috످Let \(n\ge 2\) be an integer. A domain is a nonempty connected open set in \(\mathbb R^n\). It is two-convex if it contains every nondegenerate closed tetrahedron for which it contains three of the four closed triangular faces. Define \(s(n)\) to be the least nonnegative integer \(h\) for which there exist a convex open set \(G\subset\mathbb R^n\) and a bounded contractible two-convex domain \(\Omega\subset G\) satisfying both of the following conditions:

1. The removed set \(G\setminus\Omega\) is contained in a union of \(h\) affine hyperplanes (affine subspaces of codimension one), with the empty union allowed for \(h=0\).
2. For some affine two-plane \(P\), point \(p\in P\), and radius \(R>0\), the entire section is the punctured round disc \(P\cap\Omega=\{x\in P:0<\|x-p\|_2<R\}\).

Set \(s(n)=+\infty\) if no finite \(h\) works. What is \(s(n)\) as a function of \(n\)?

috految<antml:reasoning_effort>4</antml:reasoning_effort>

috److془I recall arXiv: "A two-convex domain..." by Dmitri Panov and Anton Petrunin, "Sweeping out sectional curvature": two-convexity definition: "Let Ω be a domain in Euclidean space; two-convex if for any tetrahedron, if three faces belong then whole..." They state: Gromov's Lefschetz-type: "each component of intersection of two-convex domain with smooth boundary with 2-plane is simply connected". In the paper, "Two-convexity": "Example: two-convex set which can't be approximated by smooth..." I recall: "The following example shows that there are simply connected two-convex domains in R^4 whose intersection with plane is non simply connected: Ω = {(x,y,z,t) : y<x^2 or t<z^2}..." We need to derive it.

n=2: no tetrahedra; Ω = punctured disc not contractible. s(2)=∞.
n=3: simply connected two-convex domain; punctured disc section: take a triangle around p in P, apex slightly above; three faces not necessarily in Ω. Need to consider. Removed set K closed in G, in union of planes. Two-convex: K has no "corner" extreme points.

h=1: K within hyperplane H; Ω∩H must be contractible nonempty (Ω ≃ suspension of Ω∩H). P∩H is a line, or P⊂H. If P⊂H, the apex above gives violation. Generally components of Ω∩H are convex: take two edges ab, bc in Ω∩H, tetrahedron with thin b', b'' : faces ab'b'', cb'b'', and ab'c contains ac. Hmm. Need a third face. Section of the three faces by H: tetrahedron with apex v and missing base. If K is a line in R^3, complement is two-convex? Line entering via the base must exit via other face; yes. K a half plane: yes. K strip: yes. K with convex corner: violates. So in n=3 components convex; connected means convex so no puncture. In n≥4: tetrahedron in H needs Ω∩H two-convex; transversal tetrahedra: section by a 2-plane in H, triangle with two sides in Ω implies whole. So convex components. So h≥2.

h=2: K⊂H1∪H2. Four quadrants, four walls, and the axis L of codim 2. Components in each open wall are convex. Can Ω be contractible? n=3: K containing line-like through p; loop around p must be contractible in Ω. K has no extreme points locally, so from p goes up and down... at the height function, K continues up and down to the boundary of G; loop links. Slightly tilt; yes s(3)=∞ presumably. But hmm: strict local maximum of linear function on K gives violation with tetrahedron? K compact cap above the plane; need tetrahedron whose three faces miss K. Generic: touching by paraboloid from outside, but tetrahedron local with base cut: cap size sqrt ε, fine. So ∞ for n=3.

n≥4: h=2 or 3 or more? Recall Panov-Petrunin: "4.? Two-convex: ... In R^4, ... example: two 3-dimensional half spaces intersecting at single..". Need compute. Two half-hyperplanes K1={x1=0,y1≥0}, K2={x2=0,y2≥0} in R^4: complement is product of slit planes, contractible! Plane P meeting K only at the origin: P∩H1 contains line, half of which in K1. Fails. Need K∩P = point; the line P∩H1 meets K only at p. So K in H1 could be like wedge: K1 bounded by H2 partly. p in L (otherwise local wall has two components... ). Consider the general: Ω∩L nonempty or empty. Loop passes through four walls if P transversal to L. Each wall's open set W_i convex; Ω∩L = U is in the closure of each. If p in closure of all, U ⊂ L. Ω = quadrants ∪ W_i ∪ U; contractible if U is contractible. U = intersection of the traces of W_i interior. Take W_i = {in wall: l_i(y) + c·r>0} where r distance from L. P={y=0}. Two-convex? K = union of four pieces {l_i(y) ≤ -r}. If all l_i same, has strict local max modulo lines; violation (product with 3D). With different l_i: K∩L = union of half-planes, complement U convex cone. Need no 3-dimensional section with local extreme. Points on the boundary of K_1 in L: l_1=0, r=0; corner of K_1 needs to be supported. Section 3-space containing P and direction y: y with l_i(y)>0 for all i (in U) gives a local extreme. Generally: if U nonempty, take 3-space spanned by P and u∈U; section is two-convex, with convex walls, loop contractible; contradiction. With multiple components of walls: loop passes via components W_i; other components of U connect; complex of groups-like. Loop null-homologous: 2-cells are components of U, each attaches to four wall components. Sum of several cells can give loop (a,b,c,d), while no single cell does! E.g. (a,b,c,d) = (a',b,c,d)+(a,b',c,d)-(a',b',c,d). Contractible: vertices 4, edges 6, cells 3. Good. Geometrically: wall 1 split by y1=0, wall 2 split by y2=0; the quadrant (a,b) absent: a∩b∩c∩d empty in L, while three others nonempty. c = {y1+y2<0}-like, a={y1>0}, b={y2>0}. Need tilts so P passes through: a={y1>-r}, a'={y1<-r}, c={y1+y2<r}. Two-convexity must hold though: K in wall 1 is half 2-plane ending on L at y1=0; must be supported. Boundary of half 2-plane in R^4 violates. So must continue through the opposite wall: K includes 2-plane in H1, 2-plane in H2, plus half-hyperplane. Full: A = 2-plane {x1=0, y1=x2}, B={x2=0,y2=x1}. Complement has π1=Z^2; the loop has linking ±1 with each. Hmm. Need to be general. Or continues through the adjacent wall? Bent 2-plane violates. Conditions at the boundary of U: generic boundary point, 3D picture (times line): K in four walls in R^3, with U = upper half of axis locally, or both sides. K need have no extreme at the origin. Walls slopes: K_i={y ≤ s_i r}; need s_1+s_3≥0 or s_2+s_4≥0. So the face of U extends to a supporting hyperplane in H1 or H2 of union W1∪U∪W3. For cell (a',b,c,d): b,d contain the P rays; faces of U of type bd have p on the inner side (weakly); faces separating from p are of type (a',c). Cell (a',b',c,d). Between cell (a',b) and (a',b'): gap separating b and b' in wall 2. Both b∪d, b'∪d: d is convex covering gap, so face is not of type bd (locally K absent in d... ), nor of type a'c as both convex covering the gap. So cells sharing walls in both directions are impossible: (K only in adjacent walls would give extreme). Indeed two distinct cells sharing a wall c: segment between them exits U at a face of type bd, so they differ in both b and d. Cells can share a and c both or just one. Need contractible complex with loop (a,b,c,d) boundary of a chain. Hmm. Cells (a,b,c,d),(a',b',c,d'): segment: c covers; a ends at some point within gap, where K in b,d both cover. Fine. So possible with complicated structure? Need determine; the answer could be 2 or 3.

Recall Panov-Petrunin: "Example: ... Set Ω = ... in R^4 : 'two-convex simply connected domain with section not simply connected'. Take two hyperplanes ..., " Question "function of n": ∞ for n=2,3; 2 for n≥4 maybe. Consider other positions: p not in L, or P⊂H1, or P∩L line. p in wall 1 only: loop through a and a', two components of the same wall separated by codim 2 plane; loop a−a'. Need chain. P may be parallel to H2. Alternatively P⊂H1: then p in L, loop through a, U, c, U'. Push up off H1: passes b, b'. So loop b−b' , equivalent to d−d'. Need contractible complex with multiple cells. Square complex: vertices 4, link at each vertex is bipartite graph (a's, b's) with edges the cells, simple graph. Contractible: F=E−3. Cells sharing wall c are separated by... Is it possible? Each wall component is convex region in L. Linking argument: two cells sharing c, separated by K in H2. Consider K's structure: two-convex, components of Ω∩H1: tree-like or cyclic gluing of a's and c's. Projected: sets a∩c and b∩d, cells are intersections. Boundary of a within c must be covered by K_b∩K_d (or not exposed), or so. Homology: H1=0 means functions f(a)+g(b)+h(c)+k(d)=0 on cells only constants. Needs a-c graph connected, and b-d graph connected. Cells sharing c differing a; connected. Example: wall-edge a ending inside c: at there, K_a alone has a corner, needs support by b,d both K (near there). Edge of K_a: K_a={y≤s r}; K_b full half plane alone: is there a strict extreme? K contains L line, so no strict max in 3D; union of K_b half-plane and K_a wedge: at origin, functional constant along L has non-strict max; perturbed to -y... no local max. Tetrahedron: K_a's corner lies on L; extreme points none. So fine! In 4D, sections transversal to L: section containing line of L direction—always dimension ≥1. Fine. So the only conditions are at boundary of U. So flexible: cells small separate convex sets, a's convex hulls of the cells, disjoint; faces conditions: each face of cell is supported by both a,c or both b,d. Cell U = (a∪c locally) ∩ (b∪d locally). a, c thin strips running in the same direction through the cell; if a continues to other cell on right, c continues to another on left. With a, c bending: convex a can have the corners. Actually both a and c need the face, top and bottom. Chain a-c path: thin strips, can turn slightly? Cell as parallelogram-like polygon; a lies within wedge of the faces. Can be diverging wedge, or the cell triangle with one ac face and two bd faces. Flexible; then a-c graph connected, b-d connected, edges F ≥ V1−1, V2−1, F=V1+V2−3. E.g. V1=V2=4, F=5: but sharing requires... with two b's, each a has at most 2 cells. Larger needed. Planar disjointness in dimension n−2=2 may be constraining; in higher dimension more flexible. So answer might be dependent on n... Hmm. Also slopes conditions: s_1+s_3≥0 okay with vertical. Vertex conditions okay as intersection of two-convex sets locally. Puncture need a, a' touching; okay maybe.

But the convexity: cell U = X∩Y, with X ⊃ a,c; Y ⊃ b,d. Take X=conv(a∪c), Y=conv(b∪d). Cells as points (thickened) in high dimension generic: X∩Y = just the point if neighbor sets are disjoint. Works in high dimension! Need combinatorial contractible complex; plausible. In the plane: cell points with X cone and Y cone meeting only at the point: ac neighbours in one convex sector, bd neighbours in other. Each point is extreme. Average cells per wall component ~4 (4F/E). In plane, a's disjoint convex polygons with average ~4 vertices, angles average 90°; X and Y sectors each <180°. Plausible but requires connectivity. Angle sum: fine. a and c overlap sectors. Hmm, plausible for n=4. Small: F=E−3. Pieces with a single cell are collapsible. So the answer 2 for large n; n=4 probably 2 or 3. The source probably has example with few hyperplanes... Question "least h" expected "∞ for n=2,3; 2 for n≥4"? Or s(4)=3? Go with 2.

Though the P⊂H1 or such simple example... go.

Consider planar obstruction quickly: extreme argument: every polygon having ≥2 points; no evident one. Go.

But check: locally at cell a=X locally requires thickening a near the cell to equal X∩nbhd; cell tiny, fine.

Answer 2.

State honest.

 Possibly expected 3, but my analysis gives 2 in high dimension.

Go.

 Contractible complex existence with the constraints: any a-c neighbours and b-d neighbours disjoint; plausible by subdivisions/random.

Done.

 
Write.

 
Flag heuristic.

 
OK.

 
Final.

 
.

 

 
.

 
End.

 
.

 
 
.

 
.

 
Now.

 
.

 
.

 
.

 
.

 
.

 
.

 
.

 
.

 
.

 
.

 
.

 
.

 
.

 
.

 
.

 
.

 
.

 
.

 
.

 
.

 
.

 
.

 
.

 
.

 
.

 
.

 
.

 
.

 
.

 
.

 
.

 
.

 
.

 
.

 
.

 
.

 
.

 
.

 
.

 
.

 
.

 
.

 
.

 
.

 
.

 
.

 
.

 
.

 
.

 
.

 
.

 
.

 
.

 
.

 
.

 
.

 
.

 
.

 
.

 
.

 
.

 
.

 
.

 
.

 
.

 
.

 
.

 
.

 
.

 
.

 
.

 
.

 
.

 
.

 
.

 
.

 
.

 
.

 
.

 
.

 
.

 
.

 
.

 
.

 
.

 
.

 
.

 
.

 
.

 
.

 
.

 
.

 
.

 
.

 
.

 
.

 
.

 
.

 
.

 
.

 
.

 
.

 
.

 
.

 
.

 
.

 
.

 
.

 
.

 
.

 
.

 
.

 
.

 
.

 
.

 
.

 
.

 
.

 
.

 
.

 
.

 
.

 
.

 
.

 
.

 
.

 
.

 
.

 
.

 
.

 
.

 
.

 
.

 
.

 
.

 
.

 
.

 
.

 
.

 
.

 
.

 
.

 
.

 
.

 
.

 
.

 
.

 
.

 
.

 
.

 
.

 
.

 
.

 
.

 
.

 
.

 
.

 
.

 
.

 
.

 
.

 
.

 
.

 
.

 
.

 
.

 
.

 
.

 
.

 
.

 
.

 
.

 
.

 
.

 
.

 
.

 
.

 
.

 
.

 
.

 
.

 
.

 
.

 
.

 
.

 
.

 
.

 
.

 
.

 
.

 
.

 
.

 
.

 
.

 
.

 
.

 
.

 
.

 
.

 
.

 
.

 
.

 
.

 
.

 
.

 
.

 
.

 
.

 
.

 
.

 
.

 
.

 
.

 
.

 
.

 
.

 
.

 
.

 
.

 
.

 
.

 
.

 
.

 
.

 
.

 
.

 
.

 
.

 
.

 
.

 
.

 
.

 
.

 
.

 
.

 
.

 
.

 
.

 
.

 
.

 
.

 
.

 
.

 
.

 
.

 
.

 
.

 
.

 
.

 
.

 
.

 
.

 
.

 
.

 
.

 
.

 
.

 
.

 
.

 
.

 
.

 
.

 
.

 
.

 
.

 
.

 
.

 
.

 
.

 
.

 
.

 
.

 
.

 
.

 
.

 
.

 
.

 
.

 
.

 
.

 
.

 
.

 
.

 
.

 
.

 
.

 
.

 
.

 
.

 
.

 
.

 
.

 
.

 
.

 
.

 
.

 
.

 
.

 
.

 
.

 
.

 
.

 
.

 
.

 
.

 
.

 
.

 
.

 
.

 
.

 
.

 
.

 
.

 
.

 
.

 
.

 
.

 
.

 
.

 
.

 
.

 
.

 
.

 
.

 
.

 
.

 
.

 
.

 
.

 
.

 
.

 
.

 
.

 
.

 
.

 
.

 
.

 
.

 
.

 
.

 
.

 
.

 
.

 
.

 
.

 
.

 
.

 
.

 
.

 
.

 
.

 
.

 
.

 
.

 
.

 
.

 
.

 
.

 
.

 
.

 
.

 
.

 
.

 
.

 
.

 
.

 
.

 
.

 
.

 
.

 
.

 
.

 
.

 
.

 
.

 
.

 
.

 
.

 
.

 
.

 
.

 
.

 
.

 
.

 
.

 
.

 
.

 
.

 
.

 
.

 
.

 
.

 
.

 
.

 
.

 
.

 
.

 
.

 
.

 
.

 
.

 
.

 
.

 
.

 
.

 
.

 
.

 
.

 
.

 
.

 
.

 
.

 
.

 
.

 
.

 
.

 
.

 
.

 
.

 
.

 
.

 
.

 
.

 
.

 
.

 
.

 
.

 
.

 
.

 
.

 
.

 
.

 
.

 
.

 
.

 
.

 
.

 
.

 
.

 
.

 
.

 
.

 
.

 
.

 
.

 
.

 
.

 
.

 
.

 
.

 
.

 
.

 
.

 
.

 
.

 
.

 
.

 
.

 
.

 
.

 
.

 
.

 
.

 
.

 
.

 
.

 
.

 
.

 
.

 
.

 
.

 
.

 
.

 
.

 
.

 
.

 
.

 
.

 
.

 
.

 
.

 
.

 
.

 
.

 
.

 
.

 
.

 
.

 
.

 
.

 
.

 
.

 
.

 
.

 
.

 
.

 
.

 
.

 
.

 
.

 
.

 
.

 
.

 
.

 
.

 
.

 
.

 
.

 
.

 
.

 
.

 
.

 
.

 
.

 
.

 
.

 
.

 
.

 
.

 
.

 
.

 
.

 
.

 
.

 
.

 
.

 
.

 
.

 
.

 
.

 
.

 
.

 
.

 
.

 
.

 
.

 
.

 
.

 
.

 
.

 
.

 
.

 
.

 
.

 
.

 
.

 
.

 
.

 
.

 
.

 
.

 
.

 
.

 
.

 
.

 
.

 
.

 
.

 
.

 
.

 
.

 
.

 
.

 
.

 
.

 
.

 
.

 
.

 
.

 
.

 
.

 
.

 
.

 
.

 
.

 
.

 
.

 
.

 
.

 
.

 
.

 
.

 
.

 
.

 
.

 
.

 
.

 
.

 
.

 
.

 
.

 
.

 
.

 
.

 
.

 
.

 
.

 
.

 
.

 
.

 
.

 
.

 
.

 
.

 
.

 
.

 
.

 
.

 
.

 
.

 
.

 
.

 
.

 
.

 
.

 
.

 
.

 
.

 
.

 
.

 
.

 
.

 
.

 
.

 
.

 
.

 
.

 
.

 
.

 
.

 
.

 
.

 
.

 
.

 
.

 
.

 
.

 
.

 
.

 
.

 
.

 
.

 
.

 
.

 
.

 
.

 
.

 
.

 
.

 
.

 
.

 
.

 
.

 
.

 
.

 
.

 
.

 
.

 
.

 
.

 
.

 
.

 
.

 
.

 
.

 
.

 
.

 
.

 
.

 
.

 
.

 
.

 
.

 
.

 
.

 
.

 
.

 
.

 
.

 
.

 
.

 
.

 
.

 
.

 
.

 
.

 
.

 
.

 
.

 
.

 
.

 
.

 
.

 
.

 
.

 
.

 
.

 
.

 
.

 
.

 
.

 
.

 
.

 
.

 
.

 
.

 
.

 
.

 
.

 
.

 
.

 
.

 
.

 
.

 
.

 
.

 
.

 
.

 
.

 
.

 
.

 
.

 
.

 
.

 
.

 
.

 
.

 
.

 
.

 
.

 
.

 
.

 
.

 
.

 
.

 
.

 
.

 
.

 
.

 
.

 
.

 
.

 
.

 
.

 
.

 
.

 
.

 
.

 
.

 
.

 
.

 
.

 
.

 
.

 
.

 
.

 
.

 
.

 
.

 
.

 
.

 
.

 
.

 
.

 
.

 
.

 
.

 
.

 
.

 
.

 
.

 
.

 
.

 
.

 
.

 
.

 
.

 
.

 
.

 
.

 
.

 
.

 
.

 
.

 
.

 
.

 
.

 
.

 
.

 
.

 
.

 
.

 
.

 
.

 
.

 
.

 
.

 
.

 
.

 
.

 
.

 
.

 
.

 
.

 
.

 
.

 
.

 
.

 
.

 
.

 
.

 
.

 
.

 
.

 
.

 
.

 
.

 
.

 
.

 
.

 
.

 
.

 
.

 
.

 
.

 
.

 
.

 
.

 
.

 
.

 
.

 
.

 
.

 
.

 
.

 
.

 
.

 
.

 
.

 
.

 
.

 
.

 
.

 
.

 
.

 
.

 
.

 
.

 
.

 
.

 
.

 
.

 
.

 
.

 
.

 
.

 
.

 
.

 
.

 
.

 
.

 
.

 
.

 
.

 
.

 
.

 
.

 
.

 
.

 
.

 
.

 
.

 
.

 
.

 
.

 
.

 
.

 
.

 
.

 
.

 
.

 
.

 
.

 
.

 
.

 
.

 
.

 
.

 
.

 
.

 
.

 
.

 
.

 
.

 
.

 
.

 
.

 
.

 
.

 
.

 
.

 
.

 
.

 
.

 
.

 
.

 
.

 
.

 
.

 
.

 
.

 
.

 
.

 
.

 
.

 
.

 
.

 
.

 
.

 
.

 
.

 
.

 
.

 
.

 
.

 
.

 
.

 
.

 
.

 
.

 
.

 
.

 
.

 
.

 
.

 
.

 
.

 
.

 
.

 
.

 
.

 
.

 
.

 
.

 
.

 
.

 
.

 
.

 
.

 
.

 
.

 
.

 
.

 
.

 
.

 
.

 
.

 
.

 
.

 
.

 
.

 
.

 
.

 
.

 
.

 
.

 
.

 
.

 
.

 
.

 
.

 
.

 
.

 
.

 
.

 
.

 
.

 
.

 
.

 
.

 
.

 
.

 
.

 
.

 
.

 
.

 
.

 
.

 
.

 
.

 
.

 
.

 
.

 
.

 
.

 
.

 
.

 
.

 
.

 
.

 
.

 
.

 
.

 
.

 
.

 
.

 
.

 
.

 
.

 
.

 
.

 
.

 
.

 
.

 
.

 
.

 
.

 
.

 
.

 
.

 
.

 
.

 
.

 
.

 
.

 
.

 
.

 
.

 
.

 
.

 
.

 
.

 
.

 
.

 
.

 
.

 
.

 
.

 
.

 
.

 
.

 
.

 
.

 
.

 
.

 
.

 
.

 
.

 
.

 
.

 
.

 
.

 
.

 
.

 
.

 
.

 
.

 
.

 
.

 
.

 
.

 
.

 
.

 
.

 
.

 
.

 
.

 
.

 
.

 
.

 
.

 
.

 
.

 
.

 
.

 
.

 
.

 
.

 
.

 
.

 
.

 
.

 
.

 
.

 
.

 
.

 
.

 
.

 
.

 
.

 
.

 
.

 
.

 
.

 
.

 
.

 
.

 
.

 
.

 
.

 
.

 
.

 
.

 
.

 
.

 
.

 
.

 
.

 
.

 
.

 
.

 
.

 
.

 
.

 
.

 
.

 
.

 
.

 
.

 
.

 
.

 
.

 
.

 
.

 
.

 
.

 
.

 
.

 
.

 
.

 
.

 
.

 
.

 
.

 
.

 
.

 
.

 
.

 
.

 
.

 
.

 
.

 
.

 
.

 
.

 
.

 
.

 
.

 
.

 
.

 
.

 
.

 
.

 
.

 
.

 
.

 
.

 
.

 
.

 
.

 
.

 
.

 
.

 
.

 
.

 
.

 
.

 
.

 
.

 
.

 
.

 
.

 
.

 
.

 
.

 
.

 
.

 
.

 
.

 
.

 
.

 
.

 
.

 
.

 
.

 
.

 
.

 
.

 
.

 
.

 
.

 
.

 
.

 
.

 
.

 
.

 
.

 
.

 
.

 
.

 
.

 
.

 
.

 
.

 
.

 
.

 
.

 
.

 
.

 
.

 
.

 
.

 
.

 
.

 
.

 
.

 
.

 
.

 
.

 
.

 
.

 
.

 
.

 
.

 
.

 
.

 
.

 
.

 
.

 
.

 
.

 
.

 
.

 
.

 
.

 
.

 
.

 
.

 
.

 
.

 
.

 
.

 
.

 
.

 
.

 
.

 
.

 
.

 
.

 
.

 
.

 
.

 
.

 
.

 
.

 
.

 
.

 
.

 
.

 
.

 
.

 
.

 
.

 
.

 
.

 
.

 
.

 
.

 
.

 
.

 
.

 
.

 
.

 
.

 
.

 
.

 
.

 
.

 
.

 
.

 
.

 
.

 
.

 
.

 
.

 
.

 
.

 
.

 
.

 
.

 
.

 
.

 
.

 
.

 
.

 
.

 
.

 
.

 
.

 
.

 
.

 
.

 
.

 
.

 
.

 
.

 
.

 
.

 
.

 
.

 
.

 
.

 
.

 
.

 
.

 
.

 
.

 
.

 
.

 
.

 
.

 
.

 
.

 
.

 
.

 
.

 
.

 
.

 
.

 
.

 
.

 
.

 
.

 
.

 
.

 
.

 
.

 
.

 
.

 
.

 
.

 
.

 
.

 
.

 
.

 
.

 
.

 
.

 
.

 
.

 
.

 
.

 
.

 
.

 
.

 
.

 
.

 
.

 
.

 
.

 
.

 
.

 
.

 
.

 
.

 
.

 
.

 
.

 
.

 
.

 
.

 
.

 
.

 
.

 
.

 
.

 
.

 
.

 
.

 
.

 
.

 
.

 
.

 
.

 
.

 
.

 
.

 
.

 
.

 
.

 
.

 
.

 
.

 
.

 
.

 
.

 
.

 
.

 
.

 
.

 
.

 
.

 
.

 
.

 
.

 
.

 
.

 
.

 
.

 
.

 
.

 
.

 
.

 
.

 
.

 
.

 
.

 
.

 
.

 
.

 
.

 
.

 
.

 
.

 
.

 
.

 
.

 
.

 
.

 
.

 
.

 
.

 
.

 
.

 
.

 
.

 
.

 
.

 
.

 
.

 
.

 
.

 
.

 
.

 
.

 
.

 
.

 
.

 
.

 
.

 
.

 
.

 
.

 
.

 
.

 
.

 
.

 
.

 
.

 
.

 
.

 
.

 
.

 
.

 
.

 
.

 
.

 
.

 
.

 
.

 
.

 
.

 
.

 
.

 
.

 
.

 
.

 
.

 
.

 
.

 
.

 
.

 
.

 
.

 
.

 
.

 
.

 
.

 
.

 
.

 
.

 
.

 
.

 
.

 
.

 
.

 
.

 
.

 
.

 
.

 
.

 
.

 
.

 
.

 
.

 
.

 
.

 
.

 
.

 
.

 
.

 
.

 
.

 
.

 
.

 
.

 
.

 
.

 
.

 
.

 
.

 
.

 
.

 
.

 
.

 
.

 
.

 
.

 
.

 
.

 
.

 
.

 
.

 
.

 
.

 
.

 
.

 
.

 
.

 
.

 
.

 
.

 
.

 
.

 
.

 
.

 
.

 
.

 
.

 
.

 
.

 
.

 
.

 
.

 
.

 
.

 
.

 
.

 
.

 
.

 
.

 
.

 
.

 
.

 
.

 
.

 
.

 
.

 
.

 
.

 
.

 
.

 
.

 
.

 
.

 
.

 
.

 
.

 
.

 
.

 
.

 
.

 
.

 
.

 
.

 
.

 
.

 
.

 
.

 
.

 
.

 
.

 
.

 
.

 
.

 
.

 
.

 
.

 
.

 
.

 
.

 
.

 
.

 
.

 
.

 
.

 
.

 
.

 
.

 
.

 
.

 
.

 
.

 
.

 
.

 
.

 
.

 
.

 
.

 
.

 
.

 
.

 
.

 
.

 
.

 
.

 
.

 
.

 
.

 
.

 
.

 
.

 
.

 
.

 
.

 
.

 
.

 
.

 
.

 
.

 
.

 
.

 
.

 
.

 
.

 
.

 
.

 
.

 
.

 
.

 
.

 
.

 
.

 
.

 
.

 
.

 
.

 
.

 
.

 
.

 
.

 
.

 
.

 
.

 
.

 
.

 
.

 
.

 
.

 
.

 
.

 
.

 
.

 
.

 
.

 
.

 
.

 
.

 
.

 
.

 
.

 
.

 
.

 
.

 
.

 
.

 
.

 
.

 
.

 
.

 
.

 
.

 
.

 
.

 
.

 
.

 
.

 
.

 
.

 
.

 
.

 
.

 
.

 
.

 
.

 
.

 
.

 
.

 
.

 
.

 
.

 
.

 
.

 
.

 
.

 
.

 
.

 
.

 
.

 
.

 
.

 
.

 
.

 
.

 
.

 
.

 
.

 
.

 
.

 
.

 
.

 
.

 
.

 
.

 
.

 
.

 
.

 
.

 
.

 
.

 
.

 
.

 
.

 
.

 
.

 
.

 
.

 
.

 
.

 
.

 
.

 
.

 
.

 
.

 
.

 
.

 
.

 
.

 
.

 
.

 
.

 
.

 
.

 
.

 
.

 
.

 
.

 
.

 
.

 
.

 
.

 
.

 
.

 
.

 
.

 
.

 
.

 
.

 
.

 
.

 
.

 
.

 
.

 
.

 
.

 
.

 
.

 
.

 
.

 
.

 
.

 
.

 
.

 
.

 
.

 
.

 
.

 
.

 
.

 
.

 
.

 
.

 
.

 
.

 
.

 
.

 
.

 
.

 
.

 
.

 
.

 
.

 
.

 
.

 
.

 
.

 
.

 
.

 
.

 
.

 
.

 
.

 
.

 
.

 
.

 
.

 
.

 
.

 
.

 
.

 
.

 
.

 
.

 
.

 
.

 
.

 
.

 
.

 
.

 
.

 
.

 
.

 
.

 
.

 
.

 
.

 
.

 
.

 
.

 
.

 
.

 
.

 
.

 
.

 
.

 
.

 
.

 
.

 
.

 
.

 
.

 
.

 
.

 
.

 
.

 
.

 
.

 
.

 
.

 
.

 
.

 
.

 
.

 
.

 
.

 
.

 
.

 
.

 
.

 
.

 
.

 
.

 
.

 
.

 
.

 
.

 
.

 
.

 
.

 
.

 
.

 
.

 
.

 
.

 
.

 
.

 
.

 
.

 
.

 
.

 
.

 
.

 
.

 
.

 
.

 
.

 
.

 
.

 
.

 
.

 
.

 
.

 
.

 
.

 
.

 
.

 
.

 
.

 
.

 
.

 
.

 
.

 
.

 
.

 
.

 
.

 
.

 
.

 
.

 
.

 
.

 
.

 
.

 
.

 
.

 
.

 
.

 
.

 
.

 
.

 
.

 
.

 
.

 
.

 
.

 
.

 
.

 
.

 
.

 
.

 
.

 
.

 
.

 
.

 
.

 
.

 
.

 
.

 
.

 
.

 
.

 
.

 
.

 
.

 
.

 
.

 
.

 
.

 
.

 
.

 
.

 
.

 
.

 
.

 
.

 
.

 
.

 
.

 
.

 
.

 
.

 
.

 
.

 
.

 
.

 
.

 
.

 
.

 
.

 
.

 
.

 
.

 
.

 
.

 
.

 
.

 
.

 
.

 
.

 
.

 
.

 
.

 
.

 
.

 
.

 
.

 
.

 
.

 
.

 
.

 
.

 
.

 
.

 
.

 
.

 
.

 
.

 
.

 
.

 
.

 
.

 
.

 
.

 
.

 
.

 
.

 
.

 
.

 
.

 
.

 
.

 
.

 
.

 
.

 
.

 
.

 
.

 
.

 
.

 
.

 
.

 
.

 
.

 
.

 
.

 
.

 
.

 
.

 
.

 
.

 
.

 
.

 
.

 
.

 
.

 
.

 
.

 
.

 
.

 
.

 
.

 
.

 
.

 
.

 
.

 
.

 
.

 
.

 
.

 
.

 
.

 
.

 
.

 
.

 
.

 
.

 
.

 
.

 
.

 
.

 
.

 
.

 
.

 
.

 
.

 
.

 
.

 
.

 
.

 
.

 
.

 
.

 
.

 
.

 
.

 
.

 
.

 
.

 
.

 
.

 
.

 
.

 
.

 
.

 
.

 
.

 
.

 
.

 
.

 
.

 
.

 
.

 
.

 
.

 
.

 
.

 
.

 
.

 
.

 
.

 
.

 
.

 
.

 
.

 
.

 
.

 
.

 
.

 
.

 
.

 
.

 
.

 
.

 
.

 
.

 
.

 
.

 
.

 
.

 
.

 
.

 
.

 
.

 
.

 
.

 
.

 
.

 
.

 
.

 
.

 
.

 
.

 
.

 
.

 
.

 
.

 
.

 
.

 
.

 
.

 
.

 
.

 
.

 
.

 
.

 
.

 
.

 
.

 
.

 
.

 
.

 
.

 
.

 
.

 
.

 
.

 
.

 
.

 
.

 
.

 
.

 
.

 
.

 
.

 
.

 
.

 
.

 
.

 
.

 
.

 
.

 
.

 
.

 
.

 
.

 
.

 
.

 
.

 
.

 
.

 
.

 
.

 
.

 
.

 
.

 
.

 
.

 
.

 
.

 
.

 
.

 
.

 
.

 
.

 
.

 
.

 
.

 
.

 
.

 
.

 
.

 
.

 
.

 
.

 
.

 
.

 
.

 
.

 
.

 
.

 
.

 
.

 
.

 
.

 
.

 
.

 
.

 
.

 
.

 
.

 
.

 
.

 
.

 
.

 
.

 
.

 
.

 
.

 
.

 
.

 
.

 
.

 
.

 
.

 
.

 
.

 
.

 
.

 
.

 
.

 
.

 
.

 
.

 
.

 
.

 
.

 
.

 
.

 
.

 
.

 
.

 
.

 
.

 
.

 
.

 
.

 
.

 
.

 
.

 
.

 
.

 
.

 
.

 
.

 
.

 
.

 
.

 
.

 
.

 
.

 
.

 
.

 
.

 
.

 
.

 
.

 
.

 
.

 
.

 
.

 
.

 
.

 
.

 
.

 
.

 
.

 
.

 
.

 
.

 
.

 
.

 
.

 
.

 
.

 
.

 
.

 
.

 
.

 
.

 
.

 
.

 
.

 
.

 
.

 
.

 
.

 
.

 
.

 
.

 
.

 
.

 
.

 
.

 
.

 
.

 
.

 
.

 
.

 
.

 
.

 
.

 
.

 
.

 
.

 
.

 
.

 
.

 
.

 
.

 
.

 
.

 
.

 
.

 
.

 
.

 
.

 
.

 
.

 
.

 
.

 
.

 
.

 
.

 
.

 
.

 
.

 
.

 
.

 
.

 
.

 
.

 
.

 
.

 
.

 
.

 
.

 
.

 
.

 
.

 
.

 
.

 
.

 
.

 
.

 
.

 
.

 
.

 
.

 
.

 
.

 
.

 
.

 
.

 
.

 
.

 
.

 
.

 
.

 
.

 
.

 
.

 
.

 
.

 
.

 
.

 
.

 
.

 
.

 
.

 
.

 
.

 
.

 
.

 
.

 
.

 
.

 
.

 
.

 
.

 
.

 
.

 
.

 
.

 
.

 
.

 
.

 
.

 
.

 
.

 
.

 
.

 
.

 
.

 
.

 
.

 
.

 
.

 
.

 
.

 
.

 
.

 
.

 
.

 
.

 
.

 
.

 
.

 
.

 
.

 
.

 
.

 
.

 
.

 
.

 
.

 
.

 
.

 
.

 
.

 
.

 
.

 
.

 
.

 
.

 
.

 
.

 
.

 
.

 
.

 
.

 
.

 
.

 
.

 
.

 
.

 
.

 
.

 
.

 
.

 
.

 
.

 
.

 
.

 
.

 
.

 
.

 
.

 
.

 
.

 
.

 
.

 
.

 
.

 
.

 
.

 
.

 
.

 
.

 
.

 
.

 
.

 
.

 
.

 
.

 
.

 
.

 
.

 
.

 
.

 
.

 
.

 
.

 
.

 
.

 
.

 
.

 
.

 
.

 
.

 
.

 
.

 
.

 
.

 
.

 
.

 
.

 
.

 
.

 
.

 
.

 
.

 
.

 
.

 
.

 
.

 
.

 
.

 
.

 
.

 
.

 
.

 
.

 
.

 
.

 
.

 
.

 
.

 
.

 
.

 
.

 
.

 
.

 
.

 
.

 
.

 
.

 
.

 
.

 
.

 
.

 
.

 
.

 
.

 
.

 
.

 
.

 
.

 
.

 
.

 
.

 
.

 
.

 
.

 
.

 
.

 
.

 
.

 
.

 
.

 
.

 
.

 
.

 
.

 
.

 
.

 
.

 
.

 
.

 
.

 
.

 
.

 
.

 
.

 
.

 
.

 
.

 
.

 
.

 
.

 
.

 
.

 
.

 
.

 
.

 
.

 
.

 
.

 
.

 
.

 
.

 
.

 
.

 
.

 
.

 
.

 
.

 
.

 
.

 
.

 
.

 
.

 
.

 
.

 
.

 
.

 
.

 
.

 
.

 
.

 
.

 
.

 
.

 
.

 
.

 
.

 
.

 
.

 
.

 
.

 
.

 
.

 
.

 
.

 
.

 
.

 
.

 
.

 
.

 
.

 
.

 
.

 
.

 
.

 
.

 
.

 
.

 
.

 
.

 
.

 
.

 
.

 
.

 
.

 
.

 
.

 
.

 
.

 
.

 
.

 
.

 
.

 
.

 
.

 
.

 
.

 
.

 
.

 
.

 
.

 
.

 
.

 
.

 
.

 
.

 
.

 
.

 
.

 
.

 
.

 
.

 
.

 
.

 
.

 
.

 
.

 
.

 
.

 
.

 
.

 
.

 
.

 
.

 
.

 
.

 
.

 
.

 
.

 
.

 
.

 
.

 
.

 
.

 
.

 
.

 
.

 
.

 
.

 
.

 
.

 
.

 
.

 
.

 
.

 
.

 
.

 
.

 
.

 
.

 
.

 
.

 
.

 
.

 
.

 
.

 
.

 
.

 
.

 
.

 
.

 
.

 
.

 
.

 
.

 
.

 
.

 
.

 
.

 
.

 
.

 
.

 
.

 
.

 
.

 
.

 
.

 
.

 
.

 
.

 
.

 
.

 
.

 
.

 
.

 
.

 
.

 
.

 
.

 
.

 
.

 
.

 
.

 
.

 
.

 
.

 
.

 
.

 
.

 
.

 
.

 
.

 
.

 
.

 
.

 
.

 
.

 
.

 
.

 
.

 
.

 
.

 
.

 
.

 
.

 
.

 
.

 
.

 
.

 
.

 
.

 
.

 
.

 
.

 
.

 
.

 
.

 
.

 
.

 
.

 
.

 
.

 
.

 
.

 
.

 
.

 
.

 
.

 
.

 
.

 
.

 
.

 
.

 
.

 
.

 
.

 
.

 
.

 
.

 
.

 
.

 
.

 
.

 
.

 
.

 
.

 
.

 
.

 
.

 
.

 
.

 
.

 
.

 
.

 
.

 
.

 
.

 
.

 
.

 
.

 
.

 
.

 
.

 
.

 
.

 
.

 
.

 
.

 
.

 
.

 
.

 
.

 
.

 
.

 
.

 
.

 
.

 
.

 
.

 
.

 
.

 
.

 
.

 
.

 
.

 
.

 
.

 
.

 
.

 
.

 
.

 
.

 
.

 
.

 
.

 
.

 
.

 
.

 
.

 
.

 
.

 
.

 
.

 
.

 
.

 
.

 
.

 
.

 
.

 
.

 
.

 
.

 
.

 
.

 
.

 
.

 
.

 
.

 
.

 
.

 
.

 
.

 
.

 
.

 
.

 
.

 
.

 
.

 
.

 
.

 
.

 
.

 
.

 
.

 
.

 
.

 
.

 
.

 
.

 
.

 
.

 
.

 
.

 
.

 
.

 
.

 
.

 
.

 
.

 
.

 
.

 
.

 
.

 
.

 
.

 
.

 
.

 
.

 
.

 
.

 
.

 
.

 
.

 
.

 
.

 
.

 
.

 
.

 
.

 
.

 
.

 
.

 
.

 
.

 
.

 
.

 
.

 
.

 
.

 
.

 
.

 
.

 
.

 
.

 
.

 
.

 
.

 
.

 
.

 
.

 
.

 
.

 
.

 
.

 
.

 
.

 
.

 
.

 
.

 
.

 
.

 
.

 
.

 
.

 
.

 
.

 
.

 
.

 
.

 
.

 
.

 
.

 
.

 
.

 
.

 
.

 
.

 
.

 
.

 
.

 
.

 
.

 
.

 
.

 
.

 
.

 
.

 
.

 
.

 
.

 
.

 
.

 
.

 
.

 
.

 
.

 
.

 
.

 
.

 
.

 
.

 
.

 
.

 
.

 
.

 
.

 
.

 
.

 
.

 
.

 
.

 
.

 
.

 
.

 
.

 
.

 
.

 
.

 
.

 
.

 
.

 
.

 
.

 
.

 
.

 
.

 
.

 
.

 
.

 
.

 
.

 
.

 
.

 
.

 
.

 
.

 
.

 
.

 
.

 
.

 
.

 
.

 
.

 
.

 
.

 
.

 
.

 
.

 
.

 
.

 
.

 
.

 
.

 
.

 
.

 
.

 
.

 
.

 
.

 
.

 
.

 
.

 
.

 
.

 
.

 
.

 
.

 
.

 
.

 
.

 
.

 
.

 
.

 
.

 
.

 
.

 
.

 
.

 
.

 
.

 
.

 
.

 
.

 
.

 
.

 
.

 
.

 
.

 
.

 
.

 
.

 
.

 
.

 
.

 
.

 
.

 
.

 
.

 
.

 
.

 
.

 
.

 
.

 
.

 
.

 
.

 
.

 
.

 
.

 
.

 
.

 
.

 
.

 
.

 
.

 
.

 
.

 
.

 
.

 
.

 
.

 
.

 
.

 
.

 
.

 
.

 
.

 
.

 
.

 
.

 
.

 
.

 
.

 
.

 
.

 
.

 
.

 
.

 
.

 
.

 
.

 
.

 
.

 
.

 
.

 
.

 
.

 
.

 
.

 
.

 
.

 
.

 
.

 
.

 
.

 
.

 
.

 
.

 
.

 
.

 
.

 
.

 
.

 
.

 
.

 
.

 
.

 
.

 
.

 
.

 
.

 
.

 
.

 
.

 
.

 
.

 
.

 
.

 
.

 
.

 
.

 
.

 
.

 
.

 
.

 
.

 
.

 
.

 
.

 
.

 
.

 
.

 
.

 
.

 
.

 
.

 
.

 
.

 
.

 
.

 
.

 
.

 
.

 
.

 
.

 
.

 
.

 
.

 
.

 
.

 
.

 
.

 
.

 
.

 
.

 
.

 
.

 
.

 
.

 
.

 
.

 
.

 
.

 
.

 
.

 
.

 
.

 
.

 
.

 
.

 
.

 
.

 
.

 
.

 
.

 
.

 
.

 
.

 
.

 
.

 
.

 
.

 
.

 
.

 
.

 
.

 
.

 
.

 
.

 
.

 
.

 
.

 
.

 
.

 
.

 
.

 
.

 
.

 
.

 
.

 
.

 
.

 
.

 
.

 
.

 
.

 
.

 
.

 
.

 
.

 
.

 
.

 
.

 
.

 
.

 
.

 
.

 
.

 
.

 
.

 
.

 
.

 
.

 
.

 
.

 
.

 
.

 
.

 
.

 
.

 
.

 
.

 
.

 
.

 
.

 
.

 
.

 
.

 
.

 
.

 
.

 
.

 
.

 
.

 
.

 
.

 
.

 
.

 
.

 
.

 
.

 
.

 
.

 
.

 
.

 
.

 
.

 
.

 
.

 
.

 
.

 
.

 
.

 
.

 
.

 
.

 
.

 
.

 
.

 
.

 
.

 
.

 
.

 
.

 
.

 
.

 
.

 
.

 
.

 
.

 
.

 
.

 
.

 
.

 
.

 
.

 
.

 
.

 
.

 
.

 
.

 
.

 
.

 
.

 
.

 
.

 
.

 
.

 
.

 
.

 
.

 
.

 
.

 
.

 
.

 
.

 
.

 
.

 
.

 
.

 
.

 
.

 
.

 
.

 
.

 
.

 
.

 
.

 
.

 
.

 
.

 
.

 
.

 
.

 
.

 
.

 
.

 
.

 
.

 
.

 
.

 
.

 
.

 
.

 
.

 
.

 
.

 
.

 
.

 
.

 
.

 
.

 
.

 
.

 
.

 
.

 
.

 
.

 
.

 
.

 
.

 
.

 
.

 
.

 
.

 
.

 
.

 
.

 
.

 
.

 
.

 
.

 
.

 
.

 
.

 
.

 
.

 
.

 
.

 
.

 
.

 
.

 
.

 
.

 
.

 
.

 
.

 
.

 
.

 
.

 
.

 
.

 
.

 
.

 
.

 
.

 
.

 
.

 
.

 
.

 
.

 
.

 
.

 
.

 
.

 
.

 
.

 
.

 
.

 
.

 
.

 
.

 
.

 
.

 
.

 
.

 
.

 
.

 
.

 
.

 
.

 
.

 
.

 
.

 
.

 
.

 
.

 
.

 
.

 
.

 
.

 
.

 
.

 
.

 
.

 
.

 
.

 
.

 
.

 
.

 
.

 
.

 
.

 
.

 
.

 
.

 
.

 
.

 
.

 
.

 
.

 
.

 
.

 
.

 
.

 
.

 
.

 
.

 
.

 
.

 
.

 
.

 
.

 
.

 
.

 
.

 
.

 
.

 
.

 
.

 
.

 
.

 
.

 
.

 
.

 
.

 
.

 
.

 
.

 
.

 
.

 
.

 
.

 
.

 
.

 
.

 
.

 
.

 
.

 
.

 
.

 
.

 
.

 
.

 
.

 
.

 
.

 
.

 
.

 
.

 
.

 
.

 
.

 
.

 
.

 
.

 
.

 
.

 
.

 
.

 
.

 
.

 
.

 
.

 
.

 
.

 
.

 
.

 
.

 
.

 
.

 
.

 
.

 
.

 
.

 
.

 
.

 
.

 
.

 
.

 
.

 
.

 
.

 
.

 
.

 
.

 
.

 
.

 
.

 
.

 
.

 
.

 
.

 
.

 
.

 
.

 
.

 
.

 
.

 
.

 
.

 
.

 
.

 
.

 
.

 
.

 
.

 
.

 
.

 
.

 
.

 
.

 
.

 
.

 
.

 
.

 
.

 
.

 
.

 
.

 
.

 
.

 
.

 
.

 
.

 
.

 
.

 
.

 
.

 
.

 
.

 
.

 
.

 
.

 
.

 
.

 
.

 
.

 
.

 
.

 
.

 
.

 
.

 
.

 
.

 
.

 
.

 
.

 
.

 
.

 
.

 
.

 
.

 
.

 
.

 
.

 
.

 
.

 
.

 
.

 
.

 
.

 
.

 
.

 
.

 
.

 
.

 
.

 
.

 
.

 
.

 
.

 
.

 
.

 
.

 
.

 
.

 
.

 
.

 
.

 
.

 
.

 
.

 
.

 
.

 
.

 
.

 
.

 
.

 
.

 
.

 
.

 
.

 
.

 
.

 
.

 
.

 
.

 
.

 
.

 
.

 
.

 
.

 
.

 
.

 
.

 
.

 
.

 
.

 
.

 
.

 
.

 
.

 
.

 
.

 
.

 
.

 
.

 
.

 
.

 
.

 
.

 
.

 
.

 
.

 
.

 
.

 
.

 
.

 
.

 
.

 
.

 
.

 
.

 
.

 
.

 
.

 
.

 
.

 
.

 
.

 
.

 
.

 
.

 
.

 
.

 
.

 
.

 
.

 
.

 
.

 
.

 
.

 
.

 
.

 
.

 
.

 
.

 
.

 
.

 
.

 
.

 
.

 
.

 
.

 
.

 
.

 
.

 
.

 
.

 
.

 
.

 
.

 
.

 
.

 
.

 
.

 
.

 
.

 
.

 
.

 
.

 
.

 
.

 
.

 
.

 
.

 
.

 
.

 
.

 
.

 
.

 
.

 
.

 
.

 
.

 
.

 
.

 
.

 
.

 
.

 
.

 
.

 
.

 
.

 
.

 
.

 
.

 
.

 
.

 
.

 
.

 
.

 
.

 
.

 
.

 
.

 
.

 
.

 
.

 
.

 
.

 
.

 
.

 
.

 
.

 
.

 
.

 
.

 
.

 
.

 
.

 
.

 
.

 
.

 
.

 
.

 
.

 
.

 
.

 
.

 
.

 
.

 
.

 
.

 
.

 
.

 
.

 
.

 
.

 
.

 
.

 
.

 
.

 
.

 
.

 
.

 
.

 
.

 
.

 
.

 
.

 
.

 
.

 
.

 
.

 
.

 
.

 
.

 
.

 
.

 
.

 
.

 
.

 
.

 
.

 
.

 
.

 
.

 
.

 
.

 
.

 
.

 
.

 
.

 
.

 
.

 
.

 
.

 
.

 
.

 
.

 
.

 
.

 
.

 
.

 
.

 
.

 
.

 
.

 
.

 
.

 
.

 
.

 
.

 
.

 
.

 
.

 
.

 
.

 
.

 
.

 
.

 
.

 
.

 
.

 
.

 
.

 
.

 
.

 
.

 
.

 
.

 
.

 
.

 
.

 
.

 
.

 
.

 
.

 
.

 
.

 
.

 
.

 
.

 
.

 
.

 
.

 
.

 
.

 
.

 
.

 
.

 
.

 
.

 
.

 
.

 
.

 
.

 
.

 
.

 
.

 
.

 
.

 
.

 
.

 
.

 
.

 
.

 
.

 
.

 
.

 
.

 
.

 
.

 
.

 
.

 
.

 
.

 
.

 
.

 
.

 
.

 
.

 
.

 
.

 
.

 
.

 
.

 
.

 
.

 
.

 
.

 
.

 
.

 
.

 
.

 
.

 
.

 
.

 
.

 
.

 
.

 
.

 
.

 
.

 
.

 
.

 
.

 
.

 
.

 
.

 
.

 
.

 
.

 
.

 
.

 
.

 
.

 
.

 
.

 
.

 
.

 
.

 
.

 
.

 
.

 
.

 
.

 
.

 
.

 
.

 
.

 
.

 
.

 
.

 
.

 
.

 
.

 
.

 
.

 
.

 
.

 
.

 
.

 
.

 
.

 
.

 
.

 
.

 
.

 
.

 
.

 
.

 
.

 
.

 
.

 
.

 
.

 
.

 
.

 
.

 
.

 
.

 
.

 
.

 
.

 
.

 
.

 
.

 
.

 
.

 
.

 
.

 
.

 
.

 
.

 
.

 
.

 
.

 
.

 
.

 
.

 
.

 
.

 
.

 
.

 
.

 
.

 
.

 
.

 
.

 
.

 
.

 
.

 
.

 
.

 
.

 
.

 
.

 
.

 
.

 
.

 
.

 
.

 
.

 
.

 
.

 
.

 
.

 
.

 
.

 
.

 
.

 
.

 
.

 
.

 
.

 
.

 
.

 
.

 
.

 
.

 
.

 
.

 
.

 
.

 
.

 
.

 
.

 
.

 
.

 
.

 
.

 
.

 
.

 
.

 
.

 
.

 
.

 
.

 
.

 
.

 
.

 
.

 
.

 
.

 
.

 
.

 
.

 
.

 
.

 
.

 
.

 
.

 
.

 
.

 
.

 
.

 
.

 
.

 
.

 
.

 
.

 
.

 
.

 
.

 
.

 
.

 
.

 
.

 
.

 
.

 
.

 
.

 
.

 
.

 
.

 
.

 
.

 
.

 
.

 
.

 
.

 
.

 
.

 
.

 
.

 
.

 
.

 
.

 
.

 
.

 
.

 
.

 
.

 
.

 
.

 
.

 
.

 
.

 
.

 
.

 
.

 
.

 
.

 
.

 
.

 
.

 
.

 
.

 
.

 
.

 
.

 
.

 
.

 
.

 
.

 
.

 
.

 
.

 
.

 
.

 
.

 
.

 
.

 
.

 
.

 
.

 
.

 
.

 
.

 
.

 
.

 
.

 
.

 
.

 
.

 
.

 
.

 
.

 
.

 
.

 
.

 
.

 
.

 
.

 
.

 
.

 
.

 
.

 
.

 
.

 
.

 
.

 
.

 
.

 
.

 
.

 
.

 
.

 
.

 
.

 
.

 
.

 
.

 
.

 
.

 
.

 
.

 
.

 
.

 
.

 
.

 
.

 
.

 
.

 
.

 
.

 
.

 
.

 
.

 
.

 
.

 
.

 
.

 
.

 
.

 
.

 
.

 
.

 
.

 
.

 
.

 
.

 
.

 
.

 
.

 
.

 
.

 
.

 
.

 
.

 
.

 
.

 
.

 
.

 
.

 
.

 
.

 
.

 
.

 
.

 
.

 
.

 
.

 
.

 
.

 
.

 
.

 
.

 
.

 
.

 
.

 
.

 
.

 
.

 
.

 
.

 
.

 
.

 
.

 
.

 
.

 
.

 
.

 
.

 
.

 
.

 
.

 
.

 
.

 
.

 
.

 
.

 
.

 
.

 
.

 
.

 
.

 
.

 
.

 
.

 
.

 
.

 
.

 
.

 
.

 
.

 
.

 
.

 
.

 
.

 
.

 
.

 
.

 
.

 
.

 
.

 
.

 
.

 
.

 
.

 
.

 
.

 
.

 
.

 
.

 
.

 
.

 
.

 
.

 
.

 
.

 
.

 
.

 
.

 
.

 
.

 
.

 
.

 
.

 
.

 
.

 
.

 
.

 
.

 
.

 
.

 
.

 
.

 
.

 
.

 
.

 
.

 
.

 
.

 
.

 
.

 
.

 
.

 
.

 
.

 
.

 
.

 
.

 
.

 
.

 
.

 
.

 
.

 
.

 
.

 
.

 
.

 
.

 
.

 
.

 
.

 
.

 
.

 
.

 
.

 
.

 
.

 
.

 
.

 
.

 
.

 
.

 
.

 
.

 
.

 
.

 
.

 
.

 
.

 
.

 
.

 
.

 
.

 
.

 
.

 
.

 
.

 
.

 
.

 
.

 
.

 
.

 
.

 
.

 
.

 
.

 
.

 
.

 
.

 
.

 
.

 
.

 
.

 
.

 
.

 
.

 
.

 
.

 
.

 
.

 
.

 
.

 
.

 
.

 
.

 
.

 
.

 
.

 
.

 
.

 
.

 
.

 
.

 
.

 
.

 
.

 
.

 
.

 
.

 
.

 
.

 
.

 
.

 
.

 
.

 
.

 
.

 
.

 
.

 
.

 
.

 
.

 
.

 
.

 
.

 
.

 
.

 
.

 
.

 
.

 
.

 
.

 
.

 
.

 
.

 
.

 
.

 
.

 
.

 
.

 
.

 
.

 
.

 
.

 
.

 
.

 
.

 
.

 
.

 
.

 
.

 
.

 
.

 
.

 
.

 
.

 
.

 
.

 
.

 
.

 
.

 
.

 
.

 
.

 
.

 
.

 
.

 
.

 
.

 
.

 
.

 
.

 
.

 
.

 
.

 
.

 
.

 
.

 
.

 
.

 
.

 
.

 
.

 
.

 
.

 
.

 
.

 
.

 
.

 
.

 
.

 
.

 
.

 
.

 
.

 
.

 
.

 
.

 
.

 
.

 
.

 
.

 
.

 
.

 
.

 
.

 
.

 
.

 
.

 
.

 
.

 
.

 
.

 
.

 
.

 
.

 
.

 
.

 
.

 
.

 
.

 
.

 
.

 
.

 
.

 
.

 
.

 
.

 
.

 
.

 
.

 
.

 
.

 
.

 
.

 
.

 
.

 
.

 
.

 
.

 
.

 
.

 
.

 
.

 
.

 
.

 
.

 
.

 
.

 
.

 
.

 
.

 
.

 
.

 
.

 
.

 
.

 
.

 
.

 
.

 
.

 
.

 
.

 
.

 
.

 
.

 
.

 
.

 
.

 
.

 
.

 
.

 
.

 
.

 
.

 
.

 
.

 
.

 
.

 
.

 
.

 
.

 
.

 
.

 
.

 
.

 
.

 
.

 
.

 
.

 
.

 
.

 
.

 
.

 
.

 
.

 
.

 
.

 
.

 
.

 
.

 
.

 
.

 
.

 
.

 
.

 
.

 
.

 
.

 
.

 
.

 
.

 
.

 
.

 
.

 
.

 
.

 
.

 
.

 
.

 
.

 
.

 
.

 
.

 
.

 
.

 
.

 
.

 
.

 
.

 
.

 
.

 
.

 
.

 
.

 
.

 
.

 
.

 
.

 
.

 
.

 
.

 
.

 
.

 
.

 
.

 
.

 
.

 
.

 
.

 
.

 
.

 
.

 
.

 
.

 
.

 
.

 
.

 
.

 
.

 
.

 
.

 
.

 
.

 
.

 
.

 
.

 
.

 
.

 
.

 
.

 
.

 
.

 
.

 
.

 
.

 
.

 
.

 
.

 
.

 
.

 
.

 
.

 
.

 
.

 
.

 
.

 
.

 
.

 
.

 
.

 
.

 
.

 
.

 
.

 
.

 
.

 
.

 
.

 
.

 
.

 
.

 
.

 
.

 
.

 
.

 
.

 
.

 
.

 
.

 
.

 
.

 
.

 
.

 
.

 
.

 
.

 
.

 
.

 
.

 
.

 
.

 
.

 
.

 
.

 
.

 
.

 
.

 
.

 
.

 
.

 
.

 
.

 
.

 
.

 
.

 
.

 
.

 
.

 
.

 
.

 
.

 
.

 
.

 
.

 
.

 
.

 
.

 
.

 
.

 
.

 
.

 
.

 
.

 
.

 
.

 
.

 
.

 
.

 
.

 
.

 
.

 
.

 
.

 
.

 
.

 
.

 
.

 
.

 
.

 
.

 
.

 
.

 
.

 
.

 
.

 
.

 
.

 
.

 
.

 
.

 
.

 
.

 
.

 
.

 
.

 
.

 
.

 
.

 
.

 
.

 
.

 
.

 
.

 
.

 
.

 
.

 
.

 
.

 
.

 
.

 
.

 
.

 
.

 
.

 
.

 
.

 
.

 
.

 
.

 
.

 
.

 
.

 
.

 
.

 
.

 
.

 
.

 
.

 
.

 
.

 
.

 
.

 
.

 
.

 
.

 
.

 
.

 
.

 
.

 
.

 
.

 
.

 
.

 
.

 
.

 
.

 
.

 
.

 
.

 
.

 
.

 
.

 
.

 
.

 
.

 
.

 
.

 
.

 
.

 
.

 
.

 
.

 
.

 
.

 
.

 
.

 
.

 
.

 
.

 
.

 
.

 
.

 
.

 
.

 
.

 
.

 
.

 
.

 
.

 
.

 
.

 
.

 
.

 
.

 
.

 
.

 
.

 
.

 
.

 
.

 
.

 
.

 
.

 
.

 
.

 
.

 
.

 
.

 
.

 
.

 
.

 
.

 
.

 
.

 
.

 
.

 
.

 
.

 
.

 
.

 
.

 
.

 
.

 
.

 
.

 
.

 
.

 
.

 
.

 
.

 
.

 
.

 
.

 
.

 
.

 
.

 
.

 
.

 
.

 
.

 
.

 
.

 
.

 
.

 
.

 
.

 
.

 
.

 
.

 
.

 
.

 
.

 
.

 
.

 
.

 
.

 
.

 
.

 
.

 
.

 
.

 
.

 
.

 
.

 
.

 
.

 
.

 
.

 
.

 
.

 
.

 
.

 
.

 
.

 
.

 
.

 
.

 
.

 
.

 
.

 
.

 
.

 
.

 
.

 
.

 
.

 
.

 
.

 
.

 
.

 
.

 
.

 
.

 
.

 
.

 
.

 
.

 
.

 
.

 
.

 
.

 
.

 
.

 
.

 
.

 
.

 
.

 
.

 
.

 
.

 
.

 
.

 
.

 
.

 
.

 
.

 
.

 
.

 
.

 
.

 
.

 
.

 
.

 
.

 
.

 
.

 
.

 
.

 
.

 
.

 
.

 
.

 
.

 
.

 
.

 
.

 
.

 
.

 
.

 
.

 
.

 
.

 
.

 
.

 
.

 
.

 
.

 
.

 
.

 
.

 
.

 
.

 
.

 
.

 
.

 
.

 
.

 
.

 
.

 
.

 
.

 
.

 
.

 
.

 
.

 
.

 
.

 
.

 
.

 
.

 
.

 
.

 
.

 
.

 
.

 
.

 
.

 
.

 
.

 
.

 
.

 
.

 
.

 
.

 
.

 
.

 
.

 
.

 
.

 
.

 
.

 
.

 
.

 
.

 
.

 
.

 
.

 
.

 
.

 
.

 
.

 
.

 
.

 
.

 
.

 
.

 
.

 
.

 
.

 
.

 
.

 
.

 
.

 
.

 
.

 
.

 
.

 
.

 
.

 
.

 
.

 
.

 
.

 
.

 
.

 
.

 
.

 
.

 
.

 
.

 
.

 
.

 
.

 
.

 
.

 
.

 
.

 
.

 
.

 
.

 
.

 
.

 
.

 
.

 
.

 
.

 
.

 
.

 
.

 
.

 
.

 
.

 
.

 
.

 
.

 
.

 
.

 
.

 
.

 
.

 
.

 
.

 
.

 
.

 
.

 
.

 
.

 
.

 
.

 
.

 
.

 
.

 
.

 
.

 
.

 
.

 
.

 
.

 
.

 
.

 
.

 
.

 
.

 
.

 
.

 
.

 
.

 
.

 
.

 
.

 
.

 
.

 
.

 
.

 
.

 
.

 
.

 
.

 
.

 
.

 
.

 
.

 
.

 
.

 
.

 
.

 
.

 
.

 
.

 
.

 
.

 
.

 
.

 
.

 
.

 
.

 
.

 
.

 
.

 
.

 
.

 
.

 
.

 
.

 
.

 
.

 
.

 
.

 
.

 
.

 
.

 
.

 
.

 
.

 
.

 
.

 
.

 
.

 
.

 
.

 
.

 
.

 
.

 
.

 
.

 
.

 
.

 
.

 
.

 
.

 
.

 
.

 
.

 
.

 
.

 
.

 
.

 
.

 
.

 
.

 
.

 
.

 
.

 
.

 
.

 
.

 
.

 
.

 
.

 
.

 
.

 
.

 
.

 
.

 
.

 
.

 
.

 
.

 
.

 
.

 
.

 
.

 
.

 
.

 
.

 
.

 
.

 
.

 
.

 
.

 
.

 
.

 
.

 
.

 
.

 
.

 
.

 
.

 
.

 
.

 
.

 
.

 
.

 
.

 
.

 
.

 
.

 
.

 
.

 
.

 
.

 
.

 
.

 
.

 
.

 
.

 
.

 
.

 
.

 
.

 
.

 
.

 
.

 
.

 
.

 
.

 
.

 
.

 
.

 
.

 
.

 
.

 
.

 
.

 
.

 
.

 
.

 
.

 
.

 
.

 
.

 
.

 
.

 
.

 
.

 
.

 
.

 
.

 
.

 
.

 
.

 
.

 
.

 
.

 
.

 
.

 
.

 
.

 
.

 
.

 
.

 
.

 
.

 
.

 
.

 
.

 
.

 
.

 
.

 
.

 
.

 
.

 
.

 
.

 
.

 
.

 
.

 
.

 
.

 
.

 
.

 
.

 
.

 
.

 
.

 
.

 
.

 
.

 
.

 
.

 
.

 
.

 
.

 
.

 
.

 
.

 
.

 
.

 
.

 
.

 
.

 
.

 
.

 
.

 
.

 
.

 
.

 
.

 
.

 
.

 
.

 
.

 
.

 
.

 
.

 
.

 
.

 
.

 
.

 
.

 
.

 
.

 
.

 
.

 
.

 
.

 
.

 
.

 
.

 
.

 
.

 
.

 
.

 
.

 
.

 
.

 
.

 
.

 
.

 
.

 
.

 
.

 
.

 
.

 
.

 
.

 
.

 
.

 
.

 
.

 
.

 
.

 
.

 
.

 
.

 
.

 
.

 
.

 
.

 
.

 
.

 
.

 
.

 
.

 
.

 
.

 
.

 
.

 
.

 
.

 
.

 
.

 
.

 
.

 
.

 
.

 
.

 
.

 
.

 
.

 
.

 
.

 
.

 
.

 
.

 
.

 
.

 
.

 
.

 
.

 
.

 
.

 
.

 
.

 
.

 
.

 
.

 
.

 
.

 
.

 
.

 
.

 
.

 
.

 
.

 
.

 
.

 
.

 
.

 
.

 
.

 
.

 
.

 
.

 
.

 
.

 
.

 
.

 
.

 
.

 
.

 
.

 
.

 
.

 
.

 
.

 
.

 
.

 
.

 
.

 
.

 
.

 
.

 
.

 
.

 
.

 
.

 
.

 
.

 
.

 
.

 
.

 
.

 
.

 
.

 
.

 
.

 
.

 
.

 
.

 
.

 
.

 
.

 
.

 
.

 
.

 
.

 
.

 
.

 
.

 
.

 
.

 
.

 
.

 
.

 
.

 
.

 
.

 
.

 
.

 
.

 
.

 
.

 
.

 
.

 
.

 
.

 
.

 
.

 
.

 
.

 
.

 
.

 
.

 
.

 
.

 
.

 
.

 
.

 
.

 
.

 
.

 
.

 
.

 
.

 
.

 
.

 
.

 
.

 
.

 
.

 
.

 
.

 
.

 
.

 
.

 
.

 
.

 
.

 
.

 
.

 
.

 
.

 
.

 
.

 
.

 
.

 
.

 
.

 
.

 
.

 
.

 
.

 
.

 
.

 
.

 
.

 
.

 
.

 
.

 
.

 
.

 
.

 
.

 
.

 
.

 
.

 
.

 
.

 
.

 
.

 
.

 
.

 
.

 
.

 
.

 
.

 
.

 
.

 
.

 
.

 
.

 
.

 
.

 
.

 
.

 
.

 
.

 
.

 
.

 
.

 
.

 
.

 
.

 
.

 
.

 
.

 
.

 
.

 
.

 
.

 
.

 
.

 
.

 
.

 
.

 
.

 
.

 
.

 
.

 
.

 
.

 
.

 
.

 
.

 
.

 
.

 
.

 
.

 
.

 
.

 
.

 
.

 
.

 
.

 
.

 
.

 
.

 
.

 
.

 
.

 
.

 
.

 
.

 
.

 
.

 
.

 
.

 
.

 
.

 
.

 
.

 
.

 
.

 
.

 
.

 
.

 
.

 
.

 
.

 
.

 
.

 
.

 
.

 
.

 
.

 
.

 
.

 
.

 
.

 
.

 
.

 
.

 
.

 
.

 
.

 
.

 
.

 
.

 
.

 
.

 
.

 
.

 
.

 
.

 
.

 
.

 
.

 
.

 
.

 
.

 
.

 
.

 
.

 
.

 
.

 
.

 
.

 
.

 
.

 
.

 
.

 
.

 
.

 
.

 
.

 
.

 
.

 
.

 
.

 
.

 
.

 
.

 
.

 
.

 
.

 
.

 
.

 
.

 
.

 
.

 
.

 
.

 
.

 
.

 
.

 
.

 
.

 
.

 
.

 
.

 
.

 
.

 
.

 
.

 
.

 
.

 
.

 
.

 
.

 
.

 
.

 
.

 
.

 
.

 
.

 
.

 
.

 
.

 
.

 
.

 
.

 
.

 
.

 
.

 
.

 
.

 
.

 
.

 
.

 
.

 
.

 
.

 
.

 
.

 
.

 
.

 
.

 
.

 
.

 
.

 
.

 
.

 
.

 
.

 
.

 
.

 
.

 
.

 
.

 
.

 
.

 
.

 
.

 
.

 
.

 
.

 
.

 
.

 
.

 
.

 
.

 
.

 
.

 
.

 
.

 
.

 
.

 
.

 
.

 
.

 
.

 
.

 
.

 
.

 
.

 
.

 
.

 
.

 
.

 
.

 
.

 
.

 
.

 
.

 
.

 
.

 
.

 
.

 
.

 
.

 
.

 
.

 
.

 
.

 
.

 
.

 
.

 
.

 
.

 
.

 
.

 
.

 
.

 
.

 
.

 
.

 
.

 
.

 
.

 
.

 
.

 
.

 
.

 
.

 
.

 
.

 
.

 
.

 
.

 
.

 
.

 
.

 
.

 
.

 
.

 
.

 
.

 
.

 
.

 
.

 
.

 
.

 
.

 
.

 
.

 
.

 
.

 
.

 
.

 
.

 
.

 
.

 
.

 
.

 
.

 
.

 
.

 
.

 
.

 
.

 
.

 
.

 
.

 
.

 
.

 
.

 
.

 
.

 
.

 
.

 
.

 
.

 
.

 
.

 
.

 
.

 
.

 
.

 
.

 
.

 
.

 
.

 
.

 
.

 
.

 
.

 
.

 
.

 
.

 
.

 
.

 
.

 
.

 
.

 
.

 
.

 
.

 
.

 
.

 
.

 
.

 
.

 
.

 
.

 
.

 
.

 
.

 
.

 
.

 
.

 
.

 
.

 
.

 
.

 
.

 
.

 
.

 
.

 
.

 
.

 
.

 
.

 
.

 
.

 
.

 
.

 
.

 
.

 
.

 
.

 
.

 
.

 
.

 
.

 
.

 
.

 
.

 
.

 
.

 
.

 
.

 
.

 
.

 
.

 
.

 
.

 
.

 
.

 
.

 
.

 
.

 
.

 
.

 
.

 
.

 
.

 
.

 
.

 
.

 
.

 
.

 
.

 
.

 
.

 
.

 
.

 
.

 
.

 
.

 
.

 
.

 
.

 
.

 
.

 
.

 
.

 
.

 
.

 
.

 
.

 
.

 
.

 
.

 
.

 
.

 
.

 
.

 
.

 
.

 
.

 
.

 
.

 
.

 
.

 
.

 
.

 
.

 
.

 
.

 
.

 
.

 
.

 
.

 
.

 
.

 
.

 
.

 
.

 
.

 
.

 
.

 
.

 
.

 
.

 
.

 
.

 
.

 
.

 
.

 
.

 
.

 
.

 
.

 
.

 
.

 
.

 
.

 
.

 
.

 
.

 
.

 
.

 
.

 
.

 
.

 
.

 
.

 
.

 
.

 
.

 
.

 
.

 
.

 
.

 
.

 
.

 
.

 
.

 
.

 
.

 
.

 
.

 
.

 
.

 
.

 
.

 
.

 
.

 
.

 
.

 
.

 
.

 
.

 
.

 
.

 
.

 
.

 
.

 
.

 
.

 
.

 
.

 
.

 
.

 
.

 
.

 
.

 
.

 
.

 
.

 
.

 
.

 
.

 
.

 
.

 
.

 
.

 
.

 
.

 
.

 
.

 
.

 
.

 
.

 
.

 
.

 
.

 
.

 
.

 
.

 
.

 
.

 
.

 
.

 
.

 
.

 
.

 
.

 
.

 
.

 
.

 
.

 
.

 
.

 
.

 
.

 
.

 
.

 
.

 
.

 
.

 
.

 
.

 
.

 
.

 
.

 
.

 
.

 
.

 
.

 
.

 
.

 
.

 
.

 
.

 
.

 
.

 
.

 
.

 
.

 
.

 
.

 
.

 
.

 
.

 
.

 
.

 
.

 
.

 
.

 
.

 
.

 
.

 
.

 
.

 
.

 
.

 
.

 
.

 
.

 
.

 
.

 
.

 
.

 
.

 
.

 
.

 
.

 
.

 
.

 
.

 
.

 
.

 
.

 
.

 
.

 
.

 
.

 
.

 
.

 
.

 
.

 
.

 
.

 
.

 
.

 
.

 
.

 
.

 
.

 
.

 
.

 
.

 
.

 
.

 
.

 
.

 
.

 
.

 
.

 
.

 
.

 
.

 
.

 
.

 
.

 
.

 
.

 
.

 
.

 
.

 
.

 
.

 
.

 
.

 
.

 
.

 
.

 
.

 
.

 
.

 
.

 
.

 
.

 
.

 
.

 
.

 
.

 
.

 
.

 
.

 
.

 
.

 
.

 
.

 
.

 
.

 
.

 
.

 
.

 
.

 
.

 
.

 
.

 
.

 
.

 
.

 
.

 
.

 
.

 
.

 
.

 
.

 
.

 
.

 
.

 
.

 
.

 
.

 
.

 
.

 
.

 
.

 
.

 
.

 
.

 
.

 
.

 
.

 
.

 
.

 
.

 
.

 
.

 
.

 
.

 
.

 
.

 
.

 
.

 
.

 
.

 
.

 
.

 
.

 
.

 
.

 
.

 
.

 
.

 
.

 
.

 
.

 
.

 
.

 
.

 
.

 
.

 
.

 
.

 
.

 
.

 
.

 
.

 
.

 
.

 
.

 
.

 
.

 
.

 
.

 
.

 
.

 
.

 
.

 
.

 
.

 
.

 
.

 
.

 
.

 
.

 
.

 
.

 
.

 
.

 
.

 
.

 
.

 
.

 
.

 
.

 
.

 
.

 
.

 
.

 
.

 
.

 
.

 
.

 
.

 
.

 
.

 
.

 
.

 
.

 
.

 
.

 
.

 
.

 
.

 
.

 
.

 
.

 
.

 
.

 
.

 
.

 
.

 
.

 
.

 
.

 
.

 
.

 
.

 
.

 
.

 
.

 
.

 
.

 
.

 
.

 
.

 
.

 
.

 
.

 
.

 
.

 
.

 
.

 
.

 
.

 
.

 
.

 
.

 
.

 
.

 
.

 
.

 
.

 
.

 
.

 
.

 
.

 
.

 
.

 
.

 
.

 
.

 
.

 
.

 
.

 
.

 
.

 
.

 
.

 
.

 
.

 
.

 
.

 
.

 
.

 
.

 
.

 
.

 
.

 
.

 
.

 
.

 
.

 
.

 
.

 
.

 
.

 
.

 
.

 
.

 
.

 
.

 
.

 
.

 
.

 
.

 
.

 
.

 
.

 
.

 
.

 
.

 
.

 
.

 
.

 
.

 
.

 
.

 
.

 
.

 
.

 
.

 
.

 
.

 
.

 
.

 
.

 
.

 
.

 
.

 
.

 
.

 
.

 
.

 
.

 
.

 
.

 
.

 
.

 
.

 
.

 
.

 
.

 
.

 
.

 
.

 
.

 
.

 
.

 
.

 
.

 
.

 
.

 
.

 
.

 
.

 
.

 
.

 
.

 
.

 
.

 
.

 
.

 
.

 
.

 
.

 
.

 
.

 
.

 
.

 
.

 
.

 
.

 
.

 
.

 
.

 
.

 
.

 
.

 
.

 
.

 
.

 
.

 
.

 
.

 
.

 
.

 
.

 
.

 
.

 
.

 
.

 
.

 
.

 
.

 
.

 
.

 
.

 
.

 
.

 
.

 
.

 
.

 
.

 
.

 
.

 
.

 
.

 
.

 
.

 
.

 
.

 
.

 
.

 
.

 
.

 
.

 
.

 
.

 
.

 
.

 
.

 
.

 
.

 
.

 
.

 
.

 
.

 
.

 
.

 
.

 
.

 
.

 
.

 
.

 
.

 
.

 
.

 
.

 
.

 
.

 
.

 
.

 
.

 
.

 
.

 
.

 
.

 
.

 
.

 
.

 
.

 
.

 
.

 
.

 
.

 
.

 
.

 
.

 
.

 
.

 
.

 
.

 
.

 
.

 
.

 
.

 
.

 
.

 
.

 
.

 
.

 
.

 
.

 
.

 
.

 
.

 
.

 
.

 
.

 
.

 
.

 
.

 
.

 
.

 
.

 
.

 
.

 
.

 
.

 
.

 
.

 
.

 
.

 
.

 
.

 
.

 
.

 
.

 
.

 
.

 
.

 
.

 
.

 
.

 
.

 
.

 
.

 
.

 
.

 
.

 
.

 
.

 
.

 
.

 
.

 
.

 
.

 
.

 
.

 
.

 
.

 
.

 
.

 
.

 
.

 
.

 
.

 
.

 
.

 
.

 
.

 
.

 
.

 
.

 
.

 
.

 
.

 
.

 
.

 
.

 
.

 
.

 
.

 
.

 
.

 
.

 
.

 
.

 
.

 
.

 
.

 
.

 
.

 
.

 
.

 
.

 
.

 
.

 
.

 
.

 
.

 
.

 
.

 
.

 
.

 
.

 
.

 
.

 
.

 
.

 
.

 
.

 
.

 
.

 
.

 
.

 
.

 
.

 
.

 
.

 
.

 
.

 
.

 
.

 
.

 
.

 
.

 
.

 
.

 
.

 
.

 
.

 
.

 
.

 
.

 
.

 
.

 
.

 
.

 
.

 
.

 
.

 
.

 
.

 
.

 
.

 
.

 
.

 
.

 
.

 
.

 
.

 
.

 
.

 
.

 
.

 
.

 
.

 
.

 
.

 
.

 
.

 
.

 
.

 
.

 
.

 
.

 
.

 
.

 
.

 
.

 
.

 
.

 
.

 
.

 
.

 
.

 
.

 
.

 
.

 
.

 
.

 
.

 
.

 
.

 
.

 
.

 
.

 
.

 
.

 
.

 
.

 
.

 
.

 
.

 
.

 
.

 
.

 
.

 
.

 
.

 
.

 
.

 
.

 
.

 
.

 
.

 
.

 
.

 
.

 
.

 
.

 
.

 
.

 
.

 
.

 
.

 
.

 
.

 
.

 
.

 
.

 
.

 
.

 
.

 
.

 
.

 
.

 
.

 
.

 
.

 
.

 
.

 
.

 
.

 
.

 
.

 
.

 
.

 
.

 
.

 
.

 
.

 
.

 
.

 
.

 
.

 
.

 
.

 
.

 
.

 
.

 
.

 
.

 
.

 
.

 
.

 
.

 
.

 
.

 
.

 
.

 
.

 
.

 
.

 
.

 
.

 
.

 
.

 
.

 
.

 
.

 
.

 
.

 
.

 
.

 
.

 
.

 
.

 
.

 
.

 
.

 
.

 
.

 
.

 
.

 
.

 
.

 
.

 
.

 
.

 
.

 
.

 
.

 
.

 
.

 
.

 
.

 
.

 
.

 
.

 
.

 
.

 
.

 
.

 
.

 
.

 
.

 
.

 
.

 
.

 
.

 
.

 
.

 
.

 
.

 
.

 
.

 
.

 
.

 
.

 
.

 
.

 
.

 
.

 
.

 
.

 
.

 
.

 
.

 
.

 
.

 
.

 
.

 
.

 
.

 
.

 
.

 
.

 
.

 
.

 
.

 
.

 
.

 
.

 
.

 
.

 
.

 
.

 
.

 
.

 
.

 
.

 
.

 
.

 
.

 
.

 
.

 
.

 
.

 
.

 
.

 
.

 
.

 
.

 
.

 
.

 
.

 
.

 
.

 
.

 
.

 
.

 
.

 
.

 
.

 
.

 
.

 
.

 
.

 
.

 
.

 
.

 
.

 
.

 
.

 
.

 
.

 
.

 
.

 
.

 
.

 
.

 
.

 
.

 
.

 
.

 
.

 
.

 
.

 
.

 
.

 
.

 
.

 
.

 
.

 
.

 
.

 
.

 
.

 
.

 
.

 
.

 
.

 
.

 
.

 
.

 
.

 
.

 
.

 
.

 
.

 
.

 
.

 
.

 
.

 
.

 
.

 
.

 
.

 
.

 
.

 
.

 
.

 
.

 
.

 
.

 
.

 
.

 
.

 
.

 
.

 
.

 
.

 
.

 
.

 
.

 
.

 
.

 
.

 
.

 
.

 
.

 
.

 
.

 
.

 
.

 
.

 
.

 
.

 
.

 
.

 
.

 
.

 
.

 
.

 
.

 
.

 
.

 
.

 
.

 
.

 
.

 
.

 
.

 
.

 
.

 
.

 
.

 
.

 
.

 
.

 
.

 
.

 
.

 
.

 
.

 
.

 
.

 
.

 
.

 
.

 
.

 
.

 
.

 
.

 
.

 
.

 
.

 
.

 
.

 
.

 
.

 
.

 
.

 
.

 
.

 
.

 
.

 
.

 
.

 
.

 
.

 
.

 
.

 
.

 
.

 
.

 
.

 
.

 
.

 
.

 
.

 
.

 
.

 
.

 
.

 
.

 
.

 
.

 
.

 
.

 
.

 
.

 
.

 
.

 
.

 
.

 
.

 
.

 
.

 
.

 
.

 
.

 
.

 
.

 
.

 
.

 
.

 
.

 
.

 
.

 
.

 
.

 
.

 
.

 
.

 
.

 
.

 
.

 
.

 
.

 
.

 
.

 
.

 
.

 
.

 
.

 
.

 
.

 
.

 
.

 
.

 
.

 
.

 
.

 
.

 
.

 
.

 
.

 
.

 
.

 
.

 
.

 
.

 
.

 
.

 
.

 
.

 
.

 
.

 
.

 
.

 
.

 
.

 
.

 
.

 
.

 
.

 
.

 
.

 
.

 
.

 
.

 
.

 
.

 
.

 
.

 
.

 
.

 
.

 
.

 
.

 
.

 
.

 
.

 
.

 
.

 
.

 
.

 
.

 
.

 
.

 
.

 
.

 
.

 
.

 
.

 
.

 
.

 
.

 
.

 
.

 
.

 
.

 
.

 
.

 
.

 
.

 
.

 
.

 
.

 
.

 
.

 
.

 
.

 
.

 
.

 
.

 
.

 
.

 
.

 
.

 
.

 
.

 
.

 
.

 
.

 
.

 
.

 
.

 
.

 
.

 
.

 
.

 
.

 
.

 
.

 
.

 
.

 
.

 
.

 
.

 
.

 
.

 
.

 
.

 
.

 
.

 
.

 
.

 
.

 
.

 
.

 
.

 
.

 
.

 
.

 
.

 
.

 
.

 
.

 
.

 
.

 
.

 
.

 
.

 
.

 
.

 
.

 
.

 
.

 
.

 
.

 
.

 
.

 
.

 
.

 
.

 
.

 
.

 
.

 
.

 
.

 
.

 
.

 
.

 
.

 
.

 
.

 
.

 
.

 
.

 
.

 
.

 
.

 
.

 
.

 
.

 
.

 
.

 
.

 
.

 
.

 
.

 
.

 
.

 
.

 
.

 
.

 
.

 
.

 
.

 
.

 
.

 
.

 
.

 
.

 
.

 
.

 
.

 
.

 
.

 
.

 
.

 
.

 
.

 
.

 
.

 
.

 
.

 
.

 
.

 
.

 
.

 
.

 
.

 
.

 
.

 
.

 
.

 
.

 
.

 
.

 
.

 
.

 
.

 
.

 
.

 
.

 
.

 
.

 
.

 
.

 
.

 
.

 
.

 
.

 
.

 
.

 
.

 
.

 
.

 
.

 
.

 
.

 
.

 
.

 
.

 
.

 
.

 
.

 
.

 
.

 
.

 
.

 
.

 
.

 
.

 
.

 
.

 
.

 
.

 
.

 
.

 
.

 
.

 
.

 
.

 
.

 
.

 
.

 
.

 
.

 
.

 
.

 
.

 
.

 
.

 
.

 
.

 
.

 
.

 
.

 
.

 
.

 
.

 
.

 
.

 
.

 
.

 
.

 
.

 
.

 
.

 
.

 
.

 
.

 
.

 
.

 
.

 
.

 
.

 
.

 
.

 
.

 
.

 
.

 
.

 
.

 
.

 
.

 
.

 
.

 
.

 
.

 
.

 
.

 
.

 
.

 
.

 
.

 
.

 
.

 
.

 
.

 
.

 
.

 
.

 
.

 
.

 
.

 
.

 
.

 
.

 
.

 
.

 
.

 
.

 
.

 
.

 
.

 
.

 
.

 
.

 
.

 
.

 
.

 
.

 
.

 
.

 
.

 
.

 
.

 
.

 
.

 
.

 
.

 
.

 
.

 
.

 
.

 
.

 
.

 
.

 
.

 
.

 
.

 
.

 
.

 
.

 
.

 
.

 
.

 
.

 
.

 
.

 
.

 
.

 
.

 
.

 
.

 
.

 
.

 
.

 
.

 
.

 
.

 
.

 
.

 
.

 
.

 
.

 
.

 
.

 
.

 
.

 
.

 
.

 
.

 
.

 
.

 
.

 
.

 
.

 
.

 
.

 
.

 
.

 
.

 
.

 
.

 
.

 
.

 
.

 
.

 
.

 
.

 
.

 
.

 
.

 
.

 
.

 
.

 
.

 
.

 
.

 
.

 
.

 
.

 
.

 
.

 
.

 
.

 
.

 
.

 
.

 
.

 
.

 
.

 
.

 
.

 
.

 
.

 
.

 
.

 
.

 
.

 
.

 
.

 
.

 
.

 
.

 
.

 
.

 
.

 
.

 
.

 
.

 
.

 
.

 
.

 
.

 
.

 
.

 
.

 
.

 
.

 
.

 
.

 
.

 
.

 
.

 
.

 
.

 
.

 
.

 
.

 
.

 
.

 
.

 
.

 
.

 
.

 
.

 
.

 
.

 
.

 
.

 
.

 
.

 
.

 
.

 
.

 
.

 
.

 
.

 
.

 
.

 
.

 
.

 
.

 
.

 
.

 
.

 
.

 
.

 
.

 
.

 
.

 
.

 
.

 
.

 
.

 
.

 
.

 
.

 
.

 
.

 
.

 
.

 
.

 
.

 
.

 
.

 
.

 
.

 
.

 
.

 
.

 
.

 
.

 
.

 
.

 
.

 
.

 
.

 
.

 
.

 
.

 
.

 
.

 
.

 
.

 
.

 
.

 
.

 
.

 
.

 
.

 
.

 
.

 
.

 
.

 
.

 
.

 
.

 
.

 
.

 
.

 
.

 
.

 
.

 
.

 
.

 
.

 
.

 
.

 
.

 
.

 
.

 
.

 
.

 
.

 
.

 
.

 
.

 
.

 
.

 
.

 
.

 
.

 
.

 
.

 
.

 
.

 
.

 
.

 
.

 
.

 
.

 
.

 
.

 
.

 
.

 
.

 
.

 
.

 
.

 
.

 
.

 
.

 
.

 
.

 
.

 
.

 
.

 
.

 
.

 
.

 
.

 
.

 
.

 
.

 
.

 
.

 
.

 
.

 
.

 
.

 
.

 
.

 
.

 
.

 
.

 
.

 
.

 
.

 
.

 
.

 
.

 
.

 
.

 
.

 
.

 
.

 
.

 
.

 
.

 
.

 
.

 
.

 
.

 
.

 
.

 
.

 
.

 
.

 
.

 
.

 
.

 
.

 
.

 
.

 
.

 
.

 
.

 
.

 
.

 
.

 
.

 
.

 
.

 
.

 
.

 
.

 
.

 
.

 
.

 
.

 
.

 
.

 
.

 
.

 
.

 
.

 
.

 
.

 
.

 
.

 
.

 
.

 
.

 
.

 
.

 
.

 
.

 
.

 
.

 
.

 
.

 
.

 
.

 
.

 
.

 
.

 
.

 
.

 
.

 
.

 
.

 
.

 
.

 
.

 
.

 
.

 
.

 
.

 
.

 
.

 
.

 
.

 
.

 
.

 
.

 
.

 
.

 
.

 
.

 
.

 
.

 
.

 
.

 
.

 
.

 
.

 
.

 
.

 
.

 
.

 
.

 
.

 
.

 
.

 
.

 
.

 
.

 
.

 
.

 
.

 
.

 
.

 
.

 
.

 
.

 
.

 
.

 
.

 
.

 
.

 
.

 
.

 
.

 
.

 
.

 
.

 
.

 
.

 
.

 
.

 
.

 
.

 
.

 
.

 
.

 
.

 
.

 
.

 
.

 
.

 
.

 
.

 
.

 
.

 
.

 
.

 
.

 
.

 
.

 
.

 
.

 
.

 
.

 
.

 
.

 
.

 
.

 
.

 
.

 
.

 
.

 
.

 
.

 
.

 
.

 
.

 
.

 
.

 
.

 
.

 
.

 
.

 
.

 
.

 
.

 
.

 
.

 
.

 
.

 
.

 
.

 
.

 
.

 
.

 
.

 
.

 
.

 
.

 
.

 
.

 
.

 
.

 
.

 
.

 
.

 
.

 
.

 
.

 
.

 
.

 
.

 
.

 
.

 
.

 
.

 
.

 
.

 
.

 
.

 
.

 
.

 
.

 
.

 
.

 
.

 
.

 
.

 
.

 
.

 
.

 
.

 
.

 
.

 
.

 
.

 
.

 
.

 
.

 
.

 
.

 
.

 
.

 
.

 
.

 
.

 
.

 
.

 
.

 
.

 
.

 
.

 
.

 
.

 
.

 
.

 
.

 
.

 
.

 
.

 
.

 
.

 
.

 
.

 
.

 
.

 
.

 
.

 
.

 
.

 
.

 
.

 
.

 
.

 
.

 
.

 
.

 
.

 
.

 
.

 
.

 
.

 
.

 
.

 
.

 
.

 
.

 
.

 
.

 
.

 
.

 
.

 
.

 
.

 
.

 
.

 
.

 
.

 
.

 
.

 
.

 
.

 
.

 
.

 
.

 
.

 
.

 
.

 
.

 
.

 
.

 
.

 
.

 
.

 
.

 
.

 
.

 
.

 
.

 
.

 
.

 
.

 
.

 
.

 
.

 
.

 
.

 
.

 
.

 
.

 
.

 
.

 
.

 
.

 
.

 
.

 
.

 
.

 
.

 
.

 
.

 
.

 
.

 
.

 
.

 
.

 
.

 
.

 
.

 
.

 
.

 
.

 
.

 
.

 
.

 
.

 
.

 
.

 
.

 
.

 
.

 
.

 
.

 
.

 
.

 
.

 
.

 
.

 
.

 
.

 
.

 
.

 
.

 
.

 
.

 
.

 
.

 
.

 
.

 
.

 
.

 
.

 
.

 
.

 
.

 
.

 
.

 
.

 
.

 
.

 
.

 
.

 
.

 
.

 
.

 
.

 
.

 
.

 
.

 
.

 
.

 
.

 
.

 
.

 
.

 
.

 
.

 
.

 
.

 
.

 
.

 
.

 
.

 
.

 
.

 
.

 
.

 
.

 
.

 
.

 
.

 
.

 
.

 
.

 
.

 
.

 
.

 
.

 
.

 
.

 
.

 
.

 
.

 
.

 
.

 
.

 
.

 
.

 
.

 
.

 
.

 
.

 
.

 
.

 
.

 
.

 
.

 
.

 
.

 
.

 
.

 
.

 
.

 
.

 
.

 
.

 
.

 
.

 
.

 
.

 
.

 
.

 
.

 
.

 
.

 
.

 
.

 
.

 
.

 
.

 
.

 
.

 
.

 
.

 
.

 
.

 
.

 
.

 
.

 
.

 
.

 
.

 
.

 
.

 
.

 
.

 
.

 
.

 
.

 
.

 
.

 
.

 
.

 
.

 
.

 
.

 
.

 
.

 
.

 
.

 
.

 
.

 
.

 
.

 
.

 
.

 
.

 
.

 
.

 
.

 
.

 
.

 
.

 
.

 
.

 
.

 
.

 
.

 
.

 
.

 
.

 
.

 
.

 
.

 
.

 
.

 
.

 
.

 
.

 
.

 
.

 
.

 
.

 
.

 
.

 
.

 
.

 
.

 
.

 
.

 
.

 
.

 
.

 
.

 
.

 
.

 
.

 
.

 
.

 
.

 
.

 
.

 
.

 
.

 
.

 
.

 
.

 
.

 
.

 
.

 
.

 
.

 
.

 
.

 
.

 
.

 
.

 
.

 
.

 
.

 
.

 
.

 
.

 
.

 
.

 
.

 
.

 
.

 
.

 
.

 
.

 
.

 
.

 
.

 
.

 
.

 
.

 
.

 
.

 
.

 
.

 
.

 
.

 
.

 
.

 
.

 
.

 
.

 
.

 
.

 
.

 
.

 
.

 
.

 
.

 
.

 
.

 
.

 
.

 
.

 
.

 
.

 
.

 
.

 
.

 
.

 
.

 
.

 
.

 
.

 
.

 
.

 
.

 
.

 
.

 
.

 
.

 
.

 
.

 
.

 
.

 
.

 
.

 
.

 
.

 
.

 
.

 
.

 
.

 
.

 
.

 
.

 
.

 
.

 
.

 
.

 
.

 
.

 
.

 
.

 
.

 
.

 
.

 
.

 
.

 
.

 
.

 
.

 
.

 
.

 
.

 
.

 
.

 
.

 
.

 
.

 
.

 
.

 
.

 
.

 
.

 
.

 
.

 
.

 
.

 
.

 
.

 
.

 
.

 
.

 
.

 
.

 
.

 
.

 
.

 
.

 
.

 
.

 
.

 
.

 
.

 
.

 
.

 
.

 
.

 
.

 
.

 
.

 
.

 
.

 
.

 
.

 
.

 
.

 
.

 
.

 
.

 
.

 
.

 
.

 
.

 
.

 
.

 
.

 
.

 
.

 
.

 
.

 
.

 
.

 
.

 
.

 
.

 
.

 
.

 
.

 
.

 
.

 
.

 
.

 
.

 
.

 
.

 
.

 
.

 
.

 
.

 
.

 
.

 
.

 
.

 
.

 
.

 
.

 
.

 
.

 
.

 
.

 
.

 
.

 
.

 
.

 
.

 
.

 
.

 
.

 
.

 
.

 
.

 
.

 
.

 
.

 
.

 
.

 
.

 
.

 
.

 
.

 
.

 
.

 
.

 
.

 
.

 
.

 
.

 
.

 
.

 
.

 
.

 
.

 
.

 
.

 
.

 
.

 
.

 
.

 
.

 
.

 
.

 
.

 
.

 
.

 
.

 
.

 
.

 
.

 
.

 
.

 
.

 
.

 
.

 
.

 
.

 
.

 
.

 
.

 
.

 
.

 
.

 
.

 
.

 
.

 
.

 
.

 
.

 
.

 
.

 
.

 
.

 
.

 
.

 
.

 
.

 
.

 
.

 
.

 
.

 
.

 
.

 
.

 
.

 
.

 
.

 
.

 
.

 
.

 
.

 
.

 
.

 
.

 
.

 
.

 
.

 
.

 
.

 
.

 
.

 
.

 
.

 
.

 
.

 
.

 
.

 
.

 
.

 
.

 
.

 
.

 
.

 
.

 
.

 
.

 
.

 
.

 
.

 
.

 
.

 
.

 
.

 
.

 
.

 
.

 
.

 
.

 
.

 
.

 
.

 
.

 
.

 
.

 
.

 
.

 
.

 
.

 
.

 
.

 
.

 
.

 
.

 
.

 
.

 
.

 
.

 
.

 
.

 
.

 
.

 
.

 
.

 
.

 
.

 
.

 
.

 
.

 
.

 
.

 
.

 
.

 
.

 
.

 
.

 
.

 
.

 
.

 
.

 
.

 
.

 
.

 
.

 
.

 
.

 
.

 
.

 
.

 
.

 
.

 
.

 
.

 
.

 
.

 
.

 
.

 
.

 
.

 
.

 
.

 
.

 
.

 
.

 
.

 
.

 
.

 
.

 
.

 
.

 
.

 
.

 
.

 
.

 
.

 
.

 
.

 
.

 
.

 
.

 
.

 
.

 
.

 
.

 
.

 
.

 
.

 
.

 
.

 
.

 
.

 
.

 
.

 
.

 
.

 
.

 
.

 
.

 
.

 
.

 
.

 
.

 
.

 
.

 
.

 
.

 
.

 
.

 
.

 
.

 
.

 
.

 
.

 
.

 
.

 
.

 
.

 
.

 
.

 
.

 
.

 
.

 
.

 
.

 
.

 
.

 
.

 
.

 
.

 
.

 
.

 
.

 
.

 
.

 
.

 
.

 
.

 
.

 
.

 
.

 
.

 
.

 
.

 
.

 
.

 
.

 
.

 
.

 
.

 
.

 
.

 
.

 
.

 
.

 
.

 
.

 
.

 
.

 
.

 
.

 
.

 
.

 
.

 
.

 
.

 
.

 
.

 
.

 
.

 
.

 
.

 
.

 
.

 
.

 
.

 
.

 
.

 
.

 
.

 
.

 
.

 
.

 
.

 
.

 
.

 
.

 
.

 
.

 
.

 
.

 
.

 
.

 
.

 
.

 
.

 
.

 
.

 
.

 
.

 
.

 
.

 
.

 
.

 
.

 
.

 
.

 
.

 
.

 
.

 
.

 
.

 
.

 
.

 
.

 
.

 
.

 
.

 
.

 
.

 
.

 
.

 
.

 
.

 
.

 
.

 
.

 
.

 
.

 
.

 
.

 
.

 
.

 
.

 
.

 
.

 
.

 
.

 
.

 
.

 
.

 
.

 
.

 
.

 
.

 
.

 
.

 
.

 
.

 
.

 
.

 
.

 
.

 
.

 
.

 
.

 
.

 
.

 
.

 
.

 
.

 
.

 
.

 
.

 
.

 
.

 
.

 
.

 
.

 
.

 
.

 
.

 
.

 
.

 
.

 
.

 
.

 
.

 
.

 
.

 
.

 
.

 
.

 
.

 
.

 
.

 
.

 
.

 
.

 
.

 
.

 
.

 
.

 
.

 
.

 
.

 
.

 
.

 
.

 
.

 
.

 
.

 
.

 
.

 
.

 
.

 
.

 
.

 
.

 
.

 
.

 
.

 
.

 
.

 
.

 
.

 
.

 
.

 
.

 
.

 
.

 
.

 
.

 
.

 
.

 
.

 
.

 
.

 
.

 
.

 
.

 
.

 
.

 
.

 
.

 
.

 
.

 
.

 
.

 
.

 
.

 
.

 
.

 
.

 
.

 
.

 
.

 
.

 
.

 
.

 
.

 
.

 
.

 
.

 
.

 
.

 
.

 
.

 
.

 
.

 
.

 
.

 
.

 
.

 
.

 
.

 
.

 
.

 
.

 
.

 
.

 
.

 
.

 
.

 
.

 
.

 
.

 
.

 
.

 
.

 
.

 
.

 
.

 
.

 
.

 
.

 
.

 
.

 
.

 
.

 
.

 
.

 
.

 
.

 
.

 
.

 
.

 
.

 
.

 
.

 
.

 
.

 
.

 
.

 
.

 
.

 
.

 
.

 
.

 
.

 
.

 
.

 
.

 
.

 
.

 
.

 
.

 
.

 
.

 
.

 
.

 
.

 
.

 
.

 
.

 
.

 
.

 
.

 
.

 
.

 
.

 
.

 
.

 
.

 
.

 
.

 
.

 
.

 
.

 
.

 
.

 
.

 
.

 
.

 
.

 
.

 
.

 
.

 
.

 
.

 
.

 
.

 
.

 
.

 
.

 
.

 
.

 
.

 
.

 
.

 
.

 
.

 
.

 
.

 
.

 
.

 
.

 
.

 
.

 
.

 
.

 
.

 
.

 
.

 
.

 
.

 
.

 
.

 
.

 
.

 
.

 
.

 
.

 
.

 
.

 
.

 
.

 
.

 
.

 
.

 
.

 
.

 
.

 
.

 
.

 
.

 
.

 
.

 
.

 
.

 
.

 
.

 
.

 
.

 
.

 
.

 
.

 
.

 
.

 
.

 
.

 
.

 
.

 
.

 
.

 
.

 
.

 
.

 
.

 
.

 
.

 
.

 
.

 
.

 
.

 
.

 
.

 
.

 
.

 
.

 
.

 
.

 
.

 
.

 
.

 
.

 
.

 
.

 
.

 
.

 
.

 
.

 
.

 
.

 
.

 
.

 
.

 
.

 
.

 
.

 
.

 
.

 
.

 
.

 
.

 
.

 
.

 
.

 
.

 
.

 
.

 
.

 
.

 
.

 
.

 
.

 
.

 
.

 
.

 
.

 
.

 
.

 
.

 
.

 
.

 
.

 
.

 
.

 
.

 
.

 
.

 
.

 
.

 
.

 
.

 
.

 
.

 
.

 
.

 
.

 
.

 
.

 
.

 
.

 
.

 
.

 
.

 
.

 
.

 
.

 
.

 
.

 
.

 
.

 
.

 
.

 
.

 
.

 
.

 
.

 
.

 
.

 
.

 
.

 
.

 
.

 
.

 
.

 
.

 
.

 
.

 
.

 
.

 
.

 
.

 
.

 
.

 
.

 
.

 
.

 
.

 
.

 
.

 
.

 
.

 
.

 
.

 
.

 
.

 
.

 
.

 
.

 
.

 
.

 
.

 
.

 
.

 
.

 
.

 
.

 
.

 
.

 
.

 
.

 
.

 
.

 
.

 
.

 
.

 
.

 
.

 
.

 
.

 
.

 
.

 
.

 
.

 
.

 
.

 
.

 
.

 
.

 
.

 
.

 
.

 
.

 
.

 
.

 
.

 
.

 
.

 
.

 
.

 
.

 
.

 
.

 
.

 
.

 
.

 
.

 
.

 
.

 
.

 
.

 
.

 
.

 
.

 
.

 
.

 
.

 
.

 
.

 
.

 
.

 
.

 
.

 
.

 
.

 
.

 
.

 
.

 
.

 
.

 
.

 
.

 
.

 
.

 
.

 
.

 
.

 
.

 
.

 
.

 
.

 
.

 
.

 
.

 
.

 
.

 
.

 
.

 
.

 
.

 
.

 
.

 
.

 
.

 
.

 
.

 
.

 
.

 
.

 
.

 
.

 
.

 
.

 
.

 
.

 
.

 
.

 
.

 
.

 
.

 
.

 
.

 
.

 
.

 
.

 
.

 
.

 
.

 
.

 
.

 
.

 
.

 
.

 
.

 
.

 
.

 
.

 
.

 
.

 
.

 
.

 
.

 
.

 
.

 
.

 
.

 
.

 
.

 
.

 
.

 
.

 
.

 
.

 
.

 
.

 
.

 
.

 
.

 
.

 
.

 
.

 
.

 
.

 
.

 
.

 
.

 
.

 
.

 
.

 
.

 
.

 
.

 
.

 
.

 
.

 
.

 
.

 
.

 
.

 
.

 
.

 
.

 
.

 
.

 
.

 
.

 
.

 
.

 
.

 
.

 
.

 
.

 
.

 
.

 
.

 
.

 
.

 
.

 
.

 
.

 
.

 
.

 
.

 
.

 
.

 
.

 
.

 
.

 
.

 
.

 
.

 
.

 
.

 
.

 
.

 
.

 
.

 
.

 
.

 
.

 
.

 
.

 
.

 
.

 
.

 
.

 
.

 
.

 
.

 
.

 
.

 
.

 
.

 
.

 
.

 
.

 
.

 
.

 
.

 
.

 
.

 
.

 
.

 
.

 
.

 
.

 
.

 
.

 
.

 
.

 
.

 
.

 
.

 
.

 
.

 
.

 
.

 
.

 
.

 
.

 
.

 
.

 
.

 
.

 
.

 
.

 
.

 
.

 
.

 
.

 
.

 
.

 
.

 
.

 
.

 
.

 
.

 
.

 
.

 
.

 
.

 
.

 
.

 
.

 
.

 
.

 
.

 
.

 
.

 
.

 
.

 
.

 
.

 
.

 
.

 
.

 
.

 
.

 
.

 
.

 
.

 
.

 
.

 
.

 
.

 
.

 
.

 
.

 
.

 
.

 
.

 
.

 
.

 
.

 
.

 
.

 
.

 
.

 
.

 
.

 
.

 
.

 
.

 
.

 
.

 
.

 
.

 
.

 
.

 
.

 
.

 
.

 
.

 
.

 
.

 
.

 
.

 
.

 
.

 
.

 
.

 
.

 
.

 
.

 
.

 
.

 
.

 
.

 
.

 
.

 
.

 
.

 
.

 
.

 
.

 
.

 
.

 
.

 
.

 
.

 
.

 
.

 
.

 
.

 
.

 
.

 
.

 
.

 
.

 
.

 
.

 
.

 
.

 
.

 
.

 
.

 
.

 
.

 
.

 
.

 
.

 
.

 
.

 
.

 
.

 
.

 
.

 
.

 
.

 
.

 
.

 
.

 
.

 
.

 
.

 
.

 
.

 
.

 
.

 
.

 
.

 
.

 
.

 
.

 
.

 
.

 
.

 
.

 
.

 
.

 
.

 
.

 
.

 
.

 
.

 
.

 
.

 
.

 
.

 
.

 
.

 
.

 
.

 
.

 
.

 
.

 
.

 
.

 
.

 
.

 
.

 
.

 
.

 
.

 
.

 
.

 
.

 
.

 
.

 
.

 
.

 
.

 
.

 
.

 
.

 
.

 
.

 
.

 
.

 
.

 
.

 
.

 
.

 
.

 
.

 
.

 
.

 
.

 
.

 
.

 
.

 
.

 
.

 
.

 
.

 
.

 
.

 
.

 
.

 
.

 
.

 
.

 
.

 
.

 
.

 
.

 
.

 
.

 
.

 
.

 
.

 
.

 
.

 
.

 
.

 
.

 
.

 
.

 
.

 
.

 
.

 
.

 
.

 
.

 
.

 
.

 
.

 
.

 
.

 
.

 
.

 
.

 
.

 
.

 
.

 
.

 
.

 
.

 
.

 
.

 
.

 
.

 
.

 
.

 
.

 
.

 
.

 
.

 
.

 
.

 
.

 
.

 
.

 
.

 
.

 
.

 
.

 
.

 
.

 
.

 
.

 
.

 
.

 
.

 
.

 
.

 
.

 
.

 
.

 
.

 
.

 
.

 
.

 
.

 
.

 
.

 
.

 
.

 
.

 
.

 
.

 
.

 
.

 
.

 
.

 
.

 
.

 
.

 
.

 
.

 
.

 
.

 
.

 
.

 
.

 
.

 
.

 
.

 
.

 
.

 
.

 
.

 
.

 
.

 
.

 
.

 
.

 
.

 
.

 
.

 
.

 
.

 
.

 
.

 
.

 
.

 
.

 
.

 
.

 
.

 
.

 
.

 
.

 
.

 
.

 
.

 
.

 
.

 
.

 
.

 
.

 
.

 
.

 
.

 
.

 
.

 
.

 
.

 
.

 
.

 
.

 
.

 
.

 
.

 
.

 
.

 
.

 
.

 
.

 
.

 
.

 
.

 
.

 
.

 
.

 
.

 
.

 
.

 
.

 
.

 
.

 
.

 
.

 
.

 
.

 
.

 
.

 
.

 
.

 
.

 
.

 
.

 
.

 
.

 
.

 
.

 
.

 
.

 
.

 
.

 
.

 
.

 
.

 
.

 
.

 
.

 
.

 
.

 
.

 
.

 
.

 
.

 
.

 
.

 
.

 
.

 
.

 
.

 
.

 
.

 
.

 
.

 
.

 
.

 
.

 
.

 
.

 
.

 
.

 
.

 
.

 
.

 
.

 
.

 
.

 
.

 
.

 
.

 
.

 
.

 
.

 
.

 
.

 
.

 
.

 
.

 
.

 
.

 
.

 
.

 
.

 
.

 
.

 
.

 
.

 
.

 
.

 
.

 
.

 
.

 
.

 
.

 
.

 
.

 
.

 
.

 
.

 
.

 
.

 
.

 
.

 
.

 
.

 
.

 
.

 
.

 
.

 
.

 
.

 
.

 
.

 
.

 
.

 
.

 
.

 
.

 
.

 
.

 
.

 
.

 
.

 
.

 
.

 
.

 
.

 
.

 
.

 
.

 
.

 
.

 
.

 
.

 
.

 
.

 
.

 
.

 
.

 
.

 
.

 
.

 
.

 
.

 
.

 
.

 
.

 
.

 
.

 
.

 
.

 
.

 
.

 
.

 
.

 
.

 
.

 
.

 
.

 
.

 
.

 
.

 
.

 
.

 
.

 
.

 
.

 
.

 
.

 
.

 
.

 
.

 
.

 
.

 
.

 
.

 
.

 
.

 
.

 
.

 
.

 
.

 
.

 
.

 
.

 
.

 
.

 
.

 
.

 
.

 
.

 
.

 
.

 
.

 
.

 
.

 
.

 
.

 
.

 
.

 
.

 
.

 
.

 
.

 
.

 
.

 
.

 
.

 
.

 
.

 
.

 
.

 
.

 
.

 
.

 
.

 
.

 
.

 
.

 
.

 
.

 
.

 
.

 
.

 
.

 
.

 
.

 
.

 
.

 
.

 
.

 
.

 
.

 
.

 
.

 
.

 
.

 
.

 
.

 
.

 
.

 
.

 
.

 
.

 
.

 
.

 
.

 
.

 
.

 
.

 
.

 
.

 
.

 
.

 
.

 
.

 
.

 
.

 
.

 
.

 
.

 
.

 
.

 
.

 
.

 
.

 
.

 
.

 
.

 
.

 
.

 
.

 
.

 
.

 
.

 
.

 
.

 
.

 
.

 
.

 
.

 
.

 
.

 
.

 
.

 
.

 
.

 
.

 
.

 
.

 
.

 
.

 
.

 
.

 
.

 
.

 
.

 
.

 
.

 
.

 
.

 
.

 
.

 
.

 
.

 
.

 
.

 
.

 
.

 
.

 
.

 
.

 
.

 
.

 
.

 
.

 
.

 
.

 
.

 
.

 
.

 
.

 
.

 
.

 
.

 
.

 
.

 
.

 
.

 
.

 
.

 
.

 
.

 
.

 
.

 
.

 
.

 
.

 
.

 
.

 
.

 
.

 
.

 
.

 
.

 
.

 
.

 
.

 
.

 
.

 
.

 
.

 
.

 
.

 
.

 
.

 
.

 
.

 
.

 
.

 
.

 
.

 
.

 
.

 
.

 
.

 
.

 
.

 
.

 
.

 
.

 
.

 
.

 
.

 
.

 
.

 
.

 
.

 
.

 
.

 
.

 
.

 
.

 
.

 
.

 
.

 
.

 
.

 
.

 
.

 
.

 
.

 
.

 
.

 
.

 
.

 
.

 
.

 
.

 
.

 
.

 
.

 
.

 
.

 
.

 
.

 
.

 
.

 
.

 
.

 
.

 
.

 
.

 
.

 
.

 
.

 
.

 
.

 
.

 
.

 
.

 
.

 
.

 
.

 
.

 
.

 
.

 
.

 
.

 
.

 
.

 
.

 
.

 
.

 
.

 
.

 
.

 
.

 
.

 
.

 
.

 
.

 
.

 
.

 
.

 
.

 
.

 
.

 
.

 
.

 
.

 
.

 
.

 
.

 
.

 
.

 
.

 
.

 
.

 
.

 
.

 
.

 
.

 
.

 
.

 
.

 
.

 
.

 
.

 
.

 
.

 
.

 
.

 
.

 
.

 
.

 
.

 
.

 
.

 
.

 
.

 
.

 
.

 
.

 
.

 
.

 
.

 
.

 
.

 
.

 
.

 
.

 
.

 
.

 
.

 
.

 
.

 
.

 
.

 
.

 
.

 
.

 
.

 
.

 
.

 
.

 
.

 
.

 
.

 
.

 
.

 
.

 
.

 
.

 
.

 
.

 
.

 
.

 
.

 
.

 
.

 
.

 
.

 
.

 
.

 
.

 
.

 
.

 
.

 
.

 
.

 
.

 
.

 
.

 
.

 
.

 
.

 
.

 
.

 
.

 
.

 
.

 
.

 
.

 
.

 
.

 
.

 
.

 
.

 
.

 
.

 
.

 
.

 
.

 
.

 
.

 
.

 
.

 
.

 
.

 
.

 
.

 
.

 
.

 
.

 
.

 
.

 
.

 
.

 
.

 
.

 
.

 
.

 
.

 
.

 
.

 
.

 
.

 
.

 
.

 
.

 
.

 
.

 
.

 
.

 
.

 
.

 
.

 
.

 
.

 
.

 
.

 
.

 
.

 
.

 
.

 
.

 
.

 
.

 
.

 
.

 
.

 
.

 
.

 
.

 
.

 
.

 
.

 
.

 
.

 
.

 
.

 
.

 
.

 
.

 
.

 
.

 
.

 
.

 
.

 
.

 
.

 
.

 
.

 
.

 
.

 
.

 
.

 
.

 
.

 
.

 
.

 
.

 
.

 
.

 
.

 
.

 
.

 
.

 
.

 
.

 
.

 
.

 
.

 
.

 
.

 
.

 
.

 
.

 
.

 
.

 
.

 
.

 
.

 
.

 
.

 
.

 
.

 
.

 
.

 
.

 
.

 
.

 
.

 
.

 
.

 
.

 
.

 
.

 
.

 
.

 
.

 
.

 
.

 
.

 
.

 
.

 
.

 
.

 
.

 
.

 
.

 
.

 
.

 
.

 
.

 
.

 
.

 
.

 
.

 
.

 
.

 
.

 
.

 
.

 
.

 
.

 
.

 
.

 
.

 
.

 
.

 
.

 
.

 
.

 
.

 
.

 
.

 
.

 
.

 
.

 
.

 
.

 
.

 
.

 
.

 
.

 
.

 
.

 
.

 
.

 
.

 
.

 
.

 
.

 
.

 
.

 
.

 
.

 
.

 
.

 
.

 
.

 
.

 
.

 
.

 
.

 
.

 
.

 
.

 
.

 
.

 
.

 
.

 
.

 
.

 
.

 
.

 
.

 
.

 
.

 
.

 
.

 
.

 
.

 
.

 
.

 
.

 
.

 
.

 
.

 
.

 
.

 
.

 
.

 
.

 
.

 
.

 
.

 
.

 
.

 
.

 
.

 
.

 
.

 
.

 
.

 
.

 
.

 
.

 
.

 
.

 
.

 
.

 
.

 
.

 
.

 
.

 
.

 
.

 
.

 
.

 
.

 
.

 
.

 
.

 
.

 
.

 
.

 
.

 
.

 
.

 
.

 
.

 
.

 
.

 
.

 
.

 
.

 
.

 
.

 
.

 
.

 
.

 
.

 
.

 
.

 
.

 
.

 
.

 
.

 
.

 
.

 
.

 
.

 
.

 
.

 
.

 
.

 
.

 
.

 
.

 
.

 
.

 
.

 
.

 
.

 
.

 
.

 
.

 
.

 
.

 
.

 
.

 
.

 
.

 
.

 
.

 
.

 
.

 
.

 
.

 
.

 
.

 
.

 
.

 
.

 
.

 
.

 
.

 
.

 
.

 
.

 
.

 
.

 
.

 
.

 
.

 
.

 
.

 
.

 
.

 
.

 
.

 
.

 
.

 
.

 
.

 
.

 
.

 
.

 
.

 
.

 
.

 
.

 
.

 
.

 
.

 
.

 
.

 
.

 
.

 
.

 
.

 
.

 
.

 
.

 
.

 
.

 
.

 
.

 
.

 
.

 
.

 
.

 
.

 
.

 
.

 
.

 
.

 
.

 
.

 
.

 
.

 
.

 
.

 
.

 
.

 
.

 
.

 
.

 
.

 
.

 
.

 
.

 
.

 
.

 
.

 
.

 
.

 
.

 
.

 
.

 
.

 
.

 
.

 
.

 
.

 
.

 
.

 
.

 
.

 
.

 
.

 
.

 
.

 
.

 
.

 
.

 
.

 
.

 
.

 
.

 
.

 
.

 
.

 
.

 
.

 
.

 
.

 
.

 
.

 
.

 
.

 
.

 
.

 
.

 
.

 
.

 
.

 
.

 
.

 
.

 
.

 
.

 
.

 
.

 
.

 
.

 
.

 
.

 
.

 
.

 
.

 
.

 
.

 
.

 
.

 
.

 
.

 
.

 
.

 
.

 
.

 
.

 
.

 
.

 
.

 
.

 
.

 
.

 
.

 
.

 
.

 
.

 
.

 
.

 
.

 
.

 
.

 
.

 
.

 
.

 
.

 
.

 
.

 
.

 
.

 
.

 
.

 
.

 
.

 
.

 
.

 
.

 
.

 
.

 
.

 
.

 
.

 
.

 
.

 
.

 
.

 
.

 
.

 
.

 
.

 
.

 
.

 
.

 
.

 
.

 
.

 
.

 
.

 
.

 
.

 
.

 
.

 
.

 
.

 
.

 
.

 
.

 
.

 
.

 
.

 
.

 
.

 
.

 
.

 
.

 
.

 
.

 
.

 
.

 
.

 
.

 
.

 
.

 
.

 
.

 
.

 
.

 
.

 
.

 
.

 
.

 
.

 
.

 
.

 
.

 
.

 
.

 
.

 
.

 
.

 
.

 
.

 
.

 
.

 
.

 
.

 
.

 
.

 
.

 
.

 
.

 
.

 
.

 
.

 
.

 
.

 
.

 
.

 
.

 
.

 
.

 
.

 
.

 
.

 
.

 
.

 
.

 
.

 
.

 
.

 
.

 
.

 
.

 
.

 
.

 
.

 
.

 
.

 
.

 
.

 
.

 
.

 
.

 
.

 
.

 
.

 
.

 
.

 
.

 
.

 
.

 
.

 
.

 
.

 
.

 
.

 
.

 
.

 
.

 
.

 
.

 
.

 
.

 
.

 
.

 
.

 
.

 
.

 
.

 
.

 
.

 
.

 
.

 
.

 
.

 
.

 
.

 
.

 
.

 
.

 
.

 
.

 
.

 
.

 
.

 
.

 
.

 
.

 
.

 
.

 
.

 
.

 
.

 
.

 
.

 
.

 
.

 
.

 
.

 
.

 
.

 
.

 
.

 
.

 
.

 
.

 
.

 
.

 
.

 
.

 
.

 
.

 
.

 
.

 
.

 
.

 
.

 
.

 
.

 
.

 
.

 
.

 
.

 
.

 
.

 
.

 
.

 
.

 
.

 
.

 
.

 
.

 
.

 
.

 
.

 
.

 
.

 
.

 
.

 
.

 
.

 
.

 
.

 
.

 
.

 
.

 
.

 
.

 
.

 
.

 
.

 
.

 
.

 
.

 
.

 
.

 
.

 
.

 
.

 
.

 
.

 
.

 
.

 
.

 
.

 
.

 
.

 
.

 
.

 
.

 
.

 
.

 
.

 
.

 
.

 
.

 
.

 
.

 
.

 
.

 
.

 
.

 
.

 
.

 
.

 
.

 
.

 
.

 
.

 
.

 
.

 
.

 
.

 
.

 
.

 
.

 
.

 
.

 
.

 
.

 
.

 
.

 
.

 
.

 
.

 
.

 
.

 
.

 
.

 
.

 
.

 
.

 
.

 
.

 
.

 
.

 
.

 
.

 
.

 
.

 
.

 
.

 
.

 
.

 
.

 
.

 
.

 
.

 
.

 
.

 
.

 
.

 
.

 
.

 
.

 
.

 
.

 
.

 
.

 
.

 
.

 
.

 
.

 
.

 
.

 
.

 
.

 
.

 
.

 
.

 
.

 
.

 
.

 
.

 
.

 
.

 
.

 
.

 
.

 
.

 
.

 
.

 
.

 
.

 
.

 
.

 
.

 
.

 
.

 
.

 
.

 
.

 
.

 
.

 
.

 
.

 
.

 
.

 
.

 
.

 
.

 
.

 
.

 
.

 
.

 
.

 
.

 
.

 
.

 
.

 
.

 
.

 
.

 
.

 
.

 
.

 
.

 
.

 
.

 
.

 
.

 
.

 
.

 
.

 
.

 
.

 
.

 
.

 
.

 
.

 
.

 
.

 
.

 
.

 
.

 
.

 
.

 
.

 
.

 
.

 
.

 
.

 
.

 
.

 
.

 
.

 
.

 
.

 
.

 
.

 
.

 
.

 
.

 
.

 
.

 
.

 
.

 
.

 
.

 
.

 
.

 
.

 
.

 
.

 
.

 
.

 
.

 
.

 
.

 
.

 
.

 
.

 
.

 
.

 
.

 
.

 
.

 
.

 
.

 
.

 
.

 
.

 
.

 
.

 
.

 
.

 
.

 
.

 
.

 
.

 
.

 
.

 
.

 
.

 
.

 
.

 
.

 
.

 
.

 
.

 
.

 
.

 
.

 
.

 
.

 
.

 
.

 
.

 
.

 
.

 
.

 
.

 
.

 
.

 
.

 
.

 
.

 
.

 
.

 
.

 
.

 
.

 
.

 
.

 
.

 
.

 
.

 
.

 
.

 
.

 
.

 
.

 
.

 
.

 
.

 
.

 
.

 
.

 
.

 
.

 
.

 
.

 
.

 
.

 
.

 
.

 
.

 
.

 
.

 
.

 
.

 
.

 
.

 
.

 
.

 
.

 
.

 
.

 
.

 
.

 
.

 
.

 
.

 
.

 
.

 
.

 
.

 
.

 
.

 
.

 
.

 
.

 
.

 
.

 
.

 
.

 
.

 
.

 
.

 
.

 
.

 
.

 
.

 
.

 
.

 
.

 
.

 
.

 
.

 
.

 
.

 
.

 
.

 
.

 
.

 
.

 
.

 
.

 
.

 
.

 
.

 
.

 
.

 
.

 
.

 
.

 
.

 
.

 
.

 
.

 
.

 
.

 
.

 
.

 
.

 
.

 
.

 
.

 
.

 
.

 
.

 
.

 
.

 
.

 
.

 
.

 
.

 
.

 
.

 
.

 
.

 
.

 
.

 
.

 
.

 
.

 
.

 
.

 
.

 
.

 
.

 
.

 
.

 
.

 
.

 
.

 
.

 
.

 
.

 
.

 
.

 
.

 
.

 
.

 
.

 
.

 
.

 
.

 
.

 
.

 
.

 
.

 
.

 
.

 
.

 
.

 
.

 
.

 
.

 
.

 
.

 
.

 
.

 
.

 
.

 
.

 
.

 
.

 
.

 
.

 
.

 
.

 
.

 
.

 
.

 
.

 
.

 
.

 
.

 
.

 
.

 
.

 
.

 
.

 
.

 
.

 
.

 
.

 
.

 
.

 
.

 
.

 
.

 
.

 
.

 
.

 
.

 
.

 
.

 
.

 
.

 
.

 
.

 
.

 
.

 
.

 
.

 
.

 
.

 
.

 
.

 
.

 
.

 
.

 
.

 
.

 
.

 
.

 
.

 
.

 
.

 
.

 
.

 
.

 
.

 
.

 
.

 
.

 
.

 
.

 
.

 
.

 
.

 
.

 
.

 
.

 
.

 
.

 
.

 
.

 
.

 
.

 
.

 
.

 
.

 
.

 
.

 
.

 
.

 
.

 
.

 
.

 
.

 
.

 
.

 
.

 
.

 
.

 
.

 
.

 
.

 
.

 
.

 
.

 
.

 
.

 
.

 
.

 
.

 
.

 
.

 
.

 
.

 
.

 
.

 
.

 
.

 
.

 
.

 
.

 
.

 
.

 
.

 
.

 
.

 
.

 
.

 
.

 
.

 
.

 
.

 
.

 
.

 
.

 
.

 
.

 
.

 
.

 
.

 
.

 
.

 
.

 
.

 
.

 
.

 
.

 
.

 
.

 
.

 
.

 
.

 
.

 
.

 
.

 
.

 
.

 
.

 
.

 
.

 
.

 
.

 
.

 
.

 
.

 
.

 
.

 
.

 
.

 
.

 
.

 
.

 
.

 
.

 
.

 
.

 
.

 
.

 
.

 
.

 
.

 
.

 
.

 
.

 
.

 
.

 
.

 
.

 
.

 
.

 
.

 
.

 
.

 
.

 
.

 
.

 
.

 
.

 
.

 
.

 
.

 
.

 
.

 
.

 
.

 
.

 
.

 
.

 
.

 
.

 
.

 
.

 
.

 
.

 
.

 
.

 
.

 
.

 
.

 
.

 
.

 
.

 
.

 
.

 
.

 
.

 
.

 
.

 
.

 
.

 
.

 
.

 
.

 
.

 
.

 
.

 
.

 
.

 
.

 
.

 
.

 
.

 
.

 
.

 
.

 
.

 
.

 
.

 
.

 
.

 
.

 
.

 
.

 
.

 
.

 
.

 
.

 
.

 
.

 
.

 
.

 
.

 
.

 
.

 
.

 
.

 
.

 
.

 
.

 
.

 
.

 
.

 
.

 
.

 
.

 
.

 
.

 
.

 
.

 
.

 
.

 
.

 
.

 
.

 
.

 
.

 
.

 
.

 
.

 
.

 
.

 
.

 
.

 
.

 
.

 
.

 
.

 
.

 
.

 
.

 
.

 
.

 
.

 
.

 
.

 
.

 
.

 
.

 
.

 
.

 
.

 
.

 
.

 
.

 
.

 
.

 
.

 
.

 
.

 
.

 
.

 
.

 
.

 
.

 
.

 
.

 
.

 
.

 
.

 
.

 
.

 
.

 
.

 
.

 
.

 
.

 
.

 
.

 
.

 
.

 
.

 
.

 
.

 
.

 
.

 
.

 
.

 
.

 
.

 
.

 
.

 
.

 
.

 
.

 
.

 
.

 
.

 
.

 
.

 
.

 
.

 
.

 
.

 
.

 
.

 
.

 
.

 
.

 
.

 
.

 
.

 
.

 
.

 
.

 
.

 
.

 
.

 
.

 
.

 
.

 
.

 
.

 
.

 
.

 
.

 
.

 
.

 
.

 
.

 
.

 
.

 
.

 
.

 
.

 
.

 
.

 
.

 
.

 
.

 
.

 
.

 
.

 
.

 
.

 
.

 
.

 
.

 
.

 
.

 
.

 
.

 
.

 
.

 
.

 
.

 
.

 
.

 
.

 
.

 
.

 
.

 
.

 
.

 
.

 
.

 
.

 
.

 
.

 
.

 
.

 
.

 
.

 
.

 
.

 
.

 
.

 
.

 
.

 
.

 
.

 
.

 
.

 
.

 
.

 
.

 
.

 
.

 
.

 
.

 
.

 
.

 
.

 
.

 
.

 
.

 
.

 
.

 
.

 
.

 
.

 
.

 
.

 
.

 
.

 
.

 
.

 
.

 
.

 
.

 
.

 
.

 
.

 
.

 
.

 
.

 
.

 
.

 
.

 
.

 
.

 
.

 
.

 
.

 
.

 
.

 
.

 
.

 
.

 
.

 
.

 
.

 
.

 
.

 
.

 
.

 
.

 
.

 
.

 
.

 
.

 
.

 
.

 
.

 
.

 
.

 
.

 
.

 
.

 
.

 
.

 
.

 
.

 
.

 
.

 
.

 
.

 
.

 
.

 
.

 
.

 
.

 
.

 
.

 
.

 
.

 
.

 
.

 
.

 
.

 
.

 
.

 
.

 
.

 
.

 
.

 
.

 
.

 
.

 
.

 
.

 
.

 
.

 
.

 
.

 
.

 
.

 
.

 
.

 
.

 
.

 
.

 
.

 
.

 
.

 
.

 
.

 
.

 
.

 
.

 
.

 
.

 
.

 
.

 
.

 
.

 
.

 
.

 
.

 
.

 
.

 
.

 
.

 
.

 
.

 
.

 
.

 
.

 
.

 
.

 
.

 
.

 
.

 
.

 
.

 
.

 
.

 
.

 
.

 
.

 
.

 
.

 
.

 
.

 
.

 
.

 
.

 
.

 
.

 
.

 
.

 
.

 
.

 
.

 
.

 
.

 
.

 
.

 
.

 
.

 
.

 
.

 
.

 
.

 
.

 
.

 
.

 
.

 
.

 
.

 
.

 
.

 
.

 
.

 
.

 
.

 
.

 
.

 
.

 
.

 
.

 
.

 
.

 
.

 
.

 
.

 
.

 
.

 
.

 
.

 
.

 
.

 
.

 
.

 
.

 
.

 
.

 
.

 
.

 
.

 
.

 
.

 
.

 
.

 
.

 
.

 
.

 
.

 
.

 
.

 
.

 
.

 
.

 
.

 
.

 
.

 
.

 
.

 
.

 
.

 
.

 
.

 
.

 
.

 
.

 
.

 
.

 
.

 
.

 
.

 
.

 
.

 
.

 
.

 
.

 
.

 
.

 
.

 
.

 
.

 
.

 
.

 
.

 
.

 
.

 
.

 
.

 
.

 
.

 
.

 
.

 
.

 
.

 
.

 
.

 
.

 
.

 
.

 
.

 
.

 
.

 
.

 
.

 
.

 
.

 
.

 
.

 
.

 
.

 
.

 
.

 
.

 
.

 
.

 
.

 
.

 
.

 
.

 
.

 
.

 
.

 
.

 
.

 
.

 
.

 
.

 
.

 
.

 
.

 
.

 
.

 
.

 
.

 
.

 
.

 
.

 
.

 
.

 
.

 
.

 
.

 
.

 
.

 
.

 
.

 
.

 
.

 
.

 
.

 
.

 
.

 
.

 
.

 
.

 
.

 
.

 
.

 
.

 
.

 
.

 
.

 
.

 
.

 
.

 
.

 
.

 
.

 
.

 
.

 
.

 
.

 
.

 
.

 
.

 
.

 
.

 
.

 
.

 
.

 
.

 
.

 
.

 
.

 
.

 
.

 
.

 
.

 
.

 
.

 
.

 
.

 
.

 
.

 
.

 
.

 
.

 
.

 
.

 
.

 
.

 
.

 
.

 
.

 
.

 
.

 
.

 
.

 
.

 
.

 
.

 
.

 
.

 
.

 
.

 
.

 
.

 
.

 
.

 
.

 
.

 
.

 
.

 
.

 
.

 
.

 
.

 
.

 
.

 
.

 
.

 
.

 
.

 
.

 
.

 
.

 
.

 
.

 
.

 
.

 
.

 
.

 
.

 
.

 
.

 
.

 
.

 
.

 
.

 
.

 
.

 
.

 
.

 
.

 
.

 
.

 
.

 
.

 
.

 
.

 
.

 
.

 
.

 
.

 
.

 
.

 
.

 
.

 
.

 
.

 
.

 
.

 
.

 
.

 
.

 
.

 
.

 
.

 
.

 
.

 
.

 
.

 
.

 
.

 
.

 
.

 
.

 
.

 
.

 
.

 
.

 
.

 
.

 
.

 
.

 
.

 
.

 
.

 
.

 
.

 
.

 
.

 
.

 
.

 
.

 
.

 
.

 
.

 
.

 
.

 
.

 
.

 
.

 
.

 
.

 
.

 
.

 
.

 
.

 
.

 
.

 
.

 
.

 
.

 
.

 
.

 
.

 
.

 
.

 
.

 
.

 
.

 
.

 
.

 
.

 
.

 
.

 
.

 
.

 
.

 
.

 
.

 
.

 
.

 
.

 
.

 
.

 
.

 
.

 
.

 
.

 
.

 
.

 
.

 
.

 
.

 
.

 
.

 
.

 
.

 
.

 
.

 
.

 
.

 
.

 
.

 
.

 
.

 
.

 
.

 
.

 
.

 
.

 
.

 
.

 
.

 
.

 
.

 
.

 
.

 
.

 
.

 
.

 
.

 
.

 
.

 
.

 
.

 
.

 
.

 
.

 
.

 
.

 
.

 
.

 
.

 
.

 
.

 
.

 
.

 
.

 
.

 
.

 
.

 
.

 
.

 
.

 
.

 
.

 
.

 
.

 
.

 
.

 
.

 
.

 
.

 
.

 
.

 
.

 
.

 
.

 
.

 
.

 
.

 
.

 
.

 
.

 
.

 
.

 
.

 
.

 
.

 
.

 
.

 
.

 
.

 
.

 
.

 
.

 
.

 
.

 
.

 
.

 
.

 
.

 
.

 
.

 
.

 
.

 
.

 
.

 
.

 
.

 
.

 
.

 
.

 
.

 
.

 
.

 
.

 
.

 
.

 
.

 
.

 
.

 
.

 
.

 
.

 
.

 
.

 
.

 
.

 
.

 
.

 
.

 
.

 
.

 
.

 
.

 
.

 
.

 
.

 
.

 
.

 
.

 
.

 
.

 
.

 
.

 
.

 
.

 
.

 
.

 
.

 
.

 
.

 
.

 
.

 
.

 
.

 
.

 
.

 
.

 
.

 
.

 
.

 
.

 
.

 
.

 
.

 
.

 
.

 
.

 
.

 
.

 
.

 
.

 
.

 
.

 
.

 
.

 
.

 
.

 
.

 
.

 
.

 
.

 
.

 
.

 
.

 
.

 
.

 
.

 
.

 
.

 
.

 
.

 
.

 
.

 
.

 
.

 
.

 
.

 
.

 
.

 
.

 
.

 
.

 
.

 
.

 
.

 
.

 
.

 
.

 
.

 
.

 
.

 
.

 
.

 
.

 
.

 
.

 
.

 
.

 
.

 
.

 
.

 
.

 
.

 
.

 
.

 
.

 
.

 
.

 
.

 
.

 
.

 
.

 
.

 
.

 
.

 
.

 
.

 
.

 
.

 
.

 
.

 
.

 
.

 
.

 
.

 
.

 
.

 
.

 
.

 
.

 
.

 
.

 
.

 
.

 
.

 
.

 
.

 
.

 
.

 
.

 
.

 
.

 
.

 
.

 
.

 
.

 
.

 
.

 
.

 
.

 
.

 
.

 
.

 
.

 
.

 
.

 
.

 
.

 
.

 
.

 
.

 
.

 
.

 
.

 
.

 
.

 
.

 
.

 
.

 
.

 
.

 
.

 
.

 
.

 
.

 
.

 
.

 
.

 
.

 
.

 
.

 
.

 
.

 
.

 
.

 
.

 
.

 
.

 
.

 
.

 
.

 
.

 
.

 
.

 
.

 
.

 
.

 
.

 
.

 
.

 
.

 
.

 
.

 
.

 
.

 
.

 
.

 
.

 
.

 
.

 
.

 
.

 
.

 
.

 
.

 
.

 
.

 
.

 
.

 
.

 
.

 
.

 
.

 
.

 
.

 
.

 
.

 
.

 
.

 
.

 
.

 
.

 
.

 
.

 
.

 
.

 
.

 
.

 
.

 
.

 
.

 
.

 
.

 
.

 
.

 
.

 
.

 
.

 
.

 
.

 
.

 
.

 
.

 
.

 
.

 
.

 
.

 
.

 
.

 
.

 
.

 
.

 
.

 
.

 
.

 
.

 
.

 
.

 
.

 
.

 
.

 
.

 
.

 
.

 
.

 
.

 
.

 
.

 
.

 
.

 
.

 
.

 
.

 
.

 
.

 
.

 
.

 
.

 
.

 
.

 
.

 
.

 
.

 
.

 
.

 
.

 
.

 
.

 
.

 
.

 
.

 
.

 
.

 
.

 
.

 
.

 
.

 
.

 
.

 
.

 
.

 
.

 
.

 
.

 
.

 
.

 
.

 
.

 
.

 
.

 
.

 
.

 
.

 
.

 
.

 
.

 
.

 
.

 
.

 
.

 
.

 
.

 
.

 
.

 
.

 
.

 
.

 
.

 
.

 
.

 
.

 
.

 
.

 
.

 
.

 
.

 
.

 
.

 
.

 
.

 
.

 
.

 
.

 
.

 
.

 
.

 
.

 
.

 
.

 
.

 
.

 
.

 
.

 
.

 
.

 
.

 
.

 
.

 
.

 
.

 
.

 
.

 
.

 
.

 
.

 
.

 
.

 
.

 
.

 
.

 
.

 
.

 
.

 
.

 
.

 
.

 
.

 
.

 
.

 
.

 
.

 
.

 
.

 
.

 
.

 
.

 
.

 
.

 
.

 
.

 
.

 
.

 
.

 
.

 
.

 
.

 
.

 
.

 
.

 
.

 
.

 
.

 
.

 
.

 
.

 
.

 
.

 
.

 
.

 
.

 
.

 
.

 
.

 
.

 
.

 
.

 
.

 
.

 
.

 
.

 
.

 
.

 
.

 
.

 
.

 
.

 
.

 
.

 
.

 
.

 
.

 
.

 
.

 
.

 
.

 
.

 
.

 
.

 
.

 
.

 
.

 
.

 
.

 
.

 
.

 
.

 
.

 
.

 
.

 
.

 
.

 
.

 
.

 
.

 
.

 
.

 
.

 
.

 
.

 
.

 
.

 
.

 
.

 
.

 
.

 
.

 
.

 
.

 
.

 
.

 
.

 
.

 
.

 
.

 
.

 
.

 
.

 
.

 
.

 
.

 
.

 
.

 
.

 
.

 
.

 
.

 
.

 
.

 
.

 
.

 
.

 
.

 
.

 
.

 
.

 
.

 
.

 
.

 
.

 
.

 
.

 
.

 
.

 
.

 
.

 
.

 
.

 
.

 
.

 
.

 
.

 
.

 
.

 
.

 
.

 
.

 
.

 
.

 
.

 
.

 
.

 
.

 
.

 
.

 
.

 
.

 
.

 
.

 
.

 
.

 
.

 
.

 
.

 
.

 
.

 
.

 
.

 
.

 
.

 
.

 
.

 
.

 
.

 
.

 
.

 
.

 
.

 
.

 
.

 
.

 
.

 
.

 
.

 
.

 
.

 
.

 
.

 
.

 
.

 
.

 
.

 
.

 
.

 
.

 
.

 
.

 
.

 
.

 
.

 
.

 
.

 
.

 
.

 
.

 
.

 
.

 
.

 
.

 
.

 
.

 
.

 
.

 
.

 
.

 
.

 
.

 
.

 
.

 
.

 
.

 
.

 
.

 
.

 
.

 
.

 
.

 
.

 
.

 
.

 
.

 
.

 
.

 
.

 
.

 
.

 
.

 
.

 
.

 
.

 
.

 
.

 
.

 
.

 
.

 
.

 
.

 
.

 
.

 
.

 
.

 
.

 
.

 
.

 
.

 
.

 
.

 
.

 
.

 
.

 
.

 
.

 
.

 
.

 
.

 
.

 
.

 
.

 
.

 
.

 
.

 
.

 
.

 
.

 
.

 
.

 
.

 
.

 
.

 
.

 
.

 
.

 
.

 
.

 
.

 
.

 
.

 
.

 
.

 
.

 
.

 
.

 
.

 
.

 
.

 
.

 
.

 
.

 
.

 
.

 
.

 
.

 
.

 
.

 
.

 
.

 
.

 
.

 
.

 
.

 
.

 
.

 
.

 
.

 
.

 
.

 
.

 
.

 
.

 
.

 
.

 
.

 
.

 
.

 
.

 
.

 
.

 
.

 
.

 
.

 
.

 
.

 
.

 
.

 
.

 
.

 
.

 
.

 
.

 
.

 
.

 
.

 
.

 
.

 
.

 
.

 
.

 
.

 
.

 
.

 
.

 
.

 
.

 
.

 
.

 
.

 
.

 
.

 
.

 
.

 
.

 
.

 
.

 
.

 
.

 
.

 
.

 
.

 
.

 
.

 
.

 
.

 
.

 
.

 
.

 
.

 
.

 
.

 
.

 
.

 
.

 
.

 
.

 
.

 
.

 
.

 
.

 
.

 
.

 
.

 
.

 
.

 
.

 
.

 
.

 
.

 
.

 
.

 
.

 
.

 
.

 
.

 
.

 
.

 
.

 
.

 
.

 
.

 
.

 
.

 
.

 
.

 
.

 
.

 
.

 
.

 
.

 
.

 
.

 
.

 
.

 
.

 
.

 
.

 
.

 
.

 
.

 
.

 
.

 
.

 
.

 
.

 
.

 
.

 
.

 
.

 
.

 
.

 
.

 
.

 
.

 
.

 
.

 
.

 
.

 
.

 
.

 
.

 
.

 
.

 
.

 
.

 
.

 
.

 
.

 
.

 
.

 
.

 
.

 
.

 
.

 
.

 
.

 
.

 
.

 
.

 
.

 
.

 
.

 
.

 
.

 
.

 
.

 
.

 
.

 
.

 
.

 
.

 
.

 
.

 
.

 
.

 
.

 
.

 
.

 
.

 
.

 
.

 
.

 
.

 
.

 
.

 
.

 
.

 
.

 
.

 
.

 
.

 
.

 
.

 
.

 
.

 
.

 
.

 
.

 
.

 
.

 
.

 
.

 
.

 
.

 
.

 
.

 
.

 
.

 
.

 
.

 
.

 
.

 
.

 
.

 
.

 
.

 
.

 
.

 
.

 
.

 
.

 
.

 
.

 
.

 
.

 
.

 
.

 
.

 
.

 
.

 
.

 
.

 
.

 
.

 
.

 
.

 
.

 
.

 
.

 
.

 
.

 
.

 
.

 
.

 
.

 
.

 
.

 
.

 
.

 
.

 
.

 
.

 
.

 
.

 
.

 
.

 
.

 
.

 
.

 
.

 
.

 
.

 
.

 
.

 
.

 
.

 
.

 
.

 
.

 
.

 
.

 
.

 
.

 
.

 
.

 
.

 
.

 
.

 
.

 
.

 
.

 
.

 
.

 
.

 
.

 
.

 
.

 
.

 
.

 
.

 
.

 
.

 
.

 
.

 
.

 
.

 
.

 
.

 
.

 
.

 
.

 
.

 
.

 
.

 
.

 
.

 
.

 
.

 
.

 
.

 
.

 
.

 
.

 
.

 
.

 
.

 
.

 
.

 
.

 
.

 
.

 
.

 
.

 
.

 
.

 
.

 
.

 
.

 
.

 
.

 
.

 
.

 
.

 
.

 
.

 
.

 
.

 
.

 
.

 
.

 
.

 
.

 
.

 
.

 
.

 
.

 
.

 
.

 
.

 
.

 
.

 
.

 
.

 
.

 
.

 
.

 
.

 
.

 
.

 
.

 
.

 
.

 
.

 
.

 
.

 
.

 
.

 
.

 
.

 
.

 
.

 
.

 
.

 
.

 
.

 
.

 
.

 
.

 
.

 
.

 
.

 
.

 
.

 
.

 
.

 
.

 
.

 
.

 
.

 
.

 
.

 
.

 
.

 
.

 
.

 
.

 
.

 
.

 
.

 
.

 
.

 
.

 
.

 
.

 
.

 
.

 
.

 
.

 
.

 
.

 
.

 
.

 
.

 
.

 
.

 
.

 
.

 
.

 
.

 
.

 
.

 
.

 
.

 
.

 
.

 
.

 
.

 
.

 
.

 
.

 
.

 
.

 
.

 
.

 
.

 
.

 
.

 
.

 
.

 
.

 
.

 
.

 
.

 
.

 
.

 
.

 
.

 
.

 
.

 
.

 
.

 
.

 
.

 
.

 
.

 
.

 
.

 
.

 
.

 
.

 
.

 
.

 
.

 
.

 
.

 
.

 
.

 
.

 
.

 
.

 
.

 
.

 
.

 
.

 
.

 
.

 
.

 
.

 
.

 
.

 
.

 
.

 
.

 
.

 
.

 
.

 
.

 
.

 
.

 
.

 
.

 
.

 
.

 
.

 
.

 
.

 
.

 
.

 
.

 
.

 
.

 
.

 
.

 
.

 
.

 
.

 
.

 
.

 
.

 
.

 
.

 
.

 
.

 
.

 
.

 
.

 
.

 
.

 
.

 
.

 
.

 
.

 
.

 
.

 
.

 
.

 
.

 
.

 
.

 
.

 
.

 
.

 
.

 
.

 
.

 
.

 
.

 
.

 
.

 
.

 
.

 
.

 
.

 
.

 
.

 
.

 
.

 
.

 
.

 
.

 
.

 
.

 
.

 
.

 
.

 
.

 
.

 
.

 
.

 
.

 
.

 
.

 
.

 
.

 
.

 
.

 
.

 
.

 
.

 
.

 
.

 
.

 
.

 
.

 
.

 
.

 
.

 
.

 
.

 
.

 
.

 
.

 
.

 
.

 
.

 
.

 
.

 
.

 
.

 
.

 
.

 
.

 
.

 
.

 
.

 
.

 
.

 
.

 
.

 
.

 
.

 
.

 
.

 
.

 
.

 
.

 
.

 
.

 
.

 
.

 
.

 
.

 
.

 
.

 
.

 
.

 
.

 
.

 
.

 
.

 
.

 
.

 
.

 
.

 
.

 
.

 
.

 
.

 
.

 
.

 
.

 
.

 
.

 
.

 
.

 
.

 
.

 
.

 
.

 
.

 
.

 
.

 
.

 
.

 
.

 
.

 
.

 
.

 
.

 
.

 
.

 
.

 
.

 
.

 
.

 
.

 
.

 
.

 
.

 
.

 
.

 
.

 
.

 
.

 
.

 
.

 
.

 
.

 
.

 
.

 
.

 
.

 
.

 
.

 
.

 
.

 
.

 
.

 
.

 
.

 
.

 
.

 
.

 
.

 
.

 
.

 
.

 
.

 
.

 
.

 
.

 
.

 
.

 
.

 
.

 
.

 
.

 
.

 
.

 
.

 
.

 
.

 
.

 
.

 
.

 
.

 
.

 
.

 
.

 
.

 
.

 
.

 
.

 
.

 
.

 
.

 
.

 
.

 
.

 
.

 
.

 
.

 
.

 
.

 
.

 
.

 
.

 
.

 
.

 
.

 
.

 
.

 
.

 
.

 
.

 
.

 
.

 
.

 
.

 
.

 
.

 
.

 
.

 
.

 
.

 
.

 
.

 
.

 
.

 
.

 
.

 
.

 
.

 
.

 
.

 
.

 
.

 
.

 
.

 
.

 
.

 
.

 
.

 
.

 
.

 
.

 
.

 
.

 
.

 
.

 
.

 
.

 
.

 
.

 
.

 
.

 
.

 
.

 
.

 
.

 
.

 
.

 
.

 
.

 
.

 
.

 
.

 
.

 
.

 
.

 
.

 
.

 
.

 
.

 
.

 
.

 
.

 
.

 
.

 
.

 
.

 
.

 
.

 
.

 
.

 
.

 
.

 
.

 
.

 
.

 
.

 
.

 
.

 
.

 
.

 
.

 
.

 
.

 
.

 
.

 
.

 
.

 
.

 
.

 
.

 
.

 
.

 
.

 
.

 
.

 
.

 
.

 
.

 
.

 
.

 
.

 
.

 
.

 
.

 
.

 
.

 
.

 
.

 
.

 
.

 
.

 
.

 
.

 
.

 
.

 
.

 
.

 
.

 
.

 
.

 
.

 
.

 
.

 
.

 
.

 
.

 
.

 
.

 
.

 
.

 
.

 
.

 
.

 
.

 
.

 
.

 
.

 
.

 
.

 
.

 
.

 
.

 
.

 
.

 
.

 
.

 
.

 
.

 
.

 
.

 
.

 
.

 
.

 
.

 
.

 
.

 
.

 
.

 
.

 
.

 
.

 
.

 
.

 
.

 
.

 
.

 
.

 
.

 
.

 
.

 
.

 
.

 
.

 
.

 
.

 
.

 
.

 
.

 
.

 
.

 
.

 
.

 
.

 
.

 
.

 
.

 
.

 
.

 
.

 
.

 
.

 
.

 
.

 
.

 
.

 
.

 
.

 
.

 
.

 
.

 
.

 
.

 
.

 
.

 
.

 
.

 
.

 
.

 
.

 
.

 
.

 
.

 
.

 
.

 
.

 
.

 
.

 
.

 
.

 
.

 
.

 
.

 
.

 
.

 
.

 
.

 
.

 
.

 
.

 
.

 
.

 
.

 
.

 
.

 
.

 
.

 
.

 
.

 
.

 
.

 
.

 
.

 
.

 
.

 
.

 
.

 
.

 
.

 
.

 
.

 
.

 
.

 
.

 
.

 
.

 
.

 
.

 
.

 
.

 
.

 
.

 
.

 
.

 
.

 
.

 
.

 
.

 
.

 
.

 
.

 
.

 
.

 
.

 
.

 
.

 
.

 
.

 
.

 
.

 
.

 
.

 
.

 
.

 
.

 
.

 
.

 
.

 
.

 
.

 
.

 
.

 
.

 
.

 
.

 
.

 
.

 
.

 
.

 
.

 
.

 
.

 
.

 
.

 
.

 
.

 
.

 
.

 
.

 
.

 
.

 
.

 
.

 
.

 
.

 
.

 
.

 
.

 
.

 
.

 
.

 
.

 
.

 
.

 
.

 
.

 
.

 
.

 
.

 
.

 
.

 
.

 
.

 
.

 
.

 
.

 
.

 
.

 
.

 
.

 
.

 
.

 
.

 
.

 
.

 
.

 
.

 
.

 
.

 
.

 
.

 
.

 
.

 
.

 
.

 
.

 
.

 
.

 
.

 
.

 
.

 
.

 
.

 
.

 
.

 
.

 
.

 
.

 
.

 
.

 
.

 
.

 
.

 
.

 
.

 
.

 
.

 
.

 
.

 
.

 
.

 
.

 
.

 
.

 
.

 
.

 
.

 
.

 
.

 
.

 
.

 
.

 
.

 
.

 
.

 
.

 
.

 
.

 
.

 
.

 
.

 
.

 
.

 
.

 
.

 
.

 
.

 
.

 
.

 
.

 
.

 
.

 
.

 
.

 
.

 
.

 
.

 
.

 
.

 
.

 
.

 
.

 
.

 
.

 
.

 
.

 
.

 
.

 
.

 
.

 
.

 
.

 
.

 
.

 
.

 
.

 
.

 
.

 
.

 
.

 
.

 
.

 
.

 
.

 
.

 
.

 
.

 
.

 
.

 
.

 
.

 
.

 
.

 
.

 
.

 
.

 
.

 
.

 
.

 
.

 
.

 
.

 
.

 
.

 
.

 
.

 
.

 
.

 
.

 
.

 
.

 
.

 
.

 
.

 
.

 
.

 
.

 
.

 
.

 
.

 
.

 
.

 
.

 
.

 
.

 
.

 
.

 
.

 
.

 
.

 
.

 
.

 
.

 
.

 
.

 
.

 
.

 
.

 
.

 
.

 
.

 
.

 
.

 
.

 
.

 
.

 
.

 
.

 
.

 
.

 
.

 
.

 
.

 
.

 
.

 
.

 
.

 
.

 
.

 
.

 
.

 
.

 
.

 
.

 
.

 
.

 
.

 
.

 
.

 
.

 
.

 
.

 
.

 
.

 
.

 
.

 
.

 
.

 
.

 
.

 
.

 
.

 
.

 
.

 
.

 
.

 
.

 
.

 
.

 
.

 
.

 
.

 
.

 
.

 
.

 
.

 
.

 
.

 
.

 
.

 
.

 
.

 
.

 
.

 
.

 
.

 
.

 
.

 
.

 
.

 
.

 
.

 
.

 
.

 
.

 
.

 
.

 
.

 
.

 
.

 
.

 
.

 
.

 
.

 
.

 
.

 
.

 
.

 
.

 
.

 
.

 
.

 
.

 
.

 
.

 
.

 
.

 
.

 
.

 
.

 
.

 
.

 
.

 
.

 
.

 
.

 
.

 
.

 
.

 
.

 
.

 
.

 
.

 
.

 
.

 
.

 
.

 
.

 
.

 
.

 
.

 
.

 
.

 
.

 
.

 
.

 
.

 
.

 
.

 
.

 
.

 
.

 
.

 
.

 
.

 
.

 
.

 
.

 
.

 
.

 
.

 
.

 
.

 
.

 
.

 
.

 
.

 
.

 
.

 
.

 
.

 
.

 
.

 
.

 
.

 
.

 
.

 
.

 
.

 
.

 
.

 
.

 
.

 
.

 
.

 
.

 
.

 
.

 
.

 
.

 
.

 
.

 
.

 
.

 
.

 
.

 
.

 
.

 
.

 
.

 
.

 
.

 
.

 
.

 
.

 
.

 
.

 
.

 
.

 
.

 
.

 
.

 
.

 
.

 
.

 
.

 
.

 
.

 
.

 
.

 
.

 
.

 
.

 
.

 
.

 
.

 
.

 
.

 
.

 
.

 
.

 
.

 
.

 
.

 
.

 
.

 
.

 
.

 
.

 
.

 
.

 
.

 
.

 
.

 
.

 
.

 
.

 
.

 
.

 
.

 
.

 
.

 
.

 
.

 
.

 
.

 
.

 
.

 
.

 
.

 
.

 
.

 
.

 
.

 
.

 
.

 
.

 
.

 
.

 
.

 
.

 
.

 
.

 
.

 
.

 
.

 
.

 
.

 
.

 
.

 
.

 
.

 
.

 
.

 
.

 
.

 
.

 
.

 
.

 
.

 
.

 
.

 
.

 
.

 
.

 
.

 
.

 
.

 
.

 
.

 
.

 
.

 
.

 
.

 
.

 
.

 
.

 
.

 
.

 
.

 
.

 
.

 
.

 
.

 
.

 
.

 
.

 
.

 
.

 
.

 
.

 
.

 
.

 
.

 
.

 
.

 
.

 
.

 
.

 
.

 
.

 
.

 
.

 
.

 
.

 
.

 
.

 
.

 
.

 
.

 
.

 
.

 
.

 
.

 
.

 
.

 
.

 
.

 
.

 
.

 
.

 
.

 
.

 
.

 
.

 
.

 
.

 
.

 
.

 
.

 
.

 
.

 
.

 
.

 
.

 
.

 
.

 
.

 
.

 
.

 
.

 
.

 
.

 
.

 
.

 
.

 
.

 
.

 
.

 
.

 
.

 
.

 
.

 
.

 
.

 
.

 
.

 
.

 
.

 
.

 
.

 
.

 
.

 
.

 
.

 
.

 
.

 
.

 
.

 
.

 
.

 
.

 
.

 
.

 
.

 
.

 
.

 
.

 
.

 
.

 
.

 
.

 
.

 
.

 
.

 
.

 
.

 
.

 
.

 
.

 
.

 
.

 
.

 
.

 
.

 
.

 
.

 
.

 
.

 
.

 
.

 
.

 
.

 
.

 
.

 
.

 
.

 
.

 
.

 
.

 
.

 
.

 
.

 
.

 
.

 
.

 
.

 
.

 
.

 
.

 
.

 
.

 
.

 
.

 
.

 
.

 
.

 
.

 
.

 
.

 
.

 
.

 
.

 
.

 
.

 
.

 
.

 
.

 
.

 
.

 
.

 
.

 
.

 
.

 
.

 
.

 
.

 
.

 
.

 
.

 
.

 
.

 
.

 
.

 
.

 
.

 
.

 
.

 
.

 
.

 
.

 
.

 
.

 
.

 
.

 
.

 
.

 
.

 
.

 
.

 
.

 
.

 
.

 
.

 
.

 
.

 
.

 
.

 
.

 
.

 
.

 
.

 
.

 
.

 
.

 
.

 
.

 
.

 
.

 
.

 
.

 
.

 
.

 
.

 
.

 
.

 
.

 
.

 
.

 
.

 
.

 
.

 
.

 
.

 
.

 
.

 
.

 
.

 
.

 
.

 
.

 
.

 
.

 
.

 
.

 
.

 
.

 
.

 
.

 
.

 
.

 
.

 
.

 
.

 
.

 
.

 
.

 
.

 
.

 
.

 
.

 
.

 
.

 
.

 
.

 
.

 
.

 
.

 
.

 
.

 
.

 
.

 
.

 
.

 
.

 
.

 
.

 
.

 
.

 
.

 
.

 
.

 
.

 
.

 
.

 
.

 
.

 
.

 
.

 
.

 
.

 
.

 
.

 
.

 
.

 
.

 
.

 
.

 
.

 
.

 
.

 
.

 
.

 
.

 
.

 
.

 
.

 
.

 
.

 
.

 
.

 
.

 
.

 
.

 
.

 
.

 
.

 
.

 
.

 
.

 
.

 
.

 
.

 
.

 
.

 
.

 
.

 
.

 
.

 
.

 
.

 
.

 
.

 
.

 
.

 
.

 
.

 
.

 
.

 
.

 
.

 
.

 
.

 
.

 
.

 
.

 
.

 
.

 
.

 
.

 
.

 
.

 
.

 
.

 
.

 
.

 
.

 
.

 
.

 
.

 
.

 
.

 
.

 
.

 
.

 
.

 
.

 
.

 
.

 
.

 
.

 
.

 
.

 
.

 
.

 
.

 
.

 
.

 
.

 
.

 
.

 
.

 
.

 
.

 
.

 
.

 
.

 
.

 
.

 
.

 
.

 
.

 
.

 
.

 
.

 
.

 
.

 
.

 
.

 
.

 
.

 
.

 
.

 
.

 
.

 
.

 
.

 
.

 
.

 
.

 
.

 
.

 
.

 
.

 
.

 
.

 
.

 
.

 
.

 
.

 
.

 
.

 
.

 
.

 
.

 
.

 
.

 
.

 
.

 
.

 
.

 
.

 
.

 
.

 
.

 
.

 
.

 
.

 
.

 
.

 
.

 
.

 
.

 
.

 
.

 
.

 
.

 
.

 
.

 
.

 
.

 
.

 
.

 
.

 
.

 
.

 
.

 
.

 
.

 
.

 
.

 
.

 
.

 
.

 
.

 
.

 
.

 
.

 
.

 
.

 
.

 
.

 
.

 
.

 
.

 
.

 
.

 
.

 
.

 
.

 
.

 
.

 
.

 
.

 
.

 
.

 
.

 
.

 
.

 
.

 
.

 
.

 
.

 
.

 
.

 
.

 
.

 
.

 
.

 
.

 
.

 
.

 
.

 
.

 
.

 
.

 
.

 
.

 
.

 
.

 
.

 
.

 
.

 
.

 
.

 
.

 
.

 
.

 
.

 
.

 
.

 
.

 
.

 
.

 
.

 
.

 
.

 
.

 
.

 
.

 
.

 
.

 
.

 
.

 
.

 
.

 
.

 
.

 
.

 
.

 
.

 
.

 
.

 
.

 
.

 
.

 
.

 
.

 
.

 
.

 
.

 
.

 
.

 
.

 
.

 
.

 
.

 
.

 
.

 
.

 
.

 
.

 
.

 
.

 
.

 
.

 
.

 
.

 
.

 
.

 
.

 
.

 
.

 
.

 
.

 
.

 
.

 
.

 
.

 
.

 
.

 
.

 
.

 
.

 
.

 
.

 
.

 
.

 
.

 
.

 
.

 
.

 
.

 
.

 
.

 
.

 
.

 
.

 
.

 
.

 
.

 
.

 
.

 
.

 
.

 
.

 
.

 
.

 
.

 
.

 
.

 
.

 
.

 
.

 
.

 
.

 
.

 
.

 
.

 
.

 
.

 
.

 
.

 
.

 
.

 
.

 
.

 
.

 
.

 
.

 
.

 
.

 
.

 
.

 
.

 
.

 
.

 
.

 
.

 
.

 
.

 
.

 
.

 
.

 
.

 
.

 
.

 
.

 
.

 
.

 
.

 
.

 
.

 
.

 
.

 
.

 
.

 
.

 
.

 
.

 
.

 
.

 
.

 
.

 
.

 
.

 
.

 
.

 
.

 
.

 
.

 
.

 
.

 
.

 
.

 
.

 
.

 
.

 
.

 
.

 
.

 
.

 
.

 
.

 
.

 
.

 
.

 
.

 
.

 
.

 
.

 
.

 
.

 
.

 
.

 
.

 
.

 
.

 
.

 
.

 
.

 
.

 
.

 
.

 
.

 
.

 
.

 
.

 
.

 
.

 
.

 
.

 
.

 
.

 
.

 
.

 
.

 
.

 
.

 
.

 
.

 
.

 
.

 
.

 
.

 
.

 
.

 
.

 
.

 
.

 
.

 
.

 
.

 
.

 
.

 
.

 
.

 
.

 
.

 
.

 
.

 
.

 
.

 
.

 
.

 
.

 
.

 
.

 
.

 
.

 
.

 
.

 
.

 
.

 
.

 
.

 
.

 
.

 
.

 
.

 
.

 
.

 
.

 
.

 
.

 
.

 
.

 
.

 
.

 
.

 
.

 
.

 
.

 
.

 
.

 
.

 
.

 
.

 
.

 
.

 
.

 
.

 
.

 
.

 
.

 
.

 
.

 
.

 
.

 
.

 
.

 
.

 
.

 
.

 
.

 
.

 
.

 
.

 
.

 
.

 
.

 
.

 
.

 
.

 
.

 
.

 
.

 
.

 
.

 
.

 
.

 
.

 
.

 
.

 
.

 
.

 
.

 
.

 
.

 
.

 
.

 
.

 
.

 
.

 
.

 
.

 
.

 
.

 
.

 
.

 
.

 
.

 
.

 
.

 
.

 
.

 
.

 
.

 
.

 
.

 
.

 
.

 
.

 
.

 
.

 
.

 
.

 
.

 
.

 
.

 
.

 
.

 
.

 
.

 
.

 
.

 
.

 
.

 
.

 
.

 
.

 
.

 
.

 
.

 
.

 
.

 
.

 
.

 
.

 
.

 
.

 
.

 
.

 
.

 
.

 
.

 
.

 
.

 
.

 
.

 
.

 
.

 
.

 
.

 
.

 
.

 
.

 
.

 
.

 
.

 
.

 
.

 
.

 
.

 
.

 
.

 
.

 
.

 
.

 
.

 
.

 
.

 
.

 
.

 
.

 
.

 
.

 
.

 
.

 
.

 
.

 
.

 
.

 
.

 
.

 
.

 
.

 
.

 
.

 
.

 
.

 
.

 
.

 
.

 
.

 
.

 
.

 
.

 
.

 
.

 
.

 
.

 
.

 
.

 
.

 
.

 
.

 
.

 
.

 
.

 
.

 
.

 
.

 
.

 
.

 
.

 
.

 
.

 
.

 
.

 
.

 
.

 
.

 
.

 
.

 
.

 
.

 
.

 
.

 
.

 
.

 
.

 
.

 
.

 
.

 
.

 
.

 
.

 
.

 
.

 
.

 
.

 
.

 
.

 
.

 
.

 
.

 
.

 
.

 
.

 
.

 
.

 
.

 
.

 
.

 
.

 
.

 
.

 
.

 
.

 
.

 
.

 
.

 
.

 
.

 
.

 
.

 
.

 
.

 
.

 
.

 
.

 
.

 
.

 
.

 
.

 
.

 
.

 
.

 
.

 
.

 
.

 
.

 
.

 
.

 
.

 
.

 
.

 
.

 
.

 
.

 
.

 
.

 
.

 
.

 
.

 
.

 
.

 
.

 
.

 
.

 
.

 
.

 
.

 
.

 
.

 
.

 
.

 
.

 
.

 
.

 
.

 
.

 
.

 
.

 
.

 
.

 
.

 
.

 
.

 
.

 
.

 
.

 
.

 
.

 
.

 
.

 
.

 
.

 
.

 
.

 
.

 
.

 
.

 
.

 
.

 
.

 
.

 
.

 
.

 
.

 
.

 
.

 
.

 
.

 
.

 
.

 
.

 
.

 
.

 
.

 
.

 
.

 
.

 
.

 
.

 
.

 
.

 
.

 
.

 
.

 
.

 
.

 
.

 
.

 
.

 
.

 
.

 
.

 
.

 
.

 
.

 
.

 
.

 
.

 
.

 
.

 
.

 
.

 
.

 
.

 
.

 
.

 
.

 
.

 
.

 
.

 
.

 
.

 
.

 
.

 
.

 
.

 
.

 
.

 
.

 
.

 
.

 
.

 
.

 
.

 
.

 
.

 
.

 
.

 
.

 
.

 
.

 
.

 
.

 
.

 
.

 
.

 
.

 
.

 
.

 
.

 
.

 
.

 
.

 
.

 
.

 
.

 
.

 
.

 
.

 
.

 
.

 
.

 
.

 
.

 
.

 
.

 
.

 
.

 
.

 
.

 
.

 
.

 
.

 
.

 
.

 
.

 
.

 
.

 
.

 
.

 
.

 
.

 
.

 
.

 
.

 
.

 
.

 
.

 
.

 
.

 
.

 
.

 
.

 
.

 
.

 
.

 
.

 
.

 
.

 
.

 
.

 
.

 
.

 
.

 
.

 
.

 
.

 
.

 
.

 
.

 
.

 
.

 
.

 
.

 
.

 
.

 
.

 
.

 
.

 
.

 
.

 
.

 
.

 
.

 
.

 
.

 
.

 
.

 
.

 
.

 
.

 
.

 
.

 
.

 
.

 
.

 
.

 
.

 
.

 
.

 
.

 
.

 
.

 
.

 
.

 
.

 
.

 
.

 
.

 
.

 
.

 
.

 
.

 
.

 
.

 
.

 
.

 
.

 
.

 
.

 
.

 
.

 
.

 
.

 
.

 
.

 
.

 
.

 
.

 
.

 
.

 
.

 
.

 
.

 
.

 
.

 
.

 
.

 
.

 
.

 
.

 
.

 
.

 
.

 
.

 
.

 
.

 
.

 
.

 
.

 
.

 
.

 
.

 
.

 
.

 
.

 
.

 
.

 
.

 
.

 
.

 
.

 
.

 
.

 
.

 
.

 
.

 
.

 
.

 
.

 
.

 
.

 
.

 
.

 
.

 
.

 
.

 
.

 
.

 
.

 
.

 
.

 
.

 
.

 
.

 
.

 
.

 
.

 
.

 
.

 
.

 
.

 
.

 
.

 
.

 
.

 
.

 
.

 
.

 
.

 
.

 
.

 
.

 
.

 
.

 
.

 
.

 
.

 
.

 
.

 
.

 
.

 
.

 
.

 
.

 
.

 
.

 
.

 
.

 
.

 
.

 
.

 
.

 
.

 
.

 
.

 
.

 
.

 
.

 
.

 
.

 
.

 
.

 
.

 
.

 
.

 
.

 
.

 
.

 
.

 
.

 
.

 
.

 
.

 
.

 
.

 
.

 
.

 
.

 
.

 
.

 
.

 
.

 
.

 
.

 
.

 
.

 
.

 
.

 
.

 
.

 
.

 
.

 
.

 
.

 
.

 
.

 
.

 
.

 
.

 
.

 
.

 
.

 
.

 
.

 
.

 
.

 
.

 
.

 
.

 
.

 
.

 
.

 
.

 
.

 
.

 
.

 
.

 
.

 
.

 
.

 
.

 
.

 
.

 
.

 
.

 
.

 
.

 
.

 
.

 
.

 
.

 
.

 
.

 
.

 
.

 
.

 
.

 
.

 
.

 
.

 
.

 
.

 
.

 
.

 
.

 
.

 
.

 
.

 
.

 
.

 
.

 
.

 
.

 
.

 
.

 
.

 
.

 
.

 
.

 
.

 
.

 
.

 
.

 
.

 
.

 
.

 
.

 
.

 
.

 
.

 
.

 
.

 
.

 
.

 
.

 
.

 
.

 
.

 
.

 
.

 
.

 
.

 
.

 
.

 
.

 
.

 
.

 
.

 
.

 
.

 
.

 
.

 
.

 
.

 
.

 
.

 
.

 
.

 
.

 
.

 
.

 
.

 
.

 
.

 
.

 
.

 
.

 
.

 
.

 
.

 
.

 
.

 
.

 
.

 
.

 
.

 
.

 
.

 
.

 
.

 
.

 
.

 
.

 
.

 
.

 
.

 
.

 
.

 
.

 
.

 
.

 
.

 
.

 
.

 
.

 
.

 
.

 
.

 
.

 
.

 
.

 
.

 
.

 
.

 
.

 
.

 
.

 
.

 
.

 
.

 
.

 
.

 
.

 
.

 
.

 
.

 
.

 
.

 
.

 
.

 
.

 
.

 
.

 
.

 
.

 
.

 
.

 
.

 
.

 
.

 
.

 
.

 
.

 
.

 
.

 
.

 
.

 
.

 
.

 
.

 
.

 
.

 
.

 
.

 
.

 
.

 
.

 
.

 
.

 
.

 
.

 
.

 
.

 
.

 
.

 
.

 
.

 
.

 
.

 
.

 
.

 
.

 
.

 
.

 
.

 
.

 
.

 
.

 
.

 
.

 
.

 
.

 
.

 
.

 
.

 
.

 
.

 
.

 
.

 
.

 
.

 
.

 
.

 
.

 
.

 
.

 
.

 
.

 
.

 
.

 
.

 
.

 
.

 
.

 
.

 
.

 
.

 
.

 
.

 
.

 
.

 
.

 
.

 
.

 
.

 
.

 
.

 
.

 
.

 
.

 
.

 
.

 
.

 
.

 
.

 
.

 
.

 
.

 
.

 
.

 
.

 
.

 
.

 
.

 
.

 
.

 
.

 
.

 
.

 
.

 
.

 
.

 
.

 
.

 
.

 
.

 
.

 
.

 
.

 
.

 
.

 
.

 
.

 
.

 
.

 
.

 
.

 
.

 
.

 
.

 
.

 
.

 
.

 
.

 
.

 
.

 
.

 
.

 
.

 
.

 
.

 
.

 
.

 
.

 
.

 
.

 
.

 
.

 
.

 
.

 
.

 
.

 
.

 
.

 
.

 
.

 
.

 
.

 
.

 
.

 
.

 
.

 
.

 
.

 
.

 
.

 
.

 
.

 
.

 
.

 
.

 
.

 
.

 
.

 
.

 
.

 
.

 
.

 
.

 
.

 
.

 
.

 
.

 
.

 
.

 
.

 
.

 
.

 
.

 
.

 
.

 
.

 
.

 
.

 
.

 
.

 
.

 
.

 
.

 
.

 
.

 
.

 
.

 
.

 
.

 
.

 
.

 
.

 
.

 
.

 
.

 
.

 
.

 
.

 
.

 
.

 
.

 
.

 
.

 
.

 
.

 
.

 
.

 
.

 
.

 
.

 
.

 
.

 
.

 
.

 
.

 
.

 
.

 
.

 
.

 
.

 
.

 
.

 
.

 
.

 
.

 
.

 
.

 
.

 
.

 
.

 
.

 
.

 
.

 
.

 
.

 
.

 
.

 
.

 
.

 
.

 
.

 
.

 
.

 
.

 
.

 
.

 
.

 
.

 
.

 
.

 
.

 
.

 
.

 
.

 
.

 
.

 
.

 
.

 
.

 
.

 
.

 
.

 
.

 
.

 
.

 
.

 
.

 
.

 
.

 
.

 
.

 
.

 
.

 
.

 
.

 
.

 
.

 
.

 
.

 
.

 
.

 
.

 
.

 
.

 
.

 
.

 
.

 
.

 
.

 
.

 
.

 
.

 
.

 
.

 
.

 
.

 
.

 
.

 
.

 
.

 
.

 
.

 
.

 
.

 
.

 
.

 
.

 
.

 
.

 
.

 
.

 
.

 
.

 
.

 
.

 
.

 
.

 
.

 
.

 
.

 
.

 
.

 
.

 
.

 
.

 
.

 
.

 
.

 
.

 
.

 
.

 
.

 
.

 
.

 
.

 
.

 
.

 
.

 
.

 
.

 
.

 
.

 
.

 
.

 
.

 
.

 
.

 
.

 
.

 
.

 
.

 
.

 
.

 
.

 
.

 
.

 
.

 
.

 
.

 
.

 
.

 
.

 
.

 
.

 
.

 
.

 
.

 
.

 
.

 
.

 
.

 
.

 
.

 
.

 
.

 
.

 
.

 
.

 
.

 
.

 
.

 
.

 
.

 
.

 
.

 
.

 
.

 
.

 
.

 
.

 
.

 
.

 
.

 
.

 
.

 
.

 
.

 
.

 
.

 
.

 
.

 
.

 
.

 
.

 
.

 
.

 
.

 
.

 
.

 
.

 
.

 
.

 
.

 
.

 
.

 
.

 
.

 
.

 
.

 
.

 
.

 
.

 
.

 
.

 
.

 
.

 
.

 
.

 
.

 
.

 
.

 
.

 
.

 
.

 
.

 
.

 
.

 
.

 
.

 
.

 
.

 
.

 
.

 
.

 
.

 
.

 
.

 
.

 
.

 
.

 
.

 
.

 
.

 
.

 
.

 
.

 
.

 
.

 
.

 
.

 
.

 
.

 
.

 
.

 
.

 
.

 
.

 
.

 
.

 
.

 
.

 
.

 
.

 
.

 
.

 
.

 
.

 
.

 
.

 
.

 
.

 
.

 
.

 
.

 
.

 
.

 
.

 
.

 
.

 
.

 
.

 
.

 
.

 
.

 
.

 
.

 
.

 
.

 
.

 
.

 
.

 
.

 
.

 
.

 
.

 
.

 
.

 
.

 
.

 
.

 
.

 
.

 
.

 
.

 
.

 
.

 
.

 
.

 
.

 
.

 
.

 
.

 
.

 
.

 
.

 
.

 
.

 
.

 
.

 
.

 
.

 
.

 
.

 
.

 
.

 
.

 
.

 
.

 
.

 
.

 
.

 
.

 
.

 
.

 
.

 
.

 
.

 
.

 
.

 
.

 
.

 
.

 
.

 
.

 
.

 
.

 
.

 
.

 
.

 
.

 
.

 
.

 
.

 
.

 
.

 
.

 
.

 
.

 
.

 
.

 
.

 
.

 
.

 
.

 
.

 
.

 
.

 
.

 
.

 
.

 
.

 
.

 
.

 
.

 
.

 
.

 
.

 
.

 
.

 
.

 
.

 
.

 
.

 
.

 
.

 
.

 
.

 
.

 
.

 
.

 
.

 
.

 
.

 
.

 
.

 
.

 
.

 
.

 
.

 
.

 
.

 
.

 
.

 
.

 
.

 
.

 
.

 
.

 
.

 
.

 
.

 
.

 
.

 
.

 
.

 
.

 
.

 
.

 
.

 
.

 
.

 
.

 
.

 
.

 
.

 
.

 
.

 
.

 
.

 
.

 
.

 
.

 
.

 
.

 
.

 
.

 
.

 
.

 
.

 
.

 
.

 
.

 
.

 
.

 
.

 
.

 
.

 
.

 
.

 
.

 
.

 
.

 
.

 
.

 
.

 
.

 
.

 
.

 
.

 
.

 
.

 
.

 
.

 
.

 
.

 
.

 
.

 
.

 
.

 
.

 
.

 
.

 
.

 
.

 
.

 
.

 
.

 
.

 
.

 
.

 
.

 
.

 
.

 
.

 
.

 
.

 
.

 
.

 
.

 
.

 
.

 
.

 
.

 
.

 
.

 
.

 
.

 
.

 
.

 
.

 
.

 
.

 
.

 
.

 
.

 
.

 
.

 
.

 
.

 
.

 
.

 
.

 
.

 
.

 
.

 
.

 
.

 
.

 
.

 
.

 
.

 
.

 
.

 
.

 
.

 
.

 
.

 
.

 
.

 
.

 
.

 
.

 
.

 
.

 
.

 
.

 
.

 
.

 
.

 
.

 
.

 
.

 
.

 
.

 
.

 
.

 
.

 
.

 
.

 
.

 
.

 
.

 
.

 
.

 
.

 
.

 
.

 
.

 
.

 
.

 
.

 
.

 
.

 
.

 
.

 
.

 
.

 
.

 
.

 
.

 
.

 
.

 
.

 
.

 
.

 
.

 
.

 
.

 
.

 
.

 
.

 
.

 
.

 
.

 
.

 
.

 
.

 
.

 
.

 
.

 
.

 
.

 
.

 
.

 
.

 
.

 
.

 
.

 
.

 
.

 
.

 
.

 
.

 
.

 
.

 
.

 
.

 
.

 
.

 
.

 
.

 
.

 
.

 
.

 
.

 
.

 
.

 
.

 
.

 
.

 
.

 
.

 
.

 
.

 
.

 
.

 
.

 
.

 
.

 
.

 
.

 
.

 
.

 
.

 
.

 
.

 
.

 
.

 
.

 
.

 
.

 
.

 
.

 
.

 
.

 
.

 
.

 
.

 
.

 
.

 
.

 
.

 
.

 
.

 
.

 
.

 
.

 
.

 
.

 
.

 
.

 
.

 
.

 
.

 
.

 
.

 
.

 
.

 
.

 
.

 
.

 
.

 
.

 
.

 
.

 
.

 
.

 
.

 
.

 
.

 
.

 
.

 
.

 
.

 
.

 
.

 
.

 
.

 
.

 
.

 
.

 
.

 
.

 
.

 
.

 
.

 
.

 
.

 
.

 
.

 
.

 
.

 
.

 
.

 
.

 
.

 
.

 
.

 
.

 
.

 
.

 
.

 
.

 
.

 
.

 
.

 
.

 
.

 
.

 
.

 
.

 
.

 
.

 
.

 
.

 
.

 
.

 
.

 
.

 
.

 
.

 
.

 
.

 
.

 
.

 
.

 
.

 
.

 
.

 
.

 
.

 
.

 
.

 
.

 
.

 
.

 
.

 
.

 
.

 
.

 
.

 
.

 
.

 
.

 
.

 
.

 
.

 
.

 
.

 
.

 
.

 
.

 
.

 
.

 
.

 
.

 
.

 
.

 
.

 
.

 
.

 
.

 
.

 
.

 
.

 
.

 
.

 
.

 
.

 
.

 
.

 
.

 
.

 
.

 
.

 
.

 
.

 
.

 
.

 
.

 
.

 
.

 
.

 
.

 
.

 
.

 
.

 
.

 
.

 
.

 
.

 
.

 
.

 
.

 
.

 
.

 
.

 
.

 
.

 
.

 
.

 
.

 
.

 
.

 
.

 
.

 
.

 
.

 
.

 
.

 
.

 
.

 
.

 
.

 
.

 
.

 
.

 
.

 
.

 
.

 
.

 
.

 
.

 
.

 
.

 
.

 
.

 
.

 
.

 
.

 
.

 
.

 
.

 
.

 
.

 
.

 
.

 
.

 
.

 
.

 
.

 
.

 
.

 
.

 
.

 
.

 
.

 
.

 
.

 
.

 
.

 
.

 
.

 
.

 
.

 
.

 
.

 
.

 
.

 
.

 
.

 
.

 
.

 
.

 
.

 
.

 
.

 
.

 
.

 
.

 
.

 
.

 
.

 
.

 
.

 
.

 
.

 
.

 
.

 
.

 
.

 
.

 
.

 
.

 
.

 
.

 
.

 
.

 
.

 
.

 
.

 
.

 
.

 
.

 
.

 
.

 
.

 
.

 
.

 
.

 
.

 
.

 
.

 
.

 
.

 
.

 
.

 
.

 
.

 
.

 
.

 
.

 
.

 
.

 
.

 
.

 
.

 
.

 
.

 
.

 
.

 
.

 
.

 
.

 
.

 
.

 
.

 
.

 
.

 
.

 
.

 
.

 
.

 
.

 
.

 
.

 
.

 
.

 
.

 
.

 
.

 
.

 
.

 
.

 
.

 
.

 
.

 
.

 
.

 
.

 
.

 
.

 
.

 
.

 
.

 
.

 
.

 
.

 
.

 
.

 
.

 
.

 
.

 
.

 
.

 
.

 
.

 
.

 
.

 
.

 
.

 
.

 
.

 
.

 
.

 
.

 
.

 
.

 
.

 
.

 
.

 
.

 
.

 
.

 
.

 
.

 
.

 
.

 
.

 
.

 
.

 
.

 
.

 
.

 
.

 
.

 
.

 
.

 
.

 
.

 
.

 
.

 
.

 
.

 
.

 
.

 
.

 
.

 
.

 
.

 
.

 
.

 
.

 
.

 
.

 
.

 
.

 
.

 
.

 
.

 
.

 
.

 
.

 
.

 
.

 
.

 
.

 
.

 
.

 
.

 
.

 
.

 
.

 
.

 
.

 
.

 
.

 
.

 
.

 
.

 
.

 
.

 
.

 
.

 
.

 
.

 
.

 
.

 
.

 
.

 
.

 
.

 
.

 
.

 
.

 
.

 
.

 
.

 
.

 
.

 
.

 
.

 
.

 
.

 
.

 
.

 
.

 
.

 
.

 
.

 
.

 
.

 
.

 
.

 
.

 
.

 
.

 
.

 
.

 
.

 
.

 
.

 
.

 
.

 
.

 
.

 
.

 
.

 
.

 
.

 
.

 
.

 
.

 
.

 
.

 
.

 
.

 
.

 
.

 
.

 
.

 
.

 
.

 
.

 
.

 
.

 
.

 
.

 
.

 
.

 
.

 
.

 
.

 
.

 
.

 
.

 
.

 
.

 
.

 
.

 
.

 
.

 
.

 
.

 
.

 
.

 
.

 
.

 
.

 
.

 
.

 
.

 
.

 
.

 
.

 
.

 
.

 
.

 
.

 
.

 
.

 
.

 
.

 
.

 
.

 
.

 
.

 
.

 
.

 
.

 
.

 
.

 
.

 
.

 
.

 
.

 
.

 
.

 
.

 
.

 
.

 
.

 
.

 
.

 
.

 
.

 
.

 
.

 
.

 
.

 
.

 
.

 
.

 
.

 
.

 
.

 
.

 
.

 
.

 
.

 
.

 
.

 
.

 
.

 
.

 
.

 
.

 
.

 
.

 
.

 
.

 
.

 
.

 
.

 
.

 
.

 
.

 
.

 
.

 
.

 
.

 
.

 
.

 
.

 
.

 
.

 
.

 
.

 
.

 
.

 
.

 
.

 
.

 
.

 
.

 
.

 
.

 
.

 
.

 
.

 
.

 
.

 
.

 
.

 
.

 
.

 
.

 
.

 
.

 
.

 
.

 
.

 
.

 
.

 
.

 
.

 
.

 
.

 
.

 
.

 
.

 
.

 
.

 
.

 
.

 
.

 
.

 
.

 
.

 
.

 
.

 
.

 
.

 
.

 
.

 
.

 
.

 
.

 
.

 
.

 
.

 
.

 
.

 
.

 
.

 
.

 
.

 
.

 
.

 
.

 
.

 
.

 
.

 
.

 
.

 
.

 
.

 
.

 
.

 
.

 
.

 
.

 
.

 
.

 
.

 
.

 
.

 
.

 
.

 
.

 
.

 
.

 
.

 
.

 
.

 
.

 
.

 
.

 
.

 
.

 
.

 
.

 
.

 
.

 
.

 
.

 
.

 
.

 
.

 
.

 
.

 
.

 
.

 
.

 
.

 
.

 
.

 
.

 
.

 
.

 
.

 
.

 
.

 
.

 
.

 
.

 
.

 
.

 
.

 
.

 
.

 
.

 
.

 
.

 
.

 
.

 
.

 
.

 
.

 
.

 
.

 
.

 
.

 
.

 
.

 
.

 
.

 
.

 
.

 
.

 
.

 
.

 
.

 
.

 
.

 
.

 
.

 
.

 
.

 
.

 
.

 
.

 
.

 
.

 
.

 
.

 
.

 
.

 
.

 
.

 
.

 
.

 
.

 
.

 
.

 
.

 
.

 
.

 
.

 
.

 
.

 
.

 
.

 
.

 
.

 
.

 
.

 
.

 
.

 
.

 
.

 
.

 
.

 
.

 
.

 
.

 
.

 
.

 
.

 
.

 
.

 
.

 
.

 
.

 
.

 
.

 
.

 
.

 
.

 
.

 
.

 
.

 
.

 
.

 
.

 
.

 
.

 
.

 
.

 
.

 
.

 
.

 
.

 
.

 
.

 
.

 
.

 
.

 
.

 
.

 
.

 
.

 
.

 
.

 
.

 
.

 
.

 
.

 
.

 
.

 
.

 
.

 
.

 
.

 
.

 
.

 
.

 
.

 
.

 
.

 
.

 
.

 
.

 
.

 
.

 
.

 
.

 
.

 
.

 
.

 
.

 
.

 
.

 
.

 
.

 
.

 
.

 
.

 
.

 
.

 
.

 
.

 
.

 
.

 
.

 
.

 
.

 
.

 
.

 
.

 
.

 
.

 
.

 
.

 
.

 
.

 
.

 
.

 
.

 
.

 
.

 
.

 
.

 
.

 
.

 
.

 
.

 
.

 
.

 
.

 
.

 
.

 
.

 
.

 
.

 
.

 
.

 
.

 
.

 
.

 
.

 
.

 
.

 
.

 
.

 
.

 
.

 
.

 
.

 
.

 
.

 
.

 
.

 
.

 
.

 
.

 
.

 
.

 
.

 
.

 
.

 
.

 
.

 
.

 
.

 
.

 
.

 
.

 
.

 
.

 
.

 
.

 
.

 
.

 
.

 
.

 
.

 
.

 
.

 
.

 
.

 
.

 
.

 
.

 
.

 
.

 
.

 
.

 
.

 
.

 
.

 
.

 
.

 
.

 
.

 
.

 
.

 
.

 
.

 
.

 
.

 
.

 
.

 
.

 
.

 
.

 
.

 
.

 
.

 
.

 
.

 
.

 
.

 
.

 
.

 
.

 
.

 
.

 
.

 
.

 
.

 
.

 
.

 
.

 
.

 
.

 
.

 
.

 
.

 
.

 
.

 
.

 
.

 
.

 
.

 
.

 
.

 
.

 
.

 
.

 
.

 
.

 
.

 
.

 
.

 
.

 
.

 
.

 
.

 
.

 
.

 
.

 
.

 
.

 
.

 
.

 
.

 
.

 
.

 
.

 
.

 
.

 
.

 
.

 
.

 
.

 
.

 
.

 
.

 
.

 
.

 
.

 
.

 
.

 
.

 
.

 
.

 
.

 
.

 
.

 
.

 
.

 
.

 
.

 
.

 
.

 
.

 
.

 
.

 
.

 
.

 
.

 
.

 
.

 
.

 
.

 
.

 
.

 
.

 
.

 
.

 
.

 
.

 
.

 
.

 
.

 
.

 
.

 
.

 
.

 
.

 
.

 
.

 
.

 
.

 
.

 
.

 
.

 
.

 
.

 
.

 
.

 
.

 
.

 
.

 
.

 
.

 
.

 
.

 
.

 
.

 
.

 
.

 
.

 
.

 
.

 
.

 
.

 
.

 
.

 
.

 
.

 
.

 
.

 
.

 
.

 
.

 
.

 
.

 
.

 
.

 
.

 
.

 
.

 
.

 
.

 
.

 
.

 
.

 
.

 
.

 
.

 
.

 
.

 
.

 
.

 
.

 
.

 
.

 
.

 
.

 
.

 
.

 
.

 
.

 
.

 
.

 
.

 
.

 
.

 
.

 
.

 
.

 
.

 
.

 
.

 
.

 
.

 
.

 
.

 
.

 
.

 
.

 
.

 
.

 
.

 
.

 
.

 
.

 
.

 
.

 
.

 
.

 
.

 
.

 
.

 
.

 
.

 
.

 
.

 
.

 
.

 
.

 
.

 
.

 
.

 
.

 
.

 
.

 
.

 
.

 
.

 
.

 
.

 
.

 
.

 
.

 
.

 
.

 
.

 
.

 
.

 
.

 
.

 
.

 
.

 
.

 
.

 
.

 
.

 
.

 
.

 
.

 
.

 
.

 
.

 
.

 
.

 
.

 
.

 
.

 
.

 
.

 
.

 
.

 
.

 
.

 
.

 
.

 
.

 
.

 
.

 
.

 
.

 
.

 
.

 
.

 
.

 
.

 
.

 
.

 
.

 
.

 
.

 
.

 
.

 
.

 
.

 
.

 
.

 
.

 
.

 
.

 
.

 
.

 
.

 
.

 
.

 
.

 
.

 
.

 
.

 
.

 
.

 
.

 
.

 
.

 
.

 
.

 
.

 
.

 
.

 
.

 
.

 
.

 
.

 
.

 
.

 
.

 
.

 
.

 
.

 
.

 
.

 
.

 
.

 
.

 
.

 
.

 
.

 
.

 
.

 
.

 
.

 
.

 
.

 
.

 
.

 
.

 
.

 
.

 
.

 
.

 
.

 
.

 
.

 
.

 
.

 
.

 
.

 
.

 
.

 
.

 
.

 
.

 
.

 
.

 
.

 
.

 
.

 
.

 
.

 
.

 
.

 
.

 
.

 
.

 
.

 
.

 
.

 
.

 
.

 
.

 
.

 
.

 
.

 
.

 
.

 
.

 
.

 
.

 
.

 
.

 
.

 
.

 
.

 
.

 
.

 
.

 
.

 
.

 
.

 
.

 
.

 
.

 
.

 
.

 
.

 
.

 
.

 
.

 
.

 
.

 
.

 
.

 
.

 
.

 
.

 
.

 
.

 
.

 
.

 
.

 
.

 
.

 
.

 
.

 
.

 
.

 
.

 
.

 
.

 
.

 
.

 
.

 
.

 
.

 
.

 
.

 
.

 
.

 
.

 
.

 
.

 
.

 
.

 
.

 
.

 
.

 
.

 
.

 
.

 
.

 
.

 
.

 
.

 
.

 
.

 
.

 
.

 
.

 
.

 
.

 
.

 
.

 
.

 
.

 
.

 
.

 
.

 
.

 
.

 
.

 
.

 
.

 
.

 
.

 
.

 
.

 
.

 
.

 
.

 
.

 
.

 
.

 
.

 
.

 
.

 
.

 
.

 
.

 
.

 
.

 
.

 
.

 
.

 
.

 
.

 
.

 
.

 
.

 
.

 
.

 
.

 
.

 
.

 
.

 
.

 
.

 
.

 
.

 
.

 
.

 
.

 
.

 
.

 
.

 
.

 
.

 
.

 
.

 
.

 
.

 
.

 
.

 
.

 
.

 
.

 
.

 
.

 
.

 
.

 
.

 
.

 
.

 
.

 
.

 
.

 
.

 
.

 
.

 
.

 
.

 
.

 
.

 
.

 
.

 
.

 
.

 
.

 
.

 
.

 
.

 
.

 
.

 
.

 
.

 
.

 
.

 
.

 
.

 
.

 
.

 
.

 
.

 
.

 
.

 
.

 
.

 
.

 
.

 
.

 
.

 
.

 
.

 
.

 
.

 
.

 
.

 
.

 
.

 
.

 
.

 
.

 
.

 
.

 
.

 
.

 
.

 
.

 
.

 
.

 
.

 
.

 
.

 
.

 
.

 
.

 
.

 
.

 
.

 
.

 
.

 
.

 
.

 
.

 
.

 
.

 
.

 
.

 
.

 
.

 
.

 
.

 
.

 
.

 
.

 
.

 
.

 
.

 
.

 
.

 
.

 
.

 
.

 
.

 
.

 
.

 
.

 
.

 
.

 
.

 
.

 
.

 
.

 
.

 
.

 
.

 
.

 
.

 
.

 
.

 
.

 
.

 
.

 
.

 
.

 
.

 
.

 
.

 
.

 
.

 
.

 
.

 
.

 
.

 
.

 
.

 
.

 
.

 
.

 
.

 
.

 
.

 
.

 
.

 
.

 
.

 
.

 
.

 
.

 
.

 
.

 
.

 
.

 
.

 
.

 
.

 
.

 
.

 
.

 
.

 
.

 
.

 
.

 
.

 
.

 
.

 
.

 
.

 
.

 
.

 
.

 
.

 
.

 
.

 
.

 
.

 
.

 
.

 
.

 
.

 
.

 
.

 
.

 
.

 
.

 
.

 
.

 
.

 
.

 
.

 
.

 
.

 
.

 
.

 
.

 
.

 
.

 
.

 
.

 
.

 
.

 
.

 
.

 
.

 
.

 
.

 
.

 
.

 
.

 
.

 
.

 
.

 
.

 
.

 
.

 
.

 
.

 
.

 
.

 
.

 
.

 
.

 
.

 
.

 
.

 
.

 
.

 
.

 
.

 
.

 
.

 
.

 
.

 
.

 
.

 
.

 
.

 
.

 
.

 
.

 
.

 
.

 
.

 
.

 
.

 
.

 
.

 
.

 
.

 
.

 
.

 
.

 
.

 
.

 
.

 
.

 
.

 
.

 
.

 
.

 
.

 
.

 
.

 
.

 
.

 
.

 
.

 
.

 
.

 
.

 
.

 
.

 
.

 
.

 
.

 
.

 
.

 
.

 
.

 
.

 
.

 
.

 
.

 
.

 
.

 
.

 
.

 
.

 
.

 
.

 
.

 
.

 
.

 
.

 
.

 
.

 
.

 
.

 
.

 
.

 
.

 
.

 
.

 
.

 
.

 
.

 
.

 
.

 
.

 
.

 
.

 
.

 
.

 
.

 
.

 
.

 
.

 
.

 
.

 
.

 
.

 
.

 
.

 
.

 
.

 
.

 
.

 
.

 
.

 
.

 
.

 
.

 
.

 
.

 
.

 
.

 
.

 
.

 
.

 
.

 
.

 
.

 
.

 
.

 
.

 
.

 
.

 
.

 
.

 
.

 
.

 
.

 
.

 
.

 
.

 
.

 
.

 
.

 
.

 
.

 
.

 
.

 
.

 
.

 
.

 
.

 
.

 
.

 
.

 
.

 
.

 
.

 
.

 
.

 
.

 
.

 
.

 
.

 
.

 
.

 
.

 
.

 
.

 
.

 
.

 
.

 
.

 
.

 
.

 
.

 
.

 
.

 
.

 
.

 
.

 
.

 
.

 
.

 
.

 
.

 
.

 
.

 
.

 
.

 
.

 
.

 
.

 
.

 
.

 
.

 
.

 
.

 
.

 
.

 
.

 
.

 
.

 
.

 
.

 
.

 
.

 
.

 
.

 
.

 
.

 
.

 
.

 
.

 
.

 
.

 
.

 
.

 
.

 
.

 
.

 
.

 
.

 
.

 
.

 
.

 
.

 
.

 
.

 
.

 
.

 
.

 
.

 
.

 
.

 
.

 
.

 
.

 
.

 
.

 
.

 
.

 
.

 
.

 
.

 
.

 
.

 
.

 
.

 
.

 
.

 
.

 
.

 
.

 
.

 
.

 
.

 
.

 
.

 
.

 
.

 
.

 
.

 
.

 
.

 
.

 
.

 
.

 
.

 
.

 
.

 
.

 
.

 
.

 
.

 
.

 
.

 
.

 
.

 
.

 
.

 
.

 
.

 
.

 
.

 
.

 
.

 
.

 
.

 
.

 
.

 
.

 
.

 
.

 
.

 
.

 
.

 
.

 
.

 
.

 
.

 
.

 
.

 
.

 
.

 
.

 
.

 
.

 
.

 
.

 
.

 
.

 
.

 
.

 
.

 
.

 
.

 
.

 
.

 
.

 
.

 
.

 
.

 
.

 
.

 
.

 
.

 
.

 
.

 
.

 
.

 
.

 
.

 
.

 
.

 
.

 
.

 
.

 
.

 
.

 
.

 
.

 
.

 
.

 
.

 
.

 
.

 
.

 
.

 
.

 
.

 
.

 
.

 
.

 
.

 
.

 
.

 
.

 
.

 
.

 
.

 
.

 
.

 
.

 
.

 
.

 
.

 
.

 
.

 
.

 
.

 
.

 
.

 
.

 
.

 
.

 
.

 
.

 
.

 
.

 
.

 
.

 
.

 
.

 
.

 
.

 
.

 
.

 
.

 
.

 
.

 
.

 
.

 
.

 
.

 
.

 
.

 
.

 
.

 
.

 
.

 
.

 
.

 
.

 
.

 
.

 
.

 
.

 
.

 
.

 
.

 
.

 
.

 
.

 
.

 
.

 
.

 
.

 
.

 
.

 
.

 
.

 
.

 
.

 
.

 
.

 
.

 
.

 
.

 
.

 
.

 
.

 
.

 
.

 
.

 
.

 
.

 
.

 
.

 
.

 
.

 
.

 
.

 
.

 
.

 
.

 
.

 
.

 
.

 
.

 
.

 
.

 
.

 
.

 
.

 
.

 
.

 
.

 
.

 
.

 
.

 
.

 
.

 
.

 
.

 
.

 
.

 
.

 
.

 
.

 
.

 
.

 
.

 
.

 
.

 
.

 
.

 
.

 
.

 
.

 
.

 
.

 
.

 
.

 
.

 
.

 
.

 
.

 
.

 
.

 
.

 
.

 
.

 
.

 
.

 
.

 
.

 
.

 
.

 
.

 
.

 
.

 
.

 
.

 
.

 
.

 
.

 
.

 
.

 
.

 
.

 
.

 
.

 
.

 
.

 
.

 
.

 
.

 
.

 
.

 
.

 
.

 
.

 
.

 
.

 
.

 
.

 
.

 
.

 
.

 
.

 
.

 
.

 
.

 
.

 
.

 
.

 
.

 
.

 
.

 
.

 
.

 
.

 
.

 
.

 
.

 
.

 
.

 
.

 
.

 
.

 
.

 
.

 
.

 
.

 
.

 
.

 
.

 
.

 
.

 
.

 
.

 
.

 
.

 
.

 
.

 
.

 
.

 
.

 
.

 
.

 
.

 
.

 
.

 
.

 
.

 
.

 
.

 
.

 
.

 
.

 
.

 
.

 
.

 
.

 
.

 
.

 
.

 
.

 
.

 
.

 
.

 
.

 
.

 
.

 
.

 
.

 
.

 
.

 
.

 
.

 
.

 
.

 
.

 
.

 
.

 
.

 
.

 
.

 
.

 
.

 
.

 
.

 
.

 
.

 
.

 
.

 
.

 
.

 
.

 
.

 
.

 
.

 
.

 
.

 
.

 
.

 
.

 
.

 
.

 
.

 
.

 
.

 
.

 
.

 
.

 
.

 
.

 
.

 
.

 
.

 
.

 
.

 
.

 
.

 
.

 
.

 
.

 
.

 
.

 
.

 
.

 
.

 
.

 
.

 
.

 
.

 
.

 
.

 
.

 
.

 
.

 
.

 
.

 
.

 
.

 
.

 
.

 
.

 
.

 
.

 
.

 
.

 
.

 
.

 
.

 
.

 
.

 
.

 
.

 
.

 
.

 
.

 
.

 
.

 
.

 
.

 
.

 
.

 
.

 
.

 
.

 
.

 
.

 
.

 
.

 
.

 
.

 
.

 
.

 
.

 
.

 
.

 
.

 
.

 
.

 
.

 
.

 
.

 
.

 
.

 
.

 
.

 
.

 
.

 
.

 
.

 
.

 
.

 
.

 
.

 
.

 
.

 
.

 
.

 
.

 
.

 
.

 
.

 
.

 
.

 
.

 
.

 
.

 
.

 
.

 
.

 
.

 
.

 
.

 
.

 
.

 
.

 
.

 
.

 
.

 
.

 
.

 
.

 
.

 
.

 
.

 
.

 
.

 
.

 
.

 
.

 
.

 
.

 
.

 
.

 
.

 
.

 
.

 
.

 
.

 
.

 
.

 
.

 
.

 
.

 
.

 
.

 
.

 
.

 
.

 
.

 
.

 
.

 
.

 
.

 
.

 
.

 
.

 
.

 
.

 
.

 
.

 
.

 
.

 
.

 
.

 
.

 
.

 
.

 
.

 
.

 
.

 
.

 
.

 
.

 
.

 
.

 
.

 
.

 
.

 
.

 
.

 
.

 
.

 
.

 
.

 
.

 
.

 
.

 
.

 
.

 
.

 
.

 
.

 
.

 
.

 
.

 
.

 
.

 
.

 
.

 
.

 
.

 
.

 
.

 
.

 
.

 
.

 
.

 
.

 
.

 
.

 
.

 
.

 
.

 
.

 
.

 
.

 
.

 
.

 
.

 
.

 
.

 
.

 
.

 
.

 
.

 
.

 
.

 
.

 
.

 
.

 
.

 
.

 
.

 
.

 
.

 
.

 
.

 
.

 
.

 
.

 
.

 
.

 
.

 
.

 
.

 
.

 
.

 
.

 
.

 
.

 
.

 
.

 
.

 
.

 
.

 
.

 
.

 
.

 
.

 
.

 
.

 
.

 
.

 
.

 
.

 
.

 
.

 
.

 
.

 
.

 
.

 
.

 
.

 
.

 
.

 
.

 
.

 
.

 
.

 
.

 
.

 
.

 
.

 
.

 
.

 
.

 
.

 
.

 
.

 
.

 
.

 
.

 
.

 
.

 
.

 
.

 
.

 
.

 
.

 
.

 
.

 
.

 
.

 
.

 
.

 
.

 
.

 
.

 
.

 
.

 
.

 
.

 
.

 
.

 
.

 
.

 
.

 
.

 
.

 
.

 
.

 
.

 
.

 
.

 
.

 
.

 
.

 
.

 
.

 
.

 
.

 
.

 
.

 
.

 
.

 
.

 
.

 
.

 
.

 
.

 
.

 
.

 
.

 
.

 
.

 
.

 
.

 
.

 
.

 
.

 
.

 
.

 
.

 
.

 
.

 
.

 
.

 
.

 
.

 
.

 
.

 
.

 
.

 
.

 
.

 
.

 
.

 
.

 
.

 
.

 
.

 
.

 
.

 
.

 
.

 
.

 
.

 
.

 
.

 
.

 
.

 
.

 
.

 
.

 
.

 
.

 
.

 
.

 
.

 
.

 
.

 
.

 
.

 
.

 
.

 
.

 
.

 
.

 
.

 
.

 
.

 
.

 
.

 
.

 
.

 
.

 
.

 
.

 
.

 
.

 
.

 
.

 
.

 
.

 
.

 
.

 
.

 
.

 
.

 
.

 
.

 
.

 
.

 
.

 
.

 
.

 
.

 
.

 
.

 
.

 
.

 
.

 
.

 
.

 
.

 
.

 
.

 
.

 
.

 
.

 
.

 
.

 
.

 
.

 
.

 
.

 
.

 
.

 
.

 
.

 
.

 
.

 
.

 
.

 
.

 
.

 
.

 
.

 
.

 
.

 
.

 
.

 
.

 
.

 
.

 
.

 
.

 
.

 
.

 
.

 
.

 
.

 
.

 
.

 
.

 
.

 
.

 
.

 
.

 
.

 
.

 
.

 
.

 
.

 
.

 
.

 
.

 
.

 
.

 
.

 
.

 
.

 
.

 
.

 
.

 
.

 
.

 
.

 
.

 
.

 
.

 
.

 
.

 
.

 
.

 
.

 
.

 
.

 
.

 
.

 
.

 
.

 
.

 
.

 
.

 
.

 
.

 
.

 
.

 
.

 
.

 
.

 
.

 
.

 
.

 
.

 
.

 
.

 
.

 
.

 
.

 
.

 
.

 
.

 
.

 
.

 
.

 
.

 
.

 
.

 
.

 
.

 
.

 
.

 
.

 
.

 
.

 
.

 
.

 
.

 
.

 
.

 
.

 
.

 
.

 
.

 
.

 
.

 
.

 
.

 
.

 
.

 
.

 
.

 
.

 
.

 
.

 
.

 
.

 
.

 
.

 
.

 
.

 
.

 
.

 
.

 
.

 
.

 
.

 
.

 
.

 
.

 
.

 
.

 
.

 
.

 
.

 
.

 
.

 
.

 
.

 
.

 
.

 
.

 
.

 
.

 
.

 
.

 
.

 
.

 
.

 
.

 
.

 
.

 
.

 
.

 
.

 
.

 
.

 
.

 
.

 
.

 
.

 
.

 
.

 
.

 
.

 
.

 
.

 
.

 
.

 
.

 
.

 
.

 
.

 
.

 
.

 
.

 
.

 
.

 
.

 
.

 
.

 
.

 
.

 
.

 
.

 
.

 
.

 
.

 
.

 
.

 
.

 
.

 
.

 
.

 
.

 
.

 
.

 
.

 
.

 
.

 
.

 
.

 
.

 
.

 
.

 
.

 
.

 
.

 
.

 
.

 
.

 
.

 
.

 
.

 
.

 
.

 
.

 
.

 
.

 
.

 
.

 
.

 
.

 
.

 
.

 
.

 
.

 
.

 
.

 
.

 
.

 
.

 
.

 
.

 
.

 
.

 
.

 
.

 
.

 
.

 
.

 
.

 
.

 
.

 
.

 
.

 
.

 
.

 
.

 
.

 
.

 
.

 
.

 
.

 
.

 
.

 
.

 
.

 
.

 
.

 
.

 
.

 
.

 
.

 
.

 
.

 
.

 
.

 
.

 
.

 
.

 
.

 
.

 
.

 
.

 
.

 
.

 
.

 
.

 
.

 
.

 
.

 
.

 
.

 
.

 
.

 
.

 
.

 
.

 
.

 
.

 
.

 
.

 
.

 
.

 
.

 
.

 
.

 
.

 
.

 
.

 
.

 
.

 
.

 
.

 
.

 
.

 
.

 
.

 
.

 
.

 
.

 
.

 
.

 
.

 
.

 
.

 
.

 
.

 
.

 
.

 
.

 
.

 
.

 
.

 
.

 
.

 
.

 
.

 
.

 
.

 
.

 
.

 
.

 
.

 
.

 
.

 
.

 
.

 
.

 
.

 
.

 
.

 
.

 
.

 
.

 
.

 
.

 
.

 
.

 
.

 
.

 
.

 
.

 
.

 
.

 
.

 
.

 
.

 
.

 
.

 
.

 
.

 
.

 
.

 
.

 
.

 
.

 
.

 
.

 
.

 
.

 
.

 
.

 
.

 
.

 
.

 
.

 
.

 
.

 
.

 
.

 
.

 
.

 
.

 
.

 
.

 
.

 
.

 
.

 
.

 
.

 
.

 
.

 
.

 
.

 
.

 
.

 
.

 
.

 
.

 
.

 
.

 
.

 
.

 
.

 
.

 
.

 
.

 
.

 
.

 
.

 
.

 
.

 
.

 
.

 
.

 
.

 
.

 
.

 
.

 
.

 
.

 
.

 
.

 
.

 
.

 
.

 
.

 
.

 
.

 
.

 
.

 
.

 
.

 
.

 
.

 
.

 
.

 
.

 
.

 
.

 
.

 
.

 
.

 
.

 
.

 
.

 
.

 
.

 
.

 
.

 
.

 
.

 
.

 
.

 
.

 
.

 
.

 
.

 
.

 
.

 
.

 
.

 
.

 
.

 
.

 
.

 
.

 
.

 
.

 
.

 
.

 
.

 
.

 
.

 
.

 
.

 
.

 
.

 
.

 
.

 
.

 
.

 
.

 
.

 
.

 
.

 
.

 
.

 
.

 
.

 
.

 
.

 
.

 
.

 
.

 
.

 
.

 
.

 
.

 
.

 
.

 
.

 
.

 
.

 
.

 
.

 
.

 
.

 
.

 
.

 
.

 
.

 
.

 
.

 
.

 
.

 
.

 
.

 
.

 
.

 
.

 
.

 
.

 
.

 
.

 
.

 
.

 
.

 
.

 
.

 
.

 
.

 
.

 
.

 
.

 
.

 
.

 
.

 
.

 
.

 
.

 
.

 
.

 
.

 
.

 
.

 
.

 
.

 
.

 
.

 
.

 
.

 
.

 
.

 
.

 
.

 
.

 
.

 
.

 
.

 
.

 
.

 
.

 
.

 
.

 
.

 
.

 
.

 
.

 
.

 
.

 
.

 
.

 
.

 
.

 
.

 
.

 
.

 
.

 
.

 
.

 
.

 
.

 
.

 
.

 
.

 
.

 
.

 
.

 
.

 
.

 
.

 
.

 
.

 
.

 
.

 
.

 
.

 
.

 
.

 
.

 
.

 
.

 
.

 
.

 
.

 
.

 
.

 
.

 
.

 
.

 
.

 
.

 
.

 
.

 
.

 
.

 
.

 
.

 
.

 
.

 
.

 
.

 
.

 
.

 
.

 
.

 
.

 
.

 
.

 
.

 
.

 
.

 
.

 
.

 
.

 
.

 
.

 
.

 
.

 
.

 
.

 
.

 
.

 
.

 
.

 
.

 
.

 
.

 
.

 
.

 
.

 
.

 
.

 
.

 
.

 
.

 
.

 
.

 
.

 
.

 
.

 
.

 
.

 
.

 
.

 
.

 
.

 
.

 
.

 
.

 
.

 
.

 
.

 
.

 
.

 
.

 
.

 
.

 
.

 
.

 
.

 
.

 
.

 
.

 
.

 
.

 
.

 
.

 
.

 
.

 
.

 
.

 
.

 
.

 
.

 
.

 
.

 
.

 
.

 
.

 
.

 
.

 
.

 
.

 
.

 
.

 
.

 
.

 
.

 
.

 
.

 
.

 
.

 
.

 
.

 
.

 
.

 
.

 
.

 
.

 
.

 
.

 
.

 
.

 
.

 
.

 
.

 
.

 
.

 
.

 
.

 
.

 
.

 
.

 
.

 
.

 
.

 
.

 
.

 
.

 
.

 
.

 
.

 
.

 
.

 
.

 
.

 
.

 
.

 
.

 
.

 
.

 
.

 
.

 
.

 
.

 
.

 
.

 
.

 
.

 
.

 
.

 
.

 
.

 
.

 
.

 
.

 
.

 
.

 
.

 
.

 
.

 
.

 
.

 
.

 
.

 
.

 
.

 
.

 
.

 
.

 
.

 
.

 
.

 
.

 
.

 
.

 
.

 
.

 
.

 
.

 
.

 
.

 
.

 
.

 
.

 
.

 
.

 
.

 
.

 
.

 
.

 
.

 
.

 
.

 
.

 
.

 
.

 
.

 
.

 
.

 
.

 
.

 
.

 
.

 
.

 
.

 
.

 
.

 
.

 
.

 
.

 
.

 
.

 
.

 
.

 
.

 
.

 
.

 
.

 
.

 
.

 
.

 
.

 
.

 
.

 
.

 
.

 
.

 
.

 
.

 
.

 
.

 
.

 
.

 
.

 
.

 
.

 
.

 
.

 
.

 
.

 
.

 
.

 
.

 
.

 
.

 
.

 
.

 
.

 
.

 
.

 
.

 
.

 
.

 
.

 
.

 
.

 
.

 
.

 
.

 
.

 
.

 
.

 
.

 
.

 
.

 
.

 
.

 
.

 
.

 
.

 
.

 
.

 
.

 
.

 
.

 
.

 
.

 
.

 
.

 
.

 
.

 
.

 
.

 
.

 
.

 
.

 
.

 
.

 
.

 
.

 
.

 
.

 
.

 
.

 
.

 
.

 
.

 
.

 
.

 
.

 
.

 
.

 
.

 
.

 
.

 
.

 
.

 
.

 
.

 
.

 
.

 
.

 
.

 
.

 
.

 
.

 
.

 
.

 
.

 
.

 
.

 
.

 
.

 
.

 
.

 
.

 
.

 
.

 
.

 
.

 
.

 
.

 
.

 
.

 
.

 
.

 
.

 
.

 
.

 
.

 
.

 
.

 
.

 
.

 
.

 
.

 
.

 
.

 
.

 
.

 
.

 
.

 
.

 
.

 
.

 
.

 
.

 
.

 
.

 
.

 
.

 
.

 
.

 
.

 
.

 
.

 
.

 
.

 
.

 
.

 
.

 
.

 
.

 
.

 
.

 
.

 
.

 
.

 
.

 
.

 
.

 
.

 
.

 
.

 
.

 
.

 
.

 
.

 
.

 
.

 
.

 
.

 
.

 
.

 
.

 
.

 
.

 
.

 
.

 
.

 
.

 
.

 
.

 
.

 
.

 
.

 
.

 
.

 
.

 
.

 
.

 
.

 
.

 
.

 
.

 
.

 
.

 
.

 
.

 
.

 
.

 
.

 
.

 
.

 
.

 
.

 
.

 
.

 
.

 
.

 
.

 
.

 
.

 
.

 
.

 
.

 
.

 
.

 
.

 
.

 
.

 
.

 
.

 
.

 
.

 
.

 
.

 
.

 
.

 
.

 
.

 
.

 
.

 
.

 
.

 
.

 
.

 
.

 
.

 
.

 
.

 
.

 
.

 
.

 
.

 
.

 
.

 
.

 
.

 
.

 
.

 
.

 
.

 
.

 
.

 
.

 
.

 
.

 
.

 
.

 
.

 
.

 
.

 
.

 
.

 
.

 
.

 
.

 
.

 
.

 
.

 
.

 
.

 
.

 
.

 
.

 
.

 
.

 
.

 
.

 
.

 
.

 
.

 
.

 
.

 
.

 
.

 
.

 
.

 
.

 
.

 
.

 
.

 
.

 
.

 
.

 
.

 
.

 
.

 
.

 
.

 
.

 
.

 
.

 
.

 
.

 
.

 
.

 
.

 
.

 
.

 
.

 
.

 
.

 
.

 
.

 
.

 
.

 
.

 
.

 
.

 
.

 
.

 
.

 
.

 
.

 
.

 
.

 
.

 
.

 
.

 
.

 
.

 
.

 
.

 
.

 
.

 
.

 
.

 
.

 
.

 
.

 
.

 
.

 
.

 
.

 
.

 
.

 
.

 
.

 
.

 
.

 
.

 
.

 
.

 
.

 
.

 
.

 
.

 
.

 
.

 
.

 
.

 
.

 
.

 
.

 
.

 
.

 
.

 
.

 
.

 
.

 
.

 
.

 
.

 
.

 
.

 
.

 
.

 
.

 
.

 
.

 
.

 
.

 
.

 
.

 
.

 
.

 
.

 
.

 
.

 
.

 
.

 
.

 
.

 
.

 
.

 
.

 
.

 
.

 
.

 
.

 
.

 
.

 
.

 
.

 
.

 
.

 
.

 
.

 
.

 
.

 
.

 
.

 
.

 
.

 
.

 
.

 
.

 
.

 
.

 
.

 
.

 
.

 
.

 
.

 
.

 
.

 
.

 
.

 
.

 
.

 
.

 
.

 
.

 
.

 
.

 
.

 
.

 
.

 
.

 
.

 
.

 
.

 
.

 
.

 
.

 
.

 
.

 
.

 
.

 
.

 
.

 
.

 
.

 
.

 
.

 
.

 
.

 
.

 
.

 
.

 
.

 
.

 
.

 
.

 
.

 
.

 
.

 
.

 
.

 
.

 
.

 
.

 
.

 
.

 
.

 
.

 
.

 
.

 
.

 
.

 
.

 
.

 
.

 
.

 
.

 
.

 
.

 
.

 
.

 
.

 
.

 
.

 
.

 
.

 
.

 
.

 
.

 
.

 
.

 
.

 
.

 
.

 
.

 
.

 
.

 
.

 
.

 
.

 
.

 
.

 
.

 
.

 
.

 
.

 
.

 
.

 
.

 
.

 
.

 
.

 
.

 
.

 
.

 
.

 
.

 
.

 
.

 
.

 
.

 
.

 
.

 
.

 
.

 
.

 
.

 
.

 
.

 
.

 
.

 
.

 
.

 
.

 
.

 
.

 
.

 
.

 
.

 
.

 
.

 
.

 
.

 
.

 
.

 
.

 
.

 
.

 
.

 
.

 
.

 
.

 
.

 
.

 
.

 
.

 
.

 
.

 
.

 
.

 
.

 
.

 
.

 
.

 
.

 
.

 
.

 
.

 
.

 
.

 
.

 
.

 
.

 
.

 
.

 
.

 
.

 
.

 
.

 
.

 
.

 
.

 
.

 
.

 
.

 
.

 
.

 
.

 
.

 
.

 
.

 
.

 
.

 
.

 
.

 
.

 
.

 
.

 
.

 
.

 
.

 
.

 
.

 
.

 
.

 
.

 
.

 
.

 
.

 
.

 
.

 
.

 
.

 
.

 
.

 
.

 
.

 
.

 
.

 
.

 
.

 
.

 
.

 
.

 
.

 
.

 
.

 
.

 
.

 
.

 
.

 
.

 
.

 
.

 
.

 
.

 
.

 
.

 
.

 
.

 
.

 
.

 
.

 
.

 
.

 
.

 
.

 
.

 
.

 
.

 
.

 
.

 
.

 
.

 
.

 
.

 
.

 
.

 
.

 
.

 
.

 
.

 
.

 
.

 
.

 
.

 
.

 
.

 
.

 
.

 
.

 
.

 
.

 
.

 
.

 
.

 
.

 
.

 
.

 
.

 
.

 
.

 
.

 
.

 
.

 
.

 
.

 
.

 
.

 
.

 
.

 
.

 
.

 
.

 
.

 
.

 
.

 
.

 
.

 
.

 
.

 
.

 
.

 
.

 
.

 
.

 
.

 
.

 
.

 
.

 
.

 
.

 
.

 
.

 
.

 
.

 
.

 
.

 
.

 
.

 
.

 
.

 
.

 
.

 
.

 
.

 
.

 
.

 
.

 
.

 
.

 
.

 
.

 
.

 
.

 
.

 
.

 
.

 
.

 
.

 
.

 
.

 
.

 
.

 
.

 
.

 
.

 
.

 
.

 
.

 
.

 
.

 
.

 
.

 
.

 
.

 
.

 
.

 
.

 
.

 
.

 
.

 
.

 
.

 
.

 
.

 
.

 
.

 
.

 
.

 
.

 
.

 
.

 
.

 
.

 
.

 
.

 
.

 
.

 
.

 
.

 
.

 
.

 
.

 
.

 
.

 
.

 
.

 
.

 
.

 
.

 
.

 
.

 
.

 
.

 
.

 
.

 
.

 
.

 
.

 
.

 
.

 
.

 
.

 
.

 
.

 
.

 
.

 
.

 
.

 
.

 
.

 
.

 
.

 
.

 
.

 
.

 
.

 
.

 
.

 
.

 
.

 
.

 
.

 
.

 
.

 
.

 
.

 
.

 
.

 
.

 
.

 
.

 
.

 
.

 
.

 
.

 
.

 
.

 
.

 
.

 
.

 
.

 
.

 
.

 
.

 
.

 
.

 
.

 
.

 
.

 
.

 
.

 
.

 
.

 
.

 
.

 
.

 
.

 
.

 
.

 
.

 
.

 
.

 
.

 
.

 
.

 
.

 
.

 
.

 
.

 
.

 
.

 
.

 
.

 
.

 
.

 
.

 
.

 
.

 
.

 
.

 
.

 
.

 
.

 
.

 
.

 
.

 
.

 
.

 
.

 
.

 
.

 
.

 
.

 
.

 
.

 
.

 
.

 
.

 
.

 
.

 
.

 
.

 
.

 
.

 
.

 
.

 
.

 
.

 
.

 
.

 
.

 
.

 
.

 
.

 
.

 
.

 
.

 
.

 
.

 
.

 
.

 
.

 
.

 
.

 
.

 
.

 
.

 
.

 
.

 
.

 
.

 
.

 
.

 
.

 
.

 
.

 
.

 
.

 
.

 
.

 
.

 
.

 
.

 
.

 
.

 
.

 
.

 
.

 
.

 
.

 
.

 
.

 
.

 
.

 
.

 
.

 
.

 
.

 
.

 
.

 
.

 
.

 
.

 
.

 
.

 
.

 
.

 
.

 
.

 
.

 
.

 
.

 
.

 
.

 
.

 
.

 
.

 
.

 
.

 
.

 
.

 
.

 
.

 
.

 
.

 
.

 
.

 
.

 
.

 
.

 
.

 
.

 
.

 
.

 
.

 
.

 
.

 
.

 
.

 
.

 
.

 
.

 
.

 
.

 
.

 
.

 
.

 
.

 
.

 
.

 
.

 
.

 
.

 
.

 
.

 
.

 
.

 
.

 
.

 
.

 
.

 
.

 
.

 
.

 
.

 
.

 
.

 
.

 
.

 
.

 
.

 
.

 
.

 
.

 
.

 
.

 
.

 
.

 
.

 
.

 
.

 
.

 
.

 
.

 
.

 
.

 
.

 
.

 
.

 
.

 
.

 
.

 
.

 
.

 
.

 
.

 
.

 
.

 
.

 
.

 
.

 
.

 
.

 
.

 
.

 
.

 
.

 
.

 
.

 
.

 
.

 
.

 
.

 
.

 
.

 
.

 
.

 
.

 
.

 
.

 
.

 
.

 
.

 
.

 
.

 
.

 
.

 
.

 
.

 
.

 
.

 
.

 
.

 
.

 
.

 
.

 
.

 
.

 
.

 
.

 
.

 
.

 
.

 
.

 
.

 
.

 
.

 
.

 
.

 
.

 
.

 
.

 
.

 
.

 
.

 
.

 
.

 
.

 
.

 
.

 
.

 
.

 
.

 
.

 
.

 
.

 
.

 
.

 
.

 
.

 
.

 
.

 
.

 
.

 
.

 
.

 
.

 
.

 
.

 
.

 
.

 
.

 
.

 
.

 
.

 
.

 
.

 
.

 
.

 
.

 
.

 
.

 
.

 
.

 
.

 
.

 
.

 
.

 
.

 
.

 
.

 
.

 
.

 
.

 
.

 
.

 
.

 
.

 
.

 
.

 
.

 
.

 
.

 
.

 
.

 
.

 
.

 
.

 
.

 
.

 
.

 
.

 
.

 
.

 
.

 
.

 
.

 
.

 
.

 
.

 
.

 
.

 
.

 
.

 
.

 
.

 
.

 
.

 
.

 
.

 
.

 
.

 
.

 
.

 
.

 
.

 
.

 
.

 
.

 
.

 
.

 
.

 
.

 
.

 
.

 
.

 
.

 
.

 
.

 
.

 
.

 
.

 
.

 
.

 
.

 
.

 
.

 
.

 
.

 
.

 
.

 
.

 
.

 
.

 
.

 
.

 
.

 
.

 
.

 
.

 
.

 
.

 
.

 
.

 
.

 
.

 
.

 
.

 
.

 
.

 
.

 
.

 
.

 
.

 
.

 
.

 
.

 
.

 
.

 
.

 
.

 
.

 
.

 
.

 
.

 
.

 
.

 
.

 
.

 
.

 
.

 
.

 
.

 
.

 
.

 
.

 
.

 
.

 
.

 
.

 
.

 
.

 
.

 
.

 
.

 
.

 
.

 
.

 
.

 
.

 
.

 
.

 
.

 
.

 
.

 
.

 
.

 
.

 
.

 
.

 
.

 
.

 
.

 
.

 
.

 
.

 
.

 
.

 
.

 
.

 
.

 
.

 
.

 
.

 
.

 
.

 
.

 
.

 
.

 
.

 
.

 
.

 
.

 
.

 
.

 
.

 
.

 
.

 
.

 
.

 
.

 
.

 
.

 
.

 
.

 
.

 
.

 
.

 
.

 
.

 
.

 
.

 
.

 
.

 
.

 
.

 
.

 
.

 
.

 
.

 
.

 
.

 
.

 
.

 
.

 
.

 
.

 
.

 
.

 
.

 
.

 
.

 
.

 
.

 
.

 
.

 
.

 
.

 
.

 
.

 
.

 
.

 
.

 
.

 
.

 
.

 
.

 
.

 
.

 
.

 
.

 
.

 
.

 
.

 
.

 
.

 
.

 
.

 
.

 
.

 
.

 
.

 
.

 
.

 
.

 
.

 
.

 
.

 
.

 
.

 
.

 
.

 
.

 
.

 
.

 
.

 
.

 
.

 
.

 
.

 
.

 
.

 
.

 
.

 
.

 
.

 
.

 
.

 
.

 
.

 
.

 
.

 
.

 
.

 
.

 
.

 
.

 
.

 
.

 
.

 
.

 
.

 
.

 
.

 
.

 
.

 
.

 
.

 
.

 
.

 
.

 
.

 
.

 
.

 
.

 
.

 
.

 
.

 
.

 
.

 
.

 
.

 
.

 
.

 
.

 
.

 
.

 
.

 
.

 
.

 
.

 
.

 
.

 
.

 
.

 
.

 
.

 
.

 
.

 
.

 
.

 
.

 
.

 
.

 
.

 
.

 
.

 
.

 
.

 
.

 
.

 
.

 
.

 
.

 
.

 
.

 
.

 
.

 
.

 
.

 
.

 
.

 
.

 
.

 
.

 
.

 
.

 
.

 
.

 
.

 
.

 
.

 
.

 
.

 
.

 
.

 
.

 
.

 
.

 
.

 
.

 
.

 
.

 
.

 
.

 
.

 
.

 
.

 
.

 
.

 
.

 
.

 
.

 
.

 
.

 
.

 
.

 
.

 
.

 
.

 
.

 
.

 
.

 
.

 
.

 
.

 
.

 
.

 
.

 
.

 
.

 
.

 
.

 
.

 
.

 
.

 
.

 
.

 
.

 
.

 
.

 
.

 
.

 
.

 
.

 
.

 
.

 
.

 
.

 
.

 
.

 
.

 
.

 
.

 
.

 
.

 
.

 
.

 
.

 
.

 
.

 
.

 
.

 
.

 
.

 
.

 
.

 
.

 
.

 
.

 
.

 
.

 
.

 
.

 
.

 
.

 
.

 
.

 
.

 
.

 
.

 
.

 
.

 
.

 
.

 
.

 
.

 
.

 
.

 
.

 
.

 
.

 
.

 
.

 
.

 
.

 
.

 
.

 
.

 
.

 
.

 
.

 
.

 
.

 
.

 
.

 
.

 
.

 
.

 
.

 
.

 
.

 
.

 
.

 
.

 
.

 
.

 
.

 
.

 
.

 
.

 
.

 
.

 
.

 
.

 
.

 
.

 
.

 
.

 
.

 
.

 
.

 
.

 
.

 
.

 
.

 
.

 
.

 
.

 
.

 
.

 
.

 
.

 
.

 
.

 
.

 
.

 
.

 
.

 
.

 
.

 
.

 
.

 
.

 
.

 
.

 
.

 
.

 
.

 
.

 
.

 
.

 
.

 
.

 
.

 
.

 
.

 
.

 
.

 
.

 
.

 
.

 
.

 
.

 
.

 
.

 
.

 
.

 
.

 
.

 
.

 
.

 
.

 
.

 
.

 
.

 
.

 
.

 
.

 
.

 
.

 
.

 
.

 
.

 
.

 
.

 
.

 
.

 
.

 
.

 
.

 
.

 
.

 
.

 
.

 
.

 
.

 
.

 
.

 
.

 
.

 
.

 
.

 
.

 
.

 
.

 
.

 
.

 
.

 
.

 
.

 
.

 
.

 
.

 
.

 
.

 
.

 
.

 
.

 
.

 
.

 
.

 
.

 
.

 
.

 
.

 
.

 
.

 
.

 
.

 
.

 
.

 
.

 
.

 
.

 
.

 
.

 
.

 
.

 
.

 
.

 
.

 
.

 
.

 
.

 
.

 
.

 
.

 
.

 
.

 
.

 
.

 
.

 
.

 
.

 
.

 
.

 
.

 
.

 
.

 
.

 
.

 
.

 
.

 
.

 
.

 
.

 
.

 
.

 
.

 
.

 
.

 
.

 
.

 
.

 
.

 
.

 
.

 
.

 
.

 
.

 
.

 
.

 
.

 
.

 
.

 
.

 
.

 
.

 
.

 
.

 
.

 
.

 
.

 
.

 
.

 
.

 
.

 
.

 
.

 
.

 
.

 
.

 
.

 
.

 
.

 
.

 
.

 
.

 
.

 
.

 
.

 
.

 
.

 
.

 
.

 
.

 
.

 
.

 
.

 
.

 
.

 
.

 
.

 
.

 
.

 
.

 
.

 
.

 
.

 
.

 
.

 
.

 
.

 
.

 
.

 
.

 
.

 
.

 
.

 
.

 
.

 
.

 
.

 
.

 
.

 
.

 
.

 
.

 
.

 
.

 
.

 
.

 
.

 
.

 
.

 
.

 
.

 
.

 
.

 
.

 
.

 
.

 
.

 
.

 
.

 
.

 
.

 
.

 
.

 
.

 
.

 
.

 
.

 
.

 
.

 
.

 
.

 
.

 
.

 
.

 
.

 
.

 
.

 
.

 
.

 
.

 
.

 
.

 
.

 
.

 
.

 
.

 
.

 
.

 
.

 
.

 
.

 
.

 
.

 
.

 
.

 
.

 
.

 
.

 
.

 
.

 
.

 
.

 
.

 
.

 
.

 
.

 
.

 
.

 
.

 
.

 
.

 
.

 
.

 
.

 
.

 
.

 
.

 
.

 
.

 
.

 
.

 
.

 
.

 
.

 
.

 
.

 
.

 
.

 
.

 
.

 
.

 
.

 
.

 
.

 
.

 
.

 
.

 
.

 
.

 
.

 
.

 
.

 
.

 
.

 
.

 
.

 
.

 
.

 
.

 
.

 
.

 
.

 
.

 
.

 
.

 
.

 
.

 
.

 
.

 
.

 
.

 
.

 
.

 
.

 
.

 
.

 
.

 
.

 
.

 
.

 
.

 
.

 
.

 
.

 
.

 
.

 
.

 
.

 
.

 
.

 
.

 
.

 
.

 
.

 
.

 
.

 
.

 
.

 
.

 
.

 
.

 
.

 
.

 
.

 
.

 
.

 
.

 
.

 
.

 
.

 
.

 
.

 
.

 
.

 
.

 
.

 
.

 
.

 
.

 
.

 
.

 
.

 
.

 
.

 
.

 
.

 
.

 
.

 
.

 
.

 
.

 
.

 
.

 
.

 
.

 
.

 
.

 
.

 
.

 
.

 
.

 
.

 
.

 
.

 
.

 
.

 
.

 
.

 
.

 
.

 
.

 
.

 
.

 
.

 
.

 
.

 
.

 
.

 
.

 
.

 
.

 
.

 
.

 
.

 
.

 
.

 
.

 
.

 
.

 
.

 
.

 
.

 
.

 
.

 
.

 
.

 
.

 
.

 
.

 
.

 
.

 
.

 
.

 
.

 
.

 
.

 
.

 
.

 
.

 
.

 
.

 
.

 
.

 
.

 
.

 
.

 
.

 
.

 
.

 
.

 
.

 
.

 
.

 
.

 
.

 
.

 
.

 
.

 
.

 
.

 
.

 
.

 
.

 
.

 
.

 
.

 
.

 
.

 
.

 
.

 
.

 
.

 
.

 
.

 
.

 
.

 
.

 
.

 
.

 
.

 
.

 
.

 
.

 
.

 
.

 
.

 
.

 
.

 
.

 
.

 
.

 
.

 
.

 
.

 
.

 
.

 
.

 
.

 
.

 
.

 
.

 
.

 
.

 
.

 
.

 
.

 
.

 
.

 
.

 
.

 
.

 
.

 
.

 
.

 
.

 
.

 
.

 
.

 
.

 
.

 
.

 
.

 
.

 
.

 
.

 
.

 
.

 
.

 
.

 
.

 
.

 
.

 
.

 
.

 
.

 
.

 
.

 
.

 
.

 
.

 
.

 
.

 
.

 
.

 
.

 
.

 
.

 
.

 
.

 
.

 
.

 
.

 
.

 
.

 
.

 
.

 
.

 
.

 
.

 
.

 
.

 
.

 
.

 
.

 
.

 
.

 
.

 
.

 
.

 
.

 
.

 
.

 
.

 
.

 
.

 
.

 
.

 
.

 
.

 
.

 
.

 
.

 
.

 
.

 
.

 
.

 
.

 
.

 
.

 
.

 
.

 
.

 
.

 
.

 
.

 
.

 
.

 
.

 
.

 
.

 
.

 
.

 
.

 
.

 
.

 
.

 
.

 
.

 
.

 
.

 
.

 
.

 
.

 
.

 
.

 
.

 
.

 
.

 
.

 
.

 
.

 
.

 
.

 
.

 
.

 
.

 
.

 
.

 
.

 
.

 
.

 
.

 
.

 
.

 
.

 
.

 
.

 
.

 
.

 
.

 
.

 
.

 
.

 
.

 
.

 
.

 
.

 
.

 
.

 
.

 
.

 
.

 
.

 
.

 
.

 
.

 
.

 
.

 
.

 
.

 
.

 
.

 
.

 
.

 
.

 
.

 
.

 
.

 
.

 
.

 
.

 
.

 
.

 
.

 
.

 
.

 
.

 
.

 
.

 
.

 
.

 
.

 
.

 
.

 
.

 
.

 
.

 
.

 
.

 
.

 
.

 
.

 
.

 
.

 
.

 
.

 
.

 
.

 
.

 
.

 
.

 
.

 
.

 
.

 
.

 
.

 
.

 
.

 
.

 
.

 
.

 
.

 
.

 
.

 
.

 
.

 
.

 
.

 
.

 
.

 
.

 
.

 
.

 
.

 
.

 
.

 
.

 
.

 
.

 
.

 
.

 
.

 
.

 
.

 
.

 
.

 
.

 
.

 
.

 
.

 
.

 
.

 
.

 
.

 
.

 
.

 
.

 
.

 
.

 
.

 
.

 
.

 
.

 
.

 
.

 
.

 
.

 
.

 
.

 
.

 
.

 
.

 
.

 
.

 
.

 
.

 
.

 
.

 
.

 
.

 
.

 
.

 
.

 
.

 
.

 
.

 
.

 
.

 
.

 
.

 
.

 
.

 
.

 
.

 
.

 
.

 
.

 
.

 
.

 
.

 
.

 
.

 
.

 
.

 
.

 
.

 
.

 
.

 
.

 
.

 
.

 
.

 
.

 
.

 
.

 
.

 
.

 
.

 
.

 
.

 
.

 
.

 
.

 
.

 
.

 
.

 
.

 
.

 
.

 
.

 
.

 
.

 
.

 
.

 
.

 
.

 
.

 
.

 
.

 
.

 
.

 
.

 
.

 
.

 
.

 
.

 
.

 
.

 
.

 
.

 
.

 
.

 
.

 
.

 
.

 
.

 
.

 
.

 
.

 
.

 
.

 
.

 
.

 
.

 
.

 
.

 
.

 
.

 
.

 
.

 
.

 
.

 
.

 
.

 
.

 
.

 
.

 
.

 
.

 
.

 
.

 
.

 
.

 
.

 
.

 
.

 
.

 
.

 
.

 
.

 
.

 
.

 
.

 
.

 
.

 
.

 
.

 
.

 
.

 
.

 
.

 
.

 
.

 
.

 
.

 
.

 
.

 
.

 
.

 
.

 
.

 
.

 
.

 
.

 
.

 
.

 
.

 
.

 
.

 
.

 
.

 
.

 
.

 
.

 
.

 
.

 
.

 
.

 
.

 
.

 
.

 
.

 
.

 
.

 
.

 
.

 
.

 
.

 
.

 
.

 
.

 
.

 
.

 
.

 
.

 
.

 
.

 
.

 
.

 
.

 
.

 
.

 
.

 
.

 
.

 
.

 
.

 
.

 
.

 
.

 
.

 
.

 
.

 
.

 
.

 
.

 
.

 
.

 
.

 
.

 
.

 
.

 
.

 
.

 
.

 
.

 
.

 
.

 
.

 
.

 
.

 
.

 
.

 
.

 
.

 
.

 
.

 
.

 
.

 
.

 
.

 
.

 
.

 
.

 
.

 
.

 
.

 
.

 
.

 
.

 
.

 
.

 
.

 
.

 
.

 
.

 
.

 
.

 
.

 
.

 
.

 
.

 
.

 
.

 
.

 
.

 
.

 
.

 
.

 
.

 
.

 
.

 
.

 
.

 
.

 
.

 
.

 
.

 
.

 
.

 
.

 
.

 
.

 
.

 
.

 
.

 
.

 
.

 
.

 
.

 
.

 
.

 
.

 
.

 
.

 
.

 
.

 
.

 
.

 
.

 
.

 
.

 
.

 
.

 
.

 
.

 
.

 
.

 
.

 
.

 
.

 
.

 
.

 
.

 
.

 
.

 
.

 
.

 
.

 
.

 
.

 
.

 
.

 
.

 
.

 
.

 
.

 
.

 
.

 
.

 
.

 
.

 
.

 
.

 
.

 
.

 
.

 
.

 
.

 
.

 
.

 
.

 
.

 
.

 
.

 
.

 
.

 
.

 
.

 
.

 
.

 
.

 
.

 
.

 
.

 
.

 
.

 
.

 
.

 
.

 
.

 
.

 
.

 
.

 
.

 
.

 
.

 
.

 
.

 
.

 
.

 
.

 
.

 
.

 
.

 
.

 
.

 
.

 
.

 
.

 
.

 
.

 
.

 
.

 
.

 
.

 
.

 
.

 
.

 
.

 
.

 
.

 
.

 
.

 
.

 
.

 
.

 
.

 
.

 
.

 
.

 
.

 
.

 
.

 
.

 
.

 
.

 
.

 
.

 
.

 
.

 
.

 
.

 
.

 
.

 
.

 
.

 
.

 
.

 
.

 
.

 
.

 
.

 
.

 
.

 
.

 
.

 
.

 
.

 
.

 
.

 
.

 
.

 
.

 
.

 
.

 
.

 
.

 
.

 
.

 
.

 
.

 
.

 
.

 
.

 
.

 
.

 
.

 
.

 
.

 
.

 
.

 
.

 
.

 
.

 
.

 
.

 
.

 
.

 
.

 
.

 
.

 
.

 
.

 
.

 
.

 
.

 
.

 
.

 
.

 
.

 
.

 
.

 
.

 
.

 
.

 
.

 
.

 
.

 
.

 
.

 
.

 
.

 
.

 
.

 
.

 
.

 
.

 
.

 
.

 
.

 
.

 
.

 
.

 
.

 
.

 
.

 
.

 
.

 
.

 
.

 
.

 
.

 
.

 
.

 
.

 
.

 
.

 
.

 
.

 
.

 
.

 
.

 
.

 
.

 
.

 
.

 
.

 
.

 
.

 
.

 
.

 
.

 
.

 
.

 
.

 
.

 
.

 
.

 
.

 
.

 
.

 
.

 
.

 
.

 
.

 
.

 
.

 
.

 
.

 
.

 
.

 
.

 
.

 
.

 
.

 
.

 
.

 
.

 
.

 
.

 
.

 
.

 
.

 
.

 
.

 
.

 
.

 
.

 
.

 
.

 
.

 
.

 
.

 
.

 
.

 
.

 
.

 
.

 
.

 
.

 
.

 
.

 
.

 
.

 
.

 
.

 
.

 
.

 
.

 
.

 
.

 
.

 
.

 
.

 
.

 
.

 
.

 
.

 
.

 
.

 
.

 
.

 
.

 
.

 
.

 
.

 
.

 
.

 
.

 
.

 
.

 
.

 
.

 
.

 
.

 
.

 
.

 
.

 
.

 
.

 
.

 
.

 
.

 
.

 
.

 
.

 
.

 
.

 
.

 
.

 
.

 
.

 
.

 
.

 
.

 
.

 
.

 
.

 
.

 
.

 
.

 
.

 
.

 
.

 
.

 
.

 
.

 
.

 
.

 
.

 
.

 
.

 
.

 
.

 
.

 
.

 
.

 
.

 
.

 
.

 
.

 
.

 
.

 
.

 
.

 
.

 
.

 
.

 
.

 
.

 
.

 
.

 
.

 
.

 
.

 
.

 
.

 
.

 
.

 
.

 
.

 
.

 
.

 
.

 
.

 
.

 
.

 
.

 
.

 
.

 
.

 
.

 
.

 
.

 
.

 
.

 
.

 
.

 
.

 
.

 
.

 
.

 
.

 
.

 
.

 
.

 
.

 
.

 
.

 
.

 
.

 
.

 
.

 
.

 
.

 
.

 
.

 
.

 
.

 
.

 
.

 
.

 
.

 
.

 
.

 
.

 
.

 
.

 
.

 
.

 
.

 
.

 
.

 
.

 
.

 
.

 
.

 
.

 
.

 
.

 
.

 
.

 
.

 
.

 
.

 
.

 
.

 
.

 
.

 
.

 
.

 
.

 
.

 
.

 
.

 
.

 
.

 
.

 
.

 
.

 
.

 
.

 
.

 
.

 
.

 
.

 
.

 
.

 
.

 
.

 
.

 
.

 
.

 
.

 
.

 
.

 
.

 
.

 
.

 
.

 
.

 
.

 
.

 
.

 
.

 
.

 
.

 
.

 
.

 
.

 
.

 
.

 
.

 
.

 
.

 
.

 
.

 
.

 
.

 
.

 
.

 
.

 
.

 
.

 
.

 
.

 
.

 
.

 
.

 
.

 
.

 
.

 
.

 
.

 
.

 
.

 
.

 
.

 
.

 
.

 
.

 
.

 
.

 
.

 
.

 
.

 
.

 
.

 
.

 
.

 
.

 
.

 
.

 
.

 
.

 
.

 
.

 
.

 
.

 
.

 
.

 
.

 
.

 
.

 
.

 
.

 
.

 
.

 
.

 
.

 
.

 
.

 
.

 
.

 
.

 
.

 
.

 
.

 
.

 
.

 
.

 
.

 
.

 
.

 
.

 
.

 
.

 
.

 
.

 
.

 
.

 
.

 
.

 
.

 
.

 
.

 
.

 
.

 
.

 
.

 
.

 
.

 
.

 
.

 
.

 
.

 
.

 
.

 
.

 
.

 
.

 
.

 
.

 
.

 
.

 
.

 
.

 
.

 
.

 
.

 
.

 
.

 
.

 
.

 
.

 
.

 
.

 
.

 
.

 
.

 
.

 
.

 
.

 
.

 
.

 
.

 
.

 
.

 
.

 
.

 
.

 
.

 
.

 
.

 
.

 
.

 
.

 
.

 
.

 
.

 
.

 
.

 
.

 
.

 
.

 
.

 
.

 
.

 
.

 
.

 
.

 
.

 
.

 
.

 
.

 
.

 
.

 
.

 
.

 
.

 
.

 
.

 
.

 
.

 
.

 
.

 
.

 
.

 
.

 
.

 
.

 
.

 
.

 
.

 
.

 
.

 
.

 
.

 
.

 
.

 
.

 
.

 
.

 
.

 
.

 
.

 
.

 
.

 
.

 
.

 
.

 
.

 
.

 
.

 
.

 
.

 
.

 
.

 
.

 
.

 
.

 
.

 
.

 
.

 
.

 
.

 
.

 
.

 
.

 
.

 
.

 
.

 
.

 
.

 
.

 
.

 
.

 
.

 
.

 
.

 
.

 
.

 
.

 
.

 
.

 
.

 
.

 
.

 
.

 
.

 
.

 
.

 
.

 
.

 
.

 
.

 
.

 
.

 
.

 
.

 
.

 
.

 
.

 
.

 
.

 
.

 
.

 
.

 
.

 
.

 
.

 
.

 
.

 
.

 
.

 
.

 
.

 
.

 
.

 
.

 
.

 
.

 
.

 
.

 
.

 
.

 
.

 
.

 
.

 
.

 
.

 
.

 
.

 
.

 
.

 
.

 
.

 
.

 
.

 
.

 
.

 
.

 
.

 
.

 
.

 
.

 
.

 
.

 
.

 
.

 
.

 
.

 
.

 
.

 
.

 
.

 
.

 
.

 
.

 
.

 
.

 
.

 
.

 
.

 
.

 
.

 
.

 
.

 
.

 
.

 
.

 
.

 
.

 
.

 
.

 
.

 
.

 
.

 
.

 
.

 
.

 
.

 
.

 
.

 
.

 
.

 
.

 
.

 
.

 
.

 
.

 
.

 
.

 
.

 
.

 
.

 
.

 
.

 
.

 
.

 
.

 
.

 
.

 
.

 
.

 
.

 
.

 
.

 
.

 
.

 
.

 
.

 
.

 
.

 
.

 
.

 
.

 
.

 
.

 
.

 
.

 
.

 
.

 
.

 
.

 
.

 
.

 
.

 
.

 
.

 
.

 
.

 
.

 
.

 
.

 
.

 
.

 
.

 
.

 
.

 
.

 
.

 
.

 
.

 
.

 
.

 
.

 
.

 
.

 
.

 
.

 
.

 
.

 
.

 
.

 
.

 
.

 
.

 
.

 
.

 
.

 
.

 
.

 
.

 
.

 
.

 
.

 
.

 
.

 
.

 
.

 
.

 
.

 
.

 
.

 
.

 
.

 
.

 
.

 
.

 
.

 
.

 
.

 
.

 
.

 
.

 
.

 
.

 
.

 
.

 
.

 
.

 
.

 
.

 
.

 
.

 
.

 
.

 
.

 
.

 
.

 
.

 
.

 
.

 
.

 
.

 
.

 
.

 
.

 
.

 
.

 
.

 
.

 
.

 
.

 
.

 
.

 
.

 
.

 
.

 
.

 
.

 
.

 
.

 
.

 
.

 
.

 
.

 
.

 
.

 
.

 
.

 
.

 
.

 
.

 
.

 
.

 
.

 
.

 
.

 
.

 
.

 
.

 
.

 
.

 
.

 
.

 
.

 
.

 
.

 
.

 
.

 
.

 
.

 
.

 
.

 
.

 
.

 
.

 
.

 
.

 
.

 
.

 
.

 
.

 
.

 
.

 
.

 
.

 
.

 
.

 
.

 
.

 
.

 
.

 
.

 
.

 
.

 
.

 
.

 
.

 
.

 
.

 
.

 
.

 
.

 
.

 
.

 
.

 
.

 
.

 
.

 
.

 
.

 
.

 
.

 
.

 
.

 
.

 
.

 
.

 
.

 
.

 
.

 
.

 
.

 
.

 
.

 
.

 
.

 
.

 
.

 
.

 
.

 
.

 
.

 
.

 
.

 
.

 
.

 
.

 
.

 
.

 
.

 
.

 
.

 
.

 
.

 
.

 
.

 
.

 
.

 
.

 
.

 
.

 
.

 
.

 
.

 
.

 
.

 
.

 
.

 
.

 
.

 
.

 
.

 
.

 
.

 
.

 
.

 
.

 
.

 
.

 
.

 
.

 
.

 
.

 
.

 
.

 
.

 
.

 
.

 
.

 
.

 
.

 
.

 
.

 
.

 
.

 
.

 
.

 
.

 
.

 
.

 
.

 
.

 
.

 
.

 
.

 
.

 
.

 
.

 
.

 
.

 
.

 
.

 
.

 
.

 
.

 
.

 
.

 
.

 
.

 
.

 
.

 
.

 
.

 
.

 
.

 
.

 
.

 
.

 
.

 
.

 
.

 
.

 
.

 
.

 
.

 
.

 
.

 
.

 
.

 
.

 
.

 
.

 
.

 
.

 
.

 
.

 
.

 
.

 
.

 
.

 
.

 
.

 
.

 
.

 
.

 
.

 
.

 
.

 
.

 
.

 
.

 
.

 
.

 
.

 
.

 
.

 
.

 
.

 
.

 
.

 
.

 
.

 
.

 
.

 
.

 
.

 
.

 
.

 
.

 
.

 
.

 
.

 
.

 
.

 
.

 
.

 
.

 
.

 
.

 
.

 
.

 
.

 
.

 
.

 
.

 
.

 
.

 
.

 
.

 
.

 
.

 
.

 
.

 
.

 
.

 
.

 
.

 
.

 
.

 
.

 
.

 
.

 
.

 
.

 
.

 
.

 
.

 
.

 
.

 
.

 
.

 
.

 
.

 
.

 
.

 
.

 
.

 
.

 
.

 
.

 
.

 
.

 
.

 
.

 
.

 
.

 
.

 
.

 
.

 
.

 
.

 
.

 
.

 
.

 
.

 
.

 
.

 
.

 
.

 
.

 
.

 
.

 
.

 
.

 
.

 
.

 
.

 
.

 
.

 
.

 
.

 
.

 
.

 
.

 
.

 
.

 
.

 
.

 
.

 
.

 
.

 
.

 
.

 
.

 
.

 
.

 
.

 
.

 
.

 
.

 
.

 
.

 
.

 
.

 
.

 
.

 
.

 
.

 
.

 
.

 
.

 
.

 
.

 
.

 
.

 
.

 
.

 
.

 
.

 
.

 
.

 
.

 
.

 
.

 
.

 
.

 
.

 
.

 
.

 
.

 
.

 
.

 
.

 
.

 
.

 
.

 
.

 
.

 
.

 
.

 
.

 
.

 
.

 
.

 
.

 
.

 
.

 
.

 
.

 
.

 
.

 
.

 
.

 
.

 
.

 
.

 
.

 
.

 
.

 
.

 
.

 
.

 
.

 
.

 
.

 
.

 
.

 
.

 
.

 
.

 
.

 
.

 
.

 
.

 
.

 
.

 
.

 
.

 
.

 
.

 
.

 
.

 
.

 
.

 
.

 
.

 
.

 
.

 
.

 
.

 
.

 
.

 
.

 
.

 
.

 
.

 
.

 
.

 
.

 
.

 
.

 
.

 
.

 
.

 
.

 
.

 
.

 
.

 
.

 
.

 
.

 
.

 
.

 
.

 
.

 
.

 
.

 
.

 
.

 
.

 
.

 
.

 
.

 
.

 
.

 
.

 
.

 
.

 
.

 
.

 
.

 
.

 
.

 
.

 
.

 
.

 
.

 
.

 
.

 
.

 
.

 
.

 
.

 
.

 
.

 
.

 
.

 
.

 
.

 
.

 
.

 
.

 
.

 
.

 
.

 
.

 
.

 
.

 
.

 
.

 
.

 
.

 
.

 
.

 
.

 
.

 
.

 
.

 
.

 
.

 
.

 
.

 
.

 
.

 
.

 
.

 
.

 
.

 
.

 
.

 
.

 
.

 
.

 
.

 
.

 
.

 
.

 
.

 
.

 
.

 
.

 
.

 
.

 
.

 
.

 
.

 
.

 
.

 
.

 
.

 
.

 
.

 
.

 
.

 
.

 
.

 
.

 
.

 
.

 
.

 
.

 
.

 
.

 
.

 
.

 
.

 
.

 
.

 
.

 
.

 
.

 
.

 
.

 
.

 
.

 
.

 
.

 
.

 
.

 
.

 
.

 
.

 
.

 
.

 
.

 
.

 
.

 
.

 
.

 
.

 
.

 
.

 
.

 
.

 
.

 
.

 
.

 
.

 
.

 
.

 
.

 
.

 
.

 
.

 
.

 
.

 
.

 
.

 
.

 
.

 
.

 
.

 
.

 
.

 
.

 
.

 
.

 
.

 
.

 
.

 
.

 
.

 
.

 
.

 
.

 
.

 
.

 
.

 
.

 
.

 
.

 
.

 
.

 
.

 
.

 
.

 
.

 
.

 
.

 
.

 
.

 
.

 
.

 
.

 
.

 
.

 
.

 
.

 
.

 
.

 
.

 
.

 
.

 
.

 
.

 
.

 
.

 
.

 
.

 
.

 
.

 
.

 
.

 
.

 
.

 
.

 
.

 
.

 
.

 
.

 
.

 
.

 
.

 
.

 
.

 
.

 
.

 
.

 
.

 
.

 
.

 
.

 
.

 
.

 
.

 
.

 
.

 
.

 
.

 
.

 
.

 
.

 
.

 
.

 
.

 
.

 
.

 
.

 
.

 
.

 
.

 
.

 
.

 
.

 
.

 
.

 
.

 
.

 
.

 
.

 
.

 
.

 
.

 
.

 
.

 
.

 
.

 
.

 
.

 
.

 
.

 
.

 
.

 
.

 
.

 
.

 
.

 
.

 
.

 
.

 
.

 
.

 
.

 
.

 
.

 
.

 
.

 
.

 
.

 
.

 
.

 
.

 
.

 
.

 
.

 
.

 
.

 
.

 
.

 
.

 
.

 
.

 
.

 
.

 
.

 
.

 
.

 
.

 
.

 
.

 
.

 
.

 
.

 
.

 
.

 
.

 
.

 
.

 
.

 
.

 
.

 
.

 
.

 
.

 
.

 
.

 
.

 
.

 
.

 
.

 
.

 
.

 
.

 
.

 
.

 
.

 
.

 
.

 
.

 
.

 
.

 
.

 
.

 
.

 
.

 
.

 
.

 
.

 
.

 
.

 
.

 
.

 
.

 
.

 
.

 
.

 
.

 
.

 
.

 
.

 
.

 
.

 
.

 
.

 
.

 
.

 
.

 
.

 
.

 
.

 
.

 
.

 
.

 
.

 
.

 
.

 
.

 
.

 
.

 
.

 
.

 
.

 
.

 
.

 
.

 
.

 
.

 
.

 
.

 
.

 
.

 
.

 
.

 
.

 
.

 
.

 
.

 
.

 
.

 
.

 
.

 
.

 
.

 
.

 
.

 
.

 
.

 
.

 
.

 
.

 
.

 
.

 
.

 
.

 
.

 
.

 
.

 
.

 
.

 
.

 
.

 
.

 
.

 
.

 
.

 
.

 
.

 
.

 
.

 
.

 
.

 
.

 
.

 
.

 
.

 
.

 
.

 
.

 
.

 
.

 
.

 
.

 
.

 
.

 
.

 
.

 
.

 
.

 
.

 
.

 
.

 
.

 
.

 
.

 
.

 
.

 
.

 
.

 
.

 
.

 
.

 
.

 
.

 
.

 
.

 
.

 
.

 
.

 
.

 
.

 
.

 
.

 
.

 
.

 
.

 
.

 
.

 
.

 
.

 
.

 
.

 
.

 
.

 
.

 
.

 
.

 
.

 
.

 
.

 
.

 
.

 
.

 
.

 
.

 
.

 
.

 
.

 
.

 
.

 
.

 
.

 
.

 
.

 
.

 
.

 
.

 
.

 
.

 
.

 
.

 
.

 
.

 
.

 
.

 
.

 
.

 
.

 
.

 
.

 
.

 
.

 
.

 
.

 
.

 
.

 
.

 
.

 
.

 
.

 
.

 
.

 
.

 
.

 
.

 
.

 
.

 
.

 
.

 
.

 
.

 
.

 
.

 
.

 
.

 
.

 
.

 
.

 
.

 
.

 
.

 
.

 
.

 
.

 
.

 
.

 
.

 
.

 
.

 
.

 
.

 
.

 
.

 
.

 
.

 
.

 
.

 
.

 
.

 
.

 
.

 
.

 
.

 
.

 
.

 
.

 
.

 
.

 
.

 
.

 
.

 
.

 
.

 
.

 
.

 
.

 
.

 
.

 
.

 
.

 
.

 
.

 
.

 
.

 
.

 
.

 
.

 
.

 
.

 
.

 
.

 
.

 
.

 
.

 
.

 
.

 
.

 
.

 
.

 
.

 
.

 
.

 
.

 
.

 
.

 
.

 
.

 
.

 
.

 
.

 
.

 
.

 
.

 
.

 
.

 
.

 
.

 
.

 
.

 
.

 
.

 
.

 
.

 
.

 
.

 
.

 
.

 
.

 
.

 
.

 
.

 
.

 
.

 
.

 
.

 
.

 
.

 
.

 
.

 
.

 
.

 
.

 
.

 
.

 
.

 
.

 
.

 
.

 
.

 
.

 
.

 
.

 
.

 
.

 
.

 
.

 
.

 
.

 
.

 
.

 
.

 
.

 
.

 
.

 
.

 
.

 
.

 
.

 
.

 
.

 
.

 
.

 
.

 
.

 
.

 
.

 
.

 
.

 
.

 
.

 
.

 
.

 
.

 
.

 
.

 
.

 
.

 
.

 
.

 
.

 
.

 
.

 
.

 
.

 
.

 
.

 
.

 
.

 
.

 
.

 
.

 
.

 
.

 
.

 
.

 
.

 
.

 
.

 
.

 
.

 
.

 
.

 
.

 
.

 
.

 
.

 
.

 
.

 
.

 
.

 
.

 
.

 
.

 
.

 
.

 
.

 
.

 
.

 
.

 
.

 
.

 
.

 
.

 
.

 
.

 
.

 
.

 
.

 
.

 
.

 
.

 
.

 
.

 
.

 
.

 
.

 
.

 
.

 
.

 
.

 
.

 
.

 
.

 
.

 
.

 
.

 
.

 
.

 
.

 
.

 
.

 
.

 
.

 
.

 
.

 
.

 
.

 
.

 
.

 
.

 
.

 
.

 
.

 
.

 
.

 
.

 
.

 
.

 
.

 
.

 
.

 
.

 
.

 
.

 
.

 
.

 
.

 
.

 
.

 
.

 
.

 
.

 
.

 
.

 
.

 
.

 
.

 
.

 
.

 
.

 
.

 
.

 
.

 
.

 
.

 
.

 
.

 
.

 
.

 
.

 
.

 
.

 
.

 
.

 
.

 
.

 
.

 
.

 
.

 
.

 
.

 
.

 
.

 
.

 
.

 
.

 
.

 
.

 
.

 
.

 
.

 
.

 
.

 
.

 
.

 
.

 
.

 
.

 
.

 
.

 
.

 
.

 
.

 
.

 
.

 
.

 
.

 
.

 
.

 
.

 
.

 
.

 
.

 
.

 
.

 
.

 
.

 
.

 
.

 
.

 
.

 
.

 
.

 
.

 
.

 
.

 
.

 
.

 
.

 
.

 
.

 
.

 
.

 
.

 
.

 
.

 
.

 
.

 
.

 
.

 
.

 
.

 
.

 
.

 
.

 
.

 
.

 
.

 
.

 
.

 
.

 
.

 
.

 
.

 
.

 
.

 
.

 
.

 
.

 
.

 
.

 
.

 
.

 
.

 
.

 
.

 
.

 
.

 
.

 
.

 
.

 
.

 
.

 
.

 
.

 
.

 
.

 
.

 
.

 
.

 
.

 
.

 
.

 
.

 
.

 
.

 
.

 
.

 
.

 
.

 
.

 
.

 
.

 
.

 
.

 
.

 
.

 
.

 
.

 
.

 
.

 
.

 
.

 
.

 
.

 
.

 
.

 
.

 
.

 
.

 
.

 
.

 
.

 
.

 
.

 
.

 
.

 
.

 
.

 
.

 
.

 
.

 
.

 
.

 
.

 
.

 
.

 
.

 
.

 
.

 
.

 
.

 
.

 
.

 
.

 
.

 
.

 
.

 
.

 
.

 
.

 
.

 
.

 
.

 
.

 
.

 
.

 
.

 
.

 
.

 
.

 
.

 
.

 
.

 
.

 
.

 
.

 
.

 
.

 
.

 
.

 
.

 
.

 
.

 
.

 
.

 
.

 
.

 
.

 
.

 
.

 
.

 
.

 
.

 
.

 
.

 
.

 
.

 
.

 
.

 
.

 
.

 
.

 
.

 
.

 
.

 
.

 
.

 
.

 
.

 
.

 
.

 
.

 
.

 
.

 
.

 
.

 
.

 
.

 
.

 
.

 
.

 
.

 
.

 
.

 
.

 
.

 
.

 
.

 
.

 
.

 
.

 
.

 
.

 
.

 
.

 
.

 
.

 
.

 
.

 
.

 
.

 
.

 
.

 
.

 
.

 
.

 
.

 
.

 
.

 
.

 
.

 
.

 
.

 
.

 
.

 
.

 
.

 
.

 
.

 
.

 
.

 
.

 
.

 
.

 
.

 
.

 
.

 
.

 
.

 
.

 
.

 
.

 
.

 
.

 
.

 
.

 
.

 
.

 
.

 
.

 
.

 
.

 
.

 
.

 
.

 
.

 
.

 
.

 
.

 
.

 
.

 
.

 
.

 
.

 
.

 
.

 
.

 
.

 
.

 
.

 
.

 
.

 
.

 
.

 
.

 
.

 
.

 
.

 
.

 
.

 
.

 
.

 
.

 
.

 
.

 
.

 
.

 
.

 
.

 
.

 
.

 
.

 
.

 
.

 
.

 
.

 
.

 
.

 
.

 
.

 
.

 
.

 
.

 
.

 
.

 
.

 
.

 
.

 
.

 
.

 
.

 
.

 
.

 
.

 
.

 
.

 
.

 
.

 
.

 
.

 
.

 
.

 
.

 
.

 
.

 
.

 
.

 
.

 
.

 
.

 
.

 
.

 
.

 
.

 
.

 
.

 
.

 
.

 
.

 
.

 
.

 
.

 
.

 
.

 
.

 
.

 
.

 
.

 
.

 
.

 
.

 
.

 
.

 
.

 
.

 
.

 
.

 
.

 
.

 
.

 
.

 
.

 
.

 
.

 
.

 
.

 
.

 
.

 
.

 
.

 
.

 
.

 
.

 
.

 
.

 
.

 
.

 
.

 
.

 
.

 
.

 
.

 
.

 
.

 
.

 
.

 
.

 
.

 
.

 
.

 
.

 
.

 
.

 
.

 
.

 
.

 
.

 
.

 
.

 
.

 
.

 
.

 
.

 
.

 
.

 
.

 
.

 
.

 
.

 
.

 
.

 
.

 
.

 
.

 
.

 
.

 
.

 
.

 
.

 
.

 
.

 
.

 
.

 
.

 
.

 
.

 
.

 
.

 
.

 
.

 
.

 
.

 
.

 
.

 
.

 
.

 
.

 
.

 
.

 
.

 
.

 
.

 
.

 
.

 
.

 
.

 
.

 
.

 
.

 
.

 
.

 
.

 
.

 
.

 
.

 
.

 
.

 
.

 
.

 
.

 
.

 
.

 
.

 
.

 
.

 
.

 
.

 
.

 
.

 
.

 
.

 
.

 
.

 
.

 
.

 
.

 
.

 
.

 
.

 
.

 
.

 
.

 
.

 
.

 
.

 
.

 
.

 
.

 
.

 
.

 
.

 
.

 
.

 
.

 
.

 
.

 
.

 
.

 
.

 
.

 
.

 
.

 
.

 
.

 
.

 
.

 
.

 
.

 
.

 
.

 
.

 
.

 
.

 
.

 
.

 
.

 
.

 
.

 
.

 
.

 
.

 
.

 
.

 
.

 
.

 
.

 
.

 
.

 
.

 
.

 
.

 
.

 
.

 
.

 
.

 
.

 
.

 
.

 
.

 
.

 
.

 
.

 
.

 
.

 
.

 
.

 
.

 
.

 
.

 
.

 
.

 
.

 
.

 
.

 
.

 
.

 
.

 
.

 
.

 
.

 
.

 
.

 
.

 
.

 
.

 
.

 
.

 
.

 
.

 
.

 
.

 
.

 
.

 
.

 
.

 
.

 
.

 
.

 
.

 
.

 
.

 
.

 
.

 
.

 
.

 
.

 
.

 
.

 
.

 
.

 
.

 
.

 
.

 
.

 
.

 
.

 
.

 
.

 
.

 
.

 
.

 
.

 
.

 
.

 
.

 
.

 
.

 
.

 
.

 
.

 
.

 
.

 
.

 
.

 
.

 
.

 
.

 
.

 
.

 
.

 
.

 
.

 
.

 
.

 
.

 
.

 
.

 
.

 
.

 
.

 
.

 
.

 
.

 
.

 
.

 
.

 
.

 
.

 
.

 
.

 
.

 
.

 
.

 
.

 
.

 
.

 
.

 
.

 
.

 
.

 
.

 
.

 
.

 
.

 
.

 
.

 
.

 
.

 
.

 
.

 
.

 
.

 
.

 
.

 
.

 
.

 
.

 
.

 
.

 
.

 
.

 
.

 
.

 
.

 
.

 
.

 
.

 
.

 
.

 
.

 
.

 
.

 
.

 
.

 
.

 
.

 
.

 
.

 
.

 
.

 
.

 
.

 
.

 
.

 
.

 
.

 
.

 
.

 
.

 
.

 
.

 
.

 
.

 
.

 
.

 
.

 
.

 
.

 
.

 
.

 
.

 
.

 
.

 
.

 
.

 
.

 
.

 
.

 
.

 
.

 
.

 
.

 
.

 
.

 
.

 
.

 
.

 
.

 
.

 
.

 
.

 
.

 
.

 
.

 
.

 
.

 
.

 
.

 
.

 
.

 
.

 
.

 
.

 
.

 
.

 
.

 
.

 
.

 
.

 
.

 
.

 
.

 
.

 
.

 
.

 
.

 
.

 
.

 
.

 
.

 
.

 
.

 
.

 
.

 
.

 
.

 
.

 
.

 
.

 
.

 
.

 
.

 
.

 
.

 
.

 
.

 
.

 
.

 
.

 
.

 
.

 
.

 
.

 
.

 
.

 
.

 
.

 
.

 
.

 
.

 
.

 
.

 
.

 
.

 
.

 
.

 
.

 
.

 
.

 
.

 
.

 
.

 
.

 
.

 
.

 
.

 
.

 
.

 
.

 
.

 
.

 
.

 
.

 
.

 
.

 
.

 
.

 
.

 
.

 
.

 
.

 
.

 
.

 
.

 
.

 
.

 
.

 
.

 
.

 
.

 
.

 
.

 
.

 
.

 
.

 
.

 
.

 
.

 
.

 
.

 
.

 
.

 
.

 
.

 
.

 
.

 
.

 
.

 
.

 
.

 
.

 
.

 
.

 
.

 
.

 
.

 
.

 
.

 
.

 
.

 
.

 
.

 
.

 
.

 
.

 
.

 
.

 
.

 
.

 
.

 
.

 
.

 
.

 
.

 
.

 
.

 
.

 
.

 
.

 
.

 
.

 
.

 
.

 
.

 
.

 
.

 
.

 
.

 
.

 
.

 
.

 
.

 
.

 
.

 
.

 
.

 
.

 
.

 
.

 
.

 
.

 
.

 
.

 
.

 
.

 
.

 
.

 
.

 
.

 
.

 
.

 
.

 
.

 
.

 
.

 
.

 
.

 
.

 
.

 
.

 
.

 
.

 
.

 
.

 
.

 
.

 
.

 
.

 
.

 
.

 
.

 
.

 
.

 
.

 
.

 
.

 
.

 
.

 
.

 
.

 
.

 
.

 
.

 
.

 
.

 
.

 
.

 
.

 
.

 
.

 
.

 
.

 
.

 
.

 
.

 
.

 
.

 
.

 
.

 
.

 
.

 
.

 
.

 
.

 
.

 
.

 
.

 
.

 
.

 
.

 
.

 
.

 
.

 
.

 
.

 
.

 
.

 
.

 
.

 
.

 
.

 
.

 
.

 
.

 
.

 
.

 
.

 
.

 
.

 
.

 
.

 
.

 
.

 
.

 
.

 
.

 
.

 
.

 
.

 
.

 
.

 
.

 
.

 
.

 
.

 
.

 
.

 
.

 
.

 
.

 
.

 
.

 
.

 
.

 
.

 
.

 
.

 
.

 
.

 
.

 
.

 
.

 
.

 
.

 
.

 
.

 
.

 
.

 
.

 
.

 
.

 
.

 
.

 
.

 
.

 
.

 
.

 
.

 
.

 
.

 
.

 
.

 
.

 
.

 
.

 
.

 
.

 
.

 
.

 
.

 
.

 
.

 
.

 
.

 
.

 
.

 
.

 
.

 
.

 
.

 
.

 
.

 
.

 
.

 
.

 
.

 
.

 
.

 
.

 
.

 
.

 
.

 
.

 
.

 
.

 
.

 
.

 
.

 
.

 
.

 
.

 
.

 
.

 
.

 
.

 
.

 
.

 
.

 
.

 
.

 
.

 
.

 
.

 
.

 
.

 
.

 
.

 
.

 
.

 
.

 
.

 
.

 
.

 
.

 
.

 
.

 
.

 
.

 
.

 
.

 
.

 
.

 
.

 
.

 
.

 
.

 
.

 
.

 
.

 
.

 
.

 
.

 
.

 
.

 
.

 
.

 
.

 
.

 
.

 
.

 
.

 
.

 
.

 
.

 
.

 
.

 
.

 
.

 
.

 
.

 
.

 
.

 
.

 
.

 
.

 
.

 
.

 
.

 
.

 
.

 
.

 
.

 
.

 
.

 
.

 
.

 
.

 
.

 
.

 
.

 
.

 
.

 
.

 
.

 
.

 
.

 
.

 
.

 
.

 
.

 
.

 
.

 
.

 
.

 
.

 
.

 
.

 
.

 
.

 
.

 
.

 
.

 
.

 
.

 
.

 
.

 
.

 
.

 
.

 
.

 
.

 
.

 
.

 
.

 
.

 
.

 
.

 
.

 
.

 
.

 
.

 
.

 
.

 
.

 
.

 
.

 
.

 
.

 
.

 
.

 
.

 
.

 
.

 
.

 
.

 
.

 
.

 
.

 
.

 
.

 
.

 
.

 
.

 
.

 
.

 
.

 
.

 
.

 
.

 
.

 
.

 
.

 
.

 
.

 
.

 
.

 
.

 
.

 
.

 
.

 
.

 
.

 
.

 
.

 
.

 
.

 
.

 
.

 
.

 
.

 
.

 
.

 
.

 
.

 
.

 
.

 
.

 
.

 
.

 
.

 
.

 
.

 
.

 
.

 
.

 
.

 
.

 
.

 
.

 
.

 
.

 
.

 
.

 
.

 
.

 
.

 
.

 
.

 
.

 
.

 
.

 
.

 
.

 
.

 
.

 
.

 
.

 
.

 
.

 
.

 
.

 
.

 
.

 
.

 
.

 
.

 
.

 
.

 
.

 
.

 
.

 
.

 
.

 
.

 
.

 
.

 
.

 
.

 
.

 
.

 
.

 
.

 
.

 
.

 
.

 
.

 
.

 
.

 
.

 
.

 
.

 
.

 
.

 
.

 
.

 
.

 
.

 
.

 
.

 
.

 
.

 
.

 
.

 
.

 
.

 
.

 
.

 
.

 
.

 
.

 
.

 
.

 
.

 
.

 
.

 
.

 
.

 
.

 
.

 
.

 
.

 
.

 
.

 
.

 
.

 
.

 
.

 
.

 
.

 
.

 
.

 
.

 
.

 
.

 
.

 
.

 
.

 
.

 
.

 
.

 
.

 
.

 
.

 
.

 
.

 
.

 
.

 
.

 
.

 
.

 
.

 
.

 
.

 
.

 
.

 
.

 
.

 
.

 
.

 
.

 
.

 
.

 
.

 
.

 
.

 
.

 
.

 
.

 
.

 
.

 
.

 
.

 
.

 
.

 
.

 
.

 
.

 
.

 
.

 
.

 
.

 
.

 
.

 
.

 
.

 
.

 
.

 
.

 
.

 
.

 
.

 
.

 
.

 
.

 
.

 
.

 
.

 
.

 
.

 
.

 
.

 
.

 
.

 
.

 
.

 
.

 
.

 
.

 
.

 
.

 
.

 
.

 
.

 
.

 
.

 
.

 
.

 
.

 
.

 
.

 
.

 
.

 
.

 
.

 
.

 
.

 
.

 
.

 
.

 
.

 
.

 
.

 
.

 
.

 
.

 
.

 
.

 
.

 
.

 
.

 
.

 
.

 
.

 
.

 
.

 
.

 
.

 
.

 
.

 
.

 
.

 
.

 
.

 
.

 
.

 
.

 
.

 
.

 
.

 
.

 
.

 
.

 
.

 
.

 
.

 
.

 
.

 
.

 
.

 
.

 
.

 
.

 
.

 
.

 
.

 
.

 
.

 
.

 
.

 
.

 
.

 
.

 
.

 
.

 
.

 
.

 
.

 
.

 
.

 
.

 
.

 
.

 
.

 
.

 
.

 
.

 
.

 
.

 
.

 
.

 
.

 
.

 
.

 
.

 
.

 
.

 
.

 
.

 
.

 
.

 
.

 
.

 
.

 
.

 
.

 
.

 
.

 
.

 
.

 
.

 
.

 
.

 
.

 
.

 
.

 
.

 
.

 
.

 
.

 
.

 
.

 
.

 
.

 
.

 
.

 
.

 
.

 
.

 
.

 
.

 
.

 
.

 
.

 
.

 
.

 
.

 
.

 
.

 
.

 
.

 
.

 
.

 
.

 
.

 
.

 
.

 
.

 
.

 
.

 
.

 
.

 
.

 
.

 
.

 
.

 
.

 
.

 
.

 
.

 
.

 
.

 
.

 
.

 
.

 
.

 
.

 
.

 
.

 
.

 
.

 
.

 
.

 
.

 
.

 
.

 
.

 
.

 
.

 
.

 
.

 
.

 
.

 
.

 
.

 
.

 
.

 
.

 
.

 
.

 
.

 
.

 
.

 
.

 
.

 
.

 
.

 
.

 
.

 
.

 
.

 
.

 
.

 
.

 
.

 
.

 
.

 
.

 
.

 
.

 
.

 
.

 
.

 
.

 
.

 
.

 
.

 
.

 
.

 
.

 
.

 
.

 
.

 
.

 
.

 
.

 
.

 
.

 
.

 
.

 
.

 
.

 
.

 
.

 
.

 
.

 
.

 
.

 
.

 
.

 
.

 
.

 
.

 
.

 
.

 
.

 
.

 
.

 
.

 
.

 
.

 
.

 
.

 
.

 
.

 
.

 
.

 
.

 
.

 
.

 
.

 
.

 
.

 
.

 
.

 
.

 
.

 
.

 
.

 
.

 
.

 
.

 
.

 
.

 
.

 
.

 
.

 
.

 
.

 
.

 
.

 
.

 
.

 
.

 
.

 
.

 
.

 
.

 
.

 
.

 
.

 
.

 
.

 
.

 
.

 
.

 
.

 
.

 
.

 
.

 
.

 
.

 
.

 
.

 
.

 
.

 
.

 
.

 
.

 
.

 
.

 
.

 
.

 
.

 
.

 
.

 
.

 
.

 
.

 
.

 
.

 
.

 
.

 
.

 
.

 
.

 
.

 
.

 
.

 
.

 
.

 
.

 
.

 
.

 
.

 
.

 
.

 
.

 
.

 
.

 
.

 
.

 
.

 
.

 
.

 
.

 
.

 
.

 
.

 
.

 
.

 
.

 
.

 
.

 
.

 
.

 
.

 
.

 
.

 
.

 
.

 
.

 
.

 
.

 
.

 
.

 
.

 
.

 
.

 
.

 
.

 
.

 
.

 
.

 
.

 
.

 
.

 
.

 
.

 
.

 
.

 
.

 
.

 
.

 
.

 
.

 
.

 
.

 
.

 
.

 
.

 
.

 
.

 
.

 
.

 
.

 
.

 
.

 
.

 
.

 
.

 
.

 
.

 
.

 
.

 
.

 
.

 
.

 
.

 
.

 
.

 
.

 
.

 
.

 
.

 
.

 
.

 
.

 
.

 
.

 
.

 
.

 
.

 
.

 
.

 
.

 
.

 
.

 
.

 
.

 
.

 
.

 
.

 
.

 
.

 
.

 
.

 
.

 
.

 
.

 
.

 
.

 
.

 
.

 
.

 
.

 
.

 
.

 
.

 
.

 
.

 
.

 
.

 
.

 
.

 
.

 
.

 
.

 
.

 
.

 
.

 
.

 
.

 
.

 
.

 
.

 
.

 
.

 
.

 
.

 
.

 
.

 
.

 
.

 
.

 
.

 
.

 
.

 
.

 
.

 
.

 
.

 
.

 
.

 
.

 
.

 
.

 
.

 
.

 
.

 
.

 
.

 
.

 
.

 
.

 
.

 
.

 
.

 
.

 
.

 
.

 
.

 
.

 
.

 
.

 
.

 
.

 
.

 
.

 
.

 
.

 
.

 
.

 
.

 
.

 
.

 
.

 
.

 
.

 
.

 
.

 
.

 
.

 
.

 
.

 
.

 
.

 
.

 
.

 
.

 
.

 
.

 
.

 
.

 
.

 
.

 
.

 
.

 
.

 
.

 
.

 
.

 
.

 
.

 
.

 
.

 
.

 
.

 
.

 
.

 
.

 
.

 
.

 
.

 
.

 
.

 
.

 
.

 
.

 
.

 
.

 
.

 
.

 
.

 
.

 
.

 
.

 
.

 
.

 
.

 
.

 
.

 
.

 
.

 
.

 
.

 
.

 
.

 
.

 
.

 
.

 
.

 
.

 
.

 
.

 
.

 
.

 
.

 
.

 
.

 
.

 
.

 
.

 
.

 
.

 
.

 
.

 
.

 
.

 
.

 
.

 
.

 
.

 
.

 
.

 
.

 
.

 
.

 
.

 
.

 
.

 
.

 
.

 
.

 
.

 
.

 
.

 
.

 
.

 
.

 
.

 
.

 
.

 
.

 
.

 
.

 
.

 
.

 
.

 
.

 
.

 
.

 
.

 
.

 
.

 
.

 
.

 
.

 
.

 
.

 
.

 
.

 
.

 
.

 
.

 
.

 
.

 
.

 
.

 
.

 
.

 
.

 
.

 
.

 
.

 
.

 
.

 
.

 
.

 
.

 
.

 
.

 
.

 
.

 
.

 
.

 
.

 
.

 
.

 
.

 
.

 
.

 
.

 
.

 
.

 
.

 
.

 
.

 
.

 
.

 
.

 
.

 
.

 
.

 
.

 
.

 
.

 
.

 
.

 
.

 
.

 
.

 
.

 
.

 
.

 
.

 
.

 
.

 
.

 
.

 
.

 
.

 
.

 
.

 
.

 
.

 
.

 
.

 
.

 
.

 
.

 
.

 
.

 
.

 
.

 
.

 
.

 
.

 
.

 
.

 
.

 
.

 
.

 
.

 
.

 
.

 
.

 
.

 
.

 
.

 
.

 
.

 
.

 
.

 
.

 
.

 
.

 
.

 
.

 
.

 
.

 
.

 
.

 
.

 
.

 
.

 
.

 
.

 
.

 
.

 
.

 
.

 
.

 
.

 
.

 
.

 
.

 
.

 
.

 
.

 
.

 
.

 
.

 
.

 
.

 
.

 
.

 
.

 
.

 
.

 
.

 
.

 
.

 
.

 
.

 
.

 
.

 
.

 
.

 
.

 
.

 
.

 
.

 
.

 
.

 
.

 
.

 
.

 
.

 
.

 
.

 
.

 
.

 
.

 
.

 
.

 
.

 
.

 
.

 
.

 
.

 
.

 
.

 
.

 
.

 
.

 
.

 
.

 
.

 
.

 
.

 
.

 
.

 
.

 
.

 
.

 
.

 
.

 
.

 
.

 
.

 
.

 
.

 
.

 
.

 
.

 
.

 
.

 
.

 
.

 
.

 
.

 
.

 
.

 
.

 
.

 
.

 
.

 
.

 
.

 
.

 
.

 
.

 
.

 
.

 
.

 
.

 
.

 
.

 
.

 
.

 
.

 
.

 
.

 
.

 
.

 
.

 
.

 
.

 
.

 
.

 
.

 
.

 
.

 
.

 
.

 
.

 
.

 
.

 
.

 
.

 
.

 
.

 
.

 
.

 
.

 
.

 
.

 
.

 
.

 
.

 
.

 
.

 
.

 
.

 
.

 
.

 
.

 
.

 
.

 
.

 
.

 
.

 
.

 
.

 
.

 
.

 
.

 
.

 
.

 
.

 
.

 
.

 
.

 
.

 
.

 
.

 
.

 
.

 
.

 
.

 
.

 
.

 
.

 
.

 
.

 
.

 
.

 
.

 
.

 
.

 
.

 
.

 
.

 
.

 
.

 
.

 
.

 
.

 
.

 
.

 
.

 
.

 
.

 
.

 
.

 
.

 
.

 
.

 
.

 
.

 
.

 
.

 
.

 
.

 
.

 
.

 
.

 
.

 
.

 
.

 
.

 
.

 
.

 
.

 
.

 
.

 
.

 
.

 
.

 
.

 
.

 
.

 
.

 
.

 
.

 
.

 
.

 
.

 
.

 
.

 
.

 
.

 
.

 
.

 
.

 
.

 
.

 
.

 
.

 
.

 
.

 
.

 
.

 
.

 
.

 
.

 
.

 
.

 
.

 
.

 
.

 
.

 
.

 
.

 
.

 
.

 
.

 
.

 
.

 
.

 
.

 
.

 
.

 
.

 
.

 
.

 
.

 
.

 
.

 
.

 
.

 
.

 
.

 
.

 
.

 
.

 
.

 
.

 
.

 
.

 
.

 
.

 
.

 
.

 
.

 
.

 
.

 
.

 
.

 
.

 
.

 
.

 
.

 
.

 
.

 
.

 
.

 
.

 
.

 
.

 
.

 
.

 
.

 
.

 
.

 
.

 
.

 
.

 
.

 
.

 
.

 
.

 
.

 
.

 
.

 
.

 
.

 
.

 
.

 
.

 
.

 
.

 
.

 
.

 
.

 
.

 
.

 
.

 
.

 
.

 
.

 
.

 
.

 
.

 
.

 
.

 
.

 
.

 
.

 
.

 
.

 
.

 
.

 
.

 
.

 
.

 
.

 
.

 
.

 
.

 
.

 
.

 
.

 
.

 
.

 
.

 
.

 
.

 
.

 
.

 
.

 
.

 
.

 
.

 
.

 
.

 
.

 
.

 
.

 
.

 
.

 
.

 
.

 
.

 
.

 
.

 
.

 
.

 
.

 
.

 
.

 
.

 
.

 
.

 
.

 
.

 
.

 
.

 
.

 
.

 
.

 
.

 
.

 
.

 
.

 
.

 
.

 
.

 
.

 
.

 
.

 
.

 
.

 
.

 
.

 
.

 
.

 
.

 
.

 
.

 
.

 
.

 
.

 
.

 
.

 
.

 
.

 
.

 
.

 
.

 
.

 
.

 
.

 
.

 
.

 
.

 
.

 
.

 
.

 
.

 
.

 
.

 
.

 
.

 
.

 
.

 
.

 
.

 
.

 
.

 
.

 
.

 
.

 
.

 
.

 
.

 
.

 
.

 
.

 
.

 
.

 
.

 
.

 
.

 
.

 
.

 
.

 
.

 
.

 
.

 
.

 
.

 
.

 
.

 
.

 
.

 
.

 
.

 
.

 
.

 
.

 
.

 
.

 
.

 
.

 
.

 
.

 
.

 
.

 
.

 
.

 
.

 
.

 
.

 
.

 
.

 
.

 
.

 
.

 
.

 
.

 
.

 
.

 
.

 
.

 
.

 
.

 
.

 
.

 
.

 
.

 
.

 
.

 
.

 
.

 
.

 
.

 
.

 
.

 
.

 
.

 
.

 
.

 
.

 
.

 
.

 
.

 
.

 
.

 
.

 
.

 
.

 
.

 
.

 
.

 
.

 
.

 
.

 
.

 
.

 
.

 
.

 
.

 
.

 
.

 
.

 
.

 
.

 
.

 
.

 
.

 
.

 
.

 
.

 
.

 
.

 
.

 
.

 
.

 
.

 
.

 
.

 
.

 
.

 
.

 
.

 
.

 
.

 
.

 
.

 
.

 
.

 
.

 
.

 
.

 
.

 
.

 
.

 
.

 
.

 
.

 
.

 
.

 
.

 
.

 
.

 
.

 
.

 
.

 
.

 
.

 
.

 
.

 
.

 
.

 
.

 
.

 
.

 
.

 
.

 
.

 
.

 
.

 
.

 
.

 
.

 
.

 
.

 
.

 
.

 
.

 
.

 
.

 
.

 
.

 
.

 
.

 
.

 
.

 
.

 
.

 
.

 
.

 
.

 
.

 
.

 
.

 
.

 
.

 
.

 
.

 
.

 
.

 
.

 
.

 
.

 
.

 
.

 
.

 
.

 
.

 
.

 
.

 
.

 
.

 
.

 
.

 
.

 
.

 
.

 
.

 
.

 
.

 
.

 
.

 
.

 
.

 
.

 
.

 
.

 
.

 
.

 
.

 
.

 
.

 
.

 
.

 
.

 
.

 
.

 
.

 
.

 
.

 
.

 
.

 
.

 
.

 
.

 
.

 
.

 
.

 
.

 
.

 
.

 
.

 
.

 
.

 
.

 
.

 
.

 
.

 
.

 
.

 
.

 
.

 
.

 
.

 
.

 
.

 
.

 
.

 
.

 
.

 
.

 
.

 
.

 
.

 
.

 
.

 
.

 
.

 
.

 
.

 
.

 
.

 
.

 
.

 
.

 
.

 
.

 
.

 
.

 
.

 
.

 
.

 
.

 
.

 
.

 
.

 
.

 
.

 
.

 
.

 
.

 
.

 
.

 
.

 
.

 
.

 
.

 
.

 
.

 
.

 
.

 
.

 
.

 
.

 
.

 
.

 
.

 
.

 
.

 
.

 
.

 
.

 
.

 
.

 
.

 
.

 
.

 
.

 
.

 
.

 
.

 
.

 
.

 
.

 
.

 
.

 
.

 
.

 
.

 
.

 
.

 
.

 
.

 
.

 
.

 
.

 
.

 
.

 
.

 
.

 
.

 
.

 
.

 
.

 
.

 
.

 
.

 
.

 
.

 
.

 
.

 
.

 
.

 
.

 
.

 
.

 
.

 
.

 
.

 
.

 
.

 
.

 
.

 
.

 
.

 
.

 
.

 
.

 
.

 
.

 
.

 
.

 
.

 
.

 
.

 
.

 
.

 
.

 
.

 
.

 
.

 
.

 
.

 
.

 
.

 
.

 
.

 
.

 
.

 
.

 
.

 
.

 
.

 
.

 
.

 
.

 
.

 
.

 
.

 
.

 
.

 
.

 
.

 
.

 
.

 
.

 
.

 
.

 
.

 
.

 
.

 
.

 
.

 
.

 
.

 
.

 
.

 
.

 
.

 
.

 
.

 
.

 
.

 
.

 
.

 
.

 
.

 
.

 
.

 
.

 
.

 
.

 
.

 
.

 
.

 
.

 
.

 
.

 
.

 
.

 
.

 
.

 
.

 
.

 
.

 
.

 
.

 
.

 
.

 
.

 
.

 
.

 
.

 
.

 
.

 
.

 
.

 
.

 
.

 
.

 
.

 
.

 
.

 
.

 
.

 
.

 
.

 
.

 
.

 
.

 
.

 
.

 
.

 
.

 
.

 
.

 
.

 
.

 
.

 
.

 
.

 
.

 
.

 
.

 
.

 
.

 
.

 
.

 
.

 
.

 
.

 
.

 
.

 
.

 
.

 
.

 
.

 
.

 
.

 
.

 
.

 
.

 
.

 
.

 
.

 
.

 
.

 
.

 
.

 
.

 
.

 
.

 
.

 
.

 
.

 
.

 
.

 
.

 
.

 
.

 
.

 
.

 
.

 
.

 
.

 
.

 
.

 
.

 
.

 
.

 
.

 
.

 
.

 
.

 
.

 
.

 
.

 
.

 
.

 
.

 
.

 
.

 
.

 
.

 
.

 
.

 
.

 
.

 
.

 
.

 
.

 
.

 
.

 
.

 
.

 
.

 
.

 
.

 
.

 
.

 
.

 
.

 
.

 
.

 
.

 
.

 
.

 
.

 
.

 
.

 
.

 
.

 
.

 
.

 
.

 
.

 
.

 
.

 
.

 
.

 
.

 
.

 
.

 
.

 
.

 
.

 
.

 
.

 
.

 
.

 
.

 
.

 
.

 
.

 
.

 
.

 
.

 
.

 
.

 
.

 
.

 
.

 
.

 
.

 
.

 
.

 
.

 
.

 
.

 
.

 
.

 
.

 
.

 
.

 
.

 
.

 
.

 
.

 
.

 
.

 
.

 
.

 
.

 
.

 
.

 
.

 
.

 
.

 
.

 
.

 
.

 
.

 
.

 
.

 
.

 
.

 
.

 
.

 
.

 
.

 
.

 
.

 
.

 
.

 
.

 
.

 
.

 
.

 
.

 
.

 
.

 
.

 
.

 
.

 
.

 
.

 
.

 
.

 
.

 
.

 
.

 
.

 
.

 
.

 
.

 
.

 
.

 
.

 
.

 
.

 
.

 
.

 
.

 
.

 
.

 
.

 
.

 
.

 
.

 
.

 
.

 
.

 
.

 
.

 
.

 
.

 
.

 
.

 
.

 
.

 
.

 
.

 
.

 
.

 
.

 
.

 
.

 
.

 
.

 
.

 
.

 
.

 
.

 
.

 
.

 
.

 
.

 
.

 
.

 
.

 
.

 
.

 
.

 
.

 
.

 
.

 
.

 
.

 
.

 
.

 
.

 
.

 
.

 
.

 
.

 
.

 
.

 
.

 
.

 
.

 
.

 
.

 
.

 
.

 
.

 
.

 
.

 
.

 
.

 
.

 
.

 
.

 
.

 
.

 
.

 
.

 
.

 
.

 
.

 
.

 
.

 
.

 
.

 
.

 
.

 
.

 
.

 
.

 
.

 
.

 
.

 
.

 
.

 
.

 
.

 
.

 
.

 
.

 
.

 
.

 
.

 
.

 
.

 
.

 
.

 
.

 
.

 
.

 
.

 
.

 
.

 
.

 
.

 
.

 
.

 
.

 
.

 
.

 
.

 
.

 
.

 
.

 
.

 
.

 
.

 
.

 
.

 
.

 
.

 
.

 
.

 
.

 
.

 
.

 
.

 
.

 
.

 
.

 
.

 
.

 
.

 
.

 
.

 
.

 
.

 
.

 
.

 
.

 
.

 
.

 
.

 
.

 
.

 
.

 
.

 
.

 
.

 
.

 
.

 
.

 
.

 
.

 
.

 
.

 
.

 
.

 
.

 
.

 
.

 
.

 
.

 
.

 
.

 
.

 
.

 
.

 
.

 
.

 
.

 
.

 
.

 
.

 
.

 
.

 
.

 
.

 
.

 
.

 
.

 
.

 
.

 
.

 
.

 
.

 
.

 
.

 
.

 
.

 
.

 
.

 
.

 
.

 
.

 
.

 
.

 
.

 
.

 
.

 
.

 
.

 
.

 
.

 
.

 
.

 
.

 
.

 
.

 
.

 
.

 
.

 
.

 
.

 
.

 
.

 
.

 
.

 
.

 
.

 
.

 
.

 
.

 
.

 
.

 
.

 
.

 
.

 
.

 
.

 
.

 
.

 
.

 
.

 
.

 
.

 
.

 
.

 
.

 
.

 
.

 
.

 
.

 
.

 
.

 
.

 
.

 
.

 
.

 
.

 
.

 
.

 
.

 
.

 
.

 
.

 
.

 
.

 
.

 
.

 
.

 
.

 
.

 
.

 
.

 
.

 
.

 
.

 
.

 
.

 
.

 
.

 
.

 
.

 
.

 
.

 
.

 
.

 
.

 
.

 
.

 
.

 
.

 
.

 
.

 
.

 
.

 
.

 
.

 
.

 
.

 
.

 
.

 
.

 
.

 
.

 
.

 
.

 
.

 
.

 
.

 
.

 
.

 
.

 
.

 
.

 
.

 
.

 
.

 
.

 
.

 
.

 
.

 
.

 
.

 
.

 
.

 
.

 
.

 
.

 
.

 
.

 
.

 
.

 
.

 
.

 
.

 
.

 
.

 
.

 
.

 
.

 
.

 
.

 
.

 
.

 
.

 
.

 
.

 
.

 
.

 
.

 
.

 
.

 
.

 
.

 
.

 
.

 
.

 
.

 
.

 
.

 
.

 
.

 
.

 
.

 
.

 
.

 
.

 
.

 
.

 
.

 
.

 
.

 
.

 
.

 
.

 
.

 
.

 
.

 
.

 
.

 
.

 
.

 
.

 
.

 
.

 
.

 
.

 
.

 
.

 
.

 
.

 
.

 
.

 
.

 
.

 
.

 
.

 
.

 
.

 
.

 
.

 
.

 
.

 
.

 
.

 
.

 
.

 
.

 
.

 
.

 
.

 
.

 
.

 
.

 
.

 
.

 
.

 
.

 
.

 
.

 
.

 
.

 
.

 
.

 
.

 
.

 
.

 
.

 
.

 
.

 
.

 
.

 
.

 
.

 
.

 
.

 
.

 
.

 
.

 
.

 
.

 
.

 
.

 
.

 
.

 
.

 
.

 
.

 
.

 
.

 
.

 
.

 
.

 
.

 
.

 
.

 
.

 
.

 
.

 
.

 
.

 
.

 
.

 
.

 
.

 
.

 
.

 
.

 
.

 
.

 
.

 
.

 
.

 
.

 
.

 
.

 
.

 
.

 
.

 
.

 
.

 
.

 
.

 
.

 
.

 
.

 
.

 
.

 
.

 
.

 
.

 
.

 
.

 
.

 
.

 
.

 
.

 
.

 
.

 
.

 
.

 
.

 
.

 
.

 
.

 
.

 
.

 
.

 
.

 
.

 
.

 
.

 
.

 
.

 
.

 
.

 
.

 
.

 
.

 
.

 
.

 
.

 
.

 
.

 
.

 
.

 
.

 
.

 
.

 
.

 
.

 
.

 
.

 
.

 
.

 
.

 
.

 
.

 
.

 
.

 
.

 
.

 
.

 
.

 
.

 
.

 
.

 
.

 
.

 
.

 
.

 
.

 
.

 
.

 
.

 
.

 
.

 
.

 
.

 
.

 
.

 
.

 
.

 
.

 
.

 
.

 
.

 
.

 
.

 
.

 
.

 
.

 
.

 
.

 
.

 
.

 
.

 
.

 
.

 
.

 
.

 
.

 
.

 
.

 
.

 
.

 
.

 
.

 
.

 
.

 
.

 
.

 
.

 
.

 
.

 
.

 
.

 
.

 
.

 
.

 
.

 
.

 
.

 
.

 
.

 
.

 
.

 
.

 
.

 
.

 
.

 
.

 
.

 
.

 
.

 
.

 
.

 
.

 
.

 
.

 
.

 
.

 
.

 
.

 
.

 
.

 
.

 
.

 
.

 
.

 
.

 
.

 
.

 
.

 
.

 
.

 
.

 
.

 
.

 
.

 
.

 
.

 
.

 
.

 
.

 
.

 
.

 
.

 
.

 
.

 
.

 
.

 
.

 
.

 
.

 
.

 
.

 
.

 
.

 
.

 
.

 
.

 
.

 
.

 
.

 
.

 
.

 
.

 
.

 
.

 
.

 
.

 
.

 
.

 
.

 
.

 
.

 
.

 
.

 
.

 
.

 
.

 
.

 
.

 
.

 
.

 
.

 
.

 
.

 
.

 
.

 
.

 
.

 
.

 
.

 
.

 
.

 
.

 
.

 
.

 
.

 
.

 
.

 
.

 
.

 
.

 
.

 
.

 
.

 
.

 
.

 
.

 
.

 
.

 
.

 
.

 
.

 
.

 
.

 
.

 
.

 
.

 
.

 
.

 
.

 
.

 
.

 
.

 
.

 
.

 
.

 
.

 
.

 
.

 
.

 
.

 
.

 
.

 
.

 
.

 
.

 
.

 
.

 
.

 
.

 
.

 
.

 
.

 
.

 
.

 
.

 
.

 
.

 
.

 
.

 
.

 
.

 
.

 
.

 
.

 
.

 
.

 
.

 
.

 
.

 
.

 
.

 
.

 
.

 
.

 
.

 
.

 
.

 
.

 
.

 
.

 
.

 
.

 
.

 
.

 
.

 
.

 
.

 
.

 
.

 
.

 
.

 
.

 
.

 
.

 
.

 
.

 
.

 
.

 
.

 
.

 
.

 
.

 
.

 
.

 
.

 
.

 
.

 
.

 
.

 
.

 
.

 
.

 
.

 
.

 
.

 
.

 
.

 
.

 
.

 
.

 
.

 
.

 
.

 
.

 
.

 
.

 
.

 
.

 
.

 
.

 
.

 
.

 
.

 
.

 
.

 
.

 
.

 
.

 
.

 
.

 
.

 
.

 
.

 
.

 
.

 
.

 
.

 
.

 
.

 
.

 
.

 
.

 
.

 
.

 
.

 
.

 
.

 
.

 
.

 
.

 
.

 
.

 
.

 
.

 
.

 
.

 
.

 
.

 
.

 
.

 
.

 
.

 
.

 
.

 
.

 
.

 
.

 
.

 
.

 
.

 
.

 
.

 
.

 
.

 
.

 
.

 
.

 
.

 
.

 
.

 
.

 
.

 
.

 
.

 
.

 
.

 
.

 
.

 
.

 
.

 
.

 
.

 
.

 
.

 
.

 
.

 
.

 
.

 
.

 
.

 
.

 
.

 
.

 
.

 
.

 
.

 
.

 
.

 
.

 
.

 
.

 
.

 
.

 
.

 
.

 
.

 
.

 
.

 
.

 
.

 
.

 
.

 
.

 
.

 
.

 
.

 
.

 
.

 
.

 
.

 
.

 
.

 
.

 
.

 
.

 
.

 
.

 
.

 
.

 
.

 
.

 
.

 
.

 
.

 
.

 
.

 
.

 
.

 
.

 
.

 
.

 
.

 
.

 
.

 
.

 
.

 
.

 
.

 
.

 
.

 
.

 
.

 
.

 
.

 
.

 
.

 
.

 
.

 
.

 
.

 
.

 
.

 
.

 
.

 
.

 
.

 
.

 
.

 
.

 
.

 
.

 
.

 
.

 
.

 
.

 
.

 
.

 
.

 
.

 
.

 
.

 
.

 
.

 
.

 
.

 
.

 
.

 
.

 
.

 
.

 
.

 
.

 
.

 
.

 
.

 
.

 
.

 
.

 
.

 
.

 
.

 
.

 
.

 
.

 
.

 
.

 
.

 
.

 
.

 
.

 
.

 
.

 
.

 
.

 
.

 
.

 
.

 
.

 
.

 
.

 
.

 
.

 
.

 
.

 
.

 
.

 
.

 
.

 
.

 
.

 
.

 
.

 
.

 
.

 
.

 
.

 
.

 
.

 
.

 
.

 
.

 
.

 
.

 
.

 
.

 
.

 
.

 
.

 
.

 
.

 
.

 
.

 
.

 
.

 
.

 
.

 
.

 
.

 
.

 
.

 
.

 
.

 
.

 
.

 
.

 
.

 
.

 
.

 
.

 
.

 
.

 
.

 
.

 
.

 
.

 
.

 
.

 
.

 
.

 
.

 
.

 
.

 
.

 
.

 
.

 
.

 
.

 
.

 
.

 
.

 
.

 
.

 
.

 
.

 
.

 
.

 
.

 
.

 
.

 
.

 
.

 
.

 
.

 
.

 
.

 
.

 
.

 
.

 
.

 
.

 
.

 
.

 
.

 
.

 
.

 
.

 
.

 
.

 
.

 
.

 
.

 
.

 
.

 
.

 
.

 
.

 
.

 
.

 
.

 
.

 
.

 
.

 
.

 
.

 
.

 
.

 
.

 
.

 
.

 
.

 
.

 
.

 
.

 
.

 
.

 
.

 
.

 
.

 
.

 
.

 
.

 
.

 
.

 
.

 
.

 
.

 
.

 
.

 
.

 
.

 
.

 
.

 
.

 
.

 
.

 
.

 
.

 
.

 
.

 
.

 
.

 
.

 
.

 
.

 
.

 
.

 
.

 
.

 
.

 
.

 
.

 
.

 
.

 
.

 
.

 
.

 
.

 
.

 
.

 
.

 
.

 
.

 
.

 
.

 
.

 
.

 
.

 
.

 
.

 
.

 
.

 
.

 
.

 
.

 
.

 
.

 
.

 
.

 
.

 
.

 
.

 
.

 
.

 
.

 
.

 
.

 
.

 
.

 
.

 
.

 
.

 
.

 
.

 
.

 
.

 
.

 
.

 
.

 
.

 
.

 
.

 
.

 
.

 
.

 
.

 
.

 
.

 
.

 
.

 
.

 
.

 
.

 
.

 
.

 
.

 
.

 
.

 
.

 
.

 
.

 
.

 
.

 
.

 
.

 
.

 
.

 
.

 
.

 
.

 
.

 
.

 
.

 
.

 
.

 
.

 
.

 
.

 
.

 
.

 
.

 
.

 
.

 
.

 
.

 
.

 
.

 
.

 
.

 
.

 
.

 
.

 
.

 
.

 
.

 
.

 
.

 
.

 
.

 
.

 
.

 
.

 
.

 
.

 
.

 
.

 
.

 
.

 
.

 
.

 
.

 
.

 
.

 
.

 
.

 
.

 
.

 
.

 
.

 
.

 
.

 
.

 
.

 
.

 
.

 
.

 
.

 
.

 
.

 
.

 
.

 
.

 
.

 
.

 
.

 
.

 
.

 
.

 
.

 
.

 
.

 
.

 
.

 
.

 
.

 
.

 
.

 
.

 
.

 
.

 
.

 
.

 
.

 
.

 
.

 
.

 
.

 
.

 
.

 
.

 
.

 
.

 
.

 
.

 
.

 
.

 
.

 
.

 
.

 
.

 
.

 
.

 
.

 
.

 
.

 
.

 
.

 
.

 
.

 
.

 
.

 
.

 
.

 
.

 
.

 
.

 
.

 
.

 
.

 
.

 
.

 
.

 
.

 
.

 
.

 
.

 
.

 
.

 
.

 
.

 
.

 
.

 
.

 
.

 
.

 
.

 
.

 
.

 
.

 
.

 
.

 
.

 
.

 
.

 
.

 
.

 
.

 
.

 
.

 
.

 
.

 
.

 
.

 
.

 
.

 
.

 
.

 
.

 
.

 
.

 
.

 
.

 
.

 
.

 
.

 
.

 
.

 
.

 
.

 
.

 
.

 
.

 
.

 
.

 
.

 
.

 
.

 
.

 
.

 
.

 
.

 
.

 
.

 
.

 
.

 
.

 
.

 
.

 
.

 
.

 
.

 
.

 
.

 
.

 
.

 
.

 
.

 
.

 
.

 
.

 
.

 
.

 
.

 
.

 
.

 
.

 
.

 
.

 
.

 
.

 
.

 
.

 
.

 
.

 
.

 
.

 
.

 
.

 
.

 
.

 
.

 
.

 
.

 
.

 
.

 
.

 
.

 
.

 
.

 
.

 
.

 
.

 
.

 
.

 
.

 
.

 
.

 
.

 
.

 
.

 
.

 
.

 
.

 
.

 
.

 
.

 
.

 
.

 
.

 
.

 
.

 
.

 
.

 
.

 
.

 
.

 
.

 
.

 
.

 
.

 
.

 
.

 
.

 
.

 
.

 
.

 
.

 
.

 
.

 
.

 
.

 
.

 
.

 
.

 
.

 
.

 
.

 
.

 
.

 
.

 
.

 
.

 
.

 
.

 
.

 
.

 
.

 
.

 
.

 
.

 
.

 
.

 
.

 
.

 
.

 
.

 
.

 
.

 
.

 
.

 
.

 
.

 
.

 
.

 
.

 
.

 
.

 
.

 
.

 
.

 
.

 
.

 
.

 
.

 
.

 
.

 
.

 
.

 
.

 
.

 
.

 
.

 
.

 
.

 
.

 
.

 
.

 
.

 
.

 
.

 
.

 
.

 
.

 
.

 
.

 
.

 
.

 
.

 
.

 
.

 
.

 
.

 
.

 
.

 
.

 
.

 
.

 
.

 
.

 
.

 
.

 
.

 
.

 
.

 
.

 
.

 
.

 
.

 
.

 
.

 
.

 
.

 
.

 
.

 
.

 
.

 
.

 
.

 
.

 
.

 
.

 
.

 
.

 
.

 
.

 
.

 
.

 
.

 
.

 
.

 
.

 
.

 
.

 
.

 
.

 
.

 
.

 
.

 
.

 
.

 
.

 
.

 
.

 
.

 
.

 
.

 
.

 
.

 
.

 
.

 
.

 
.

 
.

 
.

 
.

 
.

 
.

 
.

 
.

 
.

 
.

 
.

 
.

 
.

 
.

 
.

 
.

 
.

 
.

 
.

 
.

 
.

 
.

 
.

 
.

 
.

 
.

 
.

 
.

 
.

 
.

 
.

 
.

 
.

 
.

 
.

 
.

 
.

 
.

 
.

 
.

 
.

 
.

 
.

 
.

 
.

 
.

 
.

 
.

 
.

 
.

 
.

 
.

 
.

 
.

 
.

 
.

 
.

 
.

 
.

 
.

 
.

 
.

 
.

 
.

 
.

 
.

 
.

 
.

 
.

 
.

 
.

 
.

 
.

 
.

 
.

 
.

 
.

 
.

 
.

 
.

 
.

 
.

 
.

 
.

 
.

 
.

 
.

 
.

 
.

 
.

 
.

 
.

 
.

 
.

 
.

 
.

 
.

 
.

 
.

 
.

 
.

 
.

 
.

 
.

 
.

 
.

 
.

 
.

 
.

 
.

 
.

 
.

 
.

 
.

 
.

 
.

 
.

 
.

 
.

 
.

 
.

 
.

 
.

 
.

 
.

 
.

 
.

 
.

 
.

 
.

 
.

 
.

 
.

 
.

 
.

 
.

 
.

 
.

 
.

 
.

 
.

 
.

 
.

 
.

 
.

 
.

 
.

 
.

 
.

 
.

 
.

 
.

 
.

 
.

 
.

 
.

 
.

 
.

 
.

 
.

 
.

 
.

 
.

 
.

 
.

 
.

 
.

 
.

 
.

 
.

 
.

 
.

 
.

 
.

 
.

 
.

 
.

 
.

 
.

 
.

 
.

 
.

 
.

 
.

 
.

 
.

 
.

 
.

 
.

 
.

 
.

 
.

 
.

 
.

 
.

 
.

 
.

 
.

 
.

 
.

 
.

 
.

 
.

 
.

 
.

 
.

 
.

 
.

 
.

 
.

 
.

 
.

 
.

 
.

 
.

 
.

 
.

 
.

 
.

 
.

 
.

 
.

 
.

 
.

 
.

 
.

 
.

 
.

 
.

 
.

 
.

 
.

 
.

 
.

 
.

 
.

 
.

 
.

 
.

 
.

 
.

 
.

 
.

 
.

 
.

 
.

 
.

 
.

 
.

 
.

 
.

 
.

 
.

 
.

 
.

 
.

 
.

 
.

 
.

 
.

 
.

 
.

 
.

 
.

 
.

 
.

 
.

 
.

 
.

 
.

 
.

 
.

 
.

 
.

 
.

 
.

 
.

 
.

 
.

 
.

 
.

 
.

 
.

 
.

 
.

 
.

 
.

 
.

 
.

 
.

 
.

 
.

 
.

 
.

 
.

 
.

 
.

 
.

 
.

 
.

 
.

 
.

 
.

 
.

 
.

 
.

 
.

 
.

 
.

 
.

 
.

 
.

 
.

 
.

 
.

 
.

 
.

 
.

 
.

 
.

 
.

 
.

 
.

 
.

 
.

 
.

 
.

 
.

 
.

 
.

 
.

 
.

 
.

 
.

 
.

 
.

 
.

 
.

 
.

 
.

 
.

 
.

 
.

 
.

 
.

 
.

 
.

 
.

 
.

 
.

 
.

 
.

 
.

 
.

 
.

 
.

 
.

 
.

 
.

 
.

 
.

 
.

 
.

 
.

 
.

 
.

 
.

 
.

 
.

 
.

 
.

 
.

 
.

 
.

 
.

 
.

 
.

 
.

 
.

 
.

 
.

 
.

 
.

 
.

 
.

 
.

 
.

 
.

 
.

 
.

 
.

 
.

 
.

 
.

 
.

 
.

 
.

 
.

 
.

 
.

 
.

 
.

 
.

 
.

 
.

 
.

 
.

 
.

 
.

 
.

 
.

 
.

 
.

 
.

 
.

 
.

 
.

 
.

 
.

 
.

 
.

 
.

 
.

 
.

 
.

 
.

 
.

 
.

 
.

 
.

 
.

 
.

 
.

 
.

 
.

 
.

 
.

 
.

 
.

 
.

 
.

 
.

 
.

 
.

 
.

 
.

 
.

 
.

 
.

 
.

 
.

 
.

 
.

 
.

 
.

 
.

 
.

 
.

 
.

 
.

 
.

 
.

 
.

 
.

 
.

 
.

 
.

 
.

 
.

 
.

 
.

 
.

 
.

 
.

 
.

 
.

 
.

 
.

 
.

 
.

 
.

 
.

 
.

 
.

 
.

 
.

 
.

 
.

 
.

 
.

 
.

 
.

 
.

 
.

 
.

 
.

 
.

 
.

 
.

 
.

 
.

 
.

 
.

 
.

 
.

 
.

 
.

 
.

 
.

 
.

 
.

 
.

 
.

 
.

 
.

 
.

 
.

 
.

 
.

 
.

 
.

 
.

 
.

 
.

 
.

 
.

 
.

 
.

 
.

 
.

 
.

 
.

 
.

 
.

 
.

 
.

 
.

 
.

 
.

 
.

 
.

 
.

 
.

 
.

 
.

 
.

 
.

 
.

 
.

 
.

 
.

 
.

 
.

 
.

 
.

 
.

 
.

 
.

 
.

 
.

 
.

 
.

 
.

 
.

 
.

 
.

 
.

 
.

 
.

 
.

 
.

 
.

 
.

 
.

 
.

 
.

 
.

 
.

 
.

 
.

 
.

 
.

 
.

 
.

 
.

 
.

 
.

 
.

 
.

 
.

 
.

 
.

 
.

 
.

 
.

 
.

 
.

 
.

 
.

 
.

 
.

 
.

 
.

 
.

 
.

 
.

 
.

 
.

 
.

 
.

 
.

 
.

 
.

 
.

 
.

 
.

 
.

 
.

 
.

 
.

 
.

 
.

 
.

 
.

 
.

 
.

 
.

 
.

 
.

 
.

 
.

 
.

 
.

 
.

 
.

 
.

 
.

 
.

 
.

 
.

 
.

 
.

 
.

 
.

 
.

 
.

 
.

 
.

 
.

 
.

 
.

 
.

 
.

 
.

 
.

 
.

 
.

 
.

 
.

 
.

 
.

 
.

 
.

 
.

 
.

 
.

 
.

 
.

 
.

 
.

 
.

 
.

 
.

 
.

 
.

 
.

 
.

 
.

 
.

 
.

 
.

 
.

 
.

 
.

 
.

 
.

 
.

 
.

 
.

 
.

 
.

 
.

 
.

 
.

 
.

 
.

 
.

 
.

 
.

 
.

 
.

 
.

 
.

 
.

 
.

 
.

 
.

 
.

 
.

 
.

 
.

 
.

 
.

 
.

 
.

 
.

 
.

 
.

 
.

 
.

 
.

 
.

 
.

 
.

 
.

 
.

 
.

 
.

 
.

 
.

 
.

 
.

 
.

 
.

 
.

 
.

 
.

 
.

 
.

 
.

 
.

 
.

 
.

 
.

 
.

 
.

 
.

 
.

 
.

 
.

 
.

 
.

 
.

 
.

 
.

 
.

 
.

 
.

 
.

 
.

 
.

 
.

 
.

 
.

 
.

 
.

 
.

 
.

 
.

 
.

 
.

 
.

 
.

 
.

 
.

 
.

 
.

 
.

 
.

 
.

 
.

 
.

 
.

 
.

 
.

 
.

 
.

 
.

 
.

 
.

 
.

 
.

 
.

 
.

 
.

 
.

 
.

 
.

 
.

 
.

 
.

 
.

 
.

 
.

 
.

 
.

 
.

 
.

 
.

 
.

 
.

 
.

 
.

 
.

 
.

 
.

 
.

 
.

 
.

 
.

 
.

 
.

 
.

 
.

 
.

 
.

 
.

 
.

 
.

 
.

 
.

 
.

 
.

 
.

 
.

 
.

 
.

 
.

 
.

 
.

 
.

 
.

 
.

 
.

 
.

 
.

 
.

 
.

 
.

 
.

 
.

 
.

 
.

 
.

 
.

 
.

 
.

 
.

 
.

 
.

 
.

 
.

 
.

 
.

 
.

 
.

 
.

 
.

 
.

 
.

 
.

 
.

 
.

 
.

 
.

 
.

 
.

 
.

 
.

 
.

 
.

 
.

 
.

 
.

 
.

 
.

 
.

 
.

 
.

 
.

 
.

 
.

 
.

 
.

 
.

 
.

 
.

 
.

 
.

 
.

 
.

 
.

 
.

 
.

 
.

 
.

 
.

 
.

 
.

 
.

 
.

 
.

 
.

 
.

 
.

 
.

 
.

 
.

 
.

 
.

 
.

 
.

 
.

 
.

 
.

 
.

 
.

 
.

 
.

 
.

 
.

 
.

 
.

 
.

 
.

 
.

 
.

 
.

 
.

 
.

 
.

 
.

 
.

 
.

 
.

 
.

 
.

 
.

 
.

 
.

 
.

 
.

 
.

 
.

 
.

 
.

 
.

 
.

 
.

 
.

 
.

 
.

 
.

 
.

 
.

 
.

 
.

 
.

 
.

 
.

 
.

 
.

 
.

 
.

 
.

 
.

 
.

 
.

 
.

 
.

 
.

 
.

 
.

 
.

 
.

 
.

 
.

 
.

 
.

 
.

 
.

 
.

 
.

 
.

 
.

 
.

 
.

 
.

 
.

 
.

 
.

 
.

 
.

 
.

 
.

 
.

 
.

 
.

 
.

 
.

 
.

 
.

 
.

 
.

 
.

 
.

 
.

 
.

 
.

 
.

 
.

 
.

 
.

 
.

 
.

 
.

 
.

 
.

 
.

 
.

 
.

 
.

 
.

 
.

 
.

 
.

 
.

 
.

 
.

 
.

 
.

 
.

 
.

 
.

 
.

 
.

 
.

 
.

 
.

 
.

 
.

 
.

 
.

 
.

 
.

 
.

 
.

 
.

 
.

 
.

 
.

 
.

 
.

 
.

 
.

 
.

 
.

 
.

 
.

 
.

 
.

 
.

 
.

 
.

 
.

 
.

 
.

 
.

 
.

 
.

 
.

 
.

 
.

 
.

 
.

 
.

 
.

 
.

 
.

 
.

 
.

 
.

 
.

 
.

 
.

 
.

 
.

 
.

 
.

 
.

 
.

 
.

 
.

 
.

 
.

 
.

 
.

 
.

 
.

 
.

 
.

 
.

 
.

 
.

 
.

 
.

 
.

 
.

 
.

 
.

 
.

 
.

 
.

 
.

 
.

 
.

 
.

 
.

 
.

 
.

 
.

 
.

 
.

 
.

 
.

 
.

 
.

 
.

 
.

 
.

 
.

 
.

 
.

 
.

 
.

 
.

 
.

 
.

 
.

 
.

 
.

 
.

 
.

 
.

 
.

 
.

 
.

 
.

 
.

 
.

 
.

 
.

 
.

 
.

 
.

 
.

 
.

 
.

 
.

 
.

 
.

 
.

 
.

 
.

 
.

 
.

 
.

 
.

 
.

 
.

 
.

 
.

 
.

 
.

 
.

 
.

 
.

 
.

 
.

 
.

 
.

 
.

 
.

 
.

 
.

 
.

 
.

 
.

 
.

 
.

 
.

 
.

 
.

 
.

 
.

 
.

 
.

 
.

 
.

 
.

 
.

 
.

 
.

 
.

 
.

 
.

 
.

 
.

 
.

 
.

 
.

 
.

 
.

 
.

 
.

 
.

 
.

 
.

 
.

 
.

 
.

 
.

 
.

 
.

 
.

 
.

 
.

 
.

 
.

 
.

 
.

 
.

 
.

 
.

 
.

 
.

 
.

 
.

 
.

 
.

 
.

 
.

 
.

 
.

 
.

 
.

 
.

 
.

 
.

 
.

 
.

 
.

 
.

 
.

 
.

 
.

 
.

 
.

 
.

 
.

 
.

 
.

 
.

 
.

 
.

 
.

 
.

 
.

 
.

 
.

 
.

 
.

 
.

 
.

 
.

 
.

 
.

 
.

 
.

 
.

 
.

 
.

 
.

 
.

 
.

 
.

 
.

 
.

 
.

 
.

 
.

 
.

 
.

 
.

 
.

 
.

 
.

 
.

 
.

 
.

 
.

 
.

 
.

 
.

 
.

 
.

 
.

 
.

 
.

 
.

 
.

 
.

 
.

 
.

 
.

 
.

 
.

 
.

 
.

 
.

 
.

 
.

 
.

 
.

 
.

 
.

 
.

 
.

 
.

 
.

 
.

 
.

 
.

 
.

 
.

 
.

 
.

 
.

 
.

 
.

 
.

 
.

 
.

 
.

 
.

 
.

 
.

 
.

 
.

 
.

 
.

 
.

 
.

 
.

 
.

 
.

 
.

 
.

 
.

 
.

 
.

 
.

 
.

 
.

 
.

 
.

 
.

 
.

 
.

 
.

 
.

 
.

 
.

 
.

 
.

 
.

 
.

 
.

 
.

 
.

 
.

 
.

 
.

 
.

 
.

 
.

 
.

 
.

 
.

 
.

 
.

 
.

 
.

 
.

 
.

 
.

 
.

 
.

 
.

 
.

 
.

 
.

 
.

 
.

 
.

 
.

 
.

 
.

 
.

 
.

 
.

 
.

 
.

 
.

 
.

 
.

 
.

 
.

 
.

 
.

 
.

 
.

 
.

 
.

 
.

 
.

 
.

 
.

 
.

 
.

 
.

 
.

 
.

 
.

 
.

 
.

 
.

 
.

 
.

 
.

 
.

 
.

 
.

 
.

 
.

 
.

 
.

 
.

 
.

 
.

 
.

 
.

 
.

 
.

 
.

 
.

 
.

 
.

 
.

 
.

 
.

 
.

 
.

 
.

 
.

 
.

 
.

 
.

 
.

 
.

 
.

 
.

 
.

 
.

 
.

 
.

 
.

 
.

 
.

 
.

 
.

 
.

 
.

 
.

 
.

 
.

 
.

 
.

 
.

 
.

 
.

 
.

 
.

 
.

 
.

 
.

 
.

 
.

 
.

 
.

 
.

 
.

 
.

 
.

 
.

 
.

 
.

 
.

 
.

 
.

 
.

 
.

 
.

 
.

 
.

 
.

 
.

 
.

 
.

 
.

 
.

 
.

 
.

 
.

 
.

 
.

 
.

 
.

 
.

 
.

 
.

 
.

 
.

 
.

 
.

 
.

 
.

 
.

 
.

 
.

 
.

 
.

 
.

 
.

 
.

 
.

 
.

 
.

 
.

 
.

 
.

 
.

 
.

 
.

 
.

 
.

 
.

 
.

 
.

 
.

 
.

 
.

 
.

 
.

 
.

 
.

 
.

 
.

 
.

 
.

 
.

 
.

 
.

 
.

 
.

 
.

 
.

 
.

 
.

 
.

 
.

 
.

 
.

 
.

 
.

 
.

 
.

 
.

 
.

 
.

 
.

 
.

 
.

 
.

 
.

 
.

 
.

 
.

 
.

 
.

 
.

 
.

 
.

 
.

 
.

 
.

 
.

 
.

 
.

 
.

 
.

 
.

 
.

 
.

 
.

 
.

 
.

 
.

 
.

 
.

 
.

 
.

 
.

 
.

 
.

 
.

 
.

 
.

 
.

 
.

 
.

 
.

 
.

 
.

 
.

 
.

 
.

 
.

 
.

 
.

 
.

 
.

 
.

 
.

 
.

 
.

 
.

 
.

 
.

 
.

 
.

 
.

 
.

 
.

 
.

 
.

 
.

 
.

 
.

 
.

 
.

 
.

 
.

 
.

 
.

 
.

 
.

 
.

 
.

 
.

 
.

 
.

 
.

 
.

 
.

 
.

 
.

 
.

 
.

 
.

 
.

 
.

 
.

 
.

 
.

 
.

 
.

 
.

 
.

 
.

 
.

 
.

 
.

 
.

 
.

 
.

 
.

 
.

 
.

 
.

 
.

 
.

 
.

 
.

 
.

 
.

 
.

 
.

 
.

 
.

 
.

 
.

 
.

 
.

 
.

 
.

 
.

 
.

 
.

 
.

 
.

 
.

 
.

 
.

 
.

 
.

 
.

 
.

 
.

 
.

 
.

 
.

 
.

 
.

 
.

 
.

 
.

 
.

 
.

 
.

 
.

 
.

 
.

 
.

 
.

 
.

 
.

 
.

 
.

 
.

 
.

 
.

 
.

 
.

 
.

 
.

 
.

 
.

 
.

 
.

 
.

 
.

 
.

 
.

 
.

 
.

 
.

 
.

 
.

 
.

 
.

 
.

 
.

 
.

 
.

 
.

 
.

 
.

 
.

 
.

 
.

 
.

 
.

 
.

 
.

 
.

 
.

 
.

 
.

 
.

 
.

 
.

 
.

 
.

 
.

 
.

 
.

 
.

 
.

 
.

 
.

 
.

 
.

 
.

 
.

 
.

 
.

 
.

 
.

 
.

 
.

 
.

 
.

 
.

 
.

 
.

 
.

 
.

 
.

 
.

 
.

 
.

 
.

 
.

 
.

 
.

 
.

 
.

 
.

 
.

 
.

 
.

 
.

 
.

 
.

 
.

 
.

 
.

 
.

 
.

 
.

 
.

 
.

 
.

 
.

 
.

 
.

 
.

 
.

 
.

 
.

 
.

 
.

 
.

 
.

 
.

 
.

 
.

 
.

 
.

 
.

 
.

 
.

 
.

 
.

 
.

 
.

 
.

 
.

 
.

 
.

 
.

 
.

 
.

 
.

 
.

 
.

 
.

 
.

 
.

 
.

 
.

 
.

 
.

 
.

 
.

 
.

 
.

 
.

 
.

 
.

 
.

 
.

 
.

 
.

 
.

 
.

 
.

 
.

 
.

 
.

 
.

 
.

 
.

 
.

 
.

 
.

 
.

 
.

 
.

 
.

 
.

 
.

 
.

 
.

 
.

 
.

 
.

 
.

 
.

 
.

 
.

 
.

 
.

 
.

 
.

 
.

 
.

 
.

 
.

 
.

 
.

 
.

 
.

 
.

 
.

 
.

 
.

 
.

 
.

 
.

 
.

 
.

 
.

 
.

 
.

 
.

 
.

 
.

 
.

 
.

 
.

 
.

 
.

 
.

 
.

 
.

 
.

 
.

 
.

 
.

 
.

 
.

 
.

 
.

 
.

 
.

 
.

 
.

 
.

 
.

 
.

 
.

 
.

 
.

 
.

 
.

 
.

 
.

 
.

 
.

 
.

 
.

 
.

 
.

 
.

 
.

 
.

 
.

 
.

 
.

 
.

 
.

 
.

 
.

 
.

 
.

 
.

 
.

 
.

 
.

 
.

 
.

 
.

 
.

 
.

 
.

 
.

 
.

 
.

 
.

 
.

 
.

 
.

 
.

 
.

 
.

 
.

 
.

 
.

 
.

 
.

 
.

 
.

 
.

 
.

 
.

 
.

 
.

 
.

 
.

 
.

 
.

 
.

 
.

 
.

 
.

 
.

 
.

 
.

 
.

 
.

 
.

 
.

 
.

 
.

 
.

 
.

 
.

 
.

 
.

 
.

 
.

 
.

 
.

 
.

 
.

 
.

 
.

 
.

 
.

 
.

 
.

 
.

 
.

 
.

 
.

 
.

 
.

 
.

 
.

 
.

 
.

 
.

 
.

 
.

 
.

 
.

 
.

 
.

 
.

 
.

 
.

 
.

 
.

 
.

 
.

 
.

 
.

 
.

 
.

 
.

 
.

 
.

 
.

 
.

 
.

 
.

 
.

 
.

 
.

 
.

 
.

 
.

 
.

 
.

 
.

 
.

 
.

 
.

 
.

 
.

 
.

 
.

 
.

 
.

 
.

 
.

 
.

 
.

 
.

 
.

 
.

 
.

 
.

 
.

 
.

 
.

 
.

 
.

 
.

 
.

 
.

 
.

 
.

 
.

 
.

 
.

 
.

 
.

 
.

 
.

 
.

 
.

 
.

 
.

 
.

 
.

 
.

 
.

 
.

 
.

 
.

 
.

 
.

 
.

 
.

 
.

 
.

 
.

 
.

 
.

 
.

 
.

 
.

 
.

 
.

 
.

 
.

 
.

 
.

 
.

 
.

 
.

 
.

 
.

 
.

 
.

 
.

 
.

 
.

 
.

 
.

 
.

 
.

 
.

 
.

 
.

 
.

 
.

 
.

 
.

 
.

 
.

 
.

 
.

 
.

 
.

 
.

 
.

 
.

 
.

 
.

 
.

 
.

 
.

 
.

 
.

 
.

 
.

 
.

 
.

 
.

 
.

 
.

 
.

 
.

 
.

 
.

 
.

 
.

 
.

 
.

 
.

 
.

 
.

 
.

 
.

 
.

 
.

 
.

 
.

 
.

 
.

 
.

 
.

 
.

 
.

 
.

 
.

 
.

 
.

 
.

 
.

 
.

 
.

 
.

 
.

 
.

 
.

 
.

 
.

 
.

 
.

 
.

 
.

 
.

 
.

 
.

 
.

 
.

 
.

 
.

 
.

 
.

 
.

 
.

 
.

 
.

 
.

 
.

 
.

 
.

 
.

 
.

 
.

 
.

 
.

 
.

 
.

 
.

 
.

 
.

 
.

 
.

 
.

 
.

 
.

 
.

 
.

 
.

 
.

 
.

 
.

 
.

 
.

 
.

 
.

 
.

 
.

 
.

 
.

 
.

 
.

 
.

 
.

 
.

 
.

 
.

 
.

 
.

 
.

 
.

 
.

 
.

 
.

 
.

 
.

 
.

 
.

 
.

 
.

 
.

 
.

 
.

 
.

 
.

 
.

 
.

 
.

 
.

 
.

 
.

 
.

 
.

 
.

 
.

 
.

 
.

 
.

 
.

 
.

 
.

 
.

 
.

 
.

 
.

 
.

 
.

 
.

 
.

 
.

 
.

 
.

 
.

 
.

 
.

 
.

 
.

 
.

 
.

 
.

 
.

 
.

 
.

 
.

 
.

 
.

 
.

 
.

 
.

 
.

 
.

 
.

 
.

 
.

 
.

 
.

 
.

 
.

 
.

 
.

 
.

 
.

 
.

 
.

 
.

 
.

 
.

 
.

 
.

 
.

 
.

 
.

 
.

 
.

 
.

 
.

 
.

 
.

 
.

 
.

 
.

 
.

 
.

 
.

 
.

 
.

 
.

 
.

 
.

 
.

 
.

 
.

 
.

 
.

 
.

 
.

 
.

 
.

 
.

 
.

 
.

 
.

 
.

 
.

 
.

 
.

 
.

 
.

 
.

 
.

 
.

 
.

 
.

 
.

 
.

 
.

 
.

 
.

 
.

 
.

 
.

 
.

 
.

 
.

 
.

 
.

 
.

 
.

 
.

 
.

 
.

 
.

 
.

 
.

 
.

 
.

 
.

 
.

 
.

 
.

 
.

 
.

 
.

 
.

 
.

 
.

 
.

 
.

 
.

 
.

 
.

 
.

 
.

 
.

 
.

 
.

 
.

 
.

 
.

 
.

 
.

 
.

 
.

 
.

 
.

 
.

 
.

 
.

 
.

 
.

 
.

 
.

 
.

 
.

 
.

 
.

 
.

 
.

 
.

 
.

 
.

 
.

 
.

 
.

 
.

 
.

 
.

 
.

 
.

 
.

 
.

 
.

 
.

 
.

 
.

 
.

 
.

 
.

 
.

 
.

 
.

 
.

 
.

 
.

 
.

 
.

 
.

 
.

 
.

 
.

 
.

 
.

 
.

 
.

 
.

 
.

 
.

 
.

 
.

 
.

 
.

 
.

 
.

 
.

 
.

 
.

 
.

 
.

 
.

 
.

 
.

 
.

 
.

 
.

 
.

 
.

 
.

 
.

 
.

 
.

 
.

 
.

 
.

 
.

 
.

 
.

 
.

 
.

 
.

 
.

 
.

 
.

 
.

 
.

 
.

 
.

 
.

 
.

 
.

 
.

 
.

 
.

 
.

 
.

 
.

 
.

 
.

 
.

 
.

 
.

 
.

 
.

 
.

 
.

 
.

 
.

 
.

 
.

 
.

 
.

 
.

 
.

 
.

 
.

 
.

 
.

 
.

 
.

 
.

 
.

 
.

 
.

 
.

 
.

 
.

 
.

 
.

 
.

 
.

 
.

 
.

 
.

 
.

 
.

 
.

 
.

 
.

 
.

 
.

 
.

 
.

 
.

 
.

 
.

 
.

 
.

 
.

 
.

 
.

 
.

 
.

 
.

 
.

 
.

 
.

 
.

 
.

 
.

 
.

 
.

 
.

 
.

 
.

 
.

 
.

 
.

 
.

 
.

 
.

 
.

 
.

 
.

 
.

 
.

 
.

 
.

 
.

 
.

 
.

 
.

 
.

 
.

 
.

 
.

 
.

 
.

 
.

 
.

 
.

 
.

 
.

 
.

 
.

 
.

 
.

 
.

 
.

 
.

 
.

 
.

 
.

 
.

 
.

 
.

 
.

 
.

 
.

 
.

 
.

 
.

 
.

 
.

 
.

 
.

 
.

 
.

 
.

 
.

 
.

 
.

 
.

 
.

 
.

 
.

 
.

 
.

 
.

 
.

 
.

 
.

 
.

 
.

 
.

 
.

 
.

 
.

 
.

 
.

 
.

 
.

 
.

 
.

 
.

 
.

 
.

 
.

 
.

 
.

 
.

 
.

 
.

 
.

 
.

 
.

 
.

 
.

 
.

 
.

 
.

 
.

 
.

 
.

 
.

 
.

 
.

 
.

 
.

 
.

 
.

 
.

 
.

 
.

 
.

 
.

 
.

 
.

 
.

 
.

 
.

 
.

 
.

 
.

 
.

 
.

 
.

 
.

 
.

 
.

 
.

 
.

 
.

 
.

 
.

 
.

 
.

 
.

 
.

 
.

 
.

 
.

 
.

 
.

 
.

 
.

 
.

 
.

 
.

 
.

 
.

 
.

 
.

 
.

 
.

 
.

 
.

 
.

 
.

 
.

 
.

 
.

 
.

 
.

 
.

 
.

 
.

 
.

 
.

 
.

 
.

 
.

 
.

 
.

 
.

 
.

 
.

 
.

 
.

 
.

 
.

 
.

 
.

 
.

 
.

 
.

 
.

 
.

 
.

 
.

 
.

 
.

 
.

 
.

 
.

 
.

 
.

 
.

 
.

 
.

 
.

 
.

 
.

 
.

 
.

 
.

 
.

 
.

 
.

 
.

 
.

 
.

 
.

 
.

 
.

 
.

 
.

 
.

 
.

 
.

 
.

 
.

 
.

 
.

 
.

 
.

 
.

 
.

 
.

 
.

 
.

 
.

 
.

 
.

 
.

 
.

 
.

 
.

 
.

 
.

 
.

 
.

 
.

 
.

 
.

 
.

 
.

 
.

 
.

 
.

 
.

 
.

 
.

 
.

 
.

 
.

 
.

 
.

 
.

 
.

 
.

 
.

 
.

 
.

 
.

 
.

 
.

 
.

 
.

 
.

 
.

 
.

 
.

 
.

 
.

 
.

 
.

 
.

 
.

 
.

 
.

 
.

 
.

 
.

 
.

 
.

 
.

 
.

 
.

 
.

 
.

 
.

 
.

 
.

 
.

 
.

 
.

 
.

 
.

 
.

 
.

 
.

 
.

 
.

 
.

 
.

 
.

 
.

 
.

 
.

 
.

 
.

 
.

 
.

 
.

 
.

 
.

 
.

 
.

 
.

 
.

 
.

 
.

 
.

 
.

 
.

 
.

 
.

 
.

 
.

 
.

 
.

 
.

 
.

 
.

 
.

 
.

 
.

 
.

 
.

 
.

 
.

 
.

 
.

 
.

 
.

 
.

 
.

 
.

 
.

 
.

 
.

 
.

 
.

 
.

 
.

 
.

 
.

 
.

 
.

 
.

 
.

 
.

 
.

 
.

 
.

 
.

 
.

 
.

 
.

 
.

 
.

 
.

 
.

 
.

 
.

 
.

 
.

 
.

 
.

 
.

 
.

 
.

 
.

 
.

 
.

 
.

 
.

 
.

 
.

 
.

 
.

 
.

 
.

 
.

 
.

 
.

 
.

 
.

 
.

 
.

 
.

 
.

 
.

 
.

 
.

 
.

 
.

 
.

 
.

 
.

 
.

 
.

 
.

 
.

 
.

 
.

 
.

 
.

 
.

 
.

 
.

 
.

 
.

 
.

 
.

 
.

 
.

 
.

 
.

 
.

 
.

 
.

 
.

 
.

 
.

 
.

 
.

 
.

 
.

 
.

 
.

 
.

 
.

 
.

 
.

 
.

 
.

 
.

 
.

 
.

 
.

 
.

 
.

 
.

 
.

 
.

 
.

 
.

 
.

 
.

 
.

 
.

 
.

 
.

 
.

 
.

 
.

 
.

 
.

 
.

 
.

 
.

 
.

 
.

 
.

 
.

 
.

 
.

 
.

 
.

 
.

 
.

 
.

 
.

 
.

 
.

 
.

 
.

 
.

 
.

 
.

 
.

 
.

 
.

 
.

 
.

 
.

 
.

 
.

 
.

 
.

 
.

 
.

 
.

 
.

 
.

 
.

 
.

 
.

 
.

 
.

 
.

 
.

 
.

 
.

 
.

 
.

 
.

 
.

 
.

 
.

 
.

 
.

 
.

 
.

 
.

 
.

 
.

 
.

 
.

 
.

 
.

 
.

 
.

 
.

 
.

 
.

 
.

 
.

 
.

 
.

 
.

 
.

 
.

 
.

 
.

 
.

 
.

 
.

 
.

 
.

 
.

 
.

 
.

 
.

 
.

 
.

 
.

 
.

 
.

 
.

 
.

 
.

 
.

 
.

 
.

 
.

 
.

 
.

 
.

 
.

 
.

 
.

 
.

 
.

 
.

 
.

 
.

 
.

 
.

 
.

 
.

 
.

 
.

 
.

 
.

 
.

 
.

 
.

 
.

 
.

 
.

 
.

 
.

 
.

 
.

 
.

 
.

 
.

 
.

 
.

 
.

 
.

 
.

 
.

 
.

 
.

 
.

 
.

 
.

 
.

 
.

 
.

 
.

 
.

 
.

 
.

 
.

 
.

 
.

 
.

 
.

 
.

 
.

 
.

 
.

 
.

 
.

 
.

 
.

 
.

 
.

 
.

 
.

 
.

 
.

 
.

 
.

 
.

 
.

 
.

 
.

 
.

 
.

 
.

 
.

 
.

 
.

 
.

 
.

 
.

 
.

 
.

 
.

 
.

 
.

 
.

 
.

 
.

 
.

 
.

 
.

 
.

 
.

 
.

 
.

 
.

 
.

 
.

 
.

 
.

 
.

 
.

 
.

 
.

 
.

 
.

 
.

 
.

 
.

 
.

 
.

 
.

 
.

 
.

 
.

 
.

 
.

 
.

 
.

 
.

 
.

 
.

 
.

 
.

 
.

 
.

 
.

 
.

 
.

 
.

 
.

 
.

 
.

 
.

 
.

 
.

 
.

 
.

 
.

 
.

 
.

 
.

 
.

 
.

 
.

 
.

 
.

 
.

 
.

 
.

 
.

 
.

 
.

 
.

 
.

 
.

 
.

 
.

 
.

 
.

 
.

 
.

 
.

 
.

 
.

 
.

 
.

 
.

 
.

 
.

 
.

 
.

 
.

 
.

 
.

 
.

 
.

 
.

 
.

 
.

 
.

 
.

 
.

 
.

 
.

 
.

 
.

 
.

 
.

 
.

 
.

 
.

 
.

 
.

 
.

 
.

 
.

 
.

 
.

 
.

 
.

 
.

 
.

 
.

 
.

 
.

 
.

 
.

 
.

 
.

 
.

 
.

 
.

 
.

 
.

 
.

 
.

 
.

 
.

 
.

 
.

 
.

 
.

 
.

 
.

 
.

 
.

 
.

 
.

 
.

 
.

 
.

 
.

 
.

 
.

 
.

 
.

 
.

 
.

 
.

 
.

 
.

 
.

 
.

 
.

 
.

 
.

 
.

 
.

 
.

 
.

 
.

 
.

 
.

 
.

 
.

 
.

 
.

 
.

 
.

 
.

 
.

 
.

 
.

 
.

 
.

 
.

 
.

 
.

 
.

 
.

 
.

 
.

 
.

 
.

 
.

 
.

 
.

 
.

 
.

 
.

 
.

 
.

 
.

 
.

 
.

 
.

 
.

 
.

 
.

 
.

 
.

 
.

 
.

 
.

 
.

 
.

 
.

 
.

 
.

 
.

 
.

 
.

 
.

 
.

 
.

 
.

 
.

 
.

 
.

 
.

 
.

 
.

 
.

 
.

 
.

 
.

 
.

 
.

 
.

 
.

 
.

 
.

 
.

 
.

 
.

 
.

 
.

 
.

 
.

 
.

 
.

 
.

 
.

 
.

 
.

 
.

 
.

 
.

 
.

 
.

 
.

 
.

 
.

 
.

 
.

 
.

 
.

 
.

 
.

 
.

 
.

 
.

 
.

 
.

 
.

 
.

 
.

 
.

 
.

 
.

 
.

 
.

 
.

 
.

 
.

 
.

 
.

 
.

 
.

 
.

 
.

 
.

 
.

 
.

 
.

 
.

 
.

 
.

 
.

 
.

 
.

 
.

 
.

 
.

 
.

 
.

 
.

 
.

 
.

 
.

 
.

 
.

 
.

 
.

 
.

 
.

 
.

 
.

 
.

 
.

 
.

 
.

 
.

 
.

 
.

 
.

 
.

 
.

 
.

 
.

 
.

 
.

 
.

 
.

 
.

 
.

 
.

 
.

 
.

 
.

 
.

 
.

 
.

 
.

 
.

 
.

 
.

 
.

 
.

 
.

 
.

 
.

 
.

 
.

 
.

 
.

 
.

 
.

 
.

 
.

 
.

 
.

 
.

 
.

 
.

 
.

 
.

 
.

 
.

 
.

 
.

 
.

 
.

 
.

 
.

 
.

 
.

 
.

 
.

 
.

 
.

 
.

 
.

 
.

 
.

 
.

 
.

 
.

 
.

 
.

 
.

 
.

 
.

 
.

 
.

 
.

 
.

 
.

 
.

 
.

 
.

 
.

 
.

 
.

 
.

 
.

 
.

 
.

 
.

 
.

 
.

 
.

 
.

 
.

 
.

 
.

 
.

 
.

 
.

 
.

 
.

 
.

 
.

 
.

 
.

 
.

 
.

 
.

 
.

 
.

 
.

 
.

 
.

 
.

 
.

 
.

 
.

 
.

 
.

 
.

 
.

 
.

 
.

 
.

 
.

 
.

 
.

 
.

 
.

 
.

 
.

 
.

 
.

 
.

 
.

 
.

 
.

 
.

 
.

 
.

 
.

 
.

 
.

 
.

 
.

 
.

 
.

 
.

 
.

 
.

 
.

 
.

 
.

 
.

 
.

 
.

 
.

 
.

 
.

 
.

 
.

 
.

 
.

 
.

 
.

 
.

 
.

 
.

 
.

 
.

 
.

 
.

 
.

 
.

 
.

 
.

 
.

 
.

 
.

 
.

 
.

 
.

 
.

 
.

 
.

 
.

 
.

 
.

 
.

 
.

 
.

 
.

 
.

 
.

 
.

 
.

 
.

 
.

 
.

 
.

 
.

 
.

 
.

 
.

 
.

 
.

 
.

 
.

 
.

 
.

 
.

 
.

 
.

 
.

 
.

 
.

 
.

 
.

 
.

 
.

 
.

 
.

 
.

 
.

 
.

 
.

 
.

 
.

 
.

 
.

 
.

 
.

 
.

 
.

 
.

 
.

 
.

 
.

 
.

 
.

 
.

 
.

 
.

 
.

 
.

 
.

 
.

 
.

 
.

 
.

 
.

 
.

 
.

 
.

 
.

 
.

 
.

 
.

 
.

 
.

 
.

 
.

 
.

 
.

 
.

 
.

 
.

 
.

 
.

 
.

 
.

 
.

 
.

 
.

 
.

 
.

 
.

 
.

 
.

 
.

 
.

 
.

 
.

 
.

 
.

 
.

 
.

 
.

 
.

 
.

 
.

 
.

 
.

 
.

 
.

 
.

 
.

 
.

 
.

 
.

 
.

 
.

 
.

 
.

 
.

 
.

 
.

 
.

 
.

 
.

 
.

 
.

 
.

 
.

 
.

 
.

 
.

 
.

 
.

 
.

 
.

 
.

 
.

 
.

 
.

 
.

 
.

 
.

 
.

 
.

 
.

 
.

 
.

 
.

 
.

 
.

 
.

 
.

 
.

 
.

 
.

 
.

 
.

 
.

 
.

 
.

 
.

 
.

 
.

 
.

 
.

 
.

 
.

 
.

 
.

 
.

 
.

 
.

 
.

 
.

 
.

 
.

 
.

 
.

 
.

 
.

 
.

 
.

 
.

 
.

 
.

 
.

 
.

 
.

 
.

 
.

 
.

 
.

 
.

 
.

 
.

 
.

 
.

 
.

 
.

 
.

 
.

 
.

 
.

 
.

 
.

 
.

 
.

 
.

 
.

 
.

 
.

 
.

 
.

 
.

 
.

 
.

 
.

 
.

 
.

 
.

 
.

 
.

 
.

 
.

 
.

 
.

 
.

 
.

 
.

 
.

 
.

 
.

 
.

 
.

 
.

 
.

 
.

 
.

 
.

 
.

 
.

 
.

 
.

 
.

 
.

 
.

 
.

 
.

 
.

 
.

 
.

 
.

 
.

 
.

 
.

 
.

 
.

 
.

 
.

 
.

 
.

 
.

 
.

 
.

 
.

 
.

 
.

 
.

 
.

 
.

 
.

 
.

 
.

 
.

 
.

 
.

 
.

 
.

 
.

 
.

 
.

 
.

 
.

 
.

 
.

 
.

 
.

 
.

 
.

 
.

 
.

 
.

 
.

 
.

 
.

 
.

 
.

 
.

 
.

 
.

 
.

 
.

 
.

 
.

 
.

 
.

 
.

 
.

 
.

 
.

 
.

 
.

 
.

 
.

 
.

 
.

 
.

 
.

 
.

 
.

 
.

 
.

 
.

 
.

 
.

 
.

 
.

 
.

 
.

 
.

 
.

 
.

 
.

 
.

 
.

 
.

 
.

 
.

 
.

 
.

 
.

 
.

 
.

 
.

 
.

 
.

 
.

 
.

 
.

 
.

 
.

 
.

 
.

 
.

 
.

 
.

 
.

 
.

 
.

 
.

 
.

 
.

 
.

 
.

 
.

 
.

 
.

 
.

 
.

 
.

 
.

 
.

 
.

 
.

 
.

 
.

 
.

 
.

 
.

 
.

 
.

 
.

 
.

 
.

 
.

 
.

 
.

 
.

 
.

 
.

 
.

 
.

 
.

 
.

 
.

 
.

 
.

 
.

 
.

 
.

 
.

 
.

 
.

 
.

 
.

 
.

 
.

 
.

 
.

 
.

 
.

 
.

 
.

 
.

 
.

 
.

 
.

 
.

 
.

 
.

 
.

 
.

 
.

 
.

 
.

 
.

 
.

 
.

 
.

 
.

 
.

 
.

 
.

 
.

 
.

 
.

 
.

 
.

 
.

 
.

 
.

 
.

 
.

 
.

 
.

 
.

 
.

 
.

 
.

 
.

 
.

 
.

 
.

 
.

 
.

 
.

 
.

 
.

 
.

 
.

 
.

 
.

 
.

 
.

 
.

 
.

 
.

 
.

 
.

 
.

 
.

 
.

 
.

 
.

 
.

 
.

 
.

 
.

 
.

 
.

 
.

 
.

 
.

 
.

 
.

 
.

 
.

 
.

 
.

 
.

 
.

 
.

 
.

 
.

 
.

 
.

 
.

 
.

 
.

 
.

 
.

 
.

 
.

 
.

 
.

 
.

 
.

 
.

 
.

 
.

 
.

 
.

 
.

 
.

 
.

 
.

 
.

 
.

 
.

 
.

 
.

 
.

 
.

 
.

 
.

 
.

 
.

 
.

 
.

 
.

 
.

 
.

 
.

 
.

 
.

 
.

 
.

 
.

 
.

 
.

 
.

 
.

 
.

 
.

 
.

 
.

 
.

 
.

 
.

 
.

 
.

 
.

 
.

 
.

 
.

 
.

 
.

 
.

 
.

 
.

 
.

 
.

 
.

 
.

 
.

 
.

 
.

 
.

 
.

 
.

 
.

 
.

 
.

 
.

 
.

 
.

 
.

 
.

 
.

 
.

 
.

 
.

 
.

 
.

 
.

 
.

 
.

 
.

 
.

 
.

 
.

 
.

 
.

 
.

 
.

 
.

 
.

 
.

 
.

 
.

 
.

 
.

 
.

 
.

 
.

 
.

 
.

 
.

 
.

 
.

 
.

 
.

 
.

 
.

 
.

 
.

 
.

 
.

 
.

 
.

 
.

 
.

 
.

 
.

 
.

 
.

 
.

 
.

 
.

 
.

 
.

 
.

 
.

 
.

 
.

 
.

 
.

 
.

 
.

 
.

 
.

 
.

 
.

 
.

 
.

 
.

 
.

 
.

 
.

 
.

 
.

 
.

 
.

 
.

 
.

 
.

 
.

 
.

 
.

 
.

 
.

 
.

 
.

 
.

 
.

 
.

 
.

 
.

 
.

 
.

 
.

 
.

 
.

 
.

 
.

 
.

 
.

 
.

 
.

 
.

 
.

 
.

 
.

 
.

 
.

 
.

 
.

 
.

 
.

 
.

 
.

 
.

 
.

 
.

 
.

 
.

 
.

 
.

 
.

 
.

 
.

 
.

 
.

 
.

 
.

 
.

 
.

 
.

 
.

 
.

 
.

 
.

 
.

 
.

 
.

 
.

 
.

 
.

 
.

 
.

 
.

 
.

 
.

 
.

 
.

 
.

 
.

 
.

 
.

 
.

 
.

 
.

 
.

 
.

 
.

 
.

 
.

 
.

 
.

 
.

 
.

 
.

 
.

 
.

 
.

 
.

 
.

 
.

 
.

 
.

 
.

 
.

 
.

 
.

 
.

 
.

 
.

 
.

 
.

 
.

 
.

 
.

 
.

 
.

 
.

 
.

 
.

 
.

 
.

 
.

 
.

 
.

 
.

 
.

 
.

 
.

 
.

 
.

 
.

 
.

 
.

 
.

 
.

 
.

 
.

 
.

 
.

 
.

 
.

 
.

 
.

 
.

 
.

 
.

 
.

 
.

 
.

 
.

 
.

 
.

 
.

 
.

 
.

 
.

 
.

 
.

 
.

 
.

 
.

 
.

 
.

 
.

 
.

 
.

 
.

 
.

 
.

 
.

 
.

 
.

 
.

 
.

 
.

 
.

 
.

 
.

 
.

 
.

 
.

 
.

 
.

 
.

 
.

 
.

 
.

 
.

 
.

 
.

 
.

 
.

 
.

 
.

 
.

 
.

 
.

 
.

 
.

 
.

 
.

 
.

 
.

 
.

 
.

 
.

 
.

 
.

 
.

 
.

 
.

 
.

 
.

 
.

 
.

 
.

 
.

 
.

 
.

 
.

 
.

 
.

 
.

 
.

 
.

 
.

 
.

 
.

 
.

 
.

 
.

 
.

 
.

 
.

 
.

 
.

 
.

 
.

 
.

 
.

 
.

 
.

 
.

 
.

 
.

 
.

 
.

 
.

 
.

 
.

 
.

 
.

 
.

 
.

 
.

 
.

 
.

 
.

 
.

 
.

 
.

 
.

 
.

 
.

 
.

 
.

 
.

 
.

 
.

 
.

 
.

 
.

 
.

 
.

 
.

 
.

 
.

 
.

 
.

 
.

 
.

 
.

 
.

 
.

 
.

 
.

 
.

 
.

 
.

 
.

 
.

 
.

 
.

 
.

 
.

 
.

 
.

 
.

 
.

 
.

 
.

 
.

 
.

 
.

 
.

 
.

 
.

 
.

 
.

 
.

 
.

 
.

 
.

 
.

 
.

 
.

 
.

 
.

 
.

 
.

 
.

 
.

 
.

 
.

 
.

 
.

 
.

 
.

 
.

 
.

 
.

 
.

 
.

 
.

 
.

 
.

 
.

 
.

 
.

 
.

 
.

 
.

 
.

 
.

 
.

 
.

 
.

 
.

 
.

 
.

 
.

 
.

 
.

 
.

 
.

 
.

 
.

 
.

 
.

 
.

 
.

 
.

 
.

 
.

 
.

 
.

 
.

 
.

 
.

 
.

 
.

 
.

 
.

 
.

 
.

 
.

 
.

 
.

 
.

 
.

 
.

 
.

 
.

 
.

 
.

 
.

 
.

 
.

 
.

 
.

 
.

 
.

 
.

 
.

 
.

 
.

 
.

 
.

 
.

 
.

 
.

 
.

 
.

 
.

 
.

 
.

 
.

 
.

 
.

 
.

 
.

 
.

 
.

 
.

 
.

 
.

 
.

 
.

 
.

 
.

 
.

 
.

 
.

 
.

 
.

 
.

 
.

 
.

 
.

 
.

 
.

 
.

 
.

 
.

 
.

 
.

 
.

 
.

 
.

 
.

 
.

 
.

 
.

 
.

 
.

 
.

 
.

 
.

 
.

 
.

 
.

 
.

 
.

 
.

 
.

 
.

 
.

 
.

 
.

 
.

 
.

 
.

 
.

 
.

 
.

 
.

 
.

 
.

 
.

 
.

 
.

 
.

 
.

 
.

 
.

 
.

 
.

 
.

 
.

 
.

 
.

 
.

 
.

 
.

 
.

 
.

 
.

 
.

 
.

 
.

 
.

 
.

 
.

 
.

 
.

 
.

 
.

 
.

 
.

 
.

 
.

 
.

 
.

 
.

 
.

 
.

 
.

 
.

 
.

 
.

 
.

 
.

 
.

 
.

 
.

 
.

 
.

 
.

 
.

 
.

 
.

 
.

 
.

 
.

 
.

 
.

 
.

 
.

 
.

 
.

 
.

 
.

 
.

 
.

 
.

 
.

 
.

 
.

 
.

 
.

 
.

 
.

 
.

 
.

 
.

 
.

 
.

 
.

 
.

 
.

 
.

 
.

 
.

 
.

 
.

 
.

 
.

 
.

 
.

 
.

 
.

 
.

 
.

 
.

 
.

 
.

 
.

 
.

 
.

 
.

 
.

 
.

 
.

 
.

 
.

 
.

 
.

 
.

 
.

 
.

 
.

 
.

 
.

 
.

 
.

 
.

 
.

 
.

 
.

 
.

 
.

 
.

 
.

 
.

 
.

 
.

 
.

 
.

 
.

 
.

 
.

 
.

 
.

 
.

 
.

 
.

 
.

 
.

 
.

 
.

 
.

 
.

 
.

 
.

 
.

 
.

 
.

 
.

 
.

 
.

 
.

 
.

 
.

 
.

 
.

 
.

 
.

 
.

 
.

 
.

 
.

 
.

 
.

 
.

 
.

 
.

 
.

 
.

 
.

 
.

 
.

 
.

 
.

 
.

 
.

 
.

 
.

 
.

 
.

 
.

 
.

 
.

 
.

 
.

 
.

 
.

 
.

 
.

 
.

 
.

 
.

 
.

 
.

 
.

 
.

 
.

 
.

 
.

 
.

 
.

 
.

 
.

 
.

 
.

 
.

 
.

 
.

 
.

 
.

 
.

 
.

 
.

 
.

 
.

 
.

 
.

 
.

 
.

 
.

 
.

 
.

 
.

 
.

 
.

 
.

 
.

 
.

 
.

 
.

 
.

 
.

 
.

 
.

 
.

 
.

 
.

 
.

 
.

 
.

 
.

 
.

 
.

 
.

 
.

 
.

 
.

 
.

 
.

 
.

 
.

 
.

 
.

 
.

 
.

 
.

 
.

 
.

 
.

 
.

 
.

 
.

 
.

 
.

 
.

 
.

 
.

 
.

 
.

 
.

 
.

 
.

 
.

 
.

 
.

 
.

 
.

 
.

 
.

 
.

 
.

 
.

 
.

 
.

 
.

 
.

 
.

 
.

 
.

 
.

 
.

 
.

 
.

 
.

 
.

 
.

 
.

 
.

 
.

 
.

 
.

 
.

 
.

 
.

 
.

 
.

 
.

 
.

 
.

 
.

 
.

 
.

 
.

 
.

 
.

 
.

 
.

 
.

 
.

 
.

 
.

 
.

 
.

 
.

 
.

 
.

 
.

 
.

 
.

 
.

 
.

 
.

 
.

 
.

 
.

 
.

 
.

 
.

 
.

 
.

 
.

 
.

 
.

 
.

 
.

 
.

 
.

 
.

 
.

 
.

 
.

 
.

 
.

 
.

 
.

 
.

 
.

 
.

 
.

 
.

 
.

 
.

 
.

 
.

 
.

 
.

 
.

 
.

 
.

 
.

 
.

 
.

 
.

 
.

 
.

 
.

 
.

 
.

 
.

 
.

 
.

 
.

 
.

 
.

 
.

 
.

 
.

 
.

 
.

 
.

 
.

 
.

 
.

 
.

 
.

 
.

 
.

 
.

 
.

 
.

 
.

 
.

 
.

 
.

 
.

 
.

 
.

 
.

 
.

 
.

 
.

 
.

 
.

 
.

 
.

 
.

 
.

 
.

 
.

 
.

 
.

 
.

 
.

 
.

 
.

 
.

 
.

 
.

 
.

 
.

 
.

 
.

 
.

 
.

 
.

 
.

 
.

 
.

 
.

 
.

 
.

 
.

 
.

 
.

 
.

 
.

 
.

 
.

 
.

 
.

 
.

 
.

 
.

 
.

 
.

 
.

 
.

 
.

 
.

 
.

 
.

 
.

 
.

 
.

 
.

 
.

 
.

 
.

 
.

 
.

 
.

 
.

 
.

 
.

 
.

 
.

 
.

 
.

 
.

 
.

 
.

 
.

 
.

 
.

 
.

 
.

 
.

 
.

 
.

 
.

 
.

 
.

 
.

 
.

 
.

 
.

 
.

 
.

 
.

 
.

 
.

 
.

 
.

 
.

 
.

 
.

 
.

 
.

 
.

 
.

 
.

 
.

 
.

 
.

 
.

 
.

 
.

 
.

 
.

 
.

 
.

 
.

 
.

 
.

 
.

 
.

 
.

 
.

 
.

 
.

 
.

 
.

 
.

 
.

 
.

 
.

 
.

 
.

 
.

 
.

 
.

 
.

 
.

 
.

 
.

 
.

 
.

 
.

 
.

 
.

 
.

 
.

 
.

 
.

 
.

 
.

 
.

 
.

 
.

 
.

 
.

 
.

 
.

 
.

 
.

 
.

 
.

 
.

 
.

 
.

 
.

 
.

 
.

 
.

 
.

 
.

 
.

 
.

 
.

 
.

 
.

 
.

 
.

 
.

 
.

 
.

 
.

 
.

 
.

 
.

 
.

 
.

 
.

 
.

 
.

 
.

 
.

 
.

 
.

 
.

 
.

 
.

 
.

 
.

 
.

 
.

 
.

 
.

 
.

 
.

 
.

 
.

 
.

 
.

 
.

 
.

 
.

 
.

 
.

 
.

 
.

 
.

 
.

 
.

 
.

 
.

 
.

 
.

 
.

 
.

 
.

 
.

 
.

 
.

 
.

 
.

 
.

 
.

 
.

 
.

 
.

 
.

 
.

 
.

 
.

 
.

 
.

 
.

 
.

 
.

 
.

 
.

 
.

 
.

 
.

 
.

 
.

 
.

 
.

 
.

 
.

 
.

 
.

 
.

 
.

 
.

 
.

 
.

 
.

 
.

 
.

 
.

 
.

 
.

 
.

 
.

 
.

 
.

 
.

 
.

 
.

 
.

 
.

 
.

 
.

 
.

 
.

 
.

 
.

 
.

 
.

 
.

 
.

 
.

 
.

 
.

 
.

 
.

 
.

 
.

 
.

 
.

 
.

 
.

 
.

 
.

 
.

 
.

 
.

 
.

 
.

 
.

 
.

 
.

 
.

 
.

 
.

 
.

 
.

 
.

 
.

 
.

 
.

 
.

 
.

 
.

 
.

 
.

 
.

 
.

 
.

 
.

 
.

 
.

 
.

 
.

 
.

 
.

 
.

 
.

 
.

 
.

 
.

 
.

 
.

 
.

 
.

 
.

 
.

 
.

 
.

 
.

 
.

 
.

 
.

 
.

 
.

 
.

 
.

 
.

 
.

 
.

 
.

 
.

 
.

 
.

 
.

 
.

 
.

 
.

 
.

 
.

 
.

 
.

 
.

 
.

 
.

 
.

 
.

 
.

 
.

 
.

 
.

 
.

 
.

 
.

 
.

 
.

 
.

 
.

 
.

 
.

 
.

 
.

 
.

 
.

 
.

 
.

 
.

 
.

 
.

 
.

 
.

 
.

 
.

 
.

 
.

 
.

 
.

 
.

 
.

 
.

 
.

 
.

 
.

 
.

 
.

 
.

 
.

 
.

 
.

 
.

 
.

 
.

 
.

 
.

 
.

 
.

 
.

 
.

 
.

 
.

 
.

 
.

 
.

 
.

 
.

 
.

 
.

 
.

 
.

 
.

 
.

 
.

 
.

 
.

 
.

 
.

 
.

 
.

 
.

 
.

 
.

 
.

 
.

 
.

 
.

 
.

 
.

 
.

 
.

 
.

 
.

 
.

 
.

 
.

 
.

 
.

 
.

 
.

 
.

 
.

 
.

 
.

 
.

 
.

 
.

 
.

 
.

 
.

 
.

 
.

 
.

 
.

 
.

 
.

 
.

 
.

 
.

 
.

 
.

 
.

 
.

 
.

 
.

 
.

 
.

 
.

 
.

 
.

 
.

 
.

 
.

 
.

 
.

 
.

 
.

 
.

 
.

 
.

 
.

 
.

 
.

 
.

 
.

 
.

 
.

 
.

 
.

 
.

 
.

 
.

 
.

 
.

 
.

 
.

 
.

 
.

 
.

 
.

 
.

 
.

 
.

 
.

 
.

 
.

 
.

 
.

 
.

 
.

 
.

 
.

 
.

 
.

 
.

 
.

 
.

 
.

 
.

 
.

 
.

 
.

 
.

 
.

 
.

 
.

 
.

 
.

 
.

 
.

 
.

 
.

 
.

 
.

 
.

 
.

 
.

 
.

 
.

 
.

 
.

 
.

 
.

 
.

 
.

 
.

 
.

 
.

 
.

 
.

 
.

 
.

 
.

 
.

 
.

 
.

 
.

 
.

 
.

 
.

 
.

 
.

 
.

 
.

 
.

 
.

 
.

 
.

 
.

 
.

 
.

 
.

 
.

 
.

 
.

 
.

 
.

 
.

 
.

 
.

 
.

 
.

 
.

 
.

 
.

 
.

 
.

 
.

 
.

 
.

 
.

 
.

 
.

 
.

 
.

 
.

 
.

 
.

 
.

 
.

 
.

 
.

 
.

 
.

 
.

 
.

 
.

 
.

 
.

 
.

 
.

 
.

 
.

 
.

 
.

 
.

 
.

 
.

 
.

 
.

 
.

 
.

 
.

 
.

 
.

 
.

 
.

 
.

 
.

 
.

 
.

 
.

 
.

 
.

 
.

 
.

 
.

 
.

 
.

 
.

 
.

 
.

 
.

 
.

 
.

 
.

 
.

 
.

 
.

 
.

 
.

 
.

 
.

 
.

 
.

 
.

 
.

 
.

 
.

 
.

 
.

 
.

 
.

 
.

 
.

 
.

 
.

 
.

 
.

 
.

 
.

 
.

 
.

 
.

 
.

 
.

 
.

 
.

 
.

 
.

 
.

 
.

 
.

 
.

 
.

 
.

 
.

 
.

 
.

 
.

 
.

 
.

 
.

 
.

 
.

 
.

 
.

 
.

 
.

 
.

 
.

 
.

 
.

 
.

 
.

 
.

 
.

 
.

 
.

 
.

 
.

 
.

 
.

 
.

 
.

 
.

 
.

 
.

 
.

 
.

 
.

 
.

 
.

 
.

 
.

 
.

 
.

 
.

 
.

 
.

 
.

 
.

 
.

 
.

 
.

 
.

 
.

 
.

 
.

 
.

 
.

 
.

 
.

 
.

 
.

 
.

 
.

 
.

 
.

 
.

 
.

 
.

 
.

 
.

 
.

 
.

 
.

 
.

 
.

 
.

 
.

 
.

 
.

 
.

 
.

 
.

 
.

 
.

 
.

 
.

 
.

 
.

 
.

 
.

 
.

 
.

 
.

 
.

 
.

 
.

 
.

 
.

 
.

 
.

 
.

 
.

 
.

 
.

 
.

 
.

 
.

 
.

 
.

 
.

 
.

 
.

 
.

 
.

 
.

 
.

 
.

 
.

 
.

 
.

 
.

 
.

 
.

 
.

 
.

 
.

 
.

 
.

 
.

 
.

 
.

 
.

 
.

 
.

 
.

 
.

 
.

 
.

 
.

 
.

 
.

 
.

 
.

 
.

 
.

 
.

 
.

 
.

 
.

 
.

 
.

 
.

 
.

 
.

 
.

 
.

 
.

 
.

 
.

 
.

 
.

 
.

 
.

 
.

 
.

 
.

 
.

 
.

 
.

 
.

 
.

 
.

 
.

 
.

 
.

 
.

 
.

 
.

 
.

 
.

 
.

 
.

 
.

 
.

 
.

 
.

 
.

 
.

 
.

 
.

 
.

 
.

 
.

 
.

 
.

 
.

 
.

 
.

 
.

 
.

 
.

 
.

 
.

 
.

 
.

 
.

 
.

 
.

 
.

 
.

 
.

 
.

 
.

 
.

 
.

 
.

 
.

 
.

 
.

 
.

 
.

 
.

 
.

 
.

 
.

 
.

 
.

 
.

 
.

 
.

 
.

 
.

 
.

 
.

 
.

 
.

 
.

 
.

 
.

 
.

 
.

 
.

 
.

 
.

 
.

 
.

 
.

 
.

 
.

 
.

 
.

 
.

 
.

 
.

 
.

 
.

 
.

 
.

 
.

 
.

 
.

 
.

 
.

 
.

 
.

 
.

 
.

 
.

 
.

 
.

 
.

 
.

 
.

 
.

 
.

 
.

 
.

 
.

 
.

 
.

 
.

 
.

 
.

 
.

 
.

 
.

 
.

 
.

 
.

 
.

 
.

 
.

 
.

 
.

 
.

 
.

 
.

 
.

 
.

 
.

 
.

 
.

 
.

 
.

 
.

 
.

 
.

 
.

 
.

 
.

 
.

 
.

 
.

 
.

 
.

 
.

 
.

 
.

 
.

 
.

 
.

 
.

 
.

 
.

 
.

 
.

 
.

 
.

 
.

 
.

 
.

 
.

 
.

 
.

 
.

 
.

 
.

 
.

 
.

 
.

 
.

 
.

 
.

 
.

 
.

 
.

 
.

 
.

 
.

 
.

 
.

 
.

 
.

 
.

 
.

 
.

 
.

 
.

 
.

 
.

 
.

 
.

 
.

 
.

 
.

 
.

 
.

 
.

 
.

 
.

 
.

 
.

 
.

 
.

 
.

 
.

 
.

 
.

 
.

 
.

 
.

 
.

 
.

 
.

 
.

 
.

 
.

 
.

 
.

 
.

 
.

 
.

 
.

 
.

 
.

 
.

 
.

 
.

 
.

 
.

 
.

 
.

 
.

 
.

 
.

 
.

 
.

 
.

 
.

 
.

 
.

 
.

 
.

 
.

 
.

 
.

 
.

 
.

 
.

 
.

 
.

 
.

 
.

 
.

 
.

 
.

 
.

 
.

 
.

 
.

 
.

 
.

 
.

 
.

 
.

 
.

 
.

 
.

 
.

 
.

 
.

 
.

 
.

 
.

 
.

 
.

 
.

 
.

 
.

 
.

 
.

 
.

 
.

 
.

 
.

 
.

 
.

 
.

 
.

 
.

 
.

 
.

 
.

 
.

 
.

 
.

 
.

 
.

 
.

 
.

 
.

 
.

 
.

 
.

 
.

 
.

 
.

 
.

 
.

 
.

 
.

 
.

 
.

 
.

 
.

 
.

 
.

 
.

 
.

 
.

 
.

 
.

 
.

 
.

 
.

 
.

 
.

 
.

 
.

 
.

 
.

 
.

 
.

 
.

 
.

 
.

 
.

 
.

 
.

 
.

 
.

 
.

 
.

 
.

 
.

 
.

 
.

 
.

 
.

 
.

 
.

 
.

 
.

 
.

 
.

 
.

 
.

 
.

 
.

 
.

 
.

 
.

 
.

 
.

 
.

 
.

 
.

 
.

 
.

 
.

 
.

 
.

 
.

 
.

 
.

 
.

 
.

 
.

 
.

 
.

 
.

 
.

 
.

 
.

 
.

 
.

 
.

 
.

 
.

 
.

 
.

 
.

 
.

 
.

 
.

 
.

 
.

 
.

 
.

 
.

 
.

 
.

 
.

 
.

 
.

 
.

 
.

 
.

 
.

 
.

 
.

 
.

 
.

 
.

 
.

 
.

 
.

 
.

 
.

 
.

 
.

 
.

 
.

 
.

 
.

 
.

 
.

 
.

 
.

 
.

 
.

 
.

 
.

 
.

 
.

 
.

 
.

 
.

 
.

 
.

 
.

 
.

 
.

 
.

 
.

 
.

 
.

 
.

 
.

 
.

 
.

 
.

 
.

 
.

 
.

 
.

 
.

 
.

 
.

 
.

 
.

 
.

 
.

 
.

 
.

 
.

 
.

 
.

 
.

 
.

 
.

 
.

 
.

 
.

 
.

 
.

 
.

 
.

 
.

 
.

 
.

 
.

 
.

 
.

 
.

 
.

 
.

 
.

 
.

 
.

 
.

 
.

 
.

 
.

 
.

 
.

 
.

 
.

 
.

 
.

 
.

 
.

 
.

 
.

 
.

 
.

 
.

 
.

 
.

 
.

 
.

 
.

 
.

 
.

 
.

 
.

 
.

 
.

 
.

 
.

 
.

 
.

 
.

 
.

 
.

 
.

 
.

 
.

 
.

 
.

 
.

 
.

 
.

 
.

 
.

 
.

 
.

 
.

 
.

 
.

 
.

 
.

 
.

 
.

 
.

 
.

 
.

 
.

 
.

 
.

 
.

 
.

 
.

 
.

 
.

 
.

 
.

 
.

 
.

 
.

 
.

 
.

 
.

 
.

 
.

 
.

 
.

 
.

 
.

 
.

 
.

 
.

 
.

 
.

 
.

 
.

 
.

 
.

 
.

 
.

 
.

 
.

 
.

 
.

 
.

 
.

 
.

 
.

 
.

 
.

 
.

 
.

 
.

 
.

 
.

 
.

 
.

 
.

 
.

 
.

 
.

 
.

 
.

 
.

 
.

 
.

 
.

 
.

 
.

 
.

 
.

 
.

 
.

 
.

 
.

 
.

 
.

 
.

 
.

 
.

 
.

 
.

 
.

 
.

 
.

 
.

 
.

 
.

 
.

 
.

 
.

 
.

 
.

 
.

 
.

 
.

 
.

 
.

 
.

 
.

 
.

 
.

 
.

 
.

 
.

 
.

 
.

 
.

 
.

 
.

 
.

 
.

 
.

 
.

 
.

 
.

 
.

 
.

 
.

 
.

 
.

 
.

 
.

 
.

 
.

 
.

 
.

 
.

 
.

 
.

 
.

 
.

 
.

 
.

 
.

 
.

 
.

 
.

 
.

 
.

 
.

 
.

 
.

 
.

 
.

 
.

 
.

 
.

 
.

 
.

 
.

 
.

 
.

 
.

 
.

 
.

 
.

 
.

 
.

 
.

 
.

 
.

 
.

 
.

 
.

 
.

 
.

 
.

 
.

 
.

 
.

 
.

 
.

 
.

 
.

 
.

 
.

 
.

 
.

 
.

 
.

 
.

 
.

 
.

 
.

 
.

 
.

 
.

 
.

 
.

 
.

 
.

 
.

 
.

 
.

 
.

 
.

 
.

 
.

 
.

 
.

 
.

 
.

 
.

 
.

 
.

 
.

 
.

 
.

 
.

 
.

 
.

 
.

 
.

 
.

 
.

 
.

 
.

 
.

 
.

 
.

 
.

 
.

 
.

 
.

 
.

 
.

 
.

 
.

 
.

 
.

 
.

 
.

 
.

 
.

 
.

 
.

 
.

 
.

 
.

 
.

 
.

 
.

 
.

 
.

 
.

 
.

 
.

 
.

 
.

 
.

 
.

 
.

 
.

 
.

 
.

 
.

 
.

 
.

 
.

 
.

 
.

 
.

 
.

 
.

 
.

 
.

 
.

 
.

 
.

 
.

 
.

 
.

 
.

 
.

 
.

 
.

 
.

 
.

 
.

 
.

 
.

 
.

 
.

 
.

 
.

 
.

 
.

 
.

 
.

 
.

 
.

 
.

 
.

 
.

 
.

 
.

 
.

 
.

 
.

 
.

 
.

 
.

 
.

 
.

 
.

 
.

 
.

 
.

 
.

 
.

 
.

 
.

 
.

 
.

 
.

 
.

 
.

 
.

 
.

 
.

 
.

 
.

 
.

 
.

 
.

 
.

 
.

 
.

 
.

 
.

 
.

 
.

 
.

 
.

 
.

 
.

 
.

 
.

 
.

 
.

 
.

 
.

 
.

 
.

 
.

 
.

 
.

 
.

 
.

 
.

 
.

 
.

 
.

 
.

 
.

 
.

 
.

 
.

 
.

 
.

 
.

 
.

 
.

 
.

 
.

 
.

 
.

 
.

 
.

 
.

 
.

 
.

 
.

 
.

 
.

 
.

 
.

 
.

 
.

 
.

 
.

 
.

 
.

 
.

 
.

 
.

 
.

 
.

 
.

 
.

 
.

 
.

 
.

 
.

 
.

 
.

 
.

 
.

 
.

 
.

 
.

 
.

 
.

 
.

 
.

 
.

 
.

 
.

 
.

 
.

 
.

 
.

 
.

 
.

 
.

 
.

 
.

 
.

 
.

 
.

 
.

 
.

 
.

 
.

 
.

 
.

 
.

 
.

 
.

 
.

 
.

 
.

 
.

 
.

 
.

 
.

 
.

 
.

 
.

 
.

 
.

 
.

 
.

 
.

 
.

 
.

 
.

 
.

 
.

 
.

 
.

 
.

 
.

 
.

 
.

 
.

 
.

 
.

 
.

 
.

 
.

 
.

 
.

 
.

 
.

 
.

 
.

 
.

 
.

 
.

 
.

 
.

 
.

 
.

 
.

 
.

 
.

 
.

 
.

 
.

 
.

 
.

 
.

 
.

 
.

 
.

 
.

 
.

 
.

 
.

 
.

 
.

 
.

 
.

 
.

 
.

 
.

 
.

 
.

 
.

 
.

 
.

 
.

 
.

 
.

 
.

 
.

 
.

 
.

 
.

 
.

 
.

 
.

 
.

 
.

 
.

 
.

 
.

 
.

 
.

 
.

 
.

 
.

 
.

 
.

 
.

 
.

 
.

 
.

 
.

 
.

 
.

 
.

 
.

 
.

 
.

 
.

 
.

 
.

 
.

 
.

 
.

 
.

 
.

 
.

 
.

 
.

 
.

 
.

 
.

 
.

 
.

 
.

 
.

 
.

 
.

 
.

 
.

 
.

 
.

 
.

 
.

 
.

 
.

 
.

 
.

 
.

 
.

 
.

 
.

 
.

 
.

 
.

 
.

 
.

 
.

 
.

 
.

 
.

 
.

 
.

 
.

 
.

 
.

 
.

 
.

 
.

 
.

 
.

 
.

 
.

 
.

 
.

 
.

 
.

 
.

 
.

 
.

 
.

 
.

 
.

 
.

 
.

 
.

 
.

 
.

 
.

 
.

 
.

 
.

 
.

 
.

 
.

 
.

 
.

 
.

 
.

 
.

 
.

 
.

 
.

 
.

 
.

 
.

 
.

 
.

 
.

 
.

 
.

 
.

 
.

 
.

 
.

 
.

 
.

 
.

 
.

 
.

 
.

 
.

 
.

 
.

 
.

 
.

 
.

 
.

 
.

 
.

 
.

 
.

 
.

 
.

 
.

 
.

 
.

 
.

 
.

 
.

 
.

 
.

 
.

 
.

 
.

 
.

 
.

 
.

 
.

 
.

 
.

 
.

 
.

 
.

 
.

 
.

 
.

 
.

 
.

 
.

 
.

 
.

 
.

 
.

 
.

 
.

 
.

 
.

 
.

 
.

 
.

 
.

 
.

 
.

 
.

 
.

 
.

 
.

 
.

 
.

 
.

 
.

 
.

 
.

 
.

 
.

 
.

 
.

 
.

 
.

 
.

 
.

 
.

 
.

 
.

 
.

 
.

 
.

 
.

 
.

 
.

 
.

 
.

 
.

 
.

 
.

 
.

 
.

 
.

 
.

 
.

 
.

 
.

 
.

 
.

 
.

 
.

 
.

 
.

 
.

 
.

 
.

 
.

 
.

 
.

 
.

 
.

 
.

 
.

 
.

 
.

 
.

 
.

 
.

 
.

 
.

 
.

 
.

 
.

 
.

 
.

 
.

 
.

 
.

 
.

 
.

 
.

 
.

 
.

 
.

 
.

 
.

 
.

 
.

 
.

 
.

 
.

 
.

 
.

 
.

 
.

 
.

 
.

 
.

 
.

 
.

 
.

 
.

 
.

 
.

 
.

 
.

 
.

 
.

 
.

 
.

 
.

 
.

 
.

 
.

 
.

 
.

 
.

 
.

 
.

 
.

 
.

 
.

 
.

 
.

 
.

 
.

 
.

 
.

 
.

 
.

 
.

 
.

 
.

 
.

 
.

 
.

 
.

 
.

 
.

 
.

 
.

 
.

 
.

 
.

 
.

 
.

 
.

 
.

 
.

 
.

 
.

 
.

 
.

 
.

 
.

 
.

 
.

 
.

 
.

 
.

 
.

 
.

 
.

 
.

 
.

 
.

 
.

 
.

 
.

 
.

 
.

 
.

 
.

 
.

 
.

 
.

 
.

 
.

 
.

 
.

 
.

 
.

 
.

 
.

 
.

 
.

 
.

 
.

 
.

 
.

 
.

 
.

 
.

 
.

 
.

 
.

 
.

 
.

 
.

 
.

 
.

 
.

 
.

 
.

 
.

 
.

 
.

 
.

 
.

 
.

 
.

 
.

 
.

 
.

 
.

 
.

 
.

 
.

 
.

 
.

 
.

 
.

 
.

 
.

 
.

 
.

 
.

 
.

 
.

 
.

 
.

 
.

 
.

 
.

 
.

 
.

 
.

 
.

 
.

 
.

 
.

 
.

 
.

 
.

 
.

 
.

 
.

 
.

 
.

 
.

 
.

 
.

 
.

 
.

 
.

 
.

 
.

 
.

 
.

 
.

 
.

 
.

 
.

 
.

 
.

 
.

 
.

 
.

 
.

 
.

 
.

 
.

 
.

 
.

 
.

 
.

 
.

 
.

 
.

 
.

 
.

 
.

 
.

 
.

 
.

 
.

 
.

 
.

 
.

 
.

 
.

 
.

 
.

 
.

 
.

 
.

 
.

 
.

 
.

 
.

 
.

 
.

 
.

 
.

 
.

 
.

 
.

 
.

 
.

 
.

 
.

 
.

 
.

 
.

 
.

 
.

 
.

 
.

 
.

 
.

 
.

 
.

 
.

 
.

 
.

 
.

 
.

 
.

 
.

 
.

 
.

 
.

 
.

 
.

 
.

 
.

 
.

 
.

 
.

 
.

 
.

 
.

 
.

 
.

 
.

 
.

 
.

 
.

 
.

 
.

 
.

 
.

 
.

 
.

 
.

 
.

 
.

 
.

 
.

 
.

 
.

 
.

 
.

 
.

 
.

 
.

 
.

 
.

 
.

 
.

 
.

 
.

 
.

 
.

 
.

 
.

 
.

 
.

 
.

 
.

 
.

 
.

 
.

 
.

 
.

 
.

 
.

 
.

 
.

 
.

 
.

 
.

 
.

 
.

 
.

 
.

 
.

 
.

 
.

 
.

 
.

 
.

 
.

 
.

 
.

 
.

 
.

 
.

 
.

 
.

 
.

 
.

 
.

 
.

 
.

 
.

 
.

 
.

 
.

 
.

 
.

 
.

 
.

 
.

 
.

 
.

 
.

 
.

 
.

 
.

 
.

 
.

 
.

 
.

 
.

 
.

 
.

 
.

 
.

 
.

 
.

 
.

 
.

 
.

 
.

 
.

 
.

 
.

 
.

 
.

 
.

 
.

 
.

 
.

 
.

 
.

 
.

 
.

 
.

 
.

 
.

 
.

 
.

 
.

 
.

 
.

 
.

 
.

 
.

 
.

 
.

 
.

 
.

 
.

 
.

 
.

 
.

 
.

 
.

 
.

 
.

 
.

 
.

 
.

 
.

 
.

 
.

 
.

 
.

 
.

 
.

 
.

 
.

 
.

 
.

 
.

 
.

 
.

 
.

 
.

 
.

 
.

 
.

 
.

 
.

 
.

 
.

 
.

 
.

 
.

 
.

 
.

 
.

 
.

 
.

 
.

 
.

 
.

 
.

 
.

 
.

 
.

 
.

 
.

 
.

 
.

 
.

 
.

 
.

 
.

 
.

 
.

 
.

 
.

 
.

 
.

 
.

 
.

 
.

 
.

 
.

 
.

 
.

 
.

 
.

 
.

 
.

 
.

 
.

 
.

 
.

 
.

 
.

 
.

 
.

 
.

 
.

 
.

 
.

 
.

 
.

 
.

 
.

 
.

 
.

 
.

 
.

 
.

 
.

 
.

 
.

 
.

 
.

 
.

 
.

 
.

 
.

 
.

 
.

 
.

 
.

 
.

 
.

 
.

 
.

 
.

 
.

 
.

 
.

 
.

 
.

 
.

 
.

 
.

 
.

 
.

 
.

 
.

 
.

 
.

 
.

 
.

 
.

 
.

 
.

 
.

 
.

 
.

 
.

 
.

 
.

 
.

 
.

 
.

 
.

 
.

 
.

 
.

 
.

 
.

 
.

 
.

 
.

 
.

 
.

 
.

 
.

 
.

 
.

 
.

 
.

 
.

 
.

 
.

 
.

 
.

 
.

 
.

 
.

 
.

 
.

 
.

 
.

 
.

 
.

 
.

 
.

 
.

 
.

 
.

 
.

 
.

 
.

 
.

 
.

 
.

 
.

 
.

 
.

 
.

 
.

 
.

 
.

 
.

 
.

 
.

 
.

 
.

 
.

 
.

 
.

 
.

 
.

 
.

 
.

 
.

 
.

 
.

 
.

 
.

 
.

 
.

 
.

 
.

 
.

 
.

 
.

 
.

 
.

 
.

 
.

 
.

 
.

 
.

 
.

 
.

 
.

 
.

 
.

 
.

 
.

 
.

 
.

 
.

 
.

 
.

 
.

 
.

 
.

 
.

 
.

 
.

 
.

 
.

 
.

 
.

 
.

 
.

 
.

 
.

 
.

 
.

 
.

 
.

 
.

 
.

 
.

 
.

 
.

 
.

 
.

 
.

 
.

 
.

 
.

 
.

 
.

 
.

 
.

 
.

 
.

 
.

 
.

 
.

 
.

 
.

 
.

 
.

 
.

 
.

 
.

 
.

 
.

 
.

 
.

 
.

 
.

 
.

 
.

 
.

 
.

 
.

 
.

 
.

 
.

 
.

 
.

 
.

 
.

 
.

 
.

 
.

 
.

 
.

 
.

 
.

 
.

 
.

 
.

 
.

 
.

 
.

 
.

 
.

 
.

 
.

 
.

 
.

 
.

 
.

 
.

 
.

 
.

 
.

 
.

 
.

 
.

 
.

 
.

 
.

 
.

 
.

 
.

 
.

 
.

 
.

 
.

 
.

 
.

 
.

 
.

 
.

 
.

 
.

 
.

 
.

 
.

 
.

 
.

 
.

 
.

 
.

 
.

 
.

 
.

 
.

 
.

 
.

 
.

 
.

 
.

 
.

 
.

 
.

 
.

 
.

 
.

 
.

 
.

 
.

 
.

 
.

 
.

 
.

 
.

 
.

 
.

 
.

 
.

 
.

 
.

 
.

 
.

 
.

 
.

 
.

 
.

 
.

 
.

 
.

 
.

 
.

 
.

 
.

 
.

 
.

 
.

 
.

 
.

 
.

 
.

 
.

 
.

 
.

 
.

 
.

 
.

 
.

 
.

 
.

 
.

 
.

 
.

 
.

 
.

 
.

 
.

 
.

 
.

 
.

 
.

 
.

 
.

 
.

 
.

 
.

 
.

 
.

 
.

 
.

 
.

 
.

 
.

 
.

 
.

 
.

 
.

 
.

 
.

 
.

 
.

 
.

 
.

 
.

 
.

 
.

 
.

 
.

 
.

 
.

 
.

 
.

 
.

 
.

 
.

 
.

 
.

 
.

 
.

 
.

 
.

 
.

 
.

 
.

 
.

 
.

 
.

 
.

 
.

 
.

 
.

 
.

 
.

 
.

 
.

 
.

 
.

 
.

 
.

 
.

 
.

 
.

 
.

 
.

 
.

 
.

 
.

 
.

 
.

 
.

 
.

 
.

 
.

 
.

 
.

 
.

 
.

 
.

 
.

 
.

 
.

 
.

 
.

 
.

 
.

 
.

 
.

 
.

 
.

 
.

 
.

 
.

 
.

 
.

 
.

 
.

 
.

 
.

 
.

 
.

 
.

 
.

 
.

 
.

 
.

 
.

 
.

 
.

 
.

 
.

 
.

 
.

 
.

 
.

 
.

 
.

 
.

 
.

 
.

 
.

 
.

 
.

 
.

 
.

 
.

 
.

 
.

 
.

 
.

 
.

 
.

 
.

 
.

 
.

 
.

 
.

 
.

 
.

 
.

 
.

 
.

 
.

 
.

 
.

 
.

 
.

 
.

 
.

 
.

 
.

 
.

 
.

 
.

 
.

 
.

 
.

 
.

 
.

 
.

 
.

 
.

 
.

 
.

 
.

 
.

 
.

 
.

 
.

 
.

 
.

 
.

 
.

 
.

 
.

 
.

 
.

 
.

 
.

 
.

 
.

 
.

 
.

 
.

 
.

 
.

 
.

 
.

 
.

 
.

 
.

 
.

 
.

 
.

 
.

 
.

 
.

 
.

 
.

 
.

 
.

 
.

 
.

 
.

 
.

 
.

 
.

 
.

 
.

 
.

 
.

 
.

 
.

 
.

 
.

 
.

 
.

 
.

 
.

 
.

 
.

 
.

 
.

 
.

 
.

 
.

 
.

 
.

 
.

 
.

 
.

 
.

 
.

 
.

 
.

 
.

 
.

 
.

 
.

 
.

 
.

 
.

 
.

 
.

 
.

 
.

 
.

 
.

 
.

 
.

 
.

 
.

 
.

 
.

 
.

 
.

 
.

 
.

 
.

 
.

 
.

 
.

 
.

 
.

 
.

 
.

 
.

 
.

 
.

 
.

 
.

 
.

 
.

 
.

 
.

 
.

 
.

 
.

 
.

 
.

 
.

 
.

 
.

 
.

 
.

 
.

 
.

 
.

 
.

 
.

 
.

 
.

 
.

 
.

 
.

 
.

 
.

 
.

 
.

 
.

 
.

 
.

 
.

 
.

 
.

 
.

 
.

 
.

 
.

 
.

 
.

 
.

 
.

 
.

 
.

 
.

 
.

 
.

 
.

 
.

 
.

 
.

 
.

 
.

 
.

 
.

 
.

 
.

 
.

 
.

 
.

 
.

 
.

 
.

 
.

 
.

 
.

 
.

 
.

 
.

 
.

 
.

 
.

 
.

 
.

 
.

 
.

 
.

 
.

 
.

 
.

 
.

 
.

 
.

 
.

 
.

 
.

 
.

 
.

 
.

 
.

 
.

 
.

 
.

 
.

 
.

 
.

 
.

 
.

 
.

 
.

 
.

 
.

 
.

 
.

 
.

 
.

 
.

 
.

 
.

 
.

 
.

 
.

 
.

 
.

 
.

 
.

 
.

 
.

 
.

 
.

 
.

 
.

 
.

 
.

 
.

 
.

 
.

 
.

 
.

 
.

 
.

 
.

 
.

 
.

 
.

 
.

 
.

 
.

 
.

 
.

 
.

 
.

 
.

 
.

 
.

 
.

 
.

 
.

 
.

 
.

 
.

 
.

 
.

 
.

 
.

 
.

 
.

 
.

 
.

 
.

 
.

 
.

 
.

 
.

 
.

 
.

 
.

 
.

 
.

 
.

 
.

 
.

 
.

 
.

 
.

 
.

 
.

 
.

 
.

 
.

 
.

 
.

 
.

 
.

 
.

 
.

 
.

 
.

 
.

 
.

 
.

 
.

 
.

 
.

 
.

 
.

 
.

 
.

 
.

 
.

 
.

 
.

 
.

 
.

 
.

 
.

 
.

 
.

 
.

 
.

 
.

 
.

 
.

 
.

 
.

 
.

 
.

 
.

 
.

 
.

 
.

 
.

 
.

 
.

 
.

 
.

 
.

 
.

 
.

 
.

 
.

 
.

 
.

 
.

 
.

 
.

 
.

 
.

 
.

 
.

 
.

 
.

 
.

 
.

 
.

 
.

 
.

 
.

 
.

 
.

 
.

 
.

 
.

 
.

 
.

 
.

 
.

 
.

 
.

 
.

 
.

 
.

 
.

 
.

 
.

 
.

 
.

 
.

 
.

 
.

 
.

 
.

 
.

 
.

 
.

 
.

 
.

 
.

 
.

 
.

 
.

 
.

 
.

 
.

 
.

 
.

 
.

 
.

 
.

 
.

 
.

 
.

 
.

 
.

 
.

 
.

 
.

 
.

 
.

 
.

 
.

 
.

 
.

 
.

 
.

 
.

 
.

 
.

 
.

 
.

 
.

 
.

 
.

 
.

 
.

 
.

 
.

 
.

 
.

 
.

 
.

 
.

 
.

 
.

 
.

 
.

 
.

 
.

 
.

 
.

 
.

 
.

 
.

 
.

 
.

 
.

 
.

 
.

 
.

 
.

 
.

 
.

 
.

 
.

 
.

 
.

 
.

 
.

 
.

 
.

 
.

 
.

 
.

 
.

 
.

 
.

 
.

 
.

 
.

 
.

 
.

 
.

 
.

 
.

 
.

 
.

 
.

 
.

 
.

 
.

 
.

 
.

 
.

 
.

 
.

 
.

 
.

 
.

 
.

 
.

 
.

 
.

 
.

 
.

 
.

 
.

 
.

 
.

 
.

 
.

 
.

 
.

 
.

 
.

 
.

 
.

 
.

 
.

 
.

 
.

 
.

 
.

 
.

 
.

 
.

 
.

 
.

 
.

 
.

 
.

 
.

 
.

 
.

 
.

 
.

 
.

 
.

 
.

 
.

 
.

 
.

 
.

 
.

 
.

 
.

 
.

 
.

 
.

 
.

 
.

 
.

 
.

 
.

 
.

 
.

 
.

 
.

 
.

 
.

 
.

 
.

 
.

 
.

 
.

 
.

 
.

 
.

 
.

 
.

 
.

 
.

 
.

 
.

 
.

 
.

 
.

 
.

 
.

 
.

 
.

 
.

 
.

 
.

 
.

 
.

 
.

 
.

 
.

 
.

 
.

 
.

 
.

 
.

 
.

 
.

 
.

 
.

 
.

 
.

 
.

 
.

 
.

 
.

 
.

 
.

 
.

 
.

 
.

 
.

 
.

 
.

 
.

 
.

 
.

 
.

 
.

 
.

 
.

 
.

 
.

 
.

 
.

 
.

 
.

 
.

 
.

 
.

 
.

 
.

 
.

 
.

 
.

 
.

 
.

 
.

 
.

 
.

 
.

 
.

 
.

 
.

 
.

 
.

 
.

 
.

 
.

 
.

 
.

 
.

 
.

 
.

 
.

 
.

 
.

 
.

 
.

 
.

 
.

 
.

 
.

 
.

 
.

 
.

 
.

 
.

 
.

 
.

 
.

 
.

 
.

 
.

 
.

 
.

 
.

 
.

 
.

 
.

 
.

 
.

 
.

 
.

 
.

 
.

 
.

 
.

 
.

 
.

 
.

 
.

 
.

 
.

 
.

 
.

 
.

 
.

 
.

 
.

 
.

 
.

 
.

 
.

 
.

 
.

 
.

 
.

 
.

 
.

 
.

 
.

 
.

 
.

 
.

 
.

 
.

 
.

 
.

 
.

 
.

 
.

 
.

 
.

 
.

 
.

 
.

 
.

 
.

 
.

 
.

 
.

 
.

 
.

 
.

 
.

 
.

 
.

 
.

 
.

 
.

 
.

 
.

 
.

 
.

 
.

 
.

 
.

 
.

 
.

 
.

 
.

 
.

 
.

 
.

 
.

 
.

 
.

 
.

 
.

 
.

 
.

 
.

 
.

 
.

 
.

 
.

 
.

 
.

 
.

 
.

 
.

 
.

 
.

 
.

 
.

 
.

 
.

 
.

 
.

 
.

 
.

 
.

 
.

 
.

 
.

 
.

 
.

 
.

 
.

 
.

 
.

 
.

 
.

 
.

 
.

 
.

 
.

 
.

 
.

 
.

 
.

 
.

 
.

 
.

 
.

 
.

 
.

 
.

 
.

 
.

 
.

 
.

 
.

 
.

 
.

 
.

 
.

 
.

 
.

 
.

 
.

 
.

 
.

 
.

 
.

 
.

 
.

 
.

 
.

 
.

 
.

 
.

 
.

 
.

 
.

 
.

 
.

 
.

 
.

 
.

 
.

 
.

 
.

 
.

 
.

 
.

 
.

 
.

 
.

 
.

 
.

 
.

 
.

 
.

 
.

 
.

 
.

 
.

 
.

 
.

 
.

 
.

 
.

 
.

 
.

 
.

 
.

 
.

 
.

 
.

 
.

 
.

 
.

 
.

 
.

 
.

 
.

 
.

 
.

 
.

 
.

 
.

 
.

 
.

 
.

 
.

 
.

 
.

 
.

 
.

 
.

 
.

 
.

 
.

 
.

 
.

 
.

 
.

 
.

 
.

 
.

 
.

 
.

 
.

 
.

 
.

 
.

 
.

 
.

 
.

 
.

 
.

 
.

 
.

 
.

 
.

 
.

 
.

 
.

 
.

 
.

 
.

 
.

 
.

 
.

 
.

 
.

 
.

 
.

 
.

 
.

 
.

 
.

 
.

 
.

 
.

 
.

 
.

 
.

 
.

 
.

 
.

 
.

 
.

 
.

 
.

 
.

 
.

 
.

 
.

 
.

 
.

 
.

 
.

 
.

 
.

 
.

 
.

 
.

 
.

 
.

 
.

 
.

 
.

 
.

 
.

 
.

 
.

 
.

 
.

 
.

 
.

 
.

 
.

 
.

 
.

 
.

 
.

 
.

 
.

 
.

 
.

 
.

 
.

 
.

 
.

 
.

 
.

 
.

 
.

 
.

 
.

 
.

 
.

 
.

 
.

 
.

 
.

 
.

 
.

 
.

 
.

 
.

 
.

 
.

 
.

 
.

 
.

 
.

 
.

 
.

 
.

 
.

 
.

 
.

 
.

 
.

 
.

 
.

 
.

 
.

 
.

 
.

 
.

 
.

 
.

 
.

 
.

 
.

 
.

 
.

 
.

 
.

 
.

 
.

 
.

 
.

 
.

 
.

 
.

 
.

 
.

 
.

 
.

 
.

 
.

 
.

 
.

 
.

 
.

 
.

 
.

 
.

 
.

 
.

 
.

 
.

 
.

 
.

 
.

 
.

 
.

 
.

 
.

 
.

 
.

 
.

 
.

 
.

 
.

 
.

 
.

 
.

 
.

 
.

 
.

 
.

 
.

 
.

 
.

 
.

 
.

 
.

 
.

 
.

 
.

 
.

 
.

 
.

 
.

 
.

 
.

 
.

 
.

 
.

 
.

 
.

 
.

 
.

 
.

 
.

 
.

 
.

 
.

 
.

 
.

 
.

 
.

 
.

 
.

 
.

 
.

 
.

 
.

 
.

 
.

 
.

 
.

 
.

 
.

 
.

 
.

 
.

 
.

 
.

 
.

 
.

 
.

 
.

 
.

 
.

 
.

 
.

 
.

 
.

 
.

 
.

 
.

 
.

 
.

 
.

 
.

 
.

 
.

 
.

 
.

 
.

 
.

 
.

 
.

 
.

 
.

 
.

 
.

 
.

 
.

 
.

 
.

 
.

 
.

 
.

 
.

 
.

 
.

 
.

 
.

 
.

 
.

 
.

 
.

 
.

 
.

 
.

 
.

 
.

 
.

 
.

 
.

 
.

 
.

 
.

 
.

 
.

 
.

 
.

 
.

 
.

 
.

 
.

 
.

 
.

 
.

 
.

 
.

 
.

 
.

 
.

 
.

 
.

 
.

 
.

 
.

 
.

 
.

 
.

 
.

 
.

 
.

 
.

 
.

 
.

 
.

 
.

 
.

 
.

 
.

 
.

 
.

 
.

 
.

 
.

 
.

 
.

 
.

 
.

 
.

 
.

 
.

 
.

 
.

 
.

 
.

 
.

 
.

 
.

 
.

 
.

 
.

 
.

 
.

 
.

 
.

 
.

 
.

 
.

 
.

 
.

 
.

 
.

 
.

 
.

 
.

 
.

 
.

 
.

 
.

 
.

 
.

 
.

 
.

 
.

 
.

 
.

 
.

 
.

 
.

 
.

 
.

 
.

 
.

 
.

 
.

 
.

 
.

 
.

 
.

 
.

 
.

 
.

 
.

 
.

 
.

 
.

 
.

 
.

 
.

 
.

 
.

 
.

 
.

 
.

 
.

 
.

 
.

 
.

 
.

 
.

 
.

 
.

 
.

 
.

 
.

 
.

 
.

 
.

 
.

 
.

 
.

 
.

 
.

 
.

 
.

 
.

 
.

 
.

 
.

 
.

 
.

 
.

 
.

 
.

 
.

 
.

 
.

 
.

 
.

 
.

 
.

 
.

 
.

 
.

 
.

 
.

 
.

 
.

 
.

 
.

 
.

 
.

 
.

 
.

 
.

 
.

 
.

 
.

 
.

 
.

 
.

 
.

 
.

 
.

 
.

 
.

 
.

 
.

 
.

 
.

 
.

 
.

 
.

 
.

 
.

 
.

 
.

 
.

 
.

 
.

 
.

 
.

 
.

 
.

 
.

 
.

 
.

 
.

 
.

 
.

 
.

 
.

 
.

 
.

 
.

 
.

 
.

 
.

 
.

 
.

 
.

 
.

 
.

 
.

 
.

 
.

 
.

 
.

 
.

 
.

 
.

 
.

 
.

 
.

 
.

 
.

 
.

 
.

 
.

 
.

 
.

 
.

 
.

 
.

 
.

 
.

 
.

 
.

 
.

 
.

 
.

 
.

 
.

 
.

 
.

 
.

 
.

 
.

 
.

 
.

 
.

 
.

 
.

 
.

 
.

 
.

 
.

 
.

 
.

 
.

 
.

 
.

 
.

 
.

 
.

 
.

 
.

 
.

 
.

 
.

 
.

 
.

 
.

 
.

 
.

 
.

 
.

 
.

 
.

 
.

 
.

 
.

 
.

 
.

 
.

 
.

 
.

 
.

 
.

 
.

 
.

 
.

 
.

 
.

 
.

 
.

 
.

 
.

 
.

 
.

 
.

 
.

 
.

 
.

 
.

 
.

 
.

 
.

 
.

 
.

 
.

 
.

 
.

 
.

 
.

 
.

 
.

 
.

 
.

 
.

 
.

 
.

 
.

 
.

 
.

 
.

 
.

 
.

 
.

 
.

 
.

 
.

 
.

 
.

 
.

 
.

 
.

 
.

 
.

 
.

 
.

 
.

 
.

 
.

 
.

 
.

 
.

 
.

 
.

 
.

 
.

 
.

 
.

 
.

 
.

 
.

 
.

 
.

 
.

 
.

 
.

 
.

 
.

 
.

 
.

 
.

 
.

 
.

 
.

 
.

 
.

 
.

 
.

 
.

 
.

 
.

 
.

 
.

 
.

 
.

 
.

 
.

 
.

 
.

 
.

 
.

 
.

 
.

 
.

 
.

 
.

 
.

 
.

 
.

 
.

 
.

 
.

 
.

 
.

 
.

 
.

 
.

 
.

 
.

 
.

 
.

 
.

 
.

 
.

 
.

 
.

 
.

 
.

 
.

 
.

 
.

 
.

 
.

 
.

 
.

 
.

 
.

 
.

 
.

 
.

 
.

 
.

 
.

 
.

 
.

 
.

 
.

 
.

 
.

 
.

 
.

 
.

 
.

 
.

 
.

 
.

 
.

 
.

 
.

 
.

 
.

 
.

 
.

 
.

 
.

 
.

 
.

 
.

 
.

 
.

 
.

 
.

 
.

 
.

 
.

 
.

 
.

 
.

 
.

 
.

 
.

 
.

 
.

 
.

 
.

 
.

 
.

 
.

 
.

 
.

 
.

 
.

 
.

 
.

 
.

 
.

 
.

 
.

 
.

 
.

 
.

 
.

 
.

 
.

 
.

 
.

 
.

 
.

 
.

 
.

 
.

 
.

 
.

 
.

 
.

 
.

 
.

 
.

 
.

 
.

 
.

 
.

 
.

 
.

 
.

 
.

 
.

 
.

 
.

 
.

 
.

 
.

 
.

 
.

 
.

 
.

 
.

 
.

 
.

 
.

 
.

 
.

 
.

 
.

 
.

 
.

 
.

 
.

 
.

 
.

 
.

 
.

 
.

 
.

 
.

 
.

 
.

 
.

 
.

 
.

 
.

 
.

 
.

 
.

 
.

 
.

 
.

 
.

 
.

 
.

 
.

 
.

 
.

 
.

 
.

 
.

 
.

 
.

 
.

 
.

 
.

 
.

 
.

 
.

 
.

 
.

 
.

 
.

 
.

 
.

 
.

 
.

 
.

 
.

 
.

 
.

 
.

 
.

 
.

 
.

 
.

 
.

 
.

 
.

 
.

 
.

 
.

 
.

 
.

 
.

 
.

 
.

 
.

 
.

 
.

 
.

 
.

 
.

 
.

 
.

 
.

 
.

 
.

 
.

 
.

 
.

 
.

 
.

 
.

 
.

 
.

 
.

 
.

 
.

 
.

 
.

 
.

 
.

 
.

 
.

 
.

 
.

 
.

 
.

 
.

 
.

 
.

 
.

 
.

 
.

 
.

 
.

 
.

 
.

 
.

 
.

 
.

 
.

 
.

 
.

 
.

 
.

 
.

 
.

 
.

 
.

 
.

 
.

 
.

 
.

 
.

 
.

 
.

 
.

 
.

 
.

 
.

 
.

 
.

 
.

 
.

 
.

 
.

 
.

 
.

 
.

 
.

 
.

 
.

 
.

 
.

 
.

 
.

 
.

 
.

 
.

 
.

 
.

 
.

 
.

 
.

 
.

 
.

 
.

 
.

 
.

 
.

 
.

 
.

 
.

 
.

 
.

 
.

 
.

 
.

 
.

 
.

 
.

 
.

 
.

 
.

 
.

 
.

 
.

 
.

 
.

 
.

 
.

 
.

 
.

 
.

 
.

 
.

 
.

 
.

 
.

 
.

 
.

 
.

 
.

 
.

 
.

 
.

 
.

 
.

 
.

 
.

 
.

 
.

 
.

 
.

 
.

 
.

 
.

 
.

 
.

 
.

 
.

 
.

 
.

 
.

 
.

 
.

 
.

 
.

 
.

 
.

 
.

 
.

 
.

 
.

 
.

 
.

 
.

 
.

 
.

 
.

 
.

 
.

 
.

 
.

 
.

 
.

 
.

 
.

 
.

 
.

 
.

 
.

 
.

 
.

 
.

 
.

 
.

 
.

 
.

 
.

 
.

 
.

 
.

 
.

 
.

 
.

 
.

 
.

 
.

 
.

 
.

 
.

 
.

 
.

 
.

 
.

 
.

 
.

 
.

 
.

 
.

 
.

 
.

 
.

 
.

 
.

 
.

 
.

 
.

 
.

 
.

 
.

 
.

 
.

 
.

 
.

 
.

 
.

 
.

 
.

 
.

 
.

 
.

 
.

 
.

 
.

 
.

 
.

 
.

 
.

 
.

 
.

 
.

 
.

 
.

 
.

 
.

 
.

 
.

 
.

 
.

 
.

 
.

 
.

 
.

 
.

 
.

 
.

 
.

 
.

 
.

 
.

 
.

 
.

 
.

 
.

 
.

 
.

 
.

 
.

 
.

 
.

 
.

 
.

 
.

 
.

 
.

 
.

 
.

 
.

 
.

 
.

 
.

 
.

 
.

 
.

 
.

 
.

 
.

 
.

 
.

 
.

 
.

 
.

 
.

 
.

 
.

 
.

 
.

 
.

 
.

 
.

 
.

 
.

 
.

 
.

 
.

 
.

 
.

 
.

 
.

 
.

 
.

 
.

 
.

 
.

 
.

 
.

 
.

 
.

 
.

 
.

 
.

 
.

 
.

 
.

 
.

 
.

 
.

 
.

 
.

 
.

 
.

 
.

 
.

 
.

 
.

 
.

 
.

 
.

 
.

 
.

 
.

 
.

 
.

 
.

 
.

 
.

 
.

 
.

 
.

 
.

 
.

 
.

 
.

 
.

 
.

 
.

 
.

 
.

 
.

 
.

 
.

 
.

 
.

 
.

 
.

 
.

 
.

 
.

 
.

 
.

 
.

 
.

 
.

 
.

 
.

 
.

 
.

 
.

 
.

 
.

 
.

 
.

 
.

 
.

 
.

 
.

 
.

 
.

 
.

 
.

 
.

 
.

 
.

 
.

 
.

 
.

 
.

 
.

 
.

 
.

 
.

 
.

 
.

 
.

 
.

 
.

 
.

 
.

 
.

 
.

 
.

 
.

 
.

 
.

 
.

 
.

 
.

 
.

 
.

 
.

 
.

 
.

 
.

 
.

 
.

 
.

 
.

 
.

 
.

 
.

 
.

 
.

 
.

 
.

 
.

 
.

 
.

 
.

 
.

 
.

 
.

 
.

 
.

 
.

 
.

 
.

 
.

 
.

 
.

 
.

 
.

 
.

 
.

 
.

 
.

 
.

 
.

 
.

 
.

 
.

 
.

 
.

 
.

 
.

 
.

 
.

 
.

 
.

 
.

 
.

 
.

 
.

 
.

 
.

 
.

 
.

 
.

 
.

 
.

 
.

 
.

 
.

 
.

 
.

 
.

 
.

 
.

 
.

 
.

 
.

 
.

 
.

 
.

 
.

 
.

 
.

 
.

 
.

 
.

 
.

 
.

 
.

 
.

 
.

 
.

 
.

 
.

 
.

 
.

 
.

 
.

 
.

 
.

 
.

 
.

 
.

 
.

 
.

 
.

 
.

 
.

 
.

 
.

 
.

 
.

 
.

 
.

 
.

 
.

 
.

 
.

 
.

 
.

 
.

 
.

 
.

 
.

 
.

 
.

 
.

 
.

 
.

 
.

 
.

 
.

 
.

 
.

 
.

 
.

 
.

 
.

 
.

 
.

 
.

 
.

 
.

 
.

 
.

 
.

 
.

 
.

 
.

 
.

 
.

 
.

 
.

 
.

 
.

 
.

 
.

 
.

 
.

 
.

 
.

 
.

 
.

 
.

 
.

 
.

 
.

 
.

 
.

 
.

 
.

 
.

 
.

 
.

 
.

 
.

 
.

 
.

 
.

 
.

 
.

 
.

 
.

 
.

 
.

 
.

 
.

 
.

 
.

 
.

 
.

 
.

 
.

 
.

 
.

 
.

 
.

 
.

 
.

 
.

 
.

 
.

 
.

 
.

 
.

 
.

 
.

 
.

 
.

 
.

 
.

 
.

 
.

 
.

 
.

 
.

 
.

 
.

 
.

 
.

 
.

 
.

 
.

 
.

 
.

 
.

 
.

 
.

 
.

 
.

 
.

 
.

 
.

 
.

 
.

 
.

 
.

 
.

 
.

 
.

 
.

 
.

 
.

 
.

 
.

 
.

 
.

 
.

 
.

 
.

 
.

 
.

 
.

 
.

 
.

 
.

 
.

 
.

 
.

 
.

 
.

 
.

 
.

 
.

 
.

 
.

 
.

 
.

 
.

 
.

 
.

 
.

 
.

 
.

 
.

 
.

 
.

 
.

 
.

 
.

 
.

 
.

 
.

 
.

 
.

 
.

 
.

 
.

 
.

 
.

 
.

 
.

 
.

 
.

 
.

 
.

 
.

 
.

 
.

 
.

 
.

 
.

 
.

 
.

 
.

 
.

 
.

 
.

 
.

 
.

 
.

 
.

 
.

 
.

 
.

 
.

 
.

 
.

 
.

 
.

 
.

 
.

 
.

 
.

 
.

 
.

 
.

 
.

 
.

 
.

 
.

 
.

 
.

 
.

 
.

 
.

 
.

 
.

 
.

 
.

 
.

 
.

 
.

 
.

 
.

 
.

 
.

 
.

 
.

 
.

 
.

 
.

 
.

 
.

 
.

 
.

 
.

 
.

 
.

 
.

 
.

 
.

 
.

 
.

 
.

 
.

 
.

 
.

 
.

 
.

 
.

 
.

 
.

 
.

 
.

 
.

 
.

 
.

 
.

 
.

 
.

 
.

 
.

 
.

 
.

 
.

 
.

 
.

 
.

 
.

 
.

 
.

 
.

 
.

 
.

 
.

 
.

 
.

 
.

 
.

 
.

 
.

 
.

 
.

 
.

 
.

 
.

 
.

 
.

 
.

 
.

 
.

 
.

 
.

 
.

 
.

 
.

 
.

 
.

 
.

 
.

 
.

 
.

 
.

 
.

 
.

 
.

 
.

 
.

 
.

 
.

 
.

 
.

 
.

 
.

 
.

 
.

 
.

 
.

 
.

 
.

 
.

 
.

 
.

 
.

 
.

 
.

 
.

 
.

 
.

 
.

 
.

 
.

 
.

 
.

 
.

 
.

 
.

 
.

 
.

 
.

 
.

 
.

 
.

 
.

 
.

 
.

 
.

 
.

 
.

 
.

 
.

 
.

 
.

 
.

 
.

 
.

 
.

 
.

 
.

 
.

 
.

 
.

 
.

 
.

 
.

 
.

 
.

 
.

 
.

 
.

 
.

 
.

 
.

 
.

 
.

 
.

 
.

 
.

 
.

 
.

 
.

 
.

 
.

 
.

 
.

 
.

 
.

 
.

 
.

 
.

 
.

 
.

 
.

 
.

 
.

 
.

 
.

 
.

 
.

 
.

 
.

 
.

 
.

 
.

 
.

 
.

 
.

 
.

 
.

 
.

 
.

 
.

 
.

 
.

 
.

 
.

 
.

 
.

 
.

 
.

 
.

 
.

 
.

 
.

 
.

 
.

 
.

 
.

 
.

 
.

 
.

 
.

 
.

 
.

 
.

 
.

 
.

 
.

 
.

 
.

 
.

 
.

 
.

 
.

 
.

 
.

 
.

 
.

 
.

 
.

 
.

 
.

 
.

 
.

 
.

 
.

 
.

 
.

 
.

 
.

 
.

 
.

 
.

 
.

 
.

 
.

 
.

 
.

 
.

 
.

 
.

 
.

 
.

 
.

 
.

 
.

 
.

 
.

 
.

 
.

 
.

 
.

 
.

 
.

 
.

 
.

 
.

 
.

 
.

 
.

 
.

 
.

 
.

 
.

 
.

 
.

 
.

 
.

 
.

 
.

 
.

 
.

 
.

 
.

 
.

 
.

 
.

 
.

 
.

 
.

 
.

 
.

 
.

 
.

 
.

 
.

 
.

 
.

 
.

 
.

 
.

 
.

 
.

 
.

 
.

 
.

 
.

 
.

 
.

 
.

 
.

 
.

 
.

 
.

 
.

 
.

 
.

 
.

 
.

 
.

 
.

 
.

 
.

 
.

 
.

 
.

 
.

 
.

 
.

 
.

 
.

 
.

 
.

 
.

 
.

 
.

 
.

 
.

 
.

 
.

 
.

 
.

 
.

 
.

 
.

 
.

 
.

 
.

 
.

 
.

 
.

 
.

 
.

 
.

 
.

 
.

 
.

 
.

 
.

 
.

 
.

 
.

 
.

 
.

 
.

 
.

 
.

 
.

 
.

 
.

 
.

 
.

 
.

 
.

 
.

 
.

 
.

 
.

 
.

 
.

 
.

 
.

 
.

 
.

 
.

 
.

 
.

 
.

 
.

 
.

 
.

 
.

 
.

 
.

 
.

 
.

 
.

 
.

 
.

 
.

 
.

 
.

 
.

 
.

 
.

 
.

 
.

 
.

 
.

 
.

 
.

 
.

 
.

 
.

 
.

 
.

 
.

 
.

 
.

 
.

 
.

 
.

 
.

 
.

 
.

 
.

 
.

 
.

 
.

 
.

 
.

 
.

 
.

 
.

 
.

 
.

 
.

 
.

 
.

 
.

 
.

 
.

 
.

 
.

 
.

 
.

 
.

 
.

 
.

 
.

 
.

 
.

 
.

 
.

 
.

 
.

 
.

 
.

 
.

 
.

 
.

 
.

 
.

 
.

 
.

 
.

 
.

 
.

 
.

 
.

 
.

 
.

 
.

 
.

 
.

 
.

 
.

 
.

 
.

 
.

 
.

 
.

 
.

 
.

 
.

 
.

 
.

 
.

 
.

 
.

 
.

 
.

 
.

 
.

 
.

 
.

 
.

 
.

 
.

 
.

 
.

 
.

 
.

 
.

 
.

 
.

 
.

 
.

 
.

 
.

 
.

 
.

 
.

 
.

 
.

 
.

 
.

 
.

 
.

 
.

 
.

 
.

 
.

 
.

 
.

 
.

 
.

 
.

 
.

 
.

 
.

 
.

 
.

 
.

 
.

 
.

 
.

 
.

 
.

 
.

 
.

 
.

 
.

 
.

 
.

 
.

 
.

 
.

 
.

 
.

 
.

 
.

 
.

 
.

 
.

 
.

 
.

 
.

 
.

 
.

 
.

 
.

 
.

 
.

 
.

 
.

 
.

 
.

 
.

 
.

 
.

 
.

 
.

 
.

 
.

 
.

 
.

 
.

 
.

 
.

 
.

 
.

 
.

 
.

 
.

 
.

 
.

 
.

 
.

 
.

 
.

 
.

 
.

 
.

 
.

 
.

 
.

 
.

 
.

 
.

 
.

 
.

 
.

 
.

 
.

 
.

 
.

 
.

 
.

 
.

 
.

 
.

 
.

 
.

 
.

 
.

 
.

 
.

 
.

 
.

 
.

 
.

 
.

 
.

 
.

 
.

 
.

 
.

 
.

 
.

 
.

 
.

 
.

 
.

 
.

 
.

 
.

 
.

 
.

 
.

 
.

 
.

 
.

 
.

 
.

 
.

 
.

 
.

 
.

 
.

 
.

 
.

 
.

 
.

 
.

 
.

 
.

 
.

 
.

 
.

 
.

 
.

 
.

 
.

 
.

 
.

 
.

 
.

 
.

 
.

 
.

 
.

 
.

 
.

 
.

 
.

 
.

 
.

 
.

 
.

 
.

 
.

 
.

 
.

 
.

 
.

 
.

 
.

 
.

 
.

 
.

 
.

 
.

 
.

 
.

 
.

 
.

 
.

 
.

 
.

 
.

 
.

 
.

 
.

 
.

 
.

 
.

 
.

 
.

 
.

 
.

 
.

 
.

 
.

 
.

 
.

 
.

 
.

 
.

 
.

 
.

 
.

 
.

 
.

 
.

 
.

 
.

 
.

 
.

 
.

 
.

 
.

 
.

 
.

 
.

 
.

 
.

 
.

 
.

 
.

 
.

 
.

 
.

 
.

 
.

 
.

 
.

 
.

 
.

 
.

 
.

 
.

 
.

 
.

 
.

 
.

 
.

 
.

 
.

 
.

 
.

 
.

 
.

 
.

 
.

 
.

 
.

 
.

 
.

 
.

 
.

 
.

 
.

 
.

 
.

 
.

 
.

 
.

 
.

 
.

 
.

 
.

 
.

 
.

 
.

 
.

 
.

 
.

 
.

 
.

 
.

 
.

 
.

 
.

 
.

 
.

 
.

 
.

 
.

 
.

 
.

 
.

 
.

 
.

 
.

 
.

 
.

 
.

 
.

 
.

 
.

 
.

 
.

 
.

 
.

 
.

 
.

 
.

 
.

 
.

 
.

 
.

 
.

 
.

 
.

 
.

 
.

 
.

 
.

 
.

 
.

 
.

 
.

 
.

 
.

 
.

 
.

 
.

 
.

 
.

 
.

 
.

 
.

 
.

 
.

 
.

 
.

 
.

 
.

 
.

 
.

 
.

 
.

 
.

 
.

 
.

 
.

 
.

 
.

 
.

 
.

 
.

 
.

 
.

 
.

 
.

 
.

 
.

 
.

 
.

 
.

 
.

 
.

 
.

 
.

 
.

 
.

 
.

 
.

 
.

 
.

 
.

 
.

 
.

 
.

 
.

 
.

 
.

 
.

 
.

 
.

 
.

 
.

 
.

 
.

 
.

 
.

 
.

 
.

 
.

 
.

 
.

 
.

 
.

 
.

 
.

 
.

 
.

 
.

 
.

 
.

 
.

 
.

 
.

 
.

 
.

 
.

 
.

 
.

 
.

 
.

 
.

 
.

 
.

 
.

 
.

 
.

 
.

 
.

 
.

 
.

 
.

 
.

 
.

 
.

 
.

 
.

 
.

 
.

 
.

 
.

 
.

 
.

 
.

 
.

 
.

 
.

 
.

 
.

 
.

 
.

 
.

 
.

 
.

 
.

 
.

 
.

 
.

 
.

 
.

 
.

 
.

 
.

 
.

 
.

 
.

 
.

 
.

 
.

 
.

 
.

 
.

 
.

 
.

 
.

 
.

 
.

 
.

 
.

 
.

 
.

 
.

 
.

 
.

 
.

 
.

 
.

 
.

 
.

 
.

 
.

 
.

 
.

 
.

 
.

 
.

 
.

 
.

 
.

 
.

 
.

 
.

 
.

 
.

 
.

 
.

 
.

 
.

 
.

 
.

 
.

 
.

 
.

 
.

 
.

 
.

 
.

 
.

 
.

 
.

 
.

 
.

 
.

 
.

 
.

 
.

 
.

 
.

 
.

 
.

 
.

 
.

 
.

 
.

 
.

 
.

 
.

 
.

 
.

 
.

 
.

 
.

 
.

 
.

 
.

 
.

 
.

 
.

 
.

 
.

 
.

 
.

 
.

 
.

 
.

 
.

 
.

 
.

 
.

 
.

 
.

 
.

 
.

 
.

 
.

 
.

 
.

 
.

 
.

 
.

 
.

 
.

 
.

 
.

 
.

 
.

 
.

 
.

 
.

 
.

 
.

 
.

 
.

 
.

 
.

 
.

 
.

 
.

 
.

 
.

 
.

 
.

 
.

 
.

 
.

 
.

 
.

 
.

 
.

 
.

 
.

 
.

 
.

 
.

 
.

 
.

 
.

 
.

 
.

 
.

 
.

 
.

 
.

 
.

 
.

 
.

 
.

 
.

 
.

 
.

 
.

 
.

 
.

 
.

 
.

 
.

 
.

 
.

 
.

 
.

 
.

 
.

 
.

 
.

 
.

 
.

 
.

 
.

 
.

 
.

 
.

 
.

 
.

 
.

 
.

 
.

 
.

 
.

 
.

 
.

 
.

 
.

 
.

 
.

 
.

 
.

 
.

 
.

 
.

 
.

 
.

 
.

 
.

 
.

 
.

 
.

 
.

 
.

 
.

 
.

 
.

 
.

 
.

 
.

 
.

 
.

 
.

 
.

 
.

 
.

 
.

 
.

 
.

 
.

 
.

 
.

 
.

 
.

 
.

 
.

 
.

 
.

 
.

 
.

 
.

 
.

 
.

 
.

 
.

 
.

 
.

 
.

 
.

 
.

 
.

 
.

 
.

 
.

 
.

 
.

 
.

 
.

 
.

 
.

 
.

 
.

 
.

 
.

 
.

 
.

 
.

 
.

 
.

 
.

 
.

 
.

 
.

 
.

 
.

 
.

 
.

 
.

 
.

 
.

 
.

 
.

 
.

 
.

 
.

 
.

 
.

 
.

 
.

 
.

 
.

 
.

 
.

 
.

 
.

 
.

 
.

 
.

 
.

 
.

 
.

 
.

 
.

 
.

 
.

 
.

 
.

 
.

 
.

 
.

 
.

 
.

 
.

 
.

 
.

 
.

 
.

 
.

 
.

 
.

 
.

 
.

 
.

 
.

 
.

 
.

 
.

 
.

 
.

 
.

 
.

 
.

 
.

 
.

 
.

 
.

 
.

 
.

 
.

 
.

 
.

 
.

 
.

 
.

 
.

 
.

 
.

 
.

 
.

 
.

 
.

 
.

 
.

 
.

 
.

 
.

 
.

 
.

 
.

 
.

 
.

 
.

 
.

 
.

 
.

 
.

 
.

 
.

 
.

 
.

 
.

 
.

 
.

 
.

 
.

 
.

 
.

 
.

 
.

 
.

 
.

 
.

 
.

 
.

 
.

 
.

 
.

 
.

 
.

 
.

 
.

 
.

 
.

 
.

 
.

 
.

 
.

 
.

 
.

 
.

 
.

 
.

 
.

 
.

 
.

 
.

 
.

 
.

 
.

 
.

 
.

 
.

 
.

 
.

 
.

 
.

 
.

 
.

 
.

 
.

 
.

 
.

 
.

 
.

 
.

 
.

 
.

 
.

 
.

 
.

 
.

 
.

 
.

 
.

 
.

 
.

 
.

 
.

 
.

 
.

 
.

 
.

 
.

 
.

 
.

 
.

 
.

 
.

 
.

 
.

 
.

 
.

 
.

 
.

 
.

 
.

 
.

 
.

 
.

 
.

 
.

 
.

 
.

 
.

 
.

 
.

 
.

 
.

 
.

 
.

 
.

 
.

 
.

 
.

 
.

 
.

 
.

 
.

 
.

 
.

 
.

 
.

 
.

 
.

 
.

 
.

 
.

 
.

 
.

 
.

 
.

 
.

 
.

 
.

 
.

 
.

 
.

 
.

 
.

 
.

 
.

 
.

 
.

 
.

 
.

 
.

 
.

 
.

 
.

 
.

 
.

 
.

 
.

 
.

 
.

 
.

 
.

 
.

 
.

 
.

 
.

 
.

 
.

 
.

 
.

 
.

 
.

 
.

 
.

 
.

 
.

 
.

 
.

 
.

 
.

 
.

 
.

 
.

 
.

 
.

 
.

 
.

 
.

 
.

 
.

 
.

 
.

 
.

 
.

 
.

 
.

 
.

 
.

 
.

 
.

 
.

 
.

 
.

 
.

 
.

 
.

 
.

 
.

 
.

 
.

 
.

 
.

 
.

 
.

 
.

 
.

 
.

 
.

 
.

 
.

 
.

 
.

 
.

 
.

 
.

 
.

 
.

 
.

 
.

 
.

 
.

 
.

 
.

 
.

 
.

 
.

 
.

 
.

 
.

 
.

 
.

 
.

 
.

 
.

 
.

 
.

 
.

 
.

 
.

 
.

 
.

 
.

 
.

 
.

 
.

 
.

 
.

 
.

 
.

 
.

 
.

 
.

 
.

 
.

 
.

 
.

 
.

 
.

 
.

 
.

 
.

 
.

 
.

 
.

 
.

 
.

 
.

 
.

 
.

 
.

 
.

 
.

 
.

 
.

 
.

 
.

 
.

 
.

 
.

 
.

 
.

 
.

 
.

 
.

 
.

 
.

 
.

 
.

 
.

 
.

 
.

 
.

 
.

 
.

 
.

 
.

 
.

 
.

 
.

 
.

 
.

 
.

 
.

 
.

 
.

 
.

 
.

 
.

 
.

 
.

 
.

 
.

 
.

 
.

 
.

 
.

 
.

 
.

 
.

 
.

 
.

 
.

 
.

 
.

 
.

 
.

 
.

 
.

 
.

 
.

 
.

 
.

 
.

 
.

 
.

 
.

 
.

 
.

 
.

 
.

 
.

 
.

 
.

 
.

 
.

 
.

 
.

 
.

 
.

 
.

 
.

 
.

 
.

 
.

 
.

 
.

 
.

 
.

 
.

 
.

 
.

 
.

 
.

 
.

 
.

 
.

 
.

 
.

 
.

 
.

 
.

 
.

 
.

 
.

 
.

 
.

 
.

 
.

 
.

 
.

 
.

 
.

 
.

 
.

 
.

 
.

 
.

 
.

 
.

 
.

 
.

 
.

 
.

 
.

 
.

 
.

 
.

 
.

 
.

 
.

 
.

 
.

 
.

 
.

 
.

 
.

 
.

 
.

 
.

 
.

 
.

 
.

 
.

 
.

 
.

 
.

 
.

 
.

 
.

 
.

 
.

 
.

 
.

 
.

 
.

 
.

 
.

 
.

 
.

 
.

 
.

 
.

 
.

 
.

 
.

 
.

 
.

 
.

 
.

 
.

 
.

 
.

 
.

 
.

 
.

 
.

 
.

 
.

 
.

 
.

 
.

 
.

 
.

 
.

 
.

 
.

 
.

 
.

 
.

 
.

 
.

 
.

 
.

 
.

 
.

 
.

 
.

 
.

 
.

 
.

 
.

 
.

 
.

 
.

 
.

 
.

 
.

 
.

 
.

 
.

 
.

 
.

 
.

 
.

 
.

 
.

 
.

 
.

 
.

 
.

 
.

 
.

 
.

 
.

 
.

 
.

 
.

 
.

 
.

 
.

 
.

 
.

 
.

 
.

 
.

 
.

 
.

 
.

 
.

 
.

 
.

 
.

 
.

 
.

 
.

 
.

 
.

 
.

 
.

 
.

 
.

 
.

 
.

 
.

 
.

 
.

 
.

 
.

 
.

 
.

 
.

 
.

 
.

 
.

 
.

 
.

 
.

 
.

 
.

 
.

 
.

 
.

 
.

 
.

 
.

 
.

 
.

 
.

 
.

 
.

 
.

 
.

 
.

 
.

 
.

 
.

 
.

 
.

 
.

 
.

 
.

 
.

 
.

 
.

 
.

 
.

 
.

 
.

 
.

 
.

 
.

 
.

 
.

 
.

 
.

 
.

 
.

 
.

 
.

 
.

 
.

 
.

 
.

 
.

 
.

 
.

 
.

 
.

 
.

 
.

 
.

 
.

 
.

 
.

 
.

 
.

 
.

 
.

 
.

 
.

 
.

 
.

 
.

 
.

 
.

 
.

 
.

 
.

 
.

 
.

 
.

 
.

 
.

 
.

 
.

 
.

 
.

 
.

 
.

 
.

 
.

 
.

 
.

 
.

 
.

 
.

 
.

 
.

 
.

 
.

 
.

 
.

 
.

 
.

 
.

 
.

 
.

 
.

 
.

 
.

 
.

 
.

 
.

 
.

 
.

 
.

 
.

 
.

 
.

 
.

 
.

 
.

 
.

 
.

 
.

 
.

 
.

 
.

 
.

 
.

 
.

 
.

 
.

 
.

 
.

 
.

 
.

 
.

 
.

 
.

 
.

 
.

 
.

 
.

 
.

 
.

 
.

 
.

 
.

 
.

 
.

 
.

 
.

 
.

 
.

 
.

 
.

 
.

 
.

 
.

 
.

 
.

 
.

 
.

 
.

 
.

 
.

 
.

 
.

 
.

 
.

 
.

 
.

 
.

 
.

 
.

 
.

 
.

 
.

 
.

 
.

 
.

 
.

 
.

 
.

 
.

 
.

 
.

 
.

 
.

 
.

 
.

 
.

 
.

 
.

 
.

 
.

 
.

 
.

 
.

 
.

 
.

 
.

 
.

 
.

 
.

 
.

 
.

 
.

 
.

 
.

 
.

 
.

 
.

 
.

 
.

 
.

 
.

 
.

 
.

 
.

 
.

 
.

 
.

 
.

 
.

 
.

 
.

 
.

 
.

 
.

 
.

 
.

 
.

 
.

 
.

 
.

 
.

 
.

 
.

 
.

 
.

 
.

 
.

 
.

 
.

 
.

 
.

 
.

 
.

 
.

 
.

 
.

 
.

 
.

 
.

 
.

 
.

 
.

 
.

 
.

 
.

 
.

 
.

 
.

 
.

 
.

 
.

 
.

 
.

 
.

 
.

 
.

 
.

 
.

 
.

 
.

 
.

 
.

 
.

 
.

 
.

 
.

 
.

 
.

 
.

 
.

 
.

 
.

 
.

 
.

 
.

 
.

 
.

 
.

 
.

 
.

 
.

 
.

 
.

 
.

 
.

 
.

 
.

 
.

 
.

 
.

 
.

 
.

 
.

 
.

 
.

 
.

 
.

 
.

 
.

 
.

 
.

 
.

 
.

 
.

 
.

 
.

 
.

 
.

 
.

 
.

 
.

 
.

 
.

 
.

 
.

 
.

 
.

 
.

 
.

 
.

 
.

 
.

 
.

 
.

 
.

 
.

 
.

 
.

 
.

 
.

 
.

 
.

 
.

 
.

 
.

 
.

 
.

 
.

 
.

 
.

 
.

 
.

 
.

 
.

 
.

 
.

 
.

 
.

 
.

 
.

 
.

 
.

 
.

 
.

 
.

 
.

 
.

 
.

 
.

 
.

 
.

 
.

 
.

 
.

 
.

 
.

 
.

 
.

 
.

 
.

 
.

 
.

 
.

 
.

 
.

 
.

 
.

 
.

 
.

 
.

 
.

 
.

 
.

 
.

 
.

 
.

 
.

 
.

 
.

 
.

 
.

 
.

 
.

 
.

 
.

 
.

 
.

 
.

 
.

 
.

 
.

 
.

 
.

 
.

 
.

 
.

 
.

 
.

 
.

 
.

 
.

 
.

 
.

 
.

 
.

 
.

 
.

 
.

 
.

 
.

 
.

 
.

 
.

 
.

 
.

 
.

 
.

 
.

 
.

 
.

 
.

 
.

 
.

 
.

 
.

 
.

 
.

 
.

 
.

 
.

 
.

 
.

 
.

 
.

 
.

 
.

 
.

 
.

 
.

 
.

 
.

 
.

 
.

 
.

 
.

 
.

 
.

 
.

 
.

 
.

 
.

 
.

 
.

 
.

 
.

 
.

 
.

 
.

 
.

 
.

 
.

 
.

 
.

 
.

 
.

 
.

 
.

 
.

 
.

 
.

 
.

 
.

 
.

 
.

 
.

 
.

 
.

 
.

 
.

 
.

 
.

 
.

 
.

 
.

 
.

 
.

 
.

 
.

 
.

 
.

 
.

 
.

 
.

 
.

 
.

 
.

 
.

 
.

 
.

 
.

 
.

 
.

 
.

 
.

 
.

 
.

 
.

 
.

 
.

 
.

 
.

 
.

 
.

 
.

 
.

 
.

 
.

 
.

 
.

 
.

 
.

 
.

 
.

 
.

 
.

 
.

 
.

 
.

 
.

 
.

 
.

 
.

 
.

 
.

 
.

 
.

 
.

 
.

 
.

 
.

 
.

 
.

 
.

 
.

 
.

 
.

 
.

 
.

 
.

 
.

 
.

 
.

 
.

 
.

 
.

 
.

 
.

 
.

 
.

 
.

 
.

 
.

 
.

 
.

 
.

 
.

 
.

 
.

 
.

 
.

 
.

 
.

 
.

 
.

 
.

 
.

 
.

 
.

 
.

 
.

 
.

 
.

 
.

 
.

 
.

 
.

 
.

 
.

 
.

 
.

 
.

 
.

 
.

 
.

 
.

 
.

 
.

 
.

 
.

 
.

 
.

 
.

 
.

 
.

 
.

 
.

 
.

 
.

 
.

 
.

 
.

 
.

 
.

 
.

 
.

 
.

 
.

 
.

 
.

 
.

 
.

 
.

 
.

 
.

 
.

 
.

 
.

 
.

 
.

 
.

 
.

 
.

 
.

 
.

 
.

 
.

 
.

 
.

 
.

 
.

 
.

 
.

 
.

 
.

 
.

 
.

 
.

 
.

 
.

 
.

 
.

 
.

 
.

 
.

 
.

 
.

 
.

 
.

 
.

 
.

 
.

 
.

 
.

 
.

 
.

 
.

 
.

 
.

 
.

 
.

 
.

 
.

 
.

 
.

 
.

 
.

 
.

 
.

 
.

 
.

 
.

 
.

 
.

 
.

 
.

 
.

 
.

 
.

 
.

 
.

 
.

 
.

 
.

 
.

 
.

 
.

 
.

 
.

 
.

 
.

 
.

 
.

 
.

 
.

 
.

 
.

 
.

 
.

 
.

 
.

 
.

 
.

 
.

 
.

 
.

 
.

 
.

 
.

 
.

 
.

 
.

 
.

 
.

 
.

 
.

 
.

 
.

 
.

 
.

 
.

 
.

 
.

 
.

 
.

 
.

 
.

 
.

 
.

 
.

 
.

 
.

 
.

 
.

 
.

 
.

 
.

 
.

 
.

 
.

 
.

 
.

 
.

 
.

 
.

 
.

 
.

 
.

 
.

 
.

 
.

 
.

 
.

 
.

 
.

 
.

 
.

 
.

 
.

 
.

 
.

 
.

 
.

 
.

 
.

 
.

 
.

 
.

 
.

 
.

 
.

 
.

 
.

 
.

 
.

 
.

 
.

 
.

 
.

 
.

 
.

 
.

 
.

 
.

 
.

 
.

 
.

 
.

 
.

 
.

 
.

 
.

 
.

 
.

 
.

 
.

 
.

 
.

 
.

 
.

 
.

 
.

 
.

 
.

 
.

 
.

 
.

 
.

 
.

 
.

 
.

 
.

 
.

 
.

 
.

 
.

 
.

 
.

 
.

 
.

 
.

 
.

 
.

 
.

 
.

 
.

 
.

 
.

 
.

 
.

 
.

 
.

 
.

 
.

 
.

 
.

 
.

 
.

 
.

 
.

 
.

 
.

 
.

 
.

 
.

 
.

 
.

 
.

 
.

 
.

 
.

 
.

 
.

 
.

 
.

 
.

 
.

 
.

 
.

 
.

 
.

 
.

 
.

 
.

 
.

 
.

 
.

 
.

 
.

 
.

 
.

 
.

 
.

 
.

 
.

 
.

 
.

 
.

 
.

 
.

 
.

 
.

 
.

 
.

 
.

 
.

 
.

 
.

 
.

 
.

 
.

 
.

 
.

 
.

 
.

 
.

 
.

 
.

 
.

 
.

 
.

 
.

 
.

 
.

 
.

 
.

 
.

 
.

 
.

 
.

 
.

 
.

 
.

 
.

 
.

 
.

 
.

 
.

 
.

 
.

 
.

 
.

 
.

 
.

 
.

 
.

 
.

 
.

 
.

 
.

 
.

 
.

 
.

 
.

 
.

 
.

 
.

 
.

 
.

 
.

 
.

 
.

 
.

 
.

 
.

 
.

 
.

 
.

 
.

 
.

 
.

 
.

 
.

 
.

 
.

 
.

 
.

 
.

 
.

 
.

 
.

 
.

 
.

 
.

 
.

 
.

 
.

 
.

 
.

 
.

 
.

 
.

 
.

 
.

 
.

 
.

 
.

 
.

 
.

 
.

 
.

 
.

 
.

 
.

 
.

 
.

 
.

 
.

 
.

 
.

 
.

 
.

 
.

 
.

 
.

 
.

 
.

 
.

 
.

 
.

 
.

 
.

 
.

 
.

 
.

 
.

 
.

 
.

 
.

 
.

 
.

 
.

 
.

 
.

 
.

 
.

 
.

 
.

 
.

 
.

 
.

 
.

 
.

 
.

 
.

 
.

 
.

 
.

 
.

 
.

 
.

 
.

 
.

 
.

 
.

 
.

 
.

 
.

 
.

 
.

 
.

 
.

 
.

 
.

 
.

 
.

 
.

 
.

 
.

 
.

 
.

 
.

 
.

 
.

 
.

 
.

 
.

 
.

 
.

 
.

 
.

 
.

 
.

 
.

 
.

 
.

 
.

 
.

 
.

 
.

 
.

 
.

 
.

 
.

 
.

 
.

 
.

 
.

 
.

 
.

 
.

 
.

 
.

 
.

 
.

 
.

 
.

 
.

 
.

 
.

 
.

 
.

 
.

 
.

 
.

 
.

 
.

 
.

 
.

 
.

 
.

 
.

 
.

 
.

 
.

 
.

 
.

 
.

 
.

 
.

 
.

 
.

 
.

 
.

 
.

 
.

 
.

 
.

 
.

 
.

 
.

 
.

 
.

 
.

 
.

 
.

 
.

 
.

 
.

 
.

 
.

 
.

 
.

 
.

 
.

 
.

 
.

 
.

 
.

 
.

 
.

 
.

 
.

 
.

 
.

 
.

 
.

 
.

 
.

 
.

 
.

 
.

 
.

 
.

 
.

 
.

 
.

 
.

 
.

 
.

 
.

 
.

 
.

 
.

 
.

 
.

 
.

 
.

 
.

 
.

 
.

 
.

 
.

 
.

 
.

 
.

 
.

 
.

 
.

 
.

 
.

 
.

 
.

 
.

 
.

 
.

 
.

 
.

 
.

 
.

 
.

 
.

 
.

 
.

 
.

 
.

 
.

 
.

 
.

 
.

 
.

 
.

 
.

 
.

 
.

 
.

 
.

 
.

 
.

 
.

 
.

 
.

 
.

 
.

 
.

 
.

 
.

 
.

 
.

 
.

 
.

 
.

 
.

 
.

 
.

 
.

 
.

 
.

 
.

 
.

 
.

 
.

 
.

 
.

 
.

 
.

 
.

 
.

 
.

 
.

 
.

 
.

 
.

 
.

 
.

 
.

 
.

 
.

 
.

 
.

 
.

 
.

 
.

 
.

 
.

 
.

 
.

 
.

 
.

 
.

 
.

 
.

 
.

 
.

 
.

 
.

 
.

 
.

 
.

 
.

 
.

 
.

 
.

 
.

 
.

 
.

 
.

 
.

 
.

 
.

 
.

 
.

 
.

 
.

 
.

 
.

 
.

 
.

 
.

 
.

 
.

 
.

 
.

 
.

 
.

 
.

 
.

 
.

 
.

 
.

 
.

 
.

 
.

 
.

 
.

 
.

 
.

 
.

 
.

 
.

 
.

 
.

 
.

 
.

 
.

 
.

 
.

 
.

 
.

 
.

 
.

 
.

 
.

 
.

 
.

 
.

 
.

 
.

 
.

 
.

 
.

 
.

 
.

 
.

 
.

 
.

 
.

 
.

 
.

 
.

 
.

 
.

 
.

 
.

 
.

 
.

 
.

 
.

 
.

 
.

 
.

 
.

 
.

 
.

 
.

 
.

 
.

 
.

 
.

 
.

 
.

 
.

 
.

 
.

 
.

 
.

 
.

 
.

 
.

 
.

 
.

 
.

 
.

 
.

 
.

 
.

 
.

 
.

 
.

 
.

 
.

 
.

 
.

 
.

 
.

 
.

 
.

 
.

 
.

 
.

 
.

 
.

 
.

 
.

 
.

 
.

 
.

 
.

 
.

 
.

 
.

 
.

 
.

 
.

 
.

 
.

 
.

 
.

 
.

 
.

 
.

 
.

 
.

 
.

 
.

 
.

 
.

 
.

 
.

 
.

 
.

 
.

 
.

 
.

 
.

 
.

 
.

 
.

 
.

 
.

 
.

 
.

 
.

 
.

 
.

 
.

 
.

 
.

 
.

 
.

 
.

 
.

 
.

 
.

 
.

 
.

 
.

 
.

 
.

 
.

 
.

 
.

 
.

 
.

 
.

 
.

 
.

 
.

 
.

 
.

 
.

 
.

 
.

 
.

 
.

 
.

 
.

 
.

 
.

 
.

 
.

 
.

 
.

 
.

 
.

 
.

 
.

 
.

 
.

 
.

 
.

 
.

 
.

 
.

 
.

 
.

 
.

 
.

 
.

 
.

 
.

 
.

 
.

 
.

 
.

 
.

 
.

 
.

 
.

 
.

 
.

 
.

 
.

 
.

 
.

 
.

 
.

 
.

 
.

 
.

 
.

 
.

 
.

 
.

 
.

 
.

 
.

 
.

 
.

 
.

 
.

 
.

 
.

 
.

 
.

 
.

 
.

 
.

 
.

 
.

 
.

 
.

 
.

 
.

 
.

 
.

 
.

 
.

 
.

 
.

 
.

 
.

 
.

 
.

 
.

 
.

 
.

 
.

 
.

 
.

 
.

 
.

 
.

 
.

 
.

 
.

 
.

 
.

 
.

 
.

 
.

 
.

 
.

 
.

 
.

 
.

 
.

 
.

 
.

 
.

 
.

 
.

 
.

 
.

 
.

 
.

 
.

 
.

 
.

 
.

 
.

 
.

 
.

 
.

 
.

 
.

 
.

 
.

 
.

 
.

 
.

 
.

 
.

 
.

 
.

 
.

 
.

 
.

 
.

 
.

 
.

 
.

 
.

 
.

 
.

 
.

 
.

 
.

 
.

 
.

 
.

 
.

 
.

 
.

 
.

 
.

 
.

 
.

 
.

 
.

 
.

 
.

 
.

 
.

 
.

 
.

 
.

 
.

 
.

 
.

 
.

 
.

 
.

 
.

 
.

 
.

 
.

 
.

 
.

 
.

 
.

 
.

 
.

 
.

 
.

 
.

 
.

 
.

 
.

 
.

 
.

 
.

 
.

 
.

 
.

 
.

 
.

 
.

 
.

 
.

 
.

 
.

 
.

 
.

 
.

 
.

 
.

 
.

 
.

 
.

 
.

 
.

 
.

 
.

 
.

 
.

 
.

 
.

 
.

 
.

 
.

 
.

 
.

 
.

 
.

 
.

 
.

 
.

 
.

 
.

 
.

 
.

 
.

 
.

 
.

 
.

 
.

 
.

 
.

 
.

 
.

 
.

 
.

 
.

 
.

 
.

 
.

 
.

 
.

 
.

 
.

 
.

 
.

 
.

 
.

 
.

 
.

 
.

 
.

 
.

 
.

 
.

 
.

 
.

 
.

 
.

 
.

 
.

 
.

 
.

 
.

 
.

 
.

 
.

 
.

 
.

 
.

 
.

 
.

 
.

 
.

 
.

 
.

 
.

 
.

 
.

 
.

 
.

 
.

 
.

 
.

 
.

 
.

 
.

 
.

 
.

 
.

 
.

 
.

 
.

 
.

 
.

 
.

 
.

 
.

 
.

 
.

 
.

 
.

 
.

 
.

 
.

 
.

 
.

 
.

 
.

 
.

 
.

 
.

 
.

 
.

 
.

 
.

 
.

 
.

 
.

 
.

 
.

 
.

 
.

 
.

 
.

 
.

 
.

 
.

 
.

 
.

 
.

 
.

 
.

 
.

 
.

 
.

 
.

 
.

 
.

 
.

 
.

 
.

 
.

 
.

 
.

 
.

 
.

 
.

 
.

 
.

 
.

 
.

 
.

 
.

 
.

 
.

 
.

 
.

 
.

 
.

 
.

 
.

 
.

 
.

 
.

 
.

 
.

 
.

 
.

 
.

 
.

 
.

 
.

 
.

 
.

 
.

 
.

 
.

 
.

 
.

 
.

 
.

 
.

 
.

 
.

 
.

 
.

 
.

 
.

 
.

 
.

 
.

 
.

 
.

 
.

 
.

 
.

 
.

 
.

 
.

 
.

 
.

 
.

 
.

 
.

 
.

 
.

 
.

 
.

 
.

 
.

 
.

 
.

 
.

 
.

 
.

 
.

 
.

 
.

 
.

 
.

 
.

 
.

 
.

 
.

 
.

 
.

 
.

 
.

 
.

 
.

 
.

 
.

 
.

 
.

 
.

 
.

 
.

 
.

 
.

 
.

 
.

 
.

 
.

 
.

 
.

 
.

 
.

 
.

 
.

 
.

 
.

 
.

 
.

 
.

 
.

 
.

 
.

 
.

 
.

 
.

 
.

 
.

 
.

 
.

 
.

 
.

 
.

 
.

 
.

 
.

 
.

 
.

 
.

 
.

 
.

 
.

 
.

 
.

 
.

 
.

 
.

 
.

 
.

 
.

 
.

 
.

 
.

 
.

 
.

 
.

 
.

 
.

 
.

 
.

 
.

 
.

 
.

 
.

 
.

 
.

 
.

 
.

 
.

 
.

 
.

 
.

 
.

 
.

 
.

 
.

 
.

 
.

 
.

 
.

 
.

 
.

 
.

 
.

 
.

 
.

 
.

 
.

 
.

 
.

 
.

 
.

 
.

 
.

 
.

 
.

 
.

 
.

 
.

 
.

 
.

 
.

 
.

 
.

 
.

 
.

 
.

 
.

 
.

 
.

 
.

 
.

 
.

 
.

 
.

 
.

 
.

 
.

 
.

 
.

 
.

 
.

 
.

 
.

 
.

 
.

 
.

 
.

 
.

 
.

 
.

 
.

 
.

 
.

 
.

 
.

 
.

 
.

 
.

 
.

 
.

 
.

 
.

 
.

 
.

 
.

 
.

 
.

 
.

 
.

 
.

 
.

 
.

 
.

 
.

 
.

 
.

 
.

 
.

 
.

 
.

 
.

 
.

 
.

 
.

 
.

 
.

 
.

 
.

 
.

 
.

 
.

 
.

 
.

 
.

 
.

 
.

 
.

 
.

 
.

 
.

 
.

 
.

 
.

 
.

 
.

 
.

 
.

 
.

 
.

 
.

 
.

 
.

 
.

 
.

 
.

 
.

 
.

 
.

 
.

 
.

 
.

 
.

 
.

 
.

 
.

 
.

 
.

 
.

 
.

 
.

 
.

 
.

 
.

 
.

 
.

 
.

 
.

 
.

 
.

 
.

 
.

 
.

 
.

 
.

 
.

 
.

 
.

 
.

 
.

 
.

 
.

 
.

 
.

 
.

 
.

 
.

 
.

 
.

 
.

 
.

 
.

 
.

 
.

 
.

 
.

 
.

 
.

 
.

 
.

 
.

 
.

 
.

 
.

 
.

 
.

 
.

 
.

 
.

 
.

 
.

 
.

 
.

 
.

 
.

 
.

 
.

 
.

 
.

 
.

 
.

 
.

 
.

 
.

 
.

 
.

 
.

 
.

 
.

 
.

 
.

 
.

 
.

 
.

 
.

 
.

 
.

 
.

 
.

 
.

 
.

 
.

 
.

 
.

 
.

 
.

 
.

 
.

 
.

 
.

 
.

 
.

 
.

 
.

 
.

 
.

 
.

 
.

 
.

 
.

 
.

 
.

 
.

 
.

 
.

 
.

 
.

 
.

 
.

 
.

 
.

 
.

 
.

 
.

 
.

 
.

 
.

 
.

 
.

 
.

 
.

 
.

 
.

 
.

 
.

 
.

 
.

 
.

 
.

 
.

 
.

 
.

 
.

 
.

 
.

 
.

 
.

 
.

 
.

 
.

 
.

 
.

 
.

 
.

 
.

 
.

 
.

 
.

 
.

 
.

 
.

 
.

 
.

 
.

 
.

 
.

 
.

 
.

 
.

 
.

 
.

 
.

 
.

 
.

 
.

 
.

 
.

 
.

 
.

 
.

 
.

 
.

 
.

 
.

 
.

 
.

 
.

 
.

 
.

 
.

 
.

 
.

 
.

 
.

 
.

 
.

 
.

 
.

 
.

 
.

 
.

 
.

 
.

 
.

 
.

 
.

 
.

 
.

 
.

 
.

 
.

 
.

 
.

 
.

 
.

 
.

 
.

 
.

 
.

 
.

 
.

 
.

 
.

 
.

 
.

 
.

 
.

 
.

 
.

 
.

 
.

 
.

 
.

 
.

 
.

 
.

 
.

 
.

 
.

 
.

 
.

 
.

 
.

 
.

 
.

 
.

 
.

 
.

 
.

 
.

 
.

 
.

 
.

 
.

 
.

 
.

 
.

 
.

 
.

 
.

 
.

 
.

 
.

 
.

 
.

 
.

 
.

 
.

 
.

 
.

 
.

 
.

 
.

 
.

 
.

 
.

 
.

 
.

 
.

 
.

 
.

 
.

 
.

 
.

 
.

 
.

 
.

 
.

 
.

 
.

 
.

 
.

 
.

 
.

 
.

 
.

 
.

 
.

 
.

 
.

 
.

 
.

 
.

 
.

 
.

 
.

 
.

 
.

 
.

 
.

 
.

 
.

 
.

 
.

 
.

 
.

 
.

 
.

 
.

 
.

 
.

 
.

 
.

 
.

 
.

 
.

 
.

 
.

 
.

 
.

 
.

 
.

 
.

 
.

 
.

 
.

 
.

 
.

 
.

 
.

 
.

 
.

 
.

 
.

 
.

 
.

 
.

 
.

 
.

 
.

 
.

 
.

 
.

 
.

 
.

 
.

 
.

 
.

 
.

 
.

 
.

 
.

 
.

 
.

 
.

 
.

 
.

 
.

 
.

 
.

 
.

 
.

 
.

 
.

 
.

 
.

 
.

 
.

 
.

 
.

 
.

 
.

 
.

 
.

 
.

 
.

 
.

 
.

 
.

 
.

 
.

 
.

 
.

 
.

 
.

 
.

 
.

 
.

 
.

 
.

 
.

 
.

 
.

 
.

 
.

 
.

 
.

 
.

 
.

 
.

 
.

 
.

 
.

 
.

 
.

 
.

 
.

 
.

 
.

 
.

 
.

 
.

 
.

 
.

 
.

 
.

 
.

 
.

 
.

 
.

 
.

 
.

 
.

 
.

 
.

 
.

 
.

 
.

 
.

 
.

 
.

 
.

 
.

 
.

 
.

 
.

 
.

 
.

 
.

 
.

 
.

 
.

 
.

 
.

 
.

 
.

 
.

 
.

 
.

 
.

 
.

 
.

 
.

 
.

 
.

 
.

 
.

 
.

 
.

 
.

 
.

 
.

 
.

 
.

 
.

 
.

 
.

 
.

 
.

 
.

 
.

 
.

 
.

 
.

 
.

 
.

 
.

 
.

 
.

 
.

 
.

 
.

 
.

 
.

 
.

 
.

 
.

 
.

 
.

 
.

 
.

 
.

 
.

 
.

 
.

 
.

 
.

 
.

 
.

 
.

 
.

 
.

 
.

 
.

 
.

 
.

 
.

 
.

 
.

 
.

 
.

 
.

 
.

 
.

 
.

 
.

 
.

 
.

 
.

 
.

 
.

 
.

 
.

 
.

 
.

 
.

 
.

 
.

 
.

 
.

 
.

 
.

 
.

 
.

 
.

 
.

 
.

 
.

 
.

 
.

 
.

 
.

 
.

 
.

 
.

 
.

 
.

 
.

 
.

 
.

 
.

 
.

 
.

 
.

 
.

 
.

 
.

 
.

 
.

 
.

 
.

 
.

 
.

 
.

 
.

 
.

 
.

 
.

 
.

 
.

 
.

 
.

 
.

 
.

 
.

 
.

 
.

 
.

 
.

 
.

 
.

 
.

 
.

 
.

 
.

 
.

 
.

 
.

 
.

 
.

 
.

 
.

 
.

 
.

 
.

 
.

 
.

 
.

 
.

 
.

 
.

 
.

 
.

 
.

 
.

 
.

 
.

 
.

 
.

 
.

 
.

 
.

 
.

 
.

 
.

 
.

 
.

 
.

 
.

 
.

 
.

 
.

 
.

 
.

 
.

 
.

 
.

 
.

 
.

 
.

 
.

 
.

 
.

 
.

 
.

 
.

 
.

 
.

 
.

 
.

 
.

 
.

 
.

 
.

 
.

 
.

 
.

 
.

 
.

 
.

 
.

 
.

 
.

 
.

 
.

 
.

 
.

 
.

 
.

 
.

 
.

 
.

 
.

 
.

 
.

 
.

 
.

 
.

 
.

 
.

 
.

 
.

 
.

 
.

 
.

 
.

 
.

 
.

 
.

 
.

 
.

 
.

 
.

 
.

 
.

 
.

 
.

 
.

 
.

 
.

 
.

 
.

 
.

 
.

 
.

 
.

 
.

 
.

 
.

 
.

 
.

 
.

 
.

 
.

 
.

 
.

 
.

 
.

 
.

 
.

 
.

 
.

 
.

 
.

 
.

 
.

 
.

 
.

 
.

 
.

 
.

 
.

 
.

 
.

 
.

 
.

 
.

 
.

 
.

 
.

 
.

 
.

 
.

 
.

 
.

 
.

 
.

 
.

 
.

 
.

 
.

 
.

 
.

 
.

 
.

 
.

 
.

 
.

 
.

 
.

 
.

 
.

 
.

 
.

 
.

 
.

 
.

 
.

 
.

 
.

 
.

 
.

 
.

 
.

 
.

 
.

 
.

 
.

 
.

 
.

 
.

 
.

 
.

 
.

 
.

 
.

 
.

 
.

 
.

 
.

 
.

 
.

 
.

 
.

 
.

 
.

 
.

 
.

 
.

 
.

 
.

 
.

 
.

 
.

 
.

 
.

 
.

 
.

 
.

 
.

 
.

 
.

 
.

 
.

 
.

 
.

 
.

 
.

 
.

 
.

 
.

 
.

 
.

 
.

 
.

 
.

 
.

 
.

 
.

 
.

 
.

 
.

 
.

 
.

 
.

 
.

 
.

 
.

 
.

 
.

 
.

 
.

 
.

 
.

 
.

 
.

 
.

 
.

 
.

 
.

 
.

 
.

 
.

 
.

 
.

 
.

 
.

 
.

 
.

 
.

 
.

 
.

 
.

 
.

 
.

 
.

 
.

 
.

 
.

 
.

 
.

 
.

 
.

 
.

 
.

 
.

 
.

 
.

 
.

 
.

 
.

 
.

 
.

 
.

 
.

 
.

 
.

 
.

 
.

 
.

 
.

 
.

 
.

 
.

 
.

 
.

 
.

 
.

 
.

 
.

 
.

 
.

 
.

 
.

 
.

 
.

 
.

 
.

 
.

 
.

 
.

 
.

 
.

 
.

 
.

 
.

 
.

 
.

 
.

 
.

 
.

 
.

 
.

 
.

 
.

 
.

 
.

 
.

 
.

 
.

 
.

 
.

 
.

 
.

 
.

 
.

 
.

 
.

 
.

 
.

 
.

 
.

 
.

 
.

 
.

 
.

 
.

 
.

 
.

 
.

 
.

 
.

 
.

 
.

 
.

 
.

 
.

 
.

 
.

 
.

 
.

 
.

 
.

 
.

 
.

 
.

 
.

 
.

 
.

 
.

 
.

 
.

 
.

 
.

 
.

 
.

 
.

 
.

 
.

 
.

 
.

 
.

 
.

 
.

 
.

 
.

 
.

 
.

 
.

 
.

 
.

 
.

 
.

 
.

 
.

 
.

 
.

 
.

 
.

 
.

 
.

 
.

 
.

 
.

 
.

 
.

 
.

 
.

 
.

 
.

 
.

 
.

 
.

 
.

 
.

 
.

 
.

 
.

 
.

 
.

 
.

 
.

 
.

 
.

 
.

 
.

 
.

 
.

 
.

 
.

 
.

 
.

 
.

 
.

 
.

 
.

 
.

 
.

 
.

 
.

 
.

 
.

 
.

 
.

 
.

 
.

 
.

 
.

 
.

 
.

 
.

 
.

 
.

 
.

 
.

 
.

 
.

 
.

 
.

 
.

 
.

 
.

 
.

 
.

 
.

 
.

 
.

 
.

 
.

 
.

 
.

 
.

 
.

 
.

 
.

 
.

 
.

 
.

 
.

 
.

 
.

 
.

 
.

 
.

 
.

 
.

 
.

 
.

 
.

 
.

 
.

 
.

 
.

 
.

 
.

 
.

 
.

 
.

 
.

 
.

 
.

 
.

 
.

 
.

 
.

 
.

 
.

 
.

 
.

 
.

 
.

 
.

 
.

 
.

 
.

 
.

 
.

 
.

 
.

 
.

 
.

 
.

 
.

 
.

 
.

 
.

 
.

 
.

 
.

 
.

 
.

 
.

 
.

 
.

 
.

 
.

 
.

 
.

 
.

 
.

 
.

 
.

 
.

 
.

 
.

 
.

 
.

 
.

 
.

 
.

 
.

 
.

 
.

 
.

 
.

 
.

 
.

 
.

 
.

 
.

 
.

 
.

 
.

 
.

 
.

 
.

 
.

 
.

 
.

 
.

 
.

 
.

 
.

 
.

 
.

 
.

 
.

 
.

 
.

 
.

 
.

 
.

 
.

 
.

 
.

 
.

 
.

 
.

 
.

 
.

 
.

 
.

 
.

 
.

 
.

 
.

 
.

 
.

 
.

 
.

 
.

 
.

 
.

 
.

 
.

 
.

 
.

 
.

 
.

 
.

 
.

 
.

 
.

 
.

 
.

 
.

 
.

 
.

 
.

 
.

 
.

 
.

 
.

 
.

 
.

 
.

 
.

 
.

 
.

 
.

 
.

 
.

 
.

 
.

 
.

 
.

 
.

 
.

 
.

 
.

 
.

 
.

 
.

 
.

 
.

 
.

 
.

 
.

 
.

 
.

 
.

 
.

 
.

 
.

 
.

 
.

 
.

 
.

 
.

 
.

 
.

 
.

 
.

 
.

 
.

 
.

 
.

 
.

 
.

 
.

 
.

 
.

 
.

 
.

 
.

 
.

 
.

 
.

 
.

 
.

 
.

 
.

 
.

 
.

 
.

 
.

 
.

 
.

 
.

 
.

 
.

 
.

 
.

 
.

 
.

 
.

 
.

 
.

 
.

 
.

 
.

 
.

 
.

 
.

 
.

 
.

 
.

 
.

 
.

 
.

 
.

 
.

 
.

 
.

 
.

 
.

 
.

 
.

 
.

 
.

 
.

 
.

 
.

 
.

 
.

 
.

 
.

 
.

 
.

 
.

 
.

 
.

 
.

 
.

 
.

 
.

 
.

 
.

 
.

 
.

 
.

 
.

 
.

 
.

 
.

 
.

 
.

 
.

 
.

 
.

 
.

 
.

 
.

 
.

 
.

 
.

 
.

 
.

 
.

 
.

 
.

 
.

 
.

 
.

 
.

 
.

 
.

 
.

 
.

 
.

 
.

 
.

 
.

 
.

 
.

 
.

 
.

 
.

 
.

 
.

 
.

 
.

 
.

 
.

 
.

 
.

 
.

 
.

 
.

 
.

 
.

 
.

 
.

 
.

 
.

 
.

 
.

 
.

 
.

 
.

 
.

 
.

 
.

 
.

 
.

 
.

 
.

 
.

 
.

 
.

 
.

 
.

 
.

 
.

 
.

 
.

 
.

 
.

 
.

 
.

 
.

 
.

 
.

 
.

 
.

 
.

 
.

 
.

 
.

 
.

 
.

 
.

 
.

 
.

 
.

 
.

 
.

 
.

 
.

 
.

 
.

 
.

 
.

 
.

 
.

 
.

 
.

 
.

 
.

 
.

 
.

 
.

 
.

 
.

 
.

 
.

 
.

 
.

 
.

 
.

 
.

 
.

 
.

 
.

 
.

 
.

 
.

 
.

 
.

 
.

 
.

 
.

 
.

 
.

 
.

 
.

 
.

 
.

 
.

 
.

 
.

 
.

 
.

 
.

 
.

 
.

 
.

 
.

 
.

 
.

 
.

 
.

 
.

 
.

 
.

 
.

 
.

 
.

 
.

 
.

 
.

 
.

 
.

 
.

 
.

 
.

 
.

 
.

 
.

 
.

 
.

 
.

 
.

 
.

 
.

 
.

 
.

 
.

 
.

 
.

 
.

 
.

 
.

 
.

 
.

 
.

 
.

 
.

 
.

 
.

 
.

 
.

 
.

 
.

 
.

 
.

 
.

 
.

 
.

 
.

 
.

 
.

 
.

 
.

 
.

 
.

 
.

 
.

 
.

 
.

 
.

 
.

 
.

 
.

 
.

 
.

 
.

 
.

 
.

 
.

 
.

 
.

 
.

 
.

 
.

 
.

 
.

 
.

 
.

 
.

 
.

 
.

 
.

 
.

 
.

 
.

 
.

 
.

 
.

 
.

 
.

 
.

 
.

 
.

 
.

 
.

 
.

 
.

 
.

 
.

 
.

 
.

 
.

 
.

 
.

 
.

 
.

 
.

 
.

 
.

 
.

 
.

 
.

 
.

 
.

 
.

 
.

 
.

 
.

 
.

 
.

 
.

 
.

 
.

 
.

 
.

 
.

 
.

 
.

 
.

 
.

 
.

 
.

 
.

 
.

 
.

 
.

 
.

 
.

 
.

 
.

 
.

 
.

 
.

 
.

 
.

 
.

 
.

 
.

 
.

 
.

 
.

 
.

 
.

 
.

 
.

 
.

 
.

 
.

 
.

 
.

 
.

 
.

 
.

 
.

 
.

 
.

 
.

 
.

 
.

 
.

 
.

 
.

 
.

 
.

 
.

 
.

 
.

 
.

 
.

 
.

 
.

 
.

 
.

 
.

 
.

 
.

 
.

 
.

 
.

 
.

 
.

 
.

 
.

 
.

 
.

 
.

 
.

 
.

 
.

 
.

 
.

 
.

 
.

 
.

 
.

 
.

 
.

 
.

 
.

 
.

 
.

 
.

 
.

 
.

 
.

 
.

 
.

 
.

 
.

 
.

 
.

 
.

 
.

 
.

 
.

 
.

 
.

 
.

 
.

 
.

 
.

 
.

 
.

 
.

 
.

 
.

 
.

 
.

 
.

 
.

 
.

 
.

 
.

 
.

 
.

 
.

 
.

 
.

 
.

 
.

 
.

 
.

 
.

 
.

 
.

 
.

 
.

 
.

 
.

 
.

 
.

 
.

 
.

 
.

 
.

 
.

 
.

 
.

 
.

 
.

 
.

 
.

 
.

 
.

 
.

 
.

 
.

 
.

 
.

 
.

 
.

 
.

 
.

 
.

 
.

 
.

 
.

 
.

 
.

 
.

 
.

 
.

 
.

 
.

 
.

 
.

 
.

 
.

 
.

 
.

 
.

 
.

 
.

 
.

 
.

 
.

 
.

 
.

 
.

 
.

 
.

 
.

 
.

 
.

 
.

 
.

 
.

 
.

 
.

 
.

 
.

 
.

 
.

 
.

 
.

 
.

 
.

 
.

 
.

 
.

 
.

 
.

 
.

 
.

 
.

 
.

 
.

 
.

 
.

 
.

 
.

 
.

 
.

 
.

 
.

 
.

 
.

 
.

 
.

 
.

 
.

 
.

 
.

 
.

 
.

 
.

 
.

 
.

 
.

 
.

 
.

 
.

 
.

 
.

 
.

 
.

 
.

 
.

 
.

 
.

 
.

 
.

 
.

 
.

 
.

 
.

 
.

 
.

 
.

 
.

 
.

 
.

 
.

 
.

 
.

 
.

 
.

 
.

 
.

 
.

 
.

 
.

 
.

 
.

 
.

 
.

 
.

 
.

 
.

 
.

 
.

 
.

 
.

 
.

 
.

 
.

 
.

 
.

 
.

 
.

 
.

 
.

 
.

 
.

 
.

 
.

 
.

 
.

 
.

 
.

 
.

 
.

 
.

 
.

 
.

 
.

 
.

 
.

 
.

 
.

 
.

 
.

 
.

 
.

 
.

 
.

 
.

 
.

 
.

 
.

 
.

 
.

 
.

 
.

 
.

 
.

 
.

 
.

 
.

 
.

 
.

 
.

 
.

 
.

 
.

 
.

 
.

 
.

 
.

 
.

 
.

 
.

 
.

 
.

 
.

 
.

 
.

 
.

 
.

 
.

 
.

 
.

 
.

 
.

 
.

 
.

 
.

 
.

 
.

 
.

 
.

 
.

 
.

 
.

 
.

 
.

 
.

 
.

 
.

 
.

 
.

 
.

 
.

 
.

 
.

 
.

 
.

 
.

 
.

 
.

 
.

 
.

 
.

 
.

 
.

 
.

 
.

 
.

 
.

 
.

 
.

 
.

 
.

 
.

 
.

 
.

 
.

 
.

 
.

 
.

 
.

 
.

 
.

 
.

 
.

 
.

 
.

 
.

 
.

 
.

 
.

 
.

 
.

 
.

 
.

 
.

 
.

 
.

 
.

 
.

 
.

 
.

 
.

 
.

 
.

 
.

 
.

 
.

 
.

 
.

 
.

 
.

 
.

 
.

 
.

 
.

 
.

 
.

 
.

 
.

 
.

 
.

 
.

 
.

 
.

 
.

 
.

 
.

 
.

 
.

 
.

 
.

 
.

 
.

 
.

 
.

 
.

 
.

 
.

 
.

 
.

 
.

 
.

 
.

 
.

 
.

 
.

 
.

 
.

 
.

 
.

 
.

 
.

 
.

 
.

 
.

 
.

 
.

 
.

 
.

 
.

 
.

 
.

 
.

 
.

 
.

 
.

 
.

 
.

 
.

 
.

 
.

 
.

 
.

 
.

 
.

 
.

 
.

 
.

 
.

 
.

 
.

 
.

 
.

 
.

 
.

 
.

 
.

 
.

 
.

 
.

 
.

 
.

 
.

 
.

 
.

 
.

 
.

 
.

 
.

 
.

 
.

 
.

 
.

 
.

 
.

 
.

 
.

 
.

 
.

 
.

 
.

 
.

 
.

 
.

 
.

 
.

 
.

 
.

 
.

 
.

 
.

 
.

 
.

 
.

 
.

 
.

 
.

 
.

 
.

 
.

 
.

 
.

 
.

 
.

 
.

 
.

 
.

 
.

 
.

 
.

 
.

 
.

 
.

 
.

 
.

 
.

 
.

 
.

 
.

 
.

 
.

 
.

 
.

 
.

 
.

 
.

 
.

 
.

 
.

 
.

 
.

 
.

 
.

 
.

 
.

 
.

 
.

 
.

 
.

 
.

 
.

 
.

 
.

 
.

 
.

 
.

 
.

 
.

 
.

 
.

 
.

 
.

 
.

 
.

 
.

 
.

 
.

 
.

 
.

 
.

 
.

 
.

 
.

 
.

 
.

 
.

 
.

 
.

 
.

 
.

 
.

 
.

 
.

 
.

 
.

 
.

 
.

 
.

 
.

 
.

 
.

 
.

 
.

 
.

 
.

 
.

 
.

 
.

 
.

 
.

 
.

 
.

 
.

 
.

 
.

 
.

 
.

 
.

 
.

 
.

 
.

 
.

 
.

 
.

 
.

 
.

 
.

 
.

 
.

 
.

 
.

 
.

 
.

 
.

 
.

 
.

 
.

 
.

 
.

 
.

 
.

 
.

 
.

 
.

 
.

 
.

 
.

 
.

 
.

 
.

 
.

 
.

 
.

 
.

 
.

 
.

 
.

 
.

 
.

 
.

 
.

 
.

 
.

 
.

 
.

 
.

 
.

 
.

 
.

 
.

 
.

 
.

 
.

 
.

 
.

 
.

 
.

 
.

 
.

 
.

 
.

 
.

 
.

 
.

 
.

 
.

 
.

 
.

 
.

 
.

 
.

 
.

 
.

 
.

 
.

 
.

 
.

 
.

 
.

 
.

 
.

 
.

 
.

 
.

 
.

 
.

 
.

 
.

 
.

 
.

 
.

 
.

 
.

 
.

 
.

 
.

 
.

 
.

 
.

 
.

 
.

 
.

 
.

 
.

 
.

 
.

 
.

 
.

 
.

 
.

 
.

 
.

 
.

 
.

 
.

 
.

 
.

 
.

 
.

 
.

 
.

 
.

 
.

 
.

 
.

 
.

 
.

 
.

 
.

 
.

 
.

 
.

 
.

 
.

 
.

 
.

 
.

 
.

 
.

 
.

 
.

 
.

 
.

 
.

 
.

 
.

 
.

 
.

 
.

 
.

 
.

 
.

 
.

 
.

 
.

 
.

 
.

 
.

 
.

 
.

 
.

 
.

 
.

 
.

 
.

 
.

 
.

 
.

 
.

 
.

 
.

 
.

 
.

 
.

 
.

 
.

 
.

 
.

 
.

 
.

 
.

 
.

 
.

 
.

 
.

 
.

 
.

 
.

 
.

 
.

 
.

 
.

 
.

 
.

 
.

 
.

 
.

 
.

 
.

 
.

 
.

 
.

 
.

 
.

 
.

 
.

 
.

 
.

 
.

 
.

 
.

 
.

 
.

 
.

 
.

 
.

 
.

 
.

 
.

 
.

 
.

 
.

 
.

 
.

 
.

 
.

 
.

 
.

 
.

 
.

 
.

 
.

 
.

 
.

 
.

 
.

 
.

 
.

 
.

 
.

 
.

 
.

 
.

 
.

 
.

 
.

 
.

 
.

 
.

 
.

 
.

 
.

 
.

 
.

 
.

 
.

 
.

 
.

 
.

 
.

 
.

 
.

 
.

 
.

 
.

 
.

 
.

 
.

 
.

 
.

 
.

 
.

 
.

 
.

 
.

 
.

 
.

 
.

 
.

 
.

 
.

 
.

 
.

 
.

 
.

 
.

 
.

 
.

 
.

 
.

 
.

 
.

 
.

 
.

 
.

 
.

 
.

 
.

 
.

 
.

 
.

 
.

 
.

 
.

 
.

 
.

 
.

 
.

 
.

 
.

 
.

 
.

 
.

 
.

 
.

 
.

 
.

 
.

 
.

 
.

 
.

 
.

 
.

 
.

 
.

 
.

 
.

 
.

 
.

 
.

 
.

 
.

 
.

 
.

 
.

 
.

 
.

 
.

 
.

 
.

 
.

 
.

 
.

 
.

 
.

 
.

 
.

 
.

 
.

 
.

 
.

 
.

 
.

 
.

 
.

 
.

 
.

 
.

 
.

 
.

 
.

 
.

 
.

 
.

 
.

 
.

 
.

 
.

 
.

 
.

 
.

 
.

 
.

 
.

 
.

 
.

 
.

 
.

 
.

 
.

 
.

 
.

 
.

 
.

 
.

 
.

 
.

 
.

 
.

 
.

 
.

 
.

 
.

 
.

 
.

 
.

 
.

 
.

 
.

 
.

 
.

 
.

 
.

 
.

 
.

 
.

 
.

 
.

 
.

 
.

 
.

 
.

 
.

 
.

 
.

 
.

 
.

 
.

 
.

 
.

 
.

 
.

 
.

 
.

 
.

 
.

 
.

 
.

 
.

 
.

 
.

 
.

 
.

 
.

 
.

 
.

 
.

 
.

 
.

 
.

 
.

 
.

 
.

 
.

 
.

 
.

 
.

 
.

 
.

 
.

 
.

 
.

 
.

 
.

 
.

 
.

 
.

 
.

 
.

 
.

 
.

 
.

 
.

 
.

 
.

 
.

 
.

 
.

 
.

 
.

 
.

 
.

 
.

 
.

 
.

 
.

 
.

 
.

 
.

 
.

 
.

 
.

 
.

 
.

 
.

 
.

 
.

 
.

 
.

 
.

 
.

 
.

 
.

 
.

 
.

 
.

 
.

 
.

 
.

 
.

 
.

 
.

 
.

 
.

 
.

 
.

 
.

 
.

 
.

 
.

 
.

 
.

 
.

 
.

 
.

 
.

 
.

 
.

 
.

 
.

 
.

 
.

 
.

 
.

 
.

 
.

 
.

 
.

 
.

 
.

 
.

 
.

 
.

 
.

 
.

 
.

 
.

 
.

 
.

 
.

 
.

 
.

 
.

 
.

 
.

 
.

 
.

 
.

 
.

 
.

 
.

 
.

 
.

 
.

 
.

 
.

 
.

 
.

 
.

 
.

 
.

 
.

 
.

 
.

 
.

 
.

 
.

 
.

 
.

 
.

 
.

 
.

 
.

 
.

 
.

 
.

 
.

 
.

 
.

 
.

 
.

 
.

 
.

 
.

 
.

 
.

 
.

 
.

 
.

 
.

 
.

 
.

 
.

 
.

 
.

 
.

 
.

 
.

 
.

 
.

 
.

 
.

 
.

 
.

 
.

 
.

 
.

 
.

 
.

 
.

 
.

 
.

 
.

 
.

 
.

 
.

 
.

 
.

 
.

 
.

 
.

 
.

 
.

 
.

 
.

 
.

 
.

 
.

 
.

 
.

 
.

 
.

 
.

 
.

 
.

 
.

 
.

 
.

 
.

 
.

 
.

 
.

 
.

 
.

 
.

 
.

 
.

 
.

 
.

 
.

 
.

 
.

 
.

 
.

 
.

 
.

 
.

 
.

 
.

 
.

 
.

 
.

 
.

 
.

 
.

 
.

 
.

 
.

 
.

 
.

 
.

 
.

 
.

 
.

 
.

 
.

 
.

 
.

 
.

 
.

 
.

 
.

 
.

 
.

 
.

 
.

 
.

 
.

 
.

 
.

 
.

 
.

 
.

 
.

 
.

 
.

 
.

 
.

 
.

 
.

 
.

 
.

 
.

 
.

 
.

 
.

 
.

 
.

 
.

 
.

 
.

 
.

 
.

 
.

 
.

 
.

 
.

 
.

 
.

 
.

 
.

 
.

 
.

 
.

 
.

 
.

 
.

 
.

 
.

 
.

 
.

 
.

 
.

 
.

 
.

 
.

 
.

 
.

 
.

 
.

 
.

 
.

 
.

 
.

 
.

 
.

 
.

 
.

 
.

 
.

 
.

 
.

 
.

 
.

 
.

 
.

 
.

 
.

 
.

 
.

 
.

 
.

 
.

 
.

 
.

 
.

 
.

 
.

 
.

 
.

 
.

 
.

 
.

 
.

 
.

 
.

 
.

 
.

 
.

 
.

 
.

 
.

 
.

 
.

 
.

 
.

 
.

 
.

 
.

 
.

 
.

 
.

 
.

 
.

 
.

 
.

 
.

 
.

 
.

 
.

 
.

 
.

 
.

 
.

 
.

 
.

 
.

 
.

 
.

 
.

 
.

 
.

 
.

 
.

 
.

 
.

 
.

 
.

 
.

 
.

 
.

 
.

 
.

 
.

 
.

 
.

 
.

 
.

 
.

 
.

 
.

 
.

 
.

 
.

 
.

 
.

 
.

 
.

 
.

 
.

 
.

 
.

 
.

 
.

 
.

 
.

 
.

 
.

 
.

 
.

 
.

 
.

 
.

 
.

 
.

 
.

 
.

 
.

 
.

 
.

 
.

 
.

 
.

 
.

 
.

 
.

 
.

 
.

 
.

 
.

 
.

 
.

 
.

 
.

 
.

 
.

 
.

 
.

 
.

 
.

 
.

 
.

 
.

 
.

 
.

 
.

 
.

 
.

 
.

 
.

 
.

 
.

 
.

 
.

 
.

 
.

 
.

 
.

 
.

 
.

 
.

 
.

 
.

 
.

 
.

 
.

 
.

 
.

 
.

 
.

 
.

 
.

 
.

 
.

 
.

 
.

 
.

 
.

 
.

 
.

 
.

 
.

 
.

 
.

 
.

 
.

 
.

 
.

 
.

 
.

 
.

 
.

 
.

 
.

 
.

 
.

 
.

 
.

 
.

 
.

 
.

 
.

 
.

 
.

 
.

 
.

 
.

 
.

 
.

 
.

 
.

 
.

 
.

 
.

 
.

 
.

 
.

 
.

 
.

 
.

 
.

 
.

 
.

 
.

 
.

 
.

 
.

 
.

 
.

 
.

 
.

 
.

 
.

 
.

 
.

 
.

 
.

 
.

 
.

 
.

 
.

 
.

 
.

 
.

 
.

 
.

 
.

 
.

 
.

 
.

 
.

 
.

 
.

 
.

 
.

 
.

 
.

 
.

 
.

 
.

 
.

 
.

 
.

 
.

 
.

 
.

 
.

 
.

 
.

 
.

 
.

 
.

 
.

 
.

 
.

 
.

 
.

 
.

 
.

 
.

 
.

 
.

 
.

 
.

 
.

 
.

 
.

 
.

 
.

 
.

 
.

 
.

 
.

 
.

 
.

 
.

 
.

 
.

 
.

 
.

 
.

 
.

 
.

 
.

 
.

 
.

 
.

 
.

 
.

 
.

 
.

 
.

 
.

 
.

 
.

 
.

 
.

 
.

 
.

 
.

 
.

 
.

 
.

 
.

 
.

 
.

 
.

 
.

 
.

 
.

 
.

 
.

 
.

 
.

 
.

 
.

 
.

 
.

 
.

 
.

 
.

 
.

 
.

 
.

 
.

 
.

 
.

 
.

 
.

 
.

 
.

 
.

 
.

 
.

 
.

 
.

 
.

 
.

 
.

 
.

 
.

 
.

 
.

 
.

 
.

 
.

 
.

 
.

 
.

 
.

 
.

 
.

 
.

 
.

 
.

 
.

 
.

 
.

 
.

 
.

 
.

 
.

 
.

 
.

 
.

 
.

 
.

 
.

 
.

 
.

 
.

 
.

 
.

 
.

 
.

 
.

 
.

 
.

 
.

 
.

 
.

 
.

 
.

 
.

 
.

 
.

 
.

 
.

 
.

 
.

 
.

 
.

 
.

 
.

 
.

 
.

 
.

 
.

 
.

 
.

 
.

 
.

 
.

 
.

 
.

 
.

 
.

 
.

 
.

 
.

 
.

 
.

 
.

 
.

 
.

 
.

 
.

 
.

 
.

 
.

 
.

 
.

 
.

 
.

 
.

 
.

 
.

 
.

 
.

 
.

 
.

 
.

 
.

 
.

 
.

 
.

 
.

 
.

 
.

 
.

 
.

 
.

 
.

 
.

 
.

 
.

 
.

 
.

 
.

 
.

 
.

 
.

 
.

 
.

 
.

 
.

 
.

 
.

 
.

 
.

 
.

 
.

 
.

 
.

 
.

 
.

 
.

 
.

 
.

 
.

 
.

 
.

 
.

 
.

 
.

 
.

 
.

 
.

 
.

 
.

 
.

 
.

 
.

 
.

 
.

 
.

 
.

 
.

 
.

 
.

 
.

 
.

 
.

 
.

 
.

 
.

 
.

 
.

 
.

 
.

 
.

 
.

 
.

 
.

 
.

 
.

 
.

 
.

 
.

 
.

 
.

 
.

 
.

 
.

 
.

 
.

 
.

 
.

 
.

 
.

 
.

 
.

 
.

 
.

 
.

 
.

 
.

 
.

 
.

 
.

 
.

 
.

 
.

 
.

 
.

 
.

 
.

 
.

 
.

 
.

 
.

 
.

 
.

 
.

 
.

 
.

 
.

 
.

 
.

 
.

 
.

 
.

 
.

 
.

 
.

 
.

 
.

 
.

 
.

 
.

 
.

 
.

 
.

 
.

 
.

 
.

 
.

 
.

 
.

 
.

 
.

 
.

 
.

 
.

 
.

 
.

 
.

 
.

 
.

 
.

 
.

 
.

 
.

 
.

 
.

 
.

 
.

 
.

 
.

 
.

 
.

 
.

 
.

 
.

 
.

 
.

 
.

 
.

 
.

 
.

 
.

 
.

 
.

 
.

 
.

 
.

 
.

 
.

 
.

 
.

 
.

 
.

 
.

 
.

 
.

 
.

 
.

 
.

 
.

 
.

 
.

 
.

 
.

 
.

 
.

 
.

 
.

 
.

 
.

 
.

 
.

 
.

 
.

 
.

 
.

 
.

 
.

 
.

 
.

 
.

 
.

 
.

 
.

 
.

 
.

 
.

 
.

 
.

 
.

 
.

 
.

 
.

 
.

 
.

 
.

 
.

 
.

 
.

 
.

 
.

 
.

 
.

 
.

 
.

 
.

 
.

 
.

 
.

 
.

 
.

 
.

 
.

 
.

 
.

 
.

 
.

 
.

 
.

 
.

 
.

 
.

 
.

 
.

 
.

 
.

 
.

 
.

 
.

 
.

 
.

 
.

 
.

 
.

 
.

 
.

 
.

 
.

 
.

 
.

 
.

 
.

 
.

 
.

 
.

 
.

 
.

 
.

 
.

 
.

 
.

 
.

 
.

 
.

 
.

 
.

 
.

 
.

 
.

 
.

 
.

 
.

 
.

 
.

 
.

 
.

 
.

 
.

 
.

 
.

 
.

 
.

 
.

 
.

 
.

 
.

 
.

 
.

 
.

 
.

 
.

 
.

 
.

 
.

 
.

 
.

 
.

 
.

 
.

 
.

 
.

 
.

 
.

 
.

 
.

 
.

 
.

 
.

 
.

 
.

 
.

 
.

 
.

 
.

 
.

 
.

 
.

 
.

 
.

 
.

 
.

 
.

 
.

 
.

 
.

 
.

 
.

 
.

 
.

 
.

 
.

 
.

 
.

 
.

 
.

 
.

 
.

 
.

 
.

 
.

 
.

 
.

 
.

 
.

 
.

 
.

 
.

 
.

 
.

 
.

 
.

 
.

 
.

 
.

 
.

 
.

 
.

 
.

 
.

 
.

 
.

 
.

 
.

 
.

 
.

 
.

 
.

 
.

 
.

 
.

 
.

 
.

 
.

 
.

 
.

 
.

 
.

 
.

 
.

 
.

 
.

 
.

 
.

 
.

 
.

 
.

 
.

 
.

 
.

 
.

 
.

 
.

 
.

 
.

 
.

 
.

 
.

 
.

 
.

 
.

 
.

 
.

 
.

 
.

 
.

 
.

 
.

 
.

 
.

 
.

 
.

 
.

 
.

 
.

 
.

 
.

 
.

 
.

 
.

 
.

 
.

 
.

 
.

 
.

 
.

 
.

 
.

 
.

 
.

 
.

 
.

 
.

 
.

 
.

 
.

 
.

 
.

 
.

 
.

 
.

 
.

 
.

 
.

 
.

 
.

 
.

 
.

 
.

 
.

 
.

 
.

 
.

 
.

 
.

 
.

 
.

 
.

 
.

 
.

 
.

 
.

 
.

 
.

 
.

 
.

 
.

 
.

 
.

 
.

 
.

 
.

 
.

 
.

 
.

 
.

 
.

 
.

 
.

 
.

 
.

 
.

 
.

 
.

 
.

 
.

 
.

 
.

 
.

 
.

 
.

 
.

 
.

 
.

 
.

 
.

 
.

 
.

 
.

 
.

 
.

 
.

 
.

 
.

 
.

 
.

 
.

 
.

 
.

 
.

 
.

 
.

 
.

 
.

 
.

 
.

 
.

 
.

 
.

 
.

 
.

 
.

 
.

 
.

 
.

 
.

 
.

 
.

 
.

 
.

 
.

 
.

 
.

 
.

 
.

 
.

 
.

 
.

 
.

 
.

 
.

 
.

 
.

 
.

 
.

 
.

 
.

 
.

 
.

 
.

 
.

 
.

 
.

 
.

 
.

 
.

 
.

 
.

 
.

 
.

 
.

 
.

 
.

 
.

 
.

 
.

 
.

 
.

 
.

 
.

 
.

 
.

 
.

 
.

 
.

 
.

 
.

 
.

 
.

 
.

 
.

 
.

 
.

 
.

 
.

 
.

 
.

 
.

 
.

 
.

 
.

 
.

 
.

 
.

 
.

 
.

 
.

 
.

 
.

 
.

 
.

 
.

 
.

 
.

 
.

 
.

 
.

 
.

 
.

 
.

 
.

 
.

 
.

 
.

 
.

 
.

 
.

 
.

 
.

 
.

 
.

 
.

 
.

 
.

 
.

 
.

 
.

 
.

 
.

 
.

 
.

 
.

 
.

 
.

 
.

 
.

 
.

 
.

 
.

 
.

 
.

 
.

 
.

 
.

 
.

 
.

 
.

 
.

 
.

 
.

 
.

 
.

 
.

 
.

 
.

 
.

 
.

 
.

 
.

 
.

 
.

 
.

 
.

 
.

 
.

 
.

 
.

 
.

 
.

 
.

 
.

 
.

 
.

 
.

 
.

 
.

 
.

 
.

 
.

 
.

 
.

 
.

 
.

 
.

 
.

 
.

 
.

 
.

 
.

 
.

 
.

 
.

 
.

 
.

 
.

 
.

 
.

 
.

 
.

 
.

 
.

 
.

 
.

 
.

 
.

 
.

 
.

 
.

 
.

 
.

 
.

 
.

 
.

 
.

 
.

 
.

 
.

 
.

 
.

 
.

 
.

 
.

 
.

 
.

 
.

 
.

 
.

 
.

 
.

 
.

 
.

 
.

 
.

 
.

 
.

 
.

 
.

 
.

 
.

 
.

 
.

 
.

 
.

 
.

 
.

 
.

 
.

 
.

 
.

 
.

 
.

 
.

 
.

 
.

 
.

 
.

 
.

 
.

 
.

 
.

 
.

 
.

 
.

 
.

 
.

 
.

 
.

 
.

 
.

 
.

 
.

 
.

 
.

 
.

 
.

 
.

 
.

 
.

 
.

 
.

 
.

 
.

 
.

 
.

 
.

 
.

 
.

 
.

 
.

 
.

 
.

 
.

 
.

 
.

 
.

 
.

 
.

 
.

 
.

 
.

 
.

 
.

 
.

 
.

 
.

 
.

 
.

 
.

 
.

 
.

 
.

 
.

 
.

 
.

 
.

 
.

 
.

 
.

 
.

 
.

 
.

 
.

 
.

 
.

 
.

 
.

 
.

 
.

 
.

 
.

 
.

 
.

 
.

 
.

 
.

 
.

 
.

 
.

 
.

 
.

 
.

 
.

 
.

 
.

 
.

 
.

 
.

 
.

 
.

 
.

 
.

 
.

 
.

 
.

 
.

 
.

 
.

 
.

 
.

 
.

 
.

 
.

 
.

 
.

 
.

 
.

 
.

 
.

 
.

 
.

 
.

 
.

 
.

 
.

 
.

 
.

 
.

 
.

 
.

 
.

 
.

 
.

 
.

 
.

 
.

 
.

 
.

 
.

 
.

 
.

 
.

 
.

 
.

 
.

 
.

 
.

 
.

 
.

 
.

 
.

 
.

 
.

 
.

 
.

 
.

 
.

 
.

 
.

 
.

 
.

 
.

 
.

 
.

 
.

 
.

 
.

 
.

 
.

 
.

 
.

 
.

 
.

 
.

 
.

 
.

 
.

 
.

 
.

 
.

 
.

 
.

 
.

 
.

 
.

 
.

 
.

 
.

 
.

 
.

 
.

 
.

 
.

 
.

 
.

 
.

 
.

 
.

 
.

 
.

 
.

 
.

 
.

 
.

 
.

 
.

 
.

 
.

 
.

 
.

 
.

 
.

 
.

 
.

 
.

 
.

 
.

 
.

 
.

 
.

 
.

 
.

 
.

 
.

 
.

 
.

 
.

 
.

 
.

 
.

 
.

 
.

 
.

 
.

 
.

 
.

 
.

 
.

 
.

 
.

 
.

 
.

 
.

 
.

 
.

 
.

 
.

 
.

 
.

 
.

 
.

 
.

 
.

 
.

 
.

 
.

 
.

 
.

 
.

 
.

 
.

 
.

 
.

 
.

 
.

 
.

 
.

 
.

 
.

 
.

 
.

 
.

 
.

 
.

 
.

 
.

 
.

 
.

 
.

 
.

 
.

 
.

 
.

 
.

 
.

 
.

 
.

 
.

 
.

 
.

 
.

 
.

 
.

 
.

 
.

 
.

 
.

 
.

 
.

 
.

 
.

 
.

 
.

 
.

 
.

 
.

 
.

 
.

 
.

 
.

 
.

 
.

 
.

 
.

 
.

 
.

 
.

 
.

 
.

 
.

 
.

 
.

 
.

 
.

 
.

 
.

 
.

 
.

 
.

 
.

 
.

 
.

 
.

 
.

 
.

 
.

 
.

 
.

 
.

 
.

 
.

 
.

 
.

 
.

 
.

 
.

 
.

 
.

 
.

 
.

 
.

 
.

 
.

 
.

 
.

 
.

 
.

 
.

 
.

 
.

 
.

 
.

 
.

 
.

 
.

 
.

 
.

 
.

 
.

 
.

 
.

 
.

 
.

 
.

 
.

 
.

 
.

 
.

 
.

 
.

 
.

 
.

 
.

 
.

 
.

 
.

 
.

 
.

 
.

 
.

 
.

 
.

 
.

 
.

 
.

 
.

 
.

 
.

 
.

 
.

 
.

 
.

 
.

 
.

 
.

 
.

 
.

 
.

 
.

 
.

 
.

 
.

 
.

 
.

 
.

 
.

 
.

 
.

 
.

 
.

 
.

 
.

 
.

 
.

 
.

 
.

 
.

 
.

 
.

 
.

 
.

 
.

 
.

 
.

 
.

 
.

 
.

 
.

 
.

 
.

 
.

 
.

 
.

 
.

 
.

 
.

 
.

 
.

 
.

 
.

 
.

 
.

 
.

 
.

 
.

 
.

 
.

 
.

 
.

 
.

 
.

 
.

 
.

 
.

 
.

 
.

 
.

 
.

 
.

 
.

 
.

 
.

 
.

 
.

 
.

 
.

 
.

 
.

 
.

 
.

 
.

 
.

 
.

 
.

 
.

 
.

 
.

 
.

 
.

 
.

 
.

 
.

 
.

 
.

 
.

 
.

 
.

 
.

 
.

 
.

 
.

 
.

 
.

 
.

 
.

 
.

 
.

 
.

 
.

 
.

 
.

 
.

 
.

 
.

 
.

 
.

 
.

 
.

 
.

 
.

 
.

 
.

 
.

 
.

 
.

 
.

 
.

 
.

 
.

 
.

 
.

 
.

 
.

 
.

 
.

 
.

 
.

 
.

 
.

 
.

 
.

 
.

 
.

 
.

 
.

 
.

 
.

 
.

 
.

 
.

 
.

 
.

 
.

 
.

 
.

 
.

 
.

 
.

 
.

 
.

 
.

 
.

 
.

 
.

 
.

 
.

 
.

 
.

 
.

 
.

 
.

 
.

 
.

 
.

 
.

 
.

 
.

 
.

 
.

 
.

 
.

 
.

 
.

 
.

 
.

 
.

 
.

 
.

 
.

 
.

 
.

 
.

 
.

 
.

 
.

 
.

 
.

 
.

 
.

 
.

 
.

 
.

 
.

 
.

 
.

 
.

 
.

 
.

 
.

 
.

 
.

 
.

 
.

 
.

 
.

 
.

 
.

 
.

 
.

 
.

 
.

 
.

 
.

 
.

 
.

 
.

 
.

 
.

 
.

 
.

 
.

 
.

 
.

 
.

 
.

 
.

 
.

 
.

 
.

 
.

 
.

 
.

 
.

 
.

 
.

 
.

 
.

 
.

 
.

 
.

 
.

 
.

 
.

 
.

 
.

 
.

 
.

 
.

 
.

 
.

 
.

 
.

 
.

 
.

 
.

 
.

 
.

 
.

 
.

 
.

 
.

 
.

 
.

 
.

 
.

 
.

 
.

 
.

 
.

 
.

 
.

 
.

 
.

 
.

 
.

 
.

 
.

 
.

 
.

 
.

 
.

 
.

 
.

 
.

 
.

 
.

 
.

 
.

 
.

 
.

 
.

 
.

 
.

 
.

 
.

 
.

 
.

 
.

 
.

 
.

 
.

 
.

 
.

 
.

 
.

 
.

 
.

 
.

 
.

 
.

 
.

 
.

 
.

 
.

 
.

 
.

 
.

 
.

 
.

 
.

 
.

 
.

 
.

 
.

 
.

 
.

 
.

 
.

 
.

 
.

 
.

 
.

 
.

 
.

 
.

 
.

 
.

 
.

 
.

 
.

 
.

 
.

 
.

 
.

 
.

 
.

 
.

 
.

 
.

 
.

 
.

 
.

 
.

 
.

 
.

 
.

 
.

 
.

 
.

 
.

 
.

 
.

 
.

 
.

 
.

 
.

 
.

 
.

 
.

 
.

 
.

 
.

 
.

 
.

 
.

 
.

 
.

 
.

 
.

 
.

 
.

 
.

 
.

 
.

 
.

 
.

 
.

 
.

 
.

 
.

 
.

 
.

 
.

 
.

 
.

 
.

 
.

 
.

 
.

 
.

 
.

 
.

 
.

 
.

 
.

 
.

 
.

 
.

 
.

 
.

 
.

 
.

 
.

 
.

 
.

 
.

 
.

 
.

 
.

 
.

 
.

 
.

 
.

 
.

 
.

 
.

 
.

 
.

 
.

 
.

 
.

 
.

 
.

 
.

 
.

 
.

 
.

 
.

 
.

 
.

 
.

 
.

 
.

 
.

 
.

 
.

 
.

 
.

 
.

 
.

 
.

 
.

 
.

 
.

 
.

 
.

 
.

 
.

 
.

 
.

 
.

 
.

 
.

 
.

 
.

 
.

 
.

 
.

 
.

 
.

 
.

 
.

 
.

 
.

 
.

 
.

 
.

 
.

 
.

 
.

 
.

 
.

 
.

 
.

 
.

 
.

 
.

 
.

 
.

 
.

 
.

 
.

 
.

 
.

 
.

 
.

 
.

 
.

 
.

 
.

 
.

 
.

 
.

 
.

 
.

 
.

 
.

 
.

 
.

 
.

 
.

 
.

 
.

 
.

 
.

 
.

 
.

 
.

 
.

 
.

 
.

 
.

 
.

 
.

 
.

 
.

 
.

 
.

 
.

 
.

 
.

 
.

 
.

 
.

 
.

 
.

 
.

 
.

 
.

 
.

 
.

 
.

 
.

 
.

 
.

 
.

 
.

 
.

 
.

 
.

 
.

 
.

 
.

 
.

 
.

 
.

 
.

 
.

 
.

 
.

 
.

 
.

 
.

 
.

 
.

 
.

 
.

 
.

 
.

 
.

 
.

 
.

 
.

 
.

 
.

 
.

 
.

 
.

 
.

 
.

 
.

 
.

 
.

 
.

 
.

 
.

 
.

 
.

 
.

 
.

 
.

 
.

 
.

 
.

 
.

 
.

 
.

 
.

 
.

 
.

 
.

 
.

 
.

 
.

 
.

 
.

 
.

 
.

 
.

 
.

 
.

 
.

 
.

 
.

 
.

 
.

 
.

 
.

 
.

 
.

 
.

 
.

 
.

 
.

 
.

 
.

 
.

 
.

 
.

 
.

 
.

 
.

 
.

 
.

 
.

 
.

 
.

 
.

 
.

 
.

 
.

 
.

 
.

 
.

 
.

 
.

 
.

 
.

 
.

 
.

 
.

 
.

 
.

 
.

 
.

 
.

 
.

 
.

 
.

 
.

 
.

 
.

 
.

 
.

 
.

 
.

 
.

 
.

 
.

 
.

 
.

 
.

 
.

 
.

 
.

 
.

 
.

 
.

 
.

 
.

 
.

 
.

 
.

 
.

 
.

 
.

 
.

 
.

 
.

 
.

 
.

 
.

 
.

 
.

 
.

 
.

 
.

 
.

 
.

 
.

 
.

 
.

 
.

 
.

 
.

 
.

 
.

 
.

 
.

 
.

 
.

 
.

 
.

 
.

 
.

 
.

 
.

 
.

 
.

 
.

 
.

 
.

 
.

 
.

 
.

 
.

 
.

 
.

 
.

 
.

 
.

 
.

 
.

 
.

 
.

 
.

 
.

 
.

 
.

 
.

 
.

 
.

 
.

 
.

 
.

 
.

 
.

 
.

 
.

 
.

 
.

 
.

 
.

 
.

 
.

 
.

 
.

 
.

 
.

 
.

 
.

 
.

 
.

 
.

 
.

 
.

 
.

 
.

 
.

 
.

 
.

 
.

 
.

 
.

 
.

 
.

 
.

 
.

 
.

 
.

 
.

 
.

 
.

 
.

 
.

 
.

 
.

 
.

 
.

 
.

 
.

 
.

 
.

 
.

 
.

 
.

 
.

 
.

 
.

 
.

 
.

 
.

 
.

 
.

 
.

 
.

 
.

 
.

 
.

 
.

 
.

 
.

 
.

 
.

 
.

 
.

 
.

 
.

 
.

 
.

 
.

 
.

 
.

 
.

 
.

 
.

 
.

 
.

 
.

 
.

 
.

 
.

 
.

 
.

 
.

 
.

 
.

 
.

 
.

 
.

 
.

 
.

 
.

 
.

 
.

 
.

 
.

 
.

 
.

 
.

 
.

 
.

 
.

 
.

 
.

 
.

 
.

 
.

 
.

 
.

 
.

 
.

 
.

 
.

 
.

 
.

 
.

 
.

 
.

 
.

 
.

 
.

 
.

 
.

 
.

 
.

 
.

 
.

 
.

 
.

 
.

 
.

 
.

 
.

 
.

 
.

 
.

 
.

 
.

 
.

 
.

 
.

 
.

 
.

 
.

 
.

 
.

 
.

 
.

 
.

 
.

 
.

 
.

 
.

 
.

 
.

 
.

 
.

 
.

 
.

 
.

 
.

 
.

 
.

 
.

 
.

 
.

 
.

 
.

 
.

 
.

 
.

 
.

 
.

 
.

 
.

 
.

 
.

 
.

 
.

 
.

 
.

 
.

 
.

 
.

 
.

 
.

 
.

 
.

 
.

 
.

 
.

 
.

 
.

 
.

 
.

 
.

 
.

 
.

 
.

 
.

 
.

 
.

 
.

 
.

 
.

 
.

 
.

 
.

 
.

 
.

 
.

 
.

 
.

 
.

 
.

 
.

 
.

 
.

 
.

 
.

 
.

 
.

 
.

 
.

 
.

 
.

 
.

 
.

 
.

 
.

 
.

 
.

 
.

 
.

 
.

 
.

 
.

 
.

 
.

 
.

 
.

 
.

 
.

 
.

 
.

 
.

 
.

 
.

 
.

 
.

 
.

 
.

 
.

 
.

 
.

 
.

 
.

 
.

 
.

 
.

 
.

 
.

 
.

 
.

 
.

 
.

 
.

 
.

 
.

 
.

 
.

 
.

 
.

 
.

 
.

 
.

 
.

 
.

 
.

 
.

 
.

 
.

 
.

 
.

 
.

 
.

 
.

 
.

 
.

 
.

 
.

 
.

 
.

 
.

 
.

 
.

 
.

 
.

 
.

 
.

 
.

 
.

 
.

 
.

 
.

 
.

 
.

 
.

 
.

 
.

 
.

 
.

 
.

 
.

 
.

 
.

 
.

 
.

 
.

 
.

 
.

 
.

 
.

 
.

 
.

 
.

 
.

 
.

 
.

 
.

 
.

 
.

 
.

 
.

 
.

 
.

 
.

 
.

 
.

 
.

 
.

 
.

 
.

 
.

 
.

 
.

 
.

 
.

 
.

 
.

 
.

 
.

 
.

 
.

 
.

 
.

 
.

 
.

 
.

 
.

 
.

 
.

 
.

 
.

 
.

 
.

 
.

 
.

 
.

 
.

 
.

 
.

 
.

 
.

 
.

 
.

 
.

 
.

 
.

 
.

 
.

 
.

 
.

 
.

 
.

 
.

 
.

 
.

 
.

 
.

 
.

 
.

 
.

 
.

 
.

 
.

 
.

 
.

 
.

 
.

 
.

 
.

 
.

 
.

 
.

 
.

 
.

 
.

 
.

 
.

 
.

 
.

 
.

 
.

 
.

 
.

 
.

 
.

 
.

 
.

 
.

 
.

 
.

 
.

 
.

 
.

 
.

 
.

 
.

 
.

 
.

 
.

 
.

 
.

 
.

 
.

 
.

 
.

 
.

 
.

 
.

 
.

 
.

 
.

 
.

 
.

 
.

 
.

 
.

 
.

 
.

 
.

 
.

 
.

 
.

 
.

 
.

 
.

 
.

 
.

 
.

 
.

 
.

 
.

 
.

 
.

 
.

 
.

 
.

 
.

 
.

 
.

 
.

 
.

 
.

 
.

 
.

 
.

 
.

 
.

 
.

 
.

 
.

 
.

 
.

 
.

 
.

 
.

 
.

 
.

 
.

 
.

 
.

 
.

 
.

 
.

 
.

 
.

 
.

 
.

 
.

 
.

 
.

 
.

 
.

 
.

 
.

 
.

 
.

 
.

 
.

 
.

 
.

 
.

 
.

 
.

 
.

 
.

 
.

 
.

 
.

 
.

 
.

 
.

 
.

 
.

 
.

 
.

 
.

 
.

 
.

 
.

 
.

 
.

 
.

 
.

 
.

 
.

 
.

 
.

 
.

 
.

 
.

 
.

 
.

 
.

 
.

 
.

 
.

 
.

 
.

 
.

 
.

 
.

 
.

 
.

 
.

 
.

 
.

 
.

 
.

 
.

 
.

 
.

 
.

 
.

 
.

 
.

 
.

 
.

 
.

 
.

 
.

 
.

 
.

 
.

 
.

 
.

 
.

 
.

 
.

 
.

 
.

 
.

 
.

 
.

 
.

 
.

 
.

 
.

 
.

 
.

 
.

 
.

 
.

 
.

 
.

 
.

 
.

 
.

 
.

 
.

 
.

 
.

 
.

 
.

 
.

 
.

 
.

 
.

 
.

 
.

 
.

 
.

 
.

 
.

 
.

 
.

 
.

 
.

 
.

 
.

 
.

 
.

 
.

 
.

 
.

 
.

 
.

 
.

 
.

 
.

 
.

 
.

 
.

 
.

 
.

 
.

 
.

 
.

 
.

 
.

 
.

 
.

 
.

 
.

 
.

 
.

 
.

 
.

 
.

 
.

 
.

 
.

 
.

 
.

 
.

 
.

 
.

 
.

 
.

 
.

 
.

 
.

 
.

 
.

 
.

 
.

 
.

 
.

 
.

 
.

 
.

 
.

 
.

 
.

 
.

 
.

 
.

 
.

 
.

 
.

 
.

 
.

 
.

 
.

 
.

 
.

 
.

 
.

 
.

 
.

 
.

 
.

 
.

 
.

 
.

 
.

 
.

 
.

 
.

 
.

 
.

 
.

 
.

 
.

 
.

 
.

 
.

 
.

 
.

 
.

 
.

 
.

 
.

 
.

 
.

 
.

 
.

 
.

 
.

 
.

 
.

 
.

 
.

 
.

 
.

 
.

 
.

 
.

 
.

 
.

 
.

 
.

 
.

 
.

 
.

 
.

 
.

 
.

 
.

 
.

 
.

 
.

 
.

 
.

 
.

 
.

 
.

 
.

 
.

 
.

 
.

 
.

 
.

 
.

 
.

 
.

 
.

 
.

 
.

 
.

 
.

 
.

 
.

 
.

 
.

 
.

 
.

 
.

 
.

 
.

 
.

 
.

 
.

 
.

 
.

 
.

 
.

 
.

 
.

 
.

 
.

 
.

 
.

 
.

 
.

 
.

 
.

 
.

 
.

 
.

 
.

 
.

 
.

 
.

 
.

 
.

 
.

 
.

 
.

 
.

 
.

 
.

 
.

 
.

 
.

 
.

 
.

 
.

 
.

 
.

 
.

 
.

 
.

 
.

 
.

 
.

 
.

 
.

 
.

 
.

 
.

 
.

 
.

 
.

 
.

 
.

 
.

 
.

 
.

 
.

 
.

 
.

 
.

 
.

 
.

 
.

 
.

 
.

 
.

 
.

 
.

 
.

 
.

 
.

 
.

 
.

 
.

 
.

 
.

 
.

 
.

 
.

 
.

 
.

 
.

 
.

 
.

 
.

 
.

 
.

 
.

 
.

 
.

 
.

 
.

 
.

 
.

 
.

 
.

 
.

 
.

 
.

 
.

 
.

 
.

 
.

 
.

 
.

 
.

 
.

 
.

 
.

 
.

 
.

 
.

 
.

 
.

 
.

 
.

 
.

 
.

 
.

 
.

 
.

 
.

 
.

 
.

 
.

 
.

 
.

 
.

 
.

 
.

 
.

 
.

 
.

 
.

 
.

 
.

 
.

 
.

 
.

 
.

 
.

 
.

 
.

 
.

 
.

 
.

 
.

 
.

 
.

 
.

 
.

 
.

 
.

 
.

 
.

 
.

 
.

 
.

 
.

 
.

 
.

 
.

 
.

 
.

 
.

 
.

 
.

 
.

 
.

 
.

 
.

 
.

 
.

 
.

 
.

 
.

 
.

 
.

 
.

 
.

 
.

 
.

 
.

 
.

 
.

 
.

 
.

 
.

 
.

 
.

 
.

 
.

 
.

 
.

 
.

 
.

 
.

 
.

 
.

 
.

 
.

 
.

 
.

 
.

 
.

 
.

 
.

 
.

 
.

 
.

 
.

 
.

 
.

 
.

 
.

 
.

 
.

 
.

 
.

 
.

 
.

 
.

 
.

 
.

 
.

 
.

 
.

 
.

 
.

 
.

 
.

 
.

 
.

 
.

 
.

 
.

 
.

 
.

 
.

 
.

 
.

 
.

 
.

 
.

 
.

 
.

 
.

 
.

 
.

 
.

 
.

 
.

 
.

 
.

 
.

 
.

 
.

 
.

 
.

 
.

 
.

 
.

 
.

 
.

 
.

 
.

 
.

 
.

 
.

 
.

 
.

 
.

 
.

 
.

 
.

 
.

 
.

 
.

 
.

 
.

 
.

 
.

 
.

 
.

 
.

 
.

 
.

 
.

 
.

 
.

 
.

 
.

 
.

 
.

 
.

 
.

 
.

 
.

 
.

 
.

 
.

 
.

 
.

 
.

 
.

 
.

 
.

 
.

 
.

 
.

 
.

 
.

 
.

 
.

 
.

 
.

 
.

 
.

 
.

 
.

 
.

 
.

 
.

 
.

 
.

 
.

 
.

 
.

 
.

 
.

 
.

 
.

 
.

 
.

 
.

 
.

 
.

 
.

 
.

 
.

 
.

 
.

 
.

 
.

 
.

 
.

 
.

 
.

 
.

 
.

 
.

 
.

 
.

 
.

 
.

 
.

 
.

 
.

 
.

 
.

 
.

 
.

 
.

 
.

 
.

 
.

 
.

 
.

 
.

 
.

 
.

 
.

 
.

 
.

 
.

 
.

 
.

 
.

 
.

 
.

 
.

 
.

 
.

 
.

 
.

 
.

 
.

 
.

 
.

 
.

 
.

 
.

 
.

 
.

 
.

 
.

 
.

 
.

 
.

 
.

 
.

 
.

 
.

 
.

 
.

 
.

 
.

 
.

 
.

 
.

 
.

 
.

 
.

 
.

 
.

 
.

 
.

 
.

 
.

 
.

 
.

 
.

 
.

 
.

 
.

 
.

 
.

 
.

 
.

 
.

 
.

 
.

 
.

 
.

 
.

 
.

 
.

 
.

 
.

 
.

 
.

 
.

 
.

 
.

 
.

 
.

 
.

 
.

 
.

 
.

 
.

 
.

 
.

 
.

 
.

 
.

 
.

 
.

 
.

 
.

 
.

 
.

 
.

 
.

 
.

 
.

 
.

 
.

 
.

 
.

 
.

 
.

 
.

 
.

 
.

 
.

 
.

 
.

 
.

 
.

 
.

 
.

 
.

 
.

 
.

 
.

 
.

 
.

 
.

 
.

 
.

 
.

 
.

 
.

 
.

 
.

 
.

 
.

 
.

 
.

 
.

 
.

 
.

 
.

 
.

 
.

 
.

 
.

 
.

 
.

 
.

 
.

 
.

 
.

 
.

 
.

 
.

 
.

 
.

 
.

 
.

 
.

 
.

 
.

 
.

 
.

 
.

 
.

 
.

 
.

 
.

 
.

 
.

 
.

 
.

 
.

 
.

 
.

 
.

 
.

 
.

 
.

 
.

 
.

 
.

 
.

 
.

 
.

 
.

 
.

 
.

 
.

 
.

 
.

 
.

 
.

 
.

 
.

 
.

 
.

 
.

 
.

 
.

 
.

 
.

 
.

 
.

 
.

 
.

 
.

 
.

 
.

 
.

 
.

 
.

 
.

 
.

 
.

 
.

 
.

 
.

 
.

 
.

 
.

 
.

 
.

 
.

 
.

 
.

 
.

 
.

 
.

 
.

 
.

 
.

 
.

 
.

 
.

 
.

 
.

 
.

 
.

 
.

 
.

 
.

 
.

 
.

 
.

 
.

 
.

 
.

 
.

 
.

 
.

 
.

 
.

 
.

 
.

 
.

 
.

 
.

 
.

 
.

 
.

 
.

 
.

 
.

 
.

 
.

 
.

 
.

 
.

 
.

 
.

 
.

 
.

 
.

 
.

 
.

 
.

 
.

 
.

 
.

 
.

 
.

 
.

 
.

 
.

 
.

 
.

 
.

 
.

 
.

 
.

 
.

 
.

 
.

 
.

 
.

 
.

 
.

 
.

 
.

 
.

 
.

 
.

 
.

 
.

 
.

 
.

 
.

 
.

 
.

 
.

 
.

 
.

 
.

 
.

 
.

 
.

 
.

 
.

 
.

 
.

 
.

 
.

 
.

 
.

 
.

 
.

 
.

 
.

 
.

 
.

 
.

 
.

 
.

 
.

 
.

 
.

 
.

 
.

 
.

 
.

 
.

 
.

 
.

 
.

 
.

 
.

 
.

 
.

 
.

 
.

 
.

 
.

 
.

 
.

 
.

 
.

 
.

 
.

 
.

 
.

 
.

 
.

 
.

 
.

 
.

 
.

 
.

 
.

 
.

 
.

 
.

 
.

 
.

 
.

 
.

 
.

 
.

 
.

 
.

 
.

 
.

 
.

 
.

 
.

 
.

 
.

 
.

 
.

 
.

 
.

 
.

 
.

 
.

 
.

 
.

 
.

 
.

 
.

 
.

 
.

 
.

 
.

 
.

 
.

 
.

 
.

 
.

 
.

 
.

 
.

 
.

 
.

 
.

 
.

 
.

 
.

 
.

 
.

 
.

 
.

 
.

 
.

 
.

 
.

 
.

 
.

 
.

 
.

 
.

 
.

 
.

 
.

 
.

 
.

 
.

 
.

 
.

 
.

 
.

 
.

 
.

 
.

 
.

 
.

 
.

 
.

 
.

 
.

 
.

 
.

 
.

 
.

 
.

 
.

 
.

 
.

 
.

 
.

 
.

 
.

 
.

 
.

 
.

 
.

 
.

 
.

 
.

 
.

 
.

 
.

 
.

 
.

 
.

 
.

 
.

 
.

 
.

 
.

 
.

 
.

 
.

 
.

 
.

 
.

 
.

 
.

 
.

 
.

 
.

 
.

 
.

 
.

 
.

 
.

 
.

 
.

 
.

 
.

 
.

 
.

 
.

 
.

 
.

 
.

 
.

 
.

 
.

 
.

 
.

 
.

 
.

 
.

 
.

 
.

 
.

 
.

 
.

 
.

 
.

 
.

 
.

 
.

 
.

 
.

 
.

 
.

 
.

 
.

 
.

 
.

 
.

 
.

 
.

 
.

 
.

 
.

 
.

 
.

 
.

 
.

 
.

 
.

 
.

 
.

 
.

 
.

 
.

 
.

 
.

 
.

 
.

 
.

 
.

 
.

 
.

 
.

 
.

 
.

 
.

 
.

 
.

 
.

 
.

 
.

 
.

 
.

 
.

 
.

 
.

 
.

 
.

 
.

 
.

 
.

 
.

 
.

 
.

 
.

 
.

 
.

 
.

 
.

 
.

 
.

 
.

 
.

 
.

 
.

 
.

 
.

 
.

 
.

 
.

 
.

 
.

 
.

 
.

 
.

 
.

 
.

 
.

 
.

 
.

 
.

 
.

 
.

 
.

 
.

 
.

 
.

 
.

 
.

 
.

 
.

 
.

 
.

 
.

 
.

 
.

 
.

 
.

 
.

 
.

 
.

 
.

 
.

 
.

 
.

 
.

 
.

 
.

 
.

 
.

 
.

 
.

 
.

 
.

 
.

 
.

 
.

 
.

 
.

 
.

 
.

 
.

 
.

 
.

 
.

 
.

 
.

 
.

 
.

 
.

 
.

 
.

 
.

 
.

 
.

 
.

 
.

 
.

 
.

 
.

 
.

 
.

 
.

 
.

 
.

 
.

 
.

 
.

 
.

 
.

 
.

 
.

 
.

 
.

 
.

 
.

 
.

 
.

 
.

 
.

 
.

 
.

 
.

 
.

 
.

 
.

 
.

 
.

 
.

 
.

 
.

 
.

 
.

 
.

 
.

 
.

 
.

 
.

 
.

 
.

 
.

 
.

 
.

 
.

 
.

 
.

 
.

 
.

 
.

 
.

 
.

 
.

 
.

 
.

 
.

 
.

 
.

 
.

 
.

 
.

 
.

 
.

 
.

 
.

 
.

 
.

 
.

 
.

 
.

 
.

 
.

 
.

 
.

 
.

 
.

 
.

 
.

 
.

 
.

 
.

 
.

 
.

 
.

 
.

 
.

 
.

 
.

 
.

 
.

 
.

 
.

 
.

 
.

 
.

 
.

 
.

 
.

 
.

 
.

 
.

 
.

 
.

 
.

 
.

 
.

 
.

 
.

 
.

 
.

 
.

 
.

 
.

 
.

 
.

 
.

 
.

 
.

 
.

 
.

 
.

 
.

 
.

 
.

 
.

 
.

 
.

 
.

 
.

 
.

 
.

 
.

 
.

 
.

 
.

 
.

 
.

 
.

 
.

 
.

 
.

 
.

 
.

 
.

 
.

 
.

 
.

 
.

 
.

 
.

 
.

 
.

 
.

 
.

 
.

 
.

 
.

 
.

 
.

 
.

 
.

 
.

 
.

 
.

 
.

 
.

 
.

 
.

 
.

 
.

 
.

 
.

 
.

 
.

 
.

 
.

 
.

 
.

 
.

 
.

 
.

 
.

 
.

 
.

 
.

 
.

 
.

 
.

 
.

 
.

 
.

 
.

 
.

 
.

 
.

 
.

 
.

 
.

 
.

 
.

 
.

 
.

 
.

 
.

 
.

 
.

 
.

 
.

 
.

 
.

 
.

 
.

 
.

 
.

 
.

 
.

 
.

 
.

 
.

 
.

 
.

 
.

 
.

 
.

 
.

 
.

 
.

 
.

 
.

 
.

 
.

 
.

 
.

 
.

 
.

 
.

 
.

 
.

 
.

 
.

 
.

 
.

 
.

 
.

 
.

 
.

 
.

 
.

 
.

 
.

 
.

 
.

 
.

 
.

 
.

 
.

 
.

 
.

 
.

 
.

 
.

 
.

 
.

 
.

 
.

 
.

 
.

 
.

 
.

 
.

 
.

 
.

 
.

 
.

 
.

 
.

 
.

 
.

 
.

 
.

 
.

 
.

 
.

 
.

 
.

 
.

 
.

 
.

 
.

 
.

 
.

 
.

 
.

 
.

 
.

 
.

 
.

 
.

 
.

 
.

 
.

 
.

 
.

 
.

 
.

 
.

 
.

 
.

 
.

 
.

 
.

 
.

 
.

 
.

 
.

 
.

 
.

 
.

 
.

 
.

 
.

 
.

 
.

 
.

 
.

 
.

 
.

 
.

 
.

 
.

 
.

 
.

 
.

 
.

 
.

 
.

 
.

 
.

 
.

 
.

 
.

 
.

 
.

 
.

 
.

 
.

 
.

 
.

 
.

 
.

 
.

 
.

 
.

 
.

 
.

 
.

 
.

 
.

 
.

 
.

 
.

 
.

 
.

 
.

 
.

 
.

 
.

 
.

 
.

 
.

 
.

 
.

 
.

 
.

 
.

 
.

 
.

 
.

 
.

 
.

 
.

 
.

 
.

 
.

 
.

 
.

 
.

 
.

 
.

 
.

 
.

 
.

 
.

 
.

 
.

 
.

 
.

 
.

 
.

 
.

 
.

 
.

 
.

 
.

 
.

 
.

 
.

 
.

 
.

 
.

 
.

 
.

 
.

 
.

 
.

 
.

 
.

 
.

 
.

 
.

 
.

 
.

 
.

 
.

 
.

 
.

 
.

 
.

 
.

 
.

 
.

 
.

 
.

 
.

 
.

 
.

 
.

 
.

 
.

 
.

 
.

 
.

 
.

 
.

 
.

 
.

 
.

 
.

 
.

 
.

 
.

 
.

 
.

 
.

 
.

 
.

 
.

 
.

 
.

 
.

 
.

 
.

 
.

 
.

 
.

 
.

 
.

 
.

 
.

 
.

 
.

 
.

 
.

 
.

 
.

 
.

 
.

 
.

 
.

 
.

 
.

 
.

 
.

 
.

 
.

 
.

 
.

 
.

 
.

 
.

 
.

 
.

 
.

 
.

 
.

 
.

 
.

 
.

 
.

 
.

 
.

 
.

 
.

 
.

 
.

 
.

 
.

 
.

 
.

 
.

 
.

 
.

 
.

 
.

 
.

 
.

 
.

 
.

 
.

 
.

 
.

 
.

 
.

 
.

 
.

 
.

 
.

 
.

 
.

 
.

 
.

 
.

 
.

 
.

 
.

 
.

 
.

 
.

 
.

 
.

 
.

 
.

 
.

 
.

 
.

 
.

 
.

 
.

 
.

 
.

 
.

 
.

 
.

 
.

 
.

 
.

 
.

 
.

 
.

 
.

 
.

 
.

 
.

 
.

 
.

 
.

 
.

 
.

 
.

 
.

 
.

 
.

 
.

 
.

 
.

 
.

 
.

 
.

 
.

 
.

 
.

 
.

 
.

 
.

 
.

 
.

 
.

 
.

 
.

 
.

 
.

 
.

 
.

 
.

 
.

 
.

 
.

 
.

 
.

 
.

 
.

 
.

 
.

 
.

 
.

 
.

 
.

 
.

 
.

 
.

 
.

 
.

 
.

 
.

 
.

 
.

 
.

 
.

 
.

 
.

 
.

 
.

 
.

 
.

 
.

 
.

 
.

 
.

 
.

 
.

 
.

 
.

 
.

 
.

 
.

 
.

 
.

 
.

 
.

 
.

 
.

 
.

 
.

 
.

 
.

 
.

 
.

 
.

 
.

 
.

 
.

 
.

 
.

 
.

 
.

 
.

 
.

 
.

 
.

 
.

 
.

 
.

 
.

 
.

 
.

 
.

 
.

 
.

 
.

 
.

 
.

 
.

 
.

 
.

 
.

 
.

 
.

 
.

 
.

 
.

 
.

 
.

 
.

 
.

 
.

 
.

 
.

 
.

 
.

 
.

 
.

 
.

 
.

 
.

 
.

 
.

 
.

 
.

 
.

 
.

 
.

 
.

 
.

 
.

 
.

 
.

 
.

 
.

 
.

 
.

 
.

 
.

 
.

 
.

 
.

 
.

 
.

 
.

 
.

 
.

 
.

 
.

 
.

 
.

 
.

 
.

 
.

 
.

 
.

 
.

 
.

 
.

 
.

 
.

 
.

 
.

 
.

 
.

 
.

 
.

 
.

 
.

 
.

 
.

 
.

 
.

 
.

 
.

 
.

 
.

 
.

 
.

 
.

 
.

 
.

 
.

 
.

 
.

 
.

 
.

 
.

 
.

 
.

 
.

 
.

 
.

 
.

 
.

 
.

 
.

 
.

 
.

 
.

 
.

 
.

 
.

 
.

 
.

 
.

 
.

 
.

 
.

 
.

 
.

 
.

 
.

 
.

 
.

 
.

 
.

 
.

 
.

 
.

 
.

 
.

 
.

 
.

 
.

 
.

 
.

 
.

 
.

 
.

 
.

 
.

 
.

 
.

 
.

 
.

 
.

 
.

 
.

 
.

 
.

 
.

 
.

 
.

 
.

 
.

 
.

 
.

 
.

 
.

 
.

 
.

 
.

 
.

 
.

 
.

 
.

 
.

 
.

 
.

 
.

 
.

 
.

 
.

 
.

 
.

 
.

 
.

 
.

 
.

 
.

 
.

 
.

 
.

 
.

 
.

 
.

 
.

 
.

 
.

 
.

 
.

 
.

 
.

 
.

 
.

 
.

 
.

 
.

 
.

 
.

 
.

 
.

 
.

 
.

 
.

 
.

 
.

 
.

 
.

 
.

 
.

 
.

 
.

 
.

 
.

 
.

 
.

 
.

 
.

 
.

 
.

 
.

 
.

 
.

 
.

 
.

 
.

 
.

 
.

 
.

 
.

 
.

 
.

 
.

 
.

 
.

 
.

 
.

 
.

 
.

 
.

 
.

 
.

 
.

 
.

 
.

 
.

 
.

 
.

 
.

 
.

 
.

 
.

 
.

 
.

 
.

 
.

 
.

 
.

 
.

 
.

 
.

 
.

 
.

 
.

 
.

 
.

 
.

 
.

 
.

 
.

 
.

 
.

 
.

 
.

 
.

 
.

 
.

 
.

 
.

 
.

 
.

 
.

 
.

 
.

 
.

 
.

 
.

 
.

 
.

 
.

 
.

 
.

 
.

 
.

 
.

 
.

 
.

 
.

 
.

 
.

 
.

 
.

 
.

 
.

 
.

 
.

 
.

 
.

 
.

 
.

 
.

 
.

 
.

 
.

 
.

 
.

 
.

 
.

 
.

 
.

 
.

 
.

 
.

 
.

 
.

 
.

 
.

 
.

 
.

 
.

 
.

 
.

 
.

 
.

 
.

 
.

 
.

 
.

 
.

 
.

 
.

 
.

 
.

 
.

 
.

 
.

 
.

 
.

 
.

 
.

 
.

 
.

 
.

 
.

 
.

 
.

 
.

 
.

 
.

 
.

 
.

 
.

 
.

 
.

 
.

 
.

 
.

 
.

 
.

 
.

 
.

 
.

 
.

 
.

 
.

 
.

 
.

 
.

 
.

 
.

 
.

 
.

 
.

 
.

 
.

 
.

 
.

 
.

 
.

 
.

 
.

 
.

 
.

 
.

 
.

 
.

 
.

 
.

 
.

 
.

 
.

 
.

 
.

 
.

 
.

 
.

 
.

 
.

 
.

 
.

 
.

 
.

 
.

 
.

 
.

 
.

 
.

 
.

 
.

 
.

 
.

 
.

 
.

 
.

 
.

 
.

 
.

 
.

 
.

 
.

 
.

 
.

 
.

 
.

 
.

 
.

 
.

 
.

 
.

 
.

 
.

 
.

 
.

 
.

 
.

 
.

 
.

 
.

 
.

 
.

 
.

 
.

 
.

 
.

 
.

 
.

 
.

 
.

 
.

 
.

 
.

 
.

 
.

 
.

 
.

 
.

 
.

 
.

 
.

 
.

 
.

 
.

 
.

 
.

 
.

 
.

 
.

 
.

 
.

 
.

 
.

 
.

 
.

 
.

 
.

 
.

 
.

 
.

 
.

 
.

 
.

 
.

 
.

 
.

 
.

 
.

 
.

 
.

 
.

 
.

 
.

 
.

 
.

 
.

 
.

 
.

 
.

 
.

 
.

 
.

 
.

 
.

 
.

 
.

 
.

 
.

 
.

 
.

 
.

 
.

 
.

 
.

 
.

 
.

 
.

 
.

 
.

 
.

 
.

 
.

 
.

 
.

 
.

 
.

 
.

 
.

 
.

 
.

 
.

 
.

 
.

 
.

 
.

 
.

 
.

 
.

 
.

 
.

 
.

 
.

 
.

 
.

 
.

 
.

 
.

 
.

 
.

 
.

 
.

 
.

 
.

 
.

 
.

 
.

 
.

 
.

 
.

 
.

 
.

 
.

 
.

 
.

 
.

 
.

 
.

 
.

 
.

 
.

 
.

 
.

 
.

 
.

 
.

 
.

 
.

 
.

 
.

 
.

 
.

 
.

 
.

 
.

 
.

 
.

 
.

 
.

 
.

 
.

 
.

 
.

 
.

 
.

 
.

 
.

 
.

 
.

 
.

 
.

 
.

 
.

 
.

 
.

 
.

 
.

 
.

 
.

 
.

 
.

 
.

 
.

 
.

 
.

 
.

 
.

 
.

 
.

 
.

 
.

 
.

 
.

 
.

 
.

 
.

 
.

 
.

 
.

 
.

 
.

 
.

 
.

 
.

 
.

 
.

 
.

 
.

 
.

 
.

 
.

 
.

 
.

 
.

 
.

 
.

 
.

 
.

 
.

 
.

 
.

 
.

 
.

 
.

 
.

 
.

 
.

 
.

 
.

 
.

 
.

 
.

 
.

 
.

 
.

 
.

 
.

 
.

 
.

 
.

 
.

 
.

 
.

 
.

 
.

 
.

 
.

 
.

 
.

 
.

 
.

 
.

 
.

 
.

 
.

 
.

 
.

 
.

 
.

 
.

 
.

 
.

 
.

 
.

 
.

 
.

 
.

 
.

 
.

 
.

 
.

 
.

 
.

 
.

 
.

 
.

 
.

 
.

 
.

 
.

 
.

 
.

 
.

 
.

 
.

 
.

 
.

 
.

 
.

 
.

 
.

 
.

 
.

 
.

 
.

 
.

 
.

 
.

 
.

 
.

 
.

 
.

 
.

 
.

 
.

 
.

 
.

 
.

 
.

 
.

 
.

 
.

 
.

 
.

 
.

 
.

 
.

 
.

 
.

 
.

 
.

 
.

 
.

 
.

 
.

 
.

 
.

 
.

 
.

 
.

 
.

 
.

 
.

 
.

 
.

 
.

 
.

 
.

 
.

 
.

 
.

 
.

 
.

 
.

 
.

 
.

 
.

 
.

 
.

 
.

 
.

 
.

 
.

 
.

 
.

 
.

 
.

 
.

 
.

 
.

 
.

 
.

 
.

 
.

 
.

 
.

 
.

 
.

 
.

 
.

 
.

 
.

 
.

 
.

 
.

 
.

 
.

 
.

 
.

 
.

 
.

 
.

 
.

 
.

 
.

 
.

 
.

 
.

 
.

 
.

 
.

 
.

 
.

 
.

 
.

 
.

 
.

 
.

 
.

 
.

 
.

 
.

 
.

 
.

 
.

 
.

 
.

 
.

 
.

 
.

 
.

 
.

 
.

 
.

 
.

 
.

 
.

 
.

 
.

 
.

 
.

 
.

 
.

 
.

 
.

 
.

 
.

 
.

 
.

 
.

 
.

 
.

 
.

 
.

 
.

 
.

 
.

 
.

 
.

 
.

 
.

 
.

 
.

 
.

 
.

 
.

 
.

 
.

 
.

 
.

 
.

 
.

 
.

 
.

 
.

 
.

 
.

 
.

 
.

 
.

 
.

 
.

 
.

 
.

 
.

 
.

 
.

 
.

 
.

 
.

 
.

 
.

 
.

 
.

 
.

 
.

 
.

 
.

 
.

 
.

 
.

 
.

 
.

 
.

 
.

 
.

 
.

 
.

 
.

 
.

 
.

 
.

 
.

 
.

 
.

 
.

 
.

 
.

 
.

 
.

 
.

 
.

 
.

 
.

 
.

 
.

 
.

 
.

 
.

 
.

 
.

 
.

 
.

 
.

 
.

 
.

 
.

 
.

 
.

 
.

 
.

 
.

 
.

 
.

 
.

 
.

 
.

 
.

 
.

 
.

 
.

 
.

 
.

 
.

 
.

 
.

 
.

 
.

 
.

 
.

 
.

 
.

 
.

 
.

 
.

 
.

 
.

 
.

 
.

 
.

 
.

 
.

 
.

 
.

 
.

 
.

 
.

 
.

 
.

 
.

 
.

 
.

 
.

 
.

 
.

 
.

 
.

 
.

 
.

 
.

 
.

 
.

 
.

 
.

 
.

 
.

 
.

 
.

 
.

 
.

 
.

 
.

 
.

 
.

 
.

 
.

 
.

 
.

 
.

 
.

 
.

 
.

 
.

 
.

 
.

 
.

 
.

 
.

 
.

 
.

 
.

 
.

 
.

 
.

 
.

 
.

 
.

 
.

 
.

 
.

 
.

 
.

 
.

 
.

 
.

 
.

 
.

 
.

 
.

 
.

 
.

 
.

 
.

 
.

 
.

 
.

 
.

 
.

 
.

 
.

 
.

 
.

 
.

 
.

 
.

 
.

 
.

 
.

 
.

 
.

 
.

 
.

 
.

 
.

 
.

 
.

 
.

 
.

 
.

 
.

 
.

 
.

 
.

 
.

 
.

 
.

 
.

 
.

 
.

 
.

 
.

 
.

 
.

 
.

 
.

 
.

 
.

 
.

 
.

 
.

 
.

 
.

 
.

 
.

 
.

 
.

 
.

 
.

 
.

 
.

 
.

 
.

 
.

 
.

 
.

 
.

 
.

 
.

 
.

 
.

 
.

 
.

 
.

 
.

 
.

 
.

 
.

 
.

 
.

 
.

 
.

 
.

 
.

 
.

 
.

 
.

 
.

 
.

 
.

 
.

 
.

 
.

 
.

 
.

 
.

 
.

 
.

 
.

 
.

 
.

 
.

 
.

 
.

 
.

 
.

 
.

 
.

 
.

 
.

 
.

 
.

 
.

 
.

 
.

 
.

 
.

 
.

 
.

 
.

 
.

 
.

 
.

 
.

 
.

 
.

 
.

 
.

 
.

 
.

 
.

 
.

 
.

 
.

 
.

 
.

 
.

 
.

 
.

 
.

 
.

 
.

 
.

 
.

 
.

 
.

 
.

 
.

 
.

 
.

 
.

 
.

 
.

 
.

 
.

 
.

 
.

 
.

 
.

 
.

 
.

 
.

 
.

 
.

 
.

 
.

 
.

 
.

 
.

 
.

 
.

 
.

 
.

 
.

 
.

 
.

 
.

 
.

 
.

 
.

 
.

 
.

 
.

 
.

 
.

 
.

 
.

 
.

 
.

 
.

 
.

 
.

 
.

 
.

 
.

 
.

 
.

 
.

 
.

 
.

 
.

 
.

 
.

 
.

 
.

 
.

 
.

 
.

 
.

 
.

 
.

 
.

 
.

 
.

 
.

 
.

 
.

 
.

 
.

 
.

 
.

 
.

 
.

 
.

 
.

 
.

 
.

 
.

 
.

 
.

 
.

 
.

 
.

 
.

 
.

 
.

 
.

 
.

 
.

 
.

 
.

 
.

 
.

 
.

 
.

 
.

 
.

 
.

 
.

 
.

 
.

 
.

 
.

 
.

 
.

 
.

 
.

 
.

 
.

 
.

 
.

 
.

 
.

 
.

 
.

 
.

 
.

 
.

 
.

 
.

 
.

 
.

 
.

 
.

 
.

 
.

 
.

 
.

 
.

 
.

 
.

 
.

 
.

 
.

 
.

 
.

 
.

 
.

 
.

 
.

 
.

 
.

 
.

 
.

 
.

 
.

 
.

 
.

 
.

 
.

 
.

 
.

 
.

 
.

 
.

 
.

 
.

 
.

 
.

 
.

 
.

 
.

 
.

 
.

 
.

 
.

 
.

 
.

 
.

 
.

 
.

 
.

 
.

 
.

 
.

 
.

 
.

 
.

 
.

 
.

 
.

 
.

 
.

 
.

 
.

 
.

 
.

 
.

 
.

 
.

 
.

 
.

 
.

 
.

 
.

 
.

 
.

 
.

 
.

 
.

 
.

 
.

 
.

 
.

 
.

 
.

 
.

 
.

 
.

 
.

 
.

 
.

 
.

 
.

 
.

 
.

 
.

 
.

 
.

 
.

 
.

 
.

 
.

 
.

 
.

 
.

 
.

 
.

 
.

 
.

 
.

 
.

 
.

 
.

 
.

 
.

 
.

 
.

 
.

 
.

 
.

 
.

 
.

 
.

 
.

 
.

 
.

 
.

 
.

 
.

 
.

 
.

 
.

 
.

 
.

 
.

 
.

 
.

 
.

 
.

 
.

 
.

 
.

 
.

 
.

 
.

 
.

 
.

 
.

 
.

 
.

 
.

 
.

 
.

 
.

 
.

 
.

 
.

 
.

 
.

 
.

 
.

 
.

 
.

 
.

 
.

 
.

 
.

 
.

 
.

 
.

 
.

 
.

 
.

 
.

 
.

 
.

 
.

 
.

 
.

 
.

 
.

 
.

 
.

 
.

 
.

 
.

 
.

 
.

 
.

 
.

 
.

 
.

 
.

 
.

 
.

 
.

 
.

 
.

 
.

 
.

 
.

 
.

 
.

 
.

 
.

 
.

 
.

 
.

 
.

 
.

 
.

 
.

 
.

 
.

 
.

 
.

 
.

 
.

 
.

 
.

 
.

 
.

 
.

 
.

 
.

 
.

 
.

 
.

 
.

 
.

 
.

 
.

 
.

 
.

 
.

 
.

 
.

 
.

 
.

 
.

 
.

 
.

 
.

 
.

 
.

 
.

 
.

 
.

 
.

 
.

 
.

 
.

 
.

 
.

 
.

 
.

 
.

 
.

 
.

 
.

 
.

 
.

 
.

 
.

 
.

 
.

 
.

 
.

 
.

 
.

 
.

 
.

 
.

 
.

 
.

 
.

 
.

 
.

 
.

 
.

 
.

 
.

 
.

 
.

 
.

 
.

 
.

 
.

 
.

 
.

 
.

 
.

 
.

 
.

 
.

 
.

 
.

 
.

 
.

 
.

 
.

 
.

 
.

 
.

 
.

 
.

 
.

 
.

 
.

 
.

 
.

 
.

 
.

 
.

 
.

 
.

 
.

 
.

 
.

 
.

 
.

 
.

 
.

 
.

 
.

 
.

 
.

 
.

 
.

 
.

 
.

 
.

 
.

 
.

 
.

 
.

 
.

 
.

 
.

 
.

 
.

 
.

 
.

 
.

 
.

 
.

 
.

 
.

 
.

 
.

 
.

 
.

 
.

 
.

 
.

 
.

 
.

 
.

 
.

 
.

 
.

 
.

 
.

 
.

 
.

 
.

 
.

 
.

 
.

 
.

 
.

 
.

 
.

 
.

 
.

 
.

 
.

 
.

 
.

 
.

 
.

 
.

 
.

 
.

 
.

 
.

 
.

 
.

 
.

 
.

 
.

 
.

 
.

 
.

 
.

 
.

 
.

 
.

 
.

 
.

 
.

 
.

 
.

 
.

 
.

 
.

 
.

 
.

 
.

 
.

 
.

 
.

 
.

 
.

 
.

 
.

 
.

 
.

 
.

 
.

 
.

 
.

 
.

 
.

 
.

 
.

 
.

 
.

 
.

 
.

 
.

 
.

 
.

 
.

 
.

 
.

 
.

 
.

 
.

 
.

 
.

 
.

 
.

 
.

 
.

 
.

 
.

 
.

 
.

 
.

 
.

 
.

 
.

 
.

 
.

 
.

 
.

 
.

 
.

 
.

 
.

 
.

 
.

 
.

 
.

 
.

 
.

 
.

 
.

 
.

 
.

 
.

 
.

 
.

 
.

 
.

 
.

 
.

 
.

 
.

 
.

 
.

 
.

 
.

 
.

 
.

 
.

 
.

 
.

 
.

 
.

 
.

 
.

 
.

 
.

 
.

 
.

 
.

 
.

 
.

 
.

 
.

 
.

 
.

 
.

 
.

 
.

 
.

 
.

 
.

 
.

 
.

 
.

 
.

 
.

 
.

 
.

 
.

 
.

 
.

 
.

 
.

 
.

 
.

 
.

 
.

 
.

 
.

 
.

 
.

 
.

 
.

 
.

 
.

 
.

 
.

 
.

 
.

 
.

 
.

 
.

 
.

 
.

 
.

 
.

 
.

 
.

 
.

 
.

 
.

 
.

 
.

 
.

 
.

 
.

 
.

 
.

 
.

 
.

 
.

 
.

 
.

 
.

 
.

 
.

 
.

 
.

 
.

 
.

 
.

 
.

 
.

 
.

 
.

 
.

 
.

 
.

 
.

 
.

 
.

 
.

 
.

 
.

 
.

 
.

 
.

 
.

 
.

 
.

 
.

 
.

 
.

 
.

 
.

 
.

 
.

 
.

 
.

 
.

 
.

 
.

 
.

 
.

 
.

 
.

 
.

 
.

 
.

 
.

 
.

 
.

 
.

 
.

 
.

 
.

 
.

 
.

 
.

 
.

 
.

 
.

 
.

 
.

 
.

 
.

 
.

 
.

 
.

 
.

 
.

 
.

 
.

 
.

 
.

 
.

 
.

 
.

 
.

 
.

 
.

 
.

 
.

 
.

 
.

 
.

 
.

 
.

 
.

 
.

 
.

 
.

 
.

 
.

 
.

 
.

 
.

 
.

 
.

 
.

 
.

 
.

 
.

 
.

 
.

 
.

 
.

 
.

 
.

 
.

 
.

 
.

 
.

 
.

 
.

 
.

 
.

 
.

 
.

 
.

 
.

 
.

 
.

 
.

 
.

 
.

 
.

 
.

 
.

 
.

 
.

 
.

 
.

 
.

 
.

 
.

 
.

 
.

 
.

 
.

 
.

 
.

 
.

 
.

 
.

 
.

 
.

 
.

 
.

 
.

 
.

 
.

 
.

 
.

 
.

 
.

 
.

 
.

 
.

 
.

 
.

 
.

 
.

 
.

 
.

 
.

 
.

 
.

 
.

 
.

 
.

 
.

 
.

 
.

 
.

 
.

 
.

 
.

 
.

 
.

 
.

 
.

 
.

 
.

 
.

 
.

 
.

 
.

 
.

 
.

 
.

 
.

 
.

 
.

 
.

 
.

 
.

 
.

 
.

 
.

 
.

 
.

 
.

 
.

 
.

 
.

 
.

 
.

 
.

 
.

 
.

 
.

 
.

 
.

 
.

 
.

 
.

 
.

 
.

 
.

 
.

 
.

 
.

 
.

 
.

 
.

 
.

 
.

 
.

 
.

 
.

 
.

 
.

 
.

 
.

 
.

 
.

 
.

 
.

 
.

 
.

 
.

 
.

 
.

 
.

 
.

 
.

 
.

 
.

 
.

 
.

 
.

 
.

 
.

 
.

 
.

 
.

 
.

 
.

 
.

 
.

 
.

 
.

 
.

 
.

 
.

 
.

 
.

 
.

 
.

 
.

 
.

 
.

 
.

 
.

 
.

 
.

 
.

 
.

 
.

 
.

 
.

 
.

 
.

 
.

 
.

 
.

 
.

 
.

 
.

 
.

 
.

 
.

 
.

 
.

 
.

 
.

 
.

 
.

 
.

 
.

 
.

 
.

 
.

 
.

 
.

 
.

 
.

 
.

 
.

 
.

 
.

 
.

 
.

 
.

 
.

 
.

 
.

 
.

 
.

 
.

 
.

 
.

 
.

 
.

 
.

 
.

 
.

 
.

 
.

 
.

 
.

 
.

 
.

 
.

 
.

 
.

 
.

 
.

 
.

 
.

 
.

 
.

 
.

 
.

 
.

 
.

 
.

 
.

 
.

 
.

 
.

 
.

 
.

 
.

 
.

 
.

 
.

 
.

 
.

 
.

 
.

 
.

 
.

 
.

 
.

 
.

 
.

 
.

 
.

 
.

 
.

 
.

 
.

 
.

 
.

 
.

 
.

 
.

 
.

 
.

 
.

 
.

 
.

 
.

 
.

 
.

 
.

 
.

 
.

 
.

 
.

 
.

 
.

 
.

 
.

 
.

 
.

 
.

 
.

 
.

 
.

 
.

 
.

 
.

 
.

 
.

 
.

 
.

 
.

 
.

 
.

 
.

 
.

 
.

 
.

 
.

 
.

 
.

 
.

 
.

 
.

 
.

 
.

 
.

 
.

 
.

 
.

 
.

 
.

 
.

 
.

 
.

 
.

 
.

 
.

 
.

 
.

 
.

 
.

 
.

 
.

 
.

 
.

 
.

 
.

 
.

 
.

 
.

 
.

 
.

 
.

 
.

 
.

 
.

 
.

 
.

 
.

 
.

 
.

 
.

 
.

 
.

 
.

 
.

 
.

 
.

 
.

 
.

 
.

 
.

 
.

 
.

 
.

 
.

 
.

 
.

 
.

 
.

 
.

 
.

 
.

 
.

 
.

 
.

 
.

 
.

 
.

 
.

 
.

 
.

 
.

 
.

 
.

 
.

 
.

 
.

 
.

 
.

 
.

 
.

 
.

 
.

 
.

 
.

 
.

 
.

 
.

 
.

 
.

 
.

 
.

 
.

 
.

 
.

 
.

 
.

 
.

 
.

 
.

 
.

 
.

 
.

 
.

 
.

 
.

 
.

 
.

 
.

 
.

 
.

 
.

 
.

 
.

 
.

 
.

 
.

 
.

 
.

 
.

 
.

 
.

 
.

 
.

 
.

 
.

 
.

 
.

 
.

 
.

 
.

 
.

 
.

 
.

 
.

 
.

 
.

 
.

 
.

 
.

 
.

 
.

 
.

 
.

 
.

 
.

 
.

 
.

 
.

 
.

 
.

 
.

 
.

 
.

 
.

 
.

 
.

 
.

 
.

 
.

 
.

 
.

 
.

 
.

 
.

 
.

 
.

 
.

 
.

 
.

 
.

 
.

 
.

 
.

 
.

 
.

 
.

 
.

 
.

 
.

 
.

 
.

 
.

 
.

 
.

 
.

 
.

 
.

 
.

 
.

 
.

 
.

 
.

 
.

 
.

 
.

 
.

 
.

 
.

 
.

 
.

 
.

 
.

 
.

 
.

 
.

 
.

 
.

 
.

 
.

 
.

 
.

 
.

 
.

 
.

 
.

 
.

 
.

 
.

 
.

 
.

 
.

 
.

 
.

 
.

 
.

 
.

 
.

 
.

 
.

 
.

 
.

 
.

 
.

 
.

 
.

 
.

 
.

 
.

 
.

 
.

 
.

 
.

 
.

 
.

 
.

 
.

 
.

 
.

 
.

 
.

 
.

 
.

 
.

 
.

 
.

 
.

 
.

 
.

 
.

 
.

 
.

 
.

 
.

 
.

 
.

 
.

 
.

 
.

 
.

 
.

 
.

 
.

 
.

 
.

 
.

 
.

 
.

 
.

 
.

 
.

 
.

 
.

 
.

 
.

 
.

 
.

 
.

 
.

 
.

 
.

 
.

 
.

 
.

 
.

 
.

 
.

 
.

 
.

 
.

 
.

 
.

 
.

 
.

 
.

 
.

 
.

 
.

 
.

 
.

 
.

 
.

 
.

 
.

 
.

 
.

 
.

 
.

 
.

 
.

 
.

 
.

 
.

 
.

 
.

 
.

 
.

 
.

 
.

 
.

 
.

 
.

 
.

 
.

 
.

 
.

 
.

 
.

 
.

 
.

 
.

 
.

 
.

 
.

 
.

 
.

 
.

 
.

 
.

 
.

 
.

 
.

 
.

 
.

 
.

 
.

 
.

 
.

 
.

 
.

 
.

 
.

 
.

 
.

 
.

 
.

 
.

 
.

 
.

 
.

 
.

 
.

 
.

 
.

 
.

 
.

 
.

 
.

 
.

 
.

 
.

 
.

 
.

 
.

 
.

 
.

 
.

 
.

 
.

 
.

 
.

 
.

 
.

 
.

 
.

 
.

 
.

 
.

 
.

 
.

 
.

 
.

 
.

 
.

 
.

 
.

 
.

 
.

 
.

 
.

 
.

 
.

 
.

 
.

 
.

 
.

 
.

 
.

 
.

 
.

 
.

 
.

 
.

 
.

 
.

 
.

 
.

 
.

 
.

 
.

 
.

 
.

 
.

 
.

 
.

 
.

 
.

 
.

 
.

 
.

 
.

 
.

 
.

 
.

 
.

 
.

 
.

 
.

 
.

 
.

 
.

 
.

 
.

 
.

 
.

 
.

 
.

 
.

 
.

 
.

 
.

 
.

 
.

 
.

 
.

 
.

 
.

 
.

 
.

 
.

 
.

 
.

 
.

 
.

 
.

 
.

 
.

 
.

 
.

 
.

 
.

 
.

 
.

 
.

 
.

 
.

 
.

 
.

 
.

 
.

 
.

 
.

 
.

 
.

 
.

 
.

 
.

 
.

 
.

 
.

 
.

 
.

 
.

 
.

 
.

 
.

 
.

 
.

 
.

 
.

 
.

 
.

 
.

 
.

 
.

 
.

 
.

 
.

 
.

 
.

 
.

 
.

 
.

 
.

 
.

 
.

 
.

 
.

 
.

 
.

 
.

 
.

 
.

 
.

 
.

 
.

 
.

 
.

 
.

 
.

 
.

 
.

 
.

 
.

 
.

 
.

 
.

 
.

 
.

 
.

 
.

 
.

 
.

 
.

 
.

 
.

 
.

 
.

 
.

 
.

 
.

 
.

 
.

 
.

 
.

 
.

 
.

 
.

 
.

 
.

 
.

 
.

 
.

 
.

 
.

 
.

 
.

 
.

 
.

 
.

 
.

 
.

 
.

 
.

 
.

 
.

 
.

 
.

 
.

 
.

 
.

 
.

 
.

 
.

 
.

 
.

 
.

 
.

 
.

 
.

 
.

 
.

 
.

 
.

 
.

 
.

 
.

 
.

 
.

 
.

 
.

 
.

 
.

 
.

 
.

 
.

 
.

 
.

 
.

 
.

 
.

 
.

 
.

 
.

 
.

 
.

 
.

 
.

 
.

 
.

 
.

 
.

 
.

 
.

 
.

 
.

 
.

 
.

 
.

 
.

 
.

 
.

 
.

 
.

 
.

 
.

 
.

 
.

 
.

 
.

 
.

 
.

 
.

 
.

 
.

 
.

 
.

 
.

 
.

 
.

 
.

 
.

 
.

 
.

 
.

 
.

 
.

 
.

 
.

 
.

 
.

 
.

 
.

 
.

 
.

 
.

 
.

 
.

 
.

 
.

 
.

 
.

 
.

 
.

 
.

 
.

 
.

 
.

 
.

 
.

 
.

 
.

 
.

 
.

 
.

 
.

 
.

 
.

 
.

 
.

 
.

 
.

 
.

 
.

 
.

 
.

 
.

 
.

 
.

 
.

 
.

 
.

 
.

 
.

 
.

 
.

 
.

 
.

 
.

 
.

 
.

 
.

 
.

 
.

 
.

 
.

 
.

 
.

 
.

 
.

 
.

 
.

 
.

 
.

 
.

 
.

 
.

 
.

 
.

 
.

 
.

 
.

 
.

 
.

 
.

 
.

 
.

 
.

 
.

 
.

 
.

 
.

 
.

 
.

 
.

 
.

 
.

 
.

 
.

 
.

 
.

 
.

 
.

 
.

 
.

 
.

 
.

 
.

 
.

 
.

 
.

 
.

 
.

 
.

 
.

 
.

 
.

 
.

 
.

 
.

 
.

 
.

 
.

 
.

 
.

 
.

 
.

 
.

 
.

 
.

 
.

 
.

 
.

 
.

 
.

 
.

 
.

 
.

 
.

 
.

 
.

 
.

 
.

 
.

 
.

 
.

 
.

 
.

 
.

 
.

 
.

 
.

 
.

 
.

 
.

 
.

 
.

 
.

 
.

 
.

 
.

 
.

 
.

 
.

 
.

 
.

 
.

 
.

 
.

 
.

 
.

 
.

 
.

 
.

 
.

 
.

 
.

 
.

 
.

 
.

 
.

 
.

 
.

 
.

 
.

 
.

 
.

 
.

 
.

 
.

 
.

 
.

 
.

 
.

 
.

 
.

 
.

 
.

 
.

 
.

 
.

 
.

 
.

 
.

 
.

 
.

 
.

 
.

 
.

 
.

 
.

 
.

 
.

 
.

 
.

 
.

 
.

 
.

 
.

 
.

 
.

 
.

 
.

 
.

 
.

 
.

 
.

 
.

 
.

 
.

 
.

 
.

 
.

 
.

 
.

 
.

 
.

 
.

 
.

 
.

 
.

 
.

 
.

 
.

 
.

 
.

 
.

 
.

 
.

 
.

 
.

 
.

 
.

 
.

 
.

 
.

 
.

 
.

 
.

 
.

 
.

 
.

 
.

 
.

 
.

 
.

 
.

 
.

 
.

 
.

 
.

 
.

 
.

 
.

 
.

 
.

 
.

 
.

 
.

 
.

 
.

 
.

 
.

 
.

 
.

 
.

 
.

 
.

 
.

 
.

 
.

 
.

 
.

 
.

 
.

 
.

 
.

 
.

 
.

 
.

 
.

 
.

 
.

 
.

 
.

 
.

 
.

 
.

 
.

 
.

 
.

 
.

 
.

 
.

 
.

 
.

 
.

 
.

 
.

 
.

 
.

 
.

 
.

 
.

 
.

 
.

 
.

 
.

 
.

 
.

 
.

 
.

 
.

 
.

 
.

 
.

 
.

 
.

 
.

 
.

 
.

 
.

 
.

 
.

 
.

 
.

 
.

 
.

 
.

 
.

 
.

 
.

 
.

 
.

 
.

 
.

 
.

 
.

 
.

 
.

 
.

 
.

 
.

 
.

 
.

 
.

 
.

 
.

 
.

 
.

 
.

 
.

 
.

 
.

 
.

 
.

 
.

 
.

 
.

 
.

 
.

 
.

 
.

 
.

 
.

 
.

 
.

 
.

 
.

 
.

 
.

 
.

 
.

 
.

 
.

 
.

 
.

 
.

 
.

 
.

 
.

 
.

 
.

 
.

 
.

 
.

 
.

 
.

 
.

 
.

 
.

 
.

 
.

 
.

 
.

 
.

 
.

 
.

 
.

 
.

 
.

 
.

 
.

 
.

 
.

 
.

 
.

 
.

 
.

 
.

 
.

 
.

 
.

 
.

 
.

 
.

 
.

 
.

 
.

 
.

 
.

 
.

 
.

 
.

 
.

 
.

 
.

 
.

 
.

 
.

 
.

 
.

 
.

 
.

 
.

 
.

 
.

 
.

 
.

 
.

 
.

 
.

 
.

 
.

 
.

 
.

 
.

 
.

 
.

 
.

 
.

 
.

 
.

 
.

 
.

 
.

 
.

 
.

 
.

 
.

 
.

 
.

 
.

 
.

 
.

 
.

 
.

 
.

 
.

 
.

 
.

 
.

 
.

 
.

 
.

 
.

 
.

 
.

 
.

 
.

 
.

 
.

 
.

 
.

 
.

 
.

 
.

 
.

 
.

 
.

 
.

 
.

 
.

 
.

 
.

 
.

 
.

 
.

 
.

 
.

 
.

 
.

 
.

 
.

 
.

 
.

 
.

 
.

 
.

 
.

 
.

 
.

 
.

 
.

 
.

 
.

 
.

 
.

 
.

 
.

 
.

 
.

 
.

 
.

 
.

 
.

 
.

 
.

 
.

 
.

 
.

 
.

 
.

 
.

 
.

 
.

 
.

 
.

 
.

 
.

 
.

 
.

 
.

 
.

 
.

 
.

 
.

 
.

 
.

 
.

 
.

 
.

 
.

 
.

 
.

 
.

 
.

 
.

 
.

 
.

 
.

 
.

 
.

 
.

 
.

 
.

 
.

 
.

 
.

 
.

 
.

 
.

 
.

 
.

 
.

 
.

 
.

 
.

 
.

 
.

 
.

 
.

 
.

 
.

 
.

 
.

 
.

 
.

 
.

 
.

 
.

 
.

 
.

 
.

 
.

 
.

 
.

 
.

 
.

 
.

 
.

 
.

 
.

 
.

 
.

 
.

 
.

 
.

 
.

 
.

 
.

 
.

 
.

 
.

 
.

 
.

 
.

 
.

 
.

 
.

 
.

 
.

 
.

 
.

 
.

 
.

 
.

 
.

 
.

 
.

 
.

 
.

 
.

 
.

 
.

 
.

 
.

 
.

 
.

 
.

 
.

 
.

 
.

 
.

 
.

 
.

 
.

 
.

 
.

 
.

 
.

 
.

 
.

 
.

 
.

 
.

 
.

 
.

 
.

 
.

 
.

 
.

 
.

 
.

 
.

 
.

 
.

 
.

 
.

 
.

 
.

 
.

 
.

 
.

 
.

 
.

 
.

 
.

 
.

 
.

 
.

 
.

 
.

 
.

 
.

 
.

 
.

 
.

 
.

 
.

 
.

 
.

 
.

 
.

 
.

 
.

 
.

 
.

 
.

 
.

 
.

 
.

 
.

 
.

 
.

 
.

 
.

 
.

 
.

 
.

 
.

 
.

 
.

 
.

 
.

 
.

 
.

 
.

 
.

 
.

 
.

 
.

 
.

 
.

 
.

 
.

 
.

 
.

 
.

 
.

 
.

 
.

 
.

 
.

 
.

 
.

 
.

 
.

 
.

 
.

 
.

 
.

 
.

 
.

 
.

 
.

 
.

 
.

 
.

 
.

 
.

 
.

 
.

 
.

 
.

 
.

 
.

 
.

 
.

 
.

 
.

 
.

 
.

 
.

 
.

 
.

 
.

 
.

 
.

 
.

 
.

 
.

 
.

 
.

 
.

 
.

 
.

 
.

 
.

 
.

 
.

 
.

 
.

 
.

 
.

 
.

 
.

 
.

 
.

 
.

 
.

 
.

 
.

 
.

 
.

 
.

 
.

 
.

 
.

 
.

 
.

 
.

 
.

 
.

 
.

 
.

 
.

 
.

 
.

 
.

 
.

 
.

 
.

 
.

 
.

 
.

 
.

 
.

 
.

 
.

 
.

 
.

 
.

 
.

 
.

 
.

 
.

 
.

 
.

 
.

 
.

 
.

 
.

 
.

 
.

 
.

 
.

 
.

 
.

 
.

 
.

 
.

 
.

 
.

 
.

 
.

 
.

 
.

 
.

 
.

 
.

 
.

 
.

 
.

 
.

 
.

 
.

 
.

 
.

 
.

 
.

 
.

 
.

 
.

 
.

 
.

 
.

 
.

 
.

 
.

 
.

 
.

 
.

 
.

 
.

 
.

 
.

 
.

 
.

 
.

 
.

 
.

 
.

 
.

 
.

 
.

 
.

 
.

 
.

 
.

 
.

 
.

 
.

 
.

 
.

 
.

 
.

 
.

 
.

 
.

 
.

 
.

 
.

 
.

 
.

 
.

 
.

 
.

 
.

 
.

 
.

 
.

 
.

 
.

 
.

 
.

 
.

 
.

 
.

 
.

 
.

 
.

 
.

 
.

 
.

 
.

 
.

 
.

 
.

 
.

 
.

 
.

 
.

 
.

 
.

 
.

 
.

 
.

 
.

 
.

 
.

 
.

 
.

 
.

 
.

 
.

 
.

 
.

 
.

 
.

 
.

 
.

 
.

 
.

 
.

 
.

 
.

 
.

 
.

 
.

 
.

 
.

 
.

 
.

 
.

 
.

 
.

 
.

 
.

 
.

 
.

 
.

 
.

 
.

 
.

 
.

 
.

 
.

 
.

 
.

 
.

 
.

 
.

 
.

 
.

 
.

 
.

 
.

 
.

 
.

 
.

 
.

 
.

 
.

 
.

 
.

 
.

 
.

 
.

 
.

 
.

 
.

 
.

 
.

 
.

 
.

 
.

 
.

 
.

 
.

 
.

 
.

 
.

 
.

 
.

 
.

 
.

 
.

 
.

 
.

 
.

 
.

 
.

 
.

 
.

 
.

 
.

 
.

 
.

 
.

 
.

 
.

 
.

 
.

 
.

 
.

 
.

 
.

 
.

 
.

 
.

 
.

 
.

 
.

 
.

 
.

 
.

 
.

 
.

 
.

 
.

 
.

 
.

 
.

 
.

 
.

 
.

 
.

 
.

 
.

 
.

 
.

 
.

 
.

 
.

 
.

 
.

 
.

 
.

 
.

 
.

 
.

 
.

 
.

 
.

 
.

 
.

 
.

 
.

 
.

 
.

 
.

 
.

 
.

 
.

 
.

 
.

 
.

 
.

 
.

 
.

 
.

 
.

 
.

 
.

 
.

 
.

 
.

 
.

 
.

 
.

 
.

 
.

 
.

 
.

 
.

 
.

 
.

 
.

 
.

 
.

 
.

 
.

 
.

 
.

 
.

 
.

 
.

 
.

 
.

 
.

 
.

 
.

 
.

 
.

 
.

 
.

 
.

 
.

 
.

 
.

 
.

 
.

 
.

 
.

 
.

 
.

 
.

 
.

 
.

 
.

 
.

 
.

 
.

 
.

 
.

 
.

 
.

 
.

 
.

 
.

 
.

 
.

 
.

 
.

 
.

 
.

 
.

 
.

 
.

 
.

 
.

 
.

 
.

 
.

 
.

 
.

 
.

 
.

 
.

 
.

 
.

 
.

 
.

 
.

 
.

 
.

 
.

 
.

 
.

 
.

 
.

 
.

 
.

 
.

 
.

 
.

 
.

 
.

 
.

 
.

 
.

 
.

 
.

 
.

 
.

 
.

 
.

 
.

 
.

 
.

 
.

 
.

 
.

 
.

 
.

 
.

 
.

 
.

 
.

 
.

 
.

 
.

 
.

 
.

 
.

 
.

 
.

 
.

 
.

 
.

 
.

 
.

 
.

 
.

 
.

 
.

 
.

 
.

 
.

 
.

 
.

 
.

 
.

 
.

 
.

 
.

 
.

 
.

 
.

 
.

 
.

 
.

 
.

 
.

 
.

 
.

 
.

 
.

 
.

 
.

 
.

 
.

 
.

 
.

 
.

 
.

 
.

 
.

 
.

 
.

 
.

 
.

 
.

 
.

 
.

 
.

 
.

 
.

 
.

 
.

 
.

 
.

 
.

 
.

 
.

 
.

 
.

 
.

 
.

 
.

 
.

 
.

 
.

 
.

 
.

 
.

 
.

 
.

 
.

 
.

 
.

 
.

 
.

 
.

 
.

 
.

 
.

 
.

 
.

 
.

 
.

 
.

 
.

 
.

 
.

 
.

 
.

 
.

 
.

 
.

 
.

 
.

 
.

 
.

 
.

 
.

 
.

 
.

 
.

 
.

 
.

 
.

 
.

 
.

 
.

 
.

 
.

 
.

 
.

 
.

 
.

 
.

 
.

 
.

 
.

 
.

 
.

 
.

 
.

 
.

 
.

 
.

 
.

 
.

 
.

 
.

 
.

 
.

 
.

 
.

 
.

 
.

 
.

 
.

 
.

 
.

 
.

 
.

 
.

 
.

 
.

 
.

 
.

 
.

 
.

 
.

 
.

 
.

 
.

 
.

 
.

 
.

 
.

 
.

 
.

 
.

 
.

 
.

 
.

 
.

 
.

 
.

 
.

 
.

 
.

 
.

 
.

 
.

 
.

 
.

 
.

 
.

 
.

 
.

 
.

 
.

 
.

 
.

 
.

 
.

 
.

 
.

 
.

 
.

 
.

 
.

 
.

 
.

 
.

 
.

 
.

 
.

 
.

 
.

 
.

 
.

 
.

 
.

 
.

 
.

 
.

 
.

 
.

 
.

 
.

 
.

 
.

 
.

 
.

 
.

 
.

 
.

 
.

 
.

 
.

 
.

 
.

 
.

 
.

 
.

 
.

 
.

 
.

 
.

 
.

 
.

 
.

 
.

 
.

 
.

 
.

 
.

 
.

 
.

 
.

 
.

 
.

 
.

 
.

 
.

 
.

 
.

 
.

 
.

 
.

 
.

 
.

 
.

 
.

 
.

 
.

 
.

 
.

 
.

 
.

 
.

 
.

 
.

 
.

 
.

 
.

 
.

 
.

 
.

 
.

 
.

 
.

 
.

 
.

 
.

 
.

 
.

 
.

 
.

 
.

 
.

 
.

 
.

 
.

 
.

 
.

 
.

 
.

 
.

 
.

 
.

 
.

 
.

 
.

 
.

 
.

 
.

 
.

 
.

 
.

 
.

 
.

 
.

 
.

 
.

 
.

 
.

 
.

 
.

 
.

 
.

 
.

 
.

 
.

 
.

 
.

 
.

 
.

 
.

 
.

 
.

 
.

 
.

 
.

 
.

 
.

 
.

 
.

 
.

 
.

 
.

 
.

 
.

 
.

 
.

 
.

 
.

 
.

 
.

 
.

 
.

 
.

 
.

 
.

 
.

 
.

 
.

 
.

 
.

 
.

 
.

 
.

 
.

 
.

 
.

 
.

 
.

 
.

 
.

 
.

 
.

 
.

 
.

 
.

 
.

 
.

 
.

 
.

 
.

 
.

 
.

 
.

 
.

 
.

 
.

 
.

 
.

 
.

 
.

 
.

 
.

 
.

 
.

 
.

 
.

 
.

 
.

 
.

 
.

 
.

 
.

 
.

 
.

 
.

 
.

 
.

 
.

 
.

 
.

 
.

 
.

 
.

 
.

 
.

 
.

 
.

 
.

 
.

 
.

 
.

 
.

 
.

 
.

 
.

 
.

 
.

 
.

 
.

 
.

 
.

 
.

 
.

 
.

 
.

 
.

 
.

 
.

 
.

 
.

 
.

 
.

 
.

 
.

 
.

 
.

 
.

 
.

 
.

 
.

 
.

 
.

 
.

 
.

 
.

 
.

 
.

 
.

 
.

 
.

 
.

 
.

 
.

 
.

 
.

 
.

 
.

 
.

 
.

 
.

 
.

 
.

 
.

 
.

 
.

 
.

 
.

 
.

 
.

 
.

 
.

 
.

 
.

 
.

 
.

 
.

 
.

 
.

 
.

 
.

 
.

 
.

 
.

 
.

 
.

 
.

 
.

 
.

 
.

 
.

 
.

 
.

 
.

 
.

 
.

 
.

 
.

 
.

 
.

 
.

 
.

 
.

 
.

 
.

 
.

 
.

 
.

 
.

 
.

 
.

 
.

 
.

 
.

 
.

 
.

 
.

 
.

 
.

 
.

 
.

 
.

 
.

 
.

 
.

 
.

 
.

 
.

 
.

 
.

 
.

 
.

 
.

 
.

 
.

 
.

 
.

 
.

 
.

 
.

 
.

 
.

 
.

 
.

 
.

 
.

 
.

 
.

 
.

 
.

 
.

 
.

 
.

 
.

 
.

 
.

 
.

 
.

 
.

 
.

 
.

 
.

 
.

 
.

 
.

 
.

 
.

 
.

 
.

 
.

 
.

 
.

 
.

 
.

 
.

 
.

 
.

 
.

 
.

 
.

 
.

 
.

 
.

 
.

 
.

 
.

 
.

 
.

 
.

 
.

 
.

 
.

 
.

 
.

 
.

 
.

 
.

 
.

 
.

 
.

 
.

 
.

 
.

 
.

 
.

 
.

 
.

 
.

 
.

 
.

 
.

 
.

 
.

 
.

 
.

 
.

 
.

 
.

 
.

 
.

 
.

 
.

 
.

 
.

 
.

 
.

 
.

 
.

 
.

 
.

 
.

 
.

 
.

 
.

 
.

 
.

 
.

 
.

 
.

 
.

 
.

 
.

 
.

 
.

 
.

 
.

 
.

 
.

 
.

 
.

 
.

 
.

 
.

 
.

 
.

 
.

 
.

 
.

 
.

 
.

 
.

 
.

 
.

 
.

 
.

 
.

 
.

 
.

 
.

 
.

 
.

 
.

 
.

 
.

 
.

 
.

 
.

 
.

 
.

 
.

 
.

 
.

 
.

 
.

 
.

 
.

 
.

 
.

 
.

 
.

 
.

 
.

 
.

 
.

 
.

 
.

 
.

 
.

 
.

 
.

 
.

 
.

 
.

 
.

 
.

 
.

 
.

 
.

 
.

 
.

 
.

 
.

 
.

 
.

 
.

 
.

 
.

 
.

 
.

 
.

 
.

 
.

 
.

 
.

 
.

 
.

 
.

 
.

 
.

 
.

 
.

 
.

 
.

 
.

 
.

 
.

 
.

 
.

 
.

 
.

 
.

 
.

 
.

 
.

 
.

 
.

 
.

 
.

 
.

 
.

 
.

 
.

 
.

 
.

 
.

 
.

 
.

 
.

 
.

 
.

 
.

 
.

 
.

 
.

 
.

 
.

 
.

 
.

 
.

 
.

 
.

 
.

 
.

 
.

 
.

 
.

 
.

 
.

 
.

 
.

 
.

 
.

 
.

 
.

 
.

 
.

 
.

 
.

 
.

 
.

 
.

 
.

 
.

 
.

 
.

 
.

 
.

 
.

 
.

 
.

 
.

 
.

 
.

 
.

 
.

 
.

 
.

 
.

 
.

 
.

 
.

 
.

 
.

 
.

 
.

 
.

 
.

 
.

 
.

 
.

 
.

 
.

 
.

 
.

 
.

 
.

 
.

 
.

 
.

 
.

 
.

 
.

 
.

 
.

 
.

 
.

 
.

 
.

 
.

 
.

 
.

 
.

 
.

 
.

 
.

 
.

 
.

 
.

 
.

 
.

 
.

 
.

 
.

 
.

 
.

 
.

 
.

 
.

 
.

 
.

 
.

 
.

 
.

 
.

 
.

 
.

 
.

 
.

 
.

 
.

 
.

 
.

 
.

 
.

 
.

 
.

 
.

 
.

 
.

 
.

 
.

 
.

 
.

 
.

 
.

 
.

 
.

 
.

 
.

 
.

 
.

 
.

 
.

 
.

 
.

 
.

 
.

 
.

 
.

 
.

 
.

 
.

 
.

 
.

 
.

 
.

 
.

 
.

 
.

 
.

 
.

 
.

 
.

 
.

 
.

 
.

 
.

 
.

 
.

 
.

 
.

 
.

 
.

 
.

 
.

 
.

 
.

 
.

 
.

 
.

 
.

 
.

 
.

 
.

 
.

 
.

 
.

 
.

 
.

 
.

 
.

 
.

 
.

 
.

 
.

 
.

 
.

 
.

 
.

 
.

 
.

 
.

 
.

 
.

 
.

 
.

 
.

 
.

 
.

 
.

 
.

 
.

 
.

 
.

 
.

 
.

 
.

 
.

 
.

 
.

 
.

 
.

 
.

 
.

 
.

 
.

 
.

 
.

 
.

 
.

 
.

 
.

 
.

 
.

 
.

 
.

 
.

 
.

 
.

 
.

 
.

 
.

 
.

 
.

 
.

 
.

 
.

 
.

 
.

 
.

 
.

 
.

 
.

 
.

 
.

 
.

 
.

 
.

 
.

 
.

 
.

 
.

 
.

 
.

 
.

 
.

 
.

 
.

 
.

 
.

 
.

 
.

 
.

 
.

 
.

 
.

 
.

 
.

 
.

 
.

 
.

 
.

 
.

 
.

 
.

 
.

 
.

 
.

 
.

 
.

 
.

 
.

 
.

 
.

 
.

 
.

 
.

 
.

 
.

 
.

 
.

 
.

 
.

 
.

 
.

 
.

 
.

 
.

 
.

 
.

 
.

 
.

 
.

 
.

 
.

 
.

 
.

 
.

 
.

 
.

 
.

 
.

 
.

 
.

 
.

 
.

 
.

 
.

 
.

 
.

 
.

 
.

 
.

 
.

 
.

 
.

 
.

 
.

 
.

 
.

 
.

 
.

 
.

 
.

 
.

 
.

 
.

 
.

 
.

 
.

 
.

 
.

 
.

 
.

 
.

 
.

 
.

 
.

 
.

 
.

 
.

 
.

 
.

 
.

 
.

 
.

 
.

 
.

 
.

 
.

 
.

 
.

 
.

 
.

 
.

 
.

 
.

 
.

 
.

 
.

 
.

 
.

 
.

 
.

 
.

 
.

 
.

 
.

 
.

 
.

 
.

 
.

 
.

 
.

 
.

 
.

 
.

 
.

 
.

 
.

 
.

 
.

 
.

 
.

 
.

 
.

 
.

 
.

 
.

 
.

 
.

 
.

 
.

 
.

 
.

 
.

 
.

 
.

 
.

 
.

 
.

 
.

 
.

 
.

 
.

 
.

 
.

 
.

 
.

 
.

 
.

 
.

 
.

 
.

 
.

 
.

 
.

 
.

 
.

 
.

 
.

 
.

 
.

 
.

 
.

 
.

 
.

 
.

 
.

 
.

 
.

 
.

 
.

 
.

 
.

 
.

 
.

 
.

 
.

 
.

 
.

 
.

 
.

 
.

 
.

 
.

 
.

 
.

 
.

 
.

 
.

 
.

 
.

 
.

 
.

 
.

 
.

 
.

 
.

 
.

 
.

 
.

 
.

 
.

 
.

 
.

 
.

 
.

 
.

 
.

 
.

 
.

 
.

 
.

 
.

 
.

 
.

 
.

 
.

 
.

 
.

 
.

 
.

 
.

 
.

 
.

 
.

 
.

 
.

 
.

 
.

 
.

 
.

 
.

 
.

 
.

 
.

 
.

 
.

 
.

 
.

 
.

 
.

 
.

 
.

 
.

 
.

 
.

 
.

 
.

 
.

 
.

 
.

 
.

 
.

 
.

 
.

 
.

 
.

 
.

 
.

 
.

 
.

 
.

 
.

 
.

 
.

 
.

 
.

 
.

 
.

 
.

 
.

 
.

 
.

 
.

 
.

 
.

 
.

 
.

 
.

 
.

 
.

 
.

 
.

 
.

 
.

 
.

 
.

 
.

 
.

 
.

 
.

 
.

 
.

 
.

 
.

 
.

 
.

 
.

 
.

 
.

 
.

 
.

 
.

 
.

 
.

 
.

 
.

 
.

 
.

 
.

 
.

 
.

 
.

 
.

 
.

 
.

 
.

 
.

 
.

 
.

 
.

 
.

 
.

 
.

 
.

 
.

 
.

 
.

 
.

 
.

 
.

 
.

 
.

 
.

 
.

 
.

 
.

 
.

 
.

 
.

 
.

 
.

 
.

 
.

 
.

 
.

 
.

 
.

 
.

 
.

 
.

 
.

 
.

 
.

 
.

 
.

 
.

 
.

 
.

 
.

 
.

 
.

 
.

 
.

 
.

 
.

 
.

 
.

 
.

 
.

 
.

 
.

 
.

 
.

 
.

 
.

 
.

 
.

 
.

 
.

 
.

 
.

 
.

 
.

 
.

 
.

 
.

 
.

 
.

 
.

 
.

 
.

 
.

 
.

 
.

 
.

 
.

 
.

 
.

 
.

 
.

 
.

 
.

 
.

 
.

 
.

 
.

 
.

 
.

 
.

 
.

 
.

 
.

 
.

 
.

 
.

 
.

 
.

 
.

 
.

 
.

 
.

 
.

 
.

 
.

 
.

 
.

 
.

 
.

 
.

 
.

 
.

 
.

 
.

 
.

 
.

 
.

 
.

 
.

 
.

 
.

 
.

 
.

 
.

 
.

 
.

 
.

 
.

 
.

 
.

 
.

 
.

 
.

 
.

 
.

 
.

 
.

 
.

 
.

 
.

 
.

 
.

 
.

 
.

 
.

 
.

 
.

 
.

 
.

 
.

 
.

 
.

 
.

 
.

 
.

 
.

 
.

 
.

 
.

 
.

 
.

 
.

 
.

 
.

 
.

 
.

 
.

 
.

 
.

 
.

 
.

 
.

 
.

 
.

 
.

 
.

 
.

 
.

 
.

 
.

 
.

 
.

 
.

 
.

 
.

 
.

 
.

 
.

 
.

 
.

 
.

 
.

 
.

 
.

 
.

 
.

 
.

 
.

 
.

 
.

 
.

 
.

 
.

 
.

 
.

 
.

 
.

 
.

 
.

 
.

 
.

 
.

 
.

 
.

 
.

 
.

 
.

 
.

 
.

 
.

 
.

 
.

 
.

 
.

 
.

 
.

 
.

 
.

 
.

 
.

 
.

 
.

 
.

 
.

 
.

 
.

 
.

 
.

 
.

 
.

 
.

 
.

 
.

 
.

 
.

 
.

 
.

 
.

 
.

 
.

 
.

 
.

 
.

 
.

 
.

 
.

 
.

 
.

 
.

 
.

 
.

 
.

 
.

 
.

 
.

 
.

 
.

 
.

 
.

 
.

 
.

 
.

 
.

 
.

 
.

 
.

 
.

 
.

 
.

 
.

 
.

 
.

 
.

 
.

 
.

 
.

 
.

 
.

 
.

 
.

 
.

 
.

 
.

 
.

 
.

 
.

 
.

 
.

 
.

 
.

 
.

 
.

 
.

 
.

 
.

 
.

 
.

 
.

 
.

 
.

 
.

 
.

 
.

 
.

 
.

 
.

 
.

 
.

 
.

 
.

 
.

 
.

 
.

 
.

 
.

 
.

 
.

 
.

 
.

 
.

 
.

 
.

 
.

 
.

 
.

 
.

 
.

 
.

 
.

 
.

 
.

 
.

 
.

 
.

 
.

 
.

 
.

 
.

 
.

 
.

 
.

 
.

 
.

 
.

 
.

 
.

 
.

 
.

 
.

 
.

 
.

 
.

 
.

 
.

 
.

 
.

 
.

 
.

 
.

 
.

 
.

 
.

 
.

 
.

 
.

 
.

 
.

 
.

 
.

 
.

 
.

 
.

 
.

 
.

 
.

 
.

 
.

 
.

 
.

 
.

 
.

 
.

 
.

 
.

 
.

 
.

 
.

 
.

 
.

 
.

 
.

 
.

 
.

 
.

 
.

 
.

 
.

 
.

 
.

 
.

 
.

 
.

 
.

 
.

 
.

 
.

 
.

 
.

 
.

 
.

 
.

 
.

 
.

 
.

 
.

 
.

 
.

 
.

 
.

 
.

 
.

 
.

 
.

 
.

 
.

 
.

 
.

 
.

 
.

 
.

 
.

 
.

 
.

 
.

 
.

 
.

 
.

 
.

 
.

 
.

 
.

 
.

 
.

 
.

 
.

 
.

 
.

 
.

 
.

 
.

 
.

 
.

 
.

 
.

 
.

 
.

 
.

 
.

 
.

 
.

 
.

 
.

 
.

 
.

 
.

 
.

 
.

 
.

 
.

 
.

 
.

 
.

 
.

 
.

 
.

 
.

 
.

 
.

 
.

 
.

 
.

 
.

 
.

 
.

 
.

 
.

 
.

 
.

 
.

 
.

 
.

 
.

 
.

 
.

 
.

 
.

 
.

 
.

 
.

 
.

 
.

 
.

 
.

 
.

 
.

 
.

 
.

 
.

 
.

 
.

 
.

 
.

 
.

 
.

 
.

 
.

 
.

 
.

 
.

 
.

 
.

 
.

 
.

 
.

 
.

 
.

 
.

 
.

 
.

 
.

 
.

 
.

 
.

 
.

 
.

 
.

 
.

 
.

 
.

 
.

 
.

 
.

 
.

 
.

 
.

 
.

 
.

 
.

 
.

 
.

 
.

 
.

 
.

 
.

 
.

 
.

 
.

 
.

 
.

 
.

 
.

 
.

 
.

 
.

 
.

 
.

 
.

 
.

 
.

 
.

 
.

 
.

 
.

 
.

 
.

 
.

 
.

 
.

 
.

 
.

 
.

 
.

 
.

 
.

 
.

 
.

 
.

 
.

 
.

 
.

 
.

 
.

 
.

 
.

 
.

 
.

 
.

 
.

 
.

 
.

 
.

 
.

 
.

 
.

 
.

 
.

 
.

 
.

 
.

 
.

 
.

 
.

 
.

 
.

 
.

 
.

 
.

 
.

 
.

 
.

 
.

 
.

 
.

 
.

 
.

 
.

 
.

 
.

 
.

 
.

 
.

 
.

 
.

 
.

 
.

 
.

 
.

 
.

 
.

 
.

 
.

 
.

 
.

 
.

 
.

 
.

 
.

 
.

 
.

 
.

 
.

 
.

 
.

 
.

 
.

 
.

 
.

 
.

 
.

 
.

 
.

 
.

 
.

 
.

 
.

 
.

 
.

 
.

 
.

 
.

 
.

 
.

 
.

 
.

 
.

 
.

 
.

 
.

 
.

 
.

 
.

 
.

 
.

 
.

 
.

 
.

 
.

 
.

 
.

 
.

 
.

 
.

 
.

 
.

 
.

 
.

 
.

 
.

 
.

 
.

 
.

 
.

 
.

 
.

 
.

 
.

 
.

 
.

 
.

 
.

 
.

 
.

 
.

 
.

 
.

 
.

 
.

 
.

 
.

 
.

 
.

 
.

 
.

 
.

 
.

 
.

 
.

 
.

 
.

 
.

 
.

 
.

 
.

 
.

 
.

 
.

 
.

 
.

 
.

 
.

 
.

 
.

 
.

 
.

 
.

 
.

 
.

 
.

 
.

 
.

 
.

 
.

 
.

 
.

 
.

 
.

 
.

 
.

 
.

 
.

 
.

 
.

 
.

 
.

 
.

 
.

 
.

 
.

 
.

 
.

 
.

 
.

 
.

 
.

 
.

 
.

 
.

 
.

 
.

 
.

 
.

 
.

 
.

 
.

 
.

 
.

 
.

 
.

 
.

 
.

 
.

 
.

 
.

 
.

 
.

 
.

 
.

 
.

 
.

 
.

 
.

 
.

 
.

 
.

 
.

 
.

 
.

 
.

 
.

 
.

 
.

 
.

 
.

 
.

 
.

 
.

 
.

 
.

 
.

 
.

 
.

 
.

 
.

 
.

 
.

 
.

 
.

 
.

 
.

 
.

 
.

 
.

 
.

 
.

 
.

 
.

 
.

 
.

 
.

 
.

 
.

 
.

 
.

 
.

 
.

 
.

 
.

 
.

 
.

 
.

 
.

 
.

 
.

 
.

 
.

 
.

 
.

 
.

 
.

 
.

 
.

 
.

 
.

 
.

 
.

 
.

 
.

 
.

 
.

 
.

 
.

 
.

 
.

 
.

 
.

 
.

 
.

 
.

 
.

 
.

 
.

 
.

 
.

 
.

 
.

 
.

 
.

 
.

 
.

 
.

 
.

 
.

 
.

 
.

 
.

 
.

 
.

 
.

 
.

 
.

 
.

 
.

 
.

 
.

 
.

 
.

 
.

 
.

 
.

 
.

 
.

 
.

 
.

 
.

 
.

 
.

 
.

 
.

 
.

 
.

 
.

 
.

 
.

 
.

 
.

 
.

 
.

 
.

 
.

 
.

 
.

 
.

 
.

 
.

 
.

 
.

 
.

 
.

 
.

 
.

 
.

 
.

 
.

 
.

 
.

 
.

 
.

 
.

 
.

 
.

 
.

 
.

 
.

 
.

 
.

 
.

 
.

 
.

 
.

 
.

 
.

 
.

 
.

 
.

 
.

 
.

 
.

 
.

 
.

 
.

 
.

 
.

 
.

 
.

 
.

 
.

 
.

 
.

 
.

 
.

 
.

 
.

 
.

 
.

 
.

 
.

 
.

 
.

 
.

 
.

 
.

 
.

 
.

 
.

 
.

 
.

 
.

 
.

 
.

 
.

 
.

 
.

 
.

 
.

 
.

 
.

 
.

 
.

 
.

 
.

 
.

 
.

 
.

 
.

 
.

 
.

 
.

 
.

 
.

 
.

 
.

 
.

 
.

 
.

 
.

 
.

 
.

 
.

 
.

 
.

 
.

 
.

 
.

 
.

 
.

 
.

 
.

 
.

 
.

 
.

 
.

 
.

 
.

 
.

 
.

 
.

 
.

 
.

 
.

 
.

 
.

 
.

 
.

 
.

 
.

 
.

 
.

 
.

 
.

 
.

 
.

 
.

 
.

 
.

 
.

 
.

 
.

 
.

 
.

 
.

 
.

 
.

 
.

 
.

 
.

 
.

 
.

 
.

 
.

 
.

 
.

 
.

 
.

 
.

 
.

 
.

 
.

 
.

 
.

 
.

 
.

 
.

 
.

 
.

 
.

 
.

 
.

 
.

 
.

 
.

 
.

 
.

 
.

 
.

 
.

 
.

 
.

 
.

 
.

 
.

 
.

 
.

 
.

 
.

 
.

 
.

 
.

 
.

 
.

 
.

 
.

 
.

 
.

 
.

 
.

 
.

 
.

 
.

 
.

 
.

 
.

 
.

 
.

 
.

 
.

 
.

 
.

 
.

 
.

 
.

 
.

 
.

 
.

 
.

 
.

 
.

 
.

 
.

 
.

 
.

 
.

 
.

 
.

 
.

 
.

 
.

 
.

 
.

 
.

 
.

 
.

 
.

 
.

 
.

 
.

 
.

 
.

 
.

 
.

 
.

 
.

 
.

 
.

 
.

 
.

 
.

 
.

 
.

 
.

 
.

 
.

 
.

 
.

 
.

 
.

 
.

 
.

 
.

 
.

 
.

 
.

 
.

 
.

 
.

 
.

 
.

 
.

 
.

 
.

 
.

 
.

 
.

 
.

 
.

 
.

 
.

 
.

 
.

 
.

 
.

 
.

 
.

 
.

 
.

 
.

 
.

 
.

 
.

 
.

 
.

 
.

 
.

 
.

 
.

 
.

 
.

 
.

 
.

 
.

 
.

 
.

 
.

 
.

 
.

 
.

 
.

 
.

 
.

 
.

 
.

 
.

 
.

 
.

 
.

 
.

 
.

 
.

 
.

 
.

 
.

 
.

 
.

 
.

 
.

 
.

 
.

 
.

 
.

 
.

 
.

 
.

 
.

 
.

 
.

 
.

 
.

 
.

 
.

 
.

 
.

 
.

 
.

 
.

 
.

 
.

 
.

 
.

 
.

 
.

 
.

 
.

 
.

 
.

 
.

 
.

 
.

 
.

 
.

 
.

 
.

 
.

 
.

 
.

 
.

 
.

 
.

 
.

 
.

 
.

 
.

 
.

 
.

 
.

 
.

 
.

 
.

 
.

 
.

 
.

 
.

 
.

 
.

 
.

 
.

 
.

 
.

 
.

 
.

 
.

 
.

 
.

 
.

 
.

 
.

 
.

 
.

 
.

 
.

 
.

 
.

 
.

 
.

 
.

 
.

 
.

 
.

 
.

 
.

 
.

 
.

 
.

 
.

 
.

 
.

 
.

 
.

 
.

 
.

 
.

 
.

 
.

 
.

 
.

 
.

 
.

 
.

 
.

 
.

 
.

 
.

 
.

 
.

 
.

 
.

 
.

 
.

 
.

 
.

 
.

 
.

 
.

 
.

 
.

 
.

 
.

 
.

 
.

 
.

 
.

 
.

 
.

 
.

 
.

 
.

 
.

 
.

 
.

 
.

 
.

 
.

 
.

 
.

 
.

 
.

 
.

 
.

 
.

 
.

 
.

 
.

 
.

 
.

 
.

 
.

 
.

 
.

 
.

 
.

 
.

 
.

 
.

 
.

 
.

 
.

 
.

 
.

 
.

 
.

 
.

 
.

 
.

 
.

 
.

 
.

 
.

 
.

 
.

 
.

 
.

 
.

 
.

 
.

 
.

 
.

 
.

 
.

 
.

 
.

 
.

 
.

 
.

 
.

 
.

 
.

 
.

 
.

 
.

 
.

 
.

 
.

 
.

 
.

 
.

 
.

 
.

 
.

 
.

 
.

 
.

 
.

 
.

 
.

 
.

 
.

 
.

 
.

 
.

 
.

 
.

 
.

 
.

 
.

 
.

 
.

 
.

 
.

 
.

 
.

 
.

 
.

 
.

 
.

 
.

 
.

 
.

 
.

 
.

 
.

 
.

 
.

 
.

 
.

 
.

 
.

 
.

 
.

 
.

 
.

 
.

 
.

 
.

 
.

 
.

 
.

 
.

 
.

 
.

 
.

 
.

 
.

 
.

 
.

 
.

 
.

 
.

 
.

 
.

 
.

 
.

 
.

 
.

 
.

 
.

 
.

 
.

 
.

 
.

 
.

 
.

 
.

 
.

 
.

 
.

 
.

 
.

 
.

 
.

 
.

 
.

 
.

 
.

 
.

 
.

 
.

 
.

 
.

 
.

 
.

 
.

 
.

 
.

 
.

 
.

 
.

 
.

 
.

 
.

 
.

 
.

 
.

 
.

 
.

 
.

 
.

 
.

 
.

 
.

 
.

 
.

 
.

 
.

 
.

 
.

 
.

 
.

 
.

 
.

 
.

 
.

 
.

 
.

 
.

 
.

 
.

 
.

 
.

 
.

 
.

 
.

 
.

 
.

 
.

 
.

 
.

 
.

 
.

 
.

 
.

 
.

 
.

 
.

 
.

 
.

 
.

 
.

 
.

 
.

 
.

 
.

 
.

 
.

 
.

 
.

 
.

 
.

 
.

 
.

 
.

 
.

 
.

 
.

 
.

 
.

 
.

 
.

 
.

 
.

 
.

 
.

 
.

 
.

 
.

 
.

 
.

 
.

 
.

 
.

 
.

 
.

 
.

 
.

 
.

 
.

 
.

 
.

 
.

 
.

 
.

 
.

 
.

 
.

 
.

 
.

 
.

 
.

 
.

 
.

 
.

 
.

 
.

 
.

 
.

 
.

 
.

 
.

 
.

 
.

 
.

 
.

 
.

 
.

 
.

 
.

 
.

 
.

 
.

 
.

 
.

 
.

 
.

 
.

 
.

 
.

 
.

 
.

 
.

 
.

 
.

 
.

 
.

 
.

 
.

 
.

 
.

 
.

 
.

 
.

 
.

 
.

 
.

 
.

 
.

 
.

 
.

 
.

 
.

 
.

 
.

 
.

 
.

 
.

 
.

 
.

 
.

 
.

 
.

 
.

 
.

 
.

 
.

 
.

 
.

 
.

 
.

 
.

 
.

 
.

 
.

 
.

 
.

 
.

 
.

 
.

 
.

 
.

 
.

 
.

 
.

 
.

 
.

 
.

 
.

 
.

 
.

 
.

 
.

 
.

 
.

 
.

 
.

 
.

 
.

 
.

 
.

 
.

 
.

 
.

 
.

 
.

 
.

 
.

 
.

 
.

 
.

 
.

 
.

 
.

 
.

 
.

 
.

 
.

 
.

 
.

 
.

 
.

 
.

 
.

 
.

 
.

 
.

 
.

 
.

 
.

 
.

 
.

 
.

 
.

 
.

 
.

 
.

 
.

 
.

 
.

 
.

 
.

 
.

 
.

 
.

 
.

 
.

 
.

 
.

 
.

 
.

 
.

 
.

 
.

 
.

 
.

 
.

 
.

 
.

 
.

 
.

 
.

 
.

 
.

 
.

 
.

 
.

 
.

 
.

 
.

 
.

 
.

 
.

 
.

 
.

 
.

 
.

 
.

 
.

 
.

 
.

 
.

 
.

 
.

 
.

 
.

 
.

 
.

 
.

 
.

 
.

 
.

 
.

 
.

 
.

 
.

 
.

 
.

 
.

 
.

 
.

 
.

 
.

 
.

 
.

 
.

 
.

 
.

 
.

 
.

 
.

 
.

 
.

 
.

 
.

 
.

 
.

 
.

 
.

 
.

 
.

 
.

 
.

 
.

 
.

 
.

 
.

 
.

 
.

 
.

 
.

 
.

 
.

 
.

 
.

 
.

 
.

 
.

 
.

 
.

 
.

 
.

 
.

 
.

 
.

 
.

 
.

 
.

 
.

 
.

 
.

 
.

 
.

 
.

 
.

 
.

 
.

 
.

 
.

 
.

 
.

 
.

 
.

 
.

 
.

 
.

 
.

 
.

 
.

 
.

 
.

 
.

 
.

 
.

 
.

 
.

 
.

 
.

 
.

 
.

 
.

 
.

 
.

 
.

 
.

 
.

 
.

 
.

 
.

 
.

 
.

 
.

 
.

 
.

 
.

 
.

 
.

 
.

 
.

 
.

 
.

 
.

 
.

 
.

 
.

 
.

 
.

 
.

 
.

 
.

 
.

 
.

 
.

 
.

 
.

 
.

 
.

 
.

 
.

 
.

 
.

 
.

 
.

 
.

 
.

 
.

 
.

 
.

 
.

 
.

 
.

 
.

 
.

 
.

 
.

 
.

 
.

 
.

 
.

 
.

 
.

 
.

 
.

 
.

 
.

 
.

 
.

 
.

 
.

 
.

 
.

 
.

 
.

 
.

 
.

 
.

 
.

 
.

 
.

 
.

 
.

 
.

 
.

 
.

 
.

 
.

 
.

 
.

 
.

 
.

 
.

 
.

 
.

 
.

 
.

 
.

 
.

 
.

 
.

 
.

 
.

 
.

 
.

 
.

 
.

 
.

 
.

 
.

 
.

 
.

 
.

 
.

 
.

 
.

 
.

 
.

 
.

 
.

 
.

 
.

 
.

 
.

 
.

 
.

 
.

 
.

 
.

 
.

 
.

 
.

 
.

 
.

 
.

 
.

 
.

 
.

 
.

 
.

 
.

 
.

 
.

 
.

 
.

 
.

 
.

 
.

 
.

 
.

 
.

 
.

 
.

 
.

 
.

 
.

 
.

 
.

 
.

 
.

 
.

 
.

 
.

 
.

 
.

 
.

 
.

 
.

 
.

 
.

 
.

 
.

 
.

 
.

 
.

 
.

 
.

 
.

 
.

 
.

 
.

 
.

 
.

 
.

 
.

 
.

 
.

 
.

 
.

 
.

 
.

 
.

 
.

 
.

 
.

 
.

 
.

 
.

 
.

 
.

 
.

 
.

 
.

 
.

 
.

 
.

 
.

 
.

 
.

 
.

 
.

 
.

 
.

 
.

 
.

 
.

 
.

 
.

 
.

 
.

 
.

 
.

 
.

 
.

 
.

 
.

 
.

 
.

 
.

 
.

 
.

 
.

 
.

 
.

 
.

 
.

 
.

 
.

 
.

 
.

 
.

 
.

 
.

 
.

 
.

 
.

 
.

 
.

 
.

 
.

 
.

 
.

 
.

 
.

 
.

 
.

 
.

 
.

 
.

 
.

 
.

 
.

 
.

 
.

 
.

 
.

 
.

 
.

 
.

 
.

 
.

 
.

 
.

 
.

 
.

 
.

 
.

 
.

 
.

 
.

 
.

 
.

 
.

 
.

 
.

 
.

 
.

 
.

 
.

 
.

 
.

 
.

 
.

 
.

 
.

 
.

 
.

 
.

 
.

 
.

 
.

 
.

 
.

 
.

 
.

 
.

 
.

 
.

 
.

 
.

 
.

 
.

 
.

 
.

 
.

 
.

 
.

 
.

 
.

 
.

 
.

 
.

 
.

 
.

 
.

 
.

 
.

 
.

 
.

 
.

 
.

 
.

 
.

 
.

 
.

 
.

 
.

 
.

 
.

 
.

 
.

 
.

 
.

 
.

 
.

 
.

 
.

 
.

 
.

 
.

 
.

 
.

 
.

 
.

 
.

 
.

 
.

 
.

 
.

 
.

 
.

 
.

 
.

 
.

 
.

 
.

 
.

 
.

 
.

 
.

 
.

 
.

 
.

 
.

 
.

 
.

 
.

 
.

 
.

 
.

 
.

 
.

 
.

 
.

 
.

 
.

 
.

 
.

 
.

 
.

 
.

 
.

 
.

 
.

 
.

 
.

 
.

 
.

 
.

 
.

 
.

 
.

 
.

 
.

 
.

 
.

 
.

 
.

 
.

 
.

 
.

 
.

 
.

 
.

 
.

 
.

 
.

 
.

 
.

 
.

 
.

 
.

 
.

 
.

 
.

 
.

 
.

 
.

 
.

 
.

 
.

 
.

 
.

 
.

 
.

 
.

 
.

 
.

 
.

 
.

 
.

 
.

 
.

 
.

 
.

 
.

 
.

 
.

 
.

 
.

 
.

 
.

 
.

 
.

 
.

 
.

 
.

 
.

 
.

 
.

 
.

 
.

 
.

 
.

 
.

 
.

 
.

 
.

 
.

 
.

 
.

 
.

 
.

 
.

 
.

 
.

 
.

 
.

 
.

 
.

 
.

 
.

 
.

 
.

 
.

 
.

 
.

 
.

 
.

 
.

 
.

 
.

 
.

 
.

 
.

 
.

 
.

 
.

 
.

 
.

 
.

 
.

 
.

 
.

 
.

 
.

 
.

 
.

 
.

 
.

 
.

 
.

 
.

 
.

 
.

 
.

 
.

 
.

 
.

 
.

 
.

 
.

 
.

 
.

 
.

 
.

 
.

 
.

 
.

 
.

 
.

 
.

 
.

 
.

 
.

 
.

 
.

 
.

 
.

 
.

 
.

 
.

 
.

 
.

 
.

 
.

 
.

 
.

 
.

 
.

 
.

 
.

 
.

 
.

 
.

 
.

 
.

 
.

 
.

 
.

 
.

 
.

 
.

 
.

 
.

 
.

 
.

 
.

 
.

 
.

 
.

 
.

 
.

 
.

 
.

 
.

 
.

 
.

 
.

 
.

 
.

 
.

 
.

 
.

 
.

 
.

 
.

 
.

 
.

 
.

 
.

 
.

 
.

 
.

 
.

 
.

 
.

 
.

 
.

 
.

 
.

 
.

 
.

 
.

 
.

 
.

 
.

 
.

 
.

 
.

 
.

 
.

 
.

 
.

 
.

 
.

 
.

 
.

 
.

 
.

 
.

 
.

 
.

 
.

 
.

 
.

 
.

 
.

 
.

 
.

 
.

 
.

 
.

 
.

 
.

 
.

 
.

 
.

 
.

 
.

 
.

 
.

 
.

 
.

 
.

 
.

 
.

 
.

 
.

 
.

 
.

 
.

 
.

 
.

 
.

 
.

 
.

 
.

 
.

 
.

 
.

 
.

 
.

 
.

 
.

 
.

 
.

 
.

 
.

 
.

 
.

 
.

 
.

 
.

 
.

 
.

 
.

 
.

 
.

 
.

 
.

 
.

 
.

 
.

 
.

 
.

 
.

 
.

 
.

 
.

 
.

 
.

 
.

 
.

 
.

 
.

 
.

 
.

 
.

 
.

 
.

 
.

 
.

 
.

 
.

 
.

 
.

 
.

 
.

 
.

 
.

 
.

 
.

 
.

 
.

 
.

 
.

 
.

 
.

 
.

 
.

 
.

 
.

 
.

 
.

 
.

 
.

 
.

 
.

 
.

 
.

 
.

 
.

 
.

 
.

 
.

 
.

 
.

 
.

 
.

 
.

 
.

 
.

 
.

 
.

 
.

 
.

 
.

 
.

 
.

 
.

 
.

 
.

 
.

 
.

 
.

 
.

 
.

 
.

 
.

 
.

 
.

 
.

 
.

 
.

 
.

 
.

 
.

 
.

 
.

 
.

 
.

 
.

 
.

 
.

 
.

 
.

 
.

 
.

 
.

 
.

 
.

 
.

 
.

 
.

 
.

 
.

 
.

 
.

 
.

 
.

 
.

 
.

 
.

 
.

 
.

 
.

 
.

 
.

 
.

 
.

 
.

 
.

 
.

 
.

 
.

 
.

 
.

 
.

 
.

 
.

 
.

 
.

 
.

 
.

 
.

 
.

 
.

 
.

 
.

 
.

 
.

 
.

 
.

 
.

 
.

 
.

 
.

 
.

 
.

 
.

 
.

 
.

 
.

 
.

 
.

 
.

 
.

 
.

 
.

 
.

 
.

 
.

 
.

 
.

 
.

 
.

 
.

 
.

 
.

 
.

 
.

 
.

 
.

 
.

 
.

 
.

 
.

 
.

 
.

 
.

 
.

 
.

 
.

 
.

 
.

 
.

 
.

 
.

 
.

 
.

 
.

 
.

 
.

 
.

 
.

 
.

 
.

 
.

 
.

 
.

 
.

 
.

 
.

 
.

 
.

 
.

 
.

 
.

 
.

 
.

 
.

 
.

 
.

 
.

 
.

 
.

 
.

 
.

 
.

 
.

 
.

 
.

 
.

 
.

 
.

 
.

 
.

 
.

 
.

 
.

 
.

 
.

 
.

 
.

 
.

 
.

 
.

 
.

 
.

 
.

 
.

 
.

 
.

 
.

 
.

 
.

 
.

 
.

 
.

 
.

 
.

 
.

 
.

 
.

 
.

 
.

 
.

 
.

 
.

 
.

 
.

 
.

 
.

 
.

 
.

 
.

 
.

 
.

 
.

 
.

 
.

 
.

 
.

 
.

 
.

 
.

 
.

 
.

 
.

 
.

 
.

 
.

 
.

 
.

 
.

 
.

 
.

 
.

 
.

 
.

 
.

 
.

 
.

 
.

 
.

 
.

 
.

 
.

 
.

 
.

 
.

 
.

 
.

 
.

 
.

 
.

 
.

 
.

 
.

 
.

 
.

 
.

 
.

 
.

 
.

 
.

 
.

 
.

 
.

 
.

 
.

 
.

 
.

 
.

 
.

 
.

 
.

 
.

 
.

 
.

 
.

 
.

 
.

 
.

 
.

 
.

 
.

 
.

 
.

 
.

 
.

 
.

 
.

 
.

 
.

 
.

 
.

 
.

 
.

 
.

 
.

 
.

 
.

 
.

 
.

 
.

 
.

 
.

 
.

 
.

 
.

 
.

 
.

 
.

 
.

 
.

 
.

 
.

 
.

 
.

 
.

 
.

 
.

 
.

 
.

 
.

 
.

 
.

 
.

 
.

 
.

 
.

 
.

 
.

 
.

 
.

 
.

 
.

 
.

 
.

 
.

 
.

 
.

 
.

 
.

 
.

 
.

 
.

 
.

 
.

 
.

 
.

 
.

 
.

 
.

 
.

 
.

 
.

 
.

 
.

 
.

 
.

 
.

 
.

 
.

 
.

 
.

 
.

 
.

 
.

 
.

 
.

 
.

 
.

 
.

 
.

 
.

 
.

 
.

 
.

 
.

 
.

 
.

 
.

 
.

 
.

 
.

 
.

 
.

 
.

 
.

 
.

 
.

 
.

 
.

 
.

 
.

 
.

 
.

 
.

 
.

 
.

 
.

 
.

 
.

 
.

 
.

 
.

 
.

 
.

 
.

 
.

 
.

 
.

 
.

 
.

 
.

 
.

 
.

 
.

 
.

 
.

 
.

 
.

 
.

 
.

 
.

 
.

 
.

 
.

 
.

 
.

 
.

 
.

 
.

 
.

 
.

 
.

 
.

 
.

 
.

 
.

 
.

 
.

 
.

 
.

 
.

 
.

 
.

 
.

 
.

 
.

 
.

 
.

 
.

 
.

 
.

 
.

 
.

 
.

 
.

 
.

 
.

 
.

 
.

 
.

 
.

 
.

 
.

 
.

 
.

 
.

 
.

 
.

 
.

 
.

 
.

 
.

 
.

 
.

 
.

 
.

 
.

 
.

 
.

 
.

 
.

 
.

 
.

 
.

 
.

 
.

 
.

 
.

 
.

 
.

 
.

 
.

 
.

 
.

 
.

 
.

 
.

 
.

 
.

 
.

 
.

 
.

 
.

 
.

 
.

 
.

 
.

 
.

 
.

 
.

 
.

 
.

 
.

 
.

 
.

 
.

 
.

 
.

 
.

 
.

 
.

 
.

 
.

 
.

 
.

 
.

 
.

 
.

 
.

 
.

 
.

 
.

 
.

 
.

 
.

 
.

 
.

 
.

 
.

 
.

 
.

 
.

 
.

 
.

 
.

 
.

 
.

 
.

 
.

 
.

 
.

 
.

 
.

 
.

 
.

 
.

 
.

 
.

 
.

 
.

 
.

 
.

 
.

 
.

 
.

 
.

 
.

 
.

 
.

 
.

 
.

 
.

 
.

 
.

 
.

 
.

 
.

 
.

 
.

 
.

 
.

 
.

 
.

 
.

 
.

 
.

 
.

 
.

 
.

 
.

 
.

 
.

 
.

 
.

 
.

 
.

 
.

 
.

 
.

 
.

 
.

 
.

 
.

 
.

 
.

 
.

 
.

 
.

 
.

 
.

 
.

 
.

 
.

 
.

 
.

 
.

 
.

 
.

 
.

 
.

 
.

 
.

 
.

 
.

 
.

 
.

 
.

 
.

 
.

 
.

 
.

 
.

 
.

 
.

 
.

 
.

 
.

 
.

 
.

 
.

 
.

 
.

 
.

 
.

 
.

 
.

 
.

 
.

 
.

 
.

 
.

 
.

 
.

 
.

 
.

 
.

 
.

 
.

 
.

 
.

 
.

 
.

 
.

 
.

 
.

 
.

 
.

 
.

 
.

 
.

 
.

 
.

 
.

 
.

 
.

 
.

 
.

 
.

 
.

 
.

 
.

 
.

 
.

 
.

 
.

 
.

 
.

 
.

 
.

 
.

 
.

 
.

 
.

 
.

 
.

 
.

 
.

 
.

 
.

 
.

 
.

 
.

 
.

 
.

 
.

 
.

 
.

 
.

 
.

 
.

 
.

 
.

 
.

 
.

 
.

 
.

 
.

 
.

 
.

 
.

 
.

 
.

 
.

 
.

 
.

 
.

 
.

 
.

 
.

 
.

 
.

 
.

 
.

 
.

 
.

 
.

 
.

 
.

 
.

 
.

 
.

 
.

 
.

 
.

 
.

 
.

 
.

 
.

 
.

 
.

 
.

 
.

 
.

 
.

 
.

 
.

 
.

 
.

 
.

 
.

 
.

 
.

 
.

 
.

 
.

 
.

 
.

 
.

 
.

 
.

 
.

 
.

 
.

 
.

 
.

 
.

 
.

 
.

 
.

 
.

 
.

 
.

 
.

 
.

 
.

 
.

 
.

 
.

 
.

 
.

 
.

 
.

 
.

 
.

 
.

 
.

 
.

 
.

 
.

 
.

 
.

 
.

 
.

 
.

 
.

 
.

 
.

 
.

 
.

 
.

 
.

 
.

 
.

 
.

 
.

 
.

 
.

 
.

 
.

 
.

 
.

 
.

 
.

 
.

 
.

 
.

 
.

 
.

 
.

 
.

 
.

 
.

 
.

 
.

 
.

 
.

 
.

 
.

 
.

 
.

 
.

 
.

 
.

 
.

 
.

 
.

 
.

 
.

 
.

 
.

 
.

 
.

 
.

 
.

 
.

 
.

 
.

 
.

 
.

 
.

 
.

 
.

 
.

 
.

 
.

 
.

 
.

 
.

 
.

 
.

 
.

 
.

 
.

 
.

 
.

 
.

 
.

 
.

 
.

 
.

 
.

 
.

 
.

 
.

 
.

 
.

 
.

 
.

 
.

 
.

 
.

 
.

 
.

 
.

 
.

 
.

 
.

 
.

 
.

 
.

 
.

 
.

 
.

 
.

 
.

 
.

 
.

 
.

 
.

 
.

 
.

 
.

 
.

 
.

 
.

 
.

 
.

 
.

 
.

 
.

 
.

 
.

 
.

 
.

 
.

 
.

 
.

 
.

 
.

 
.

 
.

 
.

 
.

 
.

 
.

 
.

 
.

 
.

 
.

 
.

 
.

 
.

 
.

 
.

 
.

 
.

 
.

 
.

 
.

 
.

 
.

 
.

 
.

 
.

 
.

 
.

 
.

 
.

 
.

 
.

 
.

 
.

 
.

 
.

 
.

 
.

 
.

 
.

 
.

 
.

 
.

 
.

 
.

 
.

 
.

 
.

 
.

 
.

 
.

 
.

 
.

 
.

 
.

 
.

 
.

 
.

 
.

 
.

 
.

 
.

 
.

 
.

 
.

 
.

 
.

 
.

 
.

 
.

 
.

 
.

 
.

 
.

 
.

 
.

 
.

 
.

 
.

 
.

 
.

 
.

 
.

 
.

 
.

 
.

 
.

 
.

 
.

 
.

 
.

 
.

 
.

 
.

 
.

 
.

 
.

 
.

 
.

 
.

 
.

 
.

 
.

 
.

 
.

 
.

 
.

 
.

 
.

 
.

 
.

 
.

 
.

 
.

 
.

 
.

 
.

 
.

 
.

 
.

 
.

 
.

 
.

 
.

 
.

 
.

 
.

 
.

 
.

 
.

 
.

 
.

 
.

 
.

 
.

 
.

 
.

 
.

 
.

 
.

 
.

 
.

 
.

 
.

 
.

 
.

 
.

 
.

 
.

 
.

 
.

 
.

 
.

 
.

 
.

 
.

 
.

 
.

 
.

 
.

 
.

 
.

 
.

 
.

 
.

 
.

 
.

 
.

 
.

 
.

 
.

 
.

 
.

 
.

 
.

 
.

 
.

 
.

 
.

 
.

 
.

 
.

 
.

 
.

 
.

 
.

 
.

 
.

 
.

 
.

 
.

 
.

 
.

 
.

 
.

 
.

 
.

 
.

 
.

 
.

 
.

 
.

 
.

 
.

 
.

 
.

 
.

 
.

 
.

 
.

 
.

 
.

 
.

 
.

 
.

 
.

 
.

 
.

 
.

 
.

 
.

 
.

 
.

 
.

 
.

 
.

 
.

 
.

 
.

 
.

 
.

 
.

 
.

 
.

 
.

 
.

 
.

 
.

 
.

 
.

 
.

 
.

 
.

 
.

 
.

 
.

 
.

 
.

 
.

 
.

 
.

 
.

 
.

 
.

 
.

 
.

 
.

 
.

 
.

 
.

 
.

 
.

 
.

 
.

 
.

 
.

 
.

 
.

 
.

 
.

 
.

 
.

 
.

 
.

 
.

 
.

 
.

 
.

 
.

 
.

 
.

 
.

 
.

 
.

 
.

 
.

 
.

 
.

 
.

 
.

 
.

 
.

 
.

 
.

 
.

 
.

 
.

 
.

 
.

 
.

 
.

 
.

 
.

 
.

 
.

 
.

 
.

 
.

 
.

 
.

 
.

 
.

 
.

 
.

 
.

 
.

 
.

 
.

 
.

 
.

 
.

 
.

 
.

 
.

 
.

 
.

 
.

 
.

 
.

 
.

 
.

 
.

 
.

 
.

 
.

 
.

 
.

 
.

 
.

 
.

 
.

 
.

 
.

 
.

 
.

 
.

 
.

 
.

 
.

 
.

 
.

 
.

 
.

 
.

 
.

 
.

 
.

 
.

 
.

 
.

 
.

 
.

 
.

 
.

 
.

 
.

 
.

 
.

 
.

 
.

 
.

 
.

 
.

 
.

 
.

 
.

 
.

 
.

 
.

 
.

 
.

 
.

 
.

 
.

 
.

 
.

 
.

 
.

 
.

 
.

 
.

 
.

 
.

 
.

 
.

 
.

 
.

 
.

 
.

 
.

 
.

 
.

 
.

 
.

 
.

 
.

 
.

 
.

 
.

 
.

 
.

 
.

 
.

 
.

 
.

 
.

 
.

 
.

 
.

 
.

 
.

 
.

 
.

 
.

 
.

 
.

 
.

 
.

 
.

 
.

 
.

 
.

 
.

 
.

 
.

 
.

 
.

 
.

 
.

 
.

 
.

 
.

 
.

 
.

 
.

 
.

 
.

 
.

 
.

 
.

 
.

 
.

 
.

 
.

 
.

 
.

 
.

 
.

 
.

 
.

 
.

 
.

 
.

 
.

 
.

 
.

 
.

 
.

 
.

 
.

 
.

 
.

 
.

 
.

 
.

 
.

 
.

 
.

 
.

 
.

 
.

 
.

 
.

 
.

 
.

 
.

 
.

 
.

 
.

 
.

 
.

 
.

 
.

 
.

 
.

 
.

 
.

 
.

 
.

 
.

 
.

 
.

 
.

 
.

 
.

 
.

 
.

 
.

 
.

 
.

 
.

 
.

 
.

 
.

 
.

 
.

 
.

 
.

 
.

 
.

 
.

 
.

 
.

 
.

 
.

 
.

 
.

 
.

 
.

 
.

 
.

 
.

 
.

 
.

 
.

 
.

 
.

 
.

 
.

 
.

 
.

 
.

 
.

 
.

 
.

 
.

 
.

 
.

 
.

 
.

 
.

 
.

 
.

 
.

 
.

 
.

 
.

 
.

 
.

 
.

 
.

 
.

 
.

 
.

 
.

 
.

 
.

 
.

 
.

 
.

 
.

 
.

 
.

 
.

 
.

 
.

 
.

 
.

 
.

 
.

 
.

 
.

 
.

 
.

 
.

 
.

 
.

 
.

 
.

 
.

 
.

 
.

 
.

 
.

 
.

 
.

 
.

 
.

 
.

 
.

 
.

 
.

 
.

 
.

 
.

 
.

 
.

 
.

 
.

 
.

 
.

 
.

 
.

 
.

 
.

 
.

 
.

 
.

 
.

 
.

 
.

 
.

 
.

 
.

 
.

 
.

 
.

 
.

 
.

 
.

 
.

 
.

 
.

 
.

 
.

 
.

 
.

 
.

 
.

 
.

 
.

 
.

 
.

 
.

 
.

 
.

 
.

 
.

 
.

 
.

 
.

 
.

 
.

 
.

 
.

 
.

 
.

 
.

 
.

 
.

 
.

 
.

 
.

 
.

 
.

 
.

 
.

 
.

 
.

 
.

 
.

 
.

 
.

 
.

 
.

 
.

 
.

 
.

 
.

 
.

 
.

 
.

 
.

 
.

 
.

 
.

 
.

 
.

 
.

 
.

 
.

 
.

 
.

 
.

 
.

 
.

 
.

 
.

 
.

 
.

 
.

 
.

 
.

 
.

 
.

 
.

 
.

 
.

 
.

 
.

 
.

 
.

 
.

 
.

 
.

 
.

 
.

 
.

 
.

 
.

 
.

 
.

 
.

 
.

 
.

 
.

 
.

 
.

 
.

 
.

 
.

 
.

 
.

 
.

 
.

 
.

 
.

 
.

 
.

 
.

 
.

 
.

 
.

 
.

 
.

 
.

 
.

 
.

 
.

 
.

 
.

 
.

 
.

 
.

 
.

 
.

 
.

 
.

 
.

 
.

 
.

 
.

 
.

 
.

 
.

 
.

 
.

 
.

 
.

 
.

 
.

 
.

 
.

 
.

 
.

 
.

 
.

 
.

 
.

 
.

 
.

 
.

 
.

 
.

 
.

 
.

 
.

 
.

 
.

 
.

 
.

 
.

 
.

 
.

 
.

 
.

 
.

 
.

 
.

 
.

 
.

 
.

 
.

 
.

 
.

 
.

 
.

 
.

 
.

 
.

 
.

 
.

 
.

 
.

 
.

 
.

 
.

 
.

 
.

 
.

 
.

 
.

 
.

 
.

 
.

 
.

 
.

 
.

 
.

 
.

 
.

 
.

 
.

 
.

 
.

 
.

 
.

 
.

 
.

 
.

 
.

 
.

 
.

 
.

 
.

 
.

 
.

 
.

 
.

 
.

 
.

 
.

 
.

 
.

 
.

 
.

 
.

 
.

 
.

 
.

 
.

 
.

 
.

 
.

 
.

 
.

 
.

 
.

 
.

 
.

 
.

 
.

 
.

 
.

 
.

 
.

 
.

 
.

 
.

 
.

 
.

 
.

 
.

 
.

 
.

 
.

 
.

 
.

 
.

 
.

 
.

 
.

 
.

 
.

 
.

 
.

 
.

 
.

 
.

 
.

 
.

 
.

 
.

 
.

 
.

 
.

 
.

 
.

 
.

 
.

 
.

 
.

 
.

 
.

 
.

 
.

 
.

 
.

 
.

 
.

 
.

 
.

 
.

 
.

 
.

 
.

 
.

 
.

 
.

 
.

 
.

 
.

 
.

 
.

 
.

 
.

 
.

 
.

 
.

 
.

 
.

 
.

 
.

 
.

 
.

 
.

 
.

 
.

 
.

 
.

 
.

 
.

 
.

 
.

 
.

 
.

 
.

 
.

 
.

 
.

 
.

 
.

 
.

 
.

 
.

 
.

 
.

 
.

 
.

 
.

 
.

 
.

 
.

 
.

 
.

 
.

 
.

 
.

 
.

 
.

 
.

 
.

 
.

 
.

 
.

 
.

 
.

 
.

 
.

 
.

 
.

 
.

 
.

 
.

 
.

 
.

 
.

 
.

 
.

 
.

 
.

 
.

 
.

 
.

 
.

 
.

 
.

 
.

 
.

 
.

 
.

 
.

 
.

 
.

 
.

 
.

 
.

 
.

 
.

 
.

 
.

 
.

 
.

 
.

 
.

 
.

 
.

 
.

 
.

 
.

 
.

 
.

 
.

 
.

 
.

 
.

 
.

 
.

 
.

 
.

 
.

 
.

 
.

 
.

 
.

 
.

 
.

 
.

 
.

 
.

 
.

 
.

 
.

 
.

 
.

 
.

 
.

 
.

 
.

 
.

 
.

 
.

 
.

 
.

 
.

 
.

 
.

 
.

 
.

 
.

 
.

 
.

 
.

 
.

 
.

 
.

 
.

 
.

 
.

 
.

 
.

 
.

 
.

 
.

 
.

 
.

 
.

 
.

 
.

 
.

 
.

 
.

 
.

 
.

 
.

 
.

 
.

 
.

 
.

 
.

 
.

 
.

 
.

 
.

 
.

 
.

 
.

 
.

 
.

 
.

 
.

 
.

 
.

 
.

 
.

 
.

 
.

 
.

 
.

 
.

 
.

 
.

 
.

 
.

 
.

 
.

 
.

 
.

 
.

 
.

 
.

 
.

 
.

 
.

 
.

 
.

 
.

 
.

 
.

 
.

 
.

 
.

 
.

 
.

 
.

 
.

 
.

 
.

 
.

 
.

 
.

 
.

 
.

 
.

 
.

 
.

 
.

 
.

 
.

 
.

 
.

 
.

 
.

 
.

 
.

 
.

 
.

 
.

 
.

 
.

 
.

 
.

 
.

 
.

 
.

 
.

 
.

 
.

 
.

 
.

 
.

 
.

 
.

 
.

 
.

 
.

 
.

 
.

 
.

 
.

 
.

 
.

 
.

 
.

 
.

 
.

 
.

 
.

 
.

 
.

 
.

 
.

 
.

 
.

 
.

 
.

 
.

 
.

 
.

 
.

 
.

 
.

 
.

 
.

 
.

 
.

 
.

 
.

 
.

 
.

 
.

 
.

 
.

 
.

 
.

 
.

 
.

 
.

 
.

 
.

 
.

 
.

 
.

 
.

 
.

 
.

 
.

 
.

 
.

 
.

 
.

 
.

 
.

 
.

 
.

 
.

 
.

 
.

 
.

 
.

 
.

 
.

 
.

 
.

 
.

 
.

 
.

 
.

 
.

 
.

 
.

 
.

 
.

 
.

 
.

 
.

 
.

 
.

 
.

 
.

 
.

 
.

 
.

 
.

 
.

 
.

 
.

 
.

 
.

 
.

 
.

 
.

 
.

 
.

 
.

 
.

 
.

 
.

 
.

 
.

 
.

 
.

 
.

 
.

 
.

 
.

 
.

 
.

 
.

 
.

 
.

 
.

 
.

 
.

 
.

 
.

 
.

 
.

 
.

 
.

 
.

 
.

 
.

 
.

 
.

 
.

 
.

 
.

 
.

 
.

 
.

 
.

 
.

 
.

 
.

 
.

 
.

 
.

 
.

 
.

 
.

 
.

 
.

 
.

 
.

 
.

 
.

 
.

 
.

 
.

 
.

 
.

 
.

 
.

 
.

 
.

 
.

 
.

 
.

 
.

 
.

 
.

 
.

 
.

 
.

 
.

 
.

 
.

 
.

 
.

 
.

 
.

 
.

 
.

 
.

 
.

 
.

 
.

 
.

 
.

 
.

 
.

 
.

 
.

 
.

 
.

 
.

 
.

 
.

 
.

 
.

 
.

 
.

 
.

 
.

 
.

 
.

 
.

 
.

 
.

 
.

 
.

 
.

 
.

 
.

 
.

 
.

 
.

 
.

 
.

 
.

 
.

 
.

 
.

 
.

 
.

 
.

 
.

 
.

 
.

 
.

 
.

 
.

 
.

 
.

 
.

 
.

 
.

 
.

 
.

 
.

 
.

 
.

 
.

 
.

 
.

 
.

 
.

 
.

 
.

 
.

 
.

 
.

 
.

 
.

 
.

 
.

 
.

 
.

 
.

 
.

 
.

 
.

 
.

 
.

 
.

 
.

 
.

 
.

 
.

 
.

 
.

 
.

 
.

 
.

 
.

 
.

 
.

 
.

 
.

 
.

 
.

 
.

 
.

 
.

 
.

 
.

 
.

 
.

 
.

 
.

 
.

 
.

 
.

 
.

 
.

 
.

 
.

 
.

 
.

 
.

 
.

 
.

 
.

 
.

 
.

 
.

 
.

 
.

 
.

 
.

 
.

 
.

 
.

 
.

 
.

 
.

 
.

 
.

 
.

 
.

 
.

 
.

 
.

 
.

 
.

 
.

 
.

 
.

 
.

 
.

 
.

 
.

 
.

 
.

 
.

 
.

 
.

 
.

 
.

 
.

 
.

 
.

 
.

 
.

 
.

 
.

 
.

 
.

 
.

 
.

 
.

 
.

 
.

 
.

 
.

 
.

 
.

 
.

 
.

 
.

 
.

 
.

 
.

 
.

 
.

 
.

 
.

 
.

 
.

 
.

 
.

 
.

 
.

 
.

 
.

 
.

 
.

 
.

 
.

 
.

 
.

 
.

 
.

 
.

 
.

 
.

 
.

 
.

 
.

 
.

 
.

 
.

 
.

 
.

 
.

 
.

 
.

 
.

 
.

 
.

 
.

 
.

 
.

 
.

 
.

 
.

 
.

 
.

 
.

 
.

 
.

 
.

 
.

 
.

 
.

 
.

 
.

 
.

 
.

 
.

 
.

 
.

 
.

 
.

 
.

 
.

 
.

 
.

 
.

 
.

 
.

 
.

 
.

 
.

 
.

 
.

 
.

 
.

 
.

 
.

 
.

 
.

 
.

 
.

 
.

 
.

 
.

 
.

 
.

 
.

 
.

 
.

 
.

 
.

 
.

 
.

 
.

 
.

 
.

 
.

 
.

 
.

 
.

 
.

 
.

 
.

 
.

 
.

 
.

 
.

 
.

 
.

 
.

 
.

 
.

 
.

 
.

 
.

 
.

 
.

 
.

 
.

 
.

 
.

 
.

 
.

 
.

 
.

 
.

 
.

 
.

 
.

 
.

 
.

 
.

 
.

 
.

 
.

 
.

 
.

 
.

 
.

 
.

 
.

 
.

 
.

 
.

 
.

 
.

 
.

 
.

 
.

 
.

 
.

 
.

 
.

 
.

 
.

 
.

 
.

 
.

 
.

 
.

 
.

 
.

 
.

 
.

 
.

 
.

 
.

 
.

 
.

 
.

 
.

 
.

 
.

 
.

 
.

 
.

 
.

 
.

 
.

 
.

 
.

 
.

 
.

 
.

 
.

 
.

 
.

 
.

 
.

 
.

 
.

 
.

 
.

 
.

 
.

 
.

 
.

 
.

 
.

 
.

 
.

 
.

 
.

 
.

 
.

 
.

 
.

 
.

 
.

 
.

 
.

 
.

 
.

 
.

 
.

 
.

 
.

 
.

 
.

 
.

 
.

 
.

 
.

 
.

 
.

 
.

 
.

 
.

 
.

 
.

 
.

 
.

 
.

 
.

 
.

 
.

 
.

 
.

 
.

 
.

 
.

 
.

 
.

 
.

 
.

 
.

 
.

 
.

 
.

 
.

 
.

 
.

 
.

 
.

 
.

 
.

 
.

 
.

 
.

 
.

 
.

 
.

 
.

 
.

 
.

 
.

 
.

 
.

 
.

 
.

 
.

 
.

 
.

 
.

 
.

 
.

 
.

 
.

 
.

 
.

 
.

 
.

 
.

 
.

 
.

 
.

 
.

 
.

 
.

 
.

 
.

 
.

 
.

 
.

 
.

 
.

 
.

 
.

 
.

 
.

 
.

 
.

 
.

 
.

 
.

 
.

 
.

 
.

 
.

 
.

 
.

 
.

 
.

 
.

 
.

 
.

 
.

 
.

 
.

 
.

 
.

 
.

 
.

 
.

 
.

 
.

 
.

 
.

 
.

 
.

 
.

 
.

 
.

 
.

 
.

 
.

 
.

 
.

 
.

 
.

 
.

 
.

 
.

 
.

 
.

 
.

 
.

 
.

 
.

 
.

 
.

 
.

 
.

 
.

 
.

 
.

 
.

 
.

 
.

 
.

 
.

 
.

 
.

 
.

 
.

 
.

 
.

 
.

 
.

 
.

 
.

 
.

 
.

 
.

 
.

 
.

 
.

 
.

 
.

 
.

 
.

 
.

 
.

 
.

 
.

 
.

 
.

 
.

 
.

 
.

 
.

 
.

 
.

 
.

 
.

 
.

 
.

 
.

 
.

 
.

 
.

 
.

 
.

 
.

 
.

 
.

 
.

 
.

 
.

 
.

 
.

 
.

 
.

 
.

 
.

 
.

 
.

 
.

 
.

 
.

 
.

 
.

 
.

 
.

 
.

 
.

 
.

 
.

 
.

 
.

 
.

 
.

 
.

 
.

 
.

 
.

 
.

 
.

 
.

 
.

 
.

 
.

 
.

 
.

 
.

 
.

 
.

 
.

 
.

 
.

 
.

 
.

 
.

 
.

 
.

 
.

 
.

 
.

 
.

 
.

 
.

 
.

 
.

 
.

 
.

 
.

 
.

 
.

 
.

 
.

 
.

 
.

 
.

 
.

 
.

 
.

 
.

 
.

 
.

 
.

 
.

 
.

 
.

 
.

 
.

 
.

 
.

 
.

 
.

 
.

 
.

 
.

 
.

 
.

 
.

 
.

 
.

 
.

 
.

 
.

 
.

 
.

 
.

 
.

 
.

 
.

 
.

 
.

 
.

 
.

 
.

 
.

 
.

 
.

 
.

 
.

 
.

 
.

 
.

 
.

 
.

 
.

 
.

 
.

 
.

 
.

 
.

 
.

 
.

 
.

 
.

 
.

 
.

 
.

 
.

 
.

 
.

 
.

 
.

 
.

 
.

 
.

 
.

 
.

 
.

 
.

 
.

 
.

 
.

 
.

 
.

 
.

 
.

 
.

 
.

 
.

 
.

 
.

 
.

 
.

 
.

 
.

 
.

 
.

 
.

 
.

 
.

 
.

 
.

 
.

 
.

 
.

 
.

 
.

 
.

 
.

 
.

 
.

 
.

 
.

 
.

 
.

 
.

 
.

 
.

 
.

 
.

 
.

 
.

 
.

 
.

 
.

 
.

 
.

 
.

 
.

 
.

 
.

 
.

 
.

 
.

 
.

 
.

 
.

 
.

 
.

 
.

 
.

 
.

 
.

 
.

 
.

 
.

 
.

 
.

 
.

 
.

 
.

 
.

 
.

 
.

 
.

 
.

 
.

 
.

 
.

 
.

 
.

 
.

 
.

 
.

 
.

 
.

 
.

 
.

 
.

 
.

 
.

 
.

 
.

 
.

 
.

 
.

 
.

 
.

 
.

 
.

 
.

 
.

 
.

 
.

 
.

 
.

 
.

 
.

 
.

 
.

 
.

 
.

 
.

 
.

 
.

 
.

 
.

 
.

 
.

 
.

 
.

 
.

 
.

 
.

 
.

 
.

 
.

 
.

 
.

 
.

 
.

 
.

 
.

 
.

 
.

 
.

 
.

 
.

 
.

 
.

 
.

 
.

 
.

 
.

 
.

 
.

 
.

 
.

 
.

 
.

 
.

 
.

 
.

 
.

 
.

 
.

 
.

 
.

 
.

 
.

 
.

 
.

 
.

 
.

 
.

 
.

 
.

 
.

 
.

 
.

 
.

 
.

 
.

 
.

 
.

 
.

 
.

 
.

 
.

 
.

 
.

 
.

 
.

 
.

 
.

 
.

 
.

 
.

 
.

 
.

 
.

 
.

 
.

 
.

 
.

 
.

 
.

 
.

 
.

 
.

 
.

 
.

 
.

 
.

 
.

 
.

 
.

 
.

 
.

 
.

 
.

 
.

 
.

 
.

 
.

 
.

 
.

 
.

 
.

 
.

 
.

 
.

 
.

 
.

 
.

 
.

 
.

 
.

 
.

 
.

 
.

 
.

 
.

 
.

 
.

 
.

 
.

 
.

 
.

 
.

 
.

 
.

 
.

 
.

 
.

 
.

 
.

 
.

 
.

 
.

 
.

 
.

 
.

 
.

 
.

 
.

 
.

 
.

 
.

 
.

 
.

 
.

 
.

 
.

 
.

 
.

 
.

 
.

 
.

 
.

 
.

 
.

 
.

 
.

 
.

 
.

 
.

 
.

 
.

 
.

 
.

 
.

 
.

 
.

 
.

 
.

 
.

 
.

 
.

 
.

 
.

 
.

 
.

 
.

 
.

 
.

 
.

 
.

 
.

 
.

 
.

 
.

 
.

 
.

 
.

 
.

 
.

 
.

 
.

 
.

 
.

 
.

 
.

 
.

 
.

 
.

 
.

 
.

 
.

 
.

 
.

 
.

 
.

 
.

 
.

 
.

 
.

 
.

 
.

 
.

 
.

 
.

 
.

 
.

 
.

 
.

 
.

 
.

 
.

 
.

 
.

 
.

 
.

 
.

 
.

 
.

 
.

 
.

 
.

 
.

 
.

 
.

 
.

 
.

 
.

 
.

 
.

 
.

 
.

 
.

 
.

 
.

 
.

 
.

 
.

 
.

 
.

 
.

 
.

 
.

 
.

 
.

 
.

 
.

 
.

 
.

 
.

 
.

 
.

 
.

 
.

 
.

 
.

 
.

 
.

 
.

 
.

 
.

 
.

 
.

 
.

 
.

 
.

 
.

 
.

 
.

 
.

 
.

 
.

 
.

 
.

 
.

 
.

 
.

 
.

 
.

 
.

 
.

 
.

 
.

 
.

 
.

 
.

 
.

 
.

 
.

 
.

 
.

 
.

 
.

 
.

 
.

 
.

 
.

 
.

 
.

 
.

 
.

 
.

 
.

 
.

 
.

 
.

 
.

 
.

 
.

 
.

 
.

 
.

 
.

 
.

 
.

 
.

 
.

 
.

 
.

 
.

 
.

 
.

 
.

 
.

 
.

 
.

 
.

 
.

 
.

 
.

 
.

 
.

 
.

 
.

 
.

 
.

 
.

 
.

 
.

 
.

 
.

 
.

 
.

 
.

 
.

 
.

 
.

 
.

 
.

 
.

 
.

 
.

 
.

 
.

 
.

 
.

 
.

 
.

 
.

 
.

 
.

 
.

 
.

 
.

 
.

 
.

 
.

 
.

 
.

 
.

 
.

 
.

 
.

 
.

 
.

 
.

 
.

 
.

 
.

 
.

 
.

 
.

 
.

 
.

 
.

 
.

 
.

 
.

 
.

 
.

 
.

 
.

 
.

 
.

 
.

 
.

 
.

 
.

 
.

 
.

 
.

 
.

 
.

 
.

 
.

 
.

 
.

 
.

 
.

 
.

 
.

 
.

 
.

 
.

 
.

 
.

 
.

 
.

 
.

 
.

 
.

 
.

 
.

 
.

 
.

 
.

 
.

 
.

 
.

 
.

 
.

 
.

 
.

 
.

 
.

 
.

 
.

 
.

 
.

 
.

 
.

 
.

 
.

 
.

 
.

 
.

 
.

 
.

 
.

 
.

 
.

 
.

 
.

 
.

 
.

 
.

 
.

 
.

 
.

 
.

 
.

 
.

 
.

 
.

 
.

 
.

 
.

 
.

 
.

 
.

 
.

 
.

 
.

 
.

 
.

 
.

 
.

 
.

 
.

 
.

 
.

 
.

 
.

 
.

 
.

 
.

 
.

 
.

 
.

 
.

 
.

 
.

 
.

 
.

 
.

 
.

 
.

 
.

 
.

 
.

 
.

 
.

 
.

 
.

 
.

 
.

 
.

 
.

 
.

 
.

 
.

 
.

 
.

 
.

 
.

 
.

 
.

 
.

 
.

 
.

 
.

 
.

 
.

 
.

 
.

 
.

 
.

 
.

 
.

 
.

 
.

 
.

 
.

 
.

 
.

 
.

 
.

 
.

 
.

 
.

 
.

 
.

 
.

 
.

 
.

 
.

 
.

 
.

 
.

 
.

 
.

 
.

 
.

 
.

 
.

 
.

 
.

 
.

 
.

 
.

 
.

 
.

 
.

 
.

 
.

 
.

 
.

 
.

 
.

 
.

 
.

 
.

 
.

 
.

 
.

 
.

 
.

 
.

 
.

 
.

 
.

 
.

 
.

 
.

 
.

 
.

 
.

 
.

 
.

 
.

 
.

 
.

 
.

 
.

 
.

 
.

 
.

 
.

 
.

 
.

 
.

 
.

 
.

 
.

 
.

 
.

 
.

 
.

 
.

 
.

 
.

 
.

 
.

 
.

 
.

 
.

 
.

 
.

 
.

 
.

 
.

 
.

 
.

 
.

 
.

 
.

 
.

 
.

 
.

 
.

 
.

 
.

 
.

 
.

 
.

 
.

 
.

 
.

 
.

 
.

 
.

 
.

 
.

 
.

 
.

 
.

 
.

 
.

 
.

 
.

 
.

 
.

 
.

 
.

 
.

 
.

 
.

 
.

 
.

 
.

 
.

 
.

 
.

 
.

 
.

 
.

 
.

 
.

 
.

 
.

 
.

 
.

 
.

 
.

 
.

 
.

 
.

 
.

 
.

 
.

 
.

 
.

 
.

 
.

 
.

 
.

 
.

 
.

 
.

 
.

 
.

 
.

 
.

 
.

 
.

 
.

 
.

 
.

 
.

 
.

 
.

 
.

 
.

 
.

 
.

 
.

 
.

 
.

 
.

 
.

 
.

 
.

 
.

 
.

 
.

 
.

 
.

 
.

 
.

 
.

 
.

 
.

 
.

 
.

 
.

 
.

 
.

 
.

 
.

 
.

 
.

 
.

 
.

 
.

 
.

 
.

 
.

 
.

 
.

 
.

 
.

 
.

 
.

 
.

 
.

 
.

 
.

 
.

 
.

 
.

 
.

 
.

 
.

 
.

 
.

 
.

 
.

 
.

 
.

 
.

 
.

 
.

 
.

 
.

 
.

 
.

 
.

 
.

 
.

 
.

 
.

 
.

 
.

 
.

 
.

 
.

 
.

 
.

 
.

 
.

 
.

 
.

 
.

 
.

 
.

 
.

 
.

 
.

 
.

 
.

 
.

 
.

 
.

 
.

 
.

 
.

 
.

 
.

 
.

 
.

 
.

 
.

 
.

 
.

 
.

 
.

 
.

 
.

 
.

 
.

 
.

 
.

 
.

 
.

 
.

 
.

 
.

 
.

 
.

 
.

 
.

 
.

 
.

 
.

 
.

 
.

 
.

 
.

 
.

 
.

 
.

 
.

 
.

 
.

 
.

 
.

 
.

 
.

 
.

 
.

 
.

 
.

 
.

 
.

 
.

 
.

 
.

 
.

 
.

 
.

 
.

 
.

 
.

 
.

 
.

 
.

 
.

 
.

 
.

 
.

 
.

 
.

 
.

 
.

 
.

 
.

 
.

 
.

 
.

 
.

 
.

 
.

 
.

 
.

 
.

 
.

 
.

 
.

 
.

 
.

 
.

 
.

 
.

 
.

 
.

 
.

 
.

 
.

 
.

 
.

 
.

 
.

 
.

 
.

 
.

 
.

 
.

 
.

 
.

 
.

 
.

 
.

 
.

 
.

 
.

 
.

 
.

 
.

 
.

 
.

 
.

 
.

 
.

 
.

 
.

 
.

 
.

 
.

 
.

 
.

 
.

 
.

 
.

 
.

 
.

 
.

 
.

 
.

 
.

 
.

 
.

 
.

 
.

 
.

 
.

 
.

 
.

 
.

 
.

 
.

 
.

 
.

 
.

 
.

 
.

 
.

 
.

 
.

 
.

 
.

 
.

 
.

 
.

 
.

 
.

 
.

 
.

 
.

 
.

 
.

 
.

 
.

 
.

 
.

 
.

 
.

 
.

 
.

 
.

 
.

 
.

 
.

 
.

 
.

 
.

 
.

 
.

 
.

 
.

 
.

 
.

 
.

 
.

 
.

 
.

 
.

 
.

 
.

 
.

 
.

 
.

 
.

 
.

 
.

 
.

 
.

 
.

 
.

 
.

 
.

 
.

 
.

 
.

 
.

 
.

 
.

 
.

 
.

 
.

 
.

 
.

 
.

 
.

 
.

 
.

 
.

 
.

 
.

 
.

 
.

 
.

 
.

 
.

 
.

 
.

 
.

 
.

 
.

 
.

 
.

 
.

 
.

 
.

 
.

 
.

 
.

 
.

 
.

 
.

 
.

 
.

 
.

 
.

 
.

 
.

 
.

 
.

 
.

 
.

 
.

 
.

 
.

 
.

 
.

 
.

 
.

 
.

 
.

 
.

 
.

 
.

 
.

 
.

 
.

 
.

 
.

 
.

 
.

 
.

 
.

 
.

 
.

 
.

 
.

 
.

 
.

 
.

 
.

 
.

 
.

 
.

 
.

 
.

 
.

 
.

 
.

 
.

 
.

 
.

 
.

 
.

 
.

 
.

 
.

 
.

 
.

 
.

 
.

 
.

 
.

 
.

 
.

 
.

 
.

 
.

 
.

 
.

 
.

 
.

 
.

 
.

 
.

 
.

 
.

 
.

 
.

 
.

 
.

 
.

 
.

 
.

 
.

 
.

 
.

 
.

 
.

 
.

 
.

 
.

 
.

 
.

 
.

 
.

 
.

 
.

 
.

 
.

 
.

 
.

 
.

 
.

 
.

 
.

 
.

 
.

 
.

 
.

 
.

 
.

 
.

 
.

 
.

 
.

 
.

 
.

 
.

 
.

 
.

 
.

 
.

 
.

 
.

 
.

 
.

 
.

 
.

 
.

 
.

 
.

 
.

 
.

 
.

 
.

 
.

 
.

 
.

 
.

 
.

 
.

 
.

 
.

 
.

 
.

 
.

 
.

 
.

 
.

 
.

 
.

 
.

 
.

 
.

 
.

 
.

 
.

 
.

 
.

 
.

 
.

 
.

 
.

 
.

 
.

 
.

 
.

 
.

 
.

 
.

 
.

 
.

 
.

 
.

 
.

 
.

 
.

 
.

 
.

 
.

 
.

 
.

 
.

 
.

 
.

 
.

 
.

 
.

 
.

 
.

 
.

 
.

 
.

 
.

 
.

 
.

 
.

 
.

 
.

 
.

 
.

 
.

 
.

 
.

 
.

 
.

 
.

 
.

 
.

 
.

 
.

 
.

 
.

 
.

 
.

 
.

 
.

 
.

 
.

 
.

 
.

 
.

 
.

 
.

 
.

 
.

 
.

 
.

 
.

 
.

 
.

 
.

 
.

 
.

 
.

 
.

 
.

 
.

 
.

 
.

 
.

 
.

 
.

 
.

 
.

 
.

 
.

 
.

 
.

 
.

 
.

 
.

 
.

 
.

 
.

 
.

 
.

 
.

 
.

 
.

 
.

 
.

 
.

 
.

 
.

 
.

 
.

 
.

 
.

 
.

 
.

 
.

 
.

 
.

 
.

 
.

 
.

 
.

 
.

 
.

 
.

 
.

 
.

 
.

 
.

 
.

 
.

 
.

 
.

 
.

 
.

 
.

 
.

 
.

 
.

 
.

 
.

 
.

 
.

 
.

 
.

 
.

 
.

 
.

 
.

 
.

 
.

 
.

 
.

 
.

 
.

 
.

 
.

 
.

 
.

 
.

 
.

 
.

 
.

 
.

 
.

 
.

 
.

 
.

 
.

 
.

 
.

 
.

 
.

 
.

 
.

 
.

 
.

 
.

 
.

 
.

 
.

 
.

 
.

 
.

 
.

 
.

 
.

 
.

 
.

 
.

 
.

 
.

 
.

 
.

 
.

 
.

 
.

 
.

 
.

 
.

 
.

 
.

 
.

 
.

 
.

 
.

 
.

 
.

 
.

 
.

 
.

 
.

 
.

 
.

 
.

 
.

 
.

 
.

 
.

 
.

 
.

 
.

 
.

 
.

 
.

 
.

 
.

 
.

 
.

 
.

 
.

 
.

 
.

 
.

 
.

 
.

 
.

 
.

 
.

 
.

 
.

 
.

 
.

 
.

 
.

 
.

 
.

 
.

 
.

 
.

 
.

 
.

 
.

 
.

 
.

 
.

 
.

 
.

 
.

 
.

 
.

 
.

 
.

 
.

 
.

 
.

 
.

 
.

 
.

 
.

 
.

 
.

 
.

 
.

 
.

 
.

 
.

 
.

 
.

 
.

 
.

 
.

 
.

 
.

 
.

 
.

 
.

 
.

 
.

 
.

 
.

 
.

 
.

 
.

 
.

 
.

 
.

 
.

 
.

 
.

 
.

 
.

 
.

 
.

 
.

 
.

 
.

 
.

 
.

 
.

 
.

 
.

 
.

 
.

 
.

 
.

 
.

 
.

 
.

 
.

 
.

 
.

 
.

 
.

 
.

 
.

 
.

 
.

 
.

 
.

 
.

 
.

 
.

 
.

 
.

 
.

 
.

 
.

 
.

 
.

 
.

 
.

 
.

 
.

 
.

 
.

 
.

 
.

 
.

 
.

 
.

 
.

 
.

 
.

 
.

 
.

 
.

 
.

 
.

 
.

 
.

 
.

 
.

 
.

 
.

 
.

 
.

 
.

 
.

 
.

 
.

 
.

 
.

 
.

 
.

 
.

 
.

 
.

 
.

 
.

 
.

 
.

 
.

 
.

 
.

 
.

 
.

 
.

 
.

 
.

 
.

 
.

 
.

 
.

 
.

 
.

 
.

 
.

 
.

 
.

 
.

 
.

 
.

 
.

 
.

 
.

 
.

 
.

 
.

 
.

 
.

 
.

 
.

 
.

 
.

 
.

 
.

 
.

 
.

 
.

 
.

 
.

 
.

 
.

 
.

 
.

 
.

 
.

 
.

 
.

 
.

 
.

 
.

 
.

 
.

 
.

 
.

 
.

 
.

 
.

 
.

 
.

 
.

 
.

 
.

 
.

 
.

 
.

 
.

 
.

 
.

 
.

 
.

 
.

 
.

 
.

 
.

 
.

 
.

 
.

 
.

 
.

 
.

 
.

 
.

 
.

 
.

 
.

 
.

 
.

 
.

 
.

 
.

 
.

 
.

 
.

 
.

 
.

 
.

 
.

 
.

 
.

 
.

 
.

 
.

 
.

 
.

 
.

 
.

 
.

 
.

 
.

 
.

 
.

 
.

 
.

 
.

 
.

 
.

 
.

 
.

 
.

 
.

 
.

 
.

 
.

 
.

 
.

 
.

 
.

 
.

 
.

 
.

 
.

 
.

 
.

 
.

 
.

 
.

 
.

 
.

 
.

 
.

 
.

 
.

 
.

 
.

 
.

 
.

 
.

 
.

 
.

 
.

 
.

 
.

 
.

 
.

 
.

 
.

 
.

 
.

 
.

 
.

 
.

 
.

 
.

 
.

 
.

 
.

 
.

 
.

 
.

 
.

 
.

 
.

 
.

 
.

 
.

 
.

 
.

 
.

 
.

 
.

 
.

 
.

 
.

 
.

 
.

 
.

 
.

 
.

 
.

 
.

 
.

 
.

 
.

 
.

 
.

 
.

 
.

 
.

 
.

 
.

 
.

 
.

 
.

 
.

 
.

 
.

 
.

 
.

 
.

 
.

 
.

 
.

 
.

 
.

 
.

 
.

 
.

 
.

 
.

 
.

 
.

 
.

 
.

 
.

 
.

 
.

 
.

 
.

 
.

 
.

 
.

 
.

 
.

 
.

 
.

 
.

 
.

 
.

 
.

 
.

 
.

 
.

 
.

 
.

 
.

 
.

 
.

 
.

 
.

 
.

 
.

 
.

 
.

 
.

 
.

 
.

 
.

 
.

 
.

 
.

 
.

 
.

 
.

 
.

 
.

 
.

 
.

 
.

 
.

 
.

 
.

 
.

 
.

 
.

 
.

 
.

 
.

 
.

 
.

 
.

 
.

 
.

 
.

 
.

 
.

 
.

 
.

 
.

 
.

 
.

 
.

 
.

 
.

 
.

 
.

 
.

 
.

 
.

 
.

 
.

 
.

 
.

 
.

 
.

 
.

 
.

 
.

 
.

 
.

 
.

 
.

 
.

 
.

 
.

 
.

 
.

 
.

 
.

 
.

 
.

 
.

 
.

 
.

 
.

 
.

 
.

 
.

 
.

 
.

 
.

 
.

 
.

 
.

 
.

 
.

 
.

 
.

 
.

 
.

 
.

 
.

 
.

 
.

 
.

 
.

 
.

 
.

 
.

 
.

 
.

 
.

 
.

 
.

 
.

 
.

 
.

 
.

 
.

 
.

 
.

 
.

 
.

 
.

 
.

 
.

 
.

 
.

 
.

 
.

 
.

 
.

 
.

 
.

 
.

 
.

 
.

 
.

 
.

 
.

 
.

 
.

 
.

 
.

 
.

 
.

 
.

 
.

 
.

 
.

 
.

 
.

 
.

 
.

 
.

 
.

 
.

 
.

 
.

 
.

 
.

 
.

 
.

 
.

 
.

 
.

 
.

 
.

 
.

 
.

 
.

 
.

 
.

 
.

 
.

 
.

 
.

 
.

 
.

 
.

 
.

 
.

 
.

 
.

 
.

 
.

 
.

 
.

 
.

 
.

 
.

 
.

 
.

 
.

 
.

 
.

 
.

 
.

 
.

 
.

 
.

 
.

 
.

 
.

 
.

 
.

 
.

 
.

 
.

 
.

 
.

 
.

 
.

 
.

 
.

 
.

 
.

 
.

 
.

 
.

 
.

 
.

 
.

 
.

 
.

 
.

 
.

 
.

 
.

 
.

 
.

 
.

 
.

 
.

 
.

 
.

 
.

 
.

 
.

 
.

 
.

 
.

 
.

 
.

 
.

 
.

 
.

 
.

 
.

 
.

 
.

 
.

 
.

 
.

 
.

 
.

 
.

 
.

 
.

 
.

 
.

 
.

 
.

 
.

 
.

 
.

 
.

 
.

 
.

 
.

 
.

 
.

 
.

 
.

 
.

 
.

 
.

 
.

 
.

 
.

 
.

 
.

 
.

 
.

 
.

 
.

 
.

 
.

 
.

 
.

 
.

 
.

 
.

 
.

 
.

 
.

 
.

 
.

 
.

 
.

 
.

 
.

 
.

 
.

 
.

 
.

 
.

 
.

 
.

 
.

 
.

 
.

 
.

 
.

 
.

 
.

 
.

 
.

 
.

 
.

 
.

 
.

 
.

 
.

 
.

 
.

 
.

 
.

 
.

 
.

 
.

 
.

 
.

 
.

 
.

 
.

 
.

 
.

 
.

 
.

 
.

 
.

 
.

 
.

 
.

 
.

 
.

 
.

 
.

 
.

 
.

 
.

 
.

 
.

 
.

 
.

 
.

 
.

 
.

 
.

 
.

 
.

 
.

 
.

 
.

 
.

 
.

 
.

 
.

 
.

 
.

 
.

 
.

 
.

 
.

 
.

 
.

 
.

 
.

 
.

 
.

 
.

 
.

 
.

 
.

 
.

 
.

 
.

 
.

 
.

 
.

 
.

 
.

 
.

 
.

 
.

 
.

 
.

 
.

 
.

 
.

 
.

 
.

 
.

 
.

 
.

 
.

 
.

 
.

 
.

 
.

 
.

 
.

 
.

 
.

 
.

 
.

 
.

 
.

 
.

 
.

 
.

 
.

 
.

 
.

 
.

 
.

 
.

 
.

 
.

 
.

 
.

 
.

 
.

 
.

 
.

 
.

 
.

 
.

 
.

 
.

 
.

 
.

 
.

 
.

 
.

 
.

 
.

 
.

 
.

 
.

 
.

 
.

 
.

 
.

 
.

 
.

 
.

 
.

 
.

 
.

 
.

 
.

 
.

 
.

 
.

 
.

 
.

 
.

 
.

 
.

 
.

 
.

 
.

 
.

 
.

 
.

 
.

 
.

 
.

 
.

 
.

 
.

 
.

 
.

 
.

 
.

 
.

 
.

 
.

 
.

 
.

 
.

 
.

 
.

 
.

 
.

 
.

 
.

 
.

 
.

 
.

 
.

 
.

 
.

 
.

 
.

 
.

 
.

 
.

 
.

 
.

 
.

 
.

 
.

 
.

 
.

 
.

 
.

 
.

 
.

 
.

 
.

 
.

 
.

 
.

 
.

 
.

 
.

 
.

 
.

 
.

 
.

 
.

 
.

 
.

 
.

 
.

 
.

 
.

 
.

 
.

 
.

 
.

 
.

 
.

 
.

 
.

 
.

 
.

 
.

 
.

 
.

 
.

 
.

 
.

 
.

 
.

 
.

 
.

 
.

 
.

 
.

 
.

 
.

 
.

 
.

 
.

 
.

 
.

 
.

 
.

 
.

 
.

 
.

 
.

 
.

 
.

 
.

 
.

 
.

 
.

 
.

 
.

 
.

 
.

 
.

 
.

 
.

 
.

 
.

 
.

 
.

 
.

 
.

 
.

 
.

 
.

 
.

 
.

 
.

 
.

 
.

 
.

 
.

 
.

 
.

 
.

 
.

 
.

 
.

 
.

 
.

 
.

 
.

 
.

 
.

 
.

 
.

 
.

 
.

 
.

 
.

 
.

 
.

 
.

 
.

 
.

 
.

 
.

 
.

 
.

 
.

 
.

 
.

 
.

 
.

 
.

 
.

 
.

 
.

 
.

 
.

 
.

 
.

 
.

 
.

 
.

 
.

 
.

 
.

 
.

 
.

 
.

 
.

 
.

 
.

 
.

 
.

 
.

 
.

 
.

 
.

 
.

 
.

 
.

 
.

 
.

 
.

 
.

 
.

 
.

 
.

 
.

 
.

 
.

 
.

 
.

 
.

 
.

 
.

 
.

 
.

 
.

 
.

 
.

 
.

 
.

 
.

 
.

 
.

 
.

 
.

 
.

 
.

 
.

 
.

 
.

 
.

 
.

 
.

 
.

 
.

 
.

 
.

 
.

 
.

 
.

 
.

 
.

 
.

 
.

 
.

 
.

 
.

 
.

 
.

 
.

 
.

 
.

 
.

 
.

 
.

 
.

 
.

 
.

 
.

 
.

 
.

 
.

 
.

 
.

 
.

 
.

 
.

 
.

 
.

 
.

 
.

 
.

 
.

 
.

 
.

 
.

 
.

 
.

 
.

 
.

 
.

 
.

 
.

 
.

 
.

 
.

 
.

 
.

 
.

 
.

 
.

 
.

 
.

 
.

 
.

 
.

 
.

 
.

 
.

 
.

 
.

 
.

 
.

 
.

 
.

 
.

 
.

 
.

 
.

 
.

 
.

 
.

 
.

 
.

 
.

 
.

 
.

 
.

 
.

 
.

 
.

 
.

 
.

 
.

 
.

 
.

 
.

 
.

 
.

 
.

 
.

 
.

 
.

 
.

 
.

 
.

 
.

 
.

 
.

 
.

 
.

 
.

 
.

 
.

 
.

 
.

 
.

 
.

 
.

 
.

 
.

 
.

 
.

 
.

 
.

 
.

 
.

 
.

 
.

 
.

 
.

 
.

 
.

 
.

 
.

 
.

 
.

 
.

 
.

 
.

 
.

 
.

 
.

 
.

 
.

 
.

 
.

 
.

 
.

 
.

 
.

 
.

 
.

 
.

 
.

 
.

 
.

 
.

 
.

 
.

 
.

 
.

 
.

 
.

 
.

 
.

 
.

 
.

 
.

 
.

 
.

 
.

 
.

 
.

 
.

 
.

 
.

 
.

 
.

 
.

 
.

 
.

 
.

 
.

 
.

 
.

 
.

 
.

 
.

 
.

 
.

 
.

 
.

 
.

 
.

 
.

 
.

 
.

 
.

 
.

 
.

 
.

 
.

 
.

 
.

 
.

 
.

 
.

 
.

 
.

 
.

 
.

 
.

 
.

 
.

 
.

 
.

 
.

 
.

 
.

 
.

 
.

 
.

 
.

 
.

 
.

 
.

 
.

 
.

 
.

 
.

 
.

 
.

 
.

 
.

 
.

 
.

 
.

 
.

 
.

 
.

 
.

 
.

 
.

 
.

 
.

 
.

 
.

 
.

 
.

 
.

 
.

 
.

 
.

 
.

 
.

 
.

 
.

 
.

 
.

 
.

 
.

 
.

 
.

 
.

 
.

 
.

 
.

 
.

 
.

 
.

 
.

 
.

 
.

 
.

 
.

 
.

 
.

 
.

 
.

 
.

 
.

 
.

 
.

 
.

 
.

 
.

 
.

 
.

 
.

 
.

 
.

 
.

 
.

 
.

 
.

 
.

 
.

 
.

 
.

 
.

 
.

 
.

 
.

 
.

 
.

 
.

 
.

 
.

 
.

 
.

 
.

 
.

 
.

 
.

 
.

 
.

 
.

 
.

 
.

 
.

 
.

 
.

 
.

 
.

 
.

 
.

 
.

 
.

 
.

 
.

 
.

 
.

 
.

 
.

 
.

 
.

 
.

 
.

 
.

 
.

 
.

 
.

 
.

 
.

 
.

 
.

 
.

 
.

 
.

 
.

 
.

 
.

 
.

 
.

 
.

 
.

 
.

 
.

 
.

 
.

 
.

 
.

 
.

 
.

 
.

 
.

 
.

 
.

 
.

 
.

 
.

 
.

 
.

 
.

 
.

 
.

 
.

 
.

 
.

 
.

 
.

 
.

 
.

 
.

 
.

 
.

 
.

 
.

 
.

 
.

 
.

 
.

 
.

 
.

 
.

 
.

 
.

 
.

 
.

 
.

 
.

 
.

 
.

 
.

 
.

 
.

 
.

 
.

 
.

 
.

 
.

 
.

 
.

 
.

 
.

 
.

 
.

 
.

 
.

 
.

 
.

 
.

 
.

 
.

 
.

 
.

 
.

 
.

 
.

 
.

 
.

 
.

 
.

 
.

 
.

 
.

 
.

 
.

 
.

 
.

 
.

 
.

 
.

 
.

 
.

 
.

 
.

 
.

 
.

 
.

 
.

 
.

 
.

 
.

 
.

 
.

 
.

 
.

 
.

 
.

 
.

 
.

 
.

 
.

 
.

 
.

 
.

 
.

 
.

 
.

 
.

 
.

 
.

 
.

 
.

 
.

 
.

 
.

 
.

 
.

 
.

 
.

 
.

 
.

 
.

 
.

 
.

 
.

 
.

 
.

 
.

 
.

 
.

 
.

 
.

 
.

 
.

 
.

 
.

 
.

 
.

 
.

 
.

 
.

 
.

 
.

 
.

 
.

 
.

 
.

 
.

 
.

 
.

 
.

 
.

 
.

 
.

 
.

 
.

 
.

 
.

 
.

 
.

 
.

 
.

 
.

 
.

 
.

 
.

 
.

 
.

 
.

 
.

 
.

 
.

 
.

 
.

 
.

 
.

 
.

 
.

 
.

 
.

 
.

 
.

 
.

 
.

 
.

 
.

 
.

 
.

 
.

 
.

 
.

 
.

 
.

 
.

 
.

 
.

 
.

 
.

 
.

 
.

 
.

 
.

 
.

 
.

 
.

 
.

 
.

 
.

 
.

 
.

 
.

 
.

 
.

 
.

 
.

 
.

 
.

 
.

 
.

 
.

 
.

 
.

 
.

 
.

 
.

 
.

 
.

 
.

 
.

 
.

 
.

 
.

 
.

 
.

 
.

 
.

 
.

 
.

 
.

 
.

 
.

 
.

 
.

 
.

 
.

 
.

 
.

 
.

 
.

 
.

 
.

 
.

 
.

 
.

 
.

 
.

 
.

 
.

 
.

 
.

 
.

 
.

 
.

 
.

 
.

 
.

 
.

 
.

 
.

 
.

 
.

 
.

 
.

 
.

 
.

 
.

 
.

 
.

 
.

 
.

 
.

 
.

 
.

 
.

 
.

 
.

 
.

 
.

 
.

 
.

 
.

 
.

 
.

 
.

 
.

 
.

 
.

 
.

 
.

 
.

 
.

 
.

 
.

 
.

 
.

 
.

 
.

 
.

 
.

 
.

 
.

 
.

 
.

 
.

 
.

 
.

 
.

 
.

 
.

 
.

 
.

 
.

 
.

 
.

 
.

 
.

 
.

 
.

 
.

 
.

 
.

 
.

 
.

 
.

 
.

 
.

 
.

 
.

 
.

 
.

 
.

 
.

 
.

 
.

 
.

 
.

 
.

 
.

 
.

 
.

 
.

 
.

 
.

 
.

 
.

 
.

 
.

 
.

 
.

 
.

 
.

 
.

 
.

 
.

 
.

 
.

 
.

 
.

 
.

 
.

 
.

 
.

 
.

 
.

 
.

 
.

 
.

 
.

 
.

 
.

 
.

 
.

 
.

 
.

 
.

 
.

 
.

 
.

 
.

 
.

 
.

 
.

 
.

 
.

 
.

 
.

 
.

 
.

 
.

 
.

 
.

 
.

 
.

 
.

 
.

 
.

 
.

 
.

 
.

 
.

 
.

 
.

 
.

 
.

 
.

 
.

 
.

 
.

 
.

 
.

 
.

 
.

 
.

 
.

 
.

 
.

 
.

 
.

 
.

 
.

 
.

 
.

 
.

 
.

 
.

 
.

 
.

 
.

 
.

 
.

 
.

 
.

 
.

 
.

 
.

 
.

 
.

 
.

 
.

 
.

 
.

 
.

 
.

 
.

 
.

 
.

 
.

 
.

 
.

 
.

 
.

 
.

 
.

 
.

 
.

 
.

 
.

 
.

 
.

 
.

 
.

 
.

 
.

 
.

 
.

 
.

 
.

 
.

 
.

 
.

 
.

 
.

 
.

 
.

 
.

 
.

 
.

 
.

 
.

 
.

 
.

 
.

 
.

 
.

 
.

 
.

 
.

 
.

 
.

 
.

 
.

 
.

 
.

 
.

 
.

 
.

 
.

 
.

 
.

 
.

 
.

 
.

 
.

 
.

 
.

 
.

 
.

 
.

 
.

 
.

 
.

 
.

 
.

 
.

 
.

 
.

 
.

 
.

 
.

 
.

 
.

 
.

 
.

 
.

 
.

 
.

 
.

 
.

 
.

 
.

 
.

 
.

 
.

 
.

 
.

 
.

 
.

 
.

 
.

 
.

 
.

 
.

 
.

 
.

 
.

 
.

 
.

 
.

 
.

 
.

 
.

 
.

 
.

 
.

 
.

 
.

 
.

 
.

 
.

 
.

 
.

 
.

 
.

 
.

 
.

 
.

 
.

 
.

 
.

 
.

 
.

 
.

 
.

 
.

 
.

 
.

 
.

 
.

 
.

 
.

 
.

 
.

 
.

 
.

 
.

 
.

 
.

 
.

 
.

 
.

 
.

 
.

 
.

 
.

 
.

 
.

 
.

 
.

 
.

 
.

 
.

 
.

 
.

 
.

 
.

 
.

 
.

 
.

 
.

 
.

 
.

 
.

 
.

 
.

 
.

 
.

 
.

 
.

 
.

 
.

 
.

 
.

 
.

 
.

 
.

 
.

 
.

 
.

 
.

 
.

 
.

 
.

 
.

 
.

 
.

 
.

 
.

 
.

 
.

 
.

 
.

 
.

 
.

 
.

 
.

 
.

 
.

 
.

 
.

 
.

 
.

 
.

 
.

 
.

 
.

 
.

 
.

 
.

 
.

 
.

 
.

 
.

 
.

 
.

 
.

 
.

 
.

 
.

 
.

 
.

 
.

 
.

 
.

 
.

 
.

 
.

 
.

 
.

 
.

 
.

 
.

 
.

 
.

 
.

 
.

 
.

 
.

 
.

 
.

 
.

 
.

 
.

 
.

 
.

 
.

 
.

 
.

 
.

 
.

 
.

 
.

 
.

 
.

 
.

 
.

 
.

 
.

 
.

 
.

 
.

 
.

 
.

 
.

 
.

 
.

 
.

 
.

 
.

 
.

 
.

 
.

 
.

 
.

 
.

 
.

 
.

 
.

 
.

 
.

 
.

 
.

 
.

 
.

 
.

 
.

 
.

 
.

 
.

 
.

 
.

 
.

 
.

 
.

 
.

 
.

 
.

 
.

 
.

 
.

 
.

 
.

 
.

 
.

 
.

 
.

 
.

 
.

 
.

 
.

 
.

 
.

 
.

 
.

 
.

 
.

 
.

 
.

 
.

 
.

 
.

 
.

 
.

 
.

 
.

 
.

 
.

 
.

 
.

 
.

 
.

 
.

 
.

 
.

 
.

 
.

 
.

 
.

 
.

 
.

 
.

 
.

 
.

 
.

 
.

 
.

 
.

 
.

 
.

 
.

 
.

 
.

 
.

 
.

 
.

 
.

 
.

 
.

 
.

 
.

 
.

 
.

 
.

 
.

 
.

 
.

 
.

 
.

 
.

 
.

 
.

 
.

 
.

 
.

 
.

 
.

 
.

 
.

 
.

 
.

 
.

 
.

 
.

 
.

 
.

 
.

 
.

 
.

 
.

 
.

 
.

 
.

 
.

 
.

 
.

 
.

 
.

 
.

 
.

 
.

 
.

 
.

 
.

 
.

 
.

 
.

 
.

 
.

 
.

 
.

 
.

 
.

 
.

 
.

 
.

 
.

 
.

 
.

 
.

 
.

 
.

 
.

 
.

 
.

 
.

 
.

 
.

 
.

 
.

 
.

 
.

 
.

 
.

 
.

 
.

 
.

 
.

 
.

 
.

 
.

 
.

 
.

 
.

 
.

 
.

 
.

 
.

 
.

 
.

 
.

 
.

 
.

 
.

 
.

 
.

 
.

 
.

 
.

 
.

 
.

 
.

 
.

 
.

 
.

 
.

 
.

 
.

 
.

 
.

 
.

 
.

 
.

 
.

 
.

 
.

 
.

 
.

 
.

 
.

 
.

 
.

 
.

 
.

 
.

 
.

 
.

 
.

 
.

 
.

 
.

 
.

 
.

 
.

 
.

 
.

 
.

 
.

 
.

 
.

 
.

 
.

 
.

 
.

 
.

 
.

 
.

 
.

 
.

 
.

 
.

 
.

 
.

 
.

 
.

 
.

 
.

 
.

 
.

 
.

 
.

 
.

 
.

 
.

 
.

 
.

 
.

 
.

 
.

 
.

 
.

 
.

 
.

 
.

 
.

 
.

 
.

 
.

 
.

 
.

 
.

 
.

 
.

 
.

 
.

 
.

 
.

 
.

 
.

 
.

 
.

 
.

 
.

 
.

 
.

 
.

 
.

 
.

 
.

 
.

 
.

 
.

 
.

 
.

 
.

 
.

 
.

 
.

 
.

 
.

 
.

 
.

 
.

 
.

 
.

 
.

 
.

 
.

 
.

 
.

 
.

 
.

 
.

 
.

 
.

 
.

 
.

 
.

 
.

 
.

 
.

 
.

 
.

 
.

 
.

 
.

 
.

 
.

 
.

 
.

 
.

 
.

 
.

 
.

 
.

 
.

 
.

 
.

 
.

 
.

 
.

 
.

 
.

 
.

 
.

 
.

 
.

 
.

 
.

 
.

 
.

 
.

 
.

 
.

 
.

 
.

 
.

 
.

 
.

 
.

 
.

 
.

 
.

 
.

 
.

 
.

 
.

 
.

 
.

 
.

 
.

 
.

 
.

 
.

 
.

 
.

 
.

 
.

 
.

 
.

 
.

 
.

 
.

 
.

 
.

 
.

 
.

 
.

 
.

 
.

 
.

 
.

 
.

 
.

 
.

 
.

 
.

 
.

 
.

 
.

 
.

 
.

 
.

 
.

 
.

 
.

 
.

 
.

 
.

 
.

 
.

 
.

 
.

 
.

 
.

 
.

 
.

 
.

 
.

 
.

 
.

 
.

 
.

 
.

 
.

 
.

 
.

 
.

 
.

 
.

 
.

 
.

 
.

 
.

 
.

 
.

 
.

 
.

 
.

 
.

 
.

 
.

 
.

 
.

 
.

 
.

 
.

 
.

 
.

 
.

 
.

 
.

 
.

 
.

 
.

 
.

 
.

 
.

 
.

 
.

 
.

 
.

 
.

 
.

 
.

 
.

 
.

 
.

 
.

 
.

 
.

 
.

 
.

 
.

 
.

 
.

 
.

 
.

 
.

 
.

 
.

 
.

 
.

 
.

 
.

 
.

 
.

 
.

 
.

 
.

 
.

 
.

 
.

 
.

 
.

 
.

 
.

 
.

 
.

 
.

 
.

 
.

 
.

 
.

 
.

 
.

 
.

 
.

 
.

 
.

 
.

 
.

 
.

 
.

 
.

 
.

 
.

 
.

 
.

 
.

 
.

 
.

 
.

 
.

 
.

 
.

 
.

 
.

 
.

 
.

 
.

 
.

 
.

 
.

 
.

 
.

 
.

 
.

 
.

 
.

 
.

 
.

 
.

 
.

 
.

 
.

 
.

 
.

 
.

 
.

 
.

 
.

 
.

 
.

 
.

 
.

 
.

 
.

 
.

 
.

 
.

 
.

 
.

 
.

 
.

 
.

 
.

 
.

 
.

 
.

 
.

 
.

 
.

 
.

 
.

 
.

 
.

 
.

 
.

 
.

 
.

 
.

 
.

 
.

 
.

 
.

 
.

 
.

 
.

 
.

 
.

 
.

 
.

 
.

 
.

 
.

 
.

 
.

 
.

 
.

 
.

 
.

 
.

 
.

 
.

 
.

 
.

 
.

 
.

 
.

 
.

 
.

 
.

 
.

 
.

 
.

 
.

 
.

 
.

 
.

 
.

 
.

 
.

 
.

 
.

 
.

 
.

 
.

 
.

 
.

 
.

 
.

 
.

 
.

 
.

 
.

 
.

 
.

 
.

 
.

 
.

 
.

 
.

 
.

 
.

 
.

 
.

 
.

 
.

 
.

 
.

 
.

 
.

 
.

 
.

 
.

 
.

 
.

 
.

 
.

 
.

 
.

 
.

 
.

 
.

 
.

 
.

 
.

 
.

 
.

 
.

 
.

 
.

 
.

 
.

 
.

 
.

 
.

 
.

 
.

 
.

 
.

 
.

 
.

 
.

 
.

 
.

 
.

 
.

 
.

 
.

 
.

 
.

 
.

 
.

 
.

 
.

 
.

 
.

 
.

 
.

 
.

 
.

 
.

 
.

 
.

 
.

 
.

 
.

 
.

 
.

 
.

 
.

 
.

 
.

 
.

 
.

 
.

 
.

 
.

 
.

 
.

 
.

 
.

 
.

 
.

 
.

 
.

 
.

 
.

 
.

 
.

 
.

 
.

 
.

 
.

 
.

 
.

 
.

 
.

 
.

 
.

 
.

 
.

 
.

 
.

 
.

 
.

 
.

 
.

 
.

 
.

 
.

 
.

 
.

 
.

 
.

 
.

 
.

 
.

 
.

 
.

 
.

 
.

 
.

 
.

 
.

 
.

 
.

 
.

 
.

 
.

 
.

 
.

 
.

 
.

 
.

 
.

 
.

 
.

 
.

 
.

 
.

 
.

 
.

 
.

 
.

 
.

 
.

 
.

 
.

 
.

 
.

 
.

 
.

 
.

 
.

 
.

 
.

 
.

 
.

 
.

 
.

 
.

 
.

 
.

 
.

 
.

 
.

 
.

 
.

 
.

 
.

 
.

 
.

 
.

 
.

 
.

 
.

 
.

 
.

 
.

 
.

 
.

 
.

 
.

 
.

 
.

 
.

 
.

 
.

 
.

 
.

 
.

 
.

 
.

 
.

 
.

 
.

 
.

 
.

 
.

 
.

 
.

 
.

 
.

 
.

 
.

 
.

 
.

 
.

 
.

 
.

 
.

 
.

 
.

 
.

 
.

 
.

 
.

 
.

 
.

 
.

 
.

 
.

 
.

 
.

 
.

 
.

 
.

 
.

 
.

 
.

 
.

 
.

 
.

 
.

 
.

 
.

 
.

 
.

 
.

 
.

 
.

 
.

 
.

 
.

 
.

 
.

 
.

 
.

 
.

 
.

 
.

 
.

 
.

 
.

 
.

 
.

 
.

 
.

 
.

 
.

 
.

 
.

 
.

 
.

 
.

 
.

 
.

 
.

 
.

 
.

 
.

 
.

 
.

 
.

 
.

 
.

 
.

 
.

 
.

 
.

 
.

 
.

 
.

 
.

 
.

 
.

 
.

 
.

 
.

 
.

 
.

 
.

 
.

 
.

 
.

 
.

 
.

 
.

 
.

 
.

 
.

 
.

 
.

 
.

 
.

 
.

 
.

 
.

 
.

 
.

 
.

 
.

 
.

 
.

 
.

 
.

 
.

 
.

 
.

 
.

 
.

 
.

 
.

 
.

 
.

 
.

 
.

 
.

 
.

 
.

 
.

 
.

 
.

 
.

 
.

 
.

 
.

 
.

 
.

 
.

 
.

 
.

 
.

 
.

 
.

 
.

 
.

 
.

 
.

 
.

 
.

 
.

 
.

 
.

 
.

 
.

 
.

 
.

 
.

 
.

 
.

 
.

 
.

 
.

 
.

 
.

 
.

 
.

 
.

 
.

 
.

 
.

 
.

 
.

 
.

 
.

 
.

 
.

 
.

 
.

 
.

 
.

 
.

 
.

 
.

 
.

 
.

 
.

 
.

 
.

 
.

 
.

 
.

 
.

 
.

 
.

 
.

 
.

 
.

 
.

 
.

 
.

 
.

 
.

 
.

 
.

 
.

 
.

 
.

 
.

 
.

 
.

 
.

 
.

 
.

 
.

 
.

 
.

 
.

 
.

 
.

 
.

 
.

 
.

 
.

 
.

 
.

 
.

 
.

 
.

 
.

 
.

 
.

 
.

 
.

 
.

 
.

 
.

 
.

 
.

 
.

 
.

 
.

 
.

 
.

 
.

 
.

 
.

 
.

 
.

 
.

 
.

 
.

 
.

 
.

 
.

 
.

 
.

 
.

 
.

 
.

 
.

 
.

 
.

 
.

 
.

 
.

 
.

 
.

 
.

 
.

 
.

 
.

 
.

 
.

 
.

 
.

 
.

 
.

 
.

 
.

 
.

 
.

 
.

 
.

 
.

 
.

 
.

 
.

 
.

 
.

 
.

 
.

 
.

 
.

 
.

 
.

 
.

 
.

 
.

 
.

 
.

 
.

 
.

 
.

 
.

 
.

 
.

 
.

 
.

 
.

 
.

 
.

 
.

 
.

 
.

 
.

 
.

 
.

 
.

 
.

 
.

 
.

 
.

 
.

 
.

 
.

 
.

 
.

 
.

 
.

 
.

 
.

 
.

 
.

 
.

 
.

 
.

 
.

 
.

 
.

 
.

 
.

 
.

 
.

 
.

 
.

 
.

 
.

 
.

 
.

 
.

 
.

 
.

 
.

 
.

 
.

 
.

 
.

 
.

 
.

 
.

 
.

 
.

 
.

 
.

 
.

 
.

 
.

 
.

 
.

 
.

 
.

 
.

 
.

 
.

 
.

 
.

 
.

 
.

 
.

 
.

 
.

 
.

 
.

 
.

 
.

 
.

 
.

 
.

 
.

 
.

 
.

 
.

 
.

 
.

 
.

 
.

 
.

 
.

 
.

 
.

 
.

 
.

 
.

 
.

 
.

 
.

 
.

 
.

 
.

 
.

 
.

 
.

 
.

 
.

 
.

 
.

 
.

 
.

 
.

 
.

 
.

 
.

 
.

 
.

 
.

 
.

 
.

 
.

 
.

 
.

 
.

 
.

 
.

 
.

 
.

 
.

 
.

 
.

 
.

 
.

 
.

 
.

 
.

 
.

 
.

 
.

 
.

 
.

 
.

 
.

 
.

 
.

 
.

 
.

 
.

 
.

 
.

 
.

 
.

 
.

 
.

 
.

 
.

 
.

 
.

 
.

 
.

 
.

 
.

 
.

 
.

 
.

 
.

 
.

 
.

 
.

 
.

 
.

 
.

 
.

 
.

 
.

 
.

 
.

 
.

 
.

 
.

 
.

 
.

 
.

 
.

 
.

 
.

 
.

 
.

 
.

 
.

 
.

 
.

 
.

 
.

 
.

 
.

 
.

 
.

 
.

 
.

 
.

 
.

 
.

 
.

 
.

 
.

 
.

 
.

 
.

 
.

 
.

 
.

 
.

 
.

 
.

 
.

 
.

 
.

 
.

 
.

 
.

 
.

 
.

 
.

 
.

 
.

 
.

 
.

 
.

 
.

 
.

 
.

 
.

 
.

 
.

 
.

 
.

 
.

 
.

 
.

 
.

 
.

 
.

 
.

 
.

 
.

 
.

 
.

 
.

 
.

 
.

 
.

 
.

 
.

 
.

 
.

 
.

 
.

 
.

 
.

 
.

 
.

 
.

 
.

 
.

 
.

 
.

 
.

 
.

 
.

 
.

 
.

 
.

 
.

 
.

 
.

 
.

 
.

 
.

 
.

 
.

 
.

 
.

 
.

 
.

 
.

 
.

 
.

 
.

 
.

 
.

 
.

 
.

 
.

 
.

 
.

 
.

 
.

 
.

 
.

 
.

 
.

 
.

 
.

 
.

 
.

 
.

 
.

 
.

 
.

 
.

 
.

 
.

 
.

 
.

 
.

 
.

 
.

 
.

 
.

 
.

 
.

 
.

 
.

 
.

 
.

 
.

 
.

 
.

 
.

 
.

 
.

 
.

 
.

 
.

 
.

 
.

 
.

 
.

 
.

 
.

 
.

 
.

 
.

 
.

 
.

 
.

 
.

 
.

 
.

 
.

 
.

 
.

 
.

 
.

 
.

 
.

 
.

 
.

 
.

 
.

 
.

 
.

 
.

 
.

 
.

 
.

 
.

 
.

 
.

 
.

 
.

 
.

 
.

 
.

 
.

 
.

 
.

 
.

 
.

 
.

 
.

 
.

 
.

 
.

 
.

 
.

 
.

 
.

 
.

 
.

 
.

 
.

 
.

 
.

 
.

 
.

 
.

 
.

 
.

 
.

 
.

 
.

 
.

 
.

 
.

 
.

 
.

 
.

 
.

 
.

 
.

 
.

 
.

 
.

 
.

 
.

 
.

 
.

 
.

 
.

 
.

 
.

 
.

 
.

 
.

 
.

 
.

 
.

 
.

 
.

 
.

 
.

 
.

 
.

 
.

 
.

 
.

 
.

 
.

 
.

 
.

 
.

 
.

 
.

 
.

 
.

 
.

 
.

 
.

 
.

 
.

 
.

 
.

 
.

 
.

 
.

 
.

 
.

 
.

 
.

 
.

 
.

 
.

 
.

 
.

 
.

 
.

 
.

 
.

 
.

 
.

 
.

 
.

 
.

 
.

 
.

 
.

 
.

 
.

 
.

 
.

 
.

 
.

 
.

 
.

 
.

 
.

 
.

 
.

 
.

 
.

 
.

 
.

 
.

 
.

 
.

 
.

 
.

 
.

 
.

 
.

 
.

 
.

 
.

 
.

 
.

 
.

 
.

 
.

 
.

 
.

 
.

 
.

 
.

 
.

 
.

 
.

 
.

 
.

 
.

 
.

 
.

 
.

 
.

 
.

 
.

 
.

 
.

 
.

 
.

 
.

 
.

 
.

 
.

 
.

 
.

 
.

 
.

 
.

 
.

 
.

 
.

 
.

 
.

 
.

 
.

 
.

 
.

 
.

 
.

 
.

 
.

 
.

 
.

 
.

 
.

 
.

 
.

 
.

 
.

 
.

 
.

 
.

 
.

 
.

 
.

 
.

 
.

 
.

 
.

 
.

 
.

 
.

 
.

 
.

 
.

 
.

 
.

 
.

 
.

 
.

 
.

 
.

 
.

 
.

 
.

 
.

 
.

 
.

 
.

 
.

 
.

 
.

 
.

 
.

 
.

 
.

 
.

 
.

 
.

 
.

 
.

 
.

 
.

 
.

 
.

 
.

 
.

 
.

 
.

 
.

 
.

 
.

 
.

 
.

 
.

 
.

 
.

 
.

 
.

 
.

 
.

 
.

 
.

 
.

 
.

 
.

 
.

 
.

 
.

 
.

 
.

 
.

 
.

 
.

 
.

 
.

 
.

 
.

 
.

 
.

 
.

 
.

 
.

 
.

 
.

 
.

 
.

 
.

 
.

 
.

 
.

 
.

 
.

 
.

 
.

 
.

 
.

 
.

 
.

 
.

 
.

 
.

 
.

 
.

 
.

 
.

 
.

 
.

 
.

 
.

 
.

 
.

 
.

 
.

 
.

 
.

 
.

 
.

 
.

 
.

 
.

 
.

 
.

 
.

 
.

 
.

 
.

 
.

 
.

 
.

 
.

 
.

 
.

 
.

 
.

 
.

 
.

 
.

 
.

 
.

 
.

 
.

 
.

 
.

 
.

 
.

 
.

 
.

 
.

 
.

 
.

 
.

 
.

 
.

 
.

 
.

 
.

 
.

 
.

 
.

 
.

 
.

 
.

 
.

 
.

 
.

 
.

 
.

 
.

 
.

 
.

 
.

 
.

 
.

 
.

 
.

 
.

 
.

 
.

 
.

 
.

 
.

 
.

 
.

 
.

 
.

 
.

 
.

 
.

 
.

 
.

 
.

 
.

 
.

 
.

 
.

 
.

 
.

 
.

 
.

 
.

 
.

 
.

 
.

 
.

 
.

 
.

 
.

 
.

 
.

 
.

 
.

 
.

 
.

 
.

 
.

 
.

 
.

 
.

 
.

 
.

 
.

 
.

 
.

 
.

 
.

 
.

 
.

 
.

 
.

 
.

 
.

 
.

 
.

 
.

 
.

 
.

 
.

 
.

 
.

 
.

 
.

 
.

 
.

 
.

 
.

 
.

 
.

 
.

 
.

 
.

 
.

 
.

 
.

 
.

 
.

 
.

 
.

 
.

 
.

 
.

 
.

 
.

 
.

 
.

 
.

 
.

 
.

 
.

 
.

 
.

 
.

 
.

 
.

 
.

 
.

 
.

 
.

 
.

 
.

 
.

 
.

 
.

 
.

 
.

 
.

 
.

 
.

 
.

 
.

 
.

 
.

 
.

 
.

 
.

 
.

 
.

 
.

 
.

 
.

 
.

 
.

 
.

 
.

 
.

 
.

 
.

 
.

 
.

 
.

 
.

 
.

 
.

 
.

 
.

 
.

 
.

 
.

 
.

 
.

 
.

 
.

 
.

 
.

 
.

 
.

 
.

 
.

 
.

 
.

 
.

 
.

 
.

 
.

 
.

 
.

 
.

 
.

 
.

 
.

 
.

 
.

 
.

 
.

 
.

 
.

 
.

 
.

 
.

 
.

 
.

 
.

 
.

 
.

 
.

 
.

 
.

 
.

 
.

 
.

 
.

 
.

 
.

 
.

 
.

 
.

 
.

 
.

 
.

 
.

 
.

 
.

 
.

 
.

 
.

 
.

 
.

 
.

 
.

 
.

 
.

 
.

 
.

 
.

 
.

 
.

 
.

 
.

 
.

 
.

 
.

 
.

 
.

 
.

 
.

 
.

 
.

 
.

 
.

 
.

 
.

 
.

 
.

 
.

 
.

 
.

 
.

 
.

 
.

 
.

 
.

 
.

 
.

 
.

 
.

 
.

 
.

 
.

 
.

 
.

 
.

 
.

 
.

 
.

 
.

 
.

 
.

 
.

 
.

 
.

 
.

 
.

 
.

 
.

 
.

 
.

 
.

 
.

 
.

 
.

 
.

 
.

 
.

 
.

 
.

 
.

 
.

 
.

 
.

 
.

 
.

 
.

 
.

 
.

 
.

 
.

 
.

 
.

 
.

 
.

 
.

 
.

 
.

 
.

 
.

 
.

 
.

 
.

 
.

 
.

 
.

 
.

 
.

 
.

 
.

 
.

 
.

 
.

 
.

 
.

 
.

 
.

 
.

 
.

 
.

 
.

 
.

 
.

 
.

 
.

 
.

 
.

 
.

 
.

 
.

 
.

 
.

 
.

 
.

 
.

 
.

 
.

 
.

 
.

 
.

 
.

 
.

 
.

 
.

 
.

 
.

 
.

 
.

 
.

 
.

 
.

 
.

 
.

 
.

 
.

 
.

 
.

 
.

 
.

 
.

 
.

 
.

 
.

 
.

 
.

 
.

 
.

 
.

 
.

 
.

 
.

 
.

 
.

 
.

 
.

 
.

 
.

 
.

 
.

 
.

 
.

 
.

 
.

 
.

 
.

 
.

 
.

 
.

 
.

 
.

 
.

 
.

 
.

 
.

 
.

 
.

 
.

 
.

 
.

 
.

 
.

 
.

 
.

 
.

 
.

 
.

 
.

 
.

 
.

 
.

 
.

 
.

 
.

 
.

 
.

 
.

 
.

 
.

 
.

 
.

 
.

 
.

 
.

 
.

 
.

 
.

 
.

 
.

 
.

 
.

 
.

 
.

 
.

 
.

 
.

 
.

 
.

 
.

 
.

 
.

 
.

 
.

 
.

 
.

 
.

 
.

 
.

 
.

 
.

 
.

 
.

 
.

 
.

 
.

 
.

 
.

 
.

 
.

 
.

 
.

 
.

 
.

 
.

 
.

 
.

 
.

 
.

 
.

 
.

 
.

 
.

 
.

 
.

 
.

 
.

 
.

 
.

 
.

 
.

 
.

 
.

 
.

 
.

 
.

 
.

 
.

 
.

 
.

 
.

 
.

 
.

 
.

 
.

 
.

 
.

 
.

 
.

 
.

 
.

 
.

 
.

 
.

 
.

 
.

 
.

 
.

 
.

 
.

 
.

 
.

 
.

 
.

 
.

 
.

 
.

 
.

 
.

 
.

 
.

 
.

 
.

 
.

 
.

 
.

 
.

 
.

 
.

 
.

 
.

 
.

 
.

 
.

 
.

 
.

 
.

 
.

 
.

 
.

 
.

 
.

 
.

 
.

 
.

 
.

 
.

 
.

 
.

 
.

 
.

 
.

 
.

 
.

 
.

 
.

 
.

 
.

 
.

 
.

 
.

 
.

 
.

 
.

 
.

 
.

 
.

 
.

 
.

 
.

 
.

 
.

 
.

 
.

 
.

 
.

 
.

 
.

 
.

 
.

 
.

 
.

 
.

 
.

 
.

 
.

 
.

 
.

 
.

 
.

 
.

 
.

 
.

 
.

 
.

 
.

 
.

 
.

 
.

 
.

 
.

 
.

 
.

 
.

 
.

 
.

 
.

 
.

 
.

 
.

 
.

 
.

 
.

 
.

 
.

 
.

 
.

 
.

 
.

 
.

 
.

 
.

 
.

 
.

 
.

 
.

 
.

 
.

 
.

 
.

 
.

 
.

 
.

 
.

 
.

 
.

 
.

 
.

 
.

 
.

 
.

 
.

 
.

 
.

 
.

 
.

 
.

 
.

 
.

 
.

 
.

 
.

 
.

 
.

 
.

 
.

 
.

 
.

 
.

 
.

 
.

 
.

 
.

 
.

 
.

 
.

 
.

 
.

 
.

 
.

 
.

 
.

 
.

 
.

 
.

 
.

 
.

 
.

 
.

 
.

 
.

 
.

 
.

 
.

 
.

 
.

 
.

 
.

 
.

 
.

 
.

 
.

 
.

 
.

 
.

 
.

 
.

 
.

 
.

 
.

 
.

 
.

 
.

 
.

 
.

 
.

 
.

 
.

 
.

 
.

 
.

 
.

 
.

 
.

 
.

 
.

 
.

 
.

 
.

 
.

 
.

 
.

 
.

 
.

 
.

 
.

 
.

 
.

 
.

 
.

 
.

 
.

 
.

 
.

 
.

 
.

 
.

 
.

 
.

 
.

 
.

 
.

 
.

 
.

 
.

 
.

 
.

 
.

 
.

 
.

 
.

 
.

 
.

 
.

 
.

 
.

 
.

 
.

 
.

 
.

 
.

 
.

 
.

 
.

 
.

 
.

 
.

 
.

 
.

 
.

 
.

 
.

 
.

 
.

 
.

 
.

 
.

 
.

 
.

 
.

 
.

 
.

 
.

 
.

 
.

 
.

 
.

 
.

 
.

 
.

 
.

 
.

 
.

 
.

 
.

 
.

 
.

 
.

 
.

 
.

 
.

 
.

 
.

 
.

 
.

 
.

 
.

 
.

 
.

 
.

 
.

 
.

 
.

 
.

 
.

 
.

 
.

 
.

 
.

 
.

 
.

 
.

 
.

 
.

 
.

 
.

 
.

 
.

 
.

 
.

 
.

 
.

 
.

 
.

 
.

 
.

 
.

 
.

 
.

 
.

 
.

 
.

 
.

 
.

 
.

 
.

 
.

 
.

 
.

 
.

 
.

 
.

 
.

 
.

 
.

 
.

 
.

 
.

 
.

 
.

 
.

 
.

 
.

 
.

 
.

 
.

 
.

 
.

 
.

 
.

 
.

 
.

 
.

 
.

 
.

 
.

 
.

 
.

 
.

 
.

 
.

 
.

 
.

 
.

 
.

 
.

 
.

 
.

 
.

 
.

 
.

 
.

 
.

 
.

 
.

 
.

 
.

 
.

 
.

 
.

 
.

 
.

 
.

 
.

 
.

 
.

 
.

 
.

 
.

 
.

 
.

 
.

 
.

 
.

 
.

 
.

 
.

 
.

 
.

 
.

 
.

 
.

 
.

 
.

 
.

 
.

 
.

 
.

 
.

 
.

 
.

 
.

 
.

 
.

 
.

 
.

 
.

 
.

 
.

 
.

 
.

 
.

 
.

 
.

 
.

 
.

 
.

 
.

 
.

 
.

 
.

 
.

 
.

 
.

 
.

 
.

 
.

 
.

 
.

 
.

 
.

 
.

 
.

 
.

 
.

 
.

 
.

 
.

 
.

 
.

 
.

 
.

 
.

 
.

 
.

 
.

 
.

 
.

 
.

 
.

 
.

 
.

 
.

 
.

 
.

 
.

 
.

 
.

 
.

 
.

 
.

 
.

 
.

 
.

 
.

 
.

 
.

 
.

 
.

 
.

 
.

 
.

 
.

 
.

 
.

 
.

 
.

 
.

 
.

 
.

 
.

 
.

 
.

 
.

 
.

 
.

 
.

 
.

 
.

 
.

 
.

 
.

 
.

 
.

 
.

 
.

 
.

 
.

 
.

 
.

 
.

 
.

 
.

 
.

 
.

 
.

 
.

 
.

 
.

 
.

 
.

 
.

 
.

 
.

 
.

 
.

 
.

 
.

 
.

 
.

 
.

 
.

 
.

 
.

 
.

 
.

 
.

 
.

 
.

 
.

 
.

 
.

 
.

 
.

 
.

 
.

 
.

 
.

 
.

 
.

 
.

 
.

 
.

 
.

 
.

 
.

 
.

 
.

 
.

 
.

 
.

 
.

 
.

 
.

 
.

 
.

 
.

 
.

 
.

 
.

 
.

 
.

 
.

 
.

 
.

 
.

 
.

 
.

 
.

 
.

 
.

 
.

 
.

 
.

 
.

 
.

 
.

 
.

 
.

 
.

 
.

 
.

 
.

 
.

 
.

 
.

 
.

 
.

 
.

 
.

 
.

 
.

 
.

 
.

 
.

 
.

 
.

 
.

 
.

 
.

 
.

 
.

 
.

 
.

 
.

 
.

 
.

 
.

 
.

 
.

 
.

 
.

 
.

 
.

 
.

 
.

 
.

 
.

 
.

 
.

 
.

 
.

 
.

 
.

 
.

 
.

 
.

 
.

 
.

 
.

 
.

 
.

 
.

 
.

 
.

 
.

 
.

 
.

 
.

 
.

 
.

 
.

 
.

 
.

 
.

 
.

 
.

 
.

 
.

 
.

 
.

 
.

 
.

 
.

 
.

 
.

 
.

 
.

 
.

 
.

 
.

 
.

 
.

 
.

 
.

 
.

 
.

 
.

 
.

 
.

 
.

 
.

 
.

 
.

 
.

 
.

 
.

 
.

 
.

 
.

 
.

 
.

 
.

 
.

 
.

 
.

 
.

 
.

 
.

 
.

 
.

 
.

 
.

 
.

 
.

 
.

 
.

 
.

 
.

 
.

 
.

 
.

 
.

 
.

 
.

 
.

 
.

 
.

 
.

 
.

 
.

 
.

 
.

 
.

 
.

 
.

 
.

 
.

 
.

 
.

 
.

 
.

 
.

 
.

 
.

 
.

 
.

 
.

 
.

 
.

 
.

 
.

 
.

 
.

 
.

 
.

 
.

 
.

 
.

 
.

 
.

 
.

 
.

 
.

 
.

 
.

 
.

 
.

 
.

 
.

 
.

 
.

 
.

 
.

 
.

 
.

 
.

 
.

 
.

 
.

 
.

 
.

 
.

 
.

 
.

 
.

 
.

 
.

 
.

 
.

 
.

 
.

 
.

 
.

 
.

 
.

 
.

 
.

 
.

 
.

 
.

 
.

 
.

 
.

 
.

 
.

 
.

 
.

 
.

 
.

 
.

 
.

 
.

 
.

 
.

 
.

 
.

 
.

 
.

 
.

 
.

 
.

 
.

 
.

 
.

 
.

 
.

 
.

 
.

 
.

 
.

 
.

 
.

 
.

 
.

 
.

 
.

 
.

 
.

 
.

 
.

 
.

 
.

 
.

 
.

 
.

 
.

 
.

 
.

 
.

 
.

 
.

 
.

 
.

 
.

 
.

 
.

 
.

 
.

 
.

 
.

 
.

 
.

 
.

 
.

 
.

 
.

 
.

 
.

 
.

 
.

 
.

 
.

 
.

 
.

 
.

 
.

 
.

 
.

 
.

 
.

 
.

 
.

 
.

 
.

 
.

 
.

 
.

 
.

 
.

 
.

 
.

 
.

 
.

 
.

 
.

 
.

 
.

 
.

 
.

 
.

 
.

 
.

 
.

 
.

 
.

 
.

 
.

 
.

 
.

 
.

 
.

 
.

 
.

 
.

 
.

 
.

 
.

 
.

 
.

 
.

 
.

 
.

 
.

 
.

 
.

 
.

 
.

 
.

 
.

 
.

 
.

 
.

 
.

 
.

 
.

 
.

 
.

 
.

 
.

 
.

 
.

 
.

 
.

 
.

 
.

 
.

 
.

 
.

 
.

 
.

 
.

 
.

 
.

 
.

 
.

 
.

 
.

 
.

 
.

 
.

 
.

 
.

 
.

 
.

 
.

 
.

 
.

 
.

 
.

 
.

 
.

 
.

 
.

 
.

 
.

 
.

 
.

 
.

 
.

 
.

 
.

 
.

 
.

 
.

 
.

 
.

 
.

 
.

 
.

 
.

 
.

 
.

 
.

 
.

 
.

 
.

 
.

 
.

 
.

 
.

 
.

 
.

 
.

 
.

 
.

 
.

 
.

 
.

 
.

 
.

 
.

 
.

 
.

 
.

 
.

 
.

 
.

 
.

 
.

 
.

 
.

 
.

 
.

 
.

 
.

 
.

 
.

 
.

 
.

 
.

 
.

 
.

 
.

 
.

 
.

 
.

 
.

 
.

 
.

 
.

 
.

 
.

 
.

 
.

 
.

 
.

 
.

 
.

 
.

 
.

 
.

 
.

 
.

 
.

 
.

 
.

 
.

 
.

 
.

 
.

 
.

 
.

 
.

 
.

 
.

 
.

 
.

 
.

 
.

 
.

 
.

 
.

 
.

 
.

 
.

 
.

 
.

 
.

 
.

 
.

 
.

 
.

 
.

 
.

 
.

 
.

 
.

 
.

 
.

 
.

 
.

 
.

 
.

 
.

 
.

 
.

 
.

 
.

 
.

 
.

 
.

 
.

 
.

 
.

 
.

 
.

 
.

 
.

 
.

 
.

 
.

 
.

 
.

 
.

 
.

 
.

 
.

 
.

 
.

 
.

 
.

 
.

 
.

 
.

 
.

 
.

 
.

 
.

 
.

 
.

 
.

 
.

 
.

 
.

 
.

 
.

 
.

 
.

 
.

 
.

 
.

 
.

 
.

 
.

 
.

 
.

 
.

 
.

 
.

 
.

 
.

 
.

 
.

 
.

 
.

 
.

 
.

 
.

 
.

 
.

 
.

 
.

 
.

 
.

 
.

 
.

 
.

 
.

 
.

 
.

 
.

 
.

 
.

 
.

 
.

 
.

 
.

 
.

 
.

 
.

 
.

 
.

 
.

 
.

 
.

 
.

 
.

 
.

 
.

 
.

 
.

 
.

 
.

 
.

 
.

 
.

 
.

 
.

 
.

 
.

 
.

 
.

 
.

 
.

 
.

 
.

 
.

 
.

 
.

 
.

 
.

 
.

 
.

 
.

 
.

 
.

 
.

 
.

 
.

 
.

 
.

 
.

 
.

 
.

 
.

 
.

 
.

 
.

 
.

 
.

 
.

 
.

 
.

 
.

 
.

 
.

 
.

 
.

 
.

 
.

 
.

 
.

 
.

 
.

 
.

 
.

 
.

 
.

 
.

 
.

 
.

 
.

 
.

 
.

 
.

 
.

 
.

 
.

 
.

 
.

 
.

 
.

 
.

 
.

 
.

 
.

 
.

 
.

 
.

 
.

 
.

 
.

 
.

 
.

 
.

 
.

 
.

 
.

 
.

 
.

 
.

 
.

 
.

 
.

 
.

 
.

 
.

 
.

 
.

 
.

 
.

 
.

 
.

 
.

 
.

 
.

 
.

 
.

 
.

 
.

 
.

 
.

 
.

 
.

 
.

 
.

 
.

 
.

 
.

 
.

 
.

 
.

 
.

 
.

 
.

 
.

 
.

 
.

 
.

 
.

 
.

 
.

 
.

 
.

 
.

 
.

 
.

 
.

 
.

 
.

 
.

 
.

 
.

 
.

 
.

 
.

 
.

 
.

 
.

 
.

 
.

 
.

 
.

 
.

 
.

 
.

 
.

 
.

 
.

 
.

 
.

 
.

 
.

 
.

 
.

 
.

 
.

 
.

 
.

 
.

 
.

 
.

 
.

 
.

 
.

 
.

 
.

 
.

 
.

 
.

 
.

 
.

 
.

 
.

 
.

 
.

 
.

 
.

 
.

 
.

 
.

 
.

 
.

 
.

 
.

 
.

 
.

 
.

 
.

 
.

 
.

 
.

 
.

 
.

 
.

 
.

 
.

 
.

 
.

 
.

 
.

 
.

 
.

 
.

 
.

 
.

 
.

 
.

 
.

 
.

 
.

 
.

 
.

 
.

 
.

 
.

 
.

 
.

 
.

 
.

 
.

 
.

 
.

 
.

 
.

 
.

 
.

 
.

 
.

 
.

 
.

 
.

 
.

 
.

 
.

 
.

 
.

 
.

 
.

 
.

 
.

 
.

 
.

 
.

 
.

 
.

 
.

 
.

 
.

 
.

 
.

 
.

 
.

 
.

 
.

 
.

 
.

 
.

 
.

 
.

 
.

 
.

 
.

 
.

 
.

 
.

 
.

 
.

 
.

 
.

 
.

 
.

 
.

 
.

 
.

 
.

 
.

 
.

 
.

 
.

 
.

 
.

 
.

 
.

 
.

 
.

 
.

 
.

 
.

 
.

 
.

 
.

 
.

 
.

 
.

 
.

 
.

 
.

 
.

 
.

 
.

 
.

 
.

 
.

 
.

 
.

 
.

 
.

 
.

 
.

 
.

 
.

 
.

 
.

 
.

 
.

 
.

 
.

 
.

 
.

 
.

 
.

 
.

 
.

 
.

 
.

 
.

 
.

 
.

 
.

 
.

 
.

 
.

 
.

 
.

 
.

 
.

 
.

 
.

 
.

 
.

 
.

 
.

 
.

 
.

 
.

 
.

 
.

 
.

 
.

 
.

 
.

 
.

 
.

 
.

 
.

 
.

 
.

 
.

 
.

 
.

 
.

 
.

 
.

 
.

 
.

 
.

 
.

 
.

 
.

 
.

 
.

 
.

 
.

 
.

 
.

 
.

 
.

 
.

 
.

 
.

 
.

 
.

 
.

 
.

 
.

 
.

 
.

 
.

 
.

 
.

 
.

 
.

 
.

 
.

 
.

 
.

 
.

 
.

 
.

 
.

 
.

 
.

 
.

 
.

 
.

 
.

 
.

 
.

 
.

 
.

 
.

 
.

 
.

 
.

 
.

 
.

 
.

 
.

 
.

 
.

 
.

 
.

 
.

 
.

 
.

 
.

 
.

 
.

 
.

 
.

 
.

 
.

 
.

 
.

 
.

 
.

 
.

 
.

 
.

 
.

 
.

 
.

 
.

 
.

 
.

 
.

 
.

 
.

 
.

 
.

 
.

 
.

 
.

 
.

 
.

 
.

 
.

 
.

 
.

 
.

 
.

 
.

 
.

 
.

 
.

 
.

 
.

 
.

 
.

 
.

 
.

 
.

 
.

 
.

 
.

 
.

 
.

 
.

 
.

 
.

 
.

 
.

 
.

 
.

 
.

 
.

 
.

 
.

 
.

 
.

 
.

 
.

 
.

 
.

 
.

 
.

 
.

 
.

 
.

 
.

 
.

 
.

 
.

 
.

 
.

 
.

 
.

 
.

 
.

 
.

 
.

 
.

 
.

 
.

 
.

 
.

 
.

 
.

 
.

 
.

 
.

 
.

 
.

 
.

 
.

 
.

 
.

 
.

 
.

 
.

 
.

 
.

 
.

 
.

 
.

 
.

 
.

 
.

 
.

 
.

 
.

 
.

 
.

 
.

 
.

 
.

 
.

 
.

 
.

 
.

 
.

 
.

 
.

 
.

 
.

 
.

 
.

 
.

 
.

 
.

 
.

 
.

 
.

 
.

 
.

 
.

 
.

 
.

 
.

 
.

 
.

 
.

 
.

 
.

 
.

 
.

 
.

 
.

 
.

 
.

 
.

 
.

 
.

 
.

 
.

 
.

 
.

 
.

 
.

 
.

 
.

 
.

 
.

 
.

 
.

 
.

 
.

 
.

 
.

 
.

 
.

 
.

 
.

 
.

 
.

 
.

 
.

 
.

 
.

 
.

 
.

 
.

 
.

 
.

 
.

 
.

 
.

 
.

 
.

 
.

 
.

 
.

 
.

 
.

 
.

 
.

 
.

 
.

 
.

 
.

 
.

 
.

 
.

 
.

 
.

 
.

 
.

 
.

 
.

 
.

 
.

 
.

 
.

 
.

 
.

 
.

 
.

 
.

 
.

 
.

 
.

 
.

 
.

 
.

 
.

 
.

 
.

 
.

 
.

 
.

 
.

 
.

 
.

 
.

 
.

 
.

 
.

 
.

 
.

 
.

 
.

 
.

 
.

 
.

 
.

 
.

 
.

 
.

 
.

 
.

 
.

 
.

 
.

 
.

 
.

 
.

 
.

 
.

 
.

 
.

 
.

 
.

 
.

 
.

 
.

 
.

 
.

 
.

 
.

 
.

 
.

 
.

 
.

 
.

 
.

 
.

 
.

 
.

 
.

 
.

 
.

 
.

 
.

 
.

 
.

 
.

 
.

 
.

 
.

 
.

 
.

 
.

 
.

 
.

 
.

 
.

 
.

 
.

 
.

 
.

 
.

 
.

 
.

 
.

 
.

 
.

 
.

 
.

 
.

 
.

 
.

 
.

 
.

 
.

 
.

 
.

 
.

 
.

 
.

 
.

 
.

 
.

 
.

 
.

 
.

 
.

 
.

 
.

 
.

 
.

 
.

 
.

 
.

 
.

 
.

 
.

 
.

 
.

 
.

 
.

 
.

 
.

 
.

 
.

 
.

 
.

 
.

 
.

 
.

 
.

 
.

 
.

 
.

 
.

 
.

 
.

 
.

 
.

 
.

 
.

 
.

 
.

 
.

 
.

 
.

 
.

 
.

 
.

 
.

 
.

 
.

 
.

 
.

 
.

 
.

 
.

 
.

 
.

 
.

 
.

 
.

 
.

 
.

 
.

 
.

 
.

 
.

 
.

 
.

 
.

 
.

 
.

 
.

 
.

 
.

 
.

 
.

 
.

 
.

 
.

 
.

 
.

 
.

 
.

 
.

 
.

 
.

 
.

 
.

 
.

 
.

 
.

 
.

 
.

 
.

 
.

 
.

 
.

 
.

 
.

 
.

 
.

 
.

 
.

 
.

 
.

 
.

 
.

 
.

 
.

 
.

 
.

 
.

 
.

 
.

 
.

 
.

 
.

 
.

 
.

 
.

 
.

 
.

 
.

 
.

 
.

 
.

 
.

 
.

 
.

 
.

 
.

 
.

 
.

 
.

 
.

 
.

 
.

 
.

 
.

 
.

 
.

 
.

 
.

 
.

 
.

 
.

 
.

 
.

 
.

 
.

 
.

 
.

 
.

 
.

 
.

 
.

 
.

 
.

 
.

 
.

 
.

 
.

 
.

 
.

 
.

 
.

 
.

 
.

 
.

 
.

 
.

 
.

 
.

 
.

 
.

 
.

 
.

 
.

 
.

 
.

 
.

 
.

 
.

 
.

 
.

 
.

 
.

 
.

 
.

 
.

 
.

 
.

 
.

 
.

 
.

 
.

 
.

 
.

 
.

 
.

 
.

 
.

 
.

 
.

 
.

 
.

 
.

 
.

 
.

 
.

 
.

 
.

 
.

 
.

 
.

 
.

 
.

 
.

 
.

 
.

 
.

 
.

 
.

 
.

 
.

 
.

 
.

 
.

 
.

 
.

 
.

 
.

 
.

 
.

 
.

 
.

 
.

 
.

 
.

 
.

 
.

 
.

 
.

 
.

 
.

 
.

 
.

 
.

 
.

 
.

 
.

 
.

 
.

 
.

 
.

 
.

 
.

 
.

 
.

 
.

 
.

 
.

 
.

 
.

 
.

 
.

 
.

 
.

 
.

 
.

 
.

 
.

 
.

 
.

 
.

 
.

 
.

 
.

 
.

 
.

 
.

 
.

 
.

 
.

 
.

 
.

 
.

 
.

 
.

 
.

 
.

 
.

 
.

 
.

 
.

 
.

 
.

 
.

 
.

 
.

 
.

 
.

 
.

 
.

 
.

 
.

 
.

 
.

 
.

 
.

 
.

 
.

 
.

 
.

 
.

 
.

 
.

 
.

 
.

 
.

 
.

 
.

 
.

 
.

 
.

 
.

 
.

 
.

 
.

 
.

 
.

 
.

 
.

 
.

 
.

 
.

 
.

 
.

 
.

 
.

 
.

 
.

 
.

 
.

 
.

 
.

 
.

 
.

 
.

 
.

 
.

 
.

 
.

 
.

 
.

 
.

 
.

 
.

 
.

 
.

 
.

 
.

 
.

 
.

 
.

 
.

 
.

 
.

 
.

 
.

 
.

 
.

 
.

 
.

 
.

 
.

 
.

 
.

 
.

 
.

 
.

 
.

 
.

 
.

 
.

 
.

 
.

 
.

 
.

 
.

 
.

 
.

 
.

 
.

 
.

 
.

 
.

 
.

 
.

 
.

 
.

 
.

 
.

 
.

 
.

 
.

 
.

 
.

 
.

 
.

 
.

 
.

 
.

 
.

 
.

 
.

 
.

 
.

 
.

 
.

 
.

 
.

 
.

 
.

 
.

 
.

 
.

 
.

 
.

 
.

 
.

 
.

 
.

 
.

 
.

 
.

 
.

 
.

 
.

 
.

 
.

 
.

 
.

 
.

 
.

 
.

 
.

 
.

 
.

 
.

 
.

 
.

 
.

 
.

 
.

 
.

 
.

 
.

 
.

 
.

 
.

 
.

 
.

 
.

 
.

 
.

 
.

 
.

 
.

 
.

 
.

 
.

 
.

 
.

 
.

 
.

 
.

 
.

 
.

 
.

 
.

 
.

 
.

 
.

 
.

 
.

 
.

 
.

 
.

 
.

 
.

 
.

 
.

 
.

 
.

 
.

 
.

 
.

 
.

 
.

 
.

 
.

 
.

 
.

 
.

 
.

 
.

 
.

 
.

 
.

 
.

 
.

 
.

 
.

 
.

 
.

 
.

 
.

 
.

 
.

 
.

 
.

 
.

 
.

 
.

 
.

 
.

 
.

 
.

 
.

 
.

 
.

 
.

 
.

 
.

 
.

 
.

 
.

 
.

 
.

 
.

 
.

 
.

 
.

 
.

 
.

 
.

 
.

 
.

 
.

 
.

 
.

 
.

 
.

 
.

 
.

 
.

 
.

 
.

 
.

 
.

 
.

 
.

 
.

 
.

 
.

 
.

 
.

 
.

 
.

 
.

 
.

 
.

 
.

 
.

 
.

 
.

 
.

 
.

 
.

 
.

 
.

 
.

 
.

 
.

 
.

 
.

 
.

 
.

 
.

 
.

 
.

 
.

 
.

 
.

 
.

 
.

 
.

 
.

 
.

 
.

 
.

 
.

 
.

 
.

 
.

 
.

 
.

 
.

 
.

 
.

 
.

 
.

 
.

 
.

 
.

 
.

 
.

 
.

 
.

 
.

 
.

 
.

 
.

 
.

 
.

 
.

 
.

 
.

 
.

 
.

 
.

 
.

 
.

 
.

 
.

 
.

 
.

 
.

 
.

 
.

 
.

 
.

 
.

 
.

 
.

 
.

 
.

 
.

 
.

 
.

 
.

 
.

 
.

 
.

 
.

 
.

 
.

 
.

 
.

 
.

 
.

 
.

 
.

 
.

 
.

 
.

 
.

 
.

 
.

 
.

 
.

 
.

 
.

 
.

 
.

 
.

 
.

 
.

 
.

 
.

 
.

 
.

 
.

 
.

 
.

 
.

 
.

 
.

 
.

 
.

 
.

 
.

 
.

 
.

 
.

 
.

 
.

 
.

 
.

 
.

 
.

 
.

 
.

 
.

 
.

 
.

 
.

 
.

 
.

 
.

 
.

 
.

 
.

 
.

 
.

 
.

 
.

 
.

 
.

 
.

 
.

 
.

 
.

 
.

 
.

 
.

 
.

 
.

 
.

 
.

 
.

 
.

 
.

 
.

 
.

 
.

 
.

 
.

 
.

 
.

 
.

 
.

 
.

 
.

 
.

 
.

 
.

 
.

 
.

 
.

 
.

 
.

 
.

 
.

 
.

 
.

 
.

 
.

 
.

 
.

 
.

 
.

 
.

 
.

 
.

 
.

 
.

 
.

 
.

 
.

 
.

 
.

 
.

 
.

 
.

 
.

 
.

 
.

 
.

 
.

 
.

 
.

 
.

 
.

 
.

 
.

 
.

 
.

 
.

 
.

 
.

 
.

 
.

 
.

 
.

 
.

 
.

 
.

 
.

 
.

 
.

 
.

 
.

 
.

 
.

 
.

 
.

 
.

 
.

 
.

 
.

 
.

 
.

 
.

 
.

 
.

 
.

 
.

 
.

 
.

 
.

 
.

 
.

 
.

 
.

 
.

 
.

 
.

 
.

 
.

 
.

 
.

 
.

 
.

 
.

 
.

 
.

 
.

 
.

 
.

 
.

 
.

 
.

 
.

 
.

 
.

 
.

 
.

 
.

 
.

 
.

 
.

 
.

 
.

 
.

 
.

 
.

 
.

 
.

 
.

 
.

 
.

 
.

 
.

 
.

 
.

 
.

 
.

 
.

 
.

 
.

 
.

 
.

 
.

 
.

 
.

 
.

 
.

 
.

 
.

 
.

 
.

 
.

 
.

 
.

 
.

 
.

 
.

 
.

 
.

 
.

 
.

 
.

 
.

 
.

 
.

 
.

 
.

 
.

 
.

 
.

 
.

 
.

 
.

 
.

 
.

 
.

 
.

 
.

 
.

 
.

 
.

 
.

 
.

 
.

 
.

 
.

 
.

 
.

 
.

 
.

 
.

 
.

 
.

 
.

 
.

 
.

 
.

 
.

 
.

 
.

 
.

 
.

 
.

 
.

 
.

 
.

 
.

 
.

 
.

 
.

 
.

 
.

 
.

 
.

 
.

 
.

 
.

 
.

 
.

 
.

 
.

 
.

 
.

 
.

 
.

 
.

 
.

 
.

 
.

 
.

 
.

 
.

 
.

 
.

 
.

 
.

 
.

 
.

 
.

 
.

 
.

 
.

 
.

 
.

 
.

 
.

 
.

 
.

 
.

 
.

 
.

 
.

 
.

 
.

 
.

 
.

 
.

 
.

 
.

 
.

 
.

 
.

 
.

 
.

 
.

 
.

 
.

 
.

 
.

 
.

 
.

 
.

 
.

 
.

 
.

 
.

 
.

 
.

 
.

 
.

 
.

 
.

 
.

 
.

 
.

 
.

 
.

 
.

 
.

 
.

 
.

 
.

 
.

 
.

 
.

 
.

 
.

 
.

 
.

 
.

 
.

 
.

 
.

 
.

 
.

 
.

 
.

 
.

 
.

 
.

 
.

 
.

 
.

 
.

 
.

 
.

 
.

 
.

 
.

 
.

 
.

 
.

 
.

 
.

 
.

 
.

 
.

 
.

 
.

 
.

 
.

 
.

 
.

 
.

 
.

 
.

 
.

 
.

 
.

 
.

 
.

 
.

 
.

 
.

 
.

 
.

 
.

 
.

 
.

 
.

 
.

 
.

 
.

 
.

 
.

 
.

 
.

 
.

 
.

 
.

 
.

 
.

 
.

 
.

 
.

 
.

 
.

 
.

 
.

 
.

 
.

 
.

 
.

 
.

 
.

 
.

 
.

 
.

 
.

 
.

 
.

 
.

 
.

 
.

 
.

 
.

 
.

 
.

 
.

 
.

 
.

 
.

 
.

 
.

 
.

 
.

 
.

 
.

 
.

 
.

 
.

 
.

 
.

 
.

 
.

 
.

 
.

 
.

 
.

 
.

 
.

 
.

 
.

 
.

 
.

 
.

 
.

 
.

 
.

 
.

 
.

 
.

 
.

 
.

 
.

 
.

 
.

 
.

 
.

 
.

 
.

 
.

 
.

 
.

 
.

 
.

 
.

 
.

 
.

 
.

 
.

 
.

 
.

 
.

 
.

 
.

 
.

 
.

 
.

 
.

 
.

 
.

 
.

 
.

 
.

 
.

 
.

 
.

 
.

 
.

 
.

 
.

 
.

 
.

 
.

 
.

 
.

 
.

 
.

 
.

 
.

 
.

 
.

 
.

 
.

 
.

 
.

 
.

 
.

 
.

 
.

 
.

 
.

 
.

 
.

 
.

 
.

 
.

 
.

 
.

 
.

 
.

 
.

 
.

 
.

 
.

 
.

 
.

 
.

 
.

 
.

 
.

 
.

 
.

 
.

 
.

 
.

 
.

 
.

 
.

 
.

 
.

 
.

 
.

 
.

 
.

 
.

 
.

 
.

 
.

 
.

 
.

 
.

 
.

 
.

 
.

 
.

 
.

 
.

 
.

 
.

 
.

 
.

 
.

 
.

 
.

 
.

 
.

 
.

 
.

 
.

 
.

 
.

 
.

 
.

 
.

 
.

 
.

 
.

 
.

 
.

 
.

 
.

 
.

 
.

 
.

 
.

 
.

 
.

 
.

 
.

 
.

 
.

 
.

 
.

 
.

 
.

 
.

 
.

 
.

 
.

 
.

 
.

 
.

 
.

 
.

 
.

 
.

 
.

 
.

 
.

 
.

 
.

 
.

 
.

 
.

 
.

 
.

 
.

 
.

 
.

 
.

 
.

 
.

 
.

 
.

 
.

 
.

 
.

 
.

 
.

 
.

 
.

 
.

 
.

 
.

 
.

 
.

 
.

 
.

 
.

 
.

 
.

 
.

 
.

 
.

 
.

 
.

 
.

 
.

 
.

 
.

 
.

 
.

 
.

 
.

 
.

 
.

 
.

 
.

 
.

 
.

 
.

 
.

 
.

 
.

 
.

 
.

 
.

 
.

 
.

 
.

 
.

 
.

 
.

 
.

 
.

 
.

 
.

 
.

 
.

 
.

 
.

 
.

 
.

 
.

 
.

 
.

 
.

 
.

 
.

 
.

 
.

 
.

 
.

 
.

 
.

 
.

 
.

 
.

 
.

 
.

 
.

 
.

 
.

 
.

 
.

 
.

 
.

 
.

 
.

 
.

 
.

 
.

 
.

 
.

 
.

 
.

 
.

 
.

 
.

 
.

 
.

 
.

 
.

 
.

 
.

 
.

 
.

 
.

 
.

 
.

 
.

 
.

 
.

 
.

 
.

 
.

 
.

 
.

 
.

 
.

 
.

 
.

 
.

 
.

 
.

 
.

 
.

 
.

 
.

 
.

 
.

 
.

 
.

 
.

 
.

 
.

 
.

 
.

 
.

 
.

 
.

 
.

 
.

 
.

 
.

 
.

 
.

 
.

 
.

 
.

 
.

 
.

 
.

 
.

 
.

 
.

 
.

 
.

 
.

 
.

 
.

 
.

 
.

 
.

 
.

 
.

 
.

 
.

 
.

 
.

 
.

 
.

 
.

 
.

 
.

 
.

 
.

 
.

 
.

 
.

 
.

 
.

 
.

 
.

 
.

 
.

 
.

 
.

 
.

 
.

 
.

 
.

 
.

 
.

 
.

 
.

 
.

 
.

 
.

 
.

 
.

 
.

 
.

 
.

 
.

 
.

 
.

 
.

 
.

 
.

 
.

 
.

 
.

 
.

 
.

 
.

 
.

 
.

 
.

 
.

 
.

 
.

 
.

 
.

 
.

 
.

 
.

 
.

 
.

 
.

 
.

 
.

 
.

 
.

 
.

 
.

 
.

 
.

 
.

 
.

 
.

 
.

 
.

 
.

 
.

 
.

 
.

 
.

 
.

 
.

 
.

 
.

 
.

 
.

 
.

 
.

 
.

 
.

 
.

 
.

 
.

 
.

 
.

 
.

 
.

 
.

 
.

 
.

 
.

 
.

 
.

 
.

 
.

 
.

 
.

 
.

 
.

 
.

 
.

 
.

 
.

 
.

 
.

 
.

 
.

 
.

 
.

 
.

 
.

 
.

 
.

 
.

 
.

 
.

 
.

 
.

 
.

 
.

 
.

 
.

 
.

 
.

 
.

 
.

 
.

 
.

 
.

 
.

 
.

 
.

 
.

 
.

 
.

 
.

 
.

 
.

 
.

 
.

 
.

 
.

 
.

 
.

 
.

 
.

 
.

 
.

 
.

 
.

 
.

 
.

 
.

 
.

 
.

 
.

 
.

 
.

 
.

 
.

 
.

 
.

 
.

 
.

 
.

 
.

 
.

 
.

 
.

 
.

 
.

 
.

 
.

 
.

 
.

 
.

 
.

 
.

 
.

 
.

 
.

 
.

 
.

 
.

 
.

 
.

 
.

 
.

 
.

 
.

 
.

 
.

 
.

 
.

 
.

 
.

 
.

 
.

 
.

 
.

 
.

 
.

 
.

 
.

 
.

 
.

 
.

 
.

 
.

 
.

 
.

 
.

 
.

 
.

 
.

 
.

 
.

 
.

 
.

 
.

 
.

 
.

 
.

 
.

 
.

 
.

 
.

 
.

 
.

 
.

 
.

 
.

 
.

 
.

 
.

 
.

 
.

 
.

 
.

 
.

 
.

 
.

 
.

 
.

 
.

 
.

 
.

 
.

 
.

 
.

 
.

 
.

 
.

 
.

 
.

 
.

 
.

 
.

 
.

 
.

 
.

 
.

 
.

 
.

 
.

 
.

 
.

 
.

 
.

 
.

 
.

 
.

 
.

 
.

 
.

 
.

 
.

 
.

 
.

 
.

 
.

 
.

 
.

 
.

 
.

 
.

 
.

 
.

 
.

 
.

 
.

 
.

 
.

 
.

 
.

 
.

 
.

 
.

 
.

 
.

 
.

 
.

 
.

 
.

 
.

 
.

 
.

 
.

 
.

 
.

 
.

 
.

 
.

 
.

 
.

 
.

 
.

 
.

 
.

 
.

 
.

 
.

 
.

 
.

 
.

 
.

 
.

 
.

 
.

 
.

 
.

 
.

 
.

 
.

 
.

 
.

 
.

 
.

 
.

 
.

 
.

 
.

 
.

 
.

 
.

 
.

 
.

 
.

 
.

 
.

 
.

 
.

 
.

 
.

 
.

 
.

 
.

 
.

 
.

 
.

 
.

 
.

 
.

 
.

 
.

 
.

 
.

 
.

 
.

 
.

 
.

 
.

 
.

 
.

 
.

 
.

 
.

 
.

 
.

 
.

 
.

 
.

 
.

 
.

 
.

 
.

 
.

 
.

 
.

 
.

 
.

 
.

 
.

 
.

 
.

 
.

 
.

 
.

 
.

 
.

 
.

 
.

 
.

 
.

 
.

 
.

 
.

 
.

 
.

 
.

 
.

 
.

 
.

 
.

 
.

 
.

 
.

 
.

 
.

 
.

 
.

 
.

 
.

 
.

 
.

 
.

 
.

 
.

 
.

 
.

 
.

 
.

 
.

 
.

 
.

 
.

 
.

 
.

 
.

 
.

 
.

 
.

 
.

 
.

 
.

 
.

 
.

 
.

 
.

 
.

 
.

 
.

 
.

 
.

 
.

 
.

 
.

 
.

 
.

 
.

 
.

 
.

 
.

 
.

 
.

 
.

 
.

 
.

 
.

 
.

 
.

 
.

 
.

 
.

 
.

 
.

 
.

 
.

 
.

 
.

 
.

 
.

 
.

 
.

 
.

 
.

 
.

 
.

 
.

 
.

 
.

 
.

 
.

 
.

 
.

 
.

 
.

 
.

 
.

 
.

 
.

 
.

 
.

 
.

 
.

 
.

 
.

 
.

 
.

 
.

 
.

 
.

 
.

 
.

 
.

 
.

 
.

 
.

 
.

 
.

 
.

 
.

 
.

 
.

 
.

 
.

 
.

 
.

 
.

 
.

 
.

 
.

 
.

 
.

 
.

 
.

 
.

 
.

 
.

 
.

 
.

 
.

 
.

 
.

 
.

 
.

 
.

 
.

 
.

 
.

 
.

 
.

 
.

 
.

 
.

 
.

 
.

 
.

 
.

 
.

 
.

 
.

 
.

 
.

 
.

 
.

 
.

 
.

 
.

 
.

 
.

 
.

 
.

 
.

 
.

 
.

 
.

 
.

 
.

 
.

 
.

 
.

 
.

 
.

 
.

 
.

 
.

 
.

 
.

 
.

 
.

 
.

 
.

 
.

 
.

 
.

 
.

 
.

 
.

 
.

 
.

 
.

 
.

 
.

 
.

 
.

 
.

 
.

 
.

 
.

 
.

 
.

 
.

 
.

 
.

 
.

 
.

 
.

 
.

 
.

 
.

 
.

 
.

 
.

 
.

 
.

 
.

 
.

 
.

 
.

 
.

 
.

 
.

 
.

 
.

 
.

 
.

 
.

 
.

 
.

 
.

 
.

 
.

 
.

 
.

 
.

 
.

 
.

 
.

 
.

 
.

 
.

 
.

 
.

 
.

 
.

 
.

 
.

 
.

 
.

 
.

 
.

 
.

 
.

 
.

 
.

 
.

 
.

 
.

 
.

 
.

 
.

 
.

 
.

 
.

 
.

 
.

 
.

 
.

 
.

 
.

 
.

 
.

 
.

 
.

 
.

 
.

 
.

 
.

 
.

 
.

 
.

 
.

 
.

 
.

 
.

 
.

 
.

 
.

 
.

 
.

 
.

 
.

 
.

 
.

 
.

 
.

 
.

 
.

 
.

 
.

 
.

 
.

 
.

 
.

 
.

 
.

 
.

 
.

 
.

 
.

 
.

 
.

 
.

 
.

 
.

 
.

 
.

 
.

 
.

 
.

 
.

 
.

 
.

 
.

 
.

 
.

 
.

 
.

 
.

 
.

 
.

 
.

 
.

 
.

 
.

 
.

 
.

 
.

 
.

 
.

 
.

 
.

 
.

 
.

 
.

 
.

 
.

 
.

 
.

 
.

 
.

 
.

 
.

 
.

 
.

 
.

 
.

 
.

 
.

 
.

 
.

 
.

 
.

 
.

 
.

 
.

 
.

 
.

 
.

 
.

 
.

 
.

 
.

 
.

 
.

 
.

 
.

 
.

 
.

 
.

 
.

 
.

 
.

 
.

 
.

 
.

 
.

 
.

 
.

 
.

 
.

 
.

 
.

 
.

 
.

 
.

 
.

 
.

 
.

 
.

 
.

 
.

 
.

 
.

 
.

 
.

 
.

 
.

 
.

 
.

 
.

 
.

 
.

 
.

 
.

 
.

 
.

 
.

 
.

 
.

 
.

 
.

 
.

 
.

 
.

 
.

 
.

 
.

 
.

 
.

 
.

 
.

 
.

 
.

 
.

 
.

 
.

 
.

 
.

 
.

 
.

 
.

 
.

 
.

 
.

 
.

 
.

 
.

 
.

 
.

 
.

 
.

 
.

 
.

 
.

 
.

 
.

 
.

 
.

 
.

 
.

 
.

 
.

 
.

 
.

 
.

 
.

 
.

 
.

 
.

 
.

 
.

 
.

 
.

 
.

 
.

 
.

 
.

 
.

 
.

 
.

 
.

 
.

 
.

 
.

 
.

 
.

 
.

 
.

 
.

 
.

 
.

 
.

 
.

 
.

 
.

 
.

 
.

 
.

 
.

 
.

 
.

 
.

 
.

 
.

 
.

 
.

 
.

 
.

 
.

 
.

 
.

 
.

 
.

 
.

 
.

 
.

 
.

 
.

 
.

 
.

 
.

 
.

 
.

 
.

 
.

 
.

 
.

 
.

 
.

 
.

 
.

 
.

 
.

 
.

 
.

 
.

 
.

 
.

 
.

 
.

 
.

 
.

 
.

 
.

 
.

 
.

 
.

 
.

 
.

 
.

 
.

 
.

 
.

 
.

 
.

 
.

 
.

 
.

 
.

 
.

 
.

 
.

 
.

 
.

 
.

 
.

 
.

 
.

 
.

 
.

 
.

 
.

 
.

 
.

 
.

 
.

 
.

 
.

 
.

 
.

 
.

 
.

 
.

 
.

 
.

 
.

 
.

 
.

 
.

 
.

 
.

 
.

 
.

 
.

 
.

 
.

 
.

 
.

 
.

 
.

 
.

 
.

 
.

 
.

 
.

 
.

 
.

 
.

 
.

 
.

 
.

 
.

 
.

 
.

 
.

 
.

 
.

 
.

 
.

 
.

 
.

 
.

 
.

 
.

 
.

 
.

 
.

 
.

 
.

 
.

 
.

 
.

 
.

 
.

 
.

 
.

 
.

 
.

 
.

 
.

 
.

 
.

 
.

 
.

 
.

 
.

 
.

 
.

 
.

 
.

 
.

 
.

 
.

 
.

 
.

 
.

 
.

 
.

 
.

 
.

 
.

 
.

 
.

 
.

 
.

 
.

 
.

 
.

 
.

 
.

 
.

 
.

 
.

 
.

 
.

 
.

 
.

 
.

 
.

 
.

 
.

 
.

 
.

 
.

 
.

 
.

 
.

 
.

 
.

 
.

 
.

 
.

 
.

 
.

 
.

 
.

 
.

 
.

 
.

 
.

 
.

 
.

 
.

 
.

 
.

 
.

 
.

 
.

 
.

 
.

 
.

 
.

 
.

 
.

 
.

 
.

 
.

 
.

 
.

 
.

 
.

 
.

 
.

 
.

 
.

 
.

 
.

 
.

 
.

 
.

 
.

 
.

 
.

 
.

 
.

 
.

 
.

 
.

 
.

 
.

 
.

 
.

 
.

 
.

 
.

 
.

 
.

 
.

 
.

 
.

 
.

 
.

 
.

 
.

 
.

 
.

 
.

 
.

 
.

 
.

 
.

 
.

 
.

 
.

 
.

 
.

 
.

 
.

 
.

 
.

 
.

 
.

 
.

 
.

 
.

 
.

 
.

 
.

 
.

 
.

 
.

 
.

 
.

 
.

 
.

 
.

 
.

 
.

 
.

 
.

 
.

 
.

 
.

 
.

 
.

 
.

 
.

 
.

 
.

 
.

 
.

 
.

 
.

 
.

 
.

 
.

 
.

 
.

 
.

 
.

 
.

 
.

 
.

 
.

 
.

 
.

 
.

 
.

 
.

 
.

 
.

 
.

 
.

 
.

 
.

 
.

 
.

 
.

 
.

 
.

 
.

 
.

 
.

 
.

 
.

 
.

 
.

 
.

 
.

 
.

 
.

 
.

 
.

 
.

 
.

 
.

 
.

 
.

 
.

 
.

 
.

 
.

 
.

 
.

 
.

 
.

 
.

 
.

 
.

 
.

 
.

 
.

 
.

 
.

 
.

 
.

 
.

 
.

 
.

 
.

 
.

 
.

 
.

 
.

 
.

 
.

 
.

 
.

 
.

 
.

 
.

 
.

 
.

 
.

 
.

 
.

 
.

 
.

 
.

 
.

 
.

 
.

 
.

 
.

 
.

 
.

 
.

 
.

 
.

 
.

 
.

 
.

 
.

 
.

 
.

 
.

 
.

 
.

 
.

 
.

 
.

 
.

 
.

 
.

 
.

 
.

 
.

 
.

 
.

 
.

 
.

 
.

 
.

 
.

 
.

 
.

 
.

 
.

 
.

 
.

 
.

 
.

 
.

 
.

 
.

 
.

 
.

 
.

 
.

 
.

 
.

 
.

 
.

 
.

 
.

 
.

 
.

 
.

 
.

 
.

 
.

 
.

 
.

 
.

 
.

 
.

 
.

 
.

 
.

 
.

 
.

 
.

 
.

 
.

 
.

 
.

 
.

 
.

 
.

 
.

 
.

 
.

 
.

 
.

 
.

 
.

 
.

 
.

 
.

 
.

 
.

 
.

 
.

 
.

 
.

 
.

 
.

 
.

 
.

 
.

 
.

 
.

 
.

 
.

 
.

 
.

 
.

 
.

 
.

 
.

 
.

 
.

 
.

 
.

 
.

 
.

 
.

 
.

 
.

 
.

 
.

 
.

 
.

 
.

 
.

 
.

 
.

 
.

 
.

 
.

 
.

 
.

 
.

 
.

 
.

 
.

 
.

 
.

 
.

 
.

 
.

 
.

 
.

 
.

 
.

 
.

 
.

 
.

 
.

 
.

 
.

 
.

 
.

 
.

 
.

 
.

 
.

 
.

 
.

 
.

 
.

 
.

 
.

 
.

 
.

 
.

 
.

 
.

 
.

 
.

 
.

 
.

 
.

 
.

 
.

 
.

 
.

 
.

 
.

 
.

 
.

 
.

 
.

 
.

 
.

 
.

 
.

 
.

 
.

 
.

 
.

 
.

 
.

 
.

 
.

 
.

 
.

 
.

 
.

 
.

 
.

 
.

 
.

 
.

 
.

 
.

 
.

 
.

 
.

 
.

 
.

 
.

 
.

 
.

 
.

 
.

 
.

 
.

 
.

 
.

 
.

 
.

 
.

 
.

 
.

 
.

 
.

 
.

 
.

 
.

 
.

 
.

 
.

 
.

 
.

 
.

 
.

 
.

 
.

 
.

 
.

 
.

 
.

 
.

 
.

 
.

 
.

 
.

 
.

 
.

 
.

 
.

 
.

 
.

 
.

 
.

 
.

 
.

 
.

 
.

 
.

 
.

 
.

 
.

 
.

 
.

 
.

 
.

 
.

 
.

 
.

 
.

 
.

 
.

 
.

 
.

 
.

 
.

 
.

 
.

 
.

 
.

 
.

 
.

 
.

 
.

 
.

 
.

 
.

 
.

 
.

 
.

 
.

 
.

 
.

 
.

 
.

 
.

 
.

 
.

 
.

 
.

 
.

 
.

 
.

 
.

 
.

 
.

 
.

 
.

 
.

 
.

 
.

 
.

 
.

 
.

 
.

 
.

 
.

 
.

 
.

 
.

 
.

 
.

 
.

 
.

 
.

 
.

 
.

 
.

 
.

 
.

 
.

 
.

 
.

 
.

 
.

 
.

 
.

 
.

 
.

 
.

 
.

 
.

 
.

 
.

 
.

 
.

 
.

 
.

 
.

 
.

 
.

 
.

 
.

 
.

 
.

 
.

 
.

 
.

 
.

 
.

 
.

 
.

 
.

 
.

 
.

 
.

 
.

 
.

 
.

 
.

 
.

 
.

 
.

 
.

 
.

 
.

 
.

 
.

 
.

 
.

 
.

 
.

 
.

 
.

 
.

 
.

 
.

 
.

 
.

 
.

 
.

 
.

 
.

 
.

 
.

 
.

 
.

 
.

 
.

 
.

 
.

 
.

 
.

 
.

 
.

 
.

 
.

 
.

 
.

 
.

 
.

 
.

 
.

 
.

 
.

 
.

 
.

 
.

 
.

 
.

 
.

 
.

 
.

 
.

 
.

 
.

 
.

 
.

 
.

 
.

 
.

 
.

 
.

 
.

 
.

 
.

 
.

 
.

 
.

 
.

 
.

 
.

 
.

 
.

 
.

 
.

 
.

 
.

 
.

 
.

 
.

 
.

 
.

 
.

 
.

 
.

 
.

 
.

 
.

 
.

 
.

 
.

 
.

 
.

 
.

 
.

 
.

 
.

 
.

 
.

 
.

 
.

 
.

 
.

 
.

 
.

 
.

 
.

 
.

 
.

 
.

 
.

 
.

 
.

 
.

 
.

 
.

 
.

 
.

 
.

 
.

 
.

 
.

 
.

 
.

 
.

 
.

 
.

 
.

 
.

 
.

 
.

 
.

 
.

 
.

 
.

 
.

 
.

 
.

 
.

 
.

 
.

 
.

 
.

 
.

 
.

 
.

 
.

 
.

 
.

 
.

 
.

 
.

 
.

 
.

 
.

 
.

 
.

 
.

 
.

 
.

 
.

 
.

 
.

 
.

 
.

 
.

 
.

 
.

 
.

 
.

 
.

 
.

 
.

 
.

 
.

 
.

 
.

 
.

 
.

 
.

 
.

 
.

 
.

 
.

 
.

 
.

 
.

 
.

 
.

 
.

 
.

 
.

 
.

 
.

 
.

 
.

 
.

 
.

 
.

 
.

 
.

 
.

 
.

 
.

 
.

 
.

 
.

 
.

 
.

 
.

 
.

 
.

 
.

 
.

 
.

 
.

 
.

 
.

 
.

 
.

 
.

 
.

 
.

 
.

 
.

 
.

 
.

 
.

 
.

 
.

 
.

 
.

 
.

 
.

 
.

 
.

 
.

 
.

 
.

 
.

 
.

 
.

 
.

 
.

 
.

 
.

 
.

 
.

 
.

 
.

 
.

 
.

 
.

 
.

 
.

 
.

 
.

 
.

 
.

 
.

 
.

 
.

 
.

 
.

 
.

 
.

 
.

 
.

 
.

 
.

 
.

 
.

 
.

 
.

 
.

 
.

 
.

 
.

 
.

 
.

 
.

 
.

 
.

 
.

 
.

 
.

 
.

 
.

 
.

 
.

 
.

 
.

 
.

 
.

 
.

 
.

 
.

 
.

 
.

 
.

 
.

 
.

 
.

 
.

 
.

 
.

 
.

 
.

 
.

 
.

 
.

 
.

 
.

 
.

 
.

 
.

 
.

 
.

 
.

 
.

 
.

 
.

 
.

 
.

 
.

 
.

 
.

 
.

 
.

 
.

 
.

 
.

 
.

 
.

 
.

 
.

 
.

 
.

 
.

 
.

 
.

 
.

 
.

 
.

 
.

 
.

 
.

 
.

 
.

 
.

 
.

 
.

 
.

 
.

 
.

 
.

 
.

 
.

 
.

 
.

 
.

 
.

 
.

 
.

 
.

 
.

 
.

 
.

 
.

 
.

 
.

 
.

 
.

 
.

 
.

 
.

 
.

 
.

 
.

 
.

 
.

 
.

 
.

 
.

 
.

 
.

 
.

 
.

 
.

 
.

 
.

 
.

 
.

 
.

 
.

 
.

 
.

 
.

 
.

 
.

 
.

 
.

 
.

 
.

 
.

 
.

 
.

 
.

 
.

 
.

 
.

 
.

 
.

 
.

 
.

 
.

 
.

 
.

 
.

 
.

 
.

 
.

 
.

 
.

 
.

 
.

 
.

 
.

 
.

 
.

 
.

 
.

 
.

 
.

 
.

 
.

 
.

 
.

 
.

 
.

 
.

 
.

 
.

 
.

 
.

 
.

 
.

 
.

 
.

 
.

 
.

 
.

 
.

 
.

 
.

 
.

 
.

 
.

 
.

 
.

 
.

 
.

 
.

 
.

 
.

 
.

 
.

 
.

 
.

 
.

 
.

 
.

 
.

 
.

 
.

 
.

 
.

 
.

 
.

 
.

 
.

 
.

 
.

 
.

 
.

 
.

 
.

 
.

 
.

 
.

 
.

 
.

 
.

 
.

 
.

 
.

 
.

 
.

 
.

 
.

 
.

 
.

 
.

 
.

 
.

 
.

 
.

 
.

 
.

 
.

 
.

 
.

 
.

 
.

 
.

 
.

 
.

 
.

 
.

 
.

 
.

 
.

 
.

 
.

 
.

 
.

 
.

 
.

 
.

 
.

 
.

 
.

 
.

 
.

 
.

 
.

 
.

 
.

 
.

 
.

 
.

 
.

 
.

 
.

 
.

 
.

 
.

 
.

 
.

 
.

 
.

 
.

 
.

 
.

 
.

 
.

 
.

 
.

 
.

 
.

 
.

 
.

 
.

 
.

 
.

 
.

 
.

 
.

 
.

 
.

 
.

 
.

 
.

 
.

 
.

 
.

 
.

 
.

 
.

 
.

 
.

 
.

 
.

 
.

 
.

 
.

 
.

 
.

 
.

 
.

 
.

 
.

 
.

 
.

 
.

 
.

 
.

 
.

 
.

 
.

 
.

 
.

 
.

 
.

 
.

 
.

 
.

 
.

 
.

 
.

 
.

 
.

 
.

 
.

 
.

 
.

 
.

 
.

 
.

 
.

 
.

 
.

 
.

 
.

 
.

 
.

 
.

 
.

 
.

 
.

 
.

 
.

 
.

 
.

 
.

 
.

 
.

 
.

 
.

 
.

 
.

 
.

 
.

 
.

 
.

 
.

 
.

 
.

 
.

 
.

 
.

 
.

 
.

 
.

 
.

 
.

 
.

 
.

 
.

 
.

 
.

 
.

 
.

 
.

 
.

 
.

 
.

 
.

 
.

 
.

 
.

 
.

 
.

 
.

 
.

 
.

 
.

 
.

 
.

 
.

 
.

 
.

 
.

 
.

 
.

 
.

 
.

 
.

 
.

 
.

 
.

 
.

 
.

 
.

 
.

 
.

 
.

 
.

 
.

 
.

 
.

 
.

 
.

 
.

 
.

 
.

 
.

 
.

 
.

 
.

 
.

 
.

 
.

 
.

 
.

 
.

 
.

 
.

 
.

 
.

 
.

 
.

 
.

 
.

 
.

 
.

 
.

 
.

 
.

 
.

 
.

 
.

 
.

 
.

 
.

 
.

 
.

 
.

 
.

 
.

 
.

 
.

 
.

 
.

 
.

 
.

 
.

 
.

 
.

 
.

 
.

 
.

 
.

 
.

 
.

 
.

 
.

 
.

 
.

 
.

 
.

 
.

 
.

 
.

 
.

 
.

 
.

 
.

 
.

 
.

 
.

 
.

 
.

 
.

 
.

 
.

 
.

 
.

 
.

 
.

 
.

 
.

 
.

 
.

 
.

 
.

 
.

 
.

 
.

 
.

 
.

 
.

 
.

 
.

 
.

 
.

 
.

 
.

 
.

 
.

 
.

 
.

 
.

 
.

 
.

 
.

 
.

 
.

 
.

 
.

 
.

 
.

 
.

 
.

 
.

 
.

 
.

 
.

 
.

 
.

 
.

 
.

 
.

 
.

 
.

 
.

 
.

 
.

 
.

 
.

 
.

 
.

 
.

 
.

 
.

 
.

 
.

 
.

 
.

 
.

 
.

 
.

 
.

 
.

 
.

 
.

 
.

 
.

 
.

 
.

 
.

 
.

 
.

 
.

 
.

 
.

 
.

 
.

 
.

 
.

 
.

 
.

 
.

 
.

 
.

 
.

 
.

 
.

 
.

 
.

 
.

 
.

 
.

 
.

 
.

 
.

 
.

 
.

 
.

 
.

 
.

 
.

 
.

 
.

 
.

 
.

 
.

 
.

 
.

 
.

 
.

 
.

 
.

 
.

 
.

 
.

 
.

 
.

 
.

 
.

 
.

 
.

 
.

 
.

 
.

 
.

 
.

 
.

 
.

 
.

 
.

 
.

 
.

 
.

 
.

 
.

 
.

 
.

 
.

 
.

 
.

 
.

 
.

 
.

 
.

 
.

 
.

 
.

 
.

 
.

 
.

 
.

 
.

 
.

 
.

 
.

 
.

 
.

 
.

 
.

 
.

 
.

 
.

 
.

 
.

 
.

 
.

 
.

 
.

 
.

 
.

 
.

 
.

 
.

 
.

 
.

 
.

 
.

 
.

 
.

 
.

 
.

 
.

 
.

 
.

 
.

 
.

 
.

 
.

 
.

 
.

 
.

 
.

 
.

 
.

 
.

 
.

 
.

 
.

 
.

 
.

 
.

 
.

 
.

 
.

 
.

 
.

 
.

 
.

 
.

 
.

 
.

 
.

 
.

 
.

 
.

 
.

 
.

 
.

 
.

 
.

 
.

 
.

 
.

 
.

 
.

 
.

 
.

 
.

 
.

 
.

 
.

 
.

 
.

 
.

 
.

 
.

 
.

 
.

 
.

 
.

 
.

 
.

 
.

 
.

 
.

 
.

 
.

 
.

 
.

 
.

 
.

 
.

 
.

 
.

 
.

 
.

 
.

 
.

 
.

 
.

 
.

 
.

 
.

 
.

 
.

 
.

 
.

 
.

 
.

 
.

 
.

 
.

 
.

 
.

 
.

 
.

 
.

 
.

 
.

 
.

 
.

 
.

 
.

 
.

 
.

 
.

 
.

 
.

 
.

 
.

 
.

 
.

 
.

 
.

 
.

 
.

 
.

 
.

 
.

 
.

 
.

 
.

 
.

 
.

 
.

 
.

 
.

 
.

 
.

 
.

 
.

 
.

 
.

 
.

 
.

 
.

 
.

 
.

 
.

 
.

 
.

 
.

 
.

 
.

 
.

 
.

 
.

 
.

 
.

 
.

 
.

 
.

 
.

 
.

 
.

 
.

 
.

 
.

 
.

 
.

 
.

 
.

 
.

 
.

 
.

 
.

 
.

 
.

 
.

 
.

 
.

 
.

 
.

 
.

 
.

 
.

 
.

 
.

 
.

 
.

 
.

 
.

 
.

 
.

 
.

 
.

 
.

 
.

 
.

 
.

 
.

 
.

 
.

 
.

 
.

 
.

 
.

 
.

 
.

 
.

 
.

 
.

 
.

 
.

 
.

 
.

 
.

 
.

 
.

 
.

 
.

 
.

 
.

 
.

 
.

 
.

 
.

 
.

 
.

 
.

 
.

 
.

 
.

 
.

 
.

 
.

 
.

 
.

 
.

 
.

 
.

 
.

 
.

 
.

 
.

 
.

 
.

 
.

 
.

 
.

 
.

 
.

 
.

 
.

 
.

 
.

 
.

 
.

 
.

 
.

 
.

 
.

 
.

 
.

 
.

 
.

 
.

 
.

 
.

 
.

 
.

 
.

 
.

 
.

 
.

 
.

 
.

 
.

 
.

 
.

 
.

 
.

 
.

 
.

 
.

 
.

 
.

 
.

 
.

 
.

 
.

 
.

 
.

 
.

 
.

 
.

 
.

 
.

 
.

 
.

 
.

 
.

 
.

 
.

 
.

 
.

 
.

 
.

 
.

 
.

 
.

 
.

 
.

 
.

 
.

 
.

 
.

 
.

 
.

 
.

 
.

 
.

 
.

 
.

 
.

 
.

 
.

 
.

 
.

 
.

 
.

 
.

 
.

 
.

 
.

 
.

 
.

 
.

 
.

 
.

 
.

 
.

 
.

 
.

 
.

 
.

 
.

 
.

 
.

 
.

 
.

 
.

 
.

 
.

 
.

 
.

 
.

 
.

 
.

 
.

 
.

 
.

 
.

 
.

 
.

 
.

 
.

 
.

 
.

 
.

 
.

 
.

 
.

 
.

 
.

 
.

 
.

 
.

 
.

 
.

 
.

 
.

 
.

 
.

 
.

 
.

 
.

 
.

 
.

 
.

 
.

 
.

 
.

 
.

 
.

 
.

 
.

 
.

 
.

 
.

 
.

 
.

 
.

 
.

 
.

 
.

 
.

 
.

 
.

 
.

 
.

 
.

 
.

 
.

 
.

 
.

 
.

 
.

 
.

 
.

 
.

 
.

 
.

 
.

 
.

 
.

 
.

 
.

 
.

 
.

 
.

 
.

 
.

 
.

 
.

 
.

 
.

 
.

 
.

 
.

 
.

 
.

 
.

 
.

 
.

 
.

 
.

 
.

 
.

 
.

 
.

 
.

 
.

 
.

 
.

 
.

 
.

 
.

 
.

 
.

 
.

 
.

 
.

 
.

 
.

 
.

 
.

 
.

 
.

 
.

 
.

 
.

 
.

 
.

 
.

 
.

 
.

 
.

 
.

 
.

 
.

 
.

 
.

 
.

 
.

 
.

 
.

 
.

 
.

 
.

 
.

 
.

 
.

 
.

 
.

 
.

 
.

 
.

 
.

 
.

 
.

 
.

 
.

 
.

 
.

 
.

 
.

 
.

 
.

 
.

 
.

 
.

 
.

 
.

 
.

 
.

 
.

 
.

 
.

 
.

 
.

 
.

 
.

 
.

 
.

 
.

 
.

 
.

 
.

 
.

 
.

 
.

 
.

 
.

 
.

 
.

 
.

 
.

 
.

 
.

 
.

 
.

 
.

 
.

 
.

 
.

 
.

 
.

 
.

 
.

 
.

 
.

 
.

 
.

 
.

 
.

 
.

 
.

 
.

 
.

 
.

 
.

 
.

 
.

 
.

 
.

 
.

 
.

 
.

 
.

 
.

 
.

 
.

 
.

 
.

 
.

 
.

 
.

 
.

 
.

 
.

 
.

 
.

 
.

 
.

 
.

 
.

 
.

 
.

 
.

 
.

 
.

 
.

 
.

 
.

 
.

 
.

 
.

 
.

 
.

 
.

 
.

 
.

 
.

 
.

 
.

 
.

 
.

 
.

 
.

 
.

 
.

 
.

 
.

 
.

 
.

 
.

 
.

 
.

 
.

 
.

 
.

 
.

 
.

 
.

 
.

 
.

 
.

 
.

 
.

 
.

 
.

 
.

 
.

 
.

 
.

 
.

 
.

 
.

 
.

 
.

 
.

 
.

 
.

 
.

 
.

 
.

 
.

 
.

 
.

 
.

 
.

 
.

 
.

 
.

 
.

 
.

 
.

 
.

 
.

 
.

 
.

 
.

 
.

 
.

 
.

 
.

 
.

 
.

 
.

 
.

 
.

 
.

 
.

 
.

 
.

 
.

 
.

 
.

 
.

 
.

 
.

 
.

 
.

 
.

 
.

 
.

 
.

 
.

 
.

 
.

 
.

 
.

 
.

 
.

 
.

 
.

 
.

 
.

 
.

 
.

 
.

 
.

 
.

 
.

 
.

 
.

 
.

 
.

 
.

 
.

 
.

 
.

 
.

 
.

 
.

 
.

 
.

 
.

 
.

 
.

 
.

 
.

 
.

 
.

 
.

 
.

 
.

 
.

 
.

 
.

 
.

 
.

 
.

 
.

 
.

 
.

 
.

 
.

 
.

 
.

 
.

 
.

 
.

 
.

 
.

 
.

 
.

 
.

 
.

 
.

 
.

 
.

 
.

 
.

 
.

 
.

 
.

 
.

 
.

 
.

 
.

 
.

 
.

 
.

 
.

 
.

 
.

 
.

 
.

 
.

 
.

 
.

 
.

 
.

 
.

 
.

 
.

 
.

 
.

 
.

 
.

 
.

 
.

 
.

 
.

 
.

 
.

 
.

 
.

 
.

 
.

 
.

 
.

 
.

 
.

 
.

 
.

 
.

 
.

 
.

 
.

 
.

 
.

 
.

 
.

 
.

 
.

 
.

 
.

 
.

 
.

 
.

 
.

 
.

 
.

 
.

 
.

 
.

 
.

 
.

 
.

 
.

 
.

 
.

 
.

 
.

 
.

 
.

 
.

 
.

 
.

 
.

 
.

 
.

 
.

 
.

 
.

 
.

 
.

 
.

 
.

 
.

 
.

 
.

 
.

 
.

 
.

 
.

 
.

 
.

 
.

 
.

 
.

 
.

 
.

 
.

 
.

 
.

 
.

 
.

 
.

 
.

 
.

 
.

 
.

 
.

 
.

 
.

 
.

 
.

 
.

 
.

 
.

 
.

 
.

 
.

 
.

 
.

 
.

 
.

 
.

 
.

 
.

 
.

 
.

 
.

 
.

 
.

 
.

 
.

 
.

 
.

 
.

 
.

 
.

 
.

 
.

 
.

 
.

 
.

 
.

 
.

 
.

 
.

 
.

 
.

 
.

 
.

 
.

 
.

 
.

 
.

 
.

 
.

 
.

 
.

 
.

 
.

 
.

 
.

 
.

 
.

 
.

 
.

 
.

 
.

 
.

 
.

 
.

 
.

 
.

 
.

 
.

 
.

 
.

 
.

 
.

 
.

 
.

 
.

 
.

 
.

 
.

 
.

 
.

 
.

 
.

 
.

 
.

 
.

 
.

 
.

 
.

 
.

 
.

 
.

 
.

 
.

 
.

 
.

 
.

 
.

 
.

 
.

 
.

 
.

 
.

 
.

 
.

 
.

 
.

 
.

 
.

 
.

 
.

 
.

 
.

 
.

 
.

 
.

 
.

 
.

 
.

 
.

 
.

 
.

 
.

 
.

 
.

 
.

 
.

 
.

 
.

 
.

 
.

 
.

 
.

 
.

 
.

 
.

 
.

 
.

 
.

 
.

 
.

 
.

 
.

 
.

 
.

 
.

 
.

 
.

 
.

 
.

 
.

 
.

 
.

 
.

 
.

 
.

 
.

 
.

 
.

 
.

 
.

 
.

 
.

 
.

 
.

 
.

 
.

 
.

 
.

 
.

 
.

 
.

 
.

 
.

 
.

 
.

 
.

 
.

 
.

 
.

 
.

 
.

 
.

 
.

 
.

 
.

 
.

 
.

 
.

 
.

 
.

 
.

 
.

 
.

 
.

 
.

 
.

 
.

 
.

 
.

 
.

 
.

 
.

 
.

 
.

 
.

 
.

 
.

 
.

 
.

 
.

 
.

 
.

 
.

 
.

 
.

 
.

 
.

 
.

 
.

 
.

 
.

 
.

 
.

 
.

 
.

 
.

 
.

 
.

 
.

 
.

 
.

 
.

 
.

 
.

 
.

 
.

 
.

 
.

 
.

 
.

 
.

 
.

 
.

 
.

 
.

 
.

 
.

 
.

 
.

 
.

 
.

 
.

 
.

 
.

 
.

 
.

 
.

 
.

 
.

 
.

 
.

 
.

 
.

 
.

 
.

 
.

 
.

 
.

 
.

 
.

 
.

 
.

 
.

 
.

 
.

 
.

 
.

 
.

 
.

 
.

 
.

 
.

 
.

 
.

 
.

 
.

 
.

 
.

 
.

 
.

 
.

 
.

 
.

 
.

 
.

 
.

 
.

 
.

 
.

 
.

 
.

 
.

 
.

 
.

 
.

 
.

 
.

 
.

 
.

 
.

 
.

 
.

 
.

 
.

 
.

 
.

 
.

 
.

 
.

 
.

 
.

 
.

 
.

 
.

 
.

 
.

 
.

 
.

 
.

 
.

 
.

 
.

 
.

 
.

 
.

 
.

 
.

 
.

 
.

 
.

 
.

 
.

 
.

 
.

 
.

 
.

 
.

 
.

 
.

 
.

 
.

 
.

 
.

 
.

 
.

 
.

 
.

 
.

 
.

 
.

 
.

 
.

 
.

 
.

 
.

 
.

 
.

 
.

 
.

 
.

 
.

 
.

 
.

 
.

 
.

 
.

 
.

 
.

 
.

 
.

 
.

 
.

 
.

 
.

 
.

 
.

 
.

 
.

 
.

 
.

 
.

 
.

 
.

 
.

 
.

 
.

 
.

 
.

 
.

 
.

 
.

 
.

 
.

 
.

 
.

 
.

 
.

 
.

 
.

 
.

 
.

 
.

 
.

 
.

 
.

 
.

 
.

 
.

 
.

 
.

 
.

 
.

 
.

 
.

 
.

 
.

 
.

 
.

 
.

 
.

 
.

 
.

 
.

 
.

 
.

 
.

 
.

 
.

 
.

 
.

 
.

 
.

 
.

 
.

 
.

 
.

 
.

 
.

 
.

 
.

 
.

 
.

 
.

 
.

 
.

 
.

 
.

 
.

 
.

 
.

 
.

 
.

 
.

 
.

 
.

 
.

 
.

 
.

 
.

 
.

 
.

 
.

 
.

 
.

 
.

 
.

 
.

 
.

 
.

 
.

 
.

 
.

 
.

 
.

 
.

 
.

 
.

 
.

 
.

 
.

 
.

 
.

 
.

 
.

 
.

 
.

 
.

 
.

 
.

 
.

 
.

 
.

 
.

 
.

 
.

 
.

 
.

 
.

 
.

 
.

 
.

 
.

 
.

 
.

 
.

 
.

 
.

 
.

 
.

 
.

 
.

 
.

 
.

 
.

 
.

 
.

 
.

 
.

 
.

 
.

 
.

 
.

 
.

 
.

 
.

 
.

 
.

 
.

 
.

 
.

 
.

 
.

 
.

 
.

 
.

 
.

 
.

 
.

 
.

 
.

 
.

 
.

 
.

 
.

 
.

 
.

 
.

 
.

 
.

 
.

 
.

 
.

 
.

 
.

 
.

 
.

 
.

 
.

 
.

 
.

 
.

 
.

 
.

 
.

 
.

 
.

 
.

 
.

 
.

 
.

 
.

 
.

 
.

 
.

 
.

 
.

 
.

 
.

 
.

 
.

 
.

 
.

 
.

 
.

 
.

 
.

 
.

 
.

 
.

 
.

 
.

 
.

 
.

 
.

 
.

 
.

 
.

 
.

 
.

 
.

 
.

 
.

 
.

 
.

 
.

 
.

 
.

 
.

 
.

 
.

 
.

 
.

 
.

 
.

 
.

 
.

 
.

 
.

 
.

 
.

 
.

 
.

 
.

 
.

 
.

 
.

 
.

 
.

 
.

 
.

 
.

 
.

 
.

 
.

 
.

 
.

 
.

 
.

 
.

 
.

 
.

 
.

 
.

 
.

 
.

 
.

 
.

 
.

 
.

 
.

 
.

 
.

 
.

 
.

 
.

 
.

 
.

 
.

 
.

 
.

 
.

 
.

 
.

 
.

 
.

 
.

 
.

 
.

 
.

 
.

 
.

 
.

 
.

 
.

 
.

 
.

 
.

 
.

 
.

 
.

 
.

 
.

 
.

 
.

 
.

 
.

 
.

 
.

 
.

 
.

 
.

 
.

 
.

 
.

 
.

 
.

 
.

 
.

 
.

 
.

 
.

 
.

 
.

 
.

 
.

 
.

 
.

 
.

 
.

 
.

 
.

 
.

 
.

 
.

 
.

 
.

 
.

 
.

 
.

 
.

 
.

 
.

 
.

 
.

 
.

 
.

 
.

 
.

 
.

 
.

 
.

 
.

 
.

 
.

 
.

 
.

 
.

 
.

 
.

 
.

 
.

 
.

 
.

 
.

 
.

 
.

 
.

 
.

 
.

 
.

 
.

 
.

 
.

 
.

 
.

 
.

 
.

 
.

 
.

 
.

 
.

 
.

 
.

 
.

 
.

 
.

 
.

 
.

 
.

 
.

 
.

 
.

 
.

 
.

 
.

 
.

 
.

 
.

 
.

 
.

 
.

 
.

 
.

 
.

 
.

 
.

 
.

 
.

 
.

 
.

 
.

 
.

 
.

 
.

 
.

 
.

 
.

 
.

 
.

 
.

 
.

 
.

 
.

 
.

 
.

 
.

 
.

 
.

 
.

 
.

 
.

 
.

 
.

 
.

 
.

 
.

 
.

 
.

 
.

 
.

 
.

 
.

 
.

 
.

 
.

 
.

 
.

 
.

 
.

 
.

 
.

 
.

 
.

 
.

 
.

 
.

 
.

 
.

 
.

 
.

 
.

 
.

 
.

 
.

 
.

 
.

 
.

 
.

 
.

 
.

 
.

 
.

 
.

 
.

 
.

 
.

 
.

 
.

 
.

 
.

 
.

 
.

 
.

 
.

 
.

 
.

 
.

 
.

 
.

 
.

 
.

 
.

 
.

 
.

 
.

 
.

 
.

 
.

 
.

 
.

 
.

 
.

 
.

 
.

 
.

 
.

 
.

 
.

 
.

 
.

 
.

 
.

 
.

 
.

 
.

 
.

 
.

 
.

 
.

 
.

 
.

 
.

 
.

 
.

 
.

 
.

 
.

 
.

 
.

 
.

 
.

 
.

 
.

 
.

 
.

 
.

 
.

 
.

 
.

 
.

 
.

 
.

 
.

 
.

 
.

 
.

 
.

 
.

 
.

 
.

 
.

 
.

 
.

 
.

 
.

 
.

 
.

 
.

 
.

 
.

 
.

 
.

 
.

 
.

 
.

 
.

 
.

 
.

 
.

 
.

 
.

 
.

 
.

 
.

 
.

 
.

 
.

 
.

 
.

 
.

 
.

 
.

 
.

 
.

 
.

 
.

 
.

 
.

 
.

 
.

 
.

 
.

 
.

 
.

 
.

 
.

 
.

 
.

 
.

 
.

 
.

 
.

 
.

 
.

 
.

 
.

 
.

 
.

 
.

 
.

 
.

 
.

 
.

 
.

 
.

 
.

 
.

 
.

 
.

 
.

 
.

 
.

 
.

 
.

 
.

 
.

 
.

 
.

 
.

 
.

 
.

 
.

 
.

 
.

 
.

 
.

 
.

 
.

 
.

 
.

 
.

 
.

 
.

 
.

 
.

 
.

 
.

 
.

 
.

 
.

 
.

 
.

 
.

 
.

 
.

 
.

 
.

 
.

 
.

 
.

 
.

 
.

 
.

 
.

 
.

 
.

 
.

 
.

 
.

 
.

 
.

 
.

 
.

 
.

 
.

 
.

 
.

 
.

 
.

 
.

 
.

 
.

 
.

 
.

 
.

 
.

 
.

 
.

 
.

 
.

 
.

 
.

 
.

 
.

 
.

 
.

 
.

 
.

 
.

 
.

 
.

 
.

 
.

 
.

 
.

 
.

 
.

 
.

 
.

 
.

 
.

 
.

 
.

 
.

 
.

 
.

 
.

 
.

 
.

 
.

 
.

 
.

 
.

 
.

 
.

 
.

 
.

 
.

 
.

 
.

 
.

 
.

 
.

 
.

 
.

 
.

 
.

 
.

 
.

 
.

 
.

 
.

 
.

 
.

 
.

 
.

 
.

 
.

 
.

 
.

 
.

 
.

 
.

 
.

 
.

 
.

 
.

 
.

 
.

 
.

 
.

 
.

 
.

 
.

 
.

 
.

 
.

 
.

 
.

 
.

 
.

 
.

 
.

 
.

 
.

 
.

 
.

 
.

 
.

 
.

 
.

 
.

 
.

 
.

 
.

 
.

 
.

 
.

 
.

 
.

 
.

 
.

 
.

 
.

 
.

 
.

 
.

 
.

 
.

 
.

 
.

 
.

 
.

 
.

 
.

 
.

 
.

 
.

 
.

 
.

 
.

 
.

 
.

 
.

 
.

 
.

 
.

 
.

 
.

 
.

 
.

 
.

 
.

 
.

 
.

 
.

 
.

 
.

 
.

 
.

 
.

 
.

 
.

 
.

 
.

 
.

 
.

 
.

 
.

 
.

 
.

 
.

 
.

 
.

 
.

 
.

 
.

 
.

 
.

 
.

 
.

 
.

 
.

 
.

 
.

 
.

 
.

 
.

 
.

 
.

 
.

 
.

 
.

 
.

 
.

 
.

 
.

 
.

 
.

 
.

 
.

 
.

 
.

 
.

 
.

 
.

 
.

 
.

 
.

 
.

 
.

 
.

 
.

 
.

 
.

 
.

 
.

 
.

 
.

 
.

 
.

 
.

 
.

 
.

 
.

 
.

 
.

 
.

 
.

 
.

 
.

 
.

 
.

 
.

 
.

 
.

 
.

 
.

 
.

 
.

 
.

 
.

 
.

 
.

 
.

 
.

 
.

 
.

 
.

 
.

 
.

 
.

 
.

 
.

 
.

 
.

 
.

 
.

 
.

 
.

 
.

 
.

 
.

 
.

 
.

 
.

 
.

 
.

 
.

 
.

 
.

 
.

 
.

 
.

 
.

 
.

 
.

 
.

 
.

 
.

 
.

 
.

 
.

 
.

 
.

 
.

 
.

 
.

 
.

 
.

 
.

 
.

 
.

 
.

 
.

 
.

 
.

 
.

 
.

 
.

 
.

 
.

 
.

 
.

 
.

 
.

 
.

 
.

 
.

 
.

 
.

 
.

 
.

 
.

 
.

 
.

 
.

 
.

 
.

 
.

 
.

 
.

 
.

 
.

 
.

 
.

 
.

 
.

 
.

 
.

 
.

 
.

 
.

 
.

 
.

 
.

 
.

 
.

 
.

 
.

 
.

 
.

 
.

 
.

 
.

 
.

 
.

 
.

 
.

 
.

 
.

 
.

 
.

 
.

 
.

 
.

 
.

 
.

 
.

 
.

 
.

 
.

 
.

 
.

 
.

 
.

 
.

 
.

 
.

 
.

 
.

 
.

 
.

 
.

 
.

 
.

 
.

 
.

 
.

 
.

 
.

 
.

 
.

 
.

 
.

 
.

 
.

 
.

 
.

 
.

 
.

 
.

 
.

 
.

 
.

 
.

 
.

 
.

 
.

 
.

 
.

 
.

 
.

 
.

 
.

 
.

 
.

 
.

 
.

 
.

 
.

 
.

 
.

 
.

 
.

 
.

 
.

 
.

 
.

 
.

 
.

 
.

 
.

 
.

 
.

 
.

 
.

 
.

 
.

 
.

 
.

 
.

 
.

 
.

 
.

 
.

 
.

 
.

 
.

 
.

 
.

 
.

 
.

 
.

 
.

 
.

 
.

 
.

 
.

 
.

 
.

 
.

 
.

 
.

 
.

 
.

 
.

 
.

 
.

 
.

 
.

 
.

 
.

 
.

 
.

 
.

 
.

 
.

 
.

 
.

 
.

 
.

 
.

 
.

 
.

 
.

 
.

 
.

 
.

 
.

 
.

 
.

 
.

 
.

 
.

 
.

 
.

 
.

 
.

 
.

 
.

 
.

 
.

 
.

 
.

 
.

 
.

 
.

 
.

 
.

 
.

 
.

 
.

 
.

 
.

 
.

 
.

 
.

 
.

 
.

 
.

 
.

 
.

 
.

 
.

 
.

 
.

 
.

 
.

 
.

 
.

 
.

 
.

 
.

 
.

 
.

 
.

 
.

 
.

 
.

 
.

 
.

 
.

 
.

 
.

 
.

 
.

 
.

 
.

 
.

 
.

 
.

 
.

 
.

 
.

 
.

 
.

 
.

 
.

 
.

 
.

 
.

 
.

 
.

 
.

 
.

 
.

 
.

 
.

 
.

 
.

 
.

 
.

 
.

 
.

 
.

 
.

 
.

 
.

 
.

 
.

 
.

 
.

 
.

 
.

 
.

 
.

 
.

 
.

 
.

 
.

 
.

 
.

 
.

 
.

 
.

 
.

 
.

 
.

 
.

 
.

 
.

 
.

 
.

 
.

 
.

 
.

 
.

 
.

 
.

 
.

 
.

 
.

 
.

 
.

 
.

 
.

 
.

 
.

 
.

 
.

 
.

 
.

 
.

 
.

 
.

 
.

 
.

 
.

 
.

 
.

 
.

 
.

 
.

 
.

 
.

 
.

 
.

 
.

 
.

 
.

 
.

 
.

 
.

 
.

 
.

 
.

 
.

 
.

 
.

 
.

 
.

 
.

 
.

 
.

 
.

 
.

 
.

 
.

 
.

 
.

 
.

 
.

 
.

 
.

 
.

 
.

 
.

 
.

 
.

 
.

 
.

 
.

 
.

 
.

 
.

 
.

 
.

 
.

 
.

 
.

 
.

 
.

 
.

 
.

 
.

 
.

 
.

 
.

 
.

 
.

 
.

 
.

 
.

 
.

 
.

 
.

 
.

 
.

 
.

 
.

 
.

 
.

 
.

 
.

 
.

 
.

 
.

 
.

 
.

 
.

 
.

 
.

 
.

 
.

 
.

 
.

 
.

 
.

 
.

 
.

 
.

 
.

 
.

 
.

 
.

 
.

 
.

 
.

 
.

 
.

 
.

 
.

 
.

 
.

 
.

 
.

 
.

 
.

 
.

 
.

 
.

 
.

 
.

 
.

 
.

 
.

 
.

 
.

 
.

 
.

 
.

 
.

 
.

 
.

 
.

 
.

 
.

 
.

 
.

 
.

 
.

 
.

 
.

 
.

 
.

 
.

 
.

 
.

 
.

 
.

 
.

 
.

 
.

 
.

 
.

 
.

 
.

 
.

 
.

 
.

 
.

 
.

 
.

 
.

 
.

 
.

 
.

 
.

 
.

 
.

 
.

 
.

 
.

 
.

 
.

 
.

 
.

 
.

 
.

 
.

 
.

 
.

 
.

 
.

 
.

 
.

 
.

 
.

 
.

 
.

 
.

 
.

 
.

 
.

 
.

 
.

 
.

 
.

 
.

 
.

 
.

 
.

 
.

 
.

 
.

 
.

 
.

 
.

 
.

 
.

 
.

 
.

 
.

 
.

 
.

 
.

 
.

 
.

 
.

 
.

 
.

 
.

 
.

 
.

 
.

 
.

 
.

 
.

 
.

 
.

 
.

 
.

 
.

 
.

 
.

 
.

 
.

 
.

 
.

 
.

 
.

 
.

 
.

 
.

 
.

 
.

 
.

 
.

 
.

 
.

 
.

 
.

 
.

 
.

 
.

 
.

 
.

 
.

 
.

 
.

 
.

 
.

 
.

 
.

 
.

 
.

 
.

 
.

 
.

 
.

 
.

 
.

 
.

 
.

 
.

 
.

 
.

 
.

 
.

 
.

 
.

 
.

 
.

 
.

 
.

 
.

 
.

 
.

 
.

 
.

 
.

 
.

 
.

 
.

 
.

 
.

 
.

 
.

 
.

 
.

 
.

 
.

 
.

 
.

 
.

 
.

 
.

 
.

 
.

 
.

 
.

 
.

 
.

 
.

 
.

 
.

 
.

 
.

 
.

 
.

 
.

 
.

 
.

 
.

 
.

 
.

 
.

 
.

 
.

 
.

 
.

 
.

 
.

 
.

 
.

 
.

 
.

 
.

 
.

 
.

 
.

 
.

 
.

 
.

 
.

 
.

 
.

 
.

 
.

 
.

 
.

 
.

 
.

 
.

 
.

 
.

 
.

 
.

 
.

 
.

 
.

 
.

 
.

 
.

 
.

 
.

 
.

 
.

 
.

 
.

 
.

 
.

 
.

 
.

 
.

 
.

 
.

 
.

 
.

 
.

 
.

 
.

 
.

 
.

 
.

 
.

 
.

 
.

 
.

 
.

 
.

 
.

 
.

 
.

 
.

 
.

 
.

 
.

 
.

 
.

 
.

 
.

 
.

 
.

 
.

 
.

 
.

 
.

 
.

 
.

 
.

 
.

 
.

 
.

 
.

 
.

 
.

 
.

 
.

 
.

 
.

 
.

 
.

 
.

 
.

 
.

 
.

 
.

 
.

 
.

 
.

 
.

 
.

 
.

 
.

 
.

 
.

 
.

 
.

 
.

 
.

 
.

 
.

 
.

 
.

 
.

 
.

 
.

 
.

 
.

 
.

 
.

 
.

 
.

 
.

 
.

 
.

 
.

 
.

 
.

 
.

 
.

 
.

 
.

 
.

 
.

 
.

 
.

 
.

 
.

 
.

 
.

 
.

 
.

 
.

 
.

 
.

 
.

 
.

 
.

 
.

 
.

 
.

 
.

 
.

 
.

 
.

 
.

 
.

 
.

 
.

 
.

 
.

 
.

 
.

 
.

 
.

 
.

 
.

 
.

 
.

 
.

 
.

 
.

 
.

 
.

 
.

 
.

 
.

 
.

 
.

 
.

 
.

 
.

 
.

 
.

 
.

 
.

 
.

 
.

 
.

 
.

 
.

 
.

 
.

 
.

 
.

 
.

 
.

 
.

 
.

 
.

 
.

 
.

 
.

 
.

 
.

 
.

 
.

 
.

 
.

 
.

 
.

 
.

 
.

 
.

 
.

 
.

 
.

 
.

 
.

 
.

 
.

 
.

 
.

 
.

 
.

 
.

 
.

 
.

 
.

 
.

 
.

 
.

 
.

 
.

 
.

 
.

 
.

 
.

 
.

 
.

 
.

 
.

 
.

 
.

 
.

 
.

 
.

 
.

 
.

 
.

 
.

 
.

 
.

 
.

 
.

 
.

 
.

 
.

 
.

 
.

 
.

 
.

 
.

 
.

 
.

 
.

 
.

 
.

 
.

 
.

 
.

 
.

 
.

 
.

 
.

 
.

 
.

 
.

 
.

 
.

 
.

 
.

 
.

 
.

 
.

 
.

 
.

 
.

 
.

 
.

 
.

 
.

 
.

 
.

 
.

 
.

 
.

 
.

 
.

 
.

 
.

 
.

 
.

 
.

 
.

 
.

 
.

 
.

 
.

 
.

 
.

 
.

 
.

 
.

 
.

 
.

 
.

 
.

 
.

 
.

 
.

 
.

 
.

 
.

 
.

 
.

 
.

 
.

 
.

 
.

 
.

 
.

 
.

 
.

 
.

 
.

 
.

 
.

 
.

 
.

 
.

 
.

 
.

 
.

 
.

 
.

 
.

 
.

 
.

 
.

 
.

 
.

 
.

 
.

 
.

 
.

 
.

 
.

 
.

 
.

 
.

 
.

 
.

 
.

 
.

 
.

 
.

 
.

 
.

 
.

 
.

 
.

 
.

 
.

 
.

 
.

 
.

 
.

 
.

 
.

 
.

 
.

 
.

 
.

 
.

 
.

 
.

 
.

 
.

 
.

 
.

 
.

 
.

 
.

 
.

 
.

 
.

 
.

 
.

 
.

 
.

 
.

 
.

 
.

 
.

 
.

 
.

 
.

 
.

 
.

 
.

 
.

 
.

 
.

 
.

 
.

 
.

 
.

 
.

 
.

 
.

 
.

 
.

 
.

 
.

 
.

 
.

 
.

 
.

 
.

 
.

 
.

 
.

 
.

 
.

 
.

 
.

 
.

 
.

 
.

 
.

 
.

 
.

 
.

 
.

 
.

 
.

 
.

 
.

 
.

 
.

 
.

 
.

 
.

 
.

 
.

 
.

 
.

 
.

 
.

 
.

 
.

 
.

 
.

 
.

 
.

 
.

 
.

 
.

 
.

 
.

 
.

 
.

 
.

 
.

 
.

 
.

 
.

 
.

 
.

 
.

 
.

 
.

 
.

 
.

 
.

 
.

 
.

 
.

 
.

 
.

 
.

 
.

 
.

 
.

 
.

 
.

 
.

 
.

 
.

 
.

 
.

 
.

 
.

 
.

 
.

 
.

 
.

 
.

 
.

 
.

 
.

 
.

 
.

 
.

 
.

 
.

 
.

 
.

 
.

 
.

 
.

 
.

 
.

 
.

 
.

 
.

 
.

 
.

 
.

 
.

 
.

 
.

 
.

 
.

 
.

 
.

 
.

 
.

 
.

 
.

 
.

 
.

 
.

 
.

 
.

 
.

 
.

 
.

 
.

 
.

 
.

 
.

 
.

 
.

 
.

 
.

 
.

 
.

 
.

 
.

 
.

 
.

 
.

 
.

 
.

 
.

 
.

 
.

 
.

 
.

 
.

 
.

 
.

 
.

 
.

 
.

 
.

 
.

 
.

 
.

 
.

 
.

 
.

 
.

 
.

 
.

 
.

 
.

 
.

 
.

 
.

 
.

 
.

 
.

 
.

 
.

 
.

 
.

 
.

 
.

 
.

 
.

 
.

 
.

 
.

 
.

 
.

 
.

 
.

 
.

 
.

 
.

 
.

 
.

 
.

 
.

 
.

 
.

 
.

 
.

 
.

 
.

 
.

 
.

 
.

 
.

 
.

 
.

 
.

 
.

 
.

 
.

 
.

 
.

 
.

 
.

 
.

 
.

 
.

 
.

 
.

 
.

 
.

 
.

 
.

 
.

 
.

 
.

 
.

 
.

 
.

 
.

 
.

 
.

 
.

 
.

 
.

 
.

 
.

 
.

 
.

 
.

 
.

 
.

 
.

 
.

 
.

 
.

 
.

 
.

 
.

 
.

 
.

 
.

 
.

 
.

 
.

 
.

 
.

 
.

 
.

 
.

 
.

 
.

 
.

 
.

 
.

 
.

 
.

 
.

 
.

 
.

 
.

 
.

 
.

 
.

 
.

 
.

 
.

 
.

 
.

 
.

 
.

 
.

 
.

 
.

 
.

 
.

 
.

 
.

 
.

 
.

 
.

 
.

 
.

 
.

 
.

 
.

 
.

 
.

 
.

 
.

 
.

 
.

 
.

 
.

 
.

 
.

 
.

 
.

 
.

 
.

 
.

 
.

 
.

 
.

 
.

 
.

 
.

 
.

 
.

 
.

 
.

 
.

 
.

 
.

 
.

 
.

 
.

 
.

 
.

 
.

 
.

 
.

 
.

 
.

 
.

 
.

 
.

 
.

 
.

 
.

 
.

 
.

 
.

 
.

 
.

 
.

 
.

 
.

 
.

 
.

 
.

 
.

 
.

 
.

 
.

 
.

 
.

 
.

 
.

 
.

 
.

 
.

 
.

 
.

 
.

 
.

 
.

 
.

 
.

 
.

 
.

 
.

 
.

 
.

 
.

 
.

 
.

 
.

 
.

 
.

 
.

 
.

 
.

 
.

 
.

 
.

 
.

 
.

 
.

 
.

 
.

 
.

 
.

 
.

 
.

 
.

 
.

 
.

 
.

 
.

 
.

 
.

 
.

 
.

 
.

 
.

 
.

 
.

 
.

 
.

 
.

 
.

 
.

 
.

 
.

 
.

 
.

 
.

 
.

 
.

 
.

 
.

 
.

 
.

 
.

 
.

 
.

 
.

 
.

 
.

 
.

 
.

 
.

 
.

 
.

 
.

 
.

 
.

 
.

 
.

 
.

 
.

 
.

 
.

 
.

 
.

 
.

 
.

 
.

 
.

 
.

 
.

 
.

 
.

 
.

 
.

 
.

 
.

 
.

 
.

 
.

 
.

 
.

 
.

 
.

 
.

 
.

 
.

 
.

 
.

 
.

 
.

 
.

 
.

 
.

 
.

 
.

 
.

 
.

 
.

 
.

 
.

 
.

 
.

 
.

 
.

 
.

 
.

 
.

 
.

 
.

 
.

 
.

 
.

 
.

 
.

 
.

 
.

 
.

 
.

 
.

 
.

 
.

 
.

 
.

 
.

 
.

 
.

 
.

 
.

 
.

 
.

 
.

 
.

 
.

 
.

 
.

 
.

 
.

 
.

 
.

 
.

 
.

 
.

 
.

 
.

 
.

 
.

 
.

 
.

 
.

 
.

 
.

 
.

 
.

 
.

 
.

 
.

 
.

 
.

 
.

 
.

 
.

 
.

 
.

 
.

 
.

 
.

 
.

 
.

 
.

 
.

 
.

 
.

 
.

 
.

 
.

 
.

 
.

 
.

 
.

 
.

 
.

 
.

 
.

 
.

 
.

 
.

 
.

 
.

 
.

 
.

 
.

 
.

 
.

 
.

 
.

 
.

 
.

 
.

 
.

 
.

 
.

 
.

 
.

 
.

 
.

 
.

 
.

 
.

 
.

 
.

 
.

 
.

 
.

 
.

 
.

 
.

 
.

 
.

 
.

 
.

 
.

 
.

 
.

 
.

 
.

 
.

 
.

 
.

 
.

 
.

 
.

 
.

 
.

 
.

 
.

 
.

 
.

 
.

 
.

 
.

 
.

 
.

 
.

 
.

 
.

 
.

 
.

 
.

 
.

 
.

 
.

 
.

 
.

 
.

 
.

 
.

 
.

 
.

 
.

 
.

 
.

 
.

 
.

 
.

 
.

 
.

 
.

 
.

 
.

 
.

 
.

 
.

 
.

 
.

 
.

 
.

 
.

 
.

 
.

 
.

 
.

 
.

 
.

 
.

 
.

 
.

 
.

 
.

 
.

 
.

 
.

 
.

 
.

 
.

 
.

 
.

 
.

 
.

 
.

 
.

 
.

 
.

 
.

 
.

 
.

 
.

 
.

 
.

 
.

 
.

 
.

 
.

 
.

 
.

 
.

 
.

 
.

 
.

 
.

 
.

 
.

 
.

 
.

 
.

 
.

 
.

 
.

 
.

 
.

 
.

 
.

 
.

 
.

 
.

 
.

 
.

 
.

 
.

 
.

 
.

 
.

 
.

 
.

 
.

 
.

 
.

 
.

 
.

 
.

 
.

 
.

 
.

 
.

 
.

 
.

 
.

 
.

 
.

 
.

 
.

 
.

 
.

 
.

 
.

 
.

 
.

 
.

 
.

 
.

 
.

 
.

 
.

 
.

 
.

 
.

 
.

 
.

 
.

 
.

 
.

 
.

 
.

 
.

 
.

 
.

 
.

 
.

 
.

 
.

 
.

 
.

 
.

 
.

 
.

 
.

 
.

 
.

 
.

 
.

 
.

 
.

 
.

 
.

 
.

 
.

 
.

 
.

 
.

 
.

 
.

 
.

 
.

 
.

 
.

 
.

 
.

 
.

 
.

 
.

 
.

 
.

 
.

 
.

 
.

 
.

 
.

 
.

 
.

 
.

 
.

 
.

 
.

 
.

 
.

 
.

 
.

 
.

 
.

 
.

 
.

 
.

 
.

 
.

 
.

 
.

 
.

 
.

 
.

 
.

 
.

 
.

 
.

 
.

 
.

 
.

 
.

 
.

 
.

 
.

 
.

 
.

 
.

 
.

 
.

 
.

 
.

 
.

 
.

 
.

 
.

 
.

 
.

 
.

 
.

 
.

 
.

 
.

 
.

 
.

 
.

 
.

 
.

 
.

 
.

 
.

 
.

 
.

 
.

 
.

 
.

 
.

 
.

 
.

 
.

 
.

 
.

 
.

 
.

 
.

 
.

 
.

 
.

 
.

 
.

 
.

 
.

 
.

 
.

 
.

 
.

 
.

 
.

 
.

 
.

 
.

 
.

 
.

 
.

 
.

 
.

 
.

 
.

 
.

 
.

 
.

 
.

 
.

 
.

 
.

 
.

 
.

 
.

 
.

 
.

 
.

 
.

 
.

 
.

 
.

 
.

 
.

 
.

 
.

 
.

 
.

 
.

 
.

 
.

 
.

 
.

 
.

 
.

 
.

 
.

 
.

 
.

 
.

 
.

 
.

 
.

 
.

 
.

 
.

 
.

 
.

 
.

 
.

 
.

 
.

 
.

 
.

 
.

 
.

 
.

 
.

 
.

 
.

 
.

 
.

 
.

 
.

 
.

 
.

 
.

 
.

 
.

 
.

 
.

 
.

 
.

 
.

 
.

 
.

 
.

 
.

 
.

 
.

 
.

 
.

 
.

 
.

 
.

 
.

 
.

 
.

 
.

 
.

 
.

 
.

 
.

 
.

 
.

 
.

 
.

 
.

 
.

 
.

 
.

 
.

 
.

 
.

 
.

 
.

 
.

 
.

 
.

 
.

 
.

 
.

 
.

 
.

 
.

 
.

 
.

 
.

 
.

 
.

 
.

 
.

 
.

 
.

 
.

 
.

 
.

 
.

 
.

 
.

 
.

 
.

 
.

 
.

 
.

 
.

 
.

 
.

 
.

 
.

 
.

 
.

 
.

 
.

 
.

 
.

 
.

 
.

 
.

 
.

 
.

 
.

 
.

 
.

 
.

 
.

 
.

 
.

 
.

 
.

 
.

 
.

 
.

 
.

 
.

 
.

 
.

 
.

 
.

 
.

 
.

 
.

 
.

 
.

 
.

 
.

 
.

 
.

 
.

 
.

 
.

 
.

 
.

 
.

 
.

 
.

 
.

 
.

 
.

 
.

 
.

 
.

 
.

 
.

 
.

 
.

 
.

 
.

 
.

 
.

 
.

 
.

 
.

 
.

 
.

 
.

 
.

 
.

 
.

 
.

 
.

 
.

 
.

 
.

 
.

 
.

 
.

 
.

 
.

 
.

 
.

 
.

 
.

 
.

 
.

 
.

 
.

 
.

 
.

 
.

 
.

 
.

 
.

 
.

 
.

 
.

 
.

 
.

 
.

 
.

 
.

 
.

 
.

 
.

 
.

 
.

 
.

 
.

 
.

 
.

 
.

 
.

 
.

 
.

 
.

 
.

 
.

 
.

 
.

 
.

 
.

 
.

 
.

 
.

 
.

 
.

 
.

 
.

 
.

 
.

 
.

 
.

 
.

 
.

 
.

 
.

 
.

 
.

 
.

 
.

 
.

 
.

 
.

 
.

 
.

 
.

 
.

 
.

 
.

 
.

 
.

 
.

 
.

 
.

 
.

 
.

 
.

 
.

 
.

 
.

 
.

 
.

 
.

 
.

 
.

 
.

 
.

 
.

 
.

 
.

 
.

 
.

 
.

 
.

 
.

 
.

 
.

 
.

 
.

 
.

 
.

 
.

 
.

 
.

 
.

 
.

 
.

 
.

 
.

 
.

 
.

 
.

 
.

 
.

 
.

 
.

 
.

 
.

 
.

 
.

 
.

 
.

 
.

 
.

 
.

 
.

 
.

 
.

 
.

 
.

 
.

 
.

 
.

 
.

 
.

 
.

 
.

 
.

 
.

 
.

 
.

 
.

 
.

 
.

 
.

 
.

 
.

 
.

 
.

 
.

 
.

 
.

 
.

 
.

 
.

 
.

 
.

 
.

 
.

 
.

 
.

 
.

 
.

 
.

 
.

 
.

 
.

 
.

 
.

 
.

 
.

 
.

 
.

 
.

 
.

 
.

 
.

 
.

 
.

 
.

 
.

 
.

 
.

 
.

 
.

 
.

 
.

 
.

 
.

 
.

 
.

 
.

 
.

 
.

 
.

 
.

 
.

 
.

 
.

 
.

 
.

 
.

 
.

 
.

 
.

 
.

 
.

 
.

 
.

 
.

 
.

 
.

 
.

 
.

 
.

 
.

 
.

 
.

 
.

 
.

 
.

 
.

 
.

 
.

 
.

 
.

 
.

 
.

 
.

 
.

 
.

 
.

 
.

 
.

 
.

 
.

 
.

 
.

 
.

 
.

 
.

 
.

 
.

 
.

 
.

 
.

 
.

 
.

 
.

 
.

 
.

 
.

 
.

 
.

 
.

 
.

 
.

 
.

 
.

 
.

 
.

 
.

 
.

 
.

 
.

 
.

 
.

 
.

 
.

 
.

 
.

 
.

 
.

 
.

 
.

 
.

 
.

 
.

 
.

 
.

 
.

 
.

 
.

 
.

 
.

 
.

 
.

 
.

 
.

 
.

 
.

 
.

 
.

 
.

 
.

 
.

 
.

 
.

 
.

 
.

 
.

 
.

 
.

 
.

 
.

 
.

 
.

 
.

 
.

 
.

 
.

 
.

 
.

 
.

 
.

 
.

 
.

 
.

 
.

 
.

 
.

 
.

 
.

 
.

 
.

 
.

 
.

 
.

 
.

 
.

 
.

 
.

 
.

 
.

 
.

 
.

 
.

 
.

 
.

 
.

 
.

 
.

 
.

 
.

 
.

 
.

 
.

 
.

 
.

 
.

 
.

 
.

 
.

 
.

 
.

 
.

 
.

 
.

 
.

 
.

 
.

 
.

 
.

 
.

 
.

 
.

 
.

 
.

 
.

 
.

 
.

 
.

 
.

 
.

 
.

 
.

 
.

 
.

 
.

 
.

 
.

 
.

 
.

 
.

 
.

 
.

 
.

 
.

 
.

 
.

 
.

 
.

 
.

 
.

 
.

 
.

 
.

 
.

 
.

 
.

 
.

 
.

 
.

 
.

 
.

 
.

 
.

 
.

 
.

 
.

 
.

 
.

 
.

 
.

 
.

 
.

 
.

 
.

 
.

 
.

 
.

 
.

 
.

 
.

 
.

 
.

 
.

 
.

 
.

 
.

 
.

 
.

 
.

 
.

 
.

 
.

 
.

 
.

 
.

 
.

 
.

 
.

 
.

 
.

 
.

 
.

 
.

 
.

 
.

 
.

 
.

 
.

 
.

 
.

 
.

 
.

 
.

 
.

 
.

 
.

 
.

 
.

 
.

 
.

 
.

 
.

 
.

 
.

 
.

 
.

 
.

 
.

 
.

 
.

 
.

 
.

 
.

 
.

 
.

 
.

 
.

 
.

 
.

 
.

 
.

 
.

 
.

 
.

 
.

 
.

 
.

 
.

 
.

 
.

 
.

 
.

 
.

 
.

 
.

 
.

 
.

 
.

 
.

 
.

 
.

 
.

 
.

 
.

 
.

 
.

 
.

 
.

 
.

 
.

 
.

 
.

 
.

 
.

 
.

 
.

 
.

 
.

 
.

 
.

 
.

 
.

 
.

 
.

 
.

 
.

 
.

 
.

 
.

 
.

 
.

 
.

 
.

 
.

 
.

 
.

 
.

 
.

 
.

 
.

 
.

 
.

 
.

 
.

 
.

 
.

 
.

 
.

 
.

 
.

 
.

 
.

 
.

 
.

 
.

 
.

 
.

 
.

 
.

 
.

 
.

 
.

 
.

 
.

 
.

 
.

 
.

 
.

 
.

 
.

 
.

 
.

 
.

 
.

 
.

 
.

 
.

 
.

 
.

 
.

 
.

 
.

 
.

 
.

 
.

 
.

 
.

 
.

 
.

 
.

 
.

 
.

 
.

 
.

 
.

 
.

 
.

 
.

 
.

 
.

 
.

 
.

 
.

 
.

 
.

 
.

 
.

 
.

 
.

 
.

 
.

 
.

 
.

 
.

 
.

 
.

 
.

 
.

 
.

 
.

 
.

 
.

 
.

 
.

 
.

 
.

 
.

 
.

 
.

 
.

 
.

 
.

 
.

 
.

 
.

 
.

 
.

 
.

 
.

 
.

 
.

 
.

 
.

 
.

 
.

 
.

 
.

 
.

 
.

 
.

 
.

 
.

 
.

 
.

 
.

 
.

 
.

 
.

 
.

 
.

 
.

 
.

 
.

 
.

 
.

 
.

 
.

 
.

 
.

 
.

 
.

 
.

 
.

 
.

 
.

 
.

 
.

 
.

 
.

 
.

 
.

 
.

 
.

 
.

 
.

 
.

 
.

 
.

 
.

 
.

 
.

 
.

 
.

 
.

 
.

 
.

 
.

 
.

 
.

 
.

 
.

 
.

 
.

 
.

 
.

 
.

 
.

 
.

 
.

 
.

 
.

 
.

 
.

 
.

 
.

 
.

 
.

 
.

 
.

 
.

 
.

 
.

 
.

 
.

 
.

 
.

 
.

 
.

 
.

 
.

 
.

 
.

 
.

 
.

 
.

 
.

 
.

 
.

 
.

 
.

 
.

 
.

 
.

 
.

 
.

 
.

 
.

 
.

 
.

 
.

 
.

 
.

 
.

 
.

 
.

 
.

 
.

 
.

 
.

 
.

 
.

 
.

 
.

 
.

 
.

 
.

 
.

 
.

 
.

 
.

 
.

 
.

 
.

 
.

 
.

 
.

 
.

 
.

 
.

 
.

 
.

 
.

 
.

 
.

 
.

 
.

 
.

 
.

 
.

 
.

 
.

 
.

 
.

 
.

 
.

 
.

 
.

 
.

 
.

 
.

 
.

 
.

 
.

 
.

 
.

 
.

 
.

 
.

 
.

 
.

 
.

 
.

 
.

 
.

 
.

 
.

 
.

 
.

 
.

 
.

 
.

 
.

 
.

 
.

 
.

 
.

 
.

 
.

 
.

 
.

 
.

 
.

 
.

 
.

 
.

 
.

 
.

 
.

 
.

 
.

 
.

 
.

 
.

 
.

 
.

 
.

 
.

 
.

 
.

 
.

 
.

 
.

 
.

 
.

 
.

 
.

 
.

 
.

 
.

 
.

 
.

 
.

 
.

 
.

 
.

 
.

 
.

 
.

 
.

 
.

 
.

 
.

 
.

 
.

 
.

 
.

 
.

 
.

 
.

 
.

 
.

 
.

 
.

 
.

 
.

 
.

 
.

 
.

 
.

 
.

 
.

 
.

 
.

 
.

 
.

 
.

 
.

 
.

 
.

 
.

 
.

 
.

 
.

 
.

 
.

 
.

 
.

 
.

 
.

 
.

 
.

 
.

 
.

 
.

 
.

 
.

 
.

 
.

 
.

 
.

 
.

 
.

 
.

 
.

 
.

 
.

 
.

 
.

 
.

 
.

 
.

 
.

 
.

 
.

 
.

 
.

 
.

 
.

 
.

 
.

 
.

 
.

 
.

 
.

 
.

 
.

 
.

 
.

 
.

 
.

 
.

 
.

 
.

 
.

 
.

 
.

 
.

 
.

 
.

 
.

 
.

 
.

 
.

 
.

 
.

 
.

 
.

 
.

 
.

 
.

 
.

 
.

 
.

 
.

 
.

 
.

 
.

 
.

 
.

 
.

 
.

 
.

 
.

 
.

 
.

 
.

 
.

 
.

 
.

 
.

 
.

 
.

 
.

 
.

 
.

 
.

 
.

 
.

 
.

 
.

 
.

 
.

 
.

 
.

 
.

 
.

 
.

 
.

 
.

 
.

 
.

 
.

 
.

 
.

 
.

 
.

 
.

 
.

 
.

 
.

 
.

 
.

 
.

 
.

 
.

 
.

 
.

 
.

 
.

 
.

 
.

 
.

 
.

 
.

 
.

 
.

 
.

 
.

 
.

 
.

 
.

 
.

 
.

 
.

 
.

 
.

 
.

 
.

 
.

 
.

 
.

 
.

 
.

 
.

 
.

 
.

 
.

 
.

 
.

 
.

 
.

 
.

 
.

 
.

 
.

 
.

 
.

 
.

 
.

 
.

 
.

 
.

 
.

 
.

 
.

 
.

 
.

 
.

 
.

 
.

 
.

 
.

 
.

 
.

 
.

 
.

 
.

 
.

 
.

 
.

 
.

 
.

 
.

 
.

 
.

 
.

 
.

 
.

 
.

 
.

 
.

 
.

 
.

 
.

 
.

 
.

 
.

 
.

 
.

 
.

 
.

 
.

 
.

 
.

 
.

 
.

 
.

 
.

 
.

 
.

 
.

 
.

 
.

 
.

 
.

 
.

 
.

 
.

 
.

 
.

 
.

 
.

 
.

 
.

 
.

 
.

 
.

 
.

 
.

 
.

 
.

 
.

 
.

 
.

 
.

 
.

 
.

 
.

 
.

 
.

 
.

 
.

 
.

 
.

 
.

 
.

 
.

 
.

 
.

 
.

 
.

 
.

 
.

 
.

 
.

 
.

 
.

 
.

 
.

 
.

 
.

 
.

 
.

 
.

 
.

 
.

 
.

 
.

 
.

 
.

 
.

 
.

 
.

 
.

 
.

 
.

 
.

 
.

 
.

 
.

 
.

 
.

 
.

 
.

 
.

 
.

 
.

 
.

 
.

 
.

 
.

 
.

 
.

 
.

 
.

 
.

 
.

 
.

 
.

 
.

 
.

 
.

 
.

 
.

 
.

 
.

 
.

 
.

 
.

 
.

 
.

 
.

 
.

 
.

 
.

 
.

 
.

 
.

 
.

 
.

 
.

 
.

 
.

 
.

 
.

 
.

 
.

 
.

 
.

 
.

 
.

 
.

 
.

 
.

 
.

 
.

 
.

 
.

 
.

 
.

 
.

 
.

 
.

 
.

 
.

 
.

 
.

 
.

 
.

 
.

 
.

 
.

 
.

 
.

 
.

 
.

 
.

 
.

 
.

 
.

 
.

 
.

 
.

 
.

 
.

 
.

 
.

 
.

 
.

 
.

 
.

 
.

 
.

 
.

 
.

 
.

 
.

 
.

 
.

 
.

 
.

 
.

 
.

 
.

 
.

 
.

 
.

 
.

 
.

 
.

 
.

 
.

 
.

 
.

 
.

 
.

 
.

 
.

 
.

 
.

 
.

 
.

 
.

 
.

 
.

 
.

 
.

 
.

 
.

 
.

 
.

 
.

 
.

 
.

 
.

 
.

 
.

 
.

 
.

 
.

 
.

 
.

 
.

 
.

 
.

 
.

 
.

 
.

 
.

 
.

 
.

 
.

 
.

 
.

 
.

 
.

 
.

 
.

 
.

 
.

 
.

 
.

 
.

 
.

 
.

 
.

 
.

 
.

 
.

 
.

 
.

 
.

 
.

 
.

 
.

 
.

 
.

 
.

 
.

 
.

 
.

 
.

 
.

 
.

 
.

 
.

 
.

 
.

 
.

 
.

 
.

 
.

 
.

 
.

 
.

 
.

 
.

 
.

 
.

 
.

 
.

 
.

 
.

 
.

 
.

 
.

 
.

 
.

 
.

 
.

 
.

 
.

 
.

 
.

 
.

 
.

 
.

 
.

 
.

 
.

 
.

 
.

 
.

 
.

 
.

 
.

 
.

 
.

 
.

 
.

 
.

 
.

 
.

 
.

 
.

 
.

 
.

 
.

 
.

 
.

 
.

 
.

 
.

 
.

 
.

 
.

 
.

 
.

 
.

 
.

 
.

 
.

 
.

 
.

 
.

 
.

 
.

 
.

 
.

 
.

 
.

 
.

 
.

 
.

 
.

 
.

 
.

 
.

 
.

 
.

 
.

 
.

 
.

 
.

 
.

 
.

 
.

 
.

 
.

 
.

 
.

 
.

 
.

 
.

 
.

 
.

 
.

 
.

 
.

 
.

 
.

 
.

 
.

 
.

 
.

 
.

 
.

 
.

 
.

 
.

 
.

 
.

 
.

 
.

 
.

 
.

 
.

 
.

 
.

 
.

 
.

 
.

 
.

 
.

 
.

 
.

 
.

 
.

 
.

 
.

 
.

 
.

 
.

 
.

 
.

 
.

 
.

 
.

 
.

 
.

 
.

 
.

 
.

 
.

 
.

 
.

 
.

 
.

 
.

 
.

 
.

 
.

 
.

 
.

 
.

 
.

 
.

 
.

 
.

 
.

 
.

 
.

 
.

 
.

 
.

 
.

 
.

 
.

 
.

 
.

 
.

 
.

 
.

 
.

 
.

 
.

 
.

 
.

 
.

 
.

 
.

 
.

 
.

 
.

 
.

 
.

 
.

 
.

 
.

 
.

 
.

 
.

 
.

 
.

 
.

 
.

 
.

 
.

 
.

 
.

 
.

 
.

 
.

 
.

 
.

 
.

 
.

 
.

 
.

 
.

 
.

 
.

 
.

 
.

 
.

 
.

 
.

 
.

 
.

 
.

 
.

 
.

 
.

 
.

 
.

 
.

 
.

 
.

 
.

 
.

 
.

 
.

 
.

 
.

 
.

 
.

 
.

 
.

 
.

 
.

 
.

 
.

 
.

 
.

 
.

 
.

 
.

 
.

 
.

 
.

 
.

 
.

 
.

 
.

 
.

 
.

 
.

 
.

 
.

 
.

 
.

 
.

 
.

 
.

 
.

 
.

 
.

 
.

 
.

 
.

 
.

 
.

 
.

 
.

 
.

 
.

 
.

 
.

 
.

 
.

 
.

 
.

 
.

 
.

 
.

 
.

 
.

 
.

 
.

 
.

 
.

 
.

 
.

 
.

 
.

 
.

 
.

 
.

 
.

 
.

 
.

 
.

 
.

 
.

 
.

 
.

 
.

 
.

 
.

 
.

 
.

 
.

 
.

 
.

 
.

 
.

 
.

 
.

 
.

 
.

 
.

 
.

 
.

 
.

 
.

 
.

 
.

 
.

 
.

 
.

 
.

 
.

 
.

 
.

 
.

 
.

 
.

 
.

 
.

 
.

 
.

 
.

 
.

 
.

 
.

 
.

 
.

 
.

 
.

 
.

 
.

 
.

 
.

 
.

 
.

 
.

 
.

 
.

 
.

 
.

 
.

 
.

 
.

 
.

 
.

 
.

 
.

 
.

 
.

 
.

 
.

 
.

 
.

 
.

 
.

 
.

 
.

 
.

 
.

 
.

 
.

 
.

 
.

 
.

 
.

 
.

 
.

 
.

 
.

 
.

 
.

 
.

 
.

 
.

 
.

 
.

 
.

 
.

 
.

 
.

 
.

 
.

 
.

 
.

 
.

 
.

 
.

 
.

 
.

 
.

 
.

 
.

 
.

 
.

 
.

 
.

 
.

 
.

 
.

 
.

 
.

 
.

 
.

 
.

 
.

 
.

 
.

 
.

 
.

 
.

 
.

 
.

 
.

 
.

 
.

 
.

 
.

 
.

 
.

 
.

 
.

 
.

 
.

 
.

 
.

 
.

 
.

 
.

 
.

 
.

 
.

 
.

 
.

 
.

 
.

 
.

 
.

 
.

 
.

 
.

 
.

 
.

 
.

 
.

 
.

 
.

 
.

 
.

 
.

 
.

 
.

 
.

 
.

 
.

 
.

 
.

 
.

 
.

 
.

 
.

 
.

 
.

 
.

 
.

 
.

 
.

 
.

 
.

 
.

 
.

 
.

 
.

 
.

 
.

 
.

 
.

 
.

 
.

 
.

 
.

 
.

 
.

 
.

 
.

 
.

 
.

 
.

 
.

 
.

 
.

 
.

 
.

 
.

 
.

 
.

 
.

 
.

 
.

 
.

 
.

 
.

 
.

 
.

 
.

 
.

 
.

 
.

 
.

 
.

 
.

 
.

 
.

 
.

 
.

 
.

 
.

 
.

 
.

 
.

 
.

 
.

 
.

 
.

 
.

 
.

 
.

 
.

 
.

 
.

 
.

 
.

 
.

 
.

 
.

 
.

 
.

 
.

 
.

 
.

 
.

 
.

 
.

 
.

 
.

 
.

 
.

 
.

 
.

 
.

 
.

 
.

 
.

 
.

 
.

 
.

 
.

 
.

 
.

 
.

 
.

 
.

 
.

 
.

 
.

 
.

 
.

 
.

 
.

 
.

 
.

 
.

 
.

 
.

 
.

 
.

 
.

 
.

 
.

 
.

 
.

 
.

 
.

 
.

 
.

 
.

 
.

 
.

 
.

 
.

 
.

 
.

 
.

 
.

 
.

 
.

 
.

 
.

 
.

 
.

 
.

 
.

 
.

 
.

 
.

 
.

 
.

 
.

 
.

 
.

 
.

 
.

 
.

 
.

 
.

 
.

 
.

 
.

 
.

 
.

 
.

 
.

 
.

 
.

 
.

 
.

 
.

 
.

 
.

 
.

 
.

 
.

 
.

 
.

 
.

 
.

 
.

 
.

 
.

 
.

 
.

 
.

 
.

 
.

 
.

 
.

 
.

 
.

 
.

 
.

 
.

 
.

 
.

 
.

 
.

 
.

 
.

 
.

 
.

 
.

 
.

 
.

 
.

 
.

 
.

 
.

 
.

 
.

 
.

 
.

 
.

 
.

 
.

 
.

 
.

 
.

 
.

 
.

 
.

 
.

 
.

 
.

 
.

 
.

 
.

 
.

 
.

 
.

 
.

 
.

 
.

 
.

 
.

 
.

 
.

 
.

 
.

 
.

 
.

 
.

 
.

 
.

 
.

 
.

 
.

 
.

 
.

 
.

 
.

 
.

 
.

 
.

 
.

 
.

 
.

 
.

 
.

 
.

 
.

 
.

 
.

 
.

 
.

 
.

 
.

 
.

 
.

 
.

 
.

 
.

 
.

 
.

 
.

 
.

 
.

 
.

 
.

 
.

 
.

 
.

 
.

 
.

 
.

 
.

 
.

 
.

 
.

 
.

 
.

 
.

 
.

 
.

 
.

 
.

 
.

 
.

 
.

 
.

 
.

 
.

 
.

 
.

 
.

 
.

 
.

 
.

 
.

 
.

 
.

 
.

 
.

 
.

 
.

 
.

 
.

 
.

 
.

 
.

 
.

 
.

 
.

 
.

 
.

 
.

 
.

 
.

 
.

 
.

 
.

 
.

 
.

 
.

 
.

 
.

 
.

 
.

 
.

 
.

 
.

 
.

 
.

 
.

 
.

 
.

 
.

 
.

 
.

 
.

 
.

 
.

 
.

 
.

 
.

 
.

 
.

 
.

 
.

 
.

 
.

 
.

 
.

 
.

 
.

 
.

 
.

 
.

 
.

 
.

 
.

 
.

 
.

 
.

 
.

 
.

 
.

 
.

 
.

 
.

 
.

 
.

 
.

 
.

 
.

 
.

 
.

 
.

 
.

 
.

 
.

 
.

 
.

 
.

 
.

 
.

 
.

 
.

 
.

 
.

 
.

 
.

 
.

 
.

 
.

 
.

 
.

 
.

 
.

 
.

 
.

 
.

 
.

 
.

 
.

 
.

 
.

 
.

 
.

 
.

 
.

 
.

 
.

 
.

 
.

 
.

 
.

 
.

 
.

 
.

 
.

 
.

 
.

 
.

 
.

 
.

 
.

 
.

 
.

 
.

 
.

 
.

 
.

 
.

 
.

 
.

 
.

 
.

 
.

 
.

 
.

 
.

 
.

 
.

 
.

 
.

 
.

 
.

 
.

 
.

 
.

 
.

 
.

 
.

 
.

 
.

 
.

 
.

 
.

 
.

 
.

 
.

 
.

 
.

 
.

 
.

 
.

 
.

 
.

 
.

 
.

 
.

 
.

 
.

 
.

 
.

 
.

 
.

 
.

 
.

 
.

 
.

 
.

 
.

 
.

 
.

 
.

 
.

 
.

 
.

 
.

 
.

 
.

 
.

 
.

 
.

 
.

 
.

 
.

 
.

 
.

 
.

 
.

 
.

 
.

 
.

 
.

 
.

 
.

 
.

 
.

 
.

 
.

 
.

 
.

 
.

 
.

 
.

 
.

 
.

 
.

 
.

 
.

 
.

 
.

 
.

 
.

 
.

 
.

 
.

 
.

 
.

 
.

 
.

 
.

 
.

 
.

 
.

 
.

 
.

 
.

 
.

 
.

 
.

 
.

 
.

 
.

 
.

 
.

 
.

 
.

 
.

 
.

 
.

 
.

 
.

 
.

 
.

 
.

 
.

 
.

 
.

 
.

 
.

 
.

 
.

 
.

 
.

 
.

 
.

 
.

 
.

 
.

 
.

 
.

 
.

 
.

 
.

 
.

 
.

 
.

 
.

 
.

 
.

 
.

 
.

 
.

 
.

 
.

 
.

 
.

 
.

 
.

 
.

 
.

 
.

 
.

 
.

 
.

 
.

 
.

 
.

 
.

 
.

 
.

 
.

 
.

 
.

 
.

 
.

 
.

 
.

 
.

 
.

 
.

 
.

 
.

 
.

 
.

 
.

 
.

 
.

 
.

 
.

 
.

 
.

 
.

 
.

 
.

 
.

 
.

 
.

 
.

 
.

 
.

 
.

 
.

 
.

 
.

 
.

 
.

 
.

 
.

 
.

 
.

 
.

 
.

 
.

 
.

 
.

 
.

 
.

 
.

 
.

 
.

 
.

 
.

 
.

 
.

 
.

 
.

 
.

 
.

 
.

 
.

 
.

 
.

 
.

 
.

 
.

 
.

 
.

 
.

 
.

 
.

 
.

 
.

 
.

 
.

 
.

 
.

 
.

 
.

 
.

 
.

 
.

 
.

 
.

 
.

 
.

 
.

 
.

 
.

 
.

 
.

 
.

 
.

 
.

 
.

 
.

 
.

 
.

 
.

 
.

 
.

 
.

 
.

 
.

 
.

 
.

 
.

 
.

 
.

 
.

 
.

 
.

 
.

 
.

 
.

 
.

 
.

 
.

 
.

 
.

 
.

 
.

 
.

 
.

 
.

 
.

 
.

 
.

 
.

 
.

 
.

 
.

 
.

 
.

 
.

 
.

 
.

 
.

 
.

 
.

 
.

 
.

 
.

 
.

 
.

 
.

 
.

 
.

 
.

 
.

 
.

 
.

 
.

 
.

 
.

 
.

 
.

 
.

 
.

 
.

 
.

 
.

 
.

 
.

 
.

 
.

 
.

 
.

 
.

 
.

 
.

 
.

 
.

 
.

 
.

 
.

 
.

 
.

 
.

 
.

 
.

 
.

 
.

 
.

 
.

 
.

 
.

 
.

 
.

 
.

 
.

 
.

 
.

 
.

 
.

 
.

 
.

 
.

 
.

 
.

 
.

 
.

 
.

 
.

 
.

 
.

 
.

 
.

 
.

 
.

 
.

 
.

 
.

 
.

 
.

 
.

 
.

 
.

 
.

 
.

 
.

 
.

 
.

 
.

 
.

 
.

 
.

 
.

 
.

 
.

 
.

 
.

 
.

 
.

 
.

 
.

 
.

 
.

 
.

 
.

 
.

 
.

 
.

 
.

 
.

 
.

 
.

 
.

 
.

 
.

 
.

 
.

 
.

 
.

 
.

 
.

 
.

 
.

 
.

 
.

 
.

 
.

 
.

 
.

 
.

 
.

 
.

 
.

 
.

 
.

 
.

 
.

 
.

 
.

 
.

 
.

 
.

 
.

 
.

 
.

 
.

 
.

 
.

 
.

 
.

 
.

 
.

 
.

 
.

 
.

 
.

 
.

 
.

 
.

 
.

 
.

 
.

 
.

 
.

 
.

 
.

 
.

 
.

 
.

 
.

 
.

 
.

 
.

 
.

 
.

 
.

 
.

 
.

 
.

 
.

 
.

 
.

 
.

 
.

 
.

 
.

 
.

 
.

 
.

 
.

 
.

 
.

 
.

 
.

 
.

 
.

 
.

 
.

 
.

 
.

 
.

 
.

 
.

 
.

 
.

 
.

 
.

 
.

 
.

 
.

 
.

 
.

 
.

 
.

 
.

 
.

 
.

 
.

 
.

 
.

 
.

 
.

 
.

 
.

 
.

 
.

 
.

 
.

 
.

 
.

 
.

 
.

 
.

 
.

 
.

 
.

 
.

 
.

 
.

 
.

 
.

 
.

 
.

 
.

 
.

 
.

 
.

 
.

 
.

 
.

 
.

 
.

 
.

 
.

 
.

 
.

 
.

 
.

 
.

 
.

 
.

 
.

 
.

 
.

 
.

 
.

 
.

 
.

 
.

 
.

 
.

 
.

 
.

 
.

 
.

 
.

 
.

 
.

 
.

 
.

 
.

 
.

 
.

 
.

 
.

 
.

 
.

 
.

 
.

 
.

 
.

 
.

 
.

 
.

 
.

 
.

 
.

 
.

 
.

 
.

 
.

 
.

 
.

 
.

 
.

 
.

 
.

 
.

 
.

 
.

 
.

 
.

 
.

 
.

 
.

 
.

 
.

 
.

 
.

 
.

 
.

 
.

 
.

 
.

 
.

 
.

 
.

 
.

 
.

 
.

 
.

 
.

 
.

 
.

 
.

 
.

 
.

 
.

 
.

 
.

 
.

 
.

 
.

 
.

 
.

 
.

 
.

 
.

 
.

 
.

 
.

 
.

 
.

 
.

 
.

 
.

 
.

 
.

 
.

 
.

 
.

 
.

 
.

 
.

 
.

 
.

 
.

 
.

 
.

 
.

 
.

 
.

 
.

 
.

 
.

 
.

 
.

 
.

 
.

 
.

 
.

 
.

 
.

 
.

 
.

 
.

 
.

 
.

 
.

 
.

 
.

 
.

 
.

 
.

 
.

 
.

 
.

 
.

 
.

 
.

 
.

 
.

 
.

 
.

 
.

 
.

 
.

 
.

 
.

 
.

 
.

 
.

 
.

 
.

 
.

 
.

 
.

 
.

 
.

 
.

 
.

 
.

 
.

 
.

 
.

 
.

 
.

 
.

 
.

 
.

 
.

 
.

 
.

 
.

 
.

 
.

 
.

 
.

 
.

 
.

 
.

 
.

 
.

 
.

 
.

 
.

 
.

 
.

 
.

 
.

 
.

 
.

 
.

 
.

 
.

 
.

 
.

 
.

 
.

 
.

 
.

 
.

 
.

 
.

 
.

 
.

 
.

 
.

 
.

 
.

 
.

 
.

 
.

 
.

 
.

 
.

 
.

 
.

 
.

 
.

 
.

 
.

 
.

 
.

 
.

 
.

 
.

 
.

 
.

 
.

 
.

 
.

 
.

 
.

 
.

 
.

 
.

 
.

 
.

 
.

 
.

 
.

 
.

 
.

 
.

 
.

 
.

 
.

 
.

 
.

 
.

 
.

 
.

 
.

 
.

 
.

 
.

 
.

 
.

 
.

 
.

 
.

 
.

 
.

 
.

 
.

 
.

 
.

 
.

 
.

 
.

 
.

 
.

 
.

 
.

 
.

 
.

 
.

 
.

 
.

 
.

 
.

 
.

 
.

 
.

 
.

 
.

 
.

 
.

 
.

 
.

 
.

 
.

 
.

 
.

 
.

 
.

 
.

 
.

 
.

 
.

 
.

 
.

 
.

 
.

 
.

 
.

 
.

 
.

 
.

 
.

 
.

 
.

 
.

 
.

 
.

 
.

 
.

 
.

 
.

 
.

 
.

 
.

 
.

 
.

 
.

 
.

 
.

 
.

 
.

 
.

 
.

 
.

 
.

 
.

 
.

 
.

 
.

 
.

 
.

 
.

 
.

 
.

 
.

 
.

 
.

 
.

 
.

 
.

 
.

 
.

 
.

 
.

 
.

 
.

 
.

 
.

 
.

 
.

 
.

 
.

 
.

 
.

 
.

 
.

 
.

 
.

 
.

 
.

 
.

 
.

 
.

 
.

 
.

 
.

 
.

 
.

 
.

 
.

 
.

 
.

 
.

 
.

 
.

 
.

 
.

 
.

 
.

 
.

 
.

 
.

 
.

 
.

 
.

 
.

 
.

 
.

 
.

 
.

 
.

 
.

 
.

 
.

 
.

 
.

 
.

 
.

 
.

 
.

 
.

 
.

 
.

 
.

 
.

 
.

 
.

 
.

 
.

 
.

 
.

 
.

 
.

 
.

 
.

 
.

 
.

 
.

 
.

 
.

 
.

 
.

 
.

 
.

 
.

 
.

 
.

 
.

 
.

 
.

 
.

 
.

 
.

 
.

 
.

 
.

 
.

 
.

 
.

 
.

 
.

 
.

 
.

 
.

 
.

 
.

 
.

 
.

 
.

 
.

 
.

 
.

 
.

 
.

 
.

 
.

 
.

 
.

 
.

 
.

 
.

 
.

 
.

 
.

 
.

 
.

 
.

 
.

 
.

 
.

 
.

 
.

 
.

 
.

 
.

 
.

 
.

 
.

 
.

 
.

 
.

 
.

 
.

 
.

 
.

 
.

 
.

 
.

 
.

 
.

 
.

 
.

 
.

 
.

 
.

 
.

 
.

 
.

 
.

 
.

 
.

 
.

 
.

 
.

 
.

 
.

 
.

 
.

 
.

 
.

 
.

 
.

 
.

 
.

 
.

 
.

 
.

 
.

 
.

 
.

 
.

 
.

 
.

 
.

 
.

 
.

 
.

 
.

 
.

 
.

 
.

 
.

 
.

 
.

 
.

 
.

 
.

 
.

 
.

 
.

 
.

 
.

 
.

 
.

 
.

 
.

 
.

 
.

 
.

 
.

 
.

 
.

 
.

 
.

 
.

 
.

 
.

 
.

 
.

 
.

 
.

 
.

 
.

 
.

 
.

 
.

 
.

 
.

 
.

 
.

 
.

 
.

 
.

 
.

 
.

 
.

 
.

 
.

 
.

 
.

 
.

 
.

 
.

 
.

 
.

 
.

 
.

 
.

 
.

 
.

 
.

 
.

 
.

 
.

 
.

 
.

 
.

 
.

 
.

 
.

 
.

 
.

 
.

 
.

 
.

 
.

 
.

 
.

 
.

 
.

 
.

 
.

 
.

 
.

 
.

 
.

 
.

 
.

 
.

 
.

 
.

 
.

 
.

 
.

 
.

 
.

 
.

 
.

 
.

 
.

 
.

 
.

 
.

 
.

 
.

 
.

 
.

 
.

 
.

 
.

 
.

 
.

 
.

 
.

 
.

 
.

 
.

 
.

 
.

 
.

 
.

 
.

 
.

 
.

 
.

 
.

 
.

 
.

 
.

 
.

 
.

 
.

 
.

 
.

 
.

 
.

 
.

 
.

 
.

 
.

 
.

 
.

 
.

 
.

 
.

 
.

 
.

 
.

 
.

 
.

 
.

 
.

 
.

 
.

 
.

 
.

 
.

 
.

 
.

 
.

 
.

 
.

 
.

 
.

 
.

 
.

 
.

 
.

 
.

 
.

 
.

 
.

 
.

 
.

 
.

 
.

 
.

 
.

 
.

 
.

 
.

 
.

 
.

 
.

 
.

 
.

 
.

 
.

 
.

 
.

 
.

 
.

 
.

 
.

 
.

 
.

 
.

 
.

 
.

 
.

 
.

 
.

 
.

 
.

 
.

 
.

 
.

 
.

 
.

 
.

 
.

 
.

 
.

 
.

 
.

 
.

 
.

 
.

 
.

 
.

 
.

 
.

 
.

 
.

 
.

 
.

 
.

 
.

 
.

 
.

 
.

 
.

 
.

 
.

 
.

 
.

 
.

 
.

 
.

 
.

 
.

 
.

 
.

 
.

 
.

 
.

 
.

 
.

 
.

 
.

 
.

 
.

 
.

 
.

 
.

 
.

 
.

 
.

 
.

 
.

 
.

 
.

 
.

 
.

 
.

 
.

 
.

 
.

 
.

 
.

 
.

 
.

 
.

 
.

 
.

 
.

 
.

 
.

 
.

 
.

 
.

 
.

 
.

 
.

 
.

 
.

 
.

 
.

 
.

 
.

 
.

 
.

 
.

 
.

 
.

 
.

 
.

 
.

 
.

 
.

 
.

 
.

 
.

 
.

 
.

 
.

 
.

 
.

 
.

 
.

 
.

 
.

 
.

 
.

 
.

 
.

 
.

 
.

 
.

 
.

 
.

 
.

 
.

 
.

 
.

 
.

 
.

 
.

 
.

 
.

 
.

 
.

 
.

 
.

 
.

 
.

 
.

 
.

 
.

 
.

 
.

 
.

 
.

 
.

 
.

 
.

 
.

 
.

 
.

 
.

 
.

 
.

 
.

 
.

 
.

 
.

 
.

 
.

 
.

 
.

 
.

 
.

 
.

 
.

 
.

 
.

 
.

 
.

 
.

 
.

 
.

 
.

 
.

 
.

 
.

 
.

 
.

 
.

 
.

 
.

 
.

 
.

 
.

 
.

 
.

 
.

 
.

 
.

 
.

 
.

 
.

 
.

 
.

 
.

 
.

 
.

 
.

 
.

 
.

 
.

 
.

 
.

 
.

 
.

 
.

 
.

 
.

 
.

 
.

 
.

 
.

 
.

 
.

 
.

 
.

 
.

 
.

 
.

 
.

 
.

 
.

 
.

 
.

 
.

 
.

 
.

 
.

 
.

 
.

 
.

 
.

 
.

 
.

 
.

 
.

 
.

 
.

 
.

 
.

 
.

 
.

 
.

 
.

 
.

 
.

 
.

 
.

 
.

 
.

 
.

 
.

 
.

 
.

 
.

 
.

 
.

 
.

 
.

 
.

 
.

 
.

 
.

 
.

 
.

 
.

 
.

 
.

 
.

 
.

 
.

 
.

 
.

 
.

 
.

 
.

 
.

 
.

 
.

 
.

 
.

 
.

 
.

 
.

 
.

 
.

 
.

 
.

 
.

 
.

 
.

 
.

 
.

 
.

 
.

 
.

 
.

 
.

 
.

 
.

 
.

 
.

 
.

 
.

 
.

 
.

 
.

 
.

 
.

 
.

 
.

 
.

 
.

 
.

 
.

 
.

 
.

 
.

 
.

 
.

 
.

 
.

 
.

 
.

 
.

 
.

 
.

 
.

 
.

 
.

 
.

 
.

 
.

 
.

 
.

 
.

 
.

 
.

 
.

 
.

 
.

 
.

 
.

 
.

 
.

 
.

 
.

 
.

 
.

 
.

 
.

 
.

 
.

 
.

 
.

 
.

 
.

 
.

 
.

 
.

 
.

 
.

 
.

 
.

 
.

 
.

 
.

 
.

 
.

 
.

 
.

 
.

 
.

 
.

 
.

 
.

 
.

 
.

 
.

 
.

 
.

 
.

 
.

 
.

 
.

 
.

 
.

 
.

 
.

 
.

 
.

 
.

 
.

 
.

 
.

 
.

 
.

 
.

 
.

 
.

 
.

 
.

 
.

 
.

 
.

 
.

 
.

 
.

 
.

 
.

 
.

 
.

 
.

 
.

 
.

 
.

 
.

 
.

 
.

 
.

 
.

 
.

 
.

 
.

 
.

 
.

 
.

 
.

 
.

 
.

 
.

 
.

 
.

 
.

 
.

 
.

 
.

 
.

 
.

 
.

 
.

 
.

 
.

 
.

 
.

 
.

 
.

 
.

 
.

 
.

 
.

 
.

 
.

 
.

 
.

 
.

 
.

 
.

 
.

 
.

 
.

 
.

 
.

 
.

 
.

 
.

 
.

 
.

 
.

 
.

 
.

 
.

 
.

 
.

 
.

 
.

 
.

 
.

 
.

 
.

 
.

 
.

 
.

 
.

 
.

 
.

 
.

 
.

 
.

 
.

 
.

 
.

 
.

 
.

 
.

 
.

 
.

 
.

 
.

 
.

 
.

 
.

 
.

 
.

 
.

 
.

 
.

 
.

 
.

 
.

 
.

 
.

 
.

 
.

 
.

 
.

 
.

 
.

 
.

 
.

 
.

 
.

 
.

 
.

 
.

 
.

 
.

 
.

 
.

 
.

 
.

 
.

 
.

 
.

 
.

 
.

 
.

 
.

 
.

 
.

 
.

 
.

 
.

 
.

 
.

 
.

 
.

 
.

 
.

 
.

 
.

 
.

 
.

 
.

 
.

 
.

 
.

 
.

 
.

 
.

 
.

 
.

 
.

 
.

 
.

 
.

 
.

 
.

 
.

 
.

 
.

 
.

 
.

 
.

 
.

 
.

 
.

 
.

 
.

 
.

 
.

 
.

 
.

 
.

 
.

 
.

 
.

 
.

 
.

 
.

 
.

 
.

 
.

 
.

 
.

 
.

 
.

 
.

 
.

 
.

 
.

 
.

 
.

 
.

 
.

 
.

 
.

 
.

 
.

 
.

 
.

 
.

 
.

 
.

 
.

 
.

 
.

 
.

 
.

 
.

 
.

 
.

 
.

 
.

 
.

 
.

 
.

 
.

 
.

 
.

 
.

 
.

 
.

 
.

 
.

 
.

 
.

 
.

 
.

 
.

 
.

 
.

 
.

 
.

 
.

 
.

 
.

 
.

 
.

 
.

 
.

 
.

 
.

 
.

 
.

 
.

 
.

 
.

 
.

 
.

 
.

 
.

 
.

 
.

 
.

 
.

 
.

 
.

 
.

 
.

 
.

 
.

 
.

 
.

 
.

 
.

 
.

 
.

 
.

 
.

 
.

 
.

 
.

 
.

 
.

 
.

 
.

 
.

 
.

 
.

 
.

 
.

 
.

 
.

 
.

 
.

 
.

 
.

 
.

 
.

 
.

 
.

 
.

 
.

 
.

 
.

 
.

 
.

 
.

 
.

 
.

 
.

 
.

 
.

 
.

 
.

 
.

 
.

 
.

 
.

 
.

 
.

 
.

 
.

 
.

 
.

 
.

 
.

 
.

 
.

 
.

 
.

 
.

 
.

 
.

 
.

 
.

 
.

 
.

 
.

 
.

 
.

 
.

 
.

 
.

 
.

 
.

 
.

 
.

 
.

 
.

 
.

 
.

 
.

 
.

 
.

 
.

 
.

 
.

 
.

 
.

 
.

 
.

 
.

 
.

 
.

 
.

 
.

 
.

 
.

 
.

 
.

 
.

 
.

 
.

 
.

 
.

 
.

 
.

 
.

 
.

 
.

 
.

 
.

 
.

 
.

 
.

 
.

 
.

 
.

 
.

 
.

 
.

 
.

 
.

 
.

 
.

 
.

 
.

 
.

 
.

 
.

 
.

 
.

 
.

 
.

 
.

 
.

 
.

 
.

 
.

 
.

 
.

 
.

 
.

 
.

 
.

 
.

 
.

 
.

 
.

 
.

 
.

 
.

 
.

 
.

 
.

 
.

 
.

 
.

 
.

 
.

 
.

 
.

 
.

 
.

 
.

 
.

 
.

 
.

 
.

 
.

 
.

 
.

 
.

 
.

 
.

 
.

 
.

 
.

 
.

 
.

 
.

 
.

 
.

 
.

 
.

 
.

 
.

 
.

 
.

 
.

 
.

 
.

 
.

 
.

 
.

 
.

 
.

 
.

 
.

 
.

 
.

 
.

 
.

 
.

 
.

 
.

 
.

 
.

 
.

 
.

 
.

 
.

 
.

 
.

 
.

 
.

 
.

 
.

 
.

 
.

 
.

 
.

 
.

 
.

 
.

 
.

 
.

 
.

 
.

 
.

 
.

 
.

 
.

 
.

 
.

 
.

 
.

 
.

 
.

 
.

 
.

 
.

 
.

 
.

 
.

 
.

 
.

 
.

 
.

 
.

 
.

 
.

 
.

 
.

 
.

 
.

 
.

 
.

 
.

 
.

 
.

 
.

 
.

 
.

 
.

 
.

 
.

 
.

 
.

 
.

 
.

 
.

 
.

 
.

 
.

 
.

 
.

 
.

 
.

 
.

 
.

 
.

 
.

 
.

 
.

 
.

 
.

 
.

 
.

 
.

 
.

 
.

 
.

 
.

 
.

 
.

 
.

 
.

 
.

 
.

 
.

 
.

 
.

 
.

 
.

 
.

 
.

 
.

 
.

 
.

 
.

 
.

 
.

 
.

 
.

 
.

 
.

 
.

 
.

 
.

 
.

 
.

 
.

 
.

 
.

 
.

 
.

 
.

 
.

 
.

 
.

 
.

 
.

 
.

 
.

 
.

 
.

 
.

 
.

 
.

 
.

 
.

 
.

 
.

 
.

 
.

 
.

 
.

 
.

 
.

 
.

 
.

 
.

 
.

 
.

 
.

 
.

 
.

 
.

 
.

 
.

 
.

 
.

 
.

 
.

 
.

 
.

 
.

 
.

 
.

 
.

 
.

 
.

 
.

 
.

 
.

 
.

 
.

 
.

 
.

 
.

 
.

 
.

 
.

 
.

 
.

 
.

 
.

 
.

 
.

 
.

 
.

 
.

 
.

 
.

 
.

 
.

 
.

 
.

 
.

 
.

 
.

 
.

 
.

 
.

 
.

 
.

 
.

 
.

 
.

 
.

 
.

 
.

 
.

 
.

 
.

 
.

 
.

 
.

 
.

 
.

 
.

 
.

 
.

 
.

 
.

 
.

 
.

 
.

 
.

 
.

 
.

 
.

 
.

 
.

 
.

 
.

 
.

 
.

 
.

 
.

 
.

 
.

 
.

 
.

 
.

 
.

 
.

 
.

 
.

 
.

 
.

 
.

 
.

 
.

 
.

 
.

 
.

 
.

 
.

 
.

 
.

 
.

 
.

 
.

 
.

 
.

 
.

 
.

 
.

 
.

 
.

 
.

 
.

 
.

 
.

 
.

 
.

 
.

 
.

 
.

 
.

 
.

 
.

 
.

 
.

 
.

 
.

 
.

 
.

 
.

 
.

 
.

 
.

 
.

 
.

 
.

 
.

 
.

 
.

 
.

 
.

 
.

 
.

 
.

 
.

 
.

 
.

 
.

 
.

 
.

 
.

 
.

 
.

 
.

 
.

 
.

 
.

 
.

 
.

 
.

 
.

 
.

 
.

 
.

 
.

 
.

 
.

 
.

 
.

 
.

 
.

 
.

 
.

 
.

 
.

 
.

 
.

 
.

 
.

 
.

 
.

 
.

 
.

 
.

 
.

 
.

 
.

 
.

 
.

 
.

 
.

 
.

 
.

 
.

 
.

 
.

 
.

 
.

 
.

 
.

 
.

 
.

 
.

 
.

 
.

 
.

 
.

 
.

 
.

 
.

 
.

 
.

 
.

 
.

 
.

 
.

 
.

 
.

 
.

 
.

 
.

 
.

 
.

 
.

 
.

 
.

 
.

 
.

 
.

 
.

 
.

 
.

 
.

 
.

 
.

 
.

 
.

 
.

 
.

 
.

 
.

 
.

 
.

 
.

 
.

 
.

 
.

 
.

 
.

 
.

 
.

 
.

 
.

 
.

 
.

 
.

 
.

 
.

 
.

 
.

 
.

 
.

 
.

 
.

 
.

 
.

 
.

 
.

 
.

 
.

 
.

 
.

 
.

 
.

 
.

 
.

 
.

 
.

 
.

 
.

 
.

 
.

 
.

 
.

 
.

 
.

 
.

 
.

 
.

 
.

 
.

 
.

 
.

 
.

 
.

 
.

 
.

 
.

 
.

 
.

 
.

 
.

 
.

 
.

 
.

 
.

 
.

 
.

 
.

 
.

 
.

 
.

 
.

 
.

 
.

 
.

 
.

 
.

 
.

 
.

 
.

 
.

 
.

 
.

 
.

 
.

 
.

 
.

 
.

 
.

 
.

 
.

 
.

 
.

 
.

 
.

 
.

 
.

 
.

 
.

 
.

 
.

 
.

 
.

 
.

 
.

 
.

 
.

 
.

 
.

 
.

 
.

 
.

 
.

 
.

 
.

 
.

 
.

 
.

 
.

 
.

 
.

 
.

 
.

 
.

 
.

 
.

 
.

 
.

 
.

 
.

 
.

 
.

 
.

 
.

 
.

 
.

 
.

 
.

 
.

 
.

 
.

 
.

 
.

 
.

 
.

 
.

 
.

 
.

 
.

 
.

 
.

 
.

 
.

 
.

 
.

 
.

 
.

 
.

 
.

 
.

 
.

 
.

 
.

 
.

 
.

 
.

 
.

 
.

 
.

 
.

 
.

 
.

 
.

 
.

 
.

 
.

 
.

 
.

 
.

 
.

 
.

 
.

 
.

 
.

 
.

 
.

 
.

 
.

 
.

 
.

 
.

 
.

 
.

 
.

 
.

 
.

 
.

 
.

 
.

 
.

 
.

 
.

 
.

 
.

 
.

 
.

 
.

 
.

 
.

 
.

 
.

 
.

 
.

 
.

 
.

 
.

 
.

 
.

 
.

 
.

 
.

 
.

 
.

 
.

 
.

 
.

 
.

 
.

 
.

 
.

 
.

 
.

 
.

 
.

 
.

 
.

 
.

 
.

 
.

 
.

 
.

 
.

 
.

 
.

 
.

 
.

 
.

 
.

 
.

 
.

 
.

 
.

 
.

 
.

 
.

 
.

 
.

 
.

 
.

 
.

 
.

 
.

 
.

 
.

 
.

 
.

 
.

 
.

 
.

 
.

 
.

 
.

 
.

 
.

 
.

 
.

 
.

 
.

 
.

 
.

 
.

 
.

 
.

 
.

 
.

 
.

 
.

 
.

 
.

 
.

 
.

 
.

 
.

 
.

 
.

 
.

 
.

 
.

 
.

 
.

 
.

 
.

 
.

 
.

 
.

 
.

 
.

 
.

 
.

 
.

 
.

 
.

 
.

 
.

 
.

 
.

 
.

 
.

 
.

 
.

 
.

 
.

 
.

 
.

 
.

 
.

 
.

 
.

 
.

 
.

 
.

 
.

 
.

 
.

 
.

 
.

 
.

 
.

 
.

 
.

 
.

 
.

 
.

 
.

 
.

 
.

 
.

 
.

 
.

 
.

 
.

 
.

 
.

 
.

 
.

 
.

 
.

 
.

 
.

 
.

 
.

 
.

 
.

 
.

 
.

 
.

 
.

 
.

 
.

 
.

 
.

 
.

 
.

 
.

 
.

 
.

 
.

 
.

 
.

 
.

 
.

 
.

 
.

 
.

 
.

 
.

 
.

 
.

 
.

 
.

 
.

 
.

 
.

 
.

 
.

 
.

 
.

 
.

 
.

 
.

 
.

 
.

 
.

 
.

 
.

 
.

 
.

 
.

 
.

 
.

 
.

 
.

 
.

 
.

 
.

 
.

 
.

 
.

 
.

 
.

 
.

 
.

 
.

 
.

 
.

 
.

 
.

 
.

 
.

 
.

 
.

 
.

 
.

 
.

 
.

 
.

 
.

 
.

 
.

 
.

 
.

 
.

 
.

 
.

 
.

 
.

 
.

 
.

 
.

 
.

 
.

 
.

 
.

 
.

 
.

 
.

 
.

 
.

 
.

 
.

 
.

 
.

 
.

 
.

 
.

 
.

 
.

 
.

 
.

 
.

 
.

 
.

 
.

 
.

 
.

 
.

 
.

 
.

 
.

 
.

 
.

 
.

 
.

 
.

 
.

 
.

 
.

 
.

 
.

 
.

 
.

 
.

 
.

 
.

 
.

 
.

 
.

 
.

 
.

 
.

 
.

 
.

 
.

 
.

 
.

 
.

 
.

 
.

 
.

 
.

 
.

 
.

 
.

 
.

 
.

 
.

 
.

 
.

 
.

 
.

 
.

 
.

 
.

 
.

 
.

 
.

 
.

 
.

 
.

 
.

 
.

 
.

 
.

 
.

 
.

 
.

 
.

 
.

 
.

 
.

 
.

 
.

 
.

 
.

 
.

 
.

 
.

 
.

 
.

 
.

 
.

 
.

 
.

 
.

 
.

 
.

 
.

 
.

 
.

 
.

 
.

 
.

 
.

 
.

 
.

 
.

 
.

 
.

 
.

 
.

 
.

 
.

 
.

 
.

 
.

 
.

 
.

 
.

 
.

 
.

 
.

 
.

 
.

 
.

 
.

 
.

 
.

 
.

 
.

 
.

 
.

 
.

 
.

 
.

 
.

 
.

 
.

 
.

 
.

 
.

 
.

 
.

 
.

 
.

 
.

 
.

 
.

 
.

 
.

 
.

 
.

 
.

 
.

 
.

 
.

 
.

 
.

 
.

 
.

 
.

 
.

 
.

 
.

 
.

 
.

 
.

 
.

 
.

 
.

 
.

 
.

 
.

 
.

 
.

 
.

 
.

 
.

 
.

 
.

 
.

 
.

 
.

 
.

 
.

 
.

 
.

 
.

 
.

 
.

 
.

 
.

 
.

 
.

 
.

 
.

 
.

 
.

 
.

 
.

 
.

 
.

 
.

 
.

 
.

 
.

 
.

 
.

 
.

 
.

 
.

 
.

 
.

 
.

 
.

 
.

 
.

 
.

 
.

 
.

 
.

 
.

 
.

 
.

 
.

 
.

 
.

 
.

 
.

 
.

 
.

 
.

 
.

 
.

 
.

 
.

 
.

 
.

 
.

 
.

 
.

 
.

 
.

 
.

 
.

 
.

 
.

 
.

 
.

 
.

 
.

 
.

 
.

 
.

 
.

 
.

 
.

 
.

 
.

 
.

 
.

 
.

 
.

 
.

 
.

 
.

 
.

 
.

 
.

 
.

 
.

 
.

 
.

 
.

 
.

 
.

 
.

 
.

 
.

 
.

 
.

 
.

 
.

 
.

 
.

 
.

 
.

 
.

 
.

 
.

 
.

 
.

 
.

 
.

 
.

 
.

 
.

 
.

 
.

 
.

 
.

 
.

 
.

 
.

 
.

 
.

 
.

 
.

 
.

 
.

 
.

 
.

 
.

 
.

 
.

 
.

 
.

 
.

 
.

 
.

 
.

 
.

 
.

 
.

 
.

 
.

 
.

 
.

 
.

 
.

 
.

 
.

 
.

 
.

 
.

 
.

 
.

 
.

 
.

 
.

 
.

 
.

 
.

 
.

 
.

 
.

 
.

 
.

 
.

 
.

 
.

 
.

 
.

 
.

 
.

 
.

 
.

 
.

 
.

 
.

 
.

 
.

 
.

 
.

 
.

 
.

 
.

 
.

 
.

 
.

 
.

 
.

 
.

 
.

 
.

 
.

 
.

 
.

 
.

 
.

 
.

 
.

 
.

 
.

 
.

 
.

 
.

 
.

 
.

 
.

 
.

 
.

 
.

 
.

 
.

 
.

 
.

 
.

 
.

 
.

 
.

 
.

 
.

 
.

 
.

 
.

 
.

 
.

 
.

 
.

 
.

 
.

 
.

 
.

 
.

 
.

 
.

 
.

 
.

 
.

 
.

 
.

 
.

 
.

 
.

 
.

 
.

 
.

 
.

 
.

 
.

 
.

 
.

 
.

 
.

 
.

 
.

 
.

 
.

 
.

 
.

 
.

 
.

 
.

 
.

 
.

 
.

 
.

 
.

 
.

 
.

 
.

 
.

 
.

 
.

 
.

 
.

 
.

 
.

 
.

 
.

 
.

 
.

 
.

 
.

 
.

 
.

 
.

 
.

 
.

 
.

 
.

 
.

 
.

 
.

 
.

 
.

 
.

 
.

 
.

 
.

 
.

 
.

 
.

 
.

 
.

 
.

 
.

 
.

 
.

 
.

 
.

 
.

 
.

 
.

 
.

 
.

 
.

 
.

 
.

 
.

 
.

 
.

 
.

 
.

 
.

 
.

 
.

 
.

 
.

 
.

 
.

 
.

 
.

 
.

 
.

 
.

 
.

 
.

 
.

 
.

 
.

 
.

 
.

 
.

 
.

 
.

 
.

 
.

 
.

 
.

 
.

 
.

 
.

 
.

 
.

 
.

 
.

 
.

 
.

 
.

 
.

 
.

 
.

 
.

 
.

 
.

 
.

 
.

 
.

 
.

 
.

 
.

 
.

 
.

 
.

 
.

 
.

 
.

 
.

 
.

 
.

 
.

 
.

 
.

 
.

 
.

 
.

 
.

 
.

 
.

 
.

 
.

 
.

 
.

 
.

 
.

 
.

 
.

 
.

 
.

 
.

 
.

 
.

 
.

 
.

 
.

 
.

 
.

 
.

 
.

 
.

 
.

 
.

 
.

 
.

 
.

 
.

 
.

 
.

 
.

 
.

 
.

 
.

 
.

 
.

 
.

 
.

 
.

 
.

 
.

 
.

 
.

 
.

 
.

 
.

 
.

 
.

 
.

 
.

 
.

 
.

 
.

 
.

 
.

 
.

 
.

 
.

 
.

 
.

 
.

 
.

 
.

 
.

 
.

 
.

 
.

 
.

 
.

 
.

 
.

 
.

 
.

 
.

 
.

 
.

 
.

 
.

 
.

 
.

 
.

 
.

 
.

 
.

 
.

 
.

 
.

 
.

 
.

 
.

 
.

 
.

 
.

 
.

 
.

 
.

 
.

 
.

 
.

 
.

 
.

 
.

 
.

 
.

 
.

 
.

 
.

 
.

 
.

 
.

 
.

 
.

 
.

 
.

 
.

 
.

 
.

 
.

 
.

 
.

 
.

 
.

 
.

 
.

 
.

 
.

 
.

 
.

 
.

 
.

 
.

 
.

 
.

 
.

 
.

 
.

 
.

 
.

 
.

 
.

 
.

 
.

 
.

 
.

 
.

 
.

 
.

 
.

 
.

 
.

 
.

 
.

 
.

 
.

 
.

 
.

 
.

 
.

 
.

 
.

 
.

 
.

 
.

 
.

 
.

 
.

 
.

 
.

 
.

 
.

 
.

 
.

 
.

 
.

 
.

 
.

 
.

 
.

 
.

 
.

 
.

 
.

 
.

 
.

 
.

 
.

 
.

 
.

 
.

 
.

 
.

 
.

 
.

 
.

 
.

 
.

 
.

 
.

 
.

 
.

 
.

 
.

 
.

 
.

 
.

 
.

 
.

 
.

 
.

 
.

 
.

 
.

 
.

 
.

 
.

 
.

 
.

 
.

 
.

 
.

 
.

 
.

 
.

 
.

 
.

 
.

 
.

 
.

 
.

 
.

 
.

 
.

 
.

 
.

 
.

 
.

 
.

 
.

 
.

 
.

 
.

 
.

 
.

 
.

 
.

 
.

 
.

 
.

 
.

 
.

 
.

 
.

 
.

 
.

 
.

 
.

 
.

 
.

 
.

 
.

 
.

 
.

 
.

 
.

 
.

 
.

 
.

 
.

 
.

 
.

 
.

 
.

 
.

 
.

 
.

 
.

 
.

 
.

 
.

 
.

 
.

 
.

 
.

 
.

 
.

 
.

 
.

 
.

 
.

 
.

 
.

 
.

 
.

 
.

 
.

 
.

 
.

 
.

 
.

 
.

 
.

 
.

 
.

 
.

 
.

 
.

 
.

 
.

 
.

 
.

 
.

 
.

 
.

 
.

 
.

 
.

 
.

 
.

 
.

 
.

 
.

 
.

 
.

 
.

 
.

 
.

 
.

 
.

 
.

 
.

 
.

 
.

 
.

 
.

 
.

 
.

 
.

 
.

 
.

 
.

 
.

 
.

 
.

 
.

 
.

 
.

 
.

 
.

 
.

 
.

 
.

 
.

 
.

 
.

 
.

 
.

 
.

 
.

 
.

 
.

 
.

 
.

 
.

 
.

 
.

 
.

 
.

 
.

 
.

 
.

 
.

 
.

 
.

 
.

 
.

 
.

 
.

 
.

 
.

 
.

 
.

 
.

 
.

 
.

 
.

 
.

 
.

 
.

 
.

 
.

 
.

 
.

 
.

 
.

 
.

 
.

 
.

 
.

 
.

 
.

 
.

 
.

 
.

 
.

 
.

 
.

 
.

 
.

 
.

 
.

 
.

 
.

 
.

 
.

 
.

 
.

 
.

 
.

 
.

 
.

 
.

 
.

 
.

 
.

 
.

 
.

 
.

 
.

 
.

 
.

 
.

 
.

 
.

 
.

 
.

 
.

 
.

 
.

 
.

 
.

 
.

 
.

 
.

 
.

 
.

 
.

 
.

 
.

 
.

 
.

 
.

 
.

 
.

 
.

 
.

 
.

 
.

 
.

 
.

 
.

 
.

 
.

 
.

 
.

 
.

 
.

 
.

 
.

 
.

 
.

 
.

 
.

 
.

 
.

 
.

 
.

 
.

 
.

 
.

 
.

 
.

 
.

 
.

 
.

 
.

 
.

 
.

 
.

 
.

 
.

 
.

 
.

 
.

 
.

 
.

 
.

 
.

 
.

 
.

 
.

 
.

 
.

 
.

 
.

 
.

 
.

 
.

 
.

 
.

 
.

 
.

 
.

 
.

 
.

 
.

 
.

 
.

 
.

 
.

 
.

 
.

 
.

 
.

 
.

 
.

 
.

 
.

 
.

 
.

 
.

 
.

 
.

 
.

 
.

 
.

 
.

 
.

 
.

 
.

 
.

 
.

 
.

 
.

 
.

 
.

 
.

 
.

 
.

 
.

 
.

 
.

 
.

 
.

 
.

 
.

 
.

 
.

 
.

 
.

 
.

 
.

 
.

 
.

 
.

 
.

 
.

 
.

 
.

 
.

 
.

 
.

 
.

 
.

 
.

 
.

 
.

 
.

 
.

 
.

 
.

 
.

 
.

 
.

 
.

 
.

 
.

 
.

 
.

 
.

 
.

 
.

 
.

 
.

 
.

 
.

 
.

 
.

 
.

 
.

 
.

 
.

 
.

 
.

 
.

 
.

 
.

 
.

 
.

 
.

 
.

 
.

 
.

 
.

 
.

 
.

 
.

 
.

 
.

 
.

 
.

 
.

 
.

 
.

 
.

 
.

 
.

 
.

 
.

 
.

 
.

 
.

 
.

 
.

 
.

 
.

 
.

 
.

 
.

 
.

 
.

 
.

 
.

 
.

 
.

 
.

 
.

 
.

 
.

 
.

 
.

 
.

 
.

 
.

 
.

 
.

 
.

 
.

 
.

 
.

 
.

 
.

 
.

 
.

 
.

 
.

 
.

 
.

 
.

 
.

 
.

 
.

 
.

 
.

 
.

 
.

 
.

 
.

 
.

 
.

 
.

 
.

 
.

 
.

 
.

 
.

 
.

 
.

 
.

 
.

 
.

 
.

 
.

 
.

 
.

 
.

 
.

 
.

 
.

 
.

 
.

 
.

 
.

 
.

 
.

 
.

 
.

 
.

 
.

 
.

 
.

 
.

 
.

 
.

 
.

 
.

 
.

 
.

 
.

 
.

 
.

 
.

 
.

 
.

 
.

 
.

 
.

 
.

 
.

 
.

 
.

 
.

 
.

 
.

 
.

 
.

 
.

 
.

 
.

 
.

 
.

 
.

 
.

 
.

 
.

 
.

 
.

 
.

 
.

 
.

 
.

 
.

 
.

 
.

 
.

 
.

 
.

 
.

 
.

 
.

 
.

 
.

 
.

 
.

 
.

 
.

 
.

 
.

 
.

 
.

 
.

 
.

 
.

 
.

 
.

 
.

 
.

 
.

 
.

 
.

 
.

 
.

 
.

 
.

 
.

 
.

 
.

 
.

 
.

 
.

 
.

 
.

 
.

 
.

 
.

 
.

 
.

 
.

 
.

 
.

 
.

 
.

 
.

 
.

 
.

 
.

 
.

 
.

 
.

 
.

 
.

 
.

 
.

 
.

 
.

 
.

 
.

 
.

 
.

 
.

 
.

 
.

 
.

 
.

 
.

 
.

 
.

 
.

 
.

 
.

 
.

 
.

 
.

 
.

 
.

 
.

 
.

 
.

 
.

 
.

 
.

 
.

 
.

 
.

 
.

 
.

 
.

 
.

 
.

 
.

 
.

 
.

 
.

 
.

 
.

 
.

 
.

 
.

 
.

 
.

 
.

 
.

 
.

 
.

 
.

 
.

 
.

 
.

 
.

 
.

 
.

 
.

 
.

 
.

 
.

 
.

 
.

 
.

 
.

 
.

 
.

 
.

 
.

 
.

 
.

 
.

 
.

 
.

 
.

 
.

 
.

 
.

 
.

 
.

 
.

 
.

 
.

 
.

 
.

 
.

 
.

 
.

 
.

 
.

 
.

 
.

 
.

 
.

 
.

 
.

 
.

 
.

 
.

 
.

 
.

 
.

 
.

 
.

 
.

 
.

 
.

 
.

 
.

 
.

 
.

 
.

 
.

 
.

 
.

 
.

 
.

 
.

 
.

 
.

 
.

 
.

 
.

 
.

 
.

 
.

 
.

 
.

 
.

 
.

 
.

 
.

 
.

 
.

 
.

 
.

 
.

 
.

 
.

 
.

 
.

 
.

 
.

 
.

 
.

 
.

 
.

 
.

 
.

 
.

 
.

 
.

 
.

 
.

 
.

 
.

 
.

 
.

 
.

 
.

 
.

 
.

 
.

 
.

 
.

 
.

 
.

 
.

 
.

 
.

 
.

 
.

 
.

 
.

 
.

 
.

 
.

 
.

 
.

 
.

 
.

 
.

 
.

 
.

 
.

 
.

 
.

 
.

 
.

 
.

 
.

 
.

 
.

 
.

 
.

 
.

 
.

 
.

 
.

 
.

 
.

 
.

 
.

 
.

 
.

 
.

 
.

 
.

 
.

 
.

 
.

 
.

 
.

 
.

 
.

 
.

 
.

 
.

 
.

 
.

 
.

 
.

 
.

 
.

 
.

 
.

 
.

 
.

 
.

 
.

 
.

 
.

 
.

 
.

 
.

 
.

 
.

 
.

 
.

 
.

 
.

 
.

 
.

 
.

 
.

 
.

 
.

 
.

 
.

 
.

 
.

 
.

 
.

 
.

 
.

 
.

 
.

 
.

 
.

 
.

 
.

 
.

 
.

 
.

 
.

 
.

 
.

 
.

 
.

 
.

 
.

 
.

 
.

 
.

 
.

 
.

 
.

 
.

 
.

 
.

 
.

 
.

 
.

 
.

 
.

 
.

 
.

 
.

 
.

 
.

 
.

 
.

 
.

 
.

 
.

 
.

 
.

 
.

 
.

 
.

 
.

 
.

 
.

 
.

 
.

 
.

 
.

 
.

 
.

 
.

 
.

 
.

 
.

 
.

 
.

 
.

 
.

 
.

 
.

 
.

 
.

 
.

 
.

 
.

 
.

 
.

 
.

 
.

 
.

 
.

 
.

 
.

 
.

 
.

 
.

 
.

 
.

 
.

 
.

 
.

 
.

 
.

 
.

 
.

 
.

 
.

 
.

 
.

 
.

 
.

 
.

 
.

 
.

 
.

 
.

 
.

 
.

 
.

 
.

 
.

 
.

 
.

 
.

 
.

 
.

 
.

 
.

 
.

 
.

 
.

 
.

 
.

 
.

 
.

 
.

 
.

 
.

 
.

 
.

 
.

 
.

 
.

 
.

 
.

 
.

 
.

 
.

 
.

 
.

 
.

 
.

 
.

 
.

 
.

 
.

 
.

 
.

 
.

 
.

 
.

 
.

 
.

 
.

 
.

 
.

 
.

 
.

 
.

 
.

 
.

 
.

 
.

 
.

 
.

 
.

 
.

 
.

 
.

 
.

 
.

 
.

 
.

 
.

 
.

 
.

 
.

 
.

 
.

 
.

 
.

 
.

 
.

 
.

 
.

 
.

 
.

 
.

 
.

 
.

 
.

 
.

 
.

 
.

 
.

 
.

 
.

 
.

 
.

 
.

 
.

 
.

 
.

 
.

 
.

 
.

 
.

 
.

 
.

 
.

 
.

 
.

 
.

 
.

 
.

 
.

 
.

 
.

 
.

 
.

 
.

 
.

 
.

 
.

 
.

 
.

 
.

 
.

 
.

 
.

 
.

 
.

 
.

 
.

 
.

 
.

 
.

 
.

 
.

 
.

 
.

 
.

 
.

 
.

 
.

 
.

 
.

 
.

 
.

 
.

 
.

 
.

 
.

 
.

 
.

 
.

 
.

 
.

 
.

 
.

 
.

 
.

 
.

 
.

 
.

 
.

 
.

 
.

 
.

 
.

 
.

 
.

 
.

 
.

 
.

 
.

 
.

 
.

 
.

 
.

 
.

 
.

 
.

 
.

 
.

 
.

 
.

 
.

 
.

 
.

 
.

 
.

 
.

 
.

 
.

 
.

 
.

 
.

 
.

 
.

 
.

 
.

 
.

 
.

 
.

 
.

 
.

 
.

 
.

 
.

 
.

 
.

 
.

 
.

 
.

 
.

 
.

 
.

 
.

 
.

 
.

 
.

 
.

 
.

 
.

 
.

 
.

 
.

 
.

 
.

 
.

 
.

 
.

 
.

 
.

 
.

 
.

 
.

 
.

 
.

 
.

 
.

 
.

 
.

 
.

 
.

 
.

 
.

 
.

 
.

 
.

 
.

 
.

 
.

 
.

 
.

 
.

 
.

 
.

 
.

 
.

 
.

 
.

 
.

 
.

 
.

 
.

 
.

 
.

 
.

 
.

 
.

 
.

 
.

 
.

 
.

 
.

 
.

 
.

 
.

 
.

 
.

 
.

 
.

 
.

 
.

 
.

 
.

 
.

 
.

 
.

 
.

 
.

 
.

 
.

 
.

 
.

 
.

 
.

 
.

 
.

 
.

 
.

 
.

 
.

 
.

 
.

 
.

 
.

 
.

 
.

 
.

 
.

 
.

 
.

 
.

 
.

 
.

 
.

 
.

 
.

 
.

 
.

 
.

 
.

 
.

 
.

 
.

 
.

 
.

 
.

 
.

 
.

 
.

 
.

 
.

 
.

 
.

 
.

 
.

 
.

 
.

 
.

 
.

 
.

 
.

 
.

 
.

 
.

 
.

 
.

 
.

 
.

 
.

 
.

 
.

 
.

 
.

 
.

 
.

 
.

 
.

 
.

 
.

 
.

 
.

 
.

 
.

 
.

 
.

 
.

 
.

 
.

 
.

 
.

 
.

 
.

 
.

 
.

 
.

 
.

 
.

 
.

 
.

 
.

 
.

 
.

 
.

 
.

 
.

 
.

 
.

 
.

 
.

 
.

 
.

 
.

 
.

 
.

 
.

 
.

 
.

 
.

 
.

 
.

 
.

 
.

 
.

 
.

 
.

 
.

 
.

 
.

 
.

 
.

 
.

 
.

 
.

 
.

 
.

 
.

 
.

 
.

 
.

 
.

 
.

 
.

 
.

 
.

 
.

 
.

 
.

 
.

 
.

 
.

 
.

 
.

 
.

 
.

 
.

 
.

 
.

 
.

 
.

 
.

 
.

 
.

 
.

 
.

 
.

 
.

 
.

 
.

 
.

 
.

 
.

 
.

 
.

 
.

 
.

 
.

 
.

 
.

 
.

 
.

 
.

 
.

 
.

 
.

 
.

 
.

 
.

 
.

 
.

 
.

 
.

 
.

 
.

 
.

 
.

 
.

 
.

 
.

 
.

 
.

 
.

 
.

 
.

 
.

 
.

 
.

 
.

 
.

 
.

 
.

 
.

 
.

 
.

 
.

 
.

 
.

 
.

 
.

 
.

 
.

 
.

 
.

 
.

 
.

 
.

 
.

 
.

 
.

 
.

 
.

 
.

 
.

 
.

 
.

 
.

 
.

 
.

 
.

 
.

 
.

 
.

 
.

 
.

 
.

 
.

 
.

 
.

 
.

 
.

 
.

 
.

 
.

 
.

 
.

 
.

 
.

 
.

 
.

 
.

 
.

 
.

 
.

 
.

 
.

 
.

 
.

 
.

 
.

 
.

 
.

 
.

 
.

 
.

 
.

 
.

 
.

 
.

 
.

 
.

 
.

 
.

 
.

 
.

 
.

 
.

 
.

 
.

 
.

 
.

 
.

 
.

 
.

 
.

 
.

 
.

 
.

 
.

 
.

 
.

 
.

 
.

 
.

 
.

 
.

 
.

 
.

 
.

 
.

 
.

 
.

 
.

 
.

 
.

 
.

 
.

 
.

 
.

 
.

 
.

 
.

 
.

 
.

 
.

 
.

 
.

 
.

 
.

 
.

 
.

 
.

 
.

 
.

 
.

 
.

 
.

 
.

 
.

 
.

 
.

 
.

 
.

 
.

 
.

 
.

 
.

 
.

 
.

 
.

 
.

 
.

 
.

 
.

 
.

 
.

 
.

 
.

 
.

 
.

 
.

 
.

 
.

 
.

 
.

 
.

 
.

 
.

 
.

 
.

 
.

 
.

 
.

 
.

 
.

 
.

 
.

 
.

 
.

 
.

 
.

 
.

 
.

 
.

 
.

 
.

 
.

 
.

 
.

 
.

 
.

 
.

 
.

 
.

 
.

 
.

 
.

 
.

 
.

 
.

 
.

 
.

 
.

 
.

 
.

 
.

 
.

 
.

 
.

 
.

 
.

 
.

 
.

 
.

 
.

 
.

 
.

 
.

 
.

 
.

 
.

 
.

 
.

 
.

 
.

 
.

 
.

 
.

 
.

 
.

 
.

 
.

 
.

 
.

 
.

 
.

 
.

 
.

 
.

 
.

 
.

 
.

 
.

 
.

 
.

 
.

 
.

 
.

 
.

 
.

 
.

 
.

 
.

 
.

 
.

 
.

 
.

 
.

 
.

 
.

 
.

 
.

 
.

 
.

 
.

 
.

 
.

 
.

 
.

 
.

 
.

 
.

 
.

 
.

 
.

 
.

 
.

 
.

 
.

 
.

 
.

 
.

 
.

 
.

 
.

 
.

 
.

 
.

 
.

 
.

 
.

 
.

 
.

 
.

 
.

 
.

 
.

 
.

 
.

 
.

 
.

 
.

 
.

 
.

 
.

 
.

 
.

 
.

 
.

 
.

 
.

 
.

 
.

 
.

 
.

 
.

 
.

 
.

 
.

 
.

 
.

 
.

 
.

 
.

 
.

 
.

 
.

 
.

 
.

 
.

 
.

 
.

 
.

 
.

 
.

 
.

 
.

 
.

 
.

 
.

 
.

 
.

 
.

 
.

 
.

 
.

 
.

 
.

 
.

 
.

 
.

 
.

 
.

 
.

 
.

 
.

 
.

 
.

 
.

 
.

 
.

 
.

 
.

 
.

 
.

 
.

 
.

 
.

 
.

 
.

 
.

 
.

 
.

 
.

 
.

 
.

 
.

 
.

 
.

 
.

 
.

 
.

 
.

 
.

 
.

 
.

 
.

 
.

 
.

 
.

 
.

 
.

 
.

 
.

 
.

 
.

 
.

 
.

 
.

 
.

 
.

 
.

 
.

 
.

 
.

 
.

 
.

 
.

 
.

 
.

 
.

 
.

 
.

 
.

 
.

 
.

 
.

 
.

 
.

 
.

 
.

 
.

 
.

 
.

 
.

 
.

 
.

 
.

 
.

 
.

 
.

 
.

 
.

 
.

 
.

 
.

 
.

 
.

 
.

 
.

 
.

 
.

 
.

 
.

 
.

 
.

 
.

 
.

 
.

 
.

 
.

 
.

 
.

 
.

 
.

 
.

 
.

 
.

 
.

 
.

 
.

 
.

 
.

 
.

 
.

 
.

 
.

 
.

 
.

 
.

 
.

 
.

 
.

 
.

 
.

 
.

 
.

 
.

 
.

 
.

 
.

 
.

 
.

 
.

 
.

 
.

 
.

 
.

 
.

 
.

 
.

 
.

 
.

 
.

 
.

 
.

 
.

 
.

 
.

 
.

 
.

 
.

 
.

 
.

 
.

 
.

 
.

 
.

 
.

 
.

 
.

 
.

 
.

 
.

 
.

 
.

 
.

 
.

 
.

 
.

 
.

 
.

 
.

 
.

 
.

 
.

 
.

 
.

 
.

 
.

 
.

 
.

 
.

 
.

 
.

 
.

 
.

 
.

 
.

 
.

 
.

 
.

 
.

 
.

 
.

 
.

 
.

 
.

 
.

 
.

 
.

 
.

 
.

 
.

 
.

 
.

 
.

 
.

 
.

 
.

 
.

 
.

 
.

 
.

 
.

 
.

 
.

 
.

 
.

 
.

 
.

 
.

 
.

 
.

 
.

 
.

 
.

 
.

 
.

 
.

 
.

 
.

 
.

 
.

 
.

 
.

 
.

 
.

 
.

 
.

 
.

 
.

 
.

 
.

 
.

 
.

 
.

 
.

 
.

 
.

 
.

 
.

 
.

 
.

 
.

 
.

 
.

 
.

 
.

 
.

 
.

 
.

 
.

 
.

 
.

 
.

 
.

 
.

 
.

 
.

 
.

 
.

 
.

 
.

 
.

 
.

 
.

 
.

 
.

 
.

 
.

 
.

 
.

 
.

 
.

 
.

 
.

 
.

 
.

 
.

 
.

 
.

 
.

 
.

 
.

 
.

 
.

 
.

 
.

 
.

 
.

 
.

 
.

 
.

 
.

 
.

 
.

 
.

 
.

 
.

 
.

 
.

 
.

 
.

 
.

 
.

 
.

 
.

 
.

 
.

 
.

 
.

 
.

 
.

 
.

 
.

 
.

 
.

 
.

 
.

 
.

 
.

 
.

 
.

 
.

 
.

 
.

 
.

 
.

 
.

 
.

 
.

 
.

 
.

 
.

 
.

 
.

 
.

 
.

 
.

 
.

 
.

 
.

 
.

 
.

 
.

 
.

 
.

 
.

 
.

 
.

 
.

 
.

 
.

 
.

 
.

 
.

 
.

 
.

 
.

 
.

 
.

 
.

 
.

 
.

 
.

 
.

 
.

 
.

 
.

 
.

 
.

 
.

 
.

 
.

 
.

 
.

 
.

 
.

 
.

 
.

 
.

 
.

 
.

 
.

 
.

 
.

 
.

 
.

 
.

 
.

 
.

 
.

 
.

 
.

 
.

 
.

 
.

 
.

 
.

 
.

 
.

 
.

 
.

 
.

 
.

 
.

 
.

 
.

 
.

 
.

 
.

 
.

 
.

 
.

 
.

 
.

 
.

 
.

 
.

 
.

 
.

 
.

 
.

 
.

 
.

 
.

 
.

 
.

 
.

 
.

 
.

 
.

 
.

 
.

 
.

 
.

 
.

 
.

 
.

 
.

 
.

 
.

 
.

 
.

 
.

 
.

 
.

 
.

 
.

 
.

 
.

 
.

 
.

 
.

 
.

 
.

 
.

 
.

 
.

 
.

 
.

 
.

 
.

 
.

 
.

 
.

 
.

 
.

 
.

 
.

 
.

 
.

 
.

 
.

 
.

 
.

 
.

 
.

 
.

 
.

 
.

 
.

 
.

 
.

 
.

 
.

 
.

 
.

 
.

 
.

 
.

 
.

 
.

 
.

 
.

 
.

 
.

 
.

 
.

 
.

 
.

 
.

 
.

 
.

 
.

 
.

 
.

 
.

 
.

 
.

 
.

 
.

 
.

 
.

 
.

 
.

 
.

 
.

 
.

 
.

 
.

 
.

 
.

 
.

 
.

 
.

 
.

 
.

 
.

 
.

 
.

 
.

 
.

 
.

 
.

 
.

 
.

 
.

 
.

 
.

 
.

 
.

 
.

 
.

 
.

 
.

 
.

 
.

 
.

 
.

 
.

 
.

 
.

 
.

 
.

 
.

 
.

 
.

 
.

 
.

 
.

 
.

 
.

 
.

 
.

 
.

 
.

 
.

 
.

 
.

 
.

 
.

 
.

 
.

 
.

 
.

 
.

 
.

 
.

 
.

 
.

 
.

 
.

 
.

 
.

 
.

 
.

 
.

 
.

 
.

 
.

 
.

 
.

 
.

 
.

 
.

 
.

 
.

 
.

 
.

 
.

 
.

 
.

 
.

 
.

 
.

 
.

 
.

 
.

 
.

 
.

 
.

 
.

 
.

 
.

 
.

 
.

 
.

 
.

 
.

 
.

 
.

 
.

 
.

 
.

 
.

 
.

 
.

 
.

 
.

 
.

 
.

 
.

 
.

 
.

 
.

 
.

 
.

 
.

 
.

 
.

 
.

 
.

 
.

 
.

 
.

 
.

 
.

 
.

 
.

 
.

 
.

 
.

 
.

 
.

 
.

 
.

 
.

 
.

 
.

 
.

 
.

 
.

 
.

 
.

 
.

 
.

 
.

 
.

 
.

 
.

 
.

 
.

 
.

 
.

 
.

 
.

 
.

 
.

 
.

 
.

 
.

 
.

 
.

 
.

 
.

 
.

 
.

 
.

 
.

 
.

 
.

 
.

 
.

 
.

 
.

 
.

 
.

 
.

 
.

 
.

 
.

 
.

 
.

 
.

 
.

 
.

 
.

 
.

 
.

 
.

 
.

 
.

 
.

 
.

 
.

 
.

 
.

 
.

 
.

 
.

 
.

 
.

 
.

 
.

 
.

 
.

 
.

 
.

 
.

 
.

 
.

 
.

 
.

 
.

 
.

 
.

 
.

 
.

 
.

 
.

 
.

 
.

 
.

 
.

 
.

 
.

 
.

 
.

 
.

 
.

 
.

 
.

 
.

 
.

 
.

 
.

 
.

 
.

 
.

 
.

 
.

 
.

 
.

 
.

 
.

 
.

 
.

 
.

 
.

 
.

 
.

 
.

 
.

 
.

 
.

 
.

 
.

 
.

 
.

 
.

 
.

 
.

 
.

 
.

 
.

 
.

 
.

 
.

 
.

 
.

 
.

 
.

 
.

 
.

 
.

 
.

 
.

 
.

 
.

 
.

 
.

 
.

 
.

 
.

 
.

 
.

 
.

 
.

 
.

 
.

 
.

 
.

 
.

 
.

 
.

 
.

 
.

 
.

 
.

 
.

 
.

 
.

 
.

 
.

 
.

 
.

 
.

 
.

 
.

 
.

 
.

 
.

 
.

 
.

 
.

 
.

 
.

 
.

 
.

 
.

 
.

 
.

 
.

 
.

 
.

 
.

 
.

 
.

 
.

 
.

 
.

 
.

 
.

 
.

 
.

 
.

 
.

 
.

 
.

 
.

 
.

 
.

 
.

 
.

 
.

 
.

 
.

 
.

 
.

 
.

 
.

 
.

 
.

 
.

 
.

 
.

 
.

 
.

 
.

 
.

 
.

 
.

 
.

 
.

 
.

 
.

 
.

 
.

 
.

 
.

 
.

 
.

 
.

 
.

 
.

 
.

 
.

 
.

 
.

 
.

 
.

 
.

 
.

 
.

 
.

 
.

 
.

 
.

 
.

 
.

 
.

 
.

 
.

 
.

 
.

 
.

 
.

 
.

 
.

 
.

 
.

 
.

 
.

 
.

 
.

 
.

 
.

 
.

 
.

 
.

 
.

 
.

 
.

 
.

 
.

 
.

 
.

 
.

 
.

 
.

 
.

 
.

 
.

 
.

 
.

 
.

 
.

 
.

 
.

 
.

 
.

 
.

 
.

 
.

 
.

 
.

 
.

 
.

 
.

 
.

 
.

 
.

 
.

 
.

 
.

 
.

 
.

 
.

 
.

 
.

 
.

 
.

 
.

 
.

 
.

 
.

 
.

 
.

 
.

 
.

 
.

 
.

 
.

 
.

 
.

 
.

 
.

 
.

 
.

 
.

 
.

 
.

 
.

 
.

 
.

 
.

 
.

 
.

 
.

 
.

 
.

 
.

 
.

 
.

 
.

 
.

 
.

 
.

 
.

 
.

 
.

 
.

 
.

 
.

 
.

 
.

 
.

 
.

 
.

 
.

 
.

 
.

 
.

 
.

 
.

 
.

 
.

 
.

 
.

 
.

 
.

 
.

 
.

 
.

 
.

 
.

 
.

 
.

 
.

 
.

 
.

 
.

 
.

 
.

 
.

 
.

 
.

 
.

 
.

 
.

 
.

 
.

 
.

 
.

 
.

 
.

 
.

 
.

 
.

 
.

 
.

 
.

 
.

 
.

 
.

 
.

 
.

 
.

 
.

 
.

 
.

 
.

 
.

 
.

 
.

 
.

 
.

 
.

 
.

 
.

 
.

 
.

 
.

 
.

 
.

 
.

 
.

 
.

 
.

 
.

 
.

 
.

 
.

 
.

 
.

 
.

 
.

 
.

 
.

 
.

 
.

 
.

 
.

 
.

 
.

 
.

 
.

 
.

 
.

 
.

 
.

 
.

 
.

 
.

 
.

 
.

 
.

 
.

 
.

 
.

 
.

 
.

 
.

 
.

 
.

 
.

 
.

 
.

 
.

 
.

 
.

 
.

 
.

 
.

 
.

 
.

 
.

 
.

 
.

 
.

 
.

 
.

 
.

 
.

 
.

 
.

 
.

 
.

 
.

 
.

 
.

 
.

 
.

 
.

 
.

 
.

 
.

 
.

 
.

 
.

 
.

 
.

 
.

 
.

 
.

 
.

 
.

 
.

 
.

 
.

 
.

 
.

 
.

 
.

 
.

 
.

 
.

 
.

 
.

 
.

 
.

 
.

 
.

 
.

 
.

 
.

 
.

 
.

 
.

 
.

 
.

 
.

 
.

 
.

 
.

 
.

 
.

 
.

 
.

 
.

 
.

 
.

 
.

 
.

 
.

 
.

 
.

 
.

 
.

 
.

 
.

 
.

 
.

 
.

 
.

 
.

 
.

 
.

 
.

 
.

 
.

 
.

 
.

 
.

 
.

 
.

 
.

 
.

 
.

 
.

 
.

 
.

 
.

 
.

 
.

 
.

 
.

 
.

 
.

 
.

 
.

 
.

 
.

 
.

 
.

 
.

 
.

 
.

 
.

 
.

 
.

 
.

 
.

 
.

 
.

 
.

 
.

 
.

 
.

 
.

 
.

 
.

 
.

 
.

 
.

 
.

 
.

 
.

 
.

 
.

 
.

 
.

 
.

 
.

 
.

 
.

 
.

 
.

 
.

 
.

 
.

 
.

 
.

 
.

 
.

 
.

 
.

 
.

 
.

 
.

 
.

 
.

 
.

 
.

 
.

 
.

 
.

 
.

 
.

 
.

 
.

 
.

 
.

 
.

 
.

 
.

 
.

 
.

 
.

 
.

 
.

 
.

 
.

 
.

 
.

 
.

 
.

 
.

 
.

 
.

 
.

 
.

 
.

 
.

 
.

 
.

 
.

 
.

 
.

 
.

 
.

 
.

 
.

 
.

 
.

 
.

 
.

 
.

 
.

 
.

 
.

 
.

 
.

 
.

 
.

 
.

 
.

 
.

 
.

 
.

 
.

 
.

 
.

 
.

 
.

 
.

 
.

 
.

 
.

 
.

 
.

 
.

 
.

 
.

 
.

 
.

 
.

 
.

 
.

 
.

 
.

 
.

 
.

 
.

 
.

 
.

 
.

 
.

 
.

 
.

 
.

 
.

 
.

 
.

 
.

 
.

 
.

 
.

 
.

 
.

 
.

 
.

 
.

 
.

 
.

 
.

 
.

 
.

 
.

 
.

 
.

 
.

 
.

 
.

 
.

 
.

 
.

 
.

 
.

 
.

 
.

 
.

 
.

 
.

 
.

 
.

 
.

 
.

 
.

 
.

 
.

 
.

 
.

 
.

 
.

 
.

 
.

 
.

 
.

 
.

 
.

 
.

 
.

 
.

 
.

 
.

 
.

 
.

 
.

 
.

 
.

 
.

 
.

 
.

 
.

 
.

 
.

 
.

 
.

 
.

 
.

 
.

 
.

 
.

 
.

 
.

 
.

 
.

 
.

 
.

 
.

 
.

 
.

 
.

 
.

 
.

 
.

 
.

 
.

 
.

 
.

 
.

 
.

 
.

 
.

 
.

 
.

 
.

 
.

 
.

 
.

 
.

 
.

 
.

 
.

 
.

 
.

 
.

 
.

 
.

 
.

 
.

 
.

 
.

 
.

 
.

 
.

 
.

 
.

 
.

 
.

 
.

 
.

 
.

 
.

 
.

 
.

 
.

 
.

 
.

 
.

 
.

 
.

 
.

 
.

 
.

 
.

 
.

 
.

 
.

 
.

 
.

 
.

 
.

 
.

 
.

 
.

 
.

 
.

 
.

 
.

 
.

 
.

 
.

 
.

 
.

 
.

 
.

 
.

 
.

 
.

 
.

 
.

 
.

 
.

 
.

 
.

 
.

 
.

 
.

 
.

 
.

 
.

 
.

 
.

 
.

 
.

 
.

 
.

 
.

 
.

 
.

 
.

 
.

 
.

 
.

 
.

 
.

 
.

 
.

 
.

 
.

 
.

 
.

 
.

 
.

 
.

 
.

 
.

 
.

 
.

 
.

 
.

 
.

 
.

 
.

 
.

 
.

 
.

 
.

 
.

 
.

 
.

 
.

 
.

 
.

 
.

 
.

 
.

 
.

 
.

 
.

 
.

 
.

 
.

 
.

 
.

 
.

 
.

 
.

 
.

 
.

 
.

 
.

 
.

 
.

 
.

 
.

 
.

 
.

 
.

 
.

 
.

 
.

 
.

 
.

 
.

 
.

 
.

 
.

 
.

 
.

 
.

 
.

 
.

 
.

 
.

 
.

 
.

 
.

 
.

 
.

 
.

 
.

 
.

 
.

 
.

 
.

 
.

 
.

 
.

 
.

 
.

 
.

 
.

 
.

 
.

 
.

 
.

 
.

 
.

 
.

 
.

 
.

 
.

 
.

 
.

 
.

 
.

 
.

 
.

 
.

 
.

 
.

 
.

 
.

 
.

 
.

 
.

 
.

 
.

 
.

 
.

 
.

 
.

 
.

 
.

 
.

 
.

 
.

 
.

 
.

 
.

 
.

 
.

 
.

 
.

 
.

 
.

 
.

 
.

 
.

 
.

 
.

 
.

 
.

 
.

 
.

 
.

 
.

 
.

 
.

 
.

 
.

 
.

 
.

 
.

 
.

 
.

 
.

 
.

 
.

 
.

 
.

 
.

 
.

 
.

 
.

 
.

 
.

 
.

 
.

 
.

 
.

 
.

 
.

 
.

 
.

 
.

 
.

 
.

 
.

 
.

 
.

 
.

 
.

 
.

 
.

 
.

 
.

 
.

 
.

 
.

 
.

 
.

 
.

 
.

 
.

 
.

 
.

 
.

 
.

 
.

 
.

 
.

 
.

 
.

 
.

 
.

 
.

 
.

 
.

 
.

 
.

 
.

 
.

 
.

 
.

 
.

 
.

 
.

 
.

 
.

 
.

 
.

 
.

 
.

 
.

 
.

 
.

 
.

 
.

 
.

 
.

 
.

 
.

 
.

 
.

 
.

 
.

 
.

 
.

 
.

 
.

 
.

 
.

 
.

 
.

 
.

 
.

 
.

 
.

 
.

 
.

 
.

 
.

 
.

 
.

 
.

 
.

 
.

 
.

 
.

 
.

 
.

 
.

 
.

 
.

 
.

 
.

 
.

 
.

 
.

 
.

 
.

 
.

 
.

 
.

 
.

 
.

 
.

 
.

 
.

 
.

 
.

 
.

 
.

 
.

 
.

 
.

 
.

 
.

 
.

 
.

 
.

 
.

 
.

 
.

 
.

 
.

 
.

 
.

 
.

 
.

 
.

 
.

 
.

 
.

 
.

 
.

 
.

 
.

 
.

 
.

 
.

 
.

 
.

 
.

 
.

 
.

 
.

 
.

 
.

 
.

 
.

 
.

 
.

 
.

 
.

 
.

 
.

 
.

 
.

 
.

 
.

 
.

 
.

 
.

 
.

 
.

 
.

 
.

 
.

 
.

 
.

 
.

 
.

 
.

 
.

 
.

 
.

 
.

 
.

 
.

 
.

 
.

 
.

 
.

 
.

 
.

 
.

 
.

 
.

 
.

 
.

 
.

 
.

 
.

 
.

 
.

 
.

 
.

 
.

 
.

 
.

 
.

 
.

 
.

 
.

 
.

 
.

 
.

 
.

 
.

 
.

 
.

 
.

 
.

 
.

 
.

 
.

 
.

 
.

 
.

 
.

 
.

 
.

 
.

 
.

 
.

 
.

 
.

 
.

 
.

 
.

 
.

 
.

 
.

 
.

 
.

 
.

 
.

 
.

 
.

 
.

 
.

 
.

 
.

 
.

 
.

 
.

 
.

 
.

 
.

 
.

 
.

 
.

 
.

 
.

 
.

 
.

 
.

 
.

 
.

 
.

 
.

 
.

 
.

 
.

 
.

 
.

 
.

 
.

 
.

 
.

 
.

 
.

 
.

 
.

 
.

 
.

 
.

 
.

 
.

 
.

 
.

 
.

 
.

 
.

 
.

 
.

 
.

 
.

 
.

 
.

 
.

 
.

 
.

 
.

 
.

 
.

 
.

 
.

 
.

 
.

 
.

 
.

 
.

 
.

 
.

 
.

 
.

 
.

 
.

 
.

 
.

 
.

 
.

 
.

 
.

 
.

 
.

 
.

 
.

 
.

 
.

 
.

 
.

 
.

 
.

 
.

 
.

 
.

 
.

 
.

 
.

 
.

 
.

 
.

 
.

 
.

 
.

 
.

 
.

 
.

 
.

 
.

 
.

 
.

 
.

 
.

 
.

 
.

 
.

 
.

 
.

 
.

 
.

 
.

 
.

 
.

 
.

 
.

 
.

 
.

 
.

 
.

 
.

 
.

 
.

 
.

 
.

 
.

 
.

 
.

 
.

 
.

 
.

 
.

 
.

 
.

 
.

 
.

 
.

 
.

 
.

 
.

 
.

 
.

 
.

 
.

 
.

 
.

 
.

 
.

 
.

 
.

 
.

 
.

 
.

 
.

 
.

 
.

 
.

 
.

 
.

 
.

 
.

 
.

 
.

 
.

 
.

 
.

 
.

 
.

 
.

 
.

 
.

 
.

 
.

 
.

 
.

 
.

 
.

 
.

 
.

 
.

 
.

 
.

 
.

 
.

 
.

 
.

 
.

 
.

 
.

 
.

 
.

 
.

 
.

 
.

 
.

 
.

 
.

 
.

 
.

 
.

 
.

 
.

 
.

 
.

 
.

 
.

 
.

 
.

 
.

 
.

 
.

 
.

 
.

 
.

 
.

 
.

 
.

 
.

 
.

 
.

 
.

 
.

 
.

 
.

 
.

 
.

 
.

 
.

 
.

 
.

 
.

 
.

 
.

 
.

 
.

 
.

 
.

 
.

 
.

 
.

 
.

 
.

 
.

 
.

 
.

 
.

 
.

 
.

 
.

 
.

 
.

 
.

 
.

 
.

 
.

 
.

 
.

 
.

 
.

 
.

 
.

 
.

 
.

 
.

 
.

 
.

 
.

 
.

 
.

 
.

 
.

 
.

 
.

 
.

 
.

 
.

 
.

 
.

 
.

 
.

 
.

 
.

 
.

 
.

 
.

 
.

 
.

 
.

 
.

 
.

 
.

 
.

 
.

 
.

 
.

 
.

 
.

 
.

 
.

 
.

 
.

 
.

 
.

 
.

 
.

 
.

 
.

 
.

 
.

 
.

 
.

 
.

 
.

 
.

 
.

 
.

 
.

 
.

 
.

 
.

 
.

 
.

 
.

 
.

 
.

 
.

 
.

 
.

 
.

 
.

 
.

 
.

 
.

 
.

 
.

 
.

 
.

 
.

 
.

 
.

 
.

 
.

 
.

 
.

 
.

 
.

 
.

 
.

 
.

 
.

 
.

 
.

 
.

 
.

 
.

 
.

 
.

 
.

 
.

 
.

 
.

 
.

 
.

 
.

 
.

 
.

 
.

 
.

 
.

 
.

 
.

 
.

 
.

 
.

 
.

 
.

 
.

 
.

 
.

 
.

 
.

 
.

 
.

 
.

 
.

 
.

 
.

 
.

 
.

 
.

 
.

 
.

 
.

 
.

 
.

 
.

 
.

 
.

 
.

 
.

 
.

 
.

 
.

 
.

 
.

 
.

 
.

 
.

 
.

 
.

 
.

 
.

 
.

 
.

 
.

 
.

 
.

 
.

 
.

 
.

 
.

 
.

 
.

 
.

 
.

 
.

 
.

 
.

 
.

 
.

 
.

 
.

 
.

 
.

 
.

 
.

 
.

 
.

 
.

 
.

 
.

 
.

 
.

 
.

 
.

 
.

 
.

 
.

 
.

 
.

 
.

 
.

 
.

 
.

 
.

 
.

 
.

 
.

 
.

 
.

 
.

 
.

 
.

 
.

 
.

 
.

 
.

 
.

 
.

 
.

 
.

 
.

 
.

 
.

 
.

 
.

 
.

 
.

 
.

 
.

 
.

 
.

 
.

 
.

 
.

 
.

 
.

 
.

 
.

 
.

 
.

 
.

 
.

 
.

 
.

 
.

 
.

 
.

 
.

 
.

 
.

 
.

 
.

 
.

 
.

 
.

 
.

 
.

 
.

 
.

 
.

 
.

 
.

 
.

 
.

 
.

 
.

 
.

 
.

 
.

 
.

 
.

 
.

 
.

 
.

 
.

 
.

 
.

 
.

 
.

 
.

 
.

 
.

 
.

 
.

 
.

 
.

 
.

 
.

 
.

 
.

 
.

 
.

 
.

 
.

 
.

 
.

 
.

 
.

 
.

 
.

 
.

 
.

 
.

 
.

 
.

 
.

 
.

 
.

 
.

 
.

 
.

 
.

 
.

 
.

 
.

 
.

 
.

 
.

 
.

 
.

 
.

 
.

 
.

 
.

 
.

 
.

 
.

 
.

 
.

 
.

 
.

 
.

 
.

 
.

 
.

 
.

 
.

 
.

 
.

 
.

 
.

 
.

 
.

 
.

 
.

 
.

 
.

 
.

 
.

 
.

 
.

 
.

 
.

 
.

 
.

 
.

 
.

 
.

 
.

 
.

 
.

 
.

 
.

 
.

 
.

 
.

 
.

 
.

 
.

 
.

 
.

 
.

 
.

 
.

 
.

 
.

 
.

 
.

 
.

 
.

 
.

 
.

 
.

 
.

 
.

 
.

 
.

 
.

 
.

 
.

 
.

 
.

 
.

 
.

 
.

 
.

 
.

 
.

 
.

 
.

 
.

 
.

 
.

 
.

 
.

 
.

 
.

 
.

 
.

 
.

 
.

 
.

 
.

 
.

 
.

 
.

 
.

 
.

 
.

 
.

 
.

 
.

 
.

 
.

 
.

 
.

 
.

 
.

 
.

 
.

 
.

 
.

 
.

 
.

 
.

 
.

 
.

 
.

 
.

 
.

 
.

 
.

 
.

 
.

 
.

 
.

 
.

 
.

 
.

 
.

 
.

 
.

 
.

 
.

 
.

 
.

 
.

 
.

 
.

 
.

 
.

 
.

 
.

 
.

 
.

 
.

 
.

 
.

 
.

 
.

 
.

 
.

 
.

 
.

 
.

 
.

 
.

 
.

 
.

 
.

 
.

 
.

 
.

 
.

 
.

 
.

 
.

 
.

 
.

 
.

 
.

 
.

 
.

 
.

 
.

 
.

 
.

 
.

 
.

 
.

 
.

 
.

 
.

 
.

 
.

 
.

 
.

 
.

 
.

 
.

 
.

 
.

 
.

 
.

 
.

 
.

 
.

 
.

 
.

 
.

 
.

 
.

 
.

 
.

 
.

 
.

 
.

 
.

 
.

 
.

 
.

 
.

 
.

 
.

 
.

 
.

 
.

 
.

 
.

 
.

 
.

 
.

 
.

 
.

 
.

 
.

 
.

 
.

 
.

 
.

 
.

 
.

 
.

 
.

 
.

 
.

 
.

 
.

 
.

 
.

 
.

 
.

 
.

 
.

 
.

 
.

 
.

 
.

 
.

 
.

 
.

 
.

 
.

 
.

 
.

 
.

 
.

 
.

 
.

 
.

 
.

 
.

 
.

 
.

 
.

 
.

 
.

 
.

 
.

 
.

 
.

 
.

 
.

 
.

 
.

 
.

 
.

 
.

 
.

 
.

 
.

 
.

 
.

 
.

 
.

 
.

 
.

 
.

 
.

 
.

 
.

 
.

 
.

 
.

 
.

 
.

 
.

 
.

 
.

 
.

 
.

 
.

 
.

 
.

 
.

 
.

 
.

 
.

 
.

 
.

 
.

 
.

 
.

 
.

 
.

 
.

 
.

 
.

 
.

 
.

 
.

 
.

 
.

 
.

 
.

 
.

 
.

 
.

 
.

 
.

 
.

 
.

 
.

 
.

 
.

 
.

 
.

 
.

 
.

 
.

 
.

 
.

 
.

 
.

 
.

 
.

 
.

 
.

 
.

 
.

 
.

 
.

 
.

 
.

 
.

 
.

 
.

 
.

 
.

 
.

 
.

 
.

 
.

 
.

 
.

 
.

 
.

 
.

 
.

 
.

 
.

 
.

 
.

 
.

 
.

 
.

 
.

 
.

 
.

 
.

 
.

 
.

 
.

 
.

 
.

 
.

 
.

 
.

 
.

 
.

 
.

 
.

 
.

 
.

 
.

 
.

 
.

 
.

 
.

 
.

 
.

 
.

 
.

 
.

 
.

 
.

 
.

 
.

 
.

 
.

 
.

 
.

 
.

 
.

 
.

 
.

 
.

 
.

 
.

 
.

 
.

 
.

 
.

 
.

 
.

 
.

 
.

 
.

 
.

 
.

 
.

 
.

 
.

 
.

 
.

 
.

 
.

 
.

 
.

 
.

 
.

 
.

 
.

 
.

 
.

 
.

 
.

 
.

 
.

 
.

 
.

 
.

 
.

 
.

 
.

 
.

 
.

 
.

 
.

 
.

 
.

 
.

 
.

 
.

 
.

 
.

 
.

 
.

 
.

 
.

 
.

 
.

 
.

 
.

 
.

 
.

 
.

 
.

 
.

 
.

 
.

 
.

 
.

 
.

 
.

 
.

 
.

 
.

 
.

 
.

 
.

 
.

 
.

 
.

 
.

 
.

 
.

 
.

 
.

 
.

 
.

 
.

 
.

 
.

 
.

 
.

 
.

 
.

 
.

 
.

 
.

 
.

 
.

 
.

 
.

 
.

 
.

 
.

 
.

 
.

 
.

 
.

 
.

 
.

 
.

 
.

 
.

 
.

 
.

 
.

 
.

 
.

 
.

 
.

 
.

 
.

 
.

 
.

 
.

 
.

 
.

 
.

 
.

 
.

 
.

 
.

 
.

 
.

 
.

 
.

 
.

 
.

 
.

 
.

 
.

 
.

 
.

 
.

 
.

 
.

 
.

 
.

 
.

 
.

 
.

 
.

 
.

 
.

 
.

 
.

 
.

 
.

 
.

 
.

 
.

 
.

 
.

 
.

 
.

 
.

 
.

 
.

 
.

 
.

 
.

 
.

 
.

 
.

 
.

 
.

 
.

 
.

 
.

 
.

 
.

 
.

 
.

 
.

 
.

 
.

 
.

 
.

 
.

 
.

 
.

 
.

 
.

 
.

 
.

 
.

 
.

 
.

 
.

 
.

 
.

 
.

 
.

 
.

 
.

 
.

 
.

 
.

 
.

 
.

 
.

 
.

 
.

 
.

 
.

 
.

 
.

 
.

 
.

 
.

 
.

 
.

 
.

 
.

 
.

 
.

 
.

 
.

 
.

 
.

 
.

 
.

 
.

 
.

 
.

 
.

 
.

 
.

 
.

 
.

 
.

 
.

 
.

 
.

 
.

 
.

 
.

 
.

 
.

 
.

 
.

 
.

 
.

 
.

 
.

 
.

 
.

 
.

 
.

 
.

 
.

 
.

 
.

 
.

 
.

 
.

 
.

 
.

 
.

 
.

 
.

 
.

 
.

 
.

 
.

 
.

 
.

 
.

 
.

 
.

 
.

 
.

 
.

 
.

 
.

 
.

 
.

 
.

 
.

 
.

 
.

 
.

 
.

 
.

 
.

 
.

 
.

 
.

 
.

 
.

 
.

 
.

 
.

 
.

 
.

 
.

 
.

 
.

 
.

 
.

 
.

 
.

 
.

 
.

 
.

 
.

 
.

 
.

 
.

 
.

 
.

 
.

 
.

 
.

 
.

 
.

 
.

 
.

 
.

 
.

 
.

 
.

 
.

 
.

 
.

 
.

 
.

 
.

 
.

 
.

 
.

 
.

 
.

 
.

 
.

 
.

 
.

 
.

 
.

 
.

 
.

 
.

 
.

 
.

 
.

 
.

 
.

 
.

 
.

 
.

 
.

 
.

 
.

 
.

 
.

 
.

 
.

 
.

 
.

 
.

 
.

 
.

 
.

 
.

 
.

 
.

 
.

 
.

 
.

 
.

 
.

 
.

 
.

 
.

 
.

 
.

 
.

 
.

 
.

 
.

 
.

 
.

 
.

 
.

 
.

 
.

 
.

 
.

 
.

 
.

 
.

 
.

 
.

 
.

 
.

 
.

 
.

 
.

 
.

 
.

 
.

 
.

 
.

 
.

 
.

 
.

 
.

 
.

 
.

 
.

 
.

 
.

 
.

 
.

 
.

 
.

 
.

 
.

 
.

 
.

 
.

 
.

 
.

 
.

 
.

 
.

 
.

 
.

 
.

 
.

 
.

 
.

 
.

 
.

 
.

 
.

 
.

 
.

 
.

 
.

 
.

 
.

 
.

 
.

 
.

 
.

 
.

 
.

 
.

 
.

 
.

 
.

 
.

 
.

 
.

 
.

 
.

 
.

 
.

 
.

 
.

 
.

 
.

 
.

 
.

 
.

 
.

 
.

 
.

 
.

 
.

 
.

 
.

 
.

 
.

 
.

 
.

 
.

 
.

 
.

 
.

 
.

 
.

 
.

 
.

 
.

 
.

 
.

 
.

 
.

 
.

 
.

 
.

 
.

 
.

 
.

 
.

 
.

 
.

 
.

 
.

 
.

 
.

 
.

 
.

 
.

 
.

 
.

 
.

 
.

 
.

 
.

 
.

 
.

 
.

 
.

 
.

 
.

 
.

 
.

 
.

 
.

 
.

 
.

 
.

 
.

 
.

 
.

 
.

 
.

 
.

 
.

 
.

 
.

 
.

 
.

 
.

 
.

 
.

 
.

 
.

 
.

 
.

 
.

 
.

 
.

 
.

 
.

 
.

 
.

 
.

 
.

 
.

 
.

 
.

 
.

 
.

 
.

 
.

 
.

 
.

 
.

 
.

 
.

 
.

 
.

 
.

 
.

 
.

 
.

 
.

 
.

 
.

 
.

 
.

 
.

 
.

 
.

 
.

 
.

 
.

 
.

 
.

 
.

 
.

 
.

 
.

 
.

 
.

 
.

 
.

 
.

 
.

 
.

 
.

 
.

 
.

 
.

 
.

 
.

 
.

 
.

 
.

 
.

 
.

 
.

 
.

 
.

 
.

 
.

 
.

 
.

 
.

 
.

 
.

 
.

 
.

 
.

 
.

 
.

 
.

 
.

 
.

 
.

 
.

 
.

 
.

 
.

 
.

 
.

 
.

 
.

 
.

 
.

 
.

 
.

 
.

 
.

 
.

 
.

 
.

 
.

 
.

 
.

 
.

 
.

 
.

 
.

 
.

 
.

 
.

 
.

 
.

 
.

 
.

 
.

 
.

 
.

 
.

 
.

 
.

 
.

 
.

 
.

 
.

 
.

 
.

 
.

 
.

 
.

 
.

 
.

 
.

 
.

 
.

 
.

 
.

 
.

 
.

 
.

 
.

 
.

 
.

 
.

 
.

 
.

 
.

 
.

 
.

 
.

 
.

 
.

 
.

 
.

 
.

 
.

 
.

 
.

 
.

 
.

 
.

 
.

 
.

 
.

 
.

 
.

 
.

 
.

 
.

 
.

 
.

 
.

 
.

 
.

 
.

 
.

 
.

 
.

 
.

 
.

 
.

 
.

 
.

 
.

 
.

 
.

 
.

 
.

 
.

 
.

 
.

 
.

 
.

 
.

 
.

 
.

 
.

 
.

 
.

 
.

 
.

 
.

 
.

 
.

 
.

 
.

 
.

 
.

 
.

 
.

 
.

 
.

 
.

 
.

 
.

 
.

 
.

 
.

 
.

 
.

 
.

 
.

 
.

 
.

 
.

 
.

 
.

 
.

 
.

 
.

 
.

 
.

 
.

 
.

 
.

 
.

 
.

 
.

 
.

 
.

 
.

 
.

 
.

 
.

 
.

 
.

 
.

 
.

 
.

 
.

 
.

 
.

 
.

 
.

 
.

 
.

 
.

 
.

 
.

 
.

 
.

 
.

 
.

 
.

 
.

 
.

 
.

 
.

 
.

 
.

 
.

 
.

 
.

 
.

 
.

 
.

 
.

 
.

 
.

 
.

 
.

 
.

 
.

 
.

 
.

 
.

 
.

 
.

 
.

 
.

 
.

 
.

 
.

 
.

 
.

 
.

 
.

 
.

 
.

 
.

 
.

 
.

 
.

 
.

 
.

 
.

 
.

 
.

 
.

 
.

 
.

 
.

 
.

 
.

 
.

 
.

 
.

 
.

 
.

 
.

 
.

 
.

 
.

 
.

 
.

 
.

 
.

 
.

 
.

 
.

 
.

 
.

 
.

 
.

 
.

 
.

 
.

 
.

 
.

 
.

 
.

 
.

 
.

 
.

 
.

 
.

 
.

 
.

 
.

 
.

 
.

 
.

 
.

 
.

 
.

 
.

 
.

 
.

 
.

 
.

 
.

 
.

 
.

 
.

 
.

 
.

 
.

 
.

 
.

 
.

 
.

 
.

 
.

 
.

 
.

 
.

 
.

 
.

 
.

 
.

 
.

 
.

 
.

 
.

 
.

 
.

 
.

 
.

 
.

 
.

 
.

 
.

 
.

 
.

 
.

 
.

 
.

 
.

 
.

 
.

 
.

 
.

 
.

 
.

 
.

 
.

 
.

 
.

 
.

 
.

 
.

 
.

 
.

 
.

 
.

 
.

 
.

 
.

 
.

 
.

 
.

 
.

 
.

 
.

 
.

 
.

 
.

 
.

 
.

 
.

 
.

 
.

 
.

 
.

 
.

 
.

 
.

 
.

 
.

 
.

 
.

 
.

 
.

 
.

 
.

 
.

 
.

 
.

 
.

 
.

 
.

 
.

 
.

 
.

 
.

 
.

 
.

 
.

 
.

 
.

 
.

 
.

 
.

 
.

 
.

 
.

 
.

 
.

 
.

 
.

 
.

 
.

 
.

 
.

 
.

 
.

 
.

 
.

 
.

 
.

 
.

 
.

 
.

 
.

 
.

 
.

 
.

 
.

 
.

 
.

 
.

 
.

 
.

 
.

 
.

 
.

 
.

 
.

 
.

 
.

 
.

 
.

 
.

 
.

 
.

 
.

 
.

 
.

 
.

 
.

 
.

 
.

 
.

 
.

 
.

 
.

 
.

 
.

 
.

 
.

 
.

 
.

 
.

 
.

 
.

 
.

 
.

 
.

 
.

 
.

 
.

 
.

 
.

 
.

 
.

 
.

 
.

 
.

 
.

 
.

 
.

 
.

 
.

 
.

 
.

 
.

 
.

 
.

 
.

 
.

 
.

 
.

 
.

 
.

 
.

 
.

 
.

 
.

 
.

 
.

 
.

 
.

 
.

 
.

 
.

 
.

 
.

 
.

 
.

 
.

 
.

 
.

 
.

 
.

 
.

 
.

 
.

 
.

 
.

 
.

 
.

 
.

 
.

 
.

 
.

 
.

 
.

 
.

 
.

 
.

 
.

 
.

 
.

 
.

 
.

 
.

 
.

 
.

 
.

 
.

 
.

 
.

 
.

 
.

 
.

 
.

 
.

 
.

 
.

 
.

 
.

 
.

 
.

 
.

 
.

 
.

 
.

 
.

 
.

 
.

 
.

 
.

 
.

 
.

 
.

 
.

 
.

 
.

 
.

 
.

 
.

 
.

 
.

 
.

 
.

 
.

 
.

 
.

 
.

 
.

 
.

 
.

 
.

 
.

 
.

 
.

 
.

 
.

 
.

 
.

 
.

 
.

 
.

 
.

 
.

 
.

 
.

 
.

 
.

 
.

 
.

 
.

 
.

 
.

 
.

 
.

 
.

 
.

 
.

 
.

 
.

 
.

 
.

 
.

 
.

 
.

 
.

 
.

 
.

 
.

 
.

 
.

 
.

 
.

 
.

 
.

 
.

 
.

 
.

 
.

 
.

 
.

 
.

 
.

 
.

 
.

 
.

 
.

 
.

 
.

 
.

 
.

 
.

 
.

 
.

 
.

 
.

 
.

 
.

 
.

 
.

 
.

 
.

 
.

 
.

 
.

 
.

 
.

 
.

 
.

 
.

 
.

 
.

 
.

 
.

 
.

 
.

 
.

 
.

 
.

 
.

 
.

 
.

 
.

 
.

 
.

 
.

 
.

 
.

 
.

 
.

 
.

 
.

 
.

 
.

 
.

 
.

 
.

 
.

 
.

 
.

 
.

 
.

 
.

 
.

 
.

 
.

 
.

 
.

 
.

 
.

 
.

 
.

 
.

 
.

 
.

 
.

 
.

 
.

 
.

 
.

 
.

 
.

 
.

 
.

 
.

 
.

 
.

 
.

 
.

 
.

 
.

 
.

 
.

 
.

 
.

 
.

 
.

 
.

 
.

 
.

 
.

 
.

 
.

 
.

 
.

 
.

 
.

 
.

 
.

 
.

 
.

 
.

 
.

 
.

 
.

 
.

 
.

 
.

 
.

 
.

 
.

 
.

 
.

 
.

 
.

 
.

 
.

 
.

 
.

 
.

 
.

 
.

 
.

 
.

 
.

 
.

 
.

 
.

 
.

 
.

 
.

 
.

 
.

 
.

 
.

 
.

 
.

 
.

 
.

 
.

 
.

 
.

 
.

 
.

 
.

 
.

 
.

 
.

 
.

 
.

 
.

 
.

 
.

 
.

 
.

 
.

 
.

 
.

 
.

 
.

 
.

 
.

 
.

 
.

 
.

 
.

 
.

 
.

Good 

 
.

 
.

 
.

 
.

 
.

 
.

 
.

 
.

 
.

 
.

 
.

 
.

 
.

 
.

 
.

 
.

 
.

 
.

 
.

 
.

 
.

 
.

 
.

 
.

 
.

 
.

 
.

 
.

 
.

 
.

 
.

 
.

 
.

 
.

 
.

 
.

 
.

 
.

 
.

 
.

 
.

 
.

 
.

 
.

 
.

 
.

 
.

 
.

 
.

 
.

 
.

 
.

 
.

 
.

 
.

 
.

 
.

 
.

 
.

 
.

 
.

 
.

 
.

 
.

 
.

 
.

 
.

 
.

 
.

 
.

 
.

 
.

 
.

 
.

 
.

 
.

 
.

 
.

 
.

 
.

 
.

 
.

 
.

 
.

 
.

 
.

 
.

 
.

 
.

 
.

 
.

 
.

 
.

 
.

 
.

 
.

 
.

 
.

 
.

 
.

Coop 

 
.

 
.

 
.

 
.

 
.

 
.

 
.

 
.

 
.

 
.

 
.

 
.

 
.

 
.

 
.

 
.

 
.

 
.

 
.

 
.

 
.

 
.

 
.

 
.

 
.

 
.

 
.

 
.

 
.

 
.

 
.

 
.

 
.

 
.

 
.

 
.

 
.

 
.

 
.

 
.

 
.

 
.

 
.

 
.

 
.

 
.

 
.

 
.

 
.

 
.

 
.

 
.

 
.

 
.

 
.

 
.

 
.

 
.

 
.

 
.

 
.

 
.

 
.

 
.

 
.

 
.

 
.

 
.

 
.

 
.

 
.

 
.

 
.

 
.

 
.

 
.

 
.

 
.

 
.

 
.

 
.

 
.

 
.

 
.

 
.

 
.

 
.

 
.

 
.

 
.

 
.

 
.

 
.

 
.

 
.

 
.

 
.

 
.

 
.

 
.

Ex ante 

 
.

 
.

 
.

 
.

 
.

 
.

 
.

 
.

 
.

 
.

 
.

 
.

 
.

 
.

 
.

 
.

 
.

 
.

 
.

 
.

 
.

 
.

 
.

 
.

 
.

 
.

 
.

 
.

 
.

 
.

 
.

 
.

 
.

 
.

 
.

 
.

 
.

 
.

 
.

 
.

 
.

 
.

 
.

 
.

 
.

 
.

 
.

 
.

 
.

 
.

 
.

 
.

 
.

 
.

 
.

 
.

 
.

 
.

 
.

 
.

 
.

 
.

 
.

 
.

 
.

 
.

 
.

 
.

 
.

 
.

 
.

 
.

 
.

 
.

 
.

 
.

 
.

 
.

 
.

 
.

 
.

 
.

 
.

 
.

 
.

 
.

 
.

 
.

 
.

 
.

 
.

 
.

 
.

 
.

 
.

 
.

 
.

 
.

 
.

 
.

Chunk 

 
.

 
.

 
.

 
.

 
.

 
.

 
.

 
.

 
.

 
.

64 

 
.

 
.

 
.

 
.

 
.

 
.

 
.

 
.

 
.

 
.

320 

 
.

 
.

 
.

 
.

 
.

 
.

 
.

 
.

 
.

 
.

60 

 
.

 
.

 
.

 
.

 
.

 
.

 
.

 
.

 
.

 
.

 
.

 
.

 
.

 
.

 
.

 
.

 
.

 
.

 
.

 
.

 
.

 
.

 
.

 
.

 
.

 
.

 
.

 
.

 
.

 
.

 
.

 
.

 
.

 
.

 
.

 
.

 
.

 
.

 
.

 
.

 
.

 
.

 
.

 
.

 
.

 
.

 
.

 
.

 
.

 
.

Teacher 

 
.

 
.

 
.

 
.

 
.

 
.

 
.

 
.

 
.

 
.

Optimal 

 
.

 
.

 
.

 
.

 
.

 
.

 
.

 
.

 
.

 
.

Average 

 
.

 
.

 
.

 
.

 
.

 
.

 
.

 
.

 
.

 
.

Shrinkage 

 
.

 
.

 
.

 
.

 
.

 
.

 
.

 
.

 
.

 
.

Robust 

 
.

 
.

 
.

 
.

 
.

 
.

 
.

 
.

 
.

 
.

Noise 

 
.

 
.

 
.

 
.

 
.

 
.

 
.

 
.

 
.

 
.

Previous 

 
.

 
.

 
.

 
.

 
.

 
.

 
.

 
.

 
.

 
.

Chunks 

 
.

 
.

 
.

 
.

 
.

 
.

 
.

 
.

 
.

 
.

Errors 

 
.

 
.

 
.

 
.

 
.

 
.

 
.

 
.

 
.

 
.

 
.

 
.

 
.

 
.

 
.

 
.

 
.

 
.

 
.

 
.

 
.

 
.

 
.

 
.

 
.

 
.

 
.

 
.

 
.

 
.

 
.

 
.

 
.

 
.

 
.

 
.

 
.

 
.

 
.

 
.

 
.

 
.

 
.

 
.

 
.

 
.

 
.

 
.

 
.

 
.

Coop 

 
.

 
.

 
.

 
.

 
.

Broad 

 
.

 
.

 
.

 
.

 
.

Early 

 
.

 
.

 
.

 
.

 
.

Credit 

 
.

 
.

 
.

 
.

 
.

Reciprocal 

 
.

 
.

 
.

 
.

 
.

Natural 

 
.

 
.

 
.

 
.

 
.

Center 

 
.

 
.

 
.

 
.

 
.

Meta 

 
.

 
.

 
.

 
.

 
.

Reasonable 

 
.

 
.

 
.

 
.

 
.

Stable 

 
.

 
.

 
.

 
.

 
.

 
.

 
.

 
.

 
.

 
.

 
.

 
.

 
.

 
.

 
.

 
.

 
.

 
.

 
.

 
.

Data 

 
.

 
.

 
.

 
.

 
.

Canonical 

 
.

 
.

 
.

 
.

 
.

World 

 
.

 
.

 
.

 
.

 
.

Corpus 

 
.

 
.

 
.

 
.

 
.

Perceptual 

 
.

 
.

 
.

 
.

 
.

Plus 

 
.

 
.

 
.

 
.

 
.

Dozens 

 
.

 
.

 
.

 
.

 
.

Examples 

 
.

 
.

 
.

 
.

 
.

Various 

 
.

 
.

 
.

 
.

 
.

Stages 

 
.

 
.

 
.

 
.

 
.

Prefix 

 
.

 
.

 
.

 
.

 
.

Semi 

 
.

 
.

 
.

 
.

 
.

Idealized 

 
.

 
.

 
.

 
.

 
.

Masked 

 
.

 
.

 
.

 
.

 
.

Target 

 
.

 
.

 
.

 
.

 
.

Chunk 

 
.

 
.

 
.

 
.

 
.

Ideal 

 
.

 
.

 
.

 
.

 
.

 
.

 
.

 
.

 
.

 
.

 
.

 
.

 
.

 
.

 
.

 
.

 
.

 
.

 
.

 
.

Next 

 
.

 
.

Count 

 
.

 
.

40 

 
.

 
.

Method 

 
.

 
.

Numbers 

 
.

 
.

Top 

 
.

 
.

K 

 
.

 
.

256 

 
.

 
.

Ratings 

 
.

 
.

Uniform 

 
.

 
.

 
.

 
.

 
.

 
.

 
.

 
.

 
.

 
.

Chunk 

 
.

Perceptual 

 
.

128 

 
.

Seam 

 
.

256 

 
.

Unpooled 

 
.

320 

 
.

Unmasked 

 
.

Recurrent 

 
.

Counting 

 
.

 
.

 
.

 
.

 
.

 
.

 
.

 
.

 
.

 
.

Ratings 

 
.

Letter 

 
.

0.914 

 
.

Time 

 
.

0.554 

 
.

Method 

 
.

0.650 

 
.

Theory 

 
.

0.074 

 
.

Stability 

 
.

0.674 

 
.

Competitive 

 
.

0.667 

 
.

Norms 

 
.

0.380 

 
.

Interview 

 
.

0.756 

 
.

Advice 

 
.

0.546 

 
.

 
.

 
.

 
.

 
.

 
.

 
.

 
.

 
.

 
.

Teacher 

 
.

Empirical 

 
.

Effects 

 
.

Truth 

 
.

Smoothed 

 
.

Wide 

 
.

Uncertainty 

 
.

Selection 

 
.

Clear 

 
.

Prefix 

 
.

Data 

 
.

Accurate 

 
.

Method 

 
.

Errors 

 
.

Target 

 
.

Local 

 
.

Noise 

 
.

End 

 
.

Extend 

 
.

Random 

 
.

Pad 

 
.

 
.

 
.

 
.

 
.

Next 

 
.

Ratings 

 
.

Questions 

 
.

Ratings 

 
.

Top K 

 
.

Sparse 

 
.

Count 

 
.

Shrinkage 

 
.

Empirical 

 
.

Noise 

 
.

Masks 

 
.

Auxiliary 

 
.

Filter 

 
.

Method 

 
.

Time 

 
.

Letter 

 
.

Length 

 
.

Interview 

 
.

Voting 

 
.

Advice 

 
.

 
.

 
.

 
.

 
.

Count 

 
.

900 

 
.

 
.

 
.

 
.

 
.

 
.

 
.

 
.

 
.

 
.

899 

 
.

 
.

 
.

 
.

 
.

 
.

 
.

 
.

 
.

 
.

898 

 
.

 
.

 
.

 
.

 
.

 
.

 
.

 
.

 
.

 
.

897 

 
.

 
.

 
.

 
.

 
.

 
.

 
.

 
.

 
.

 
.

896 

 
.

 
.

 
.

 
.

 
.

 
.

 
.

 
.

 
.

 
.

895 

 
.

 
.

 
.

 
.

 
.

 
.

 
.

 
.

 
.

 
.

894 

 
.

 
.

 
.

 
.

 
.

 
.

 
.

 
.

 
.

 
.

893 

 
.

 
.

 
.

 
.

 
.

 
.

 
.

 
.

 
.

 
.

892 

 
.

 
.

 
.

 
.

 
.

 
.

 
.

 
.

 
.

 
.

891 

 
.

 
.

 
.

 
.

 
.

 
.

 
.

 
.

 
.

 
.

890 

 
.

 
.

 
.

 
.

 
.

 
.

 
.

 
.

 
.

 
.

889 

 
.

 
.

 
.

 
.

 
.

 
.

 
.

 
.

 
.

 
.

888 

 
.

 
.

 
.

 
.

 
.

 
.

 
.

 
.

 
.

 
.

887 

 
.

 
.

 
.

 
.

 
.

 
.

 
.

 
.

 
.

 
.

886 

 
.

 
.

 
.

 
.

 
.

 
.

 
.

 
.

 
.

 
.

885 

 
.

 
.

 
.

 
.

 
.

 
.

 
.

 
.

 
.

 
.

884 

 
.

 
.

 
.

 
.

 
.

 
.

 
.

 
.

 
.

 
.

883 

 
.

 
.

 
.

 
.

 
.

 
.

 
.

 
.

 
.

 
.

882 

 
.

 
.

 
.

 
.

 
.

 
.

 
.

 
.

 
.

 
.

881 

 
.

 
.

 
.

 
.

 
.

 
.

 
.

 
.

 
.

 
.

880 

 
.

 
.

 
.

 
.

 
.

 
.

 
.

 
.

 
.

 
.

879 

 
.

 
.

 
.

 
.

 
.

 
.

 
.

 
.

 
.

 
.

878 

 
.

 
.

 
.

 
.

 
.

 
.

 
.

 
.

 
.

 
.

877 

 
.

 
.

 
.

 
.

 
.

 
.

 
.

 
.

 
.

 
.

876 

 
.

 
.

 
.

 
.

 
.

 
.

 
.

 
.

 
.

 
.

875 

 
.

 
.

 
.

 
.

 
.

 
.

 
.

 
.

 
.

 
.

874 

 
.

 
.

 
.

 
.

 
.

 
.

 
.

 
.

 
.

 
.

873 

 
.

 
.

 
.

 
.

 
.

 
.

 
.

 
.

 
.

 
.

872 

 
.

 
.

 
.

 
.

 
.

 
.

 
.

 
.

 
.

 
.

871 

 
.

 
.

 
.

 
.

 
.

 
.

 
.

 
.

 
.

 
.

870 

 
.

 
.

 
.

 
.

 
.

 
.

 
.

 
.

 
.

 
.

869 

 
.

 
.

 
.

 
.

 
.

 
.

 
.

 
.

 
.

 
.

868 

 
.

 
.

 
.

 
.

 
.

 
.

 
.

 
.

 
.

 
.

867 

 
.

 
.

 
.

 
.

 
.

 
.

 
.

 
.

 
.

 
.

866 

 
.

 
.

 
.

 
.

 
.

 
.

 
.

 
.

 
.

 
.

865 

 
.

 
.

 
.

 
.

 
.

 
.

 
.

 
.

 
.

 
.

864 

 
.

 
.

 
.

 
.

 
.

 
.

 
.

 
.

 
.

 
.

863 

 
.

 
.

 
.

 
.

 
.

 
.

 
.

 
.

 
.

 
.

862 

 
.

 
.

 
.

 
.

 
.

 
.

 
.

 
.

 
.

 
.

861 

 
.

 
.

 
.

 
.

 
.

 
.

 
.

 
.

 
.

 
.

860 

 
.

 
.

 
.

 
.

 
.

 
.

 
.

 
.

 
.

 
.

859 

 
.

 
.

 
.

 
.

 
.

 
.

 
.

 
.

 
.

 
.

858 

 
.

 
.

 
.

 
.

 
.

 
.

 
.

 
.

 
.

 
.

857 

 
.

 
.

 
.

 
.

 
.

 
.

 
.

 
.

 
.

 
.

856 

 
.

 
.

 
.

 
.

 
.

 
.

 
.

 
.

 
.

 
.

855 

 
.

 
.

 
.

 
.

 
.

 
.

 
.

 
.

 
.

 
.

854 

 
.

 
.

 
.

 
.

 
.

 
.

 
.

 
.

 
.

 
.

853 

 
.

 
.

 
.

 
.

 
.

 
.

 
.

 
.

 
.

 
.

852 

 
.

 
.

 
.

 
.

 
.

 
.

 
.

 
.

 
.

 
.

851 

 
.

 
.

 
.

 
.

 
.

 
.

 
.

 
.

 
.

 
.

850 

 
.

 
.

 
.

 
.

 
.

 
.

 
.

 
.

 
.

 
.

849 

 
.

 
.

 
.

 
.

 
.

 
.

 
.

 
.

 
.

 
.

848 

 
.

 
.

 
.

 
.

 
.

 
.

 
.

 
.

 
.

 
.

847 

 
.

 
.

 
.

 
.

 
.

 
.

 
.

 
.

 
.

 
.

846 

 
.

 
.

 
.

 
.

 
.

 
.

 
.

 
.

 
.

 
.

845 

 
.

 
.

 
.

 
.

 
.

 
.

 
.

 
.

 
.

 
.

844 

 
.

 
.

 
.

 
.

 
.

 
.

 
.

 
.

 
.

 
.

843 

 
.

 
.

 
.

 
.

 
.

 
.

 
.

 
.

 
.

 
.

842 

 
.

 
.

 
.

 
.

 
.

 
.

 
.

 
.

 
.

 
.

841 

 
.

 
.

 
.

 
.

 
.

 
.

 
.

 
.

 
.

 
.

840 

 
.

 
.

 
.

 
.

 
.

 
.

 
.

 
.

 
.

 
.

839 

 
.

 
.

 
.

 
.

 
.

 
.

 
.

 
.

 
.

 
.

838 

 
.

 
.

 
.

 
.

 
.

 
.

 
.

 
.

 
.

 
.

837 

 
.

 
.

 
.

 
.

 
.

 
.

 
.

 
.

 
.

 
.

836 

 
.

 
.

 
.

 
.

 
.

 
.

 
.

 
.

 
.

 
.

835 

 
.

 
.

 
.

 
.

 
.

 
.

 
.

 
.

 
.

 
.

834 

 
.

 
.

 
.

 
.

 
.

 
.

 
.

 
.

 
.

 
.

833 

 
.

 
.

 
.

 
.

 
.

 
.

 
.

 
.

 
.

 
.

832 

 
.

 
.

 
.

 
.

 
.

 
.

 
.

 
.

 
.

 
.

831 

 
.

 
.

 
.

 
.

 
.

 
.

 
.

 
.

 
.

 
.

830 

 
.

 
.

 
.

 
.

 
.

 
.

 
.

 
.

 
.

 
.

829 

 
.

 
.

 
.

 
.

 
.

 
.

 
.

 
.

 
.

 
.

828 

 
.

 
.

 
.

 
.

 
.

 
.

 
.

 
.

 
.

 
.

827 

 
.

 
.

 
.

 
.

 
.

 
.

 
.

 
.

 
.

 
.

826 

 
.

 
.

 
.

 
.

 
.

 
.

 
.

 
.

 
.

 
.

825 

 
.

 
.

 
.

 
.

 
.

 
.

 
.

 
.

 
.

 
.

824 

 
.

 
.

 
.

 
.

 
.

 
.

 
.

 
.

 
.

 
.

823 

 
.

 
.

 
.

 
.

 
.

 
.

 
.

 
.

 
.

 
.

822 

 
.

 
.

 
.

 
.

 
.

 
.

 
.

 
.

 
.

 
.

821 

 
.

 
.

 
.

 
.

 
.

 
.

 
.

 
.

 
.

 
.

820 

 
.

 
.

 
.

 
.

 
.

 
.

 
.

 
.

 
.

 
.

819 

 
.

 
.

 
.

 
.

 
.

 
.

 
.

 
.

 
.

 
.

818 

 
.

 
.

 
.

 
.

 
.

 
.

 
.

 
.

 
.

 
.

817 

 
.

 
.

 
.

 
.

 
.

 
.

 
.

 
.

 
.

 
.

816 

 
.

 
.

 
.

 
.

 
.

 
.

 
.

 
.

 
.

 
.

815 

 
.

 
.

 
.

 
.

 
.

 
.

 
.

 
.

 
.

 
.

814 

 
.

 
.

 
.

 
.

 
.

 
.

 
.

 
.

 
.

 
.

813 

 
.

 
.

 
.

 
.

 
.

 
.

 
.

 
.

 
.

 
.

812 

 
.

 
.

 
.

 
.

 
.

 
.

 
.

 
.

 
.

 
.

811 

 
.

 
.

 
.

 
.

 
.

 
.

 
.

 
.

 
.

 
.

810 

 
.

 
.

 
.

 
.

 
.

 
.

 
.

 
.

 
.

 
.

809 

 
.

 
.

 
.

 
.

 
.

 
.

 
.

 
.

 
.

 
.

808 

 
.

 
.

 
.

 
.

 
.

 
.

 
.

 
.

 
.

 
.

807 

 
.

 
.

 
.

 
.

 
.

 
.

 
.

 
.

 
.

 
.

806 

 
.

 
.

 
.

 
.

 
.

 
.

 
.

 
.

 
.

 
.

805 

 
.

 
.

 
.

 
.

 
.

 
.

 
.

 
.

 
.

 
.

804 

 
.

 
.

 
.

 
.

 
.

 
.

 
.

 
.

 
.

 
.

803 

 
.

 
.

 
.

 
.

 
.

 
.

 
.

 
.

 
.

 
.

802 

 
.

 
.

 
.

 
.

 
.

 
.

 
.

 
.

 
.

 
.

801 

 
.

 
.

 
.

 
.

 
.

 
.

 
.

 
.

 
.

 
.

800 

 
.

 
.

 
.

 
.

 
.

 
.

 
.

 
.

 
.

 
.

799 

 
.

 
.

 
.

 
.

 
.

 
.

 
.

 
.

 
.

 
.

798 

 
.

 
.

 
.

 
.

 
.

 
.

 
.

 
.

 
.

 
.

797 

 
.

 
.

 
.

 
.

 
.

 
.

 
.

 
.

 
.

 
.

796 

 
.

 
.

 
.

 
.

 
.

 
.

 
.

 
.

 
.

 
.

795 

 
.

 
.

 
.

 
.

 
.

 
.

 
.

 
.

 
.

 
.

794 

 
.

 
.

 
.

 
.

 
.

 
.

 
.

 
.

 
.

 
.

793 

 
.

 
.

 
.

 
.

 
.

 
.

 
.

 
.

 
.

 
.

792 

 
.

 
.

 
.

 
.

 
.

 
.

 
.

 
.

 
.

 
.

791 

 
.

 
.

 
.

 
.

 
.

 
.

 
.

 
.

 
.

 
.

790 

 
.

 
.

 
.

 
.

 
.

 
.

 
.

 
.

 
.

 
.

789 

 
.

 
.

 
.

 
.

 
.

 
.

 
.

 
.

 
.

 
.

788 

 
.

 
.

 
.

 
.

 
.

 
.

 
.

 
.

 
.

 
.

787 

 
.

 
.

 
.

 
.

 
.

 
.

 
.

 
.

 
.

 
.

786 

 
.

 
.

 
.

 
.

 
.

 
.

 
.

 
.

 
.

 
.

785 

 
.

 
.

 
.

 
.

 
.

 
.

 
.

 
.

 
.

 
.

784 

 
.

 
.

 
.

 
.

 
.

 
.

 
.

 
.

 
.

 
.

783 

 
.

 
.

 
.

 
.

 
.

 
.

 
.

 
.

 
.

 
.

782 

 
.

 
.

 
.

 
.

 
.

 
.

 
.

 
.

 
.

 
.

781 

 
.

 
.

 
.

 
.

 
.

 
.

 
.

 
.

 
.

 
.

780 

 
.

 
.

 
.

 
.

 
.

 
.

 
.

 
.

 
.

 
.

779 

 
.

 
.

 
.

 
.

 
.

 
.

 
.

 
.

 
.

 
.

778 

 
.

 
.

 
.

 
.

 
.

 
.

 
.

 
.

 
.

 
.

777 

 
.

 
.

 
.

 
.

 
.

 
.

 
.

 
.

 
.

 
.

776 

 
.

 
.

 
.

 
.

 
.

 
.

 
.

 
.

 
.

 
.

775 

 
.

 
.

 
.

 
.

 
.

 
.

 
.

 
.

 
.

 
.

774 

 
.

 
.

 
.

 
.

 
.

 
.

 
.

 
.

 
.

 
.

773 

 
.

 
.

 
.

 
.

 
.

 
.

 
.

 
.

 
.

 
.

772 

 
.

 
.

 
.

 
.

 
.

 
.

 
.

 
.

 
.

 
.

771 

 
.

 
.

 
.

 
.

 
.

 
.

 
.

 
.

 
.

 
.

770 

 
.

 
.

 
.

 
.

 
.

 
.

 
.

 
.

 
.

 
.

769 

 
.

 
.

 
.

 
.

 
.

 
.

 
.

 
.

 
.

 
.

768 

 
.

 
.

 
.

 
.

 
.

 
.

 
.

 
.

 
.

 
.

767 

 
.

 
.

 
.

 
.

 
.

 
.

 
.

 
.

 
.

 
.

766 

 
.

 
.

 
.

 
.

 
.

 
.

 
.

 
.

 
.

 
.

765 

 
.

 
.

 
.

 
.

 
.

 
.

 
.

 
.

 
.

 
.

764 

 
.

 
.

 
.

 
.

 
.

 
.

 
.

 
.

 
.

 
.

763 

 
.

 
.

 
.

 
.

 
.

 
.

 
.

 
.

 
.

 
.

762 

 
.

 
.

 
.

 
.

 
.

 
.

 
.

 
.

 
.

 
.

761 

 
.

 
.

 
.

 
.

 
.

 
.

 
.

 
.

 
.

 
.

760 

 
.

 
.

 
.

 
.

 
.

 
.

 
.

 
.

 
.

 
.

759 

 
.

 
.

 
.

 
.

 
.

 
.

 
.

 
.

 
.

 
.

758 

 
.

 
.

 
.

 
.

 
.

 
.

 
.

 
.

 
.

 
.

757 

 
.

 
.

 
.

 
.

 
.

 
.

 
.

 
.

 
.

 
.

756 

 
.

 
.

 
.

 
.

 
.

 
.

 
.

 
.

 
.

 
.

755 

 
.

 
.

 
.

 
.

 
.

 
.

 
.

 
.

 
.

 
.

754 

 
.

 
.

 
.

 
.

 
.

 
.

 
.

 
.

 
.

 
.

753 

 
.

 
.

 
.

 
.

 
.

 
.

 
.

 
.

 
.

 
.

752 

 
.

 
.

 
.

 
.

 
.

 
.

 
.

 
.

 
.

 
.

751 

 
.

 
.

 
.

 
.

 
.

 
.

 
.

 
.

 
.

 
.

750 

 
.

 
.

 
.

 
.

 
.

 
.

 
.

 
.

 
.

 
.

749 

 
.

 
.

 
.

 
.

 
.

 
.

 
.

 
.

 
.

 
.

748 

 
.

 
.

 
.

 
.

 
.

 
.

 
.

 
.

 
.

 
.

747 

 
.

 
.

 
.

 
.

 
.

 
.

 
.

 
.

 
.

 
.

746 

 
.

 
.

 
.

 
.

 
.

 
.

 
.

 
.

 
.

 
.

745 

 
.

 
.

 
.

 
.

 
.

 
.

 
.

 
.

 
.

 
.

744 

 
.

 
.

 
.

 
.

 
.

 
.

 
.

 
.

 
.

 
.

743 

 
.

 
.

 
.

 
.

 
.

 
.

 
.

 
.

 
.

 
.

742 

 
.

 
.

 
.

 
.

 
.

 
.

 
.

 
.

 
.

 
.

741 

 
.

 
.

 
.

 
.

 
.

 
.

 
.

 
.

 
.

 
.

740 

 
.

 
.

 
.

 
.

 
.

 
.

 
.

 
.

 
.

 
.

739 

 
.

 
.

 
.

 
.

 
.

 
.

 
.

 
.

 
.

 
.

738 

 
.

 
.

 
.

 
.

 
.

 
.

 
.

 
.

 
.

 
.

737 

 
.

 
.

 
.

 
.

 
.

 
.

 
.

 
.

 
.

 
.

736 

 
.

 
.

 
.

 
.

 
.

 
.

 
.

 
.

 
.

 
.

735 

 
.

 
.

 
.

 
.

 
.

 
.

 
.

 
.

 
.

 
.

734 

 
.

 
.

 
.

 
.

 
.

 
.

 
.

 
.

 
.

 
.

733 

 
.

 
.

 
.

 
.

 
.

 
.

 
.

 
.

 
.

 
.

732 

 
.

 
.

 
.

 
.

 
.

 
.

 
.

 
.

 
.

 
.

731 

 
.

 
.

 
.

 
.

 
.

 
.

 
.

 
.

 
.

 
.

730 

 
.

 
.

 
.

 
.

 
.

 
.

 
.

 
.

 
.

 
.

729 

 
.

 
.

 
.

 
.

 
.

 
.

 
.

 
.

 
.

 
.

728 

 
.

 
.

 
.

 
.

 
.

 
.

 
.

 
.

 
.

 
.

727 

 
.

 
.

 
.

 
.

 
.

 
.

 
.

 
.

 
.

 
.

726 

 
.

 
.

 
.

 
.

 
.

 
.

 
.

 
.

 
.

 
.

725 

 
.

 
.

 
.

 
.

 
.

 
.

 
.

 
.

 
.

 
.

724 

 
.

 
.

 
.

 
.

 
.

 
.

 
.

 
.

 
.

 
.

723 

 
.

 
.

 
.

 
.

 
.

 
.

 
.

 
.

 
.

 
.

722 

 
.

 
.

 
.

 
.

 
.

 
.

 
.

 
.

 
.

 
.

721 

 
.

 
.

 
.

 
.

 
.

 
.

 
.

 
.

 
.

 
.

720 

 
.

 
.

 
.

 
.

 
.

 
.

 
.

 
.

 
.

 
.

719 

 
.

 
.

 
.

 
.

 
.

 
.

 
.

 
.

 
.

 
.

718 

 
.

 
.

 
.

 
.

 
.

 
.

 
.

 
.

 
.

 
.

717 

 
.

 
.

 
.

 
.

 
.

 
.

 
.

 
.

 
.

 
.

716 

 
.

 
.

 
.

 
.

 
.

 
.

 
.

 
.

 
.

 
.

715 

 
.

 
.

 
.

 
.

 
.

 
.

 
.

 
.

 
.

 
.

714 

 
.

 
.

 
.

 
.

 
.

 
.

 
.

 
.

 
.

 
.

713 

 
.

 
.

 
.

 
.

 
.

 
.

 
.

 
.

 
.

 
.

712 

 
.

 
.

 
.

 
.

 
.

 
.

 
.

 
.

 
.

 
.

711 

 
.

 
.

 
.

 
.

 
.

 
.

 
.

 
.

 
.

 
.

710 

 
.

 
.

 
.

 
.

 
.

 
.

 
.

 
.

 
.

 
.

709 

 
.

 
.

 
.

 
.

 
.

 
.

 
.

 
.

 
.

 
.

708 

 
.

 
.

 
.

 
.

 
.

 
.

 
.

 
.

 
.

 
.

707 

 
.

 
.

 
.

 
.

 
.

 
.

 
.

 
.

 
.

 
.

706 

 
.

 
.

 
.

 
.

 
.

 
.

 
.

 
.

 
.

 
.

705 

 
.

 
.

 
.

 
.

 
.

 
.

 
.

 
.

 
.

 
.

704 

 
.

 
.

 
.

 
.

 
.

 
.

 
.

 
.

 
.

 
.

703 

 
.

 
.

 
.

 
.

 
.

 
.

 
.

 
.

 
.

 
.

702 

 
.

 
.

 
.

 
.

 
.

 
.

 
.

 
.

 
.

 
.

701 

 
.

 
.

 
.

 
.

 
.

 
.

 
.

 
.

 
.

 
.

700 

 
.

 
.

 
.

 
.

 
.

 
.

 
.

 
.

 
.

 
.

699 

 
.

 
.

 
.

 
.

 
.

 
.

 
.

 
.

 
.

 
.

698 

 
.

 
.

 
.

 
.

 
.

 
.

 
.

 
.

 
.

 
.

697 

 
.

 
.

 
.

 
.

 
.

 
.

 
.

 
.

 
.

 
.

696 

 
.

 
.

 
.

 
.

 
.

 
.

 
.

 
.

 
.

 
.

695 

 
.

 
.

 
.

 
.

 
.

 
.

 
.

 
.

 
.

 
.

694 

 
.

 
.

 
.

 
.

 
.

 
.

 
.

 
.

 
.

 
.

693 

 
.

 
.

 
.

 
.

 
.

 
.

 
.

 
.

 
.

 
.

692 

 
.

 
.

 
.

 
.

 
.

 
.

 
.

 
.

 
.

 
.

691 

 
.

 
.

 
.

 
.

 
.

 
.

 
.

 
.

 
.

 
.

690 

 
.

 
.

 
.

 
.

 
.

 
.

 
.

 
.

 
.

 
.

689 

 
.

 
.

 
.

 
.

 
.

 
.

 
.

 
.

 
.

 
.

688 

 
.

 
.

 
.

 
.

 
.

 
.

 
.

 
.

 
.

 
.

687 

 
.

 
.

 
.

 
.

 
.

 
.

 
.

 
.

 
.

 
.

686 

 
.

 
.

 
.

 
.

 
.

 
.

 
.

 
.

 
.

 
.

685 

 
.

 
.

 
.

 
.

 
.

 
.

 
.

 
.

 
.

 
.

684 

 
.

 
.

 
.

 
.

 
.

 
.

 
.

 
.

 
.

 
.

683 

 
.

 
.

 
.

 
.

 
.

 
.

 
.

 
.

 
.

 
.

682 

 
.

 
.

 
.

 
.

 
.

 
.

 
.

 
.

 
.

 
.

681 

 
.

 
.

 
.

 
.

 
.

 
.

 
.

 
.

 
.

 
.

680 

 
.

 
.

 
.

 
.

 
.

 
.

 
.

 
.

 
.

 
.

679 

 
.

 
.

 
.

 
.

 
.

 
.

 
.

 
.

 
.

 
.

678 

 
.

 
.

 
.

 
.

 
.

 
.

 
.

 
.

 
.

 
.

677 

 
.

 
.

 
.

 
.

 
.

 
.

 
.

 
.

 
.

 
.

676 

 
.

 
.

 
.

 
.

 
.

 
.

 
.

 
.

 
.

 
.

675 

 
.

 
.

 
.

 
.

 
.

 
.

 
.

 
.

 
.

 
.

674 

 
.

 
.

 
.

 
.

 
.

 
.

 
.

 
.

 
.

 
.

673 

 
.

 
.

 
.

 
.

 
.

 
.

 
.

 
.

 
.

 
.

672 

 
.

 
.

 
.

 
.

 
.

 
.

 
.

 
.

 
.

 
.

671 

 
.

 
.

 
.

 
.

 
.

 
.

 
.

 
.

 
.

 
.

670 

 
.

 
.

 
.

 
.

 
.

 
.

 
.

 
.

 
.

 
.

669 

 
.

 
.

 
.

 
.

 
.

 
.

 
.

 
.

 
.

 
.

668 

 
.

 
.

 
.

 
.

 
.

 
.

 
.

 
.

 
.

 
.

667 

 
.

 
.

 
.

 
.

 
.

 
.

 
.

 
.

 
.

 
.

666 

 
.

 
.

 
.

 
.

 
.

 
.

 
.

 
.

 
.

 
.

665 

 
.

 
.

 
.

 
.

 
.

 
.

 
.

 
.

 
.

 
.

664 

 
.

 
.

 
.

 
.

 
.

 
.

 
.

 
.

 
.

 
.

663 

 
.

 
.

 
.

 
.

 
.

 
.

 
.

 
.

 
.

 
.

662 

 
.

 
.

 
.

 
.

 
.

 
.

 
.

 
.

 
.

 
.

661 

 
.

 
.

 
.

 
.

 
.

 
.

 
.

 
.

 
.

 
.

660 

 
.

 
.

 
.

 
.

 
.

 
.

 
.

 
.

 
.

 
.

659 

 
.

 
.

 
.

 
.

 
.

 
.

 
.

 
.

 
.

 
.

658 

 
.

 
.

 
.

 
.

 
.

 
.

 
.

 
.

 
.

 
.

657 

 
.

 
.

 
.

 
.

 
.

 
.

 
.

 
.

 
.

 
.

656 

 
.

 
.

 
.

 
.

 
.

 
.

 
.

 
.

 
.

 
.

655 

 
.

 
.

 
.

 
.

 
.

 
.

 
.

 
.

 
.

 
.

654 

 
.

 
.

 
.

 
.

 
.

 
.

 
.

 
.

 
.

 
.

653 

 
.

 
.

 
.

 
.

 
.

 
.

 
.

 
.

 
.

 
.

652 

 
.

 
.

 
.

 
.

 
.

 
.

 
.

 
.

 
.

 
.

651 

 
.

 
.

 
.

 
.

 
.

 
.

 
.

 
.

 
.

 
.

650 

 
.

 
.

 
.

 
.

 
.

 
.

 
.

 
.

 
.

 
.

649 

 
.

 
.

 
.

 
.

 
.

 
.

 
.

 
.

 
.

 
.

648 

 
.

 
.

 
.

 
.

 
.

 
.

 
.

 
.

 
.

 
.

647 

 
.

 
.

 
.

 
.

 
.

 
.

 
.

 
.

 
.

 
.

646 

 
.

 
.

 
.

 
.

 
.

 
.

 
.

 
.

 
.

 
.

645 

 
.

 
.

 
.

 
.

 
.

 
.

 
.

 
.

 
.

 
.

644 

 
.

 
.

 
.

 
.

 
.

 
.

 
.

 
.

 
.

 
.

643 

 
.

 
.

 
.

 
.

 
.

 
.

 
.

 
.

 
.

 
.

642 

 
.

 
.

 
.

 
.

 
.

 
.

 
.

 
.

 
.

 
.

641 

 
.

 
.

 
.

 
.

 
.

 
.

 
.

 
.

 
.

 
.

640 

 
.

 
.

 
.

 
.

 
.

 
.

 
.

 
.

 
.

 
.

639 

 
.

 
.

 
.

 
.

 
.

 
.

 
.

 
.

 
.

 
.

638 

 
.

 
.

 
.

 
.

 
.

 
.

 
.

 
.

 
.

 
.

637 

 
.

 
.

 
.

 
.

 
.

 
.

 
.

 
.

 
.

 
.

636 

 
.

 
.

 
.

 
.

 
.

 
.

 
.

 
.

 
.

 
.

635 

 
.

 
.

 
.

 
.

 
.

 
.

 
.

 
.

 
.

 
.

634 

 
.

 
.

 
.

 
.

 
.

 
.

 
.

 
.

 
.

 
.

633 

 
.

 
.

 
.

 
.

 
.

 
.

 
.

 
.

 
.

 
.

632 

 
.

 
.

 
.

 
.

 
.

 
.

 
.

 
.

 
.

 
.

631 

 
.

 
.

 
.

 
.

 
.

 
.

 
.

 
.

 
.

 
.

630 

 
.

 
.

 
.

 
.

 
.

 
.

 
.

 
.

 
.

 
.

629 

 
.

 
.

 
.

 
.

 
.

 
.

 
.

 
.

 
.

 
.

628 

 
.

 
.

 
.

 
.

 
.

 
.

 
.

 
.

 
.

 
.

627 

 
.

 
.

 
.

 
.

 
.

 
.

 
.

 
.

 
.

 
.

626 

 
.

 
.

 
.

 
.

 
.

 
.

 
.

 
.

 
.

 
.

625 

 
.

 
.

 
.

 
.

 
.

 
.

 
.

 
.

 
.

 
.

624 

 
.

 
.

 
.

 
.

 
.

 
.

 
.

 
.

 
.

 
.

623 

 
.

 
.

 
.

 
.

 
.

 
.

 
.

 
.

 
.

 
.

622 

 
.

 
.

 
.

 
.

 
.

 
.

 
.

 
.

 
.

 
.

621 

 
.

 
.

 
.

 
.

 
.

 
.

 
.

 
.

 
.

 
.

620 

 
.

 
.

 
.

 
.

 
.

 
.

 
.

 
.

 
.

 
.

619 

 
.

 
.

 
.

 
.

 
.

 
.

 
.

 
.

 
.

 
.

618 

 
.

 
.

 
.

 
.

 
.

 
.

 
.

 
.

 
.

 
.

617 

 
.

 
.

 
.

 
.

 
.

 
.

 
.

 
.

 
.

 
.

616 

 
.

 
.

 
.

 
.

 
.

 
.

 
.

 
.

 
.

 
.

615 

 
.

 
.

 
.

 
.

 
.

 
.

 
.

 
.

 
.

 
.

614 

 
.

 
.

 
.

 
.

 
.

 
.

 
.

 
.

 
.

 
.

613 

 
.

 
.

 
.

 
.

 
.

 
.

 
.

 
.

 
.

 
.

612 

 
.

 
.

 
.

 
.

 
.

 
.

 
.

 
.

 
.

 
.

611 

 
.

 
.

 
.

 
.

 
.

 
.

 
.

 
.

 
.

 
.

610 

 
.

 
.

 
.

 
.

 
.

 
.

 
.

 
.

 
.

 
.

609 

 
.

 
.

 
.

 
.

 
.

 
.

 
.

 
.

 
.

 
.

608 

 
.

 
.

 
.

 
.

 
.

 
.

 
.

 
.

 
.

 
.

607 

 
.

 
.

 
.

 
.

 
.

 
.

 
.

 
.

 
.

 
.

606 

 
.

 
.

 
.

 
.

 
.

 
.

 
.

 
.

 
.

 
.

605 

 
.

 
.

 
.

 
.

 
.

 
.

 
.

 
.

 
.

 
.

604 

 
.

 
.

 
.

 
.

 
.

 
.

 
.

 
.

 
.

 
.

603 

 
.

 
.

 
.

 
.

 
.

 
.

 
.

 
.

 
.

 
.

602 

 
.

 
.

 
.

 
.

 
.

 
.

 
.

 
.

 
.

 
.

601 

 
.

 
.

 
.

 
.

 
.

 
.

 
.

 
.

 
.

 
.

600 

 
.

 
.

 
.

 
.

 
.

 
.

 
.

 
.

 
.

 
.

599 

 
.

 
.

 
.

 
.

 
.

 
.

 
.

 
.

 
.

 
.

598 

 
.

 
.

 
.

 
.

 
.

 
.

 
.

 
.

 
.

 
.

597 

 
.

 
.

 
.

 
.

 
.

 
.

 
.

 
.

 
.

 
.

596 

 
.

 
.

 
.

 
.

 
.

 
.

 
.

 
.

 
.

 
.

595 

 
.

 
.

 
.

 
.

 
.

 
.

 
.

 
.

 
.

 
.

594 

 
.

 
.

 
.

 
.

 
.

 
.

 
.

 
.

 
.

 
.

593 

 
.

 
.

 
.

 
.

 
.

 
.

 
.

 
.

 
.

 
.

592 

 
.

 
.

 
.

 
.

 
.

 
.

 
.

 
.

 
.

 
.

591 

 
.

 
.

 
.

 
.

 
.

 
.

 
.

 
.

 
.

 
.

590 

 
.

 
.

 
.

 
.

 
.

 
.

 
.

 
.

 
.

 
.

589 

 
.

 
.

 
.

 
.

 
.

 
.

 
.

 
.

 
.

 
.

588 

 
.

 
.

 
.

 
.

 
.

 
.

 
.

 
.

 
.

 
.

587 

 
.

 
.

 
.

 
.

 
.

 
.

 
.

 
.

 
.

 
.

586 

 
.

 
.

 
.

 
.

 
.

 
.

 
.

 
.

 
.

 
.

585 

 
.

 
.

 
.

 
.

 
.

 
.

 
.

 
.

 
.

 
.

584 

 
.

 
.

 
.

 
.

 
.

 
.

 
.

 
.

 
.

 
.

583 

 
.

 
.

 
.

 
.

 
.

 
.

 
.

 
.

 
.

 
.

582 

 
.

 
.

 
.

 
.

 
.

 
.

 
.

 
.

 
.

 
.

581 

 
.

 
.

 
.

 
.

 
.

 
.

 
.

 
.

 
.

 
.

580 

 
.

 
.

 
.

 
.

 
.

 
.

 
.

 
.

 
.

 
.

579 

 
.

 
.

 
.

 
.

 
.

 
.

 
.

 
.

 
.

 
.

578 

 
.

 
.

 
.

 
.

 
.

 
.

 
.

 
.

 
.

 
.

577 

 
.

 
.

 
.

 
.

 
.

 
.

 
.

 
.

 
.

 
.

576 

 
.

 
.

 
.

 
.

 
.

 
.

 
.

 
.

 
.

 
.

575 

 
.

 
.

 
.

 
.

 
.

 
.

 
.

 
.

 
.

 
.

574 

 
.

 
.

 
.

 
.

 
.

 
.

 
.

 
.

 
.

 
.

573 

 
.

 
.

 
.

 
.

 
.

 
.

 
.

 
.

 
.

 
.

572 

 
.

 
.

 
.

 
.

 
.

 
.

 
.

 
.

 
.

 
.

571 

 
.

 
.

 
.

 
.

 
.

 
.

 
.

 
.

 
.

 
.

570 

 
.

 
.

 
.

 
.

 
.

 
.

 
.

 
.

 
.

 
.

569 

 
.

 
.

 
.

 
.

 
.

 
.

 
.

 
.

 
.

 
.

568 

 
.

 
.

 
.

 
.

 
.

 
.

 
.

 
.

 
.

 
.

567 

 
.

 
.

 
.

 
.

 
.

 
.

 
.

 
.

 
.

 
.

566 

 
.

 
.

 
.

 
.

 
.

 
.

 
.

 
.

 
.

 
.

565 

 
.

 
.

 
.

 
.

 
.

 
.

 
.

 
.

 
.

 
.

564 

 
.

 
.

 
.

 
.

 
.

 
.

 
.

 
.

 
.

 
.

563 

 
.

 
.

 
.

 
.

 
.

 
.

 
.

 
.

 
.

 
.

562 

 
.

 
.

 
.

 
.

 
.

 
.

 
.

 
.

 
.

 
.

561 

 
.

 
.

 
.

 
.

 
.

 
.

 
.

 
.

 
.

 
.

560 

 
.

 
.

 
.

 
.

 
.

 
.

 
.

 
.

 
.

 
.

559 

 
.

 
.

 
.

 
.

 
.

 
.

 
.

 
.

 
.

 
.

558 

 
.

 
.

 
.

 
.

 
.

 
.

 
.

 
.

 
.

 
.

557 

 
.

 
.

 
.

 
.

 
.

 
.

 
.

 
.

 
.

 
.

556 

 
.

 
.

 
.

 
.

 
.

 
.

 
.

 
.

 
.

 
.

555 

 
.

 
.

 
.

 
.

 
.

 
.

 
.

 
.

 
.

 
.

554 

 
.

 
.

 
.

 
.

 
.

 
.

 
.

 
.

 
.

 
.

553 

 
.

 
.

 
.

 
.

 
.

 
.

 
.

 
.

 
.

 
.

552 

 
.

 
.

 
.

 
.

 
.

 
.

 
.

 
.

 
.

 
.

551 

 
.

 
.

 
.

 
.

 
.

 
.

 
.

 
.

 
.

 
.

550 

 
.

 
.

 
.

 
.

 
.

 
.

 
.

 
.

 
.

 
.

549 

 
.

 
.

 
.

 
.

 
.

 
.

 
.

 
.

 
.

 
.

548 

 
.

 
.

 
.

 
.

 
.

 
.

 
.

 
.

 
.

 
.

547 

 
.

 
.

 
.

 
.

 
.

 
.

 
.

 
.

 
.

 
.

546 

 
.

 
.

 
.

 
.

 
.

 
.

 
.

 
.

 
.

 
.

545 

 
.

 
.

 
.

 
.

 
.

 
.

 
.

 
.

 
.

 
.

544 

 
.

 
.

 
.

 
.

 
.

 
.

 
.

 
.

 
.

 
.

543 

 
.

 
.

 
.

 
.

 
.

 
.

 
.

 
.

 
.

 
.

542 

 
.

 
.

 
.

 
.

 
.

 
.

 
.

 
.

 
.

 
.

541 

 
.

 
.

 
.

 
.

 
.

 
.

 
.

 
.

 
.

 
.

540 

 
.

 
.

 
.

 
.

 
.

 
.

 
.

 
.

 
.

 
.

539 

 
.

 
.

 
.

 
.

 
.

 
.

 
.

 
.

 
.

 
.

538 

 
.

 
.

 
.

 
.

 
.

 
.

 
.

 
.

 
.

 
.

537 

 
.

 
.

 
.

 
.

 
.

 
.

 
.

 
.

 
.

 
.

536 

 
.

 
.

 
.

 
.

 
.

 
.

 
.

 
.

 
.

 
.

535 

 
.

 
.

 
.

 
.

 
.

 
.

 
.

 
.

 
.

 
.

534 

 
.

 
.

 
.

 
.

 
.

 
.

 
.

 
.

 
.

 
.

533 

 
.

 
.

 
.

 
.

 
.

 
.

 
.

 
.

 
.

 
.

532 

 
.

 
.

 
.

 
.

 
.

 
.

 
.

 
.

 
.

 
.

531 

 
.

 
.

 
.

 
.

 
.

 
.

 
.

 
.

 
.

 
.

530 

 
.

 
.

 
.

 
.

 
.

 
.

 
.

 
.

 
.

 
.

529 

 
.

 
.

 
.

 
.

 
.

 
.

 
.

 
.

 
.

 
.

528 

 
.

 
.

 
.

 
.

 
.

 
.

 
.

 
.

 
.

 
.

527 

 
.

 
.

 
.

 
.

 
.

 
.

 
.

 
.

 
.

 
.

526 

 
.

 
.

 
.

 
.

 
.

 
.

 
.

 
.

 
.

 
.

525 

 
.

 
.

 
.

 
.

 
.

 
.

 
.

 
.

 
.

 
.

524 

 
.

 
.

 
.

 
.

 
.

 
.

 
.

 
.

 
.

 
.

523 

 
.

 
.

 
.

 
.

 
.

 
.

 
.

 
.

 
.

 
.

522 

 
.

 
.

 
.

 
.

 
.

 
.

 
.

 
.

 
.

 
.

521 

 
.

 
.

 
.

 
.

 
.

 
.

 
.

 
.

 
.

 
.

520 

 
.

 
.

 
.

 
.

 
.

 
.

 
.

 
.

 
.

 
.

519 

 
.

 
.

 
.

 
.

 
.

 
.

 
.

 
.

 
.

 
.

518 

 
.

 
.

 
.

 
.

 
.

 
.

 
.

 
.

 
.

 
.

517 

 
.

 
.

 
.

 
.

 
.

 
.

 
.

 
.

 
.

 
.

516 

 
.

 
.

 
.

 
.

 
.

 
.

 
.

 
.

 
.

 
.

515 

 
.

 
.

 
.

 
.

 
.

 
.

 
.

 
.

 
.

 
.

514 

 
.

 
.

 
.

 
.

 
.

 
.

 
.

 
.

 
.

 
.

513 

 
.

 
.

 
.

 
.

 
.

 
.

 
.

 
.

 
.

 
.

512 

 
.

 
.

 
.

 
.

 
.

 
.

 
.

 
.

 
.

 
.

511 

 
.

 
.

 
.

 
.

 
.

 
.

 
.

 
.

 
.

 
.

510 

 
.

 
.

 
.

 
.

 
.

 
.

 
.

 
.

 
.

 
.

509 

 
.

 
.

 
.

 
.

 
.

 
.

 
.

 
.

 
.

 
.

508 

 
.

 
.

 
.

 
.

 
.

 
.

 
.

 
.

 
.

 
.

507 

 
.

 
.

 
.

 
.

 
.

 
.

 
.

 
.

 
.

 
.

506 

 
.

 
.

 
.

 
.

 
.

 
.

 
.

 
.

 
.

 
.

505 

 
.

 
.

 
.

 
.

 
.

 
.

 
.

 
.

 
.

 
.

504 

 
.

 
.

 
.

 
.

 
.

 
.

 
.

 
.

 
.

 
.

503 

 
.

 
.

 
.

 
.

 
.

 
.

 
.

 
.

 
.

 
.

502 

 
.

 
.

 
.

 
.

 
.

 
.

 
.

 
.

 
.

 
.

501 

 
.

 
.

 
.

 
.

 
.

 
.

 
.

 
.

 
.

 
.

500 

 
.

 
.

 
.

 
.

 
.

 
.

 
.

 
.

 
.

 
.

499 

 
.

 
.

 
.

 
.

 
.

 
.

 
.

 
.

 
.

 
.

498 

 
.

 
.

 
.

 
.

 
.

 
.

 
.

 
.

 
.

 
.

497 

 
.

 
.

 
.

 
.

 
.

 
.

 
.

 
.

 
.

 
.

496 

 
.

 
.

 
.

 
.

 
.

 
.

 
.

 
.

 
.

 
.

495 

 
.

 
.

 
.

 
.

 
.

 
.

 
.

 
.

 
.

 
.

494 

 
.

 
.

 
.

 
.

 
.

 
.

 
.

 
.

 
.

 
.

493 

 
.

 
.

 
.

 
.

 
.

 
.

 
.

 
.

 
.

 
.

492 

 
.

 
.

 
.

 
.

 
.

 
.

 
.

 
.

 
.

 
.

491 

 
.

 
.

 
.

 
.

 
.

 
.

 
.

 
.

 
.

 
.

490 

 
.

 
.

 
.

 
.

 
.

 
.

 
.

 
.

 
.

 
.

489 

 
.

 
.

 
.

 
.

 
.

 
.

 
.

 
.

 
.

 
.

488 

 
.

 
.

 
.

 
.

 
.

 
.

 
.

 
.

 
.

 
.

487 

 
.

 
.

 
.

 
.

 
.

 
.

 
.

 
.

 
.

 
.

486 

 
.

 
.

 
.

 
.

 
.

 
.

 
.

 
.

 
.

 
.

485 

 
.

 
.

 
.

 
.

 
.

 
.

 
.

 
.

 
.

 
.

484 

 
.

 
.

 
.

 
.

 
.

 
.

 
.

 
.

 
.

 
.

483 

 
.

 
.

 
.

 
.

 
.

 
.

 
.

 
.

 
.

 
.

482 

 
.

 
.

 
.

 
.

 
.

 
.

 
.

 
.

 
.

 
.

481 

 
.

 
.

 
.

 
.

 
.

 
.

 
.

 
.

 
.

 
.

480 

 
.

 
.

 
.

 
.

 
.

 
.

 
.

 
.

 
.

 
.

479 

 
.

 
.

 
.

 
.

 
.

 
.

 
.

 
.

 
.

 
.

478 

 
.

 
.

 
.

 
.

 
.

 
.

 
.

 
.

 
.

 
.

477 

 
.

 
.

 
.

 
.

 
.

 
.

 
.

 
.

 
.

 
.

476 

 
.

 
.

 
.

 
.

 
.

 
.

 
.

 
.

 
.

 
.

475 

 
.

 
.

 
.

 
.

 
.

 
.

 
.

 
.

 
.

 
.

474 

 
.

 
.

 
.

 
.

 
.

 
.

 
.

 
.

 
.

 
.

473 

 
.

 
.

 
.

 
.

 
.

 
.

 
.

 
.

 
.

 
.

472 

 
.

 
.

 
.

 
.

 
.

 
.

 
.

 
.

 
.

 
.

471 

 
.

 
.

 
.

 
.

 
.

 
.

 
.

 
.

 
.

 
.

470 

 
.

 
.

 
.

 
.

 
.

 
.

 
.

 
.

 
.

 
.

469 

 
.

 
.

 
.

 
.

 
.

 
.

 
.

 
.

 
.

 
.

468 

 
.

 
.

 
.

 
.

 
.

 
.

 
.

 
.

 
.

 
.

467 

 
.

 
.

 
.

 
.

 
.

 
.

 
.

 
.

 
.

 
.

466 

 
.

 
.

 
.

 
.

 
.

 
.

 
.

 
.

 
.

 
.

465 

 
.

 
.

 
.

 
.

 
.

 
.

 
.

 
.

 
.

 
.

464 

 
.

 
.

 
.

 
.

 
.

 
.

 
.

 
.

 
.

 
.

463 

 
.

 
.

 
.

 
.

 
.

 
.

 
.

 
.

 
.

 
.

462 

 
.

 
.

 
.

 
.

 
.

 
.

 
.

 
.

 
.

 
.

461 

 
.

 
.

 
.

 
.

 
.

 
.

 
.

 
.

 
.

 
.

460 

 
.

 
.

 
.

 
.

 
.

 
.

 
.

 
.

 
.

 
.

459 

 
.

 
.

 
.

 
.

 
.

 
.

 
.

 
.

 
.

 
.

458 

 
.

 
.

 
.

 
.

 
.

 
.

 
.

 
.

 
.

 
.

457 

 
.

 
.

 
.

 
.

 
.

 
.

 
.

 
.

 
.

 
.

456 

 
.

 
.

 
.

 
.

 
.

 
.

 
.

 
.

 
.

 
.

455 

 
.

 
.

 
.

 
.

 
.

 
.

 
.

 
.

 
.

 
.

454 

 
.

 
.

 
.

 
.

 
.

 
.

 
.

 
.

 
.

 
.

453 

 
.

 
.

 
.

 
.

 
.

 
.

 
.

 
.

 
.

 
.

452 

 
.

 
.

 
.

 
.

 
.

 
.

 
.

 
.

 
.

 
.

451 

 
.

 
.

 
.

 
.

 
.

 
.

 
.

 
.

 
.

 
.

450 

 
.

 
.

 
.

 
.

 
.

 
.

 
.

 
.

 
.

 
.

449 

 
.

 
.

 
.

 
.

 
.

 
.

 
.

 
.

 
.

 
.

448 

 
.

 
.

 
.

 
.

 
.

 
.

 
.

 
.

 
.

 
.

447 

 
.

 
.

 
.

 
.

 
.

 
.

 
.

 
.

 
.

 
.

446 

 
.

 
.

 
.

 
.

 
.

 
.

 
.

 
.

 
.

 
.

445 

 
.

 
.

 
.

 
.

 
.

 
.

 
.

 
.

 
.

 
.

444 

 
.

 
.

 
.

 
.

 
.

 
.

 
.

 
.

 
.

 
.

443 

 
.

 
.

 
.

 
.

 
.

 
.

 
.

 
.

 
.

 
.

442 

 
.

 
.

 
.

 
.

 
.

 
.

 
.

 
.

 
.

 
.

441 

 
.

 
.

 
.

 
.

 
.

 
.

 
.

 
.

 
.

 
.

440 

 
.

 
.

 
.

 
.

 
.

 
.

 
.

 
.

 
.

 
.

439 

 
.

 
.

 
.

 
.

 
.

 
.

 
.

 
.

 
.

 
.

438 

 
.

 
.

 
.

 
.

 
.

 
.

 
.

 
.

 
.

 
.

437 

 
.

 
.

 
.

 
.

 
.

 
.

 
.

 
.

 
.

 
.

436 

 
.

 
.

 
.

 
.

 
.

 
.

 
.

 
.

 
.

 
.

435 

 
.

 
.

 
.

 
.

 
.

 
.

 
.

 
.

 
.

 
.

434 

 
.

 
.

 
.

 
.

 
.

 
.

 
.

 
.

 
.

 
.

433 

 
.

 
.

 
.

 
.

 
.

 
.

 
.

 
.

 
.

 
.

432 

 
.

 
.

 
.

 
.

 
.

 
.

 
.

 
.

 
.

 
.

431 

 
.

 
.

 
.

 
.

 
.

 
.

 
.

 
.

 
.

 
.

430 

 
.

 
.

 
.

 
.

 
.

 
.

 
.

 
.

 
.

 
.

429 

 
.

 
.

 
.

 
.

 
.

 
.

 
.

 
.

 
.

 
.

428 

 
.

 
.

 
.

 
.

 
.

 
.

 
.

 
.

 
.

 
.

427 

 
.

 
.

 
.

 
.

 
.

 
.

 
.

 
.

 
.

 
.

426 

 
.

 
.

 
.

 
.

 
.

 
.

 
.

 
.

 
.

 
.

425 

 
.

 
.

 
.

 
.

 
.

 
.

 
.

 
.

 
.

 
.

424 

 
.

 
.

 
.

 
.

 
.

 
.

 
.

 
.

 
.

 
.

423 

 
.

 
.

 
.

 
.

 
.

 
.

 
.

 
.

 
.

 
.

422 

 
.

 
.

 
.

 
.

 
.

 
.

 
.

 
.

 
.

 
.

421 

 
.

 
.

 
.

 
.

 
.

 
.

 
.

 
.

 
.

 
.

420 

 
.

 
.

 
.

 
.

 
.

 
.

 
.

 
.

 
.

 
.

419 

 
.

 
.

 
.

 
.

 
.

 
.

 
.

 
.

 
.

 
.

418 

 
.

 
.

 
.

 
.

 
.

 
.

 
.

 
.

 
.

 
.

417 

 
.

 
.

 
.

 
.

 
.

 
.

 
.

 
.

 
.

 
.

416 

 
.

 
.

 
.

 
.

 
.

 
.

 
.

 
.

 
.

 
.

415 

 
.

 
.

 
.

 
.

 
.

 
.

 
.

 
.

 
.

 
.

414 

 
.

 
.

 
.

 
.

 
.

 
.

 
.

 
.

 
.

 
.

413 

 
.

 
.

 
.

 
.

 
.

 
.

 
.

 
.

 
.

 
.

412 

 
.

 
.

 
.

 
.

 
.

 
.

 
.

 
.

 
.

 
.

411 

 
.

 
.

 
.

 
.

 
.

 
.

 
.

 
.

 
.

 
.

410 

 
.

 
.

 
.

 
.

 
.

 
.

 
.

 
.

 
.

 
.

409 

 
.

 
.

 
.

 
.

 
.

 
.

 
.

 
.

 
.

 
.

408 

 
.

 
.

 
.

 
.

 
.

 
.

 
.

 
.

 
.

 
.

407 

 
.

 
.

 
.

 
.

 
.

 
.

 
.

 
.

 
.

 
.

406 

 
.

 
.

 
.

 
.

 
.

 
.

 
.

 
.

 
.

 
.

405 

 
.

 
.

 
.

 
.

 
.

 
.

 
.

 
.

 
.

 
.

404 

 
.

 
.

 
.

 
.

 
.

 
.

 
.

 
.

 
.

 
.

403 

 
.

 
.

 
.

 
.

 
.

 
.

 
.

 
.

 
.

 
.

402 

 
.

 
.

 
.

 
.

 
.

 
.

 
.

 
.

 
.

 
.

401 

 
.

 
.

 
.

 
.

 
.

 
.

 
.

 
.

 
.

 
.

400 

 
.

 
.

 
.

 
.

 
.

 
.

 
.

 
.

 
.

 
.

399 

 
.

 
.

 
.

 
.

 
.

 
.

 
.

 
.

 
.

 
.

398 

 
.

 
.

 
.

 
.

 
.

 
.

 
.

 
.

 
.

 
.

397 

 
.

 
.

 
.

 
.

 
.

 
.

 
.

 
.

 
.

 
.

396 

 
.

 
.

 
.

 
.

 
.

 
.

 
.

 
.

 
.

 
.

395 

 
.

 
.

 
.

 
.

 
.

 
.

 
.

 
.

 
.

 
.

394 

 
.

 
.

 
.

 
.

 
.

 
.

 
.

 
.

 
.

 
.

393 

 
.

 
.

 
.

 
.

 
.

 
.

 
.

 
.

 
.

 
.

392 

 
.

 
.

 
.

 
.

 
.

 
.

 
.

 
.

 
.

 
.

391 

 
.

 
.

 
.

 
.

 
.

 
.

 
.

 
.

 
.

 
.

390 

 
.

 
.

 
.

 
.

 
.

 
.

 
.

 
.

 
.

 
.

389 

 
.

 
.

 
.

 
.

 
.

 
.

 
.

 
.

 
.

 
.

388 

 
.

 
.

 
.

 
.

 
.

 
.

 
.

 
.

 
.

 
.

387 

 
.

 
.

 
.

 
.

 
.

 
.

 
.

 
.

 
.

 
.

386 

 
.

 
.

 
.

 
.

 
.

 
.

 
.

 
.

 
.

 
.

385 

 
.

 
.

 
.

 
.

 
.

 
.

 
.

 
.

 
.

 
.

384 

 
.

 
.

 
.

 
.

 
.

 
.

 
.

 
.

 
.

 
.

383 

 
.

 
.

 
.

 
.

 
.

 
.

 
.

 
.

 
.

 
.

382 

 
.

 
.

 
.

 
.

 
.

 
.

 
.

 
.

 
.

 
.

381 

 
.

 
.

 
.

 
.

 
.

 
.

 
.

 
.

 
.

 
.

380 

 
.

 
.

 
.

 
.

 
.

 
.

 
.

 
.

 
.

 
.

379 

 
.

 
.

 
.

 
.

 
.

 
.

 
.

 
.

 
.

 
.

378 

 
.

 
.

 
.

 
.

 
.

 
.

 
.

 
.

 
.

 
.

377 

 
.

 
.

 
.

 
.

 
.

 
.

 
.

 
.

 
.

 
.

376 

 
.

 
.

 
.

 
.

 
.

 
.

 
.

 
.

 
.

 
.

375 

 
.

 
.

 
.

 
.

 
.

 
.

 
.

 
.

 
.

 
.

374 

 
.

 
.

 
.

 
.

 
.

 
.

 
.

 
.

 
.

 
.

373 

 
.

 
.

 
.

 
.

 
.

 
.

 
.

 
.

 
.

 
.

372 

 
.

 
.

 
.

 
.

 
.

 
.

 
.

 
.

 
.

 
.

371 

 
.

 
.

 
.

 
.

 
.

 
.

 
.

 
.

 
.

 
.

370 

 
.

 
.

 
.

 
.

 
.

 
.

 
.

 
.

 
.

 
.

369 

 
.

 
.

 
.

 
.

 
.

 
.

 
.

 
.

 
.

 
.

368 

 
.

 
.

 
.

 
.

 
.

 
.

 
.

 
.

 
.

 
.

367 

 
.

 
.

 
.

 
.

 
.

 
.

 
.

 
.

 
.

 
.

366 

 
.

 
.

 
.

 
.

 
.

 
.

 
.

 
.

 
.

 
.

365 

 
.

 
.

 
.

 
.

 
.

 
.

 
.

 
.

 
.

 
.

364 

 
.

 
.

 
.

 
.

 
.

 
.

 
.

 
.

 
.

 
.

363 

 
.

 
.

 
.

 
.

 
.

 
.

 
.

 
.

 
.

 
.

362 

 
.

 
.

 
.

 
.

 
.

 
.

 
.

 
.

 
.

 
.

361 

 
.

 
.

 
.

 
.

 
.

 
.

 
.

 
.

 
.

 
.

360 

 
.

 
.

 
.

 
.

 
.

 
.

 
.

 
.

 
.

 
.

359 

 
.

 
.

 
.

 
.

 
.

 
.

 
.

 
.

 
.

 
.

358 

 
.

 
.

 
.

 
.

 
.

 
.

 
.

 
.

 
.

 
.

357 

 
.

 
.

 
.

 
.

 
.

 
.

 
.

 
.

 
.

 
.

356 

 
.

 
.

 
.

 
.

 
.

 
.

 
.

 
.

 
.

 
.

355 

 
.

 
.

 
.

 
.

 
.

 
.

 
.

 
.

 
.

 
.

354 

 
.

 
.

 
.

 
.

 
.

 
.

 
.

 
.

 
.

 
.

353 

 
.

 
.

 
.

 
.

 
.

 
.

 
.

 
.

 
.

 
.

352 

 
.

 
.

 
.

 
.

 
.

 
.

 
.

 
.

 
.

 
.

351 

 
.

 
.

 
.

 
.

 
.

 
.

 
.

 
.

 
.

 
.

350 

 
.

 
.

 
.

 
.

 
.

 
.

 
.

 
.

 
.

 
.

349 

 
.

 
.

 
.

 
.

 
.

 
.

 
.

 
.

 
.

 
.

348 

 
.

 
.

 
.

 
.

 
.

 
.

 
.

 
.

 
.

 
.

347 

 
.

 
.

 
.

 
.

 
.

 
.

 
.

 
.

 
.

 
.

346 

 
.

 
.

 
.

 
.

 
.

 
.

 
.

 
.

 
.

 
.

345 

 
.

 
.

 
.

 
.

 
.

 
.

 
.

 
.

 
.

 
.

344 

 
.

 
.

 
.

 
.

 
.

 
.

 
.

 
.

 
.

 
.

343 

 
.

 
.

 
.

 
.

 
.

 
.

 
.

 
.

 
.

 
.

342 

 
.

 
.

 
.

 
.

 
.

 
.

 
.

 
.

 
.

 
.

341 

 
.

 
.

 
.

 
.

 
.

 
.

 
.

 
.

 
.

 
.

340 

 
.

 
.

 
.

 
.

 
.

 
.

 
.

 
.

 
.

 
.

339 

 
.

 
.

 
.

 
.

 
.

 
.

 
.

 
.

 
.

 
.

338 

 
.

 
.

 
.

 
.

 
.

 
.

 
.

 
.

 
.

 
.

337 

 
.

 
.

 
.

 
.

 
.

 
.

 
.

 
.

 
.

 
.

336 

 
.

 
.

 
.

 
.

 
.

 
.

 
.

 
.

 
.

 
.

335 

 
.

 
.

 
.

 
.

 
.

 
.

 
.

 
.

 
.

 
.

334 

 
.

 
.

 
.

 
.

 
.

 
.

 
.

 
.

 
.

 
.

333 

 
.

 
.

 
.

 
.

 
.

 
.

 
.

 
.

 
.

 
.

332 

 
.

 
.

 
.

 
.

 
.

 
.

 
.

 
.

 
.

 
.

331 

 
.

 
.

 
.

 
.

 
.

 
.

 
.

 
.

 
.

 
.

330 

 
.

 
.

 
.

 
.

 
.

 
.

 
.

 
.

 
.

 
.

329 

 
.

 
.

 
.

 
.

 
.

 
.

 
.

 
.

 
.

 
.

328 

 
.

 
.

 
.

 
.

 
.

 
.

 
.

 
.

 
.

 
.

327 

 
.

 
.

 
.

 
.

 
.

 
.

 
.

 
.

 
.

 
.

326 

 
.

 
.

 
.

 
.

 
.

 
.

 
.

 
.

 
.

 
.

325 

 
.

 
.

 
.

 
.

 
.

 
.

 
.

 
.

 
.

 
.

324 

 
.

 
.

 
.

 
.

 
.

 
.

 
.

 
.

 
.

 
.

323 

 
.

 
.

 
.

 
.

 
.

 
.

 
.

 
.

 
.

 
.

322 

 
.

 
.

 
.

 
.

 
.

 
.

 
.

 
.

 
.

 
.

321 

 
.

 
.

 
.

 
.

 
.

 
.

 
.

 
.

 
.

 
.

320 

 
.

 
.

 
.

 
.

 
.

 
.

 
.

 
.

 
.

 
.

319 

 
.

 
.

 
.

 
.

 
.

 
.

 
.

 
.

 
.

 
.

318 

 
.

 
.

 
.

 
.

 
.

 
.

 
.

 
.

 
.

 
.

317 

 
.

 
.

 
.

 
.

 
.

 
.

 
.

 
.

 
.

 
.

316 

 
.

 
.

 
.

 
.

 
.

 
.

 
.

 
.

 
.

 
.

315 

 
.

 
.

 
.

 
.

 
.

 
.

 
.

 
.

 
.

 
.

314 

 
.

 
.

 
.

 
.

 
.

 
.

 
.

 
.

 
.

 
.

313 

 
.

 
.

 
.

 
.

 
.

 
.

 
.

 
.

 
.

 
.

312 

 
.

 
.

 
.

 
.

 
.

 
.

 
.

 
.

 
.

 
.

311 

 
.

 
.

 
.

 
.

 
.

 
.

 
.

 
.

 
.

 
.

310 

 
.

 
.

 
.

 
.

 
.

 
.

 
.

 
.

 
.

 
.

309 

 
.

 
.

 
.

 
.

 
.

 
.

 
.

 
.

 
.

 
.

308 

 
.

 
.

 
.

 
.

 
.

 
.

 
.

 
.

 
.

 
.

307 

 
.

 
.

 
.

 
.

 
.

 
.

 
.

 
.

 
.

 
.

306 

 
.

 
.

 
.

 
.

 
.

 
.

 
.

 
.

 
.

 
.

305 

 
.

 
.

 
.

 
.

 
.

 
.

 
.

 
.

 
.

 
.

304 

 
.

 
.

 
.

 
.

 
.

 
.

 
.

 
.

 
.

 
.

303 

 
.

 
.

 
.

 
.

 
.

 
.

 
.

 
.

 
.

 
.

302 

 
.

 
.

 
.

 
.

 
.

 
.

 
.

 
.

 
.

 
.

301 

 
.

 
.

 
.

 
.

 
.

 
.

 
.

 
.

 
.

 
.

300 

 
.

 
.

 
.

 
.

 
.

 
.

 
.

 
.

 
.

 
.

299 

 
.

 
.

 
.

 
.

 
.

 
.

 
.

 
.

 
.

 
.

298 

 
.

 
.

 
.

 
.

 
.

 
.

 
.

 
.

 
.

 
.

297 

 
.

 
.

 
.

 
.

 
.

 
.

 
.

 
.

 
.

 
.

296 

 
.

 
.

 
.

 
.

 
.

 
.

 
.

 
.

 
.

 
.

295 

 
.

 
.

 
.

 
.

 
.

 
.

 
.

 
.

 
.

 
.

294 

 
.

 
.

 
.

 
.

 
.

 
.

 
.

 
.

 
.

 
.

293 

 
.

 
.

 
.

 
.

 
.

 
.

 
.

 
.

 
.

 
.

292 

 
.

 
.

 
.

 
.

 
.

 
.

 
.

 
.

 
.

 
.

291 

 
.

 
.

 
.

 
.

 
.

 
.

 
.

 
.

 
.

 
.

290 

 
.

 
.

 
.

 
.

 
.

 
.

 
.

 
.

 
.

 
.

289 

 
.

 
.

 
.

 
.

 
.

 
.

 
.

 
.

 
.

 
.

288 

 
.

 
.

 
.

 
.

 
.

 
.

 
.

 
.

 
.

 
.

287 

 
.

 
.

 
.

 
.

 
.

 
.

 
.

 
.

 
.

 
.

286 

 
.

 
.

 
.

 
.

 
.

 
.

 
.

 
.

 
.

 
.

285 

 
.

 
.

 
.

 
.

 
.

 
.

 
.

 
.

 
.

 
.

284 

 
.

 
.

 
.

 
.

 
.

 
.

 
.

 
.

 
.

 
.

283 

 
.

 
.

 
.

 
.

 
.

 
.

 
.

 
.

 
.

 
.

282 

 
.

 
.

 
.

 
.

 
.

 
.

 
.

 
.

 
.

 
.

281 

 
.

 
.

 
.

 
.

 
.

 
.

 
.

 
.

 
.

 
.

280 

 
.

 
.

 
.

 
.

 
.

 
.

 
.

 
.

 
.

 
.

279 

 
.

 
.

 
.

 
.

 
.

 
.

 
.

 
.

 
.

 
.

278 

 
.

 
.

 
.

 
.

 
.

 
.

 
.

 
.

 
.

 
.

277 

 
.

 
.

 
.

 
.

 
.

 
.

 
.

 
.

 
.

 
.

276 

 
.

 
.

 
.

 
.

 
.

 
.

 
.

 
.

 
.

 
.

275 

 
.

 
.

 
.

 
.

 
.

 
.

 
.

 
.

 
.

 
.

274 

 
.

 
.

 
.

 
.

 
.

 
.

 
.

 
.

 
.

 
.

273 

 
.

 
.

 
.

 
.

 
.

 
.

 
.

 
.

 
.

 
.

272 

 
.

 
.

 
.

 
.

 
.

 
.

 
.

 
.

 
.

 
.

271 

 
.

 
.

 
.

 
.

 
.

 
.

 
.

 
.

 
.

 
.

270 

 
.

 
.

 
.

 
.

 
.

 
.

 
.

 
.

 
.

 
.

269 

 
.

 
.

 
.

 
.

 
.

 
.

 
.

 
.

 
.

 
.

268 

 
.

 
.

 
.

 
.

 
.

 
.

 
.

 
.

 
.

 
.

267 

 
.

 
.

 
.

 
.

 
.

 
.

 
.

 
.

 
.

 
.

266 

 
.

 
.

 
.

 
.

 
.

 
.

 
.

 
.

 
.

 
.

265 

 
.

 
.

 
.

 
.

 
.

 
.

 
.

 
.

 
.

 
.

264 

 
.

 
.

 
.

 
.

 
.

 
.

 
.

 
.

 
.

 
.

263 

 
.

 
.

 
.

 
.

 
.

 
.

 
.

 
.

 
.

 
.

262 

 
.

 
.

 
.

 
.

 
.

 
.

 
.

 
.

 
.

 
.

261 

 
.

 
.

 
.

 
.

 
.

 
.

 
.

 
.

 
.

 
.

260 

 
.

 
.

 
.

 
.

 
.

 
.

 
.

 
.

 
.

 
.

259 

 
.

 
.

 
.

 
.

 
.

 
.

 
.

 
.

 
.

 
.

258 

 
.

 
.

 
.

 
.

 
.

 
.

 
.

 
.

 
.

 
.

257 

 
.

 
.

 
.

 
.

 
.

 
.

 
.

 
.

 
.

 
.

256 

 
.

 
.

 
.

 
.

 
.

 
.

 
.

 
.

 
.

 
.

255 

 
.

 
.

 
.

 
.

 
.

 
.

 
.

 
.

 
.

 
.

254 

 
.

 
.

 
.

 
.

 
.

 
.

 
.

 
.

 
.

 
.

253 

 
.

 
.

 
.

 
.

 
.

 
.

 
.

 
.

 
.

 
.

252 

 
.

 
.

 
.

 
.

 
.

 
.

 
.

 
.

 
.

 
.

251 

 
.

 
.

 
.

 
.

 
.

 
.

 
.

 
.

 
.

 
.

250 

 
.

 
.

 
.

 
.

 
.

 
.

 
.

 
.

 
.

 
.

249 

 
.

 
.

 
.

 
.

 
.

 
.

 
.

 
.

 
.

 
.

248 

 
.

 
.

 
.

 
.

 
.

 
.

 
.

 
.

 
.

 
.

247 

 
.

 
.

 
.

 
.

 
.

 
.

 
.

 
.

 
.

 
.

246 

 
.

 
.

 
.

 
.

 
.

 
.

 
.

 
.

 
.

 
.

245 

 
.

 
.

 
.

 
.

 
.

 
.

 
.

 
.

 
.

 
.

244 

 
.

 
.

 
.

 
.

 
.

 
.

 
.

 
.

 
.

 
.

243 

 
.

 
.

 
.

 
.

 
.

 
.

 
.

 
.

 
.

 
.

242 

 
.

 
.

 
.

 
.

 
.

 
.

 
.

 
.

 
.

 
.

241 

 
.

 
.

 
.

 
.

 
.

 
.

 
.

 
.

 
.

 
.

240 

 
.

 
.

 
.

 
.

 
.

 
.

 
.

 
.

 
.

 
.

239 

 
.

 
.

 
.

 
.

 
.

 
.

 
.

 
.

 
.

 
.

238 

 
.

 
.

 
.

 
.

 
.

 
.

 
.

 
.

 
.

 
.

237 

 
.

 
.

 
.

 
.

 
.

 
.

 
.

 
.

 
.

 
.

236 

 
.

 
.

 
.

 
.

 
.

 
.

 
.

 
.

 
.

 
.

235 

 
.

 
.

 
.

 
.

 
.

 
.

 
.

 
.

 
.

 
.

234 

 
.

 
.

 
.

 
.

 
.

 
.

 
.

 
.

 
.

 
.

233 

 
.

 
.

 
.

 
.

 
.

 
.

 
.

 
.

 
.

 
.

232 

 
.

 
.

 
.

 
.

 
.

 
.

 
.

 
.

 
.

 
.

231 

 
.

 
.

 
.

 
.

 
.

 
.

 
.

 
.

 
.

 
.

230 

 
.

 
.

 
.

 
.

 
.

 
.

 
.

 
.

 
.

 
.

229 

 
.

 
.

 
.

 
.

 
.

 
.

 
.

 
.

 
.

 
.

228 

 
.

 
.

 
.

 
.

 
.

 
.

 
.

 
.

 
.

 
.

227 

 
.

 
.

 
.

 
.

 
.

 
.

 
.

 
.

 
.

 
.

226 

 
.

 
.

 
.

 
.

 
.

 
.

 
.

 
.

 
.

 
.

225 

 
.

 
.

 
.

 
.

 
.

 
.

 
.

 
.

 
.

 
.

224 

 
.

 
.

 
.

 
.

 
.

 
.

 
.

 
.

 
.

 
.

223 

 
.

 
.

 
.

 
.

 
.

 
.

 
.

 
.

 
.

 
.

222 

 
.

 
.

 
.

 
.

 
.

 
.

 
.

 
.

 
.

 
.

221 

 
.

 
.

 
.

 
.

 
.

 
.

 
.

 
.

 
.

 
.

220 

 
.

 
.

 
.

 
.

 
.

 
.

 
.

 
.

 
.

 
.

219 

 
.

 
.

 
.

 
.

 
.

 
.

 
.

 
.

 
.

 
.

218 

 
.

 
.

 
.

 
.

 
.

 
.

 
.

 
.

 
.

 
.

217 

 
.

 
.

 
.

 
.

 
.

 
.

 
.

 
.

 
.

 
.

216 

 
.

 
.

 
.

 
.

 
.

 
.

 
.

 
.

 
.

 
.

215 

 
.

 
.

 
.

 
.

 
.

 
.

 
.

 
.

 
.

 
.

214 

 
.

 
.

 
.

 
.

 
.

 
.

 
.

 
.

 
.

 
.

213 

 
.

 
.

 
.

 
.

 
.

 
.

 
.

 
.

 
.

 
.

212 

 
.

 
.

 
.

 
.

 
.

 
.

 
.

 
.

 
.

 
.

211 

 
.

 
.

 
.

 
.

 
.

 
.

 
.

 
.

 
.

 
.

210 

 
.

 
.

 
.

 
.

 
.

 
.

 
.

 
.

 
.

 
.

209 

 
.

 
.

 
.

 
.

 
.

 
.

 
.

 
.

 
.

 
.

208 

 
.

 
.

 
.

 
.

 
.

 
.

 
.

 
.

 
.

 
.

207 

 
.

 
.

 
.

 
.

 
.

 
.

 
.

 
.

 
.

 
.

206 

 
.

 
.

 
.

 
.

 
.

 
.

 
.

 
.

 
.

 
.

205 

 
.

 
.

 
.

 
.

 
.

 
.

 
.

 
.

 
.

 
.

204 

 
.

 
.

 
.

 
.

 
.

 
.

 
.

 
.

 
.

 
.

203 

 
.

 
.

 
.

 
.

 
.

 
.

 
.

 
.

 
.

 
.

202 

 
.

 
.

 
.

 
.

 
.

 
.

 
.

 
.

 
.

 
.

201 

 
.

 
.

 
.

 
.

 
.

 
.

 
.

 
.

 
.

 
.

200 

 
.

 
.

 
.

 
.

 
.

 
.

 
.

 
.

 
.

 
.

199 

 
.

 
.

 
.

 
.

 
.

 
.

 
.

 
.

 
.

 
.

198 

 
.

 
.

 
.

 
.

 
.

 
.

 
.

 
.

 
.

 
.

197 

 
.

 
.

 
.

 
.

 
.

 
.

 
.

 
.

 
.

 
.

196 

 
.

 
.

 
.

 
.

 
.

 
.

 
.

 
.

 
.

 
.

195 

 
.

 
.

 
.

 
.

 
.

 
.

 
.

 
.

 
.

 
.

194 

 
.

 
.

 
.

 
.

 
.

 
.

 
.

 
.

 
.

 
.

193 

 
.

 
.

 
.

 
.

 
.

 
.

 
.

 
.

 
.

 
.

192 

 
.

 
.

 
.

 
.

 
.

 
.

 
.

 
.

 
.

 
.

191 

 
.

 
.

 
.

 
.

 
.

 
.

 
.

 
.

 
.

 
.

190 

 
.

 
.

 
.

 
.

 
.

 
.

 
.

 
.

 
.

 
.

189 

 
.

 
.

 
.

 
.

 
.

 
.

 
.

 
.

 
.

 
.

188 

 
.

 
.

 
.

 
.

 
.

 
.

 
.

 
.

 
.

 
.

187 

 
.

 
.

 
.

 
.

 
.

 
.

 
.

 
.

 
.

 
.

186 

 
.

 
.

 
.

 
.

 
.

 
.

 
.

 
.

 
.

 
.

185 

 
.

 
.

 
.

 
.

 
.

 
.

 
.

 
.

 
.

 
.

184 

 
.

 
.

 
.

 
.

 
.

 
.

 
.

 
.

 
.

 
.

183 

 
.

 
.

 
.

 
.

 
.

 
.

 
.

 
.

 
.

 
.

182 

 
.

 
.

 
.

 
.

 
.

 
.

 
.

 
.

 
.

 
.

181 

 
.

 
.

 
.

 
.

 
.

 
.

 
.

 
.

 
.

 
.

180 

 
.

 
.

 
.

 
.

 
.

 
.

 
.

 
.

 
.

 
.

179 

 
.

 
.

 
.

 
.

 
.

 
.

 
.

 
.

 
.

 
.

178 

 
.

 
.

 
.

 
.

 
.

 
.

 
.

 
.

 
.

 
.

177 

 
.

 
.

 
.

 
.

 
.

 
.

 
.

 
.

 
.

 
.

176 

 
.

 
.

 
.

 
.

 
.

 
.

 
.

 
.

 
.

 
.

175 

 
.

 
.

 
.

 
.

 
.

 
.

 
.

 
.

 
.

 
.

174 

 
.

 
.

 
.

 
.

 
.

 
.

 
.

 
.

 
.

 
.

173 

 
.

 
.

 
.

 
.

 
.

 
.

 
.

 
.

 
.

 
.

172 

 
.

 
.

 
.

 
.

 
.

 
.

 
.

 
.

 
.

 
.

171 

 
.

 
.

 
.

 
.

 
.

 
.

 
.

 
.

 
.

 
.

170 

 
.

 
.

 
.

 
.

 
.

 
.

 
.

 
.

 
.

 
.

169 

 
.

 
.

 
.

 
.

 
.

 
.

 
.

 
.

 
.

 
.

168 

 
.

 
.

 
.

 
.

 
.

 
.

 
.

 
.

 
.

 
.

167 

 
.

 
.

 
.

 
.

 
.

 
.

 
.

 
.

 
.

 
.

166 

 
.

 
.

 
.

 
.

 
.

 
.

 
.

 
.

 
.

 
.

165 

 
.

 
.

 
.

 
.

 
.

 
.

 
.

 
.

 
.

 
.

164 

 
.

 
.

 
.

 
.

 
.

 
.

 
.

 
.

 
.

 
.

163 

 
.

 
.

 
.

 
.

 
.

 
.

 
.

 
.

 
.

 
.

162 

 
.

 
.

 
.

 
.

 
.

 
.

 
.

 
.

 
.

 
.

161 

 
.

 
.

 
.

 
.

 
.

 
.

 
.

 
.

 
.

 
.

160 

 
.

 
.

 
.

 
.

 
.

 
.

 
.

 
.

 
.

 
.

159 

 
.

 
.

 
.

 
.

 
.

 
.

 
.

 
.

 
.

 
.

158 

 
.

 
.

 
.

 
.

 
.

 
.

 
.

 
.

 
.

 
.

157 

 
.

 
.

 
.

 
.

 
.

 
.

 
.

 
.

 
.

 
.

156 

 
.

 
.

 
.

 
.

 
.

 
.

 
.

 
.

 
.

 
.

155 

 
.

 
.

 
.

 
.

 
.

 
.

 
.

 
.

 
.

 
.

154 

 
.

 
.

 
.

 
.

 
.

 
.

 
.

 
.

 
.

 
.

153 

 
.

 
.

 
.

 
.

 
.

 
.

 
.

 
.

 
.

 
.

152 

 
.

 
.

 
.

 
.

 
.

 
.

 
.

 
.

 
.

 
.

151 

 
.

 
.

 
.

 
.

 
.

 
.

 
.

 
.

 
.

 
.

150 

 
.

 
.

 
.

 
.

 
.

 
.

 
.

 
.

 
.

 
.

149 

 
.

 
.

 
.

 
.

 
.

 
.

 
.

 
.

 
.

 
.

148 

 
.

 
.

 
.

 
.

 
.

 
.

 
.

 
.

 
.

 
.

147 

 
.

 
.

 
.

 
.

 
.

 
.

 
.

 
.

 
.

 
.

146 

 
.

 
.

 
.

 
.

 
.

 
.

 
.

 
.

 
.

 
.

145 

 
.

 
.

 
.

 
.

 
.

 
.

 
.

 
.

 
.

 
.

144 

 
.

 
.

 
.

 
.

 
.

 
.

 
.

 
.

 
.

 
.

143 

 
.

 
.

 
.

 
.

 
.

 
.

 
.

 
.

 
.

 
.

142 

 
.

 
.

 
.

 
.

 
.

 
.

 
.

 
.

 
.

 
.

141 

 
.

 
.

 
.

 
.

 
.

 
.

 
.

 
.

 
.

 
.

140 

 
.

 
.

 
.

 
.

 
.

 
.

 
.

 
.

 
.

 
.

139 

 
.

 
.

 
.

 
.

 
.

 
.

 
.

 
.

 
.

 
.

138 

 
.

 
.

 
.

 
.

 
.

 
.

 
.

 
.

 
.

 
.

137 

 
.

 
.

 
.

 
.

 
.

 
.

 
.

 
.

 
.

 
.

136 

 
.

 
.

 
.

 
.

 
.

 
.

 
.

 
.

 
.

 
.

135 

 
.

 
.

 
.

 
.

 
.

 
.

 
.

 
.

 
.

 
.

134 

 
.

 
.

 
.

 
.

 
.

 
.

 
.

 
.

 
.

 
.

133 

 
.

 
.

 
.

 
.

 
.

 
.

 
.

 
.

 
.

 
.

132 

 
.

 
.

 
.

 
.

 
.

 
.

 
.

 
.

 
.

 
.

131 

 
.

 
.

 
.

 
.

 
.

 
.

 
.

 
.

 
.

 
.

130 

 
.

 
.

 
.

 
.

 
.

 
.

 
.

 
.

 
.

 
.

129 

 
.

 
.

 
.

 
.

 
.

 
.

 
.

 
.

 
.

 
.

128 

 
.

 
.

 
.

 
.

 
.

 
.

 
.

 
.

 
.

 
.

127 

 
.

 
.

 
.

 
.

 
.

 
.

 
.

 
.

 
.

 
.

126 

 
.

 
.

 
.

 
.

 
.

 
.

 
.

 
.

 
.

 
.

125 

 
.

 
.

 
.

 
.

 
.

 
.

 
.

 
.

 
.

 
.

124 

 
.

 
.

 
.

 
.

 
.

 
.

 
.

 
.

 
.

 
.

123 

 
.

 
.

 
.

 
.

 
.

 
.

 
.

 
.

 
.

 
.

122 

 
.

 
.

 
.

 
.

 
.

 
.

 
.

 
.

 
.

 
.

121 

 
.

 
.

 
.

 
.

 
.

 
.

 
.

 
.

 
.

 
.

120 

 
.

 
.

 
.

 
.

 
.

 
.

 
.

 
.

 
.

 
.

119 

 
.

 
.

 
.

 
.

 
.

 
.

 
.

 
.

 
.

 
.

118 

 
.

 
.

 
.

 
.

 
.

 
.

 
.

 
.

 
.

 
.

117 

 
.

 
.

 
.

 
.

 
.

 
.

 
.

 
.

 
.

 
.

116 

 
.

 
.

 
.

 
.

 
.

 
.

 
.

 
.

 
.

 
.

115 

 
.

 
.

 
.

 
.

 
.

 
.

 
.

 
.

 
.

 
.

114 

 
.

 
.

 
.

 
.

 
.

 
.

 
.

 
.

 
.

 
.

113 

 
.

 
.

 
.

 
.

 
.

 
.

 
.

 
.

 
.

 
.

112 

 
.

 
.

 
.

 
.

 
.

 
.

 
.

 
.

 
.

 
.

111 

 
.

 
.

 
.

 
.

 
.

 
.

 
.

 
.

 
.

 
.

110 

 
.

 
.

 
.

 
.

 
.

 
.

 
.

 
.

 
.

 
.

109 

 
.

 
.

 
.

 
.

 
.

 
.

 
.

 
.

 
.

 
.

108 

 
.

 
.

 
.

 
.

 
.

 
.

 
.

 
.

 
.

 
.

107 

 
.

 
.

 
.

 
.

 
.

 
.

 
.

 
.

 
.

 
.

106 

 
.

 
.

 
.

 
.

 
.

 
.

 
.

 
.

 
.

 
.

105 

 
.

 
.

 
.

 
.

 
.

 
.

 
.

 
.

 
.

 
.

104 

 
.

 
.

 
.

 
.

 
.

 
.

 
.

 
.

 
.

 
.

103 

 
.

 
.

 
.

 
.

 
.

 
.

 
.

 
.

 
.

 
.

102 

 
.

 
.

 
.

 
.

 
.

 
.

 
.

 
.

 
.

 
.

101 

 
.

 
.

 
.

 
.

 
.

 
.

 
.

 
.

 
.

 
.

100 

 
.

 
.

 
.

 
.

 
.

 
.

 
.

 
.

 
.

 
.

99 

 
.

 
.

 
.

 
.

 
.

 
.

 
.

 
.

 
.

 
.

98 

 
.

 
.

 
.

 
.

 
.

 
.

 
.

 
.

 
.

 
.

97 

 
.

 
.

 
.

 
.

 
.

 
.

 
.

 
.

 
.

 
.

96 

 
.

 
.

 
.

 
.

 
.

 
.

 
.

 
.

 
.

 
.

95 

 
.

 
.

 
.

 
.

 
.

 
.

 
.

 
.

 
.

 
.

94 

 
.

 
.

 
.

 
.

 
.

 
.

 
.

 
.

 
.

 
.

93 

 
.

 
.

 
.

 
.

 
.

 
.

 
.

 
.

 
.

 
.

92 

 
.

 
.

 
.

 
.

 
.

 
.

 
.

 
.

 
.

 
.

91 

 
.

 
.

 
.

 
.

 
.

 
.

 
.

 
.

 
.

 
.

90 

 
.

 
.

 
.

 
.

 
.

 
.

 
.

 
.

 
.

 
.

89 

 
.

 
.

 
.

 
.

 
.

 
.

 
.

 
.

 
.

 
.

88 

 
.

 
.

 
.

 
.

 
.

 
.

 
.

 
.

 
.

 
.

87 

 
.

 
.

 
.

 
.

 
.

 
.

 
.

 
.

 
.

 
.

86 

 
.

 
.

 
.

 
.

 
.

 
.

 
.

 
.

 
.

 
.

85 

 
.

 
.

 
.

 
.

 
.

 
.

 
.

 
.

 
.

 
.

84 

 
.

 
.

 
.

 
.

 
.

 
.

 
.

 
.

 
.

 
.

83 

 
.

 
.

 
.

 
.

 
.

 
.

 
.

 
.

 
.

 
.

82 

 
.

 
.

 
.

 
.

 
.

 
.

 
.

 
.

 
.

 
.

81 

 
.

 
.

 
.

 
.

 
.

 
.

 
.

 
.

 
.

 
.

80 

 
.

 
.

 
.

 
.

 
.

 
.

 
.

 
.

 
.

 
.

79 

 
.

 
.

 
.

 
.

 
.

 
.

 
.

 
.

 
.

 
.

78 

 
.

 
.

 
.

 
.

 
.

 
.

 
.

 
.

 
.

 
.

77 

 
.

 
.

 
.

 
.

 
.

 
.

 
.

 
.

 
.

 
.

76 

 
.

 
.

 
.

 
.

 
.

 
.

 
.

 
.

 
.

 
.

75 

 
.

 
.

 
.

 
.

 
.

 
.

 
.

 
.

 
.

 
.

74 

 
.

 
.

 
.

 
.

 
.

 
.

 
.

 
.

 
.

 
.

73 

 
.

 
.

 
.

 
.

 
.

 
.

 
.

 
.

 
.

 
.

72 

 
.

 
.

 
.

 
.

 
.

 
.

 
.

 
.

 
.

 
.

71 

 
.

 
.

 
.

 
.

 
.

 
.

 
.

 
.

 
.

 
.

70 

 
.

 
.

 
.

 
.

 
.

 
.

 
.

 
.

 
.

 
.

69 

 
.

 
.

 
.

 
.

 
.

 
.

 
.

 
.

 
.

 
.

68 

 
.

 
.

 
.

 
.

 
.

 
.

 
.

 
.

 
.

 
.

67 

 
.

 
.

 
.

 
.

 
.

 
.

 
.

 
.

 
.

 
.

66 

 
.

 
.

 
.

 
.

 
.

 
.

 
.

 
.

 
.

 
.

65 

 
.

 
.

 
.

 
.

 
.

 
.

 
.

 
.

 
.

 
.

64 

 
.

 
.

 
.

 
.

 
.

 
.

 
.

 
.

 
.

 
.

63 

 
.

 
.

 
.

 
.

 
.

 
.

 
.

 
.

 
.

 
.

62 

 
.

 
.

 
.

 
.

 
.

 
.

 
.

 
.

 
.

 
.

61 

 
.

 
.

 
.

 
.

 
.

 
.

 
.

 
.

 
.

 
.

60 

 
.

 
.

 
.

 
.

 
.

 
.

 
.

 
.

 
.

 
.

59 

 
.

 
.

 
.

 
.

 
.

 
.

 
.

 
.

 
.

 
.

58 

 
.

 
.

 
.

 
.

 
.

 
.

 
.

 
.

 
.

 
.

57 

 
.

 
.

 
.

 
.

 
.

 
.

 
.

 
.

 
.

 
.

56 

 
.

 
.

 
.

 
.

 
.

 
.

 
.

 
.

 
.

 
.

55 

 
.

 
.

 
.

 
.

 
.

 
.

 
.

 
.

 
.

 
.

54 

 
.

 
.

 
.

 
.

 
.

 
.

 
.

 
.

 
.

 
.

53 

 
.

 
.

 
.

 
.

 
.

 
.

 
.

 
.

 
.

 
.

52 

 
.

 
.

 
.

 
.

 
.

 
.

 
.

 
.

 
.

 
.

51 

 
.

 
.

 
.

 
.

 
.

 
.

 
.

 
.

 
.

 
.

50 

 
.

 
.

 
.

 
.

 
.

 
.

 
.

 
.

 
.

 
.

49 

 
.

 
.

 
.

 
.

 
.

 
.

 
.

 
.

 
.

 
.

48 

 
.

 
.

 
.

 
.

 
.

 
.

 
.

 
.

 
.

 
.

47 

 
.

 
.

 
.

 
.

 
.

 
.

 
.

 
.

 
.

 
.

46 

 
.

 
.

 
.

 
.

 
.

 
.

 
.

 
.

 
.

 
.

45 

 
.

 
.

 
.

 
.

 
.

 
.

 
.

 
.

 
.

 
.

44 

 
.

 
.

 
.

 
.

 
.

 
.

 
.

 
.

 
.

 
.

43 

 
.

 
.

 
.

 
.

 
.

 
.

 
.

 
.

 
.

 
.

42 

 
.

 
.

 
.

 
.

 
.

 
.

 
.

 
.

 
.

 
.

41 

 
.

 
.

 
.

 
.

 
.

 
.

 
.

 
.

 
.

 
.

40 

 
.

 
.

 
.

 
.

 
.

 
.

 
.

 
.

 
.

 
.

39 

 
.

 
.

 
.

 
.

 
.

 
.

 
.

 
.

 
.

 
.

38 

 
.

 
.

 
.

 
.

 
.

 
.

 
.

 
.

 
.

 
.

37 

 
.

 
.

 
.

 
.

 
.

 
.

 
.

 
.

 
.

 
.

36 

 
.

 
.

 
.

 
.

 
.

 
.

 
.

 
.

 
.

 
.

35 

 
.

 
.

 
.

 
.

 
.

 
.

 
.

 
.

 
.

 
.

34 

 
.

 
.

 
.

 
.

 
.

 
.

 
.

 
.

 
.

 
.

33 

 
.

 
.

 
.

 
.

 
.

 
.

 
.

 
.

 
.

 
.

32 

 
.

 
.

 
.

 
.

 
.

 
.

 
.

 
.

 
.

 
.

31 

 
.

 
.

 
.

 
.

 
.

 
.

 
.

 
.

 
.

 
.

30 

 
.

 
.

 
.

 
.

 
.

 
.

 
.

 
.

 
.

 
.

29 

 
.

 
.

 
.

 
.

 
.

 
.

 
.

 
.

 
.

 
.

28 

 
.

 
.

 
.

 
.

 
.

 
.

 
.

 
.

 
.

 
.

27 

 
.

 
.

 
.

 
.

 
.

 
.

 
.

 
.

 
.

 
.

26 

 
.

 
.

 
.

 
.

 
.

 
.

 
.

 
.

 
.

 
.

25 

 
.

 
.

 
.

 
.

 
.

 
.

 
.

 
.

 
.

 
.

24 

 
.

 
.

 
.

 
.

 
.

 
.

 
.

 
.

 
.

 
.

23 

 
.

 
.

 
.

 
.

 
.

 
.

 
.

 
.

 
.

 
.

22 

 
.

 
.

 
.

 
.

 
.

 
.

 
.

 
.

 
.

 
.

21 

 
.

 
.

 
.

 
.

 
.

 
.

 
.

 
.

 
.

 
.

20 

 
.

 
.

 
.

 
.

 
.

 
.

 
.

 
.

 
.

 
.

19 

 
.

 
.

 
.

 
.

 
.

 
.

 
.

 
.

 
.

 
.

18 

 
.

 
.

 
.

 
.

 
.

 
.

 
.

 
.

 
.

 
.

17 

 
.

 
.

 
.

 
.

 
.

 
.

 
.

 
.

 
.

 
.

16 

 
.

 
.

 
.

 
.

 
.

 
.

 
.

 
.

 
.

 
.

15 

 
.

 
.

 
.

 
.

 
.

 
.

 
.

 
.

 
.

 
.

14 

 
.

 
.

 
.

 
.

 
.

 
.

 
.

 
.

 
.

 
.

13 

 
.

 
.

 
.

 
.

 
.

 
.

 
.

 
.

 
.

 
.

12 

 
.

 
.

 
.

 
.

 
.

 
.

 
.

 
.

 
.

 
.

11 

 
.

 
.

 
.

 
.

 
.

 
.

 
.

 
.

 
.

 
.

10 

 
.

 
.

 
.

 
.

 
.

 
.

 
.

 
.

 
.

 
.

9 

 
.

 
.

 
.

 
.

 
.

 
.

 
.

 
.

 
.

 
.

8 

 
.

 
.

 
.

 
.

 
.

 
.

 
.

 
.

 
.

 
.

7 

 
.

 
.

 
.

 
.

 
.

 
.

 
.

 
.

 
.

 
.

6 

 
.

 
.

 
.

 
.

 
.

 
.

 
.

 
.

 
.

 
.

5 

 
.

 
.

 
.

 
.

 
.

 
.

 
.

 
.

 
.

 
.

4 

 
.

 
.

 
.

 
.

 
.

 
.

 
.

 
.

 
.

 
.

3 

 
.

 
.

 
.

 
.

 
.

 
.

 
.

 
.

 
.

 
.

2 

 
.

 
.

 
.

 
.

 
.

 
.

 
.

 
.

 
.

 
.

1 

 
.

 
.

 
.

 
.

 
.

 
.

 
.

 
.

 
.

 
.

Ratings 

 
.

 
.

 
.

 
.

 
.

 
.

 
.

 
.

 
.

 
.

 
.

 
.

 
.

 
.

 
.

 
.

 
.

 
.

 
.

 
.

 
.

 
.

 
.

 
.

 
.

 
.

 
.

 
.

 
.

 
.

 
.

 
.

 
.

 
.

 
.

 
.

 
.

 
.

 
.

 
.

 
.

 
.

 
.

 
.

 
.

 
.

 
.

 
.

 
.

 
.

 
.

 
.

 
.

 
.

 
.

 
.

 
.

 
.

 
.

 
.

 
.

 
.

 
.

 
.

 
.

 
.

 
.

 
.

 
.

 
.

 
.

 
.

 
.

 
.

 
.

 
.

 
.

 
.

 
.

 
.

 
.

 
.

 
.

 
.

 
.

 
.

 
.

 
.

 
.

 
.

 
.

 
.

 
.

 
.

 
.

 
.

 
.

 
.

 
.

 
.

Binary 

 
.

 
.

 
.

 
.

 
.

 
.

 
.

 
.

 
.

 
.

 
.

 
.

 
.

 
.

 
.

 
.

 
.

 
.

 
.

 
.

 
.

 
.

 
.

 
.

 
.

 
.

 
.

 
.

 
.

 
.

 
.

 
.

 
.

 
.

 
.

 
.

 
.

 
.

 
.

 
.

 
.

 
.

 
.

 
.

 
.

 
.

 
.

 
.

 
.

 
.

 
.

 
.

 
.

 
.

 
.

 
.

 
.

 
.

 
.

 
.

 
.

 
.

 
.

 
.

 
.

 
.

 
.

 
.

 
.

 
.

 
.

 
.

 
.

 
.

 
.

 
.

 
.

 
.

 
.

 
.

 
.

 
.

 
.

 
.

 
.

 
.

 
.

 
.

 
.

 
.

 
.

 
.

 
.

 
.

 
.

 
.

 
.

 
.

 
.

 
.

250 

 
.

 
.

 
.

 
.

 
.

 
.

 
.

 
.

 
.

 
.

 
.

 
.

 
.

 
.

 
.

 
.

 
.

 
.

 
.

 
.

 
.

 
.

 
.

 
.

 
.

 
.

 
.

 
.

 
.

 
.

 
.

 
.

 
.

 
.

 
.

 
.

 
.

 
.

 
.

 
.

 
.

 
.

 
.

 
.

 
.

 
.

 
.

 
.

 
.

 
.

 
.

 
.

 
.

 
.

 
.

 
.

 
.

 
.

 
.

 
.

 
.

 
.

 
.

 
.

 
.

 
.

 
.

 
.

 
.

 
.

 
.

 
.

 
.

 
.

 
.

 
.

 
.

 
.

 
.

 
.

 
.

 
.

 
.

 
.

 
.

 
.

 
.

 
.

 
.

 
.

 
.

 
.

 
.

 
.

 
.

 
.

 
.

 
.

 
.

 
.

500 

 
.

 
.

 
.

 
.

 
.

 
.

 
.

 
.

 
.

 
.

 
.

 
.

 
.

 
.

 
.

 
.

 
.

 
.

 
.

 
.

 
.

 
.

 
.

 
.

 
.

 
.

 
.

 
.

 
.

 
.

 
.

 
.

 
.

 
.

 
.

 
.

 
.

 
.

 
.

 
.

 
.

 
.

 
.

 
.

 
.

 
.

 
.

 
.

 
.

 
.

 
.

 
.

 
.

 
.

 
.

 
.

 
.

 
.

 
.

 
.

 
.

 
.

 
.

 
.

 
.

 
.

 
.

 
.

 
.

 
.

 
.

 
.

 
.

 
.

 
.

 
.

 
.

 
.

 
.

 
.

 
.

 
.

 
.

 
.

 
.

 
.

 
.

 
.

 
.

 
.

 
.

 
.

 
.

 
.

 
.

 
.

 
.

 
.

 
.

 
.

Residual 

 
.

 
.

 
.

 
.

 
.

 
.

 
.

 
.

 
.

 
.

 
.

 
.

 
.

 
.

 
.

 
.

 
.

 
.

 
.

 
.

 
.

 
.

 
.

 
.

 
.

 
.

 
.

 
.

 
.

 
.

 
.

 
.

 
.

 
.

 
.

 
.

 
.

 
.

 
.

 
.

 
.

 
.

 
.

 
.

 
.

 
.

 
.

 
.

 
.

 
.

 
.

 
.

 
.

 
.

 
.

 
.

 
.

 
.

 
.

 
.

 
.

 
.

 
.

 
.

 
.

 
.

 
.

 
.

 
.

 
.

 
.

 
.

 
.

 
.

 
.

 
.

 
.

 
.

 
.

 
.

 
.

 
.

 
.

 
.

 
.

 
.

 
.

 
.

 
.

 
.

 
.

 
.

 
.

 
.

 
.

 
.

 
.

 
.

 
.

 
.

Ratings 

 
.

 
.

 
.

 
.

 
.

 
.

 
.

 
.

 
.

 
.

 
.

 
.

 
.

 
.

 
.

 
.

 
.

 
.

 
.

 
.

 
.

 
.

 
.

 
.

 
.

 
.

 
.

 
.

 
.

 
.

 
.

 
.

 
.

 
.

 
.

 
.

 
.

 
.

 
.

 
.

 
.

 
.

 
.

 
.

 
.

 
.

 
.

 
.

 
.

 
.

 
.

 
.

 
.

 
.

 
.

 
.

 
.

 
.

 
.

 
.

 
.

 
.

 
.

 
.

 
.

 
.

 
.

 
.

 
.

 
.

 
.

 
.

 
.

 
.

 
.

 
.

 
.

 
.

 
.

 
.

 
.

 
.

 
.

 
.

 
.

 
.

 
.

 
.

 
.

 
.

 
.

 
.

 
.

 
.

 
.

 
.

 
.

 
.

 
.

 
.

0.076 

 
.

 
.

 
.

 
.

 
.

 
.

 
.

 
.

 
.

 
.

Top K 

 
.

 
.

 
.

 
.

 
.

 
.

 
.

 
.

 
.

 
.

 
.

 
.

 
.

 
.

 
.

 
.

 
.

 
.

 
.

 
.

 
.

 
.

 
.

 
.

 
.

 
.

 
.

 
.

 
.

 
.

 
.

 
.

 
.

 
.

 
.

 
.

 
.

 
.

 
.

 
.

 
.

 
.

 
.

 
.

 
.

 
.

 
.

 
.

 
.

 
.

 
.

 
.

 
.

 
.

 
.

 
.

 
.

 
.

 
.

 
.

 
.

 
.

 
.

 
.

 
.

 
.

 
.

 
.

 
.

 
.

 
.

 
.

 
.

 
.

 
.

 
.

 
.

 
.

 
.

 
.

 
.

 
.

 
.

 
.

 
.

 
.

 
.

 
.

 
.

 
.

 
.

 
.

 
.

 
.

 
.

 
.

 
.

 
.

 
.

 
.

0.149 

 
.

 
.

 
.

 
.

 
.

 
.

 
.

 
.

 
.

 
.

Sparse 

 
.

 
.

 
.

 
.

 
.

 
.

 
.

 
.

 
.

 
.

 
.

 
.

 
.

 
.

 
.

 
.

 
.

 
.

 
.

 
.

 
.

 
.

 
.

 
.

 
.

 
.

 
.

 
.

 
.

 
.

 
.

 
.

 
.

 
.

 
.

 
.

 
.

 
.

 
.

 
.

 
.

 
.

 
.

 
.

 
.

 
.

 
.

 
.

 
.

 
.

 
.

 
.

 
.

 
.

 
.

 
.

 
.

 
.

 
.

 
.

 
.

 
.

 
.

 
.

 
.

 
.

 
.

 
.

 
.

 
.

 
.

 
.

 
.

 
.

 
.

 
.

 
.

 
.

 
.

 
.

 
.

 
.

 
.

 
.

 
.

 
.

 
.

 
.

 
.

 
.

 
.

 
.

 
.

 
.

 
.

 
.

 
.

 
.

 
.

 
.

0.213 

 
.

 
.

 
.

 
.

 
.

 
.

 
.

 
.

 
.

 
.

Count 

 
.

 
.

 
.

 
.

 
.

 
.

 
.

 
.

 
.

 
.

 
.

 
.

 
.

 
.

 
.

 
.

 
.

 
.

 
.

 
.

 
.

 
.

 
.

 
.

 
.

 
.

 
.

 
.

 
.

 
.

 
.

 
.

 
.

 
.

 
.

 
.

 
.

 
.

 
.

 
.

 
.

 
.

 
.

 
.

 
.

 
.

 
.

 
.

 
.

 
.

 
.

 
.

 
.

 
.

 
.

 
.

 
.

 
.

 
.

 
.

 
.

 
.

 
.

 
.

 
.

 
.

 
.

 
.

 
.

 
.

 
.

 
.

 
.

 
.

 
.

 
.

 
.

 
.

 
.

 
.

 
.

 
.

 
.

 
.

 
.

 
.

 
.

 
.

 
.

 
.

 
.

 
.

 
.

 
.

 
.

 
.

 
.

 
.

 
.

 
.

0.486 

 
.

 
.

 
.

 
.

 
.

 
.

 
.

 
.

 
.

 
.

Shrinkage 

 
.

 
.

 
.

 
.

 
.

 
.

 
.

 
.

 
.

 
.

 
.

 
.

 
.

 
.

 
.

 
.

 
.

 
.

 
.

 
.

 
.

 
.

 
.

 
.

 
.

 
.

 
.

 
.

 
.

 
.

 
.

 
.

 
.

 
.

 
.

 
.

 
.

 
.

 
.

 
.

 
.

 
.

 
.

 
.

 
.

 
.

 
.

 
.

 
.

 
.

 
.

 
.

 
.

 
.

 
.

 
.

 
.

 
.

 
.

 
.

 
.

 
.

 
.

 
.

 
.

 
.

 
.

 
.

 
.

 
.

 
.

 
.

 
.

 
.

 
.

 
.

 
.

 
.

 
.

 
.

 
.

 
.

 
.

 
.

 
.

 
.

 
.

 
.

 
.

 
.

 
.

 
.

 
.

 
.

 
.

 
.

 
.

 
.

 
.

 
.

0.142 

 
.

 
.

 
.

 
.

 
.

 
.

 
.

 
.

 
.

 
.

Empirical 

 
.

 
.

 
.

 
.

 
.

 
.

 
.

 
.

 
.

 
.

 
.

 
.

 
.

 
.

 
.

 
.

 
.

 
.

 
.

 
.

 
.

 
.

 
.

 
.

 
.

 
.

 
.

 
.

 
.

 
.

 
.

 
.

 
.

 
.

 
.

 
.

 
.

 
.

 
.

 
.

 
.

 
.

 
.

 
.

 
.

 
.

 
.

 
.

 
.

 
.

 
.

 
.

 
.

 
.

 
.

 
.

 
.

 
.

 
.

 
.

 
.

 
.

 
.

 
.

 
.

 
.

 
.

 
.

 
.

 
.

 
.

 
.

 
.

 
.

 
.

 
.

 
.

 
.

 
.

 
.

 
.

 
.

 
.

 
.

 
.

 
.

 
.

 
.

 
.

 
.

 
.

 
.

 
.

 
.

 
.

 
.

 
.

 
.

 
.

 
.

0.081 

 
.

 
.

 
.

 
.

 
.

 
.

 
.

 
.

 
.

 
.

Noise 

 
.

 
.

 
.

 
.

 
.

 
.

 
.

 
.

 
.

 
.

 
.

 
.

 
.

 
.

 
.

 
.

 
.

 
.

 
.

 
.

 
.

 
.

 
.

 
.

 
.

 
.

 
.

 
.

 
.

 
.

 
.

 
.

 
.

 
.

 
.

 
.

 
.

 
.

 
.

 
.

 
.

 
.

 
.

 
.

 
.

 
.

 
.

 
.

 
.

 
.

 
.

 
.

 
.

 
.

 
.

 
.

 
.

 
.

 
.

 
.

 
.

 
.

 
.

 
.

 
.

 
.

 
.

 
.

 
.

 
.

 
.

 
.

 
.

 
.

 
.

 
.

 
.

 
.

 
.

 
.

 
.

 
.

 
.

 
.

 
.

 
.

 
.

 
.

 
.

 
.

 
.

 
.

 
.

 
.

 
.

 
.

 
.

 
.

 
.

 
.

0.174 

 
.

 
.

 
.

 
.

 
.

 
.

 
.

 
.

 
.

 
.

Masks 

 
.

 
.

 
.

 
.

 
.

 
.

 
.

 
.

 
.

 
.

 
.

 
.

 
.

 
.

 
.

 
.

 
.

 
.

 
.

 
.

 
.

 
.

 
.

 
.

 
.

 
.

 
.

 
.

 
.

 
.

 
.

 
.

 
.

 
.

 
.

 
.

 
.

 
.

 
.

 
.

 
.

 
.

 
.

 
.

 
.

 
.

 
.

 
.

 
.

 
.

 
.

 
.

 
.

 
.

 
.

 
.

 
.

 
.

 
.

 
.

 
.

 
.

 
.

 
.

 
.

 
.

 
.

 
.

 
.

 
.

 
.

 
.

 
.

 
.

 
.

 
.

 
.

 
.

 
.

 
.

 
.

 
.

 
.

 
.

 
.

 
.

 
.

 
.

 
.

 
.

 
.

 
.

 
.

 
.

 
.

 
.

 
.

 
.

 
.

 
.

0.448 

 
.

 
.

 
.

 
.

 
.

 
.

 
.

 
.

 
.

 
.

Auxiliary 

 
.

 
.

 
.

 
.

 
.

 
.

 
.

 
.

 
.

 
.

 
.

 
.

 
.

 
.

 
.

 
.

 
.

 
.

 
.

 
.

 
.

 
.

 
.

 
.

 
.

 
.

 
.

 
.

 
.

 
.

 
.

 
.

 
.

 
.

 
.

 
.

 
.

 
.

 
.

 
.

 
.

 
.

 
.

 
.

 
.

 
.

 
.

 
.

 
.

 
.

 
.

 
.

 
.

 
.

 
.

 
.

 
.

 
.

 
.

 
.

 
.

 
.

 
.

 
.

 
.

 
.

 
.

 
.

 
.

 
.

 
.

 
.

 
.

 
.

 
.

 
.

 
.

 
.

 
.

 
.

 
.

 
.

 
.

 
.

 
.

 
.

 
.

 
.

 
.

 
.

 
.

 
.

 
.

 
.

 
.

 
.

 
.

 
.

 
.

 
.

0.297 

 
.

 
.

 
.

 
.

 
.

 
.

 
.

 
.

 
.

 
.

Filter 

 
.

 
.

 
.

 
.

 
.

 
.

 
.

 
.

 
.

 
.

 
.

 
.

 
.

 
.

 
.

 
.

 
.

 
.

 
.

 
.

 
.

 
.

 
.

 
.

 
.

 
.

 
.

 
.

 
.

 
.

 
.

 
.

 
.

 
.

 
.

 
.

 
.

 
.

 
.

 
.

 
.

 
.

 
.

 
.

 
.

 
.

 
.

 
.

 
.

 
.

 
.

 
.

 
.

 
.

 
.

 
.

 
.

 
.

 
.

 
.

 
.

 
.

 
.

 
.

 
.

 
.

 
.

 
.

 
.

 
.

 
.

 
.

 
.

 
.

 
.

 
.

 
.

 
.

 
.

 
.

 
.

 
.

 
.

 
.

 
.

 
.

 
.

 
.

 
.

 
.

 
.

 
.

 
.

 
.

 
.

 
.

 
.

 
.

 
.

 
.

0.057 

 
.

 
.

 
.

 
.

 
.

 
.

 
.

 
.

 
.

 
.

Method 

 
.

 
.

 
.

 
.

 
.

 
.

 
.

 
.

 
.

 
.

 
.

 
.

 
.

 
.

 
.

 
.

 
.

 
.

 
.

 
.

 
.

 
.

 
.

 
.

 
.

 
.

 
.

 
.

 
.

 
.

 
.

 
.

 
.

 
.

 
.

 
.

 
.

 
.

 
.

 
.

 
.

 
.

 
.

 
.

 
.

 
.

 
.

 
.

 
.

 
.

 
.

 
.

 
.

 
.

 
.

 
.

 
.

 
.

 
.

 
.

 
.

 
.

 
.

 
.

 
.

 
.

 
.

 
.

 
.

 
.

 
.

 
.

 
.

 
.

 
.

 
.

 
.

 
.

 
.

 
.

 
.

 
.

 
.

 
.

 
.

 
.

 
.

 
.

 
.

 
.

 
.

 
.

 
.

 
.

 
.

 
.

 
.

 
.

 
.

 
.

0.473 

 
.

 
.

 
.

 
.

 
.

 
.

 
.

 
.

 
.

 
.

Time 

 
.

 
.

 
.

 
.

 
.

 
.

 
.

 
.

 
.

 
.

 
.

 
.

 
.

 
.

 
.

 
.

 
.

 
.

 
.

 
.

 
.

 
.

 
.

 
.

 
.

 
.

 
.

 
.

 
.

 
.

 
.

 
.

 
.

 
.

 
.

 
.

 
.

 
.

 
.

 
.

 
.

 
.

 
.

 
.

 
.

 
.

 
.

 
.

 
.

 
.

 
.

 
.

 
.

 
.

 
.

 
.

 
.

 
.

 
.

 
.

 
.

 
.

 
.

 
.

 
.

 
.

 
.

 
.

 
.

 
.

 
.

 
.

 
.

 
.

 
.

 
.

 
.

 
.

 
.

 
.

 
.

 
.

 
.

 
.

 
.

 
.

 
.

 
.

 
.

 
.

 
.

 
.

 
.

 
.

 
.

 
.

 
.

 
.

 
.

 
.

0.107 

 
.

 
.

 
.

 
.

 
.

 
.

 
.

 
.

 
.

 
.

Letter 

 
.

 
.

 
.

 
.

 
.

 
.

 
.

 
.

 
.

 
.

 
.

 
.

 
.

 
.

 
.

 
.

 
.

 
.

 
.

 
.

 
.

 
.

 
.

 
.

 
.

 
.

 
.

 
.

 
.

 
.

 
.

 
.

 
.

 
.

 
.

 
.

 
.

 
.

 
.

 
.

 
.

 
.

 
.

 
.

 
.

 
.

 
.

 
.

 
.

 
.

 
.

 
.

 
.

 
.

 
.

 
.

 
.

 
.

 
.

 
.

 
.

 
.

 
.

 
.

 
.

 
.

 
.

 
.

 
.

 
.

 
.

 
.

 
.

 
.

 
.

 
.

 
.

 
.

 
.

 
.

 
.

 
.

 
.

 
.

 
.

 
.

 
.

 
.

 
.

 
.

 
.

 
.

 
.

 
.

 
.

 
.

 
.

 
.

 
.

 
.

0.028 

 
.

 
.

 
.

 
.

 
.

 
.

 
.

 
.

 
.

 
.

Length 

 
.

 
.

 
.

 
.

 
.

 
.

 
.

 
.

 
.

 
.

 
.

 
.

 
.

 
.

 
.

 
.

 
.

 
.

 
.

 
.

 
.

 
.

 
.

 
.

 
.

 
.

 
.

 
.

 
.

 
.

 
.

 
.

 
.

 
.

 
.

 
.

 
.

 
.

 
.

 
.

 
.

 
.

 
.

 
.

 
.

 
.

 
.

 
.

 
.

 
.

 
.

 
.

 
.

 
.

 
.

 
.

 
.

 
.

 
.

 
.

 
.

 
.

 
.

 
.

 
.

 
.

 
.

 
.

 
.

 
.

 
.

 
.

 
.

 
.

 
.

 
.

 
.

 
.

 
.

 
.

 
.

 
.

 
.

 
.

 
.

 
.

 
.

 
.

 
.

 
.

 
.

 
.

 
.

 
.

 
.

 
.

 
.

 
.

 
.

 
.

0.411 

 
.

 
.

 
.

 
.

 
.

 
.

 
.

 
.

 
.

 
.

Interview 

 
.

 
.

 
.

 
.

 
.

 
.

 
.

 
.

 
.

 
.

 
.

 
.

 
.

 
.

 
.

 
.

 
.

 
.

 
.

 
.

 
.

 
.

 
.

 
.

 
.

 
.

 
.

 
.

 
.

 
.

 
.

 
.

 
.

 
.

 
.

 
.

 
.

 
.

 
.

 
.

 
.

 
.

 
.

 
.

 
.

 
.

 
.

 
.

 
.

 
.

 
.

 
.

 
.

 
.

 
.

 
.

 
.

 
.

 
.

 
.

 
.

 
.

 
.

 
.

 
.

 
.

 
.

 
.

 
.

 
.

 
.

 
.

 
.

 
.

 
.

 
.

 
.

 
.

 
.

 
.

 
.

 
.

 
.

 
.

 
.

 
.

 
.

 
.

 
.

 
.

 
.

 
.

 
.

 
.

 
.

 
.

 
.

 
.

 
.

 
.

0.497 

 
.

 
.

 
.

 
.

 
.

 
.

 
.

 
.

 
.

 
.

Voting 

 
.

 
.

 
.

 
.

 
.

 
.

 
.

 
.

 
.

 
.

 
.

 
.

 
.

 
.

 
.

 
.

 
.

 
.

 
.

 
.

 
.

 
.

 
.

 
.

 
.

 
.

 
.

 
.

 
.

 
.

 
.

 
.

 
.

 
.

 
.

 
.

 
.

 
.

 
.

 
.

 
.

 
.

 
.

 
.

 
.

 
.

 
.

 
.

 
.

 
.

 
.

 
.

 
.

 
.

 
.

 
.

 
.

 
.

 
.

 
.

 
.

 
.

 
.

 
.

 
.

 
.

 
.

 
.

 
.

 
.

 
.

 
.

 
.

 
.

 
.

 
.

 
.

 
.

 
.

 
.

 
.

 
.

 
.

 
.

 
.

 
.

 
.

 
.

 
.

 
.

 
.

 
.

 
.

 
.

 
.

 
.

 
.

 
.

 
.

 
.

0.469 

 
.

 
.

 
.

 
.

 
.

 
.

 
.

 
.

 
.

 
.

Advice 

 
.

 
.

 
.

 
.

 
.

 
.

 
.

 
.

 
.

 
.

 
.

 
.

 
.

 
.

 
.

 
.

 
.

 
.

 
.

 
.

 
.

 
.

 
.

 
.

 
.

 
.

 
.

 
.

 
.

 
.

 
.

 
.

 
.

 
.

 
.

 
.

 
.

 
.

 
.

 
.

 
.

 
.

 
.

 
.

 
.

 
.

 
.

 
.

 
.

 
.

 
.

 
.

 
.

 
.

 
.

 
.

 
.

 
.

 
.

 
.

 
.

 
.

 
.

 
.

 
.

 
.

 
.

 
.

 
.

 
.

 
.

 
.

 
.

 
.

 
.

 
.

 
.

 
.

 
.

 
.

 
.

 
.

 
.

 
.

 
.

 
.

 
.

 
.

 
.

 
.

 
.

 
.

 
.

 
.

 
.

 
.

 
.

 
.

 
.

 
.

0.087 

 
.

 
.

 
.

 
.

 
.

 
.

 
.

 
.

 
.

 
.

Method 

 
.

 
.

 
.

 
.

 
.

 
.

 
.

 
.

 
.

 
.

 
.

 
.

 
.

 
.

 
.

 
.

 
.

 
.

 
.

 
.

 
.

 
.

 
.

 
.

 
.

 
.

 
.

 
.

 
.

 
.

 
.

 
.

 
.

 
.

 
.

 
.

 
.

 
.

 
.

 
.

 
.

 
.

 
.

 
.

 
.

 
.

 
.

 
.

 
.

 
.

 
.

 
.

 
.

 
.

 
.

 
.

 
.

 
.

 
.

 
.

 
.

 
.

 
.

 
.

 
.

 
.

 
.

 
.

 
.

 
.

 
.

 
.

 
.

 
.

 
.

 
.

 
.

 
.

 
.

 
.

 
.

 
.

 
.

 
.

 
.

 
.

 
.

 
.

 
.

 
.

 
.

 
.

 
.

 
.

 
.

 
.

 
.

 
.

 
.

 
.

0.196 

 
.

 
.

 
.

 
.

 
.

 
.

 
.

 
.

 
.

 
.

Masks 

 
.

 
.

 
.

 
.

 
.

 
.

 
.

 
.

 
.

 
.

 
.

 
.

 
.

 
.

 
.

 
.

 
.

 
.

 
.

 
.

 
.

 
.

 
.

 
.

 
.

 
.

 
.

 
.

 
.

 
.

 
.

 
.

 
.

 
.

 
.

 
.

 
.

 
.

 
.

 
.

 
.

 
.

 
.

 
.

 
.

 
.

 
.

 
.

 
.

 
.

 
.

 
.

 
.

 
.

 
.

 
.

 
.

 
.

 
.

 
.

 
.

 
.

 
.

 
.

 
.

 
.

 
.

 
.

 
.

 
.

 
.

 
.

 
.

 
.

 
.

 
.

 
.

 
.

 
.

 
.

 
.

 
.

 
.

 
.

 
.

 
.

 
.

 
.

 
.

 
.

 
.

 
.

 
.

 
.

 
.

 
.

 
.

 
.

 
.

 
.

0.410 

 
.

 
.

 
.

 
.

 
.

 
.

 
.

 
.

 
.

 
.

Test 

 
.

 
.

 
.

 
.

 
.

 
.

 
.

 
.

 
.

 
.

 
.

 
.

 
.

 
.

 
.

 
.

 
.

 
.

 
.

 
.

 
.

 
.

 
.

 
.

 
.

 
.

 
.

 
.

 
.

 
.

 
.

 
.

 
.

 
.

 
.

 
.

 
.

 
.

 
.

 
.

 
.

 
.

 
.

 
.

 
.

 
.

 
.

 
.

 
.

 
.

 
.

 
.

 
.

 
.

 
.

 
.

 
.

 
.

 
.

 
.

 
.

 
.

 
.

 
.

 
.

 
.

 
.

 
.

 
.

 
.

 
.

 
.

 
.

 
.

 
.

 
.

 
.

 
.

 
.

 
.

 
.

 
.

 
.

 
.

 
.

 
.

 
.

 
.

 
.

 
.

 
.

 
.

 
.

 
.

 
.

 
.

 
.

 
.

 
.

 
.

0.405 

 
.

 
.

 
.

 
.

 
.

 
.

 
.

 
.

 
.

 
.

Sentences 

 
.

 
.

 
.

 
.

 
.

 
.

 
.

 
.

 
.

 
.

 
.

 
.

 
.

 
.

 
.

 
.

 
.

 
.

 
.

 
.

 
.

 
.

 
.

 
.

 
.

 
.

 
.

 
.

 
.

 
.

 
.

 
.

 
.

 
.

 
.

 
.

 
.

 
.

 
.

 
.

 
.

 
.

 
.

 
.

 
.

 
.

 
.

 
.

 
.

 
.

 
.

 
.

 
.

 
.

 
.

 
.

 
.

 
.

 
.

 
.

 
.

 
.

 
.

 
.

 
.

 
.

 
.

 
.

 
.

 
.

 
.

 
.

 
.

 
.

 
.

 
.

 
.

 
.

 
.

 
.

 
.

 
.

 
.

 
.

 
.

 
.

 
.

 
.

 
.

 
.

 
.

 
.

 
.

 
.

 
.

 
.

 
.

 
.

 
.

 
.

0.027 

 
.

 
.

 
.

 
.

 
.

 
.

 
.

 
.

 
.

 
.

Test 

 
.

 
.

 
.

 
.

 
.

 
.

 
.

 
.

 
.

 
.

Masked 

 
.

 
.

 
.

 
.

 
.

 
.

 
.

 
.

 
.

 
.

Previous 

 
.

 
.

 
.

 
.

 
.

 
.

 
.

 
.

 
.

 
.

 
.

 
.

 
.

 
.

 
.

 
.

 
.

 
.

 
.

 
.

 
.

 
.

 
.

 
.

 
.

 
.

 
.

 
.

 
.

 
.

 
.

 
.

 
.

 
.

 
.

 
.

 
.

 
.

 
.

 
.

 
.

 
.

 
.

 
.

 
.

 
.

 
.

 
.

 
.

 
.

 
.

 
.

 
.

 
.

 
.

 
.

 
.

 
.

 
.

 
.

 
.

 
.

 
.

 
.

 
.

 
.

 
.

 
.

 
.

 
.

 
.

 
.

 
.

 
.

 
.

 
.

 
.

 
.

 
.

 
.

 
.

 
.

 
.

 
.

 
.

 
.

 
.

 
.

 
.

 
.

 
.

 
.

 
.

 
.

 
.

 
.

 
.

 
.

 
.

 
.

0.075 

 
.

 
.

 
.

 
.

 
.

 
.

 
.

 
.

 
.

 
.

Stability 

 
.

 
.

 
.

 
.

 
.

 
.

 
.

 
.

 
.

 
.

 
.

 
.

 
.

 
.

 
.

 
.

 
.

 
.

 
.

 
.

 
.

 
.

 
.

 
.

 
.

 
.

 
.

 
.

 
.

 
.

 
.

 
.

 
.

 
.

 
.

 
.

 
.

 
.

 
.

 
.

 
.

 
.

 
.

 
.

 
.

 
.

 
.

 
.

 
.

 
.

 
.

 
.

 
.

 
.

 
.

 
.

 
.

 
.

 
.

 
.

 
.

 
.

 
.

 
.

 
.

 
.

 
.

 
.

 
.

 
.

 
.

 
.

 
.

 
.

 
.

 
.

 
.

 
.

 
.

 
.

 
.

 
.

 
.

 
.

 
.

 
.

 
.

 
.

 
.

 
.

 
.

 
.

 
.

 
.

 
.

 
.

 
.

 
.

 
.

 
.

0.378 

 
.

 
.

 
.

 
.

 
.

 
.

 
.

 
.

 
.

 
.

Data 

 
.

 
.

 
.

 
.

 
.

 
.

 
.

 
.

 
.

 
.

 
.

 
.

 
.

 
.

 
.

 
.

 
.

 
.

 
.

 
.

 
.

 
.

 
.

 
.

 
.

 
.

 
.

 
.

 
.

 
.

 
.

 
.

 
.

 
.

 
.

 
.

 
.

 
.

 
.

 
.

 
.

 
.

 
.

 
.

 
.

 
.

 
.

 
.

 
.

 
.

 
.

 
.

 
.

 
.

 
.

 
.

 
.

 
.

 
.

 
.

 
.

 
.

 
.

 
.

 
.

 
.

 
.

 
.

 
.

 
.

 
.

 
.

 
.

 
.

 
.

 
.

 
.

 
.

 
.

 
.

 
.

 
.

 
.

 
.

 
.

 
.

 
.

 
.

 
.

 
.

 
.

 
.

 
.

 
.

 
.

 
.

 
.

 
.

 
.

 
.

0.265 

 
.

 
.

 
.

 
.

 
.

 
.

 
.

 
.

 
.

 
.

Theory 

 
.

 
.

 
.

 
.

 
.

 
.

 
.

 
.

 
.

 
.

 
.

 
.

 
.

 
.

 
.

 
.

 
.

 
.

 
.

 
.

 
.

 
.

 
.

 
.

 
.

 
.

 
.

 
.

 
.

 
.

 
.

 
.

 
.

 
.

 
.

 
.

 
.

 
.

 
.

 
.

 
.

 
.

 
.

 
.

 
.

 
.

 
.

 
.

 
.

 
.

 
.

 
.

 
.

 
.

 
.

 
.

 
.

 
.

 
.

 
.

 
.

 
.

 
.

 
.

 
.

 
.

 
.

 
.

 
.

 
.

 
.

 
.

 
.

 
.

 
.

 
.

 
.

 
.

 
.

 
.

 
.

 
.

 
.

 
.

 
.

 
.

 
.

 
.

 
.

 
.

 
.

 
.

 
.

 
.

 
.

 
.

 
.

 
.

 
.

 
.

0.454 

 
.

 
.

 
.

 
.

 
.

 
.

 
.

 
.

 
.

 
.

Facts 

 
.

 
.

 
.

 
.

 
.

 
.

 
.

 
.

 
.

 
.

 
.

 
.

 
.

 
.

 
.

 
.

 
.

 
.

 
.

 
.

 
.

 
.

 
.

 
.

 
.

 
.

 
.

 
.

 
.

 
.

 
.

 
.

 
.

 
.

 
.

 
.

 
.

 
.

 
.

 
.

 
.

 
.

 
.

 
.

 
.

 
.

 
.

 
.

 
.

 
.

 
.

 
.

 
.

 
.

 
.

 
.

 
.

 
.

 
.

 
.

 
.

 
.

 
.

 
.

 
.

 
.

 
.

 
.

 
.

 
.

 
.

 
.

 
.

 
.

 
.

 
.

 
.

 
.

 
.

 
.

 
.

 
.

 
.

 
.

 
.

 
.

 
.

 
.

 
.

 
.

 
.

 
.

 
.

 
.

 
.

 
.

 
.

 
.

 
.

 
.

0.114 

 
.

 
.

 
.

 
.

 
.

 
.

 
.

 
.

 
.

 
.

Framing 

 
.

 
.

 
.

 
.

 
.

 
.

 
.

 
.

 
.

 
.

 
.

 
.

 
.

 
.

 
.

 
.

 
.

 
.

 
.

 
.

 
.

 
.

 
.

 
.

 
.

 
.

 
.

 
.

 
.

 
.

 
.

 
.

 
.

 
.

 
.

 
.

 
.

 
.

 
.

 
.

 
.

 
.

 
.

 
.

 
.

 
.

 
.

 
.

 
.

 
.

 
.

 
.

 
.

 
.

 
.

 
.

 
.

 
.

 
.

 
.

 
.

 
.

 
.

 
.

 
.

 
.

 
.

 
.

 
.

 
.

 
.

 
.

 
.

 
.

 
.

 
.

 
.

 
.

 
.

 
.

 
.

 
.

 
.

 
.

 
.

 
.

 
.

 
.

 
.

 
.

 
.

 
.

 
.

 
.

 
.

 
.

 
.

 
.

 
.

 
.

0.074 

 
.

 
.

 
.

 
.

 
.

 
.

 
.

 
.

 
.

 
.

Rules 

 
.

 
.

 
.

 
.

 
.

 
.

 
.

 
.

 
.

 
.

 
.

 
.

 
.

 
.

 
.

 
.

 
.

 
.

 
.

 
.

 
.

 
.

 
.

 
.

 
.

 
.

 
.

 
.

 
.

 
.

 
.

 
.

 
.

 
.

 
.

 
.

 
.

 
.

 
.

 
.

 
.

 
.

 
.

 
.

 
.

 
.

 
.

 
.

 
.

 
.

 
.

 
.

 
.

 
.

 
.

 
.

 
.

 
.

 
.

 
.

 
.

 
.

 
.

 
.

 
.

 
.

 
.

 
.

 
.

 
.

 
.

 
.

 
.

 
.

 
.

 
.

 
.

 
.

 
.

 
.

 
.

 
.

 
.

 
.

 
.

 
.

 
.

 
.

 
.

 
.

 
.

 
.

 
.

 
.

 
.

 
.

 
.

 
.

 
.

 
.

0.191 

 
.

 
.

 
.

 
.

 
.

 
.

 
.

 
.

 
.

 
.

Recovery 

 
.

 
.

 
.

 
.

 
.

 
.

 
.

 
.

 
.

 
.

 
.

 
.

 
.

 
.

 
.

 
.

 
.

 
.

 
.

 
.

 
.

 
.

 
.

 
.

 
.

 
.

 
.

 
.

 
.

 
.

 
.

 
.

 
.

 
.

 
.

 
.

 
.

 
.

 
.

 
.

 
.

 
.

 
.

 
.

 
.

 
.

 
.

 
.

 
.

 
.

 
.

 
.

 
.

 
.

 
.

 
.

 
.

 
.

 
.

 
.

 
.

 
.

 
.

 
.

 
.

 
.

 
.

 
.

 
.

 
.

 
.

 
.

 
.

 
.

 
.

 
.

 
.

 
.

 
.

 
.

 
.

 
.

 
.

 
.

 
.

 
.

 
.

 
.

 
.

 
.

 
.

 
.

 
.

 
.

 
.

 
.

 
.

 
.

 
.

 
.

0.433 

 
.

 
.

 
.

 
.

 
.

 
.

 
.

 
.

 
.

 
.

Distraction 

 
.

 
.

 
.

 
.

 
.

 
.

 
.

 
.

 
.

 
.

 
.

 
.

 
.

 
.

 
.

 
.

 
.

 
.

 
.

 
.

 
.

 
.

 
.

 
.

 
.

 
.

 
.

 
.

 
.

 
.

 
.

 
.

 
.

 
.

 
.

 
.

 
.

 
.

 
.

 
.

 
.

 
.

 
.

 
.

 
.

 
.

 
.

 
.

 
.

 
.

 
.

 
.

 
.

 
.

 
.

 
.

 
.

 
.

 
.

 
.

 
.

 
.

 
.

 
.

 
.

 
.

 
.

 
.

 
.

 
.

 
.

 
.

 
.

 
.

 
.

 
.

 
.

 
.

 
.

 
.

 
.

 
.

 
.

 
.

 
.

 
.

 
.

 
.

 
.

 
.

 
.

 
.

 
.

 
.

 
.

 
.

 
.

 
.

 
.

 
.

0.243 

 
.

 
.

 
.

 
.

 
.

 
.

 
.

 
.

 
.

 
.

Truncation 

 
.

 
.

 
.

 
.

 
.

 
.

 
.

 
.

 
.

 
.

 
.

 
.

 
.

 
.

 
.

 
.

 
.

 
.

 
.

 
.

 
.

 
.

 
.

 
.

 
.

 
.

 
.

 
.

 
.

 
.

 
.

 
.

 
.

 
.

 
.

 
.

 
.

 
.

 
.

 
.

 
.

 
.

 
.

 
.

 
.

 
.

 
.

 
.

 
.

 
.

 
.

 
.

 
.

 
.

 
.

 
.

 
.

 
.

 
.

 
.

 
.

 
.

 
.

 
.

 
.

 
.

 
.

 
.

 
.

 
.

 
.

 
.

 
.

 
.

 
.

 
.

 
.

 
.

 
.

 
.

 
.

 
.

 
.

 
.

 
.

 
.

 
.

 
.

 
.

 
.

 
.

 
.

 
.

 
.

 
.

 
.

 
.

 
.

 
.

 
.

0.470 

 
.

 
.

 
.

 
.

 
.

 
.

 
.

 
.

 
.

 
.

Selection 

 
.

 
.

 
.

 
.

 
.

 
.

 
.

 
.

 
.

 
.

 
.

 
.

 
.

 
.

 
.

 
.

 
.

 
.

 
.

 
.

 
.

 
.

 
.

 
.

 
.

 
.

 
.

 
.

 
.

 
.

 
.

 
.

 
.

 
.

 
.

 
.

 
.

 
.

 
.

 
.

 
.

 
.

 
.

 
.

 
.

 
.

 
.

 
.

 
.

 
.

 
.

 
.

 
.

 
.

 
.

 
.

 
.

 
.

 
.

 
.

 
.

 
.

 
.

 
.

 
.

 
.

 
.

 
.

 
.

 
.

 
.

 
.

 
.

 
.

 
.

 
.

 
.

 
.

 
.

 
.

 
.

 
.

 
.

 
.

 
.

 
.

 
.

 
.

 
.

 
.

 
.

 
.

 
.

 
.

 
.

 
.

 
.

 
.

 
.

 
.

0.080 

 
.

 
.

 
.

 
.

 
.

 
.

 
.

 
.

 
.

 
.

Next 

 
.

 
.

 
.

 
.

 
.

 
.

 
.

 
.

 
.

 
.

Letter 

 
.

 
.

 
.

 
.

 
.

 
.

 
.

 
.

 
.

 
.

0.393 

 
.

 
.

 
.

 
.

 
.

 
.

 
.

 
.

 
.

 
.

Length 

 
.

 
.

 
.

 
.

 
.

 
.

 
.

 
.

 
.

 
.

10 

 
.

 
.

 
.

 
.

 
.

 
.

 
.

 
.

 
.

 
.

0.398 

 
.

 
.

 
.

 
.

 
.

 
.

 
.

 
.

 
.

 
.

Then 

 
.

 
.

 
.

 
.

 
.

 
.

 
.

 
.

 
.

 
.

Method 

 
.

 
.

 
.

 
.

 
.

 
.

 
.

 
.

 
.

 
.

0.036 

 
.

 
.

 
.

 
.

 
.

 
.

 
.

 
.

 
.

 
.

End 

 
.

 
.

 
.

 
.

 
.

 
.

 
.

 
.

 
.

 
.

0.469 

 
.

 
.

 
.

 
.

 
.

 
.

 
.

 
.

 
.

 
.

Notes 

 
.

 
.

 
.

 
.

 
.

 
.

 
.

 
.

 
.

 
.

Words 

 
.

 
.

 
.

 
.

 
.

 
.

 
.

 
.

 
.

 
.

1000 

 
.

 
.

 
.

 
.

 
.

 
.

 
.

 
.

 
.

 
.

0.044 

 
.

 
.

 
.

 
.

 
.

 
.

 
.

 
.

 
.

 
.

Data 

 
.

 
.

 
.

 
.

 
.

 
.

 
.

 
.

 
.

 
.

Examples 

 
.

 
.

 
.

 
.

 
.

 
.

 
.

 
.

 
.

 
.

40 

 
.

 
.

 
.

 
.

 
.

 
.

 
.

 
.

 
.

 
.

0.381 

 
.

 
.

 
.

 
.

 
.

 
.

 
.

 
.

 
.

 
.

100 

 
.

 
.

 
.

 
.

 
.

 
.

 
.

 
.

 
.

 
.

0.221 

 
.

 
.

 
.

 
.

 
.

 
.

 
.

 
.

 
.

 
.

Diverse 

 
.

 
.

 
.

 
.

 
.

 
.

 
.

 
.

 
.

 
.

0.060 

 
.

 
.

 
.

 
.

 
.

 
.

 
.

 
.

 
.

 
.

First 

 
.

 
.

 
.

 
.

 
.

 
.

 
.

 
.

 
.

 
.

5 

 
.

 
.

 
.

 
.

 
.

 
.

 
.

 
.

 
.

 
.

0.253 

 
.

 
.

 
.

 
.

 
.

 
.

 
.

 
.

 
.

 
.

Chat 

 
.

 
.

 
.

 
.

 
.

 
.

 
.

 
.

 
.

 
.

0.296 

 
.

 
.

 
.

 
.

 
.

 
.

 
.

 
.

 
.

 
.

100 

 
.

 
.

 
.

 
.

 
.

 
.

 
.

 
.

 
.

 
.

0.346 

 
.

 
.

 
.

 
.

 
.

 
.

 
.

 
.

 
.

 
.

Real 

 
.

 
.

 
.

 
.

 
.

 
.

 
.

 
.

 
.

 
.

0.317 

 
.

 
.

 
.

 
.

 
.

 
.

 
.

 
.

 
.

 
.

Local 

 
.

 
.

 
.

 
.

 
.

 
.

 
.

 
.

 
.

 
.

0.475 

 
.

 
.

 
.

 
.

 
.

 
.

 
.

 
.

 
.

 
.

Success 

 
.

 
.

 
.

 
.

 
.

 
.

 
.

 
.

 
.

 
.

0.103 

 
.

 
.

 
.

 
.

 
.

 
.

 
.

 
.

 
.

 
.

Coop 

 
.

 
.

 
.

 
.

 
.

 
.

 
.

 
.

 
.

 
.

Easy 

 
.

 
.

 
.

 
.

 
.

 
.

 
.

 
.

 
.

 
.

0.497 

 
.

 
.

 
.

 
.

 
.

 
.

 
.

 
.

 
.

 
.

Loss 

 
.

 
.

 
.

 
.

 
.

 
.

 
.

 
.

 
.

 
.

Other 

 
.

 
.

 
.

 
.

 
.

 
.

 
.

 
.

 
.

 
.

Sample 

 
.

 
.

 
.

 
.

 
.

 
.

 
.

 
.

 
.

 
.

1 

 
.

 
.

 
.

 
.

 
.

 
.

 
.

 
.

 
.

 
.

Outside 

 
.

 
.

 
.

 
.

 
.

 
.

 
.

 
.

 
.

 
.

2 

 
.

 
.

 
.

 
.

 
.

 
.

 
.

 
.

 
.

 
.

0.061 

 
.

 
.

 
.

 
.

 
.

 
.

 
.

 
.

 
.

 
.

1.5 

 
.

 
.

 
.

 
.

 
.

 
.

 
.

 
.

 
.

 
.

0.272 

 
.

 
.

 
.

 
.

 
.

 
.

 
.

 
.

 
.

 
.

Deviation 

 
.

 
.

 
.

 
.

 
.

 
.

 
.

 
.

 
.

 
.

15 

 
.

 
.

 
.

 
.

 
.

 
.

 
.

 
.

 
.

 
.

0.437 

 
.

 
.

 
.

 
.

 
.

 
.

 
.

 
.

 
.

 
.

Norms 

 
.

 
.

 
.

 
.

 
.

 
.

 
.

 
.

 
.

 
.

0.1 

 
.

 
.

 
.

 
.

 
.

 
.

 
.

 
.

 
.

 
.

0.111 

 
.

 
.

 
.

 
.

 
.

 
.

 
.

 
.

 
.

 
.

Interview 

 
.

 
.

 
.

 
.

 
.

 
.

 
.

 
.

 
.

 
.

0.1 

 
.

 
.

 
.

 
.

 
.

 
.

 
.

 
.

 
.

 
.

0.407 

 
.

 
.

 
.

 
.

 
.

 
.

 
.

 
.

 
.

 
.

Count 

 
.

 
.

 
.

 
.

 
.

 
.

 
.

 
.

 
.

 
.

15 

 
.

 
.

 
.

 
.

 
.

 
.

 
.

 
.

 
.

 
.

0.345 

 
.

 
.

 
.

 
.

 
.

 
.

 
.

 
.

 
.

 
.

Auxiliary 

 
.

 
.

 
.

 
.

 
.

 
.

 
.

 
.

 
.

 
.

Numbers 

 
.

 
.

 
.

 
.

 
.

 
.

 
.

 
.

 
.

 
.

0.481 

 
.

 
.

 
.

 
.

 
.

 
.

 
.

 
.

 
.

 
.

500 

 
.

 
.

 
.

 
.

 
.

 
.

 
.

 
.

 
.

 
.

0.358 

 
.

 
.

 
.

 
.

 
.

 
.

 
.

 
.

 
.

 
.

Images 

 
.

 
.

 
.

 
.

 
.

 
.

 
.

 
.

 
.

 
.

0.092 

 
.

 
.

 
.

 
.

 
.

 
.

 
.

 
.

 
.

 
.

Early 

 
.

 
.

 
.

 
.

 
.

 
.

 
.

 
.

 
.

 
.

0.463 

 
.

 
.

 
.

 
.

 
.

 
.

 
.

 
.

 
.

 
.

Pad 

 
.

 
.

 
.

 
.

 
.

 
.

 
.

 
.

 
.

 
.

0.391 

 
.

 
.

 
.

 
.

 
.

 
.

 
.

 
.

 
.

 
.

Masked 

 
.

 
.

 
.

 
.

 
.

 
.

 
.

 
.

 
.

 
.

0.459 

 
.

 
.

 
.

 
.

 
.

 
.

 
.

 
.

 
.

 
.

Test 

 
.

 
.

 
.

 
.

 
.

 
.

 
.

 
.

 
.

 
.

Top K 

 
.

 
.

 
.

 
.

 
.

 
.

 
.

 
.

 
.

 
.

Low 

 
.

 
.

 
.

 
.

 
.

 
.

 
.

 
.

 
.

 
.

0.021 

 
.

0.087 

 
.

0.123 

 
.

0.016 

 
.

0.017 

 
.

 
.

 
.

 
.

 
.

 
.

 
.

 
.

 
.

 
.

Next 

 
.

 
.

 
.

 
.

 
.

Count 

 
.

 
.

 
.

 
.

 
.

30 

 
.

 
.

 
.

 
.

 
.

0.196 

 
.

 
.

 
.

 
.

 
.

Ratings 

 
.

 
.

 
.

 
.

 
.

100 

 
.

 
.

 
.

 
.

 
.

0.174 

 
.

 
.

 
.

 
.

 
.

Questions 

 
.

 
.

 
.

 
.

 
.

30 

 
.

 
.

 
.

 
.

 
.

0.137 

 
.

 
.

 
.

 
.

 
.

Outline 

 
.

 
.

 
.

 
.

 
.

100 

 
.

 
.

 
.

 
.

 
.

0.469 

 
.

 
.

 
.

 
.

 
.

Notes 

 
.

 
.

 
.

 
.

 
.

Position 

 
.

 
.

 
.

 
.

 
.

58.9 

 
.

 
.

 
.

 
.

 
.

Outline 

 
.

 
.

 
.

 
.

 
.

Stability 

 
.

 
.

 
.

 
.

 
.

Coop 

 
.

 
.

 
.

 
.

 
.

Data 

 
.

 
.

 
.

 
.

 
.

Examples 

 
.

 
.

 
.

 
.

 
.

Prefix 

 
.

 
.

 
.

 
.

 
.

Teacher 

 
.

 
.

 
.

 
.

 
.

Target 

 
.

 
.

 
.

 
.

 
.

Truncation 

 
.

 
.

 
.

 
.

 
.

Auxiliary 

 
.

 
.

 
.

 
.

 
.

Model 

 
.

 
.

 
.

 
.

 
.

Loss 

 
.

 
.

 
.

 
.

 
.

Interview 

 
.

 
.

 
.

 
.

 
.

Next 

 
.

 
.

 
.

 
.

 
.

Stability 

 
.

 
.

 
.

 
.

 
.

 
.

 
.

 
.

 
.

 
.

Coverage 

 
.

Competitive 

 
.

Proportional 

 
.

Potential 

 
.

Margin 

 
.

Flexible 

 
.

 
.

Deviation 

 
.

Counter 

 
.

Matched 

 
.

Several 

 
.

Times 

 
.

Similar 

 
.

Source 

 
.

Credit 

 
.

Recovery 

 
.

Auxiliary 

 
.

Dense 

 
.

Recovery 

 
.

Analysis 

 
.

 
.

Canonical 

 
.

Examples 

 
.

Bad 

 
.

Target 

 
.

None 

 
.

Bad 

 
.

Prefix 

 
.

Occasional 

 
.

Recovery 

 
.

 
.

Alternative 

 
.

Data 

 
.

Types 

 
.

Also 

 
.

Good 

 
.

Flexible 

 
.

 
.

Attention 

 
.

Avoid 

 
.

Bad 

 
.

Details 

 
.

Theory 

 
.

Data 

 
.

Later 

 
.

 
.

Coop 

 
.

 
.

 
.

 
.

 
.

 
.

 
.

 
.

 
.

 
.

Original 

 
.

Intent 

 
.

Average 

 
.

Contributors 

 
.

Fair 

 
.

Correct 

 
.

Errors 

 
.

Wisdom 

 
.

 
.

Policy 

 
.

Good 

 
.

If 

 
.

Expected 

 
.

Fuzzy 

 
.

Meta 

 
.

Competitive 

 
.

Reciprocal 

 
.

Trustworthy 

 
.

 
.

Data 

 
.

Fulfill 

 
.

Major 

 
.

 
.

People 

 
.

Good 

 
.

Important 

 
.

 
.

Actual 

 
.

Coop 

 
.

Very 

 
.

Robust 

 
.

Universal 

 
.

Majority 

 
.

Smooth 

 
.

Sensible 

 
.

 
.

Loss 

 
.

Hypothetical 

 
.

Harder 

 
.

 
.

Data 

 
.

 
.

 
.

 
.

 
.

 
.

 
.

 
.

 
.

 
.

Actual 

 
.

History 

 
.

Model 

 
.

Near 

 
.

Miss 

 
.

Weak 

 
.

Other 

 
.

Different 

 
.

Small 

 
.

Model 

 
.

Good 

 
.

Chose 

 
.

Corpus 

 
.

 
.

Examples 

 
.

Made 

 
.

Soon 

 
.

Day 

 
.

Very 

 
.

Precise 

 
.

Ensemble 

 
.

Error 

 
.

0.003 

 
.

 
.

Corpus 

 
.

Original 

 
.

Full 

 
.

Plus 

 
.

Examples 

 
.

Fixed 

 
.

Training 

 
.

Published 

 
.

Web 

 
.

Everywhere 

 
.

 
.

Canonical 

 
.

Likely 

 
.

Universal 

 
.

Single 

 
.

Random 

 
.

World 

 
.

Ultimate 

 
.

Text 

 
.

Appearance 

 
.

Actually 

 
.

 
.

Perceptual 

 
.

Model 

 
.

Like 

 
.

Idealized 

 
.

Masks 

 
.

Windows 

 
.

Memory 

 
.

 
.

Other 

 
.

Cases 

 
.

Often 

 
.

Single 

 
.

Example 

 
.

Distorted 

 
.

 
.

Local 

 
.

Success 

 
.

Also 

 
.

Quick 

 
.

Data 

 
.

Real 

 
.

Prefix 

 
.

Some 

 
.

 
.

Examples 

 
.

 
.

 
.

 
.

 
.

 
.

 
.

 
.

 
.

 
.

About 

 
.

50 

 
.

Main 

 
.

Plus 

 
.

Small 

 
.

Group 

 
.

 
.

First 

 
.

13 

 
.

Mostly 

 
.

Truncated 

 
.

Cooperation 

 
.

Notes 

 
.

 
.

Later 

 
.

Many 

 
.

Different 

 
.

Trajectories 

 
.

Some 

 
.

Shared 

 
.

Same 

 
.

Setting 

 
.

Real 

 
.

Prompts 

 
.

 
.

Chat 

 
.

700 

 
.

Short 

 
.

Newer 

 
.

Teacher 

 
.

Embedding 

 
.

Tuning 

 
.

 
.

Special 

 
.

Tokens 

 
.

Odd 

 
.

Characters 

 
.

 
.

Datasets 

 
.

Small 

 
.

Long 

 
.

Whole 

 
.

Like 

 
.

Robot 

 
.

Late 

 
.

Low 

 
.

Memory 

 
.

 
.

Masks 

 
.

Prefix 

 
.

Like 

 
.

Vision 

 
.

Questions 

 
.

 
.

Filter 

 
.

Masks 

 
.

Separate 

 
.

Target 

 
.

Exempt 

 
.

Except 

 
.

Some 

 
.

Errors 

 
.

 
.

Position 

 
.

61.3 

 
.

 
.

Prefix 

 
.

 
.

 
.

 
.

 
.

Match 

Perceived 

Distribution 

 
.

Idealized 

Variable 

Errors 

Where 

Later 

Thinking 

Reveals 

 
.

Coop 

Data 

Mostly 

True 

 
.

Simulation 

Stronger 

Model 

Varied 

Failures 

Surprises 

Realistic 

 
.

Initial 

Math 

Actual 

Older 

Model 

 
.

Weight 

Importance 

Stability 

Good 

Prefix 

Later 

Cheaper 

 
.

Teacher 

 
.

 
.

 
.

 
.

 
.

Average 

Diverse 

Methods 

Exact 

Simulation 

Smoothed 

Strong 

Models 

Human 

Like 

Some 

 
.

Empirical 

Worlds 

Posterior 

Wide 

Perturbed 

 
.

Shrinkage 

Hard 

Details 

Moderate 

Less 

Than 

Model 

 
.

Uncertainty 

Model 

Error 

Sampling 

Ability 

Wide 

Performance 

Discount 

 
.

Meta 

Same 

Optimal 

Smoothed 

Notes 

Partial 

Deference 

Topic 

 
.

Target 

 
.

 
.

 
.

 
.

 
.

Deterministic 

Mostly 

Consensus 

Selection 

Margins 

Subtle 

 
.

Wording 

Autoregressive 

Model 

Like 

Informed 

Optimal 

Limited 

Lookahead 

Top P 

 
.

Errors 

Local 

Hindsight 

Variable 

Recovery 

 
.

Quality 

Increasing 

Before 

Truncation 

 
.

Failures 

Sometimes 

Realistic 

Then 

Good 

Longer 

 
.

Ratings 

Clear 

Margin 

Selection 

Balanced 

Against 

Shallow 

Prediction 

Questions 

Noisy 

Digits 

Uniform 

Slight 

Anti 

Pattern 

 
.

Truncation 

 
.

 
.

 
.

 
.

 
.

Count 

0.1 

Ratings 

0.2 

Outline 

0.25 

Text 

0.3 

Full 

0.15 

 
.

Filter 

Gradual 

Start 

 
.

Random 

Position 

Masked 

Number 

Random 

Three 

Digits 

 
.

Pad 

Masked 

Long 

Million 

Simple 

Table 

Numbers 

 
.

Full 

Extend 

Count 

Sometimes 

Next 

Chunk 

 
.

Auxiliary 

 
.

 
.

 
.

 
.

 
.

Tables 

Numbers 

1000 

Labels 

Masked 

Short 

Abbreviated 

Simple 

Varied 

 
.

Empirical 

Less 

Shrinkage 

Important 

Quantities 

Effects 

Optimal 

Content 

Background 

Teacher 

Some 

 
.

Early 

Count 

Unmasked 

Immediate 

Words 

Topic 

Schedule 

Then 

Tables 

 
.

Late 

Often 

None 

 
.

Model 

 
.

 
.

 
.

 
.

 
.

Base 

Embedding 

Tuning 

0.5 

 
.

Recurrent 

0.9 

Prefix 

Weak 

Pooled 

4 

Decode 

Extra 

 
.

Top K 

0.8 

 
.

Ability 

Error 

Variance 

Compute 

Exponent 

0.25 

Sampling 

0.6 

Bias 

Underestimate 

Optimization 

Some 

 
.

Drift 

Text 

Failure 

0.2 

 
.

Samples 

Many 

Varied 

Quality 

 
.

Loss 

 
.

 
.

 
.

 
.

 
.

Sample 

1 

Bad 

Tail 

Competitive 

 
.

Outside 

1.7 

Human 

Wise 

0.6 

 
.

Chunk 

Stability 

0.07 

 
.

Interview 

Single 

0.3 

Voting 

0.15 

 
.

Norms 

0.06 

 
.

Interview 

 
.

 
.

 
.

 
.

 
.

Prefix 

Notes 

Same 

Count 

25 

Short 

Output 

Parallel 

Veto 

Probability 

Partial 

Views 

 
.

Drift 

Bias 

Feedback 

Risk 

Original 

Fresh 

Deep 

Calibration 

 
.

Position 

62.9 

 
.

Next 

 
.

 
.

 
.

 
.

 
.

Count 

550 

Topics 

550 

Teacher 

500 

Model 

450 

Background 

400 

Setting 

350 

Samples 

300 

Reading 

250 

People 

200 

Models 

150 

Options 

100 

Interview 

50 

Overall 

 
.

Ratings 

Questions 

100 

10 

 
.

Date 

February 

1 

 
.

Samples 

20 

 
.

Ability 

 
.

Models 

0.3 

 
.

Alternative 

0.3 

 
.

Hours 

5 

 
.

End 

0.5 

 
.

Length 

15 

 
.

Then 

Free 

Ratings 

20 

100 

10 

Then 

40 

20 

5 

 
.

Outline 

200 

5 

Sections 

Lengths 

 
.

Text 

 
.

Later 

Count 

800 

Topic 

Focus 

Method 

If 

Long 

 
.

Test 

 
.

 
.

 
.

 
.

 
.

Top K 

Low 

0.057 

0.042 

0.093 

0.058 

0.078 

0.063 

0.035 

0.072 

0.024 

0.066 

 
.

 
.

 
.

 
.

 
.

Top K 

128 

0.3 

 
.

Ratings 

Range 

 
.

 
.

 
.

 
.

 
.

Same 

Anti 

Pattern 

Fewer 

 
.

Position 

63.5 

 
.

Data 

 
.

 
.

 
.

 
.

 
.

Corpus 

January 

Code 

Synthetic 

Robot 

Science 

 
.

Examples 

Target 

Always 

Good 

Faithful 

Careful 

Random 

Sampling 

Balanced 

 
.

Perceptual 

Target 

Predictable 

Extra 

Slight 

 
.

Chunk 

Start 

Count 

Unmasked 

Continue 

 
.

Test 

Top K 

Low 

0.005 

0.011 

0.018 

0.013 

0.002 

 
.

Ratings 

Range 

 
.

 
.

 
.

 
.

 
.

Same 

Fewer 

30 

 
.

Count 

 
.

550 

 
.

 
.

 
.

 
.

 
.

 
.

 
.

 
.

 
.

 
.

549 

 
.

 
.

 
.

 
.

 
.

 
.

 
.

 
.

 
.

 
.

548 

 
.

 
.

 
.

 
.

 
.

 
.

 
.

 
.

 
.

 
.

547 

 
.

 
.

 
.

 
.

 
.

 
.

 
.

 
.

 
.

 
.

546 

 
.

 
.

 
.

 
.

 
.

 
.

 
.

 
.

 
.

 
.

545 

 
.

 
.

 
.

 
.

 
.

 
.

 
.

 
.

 
.

 
.

544 

 
.

 
.

 
.

 
.

 
.

 
.

 
.

 
.

 
.

 
.

543 

 
.

 
.

 
.

 
.

 
.

 
.

 
.

 
.

 
.

 
.

542 

 
.

 
.

 
.

 
.

 
.

 
.

 
.

 
.

 
.

 
.

541 

 
.

 
.

 
.

 
.

 
.

 
.

 
.

 
.

 
.

 
.

540 

 
.

 
.

 
.

 
.

 
.

 
.

 
.

 
.

 
.

 
.

539 

 
.

 
.

 
.

 
.

 
.

 
.

 
.

 
.

 
.

 
.

538 

 
.

 
.

 
.

 
.

 
.

 
.

 
.

 
.

 
.

 
.

537 

 
.

 
.

 
.

 
.

 
.

 
.

 
.

 
.

 
.

 
.

536 

 
.

 
.

 
.

 
.

 
.

 
.

 
.

 
.

 
.

 
.

535 

 
.

 
.

 
.

 
.

 
.

 
.

 
.

 
.

 
.

 
.

534 

 
.

 
.

 
.

 
.

 
.

 
.

 
.

 
.

 
.

 
.

533 

 
.

 
.

 
.

 
.

 
.

 
.

 
.

 
.

 
.

 
.

532 

 
.

 
.

 
.

 
.

 
.

 
.

 
.

 
.

 
.

 
.

531 

 
.

 
.

 
.

 
.

 
.

 
.

 
.

 
.

 
.

 
.

530 

 
.

 
.

 
.

 
.

 
.

 
.

 
.

 
.

 
.

 
.

529 

 
.

 
.

 
.

 
.

 
.

 
.

 
.

 
.

 
.

 
.

528 

 
.

 
.

 
.

 
.

 
.

 
.

 
.

 
.

 
.

 
.

527 

 
.

 
.

 
.

 
.

 
.

 
.

 
.

 
.

 
.

 
.

526 

 
.

 
.

 
.

 
.

 
.

 
.

 
.

 
.

 
.

 
.

525 

 
.

 
.

 
.

 
.

 
.

 
.

 
.

 
.

 
.

 
.

524 

 
.

 
.

 
.

 
.

 
.

 
.

 
.

 
.

 
.

 
.

523 

 
.

 
.

 
.

 
.

 
.

 
.

 
.

 
.

 
.

 
.

522 

 
.

 
.

 
.

 
.

 
.

 
.

 
.

 
.

 
.

 
.

521 

 
.

 
.

 
.

 
.

 
.

 
.

 
.

 
.

 
.

 
.

520 

 
.

 
.

 
.

 
.

 
.

 
.

 
.

 
.

 
.

 
.

519 

 
.

 
.

 
.

 
.

 
.

 
.

 
.

 
.

 
.

 
.

518 

 
.

 
.

 
.

 
.

 
.

 
.

 
.

 
.

 
.

 
.

517 

 
.

 
.

 
.

 
.

 
.

 
.

 
.

 
.

 
.

 
.

516 

 
.

 
.

 
.

 
.

 
.

 
.

 
.

 
.

 
.

 
.

515 

 
.

 
.

 
.

 
.

 
.

 
.

 
.

 
.

 
.

 
.

514 

 
.

 
.

 
.

 
.

 
.

 
.

 
.

 
.

 
.

 
.

513 

 
.

 
.

 
.

 
.

 
.

 
.

 
.

 
.

 
.

 
.

512 

 
.

 
.

 
.

 
.

 
.

 
.

 
.

 
.

 
.

 
.

511 

 
.

 
.

 
.

 
.

 
.

 
.

 
.

 
.

 
.

 
.

510 

 
.

 
.

 
.

 
.

 
.

 
.

 
.

 
.

 
.

 
.

509 

 
.

 
.

 
.

 
.

 
.

 
.

 
.

 
.

 
.

 
.

508 

 
.

 
.

 
.

 
.

 
.

 
.

 
.

 
.

 
.

 
.

507 

 
.

 
.

 
.

 
.

 
.

 
.

 
.

 
.

 
.

 
.

506 

 
.

 
.

 
.

 
.

 
.

 
.

 
.

 
.

 
.

 
.

505 

 
.

 
.

 
.

 
.

 
.

 
.

 
.

 
.

 
.

 
.

504 

 
.

 
.

 
.

 
.

 
.

 
.

 
.

 
.

 
.

 
.

503 

 
.

 
.

 
.

 
.

 
.

 
.

 
.

 
.

 
.

 
.

502 

 
.

 
.

 
.

 
.

 
.

 
.

 
.

 
.

 
.

 
.

501 

 
.

 
.

 
.

 
.

 
.

 
.

 
.

 
.

 
.

 
.

500 

 
.

 
.

 
.

 
.

 
.

 
.

 
.

 
.

 
.

 
.

499 

 
.

 
.

 
.

 
.

 
.

 
.

 
.

 
.

 
.

 
.

498 

 
.

 
.

 
.

 
.

 
.

 
.

 
.

 
.

 
.

 
.

497 

 
.

 
.

 
.

 
.

 
.

 
.

 
.

 
.

 
.

 
.

496 

 
.

 
.

 
.

 
.

 
.

 
.

 
.

 
.

 
.

 
.

495 

 
.

 
.

 
.

 
.

 
.

 
.

 
.

 
.

 
.

 
.

494 

 
.

 
.

 
.

 
.

 
.

 
.

 
.

 
.

 
.

 
.

493 

 
.

 
.

 
.

 
.

 
.

 
.

 
.

 
.

 
.

 
.

492 

 
.

 
.

 
.

 
.

 
.

 
.

 
.

 
.

 
.

 
.

491 

 
.

 
.

 
.

 
.

 
.

 
.

 
.

 
.

 
.

 
.

490 

 
.

 
.

 
.

 
.

 
.

 
.

 
.

 
.

 
.

 
.

489 

 
.

 
.

 
.

 
.

 
.

 
.

 
.

 
.

 
.

 
.

488 

 
.

 
.

 
.

 
.

 
.

 
.

 
.

 
.

 
.

 
.

487 

 
.

 
.

 
.

 
.

 
.

 
.

 
.

 
.

 
.

 
.

486 

 
.

 
.

 
.

 
.

 
.

 
.

 
.

 
.

 
.

 
.

485 

 
.

 
.

 
.

 
.

 
.

 
.

 
.

 
.

 
.

 
.

484 

 
.

 
.

 
.

 
.

 
.

 
.

 
.

 
.

 
.

 
.

483 

 
.

 
.

 
.

 
.

 
.

 
.

 
.

 
.

 
.

 
.

482 

 
.

 
.

 
.

 
.

 
.

 
.

 
.

 
.

 
.

 
.

481 

 
.

 
.

 
.

 
.

 
.

 
.

 
.

 
.

 
.

 
.

480 

 
.

 
.

 
.

 
.

 
.

 
.

 
.

 
.

 
.

 
.

479 

 
.

 
.

 
.

 
.

 
.

 
.

 
.

 
.

 
.

 
.

478 

 
.

 
.

 
.

 
.

 
.

 
.

 
.

 
.

 
.

 
.

477 

 
.

 
.

 
.

 
.

 
.

 
.

 
.

 
.

 
.

 
.

476 

 
.

 
.

 
.

 
.

 
.

 
.

 
.

 
.

 
.

 
.

475 

 
.

 
.

 
.

 
.

 
.

 
.

 
.

 
.

 
.

 
.

474 

 
.

 
.

 
.

 
.

 
.

 
.

 
.

 
.

 
.

 
.

473 

 
.

 
.

 
.

 
.

 
.

 
.

 
.

 
.

 
.

 
.

472 

 
.

 
.

 
.

 
.

 
.

 
.

 
.

 
.

 
.

 
.

471 

 
.

 
.

 
.

 
.

 
.

 
.

 
.

 
.

 
.

 
.

470 

 
.

 
.

 
.

 
.

 
.

 
.

 
.

 
.

 
.

 
.

469 

 
.

 
.

 
.

 
.

 
.

 
.

 
.

 
.

 
.

 
.

468 

 
.

 
.

 
.

 
.

 
.

 
.

 
.

 
.

 
.

 
.

467 

 
.

 
.

 
.

 
.

 
.

 
.

 
.

 
.

 
.

 
.

466 

 
.

 
.

 
.

 
.

 
.

 
.

 
.

 
.

 
.

 
.

465 

 
.

 
.

 
.

 
.

 
.

 
.

 
.

 
.

 
.

 
.

464 

 
.

 
.

 
.

 
.

 
.

 
.

 
.

 
.

 
.

 
.

463 

 
.

 
.

 
.

 
.

 
.

 
.

 
.

 
.

 
.

 
.

462 

 
.

 
.

 
.

 
.

 
.

 
.

 
.

 
.

 
.

 
.

461 

 
.

 
.

 
.

 
.

 
.

 
.

 
.

 
.

 
.

 
.

460 

 
.

 
.

 
.

 
.

 
.

 
.

 
.

 
.

 
.

 
.

459 

 
.

 
.

 
.

 
.

 
.

 
.

 
.

 
.

 
.

 
.

458 

 
.

 
.

 
.

 
.

 
.

 
.

 
.

 
.

 
.

 
.

457 

 
.

 
.

 
.

 
.

 
.

 
.

 
.

 
.

 
.

 
.

456 

 
.

 
.

 
.

 
.

 
.

 
.

 
.

 
.

 
.

 
.

455 

 
.

 
.

 
.

 
.

 
.

 
.

 
.

 
.

 
.

 
.

454 

 
.

 
.

 
.

 
.

 
.

 
.

 
.

 
.

 
.

 
.

453 

 
.

 
.

 
.

 
.

 
.

 
.

 
.

 
.

 
.

 
.

452 

 
.

 
.

 
.

 
.

 
.

 
.

 
.

 
.

 
.

 
.

451 

 
.

 
.

 
.

 
.

 
.

 
.

 
.

 
.

 
.

 
.

450 

 
.

 
.

 
.

 
.

 
.

 
.

 
.

 
.

 
.

 
.

449 

 
.

 
.

 
.

 
.

 
.

 
.

 
.

 
.

 
.

 
.

448 

 
.

 
.

 
.

 
.

 
.

 
.

 
.

 
.

 
.

 
.

447 

 
.

 
.

 
.

 
.

 
.

 
.

 
.

 
.

 
.

 
.

446 

 
.

 
.

 
.

 
.

 
.

 
.

 
.

 
.

 
.

 
.

445 

 
.

 
.

 
.

 
.

 
.

 
.

 
.

 
.

 
.

 
.

444 

 
.

 
.

 
.

 
.

 
.

 
.

 
.

 
.

 
.

 
.

443 

 
.

 
.

 
.

 
.

 
.

 
.

 
.

 
.

 
.

 
.

442 

 
.

 
.

 
.

 
.

 
.

 
.

 
.

 
.

 
.

 
.

441 

 
.

 
.

 
.

 
.

 
.

 
.

 
.

 
.

 
.

 
.

440 

 
.

 
.

 
.

 
.

 
.

 
.

 
.

 
.

 
.

 
.

439 

 
.

 
.

 
.

 
.

 
.

 
.

 
.

 
.

 
.

 
.

438 

 
.

 
.

 
.

 
.

 
.

 
.

 
.

 
.

 
.

 
.

437 

 
.

 
.

 
.

 
.

 
.

 
.

 
.

 
.

 
.

 
.

436 

 
.

 
.

 
.

 
.

 
.

 
.

 
.

 
.

 
.

 
.

435 

 
.

 
.

 
.

 
.

 
.

 
.

 
.

 
.

 
.

 
.

434 

 
.

 
.

 
.

 
.

 
.

 
.

 
.

 
.

 
.

 
.

433 

 
.

 
.

 
.

 
.

 
.

 
.

 
.

 
.

 
.

 
.

432 

 
.

 
.

 
.

 
.

 
.

 
.

 
.

 
.

 
.

 
.

431 

 
.

 
.

 
.

 
.

 
.

 
.

 
.

 
.

 
.

 
.

430 

 
.

 
.

 
.

 
.

 
.

 
.

 
.

 
.

 
.

 
.

429 

 
.

 
.

 
.

 
.

 
.

 
.

 
.

 
.

 
.

 
.

428 

 
.

 
.

 
.

 
.

 
.

 
.

 
.

 
.

 
.

 
.

427 

 
.

 
.

 
.

 
.

 
.

 
.

 
.

 
.

 
.

 
.

426 

 
.

 
.

 
.

 
.

 
.

 
.

 
.

 
.

 
.

 
.

425 

 
.

 
.

 
.

 
.

 
.

 
.

 
.

 
.

 
.

 
.

424 

 
.

 
.

 
.

 
.

 
.

 
.

 
.

 
.

 
.

 
.

423 

 
.

 
.

 
.

 
.

 
.

 
.

 
.

 
.

 
.

 
.

422 

 
.

 
.

 
.

 
.

 
.

 
.

 
.

 
.

 
.

 
.

421 

 
.

 
.

 
.

 
.

 
.

 
.

 
.

 
.

 
.

 
.

420 

 
.

 
.

 
.

 
.

 
.

 
.

 
.

 
.

 
.

 
.

419 

 
.

 
.

 
.

 
.

 
.

 
.

 
.

 
.

 
.

 
.

418 

 
.

 
.

 
.

 
.

 
.

 
.

 
.

 
.

 
.

 
.

417 

 
.

 
.

 
.

 
.

 
.

 
.

 
.

 
.

 
.

 
.

416 

 
.

 
.

 
.

 
.

 
.

 
.

 
.

 
.

 
.

 
.

415 

 
.

 
.

 
.

 
.

 
.

 
.

 
.

 
.

 
.

 
.

414 

 
.

 
.

 
.

 
.

 
.

 
.

 
.

 
.

 
.

 
.

413 

 
.

 
.

 
.

 
.

 
.

 
.

 
.

 
.

 
.

 
.

412 

 
.

 
.

 
.

 
.

 
.

 
.

 
.

 
.

 
.

 
.

411 

 
.

 
.

 
.

 
.

 
.

 
.

 
.

 
.

 
.

 
.

410 

 
.

 
.

 
.

 
.

 
.

 
.

 
.

 
.

 
.

 
.

409 

 
.

 
.

 
.

 
.

 
.

 
.

 
.

 
.

 
.

 
.

408 

 
.

 
.

 
.

 
.

 
.

 
.

 
.

 
.

 
.

 
.

407 

 
.

 
.

 
.

 
.

 
.

 
.

 
.

 
.

 
.

 
.

406 

 
.

 
.

 
.

 
.

 
.

 
.

 
.

 
.

 
.

 
.

405 

 
.

 
.

 
.

 
.

 
.

 
.

 
.

 
.

 
.

 
.

404 

 
.

 
.

 
.

 
.

 
.

 
.

 
.

 
.

 
.

 
.

403 

 
.

 
.

 
.

 
.

 
.

 
.

 
.

 
.

 
.

 
.

402 

 
.

 
.

 
.

 
.

 
.

 
.

 
.

 
.

 
.

 
.

401 

 
.

 
.

 
.

 
.

 
.

 
.

 
.

 
.

 
.

 
.

400 

 
.

 
.

 
.

 
.

 
.

 
.

 
.

 
.

 
.

 
.

399 

 
.

 
.

 
.

 
.

 
.

 
.

 
.

 
.

 
.

 
.

398 

 
.

 
.

 
.

 
.

 
.

 
.

 
.

 
.

 
.

 
.

397 

 
.

 
.

 
.

 
.

 
.

 
.

 
.

 
.

 
.

 
.

396 

 
.

 
.

 
.

 
.

 
.

 
.

 
.

 
.

 
.

 
.

395 

 
.

 
.

 
.

 
.

 
.

 
.

 
.

 
.

 
.

 
.

394 

 
.

 
.

 
.

 
.

 
.

 
.

 
.

 
.

 
.

 
.

393 

 
.

 
.

 
.

 
.

 
.

 
.

 
.

 
.

 
.

 
.

392 

 
.

 
.

 
.

 
.

 
.

 
.

 
.

 
.

 
.

 
.

391 

 
.

 
.

 
.

 
.

 
.

 
.

 
.

 
.

 
.

 
.

390 

 
.

 
.

 
.

 
.

 
.

 
.

 
.

 
.

 
.

 
.

389 

 
.

 
.

 
.

 
.

 
.

 
.

 
.

 
.

 
.

 
.

388 

 
.

 
.

 
.

 
.

 
.

 
.

 
.

 
.

 
.

 
.

387 

 
.

 
.

 
.

 
.

 
.

 
.

 
.

 
.

 
.

 
.

386 

 
.

 
.

 
.

 
.

 
.

 
.

 
.

 
.

 
.

 
.

385 

 
.

 
.

 
.

 
.

 
.

 
.

 
.

 
.

 
.

 
.

384 

 
.

 
.

 
.

 
.

 
.

 
.

 
.

 
.

 
.

 
.

383 

 
.

 
.

 
.

 
.

 
.

 
.

 
.

 
.

 
.

 
.

382 

 
.

 
.

 
.

 
.

 
.

 
.

 
.

 
.

 
.

 
.

381 

 
.

 
.

 
.

 
.

 
.

 
.

 
.

 
.

 
.

 
.

380 

 
.

 
.

 
.

 
.

 
.

 
.

 
.

 
.

 
.

 
.

379 

 
.

 
.

 
.

 
.

 
.

 
.

 
.

 
.

 
.

 
.

378 

 
.

 
.

 
.

 
.

 
.

 
.

 
.

 
.

 
.

 
.

377 

 
.

 
.

 
.

 
.

 
.

 
.

 
.

 
.

 
.

 
.

376 

 
.

 
.

 
.

 
.

 
.

 
.

 
.

 
.

 
.

 
.

375 

 
.

 
.

 
.

 
.

 
.

 
.

 
.

 
.

 
.

 
.

374 

 
.

 
.

 
.

 
.

 
.

 
.

 
.

 
.

 
.

 
.

373 

 
.

 
.

 
.

 
.

 
.

 
.

 
.

 
.

 
.

 
.

372 

 
.

 
.

 
.

 
.

 
.

 
.

 
.

 
.

 
.

 
.

371 

 
.

 
.

 
.

 
.

 
.

 
.

 
.

 
.

 
.

 
.

370 

 
.

 
.

 
.

 
.

 
.

 
.

 
.

 
.

 
.

 
.

369 

 
.

 
.

 
.

 
.

 
.

 
.

 
.

 
.

 
.

 
.

368 

 
.

 
.

 
.

 
.

 
.

 
.

 
.

 
.

 
.

 
.

367 

 
.

 
.

 
.

 
.

 
.

 
.

 
.

 
.

 
.

 
.

366 

 
.

 
.

 
.

 
.

 
.

 
.

 
.

 
.

 
.

 
.

365 

 
.

 
.

 
.

 
.

 
.

 
.

 
.

 
.

 
.

 
.

364 

 
.

 
.

 
.

 
.

 
.

 
.

 
.

 
.

 
.

 
.

363 

 
.

 
.

 
.

 
.

 
.

 
.

 
.

 
.

 
.

 
.

362 

 
.

 
.

 
.

 
.

 
.

 
.

 
.

 
.

 
.

 
.

361 

 
.

 
.

 
.

 
.

 
.

 
.

 
.

 
.

 
.

 
.

360 

 
.

 
.

 
.

 
.

 
.

 
.

 
.

 
.

 
.

 
.

359 

 
.

 
.

 
.

 
.

 
.

 
.

 
.

 
.

 
.

 
.

358 

 
.

 
.

 
.

 
.

 
.

 
.

 
.

 
.

 
.

 
.

357 

 
.

 
.

 
.

 
.

 
.

 
.

 
.

 
.

 
.

 
.

356 

 
.

 
.

 
.

 
.

 
.

 
.

 
.

 
.

 
.

 
.

355 

 
.

 
.

 
.

 
.

 
.

 
.

 
.

 
.

 
.

 
.

354 

 
.

 
.

 
.

 
.

 
.

 
.

 
.

 
.

 
.

 
.

353 

 
.

 
.

 
.

 
.

 
.

 
.

 
.

 
.

 
.

 
.

352 

 
.

 
.

 
.

 
.

 
.

 
.

 
.

 
.

 
.

 
.

351 

 
.

 
.

 
.

 
.

 
.

 
.

 
.

 
.

 
.

 
.

350 

 
.

 
.

 
.

 
.

 
.

 
.

 
.

 
.

 
.

 
.

349 

 
.

 
.

 
.

 
.

 
.

 
.

 
.

 
.

 
.

 
.

348 

 
.

 
.

 
.

 
.

 
.

 
.

 
.

 
.

 
.

 
.

347 

 
.

 
.

 
.

 
.

 
.

 
.

 
.

 
.

 
.

 
.

346 

 
.

 
.

 
.

 
.

 
.

 
.

 
.

 
.

 
.

 
.

345 

 
.

 
.

 
.

 
.

 
.

 
.

 
.

 
.

 
.

 
.

344 

 
.

 
.

 
.

 
.

 
.

 
.

 
.

 
.

 
.

 
.

343 

 
.

 
.

 
.

 
.

 
.

 
.

 
.

 
.

 
.

 
.

342 

 
.

 
.

 
.

 
.

 
.

 
.

 
.

 
.

 
.

 
.

341 

 
.

 
.

 
.

 
.

 
.

 
.

 
.

 
.

 
.

 
.

340 

 
.

 
.

 
.

 
.

 
.

 
.

 
.

 
.

 
.

 
.

339 

 
.

 
.

 
.

 
.

 
.

 
.

 
.

 
.

 
.

 
.

338 

 
.

 
.

 
.

 
.

 
.

 
.

 
.

 
.

 
.

 
.

337 

 
.

 
.

 
.

 
.

 
.

 
.

 
.

 
.

 
.

 
.

336 

 
.

 
.

 
.

 
.

 
.

 
.

 
.

 
.

 
.

 
.

335 

 
.

 
.

 
.

 
.

 
.

 
.

 
.

 
.

 
.

 
.

334 

 
.

 
.

 
.

 
.

 
.

 
.

 
.

 
.

 
.

 
.

333 

 
.

 
.

 
.

 
.

 
.

 
.

 
.

 
.

 
.

 
.

332 

 
.

 
.

 
.

 
.

 
.

 
.

 
.

 
.

 
.

 
.

331 

 
.

 
.

 
.

 
.

 
.

 
.

 
.

 
.

 
.

 
.

330 

 
.

 
.

 
.

 
.

 
.

 
.

 
.

 
.

 
.

 
.

329 

 
.

 
.

 
.

 
.

 
.

 
.

 
.

 
.

 
.

 
.

328 

 
.

 
.

 
.

 
.

 
.

 
.

 
.

 
.

 
.

 
.

327 

 
.

 
.

 
.

 
.

 
.

 
.

 
.

 
.

 
.

 
.

326 

 
.

 
.

 
.

 
.

 
.

 
.

 
.

 
.

 
.

 
.

325 

 
.

 
.

 
.

 
.

 
.

 
.

 
.

 
.

 
.

 
.

324 

 
.

 
.

 
.

 
.

 
.

 
.

 
.

 
.

 
.

 
.

323 

 
.

 
.

 
.

 
.

 
.

 
.

 
.

 
.

 
.

 
.

322 

 
.

 
.

 
.

 
.

 
.

 
.

 
.

 
.

 
.

 
.

321 

 
.

 
.

 
.

 
.

 
.

 
.

 
.

 
.

 
.

 
.

320 

 
.

 
.

 
.

 
.

 
.

 
.

 
.

 
.

 
.

 
.

319 

 
.

 
.

 
.

 
.

 
.

 
.

 
.

 
.

 
.

 
.

318 

 
.

 
.

 
.

 
.

 
.

 
.

 
.

 
.

 
.

 
.

317 

 
.

 
.

 
.

 
.

 
.

 
.

 
.

 
.

 
.

 
.

316 

 
.

 
.

 
.

 
.

 
.

 
.

 
.

 
.

 
.

 
.

315 

 
.

 
.

 
.

 
.

 
.

 
.

 
.

 
.

 
.

 
.

314 

 
.

 
.

 
.

 
.

 
.

 
.

 
.

 
.

 
.

 
.

313 

 
.

 
.

 
.

 
.

 
.

 
.

 
.

 
.

 
.

 
.

312 

 
.

 
.

 
.

 
.

 
.

 
.

 
.

 
.

 
.

 
.

311 

 
.

 
.

 
.

 
.

 
.

 
.

 
.

 
.

 
.

 
.

310 

 
.

 
.

 
.

 
.

 
.

 
.

 
.

 
.

 
.

 
.

309 

 
.

 
.

 
.

 
.

 
.

 
.

 
.

 
.

 
.

 
.

308 

 
.

 
.

 
.

 
.

 
.

 
.

 
.

 
.

 
.

 
.

307 

 
.

 
.

 
.

 
.

 
.

 
.

 
.

 
.

 
.

 
.

306 

 
.

 
.

 
.

 
.

 
.

 
.

 
.

 
.

 
.

 
.

305 

 
.

 
.

 
.

 
.

 
.

 
.

 
.

 
.

 
.

 
.

304 

 
.

 
.

 
.

 
.

 
.

 
.

 
.

 
.

 
.

 
.

303 

 
.

 
.

 
.

 
.

 
.

 
.

 
.

 
.

 
.

 
.

302 

 
.

 
.

 
.

 
.

 
.

 
.

 
.

 
.

 
.

 
.

301 

 
.

 
.

 
.

 
.

 
.

 
.

 
.

 
.

 
.

 
.

300 

 
.

 
.

 
.

 
.

 
.

 
.

 
.

 
.

 
.

 
.

299 

 
.

 
.

 
.

 
.

 
.

 
.

 
.

 
.

 
.

 
.

298 

 
.

 
.

 
.

 
.

 
.

 
.

 
.

 
.

 
.

 
.

297 

 
.

 
.

 
.

 
.

 
.

 
.

 
.

 
.

 
.

 
.

296 

 
.

 
.

 
.

 
.

 
.

 
.

 
.

 
.

 
.

 
.

295 

 
.

 
.

 
.

 
.

 
.

 
.

 
.

 
.

 
.

 
.

294 

 
.

 
.

 
.

 
.

 
.

 
.

 
.

 
.

 
.

 
.

293 

 
.

 
.

 
.

 
.

 
.

 
.

 
.

 
.

 
.

 
.

292 

 
.

 
.

 
.

 
.

 
.

 
.

 
.

 
.

 
.

 
.

291 

 
.

 
.

 
.

 
.

 
.

 
.

 
.

 
.

 
.

 
.

290 

 
.

 
.

 
.

 
.

 
.

 
.

 
.

 
.

 
.

 
.

289 

 
.

 
.

 
.

 
.

 
.

 
.

 
.

 
.

 
.

 
.

288 

 
.

 
.

 
.

 
.

 
.

 
.

 
.

 
.

 
.

 
.

287 

 
.

 
.

 
.

 
.

 
.

 
.

 
.

 
.

 
.

 
.

286 

 
.

 
.

 
.

 
.

 
.

 
.

 
.

 
.

 
.

 
.

285 

 
.

 
.

 
.

 
.

 
.

 
.

 
.

 
.

 
.

 
.

284 

 
.

 
.

 
.

 
.

 
.

 
.

 
.

 
.

 
.

 
.

283 

 
.

 
.

 
.

 
.

 
.

 
.

 
.

 
.

 
.

 
.

282 

 
.

 
.

 
.

 
.

 
.

 
.

 
.

 
.

 
.

 
.

281 

 
.

 
.

 
.

 
.

 
.

 
.

 
.

 
.

 
.

 
.

280 

 
.

 
.

 
.

 
.

 
.

 
.

 
.

 
.

 
.

 
.

279 

 
.

 
.

 
.

 
.

 
.

 
.

 
.

 
.

 
.

 
.

278 

 
.

 
.

 
.

 
.

 
.

 
.

 
.

 
.

 
.

 
.

277 

 
.

 
.

 
.

 
.

 
.

 
.

 
.

 
.

 
.

 
.

276 

 
.

 
.

 
.

 
.

 
.

 
.

 
.

 
.

 
.

 
.

275 

 
.

 
.

 
.

 
.

 
.

 
.

 
.

 
.

 
.

 
.

274 

 
.

 
.

 
.

 
.

 
.

 
.

 
.

 
.

 
.

 
.

273 

 
.

 
.

 
.

 
.

 
.

 
.

 
.

 
.

 
.

 
.

272 

 
.

 
.

 
.

 
.

 
.

 
.

 
.

 
.

 
.

 
.

271 

 
.

 
.

 
.

 
.

 
.

 
.

 
.

 
.

 
.

 
.

270 

 
.

 
.

 
.

 
.

 
.

 
.

 
.

 
.

 
.

 
.

269 

 
.

 
.

 
.

 
.

 
.

 
.

 
.

 
.

 
.

 
.

268 

 
.

 
.

 
.

 
.

 
.

 
.

 
.

 
.

 
.

 
.

267 

 
.

 
.

 
.

 
.

 
.

 
.

 
.

 
.

 
.

 
.

266 

 
.

 
.

 
.

 
.

 
.

 
.

 
.

 
.

 
.

 
.

265 

 
.

 
.

 
.

 
.

 
.

 
.

 
.

 
.

 
.

 
.

264 

 
.

 
.

 
.

 
.

 
.

 
.

 
.

 
.

 
.

 
.

263 

 
.

 
.

 
.

 
.

 
.

 
.

 
.

 
.

 
.

 
.

262 

 
.

 
.

 
.

 
.

 
.

 
.

 
.

 
.

 
.

 
.

261 

 
.

 
.

 
.

 
.

 
.

 
.

 
.

 
.

 
.

 
.

260 

 
.

 
.

 
.

 
.

 
.

 
.

 
.

 
.

 
.

 
.

259 

 
.

 
.

 
.

 
.

 
.

 
.

 
.

 
.

 
.

 
.

258 

 
.

 
.

 
.

 
.

 
.

 
.

 
.

 
.

 
.

 
.

257 

 
.

 
.

 
.

 
.

 
.

 
.

 
.

 
.

 
.

 
.

256 

 
.

 
.

 
.

 
.

 
.

 
.

 
.

 
.

 
.

 
.

255 

 
.

 
.

 
.

 
.

 
.

 
.

 
.

 
.

 
.

 
.

254 

 
.

 
.

 
.

 
.

 
.

 
.

 
.

 
.

 
.

 
.

253 

 
.

 
.

 
.

 
.

 
.

 
.

 
.

 
.

 
.

 
.

252 

 
.

 
.

 
.

 
.

 
.

 
.

 
.

 
.

 
.

 
.

251 

 
.

 
.

 
.

 
.

 
.

 
.

 
.

 
.

 
.

 
.

250 

 
.

 
.

 
.

 
.

 
.

 
.

 
.

 
.

 
.

 
.

249 

 
.

 
.

 
.

 
.

 
.

 
.

 
.

 
.

 
.

 
.

248 

 
.

 
.

 
.

 
.

 
.

 
.

 
.

 
.

 
.

 
.

247 

 
.

 
.

 
.

 
.

 
.

 
.

 
.

 
.

 
.

 
.

246 

 
.

 
.

 
.

 
.

 
.

 
.

 
.

 
.

 
.

 
.

245 

 
.

 
.

 
.

 
.

 
.

 
.

 
.

 
.

 
.

 
.

244 

 
.

 
.

 
.

 
.

 
.

 
.

 
.

 
.

 
.

 
.

243 

 
.

 
.

 
.

 
.

 
.

 
.

 
.

 
.

 
.

 
.

242 

 
.

 
.

 
.

 
.

 
.

 
.

 
.

 
.

 
.

 
.

241 

 
.

 
.

 
.

 
.

 
.

 
.

 
.

 
.

 
.

 
.

240 

 
.

 
.

 
.

 
.

 
.

 
.

 
.

 
.

 
.

 
.

239 

 
.

 
.

 
.

 
.

 
.

 
.

 
.

 
.

 
.

 
.

238 

 
.

 
.

 
.

 
.

 
.

 
.

 
.

 
.

 
.

 
.

237 

 
.

 
.

 
.

 
.

 
.

 
.

 
.

 
.

 
.

 
.

236 

 
.

 
.

 
.

 
.

 
.

 
.

 
.

 
.

 
.

 
.

235 

 
.

 
.

 
.

 
.

 
.

 
.

 
.

 
.

 
.

 
.

234 

 
.

 
.

 
.

 
.

 
.

 
.

 
.

 
.

 
.

 
.

233 

 
.

 
.

 
.

 
.

 
.

 
.

 
.

 
.

 
.

 
.

232 

 
.

 
.

 
.

 
.

 
.

 
.

 
.

 
.

 
.

 
.

231 

 
.

 
.

 
.

 
.

 
.

 
.

 
.

 
.

 
.

 
.

230 

 
.

 
.

 
.

 
.

 
.

 
.

 
.

 
.

 
.

 
.

229 

 
.

 
.

 
.

 
.

 
.

 
.

 
.

 
.

 
.

 
.

228 

 
.

 
.

 
.

 
.

 
.

 
.

 
.

 
.

 
.

 
.

227 

 
.

 
.

 
.

 
.

 
.

 
.

 
.

 
.

 
.

 
.

226 

 
.

 
.

 
.

 
.

 
.

 
.

 
.

 
.

 
.

 
.

225 

 
.

 
.

 
.

 
.

 
.

 
.

 
.

 
.

 
.

 
.

224 

 
.

 
.

 
.

 
.

 
.

 
.

 
.

 
.

 
.

 
.

223 

 
.

 
.

 
.

 
.

 
.

 
.

 
.

 
.

 
.

 
.

222 

 
.

 
.

 
.

 
.

 
.

 
.

 
.

 
.

 
.

 
.

221 

 
.

 
.

 
.

 
.

 
.

 
.

 
.

 
.

 
.

 
.

220 

 
.

 
.

 
.

 
.

 
.

 
.

 
.

 
.

 
.

 
.

219 

 
.

 
.

 
.

 
.

 
.

 
.

 
.

 
.

 
.

 
.

218 

 
.

 
.

 
.

 
.

 
.

 
.

 
.

 
.

 
.

 
.

217 

 
.

 
.

 
.

 
.

 
.

 
.

 
.

 
.

 
.

 
.

216 

 
.

 
.

 
.

 
.

 
.

 
.

 
.

 
.

 
.

 
.

215 

 
.

 
.

 
.

 
.

 
.

 
.

 
.

 
.

 
.

 
.

214 

 
.

 
.

 
.

 
.

 
.

 
.

 
.

 
.

 
.

 
.

213 

 
.

 
.

 
.

 
.

 
.

 
.

 
.

 
.

 
.

 
.

212 

 
.

 
.

 
.

 
.

 
.

 
.

 
.

 
.

 
.

 
.

211 

 
.

 
.

 
.

 
.

 
.

 
.

 
.

 
.

 
.

 
.

210 

 
.

 
.

 
.

 
.

 
.

 
.

 
.

 
.

 
.

 
.

209 

 
.

 
.

 
.

 
.

 
.

 
.

 
.

 
.

 
.

 
.

208 

 
.

 
.

 
.

 
.

 
.

 
.

 
.

 
.

 
.

 
.

207 

 
.

 
.

 
.

 
.

 
.

 
.

 
.

 
.

 
.

 
.

206 

 
.

 
.

 
.

 
.

 
.

 
.

 
.

 
.

 
.

 
.

205 

 
.

 
.

 
.

 
.

 
.

 
.

 
.

 
.

 
.

 
.

204 

 
.

 
.

 
.

 
.

 
.

 
.

 
.

 
.

 
.

 
.

203 

 
.

 
.

 
.

 
.

 
.

 
.

 
.

 
.

 
.

 
.

202 

 
.

 
.

 
.

 
.

 
.

 
.

 
.

 
.

 
.

 
.

201 

 
.

 
.

 
.

 
.

 
.

 
.

 
.

 
.

 
.

 
.

200 

 
.

 
.

 
.

 
.

 
.

 
.

 
.

 
.

 
.

 
.

199 

 
.

 
.

 
.

 
.

 
.

 
.

 
.

 
.

 
.

 
.

198 

 
.

 
.

 
.

 
.

 
.

 
.

 
.

 
.

 
.

 
.

197 

 
.

 
.

 
.

 
.

 
.

 
.

 
.

 
.

 
.

 
.

196 

 
.

 
.

 
.

 
.

 
.

 
.

 
.

 
.

 
.

 
.

195 

 
.

 
.

 
.

 
.

 
.

 
.

 
.

 
.

 
.

 
.

194 

 
.

 
.

 
.

 
.

 
.

 
.

 
.

 
.

 
.

 
.

193 

 
.

 
.

 
.

 
.

 
.

 
.

 
.

 
.

 
.

 
.

192 

 
.

 
.

 
.

 
.

 
.

 
.

 
.

 
.

 
.

 
.

191 

 
.

 
.

 
.

 
.

 
.

 
.

 
.

 
.

 
.

 
.

190 

 
.

 
.

 
.

 
.

 
.

 
.

 
.

 
.

 
.

 
.

189 

 
.

 
.

 
.

 
.

 
.

 
.

 
.

 
.

 
.

 
.

188 

 
.

 
.

 
.

 
.

 
.

 
.

 
.

 
.

 
.

 
.

187 

 
.

 
.

 
.

 
.

 
.

 
.

 
.

 
.

 
.

 
.

186 

 
.

 
.

 
.

 
.

 
.

 
.

 
.

 
.

 
.

 
.

185 

 
.

 
.

 
.

 
.

 
.

 
.

 
.

 
.

 
.

 
.

184 

 
.

 
.

 
.

 
.

 
.

 
.

 
.

 
.

 
.

 
.

183 

 
.

 
.

 
.

 
.

 
.

 
.

 
.

 
.

 
.

 
.

182 

 
.

 
.

 
.

 
.

 
.

 
.

 
.

 
.

 
.

 
.

181 

 
.

 
.

 
.

 
.

 
.

 
.

 
.

 
.

 
.

 
.

180 

 
.

 
.

 
.

 
.

 
.

 
.

 
.

 
.

 
.

 
.

179 

 
.

 
.

 
.

 
.

 
.

 
.

 
.

 
.

 
.

 
.

178 

 
.

 
.

 
.

 
.

 
.

 
.

 
.

 
.

 
.

 
.

177 

 
.

 
.

 
.

 
.

 
.

 
.

 
.

 
.

 
.

 
.

176 

 
.

 
.

 
.

 
.

 
.

 
.

 
.

 
.

 
.

 
.

175 

 
.

 
.

 
.

 
.

 
.

 
.

 
.

 
.

 
.

 
.

174 

 
.

 
.

 
.

 
.

 
.

 
.

 
.

 
.

 
.

 
.

173 

 
.

 
.

 
.

 
.

 
.

 
.

 
.

 
.

 
.

 
.

172 

 
.

 
.

 
.

 
.

 
.

 
.

 
.

 
.

 
.

 
.

171 

 
.

 
.

 
.

 
.

 
.

 
.

 
.

 
.

 
.

 
.

170 

 
.

 
.

 
.

 
.

 
.

 
.

 
.

 
.

 
.

 
.

169 

 
.

 
.

 
.

 
.

 
.

 
.

 
.

 
.

 
.

 
.

168 

 
.

 
.

 
.

 
.

 
.

 
.

 
.

 
.

 
.

 
.

167 

 
.

 
.

 
.

 
.

 
.

 
.

 
.

 
.

 
.

 
.

166 

 
.

 
.

 
.

 
.

 
.

 
.

 
.

 
.

 
.

 
.

165 

 
.

 
.

 
.

 
.

 
.

 
.

 
.

 
.

 
.

 
.

164 

 
.

 
.

 
.

 
.

 
.

 
.

 
.

 
.

 
.

 
.

163 

 
.

 
.

 
.

 
.

 
.

 
.

 
.

 
.

 
.

 
.

162 

 
.

 
.

 
.

 
.

 
.

 
.

 
.

 
.

 
.

 
.

161 

 
.

 
.

 
.

 
.

 
.

 
.

 
.

 
.

 
.

 
.

160 

 
.

 
.

 
.

 
.

 
.

 
.

 
.

 
.

 
.

 
.

159 

 
.

 
.

 
.

 
.

 
.

 
.

 
.

 
.

 
.

 
.

158 

 
.

 
.

 
.

 
.

 
.

 
.

 
.

 
.

 
.

 
.

157 

 
.

 
.

 
.

 
.

 
.

 
.

 
.

 
.

 
.

 
.

156 

 
.

 
.

 
.

 
.

 
.

 
.

 
.

 
.

 
.

 
.

155 

 
.

 
.

 
.

 
.

 
.

 
.

 
.

 
.

 
.

 
.

154 

 
.

 
.

 
.

 
.

 
.

 
.

 
.

 
.

 
.

 
.

153 

 
.

 
.

 
.

 
.

 
.

 
.

 
.

 
.

 
.

 
.

152 

 
.

 
.

 
.

 
.

 
.

 
.

 
.

 
.

 
.

 
.

151 

 
.

 
.

 
.

 
.

 
.

 
.

 
.

 
.

 
.

 
.

150 

 
.

 
.

 
.

 
.

 
.

 
.

 
.

 
.

 
.

 
.

149 

 
.

 
.

 
.

 
.

 
.

 
.

 
.

 
.

 
.

 
.

148 

 
.

 
.

 
.

 
.

 
.

 
.

 
.

 
.

 
.

 
.

147 

 
.

 
.

 
.

 
.

 
.

 
.

 
.

 
.

 
.

 
.

146 

 
.

 
.

 
.

 
.

 
.

 
.

 
.

 
.

 
.

 
.

145 

 
.

 
.

 
.

 
.

 
.

 
.

 
.

 
.

 
.

 
.

144 

 
.

 
.

 
.

 
.

 
.

 
.

 
.

 
.

 
.

 
.

143 

 
.

 
.

 
.

 
.

 
.

 
.

 
.

 
.

 
.

 
.

142 

 
.

 
.

 
.

 
.

 
.

 
.

 
.

 
.

 
.

 
.

141 

 
.

 
.

 
.

 
.

 
.

 
.

 
.

 
.

 
.

 
.

140 

 
.

 
.

 
.

 
.

 
.

 
.

 
.

 
.

 
.

 
.

139 

 
.

 
.

 
.

 
.

 
.

 
.

 
.

 
.

 
.

 
.

138 

 
.

 
.

 
.

 
.

 
.

 
.

 
.

 
.

 
.

 
.

137 

 
.

 
.

 
.

 
.

 
.

 
.

 
.

 
.

 
.

 
.

136 

 
.

 
.

 
.

 
.

 
.

 
.

 
.

 
.

 
.

 
.

135 

 
.

 
.

 
.

 
.

 
.

 
.

 
.

 
.

 
.

 
.

134 

 
.

 
.

 
.

 
.

 
.

 
.

 
.

 
.

 
.

 
.

133 

 
.

 
.

 
.

 
.

 
.

 
.

 
.

 
.

 
.

 
.

132 

 
.

 
.

 
.

 
.

 
.

 
.

 
.

 
.

 
.

 
.

131 

 
.

 
.

 
.

 
.

 
.

 
.

 
.

 
.

 
.

 
.

130 

 
.

 
.

 
.

 
.

 
.

 
.

 
.

 
.

 
.

 
.

129 

 
.

 
.

 
.

 
.

 
.

 
.

 
.

 
.

 
.

 
.

128 

 
.

 
.

 
.

 
.

 
.

 
.

 
.

 
.

 
.

 
.

127 

 
.

 
.

 
.

 
.

 
.

 
.

 
.

 
.

 
.

 
.

126 

 
.

 
.

 
.

 
.

 
.

 
.

 
.

 
.

 
.

 
.

125 

 
.

 
.

 
.

 
.

 
.

 
.

 
.

 
.

 
.

 
.

124 

 
.

 
.

 
.

 
.

 
.

 
.

 
.

 
.

 
.

 
.

123 

 
.

 
.

 
.

 
.

 
.

 
.

 
.

 
.

 
.

 
.

122 

 
.

 
.

 
.

 
.

 
.

 
.

 
.

 
.

 
.

 
.

121 

 
.

 
.

 
.

 
.

 
.

 
.

 
.

 
.

 
.

 
.

120 

 
.

 
.

 
.

 
.

 
.

 
.

 
.

 
.

 
.

 
.

119 

 
.

 
.

 
.

 
.

 
.

 
.

 
.

 
.

 
.

 
.

118 

 
.

 
.

 
.

 
.

 
.

 
.

 
.

 
.

 
.

 
.

117 

 
.

 
.

 
.

 
.

 
.

 
.

 
.

 
.

 
.

 
.

116 

 
.

 
.

 
.

 
.

 
.

 
.

 
.

 
.

 
.

 
.

115 

 
.

 
.

 
.

 
.

 
.

 
.

 
.

 
.

 
.

 
.

114 

 
.

 
.

 
.

 
.

 
.

 
.

 
.

 
.

 
.

 
.

113 

 
.

 
.

 
.

 
.

 
.

 
.

 
.

 
.

 
.

 
.

112 

 
.

 
.

 
.

 
.

 
.

 
.

 
.

 
.

 
.

 
.

111 

 
.

 
.

 
.

 
.

 
.

 
.

 
.

 
.

 
.

 
.

110 

 
.

 
.

 
.

 
.

 
.

 
.

 
.

 
.

 
.

 
.

109 

 
.

 
.

 
.

 
.

 
.

 
.

 
.

 
.

 
.

 
.

108 

 
.

 
.

 
.

 
.

 
.

 
.

 
.

 
.

 
.

 
.

107 

 
.

 
.

 
.

 
.

 
.

 
.

 
.

 
.

 
.

 
.

106 

 
.

 
.

 
.

 
.

 
.

 
.

 
.

 
.

 
.

 
.

105 

 
.

 
.

 
.

 
.

 
.

 
.

 
.

 
.

 
.

 
.

104 

 
.

 
.

 
.

 
.

 
.

 
.

 
.

 
.

 
.

 
.

103 

 
.

 
.

 
.

 
.

 
.

 
.

 
.

 
.

 
.

 
.

102 

 
.

 
.

 
.

 
.

 
.

 
.

 
.

 
.

 
.

 
.

101 

 
.

 
.

 
.

 
.

 
.

 
.

 
.

 
.

 
.

 
.

100 

 
.

 
.

 
.

 
.

 
.

 
.

 
.

 
.

 
.

 
.

99 

 
.

 
.

 
.

 
.

 
.

 
.

 
.

 
.

 
.

 
.

98 

 
.

 
.

 
.

 
.

 
.

 
.

 
.

 
.

 
.

 
.

97 

 
.

 
.

 
.

 
.

 
.

 
.

 
.

 
.

 
.

 
.

96 

 
.

 
.

 
.

 
.

 
.

 
.

 
.

 
.

 
.

 
.

95 

 
.

 
.

 
.

 
.

 
.

 
.

 
.

 
.

 
.

 
.

94 

 
.

 
.

 
.

 
.

 
.

 
.

 
.

 
.

 
.

 
.

93 

 
.

 
.

 
.

 
.

 
.

 
.

 
.

 
.

 
.

 
.

92 

 
.

 
.

 
.

 
.

 
.

 
.

 
.

 
.

 
.

 
.

91 

 
.

 
.

 
.

 
.

 
.

 
.

 
.

 
.

 
.

 
.

90 

 
.

 
.

 
.

 
.

 
.

 
.

 
.

 
.

 
.

 
.

89 

 
.

 
.

 
.

 
.

 
.

 
.

 
.

 
.

 
.

 
.

88 

 
.

 
.

 
.

 
.

 
.

 
.

 
.

 
.

 
.

 
.

87 

 
.

 
.

 
.

 
.

 
.

 
.

 
.

 
.

 
.

 
.

86 

 
.

 
.

 
.

 
.

 
.

 
.

 
.

 
.

 
.

 
.

85 

 
.

 
.

 
.

 
.

 
.

 
.

 
.

 
.

 
.

 
.

84 

 
.

 
.

 
.

 
.

 
.

 
.

 
.

 
.

 
.

 
.

83 

 
.

 
.

 
.

 
.

 
.

 
.

 
.

 
.

 
.

 
.

82 

 
.

 
.

 
.

 
.

 
.

 
.

 
.

 
.

 
.

 
.

81 

 
.

 
.

 
.

 
.

 
.

 
.

 
.

 
.

 
.

 
.

80 

 
.

 
.

 
.

 
.

 
.

 
.

 
.

 
.

 
.

 
.

79 

 
.

 
.

 
.

 
.

 
.

 
.

 
.

 
.

 
.

 
.

78 

 
.

 
.

 
.

 
.

 
.

 
.

 
.

 
.

 
.

 
.

77 

 
.

 
.

 
.

 
.

 
.

 
.

 
.

 
.

 
.

 
.

76 

 
.

 
.

 
.

 
.

 
.

 
.

 
.

 
.

 
.

 
.

75 

 
.

 
.

 
.

 
.

 
.

 
.

 
.

 
.

 
.

 
.

74 

 
.

 
.

 
.

 
.

 
.

 
.

 
.

 
.

 
.

 
.

73 

 
.

 
.

 
.

 
.

 
.

 
.

 
.

 
.

 
.

 
.

72 

 
.

 
.

 
.

 
.

 
.

 
.

 
.

 
.

 
.

 
.

71 

 
.

 
.

 
.

 
.

 
.

 
.

 
.

 
.

 
.

 
.

70 

 
.

 
.

 
.

 
.

 
.

 
.

 
.

 
.

 
.

 
.

69 

 
.

 
.

 
.

 
.

 
.

 
.

 
.

 
.

 
.

 
.

68 

 
.

 
.

 
.

 
.

 
.

 
.

 
.

 
.

 
.

 
.

67 

 
.

 
.

 
.

 
.

 
.

 
.

 
.

 
.

 
.

 
.

66 

 
.

 
.

 
.

 
.

 
.

 
.

 
.

 
.

 
.

 
.

65 

 
.

 
.

 
.

 
.

 
.

 
.

 
.

 
.

 
.

 
.

64 

 
.

 
.

 
.

 
.

 
.

 
.

 
.

 
.

 
.

 
.

63 

 
.

 
.

 
.

 
.

 
.

 
.

 
.

 
.

 
.

 
.

62 

 
.

 
.

 
.

 
.

 
.

 
.

 
.

 
.

 
.

 
.

61 

 
.

 
.

 
.

 
.

 
.

 
.

 
.

 
.

 
.

 
.

60 

 
.

 
.

 
.

 
.

 
.

 
.

 
.

 
.

 
.

 
.

59 

 
.

 
.

 
.

 
.

 
.

 
.

 
.

 
.

 
.

 
.

58 

 
.

 
.

 
.

 
.

 
.

 
.

 
.

 
.

 
.

 
.

57 

 
.

 
.

 
.

 
.

 
.

 
.

 
.

 
.

 
.

 
.

56 

 
.

 
.

 
.

 
.

 
.

 
.

 
.

 
.

 
.

 
.

55 

 
.

 
.

 
.

 
.

 
.

 
.

 
.

 
.

 
.

 
.

54 

 
.

 
.

 
.

 
.

 
.

 
.

 
.

 
.

 
.

 
.

53 

 
.

 
.

 
.

 
.

 
.

 
.

 
.

 
.

 
.

 
.

52 

 
.

 
.

 
.

 
.

 
.

 
.

 
.

 
.

 
.

 
.

51 

 
.

 
.

 
.

 
.

 
.

 
.

 
.

 
.

 
.

 
.

50 

 
.

 
.

 
.

 
.

 
.

 
.

 
.

 
.

 
.

 
.

49 

 
.

 
.

 
.

 
.

 
.

 
.

 
.

 
.

 
.

 
.

48 

 
.

 
.

 
.

 
.

 
.

 
.

 
.

 
.

 
.

 
.

47 

 
.

 
.

 
.

 
.

 
.

 
.

 
.

 
.

 
.

 
.

46 

 
.

 
.

 
.

 
.

 
.

 
.

 
.

 
.

 
.

 
.

45 

 
.

 
.

 
.

 
.

 
.

 
.

 
.

 
.

 
.

 
.

44 

 
.

 
.

 
.

 
.

 
.

 
.

 
.

 
.

 
.

 
.

43 

 
.

 
.

 
.

 
.

 
.

 
.

 
.

 
.

 
.

 
.

42 

 
.

 
.

 
.

 
.

 
.

 
.

 
.

 
.

 
.

 
.

41 

 
.

 
.

 
.

 
.

 
.

 
.

 
.

 
.

 
.

 
.

40 

 
.

 
.

 
.

 
.

 
.

 
.

 
.

 
.

 
.

 
.

39 

 
.

 
.

 
.

 
.

 
.

 
.

 
.

 
.

 
.

 
.

38 

 
.

 
.

 
.

 
.

 
.

 
.

 
.

 
.

 
.

 
.

37 

 
.

 
.

 
.

 
.

 
.

 
.

 
.

 
.

 
.

 
.

36 

 
.

 
.

 
.

 
.

 
.

 
.

 
.

 
.

 
.

 
.

35 

 
.

 
.

 
.

 
.

 
.

 
.

 
.

 
.

 
.

 
.

34 

 
.

 
.

 
.

 
.

 
.

 
.

 
.

 
.

 
.

 
.

33 

 
.

 
.

 
.

 
.

 
.

 
.

 
.

 
.

 
.

 
.

32 

 
.

 
.

 
.

 
.

 
.

 
.

 
.

 
.

 
.

 
.

31 

 
.

 
.

 
.

 
.

 
.

 
.

 
.

 
.

 
.

 
.

30 

 
.

 
.

 
.

 
.

 
.

 
.

 
.

 
.

 
.

 
.

29 

 
.

 
.

 
.

 
.

 
.

 
.

 
.

 
.

 
.

 
.

28 

 
.

 
.

 
.

 
.

 
.

 
.

 
.

 
.

 
.

 
.

27 

 
.

 
.

 
.

 
.

 
.

 
.

 
.

 
.

 
.

 
.

26 

 
.

 
.

 
.

 
.

 
.

 
.

 
.

 
.

 
.

 
.

25 

 
.

 
.

 
.

 
.

 
.

 
.

 
.

 
.

 
.

 
.

24 

 
.

 
.

 
.

 
.

 
.

 
.

 
.

 
.

 
.

 
.

23 

 
.

 
.

 
.

 
.

 
.

 
.

 
.

 
.

 
.

 
.

22 

 
.

 
.

 
.

 
.

 
.

 
.

 
.

 
.

 
.

 
.

21 

 
.

 
.

 
.

 
.

 
.

 
.

 
.

 
.

 
.

 
.

20 

 
.

 
.

 
.

 
.

 
.

 
.

 
.

 
.

 
.

 
.

19 

 
.

 
.

 
.

 
.

 
.

 
.

 
.

 
.

 
.

 
.

18 

 
.

 
.

 
.

 
.

 
.

 
.

 
.

 
.

 
.

 
.

17 

 
.

 
.

 
.

 
.

 
.

 
.

 
.

 
.

 
.

 
.

16 

 
.

 
.

 
.

 
.

 
.

 
.

 
.

 
.

 
.

 
.

15 

 
.

 
.

 
.

 
.

 
.

 
.

 
.

 
.

 
.

 
.

14 

 
.

 
.

 
.

 
.

 
.

 
.

 
.

 
.

 
.

 
.

13 

 
.

 
.

 
.

 
.

 
.

 
.

 
.

 
.

 
.

 
.

12 

 
.

 
.

 
.

 
.

 
.

 
.

 
.

 
.

 
.

 
.

11 

 
.

 
.

 
.

 
.

 
.

 
.

 
.

 
.

 
.

 
.

10 

 
.

 
.

 
.

 
.

 
.

 
.

 
.

 
.

 
.

 
.

9 

 
.

 
.

 
.

 
.

 
.

 
.

 
.

 
.

 
.

 
.

8 

 
.

 
.

 
.

 
.

 
.

 
.

 
.

 
.

 
.

 
.

7 

 
.

 
.

 
.

 
.

 
.

 
.

 
.

 
.

 
.

 
.

6 

 
.

 
.

 
.

 
.

 
.

 
.

 
.

 
.

 
.

 
.

5 

 
.

 
.

 
.

 
.

 
.

 
.

 
.

 
.

 
.

 
.

4 

 
.

 
.

 
.

 
.

 
.

 
.

 
.

 
.

 
.

 
.

3 

 
.

 
.

 
.

 
.

 
.

 
.

 
.

 
.

 
.

 
.

2 

 
.

 
.

 
.

 
.

 
.

 
.

 
.

 
.

 
.

 
.

1 

 
.

 
.

 
.

 
.

 
.

 
.

 
.

 
.

 
.

 
.

Date 

 
.

 
.

 
.

 
.

 
.

 
.

 
.

 
.

 
.

 
.

 
.

 
.

 
.

 
.

 
.

 
.

 
.

 
.

 
.

 
.

 
.

 
.

 
.

 
.

 
.

 
.

 
.

 
.

 
.

 
.

 
.

 
.

 
.

 
.

 
.

 
.

 
.

 
.

 
.

 
.

 
.

 
.

 
.

 
.

 
.

 
.

 
.

 
.

 
.

 
.

 
.

 
.

 
.

 
.

 
.

 
.

 
.

 
.

 
.

 
.

 
.

 
.

 
.

 
.

 
.

 
.

 
.

 
.

 
.

 
.

 
.

 
.

 
.

 
.

 
.

 
.

 
.

 
.

 
.

 
.

 
.

 
.

 
.

 
.

 
.

 
.

 
.

 
.

 
.

 
.

 
.

 
.

 
.

 
.

 
.

 
.

 
.

 
.

 
.

 
.

0.049 

 
.

 
.

 
.

 
.

 
.

 
.

 
.

 
.

 
.

 
.

Samples 

 
.

 
.

 
.

 
.

 
.

 
.

 
.

 
.

 
.

 
.

 
.

 
.

 
.

 
.

 
.

 
.

 
.

 
.

 
.

 
.

 
.

 
.

 
.

 
.

 
.

 
.

 
.

 
.

 
.

 
.

 
.

 
.

 
.

 
.

 
.

 
.

 
.

 
.

 
.

 
.

 
.

 
.

 
.

 
.

 
.

 
.

 
.

 
.

 
.

 
.

 
.

 
.

 
.

 
.

 
.

 
.

 
.

 
.

 
.

 
.

 
.

 
.

 
.

 
.

 
.

 
.

 
.

 
.

 
.

 
.

 
.

 
.

 
.

 
.

 
.

 
.

 
.

 
.

 
.

 
.

 
.

 
.

 
.

 
.

 
.

 
.

 
.

 
.

 
.

 
.

 
.

 
.

 
.

 
.

 
.

 
.

 
.

 
.

 
.

 
.

0.044 

 
.

 
.

 
.

 
.

 
.

 
.

 
.

 
.

 
.

 
.

Ability 

 
.

 
.

 
.

 
.

 
.

 
.

 
.

 
.

 
.

 
.

 
.

 
.

 
.

 
.

 
.

 
.

 
.

 
.

 
.

 
.

 
.

 
.

 
.

 
.

 
.

 
.

 
.

 
.

 
.

 
.

 
.

 
.

 
.

 
.

 
.

 
.

 
.

 
.

 
.

 
.

 
.

 
.

 
.

 
.

 
.

 
.

 
.

 
.

 
.

 
.

 
.

 
.

 
.

 
.

 
.

 
.

 
.

 
.

 
.

 
.

 
.

 
.

 
.

 
.

 
.

 
.

 
.

 
.

 
.

 
.

 
.

 
.

 
.

 
.

 
.

 
.

 
.

 
.

 
.

 
.

 
.

 
.

 
.

 
.

 
.

 
.

 
.

 
.

 
.

 
.

 
.

 
.

 
.

 
.

 
.

 
.

 
.

 
.

 
.

 
.

0.175 

 
.

 
.

 
.

 
.

 
.

 
.

 
.

 
.

 
.

 
.

Models 

 
.

 
.

 
.

 
.

 
.

 
.

 
.

 
.

 
.

 
.

 
.

 
.

 
.

 
.

 
.

 
.

 
.

 
.

 
.

 
.

 
.

 
.

 
.

 
.

 
.

 
.

 
.

 
.

 
.

 
.

 
.

 
.

 
.

 
.

 
.

 
.

 
.

 
.

 
.

 
.

 
.

 
.

 
.

 
.

 
.

 
.

 
.

 
.

 
.

 
.

 
.

 
.

 
.

 
.

 
.

 
.

 
.

 
.

 
.

 
.

 
.

 
.

 
.

 
.

 
.

 
.

 
.

 
.

 
.

 
.

 
.

 
.

 
.

 
.

 
.

 
.

 
.

 
.

 
.

 
.

 
.

 
.

 
.

 
.

 
.

 
.

 
.

 
.

 
.

 
.

 
.

 
.

 
.

 
.

 
.

 
.

 
.

 
.

 
.

 
.

0.374 

 
.

 
.

 
.

 
.

 
.

 
.

 
.

 
.

 
.

 
.

Alternative 

 
.

 
.

 
.

 
.

 
.

 
.

 
.

 
.

 
.

 
.

 
.

 
.

 
.

 
.

 
.

 
.

 
.

 
.

 
.

 
.

 
.

 
.

 
.

 
.

 
.

 
.

 
.

 
.

 
.

 
.

 
.

 
.

 
.

 
.

 
.

 
.

 
.

 
.

 
.

 
.

 
.

 
.

 
.

 
.

 
.

 
.

 
.

 
.

 
.

 
.

 
.

 
.

 
.

 
.

 
.

 
.

 
.

 
.

 
.

 
.

 
.

 
.

 
.

 
.

 
.

 
.

 
.

 
.

 
.

 
.

 
.

 
.

 
.

 
.

 
.

 
.

 
.

 
.

 
.

 
.

 
.

 
.

 
.

 
.

 
.

 
.

 
.

 
.

 
.

 
.

 
.

 
.

 
.

 
.

 
.

 
.

 
.

 
.

 
.

 
.

0.272 

 
.

 
.

 
.

 
.

 
.

 
.

 
.

 
.

 
.

 
.

Hours 

 
.

 
.

 
.

 
.

 
.

 
.

 
.

 
.

 
.

 
.

 
.

 
.

 
.

 
.

 
.

 
.

 
.

 
.

 
.

 
.

 
.

 
.

 
.

 
.

 
.

 
.

 
.

 
.

 
.

 
.

 
.

 
.

 
.

 
.

 
.

 
.

 
.

 
.

 
.

 
.

 
.

 
.

 
.

 
.

 
.

 
.

 
.

 
.

 
.

 
.

 
.

 
.

 
.

 
.

 
.

 
.

 
.

 
.

 
.

 
.

 
.

 
.

 
.

 
.

 
.

 
.

 
.

 
.

 
.

 
.

 
.

 
.

 
.

 
.

 
.

 
.

 
.

 
.

 
.

 
.

 
.

 
.

 
.

 
.

 
.

 
.

 
.

 
.

 
.

 
.

 
.

 
.

 
.

 
.

 
.

 
.

 
.

 
.

 
.

 
.

0.321 

 
.

 
.

 
.

 
.

 
.

 
.

 
.

 
.

 
.

 
.

End 

 
.

 
.

 
.

 
.

 
.

 
.

 
.

 
.

 
.

 
.

 
.

 
.

 
.

 
.

 
.

 
.

 
.

 
.

 
.

 
.

 
.

 
.

 
.

 
.

 
.

 
.

 
.

 
.

 
.

 
.

 
.

 
.

 
.

 
.

 
.

 
.

 
.

 
.

 
.

 
.

 
.

 
.

 
.

 
.

 
.

 
.

 
.

 
.

 
.

 
.

 
.

 
.

 
.

 
.

 
.

 
.

 
.

 
.

 
.

 
.

 
.

 
.

 
.

 
.

 
.

 
.

 
.

 
.

 
.

 
.

 
.

 
.

 
.

 
.

 
.

 
.

 
.

 
.

 
.

 
.

 
.

 
.

 
.

 
.

 
.

 
.

 
.

 
.

 
.

 
.

 
.

 
.

 
.

 
.

 
.

 
.

 
.

 
.

 
.

 
.

0.156 

 
.

 
.

 
.

 
.

 
.

 
.

 
.

 
.

 
.

 
.

Length 

 
.

 
.

 
.

 
.

 
.

 
.

 
.

 
.

 
.

 
.

 
.

 
.

 
.

 
.

 
.

 
.

 
.

 
.

 
.

 
.

 
.

 
.

 
.

 
.

 
.

 
.

 
.

 
.

 
.

 
.

 
.

 
.

 
.

 
.

 
.

 
.

 
.

 
.

 
.

 
.

 
.

 
.

 
.

 
.

 
.

 
.

 
.

 
.

 
.

 
.

 
.

 
.

 
.

 
.

 
.

 
.

 
.

 
.

 
.

 
.

 
.

 
.

 
.

 
.

 
.

 
.

 
.

 
.

 
.

 
.

 
.

 
.

 
.

 
.

 
.

 
.

 
.

 
.

 
.

 
.

 
.

 
.

 
.

 
.

 
.

 
.

 
.

 
.

 
.

 
.

 
.

 
.

 
.

 
.

 
.

 
.

 
.

 
.

 
.

 
.

0.180 

 
.

 
.

 
.

 
.

 
.

 
.

 
.

 
.

 
.

 
.

Letter 

 
.

 
.

 
.

 
.

 
.

 
.

 
.

 
.

 
.

 
.

 
.

 
.

 
.

 
.

 
.

 
.

 
.

 
.

 
.

 
.

 
.

 
.

 
.

 
.

 
.

 
.

 
.

 
.

 
.

 
.

 
.

 
.

 
.

 
.

 
.

 
.

 
.

 
.

 
.

 
.

 
.

 
.

 
.

 
.

 
.

 
.

 
.

 
.

 
.

 
.

 
.

 
.

 
.

 
.

 
.

 
.

 
.

 
.

 
.

 
.

 
.

 
.

 
.

 
.

 
.

 
.

 
.

 
.

 
.

 
.

 
.

 
.

 
.

 
.

 
.

 
.

 
.

 
.

 
.

 
.

 
.

 
.

 
.

 
.

 
.

 
.

 
.

 
.

 
.

 
.

 
.

 
.

 
.

 
.

 
.

 
.

 
.

 
.

 
.

 
.

0.473 

 
.

 
.

 
.

 
.

 
.

 
.

 
.

 
.

 
.

 
.

Human 

 
.

 
.

 
.

 
.

 
.

 
.

 
.

 
.

 
.

 
.

 
.

 
.

 
.

 
.

 
.

 
.

 
.

 
.

 
.

 
.

 
.

 
.

 
.

 
.

 
.

 
.

 
.

 
.

 
.

 
.

 
.

 
.

 
.

 
.

 
.

 
.

 
.

 
.

 
.

 
.

 
.

 
.

 
.

 
.

 
.

 
.

 
.

 
.

 
.

 
.

 
.

 
.

 
.

 
.

 
.

 
.

 
.

 
.

 
.

 
.

 
.

 
.

 
.

 
.

 
.

 
.

 
.

 
.

 
.

 
.

 
.

 
.

 
.

 
.

 
.

 
.

 
.

 
.

 
.

 
.

 
.

 
.

 
.

 
.

 
.

 
.

 
.

 
.

 
.

 
.

 
.

 
.

 
.

 
.

 
.

 
.

 
.

 
.

 
.

 
.

0.481 

 
.

 
.

 
.

 
.

 
.

 
.

 
.

 
.

 
.

 
.

Count 

 
.

 
.

 
.

 
.

 
.

 
.

 
.

 
.

 
.

 
.

100 

 
.

 
.

 
.

 
.

 
.

 
.

 
.

 
.

 
.

 
.

99 

 
.

 
.

 
.

 
.

 
.

 
.

 
.

 
.

 
.

 
.

98 

 
.

 
.

 
.

 
.

 
.

 
.

 
.

 
.

 
.

 
.

97 

 
.

 
.

 
.

 
.

 
.

 
.

 
.

 
.

 
.

 
.

96 

 
.

 
.

 
.

 
.

 
.

 
.

 
.

 
.

 
.

 
.

95 

 
.

 
.

 
.

 
.

 
.

 
.

 
.

 
.

 
.

 
.

94 

 
.

 
.

 
.

 
.

 
.

 
.

 
.

 
.

 
.

 
.

93 

 
.

 
.

 
.

 
.

 
.

 
.

 
.

 
.

 
.

 
.

92 

 
.

 
.

 
.

 
.

 
.

 
.

 
.

 
.

 
.

 
.

91 

 
.

 
.

 
.

 
.

 
.

 
.

 
.

 
.

 
.

 
.

90 

 
.

 
.

 
.

 
.

 
.

 
.

 
.

 
.

 
.

 
.

89 

 
.

 
.

 
.

 
.

 
.

 
.

 
.

 
.

 
.

 
.

88 

 
.

 
.

 
.

 
.

 
.

 
.

 
.

 
.

 
.

 
.

87 

 
.

 
.

 
.

 
.

 
.

 
.

 
.

 
.

 
.

 
.

86 

 
.

 
.

 
.

 
.

 
.

 
.

 
.

 
.

 
.

 
.

85 

 
.

 
.

 
.

 
.

 
.

 
.

 
.

 
.

 
.

 
.

84 

 
.

 
.

 
.

 
.

 
.

 
.

 
.

 
.

 
.

 
.

83 

 
.

 
.

 
.

 
.

 
.

 
.

 
.

 
.

 
.

 
.

82 

 
.

 
.

 
.

 
.

 
.

 
.

 
.

 
.

 
.

 
.

81 

 
.

 
.

 
.

 
.

 
.

 
.

 
.

 
.

 
.

 
.

80 

 
.

 
.

 
.

 
.

 
.

 
.

 
.

 
.

 
.

 
.

79 

 
.

 
.

 
.

 
.

 
.

 
.

 
.

 
.

 
.

 
.

78 

 
.

 
.

 
.

 
.

 
.

 
.

 
.

 
.

 
.

 
.

77 

 
.

 
.

 
.

 
.

 
.

 
.

 
.

 
.

 
.

 
.

76 

 
.

 
.

 
.

 
.

 
.

 
.

 
.

 
.

 
.

 
.

75 

 
.

 
.

 
.

 
.

 
.

 
.

 
.

 
.

 
.

 
.

74 

 
.

 
.

 
.

 
.

 
.

 
.

 
.

 
.

 
.

 
.

73 

 
.

 
.

 
.

 
.

 
.

 
.

 
.

 
.

 
.

 
.

72 

 
.

 
.

 
.

 
.

 
.

 
.

 
.

 
.

 
.

 
.

71 

 
.

 
.

 
.

 
.

 
.

 
.

 
.

 
.

 
.

 
.

70 

 
.

 
.

 
.

 
.

 
.

 
.

 
.

 
.

 
.

 
.

69 

 
.

 
.

 
.

 
.

 
.

 
.

 
.

 
.

 
.

 
.

68 

 
.

 
.

 
.

 
.

 
.

 
.

 
.

 
.

 
.

 
.

67 

 
.

 
.

 
.

 
.

 
.

 
.

 
.

 
.

 
.

 
.

66 

 
.

 
.

 
.

 
.

 
.

 
.

 
.

 
.

 
.

 
.

65 

 
.

 
.

 
.

 
.

 
.

 
.

 
.

 
.

 
.

 
.

64 

 
.

 
.

 
.

 
.

 
.

 
.

 
.

 
.

 
.

 
.

63 

 
.

 
.

 
.

 
.

 
.

 
.

 
.

 
.

 
.

 
.

62 

 
.

 
.

 
.

 
.

 
.

 
.

 
.

 
.

 
.

 
.

61 

 
.

 
.

 
.

 
.

 
.

 
.

 
.

 
.

 
.

 
.

60 

 
.

 
.

 
.

 
.

 
.

 
.

 
.

 
.

 
.

 
.

59 

 
.

 
.

 
.

 
.

 
.

 
.

 
.

 
.

 
.

 
.

58 

 
.

 
.

 
.

 
.

 
.

 
.

 
.

 
.

 
.

 
.

57 

 
.

 
.

 
.

 
.

 
.

 
.

 
.

 
.

 
.

 
.

56 

 
.

 
.

 
.

 
.

 
.

 
.

 
.

 
.

 
.

 
.

55 

 
.

 
.

 
.

 
.

 
.

 
.

 
.

 
.

 
.

 
.

54 

 
.

 
.

 
.

 
.

 
.

 
.

 
.

 
.

 
.

 
.

53 

 
.

 
.

 
.

 
.

 
.

 
.

 
.

 
.

 
.

 
.

52 

 
.

 
.

 
.

 
.

 
.

 
.

 
.

 
.

 
.

 
.

51 

 
.

 
.

 
.

 
.

 
.

 
.

 
.

 
.

 
.

 
.

50 

 
.

 
.

 
.

 
.

 
.

 
.

 
.

 
.

 
.

 
.

49 

 
.

 
.

 
.

 
.

 
.

 
.

 
.

 
.

 
.

 
.

48 

 
.

 
.

 
.

 
.

 
.

 
.

 
.

 
.

 
.

 
.

47 

 
.

 
.

 
.

 
.

 
.

 
.

 
.

 
.

 
.

 
.

46 

 
.

 
.

 
.

 
.

 
.

 
.

 
.

 
.

 
.

 
.

45 

 
.

 
.

 
.

 
.

 
.

 
.

 
.

 
.

 
.

 
.

44 

 
.

 
.

 
.

 
.

 
.

 
.

 
.

 
.

 
.

 
.

43 

 
.

 
.

 
.

 
.

 
.

 
.

 
.

 
.

 
.

 
.

42 

 
.

 
.

 
.

 
.

 
.

 
.

 
.

 
.

 
.

 
.

41 

 
.

 
.

 
.

 
.

 
.

 
.

 
.

 
.

 
.

 
.

40 

 
.

 
.

 
.

 
.

 
.

 
.

 
.

 
.

 
.

 
.

39 

 
.

 
.

 
.

 
.

 
.

 
.

 
.

 
.

 
.

 
.

38 

 
.

 
.

 
.

 
.

 
.

 
.

 
.

 
.

 
.

 
.

37 

 
.

 
.

 
.

 
.

 
.

 
.

 
.

 
.

 
.

 
.

36 

 
.

 
.

 
.

 
.

 
.

 
.

 
.

 
.

 
.

 
.

35 

 
.

 
.

 
.

 
.

 
.

 
.

 
.

 
.

 
.

 
.

34 

 
.

 
.

 
.

 
.

 
.

 
.

 
.

 
.

 
.

 
.

33 

 
.

 
.

 
.

 
.

 
.

 
.

 
.

 
.

 
.

 
.

32 

 
.

 
.

 
.

 
.

 
.

 
.

 
.

 
.

 
.

 
.

31 

 
.

 
.

 
.

 
.

 
.

 
.

 
.

 
.

 
.

 
.

30 

 
.

 
.

 
.

 
.

 
.

 
.

 
.

 
.

 
.

 
.

29 

 
.

 
.

 
.

 
.

 
.

 
.

 
.

 
.

 
.

 
.

28 

 
.

 
.

 
.

 
.

 
.

 
.

 
.

 
.

 
.

 
.

27 

 
.

 
.

 
.

 
.

 
.

 
.

 
.

 
.

 
.

 
.

26 

 
.

 
.

 
.

 
.

 
.

 
.

 
.

 
.

 
.

 
.

25 

 
.

 
.

 
.

 
.

 
.

 
.

 
.

 
.

 
.

 
.

24 

 
.

 
.

 
.

 
.

 
.

 
.

 
.

 
.

 
.

 
.

23 

 
.

 
.

 
.

 
.

 
.

 
.

 
.

 
.

 
.

 
.

22 

 
.

 
.

 
.

 
.

 
.

 
.

 
.

 
.

 
.

 
.

21 

 
.

 
.

 
.

 
.

 
.

 
.

 
.

 
.

 
.

 
.

20 

 
.

 
.

 
.

 
.

 
.

 
.

 
.

 
.

 
.

 
.

19 

 
.

 
.

 
.

 
.

 
.

 
.

 
.

 
.

 
.

 
.

18 

 
.

 
.

 
.

 
.

 
.

 
.

 
.

 
.

 
.

 
.

17 

 
.

 
.

 
.

 
.

 
.

 
.

 
.

 
.

 
.

 
.

16 

 
.

 
.

 
.

 
.

 
.

 
.

 
.

 
.

 
.

 
.

15 

 
.

 
.

 
.

 
.

 
.

 
.

 
.

 
.

 
.

 
.

14 

 
.

 
.

 
.

 
.

 
.

 
.

 
.

 
.

 
.

 
.

13 

 
.

 
.

 
.

 
.

 
.

 
.

 
.

 
.

 
.

 
.

12 

 
.

 
.

 
.

 
.

 
.

 
.

 
.

 
.

 
.

 
.

11 

 
.

 
.

 
.

 
.

 
.

 
.

 
.

 
.

 
.

 
.

10 

 
.

 
.

 
.

 
.

 
.

 
.

 
.

 
.

 
.

 
.

9 

 
.

 
.

 
.

 
.

 
.

 
.

 
.

 
.

 
.

 
.

8 

 
.

 
.

 
.

 
.

 
.

 
.

 
.

 
.

 
.

 
.

7 

 
.

 
.

 
.

 
.

 
.

 
.

 
.

 
.

 
.

 
.

6 

 
.

 
.

 
.

 
.

 
.

 
.

 
.

 
.

 
.

 
.

5 

 
.

 
.

 
.

 
.

 
.

 
.

 
.

 
.

 
.

 
.

4 

 
.

 
.

 
.

 
.

 
.

 
.

 
.

 
.

 
.

 
.

3 

 
.

 
.

 
.

 
.

 
.

 
.

 
.

 
.

 
.

 
.

2 

 
.

 
.

 
.

 
.

 
.

 
.

 
.

 
.

 
.

 
.

1 

 
.

 
.

 
.

 
.

 
.

 
.

 
.

 
.

 
.

 
.

Internal 

 
.

 
.

 
.

 
.

 
.

 
.

 
.

 
.

 
.

 
.

 
.

 
.

 
.

 
.

 
.

 
.

 
.

 
.

 
.

 
.

 
.

 
.

 
.

 
.

 
.

 
.

 
.

 
.

 
.

 
.

 
.

 
.

 
.

 
.

 
.

 
.

 
.

 
.

 
.

 
.

 
.

 
.

 
.

 
.

 
.

 
.

 
.

 
.

 
.

 
.

 
.

 
.

 
.

 
.

 
.

 
.

 
.

 
.

 
.

 
.

 
.

 
.

 
.

 
.

 
.

 
.

 
.

 
.

 
.

 
.

 
.

 
.

 
.

 
.

 
.

 
.

 
.

 
.

 
.

 
.

 
.

 
.

 
.

 
.

 
.

 
.

 
.

 
.

 
.

 
.

 
.

 
.

 
.

 
.

 
.

 
.

 
.

 
.

 
.

 
.

0.347 

 
.

 
.

 
.

 
.

 
.

 
.

 
.

 
.

 
.

 
.

Life 

 
.

 
.

 
.

 
.

 
.

 
.

 
.

 
.

 
.

 
.

 
.

 
.

 
.

 
.

 
.

 
.

 
.

 
.

 
.

 
.

 
.

 
.

 
.

 
.

 
.

 
.

 
.

 
.

 
.

 
.

 
.

 
.

 
.

 
.

 
.

 
.

 
.

 
.

 
.

 
.

 
.

 
.

 
.

 
.

 
.

 
.

 
.

 
.

 
.

 
.

 
.

 
.

 
.

 
.

 
.

 
.

 
.

 
.

 
.

 
.

 
.

 
.

 
.

 
.

 
.

 
.

 
.

 
.

 
.

 
.

 
.

 
.

 
.

 
.

 
.

 
.

 
.

 
.

 
.

 
.

 
.

 
.

 
.

 
.

 
.

 
.

 
.

 
.

 
.

 
.

 
.

 
.

 
.

 
.

 
.

 
.

 
.

 
.

 
.

 
.

0.055 

 
.

 
.

 
.

 
.

 
.

 
.

 
.

 
.

 
.

 
.

Deadline 

 
.

 
.

 
.

 
.

 
.

 
.

 
.

 
.

 
.

 
.

 
.

 
.

 
.

 
.

 
.

 
.

 
.

 
.

 
.

 
.

 
.

 
.

 
.

 
.

 
.

 
.

 
.

 
.

 
.

 
.

 
.

 
.

 
.

 
.

 
.

 
.

 
.

 
.

 
.

 
.

 
.

 
.

 
.

 
.

 
.

 
.

 
.

 
.

 
.

 
.

 
.

 
.

 
.

 
.

 
.

 
.

 
.

 
.

 
.

 
.

 
.

 
.

 
.

 
.

 
.

 
.

 
.

 
.

 
.

 
.

 
.

 
.

 
.

 
.

 
.

 
.

 
.

 
.

 
.

 
.

 
.

 
.

 
.

 
.

 
.

 
.

 
.

 
.

 
.

 
.

 
.

 
.

 
.

 
.

 
.

 
.

 
.

 
.

 
.

 
.

0.433 

 
.

 
.

 
.

 
.

 
.

 
.

 
.

 
.

 
.

 
.

Rules 

 
.

 
.

 
.

 
.

 
.

 
.

 
.

 
.

 
.

 
.

 
.

 
.

 
.

 
.

 
.

 
.

 
.

 
.

 
.

 
.

 
.

 
.

 
.

 
.

 
.

 
.

 
.

 
.

 
.

 
.

 
.

 
.

 
.

 
.

 
.

 
.

 
.

 
.

 
.

 
.

 
.

 
.

 
.

 
.

 
.

 
.

 
.

 
.

 
.

 
.

 
.

 
.

 
.

 
.

 
.

 
.

 
.

 
.

 
.

 
.

 
.

 
.

 
.

 
.

 
.

 
.

 
.

 
.

 
.

 
.

 
.

 
.

 
.

 
.

 
.

 
.

 
.

 
.

 
.

 
.

 
.

 
.

 
.

 
.

 
.

 
.

 
.

 
.

 
.

 
.

 
.

 
.

 
.

 
.

 
.

 
.

 
.

 
.

 
.

 
.

0.300 

 
.

 
.

 
.

 
.

 
.

 
.

 
.

 
.

 
.

 
.

Group 

 
.

 
.

 
.

 
.

 
.

 
.

 
.

 
.

 
.

 
.

 
.

 
.

 
.

 
.

 
.

 
.

 
.

 
.

 
.

 
.

 
.

 
.

 
.

 
.

 
.

 
.

 
.

 
.

 
.

 
.

 
.

 
.

 
.

 
.

 
.

 
.

 
.

 
.

 
.

 
.

 
.

 
.

 
.

 
.

 
.

 
.

 
.

 
.

 
.

 
.

 
.

 
.

 
.

 
.

 
.

 
.

 
.

 
.

 
.

 
.

 
.

 
.

 
.

 
.

 
.

 
.

 
.

 
.

 
.

 
.

 
.

 
.

 
.

 
.

 
.

 
.

 
.

 
.

 
.

 
.

 
.

 
.

 
.

 
.

 
.

 
.

 
.

 
.

 
.

 
.

 
.

 
.

 
.

 
.

 
.

 
.

 
.

 
.

 
.

 
.

0.055 

 
.

 
.

 
.

 
.

 
.

 
.

 
.

 
.

 
.

 
.

Proof 

 
.

 
.

 
.

 
.

 
.

 
.

 
.

 
.

 
.

 
.

 
.

 
.

 
.

 
.

 
.

 
.

 
.

 
.

 
.

 
.

 
.

 
.

 
.

 
.

 
.

 
.

 
.

 
.

 
.

 
.

 
.

 
.

 
.

 
.

 
.

 
.

 
.

 
.

 
.

 
.

 
.

 
.

 
.

 
.

 
.

 
.

 
.

 
.

 
.

 
.

 
.

 
.

 
.

 
.

 
.

 
.

 
.

 
.

 
.

 
.

 
.

 
.

 
.

 
.

 
.

 
.

 
.

 
.

 
.

 
.

 
.

 
.

 
.

 
.

 
.

 
.

 
.

 
.

 
.

 
.

 
.

 
.

 
.

 
.

 
.

 
.

 
.

 
.

 
.

 
.

 
.

 
.

 
.

 
.

 
.

 
.

 
.

 
.

 
.

 
.

0.230 

 
.

 
.

 
.

 
.

 
.

 
.

 
.

 
.

 
.

 
.

Facts 

 
.

 
.

 
.

 
.

 
.

 
.

 
.

 
.

 
.

 
.

 
.

 
.

 
.

 
.

 
.

 
.

 
.

 
.

 
.

 
.

 
.

 
.

 
.

 
.

 
.

 
.

 
.

 
.

 
.

 
.

 
.

 
.

 
.

 
.

 
.

 
.

 
.

 
.

 
.

 
.

 
.

 
.

 
.

 
.

 
.

 
.

 
.

 
.

 
.

 
.

 
.

 
.

 
.

 
.

 
.

 
.

 
.

 
.

 
.

 
.

 
.

 
.

 
.

 
.

 
.

 
.

 
.

 
.

 
.

 
.

 
.

 
.

 
.

 
.

 
.

 
.

 
.

 
.

 
.

 
.

 
.

 
.

 
.

 
.

 
.

 
.

 
.

 
.

 
.

 
.

 
.

 
.

 
.

 
.

 
.

 
.

 
.

 
.

 
.

 
.

0.382 

 
.

 
.

 
.

 
.

 
.

 
.

 
.

 
.

 
.

 
.

Recent 

 
.

 
.

 
.

 
.

 
.

 
.

 
.

 
.

 
.

 
.

 
.

 
.

 
.

 
.

 
.

 
.

 
.

 
.

 
.

 
.

 
.

 
.

 
.

 
.

 
.

 
.

 
.

 
.

 
.

 
.

 
.

 
.

 
.

 
.

 
.

 
.

 
.

 
.

 
.

 
.

 
.

 
.

 
.

 
.

 
.

 
.

 
.

 
.

 
.

 
.

 
.

 
.

 
.

 
.

 
.

 
.

 
.

 
.

 
.

 
.

 
.

 
.

 
.

 
.

 
.

 
.

 
.

 
.

 
.

 
.

 
.

 
.

 
.

 
.

 
.

 
.

 
.

 
.

 
.

 
.

 
.

 
.

 
.

 
.

 
.

 
.

 
.

 
.

 
.

 
.

 
.

 
.

 
.

 
.

 
.

 
.

 
.

 
.

 
.

 
.

0.220 

 
.

 
.

 
.

 
.

 
.

 
.

 
.

 
.

 
.

 
.

People 

 
.

 
.

 
.

 
.

 
.

 
.

 
.

 
.

 
.

 
.

 
.

 
.

 
.

 
.

 
.

 
.

 
.

 
.

 
.

 
.

 
.

 
.

 
.

 
.

 
.

 
.

 
.

 
.

 
.

 
.

 
.

 
.

 
.

 
.

 
.

 
.

 
.

 
.

 
.

 
.

 
.

 
.

 
.

 
.

 
.

 
.

 
.

 
.

 
.

 
.

 
.

 
.

 
.

 
.

 
.

 
.

 
.

 
.

 
.

 
.

 
.

 
.

 
.

 
.

 
.

 
.

 
.

 
.

 
.

 
.

 
.

 
.

 
.

 
.

 
.

 
.

 
.

 
.

 
.

 
.

 
.

 
.

 
.

 
.

 
.

 
.

 
.

 
.

 
.

 
.

 
.

 
.

 
.

 
.

 
.

 
.

 
.

 
.

 
.

 
.

0.414 

 
.

 
.

 
.

 
.

 
.

 
.

 
.

 
.

 
.

 
.

Private 

 
.

 
.

 
.

 
.

 
.

 
.

 
.

 
.

 
.

 
.

 
.

 
.

 
.

 
.

 
.

 
.

 
.

 
.

 
.

 
.

 
.

 
.

 
.

 
.

 
.

 
.

 
.

 
.

 
.

 
.

 
.

 
.

 
.

 
.

 
.

 
.

 
.

 
.

 
.

 
.

 
.

 
.

 
.

 
.

 
.

 
.

 
.

 
.

 
.

 
.

 
.

 
.

 
.

 
.

 
.

 
.

 
.

 
.

 
.

 
.

 
.

 
.

 
.

 
.

 
.

 
.

 
.

 
.

 
.

 
.

 
.

 
.

 
.

 
.

 
.

 
.

 
.

 
.

 
.

 
.

 
.

 
.

 
.

 
.

 
.

 
.

 
.

 
.

 
.

 
.

 
.

 
.

 
.

 
.

 
.

 
.

 
.

 
.

 
.

 
.

0.026 

 
.

 
.

 
.

 
.

 
.

 
.

 
.

 
.

 
.

 
.

Interview 

 
.

 
.

 
.

 
.

 
.

 
.

 
.

 
.

 
.

 
.

Rounds 

 
.

 
.

 
.

 
.

 
.

 
.

 
.

 
.

 
.

 
.

 
.

 
.

 
.

 
.

 
.

 
.

 
.

 
.

 
.

 
.

 
.

 
.

 
.

 
.

 
.

 
.

 
.

 
.

 
.

 
.

 
.

 
.

 
.

 
.

 
.

 
.

 
.

 
.

 
.

 
.

 
.

 
.

 
.

 
.

 
.

 
.

 
.

 
.

 
.

 
.

 
.

 
.

 
.

 
.

 
.

 
.

 
.

 
.

 
.

 
.

 
.

 
.

 
.

 
.

 
.

 
.

 
.

 
.

 
.

 
.

 
.

 
.

 
.

 
.

 
.

 
.

 
.

 
.

 
.

 
.

 
.

 
.

 
.

 
.

 
.

 
.

 
.

 
.

 
.

 
.

 
.

 
.

 
.

 
.

 
.

 
.

 
.

 
.

 
.

 
.

0.063 

 
.

 
.

 
.

 
.

 
.

 
.

 
.

 
.

 
.

 
.

Parallel 

 
.

 
.

 
.

 
.

 
.

 
.

 
.

 
.

 
.

 
.

 
.

 
.

 
.

 
.

 
.

 
.

 
.

 
.

 
.

 
.

 
.

 
.

 
.

 
.

 
.

 
.

 
.

 
.

 
.

 
.

 
.

 
.

 
.

 
.

 
.

 
.

 
.

 
.

 
.

 
.

 
.

 
.

 
.

 
.

 
.

 
.

 
.

 
.

 
.

 
.

 
.

 
.

 
.

 
.

 
.

 
.

 
.

 
.

 
.

 
.

 
.

 
.

 
.

 
.

 
.

 
.

 
.

 
.

 
.

 
.

 
.

 
.

 
.

 
.

 
.

 
.

 
.

 
.

 
.

 
.

 
.

 
.

 
.

 
.

 
.

 
.

 
.

 
.

 
.

 
.

 
.

 
.

 
.

 
.

 
.

 
.

 
.

 
.

 
.

 
.

0.412 

 
.

 
.

 
.

 
.

 
.

 
.

 
.

 
.

 
.

 
.

Greedy 

 
.

 
.

 
.

 
.

 
.

 
.

 
.

 
.

 
.

 
.

 
.

 
.

 
.

 
.

 
.

 
.

 
.

 
.

 
.

 
.

 
.

 
.

 
.

 
.

 
.

 
.

 
.

 
.

 
.

 
.

 
.

 
.

 
.

 
.

 
.

 
.

 
.

 
.

 
.

 
.

 
.

 
.

 
.

 
.

 
.

 
.

 
.

 
.

 
.

 
.

 
.

 
.

 
.

 
.

 
.

 
.

 
.

 
.

 
.

 
.

 
.

 
.

 
.

 
.

 
.

 
.

 
.

 
.

 
.

 
.

 
.

 
.

 
.

 
.

 
.

 
.

 
.

 
.

 
.

 
.

 
.

 
.

 
.

 
.

 
.

 
.

 
.

 
.

 
.

 
.

 
.

 
.

 
.

 
.

 
.

 
.

 
.

 
.

 
.

 
.

0.411 

 
.

 
.

 
.

 
.

 
.

 
.

 
.

 
.

 
.

 
.

Veto 

 
.

 
.

 
.

 
.

 
.

 
.

 
.

 
.

 
.

 
.

 
.

 
.

 
.

 
.

 
.

 
.

 
.

 
.

 
.

 
.

 
.

 
.

 
.

 
.

 
.

 
.

 
.

 
.

 
.

 
.

 
.

 
.

 
.

 
.

 
.

 
.

 
.

 
.

 
.

 
.

 
.

 
.

 
.

 
.

 
.

 
.

 
.

 
.

 
.

 
.

 
.

 
.

 
.

 
.

 
.

 
.

 
.

 
.

 
.

 
.

 
.

 
.

 
.

 
.

 
.

 
.

 
.

 
.

 
.

 
.

 
.

 
.

 
.

 
.

 
.

 
.

 
.

 
.

 
.

 
.

 
.

 
.

 
.

 
.

 
.

 
.

 
.

 
.

 
.

 
.

 
.

 
.

 
.

 
.

 
.

 
.

 
.

 
.

 
.

 
.

0.479 

 
.

 
.

 
.

 
.

 
.

 
.

 
.

 
.

 
.

 
.

Context 

 
.

 
.

 
.

 
.

 
.

 
.

 
.

 
.

 
.

 
.

 
.

 
.

 
.

 
.

 
.

 
.

 
.

 
.

 
.

 
.

 
.

 
.

 
.

 
.

 
.

 
.

 
.

 
.

 
.

 
.

 
.

 
.

 
.

 
.

 
.

 
.

 
.

 
.

 
.

 
.

 
.

 
.

 
.

 
.

 
.

 
.

 
.

 
.

 
.

 
.

 
.

 
.

 
.

 
.

 
.

 
.

 
.

 
.

 
.

 
.

 
.

 
.

 
.

 
.

 
.

 
.

 
.

 
.

 
.

 
.

 
.

 
.

 
.

 
.

 
.

 
.

 
.

 
.

 
.

 
.

 
.

 
.

 
.

 
.

 
.

 
.

 
.

 
.

 
.

 
.

 
.

 
.

 
.

 
.

 
.

 
.

 
.

 
.

 
.

 
.

0.202 

 
.

 
.

 
.

 
.

 
.

 
.

 
.

 
.

 
.

 
.

Models 

 
.

 
.

 
.

 
.

 
.

 
.

 
.

 
.

 
.

 
.

 
.

 
.

 
.

 
.

 
.

 
.

 
.

 
.

 
.

 
.

 
.

 
.

 
.

 
.

 
.

 
.

 
.

 
.

 
.

 
.

 
.

 
.

 
.

 
.

 
.

 
.

 
.

 
.

 
.

 
.

 
.

 
.

 
.

 
.

 
.

 
.

 
.

 
.

 
.

 
.

 
.

 
.

 
.

 
.

 
.

 
.

 
.

 
.

 
.

 
.

 
.

 
.

 
.

 
.

 
.

 
.

 
.

 
.

 
.

 
.

 
.

 
.

 
.

 
.

 
.

 
.

 
.

 
.

 
.

 
.

 
.

 
.

 
.

 
.

 
.

 
.

 
.

 
.

 
.

 
.

 
.

 
.

 
.

 
.

 
.

 
.

 
.

 
.

 
.

 
.

0.353 

 
.

 
.

 
.

 
.

 
.

 
.

 
.

 
.

 
.

 
.

Block 

 
.

 
.

 
.

 
.

 
.

 
.

 
.

 
.

 
.

 
.

 
.

 
.

 
.

 
.

 
.

 
.

 
.

 
.

 
.

 
.

 
.

 
.

 
.

 
.

 
.

 
.

 
.

 
.

 
.

 
.

 
.

 
.

 
.

 
.

 
.

 
.

 
.

 
.

 
.

 
.

 
.

 
.

 
.

 
.

 
.

 
.

 
.

 
.

 
.

 
.

 
.

 
.

 
.

 
.

 
.

 
.

 
.

 
.

 
.

 
.

 
.

 
.

 
.

 
.

 
.

 
.

 
.

 
.

 
.

 
.

 
.

 
.

 
.

 
.

 
.

 
.

 
.

 
.

 
.

 
.

 
.

 
.

 
.

 
.

 
.

 
.

 
.

 
.

 
.

 
.

 
.

 
.

 
.

 
.

 
.

 
.

 
.

 
.

 
.

 
.

0.091 

 
.

 
.

 
.

 
.

 
.

 
.

 
.

 
.

 
.

 
.

Meta 

 
.

 
.

 
.

 
.

 
.

 
.

 
.

 
.

 
.

 
.

 
.

 
.

 
.

 
.

 
.

 
.

 
.

 
.

 
.

 
.

 
.

 
.

 
.

 
.

 
.

 
.

 
.

 
.

 
.

 
.

 
.

 
.

 
.

 
.

 
.

 
.

 
.

 
.

 
.

 
.

 
.

 
.

 
.

 
.

 
.

 
.

 
.

 
.

 
.

 
.

 
.

 
.

 
.

 
.

 
.

 
.

 
.

 
.

 
.

 
.

 
.

 
.

 
.

 
.

 
.

 
.

 
.

 
.

 
.

 
.

 
.

 
.

 
.

 
.

 
.

 
.

 
.

 
.

 
.

 
.

 
.

 
.

 
.

 
.

 
.

 
.

 
.

 
.

 
.

 
.

 
.

 
.

 
.

 
.

 
.

 
.

 
.

 
.

 
.

 
.

0.440 

 
.

 
.

 
.

 
.

 
.

 
.

 
.

 
.

 
.

 
.

Note 

 
.

 
.

 
.

 
.

 
.

 
.

 
.

 
.

 
.

 
.

 
.

 
.

 
.

 
.

 
.

 
.

 
.

 
.

 
.

 
.

 
.

 
.

 
.

 
.

 
.

 
.

 
.

 
.

 
.

 
.

 
.

 
.

 
.

 
.

 
.

 
.

 
.

 
.

 
.

 
.

 
.

 
.

 
.

 
.

 
.

 
.

 
.

 
.

 
.

 
.

 
.

 
.

 
.

 
.

 
.

 
.

 
.

 
.

 
.

 
.

 
.

 
.

 
.

 
.

 
.

 
.

 
.

 
.

 
.

 
.

 
.

 
.

 
.

 
.

 
.

 
.

 
.

 
.

 
.

 
.

 
.

 
.

 
.

 
.

 
.

 
.

 
.

 
.

 
.

 
.

 
.

 
.

 
.

 
.

 
.

 
.

 
.

 
.

 
.

 
.

0.327 

 
.

 
.

 
.

 
.

 
.

 
.

 
.

 
.

 
.

 
.

Copy 

 
.

 
.

 
.

 
.

 
.

 
.

 
.

 
.

 
.

 
.

 
.

 
.

 
.

 
.

 
.

 
.

 
.

 
.

 
.

 
.

 
.

 
.

 
.

 
.

 
.

 
.

 
.

 
.

 
.

 
.

 
.

 
.

 
.

 
.

 
.

 
.

 
.

 
.

 
.

 
.

 
.

 
.

 
.

 
.

 
.

 
.

 
.

 
.

 
.

 
.

 
.

 
.

 
.

 
.

 
.

 
.

 
.

 
.

 
.

 
.

 
.

 
.

 
.

 
.

 
.

 
.

 
.

 
.

 
.

 
.

 
.

 
.

 
.

 
.

 
.

 
.

 
.

 
.

 
.

 
.

 
.

 
.

 
.

 
.

 
.

 
.

 
.

 
.

 
.

 
.

 
.

 
.

 
.

 
.

 
.

 
.

 
.

 
.

 
.

 
.

0.334 

 
.

 
.

 
.

 
.

 
.

 
.

 
.

 
.

 
.

 
.

Life 

 
.

 
.

 
.

 
.

 
.

 
.

 
.

 
.

 
.

 
.

 
.

 
.

 
.

 
.

 
.

 
.

 
.

 
.

 
.

 
.

 
.

 
.

 
.

 
.

 
.

 
.

 
.

 
.

 
.

 
.

 
.

 
.

 
.

 
.

 
.

 
.

 
.

 
.

 
.

 
.

 
.

 
.

 
.

 
.

 
.

 
.

 
.

 
.

 
.

 
.

 
.

 
.

 
.

 
.

 
.

 
.

 
.

 
.

 
.

 
.

 
.

 
.

 
.

 
.

 
.

 
.

 
.

 
.

 
.

 
.

 
.

 
.

 
.

 
.

 
.

 
.

 
.

 
.

 
.

 
.

 
.

 
.

 
.

 
.

 
.

 
.

 
.

 
.

 
.

 
.

 
.

 
.

 
.

 
.

 
.

 
.

 
.

 
.

 
.

 
.

0.264 

 
.

 
.

 
.

 
.

 
.

 
.

 
.

 
.

 
.

 
.

Self 

 
.

 
.

 
.

 
.

 
.

 
.

 
.

 
.

 
.

 
.

 
.

 
.

 
.

 
.

 
.

 
.

 
.

 
.

 
.

 
.

 
.

 
.

 
.

 
.

 
.

 
.

 
.

 
.

 
.

 
.

 
.

 
.

 
.

 
.

 
.

 
.

 
.

 
.

 
.

 
.

 
.

 
.

 
.

 
.

 
.

 
.

 
.

 
.

 
.

 
.

 
.

 
.

 
.

 
.

 
.

 
.

 
.

 
.

 
.

 
.

 
.

 
.

 
.

 
.

 
.

 
.

 
.

 
.

 
.

 
.

 
.

 
.

 
.

 
.

 
.

 
.

 
.

 
.

 
.

 
.

 
.

 
.

 
.

 
.

 
.

 
.

 
.

 
.

 
.

 
.

 
.

 
.

 
.

 
.

 
.

 
.

 
.

 
.

 
.

 
.

0.098 

 
.

 
.

 
.

 
.

 
.

 
.

 
.

 
.

 
.

 
.

Length 

 
.

 
.

 
.

 
.

 
.

 
.

 
.

 
.

 
.

 
.

10 

 
.

 
.

 
.

 
.

 
.

 
.

 
.

 
.

 
.

 
.

 
.

 
.

 
.

 
.

 
.

 
.

 
.

 
.

 
.

 
.

 
.

 
.

 
.

 
.

 
.

 
.

 
.

 
.

 
.

 
.

 
.

 
.

 
.

 
.

 
.

 
.

 
.

 
.

 
.

 
.

 
.

 
.

 
.

 
.

 
.

 
.

 
.

 
.

 
.

 
.

 
.

 
.

 
.

 
.

 
.

 
.

 
.

 
.

 
.

 
.

 
.

 
.

 
.

 
.

 
.

 
.

 
.

 
.

 
.

 
.

 
.

 
.

 
.

 
.

 
.

 
.

 
.

 
.

 
.

 
.

 
.

 
.

 
.

 
.

 
.

 
.

 
.

 
.

 
.

 
.

 
.

 
.

 
.

 
.

 
.

 
.

 
.

 
.

 
.

 
.

0.058 

 
.

 
.

 
.

 
.

 
.

 
.

 
.

 
.

 
.

 
.

Outline 

 
.

 
.

 
.

 
.

 
.

 
.

 
.

 
.

 
.

 
.

 
.

 
.

 
.

 
.

 
.

 
.

 
.

 
.

 
.

 
.

 
.

 
.

 
.

 
.

 
.

 
.

 
.

 
.

 
.

 
.

 
.

 
.

 
.

 
.

 
.

 
.

 
.

 
.

 
.

 
.

 
.

 
.

 
.

 
.

 
.

 
.

 
.

 
.

 
.

 
.

 
.

 
.

 
.

 
.

 
.

 
.

 
.

 
.

 
.

 
.

 
.

 
.

 
.

 
.

 
.

 
.

 
.

 
.

 
.

 
.

 
.

 
.

 
.

 
.

 
.

 
.

 
.

 
.

 
.

 
.

 
.

 
.

 
.

 
.

 
.

 
.

 
.

 
.

 
.

 
.

 
.

 
.

 
.

 
.

 
.

 
.

 
.

 
.

 
.

 
.

Intro 

 
.

 
.

 
.

 
.

 
.

 
.

 
.

 
.

 
.

 
.

0.6 

 
.

 
.

 
.

 
.

 
.

 
.

 
.

 
.

 
.

 
.

Complaints 

 
.

 
.

 
.

 
.

 
.

 
.

 
.

 
.

 
.

 
.

0.8 

 
.

 
.

 
.

 
.

 
.

 
.

 
.

 
.

 
.

 
.

Method 

 
.

 
.

 
.

 
.

 
.

 
.

 
.

 
.

 
.

 
.

0.5 

 
.

 
.

 
.

 
.

 
.

 
.

 
.

 
.

 
.

 
.

Letters 

 
.

 
.

 
.

 
.

 
.

 
.

 
.

 
.

 
.

 
.

0.6 

 
.

 
.

 
.

 
.

 
.

 
.

 
.

 
.

 
.

 
.

Interview 

 
.

 
.

 
.

 
.

 
.

 
.

 
.

 
.

 
.

 
.

0.8 

 
.

 
.

 
.

 
.

 
.

 
.

 
.

 
.

 
.

 
.

Test 

 
.

 
.

 
.

 
.

 
.

 
.

 
.

 
.

 
.

 
.

0.8 

 
.

 
.

 
.

 
.

 
.

 
.

 
.

 
.

 
.

 
.

Rules 

 
.

 
.

 
.

 
.

 
.

 
.

 
.

 
.

 
.

 
.

0.8 

 
.

 
.

 
.

 
.

 
.

 
.

 
.

 
.

 
.

 
.

Predictions 

 
.

 
.

 
.

 
.

 
.

 
.

 
.

 
.

 
.

 
.

0.9 

 
.

 
.

 
.

 
.

 
.

 
.

 
.

 
.

 
.

 
.

Misc 

 
.

 
.

 
.

 
.

 
.

 
.

 
.

 
.

 
.

 
.

0.6 

 
.

 
.

 
.

 
.

 
.

 
.

 
.

 
.

 
.

 
.

Life 

 
.

 
.

 
.

 
.

 
.

 
.

 
.

 
.

 
.

 
.

1.6 

 
.

 
.

 
.

 
.

 
.

 
.

 
.

 
.

 
.

 
.

Intro 

 
.

 
.

 
.

 
.

 
.

 
.

 
.

 
.

 
.

 
.

 
.

 
.

 
.

 
.

 
.

 
.

 
.

 
.

 
.

 
.

 
.

 
.

 
.

 
.

 
.

 
.

 
.

 
.

 
.

 
.

 
.

 
.

 
.

 
.

 
.

 
.

 
.

 
.

 
.

 
.

 
.

 
.

 
.

 
.

 
.

 
.

 
.

 
.

 
.

 
.

 
.

 
.

 
.

 
.

 
.

 
.

 
.

 
.

 
.

 
.

 
.

 
.

 
.

 
.

 
.

 
.

 
.

 
.

 
.

 
.

 
.

 
.

 
.

 
.

 
.

 
.

 
.

 
.

 
.

 
.

 
.

 
.

 
.

 
.

 
.

 
.

 
.

 
.

 
.

 
.

 
.

 
.

 
.

 
.

 
.

 
.

 
.

 
.

 
.

 
.

Art 

 
.

 
.

 
.

 
.

 
.

 
.

 
.

 
.

 
.

 
.

Cat 

 
.

 
.

 
.

 
.

 
.

 
.

 
.

 
.

 
.

 
.

Congrats 

 
.

 
.

 
.

 
.

 
.

 
.

 
.

 
.

 
.

 
.

Root 

 
.

 
.

 
.

 
.

 
.

 
.

 
.

 
.

 
.

 
.

Hi 

 
.

 
.

 
.

 
.

 
.

 
.

 
.

 
.

 
.

 
.

Incident 

 
.

 
.

 
.

 
.

 
.

 
.

 
.

 
.

 
.

 
.

Date 

 
.

 
.

 
.

 
.

 
.

 
.

 
.

 
.

 
.

 
.

Data 

 
.

 
.

 
.

 
.

 
.

 
.

 
.

 
.

 
.

 
.

Demonstrate 

 
.

 
.

 
.

 
.

 
.

 
.

 
.

 
.

 
.

 
.

Ready 

 
.

 
.

 
.

 
.

 
.

 
.

 
.

 
.

 
.

 
.

Single 

 
.

 
.

 
.

 
.

 
.

 
.

 
.

 
.

 
.

 
.

Break 

 
.

 
.

 
.

 
.

 
.

 
.

 
.

 
.

 
.

 
.

Fired 

 
.

 
.

 
.

 
.

 
.

 
.

 
.

 
.

 
.

 
.

Letters 

 
.

 
.

 
.

 
.

 
.

 
.

 
.

 
.

 
.

 
.

Read 

 
.

 
.

 
.

 
.

 
.

 
.

 
.

 
.

 
.

 
.

Easy 

 
.

 
.

 
.

 
.

 
.

 
.

 
.

 
.

 
.

 
.

Complaints 

 
.

 
.

 
.

 
.

 
.

 
.

 
.

 
.

 
.

 
.

 
.

 
.

 
.

 
.

 
.

 
.

 
.

 
.

 
.

 
.

 
.

 
.

 
.

 
.

 
.

 
.

 
.

 
.

 
.

 
.

 
.

 
.

 
.

 
.

 
.

 
.

 
.

 
.

 
.

 
.

 
.

 
.

 
.

 
.

 
.

 
.

 
.

 
.

 
.

 
.

 
.

 
.

 
.

 
.

 
.

 
.

 
.

 
.

 
.

 
.

 
.

 
.

 
.

 
.

 
.

 
.

 
.

 
.

 
.

 
.

 
.

 
.

 
.

 
.

 
.

 
.

 
.

 
.

 
.

 
.

 
.

 
.

 
.

 
.

 
.

 
.

 
.

 
.

 
.

 
.

 
.

 
.

 
.

 
.

 
.

 
.

 
.

 
.

 
.

 
.

Security 

 
.

 
.

 
.

 
.

 
.

 
.

 
.

 
.

 
.

 
.

Vitaly 

 
.

 
.

 
.

 
.

 
.

 
.

 
.

 
.

 
.

 
.

Shadow 

 
.

 
.

 
.

 
.

 
.

 
.

 
.

 
.

 
.

 
.

Jason 

 
.

 
.

 
.

 
.

 
.

 
.

 
.

 
.

 
.

 
.

Nova 

 
.

 
.

 
.

 
.

 
.

 
.

 
.

 
.

 
.

 
.

Safeguards 

 
.

 
.

 
.

 
.

 
.

 
.

 
.

 
.

 
.

 
.

Dave 

 
.

 
.

 
.

 
.

 
.

 
.

 
.

 
.

 
.

 
.

Sara 

 
.

 
.

 
.

 
.

 
.

 
.

 
.

 
.

 
.

 
.

Ethan 

 
.

 
.

 
.

 
.

 
.

 
.

 
.

 
.

 
.

 
.

Fabien 

 
.

 
.

 
.

 
.

 
.

 
.

 
.

 
.

 
.

 
.

Nick 

 
.

 
.

 
.

 
.

 
.

 
.

 
.

 
.

 
.

 
.

Recurrence 

 
.

 
.

 
.

 
.

 
.

 
.

 
.

 
.

 
.

 
.

Compartment 

 
.

 
.

 
.

 
.

 
.

 
.

 
.

 
.

 
.

 
.

Slack 

 
.

 
.

 
.

 
.

 
.

 
.

 
.

 
.

 
.

 
.

Laptop 

 
.

 
.

 
.

 
.

 
.

 
.

 
.

 
.

 
.

 
.

Homespace 

 
.

 
.

 
.

 
.

 
.

 
.

 
.

 
.

 
.

 
.

Coworker 

 
.

 
.

 
.

 
.

 
.

 
.

 
.

 
.

 
.

 
.

Overcaution 

 
.

 
.

 
.

 
.

 
.

 
.

 
.

 
.

 
.

 
.

Data 

 
.

 
.

 
.

 
.

 
.

 
.

 
.

 
.

 
.

 
.

Deadline 

 
.

 
.

 
.

 
.

 
.

 
.

 
.

 
.

 
.

 
.

Obvious 

 
.

 
.

 
.

 
.

 
.

 
.

 
.

 
.

 
.

 
.

Method 

 
.

 
.

 
.

 
.

 
.

 
.

 
.

 
.

 
.

 
.

 
.

 
.

 
.

 
.

 
.

 
.

 
.

 
.

 
.

 
.

 
.

 
.

 
.

 
.

 
.

 
.

 
.

 
.

 
.

 
.

 
.

 
.

 
.

 
.

 
.

 
.

 
.

 
.

 
.

 
.

 
.

 
.

 
.

 
.

 
.

 
.

 
.

 
.

 
.

 
.

 
.

 
.

 
.

 
.

 
.

 
.

 
.

 
.

 
.

 
.

 
.

 
.

 
.

 
.

 
.

 
.

 
.

 
.

 
.

 
.

 
.

 
.

 
.

 
.

 
.

 
.

 
.

 
.

 
.

 
.

 
.

 
.

 
.

 
.

 
.

 
.

 
.

 
.

 
.

 
.

 
.

 
.

 
.

 
.

 
.

 
.

 
.

 
.

 
.

 
.

Effort 

 
.

 
.

 
.

 
.

 
.

 
.

 
.

 
.

 
.

 
.

Inference 

 
.

 
.

 
.

 
.

 
.

 
.

 
.

 
.

 
.

 
.

Search 

 
.

 
.

 
.

 
.

 
.

 
.

 
.

 
.

 
.

 
.

Cool 

 
.

 
.

 
.

 
.

 
.

 
.

 
.

 
.

 
.

 
.

Filler 

 
.

 
.

 
.

 
.

 
.

 
.

 
.

 
.

 
.

 
.

Outline 

 
.

 
.

 
.

 
.

 
.

 
.

 
.

 
.

 
.

 
.

Paraphrase 

 
.

 
.

 
.

 
.

 
.

 
.

 
.

 
.

 
.

 
.

Math 

 
.

 
.

 
.

 
.

 
.

 
.

 
.

 
.

 
.

 
.

Letters 

 
.

 
.

 
.

 
.

 
.

 
.

 
.

 
.

 
.

 
.

 
.

 
.

 
.

 
.

 
.

 
.

 
.

 
.

 
.

 
.

 
.

 
.

 
.

 
.

 
.

 
.

 
.

 
.

 
.

 
.

 
.

 
.

 
.

 
.

 
.

 
.

 
.

 
.

 
.

 
.

 
.

 
.

 
.

 
.

 
.

 
.

 
.

 
.

 
.

 
.

 
.

 
.

 
.

 
.

 
.

 
.

 
.

 
.

 
.

 
.

 
.

 
.

 
.

 
.

 
.

 
.

 
.

 
.

 
.

 
.

 
.

 
.

 
.

 
.

 
.

 
.

 
.

 
.

 
.

 
.

 
.

 
.

 
.

 
.

 
.

 
.

 
.

 
.

 
.

 
.

 
.

 
.

 
.

 
.

 
.

 
.

 
.

 
.

 
.

 
.

Types 

 
.

 
.

 
.

 
.

 
.

 
.

 
.

 
.

 
.

 
.

Root 

 
.

 
.

 
.

 
.

 
.

 
.

 
.

 
.

 
.

 
.

Spooky 

 
.

 
.

 
.

 
.

 
.

 
.

 
.

 
.

 
.

 
.

Architecture 

 
.

 
.

 
.

 
.

 
.

 
.

 
.

 
.

 
.

 
.

Life 

 
.

 
.

 
.

 
.

 
.

 
.

 
.

 
.

 
.

 
.

Models 

 
.

 
.

 
.

 
.

 
.

 
.

 
.

 
.

 
.

 
.

Distractor 

 
.

 
.

 
.

 
.

 
.

 
.

 
.

 
.

 
.

 
.

Honest 

 
.

 
.

 
.

 
.

 
.

 
.

 
.

 
.

 
.

 
.

Interview 

 
.

 
.

 
.

 
.

 
.

 
.

 
.

 
.

 
.

 
.

 
.

 
.

 
.

 
.

 
.

 
.

 
.

 
.

 
.

 
.

 
.

 
.

 
.

 
.

 
.

 
.

 
.

 
.

 
.

 
.

 
.

 
.

 
.

 
.

 
.

 
.

 
.

 
.

 
.

 
.

 
.

 
.

 
.

 
.

 
.

 
.

 
.

 
.

 
.

 
.

 
.

 
.

 
.

 
.

 
.

 
.

 
.

 
.

 
.

 
.

 
.

 
.

 
.

 
.

 
.

 
.

 
.

 
.

 
.

 
.

 
.

 
.

 
.

 
.

 
.

 
.

 
.

 
.

 
.

 
.

 
.

 
.

 
.

 
.

 
.

 
.

 
.

 
.

 
.

 
.

 
.

 
.

 
.

 
.

 
.

 
.

 
.

 
.

 
.

 
.

Verify 

 
.

 
.

 
.

 
.

 
.

 
.

 
.

 
.

 
.

 
.

Temperature 

 
.

 
.

 
.

 
.

 
.

 
.

 
.

 
.

 
.

 
.

Docs 

 
.

 
.

 
.

 
.

 
.

 
.

 
.

 
.

 
.

 
.

3 

 
.

 
.

 
.

 
.

 
.

 
.

 
.

 
.

 
.

 
.

Faq 

 
.

 
.

 
.

 
.

 
.

 
.

 
.

 
.

 
.

 
.

Method 

 
.

 
.

 
.

 
.

 
.

 
.

 
.

 
.

 
.

 
.

Resignation 

 
.

 
.

 
.

 
.

 
.

 
.

 
.

 
.

 
.

 
.

Physical 

 
.

 
.

 
.

 
.

 
.

 
.

 
.

 
.

 
.

 
.

Same 

 
.

 
.

 
.

 
.

 
.

 
.

 
.

 
.

 
.

 
.

Prefix 

 
.

 
.

 
.

 
.

 
.

 
.

 
.

 
.

 
.

 
.

Before 

 
.

 
.

 
.

 
.

 
.

 
.

 
.

 
.

 
.

 
.

Remove 

 
.

 
.

 
.

 
.

 
.

 
.

 
.

 
.

 
.

 
.

Dots 

 
.

 
.

 
.

 
.

 
.

 
.

 
.

 
.

 
.

 
.

Initial 

 
.

 
.

 
.

 
.

 
.

 
.

 
.

 
.

 
.

 
.

Line 

 
.

 
.

 
.

 
.

 
.

 
.

 
.

 
.

 
.

 
.

150 

 
.

 
.

 
.

 
.

 
.

 
.

 
.

 
.

 
.

 
.

Count 

 
.

 
.

 
.

 
.

 
.

 
.

 
.

 
.

 
.

 
.

600 

 
.

 
.

 
.

 
.

 
.

 
.

 
.

 
.

 
.

 
.

Tokens 

 
.

 
.

 
.

 
.

 
.

 
.

 
.

 
.

 
.

 
.

80 

 
.

 
.

 
.

 
.

 
.

 
.

 
.

 
.

 
.

 
.

Newline 

 
.

 
.

 
.

 
.

 
.

 
.

 
.

 
.

 
.

 
.

Check 

 
.

 
.

 
.

 
.

 
.

 
.

 
.

 
.

 
.

 
.

Count 

 
.

 
.

 
.

 
.

 
.

 
.

 
.

 
.

 
.

 
.

50 

 
.

 
.

 
.

 
.

 
.

 
.

 
.

 
.

 
.

 
.

True 

 
.

 
.

 
.

 
.

 
.

 
.

 
.

 
.

 
.

 
.

False 

 
.

 
.

 
.

 
.

 
.

 
.

 
.

 
.

 
.

 
.

Partial 

 
.

 
.

 
.

 
.

 
.

 
.

 
.

 
.

 
.

 
.

Test 

 
.

 
.

 
.

 
.

 
.

 
.

 
.

 
.

 
.

 
.

 
.

 
.

 
.

 
.

 
.

 
.

 
.

 
.

 
.

 
.

 
.

 
.

 
.

 
.

 
.

 
.

 
.

 
.

 
.

 
.

 
.

 
.

 
.

 
.

 
.

 
.

 
.

 
.

 
.

 
.

 
.

 
.

 
.

 
.

 
.

 
.

 
.

 
.

 
.

 
.

 
.

 
.

 
.

 
.

 
.

 
.

 
.

 
.

 
.

 
.

 
.

 
.

 
.

 
.

 
.

 
.

 
.

 
.

 
.

 
.

 
.

 
.

 
.

 
.

 
.

 
.

 
.

 
.

 
.

 
.

 
.

 
.

 
.

 
.

 
.

 
.

 
.

 
.

 
.

 
.

 
.

 
.

 
.

 
.

 
.

 
.

 
.

 
.

 
.

 
.

Competence 

 
.

 
.

 
.

 
.

 
.

 
.

 
.

 
.

 
.

 
.

Reading 

 
.

 
.

 
.

 
.

 
.

 
.

 
.

 
.

 
.

 
.

Win 

 
.

 
.

 
.

 
.

 
.

 
.

 
.

 
.

 
.

 
.

Call 

 
.

 
.

 
.

 
.

 
.

 
.

 
.

 
.

 
.

 
.

Lose 

 
.

 
.

 
.

 
.

 
.

 
.

 
.

 
.

 
.

 
.

Repo 

 
.

 
.

 
.

 
.

 
.

 
.

 
.

 
.

 
.

 
.

Company 

 
.

 
.

 
.

 
.

 
.

 
.

 
.

 
.

 
.

 
.

Commitment 

 
.

 
.

 
.

 
.

 
.

 
.

 
.

 
.

 
.

 
.

Autistic 

 
.

 
.

 
.

 
.

 
.

 
.

 
.

 
.

 
.

 
.

Rules 

 
.

 
.

 
.

 
.

 
.

 
.

 
.

 
.

 
.

 
.

 
.

 
.

 
.

 
.

 
.

 
.

 
.

 
.

 
.

 
.

 
.

 
.

 
.

 
.

 
.

 
.

 
.

 
.

 
.

 
.

 
.

 
.

 
.

 
.

 
.

 
.

 
.

 
.

 
.

 
.

 
.

 
.

 
.

 
.

 
.

 
.

 
.

 
.

 
.

 
.

 
.

 
.

 
.

 
.

 
.

 
.

 
.

 
.

 
.

 
.

 
.

 
.

 
.

 
.

 
.

 
.

 
.

 
.

 
.

 
.

 
.

 
.

 
.

 
.

 
.

 
.

 
.

 
.

 
.

 
.

 
.

 
.

 
.

 
.

 
.

 
.

 
.

 
.

 
.

 
.

 
.

 
.

 
.

 
.

 
.

 
.

 
.

 
.

 
.

 
.

Tripwires 

 
.

 
.

 
.

 
.

 
.

 
.

 
.

 
.

 
.

 
.

Identify 

 
.

 
.

 
.

 
.

 
.

 
.

 
.

 
.

 
.

 
.

Sampling 

 
.

 
.

 
.

 
.

 
.

 
.

 
.

 
.

 
.

 
.

Letters 

 
.

 
.

 
.

 
.

 
.

 
.

 
.

 
.

 
.

 
.

Coordination 

 
.

 
.

 
.

 
.

 
.

 
.

 
.

 
.

 
.

 
.

Later 

 
.

 
.

 
.

 
.

 
.

 
.

 
.

 
.

 
.

 
.

Time 

 
.

 
.

 
.

 
.

 
.

 
.

 
.

 
.

 
.

 
.

6 

 
.

 
.

 
.

 
.

 
.

 
.

 
.

 
.

 
.

 
.

48 

 
.

 
.

 
.

 
.

 
.

 
.

 
.

 
.

 
.

 
.

Allowed 

 
.

 
.

 
.

 
.

 
.

 
.

 
.

 
.

 
.

 
.

Predictions 

 
.

 
.

 
.

 
.

 
.

 
.

 
.

 
.

 
.

 
.

 
.

 
.

 
.

 
.

 
.

 
.

 
.

 
.

 
.

 
.

 
.

 
.

 
.

 
.

 
.

 
.

 
.

 
.

 
.

 
.

 
.

 
.

 
.

 
.

 
.

 
.

 
.

 
.

 
.

 
.

 
.

 
.

 
.

 
.

 
.

 
.

 
.

 
.

 
.

 
.

 
.

 
.

 
.

 
.

 
.

 
.

 
.

 
.

 
.

 
.

 
.

 
.

 
.

 
.

 
.

 
.

 
.

 
.

 
.

 
.

 
.

 
.

 
.

 
.

 
.

 
.

 
.

 
.

 
.

 
.

 
.

 
.

 
.

 
.

 
.

 
.

 
.

 
.

 
.

 
.

 
.

 
.

 
.

 
.

 
.

 
.

 
.

 
.

 
.

 
.

Reading 

 
.

 
.

 
.

 
.

 
.

 
.

 
.

 
.

 
.

 
.

Galaxy 

 
.

 
.

 
.

 
.

 
.

 
.

 
.

 
.

 
.

 
.

Models 

 
.

 
.

 
.

 
.

 
.

 
.

 
.

 
.

 
.

 
.

Slow 

 
.

 
.

 
.

 
.

 
.

 
.

 
.

 
.

 
.

 
.

Risk 

 
.

 
.

 
.

 
.

 
.

 
.

 
.

 
.

 
.

 
.

Tripwire 

 
.

 
.

 
.

 
.

 
.

 
.

 
.

 
.

 
.

 
.

Competent 

 
.

 
.

 
.

 
.

 
.

 
.

 
.

 
.

 
.

 
.

Misc 

 
.

 
.

 
.

 
.

 
.

 
.

 
.

 
.

 
.

 
.

 
.

 
.

 
.

 
.

 
.

 
.

 
.

 
.

 
.

 
.

 
.

 
.

 
.

 
.

 
.

 
.

 
.

 
.

 
.

 
.

 
.

 
.

 
.

 
.

 
.

 
.

 
.

 
.

 
.

 
.

 
.

 
.

 
.

 
.

 
.

 
.

 
.

 
.

 
.

 
.

 
.

 
.

 
.

 
.

 
.

 
.

 
.

 
.

 
.

 
.

 
.

 
.

 
.

 
.

 
.

 
.

 
.

 
.

 
.

 
.

 
.

 
.

 
.

 
.

 
.

 
.

 
.

 
.

 
.

 
.

 
.

 
.

 
.

 
.

 
.

 
.

 
.

 
.

 
.

 
.

 
.

 
.

 
.

 
.

 
.

 
.

 
.

 
.

 
.

 
.

Nova 

 
.

 
.

 
.

 
.

 
.

 
.

 
.

 
.

 
.

 
.

Shauna 

 
.

 
.

 
.

 
.

 
.

 
.

 
.

 
.

 
.

 
.

Trans 

 
.

 
.

 
.

 
.

 
.

 
.

 
.

 
.

 
.

 
.

Mental 

 
.

 
.

 
.

 
.

 
.

 
.

 
.

 
.

 
.

 
.

Puzzle 

 
.

 
.

 
.

 
.

 
.

 
.

 
.

 
.

 
.

 
.

Reread 

 
.

 
.

 
.

 
.

 
.

 
.

 
.

 
.

 
.

 
.

End 

 
.

 
.

 
.

 
.

 
.

 
.

 
.

 
.

 
.

 
.

Life 

 
.

 
.

 
.

 
.

 
.

 
.

 
.

 
.

 
.

 
.

 
.

 
.

 
.

 
.

 
.

 
.

 
.

 
.

 
.

 
.

 
.

 
.

 
.

 
.

 
.

 
.

 
.

 
.

 
.

 
.

 
.

 
.

 
.

 
.

 
.

 
.

 
.

 
.

 
.

 
.

 
.

 
.

 
.

 
.

 
.

 
.

 
.

 
.

 
.

 
.

 
.

 
.

 
.

 
.

 
.

 
.

 
.

 
.

 
.

 
.

 
.

 
.

 
.

 
.

 
.

 
.

 
.

 
.

 
.

 
.

 
.

 
.

 
.

 
.

 
.

 
.

 
.

 
.

 
.

 
.

 
.

 
.

 
.

 
.

 
.

 
.

 
.

 
.

 
.

 
.

 
.

 
.

 
.

 
.

 
.

 
.

 
.

 
.

 
.

 
.

Scroll 

 
.

 
.

 
.

 
.

 
.

 
.

 
.

 
.

 
.

 
.

Names 

 
.

 
.

 
.

 
.

 
.

 
.

 
.

 
.

 
.

 
.

Office 

 
.

 
.

 
.

 
.

 
.

 
.

 
.

 
.

 
.

 
.

Time 

 
.

 
.

 
.

 
.

 
.

 
.

 
.

 
.

 
.

 
.

Detail 

 
.

 
.

 
.

 
.

 
.

 
.

 
.

 
.

 
.

 
.

 
.

 
.

 
.

 
.

 
.

 
.

 
.

 
.

 
.

 
.

 
.

 
.

 
.

 
.

 
.

 
.

 
.

 
.

 
.

 
.

 
.

 
.

 
.

 
.

 
.

 
.

 
.

 
.

 
.

 
.

 
.

 
.

 
.

 
.

 
.

 
.

 
.

 
.

 
.

 
.

 
.

 
.

 
.

 
.

 
.

 
.

 
.

 
.

 
.

 
.

 
.

 
.

 
.

 
.

 
.

 
.

 
.

 
.

 
.

 
.

 
.

 
.

 
.

 
.

 
.

 
.

 
.

 
.

 
.

 
.

 
.

 
.

 
.

 
.

 
.

 
.

 
.

 
.

 
.

 
.

 
.

 
.

 
.

 
.

 
.

 
.

 
.

 
.

 
.

 
.

Place 

 
.

 
.

 
.

 
.

 
.

 
.

 
.

 
.

 
.

 
.

Same 

 
.

 
.

 
.

 
.

 
.

 
.

 
.

 
.

 
.

 
.

Event 

 
.

 
.

 
.

 
.

 
.

 
.

 
.

 
.

 
.

 
.

Human 

 
.

 
.

 
.

 
.

 
.

 
.

 
.

 
.

 
.

 
.

Errors 

 
.

 
.

 
.

 
.

 
.

 
.

 
.

 
.

 
.

 
.

Changes 

 
.

 
.

 
.

 
.

 
.

 
.

 
.

 
.

 
.

 
.

Goal 

 
.

 
.

 
.

 
.

 
.

 
.

 
.

 
.

 
.

 
.

Errors 

 
.

 
.

 
.

 
.

 
.

 
.

 
.

 
.

 
.

 
.

Types 

 
.

 
.

 
.

 
.

 
.

 
.

 
.

 
.

 
.

 
.

Meta 

 
.

 
.

 
.

 
.

 
.

 
.

 
.

 
.

 
.

 
.

Conditions 

 
.

 
.

 
.

 
.

 
.

 
.

 
.

 
.

 
.

 
.

Request 

 
.

 
.

 
.

 
.

 
.

 
.

 
.

 
.

 
.

 
.

Scroll 

 
.

 
.

 
.

 
.

 
.

 
.

 
.

 
.

 
.

 
.

Next 

 
.

 
.

 
.

 
.

 
.

 
.

 
.

 
.

 
.

 
.

Models 

 
.

 
.

 
.

 
.

 
.

 
.

 
.

 
.

 
.

 
.

End 

 
.

 
.

 
.

 
.

 
.

 
.

 
.

 
.

 
.

 
.

Count 

 
.

 
.

 
.

 
.

 
.

 
.

 
.

 
.

 
.

 
.

700 

 
.

 
.

 
.

 
.

 
.

 
.

 
.

 
.

 
.

 
.

Inline 

 
.

 
.

 
.

 
.

 
.

 
.

 
.

 
.

 
.

 
.

Faq 

 
.

 
.

 
.

 
.

 
.

 
.

 
.

 
.

 
.

 
.

Outline 

 
.

 
.

 
.

 
.

 
.

 
.

 
.

 
.

 
.

 
.

Words 

 
.

 
.

 
.

 
.

 
.

 
.

 
.

 
.

 
.

 
.

1 

 
.

Intro 

 
.

18 

 
.

Complaints 

 
.

40 

 
.

Method 

 
.

49 

 
.

Letters 

 
.

58 

 
.

Test 

 
.

68 

 
.

Rules 

 
.

79 

 
.

Predictions 

 
.

87 

 
.

Misc 

 
.

95 

 
.

Interview 

 
.

123 

 
.

Context 

 
.

127 

 
.

Outline 

 
.

131 

 
.

Errors 

 
.

136 

 
.

Models 

 
.

146 

 
.

End 

 
.

 
.

 
.

 
.

 
.

 
.

 
.

 
.

 
.

 
.

Position 

 
.

 
.

 
.

 
.

 
.

 
.

 
.

 
.

 
.

 
.

55.0 

 
.

 
.

 
.

 
.

 
.

 
.

 
.

 
.

 
.

 
.

Count 

 
.

 
.

 
.

 
.

 
.

 
.

 
.

 
.

 
.

 
.

15 

 
.

 
.

 
.

 
.

 
.

 
.

 
.

 
.

 
.

 
.

14 

 
.

 
.

 
.

 
.

 
.

 
.

 
.

 
.

 
.

 
.

13 

 
.

 
.

 
.

 
.

 
.

 
.

 
.

 
.

 
.

 
.

12 

 
.

 
.

 
.

 
.

 
.

 
.

 
.

 
.

 
.

 
.

11 

 
.

 
.

 
.

 
.

 
.

 
.

 
.

 
.

 
.

 
.

10 

 
.

 
.

 
.

 
.

 
.

 
.

 
.

 
.

 
.

 
.

9 

 
.

 
.

 
.

 
.

 
.

 
.

 
.

 
.

 
.

 
.

8 

 
.

 
.

 
.

 
.

 
.

 
.

 
.

 
.

 
.

 
.

7 

 
.

 
.

 
.

 
.

 
.

 
.

 
.

 
.

 
.

 
.

6 

 
.

 
.

 
.

 
.

 
.

 
.

 
.

 
.

 
.

 
.

5 

 
.

 
.

 
.

 
.

 
.

 
.

 
.

 
.

 
.

 
.

4 

 
.

 
.

 
.

 
.

 
.

 
.

 
.

 
.

 
.

 
.

3 

 
.

 
.

 
.

 
.

 
.

 
.

 
.

 
.

 
.

 
.

2 

 
.

 
.

 
.

 
.

 
.

 
.

 
.

 
.

 
.

 
.

1 

 
.

 
.

 
.

 
.

 
.

 
.

 
.

 
.

 
.

 
.

==================== ROOT LETTER ====================

                    /\_____/\
                   /  o   o  \
                  ( ==  ^  == )
                   )         (
                  (           )
                 ( (  )   (  ) )
                (__(__)___(__)__)

        Congrats, you found the root letter!

Hi ants :)

If this worked correctly, you should be having a very confusing incident sometime between ~Jan 20 and ~Feb 15, where a bunch of extremely spooky transcripts show up during early SL evals.

This is a (fairly high effort) PT data poisoning stunt intended to demonstrate that we are not fucking ready to do RSI.

Some notes:
- This was done by 1 person, mostly over winter break
- I am a current ant (and expect to be fired for this)
- I think this is a substantially higher impact way to quit than doing a coxon
- The model has been trained to emit ~30 different spooky letters, and 1 root letter (this one). The root letter is the only one that is ~entirely human written, and explains what is going on.
- I am not actually going to kill anyone (sorry about the death threats, they are to ensure this gets flagged)

This incident is designed to be extremely easy to resolve if a human actually reads this entire letter (~8 minutes), and extremely hard to resolve if people skim it and ask claude to investigate. One of my core claims is that Anthropic has lost the ability to read things. I predict that multiple hours into this incident, most people in the incident will not have read this letter top to bottom.

1. Why I did this

I think we are not operationally competent enough to do RSI. Some things that radicalized me:
- Vitaly being obviously not good for ~a year, and our solution being to create a shadow security org out of PT/inference people instead of fixing the security org
- Taking ~2 years to soft-fire jason clinton despite ~everyone competent (e.g. nova) knowing he was bad
- Safeguards being a dumpster fire under dave orr and needing to be repeatedly bailed out by research people
- Sara being given an insane amount of scope because she is ~the only person in alignment who can execute, while ethan was basically not managing his org
- Offline monitoring being ~just fabien for an absurdly long time
- Nick being ~the only competent org leader, and our solution to every problem being "move PT people to it"
- The way we decided to ship a certain recurrence CM (and the extremely motivated reasoning about monitorability)
- Doing a giant CM compartmentalization push while ~all CMs were trivially readable from the monorepo
- Vibecoding a slack replacement and a laptop OS while not fixing extremely basic insider risk stuff
- Taking forever to kill homespaces
- Coworker overcaution making the company ~unusable for 2 months and nobody being able to fix it
- The fact that I could add data to the PT mix after the Jan 11 data deadline with ~no human review

(Hopefully it is obvious at this point that this is not a base model hallucination. If you think a base model can infer the above from public data, you have AI psychosis.)

2. How I did this

- This took ~200 hours of my time and a lot of claude
- It is extremely easy to get unmonitored inference at Anthropic
- You will not find this letter by grepping the PT data. The poisoning method is pretty cool and I am proud of it (it is explained in doc 2, see below)
- The model is trained to emit a long sequence of filler tokens, then a keyword outline, then the letter. This makes it much easier to get the model to memorize long documents without them appearing in plaintext.
- The letter is trained on many paraphrases, so the exact wording will vary and some details may be slightly wrong
- The root letter should trigger on arxivmath, which I picked because we run it on ~every early SL snapshot

3. The letters

There are 5 types of letters:
- The root letter (this one). It has a cat at the top.
- Spooky letters, where the model claims to be a superintelligent base model that has woken up, knows its own architecture, wants to talk to Anthropic, etc. These are designed to nerdsnipe alignment people. (The model knows its architecture because I told it.)
- Death threats / suicide notes, to make sure this gets escalated
- Prompt injections, to make claude freak out
- Distractor letters, which claim to be from a human and give different instructions. These are designed to waste your time if you don't read the root letter.

Everything in the root letter is true. Everything in the other letters is bullshit.

4. How to verify this

The model has memorized 3 docs, which you can extract at temperature 0:
- Doc 1: FAQ
- Doc 2: How I did the poisoning
- Doc 3: My resignation letter, including my name and the location of a physical note in the office

To extract doc 1:
- Use the same snapshot and inference settings that produced this letter
- Take this transcript up to (not including) the "ROOT LETTER" line, and remove the initial long run of dots (before "Good")
- For each i in 1..150, append "Doc 1 line {i}\n\n600 \n\n" and sample at temperature 0. The model will count down from 600 (with dots), then output one line. Take at most 80 tokens after the countdown, up to the first newline.
- To check a line, append "Check doc 1 line {i}: {line}\n\n50 \n\n" to the same prefix. The model will count down from 50 and output True or False. Also check the first half and second half of the line separately. Discard lines that fail any check.

Doc 1 explains how to extract docs 2 and 3.

5. The test

This is a test of whether Anthropic can competently handle an incident. It is mostly a reading comprehension test.

You win if you extract doc 3 and call me. I will then cooperate fully, explain everything, and resign.

You lose if you hit a tripwire (see below). If you lose, I will publish the monorepo and all of our CMs. I think this would probably end the company. I think that if we can't pass this test, we should not be doing RSI.

I have precommitted to this. I am very autistic about commitments.

6. Tripwires

- Trying to identify me by any means other than extracting doc 3
- Sampling from the model for any purpose other than extracting the docs
- Reading the other letters after you have found the root letter. This is a test of whether you can coordinate.
- Following instructions that appear later in this transcript
- Taking too long. The deadline is somewhere between 6 and 48 hours after the root letter is found.

You are allowed to use claude to extract the docs.

7. Predictions

- Most people will not read this letter
- People will come up with galaxy brained theories about how the model wrote this
- Claude will tell you this is a hallucination
- It will take you hours to sample from the model
- People will argue that sampling from the model is too risky
- Someone will hit a tripwire
- A competent org would resolve this in 1 hour

8. Misc

- Sorry nova and shauna
- Please don't blame trans people for this
- I am not having a mental health crisis
- I like puzzles
- Please reread this letter

==================== END ROOT LETTER ====================

 
.

 
.

 
.

 
.

 
.

 
.

 
.

 
.

 
.

 
.

Position 

 
.

 
.

 
.

 
.

 
.

 
.

 
.

 
.

 
.

 
.

58.1 

 
.

 
.

 
.

 
.

 
.

 
.

 
.

 
.

 
.

 
.

Count 

 
.

 
.

 
.

 
.

 
.

 
.

 
.

 
.

 
.

 
.

50 

 
.

 
.

 
.

 
.

 
.

 
.

 
.

 
.

 
.

 
.

49 

 
.

 
.

 
.

 
.

 
.

 
.

 
.

 
.

 
.

 
.

48 

 
.

 
.

 
.

 
.

 
.

 
.

 
.

 
.

 
.

 
.

47 

 
.

 
.

 
.

 
.

 
.

 
.

 
.

 
.

 
.

 
.

46 

 
.

 
.

 
.

 
.

 
.

 
.

 
.

 
.

 
.

 
.

45 

 
.

 
.

 
.

 
.

 
.

 
.

 
.

 
.

 
.

 
.

44 

 
.

 
.

 
.

 
.

 
.

 
.

 
.

 
.

 
.

 
.

43 

 
.

 
.

 
.

 
.

 
.

 
.

 
.

 
.

 
.

 
.

42 

 
.

 
.

 
.

 
.

 
.

 
.

 
.

 
.

 
.

 
.

41 

 
.

 
.

 
.

 
.

 
.

 
.

 
.

 
.

 
.

 
.

40 

 
.

 
.

 
.

 
.

 
.

 
.

 
.

 
.

 
.

 
.

39 

 
.

 
.

 
.

 
.

 
.

 
.

 
.

 
.

 
.

 
.

38 

 
.

 
.

 
.

 
.

 
.

 
.

 
.

 
.

 
.

 
.

37 

 
.

 
.

 
.

 
.

 
.

 
.

 
.

 
.

 
.

 
.

36 

 
.

 
.

 
.

 
.

 
.

 
.

 
.

 
.

 
.

 
.

35 

 
.

 
.

 
.

 
.

 
.

 
.

 
.

 
.

 
.

 
.

34 

 
.

 
.

 
.

 
.

 
.

 
.

 
.

 
.

 
.

 
.

33 

 
.

 
.

 
.

 
.

 
.

 
.

 
.

 
.

 
.

 
.

32 

 
.

 
.

 
.

 
.

 
.

 
.

 
.

 
.

 
.

 
.

31 

 
.

 
.

 
.

 
.

 
.

 
.

 
.

 
.

 
.

 
.

30 

 
.

 
.

 
.

 
.

 
.

 
.

 
.

 
.

 
.

 
.

29 

 
.

 
.

 
.

 
.

 
.

 
.

 
.

 
.

 
.

 
.

28 

 
.

 
.

 
.

 
.

 
.

 
.

 
.

 
.

 
.

 
.

27 

 
.

 
.

 
.

 
.

 
.

 
.

 
.

 
.

 
.

 
.

26 

 
.

 
.

 
.

 
.

 
.

 
.

 
.

 
.

 
.

 
.

25 

 
.

 
.

 
.

 
.

 
.

 
.

 
.

 
.

 
.

 
.

24 

 
.

 
.

 
.

 
.

 
.

 
.

 
.

 
.

 
.

 
.

23 

 
.

 
.

 
.

 
.

 
.

 
.

 
.

 
.

 
.

 
.

22 

 
.

 
.

 
.

 
.

 
.

 
.

 
.

 
.

 
.

 
.

21 

 
.

 
.

 
.

 
.

 
.

 
.

 
.

 
.

 
.

 
.

20 

 
.

 
.

 
.

 
.

 
.

 
.

 
.

 
.

 
.

 
.

19 

 
.

 
.

 
.

 
.

 
.

 
.

 
.

 
.

 
.

 
.

18 

 
.

 
.

 
.

 
.

 
.

 
.

 
.

 
.

 
.

 
.

17 

 
.

 
.

 
.

 
.

 
.

 
.

 
.

 
.

 
.

 
.

16 

 
.

 
.

 
.

 
.

 
.

 
.

 
.

 
.

 
.

 
.

15 

 
.

 
.

 
.

 
.

 
.

 
.

 
.

 
.

 
.

 
.

14 

 
.

 
.

 
.

 
.

 
.

 
.

 
.

 
.

 
.

 
.

13 

 
.

 
.

 
.

 
.

 
.

 
.

 
.

 
.

 
.

 
.

12 

 
.

 
.

 
.

 
.

 
.

 
.

 
.

 
.

 
.

 
.

11 

 
.

 
.

 
.

 
.

 
.

 
.

 
.

 
.

 
.

 
.

10 

 
.

 
.

 
.

 
.

 
.

 
.

 
.

 
.

 
.

 
.

9 

 
.

 
.

 
.

 
.

 
.

 
.

 
.

 
.

 
.

 
.

8 

 
.

 
.

 
.

 
.

 
.

 
.

 
.

 
.

 
.

 
.

7 

 
.

 
.

 
.

 
.

 
.

 
.

 
.

 
.

 
.

 
.

6 

 
.

 
.

 
.

 
.

 
.

 
.

 
.

 
.

 
.

 
.

5 

 
.

 
.

 
.

 
.

 
.

 
.

 
.

 
.

 
.

 
.

4 

 
.

 
.

 
.

 
.

 
.

 
.

 
.

 
.

 
.

 
.

3 

 
.

 
.

 
.

 
.

 
.

 
.

 
.

 
.

 
.

 
.

2 

 
.

 
.

 
.

 
.

 
.

 
.

 
.

 
.

 
.

 
.

1 

 
.

 
.

 
.

 
.

 
.

 
.

 
.

 
.

 
.

 
.

Outline 

 
.

 
.

 
.

 
.

 
.

 
.

 
.

 
.

 
.

 
.

Appendix 

 
.

 
.

 
.

 
.

 
.

 
.

 
.

 
.

 
.

 
.

1.5 

 
.

 
.

 
.

 
.

 
.

 
.

 
.

 
.

 
.

 
.

Life 

 
.

 
.

 
.

 
.

 
.

 
.

 
.

 
.

 
.

 
.

0.9 

 
.

 
.

 
.

 
.

 
.

 
.

 
.

 
.

 
.

 
.

Appendix 

 
.

 
.

 
.

 
.

 
.

 
.

 
.

 
.

 
.

 
.

Later 

 
.

 
.

 
.

 
.

 
.

 
.

 
.

 
.

 
.

 
.

Easy 

 
.

 
.

 
.

 
.

 
.

 
.

 
.

 
.

 
.

 
.

Competent 

 
.

 
.

 
.

 
.

 
.

 
.

 
.

 
.

 
.

 
.

Predictions 

 
.

 
.

 
.

 
.

 
.

 
.

 
.

 
.

 
.

 
.

Repo 

 
.

 
.

 
.

 
.

 
.

 
.

 
.

 
.

 
.

 
.

Tripwires 

 
.

 
.

 
.

 
.

 
.

 
.

 
.

 
.

 
.

 
.

Tokens 

 
.

 
.

 
.

 
.

 
.

 
.

 
.

 
.

 
.

 
.

Nova 

 
.

 
.

 
.

 
.

 
.

 
.

 
.

 
.

 
.

 
.

Count 

 
.

 
.

 
.

 
.

 
.

 
.

 
.

 
.

 
.

 
.

5 

 
.

 
.

 
.

 
.

 
.

 
.

 
.

 
.

 
.

 
.

4 

 
.

 
.

 
.

 
.

 
.

 
.

 
.

 
.

 
.

 
.

3 

 
.

 
.

 
.

 
.

 
.

 
.

 
.

 
.

 
.

 
.

2 

 
.

 
.

 
.

 
.

 
.

 
.

 
.

 
.

 
.

 
.

1 

 
.

 
.

 
.

 
.

 
.

 
.

 
.

 
.

 
.

 
.

==================== ROOT LETTER APPENDIX ====================

(If you haven't read the root letter, scroll up / ctrl-f "Hi ants")

Some clarifications, because I want this to be extremely fair:

1. I commit to not lying in the root letter or this appendix. After the end of this appendix, I am allowed to lie arbitrarily. In particular, there is a very high effort distractor that will try to convince you that it supersedes the root letter and that you should use a different extraction procedure. I am literally telling you this in advance and I still think there is a ~30% chance you fall for it. Nothing ever supersedes the first root letter.

2. There is no galaxy brained twist. This incident is intentionally designed to be comically easy if you take the root letter literally, and to maximally punish Anthropic's specific organizational pathologies (not reading things, galaxy braining, having 50 people in an incident with no DRI, being unable to do simple things quickly).

3. I think 2024 Anthropic would have resolved this incident in ~45 minutes, as follows:
- Someone competent (e.g. nick/sam/jared/tristan) reads the entire root letter + appendix
- They go "oh this is obviously an insider"
- They pause evals and tell everyone to stop opening transcripts
- Someone samples the 3 docs at temp 0 (this takes ~10 minutes)
- Someone walks to the location in 500H and confirms the physical note exists
- Sam or jared calls me on signal
- I disable the deadman switch, get fired, and we have a very useful warning shot about insider risk

4. I think 2027 Anthropic will instead do the following:
- There will be a giant incident call where ~nobody has carefully read the root letter + appendix, and nobody will say "everyone shut the fuck up for 10 minutes and read the letter"
- Alignment people will seriously entertain the hypothesis that a base model spontaneously became god and inferred our internal org politics, because we have insanely bad priors on scifi risks vs insider risk (I put a lot of effort into baiting this, including hillclimbing on claude concluding that this is emergent)
- It will somehow take >6 hours to do the temp 0 check, despite it being a trivially falsifiable claim
- People will have an insane debate about whether it is safe to sample 80 tokens with no tools from a model we just sampled billions of tokens from, because we are incapable of threat modeling
- D&R will not understand that I am being extremely literal about the tripwires
- People will be genuinely shocked when the monorepo is actually published

5. The deadman switch is a torrent containing a ~Jan 8 monorepo, a writeup of ~all PT CMs, and a large amount of slack. I am aware this is extremely accelerationist. My view is that conditional on Anthropic failing this incident, I prefer a multipolar world + massive USG freakout. I have thought about this for ~3 months and am ok with going to prison. I would strongly prefer that Anthropic wins this incident.

6. Tripwire clarifications:
- I expect to have pretty good visibility into the incident (for reasons that will be funny in retrospect)
- I will be very lenient about accidental tripwire violations during the initial chaos, and extremely not lenient about intentional violations
- The tripwire I most expect you to lose on is "people continue opening non-root letter transcripts after the root letter is found". This is intended to test whether an incident commander can successfully tell people to stop doing a thing. I am extremely serious about this tripwire.
- Sharing the root letter + appendix is not a tripwire
- Involving GSOC/law enforcement is not a tripwire
- The deadline is literally uniform(6h, 48h) from when I believe the root letter was found

7. The temp 0 extraction is not intended to be a puzzle (claude oneshots it in my testing). Sanity checks: the prefix should be ~129k tokens, max_tokens should be 25797+80 (2147+1 for checks), all 150 lines can be sampled in parallel. The prefix should be prefill and the countdown should be decode (this matters due to a certain CM :)). If you sample past 80 tokens or read lines that fail the check, you will get distractor letters (intentionally reading these counts as reading other letters).

8. Personal stuff:
- I think nova/shauna can plausibly guess who I am from the root letter, and will be very sad. If you contact me without having read my resignation letter I will honor the tripwire, sorry :(
- I was fairly suicidal in oct/nov and decided to do this project instead
- This was the most fun technical project of my life
- Claude is fucking insane at hillclimbing data poisoning
- You will only need to redo the end of PT
- Thank you tokens for letting robotics yolo in data on jan 11/12 and having mutable buckets
- The gemini weight theft + cpu vulns over break made me substantially more committed to doing this
- My biggest hint is that if literally one senior person calmly reads this appendix twice without skimming, you will probably win

Please take insider risk more seriously <3

==================== END APPENDIX ====================

Everything after this point is slop to ensure this gets found. If you are a human please fucking scroll up and ctrl-f "Hi ants"

I will attempt to shoot and kill sara price, jon kutasov, and arthur conmy in 500 howard at the first ~10:30am PT after this shows up in SL evals (with a ⟦Stand-in for text left out of this task: part of a threat to people's lives in a model's output, or words that quote or retell that part. It held information that could matter to people responding to the threat. In the real situation the words themselves stood here. Quoting this whole marker stands for passing those words on; a cut or reworded marker doesn't. Sizes, offsets and cuts that tools show may count this marker's text. This situation draws on a real event, which Anthropic describes this way: An individual intentionally trained messages into an in-development, internal model, one of which included a letter and threat of a shooting at Anthropic’s office. Claude agents made egregious mistakes that contributed to humans not seeing the full text of that letter and threat for about five and a half hours and impeded humans’ understanding that it was very likely from a person. No one was physically harmed. Much else here comes from real agents' and monitors' work and prompts, with most dates moved into 2027, but some is edited, made up or run anew, so it isn't an account of what happened. The tasks with this marker aim only at Claude very reliably avoiding certain egregious failures of common sense around that threat to life, not at everything that handling it well takes. Broadly, they are about: applying rules or instructions where they obviously should give way; explaining the threat away; telling a person or an agent of it without the whole threat sentence; not getting people the whole letter, easy to read, or burying it under AI writing or advice; knowingly doing what the threat said could set off the shooting, or leaving that going; elevating a decoy once the letter is known; once people were responding, significantly slowing a key path to resolving the threat; in an offline review for AI misbehavior, not raising the highest alarm in all the fields that could decide whether or when people see it, when its form wasn't built for such an emergency; and, in a blocking monitor or a classifier for a restricted subject (neither is expected to raise the alarm), blocking or risking blocking a model's output that reveals the threat and holds no action to block. This marker is here so that we don't deceive Claude about this topic. It gives no instruction and is no evidence within the situation, such as of a drill. It's fine to recognize it, but what you do, thinking included, has to be right if the real words stood in its place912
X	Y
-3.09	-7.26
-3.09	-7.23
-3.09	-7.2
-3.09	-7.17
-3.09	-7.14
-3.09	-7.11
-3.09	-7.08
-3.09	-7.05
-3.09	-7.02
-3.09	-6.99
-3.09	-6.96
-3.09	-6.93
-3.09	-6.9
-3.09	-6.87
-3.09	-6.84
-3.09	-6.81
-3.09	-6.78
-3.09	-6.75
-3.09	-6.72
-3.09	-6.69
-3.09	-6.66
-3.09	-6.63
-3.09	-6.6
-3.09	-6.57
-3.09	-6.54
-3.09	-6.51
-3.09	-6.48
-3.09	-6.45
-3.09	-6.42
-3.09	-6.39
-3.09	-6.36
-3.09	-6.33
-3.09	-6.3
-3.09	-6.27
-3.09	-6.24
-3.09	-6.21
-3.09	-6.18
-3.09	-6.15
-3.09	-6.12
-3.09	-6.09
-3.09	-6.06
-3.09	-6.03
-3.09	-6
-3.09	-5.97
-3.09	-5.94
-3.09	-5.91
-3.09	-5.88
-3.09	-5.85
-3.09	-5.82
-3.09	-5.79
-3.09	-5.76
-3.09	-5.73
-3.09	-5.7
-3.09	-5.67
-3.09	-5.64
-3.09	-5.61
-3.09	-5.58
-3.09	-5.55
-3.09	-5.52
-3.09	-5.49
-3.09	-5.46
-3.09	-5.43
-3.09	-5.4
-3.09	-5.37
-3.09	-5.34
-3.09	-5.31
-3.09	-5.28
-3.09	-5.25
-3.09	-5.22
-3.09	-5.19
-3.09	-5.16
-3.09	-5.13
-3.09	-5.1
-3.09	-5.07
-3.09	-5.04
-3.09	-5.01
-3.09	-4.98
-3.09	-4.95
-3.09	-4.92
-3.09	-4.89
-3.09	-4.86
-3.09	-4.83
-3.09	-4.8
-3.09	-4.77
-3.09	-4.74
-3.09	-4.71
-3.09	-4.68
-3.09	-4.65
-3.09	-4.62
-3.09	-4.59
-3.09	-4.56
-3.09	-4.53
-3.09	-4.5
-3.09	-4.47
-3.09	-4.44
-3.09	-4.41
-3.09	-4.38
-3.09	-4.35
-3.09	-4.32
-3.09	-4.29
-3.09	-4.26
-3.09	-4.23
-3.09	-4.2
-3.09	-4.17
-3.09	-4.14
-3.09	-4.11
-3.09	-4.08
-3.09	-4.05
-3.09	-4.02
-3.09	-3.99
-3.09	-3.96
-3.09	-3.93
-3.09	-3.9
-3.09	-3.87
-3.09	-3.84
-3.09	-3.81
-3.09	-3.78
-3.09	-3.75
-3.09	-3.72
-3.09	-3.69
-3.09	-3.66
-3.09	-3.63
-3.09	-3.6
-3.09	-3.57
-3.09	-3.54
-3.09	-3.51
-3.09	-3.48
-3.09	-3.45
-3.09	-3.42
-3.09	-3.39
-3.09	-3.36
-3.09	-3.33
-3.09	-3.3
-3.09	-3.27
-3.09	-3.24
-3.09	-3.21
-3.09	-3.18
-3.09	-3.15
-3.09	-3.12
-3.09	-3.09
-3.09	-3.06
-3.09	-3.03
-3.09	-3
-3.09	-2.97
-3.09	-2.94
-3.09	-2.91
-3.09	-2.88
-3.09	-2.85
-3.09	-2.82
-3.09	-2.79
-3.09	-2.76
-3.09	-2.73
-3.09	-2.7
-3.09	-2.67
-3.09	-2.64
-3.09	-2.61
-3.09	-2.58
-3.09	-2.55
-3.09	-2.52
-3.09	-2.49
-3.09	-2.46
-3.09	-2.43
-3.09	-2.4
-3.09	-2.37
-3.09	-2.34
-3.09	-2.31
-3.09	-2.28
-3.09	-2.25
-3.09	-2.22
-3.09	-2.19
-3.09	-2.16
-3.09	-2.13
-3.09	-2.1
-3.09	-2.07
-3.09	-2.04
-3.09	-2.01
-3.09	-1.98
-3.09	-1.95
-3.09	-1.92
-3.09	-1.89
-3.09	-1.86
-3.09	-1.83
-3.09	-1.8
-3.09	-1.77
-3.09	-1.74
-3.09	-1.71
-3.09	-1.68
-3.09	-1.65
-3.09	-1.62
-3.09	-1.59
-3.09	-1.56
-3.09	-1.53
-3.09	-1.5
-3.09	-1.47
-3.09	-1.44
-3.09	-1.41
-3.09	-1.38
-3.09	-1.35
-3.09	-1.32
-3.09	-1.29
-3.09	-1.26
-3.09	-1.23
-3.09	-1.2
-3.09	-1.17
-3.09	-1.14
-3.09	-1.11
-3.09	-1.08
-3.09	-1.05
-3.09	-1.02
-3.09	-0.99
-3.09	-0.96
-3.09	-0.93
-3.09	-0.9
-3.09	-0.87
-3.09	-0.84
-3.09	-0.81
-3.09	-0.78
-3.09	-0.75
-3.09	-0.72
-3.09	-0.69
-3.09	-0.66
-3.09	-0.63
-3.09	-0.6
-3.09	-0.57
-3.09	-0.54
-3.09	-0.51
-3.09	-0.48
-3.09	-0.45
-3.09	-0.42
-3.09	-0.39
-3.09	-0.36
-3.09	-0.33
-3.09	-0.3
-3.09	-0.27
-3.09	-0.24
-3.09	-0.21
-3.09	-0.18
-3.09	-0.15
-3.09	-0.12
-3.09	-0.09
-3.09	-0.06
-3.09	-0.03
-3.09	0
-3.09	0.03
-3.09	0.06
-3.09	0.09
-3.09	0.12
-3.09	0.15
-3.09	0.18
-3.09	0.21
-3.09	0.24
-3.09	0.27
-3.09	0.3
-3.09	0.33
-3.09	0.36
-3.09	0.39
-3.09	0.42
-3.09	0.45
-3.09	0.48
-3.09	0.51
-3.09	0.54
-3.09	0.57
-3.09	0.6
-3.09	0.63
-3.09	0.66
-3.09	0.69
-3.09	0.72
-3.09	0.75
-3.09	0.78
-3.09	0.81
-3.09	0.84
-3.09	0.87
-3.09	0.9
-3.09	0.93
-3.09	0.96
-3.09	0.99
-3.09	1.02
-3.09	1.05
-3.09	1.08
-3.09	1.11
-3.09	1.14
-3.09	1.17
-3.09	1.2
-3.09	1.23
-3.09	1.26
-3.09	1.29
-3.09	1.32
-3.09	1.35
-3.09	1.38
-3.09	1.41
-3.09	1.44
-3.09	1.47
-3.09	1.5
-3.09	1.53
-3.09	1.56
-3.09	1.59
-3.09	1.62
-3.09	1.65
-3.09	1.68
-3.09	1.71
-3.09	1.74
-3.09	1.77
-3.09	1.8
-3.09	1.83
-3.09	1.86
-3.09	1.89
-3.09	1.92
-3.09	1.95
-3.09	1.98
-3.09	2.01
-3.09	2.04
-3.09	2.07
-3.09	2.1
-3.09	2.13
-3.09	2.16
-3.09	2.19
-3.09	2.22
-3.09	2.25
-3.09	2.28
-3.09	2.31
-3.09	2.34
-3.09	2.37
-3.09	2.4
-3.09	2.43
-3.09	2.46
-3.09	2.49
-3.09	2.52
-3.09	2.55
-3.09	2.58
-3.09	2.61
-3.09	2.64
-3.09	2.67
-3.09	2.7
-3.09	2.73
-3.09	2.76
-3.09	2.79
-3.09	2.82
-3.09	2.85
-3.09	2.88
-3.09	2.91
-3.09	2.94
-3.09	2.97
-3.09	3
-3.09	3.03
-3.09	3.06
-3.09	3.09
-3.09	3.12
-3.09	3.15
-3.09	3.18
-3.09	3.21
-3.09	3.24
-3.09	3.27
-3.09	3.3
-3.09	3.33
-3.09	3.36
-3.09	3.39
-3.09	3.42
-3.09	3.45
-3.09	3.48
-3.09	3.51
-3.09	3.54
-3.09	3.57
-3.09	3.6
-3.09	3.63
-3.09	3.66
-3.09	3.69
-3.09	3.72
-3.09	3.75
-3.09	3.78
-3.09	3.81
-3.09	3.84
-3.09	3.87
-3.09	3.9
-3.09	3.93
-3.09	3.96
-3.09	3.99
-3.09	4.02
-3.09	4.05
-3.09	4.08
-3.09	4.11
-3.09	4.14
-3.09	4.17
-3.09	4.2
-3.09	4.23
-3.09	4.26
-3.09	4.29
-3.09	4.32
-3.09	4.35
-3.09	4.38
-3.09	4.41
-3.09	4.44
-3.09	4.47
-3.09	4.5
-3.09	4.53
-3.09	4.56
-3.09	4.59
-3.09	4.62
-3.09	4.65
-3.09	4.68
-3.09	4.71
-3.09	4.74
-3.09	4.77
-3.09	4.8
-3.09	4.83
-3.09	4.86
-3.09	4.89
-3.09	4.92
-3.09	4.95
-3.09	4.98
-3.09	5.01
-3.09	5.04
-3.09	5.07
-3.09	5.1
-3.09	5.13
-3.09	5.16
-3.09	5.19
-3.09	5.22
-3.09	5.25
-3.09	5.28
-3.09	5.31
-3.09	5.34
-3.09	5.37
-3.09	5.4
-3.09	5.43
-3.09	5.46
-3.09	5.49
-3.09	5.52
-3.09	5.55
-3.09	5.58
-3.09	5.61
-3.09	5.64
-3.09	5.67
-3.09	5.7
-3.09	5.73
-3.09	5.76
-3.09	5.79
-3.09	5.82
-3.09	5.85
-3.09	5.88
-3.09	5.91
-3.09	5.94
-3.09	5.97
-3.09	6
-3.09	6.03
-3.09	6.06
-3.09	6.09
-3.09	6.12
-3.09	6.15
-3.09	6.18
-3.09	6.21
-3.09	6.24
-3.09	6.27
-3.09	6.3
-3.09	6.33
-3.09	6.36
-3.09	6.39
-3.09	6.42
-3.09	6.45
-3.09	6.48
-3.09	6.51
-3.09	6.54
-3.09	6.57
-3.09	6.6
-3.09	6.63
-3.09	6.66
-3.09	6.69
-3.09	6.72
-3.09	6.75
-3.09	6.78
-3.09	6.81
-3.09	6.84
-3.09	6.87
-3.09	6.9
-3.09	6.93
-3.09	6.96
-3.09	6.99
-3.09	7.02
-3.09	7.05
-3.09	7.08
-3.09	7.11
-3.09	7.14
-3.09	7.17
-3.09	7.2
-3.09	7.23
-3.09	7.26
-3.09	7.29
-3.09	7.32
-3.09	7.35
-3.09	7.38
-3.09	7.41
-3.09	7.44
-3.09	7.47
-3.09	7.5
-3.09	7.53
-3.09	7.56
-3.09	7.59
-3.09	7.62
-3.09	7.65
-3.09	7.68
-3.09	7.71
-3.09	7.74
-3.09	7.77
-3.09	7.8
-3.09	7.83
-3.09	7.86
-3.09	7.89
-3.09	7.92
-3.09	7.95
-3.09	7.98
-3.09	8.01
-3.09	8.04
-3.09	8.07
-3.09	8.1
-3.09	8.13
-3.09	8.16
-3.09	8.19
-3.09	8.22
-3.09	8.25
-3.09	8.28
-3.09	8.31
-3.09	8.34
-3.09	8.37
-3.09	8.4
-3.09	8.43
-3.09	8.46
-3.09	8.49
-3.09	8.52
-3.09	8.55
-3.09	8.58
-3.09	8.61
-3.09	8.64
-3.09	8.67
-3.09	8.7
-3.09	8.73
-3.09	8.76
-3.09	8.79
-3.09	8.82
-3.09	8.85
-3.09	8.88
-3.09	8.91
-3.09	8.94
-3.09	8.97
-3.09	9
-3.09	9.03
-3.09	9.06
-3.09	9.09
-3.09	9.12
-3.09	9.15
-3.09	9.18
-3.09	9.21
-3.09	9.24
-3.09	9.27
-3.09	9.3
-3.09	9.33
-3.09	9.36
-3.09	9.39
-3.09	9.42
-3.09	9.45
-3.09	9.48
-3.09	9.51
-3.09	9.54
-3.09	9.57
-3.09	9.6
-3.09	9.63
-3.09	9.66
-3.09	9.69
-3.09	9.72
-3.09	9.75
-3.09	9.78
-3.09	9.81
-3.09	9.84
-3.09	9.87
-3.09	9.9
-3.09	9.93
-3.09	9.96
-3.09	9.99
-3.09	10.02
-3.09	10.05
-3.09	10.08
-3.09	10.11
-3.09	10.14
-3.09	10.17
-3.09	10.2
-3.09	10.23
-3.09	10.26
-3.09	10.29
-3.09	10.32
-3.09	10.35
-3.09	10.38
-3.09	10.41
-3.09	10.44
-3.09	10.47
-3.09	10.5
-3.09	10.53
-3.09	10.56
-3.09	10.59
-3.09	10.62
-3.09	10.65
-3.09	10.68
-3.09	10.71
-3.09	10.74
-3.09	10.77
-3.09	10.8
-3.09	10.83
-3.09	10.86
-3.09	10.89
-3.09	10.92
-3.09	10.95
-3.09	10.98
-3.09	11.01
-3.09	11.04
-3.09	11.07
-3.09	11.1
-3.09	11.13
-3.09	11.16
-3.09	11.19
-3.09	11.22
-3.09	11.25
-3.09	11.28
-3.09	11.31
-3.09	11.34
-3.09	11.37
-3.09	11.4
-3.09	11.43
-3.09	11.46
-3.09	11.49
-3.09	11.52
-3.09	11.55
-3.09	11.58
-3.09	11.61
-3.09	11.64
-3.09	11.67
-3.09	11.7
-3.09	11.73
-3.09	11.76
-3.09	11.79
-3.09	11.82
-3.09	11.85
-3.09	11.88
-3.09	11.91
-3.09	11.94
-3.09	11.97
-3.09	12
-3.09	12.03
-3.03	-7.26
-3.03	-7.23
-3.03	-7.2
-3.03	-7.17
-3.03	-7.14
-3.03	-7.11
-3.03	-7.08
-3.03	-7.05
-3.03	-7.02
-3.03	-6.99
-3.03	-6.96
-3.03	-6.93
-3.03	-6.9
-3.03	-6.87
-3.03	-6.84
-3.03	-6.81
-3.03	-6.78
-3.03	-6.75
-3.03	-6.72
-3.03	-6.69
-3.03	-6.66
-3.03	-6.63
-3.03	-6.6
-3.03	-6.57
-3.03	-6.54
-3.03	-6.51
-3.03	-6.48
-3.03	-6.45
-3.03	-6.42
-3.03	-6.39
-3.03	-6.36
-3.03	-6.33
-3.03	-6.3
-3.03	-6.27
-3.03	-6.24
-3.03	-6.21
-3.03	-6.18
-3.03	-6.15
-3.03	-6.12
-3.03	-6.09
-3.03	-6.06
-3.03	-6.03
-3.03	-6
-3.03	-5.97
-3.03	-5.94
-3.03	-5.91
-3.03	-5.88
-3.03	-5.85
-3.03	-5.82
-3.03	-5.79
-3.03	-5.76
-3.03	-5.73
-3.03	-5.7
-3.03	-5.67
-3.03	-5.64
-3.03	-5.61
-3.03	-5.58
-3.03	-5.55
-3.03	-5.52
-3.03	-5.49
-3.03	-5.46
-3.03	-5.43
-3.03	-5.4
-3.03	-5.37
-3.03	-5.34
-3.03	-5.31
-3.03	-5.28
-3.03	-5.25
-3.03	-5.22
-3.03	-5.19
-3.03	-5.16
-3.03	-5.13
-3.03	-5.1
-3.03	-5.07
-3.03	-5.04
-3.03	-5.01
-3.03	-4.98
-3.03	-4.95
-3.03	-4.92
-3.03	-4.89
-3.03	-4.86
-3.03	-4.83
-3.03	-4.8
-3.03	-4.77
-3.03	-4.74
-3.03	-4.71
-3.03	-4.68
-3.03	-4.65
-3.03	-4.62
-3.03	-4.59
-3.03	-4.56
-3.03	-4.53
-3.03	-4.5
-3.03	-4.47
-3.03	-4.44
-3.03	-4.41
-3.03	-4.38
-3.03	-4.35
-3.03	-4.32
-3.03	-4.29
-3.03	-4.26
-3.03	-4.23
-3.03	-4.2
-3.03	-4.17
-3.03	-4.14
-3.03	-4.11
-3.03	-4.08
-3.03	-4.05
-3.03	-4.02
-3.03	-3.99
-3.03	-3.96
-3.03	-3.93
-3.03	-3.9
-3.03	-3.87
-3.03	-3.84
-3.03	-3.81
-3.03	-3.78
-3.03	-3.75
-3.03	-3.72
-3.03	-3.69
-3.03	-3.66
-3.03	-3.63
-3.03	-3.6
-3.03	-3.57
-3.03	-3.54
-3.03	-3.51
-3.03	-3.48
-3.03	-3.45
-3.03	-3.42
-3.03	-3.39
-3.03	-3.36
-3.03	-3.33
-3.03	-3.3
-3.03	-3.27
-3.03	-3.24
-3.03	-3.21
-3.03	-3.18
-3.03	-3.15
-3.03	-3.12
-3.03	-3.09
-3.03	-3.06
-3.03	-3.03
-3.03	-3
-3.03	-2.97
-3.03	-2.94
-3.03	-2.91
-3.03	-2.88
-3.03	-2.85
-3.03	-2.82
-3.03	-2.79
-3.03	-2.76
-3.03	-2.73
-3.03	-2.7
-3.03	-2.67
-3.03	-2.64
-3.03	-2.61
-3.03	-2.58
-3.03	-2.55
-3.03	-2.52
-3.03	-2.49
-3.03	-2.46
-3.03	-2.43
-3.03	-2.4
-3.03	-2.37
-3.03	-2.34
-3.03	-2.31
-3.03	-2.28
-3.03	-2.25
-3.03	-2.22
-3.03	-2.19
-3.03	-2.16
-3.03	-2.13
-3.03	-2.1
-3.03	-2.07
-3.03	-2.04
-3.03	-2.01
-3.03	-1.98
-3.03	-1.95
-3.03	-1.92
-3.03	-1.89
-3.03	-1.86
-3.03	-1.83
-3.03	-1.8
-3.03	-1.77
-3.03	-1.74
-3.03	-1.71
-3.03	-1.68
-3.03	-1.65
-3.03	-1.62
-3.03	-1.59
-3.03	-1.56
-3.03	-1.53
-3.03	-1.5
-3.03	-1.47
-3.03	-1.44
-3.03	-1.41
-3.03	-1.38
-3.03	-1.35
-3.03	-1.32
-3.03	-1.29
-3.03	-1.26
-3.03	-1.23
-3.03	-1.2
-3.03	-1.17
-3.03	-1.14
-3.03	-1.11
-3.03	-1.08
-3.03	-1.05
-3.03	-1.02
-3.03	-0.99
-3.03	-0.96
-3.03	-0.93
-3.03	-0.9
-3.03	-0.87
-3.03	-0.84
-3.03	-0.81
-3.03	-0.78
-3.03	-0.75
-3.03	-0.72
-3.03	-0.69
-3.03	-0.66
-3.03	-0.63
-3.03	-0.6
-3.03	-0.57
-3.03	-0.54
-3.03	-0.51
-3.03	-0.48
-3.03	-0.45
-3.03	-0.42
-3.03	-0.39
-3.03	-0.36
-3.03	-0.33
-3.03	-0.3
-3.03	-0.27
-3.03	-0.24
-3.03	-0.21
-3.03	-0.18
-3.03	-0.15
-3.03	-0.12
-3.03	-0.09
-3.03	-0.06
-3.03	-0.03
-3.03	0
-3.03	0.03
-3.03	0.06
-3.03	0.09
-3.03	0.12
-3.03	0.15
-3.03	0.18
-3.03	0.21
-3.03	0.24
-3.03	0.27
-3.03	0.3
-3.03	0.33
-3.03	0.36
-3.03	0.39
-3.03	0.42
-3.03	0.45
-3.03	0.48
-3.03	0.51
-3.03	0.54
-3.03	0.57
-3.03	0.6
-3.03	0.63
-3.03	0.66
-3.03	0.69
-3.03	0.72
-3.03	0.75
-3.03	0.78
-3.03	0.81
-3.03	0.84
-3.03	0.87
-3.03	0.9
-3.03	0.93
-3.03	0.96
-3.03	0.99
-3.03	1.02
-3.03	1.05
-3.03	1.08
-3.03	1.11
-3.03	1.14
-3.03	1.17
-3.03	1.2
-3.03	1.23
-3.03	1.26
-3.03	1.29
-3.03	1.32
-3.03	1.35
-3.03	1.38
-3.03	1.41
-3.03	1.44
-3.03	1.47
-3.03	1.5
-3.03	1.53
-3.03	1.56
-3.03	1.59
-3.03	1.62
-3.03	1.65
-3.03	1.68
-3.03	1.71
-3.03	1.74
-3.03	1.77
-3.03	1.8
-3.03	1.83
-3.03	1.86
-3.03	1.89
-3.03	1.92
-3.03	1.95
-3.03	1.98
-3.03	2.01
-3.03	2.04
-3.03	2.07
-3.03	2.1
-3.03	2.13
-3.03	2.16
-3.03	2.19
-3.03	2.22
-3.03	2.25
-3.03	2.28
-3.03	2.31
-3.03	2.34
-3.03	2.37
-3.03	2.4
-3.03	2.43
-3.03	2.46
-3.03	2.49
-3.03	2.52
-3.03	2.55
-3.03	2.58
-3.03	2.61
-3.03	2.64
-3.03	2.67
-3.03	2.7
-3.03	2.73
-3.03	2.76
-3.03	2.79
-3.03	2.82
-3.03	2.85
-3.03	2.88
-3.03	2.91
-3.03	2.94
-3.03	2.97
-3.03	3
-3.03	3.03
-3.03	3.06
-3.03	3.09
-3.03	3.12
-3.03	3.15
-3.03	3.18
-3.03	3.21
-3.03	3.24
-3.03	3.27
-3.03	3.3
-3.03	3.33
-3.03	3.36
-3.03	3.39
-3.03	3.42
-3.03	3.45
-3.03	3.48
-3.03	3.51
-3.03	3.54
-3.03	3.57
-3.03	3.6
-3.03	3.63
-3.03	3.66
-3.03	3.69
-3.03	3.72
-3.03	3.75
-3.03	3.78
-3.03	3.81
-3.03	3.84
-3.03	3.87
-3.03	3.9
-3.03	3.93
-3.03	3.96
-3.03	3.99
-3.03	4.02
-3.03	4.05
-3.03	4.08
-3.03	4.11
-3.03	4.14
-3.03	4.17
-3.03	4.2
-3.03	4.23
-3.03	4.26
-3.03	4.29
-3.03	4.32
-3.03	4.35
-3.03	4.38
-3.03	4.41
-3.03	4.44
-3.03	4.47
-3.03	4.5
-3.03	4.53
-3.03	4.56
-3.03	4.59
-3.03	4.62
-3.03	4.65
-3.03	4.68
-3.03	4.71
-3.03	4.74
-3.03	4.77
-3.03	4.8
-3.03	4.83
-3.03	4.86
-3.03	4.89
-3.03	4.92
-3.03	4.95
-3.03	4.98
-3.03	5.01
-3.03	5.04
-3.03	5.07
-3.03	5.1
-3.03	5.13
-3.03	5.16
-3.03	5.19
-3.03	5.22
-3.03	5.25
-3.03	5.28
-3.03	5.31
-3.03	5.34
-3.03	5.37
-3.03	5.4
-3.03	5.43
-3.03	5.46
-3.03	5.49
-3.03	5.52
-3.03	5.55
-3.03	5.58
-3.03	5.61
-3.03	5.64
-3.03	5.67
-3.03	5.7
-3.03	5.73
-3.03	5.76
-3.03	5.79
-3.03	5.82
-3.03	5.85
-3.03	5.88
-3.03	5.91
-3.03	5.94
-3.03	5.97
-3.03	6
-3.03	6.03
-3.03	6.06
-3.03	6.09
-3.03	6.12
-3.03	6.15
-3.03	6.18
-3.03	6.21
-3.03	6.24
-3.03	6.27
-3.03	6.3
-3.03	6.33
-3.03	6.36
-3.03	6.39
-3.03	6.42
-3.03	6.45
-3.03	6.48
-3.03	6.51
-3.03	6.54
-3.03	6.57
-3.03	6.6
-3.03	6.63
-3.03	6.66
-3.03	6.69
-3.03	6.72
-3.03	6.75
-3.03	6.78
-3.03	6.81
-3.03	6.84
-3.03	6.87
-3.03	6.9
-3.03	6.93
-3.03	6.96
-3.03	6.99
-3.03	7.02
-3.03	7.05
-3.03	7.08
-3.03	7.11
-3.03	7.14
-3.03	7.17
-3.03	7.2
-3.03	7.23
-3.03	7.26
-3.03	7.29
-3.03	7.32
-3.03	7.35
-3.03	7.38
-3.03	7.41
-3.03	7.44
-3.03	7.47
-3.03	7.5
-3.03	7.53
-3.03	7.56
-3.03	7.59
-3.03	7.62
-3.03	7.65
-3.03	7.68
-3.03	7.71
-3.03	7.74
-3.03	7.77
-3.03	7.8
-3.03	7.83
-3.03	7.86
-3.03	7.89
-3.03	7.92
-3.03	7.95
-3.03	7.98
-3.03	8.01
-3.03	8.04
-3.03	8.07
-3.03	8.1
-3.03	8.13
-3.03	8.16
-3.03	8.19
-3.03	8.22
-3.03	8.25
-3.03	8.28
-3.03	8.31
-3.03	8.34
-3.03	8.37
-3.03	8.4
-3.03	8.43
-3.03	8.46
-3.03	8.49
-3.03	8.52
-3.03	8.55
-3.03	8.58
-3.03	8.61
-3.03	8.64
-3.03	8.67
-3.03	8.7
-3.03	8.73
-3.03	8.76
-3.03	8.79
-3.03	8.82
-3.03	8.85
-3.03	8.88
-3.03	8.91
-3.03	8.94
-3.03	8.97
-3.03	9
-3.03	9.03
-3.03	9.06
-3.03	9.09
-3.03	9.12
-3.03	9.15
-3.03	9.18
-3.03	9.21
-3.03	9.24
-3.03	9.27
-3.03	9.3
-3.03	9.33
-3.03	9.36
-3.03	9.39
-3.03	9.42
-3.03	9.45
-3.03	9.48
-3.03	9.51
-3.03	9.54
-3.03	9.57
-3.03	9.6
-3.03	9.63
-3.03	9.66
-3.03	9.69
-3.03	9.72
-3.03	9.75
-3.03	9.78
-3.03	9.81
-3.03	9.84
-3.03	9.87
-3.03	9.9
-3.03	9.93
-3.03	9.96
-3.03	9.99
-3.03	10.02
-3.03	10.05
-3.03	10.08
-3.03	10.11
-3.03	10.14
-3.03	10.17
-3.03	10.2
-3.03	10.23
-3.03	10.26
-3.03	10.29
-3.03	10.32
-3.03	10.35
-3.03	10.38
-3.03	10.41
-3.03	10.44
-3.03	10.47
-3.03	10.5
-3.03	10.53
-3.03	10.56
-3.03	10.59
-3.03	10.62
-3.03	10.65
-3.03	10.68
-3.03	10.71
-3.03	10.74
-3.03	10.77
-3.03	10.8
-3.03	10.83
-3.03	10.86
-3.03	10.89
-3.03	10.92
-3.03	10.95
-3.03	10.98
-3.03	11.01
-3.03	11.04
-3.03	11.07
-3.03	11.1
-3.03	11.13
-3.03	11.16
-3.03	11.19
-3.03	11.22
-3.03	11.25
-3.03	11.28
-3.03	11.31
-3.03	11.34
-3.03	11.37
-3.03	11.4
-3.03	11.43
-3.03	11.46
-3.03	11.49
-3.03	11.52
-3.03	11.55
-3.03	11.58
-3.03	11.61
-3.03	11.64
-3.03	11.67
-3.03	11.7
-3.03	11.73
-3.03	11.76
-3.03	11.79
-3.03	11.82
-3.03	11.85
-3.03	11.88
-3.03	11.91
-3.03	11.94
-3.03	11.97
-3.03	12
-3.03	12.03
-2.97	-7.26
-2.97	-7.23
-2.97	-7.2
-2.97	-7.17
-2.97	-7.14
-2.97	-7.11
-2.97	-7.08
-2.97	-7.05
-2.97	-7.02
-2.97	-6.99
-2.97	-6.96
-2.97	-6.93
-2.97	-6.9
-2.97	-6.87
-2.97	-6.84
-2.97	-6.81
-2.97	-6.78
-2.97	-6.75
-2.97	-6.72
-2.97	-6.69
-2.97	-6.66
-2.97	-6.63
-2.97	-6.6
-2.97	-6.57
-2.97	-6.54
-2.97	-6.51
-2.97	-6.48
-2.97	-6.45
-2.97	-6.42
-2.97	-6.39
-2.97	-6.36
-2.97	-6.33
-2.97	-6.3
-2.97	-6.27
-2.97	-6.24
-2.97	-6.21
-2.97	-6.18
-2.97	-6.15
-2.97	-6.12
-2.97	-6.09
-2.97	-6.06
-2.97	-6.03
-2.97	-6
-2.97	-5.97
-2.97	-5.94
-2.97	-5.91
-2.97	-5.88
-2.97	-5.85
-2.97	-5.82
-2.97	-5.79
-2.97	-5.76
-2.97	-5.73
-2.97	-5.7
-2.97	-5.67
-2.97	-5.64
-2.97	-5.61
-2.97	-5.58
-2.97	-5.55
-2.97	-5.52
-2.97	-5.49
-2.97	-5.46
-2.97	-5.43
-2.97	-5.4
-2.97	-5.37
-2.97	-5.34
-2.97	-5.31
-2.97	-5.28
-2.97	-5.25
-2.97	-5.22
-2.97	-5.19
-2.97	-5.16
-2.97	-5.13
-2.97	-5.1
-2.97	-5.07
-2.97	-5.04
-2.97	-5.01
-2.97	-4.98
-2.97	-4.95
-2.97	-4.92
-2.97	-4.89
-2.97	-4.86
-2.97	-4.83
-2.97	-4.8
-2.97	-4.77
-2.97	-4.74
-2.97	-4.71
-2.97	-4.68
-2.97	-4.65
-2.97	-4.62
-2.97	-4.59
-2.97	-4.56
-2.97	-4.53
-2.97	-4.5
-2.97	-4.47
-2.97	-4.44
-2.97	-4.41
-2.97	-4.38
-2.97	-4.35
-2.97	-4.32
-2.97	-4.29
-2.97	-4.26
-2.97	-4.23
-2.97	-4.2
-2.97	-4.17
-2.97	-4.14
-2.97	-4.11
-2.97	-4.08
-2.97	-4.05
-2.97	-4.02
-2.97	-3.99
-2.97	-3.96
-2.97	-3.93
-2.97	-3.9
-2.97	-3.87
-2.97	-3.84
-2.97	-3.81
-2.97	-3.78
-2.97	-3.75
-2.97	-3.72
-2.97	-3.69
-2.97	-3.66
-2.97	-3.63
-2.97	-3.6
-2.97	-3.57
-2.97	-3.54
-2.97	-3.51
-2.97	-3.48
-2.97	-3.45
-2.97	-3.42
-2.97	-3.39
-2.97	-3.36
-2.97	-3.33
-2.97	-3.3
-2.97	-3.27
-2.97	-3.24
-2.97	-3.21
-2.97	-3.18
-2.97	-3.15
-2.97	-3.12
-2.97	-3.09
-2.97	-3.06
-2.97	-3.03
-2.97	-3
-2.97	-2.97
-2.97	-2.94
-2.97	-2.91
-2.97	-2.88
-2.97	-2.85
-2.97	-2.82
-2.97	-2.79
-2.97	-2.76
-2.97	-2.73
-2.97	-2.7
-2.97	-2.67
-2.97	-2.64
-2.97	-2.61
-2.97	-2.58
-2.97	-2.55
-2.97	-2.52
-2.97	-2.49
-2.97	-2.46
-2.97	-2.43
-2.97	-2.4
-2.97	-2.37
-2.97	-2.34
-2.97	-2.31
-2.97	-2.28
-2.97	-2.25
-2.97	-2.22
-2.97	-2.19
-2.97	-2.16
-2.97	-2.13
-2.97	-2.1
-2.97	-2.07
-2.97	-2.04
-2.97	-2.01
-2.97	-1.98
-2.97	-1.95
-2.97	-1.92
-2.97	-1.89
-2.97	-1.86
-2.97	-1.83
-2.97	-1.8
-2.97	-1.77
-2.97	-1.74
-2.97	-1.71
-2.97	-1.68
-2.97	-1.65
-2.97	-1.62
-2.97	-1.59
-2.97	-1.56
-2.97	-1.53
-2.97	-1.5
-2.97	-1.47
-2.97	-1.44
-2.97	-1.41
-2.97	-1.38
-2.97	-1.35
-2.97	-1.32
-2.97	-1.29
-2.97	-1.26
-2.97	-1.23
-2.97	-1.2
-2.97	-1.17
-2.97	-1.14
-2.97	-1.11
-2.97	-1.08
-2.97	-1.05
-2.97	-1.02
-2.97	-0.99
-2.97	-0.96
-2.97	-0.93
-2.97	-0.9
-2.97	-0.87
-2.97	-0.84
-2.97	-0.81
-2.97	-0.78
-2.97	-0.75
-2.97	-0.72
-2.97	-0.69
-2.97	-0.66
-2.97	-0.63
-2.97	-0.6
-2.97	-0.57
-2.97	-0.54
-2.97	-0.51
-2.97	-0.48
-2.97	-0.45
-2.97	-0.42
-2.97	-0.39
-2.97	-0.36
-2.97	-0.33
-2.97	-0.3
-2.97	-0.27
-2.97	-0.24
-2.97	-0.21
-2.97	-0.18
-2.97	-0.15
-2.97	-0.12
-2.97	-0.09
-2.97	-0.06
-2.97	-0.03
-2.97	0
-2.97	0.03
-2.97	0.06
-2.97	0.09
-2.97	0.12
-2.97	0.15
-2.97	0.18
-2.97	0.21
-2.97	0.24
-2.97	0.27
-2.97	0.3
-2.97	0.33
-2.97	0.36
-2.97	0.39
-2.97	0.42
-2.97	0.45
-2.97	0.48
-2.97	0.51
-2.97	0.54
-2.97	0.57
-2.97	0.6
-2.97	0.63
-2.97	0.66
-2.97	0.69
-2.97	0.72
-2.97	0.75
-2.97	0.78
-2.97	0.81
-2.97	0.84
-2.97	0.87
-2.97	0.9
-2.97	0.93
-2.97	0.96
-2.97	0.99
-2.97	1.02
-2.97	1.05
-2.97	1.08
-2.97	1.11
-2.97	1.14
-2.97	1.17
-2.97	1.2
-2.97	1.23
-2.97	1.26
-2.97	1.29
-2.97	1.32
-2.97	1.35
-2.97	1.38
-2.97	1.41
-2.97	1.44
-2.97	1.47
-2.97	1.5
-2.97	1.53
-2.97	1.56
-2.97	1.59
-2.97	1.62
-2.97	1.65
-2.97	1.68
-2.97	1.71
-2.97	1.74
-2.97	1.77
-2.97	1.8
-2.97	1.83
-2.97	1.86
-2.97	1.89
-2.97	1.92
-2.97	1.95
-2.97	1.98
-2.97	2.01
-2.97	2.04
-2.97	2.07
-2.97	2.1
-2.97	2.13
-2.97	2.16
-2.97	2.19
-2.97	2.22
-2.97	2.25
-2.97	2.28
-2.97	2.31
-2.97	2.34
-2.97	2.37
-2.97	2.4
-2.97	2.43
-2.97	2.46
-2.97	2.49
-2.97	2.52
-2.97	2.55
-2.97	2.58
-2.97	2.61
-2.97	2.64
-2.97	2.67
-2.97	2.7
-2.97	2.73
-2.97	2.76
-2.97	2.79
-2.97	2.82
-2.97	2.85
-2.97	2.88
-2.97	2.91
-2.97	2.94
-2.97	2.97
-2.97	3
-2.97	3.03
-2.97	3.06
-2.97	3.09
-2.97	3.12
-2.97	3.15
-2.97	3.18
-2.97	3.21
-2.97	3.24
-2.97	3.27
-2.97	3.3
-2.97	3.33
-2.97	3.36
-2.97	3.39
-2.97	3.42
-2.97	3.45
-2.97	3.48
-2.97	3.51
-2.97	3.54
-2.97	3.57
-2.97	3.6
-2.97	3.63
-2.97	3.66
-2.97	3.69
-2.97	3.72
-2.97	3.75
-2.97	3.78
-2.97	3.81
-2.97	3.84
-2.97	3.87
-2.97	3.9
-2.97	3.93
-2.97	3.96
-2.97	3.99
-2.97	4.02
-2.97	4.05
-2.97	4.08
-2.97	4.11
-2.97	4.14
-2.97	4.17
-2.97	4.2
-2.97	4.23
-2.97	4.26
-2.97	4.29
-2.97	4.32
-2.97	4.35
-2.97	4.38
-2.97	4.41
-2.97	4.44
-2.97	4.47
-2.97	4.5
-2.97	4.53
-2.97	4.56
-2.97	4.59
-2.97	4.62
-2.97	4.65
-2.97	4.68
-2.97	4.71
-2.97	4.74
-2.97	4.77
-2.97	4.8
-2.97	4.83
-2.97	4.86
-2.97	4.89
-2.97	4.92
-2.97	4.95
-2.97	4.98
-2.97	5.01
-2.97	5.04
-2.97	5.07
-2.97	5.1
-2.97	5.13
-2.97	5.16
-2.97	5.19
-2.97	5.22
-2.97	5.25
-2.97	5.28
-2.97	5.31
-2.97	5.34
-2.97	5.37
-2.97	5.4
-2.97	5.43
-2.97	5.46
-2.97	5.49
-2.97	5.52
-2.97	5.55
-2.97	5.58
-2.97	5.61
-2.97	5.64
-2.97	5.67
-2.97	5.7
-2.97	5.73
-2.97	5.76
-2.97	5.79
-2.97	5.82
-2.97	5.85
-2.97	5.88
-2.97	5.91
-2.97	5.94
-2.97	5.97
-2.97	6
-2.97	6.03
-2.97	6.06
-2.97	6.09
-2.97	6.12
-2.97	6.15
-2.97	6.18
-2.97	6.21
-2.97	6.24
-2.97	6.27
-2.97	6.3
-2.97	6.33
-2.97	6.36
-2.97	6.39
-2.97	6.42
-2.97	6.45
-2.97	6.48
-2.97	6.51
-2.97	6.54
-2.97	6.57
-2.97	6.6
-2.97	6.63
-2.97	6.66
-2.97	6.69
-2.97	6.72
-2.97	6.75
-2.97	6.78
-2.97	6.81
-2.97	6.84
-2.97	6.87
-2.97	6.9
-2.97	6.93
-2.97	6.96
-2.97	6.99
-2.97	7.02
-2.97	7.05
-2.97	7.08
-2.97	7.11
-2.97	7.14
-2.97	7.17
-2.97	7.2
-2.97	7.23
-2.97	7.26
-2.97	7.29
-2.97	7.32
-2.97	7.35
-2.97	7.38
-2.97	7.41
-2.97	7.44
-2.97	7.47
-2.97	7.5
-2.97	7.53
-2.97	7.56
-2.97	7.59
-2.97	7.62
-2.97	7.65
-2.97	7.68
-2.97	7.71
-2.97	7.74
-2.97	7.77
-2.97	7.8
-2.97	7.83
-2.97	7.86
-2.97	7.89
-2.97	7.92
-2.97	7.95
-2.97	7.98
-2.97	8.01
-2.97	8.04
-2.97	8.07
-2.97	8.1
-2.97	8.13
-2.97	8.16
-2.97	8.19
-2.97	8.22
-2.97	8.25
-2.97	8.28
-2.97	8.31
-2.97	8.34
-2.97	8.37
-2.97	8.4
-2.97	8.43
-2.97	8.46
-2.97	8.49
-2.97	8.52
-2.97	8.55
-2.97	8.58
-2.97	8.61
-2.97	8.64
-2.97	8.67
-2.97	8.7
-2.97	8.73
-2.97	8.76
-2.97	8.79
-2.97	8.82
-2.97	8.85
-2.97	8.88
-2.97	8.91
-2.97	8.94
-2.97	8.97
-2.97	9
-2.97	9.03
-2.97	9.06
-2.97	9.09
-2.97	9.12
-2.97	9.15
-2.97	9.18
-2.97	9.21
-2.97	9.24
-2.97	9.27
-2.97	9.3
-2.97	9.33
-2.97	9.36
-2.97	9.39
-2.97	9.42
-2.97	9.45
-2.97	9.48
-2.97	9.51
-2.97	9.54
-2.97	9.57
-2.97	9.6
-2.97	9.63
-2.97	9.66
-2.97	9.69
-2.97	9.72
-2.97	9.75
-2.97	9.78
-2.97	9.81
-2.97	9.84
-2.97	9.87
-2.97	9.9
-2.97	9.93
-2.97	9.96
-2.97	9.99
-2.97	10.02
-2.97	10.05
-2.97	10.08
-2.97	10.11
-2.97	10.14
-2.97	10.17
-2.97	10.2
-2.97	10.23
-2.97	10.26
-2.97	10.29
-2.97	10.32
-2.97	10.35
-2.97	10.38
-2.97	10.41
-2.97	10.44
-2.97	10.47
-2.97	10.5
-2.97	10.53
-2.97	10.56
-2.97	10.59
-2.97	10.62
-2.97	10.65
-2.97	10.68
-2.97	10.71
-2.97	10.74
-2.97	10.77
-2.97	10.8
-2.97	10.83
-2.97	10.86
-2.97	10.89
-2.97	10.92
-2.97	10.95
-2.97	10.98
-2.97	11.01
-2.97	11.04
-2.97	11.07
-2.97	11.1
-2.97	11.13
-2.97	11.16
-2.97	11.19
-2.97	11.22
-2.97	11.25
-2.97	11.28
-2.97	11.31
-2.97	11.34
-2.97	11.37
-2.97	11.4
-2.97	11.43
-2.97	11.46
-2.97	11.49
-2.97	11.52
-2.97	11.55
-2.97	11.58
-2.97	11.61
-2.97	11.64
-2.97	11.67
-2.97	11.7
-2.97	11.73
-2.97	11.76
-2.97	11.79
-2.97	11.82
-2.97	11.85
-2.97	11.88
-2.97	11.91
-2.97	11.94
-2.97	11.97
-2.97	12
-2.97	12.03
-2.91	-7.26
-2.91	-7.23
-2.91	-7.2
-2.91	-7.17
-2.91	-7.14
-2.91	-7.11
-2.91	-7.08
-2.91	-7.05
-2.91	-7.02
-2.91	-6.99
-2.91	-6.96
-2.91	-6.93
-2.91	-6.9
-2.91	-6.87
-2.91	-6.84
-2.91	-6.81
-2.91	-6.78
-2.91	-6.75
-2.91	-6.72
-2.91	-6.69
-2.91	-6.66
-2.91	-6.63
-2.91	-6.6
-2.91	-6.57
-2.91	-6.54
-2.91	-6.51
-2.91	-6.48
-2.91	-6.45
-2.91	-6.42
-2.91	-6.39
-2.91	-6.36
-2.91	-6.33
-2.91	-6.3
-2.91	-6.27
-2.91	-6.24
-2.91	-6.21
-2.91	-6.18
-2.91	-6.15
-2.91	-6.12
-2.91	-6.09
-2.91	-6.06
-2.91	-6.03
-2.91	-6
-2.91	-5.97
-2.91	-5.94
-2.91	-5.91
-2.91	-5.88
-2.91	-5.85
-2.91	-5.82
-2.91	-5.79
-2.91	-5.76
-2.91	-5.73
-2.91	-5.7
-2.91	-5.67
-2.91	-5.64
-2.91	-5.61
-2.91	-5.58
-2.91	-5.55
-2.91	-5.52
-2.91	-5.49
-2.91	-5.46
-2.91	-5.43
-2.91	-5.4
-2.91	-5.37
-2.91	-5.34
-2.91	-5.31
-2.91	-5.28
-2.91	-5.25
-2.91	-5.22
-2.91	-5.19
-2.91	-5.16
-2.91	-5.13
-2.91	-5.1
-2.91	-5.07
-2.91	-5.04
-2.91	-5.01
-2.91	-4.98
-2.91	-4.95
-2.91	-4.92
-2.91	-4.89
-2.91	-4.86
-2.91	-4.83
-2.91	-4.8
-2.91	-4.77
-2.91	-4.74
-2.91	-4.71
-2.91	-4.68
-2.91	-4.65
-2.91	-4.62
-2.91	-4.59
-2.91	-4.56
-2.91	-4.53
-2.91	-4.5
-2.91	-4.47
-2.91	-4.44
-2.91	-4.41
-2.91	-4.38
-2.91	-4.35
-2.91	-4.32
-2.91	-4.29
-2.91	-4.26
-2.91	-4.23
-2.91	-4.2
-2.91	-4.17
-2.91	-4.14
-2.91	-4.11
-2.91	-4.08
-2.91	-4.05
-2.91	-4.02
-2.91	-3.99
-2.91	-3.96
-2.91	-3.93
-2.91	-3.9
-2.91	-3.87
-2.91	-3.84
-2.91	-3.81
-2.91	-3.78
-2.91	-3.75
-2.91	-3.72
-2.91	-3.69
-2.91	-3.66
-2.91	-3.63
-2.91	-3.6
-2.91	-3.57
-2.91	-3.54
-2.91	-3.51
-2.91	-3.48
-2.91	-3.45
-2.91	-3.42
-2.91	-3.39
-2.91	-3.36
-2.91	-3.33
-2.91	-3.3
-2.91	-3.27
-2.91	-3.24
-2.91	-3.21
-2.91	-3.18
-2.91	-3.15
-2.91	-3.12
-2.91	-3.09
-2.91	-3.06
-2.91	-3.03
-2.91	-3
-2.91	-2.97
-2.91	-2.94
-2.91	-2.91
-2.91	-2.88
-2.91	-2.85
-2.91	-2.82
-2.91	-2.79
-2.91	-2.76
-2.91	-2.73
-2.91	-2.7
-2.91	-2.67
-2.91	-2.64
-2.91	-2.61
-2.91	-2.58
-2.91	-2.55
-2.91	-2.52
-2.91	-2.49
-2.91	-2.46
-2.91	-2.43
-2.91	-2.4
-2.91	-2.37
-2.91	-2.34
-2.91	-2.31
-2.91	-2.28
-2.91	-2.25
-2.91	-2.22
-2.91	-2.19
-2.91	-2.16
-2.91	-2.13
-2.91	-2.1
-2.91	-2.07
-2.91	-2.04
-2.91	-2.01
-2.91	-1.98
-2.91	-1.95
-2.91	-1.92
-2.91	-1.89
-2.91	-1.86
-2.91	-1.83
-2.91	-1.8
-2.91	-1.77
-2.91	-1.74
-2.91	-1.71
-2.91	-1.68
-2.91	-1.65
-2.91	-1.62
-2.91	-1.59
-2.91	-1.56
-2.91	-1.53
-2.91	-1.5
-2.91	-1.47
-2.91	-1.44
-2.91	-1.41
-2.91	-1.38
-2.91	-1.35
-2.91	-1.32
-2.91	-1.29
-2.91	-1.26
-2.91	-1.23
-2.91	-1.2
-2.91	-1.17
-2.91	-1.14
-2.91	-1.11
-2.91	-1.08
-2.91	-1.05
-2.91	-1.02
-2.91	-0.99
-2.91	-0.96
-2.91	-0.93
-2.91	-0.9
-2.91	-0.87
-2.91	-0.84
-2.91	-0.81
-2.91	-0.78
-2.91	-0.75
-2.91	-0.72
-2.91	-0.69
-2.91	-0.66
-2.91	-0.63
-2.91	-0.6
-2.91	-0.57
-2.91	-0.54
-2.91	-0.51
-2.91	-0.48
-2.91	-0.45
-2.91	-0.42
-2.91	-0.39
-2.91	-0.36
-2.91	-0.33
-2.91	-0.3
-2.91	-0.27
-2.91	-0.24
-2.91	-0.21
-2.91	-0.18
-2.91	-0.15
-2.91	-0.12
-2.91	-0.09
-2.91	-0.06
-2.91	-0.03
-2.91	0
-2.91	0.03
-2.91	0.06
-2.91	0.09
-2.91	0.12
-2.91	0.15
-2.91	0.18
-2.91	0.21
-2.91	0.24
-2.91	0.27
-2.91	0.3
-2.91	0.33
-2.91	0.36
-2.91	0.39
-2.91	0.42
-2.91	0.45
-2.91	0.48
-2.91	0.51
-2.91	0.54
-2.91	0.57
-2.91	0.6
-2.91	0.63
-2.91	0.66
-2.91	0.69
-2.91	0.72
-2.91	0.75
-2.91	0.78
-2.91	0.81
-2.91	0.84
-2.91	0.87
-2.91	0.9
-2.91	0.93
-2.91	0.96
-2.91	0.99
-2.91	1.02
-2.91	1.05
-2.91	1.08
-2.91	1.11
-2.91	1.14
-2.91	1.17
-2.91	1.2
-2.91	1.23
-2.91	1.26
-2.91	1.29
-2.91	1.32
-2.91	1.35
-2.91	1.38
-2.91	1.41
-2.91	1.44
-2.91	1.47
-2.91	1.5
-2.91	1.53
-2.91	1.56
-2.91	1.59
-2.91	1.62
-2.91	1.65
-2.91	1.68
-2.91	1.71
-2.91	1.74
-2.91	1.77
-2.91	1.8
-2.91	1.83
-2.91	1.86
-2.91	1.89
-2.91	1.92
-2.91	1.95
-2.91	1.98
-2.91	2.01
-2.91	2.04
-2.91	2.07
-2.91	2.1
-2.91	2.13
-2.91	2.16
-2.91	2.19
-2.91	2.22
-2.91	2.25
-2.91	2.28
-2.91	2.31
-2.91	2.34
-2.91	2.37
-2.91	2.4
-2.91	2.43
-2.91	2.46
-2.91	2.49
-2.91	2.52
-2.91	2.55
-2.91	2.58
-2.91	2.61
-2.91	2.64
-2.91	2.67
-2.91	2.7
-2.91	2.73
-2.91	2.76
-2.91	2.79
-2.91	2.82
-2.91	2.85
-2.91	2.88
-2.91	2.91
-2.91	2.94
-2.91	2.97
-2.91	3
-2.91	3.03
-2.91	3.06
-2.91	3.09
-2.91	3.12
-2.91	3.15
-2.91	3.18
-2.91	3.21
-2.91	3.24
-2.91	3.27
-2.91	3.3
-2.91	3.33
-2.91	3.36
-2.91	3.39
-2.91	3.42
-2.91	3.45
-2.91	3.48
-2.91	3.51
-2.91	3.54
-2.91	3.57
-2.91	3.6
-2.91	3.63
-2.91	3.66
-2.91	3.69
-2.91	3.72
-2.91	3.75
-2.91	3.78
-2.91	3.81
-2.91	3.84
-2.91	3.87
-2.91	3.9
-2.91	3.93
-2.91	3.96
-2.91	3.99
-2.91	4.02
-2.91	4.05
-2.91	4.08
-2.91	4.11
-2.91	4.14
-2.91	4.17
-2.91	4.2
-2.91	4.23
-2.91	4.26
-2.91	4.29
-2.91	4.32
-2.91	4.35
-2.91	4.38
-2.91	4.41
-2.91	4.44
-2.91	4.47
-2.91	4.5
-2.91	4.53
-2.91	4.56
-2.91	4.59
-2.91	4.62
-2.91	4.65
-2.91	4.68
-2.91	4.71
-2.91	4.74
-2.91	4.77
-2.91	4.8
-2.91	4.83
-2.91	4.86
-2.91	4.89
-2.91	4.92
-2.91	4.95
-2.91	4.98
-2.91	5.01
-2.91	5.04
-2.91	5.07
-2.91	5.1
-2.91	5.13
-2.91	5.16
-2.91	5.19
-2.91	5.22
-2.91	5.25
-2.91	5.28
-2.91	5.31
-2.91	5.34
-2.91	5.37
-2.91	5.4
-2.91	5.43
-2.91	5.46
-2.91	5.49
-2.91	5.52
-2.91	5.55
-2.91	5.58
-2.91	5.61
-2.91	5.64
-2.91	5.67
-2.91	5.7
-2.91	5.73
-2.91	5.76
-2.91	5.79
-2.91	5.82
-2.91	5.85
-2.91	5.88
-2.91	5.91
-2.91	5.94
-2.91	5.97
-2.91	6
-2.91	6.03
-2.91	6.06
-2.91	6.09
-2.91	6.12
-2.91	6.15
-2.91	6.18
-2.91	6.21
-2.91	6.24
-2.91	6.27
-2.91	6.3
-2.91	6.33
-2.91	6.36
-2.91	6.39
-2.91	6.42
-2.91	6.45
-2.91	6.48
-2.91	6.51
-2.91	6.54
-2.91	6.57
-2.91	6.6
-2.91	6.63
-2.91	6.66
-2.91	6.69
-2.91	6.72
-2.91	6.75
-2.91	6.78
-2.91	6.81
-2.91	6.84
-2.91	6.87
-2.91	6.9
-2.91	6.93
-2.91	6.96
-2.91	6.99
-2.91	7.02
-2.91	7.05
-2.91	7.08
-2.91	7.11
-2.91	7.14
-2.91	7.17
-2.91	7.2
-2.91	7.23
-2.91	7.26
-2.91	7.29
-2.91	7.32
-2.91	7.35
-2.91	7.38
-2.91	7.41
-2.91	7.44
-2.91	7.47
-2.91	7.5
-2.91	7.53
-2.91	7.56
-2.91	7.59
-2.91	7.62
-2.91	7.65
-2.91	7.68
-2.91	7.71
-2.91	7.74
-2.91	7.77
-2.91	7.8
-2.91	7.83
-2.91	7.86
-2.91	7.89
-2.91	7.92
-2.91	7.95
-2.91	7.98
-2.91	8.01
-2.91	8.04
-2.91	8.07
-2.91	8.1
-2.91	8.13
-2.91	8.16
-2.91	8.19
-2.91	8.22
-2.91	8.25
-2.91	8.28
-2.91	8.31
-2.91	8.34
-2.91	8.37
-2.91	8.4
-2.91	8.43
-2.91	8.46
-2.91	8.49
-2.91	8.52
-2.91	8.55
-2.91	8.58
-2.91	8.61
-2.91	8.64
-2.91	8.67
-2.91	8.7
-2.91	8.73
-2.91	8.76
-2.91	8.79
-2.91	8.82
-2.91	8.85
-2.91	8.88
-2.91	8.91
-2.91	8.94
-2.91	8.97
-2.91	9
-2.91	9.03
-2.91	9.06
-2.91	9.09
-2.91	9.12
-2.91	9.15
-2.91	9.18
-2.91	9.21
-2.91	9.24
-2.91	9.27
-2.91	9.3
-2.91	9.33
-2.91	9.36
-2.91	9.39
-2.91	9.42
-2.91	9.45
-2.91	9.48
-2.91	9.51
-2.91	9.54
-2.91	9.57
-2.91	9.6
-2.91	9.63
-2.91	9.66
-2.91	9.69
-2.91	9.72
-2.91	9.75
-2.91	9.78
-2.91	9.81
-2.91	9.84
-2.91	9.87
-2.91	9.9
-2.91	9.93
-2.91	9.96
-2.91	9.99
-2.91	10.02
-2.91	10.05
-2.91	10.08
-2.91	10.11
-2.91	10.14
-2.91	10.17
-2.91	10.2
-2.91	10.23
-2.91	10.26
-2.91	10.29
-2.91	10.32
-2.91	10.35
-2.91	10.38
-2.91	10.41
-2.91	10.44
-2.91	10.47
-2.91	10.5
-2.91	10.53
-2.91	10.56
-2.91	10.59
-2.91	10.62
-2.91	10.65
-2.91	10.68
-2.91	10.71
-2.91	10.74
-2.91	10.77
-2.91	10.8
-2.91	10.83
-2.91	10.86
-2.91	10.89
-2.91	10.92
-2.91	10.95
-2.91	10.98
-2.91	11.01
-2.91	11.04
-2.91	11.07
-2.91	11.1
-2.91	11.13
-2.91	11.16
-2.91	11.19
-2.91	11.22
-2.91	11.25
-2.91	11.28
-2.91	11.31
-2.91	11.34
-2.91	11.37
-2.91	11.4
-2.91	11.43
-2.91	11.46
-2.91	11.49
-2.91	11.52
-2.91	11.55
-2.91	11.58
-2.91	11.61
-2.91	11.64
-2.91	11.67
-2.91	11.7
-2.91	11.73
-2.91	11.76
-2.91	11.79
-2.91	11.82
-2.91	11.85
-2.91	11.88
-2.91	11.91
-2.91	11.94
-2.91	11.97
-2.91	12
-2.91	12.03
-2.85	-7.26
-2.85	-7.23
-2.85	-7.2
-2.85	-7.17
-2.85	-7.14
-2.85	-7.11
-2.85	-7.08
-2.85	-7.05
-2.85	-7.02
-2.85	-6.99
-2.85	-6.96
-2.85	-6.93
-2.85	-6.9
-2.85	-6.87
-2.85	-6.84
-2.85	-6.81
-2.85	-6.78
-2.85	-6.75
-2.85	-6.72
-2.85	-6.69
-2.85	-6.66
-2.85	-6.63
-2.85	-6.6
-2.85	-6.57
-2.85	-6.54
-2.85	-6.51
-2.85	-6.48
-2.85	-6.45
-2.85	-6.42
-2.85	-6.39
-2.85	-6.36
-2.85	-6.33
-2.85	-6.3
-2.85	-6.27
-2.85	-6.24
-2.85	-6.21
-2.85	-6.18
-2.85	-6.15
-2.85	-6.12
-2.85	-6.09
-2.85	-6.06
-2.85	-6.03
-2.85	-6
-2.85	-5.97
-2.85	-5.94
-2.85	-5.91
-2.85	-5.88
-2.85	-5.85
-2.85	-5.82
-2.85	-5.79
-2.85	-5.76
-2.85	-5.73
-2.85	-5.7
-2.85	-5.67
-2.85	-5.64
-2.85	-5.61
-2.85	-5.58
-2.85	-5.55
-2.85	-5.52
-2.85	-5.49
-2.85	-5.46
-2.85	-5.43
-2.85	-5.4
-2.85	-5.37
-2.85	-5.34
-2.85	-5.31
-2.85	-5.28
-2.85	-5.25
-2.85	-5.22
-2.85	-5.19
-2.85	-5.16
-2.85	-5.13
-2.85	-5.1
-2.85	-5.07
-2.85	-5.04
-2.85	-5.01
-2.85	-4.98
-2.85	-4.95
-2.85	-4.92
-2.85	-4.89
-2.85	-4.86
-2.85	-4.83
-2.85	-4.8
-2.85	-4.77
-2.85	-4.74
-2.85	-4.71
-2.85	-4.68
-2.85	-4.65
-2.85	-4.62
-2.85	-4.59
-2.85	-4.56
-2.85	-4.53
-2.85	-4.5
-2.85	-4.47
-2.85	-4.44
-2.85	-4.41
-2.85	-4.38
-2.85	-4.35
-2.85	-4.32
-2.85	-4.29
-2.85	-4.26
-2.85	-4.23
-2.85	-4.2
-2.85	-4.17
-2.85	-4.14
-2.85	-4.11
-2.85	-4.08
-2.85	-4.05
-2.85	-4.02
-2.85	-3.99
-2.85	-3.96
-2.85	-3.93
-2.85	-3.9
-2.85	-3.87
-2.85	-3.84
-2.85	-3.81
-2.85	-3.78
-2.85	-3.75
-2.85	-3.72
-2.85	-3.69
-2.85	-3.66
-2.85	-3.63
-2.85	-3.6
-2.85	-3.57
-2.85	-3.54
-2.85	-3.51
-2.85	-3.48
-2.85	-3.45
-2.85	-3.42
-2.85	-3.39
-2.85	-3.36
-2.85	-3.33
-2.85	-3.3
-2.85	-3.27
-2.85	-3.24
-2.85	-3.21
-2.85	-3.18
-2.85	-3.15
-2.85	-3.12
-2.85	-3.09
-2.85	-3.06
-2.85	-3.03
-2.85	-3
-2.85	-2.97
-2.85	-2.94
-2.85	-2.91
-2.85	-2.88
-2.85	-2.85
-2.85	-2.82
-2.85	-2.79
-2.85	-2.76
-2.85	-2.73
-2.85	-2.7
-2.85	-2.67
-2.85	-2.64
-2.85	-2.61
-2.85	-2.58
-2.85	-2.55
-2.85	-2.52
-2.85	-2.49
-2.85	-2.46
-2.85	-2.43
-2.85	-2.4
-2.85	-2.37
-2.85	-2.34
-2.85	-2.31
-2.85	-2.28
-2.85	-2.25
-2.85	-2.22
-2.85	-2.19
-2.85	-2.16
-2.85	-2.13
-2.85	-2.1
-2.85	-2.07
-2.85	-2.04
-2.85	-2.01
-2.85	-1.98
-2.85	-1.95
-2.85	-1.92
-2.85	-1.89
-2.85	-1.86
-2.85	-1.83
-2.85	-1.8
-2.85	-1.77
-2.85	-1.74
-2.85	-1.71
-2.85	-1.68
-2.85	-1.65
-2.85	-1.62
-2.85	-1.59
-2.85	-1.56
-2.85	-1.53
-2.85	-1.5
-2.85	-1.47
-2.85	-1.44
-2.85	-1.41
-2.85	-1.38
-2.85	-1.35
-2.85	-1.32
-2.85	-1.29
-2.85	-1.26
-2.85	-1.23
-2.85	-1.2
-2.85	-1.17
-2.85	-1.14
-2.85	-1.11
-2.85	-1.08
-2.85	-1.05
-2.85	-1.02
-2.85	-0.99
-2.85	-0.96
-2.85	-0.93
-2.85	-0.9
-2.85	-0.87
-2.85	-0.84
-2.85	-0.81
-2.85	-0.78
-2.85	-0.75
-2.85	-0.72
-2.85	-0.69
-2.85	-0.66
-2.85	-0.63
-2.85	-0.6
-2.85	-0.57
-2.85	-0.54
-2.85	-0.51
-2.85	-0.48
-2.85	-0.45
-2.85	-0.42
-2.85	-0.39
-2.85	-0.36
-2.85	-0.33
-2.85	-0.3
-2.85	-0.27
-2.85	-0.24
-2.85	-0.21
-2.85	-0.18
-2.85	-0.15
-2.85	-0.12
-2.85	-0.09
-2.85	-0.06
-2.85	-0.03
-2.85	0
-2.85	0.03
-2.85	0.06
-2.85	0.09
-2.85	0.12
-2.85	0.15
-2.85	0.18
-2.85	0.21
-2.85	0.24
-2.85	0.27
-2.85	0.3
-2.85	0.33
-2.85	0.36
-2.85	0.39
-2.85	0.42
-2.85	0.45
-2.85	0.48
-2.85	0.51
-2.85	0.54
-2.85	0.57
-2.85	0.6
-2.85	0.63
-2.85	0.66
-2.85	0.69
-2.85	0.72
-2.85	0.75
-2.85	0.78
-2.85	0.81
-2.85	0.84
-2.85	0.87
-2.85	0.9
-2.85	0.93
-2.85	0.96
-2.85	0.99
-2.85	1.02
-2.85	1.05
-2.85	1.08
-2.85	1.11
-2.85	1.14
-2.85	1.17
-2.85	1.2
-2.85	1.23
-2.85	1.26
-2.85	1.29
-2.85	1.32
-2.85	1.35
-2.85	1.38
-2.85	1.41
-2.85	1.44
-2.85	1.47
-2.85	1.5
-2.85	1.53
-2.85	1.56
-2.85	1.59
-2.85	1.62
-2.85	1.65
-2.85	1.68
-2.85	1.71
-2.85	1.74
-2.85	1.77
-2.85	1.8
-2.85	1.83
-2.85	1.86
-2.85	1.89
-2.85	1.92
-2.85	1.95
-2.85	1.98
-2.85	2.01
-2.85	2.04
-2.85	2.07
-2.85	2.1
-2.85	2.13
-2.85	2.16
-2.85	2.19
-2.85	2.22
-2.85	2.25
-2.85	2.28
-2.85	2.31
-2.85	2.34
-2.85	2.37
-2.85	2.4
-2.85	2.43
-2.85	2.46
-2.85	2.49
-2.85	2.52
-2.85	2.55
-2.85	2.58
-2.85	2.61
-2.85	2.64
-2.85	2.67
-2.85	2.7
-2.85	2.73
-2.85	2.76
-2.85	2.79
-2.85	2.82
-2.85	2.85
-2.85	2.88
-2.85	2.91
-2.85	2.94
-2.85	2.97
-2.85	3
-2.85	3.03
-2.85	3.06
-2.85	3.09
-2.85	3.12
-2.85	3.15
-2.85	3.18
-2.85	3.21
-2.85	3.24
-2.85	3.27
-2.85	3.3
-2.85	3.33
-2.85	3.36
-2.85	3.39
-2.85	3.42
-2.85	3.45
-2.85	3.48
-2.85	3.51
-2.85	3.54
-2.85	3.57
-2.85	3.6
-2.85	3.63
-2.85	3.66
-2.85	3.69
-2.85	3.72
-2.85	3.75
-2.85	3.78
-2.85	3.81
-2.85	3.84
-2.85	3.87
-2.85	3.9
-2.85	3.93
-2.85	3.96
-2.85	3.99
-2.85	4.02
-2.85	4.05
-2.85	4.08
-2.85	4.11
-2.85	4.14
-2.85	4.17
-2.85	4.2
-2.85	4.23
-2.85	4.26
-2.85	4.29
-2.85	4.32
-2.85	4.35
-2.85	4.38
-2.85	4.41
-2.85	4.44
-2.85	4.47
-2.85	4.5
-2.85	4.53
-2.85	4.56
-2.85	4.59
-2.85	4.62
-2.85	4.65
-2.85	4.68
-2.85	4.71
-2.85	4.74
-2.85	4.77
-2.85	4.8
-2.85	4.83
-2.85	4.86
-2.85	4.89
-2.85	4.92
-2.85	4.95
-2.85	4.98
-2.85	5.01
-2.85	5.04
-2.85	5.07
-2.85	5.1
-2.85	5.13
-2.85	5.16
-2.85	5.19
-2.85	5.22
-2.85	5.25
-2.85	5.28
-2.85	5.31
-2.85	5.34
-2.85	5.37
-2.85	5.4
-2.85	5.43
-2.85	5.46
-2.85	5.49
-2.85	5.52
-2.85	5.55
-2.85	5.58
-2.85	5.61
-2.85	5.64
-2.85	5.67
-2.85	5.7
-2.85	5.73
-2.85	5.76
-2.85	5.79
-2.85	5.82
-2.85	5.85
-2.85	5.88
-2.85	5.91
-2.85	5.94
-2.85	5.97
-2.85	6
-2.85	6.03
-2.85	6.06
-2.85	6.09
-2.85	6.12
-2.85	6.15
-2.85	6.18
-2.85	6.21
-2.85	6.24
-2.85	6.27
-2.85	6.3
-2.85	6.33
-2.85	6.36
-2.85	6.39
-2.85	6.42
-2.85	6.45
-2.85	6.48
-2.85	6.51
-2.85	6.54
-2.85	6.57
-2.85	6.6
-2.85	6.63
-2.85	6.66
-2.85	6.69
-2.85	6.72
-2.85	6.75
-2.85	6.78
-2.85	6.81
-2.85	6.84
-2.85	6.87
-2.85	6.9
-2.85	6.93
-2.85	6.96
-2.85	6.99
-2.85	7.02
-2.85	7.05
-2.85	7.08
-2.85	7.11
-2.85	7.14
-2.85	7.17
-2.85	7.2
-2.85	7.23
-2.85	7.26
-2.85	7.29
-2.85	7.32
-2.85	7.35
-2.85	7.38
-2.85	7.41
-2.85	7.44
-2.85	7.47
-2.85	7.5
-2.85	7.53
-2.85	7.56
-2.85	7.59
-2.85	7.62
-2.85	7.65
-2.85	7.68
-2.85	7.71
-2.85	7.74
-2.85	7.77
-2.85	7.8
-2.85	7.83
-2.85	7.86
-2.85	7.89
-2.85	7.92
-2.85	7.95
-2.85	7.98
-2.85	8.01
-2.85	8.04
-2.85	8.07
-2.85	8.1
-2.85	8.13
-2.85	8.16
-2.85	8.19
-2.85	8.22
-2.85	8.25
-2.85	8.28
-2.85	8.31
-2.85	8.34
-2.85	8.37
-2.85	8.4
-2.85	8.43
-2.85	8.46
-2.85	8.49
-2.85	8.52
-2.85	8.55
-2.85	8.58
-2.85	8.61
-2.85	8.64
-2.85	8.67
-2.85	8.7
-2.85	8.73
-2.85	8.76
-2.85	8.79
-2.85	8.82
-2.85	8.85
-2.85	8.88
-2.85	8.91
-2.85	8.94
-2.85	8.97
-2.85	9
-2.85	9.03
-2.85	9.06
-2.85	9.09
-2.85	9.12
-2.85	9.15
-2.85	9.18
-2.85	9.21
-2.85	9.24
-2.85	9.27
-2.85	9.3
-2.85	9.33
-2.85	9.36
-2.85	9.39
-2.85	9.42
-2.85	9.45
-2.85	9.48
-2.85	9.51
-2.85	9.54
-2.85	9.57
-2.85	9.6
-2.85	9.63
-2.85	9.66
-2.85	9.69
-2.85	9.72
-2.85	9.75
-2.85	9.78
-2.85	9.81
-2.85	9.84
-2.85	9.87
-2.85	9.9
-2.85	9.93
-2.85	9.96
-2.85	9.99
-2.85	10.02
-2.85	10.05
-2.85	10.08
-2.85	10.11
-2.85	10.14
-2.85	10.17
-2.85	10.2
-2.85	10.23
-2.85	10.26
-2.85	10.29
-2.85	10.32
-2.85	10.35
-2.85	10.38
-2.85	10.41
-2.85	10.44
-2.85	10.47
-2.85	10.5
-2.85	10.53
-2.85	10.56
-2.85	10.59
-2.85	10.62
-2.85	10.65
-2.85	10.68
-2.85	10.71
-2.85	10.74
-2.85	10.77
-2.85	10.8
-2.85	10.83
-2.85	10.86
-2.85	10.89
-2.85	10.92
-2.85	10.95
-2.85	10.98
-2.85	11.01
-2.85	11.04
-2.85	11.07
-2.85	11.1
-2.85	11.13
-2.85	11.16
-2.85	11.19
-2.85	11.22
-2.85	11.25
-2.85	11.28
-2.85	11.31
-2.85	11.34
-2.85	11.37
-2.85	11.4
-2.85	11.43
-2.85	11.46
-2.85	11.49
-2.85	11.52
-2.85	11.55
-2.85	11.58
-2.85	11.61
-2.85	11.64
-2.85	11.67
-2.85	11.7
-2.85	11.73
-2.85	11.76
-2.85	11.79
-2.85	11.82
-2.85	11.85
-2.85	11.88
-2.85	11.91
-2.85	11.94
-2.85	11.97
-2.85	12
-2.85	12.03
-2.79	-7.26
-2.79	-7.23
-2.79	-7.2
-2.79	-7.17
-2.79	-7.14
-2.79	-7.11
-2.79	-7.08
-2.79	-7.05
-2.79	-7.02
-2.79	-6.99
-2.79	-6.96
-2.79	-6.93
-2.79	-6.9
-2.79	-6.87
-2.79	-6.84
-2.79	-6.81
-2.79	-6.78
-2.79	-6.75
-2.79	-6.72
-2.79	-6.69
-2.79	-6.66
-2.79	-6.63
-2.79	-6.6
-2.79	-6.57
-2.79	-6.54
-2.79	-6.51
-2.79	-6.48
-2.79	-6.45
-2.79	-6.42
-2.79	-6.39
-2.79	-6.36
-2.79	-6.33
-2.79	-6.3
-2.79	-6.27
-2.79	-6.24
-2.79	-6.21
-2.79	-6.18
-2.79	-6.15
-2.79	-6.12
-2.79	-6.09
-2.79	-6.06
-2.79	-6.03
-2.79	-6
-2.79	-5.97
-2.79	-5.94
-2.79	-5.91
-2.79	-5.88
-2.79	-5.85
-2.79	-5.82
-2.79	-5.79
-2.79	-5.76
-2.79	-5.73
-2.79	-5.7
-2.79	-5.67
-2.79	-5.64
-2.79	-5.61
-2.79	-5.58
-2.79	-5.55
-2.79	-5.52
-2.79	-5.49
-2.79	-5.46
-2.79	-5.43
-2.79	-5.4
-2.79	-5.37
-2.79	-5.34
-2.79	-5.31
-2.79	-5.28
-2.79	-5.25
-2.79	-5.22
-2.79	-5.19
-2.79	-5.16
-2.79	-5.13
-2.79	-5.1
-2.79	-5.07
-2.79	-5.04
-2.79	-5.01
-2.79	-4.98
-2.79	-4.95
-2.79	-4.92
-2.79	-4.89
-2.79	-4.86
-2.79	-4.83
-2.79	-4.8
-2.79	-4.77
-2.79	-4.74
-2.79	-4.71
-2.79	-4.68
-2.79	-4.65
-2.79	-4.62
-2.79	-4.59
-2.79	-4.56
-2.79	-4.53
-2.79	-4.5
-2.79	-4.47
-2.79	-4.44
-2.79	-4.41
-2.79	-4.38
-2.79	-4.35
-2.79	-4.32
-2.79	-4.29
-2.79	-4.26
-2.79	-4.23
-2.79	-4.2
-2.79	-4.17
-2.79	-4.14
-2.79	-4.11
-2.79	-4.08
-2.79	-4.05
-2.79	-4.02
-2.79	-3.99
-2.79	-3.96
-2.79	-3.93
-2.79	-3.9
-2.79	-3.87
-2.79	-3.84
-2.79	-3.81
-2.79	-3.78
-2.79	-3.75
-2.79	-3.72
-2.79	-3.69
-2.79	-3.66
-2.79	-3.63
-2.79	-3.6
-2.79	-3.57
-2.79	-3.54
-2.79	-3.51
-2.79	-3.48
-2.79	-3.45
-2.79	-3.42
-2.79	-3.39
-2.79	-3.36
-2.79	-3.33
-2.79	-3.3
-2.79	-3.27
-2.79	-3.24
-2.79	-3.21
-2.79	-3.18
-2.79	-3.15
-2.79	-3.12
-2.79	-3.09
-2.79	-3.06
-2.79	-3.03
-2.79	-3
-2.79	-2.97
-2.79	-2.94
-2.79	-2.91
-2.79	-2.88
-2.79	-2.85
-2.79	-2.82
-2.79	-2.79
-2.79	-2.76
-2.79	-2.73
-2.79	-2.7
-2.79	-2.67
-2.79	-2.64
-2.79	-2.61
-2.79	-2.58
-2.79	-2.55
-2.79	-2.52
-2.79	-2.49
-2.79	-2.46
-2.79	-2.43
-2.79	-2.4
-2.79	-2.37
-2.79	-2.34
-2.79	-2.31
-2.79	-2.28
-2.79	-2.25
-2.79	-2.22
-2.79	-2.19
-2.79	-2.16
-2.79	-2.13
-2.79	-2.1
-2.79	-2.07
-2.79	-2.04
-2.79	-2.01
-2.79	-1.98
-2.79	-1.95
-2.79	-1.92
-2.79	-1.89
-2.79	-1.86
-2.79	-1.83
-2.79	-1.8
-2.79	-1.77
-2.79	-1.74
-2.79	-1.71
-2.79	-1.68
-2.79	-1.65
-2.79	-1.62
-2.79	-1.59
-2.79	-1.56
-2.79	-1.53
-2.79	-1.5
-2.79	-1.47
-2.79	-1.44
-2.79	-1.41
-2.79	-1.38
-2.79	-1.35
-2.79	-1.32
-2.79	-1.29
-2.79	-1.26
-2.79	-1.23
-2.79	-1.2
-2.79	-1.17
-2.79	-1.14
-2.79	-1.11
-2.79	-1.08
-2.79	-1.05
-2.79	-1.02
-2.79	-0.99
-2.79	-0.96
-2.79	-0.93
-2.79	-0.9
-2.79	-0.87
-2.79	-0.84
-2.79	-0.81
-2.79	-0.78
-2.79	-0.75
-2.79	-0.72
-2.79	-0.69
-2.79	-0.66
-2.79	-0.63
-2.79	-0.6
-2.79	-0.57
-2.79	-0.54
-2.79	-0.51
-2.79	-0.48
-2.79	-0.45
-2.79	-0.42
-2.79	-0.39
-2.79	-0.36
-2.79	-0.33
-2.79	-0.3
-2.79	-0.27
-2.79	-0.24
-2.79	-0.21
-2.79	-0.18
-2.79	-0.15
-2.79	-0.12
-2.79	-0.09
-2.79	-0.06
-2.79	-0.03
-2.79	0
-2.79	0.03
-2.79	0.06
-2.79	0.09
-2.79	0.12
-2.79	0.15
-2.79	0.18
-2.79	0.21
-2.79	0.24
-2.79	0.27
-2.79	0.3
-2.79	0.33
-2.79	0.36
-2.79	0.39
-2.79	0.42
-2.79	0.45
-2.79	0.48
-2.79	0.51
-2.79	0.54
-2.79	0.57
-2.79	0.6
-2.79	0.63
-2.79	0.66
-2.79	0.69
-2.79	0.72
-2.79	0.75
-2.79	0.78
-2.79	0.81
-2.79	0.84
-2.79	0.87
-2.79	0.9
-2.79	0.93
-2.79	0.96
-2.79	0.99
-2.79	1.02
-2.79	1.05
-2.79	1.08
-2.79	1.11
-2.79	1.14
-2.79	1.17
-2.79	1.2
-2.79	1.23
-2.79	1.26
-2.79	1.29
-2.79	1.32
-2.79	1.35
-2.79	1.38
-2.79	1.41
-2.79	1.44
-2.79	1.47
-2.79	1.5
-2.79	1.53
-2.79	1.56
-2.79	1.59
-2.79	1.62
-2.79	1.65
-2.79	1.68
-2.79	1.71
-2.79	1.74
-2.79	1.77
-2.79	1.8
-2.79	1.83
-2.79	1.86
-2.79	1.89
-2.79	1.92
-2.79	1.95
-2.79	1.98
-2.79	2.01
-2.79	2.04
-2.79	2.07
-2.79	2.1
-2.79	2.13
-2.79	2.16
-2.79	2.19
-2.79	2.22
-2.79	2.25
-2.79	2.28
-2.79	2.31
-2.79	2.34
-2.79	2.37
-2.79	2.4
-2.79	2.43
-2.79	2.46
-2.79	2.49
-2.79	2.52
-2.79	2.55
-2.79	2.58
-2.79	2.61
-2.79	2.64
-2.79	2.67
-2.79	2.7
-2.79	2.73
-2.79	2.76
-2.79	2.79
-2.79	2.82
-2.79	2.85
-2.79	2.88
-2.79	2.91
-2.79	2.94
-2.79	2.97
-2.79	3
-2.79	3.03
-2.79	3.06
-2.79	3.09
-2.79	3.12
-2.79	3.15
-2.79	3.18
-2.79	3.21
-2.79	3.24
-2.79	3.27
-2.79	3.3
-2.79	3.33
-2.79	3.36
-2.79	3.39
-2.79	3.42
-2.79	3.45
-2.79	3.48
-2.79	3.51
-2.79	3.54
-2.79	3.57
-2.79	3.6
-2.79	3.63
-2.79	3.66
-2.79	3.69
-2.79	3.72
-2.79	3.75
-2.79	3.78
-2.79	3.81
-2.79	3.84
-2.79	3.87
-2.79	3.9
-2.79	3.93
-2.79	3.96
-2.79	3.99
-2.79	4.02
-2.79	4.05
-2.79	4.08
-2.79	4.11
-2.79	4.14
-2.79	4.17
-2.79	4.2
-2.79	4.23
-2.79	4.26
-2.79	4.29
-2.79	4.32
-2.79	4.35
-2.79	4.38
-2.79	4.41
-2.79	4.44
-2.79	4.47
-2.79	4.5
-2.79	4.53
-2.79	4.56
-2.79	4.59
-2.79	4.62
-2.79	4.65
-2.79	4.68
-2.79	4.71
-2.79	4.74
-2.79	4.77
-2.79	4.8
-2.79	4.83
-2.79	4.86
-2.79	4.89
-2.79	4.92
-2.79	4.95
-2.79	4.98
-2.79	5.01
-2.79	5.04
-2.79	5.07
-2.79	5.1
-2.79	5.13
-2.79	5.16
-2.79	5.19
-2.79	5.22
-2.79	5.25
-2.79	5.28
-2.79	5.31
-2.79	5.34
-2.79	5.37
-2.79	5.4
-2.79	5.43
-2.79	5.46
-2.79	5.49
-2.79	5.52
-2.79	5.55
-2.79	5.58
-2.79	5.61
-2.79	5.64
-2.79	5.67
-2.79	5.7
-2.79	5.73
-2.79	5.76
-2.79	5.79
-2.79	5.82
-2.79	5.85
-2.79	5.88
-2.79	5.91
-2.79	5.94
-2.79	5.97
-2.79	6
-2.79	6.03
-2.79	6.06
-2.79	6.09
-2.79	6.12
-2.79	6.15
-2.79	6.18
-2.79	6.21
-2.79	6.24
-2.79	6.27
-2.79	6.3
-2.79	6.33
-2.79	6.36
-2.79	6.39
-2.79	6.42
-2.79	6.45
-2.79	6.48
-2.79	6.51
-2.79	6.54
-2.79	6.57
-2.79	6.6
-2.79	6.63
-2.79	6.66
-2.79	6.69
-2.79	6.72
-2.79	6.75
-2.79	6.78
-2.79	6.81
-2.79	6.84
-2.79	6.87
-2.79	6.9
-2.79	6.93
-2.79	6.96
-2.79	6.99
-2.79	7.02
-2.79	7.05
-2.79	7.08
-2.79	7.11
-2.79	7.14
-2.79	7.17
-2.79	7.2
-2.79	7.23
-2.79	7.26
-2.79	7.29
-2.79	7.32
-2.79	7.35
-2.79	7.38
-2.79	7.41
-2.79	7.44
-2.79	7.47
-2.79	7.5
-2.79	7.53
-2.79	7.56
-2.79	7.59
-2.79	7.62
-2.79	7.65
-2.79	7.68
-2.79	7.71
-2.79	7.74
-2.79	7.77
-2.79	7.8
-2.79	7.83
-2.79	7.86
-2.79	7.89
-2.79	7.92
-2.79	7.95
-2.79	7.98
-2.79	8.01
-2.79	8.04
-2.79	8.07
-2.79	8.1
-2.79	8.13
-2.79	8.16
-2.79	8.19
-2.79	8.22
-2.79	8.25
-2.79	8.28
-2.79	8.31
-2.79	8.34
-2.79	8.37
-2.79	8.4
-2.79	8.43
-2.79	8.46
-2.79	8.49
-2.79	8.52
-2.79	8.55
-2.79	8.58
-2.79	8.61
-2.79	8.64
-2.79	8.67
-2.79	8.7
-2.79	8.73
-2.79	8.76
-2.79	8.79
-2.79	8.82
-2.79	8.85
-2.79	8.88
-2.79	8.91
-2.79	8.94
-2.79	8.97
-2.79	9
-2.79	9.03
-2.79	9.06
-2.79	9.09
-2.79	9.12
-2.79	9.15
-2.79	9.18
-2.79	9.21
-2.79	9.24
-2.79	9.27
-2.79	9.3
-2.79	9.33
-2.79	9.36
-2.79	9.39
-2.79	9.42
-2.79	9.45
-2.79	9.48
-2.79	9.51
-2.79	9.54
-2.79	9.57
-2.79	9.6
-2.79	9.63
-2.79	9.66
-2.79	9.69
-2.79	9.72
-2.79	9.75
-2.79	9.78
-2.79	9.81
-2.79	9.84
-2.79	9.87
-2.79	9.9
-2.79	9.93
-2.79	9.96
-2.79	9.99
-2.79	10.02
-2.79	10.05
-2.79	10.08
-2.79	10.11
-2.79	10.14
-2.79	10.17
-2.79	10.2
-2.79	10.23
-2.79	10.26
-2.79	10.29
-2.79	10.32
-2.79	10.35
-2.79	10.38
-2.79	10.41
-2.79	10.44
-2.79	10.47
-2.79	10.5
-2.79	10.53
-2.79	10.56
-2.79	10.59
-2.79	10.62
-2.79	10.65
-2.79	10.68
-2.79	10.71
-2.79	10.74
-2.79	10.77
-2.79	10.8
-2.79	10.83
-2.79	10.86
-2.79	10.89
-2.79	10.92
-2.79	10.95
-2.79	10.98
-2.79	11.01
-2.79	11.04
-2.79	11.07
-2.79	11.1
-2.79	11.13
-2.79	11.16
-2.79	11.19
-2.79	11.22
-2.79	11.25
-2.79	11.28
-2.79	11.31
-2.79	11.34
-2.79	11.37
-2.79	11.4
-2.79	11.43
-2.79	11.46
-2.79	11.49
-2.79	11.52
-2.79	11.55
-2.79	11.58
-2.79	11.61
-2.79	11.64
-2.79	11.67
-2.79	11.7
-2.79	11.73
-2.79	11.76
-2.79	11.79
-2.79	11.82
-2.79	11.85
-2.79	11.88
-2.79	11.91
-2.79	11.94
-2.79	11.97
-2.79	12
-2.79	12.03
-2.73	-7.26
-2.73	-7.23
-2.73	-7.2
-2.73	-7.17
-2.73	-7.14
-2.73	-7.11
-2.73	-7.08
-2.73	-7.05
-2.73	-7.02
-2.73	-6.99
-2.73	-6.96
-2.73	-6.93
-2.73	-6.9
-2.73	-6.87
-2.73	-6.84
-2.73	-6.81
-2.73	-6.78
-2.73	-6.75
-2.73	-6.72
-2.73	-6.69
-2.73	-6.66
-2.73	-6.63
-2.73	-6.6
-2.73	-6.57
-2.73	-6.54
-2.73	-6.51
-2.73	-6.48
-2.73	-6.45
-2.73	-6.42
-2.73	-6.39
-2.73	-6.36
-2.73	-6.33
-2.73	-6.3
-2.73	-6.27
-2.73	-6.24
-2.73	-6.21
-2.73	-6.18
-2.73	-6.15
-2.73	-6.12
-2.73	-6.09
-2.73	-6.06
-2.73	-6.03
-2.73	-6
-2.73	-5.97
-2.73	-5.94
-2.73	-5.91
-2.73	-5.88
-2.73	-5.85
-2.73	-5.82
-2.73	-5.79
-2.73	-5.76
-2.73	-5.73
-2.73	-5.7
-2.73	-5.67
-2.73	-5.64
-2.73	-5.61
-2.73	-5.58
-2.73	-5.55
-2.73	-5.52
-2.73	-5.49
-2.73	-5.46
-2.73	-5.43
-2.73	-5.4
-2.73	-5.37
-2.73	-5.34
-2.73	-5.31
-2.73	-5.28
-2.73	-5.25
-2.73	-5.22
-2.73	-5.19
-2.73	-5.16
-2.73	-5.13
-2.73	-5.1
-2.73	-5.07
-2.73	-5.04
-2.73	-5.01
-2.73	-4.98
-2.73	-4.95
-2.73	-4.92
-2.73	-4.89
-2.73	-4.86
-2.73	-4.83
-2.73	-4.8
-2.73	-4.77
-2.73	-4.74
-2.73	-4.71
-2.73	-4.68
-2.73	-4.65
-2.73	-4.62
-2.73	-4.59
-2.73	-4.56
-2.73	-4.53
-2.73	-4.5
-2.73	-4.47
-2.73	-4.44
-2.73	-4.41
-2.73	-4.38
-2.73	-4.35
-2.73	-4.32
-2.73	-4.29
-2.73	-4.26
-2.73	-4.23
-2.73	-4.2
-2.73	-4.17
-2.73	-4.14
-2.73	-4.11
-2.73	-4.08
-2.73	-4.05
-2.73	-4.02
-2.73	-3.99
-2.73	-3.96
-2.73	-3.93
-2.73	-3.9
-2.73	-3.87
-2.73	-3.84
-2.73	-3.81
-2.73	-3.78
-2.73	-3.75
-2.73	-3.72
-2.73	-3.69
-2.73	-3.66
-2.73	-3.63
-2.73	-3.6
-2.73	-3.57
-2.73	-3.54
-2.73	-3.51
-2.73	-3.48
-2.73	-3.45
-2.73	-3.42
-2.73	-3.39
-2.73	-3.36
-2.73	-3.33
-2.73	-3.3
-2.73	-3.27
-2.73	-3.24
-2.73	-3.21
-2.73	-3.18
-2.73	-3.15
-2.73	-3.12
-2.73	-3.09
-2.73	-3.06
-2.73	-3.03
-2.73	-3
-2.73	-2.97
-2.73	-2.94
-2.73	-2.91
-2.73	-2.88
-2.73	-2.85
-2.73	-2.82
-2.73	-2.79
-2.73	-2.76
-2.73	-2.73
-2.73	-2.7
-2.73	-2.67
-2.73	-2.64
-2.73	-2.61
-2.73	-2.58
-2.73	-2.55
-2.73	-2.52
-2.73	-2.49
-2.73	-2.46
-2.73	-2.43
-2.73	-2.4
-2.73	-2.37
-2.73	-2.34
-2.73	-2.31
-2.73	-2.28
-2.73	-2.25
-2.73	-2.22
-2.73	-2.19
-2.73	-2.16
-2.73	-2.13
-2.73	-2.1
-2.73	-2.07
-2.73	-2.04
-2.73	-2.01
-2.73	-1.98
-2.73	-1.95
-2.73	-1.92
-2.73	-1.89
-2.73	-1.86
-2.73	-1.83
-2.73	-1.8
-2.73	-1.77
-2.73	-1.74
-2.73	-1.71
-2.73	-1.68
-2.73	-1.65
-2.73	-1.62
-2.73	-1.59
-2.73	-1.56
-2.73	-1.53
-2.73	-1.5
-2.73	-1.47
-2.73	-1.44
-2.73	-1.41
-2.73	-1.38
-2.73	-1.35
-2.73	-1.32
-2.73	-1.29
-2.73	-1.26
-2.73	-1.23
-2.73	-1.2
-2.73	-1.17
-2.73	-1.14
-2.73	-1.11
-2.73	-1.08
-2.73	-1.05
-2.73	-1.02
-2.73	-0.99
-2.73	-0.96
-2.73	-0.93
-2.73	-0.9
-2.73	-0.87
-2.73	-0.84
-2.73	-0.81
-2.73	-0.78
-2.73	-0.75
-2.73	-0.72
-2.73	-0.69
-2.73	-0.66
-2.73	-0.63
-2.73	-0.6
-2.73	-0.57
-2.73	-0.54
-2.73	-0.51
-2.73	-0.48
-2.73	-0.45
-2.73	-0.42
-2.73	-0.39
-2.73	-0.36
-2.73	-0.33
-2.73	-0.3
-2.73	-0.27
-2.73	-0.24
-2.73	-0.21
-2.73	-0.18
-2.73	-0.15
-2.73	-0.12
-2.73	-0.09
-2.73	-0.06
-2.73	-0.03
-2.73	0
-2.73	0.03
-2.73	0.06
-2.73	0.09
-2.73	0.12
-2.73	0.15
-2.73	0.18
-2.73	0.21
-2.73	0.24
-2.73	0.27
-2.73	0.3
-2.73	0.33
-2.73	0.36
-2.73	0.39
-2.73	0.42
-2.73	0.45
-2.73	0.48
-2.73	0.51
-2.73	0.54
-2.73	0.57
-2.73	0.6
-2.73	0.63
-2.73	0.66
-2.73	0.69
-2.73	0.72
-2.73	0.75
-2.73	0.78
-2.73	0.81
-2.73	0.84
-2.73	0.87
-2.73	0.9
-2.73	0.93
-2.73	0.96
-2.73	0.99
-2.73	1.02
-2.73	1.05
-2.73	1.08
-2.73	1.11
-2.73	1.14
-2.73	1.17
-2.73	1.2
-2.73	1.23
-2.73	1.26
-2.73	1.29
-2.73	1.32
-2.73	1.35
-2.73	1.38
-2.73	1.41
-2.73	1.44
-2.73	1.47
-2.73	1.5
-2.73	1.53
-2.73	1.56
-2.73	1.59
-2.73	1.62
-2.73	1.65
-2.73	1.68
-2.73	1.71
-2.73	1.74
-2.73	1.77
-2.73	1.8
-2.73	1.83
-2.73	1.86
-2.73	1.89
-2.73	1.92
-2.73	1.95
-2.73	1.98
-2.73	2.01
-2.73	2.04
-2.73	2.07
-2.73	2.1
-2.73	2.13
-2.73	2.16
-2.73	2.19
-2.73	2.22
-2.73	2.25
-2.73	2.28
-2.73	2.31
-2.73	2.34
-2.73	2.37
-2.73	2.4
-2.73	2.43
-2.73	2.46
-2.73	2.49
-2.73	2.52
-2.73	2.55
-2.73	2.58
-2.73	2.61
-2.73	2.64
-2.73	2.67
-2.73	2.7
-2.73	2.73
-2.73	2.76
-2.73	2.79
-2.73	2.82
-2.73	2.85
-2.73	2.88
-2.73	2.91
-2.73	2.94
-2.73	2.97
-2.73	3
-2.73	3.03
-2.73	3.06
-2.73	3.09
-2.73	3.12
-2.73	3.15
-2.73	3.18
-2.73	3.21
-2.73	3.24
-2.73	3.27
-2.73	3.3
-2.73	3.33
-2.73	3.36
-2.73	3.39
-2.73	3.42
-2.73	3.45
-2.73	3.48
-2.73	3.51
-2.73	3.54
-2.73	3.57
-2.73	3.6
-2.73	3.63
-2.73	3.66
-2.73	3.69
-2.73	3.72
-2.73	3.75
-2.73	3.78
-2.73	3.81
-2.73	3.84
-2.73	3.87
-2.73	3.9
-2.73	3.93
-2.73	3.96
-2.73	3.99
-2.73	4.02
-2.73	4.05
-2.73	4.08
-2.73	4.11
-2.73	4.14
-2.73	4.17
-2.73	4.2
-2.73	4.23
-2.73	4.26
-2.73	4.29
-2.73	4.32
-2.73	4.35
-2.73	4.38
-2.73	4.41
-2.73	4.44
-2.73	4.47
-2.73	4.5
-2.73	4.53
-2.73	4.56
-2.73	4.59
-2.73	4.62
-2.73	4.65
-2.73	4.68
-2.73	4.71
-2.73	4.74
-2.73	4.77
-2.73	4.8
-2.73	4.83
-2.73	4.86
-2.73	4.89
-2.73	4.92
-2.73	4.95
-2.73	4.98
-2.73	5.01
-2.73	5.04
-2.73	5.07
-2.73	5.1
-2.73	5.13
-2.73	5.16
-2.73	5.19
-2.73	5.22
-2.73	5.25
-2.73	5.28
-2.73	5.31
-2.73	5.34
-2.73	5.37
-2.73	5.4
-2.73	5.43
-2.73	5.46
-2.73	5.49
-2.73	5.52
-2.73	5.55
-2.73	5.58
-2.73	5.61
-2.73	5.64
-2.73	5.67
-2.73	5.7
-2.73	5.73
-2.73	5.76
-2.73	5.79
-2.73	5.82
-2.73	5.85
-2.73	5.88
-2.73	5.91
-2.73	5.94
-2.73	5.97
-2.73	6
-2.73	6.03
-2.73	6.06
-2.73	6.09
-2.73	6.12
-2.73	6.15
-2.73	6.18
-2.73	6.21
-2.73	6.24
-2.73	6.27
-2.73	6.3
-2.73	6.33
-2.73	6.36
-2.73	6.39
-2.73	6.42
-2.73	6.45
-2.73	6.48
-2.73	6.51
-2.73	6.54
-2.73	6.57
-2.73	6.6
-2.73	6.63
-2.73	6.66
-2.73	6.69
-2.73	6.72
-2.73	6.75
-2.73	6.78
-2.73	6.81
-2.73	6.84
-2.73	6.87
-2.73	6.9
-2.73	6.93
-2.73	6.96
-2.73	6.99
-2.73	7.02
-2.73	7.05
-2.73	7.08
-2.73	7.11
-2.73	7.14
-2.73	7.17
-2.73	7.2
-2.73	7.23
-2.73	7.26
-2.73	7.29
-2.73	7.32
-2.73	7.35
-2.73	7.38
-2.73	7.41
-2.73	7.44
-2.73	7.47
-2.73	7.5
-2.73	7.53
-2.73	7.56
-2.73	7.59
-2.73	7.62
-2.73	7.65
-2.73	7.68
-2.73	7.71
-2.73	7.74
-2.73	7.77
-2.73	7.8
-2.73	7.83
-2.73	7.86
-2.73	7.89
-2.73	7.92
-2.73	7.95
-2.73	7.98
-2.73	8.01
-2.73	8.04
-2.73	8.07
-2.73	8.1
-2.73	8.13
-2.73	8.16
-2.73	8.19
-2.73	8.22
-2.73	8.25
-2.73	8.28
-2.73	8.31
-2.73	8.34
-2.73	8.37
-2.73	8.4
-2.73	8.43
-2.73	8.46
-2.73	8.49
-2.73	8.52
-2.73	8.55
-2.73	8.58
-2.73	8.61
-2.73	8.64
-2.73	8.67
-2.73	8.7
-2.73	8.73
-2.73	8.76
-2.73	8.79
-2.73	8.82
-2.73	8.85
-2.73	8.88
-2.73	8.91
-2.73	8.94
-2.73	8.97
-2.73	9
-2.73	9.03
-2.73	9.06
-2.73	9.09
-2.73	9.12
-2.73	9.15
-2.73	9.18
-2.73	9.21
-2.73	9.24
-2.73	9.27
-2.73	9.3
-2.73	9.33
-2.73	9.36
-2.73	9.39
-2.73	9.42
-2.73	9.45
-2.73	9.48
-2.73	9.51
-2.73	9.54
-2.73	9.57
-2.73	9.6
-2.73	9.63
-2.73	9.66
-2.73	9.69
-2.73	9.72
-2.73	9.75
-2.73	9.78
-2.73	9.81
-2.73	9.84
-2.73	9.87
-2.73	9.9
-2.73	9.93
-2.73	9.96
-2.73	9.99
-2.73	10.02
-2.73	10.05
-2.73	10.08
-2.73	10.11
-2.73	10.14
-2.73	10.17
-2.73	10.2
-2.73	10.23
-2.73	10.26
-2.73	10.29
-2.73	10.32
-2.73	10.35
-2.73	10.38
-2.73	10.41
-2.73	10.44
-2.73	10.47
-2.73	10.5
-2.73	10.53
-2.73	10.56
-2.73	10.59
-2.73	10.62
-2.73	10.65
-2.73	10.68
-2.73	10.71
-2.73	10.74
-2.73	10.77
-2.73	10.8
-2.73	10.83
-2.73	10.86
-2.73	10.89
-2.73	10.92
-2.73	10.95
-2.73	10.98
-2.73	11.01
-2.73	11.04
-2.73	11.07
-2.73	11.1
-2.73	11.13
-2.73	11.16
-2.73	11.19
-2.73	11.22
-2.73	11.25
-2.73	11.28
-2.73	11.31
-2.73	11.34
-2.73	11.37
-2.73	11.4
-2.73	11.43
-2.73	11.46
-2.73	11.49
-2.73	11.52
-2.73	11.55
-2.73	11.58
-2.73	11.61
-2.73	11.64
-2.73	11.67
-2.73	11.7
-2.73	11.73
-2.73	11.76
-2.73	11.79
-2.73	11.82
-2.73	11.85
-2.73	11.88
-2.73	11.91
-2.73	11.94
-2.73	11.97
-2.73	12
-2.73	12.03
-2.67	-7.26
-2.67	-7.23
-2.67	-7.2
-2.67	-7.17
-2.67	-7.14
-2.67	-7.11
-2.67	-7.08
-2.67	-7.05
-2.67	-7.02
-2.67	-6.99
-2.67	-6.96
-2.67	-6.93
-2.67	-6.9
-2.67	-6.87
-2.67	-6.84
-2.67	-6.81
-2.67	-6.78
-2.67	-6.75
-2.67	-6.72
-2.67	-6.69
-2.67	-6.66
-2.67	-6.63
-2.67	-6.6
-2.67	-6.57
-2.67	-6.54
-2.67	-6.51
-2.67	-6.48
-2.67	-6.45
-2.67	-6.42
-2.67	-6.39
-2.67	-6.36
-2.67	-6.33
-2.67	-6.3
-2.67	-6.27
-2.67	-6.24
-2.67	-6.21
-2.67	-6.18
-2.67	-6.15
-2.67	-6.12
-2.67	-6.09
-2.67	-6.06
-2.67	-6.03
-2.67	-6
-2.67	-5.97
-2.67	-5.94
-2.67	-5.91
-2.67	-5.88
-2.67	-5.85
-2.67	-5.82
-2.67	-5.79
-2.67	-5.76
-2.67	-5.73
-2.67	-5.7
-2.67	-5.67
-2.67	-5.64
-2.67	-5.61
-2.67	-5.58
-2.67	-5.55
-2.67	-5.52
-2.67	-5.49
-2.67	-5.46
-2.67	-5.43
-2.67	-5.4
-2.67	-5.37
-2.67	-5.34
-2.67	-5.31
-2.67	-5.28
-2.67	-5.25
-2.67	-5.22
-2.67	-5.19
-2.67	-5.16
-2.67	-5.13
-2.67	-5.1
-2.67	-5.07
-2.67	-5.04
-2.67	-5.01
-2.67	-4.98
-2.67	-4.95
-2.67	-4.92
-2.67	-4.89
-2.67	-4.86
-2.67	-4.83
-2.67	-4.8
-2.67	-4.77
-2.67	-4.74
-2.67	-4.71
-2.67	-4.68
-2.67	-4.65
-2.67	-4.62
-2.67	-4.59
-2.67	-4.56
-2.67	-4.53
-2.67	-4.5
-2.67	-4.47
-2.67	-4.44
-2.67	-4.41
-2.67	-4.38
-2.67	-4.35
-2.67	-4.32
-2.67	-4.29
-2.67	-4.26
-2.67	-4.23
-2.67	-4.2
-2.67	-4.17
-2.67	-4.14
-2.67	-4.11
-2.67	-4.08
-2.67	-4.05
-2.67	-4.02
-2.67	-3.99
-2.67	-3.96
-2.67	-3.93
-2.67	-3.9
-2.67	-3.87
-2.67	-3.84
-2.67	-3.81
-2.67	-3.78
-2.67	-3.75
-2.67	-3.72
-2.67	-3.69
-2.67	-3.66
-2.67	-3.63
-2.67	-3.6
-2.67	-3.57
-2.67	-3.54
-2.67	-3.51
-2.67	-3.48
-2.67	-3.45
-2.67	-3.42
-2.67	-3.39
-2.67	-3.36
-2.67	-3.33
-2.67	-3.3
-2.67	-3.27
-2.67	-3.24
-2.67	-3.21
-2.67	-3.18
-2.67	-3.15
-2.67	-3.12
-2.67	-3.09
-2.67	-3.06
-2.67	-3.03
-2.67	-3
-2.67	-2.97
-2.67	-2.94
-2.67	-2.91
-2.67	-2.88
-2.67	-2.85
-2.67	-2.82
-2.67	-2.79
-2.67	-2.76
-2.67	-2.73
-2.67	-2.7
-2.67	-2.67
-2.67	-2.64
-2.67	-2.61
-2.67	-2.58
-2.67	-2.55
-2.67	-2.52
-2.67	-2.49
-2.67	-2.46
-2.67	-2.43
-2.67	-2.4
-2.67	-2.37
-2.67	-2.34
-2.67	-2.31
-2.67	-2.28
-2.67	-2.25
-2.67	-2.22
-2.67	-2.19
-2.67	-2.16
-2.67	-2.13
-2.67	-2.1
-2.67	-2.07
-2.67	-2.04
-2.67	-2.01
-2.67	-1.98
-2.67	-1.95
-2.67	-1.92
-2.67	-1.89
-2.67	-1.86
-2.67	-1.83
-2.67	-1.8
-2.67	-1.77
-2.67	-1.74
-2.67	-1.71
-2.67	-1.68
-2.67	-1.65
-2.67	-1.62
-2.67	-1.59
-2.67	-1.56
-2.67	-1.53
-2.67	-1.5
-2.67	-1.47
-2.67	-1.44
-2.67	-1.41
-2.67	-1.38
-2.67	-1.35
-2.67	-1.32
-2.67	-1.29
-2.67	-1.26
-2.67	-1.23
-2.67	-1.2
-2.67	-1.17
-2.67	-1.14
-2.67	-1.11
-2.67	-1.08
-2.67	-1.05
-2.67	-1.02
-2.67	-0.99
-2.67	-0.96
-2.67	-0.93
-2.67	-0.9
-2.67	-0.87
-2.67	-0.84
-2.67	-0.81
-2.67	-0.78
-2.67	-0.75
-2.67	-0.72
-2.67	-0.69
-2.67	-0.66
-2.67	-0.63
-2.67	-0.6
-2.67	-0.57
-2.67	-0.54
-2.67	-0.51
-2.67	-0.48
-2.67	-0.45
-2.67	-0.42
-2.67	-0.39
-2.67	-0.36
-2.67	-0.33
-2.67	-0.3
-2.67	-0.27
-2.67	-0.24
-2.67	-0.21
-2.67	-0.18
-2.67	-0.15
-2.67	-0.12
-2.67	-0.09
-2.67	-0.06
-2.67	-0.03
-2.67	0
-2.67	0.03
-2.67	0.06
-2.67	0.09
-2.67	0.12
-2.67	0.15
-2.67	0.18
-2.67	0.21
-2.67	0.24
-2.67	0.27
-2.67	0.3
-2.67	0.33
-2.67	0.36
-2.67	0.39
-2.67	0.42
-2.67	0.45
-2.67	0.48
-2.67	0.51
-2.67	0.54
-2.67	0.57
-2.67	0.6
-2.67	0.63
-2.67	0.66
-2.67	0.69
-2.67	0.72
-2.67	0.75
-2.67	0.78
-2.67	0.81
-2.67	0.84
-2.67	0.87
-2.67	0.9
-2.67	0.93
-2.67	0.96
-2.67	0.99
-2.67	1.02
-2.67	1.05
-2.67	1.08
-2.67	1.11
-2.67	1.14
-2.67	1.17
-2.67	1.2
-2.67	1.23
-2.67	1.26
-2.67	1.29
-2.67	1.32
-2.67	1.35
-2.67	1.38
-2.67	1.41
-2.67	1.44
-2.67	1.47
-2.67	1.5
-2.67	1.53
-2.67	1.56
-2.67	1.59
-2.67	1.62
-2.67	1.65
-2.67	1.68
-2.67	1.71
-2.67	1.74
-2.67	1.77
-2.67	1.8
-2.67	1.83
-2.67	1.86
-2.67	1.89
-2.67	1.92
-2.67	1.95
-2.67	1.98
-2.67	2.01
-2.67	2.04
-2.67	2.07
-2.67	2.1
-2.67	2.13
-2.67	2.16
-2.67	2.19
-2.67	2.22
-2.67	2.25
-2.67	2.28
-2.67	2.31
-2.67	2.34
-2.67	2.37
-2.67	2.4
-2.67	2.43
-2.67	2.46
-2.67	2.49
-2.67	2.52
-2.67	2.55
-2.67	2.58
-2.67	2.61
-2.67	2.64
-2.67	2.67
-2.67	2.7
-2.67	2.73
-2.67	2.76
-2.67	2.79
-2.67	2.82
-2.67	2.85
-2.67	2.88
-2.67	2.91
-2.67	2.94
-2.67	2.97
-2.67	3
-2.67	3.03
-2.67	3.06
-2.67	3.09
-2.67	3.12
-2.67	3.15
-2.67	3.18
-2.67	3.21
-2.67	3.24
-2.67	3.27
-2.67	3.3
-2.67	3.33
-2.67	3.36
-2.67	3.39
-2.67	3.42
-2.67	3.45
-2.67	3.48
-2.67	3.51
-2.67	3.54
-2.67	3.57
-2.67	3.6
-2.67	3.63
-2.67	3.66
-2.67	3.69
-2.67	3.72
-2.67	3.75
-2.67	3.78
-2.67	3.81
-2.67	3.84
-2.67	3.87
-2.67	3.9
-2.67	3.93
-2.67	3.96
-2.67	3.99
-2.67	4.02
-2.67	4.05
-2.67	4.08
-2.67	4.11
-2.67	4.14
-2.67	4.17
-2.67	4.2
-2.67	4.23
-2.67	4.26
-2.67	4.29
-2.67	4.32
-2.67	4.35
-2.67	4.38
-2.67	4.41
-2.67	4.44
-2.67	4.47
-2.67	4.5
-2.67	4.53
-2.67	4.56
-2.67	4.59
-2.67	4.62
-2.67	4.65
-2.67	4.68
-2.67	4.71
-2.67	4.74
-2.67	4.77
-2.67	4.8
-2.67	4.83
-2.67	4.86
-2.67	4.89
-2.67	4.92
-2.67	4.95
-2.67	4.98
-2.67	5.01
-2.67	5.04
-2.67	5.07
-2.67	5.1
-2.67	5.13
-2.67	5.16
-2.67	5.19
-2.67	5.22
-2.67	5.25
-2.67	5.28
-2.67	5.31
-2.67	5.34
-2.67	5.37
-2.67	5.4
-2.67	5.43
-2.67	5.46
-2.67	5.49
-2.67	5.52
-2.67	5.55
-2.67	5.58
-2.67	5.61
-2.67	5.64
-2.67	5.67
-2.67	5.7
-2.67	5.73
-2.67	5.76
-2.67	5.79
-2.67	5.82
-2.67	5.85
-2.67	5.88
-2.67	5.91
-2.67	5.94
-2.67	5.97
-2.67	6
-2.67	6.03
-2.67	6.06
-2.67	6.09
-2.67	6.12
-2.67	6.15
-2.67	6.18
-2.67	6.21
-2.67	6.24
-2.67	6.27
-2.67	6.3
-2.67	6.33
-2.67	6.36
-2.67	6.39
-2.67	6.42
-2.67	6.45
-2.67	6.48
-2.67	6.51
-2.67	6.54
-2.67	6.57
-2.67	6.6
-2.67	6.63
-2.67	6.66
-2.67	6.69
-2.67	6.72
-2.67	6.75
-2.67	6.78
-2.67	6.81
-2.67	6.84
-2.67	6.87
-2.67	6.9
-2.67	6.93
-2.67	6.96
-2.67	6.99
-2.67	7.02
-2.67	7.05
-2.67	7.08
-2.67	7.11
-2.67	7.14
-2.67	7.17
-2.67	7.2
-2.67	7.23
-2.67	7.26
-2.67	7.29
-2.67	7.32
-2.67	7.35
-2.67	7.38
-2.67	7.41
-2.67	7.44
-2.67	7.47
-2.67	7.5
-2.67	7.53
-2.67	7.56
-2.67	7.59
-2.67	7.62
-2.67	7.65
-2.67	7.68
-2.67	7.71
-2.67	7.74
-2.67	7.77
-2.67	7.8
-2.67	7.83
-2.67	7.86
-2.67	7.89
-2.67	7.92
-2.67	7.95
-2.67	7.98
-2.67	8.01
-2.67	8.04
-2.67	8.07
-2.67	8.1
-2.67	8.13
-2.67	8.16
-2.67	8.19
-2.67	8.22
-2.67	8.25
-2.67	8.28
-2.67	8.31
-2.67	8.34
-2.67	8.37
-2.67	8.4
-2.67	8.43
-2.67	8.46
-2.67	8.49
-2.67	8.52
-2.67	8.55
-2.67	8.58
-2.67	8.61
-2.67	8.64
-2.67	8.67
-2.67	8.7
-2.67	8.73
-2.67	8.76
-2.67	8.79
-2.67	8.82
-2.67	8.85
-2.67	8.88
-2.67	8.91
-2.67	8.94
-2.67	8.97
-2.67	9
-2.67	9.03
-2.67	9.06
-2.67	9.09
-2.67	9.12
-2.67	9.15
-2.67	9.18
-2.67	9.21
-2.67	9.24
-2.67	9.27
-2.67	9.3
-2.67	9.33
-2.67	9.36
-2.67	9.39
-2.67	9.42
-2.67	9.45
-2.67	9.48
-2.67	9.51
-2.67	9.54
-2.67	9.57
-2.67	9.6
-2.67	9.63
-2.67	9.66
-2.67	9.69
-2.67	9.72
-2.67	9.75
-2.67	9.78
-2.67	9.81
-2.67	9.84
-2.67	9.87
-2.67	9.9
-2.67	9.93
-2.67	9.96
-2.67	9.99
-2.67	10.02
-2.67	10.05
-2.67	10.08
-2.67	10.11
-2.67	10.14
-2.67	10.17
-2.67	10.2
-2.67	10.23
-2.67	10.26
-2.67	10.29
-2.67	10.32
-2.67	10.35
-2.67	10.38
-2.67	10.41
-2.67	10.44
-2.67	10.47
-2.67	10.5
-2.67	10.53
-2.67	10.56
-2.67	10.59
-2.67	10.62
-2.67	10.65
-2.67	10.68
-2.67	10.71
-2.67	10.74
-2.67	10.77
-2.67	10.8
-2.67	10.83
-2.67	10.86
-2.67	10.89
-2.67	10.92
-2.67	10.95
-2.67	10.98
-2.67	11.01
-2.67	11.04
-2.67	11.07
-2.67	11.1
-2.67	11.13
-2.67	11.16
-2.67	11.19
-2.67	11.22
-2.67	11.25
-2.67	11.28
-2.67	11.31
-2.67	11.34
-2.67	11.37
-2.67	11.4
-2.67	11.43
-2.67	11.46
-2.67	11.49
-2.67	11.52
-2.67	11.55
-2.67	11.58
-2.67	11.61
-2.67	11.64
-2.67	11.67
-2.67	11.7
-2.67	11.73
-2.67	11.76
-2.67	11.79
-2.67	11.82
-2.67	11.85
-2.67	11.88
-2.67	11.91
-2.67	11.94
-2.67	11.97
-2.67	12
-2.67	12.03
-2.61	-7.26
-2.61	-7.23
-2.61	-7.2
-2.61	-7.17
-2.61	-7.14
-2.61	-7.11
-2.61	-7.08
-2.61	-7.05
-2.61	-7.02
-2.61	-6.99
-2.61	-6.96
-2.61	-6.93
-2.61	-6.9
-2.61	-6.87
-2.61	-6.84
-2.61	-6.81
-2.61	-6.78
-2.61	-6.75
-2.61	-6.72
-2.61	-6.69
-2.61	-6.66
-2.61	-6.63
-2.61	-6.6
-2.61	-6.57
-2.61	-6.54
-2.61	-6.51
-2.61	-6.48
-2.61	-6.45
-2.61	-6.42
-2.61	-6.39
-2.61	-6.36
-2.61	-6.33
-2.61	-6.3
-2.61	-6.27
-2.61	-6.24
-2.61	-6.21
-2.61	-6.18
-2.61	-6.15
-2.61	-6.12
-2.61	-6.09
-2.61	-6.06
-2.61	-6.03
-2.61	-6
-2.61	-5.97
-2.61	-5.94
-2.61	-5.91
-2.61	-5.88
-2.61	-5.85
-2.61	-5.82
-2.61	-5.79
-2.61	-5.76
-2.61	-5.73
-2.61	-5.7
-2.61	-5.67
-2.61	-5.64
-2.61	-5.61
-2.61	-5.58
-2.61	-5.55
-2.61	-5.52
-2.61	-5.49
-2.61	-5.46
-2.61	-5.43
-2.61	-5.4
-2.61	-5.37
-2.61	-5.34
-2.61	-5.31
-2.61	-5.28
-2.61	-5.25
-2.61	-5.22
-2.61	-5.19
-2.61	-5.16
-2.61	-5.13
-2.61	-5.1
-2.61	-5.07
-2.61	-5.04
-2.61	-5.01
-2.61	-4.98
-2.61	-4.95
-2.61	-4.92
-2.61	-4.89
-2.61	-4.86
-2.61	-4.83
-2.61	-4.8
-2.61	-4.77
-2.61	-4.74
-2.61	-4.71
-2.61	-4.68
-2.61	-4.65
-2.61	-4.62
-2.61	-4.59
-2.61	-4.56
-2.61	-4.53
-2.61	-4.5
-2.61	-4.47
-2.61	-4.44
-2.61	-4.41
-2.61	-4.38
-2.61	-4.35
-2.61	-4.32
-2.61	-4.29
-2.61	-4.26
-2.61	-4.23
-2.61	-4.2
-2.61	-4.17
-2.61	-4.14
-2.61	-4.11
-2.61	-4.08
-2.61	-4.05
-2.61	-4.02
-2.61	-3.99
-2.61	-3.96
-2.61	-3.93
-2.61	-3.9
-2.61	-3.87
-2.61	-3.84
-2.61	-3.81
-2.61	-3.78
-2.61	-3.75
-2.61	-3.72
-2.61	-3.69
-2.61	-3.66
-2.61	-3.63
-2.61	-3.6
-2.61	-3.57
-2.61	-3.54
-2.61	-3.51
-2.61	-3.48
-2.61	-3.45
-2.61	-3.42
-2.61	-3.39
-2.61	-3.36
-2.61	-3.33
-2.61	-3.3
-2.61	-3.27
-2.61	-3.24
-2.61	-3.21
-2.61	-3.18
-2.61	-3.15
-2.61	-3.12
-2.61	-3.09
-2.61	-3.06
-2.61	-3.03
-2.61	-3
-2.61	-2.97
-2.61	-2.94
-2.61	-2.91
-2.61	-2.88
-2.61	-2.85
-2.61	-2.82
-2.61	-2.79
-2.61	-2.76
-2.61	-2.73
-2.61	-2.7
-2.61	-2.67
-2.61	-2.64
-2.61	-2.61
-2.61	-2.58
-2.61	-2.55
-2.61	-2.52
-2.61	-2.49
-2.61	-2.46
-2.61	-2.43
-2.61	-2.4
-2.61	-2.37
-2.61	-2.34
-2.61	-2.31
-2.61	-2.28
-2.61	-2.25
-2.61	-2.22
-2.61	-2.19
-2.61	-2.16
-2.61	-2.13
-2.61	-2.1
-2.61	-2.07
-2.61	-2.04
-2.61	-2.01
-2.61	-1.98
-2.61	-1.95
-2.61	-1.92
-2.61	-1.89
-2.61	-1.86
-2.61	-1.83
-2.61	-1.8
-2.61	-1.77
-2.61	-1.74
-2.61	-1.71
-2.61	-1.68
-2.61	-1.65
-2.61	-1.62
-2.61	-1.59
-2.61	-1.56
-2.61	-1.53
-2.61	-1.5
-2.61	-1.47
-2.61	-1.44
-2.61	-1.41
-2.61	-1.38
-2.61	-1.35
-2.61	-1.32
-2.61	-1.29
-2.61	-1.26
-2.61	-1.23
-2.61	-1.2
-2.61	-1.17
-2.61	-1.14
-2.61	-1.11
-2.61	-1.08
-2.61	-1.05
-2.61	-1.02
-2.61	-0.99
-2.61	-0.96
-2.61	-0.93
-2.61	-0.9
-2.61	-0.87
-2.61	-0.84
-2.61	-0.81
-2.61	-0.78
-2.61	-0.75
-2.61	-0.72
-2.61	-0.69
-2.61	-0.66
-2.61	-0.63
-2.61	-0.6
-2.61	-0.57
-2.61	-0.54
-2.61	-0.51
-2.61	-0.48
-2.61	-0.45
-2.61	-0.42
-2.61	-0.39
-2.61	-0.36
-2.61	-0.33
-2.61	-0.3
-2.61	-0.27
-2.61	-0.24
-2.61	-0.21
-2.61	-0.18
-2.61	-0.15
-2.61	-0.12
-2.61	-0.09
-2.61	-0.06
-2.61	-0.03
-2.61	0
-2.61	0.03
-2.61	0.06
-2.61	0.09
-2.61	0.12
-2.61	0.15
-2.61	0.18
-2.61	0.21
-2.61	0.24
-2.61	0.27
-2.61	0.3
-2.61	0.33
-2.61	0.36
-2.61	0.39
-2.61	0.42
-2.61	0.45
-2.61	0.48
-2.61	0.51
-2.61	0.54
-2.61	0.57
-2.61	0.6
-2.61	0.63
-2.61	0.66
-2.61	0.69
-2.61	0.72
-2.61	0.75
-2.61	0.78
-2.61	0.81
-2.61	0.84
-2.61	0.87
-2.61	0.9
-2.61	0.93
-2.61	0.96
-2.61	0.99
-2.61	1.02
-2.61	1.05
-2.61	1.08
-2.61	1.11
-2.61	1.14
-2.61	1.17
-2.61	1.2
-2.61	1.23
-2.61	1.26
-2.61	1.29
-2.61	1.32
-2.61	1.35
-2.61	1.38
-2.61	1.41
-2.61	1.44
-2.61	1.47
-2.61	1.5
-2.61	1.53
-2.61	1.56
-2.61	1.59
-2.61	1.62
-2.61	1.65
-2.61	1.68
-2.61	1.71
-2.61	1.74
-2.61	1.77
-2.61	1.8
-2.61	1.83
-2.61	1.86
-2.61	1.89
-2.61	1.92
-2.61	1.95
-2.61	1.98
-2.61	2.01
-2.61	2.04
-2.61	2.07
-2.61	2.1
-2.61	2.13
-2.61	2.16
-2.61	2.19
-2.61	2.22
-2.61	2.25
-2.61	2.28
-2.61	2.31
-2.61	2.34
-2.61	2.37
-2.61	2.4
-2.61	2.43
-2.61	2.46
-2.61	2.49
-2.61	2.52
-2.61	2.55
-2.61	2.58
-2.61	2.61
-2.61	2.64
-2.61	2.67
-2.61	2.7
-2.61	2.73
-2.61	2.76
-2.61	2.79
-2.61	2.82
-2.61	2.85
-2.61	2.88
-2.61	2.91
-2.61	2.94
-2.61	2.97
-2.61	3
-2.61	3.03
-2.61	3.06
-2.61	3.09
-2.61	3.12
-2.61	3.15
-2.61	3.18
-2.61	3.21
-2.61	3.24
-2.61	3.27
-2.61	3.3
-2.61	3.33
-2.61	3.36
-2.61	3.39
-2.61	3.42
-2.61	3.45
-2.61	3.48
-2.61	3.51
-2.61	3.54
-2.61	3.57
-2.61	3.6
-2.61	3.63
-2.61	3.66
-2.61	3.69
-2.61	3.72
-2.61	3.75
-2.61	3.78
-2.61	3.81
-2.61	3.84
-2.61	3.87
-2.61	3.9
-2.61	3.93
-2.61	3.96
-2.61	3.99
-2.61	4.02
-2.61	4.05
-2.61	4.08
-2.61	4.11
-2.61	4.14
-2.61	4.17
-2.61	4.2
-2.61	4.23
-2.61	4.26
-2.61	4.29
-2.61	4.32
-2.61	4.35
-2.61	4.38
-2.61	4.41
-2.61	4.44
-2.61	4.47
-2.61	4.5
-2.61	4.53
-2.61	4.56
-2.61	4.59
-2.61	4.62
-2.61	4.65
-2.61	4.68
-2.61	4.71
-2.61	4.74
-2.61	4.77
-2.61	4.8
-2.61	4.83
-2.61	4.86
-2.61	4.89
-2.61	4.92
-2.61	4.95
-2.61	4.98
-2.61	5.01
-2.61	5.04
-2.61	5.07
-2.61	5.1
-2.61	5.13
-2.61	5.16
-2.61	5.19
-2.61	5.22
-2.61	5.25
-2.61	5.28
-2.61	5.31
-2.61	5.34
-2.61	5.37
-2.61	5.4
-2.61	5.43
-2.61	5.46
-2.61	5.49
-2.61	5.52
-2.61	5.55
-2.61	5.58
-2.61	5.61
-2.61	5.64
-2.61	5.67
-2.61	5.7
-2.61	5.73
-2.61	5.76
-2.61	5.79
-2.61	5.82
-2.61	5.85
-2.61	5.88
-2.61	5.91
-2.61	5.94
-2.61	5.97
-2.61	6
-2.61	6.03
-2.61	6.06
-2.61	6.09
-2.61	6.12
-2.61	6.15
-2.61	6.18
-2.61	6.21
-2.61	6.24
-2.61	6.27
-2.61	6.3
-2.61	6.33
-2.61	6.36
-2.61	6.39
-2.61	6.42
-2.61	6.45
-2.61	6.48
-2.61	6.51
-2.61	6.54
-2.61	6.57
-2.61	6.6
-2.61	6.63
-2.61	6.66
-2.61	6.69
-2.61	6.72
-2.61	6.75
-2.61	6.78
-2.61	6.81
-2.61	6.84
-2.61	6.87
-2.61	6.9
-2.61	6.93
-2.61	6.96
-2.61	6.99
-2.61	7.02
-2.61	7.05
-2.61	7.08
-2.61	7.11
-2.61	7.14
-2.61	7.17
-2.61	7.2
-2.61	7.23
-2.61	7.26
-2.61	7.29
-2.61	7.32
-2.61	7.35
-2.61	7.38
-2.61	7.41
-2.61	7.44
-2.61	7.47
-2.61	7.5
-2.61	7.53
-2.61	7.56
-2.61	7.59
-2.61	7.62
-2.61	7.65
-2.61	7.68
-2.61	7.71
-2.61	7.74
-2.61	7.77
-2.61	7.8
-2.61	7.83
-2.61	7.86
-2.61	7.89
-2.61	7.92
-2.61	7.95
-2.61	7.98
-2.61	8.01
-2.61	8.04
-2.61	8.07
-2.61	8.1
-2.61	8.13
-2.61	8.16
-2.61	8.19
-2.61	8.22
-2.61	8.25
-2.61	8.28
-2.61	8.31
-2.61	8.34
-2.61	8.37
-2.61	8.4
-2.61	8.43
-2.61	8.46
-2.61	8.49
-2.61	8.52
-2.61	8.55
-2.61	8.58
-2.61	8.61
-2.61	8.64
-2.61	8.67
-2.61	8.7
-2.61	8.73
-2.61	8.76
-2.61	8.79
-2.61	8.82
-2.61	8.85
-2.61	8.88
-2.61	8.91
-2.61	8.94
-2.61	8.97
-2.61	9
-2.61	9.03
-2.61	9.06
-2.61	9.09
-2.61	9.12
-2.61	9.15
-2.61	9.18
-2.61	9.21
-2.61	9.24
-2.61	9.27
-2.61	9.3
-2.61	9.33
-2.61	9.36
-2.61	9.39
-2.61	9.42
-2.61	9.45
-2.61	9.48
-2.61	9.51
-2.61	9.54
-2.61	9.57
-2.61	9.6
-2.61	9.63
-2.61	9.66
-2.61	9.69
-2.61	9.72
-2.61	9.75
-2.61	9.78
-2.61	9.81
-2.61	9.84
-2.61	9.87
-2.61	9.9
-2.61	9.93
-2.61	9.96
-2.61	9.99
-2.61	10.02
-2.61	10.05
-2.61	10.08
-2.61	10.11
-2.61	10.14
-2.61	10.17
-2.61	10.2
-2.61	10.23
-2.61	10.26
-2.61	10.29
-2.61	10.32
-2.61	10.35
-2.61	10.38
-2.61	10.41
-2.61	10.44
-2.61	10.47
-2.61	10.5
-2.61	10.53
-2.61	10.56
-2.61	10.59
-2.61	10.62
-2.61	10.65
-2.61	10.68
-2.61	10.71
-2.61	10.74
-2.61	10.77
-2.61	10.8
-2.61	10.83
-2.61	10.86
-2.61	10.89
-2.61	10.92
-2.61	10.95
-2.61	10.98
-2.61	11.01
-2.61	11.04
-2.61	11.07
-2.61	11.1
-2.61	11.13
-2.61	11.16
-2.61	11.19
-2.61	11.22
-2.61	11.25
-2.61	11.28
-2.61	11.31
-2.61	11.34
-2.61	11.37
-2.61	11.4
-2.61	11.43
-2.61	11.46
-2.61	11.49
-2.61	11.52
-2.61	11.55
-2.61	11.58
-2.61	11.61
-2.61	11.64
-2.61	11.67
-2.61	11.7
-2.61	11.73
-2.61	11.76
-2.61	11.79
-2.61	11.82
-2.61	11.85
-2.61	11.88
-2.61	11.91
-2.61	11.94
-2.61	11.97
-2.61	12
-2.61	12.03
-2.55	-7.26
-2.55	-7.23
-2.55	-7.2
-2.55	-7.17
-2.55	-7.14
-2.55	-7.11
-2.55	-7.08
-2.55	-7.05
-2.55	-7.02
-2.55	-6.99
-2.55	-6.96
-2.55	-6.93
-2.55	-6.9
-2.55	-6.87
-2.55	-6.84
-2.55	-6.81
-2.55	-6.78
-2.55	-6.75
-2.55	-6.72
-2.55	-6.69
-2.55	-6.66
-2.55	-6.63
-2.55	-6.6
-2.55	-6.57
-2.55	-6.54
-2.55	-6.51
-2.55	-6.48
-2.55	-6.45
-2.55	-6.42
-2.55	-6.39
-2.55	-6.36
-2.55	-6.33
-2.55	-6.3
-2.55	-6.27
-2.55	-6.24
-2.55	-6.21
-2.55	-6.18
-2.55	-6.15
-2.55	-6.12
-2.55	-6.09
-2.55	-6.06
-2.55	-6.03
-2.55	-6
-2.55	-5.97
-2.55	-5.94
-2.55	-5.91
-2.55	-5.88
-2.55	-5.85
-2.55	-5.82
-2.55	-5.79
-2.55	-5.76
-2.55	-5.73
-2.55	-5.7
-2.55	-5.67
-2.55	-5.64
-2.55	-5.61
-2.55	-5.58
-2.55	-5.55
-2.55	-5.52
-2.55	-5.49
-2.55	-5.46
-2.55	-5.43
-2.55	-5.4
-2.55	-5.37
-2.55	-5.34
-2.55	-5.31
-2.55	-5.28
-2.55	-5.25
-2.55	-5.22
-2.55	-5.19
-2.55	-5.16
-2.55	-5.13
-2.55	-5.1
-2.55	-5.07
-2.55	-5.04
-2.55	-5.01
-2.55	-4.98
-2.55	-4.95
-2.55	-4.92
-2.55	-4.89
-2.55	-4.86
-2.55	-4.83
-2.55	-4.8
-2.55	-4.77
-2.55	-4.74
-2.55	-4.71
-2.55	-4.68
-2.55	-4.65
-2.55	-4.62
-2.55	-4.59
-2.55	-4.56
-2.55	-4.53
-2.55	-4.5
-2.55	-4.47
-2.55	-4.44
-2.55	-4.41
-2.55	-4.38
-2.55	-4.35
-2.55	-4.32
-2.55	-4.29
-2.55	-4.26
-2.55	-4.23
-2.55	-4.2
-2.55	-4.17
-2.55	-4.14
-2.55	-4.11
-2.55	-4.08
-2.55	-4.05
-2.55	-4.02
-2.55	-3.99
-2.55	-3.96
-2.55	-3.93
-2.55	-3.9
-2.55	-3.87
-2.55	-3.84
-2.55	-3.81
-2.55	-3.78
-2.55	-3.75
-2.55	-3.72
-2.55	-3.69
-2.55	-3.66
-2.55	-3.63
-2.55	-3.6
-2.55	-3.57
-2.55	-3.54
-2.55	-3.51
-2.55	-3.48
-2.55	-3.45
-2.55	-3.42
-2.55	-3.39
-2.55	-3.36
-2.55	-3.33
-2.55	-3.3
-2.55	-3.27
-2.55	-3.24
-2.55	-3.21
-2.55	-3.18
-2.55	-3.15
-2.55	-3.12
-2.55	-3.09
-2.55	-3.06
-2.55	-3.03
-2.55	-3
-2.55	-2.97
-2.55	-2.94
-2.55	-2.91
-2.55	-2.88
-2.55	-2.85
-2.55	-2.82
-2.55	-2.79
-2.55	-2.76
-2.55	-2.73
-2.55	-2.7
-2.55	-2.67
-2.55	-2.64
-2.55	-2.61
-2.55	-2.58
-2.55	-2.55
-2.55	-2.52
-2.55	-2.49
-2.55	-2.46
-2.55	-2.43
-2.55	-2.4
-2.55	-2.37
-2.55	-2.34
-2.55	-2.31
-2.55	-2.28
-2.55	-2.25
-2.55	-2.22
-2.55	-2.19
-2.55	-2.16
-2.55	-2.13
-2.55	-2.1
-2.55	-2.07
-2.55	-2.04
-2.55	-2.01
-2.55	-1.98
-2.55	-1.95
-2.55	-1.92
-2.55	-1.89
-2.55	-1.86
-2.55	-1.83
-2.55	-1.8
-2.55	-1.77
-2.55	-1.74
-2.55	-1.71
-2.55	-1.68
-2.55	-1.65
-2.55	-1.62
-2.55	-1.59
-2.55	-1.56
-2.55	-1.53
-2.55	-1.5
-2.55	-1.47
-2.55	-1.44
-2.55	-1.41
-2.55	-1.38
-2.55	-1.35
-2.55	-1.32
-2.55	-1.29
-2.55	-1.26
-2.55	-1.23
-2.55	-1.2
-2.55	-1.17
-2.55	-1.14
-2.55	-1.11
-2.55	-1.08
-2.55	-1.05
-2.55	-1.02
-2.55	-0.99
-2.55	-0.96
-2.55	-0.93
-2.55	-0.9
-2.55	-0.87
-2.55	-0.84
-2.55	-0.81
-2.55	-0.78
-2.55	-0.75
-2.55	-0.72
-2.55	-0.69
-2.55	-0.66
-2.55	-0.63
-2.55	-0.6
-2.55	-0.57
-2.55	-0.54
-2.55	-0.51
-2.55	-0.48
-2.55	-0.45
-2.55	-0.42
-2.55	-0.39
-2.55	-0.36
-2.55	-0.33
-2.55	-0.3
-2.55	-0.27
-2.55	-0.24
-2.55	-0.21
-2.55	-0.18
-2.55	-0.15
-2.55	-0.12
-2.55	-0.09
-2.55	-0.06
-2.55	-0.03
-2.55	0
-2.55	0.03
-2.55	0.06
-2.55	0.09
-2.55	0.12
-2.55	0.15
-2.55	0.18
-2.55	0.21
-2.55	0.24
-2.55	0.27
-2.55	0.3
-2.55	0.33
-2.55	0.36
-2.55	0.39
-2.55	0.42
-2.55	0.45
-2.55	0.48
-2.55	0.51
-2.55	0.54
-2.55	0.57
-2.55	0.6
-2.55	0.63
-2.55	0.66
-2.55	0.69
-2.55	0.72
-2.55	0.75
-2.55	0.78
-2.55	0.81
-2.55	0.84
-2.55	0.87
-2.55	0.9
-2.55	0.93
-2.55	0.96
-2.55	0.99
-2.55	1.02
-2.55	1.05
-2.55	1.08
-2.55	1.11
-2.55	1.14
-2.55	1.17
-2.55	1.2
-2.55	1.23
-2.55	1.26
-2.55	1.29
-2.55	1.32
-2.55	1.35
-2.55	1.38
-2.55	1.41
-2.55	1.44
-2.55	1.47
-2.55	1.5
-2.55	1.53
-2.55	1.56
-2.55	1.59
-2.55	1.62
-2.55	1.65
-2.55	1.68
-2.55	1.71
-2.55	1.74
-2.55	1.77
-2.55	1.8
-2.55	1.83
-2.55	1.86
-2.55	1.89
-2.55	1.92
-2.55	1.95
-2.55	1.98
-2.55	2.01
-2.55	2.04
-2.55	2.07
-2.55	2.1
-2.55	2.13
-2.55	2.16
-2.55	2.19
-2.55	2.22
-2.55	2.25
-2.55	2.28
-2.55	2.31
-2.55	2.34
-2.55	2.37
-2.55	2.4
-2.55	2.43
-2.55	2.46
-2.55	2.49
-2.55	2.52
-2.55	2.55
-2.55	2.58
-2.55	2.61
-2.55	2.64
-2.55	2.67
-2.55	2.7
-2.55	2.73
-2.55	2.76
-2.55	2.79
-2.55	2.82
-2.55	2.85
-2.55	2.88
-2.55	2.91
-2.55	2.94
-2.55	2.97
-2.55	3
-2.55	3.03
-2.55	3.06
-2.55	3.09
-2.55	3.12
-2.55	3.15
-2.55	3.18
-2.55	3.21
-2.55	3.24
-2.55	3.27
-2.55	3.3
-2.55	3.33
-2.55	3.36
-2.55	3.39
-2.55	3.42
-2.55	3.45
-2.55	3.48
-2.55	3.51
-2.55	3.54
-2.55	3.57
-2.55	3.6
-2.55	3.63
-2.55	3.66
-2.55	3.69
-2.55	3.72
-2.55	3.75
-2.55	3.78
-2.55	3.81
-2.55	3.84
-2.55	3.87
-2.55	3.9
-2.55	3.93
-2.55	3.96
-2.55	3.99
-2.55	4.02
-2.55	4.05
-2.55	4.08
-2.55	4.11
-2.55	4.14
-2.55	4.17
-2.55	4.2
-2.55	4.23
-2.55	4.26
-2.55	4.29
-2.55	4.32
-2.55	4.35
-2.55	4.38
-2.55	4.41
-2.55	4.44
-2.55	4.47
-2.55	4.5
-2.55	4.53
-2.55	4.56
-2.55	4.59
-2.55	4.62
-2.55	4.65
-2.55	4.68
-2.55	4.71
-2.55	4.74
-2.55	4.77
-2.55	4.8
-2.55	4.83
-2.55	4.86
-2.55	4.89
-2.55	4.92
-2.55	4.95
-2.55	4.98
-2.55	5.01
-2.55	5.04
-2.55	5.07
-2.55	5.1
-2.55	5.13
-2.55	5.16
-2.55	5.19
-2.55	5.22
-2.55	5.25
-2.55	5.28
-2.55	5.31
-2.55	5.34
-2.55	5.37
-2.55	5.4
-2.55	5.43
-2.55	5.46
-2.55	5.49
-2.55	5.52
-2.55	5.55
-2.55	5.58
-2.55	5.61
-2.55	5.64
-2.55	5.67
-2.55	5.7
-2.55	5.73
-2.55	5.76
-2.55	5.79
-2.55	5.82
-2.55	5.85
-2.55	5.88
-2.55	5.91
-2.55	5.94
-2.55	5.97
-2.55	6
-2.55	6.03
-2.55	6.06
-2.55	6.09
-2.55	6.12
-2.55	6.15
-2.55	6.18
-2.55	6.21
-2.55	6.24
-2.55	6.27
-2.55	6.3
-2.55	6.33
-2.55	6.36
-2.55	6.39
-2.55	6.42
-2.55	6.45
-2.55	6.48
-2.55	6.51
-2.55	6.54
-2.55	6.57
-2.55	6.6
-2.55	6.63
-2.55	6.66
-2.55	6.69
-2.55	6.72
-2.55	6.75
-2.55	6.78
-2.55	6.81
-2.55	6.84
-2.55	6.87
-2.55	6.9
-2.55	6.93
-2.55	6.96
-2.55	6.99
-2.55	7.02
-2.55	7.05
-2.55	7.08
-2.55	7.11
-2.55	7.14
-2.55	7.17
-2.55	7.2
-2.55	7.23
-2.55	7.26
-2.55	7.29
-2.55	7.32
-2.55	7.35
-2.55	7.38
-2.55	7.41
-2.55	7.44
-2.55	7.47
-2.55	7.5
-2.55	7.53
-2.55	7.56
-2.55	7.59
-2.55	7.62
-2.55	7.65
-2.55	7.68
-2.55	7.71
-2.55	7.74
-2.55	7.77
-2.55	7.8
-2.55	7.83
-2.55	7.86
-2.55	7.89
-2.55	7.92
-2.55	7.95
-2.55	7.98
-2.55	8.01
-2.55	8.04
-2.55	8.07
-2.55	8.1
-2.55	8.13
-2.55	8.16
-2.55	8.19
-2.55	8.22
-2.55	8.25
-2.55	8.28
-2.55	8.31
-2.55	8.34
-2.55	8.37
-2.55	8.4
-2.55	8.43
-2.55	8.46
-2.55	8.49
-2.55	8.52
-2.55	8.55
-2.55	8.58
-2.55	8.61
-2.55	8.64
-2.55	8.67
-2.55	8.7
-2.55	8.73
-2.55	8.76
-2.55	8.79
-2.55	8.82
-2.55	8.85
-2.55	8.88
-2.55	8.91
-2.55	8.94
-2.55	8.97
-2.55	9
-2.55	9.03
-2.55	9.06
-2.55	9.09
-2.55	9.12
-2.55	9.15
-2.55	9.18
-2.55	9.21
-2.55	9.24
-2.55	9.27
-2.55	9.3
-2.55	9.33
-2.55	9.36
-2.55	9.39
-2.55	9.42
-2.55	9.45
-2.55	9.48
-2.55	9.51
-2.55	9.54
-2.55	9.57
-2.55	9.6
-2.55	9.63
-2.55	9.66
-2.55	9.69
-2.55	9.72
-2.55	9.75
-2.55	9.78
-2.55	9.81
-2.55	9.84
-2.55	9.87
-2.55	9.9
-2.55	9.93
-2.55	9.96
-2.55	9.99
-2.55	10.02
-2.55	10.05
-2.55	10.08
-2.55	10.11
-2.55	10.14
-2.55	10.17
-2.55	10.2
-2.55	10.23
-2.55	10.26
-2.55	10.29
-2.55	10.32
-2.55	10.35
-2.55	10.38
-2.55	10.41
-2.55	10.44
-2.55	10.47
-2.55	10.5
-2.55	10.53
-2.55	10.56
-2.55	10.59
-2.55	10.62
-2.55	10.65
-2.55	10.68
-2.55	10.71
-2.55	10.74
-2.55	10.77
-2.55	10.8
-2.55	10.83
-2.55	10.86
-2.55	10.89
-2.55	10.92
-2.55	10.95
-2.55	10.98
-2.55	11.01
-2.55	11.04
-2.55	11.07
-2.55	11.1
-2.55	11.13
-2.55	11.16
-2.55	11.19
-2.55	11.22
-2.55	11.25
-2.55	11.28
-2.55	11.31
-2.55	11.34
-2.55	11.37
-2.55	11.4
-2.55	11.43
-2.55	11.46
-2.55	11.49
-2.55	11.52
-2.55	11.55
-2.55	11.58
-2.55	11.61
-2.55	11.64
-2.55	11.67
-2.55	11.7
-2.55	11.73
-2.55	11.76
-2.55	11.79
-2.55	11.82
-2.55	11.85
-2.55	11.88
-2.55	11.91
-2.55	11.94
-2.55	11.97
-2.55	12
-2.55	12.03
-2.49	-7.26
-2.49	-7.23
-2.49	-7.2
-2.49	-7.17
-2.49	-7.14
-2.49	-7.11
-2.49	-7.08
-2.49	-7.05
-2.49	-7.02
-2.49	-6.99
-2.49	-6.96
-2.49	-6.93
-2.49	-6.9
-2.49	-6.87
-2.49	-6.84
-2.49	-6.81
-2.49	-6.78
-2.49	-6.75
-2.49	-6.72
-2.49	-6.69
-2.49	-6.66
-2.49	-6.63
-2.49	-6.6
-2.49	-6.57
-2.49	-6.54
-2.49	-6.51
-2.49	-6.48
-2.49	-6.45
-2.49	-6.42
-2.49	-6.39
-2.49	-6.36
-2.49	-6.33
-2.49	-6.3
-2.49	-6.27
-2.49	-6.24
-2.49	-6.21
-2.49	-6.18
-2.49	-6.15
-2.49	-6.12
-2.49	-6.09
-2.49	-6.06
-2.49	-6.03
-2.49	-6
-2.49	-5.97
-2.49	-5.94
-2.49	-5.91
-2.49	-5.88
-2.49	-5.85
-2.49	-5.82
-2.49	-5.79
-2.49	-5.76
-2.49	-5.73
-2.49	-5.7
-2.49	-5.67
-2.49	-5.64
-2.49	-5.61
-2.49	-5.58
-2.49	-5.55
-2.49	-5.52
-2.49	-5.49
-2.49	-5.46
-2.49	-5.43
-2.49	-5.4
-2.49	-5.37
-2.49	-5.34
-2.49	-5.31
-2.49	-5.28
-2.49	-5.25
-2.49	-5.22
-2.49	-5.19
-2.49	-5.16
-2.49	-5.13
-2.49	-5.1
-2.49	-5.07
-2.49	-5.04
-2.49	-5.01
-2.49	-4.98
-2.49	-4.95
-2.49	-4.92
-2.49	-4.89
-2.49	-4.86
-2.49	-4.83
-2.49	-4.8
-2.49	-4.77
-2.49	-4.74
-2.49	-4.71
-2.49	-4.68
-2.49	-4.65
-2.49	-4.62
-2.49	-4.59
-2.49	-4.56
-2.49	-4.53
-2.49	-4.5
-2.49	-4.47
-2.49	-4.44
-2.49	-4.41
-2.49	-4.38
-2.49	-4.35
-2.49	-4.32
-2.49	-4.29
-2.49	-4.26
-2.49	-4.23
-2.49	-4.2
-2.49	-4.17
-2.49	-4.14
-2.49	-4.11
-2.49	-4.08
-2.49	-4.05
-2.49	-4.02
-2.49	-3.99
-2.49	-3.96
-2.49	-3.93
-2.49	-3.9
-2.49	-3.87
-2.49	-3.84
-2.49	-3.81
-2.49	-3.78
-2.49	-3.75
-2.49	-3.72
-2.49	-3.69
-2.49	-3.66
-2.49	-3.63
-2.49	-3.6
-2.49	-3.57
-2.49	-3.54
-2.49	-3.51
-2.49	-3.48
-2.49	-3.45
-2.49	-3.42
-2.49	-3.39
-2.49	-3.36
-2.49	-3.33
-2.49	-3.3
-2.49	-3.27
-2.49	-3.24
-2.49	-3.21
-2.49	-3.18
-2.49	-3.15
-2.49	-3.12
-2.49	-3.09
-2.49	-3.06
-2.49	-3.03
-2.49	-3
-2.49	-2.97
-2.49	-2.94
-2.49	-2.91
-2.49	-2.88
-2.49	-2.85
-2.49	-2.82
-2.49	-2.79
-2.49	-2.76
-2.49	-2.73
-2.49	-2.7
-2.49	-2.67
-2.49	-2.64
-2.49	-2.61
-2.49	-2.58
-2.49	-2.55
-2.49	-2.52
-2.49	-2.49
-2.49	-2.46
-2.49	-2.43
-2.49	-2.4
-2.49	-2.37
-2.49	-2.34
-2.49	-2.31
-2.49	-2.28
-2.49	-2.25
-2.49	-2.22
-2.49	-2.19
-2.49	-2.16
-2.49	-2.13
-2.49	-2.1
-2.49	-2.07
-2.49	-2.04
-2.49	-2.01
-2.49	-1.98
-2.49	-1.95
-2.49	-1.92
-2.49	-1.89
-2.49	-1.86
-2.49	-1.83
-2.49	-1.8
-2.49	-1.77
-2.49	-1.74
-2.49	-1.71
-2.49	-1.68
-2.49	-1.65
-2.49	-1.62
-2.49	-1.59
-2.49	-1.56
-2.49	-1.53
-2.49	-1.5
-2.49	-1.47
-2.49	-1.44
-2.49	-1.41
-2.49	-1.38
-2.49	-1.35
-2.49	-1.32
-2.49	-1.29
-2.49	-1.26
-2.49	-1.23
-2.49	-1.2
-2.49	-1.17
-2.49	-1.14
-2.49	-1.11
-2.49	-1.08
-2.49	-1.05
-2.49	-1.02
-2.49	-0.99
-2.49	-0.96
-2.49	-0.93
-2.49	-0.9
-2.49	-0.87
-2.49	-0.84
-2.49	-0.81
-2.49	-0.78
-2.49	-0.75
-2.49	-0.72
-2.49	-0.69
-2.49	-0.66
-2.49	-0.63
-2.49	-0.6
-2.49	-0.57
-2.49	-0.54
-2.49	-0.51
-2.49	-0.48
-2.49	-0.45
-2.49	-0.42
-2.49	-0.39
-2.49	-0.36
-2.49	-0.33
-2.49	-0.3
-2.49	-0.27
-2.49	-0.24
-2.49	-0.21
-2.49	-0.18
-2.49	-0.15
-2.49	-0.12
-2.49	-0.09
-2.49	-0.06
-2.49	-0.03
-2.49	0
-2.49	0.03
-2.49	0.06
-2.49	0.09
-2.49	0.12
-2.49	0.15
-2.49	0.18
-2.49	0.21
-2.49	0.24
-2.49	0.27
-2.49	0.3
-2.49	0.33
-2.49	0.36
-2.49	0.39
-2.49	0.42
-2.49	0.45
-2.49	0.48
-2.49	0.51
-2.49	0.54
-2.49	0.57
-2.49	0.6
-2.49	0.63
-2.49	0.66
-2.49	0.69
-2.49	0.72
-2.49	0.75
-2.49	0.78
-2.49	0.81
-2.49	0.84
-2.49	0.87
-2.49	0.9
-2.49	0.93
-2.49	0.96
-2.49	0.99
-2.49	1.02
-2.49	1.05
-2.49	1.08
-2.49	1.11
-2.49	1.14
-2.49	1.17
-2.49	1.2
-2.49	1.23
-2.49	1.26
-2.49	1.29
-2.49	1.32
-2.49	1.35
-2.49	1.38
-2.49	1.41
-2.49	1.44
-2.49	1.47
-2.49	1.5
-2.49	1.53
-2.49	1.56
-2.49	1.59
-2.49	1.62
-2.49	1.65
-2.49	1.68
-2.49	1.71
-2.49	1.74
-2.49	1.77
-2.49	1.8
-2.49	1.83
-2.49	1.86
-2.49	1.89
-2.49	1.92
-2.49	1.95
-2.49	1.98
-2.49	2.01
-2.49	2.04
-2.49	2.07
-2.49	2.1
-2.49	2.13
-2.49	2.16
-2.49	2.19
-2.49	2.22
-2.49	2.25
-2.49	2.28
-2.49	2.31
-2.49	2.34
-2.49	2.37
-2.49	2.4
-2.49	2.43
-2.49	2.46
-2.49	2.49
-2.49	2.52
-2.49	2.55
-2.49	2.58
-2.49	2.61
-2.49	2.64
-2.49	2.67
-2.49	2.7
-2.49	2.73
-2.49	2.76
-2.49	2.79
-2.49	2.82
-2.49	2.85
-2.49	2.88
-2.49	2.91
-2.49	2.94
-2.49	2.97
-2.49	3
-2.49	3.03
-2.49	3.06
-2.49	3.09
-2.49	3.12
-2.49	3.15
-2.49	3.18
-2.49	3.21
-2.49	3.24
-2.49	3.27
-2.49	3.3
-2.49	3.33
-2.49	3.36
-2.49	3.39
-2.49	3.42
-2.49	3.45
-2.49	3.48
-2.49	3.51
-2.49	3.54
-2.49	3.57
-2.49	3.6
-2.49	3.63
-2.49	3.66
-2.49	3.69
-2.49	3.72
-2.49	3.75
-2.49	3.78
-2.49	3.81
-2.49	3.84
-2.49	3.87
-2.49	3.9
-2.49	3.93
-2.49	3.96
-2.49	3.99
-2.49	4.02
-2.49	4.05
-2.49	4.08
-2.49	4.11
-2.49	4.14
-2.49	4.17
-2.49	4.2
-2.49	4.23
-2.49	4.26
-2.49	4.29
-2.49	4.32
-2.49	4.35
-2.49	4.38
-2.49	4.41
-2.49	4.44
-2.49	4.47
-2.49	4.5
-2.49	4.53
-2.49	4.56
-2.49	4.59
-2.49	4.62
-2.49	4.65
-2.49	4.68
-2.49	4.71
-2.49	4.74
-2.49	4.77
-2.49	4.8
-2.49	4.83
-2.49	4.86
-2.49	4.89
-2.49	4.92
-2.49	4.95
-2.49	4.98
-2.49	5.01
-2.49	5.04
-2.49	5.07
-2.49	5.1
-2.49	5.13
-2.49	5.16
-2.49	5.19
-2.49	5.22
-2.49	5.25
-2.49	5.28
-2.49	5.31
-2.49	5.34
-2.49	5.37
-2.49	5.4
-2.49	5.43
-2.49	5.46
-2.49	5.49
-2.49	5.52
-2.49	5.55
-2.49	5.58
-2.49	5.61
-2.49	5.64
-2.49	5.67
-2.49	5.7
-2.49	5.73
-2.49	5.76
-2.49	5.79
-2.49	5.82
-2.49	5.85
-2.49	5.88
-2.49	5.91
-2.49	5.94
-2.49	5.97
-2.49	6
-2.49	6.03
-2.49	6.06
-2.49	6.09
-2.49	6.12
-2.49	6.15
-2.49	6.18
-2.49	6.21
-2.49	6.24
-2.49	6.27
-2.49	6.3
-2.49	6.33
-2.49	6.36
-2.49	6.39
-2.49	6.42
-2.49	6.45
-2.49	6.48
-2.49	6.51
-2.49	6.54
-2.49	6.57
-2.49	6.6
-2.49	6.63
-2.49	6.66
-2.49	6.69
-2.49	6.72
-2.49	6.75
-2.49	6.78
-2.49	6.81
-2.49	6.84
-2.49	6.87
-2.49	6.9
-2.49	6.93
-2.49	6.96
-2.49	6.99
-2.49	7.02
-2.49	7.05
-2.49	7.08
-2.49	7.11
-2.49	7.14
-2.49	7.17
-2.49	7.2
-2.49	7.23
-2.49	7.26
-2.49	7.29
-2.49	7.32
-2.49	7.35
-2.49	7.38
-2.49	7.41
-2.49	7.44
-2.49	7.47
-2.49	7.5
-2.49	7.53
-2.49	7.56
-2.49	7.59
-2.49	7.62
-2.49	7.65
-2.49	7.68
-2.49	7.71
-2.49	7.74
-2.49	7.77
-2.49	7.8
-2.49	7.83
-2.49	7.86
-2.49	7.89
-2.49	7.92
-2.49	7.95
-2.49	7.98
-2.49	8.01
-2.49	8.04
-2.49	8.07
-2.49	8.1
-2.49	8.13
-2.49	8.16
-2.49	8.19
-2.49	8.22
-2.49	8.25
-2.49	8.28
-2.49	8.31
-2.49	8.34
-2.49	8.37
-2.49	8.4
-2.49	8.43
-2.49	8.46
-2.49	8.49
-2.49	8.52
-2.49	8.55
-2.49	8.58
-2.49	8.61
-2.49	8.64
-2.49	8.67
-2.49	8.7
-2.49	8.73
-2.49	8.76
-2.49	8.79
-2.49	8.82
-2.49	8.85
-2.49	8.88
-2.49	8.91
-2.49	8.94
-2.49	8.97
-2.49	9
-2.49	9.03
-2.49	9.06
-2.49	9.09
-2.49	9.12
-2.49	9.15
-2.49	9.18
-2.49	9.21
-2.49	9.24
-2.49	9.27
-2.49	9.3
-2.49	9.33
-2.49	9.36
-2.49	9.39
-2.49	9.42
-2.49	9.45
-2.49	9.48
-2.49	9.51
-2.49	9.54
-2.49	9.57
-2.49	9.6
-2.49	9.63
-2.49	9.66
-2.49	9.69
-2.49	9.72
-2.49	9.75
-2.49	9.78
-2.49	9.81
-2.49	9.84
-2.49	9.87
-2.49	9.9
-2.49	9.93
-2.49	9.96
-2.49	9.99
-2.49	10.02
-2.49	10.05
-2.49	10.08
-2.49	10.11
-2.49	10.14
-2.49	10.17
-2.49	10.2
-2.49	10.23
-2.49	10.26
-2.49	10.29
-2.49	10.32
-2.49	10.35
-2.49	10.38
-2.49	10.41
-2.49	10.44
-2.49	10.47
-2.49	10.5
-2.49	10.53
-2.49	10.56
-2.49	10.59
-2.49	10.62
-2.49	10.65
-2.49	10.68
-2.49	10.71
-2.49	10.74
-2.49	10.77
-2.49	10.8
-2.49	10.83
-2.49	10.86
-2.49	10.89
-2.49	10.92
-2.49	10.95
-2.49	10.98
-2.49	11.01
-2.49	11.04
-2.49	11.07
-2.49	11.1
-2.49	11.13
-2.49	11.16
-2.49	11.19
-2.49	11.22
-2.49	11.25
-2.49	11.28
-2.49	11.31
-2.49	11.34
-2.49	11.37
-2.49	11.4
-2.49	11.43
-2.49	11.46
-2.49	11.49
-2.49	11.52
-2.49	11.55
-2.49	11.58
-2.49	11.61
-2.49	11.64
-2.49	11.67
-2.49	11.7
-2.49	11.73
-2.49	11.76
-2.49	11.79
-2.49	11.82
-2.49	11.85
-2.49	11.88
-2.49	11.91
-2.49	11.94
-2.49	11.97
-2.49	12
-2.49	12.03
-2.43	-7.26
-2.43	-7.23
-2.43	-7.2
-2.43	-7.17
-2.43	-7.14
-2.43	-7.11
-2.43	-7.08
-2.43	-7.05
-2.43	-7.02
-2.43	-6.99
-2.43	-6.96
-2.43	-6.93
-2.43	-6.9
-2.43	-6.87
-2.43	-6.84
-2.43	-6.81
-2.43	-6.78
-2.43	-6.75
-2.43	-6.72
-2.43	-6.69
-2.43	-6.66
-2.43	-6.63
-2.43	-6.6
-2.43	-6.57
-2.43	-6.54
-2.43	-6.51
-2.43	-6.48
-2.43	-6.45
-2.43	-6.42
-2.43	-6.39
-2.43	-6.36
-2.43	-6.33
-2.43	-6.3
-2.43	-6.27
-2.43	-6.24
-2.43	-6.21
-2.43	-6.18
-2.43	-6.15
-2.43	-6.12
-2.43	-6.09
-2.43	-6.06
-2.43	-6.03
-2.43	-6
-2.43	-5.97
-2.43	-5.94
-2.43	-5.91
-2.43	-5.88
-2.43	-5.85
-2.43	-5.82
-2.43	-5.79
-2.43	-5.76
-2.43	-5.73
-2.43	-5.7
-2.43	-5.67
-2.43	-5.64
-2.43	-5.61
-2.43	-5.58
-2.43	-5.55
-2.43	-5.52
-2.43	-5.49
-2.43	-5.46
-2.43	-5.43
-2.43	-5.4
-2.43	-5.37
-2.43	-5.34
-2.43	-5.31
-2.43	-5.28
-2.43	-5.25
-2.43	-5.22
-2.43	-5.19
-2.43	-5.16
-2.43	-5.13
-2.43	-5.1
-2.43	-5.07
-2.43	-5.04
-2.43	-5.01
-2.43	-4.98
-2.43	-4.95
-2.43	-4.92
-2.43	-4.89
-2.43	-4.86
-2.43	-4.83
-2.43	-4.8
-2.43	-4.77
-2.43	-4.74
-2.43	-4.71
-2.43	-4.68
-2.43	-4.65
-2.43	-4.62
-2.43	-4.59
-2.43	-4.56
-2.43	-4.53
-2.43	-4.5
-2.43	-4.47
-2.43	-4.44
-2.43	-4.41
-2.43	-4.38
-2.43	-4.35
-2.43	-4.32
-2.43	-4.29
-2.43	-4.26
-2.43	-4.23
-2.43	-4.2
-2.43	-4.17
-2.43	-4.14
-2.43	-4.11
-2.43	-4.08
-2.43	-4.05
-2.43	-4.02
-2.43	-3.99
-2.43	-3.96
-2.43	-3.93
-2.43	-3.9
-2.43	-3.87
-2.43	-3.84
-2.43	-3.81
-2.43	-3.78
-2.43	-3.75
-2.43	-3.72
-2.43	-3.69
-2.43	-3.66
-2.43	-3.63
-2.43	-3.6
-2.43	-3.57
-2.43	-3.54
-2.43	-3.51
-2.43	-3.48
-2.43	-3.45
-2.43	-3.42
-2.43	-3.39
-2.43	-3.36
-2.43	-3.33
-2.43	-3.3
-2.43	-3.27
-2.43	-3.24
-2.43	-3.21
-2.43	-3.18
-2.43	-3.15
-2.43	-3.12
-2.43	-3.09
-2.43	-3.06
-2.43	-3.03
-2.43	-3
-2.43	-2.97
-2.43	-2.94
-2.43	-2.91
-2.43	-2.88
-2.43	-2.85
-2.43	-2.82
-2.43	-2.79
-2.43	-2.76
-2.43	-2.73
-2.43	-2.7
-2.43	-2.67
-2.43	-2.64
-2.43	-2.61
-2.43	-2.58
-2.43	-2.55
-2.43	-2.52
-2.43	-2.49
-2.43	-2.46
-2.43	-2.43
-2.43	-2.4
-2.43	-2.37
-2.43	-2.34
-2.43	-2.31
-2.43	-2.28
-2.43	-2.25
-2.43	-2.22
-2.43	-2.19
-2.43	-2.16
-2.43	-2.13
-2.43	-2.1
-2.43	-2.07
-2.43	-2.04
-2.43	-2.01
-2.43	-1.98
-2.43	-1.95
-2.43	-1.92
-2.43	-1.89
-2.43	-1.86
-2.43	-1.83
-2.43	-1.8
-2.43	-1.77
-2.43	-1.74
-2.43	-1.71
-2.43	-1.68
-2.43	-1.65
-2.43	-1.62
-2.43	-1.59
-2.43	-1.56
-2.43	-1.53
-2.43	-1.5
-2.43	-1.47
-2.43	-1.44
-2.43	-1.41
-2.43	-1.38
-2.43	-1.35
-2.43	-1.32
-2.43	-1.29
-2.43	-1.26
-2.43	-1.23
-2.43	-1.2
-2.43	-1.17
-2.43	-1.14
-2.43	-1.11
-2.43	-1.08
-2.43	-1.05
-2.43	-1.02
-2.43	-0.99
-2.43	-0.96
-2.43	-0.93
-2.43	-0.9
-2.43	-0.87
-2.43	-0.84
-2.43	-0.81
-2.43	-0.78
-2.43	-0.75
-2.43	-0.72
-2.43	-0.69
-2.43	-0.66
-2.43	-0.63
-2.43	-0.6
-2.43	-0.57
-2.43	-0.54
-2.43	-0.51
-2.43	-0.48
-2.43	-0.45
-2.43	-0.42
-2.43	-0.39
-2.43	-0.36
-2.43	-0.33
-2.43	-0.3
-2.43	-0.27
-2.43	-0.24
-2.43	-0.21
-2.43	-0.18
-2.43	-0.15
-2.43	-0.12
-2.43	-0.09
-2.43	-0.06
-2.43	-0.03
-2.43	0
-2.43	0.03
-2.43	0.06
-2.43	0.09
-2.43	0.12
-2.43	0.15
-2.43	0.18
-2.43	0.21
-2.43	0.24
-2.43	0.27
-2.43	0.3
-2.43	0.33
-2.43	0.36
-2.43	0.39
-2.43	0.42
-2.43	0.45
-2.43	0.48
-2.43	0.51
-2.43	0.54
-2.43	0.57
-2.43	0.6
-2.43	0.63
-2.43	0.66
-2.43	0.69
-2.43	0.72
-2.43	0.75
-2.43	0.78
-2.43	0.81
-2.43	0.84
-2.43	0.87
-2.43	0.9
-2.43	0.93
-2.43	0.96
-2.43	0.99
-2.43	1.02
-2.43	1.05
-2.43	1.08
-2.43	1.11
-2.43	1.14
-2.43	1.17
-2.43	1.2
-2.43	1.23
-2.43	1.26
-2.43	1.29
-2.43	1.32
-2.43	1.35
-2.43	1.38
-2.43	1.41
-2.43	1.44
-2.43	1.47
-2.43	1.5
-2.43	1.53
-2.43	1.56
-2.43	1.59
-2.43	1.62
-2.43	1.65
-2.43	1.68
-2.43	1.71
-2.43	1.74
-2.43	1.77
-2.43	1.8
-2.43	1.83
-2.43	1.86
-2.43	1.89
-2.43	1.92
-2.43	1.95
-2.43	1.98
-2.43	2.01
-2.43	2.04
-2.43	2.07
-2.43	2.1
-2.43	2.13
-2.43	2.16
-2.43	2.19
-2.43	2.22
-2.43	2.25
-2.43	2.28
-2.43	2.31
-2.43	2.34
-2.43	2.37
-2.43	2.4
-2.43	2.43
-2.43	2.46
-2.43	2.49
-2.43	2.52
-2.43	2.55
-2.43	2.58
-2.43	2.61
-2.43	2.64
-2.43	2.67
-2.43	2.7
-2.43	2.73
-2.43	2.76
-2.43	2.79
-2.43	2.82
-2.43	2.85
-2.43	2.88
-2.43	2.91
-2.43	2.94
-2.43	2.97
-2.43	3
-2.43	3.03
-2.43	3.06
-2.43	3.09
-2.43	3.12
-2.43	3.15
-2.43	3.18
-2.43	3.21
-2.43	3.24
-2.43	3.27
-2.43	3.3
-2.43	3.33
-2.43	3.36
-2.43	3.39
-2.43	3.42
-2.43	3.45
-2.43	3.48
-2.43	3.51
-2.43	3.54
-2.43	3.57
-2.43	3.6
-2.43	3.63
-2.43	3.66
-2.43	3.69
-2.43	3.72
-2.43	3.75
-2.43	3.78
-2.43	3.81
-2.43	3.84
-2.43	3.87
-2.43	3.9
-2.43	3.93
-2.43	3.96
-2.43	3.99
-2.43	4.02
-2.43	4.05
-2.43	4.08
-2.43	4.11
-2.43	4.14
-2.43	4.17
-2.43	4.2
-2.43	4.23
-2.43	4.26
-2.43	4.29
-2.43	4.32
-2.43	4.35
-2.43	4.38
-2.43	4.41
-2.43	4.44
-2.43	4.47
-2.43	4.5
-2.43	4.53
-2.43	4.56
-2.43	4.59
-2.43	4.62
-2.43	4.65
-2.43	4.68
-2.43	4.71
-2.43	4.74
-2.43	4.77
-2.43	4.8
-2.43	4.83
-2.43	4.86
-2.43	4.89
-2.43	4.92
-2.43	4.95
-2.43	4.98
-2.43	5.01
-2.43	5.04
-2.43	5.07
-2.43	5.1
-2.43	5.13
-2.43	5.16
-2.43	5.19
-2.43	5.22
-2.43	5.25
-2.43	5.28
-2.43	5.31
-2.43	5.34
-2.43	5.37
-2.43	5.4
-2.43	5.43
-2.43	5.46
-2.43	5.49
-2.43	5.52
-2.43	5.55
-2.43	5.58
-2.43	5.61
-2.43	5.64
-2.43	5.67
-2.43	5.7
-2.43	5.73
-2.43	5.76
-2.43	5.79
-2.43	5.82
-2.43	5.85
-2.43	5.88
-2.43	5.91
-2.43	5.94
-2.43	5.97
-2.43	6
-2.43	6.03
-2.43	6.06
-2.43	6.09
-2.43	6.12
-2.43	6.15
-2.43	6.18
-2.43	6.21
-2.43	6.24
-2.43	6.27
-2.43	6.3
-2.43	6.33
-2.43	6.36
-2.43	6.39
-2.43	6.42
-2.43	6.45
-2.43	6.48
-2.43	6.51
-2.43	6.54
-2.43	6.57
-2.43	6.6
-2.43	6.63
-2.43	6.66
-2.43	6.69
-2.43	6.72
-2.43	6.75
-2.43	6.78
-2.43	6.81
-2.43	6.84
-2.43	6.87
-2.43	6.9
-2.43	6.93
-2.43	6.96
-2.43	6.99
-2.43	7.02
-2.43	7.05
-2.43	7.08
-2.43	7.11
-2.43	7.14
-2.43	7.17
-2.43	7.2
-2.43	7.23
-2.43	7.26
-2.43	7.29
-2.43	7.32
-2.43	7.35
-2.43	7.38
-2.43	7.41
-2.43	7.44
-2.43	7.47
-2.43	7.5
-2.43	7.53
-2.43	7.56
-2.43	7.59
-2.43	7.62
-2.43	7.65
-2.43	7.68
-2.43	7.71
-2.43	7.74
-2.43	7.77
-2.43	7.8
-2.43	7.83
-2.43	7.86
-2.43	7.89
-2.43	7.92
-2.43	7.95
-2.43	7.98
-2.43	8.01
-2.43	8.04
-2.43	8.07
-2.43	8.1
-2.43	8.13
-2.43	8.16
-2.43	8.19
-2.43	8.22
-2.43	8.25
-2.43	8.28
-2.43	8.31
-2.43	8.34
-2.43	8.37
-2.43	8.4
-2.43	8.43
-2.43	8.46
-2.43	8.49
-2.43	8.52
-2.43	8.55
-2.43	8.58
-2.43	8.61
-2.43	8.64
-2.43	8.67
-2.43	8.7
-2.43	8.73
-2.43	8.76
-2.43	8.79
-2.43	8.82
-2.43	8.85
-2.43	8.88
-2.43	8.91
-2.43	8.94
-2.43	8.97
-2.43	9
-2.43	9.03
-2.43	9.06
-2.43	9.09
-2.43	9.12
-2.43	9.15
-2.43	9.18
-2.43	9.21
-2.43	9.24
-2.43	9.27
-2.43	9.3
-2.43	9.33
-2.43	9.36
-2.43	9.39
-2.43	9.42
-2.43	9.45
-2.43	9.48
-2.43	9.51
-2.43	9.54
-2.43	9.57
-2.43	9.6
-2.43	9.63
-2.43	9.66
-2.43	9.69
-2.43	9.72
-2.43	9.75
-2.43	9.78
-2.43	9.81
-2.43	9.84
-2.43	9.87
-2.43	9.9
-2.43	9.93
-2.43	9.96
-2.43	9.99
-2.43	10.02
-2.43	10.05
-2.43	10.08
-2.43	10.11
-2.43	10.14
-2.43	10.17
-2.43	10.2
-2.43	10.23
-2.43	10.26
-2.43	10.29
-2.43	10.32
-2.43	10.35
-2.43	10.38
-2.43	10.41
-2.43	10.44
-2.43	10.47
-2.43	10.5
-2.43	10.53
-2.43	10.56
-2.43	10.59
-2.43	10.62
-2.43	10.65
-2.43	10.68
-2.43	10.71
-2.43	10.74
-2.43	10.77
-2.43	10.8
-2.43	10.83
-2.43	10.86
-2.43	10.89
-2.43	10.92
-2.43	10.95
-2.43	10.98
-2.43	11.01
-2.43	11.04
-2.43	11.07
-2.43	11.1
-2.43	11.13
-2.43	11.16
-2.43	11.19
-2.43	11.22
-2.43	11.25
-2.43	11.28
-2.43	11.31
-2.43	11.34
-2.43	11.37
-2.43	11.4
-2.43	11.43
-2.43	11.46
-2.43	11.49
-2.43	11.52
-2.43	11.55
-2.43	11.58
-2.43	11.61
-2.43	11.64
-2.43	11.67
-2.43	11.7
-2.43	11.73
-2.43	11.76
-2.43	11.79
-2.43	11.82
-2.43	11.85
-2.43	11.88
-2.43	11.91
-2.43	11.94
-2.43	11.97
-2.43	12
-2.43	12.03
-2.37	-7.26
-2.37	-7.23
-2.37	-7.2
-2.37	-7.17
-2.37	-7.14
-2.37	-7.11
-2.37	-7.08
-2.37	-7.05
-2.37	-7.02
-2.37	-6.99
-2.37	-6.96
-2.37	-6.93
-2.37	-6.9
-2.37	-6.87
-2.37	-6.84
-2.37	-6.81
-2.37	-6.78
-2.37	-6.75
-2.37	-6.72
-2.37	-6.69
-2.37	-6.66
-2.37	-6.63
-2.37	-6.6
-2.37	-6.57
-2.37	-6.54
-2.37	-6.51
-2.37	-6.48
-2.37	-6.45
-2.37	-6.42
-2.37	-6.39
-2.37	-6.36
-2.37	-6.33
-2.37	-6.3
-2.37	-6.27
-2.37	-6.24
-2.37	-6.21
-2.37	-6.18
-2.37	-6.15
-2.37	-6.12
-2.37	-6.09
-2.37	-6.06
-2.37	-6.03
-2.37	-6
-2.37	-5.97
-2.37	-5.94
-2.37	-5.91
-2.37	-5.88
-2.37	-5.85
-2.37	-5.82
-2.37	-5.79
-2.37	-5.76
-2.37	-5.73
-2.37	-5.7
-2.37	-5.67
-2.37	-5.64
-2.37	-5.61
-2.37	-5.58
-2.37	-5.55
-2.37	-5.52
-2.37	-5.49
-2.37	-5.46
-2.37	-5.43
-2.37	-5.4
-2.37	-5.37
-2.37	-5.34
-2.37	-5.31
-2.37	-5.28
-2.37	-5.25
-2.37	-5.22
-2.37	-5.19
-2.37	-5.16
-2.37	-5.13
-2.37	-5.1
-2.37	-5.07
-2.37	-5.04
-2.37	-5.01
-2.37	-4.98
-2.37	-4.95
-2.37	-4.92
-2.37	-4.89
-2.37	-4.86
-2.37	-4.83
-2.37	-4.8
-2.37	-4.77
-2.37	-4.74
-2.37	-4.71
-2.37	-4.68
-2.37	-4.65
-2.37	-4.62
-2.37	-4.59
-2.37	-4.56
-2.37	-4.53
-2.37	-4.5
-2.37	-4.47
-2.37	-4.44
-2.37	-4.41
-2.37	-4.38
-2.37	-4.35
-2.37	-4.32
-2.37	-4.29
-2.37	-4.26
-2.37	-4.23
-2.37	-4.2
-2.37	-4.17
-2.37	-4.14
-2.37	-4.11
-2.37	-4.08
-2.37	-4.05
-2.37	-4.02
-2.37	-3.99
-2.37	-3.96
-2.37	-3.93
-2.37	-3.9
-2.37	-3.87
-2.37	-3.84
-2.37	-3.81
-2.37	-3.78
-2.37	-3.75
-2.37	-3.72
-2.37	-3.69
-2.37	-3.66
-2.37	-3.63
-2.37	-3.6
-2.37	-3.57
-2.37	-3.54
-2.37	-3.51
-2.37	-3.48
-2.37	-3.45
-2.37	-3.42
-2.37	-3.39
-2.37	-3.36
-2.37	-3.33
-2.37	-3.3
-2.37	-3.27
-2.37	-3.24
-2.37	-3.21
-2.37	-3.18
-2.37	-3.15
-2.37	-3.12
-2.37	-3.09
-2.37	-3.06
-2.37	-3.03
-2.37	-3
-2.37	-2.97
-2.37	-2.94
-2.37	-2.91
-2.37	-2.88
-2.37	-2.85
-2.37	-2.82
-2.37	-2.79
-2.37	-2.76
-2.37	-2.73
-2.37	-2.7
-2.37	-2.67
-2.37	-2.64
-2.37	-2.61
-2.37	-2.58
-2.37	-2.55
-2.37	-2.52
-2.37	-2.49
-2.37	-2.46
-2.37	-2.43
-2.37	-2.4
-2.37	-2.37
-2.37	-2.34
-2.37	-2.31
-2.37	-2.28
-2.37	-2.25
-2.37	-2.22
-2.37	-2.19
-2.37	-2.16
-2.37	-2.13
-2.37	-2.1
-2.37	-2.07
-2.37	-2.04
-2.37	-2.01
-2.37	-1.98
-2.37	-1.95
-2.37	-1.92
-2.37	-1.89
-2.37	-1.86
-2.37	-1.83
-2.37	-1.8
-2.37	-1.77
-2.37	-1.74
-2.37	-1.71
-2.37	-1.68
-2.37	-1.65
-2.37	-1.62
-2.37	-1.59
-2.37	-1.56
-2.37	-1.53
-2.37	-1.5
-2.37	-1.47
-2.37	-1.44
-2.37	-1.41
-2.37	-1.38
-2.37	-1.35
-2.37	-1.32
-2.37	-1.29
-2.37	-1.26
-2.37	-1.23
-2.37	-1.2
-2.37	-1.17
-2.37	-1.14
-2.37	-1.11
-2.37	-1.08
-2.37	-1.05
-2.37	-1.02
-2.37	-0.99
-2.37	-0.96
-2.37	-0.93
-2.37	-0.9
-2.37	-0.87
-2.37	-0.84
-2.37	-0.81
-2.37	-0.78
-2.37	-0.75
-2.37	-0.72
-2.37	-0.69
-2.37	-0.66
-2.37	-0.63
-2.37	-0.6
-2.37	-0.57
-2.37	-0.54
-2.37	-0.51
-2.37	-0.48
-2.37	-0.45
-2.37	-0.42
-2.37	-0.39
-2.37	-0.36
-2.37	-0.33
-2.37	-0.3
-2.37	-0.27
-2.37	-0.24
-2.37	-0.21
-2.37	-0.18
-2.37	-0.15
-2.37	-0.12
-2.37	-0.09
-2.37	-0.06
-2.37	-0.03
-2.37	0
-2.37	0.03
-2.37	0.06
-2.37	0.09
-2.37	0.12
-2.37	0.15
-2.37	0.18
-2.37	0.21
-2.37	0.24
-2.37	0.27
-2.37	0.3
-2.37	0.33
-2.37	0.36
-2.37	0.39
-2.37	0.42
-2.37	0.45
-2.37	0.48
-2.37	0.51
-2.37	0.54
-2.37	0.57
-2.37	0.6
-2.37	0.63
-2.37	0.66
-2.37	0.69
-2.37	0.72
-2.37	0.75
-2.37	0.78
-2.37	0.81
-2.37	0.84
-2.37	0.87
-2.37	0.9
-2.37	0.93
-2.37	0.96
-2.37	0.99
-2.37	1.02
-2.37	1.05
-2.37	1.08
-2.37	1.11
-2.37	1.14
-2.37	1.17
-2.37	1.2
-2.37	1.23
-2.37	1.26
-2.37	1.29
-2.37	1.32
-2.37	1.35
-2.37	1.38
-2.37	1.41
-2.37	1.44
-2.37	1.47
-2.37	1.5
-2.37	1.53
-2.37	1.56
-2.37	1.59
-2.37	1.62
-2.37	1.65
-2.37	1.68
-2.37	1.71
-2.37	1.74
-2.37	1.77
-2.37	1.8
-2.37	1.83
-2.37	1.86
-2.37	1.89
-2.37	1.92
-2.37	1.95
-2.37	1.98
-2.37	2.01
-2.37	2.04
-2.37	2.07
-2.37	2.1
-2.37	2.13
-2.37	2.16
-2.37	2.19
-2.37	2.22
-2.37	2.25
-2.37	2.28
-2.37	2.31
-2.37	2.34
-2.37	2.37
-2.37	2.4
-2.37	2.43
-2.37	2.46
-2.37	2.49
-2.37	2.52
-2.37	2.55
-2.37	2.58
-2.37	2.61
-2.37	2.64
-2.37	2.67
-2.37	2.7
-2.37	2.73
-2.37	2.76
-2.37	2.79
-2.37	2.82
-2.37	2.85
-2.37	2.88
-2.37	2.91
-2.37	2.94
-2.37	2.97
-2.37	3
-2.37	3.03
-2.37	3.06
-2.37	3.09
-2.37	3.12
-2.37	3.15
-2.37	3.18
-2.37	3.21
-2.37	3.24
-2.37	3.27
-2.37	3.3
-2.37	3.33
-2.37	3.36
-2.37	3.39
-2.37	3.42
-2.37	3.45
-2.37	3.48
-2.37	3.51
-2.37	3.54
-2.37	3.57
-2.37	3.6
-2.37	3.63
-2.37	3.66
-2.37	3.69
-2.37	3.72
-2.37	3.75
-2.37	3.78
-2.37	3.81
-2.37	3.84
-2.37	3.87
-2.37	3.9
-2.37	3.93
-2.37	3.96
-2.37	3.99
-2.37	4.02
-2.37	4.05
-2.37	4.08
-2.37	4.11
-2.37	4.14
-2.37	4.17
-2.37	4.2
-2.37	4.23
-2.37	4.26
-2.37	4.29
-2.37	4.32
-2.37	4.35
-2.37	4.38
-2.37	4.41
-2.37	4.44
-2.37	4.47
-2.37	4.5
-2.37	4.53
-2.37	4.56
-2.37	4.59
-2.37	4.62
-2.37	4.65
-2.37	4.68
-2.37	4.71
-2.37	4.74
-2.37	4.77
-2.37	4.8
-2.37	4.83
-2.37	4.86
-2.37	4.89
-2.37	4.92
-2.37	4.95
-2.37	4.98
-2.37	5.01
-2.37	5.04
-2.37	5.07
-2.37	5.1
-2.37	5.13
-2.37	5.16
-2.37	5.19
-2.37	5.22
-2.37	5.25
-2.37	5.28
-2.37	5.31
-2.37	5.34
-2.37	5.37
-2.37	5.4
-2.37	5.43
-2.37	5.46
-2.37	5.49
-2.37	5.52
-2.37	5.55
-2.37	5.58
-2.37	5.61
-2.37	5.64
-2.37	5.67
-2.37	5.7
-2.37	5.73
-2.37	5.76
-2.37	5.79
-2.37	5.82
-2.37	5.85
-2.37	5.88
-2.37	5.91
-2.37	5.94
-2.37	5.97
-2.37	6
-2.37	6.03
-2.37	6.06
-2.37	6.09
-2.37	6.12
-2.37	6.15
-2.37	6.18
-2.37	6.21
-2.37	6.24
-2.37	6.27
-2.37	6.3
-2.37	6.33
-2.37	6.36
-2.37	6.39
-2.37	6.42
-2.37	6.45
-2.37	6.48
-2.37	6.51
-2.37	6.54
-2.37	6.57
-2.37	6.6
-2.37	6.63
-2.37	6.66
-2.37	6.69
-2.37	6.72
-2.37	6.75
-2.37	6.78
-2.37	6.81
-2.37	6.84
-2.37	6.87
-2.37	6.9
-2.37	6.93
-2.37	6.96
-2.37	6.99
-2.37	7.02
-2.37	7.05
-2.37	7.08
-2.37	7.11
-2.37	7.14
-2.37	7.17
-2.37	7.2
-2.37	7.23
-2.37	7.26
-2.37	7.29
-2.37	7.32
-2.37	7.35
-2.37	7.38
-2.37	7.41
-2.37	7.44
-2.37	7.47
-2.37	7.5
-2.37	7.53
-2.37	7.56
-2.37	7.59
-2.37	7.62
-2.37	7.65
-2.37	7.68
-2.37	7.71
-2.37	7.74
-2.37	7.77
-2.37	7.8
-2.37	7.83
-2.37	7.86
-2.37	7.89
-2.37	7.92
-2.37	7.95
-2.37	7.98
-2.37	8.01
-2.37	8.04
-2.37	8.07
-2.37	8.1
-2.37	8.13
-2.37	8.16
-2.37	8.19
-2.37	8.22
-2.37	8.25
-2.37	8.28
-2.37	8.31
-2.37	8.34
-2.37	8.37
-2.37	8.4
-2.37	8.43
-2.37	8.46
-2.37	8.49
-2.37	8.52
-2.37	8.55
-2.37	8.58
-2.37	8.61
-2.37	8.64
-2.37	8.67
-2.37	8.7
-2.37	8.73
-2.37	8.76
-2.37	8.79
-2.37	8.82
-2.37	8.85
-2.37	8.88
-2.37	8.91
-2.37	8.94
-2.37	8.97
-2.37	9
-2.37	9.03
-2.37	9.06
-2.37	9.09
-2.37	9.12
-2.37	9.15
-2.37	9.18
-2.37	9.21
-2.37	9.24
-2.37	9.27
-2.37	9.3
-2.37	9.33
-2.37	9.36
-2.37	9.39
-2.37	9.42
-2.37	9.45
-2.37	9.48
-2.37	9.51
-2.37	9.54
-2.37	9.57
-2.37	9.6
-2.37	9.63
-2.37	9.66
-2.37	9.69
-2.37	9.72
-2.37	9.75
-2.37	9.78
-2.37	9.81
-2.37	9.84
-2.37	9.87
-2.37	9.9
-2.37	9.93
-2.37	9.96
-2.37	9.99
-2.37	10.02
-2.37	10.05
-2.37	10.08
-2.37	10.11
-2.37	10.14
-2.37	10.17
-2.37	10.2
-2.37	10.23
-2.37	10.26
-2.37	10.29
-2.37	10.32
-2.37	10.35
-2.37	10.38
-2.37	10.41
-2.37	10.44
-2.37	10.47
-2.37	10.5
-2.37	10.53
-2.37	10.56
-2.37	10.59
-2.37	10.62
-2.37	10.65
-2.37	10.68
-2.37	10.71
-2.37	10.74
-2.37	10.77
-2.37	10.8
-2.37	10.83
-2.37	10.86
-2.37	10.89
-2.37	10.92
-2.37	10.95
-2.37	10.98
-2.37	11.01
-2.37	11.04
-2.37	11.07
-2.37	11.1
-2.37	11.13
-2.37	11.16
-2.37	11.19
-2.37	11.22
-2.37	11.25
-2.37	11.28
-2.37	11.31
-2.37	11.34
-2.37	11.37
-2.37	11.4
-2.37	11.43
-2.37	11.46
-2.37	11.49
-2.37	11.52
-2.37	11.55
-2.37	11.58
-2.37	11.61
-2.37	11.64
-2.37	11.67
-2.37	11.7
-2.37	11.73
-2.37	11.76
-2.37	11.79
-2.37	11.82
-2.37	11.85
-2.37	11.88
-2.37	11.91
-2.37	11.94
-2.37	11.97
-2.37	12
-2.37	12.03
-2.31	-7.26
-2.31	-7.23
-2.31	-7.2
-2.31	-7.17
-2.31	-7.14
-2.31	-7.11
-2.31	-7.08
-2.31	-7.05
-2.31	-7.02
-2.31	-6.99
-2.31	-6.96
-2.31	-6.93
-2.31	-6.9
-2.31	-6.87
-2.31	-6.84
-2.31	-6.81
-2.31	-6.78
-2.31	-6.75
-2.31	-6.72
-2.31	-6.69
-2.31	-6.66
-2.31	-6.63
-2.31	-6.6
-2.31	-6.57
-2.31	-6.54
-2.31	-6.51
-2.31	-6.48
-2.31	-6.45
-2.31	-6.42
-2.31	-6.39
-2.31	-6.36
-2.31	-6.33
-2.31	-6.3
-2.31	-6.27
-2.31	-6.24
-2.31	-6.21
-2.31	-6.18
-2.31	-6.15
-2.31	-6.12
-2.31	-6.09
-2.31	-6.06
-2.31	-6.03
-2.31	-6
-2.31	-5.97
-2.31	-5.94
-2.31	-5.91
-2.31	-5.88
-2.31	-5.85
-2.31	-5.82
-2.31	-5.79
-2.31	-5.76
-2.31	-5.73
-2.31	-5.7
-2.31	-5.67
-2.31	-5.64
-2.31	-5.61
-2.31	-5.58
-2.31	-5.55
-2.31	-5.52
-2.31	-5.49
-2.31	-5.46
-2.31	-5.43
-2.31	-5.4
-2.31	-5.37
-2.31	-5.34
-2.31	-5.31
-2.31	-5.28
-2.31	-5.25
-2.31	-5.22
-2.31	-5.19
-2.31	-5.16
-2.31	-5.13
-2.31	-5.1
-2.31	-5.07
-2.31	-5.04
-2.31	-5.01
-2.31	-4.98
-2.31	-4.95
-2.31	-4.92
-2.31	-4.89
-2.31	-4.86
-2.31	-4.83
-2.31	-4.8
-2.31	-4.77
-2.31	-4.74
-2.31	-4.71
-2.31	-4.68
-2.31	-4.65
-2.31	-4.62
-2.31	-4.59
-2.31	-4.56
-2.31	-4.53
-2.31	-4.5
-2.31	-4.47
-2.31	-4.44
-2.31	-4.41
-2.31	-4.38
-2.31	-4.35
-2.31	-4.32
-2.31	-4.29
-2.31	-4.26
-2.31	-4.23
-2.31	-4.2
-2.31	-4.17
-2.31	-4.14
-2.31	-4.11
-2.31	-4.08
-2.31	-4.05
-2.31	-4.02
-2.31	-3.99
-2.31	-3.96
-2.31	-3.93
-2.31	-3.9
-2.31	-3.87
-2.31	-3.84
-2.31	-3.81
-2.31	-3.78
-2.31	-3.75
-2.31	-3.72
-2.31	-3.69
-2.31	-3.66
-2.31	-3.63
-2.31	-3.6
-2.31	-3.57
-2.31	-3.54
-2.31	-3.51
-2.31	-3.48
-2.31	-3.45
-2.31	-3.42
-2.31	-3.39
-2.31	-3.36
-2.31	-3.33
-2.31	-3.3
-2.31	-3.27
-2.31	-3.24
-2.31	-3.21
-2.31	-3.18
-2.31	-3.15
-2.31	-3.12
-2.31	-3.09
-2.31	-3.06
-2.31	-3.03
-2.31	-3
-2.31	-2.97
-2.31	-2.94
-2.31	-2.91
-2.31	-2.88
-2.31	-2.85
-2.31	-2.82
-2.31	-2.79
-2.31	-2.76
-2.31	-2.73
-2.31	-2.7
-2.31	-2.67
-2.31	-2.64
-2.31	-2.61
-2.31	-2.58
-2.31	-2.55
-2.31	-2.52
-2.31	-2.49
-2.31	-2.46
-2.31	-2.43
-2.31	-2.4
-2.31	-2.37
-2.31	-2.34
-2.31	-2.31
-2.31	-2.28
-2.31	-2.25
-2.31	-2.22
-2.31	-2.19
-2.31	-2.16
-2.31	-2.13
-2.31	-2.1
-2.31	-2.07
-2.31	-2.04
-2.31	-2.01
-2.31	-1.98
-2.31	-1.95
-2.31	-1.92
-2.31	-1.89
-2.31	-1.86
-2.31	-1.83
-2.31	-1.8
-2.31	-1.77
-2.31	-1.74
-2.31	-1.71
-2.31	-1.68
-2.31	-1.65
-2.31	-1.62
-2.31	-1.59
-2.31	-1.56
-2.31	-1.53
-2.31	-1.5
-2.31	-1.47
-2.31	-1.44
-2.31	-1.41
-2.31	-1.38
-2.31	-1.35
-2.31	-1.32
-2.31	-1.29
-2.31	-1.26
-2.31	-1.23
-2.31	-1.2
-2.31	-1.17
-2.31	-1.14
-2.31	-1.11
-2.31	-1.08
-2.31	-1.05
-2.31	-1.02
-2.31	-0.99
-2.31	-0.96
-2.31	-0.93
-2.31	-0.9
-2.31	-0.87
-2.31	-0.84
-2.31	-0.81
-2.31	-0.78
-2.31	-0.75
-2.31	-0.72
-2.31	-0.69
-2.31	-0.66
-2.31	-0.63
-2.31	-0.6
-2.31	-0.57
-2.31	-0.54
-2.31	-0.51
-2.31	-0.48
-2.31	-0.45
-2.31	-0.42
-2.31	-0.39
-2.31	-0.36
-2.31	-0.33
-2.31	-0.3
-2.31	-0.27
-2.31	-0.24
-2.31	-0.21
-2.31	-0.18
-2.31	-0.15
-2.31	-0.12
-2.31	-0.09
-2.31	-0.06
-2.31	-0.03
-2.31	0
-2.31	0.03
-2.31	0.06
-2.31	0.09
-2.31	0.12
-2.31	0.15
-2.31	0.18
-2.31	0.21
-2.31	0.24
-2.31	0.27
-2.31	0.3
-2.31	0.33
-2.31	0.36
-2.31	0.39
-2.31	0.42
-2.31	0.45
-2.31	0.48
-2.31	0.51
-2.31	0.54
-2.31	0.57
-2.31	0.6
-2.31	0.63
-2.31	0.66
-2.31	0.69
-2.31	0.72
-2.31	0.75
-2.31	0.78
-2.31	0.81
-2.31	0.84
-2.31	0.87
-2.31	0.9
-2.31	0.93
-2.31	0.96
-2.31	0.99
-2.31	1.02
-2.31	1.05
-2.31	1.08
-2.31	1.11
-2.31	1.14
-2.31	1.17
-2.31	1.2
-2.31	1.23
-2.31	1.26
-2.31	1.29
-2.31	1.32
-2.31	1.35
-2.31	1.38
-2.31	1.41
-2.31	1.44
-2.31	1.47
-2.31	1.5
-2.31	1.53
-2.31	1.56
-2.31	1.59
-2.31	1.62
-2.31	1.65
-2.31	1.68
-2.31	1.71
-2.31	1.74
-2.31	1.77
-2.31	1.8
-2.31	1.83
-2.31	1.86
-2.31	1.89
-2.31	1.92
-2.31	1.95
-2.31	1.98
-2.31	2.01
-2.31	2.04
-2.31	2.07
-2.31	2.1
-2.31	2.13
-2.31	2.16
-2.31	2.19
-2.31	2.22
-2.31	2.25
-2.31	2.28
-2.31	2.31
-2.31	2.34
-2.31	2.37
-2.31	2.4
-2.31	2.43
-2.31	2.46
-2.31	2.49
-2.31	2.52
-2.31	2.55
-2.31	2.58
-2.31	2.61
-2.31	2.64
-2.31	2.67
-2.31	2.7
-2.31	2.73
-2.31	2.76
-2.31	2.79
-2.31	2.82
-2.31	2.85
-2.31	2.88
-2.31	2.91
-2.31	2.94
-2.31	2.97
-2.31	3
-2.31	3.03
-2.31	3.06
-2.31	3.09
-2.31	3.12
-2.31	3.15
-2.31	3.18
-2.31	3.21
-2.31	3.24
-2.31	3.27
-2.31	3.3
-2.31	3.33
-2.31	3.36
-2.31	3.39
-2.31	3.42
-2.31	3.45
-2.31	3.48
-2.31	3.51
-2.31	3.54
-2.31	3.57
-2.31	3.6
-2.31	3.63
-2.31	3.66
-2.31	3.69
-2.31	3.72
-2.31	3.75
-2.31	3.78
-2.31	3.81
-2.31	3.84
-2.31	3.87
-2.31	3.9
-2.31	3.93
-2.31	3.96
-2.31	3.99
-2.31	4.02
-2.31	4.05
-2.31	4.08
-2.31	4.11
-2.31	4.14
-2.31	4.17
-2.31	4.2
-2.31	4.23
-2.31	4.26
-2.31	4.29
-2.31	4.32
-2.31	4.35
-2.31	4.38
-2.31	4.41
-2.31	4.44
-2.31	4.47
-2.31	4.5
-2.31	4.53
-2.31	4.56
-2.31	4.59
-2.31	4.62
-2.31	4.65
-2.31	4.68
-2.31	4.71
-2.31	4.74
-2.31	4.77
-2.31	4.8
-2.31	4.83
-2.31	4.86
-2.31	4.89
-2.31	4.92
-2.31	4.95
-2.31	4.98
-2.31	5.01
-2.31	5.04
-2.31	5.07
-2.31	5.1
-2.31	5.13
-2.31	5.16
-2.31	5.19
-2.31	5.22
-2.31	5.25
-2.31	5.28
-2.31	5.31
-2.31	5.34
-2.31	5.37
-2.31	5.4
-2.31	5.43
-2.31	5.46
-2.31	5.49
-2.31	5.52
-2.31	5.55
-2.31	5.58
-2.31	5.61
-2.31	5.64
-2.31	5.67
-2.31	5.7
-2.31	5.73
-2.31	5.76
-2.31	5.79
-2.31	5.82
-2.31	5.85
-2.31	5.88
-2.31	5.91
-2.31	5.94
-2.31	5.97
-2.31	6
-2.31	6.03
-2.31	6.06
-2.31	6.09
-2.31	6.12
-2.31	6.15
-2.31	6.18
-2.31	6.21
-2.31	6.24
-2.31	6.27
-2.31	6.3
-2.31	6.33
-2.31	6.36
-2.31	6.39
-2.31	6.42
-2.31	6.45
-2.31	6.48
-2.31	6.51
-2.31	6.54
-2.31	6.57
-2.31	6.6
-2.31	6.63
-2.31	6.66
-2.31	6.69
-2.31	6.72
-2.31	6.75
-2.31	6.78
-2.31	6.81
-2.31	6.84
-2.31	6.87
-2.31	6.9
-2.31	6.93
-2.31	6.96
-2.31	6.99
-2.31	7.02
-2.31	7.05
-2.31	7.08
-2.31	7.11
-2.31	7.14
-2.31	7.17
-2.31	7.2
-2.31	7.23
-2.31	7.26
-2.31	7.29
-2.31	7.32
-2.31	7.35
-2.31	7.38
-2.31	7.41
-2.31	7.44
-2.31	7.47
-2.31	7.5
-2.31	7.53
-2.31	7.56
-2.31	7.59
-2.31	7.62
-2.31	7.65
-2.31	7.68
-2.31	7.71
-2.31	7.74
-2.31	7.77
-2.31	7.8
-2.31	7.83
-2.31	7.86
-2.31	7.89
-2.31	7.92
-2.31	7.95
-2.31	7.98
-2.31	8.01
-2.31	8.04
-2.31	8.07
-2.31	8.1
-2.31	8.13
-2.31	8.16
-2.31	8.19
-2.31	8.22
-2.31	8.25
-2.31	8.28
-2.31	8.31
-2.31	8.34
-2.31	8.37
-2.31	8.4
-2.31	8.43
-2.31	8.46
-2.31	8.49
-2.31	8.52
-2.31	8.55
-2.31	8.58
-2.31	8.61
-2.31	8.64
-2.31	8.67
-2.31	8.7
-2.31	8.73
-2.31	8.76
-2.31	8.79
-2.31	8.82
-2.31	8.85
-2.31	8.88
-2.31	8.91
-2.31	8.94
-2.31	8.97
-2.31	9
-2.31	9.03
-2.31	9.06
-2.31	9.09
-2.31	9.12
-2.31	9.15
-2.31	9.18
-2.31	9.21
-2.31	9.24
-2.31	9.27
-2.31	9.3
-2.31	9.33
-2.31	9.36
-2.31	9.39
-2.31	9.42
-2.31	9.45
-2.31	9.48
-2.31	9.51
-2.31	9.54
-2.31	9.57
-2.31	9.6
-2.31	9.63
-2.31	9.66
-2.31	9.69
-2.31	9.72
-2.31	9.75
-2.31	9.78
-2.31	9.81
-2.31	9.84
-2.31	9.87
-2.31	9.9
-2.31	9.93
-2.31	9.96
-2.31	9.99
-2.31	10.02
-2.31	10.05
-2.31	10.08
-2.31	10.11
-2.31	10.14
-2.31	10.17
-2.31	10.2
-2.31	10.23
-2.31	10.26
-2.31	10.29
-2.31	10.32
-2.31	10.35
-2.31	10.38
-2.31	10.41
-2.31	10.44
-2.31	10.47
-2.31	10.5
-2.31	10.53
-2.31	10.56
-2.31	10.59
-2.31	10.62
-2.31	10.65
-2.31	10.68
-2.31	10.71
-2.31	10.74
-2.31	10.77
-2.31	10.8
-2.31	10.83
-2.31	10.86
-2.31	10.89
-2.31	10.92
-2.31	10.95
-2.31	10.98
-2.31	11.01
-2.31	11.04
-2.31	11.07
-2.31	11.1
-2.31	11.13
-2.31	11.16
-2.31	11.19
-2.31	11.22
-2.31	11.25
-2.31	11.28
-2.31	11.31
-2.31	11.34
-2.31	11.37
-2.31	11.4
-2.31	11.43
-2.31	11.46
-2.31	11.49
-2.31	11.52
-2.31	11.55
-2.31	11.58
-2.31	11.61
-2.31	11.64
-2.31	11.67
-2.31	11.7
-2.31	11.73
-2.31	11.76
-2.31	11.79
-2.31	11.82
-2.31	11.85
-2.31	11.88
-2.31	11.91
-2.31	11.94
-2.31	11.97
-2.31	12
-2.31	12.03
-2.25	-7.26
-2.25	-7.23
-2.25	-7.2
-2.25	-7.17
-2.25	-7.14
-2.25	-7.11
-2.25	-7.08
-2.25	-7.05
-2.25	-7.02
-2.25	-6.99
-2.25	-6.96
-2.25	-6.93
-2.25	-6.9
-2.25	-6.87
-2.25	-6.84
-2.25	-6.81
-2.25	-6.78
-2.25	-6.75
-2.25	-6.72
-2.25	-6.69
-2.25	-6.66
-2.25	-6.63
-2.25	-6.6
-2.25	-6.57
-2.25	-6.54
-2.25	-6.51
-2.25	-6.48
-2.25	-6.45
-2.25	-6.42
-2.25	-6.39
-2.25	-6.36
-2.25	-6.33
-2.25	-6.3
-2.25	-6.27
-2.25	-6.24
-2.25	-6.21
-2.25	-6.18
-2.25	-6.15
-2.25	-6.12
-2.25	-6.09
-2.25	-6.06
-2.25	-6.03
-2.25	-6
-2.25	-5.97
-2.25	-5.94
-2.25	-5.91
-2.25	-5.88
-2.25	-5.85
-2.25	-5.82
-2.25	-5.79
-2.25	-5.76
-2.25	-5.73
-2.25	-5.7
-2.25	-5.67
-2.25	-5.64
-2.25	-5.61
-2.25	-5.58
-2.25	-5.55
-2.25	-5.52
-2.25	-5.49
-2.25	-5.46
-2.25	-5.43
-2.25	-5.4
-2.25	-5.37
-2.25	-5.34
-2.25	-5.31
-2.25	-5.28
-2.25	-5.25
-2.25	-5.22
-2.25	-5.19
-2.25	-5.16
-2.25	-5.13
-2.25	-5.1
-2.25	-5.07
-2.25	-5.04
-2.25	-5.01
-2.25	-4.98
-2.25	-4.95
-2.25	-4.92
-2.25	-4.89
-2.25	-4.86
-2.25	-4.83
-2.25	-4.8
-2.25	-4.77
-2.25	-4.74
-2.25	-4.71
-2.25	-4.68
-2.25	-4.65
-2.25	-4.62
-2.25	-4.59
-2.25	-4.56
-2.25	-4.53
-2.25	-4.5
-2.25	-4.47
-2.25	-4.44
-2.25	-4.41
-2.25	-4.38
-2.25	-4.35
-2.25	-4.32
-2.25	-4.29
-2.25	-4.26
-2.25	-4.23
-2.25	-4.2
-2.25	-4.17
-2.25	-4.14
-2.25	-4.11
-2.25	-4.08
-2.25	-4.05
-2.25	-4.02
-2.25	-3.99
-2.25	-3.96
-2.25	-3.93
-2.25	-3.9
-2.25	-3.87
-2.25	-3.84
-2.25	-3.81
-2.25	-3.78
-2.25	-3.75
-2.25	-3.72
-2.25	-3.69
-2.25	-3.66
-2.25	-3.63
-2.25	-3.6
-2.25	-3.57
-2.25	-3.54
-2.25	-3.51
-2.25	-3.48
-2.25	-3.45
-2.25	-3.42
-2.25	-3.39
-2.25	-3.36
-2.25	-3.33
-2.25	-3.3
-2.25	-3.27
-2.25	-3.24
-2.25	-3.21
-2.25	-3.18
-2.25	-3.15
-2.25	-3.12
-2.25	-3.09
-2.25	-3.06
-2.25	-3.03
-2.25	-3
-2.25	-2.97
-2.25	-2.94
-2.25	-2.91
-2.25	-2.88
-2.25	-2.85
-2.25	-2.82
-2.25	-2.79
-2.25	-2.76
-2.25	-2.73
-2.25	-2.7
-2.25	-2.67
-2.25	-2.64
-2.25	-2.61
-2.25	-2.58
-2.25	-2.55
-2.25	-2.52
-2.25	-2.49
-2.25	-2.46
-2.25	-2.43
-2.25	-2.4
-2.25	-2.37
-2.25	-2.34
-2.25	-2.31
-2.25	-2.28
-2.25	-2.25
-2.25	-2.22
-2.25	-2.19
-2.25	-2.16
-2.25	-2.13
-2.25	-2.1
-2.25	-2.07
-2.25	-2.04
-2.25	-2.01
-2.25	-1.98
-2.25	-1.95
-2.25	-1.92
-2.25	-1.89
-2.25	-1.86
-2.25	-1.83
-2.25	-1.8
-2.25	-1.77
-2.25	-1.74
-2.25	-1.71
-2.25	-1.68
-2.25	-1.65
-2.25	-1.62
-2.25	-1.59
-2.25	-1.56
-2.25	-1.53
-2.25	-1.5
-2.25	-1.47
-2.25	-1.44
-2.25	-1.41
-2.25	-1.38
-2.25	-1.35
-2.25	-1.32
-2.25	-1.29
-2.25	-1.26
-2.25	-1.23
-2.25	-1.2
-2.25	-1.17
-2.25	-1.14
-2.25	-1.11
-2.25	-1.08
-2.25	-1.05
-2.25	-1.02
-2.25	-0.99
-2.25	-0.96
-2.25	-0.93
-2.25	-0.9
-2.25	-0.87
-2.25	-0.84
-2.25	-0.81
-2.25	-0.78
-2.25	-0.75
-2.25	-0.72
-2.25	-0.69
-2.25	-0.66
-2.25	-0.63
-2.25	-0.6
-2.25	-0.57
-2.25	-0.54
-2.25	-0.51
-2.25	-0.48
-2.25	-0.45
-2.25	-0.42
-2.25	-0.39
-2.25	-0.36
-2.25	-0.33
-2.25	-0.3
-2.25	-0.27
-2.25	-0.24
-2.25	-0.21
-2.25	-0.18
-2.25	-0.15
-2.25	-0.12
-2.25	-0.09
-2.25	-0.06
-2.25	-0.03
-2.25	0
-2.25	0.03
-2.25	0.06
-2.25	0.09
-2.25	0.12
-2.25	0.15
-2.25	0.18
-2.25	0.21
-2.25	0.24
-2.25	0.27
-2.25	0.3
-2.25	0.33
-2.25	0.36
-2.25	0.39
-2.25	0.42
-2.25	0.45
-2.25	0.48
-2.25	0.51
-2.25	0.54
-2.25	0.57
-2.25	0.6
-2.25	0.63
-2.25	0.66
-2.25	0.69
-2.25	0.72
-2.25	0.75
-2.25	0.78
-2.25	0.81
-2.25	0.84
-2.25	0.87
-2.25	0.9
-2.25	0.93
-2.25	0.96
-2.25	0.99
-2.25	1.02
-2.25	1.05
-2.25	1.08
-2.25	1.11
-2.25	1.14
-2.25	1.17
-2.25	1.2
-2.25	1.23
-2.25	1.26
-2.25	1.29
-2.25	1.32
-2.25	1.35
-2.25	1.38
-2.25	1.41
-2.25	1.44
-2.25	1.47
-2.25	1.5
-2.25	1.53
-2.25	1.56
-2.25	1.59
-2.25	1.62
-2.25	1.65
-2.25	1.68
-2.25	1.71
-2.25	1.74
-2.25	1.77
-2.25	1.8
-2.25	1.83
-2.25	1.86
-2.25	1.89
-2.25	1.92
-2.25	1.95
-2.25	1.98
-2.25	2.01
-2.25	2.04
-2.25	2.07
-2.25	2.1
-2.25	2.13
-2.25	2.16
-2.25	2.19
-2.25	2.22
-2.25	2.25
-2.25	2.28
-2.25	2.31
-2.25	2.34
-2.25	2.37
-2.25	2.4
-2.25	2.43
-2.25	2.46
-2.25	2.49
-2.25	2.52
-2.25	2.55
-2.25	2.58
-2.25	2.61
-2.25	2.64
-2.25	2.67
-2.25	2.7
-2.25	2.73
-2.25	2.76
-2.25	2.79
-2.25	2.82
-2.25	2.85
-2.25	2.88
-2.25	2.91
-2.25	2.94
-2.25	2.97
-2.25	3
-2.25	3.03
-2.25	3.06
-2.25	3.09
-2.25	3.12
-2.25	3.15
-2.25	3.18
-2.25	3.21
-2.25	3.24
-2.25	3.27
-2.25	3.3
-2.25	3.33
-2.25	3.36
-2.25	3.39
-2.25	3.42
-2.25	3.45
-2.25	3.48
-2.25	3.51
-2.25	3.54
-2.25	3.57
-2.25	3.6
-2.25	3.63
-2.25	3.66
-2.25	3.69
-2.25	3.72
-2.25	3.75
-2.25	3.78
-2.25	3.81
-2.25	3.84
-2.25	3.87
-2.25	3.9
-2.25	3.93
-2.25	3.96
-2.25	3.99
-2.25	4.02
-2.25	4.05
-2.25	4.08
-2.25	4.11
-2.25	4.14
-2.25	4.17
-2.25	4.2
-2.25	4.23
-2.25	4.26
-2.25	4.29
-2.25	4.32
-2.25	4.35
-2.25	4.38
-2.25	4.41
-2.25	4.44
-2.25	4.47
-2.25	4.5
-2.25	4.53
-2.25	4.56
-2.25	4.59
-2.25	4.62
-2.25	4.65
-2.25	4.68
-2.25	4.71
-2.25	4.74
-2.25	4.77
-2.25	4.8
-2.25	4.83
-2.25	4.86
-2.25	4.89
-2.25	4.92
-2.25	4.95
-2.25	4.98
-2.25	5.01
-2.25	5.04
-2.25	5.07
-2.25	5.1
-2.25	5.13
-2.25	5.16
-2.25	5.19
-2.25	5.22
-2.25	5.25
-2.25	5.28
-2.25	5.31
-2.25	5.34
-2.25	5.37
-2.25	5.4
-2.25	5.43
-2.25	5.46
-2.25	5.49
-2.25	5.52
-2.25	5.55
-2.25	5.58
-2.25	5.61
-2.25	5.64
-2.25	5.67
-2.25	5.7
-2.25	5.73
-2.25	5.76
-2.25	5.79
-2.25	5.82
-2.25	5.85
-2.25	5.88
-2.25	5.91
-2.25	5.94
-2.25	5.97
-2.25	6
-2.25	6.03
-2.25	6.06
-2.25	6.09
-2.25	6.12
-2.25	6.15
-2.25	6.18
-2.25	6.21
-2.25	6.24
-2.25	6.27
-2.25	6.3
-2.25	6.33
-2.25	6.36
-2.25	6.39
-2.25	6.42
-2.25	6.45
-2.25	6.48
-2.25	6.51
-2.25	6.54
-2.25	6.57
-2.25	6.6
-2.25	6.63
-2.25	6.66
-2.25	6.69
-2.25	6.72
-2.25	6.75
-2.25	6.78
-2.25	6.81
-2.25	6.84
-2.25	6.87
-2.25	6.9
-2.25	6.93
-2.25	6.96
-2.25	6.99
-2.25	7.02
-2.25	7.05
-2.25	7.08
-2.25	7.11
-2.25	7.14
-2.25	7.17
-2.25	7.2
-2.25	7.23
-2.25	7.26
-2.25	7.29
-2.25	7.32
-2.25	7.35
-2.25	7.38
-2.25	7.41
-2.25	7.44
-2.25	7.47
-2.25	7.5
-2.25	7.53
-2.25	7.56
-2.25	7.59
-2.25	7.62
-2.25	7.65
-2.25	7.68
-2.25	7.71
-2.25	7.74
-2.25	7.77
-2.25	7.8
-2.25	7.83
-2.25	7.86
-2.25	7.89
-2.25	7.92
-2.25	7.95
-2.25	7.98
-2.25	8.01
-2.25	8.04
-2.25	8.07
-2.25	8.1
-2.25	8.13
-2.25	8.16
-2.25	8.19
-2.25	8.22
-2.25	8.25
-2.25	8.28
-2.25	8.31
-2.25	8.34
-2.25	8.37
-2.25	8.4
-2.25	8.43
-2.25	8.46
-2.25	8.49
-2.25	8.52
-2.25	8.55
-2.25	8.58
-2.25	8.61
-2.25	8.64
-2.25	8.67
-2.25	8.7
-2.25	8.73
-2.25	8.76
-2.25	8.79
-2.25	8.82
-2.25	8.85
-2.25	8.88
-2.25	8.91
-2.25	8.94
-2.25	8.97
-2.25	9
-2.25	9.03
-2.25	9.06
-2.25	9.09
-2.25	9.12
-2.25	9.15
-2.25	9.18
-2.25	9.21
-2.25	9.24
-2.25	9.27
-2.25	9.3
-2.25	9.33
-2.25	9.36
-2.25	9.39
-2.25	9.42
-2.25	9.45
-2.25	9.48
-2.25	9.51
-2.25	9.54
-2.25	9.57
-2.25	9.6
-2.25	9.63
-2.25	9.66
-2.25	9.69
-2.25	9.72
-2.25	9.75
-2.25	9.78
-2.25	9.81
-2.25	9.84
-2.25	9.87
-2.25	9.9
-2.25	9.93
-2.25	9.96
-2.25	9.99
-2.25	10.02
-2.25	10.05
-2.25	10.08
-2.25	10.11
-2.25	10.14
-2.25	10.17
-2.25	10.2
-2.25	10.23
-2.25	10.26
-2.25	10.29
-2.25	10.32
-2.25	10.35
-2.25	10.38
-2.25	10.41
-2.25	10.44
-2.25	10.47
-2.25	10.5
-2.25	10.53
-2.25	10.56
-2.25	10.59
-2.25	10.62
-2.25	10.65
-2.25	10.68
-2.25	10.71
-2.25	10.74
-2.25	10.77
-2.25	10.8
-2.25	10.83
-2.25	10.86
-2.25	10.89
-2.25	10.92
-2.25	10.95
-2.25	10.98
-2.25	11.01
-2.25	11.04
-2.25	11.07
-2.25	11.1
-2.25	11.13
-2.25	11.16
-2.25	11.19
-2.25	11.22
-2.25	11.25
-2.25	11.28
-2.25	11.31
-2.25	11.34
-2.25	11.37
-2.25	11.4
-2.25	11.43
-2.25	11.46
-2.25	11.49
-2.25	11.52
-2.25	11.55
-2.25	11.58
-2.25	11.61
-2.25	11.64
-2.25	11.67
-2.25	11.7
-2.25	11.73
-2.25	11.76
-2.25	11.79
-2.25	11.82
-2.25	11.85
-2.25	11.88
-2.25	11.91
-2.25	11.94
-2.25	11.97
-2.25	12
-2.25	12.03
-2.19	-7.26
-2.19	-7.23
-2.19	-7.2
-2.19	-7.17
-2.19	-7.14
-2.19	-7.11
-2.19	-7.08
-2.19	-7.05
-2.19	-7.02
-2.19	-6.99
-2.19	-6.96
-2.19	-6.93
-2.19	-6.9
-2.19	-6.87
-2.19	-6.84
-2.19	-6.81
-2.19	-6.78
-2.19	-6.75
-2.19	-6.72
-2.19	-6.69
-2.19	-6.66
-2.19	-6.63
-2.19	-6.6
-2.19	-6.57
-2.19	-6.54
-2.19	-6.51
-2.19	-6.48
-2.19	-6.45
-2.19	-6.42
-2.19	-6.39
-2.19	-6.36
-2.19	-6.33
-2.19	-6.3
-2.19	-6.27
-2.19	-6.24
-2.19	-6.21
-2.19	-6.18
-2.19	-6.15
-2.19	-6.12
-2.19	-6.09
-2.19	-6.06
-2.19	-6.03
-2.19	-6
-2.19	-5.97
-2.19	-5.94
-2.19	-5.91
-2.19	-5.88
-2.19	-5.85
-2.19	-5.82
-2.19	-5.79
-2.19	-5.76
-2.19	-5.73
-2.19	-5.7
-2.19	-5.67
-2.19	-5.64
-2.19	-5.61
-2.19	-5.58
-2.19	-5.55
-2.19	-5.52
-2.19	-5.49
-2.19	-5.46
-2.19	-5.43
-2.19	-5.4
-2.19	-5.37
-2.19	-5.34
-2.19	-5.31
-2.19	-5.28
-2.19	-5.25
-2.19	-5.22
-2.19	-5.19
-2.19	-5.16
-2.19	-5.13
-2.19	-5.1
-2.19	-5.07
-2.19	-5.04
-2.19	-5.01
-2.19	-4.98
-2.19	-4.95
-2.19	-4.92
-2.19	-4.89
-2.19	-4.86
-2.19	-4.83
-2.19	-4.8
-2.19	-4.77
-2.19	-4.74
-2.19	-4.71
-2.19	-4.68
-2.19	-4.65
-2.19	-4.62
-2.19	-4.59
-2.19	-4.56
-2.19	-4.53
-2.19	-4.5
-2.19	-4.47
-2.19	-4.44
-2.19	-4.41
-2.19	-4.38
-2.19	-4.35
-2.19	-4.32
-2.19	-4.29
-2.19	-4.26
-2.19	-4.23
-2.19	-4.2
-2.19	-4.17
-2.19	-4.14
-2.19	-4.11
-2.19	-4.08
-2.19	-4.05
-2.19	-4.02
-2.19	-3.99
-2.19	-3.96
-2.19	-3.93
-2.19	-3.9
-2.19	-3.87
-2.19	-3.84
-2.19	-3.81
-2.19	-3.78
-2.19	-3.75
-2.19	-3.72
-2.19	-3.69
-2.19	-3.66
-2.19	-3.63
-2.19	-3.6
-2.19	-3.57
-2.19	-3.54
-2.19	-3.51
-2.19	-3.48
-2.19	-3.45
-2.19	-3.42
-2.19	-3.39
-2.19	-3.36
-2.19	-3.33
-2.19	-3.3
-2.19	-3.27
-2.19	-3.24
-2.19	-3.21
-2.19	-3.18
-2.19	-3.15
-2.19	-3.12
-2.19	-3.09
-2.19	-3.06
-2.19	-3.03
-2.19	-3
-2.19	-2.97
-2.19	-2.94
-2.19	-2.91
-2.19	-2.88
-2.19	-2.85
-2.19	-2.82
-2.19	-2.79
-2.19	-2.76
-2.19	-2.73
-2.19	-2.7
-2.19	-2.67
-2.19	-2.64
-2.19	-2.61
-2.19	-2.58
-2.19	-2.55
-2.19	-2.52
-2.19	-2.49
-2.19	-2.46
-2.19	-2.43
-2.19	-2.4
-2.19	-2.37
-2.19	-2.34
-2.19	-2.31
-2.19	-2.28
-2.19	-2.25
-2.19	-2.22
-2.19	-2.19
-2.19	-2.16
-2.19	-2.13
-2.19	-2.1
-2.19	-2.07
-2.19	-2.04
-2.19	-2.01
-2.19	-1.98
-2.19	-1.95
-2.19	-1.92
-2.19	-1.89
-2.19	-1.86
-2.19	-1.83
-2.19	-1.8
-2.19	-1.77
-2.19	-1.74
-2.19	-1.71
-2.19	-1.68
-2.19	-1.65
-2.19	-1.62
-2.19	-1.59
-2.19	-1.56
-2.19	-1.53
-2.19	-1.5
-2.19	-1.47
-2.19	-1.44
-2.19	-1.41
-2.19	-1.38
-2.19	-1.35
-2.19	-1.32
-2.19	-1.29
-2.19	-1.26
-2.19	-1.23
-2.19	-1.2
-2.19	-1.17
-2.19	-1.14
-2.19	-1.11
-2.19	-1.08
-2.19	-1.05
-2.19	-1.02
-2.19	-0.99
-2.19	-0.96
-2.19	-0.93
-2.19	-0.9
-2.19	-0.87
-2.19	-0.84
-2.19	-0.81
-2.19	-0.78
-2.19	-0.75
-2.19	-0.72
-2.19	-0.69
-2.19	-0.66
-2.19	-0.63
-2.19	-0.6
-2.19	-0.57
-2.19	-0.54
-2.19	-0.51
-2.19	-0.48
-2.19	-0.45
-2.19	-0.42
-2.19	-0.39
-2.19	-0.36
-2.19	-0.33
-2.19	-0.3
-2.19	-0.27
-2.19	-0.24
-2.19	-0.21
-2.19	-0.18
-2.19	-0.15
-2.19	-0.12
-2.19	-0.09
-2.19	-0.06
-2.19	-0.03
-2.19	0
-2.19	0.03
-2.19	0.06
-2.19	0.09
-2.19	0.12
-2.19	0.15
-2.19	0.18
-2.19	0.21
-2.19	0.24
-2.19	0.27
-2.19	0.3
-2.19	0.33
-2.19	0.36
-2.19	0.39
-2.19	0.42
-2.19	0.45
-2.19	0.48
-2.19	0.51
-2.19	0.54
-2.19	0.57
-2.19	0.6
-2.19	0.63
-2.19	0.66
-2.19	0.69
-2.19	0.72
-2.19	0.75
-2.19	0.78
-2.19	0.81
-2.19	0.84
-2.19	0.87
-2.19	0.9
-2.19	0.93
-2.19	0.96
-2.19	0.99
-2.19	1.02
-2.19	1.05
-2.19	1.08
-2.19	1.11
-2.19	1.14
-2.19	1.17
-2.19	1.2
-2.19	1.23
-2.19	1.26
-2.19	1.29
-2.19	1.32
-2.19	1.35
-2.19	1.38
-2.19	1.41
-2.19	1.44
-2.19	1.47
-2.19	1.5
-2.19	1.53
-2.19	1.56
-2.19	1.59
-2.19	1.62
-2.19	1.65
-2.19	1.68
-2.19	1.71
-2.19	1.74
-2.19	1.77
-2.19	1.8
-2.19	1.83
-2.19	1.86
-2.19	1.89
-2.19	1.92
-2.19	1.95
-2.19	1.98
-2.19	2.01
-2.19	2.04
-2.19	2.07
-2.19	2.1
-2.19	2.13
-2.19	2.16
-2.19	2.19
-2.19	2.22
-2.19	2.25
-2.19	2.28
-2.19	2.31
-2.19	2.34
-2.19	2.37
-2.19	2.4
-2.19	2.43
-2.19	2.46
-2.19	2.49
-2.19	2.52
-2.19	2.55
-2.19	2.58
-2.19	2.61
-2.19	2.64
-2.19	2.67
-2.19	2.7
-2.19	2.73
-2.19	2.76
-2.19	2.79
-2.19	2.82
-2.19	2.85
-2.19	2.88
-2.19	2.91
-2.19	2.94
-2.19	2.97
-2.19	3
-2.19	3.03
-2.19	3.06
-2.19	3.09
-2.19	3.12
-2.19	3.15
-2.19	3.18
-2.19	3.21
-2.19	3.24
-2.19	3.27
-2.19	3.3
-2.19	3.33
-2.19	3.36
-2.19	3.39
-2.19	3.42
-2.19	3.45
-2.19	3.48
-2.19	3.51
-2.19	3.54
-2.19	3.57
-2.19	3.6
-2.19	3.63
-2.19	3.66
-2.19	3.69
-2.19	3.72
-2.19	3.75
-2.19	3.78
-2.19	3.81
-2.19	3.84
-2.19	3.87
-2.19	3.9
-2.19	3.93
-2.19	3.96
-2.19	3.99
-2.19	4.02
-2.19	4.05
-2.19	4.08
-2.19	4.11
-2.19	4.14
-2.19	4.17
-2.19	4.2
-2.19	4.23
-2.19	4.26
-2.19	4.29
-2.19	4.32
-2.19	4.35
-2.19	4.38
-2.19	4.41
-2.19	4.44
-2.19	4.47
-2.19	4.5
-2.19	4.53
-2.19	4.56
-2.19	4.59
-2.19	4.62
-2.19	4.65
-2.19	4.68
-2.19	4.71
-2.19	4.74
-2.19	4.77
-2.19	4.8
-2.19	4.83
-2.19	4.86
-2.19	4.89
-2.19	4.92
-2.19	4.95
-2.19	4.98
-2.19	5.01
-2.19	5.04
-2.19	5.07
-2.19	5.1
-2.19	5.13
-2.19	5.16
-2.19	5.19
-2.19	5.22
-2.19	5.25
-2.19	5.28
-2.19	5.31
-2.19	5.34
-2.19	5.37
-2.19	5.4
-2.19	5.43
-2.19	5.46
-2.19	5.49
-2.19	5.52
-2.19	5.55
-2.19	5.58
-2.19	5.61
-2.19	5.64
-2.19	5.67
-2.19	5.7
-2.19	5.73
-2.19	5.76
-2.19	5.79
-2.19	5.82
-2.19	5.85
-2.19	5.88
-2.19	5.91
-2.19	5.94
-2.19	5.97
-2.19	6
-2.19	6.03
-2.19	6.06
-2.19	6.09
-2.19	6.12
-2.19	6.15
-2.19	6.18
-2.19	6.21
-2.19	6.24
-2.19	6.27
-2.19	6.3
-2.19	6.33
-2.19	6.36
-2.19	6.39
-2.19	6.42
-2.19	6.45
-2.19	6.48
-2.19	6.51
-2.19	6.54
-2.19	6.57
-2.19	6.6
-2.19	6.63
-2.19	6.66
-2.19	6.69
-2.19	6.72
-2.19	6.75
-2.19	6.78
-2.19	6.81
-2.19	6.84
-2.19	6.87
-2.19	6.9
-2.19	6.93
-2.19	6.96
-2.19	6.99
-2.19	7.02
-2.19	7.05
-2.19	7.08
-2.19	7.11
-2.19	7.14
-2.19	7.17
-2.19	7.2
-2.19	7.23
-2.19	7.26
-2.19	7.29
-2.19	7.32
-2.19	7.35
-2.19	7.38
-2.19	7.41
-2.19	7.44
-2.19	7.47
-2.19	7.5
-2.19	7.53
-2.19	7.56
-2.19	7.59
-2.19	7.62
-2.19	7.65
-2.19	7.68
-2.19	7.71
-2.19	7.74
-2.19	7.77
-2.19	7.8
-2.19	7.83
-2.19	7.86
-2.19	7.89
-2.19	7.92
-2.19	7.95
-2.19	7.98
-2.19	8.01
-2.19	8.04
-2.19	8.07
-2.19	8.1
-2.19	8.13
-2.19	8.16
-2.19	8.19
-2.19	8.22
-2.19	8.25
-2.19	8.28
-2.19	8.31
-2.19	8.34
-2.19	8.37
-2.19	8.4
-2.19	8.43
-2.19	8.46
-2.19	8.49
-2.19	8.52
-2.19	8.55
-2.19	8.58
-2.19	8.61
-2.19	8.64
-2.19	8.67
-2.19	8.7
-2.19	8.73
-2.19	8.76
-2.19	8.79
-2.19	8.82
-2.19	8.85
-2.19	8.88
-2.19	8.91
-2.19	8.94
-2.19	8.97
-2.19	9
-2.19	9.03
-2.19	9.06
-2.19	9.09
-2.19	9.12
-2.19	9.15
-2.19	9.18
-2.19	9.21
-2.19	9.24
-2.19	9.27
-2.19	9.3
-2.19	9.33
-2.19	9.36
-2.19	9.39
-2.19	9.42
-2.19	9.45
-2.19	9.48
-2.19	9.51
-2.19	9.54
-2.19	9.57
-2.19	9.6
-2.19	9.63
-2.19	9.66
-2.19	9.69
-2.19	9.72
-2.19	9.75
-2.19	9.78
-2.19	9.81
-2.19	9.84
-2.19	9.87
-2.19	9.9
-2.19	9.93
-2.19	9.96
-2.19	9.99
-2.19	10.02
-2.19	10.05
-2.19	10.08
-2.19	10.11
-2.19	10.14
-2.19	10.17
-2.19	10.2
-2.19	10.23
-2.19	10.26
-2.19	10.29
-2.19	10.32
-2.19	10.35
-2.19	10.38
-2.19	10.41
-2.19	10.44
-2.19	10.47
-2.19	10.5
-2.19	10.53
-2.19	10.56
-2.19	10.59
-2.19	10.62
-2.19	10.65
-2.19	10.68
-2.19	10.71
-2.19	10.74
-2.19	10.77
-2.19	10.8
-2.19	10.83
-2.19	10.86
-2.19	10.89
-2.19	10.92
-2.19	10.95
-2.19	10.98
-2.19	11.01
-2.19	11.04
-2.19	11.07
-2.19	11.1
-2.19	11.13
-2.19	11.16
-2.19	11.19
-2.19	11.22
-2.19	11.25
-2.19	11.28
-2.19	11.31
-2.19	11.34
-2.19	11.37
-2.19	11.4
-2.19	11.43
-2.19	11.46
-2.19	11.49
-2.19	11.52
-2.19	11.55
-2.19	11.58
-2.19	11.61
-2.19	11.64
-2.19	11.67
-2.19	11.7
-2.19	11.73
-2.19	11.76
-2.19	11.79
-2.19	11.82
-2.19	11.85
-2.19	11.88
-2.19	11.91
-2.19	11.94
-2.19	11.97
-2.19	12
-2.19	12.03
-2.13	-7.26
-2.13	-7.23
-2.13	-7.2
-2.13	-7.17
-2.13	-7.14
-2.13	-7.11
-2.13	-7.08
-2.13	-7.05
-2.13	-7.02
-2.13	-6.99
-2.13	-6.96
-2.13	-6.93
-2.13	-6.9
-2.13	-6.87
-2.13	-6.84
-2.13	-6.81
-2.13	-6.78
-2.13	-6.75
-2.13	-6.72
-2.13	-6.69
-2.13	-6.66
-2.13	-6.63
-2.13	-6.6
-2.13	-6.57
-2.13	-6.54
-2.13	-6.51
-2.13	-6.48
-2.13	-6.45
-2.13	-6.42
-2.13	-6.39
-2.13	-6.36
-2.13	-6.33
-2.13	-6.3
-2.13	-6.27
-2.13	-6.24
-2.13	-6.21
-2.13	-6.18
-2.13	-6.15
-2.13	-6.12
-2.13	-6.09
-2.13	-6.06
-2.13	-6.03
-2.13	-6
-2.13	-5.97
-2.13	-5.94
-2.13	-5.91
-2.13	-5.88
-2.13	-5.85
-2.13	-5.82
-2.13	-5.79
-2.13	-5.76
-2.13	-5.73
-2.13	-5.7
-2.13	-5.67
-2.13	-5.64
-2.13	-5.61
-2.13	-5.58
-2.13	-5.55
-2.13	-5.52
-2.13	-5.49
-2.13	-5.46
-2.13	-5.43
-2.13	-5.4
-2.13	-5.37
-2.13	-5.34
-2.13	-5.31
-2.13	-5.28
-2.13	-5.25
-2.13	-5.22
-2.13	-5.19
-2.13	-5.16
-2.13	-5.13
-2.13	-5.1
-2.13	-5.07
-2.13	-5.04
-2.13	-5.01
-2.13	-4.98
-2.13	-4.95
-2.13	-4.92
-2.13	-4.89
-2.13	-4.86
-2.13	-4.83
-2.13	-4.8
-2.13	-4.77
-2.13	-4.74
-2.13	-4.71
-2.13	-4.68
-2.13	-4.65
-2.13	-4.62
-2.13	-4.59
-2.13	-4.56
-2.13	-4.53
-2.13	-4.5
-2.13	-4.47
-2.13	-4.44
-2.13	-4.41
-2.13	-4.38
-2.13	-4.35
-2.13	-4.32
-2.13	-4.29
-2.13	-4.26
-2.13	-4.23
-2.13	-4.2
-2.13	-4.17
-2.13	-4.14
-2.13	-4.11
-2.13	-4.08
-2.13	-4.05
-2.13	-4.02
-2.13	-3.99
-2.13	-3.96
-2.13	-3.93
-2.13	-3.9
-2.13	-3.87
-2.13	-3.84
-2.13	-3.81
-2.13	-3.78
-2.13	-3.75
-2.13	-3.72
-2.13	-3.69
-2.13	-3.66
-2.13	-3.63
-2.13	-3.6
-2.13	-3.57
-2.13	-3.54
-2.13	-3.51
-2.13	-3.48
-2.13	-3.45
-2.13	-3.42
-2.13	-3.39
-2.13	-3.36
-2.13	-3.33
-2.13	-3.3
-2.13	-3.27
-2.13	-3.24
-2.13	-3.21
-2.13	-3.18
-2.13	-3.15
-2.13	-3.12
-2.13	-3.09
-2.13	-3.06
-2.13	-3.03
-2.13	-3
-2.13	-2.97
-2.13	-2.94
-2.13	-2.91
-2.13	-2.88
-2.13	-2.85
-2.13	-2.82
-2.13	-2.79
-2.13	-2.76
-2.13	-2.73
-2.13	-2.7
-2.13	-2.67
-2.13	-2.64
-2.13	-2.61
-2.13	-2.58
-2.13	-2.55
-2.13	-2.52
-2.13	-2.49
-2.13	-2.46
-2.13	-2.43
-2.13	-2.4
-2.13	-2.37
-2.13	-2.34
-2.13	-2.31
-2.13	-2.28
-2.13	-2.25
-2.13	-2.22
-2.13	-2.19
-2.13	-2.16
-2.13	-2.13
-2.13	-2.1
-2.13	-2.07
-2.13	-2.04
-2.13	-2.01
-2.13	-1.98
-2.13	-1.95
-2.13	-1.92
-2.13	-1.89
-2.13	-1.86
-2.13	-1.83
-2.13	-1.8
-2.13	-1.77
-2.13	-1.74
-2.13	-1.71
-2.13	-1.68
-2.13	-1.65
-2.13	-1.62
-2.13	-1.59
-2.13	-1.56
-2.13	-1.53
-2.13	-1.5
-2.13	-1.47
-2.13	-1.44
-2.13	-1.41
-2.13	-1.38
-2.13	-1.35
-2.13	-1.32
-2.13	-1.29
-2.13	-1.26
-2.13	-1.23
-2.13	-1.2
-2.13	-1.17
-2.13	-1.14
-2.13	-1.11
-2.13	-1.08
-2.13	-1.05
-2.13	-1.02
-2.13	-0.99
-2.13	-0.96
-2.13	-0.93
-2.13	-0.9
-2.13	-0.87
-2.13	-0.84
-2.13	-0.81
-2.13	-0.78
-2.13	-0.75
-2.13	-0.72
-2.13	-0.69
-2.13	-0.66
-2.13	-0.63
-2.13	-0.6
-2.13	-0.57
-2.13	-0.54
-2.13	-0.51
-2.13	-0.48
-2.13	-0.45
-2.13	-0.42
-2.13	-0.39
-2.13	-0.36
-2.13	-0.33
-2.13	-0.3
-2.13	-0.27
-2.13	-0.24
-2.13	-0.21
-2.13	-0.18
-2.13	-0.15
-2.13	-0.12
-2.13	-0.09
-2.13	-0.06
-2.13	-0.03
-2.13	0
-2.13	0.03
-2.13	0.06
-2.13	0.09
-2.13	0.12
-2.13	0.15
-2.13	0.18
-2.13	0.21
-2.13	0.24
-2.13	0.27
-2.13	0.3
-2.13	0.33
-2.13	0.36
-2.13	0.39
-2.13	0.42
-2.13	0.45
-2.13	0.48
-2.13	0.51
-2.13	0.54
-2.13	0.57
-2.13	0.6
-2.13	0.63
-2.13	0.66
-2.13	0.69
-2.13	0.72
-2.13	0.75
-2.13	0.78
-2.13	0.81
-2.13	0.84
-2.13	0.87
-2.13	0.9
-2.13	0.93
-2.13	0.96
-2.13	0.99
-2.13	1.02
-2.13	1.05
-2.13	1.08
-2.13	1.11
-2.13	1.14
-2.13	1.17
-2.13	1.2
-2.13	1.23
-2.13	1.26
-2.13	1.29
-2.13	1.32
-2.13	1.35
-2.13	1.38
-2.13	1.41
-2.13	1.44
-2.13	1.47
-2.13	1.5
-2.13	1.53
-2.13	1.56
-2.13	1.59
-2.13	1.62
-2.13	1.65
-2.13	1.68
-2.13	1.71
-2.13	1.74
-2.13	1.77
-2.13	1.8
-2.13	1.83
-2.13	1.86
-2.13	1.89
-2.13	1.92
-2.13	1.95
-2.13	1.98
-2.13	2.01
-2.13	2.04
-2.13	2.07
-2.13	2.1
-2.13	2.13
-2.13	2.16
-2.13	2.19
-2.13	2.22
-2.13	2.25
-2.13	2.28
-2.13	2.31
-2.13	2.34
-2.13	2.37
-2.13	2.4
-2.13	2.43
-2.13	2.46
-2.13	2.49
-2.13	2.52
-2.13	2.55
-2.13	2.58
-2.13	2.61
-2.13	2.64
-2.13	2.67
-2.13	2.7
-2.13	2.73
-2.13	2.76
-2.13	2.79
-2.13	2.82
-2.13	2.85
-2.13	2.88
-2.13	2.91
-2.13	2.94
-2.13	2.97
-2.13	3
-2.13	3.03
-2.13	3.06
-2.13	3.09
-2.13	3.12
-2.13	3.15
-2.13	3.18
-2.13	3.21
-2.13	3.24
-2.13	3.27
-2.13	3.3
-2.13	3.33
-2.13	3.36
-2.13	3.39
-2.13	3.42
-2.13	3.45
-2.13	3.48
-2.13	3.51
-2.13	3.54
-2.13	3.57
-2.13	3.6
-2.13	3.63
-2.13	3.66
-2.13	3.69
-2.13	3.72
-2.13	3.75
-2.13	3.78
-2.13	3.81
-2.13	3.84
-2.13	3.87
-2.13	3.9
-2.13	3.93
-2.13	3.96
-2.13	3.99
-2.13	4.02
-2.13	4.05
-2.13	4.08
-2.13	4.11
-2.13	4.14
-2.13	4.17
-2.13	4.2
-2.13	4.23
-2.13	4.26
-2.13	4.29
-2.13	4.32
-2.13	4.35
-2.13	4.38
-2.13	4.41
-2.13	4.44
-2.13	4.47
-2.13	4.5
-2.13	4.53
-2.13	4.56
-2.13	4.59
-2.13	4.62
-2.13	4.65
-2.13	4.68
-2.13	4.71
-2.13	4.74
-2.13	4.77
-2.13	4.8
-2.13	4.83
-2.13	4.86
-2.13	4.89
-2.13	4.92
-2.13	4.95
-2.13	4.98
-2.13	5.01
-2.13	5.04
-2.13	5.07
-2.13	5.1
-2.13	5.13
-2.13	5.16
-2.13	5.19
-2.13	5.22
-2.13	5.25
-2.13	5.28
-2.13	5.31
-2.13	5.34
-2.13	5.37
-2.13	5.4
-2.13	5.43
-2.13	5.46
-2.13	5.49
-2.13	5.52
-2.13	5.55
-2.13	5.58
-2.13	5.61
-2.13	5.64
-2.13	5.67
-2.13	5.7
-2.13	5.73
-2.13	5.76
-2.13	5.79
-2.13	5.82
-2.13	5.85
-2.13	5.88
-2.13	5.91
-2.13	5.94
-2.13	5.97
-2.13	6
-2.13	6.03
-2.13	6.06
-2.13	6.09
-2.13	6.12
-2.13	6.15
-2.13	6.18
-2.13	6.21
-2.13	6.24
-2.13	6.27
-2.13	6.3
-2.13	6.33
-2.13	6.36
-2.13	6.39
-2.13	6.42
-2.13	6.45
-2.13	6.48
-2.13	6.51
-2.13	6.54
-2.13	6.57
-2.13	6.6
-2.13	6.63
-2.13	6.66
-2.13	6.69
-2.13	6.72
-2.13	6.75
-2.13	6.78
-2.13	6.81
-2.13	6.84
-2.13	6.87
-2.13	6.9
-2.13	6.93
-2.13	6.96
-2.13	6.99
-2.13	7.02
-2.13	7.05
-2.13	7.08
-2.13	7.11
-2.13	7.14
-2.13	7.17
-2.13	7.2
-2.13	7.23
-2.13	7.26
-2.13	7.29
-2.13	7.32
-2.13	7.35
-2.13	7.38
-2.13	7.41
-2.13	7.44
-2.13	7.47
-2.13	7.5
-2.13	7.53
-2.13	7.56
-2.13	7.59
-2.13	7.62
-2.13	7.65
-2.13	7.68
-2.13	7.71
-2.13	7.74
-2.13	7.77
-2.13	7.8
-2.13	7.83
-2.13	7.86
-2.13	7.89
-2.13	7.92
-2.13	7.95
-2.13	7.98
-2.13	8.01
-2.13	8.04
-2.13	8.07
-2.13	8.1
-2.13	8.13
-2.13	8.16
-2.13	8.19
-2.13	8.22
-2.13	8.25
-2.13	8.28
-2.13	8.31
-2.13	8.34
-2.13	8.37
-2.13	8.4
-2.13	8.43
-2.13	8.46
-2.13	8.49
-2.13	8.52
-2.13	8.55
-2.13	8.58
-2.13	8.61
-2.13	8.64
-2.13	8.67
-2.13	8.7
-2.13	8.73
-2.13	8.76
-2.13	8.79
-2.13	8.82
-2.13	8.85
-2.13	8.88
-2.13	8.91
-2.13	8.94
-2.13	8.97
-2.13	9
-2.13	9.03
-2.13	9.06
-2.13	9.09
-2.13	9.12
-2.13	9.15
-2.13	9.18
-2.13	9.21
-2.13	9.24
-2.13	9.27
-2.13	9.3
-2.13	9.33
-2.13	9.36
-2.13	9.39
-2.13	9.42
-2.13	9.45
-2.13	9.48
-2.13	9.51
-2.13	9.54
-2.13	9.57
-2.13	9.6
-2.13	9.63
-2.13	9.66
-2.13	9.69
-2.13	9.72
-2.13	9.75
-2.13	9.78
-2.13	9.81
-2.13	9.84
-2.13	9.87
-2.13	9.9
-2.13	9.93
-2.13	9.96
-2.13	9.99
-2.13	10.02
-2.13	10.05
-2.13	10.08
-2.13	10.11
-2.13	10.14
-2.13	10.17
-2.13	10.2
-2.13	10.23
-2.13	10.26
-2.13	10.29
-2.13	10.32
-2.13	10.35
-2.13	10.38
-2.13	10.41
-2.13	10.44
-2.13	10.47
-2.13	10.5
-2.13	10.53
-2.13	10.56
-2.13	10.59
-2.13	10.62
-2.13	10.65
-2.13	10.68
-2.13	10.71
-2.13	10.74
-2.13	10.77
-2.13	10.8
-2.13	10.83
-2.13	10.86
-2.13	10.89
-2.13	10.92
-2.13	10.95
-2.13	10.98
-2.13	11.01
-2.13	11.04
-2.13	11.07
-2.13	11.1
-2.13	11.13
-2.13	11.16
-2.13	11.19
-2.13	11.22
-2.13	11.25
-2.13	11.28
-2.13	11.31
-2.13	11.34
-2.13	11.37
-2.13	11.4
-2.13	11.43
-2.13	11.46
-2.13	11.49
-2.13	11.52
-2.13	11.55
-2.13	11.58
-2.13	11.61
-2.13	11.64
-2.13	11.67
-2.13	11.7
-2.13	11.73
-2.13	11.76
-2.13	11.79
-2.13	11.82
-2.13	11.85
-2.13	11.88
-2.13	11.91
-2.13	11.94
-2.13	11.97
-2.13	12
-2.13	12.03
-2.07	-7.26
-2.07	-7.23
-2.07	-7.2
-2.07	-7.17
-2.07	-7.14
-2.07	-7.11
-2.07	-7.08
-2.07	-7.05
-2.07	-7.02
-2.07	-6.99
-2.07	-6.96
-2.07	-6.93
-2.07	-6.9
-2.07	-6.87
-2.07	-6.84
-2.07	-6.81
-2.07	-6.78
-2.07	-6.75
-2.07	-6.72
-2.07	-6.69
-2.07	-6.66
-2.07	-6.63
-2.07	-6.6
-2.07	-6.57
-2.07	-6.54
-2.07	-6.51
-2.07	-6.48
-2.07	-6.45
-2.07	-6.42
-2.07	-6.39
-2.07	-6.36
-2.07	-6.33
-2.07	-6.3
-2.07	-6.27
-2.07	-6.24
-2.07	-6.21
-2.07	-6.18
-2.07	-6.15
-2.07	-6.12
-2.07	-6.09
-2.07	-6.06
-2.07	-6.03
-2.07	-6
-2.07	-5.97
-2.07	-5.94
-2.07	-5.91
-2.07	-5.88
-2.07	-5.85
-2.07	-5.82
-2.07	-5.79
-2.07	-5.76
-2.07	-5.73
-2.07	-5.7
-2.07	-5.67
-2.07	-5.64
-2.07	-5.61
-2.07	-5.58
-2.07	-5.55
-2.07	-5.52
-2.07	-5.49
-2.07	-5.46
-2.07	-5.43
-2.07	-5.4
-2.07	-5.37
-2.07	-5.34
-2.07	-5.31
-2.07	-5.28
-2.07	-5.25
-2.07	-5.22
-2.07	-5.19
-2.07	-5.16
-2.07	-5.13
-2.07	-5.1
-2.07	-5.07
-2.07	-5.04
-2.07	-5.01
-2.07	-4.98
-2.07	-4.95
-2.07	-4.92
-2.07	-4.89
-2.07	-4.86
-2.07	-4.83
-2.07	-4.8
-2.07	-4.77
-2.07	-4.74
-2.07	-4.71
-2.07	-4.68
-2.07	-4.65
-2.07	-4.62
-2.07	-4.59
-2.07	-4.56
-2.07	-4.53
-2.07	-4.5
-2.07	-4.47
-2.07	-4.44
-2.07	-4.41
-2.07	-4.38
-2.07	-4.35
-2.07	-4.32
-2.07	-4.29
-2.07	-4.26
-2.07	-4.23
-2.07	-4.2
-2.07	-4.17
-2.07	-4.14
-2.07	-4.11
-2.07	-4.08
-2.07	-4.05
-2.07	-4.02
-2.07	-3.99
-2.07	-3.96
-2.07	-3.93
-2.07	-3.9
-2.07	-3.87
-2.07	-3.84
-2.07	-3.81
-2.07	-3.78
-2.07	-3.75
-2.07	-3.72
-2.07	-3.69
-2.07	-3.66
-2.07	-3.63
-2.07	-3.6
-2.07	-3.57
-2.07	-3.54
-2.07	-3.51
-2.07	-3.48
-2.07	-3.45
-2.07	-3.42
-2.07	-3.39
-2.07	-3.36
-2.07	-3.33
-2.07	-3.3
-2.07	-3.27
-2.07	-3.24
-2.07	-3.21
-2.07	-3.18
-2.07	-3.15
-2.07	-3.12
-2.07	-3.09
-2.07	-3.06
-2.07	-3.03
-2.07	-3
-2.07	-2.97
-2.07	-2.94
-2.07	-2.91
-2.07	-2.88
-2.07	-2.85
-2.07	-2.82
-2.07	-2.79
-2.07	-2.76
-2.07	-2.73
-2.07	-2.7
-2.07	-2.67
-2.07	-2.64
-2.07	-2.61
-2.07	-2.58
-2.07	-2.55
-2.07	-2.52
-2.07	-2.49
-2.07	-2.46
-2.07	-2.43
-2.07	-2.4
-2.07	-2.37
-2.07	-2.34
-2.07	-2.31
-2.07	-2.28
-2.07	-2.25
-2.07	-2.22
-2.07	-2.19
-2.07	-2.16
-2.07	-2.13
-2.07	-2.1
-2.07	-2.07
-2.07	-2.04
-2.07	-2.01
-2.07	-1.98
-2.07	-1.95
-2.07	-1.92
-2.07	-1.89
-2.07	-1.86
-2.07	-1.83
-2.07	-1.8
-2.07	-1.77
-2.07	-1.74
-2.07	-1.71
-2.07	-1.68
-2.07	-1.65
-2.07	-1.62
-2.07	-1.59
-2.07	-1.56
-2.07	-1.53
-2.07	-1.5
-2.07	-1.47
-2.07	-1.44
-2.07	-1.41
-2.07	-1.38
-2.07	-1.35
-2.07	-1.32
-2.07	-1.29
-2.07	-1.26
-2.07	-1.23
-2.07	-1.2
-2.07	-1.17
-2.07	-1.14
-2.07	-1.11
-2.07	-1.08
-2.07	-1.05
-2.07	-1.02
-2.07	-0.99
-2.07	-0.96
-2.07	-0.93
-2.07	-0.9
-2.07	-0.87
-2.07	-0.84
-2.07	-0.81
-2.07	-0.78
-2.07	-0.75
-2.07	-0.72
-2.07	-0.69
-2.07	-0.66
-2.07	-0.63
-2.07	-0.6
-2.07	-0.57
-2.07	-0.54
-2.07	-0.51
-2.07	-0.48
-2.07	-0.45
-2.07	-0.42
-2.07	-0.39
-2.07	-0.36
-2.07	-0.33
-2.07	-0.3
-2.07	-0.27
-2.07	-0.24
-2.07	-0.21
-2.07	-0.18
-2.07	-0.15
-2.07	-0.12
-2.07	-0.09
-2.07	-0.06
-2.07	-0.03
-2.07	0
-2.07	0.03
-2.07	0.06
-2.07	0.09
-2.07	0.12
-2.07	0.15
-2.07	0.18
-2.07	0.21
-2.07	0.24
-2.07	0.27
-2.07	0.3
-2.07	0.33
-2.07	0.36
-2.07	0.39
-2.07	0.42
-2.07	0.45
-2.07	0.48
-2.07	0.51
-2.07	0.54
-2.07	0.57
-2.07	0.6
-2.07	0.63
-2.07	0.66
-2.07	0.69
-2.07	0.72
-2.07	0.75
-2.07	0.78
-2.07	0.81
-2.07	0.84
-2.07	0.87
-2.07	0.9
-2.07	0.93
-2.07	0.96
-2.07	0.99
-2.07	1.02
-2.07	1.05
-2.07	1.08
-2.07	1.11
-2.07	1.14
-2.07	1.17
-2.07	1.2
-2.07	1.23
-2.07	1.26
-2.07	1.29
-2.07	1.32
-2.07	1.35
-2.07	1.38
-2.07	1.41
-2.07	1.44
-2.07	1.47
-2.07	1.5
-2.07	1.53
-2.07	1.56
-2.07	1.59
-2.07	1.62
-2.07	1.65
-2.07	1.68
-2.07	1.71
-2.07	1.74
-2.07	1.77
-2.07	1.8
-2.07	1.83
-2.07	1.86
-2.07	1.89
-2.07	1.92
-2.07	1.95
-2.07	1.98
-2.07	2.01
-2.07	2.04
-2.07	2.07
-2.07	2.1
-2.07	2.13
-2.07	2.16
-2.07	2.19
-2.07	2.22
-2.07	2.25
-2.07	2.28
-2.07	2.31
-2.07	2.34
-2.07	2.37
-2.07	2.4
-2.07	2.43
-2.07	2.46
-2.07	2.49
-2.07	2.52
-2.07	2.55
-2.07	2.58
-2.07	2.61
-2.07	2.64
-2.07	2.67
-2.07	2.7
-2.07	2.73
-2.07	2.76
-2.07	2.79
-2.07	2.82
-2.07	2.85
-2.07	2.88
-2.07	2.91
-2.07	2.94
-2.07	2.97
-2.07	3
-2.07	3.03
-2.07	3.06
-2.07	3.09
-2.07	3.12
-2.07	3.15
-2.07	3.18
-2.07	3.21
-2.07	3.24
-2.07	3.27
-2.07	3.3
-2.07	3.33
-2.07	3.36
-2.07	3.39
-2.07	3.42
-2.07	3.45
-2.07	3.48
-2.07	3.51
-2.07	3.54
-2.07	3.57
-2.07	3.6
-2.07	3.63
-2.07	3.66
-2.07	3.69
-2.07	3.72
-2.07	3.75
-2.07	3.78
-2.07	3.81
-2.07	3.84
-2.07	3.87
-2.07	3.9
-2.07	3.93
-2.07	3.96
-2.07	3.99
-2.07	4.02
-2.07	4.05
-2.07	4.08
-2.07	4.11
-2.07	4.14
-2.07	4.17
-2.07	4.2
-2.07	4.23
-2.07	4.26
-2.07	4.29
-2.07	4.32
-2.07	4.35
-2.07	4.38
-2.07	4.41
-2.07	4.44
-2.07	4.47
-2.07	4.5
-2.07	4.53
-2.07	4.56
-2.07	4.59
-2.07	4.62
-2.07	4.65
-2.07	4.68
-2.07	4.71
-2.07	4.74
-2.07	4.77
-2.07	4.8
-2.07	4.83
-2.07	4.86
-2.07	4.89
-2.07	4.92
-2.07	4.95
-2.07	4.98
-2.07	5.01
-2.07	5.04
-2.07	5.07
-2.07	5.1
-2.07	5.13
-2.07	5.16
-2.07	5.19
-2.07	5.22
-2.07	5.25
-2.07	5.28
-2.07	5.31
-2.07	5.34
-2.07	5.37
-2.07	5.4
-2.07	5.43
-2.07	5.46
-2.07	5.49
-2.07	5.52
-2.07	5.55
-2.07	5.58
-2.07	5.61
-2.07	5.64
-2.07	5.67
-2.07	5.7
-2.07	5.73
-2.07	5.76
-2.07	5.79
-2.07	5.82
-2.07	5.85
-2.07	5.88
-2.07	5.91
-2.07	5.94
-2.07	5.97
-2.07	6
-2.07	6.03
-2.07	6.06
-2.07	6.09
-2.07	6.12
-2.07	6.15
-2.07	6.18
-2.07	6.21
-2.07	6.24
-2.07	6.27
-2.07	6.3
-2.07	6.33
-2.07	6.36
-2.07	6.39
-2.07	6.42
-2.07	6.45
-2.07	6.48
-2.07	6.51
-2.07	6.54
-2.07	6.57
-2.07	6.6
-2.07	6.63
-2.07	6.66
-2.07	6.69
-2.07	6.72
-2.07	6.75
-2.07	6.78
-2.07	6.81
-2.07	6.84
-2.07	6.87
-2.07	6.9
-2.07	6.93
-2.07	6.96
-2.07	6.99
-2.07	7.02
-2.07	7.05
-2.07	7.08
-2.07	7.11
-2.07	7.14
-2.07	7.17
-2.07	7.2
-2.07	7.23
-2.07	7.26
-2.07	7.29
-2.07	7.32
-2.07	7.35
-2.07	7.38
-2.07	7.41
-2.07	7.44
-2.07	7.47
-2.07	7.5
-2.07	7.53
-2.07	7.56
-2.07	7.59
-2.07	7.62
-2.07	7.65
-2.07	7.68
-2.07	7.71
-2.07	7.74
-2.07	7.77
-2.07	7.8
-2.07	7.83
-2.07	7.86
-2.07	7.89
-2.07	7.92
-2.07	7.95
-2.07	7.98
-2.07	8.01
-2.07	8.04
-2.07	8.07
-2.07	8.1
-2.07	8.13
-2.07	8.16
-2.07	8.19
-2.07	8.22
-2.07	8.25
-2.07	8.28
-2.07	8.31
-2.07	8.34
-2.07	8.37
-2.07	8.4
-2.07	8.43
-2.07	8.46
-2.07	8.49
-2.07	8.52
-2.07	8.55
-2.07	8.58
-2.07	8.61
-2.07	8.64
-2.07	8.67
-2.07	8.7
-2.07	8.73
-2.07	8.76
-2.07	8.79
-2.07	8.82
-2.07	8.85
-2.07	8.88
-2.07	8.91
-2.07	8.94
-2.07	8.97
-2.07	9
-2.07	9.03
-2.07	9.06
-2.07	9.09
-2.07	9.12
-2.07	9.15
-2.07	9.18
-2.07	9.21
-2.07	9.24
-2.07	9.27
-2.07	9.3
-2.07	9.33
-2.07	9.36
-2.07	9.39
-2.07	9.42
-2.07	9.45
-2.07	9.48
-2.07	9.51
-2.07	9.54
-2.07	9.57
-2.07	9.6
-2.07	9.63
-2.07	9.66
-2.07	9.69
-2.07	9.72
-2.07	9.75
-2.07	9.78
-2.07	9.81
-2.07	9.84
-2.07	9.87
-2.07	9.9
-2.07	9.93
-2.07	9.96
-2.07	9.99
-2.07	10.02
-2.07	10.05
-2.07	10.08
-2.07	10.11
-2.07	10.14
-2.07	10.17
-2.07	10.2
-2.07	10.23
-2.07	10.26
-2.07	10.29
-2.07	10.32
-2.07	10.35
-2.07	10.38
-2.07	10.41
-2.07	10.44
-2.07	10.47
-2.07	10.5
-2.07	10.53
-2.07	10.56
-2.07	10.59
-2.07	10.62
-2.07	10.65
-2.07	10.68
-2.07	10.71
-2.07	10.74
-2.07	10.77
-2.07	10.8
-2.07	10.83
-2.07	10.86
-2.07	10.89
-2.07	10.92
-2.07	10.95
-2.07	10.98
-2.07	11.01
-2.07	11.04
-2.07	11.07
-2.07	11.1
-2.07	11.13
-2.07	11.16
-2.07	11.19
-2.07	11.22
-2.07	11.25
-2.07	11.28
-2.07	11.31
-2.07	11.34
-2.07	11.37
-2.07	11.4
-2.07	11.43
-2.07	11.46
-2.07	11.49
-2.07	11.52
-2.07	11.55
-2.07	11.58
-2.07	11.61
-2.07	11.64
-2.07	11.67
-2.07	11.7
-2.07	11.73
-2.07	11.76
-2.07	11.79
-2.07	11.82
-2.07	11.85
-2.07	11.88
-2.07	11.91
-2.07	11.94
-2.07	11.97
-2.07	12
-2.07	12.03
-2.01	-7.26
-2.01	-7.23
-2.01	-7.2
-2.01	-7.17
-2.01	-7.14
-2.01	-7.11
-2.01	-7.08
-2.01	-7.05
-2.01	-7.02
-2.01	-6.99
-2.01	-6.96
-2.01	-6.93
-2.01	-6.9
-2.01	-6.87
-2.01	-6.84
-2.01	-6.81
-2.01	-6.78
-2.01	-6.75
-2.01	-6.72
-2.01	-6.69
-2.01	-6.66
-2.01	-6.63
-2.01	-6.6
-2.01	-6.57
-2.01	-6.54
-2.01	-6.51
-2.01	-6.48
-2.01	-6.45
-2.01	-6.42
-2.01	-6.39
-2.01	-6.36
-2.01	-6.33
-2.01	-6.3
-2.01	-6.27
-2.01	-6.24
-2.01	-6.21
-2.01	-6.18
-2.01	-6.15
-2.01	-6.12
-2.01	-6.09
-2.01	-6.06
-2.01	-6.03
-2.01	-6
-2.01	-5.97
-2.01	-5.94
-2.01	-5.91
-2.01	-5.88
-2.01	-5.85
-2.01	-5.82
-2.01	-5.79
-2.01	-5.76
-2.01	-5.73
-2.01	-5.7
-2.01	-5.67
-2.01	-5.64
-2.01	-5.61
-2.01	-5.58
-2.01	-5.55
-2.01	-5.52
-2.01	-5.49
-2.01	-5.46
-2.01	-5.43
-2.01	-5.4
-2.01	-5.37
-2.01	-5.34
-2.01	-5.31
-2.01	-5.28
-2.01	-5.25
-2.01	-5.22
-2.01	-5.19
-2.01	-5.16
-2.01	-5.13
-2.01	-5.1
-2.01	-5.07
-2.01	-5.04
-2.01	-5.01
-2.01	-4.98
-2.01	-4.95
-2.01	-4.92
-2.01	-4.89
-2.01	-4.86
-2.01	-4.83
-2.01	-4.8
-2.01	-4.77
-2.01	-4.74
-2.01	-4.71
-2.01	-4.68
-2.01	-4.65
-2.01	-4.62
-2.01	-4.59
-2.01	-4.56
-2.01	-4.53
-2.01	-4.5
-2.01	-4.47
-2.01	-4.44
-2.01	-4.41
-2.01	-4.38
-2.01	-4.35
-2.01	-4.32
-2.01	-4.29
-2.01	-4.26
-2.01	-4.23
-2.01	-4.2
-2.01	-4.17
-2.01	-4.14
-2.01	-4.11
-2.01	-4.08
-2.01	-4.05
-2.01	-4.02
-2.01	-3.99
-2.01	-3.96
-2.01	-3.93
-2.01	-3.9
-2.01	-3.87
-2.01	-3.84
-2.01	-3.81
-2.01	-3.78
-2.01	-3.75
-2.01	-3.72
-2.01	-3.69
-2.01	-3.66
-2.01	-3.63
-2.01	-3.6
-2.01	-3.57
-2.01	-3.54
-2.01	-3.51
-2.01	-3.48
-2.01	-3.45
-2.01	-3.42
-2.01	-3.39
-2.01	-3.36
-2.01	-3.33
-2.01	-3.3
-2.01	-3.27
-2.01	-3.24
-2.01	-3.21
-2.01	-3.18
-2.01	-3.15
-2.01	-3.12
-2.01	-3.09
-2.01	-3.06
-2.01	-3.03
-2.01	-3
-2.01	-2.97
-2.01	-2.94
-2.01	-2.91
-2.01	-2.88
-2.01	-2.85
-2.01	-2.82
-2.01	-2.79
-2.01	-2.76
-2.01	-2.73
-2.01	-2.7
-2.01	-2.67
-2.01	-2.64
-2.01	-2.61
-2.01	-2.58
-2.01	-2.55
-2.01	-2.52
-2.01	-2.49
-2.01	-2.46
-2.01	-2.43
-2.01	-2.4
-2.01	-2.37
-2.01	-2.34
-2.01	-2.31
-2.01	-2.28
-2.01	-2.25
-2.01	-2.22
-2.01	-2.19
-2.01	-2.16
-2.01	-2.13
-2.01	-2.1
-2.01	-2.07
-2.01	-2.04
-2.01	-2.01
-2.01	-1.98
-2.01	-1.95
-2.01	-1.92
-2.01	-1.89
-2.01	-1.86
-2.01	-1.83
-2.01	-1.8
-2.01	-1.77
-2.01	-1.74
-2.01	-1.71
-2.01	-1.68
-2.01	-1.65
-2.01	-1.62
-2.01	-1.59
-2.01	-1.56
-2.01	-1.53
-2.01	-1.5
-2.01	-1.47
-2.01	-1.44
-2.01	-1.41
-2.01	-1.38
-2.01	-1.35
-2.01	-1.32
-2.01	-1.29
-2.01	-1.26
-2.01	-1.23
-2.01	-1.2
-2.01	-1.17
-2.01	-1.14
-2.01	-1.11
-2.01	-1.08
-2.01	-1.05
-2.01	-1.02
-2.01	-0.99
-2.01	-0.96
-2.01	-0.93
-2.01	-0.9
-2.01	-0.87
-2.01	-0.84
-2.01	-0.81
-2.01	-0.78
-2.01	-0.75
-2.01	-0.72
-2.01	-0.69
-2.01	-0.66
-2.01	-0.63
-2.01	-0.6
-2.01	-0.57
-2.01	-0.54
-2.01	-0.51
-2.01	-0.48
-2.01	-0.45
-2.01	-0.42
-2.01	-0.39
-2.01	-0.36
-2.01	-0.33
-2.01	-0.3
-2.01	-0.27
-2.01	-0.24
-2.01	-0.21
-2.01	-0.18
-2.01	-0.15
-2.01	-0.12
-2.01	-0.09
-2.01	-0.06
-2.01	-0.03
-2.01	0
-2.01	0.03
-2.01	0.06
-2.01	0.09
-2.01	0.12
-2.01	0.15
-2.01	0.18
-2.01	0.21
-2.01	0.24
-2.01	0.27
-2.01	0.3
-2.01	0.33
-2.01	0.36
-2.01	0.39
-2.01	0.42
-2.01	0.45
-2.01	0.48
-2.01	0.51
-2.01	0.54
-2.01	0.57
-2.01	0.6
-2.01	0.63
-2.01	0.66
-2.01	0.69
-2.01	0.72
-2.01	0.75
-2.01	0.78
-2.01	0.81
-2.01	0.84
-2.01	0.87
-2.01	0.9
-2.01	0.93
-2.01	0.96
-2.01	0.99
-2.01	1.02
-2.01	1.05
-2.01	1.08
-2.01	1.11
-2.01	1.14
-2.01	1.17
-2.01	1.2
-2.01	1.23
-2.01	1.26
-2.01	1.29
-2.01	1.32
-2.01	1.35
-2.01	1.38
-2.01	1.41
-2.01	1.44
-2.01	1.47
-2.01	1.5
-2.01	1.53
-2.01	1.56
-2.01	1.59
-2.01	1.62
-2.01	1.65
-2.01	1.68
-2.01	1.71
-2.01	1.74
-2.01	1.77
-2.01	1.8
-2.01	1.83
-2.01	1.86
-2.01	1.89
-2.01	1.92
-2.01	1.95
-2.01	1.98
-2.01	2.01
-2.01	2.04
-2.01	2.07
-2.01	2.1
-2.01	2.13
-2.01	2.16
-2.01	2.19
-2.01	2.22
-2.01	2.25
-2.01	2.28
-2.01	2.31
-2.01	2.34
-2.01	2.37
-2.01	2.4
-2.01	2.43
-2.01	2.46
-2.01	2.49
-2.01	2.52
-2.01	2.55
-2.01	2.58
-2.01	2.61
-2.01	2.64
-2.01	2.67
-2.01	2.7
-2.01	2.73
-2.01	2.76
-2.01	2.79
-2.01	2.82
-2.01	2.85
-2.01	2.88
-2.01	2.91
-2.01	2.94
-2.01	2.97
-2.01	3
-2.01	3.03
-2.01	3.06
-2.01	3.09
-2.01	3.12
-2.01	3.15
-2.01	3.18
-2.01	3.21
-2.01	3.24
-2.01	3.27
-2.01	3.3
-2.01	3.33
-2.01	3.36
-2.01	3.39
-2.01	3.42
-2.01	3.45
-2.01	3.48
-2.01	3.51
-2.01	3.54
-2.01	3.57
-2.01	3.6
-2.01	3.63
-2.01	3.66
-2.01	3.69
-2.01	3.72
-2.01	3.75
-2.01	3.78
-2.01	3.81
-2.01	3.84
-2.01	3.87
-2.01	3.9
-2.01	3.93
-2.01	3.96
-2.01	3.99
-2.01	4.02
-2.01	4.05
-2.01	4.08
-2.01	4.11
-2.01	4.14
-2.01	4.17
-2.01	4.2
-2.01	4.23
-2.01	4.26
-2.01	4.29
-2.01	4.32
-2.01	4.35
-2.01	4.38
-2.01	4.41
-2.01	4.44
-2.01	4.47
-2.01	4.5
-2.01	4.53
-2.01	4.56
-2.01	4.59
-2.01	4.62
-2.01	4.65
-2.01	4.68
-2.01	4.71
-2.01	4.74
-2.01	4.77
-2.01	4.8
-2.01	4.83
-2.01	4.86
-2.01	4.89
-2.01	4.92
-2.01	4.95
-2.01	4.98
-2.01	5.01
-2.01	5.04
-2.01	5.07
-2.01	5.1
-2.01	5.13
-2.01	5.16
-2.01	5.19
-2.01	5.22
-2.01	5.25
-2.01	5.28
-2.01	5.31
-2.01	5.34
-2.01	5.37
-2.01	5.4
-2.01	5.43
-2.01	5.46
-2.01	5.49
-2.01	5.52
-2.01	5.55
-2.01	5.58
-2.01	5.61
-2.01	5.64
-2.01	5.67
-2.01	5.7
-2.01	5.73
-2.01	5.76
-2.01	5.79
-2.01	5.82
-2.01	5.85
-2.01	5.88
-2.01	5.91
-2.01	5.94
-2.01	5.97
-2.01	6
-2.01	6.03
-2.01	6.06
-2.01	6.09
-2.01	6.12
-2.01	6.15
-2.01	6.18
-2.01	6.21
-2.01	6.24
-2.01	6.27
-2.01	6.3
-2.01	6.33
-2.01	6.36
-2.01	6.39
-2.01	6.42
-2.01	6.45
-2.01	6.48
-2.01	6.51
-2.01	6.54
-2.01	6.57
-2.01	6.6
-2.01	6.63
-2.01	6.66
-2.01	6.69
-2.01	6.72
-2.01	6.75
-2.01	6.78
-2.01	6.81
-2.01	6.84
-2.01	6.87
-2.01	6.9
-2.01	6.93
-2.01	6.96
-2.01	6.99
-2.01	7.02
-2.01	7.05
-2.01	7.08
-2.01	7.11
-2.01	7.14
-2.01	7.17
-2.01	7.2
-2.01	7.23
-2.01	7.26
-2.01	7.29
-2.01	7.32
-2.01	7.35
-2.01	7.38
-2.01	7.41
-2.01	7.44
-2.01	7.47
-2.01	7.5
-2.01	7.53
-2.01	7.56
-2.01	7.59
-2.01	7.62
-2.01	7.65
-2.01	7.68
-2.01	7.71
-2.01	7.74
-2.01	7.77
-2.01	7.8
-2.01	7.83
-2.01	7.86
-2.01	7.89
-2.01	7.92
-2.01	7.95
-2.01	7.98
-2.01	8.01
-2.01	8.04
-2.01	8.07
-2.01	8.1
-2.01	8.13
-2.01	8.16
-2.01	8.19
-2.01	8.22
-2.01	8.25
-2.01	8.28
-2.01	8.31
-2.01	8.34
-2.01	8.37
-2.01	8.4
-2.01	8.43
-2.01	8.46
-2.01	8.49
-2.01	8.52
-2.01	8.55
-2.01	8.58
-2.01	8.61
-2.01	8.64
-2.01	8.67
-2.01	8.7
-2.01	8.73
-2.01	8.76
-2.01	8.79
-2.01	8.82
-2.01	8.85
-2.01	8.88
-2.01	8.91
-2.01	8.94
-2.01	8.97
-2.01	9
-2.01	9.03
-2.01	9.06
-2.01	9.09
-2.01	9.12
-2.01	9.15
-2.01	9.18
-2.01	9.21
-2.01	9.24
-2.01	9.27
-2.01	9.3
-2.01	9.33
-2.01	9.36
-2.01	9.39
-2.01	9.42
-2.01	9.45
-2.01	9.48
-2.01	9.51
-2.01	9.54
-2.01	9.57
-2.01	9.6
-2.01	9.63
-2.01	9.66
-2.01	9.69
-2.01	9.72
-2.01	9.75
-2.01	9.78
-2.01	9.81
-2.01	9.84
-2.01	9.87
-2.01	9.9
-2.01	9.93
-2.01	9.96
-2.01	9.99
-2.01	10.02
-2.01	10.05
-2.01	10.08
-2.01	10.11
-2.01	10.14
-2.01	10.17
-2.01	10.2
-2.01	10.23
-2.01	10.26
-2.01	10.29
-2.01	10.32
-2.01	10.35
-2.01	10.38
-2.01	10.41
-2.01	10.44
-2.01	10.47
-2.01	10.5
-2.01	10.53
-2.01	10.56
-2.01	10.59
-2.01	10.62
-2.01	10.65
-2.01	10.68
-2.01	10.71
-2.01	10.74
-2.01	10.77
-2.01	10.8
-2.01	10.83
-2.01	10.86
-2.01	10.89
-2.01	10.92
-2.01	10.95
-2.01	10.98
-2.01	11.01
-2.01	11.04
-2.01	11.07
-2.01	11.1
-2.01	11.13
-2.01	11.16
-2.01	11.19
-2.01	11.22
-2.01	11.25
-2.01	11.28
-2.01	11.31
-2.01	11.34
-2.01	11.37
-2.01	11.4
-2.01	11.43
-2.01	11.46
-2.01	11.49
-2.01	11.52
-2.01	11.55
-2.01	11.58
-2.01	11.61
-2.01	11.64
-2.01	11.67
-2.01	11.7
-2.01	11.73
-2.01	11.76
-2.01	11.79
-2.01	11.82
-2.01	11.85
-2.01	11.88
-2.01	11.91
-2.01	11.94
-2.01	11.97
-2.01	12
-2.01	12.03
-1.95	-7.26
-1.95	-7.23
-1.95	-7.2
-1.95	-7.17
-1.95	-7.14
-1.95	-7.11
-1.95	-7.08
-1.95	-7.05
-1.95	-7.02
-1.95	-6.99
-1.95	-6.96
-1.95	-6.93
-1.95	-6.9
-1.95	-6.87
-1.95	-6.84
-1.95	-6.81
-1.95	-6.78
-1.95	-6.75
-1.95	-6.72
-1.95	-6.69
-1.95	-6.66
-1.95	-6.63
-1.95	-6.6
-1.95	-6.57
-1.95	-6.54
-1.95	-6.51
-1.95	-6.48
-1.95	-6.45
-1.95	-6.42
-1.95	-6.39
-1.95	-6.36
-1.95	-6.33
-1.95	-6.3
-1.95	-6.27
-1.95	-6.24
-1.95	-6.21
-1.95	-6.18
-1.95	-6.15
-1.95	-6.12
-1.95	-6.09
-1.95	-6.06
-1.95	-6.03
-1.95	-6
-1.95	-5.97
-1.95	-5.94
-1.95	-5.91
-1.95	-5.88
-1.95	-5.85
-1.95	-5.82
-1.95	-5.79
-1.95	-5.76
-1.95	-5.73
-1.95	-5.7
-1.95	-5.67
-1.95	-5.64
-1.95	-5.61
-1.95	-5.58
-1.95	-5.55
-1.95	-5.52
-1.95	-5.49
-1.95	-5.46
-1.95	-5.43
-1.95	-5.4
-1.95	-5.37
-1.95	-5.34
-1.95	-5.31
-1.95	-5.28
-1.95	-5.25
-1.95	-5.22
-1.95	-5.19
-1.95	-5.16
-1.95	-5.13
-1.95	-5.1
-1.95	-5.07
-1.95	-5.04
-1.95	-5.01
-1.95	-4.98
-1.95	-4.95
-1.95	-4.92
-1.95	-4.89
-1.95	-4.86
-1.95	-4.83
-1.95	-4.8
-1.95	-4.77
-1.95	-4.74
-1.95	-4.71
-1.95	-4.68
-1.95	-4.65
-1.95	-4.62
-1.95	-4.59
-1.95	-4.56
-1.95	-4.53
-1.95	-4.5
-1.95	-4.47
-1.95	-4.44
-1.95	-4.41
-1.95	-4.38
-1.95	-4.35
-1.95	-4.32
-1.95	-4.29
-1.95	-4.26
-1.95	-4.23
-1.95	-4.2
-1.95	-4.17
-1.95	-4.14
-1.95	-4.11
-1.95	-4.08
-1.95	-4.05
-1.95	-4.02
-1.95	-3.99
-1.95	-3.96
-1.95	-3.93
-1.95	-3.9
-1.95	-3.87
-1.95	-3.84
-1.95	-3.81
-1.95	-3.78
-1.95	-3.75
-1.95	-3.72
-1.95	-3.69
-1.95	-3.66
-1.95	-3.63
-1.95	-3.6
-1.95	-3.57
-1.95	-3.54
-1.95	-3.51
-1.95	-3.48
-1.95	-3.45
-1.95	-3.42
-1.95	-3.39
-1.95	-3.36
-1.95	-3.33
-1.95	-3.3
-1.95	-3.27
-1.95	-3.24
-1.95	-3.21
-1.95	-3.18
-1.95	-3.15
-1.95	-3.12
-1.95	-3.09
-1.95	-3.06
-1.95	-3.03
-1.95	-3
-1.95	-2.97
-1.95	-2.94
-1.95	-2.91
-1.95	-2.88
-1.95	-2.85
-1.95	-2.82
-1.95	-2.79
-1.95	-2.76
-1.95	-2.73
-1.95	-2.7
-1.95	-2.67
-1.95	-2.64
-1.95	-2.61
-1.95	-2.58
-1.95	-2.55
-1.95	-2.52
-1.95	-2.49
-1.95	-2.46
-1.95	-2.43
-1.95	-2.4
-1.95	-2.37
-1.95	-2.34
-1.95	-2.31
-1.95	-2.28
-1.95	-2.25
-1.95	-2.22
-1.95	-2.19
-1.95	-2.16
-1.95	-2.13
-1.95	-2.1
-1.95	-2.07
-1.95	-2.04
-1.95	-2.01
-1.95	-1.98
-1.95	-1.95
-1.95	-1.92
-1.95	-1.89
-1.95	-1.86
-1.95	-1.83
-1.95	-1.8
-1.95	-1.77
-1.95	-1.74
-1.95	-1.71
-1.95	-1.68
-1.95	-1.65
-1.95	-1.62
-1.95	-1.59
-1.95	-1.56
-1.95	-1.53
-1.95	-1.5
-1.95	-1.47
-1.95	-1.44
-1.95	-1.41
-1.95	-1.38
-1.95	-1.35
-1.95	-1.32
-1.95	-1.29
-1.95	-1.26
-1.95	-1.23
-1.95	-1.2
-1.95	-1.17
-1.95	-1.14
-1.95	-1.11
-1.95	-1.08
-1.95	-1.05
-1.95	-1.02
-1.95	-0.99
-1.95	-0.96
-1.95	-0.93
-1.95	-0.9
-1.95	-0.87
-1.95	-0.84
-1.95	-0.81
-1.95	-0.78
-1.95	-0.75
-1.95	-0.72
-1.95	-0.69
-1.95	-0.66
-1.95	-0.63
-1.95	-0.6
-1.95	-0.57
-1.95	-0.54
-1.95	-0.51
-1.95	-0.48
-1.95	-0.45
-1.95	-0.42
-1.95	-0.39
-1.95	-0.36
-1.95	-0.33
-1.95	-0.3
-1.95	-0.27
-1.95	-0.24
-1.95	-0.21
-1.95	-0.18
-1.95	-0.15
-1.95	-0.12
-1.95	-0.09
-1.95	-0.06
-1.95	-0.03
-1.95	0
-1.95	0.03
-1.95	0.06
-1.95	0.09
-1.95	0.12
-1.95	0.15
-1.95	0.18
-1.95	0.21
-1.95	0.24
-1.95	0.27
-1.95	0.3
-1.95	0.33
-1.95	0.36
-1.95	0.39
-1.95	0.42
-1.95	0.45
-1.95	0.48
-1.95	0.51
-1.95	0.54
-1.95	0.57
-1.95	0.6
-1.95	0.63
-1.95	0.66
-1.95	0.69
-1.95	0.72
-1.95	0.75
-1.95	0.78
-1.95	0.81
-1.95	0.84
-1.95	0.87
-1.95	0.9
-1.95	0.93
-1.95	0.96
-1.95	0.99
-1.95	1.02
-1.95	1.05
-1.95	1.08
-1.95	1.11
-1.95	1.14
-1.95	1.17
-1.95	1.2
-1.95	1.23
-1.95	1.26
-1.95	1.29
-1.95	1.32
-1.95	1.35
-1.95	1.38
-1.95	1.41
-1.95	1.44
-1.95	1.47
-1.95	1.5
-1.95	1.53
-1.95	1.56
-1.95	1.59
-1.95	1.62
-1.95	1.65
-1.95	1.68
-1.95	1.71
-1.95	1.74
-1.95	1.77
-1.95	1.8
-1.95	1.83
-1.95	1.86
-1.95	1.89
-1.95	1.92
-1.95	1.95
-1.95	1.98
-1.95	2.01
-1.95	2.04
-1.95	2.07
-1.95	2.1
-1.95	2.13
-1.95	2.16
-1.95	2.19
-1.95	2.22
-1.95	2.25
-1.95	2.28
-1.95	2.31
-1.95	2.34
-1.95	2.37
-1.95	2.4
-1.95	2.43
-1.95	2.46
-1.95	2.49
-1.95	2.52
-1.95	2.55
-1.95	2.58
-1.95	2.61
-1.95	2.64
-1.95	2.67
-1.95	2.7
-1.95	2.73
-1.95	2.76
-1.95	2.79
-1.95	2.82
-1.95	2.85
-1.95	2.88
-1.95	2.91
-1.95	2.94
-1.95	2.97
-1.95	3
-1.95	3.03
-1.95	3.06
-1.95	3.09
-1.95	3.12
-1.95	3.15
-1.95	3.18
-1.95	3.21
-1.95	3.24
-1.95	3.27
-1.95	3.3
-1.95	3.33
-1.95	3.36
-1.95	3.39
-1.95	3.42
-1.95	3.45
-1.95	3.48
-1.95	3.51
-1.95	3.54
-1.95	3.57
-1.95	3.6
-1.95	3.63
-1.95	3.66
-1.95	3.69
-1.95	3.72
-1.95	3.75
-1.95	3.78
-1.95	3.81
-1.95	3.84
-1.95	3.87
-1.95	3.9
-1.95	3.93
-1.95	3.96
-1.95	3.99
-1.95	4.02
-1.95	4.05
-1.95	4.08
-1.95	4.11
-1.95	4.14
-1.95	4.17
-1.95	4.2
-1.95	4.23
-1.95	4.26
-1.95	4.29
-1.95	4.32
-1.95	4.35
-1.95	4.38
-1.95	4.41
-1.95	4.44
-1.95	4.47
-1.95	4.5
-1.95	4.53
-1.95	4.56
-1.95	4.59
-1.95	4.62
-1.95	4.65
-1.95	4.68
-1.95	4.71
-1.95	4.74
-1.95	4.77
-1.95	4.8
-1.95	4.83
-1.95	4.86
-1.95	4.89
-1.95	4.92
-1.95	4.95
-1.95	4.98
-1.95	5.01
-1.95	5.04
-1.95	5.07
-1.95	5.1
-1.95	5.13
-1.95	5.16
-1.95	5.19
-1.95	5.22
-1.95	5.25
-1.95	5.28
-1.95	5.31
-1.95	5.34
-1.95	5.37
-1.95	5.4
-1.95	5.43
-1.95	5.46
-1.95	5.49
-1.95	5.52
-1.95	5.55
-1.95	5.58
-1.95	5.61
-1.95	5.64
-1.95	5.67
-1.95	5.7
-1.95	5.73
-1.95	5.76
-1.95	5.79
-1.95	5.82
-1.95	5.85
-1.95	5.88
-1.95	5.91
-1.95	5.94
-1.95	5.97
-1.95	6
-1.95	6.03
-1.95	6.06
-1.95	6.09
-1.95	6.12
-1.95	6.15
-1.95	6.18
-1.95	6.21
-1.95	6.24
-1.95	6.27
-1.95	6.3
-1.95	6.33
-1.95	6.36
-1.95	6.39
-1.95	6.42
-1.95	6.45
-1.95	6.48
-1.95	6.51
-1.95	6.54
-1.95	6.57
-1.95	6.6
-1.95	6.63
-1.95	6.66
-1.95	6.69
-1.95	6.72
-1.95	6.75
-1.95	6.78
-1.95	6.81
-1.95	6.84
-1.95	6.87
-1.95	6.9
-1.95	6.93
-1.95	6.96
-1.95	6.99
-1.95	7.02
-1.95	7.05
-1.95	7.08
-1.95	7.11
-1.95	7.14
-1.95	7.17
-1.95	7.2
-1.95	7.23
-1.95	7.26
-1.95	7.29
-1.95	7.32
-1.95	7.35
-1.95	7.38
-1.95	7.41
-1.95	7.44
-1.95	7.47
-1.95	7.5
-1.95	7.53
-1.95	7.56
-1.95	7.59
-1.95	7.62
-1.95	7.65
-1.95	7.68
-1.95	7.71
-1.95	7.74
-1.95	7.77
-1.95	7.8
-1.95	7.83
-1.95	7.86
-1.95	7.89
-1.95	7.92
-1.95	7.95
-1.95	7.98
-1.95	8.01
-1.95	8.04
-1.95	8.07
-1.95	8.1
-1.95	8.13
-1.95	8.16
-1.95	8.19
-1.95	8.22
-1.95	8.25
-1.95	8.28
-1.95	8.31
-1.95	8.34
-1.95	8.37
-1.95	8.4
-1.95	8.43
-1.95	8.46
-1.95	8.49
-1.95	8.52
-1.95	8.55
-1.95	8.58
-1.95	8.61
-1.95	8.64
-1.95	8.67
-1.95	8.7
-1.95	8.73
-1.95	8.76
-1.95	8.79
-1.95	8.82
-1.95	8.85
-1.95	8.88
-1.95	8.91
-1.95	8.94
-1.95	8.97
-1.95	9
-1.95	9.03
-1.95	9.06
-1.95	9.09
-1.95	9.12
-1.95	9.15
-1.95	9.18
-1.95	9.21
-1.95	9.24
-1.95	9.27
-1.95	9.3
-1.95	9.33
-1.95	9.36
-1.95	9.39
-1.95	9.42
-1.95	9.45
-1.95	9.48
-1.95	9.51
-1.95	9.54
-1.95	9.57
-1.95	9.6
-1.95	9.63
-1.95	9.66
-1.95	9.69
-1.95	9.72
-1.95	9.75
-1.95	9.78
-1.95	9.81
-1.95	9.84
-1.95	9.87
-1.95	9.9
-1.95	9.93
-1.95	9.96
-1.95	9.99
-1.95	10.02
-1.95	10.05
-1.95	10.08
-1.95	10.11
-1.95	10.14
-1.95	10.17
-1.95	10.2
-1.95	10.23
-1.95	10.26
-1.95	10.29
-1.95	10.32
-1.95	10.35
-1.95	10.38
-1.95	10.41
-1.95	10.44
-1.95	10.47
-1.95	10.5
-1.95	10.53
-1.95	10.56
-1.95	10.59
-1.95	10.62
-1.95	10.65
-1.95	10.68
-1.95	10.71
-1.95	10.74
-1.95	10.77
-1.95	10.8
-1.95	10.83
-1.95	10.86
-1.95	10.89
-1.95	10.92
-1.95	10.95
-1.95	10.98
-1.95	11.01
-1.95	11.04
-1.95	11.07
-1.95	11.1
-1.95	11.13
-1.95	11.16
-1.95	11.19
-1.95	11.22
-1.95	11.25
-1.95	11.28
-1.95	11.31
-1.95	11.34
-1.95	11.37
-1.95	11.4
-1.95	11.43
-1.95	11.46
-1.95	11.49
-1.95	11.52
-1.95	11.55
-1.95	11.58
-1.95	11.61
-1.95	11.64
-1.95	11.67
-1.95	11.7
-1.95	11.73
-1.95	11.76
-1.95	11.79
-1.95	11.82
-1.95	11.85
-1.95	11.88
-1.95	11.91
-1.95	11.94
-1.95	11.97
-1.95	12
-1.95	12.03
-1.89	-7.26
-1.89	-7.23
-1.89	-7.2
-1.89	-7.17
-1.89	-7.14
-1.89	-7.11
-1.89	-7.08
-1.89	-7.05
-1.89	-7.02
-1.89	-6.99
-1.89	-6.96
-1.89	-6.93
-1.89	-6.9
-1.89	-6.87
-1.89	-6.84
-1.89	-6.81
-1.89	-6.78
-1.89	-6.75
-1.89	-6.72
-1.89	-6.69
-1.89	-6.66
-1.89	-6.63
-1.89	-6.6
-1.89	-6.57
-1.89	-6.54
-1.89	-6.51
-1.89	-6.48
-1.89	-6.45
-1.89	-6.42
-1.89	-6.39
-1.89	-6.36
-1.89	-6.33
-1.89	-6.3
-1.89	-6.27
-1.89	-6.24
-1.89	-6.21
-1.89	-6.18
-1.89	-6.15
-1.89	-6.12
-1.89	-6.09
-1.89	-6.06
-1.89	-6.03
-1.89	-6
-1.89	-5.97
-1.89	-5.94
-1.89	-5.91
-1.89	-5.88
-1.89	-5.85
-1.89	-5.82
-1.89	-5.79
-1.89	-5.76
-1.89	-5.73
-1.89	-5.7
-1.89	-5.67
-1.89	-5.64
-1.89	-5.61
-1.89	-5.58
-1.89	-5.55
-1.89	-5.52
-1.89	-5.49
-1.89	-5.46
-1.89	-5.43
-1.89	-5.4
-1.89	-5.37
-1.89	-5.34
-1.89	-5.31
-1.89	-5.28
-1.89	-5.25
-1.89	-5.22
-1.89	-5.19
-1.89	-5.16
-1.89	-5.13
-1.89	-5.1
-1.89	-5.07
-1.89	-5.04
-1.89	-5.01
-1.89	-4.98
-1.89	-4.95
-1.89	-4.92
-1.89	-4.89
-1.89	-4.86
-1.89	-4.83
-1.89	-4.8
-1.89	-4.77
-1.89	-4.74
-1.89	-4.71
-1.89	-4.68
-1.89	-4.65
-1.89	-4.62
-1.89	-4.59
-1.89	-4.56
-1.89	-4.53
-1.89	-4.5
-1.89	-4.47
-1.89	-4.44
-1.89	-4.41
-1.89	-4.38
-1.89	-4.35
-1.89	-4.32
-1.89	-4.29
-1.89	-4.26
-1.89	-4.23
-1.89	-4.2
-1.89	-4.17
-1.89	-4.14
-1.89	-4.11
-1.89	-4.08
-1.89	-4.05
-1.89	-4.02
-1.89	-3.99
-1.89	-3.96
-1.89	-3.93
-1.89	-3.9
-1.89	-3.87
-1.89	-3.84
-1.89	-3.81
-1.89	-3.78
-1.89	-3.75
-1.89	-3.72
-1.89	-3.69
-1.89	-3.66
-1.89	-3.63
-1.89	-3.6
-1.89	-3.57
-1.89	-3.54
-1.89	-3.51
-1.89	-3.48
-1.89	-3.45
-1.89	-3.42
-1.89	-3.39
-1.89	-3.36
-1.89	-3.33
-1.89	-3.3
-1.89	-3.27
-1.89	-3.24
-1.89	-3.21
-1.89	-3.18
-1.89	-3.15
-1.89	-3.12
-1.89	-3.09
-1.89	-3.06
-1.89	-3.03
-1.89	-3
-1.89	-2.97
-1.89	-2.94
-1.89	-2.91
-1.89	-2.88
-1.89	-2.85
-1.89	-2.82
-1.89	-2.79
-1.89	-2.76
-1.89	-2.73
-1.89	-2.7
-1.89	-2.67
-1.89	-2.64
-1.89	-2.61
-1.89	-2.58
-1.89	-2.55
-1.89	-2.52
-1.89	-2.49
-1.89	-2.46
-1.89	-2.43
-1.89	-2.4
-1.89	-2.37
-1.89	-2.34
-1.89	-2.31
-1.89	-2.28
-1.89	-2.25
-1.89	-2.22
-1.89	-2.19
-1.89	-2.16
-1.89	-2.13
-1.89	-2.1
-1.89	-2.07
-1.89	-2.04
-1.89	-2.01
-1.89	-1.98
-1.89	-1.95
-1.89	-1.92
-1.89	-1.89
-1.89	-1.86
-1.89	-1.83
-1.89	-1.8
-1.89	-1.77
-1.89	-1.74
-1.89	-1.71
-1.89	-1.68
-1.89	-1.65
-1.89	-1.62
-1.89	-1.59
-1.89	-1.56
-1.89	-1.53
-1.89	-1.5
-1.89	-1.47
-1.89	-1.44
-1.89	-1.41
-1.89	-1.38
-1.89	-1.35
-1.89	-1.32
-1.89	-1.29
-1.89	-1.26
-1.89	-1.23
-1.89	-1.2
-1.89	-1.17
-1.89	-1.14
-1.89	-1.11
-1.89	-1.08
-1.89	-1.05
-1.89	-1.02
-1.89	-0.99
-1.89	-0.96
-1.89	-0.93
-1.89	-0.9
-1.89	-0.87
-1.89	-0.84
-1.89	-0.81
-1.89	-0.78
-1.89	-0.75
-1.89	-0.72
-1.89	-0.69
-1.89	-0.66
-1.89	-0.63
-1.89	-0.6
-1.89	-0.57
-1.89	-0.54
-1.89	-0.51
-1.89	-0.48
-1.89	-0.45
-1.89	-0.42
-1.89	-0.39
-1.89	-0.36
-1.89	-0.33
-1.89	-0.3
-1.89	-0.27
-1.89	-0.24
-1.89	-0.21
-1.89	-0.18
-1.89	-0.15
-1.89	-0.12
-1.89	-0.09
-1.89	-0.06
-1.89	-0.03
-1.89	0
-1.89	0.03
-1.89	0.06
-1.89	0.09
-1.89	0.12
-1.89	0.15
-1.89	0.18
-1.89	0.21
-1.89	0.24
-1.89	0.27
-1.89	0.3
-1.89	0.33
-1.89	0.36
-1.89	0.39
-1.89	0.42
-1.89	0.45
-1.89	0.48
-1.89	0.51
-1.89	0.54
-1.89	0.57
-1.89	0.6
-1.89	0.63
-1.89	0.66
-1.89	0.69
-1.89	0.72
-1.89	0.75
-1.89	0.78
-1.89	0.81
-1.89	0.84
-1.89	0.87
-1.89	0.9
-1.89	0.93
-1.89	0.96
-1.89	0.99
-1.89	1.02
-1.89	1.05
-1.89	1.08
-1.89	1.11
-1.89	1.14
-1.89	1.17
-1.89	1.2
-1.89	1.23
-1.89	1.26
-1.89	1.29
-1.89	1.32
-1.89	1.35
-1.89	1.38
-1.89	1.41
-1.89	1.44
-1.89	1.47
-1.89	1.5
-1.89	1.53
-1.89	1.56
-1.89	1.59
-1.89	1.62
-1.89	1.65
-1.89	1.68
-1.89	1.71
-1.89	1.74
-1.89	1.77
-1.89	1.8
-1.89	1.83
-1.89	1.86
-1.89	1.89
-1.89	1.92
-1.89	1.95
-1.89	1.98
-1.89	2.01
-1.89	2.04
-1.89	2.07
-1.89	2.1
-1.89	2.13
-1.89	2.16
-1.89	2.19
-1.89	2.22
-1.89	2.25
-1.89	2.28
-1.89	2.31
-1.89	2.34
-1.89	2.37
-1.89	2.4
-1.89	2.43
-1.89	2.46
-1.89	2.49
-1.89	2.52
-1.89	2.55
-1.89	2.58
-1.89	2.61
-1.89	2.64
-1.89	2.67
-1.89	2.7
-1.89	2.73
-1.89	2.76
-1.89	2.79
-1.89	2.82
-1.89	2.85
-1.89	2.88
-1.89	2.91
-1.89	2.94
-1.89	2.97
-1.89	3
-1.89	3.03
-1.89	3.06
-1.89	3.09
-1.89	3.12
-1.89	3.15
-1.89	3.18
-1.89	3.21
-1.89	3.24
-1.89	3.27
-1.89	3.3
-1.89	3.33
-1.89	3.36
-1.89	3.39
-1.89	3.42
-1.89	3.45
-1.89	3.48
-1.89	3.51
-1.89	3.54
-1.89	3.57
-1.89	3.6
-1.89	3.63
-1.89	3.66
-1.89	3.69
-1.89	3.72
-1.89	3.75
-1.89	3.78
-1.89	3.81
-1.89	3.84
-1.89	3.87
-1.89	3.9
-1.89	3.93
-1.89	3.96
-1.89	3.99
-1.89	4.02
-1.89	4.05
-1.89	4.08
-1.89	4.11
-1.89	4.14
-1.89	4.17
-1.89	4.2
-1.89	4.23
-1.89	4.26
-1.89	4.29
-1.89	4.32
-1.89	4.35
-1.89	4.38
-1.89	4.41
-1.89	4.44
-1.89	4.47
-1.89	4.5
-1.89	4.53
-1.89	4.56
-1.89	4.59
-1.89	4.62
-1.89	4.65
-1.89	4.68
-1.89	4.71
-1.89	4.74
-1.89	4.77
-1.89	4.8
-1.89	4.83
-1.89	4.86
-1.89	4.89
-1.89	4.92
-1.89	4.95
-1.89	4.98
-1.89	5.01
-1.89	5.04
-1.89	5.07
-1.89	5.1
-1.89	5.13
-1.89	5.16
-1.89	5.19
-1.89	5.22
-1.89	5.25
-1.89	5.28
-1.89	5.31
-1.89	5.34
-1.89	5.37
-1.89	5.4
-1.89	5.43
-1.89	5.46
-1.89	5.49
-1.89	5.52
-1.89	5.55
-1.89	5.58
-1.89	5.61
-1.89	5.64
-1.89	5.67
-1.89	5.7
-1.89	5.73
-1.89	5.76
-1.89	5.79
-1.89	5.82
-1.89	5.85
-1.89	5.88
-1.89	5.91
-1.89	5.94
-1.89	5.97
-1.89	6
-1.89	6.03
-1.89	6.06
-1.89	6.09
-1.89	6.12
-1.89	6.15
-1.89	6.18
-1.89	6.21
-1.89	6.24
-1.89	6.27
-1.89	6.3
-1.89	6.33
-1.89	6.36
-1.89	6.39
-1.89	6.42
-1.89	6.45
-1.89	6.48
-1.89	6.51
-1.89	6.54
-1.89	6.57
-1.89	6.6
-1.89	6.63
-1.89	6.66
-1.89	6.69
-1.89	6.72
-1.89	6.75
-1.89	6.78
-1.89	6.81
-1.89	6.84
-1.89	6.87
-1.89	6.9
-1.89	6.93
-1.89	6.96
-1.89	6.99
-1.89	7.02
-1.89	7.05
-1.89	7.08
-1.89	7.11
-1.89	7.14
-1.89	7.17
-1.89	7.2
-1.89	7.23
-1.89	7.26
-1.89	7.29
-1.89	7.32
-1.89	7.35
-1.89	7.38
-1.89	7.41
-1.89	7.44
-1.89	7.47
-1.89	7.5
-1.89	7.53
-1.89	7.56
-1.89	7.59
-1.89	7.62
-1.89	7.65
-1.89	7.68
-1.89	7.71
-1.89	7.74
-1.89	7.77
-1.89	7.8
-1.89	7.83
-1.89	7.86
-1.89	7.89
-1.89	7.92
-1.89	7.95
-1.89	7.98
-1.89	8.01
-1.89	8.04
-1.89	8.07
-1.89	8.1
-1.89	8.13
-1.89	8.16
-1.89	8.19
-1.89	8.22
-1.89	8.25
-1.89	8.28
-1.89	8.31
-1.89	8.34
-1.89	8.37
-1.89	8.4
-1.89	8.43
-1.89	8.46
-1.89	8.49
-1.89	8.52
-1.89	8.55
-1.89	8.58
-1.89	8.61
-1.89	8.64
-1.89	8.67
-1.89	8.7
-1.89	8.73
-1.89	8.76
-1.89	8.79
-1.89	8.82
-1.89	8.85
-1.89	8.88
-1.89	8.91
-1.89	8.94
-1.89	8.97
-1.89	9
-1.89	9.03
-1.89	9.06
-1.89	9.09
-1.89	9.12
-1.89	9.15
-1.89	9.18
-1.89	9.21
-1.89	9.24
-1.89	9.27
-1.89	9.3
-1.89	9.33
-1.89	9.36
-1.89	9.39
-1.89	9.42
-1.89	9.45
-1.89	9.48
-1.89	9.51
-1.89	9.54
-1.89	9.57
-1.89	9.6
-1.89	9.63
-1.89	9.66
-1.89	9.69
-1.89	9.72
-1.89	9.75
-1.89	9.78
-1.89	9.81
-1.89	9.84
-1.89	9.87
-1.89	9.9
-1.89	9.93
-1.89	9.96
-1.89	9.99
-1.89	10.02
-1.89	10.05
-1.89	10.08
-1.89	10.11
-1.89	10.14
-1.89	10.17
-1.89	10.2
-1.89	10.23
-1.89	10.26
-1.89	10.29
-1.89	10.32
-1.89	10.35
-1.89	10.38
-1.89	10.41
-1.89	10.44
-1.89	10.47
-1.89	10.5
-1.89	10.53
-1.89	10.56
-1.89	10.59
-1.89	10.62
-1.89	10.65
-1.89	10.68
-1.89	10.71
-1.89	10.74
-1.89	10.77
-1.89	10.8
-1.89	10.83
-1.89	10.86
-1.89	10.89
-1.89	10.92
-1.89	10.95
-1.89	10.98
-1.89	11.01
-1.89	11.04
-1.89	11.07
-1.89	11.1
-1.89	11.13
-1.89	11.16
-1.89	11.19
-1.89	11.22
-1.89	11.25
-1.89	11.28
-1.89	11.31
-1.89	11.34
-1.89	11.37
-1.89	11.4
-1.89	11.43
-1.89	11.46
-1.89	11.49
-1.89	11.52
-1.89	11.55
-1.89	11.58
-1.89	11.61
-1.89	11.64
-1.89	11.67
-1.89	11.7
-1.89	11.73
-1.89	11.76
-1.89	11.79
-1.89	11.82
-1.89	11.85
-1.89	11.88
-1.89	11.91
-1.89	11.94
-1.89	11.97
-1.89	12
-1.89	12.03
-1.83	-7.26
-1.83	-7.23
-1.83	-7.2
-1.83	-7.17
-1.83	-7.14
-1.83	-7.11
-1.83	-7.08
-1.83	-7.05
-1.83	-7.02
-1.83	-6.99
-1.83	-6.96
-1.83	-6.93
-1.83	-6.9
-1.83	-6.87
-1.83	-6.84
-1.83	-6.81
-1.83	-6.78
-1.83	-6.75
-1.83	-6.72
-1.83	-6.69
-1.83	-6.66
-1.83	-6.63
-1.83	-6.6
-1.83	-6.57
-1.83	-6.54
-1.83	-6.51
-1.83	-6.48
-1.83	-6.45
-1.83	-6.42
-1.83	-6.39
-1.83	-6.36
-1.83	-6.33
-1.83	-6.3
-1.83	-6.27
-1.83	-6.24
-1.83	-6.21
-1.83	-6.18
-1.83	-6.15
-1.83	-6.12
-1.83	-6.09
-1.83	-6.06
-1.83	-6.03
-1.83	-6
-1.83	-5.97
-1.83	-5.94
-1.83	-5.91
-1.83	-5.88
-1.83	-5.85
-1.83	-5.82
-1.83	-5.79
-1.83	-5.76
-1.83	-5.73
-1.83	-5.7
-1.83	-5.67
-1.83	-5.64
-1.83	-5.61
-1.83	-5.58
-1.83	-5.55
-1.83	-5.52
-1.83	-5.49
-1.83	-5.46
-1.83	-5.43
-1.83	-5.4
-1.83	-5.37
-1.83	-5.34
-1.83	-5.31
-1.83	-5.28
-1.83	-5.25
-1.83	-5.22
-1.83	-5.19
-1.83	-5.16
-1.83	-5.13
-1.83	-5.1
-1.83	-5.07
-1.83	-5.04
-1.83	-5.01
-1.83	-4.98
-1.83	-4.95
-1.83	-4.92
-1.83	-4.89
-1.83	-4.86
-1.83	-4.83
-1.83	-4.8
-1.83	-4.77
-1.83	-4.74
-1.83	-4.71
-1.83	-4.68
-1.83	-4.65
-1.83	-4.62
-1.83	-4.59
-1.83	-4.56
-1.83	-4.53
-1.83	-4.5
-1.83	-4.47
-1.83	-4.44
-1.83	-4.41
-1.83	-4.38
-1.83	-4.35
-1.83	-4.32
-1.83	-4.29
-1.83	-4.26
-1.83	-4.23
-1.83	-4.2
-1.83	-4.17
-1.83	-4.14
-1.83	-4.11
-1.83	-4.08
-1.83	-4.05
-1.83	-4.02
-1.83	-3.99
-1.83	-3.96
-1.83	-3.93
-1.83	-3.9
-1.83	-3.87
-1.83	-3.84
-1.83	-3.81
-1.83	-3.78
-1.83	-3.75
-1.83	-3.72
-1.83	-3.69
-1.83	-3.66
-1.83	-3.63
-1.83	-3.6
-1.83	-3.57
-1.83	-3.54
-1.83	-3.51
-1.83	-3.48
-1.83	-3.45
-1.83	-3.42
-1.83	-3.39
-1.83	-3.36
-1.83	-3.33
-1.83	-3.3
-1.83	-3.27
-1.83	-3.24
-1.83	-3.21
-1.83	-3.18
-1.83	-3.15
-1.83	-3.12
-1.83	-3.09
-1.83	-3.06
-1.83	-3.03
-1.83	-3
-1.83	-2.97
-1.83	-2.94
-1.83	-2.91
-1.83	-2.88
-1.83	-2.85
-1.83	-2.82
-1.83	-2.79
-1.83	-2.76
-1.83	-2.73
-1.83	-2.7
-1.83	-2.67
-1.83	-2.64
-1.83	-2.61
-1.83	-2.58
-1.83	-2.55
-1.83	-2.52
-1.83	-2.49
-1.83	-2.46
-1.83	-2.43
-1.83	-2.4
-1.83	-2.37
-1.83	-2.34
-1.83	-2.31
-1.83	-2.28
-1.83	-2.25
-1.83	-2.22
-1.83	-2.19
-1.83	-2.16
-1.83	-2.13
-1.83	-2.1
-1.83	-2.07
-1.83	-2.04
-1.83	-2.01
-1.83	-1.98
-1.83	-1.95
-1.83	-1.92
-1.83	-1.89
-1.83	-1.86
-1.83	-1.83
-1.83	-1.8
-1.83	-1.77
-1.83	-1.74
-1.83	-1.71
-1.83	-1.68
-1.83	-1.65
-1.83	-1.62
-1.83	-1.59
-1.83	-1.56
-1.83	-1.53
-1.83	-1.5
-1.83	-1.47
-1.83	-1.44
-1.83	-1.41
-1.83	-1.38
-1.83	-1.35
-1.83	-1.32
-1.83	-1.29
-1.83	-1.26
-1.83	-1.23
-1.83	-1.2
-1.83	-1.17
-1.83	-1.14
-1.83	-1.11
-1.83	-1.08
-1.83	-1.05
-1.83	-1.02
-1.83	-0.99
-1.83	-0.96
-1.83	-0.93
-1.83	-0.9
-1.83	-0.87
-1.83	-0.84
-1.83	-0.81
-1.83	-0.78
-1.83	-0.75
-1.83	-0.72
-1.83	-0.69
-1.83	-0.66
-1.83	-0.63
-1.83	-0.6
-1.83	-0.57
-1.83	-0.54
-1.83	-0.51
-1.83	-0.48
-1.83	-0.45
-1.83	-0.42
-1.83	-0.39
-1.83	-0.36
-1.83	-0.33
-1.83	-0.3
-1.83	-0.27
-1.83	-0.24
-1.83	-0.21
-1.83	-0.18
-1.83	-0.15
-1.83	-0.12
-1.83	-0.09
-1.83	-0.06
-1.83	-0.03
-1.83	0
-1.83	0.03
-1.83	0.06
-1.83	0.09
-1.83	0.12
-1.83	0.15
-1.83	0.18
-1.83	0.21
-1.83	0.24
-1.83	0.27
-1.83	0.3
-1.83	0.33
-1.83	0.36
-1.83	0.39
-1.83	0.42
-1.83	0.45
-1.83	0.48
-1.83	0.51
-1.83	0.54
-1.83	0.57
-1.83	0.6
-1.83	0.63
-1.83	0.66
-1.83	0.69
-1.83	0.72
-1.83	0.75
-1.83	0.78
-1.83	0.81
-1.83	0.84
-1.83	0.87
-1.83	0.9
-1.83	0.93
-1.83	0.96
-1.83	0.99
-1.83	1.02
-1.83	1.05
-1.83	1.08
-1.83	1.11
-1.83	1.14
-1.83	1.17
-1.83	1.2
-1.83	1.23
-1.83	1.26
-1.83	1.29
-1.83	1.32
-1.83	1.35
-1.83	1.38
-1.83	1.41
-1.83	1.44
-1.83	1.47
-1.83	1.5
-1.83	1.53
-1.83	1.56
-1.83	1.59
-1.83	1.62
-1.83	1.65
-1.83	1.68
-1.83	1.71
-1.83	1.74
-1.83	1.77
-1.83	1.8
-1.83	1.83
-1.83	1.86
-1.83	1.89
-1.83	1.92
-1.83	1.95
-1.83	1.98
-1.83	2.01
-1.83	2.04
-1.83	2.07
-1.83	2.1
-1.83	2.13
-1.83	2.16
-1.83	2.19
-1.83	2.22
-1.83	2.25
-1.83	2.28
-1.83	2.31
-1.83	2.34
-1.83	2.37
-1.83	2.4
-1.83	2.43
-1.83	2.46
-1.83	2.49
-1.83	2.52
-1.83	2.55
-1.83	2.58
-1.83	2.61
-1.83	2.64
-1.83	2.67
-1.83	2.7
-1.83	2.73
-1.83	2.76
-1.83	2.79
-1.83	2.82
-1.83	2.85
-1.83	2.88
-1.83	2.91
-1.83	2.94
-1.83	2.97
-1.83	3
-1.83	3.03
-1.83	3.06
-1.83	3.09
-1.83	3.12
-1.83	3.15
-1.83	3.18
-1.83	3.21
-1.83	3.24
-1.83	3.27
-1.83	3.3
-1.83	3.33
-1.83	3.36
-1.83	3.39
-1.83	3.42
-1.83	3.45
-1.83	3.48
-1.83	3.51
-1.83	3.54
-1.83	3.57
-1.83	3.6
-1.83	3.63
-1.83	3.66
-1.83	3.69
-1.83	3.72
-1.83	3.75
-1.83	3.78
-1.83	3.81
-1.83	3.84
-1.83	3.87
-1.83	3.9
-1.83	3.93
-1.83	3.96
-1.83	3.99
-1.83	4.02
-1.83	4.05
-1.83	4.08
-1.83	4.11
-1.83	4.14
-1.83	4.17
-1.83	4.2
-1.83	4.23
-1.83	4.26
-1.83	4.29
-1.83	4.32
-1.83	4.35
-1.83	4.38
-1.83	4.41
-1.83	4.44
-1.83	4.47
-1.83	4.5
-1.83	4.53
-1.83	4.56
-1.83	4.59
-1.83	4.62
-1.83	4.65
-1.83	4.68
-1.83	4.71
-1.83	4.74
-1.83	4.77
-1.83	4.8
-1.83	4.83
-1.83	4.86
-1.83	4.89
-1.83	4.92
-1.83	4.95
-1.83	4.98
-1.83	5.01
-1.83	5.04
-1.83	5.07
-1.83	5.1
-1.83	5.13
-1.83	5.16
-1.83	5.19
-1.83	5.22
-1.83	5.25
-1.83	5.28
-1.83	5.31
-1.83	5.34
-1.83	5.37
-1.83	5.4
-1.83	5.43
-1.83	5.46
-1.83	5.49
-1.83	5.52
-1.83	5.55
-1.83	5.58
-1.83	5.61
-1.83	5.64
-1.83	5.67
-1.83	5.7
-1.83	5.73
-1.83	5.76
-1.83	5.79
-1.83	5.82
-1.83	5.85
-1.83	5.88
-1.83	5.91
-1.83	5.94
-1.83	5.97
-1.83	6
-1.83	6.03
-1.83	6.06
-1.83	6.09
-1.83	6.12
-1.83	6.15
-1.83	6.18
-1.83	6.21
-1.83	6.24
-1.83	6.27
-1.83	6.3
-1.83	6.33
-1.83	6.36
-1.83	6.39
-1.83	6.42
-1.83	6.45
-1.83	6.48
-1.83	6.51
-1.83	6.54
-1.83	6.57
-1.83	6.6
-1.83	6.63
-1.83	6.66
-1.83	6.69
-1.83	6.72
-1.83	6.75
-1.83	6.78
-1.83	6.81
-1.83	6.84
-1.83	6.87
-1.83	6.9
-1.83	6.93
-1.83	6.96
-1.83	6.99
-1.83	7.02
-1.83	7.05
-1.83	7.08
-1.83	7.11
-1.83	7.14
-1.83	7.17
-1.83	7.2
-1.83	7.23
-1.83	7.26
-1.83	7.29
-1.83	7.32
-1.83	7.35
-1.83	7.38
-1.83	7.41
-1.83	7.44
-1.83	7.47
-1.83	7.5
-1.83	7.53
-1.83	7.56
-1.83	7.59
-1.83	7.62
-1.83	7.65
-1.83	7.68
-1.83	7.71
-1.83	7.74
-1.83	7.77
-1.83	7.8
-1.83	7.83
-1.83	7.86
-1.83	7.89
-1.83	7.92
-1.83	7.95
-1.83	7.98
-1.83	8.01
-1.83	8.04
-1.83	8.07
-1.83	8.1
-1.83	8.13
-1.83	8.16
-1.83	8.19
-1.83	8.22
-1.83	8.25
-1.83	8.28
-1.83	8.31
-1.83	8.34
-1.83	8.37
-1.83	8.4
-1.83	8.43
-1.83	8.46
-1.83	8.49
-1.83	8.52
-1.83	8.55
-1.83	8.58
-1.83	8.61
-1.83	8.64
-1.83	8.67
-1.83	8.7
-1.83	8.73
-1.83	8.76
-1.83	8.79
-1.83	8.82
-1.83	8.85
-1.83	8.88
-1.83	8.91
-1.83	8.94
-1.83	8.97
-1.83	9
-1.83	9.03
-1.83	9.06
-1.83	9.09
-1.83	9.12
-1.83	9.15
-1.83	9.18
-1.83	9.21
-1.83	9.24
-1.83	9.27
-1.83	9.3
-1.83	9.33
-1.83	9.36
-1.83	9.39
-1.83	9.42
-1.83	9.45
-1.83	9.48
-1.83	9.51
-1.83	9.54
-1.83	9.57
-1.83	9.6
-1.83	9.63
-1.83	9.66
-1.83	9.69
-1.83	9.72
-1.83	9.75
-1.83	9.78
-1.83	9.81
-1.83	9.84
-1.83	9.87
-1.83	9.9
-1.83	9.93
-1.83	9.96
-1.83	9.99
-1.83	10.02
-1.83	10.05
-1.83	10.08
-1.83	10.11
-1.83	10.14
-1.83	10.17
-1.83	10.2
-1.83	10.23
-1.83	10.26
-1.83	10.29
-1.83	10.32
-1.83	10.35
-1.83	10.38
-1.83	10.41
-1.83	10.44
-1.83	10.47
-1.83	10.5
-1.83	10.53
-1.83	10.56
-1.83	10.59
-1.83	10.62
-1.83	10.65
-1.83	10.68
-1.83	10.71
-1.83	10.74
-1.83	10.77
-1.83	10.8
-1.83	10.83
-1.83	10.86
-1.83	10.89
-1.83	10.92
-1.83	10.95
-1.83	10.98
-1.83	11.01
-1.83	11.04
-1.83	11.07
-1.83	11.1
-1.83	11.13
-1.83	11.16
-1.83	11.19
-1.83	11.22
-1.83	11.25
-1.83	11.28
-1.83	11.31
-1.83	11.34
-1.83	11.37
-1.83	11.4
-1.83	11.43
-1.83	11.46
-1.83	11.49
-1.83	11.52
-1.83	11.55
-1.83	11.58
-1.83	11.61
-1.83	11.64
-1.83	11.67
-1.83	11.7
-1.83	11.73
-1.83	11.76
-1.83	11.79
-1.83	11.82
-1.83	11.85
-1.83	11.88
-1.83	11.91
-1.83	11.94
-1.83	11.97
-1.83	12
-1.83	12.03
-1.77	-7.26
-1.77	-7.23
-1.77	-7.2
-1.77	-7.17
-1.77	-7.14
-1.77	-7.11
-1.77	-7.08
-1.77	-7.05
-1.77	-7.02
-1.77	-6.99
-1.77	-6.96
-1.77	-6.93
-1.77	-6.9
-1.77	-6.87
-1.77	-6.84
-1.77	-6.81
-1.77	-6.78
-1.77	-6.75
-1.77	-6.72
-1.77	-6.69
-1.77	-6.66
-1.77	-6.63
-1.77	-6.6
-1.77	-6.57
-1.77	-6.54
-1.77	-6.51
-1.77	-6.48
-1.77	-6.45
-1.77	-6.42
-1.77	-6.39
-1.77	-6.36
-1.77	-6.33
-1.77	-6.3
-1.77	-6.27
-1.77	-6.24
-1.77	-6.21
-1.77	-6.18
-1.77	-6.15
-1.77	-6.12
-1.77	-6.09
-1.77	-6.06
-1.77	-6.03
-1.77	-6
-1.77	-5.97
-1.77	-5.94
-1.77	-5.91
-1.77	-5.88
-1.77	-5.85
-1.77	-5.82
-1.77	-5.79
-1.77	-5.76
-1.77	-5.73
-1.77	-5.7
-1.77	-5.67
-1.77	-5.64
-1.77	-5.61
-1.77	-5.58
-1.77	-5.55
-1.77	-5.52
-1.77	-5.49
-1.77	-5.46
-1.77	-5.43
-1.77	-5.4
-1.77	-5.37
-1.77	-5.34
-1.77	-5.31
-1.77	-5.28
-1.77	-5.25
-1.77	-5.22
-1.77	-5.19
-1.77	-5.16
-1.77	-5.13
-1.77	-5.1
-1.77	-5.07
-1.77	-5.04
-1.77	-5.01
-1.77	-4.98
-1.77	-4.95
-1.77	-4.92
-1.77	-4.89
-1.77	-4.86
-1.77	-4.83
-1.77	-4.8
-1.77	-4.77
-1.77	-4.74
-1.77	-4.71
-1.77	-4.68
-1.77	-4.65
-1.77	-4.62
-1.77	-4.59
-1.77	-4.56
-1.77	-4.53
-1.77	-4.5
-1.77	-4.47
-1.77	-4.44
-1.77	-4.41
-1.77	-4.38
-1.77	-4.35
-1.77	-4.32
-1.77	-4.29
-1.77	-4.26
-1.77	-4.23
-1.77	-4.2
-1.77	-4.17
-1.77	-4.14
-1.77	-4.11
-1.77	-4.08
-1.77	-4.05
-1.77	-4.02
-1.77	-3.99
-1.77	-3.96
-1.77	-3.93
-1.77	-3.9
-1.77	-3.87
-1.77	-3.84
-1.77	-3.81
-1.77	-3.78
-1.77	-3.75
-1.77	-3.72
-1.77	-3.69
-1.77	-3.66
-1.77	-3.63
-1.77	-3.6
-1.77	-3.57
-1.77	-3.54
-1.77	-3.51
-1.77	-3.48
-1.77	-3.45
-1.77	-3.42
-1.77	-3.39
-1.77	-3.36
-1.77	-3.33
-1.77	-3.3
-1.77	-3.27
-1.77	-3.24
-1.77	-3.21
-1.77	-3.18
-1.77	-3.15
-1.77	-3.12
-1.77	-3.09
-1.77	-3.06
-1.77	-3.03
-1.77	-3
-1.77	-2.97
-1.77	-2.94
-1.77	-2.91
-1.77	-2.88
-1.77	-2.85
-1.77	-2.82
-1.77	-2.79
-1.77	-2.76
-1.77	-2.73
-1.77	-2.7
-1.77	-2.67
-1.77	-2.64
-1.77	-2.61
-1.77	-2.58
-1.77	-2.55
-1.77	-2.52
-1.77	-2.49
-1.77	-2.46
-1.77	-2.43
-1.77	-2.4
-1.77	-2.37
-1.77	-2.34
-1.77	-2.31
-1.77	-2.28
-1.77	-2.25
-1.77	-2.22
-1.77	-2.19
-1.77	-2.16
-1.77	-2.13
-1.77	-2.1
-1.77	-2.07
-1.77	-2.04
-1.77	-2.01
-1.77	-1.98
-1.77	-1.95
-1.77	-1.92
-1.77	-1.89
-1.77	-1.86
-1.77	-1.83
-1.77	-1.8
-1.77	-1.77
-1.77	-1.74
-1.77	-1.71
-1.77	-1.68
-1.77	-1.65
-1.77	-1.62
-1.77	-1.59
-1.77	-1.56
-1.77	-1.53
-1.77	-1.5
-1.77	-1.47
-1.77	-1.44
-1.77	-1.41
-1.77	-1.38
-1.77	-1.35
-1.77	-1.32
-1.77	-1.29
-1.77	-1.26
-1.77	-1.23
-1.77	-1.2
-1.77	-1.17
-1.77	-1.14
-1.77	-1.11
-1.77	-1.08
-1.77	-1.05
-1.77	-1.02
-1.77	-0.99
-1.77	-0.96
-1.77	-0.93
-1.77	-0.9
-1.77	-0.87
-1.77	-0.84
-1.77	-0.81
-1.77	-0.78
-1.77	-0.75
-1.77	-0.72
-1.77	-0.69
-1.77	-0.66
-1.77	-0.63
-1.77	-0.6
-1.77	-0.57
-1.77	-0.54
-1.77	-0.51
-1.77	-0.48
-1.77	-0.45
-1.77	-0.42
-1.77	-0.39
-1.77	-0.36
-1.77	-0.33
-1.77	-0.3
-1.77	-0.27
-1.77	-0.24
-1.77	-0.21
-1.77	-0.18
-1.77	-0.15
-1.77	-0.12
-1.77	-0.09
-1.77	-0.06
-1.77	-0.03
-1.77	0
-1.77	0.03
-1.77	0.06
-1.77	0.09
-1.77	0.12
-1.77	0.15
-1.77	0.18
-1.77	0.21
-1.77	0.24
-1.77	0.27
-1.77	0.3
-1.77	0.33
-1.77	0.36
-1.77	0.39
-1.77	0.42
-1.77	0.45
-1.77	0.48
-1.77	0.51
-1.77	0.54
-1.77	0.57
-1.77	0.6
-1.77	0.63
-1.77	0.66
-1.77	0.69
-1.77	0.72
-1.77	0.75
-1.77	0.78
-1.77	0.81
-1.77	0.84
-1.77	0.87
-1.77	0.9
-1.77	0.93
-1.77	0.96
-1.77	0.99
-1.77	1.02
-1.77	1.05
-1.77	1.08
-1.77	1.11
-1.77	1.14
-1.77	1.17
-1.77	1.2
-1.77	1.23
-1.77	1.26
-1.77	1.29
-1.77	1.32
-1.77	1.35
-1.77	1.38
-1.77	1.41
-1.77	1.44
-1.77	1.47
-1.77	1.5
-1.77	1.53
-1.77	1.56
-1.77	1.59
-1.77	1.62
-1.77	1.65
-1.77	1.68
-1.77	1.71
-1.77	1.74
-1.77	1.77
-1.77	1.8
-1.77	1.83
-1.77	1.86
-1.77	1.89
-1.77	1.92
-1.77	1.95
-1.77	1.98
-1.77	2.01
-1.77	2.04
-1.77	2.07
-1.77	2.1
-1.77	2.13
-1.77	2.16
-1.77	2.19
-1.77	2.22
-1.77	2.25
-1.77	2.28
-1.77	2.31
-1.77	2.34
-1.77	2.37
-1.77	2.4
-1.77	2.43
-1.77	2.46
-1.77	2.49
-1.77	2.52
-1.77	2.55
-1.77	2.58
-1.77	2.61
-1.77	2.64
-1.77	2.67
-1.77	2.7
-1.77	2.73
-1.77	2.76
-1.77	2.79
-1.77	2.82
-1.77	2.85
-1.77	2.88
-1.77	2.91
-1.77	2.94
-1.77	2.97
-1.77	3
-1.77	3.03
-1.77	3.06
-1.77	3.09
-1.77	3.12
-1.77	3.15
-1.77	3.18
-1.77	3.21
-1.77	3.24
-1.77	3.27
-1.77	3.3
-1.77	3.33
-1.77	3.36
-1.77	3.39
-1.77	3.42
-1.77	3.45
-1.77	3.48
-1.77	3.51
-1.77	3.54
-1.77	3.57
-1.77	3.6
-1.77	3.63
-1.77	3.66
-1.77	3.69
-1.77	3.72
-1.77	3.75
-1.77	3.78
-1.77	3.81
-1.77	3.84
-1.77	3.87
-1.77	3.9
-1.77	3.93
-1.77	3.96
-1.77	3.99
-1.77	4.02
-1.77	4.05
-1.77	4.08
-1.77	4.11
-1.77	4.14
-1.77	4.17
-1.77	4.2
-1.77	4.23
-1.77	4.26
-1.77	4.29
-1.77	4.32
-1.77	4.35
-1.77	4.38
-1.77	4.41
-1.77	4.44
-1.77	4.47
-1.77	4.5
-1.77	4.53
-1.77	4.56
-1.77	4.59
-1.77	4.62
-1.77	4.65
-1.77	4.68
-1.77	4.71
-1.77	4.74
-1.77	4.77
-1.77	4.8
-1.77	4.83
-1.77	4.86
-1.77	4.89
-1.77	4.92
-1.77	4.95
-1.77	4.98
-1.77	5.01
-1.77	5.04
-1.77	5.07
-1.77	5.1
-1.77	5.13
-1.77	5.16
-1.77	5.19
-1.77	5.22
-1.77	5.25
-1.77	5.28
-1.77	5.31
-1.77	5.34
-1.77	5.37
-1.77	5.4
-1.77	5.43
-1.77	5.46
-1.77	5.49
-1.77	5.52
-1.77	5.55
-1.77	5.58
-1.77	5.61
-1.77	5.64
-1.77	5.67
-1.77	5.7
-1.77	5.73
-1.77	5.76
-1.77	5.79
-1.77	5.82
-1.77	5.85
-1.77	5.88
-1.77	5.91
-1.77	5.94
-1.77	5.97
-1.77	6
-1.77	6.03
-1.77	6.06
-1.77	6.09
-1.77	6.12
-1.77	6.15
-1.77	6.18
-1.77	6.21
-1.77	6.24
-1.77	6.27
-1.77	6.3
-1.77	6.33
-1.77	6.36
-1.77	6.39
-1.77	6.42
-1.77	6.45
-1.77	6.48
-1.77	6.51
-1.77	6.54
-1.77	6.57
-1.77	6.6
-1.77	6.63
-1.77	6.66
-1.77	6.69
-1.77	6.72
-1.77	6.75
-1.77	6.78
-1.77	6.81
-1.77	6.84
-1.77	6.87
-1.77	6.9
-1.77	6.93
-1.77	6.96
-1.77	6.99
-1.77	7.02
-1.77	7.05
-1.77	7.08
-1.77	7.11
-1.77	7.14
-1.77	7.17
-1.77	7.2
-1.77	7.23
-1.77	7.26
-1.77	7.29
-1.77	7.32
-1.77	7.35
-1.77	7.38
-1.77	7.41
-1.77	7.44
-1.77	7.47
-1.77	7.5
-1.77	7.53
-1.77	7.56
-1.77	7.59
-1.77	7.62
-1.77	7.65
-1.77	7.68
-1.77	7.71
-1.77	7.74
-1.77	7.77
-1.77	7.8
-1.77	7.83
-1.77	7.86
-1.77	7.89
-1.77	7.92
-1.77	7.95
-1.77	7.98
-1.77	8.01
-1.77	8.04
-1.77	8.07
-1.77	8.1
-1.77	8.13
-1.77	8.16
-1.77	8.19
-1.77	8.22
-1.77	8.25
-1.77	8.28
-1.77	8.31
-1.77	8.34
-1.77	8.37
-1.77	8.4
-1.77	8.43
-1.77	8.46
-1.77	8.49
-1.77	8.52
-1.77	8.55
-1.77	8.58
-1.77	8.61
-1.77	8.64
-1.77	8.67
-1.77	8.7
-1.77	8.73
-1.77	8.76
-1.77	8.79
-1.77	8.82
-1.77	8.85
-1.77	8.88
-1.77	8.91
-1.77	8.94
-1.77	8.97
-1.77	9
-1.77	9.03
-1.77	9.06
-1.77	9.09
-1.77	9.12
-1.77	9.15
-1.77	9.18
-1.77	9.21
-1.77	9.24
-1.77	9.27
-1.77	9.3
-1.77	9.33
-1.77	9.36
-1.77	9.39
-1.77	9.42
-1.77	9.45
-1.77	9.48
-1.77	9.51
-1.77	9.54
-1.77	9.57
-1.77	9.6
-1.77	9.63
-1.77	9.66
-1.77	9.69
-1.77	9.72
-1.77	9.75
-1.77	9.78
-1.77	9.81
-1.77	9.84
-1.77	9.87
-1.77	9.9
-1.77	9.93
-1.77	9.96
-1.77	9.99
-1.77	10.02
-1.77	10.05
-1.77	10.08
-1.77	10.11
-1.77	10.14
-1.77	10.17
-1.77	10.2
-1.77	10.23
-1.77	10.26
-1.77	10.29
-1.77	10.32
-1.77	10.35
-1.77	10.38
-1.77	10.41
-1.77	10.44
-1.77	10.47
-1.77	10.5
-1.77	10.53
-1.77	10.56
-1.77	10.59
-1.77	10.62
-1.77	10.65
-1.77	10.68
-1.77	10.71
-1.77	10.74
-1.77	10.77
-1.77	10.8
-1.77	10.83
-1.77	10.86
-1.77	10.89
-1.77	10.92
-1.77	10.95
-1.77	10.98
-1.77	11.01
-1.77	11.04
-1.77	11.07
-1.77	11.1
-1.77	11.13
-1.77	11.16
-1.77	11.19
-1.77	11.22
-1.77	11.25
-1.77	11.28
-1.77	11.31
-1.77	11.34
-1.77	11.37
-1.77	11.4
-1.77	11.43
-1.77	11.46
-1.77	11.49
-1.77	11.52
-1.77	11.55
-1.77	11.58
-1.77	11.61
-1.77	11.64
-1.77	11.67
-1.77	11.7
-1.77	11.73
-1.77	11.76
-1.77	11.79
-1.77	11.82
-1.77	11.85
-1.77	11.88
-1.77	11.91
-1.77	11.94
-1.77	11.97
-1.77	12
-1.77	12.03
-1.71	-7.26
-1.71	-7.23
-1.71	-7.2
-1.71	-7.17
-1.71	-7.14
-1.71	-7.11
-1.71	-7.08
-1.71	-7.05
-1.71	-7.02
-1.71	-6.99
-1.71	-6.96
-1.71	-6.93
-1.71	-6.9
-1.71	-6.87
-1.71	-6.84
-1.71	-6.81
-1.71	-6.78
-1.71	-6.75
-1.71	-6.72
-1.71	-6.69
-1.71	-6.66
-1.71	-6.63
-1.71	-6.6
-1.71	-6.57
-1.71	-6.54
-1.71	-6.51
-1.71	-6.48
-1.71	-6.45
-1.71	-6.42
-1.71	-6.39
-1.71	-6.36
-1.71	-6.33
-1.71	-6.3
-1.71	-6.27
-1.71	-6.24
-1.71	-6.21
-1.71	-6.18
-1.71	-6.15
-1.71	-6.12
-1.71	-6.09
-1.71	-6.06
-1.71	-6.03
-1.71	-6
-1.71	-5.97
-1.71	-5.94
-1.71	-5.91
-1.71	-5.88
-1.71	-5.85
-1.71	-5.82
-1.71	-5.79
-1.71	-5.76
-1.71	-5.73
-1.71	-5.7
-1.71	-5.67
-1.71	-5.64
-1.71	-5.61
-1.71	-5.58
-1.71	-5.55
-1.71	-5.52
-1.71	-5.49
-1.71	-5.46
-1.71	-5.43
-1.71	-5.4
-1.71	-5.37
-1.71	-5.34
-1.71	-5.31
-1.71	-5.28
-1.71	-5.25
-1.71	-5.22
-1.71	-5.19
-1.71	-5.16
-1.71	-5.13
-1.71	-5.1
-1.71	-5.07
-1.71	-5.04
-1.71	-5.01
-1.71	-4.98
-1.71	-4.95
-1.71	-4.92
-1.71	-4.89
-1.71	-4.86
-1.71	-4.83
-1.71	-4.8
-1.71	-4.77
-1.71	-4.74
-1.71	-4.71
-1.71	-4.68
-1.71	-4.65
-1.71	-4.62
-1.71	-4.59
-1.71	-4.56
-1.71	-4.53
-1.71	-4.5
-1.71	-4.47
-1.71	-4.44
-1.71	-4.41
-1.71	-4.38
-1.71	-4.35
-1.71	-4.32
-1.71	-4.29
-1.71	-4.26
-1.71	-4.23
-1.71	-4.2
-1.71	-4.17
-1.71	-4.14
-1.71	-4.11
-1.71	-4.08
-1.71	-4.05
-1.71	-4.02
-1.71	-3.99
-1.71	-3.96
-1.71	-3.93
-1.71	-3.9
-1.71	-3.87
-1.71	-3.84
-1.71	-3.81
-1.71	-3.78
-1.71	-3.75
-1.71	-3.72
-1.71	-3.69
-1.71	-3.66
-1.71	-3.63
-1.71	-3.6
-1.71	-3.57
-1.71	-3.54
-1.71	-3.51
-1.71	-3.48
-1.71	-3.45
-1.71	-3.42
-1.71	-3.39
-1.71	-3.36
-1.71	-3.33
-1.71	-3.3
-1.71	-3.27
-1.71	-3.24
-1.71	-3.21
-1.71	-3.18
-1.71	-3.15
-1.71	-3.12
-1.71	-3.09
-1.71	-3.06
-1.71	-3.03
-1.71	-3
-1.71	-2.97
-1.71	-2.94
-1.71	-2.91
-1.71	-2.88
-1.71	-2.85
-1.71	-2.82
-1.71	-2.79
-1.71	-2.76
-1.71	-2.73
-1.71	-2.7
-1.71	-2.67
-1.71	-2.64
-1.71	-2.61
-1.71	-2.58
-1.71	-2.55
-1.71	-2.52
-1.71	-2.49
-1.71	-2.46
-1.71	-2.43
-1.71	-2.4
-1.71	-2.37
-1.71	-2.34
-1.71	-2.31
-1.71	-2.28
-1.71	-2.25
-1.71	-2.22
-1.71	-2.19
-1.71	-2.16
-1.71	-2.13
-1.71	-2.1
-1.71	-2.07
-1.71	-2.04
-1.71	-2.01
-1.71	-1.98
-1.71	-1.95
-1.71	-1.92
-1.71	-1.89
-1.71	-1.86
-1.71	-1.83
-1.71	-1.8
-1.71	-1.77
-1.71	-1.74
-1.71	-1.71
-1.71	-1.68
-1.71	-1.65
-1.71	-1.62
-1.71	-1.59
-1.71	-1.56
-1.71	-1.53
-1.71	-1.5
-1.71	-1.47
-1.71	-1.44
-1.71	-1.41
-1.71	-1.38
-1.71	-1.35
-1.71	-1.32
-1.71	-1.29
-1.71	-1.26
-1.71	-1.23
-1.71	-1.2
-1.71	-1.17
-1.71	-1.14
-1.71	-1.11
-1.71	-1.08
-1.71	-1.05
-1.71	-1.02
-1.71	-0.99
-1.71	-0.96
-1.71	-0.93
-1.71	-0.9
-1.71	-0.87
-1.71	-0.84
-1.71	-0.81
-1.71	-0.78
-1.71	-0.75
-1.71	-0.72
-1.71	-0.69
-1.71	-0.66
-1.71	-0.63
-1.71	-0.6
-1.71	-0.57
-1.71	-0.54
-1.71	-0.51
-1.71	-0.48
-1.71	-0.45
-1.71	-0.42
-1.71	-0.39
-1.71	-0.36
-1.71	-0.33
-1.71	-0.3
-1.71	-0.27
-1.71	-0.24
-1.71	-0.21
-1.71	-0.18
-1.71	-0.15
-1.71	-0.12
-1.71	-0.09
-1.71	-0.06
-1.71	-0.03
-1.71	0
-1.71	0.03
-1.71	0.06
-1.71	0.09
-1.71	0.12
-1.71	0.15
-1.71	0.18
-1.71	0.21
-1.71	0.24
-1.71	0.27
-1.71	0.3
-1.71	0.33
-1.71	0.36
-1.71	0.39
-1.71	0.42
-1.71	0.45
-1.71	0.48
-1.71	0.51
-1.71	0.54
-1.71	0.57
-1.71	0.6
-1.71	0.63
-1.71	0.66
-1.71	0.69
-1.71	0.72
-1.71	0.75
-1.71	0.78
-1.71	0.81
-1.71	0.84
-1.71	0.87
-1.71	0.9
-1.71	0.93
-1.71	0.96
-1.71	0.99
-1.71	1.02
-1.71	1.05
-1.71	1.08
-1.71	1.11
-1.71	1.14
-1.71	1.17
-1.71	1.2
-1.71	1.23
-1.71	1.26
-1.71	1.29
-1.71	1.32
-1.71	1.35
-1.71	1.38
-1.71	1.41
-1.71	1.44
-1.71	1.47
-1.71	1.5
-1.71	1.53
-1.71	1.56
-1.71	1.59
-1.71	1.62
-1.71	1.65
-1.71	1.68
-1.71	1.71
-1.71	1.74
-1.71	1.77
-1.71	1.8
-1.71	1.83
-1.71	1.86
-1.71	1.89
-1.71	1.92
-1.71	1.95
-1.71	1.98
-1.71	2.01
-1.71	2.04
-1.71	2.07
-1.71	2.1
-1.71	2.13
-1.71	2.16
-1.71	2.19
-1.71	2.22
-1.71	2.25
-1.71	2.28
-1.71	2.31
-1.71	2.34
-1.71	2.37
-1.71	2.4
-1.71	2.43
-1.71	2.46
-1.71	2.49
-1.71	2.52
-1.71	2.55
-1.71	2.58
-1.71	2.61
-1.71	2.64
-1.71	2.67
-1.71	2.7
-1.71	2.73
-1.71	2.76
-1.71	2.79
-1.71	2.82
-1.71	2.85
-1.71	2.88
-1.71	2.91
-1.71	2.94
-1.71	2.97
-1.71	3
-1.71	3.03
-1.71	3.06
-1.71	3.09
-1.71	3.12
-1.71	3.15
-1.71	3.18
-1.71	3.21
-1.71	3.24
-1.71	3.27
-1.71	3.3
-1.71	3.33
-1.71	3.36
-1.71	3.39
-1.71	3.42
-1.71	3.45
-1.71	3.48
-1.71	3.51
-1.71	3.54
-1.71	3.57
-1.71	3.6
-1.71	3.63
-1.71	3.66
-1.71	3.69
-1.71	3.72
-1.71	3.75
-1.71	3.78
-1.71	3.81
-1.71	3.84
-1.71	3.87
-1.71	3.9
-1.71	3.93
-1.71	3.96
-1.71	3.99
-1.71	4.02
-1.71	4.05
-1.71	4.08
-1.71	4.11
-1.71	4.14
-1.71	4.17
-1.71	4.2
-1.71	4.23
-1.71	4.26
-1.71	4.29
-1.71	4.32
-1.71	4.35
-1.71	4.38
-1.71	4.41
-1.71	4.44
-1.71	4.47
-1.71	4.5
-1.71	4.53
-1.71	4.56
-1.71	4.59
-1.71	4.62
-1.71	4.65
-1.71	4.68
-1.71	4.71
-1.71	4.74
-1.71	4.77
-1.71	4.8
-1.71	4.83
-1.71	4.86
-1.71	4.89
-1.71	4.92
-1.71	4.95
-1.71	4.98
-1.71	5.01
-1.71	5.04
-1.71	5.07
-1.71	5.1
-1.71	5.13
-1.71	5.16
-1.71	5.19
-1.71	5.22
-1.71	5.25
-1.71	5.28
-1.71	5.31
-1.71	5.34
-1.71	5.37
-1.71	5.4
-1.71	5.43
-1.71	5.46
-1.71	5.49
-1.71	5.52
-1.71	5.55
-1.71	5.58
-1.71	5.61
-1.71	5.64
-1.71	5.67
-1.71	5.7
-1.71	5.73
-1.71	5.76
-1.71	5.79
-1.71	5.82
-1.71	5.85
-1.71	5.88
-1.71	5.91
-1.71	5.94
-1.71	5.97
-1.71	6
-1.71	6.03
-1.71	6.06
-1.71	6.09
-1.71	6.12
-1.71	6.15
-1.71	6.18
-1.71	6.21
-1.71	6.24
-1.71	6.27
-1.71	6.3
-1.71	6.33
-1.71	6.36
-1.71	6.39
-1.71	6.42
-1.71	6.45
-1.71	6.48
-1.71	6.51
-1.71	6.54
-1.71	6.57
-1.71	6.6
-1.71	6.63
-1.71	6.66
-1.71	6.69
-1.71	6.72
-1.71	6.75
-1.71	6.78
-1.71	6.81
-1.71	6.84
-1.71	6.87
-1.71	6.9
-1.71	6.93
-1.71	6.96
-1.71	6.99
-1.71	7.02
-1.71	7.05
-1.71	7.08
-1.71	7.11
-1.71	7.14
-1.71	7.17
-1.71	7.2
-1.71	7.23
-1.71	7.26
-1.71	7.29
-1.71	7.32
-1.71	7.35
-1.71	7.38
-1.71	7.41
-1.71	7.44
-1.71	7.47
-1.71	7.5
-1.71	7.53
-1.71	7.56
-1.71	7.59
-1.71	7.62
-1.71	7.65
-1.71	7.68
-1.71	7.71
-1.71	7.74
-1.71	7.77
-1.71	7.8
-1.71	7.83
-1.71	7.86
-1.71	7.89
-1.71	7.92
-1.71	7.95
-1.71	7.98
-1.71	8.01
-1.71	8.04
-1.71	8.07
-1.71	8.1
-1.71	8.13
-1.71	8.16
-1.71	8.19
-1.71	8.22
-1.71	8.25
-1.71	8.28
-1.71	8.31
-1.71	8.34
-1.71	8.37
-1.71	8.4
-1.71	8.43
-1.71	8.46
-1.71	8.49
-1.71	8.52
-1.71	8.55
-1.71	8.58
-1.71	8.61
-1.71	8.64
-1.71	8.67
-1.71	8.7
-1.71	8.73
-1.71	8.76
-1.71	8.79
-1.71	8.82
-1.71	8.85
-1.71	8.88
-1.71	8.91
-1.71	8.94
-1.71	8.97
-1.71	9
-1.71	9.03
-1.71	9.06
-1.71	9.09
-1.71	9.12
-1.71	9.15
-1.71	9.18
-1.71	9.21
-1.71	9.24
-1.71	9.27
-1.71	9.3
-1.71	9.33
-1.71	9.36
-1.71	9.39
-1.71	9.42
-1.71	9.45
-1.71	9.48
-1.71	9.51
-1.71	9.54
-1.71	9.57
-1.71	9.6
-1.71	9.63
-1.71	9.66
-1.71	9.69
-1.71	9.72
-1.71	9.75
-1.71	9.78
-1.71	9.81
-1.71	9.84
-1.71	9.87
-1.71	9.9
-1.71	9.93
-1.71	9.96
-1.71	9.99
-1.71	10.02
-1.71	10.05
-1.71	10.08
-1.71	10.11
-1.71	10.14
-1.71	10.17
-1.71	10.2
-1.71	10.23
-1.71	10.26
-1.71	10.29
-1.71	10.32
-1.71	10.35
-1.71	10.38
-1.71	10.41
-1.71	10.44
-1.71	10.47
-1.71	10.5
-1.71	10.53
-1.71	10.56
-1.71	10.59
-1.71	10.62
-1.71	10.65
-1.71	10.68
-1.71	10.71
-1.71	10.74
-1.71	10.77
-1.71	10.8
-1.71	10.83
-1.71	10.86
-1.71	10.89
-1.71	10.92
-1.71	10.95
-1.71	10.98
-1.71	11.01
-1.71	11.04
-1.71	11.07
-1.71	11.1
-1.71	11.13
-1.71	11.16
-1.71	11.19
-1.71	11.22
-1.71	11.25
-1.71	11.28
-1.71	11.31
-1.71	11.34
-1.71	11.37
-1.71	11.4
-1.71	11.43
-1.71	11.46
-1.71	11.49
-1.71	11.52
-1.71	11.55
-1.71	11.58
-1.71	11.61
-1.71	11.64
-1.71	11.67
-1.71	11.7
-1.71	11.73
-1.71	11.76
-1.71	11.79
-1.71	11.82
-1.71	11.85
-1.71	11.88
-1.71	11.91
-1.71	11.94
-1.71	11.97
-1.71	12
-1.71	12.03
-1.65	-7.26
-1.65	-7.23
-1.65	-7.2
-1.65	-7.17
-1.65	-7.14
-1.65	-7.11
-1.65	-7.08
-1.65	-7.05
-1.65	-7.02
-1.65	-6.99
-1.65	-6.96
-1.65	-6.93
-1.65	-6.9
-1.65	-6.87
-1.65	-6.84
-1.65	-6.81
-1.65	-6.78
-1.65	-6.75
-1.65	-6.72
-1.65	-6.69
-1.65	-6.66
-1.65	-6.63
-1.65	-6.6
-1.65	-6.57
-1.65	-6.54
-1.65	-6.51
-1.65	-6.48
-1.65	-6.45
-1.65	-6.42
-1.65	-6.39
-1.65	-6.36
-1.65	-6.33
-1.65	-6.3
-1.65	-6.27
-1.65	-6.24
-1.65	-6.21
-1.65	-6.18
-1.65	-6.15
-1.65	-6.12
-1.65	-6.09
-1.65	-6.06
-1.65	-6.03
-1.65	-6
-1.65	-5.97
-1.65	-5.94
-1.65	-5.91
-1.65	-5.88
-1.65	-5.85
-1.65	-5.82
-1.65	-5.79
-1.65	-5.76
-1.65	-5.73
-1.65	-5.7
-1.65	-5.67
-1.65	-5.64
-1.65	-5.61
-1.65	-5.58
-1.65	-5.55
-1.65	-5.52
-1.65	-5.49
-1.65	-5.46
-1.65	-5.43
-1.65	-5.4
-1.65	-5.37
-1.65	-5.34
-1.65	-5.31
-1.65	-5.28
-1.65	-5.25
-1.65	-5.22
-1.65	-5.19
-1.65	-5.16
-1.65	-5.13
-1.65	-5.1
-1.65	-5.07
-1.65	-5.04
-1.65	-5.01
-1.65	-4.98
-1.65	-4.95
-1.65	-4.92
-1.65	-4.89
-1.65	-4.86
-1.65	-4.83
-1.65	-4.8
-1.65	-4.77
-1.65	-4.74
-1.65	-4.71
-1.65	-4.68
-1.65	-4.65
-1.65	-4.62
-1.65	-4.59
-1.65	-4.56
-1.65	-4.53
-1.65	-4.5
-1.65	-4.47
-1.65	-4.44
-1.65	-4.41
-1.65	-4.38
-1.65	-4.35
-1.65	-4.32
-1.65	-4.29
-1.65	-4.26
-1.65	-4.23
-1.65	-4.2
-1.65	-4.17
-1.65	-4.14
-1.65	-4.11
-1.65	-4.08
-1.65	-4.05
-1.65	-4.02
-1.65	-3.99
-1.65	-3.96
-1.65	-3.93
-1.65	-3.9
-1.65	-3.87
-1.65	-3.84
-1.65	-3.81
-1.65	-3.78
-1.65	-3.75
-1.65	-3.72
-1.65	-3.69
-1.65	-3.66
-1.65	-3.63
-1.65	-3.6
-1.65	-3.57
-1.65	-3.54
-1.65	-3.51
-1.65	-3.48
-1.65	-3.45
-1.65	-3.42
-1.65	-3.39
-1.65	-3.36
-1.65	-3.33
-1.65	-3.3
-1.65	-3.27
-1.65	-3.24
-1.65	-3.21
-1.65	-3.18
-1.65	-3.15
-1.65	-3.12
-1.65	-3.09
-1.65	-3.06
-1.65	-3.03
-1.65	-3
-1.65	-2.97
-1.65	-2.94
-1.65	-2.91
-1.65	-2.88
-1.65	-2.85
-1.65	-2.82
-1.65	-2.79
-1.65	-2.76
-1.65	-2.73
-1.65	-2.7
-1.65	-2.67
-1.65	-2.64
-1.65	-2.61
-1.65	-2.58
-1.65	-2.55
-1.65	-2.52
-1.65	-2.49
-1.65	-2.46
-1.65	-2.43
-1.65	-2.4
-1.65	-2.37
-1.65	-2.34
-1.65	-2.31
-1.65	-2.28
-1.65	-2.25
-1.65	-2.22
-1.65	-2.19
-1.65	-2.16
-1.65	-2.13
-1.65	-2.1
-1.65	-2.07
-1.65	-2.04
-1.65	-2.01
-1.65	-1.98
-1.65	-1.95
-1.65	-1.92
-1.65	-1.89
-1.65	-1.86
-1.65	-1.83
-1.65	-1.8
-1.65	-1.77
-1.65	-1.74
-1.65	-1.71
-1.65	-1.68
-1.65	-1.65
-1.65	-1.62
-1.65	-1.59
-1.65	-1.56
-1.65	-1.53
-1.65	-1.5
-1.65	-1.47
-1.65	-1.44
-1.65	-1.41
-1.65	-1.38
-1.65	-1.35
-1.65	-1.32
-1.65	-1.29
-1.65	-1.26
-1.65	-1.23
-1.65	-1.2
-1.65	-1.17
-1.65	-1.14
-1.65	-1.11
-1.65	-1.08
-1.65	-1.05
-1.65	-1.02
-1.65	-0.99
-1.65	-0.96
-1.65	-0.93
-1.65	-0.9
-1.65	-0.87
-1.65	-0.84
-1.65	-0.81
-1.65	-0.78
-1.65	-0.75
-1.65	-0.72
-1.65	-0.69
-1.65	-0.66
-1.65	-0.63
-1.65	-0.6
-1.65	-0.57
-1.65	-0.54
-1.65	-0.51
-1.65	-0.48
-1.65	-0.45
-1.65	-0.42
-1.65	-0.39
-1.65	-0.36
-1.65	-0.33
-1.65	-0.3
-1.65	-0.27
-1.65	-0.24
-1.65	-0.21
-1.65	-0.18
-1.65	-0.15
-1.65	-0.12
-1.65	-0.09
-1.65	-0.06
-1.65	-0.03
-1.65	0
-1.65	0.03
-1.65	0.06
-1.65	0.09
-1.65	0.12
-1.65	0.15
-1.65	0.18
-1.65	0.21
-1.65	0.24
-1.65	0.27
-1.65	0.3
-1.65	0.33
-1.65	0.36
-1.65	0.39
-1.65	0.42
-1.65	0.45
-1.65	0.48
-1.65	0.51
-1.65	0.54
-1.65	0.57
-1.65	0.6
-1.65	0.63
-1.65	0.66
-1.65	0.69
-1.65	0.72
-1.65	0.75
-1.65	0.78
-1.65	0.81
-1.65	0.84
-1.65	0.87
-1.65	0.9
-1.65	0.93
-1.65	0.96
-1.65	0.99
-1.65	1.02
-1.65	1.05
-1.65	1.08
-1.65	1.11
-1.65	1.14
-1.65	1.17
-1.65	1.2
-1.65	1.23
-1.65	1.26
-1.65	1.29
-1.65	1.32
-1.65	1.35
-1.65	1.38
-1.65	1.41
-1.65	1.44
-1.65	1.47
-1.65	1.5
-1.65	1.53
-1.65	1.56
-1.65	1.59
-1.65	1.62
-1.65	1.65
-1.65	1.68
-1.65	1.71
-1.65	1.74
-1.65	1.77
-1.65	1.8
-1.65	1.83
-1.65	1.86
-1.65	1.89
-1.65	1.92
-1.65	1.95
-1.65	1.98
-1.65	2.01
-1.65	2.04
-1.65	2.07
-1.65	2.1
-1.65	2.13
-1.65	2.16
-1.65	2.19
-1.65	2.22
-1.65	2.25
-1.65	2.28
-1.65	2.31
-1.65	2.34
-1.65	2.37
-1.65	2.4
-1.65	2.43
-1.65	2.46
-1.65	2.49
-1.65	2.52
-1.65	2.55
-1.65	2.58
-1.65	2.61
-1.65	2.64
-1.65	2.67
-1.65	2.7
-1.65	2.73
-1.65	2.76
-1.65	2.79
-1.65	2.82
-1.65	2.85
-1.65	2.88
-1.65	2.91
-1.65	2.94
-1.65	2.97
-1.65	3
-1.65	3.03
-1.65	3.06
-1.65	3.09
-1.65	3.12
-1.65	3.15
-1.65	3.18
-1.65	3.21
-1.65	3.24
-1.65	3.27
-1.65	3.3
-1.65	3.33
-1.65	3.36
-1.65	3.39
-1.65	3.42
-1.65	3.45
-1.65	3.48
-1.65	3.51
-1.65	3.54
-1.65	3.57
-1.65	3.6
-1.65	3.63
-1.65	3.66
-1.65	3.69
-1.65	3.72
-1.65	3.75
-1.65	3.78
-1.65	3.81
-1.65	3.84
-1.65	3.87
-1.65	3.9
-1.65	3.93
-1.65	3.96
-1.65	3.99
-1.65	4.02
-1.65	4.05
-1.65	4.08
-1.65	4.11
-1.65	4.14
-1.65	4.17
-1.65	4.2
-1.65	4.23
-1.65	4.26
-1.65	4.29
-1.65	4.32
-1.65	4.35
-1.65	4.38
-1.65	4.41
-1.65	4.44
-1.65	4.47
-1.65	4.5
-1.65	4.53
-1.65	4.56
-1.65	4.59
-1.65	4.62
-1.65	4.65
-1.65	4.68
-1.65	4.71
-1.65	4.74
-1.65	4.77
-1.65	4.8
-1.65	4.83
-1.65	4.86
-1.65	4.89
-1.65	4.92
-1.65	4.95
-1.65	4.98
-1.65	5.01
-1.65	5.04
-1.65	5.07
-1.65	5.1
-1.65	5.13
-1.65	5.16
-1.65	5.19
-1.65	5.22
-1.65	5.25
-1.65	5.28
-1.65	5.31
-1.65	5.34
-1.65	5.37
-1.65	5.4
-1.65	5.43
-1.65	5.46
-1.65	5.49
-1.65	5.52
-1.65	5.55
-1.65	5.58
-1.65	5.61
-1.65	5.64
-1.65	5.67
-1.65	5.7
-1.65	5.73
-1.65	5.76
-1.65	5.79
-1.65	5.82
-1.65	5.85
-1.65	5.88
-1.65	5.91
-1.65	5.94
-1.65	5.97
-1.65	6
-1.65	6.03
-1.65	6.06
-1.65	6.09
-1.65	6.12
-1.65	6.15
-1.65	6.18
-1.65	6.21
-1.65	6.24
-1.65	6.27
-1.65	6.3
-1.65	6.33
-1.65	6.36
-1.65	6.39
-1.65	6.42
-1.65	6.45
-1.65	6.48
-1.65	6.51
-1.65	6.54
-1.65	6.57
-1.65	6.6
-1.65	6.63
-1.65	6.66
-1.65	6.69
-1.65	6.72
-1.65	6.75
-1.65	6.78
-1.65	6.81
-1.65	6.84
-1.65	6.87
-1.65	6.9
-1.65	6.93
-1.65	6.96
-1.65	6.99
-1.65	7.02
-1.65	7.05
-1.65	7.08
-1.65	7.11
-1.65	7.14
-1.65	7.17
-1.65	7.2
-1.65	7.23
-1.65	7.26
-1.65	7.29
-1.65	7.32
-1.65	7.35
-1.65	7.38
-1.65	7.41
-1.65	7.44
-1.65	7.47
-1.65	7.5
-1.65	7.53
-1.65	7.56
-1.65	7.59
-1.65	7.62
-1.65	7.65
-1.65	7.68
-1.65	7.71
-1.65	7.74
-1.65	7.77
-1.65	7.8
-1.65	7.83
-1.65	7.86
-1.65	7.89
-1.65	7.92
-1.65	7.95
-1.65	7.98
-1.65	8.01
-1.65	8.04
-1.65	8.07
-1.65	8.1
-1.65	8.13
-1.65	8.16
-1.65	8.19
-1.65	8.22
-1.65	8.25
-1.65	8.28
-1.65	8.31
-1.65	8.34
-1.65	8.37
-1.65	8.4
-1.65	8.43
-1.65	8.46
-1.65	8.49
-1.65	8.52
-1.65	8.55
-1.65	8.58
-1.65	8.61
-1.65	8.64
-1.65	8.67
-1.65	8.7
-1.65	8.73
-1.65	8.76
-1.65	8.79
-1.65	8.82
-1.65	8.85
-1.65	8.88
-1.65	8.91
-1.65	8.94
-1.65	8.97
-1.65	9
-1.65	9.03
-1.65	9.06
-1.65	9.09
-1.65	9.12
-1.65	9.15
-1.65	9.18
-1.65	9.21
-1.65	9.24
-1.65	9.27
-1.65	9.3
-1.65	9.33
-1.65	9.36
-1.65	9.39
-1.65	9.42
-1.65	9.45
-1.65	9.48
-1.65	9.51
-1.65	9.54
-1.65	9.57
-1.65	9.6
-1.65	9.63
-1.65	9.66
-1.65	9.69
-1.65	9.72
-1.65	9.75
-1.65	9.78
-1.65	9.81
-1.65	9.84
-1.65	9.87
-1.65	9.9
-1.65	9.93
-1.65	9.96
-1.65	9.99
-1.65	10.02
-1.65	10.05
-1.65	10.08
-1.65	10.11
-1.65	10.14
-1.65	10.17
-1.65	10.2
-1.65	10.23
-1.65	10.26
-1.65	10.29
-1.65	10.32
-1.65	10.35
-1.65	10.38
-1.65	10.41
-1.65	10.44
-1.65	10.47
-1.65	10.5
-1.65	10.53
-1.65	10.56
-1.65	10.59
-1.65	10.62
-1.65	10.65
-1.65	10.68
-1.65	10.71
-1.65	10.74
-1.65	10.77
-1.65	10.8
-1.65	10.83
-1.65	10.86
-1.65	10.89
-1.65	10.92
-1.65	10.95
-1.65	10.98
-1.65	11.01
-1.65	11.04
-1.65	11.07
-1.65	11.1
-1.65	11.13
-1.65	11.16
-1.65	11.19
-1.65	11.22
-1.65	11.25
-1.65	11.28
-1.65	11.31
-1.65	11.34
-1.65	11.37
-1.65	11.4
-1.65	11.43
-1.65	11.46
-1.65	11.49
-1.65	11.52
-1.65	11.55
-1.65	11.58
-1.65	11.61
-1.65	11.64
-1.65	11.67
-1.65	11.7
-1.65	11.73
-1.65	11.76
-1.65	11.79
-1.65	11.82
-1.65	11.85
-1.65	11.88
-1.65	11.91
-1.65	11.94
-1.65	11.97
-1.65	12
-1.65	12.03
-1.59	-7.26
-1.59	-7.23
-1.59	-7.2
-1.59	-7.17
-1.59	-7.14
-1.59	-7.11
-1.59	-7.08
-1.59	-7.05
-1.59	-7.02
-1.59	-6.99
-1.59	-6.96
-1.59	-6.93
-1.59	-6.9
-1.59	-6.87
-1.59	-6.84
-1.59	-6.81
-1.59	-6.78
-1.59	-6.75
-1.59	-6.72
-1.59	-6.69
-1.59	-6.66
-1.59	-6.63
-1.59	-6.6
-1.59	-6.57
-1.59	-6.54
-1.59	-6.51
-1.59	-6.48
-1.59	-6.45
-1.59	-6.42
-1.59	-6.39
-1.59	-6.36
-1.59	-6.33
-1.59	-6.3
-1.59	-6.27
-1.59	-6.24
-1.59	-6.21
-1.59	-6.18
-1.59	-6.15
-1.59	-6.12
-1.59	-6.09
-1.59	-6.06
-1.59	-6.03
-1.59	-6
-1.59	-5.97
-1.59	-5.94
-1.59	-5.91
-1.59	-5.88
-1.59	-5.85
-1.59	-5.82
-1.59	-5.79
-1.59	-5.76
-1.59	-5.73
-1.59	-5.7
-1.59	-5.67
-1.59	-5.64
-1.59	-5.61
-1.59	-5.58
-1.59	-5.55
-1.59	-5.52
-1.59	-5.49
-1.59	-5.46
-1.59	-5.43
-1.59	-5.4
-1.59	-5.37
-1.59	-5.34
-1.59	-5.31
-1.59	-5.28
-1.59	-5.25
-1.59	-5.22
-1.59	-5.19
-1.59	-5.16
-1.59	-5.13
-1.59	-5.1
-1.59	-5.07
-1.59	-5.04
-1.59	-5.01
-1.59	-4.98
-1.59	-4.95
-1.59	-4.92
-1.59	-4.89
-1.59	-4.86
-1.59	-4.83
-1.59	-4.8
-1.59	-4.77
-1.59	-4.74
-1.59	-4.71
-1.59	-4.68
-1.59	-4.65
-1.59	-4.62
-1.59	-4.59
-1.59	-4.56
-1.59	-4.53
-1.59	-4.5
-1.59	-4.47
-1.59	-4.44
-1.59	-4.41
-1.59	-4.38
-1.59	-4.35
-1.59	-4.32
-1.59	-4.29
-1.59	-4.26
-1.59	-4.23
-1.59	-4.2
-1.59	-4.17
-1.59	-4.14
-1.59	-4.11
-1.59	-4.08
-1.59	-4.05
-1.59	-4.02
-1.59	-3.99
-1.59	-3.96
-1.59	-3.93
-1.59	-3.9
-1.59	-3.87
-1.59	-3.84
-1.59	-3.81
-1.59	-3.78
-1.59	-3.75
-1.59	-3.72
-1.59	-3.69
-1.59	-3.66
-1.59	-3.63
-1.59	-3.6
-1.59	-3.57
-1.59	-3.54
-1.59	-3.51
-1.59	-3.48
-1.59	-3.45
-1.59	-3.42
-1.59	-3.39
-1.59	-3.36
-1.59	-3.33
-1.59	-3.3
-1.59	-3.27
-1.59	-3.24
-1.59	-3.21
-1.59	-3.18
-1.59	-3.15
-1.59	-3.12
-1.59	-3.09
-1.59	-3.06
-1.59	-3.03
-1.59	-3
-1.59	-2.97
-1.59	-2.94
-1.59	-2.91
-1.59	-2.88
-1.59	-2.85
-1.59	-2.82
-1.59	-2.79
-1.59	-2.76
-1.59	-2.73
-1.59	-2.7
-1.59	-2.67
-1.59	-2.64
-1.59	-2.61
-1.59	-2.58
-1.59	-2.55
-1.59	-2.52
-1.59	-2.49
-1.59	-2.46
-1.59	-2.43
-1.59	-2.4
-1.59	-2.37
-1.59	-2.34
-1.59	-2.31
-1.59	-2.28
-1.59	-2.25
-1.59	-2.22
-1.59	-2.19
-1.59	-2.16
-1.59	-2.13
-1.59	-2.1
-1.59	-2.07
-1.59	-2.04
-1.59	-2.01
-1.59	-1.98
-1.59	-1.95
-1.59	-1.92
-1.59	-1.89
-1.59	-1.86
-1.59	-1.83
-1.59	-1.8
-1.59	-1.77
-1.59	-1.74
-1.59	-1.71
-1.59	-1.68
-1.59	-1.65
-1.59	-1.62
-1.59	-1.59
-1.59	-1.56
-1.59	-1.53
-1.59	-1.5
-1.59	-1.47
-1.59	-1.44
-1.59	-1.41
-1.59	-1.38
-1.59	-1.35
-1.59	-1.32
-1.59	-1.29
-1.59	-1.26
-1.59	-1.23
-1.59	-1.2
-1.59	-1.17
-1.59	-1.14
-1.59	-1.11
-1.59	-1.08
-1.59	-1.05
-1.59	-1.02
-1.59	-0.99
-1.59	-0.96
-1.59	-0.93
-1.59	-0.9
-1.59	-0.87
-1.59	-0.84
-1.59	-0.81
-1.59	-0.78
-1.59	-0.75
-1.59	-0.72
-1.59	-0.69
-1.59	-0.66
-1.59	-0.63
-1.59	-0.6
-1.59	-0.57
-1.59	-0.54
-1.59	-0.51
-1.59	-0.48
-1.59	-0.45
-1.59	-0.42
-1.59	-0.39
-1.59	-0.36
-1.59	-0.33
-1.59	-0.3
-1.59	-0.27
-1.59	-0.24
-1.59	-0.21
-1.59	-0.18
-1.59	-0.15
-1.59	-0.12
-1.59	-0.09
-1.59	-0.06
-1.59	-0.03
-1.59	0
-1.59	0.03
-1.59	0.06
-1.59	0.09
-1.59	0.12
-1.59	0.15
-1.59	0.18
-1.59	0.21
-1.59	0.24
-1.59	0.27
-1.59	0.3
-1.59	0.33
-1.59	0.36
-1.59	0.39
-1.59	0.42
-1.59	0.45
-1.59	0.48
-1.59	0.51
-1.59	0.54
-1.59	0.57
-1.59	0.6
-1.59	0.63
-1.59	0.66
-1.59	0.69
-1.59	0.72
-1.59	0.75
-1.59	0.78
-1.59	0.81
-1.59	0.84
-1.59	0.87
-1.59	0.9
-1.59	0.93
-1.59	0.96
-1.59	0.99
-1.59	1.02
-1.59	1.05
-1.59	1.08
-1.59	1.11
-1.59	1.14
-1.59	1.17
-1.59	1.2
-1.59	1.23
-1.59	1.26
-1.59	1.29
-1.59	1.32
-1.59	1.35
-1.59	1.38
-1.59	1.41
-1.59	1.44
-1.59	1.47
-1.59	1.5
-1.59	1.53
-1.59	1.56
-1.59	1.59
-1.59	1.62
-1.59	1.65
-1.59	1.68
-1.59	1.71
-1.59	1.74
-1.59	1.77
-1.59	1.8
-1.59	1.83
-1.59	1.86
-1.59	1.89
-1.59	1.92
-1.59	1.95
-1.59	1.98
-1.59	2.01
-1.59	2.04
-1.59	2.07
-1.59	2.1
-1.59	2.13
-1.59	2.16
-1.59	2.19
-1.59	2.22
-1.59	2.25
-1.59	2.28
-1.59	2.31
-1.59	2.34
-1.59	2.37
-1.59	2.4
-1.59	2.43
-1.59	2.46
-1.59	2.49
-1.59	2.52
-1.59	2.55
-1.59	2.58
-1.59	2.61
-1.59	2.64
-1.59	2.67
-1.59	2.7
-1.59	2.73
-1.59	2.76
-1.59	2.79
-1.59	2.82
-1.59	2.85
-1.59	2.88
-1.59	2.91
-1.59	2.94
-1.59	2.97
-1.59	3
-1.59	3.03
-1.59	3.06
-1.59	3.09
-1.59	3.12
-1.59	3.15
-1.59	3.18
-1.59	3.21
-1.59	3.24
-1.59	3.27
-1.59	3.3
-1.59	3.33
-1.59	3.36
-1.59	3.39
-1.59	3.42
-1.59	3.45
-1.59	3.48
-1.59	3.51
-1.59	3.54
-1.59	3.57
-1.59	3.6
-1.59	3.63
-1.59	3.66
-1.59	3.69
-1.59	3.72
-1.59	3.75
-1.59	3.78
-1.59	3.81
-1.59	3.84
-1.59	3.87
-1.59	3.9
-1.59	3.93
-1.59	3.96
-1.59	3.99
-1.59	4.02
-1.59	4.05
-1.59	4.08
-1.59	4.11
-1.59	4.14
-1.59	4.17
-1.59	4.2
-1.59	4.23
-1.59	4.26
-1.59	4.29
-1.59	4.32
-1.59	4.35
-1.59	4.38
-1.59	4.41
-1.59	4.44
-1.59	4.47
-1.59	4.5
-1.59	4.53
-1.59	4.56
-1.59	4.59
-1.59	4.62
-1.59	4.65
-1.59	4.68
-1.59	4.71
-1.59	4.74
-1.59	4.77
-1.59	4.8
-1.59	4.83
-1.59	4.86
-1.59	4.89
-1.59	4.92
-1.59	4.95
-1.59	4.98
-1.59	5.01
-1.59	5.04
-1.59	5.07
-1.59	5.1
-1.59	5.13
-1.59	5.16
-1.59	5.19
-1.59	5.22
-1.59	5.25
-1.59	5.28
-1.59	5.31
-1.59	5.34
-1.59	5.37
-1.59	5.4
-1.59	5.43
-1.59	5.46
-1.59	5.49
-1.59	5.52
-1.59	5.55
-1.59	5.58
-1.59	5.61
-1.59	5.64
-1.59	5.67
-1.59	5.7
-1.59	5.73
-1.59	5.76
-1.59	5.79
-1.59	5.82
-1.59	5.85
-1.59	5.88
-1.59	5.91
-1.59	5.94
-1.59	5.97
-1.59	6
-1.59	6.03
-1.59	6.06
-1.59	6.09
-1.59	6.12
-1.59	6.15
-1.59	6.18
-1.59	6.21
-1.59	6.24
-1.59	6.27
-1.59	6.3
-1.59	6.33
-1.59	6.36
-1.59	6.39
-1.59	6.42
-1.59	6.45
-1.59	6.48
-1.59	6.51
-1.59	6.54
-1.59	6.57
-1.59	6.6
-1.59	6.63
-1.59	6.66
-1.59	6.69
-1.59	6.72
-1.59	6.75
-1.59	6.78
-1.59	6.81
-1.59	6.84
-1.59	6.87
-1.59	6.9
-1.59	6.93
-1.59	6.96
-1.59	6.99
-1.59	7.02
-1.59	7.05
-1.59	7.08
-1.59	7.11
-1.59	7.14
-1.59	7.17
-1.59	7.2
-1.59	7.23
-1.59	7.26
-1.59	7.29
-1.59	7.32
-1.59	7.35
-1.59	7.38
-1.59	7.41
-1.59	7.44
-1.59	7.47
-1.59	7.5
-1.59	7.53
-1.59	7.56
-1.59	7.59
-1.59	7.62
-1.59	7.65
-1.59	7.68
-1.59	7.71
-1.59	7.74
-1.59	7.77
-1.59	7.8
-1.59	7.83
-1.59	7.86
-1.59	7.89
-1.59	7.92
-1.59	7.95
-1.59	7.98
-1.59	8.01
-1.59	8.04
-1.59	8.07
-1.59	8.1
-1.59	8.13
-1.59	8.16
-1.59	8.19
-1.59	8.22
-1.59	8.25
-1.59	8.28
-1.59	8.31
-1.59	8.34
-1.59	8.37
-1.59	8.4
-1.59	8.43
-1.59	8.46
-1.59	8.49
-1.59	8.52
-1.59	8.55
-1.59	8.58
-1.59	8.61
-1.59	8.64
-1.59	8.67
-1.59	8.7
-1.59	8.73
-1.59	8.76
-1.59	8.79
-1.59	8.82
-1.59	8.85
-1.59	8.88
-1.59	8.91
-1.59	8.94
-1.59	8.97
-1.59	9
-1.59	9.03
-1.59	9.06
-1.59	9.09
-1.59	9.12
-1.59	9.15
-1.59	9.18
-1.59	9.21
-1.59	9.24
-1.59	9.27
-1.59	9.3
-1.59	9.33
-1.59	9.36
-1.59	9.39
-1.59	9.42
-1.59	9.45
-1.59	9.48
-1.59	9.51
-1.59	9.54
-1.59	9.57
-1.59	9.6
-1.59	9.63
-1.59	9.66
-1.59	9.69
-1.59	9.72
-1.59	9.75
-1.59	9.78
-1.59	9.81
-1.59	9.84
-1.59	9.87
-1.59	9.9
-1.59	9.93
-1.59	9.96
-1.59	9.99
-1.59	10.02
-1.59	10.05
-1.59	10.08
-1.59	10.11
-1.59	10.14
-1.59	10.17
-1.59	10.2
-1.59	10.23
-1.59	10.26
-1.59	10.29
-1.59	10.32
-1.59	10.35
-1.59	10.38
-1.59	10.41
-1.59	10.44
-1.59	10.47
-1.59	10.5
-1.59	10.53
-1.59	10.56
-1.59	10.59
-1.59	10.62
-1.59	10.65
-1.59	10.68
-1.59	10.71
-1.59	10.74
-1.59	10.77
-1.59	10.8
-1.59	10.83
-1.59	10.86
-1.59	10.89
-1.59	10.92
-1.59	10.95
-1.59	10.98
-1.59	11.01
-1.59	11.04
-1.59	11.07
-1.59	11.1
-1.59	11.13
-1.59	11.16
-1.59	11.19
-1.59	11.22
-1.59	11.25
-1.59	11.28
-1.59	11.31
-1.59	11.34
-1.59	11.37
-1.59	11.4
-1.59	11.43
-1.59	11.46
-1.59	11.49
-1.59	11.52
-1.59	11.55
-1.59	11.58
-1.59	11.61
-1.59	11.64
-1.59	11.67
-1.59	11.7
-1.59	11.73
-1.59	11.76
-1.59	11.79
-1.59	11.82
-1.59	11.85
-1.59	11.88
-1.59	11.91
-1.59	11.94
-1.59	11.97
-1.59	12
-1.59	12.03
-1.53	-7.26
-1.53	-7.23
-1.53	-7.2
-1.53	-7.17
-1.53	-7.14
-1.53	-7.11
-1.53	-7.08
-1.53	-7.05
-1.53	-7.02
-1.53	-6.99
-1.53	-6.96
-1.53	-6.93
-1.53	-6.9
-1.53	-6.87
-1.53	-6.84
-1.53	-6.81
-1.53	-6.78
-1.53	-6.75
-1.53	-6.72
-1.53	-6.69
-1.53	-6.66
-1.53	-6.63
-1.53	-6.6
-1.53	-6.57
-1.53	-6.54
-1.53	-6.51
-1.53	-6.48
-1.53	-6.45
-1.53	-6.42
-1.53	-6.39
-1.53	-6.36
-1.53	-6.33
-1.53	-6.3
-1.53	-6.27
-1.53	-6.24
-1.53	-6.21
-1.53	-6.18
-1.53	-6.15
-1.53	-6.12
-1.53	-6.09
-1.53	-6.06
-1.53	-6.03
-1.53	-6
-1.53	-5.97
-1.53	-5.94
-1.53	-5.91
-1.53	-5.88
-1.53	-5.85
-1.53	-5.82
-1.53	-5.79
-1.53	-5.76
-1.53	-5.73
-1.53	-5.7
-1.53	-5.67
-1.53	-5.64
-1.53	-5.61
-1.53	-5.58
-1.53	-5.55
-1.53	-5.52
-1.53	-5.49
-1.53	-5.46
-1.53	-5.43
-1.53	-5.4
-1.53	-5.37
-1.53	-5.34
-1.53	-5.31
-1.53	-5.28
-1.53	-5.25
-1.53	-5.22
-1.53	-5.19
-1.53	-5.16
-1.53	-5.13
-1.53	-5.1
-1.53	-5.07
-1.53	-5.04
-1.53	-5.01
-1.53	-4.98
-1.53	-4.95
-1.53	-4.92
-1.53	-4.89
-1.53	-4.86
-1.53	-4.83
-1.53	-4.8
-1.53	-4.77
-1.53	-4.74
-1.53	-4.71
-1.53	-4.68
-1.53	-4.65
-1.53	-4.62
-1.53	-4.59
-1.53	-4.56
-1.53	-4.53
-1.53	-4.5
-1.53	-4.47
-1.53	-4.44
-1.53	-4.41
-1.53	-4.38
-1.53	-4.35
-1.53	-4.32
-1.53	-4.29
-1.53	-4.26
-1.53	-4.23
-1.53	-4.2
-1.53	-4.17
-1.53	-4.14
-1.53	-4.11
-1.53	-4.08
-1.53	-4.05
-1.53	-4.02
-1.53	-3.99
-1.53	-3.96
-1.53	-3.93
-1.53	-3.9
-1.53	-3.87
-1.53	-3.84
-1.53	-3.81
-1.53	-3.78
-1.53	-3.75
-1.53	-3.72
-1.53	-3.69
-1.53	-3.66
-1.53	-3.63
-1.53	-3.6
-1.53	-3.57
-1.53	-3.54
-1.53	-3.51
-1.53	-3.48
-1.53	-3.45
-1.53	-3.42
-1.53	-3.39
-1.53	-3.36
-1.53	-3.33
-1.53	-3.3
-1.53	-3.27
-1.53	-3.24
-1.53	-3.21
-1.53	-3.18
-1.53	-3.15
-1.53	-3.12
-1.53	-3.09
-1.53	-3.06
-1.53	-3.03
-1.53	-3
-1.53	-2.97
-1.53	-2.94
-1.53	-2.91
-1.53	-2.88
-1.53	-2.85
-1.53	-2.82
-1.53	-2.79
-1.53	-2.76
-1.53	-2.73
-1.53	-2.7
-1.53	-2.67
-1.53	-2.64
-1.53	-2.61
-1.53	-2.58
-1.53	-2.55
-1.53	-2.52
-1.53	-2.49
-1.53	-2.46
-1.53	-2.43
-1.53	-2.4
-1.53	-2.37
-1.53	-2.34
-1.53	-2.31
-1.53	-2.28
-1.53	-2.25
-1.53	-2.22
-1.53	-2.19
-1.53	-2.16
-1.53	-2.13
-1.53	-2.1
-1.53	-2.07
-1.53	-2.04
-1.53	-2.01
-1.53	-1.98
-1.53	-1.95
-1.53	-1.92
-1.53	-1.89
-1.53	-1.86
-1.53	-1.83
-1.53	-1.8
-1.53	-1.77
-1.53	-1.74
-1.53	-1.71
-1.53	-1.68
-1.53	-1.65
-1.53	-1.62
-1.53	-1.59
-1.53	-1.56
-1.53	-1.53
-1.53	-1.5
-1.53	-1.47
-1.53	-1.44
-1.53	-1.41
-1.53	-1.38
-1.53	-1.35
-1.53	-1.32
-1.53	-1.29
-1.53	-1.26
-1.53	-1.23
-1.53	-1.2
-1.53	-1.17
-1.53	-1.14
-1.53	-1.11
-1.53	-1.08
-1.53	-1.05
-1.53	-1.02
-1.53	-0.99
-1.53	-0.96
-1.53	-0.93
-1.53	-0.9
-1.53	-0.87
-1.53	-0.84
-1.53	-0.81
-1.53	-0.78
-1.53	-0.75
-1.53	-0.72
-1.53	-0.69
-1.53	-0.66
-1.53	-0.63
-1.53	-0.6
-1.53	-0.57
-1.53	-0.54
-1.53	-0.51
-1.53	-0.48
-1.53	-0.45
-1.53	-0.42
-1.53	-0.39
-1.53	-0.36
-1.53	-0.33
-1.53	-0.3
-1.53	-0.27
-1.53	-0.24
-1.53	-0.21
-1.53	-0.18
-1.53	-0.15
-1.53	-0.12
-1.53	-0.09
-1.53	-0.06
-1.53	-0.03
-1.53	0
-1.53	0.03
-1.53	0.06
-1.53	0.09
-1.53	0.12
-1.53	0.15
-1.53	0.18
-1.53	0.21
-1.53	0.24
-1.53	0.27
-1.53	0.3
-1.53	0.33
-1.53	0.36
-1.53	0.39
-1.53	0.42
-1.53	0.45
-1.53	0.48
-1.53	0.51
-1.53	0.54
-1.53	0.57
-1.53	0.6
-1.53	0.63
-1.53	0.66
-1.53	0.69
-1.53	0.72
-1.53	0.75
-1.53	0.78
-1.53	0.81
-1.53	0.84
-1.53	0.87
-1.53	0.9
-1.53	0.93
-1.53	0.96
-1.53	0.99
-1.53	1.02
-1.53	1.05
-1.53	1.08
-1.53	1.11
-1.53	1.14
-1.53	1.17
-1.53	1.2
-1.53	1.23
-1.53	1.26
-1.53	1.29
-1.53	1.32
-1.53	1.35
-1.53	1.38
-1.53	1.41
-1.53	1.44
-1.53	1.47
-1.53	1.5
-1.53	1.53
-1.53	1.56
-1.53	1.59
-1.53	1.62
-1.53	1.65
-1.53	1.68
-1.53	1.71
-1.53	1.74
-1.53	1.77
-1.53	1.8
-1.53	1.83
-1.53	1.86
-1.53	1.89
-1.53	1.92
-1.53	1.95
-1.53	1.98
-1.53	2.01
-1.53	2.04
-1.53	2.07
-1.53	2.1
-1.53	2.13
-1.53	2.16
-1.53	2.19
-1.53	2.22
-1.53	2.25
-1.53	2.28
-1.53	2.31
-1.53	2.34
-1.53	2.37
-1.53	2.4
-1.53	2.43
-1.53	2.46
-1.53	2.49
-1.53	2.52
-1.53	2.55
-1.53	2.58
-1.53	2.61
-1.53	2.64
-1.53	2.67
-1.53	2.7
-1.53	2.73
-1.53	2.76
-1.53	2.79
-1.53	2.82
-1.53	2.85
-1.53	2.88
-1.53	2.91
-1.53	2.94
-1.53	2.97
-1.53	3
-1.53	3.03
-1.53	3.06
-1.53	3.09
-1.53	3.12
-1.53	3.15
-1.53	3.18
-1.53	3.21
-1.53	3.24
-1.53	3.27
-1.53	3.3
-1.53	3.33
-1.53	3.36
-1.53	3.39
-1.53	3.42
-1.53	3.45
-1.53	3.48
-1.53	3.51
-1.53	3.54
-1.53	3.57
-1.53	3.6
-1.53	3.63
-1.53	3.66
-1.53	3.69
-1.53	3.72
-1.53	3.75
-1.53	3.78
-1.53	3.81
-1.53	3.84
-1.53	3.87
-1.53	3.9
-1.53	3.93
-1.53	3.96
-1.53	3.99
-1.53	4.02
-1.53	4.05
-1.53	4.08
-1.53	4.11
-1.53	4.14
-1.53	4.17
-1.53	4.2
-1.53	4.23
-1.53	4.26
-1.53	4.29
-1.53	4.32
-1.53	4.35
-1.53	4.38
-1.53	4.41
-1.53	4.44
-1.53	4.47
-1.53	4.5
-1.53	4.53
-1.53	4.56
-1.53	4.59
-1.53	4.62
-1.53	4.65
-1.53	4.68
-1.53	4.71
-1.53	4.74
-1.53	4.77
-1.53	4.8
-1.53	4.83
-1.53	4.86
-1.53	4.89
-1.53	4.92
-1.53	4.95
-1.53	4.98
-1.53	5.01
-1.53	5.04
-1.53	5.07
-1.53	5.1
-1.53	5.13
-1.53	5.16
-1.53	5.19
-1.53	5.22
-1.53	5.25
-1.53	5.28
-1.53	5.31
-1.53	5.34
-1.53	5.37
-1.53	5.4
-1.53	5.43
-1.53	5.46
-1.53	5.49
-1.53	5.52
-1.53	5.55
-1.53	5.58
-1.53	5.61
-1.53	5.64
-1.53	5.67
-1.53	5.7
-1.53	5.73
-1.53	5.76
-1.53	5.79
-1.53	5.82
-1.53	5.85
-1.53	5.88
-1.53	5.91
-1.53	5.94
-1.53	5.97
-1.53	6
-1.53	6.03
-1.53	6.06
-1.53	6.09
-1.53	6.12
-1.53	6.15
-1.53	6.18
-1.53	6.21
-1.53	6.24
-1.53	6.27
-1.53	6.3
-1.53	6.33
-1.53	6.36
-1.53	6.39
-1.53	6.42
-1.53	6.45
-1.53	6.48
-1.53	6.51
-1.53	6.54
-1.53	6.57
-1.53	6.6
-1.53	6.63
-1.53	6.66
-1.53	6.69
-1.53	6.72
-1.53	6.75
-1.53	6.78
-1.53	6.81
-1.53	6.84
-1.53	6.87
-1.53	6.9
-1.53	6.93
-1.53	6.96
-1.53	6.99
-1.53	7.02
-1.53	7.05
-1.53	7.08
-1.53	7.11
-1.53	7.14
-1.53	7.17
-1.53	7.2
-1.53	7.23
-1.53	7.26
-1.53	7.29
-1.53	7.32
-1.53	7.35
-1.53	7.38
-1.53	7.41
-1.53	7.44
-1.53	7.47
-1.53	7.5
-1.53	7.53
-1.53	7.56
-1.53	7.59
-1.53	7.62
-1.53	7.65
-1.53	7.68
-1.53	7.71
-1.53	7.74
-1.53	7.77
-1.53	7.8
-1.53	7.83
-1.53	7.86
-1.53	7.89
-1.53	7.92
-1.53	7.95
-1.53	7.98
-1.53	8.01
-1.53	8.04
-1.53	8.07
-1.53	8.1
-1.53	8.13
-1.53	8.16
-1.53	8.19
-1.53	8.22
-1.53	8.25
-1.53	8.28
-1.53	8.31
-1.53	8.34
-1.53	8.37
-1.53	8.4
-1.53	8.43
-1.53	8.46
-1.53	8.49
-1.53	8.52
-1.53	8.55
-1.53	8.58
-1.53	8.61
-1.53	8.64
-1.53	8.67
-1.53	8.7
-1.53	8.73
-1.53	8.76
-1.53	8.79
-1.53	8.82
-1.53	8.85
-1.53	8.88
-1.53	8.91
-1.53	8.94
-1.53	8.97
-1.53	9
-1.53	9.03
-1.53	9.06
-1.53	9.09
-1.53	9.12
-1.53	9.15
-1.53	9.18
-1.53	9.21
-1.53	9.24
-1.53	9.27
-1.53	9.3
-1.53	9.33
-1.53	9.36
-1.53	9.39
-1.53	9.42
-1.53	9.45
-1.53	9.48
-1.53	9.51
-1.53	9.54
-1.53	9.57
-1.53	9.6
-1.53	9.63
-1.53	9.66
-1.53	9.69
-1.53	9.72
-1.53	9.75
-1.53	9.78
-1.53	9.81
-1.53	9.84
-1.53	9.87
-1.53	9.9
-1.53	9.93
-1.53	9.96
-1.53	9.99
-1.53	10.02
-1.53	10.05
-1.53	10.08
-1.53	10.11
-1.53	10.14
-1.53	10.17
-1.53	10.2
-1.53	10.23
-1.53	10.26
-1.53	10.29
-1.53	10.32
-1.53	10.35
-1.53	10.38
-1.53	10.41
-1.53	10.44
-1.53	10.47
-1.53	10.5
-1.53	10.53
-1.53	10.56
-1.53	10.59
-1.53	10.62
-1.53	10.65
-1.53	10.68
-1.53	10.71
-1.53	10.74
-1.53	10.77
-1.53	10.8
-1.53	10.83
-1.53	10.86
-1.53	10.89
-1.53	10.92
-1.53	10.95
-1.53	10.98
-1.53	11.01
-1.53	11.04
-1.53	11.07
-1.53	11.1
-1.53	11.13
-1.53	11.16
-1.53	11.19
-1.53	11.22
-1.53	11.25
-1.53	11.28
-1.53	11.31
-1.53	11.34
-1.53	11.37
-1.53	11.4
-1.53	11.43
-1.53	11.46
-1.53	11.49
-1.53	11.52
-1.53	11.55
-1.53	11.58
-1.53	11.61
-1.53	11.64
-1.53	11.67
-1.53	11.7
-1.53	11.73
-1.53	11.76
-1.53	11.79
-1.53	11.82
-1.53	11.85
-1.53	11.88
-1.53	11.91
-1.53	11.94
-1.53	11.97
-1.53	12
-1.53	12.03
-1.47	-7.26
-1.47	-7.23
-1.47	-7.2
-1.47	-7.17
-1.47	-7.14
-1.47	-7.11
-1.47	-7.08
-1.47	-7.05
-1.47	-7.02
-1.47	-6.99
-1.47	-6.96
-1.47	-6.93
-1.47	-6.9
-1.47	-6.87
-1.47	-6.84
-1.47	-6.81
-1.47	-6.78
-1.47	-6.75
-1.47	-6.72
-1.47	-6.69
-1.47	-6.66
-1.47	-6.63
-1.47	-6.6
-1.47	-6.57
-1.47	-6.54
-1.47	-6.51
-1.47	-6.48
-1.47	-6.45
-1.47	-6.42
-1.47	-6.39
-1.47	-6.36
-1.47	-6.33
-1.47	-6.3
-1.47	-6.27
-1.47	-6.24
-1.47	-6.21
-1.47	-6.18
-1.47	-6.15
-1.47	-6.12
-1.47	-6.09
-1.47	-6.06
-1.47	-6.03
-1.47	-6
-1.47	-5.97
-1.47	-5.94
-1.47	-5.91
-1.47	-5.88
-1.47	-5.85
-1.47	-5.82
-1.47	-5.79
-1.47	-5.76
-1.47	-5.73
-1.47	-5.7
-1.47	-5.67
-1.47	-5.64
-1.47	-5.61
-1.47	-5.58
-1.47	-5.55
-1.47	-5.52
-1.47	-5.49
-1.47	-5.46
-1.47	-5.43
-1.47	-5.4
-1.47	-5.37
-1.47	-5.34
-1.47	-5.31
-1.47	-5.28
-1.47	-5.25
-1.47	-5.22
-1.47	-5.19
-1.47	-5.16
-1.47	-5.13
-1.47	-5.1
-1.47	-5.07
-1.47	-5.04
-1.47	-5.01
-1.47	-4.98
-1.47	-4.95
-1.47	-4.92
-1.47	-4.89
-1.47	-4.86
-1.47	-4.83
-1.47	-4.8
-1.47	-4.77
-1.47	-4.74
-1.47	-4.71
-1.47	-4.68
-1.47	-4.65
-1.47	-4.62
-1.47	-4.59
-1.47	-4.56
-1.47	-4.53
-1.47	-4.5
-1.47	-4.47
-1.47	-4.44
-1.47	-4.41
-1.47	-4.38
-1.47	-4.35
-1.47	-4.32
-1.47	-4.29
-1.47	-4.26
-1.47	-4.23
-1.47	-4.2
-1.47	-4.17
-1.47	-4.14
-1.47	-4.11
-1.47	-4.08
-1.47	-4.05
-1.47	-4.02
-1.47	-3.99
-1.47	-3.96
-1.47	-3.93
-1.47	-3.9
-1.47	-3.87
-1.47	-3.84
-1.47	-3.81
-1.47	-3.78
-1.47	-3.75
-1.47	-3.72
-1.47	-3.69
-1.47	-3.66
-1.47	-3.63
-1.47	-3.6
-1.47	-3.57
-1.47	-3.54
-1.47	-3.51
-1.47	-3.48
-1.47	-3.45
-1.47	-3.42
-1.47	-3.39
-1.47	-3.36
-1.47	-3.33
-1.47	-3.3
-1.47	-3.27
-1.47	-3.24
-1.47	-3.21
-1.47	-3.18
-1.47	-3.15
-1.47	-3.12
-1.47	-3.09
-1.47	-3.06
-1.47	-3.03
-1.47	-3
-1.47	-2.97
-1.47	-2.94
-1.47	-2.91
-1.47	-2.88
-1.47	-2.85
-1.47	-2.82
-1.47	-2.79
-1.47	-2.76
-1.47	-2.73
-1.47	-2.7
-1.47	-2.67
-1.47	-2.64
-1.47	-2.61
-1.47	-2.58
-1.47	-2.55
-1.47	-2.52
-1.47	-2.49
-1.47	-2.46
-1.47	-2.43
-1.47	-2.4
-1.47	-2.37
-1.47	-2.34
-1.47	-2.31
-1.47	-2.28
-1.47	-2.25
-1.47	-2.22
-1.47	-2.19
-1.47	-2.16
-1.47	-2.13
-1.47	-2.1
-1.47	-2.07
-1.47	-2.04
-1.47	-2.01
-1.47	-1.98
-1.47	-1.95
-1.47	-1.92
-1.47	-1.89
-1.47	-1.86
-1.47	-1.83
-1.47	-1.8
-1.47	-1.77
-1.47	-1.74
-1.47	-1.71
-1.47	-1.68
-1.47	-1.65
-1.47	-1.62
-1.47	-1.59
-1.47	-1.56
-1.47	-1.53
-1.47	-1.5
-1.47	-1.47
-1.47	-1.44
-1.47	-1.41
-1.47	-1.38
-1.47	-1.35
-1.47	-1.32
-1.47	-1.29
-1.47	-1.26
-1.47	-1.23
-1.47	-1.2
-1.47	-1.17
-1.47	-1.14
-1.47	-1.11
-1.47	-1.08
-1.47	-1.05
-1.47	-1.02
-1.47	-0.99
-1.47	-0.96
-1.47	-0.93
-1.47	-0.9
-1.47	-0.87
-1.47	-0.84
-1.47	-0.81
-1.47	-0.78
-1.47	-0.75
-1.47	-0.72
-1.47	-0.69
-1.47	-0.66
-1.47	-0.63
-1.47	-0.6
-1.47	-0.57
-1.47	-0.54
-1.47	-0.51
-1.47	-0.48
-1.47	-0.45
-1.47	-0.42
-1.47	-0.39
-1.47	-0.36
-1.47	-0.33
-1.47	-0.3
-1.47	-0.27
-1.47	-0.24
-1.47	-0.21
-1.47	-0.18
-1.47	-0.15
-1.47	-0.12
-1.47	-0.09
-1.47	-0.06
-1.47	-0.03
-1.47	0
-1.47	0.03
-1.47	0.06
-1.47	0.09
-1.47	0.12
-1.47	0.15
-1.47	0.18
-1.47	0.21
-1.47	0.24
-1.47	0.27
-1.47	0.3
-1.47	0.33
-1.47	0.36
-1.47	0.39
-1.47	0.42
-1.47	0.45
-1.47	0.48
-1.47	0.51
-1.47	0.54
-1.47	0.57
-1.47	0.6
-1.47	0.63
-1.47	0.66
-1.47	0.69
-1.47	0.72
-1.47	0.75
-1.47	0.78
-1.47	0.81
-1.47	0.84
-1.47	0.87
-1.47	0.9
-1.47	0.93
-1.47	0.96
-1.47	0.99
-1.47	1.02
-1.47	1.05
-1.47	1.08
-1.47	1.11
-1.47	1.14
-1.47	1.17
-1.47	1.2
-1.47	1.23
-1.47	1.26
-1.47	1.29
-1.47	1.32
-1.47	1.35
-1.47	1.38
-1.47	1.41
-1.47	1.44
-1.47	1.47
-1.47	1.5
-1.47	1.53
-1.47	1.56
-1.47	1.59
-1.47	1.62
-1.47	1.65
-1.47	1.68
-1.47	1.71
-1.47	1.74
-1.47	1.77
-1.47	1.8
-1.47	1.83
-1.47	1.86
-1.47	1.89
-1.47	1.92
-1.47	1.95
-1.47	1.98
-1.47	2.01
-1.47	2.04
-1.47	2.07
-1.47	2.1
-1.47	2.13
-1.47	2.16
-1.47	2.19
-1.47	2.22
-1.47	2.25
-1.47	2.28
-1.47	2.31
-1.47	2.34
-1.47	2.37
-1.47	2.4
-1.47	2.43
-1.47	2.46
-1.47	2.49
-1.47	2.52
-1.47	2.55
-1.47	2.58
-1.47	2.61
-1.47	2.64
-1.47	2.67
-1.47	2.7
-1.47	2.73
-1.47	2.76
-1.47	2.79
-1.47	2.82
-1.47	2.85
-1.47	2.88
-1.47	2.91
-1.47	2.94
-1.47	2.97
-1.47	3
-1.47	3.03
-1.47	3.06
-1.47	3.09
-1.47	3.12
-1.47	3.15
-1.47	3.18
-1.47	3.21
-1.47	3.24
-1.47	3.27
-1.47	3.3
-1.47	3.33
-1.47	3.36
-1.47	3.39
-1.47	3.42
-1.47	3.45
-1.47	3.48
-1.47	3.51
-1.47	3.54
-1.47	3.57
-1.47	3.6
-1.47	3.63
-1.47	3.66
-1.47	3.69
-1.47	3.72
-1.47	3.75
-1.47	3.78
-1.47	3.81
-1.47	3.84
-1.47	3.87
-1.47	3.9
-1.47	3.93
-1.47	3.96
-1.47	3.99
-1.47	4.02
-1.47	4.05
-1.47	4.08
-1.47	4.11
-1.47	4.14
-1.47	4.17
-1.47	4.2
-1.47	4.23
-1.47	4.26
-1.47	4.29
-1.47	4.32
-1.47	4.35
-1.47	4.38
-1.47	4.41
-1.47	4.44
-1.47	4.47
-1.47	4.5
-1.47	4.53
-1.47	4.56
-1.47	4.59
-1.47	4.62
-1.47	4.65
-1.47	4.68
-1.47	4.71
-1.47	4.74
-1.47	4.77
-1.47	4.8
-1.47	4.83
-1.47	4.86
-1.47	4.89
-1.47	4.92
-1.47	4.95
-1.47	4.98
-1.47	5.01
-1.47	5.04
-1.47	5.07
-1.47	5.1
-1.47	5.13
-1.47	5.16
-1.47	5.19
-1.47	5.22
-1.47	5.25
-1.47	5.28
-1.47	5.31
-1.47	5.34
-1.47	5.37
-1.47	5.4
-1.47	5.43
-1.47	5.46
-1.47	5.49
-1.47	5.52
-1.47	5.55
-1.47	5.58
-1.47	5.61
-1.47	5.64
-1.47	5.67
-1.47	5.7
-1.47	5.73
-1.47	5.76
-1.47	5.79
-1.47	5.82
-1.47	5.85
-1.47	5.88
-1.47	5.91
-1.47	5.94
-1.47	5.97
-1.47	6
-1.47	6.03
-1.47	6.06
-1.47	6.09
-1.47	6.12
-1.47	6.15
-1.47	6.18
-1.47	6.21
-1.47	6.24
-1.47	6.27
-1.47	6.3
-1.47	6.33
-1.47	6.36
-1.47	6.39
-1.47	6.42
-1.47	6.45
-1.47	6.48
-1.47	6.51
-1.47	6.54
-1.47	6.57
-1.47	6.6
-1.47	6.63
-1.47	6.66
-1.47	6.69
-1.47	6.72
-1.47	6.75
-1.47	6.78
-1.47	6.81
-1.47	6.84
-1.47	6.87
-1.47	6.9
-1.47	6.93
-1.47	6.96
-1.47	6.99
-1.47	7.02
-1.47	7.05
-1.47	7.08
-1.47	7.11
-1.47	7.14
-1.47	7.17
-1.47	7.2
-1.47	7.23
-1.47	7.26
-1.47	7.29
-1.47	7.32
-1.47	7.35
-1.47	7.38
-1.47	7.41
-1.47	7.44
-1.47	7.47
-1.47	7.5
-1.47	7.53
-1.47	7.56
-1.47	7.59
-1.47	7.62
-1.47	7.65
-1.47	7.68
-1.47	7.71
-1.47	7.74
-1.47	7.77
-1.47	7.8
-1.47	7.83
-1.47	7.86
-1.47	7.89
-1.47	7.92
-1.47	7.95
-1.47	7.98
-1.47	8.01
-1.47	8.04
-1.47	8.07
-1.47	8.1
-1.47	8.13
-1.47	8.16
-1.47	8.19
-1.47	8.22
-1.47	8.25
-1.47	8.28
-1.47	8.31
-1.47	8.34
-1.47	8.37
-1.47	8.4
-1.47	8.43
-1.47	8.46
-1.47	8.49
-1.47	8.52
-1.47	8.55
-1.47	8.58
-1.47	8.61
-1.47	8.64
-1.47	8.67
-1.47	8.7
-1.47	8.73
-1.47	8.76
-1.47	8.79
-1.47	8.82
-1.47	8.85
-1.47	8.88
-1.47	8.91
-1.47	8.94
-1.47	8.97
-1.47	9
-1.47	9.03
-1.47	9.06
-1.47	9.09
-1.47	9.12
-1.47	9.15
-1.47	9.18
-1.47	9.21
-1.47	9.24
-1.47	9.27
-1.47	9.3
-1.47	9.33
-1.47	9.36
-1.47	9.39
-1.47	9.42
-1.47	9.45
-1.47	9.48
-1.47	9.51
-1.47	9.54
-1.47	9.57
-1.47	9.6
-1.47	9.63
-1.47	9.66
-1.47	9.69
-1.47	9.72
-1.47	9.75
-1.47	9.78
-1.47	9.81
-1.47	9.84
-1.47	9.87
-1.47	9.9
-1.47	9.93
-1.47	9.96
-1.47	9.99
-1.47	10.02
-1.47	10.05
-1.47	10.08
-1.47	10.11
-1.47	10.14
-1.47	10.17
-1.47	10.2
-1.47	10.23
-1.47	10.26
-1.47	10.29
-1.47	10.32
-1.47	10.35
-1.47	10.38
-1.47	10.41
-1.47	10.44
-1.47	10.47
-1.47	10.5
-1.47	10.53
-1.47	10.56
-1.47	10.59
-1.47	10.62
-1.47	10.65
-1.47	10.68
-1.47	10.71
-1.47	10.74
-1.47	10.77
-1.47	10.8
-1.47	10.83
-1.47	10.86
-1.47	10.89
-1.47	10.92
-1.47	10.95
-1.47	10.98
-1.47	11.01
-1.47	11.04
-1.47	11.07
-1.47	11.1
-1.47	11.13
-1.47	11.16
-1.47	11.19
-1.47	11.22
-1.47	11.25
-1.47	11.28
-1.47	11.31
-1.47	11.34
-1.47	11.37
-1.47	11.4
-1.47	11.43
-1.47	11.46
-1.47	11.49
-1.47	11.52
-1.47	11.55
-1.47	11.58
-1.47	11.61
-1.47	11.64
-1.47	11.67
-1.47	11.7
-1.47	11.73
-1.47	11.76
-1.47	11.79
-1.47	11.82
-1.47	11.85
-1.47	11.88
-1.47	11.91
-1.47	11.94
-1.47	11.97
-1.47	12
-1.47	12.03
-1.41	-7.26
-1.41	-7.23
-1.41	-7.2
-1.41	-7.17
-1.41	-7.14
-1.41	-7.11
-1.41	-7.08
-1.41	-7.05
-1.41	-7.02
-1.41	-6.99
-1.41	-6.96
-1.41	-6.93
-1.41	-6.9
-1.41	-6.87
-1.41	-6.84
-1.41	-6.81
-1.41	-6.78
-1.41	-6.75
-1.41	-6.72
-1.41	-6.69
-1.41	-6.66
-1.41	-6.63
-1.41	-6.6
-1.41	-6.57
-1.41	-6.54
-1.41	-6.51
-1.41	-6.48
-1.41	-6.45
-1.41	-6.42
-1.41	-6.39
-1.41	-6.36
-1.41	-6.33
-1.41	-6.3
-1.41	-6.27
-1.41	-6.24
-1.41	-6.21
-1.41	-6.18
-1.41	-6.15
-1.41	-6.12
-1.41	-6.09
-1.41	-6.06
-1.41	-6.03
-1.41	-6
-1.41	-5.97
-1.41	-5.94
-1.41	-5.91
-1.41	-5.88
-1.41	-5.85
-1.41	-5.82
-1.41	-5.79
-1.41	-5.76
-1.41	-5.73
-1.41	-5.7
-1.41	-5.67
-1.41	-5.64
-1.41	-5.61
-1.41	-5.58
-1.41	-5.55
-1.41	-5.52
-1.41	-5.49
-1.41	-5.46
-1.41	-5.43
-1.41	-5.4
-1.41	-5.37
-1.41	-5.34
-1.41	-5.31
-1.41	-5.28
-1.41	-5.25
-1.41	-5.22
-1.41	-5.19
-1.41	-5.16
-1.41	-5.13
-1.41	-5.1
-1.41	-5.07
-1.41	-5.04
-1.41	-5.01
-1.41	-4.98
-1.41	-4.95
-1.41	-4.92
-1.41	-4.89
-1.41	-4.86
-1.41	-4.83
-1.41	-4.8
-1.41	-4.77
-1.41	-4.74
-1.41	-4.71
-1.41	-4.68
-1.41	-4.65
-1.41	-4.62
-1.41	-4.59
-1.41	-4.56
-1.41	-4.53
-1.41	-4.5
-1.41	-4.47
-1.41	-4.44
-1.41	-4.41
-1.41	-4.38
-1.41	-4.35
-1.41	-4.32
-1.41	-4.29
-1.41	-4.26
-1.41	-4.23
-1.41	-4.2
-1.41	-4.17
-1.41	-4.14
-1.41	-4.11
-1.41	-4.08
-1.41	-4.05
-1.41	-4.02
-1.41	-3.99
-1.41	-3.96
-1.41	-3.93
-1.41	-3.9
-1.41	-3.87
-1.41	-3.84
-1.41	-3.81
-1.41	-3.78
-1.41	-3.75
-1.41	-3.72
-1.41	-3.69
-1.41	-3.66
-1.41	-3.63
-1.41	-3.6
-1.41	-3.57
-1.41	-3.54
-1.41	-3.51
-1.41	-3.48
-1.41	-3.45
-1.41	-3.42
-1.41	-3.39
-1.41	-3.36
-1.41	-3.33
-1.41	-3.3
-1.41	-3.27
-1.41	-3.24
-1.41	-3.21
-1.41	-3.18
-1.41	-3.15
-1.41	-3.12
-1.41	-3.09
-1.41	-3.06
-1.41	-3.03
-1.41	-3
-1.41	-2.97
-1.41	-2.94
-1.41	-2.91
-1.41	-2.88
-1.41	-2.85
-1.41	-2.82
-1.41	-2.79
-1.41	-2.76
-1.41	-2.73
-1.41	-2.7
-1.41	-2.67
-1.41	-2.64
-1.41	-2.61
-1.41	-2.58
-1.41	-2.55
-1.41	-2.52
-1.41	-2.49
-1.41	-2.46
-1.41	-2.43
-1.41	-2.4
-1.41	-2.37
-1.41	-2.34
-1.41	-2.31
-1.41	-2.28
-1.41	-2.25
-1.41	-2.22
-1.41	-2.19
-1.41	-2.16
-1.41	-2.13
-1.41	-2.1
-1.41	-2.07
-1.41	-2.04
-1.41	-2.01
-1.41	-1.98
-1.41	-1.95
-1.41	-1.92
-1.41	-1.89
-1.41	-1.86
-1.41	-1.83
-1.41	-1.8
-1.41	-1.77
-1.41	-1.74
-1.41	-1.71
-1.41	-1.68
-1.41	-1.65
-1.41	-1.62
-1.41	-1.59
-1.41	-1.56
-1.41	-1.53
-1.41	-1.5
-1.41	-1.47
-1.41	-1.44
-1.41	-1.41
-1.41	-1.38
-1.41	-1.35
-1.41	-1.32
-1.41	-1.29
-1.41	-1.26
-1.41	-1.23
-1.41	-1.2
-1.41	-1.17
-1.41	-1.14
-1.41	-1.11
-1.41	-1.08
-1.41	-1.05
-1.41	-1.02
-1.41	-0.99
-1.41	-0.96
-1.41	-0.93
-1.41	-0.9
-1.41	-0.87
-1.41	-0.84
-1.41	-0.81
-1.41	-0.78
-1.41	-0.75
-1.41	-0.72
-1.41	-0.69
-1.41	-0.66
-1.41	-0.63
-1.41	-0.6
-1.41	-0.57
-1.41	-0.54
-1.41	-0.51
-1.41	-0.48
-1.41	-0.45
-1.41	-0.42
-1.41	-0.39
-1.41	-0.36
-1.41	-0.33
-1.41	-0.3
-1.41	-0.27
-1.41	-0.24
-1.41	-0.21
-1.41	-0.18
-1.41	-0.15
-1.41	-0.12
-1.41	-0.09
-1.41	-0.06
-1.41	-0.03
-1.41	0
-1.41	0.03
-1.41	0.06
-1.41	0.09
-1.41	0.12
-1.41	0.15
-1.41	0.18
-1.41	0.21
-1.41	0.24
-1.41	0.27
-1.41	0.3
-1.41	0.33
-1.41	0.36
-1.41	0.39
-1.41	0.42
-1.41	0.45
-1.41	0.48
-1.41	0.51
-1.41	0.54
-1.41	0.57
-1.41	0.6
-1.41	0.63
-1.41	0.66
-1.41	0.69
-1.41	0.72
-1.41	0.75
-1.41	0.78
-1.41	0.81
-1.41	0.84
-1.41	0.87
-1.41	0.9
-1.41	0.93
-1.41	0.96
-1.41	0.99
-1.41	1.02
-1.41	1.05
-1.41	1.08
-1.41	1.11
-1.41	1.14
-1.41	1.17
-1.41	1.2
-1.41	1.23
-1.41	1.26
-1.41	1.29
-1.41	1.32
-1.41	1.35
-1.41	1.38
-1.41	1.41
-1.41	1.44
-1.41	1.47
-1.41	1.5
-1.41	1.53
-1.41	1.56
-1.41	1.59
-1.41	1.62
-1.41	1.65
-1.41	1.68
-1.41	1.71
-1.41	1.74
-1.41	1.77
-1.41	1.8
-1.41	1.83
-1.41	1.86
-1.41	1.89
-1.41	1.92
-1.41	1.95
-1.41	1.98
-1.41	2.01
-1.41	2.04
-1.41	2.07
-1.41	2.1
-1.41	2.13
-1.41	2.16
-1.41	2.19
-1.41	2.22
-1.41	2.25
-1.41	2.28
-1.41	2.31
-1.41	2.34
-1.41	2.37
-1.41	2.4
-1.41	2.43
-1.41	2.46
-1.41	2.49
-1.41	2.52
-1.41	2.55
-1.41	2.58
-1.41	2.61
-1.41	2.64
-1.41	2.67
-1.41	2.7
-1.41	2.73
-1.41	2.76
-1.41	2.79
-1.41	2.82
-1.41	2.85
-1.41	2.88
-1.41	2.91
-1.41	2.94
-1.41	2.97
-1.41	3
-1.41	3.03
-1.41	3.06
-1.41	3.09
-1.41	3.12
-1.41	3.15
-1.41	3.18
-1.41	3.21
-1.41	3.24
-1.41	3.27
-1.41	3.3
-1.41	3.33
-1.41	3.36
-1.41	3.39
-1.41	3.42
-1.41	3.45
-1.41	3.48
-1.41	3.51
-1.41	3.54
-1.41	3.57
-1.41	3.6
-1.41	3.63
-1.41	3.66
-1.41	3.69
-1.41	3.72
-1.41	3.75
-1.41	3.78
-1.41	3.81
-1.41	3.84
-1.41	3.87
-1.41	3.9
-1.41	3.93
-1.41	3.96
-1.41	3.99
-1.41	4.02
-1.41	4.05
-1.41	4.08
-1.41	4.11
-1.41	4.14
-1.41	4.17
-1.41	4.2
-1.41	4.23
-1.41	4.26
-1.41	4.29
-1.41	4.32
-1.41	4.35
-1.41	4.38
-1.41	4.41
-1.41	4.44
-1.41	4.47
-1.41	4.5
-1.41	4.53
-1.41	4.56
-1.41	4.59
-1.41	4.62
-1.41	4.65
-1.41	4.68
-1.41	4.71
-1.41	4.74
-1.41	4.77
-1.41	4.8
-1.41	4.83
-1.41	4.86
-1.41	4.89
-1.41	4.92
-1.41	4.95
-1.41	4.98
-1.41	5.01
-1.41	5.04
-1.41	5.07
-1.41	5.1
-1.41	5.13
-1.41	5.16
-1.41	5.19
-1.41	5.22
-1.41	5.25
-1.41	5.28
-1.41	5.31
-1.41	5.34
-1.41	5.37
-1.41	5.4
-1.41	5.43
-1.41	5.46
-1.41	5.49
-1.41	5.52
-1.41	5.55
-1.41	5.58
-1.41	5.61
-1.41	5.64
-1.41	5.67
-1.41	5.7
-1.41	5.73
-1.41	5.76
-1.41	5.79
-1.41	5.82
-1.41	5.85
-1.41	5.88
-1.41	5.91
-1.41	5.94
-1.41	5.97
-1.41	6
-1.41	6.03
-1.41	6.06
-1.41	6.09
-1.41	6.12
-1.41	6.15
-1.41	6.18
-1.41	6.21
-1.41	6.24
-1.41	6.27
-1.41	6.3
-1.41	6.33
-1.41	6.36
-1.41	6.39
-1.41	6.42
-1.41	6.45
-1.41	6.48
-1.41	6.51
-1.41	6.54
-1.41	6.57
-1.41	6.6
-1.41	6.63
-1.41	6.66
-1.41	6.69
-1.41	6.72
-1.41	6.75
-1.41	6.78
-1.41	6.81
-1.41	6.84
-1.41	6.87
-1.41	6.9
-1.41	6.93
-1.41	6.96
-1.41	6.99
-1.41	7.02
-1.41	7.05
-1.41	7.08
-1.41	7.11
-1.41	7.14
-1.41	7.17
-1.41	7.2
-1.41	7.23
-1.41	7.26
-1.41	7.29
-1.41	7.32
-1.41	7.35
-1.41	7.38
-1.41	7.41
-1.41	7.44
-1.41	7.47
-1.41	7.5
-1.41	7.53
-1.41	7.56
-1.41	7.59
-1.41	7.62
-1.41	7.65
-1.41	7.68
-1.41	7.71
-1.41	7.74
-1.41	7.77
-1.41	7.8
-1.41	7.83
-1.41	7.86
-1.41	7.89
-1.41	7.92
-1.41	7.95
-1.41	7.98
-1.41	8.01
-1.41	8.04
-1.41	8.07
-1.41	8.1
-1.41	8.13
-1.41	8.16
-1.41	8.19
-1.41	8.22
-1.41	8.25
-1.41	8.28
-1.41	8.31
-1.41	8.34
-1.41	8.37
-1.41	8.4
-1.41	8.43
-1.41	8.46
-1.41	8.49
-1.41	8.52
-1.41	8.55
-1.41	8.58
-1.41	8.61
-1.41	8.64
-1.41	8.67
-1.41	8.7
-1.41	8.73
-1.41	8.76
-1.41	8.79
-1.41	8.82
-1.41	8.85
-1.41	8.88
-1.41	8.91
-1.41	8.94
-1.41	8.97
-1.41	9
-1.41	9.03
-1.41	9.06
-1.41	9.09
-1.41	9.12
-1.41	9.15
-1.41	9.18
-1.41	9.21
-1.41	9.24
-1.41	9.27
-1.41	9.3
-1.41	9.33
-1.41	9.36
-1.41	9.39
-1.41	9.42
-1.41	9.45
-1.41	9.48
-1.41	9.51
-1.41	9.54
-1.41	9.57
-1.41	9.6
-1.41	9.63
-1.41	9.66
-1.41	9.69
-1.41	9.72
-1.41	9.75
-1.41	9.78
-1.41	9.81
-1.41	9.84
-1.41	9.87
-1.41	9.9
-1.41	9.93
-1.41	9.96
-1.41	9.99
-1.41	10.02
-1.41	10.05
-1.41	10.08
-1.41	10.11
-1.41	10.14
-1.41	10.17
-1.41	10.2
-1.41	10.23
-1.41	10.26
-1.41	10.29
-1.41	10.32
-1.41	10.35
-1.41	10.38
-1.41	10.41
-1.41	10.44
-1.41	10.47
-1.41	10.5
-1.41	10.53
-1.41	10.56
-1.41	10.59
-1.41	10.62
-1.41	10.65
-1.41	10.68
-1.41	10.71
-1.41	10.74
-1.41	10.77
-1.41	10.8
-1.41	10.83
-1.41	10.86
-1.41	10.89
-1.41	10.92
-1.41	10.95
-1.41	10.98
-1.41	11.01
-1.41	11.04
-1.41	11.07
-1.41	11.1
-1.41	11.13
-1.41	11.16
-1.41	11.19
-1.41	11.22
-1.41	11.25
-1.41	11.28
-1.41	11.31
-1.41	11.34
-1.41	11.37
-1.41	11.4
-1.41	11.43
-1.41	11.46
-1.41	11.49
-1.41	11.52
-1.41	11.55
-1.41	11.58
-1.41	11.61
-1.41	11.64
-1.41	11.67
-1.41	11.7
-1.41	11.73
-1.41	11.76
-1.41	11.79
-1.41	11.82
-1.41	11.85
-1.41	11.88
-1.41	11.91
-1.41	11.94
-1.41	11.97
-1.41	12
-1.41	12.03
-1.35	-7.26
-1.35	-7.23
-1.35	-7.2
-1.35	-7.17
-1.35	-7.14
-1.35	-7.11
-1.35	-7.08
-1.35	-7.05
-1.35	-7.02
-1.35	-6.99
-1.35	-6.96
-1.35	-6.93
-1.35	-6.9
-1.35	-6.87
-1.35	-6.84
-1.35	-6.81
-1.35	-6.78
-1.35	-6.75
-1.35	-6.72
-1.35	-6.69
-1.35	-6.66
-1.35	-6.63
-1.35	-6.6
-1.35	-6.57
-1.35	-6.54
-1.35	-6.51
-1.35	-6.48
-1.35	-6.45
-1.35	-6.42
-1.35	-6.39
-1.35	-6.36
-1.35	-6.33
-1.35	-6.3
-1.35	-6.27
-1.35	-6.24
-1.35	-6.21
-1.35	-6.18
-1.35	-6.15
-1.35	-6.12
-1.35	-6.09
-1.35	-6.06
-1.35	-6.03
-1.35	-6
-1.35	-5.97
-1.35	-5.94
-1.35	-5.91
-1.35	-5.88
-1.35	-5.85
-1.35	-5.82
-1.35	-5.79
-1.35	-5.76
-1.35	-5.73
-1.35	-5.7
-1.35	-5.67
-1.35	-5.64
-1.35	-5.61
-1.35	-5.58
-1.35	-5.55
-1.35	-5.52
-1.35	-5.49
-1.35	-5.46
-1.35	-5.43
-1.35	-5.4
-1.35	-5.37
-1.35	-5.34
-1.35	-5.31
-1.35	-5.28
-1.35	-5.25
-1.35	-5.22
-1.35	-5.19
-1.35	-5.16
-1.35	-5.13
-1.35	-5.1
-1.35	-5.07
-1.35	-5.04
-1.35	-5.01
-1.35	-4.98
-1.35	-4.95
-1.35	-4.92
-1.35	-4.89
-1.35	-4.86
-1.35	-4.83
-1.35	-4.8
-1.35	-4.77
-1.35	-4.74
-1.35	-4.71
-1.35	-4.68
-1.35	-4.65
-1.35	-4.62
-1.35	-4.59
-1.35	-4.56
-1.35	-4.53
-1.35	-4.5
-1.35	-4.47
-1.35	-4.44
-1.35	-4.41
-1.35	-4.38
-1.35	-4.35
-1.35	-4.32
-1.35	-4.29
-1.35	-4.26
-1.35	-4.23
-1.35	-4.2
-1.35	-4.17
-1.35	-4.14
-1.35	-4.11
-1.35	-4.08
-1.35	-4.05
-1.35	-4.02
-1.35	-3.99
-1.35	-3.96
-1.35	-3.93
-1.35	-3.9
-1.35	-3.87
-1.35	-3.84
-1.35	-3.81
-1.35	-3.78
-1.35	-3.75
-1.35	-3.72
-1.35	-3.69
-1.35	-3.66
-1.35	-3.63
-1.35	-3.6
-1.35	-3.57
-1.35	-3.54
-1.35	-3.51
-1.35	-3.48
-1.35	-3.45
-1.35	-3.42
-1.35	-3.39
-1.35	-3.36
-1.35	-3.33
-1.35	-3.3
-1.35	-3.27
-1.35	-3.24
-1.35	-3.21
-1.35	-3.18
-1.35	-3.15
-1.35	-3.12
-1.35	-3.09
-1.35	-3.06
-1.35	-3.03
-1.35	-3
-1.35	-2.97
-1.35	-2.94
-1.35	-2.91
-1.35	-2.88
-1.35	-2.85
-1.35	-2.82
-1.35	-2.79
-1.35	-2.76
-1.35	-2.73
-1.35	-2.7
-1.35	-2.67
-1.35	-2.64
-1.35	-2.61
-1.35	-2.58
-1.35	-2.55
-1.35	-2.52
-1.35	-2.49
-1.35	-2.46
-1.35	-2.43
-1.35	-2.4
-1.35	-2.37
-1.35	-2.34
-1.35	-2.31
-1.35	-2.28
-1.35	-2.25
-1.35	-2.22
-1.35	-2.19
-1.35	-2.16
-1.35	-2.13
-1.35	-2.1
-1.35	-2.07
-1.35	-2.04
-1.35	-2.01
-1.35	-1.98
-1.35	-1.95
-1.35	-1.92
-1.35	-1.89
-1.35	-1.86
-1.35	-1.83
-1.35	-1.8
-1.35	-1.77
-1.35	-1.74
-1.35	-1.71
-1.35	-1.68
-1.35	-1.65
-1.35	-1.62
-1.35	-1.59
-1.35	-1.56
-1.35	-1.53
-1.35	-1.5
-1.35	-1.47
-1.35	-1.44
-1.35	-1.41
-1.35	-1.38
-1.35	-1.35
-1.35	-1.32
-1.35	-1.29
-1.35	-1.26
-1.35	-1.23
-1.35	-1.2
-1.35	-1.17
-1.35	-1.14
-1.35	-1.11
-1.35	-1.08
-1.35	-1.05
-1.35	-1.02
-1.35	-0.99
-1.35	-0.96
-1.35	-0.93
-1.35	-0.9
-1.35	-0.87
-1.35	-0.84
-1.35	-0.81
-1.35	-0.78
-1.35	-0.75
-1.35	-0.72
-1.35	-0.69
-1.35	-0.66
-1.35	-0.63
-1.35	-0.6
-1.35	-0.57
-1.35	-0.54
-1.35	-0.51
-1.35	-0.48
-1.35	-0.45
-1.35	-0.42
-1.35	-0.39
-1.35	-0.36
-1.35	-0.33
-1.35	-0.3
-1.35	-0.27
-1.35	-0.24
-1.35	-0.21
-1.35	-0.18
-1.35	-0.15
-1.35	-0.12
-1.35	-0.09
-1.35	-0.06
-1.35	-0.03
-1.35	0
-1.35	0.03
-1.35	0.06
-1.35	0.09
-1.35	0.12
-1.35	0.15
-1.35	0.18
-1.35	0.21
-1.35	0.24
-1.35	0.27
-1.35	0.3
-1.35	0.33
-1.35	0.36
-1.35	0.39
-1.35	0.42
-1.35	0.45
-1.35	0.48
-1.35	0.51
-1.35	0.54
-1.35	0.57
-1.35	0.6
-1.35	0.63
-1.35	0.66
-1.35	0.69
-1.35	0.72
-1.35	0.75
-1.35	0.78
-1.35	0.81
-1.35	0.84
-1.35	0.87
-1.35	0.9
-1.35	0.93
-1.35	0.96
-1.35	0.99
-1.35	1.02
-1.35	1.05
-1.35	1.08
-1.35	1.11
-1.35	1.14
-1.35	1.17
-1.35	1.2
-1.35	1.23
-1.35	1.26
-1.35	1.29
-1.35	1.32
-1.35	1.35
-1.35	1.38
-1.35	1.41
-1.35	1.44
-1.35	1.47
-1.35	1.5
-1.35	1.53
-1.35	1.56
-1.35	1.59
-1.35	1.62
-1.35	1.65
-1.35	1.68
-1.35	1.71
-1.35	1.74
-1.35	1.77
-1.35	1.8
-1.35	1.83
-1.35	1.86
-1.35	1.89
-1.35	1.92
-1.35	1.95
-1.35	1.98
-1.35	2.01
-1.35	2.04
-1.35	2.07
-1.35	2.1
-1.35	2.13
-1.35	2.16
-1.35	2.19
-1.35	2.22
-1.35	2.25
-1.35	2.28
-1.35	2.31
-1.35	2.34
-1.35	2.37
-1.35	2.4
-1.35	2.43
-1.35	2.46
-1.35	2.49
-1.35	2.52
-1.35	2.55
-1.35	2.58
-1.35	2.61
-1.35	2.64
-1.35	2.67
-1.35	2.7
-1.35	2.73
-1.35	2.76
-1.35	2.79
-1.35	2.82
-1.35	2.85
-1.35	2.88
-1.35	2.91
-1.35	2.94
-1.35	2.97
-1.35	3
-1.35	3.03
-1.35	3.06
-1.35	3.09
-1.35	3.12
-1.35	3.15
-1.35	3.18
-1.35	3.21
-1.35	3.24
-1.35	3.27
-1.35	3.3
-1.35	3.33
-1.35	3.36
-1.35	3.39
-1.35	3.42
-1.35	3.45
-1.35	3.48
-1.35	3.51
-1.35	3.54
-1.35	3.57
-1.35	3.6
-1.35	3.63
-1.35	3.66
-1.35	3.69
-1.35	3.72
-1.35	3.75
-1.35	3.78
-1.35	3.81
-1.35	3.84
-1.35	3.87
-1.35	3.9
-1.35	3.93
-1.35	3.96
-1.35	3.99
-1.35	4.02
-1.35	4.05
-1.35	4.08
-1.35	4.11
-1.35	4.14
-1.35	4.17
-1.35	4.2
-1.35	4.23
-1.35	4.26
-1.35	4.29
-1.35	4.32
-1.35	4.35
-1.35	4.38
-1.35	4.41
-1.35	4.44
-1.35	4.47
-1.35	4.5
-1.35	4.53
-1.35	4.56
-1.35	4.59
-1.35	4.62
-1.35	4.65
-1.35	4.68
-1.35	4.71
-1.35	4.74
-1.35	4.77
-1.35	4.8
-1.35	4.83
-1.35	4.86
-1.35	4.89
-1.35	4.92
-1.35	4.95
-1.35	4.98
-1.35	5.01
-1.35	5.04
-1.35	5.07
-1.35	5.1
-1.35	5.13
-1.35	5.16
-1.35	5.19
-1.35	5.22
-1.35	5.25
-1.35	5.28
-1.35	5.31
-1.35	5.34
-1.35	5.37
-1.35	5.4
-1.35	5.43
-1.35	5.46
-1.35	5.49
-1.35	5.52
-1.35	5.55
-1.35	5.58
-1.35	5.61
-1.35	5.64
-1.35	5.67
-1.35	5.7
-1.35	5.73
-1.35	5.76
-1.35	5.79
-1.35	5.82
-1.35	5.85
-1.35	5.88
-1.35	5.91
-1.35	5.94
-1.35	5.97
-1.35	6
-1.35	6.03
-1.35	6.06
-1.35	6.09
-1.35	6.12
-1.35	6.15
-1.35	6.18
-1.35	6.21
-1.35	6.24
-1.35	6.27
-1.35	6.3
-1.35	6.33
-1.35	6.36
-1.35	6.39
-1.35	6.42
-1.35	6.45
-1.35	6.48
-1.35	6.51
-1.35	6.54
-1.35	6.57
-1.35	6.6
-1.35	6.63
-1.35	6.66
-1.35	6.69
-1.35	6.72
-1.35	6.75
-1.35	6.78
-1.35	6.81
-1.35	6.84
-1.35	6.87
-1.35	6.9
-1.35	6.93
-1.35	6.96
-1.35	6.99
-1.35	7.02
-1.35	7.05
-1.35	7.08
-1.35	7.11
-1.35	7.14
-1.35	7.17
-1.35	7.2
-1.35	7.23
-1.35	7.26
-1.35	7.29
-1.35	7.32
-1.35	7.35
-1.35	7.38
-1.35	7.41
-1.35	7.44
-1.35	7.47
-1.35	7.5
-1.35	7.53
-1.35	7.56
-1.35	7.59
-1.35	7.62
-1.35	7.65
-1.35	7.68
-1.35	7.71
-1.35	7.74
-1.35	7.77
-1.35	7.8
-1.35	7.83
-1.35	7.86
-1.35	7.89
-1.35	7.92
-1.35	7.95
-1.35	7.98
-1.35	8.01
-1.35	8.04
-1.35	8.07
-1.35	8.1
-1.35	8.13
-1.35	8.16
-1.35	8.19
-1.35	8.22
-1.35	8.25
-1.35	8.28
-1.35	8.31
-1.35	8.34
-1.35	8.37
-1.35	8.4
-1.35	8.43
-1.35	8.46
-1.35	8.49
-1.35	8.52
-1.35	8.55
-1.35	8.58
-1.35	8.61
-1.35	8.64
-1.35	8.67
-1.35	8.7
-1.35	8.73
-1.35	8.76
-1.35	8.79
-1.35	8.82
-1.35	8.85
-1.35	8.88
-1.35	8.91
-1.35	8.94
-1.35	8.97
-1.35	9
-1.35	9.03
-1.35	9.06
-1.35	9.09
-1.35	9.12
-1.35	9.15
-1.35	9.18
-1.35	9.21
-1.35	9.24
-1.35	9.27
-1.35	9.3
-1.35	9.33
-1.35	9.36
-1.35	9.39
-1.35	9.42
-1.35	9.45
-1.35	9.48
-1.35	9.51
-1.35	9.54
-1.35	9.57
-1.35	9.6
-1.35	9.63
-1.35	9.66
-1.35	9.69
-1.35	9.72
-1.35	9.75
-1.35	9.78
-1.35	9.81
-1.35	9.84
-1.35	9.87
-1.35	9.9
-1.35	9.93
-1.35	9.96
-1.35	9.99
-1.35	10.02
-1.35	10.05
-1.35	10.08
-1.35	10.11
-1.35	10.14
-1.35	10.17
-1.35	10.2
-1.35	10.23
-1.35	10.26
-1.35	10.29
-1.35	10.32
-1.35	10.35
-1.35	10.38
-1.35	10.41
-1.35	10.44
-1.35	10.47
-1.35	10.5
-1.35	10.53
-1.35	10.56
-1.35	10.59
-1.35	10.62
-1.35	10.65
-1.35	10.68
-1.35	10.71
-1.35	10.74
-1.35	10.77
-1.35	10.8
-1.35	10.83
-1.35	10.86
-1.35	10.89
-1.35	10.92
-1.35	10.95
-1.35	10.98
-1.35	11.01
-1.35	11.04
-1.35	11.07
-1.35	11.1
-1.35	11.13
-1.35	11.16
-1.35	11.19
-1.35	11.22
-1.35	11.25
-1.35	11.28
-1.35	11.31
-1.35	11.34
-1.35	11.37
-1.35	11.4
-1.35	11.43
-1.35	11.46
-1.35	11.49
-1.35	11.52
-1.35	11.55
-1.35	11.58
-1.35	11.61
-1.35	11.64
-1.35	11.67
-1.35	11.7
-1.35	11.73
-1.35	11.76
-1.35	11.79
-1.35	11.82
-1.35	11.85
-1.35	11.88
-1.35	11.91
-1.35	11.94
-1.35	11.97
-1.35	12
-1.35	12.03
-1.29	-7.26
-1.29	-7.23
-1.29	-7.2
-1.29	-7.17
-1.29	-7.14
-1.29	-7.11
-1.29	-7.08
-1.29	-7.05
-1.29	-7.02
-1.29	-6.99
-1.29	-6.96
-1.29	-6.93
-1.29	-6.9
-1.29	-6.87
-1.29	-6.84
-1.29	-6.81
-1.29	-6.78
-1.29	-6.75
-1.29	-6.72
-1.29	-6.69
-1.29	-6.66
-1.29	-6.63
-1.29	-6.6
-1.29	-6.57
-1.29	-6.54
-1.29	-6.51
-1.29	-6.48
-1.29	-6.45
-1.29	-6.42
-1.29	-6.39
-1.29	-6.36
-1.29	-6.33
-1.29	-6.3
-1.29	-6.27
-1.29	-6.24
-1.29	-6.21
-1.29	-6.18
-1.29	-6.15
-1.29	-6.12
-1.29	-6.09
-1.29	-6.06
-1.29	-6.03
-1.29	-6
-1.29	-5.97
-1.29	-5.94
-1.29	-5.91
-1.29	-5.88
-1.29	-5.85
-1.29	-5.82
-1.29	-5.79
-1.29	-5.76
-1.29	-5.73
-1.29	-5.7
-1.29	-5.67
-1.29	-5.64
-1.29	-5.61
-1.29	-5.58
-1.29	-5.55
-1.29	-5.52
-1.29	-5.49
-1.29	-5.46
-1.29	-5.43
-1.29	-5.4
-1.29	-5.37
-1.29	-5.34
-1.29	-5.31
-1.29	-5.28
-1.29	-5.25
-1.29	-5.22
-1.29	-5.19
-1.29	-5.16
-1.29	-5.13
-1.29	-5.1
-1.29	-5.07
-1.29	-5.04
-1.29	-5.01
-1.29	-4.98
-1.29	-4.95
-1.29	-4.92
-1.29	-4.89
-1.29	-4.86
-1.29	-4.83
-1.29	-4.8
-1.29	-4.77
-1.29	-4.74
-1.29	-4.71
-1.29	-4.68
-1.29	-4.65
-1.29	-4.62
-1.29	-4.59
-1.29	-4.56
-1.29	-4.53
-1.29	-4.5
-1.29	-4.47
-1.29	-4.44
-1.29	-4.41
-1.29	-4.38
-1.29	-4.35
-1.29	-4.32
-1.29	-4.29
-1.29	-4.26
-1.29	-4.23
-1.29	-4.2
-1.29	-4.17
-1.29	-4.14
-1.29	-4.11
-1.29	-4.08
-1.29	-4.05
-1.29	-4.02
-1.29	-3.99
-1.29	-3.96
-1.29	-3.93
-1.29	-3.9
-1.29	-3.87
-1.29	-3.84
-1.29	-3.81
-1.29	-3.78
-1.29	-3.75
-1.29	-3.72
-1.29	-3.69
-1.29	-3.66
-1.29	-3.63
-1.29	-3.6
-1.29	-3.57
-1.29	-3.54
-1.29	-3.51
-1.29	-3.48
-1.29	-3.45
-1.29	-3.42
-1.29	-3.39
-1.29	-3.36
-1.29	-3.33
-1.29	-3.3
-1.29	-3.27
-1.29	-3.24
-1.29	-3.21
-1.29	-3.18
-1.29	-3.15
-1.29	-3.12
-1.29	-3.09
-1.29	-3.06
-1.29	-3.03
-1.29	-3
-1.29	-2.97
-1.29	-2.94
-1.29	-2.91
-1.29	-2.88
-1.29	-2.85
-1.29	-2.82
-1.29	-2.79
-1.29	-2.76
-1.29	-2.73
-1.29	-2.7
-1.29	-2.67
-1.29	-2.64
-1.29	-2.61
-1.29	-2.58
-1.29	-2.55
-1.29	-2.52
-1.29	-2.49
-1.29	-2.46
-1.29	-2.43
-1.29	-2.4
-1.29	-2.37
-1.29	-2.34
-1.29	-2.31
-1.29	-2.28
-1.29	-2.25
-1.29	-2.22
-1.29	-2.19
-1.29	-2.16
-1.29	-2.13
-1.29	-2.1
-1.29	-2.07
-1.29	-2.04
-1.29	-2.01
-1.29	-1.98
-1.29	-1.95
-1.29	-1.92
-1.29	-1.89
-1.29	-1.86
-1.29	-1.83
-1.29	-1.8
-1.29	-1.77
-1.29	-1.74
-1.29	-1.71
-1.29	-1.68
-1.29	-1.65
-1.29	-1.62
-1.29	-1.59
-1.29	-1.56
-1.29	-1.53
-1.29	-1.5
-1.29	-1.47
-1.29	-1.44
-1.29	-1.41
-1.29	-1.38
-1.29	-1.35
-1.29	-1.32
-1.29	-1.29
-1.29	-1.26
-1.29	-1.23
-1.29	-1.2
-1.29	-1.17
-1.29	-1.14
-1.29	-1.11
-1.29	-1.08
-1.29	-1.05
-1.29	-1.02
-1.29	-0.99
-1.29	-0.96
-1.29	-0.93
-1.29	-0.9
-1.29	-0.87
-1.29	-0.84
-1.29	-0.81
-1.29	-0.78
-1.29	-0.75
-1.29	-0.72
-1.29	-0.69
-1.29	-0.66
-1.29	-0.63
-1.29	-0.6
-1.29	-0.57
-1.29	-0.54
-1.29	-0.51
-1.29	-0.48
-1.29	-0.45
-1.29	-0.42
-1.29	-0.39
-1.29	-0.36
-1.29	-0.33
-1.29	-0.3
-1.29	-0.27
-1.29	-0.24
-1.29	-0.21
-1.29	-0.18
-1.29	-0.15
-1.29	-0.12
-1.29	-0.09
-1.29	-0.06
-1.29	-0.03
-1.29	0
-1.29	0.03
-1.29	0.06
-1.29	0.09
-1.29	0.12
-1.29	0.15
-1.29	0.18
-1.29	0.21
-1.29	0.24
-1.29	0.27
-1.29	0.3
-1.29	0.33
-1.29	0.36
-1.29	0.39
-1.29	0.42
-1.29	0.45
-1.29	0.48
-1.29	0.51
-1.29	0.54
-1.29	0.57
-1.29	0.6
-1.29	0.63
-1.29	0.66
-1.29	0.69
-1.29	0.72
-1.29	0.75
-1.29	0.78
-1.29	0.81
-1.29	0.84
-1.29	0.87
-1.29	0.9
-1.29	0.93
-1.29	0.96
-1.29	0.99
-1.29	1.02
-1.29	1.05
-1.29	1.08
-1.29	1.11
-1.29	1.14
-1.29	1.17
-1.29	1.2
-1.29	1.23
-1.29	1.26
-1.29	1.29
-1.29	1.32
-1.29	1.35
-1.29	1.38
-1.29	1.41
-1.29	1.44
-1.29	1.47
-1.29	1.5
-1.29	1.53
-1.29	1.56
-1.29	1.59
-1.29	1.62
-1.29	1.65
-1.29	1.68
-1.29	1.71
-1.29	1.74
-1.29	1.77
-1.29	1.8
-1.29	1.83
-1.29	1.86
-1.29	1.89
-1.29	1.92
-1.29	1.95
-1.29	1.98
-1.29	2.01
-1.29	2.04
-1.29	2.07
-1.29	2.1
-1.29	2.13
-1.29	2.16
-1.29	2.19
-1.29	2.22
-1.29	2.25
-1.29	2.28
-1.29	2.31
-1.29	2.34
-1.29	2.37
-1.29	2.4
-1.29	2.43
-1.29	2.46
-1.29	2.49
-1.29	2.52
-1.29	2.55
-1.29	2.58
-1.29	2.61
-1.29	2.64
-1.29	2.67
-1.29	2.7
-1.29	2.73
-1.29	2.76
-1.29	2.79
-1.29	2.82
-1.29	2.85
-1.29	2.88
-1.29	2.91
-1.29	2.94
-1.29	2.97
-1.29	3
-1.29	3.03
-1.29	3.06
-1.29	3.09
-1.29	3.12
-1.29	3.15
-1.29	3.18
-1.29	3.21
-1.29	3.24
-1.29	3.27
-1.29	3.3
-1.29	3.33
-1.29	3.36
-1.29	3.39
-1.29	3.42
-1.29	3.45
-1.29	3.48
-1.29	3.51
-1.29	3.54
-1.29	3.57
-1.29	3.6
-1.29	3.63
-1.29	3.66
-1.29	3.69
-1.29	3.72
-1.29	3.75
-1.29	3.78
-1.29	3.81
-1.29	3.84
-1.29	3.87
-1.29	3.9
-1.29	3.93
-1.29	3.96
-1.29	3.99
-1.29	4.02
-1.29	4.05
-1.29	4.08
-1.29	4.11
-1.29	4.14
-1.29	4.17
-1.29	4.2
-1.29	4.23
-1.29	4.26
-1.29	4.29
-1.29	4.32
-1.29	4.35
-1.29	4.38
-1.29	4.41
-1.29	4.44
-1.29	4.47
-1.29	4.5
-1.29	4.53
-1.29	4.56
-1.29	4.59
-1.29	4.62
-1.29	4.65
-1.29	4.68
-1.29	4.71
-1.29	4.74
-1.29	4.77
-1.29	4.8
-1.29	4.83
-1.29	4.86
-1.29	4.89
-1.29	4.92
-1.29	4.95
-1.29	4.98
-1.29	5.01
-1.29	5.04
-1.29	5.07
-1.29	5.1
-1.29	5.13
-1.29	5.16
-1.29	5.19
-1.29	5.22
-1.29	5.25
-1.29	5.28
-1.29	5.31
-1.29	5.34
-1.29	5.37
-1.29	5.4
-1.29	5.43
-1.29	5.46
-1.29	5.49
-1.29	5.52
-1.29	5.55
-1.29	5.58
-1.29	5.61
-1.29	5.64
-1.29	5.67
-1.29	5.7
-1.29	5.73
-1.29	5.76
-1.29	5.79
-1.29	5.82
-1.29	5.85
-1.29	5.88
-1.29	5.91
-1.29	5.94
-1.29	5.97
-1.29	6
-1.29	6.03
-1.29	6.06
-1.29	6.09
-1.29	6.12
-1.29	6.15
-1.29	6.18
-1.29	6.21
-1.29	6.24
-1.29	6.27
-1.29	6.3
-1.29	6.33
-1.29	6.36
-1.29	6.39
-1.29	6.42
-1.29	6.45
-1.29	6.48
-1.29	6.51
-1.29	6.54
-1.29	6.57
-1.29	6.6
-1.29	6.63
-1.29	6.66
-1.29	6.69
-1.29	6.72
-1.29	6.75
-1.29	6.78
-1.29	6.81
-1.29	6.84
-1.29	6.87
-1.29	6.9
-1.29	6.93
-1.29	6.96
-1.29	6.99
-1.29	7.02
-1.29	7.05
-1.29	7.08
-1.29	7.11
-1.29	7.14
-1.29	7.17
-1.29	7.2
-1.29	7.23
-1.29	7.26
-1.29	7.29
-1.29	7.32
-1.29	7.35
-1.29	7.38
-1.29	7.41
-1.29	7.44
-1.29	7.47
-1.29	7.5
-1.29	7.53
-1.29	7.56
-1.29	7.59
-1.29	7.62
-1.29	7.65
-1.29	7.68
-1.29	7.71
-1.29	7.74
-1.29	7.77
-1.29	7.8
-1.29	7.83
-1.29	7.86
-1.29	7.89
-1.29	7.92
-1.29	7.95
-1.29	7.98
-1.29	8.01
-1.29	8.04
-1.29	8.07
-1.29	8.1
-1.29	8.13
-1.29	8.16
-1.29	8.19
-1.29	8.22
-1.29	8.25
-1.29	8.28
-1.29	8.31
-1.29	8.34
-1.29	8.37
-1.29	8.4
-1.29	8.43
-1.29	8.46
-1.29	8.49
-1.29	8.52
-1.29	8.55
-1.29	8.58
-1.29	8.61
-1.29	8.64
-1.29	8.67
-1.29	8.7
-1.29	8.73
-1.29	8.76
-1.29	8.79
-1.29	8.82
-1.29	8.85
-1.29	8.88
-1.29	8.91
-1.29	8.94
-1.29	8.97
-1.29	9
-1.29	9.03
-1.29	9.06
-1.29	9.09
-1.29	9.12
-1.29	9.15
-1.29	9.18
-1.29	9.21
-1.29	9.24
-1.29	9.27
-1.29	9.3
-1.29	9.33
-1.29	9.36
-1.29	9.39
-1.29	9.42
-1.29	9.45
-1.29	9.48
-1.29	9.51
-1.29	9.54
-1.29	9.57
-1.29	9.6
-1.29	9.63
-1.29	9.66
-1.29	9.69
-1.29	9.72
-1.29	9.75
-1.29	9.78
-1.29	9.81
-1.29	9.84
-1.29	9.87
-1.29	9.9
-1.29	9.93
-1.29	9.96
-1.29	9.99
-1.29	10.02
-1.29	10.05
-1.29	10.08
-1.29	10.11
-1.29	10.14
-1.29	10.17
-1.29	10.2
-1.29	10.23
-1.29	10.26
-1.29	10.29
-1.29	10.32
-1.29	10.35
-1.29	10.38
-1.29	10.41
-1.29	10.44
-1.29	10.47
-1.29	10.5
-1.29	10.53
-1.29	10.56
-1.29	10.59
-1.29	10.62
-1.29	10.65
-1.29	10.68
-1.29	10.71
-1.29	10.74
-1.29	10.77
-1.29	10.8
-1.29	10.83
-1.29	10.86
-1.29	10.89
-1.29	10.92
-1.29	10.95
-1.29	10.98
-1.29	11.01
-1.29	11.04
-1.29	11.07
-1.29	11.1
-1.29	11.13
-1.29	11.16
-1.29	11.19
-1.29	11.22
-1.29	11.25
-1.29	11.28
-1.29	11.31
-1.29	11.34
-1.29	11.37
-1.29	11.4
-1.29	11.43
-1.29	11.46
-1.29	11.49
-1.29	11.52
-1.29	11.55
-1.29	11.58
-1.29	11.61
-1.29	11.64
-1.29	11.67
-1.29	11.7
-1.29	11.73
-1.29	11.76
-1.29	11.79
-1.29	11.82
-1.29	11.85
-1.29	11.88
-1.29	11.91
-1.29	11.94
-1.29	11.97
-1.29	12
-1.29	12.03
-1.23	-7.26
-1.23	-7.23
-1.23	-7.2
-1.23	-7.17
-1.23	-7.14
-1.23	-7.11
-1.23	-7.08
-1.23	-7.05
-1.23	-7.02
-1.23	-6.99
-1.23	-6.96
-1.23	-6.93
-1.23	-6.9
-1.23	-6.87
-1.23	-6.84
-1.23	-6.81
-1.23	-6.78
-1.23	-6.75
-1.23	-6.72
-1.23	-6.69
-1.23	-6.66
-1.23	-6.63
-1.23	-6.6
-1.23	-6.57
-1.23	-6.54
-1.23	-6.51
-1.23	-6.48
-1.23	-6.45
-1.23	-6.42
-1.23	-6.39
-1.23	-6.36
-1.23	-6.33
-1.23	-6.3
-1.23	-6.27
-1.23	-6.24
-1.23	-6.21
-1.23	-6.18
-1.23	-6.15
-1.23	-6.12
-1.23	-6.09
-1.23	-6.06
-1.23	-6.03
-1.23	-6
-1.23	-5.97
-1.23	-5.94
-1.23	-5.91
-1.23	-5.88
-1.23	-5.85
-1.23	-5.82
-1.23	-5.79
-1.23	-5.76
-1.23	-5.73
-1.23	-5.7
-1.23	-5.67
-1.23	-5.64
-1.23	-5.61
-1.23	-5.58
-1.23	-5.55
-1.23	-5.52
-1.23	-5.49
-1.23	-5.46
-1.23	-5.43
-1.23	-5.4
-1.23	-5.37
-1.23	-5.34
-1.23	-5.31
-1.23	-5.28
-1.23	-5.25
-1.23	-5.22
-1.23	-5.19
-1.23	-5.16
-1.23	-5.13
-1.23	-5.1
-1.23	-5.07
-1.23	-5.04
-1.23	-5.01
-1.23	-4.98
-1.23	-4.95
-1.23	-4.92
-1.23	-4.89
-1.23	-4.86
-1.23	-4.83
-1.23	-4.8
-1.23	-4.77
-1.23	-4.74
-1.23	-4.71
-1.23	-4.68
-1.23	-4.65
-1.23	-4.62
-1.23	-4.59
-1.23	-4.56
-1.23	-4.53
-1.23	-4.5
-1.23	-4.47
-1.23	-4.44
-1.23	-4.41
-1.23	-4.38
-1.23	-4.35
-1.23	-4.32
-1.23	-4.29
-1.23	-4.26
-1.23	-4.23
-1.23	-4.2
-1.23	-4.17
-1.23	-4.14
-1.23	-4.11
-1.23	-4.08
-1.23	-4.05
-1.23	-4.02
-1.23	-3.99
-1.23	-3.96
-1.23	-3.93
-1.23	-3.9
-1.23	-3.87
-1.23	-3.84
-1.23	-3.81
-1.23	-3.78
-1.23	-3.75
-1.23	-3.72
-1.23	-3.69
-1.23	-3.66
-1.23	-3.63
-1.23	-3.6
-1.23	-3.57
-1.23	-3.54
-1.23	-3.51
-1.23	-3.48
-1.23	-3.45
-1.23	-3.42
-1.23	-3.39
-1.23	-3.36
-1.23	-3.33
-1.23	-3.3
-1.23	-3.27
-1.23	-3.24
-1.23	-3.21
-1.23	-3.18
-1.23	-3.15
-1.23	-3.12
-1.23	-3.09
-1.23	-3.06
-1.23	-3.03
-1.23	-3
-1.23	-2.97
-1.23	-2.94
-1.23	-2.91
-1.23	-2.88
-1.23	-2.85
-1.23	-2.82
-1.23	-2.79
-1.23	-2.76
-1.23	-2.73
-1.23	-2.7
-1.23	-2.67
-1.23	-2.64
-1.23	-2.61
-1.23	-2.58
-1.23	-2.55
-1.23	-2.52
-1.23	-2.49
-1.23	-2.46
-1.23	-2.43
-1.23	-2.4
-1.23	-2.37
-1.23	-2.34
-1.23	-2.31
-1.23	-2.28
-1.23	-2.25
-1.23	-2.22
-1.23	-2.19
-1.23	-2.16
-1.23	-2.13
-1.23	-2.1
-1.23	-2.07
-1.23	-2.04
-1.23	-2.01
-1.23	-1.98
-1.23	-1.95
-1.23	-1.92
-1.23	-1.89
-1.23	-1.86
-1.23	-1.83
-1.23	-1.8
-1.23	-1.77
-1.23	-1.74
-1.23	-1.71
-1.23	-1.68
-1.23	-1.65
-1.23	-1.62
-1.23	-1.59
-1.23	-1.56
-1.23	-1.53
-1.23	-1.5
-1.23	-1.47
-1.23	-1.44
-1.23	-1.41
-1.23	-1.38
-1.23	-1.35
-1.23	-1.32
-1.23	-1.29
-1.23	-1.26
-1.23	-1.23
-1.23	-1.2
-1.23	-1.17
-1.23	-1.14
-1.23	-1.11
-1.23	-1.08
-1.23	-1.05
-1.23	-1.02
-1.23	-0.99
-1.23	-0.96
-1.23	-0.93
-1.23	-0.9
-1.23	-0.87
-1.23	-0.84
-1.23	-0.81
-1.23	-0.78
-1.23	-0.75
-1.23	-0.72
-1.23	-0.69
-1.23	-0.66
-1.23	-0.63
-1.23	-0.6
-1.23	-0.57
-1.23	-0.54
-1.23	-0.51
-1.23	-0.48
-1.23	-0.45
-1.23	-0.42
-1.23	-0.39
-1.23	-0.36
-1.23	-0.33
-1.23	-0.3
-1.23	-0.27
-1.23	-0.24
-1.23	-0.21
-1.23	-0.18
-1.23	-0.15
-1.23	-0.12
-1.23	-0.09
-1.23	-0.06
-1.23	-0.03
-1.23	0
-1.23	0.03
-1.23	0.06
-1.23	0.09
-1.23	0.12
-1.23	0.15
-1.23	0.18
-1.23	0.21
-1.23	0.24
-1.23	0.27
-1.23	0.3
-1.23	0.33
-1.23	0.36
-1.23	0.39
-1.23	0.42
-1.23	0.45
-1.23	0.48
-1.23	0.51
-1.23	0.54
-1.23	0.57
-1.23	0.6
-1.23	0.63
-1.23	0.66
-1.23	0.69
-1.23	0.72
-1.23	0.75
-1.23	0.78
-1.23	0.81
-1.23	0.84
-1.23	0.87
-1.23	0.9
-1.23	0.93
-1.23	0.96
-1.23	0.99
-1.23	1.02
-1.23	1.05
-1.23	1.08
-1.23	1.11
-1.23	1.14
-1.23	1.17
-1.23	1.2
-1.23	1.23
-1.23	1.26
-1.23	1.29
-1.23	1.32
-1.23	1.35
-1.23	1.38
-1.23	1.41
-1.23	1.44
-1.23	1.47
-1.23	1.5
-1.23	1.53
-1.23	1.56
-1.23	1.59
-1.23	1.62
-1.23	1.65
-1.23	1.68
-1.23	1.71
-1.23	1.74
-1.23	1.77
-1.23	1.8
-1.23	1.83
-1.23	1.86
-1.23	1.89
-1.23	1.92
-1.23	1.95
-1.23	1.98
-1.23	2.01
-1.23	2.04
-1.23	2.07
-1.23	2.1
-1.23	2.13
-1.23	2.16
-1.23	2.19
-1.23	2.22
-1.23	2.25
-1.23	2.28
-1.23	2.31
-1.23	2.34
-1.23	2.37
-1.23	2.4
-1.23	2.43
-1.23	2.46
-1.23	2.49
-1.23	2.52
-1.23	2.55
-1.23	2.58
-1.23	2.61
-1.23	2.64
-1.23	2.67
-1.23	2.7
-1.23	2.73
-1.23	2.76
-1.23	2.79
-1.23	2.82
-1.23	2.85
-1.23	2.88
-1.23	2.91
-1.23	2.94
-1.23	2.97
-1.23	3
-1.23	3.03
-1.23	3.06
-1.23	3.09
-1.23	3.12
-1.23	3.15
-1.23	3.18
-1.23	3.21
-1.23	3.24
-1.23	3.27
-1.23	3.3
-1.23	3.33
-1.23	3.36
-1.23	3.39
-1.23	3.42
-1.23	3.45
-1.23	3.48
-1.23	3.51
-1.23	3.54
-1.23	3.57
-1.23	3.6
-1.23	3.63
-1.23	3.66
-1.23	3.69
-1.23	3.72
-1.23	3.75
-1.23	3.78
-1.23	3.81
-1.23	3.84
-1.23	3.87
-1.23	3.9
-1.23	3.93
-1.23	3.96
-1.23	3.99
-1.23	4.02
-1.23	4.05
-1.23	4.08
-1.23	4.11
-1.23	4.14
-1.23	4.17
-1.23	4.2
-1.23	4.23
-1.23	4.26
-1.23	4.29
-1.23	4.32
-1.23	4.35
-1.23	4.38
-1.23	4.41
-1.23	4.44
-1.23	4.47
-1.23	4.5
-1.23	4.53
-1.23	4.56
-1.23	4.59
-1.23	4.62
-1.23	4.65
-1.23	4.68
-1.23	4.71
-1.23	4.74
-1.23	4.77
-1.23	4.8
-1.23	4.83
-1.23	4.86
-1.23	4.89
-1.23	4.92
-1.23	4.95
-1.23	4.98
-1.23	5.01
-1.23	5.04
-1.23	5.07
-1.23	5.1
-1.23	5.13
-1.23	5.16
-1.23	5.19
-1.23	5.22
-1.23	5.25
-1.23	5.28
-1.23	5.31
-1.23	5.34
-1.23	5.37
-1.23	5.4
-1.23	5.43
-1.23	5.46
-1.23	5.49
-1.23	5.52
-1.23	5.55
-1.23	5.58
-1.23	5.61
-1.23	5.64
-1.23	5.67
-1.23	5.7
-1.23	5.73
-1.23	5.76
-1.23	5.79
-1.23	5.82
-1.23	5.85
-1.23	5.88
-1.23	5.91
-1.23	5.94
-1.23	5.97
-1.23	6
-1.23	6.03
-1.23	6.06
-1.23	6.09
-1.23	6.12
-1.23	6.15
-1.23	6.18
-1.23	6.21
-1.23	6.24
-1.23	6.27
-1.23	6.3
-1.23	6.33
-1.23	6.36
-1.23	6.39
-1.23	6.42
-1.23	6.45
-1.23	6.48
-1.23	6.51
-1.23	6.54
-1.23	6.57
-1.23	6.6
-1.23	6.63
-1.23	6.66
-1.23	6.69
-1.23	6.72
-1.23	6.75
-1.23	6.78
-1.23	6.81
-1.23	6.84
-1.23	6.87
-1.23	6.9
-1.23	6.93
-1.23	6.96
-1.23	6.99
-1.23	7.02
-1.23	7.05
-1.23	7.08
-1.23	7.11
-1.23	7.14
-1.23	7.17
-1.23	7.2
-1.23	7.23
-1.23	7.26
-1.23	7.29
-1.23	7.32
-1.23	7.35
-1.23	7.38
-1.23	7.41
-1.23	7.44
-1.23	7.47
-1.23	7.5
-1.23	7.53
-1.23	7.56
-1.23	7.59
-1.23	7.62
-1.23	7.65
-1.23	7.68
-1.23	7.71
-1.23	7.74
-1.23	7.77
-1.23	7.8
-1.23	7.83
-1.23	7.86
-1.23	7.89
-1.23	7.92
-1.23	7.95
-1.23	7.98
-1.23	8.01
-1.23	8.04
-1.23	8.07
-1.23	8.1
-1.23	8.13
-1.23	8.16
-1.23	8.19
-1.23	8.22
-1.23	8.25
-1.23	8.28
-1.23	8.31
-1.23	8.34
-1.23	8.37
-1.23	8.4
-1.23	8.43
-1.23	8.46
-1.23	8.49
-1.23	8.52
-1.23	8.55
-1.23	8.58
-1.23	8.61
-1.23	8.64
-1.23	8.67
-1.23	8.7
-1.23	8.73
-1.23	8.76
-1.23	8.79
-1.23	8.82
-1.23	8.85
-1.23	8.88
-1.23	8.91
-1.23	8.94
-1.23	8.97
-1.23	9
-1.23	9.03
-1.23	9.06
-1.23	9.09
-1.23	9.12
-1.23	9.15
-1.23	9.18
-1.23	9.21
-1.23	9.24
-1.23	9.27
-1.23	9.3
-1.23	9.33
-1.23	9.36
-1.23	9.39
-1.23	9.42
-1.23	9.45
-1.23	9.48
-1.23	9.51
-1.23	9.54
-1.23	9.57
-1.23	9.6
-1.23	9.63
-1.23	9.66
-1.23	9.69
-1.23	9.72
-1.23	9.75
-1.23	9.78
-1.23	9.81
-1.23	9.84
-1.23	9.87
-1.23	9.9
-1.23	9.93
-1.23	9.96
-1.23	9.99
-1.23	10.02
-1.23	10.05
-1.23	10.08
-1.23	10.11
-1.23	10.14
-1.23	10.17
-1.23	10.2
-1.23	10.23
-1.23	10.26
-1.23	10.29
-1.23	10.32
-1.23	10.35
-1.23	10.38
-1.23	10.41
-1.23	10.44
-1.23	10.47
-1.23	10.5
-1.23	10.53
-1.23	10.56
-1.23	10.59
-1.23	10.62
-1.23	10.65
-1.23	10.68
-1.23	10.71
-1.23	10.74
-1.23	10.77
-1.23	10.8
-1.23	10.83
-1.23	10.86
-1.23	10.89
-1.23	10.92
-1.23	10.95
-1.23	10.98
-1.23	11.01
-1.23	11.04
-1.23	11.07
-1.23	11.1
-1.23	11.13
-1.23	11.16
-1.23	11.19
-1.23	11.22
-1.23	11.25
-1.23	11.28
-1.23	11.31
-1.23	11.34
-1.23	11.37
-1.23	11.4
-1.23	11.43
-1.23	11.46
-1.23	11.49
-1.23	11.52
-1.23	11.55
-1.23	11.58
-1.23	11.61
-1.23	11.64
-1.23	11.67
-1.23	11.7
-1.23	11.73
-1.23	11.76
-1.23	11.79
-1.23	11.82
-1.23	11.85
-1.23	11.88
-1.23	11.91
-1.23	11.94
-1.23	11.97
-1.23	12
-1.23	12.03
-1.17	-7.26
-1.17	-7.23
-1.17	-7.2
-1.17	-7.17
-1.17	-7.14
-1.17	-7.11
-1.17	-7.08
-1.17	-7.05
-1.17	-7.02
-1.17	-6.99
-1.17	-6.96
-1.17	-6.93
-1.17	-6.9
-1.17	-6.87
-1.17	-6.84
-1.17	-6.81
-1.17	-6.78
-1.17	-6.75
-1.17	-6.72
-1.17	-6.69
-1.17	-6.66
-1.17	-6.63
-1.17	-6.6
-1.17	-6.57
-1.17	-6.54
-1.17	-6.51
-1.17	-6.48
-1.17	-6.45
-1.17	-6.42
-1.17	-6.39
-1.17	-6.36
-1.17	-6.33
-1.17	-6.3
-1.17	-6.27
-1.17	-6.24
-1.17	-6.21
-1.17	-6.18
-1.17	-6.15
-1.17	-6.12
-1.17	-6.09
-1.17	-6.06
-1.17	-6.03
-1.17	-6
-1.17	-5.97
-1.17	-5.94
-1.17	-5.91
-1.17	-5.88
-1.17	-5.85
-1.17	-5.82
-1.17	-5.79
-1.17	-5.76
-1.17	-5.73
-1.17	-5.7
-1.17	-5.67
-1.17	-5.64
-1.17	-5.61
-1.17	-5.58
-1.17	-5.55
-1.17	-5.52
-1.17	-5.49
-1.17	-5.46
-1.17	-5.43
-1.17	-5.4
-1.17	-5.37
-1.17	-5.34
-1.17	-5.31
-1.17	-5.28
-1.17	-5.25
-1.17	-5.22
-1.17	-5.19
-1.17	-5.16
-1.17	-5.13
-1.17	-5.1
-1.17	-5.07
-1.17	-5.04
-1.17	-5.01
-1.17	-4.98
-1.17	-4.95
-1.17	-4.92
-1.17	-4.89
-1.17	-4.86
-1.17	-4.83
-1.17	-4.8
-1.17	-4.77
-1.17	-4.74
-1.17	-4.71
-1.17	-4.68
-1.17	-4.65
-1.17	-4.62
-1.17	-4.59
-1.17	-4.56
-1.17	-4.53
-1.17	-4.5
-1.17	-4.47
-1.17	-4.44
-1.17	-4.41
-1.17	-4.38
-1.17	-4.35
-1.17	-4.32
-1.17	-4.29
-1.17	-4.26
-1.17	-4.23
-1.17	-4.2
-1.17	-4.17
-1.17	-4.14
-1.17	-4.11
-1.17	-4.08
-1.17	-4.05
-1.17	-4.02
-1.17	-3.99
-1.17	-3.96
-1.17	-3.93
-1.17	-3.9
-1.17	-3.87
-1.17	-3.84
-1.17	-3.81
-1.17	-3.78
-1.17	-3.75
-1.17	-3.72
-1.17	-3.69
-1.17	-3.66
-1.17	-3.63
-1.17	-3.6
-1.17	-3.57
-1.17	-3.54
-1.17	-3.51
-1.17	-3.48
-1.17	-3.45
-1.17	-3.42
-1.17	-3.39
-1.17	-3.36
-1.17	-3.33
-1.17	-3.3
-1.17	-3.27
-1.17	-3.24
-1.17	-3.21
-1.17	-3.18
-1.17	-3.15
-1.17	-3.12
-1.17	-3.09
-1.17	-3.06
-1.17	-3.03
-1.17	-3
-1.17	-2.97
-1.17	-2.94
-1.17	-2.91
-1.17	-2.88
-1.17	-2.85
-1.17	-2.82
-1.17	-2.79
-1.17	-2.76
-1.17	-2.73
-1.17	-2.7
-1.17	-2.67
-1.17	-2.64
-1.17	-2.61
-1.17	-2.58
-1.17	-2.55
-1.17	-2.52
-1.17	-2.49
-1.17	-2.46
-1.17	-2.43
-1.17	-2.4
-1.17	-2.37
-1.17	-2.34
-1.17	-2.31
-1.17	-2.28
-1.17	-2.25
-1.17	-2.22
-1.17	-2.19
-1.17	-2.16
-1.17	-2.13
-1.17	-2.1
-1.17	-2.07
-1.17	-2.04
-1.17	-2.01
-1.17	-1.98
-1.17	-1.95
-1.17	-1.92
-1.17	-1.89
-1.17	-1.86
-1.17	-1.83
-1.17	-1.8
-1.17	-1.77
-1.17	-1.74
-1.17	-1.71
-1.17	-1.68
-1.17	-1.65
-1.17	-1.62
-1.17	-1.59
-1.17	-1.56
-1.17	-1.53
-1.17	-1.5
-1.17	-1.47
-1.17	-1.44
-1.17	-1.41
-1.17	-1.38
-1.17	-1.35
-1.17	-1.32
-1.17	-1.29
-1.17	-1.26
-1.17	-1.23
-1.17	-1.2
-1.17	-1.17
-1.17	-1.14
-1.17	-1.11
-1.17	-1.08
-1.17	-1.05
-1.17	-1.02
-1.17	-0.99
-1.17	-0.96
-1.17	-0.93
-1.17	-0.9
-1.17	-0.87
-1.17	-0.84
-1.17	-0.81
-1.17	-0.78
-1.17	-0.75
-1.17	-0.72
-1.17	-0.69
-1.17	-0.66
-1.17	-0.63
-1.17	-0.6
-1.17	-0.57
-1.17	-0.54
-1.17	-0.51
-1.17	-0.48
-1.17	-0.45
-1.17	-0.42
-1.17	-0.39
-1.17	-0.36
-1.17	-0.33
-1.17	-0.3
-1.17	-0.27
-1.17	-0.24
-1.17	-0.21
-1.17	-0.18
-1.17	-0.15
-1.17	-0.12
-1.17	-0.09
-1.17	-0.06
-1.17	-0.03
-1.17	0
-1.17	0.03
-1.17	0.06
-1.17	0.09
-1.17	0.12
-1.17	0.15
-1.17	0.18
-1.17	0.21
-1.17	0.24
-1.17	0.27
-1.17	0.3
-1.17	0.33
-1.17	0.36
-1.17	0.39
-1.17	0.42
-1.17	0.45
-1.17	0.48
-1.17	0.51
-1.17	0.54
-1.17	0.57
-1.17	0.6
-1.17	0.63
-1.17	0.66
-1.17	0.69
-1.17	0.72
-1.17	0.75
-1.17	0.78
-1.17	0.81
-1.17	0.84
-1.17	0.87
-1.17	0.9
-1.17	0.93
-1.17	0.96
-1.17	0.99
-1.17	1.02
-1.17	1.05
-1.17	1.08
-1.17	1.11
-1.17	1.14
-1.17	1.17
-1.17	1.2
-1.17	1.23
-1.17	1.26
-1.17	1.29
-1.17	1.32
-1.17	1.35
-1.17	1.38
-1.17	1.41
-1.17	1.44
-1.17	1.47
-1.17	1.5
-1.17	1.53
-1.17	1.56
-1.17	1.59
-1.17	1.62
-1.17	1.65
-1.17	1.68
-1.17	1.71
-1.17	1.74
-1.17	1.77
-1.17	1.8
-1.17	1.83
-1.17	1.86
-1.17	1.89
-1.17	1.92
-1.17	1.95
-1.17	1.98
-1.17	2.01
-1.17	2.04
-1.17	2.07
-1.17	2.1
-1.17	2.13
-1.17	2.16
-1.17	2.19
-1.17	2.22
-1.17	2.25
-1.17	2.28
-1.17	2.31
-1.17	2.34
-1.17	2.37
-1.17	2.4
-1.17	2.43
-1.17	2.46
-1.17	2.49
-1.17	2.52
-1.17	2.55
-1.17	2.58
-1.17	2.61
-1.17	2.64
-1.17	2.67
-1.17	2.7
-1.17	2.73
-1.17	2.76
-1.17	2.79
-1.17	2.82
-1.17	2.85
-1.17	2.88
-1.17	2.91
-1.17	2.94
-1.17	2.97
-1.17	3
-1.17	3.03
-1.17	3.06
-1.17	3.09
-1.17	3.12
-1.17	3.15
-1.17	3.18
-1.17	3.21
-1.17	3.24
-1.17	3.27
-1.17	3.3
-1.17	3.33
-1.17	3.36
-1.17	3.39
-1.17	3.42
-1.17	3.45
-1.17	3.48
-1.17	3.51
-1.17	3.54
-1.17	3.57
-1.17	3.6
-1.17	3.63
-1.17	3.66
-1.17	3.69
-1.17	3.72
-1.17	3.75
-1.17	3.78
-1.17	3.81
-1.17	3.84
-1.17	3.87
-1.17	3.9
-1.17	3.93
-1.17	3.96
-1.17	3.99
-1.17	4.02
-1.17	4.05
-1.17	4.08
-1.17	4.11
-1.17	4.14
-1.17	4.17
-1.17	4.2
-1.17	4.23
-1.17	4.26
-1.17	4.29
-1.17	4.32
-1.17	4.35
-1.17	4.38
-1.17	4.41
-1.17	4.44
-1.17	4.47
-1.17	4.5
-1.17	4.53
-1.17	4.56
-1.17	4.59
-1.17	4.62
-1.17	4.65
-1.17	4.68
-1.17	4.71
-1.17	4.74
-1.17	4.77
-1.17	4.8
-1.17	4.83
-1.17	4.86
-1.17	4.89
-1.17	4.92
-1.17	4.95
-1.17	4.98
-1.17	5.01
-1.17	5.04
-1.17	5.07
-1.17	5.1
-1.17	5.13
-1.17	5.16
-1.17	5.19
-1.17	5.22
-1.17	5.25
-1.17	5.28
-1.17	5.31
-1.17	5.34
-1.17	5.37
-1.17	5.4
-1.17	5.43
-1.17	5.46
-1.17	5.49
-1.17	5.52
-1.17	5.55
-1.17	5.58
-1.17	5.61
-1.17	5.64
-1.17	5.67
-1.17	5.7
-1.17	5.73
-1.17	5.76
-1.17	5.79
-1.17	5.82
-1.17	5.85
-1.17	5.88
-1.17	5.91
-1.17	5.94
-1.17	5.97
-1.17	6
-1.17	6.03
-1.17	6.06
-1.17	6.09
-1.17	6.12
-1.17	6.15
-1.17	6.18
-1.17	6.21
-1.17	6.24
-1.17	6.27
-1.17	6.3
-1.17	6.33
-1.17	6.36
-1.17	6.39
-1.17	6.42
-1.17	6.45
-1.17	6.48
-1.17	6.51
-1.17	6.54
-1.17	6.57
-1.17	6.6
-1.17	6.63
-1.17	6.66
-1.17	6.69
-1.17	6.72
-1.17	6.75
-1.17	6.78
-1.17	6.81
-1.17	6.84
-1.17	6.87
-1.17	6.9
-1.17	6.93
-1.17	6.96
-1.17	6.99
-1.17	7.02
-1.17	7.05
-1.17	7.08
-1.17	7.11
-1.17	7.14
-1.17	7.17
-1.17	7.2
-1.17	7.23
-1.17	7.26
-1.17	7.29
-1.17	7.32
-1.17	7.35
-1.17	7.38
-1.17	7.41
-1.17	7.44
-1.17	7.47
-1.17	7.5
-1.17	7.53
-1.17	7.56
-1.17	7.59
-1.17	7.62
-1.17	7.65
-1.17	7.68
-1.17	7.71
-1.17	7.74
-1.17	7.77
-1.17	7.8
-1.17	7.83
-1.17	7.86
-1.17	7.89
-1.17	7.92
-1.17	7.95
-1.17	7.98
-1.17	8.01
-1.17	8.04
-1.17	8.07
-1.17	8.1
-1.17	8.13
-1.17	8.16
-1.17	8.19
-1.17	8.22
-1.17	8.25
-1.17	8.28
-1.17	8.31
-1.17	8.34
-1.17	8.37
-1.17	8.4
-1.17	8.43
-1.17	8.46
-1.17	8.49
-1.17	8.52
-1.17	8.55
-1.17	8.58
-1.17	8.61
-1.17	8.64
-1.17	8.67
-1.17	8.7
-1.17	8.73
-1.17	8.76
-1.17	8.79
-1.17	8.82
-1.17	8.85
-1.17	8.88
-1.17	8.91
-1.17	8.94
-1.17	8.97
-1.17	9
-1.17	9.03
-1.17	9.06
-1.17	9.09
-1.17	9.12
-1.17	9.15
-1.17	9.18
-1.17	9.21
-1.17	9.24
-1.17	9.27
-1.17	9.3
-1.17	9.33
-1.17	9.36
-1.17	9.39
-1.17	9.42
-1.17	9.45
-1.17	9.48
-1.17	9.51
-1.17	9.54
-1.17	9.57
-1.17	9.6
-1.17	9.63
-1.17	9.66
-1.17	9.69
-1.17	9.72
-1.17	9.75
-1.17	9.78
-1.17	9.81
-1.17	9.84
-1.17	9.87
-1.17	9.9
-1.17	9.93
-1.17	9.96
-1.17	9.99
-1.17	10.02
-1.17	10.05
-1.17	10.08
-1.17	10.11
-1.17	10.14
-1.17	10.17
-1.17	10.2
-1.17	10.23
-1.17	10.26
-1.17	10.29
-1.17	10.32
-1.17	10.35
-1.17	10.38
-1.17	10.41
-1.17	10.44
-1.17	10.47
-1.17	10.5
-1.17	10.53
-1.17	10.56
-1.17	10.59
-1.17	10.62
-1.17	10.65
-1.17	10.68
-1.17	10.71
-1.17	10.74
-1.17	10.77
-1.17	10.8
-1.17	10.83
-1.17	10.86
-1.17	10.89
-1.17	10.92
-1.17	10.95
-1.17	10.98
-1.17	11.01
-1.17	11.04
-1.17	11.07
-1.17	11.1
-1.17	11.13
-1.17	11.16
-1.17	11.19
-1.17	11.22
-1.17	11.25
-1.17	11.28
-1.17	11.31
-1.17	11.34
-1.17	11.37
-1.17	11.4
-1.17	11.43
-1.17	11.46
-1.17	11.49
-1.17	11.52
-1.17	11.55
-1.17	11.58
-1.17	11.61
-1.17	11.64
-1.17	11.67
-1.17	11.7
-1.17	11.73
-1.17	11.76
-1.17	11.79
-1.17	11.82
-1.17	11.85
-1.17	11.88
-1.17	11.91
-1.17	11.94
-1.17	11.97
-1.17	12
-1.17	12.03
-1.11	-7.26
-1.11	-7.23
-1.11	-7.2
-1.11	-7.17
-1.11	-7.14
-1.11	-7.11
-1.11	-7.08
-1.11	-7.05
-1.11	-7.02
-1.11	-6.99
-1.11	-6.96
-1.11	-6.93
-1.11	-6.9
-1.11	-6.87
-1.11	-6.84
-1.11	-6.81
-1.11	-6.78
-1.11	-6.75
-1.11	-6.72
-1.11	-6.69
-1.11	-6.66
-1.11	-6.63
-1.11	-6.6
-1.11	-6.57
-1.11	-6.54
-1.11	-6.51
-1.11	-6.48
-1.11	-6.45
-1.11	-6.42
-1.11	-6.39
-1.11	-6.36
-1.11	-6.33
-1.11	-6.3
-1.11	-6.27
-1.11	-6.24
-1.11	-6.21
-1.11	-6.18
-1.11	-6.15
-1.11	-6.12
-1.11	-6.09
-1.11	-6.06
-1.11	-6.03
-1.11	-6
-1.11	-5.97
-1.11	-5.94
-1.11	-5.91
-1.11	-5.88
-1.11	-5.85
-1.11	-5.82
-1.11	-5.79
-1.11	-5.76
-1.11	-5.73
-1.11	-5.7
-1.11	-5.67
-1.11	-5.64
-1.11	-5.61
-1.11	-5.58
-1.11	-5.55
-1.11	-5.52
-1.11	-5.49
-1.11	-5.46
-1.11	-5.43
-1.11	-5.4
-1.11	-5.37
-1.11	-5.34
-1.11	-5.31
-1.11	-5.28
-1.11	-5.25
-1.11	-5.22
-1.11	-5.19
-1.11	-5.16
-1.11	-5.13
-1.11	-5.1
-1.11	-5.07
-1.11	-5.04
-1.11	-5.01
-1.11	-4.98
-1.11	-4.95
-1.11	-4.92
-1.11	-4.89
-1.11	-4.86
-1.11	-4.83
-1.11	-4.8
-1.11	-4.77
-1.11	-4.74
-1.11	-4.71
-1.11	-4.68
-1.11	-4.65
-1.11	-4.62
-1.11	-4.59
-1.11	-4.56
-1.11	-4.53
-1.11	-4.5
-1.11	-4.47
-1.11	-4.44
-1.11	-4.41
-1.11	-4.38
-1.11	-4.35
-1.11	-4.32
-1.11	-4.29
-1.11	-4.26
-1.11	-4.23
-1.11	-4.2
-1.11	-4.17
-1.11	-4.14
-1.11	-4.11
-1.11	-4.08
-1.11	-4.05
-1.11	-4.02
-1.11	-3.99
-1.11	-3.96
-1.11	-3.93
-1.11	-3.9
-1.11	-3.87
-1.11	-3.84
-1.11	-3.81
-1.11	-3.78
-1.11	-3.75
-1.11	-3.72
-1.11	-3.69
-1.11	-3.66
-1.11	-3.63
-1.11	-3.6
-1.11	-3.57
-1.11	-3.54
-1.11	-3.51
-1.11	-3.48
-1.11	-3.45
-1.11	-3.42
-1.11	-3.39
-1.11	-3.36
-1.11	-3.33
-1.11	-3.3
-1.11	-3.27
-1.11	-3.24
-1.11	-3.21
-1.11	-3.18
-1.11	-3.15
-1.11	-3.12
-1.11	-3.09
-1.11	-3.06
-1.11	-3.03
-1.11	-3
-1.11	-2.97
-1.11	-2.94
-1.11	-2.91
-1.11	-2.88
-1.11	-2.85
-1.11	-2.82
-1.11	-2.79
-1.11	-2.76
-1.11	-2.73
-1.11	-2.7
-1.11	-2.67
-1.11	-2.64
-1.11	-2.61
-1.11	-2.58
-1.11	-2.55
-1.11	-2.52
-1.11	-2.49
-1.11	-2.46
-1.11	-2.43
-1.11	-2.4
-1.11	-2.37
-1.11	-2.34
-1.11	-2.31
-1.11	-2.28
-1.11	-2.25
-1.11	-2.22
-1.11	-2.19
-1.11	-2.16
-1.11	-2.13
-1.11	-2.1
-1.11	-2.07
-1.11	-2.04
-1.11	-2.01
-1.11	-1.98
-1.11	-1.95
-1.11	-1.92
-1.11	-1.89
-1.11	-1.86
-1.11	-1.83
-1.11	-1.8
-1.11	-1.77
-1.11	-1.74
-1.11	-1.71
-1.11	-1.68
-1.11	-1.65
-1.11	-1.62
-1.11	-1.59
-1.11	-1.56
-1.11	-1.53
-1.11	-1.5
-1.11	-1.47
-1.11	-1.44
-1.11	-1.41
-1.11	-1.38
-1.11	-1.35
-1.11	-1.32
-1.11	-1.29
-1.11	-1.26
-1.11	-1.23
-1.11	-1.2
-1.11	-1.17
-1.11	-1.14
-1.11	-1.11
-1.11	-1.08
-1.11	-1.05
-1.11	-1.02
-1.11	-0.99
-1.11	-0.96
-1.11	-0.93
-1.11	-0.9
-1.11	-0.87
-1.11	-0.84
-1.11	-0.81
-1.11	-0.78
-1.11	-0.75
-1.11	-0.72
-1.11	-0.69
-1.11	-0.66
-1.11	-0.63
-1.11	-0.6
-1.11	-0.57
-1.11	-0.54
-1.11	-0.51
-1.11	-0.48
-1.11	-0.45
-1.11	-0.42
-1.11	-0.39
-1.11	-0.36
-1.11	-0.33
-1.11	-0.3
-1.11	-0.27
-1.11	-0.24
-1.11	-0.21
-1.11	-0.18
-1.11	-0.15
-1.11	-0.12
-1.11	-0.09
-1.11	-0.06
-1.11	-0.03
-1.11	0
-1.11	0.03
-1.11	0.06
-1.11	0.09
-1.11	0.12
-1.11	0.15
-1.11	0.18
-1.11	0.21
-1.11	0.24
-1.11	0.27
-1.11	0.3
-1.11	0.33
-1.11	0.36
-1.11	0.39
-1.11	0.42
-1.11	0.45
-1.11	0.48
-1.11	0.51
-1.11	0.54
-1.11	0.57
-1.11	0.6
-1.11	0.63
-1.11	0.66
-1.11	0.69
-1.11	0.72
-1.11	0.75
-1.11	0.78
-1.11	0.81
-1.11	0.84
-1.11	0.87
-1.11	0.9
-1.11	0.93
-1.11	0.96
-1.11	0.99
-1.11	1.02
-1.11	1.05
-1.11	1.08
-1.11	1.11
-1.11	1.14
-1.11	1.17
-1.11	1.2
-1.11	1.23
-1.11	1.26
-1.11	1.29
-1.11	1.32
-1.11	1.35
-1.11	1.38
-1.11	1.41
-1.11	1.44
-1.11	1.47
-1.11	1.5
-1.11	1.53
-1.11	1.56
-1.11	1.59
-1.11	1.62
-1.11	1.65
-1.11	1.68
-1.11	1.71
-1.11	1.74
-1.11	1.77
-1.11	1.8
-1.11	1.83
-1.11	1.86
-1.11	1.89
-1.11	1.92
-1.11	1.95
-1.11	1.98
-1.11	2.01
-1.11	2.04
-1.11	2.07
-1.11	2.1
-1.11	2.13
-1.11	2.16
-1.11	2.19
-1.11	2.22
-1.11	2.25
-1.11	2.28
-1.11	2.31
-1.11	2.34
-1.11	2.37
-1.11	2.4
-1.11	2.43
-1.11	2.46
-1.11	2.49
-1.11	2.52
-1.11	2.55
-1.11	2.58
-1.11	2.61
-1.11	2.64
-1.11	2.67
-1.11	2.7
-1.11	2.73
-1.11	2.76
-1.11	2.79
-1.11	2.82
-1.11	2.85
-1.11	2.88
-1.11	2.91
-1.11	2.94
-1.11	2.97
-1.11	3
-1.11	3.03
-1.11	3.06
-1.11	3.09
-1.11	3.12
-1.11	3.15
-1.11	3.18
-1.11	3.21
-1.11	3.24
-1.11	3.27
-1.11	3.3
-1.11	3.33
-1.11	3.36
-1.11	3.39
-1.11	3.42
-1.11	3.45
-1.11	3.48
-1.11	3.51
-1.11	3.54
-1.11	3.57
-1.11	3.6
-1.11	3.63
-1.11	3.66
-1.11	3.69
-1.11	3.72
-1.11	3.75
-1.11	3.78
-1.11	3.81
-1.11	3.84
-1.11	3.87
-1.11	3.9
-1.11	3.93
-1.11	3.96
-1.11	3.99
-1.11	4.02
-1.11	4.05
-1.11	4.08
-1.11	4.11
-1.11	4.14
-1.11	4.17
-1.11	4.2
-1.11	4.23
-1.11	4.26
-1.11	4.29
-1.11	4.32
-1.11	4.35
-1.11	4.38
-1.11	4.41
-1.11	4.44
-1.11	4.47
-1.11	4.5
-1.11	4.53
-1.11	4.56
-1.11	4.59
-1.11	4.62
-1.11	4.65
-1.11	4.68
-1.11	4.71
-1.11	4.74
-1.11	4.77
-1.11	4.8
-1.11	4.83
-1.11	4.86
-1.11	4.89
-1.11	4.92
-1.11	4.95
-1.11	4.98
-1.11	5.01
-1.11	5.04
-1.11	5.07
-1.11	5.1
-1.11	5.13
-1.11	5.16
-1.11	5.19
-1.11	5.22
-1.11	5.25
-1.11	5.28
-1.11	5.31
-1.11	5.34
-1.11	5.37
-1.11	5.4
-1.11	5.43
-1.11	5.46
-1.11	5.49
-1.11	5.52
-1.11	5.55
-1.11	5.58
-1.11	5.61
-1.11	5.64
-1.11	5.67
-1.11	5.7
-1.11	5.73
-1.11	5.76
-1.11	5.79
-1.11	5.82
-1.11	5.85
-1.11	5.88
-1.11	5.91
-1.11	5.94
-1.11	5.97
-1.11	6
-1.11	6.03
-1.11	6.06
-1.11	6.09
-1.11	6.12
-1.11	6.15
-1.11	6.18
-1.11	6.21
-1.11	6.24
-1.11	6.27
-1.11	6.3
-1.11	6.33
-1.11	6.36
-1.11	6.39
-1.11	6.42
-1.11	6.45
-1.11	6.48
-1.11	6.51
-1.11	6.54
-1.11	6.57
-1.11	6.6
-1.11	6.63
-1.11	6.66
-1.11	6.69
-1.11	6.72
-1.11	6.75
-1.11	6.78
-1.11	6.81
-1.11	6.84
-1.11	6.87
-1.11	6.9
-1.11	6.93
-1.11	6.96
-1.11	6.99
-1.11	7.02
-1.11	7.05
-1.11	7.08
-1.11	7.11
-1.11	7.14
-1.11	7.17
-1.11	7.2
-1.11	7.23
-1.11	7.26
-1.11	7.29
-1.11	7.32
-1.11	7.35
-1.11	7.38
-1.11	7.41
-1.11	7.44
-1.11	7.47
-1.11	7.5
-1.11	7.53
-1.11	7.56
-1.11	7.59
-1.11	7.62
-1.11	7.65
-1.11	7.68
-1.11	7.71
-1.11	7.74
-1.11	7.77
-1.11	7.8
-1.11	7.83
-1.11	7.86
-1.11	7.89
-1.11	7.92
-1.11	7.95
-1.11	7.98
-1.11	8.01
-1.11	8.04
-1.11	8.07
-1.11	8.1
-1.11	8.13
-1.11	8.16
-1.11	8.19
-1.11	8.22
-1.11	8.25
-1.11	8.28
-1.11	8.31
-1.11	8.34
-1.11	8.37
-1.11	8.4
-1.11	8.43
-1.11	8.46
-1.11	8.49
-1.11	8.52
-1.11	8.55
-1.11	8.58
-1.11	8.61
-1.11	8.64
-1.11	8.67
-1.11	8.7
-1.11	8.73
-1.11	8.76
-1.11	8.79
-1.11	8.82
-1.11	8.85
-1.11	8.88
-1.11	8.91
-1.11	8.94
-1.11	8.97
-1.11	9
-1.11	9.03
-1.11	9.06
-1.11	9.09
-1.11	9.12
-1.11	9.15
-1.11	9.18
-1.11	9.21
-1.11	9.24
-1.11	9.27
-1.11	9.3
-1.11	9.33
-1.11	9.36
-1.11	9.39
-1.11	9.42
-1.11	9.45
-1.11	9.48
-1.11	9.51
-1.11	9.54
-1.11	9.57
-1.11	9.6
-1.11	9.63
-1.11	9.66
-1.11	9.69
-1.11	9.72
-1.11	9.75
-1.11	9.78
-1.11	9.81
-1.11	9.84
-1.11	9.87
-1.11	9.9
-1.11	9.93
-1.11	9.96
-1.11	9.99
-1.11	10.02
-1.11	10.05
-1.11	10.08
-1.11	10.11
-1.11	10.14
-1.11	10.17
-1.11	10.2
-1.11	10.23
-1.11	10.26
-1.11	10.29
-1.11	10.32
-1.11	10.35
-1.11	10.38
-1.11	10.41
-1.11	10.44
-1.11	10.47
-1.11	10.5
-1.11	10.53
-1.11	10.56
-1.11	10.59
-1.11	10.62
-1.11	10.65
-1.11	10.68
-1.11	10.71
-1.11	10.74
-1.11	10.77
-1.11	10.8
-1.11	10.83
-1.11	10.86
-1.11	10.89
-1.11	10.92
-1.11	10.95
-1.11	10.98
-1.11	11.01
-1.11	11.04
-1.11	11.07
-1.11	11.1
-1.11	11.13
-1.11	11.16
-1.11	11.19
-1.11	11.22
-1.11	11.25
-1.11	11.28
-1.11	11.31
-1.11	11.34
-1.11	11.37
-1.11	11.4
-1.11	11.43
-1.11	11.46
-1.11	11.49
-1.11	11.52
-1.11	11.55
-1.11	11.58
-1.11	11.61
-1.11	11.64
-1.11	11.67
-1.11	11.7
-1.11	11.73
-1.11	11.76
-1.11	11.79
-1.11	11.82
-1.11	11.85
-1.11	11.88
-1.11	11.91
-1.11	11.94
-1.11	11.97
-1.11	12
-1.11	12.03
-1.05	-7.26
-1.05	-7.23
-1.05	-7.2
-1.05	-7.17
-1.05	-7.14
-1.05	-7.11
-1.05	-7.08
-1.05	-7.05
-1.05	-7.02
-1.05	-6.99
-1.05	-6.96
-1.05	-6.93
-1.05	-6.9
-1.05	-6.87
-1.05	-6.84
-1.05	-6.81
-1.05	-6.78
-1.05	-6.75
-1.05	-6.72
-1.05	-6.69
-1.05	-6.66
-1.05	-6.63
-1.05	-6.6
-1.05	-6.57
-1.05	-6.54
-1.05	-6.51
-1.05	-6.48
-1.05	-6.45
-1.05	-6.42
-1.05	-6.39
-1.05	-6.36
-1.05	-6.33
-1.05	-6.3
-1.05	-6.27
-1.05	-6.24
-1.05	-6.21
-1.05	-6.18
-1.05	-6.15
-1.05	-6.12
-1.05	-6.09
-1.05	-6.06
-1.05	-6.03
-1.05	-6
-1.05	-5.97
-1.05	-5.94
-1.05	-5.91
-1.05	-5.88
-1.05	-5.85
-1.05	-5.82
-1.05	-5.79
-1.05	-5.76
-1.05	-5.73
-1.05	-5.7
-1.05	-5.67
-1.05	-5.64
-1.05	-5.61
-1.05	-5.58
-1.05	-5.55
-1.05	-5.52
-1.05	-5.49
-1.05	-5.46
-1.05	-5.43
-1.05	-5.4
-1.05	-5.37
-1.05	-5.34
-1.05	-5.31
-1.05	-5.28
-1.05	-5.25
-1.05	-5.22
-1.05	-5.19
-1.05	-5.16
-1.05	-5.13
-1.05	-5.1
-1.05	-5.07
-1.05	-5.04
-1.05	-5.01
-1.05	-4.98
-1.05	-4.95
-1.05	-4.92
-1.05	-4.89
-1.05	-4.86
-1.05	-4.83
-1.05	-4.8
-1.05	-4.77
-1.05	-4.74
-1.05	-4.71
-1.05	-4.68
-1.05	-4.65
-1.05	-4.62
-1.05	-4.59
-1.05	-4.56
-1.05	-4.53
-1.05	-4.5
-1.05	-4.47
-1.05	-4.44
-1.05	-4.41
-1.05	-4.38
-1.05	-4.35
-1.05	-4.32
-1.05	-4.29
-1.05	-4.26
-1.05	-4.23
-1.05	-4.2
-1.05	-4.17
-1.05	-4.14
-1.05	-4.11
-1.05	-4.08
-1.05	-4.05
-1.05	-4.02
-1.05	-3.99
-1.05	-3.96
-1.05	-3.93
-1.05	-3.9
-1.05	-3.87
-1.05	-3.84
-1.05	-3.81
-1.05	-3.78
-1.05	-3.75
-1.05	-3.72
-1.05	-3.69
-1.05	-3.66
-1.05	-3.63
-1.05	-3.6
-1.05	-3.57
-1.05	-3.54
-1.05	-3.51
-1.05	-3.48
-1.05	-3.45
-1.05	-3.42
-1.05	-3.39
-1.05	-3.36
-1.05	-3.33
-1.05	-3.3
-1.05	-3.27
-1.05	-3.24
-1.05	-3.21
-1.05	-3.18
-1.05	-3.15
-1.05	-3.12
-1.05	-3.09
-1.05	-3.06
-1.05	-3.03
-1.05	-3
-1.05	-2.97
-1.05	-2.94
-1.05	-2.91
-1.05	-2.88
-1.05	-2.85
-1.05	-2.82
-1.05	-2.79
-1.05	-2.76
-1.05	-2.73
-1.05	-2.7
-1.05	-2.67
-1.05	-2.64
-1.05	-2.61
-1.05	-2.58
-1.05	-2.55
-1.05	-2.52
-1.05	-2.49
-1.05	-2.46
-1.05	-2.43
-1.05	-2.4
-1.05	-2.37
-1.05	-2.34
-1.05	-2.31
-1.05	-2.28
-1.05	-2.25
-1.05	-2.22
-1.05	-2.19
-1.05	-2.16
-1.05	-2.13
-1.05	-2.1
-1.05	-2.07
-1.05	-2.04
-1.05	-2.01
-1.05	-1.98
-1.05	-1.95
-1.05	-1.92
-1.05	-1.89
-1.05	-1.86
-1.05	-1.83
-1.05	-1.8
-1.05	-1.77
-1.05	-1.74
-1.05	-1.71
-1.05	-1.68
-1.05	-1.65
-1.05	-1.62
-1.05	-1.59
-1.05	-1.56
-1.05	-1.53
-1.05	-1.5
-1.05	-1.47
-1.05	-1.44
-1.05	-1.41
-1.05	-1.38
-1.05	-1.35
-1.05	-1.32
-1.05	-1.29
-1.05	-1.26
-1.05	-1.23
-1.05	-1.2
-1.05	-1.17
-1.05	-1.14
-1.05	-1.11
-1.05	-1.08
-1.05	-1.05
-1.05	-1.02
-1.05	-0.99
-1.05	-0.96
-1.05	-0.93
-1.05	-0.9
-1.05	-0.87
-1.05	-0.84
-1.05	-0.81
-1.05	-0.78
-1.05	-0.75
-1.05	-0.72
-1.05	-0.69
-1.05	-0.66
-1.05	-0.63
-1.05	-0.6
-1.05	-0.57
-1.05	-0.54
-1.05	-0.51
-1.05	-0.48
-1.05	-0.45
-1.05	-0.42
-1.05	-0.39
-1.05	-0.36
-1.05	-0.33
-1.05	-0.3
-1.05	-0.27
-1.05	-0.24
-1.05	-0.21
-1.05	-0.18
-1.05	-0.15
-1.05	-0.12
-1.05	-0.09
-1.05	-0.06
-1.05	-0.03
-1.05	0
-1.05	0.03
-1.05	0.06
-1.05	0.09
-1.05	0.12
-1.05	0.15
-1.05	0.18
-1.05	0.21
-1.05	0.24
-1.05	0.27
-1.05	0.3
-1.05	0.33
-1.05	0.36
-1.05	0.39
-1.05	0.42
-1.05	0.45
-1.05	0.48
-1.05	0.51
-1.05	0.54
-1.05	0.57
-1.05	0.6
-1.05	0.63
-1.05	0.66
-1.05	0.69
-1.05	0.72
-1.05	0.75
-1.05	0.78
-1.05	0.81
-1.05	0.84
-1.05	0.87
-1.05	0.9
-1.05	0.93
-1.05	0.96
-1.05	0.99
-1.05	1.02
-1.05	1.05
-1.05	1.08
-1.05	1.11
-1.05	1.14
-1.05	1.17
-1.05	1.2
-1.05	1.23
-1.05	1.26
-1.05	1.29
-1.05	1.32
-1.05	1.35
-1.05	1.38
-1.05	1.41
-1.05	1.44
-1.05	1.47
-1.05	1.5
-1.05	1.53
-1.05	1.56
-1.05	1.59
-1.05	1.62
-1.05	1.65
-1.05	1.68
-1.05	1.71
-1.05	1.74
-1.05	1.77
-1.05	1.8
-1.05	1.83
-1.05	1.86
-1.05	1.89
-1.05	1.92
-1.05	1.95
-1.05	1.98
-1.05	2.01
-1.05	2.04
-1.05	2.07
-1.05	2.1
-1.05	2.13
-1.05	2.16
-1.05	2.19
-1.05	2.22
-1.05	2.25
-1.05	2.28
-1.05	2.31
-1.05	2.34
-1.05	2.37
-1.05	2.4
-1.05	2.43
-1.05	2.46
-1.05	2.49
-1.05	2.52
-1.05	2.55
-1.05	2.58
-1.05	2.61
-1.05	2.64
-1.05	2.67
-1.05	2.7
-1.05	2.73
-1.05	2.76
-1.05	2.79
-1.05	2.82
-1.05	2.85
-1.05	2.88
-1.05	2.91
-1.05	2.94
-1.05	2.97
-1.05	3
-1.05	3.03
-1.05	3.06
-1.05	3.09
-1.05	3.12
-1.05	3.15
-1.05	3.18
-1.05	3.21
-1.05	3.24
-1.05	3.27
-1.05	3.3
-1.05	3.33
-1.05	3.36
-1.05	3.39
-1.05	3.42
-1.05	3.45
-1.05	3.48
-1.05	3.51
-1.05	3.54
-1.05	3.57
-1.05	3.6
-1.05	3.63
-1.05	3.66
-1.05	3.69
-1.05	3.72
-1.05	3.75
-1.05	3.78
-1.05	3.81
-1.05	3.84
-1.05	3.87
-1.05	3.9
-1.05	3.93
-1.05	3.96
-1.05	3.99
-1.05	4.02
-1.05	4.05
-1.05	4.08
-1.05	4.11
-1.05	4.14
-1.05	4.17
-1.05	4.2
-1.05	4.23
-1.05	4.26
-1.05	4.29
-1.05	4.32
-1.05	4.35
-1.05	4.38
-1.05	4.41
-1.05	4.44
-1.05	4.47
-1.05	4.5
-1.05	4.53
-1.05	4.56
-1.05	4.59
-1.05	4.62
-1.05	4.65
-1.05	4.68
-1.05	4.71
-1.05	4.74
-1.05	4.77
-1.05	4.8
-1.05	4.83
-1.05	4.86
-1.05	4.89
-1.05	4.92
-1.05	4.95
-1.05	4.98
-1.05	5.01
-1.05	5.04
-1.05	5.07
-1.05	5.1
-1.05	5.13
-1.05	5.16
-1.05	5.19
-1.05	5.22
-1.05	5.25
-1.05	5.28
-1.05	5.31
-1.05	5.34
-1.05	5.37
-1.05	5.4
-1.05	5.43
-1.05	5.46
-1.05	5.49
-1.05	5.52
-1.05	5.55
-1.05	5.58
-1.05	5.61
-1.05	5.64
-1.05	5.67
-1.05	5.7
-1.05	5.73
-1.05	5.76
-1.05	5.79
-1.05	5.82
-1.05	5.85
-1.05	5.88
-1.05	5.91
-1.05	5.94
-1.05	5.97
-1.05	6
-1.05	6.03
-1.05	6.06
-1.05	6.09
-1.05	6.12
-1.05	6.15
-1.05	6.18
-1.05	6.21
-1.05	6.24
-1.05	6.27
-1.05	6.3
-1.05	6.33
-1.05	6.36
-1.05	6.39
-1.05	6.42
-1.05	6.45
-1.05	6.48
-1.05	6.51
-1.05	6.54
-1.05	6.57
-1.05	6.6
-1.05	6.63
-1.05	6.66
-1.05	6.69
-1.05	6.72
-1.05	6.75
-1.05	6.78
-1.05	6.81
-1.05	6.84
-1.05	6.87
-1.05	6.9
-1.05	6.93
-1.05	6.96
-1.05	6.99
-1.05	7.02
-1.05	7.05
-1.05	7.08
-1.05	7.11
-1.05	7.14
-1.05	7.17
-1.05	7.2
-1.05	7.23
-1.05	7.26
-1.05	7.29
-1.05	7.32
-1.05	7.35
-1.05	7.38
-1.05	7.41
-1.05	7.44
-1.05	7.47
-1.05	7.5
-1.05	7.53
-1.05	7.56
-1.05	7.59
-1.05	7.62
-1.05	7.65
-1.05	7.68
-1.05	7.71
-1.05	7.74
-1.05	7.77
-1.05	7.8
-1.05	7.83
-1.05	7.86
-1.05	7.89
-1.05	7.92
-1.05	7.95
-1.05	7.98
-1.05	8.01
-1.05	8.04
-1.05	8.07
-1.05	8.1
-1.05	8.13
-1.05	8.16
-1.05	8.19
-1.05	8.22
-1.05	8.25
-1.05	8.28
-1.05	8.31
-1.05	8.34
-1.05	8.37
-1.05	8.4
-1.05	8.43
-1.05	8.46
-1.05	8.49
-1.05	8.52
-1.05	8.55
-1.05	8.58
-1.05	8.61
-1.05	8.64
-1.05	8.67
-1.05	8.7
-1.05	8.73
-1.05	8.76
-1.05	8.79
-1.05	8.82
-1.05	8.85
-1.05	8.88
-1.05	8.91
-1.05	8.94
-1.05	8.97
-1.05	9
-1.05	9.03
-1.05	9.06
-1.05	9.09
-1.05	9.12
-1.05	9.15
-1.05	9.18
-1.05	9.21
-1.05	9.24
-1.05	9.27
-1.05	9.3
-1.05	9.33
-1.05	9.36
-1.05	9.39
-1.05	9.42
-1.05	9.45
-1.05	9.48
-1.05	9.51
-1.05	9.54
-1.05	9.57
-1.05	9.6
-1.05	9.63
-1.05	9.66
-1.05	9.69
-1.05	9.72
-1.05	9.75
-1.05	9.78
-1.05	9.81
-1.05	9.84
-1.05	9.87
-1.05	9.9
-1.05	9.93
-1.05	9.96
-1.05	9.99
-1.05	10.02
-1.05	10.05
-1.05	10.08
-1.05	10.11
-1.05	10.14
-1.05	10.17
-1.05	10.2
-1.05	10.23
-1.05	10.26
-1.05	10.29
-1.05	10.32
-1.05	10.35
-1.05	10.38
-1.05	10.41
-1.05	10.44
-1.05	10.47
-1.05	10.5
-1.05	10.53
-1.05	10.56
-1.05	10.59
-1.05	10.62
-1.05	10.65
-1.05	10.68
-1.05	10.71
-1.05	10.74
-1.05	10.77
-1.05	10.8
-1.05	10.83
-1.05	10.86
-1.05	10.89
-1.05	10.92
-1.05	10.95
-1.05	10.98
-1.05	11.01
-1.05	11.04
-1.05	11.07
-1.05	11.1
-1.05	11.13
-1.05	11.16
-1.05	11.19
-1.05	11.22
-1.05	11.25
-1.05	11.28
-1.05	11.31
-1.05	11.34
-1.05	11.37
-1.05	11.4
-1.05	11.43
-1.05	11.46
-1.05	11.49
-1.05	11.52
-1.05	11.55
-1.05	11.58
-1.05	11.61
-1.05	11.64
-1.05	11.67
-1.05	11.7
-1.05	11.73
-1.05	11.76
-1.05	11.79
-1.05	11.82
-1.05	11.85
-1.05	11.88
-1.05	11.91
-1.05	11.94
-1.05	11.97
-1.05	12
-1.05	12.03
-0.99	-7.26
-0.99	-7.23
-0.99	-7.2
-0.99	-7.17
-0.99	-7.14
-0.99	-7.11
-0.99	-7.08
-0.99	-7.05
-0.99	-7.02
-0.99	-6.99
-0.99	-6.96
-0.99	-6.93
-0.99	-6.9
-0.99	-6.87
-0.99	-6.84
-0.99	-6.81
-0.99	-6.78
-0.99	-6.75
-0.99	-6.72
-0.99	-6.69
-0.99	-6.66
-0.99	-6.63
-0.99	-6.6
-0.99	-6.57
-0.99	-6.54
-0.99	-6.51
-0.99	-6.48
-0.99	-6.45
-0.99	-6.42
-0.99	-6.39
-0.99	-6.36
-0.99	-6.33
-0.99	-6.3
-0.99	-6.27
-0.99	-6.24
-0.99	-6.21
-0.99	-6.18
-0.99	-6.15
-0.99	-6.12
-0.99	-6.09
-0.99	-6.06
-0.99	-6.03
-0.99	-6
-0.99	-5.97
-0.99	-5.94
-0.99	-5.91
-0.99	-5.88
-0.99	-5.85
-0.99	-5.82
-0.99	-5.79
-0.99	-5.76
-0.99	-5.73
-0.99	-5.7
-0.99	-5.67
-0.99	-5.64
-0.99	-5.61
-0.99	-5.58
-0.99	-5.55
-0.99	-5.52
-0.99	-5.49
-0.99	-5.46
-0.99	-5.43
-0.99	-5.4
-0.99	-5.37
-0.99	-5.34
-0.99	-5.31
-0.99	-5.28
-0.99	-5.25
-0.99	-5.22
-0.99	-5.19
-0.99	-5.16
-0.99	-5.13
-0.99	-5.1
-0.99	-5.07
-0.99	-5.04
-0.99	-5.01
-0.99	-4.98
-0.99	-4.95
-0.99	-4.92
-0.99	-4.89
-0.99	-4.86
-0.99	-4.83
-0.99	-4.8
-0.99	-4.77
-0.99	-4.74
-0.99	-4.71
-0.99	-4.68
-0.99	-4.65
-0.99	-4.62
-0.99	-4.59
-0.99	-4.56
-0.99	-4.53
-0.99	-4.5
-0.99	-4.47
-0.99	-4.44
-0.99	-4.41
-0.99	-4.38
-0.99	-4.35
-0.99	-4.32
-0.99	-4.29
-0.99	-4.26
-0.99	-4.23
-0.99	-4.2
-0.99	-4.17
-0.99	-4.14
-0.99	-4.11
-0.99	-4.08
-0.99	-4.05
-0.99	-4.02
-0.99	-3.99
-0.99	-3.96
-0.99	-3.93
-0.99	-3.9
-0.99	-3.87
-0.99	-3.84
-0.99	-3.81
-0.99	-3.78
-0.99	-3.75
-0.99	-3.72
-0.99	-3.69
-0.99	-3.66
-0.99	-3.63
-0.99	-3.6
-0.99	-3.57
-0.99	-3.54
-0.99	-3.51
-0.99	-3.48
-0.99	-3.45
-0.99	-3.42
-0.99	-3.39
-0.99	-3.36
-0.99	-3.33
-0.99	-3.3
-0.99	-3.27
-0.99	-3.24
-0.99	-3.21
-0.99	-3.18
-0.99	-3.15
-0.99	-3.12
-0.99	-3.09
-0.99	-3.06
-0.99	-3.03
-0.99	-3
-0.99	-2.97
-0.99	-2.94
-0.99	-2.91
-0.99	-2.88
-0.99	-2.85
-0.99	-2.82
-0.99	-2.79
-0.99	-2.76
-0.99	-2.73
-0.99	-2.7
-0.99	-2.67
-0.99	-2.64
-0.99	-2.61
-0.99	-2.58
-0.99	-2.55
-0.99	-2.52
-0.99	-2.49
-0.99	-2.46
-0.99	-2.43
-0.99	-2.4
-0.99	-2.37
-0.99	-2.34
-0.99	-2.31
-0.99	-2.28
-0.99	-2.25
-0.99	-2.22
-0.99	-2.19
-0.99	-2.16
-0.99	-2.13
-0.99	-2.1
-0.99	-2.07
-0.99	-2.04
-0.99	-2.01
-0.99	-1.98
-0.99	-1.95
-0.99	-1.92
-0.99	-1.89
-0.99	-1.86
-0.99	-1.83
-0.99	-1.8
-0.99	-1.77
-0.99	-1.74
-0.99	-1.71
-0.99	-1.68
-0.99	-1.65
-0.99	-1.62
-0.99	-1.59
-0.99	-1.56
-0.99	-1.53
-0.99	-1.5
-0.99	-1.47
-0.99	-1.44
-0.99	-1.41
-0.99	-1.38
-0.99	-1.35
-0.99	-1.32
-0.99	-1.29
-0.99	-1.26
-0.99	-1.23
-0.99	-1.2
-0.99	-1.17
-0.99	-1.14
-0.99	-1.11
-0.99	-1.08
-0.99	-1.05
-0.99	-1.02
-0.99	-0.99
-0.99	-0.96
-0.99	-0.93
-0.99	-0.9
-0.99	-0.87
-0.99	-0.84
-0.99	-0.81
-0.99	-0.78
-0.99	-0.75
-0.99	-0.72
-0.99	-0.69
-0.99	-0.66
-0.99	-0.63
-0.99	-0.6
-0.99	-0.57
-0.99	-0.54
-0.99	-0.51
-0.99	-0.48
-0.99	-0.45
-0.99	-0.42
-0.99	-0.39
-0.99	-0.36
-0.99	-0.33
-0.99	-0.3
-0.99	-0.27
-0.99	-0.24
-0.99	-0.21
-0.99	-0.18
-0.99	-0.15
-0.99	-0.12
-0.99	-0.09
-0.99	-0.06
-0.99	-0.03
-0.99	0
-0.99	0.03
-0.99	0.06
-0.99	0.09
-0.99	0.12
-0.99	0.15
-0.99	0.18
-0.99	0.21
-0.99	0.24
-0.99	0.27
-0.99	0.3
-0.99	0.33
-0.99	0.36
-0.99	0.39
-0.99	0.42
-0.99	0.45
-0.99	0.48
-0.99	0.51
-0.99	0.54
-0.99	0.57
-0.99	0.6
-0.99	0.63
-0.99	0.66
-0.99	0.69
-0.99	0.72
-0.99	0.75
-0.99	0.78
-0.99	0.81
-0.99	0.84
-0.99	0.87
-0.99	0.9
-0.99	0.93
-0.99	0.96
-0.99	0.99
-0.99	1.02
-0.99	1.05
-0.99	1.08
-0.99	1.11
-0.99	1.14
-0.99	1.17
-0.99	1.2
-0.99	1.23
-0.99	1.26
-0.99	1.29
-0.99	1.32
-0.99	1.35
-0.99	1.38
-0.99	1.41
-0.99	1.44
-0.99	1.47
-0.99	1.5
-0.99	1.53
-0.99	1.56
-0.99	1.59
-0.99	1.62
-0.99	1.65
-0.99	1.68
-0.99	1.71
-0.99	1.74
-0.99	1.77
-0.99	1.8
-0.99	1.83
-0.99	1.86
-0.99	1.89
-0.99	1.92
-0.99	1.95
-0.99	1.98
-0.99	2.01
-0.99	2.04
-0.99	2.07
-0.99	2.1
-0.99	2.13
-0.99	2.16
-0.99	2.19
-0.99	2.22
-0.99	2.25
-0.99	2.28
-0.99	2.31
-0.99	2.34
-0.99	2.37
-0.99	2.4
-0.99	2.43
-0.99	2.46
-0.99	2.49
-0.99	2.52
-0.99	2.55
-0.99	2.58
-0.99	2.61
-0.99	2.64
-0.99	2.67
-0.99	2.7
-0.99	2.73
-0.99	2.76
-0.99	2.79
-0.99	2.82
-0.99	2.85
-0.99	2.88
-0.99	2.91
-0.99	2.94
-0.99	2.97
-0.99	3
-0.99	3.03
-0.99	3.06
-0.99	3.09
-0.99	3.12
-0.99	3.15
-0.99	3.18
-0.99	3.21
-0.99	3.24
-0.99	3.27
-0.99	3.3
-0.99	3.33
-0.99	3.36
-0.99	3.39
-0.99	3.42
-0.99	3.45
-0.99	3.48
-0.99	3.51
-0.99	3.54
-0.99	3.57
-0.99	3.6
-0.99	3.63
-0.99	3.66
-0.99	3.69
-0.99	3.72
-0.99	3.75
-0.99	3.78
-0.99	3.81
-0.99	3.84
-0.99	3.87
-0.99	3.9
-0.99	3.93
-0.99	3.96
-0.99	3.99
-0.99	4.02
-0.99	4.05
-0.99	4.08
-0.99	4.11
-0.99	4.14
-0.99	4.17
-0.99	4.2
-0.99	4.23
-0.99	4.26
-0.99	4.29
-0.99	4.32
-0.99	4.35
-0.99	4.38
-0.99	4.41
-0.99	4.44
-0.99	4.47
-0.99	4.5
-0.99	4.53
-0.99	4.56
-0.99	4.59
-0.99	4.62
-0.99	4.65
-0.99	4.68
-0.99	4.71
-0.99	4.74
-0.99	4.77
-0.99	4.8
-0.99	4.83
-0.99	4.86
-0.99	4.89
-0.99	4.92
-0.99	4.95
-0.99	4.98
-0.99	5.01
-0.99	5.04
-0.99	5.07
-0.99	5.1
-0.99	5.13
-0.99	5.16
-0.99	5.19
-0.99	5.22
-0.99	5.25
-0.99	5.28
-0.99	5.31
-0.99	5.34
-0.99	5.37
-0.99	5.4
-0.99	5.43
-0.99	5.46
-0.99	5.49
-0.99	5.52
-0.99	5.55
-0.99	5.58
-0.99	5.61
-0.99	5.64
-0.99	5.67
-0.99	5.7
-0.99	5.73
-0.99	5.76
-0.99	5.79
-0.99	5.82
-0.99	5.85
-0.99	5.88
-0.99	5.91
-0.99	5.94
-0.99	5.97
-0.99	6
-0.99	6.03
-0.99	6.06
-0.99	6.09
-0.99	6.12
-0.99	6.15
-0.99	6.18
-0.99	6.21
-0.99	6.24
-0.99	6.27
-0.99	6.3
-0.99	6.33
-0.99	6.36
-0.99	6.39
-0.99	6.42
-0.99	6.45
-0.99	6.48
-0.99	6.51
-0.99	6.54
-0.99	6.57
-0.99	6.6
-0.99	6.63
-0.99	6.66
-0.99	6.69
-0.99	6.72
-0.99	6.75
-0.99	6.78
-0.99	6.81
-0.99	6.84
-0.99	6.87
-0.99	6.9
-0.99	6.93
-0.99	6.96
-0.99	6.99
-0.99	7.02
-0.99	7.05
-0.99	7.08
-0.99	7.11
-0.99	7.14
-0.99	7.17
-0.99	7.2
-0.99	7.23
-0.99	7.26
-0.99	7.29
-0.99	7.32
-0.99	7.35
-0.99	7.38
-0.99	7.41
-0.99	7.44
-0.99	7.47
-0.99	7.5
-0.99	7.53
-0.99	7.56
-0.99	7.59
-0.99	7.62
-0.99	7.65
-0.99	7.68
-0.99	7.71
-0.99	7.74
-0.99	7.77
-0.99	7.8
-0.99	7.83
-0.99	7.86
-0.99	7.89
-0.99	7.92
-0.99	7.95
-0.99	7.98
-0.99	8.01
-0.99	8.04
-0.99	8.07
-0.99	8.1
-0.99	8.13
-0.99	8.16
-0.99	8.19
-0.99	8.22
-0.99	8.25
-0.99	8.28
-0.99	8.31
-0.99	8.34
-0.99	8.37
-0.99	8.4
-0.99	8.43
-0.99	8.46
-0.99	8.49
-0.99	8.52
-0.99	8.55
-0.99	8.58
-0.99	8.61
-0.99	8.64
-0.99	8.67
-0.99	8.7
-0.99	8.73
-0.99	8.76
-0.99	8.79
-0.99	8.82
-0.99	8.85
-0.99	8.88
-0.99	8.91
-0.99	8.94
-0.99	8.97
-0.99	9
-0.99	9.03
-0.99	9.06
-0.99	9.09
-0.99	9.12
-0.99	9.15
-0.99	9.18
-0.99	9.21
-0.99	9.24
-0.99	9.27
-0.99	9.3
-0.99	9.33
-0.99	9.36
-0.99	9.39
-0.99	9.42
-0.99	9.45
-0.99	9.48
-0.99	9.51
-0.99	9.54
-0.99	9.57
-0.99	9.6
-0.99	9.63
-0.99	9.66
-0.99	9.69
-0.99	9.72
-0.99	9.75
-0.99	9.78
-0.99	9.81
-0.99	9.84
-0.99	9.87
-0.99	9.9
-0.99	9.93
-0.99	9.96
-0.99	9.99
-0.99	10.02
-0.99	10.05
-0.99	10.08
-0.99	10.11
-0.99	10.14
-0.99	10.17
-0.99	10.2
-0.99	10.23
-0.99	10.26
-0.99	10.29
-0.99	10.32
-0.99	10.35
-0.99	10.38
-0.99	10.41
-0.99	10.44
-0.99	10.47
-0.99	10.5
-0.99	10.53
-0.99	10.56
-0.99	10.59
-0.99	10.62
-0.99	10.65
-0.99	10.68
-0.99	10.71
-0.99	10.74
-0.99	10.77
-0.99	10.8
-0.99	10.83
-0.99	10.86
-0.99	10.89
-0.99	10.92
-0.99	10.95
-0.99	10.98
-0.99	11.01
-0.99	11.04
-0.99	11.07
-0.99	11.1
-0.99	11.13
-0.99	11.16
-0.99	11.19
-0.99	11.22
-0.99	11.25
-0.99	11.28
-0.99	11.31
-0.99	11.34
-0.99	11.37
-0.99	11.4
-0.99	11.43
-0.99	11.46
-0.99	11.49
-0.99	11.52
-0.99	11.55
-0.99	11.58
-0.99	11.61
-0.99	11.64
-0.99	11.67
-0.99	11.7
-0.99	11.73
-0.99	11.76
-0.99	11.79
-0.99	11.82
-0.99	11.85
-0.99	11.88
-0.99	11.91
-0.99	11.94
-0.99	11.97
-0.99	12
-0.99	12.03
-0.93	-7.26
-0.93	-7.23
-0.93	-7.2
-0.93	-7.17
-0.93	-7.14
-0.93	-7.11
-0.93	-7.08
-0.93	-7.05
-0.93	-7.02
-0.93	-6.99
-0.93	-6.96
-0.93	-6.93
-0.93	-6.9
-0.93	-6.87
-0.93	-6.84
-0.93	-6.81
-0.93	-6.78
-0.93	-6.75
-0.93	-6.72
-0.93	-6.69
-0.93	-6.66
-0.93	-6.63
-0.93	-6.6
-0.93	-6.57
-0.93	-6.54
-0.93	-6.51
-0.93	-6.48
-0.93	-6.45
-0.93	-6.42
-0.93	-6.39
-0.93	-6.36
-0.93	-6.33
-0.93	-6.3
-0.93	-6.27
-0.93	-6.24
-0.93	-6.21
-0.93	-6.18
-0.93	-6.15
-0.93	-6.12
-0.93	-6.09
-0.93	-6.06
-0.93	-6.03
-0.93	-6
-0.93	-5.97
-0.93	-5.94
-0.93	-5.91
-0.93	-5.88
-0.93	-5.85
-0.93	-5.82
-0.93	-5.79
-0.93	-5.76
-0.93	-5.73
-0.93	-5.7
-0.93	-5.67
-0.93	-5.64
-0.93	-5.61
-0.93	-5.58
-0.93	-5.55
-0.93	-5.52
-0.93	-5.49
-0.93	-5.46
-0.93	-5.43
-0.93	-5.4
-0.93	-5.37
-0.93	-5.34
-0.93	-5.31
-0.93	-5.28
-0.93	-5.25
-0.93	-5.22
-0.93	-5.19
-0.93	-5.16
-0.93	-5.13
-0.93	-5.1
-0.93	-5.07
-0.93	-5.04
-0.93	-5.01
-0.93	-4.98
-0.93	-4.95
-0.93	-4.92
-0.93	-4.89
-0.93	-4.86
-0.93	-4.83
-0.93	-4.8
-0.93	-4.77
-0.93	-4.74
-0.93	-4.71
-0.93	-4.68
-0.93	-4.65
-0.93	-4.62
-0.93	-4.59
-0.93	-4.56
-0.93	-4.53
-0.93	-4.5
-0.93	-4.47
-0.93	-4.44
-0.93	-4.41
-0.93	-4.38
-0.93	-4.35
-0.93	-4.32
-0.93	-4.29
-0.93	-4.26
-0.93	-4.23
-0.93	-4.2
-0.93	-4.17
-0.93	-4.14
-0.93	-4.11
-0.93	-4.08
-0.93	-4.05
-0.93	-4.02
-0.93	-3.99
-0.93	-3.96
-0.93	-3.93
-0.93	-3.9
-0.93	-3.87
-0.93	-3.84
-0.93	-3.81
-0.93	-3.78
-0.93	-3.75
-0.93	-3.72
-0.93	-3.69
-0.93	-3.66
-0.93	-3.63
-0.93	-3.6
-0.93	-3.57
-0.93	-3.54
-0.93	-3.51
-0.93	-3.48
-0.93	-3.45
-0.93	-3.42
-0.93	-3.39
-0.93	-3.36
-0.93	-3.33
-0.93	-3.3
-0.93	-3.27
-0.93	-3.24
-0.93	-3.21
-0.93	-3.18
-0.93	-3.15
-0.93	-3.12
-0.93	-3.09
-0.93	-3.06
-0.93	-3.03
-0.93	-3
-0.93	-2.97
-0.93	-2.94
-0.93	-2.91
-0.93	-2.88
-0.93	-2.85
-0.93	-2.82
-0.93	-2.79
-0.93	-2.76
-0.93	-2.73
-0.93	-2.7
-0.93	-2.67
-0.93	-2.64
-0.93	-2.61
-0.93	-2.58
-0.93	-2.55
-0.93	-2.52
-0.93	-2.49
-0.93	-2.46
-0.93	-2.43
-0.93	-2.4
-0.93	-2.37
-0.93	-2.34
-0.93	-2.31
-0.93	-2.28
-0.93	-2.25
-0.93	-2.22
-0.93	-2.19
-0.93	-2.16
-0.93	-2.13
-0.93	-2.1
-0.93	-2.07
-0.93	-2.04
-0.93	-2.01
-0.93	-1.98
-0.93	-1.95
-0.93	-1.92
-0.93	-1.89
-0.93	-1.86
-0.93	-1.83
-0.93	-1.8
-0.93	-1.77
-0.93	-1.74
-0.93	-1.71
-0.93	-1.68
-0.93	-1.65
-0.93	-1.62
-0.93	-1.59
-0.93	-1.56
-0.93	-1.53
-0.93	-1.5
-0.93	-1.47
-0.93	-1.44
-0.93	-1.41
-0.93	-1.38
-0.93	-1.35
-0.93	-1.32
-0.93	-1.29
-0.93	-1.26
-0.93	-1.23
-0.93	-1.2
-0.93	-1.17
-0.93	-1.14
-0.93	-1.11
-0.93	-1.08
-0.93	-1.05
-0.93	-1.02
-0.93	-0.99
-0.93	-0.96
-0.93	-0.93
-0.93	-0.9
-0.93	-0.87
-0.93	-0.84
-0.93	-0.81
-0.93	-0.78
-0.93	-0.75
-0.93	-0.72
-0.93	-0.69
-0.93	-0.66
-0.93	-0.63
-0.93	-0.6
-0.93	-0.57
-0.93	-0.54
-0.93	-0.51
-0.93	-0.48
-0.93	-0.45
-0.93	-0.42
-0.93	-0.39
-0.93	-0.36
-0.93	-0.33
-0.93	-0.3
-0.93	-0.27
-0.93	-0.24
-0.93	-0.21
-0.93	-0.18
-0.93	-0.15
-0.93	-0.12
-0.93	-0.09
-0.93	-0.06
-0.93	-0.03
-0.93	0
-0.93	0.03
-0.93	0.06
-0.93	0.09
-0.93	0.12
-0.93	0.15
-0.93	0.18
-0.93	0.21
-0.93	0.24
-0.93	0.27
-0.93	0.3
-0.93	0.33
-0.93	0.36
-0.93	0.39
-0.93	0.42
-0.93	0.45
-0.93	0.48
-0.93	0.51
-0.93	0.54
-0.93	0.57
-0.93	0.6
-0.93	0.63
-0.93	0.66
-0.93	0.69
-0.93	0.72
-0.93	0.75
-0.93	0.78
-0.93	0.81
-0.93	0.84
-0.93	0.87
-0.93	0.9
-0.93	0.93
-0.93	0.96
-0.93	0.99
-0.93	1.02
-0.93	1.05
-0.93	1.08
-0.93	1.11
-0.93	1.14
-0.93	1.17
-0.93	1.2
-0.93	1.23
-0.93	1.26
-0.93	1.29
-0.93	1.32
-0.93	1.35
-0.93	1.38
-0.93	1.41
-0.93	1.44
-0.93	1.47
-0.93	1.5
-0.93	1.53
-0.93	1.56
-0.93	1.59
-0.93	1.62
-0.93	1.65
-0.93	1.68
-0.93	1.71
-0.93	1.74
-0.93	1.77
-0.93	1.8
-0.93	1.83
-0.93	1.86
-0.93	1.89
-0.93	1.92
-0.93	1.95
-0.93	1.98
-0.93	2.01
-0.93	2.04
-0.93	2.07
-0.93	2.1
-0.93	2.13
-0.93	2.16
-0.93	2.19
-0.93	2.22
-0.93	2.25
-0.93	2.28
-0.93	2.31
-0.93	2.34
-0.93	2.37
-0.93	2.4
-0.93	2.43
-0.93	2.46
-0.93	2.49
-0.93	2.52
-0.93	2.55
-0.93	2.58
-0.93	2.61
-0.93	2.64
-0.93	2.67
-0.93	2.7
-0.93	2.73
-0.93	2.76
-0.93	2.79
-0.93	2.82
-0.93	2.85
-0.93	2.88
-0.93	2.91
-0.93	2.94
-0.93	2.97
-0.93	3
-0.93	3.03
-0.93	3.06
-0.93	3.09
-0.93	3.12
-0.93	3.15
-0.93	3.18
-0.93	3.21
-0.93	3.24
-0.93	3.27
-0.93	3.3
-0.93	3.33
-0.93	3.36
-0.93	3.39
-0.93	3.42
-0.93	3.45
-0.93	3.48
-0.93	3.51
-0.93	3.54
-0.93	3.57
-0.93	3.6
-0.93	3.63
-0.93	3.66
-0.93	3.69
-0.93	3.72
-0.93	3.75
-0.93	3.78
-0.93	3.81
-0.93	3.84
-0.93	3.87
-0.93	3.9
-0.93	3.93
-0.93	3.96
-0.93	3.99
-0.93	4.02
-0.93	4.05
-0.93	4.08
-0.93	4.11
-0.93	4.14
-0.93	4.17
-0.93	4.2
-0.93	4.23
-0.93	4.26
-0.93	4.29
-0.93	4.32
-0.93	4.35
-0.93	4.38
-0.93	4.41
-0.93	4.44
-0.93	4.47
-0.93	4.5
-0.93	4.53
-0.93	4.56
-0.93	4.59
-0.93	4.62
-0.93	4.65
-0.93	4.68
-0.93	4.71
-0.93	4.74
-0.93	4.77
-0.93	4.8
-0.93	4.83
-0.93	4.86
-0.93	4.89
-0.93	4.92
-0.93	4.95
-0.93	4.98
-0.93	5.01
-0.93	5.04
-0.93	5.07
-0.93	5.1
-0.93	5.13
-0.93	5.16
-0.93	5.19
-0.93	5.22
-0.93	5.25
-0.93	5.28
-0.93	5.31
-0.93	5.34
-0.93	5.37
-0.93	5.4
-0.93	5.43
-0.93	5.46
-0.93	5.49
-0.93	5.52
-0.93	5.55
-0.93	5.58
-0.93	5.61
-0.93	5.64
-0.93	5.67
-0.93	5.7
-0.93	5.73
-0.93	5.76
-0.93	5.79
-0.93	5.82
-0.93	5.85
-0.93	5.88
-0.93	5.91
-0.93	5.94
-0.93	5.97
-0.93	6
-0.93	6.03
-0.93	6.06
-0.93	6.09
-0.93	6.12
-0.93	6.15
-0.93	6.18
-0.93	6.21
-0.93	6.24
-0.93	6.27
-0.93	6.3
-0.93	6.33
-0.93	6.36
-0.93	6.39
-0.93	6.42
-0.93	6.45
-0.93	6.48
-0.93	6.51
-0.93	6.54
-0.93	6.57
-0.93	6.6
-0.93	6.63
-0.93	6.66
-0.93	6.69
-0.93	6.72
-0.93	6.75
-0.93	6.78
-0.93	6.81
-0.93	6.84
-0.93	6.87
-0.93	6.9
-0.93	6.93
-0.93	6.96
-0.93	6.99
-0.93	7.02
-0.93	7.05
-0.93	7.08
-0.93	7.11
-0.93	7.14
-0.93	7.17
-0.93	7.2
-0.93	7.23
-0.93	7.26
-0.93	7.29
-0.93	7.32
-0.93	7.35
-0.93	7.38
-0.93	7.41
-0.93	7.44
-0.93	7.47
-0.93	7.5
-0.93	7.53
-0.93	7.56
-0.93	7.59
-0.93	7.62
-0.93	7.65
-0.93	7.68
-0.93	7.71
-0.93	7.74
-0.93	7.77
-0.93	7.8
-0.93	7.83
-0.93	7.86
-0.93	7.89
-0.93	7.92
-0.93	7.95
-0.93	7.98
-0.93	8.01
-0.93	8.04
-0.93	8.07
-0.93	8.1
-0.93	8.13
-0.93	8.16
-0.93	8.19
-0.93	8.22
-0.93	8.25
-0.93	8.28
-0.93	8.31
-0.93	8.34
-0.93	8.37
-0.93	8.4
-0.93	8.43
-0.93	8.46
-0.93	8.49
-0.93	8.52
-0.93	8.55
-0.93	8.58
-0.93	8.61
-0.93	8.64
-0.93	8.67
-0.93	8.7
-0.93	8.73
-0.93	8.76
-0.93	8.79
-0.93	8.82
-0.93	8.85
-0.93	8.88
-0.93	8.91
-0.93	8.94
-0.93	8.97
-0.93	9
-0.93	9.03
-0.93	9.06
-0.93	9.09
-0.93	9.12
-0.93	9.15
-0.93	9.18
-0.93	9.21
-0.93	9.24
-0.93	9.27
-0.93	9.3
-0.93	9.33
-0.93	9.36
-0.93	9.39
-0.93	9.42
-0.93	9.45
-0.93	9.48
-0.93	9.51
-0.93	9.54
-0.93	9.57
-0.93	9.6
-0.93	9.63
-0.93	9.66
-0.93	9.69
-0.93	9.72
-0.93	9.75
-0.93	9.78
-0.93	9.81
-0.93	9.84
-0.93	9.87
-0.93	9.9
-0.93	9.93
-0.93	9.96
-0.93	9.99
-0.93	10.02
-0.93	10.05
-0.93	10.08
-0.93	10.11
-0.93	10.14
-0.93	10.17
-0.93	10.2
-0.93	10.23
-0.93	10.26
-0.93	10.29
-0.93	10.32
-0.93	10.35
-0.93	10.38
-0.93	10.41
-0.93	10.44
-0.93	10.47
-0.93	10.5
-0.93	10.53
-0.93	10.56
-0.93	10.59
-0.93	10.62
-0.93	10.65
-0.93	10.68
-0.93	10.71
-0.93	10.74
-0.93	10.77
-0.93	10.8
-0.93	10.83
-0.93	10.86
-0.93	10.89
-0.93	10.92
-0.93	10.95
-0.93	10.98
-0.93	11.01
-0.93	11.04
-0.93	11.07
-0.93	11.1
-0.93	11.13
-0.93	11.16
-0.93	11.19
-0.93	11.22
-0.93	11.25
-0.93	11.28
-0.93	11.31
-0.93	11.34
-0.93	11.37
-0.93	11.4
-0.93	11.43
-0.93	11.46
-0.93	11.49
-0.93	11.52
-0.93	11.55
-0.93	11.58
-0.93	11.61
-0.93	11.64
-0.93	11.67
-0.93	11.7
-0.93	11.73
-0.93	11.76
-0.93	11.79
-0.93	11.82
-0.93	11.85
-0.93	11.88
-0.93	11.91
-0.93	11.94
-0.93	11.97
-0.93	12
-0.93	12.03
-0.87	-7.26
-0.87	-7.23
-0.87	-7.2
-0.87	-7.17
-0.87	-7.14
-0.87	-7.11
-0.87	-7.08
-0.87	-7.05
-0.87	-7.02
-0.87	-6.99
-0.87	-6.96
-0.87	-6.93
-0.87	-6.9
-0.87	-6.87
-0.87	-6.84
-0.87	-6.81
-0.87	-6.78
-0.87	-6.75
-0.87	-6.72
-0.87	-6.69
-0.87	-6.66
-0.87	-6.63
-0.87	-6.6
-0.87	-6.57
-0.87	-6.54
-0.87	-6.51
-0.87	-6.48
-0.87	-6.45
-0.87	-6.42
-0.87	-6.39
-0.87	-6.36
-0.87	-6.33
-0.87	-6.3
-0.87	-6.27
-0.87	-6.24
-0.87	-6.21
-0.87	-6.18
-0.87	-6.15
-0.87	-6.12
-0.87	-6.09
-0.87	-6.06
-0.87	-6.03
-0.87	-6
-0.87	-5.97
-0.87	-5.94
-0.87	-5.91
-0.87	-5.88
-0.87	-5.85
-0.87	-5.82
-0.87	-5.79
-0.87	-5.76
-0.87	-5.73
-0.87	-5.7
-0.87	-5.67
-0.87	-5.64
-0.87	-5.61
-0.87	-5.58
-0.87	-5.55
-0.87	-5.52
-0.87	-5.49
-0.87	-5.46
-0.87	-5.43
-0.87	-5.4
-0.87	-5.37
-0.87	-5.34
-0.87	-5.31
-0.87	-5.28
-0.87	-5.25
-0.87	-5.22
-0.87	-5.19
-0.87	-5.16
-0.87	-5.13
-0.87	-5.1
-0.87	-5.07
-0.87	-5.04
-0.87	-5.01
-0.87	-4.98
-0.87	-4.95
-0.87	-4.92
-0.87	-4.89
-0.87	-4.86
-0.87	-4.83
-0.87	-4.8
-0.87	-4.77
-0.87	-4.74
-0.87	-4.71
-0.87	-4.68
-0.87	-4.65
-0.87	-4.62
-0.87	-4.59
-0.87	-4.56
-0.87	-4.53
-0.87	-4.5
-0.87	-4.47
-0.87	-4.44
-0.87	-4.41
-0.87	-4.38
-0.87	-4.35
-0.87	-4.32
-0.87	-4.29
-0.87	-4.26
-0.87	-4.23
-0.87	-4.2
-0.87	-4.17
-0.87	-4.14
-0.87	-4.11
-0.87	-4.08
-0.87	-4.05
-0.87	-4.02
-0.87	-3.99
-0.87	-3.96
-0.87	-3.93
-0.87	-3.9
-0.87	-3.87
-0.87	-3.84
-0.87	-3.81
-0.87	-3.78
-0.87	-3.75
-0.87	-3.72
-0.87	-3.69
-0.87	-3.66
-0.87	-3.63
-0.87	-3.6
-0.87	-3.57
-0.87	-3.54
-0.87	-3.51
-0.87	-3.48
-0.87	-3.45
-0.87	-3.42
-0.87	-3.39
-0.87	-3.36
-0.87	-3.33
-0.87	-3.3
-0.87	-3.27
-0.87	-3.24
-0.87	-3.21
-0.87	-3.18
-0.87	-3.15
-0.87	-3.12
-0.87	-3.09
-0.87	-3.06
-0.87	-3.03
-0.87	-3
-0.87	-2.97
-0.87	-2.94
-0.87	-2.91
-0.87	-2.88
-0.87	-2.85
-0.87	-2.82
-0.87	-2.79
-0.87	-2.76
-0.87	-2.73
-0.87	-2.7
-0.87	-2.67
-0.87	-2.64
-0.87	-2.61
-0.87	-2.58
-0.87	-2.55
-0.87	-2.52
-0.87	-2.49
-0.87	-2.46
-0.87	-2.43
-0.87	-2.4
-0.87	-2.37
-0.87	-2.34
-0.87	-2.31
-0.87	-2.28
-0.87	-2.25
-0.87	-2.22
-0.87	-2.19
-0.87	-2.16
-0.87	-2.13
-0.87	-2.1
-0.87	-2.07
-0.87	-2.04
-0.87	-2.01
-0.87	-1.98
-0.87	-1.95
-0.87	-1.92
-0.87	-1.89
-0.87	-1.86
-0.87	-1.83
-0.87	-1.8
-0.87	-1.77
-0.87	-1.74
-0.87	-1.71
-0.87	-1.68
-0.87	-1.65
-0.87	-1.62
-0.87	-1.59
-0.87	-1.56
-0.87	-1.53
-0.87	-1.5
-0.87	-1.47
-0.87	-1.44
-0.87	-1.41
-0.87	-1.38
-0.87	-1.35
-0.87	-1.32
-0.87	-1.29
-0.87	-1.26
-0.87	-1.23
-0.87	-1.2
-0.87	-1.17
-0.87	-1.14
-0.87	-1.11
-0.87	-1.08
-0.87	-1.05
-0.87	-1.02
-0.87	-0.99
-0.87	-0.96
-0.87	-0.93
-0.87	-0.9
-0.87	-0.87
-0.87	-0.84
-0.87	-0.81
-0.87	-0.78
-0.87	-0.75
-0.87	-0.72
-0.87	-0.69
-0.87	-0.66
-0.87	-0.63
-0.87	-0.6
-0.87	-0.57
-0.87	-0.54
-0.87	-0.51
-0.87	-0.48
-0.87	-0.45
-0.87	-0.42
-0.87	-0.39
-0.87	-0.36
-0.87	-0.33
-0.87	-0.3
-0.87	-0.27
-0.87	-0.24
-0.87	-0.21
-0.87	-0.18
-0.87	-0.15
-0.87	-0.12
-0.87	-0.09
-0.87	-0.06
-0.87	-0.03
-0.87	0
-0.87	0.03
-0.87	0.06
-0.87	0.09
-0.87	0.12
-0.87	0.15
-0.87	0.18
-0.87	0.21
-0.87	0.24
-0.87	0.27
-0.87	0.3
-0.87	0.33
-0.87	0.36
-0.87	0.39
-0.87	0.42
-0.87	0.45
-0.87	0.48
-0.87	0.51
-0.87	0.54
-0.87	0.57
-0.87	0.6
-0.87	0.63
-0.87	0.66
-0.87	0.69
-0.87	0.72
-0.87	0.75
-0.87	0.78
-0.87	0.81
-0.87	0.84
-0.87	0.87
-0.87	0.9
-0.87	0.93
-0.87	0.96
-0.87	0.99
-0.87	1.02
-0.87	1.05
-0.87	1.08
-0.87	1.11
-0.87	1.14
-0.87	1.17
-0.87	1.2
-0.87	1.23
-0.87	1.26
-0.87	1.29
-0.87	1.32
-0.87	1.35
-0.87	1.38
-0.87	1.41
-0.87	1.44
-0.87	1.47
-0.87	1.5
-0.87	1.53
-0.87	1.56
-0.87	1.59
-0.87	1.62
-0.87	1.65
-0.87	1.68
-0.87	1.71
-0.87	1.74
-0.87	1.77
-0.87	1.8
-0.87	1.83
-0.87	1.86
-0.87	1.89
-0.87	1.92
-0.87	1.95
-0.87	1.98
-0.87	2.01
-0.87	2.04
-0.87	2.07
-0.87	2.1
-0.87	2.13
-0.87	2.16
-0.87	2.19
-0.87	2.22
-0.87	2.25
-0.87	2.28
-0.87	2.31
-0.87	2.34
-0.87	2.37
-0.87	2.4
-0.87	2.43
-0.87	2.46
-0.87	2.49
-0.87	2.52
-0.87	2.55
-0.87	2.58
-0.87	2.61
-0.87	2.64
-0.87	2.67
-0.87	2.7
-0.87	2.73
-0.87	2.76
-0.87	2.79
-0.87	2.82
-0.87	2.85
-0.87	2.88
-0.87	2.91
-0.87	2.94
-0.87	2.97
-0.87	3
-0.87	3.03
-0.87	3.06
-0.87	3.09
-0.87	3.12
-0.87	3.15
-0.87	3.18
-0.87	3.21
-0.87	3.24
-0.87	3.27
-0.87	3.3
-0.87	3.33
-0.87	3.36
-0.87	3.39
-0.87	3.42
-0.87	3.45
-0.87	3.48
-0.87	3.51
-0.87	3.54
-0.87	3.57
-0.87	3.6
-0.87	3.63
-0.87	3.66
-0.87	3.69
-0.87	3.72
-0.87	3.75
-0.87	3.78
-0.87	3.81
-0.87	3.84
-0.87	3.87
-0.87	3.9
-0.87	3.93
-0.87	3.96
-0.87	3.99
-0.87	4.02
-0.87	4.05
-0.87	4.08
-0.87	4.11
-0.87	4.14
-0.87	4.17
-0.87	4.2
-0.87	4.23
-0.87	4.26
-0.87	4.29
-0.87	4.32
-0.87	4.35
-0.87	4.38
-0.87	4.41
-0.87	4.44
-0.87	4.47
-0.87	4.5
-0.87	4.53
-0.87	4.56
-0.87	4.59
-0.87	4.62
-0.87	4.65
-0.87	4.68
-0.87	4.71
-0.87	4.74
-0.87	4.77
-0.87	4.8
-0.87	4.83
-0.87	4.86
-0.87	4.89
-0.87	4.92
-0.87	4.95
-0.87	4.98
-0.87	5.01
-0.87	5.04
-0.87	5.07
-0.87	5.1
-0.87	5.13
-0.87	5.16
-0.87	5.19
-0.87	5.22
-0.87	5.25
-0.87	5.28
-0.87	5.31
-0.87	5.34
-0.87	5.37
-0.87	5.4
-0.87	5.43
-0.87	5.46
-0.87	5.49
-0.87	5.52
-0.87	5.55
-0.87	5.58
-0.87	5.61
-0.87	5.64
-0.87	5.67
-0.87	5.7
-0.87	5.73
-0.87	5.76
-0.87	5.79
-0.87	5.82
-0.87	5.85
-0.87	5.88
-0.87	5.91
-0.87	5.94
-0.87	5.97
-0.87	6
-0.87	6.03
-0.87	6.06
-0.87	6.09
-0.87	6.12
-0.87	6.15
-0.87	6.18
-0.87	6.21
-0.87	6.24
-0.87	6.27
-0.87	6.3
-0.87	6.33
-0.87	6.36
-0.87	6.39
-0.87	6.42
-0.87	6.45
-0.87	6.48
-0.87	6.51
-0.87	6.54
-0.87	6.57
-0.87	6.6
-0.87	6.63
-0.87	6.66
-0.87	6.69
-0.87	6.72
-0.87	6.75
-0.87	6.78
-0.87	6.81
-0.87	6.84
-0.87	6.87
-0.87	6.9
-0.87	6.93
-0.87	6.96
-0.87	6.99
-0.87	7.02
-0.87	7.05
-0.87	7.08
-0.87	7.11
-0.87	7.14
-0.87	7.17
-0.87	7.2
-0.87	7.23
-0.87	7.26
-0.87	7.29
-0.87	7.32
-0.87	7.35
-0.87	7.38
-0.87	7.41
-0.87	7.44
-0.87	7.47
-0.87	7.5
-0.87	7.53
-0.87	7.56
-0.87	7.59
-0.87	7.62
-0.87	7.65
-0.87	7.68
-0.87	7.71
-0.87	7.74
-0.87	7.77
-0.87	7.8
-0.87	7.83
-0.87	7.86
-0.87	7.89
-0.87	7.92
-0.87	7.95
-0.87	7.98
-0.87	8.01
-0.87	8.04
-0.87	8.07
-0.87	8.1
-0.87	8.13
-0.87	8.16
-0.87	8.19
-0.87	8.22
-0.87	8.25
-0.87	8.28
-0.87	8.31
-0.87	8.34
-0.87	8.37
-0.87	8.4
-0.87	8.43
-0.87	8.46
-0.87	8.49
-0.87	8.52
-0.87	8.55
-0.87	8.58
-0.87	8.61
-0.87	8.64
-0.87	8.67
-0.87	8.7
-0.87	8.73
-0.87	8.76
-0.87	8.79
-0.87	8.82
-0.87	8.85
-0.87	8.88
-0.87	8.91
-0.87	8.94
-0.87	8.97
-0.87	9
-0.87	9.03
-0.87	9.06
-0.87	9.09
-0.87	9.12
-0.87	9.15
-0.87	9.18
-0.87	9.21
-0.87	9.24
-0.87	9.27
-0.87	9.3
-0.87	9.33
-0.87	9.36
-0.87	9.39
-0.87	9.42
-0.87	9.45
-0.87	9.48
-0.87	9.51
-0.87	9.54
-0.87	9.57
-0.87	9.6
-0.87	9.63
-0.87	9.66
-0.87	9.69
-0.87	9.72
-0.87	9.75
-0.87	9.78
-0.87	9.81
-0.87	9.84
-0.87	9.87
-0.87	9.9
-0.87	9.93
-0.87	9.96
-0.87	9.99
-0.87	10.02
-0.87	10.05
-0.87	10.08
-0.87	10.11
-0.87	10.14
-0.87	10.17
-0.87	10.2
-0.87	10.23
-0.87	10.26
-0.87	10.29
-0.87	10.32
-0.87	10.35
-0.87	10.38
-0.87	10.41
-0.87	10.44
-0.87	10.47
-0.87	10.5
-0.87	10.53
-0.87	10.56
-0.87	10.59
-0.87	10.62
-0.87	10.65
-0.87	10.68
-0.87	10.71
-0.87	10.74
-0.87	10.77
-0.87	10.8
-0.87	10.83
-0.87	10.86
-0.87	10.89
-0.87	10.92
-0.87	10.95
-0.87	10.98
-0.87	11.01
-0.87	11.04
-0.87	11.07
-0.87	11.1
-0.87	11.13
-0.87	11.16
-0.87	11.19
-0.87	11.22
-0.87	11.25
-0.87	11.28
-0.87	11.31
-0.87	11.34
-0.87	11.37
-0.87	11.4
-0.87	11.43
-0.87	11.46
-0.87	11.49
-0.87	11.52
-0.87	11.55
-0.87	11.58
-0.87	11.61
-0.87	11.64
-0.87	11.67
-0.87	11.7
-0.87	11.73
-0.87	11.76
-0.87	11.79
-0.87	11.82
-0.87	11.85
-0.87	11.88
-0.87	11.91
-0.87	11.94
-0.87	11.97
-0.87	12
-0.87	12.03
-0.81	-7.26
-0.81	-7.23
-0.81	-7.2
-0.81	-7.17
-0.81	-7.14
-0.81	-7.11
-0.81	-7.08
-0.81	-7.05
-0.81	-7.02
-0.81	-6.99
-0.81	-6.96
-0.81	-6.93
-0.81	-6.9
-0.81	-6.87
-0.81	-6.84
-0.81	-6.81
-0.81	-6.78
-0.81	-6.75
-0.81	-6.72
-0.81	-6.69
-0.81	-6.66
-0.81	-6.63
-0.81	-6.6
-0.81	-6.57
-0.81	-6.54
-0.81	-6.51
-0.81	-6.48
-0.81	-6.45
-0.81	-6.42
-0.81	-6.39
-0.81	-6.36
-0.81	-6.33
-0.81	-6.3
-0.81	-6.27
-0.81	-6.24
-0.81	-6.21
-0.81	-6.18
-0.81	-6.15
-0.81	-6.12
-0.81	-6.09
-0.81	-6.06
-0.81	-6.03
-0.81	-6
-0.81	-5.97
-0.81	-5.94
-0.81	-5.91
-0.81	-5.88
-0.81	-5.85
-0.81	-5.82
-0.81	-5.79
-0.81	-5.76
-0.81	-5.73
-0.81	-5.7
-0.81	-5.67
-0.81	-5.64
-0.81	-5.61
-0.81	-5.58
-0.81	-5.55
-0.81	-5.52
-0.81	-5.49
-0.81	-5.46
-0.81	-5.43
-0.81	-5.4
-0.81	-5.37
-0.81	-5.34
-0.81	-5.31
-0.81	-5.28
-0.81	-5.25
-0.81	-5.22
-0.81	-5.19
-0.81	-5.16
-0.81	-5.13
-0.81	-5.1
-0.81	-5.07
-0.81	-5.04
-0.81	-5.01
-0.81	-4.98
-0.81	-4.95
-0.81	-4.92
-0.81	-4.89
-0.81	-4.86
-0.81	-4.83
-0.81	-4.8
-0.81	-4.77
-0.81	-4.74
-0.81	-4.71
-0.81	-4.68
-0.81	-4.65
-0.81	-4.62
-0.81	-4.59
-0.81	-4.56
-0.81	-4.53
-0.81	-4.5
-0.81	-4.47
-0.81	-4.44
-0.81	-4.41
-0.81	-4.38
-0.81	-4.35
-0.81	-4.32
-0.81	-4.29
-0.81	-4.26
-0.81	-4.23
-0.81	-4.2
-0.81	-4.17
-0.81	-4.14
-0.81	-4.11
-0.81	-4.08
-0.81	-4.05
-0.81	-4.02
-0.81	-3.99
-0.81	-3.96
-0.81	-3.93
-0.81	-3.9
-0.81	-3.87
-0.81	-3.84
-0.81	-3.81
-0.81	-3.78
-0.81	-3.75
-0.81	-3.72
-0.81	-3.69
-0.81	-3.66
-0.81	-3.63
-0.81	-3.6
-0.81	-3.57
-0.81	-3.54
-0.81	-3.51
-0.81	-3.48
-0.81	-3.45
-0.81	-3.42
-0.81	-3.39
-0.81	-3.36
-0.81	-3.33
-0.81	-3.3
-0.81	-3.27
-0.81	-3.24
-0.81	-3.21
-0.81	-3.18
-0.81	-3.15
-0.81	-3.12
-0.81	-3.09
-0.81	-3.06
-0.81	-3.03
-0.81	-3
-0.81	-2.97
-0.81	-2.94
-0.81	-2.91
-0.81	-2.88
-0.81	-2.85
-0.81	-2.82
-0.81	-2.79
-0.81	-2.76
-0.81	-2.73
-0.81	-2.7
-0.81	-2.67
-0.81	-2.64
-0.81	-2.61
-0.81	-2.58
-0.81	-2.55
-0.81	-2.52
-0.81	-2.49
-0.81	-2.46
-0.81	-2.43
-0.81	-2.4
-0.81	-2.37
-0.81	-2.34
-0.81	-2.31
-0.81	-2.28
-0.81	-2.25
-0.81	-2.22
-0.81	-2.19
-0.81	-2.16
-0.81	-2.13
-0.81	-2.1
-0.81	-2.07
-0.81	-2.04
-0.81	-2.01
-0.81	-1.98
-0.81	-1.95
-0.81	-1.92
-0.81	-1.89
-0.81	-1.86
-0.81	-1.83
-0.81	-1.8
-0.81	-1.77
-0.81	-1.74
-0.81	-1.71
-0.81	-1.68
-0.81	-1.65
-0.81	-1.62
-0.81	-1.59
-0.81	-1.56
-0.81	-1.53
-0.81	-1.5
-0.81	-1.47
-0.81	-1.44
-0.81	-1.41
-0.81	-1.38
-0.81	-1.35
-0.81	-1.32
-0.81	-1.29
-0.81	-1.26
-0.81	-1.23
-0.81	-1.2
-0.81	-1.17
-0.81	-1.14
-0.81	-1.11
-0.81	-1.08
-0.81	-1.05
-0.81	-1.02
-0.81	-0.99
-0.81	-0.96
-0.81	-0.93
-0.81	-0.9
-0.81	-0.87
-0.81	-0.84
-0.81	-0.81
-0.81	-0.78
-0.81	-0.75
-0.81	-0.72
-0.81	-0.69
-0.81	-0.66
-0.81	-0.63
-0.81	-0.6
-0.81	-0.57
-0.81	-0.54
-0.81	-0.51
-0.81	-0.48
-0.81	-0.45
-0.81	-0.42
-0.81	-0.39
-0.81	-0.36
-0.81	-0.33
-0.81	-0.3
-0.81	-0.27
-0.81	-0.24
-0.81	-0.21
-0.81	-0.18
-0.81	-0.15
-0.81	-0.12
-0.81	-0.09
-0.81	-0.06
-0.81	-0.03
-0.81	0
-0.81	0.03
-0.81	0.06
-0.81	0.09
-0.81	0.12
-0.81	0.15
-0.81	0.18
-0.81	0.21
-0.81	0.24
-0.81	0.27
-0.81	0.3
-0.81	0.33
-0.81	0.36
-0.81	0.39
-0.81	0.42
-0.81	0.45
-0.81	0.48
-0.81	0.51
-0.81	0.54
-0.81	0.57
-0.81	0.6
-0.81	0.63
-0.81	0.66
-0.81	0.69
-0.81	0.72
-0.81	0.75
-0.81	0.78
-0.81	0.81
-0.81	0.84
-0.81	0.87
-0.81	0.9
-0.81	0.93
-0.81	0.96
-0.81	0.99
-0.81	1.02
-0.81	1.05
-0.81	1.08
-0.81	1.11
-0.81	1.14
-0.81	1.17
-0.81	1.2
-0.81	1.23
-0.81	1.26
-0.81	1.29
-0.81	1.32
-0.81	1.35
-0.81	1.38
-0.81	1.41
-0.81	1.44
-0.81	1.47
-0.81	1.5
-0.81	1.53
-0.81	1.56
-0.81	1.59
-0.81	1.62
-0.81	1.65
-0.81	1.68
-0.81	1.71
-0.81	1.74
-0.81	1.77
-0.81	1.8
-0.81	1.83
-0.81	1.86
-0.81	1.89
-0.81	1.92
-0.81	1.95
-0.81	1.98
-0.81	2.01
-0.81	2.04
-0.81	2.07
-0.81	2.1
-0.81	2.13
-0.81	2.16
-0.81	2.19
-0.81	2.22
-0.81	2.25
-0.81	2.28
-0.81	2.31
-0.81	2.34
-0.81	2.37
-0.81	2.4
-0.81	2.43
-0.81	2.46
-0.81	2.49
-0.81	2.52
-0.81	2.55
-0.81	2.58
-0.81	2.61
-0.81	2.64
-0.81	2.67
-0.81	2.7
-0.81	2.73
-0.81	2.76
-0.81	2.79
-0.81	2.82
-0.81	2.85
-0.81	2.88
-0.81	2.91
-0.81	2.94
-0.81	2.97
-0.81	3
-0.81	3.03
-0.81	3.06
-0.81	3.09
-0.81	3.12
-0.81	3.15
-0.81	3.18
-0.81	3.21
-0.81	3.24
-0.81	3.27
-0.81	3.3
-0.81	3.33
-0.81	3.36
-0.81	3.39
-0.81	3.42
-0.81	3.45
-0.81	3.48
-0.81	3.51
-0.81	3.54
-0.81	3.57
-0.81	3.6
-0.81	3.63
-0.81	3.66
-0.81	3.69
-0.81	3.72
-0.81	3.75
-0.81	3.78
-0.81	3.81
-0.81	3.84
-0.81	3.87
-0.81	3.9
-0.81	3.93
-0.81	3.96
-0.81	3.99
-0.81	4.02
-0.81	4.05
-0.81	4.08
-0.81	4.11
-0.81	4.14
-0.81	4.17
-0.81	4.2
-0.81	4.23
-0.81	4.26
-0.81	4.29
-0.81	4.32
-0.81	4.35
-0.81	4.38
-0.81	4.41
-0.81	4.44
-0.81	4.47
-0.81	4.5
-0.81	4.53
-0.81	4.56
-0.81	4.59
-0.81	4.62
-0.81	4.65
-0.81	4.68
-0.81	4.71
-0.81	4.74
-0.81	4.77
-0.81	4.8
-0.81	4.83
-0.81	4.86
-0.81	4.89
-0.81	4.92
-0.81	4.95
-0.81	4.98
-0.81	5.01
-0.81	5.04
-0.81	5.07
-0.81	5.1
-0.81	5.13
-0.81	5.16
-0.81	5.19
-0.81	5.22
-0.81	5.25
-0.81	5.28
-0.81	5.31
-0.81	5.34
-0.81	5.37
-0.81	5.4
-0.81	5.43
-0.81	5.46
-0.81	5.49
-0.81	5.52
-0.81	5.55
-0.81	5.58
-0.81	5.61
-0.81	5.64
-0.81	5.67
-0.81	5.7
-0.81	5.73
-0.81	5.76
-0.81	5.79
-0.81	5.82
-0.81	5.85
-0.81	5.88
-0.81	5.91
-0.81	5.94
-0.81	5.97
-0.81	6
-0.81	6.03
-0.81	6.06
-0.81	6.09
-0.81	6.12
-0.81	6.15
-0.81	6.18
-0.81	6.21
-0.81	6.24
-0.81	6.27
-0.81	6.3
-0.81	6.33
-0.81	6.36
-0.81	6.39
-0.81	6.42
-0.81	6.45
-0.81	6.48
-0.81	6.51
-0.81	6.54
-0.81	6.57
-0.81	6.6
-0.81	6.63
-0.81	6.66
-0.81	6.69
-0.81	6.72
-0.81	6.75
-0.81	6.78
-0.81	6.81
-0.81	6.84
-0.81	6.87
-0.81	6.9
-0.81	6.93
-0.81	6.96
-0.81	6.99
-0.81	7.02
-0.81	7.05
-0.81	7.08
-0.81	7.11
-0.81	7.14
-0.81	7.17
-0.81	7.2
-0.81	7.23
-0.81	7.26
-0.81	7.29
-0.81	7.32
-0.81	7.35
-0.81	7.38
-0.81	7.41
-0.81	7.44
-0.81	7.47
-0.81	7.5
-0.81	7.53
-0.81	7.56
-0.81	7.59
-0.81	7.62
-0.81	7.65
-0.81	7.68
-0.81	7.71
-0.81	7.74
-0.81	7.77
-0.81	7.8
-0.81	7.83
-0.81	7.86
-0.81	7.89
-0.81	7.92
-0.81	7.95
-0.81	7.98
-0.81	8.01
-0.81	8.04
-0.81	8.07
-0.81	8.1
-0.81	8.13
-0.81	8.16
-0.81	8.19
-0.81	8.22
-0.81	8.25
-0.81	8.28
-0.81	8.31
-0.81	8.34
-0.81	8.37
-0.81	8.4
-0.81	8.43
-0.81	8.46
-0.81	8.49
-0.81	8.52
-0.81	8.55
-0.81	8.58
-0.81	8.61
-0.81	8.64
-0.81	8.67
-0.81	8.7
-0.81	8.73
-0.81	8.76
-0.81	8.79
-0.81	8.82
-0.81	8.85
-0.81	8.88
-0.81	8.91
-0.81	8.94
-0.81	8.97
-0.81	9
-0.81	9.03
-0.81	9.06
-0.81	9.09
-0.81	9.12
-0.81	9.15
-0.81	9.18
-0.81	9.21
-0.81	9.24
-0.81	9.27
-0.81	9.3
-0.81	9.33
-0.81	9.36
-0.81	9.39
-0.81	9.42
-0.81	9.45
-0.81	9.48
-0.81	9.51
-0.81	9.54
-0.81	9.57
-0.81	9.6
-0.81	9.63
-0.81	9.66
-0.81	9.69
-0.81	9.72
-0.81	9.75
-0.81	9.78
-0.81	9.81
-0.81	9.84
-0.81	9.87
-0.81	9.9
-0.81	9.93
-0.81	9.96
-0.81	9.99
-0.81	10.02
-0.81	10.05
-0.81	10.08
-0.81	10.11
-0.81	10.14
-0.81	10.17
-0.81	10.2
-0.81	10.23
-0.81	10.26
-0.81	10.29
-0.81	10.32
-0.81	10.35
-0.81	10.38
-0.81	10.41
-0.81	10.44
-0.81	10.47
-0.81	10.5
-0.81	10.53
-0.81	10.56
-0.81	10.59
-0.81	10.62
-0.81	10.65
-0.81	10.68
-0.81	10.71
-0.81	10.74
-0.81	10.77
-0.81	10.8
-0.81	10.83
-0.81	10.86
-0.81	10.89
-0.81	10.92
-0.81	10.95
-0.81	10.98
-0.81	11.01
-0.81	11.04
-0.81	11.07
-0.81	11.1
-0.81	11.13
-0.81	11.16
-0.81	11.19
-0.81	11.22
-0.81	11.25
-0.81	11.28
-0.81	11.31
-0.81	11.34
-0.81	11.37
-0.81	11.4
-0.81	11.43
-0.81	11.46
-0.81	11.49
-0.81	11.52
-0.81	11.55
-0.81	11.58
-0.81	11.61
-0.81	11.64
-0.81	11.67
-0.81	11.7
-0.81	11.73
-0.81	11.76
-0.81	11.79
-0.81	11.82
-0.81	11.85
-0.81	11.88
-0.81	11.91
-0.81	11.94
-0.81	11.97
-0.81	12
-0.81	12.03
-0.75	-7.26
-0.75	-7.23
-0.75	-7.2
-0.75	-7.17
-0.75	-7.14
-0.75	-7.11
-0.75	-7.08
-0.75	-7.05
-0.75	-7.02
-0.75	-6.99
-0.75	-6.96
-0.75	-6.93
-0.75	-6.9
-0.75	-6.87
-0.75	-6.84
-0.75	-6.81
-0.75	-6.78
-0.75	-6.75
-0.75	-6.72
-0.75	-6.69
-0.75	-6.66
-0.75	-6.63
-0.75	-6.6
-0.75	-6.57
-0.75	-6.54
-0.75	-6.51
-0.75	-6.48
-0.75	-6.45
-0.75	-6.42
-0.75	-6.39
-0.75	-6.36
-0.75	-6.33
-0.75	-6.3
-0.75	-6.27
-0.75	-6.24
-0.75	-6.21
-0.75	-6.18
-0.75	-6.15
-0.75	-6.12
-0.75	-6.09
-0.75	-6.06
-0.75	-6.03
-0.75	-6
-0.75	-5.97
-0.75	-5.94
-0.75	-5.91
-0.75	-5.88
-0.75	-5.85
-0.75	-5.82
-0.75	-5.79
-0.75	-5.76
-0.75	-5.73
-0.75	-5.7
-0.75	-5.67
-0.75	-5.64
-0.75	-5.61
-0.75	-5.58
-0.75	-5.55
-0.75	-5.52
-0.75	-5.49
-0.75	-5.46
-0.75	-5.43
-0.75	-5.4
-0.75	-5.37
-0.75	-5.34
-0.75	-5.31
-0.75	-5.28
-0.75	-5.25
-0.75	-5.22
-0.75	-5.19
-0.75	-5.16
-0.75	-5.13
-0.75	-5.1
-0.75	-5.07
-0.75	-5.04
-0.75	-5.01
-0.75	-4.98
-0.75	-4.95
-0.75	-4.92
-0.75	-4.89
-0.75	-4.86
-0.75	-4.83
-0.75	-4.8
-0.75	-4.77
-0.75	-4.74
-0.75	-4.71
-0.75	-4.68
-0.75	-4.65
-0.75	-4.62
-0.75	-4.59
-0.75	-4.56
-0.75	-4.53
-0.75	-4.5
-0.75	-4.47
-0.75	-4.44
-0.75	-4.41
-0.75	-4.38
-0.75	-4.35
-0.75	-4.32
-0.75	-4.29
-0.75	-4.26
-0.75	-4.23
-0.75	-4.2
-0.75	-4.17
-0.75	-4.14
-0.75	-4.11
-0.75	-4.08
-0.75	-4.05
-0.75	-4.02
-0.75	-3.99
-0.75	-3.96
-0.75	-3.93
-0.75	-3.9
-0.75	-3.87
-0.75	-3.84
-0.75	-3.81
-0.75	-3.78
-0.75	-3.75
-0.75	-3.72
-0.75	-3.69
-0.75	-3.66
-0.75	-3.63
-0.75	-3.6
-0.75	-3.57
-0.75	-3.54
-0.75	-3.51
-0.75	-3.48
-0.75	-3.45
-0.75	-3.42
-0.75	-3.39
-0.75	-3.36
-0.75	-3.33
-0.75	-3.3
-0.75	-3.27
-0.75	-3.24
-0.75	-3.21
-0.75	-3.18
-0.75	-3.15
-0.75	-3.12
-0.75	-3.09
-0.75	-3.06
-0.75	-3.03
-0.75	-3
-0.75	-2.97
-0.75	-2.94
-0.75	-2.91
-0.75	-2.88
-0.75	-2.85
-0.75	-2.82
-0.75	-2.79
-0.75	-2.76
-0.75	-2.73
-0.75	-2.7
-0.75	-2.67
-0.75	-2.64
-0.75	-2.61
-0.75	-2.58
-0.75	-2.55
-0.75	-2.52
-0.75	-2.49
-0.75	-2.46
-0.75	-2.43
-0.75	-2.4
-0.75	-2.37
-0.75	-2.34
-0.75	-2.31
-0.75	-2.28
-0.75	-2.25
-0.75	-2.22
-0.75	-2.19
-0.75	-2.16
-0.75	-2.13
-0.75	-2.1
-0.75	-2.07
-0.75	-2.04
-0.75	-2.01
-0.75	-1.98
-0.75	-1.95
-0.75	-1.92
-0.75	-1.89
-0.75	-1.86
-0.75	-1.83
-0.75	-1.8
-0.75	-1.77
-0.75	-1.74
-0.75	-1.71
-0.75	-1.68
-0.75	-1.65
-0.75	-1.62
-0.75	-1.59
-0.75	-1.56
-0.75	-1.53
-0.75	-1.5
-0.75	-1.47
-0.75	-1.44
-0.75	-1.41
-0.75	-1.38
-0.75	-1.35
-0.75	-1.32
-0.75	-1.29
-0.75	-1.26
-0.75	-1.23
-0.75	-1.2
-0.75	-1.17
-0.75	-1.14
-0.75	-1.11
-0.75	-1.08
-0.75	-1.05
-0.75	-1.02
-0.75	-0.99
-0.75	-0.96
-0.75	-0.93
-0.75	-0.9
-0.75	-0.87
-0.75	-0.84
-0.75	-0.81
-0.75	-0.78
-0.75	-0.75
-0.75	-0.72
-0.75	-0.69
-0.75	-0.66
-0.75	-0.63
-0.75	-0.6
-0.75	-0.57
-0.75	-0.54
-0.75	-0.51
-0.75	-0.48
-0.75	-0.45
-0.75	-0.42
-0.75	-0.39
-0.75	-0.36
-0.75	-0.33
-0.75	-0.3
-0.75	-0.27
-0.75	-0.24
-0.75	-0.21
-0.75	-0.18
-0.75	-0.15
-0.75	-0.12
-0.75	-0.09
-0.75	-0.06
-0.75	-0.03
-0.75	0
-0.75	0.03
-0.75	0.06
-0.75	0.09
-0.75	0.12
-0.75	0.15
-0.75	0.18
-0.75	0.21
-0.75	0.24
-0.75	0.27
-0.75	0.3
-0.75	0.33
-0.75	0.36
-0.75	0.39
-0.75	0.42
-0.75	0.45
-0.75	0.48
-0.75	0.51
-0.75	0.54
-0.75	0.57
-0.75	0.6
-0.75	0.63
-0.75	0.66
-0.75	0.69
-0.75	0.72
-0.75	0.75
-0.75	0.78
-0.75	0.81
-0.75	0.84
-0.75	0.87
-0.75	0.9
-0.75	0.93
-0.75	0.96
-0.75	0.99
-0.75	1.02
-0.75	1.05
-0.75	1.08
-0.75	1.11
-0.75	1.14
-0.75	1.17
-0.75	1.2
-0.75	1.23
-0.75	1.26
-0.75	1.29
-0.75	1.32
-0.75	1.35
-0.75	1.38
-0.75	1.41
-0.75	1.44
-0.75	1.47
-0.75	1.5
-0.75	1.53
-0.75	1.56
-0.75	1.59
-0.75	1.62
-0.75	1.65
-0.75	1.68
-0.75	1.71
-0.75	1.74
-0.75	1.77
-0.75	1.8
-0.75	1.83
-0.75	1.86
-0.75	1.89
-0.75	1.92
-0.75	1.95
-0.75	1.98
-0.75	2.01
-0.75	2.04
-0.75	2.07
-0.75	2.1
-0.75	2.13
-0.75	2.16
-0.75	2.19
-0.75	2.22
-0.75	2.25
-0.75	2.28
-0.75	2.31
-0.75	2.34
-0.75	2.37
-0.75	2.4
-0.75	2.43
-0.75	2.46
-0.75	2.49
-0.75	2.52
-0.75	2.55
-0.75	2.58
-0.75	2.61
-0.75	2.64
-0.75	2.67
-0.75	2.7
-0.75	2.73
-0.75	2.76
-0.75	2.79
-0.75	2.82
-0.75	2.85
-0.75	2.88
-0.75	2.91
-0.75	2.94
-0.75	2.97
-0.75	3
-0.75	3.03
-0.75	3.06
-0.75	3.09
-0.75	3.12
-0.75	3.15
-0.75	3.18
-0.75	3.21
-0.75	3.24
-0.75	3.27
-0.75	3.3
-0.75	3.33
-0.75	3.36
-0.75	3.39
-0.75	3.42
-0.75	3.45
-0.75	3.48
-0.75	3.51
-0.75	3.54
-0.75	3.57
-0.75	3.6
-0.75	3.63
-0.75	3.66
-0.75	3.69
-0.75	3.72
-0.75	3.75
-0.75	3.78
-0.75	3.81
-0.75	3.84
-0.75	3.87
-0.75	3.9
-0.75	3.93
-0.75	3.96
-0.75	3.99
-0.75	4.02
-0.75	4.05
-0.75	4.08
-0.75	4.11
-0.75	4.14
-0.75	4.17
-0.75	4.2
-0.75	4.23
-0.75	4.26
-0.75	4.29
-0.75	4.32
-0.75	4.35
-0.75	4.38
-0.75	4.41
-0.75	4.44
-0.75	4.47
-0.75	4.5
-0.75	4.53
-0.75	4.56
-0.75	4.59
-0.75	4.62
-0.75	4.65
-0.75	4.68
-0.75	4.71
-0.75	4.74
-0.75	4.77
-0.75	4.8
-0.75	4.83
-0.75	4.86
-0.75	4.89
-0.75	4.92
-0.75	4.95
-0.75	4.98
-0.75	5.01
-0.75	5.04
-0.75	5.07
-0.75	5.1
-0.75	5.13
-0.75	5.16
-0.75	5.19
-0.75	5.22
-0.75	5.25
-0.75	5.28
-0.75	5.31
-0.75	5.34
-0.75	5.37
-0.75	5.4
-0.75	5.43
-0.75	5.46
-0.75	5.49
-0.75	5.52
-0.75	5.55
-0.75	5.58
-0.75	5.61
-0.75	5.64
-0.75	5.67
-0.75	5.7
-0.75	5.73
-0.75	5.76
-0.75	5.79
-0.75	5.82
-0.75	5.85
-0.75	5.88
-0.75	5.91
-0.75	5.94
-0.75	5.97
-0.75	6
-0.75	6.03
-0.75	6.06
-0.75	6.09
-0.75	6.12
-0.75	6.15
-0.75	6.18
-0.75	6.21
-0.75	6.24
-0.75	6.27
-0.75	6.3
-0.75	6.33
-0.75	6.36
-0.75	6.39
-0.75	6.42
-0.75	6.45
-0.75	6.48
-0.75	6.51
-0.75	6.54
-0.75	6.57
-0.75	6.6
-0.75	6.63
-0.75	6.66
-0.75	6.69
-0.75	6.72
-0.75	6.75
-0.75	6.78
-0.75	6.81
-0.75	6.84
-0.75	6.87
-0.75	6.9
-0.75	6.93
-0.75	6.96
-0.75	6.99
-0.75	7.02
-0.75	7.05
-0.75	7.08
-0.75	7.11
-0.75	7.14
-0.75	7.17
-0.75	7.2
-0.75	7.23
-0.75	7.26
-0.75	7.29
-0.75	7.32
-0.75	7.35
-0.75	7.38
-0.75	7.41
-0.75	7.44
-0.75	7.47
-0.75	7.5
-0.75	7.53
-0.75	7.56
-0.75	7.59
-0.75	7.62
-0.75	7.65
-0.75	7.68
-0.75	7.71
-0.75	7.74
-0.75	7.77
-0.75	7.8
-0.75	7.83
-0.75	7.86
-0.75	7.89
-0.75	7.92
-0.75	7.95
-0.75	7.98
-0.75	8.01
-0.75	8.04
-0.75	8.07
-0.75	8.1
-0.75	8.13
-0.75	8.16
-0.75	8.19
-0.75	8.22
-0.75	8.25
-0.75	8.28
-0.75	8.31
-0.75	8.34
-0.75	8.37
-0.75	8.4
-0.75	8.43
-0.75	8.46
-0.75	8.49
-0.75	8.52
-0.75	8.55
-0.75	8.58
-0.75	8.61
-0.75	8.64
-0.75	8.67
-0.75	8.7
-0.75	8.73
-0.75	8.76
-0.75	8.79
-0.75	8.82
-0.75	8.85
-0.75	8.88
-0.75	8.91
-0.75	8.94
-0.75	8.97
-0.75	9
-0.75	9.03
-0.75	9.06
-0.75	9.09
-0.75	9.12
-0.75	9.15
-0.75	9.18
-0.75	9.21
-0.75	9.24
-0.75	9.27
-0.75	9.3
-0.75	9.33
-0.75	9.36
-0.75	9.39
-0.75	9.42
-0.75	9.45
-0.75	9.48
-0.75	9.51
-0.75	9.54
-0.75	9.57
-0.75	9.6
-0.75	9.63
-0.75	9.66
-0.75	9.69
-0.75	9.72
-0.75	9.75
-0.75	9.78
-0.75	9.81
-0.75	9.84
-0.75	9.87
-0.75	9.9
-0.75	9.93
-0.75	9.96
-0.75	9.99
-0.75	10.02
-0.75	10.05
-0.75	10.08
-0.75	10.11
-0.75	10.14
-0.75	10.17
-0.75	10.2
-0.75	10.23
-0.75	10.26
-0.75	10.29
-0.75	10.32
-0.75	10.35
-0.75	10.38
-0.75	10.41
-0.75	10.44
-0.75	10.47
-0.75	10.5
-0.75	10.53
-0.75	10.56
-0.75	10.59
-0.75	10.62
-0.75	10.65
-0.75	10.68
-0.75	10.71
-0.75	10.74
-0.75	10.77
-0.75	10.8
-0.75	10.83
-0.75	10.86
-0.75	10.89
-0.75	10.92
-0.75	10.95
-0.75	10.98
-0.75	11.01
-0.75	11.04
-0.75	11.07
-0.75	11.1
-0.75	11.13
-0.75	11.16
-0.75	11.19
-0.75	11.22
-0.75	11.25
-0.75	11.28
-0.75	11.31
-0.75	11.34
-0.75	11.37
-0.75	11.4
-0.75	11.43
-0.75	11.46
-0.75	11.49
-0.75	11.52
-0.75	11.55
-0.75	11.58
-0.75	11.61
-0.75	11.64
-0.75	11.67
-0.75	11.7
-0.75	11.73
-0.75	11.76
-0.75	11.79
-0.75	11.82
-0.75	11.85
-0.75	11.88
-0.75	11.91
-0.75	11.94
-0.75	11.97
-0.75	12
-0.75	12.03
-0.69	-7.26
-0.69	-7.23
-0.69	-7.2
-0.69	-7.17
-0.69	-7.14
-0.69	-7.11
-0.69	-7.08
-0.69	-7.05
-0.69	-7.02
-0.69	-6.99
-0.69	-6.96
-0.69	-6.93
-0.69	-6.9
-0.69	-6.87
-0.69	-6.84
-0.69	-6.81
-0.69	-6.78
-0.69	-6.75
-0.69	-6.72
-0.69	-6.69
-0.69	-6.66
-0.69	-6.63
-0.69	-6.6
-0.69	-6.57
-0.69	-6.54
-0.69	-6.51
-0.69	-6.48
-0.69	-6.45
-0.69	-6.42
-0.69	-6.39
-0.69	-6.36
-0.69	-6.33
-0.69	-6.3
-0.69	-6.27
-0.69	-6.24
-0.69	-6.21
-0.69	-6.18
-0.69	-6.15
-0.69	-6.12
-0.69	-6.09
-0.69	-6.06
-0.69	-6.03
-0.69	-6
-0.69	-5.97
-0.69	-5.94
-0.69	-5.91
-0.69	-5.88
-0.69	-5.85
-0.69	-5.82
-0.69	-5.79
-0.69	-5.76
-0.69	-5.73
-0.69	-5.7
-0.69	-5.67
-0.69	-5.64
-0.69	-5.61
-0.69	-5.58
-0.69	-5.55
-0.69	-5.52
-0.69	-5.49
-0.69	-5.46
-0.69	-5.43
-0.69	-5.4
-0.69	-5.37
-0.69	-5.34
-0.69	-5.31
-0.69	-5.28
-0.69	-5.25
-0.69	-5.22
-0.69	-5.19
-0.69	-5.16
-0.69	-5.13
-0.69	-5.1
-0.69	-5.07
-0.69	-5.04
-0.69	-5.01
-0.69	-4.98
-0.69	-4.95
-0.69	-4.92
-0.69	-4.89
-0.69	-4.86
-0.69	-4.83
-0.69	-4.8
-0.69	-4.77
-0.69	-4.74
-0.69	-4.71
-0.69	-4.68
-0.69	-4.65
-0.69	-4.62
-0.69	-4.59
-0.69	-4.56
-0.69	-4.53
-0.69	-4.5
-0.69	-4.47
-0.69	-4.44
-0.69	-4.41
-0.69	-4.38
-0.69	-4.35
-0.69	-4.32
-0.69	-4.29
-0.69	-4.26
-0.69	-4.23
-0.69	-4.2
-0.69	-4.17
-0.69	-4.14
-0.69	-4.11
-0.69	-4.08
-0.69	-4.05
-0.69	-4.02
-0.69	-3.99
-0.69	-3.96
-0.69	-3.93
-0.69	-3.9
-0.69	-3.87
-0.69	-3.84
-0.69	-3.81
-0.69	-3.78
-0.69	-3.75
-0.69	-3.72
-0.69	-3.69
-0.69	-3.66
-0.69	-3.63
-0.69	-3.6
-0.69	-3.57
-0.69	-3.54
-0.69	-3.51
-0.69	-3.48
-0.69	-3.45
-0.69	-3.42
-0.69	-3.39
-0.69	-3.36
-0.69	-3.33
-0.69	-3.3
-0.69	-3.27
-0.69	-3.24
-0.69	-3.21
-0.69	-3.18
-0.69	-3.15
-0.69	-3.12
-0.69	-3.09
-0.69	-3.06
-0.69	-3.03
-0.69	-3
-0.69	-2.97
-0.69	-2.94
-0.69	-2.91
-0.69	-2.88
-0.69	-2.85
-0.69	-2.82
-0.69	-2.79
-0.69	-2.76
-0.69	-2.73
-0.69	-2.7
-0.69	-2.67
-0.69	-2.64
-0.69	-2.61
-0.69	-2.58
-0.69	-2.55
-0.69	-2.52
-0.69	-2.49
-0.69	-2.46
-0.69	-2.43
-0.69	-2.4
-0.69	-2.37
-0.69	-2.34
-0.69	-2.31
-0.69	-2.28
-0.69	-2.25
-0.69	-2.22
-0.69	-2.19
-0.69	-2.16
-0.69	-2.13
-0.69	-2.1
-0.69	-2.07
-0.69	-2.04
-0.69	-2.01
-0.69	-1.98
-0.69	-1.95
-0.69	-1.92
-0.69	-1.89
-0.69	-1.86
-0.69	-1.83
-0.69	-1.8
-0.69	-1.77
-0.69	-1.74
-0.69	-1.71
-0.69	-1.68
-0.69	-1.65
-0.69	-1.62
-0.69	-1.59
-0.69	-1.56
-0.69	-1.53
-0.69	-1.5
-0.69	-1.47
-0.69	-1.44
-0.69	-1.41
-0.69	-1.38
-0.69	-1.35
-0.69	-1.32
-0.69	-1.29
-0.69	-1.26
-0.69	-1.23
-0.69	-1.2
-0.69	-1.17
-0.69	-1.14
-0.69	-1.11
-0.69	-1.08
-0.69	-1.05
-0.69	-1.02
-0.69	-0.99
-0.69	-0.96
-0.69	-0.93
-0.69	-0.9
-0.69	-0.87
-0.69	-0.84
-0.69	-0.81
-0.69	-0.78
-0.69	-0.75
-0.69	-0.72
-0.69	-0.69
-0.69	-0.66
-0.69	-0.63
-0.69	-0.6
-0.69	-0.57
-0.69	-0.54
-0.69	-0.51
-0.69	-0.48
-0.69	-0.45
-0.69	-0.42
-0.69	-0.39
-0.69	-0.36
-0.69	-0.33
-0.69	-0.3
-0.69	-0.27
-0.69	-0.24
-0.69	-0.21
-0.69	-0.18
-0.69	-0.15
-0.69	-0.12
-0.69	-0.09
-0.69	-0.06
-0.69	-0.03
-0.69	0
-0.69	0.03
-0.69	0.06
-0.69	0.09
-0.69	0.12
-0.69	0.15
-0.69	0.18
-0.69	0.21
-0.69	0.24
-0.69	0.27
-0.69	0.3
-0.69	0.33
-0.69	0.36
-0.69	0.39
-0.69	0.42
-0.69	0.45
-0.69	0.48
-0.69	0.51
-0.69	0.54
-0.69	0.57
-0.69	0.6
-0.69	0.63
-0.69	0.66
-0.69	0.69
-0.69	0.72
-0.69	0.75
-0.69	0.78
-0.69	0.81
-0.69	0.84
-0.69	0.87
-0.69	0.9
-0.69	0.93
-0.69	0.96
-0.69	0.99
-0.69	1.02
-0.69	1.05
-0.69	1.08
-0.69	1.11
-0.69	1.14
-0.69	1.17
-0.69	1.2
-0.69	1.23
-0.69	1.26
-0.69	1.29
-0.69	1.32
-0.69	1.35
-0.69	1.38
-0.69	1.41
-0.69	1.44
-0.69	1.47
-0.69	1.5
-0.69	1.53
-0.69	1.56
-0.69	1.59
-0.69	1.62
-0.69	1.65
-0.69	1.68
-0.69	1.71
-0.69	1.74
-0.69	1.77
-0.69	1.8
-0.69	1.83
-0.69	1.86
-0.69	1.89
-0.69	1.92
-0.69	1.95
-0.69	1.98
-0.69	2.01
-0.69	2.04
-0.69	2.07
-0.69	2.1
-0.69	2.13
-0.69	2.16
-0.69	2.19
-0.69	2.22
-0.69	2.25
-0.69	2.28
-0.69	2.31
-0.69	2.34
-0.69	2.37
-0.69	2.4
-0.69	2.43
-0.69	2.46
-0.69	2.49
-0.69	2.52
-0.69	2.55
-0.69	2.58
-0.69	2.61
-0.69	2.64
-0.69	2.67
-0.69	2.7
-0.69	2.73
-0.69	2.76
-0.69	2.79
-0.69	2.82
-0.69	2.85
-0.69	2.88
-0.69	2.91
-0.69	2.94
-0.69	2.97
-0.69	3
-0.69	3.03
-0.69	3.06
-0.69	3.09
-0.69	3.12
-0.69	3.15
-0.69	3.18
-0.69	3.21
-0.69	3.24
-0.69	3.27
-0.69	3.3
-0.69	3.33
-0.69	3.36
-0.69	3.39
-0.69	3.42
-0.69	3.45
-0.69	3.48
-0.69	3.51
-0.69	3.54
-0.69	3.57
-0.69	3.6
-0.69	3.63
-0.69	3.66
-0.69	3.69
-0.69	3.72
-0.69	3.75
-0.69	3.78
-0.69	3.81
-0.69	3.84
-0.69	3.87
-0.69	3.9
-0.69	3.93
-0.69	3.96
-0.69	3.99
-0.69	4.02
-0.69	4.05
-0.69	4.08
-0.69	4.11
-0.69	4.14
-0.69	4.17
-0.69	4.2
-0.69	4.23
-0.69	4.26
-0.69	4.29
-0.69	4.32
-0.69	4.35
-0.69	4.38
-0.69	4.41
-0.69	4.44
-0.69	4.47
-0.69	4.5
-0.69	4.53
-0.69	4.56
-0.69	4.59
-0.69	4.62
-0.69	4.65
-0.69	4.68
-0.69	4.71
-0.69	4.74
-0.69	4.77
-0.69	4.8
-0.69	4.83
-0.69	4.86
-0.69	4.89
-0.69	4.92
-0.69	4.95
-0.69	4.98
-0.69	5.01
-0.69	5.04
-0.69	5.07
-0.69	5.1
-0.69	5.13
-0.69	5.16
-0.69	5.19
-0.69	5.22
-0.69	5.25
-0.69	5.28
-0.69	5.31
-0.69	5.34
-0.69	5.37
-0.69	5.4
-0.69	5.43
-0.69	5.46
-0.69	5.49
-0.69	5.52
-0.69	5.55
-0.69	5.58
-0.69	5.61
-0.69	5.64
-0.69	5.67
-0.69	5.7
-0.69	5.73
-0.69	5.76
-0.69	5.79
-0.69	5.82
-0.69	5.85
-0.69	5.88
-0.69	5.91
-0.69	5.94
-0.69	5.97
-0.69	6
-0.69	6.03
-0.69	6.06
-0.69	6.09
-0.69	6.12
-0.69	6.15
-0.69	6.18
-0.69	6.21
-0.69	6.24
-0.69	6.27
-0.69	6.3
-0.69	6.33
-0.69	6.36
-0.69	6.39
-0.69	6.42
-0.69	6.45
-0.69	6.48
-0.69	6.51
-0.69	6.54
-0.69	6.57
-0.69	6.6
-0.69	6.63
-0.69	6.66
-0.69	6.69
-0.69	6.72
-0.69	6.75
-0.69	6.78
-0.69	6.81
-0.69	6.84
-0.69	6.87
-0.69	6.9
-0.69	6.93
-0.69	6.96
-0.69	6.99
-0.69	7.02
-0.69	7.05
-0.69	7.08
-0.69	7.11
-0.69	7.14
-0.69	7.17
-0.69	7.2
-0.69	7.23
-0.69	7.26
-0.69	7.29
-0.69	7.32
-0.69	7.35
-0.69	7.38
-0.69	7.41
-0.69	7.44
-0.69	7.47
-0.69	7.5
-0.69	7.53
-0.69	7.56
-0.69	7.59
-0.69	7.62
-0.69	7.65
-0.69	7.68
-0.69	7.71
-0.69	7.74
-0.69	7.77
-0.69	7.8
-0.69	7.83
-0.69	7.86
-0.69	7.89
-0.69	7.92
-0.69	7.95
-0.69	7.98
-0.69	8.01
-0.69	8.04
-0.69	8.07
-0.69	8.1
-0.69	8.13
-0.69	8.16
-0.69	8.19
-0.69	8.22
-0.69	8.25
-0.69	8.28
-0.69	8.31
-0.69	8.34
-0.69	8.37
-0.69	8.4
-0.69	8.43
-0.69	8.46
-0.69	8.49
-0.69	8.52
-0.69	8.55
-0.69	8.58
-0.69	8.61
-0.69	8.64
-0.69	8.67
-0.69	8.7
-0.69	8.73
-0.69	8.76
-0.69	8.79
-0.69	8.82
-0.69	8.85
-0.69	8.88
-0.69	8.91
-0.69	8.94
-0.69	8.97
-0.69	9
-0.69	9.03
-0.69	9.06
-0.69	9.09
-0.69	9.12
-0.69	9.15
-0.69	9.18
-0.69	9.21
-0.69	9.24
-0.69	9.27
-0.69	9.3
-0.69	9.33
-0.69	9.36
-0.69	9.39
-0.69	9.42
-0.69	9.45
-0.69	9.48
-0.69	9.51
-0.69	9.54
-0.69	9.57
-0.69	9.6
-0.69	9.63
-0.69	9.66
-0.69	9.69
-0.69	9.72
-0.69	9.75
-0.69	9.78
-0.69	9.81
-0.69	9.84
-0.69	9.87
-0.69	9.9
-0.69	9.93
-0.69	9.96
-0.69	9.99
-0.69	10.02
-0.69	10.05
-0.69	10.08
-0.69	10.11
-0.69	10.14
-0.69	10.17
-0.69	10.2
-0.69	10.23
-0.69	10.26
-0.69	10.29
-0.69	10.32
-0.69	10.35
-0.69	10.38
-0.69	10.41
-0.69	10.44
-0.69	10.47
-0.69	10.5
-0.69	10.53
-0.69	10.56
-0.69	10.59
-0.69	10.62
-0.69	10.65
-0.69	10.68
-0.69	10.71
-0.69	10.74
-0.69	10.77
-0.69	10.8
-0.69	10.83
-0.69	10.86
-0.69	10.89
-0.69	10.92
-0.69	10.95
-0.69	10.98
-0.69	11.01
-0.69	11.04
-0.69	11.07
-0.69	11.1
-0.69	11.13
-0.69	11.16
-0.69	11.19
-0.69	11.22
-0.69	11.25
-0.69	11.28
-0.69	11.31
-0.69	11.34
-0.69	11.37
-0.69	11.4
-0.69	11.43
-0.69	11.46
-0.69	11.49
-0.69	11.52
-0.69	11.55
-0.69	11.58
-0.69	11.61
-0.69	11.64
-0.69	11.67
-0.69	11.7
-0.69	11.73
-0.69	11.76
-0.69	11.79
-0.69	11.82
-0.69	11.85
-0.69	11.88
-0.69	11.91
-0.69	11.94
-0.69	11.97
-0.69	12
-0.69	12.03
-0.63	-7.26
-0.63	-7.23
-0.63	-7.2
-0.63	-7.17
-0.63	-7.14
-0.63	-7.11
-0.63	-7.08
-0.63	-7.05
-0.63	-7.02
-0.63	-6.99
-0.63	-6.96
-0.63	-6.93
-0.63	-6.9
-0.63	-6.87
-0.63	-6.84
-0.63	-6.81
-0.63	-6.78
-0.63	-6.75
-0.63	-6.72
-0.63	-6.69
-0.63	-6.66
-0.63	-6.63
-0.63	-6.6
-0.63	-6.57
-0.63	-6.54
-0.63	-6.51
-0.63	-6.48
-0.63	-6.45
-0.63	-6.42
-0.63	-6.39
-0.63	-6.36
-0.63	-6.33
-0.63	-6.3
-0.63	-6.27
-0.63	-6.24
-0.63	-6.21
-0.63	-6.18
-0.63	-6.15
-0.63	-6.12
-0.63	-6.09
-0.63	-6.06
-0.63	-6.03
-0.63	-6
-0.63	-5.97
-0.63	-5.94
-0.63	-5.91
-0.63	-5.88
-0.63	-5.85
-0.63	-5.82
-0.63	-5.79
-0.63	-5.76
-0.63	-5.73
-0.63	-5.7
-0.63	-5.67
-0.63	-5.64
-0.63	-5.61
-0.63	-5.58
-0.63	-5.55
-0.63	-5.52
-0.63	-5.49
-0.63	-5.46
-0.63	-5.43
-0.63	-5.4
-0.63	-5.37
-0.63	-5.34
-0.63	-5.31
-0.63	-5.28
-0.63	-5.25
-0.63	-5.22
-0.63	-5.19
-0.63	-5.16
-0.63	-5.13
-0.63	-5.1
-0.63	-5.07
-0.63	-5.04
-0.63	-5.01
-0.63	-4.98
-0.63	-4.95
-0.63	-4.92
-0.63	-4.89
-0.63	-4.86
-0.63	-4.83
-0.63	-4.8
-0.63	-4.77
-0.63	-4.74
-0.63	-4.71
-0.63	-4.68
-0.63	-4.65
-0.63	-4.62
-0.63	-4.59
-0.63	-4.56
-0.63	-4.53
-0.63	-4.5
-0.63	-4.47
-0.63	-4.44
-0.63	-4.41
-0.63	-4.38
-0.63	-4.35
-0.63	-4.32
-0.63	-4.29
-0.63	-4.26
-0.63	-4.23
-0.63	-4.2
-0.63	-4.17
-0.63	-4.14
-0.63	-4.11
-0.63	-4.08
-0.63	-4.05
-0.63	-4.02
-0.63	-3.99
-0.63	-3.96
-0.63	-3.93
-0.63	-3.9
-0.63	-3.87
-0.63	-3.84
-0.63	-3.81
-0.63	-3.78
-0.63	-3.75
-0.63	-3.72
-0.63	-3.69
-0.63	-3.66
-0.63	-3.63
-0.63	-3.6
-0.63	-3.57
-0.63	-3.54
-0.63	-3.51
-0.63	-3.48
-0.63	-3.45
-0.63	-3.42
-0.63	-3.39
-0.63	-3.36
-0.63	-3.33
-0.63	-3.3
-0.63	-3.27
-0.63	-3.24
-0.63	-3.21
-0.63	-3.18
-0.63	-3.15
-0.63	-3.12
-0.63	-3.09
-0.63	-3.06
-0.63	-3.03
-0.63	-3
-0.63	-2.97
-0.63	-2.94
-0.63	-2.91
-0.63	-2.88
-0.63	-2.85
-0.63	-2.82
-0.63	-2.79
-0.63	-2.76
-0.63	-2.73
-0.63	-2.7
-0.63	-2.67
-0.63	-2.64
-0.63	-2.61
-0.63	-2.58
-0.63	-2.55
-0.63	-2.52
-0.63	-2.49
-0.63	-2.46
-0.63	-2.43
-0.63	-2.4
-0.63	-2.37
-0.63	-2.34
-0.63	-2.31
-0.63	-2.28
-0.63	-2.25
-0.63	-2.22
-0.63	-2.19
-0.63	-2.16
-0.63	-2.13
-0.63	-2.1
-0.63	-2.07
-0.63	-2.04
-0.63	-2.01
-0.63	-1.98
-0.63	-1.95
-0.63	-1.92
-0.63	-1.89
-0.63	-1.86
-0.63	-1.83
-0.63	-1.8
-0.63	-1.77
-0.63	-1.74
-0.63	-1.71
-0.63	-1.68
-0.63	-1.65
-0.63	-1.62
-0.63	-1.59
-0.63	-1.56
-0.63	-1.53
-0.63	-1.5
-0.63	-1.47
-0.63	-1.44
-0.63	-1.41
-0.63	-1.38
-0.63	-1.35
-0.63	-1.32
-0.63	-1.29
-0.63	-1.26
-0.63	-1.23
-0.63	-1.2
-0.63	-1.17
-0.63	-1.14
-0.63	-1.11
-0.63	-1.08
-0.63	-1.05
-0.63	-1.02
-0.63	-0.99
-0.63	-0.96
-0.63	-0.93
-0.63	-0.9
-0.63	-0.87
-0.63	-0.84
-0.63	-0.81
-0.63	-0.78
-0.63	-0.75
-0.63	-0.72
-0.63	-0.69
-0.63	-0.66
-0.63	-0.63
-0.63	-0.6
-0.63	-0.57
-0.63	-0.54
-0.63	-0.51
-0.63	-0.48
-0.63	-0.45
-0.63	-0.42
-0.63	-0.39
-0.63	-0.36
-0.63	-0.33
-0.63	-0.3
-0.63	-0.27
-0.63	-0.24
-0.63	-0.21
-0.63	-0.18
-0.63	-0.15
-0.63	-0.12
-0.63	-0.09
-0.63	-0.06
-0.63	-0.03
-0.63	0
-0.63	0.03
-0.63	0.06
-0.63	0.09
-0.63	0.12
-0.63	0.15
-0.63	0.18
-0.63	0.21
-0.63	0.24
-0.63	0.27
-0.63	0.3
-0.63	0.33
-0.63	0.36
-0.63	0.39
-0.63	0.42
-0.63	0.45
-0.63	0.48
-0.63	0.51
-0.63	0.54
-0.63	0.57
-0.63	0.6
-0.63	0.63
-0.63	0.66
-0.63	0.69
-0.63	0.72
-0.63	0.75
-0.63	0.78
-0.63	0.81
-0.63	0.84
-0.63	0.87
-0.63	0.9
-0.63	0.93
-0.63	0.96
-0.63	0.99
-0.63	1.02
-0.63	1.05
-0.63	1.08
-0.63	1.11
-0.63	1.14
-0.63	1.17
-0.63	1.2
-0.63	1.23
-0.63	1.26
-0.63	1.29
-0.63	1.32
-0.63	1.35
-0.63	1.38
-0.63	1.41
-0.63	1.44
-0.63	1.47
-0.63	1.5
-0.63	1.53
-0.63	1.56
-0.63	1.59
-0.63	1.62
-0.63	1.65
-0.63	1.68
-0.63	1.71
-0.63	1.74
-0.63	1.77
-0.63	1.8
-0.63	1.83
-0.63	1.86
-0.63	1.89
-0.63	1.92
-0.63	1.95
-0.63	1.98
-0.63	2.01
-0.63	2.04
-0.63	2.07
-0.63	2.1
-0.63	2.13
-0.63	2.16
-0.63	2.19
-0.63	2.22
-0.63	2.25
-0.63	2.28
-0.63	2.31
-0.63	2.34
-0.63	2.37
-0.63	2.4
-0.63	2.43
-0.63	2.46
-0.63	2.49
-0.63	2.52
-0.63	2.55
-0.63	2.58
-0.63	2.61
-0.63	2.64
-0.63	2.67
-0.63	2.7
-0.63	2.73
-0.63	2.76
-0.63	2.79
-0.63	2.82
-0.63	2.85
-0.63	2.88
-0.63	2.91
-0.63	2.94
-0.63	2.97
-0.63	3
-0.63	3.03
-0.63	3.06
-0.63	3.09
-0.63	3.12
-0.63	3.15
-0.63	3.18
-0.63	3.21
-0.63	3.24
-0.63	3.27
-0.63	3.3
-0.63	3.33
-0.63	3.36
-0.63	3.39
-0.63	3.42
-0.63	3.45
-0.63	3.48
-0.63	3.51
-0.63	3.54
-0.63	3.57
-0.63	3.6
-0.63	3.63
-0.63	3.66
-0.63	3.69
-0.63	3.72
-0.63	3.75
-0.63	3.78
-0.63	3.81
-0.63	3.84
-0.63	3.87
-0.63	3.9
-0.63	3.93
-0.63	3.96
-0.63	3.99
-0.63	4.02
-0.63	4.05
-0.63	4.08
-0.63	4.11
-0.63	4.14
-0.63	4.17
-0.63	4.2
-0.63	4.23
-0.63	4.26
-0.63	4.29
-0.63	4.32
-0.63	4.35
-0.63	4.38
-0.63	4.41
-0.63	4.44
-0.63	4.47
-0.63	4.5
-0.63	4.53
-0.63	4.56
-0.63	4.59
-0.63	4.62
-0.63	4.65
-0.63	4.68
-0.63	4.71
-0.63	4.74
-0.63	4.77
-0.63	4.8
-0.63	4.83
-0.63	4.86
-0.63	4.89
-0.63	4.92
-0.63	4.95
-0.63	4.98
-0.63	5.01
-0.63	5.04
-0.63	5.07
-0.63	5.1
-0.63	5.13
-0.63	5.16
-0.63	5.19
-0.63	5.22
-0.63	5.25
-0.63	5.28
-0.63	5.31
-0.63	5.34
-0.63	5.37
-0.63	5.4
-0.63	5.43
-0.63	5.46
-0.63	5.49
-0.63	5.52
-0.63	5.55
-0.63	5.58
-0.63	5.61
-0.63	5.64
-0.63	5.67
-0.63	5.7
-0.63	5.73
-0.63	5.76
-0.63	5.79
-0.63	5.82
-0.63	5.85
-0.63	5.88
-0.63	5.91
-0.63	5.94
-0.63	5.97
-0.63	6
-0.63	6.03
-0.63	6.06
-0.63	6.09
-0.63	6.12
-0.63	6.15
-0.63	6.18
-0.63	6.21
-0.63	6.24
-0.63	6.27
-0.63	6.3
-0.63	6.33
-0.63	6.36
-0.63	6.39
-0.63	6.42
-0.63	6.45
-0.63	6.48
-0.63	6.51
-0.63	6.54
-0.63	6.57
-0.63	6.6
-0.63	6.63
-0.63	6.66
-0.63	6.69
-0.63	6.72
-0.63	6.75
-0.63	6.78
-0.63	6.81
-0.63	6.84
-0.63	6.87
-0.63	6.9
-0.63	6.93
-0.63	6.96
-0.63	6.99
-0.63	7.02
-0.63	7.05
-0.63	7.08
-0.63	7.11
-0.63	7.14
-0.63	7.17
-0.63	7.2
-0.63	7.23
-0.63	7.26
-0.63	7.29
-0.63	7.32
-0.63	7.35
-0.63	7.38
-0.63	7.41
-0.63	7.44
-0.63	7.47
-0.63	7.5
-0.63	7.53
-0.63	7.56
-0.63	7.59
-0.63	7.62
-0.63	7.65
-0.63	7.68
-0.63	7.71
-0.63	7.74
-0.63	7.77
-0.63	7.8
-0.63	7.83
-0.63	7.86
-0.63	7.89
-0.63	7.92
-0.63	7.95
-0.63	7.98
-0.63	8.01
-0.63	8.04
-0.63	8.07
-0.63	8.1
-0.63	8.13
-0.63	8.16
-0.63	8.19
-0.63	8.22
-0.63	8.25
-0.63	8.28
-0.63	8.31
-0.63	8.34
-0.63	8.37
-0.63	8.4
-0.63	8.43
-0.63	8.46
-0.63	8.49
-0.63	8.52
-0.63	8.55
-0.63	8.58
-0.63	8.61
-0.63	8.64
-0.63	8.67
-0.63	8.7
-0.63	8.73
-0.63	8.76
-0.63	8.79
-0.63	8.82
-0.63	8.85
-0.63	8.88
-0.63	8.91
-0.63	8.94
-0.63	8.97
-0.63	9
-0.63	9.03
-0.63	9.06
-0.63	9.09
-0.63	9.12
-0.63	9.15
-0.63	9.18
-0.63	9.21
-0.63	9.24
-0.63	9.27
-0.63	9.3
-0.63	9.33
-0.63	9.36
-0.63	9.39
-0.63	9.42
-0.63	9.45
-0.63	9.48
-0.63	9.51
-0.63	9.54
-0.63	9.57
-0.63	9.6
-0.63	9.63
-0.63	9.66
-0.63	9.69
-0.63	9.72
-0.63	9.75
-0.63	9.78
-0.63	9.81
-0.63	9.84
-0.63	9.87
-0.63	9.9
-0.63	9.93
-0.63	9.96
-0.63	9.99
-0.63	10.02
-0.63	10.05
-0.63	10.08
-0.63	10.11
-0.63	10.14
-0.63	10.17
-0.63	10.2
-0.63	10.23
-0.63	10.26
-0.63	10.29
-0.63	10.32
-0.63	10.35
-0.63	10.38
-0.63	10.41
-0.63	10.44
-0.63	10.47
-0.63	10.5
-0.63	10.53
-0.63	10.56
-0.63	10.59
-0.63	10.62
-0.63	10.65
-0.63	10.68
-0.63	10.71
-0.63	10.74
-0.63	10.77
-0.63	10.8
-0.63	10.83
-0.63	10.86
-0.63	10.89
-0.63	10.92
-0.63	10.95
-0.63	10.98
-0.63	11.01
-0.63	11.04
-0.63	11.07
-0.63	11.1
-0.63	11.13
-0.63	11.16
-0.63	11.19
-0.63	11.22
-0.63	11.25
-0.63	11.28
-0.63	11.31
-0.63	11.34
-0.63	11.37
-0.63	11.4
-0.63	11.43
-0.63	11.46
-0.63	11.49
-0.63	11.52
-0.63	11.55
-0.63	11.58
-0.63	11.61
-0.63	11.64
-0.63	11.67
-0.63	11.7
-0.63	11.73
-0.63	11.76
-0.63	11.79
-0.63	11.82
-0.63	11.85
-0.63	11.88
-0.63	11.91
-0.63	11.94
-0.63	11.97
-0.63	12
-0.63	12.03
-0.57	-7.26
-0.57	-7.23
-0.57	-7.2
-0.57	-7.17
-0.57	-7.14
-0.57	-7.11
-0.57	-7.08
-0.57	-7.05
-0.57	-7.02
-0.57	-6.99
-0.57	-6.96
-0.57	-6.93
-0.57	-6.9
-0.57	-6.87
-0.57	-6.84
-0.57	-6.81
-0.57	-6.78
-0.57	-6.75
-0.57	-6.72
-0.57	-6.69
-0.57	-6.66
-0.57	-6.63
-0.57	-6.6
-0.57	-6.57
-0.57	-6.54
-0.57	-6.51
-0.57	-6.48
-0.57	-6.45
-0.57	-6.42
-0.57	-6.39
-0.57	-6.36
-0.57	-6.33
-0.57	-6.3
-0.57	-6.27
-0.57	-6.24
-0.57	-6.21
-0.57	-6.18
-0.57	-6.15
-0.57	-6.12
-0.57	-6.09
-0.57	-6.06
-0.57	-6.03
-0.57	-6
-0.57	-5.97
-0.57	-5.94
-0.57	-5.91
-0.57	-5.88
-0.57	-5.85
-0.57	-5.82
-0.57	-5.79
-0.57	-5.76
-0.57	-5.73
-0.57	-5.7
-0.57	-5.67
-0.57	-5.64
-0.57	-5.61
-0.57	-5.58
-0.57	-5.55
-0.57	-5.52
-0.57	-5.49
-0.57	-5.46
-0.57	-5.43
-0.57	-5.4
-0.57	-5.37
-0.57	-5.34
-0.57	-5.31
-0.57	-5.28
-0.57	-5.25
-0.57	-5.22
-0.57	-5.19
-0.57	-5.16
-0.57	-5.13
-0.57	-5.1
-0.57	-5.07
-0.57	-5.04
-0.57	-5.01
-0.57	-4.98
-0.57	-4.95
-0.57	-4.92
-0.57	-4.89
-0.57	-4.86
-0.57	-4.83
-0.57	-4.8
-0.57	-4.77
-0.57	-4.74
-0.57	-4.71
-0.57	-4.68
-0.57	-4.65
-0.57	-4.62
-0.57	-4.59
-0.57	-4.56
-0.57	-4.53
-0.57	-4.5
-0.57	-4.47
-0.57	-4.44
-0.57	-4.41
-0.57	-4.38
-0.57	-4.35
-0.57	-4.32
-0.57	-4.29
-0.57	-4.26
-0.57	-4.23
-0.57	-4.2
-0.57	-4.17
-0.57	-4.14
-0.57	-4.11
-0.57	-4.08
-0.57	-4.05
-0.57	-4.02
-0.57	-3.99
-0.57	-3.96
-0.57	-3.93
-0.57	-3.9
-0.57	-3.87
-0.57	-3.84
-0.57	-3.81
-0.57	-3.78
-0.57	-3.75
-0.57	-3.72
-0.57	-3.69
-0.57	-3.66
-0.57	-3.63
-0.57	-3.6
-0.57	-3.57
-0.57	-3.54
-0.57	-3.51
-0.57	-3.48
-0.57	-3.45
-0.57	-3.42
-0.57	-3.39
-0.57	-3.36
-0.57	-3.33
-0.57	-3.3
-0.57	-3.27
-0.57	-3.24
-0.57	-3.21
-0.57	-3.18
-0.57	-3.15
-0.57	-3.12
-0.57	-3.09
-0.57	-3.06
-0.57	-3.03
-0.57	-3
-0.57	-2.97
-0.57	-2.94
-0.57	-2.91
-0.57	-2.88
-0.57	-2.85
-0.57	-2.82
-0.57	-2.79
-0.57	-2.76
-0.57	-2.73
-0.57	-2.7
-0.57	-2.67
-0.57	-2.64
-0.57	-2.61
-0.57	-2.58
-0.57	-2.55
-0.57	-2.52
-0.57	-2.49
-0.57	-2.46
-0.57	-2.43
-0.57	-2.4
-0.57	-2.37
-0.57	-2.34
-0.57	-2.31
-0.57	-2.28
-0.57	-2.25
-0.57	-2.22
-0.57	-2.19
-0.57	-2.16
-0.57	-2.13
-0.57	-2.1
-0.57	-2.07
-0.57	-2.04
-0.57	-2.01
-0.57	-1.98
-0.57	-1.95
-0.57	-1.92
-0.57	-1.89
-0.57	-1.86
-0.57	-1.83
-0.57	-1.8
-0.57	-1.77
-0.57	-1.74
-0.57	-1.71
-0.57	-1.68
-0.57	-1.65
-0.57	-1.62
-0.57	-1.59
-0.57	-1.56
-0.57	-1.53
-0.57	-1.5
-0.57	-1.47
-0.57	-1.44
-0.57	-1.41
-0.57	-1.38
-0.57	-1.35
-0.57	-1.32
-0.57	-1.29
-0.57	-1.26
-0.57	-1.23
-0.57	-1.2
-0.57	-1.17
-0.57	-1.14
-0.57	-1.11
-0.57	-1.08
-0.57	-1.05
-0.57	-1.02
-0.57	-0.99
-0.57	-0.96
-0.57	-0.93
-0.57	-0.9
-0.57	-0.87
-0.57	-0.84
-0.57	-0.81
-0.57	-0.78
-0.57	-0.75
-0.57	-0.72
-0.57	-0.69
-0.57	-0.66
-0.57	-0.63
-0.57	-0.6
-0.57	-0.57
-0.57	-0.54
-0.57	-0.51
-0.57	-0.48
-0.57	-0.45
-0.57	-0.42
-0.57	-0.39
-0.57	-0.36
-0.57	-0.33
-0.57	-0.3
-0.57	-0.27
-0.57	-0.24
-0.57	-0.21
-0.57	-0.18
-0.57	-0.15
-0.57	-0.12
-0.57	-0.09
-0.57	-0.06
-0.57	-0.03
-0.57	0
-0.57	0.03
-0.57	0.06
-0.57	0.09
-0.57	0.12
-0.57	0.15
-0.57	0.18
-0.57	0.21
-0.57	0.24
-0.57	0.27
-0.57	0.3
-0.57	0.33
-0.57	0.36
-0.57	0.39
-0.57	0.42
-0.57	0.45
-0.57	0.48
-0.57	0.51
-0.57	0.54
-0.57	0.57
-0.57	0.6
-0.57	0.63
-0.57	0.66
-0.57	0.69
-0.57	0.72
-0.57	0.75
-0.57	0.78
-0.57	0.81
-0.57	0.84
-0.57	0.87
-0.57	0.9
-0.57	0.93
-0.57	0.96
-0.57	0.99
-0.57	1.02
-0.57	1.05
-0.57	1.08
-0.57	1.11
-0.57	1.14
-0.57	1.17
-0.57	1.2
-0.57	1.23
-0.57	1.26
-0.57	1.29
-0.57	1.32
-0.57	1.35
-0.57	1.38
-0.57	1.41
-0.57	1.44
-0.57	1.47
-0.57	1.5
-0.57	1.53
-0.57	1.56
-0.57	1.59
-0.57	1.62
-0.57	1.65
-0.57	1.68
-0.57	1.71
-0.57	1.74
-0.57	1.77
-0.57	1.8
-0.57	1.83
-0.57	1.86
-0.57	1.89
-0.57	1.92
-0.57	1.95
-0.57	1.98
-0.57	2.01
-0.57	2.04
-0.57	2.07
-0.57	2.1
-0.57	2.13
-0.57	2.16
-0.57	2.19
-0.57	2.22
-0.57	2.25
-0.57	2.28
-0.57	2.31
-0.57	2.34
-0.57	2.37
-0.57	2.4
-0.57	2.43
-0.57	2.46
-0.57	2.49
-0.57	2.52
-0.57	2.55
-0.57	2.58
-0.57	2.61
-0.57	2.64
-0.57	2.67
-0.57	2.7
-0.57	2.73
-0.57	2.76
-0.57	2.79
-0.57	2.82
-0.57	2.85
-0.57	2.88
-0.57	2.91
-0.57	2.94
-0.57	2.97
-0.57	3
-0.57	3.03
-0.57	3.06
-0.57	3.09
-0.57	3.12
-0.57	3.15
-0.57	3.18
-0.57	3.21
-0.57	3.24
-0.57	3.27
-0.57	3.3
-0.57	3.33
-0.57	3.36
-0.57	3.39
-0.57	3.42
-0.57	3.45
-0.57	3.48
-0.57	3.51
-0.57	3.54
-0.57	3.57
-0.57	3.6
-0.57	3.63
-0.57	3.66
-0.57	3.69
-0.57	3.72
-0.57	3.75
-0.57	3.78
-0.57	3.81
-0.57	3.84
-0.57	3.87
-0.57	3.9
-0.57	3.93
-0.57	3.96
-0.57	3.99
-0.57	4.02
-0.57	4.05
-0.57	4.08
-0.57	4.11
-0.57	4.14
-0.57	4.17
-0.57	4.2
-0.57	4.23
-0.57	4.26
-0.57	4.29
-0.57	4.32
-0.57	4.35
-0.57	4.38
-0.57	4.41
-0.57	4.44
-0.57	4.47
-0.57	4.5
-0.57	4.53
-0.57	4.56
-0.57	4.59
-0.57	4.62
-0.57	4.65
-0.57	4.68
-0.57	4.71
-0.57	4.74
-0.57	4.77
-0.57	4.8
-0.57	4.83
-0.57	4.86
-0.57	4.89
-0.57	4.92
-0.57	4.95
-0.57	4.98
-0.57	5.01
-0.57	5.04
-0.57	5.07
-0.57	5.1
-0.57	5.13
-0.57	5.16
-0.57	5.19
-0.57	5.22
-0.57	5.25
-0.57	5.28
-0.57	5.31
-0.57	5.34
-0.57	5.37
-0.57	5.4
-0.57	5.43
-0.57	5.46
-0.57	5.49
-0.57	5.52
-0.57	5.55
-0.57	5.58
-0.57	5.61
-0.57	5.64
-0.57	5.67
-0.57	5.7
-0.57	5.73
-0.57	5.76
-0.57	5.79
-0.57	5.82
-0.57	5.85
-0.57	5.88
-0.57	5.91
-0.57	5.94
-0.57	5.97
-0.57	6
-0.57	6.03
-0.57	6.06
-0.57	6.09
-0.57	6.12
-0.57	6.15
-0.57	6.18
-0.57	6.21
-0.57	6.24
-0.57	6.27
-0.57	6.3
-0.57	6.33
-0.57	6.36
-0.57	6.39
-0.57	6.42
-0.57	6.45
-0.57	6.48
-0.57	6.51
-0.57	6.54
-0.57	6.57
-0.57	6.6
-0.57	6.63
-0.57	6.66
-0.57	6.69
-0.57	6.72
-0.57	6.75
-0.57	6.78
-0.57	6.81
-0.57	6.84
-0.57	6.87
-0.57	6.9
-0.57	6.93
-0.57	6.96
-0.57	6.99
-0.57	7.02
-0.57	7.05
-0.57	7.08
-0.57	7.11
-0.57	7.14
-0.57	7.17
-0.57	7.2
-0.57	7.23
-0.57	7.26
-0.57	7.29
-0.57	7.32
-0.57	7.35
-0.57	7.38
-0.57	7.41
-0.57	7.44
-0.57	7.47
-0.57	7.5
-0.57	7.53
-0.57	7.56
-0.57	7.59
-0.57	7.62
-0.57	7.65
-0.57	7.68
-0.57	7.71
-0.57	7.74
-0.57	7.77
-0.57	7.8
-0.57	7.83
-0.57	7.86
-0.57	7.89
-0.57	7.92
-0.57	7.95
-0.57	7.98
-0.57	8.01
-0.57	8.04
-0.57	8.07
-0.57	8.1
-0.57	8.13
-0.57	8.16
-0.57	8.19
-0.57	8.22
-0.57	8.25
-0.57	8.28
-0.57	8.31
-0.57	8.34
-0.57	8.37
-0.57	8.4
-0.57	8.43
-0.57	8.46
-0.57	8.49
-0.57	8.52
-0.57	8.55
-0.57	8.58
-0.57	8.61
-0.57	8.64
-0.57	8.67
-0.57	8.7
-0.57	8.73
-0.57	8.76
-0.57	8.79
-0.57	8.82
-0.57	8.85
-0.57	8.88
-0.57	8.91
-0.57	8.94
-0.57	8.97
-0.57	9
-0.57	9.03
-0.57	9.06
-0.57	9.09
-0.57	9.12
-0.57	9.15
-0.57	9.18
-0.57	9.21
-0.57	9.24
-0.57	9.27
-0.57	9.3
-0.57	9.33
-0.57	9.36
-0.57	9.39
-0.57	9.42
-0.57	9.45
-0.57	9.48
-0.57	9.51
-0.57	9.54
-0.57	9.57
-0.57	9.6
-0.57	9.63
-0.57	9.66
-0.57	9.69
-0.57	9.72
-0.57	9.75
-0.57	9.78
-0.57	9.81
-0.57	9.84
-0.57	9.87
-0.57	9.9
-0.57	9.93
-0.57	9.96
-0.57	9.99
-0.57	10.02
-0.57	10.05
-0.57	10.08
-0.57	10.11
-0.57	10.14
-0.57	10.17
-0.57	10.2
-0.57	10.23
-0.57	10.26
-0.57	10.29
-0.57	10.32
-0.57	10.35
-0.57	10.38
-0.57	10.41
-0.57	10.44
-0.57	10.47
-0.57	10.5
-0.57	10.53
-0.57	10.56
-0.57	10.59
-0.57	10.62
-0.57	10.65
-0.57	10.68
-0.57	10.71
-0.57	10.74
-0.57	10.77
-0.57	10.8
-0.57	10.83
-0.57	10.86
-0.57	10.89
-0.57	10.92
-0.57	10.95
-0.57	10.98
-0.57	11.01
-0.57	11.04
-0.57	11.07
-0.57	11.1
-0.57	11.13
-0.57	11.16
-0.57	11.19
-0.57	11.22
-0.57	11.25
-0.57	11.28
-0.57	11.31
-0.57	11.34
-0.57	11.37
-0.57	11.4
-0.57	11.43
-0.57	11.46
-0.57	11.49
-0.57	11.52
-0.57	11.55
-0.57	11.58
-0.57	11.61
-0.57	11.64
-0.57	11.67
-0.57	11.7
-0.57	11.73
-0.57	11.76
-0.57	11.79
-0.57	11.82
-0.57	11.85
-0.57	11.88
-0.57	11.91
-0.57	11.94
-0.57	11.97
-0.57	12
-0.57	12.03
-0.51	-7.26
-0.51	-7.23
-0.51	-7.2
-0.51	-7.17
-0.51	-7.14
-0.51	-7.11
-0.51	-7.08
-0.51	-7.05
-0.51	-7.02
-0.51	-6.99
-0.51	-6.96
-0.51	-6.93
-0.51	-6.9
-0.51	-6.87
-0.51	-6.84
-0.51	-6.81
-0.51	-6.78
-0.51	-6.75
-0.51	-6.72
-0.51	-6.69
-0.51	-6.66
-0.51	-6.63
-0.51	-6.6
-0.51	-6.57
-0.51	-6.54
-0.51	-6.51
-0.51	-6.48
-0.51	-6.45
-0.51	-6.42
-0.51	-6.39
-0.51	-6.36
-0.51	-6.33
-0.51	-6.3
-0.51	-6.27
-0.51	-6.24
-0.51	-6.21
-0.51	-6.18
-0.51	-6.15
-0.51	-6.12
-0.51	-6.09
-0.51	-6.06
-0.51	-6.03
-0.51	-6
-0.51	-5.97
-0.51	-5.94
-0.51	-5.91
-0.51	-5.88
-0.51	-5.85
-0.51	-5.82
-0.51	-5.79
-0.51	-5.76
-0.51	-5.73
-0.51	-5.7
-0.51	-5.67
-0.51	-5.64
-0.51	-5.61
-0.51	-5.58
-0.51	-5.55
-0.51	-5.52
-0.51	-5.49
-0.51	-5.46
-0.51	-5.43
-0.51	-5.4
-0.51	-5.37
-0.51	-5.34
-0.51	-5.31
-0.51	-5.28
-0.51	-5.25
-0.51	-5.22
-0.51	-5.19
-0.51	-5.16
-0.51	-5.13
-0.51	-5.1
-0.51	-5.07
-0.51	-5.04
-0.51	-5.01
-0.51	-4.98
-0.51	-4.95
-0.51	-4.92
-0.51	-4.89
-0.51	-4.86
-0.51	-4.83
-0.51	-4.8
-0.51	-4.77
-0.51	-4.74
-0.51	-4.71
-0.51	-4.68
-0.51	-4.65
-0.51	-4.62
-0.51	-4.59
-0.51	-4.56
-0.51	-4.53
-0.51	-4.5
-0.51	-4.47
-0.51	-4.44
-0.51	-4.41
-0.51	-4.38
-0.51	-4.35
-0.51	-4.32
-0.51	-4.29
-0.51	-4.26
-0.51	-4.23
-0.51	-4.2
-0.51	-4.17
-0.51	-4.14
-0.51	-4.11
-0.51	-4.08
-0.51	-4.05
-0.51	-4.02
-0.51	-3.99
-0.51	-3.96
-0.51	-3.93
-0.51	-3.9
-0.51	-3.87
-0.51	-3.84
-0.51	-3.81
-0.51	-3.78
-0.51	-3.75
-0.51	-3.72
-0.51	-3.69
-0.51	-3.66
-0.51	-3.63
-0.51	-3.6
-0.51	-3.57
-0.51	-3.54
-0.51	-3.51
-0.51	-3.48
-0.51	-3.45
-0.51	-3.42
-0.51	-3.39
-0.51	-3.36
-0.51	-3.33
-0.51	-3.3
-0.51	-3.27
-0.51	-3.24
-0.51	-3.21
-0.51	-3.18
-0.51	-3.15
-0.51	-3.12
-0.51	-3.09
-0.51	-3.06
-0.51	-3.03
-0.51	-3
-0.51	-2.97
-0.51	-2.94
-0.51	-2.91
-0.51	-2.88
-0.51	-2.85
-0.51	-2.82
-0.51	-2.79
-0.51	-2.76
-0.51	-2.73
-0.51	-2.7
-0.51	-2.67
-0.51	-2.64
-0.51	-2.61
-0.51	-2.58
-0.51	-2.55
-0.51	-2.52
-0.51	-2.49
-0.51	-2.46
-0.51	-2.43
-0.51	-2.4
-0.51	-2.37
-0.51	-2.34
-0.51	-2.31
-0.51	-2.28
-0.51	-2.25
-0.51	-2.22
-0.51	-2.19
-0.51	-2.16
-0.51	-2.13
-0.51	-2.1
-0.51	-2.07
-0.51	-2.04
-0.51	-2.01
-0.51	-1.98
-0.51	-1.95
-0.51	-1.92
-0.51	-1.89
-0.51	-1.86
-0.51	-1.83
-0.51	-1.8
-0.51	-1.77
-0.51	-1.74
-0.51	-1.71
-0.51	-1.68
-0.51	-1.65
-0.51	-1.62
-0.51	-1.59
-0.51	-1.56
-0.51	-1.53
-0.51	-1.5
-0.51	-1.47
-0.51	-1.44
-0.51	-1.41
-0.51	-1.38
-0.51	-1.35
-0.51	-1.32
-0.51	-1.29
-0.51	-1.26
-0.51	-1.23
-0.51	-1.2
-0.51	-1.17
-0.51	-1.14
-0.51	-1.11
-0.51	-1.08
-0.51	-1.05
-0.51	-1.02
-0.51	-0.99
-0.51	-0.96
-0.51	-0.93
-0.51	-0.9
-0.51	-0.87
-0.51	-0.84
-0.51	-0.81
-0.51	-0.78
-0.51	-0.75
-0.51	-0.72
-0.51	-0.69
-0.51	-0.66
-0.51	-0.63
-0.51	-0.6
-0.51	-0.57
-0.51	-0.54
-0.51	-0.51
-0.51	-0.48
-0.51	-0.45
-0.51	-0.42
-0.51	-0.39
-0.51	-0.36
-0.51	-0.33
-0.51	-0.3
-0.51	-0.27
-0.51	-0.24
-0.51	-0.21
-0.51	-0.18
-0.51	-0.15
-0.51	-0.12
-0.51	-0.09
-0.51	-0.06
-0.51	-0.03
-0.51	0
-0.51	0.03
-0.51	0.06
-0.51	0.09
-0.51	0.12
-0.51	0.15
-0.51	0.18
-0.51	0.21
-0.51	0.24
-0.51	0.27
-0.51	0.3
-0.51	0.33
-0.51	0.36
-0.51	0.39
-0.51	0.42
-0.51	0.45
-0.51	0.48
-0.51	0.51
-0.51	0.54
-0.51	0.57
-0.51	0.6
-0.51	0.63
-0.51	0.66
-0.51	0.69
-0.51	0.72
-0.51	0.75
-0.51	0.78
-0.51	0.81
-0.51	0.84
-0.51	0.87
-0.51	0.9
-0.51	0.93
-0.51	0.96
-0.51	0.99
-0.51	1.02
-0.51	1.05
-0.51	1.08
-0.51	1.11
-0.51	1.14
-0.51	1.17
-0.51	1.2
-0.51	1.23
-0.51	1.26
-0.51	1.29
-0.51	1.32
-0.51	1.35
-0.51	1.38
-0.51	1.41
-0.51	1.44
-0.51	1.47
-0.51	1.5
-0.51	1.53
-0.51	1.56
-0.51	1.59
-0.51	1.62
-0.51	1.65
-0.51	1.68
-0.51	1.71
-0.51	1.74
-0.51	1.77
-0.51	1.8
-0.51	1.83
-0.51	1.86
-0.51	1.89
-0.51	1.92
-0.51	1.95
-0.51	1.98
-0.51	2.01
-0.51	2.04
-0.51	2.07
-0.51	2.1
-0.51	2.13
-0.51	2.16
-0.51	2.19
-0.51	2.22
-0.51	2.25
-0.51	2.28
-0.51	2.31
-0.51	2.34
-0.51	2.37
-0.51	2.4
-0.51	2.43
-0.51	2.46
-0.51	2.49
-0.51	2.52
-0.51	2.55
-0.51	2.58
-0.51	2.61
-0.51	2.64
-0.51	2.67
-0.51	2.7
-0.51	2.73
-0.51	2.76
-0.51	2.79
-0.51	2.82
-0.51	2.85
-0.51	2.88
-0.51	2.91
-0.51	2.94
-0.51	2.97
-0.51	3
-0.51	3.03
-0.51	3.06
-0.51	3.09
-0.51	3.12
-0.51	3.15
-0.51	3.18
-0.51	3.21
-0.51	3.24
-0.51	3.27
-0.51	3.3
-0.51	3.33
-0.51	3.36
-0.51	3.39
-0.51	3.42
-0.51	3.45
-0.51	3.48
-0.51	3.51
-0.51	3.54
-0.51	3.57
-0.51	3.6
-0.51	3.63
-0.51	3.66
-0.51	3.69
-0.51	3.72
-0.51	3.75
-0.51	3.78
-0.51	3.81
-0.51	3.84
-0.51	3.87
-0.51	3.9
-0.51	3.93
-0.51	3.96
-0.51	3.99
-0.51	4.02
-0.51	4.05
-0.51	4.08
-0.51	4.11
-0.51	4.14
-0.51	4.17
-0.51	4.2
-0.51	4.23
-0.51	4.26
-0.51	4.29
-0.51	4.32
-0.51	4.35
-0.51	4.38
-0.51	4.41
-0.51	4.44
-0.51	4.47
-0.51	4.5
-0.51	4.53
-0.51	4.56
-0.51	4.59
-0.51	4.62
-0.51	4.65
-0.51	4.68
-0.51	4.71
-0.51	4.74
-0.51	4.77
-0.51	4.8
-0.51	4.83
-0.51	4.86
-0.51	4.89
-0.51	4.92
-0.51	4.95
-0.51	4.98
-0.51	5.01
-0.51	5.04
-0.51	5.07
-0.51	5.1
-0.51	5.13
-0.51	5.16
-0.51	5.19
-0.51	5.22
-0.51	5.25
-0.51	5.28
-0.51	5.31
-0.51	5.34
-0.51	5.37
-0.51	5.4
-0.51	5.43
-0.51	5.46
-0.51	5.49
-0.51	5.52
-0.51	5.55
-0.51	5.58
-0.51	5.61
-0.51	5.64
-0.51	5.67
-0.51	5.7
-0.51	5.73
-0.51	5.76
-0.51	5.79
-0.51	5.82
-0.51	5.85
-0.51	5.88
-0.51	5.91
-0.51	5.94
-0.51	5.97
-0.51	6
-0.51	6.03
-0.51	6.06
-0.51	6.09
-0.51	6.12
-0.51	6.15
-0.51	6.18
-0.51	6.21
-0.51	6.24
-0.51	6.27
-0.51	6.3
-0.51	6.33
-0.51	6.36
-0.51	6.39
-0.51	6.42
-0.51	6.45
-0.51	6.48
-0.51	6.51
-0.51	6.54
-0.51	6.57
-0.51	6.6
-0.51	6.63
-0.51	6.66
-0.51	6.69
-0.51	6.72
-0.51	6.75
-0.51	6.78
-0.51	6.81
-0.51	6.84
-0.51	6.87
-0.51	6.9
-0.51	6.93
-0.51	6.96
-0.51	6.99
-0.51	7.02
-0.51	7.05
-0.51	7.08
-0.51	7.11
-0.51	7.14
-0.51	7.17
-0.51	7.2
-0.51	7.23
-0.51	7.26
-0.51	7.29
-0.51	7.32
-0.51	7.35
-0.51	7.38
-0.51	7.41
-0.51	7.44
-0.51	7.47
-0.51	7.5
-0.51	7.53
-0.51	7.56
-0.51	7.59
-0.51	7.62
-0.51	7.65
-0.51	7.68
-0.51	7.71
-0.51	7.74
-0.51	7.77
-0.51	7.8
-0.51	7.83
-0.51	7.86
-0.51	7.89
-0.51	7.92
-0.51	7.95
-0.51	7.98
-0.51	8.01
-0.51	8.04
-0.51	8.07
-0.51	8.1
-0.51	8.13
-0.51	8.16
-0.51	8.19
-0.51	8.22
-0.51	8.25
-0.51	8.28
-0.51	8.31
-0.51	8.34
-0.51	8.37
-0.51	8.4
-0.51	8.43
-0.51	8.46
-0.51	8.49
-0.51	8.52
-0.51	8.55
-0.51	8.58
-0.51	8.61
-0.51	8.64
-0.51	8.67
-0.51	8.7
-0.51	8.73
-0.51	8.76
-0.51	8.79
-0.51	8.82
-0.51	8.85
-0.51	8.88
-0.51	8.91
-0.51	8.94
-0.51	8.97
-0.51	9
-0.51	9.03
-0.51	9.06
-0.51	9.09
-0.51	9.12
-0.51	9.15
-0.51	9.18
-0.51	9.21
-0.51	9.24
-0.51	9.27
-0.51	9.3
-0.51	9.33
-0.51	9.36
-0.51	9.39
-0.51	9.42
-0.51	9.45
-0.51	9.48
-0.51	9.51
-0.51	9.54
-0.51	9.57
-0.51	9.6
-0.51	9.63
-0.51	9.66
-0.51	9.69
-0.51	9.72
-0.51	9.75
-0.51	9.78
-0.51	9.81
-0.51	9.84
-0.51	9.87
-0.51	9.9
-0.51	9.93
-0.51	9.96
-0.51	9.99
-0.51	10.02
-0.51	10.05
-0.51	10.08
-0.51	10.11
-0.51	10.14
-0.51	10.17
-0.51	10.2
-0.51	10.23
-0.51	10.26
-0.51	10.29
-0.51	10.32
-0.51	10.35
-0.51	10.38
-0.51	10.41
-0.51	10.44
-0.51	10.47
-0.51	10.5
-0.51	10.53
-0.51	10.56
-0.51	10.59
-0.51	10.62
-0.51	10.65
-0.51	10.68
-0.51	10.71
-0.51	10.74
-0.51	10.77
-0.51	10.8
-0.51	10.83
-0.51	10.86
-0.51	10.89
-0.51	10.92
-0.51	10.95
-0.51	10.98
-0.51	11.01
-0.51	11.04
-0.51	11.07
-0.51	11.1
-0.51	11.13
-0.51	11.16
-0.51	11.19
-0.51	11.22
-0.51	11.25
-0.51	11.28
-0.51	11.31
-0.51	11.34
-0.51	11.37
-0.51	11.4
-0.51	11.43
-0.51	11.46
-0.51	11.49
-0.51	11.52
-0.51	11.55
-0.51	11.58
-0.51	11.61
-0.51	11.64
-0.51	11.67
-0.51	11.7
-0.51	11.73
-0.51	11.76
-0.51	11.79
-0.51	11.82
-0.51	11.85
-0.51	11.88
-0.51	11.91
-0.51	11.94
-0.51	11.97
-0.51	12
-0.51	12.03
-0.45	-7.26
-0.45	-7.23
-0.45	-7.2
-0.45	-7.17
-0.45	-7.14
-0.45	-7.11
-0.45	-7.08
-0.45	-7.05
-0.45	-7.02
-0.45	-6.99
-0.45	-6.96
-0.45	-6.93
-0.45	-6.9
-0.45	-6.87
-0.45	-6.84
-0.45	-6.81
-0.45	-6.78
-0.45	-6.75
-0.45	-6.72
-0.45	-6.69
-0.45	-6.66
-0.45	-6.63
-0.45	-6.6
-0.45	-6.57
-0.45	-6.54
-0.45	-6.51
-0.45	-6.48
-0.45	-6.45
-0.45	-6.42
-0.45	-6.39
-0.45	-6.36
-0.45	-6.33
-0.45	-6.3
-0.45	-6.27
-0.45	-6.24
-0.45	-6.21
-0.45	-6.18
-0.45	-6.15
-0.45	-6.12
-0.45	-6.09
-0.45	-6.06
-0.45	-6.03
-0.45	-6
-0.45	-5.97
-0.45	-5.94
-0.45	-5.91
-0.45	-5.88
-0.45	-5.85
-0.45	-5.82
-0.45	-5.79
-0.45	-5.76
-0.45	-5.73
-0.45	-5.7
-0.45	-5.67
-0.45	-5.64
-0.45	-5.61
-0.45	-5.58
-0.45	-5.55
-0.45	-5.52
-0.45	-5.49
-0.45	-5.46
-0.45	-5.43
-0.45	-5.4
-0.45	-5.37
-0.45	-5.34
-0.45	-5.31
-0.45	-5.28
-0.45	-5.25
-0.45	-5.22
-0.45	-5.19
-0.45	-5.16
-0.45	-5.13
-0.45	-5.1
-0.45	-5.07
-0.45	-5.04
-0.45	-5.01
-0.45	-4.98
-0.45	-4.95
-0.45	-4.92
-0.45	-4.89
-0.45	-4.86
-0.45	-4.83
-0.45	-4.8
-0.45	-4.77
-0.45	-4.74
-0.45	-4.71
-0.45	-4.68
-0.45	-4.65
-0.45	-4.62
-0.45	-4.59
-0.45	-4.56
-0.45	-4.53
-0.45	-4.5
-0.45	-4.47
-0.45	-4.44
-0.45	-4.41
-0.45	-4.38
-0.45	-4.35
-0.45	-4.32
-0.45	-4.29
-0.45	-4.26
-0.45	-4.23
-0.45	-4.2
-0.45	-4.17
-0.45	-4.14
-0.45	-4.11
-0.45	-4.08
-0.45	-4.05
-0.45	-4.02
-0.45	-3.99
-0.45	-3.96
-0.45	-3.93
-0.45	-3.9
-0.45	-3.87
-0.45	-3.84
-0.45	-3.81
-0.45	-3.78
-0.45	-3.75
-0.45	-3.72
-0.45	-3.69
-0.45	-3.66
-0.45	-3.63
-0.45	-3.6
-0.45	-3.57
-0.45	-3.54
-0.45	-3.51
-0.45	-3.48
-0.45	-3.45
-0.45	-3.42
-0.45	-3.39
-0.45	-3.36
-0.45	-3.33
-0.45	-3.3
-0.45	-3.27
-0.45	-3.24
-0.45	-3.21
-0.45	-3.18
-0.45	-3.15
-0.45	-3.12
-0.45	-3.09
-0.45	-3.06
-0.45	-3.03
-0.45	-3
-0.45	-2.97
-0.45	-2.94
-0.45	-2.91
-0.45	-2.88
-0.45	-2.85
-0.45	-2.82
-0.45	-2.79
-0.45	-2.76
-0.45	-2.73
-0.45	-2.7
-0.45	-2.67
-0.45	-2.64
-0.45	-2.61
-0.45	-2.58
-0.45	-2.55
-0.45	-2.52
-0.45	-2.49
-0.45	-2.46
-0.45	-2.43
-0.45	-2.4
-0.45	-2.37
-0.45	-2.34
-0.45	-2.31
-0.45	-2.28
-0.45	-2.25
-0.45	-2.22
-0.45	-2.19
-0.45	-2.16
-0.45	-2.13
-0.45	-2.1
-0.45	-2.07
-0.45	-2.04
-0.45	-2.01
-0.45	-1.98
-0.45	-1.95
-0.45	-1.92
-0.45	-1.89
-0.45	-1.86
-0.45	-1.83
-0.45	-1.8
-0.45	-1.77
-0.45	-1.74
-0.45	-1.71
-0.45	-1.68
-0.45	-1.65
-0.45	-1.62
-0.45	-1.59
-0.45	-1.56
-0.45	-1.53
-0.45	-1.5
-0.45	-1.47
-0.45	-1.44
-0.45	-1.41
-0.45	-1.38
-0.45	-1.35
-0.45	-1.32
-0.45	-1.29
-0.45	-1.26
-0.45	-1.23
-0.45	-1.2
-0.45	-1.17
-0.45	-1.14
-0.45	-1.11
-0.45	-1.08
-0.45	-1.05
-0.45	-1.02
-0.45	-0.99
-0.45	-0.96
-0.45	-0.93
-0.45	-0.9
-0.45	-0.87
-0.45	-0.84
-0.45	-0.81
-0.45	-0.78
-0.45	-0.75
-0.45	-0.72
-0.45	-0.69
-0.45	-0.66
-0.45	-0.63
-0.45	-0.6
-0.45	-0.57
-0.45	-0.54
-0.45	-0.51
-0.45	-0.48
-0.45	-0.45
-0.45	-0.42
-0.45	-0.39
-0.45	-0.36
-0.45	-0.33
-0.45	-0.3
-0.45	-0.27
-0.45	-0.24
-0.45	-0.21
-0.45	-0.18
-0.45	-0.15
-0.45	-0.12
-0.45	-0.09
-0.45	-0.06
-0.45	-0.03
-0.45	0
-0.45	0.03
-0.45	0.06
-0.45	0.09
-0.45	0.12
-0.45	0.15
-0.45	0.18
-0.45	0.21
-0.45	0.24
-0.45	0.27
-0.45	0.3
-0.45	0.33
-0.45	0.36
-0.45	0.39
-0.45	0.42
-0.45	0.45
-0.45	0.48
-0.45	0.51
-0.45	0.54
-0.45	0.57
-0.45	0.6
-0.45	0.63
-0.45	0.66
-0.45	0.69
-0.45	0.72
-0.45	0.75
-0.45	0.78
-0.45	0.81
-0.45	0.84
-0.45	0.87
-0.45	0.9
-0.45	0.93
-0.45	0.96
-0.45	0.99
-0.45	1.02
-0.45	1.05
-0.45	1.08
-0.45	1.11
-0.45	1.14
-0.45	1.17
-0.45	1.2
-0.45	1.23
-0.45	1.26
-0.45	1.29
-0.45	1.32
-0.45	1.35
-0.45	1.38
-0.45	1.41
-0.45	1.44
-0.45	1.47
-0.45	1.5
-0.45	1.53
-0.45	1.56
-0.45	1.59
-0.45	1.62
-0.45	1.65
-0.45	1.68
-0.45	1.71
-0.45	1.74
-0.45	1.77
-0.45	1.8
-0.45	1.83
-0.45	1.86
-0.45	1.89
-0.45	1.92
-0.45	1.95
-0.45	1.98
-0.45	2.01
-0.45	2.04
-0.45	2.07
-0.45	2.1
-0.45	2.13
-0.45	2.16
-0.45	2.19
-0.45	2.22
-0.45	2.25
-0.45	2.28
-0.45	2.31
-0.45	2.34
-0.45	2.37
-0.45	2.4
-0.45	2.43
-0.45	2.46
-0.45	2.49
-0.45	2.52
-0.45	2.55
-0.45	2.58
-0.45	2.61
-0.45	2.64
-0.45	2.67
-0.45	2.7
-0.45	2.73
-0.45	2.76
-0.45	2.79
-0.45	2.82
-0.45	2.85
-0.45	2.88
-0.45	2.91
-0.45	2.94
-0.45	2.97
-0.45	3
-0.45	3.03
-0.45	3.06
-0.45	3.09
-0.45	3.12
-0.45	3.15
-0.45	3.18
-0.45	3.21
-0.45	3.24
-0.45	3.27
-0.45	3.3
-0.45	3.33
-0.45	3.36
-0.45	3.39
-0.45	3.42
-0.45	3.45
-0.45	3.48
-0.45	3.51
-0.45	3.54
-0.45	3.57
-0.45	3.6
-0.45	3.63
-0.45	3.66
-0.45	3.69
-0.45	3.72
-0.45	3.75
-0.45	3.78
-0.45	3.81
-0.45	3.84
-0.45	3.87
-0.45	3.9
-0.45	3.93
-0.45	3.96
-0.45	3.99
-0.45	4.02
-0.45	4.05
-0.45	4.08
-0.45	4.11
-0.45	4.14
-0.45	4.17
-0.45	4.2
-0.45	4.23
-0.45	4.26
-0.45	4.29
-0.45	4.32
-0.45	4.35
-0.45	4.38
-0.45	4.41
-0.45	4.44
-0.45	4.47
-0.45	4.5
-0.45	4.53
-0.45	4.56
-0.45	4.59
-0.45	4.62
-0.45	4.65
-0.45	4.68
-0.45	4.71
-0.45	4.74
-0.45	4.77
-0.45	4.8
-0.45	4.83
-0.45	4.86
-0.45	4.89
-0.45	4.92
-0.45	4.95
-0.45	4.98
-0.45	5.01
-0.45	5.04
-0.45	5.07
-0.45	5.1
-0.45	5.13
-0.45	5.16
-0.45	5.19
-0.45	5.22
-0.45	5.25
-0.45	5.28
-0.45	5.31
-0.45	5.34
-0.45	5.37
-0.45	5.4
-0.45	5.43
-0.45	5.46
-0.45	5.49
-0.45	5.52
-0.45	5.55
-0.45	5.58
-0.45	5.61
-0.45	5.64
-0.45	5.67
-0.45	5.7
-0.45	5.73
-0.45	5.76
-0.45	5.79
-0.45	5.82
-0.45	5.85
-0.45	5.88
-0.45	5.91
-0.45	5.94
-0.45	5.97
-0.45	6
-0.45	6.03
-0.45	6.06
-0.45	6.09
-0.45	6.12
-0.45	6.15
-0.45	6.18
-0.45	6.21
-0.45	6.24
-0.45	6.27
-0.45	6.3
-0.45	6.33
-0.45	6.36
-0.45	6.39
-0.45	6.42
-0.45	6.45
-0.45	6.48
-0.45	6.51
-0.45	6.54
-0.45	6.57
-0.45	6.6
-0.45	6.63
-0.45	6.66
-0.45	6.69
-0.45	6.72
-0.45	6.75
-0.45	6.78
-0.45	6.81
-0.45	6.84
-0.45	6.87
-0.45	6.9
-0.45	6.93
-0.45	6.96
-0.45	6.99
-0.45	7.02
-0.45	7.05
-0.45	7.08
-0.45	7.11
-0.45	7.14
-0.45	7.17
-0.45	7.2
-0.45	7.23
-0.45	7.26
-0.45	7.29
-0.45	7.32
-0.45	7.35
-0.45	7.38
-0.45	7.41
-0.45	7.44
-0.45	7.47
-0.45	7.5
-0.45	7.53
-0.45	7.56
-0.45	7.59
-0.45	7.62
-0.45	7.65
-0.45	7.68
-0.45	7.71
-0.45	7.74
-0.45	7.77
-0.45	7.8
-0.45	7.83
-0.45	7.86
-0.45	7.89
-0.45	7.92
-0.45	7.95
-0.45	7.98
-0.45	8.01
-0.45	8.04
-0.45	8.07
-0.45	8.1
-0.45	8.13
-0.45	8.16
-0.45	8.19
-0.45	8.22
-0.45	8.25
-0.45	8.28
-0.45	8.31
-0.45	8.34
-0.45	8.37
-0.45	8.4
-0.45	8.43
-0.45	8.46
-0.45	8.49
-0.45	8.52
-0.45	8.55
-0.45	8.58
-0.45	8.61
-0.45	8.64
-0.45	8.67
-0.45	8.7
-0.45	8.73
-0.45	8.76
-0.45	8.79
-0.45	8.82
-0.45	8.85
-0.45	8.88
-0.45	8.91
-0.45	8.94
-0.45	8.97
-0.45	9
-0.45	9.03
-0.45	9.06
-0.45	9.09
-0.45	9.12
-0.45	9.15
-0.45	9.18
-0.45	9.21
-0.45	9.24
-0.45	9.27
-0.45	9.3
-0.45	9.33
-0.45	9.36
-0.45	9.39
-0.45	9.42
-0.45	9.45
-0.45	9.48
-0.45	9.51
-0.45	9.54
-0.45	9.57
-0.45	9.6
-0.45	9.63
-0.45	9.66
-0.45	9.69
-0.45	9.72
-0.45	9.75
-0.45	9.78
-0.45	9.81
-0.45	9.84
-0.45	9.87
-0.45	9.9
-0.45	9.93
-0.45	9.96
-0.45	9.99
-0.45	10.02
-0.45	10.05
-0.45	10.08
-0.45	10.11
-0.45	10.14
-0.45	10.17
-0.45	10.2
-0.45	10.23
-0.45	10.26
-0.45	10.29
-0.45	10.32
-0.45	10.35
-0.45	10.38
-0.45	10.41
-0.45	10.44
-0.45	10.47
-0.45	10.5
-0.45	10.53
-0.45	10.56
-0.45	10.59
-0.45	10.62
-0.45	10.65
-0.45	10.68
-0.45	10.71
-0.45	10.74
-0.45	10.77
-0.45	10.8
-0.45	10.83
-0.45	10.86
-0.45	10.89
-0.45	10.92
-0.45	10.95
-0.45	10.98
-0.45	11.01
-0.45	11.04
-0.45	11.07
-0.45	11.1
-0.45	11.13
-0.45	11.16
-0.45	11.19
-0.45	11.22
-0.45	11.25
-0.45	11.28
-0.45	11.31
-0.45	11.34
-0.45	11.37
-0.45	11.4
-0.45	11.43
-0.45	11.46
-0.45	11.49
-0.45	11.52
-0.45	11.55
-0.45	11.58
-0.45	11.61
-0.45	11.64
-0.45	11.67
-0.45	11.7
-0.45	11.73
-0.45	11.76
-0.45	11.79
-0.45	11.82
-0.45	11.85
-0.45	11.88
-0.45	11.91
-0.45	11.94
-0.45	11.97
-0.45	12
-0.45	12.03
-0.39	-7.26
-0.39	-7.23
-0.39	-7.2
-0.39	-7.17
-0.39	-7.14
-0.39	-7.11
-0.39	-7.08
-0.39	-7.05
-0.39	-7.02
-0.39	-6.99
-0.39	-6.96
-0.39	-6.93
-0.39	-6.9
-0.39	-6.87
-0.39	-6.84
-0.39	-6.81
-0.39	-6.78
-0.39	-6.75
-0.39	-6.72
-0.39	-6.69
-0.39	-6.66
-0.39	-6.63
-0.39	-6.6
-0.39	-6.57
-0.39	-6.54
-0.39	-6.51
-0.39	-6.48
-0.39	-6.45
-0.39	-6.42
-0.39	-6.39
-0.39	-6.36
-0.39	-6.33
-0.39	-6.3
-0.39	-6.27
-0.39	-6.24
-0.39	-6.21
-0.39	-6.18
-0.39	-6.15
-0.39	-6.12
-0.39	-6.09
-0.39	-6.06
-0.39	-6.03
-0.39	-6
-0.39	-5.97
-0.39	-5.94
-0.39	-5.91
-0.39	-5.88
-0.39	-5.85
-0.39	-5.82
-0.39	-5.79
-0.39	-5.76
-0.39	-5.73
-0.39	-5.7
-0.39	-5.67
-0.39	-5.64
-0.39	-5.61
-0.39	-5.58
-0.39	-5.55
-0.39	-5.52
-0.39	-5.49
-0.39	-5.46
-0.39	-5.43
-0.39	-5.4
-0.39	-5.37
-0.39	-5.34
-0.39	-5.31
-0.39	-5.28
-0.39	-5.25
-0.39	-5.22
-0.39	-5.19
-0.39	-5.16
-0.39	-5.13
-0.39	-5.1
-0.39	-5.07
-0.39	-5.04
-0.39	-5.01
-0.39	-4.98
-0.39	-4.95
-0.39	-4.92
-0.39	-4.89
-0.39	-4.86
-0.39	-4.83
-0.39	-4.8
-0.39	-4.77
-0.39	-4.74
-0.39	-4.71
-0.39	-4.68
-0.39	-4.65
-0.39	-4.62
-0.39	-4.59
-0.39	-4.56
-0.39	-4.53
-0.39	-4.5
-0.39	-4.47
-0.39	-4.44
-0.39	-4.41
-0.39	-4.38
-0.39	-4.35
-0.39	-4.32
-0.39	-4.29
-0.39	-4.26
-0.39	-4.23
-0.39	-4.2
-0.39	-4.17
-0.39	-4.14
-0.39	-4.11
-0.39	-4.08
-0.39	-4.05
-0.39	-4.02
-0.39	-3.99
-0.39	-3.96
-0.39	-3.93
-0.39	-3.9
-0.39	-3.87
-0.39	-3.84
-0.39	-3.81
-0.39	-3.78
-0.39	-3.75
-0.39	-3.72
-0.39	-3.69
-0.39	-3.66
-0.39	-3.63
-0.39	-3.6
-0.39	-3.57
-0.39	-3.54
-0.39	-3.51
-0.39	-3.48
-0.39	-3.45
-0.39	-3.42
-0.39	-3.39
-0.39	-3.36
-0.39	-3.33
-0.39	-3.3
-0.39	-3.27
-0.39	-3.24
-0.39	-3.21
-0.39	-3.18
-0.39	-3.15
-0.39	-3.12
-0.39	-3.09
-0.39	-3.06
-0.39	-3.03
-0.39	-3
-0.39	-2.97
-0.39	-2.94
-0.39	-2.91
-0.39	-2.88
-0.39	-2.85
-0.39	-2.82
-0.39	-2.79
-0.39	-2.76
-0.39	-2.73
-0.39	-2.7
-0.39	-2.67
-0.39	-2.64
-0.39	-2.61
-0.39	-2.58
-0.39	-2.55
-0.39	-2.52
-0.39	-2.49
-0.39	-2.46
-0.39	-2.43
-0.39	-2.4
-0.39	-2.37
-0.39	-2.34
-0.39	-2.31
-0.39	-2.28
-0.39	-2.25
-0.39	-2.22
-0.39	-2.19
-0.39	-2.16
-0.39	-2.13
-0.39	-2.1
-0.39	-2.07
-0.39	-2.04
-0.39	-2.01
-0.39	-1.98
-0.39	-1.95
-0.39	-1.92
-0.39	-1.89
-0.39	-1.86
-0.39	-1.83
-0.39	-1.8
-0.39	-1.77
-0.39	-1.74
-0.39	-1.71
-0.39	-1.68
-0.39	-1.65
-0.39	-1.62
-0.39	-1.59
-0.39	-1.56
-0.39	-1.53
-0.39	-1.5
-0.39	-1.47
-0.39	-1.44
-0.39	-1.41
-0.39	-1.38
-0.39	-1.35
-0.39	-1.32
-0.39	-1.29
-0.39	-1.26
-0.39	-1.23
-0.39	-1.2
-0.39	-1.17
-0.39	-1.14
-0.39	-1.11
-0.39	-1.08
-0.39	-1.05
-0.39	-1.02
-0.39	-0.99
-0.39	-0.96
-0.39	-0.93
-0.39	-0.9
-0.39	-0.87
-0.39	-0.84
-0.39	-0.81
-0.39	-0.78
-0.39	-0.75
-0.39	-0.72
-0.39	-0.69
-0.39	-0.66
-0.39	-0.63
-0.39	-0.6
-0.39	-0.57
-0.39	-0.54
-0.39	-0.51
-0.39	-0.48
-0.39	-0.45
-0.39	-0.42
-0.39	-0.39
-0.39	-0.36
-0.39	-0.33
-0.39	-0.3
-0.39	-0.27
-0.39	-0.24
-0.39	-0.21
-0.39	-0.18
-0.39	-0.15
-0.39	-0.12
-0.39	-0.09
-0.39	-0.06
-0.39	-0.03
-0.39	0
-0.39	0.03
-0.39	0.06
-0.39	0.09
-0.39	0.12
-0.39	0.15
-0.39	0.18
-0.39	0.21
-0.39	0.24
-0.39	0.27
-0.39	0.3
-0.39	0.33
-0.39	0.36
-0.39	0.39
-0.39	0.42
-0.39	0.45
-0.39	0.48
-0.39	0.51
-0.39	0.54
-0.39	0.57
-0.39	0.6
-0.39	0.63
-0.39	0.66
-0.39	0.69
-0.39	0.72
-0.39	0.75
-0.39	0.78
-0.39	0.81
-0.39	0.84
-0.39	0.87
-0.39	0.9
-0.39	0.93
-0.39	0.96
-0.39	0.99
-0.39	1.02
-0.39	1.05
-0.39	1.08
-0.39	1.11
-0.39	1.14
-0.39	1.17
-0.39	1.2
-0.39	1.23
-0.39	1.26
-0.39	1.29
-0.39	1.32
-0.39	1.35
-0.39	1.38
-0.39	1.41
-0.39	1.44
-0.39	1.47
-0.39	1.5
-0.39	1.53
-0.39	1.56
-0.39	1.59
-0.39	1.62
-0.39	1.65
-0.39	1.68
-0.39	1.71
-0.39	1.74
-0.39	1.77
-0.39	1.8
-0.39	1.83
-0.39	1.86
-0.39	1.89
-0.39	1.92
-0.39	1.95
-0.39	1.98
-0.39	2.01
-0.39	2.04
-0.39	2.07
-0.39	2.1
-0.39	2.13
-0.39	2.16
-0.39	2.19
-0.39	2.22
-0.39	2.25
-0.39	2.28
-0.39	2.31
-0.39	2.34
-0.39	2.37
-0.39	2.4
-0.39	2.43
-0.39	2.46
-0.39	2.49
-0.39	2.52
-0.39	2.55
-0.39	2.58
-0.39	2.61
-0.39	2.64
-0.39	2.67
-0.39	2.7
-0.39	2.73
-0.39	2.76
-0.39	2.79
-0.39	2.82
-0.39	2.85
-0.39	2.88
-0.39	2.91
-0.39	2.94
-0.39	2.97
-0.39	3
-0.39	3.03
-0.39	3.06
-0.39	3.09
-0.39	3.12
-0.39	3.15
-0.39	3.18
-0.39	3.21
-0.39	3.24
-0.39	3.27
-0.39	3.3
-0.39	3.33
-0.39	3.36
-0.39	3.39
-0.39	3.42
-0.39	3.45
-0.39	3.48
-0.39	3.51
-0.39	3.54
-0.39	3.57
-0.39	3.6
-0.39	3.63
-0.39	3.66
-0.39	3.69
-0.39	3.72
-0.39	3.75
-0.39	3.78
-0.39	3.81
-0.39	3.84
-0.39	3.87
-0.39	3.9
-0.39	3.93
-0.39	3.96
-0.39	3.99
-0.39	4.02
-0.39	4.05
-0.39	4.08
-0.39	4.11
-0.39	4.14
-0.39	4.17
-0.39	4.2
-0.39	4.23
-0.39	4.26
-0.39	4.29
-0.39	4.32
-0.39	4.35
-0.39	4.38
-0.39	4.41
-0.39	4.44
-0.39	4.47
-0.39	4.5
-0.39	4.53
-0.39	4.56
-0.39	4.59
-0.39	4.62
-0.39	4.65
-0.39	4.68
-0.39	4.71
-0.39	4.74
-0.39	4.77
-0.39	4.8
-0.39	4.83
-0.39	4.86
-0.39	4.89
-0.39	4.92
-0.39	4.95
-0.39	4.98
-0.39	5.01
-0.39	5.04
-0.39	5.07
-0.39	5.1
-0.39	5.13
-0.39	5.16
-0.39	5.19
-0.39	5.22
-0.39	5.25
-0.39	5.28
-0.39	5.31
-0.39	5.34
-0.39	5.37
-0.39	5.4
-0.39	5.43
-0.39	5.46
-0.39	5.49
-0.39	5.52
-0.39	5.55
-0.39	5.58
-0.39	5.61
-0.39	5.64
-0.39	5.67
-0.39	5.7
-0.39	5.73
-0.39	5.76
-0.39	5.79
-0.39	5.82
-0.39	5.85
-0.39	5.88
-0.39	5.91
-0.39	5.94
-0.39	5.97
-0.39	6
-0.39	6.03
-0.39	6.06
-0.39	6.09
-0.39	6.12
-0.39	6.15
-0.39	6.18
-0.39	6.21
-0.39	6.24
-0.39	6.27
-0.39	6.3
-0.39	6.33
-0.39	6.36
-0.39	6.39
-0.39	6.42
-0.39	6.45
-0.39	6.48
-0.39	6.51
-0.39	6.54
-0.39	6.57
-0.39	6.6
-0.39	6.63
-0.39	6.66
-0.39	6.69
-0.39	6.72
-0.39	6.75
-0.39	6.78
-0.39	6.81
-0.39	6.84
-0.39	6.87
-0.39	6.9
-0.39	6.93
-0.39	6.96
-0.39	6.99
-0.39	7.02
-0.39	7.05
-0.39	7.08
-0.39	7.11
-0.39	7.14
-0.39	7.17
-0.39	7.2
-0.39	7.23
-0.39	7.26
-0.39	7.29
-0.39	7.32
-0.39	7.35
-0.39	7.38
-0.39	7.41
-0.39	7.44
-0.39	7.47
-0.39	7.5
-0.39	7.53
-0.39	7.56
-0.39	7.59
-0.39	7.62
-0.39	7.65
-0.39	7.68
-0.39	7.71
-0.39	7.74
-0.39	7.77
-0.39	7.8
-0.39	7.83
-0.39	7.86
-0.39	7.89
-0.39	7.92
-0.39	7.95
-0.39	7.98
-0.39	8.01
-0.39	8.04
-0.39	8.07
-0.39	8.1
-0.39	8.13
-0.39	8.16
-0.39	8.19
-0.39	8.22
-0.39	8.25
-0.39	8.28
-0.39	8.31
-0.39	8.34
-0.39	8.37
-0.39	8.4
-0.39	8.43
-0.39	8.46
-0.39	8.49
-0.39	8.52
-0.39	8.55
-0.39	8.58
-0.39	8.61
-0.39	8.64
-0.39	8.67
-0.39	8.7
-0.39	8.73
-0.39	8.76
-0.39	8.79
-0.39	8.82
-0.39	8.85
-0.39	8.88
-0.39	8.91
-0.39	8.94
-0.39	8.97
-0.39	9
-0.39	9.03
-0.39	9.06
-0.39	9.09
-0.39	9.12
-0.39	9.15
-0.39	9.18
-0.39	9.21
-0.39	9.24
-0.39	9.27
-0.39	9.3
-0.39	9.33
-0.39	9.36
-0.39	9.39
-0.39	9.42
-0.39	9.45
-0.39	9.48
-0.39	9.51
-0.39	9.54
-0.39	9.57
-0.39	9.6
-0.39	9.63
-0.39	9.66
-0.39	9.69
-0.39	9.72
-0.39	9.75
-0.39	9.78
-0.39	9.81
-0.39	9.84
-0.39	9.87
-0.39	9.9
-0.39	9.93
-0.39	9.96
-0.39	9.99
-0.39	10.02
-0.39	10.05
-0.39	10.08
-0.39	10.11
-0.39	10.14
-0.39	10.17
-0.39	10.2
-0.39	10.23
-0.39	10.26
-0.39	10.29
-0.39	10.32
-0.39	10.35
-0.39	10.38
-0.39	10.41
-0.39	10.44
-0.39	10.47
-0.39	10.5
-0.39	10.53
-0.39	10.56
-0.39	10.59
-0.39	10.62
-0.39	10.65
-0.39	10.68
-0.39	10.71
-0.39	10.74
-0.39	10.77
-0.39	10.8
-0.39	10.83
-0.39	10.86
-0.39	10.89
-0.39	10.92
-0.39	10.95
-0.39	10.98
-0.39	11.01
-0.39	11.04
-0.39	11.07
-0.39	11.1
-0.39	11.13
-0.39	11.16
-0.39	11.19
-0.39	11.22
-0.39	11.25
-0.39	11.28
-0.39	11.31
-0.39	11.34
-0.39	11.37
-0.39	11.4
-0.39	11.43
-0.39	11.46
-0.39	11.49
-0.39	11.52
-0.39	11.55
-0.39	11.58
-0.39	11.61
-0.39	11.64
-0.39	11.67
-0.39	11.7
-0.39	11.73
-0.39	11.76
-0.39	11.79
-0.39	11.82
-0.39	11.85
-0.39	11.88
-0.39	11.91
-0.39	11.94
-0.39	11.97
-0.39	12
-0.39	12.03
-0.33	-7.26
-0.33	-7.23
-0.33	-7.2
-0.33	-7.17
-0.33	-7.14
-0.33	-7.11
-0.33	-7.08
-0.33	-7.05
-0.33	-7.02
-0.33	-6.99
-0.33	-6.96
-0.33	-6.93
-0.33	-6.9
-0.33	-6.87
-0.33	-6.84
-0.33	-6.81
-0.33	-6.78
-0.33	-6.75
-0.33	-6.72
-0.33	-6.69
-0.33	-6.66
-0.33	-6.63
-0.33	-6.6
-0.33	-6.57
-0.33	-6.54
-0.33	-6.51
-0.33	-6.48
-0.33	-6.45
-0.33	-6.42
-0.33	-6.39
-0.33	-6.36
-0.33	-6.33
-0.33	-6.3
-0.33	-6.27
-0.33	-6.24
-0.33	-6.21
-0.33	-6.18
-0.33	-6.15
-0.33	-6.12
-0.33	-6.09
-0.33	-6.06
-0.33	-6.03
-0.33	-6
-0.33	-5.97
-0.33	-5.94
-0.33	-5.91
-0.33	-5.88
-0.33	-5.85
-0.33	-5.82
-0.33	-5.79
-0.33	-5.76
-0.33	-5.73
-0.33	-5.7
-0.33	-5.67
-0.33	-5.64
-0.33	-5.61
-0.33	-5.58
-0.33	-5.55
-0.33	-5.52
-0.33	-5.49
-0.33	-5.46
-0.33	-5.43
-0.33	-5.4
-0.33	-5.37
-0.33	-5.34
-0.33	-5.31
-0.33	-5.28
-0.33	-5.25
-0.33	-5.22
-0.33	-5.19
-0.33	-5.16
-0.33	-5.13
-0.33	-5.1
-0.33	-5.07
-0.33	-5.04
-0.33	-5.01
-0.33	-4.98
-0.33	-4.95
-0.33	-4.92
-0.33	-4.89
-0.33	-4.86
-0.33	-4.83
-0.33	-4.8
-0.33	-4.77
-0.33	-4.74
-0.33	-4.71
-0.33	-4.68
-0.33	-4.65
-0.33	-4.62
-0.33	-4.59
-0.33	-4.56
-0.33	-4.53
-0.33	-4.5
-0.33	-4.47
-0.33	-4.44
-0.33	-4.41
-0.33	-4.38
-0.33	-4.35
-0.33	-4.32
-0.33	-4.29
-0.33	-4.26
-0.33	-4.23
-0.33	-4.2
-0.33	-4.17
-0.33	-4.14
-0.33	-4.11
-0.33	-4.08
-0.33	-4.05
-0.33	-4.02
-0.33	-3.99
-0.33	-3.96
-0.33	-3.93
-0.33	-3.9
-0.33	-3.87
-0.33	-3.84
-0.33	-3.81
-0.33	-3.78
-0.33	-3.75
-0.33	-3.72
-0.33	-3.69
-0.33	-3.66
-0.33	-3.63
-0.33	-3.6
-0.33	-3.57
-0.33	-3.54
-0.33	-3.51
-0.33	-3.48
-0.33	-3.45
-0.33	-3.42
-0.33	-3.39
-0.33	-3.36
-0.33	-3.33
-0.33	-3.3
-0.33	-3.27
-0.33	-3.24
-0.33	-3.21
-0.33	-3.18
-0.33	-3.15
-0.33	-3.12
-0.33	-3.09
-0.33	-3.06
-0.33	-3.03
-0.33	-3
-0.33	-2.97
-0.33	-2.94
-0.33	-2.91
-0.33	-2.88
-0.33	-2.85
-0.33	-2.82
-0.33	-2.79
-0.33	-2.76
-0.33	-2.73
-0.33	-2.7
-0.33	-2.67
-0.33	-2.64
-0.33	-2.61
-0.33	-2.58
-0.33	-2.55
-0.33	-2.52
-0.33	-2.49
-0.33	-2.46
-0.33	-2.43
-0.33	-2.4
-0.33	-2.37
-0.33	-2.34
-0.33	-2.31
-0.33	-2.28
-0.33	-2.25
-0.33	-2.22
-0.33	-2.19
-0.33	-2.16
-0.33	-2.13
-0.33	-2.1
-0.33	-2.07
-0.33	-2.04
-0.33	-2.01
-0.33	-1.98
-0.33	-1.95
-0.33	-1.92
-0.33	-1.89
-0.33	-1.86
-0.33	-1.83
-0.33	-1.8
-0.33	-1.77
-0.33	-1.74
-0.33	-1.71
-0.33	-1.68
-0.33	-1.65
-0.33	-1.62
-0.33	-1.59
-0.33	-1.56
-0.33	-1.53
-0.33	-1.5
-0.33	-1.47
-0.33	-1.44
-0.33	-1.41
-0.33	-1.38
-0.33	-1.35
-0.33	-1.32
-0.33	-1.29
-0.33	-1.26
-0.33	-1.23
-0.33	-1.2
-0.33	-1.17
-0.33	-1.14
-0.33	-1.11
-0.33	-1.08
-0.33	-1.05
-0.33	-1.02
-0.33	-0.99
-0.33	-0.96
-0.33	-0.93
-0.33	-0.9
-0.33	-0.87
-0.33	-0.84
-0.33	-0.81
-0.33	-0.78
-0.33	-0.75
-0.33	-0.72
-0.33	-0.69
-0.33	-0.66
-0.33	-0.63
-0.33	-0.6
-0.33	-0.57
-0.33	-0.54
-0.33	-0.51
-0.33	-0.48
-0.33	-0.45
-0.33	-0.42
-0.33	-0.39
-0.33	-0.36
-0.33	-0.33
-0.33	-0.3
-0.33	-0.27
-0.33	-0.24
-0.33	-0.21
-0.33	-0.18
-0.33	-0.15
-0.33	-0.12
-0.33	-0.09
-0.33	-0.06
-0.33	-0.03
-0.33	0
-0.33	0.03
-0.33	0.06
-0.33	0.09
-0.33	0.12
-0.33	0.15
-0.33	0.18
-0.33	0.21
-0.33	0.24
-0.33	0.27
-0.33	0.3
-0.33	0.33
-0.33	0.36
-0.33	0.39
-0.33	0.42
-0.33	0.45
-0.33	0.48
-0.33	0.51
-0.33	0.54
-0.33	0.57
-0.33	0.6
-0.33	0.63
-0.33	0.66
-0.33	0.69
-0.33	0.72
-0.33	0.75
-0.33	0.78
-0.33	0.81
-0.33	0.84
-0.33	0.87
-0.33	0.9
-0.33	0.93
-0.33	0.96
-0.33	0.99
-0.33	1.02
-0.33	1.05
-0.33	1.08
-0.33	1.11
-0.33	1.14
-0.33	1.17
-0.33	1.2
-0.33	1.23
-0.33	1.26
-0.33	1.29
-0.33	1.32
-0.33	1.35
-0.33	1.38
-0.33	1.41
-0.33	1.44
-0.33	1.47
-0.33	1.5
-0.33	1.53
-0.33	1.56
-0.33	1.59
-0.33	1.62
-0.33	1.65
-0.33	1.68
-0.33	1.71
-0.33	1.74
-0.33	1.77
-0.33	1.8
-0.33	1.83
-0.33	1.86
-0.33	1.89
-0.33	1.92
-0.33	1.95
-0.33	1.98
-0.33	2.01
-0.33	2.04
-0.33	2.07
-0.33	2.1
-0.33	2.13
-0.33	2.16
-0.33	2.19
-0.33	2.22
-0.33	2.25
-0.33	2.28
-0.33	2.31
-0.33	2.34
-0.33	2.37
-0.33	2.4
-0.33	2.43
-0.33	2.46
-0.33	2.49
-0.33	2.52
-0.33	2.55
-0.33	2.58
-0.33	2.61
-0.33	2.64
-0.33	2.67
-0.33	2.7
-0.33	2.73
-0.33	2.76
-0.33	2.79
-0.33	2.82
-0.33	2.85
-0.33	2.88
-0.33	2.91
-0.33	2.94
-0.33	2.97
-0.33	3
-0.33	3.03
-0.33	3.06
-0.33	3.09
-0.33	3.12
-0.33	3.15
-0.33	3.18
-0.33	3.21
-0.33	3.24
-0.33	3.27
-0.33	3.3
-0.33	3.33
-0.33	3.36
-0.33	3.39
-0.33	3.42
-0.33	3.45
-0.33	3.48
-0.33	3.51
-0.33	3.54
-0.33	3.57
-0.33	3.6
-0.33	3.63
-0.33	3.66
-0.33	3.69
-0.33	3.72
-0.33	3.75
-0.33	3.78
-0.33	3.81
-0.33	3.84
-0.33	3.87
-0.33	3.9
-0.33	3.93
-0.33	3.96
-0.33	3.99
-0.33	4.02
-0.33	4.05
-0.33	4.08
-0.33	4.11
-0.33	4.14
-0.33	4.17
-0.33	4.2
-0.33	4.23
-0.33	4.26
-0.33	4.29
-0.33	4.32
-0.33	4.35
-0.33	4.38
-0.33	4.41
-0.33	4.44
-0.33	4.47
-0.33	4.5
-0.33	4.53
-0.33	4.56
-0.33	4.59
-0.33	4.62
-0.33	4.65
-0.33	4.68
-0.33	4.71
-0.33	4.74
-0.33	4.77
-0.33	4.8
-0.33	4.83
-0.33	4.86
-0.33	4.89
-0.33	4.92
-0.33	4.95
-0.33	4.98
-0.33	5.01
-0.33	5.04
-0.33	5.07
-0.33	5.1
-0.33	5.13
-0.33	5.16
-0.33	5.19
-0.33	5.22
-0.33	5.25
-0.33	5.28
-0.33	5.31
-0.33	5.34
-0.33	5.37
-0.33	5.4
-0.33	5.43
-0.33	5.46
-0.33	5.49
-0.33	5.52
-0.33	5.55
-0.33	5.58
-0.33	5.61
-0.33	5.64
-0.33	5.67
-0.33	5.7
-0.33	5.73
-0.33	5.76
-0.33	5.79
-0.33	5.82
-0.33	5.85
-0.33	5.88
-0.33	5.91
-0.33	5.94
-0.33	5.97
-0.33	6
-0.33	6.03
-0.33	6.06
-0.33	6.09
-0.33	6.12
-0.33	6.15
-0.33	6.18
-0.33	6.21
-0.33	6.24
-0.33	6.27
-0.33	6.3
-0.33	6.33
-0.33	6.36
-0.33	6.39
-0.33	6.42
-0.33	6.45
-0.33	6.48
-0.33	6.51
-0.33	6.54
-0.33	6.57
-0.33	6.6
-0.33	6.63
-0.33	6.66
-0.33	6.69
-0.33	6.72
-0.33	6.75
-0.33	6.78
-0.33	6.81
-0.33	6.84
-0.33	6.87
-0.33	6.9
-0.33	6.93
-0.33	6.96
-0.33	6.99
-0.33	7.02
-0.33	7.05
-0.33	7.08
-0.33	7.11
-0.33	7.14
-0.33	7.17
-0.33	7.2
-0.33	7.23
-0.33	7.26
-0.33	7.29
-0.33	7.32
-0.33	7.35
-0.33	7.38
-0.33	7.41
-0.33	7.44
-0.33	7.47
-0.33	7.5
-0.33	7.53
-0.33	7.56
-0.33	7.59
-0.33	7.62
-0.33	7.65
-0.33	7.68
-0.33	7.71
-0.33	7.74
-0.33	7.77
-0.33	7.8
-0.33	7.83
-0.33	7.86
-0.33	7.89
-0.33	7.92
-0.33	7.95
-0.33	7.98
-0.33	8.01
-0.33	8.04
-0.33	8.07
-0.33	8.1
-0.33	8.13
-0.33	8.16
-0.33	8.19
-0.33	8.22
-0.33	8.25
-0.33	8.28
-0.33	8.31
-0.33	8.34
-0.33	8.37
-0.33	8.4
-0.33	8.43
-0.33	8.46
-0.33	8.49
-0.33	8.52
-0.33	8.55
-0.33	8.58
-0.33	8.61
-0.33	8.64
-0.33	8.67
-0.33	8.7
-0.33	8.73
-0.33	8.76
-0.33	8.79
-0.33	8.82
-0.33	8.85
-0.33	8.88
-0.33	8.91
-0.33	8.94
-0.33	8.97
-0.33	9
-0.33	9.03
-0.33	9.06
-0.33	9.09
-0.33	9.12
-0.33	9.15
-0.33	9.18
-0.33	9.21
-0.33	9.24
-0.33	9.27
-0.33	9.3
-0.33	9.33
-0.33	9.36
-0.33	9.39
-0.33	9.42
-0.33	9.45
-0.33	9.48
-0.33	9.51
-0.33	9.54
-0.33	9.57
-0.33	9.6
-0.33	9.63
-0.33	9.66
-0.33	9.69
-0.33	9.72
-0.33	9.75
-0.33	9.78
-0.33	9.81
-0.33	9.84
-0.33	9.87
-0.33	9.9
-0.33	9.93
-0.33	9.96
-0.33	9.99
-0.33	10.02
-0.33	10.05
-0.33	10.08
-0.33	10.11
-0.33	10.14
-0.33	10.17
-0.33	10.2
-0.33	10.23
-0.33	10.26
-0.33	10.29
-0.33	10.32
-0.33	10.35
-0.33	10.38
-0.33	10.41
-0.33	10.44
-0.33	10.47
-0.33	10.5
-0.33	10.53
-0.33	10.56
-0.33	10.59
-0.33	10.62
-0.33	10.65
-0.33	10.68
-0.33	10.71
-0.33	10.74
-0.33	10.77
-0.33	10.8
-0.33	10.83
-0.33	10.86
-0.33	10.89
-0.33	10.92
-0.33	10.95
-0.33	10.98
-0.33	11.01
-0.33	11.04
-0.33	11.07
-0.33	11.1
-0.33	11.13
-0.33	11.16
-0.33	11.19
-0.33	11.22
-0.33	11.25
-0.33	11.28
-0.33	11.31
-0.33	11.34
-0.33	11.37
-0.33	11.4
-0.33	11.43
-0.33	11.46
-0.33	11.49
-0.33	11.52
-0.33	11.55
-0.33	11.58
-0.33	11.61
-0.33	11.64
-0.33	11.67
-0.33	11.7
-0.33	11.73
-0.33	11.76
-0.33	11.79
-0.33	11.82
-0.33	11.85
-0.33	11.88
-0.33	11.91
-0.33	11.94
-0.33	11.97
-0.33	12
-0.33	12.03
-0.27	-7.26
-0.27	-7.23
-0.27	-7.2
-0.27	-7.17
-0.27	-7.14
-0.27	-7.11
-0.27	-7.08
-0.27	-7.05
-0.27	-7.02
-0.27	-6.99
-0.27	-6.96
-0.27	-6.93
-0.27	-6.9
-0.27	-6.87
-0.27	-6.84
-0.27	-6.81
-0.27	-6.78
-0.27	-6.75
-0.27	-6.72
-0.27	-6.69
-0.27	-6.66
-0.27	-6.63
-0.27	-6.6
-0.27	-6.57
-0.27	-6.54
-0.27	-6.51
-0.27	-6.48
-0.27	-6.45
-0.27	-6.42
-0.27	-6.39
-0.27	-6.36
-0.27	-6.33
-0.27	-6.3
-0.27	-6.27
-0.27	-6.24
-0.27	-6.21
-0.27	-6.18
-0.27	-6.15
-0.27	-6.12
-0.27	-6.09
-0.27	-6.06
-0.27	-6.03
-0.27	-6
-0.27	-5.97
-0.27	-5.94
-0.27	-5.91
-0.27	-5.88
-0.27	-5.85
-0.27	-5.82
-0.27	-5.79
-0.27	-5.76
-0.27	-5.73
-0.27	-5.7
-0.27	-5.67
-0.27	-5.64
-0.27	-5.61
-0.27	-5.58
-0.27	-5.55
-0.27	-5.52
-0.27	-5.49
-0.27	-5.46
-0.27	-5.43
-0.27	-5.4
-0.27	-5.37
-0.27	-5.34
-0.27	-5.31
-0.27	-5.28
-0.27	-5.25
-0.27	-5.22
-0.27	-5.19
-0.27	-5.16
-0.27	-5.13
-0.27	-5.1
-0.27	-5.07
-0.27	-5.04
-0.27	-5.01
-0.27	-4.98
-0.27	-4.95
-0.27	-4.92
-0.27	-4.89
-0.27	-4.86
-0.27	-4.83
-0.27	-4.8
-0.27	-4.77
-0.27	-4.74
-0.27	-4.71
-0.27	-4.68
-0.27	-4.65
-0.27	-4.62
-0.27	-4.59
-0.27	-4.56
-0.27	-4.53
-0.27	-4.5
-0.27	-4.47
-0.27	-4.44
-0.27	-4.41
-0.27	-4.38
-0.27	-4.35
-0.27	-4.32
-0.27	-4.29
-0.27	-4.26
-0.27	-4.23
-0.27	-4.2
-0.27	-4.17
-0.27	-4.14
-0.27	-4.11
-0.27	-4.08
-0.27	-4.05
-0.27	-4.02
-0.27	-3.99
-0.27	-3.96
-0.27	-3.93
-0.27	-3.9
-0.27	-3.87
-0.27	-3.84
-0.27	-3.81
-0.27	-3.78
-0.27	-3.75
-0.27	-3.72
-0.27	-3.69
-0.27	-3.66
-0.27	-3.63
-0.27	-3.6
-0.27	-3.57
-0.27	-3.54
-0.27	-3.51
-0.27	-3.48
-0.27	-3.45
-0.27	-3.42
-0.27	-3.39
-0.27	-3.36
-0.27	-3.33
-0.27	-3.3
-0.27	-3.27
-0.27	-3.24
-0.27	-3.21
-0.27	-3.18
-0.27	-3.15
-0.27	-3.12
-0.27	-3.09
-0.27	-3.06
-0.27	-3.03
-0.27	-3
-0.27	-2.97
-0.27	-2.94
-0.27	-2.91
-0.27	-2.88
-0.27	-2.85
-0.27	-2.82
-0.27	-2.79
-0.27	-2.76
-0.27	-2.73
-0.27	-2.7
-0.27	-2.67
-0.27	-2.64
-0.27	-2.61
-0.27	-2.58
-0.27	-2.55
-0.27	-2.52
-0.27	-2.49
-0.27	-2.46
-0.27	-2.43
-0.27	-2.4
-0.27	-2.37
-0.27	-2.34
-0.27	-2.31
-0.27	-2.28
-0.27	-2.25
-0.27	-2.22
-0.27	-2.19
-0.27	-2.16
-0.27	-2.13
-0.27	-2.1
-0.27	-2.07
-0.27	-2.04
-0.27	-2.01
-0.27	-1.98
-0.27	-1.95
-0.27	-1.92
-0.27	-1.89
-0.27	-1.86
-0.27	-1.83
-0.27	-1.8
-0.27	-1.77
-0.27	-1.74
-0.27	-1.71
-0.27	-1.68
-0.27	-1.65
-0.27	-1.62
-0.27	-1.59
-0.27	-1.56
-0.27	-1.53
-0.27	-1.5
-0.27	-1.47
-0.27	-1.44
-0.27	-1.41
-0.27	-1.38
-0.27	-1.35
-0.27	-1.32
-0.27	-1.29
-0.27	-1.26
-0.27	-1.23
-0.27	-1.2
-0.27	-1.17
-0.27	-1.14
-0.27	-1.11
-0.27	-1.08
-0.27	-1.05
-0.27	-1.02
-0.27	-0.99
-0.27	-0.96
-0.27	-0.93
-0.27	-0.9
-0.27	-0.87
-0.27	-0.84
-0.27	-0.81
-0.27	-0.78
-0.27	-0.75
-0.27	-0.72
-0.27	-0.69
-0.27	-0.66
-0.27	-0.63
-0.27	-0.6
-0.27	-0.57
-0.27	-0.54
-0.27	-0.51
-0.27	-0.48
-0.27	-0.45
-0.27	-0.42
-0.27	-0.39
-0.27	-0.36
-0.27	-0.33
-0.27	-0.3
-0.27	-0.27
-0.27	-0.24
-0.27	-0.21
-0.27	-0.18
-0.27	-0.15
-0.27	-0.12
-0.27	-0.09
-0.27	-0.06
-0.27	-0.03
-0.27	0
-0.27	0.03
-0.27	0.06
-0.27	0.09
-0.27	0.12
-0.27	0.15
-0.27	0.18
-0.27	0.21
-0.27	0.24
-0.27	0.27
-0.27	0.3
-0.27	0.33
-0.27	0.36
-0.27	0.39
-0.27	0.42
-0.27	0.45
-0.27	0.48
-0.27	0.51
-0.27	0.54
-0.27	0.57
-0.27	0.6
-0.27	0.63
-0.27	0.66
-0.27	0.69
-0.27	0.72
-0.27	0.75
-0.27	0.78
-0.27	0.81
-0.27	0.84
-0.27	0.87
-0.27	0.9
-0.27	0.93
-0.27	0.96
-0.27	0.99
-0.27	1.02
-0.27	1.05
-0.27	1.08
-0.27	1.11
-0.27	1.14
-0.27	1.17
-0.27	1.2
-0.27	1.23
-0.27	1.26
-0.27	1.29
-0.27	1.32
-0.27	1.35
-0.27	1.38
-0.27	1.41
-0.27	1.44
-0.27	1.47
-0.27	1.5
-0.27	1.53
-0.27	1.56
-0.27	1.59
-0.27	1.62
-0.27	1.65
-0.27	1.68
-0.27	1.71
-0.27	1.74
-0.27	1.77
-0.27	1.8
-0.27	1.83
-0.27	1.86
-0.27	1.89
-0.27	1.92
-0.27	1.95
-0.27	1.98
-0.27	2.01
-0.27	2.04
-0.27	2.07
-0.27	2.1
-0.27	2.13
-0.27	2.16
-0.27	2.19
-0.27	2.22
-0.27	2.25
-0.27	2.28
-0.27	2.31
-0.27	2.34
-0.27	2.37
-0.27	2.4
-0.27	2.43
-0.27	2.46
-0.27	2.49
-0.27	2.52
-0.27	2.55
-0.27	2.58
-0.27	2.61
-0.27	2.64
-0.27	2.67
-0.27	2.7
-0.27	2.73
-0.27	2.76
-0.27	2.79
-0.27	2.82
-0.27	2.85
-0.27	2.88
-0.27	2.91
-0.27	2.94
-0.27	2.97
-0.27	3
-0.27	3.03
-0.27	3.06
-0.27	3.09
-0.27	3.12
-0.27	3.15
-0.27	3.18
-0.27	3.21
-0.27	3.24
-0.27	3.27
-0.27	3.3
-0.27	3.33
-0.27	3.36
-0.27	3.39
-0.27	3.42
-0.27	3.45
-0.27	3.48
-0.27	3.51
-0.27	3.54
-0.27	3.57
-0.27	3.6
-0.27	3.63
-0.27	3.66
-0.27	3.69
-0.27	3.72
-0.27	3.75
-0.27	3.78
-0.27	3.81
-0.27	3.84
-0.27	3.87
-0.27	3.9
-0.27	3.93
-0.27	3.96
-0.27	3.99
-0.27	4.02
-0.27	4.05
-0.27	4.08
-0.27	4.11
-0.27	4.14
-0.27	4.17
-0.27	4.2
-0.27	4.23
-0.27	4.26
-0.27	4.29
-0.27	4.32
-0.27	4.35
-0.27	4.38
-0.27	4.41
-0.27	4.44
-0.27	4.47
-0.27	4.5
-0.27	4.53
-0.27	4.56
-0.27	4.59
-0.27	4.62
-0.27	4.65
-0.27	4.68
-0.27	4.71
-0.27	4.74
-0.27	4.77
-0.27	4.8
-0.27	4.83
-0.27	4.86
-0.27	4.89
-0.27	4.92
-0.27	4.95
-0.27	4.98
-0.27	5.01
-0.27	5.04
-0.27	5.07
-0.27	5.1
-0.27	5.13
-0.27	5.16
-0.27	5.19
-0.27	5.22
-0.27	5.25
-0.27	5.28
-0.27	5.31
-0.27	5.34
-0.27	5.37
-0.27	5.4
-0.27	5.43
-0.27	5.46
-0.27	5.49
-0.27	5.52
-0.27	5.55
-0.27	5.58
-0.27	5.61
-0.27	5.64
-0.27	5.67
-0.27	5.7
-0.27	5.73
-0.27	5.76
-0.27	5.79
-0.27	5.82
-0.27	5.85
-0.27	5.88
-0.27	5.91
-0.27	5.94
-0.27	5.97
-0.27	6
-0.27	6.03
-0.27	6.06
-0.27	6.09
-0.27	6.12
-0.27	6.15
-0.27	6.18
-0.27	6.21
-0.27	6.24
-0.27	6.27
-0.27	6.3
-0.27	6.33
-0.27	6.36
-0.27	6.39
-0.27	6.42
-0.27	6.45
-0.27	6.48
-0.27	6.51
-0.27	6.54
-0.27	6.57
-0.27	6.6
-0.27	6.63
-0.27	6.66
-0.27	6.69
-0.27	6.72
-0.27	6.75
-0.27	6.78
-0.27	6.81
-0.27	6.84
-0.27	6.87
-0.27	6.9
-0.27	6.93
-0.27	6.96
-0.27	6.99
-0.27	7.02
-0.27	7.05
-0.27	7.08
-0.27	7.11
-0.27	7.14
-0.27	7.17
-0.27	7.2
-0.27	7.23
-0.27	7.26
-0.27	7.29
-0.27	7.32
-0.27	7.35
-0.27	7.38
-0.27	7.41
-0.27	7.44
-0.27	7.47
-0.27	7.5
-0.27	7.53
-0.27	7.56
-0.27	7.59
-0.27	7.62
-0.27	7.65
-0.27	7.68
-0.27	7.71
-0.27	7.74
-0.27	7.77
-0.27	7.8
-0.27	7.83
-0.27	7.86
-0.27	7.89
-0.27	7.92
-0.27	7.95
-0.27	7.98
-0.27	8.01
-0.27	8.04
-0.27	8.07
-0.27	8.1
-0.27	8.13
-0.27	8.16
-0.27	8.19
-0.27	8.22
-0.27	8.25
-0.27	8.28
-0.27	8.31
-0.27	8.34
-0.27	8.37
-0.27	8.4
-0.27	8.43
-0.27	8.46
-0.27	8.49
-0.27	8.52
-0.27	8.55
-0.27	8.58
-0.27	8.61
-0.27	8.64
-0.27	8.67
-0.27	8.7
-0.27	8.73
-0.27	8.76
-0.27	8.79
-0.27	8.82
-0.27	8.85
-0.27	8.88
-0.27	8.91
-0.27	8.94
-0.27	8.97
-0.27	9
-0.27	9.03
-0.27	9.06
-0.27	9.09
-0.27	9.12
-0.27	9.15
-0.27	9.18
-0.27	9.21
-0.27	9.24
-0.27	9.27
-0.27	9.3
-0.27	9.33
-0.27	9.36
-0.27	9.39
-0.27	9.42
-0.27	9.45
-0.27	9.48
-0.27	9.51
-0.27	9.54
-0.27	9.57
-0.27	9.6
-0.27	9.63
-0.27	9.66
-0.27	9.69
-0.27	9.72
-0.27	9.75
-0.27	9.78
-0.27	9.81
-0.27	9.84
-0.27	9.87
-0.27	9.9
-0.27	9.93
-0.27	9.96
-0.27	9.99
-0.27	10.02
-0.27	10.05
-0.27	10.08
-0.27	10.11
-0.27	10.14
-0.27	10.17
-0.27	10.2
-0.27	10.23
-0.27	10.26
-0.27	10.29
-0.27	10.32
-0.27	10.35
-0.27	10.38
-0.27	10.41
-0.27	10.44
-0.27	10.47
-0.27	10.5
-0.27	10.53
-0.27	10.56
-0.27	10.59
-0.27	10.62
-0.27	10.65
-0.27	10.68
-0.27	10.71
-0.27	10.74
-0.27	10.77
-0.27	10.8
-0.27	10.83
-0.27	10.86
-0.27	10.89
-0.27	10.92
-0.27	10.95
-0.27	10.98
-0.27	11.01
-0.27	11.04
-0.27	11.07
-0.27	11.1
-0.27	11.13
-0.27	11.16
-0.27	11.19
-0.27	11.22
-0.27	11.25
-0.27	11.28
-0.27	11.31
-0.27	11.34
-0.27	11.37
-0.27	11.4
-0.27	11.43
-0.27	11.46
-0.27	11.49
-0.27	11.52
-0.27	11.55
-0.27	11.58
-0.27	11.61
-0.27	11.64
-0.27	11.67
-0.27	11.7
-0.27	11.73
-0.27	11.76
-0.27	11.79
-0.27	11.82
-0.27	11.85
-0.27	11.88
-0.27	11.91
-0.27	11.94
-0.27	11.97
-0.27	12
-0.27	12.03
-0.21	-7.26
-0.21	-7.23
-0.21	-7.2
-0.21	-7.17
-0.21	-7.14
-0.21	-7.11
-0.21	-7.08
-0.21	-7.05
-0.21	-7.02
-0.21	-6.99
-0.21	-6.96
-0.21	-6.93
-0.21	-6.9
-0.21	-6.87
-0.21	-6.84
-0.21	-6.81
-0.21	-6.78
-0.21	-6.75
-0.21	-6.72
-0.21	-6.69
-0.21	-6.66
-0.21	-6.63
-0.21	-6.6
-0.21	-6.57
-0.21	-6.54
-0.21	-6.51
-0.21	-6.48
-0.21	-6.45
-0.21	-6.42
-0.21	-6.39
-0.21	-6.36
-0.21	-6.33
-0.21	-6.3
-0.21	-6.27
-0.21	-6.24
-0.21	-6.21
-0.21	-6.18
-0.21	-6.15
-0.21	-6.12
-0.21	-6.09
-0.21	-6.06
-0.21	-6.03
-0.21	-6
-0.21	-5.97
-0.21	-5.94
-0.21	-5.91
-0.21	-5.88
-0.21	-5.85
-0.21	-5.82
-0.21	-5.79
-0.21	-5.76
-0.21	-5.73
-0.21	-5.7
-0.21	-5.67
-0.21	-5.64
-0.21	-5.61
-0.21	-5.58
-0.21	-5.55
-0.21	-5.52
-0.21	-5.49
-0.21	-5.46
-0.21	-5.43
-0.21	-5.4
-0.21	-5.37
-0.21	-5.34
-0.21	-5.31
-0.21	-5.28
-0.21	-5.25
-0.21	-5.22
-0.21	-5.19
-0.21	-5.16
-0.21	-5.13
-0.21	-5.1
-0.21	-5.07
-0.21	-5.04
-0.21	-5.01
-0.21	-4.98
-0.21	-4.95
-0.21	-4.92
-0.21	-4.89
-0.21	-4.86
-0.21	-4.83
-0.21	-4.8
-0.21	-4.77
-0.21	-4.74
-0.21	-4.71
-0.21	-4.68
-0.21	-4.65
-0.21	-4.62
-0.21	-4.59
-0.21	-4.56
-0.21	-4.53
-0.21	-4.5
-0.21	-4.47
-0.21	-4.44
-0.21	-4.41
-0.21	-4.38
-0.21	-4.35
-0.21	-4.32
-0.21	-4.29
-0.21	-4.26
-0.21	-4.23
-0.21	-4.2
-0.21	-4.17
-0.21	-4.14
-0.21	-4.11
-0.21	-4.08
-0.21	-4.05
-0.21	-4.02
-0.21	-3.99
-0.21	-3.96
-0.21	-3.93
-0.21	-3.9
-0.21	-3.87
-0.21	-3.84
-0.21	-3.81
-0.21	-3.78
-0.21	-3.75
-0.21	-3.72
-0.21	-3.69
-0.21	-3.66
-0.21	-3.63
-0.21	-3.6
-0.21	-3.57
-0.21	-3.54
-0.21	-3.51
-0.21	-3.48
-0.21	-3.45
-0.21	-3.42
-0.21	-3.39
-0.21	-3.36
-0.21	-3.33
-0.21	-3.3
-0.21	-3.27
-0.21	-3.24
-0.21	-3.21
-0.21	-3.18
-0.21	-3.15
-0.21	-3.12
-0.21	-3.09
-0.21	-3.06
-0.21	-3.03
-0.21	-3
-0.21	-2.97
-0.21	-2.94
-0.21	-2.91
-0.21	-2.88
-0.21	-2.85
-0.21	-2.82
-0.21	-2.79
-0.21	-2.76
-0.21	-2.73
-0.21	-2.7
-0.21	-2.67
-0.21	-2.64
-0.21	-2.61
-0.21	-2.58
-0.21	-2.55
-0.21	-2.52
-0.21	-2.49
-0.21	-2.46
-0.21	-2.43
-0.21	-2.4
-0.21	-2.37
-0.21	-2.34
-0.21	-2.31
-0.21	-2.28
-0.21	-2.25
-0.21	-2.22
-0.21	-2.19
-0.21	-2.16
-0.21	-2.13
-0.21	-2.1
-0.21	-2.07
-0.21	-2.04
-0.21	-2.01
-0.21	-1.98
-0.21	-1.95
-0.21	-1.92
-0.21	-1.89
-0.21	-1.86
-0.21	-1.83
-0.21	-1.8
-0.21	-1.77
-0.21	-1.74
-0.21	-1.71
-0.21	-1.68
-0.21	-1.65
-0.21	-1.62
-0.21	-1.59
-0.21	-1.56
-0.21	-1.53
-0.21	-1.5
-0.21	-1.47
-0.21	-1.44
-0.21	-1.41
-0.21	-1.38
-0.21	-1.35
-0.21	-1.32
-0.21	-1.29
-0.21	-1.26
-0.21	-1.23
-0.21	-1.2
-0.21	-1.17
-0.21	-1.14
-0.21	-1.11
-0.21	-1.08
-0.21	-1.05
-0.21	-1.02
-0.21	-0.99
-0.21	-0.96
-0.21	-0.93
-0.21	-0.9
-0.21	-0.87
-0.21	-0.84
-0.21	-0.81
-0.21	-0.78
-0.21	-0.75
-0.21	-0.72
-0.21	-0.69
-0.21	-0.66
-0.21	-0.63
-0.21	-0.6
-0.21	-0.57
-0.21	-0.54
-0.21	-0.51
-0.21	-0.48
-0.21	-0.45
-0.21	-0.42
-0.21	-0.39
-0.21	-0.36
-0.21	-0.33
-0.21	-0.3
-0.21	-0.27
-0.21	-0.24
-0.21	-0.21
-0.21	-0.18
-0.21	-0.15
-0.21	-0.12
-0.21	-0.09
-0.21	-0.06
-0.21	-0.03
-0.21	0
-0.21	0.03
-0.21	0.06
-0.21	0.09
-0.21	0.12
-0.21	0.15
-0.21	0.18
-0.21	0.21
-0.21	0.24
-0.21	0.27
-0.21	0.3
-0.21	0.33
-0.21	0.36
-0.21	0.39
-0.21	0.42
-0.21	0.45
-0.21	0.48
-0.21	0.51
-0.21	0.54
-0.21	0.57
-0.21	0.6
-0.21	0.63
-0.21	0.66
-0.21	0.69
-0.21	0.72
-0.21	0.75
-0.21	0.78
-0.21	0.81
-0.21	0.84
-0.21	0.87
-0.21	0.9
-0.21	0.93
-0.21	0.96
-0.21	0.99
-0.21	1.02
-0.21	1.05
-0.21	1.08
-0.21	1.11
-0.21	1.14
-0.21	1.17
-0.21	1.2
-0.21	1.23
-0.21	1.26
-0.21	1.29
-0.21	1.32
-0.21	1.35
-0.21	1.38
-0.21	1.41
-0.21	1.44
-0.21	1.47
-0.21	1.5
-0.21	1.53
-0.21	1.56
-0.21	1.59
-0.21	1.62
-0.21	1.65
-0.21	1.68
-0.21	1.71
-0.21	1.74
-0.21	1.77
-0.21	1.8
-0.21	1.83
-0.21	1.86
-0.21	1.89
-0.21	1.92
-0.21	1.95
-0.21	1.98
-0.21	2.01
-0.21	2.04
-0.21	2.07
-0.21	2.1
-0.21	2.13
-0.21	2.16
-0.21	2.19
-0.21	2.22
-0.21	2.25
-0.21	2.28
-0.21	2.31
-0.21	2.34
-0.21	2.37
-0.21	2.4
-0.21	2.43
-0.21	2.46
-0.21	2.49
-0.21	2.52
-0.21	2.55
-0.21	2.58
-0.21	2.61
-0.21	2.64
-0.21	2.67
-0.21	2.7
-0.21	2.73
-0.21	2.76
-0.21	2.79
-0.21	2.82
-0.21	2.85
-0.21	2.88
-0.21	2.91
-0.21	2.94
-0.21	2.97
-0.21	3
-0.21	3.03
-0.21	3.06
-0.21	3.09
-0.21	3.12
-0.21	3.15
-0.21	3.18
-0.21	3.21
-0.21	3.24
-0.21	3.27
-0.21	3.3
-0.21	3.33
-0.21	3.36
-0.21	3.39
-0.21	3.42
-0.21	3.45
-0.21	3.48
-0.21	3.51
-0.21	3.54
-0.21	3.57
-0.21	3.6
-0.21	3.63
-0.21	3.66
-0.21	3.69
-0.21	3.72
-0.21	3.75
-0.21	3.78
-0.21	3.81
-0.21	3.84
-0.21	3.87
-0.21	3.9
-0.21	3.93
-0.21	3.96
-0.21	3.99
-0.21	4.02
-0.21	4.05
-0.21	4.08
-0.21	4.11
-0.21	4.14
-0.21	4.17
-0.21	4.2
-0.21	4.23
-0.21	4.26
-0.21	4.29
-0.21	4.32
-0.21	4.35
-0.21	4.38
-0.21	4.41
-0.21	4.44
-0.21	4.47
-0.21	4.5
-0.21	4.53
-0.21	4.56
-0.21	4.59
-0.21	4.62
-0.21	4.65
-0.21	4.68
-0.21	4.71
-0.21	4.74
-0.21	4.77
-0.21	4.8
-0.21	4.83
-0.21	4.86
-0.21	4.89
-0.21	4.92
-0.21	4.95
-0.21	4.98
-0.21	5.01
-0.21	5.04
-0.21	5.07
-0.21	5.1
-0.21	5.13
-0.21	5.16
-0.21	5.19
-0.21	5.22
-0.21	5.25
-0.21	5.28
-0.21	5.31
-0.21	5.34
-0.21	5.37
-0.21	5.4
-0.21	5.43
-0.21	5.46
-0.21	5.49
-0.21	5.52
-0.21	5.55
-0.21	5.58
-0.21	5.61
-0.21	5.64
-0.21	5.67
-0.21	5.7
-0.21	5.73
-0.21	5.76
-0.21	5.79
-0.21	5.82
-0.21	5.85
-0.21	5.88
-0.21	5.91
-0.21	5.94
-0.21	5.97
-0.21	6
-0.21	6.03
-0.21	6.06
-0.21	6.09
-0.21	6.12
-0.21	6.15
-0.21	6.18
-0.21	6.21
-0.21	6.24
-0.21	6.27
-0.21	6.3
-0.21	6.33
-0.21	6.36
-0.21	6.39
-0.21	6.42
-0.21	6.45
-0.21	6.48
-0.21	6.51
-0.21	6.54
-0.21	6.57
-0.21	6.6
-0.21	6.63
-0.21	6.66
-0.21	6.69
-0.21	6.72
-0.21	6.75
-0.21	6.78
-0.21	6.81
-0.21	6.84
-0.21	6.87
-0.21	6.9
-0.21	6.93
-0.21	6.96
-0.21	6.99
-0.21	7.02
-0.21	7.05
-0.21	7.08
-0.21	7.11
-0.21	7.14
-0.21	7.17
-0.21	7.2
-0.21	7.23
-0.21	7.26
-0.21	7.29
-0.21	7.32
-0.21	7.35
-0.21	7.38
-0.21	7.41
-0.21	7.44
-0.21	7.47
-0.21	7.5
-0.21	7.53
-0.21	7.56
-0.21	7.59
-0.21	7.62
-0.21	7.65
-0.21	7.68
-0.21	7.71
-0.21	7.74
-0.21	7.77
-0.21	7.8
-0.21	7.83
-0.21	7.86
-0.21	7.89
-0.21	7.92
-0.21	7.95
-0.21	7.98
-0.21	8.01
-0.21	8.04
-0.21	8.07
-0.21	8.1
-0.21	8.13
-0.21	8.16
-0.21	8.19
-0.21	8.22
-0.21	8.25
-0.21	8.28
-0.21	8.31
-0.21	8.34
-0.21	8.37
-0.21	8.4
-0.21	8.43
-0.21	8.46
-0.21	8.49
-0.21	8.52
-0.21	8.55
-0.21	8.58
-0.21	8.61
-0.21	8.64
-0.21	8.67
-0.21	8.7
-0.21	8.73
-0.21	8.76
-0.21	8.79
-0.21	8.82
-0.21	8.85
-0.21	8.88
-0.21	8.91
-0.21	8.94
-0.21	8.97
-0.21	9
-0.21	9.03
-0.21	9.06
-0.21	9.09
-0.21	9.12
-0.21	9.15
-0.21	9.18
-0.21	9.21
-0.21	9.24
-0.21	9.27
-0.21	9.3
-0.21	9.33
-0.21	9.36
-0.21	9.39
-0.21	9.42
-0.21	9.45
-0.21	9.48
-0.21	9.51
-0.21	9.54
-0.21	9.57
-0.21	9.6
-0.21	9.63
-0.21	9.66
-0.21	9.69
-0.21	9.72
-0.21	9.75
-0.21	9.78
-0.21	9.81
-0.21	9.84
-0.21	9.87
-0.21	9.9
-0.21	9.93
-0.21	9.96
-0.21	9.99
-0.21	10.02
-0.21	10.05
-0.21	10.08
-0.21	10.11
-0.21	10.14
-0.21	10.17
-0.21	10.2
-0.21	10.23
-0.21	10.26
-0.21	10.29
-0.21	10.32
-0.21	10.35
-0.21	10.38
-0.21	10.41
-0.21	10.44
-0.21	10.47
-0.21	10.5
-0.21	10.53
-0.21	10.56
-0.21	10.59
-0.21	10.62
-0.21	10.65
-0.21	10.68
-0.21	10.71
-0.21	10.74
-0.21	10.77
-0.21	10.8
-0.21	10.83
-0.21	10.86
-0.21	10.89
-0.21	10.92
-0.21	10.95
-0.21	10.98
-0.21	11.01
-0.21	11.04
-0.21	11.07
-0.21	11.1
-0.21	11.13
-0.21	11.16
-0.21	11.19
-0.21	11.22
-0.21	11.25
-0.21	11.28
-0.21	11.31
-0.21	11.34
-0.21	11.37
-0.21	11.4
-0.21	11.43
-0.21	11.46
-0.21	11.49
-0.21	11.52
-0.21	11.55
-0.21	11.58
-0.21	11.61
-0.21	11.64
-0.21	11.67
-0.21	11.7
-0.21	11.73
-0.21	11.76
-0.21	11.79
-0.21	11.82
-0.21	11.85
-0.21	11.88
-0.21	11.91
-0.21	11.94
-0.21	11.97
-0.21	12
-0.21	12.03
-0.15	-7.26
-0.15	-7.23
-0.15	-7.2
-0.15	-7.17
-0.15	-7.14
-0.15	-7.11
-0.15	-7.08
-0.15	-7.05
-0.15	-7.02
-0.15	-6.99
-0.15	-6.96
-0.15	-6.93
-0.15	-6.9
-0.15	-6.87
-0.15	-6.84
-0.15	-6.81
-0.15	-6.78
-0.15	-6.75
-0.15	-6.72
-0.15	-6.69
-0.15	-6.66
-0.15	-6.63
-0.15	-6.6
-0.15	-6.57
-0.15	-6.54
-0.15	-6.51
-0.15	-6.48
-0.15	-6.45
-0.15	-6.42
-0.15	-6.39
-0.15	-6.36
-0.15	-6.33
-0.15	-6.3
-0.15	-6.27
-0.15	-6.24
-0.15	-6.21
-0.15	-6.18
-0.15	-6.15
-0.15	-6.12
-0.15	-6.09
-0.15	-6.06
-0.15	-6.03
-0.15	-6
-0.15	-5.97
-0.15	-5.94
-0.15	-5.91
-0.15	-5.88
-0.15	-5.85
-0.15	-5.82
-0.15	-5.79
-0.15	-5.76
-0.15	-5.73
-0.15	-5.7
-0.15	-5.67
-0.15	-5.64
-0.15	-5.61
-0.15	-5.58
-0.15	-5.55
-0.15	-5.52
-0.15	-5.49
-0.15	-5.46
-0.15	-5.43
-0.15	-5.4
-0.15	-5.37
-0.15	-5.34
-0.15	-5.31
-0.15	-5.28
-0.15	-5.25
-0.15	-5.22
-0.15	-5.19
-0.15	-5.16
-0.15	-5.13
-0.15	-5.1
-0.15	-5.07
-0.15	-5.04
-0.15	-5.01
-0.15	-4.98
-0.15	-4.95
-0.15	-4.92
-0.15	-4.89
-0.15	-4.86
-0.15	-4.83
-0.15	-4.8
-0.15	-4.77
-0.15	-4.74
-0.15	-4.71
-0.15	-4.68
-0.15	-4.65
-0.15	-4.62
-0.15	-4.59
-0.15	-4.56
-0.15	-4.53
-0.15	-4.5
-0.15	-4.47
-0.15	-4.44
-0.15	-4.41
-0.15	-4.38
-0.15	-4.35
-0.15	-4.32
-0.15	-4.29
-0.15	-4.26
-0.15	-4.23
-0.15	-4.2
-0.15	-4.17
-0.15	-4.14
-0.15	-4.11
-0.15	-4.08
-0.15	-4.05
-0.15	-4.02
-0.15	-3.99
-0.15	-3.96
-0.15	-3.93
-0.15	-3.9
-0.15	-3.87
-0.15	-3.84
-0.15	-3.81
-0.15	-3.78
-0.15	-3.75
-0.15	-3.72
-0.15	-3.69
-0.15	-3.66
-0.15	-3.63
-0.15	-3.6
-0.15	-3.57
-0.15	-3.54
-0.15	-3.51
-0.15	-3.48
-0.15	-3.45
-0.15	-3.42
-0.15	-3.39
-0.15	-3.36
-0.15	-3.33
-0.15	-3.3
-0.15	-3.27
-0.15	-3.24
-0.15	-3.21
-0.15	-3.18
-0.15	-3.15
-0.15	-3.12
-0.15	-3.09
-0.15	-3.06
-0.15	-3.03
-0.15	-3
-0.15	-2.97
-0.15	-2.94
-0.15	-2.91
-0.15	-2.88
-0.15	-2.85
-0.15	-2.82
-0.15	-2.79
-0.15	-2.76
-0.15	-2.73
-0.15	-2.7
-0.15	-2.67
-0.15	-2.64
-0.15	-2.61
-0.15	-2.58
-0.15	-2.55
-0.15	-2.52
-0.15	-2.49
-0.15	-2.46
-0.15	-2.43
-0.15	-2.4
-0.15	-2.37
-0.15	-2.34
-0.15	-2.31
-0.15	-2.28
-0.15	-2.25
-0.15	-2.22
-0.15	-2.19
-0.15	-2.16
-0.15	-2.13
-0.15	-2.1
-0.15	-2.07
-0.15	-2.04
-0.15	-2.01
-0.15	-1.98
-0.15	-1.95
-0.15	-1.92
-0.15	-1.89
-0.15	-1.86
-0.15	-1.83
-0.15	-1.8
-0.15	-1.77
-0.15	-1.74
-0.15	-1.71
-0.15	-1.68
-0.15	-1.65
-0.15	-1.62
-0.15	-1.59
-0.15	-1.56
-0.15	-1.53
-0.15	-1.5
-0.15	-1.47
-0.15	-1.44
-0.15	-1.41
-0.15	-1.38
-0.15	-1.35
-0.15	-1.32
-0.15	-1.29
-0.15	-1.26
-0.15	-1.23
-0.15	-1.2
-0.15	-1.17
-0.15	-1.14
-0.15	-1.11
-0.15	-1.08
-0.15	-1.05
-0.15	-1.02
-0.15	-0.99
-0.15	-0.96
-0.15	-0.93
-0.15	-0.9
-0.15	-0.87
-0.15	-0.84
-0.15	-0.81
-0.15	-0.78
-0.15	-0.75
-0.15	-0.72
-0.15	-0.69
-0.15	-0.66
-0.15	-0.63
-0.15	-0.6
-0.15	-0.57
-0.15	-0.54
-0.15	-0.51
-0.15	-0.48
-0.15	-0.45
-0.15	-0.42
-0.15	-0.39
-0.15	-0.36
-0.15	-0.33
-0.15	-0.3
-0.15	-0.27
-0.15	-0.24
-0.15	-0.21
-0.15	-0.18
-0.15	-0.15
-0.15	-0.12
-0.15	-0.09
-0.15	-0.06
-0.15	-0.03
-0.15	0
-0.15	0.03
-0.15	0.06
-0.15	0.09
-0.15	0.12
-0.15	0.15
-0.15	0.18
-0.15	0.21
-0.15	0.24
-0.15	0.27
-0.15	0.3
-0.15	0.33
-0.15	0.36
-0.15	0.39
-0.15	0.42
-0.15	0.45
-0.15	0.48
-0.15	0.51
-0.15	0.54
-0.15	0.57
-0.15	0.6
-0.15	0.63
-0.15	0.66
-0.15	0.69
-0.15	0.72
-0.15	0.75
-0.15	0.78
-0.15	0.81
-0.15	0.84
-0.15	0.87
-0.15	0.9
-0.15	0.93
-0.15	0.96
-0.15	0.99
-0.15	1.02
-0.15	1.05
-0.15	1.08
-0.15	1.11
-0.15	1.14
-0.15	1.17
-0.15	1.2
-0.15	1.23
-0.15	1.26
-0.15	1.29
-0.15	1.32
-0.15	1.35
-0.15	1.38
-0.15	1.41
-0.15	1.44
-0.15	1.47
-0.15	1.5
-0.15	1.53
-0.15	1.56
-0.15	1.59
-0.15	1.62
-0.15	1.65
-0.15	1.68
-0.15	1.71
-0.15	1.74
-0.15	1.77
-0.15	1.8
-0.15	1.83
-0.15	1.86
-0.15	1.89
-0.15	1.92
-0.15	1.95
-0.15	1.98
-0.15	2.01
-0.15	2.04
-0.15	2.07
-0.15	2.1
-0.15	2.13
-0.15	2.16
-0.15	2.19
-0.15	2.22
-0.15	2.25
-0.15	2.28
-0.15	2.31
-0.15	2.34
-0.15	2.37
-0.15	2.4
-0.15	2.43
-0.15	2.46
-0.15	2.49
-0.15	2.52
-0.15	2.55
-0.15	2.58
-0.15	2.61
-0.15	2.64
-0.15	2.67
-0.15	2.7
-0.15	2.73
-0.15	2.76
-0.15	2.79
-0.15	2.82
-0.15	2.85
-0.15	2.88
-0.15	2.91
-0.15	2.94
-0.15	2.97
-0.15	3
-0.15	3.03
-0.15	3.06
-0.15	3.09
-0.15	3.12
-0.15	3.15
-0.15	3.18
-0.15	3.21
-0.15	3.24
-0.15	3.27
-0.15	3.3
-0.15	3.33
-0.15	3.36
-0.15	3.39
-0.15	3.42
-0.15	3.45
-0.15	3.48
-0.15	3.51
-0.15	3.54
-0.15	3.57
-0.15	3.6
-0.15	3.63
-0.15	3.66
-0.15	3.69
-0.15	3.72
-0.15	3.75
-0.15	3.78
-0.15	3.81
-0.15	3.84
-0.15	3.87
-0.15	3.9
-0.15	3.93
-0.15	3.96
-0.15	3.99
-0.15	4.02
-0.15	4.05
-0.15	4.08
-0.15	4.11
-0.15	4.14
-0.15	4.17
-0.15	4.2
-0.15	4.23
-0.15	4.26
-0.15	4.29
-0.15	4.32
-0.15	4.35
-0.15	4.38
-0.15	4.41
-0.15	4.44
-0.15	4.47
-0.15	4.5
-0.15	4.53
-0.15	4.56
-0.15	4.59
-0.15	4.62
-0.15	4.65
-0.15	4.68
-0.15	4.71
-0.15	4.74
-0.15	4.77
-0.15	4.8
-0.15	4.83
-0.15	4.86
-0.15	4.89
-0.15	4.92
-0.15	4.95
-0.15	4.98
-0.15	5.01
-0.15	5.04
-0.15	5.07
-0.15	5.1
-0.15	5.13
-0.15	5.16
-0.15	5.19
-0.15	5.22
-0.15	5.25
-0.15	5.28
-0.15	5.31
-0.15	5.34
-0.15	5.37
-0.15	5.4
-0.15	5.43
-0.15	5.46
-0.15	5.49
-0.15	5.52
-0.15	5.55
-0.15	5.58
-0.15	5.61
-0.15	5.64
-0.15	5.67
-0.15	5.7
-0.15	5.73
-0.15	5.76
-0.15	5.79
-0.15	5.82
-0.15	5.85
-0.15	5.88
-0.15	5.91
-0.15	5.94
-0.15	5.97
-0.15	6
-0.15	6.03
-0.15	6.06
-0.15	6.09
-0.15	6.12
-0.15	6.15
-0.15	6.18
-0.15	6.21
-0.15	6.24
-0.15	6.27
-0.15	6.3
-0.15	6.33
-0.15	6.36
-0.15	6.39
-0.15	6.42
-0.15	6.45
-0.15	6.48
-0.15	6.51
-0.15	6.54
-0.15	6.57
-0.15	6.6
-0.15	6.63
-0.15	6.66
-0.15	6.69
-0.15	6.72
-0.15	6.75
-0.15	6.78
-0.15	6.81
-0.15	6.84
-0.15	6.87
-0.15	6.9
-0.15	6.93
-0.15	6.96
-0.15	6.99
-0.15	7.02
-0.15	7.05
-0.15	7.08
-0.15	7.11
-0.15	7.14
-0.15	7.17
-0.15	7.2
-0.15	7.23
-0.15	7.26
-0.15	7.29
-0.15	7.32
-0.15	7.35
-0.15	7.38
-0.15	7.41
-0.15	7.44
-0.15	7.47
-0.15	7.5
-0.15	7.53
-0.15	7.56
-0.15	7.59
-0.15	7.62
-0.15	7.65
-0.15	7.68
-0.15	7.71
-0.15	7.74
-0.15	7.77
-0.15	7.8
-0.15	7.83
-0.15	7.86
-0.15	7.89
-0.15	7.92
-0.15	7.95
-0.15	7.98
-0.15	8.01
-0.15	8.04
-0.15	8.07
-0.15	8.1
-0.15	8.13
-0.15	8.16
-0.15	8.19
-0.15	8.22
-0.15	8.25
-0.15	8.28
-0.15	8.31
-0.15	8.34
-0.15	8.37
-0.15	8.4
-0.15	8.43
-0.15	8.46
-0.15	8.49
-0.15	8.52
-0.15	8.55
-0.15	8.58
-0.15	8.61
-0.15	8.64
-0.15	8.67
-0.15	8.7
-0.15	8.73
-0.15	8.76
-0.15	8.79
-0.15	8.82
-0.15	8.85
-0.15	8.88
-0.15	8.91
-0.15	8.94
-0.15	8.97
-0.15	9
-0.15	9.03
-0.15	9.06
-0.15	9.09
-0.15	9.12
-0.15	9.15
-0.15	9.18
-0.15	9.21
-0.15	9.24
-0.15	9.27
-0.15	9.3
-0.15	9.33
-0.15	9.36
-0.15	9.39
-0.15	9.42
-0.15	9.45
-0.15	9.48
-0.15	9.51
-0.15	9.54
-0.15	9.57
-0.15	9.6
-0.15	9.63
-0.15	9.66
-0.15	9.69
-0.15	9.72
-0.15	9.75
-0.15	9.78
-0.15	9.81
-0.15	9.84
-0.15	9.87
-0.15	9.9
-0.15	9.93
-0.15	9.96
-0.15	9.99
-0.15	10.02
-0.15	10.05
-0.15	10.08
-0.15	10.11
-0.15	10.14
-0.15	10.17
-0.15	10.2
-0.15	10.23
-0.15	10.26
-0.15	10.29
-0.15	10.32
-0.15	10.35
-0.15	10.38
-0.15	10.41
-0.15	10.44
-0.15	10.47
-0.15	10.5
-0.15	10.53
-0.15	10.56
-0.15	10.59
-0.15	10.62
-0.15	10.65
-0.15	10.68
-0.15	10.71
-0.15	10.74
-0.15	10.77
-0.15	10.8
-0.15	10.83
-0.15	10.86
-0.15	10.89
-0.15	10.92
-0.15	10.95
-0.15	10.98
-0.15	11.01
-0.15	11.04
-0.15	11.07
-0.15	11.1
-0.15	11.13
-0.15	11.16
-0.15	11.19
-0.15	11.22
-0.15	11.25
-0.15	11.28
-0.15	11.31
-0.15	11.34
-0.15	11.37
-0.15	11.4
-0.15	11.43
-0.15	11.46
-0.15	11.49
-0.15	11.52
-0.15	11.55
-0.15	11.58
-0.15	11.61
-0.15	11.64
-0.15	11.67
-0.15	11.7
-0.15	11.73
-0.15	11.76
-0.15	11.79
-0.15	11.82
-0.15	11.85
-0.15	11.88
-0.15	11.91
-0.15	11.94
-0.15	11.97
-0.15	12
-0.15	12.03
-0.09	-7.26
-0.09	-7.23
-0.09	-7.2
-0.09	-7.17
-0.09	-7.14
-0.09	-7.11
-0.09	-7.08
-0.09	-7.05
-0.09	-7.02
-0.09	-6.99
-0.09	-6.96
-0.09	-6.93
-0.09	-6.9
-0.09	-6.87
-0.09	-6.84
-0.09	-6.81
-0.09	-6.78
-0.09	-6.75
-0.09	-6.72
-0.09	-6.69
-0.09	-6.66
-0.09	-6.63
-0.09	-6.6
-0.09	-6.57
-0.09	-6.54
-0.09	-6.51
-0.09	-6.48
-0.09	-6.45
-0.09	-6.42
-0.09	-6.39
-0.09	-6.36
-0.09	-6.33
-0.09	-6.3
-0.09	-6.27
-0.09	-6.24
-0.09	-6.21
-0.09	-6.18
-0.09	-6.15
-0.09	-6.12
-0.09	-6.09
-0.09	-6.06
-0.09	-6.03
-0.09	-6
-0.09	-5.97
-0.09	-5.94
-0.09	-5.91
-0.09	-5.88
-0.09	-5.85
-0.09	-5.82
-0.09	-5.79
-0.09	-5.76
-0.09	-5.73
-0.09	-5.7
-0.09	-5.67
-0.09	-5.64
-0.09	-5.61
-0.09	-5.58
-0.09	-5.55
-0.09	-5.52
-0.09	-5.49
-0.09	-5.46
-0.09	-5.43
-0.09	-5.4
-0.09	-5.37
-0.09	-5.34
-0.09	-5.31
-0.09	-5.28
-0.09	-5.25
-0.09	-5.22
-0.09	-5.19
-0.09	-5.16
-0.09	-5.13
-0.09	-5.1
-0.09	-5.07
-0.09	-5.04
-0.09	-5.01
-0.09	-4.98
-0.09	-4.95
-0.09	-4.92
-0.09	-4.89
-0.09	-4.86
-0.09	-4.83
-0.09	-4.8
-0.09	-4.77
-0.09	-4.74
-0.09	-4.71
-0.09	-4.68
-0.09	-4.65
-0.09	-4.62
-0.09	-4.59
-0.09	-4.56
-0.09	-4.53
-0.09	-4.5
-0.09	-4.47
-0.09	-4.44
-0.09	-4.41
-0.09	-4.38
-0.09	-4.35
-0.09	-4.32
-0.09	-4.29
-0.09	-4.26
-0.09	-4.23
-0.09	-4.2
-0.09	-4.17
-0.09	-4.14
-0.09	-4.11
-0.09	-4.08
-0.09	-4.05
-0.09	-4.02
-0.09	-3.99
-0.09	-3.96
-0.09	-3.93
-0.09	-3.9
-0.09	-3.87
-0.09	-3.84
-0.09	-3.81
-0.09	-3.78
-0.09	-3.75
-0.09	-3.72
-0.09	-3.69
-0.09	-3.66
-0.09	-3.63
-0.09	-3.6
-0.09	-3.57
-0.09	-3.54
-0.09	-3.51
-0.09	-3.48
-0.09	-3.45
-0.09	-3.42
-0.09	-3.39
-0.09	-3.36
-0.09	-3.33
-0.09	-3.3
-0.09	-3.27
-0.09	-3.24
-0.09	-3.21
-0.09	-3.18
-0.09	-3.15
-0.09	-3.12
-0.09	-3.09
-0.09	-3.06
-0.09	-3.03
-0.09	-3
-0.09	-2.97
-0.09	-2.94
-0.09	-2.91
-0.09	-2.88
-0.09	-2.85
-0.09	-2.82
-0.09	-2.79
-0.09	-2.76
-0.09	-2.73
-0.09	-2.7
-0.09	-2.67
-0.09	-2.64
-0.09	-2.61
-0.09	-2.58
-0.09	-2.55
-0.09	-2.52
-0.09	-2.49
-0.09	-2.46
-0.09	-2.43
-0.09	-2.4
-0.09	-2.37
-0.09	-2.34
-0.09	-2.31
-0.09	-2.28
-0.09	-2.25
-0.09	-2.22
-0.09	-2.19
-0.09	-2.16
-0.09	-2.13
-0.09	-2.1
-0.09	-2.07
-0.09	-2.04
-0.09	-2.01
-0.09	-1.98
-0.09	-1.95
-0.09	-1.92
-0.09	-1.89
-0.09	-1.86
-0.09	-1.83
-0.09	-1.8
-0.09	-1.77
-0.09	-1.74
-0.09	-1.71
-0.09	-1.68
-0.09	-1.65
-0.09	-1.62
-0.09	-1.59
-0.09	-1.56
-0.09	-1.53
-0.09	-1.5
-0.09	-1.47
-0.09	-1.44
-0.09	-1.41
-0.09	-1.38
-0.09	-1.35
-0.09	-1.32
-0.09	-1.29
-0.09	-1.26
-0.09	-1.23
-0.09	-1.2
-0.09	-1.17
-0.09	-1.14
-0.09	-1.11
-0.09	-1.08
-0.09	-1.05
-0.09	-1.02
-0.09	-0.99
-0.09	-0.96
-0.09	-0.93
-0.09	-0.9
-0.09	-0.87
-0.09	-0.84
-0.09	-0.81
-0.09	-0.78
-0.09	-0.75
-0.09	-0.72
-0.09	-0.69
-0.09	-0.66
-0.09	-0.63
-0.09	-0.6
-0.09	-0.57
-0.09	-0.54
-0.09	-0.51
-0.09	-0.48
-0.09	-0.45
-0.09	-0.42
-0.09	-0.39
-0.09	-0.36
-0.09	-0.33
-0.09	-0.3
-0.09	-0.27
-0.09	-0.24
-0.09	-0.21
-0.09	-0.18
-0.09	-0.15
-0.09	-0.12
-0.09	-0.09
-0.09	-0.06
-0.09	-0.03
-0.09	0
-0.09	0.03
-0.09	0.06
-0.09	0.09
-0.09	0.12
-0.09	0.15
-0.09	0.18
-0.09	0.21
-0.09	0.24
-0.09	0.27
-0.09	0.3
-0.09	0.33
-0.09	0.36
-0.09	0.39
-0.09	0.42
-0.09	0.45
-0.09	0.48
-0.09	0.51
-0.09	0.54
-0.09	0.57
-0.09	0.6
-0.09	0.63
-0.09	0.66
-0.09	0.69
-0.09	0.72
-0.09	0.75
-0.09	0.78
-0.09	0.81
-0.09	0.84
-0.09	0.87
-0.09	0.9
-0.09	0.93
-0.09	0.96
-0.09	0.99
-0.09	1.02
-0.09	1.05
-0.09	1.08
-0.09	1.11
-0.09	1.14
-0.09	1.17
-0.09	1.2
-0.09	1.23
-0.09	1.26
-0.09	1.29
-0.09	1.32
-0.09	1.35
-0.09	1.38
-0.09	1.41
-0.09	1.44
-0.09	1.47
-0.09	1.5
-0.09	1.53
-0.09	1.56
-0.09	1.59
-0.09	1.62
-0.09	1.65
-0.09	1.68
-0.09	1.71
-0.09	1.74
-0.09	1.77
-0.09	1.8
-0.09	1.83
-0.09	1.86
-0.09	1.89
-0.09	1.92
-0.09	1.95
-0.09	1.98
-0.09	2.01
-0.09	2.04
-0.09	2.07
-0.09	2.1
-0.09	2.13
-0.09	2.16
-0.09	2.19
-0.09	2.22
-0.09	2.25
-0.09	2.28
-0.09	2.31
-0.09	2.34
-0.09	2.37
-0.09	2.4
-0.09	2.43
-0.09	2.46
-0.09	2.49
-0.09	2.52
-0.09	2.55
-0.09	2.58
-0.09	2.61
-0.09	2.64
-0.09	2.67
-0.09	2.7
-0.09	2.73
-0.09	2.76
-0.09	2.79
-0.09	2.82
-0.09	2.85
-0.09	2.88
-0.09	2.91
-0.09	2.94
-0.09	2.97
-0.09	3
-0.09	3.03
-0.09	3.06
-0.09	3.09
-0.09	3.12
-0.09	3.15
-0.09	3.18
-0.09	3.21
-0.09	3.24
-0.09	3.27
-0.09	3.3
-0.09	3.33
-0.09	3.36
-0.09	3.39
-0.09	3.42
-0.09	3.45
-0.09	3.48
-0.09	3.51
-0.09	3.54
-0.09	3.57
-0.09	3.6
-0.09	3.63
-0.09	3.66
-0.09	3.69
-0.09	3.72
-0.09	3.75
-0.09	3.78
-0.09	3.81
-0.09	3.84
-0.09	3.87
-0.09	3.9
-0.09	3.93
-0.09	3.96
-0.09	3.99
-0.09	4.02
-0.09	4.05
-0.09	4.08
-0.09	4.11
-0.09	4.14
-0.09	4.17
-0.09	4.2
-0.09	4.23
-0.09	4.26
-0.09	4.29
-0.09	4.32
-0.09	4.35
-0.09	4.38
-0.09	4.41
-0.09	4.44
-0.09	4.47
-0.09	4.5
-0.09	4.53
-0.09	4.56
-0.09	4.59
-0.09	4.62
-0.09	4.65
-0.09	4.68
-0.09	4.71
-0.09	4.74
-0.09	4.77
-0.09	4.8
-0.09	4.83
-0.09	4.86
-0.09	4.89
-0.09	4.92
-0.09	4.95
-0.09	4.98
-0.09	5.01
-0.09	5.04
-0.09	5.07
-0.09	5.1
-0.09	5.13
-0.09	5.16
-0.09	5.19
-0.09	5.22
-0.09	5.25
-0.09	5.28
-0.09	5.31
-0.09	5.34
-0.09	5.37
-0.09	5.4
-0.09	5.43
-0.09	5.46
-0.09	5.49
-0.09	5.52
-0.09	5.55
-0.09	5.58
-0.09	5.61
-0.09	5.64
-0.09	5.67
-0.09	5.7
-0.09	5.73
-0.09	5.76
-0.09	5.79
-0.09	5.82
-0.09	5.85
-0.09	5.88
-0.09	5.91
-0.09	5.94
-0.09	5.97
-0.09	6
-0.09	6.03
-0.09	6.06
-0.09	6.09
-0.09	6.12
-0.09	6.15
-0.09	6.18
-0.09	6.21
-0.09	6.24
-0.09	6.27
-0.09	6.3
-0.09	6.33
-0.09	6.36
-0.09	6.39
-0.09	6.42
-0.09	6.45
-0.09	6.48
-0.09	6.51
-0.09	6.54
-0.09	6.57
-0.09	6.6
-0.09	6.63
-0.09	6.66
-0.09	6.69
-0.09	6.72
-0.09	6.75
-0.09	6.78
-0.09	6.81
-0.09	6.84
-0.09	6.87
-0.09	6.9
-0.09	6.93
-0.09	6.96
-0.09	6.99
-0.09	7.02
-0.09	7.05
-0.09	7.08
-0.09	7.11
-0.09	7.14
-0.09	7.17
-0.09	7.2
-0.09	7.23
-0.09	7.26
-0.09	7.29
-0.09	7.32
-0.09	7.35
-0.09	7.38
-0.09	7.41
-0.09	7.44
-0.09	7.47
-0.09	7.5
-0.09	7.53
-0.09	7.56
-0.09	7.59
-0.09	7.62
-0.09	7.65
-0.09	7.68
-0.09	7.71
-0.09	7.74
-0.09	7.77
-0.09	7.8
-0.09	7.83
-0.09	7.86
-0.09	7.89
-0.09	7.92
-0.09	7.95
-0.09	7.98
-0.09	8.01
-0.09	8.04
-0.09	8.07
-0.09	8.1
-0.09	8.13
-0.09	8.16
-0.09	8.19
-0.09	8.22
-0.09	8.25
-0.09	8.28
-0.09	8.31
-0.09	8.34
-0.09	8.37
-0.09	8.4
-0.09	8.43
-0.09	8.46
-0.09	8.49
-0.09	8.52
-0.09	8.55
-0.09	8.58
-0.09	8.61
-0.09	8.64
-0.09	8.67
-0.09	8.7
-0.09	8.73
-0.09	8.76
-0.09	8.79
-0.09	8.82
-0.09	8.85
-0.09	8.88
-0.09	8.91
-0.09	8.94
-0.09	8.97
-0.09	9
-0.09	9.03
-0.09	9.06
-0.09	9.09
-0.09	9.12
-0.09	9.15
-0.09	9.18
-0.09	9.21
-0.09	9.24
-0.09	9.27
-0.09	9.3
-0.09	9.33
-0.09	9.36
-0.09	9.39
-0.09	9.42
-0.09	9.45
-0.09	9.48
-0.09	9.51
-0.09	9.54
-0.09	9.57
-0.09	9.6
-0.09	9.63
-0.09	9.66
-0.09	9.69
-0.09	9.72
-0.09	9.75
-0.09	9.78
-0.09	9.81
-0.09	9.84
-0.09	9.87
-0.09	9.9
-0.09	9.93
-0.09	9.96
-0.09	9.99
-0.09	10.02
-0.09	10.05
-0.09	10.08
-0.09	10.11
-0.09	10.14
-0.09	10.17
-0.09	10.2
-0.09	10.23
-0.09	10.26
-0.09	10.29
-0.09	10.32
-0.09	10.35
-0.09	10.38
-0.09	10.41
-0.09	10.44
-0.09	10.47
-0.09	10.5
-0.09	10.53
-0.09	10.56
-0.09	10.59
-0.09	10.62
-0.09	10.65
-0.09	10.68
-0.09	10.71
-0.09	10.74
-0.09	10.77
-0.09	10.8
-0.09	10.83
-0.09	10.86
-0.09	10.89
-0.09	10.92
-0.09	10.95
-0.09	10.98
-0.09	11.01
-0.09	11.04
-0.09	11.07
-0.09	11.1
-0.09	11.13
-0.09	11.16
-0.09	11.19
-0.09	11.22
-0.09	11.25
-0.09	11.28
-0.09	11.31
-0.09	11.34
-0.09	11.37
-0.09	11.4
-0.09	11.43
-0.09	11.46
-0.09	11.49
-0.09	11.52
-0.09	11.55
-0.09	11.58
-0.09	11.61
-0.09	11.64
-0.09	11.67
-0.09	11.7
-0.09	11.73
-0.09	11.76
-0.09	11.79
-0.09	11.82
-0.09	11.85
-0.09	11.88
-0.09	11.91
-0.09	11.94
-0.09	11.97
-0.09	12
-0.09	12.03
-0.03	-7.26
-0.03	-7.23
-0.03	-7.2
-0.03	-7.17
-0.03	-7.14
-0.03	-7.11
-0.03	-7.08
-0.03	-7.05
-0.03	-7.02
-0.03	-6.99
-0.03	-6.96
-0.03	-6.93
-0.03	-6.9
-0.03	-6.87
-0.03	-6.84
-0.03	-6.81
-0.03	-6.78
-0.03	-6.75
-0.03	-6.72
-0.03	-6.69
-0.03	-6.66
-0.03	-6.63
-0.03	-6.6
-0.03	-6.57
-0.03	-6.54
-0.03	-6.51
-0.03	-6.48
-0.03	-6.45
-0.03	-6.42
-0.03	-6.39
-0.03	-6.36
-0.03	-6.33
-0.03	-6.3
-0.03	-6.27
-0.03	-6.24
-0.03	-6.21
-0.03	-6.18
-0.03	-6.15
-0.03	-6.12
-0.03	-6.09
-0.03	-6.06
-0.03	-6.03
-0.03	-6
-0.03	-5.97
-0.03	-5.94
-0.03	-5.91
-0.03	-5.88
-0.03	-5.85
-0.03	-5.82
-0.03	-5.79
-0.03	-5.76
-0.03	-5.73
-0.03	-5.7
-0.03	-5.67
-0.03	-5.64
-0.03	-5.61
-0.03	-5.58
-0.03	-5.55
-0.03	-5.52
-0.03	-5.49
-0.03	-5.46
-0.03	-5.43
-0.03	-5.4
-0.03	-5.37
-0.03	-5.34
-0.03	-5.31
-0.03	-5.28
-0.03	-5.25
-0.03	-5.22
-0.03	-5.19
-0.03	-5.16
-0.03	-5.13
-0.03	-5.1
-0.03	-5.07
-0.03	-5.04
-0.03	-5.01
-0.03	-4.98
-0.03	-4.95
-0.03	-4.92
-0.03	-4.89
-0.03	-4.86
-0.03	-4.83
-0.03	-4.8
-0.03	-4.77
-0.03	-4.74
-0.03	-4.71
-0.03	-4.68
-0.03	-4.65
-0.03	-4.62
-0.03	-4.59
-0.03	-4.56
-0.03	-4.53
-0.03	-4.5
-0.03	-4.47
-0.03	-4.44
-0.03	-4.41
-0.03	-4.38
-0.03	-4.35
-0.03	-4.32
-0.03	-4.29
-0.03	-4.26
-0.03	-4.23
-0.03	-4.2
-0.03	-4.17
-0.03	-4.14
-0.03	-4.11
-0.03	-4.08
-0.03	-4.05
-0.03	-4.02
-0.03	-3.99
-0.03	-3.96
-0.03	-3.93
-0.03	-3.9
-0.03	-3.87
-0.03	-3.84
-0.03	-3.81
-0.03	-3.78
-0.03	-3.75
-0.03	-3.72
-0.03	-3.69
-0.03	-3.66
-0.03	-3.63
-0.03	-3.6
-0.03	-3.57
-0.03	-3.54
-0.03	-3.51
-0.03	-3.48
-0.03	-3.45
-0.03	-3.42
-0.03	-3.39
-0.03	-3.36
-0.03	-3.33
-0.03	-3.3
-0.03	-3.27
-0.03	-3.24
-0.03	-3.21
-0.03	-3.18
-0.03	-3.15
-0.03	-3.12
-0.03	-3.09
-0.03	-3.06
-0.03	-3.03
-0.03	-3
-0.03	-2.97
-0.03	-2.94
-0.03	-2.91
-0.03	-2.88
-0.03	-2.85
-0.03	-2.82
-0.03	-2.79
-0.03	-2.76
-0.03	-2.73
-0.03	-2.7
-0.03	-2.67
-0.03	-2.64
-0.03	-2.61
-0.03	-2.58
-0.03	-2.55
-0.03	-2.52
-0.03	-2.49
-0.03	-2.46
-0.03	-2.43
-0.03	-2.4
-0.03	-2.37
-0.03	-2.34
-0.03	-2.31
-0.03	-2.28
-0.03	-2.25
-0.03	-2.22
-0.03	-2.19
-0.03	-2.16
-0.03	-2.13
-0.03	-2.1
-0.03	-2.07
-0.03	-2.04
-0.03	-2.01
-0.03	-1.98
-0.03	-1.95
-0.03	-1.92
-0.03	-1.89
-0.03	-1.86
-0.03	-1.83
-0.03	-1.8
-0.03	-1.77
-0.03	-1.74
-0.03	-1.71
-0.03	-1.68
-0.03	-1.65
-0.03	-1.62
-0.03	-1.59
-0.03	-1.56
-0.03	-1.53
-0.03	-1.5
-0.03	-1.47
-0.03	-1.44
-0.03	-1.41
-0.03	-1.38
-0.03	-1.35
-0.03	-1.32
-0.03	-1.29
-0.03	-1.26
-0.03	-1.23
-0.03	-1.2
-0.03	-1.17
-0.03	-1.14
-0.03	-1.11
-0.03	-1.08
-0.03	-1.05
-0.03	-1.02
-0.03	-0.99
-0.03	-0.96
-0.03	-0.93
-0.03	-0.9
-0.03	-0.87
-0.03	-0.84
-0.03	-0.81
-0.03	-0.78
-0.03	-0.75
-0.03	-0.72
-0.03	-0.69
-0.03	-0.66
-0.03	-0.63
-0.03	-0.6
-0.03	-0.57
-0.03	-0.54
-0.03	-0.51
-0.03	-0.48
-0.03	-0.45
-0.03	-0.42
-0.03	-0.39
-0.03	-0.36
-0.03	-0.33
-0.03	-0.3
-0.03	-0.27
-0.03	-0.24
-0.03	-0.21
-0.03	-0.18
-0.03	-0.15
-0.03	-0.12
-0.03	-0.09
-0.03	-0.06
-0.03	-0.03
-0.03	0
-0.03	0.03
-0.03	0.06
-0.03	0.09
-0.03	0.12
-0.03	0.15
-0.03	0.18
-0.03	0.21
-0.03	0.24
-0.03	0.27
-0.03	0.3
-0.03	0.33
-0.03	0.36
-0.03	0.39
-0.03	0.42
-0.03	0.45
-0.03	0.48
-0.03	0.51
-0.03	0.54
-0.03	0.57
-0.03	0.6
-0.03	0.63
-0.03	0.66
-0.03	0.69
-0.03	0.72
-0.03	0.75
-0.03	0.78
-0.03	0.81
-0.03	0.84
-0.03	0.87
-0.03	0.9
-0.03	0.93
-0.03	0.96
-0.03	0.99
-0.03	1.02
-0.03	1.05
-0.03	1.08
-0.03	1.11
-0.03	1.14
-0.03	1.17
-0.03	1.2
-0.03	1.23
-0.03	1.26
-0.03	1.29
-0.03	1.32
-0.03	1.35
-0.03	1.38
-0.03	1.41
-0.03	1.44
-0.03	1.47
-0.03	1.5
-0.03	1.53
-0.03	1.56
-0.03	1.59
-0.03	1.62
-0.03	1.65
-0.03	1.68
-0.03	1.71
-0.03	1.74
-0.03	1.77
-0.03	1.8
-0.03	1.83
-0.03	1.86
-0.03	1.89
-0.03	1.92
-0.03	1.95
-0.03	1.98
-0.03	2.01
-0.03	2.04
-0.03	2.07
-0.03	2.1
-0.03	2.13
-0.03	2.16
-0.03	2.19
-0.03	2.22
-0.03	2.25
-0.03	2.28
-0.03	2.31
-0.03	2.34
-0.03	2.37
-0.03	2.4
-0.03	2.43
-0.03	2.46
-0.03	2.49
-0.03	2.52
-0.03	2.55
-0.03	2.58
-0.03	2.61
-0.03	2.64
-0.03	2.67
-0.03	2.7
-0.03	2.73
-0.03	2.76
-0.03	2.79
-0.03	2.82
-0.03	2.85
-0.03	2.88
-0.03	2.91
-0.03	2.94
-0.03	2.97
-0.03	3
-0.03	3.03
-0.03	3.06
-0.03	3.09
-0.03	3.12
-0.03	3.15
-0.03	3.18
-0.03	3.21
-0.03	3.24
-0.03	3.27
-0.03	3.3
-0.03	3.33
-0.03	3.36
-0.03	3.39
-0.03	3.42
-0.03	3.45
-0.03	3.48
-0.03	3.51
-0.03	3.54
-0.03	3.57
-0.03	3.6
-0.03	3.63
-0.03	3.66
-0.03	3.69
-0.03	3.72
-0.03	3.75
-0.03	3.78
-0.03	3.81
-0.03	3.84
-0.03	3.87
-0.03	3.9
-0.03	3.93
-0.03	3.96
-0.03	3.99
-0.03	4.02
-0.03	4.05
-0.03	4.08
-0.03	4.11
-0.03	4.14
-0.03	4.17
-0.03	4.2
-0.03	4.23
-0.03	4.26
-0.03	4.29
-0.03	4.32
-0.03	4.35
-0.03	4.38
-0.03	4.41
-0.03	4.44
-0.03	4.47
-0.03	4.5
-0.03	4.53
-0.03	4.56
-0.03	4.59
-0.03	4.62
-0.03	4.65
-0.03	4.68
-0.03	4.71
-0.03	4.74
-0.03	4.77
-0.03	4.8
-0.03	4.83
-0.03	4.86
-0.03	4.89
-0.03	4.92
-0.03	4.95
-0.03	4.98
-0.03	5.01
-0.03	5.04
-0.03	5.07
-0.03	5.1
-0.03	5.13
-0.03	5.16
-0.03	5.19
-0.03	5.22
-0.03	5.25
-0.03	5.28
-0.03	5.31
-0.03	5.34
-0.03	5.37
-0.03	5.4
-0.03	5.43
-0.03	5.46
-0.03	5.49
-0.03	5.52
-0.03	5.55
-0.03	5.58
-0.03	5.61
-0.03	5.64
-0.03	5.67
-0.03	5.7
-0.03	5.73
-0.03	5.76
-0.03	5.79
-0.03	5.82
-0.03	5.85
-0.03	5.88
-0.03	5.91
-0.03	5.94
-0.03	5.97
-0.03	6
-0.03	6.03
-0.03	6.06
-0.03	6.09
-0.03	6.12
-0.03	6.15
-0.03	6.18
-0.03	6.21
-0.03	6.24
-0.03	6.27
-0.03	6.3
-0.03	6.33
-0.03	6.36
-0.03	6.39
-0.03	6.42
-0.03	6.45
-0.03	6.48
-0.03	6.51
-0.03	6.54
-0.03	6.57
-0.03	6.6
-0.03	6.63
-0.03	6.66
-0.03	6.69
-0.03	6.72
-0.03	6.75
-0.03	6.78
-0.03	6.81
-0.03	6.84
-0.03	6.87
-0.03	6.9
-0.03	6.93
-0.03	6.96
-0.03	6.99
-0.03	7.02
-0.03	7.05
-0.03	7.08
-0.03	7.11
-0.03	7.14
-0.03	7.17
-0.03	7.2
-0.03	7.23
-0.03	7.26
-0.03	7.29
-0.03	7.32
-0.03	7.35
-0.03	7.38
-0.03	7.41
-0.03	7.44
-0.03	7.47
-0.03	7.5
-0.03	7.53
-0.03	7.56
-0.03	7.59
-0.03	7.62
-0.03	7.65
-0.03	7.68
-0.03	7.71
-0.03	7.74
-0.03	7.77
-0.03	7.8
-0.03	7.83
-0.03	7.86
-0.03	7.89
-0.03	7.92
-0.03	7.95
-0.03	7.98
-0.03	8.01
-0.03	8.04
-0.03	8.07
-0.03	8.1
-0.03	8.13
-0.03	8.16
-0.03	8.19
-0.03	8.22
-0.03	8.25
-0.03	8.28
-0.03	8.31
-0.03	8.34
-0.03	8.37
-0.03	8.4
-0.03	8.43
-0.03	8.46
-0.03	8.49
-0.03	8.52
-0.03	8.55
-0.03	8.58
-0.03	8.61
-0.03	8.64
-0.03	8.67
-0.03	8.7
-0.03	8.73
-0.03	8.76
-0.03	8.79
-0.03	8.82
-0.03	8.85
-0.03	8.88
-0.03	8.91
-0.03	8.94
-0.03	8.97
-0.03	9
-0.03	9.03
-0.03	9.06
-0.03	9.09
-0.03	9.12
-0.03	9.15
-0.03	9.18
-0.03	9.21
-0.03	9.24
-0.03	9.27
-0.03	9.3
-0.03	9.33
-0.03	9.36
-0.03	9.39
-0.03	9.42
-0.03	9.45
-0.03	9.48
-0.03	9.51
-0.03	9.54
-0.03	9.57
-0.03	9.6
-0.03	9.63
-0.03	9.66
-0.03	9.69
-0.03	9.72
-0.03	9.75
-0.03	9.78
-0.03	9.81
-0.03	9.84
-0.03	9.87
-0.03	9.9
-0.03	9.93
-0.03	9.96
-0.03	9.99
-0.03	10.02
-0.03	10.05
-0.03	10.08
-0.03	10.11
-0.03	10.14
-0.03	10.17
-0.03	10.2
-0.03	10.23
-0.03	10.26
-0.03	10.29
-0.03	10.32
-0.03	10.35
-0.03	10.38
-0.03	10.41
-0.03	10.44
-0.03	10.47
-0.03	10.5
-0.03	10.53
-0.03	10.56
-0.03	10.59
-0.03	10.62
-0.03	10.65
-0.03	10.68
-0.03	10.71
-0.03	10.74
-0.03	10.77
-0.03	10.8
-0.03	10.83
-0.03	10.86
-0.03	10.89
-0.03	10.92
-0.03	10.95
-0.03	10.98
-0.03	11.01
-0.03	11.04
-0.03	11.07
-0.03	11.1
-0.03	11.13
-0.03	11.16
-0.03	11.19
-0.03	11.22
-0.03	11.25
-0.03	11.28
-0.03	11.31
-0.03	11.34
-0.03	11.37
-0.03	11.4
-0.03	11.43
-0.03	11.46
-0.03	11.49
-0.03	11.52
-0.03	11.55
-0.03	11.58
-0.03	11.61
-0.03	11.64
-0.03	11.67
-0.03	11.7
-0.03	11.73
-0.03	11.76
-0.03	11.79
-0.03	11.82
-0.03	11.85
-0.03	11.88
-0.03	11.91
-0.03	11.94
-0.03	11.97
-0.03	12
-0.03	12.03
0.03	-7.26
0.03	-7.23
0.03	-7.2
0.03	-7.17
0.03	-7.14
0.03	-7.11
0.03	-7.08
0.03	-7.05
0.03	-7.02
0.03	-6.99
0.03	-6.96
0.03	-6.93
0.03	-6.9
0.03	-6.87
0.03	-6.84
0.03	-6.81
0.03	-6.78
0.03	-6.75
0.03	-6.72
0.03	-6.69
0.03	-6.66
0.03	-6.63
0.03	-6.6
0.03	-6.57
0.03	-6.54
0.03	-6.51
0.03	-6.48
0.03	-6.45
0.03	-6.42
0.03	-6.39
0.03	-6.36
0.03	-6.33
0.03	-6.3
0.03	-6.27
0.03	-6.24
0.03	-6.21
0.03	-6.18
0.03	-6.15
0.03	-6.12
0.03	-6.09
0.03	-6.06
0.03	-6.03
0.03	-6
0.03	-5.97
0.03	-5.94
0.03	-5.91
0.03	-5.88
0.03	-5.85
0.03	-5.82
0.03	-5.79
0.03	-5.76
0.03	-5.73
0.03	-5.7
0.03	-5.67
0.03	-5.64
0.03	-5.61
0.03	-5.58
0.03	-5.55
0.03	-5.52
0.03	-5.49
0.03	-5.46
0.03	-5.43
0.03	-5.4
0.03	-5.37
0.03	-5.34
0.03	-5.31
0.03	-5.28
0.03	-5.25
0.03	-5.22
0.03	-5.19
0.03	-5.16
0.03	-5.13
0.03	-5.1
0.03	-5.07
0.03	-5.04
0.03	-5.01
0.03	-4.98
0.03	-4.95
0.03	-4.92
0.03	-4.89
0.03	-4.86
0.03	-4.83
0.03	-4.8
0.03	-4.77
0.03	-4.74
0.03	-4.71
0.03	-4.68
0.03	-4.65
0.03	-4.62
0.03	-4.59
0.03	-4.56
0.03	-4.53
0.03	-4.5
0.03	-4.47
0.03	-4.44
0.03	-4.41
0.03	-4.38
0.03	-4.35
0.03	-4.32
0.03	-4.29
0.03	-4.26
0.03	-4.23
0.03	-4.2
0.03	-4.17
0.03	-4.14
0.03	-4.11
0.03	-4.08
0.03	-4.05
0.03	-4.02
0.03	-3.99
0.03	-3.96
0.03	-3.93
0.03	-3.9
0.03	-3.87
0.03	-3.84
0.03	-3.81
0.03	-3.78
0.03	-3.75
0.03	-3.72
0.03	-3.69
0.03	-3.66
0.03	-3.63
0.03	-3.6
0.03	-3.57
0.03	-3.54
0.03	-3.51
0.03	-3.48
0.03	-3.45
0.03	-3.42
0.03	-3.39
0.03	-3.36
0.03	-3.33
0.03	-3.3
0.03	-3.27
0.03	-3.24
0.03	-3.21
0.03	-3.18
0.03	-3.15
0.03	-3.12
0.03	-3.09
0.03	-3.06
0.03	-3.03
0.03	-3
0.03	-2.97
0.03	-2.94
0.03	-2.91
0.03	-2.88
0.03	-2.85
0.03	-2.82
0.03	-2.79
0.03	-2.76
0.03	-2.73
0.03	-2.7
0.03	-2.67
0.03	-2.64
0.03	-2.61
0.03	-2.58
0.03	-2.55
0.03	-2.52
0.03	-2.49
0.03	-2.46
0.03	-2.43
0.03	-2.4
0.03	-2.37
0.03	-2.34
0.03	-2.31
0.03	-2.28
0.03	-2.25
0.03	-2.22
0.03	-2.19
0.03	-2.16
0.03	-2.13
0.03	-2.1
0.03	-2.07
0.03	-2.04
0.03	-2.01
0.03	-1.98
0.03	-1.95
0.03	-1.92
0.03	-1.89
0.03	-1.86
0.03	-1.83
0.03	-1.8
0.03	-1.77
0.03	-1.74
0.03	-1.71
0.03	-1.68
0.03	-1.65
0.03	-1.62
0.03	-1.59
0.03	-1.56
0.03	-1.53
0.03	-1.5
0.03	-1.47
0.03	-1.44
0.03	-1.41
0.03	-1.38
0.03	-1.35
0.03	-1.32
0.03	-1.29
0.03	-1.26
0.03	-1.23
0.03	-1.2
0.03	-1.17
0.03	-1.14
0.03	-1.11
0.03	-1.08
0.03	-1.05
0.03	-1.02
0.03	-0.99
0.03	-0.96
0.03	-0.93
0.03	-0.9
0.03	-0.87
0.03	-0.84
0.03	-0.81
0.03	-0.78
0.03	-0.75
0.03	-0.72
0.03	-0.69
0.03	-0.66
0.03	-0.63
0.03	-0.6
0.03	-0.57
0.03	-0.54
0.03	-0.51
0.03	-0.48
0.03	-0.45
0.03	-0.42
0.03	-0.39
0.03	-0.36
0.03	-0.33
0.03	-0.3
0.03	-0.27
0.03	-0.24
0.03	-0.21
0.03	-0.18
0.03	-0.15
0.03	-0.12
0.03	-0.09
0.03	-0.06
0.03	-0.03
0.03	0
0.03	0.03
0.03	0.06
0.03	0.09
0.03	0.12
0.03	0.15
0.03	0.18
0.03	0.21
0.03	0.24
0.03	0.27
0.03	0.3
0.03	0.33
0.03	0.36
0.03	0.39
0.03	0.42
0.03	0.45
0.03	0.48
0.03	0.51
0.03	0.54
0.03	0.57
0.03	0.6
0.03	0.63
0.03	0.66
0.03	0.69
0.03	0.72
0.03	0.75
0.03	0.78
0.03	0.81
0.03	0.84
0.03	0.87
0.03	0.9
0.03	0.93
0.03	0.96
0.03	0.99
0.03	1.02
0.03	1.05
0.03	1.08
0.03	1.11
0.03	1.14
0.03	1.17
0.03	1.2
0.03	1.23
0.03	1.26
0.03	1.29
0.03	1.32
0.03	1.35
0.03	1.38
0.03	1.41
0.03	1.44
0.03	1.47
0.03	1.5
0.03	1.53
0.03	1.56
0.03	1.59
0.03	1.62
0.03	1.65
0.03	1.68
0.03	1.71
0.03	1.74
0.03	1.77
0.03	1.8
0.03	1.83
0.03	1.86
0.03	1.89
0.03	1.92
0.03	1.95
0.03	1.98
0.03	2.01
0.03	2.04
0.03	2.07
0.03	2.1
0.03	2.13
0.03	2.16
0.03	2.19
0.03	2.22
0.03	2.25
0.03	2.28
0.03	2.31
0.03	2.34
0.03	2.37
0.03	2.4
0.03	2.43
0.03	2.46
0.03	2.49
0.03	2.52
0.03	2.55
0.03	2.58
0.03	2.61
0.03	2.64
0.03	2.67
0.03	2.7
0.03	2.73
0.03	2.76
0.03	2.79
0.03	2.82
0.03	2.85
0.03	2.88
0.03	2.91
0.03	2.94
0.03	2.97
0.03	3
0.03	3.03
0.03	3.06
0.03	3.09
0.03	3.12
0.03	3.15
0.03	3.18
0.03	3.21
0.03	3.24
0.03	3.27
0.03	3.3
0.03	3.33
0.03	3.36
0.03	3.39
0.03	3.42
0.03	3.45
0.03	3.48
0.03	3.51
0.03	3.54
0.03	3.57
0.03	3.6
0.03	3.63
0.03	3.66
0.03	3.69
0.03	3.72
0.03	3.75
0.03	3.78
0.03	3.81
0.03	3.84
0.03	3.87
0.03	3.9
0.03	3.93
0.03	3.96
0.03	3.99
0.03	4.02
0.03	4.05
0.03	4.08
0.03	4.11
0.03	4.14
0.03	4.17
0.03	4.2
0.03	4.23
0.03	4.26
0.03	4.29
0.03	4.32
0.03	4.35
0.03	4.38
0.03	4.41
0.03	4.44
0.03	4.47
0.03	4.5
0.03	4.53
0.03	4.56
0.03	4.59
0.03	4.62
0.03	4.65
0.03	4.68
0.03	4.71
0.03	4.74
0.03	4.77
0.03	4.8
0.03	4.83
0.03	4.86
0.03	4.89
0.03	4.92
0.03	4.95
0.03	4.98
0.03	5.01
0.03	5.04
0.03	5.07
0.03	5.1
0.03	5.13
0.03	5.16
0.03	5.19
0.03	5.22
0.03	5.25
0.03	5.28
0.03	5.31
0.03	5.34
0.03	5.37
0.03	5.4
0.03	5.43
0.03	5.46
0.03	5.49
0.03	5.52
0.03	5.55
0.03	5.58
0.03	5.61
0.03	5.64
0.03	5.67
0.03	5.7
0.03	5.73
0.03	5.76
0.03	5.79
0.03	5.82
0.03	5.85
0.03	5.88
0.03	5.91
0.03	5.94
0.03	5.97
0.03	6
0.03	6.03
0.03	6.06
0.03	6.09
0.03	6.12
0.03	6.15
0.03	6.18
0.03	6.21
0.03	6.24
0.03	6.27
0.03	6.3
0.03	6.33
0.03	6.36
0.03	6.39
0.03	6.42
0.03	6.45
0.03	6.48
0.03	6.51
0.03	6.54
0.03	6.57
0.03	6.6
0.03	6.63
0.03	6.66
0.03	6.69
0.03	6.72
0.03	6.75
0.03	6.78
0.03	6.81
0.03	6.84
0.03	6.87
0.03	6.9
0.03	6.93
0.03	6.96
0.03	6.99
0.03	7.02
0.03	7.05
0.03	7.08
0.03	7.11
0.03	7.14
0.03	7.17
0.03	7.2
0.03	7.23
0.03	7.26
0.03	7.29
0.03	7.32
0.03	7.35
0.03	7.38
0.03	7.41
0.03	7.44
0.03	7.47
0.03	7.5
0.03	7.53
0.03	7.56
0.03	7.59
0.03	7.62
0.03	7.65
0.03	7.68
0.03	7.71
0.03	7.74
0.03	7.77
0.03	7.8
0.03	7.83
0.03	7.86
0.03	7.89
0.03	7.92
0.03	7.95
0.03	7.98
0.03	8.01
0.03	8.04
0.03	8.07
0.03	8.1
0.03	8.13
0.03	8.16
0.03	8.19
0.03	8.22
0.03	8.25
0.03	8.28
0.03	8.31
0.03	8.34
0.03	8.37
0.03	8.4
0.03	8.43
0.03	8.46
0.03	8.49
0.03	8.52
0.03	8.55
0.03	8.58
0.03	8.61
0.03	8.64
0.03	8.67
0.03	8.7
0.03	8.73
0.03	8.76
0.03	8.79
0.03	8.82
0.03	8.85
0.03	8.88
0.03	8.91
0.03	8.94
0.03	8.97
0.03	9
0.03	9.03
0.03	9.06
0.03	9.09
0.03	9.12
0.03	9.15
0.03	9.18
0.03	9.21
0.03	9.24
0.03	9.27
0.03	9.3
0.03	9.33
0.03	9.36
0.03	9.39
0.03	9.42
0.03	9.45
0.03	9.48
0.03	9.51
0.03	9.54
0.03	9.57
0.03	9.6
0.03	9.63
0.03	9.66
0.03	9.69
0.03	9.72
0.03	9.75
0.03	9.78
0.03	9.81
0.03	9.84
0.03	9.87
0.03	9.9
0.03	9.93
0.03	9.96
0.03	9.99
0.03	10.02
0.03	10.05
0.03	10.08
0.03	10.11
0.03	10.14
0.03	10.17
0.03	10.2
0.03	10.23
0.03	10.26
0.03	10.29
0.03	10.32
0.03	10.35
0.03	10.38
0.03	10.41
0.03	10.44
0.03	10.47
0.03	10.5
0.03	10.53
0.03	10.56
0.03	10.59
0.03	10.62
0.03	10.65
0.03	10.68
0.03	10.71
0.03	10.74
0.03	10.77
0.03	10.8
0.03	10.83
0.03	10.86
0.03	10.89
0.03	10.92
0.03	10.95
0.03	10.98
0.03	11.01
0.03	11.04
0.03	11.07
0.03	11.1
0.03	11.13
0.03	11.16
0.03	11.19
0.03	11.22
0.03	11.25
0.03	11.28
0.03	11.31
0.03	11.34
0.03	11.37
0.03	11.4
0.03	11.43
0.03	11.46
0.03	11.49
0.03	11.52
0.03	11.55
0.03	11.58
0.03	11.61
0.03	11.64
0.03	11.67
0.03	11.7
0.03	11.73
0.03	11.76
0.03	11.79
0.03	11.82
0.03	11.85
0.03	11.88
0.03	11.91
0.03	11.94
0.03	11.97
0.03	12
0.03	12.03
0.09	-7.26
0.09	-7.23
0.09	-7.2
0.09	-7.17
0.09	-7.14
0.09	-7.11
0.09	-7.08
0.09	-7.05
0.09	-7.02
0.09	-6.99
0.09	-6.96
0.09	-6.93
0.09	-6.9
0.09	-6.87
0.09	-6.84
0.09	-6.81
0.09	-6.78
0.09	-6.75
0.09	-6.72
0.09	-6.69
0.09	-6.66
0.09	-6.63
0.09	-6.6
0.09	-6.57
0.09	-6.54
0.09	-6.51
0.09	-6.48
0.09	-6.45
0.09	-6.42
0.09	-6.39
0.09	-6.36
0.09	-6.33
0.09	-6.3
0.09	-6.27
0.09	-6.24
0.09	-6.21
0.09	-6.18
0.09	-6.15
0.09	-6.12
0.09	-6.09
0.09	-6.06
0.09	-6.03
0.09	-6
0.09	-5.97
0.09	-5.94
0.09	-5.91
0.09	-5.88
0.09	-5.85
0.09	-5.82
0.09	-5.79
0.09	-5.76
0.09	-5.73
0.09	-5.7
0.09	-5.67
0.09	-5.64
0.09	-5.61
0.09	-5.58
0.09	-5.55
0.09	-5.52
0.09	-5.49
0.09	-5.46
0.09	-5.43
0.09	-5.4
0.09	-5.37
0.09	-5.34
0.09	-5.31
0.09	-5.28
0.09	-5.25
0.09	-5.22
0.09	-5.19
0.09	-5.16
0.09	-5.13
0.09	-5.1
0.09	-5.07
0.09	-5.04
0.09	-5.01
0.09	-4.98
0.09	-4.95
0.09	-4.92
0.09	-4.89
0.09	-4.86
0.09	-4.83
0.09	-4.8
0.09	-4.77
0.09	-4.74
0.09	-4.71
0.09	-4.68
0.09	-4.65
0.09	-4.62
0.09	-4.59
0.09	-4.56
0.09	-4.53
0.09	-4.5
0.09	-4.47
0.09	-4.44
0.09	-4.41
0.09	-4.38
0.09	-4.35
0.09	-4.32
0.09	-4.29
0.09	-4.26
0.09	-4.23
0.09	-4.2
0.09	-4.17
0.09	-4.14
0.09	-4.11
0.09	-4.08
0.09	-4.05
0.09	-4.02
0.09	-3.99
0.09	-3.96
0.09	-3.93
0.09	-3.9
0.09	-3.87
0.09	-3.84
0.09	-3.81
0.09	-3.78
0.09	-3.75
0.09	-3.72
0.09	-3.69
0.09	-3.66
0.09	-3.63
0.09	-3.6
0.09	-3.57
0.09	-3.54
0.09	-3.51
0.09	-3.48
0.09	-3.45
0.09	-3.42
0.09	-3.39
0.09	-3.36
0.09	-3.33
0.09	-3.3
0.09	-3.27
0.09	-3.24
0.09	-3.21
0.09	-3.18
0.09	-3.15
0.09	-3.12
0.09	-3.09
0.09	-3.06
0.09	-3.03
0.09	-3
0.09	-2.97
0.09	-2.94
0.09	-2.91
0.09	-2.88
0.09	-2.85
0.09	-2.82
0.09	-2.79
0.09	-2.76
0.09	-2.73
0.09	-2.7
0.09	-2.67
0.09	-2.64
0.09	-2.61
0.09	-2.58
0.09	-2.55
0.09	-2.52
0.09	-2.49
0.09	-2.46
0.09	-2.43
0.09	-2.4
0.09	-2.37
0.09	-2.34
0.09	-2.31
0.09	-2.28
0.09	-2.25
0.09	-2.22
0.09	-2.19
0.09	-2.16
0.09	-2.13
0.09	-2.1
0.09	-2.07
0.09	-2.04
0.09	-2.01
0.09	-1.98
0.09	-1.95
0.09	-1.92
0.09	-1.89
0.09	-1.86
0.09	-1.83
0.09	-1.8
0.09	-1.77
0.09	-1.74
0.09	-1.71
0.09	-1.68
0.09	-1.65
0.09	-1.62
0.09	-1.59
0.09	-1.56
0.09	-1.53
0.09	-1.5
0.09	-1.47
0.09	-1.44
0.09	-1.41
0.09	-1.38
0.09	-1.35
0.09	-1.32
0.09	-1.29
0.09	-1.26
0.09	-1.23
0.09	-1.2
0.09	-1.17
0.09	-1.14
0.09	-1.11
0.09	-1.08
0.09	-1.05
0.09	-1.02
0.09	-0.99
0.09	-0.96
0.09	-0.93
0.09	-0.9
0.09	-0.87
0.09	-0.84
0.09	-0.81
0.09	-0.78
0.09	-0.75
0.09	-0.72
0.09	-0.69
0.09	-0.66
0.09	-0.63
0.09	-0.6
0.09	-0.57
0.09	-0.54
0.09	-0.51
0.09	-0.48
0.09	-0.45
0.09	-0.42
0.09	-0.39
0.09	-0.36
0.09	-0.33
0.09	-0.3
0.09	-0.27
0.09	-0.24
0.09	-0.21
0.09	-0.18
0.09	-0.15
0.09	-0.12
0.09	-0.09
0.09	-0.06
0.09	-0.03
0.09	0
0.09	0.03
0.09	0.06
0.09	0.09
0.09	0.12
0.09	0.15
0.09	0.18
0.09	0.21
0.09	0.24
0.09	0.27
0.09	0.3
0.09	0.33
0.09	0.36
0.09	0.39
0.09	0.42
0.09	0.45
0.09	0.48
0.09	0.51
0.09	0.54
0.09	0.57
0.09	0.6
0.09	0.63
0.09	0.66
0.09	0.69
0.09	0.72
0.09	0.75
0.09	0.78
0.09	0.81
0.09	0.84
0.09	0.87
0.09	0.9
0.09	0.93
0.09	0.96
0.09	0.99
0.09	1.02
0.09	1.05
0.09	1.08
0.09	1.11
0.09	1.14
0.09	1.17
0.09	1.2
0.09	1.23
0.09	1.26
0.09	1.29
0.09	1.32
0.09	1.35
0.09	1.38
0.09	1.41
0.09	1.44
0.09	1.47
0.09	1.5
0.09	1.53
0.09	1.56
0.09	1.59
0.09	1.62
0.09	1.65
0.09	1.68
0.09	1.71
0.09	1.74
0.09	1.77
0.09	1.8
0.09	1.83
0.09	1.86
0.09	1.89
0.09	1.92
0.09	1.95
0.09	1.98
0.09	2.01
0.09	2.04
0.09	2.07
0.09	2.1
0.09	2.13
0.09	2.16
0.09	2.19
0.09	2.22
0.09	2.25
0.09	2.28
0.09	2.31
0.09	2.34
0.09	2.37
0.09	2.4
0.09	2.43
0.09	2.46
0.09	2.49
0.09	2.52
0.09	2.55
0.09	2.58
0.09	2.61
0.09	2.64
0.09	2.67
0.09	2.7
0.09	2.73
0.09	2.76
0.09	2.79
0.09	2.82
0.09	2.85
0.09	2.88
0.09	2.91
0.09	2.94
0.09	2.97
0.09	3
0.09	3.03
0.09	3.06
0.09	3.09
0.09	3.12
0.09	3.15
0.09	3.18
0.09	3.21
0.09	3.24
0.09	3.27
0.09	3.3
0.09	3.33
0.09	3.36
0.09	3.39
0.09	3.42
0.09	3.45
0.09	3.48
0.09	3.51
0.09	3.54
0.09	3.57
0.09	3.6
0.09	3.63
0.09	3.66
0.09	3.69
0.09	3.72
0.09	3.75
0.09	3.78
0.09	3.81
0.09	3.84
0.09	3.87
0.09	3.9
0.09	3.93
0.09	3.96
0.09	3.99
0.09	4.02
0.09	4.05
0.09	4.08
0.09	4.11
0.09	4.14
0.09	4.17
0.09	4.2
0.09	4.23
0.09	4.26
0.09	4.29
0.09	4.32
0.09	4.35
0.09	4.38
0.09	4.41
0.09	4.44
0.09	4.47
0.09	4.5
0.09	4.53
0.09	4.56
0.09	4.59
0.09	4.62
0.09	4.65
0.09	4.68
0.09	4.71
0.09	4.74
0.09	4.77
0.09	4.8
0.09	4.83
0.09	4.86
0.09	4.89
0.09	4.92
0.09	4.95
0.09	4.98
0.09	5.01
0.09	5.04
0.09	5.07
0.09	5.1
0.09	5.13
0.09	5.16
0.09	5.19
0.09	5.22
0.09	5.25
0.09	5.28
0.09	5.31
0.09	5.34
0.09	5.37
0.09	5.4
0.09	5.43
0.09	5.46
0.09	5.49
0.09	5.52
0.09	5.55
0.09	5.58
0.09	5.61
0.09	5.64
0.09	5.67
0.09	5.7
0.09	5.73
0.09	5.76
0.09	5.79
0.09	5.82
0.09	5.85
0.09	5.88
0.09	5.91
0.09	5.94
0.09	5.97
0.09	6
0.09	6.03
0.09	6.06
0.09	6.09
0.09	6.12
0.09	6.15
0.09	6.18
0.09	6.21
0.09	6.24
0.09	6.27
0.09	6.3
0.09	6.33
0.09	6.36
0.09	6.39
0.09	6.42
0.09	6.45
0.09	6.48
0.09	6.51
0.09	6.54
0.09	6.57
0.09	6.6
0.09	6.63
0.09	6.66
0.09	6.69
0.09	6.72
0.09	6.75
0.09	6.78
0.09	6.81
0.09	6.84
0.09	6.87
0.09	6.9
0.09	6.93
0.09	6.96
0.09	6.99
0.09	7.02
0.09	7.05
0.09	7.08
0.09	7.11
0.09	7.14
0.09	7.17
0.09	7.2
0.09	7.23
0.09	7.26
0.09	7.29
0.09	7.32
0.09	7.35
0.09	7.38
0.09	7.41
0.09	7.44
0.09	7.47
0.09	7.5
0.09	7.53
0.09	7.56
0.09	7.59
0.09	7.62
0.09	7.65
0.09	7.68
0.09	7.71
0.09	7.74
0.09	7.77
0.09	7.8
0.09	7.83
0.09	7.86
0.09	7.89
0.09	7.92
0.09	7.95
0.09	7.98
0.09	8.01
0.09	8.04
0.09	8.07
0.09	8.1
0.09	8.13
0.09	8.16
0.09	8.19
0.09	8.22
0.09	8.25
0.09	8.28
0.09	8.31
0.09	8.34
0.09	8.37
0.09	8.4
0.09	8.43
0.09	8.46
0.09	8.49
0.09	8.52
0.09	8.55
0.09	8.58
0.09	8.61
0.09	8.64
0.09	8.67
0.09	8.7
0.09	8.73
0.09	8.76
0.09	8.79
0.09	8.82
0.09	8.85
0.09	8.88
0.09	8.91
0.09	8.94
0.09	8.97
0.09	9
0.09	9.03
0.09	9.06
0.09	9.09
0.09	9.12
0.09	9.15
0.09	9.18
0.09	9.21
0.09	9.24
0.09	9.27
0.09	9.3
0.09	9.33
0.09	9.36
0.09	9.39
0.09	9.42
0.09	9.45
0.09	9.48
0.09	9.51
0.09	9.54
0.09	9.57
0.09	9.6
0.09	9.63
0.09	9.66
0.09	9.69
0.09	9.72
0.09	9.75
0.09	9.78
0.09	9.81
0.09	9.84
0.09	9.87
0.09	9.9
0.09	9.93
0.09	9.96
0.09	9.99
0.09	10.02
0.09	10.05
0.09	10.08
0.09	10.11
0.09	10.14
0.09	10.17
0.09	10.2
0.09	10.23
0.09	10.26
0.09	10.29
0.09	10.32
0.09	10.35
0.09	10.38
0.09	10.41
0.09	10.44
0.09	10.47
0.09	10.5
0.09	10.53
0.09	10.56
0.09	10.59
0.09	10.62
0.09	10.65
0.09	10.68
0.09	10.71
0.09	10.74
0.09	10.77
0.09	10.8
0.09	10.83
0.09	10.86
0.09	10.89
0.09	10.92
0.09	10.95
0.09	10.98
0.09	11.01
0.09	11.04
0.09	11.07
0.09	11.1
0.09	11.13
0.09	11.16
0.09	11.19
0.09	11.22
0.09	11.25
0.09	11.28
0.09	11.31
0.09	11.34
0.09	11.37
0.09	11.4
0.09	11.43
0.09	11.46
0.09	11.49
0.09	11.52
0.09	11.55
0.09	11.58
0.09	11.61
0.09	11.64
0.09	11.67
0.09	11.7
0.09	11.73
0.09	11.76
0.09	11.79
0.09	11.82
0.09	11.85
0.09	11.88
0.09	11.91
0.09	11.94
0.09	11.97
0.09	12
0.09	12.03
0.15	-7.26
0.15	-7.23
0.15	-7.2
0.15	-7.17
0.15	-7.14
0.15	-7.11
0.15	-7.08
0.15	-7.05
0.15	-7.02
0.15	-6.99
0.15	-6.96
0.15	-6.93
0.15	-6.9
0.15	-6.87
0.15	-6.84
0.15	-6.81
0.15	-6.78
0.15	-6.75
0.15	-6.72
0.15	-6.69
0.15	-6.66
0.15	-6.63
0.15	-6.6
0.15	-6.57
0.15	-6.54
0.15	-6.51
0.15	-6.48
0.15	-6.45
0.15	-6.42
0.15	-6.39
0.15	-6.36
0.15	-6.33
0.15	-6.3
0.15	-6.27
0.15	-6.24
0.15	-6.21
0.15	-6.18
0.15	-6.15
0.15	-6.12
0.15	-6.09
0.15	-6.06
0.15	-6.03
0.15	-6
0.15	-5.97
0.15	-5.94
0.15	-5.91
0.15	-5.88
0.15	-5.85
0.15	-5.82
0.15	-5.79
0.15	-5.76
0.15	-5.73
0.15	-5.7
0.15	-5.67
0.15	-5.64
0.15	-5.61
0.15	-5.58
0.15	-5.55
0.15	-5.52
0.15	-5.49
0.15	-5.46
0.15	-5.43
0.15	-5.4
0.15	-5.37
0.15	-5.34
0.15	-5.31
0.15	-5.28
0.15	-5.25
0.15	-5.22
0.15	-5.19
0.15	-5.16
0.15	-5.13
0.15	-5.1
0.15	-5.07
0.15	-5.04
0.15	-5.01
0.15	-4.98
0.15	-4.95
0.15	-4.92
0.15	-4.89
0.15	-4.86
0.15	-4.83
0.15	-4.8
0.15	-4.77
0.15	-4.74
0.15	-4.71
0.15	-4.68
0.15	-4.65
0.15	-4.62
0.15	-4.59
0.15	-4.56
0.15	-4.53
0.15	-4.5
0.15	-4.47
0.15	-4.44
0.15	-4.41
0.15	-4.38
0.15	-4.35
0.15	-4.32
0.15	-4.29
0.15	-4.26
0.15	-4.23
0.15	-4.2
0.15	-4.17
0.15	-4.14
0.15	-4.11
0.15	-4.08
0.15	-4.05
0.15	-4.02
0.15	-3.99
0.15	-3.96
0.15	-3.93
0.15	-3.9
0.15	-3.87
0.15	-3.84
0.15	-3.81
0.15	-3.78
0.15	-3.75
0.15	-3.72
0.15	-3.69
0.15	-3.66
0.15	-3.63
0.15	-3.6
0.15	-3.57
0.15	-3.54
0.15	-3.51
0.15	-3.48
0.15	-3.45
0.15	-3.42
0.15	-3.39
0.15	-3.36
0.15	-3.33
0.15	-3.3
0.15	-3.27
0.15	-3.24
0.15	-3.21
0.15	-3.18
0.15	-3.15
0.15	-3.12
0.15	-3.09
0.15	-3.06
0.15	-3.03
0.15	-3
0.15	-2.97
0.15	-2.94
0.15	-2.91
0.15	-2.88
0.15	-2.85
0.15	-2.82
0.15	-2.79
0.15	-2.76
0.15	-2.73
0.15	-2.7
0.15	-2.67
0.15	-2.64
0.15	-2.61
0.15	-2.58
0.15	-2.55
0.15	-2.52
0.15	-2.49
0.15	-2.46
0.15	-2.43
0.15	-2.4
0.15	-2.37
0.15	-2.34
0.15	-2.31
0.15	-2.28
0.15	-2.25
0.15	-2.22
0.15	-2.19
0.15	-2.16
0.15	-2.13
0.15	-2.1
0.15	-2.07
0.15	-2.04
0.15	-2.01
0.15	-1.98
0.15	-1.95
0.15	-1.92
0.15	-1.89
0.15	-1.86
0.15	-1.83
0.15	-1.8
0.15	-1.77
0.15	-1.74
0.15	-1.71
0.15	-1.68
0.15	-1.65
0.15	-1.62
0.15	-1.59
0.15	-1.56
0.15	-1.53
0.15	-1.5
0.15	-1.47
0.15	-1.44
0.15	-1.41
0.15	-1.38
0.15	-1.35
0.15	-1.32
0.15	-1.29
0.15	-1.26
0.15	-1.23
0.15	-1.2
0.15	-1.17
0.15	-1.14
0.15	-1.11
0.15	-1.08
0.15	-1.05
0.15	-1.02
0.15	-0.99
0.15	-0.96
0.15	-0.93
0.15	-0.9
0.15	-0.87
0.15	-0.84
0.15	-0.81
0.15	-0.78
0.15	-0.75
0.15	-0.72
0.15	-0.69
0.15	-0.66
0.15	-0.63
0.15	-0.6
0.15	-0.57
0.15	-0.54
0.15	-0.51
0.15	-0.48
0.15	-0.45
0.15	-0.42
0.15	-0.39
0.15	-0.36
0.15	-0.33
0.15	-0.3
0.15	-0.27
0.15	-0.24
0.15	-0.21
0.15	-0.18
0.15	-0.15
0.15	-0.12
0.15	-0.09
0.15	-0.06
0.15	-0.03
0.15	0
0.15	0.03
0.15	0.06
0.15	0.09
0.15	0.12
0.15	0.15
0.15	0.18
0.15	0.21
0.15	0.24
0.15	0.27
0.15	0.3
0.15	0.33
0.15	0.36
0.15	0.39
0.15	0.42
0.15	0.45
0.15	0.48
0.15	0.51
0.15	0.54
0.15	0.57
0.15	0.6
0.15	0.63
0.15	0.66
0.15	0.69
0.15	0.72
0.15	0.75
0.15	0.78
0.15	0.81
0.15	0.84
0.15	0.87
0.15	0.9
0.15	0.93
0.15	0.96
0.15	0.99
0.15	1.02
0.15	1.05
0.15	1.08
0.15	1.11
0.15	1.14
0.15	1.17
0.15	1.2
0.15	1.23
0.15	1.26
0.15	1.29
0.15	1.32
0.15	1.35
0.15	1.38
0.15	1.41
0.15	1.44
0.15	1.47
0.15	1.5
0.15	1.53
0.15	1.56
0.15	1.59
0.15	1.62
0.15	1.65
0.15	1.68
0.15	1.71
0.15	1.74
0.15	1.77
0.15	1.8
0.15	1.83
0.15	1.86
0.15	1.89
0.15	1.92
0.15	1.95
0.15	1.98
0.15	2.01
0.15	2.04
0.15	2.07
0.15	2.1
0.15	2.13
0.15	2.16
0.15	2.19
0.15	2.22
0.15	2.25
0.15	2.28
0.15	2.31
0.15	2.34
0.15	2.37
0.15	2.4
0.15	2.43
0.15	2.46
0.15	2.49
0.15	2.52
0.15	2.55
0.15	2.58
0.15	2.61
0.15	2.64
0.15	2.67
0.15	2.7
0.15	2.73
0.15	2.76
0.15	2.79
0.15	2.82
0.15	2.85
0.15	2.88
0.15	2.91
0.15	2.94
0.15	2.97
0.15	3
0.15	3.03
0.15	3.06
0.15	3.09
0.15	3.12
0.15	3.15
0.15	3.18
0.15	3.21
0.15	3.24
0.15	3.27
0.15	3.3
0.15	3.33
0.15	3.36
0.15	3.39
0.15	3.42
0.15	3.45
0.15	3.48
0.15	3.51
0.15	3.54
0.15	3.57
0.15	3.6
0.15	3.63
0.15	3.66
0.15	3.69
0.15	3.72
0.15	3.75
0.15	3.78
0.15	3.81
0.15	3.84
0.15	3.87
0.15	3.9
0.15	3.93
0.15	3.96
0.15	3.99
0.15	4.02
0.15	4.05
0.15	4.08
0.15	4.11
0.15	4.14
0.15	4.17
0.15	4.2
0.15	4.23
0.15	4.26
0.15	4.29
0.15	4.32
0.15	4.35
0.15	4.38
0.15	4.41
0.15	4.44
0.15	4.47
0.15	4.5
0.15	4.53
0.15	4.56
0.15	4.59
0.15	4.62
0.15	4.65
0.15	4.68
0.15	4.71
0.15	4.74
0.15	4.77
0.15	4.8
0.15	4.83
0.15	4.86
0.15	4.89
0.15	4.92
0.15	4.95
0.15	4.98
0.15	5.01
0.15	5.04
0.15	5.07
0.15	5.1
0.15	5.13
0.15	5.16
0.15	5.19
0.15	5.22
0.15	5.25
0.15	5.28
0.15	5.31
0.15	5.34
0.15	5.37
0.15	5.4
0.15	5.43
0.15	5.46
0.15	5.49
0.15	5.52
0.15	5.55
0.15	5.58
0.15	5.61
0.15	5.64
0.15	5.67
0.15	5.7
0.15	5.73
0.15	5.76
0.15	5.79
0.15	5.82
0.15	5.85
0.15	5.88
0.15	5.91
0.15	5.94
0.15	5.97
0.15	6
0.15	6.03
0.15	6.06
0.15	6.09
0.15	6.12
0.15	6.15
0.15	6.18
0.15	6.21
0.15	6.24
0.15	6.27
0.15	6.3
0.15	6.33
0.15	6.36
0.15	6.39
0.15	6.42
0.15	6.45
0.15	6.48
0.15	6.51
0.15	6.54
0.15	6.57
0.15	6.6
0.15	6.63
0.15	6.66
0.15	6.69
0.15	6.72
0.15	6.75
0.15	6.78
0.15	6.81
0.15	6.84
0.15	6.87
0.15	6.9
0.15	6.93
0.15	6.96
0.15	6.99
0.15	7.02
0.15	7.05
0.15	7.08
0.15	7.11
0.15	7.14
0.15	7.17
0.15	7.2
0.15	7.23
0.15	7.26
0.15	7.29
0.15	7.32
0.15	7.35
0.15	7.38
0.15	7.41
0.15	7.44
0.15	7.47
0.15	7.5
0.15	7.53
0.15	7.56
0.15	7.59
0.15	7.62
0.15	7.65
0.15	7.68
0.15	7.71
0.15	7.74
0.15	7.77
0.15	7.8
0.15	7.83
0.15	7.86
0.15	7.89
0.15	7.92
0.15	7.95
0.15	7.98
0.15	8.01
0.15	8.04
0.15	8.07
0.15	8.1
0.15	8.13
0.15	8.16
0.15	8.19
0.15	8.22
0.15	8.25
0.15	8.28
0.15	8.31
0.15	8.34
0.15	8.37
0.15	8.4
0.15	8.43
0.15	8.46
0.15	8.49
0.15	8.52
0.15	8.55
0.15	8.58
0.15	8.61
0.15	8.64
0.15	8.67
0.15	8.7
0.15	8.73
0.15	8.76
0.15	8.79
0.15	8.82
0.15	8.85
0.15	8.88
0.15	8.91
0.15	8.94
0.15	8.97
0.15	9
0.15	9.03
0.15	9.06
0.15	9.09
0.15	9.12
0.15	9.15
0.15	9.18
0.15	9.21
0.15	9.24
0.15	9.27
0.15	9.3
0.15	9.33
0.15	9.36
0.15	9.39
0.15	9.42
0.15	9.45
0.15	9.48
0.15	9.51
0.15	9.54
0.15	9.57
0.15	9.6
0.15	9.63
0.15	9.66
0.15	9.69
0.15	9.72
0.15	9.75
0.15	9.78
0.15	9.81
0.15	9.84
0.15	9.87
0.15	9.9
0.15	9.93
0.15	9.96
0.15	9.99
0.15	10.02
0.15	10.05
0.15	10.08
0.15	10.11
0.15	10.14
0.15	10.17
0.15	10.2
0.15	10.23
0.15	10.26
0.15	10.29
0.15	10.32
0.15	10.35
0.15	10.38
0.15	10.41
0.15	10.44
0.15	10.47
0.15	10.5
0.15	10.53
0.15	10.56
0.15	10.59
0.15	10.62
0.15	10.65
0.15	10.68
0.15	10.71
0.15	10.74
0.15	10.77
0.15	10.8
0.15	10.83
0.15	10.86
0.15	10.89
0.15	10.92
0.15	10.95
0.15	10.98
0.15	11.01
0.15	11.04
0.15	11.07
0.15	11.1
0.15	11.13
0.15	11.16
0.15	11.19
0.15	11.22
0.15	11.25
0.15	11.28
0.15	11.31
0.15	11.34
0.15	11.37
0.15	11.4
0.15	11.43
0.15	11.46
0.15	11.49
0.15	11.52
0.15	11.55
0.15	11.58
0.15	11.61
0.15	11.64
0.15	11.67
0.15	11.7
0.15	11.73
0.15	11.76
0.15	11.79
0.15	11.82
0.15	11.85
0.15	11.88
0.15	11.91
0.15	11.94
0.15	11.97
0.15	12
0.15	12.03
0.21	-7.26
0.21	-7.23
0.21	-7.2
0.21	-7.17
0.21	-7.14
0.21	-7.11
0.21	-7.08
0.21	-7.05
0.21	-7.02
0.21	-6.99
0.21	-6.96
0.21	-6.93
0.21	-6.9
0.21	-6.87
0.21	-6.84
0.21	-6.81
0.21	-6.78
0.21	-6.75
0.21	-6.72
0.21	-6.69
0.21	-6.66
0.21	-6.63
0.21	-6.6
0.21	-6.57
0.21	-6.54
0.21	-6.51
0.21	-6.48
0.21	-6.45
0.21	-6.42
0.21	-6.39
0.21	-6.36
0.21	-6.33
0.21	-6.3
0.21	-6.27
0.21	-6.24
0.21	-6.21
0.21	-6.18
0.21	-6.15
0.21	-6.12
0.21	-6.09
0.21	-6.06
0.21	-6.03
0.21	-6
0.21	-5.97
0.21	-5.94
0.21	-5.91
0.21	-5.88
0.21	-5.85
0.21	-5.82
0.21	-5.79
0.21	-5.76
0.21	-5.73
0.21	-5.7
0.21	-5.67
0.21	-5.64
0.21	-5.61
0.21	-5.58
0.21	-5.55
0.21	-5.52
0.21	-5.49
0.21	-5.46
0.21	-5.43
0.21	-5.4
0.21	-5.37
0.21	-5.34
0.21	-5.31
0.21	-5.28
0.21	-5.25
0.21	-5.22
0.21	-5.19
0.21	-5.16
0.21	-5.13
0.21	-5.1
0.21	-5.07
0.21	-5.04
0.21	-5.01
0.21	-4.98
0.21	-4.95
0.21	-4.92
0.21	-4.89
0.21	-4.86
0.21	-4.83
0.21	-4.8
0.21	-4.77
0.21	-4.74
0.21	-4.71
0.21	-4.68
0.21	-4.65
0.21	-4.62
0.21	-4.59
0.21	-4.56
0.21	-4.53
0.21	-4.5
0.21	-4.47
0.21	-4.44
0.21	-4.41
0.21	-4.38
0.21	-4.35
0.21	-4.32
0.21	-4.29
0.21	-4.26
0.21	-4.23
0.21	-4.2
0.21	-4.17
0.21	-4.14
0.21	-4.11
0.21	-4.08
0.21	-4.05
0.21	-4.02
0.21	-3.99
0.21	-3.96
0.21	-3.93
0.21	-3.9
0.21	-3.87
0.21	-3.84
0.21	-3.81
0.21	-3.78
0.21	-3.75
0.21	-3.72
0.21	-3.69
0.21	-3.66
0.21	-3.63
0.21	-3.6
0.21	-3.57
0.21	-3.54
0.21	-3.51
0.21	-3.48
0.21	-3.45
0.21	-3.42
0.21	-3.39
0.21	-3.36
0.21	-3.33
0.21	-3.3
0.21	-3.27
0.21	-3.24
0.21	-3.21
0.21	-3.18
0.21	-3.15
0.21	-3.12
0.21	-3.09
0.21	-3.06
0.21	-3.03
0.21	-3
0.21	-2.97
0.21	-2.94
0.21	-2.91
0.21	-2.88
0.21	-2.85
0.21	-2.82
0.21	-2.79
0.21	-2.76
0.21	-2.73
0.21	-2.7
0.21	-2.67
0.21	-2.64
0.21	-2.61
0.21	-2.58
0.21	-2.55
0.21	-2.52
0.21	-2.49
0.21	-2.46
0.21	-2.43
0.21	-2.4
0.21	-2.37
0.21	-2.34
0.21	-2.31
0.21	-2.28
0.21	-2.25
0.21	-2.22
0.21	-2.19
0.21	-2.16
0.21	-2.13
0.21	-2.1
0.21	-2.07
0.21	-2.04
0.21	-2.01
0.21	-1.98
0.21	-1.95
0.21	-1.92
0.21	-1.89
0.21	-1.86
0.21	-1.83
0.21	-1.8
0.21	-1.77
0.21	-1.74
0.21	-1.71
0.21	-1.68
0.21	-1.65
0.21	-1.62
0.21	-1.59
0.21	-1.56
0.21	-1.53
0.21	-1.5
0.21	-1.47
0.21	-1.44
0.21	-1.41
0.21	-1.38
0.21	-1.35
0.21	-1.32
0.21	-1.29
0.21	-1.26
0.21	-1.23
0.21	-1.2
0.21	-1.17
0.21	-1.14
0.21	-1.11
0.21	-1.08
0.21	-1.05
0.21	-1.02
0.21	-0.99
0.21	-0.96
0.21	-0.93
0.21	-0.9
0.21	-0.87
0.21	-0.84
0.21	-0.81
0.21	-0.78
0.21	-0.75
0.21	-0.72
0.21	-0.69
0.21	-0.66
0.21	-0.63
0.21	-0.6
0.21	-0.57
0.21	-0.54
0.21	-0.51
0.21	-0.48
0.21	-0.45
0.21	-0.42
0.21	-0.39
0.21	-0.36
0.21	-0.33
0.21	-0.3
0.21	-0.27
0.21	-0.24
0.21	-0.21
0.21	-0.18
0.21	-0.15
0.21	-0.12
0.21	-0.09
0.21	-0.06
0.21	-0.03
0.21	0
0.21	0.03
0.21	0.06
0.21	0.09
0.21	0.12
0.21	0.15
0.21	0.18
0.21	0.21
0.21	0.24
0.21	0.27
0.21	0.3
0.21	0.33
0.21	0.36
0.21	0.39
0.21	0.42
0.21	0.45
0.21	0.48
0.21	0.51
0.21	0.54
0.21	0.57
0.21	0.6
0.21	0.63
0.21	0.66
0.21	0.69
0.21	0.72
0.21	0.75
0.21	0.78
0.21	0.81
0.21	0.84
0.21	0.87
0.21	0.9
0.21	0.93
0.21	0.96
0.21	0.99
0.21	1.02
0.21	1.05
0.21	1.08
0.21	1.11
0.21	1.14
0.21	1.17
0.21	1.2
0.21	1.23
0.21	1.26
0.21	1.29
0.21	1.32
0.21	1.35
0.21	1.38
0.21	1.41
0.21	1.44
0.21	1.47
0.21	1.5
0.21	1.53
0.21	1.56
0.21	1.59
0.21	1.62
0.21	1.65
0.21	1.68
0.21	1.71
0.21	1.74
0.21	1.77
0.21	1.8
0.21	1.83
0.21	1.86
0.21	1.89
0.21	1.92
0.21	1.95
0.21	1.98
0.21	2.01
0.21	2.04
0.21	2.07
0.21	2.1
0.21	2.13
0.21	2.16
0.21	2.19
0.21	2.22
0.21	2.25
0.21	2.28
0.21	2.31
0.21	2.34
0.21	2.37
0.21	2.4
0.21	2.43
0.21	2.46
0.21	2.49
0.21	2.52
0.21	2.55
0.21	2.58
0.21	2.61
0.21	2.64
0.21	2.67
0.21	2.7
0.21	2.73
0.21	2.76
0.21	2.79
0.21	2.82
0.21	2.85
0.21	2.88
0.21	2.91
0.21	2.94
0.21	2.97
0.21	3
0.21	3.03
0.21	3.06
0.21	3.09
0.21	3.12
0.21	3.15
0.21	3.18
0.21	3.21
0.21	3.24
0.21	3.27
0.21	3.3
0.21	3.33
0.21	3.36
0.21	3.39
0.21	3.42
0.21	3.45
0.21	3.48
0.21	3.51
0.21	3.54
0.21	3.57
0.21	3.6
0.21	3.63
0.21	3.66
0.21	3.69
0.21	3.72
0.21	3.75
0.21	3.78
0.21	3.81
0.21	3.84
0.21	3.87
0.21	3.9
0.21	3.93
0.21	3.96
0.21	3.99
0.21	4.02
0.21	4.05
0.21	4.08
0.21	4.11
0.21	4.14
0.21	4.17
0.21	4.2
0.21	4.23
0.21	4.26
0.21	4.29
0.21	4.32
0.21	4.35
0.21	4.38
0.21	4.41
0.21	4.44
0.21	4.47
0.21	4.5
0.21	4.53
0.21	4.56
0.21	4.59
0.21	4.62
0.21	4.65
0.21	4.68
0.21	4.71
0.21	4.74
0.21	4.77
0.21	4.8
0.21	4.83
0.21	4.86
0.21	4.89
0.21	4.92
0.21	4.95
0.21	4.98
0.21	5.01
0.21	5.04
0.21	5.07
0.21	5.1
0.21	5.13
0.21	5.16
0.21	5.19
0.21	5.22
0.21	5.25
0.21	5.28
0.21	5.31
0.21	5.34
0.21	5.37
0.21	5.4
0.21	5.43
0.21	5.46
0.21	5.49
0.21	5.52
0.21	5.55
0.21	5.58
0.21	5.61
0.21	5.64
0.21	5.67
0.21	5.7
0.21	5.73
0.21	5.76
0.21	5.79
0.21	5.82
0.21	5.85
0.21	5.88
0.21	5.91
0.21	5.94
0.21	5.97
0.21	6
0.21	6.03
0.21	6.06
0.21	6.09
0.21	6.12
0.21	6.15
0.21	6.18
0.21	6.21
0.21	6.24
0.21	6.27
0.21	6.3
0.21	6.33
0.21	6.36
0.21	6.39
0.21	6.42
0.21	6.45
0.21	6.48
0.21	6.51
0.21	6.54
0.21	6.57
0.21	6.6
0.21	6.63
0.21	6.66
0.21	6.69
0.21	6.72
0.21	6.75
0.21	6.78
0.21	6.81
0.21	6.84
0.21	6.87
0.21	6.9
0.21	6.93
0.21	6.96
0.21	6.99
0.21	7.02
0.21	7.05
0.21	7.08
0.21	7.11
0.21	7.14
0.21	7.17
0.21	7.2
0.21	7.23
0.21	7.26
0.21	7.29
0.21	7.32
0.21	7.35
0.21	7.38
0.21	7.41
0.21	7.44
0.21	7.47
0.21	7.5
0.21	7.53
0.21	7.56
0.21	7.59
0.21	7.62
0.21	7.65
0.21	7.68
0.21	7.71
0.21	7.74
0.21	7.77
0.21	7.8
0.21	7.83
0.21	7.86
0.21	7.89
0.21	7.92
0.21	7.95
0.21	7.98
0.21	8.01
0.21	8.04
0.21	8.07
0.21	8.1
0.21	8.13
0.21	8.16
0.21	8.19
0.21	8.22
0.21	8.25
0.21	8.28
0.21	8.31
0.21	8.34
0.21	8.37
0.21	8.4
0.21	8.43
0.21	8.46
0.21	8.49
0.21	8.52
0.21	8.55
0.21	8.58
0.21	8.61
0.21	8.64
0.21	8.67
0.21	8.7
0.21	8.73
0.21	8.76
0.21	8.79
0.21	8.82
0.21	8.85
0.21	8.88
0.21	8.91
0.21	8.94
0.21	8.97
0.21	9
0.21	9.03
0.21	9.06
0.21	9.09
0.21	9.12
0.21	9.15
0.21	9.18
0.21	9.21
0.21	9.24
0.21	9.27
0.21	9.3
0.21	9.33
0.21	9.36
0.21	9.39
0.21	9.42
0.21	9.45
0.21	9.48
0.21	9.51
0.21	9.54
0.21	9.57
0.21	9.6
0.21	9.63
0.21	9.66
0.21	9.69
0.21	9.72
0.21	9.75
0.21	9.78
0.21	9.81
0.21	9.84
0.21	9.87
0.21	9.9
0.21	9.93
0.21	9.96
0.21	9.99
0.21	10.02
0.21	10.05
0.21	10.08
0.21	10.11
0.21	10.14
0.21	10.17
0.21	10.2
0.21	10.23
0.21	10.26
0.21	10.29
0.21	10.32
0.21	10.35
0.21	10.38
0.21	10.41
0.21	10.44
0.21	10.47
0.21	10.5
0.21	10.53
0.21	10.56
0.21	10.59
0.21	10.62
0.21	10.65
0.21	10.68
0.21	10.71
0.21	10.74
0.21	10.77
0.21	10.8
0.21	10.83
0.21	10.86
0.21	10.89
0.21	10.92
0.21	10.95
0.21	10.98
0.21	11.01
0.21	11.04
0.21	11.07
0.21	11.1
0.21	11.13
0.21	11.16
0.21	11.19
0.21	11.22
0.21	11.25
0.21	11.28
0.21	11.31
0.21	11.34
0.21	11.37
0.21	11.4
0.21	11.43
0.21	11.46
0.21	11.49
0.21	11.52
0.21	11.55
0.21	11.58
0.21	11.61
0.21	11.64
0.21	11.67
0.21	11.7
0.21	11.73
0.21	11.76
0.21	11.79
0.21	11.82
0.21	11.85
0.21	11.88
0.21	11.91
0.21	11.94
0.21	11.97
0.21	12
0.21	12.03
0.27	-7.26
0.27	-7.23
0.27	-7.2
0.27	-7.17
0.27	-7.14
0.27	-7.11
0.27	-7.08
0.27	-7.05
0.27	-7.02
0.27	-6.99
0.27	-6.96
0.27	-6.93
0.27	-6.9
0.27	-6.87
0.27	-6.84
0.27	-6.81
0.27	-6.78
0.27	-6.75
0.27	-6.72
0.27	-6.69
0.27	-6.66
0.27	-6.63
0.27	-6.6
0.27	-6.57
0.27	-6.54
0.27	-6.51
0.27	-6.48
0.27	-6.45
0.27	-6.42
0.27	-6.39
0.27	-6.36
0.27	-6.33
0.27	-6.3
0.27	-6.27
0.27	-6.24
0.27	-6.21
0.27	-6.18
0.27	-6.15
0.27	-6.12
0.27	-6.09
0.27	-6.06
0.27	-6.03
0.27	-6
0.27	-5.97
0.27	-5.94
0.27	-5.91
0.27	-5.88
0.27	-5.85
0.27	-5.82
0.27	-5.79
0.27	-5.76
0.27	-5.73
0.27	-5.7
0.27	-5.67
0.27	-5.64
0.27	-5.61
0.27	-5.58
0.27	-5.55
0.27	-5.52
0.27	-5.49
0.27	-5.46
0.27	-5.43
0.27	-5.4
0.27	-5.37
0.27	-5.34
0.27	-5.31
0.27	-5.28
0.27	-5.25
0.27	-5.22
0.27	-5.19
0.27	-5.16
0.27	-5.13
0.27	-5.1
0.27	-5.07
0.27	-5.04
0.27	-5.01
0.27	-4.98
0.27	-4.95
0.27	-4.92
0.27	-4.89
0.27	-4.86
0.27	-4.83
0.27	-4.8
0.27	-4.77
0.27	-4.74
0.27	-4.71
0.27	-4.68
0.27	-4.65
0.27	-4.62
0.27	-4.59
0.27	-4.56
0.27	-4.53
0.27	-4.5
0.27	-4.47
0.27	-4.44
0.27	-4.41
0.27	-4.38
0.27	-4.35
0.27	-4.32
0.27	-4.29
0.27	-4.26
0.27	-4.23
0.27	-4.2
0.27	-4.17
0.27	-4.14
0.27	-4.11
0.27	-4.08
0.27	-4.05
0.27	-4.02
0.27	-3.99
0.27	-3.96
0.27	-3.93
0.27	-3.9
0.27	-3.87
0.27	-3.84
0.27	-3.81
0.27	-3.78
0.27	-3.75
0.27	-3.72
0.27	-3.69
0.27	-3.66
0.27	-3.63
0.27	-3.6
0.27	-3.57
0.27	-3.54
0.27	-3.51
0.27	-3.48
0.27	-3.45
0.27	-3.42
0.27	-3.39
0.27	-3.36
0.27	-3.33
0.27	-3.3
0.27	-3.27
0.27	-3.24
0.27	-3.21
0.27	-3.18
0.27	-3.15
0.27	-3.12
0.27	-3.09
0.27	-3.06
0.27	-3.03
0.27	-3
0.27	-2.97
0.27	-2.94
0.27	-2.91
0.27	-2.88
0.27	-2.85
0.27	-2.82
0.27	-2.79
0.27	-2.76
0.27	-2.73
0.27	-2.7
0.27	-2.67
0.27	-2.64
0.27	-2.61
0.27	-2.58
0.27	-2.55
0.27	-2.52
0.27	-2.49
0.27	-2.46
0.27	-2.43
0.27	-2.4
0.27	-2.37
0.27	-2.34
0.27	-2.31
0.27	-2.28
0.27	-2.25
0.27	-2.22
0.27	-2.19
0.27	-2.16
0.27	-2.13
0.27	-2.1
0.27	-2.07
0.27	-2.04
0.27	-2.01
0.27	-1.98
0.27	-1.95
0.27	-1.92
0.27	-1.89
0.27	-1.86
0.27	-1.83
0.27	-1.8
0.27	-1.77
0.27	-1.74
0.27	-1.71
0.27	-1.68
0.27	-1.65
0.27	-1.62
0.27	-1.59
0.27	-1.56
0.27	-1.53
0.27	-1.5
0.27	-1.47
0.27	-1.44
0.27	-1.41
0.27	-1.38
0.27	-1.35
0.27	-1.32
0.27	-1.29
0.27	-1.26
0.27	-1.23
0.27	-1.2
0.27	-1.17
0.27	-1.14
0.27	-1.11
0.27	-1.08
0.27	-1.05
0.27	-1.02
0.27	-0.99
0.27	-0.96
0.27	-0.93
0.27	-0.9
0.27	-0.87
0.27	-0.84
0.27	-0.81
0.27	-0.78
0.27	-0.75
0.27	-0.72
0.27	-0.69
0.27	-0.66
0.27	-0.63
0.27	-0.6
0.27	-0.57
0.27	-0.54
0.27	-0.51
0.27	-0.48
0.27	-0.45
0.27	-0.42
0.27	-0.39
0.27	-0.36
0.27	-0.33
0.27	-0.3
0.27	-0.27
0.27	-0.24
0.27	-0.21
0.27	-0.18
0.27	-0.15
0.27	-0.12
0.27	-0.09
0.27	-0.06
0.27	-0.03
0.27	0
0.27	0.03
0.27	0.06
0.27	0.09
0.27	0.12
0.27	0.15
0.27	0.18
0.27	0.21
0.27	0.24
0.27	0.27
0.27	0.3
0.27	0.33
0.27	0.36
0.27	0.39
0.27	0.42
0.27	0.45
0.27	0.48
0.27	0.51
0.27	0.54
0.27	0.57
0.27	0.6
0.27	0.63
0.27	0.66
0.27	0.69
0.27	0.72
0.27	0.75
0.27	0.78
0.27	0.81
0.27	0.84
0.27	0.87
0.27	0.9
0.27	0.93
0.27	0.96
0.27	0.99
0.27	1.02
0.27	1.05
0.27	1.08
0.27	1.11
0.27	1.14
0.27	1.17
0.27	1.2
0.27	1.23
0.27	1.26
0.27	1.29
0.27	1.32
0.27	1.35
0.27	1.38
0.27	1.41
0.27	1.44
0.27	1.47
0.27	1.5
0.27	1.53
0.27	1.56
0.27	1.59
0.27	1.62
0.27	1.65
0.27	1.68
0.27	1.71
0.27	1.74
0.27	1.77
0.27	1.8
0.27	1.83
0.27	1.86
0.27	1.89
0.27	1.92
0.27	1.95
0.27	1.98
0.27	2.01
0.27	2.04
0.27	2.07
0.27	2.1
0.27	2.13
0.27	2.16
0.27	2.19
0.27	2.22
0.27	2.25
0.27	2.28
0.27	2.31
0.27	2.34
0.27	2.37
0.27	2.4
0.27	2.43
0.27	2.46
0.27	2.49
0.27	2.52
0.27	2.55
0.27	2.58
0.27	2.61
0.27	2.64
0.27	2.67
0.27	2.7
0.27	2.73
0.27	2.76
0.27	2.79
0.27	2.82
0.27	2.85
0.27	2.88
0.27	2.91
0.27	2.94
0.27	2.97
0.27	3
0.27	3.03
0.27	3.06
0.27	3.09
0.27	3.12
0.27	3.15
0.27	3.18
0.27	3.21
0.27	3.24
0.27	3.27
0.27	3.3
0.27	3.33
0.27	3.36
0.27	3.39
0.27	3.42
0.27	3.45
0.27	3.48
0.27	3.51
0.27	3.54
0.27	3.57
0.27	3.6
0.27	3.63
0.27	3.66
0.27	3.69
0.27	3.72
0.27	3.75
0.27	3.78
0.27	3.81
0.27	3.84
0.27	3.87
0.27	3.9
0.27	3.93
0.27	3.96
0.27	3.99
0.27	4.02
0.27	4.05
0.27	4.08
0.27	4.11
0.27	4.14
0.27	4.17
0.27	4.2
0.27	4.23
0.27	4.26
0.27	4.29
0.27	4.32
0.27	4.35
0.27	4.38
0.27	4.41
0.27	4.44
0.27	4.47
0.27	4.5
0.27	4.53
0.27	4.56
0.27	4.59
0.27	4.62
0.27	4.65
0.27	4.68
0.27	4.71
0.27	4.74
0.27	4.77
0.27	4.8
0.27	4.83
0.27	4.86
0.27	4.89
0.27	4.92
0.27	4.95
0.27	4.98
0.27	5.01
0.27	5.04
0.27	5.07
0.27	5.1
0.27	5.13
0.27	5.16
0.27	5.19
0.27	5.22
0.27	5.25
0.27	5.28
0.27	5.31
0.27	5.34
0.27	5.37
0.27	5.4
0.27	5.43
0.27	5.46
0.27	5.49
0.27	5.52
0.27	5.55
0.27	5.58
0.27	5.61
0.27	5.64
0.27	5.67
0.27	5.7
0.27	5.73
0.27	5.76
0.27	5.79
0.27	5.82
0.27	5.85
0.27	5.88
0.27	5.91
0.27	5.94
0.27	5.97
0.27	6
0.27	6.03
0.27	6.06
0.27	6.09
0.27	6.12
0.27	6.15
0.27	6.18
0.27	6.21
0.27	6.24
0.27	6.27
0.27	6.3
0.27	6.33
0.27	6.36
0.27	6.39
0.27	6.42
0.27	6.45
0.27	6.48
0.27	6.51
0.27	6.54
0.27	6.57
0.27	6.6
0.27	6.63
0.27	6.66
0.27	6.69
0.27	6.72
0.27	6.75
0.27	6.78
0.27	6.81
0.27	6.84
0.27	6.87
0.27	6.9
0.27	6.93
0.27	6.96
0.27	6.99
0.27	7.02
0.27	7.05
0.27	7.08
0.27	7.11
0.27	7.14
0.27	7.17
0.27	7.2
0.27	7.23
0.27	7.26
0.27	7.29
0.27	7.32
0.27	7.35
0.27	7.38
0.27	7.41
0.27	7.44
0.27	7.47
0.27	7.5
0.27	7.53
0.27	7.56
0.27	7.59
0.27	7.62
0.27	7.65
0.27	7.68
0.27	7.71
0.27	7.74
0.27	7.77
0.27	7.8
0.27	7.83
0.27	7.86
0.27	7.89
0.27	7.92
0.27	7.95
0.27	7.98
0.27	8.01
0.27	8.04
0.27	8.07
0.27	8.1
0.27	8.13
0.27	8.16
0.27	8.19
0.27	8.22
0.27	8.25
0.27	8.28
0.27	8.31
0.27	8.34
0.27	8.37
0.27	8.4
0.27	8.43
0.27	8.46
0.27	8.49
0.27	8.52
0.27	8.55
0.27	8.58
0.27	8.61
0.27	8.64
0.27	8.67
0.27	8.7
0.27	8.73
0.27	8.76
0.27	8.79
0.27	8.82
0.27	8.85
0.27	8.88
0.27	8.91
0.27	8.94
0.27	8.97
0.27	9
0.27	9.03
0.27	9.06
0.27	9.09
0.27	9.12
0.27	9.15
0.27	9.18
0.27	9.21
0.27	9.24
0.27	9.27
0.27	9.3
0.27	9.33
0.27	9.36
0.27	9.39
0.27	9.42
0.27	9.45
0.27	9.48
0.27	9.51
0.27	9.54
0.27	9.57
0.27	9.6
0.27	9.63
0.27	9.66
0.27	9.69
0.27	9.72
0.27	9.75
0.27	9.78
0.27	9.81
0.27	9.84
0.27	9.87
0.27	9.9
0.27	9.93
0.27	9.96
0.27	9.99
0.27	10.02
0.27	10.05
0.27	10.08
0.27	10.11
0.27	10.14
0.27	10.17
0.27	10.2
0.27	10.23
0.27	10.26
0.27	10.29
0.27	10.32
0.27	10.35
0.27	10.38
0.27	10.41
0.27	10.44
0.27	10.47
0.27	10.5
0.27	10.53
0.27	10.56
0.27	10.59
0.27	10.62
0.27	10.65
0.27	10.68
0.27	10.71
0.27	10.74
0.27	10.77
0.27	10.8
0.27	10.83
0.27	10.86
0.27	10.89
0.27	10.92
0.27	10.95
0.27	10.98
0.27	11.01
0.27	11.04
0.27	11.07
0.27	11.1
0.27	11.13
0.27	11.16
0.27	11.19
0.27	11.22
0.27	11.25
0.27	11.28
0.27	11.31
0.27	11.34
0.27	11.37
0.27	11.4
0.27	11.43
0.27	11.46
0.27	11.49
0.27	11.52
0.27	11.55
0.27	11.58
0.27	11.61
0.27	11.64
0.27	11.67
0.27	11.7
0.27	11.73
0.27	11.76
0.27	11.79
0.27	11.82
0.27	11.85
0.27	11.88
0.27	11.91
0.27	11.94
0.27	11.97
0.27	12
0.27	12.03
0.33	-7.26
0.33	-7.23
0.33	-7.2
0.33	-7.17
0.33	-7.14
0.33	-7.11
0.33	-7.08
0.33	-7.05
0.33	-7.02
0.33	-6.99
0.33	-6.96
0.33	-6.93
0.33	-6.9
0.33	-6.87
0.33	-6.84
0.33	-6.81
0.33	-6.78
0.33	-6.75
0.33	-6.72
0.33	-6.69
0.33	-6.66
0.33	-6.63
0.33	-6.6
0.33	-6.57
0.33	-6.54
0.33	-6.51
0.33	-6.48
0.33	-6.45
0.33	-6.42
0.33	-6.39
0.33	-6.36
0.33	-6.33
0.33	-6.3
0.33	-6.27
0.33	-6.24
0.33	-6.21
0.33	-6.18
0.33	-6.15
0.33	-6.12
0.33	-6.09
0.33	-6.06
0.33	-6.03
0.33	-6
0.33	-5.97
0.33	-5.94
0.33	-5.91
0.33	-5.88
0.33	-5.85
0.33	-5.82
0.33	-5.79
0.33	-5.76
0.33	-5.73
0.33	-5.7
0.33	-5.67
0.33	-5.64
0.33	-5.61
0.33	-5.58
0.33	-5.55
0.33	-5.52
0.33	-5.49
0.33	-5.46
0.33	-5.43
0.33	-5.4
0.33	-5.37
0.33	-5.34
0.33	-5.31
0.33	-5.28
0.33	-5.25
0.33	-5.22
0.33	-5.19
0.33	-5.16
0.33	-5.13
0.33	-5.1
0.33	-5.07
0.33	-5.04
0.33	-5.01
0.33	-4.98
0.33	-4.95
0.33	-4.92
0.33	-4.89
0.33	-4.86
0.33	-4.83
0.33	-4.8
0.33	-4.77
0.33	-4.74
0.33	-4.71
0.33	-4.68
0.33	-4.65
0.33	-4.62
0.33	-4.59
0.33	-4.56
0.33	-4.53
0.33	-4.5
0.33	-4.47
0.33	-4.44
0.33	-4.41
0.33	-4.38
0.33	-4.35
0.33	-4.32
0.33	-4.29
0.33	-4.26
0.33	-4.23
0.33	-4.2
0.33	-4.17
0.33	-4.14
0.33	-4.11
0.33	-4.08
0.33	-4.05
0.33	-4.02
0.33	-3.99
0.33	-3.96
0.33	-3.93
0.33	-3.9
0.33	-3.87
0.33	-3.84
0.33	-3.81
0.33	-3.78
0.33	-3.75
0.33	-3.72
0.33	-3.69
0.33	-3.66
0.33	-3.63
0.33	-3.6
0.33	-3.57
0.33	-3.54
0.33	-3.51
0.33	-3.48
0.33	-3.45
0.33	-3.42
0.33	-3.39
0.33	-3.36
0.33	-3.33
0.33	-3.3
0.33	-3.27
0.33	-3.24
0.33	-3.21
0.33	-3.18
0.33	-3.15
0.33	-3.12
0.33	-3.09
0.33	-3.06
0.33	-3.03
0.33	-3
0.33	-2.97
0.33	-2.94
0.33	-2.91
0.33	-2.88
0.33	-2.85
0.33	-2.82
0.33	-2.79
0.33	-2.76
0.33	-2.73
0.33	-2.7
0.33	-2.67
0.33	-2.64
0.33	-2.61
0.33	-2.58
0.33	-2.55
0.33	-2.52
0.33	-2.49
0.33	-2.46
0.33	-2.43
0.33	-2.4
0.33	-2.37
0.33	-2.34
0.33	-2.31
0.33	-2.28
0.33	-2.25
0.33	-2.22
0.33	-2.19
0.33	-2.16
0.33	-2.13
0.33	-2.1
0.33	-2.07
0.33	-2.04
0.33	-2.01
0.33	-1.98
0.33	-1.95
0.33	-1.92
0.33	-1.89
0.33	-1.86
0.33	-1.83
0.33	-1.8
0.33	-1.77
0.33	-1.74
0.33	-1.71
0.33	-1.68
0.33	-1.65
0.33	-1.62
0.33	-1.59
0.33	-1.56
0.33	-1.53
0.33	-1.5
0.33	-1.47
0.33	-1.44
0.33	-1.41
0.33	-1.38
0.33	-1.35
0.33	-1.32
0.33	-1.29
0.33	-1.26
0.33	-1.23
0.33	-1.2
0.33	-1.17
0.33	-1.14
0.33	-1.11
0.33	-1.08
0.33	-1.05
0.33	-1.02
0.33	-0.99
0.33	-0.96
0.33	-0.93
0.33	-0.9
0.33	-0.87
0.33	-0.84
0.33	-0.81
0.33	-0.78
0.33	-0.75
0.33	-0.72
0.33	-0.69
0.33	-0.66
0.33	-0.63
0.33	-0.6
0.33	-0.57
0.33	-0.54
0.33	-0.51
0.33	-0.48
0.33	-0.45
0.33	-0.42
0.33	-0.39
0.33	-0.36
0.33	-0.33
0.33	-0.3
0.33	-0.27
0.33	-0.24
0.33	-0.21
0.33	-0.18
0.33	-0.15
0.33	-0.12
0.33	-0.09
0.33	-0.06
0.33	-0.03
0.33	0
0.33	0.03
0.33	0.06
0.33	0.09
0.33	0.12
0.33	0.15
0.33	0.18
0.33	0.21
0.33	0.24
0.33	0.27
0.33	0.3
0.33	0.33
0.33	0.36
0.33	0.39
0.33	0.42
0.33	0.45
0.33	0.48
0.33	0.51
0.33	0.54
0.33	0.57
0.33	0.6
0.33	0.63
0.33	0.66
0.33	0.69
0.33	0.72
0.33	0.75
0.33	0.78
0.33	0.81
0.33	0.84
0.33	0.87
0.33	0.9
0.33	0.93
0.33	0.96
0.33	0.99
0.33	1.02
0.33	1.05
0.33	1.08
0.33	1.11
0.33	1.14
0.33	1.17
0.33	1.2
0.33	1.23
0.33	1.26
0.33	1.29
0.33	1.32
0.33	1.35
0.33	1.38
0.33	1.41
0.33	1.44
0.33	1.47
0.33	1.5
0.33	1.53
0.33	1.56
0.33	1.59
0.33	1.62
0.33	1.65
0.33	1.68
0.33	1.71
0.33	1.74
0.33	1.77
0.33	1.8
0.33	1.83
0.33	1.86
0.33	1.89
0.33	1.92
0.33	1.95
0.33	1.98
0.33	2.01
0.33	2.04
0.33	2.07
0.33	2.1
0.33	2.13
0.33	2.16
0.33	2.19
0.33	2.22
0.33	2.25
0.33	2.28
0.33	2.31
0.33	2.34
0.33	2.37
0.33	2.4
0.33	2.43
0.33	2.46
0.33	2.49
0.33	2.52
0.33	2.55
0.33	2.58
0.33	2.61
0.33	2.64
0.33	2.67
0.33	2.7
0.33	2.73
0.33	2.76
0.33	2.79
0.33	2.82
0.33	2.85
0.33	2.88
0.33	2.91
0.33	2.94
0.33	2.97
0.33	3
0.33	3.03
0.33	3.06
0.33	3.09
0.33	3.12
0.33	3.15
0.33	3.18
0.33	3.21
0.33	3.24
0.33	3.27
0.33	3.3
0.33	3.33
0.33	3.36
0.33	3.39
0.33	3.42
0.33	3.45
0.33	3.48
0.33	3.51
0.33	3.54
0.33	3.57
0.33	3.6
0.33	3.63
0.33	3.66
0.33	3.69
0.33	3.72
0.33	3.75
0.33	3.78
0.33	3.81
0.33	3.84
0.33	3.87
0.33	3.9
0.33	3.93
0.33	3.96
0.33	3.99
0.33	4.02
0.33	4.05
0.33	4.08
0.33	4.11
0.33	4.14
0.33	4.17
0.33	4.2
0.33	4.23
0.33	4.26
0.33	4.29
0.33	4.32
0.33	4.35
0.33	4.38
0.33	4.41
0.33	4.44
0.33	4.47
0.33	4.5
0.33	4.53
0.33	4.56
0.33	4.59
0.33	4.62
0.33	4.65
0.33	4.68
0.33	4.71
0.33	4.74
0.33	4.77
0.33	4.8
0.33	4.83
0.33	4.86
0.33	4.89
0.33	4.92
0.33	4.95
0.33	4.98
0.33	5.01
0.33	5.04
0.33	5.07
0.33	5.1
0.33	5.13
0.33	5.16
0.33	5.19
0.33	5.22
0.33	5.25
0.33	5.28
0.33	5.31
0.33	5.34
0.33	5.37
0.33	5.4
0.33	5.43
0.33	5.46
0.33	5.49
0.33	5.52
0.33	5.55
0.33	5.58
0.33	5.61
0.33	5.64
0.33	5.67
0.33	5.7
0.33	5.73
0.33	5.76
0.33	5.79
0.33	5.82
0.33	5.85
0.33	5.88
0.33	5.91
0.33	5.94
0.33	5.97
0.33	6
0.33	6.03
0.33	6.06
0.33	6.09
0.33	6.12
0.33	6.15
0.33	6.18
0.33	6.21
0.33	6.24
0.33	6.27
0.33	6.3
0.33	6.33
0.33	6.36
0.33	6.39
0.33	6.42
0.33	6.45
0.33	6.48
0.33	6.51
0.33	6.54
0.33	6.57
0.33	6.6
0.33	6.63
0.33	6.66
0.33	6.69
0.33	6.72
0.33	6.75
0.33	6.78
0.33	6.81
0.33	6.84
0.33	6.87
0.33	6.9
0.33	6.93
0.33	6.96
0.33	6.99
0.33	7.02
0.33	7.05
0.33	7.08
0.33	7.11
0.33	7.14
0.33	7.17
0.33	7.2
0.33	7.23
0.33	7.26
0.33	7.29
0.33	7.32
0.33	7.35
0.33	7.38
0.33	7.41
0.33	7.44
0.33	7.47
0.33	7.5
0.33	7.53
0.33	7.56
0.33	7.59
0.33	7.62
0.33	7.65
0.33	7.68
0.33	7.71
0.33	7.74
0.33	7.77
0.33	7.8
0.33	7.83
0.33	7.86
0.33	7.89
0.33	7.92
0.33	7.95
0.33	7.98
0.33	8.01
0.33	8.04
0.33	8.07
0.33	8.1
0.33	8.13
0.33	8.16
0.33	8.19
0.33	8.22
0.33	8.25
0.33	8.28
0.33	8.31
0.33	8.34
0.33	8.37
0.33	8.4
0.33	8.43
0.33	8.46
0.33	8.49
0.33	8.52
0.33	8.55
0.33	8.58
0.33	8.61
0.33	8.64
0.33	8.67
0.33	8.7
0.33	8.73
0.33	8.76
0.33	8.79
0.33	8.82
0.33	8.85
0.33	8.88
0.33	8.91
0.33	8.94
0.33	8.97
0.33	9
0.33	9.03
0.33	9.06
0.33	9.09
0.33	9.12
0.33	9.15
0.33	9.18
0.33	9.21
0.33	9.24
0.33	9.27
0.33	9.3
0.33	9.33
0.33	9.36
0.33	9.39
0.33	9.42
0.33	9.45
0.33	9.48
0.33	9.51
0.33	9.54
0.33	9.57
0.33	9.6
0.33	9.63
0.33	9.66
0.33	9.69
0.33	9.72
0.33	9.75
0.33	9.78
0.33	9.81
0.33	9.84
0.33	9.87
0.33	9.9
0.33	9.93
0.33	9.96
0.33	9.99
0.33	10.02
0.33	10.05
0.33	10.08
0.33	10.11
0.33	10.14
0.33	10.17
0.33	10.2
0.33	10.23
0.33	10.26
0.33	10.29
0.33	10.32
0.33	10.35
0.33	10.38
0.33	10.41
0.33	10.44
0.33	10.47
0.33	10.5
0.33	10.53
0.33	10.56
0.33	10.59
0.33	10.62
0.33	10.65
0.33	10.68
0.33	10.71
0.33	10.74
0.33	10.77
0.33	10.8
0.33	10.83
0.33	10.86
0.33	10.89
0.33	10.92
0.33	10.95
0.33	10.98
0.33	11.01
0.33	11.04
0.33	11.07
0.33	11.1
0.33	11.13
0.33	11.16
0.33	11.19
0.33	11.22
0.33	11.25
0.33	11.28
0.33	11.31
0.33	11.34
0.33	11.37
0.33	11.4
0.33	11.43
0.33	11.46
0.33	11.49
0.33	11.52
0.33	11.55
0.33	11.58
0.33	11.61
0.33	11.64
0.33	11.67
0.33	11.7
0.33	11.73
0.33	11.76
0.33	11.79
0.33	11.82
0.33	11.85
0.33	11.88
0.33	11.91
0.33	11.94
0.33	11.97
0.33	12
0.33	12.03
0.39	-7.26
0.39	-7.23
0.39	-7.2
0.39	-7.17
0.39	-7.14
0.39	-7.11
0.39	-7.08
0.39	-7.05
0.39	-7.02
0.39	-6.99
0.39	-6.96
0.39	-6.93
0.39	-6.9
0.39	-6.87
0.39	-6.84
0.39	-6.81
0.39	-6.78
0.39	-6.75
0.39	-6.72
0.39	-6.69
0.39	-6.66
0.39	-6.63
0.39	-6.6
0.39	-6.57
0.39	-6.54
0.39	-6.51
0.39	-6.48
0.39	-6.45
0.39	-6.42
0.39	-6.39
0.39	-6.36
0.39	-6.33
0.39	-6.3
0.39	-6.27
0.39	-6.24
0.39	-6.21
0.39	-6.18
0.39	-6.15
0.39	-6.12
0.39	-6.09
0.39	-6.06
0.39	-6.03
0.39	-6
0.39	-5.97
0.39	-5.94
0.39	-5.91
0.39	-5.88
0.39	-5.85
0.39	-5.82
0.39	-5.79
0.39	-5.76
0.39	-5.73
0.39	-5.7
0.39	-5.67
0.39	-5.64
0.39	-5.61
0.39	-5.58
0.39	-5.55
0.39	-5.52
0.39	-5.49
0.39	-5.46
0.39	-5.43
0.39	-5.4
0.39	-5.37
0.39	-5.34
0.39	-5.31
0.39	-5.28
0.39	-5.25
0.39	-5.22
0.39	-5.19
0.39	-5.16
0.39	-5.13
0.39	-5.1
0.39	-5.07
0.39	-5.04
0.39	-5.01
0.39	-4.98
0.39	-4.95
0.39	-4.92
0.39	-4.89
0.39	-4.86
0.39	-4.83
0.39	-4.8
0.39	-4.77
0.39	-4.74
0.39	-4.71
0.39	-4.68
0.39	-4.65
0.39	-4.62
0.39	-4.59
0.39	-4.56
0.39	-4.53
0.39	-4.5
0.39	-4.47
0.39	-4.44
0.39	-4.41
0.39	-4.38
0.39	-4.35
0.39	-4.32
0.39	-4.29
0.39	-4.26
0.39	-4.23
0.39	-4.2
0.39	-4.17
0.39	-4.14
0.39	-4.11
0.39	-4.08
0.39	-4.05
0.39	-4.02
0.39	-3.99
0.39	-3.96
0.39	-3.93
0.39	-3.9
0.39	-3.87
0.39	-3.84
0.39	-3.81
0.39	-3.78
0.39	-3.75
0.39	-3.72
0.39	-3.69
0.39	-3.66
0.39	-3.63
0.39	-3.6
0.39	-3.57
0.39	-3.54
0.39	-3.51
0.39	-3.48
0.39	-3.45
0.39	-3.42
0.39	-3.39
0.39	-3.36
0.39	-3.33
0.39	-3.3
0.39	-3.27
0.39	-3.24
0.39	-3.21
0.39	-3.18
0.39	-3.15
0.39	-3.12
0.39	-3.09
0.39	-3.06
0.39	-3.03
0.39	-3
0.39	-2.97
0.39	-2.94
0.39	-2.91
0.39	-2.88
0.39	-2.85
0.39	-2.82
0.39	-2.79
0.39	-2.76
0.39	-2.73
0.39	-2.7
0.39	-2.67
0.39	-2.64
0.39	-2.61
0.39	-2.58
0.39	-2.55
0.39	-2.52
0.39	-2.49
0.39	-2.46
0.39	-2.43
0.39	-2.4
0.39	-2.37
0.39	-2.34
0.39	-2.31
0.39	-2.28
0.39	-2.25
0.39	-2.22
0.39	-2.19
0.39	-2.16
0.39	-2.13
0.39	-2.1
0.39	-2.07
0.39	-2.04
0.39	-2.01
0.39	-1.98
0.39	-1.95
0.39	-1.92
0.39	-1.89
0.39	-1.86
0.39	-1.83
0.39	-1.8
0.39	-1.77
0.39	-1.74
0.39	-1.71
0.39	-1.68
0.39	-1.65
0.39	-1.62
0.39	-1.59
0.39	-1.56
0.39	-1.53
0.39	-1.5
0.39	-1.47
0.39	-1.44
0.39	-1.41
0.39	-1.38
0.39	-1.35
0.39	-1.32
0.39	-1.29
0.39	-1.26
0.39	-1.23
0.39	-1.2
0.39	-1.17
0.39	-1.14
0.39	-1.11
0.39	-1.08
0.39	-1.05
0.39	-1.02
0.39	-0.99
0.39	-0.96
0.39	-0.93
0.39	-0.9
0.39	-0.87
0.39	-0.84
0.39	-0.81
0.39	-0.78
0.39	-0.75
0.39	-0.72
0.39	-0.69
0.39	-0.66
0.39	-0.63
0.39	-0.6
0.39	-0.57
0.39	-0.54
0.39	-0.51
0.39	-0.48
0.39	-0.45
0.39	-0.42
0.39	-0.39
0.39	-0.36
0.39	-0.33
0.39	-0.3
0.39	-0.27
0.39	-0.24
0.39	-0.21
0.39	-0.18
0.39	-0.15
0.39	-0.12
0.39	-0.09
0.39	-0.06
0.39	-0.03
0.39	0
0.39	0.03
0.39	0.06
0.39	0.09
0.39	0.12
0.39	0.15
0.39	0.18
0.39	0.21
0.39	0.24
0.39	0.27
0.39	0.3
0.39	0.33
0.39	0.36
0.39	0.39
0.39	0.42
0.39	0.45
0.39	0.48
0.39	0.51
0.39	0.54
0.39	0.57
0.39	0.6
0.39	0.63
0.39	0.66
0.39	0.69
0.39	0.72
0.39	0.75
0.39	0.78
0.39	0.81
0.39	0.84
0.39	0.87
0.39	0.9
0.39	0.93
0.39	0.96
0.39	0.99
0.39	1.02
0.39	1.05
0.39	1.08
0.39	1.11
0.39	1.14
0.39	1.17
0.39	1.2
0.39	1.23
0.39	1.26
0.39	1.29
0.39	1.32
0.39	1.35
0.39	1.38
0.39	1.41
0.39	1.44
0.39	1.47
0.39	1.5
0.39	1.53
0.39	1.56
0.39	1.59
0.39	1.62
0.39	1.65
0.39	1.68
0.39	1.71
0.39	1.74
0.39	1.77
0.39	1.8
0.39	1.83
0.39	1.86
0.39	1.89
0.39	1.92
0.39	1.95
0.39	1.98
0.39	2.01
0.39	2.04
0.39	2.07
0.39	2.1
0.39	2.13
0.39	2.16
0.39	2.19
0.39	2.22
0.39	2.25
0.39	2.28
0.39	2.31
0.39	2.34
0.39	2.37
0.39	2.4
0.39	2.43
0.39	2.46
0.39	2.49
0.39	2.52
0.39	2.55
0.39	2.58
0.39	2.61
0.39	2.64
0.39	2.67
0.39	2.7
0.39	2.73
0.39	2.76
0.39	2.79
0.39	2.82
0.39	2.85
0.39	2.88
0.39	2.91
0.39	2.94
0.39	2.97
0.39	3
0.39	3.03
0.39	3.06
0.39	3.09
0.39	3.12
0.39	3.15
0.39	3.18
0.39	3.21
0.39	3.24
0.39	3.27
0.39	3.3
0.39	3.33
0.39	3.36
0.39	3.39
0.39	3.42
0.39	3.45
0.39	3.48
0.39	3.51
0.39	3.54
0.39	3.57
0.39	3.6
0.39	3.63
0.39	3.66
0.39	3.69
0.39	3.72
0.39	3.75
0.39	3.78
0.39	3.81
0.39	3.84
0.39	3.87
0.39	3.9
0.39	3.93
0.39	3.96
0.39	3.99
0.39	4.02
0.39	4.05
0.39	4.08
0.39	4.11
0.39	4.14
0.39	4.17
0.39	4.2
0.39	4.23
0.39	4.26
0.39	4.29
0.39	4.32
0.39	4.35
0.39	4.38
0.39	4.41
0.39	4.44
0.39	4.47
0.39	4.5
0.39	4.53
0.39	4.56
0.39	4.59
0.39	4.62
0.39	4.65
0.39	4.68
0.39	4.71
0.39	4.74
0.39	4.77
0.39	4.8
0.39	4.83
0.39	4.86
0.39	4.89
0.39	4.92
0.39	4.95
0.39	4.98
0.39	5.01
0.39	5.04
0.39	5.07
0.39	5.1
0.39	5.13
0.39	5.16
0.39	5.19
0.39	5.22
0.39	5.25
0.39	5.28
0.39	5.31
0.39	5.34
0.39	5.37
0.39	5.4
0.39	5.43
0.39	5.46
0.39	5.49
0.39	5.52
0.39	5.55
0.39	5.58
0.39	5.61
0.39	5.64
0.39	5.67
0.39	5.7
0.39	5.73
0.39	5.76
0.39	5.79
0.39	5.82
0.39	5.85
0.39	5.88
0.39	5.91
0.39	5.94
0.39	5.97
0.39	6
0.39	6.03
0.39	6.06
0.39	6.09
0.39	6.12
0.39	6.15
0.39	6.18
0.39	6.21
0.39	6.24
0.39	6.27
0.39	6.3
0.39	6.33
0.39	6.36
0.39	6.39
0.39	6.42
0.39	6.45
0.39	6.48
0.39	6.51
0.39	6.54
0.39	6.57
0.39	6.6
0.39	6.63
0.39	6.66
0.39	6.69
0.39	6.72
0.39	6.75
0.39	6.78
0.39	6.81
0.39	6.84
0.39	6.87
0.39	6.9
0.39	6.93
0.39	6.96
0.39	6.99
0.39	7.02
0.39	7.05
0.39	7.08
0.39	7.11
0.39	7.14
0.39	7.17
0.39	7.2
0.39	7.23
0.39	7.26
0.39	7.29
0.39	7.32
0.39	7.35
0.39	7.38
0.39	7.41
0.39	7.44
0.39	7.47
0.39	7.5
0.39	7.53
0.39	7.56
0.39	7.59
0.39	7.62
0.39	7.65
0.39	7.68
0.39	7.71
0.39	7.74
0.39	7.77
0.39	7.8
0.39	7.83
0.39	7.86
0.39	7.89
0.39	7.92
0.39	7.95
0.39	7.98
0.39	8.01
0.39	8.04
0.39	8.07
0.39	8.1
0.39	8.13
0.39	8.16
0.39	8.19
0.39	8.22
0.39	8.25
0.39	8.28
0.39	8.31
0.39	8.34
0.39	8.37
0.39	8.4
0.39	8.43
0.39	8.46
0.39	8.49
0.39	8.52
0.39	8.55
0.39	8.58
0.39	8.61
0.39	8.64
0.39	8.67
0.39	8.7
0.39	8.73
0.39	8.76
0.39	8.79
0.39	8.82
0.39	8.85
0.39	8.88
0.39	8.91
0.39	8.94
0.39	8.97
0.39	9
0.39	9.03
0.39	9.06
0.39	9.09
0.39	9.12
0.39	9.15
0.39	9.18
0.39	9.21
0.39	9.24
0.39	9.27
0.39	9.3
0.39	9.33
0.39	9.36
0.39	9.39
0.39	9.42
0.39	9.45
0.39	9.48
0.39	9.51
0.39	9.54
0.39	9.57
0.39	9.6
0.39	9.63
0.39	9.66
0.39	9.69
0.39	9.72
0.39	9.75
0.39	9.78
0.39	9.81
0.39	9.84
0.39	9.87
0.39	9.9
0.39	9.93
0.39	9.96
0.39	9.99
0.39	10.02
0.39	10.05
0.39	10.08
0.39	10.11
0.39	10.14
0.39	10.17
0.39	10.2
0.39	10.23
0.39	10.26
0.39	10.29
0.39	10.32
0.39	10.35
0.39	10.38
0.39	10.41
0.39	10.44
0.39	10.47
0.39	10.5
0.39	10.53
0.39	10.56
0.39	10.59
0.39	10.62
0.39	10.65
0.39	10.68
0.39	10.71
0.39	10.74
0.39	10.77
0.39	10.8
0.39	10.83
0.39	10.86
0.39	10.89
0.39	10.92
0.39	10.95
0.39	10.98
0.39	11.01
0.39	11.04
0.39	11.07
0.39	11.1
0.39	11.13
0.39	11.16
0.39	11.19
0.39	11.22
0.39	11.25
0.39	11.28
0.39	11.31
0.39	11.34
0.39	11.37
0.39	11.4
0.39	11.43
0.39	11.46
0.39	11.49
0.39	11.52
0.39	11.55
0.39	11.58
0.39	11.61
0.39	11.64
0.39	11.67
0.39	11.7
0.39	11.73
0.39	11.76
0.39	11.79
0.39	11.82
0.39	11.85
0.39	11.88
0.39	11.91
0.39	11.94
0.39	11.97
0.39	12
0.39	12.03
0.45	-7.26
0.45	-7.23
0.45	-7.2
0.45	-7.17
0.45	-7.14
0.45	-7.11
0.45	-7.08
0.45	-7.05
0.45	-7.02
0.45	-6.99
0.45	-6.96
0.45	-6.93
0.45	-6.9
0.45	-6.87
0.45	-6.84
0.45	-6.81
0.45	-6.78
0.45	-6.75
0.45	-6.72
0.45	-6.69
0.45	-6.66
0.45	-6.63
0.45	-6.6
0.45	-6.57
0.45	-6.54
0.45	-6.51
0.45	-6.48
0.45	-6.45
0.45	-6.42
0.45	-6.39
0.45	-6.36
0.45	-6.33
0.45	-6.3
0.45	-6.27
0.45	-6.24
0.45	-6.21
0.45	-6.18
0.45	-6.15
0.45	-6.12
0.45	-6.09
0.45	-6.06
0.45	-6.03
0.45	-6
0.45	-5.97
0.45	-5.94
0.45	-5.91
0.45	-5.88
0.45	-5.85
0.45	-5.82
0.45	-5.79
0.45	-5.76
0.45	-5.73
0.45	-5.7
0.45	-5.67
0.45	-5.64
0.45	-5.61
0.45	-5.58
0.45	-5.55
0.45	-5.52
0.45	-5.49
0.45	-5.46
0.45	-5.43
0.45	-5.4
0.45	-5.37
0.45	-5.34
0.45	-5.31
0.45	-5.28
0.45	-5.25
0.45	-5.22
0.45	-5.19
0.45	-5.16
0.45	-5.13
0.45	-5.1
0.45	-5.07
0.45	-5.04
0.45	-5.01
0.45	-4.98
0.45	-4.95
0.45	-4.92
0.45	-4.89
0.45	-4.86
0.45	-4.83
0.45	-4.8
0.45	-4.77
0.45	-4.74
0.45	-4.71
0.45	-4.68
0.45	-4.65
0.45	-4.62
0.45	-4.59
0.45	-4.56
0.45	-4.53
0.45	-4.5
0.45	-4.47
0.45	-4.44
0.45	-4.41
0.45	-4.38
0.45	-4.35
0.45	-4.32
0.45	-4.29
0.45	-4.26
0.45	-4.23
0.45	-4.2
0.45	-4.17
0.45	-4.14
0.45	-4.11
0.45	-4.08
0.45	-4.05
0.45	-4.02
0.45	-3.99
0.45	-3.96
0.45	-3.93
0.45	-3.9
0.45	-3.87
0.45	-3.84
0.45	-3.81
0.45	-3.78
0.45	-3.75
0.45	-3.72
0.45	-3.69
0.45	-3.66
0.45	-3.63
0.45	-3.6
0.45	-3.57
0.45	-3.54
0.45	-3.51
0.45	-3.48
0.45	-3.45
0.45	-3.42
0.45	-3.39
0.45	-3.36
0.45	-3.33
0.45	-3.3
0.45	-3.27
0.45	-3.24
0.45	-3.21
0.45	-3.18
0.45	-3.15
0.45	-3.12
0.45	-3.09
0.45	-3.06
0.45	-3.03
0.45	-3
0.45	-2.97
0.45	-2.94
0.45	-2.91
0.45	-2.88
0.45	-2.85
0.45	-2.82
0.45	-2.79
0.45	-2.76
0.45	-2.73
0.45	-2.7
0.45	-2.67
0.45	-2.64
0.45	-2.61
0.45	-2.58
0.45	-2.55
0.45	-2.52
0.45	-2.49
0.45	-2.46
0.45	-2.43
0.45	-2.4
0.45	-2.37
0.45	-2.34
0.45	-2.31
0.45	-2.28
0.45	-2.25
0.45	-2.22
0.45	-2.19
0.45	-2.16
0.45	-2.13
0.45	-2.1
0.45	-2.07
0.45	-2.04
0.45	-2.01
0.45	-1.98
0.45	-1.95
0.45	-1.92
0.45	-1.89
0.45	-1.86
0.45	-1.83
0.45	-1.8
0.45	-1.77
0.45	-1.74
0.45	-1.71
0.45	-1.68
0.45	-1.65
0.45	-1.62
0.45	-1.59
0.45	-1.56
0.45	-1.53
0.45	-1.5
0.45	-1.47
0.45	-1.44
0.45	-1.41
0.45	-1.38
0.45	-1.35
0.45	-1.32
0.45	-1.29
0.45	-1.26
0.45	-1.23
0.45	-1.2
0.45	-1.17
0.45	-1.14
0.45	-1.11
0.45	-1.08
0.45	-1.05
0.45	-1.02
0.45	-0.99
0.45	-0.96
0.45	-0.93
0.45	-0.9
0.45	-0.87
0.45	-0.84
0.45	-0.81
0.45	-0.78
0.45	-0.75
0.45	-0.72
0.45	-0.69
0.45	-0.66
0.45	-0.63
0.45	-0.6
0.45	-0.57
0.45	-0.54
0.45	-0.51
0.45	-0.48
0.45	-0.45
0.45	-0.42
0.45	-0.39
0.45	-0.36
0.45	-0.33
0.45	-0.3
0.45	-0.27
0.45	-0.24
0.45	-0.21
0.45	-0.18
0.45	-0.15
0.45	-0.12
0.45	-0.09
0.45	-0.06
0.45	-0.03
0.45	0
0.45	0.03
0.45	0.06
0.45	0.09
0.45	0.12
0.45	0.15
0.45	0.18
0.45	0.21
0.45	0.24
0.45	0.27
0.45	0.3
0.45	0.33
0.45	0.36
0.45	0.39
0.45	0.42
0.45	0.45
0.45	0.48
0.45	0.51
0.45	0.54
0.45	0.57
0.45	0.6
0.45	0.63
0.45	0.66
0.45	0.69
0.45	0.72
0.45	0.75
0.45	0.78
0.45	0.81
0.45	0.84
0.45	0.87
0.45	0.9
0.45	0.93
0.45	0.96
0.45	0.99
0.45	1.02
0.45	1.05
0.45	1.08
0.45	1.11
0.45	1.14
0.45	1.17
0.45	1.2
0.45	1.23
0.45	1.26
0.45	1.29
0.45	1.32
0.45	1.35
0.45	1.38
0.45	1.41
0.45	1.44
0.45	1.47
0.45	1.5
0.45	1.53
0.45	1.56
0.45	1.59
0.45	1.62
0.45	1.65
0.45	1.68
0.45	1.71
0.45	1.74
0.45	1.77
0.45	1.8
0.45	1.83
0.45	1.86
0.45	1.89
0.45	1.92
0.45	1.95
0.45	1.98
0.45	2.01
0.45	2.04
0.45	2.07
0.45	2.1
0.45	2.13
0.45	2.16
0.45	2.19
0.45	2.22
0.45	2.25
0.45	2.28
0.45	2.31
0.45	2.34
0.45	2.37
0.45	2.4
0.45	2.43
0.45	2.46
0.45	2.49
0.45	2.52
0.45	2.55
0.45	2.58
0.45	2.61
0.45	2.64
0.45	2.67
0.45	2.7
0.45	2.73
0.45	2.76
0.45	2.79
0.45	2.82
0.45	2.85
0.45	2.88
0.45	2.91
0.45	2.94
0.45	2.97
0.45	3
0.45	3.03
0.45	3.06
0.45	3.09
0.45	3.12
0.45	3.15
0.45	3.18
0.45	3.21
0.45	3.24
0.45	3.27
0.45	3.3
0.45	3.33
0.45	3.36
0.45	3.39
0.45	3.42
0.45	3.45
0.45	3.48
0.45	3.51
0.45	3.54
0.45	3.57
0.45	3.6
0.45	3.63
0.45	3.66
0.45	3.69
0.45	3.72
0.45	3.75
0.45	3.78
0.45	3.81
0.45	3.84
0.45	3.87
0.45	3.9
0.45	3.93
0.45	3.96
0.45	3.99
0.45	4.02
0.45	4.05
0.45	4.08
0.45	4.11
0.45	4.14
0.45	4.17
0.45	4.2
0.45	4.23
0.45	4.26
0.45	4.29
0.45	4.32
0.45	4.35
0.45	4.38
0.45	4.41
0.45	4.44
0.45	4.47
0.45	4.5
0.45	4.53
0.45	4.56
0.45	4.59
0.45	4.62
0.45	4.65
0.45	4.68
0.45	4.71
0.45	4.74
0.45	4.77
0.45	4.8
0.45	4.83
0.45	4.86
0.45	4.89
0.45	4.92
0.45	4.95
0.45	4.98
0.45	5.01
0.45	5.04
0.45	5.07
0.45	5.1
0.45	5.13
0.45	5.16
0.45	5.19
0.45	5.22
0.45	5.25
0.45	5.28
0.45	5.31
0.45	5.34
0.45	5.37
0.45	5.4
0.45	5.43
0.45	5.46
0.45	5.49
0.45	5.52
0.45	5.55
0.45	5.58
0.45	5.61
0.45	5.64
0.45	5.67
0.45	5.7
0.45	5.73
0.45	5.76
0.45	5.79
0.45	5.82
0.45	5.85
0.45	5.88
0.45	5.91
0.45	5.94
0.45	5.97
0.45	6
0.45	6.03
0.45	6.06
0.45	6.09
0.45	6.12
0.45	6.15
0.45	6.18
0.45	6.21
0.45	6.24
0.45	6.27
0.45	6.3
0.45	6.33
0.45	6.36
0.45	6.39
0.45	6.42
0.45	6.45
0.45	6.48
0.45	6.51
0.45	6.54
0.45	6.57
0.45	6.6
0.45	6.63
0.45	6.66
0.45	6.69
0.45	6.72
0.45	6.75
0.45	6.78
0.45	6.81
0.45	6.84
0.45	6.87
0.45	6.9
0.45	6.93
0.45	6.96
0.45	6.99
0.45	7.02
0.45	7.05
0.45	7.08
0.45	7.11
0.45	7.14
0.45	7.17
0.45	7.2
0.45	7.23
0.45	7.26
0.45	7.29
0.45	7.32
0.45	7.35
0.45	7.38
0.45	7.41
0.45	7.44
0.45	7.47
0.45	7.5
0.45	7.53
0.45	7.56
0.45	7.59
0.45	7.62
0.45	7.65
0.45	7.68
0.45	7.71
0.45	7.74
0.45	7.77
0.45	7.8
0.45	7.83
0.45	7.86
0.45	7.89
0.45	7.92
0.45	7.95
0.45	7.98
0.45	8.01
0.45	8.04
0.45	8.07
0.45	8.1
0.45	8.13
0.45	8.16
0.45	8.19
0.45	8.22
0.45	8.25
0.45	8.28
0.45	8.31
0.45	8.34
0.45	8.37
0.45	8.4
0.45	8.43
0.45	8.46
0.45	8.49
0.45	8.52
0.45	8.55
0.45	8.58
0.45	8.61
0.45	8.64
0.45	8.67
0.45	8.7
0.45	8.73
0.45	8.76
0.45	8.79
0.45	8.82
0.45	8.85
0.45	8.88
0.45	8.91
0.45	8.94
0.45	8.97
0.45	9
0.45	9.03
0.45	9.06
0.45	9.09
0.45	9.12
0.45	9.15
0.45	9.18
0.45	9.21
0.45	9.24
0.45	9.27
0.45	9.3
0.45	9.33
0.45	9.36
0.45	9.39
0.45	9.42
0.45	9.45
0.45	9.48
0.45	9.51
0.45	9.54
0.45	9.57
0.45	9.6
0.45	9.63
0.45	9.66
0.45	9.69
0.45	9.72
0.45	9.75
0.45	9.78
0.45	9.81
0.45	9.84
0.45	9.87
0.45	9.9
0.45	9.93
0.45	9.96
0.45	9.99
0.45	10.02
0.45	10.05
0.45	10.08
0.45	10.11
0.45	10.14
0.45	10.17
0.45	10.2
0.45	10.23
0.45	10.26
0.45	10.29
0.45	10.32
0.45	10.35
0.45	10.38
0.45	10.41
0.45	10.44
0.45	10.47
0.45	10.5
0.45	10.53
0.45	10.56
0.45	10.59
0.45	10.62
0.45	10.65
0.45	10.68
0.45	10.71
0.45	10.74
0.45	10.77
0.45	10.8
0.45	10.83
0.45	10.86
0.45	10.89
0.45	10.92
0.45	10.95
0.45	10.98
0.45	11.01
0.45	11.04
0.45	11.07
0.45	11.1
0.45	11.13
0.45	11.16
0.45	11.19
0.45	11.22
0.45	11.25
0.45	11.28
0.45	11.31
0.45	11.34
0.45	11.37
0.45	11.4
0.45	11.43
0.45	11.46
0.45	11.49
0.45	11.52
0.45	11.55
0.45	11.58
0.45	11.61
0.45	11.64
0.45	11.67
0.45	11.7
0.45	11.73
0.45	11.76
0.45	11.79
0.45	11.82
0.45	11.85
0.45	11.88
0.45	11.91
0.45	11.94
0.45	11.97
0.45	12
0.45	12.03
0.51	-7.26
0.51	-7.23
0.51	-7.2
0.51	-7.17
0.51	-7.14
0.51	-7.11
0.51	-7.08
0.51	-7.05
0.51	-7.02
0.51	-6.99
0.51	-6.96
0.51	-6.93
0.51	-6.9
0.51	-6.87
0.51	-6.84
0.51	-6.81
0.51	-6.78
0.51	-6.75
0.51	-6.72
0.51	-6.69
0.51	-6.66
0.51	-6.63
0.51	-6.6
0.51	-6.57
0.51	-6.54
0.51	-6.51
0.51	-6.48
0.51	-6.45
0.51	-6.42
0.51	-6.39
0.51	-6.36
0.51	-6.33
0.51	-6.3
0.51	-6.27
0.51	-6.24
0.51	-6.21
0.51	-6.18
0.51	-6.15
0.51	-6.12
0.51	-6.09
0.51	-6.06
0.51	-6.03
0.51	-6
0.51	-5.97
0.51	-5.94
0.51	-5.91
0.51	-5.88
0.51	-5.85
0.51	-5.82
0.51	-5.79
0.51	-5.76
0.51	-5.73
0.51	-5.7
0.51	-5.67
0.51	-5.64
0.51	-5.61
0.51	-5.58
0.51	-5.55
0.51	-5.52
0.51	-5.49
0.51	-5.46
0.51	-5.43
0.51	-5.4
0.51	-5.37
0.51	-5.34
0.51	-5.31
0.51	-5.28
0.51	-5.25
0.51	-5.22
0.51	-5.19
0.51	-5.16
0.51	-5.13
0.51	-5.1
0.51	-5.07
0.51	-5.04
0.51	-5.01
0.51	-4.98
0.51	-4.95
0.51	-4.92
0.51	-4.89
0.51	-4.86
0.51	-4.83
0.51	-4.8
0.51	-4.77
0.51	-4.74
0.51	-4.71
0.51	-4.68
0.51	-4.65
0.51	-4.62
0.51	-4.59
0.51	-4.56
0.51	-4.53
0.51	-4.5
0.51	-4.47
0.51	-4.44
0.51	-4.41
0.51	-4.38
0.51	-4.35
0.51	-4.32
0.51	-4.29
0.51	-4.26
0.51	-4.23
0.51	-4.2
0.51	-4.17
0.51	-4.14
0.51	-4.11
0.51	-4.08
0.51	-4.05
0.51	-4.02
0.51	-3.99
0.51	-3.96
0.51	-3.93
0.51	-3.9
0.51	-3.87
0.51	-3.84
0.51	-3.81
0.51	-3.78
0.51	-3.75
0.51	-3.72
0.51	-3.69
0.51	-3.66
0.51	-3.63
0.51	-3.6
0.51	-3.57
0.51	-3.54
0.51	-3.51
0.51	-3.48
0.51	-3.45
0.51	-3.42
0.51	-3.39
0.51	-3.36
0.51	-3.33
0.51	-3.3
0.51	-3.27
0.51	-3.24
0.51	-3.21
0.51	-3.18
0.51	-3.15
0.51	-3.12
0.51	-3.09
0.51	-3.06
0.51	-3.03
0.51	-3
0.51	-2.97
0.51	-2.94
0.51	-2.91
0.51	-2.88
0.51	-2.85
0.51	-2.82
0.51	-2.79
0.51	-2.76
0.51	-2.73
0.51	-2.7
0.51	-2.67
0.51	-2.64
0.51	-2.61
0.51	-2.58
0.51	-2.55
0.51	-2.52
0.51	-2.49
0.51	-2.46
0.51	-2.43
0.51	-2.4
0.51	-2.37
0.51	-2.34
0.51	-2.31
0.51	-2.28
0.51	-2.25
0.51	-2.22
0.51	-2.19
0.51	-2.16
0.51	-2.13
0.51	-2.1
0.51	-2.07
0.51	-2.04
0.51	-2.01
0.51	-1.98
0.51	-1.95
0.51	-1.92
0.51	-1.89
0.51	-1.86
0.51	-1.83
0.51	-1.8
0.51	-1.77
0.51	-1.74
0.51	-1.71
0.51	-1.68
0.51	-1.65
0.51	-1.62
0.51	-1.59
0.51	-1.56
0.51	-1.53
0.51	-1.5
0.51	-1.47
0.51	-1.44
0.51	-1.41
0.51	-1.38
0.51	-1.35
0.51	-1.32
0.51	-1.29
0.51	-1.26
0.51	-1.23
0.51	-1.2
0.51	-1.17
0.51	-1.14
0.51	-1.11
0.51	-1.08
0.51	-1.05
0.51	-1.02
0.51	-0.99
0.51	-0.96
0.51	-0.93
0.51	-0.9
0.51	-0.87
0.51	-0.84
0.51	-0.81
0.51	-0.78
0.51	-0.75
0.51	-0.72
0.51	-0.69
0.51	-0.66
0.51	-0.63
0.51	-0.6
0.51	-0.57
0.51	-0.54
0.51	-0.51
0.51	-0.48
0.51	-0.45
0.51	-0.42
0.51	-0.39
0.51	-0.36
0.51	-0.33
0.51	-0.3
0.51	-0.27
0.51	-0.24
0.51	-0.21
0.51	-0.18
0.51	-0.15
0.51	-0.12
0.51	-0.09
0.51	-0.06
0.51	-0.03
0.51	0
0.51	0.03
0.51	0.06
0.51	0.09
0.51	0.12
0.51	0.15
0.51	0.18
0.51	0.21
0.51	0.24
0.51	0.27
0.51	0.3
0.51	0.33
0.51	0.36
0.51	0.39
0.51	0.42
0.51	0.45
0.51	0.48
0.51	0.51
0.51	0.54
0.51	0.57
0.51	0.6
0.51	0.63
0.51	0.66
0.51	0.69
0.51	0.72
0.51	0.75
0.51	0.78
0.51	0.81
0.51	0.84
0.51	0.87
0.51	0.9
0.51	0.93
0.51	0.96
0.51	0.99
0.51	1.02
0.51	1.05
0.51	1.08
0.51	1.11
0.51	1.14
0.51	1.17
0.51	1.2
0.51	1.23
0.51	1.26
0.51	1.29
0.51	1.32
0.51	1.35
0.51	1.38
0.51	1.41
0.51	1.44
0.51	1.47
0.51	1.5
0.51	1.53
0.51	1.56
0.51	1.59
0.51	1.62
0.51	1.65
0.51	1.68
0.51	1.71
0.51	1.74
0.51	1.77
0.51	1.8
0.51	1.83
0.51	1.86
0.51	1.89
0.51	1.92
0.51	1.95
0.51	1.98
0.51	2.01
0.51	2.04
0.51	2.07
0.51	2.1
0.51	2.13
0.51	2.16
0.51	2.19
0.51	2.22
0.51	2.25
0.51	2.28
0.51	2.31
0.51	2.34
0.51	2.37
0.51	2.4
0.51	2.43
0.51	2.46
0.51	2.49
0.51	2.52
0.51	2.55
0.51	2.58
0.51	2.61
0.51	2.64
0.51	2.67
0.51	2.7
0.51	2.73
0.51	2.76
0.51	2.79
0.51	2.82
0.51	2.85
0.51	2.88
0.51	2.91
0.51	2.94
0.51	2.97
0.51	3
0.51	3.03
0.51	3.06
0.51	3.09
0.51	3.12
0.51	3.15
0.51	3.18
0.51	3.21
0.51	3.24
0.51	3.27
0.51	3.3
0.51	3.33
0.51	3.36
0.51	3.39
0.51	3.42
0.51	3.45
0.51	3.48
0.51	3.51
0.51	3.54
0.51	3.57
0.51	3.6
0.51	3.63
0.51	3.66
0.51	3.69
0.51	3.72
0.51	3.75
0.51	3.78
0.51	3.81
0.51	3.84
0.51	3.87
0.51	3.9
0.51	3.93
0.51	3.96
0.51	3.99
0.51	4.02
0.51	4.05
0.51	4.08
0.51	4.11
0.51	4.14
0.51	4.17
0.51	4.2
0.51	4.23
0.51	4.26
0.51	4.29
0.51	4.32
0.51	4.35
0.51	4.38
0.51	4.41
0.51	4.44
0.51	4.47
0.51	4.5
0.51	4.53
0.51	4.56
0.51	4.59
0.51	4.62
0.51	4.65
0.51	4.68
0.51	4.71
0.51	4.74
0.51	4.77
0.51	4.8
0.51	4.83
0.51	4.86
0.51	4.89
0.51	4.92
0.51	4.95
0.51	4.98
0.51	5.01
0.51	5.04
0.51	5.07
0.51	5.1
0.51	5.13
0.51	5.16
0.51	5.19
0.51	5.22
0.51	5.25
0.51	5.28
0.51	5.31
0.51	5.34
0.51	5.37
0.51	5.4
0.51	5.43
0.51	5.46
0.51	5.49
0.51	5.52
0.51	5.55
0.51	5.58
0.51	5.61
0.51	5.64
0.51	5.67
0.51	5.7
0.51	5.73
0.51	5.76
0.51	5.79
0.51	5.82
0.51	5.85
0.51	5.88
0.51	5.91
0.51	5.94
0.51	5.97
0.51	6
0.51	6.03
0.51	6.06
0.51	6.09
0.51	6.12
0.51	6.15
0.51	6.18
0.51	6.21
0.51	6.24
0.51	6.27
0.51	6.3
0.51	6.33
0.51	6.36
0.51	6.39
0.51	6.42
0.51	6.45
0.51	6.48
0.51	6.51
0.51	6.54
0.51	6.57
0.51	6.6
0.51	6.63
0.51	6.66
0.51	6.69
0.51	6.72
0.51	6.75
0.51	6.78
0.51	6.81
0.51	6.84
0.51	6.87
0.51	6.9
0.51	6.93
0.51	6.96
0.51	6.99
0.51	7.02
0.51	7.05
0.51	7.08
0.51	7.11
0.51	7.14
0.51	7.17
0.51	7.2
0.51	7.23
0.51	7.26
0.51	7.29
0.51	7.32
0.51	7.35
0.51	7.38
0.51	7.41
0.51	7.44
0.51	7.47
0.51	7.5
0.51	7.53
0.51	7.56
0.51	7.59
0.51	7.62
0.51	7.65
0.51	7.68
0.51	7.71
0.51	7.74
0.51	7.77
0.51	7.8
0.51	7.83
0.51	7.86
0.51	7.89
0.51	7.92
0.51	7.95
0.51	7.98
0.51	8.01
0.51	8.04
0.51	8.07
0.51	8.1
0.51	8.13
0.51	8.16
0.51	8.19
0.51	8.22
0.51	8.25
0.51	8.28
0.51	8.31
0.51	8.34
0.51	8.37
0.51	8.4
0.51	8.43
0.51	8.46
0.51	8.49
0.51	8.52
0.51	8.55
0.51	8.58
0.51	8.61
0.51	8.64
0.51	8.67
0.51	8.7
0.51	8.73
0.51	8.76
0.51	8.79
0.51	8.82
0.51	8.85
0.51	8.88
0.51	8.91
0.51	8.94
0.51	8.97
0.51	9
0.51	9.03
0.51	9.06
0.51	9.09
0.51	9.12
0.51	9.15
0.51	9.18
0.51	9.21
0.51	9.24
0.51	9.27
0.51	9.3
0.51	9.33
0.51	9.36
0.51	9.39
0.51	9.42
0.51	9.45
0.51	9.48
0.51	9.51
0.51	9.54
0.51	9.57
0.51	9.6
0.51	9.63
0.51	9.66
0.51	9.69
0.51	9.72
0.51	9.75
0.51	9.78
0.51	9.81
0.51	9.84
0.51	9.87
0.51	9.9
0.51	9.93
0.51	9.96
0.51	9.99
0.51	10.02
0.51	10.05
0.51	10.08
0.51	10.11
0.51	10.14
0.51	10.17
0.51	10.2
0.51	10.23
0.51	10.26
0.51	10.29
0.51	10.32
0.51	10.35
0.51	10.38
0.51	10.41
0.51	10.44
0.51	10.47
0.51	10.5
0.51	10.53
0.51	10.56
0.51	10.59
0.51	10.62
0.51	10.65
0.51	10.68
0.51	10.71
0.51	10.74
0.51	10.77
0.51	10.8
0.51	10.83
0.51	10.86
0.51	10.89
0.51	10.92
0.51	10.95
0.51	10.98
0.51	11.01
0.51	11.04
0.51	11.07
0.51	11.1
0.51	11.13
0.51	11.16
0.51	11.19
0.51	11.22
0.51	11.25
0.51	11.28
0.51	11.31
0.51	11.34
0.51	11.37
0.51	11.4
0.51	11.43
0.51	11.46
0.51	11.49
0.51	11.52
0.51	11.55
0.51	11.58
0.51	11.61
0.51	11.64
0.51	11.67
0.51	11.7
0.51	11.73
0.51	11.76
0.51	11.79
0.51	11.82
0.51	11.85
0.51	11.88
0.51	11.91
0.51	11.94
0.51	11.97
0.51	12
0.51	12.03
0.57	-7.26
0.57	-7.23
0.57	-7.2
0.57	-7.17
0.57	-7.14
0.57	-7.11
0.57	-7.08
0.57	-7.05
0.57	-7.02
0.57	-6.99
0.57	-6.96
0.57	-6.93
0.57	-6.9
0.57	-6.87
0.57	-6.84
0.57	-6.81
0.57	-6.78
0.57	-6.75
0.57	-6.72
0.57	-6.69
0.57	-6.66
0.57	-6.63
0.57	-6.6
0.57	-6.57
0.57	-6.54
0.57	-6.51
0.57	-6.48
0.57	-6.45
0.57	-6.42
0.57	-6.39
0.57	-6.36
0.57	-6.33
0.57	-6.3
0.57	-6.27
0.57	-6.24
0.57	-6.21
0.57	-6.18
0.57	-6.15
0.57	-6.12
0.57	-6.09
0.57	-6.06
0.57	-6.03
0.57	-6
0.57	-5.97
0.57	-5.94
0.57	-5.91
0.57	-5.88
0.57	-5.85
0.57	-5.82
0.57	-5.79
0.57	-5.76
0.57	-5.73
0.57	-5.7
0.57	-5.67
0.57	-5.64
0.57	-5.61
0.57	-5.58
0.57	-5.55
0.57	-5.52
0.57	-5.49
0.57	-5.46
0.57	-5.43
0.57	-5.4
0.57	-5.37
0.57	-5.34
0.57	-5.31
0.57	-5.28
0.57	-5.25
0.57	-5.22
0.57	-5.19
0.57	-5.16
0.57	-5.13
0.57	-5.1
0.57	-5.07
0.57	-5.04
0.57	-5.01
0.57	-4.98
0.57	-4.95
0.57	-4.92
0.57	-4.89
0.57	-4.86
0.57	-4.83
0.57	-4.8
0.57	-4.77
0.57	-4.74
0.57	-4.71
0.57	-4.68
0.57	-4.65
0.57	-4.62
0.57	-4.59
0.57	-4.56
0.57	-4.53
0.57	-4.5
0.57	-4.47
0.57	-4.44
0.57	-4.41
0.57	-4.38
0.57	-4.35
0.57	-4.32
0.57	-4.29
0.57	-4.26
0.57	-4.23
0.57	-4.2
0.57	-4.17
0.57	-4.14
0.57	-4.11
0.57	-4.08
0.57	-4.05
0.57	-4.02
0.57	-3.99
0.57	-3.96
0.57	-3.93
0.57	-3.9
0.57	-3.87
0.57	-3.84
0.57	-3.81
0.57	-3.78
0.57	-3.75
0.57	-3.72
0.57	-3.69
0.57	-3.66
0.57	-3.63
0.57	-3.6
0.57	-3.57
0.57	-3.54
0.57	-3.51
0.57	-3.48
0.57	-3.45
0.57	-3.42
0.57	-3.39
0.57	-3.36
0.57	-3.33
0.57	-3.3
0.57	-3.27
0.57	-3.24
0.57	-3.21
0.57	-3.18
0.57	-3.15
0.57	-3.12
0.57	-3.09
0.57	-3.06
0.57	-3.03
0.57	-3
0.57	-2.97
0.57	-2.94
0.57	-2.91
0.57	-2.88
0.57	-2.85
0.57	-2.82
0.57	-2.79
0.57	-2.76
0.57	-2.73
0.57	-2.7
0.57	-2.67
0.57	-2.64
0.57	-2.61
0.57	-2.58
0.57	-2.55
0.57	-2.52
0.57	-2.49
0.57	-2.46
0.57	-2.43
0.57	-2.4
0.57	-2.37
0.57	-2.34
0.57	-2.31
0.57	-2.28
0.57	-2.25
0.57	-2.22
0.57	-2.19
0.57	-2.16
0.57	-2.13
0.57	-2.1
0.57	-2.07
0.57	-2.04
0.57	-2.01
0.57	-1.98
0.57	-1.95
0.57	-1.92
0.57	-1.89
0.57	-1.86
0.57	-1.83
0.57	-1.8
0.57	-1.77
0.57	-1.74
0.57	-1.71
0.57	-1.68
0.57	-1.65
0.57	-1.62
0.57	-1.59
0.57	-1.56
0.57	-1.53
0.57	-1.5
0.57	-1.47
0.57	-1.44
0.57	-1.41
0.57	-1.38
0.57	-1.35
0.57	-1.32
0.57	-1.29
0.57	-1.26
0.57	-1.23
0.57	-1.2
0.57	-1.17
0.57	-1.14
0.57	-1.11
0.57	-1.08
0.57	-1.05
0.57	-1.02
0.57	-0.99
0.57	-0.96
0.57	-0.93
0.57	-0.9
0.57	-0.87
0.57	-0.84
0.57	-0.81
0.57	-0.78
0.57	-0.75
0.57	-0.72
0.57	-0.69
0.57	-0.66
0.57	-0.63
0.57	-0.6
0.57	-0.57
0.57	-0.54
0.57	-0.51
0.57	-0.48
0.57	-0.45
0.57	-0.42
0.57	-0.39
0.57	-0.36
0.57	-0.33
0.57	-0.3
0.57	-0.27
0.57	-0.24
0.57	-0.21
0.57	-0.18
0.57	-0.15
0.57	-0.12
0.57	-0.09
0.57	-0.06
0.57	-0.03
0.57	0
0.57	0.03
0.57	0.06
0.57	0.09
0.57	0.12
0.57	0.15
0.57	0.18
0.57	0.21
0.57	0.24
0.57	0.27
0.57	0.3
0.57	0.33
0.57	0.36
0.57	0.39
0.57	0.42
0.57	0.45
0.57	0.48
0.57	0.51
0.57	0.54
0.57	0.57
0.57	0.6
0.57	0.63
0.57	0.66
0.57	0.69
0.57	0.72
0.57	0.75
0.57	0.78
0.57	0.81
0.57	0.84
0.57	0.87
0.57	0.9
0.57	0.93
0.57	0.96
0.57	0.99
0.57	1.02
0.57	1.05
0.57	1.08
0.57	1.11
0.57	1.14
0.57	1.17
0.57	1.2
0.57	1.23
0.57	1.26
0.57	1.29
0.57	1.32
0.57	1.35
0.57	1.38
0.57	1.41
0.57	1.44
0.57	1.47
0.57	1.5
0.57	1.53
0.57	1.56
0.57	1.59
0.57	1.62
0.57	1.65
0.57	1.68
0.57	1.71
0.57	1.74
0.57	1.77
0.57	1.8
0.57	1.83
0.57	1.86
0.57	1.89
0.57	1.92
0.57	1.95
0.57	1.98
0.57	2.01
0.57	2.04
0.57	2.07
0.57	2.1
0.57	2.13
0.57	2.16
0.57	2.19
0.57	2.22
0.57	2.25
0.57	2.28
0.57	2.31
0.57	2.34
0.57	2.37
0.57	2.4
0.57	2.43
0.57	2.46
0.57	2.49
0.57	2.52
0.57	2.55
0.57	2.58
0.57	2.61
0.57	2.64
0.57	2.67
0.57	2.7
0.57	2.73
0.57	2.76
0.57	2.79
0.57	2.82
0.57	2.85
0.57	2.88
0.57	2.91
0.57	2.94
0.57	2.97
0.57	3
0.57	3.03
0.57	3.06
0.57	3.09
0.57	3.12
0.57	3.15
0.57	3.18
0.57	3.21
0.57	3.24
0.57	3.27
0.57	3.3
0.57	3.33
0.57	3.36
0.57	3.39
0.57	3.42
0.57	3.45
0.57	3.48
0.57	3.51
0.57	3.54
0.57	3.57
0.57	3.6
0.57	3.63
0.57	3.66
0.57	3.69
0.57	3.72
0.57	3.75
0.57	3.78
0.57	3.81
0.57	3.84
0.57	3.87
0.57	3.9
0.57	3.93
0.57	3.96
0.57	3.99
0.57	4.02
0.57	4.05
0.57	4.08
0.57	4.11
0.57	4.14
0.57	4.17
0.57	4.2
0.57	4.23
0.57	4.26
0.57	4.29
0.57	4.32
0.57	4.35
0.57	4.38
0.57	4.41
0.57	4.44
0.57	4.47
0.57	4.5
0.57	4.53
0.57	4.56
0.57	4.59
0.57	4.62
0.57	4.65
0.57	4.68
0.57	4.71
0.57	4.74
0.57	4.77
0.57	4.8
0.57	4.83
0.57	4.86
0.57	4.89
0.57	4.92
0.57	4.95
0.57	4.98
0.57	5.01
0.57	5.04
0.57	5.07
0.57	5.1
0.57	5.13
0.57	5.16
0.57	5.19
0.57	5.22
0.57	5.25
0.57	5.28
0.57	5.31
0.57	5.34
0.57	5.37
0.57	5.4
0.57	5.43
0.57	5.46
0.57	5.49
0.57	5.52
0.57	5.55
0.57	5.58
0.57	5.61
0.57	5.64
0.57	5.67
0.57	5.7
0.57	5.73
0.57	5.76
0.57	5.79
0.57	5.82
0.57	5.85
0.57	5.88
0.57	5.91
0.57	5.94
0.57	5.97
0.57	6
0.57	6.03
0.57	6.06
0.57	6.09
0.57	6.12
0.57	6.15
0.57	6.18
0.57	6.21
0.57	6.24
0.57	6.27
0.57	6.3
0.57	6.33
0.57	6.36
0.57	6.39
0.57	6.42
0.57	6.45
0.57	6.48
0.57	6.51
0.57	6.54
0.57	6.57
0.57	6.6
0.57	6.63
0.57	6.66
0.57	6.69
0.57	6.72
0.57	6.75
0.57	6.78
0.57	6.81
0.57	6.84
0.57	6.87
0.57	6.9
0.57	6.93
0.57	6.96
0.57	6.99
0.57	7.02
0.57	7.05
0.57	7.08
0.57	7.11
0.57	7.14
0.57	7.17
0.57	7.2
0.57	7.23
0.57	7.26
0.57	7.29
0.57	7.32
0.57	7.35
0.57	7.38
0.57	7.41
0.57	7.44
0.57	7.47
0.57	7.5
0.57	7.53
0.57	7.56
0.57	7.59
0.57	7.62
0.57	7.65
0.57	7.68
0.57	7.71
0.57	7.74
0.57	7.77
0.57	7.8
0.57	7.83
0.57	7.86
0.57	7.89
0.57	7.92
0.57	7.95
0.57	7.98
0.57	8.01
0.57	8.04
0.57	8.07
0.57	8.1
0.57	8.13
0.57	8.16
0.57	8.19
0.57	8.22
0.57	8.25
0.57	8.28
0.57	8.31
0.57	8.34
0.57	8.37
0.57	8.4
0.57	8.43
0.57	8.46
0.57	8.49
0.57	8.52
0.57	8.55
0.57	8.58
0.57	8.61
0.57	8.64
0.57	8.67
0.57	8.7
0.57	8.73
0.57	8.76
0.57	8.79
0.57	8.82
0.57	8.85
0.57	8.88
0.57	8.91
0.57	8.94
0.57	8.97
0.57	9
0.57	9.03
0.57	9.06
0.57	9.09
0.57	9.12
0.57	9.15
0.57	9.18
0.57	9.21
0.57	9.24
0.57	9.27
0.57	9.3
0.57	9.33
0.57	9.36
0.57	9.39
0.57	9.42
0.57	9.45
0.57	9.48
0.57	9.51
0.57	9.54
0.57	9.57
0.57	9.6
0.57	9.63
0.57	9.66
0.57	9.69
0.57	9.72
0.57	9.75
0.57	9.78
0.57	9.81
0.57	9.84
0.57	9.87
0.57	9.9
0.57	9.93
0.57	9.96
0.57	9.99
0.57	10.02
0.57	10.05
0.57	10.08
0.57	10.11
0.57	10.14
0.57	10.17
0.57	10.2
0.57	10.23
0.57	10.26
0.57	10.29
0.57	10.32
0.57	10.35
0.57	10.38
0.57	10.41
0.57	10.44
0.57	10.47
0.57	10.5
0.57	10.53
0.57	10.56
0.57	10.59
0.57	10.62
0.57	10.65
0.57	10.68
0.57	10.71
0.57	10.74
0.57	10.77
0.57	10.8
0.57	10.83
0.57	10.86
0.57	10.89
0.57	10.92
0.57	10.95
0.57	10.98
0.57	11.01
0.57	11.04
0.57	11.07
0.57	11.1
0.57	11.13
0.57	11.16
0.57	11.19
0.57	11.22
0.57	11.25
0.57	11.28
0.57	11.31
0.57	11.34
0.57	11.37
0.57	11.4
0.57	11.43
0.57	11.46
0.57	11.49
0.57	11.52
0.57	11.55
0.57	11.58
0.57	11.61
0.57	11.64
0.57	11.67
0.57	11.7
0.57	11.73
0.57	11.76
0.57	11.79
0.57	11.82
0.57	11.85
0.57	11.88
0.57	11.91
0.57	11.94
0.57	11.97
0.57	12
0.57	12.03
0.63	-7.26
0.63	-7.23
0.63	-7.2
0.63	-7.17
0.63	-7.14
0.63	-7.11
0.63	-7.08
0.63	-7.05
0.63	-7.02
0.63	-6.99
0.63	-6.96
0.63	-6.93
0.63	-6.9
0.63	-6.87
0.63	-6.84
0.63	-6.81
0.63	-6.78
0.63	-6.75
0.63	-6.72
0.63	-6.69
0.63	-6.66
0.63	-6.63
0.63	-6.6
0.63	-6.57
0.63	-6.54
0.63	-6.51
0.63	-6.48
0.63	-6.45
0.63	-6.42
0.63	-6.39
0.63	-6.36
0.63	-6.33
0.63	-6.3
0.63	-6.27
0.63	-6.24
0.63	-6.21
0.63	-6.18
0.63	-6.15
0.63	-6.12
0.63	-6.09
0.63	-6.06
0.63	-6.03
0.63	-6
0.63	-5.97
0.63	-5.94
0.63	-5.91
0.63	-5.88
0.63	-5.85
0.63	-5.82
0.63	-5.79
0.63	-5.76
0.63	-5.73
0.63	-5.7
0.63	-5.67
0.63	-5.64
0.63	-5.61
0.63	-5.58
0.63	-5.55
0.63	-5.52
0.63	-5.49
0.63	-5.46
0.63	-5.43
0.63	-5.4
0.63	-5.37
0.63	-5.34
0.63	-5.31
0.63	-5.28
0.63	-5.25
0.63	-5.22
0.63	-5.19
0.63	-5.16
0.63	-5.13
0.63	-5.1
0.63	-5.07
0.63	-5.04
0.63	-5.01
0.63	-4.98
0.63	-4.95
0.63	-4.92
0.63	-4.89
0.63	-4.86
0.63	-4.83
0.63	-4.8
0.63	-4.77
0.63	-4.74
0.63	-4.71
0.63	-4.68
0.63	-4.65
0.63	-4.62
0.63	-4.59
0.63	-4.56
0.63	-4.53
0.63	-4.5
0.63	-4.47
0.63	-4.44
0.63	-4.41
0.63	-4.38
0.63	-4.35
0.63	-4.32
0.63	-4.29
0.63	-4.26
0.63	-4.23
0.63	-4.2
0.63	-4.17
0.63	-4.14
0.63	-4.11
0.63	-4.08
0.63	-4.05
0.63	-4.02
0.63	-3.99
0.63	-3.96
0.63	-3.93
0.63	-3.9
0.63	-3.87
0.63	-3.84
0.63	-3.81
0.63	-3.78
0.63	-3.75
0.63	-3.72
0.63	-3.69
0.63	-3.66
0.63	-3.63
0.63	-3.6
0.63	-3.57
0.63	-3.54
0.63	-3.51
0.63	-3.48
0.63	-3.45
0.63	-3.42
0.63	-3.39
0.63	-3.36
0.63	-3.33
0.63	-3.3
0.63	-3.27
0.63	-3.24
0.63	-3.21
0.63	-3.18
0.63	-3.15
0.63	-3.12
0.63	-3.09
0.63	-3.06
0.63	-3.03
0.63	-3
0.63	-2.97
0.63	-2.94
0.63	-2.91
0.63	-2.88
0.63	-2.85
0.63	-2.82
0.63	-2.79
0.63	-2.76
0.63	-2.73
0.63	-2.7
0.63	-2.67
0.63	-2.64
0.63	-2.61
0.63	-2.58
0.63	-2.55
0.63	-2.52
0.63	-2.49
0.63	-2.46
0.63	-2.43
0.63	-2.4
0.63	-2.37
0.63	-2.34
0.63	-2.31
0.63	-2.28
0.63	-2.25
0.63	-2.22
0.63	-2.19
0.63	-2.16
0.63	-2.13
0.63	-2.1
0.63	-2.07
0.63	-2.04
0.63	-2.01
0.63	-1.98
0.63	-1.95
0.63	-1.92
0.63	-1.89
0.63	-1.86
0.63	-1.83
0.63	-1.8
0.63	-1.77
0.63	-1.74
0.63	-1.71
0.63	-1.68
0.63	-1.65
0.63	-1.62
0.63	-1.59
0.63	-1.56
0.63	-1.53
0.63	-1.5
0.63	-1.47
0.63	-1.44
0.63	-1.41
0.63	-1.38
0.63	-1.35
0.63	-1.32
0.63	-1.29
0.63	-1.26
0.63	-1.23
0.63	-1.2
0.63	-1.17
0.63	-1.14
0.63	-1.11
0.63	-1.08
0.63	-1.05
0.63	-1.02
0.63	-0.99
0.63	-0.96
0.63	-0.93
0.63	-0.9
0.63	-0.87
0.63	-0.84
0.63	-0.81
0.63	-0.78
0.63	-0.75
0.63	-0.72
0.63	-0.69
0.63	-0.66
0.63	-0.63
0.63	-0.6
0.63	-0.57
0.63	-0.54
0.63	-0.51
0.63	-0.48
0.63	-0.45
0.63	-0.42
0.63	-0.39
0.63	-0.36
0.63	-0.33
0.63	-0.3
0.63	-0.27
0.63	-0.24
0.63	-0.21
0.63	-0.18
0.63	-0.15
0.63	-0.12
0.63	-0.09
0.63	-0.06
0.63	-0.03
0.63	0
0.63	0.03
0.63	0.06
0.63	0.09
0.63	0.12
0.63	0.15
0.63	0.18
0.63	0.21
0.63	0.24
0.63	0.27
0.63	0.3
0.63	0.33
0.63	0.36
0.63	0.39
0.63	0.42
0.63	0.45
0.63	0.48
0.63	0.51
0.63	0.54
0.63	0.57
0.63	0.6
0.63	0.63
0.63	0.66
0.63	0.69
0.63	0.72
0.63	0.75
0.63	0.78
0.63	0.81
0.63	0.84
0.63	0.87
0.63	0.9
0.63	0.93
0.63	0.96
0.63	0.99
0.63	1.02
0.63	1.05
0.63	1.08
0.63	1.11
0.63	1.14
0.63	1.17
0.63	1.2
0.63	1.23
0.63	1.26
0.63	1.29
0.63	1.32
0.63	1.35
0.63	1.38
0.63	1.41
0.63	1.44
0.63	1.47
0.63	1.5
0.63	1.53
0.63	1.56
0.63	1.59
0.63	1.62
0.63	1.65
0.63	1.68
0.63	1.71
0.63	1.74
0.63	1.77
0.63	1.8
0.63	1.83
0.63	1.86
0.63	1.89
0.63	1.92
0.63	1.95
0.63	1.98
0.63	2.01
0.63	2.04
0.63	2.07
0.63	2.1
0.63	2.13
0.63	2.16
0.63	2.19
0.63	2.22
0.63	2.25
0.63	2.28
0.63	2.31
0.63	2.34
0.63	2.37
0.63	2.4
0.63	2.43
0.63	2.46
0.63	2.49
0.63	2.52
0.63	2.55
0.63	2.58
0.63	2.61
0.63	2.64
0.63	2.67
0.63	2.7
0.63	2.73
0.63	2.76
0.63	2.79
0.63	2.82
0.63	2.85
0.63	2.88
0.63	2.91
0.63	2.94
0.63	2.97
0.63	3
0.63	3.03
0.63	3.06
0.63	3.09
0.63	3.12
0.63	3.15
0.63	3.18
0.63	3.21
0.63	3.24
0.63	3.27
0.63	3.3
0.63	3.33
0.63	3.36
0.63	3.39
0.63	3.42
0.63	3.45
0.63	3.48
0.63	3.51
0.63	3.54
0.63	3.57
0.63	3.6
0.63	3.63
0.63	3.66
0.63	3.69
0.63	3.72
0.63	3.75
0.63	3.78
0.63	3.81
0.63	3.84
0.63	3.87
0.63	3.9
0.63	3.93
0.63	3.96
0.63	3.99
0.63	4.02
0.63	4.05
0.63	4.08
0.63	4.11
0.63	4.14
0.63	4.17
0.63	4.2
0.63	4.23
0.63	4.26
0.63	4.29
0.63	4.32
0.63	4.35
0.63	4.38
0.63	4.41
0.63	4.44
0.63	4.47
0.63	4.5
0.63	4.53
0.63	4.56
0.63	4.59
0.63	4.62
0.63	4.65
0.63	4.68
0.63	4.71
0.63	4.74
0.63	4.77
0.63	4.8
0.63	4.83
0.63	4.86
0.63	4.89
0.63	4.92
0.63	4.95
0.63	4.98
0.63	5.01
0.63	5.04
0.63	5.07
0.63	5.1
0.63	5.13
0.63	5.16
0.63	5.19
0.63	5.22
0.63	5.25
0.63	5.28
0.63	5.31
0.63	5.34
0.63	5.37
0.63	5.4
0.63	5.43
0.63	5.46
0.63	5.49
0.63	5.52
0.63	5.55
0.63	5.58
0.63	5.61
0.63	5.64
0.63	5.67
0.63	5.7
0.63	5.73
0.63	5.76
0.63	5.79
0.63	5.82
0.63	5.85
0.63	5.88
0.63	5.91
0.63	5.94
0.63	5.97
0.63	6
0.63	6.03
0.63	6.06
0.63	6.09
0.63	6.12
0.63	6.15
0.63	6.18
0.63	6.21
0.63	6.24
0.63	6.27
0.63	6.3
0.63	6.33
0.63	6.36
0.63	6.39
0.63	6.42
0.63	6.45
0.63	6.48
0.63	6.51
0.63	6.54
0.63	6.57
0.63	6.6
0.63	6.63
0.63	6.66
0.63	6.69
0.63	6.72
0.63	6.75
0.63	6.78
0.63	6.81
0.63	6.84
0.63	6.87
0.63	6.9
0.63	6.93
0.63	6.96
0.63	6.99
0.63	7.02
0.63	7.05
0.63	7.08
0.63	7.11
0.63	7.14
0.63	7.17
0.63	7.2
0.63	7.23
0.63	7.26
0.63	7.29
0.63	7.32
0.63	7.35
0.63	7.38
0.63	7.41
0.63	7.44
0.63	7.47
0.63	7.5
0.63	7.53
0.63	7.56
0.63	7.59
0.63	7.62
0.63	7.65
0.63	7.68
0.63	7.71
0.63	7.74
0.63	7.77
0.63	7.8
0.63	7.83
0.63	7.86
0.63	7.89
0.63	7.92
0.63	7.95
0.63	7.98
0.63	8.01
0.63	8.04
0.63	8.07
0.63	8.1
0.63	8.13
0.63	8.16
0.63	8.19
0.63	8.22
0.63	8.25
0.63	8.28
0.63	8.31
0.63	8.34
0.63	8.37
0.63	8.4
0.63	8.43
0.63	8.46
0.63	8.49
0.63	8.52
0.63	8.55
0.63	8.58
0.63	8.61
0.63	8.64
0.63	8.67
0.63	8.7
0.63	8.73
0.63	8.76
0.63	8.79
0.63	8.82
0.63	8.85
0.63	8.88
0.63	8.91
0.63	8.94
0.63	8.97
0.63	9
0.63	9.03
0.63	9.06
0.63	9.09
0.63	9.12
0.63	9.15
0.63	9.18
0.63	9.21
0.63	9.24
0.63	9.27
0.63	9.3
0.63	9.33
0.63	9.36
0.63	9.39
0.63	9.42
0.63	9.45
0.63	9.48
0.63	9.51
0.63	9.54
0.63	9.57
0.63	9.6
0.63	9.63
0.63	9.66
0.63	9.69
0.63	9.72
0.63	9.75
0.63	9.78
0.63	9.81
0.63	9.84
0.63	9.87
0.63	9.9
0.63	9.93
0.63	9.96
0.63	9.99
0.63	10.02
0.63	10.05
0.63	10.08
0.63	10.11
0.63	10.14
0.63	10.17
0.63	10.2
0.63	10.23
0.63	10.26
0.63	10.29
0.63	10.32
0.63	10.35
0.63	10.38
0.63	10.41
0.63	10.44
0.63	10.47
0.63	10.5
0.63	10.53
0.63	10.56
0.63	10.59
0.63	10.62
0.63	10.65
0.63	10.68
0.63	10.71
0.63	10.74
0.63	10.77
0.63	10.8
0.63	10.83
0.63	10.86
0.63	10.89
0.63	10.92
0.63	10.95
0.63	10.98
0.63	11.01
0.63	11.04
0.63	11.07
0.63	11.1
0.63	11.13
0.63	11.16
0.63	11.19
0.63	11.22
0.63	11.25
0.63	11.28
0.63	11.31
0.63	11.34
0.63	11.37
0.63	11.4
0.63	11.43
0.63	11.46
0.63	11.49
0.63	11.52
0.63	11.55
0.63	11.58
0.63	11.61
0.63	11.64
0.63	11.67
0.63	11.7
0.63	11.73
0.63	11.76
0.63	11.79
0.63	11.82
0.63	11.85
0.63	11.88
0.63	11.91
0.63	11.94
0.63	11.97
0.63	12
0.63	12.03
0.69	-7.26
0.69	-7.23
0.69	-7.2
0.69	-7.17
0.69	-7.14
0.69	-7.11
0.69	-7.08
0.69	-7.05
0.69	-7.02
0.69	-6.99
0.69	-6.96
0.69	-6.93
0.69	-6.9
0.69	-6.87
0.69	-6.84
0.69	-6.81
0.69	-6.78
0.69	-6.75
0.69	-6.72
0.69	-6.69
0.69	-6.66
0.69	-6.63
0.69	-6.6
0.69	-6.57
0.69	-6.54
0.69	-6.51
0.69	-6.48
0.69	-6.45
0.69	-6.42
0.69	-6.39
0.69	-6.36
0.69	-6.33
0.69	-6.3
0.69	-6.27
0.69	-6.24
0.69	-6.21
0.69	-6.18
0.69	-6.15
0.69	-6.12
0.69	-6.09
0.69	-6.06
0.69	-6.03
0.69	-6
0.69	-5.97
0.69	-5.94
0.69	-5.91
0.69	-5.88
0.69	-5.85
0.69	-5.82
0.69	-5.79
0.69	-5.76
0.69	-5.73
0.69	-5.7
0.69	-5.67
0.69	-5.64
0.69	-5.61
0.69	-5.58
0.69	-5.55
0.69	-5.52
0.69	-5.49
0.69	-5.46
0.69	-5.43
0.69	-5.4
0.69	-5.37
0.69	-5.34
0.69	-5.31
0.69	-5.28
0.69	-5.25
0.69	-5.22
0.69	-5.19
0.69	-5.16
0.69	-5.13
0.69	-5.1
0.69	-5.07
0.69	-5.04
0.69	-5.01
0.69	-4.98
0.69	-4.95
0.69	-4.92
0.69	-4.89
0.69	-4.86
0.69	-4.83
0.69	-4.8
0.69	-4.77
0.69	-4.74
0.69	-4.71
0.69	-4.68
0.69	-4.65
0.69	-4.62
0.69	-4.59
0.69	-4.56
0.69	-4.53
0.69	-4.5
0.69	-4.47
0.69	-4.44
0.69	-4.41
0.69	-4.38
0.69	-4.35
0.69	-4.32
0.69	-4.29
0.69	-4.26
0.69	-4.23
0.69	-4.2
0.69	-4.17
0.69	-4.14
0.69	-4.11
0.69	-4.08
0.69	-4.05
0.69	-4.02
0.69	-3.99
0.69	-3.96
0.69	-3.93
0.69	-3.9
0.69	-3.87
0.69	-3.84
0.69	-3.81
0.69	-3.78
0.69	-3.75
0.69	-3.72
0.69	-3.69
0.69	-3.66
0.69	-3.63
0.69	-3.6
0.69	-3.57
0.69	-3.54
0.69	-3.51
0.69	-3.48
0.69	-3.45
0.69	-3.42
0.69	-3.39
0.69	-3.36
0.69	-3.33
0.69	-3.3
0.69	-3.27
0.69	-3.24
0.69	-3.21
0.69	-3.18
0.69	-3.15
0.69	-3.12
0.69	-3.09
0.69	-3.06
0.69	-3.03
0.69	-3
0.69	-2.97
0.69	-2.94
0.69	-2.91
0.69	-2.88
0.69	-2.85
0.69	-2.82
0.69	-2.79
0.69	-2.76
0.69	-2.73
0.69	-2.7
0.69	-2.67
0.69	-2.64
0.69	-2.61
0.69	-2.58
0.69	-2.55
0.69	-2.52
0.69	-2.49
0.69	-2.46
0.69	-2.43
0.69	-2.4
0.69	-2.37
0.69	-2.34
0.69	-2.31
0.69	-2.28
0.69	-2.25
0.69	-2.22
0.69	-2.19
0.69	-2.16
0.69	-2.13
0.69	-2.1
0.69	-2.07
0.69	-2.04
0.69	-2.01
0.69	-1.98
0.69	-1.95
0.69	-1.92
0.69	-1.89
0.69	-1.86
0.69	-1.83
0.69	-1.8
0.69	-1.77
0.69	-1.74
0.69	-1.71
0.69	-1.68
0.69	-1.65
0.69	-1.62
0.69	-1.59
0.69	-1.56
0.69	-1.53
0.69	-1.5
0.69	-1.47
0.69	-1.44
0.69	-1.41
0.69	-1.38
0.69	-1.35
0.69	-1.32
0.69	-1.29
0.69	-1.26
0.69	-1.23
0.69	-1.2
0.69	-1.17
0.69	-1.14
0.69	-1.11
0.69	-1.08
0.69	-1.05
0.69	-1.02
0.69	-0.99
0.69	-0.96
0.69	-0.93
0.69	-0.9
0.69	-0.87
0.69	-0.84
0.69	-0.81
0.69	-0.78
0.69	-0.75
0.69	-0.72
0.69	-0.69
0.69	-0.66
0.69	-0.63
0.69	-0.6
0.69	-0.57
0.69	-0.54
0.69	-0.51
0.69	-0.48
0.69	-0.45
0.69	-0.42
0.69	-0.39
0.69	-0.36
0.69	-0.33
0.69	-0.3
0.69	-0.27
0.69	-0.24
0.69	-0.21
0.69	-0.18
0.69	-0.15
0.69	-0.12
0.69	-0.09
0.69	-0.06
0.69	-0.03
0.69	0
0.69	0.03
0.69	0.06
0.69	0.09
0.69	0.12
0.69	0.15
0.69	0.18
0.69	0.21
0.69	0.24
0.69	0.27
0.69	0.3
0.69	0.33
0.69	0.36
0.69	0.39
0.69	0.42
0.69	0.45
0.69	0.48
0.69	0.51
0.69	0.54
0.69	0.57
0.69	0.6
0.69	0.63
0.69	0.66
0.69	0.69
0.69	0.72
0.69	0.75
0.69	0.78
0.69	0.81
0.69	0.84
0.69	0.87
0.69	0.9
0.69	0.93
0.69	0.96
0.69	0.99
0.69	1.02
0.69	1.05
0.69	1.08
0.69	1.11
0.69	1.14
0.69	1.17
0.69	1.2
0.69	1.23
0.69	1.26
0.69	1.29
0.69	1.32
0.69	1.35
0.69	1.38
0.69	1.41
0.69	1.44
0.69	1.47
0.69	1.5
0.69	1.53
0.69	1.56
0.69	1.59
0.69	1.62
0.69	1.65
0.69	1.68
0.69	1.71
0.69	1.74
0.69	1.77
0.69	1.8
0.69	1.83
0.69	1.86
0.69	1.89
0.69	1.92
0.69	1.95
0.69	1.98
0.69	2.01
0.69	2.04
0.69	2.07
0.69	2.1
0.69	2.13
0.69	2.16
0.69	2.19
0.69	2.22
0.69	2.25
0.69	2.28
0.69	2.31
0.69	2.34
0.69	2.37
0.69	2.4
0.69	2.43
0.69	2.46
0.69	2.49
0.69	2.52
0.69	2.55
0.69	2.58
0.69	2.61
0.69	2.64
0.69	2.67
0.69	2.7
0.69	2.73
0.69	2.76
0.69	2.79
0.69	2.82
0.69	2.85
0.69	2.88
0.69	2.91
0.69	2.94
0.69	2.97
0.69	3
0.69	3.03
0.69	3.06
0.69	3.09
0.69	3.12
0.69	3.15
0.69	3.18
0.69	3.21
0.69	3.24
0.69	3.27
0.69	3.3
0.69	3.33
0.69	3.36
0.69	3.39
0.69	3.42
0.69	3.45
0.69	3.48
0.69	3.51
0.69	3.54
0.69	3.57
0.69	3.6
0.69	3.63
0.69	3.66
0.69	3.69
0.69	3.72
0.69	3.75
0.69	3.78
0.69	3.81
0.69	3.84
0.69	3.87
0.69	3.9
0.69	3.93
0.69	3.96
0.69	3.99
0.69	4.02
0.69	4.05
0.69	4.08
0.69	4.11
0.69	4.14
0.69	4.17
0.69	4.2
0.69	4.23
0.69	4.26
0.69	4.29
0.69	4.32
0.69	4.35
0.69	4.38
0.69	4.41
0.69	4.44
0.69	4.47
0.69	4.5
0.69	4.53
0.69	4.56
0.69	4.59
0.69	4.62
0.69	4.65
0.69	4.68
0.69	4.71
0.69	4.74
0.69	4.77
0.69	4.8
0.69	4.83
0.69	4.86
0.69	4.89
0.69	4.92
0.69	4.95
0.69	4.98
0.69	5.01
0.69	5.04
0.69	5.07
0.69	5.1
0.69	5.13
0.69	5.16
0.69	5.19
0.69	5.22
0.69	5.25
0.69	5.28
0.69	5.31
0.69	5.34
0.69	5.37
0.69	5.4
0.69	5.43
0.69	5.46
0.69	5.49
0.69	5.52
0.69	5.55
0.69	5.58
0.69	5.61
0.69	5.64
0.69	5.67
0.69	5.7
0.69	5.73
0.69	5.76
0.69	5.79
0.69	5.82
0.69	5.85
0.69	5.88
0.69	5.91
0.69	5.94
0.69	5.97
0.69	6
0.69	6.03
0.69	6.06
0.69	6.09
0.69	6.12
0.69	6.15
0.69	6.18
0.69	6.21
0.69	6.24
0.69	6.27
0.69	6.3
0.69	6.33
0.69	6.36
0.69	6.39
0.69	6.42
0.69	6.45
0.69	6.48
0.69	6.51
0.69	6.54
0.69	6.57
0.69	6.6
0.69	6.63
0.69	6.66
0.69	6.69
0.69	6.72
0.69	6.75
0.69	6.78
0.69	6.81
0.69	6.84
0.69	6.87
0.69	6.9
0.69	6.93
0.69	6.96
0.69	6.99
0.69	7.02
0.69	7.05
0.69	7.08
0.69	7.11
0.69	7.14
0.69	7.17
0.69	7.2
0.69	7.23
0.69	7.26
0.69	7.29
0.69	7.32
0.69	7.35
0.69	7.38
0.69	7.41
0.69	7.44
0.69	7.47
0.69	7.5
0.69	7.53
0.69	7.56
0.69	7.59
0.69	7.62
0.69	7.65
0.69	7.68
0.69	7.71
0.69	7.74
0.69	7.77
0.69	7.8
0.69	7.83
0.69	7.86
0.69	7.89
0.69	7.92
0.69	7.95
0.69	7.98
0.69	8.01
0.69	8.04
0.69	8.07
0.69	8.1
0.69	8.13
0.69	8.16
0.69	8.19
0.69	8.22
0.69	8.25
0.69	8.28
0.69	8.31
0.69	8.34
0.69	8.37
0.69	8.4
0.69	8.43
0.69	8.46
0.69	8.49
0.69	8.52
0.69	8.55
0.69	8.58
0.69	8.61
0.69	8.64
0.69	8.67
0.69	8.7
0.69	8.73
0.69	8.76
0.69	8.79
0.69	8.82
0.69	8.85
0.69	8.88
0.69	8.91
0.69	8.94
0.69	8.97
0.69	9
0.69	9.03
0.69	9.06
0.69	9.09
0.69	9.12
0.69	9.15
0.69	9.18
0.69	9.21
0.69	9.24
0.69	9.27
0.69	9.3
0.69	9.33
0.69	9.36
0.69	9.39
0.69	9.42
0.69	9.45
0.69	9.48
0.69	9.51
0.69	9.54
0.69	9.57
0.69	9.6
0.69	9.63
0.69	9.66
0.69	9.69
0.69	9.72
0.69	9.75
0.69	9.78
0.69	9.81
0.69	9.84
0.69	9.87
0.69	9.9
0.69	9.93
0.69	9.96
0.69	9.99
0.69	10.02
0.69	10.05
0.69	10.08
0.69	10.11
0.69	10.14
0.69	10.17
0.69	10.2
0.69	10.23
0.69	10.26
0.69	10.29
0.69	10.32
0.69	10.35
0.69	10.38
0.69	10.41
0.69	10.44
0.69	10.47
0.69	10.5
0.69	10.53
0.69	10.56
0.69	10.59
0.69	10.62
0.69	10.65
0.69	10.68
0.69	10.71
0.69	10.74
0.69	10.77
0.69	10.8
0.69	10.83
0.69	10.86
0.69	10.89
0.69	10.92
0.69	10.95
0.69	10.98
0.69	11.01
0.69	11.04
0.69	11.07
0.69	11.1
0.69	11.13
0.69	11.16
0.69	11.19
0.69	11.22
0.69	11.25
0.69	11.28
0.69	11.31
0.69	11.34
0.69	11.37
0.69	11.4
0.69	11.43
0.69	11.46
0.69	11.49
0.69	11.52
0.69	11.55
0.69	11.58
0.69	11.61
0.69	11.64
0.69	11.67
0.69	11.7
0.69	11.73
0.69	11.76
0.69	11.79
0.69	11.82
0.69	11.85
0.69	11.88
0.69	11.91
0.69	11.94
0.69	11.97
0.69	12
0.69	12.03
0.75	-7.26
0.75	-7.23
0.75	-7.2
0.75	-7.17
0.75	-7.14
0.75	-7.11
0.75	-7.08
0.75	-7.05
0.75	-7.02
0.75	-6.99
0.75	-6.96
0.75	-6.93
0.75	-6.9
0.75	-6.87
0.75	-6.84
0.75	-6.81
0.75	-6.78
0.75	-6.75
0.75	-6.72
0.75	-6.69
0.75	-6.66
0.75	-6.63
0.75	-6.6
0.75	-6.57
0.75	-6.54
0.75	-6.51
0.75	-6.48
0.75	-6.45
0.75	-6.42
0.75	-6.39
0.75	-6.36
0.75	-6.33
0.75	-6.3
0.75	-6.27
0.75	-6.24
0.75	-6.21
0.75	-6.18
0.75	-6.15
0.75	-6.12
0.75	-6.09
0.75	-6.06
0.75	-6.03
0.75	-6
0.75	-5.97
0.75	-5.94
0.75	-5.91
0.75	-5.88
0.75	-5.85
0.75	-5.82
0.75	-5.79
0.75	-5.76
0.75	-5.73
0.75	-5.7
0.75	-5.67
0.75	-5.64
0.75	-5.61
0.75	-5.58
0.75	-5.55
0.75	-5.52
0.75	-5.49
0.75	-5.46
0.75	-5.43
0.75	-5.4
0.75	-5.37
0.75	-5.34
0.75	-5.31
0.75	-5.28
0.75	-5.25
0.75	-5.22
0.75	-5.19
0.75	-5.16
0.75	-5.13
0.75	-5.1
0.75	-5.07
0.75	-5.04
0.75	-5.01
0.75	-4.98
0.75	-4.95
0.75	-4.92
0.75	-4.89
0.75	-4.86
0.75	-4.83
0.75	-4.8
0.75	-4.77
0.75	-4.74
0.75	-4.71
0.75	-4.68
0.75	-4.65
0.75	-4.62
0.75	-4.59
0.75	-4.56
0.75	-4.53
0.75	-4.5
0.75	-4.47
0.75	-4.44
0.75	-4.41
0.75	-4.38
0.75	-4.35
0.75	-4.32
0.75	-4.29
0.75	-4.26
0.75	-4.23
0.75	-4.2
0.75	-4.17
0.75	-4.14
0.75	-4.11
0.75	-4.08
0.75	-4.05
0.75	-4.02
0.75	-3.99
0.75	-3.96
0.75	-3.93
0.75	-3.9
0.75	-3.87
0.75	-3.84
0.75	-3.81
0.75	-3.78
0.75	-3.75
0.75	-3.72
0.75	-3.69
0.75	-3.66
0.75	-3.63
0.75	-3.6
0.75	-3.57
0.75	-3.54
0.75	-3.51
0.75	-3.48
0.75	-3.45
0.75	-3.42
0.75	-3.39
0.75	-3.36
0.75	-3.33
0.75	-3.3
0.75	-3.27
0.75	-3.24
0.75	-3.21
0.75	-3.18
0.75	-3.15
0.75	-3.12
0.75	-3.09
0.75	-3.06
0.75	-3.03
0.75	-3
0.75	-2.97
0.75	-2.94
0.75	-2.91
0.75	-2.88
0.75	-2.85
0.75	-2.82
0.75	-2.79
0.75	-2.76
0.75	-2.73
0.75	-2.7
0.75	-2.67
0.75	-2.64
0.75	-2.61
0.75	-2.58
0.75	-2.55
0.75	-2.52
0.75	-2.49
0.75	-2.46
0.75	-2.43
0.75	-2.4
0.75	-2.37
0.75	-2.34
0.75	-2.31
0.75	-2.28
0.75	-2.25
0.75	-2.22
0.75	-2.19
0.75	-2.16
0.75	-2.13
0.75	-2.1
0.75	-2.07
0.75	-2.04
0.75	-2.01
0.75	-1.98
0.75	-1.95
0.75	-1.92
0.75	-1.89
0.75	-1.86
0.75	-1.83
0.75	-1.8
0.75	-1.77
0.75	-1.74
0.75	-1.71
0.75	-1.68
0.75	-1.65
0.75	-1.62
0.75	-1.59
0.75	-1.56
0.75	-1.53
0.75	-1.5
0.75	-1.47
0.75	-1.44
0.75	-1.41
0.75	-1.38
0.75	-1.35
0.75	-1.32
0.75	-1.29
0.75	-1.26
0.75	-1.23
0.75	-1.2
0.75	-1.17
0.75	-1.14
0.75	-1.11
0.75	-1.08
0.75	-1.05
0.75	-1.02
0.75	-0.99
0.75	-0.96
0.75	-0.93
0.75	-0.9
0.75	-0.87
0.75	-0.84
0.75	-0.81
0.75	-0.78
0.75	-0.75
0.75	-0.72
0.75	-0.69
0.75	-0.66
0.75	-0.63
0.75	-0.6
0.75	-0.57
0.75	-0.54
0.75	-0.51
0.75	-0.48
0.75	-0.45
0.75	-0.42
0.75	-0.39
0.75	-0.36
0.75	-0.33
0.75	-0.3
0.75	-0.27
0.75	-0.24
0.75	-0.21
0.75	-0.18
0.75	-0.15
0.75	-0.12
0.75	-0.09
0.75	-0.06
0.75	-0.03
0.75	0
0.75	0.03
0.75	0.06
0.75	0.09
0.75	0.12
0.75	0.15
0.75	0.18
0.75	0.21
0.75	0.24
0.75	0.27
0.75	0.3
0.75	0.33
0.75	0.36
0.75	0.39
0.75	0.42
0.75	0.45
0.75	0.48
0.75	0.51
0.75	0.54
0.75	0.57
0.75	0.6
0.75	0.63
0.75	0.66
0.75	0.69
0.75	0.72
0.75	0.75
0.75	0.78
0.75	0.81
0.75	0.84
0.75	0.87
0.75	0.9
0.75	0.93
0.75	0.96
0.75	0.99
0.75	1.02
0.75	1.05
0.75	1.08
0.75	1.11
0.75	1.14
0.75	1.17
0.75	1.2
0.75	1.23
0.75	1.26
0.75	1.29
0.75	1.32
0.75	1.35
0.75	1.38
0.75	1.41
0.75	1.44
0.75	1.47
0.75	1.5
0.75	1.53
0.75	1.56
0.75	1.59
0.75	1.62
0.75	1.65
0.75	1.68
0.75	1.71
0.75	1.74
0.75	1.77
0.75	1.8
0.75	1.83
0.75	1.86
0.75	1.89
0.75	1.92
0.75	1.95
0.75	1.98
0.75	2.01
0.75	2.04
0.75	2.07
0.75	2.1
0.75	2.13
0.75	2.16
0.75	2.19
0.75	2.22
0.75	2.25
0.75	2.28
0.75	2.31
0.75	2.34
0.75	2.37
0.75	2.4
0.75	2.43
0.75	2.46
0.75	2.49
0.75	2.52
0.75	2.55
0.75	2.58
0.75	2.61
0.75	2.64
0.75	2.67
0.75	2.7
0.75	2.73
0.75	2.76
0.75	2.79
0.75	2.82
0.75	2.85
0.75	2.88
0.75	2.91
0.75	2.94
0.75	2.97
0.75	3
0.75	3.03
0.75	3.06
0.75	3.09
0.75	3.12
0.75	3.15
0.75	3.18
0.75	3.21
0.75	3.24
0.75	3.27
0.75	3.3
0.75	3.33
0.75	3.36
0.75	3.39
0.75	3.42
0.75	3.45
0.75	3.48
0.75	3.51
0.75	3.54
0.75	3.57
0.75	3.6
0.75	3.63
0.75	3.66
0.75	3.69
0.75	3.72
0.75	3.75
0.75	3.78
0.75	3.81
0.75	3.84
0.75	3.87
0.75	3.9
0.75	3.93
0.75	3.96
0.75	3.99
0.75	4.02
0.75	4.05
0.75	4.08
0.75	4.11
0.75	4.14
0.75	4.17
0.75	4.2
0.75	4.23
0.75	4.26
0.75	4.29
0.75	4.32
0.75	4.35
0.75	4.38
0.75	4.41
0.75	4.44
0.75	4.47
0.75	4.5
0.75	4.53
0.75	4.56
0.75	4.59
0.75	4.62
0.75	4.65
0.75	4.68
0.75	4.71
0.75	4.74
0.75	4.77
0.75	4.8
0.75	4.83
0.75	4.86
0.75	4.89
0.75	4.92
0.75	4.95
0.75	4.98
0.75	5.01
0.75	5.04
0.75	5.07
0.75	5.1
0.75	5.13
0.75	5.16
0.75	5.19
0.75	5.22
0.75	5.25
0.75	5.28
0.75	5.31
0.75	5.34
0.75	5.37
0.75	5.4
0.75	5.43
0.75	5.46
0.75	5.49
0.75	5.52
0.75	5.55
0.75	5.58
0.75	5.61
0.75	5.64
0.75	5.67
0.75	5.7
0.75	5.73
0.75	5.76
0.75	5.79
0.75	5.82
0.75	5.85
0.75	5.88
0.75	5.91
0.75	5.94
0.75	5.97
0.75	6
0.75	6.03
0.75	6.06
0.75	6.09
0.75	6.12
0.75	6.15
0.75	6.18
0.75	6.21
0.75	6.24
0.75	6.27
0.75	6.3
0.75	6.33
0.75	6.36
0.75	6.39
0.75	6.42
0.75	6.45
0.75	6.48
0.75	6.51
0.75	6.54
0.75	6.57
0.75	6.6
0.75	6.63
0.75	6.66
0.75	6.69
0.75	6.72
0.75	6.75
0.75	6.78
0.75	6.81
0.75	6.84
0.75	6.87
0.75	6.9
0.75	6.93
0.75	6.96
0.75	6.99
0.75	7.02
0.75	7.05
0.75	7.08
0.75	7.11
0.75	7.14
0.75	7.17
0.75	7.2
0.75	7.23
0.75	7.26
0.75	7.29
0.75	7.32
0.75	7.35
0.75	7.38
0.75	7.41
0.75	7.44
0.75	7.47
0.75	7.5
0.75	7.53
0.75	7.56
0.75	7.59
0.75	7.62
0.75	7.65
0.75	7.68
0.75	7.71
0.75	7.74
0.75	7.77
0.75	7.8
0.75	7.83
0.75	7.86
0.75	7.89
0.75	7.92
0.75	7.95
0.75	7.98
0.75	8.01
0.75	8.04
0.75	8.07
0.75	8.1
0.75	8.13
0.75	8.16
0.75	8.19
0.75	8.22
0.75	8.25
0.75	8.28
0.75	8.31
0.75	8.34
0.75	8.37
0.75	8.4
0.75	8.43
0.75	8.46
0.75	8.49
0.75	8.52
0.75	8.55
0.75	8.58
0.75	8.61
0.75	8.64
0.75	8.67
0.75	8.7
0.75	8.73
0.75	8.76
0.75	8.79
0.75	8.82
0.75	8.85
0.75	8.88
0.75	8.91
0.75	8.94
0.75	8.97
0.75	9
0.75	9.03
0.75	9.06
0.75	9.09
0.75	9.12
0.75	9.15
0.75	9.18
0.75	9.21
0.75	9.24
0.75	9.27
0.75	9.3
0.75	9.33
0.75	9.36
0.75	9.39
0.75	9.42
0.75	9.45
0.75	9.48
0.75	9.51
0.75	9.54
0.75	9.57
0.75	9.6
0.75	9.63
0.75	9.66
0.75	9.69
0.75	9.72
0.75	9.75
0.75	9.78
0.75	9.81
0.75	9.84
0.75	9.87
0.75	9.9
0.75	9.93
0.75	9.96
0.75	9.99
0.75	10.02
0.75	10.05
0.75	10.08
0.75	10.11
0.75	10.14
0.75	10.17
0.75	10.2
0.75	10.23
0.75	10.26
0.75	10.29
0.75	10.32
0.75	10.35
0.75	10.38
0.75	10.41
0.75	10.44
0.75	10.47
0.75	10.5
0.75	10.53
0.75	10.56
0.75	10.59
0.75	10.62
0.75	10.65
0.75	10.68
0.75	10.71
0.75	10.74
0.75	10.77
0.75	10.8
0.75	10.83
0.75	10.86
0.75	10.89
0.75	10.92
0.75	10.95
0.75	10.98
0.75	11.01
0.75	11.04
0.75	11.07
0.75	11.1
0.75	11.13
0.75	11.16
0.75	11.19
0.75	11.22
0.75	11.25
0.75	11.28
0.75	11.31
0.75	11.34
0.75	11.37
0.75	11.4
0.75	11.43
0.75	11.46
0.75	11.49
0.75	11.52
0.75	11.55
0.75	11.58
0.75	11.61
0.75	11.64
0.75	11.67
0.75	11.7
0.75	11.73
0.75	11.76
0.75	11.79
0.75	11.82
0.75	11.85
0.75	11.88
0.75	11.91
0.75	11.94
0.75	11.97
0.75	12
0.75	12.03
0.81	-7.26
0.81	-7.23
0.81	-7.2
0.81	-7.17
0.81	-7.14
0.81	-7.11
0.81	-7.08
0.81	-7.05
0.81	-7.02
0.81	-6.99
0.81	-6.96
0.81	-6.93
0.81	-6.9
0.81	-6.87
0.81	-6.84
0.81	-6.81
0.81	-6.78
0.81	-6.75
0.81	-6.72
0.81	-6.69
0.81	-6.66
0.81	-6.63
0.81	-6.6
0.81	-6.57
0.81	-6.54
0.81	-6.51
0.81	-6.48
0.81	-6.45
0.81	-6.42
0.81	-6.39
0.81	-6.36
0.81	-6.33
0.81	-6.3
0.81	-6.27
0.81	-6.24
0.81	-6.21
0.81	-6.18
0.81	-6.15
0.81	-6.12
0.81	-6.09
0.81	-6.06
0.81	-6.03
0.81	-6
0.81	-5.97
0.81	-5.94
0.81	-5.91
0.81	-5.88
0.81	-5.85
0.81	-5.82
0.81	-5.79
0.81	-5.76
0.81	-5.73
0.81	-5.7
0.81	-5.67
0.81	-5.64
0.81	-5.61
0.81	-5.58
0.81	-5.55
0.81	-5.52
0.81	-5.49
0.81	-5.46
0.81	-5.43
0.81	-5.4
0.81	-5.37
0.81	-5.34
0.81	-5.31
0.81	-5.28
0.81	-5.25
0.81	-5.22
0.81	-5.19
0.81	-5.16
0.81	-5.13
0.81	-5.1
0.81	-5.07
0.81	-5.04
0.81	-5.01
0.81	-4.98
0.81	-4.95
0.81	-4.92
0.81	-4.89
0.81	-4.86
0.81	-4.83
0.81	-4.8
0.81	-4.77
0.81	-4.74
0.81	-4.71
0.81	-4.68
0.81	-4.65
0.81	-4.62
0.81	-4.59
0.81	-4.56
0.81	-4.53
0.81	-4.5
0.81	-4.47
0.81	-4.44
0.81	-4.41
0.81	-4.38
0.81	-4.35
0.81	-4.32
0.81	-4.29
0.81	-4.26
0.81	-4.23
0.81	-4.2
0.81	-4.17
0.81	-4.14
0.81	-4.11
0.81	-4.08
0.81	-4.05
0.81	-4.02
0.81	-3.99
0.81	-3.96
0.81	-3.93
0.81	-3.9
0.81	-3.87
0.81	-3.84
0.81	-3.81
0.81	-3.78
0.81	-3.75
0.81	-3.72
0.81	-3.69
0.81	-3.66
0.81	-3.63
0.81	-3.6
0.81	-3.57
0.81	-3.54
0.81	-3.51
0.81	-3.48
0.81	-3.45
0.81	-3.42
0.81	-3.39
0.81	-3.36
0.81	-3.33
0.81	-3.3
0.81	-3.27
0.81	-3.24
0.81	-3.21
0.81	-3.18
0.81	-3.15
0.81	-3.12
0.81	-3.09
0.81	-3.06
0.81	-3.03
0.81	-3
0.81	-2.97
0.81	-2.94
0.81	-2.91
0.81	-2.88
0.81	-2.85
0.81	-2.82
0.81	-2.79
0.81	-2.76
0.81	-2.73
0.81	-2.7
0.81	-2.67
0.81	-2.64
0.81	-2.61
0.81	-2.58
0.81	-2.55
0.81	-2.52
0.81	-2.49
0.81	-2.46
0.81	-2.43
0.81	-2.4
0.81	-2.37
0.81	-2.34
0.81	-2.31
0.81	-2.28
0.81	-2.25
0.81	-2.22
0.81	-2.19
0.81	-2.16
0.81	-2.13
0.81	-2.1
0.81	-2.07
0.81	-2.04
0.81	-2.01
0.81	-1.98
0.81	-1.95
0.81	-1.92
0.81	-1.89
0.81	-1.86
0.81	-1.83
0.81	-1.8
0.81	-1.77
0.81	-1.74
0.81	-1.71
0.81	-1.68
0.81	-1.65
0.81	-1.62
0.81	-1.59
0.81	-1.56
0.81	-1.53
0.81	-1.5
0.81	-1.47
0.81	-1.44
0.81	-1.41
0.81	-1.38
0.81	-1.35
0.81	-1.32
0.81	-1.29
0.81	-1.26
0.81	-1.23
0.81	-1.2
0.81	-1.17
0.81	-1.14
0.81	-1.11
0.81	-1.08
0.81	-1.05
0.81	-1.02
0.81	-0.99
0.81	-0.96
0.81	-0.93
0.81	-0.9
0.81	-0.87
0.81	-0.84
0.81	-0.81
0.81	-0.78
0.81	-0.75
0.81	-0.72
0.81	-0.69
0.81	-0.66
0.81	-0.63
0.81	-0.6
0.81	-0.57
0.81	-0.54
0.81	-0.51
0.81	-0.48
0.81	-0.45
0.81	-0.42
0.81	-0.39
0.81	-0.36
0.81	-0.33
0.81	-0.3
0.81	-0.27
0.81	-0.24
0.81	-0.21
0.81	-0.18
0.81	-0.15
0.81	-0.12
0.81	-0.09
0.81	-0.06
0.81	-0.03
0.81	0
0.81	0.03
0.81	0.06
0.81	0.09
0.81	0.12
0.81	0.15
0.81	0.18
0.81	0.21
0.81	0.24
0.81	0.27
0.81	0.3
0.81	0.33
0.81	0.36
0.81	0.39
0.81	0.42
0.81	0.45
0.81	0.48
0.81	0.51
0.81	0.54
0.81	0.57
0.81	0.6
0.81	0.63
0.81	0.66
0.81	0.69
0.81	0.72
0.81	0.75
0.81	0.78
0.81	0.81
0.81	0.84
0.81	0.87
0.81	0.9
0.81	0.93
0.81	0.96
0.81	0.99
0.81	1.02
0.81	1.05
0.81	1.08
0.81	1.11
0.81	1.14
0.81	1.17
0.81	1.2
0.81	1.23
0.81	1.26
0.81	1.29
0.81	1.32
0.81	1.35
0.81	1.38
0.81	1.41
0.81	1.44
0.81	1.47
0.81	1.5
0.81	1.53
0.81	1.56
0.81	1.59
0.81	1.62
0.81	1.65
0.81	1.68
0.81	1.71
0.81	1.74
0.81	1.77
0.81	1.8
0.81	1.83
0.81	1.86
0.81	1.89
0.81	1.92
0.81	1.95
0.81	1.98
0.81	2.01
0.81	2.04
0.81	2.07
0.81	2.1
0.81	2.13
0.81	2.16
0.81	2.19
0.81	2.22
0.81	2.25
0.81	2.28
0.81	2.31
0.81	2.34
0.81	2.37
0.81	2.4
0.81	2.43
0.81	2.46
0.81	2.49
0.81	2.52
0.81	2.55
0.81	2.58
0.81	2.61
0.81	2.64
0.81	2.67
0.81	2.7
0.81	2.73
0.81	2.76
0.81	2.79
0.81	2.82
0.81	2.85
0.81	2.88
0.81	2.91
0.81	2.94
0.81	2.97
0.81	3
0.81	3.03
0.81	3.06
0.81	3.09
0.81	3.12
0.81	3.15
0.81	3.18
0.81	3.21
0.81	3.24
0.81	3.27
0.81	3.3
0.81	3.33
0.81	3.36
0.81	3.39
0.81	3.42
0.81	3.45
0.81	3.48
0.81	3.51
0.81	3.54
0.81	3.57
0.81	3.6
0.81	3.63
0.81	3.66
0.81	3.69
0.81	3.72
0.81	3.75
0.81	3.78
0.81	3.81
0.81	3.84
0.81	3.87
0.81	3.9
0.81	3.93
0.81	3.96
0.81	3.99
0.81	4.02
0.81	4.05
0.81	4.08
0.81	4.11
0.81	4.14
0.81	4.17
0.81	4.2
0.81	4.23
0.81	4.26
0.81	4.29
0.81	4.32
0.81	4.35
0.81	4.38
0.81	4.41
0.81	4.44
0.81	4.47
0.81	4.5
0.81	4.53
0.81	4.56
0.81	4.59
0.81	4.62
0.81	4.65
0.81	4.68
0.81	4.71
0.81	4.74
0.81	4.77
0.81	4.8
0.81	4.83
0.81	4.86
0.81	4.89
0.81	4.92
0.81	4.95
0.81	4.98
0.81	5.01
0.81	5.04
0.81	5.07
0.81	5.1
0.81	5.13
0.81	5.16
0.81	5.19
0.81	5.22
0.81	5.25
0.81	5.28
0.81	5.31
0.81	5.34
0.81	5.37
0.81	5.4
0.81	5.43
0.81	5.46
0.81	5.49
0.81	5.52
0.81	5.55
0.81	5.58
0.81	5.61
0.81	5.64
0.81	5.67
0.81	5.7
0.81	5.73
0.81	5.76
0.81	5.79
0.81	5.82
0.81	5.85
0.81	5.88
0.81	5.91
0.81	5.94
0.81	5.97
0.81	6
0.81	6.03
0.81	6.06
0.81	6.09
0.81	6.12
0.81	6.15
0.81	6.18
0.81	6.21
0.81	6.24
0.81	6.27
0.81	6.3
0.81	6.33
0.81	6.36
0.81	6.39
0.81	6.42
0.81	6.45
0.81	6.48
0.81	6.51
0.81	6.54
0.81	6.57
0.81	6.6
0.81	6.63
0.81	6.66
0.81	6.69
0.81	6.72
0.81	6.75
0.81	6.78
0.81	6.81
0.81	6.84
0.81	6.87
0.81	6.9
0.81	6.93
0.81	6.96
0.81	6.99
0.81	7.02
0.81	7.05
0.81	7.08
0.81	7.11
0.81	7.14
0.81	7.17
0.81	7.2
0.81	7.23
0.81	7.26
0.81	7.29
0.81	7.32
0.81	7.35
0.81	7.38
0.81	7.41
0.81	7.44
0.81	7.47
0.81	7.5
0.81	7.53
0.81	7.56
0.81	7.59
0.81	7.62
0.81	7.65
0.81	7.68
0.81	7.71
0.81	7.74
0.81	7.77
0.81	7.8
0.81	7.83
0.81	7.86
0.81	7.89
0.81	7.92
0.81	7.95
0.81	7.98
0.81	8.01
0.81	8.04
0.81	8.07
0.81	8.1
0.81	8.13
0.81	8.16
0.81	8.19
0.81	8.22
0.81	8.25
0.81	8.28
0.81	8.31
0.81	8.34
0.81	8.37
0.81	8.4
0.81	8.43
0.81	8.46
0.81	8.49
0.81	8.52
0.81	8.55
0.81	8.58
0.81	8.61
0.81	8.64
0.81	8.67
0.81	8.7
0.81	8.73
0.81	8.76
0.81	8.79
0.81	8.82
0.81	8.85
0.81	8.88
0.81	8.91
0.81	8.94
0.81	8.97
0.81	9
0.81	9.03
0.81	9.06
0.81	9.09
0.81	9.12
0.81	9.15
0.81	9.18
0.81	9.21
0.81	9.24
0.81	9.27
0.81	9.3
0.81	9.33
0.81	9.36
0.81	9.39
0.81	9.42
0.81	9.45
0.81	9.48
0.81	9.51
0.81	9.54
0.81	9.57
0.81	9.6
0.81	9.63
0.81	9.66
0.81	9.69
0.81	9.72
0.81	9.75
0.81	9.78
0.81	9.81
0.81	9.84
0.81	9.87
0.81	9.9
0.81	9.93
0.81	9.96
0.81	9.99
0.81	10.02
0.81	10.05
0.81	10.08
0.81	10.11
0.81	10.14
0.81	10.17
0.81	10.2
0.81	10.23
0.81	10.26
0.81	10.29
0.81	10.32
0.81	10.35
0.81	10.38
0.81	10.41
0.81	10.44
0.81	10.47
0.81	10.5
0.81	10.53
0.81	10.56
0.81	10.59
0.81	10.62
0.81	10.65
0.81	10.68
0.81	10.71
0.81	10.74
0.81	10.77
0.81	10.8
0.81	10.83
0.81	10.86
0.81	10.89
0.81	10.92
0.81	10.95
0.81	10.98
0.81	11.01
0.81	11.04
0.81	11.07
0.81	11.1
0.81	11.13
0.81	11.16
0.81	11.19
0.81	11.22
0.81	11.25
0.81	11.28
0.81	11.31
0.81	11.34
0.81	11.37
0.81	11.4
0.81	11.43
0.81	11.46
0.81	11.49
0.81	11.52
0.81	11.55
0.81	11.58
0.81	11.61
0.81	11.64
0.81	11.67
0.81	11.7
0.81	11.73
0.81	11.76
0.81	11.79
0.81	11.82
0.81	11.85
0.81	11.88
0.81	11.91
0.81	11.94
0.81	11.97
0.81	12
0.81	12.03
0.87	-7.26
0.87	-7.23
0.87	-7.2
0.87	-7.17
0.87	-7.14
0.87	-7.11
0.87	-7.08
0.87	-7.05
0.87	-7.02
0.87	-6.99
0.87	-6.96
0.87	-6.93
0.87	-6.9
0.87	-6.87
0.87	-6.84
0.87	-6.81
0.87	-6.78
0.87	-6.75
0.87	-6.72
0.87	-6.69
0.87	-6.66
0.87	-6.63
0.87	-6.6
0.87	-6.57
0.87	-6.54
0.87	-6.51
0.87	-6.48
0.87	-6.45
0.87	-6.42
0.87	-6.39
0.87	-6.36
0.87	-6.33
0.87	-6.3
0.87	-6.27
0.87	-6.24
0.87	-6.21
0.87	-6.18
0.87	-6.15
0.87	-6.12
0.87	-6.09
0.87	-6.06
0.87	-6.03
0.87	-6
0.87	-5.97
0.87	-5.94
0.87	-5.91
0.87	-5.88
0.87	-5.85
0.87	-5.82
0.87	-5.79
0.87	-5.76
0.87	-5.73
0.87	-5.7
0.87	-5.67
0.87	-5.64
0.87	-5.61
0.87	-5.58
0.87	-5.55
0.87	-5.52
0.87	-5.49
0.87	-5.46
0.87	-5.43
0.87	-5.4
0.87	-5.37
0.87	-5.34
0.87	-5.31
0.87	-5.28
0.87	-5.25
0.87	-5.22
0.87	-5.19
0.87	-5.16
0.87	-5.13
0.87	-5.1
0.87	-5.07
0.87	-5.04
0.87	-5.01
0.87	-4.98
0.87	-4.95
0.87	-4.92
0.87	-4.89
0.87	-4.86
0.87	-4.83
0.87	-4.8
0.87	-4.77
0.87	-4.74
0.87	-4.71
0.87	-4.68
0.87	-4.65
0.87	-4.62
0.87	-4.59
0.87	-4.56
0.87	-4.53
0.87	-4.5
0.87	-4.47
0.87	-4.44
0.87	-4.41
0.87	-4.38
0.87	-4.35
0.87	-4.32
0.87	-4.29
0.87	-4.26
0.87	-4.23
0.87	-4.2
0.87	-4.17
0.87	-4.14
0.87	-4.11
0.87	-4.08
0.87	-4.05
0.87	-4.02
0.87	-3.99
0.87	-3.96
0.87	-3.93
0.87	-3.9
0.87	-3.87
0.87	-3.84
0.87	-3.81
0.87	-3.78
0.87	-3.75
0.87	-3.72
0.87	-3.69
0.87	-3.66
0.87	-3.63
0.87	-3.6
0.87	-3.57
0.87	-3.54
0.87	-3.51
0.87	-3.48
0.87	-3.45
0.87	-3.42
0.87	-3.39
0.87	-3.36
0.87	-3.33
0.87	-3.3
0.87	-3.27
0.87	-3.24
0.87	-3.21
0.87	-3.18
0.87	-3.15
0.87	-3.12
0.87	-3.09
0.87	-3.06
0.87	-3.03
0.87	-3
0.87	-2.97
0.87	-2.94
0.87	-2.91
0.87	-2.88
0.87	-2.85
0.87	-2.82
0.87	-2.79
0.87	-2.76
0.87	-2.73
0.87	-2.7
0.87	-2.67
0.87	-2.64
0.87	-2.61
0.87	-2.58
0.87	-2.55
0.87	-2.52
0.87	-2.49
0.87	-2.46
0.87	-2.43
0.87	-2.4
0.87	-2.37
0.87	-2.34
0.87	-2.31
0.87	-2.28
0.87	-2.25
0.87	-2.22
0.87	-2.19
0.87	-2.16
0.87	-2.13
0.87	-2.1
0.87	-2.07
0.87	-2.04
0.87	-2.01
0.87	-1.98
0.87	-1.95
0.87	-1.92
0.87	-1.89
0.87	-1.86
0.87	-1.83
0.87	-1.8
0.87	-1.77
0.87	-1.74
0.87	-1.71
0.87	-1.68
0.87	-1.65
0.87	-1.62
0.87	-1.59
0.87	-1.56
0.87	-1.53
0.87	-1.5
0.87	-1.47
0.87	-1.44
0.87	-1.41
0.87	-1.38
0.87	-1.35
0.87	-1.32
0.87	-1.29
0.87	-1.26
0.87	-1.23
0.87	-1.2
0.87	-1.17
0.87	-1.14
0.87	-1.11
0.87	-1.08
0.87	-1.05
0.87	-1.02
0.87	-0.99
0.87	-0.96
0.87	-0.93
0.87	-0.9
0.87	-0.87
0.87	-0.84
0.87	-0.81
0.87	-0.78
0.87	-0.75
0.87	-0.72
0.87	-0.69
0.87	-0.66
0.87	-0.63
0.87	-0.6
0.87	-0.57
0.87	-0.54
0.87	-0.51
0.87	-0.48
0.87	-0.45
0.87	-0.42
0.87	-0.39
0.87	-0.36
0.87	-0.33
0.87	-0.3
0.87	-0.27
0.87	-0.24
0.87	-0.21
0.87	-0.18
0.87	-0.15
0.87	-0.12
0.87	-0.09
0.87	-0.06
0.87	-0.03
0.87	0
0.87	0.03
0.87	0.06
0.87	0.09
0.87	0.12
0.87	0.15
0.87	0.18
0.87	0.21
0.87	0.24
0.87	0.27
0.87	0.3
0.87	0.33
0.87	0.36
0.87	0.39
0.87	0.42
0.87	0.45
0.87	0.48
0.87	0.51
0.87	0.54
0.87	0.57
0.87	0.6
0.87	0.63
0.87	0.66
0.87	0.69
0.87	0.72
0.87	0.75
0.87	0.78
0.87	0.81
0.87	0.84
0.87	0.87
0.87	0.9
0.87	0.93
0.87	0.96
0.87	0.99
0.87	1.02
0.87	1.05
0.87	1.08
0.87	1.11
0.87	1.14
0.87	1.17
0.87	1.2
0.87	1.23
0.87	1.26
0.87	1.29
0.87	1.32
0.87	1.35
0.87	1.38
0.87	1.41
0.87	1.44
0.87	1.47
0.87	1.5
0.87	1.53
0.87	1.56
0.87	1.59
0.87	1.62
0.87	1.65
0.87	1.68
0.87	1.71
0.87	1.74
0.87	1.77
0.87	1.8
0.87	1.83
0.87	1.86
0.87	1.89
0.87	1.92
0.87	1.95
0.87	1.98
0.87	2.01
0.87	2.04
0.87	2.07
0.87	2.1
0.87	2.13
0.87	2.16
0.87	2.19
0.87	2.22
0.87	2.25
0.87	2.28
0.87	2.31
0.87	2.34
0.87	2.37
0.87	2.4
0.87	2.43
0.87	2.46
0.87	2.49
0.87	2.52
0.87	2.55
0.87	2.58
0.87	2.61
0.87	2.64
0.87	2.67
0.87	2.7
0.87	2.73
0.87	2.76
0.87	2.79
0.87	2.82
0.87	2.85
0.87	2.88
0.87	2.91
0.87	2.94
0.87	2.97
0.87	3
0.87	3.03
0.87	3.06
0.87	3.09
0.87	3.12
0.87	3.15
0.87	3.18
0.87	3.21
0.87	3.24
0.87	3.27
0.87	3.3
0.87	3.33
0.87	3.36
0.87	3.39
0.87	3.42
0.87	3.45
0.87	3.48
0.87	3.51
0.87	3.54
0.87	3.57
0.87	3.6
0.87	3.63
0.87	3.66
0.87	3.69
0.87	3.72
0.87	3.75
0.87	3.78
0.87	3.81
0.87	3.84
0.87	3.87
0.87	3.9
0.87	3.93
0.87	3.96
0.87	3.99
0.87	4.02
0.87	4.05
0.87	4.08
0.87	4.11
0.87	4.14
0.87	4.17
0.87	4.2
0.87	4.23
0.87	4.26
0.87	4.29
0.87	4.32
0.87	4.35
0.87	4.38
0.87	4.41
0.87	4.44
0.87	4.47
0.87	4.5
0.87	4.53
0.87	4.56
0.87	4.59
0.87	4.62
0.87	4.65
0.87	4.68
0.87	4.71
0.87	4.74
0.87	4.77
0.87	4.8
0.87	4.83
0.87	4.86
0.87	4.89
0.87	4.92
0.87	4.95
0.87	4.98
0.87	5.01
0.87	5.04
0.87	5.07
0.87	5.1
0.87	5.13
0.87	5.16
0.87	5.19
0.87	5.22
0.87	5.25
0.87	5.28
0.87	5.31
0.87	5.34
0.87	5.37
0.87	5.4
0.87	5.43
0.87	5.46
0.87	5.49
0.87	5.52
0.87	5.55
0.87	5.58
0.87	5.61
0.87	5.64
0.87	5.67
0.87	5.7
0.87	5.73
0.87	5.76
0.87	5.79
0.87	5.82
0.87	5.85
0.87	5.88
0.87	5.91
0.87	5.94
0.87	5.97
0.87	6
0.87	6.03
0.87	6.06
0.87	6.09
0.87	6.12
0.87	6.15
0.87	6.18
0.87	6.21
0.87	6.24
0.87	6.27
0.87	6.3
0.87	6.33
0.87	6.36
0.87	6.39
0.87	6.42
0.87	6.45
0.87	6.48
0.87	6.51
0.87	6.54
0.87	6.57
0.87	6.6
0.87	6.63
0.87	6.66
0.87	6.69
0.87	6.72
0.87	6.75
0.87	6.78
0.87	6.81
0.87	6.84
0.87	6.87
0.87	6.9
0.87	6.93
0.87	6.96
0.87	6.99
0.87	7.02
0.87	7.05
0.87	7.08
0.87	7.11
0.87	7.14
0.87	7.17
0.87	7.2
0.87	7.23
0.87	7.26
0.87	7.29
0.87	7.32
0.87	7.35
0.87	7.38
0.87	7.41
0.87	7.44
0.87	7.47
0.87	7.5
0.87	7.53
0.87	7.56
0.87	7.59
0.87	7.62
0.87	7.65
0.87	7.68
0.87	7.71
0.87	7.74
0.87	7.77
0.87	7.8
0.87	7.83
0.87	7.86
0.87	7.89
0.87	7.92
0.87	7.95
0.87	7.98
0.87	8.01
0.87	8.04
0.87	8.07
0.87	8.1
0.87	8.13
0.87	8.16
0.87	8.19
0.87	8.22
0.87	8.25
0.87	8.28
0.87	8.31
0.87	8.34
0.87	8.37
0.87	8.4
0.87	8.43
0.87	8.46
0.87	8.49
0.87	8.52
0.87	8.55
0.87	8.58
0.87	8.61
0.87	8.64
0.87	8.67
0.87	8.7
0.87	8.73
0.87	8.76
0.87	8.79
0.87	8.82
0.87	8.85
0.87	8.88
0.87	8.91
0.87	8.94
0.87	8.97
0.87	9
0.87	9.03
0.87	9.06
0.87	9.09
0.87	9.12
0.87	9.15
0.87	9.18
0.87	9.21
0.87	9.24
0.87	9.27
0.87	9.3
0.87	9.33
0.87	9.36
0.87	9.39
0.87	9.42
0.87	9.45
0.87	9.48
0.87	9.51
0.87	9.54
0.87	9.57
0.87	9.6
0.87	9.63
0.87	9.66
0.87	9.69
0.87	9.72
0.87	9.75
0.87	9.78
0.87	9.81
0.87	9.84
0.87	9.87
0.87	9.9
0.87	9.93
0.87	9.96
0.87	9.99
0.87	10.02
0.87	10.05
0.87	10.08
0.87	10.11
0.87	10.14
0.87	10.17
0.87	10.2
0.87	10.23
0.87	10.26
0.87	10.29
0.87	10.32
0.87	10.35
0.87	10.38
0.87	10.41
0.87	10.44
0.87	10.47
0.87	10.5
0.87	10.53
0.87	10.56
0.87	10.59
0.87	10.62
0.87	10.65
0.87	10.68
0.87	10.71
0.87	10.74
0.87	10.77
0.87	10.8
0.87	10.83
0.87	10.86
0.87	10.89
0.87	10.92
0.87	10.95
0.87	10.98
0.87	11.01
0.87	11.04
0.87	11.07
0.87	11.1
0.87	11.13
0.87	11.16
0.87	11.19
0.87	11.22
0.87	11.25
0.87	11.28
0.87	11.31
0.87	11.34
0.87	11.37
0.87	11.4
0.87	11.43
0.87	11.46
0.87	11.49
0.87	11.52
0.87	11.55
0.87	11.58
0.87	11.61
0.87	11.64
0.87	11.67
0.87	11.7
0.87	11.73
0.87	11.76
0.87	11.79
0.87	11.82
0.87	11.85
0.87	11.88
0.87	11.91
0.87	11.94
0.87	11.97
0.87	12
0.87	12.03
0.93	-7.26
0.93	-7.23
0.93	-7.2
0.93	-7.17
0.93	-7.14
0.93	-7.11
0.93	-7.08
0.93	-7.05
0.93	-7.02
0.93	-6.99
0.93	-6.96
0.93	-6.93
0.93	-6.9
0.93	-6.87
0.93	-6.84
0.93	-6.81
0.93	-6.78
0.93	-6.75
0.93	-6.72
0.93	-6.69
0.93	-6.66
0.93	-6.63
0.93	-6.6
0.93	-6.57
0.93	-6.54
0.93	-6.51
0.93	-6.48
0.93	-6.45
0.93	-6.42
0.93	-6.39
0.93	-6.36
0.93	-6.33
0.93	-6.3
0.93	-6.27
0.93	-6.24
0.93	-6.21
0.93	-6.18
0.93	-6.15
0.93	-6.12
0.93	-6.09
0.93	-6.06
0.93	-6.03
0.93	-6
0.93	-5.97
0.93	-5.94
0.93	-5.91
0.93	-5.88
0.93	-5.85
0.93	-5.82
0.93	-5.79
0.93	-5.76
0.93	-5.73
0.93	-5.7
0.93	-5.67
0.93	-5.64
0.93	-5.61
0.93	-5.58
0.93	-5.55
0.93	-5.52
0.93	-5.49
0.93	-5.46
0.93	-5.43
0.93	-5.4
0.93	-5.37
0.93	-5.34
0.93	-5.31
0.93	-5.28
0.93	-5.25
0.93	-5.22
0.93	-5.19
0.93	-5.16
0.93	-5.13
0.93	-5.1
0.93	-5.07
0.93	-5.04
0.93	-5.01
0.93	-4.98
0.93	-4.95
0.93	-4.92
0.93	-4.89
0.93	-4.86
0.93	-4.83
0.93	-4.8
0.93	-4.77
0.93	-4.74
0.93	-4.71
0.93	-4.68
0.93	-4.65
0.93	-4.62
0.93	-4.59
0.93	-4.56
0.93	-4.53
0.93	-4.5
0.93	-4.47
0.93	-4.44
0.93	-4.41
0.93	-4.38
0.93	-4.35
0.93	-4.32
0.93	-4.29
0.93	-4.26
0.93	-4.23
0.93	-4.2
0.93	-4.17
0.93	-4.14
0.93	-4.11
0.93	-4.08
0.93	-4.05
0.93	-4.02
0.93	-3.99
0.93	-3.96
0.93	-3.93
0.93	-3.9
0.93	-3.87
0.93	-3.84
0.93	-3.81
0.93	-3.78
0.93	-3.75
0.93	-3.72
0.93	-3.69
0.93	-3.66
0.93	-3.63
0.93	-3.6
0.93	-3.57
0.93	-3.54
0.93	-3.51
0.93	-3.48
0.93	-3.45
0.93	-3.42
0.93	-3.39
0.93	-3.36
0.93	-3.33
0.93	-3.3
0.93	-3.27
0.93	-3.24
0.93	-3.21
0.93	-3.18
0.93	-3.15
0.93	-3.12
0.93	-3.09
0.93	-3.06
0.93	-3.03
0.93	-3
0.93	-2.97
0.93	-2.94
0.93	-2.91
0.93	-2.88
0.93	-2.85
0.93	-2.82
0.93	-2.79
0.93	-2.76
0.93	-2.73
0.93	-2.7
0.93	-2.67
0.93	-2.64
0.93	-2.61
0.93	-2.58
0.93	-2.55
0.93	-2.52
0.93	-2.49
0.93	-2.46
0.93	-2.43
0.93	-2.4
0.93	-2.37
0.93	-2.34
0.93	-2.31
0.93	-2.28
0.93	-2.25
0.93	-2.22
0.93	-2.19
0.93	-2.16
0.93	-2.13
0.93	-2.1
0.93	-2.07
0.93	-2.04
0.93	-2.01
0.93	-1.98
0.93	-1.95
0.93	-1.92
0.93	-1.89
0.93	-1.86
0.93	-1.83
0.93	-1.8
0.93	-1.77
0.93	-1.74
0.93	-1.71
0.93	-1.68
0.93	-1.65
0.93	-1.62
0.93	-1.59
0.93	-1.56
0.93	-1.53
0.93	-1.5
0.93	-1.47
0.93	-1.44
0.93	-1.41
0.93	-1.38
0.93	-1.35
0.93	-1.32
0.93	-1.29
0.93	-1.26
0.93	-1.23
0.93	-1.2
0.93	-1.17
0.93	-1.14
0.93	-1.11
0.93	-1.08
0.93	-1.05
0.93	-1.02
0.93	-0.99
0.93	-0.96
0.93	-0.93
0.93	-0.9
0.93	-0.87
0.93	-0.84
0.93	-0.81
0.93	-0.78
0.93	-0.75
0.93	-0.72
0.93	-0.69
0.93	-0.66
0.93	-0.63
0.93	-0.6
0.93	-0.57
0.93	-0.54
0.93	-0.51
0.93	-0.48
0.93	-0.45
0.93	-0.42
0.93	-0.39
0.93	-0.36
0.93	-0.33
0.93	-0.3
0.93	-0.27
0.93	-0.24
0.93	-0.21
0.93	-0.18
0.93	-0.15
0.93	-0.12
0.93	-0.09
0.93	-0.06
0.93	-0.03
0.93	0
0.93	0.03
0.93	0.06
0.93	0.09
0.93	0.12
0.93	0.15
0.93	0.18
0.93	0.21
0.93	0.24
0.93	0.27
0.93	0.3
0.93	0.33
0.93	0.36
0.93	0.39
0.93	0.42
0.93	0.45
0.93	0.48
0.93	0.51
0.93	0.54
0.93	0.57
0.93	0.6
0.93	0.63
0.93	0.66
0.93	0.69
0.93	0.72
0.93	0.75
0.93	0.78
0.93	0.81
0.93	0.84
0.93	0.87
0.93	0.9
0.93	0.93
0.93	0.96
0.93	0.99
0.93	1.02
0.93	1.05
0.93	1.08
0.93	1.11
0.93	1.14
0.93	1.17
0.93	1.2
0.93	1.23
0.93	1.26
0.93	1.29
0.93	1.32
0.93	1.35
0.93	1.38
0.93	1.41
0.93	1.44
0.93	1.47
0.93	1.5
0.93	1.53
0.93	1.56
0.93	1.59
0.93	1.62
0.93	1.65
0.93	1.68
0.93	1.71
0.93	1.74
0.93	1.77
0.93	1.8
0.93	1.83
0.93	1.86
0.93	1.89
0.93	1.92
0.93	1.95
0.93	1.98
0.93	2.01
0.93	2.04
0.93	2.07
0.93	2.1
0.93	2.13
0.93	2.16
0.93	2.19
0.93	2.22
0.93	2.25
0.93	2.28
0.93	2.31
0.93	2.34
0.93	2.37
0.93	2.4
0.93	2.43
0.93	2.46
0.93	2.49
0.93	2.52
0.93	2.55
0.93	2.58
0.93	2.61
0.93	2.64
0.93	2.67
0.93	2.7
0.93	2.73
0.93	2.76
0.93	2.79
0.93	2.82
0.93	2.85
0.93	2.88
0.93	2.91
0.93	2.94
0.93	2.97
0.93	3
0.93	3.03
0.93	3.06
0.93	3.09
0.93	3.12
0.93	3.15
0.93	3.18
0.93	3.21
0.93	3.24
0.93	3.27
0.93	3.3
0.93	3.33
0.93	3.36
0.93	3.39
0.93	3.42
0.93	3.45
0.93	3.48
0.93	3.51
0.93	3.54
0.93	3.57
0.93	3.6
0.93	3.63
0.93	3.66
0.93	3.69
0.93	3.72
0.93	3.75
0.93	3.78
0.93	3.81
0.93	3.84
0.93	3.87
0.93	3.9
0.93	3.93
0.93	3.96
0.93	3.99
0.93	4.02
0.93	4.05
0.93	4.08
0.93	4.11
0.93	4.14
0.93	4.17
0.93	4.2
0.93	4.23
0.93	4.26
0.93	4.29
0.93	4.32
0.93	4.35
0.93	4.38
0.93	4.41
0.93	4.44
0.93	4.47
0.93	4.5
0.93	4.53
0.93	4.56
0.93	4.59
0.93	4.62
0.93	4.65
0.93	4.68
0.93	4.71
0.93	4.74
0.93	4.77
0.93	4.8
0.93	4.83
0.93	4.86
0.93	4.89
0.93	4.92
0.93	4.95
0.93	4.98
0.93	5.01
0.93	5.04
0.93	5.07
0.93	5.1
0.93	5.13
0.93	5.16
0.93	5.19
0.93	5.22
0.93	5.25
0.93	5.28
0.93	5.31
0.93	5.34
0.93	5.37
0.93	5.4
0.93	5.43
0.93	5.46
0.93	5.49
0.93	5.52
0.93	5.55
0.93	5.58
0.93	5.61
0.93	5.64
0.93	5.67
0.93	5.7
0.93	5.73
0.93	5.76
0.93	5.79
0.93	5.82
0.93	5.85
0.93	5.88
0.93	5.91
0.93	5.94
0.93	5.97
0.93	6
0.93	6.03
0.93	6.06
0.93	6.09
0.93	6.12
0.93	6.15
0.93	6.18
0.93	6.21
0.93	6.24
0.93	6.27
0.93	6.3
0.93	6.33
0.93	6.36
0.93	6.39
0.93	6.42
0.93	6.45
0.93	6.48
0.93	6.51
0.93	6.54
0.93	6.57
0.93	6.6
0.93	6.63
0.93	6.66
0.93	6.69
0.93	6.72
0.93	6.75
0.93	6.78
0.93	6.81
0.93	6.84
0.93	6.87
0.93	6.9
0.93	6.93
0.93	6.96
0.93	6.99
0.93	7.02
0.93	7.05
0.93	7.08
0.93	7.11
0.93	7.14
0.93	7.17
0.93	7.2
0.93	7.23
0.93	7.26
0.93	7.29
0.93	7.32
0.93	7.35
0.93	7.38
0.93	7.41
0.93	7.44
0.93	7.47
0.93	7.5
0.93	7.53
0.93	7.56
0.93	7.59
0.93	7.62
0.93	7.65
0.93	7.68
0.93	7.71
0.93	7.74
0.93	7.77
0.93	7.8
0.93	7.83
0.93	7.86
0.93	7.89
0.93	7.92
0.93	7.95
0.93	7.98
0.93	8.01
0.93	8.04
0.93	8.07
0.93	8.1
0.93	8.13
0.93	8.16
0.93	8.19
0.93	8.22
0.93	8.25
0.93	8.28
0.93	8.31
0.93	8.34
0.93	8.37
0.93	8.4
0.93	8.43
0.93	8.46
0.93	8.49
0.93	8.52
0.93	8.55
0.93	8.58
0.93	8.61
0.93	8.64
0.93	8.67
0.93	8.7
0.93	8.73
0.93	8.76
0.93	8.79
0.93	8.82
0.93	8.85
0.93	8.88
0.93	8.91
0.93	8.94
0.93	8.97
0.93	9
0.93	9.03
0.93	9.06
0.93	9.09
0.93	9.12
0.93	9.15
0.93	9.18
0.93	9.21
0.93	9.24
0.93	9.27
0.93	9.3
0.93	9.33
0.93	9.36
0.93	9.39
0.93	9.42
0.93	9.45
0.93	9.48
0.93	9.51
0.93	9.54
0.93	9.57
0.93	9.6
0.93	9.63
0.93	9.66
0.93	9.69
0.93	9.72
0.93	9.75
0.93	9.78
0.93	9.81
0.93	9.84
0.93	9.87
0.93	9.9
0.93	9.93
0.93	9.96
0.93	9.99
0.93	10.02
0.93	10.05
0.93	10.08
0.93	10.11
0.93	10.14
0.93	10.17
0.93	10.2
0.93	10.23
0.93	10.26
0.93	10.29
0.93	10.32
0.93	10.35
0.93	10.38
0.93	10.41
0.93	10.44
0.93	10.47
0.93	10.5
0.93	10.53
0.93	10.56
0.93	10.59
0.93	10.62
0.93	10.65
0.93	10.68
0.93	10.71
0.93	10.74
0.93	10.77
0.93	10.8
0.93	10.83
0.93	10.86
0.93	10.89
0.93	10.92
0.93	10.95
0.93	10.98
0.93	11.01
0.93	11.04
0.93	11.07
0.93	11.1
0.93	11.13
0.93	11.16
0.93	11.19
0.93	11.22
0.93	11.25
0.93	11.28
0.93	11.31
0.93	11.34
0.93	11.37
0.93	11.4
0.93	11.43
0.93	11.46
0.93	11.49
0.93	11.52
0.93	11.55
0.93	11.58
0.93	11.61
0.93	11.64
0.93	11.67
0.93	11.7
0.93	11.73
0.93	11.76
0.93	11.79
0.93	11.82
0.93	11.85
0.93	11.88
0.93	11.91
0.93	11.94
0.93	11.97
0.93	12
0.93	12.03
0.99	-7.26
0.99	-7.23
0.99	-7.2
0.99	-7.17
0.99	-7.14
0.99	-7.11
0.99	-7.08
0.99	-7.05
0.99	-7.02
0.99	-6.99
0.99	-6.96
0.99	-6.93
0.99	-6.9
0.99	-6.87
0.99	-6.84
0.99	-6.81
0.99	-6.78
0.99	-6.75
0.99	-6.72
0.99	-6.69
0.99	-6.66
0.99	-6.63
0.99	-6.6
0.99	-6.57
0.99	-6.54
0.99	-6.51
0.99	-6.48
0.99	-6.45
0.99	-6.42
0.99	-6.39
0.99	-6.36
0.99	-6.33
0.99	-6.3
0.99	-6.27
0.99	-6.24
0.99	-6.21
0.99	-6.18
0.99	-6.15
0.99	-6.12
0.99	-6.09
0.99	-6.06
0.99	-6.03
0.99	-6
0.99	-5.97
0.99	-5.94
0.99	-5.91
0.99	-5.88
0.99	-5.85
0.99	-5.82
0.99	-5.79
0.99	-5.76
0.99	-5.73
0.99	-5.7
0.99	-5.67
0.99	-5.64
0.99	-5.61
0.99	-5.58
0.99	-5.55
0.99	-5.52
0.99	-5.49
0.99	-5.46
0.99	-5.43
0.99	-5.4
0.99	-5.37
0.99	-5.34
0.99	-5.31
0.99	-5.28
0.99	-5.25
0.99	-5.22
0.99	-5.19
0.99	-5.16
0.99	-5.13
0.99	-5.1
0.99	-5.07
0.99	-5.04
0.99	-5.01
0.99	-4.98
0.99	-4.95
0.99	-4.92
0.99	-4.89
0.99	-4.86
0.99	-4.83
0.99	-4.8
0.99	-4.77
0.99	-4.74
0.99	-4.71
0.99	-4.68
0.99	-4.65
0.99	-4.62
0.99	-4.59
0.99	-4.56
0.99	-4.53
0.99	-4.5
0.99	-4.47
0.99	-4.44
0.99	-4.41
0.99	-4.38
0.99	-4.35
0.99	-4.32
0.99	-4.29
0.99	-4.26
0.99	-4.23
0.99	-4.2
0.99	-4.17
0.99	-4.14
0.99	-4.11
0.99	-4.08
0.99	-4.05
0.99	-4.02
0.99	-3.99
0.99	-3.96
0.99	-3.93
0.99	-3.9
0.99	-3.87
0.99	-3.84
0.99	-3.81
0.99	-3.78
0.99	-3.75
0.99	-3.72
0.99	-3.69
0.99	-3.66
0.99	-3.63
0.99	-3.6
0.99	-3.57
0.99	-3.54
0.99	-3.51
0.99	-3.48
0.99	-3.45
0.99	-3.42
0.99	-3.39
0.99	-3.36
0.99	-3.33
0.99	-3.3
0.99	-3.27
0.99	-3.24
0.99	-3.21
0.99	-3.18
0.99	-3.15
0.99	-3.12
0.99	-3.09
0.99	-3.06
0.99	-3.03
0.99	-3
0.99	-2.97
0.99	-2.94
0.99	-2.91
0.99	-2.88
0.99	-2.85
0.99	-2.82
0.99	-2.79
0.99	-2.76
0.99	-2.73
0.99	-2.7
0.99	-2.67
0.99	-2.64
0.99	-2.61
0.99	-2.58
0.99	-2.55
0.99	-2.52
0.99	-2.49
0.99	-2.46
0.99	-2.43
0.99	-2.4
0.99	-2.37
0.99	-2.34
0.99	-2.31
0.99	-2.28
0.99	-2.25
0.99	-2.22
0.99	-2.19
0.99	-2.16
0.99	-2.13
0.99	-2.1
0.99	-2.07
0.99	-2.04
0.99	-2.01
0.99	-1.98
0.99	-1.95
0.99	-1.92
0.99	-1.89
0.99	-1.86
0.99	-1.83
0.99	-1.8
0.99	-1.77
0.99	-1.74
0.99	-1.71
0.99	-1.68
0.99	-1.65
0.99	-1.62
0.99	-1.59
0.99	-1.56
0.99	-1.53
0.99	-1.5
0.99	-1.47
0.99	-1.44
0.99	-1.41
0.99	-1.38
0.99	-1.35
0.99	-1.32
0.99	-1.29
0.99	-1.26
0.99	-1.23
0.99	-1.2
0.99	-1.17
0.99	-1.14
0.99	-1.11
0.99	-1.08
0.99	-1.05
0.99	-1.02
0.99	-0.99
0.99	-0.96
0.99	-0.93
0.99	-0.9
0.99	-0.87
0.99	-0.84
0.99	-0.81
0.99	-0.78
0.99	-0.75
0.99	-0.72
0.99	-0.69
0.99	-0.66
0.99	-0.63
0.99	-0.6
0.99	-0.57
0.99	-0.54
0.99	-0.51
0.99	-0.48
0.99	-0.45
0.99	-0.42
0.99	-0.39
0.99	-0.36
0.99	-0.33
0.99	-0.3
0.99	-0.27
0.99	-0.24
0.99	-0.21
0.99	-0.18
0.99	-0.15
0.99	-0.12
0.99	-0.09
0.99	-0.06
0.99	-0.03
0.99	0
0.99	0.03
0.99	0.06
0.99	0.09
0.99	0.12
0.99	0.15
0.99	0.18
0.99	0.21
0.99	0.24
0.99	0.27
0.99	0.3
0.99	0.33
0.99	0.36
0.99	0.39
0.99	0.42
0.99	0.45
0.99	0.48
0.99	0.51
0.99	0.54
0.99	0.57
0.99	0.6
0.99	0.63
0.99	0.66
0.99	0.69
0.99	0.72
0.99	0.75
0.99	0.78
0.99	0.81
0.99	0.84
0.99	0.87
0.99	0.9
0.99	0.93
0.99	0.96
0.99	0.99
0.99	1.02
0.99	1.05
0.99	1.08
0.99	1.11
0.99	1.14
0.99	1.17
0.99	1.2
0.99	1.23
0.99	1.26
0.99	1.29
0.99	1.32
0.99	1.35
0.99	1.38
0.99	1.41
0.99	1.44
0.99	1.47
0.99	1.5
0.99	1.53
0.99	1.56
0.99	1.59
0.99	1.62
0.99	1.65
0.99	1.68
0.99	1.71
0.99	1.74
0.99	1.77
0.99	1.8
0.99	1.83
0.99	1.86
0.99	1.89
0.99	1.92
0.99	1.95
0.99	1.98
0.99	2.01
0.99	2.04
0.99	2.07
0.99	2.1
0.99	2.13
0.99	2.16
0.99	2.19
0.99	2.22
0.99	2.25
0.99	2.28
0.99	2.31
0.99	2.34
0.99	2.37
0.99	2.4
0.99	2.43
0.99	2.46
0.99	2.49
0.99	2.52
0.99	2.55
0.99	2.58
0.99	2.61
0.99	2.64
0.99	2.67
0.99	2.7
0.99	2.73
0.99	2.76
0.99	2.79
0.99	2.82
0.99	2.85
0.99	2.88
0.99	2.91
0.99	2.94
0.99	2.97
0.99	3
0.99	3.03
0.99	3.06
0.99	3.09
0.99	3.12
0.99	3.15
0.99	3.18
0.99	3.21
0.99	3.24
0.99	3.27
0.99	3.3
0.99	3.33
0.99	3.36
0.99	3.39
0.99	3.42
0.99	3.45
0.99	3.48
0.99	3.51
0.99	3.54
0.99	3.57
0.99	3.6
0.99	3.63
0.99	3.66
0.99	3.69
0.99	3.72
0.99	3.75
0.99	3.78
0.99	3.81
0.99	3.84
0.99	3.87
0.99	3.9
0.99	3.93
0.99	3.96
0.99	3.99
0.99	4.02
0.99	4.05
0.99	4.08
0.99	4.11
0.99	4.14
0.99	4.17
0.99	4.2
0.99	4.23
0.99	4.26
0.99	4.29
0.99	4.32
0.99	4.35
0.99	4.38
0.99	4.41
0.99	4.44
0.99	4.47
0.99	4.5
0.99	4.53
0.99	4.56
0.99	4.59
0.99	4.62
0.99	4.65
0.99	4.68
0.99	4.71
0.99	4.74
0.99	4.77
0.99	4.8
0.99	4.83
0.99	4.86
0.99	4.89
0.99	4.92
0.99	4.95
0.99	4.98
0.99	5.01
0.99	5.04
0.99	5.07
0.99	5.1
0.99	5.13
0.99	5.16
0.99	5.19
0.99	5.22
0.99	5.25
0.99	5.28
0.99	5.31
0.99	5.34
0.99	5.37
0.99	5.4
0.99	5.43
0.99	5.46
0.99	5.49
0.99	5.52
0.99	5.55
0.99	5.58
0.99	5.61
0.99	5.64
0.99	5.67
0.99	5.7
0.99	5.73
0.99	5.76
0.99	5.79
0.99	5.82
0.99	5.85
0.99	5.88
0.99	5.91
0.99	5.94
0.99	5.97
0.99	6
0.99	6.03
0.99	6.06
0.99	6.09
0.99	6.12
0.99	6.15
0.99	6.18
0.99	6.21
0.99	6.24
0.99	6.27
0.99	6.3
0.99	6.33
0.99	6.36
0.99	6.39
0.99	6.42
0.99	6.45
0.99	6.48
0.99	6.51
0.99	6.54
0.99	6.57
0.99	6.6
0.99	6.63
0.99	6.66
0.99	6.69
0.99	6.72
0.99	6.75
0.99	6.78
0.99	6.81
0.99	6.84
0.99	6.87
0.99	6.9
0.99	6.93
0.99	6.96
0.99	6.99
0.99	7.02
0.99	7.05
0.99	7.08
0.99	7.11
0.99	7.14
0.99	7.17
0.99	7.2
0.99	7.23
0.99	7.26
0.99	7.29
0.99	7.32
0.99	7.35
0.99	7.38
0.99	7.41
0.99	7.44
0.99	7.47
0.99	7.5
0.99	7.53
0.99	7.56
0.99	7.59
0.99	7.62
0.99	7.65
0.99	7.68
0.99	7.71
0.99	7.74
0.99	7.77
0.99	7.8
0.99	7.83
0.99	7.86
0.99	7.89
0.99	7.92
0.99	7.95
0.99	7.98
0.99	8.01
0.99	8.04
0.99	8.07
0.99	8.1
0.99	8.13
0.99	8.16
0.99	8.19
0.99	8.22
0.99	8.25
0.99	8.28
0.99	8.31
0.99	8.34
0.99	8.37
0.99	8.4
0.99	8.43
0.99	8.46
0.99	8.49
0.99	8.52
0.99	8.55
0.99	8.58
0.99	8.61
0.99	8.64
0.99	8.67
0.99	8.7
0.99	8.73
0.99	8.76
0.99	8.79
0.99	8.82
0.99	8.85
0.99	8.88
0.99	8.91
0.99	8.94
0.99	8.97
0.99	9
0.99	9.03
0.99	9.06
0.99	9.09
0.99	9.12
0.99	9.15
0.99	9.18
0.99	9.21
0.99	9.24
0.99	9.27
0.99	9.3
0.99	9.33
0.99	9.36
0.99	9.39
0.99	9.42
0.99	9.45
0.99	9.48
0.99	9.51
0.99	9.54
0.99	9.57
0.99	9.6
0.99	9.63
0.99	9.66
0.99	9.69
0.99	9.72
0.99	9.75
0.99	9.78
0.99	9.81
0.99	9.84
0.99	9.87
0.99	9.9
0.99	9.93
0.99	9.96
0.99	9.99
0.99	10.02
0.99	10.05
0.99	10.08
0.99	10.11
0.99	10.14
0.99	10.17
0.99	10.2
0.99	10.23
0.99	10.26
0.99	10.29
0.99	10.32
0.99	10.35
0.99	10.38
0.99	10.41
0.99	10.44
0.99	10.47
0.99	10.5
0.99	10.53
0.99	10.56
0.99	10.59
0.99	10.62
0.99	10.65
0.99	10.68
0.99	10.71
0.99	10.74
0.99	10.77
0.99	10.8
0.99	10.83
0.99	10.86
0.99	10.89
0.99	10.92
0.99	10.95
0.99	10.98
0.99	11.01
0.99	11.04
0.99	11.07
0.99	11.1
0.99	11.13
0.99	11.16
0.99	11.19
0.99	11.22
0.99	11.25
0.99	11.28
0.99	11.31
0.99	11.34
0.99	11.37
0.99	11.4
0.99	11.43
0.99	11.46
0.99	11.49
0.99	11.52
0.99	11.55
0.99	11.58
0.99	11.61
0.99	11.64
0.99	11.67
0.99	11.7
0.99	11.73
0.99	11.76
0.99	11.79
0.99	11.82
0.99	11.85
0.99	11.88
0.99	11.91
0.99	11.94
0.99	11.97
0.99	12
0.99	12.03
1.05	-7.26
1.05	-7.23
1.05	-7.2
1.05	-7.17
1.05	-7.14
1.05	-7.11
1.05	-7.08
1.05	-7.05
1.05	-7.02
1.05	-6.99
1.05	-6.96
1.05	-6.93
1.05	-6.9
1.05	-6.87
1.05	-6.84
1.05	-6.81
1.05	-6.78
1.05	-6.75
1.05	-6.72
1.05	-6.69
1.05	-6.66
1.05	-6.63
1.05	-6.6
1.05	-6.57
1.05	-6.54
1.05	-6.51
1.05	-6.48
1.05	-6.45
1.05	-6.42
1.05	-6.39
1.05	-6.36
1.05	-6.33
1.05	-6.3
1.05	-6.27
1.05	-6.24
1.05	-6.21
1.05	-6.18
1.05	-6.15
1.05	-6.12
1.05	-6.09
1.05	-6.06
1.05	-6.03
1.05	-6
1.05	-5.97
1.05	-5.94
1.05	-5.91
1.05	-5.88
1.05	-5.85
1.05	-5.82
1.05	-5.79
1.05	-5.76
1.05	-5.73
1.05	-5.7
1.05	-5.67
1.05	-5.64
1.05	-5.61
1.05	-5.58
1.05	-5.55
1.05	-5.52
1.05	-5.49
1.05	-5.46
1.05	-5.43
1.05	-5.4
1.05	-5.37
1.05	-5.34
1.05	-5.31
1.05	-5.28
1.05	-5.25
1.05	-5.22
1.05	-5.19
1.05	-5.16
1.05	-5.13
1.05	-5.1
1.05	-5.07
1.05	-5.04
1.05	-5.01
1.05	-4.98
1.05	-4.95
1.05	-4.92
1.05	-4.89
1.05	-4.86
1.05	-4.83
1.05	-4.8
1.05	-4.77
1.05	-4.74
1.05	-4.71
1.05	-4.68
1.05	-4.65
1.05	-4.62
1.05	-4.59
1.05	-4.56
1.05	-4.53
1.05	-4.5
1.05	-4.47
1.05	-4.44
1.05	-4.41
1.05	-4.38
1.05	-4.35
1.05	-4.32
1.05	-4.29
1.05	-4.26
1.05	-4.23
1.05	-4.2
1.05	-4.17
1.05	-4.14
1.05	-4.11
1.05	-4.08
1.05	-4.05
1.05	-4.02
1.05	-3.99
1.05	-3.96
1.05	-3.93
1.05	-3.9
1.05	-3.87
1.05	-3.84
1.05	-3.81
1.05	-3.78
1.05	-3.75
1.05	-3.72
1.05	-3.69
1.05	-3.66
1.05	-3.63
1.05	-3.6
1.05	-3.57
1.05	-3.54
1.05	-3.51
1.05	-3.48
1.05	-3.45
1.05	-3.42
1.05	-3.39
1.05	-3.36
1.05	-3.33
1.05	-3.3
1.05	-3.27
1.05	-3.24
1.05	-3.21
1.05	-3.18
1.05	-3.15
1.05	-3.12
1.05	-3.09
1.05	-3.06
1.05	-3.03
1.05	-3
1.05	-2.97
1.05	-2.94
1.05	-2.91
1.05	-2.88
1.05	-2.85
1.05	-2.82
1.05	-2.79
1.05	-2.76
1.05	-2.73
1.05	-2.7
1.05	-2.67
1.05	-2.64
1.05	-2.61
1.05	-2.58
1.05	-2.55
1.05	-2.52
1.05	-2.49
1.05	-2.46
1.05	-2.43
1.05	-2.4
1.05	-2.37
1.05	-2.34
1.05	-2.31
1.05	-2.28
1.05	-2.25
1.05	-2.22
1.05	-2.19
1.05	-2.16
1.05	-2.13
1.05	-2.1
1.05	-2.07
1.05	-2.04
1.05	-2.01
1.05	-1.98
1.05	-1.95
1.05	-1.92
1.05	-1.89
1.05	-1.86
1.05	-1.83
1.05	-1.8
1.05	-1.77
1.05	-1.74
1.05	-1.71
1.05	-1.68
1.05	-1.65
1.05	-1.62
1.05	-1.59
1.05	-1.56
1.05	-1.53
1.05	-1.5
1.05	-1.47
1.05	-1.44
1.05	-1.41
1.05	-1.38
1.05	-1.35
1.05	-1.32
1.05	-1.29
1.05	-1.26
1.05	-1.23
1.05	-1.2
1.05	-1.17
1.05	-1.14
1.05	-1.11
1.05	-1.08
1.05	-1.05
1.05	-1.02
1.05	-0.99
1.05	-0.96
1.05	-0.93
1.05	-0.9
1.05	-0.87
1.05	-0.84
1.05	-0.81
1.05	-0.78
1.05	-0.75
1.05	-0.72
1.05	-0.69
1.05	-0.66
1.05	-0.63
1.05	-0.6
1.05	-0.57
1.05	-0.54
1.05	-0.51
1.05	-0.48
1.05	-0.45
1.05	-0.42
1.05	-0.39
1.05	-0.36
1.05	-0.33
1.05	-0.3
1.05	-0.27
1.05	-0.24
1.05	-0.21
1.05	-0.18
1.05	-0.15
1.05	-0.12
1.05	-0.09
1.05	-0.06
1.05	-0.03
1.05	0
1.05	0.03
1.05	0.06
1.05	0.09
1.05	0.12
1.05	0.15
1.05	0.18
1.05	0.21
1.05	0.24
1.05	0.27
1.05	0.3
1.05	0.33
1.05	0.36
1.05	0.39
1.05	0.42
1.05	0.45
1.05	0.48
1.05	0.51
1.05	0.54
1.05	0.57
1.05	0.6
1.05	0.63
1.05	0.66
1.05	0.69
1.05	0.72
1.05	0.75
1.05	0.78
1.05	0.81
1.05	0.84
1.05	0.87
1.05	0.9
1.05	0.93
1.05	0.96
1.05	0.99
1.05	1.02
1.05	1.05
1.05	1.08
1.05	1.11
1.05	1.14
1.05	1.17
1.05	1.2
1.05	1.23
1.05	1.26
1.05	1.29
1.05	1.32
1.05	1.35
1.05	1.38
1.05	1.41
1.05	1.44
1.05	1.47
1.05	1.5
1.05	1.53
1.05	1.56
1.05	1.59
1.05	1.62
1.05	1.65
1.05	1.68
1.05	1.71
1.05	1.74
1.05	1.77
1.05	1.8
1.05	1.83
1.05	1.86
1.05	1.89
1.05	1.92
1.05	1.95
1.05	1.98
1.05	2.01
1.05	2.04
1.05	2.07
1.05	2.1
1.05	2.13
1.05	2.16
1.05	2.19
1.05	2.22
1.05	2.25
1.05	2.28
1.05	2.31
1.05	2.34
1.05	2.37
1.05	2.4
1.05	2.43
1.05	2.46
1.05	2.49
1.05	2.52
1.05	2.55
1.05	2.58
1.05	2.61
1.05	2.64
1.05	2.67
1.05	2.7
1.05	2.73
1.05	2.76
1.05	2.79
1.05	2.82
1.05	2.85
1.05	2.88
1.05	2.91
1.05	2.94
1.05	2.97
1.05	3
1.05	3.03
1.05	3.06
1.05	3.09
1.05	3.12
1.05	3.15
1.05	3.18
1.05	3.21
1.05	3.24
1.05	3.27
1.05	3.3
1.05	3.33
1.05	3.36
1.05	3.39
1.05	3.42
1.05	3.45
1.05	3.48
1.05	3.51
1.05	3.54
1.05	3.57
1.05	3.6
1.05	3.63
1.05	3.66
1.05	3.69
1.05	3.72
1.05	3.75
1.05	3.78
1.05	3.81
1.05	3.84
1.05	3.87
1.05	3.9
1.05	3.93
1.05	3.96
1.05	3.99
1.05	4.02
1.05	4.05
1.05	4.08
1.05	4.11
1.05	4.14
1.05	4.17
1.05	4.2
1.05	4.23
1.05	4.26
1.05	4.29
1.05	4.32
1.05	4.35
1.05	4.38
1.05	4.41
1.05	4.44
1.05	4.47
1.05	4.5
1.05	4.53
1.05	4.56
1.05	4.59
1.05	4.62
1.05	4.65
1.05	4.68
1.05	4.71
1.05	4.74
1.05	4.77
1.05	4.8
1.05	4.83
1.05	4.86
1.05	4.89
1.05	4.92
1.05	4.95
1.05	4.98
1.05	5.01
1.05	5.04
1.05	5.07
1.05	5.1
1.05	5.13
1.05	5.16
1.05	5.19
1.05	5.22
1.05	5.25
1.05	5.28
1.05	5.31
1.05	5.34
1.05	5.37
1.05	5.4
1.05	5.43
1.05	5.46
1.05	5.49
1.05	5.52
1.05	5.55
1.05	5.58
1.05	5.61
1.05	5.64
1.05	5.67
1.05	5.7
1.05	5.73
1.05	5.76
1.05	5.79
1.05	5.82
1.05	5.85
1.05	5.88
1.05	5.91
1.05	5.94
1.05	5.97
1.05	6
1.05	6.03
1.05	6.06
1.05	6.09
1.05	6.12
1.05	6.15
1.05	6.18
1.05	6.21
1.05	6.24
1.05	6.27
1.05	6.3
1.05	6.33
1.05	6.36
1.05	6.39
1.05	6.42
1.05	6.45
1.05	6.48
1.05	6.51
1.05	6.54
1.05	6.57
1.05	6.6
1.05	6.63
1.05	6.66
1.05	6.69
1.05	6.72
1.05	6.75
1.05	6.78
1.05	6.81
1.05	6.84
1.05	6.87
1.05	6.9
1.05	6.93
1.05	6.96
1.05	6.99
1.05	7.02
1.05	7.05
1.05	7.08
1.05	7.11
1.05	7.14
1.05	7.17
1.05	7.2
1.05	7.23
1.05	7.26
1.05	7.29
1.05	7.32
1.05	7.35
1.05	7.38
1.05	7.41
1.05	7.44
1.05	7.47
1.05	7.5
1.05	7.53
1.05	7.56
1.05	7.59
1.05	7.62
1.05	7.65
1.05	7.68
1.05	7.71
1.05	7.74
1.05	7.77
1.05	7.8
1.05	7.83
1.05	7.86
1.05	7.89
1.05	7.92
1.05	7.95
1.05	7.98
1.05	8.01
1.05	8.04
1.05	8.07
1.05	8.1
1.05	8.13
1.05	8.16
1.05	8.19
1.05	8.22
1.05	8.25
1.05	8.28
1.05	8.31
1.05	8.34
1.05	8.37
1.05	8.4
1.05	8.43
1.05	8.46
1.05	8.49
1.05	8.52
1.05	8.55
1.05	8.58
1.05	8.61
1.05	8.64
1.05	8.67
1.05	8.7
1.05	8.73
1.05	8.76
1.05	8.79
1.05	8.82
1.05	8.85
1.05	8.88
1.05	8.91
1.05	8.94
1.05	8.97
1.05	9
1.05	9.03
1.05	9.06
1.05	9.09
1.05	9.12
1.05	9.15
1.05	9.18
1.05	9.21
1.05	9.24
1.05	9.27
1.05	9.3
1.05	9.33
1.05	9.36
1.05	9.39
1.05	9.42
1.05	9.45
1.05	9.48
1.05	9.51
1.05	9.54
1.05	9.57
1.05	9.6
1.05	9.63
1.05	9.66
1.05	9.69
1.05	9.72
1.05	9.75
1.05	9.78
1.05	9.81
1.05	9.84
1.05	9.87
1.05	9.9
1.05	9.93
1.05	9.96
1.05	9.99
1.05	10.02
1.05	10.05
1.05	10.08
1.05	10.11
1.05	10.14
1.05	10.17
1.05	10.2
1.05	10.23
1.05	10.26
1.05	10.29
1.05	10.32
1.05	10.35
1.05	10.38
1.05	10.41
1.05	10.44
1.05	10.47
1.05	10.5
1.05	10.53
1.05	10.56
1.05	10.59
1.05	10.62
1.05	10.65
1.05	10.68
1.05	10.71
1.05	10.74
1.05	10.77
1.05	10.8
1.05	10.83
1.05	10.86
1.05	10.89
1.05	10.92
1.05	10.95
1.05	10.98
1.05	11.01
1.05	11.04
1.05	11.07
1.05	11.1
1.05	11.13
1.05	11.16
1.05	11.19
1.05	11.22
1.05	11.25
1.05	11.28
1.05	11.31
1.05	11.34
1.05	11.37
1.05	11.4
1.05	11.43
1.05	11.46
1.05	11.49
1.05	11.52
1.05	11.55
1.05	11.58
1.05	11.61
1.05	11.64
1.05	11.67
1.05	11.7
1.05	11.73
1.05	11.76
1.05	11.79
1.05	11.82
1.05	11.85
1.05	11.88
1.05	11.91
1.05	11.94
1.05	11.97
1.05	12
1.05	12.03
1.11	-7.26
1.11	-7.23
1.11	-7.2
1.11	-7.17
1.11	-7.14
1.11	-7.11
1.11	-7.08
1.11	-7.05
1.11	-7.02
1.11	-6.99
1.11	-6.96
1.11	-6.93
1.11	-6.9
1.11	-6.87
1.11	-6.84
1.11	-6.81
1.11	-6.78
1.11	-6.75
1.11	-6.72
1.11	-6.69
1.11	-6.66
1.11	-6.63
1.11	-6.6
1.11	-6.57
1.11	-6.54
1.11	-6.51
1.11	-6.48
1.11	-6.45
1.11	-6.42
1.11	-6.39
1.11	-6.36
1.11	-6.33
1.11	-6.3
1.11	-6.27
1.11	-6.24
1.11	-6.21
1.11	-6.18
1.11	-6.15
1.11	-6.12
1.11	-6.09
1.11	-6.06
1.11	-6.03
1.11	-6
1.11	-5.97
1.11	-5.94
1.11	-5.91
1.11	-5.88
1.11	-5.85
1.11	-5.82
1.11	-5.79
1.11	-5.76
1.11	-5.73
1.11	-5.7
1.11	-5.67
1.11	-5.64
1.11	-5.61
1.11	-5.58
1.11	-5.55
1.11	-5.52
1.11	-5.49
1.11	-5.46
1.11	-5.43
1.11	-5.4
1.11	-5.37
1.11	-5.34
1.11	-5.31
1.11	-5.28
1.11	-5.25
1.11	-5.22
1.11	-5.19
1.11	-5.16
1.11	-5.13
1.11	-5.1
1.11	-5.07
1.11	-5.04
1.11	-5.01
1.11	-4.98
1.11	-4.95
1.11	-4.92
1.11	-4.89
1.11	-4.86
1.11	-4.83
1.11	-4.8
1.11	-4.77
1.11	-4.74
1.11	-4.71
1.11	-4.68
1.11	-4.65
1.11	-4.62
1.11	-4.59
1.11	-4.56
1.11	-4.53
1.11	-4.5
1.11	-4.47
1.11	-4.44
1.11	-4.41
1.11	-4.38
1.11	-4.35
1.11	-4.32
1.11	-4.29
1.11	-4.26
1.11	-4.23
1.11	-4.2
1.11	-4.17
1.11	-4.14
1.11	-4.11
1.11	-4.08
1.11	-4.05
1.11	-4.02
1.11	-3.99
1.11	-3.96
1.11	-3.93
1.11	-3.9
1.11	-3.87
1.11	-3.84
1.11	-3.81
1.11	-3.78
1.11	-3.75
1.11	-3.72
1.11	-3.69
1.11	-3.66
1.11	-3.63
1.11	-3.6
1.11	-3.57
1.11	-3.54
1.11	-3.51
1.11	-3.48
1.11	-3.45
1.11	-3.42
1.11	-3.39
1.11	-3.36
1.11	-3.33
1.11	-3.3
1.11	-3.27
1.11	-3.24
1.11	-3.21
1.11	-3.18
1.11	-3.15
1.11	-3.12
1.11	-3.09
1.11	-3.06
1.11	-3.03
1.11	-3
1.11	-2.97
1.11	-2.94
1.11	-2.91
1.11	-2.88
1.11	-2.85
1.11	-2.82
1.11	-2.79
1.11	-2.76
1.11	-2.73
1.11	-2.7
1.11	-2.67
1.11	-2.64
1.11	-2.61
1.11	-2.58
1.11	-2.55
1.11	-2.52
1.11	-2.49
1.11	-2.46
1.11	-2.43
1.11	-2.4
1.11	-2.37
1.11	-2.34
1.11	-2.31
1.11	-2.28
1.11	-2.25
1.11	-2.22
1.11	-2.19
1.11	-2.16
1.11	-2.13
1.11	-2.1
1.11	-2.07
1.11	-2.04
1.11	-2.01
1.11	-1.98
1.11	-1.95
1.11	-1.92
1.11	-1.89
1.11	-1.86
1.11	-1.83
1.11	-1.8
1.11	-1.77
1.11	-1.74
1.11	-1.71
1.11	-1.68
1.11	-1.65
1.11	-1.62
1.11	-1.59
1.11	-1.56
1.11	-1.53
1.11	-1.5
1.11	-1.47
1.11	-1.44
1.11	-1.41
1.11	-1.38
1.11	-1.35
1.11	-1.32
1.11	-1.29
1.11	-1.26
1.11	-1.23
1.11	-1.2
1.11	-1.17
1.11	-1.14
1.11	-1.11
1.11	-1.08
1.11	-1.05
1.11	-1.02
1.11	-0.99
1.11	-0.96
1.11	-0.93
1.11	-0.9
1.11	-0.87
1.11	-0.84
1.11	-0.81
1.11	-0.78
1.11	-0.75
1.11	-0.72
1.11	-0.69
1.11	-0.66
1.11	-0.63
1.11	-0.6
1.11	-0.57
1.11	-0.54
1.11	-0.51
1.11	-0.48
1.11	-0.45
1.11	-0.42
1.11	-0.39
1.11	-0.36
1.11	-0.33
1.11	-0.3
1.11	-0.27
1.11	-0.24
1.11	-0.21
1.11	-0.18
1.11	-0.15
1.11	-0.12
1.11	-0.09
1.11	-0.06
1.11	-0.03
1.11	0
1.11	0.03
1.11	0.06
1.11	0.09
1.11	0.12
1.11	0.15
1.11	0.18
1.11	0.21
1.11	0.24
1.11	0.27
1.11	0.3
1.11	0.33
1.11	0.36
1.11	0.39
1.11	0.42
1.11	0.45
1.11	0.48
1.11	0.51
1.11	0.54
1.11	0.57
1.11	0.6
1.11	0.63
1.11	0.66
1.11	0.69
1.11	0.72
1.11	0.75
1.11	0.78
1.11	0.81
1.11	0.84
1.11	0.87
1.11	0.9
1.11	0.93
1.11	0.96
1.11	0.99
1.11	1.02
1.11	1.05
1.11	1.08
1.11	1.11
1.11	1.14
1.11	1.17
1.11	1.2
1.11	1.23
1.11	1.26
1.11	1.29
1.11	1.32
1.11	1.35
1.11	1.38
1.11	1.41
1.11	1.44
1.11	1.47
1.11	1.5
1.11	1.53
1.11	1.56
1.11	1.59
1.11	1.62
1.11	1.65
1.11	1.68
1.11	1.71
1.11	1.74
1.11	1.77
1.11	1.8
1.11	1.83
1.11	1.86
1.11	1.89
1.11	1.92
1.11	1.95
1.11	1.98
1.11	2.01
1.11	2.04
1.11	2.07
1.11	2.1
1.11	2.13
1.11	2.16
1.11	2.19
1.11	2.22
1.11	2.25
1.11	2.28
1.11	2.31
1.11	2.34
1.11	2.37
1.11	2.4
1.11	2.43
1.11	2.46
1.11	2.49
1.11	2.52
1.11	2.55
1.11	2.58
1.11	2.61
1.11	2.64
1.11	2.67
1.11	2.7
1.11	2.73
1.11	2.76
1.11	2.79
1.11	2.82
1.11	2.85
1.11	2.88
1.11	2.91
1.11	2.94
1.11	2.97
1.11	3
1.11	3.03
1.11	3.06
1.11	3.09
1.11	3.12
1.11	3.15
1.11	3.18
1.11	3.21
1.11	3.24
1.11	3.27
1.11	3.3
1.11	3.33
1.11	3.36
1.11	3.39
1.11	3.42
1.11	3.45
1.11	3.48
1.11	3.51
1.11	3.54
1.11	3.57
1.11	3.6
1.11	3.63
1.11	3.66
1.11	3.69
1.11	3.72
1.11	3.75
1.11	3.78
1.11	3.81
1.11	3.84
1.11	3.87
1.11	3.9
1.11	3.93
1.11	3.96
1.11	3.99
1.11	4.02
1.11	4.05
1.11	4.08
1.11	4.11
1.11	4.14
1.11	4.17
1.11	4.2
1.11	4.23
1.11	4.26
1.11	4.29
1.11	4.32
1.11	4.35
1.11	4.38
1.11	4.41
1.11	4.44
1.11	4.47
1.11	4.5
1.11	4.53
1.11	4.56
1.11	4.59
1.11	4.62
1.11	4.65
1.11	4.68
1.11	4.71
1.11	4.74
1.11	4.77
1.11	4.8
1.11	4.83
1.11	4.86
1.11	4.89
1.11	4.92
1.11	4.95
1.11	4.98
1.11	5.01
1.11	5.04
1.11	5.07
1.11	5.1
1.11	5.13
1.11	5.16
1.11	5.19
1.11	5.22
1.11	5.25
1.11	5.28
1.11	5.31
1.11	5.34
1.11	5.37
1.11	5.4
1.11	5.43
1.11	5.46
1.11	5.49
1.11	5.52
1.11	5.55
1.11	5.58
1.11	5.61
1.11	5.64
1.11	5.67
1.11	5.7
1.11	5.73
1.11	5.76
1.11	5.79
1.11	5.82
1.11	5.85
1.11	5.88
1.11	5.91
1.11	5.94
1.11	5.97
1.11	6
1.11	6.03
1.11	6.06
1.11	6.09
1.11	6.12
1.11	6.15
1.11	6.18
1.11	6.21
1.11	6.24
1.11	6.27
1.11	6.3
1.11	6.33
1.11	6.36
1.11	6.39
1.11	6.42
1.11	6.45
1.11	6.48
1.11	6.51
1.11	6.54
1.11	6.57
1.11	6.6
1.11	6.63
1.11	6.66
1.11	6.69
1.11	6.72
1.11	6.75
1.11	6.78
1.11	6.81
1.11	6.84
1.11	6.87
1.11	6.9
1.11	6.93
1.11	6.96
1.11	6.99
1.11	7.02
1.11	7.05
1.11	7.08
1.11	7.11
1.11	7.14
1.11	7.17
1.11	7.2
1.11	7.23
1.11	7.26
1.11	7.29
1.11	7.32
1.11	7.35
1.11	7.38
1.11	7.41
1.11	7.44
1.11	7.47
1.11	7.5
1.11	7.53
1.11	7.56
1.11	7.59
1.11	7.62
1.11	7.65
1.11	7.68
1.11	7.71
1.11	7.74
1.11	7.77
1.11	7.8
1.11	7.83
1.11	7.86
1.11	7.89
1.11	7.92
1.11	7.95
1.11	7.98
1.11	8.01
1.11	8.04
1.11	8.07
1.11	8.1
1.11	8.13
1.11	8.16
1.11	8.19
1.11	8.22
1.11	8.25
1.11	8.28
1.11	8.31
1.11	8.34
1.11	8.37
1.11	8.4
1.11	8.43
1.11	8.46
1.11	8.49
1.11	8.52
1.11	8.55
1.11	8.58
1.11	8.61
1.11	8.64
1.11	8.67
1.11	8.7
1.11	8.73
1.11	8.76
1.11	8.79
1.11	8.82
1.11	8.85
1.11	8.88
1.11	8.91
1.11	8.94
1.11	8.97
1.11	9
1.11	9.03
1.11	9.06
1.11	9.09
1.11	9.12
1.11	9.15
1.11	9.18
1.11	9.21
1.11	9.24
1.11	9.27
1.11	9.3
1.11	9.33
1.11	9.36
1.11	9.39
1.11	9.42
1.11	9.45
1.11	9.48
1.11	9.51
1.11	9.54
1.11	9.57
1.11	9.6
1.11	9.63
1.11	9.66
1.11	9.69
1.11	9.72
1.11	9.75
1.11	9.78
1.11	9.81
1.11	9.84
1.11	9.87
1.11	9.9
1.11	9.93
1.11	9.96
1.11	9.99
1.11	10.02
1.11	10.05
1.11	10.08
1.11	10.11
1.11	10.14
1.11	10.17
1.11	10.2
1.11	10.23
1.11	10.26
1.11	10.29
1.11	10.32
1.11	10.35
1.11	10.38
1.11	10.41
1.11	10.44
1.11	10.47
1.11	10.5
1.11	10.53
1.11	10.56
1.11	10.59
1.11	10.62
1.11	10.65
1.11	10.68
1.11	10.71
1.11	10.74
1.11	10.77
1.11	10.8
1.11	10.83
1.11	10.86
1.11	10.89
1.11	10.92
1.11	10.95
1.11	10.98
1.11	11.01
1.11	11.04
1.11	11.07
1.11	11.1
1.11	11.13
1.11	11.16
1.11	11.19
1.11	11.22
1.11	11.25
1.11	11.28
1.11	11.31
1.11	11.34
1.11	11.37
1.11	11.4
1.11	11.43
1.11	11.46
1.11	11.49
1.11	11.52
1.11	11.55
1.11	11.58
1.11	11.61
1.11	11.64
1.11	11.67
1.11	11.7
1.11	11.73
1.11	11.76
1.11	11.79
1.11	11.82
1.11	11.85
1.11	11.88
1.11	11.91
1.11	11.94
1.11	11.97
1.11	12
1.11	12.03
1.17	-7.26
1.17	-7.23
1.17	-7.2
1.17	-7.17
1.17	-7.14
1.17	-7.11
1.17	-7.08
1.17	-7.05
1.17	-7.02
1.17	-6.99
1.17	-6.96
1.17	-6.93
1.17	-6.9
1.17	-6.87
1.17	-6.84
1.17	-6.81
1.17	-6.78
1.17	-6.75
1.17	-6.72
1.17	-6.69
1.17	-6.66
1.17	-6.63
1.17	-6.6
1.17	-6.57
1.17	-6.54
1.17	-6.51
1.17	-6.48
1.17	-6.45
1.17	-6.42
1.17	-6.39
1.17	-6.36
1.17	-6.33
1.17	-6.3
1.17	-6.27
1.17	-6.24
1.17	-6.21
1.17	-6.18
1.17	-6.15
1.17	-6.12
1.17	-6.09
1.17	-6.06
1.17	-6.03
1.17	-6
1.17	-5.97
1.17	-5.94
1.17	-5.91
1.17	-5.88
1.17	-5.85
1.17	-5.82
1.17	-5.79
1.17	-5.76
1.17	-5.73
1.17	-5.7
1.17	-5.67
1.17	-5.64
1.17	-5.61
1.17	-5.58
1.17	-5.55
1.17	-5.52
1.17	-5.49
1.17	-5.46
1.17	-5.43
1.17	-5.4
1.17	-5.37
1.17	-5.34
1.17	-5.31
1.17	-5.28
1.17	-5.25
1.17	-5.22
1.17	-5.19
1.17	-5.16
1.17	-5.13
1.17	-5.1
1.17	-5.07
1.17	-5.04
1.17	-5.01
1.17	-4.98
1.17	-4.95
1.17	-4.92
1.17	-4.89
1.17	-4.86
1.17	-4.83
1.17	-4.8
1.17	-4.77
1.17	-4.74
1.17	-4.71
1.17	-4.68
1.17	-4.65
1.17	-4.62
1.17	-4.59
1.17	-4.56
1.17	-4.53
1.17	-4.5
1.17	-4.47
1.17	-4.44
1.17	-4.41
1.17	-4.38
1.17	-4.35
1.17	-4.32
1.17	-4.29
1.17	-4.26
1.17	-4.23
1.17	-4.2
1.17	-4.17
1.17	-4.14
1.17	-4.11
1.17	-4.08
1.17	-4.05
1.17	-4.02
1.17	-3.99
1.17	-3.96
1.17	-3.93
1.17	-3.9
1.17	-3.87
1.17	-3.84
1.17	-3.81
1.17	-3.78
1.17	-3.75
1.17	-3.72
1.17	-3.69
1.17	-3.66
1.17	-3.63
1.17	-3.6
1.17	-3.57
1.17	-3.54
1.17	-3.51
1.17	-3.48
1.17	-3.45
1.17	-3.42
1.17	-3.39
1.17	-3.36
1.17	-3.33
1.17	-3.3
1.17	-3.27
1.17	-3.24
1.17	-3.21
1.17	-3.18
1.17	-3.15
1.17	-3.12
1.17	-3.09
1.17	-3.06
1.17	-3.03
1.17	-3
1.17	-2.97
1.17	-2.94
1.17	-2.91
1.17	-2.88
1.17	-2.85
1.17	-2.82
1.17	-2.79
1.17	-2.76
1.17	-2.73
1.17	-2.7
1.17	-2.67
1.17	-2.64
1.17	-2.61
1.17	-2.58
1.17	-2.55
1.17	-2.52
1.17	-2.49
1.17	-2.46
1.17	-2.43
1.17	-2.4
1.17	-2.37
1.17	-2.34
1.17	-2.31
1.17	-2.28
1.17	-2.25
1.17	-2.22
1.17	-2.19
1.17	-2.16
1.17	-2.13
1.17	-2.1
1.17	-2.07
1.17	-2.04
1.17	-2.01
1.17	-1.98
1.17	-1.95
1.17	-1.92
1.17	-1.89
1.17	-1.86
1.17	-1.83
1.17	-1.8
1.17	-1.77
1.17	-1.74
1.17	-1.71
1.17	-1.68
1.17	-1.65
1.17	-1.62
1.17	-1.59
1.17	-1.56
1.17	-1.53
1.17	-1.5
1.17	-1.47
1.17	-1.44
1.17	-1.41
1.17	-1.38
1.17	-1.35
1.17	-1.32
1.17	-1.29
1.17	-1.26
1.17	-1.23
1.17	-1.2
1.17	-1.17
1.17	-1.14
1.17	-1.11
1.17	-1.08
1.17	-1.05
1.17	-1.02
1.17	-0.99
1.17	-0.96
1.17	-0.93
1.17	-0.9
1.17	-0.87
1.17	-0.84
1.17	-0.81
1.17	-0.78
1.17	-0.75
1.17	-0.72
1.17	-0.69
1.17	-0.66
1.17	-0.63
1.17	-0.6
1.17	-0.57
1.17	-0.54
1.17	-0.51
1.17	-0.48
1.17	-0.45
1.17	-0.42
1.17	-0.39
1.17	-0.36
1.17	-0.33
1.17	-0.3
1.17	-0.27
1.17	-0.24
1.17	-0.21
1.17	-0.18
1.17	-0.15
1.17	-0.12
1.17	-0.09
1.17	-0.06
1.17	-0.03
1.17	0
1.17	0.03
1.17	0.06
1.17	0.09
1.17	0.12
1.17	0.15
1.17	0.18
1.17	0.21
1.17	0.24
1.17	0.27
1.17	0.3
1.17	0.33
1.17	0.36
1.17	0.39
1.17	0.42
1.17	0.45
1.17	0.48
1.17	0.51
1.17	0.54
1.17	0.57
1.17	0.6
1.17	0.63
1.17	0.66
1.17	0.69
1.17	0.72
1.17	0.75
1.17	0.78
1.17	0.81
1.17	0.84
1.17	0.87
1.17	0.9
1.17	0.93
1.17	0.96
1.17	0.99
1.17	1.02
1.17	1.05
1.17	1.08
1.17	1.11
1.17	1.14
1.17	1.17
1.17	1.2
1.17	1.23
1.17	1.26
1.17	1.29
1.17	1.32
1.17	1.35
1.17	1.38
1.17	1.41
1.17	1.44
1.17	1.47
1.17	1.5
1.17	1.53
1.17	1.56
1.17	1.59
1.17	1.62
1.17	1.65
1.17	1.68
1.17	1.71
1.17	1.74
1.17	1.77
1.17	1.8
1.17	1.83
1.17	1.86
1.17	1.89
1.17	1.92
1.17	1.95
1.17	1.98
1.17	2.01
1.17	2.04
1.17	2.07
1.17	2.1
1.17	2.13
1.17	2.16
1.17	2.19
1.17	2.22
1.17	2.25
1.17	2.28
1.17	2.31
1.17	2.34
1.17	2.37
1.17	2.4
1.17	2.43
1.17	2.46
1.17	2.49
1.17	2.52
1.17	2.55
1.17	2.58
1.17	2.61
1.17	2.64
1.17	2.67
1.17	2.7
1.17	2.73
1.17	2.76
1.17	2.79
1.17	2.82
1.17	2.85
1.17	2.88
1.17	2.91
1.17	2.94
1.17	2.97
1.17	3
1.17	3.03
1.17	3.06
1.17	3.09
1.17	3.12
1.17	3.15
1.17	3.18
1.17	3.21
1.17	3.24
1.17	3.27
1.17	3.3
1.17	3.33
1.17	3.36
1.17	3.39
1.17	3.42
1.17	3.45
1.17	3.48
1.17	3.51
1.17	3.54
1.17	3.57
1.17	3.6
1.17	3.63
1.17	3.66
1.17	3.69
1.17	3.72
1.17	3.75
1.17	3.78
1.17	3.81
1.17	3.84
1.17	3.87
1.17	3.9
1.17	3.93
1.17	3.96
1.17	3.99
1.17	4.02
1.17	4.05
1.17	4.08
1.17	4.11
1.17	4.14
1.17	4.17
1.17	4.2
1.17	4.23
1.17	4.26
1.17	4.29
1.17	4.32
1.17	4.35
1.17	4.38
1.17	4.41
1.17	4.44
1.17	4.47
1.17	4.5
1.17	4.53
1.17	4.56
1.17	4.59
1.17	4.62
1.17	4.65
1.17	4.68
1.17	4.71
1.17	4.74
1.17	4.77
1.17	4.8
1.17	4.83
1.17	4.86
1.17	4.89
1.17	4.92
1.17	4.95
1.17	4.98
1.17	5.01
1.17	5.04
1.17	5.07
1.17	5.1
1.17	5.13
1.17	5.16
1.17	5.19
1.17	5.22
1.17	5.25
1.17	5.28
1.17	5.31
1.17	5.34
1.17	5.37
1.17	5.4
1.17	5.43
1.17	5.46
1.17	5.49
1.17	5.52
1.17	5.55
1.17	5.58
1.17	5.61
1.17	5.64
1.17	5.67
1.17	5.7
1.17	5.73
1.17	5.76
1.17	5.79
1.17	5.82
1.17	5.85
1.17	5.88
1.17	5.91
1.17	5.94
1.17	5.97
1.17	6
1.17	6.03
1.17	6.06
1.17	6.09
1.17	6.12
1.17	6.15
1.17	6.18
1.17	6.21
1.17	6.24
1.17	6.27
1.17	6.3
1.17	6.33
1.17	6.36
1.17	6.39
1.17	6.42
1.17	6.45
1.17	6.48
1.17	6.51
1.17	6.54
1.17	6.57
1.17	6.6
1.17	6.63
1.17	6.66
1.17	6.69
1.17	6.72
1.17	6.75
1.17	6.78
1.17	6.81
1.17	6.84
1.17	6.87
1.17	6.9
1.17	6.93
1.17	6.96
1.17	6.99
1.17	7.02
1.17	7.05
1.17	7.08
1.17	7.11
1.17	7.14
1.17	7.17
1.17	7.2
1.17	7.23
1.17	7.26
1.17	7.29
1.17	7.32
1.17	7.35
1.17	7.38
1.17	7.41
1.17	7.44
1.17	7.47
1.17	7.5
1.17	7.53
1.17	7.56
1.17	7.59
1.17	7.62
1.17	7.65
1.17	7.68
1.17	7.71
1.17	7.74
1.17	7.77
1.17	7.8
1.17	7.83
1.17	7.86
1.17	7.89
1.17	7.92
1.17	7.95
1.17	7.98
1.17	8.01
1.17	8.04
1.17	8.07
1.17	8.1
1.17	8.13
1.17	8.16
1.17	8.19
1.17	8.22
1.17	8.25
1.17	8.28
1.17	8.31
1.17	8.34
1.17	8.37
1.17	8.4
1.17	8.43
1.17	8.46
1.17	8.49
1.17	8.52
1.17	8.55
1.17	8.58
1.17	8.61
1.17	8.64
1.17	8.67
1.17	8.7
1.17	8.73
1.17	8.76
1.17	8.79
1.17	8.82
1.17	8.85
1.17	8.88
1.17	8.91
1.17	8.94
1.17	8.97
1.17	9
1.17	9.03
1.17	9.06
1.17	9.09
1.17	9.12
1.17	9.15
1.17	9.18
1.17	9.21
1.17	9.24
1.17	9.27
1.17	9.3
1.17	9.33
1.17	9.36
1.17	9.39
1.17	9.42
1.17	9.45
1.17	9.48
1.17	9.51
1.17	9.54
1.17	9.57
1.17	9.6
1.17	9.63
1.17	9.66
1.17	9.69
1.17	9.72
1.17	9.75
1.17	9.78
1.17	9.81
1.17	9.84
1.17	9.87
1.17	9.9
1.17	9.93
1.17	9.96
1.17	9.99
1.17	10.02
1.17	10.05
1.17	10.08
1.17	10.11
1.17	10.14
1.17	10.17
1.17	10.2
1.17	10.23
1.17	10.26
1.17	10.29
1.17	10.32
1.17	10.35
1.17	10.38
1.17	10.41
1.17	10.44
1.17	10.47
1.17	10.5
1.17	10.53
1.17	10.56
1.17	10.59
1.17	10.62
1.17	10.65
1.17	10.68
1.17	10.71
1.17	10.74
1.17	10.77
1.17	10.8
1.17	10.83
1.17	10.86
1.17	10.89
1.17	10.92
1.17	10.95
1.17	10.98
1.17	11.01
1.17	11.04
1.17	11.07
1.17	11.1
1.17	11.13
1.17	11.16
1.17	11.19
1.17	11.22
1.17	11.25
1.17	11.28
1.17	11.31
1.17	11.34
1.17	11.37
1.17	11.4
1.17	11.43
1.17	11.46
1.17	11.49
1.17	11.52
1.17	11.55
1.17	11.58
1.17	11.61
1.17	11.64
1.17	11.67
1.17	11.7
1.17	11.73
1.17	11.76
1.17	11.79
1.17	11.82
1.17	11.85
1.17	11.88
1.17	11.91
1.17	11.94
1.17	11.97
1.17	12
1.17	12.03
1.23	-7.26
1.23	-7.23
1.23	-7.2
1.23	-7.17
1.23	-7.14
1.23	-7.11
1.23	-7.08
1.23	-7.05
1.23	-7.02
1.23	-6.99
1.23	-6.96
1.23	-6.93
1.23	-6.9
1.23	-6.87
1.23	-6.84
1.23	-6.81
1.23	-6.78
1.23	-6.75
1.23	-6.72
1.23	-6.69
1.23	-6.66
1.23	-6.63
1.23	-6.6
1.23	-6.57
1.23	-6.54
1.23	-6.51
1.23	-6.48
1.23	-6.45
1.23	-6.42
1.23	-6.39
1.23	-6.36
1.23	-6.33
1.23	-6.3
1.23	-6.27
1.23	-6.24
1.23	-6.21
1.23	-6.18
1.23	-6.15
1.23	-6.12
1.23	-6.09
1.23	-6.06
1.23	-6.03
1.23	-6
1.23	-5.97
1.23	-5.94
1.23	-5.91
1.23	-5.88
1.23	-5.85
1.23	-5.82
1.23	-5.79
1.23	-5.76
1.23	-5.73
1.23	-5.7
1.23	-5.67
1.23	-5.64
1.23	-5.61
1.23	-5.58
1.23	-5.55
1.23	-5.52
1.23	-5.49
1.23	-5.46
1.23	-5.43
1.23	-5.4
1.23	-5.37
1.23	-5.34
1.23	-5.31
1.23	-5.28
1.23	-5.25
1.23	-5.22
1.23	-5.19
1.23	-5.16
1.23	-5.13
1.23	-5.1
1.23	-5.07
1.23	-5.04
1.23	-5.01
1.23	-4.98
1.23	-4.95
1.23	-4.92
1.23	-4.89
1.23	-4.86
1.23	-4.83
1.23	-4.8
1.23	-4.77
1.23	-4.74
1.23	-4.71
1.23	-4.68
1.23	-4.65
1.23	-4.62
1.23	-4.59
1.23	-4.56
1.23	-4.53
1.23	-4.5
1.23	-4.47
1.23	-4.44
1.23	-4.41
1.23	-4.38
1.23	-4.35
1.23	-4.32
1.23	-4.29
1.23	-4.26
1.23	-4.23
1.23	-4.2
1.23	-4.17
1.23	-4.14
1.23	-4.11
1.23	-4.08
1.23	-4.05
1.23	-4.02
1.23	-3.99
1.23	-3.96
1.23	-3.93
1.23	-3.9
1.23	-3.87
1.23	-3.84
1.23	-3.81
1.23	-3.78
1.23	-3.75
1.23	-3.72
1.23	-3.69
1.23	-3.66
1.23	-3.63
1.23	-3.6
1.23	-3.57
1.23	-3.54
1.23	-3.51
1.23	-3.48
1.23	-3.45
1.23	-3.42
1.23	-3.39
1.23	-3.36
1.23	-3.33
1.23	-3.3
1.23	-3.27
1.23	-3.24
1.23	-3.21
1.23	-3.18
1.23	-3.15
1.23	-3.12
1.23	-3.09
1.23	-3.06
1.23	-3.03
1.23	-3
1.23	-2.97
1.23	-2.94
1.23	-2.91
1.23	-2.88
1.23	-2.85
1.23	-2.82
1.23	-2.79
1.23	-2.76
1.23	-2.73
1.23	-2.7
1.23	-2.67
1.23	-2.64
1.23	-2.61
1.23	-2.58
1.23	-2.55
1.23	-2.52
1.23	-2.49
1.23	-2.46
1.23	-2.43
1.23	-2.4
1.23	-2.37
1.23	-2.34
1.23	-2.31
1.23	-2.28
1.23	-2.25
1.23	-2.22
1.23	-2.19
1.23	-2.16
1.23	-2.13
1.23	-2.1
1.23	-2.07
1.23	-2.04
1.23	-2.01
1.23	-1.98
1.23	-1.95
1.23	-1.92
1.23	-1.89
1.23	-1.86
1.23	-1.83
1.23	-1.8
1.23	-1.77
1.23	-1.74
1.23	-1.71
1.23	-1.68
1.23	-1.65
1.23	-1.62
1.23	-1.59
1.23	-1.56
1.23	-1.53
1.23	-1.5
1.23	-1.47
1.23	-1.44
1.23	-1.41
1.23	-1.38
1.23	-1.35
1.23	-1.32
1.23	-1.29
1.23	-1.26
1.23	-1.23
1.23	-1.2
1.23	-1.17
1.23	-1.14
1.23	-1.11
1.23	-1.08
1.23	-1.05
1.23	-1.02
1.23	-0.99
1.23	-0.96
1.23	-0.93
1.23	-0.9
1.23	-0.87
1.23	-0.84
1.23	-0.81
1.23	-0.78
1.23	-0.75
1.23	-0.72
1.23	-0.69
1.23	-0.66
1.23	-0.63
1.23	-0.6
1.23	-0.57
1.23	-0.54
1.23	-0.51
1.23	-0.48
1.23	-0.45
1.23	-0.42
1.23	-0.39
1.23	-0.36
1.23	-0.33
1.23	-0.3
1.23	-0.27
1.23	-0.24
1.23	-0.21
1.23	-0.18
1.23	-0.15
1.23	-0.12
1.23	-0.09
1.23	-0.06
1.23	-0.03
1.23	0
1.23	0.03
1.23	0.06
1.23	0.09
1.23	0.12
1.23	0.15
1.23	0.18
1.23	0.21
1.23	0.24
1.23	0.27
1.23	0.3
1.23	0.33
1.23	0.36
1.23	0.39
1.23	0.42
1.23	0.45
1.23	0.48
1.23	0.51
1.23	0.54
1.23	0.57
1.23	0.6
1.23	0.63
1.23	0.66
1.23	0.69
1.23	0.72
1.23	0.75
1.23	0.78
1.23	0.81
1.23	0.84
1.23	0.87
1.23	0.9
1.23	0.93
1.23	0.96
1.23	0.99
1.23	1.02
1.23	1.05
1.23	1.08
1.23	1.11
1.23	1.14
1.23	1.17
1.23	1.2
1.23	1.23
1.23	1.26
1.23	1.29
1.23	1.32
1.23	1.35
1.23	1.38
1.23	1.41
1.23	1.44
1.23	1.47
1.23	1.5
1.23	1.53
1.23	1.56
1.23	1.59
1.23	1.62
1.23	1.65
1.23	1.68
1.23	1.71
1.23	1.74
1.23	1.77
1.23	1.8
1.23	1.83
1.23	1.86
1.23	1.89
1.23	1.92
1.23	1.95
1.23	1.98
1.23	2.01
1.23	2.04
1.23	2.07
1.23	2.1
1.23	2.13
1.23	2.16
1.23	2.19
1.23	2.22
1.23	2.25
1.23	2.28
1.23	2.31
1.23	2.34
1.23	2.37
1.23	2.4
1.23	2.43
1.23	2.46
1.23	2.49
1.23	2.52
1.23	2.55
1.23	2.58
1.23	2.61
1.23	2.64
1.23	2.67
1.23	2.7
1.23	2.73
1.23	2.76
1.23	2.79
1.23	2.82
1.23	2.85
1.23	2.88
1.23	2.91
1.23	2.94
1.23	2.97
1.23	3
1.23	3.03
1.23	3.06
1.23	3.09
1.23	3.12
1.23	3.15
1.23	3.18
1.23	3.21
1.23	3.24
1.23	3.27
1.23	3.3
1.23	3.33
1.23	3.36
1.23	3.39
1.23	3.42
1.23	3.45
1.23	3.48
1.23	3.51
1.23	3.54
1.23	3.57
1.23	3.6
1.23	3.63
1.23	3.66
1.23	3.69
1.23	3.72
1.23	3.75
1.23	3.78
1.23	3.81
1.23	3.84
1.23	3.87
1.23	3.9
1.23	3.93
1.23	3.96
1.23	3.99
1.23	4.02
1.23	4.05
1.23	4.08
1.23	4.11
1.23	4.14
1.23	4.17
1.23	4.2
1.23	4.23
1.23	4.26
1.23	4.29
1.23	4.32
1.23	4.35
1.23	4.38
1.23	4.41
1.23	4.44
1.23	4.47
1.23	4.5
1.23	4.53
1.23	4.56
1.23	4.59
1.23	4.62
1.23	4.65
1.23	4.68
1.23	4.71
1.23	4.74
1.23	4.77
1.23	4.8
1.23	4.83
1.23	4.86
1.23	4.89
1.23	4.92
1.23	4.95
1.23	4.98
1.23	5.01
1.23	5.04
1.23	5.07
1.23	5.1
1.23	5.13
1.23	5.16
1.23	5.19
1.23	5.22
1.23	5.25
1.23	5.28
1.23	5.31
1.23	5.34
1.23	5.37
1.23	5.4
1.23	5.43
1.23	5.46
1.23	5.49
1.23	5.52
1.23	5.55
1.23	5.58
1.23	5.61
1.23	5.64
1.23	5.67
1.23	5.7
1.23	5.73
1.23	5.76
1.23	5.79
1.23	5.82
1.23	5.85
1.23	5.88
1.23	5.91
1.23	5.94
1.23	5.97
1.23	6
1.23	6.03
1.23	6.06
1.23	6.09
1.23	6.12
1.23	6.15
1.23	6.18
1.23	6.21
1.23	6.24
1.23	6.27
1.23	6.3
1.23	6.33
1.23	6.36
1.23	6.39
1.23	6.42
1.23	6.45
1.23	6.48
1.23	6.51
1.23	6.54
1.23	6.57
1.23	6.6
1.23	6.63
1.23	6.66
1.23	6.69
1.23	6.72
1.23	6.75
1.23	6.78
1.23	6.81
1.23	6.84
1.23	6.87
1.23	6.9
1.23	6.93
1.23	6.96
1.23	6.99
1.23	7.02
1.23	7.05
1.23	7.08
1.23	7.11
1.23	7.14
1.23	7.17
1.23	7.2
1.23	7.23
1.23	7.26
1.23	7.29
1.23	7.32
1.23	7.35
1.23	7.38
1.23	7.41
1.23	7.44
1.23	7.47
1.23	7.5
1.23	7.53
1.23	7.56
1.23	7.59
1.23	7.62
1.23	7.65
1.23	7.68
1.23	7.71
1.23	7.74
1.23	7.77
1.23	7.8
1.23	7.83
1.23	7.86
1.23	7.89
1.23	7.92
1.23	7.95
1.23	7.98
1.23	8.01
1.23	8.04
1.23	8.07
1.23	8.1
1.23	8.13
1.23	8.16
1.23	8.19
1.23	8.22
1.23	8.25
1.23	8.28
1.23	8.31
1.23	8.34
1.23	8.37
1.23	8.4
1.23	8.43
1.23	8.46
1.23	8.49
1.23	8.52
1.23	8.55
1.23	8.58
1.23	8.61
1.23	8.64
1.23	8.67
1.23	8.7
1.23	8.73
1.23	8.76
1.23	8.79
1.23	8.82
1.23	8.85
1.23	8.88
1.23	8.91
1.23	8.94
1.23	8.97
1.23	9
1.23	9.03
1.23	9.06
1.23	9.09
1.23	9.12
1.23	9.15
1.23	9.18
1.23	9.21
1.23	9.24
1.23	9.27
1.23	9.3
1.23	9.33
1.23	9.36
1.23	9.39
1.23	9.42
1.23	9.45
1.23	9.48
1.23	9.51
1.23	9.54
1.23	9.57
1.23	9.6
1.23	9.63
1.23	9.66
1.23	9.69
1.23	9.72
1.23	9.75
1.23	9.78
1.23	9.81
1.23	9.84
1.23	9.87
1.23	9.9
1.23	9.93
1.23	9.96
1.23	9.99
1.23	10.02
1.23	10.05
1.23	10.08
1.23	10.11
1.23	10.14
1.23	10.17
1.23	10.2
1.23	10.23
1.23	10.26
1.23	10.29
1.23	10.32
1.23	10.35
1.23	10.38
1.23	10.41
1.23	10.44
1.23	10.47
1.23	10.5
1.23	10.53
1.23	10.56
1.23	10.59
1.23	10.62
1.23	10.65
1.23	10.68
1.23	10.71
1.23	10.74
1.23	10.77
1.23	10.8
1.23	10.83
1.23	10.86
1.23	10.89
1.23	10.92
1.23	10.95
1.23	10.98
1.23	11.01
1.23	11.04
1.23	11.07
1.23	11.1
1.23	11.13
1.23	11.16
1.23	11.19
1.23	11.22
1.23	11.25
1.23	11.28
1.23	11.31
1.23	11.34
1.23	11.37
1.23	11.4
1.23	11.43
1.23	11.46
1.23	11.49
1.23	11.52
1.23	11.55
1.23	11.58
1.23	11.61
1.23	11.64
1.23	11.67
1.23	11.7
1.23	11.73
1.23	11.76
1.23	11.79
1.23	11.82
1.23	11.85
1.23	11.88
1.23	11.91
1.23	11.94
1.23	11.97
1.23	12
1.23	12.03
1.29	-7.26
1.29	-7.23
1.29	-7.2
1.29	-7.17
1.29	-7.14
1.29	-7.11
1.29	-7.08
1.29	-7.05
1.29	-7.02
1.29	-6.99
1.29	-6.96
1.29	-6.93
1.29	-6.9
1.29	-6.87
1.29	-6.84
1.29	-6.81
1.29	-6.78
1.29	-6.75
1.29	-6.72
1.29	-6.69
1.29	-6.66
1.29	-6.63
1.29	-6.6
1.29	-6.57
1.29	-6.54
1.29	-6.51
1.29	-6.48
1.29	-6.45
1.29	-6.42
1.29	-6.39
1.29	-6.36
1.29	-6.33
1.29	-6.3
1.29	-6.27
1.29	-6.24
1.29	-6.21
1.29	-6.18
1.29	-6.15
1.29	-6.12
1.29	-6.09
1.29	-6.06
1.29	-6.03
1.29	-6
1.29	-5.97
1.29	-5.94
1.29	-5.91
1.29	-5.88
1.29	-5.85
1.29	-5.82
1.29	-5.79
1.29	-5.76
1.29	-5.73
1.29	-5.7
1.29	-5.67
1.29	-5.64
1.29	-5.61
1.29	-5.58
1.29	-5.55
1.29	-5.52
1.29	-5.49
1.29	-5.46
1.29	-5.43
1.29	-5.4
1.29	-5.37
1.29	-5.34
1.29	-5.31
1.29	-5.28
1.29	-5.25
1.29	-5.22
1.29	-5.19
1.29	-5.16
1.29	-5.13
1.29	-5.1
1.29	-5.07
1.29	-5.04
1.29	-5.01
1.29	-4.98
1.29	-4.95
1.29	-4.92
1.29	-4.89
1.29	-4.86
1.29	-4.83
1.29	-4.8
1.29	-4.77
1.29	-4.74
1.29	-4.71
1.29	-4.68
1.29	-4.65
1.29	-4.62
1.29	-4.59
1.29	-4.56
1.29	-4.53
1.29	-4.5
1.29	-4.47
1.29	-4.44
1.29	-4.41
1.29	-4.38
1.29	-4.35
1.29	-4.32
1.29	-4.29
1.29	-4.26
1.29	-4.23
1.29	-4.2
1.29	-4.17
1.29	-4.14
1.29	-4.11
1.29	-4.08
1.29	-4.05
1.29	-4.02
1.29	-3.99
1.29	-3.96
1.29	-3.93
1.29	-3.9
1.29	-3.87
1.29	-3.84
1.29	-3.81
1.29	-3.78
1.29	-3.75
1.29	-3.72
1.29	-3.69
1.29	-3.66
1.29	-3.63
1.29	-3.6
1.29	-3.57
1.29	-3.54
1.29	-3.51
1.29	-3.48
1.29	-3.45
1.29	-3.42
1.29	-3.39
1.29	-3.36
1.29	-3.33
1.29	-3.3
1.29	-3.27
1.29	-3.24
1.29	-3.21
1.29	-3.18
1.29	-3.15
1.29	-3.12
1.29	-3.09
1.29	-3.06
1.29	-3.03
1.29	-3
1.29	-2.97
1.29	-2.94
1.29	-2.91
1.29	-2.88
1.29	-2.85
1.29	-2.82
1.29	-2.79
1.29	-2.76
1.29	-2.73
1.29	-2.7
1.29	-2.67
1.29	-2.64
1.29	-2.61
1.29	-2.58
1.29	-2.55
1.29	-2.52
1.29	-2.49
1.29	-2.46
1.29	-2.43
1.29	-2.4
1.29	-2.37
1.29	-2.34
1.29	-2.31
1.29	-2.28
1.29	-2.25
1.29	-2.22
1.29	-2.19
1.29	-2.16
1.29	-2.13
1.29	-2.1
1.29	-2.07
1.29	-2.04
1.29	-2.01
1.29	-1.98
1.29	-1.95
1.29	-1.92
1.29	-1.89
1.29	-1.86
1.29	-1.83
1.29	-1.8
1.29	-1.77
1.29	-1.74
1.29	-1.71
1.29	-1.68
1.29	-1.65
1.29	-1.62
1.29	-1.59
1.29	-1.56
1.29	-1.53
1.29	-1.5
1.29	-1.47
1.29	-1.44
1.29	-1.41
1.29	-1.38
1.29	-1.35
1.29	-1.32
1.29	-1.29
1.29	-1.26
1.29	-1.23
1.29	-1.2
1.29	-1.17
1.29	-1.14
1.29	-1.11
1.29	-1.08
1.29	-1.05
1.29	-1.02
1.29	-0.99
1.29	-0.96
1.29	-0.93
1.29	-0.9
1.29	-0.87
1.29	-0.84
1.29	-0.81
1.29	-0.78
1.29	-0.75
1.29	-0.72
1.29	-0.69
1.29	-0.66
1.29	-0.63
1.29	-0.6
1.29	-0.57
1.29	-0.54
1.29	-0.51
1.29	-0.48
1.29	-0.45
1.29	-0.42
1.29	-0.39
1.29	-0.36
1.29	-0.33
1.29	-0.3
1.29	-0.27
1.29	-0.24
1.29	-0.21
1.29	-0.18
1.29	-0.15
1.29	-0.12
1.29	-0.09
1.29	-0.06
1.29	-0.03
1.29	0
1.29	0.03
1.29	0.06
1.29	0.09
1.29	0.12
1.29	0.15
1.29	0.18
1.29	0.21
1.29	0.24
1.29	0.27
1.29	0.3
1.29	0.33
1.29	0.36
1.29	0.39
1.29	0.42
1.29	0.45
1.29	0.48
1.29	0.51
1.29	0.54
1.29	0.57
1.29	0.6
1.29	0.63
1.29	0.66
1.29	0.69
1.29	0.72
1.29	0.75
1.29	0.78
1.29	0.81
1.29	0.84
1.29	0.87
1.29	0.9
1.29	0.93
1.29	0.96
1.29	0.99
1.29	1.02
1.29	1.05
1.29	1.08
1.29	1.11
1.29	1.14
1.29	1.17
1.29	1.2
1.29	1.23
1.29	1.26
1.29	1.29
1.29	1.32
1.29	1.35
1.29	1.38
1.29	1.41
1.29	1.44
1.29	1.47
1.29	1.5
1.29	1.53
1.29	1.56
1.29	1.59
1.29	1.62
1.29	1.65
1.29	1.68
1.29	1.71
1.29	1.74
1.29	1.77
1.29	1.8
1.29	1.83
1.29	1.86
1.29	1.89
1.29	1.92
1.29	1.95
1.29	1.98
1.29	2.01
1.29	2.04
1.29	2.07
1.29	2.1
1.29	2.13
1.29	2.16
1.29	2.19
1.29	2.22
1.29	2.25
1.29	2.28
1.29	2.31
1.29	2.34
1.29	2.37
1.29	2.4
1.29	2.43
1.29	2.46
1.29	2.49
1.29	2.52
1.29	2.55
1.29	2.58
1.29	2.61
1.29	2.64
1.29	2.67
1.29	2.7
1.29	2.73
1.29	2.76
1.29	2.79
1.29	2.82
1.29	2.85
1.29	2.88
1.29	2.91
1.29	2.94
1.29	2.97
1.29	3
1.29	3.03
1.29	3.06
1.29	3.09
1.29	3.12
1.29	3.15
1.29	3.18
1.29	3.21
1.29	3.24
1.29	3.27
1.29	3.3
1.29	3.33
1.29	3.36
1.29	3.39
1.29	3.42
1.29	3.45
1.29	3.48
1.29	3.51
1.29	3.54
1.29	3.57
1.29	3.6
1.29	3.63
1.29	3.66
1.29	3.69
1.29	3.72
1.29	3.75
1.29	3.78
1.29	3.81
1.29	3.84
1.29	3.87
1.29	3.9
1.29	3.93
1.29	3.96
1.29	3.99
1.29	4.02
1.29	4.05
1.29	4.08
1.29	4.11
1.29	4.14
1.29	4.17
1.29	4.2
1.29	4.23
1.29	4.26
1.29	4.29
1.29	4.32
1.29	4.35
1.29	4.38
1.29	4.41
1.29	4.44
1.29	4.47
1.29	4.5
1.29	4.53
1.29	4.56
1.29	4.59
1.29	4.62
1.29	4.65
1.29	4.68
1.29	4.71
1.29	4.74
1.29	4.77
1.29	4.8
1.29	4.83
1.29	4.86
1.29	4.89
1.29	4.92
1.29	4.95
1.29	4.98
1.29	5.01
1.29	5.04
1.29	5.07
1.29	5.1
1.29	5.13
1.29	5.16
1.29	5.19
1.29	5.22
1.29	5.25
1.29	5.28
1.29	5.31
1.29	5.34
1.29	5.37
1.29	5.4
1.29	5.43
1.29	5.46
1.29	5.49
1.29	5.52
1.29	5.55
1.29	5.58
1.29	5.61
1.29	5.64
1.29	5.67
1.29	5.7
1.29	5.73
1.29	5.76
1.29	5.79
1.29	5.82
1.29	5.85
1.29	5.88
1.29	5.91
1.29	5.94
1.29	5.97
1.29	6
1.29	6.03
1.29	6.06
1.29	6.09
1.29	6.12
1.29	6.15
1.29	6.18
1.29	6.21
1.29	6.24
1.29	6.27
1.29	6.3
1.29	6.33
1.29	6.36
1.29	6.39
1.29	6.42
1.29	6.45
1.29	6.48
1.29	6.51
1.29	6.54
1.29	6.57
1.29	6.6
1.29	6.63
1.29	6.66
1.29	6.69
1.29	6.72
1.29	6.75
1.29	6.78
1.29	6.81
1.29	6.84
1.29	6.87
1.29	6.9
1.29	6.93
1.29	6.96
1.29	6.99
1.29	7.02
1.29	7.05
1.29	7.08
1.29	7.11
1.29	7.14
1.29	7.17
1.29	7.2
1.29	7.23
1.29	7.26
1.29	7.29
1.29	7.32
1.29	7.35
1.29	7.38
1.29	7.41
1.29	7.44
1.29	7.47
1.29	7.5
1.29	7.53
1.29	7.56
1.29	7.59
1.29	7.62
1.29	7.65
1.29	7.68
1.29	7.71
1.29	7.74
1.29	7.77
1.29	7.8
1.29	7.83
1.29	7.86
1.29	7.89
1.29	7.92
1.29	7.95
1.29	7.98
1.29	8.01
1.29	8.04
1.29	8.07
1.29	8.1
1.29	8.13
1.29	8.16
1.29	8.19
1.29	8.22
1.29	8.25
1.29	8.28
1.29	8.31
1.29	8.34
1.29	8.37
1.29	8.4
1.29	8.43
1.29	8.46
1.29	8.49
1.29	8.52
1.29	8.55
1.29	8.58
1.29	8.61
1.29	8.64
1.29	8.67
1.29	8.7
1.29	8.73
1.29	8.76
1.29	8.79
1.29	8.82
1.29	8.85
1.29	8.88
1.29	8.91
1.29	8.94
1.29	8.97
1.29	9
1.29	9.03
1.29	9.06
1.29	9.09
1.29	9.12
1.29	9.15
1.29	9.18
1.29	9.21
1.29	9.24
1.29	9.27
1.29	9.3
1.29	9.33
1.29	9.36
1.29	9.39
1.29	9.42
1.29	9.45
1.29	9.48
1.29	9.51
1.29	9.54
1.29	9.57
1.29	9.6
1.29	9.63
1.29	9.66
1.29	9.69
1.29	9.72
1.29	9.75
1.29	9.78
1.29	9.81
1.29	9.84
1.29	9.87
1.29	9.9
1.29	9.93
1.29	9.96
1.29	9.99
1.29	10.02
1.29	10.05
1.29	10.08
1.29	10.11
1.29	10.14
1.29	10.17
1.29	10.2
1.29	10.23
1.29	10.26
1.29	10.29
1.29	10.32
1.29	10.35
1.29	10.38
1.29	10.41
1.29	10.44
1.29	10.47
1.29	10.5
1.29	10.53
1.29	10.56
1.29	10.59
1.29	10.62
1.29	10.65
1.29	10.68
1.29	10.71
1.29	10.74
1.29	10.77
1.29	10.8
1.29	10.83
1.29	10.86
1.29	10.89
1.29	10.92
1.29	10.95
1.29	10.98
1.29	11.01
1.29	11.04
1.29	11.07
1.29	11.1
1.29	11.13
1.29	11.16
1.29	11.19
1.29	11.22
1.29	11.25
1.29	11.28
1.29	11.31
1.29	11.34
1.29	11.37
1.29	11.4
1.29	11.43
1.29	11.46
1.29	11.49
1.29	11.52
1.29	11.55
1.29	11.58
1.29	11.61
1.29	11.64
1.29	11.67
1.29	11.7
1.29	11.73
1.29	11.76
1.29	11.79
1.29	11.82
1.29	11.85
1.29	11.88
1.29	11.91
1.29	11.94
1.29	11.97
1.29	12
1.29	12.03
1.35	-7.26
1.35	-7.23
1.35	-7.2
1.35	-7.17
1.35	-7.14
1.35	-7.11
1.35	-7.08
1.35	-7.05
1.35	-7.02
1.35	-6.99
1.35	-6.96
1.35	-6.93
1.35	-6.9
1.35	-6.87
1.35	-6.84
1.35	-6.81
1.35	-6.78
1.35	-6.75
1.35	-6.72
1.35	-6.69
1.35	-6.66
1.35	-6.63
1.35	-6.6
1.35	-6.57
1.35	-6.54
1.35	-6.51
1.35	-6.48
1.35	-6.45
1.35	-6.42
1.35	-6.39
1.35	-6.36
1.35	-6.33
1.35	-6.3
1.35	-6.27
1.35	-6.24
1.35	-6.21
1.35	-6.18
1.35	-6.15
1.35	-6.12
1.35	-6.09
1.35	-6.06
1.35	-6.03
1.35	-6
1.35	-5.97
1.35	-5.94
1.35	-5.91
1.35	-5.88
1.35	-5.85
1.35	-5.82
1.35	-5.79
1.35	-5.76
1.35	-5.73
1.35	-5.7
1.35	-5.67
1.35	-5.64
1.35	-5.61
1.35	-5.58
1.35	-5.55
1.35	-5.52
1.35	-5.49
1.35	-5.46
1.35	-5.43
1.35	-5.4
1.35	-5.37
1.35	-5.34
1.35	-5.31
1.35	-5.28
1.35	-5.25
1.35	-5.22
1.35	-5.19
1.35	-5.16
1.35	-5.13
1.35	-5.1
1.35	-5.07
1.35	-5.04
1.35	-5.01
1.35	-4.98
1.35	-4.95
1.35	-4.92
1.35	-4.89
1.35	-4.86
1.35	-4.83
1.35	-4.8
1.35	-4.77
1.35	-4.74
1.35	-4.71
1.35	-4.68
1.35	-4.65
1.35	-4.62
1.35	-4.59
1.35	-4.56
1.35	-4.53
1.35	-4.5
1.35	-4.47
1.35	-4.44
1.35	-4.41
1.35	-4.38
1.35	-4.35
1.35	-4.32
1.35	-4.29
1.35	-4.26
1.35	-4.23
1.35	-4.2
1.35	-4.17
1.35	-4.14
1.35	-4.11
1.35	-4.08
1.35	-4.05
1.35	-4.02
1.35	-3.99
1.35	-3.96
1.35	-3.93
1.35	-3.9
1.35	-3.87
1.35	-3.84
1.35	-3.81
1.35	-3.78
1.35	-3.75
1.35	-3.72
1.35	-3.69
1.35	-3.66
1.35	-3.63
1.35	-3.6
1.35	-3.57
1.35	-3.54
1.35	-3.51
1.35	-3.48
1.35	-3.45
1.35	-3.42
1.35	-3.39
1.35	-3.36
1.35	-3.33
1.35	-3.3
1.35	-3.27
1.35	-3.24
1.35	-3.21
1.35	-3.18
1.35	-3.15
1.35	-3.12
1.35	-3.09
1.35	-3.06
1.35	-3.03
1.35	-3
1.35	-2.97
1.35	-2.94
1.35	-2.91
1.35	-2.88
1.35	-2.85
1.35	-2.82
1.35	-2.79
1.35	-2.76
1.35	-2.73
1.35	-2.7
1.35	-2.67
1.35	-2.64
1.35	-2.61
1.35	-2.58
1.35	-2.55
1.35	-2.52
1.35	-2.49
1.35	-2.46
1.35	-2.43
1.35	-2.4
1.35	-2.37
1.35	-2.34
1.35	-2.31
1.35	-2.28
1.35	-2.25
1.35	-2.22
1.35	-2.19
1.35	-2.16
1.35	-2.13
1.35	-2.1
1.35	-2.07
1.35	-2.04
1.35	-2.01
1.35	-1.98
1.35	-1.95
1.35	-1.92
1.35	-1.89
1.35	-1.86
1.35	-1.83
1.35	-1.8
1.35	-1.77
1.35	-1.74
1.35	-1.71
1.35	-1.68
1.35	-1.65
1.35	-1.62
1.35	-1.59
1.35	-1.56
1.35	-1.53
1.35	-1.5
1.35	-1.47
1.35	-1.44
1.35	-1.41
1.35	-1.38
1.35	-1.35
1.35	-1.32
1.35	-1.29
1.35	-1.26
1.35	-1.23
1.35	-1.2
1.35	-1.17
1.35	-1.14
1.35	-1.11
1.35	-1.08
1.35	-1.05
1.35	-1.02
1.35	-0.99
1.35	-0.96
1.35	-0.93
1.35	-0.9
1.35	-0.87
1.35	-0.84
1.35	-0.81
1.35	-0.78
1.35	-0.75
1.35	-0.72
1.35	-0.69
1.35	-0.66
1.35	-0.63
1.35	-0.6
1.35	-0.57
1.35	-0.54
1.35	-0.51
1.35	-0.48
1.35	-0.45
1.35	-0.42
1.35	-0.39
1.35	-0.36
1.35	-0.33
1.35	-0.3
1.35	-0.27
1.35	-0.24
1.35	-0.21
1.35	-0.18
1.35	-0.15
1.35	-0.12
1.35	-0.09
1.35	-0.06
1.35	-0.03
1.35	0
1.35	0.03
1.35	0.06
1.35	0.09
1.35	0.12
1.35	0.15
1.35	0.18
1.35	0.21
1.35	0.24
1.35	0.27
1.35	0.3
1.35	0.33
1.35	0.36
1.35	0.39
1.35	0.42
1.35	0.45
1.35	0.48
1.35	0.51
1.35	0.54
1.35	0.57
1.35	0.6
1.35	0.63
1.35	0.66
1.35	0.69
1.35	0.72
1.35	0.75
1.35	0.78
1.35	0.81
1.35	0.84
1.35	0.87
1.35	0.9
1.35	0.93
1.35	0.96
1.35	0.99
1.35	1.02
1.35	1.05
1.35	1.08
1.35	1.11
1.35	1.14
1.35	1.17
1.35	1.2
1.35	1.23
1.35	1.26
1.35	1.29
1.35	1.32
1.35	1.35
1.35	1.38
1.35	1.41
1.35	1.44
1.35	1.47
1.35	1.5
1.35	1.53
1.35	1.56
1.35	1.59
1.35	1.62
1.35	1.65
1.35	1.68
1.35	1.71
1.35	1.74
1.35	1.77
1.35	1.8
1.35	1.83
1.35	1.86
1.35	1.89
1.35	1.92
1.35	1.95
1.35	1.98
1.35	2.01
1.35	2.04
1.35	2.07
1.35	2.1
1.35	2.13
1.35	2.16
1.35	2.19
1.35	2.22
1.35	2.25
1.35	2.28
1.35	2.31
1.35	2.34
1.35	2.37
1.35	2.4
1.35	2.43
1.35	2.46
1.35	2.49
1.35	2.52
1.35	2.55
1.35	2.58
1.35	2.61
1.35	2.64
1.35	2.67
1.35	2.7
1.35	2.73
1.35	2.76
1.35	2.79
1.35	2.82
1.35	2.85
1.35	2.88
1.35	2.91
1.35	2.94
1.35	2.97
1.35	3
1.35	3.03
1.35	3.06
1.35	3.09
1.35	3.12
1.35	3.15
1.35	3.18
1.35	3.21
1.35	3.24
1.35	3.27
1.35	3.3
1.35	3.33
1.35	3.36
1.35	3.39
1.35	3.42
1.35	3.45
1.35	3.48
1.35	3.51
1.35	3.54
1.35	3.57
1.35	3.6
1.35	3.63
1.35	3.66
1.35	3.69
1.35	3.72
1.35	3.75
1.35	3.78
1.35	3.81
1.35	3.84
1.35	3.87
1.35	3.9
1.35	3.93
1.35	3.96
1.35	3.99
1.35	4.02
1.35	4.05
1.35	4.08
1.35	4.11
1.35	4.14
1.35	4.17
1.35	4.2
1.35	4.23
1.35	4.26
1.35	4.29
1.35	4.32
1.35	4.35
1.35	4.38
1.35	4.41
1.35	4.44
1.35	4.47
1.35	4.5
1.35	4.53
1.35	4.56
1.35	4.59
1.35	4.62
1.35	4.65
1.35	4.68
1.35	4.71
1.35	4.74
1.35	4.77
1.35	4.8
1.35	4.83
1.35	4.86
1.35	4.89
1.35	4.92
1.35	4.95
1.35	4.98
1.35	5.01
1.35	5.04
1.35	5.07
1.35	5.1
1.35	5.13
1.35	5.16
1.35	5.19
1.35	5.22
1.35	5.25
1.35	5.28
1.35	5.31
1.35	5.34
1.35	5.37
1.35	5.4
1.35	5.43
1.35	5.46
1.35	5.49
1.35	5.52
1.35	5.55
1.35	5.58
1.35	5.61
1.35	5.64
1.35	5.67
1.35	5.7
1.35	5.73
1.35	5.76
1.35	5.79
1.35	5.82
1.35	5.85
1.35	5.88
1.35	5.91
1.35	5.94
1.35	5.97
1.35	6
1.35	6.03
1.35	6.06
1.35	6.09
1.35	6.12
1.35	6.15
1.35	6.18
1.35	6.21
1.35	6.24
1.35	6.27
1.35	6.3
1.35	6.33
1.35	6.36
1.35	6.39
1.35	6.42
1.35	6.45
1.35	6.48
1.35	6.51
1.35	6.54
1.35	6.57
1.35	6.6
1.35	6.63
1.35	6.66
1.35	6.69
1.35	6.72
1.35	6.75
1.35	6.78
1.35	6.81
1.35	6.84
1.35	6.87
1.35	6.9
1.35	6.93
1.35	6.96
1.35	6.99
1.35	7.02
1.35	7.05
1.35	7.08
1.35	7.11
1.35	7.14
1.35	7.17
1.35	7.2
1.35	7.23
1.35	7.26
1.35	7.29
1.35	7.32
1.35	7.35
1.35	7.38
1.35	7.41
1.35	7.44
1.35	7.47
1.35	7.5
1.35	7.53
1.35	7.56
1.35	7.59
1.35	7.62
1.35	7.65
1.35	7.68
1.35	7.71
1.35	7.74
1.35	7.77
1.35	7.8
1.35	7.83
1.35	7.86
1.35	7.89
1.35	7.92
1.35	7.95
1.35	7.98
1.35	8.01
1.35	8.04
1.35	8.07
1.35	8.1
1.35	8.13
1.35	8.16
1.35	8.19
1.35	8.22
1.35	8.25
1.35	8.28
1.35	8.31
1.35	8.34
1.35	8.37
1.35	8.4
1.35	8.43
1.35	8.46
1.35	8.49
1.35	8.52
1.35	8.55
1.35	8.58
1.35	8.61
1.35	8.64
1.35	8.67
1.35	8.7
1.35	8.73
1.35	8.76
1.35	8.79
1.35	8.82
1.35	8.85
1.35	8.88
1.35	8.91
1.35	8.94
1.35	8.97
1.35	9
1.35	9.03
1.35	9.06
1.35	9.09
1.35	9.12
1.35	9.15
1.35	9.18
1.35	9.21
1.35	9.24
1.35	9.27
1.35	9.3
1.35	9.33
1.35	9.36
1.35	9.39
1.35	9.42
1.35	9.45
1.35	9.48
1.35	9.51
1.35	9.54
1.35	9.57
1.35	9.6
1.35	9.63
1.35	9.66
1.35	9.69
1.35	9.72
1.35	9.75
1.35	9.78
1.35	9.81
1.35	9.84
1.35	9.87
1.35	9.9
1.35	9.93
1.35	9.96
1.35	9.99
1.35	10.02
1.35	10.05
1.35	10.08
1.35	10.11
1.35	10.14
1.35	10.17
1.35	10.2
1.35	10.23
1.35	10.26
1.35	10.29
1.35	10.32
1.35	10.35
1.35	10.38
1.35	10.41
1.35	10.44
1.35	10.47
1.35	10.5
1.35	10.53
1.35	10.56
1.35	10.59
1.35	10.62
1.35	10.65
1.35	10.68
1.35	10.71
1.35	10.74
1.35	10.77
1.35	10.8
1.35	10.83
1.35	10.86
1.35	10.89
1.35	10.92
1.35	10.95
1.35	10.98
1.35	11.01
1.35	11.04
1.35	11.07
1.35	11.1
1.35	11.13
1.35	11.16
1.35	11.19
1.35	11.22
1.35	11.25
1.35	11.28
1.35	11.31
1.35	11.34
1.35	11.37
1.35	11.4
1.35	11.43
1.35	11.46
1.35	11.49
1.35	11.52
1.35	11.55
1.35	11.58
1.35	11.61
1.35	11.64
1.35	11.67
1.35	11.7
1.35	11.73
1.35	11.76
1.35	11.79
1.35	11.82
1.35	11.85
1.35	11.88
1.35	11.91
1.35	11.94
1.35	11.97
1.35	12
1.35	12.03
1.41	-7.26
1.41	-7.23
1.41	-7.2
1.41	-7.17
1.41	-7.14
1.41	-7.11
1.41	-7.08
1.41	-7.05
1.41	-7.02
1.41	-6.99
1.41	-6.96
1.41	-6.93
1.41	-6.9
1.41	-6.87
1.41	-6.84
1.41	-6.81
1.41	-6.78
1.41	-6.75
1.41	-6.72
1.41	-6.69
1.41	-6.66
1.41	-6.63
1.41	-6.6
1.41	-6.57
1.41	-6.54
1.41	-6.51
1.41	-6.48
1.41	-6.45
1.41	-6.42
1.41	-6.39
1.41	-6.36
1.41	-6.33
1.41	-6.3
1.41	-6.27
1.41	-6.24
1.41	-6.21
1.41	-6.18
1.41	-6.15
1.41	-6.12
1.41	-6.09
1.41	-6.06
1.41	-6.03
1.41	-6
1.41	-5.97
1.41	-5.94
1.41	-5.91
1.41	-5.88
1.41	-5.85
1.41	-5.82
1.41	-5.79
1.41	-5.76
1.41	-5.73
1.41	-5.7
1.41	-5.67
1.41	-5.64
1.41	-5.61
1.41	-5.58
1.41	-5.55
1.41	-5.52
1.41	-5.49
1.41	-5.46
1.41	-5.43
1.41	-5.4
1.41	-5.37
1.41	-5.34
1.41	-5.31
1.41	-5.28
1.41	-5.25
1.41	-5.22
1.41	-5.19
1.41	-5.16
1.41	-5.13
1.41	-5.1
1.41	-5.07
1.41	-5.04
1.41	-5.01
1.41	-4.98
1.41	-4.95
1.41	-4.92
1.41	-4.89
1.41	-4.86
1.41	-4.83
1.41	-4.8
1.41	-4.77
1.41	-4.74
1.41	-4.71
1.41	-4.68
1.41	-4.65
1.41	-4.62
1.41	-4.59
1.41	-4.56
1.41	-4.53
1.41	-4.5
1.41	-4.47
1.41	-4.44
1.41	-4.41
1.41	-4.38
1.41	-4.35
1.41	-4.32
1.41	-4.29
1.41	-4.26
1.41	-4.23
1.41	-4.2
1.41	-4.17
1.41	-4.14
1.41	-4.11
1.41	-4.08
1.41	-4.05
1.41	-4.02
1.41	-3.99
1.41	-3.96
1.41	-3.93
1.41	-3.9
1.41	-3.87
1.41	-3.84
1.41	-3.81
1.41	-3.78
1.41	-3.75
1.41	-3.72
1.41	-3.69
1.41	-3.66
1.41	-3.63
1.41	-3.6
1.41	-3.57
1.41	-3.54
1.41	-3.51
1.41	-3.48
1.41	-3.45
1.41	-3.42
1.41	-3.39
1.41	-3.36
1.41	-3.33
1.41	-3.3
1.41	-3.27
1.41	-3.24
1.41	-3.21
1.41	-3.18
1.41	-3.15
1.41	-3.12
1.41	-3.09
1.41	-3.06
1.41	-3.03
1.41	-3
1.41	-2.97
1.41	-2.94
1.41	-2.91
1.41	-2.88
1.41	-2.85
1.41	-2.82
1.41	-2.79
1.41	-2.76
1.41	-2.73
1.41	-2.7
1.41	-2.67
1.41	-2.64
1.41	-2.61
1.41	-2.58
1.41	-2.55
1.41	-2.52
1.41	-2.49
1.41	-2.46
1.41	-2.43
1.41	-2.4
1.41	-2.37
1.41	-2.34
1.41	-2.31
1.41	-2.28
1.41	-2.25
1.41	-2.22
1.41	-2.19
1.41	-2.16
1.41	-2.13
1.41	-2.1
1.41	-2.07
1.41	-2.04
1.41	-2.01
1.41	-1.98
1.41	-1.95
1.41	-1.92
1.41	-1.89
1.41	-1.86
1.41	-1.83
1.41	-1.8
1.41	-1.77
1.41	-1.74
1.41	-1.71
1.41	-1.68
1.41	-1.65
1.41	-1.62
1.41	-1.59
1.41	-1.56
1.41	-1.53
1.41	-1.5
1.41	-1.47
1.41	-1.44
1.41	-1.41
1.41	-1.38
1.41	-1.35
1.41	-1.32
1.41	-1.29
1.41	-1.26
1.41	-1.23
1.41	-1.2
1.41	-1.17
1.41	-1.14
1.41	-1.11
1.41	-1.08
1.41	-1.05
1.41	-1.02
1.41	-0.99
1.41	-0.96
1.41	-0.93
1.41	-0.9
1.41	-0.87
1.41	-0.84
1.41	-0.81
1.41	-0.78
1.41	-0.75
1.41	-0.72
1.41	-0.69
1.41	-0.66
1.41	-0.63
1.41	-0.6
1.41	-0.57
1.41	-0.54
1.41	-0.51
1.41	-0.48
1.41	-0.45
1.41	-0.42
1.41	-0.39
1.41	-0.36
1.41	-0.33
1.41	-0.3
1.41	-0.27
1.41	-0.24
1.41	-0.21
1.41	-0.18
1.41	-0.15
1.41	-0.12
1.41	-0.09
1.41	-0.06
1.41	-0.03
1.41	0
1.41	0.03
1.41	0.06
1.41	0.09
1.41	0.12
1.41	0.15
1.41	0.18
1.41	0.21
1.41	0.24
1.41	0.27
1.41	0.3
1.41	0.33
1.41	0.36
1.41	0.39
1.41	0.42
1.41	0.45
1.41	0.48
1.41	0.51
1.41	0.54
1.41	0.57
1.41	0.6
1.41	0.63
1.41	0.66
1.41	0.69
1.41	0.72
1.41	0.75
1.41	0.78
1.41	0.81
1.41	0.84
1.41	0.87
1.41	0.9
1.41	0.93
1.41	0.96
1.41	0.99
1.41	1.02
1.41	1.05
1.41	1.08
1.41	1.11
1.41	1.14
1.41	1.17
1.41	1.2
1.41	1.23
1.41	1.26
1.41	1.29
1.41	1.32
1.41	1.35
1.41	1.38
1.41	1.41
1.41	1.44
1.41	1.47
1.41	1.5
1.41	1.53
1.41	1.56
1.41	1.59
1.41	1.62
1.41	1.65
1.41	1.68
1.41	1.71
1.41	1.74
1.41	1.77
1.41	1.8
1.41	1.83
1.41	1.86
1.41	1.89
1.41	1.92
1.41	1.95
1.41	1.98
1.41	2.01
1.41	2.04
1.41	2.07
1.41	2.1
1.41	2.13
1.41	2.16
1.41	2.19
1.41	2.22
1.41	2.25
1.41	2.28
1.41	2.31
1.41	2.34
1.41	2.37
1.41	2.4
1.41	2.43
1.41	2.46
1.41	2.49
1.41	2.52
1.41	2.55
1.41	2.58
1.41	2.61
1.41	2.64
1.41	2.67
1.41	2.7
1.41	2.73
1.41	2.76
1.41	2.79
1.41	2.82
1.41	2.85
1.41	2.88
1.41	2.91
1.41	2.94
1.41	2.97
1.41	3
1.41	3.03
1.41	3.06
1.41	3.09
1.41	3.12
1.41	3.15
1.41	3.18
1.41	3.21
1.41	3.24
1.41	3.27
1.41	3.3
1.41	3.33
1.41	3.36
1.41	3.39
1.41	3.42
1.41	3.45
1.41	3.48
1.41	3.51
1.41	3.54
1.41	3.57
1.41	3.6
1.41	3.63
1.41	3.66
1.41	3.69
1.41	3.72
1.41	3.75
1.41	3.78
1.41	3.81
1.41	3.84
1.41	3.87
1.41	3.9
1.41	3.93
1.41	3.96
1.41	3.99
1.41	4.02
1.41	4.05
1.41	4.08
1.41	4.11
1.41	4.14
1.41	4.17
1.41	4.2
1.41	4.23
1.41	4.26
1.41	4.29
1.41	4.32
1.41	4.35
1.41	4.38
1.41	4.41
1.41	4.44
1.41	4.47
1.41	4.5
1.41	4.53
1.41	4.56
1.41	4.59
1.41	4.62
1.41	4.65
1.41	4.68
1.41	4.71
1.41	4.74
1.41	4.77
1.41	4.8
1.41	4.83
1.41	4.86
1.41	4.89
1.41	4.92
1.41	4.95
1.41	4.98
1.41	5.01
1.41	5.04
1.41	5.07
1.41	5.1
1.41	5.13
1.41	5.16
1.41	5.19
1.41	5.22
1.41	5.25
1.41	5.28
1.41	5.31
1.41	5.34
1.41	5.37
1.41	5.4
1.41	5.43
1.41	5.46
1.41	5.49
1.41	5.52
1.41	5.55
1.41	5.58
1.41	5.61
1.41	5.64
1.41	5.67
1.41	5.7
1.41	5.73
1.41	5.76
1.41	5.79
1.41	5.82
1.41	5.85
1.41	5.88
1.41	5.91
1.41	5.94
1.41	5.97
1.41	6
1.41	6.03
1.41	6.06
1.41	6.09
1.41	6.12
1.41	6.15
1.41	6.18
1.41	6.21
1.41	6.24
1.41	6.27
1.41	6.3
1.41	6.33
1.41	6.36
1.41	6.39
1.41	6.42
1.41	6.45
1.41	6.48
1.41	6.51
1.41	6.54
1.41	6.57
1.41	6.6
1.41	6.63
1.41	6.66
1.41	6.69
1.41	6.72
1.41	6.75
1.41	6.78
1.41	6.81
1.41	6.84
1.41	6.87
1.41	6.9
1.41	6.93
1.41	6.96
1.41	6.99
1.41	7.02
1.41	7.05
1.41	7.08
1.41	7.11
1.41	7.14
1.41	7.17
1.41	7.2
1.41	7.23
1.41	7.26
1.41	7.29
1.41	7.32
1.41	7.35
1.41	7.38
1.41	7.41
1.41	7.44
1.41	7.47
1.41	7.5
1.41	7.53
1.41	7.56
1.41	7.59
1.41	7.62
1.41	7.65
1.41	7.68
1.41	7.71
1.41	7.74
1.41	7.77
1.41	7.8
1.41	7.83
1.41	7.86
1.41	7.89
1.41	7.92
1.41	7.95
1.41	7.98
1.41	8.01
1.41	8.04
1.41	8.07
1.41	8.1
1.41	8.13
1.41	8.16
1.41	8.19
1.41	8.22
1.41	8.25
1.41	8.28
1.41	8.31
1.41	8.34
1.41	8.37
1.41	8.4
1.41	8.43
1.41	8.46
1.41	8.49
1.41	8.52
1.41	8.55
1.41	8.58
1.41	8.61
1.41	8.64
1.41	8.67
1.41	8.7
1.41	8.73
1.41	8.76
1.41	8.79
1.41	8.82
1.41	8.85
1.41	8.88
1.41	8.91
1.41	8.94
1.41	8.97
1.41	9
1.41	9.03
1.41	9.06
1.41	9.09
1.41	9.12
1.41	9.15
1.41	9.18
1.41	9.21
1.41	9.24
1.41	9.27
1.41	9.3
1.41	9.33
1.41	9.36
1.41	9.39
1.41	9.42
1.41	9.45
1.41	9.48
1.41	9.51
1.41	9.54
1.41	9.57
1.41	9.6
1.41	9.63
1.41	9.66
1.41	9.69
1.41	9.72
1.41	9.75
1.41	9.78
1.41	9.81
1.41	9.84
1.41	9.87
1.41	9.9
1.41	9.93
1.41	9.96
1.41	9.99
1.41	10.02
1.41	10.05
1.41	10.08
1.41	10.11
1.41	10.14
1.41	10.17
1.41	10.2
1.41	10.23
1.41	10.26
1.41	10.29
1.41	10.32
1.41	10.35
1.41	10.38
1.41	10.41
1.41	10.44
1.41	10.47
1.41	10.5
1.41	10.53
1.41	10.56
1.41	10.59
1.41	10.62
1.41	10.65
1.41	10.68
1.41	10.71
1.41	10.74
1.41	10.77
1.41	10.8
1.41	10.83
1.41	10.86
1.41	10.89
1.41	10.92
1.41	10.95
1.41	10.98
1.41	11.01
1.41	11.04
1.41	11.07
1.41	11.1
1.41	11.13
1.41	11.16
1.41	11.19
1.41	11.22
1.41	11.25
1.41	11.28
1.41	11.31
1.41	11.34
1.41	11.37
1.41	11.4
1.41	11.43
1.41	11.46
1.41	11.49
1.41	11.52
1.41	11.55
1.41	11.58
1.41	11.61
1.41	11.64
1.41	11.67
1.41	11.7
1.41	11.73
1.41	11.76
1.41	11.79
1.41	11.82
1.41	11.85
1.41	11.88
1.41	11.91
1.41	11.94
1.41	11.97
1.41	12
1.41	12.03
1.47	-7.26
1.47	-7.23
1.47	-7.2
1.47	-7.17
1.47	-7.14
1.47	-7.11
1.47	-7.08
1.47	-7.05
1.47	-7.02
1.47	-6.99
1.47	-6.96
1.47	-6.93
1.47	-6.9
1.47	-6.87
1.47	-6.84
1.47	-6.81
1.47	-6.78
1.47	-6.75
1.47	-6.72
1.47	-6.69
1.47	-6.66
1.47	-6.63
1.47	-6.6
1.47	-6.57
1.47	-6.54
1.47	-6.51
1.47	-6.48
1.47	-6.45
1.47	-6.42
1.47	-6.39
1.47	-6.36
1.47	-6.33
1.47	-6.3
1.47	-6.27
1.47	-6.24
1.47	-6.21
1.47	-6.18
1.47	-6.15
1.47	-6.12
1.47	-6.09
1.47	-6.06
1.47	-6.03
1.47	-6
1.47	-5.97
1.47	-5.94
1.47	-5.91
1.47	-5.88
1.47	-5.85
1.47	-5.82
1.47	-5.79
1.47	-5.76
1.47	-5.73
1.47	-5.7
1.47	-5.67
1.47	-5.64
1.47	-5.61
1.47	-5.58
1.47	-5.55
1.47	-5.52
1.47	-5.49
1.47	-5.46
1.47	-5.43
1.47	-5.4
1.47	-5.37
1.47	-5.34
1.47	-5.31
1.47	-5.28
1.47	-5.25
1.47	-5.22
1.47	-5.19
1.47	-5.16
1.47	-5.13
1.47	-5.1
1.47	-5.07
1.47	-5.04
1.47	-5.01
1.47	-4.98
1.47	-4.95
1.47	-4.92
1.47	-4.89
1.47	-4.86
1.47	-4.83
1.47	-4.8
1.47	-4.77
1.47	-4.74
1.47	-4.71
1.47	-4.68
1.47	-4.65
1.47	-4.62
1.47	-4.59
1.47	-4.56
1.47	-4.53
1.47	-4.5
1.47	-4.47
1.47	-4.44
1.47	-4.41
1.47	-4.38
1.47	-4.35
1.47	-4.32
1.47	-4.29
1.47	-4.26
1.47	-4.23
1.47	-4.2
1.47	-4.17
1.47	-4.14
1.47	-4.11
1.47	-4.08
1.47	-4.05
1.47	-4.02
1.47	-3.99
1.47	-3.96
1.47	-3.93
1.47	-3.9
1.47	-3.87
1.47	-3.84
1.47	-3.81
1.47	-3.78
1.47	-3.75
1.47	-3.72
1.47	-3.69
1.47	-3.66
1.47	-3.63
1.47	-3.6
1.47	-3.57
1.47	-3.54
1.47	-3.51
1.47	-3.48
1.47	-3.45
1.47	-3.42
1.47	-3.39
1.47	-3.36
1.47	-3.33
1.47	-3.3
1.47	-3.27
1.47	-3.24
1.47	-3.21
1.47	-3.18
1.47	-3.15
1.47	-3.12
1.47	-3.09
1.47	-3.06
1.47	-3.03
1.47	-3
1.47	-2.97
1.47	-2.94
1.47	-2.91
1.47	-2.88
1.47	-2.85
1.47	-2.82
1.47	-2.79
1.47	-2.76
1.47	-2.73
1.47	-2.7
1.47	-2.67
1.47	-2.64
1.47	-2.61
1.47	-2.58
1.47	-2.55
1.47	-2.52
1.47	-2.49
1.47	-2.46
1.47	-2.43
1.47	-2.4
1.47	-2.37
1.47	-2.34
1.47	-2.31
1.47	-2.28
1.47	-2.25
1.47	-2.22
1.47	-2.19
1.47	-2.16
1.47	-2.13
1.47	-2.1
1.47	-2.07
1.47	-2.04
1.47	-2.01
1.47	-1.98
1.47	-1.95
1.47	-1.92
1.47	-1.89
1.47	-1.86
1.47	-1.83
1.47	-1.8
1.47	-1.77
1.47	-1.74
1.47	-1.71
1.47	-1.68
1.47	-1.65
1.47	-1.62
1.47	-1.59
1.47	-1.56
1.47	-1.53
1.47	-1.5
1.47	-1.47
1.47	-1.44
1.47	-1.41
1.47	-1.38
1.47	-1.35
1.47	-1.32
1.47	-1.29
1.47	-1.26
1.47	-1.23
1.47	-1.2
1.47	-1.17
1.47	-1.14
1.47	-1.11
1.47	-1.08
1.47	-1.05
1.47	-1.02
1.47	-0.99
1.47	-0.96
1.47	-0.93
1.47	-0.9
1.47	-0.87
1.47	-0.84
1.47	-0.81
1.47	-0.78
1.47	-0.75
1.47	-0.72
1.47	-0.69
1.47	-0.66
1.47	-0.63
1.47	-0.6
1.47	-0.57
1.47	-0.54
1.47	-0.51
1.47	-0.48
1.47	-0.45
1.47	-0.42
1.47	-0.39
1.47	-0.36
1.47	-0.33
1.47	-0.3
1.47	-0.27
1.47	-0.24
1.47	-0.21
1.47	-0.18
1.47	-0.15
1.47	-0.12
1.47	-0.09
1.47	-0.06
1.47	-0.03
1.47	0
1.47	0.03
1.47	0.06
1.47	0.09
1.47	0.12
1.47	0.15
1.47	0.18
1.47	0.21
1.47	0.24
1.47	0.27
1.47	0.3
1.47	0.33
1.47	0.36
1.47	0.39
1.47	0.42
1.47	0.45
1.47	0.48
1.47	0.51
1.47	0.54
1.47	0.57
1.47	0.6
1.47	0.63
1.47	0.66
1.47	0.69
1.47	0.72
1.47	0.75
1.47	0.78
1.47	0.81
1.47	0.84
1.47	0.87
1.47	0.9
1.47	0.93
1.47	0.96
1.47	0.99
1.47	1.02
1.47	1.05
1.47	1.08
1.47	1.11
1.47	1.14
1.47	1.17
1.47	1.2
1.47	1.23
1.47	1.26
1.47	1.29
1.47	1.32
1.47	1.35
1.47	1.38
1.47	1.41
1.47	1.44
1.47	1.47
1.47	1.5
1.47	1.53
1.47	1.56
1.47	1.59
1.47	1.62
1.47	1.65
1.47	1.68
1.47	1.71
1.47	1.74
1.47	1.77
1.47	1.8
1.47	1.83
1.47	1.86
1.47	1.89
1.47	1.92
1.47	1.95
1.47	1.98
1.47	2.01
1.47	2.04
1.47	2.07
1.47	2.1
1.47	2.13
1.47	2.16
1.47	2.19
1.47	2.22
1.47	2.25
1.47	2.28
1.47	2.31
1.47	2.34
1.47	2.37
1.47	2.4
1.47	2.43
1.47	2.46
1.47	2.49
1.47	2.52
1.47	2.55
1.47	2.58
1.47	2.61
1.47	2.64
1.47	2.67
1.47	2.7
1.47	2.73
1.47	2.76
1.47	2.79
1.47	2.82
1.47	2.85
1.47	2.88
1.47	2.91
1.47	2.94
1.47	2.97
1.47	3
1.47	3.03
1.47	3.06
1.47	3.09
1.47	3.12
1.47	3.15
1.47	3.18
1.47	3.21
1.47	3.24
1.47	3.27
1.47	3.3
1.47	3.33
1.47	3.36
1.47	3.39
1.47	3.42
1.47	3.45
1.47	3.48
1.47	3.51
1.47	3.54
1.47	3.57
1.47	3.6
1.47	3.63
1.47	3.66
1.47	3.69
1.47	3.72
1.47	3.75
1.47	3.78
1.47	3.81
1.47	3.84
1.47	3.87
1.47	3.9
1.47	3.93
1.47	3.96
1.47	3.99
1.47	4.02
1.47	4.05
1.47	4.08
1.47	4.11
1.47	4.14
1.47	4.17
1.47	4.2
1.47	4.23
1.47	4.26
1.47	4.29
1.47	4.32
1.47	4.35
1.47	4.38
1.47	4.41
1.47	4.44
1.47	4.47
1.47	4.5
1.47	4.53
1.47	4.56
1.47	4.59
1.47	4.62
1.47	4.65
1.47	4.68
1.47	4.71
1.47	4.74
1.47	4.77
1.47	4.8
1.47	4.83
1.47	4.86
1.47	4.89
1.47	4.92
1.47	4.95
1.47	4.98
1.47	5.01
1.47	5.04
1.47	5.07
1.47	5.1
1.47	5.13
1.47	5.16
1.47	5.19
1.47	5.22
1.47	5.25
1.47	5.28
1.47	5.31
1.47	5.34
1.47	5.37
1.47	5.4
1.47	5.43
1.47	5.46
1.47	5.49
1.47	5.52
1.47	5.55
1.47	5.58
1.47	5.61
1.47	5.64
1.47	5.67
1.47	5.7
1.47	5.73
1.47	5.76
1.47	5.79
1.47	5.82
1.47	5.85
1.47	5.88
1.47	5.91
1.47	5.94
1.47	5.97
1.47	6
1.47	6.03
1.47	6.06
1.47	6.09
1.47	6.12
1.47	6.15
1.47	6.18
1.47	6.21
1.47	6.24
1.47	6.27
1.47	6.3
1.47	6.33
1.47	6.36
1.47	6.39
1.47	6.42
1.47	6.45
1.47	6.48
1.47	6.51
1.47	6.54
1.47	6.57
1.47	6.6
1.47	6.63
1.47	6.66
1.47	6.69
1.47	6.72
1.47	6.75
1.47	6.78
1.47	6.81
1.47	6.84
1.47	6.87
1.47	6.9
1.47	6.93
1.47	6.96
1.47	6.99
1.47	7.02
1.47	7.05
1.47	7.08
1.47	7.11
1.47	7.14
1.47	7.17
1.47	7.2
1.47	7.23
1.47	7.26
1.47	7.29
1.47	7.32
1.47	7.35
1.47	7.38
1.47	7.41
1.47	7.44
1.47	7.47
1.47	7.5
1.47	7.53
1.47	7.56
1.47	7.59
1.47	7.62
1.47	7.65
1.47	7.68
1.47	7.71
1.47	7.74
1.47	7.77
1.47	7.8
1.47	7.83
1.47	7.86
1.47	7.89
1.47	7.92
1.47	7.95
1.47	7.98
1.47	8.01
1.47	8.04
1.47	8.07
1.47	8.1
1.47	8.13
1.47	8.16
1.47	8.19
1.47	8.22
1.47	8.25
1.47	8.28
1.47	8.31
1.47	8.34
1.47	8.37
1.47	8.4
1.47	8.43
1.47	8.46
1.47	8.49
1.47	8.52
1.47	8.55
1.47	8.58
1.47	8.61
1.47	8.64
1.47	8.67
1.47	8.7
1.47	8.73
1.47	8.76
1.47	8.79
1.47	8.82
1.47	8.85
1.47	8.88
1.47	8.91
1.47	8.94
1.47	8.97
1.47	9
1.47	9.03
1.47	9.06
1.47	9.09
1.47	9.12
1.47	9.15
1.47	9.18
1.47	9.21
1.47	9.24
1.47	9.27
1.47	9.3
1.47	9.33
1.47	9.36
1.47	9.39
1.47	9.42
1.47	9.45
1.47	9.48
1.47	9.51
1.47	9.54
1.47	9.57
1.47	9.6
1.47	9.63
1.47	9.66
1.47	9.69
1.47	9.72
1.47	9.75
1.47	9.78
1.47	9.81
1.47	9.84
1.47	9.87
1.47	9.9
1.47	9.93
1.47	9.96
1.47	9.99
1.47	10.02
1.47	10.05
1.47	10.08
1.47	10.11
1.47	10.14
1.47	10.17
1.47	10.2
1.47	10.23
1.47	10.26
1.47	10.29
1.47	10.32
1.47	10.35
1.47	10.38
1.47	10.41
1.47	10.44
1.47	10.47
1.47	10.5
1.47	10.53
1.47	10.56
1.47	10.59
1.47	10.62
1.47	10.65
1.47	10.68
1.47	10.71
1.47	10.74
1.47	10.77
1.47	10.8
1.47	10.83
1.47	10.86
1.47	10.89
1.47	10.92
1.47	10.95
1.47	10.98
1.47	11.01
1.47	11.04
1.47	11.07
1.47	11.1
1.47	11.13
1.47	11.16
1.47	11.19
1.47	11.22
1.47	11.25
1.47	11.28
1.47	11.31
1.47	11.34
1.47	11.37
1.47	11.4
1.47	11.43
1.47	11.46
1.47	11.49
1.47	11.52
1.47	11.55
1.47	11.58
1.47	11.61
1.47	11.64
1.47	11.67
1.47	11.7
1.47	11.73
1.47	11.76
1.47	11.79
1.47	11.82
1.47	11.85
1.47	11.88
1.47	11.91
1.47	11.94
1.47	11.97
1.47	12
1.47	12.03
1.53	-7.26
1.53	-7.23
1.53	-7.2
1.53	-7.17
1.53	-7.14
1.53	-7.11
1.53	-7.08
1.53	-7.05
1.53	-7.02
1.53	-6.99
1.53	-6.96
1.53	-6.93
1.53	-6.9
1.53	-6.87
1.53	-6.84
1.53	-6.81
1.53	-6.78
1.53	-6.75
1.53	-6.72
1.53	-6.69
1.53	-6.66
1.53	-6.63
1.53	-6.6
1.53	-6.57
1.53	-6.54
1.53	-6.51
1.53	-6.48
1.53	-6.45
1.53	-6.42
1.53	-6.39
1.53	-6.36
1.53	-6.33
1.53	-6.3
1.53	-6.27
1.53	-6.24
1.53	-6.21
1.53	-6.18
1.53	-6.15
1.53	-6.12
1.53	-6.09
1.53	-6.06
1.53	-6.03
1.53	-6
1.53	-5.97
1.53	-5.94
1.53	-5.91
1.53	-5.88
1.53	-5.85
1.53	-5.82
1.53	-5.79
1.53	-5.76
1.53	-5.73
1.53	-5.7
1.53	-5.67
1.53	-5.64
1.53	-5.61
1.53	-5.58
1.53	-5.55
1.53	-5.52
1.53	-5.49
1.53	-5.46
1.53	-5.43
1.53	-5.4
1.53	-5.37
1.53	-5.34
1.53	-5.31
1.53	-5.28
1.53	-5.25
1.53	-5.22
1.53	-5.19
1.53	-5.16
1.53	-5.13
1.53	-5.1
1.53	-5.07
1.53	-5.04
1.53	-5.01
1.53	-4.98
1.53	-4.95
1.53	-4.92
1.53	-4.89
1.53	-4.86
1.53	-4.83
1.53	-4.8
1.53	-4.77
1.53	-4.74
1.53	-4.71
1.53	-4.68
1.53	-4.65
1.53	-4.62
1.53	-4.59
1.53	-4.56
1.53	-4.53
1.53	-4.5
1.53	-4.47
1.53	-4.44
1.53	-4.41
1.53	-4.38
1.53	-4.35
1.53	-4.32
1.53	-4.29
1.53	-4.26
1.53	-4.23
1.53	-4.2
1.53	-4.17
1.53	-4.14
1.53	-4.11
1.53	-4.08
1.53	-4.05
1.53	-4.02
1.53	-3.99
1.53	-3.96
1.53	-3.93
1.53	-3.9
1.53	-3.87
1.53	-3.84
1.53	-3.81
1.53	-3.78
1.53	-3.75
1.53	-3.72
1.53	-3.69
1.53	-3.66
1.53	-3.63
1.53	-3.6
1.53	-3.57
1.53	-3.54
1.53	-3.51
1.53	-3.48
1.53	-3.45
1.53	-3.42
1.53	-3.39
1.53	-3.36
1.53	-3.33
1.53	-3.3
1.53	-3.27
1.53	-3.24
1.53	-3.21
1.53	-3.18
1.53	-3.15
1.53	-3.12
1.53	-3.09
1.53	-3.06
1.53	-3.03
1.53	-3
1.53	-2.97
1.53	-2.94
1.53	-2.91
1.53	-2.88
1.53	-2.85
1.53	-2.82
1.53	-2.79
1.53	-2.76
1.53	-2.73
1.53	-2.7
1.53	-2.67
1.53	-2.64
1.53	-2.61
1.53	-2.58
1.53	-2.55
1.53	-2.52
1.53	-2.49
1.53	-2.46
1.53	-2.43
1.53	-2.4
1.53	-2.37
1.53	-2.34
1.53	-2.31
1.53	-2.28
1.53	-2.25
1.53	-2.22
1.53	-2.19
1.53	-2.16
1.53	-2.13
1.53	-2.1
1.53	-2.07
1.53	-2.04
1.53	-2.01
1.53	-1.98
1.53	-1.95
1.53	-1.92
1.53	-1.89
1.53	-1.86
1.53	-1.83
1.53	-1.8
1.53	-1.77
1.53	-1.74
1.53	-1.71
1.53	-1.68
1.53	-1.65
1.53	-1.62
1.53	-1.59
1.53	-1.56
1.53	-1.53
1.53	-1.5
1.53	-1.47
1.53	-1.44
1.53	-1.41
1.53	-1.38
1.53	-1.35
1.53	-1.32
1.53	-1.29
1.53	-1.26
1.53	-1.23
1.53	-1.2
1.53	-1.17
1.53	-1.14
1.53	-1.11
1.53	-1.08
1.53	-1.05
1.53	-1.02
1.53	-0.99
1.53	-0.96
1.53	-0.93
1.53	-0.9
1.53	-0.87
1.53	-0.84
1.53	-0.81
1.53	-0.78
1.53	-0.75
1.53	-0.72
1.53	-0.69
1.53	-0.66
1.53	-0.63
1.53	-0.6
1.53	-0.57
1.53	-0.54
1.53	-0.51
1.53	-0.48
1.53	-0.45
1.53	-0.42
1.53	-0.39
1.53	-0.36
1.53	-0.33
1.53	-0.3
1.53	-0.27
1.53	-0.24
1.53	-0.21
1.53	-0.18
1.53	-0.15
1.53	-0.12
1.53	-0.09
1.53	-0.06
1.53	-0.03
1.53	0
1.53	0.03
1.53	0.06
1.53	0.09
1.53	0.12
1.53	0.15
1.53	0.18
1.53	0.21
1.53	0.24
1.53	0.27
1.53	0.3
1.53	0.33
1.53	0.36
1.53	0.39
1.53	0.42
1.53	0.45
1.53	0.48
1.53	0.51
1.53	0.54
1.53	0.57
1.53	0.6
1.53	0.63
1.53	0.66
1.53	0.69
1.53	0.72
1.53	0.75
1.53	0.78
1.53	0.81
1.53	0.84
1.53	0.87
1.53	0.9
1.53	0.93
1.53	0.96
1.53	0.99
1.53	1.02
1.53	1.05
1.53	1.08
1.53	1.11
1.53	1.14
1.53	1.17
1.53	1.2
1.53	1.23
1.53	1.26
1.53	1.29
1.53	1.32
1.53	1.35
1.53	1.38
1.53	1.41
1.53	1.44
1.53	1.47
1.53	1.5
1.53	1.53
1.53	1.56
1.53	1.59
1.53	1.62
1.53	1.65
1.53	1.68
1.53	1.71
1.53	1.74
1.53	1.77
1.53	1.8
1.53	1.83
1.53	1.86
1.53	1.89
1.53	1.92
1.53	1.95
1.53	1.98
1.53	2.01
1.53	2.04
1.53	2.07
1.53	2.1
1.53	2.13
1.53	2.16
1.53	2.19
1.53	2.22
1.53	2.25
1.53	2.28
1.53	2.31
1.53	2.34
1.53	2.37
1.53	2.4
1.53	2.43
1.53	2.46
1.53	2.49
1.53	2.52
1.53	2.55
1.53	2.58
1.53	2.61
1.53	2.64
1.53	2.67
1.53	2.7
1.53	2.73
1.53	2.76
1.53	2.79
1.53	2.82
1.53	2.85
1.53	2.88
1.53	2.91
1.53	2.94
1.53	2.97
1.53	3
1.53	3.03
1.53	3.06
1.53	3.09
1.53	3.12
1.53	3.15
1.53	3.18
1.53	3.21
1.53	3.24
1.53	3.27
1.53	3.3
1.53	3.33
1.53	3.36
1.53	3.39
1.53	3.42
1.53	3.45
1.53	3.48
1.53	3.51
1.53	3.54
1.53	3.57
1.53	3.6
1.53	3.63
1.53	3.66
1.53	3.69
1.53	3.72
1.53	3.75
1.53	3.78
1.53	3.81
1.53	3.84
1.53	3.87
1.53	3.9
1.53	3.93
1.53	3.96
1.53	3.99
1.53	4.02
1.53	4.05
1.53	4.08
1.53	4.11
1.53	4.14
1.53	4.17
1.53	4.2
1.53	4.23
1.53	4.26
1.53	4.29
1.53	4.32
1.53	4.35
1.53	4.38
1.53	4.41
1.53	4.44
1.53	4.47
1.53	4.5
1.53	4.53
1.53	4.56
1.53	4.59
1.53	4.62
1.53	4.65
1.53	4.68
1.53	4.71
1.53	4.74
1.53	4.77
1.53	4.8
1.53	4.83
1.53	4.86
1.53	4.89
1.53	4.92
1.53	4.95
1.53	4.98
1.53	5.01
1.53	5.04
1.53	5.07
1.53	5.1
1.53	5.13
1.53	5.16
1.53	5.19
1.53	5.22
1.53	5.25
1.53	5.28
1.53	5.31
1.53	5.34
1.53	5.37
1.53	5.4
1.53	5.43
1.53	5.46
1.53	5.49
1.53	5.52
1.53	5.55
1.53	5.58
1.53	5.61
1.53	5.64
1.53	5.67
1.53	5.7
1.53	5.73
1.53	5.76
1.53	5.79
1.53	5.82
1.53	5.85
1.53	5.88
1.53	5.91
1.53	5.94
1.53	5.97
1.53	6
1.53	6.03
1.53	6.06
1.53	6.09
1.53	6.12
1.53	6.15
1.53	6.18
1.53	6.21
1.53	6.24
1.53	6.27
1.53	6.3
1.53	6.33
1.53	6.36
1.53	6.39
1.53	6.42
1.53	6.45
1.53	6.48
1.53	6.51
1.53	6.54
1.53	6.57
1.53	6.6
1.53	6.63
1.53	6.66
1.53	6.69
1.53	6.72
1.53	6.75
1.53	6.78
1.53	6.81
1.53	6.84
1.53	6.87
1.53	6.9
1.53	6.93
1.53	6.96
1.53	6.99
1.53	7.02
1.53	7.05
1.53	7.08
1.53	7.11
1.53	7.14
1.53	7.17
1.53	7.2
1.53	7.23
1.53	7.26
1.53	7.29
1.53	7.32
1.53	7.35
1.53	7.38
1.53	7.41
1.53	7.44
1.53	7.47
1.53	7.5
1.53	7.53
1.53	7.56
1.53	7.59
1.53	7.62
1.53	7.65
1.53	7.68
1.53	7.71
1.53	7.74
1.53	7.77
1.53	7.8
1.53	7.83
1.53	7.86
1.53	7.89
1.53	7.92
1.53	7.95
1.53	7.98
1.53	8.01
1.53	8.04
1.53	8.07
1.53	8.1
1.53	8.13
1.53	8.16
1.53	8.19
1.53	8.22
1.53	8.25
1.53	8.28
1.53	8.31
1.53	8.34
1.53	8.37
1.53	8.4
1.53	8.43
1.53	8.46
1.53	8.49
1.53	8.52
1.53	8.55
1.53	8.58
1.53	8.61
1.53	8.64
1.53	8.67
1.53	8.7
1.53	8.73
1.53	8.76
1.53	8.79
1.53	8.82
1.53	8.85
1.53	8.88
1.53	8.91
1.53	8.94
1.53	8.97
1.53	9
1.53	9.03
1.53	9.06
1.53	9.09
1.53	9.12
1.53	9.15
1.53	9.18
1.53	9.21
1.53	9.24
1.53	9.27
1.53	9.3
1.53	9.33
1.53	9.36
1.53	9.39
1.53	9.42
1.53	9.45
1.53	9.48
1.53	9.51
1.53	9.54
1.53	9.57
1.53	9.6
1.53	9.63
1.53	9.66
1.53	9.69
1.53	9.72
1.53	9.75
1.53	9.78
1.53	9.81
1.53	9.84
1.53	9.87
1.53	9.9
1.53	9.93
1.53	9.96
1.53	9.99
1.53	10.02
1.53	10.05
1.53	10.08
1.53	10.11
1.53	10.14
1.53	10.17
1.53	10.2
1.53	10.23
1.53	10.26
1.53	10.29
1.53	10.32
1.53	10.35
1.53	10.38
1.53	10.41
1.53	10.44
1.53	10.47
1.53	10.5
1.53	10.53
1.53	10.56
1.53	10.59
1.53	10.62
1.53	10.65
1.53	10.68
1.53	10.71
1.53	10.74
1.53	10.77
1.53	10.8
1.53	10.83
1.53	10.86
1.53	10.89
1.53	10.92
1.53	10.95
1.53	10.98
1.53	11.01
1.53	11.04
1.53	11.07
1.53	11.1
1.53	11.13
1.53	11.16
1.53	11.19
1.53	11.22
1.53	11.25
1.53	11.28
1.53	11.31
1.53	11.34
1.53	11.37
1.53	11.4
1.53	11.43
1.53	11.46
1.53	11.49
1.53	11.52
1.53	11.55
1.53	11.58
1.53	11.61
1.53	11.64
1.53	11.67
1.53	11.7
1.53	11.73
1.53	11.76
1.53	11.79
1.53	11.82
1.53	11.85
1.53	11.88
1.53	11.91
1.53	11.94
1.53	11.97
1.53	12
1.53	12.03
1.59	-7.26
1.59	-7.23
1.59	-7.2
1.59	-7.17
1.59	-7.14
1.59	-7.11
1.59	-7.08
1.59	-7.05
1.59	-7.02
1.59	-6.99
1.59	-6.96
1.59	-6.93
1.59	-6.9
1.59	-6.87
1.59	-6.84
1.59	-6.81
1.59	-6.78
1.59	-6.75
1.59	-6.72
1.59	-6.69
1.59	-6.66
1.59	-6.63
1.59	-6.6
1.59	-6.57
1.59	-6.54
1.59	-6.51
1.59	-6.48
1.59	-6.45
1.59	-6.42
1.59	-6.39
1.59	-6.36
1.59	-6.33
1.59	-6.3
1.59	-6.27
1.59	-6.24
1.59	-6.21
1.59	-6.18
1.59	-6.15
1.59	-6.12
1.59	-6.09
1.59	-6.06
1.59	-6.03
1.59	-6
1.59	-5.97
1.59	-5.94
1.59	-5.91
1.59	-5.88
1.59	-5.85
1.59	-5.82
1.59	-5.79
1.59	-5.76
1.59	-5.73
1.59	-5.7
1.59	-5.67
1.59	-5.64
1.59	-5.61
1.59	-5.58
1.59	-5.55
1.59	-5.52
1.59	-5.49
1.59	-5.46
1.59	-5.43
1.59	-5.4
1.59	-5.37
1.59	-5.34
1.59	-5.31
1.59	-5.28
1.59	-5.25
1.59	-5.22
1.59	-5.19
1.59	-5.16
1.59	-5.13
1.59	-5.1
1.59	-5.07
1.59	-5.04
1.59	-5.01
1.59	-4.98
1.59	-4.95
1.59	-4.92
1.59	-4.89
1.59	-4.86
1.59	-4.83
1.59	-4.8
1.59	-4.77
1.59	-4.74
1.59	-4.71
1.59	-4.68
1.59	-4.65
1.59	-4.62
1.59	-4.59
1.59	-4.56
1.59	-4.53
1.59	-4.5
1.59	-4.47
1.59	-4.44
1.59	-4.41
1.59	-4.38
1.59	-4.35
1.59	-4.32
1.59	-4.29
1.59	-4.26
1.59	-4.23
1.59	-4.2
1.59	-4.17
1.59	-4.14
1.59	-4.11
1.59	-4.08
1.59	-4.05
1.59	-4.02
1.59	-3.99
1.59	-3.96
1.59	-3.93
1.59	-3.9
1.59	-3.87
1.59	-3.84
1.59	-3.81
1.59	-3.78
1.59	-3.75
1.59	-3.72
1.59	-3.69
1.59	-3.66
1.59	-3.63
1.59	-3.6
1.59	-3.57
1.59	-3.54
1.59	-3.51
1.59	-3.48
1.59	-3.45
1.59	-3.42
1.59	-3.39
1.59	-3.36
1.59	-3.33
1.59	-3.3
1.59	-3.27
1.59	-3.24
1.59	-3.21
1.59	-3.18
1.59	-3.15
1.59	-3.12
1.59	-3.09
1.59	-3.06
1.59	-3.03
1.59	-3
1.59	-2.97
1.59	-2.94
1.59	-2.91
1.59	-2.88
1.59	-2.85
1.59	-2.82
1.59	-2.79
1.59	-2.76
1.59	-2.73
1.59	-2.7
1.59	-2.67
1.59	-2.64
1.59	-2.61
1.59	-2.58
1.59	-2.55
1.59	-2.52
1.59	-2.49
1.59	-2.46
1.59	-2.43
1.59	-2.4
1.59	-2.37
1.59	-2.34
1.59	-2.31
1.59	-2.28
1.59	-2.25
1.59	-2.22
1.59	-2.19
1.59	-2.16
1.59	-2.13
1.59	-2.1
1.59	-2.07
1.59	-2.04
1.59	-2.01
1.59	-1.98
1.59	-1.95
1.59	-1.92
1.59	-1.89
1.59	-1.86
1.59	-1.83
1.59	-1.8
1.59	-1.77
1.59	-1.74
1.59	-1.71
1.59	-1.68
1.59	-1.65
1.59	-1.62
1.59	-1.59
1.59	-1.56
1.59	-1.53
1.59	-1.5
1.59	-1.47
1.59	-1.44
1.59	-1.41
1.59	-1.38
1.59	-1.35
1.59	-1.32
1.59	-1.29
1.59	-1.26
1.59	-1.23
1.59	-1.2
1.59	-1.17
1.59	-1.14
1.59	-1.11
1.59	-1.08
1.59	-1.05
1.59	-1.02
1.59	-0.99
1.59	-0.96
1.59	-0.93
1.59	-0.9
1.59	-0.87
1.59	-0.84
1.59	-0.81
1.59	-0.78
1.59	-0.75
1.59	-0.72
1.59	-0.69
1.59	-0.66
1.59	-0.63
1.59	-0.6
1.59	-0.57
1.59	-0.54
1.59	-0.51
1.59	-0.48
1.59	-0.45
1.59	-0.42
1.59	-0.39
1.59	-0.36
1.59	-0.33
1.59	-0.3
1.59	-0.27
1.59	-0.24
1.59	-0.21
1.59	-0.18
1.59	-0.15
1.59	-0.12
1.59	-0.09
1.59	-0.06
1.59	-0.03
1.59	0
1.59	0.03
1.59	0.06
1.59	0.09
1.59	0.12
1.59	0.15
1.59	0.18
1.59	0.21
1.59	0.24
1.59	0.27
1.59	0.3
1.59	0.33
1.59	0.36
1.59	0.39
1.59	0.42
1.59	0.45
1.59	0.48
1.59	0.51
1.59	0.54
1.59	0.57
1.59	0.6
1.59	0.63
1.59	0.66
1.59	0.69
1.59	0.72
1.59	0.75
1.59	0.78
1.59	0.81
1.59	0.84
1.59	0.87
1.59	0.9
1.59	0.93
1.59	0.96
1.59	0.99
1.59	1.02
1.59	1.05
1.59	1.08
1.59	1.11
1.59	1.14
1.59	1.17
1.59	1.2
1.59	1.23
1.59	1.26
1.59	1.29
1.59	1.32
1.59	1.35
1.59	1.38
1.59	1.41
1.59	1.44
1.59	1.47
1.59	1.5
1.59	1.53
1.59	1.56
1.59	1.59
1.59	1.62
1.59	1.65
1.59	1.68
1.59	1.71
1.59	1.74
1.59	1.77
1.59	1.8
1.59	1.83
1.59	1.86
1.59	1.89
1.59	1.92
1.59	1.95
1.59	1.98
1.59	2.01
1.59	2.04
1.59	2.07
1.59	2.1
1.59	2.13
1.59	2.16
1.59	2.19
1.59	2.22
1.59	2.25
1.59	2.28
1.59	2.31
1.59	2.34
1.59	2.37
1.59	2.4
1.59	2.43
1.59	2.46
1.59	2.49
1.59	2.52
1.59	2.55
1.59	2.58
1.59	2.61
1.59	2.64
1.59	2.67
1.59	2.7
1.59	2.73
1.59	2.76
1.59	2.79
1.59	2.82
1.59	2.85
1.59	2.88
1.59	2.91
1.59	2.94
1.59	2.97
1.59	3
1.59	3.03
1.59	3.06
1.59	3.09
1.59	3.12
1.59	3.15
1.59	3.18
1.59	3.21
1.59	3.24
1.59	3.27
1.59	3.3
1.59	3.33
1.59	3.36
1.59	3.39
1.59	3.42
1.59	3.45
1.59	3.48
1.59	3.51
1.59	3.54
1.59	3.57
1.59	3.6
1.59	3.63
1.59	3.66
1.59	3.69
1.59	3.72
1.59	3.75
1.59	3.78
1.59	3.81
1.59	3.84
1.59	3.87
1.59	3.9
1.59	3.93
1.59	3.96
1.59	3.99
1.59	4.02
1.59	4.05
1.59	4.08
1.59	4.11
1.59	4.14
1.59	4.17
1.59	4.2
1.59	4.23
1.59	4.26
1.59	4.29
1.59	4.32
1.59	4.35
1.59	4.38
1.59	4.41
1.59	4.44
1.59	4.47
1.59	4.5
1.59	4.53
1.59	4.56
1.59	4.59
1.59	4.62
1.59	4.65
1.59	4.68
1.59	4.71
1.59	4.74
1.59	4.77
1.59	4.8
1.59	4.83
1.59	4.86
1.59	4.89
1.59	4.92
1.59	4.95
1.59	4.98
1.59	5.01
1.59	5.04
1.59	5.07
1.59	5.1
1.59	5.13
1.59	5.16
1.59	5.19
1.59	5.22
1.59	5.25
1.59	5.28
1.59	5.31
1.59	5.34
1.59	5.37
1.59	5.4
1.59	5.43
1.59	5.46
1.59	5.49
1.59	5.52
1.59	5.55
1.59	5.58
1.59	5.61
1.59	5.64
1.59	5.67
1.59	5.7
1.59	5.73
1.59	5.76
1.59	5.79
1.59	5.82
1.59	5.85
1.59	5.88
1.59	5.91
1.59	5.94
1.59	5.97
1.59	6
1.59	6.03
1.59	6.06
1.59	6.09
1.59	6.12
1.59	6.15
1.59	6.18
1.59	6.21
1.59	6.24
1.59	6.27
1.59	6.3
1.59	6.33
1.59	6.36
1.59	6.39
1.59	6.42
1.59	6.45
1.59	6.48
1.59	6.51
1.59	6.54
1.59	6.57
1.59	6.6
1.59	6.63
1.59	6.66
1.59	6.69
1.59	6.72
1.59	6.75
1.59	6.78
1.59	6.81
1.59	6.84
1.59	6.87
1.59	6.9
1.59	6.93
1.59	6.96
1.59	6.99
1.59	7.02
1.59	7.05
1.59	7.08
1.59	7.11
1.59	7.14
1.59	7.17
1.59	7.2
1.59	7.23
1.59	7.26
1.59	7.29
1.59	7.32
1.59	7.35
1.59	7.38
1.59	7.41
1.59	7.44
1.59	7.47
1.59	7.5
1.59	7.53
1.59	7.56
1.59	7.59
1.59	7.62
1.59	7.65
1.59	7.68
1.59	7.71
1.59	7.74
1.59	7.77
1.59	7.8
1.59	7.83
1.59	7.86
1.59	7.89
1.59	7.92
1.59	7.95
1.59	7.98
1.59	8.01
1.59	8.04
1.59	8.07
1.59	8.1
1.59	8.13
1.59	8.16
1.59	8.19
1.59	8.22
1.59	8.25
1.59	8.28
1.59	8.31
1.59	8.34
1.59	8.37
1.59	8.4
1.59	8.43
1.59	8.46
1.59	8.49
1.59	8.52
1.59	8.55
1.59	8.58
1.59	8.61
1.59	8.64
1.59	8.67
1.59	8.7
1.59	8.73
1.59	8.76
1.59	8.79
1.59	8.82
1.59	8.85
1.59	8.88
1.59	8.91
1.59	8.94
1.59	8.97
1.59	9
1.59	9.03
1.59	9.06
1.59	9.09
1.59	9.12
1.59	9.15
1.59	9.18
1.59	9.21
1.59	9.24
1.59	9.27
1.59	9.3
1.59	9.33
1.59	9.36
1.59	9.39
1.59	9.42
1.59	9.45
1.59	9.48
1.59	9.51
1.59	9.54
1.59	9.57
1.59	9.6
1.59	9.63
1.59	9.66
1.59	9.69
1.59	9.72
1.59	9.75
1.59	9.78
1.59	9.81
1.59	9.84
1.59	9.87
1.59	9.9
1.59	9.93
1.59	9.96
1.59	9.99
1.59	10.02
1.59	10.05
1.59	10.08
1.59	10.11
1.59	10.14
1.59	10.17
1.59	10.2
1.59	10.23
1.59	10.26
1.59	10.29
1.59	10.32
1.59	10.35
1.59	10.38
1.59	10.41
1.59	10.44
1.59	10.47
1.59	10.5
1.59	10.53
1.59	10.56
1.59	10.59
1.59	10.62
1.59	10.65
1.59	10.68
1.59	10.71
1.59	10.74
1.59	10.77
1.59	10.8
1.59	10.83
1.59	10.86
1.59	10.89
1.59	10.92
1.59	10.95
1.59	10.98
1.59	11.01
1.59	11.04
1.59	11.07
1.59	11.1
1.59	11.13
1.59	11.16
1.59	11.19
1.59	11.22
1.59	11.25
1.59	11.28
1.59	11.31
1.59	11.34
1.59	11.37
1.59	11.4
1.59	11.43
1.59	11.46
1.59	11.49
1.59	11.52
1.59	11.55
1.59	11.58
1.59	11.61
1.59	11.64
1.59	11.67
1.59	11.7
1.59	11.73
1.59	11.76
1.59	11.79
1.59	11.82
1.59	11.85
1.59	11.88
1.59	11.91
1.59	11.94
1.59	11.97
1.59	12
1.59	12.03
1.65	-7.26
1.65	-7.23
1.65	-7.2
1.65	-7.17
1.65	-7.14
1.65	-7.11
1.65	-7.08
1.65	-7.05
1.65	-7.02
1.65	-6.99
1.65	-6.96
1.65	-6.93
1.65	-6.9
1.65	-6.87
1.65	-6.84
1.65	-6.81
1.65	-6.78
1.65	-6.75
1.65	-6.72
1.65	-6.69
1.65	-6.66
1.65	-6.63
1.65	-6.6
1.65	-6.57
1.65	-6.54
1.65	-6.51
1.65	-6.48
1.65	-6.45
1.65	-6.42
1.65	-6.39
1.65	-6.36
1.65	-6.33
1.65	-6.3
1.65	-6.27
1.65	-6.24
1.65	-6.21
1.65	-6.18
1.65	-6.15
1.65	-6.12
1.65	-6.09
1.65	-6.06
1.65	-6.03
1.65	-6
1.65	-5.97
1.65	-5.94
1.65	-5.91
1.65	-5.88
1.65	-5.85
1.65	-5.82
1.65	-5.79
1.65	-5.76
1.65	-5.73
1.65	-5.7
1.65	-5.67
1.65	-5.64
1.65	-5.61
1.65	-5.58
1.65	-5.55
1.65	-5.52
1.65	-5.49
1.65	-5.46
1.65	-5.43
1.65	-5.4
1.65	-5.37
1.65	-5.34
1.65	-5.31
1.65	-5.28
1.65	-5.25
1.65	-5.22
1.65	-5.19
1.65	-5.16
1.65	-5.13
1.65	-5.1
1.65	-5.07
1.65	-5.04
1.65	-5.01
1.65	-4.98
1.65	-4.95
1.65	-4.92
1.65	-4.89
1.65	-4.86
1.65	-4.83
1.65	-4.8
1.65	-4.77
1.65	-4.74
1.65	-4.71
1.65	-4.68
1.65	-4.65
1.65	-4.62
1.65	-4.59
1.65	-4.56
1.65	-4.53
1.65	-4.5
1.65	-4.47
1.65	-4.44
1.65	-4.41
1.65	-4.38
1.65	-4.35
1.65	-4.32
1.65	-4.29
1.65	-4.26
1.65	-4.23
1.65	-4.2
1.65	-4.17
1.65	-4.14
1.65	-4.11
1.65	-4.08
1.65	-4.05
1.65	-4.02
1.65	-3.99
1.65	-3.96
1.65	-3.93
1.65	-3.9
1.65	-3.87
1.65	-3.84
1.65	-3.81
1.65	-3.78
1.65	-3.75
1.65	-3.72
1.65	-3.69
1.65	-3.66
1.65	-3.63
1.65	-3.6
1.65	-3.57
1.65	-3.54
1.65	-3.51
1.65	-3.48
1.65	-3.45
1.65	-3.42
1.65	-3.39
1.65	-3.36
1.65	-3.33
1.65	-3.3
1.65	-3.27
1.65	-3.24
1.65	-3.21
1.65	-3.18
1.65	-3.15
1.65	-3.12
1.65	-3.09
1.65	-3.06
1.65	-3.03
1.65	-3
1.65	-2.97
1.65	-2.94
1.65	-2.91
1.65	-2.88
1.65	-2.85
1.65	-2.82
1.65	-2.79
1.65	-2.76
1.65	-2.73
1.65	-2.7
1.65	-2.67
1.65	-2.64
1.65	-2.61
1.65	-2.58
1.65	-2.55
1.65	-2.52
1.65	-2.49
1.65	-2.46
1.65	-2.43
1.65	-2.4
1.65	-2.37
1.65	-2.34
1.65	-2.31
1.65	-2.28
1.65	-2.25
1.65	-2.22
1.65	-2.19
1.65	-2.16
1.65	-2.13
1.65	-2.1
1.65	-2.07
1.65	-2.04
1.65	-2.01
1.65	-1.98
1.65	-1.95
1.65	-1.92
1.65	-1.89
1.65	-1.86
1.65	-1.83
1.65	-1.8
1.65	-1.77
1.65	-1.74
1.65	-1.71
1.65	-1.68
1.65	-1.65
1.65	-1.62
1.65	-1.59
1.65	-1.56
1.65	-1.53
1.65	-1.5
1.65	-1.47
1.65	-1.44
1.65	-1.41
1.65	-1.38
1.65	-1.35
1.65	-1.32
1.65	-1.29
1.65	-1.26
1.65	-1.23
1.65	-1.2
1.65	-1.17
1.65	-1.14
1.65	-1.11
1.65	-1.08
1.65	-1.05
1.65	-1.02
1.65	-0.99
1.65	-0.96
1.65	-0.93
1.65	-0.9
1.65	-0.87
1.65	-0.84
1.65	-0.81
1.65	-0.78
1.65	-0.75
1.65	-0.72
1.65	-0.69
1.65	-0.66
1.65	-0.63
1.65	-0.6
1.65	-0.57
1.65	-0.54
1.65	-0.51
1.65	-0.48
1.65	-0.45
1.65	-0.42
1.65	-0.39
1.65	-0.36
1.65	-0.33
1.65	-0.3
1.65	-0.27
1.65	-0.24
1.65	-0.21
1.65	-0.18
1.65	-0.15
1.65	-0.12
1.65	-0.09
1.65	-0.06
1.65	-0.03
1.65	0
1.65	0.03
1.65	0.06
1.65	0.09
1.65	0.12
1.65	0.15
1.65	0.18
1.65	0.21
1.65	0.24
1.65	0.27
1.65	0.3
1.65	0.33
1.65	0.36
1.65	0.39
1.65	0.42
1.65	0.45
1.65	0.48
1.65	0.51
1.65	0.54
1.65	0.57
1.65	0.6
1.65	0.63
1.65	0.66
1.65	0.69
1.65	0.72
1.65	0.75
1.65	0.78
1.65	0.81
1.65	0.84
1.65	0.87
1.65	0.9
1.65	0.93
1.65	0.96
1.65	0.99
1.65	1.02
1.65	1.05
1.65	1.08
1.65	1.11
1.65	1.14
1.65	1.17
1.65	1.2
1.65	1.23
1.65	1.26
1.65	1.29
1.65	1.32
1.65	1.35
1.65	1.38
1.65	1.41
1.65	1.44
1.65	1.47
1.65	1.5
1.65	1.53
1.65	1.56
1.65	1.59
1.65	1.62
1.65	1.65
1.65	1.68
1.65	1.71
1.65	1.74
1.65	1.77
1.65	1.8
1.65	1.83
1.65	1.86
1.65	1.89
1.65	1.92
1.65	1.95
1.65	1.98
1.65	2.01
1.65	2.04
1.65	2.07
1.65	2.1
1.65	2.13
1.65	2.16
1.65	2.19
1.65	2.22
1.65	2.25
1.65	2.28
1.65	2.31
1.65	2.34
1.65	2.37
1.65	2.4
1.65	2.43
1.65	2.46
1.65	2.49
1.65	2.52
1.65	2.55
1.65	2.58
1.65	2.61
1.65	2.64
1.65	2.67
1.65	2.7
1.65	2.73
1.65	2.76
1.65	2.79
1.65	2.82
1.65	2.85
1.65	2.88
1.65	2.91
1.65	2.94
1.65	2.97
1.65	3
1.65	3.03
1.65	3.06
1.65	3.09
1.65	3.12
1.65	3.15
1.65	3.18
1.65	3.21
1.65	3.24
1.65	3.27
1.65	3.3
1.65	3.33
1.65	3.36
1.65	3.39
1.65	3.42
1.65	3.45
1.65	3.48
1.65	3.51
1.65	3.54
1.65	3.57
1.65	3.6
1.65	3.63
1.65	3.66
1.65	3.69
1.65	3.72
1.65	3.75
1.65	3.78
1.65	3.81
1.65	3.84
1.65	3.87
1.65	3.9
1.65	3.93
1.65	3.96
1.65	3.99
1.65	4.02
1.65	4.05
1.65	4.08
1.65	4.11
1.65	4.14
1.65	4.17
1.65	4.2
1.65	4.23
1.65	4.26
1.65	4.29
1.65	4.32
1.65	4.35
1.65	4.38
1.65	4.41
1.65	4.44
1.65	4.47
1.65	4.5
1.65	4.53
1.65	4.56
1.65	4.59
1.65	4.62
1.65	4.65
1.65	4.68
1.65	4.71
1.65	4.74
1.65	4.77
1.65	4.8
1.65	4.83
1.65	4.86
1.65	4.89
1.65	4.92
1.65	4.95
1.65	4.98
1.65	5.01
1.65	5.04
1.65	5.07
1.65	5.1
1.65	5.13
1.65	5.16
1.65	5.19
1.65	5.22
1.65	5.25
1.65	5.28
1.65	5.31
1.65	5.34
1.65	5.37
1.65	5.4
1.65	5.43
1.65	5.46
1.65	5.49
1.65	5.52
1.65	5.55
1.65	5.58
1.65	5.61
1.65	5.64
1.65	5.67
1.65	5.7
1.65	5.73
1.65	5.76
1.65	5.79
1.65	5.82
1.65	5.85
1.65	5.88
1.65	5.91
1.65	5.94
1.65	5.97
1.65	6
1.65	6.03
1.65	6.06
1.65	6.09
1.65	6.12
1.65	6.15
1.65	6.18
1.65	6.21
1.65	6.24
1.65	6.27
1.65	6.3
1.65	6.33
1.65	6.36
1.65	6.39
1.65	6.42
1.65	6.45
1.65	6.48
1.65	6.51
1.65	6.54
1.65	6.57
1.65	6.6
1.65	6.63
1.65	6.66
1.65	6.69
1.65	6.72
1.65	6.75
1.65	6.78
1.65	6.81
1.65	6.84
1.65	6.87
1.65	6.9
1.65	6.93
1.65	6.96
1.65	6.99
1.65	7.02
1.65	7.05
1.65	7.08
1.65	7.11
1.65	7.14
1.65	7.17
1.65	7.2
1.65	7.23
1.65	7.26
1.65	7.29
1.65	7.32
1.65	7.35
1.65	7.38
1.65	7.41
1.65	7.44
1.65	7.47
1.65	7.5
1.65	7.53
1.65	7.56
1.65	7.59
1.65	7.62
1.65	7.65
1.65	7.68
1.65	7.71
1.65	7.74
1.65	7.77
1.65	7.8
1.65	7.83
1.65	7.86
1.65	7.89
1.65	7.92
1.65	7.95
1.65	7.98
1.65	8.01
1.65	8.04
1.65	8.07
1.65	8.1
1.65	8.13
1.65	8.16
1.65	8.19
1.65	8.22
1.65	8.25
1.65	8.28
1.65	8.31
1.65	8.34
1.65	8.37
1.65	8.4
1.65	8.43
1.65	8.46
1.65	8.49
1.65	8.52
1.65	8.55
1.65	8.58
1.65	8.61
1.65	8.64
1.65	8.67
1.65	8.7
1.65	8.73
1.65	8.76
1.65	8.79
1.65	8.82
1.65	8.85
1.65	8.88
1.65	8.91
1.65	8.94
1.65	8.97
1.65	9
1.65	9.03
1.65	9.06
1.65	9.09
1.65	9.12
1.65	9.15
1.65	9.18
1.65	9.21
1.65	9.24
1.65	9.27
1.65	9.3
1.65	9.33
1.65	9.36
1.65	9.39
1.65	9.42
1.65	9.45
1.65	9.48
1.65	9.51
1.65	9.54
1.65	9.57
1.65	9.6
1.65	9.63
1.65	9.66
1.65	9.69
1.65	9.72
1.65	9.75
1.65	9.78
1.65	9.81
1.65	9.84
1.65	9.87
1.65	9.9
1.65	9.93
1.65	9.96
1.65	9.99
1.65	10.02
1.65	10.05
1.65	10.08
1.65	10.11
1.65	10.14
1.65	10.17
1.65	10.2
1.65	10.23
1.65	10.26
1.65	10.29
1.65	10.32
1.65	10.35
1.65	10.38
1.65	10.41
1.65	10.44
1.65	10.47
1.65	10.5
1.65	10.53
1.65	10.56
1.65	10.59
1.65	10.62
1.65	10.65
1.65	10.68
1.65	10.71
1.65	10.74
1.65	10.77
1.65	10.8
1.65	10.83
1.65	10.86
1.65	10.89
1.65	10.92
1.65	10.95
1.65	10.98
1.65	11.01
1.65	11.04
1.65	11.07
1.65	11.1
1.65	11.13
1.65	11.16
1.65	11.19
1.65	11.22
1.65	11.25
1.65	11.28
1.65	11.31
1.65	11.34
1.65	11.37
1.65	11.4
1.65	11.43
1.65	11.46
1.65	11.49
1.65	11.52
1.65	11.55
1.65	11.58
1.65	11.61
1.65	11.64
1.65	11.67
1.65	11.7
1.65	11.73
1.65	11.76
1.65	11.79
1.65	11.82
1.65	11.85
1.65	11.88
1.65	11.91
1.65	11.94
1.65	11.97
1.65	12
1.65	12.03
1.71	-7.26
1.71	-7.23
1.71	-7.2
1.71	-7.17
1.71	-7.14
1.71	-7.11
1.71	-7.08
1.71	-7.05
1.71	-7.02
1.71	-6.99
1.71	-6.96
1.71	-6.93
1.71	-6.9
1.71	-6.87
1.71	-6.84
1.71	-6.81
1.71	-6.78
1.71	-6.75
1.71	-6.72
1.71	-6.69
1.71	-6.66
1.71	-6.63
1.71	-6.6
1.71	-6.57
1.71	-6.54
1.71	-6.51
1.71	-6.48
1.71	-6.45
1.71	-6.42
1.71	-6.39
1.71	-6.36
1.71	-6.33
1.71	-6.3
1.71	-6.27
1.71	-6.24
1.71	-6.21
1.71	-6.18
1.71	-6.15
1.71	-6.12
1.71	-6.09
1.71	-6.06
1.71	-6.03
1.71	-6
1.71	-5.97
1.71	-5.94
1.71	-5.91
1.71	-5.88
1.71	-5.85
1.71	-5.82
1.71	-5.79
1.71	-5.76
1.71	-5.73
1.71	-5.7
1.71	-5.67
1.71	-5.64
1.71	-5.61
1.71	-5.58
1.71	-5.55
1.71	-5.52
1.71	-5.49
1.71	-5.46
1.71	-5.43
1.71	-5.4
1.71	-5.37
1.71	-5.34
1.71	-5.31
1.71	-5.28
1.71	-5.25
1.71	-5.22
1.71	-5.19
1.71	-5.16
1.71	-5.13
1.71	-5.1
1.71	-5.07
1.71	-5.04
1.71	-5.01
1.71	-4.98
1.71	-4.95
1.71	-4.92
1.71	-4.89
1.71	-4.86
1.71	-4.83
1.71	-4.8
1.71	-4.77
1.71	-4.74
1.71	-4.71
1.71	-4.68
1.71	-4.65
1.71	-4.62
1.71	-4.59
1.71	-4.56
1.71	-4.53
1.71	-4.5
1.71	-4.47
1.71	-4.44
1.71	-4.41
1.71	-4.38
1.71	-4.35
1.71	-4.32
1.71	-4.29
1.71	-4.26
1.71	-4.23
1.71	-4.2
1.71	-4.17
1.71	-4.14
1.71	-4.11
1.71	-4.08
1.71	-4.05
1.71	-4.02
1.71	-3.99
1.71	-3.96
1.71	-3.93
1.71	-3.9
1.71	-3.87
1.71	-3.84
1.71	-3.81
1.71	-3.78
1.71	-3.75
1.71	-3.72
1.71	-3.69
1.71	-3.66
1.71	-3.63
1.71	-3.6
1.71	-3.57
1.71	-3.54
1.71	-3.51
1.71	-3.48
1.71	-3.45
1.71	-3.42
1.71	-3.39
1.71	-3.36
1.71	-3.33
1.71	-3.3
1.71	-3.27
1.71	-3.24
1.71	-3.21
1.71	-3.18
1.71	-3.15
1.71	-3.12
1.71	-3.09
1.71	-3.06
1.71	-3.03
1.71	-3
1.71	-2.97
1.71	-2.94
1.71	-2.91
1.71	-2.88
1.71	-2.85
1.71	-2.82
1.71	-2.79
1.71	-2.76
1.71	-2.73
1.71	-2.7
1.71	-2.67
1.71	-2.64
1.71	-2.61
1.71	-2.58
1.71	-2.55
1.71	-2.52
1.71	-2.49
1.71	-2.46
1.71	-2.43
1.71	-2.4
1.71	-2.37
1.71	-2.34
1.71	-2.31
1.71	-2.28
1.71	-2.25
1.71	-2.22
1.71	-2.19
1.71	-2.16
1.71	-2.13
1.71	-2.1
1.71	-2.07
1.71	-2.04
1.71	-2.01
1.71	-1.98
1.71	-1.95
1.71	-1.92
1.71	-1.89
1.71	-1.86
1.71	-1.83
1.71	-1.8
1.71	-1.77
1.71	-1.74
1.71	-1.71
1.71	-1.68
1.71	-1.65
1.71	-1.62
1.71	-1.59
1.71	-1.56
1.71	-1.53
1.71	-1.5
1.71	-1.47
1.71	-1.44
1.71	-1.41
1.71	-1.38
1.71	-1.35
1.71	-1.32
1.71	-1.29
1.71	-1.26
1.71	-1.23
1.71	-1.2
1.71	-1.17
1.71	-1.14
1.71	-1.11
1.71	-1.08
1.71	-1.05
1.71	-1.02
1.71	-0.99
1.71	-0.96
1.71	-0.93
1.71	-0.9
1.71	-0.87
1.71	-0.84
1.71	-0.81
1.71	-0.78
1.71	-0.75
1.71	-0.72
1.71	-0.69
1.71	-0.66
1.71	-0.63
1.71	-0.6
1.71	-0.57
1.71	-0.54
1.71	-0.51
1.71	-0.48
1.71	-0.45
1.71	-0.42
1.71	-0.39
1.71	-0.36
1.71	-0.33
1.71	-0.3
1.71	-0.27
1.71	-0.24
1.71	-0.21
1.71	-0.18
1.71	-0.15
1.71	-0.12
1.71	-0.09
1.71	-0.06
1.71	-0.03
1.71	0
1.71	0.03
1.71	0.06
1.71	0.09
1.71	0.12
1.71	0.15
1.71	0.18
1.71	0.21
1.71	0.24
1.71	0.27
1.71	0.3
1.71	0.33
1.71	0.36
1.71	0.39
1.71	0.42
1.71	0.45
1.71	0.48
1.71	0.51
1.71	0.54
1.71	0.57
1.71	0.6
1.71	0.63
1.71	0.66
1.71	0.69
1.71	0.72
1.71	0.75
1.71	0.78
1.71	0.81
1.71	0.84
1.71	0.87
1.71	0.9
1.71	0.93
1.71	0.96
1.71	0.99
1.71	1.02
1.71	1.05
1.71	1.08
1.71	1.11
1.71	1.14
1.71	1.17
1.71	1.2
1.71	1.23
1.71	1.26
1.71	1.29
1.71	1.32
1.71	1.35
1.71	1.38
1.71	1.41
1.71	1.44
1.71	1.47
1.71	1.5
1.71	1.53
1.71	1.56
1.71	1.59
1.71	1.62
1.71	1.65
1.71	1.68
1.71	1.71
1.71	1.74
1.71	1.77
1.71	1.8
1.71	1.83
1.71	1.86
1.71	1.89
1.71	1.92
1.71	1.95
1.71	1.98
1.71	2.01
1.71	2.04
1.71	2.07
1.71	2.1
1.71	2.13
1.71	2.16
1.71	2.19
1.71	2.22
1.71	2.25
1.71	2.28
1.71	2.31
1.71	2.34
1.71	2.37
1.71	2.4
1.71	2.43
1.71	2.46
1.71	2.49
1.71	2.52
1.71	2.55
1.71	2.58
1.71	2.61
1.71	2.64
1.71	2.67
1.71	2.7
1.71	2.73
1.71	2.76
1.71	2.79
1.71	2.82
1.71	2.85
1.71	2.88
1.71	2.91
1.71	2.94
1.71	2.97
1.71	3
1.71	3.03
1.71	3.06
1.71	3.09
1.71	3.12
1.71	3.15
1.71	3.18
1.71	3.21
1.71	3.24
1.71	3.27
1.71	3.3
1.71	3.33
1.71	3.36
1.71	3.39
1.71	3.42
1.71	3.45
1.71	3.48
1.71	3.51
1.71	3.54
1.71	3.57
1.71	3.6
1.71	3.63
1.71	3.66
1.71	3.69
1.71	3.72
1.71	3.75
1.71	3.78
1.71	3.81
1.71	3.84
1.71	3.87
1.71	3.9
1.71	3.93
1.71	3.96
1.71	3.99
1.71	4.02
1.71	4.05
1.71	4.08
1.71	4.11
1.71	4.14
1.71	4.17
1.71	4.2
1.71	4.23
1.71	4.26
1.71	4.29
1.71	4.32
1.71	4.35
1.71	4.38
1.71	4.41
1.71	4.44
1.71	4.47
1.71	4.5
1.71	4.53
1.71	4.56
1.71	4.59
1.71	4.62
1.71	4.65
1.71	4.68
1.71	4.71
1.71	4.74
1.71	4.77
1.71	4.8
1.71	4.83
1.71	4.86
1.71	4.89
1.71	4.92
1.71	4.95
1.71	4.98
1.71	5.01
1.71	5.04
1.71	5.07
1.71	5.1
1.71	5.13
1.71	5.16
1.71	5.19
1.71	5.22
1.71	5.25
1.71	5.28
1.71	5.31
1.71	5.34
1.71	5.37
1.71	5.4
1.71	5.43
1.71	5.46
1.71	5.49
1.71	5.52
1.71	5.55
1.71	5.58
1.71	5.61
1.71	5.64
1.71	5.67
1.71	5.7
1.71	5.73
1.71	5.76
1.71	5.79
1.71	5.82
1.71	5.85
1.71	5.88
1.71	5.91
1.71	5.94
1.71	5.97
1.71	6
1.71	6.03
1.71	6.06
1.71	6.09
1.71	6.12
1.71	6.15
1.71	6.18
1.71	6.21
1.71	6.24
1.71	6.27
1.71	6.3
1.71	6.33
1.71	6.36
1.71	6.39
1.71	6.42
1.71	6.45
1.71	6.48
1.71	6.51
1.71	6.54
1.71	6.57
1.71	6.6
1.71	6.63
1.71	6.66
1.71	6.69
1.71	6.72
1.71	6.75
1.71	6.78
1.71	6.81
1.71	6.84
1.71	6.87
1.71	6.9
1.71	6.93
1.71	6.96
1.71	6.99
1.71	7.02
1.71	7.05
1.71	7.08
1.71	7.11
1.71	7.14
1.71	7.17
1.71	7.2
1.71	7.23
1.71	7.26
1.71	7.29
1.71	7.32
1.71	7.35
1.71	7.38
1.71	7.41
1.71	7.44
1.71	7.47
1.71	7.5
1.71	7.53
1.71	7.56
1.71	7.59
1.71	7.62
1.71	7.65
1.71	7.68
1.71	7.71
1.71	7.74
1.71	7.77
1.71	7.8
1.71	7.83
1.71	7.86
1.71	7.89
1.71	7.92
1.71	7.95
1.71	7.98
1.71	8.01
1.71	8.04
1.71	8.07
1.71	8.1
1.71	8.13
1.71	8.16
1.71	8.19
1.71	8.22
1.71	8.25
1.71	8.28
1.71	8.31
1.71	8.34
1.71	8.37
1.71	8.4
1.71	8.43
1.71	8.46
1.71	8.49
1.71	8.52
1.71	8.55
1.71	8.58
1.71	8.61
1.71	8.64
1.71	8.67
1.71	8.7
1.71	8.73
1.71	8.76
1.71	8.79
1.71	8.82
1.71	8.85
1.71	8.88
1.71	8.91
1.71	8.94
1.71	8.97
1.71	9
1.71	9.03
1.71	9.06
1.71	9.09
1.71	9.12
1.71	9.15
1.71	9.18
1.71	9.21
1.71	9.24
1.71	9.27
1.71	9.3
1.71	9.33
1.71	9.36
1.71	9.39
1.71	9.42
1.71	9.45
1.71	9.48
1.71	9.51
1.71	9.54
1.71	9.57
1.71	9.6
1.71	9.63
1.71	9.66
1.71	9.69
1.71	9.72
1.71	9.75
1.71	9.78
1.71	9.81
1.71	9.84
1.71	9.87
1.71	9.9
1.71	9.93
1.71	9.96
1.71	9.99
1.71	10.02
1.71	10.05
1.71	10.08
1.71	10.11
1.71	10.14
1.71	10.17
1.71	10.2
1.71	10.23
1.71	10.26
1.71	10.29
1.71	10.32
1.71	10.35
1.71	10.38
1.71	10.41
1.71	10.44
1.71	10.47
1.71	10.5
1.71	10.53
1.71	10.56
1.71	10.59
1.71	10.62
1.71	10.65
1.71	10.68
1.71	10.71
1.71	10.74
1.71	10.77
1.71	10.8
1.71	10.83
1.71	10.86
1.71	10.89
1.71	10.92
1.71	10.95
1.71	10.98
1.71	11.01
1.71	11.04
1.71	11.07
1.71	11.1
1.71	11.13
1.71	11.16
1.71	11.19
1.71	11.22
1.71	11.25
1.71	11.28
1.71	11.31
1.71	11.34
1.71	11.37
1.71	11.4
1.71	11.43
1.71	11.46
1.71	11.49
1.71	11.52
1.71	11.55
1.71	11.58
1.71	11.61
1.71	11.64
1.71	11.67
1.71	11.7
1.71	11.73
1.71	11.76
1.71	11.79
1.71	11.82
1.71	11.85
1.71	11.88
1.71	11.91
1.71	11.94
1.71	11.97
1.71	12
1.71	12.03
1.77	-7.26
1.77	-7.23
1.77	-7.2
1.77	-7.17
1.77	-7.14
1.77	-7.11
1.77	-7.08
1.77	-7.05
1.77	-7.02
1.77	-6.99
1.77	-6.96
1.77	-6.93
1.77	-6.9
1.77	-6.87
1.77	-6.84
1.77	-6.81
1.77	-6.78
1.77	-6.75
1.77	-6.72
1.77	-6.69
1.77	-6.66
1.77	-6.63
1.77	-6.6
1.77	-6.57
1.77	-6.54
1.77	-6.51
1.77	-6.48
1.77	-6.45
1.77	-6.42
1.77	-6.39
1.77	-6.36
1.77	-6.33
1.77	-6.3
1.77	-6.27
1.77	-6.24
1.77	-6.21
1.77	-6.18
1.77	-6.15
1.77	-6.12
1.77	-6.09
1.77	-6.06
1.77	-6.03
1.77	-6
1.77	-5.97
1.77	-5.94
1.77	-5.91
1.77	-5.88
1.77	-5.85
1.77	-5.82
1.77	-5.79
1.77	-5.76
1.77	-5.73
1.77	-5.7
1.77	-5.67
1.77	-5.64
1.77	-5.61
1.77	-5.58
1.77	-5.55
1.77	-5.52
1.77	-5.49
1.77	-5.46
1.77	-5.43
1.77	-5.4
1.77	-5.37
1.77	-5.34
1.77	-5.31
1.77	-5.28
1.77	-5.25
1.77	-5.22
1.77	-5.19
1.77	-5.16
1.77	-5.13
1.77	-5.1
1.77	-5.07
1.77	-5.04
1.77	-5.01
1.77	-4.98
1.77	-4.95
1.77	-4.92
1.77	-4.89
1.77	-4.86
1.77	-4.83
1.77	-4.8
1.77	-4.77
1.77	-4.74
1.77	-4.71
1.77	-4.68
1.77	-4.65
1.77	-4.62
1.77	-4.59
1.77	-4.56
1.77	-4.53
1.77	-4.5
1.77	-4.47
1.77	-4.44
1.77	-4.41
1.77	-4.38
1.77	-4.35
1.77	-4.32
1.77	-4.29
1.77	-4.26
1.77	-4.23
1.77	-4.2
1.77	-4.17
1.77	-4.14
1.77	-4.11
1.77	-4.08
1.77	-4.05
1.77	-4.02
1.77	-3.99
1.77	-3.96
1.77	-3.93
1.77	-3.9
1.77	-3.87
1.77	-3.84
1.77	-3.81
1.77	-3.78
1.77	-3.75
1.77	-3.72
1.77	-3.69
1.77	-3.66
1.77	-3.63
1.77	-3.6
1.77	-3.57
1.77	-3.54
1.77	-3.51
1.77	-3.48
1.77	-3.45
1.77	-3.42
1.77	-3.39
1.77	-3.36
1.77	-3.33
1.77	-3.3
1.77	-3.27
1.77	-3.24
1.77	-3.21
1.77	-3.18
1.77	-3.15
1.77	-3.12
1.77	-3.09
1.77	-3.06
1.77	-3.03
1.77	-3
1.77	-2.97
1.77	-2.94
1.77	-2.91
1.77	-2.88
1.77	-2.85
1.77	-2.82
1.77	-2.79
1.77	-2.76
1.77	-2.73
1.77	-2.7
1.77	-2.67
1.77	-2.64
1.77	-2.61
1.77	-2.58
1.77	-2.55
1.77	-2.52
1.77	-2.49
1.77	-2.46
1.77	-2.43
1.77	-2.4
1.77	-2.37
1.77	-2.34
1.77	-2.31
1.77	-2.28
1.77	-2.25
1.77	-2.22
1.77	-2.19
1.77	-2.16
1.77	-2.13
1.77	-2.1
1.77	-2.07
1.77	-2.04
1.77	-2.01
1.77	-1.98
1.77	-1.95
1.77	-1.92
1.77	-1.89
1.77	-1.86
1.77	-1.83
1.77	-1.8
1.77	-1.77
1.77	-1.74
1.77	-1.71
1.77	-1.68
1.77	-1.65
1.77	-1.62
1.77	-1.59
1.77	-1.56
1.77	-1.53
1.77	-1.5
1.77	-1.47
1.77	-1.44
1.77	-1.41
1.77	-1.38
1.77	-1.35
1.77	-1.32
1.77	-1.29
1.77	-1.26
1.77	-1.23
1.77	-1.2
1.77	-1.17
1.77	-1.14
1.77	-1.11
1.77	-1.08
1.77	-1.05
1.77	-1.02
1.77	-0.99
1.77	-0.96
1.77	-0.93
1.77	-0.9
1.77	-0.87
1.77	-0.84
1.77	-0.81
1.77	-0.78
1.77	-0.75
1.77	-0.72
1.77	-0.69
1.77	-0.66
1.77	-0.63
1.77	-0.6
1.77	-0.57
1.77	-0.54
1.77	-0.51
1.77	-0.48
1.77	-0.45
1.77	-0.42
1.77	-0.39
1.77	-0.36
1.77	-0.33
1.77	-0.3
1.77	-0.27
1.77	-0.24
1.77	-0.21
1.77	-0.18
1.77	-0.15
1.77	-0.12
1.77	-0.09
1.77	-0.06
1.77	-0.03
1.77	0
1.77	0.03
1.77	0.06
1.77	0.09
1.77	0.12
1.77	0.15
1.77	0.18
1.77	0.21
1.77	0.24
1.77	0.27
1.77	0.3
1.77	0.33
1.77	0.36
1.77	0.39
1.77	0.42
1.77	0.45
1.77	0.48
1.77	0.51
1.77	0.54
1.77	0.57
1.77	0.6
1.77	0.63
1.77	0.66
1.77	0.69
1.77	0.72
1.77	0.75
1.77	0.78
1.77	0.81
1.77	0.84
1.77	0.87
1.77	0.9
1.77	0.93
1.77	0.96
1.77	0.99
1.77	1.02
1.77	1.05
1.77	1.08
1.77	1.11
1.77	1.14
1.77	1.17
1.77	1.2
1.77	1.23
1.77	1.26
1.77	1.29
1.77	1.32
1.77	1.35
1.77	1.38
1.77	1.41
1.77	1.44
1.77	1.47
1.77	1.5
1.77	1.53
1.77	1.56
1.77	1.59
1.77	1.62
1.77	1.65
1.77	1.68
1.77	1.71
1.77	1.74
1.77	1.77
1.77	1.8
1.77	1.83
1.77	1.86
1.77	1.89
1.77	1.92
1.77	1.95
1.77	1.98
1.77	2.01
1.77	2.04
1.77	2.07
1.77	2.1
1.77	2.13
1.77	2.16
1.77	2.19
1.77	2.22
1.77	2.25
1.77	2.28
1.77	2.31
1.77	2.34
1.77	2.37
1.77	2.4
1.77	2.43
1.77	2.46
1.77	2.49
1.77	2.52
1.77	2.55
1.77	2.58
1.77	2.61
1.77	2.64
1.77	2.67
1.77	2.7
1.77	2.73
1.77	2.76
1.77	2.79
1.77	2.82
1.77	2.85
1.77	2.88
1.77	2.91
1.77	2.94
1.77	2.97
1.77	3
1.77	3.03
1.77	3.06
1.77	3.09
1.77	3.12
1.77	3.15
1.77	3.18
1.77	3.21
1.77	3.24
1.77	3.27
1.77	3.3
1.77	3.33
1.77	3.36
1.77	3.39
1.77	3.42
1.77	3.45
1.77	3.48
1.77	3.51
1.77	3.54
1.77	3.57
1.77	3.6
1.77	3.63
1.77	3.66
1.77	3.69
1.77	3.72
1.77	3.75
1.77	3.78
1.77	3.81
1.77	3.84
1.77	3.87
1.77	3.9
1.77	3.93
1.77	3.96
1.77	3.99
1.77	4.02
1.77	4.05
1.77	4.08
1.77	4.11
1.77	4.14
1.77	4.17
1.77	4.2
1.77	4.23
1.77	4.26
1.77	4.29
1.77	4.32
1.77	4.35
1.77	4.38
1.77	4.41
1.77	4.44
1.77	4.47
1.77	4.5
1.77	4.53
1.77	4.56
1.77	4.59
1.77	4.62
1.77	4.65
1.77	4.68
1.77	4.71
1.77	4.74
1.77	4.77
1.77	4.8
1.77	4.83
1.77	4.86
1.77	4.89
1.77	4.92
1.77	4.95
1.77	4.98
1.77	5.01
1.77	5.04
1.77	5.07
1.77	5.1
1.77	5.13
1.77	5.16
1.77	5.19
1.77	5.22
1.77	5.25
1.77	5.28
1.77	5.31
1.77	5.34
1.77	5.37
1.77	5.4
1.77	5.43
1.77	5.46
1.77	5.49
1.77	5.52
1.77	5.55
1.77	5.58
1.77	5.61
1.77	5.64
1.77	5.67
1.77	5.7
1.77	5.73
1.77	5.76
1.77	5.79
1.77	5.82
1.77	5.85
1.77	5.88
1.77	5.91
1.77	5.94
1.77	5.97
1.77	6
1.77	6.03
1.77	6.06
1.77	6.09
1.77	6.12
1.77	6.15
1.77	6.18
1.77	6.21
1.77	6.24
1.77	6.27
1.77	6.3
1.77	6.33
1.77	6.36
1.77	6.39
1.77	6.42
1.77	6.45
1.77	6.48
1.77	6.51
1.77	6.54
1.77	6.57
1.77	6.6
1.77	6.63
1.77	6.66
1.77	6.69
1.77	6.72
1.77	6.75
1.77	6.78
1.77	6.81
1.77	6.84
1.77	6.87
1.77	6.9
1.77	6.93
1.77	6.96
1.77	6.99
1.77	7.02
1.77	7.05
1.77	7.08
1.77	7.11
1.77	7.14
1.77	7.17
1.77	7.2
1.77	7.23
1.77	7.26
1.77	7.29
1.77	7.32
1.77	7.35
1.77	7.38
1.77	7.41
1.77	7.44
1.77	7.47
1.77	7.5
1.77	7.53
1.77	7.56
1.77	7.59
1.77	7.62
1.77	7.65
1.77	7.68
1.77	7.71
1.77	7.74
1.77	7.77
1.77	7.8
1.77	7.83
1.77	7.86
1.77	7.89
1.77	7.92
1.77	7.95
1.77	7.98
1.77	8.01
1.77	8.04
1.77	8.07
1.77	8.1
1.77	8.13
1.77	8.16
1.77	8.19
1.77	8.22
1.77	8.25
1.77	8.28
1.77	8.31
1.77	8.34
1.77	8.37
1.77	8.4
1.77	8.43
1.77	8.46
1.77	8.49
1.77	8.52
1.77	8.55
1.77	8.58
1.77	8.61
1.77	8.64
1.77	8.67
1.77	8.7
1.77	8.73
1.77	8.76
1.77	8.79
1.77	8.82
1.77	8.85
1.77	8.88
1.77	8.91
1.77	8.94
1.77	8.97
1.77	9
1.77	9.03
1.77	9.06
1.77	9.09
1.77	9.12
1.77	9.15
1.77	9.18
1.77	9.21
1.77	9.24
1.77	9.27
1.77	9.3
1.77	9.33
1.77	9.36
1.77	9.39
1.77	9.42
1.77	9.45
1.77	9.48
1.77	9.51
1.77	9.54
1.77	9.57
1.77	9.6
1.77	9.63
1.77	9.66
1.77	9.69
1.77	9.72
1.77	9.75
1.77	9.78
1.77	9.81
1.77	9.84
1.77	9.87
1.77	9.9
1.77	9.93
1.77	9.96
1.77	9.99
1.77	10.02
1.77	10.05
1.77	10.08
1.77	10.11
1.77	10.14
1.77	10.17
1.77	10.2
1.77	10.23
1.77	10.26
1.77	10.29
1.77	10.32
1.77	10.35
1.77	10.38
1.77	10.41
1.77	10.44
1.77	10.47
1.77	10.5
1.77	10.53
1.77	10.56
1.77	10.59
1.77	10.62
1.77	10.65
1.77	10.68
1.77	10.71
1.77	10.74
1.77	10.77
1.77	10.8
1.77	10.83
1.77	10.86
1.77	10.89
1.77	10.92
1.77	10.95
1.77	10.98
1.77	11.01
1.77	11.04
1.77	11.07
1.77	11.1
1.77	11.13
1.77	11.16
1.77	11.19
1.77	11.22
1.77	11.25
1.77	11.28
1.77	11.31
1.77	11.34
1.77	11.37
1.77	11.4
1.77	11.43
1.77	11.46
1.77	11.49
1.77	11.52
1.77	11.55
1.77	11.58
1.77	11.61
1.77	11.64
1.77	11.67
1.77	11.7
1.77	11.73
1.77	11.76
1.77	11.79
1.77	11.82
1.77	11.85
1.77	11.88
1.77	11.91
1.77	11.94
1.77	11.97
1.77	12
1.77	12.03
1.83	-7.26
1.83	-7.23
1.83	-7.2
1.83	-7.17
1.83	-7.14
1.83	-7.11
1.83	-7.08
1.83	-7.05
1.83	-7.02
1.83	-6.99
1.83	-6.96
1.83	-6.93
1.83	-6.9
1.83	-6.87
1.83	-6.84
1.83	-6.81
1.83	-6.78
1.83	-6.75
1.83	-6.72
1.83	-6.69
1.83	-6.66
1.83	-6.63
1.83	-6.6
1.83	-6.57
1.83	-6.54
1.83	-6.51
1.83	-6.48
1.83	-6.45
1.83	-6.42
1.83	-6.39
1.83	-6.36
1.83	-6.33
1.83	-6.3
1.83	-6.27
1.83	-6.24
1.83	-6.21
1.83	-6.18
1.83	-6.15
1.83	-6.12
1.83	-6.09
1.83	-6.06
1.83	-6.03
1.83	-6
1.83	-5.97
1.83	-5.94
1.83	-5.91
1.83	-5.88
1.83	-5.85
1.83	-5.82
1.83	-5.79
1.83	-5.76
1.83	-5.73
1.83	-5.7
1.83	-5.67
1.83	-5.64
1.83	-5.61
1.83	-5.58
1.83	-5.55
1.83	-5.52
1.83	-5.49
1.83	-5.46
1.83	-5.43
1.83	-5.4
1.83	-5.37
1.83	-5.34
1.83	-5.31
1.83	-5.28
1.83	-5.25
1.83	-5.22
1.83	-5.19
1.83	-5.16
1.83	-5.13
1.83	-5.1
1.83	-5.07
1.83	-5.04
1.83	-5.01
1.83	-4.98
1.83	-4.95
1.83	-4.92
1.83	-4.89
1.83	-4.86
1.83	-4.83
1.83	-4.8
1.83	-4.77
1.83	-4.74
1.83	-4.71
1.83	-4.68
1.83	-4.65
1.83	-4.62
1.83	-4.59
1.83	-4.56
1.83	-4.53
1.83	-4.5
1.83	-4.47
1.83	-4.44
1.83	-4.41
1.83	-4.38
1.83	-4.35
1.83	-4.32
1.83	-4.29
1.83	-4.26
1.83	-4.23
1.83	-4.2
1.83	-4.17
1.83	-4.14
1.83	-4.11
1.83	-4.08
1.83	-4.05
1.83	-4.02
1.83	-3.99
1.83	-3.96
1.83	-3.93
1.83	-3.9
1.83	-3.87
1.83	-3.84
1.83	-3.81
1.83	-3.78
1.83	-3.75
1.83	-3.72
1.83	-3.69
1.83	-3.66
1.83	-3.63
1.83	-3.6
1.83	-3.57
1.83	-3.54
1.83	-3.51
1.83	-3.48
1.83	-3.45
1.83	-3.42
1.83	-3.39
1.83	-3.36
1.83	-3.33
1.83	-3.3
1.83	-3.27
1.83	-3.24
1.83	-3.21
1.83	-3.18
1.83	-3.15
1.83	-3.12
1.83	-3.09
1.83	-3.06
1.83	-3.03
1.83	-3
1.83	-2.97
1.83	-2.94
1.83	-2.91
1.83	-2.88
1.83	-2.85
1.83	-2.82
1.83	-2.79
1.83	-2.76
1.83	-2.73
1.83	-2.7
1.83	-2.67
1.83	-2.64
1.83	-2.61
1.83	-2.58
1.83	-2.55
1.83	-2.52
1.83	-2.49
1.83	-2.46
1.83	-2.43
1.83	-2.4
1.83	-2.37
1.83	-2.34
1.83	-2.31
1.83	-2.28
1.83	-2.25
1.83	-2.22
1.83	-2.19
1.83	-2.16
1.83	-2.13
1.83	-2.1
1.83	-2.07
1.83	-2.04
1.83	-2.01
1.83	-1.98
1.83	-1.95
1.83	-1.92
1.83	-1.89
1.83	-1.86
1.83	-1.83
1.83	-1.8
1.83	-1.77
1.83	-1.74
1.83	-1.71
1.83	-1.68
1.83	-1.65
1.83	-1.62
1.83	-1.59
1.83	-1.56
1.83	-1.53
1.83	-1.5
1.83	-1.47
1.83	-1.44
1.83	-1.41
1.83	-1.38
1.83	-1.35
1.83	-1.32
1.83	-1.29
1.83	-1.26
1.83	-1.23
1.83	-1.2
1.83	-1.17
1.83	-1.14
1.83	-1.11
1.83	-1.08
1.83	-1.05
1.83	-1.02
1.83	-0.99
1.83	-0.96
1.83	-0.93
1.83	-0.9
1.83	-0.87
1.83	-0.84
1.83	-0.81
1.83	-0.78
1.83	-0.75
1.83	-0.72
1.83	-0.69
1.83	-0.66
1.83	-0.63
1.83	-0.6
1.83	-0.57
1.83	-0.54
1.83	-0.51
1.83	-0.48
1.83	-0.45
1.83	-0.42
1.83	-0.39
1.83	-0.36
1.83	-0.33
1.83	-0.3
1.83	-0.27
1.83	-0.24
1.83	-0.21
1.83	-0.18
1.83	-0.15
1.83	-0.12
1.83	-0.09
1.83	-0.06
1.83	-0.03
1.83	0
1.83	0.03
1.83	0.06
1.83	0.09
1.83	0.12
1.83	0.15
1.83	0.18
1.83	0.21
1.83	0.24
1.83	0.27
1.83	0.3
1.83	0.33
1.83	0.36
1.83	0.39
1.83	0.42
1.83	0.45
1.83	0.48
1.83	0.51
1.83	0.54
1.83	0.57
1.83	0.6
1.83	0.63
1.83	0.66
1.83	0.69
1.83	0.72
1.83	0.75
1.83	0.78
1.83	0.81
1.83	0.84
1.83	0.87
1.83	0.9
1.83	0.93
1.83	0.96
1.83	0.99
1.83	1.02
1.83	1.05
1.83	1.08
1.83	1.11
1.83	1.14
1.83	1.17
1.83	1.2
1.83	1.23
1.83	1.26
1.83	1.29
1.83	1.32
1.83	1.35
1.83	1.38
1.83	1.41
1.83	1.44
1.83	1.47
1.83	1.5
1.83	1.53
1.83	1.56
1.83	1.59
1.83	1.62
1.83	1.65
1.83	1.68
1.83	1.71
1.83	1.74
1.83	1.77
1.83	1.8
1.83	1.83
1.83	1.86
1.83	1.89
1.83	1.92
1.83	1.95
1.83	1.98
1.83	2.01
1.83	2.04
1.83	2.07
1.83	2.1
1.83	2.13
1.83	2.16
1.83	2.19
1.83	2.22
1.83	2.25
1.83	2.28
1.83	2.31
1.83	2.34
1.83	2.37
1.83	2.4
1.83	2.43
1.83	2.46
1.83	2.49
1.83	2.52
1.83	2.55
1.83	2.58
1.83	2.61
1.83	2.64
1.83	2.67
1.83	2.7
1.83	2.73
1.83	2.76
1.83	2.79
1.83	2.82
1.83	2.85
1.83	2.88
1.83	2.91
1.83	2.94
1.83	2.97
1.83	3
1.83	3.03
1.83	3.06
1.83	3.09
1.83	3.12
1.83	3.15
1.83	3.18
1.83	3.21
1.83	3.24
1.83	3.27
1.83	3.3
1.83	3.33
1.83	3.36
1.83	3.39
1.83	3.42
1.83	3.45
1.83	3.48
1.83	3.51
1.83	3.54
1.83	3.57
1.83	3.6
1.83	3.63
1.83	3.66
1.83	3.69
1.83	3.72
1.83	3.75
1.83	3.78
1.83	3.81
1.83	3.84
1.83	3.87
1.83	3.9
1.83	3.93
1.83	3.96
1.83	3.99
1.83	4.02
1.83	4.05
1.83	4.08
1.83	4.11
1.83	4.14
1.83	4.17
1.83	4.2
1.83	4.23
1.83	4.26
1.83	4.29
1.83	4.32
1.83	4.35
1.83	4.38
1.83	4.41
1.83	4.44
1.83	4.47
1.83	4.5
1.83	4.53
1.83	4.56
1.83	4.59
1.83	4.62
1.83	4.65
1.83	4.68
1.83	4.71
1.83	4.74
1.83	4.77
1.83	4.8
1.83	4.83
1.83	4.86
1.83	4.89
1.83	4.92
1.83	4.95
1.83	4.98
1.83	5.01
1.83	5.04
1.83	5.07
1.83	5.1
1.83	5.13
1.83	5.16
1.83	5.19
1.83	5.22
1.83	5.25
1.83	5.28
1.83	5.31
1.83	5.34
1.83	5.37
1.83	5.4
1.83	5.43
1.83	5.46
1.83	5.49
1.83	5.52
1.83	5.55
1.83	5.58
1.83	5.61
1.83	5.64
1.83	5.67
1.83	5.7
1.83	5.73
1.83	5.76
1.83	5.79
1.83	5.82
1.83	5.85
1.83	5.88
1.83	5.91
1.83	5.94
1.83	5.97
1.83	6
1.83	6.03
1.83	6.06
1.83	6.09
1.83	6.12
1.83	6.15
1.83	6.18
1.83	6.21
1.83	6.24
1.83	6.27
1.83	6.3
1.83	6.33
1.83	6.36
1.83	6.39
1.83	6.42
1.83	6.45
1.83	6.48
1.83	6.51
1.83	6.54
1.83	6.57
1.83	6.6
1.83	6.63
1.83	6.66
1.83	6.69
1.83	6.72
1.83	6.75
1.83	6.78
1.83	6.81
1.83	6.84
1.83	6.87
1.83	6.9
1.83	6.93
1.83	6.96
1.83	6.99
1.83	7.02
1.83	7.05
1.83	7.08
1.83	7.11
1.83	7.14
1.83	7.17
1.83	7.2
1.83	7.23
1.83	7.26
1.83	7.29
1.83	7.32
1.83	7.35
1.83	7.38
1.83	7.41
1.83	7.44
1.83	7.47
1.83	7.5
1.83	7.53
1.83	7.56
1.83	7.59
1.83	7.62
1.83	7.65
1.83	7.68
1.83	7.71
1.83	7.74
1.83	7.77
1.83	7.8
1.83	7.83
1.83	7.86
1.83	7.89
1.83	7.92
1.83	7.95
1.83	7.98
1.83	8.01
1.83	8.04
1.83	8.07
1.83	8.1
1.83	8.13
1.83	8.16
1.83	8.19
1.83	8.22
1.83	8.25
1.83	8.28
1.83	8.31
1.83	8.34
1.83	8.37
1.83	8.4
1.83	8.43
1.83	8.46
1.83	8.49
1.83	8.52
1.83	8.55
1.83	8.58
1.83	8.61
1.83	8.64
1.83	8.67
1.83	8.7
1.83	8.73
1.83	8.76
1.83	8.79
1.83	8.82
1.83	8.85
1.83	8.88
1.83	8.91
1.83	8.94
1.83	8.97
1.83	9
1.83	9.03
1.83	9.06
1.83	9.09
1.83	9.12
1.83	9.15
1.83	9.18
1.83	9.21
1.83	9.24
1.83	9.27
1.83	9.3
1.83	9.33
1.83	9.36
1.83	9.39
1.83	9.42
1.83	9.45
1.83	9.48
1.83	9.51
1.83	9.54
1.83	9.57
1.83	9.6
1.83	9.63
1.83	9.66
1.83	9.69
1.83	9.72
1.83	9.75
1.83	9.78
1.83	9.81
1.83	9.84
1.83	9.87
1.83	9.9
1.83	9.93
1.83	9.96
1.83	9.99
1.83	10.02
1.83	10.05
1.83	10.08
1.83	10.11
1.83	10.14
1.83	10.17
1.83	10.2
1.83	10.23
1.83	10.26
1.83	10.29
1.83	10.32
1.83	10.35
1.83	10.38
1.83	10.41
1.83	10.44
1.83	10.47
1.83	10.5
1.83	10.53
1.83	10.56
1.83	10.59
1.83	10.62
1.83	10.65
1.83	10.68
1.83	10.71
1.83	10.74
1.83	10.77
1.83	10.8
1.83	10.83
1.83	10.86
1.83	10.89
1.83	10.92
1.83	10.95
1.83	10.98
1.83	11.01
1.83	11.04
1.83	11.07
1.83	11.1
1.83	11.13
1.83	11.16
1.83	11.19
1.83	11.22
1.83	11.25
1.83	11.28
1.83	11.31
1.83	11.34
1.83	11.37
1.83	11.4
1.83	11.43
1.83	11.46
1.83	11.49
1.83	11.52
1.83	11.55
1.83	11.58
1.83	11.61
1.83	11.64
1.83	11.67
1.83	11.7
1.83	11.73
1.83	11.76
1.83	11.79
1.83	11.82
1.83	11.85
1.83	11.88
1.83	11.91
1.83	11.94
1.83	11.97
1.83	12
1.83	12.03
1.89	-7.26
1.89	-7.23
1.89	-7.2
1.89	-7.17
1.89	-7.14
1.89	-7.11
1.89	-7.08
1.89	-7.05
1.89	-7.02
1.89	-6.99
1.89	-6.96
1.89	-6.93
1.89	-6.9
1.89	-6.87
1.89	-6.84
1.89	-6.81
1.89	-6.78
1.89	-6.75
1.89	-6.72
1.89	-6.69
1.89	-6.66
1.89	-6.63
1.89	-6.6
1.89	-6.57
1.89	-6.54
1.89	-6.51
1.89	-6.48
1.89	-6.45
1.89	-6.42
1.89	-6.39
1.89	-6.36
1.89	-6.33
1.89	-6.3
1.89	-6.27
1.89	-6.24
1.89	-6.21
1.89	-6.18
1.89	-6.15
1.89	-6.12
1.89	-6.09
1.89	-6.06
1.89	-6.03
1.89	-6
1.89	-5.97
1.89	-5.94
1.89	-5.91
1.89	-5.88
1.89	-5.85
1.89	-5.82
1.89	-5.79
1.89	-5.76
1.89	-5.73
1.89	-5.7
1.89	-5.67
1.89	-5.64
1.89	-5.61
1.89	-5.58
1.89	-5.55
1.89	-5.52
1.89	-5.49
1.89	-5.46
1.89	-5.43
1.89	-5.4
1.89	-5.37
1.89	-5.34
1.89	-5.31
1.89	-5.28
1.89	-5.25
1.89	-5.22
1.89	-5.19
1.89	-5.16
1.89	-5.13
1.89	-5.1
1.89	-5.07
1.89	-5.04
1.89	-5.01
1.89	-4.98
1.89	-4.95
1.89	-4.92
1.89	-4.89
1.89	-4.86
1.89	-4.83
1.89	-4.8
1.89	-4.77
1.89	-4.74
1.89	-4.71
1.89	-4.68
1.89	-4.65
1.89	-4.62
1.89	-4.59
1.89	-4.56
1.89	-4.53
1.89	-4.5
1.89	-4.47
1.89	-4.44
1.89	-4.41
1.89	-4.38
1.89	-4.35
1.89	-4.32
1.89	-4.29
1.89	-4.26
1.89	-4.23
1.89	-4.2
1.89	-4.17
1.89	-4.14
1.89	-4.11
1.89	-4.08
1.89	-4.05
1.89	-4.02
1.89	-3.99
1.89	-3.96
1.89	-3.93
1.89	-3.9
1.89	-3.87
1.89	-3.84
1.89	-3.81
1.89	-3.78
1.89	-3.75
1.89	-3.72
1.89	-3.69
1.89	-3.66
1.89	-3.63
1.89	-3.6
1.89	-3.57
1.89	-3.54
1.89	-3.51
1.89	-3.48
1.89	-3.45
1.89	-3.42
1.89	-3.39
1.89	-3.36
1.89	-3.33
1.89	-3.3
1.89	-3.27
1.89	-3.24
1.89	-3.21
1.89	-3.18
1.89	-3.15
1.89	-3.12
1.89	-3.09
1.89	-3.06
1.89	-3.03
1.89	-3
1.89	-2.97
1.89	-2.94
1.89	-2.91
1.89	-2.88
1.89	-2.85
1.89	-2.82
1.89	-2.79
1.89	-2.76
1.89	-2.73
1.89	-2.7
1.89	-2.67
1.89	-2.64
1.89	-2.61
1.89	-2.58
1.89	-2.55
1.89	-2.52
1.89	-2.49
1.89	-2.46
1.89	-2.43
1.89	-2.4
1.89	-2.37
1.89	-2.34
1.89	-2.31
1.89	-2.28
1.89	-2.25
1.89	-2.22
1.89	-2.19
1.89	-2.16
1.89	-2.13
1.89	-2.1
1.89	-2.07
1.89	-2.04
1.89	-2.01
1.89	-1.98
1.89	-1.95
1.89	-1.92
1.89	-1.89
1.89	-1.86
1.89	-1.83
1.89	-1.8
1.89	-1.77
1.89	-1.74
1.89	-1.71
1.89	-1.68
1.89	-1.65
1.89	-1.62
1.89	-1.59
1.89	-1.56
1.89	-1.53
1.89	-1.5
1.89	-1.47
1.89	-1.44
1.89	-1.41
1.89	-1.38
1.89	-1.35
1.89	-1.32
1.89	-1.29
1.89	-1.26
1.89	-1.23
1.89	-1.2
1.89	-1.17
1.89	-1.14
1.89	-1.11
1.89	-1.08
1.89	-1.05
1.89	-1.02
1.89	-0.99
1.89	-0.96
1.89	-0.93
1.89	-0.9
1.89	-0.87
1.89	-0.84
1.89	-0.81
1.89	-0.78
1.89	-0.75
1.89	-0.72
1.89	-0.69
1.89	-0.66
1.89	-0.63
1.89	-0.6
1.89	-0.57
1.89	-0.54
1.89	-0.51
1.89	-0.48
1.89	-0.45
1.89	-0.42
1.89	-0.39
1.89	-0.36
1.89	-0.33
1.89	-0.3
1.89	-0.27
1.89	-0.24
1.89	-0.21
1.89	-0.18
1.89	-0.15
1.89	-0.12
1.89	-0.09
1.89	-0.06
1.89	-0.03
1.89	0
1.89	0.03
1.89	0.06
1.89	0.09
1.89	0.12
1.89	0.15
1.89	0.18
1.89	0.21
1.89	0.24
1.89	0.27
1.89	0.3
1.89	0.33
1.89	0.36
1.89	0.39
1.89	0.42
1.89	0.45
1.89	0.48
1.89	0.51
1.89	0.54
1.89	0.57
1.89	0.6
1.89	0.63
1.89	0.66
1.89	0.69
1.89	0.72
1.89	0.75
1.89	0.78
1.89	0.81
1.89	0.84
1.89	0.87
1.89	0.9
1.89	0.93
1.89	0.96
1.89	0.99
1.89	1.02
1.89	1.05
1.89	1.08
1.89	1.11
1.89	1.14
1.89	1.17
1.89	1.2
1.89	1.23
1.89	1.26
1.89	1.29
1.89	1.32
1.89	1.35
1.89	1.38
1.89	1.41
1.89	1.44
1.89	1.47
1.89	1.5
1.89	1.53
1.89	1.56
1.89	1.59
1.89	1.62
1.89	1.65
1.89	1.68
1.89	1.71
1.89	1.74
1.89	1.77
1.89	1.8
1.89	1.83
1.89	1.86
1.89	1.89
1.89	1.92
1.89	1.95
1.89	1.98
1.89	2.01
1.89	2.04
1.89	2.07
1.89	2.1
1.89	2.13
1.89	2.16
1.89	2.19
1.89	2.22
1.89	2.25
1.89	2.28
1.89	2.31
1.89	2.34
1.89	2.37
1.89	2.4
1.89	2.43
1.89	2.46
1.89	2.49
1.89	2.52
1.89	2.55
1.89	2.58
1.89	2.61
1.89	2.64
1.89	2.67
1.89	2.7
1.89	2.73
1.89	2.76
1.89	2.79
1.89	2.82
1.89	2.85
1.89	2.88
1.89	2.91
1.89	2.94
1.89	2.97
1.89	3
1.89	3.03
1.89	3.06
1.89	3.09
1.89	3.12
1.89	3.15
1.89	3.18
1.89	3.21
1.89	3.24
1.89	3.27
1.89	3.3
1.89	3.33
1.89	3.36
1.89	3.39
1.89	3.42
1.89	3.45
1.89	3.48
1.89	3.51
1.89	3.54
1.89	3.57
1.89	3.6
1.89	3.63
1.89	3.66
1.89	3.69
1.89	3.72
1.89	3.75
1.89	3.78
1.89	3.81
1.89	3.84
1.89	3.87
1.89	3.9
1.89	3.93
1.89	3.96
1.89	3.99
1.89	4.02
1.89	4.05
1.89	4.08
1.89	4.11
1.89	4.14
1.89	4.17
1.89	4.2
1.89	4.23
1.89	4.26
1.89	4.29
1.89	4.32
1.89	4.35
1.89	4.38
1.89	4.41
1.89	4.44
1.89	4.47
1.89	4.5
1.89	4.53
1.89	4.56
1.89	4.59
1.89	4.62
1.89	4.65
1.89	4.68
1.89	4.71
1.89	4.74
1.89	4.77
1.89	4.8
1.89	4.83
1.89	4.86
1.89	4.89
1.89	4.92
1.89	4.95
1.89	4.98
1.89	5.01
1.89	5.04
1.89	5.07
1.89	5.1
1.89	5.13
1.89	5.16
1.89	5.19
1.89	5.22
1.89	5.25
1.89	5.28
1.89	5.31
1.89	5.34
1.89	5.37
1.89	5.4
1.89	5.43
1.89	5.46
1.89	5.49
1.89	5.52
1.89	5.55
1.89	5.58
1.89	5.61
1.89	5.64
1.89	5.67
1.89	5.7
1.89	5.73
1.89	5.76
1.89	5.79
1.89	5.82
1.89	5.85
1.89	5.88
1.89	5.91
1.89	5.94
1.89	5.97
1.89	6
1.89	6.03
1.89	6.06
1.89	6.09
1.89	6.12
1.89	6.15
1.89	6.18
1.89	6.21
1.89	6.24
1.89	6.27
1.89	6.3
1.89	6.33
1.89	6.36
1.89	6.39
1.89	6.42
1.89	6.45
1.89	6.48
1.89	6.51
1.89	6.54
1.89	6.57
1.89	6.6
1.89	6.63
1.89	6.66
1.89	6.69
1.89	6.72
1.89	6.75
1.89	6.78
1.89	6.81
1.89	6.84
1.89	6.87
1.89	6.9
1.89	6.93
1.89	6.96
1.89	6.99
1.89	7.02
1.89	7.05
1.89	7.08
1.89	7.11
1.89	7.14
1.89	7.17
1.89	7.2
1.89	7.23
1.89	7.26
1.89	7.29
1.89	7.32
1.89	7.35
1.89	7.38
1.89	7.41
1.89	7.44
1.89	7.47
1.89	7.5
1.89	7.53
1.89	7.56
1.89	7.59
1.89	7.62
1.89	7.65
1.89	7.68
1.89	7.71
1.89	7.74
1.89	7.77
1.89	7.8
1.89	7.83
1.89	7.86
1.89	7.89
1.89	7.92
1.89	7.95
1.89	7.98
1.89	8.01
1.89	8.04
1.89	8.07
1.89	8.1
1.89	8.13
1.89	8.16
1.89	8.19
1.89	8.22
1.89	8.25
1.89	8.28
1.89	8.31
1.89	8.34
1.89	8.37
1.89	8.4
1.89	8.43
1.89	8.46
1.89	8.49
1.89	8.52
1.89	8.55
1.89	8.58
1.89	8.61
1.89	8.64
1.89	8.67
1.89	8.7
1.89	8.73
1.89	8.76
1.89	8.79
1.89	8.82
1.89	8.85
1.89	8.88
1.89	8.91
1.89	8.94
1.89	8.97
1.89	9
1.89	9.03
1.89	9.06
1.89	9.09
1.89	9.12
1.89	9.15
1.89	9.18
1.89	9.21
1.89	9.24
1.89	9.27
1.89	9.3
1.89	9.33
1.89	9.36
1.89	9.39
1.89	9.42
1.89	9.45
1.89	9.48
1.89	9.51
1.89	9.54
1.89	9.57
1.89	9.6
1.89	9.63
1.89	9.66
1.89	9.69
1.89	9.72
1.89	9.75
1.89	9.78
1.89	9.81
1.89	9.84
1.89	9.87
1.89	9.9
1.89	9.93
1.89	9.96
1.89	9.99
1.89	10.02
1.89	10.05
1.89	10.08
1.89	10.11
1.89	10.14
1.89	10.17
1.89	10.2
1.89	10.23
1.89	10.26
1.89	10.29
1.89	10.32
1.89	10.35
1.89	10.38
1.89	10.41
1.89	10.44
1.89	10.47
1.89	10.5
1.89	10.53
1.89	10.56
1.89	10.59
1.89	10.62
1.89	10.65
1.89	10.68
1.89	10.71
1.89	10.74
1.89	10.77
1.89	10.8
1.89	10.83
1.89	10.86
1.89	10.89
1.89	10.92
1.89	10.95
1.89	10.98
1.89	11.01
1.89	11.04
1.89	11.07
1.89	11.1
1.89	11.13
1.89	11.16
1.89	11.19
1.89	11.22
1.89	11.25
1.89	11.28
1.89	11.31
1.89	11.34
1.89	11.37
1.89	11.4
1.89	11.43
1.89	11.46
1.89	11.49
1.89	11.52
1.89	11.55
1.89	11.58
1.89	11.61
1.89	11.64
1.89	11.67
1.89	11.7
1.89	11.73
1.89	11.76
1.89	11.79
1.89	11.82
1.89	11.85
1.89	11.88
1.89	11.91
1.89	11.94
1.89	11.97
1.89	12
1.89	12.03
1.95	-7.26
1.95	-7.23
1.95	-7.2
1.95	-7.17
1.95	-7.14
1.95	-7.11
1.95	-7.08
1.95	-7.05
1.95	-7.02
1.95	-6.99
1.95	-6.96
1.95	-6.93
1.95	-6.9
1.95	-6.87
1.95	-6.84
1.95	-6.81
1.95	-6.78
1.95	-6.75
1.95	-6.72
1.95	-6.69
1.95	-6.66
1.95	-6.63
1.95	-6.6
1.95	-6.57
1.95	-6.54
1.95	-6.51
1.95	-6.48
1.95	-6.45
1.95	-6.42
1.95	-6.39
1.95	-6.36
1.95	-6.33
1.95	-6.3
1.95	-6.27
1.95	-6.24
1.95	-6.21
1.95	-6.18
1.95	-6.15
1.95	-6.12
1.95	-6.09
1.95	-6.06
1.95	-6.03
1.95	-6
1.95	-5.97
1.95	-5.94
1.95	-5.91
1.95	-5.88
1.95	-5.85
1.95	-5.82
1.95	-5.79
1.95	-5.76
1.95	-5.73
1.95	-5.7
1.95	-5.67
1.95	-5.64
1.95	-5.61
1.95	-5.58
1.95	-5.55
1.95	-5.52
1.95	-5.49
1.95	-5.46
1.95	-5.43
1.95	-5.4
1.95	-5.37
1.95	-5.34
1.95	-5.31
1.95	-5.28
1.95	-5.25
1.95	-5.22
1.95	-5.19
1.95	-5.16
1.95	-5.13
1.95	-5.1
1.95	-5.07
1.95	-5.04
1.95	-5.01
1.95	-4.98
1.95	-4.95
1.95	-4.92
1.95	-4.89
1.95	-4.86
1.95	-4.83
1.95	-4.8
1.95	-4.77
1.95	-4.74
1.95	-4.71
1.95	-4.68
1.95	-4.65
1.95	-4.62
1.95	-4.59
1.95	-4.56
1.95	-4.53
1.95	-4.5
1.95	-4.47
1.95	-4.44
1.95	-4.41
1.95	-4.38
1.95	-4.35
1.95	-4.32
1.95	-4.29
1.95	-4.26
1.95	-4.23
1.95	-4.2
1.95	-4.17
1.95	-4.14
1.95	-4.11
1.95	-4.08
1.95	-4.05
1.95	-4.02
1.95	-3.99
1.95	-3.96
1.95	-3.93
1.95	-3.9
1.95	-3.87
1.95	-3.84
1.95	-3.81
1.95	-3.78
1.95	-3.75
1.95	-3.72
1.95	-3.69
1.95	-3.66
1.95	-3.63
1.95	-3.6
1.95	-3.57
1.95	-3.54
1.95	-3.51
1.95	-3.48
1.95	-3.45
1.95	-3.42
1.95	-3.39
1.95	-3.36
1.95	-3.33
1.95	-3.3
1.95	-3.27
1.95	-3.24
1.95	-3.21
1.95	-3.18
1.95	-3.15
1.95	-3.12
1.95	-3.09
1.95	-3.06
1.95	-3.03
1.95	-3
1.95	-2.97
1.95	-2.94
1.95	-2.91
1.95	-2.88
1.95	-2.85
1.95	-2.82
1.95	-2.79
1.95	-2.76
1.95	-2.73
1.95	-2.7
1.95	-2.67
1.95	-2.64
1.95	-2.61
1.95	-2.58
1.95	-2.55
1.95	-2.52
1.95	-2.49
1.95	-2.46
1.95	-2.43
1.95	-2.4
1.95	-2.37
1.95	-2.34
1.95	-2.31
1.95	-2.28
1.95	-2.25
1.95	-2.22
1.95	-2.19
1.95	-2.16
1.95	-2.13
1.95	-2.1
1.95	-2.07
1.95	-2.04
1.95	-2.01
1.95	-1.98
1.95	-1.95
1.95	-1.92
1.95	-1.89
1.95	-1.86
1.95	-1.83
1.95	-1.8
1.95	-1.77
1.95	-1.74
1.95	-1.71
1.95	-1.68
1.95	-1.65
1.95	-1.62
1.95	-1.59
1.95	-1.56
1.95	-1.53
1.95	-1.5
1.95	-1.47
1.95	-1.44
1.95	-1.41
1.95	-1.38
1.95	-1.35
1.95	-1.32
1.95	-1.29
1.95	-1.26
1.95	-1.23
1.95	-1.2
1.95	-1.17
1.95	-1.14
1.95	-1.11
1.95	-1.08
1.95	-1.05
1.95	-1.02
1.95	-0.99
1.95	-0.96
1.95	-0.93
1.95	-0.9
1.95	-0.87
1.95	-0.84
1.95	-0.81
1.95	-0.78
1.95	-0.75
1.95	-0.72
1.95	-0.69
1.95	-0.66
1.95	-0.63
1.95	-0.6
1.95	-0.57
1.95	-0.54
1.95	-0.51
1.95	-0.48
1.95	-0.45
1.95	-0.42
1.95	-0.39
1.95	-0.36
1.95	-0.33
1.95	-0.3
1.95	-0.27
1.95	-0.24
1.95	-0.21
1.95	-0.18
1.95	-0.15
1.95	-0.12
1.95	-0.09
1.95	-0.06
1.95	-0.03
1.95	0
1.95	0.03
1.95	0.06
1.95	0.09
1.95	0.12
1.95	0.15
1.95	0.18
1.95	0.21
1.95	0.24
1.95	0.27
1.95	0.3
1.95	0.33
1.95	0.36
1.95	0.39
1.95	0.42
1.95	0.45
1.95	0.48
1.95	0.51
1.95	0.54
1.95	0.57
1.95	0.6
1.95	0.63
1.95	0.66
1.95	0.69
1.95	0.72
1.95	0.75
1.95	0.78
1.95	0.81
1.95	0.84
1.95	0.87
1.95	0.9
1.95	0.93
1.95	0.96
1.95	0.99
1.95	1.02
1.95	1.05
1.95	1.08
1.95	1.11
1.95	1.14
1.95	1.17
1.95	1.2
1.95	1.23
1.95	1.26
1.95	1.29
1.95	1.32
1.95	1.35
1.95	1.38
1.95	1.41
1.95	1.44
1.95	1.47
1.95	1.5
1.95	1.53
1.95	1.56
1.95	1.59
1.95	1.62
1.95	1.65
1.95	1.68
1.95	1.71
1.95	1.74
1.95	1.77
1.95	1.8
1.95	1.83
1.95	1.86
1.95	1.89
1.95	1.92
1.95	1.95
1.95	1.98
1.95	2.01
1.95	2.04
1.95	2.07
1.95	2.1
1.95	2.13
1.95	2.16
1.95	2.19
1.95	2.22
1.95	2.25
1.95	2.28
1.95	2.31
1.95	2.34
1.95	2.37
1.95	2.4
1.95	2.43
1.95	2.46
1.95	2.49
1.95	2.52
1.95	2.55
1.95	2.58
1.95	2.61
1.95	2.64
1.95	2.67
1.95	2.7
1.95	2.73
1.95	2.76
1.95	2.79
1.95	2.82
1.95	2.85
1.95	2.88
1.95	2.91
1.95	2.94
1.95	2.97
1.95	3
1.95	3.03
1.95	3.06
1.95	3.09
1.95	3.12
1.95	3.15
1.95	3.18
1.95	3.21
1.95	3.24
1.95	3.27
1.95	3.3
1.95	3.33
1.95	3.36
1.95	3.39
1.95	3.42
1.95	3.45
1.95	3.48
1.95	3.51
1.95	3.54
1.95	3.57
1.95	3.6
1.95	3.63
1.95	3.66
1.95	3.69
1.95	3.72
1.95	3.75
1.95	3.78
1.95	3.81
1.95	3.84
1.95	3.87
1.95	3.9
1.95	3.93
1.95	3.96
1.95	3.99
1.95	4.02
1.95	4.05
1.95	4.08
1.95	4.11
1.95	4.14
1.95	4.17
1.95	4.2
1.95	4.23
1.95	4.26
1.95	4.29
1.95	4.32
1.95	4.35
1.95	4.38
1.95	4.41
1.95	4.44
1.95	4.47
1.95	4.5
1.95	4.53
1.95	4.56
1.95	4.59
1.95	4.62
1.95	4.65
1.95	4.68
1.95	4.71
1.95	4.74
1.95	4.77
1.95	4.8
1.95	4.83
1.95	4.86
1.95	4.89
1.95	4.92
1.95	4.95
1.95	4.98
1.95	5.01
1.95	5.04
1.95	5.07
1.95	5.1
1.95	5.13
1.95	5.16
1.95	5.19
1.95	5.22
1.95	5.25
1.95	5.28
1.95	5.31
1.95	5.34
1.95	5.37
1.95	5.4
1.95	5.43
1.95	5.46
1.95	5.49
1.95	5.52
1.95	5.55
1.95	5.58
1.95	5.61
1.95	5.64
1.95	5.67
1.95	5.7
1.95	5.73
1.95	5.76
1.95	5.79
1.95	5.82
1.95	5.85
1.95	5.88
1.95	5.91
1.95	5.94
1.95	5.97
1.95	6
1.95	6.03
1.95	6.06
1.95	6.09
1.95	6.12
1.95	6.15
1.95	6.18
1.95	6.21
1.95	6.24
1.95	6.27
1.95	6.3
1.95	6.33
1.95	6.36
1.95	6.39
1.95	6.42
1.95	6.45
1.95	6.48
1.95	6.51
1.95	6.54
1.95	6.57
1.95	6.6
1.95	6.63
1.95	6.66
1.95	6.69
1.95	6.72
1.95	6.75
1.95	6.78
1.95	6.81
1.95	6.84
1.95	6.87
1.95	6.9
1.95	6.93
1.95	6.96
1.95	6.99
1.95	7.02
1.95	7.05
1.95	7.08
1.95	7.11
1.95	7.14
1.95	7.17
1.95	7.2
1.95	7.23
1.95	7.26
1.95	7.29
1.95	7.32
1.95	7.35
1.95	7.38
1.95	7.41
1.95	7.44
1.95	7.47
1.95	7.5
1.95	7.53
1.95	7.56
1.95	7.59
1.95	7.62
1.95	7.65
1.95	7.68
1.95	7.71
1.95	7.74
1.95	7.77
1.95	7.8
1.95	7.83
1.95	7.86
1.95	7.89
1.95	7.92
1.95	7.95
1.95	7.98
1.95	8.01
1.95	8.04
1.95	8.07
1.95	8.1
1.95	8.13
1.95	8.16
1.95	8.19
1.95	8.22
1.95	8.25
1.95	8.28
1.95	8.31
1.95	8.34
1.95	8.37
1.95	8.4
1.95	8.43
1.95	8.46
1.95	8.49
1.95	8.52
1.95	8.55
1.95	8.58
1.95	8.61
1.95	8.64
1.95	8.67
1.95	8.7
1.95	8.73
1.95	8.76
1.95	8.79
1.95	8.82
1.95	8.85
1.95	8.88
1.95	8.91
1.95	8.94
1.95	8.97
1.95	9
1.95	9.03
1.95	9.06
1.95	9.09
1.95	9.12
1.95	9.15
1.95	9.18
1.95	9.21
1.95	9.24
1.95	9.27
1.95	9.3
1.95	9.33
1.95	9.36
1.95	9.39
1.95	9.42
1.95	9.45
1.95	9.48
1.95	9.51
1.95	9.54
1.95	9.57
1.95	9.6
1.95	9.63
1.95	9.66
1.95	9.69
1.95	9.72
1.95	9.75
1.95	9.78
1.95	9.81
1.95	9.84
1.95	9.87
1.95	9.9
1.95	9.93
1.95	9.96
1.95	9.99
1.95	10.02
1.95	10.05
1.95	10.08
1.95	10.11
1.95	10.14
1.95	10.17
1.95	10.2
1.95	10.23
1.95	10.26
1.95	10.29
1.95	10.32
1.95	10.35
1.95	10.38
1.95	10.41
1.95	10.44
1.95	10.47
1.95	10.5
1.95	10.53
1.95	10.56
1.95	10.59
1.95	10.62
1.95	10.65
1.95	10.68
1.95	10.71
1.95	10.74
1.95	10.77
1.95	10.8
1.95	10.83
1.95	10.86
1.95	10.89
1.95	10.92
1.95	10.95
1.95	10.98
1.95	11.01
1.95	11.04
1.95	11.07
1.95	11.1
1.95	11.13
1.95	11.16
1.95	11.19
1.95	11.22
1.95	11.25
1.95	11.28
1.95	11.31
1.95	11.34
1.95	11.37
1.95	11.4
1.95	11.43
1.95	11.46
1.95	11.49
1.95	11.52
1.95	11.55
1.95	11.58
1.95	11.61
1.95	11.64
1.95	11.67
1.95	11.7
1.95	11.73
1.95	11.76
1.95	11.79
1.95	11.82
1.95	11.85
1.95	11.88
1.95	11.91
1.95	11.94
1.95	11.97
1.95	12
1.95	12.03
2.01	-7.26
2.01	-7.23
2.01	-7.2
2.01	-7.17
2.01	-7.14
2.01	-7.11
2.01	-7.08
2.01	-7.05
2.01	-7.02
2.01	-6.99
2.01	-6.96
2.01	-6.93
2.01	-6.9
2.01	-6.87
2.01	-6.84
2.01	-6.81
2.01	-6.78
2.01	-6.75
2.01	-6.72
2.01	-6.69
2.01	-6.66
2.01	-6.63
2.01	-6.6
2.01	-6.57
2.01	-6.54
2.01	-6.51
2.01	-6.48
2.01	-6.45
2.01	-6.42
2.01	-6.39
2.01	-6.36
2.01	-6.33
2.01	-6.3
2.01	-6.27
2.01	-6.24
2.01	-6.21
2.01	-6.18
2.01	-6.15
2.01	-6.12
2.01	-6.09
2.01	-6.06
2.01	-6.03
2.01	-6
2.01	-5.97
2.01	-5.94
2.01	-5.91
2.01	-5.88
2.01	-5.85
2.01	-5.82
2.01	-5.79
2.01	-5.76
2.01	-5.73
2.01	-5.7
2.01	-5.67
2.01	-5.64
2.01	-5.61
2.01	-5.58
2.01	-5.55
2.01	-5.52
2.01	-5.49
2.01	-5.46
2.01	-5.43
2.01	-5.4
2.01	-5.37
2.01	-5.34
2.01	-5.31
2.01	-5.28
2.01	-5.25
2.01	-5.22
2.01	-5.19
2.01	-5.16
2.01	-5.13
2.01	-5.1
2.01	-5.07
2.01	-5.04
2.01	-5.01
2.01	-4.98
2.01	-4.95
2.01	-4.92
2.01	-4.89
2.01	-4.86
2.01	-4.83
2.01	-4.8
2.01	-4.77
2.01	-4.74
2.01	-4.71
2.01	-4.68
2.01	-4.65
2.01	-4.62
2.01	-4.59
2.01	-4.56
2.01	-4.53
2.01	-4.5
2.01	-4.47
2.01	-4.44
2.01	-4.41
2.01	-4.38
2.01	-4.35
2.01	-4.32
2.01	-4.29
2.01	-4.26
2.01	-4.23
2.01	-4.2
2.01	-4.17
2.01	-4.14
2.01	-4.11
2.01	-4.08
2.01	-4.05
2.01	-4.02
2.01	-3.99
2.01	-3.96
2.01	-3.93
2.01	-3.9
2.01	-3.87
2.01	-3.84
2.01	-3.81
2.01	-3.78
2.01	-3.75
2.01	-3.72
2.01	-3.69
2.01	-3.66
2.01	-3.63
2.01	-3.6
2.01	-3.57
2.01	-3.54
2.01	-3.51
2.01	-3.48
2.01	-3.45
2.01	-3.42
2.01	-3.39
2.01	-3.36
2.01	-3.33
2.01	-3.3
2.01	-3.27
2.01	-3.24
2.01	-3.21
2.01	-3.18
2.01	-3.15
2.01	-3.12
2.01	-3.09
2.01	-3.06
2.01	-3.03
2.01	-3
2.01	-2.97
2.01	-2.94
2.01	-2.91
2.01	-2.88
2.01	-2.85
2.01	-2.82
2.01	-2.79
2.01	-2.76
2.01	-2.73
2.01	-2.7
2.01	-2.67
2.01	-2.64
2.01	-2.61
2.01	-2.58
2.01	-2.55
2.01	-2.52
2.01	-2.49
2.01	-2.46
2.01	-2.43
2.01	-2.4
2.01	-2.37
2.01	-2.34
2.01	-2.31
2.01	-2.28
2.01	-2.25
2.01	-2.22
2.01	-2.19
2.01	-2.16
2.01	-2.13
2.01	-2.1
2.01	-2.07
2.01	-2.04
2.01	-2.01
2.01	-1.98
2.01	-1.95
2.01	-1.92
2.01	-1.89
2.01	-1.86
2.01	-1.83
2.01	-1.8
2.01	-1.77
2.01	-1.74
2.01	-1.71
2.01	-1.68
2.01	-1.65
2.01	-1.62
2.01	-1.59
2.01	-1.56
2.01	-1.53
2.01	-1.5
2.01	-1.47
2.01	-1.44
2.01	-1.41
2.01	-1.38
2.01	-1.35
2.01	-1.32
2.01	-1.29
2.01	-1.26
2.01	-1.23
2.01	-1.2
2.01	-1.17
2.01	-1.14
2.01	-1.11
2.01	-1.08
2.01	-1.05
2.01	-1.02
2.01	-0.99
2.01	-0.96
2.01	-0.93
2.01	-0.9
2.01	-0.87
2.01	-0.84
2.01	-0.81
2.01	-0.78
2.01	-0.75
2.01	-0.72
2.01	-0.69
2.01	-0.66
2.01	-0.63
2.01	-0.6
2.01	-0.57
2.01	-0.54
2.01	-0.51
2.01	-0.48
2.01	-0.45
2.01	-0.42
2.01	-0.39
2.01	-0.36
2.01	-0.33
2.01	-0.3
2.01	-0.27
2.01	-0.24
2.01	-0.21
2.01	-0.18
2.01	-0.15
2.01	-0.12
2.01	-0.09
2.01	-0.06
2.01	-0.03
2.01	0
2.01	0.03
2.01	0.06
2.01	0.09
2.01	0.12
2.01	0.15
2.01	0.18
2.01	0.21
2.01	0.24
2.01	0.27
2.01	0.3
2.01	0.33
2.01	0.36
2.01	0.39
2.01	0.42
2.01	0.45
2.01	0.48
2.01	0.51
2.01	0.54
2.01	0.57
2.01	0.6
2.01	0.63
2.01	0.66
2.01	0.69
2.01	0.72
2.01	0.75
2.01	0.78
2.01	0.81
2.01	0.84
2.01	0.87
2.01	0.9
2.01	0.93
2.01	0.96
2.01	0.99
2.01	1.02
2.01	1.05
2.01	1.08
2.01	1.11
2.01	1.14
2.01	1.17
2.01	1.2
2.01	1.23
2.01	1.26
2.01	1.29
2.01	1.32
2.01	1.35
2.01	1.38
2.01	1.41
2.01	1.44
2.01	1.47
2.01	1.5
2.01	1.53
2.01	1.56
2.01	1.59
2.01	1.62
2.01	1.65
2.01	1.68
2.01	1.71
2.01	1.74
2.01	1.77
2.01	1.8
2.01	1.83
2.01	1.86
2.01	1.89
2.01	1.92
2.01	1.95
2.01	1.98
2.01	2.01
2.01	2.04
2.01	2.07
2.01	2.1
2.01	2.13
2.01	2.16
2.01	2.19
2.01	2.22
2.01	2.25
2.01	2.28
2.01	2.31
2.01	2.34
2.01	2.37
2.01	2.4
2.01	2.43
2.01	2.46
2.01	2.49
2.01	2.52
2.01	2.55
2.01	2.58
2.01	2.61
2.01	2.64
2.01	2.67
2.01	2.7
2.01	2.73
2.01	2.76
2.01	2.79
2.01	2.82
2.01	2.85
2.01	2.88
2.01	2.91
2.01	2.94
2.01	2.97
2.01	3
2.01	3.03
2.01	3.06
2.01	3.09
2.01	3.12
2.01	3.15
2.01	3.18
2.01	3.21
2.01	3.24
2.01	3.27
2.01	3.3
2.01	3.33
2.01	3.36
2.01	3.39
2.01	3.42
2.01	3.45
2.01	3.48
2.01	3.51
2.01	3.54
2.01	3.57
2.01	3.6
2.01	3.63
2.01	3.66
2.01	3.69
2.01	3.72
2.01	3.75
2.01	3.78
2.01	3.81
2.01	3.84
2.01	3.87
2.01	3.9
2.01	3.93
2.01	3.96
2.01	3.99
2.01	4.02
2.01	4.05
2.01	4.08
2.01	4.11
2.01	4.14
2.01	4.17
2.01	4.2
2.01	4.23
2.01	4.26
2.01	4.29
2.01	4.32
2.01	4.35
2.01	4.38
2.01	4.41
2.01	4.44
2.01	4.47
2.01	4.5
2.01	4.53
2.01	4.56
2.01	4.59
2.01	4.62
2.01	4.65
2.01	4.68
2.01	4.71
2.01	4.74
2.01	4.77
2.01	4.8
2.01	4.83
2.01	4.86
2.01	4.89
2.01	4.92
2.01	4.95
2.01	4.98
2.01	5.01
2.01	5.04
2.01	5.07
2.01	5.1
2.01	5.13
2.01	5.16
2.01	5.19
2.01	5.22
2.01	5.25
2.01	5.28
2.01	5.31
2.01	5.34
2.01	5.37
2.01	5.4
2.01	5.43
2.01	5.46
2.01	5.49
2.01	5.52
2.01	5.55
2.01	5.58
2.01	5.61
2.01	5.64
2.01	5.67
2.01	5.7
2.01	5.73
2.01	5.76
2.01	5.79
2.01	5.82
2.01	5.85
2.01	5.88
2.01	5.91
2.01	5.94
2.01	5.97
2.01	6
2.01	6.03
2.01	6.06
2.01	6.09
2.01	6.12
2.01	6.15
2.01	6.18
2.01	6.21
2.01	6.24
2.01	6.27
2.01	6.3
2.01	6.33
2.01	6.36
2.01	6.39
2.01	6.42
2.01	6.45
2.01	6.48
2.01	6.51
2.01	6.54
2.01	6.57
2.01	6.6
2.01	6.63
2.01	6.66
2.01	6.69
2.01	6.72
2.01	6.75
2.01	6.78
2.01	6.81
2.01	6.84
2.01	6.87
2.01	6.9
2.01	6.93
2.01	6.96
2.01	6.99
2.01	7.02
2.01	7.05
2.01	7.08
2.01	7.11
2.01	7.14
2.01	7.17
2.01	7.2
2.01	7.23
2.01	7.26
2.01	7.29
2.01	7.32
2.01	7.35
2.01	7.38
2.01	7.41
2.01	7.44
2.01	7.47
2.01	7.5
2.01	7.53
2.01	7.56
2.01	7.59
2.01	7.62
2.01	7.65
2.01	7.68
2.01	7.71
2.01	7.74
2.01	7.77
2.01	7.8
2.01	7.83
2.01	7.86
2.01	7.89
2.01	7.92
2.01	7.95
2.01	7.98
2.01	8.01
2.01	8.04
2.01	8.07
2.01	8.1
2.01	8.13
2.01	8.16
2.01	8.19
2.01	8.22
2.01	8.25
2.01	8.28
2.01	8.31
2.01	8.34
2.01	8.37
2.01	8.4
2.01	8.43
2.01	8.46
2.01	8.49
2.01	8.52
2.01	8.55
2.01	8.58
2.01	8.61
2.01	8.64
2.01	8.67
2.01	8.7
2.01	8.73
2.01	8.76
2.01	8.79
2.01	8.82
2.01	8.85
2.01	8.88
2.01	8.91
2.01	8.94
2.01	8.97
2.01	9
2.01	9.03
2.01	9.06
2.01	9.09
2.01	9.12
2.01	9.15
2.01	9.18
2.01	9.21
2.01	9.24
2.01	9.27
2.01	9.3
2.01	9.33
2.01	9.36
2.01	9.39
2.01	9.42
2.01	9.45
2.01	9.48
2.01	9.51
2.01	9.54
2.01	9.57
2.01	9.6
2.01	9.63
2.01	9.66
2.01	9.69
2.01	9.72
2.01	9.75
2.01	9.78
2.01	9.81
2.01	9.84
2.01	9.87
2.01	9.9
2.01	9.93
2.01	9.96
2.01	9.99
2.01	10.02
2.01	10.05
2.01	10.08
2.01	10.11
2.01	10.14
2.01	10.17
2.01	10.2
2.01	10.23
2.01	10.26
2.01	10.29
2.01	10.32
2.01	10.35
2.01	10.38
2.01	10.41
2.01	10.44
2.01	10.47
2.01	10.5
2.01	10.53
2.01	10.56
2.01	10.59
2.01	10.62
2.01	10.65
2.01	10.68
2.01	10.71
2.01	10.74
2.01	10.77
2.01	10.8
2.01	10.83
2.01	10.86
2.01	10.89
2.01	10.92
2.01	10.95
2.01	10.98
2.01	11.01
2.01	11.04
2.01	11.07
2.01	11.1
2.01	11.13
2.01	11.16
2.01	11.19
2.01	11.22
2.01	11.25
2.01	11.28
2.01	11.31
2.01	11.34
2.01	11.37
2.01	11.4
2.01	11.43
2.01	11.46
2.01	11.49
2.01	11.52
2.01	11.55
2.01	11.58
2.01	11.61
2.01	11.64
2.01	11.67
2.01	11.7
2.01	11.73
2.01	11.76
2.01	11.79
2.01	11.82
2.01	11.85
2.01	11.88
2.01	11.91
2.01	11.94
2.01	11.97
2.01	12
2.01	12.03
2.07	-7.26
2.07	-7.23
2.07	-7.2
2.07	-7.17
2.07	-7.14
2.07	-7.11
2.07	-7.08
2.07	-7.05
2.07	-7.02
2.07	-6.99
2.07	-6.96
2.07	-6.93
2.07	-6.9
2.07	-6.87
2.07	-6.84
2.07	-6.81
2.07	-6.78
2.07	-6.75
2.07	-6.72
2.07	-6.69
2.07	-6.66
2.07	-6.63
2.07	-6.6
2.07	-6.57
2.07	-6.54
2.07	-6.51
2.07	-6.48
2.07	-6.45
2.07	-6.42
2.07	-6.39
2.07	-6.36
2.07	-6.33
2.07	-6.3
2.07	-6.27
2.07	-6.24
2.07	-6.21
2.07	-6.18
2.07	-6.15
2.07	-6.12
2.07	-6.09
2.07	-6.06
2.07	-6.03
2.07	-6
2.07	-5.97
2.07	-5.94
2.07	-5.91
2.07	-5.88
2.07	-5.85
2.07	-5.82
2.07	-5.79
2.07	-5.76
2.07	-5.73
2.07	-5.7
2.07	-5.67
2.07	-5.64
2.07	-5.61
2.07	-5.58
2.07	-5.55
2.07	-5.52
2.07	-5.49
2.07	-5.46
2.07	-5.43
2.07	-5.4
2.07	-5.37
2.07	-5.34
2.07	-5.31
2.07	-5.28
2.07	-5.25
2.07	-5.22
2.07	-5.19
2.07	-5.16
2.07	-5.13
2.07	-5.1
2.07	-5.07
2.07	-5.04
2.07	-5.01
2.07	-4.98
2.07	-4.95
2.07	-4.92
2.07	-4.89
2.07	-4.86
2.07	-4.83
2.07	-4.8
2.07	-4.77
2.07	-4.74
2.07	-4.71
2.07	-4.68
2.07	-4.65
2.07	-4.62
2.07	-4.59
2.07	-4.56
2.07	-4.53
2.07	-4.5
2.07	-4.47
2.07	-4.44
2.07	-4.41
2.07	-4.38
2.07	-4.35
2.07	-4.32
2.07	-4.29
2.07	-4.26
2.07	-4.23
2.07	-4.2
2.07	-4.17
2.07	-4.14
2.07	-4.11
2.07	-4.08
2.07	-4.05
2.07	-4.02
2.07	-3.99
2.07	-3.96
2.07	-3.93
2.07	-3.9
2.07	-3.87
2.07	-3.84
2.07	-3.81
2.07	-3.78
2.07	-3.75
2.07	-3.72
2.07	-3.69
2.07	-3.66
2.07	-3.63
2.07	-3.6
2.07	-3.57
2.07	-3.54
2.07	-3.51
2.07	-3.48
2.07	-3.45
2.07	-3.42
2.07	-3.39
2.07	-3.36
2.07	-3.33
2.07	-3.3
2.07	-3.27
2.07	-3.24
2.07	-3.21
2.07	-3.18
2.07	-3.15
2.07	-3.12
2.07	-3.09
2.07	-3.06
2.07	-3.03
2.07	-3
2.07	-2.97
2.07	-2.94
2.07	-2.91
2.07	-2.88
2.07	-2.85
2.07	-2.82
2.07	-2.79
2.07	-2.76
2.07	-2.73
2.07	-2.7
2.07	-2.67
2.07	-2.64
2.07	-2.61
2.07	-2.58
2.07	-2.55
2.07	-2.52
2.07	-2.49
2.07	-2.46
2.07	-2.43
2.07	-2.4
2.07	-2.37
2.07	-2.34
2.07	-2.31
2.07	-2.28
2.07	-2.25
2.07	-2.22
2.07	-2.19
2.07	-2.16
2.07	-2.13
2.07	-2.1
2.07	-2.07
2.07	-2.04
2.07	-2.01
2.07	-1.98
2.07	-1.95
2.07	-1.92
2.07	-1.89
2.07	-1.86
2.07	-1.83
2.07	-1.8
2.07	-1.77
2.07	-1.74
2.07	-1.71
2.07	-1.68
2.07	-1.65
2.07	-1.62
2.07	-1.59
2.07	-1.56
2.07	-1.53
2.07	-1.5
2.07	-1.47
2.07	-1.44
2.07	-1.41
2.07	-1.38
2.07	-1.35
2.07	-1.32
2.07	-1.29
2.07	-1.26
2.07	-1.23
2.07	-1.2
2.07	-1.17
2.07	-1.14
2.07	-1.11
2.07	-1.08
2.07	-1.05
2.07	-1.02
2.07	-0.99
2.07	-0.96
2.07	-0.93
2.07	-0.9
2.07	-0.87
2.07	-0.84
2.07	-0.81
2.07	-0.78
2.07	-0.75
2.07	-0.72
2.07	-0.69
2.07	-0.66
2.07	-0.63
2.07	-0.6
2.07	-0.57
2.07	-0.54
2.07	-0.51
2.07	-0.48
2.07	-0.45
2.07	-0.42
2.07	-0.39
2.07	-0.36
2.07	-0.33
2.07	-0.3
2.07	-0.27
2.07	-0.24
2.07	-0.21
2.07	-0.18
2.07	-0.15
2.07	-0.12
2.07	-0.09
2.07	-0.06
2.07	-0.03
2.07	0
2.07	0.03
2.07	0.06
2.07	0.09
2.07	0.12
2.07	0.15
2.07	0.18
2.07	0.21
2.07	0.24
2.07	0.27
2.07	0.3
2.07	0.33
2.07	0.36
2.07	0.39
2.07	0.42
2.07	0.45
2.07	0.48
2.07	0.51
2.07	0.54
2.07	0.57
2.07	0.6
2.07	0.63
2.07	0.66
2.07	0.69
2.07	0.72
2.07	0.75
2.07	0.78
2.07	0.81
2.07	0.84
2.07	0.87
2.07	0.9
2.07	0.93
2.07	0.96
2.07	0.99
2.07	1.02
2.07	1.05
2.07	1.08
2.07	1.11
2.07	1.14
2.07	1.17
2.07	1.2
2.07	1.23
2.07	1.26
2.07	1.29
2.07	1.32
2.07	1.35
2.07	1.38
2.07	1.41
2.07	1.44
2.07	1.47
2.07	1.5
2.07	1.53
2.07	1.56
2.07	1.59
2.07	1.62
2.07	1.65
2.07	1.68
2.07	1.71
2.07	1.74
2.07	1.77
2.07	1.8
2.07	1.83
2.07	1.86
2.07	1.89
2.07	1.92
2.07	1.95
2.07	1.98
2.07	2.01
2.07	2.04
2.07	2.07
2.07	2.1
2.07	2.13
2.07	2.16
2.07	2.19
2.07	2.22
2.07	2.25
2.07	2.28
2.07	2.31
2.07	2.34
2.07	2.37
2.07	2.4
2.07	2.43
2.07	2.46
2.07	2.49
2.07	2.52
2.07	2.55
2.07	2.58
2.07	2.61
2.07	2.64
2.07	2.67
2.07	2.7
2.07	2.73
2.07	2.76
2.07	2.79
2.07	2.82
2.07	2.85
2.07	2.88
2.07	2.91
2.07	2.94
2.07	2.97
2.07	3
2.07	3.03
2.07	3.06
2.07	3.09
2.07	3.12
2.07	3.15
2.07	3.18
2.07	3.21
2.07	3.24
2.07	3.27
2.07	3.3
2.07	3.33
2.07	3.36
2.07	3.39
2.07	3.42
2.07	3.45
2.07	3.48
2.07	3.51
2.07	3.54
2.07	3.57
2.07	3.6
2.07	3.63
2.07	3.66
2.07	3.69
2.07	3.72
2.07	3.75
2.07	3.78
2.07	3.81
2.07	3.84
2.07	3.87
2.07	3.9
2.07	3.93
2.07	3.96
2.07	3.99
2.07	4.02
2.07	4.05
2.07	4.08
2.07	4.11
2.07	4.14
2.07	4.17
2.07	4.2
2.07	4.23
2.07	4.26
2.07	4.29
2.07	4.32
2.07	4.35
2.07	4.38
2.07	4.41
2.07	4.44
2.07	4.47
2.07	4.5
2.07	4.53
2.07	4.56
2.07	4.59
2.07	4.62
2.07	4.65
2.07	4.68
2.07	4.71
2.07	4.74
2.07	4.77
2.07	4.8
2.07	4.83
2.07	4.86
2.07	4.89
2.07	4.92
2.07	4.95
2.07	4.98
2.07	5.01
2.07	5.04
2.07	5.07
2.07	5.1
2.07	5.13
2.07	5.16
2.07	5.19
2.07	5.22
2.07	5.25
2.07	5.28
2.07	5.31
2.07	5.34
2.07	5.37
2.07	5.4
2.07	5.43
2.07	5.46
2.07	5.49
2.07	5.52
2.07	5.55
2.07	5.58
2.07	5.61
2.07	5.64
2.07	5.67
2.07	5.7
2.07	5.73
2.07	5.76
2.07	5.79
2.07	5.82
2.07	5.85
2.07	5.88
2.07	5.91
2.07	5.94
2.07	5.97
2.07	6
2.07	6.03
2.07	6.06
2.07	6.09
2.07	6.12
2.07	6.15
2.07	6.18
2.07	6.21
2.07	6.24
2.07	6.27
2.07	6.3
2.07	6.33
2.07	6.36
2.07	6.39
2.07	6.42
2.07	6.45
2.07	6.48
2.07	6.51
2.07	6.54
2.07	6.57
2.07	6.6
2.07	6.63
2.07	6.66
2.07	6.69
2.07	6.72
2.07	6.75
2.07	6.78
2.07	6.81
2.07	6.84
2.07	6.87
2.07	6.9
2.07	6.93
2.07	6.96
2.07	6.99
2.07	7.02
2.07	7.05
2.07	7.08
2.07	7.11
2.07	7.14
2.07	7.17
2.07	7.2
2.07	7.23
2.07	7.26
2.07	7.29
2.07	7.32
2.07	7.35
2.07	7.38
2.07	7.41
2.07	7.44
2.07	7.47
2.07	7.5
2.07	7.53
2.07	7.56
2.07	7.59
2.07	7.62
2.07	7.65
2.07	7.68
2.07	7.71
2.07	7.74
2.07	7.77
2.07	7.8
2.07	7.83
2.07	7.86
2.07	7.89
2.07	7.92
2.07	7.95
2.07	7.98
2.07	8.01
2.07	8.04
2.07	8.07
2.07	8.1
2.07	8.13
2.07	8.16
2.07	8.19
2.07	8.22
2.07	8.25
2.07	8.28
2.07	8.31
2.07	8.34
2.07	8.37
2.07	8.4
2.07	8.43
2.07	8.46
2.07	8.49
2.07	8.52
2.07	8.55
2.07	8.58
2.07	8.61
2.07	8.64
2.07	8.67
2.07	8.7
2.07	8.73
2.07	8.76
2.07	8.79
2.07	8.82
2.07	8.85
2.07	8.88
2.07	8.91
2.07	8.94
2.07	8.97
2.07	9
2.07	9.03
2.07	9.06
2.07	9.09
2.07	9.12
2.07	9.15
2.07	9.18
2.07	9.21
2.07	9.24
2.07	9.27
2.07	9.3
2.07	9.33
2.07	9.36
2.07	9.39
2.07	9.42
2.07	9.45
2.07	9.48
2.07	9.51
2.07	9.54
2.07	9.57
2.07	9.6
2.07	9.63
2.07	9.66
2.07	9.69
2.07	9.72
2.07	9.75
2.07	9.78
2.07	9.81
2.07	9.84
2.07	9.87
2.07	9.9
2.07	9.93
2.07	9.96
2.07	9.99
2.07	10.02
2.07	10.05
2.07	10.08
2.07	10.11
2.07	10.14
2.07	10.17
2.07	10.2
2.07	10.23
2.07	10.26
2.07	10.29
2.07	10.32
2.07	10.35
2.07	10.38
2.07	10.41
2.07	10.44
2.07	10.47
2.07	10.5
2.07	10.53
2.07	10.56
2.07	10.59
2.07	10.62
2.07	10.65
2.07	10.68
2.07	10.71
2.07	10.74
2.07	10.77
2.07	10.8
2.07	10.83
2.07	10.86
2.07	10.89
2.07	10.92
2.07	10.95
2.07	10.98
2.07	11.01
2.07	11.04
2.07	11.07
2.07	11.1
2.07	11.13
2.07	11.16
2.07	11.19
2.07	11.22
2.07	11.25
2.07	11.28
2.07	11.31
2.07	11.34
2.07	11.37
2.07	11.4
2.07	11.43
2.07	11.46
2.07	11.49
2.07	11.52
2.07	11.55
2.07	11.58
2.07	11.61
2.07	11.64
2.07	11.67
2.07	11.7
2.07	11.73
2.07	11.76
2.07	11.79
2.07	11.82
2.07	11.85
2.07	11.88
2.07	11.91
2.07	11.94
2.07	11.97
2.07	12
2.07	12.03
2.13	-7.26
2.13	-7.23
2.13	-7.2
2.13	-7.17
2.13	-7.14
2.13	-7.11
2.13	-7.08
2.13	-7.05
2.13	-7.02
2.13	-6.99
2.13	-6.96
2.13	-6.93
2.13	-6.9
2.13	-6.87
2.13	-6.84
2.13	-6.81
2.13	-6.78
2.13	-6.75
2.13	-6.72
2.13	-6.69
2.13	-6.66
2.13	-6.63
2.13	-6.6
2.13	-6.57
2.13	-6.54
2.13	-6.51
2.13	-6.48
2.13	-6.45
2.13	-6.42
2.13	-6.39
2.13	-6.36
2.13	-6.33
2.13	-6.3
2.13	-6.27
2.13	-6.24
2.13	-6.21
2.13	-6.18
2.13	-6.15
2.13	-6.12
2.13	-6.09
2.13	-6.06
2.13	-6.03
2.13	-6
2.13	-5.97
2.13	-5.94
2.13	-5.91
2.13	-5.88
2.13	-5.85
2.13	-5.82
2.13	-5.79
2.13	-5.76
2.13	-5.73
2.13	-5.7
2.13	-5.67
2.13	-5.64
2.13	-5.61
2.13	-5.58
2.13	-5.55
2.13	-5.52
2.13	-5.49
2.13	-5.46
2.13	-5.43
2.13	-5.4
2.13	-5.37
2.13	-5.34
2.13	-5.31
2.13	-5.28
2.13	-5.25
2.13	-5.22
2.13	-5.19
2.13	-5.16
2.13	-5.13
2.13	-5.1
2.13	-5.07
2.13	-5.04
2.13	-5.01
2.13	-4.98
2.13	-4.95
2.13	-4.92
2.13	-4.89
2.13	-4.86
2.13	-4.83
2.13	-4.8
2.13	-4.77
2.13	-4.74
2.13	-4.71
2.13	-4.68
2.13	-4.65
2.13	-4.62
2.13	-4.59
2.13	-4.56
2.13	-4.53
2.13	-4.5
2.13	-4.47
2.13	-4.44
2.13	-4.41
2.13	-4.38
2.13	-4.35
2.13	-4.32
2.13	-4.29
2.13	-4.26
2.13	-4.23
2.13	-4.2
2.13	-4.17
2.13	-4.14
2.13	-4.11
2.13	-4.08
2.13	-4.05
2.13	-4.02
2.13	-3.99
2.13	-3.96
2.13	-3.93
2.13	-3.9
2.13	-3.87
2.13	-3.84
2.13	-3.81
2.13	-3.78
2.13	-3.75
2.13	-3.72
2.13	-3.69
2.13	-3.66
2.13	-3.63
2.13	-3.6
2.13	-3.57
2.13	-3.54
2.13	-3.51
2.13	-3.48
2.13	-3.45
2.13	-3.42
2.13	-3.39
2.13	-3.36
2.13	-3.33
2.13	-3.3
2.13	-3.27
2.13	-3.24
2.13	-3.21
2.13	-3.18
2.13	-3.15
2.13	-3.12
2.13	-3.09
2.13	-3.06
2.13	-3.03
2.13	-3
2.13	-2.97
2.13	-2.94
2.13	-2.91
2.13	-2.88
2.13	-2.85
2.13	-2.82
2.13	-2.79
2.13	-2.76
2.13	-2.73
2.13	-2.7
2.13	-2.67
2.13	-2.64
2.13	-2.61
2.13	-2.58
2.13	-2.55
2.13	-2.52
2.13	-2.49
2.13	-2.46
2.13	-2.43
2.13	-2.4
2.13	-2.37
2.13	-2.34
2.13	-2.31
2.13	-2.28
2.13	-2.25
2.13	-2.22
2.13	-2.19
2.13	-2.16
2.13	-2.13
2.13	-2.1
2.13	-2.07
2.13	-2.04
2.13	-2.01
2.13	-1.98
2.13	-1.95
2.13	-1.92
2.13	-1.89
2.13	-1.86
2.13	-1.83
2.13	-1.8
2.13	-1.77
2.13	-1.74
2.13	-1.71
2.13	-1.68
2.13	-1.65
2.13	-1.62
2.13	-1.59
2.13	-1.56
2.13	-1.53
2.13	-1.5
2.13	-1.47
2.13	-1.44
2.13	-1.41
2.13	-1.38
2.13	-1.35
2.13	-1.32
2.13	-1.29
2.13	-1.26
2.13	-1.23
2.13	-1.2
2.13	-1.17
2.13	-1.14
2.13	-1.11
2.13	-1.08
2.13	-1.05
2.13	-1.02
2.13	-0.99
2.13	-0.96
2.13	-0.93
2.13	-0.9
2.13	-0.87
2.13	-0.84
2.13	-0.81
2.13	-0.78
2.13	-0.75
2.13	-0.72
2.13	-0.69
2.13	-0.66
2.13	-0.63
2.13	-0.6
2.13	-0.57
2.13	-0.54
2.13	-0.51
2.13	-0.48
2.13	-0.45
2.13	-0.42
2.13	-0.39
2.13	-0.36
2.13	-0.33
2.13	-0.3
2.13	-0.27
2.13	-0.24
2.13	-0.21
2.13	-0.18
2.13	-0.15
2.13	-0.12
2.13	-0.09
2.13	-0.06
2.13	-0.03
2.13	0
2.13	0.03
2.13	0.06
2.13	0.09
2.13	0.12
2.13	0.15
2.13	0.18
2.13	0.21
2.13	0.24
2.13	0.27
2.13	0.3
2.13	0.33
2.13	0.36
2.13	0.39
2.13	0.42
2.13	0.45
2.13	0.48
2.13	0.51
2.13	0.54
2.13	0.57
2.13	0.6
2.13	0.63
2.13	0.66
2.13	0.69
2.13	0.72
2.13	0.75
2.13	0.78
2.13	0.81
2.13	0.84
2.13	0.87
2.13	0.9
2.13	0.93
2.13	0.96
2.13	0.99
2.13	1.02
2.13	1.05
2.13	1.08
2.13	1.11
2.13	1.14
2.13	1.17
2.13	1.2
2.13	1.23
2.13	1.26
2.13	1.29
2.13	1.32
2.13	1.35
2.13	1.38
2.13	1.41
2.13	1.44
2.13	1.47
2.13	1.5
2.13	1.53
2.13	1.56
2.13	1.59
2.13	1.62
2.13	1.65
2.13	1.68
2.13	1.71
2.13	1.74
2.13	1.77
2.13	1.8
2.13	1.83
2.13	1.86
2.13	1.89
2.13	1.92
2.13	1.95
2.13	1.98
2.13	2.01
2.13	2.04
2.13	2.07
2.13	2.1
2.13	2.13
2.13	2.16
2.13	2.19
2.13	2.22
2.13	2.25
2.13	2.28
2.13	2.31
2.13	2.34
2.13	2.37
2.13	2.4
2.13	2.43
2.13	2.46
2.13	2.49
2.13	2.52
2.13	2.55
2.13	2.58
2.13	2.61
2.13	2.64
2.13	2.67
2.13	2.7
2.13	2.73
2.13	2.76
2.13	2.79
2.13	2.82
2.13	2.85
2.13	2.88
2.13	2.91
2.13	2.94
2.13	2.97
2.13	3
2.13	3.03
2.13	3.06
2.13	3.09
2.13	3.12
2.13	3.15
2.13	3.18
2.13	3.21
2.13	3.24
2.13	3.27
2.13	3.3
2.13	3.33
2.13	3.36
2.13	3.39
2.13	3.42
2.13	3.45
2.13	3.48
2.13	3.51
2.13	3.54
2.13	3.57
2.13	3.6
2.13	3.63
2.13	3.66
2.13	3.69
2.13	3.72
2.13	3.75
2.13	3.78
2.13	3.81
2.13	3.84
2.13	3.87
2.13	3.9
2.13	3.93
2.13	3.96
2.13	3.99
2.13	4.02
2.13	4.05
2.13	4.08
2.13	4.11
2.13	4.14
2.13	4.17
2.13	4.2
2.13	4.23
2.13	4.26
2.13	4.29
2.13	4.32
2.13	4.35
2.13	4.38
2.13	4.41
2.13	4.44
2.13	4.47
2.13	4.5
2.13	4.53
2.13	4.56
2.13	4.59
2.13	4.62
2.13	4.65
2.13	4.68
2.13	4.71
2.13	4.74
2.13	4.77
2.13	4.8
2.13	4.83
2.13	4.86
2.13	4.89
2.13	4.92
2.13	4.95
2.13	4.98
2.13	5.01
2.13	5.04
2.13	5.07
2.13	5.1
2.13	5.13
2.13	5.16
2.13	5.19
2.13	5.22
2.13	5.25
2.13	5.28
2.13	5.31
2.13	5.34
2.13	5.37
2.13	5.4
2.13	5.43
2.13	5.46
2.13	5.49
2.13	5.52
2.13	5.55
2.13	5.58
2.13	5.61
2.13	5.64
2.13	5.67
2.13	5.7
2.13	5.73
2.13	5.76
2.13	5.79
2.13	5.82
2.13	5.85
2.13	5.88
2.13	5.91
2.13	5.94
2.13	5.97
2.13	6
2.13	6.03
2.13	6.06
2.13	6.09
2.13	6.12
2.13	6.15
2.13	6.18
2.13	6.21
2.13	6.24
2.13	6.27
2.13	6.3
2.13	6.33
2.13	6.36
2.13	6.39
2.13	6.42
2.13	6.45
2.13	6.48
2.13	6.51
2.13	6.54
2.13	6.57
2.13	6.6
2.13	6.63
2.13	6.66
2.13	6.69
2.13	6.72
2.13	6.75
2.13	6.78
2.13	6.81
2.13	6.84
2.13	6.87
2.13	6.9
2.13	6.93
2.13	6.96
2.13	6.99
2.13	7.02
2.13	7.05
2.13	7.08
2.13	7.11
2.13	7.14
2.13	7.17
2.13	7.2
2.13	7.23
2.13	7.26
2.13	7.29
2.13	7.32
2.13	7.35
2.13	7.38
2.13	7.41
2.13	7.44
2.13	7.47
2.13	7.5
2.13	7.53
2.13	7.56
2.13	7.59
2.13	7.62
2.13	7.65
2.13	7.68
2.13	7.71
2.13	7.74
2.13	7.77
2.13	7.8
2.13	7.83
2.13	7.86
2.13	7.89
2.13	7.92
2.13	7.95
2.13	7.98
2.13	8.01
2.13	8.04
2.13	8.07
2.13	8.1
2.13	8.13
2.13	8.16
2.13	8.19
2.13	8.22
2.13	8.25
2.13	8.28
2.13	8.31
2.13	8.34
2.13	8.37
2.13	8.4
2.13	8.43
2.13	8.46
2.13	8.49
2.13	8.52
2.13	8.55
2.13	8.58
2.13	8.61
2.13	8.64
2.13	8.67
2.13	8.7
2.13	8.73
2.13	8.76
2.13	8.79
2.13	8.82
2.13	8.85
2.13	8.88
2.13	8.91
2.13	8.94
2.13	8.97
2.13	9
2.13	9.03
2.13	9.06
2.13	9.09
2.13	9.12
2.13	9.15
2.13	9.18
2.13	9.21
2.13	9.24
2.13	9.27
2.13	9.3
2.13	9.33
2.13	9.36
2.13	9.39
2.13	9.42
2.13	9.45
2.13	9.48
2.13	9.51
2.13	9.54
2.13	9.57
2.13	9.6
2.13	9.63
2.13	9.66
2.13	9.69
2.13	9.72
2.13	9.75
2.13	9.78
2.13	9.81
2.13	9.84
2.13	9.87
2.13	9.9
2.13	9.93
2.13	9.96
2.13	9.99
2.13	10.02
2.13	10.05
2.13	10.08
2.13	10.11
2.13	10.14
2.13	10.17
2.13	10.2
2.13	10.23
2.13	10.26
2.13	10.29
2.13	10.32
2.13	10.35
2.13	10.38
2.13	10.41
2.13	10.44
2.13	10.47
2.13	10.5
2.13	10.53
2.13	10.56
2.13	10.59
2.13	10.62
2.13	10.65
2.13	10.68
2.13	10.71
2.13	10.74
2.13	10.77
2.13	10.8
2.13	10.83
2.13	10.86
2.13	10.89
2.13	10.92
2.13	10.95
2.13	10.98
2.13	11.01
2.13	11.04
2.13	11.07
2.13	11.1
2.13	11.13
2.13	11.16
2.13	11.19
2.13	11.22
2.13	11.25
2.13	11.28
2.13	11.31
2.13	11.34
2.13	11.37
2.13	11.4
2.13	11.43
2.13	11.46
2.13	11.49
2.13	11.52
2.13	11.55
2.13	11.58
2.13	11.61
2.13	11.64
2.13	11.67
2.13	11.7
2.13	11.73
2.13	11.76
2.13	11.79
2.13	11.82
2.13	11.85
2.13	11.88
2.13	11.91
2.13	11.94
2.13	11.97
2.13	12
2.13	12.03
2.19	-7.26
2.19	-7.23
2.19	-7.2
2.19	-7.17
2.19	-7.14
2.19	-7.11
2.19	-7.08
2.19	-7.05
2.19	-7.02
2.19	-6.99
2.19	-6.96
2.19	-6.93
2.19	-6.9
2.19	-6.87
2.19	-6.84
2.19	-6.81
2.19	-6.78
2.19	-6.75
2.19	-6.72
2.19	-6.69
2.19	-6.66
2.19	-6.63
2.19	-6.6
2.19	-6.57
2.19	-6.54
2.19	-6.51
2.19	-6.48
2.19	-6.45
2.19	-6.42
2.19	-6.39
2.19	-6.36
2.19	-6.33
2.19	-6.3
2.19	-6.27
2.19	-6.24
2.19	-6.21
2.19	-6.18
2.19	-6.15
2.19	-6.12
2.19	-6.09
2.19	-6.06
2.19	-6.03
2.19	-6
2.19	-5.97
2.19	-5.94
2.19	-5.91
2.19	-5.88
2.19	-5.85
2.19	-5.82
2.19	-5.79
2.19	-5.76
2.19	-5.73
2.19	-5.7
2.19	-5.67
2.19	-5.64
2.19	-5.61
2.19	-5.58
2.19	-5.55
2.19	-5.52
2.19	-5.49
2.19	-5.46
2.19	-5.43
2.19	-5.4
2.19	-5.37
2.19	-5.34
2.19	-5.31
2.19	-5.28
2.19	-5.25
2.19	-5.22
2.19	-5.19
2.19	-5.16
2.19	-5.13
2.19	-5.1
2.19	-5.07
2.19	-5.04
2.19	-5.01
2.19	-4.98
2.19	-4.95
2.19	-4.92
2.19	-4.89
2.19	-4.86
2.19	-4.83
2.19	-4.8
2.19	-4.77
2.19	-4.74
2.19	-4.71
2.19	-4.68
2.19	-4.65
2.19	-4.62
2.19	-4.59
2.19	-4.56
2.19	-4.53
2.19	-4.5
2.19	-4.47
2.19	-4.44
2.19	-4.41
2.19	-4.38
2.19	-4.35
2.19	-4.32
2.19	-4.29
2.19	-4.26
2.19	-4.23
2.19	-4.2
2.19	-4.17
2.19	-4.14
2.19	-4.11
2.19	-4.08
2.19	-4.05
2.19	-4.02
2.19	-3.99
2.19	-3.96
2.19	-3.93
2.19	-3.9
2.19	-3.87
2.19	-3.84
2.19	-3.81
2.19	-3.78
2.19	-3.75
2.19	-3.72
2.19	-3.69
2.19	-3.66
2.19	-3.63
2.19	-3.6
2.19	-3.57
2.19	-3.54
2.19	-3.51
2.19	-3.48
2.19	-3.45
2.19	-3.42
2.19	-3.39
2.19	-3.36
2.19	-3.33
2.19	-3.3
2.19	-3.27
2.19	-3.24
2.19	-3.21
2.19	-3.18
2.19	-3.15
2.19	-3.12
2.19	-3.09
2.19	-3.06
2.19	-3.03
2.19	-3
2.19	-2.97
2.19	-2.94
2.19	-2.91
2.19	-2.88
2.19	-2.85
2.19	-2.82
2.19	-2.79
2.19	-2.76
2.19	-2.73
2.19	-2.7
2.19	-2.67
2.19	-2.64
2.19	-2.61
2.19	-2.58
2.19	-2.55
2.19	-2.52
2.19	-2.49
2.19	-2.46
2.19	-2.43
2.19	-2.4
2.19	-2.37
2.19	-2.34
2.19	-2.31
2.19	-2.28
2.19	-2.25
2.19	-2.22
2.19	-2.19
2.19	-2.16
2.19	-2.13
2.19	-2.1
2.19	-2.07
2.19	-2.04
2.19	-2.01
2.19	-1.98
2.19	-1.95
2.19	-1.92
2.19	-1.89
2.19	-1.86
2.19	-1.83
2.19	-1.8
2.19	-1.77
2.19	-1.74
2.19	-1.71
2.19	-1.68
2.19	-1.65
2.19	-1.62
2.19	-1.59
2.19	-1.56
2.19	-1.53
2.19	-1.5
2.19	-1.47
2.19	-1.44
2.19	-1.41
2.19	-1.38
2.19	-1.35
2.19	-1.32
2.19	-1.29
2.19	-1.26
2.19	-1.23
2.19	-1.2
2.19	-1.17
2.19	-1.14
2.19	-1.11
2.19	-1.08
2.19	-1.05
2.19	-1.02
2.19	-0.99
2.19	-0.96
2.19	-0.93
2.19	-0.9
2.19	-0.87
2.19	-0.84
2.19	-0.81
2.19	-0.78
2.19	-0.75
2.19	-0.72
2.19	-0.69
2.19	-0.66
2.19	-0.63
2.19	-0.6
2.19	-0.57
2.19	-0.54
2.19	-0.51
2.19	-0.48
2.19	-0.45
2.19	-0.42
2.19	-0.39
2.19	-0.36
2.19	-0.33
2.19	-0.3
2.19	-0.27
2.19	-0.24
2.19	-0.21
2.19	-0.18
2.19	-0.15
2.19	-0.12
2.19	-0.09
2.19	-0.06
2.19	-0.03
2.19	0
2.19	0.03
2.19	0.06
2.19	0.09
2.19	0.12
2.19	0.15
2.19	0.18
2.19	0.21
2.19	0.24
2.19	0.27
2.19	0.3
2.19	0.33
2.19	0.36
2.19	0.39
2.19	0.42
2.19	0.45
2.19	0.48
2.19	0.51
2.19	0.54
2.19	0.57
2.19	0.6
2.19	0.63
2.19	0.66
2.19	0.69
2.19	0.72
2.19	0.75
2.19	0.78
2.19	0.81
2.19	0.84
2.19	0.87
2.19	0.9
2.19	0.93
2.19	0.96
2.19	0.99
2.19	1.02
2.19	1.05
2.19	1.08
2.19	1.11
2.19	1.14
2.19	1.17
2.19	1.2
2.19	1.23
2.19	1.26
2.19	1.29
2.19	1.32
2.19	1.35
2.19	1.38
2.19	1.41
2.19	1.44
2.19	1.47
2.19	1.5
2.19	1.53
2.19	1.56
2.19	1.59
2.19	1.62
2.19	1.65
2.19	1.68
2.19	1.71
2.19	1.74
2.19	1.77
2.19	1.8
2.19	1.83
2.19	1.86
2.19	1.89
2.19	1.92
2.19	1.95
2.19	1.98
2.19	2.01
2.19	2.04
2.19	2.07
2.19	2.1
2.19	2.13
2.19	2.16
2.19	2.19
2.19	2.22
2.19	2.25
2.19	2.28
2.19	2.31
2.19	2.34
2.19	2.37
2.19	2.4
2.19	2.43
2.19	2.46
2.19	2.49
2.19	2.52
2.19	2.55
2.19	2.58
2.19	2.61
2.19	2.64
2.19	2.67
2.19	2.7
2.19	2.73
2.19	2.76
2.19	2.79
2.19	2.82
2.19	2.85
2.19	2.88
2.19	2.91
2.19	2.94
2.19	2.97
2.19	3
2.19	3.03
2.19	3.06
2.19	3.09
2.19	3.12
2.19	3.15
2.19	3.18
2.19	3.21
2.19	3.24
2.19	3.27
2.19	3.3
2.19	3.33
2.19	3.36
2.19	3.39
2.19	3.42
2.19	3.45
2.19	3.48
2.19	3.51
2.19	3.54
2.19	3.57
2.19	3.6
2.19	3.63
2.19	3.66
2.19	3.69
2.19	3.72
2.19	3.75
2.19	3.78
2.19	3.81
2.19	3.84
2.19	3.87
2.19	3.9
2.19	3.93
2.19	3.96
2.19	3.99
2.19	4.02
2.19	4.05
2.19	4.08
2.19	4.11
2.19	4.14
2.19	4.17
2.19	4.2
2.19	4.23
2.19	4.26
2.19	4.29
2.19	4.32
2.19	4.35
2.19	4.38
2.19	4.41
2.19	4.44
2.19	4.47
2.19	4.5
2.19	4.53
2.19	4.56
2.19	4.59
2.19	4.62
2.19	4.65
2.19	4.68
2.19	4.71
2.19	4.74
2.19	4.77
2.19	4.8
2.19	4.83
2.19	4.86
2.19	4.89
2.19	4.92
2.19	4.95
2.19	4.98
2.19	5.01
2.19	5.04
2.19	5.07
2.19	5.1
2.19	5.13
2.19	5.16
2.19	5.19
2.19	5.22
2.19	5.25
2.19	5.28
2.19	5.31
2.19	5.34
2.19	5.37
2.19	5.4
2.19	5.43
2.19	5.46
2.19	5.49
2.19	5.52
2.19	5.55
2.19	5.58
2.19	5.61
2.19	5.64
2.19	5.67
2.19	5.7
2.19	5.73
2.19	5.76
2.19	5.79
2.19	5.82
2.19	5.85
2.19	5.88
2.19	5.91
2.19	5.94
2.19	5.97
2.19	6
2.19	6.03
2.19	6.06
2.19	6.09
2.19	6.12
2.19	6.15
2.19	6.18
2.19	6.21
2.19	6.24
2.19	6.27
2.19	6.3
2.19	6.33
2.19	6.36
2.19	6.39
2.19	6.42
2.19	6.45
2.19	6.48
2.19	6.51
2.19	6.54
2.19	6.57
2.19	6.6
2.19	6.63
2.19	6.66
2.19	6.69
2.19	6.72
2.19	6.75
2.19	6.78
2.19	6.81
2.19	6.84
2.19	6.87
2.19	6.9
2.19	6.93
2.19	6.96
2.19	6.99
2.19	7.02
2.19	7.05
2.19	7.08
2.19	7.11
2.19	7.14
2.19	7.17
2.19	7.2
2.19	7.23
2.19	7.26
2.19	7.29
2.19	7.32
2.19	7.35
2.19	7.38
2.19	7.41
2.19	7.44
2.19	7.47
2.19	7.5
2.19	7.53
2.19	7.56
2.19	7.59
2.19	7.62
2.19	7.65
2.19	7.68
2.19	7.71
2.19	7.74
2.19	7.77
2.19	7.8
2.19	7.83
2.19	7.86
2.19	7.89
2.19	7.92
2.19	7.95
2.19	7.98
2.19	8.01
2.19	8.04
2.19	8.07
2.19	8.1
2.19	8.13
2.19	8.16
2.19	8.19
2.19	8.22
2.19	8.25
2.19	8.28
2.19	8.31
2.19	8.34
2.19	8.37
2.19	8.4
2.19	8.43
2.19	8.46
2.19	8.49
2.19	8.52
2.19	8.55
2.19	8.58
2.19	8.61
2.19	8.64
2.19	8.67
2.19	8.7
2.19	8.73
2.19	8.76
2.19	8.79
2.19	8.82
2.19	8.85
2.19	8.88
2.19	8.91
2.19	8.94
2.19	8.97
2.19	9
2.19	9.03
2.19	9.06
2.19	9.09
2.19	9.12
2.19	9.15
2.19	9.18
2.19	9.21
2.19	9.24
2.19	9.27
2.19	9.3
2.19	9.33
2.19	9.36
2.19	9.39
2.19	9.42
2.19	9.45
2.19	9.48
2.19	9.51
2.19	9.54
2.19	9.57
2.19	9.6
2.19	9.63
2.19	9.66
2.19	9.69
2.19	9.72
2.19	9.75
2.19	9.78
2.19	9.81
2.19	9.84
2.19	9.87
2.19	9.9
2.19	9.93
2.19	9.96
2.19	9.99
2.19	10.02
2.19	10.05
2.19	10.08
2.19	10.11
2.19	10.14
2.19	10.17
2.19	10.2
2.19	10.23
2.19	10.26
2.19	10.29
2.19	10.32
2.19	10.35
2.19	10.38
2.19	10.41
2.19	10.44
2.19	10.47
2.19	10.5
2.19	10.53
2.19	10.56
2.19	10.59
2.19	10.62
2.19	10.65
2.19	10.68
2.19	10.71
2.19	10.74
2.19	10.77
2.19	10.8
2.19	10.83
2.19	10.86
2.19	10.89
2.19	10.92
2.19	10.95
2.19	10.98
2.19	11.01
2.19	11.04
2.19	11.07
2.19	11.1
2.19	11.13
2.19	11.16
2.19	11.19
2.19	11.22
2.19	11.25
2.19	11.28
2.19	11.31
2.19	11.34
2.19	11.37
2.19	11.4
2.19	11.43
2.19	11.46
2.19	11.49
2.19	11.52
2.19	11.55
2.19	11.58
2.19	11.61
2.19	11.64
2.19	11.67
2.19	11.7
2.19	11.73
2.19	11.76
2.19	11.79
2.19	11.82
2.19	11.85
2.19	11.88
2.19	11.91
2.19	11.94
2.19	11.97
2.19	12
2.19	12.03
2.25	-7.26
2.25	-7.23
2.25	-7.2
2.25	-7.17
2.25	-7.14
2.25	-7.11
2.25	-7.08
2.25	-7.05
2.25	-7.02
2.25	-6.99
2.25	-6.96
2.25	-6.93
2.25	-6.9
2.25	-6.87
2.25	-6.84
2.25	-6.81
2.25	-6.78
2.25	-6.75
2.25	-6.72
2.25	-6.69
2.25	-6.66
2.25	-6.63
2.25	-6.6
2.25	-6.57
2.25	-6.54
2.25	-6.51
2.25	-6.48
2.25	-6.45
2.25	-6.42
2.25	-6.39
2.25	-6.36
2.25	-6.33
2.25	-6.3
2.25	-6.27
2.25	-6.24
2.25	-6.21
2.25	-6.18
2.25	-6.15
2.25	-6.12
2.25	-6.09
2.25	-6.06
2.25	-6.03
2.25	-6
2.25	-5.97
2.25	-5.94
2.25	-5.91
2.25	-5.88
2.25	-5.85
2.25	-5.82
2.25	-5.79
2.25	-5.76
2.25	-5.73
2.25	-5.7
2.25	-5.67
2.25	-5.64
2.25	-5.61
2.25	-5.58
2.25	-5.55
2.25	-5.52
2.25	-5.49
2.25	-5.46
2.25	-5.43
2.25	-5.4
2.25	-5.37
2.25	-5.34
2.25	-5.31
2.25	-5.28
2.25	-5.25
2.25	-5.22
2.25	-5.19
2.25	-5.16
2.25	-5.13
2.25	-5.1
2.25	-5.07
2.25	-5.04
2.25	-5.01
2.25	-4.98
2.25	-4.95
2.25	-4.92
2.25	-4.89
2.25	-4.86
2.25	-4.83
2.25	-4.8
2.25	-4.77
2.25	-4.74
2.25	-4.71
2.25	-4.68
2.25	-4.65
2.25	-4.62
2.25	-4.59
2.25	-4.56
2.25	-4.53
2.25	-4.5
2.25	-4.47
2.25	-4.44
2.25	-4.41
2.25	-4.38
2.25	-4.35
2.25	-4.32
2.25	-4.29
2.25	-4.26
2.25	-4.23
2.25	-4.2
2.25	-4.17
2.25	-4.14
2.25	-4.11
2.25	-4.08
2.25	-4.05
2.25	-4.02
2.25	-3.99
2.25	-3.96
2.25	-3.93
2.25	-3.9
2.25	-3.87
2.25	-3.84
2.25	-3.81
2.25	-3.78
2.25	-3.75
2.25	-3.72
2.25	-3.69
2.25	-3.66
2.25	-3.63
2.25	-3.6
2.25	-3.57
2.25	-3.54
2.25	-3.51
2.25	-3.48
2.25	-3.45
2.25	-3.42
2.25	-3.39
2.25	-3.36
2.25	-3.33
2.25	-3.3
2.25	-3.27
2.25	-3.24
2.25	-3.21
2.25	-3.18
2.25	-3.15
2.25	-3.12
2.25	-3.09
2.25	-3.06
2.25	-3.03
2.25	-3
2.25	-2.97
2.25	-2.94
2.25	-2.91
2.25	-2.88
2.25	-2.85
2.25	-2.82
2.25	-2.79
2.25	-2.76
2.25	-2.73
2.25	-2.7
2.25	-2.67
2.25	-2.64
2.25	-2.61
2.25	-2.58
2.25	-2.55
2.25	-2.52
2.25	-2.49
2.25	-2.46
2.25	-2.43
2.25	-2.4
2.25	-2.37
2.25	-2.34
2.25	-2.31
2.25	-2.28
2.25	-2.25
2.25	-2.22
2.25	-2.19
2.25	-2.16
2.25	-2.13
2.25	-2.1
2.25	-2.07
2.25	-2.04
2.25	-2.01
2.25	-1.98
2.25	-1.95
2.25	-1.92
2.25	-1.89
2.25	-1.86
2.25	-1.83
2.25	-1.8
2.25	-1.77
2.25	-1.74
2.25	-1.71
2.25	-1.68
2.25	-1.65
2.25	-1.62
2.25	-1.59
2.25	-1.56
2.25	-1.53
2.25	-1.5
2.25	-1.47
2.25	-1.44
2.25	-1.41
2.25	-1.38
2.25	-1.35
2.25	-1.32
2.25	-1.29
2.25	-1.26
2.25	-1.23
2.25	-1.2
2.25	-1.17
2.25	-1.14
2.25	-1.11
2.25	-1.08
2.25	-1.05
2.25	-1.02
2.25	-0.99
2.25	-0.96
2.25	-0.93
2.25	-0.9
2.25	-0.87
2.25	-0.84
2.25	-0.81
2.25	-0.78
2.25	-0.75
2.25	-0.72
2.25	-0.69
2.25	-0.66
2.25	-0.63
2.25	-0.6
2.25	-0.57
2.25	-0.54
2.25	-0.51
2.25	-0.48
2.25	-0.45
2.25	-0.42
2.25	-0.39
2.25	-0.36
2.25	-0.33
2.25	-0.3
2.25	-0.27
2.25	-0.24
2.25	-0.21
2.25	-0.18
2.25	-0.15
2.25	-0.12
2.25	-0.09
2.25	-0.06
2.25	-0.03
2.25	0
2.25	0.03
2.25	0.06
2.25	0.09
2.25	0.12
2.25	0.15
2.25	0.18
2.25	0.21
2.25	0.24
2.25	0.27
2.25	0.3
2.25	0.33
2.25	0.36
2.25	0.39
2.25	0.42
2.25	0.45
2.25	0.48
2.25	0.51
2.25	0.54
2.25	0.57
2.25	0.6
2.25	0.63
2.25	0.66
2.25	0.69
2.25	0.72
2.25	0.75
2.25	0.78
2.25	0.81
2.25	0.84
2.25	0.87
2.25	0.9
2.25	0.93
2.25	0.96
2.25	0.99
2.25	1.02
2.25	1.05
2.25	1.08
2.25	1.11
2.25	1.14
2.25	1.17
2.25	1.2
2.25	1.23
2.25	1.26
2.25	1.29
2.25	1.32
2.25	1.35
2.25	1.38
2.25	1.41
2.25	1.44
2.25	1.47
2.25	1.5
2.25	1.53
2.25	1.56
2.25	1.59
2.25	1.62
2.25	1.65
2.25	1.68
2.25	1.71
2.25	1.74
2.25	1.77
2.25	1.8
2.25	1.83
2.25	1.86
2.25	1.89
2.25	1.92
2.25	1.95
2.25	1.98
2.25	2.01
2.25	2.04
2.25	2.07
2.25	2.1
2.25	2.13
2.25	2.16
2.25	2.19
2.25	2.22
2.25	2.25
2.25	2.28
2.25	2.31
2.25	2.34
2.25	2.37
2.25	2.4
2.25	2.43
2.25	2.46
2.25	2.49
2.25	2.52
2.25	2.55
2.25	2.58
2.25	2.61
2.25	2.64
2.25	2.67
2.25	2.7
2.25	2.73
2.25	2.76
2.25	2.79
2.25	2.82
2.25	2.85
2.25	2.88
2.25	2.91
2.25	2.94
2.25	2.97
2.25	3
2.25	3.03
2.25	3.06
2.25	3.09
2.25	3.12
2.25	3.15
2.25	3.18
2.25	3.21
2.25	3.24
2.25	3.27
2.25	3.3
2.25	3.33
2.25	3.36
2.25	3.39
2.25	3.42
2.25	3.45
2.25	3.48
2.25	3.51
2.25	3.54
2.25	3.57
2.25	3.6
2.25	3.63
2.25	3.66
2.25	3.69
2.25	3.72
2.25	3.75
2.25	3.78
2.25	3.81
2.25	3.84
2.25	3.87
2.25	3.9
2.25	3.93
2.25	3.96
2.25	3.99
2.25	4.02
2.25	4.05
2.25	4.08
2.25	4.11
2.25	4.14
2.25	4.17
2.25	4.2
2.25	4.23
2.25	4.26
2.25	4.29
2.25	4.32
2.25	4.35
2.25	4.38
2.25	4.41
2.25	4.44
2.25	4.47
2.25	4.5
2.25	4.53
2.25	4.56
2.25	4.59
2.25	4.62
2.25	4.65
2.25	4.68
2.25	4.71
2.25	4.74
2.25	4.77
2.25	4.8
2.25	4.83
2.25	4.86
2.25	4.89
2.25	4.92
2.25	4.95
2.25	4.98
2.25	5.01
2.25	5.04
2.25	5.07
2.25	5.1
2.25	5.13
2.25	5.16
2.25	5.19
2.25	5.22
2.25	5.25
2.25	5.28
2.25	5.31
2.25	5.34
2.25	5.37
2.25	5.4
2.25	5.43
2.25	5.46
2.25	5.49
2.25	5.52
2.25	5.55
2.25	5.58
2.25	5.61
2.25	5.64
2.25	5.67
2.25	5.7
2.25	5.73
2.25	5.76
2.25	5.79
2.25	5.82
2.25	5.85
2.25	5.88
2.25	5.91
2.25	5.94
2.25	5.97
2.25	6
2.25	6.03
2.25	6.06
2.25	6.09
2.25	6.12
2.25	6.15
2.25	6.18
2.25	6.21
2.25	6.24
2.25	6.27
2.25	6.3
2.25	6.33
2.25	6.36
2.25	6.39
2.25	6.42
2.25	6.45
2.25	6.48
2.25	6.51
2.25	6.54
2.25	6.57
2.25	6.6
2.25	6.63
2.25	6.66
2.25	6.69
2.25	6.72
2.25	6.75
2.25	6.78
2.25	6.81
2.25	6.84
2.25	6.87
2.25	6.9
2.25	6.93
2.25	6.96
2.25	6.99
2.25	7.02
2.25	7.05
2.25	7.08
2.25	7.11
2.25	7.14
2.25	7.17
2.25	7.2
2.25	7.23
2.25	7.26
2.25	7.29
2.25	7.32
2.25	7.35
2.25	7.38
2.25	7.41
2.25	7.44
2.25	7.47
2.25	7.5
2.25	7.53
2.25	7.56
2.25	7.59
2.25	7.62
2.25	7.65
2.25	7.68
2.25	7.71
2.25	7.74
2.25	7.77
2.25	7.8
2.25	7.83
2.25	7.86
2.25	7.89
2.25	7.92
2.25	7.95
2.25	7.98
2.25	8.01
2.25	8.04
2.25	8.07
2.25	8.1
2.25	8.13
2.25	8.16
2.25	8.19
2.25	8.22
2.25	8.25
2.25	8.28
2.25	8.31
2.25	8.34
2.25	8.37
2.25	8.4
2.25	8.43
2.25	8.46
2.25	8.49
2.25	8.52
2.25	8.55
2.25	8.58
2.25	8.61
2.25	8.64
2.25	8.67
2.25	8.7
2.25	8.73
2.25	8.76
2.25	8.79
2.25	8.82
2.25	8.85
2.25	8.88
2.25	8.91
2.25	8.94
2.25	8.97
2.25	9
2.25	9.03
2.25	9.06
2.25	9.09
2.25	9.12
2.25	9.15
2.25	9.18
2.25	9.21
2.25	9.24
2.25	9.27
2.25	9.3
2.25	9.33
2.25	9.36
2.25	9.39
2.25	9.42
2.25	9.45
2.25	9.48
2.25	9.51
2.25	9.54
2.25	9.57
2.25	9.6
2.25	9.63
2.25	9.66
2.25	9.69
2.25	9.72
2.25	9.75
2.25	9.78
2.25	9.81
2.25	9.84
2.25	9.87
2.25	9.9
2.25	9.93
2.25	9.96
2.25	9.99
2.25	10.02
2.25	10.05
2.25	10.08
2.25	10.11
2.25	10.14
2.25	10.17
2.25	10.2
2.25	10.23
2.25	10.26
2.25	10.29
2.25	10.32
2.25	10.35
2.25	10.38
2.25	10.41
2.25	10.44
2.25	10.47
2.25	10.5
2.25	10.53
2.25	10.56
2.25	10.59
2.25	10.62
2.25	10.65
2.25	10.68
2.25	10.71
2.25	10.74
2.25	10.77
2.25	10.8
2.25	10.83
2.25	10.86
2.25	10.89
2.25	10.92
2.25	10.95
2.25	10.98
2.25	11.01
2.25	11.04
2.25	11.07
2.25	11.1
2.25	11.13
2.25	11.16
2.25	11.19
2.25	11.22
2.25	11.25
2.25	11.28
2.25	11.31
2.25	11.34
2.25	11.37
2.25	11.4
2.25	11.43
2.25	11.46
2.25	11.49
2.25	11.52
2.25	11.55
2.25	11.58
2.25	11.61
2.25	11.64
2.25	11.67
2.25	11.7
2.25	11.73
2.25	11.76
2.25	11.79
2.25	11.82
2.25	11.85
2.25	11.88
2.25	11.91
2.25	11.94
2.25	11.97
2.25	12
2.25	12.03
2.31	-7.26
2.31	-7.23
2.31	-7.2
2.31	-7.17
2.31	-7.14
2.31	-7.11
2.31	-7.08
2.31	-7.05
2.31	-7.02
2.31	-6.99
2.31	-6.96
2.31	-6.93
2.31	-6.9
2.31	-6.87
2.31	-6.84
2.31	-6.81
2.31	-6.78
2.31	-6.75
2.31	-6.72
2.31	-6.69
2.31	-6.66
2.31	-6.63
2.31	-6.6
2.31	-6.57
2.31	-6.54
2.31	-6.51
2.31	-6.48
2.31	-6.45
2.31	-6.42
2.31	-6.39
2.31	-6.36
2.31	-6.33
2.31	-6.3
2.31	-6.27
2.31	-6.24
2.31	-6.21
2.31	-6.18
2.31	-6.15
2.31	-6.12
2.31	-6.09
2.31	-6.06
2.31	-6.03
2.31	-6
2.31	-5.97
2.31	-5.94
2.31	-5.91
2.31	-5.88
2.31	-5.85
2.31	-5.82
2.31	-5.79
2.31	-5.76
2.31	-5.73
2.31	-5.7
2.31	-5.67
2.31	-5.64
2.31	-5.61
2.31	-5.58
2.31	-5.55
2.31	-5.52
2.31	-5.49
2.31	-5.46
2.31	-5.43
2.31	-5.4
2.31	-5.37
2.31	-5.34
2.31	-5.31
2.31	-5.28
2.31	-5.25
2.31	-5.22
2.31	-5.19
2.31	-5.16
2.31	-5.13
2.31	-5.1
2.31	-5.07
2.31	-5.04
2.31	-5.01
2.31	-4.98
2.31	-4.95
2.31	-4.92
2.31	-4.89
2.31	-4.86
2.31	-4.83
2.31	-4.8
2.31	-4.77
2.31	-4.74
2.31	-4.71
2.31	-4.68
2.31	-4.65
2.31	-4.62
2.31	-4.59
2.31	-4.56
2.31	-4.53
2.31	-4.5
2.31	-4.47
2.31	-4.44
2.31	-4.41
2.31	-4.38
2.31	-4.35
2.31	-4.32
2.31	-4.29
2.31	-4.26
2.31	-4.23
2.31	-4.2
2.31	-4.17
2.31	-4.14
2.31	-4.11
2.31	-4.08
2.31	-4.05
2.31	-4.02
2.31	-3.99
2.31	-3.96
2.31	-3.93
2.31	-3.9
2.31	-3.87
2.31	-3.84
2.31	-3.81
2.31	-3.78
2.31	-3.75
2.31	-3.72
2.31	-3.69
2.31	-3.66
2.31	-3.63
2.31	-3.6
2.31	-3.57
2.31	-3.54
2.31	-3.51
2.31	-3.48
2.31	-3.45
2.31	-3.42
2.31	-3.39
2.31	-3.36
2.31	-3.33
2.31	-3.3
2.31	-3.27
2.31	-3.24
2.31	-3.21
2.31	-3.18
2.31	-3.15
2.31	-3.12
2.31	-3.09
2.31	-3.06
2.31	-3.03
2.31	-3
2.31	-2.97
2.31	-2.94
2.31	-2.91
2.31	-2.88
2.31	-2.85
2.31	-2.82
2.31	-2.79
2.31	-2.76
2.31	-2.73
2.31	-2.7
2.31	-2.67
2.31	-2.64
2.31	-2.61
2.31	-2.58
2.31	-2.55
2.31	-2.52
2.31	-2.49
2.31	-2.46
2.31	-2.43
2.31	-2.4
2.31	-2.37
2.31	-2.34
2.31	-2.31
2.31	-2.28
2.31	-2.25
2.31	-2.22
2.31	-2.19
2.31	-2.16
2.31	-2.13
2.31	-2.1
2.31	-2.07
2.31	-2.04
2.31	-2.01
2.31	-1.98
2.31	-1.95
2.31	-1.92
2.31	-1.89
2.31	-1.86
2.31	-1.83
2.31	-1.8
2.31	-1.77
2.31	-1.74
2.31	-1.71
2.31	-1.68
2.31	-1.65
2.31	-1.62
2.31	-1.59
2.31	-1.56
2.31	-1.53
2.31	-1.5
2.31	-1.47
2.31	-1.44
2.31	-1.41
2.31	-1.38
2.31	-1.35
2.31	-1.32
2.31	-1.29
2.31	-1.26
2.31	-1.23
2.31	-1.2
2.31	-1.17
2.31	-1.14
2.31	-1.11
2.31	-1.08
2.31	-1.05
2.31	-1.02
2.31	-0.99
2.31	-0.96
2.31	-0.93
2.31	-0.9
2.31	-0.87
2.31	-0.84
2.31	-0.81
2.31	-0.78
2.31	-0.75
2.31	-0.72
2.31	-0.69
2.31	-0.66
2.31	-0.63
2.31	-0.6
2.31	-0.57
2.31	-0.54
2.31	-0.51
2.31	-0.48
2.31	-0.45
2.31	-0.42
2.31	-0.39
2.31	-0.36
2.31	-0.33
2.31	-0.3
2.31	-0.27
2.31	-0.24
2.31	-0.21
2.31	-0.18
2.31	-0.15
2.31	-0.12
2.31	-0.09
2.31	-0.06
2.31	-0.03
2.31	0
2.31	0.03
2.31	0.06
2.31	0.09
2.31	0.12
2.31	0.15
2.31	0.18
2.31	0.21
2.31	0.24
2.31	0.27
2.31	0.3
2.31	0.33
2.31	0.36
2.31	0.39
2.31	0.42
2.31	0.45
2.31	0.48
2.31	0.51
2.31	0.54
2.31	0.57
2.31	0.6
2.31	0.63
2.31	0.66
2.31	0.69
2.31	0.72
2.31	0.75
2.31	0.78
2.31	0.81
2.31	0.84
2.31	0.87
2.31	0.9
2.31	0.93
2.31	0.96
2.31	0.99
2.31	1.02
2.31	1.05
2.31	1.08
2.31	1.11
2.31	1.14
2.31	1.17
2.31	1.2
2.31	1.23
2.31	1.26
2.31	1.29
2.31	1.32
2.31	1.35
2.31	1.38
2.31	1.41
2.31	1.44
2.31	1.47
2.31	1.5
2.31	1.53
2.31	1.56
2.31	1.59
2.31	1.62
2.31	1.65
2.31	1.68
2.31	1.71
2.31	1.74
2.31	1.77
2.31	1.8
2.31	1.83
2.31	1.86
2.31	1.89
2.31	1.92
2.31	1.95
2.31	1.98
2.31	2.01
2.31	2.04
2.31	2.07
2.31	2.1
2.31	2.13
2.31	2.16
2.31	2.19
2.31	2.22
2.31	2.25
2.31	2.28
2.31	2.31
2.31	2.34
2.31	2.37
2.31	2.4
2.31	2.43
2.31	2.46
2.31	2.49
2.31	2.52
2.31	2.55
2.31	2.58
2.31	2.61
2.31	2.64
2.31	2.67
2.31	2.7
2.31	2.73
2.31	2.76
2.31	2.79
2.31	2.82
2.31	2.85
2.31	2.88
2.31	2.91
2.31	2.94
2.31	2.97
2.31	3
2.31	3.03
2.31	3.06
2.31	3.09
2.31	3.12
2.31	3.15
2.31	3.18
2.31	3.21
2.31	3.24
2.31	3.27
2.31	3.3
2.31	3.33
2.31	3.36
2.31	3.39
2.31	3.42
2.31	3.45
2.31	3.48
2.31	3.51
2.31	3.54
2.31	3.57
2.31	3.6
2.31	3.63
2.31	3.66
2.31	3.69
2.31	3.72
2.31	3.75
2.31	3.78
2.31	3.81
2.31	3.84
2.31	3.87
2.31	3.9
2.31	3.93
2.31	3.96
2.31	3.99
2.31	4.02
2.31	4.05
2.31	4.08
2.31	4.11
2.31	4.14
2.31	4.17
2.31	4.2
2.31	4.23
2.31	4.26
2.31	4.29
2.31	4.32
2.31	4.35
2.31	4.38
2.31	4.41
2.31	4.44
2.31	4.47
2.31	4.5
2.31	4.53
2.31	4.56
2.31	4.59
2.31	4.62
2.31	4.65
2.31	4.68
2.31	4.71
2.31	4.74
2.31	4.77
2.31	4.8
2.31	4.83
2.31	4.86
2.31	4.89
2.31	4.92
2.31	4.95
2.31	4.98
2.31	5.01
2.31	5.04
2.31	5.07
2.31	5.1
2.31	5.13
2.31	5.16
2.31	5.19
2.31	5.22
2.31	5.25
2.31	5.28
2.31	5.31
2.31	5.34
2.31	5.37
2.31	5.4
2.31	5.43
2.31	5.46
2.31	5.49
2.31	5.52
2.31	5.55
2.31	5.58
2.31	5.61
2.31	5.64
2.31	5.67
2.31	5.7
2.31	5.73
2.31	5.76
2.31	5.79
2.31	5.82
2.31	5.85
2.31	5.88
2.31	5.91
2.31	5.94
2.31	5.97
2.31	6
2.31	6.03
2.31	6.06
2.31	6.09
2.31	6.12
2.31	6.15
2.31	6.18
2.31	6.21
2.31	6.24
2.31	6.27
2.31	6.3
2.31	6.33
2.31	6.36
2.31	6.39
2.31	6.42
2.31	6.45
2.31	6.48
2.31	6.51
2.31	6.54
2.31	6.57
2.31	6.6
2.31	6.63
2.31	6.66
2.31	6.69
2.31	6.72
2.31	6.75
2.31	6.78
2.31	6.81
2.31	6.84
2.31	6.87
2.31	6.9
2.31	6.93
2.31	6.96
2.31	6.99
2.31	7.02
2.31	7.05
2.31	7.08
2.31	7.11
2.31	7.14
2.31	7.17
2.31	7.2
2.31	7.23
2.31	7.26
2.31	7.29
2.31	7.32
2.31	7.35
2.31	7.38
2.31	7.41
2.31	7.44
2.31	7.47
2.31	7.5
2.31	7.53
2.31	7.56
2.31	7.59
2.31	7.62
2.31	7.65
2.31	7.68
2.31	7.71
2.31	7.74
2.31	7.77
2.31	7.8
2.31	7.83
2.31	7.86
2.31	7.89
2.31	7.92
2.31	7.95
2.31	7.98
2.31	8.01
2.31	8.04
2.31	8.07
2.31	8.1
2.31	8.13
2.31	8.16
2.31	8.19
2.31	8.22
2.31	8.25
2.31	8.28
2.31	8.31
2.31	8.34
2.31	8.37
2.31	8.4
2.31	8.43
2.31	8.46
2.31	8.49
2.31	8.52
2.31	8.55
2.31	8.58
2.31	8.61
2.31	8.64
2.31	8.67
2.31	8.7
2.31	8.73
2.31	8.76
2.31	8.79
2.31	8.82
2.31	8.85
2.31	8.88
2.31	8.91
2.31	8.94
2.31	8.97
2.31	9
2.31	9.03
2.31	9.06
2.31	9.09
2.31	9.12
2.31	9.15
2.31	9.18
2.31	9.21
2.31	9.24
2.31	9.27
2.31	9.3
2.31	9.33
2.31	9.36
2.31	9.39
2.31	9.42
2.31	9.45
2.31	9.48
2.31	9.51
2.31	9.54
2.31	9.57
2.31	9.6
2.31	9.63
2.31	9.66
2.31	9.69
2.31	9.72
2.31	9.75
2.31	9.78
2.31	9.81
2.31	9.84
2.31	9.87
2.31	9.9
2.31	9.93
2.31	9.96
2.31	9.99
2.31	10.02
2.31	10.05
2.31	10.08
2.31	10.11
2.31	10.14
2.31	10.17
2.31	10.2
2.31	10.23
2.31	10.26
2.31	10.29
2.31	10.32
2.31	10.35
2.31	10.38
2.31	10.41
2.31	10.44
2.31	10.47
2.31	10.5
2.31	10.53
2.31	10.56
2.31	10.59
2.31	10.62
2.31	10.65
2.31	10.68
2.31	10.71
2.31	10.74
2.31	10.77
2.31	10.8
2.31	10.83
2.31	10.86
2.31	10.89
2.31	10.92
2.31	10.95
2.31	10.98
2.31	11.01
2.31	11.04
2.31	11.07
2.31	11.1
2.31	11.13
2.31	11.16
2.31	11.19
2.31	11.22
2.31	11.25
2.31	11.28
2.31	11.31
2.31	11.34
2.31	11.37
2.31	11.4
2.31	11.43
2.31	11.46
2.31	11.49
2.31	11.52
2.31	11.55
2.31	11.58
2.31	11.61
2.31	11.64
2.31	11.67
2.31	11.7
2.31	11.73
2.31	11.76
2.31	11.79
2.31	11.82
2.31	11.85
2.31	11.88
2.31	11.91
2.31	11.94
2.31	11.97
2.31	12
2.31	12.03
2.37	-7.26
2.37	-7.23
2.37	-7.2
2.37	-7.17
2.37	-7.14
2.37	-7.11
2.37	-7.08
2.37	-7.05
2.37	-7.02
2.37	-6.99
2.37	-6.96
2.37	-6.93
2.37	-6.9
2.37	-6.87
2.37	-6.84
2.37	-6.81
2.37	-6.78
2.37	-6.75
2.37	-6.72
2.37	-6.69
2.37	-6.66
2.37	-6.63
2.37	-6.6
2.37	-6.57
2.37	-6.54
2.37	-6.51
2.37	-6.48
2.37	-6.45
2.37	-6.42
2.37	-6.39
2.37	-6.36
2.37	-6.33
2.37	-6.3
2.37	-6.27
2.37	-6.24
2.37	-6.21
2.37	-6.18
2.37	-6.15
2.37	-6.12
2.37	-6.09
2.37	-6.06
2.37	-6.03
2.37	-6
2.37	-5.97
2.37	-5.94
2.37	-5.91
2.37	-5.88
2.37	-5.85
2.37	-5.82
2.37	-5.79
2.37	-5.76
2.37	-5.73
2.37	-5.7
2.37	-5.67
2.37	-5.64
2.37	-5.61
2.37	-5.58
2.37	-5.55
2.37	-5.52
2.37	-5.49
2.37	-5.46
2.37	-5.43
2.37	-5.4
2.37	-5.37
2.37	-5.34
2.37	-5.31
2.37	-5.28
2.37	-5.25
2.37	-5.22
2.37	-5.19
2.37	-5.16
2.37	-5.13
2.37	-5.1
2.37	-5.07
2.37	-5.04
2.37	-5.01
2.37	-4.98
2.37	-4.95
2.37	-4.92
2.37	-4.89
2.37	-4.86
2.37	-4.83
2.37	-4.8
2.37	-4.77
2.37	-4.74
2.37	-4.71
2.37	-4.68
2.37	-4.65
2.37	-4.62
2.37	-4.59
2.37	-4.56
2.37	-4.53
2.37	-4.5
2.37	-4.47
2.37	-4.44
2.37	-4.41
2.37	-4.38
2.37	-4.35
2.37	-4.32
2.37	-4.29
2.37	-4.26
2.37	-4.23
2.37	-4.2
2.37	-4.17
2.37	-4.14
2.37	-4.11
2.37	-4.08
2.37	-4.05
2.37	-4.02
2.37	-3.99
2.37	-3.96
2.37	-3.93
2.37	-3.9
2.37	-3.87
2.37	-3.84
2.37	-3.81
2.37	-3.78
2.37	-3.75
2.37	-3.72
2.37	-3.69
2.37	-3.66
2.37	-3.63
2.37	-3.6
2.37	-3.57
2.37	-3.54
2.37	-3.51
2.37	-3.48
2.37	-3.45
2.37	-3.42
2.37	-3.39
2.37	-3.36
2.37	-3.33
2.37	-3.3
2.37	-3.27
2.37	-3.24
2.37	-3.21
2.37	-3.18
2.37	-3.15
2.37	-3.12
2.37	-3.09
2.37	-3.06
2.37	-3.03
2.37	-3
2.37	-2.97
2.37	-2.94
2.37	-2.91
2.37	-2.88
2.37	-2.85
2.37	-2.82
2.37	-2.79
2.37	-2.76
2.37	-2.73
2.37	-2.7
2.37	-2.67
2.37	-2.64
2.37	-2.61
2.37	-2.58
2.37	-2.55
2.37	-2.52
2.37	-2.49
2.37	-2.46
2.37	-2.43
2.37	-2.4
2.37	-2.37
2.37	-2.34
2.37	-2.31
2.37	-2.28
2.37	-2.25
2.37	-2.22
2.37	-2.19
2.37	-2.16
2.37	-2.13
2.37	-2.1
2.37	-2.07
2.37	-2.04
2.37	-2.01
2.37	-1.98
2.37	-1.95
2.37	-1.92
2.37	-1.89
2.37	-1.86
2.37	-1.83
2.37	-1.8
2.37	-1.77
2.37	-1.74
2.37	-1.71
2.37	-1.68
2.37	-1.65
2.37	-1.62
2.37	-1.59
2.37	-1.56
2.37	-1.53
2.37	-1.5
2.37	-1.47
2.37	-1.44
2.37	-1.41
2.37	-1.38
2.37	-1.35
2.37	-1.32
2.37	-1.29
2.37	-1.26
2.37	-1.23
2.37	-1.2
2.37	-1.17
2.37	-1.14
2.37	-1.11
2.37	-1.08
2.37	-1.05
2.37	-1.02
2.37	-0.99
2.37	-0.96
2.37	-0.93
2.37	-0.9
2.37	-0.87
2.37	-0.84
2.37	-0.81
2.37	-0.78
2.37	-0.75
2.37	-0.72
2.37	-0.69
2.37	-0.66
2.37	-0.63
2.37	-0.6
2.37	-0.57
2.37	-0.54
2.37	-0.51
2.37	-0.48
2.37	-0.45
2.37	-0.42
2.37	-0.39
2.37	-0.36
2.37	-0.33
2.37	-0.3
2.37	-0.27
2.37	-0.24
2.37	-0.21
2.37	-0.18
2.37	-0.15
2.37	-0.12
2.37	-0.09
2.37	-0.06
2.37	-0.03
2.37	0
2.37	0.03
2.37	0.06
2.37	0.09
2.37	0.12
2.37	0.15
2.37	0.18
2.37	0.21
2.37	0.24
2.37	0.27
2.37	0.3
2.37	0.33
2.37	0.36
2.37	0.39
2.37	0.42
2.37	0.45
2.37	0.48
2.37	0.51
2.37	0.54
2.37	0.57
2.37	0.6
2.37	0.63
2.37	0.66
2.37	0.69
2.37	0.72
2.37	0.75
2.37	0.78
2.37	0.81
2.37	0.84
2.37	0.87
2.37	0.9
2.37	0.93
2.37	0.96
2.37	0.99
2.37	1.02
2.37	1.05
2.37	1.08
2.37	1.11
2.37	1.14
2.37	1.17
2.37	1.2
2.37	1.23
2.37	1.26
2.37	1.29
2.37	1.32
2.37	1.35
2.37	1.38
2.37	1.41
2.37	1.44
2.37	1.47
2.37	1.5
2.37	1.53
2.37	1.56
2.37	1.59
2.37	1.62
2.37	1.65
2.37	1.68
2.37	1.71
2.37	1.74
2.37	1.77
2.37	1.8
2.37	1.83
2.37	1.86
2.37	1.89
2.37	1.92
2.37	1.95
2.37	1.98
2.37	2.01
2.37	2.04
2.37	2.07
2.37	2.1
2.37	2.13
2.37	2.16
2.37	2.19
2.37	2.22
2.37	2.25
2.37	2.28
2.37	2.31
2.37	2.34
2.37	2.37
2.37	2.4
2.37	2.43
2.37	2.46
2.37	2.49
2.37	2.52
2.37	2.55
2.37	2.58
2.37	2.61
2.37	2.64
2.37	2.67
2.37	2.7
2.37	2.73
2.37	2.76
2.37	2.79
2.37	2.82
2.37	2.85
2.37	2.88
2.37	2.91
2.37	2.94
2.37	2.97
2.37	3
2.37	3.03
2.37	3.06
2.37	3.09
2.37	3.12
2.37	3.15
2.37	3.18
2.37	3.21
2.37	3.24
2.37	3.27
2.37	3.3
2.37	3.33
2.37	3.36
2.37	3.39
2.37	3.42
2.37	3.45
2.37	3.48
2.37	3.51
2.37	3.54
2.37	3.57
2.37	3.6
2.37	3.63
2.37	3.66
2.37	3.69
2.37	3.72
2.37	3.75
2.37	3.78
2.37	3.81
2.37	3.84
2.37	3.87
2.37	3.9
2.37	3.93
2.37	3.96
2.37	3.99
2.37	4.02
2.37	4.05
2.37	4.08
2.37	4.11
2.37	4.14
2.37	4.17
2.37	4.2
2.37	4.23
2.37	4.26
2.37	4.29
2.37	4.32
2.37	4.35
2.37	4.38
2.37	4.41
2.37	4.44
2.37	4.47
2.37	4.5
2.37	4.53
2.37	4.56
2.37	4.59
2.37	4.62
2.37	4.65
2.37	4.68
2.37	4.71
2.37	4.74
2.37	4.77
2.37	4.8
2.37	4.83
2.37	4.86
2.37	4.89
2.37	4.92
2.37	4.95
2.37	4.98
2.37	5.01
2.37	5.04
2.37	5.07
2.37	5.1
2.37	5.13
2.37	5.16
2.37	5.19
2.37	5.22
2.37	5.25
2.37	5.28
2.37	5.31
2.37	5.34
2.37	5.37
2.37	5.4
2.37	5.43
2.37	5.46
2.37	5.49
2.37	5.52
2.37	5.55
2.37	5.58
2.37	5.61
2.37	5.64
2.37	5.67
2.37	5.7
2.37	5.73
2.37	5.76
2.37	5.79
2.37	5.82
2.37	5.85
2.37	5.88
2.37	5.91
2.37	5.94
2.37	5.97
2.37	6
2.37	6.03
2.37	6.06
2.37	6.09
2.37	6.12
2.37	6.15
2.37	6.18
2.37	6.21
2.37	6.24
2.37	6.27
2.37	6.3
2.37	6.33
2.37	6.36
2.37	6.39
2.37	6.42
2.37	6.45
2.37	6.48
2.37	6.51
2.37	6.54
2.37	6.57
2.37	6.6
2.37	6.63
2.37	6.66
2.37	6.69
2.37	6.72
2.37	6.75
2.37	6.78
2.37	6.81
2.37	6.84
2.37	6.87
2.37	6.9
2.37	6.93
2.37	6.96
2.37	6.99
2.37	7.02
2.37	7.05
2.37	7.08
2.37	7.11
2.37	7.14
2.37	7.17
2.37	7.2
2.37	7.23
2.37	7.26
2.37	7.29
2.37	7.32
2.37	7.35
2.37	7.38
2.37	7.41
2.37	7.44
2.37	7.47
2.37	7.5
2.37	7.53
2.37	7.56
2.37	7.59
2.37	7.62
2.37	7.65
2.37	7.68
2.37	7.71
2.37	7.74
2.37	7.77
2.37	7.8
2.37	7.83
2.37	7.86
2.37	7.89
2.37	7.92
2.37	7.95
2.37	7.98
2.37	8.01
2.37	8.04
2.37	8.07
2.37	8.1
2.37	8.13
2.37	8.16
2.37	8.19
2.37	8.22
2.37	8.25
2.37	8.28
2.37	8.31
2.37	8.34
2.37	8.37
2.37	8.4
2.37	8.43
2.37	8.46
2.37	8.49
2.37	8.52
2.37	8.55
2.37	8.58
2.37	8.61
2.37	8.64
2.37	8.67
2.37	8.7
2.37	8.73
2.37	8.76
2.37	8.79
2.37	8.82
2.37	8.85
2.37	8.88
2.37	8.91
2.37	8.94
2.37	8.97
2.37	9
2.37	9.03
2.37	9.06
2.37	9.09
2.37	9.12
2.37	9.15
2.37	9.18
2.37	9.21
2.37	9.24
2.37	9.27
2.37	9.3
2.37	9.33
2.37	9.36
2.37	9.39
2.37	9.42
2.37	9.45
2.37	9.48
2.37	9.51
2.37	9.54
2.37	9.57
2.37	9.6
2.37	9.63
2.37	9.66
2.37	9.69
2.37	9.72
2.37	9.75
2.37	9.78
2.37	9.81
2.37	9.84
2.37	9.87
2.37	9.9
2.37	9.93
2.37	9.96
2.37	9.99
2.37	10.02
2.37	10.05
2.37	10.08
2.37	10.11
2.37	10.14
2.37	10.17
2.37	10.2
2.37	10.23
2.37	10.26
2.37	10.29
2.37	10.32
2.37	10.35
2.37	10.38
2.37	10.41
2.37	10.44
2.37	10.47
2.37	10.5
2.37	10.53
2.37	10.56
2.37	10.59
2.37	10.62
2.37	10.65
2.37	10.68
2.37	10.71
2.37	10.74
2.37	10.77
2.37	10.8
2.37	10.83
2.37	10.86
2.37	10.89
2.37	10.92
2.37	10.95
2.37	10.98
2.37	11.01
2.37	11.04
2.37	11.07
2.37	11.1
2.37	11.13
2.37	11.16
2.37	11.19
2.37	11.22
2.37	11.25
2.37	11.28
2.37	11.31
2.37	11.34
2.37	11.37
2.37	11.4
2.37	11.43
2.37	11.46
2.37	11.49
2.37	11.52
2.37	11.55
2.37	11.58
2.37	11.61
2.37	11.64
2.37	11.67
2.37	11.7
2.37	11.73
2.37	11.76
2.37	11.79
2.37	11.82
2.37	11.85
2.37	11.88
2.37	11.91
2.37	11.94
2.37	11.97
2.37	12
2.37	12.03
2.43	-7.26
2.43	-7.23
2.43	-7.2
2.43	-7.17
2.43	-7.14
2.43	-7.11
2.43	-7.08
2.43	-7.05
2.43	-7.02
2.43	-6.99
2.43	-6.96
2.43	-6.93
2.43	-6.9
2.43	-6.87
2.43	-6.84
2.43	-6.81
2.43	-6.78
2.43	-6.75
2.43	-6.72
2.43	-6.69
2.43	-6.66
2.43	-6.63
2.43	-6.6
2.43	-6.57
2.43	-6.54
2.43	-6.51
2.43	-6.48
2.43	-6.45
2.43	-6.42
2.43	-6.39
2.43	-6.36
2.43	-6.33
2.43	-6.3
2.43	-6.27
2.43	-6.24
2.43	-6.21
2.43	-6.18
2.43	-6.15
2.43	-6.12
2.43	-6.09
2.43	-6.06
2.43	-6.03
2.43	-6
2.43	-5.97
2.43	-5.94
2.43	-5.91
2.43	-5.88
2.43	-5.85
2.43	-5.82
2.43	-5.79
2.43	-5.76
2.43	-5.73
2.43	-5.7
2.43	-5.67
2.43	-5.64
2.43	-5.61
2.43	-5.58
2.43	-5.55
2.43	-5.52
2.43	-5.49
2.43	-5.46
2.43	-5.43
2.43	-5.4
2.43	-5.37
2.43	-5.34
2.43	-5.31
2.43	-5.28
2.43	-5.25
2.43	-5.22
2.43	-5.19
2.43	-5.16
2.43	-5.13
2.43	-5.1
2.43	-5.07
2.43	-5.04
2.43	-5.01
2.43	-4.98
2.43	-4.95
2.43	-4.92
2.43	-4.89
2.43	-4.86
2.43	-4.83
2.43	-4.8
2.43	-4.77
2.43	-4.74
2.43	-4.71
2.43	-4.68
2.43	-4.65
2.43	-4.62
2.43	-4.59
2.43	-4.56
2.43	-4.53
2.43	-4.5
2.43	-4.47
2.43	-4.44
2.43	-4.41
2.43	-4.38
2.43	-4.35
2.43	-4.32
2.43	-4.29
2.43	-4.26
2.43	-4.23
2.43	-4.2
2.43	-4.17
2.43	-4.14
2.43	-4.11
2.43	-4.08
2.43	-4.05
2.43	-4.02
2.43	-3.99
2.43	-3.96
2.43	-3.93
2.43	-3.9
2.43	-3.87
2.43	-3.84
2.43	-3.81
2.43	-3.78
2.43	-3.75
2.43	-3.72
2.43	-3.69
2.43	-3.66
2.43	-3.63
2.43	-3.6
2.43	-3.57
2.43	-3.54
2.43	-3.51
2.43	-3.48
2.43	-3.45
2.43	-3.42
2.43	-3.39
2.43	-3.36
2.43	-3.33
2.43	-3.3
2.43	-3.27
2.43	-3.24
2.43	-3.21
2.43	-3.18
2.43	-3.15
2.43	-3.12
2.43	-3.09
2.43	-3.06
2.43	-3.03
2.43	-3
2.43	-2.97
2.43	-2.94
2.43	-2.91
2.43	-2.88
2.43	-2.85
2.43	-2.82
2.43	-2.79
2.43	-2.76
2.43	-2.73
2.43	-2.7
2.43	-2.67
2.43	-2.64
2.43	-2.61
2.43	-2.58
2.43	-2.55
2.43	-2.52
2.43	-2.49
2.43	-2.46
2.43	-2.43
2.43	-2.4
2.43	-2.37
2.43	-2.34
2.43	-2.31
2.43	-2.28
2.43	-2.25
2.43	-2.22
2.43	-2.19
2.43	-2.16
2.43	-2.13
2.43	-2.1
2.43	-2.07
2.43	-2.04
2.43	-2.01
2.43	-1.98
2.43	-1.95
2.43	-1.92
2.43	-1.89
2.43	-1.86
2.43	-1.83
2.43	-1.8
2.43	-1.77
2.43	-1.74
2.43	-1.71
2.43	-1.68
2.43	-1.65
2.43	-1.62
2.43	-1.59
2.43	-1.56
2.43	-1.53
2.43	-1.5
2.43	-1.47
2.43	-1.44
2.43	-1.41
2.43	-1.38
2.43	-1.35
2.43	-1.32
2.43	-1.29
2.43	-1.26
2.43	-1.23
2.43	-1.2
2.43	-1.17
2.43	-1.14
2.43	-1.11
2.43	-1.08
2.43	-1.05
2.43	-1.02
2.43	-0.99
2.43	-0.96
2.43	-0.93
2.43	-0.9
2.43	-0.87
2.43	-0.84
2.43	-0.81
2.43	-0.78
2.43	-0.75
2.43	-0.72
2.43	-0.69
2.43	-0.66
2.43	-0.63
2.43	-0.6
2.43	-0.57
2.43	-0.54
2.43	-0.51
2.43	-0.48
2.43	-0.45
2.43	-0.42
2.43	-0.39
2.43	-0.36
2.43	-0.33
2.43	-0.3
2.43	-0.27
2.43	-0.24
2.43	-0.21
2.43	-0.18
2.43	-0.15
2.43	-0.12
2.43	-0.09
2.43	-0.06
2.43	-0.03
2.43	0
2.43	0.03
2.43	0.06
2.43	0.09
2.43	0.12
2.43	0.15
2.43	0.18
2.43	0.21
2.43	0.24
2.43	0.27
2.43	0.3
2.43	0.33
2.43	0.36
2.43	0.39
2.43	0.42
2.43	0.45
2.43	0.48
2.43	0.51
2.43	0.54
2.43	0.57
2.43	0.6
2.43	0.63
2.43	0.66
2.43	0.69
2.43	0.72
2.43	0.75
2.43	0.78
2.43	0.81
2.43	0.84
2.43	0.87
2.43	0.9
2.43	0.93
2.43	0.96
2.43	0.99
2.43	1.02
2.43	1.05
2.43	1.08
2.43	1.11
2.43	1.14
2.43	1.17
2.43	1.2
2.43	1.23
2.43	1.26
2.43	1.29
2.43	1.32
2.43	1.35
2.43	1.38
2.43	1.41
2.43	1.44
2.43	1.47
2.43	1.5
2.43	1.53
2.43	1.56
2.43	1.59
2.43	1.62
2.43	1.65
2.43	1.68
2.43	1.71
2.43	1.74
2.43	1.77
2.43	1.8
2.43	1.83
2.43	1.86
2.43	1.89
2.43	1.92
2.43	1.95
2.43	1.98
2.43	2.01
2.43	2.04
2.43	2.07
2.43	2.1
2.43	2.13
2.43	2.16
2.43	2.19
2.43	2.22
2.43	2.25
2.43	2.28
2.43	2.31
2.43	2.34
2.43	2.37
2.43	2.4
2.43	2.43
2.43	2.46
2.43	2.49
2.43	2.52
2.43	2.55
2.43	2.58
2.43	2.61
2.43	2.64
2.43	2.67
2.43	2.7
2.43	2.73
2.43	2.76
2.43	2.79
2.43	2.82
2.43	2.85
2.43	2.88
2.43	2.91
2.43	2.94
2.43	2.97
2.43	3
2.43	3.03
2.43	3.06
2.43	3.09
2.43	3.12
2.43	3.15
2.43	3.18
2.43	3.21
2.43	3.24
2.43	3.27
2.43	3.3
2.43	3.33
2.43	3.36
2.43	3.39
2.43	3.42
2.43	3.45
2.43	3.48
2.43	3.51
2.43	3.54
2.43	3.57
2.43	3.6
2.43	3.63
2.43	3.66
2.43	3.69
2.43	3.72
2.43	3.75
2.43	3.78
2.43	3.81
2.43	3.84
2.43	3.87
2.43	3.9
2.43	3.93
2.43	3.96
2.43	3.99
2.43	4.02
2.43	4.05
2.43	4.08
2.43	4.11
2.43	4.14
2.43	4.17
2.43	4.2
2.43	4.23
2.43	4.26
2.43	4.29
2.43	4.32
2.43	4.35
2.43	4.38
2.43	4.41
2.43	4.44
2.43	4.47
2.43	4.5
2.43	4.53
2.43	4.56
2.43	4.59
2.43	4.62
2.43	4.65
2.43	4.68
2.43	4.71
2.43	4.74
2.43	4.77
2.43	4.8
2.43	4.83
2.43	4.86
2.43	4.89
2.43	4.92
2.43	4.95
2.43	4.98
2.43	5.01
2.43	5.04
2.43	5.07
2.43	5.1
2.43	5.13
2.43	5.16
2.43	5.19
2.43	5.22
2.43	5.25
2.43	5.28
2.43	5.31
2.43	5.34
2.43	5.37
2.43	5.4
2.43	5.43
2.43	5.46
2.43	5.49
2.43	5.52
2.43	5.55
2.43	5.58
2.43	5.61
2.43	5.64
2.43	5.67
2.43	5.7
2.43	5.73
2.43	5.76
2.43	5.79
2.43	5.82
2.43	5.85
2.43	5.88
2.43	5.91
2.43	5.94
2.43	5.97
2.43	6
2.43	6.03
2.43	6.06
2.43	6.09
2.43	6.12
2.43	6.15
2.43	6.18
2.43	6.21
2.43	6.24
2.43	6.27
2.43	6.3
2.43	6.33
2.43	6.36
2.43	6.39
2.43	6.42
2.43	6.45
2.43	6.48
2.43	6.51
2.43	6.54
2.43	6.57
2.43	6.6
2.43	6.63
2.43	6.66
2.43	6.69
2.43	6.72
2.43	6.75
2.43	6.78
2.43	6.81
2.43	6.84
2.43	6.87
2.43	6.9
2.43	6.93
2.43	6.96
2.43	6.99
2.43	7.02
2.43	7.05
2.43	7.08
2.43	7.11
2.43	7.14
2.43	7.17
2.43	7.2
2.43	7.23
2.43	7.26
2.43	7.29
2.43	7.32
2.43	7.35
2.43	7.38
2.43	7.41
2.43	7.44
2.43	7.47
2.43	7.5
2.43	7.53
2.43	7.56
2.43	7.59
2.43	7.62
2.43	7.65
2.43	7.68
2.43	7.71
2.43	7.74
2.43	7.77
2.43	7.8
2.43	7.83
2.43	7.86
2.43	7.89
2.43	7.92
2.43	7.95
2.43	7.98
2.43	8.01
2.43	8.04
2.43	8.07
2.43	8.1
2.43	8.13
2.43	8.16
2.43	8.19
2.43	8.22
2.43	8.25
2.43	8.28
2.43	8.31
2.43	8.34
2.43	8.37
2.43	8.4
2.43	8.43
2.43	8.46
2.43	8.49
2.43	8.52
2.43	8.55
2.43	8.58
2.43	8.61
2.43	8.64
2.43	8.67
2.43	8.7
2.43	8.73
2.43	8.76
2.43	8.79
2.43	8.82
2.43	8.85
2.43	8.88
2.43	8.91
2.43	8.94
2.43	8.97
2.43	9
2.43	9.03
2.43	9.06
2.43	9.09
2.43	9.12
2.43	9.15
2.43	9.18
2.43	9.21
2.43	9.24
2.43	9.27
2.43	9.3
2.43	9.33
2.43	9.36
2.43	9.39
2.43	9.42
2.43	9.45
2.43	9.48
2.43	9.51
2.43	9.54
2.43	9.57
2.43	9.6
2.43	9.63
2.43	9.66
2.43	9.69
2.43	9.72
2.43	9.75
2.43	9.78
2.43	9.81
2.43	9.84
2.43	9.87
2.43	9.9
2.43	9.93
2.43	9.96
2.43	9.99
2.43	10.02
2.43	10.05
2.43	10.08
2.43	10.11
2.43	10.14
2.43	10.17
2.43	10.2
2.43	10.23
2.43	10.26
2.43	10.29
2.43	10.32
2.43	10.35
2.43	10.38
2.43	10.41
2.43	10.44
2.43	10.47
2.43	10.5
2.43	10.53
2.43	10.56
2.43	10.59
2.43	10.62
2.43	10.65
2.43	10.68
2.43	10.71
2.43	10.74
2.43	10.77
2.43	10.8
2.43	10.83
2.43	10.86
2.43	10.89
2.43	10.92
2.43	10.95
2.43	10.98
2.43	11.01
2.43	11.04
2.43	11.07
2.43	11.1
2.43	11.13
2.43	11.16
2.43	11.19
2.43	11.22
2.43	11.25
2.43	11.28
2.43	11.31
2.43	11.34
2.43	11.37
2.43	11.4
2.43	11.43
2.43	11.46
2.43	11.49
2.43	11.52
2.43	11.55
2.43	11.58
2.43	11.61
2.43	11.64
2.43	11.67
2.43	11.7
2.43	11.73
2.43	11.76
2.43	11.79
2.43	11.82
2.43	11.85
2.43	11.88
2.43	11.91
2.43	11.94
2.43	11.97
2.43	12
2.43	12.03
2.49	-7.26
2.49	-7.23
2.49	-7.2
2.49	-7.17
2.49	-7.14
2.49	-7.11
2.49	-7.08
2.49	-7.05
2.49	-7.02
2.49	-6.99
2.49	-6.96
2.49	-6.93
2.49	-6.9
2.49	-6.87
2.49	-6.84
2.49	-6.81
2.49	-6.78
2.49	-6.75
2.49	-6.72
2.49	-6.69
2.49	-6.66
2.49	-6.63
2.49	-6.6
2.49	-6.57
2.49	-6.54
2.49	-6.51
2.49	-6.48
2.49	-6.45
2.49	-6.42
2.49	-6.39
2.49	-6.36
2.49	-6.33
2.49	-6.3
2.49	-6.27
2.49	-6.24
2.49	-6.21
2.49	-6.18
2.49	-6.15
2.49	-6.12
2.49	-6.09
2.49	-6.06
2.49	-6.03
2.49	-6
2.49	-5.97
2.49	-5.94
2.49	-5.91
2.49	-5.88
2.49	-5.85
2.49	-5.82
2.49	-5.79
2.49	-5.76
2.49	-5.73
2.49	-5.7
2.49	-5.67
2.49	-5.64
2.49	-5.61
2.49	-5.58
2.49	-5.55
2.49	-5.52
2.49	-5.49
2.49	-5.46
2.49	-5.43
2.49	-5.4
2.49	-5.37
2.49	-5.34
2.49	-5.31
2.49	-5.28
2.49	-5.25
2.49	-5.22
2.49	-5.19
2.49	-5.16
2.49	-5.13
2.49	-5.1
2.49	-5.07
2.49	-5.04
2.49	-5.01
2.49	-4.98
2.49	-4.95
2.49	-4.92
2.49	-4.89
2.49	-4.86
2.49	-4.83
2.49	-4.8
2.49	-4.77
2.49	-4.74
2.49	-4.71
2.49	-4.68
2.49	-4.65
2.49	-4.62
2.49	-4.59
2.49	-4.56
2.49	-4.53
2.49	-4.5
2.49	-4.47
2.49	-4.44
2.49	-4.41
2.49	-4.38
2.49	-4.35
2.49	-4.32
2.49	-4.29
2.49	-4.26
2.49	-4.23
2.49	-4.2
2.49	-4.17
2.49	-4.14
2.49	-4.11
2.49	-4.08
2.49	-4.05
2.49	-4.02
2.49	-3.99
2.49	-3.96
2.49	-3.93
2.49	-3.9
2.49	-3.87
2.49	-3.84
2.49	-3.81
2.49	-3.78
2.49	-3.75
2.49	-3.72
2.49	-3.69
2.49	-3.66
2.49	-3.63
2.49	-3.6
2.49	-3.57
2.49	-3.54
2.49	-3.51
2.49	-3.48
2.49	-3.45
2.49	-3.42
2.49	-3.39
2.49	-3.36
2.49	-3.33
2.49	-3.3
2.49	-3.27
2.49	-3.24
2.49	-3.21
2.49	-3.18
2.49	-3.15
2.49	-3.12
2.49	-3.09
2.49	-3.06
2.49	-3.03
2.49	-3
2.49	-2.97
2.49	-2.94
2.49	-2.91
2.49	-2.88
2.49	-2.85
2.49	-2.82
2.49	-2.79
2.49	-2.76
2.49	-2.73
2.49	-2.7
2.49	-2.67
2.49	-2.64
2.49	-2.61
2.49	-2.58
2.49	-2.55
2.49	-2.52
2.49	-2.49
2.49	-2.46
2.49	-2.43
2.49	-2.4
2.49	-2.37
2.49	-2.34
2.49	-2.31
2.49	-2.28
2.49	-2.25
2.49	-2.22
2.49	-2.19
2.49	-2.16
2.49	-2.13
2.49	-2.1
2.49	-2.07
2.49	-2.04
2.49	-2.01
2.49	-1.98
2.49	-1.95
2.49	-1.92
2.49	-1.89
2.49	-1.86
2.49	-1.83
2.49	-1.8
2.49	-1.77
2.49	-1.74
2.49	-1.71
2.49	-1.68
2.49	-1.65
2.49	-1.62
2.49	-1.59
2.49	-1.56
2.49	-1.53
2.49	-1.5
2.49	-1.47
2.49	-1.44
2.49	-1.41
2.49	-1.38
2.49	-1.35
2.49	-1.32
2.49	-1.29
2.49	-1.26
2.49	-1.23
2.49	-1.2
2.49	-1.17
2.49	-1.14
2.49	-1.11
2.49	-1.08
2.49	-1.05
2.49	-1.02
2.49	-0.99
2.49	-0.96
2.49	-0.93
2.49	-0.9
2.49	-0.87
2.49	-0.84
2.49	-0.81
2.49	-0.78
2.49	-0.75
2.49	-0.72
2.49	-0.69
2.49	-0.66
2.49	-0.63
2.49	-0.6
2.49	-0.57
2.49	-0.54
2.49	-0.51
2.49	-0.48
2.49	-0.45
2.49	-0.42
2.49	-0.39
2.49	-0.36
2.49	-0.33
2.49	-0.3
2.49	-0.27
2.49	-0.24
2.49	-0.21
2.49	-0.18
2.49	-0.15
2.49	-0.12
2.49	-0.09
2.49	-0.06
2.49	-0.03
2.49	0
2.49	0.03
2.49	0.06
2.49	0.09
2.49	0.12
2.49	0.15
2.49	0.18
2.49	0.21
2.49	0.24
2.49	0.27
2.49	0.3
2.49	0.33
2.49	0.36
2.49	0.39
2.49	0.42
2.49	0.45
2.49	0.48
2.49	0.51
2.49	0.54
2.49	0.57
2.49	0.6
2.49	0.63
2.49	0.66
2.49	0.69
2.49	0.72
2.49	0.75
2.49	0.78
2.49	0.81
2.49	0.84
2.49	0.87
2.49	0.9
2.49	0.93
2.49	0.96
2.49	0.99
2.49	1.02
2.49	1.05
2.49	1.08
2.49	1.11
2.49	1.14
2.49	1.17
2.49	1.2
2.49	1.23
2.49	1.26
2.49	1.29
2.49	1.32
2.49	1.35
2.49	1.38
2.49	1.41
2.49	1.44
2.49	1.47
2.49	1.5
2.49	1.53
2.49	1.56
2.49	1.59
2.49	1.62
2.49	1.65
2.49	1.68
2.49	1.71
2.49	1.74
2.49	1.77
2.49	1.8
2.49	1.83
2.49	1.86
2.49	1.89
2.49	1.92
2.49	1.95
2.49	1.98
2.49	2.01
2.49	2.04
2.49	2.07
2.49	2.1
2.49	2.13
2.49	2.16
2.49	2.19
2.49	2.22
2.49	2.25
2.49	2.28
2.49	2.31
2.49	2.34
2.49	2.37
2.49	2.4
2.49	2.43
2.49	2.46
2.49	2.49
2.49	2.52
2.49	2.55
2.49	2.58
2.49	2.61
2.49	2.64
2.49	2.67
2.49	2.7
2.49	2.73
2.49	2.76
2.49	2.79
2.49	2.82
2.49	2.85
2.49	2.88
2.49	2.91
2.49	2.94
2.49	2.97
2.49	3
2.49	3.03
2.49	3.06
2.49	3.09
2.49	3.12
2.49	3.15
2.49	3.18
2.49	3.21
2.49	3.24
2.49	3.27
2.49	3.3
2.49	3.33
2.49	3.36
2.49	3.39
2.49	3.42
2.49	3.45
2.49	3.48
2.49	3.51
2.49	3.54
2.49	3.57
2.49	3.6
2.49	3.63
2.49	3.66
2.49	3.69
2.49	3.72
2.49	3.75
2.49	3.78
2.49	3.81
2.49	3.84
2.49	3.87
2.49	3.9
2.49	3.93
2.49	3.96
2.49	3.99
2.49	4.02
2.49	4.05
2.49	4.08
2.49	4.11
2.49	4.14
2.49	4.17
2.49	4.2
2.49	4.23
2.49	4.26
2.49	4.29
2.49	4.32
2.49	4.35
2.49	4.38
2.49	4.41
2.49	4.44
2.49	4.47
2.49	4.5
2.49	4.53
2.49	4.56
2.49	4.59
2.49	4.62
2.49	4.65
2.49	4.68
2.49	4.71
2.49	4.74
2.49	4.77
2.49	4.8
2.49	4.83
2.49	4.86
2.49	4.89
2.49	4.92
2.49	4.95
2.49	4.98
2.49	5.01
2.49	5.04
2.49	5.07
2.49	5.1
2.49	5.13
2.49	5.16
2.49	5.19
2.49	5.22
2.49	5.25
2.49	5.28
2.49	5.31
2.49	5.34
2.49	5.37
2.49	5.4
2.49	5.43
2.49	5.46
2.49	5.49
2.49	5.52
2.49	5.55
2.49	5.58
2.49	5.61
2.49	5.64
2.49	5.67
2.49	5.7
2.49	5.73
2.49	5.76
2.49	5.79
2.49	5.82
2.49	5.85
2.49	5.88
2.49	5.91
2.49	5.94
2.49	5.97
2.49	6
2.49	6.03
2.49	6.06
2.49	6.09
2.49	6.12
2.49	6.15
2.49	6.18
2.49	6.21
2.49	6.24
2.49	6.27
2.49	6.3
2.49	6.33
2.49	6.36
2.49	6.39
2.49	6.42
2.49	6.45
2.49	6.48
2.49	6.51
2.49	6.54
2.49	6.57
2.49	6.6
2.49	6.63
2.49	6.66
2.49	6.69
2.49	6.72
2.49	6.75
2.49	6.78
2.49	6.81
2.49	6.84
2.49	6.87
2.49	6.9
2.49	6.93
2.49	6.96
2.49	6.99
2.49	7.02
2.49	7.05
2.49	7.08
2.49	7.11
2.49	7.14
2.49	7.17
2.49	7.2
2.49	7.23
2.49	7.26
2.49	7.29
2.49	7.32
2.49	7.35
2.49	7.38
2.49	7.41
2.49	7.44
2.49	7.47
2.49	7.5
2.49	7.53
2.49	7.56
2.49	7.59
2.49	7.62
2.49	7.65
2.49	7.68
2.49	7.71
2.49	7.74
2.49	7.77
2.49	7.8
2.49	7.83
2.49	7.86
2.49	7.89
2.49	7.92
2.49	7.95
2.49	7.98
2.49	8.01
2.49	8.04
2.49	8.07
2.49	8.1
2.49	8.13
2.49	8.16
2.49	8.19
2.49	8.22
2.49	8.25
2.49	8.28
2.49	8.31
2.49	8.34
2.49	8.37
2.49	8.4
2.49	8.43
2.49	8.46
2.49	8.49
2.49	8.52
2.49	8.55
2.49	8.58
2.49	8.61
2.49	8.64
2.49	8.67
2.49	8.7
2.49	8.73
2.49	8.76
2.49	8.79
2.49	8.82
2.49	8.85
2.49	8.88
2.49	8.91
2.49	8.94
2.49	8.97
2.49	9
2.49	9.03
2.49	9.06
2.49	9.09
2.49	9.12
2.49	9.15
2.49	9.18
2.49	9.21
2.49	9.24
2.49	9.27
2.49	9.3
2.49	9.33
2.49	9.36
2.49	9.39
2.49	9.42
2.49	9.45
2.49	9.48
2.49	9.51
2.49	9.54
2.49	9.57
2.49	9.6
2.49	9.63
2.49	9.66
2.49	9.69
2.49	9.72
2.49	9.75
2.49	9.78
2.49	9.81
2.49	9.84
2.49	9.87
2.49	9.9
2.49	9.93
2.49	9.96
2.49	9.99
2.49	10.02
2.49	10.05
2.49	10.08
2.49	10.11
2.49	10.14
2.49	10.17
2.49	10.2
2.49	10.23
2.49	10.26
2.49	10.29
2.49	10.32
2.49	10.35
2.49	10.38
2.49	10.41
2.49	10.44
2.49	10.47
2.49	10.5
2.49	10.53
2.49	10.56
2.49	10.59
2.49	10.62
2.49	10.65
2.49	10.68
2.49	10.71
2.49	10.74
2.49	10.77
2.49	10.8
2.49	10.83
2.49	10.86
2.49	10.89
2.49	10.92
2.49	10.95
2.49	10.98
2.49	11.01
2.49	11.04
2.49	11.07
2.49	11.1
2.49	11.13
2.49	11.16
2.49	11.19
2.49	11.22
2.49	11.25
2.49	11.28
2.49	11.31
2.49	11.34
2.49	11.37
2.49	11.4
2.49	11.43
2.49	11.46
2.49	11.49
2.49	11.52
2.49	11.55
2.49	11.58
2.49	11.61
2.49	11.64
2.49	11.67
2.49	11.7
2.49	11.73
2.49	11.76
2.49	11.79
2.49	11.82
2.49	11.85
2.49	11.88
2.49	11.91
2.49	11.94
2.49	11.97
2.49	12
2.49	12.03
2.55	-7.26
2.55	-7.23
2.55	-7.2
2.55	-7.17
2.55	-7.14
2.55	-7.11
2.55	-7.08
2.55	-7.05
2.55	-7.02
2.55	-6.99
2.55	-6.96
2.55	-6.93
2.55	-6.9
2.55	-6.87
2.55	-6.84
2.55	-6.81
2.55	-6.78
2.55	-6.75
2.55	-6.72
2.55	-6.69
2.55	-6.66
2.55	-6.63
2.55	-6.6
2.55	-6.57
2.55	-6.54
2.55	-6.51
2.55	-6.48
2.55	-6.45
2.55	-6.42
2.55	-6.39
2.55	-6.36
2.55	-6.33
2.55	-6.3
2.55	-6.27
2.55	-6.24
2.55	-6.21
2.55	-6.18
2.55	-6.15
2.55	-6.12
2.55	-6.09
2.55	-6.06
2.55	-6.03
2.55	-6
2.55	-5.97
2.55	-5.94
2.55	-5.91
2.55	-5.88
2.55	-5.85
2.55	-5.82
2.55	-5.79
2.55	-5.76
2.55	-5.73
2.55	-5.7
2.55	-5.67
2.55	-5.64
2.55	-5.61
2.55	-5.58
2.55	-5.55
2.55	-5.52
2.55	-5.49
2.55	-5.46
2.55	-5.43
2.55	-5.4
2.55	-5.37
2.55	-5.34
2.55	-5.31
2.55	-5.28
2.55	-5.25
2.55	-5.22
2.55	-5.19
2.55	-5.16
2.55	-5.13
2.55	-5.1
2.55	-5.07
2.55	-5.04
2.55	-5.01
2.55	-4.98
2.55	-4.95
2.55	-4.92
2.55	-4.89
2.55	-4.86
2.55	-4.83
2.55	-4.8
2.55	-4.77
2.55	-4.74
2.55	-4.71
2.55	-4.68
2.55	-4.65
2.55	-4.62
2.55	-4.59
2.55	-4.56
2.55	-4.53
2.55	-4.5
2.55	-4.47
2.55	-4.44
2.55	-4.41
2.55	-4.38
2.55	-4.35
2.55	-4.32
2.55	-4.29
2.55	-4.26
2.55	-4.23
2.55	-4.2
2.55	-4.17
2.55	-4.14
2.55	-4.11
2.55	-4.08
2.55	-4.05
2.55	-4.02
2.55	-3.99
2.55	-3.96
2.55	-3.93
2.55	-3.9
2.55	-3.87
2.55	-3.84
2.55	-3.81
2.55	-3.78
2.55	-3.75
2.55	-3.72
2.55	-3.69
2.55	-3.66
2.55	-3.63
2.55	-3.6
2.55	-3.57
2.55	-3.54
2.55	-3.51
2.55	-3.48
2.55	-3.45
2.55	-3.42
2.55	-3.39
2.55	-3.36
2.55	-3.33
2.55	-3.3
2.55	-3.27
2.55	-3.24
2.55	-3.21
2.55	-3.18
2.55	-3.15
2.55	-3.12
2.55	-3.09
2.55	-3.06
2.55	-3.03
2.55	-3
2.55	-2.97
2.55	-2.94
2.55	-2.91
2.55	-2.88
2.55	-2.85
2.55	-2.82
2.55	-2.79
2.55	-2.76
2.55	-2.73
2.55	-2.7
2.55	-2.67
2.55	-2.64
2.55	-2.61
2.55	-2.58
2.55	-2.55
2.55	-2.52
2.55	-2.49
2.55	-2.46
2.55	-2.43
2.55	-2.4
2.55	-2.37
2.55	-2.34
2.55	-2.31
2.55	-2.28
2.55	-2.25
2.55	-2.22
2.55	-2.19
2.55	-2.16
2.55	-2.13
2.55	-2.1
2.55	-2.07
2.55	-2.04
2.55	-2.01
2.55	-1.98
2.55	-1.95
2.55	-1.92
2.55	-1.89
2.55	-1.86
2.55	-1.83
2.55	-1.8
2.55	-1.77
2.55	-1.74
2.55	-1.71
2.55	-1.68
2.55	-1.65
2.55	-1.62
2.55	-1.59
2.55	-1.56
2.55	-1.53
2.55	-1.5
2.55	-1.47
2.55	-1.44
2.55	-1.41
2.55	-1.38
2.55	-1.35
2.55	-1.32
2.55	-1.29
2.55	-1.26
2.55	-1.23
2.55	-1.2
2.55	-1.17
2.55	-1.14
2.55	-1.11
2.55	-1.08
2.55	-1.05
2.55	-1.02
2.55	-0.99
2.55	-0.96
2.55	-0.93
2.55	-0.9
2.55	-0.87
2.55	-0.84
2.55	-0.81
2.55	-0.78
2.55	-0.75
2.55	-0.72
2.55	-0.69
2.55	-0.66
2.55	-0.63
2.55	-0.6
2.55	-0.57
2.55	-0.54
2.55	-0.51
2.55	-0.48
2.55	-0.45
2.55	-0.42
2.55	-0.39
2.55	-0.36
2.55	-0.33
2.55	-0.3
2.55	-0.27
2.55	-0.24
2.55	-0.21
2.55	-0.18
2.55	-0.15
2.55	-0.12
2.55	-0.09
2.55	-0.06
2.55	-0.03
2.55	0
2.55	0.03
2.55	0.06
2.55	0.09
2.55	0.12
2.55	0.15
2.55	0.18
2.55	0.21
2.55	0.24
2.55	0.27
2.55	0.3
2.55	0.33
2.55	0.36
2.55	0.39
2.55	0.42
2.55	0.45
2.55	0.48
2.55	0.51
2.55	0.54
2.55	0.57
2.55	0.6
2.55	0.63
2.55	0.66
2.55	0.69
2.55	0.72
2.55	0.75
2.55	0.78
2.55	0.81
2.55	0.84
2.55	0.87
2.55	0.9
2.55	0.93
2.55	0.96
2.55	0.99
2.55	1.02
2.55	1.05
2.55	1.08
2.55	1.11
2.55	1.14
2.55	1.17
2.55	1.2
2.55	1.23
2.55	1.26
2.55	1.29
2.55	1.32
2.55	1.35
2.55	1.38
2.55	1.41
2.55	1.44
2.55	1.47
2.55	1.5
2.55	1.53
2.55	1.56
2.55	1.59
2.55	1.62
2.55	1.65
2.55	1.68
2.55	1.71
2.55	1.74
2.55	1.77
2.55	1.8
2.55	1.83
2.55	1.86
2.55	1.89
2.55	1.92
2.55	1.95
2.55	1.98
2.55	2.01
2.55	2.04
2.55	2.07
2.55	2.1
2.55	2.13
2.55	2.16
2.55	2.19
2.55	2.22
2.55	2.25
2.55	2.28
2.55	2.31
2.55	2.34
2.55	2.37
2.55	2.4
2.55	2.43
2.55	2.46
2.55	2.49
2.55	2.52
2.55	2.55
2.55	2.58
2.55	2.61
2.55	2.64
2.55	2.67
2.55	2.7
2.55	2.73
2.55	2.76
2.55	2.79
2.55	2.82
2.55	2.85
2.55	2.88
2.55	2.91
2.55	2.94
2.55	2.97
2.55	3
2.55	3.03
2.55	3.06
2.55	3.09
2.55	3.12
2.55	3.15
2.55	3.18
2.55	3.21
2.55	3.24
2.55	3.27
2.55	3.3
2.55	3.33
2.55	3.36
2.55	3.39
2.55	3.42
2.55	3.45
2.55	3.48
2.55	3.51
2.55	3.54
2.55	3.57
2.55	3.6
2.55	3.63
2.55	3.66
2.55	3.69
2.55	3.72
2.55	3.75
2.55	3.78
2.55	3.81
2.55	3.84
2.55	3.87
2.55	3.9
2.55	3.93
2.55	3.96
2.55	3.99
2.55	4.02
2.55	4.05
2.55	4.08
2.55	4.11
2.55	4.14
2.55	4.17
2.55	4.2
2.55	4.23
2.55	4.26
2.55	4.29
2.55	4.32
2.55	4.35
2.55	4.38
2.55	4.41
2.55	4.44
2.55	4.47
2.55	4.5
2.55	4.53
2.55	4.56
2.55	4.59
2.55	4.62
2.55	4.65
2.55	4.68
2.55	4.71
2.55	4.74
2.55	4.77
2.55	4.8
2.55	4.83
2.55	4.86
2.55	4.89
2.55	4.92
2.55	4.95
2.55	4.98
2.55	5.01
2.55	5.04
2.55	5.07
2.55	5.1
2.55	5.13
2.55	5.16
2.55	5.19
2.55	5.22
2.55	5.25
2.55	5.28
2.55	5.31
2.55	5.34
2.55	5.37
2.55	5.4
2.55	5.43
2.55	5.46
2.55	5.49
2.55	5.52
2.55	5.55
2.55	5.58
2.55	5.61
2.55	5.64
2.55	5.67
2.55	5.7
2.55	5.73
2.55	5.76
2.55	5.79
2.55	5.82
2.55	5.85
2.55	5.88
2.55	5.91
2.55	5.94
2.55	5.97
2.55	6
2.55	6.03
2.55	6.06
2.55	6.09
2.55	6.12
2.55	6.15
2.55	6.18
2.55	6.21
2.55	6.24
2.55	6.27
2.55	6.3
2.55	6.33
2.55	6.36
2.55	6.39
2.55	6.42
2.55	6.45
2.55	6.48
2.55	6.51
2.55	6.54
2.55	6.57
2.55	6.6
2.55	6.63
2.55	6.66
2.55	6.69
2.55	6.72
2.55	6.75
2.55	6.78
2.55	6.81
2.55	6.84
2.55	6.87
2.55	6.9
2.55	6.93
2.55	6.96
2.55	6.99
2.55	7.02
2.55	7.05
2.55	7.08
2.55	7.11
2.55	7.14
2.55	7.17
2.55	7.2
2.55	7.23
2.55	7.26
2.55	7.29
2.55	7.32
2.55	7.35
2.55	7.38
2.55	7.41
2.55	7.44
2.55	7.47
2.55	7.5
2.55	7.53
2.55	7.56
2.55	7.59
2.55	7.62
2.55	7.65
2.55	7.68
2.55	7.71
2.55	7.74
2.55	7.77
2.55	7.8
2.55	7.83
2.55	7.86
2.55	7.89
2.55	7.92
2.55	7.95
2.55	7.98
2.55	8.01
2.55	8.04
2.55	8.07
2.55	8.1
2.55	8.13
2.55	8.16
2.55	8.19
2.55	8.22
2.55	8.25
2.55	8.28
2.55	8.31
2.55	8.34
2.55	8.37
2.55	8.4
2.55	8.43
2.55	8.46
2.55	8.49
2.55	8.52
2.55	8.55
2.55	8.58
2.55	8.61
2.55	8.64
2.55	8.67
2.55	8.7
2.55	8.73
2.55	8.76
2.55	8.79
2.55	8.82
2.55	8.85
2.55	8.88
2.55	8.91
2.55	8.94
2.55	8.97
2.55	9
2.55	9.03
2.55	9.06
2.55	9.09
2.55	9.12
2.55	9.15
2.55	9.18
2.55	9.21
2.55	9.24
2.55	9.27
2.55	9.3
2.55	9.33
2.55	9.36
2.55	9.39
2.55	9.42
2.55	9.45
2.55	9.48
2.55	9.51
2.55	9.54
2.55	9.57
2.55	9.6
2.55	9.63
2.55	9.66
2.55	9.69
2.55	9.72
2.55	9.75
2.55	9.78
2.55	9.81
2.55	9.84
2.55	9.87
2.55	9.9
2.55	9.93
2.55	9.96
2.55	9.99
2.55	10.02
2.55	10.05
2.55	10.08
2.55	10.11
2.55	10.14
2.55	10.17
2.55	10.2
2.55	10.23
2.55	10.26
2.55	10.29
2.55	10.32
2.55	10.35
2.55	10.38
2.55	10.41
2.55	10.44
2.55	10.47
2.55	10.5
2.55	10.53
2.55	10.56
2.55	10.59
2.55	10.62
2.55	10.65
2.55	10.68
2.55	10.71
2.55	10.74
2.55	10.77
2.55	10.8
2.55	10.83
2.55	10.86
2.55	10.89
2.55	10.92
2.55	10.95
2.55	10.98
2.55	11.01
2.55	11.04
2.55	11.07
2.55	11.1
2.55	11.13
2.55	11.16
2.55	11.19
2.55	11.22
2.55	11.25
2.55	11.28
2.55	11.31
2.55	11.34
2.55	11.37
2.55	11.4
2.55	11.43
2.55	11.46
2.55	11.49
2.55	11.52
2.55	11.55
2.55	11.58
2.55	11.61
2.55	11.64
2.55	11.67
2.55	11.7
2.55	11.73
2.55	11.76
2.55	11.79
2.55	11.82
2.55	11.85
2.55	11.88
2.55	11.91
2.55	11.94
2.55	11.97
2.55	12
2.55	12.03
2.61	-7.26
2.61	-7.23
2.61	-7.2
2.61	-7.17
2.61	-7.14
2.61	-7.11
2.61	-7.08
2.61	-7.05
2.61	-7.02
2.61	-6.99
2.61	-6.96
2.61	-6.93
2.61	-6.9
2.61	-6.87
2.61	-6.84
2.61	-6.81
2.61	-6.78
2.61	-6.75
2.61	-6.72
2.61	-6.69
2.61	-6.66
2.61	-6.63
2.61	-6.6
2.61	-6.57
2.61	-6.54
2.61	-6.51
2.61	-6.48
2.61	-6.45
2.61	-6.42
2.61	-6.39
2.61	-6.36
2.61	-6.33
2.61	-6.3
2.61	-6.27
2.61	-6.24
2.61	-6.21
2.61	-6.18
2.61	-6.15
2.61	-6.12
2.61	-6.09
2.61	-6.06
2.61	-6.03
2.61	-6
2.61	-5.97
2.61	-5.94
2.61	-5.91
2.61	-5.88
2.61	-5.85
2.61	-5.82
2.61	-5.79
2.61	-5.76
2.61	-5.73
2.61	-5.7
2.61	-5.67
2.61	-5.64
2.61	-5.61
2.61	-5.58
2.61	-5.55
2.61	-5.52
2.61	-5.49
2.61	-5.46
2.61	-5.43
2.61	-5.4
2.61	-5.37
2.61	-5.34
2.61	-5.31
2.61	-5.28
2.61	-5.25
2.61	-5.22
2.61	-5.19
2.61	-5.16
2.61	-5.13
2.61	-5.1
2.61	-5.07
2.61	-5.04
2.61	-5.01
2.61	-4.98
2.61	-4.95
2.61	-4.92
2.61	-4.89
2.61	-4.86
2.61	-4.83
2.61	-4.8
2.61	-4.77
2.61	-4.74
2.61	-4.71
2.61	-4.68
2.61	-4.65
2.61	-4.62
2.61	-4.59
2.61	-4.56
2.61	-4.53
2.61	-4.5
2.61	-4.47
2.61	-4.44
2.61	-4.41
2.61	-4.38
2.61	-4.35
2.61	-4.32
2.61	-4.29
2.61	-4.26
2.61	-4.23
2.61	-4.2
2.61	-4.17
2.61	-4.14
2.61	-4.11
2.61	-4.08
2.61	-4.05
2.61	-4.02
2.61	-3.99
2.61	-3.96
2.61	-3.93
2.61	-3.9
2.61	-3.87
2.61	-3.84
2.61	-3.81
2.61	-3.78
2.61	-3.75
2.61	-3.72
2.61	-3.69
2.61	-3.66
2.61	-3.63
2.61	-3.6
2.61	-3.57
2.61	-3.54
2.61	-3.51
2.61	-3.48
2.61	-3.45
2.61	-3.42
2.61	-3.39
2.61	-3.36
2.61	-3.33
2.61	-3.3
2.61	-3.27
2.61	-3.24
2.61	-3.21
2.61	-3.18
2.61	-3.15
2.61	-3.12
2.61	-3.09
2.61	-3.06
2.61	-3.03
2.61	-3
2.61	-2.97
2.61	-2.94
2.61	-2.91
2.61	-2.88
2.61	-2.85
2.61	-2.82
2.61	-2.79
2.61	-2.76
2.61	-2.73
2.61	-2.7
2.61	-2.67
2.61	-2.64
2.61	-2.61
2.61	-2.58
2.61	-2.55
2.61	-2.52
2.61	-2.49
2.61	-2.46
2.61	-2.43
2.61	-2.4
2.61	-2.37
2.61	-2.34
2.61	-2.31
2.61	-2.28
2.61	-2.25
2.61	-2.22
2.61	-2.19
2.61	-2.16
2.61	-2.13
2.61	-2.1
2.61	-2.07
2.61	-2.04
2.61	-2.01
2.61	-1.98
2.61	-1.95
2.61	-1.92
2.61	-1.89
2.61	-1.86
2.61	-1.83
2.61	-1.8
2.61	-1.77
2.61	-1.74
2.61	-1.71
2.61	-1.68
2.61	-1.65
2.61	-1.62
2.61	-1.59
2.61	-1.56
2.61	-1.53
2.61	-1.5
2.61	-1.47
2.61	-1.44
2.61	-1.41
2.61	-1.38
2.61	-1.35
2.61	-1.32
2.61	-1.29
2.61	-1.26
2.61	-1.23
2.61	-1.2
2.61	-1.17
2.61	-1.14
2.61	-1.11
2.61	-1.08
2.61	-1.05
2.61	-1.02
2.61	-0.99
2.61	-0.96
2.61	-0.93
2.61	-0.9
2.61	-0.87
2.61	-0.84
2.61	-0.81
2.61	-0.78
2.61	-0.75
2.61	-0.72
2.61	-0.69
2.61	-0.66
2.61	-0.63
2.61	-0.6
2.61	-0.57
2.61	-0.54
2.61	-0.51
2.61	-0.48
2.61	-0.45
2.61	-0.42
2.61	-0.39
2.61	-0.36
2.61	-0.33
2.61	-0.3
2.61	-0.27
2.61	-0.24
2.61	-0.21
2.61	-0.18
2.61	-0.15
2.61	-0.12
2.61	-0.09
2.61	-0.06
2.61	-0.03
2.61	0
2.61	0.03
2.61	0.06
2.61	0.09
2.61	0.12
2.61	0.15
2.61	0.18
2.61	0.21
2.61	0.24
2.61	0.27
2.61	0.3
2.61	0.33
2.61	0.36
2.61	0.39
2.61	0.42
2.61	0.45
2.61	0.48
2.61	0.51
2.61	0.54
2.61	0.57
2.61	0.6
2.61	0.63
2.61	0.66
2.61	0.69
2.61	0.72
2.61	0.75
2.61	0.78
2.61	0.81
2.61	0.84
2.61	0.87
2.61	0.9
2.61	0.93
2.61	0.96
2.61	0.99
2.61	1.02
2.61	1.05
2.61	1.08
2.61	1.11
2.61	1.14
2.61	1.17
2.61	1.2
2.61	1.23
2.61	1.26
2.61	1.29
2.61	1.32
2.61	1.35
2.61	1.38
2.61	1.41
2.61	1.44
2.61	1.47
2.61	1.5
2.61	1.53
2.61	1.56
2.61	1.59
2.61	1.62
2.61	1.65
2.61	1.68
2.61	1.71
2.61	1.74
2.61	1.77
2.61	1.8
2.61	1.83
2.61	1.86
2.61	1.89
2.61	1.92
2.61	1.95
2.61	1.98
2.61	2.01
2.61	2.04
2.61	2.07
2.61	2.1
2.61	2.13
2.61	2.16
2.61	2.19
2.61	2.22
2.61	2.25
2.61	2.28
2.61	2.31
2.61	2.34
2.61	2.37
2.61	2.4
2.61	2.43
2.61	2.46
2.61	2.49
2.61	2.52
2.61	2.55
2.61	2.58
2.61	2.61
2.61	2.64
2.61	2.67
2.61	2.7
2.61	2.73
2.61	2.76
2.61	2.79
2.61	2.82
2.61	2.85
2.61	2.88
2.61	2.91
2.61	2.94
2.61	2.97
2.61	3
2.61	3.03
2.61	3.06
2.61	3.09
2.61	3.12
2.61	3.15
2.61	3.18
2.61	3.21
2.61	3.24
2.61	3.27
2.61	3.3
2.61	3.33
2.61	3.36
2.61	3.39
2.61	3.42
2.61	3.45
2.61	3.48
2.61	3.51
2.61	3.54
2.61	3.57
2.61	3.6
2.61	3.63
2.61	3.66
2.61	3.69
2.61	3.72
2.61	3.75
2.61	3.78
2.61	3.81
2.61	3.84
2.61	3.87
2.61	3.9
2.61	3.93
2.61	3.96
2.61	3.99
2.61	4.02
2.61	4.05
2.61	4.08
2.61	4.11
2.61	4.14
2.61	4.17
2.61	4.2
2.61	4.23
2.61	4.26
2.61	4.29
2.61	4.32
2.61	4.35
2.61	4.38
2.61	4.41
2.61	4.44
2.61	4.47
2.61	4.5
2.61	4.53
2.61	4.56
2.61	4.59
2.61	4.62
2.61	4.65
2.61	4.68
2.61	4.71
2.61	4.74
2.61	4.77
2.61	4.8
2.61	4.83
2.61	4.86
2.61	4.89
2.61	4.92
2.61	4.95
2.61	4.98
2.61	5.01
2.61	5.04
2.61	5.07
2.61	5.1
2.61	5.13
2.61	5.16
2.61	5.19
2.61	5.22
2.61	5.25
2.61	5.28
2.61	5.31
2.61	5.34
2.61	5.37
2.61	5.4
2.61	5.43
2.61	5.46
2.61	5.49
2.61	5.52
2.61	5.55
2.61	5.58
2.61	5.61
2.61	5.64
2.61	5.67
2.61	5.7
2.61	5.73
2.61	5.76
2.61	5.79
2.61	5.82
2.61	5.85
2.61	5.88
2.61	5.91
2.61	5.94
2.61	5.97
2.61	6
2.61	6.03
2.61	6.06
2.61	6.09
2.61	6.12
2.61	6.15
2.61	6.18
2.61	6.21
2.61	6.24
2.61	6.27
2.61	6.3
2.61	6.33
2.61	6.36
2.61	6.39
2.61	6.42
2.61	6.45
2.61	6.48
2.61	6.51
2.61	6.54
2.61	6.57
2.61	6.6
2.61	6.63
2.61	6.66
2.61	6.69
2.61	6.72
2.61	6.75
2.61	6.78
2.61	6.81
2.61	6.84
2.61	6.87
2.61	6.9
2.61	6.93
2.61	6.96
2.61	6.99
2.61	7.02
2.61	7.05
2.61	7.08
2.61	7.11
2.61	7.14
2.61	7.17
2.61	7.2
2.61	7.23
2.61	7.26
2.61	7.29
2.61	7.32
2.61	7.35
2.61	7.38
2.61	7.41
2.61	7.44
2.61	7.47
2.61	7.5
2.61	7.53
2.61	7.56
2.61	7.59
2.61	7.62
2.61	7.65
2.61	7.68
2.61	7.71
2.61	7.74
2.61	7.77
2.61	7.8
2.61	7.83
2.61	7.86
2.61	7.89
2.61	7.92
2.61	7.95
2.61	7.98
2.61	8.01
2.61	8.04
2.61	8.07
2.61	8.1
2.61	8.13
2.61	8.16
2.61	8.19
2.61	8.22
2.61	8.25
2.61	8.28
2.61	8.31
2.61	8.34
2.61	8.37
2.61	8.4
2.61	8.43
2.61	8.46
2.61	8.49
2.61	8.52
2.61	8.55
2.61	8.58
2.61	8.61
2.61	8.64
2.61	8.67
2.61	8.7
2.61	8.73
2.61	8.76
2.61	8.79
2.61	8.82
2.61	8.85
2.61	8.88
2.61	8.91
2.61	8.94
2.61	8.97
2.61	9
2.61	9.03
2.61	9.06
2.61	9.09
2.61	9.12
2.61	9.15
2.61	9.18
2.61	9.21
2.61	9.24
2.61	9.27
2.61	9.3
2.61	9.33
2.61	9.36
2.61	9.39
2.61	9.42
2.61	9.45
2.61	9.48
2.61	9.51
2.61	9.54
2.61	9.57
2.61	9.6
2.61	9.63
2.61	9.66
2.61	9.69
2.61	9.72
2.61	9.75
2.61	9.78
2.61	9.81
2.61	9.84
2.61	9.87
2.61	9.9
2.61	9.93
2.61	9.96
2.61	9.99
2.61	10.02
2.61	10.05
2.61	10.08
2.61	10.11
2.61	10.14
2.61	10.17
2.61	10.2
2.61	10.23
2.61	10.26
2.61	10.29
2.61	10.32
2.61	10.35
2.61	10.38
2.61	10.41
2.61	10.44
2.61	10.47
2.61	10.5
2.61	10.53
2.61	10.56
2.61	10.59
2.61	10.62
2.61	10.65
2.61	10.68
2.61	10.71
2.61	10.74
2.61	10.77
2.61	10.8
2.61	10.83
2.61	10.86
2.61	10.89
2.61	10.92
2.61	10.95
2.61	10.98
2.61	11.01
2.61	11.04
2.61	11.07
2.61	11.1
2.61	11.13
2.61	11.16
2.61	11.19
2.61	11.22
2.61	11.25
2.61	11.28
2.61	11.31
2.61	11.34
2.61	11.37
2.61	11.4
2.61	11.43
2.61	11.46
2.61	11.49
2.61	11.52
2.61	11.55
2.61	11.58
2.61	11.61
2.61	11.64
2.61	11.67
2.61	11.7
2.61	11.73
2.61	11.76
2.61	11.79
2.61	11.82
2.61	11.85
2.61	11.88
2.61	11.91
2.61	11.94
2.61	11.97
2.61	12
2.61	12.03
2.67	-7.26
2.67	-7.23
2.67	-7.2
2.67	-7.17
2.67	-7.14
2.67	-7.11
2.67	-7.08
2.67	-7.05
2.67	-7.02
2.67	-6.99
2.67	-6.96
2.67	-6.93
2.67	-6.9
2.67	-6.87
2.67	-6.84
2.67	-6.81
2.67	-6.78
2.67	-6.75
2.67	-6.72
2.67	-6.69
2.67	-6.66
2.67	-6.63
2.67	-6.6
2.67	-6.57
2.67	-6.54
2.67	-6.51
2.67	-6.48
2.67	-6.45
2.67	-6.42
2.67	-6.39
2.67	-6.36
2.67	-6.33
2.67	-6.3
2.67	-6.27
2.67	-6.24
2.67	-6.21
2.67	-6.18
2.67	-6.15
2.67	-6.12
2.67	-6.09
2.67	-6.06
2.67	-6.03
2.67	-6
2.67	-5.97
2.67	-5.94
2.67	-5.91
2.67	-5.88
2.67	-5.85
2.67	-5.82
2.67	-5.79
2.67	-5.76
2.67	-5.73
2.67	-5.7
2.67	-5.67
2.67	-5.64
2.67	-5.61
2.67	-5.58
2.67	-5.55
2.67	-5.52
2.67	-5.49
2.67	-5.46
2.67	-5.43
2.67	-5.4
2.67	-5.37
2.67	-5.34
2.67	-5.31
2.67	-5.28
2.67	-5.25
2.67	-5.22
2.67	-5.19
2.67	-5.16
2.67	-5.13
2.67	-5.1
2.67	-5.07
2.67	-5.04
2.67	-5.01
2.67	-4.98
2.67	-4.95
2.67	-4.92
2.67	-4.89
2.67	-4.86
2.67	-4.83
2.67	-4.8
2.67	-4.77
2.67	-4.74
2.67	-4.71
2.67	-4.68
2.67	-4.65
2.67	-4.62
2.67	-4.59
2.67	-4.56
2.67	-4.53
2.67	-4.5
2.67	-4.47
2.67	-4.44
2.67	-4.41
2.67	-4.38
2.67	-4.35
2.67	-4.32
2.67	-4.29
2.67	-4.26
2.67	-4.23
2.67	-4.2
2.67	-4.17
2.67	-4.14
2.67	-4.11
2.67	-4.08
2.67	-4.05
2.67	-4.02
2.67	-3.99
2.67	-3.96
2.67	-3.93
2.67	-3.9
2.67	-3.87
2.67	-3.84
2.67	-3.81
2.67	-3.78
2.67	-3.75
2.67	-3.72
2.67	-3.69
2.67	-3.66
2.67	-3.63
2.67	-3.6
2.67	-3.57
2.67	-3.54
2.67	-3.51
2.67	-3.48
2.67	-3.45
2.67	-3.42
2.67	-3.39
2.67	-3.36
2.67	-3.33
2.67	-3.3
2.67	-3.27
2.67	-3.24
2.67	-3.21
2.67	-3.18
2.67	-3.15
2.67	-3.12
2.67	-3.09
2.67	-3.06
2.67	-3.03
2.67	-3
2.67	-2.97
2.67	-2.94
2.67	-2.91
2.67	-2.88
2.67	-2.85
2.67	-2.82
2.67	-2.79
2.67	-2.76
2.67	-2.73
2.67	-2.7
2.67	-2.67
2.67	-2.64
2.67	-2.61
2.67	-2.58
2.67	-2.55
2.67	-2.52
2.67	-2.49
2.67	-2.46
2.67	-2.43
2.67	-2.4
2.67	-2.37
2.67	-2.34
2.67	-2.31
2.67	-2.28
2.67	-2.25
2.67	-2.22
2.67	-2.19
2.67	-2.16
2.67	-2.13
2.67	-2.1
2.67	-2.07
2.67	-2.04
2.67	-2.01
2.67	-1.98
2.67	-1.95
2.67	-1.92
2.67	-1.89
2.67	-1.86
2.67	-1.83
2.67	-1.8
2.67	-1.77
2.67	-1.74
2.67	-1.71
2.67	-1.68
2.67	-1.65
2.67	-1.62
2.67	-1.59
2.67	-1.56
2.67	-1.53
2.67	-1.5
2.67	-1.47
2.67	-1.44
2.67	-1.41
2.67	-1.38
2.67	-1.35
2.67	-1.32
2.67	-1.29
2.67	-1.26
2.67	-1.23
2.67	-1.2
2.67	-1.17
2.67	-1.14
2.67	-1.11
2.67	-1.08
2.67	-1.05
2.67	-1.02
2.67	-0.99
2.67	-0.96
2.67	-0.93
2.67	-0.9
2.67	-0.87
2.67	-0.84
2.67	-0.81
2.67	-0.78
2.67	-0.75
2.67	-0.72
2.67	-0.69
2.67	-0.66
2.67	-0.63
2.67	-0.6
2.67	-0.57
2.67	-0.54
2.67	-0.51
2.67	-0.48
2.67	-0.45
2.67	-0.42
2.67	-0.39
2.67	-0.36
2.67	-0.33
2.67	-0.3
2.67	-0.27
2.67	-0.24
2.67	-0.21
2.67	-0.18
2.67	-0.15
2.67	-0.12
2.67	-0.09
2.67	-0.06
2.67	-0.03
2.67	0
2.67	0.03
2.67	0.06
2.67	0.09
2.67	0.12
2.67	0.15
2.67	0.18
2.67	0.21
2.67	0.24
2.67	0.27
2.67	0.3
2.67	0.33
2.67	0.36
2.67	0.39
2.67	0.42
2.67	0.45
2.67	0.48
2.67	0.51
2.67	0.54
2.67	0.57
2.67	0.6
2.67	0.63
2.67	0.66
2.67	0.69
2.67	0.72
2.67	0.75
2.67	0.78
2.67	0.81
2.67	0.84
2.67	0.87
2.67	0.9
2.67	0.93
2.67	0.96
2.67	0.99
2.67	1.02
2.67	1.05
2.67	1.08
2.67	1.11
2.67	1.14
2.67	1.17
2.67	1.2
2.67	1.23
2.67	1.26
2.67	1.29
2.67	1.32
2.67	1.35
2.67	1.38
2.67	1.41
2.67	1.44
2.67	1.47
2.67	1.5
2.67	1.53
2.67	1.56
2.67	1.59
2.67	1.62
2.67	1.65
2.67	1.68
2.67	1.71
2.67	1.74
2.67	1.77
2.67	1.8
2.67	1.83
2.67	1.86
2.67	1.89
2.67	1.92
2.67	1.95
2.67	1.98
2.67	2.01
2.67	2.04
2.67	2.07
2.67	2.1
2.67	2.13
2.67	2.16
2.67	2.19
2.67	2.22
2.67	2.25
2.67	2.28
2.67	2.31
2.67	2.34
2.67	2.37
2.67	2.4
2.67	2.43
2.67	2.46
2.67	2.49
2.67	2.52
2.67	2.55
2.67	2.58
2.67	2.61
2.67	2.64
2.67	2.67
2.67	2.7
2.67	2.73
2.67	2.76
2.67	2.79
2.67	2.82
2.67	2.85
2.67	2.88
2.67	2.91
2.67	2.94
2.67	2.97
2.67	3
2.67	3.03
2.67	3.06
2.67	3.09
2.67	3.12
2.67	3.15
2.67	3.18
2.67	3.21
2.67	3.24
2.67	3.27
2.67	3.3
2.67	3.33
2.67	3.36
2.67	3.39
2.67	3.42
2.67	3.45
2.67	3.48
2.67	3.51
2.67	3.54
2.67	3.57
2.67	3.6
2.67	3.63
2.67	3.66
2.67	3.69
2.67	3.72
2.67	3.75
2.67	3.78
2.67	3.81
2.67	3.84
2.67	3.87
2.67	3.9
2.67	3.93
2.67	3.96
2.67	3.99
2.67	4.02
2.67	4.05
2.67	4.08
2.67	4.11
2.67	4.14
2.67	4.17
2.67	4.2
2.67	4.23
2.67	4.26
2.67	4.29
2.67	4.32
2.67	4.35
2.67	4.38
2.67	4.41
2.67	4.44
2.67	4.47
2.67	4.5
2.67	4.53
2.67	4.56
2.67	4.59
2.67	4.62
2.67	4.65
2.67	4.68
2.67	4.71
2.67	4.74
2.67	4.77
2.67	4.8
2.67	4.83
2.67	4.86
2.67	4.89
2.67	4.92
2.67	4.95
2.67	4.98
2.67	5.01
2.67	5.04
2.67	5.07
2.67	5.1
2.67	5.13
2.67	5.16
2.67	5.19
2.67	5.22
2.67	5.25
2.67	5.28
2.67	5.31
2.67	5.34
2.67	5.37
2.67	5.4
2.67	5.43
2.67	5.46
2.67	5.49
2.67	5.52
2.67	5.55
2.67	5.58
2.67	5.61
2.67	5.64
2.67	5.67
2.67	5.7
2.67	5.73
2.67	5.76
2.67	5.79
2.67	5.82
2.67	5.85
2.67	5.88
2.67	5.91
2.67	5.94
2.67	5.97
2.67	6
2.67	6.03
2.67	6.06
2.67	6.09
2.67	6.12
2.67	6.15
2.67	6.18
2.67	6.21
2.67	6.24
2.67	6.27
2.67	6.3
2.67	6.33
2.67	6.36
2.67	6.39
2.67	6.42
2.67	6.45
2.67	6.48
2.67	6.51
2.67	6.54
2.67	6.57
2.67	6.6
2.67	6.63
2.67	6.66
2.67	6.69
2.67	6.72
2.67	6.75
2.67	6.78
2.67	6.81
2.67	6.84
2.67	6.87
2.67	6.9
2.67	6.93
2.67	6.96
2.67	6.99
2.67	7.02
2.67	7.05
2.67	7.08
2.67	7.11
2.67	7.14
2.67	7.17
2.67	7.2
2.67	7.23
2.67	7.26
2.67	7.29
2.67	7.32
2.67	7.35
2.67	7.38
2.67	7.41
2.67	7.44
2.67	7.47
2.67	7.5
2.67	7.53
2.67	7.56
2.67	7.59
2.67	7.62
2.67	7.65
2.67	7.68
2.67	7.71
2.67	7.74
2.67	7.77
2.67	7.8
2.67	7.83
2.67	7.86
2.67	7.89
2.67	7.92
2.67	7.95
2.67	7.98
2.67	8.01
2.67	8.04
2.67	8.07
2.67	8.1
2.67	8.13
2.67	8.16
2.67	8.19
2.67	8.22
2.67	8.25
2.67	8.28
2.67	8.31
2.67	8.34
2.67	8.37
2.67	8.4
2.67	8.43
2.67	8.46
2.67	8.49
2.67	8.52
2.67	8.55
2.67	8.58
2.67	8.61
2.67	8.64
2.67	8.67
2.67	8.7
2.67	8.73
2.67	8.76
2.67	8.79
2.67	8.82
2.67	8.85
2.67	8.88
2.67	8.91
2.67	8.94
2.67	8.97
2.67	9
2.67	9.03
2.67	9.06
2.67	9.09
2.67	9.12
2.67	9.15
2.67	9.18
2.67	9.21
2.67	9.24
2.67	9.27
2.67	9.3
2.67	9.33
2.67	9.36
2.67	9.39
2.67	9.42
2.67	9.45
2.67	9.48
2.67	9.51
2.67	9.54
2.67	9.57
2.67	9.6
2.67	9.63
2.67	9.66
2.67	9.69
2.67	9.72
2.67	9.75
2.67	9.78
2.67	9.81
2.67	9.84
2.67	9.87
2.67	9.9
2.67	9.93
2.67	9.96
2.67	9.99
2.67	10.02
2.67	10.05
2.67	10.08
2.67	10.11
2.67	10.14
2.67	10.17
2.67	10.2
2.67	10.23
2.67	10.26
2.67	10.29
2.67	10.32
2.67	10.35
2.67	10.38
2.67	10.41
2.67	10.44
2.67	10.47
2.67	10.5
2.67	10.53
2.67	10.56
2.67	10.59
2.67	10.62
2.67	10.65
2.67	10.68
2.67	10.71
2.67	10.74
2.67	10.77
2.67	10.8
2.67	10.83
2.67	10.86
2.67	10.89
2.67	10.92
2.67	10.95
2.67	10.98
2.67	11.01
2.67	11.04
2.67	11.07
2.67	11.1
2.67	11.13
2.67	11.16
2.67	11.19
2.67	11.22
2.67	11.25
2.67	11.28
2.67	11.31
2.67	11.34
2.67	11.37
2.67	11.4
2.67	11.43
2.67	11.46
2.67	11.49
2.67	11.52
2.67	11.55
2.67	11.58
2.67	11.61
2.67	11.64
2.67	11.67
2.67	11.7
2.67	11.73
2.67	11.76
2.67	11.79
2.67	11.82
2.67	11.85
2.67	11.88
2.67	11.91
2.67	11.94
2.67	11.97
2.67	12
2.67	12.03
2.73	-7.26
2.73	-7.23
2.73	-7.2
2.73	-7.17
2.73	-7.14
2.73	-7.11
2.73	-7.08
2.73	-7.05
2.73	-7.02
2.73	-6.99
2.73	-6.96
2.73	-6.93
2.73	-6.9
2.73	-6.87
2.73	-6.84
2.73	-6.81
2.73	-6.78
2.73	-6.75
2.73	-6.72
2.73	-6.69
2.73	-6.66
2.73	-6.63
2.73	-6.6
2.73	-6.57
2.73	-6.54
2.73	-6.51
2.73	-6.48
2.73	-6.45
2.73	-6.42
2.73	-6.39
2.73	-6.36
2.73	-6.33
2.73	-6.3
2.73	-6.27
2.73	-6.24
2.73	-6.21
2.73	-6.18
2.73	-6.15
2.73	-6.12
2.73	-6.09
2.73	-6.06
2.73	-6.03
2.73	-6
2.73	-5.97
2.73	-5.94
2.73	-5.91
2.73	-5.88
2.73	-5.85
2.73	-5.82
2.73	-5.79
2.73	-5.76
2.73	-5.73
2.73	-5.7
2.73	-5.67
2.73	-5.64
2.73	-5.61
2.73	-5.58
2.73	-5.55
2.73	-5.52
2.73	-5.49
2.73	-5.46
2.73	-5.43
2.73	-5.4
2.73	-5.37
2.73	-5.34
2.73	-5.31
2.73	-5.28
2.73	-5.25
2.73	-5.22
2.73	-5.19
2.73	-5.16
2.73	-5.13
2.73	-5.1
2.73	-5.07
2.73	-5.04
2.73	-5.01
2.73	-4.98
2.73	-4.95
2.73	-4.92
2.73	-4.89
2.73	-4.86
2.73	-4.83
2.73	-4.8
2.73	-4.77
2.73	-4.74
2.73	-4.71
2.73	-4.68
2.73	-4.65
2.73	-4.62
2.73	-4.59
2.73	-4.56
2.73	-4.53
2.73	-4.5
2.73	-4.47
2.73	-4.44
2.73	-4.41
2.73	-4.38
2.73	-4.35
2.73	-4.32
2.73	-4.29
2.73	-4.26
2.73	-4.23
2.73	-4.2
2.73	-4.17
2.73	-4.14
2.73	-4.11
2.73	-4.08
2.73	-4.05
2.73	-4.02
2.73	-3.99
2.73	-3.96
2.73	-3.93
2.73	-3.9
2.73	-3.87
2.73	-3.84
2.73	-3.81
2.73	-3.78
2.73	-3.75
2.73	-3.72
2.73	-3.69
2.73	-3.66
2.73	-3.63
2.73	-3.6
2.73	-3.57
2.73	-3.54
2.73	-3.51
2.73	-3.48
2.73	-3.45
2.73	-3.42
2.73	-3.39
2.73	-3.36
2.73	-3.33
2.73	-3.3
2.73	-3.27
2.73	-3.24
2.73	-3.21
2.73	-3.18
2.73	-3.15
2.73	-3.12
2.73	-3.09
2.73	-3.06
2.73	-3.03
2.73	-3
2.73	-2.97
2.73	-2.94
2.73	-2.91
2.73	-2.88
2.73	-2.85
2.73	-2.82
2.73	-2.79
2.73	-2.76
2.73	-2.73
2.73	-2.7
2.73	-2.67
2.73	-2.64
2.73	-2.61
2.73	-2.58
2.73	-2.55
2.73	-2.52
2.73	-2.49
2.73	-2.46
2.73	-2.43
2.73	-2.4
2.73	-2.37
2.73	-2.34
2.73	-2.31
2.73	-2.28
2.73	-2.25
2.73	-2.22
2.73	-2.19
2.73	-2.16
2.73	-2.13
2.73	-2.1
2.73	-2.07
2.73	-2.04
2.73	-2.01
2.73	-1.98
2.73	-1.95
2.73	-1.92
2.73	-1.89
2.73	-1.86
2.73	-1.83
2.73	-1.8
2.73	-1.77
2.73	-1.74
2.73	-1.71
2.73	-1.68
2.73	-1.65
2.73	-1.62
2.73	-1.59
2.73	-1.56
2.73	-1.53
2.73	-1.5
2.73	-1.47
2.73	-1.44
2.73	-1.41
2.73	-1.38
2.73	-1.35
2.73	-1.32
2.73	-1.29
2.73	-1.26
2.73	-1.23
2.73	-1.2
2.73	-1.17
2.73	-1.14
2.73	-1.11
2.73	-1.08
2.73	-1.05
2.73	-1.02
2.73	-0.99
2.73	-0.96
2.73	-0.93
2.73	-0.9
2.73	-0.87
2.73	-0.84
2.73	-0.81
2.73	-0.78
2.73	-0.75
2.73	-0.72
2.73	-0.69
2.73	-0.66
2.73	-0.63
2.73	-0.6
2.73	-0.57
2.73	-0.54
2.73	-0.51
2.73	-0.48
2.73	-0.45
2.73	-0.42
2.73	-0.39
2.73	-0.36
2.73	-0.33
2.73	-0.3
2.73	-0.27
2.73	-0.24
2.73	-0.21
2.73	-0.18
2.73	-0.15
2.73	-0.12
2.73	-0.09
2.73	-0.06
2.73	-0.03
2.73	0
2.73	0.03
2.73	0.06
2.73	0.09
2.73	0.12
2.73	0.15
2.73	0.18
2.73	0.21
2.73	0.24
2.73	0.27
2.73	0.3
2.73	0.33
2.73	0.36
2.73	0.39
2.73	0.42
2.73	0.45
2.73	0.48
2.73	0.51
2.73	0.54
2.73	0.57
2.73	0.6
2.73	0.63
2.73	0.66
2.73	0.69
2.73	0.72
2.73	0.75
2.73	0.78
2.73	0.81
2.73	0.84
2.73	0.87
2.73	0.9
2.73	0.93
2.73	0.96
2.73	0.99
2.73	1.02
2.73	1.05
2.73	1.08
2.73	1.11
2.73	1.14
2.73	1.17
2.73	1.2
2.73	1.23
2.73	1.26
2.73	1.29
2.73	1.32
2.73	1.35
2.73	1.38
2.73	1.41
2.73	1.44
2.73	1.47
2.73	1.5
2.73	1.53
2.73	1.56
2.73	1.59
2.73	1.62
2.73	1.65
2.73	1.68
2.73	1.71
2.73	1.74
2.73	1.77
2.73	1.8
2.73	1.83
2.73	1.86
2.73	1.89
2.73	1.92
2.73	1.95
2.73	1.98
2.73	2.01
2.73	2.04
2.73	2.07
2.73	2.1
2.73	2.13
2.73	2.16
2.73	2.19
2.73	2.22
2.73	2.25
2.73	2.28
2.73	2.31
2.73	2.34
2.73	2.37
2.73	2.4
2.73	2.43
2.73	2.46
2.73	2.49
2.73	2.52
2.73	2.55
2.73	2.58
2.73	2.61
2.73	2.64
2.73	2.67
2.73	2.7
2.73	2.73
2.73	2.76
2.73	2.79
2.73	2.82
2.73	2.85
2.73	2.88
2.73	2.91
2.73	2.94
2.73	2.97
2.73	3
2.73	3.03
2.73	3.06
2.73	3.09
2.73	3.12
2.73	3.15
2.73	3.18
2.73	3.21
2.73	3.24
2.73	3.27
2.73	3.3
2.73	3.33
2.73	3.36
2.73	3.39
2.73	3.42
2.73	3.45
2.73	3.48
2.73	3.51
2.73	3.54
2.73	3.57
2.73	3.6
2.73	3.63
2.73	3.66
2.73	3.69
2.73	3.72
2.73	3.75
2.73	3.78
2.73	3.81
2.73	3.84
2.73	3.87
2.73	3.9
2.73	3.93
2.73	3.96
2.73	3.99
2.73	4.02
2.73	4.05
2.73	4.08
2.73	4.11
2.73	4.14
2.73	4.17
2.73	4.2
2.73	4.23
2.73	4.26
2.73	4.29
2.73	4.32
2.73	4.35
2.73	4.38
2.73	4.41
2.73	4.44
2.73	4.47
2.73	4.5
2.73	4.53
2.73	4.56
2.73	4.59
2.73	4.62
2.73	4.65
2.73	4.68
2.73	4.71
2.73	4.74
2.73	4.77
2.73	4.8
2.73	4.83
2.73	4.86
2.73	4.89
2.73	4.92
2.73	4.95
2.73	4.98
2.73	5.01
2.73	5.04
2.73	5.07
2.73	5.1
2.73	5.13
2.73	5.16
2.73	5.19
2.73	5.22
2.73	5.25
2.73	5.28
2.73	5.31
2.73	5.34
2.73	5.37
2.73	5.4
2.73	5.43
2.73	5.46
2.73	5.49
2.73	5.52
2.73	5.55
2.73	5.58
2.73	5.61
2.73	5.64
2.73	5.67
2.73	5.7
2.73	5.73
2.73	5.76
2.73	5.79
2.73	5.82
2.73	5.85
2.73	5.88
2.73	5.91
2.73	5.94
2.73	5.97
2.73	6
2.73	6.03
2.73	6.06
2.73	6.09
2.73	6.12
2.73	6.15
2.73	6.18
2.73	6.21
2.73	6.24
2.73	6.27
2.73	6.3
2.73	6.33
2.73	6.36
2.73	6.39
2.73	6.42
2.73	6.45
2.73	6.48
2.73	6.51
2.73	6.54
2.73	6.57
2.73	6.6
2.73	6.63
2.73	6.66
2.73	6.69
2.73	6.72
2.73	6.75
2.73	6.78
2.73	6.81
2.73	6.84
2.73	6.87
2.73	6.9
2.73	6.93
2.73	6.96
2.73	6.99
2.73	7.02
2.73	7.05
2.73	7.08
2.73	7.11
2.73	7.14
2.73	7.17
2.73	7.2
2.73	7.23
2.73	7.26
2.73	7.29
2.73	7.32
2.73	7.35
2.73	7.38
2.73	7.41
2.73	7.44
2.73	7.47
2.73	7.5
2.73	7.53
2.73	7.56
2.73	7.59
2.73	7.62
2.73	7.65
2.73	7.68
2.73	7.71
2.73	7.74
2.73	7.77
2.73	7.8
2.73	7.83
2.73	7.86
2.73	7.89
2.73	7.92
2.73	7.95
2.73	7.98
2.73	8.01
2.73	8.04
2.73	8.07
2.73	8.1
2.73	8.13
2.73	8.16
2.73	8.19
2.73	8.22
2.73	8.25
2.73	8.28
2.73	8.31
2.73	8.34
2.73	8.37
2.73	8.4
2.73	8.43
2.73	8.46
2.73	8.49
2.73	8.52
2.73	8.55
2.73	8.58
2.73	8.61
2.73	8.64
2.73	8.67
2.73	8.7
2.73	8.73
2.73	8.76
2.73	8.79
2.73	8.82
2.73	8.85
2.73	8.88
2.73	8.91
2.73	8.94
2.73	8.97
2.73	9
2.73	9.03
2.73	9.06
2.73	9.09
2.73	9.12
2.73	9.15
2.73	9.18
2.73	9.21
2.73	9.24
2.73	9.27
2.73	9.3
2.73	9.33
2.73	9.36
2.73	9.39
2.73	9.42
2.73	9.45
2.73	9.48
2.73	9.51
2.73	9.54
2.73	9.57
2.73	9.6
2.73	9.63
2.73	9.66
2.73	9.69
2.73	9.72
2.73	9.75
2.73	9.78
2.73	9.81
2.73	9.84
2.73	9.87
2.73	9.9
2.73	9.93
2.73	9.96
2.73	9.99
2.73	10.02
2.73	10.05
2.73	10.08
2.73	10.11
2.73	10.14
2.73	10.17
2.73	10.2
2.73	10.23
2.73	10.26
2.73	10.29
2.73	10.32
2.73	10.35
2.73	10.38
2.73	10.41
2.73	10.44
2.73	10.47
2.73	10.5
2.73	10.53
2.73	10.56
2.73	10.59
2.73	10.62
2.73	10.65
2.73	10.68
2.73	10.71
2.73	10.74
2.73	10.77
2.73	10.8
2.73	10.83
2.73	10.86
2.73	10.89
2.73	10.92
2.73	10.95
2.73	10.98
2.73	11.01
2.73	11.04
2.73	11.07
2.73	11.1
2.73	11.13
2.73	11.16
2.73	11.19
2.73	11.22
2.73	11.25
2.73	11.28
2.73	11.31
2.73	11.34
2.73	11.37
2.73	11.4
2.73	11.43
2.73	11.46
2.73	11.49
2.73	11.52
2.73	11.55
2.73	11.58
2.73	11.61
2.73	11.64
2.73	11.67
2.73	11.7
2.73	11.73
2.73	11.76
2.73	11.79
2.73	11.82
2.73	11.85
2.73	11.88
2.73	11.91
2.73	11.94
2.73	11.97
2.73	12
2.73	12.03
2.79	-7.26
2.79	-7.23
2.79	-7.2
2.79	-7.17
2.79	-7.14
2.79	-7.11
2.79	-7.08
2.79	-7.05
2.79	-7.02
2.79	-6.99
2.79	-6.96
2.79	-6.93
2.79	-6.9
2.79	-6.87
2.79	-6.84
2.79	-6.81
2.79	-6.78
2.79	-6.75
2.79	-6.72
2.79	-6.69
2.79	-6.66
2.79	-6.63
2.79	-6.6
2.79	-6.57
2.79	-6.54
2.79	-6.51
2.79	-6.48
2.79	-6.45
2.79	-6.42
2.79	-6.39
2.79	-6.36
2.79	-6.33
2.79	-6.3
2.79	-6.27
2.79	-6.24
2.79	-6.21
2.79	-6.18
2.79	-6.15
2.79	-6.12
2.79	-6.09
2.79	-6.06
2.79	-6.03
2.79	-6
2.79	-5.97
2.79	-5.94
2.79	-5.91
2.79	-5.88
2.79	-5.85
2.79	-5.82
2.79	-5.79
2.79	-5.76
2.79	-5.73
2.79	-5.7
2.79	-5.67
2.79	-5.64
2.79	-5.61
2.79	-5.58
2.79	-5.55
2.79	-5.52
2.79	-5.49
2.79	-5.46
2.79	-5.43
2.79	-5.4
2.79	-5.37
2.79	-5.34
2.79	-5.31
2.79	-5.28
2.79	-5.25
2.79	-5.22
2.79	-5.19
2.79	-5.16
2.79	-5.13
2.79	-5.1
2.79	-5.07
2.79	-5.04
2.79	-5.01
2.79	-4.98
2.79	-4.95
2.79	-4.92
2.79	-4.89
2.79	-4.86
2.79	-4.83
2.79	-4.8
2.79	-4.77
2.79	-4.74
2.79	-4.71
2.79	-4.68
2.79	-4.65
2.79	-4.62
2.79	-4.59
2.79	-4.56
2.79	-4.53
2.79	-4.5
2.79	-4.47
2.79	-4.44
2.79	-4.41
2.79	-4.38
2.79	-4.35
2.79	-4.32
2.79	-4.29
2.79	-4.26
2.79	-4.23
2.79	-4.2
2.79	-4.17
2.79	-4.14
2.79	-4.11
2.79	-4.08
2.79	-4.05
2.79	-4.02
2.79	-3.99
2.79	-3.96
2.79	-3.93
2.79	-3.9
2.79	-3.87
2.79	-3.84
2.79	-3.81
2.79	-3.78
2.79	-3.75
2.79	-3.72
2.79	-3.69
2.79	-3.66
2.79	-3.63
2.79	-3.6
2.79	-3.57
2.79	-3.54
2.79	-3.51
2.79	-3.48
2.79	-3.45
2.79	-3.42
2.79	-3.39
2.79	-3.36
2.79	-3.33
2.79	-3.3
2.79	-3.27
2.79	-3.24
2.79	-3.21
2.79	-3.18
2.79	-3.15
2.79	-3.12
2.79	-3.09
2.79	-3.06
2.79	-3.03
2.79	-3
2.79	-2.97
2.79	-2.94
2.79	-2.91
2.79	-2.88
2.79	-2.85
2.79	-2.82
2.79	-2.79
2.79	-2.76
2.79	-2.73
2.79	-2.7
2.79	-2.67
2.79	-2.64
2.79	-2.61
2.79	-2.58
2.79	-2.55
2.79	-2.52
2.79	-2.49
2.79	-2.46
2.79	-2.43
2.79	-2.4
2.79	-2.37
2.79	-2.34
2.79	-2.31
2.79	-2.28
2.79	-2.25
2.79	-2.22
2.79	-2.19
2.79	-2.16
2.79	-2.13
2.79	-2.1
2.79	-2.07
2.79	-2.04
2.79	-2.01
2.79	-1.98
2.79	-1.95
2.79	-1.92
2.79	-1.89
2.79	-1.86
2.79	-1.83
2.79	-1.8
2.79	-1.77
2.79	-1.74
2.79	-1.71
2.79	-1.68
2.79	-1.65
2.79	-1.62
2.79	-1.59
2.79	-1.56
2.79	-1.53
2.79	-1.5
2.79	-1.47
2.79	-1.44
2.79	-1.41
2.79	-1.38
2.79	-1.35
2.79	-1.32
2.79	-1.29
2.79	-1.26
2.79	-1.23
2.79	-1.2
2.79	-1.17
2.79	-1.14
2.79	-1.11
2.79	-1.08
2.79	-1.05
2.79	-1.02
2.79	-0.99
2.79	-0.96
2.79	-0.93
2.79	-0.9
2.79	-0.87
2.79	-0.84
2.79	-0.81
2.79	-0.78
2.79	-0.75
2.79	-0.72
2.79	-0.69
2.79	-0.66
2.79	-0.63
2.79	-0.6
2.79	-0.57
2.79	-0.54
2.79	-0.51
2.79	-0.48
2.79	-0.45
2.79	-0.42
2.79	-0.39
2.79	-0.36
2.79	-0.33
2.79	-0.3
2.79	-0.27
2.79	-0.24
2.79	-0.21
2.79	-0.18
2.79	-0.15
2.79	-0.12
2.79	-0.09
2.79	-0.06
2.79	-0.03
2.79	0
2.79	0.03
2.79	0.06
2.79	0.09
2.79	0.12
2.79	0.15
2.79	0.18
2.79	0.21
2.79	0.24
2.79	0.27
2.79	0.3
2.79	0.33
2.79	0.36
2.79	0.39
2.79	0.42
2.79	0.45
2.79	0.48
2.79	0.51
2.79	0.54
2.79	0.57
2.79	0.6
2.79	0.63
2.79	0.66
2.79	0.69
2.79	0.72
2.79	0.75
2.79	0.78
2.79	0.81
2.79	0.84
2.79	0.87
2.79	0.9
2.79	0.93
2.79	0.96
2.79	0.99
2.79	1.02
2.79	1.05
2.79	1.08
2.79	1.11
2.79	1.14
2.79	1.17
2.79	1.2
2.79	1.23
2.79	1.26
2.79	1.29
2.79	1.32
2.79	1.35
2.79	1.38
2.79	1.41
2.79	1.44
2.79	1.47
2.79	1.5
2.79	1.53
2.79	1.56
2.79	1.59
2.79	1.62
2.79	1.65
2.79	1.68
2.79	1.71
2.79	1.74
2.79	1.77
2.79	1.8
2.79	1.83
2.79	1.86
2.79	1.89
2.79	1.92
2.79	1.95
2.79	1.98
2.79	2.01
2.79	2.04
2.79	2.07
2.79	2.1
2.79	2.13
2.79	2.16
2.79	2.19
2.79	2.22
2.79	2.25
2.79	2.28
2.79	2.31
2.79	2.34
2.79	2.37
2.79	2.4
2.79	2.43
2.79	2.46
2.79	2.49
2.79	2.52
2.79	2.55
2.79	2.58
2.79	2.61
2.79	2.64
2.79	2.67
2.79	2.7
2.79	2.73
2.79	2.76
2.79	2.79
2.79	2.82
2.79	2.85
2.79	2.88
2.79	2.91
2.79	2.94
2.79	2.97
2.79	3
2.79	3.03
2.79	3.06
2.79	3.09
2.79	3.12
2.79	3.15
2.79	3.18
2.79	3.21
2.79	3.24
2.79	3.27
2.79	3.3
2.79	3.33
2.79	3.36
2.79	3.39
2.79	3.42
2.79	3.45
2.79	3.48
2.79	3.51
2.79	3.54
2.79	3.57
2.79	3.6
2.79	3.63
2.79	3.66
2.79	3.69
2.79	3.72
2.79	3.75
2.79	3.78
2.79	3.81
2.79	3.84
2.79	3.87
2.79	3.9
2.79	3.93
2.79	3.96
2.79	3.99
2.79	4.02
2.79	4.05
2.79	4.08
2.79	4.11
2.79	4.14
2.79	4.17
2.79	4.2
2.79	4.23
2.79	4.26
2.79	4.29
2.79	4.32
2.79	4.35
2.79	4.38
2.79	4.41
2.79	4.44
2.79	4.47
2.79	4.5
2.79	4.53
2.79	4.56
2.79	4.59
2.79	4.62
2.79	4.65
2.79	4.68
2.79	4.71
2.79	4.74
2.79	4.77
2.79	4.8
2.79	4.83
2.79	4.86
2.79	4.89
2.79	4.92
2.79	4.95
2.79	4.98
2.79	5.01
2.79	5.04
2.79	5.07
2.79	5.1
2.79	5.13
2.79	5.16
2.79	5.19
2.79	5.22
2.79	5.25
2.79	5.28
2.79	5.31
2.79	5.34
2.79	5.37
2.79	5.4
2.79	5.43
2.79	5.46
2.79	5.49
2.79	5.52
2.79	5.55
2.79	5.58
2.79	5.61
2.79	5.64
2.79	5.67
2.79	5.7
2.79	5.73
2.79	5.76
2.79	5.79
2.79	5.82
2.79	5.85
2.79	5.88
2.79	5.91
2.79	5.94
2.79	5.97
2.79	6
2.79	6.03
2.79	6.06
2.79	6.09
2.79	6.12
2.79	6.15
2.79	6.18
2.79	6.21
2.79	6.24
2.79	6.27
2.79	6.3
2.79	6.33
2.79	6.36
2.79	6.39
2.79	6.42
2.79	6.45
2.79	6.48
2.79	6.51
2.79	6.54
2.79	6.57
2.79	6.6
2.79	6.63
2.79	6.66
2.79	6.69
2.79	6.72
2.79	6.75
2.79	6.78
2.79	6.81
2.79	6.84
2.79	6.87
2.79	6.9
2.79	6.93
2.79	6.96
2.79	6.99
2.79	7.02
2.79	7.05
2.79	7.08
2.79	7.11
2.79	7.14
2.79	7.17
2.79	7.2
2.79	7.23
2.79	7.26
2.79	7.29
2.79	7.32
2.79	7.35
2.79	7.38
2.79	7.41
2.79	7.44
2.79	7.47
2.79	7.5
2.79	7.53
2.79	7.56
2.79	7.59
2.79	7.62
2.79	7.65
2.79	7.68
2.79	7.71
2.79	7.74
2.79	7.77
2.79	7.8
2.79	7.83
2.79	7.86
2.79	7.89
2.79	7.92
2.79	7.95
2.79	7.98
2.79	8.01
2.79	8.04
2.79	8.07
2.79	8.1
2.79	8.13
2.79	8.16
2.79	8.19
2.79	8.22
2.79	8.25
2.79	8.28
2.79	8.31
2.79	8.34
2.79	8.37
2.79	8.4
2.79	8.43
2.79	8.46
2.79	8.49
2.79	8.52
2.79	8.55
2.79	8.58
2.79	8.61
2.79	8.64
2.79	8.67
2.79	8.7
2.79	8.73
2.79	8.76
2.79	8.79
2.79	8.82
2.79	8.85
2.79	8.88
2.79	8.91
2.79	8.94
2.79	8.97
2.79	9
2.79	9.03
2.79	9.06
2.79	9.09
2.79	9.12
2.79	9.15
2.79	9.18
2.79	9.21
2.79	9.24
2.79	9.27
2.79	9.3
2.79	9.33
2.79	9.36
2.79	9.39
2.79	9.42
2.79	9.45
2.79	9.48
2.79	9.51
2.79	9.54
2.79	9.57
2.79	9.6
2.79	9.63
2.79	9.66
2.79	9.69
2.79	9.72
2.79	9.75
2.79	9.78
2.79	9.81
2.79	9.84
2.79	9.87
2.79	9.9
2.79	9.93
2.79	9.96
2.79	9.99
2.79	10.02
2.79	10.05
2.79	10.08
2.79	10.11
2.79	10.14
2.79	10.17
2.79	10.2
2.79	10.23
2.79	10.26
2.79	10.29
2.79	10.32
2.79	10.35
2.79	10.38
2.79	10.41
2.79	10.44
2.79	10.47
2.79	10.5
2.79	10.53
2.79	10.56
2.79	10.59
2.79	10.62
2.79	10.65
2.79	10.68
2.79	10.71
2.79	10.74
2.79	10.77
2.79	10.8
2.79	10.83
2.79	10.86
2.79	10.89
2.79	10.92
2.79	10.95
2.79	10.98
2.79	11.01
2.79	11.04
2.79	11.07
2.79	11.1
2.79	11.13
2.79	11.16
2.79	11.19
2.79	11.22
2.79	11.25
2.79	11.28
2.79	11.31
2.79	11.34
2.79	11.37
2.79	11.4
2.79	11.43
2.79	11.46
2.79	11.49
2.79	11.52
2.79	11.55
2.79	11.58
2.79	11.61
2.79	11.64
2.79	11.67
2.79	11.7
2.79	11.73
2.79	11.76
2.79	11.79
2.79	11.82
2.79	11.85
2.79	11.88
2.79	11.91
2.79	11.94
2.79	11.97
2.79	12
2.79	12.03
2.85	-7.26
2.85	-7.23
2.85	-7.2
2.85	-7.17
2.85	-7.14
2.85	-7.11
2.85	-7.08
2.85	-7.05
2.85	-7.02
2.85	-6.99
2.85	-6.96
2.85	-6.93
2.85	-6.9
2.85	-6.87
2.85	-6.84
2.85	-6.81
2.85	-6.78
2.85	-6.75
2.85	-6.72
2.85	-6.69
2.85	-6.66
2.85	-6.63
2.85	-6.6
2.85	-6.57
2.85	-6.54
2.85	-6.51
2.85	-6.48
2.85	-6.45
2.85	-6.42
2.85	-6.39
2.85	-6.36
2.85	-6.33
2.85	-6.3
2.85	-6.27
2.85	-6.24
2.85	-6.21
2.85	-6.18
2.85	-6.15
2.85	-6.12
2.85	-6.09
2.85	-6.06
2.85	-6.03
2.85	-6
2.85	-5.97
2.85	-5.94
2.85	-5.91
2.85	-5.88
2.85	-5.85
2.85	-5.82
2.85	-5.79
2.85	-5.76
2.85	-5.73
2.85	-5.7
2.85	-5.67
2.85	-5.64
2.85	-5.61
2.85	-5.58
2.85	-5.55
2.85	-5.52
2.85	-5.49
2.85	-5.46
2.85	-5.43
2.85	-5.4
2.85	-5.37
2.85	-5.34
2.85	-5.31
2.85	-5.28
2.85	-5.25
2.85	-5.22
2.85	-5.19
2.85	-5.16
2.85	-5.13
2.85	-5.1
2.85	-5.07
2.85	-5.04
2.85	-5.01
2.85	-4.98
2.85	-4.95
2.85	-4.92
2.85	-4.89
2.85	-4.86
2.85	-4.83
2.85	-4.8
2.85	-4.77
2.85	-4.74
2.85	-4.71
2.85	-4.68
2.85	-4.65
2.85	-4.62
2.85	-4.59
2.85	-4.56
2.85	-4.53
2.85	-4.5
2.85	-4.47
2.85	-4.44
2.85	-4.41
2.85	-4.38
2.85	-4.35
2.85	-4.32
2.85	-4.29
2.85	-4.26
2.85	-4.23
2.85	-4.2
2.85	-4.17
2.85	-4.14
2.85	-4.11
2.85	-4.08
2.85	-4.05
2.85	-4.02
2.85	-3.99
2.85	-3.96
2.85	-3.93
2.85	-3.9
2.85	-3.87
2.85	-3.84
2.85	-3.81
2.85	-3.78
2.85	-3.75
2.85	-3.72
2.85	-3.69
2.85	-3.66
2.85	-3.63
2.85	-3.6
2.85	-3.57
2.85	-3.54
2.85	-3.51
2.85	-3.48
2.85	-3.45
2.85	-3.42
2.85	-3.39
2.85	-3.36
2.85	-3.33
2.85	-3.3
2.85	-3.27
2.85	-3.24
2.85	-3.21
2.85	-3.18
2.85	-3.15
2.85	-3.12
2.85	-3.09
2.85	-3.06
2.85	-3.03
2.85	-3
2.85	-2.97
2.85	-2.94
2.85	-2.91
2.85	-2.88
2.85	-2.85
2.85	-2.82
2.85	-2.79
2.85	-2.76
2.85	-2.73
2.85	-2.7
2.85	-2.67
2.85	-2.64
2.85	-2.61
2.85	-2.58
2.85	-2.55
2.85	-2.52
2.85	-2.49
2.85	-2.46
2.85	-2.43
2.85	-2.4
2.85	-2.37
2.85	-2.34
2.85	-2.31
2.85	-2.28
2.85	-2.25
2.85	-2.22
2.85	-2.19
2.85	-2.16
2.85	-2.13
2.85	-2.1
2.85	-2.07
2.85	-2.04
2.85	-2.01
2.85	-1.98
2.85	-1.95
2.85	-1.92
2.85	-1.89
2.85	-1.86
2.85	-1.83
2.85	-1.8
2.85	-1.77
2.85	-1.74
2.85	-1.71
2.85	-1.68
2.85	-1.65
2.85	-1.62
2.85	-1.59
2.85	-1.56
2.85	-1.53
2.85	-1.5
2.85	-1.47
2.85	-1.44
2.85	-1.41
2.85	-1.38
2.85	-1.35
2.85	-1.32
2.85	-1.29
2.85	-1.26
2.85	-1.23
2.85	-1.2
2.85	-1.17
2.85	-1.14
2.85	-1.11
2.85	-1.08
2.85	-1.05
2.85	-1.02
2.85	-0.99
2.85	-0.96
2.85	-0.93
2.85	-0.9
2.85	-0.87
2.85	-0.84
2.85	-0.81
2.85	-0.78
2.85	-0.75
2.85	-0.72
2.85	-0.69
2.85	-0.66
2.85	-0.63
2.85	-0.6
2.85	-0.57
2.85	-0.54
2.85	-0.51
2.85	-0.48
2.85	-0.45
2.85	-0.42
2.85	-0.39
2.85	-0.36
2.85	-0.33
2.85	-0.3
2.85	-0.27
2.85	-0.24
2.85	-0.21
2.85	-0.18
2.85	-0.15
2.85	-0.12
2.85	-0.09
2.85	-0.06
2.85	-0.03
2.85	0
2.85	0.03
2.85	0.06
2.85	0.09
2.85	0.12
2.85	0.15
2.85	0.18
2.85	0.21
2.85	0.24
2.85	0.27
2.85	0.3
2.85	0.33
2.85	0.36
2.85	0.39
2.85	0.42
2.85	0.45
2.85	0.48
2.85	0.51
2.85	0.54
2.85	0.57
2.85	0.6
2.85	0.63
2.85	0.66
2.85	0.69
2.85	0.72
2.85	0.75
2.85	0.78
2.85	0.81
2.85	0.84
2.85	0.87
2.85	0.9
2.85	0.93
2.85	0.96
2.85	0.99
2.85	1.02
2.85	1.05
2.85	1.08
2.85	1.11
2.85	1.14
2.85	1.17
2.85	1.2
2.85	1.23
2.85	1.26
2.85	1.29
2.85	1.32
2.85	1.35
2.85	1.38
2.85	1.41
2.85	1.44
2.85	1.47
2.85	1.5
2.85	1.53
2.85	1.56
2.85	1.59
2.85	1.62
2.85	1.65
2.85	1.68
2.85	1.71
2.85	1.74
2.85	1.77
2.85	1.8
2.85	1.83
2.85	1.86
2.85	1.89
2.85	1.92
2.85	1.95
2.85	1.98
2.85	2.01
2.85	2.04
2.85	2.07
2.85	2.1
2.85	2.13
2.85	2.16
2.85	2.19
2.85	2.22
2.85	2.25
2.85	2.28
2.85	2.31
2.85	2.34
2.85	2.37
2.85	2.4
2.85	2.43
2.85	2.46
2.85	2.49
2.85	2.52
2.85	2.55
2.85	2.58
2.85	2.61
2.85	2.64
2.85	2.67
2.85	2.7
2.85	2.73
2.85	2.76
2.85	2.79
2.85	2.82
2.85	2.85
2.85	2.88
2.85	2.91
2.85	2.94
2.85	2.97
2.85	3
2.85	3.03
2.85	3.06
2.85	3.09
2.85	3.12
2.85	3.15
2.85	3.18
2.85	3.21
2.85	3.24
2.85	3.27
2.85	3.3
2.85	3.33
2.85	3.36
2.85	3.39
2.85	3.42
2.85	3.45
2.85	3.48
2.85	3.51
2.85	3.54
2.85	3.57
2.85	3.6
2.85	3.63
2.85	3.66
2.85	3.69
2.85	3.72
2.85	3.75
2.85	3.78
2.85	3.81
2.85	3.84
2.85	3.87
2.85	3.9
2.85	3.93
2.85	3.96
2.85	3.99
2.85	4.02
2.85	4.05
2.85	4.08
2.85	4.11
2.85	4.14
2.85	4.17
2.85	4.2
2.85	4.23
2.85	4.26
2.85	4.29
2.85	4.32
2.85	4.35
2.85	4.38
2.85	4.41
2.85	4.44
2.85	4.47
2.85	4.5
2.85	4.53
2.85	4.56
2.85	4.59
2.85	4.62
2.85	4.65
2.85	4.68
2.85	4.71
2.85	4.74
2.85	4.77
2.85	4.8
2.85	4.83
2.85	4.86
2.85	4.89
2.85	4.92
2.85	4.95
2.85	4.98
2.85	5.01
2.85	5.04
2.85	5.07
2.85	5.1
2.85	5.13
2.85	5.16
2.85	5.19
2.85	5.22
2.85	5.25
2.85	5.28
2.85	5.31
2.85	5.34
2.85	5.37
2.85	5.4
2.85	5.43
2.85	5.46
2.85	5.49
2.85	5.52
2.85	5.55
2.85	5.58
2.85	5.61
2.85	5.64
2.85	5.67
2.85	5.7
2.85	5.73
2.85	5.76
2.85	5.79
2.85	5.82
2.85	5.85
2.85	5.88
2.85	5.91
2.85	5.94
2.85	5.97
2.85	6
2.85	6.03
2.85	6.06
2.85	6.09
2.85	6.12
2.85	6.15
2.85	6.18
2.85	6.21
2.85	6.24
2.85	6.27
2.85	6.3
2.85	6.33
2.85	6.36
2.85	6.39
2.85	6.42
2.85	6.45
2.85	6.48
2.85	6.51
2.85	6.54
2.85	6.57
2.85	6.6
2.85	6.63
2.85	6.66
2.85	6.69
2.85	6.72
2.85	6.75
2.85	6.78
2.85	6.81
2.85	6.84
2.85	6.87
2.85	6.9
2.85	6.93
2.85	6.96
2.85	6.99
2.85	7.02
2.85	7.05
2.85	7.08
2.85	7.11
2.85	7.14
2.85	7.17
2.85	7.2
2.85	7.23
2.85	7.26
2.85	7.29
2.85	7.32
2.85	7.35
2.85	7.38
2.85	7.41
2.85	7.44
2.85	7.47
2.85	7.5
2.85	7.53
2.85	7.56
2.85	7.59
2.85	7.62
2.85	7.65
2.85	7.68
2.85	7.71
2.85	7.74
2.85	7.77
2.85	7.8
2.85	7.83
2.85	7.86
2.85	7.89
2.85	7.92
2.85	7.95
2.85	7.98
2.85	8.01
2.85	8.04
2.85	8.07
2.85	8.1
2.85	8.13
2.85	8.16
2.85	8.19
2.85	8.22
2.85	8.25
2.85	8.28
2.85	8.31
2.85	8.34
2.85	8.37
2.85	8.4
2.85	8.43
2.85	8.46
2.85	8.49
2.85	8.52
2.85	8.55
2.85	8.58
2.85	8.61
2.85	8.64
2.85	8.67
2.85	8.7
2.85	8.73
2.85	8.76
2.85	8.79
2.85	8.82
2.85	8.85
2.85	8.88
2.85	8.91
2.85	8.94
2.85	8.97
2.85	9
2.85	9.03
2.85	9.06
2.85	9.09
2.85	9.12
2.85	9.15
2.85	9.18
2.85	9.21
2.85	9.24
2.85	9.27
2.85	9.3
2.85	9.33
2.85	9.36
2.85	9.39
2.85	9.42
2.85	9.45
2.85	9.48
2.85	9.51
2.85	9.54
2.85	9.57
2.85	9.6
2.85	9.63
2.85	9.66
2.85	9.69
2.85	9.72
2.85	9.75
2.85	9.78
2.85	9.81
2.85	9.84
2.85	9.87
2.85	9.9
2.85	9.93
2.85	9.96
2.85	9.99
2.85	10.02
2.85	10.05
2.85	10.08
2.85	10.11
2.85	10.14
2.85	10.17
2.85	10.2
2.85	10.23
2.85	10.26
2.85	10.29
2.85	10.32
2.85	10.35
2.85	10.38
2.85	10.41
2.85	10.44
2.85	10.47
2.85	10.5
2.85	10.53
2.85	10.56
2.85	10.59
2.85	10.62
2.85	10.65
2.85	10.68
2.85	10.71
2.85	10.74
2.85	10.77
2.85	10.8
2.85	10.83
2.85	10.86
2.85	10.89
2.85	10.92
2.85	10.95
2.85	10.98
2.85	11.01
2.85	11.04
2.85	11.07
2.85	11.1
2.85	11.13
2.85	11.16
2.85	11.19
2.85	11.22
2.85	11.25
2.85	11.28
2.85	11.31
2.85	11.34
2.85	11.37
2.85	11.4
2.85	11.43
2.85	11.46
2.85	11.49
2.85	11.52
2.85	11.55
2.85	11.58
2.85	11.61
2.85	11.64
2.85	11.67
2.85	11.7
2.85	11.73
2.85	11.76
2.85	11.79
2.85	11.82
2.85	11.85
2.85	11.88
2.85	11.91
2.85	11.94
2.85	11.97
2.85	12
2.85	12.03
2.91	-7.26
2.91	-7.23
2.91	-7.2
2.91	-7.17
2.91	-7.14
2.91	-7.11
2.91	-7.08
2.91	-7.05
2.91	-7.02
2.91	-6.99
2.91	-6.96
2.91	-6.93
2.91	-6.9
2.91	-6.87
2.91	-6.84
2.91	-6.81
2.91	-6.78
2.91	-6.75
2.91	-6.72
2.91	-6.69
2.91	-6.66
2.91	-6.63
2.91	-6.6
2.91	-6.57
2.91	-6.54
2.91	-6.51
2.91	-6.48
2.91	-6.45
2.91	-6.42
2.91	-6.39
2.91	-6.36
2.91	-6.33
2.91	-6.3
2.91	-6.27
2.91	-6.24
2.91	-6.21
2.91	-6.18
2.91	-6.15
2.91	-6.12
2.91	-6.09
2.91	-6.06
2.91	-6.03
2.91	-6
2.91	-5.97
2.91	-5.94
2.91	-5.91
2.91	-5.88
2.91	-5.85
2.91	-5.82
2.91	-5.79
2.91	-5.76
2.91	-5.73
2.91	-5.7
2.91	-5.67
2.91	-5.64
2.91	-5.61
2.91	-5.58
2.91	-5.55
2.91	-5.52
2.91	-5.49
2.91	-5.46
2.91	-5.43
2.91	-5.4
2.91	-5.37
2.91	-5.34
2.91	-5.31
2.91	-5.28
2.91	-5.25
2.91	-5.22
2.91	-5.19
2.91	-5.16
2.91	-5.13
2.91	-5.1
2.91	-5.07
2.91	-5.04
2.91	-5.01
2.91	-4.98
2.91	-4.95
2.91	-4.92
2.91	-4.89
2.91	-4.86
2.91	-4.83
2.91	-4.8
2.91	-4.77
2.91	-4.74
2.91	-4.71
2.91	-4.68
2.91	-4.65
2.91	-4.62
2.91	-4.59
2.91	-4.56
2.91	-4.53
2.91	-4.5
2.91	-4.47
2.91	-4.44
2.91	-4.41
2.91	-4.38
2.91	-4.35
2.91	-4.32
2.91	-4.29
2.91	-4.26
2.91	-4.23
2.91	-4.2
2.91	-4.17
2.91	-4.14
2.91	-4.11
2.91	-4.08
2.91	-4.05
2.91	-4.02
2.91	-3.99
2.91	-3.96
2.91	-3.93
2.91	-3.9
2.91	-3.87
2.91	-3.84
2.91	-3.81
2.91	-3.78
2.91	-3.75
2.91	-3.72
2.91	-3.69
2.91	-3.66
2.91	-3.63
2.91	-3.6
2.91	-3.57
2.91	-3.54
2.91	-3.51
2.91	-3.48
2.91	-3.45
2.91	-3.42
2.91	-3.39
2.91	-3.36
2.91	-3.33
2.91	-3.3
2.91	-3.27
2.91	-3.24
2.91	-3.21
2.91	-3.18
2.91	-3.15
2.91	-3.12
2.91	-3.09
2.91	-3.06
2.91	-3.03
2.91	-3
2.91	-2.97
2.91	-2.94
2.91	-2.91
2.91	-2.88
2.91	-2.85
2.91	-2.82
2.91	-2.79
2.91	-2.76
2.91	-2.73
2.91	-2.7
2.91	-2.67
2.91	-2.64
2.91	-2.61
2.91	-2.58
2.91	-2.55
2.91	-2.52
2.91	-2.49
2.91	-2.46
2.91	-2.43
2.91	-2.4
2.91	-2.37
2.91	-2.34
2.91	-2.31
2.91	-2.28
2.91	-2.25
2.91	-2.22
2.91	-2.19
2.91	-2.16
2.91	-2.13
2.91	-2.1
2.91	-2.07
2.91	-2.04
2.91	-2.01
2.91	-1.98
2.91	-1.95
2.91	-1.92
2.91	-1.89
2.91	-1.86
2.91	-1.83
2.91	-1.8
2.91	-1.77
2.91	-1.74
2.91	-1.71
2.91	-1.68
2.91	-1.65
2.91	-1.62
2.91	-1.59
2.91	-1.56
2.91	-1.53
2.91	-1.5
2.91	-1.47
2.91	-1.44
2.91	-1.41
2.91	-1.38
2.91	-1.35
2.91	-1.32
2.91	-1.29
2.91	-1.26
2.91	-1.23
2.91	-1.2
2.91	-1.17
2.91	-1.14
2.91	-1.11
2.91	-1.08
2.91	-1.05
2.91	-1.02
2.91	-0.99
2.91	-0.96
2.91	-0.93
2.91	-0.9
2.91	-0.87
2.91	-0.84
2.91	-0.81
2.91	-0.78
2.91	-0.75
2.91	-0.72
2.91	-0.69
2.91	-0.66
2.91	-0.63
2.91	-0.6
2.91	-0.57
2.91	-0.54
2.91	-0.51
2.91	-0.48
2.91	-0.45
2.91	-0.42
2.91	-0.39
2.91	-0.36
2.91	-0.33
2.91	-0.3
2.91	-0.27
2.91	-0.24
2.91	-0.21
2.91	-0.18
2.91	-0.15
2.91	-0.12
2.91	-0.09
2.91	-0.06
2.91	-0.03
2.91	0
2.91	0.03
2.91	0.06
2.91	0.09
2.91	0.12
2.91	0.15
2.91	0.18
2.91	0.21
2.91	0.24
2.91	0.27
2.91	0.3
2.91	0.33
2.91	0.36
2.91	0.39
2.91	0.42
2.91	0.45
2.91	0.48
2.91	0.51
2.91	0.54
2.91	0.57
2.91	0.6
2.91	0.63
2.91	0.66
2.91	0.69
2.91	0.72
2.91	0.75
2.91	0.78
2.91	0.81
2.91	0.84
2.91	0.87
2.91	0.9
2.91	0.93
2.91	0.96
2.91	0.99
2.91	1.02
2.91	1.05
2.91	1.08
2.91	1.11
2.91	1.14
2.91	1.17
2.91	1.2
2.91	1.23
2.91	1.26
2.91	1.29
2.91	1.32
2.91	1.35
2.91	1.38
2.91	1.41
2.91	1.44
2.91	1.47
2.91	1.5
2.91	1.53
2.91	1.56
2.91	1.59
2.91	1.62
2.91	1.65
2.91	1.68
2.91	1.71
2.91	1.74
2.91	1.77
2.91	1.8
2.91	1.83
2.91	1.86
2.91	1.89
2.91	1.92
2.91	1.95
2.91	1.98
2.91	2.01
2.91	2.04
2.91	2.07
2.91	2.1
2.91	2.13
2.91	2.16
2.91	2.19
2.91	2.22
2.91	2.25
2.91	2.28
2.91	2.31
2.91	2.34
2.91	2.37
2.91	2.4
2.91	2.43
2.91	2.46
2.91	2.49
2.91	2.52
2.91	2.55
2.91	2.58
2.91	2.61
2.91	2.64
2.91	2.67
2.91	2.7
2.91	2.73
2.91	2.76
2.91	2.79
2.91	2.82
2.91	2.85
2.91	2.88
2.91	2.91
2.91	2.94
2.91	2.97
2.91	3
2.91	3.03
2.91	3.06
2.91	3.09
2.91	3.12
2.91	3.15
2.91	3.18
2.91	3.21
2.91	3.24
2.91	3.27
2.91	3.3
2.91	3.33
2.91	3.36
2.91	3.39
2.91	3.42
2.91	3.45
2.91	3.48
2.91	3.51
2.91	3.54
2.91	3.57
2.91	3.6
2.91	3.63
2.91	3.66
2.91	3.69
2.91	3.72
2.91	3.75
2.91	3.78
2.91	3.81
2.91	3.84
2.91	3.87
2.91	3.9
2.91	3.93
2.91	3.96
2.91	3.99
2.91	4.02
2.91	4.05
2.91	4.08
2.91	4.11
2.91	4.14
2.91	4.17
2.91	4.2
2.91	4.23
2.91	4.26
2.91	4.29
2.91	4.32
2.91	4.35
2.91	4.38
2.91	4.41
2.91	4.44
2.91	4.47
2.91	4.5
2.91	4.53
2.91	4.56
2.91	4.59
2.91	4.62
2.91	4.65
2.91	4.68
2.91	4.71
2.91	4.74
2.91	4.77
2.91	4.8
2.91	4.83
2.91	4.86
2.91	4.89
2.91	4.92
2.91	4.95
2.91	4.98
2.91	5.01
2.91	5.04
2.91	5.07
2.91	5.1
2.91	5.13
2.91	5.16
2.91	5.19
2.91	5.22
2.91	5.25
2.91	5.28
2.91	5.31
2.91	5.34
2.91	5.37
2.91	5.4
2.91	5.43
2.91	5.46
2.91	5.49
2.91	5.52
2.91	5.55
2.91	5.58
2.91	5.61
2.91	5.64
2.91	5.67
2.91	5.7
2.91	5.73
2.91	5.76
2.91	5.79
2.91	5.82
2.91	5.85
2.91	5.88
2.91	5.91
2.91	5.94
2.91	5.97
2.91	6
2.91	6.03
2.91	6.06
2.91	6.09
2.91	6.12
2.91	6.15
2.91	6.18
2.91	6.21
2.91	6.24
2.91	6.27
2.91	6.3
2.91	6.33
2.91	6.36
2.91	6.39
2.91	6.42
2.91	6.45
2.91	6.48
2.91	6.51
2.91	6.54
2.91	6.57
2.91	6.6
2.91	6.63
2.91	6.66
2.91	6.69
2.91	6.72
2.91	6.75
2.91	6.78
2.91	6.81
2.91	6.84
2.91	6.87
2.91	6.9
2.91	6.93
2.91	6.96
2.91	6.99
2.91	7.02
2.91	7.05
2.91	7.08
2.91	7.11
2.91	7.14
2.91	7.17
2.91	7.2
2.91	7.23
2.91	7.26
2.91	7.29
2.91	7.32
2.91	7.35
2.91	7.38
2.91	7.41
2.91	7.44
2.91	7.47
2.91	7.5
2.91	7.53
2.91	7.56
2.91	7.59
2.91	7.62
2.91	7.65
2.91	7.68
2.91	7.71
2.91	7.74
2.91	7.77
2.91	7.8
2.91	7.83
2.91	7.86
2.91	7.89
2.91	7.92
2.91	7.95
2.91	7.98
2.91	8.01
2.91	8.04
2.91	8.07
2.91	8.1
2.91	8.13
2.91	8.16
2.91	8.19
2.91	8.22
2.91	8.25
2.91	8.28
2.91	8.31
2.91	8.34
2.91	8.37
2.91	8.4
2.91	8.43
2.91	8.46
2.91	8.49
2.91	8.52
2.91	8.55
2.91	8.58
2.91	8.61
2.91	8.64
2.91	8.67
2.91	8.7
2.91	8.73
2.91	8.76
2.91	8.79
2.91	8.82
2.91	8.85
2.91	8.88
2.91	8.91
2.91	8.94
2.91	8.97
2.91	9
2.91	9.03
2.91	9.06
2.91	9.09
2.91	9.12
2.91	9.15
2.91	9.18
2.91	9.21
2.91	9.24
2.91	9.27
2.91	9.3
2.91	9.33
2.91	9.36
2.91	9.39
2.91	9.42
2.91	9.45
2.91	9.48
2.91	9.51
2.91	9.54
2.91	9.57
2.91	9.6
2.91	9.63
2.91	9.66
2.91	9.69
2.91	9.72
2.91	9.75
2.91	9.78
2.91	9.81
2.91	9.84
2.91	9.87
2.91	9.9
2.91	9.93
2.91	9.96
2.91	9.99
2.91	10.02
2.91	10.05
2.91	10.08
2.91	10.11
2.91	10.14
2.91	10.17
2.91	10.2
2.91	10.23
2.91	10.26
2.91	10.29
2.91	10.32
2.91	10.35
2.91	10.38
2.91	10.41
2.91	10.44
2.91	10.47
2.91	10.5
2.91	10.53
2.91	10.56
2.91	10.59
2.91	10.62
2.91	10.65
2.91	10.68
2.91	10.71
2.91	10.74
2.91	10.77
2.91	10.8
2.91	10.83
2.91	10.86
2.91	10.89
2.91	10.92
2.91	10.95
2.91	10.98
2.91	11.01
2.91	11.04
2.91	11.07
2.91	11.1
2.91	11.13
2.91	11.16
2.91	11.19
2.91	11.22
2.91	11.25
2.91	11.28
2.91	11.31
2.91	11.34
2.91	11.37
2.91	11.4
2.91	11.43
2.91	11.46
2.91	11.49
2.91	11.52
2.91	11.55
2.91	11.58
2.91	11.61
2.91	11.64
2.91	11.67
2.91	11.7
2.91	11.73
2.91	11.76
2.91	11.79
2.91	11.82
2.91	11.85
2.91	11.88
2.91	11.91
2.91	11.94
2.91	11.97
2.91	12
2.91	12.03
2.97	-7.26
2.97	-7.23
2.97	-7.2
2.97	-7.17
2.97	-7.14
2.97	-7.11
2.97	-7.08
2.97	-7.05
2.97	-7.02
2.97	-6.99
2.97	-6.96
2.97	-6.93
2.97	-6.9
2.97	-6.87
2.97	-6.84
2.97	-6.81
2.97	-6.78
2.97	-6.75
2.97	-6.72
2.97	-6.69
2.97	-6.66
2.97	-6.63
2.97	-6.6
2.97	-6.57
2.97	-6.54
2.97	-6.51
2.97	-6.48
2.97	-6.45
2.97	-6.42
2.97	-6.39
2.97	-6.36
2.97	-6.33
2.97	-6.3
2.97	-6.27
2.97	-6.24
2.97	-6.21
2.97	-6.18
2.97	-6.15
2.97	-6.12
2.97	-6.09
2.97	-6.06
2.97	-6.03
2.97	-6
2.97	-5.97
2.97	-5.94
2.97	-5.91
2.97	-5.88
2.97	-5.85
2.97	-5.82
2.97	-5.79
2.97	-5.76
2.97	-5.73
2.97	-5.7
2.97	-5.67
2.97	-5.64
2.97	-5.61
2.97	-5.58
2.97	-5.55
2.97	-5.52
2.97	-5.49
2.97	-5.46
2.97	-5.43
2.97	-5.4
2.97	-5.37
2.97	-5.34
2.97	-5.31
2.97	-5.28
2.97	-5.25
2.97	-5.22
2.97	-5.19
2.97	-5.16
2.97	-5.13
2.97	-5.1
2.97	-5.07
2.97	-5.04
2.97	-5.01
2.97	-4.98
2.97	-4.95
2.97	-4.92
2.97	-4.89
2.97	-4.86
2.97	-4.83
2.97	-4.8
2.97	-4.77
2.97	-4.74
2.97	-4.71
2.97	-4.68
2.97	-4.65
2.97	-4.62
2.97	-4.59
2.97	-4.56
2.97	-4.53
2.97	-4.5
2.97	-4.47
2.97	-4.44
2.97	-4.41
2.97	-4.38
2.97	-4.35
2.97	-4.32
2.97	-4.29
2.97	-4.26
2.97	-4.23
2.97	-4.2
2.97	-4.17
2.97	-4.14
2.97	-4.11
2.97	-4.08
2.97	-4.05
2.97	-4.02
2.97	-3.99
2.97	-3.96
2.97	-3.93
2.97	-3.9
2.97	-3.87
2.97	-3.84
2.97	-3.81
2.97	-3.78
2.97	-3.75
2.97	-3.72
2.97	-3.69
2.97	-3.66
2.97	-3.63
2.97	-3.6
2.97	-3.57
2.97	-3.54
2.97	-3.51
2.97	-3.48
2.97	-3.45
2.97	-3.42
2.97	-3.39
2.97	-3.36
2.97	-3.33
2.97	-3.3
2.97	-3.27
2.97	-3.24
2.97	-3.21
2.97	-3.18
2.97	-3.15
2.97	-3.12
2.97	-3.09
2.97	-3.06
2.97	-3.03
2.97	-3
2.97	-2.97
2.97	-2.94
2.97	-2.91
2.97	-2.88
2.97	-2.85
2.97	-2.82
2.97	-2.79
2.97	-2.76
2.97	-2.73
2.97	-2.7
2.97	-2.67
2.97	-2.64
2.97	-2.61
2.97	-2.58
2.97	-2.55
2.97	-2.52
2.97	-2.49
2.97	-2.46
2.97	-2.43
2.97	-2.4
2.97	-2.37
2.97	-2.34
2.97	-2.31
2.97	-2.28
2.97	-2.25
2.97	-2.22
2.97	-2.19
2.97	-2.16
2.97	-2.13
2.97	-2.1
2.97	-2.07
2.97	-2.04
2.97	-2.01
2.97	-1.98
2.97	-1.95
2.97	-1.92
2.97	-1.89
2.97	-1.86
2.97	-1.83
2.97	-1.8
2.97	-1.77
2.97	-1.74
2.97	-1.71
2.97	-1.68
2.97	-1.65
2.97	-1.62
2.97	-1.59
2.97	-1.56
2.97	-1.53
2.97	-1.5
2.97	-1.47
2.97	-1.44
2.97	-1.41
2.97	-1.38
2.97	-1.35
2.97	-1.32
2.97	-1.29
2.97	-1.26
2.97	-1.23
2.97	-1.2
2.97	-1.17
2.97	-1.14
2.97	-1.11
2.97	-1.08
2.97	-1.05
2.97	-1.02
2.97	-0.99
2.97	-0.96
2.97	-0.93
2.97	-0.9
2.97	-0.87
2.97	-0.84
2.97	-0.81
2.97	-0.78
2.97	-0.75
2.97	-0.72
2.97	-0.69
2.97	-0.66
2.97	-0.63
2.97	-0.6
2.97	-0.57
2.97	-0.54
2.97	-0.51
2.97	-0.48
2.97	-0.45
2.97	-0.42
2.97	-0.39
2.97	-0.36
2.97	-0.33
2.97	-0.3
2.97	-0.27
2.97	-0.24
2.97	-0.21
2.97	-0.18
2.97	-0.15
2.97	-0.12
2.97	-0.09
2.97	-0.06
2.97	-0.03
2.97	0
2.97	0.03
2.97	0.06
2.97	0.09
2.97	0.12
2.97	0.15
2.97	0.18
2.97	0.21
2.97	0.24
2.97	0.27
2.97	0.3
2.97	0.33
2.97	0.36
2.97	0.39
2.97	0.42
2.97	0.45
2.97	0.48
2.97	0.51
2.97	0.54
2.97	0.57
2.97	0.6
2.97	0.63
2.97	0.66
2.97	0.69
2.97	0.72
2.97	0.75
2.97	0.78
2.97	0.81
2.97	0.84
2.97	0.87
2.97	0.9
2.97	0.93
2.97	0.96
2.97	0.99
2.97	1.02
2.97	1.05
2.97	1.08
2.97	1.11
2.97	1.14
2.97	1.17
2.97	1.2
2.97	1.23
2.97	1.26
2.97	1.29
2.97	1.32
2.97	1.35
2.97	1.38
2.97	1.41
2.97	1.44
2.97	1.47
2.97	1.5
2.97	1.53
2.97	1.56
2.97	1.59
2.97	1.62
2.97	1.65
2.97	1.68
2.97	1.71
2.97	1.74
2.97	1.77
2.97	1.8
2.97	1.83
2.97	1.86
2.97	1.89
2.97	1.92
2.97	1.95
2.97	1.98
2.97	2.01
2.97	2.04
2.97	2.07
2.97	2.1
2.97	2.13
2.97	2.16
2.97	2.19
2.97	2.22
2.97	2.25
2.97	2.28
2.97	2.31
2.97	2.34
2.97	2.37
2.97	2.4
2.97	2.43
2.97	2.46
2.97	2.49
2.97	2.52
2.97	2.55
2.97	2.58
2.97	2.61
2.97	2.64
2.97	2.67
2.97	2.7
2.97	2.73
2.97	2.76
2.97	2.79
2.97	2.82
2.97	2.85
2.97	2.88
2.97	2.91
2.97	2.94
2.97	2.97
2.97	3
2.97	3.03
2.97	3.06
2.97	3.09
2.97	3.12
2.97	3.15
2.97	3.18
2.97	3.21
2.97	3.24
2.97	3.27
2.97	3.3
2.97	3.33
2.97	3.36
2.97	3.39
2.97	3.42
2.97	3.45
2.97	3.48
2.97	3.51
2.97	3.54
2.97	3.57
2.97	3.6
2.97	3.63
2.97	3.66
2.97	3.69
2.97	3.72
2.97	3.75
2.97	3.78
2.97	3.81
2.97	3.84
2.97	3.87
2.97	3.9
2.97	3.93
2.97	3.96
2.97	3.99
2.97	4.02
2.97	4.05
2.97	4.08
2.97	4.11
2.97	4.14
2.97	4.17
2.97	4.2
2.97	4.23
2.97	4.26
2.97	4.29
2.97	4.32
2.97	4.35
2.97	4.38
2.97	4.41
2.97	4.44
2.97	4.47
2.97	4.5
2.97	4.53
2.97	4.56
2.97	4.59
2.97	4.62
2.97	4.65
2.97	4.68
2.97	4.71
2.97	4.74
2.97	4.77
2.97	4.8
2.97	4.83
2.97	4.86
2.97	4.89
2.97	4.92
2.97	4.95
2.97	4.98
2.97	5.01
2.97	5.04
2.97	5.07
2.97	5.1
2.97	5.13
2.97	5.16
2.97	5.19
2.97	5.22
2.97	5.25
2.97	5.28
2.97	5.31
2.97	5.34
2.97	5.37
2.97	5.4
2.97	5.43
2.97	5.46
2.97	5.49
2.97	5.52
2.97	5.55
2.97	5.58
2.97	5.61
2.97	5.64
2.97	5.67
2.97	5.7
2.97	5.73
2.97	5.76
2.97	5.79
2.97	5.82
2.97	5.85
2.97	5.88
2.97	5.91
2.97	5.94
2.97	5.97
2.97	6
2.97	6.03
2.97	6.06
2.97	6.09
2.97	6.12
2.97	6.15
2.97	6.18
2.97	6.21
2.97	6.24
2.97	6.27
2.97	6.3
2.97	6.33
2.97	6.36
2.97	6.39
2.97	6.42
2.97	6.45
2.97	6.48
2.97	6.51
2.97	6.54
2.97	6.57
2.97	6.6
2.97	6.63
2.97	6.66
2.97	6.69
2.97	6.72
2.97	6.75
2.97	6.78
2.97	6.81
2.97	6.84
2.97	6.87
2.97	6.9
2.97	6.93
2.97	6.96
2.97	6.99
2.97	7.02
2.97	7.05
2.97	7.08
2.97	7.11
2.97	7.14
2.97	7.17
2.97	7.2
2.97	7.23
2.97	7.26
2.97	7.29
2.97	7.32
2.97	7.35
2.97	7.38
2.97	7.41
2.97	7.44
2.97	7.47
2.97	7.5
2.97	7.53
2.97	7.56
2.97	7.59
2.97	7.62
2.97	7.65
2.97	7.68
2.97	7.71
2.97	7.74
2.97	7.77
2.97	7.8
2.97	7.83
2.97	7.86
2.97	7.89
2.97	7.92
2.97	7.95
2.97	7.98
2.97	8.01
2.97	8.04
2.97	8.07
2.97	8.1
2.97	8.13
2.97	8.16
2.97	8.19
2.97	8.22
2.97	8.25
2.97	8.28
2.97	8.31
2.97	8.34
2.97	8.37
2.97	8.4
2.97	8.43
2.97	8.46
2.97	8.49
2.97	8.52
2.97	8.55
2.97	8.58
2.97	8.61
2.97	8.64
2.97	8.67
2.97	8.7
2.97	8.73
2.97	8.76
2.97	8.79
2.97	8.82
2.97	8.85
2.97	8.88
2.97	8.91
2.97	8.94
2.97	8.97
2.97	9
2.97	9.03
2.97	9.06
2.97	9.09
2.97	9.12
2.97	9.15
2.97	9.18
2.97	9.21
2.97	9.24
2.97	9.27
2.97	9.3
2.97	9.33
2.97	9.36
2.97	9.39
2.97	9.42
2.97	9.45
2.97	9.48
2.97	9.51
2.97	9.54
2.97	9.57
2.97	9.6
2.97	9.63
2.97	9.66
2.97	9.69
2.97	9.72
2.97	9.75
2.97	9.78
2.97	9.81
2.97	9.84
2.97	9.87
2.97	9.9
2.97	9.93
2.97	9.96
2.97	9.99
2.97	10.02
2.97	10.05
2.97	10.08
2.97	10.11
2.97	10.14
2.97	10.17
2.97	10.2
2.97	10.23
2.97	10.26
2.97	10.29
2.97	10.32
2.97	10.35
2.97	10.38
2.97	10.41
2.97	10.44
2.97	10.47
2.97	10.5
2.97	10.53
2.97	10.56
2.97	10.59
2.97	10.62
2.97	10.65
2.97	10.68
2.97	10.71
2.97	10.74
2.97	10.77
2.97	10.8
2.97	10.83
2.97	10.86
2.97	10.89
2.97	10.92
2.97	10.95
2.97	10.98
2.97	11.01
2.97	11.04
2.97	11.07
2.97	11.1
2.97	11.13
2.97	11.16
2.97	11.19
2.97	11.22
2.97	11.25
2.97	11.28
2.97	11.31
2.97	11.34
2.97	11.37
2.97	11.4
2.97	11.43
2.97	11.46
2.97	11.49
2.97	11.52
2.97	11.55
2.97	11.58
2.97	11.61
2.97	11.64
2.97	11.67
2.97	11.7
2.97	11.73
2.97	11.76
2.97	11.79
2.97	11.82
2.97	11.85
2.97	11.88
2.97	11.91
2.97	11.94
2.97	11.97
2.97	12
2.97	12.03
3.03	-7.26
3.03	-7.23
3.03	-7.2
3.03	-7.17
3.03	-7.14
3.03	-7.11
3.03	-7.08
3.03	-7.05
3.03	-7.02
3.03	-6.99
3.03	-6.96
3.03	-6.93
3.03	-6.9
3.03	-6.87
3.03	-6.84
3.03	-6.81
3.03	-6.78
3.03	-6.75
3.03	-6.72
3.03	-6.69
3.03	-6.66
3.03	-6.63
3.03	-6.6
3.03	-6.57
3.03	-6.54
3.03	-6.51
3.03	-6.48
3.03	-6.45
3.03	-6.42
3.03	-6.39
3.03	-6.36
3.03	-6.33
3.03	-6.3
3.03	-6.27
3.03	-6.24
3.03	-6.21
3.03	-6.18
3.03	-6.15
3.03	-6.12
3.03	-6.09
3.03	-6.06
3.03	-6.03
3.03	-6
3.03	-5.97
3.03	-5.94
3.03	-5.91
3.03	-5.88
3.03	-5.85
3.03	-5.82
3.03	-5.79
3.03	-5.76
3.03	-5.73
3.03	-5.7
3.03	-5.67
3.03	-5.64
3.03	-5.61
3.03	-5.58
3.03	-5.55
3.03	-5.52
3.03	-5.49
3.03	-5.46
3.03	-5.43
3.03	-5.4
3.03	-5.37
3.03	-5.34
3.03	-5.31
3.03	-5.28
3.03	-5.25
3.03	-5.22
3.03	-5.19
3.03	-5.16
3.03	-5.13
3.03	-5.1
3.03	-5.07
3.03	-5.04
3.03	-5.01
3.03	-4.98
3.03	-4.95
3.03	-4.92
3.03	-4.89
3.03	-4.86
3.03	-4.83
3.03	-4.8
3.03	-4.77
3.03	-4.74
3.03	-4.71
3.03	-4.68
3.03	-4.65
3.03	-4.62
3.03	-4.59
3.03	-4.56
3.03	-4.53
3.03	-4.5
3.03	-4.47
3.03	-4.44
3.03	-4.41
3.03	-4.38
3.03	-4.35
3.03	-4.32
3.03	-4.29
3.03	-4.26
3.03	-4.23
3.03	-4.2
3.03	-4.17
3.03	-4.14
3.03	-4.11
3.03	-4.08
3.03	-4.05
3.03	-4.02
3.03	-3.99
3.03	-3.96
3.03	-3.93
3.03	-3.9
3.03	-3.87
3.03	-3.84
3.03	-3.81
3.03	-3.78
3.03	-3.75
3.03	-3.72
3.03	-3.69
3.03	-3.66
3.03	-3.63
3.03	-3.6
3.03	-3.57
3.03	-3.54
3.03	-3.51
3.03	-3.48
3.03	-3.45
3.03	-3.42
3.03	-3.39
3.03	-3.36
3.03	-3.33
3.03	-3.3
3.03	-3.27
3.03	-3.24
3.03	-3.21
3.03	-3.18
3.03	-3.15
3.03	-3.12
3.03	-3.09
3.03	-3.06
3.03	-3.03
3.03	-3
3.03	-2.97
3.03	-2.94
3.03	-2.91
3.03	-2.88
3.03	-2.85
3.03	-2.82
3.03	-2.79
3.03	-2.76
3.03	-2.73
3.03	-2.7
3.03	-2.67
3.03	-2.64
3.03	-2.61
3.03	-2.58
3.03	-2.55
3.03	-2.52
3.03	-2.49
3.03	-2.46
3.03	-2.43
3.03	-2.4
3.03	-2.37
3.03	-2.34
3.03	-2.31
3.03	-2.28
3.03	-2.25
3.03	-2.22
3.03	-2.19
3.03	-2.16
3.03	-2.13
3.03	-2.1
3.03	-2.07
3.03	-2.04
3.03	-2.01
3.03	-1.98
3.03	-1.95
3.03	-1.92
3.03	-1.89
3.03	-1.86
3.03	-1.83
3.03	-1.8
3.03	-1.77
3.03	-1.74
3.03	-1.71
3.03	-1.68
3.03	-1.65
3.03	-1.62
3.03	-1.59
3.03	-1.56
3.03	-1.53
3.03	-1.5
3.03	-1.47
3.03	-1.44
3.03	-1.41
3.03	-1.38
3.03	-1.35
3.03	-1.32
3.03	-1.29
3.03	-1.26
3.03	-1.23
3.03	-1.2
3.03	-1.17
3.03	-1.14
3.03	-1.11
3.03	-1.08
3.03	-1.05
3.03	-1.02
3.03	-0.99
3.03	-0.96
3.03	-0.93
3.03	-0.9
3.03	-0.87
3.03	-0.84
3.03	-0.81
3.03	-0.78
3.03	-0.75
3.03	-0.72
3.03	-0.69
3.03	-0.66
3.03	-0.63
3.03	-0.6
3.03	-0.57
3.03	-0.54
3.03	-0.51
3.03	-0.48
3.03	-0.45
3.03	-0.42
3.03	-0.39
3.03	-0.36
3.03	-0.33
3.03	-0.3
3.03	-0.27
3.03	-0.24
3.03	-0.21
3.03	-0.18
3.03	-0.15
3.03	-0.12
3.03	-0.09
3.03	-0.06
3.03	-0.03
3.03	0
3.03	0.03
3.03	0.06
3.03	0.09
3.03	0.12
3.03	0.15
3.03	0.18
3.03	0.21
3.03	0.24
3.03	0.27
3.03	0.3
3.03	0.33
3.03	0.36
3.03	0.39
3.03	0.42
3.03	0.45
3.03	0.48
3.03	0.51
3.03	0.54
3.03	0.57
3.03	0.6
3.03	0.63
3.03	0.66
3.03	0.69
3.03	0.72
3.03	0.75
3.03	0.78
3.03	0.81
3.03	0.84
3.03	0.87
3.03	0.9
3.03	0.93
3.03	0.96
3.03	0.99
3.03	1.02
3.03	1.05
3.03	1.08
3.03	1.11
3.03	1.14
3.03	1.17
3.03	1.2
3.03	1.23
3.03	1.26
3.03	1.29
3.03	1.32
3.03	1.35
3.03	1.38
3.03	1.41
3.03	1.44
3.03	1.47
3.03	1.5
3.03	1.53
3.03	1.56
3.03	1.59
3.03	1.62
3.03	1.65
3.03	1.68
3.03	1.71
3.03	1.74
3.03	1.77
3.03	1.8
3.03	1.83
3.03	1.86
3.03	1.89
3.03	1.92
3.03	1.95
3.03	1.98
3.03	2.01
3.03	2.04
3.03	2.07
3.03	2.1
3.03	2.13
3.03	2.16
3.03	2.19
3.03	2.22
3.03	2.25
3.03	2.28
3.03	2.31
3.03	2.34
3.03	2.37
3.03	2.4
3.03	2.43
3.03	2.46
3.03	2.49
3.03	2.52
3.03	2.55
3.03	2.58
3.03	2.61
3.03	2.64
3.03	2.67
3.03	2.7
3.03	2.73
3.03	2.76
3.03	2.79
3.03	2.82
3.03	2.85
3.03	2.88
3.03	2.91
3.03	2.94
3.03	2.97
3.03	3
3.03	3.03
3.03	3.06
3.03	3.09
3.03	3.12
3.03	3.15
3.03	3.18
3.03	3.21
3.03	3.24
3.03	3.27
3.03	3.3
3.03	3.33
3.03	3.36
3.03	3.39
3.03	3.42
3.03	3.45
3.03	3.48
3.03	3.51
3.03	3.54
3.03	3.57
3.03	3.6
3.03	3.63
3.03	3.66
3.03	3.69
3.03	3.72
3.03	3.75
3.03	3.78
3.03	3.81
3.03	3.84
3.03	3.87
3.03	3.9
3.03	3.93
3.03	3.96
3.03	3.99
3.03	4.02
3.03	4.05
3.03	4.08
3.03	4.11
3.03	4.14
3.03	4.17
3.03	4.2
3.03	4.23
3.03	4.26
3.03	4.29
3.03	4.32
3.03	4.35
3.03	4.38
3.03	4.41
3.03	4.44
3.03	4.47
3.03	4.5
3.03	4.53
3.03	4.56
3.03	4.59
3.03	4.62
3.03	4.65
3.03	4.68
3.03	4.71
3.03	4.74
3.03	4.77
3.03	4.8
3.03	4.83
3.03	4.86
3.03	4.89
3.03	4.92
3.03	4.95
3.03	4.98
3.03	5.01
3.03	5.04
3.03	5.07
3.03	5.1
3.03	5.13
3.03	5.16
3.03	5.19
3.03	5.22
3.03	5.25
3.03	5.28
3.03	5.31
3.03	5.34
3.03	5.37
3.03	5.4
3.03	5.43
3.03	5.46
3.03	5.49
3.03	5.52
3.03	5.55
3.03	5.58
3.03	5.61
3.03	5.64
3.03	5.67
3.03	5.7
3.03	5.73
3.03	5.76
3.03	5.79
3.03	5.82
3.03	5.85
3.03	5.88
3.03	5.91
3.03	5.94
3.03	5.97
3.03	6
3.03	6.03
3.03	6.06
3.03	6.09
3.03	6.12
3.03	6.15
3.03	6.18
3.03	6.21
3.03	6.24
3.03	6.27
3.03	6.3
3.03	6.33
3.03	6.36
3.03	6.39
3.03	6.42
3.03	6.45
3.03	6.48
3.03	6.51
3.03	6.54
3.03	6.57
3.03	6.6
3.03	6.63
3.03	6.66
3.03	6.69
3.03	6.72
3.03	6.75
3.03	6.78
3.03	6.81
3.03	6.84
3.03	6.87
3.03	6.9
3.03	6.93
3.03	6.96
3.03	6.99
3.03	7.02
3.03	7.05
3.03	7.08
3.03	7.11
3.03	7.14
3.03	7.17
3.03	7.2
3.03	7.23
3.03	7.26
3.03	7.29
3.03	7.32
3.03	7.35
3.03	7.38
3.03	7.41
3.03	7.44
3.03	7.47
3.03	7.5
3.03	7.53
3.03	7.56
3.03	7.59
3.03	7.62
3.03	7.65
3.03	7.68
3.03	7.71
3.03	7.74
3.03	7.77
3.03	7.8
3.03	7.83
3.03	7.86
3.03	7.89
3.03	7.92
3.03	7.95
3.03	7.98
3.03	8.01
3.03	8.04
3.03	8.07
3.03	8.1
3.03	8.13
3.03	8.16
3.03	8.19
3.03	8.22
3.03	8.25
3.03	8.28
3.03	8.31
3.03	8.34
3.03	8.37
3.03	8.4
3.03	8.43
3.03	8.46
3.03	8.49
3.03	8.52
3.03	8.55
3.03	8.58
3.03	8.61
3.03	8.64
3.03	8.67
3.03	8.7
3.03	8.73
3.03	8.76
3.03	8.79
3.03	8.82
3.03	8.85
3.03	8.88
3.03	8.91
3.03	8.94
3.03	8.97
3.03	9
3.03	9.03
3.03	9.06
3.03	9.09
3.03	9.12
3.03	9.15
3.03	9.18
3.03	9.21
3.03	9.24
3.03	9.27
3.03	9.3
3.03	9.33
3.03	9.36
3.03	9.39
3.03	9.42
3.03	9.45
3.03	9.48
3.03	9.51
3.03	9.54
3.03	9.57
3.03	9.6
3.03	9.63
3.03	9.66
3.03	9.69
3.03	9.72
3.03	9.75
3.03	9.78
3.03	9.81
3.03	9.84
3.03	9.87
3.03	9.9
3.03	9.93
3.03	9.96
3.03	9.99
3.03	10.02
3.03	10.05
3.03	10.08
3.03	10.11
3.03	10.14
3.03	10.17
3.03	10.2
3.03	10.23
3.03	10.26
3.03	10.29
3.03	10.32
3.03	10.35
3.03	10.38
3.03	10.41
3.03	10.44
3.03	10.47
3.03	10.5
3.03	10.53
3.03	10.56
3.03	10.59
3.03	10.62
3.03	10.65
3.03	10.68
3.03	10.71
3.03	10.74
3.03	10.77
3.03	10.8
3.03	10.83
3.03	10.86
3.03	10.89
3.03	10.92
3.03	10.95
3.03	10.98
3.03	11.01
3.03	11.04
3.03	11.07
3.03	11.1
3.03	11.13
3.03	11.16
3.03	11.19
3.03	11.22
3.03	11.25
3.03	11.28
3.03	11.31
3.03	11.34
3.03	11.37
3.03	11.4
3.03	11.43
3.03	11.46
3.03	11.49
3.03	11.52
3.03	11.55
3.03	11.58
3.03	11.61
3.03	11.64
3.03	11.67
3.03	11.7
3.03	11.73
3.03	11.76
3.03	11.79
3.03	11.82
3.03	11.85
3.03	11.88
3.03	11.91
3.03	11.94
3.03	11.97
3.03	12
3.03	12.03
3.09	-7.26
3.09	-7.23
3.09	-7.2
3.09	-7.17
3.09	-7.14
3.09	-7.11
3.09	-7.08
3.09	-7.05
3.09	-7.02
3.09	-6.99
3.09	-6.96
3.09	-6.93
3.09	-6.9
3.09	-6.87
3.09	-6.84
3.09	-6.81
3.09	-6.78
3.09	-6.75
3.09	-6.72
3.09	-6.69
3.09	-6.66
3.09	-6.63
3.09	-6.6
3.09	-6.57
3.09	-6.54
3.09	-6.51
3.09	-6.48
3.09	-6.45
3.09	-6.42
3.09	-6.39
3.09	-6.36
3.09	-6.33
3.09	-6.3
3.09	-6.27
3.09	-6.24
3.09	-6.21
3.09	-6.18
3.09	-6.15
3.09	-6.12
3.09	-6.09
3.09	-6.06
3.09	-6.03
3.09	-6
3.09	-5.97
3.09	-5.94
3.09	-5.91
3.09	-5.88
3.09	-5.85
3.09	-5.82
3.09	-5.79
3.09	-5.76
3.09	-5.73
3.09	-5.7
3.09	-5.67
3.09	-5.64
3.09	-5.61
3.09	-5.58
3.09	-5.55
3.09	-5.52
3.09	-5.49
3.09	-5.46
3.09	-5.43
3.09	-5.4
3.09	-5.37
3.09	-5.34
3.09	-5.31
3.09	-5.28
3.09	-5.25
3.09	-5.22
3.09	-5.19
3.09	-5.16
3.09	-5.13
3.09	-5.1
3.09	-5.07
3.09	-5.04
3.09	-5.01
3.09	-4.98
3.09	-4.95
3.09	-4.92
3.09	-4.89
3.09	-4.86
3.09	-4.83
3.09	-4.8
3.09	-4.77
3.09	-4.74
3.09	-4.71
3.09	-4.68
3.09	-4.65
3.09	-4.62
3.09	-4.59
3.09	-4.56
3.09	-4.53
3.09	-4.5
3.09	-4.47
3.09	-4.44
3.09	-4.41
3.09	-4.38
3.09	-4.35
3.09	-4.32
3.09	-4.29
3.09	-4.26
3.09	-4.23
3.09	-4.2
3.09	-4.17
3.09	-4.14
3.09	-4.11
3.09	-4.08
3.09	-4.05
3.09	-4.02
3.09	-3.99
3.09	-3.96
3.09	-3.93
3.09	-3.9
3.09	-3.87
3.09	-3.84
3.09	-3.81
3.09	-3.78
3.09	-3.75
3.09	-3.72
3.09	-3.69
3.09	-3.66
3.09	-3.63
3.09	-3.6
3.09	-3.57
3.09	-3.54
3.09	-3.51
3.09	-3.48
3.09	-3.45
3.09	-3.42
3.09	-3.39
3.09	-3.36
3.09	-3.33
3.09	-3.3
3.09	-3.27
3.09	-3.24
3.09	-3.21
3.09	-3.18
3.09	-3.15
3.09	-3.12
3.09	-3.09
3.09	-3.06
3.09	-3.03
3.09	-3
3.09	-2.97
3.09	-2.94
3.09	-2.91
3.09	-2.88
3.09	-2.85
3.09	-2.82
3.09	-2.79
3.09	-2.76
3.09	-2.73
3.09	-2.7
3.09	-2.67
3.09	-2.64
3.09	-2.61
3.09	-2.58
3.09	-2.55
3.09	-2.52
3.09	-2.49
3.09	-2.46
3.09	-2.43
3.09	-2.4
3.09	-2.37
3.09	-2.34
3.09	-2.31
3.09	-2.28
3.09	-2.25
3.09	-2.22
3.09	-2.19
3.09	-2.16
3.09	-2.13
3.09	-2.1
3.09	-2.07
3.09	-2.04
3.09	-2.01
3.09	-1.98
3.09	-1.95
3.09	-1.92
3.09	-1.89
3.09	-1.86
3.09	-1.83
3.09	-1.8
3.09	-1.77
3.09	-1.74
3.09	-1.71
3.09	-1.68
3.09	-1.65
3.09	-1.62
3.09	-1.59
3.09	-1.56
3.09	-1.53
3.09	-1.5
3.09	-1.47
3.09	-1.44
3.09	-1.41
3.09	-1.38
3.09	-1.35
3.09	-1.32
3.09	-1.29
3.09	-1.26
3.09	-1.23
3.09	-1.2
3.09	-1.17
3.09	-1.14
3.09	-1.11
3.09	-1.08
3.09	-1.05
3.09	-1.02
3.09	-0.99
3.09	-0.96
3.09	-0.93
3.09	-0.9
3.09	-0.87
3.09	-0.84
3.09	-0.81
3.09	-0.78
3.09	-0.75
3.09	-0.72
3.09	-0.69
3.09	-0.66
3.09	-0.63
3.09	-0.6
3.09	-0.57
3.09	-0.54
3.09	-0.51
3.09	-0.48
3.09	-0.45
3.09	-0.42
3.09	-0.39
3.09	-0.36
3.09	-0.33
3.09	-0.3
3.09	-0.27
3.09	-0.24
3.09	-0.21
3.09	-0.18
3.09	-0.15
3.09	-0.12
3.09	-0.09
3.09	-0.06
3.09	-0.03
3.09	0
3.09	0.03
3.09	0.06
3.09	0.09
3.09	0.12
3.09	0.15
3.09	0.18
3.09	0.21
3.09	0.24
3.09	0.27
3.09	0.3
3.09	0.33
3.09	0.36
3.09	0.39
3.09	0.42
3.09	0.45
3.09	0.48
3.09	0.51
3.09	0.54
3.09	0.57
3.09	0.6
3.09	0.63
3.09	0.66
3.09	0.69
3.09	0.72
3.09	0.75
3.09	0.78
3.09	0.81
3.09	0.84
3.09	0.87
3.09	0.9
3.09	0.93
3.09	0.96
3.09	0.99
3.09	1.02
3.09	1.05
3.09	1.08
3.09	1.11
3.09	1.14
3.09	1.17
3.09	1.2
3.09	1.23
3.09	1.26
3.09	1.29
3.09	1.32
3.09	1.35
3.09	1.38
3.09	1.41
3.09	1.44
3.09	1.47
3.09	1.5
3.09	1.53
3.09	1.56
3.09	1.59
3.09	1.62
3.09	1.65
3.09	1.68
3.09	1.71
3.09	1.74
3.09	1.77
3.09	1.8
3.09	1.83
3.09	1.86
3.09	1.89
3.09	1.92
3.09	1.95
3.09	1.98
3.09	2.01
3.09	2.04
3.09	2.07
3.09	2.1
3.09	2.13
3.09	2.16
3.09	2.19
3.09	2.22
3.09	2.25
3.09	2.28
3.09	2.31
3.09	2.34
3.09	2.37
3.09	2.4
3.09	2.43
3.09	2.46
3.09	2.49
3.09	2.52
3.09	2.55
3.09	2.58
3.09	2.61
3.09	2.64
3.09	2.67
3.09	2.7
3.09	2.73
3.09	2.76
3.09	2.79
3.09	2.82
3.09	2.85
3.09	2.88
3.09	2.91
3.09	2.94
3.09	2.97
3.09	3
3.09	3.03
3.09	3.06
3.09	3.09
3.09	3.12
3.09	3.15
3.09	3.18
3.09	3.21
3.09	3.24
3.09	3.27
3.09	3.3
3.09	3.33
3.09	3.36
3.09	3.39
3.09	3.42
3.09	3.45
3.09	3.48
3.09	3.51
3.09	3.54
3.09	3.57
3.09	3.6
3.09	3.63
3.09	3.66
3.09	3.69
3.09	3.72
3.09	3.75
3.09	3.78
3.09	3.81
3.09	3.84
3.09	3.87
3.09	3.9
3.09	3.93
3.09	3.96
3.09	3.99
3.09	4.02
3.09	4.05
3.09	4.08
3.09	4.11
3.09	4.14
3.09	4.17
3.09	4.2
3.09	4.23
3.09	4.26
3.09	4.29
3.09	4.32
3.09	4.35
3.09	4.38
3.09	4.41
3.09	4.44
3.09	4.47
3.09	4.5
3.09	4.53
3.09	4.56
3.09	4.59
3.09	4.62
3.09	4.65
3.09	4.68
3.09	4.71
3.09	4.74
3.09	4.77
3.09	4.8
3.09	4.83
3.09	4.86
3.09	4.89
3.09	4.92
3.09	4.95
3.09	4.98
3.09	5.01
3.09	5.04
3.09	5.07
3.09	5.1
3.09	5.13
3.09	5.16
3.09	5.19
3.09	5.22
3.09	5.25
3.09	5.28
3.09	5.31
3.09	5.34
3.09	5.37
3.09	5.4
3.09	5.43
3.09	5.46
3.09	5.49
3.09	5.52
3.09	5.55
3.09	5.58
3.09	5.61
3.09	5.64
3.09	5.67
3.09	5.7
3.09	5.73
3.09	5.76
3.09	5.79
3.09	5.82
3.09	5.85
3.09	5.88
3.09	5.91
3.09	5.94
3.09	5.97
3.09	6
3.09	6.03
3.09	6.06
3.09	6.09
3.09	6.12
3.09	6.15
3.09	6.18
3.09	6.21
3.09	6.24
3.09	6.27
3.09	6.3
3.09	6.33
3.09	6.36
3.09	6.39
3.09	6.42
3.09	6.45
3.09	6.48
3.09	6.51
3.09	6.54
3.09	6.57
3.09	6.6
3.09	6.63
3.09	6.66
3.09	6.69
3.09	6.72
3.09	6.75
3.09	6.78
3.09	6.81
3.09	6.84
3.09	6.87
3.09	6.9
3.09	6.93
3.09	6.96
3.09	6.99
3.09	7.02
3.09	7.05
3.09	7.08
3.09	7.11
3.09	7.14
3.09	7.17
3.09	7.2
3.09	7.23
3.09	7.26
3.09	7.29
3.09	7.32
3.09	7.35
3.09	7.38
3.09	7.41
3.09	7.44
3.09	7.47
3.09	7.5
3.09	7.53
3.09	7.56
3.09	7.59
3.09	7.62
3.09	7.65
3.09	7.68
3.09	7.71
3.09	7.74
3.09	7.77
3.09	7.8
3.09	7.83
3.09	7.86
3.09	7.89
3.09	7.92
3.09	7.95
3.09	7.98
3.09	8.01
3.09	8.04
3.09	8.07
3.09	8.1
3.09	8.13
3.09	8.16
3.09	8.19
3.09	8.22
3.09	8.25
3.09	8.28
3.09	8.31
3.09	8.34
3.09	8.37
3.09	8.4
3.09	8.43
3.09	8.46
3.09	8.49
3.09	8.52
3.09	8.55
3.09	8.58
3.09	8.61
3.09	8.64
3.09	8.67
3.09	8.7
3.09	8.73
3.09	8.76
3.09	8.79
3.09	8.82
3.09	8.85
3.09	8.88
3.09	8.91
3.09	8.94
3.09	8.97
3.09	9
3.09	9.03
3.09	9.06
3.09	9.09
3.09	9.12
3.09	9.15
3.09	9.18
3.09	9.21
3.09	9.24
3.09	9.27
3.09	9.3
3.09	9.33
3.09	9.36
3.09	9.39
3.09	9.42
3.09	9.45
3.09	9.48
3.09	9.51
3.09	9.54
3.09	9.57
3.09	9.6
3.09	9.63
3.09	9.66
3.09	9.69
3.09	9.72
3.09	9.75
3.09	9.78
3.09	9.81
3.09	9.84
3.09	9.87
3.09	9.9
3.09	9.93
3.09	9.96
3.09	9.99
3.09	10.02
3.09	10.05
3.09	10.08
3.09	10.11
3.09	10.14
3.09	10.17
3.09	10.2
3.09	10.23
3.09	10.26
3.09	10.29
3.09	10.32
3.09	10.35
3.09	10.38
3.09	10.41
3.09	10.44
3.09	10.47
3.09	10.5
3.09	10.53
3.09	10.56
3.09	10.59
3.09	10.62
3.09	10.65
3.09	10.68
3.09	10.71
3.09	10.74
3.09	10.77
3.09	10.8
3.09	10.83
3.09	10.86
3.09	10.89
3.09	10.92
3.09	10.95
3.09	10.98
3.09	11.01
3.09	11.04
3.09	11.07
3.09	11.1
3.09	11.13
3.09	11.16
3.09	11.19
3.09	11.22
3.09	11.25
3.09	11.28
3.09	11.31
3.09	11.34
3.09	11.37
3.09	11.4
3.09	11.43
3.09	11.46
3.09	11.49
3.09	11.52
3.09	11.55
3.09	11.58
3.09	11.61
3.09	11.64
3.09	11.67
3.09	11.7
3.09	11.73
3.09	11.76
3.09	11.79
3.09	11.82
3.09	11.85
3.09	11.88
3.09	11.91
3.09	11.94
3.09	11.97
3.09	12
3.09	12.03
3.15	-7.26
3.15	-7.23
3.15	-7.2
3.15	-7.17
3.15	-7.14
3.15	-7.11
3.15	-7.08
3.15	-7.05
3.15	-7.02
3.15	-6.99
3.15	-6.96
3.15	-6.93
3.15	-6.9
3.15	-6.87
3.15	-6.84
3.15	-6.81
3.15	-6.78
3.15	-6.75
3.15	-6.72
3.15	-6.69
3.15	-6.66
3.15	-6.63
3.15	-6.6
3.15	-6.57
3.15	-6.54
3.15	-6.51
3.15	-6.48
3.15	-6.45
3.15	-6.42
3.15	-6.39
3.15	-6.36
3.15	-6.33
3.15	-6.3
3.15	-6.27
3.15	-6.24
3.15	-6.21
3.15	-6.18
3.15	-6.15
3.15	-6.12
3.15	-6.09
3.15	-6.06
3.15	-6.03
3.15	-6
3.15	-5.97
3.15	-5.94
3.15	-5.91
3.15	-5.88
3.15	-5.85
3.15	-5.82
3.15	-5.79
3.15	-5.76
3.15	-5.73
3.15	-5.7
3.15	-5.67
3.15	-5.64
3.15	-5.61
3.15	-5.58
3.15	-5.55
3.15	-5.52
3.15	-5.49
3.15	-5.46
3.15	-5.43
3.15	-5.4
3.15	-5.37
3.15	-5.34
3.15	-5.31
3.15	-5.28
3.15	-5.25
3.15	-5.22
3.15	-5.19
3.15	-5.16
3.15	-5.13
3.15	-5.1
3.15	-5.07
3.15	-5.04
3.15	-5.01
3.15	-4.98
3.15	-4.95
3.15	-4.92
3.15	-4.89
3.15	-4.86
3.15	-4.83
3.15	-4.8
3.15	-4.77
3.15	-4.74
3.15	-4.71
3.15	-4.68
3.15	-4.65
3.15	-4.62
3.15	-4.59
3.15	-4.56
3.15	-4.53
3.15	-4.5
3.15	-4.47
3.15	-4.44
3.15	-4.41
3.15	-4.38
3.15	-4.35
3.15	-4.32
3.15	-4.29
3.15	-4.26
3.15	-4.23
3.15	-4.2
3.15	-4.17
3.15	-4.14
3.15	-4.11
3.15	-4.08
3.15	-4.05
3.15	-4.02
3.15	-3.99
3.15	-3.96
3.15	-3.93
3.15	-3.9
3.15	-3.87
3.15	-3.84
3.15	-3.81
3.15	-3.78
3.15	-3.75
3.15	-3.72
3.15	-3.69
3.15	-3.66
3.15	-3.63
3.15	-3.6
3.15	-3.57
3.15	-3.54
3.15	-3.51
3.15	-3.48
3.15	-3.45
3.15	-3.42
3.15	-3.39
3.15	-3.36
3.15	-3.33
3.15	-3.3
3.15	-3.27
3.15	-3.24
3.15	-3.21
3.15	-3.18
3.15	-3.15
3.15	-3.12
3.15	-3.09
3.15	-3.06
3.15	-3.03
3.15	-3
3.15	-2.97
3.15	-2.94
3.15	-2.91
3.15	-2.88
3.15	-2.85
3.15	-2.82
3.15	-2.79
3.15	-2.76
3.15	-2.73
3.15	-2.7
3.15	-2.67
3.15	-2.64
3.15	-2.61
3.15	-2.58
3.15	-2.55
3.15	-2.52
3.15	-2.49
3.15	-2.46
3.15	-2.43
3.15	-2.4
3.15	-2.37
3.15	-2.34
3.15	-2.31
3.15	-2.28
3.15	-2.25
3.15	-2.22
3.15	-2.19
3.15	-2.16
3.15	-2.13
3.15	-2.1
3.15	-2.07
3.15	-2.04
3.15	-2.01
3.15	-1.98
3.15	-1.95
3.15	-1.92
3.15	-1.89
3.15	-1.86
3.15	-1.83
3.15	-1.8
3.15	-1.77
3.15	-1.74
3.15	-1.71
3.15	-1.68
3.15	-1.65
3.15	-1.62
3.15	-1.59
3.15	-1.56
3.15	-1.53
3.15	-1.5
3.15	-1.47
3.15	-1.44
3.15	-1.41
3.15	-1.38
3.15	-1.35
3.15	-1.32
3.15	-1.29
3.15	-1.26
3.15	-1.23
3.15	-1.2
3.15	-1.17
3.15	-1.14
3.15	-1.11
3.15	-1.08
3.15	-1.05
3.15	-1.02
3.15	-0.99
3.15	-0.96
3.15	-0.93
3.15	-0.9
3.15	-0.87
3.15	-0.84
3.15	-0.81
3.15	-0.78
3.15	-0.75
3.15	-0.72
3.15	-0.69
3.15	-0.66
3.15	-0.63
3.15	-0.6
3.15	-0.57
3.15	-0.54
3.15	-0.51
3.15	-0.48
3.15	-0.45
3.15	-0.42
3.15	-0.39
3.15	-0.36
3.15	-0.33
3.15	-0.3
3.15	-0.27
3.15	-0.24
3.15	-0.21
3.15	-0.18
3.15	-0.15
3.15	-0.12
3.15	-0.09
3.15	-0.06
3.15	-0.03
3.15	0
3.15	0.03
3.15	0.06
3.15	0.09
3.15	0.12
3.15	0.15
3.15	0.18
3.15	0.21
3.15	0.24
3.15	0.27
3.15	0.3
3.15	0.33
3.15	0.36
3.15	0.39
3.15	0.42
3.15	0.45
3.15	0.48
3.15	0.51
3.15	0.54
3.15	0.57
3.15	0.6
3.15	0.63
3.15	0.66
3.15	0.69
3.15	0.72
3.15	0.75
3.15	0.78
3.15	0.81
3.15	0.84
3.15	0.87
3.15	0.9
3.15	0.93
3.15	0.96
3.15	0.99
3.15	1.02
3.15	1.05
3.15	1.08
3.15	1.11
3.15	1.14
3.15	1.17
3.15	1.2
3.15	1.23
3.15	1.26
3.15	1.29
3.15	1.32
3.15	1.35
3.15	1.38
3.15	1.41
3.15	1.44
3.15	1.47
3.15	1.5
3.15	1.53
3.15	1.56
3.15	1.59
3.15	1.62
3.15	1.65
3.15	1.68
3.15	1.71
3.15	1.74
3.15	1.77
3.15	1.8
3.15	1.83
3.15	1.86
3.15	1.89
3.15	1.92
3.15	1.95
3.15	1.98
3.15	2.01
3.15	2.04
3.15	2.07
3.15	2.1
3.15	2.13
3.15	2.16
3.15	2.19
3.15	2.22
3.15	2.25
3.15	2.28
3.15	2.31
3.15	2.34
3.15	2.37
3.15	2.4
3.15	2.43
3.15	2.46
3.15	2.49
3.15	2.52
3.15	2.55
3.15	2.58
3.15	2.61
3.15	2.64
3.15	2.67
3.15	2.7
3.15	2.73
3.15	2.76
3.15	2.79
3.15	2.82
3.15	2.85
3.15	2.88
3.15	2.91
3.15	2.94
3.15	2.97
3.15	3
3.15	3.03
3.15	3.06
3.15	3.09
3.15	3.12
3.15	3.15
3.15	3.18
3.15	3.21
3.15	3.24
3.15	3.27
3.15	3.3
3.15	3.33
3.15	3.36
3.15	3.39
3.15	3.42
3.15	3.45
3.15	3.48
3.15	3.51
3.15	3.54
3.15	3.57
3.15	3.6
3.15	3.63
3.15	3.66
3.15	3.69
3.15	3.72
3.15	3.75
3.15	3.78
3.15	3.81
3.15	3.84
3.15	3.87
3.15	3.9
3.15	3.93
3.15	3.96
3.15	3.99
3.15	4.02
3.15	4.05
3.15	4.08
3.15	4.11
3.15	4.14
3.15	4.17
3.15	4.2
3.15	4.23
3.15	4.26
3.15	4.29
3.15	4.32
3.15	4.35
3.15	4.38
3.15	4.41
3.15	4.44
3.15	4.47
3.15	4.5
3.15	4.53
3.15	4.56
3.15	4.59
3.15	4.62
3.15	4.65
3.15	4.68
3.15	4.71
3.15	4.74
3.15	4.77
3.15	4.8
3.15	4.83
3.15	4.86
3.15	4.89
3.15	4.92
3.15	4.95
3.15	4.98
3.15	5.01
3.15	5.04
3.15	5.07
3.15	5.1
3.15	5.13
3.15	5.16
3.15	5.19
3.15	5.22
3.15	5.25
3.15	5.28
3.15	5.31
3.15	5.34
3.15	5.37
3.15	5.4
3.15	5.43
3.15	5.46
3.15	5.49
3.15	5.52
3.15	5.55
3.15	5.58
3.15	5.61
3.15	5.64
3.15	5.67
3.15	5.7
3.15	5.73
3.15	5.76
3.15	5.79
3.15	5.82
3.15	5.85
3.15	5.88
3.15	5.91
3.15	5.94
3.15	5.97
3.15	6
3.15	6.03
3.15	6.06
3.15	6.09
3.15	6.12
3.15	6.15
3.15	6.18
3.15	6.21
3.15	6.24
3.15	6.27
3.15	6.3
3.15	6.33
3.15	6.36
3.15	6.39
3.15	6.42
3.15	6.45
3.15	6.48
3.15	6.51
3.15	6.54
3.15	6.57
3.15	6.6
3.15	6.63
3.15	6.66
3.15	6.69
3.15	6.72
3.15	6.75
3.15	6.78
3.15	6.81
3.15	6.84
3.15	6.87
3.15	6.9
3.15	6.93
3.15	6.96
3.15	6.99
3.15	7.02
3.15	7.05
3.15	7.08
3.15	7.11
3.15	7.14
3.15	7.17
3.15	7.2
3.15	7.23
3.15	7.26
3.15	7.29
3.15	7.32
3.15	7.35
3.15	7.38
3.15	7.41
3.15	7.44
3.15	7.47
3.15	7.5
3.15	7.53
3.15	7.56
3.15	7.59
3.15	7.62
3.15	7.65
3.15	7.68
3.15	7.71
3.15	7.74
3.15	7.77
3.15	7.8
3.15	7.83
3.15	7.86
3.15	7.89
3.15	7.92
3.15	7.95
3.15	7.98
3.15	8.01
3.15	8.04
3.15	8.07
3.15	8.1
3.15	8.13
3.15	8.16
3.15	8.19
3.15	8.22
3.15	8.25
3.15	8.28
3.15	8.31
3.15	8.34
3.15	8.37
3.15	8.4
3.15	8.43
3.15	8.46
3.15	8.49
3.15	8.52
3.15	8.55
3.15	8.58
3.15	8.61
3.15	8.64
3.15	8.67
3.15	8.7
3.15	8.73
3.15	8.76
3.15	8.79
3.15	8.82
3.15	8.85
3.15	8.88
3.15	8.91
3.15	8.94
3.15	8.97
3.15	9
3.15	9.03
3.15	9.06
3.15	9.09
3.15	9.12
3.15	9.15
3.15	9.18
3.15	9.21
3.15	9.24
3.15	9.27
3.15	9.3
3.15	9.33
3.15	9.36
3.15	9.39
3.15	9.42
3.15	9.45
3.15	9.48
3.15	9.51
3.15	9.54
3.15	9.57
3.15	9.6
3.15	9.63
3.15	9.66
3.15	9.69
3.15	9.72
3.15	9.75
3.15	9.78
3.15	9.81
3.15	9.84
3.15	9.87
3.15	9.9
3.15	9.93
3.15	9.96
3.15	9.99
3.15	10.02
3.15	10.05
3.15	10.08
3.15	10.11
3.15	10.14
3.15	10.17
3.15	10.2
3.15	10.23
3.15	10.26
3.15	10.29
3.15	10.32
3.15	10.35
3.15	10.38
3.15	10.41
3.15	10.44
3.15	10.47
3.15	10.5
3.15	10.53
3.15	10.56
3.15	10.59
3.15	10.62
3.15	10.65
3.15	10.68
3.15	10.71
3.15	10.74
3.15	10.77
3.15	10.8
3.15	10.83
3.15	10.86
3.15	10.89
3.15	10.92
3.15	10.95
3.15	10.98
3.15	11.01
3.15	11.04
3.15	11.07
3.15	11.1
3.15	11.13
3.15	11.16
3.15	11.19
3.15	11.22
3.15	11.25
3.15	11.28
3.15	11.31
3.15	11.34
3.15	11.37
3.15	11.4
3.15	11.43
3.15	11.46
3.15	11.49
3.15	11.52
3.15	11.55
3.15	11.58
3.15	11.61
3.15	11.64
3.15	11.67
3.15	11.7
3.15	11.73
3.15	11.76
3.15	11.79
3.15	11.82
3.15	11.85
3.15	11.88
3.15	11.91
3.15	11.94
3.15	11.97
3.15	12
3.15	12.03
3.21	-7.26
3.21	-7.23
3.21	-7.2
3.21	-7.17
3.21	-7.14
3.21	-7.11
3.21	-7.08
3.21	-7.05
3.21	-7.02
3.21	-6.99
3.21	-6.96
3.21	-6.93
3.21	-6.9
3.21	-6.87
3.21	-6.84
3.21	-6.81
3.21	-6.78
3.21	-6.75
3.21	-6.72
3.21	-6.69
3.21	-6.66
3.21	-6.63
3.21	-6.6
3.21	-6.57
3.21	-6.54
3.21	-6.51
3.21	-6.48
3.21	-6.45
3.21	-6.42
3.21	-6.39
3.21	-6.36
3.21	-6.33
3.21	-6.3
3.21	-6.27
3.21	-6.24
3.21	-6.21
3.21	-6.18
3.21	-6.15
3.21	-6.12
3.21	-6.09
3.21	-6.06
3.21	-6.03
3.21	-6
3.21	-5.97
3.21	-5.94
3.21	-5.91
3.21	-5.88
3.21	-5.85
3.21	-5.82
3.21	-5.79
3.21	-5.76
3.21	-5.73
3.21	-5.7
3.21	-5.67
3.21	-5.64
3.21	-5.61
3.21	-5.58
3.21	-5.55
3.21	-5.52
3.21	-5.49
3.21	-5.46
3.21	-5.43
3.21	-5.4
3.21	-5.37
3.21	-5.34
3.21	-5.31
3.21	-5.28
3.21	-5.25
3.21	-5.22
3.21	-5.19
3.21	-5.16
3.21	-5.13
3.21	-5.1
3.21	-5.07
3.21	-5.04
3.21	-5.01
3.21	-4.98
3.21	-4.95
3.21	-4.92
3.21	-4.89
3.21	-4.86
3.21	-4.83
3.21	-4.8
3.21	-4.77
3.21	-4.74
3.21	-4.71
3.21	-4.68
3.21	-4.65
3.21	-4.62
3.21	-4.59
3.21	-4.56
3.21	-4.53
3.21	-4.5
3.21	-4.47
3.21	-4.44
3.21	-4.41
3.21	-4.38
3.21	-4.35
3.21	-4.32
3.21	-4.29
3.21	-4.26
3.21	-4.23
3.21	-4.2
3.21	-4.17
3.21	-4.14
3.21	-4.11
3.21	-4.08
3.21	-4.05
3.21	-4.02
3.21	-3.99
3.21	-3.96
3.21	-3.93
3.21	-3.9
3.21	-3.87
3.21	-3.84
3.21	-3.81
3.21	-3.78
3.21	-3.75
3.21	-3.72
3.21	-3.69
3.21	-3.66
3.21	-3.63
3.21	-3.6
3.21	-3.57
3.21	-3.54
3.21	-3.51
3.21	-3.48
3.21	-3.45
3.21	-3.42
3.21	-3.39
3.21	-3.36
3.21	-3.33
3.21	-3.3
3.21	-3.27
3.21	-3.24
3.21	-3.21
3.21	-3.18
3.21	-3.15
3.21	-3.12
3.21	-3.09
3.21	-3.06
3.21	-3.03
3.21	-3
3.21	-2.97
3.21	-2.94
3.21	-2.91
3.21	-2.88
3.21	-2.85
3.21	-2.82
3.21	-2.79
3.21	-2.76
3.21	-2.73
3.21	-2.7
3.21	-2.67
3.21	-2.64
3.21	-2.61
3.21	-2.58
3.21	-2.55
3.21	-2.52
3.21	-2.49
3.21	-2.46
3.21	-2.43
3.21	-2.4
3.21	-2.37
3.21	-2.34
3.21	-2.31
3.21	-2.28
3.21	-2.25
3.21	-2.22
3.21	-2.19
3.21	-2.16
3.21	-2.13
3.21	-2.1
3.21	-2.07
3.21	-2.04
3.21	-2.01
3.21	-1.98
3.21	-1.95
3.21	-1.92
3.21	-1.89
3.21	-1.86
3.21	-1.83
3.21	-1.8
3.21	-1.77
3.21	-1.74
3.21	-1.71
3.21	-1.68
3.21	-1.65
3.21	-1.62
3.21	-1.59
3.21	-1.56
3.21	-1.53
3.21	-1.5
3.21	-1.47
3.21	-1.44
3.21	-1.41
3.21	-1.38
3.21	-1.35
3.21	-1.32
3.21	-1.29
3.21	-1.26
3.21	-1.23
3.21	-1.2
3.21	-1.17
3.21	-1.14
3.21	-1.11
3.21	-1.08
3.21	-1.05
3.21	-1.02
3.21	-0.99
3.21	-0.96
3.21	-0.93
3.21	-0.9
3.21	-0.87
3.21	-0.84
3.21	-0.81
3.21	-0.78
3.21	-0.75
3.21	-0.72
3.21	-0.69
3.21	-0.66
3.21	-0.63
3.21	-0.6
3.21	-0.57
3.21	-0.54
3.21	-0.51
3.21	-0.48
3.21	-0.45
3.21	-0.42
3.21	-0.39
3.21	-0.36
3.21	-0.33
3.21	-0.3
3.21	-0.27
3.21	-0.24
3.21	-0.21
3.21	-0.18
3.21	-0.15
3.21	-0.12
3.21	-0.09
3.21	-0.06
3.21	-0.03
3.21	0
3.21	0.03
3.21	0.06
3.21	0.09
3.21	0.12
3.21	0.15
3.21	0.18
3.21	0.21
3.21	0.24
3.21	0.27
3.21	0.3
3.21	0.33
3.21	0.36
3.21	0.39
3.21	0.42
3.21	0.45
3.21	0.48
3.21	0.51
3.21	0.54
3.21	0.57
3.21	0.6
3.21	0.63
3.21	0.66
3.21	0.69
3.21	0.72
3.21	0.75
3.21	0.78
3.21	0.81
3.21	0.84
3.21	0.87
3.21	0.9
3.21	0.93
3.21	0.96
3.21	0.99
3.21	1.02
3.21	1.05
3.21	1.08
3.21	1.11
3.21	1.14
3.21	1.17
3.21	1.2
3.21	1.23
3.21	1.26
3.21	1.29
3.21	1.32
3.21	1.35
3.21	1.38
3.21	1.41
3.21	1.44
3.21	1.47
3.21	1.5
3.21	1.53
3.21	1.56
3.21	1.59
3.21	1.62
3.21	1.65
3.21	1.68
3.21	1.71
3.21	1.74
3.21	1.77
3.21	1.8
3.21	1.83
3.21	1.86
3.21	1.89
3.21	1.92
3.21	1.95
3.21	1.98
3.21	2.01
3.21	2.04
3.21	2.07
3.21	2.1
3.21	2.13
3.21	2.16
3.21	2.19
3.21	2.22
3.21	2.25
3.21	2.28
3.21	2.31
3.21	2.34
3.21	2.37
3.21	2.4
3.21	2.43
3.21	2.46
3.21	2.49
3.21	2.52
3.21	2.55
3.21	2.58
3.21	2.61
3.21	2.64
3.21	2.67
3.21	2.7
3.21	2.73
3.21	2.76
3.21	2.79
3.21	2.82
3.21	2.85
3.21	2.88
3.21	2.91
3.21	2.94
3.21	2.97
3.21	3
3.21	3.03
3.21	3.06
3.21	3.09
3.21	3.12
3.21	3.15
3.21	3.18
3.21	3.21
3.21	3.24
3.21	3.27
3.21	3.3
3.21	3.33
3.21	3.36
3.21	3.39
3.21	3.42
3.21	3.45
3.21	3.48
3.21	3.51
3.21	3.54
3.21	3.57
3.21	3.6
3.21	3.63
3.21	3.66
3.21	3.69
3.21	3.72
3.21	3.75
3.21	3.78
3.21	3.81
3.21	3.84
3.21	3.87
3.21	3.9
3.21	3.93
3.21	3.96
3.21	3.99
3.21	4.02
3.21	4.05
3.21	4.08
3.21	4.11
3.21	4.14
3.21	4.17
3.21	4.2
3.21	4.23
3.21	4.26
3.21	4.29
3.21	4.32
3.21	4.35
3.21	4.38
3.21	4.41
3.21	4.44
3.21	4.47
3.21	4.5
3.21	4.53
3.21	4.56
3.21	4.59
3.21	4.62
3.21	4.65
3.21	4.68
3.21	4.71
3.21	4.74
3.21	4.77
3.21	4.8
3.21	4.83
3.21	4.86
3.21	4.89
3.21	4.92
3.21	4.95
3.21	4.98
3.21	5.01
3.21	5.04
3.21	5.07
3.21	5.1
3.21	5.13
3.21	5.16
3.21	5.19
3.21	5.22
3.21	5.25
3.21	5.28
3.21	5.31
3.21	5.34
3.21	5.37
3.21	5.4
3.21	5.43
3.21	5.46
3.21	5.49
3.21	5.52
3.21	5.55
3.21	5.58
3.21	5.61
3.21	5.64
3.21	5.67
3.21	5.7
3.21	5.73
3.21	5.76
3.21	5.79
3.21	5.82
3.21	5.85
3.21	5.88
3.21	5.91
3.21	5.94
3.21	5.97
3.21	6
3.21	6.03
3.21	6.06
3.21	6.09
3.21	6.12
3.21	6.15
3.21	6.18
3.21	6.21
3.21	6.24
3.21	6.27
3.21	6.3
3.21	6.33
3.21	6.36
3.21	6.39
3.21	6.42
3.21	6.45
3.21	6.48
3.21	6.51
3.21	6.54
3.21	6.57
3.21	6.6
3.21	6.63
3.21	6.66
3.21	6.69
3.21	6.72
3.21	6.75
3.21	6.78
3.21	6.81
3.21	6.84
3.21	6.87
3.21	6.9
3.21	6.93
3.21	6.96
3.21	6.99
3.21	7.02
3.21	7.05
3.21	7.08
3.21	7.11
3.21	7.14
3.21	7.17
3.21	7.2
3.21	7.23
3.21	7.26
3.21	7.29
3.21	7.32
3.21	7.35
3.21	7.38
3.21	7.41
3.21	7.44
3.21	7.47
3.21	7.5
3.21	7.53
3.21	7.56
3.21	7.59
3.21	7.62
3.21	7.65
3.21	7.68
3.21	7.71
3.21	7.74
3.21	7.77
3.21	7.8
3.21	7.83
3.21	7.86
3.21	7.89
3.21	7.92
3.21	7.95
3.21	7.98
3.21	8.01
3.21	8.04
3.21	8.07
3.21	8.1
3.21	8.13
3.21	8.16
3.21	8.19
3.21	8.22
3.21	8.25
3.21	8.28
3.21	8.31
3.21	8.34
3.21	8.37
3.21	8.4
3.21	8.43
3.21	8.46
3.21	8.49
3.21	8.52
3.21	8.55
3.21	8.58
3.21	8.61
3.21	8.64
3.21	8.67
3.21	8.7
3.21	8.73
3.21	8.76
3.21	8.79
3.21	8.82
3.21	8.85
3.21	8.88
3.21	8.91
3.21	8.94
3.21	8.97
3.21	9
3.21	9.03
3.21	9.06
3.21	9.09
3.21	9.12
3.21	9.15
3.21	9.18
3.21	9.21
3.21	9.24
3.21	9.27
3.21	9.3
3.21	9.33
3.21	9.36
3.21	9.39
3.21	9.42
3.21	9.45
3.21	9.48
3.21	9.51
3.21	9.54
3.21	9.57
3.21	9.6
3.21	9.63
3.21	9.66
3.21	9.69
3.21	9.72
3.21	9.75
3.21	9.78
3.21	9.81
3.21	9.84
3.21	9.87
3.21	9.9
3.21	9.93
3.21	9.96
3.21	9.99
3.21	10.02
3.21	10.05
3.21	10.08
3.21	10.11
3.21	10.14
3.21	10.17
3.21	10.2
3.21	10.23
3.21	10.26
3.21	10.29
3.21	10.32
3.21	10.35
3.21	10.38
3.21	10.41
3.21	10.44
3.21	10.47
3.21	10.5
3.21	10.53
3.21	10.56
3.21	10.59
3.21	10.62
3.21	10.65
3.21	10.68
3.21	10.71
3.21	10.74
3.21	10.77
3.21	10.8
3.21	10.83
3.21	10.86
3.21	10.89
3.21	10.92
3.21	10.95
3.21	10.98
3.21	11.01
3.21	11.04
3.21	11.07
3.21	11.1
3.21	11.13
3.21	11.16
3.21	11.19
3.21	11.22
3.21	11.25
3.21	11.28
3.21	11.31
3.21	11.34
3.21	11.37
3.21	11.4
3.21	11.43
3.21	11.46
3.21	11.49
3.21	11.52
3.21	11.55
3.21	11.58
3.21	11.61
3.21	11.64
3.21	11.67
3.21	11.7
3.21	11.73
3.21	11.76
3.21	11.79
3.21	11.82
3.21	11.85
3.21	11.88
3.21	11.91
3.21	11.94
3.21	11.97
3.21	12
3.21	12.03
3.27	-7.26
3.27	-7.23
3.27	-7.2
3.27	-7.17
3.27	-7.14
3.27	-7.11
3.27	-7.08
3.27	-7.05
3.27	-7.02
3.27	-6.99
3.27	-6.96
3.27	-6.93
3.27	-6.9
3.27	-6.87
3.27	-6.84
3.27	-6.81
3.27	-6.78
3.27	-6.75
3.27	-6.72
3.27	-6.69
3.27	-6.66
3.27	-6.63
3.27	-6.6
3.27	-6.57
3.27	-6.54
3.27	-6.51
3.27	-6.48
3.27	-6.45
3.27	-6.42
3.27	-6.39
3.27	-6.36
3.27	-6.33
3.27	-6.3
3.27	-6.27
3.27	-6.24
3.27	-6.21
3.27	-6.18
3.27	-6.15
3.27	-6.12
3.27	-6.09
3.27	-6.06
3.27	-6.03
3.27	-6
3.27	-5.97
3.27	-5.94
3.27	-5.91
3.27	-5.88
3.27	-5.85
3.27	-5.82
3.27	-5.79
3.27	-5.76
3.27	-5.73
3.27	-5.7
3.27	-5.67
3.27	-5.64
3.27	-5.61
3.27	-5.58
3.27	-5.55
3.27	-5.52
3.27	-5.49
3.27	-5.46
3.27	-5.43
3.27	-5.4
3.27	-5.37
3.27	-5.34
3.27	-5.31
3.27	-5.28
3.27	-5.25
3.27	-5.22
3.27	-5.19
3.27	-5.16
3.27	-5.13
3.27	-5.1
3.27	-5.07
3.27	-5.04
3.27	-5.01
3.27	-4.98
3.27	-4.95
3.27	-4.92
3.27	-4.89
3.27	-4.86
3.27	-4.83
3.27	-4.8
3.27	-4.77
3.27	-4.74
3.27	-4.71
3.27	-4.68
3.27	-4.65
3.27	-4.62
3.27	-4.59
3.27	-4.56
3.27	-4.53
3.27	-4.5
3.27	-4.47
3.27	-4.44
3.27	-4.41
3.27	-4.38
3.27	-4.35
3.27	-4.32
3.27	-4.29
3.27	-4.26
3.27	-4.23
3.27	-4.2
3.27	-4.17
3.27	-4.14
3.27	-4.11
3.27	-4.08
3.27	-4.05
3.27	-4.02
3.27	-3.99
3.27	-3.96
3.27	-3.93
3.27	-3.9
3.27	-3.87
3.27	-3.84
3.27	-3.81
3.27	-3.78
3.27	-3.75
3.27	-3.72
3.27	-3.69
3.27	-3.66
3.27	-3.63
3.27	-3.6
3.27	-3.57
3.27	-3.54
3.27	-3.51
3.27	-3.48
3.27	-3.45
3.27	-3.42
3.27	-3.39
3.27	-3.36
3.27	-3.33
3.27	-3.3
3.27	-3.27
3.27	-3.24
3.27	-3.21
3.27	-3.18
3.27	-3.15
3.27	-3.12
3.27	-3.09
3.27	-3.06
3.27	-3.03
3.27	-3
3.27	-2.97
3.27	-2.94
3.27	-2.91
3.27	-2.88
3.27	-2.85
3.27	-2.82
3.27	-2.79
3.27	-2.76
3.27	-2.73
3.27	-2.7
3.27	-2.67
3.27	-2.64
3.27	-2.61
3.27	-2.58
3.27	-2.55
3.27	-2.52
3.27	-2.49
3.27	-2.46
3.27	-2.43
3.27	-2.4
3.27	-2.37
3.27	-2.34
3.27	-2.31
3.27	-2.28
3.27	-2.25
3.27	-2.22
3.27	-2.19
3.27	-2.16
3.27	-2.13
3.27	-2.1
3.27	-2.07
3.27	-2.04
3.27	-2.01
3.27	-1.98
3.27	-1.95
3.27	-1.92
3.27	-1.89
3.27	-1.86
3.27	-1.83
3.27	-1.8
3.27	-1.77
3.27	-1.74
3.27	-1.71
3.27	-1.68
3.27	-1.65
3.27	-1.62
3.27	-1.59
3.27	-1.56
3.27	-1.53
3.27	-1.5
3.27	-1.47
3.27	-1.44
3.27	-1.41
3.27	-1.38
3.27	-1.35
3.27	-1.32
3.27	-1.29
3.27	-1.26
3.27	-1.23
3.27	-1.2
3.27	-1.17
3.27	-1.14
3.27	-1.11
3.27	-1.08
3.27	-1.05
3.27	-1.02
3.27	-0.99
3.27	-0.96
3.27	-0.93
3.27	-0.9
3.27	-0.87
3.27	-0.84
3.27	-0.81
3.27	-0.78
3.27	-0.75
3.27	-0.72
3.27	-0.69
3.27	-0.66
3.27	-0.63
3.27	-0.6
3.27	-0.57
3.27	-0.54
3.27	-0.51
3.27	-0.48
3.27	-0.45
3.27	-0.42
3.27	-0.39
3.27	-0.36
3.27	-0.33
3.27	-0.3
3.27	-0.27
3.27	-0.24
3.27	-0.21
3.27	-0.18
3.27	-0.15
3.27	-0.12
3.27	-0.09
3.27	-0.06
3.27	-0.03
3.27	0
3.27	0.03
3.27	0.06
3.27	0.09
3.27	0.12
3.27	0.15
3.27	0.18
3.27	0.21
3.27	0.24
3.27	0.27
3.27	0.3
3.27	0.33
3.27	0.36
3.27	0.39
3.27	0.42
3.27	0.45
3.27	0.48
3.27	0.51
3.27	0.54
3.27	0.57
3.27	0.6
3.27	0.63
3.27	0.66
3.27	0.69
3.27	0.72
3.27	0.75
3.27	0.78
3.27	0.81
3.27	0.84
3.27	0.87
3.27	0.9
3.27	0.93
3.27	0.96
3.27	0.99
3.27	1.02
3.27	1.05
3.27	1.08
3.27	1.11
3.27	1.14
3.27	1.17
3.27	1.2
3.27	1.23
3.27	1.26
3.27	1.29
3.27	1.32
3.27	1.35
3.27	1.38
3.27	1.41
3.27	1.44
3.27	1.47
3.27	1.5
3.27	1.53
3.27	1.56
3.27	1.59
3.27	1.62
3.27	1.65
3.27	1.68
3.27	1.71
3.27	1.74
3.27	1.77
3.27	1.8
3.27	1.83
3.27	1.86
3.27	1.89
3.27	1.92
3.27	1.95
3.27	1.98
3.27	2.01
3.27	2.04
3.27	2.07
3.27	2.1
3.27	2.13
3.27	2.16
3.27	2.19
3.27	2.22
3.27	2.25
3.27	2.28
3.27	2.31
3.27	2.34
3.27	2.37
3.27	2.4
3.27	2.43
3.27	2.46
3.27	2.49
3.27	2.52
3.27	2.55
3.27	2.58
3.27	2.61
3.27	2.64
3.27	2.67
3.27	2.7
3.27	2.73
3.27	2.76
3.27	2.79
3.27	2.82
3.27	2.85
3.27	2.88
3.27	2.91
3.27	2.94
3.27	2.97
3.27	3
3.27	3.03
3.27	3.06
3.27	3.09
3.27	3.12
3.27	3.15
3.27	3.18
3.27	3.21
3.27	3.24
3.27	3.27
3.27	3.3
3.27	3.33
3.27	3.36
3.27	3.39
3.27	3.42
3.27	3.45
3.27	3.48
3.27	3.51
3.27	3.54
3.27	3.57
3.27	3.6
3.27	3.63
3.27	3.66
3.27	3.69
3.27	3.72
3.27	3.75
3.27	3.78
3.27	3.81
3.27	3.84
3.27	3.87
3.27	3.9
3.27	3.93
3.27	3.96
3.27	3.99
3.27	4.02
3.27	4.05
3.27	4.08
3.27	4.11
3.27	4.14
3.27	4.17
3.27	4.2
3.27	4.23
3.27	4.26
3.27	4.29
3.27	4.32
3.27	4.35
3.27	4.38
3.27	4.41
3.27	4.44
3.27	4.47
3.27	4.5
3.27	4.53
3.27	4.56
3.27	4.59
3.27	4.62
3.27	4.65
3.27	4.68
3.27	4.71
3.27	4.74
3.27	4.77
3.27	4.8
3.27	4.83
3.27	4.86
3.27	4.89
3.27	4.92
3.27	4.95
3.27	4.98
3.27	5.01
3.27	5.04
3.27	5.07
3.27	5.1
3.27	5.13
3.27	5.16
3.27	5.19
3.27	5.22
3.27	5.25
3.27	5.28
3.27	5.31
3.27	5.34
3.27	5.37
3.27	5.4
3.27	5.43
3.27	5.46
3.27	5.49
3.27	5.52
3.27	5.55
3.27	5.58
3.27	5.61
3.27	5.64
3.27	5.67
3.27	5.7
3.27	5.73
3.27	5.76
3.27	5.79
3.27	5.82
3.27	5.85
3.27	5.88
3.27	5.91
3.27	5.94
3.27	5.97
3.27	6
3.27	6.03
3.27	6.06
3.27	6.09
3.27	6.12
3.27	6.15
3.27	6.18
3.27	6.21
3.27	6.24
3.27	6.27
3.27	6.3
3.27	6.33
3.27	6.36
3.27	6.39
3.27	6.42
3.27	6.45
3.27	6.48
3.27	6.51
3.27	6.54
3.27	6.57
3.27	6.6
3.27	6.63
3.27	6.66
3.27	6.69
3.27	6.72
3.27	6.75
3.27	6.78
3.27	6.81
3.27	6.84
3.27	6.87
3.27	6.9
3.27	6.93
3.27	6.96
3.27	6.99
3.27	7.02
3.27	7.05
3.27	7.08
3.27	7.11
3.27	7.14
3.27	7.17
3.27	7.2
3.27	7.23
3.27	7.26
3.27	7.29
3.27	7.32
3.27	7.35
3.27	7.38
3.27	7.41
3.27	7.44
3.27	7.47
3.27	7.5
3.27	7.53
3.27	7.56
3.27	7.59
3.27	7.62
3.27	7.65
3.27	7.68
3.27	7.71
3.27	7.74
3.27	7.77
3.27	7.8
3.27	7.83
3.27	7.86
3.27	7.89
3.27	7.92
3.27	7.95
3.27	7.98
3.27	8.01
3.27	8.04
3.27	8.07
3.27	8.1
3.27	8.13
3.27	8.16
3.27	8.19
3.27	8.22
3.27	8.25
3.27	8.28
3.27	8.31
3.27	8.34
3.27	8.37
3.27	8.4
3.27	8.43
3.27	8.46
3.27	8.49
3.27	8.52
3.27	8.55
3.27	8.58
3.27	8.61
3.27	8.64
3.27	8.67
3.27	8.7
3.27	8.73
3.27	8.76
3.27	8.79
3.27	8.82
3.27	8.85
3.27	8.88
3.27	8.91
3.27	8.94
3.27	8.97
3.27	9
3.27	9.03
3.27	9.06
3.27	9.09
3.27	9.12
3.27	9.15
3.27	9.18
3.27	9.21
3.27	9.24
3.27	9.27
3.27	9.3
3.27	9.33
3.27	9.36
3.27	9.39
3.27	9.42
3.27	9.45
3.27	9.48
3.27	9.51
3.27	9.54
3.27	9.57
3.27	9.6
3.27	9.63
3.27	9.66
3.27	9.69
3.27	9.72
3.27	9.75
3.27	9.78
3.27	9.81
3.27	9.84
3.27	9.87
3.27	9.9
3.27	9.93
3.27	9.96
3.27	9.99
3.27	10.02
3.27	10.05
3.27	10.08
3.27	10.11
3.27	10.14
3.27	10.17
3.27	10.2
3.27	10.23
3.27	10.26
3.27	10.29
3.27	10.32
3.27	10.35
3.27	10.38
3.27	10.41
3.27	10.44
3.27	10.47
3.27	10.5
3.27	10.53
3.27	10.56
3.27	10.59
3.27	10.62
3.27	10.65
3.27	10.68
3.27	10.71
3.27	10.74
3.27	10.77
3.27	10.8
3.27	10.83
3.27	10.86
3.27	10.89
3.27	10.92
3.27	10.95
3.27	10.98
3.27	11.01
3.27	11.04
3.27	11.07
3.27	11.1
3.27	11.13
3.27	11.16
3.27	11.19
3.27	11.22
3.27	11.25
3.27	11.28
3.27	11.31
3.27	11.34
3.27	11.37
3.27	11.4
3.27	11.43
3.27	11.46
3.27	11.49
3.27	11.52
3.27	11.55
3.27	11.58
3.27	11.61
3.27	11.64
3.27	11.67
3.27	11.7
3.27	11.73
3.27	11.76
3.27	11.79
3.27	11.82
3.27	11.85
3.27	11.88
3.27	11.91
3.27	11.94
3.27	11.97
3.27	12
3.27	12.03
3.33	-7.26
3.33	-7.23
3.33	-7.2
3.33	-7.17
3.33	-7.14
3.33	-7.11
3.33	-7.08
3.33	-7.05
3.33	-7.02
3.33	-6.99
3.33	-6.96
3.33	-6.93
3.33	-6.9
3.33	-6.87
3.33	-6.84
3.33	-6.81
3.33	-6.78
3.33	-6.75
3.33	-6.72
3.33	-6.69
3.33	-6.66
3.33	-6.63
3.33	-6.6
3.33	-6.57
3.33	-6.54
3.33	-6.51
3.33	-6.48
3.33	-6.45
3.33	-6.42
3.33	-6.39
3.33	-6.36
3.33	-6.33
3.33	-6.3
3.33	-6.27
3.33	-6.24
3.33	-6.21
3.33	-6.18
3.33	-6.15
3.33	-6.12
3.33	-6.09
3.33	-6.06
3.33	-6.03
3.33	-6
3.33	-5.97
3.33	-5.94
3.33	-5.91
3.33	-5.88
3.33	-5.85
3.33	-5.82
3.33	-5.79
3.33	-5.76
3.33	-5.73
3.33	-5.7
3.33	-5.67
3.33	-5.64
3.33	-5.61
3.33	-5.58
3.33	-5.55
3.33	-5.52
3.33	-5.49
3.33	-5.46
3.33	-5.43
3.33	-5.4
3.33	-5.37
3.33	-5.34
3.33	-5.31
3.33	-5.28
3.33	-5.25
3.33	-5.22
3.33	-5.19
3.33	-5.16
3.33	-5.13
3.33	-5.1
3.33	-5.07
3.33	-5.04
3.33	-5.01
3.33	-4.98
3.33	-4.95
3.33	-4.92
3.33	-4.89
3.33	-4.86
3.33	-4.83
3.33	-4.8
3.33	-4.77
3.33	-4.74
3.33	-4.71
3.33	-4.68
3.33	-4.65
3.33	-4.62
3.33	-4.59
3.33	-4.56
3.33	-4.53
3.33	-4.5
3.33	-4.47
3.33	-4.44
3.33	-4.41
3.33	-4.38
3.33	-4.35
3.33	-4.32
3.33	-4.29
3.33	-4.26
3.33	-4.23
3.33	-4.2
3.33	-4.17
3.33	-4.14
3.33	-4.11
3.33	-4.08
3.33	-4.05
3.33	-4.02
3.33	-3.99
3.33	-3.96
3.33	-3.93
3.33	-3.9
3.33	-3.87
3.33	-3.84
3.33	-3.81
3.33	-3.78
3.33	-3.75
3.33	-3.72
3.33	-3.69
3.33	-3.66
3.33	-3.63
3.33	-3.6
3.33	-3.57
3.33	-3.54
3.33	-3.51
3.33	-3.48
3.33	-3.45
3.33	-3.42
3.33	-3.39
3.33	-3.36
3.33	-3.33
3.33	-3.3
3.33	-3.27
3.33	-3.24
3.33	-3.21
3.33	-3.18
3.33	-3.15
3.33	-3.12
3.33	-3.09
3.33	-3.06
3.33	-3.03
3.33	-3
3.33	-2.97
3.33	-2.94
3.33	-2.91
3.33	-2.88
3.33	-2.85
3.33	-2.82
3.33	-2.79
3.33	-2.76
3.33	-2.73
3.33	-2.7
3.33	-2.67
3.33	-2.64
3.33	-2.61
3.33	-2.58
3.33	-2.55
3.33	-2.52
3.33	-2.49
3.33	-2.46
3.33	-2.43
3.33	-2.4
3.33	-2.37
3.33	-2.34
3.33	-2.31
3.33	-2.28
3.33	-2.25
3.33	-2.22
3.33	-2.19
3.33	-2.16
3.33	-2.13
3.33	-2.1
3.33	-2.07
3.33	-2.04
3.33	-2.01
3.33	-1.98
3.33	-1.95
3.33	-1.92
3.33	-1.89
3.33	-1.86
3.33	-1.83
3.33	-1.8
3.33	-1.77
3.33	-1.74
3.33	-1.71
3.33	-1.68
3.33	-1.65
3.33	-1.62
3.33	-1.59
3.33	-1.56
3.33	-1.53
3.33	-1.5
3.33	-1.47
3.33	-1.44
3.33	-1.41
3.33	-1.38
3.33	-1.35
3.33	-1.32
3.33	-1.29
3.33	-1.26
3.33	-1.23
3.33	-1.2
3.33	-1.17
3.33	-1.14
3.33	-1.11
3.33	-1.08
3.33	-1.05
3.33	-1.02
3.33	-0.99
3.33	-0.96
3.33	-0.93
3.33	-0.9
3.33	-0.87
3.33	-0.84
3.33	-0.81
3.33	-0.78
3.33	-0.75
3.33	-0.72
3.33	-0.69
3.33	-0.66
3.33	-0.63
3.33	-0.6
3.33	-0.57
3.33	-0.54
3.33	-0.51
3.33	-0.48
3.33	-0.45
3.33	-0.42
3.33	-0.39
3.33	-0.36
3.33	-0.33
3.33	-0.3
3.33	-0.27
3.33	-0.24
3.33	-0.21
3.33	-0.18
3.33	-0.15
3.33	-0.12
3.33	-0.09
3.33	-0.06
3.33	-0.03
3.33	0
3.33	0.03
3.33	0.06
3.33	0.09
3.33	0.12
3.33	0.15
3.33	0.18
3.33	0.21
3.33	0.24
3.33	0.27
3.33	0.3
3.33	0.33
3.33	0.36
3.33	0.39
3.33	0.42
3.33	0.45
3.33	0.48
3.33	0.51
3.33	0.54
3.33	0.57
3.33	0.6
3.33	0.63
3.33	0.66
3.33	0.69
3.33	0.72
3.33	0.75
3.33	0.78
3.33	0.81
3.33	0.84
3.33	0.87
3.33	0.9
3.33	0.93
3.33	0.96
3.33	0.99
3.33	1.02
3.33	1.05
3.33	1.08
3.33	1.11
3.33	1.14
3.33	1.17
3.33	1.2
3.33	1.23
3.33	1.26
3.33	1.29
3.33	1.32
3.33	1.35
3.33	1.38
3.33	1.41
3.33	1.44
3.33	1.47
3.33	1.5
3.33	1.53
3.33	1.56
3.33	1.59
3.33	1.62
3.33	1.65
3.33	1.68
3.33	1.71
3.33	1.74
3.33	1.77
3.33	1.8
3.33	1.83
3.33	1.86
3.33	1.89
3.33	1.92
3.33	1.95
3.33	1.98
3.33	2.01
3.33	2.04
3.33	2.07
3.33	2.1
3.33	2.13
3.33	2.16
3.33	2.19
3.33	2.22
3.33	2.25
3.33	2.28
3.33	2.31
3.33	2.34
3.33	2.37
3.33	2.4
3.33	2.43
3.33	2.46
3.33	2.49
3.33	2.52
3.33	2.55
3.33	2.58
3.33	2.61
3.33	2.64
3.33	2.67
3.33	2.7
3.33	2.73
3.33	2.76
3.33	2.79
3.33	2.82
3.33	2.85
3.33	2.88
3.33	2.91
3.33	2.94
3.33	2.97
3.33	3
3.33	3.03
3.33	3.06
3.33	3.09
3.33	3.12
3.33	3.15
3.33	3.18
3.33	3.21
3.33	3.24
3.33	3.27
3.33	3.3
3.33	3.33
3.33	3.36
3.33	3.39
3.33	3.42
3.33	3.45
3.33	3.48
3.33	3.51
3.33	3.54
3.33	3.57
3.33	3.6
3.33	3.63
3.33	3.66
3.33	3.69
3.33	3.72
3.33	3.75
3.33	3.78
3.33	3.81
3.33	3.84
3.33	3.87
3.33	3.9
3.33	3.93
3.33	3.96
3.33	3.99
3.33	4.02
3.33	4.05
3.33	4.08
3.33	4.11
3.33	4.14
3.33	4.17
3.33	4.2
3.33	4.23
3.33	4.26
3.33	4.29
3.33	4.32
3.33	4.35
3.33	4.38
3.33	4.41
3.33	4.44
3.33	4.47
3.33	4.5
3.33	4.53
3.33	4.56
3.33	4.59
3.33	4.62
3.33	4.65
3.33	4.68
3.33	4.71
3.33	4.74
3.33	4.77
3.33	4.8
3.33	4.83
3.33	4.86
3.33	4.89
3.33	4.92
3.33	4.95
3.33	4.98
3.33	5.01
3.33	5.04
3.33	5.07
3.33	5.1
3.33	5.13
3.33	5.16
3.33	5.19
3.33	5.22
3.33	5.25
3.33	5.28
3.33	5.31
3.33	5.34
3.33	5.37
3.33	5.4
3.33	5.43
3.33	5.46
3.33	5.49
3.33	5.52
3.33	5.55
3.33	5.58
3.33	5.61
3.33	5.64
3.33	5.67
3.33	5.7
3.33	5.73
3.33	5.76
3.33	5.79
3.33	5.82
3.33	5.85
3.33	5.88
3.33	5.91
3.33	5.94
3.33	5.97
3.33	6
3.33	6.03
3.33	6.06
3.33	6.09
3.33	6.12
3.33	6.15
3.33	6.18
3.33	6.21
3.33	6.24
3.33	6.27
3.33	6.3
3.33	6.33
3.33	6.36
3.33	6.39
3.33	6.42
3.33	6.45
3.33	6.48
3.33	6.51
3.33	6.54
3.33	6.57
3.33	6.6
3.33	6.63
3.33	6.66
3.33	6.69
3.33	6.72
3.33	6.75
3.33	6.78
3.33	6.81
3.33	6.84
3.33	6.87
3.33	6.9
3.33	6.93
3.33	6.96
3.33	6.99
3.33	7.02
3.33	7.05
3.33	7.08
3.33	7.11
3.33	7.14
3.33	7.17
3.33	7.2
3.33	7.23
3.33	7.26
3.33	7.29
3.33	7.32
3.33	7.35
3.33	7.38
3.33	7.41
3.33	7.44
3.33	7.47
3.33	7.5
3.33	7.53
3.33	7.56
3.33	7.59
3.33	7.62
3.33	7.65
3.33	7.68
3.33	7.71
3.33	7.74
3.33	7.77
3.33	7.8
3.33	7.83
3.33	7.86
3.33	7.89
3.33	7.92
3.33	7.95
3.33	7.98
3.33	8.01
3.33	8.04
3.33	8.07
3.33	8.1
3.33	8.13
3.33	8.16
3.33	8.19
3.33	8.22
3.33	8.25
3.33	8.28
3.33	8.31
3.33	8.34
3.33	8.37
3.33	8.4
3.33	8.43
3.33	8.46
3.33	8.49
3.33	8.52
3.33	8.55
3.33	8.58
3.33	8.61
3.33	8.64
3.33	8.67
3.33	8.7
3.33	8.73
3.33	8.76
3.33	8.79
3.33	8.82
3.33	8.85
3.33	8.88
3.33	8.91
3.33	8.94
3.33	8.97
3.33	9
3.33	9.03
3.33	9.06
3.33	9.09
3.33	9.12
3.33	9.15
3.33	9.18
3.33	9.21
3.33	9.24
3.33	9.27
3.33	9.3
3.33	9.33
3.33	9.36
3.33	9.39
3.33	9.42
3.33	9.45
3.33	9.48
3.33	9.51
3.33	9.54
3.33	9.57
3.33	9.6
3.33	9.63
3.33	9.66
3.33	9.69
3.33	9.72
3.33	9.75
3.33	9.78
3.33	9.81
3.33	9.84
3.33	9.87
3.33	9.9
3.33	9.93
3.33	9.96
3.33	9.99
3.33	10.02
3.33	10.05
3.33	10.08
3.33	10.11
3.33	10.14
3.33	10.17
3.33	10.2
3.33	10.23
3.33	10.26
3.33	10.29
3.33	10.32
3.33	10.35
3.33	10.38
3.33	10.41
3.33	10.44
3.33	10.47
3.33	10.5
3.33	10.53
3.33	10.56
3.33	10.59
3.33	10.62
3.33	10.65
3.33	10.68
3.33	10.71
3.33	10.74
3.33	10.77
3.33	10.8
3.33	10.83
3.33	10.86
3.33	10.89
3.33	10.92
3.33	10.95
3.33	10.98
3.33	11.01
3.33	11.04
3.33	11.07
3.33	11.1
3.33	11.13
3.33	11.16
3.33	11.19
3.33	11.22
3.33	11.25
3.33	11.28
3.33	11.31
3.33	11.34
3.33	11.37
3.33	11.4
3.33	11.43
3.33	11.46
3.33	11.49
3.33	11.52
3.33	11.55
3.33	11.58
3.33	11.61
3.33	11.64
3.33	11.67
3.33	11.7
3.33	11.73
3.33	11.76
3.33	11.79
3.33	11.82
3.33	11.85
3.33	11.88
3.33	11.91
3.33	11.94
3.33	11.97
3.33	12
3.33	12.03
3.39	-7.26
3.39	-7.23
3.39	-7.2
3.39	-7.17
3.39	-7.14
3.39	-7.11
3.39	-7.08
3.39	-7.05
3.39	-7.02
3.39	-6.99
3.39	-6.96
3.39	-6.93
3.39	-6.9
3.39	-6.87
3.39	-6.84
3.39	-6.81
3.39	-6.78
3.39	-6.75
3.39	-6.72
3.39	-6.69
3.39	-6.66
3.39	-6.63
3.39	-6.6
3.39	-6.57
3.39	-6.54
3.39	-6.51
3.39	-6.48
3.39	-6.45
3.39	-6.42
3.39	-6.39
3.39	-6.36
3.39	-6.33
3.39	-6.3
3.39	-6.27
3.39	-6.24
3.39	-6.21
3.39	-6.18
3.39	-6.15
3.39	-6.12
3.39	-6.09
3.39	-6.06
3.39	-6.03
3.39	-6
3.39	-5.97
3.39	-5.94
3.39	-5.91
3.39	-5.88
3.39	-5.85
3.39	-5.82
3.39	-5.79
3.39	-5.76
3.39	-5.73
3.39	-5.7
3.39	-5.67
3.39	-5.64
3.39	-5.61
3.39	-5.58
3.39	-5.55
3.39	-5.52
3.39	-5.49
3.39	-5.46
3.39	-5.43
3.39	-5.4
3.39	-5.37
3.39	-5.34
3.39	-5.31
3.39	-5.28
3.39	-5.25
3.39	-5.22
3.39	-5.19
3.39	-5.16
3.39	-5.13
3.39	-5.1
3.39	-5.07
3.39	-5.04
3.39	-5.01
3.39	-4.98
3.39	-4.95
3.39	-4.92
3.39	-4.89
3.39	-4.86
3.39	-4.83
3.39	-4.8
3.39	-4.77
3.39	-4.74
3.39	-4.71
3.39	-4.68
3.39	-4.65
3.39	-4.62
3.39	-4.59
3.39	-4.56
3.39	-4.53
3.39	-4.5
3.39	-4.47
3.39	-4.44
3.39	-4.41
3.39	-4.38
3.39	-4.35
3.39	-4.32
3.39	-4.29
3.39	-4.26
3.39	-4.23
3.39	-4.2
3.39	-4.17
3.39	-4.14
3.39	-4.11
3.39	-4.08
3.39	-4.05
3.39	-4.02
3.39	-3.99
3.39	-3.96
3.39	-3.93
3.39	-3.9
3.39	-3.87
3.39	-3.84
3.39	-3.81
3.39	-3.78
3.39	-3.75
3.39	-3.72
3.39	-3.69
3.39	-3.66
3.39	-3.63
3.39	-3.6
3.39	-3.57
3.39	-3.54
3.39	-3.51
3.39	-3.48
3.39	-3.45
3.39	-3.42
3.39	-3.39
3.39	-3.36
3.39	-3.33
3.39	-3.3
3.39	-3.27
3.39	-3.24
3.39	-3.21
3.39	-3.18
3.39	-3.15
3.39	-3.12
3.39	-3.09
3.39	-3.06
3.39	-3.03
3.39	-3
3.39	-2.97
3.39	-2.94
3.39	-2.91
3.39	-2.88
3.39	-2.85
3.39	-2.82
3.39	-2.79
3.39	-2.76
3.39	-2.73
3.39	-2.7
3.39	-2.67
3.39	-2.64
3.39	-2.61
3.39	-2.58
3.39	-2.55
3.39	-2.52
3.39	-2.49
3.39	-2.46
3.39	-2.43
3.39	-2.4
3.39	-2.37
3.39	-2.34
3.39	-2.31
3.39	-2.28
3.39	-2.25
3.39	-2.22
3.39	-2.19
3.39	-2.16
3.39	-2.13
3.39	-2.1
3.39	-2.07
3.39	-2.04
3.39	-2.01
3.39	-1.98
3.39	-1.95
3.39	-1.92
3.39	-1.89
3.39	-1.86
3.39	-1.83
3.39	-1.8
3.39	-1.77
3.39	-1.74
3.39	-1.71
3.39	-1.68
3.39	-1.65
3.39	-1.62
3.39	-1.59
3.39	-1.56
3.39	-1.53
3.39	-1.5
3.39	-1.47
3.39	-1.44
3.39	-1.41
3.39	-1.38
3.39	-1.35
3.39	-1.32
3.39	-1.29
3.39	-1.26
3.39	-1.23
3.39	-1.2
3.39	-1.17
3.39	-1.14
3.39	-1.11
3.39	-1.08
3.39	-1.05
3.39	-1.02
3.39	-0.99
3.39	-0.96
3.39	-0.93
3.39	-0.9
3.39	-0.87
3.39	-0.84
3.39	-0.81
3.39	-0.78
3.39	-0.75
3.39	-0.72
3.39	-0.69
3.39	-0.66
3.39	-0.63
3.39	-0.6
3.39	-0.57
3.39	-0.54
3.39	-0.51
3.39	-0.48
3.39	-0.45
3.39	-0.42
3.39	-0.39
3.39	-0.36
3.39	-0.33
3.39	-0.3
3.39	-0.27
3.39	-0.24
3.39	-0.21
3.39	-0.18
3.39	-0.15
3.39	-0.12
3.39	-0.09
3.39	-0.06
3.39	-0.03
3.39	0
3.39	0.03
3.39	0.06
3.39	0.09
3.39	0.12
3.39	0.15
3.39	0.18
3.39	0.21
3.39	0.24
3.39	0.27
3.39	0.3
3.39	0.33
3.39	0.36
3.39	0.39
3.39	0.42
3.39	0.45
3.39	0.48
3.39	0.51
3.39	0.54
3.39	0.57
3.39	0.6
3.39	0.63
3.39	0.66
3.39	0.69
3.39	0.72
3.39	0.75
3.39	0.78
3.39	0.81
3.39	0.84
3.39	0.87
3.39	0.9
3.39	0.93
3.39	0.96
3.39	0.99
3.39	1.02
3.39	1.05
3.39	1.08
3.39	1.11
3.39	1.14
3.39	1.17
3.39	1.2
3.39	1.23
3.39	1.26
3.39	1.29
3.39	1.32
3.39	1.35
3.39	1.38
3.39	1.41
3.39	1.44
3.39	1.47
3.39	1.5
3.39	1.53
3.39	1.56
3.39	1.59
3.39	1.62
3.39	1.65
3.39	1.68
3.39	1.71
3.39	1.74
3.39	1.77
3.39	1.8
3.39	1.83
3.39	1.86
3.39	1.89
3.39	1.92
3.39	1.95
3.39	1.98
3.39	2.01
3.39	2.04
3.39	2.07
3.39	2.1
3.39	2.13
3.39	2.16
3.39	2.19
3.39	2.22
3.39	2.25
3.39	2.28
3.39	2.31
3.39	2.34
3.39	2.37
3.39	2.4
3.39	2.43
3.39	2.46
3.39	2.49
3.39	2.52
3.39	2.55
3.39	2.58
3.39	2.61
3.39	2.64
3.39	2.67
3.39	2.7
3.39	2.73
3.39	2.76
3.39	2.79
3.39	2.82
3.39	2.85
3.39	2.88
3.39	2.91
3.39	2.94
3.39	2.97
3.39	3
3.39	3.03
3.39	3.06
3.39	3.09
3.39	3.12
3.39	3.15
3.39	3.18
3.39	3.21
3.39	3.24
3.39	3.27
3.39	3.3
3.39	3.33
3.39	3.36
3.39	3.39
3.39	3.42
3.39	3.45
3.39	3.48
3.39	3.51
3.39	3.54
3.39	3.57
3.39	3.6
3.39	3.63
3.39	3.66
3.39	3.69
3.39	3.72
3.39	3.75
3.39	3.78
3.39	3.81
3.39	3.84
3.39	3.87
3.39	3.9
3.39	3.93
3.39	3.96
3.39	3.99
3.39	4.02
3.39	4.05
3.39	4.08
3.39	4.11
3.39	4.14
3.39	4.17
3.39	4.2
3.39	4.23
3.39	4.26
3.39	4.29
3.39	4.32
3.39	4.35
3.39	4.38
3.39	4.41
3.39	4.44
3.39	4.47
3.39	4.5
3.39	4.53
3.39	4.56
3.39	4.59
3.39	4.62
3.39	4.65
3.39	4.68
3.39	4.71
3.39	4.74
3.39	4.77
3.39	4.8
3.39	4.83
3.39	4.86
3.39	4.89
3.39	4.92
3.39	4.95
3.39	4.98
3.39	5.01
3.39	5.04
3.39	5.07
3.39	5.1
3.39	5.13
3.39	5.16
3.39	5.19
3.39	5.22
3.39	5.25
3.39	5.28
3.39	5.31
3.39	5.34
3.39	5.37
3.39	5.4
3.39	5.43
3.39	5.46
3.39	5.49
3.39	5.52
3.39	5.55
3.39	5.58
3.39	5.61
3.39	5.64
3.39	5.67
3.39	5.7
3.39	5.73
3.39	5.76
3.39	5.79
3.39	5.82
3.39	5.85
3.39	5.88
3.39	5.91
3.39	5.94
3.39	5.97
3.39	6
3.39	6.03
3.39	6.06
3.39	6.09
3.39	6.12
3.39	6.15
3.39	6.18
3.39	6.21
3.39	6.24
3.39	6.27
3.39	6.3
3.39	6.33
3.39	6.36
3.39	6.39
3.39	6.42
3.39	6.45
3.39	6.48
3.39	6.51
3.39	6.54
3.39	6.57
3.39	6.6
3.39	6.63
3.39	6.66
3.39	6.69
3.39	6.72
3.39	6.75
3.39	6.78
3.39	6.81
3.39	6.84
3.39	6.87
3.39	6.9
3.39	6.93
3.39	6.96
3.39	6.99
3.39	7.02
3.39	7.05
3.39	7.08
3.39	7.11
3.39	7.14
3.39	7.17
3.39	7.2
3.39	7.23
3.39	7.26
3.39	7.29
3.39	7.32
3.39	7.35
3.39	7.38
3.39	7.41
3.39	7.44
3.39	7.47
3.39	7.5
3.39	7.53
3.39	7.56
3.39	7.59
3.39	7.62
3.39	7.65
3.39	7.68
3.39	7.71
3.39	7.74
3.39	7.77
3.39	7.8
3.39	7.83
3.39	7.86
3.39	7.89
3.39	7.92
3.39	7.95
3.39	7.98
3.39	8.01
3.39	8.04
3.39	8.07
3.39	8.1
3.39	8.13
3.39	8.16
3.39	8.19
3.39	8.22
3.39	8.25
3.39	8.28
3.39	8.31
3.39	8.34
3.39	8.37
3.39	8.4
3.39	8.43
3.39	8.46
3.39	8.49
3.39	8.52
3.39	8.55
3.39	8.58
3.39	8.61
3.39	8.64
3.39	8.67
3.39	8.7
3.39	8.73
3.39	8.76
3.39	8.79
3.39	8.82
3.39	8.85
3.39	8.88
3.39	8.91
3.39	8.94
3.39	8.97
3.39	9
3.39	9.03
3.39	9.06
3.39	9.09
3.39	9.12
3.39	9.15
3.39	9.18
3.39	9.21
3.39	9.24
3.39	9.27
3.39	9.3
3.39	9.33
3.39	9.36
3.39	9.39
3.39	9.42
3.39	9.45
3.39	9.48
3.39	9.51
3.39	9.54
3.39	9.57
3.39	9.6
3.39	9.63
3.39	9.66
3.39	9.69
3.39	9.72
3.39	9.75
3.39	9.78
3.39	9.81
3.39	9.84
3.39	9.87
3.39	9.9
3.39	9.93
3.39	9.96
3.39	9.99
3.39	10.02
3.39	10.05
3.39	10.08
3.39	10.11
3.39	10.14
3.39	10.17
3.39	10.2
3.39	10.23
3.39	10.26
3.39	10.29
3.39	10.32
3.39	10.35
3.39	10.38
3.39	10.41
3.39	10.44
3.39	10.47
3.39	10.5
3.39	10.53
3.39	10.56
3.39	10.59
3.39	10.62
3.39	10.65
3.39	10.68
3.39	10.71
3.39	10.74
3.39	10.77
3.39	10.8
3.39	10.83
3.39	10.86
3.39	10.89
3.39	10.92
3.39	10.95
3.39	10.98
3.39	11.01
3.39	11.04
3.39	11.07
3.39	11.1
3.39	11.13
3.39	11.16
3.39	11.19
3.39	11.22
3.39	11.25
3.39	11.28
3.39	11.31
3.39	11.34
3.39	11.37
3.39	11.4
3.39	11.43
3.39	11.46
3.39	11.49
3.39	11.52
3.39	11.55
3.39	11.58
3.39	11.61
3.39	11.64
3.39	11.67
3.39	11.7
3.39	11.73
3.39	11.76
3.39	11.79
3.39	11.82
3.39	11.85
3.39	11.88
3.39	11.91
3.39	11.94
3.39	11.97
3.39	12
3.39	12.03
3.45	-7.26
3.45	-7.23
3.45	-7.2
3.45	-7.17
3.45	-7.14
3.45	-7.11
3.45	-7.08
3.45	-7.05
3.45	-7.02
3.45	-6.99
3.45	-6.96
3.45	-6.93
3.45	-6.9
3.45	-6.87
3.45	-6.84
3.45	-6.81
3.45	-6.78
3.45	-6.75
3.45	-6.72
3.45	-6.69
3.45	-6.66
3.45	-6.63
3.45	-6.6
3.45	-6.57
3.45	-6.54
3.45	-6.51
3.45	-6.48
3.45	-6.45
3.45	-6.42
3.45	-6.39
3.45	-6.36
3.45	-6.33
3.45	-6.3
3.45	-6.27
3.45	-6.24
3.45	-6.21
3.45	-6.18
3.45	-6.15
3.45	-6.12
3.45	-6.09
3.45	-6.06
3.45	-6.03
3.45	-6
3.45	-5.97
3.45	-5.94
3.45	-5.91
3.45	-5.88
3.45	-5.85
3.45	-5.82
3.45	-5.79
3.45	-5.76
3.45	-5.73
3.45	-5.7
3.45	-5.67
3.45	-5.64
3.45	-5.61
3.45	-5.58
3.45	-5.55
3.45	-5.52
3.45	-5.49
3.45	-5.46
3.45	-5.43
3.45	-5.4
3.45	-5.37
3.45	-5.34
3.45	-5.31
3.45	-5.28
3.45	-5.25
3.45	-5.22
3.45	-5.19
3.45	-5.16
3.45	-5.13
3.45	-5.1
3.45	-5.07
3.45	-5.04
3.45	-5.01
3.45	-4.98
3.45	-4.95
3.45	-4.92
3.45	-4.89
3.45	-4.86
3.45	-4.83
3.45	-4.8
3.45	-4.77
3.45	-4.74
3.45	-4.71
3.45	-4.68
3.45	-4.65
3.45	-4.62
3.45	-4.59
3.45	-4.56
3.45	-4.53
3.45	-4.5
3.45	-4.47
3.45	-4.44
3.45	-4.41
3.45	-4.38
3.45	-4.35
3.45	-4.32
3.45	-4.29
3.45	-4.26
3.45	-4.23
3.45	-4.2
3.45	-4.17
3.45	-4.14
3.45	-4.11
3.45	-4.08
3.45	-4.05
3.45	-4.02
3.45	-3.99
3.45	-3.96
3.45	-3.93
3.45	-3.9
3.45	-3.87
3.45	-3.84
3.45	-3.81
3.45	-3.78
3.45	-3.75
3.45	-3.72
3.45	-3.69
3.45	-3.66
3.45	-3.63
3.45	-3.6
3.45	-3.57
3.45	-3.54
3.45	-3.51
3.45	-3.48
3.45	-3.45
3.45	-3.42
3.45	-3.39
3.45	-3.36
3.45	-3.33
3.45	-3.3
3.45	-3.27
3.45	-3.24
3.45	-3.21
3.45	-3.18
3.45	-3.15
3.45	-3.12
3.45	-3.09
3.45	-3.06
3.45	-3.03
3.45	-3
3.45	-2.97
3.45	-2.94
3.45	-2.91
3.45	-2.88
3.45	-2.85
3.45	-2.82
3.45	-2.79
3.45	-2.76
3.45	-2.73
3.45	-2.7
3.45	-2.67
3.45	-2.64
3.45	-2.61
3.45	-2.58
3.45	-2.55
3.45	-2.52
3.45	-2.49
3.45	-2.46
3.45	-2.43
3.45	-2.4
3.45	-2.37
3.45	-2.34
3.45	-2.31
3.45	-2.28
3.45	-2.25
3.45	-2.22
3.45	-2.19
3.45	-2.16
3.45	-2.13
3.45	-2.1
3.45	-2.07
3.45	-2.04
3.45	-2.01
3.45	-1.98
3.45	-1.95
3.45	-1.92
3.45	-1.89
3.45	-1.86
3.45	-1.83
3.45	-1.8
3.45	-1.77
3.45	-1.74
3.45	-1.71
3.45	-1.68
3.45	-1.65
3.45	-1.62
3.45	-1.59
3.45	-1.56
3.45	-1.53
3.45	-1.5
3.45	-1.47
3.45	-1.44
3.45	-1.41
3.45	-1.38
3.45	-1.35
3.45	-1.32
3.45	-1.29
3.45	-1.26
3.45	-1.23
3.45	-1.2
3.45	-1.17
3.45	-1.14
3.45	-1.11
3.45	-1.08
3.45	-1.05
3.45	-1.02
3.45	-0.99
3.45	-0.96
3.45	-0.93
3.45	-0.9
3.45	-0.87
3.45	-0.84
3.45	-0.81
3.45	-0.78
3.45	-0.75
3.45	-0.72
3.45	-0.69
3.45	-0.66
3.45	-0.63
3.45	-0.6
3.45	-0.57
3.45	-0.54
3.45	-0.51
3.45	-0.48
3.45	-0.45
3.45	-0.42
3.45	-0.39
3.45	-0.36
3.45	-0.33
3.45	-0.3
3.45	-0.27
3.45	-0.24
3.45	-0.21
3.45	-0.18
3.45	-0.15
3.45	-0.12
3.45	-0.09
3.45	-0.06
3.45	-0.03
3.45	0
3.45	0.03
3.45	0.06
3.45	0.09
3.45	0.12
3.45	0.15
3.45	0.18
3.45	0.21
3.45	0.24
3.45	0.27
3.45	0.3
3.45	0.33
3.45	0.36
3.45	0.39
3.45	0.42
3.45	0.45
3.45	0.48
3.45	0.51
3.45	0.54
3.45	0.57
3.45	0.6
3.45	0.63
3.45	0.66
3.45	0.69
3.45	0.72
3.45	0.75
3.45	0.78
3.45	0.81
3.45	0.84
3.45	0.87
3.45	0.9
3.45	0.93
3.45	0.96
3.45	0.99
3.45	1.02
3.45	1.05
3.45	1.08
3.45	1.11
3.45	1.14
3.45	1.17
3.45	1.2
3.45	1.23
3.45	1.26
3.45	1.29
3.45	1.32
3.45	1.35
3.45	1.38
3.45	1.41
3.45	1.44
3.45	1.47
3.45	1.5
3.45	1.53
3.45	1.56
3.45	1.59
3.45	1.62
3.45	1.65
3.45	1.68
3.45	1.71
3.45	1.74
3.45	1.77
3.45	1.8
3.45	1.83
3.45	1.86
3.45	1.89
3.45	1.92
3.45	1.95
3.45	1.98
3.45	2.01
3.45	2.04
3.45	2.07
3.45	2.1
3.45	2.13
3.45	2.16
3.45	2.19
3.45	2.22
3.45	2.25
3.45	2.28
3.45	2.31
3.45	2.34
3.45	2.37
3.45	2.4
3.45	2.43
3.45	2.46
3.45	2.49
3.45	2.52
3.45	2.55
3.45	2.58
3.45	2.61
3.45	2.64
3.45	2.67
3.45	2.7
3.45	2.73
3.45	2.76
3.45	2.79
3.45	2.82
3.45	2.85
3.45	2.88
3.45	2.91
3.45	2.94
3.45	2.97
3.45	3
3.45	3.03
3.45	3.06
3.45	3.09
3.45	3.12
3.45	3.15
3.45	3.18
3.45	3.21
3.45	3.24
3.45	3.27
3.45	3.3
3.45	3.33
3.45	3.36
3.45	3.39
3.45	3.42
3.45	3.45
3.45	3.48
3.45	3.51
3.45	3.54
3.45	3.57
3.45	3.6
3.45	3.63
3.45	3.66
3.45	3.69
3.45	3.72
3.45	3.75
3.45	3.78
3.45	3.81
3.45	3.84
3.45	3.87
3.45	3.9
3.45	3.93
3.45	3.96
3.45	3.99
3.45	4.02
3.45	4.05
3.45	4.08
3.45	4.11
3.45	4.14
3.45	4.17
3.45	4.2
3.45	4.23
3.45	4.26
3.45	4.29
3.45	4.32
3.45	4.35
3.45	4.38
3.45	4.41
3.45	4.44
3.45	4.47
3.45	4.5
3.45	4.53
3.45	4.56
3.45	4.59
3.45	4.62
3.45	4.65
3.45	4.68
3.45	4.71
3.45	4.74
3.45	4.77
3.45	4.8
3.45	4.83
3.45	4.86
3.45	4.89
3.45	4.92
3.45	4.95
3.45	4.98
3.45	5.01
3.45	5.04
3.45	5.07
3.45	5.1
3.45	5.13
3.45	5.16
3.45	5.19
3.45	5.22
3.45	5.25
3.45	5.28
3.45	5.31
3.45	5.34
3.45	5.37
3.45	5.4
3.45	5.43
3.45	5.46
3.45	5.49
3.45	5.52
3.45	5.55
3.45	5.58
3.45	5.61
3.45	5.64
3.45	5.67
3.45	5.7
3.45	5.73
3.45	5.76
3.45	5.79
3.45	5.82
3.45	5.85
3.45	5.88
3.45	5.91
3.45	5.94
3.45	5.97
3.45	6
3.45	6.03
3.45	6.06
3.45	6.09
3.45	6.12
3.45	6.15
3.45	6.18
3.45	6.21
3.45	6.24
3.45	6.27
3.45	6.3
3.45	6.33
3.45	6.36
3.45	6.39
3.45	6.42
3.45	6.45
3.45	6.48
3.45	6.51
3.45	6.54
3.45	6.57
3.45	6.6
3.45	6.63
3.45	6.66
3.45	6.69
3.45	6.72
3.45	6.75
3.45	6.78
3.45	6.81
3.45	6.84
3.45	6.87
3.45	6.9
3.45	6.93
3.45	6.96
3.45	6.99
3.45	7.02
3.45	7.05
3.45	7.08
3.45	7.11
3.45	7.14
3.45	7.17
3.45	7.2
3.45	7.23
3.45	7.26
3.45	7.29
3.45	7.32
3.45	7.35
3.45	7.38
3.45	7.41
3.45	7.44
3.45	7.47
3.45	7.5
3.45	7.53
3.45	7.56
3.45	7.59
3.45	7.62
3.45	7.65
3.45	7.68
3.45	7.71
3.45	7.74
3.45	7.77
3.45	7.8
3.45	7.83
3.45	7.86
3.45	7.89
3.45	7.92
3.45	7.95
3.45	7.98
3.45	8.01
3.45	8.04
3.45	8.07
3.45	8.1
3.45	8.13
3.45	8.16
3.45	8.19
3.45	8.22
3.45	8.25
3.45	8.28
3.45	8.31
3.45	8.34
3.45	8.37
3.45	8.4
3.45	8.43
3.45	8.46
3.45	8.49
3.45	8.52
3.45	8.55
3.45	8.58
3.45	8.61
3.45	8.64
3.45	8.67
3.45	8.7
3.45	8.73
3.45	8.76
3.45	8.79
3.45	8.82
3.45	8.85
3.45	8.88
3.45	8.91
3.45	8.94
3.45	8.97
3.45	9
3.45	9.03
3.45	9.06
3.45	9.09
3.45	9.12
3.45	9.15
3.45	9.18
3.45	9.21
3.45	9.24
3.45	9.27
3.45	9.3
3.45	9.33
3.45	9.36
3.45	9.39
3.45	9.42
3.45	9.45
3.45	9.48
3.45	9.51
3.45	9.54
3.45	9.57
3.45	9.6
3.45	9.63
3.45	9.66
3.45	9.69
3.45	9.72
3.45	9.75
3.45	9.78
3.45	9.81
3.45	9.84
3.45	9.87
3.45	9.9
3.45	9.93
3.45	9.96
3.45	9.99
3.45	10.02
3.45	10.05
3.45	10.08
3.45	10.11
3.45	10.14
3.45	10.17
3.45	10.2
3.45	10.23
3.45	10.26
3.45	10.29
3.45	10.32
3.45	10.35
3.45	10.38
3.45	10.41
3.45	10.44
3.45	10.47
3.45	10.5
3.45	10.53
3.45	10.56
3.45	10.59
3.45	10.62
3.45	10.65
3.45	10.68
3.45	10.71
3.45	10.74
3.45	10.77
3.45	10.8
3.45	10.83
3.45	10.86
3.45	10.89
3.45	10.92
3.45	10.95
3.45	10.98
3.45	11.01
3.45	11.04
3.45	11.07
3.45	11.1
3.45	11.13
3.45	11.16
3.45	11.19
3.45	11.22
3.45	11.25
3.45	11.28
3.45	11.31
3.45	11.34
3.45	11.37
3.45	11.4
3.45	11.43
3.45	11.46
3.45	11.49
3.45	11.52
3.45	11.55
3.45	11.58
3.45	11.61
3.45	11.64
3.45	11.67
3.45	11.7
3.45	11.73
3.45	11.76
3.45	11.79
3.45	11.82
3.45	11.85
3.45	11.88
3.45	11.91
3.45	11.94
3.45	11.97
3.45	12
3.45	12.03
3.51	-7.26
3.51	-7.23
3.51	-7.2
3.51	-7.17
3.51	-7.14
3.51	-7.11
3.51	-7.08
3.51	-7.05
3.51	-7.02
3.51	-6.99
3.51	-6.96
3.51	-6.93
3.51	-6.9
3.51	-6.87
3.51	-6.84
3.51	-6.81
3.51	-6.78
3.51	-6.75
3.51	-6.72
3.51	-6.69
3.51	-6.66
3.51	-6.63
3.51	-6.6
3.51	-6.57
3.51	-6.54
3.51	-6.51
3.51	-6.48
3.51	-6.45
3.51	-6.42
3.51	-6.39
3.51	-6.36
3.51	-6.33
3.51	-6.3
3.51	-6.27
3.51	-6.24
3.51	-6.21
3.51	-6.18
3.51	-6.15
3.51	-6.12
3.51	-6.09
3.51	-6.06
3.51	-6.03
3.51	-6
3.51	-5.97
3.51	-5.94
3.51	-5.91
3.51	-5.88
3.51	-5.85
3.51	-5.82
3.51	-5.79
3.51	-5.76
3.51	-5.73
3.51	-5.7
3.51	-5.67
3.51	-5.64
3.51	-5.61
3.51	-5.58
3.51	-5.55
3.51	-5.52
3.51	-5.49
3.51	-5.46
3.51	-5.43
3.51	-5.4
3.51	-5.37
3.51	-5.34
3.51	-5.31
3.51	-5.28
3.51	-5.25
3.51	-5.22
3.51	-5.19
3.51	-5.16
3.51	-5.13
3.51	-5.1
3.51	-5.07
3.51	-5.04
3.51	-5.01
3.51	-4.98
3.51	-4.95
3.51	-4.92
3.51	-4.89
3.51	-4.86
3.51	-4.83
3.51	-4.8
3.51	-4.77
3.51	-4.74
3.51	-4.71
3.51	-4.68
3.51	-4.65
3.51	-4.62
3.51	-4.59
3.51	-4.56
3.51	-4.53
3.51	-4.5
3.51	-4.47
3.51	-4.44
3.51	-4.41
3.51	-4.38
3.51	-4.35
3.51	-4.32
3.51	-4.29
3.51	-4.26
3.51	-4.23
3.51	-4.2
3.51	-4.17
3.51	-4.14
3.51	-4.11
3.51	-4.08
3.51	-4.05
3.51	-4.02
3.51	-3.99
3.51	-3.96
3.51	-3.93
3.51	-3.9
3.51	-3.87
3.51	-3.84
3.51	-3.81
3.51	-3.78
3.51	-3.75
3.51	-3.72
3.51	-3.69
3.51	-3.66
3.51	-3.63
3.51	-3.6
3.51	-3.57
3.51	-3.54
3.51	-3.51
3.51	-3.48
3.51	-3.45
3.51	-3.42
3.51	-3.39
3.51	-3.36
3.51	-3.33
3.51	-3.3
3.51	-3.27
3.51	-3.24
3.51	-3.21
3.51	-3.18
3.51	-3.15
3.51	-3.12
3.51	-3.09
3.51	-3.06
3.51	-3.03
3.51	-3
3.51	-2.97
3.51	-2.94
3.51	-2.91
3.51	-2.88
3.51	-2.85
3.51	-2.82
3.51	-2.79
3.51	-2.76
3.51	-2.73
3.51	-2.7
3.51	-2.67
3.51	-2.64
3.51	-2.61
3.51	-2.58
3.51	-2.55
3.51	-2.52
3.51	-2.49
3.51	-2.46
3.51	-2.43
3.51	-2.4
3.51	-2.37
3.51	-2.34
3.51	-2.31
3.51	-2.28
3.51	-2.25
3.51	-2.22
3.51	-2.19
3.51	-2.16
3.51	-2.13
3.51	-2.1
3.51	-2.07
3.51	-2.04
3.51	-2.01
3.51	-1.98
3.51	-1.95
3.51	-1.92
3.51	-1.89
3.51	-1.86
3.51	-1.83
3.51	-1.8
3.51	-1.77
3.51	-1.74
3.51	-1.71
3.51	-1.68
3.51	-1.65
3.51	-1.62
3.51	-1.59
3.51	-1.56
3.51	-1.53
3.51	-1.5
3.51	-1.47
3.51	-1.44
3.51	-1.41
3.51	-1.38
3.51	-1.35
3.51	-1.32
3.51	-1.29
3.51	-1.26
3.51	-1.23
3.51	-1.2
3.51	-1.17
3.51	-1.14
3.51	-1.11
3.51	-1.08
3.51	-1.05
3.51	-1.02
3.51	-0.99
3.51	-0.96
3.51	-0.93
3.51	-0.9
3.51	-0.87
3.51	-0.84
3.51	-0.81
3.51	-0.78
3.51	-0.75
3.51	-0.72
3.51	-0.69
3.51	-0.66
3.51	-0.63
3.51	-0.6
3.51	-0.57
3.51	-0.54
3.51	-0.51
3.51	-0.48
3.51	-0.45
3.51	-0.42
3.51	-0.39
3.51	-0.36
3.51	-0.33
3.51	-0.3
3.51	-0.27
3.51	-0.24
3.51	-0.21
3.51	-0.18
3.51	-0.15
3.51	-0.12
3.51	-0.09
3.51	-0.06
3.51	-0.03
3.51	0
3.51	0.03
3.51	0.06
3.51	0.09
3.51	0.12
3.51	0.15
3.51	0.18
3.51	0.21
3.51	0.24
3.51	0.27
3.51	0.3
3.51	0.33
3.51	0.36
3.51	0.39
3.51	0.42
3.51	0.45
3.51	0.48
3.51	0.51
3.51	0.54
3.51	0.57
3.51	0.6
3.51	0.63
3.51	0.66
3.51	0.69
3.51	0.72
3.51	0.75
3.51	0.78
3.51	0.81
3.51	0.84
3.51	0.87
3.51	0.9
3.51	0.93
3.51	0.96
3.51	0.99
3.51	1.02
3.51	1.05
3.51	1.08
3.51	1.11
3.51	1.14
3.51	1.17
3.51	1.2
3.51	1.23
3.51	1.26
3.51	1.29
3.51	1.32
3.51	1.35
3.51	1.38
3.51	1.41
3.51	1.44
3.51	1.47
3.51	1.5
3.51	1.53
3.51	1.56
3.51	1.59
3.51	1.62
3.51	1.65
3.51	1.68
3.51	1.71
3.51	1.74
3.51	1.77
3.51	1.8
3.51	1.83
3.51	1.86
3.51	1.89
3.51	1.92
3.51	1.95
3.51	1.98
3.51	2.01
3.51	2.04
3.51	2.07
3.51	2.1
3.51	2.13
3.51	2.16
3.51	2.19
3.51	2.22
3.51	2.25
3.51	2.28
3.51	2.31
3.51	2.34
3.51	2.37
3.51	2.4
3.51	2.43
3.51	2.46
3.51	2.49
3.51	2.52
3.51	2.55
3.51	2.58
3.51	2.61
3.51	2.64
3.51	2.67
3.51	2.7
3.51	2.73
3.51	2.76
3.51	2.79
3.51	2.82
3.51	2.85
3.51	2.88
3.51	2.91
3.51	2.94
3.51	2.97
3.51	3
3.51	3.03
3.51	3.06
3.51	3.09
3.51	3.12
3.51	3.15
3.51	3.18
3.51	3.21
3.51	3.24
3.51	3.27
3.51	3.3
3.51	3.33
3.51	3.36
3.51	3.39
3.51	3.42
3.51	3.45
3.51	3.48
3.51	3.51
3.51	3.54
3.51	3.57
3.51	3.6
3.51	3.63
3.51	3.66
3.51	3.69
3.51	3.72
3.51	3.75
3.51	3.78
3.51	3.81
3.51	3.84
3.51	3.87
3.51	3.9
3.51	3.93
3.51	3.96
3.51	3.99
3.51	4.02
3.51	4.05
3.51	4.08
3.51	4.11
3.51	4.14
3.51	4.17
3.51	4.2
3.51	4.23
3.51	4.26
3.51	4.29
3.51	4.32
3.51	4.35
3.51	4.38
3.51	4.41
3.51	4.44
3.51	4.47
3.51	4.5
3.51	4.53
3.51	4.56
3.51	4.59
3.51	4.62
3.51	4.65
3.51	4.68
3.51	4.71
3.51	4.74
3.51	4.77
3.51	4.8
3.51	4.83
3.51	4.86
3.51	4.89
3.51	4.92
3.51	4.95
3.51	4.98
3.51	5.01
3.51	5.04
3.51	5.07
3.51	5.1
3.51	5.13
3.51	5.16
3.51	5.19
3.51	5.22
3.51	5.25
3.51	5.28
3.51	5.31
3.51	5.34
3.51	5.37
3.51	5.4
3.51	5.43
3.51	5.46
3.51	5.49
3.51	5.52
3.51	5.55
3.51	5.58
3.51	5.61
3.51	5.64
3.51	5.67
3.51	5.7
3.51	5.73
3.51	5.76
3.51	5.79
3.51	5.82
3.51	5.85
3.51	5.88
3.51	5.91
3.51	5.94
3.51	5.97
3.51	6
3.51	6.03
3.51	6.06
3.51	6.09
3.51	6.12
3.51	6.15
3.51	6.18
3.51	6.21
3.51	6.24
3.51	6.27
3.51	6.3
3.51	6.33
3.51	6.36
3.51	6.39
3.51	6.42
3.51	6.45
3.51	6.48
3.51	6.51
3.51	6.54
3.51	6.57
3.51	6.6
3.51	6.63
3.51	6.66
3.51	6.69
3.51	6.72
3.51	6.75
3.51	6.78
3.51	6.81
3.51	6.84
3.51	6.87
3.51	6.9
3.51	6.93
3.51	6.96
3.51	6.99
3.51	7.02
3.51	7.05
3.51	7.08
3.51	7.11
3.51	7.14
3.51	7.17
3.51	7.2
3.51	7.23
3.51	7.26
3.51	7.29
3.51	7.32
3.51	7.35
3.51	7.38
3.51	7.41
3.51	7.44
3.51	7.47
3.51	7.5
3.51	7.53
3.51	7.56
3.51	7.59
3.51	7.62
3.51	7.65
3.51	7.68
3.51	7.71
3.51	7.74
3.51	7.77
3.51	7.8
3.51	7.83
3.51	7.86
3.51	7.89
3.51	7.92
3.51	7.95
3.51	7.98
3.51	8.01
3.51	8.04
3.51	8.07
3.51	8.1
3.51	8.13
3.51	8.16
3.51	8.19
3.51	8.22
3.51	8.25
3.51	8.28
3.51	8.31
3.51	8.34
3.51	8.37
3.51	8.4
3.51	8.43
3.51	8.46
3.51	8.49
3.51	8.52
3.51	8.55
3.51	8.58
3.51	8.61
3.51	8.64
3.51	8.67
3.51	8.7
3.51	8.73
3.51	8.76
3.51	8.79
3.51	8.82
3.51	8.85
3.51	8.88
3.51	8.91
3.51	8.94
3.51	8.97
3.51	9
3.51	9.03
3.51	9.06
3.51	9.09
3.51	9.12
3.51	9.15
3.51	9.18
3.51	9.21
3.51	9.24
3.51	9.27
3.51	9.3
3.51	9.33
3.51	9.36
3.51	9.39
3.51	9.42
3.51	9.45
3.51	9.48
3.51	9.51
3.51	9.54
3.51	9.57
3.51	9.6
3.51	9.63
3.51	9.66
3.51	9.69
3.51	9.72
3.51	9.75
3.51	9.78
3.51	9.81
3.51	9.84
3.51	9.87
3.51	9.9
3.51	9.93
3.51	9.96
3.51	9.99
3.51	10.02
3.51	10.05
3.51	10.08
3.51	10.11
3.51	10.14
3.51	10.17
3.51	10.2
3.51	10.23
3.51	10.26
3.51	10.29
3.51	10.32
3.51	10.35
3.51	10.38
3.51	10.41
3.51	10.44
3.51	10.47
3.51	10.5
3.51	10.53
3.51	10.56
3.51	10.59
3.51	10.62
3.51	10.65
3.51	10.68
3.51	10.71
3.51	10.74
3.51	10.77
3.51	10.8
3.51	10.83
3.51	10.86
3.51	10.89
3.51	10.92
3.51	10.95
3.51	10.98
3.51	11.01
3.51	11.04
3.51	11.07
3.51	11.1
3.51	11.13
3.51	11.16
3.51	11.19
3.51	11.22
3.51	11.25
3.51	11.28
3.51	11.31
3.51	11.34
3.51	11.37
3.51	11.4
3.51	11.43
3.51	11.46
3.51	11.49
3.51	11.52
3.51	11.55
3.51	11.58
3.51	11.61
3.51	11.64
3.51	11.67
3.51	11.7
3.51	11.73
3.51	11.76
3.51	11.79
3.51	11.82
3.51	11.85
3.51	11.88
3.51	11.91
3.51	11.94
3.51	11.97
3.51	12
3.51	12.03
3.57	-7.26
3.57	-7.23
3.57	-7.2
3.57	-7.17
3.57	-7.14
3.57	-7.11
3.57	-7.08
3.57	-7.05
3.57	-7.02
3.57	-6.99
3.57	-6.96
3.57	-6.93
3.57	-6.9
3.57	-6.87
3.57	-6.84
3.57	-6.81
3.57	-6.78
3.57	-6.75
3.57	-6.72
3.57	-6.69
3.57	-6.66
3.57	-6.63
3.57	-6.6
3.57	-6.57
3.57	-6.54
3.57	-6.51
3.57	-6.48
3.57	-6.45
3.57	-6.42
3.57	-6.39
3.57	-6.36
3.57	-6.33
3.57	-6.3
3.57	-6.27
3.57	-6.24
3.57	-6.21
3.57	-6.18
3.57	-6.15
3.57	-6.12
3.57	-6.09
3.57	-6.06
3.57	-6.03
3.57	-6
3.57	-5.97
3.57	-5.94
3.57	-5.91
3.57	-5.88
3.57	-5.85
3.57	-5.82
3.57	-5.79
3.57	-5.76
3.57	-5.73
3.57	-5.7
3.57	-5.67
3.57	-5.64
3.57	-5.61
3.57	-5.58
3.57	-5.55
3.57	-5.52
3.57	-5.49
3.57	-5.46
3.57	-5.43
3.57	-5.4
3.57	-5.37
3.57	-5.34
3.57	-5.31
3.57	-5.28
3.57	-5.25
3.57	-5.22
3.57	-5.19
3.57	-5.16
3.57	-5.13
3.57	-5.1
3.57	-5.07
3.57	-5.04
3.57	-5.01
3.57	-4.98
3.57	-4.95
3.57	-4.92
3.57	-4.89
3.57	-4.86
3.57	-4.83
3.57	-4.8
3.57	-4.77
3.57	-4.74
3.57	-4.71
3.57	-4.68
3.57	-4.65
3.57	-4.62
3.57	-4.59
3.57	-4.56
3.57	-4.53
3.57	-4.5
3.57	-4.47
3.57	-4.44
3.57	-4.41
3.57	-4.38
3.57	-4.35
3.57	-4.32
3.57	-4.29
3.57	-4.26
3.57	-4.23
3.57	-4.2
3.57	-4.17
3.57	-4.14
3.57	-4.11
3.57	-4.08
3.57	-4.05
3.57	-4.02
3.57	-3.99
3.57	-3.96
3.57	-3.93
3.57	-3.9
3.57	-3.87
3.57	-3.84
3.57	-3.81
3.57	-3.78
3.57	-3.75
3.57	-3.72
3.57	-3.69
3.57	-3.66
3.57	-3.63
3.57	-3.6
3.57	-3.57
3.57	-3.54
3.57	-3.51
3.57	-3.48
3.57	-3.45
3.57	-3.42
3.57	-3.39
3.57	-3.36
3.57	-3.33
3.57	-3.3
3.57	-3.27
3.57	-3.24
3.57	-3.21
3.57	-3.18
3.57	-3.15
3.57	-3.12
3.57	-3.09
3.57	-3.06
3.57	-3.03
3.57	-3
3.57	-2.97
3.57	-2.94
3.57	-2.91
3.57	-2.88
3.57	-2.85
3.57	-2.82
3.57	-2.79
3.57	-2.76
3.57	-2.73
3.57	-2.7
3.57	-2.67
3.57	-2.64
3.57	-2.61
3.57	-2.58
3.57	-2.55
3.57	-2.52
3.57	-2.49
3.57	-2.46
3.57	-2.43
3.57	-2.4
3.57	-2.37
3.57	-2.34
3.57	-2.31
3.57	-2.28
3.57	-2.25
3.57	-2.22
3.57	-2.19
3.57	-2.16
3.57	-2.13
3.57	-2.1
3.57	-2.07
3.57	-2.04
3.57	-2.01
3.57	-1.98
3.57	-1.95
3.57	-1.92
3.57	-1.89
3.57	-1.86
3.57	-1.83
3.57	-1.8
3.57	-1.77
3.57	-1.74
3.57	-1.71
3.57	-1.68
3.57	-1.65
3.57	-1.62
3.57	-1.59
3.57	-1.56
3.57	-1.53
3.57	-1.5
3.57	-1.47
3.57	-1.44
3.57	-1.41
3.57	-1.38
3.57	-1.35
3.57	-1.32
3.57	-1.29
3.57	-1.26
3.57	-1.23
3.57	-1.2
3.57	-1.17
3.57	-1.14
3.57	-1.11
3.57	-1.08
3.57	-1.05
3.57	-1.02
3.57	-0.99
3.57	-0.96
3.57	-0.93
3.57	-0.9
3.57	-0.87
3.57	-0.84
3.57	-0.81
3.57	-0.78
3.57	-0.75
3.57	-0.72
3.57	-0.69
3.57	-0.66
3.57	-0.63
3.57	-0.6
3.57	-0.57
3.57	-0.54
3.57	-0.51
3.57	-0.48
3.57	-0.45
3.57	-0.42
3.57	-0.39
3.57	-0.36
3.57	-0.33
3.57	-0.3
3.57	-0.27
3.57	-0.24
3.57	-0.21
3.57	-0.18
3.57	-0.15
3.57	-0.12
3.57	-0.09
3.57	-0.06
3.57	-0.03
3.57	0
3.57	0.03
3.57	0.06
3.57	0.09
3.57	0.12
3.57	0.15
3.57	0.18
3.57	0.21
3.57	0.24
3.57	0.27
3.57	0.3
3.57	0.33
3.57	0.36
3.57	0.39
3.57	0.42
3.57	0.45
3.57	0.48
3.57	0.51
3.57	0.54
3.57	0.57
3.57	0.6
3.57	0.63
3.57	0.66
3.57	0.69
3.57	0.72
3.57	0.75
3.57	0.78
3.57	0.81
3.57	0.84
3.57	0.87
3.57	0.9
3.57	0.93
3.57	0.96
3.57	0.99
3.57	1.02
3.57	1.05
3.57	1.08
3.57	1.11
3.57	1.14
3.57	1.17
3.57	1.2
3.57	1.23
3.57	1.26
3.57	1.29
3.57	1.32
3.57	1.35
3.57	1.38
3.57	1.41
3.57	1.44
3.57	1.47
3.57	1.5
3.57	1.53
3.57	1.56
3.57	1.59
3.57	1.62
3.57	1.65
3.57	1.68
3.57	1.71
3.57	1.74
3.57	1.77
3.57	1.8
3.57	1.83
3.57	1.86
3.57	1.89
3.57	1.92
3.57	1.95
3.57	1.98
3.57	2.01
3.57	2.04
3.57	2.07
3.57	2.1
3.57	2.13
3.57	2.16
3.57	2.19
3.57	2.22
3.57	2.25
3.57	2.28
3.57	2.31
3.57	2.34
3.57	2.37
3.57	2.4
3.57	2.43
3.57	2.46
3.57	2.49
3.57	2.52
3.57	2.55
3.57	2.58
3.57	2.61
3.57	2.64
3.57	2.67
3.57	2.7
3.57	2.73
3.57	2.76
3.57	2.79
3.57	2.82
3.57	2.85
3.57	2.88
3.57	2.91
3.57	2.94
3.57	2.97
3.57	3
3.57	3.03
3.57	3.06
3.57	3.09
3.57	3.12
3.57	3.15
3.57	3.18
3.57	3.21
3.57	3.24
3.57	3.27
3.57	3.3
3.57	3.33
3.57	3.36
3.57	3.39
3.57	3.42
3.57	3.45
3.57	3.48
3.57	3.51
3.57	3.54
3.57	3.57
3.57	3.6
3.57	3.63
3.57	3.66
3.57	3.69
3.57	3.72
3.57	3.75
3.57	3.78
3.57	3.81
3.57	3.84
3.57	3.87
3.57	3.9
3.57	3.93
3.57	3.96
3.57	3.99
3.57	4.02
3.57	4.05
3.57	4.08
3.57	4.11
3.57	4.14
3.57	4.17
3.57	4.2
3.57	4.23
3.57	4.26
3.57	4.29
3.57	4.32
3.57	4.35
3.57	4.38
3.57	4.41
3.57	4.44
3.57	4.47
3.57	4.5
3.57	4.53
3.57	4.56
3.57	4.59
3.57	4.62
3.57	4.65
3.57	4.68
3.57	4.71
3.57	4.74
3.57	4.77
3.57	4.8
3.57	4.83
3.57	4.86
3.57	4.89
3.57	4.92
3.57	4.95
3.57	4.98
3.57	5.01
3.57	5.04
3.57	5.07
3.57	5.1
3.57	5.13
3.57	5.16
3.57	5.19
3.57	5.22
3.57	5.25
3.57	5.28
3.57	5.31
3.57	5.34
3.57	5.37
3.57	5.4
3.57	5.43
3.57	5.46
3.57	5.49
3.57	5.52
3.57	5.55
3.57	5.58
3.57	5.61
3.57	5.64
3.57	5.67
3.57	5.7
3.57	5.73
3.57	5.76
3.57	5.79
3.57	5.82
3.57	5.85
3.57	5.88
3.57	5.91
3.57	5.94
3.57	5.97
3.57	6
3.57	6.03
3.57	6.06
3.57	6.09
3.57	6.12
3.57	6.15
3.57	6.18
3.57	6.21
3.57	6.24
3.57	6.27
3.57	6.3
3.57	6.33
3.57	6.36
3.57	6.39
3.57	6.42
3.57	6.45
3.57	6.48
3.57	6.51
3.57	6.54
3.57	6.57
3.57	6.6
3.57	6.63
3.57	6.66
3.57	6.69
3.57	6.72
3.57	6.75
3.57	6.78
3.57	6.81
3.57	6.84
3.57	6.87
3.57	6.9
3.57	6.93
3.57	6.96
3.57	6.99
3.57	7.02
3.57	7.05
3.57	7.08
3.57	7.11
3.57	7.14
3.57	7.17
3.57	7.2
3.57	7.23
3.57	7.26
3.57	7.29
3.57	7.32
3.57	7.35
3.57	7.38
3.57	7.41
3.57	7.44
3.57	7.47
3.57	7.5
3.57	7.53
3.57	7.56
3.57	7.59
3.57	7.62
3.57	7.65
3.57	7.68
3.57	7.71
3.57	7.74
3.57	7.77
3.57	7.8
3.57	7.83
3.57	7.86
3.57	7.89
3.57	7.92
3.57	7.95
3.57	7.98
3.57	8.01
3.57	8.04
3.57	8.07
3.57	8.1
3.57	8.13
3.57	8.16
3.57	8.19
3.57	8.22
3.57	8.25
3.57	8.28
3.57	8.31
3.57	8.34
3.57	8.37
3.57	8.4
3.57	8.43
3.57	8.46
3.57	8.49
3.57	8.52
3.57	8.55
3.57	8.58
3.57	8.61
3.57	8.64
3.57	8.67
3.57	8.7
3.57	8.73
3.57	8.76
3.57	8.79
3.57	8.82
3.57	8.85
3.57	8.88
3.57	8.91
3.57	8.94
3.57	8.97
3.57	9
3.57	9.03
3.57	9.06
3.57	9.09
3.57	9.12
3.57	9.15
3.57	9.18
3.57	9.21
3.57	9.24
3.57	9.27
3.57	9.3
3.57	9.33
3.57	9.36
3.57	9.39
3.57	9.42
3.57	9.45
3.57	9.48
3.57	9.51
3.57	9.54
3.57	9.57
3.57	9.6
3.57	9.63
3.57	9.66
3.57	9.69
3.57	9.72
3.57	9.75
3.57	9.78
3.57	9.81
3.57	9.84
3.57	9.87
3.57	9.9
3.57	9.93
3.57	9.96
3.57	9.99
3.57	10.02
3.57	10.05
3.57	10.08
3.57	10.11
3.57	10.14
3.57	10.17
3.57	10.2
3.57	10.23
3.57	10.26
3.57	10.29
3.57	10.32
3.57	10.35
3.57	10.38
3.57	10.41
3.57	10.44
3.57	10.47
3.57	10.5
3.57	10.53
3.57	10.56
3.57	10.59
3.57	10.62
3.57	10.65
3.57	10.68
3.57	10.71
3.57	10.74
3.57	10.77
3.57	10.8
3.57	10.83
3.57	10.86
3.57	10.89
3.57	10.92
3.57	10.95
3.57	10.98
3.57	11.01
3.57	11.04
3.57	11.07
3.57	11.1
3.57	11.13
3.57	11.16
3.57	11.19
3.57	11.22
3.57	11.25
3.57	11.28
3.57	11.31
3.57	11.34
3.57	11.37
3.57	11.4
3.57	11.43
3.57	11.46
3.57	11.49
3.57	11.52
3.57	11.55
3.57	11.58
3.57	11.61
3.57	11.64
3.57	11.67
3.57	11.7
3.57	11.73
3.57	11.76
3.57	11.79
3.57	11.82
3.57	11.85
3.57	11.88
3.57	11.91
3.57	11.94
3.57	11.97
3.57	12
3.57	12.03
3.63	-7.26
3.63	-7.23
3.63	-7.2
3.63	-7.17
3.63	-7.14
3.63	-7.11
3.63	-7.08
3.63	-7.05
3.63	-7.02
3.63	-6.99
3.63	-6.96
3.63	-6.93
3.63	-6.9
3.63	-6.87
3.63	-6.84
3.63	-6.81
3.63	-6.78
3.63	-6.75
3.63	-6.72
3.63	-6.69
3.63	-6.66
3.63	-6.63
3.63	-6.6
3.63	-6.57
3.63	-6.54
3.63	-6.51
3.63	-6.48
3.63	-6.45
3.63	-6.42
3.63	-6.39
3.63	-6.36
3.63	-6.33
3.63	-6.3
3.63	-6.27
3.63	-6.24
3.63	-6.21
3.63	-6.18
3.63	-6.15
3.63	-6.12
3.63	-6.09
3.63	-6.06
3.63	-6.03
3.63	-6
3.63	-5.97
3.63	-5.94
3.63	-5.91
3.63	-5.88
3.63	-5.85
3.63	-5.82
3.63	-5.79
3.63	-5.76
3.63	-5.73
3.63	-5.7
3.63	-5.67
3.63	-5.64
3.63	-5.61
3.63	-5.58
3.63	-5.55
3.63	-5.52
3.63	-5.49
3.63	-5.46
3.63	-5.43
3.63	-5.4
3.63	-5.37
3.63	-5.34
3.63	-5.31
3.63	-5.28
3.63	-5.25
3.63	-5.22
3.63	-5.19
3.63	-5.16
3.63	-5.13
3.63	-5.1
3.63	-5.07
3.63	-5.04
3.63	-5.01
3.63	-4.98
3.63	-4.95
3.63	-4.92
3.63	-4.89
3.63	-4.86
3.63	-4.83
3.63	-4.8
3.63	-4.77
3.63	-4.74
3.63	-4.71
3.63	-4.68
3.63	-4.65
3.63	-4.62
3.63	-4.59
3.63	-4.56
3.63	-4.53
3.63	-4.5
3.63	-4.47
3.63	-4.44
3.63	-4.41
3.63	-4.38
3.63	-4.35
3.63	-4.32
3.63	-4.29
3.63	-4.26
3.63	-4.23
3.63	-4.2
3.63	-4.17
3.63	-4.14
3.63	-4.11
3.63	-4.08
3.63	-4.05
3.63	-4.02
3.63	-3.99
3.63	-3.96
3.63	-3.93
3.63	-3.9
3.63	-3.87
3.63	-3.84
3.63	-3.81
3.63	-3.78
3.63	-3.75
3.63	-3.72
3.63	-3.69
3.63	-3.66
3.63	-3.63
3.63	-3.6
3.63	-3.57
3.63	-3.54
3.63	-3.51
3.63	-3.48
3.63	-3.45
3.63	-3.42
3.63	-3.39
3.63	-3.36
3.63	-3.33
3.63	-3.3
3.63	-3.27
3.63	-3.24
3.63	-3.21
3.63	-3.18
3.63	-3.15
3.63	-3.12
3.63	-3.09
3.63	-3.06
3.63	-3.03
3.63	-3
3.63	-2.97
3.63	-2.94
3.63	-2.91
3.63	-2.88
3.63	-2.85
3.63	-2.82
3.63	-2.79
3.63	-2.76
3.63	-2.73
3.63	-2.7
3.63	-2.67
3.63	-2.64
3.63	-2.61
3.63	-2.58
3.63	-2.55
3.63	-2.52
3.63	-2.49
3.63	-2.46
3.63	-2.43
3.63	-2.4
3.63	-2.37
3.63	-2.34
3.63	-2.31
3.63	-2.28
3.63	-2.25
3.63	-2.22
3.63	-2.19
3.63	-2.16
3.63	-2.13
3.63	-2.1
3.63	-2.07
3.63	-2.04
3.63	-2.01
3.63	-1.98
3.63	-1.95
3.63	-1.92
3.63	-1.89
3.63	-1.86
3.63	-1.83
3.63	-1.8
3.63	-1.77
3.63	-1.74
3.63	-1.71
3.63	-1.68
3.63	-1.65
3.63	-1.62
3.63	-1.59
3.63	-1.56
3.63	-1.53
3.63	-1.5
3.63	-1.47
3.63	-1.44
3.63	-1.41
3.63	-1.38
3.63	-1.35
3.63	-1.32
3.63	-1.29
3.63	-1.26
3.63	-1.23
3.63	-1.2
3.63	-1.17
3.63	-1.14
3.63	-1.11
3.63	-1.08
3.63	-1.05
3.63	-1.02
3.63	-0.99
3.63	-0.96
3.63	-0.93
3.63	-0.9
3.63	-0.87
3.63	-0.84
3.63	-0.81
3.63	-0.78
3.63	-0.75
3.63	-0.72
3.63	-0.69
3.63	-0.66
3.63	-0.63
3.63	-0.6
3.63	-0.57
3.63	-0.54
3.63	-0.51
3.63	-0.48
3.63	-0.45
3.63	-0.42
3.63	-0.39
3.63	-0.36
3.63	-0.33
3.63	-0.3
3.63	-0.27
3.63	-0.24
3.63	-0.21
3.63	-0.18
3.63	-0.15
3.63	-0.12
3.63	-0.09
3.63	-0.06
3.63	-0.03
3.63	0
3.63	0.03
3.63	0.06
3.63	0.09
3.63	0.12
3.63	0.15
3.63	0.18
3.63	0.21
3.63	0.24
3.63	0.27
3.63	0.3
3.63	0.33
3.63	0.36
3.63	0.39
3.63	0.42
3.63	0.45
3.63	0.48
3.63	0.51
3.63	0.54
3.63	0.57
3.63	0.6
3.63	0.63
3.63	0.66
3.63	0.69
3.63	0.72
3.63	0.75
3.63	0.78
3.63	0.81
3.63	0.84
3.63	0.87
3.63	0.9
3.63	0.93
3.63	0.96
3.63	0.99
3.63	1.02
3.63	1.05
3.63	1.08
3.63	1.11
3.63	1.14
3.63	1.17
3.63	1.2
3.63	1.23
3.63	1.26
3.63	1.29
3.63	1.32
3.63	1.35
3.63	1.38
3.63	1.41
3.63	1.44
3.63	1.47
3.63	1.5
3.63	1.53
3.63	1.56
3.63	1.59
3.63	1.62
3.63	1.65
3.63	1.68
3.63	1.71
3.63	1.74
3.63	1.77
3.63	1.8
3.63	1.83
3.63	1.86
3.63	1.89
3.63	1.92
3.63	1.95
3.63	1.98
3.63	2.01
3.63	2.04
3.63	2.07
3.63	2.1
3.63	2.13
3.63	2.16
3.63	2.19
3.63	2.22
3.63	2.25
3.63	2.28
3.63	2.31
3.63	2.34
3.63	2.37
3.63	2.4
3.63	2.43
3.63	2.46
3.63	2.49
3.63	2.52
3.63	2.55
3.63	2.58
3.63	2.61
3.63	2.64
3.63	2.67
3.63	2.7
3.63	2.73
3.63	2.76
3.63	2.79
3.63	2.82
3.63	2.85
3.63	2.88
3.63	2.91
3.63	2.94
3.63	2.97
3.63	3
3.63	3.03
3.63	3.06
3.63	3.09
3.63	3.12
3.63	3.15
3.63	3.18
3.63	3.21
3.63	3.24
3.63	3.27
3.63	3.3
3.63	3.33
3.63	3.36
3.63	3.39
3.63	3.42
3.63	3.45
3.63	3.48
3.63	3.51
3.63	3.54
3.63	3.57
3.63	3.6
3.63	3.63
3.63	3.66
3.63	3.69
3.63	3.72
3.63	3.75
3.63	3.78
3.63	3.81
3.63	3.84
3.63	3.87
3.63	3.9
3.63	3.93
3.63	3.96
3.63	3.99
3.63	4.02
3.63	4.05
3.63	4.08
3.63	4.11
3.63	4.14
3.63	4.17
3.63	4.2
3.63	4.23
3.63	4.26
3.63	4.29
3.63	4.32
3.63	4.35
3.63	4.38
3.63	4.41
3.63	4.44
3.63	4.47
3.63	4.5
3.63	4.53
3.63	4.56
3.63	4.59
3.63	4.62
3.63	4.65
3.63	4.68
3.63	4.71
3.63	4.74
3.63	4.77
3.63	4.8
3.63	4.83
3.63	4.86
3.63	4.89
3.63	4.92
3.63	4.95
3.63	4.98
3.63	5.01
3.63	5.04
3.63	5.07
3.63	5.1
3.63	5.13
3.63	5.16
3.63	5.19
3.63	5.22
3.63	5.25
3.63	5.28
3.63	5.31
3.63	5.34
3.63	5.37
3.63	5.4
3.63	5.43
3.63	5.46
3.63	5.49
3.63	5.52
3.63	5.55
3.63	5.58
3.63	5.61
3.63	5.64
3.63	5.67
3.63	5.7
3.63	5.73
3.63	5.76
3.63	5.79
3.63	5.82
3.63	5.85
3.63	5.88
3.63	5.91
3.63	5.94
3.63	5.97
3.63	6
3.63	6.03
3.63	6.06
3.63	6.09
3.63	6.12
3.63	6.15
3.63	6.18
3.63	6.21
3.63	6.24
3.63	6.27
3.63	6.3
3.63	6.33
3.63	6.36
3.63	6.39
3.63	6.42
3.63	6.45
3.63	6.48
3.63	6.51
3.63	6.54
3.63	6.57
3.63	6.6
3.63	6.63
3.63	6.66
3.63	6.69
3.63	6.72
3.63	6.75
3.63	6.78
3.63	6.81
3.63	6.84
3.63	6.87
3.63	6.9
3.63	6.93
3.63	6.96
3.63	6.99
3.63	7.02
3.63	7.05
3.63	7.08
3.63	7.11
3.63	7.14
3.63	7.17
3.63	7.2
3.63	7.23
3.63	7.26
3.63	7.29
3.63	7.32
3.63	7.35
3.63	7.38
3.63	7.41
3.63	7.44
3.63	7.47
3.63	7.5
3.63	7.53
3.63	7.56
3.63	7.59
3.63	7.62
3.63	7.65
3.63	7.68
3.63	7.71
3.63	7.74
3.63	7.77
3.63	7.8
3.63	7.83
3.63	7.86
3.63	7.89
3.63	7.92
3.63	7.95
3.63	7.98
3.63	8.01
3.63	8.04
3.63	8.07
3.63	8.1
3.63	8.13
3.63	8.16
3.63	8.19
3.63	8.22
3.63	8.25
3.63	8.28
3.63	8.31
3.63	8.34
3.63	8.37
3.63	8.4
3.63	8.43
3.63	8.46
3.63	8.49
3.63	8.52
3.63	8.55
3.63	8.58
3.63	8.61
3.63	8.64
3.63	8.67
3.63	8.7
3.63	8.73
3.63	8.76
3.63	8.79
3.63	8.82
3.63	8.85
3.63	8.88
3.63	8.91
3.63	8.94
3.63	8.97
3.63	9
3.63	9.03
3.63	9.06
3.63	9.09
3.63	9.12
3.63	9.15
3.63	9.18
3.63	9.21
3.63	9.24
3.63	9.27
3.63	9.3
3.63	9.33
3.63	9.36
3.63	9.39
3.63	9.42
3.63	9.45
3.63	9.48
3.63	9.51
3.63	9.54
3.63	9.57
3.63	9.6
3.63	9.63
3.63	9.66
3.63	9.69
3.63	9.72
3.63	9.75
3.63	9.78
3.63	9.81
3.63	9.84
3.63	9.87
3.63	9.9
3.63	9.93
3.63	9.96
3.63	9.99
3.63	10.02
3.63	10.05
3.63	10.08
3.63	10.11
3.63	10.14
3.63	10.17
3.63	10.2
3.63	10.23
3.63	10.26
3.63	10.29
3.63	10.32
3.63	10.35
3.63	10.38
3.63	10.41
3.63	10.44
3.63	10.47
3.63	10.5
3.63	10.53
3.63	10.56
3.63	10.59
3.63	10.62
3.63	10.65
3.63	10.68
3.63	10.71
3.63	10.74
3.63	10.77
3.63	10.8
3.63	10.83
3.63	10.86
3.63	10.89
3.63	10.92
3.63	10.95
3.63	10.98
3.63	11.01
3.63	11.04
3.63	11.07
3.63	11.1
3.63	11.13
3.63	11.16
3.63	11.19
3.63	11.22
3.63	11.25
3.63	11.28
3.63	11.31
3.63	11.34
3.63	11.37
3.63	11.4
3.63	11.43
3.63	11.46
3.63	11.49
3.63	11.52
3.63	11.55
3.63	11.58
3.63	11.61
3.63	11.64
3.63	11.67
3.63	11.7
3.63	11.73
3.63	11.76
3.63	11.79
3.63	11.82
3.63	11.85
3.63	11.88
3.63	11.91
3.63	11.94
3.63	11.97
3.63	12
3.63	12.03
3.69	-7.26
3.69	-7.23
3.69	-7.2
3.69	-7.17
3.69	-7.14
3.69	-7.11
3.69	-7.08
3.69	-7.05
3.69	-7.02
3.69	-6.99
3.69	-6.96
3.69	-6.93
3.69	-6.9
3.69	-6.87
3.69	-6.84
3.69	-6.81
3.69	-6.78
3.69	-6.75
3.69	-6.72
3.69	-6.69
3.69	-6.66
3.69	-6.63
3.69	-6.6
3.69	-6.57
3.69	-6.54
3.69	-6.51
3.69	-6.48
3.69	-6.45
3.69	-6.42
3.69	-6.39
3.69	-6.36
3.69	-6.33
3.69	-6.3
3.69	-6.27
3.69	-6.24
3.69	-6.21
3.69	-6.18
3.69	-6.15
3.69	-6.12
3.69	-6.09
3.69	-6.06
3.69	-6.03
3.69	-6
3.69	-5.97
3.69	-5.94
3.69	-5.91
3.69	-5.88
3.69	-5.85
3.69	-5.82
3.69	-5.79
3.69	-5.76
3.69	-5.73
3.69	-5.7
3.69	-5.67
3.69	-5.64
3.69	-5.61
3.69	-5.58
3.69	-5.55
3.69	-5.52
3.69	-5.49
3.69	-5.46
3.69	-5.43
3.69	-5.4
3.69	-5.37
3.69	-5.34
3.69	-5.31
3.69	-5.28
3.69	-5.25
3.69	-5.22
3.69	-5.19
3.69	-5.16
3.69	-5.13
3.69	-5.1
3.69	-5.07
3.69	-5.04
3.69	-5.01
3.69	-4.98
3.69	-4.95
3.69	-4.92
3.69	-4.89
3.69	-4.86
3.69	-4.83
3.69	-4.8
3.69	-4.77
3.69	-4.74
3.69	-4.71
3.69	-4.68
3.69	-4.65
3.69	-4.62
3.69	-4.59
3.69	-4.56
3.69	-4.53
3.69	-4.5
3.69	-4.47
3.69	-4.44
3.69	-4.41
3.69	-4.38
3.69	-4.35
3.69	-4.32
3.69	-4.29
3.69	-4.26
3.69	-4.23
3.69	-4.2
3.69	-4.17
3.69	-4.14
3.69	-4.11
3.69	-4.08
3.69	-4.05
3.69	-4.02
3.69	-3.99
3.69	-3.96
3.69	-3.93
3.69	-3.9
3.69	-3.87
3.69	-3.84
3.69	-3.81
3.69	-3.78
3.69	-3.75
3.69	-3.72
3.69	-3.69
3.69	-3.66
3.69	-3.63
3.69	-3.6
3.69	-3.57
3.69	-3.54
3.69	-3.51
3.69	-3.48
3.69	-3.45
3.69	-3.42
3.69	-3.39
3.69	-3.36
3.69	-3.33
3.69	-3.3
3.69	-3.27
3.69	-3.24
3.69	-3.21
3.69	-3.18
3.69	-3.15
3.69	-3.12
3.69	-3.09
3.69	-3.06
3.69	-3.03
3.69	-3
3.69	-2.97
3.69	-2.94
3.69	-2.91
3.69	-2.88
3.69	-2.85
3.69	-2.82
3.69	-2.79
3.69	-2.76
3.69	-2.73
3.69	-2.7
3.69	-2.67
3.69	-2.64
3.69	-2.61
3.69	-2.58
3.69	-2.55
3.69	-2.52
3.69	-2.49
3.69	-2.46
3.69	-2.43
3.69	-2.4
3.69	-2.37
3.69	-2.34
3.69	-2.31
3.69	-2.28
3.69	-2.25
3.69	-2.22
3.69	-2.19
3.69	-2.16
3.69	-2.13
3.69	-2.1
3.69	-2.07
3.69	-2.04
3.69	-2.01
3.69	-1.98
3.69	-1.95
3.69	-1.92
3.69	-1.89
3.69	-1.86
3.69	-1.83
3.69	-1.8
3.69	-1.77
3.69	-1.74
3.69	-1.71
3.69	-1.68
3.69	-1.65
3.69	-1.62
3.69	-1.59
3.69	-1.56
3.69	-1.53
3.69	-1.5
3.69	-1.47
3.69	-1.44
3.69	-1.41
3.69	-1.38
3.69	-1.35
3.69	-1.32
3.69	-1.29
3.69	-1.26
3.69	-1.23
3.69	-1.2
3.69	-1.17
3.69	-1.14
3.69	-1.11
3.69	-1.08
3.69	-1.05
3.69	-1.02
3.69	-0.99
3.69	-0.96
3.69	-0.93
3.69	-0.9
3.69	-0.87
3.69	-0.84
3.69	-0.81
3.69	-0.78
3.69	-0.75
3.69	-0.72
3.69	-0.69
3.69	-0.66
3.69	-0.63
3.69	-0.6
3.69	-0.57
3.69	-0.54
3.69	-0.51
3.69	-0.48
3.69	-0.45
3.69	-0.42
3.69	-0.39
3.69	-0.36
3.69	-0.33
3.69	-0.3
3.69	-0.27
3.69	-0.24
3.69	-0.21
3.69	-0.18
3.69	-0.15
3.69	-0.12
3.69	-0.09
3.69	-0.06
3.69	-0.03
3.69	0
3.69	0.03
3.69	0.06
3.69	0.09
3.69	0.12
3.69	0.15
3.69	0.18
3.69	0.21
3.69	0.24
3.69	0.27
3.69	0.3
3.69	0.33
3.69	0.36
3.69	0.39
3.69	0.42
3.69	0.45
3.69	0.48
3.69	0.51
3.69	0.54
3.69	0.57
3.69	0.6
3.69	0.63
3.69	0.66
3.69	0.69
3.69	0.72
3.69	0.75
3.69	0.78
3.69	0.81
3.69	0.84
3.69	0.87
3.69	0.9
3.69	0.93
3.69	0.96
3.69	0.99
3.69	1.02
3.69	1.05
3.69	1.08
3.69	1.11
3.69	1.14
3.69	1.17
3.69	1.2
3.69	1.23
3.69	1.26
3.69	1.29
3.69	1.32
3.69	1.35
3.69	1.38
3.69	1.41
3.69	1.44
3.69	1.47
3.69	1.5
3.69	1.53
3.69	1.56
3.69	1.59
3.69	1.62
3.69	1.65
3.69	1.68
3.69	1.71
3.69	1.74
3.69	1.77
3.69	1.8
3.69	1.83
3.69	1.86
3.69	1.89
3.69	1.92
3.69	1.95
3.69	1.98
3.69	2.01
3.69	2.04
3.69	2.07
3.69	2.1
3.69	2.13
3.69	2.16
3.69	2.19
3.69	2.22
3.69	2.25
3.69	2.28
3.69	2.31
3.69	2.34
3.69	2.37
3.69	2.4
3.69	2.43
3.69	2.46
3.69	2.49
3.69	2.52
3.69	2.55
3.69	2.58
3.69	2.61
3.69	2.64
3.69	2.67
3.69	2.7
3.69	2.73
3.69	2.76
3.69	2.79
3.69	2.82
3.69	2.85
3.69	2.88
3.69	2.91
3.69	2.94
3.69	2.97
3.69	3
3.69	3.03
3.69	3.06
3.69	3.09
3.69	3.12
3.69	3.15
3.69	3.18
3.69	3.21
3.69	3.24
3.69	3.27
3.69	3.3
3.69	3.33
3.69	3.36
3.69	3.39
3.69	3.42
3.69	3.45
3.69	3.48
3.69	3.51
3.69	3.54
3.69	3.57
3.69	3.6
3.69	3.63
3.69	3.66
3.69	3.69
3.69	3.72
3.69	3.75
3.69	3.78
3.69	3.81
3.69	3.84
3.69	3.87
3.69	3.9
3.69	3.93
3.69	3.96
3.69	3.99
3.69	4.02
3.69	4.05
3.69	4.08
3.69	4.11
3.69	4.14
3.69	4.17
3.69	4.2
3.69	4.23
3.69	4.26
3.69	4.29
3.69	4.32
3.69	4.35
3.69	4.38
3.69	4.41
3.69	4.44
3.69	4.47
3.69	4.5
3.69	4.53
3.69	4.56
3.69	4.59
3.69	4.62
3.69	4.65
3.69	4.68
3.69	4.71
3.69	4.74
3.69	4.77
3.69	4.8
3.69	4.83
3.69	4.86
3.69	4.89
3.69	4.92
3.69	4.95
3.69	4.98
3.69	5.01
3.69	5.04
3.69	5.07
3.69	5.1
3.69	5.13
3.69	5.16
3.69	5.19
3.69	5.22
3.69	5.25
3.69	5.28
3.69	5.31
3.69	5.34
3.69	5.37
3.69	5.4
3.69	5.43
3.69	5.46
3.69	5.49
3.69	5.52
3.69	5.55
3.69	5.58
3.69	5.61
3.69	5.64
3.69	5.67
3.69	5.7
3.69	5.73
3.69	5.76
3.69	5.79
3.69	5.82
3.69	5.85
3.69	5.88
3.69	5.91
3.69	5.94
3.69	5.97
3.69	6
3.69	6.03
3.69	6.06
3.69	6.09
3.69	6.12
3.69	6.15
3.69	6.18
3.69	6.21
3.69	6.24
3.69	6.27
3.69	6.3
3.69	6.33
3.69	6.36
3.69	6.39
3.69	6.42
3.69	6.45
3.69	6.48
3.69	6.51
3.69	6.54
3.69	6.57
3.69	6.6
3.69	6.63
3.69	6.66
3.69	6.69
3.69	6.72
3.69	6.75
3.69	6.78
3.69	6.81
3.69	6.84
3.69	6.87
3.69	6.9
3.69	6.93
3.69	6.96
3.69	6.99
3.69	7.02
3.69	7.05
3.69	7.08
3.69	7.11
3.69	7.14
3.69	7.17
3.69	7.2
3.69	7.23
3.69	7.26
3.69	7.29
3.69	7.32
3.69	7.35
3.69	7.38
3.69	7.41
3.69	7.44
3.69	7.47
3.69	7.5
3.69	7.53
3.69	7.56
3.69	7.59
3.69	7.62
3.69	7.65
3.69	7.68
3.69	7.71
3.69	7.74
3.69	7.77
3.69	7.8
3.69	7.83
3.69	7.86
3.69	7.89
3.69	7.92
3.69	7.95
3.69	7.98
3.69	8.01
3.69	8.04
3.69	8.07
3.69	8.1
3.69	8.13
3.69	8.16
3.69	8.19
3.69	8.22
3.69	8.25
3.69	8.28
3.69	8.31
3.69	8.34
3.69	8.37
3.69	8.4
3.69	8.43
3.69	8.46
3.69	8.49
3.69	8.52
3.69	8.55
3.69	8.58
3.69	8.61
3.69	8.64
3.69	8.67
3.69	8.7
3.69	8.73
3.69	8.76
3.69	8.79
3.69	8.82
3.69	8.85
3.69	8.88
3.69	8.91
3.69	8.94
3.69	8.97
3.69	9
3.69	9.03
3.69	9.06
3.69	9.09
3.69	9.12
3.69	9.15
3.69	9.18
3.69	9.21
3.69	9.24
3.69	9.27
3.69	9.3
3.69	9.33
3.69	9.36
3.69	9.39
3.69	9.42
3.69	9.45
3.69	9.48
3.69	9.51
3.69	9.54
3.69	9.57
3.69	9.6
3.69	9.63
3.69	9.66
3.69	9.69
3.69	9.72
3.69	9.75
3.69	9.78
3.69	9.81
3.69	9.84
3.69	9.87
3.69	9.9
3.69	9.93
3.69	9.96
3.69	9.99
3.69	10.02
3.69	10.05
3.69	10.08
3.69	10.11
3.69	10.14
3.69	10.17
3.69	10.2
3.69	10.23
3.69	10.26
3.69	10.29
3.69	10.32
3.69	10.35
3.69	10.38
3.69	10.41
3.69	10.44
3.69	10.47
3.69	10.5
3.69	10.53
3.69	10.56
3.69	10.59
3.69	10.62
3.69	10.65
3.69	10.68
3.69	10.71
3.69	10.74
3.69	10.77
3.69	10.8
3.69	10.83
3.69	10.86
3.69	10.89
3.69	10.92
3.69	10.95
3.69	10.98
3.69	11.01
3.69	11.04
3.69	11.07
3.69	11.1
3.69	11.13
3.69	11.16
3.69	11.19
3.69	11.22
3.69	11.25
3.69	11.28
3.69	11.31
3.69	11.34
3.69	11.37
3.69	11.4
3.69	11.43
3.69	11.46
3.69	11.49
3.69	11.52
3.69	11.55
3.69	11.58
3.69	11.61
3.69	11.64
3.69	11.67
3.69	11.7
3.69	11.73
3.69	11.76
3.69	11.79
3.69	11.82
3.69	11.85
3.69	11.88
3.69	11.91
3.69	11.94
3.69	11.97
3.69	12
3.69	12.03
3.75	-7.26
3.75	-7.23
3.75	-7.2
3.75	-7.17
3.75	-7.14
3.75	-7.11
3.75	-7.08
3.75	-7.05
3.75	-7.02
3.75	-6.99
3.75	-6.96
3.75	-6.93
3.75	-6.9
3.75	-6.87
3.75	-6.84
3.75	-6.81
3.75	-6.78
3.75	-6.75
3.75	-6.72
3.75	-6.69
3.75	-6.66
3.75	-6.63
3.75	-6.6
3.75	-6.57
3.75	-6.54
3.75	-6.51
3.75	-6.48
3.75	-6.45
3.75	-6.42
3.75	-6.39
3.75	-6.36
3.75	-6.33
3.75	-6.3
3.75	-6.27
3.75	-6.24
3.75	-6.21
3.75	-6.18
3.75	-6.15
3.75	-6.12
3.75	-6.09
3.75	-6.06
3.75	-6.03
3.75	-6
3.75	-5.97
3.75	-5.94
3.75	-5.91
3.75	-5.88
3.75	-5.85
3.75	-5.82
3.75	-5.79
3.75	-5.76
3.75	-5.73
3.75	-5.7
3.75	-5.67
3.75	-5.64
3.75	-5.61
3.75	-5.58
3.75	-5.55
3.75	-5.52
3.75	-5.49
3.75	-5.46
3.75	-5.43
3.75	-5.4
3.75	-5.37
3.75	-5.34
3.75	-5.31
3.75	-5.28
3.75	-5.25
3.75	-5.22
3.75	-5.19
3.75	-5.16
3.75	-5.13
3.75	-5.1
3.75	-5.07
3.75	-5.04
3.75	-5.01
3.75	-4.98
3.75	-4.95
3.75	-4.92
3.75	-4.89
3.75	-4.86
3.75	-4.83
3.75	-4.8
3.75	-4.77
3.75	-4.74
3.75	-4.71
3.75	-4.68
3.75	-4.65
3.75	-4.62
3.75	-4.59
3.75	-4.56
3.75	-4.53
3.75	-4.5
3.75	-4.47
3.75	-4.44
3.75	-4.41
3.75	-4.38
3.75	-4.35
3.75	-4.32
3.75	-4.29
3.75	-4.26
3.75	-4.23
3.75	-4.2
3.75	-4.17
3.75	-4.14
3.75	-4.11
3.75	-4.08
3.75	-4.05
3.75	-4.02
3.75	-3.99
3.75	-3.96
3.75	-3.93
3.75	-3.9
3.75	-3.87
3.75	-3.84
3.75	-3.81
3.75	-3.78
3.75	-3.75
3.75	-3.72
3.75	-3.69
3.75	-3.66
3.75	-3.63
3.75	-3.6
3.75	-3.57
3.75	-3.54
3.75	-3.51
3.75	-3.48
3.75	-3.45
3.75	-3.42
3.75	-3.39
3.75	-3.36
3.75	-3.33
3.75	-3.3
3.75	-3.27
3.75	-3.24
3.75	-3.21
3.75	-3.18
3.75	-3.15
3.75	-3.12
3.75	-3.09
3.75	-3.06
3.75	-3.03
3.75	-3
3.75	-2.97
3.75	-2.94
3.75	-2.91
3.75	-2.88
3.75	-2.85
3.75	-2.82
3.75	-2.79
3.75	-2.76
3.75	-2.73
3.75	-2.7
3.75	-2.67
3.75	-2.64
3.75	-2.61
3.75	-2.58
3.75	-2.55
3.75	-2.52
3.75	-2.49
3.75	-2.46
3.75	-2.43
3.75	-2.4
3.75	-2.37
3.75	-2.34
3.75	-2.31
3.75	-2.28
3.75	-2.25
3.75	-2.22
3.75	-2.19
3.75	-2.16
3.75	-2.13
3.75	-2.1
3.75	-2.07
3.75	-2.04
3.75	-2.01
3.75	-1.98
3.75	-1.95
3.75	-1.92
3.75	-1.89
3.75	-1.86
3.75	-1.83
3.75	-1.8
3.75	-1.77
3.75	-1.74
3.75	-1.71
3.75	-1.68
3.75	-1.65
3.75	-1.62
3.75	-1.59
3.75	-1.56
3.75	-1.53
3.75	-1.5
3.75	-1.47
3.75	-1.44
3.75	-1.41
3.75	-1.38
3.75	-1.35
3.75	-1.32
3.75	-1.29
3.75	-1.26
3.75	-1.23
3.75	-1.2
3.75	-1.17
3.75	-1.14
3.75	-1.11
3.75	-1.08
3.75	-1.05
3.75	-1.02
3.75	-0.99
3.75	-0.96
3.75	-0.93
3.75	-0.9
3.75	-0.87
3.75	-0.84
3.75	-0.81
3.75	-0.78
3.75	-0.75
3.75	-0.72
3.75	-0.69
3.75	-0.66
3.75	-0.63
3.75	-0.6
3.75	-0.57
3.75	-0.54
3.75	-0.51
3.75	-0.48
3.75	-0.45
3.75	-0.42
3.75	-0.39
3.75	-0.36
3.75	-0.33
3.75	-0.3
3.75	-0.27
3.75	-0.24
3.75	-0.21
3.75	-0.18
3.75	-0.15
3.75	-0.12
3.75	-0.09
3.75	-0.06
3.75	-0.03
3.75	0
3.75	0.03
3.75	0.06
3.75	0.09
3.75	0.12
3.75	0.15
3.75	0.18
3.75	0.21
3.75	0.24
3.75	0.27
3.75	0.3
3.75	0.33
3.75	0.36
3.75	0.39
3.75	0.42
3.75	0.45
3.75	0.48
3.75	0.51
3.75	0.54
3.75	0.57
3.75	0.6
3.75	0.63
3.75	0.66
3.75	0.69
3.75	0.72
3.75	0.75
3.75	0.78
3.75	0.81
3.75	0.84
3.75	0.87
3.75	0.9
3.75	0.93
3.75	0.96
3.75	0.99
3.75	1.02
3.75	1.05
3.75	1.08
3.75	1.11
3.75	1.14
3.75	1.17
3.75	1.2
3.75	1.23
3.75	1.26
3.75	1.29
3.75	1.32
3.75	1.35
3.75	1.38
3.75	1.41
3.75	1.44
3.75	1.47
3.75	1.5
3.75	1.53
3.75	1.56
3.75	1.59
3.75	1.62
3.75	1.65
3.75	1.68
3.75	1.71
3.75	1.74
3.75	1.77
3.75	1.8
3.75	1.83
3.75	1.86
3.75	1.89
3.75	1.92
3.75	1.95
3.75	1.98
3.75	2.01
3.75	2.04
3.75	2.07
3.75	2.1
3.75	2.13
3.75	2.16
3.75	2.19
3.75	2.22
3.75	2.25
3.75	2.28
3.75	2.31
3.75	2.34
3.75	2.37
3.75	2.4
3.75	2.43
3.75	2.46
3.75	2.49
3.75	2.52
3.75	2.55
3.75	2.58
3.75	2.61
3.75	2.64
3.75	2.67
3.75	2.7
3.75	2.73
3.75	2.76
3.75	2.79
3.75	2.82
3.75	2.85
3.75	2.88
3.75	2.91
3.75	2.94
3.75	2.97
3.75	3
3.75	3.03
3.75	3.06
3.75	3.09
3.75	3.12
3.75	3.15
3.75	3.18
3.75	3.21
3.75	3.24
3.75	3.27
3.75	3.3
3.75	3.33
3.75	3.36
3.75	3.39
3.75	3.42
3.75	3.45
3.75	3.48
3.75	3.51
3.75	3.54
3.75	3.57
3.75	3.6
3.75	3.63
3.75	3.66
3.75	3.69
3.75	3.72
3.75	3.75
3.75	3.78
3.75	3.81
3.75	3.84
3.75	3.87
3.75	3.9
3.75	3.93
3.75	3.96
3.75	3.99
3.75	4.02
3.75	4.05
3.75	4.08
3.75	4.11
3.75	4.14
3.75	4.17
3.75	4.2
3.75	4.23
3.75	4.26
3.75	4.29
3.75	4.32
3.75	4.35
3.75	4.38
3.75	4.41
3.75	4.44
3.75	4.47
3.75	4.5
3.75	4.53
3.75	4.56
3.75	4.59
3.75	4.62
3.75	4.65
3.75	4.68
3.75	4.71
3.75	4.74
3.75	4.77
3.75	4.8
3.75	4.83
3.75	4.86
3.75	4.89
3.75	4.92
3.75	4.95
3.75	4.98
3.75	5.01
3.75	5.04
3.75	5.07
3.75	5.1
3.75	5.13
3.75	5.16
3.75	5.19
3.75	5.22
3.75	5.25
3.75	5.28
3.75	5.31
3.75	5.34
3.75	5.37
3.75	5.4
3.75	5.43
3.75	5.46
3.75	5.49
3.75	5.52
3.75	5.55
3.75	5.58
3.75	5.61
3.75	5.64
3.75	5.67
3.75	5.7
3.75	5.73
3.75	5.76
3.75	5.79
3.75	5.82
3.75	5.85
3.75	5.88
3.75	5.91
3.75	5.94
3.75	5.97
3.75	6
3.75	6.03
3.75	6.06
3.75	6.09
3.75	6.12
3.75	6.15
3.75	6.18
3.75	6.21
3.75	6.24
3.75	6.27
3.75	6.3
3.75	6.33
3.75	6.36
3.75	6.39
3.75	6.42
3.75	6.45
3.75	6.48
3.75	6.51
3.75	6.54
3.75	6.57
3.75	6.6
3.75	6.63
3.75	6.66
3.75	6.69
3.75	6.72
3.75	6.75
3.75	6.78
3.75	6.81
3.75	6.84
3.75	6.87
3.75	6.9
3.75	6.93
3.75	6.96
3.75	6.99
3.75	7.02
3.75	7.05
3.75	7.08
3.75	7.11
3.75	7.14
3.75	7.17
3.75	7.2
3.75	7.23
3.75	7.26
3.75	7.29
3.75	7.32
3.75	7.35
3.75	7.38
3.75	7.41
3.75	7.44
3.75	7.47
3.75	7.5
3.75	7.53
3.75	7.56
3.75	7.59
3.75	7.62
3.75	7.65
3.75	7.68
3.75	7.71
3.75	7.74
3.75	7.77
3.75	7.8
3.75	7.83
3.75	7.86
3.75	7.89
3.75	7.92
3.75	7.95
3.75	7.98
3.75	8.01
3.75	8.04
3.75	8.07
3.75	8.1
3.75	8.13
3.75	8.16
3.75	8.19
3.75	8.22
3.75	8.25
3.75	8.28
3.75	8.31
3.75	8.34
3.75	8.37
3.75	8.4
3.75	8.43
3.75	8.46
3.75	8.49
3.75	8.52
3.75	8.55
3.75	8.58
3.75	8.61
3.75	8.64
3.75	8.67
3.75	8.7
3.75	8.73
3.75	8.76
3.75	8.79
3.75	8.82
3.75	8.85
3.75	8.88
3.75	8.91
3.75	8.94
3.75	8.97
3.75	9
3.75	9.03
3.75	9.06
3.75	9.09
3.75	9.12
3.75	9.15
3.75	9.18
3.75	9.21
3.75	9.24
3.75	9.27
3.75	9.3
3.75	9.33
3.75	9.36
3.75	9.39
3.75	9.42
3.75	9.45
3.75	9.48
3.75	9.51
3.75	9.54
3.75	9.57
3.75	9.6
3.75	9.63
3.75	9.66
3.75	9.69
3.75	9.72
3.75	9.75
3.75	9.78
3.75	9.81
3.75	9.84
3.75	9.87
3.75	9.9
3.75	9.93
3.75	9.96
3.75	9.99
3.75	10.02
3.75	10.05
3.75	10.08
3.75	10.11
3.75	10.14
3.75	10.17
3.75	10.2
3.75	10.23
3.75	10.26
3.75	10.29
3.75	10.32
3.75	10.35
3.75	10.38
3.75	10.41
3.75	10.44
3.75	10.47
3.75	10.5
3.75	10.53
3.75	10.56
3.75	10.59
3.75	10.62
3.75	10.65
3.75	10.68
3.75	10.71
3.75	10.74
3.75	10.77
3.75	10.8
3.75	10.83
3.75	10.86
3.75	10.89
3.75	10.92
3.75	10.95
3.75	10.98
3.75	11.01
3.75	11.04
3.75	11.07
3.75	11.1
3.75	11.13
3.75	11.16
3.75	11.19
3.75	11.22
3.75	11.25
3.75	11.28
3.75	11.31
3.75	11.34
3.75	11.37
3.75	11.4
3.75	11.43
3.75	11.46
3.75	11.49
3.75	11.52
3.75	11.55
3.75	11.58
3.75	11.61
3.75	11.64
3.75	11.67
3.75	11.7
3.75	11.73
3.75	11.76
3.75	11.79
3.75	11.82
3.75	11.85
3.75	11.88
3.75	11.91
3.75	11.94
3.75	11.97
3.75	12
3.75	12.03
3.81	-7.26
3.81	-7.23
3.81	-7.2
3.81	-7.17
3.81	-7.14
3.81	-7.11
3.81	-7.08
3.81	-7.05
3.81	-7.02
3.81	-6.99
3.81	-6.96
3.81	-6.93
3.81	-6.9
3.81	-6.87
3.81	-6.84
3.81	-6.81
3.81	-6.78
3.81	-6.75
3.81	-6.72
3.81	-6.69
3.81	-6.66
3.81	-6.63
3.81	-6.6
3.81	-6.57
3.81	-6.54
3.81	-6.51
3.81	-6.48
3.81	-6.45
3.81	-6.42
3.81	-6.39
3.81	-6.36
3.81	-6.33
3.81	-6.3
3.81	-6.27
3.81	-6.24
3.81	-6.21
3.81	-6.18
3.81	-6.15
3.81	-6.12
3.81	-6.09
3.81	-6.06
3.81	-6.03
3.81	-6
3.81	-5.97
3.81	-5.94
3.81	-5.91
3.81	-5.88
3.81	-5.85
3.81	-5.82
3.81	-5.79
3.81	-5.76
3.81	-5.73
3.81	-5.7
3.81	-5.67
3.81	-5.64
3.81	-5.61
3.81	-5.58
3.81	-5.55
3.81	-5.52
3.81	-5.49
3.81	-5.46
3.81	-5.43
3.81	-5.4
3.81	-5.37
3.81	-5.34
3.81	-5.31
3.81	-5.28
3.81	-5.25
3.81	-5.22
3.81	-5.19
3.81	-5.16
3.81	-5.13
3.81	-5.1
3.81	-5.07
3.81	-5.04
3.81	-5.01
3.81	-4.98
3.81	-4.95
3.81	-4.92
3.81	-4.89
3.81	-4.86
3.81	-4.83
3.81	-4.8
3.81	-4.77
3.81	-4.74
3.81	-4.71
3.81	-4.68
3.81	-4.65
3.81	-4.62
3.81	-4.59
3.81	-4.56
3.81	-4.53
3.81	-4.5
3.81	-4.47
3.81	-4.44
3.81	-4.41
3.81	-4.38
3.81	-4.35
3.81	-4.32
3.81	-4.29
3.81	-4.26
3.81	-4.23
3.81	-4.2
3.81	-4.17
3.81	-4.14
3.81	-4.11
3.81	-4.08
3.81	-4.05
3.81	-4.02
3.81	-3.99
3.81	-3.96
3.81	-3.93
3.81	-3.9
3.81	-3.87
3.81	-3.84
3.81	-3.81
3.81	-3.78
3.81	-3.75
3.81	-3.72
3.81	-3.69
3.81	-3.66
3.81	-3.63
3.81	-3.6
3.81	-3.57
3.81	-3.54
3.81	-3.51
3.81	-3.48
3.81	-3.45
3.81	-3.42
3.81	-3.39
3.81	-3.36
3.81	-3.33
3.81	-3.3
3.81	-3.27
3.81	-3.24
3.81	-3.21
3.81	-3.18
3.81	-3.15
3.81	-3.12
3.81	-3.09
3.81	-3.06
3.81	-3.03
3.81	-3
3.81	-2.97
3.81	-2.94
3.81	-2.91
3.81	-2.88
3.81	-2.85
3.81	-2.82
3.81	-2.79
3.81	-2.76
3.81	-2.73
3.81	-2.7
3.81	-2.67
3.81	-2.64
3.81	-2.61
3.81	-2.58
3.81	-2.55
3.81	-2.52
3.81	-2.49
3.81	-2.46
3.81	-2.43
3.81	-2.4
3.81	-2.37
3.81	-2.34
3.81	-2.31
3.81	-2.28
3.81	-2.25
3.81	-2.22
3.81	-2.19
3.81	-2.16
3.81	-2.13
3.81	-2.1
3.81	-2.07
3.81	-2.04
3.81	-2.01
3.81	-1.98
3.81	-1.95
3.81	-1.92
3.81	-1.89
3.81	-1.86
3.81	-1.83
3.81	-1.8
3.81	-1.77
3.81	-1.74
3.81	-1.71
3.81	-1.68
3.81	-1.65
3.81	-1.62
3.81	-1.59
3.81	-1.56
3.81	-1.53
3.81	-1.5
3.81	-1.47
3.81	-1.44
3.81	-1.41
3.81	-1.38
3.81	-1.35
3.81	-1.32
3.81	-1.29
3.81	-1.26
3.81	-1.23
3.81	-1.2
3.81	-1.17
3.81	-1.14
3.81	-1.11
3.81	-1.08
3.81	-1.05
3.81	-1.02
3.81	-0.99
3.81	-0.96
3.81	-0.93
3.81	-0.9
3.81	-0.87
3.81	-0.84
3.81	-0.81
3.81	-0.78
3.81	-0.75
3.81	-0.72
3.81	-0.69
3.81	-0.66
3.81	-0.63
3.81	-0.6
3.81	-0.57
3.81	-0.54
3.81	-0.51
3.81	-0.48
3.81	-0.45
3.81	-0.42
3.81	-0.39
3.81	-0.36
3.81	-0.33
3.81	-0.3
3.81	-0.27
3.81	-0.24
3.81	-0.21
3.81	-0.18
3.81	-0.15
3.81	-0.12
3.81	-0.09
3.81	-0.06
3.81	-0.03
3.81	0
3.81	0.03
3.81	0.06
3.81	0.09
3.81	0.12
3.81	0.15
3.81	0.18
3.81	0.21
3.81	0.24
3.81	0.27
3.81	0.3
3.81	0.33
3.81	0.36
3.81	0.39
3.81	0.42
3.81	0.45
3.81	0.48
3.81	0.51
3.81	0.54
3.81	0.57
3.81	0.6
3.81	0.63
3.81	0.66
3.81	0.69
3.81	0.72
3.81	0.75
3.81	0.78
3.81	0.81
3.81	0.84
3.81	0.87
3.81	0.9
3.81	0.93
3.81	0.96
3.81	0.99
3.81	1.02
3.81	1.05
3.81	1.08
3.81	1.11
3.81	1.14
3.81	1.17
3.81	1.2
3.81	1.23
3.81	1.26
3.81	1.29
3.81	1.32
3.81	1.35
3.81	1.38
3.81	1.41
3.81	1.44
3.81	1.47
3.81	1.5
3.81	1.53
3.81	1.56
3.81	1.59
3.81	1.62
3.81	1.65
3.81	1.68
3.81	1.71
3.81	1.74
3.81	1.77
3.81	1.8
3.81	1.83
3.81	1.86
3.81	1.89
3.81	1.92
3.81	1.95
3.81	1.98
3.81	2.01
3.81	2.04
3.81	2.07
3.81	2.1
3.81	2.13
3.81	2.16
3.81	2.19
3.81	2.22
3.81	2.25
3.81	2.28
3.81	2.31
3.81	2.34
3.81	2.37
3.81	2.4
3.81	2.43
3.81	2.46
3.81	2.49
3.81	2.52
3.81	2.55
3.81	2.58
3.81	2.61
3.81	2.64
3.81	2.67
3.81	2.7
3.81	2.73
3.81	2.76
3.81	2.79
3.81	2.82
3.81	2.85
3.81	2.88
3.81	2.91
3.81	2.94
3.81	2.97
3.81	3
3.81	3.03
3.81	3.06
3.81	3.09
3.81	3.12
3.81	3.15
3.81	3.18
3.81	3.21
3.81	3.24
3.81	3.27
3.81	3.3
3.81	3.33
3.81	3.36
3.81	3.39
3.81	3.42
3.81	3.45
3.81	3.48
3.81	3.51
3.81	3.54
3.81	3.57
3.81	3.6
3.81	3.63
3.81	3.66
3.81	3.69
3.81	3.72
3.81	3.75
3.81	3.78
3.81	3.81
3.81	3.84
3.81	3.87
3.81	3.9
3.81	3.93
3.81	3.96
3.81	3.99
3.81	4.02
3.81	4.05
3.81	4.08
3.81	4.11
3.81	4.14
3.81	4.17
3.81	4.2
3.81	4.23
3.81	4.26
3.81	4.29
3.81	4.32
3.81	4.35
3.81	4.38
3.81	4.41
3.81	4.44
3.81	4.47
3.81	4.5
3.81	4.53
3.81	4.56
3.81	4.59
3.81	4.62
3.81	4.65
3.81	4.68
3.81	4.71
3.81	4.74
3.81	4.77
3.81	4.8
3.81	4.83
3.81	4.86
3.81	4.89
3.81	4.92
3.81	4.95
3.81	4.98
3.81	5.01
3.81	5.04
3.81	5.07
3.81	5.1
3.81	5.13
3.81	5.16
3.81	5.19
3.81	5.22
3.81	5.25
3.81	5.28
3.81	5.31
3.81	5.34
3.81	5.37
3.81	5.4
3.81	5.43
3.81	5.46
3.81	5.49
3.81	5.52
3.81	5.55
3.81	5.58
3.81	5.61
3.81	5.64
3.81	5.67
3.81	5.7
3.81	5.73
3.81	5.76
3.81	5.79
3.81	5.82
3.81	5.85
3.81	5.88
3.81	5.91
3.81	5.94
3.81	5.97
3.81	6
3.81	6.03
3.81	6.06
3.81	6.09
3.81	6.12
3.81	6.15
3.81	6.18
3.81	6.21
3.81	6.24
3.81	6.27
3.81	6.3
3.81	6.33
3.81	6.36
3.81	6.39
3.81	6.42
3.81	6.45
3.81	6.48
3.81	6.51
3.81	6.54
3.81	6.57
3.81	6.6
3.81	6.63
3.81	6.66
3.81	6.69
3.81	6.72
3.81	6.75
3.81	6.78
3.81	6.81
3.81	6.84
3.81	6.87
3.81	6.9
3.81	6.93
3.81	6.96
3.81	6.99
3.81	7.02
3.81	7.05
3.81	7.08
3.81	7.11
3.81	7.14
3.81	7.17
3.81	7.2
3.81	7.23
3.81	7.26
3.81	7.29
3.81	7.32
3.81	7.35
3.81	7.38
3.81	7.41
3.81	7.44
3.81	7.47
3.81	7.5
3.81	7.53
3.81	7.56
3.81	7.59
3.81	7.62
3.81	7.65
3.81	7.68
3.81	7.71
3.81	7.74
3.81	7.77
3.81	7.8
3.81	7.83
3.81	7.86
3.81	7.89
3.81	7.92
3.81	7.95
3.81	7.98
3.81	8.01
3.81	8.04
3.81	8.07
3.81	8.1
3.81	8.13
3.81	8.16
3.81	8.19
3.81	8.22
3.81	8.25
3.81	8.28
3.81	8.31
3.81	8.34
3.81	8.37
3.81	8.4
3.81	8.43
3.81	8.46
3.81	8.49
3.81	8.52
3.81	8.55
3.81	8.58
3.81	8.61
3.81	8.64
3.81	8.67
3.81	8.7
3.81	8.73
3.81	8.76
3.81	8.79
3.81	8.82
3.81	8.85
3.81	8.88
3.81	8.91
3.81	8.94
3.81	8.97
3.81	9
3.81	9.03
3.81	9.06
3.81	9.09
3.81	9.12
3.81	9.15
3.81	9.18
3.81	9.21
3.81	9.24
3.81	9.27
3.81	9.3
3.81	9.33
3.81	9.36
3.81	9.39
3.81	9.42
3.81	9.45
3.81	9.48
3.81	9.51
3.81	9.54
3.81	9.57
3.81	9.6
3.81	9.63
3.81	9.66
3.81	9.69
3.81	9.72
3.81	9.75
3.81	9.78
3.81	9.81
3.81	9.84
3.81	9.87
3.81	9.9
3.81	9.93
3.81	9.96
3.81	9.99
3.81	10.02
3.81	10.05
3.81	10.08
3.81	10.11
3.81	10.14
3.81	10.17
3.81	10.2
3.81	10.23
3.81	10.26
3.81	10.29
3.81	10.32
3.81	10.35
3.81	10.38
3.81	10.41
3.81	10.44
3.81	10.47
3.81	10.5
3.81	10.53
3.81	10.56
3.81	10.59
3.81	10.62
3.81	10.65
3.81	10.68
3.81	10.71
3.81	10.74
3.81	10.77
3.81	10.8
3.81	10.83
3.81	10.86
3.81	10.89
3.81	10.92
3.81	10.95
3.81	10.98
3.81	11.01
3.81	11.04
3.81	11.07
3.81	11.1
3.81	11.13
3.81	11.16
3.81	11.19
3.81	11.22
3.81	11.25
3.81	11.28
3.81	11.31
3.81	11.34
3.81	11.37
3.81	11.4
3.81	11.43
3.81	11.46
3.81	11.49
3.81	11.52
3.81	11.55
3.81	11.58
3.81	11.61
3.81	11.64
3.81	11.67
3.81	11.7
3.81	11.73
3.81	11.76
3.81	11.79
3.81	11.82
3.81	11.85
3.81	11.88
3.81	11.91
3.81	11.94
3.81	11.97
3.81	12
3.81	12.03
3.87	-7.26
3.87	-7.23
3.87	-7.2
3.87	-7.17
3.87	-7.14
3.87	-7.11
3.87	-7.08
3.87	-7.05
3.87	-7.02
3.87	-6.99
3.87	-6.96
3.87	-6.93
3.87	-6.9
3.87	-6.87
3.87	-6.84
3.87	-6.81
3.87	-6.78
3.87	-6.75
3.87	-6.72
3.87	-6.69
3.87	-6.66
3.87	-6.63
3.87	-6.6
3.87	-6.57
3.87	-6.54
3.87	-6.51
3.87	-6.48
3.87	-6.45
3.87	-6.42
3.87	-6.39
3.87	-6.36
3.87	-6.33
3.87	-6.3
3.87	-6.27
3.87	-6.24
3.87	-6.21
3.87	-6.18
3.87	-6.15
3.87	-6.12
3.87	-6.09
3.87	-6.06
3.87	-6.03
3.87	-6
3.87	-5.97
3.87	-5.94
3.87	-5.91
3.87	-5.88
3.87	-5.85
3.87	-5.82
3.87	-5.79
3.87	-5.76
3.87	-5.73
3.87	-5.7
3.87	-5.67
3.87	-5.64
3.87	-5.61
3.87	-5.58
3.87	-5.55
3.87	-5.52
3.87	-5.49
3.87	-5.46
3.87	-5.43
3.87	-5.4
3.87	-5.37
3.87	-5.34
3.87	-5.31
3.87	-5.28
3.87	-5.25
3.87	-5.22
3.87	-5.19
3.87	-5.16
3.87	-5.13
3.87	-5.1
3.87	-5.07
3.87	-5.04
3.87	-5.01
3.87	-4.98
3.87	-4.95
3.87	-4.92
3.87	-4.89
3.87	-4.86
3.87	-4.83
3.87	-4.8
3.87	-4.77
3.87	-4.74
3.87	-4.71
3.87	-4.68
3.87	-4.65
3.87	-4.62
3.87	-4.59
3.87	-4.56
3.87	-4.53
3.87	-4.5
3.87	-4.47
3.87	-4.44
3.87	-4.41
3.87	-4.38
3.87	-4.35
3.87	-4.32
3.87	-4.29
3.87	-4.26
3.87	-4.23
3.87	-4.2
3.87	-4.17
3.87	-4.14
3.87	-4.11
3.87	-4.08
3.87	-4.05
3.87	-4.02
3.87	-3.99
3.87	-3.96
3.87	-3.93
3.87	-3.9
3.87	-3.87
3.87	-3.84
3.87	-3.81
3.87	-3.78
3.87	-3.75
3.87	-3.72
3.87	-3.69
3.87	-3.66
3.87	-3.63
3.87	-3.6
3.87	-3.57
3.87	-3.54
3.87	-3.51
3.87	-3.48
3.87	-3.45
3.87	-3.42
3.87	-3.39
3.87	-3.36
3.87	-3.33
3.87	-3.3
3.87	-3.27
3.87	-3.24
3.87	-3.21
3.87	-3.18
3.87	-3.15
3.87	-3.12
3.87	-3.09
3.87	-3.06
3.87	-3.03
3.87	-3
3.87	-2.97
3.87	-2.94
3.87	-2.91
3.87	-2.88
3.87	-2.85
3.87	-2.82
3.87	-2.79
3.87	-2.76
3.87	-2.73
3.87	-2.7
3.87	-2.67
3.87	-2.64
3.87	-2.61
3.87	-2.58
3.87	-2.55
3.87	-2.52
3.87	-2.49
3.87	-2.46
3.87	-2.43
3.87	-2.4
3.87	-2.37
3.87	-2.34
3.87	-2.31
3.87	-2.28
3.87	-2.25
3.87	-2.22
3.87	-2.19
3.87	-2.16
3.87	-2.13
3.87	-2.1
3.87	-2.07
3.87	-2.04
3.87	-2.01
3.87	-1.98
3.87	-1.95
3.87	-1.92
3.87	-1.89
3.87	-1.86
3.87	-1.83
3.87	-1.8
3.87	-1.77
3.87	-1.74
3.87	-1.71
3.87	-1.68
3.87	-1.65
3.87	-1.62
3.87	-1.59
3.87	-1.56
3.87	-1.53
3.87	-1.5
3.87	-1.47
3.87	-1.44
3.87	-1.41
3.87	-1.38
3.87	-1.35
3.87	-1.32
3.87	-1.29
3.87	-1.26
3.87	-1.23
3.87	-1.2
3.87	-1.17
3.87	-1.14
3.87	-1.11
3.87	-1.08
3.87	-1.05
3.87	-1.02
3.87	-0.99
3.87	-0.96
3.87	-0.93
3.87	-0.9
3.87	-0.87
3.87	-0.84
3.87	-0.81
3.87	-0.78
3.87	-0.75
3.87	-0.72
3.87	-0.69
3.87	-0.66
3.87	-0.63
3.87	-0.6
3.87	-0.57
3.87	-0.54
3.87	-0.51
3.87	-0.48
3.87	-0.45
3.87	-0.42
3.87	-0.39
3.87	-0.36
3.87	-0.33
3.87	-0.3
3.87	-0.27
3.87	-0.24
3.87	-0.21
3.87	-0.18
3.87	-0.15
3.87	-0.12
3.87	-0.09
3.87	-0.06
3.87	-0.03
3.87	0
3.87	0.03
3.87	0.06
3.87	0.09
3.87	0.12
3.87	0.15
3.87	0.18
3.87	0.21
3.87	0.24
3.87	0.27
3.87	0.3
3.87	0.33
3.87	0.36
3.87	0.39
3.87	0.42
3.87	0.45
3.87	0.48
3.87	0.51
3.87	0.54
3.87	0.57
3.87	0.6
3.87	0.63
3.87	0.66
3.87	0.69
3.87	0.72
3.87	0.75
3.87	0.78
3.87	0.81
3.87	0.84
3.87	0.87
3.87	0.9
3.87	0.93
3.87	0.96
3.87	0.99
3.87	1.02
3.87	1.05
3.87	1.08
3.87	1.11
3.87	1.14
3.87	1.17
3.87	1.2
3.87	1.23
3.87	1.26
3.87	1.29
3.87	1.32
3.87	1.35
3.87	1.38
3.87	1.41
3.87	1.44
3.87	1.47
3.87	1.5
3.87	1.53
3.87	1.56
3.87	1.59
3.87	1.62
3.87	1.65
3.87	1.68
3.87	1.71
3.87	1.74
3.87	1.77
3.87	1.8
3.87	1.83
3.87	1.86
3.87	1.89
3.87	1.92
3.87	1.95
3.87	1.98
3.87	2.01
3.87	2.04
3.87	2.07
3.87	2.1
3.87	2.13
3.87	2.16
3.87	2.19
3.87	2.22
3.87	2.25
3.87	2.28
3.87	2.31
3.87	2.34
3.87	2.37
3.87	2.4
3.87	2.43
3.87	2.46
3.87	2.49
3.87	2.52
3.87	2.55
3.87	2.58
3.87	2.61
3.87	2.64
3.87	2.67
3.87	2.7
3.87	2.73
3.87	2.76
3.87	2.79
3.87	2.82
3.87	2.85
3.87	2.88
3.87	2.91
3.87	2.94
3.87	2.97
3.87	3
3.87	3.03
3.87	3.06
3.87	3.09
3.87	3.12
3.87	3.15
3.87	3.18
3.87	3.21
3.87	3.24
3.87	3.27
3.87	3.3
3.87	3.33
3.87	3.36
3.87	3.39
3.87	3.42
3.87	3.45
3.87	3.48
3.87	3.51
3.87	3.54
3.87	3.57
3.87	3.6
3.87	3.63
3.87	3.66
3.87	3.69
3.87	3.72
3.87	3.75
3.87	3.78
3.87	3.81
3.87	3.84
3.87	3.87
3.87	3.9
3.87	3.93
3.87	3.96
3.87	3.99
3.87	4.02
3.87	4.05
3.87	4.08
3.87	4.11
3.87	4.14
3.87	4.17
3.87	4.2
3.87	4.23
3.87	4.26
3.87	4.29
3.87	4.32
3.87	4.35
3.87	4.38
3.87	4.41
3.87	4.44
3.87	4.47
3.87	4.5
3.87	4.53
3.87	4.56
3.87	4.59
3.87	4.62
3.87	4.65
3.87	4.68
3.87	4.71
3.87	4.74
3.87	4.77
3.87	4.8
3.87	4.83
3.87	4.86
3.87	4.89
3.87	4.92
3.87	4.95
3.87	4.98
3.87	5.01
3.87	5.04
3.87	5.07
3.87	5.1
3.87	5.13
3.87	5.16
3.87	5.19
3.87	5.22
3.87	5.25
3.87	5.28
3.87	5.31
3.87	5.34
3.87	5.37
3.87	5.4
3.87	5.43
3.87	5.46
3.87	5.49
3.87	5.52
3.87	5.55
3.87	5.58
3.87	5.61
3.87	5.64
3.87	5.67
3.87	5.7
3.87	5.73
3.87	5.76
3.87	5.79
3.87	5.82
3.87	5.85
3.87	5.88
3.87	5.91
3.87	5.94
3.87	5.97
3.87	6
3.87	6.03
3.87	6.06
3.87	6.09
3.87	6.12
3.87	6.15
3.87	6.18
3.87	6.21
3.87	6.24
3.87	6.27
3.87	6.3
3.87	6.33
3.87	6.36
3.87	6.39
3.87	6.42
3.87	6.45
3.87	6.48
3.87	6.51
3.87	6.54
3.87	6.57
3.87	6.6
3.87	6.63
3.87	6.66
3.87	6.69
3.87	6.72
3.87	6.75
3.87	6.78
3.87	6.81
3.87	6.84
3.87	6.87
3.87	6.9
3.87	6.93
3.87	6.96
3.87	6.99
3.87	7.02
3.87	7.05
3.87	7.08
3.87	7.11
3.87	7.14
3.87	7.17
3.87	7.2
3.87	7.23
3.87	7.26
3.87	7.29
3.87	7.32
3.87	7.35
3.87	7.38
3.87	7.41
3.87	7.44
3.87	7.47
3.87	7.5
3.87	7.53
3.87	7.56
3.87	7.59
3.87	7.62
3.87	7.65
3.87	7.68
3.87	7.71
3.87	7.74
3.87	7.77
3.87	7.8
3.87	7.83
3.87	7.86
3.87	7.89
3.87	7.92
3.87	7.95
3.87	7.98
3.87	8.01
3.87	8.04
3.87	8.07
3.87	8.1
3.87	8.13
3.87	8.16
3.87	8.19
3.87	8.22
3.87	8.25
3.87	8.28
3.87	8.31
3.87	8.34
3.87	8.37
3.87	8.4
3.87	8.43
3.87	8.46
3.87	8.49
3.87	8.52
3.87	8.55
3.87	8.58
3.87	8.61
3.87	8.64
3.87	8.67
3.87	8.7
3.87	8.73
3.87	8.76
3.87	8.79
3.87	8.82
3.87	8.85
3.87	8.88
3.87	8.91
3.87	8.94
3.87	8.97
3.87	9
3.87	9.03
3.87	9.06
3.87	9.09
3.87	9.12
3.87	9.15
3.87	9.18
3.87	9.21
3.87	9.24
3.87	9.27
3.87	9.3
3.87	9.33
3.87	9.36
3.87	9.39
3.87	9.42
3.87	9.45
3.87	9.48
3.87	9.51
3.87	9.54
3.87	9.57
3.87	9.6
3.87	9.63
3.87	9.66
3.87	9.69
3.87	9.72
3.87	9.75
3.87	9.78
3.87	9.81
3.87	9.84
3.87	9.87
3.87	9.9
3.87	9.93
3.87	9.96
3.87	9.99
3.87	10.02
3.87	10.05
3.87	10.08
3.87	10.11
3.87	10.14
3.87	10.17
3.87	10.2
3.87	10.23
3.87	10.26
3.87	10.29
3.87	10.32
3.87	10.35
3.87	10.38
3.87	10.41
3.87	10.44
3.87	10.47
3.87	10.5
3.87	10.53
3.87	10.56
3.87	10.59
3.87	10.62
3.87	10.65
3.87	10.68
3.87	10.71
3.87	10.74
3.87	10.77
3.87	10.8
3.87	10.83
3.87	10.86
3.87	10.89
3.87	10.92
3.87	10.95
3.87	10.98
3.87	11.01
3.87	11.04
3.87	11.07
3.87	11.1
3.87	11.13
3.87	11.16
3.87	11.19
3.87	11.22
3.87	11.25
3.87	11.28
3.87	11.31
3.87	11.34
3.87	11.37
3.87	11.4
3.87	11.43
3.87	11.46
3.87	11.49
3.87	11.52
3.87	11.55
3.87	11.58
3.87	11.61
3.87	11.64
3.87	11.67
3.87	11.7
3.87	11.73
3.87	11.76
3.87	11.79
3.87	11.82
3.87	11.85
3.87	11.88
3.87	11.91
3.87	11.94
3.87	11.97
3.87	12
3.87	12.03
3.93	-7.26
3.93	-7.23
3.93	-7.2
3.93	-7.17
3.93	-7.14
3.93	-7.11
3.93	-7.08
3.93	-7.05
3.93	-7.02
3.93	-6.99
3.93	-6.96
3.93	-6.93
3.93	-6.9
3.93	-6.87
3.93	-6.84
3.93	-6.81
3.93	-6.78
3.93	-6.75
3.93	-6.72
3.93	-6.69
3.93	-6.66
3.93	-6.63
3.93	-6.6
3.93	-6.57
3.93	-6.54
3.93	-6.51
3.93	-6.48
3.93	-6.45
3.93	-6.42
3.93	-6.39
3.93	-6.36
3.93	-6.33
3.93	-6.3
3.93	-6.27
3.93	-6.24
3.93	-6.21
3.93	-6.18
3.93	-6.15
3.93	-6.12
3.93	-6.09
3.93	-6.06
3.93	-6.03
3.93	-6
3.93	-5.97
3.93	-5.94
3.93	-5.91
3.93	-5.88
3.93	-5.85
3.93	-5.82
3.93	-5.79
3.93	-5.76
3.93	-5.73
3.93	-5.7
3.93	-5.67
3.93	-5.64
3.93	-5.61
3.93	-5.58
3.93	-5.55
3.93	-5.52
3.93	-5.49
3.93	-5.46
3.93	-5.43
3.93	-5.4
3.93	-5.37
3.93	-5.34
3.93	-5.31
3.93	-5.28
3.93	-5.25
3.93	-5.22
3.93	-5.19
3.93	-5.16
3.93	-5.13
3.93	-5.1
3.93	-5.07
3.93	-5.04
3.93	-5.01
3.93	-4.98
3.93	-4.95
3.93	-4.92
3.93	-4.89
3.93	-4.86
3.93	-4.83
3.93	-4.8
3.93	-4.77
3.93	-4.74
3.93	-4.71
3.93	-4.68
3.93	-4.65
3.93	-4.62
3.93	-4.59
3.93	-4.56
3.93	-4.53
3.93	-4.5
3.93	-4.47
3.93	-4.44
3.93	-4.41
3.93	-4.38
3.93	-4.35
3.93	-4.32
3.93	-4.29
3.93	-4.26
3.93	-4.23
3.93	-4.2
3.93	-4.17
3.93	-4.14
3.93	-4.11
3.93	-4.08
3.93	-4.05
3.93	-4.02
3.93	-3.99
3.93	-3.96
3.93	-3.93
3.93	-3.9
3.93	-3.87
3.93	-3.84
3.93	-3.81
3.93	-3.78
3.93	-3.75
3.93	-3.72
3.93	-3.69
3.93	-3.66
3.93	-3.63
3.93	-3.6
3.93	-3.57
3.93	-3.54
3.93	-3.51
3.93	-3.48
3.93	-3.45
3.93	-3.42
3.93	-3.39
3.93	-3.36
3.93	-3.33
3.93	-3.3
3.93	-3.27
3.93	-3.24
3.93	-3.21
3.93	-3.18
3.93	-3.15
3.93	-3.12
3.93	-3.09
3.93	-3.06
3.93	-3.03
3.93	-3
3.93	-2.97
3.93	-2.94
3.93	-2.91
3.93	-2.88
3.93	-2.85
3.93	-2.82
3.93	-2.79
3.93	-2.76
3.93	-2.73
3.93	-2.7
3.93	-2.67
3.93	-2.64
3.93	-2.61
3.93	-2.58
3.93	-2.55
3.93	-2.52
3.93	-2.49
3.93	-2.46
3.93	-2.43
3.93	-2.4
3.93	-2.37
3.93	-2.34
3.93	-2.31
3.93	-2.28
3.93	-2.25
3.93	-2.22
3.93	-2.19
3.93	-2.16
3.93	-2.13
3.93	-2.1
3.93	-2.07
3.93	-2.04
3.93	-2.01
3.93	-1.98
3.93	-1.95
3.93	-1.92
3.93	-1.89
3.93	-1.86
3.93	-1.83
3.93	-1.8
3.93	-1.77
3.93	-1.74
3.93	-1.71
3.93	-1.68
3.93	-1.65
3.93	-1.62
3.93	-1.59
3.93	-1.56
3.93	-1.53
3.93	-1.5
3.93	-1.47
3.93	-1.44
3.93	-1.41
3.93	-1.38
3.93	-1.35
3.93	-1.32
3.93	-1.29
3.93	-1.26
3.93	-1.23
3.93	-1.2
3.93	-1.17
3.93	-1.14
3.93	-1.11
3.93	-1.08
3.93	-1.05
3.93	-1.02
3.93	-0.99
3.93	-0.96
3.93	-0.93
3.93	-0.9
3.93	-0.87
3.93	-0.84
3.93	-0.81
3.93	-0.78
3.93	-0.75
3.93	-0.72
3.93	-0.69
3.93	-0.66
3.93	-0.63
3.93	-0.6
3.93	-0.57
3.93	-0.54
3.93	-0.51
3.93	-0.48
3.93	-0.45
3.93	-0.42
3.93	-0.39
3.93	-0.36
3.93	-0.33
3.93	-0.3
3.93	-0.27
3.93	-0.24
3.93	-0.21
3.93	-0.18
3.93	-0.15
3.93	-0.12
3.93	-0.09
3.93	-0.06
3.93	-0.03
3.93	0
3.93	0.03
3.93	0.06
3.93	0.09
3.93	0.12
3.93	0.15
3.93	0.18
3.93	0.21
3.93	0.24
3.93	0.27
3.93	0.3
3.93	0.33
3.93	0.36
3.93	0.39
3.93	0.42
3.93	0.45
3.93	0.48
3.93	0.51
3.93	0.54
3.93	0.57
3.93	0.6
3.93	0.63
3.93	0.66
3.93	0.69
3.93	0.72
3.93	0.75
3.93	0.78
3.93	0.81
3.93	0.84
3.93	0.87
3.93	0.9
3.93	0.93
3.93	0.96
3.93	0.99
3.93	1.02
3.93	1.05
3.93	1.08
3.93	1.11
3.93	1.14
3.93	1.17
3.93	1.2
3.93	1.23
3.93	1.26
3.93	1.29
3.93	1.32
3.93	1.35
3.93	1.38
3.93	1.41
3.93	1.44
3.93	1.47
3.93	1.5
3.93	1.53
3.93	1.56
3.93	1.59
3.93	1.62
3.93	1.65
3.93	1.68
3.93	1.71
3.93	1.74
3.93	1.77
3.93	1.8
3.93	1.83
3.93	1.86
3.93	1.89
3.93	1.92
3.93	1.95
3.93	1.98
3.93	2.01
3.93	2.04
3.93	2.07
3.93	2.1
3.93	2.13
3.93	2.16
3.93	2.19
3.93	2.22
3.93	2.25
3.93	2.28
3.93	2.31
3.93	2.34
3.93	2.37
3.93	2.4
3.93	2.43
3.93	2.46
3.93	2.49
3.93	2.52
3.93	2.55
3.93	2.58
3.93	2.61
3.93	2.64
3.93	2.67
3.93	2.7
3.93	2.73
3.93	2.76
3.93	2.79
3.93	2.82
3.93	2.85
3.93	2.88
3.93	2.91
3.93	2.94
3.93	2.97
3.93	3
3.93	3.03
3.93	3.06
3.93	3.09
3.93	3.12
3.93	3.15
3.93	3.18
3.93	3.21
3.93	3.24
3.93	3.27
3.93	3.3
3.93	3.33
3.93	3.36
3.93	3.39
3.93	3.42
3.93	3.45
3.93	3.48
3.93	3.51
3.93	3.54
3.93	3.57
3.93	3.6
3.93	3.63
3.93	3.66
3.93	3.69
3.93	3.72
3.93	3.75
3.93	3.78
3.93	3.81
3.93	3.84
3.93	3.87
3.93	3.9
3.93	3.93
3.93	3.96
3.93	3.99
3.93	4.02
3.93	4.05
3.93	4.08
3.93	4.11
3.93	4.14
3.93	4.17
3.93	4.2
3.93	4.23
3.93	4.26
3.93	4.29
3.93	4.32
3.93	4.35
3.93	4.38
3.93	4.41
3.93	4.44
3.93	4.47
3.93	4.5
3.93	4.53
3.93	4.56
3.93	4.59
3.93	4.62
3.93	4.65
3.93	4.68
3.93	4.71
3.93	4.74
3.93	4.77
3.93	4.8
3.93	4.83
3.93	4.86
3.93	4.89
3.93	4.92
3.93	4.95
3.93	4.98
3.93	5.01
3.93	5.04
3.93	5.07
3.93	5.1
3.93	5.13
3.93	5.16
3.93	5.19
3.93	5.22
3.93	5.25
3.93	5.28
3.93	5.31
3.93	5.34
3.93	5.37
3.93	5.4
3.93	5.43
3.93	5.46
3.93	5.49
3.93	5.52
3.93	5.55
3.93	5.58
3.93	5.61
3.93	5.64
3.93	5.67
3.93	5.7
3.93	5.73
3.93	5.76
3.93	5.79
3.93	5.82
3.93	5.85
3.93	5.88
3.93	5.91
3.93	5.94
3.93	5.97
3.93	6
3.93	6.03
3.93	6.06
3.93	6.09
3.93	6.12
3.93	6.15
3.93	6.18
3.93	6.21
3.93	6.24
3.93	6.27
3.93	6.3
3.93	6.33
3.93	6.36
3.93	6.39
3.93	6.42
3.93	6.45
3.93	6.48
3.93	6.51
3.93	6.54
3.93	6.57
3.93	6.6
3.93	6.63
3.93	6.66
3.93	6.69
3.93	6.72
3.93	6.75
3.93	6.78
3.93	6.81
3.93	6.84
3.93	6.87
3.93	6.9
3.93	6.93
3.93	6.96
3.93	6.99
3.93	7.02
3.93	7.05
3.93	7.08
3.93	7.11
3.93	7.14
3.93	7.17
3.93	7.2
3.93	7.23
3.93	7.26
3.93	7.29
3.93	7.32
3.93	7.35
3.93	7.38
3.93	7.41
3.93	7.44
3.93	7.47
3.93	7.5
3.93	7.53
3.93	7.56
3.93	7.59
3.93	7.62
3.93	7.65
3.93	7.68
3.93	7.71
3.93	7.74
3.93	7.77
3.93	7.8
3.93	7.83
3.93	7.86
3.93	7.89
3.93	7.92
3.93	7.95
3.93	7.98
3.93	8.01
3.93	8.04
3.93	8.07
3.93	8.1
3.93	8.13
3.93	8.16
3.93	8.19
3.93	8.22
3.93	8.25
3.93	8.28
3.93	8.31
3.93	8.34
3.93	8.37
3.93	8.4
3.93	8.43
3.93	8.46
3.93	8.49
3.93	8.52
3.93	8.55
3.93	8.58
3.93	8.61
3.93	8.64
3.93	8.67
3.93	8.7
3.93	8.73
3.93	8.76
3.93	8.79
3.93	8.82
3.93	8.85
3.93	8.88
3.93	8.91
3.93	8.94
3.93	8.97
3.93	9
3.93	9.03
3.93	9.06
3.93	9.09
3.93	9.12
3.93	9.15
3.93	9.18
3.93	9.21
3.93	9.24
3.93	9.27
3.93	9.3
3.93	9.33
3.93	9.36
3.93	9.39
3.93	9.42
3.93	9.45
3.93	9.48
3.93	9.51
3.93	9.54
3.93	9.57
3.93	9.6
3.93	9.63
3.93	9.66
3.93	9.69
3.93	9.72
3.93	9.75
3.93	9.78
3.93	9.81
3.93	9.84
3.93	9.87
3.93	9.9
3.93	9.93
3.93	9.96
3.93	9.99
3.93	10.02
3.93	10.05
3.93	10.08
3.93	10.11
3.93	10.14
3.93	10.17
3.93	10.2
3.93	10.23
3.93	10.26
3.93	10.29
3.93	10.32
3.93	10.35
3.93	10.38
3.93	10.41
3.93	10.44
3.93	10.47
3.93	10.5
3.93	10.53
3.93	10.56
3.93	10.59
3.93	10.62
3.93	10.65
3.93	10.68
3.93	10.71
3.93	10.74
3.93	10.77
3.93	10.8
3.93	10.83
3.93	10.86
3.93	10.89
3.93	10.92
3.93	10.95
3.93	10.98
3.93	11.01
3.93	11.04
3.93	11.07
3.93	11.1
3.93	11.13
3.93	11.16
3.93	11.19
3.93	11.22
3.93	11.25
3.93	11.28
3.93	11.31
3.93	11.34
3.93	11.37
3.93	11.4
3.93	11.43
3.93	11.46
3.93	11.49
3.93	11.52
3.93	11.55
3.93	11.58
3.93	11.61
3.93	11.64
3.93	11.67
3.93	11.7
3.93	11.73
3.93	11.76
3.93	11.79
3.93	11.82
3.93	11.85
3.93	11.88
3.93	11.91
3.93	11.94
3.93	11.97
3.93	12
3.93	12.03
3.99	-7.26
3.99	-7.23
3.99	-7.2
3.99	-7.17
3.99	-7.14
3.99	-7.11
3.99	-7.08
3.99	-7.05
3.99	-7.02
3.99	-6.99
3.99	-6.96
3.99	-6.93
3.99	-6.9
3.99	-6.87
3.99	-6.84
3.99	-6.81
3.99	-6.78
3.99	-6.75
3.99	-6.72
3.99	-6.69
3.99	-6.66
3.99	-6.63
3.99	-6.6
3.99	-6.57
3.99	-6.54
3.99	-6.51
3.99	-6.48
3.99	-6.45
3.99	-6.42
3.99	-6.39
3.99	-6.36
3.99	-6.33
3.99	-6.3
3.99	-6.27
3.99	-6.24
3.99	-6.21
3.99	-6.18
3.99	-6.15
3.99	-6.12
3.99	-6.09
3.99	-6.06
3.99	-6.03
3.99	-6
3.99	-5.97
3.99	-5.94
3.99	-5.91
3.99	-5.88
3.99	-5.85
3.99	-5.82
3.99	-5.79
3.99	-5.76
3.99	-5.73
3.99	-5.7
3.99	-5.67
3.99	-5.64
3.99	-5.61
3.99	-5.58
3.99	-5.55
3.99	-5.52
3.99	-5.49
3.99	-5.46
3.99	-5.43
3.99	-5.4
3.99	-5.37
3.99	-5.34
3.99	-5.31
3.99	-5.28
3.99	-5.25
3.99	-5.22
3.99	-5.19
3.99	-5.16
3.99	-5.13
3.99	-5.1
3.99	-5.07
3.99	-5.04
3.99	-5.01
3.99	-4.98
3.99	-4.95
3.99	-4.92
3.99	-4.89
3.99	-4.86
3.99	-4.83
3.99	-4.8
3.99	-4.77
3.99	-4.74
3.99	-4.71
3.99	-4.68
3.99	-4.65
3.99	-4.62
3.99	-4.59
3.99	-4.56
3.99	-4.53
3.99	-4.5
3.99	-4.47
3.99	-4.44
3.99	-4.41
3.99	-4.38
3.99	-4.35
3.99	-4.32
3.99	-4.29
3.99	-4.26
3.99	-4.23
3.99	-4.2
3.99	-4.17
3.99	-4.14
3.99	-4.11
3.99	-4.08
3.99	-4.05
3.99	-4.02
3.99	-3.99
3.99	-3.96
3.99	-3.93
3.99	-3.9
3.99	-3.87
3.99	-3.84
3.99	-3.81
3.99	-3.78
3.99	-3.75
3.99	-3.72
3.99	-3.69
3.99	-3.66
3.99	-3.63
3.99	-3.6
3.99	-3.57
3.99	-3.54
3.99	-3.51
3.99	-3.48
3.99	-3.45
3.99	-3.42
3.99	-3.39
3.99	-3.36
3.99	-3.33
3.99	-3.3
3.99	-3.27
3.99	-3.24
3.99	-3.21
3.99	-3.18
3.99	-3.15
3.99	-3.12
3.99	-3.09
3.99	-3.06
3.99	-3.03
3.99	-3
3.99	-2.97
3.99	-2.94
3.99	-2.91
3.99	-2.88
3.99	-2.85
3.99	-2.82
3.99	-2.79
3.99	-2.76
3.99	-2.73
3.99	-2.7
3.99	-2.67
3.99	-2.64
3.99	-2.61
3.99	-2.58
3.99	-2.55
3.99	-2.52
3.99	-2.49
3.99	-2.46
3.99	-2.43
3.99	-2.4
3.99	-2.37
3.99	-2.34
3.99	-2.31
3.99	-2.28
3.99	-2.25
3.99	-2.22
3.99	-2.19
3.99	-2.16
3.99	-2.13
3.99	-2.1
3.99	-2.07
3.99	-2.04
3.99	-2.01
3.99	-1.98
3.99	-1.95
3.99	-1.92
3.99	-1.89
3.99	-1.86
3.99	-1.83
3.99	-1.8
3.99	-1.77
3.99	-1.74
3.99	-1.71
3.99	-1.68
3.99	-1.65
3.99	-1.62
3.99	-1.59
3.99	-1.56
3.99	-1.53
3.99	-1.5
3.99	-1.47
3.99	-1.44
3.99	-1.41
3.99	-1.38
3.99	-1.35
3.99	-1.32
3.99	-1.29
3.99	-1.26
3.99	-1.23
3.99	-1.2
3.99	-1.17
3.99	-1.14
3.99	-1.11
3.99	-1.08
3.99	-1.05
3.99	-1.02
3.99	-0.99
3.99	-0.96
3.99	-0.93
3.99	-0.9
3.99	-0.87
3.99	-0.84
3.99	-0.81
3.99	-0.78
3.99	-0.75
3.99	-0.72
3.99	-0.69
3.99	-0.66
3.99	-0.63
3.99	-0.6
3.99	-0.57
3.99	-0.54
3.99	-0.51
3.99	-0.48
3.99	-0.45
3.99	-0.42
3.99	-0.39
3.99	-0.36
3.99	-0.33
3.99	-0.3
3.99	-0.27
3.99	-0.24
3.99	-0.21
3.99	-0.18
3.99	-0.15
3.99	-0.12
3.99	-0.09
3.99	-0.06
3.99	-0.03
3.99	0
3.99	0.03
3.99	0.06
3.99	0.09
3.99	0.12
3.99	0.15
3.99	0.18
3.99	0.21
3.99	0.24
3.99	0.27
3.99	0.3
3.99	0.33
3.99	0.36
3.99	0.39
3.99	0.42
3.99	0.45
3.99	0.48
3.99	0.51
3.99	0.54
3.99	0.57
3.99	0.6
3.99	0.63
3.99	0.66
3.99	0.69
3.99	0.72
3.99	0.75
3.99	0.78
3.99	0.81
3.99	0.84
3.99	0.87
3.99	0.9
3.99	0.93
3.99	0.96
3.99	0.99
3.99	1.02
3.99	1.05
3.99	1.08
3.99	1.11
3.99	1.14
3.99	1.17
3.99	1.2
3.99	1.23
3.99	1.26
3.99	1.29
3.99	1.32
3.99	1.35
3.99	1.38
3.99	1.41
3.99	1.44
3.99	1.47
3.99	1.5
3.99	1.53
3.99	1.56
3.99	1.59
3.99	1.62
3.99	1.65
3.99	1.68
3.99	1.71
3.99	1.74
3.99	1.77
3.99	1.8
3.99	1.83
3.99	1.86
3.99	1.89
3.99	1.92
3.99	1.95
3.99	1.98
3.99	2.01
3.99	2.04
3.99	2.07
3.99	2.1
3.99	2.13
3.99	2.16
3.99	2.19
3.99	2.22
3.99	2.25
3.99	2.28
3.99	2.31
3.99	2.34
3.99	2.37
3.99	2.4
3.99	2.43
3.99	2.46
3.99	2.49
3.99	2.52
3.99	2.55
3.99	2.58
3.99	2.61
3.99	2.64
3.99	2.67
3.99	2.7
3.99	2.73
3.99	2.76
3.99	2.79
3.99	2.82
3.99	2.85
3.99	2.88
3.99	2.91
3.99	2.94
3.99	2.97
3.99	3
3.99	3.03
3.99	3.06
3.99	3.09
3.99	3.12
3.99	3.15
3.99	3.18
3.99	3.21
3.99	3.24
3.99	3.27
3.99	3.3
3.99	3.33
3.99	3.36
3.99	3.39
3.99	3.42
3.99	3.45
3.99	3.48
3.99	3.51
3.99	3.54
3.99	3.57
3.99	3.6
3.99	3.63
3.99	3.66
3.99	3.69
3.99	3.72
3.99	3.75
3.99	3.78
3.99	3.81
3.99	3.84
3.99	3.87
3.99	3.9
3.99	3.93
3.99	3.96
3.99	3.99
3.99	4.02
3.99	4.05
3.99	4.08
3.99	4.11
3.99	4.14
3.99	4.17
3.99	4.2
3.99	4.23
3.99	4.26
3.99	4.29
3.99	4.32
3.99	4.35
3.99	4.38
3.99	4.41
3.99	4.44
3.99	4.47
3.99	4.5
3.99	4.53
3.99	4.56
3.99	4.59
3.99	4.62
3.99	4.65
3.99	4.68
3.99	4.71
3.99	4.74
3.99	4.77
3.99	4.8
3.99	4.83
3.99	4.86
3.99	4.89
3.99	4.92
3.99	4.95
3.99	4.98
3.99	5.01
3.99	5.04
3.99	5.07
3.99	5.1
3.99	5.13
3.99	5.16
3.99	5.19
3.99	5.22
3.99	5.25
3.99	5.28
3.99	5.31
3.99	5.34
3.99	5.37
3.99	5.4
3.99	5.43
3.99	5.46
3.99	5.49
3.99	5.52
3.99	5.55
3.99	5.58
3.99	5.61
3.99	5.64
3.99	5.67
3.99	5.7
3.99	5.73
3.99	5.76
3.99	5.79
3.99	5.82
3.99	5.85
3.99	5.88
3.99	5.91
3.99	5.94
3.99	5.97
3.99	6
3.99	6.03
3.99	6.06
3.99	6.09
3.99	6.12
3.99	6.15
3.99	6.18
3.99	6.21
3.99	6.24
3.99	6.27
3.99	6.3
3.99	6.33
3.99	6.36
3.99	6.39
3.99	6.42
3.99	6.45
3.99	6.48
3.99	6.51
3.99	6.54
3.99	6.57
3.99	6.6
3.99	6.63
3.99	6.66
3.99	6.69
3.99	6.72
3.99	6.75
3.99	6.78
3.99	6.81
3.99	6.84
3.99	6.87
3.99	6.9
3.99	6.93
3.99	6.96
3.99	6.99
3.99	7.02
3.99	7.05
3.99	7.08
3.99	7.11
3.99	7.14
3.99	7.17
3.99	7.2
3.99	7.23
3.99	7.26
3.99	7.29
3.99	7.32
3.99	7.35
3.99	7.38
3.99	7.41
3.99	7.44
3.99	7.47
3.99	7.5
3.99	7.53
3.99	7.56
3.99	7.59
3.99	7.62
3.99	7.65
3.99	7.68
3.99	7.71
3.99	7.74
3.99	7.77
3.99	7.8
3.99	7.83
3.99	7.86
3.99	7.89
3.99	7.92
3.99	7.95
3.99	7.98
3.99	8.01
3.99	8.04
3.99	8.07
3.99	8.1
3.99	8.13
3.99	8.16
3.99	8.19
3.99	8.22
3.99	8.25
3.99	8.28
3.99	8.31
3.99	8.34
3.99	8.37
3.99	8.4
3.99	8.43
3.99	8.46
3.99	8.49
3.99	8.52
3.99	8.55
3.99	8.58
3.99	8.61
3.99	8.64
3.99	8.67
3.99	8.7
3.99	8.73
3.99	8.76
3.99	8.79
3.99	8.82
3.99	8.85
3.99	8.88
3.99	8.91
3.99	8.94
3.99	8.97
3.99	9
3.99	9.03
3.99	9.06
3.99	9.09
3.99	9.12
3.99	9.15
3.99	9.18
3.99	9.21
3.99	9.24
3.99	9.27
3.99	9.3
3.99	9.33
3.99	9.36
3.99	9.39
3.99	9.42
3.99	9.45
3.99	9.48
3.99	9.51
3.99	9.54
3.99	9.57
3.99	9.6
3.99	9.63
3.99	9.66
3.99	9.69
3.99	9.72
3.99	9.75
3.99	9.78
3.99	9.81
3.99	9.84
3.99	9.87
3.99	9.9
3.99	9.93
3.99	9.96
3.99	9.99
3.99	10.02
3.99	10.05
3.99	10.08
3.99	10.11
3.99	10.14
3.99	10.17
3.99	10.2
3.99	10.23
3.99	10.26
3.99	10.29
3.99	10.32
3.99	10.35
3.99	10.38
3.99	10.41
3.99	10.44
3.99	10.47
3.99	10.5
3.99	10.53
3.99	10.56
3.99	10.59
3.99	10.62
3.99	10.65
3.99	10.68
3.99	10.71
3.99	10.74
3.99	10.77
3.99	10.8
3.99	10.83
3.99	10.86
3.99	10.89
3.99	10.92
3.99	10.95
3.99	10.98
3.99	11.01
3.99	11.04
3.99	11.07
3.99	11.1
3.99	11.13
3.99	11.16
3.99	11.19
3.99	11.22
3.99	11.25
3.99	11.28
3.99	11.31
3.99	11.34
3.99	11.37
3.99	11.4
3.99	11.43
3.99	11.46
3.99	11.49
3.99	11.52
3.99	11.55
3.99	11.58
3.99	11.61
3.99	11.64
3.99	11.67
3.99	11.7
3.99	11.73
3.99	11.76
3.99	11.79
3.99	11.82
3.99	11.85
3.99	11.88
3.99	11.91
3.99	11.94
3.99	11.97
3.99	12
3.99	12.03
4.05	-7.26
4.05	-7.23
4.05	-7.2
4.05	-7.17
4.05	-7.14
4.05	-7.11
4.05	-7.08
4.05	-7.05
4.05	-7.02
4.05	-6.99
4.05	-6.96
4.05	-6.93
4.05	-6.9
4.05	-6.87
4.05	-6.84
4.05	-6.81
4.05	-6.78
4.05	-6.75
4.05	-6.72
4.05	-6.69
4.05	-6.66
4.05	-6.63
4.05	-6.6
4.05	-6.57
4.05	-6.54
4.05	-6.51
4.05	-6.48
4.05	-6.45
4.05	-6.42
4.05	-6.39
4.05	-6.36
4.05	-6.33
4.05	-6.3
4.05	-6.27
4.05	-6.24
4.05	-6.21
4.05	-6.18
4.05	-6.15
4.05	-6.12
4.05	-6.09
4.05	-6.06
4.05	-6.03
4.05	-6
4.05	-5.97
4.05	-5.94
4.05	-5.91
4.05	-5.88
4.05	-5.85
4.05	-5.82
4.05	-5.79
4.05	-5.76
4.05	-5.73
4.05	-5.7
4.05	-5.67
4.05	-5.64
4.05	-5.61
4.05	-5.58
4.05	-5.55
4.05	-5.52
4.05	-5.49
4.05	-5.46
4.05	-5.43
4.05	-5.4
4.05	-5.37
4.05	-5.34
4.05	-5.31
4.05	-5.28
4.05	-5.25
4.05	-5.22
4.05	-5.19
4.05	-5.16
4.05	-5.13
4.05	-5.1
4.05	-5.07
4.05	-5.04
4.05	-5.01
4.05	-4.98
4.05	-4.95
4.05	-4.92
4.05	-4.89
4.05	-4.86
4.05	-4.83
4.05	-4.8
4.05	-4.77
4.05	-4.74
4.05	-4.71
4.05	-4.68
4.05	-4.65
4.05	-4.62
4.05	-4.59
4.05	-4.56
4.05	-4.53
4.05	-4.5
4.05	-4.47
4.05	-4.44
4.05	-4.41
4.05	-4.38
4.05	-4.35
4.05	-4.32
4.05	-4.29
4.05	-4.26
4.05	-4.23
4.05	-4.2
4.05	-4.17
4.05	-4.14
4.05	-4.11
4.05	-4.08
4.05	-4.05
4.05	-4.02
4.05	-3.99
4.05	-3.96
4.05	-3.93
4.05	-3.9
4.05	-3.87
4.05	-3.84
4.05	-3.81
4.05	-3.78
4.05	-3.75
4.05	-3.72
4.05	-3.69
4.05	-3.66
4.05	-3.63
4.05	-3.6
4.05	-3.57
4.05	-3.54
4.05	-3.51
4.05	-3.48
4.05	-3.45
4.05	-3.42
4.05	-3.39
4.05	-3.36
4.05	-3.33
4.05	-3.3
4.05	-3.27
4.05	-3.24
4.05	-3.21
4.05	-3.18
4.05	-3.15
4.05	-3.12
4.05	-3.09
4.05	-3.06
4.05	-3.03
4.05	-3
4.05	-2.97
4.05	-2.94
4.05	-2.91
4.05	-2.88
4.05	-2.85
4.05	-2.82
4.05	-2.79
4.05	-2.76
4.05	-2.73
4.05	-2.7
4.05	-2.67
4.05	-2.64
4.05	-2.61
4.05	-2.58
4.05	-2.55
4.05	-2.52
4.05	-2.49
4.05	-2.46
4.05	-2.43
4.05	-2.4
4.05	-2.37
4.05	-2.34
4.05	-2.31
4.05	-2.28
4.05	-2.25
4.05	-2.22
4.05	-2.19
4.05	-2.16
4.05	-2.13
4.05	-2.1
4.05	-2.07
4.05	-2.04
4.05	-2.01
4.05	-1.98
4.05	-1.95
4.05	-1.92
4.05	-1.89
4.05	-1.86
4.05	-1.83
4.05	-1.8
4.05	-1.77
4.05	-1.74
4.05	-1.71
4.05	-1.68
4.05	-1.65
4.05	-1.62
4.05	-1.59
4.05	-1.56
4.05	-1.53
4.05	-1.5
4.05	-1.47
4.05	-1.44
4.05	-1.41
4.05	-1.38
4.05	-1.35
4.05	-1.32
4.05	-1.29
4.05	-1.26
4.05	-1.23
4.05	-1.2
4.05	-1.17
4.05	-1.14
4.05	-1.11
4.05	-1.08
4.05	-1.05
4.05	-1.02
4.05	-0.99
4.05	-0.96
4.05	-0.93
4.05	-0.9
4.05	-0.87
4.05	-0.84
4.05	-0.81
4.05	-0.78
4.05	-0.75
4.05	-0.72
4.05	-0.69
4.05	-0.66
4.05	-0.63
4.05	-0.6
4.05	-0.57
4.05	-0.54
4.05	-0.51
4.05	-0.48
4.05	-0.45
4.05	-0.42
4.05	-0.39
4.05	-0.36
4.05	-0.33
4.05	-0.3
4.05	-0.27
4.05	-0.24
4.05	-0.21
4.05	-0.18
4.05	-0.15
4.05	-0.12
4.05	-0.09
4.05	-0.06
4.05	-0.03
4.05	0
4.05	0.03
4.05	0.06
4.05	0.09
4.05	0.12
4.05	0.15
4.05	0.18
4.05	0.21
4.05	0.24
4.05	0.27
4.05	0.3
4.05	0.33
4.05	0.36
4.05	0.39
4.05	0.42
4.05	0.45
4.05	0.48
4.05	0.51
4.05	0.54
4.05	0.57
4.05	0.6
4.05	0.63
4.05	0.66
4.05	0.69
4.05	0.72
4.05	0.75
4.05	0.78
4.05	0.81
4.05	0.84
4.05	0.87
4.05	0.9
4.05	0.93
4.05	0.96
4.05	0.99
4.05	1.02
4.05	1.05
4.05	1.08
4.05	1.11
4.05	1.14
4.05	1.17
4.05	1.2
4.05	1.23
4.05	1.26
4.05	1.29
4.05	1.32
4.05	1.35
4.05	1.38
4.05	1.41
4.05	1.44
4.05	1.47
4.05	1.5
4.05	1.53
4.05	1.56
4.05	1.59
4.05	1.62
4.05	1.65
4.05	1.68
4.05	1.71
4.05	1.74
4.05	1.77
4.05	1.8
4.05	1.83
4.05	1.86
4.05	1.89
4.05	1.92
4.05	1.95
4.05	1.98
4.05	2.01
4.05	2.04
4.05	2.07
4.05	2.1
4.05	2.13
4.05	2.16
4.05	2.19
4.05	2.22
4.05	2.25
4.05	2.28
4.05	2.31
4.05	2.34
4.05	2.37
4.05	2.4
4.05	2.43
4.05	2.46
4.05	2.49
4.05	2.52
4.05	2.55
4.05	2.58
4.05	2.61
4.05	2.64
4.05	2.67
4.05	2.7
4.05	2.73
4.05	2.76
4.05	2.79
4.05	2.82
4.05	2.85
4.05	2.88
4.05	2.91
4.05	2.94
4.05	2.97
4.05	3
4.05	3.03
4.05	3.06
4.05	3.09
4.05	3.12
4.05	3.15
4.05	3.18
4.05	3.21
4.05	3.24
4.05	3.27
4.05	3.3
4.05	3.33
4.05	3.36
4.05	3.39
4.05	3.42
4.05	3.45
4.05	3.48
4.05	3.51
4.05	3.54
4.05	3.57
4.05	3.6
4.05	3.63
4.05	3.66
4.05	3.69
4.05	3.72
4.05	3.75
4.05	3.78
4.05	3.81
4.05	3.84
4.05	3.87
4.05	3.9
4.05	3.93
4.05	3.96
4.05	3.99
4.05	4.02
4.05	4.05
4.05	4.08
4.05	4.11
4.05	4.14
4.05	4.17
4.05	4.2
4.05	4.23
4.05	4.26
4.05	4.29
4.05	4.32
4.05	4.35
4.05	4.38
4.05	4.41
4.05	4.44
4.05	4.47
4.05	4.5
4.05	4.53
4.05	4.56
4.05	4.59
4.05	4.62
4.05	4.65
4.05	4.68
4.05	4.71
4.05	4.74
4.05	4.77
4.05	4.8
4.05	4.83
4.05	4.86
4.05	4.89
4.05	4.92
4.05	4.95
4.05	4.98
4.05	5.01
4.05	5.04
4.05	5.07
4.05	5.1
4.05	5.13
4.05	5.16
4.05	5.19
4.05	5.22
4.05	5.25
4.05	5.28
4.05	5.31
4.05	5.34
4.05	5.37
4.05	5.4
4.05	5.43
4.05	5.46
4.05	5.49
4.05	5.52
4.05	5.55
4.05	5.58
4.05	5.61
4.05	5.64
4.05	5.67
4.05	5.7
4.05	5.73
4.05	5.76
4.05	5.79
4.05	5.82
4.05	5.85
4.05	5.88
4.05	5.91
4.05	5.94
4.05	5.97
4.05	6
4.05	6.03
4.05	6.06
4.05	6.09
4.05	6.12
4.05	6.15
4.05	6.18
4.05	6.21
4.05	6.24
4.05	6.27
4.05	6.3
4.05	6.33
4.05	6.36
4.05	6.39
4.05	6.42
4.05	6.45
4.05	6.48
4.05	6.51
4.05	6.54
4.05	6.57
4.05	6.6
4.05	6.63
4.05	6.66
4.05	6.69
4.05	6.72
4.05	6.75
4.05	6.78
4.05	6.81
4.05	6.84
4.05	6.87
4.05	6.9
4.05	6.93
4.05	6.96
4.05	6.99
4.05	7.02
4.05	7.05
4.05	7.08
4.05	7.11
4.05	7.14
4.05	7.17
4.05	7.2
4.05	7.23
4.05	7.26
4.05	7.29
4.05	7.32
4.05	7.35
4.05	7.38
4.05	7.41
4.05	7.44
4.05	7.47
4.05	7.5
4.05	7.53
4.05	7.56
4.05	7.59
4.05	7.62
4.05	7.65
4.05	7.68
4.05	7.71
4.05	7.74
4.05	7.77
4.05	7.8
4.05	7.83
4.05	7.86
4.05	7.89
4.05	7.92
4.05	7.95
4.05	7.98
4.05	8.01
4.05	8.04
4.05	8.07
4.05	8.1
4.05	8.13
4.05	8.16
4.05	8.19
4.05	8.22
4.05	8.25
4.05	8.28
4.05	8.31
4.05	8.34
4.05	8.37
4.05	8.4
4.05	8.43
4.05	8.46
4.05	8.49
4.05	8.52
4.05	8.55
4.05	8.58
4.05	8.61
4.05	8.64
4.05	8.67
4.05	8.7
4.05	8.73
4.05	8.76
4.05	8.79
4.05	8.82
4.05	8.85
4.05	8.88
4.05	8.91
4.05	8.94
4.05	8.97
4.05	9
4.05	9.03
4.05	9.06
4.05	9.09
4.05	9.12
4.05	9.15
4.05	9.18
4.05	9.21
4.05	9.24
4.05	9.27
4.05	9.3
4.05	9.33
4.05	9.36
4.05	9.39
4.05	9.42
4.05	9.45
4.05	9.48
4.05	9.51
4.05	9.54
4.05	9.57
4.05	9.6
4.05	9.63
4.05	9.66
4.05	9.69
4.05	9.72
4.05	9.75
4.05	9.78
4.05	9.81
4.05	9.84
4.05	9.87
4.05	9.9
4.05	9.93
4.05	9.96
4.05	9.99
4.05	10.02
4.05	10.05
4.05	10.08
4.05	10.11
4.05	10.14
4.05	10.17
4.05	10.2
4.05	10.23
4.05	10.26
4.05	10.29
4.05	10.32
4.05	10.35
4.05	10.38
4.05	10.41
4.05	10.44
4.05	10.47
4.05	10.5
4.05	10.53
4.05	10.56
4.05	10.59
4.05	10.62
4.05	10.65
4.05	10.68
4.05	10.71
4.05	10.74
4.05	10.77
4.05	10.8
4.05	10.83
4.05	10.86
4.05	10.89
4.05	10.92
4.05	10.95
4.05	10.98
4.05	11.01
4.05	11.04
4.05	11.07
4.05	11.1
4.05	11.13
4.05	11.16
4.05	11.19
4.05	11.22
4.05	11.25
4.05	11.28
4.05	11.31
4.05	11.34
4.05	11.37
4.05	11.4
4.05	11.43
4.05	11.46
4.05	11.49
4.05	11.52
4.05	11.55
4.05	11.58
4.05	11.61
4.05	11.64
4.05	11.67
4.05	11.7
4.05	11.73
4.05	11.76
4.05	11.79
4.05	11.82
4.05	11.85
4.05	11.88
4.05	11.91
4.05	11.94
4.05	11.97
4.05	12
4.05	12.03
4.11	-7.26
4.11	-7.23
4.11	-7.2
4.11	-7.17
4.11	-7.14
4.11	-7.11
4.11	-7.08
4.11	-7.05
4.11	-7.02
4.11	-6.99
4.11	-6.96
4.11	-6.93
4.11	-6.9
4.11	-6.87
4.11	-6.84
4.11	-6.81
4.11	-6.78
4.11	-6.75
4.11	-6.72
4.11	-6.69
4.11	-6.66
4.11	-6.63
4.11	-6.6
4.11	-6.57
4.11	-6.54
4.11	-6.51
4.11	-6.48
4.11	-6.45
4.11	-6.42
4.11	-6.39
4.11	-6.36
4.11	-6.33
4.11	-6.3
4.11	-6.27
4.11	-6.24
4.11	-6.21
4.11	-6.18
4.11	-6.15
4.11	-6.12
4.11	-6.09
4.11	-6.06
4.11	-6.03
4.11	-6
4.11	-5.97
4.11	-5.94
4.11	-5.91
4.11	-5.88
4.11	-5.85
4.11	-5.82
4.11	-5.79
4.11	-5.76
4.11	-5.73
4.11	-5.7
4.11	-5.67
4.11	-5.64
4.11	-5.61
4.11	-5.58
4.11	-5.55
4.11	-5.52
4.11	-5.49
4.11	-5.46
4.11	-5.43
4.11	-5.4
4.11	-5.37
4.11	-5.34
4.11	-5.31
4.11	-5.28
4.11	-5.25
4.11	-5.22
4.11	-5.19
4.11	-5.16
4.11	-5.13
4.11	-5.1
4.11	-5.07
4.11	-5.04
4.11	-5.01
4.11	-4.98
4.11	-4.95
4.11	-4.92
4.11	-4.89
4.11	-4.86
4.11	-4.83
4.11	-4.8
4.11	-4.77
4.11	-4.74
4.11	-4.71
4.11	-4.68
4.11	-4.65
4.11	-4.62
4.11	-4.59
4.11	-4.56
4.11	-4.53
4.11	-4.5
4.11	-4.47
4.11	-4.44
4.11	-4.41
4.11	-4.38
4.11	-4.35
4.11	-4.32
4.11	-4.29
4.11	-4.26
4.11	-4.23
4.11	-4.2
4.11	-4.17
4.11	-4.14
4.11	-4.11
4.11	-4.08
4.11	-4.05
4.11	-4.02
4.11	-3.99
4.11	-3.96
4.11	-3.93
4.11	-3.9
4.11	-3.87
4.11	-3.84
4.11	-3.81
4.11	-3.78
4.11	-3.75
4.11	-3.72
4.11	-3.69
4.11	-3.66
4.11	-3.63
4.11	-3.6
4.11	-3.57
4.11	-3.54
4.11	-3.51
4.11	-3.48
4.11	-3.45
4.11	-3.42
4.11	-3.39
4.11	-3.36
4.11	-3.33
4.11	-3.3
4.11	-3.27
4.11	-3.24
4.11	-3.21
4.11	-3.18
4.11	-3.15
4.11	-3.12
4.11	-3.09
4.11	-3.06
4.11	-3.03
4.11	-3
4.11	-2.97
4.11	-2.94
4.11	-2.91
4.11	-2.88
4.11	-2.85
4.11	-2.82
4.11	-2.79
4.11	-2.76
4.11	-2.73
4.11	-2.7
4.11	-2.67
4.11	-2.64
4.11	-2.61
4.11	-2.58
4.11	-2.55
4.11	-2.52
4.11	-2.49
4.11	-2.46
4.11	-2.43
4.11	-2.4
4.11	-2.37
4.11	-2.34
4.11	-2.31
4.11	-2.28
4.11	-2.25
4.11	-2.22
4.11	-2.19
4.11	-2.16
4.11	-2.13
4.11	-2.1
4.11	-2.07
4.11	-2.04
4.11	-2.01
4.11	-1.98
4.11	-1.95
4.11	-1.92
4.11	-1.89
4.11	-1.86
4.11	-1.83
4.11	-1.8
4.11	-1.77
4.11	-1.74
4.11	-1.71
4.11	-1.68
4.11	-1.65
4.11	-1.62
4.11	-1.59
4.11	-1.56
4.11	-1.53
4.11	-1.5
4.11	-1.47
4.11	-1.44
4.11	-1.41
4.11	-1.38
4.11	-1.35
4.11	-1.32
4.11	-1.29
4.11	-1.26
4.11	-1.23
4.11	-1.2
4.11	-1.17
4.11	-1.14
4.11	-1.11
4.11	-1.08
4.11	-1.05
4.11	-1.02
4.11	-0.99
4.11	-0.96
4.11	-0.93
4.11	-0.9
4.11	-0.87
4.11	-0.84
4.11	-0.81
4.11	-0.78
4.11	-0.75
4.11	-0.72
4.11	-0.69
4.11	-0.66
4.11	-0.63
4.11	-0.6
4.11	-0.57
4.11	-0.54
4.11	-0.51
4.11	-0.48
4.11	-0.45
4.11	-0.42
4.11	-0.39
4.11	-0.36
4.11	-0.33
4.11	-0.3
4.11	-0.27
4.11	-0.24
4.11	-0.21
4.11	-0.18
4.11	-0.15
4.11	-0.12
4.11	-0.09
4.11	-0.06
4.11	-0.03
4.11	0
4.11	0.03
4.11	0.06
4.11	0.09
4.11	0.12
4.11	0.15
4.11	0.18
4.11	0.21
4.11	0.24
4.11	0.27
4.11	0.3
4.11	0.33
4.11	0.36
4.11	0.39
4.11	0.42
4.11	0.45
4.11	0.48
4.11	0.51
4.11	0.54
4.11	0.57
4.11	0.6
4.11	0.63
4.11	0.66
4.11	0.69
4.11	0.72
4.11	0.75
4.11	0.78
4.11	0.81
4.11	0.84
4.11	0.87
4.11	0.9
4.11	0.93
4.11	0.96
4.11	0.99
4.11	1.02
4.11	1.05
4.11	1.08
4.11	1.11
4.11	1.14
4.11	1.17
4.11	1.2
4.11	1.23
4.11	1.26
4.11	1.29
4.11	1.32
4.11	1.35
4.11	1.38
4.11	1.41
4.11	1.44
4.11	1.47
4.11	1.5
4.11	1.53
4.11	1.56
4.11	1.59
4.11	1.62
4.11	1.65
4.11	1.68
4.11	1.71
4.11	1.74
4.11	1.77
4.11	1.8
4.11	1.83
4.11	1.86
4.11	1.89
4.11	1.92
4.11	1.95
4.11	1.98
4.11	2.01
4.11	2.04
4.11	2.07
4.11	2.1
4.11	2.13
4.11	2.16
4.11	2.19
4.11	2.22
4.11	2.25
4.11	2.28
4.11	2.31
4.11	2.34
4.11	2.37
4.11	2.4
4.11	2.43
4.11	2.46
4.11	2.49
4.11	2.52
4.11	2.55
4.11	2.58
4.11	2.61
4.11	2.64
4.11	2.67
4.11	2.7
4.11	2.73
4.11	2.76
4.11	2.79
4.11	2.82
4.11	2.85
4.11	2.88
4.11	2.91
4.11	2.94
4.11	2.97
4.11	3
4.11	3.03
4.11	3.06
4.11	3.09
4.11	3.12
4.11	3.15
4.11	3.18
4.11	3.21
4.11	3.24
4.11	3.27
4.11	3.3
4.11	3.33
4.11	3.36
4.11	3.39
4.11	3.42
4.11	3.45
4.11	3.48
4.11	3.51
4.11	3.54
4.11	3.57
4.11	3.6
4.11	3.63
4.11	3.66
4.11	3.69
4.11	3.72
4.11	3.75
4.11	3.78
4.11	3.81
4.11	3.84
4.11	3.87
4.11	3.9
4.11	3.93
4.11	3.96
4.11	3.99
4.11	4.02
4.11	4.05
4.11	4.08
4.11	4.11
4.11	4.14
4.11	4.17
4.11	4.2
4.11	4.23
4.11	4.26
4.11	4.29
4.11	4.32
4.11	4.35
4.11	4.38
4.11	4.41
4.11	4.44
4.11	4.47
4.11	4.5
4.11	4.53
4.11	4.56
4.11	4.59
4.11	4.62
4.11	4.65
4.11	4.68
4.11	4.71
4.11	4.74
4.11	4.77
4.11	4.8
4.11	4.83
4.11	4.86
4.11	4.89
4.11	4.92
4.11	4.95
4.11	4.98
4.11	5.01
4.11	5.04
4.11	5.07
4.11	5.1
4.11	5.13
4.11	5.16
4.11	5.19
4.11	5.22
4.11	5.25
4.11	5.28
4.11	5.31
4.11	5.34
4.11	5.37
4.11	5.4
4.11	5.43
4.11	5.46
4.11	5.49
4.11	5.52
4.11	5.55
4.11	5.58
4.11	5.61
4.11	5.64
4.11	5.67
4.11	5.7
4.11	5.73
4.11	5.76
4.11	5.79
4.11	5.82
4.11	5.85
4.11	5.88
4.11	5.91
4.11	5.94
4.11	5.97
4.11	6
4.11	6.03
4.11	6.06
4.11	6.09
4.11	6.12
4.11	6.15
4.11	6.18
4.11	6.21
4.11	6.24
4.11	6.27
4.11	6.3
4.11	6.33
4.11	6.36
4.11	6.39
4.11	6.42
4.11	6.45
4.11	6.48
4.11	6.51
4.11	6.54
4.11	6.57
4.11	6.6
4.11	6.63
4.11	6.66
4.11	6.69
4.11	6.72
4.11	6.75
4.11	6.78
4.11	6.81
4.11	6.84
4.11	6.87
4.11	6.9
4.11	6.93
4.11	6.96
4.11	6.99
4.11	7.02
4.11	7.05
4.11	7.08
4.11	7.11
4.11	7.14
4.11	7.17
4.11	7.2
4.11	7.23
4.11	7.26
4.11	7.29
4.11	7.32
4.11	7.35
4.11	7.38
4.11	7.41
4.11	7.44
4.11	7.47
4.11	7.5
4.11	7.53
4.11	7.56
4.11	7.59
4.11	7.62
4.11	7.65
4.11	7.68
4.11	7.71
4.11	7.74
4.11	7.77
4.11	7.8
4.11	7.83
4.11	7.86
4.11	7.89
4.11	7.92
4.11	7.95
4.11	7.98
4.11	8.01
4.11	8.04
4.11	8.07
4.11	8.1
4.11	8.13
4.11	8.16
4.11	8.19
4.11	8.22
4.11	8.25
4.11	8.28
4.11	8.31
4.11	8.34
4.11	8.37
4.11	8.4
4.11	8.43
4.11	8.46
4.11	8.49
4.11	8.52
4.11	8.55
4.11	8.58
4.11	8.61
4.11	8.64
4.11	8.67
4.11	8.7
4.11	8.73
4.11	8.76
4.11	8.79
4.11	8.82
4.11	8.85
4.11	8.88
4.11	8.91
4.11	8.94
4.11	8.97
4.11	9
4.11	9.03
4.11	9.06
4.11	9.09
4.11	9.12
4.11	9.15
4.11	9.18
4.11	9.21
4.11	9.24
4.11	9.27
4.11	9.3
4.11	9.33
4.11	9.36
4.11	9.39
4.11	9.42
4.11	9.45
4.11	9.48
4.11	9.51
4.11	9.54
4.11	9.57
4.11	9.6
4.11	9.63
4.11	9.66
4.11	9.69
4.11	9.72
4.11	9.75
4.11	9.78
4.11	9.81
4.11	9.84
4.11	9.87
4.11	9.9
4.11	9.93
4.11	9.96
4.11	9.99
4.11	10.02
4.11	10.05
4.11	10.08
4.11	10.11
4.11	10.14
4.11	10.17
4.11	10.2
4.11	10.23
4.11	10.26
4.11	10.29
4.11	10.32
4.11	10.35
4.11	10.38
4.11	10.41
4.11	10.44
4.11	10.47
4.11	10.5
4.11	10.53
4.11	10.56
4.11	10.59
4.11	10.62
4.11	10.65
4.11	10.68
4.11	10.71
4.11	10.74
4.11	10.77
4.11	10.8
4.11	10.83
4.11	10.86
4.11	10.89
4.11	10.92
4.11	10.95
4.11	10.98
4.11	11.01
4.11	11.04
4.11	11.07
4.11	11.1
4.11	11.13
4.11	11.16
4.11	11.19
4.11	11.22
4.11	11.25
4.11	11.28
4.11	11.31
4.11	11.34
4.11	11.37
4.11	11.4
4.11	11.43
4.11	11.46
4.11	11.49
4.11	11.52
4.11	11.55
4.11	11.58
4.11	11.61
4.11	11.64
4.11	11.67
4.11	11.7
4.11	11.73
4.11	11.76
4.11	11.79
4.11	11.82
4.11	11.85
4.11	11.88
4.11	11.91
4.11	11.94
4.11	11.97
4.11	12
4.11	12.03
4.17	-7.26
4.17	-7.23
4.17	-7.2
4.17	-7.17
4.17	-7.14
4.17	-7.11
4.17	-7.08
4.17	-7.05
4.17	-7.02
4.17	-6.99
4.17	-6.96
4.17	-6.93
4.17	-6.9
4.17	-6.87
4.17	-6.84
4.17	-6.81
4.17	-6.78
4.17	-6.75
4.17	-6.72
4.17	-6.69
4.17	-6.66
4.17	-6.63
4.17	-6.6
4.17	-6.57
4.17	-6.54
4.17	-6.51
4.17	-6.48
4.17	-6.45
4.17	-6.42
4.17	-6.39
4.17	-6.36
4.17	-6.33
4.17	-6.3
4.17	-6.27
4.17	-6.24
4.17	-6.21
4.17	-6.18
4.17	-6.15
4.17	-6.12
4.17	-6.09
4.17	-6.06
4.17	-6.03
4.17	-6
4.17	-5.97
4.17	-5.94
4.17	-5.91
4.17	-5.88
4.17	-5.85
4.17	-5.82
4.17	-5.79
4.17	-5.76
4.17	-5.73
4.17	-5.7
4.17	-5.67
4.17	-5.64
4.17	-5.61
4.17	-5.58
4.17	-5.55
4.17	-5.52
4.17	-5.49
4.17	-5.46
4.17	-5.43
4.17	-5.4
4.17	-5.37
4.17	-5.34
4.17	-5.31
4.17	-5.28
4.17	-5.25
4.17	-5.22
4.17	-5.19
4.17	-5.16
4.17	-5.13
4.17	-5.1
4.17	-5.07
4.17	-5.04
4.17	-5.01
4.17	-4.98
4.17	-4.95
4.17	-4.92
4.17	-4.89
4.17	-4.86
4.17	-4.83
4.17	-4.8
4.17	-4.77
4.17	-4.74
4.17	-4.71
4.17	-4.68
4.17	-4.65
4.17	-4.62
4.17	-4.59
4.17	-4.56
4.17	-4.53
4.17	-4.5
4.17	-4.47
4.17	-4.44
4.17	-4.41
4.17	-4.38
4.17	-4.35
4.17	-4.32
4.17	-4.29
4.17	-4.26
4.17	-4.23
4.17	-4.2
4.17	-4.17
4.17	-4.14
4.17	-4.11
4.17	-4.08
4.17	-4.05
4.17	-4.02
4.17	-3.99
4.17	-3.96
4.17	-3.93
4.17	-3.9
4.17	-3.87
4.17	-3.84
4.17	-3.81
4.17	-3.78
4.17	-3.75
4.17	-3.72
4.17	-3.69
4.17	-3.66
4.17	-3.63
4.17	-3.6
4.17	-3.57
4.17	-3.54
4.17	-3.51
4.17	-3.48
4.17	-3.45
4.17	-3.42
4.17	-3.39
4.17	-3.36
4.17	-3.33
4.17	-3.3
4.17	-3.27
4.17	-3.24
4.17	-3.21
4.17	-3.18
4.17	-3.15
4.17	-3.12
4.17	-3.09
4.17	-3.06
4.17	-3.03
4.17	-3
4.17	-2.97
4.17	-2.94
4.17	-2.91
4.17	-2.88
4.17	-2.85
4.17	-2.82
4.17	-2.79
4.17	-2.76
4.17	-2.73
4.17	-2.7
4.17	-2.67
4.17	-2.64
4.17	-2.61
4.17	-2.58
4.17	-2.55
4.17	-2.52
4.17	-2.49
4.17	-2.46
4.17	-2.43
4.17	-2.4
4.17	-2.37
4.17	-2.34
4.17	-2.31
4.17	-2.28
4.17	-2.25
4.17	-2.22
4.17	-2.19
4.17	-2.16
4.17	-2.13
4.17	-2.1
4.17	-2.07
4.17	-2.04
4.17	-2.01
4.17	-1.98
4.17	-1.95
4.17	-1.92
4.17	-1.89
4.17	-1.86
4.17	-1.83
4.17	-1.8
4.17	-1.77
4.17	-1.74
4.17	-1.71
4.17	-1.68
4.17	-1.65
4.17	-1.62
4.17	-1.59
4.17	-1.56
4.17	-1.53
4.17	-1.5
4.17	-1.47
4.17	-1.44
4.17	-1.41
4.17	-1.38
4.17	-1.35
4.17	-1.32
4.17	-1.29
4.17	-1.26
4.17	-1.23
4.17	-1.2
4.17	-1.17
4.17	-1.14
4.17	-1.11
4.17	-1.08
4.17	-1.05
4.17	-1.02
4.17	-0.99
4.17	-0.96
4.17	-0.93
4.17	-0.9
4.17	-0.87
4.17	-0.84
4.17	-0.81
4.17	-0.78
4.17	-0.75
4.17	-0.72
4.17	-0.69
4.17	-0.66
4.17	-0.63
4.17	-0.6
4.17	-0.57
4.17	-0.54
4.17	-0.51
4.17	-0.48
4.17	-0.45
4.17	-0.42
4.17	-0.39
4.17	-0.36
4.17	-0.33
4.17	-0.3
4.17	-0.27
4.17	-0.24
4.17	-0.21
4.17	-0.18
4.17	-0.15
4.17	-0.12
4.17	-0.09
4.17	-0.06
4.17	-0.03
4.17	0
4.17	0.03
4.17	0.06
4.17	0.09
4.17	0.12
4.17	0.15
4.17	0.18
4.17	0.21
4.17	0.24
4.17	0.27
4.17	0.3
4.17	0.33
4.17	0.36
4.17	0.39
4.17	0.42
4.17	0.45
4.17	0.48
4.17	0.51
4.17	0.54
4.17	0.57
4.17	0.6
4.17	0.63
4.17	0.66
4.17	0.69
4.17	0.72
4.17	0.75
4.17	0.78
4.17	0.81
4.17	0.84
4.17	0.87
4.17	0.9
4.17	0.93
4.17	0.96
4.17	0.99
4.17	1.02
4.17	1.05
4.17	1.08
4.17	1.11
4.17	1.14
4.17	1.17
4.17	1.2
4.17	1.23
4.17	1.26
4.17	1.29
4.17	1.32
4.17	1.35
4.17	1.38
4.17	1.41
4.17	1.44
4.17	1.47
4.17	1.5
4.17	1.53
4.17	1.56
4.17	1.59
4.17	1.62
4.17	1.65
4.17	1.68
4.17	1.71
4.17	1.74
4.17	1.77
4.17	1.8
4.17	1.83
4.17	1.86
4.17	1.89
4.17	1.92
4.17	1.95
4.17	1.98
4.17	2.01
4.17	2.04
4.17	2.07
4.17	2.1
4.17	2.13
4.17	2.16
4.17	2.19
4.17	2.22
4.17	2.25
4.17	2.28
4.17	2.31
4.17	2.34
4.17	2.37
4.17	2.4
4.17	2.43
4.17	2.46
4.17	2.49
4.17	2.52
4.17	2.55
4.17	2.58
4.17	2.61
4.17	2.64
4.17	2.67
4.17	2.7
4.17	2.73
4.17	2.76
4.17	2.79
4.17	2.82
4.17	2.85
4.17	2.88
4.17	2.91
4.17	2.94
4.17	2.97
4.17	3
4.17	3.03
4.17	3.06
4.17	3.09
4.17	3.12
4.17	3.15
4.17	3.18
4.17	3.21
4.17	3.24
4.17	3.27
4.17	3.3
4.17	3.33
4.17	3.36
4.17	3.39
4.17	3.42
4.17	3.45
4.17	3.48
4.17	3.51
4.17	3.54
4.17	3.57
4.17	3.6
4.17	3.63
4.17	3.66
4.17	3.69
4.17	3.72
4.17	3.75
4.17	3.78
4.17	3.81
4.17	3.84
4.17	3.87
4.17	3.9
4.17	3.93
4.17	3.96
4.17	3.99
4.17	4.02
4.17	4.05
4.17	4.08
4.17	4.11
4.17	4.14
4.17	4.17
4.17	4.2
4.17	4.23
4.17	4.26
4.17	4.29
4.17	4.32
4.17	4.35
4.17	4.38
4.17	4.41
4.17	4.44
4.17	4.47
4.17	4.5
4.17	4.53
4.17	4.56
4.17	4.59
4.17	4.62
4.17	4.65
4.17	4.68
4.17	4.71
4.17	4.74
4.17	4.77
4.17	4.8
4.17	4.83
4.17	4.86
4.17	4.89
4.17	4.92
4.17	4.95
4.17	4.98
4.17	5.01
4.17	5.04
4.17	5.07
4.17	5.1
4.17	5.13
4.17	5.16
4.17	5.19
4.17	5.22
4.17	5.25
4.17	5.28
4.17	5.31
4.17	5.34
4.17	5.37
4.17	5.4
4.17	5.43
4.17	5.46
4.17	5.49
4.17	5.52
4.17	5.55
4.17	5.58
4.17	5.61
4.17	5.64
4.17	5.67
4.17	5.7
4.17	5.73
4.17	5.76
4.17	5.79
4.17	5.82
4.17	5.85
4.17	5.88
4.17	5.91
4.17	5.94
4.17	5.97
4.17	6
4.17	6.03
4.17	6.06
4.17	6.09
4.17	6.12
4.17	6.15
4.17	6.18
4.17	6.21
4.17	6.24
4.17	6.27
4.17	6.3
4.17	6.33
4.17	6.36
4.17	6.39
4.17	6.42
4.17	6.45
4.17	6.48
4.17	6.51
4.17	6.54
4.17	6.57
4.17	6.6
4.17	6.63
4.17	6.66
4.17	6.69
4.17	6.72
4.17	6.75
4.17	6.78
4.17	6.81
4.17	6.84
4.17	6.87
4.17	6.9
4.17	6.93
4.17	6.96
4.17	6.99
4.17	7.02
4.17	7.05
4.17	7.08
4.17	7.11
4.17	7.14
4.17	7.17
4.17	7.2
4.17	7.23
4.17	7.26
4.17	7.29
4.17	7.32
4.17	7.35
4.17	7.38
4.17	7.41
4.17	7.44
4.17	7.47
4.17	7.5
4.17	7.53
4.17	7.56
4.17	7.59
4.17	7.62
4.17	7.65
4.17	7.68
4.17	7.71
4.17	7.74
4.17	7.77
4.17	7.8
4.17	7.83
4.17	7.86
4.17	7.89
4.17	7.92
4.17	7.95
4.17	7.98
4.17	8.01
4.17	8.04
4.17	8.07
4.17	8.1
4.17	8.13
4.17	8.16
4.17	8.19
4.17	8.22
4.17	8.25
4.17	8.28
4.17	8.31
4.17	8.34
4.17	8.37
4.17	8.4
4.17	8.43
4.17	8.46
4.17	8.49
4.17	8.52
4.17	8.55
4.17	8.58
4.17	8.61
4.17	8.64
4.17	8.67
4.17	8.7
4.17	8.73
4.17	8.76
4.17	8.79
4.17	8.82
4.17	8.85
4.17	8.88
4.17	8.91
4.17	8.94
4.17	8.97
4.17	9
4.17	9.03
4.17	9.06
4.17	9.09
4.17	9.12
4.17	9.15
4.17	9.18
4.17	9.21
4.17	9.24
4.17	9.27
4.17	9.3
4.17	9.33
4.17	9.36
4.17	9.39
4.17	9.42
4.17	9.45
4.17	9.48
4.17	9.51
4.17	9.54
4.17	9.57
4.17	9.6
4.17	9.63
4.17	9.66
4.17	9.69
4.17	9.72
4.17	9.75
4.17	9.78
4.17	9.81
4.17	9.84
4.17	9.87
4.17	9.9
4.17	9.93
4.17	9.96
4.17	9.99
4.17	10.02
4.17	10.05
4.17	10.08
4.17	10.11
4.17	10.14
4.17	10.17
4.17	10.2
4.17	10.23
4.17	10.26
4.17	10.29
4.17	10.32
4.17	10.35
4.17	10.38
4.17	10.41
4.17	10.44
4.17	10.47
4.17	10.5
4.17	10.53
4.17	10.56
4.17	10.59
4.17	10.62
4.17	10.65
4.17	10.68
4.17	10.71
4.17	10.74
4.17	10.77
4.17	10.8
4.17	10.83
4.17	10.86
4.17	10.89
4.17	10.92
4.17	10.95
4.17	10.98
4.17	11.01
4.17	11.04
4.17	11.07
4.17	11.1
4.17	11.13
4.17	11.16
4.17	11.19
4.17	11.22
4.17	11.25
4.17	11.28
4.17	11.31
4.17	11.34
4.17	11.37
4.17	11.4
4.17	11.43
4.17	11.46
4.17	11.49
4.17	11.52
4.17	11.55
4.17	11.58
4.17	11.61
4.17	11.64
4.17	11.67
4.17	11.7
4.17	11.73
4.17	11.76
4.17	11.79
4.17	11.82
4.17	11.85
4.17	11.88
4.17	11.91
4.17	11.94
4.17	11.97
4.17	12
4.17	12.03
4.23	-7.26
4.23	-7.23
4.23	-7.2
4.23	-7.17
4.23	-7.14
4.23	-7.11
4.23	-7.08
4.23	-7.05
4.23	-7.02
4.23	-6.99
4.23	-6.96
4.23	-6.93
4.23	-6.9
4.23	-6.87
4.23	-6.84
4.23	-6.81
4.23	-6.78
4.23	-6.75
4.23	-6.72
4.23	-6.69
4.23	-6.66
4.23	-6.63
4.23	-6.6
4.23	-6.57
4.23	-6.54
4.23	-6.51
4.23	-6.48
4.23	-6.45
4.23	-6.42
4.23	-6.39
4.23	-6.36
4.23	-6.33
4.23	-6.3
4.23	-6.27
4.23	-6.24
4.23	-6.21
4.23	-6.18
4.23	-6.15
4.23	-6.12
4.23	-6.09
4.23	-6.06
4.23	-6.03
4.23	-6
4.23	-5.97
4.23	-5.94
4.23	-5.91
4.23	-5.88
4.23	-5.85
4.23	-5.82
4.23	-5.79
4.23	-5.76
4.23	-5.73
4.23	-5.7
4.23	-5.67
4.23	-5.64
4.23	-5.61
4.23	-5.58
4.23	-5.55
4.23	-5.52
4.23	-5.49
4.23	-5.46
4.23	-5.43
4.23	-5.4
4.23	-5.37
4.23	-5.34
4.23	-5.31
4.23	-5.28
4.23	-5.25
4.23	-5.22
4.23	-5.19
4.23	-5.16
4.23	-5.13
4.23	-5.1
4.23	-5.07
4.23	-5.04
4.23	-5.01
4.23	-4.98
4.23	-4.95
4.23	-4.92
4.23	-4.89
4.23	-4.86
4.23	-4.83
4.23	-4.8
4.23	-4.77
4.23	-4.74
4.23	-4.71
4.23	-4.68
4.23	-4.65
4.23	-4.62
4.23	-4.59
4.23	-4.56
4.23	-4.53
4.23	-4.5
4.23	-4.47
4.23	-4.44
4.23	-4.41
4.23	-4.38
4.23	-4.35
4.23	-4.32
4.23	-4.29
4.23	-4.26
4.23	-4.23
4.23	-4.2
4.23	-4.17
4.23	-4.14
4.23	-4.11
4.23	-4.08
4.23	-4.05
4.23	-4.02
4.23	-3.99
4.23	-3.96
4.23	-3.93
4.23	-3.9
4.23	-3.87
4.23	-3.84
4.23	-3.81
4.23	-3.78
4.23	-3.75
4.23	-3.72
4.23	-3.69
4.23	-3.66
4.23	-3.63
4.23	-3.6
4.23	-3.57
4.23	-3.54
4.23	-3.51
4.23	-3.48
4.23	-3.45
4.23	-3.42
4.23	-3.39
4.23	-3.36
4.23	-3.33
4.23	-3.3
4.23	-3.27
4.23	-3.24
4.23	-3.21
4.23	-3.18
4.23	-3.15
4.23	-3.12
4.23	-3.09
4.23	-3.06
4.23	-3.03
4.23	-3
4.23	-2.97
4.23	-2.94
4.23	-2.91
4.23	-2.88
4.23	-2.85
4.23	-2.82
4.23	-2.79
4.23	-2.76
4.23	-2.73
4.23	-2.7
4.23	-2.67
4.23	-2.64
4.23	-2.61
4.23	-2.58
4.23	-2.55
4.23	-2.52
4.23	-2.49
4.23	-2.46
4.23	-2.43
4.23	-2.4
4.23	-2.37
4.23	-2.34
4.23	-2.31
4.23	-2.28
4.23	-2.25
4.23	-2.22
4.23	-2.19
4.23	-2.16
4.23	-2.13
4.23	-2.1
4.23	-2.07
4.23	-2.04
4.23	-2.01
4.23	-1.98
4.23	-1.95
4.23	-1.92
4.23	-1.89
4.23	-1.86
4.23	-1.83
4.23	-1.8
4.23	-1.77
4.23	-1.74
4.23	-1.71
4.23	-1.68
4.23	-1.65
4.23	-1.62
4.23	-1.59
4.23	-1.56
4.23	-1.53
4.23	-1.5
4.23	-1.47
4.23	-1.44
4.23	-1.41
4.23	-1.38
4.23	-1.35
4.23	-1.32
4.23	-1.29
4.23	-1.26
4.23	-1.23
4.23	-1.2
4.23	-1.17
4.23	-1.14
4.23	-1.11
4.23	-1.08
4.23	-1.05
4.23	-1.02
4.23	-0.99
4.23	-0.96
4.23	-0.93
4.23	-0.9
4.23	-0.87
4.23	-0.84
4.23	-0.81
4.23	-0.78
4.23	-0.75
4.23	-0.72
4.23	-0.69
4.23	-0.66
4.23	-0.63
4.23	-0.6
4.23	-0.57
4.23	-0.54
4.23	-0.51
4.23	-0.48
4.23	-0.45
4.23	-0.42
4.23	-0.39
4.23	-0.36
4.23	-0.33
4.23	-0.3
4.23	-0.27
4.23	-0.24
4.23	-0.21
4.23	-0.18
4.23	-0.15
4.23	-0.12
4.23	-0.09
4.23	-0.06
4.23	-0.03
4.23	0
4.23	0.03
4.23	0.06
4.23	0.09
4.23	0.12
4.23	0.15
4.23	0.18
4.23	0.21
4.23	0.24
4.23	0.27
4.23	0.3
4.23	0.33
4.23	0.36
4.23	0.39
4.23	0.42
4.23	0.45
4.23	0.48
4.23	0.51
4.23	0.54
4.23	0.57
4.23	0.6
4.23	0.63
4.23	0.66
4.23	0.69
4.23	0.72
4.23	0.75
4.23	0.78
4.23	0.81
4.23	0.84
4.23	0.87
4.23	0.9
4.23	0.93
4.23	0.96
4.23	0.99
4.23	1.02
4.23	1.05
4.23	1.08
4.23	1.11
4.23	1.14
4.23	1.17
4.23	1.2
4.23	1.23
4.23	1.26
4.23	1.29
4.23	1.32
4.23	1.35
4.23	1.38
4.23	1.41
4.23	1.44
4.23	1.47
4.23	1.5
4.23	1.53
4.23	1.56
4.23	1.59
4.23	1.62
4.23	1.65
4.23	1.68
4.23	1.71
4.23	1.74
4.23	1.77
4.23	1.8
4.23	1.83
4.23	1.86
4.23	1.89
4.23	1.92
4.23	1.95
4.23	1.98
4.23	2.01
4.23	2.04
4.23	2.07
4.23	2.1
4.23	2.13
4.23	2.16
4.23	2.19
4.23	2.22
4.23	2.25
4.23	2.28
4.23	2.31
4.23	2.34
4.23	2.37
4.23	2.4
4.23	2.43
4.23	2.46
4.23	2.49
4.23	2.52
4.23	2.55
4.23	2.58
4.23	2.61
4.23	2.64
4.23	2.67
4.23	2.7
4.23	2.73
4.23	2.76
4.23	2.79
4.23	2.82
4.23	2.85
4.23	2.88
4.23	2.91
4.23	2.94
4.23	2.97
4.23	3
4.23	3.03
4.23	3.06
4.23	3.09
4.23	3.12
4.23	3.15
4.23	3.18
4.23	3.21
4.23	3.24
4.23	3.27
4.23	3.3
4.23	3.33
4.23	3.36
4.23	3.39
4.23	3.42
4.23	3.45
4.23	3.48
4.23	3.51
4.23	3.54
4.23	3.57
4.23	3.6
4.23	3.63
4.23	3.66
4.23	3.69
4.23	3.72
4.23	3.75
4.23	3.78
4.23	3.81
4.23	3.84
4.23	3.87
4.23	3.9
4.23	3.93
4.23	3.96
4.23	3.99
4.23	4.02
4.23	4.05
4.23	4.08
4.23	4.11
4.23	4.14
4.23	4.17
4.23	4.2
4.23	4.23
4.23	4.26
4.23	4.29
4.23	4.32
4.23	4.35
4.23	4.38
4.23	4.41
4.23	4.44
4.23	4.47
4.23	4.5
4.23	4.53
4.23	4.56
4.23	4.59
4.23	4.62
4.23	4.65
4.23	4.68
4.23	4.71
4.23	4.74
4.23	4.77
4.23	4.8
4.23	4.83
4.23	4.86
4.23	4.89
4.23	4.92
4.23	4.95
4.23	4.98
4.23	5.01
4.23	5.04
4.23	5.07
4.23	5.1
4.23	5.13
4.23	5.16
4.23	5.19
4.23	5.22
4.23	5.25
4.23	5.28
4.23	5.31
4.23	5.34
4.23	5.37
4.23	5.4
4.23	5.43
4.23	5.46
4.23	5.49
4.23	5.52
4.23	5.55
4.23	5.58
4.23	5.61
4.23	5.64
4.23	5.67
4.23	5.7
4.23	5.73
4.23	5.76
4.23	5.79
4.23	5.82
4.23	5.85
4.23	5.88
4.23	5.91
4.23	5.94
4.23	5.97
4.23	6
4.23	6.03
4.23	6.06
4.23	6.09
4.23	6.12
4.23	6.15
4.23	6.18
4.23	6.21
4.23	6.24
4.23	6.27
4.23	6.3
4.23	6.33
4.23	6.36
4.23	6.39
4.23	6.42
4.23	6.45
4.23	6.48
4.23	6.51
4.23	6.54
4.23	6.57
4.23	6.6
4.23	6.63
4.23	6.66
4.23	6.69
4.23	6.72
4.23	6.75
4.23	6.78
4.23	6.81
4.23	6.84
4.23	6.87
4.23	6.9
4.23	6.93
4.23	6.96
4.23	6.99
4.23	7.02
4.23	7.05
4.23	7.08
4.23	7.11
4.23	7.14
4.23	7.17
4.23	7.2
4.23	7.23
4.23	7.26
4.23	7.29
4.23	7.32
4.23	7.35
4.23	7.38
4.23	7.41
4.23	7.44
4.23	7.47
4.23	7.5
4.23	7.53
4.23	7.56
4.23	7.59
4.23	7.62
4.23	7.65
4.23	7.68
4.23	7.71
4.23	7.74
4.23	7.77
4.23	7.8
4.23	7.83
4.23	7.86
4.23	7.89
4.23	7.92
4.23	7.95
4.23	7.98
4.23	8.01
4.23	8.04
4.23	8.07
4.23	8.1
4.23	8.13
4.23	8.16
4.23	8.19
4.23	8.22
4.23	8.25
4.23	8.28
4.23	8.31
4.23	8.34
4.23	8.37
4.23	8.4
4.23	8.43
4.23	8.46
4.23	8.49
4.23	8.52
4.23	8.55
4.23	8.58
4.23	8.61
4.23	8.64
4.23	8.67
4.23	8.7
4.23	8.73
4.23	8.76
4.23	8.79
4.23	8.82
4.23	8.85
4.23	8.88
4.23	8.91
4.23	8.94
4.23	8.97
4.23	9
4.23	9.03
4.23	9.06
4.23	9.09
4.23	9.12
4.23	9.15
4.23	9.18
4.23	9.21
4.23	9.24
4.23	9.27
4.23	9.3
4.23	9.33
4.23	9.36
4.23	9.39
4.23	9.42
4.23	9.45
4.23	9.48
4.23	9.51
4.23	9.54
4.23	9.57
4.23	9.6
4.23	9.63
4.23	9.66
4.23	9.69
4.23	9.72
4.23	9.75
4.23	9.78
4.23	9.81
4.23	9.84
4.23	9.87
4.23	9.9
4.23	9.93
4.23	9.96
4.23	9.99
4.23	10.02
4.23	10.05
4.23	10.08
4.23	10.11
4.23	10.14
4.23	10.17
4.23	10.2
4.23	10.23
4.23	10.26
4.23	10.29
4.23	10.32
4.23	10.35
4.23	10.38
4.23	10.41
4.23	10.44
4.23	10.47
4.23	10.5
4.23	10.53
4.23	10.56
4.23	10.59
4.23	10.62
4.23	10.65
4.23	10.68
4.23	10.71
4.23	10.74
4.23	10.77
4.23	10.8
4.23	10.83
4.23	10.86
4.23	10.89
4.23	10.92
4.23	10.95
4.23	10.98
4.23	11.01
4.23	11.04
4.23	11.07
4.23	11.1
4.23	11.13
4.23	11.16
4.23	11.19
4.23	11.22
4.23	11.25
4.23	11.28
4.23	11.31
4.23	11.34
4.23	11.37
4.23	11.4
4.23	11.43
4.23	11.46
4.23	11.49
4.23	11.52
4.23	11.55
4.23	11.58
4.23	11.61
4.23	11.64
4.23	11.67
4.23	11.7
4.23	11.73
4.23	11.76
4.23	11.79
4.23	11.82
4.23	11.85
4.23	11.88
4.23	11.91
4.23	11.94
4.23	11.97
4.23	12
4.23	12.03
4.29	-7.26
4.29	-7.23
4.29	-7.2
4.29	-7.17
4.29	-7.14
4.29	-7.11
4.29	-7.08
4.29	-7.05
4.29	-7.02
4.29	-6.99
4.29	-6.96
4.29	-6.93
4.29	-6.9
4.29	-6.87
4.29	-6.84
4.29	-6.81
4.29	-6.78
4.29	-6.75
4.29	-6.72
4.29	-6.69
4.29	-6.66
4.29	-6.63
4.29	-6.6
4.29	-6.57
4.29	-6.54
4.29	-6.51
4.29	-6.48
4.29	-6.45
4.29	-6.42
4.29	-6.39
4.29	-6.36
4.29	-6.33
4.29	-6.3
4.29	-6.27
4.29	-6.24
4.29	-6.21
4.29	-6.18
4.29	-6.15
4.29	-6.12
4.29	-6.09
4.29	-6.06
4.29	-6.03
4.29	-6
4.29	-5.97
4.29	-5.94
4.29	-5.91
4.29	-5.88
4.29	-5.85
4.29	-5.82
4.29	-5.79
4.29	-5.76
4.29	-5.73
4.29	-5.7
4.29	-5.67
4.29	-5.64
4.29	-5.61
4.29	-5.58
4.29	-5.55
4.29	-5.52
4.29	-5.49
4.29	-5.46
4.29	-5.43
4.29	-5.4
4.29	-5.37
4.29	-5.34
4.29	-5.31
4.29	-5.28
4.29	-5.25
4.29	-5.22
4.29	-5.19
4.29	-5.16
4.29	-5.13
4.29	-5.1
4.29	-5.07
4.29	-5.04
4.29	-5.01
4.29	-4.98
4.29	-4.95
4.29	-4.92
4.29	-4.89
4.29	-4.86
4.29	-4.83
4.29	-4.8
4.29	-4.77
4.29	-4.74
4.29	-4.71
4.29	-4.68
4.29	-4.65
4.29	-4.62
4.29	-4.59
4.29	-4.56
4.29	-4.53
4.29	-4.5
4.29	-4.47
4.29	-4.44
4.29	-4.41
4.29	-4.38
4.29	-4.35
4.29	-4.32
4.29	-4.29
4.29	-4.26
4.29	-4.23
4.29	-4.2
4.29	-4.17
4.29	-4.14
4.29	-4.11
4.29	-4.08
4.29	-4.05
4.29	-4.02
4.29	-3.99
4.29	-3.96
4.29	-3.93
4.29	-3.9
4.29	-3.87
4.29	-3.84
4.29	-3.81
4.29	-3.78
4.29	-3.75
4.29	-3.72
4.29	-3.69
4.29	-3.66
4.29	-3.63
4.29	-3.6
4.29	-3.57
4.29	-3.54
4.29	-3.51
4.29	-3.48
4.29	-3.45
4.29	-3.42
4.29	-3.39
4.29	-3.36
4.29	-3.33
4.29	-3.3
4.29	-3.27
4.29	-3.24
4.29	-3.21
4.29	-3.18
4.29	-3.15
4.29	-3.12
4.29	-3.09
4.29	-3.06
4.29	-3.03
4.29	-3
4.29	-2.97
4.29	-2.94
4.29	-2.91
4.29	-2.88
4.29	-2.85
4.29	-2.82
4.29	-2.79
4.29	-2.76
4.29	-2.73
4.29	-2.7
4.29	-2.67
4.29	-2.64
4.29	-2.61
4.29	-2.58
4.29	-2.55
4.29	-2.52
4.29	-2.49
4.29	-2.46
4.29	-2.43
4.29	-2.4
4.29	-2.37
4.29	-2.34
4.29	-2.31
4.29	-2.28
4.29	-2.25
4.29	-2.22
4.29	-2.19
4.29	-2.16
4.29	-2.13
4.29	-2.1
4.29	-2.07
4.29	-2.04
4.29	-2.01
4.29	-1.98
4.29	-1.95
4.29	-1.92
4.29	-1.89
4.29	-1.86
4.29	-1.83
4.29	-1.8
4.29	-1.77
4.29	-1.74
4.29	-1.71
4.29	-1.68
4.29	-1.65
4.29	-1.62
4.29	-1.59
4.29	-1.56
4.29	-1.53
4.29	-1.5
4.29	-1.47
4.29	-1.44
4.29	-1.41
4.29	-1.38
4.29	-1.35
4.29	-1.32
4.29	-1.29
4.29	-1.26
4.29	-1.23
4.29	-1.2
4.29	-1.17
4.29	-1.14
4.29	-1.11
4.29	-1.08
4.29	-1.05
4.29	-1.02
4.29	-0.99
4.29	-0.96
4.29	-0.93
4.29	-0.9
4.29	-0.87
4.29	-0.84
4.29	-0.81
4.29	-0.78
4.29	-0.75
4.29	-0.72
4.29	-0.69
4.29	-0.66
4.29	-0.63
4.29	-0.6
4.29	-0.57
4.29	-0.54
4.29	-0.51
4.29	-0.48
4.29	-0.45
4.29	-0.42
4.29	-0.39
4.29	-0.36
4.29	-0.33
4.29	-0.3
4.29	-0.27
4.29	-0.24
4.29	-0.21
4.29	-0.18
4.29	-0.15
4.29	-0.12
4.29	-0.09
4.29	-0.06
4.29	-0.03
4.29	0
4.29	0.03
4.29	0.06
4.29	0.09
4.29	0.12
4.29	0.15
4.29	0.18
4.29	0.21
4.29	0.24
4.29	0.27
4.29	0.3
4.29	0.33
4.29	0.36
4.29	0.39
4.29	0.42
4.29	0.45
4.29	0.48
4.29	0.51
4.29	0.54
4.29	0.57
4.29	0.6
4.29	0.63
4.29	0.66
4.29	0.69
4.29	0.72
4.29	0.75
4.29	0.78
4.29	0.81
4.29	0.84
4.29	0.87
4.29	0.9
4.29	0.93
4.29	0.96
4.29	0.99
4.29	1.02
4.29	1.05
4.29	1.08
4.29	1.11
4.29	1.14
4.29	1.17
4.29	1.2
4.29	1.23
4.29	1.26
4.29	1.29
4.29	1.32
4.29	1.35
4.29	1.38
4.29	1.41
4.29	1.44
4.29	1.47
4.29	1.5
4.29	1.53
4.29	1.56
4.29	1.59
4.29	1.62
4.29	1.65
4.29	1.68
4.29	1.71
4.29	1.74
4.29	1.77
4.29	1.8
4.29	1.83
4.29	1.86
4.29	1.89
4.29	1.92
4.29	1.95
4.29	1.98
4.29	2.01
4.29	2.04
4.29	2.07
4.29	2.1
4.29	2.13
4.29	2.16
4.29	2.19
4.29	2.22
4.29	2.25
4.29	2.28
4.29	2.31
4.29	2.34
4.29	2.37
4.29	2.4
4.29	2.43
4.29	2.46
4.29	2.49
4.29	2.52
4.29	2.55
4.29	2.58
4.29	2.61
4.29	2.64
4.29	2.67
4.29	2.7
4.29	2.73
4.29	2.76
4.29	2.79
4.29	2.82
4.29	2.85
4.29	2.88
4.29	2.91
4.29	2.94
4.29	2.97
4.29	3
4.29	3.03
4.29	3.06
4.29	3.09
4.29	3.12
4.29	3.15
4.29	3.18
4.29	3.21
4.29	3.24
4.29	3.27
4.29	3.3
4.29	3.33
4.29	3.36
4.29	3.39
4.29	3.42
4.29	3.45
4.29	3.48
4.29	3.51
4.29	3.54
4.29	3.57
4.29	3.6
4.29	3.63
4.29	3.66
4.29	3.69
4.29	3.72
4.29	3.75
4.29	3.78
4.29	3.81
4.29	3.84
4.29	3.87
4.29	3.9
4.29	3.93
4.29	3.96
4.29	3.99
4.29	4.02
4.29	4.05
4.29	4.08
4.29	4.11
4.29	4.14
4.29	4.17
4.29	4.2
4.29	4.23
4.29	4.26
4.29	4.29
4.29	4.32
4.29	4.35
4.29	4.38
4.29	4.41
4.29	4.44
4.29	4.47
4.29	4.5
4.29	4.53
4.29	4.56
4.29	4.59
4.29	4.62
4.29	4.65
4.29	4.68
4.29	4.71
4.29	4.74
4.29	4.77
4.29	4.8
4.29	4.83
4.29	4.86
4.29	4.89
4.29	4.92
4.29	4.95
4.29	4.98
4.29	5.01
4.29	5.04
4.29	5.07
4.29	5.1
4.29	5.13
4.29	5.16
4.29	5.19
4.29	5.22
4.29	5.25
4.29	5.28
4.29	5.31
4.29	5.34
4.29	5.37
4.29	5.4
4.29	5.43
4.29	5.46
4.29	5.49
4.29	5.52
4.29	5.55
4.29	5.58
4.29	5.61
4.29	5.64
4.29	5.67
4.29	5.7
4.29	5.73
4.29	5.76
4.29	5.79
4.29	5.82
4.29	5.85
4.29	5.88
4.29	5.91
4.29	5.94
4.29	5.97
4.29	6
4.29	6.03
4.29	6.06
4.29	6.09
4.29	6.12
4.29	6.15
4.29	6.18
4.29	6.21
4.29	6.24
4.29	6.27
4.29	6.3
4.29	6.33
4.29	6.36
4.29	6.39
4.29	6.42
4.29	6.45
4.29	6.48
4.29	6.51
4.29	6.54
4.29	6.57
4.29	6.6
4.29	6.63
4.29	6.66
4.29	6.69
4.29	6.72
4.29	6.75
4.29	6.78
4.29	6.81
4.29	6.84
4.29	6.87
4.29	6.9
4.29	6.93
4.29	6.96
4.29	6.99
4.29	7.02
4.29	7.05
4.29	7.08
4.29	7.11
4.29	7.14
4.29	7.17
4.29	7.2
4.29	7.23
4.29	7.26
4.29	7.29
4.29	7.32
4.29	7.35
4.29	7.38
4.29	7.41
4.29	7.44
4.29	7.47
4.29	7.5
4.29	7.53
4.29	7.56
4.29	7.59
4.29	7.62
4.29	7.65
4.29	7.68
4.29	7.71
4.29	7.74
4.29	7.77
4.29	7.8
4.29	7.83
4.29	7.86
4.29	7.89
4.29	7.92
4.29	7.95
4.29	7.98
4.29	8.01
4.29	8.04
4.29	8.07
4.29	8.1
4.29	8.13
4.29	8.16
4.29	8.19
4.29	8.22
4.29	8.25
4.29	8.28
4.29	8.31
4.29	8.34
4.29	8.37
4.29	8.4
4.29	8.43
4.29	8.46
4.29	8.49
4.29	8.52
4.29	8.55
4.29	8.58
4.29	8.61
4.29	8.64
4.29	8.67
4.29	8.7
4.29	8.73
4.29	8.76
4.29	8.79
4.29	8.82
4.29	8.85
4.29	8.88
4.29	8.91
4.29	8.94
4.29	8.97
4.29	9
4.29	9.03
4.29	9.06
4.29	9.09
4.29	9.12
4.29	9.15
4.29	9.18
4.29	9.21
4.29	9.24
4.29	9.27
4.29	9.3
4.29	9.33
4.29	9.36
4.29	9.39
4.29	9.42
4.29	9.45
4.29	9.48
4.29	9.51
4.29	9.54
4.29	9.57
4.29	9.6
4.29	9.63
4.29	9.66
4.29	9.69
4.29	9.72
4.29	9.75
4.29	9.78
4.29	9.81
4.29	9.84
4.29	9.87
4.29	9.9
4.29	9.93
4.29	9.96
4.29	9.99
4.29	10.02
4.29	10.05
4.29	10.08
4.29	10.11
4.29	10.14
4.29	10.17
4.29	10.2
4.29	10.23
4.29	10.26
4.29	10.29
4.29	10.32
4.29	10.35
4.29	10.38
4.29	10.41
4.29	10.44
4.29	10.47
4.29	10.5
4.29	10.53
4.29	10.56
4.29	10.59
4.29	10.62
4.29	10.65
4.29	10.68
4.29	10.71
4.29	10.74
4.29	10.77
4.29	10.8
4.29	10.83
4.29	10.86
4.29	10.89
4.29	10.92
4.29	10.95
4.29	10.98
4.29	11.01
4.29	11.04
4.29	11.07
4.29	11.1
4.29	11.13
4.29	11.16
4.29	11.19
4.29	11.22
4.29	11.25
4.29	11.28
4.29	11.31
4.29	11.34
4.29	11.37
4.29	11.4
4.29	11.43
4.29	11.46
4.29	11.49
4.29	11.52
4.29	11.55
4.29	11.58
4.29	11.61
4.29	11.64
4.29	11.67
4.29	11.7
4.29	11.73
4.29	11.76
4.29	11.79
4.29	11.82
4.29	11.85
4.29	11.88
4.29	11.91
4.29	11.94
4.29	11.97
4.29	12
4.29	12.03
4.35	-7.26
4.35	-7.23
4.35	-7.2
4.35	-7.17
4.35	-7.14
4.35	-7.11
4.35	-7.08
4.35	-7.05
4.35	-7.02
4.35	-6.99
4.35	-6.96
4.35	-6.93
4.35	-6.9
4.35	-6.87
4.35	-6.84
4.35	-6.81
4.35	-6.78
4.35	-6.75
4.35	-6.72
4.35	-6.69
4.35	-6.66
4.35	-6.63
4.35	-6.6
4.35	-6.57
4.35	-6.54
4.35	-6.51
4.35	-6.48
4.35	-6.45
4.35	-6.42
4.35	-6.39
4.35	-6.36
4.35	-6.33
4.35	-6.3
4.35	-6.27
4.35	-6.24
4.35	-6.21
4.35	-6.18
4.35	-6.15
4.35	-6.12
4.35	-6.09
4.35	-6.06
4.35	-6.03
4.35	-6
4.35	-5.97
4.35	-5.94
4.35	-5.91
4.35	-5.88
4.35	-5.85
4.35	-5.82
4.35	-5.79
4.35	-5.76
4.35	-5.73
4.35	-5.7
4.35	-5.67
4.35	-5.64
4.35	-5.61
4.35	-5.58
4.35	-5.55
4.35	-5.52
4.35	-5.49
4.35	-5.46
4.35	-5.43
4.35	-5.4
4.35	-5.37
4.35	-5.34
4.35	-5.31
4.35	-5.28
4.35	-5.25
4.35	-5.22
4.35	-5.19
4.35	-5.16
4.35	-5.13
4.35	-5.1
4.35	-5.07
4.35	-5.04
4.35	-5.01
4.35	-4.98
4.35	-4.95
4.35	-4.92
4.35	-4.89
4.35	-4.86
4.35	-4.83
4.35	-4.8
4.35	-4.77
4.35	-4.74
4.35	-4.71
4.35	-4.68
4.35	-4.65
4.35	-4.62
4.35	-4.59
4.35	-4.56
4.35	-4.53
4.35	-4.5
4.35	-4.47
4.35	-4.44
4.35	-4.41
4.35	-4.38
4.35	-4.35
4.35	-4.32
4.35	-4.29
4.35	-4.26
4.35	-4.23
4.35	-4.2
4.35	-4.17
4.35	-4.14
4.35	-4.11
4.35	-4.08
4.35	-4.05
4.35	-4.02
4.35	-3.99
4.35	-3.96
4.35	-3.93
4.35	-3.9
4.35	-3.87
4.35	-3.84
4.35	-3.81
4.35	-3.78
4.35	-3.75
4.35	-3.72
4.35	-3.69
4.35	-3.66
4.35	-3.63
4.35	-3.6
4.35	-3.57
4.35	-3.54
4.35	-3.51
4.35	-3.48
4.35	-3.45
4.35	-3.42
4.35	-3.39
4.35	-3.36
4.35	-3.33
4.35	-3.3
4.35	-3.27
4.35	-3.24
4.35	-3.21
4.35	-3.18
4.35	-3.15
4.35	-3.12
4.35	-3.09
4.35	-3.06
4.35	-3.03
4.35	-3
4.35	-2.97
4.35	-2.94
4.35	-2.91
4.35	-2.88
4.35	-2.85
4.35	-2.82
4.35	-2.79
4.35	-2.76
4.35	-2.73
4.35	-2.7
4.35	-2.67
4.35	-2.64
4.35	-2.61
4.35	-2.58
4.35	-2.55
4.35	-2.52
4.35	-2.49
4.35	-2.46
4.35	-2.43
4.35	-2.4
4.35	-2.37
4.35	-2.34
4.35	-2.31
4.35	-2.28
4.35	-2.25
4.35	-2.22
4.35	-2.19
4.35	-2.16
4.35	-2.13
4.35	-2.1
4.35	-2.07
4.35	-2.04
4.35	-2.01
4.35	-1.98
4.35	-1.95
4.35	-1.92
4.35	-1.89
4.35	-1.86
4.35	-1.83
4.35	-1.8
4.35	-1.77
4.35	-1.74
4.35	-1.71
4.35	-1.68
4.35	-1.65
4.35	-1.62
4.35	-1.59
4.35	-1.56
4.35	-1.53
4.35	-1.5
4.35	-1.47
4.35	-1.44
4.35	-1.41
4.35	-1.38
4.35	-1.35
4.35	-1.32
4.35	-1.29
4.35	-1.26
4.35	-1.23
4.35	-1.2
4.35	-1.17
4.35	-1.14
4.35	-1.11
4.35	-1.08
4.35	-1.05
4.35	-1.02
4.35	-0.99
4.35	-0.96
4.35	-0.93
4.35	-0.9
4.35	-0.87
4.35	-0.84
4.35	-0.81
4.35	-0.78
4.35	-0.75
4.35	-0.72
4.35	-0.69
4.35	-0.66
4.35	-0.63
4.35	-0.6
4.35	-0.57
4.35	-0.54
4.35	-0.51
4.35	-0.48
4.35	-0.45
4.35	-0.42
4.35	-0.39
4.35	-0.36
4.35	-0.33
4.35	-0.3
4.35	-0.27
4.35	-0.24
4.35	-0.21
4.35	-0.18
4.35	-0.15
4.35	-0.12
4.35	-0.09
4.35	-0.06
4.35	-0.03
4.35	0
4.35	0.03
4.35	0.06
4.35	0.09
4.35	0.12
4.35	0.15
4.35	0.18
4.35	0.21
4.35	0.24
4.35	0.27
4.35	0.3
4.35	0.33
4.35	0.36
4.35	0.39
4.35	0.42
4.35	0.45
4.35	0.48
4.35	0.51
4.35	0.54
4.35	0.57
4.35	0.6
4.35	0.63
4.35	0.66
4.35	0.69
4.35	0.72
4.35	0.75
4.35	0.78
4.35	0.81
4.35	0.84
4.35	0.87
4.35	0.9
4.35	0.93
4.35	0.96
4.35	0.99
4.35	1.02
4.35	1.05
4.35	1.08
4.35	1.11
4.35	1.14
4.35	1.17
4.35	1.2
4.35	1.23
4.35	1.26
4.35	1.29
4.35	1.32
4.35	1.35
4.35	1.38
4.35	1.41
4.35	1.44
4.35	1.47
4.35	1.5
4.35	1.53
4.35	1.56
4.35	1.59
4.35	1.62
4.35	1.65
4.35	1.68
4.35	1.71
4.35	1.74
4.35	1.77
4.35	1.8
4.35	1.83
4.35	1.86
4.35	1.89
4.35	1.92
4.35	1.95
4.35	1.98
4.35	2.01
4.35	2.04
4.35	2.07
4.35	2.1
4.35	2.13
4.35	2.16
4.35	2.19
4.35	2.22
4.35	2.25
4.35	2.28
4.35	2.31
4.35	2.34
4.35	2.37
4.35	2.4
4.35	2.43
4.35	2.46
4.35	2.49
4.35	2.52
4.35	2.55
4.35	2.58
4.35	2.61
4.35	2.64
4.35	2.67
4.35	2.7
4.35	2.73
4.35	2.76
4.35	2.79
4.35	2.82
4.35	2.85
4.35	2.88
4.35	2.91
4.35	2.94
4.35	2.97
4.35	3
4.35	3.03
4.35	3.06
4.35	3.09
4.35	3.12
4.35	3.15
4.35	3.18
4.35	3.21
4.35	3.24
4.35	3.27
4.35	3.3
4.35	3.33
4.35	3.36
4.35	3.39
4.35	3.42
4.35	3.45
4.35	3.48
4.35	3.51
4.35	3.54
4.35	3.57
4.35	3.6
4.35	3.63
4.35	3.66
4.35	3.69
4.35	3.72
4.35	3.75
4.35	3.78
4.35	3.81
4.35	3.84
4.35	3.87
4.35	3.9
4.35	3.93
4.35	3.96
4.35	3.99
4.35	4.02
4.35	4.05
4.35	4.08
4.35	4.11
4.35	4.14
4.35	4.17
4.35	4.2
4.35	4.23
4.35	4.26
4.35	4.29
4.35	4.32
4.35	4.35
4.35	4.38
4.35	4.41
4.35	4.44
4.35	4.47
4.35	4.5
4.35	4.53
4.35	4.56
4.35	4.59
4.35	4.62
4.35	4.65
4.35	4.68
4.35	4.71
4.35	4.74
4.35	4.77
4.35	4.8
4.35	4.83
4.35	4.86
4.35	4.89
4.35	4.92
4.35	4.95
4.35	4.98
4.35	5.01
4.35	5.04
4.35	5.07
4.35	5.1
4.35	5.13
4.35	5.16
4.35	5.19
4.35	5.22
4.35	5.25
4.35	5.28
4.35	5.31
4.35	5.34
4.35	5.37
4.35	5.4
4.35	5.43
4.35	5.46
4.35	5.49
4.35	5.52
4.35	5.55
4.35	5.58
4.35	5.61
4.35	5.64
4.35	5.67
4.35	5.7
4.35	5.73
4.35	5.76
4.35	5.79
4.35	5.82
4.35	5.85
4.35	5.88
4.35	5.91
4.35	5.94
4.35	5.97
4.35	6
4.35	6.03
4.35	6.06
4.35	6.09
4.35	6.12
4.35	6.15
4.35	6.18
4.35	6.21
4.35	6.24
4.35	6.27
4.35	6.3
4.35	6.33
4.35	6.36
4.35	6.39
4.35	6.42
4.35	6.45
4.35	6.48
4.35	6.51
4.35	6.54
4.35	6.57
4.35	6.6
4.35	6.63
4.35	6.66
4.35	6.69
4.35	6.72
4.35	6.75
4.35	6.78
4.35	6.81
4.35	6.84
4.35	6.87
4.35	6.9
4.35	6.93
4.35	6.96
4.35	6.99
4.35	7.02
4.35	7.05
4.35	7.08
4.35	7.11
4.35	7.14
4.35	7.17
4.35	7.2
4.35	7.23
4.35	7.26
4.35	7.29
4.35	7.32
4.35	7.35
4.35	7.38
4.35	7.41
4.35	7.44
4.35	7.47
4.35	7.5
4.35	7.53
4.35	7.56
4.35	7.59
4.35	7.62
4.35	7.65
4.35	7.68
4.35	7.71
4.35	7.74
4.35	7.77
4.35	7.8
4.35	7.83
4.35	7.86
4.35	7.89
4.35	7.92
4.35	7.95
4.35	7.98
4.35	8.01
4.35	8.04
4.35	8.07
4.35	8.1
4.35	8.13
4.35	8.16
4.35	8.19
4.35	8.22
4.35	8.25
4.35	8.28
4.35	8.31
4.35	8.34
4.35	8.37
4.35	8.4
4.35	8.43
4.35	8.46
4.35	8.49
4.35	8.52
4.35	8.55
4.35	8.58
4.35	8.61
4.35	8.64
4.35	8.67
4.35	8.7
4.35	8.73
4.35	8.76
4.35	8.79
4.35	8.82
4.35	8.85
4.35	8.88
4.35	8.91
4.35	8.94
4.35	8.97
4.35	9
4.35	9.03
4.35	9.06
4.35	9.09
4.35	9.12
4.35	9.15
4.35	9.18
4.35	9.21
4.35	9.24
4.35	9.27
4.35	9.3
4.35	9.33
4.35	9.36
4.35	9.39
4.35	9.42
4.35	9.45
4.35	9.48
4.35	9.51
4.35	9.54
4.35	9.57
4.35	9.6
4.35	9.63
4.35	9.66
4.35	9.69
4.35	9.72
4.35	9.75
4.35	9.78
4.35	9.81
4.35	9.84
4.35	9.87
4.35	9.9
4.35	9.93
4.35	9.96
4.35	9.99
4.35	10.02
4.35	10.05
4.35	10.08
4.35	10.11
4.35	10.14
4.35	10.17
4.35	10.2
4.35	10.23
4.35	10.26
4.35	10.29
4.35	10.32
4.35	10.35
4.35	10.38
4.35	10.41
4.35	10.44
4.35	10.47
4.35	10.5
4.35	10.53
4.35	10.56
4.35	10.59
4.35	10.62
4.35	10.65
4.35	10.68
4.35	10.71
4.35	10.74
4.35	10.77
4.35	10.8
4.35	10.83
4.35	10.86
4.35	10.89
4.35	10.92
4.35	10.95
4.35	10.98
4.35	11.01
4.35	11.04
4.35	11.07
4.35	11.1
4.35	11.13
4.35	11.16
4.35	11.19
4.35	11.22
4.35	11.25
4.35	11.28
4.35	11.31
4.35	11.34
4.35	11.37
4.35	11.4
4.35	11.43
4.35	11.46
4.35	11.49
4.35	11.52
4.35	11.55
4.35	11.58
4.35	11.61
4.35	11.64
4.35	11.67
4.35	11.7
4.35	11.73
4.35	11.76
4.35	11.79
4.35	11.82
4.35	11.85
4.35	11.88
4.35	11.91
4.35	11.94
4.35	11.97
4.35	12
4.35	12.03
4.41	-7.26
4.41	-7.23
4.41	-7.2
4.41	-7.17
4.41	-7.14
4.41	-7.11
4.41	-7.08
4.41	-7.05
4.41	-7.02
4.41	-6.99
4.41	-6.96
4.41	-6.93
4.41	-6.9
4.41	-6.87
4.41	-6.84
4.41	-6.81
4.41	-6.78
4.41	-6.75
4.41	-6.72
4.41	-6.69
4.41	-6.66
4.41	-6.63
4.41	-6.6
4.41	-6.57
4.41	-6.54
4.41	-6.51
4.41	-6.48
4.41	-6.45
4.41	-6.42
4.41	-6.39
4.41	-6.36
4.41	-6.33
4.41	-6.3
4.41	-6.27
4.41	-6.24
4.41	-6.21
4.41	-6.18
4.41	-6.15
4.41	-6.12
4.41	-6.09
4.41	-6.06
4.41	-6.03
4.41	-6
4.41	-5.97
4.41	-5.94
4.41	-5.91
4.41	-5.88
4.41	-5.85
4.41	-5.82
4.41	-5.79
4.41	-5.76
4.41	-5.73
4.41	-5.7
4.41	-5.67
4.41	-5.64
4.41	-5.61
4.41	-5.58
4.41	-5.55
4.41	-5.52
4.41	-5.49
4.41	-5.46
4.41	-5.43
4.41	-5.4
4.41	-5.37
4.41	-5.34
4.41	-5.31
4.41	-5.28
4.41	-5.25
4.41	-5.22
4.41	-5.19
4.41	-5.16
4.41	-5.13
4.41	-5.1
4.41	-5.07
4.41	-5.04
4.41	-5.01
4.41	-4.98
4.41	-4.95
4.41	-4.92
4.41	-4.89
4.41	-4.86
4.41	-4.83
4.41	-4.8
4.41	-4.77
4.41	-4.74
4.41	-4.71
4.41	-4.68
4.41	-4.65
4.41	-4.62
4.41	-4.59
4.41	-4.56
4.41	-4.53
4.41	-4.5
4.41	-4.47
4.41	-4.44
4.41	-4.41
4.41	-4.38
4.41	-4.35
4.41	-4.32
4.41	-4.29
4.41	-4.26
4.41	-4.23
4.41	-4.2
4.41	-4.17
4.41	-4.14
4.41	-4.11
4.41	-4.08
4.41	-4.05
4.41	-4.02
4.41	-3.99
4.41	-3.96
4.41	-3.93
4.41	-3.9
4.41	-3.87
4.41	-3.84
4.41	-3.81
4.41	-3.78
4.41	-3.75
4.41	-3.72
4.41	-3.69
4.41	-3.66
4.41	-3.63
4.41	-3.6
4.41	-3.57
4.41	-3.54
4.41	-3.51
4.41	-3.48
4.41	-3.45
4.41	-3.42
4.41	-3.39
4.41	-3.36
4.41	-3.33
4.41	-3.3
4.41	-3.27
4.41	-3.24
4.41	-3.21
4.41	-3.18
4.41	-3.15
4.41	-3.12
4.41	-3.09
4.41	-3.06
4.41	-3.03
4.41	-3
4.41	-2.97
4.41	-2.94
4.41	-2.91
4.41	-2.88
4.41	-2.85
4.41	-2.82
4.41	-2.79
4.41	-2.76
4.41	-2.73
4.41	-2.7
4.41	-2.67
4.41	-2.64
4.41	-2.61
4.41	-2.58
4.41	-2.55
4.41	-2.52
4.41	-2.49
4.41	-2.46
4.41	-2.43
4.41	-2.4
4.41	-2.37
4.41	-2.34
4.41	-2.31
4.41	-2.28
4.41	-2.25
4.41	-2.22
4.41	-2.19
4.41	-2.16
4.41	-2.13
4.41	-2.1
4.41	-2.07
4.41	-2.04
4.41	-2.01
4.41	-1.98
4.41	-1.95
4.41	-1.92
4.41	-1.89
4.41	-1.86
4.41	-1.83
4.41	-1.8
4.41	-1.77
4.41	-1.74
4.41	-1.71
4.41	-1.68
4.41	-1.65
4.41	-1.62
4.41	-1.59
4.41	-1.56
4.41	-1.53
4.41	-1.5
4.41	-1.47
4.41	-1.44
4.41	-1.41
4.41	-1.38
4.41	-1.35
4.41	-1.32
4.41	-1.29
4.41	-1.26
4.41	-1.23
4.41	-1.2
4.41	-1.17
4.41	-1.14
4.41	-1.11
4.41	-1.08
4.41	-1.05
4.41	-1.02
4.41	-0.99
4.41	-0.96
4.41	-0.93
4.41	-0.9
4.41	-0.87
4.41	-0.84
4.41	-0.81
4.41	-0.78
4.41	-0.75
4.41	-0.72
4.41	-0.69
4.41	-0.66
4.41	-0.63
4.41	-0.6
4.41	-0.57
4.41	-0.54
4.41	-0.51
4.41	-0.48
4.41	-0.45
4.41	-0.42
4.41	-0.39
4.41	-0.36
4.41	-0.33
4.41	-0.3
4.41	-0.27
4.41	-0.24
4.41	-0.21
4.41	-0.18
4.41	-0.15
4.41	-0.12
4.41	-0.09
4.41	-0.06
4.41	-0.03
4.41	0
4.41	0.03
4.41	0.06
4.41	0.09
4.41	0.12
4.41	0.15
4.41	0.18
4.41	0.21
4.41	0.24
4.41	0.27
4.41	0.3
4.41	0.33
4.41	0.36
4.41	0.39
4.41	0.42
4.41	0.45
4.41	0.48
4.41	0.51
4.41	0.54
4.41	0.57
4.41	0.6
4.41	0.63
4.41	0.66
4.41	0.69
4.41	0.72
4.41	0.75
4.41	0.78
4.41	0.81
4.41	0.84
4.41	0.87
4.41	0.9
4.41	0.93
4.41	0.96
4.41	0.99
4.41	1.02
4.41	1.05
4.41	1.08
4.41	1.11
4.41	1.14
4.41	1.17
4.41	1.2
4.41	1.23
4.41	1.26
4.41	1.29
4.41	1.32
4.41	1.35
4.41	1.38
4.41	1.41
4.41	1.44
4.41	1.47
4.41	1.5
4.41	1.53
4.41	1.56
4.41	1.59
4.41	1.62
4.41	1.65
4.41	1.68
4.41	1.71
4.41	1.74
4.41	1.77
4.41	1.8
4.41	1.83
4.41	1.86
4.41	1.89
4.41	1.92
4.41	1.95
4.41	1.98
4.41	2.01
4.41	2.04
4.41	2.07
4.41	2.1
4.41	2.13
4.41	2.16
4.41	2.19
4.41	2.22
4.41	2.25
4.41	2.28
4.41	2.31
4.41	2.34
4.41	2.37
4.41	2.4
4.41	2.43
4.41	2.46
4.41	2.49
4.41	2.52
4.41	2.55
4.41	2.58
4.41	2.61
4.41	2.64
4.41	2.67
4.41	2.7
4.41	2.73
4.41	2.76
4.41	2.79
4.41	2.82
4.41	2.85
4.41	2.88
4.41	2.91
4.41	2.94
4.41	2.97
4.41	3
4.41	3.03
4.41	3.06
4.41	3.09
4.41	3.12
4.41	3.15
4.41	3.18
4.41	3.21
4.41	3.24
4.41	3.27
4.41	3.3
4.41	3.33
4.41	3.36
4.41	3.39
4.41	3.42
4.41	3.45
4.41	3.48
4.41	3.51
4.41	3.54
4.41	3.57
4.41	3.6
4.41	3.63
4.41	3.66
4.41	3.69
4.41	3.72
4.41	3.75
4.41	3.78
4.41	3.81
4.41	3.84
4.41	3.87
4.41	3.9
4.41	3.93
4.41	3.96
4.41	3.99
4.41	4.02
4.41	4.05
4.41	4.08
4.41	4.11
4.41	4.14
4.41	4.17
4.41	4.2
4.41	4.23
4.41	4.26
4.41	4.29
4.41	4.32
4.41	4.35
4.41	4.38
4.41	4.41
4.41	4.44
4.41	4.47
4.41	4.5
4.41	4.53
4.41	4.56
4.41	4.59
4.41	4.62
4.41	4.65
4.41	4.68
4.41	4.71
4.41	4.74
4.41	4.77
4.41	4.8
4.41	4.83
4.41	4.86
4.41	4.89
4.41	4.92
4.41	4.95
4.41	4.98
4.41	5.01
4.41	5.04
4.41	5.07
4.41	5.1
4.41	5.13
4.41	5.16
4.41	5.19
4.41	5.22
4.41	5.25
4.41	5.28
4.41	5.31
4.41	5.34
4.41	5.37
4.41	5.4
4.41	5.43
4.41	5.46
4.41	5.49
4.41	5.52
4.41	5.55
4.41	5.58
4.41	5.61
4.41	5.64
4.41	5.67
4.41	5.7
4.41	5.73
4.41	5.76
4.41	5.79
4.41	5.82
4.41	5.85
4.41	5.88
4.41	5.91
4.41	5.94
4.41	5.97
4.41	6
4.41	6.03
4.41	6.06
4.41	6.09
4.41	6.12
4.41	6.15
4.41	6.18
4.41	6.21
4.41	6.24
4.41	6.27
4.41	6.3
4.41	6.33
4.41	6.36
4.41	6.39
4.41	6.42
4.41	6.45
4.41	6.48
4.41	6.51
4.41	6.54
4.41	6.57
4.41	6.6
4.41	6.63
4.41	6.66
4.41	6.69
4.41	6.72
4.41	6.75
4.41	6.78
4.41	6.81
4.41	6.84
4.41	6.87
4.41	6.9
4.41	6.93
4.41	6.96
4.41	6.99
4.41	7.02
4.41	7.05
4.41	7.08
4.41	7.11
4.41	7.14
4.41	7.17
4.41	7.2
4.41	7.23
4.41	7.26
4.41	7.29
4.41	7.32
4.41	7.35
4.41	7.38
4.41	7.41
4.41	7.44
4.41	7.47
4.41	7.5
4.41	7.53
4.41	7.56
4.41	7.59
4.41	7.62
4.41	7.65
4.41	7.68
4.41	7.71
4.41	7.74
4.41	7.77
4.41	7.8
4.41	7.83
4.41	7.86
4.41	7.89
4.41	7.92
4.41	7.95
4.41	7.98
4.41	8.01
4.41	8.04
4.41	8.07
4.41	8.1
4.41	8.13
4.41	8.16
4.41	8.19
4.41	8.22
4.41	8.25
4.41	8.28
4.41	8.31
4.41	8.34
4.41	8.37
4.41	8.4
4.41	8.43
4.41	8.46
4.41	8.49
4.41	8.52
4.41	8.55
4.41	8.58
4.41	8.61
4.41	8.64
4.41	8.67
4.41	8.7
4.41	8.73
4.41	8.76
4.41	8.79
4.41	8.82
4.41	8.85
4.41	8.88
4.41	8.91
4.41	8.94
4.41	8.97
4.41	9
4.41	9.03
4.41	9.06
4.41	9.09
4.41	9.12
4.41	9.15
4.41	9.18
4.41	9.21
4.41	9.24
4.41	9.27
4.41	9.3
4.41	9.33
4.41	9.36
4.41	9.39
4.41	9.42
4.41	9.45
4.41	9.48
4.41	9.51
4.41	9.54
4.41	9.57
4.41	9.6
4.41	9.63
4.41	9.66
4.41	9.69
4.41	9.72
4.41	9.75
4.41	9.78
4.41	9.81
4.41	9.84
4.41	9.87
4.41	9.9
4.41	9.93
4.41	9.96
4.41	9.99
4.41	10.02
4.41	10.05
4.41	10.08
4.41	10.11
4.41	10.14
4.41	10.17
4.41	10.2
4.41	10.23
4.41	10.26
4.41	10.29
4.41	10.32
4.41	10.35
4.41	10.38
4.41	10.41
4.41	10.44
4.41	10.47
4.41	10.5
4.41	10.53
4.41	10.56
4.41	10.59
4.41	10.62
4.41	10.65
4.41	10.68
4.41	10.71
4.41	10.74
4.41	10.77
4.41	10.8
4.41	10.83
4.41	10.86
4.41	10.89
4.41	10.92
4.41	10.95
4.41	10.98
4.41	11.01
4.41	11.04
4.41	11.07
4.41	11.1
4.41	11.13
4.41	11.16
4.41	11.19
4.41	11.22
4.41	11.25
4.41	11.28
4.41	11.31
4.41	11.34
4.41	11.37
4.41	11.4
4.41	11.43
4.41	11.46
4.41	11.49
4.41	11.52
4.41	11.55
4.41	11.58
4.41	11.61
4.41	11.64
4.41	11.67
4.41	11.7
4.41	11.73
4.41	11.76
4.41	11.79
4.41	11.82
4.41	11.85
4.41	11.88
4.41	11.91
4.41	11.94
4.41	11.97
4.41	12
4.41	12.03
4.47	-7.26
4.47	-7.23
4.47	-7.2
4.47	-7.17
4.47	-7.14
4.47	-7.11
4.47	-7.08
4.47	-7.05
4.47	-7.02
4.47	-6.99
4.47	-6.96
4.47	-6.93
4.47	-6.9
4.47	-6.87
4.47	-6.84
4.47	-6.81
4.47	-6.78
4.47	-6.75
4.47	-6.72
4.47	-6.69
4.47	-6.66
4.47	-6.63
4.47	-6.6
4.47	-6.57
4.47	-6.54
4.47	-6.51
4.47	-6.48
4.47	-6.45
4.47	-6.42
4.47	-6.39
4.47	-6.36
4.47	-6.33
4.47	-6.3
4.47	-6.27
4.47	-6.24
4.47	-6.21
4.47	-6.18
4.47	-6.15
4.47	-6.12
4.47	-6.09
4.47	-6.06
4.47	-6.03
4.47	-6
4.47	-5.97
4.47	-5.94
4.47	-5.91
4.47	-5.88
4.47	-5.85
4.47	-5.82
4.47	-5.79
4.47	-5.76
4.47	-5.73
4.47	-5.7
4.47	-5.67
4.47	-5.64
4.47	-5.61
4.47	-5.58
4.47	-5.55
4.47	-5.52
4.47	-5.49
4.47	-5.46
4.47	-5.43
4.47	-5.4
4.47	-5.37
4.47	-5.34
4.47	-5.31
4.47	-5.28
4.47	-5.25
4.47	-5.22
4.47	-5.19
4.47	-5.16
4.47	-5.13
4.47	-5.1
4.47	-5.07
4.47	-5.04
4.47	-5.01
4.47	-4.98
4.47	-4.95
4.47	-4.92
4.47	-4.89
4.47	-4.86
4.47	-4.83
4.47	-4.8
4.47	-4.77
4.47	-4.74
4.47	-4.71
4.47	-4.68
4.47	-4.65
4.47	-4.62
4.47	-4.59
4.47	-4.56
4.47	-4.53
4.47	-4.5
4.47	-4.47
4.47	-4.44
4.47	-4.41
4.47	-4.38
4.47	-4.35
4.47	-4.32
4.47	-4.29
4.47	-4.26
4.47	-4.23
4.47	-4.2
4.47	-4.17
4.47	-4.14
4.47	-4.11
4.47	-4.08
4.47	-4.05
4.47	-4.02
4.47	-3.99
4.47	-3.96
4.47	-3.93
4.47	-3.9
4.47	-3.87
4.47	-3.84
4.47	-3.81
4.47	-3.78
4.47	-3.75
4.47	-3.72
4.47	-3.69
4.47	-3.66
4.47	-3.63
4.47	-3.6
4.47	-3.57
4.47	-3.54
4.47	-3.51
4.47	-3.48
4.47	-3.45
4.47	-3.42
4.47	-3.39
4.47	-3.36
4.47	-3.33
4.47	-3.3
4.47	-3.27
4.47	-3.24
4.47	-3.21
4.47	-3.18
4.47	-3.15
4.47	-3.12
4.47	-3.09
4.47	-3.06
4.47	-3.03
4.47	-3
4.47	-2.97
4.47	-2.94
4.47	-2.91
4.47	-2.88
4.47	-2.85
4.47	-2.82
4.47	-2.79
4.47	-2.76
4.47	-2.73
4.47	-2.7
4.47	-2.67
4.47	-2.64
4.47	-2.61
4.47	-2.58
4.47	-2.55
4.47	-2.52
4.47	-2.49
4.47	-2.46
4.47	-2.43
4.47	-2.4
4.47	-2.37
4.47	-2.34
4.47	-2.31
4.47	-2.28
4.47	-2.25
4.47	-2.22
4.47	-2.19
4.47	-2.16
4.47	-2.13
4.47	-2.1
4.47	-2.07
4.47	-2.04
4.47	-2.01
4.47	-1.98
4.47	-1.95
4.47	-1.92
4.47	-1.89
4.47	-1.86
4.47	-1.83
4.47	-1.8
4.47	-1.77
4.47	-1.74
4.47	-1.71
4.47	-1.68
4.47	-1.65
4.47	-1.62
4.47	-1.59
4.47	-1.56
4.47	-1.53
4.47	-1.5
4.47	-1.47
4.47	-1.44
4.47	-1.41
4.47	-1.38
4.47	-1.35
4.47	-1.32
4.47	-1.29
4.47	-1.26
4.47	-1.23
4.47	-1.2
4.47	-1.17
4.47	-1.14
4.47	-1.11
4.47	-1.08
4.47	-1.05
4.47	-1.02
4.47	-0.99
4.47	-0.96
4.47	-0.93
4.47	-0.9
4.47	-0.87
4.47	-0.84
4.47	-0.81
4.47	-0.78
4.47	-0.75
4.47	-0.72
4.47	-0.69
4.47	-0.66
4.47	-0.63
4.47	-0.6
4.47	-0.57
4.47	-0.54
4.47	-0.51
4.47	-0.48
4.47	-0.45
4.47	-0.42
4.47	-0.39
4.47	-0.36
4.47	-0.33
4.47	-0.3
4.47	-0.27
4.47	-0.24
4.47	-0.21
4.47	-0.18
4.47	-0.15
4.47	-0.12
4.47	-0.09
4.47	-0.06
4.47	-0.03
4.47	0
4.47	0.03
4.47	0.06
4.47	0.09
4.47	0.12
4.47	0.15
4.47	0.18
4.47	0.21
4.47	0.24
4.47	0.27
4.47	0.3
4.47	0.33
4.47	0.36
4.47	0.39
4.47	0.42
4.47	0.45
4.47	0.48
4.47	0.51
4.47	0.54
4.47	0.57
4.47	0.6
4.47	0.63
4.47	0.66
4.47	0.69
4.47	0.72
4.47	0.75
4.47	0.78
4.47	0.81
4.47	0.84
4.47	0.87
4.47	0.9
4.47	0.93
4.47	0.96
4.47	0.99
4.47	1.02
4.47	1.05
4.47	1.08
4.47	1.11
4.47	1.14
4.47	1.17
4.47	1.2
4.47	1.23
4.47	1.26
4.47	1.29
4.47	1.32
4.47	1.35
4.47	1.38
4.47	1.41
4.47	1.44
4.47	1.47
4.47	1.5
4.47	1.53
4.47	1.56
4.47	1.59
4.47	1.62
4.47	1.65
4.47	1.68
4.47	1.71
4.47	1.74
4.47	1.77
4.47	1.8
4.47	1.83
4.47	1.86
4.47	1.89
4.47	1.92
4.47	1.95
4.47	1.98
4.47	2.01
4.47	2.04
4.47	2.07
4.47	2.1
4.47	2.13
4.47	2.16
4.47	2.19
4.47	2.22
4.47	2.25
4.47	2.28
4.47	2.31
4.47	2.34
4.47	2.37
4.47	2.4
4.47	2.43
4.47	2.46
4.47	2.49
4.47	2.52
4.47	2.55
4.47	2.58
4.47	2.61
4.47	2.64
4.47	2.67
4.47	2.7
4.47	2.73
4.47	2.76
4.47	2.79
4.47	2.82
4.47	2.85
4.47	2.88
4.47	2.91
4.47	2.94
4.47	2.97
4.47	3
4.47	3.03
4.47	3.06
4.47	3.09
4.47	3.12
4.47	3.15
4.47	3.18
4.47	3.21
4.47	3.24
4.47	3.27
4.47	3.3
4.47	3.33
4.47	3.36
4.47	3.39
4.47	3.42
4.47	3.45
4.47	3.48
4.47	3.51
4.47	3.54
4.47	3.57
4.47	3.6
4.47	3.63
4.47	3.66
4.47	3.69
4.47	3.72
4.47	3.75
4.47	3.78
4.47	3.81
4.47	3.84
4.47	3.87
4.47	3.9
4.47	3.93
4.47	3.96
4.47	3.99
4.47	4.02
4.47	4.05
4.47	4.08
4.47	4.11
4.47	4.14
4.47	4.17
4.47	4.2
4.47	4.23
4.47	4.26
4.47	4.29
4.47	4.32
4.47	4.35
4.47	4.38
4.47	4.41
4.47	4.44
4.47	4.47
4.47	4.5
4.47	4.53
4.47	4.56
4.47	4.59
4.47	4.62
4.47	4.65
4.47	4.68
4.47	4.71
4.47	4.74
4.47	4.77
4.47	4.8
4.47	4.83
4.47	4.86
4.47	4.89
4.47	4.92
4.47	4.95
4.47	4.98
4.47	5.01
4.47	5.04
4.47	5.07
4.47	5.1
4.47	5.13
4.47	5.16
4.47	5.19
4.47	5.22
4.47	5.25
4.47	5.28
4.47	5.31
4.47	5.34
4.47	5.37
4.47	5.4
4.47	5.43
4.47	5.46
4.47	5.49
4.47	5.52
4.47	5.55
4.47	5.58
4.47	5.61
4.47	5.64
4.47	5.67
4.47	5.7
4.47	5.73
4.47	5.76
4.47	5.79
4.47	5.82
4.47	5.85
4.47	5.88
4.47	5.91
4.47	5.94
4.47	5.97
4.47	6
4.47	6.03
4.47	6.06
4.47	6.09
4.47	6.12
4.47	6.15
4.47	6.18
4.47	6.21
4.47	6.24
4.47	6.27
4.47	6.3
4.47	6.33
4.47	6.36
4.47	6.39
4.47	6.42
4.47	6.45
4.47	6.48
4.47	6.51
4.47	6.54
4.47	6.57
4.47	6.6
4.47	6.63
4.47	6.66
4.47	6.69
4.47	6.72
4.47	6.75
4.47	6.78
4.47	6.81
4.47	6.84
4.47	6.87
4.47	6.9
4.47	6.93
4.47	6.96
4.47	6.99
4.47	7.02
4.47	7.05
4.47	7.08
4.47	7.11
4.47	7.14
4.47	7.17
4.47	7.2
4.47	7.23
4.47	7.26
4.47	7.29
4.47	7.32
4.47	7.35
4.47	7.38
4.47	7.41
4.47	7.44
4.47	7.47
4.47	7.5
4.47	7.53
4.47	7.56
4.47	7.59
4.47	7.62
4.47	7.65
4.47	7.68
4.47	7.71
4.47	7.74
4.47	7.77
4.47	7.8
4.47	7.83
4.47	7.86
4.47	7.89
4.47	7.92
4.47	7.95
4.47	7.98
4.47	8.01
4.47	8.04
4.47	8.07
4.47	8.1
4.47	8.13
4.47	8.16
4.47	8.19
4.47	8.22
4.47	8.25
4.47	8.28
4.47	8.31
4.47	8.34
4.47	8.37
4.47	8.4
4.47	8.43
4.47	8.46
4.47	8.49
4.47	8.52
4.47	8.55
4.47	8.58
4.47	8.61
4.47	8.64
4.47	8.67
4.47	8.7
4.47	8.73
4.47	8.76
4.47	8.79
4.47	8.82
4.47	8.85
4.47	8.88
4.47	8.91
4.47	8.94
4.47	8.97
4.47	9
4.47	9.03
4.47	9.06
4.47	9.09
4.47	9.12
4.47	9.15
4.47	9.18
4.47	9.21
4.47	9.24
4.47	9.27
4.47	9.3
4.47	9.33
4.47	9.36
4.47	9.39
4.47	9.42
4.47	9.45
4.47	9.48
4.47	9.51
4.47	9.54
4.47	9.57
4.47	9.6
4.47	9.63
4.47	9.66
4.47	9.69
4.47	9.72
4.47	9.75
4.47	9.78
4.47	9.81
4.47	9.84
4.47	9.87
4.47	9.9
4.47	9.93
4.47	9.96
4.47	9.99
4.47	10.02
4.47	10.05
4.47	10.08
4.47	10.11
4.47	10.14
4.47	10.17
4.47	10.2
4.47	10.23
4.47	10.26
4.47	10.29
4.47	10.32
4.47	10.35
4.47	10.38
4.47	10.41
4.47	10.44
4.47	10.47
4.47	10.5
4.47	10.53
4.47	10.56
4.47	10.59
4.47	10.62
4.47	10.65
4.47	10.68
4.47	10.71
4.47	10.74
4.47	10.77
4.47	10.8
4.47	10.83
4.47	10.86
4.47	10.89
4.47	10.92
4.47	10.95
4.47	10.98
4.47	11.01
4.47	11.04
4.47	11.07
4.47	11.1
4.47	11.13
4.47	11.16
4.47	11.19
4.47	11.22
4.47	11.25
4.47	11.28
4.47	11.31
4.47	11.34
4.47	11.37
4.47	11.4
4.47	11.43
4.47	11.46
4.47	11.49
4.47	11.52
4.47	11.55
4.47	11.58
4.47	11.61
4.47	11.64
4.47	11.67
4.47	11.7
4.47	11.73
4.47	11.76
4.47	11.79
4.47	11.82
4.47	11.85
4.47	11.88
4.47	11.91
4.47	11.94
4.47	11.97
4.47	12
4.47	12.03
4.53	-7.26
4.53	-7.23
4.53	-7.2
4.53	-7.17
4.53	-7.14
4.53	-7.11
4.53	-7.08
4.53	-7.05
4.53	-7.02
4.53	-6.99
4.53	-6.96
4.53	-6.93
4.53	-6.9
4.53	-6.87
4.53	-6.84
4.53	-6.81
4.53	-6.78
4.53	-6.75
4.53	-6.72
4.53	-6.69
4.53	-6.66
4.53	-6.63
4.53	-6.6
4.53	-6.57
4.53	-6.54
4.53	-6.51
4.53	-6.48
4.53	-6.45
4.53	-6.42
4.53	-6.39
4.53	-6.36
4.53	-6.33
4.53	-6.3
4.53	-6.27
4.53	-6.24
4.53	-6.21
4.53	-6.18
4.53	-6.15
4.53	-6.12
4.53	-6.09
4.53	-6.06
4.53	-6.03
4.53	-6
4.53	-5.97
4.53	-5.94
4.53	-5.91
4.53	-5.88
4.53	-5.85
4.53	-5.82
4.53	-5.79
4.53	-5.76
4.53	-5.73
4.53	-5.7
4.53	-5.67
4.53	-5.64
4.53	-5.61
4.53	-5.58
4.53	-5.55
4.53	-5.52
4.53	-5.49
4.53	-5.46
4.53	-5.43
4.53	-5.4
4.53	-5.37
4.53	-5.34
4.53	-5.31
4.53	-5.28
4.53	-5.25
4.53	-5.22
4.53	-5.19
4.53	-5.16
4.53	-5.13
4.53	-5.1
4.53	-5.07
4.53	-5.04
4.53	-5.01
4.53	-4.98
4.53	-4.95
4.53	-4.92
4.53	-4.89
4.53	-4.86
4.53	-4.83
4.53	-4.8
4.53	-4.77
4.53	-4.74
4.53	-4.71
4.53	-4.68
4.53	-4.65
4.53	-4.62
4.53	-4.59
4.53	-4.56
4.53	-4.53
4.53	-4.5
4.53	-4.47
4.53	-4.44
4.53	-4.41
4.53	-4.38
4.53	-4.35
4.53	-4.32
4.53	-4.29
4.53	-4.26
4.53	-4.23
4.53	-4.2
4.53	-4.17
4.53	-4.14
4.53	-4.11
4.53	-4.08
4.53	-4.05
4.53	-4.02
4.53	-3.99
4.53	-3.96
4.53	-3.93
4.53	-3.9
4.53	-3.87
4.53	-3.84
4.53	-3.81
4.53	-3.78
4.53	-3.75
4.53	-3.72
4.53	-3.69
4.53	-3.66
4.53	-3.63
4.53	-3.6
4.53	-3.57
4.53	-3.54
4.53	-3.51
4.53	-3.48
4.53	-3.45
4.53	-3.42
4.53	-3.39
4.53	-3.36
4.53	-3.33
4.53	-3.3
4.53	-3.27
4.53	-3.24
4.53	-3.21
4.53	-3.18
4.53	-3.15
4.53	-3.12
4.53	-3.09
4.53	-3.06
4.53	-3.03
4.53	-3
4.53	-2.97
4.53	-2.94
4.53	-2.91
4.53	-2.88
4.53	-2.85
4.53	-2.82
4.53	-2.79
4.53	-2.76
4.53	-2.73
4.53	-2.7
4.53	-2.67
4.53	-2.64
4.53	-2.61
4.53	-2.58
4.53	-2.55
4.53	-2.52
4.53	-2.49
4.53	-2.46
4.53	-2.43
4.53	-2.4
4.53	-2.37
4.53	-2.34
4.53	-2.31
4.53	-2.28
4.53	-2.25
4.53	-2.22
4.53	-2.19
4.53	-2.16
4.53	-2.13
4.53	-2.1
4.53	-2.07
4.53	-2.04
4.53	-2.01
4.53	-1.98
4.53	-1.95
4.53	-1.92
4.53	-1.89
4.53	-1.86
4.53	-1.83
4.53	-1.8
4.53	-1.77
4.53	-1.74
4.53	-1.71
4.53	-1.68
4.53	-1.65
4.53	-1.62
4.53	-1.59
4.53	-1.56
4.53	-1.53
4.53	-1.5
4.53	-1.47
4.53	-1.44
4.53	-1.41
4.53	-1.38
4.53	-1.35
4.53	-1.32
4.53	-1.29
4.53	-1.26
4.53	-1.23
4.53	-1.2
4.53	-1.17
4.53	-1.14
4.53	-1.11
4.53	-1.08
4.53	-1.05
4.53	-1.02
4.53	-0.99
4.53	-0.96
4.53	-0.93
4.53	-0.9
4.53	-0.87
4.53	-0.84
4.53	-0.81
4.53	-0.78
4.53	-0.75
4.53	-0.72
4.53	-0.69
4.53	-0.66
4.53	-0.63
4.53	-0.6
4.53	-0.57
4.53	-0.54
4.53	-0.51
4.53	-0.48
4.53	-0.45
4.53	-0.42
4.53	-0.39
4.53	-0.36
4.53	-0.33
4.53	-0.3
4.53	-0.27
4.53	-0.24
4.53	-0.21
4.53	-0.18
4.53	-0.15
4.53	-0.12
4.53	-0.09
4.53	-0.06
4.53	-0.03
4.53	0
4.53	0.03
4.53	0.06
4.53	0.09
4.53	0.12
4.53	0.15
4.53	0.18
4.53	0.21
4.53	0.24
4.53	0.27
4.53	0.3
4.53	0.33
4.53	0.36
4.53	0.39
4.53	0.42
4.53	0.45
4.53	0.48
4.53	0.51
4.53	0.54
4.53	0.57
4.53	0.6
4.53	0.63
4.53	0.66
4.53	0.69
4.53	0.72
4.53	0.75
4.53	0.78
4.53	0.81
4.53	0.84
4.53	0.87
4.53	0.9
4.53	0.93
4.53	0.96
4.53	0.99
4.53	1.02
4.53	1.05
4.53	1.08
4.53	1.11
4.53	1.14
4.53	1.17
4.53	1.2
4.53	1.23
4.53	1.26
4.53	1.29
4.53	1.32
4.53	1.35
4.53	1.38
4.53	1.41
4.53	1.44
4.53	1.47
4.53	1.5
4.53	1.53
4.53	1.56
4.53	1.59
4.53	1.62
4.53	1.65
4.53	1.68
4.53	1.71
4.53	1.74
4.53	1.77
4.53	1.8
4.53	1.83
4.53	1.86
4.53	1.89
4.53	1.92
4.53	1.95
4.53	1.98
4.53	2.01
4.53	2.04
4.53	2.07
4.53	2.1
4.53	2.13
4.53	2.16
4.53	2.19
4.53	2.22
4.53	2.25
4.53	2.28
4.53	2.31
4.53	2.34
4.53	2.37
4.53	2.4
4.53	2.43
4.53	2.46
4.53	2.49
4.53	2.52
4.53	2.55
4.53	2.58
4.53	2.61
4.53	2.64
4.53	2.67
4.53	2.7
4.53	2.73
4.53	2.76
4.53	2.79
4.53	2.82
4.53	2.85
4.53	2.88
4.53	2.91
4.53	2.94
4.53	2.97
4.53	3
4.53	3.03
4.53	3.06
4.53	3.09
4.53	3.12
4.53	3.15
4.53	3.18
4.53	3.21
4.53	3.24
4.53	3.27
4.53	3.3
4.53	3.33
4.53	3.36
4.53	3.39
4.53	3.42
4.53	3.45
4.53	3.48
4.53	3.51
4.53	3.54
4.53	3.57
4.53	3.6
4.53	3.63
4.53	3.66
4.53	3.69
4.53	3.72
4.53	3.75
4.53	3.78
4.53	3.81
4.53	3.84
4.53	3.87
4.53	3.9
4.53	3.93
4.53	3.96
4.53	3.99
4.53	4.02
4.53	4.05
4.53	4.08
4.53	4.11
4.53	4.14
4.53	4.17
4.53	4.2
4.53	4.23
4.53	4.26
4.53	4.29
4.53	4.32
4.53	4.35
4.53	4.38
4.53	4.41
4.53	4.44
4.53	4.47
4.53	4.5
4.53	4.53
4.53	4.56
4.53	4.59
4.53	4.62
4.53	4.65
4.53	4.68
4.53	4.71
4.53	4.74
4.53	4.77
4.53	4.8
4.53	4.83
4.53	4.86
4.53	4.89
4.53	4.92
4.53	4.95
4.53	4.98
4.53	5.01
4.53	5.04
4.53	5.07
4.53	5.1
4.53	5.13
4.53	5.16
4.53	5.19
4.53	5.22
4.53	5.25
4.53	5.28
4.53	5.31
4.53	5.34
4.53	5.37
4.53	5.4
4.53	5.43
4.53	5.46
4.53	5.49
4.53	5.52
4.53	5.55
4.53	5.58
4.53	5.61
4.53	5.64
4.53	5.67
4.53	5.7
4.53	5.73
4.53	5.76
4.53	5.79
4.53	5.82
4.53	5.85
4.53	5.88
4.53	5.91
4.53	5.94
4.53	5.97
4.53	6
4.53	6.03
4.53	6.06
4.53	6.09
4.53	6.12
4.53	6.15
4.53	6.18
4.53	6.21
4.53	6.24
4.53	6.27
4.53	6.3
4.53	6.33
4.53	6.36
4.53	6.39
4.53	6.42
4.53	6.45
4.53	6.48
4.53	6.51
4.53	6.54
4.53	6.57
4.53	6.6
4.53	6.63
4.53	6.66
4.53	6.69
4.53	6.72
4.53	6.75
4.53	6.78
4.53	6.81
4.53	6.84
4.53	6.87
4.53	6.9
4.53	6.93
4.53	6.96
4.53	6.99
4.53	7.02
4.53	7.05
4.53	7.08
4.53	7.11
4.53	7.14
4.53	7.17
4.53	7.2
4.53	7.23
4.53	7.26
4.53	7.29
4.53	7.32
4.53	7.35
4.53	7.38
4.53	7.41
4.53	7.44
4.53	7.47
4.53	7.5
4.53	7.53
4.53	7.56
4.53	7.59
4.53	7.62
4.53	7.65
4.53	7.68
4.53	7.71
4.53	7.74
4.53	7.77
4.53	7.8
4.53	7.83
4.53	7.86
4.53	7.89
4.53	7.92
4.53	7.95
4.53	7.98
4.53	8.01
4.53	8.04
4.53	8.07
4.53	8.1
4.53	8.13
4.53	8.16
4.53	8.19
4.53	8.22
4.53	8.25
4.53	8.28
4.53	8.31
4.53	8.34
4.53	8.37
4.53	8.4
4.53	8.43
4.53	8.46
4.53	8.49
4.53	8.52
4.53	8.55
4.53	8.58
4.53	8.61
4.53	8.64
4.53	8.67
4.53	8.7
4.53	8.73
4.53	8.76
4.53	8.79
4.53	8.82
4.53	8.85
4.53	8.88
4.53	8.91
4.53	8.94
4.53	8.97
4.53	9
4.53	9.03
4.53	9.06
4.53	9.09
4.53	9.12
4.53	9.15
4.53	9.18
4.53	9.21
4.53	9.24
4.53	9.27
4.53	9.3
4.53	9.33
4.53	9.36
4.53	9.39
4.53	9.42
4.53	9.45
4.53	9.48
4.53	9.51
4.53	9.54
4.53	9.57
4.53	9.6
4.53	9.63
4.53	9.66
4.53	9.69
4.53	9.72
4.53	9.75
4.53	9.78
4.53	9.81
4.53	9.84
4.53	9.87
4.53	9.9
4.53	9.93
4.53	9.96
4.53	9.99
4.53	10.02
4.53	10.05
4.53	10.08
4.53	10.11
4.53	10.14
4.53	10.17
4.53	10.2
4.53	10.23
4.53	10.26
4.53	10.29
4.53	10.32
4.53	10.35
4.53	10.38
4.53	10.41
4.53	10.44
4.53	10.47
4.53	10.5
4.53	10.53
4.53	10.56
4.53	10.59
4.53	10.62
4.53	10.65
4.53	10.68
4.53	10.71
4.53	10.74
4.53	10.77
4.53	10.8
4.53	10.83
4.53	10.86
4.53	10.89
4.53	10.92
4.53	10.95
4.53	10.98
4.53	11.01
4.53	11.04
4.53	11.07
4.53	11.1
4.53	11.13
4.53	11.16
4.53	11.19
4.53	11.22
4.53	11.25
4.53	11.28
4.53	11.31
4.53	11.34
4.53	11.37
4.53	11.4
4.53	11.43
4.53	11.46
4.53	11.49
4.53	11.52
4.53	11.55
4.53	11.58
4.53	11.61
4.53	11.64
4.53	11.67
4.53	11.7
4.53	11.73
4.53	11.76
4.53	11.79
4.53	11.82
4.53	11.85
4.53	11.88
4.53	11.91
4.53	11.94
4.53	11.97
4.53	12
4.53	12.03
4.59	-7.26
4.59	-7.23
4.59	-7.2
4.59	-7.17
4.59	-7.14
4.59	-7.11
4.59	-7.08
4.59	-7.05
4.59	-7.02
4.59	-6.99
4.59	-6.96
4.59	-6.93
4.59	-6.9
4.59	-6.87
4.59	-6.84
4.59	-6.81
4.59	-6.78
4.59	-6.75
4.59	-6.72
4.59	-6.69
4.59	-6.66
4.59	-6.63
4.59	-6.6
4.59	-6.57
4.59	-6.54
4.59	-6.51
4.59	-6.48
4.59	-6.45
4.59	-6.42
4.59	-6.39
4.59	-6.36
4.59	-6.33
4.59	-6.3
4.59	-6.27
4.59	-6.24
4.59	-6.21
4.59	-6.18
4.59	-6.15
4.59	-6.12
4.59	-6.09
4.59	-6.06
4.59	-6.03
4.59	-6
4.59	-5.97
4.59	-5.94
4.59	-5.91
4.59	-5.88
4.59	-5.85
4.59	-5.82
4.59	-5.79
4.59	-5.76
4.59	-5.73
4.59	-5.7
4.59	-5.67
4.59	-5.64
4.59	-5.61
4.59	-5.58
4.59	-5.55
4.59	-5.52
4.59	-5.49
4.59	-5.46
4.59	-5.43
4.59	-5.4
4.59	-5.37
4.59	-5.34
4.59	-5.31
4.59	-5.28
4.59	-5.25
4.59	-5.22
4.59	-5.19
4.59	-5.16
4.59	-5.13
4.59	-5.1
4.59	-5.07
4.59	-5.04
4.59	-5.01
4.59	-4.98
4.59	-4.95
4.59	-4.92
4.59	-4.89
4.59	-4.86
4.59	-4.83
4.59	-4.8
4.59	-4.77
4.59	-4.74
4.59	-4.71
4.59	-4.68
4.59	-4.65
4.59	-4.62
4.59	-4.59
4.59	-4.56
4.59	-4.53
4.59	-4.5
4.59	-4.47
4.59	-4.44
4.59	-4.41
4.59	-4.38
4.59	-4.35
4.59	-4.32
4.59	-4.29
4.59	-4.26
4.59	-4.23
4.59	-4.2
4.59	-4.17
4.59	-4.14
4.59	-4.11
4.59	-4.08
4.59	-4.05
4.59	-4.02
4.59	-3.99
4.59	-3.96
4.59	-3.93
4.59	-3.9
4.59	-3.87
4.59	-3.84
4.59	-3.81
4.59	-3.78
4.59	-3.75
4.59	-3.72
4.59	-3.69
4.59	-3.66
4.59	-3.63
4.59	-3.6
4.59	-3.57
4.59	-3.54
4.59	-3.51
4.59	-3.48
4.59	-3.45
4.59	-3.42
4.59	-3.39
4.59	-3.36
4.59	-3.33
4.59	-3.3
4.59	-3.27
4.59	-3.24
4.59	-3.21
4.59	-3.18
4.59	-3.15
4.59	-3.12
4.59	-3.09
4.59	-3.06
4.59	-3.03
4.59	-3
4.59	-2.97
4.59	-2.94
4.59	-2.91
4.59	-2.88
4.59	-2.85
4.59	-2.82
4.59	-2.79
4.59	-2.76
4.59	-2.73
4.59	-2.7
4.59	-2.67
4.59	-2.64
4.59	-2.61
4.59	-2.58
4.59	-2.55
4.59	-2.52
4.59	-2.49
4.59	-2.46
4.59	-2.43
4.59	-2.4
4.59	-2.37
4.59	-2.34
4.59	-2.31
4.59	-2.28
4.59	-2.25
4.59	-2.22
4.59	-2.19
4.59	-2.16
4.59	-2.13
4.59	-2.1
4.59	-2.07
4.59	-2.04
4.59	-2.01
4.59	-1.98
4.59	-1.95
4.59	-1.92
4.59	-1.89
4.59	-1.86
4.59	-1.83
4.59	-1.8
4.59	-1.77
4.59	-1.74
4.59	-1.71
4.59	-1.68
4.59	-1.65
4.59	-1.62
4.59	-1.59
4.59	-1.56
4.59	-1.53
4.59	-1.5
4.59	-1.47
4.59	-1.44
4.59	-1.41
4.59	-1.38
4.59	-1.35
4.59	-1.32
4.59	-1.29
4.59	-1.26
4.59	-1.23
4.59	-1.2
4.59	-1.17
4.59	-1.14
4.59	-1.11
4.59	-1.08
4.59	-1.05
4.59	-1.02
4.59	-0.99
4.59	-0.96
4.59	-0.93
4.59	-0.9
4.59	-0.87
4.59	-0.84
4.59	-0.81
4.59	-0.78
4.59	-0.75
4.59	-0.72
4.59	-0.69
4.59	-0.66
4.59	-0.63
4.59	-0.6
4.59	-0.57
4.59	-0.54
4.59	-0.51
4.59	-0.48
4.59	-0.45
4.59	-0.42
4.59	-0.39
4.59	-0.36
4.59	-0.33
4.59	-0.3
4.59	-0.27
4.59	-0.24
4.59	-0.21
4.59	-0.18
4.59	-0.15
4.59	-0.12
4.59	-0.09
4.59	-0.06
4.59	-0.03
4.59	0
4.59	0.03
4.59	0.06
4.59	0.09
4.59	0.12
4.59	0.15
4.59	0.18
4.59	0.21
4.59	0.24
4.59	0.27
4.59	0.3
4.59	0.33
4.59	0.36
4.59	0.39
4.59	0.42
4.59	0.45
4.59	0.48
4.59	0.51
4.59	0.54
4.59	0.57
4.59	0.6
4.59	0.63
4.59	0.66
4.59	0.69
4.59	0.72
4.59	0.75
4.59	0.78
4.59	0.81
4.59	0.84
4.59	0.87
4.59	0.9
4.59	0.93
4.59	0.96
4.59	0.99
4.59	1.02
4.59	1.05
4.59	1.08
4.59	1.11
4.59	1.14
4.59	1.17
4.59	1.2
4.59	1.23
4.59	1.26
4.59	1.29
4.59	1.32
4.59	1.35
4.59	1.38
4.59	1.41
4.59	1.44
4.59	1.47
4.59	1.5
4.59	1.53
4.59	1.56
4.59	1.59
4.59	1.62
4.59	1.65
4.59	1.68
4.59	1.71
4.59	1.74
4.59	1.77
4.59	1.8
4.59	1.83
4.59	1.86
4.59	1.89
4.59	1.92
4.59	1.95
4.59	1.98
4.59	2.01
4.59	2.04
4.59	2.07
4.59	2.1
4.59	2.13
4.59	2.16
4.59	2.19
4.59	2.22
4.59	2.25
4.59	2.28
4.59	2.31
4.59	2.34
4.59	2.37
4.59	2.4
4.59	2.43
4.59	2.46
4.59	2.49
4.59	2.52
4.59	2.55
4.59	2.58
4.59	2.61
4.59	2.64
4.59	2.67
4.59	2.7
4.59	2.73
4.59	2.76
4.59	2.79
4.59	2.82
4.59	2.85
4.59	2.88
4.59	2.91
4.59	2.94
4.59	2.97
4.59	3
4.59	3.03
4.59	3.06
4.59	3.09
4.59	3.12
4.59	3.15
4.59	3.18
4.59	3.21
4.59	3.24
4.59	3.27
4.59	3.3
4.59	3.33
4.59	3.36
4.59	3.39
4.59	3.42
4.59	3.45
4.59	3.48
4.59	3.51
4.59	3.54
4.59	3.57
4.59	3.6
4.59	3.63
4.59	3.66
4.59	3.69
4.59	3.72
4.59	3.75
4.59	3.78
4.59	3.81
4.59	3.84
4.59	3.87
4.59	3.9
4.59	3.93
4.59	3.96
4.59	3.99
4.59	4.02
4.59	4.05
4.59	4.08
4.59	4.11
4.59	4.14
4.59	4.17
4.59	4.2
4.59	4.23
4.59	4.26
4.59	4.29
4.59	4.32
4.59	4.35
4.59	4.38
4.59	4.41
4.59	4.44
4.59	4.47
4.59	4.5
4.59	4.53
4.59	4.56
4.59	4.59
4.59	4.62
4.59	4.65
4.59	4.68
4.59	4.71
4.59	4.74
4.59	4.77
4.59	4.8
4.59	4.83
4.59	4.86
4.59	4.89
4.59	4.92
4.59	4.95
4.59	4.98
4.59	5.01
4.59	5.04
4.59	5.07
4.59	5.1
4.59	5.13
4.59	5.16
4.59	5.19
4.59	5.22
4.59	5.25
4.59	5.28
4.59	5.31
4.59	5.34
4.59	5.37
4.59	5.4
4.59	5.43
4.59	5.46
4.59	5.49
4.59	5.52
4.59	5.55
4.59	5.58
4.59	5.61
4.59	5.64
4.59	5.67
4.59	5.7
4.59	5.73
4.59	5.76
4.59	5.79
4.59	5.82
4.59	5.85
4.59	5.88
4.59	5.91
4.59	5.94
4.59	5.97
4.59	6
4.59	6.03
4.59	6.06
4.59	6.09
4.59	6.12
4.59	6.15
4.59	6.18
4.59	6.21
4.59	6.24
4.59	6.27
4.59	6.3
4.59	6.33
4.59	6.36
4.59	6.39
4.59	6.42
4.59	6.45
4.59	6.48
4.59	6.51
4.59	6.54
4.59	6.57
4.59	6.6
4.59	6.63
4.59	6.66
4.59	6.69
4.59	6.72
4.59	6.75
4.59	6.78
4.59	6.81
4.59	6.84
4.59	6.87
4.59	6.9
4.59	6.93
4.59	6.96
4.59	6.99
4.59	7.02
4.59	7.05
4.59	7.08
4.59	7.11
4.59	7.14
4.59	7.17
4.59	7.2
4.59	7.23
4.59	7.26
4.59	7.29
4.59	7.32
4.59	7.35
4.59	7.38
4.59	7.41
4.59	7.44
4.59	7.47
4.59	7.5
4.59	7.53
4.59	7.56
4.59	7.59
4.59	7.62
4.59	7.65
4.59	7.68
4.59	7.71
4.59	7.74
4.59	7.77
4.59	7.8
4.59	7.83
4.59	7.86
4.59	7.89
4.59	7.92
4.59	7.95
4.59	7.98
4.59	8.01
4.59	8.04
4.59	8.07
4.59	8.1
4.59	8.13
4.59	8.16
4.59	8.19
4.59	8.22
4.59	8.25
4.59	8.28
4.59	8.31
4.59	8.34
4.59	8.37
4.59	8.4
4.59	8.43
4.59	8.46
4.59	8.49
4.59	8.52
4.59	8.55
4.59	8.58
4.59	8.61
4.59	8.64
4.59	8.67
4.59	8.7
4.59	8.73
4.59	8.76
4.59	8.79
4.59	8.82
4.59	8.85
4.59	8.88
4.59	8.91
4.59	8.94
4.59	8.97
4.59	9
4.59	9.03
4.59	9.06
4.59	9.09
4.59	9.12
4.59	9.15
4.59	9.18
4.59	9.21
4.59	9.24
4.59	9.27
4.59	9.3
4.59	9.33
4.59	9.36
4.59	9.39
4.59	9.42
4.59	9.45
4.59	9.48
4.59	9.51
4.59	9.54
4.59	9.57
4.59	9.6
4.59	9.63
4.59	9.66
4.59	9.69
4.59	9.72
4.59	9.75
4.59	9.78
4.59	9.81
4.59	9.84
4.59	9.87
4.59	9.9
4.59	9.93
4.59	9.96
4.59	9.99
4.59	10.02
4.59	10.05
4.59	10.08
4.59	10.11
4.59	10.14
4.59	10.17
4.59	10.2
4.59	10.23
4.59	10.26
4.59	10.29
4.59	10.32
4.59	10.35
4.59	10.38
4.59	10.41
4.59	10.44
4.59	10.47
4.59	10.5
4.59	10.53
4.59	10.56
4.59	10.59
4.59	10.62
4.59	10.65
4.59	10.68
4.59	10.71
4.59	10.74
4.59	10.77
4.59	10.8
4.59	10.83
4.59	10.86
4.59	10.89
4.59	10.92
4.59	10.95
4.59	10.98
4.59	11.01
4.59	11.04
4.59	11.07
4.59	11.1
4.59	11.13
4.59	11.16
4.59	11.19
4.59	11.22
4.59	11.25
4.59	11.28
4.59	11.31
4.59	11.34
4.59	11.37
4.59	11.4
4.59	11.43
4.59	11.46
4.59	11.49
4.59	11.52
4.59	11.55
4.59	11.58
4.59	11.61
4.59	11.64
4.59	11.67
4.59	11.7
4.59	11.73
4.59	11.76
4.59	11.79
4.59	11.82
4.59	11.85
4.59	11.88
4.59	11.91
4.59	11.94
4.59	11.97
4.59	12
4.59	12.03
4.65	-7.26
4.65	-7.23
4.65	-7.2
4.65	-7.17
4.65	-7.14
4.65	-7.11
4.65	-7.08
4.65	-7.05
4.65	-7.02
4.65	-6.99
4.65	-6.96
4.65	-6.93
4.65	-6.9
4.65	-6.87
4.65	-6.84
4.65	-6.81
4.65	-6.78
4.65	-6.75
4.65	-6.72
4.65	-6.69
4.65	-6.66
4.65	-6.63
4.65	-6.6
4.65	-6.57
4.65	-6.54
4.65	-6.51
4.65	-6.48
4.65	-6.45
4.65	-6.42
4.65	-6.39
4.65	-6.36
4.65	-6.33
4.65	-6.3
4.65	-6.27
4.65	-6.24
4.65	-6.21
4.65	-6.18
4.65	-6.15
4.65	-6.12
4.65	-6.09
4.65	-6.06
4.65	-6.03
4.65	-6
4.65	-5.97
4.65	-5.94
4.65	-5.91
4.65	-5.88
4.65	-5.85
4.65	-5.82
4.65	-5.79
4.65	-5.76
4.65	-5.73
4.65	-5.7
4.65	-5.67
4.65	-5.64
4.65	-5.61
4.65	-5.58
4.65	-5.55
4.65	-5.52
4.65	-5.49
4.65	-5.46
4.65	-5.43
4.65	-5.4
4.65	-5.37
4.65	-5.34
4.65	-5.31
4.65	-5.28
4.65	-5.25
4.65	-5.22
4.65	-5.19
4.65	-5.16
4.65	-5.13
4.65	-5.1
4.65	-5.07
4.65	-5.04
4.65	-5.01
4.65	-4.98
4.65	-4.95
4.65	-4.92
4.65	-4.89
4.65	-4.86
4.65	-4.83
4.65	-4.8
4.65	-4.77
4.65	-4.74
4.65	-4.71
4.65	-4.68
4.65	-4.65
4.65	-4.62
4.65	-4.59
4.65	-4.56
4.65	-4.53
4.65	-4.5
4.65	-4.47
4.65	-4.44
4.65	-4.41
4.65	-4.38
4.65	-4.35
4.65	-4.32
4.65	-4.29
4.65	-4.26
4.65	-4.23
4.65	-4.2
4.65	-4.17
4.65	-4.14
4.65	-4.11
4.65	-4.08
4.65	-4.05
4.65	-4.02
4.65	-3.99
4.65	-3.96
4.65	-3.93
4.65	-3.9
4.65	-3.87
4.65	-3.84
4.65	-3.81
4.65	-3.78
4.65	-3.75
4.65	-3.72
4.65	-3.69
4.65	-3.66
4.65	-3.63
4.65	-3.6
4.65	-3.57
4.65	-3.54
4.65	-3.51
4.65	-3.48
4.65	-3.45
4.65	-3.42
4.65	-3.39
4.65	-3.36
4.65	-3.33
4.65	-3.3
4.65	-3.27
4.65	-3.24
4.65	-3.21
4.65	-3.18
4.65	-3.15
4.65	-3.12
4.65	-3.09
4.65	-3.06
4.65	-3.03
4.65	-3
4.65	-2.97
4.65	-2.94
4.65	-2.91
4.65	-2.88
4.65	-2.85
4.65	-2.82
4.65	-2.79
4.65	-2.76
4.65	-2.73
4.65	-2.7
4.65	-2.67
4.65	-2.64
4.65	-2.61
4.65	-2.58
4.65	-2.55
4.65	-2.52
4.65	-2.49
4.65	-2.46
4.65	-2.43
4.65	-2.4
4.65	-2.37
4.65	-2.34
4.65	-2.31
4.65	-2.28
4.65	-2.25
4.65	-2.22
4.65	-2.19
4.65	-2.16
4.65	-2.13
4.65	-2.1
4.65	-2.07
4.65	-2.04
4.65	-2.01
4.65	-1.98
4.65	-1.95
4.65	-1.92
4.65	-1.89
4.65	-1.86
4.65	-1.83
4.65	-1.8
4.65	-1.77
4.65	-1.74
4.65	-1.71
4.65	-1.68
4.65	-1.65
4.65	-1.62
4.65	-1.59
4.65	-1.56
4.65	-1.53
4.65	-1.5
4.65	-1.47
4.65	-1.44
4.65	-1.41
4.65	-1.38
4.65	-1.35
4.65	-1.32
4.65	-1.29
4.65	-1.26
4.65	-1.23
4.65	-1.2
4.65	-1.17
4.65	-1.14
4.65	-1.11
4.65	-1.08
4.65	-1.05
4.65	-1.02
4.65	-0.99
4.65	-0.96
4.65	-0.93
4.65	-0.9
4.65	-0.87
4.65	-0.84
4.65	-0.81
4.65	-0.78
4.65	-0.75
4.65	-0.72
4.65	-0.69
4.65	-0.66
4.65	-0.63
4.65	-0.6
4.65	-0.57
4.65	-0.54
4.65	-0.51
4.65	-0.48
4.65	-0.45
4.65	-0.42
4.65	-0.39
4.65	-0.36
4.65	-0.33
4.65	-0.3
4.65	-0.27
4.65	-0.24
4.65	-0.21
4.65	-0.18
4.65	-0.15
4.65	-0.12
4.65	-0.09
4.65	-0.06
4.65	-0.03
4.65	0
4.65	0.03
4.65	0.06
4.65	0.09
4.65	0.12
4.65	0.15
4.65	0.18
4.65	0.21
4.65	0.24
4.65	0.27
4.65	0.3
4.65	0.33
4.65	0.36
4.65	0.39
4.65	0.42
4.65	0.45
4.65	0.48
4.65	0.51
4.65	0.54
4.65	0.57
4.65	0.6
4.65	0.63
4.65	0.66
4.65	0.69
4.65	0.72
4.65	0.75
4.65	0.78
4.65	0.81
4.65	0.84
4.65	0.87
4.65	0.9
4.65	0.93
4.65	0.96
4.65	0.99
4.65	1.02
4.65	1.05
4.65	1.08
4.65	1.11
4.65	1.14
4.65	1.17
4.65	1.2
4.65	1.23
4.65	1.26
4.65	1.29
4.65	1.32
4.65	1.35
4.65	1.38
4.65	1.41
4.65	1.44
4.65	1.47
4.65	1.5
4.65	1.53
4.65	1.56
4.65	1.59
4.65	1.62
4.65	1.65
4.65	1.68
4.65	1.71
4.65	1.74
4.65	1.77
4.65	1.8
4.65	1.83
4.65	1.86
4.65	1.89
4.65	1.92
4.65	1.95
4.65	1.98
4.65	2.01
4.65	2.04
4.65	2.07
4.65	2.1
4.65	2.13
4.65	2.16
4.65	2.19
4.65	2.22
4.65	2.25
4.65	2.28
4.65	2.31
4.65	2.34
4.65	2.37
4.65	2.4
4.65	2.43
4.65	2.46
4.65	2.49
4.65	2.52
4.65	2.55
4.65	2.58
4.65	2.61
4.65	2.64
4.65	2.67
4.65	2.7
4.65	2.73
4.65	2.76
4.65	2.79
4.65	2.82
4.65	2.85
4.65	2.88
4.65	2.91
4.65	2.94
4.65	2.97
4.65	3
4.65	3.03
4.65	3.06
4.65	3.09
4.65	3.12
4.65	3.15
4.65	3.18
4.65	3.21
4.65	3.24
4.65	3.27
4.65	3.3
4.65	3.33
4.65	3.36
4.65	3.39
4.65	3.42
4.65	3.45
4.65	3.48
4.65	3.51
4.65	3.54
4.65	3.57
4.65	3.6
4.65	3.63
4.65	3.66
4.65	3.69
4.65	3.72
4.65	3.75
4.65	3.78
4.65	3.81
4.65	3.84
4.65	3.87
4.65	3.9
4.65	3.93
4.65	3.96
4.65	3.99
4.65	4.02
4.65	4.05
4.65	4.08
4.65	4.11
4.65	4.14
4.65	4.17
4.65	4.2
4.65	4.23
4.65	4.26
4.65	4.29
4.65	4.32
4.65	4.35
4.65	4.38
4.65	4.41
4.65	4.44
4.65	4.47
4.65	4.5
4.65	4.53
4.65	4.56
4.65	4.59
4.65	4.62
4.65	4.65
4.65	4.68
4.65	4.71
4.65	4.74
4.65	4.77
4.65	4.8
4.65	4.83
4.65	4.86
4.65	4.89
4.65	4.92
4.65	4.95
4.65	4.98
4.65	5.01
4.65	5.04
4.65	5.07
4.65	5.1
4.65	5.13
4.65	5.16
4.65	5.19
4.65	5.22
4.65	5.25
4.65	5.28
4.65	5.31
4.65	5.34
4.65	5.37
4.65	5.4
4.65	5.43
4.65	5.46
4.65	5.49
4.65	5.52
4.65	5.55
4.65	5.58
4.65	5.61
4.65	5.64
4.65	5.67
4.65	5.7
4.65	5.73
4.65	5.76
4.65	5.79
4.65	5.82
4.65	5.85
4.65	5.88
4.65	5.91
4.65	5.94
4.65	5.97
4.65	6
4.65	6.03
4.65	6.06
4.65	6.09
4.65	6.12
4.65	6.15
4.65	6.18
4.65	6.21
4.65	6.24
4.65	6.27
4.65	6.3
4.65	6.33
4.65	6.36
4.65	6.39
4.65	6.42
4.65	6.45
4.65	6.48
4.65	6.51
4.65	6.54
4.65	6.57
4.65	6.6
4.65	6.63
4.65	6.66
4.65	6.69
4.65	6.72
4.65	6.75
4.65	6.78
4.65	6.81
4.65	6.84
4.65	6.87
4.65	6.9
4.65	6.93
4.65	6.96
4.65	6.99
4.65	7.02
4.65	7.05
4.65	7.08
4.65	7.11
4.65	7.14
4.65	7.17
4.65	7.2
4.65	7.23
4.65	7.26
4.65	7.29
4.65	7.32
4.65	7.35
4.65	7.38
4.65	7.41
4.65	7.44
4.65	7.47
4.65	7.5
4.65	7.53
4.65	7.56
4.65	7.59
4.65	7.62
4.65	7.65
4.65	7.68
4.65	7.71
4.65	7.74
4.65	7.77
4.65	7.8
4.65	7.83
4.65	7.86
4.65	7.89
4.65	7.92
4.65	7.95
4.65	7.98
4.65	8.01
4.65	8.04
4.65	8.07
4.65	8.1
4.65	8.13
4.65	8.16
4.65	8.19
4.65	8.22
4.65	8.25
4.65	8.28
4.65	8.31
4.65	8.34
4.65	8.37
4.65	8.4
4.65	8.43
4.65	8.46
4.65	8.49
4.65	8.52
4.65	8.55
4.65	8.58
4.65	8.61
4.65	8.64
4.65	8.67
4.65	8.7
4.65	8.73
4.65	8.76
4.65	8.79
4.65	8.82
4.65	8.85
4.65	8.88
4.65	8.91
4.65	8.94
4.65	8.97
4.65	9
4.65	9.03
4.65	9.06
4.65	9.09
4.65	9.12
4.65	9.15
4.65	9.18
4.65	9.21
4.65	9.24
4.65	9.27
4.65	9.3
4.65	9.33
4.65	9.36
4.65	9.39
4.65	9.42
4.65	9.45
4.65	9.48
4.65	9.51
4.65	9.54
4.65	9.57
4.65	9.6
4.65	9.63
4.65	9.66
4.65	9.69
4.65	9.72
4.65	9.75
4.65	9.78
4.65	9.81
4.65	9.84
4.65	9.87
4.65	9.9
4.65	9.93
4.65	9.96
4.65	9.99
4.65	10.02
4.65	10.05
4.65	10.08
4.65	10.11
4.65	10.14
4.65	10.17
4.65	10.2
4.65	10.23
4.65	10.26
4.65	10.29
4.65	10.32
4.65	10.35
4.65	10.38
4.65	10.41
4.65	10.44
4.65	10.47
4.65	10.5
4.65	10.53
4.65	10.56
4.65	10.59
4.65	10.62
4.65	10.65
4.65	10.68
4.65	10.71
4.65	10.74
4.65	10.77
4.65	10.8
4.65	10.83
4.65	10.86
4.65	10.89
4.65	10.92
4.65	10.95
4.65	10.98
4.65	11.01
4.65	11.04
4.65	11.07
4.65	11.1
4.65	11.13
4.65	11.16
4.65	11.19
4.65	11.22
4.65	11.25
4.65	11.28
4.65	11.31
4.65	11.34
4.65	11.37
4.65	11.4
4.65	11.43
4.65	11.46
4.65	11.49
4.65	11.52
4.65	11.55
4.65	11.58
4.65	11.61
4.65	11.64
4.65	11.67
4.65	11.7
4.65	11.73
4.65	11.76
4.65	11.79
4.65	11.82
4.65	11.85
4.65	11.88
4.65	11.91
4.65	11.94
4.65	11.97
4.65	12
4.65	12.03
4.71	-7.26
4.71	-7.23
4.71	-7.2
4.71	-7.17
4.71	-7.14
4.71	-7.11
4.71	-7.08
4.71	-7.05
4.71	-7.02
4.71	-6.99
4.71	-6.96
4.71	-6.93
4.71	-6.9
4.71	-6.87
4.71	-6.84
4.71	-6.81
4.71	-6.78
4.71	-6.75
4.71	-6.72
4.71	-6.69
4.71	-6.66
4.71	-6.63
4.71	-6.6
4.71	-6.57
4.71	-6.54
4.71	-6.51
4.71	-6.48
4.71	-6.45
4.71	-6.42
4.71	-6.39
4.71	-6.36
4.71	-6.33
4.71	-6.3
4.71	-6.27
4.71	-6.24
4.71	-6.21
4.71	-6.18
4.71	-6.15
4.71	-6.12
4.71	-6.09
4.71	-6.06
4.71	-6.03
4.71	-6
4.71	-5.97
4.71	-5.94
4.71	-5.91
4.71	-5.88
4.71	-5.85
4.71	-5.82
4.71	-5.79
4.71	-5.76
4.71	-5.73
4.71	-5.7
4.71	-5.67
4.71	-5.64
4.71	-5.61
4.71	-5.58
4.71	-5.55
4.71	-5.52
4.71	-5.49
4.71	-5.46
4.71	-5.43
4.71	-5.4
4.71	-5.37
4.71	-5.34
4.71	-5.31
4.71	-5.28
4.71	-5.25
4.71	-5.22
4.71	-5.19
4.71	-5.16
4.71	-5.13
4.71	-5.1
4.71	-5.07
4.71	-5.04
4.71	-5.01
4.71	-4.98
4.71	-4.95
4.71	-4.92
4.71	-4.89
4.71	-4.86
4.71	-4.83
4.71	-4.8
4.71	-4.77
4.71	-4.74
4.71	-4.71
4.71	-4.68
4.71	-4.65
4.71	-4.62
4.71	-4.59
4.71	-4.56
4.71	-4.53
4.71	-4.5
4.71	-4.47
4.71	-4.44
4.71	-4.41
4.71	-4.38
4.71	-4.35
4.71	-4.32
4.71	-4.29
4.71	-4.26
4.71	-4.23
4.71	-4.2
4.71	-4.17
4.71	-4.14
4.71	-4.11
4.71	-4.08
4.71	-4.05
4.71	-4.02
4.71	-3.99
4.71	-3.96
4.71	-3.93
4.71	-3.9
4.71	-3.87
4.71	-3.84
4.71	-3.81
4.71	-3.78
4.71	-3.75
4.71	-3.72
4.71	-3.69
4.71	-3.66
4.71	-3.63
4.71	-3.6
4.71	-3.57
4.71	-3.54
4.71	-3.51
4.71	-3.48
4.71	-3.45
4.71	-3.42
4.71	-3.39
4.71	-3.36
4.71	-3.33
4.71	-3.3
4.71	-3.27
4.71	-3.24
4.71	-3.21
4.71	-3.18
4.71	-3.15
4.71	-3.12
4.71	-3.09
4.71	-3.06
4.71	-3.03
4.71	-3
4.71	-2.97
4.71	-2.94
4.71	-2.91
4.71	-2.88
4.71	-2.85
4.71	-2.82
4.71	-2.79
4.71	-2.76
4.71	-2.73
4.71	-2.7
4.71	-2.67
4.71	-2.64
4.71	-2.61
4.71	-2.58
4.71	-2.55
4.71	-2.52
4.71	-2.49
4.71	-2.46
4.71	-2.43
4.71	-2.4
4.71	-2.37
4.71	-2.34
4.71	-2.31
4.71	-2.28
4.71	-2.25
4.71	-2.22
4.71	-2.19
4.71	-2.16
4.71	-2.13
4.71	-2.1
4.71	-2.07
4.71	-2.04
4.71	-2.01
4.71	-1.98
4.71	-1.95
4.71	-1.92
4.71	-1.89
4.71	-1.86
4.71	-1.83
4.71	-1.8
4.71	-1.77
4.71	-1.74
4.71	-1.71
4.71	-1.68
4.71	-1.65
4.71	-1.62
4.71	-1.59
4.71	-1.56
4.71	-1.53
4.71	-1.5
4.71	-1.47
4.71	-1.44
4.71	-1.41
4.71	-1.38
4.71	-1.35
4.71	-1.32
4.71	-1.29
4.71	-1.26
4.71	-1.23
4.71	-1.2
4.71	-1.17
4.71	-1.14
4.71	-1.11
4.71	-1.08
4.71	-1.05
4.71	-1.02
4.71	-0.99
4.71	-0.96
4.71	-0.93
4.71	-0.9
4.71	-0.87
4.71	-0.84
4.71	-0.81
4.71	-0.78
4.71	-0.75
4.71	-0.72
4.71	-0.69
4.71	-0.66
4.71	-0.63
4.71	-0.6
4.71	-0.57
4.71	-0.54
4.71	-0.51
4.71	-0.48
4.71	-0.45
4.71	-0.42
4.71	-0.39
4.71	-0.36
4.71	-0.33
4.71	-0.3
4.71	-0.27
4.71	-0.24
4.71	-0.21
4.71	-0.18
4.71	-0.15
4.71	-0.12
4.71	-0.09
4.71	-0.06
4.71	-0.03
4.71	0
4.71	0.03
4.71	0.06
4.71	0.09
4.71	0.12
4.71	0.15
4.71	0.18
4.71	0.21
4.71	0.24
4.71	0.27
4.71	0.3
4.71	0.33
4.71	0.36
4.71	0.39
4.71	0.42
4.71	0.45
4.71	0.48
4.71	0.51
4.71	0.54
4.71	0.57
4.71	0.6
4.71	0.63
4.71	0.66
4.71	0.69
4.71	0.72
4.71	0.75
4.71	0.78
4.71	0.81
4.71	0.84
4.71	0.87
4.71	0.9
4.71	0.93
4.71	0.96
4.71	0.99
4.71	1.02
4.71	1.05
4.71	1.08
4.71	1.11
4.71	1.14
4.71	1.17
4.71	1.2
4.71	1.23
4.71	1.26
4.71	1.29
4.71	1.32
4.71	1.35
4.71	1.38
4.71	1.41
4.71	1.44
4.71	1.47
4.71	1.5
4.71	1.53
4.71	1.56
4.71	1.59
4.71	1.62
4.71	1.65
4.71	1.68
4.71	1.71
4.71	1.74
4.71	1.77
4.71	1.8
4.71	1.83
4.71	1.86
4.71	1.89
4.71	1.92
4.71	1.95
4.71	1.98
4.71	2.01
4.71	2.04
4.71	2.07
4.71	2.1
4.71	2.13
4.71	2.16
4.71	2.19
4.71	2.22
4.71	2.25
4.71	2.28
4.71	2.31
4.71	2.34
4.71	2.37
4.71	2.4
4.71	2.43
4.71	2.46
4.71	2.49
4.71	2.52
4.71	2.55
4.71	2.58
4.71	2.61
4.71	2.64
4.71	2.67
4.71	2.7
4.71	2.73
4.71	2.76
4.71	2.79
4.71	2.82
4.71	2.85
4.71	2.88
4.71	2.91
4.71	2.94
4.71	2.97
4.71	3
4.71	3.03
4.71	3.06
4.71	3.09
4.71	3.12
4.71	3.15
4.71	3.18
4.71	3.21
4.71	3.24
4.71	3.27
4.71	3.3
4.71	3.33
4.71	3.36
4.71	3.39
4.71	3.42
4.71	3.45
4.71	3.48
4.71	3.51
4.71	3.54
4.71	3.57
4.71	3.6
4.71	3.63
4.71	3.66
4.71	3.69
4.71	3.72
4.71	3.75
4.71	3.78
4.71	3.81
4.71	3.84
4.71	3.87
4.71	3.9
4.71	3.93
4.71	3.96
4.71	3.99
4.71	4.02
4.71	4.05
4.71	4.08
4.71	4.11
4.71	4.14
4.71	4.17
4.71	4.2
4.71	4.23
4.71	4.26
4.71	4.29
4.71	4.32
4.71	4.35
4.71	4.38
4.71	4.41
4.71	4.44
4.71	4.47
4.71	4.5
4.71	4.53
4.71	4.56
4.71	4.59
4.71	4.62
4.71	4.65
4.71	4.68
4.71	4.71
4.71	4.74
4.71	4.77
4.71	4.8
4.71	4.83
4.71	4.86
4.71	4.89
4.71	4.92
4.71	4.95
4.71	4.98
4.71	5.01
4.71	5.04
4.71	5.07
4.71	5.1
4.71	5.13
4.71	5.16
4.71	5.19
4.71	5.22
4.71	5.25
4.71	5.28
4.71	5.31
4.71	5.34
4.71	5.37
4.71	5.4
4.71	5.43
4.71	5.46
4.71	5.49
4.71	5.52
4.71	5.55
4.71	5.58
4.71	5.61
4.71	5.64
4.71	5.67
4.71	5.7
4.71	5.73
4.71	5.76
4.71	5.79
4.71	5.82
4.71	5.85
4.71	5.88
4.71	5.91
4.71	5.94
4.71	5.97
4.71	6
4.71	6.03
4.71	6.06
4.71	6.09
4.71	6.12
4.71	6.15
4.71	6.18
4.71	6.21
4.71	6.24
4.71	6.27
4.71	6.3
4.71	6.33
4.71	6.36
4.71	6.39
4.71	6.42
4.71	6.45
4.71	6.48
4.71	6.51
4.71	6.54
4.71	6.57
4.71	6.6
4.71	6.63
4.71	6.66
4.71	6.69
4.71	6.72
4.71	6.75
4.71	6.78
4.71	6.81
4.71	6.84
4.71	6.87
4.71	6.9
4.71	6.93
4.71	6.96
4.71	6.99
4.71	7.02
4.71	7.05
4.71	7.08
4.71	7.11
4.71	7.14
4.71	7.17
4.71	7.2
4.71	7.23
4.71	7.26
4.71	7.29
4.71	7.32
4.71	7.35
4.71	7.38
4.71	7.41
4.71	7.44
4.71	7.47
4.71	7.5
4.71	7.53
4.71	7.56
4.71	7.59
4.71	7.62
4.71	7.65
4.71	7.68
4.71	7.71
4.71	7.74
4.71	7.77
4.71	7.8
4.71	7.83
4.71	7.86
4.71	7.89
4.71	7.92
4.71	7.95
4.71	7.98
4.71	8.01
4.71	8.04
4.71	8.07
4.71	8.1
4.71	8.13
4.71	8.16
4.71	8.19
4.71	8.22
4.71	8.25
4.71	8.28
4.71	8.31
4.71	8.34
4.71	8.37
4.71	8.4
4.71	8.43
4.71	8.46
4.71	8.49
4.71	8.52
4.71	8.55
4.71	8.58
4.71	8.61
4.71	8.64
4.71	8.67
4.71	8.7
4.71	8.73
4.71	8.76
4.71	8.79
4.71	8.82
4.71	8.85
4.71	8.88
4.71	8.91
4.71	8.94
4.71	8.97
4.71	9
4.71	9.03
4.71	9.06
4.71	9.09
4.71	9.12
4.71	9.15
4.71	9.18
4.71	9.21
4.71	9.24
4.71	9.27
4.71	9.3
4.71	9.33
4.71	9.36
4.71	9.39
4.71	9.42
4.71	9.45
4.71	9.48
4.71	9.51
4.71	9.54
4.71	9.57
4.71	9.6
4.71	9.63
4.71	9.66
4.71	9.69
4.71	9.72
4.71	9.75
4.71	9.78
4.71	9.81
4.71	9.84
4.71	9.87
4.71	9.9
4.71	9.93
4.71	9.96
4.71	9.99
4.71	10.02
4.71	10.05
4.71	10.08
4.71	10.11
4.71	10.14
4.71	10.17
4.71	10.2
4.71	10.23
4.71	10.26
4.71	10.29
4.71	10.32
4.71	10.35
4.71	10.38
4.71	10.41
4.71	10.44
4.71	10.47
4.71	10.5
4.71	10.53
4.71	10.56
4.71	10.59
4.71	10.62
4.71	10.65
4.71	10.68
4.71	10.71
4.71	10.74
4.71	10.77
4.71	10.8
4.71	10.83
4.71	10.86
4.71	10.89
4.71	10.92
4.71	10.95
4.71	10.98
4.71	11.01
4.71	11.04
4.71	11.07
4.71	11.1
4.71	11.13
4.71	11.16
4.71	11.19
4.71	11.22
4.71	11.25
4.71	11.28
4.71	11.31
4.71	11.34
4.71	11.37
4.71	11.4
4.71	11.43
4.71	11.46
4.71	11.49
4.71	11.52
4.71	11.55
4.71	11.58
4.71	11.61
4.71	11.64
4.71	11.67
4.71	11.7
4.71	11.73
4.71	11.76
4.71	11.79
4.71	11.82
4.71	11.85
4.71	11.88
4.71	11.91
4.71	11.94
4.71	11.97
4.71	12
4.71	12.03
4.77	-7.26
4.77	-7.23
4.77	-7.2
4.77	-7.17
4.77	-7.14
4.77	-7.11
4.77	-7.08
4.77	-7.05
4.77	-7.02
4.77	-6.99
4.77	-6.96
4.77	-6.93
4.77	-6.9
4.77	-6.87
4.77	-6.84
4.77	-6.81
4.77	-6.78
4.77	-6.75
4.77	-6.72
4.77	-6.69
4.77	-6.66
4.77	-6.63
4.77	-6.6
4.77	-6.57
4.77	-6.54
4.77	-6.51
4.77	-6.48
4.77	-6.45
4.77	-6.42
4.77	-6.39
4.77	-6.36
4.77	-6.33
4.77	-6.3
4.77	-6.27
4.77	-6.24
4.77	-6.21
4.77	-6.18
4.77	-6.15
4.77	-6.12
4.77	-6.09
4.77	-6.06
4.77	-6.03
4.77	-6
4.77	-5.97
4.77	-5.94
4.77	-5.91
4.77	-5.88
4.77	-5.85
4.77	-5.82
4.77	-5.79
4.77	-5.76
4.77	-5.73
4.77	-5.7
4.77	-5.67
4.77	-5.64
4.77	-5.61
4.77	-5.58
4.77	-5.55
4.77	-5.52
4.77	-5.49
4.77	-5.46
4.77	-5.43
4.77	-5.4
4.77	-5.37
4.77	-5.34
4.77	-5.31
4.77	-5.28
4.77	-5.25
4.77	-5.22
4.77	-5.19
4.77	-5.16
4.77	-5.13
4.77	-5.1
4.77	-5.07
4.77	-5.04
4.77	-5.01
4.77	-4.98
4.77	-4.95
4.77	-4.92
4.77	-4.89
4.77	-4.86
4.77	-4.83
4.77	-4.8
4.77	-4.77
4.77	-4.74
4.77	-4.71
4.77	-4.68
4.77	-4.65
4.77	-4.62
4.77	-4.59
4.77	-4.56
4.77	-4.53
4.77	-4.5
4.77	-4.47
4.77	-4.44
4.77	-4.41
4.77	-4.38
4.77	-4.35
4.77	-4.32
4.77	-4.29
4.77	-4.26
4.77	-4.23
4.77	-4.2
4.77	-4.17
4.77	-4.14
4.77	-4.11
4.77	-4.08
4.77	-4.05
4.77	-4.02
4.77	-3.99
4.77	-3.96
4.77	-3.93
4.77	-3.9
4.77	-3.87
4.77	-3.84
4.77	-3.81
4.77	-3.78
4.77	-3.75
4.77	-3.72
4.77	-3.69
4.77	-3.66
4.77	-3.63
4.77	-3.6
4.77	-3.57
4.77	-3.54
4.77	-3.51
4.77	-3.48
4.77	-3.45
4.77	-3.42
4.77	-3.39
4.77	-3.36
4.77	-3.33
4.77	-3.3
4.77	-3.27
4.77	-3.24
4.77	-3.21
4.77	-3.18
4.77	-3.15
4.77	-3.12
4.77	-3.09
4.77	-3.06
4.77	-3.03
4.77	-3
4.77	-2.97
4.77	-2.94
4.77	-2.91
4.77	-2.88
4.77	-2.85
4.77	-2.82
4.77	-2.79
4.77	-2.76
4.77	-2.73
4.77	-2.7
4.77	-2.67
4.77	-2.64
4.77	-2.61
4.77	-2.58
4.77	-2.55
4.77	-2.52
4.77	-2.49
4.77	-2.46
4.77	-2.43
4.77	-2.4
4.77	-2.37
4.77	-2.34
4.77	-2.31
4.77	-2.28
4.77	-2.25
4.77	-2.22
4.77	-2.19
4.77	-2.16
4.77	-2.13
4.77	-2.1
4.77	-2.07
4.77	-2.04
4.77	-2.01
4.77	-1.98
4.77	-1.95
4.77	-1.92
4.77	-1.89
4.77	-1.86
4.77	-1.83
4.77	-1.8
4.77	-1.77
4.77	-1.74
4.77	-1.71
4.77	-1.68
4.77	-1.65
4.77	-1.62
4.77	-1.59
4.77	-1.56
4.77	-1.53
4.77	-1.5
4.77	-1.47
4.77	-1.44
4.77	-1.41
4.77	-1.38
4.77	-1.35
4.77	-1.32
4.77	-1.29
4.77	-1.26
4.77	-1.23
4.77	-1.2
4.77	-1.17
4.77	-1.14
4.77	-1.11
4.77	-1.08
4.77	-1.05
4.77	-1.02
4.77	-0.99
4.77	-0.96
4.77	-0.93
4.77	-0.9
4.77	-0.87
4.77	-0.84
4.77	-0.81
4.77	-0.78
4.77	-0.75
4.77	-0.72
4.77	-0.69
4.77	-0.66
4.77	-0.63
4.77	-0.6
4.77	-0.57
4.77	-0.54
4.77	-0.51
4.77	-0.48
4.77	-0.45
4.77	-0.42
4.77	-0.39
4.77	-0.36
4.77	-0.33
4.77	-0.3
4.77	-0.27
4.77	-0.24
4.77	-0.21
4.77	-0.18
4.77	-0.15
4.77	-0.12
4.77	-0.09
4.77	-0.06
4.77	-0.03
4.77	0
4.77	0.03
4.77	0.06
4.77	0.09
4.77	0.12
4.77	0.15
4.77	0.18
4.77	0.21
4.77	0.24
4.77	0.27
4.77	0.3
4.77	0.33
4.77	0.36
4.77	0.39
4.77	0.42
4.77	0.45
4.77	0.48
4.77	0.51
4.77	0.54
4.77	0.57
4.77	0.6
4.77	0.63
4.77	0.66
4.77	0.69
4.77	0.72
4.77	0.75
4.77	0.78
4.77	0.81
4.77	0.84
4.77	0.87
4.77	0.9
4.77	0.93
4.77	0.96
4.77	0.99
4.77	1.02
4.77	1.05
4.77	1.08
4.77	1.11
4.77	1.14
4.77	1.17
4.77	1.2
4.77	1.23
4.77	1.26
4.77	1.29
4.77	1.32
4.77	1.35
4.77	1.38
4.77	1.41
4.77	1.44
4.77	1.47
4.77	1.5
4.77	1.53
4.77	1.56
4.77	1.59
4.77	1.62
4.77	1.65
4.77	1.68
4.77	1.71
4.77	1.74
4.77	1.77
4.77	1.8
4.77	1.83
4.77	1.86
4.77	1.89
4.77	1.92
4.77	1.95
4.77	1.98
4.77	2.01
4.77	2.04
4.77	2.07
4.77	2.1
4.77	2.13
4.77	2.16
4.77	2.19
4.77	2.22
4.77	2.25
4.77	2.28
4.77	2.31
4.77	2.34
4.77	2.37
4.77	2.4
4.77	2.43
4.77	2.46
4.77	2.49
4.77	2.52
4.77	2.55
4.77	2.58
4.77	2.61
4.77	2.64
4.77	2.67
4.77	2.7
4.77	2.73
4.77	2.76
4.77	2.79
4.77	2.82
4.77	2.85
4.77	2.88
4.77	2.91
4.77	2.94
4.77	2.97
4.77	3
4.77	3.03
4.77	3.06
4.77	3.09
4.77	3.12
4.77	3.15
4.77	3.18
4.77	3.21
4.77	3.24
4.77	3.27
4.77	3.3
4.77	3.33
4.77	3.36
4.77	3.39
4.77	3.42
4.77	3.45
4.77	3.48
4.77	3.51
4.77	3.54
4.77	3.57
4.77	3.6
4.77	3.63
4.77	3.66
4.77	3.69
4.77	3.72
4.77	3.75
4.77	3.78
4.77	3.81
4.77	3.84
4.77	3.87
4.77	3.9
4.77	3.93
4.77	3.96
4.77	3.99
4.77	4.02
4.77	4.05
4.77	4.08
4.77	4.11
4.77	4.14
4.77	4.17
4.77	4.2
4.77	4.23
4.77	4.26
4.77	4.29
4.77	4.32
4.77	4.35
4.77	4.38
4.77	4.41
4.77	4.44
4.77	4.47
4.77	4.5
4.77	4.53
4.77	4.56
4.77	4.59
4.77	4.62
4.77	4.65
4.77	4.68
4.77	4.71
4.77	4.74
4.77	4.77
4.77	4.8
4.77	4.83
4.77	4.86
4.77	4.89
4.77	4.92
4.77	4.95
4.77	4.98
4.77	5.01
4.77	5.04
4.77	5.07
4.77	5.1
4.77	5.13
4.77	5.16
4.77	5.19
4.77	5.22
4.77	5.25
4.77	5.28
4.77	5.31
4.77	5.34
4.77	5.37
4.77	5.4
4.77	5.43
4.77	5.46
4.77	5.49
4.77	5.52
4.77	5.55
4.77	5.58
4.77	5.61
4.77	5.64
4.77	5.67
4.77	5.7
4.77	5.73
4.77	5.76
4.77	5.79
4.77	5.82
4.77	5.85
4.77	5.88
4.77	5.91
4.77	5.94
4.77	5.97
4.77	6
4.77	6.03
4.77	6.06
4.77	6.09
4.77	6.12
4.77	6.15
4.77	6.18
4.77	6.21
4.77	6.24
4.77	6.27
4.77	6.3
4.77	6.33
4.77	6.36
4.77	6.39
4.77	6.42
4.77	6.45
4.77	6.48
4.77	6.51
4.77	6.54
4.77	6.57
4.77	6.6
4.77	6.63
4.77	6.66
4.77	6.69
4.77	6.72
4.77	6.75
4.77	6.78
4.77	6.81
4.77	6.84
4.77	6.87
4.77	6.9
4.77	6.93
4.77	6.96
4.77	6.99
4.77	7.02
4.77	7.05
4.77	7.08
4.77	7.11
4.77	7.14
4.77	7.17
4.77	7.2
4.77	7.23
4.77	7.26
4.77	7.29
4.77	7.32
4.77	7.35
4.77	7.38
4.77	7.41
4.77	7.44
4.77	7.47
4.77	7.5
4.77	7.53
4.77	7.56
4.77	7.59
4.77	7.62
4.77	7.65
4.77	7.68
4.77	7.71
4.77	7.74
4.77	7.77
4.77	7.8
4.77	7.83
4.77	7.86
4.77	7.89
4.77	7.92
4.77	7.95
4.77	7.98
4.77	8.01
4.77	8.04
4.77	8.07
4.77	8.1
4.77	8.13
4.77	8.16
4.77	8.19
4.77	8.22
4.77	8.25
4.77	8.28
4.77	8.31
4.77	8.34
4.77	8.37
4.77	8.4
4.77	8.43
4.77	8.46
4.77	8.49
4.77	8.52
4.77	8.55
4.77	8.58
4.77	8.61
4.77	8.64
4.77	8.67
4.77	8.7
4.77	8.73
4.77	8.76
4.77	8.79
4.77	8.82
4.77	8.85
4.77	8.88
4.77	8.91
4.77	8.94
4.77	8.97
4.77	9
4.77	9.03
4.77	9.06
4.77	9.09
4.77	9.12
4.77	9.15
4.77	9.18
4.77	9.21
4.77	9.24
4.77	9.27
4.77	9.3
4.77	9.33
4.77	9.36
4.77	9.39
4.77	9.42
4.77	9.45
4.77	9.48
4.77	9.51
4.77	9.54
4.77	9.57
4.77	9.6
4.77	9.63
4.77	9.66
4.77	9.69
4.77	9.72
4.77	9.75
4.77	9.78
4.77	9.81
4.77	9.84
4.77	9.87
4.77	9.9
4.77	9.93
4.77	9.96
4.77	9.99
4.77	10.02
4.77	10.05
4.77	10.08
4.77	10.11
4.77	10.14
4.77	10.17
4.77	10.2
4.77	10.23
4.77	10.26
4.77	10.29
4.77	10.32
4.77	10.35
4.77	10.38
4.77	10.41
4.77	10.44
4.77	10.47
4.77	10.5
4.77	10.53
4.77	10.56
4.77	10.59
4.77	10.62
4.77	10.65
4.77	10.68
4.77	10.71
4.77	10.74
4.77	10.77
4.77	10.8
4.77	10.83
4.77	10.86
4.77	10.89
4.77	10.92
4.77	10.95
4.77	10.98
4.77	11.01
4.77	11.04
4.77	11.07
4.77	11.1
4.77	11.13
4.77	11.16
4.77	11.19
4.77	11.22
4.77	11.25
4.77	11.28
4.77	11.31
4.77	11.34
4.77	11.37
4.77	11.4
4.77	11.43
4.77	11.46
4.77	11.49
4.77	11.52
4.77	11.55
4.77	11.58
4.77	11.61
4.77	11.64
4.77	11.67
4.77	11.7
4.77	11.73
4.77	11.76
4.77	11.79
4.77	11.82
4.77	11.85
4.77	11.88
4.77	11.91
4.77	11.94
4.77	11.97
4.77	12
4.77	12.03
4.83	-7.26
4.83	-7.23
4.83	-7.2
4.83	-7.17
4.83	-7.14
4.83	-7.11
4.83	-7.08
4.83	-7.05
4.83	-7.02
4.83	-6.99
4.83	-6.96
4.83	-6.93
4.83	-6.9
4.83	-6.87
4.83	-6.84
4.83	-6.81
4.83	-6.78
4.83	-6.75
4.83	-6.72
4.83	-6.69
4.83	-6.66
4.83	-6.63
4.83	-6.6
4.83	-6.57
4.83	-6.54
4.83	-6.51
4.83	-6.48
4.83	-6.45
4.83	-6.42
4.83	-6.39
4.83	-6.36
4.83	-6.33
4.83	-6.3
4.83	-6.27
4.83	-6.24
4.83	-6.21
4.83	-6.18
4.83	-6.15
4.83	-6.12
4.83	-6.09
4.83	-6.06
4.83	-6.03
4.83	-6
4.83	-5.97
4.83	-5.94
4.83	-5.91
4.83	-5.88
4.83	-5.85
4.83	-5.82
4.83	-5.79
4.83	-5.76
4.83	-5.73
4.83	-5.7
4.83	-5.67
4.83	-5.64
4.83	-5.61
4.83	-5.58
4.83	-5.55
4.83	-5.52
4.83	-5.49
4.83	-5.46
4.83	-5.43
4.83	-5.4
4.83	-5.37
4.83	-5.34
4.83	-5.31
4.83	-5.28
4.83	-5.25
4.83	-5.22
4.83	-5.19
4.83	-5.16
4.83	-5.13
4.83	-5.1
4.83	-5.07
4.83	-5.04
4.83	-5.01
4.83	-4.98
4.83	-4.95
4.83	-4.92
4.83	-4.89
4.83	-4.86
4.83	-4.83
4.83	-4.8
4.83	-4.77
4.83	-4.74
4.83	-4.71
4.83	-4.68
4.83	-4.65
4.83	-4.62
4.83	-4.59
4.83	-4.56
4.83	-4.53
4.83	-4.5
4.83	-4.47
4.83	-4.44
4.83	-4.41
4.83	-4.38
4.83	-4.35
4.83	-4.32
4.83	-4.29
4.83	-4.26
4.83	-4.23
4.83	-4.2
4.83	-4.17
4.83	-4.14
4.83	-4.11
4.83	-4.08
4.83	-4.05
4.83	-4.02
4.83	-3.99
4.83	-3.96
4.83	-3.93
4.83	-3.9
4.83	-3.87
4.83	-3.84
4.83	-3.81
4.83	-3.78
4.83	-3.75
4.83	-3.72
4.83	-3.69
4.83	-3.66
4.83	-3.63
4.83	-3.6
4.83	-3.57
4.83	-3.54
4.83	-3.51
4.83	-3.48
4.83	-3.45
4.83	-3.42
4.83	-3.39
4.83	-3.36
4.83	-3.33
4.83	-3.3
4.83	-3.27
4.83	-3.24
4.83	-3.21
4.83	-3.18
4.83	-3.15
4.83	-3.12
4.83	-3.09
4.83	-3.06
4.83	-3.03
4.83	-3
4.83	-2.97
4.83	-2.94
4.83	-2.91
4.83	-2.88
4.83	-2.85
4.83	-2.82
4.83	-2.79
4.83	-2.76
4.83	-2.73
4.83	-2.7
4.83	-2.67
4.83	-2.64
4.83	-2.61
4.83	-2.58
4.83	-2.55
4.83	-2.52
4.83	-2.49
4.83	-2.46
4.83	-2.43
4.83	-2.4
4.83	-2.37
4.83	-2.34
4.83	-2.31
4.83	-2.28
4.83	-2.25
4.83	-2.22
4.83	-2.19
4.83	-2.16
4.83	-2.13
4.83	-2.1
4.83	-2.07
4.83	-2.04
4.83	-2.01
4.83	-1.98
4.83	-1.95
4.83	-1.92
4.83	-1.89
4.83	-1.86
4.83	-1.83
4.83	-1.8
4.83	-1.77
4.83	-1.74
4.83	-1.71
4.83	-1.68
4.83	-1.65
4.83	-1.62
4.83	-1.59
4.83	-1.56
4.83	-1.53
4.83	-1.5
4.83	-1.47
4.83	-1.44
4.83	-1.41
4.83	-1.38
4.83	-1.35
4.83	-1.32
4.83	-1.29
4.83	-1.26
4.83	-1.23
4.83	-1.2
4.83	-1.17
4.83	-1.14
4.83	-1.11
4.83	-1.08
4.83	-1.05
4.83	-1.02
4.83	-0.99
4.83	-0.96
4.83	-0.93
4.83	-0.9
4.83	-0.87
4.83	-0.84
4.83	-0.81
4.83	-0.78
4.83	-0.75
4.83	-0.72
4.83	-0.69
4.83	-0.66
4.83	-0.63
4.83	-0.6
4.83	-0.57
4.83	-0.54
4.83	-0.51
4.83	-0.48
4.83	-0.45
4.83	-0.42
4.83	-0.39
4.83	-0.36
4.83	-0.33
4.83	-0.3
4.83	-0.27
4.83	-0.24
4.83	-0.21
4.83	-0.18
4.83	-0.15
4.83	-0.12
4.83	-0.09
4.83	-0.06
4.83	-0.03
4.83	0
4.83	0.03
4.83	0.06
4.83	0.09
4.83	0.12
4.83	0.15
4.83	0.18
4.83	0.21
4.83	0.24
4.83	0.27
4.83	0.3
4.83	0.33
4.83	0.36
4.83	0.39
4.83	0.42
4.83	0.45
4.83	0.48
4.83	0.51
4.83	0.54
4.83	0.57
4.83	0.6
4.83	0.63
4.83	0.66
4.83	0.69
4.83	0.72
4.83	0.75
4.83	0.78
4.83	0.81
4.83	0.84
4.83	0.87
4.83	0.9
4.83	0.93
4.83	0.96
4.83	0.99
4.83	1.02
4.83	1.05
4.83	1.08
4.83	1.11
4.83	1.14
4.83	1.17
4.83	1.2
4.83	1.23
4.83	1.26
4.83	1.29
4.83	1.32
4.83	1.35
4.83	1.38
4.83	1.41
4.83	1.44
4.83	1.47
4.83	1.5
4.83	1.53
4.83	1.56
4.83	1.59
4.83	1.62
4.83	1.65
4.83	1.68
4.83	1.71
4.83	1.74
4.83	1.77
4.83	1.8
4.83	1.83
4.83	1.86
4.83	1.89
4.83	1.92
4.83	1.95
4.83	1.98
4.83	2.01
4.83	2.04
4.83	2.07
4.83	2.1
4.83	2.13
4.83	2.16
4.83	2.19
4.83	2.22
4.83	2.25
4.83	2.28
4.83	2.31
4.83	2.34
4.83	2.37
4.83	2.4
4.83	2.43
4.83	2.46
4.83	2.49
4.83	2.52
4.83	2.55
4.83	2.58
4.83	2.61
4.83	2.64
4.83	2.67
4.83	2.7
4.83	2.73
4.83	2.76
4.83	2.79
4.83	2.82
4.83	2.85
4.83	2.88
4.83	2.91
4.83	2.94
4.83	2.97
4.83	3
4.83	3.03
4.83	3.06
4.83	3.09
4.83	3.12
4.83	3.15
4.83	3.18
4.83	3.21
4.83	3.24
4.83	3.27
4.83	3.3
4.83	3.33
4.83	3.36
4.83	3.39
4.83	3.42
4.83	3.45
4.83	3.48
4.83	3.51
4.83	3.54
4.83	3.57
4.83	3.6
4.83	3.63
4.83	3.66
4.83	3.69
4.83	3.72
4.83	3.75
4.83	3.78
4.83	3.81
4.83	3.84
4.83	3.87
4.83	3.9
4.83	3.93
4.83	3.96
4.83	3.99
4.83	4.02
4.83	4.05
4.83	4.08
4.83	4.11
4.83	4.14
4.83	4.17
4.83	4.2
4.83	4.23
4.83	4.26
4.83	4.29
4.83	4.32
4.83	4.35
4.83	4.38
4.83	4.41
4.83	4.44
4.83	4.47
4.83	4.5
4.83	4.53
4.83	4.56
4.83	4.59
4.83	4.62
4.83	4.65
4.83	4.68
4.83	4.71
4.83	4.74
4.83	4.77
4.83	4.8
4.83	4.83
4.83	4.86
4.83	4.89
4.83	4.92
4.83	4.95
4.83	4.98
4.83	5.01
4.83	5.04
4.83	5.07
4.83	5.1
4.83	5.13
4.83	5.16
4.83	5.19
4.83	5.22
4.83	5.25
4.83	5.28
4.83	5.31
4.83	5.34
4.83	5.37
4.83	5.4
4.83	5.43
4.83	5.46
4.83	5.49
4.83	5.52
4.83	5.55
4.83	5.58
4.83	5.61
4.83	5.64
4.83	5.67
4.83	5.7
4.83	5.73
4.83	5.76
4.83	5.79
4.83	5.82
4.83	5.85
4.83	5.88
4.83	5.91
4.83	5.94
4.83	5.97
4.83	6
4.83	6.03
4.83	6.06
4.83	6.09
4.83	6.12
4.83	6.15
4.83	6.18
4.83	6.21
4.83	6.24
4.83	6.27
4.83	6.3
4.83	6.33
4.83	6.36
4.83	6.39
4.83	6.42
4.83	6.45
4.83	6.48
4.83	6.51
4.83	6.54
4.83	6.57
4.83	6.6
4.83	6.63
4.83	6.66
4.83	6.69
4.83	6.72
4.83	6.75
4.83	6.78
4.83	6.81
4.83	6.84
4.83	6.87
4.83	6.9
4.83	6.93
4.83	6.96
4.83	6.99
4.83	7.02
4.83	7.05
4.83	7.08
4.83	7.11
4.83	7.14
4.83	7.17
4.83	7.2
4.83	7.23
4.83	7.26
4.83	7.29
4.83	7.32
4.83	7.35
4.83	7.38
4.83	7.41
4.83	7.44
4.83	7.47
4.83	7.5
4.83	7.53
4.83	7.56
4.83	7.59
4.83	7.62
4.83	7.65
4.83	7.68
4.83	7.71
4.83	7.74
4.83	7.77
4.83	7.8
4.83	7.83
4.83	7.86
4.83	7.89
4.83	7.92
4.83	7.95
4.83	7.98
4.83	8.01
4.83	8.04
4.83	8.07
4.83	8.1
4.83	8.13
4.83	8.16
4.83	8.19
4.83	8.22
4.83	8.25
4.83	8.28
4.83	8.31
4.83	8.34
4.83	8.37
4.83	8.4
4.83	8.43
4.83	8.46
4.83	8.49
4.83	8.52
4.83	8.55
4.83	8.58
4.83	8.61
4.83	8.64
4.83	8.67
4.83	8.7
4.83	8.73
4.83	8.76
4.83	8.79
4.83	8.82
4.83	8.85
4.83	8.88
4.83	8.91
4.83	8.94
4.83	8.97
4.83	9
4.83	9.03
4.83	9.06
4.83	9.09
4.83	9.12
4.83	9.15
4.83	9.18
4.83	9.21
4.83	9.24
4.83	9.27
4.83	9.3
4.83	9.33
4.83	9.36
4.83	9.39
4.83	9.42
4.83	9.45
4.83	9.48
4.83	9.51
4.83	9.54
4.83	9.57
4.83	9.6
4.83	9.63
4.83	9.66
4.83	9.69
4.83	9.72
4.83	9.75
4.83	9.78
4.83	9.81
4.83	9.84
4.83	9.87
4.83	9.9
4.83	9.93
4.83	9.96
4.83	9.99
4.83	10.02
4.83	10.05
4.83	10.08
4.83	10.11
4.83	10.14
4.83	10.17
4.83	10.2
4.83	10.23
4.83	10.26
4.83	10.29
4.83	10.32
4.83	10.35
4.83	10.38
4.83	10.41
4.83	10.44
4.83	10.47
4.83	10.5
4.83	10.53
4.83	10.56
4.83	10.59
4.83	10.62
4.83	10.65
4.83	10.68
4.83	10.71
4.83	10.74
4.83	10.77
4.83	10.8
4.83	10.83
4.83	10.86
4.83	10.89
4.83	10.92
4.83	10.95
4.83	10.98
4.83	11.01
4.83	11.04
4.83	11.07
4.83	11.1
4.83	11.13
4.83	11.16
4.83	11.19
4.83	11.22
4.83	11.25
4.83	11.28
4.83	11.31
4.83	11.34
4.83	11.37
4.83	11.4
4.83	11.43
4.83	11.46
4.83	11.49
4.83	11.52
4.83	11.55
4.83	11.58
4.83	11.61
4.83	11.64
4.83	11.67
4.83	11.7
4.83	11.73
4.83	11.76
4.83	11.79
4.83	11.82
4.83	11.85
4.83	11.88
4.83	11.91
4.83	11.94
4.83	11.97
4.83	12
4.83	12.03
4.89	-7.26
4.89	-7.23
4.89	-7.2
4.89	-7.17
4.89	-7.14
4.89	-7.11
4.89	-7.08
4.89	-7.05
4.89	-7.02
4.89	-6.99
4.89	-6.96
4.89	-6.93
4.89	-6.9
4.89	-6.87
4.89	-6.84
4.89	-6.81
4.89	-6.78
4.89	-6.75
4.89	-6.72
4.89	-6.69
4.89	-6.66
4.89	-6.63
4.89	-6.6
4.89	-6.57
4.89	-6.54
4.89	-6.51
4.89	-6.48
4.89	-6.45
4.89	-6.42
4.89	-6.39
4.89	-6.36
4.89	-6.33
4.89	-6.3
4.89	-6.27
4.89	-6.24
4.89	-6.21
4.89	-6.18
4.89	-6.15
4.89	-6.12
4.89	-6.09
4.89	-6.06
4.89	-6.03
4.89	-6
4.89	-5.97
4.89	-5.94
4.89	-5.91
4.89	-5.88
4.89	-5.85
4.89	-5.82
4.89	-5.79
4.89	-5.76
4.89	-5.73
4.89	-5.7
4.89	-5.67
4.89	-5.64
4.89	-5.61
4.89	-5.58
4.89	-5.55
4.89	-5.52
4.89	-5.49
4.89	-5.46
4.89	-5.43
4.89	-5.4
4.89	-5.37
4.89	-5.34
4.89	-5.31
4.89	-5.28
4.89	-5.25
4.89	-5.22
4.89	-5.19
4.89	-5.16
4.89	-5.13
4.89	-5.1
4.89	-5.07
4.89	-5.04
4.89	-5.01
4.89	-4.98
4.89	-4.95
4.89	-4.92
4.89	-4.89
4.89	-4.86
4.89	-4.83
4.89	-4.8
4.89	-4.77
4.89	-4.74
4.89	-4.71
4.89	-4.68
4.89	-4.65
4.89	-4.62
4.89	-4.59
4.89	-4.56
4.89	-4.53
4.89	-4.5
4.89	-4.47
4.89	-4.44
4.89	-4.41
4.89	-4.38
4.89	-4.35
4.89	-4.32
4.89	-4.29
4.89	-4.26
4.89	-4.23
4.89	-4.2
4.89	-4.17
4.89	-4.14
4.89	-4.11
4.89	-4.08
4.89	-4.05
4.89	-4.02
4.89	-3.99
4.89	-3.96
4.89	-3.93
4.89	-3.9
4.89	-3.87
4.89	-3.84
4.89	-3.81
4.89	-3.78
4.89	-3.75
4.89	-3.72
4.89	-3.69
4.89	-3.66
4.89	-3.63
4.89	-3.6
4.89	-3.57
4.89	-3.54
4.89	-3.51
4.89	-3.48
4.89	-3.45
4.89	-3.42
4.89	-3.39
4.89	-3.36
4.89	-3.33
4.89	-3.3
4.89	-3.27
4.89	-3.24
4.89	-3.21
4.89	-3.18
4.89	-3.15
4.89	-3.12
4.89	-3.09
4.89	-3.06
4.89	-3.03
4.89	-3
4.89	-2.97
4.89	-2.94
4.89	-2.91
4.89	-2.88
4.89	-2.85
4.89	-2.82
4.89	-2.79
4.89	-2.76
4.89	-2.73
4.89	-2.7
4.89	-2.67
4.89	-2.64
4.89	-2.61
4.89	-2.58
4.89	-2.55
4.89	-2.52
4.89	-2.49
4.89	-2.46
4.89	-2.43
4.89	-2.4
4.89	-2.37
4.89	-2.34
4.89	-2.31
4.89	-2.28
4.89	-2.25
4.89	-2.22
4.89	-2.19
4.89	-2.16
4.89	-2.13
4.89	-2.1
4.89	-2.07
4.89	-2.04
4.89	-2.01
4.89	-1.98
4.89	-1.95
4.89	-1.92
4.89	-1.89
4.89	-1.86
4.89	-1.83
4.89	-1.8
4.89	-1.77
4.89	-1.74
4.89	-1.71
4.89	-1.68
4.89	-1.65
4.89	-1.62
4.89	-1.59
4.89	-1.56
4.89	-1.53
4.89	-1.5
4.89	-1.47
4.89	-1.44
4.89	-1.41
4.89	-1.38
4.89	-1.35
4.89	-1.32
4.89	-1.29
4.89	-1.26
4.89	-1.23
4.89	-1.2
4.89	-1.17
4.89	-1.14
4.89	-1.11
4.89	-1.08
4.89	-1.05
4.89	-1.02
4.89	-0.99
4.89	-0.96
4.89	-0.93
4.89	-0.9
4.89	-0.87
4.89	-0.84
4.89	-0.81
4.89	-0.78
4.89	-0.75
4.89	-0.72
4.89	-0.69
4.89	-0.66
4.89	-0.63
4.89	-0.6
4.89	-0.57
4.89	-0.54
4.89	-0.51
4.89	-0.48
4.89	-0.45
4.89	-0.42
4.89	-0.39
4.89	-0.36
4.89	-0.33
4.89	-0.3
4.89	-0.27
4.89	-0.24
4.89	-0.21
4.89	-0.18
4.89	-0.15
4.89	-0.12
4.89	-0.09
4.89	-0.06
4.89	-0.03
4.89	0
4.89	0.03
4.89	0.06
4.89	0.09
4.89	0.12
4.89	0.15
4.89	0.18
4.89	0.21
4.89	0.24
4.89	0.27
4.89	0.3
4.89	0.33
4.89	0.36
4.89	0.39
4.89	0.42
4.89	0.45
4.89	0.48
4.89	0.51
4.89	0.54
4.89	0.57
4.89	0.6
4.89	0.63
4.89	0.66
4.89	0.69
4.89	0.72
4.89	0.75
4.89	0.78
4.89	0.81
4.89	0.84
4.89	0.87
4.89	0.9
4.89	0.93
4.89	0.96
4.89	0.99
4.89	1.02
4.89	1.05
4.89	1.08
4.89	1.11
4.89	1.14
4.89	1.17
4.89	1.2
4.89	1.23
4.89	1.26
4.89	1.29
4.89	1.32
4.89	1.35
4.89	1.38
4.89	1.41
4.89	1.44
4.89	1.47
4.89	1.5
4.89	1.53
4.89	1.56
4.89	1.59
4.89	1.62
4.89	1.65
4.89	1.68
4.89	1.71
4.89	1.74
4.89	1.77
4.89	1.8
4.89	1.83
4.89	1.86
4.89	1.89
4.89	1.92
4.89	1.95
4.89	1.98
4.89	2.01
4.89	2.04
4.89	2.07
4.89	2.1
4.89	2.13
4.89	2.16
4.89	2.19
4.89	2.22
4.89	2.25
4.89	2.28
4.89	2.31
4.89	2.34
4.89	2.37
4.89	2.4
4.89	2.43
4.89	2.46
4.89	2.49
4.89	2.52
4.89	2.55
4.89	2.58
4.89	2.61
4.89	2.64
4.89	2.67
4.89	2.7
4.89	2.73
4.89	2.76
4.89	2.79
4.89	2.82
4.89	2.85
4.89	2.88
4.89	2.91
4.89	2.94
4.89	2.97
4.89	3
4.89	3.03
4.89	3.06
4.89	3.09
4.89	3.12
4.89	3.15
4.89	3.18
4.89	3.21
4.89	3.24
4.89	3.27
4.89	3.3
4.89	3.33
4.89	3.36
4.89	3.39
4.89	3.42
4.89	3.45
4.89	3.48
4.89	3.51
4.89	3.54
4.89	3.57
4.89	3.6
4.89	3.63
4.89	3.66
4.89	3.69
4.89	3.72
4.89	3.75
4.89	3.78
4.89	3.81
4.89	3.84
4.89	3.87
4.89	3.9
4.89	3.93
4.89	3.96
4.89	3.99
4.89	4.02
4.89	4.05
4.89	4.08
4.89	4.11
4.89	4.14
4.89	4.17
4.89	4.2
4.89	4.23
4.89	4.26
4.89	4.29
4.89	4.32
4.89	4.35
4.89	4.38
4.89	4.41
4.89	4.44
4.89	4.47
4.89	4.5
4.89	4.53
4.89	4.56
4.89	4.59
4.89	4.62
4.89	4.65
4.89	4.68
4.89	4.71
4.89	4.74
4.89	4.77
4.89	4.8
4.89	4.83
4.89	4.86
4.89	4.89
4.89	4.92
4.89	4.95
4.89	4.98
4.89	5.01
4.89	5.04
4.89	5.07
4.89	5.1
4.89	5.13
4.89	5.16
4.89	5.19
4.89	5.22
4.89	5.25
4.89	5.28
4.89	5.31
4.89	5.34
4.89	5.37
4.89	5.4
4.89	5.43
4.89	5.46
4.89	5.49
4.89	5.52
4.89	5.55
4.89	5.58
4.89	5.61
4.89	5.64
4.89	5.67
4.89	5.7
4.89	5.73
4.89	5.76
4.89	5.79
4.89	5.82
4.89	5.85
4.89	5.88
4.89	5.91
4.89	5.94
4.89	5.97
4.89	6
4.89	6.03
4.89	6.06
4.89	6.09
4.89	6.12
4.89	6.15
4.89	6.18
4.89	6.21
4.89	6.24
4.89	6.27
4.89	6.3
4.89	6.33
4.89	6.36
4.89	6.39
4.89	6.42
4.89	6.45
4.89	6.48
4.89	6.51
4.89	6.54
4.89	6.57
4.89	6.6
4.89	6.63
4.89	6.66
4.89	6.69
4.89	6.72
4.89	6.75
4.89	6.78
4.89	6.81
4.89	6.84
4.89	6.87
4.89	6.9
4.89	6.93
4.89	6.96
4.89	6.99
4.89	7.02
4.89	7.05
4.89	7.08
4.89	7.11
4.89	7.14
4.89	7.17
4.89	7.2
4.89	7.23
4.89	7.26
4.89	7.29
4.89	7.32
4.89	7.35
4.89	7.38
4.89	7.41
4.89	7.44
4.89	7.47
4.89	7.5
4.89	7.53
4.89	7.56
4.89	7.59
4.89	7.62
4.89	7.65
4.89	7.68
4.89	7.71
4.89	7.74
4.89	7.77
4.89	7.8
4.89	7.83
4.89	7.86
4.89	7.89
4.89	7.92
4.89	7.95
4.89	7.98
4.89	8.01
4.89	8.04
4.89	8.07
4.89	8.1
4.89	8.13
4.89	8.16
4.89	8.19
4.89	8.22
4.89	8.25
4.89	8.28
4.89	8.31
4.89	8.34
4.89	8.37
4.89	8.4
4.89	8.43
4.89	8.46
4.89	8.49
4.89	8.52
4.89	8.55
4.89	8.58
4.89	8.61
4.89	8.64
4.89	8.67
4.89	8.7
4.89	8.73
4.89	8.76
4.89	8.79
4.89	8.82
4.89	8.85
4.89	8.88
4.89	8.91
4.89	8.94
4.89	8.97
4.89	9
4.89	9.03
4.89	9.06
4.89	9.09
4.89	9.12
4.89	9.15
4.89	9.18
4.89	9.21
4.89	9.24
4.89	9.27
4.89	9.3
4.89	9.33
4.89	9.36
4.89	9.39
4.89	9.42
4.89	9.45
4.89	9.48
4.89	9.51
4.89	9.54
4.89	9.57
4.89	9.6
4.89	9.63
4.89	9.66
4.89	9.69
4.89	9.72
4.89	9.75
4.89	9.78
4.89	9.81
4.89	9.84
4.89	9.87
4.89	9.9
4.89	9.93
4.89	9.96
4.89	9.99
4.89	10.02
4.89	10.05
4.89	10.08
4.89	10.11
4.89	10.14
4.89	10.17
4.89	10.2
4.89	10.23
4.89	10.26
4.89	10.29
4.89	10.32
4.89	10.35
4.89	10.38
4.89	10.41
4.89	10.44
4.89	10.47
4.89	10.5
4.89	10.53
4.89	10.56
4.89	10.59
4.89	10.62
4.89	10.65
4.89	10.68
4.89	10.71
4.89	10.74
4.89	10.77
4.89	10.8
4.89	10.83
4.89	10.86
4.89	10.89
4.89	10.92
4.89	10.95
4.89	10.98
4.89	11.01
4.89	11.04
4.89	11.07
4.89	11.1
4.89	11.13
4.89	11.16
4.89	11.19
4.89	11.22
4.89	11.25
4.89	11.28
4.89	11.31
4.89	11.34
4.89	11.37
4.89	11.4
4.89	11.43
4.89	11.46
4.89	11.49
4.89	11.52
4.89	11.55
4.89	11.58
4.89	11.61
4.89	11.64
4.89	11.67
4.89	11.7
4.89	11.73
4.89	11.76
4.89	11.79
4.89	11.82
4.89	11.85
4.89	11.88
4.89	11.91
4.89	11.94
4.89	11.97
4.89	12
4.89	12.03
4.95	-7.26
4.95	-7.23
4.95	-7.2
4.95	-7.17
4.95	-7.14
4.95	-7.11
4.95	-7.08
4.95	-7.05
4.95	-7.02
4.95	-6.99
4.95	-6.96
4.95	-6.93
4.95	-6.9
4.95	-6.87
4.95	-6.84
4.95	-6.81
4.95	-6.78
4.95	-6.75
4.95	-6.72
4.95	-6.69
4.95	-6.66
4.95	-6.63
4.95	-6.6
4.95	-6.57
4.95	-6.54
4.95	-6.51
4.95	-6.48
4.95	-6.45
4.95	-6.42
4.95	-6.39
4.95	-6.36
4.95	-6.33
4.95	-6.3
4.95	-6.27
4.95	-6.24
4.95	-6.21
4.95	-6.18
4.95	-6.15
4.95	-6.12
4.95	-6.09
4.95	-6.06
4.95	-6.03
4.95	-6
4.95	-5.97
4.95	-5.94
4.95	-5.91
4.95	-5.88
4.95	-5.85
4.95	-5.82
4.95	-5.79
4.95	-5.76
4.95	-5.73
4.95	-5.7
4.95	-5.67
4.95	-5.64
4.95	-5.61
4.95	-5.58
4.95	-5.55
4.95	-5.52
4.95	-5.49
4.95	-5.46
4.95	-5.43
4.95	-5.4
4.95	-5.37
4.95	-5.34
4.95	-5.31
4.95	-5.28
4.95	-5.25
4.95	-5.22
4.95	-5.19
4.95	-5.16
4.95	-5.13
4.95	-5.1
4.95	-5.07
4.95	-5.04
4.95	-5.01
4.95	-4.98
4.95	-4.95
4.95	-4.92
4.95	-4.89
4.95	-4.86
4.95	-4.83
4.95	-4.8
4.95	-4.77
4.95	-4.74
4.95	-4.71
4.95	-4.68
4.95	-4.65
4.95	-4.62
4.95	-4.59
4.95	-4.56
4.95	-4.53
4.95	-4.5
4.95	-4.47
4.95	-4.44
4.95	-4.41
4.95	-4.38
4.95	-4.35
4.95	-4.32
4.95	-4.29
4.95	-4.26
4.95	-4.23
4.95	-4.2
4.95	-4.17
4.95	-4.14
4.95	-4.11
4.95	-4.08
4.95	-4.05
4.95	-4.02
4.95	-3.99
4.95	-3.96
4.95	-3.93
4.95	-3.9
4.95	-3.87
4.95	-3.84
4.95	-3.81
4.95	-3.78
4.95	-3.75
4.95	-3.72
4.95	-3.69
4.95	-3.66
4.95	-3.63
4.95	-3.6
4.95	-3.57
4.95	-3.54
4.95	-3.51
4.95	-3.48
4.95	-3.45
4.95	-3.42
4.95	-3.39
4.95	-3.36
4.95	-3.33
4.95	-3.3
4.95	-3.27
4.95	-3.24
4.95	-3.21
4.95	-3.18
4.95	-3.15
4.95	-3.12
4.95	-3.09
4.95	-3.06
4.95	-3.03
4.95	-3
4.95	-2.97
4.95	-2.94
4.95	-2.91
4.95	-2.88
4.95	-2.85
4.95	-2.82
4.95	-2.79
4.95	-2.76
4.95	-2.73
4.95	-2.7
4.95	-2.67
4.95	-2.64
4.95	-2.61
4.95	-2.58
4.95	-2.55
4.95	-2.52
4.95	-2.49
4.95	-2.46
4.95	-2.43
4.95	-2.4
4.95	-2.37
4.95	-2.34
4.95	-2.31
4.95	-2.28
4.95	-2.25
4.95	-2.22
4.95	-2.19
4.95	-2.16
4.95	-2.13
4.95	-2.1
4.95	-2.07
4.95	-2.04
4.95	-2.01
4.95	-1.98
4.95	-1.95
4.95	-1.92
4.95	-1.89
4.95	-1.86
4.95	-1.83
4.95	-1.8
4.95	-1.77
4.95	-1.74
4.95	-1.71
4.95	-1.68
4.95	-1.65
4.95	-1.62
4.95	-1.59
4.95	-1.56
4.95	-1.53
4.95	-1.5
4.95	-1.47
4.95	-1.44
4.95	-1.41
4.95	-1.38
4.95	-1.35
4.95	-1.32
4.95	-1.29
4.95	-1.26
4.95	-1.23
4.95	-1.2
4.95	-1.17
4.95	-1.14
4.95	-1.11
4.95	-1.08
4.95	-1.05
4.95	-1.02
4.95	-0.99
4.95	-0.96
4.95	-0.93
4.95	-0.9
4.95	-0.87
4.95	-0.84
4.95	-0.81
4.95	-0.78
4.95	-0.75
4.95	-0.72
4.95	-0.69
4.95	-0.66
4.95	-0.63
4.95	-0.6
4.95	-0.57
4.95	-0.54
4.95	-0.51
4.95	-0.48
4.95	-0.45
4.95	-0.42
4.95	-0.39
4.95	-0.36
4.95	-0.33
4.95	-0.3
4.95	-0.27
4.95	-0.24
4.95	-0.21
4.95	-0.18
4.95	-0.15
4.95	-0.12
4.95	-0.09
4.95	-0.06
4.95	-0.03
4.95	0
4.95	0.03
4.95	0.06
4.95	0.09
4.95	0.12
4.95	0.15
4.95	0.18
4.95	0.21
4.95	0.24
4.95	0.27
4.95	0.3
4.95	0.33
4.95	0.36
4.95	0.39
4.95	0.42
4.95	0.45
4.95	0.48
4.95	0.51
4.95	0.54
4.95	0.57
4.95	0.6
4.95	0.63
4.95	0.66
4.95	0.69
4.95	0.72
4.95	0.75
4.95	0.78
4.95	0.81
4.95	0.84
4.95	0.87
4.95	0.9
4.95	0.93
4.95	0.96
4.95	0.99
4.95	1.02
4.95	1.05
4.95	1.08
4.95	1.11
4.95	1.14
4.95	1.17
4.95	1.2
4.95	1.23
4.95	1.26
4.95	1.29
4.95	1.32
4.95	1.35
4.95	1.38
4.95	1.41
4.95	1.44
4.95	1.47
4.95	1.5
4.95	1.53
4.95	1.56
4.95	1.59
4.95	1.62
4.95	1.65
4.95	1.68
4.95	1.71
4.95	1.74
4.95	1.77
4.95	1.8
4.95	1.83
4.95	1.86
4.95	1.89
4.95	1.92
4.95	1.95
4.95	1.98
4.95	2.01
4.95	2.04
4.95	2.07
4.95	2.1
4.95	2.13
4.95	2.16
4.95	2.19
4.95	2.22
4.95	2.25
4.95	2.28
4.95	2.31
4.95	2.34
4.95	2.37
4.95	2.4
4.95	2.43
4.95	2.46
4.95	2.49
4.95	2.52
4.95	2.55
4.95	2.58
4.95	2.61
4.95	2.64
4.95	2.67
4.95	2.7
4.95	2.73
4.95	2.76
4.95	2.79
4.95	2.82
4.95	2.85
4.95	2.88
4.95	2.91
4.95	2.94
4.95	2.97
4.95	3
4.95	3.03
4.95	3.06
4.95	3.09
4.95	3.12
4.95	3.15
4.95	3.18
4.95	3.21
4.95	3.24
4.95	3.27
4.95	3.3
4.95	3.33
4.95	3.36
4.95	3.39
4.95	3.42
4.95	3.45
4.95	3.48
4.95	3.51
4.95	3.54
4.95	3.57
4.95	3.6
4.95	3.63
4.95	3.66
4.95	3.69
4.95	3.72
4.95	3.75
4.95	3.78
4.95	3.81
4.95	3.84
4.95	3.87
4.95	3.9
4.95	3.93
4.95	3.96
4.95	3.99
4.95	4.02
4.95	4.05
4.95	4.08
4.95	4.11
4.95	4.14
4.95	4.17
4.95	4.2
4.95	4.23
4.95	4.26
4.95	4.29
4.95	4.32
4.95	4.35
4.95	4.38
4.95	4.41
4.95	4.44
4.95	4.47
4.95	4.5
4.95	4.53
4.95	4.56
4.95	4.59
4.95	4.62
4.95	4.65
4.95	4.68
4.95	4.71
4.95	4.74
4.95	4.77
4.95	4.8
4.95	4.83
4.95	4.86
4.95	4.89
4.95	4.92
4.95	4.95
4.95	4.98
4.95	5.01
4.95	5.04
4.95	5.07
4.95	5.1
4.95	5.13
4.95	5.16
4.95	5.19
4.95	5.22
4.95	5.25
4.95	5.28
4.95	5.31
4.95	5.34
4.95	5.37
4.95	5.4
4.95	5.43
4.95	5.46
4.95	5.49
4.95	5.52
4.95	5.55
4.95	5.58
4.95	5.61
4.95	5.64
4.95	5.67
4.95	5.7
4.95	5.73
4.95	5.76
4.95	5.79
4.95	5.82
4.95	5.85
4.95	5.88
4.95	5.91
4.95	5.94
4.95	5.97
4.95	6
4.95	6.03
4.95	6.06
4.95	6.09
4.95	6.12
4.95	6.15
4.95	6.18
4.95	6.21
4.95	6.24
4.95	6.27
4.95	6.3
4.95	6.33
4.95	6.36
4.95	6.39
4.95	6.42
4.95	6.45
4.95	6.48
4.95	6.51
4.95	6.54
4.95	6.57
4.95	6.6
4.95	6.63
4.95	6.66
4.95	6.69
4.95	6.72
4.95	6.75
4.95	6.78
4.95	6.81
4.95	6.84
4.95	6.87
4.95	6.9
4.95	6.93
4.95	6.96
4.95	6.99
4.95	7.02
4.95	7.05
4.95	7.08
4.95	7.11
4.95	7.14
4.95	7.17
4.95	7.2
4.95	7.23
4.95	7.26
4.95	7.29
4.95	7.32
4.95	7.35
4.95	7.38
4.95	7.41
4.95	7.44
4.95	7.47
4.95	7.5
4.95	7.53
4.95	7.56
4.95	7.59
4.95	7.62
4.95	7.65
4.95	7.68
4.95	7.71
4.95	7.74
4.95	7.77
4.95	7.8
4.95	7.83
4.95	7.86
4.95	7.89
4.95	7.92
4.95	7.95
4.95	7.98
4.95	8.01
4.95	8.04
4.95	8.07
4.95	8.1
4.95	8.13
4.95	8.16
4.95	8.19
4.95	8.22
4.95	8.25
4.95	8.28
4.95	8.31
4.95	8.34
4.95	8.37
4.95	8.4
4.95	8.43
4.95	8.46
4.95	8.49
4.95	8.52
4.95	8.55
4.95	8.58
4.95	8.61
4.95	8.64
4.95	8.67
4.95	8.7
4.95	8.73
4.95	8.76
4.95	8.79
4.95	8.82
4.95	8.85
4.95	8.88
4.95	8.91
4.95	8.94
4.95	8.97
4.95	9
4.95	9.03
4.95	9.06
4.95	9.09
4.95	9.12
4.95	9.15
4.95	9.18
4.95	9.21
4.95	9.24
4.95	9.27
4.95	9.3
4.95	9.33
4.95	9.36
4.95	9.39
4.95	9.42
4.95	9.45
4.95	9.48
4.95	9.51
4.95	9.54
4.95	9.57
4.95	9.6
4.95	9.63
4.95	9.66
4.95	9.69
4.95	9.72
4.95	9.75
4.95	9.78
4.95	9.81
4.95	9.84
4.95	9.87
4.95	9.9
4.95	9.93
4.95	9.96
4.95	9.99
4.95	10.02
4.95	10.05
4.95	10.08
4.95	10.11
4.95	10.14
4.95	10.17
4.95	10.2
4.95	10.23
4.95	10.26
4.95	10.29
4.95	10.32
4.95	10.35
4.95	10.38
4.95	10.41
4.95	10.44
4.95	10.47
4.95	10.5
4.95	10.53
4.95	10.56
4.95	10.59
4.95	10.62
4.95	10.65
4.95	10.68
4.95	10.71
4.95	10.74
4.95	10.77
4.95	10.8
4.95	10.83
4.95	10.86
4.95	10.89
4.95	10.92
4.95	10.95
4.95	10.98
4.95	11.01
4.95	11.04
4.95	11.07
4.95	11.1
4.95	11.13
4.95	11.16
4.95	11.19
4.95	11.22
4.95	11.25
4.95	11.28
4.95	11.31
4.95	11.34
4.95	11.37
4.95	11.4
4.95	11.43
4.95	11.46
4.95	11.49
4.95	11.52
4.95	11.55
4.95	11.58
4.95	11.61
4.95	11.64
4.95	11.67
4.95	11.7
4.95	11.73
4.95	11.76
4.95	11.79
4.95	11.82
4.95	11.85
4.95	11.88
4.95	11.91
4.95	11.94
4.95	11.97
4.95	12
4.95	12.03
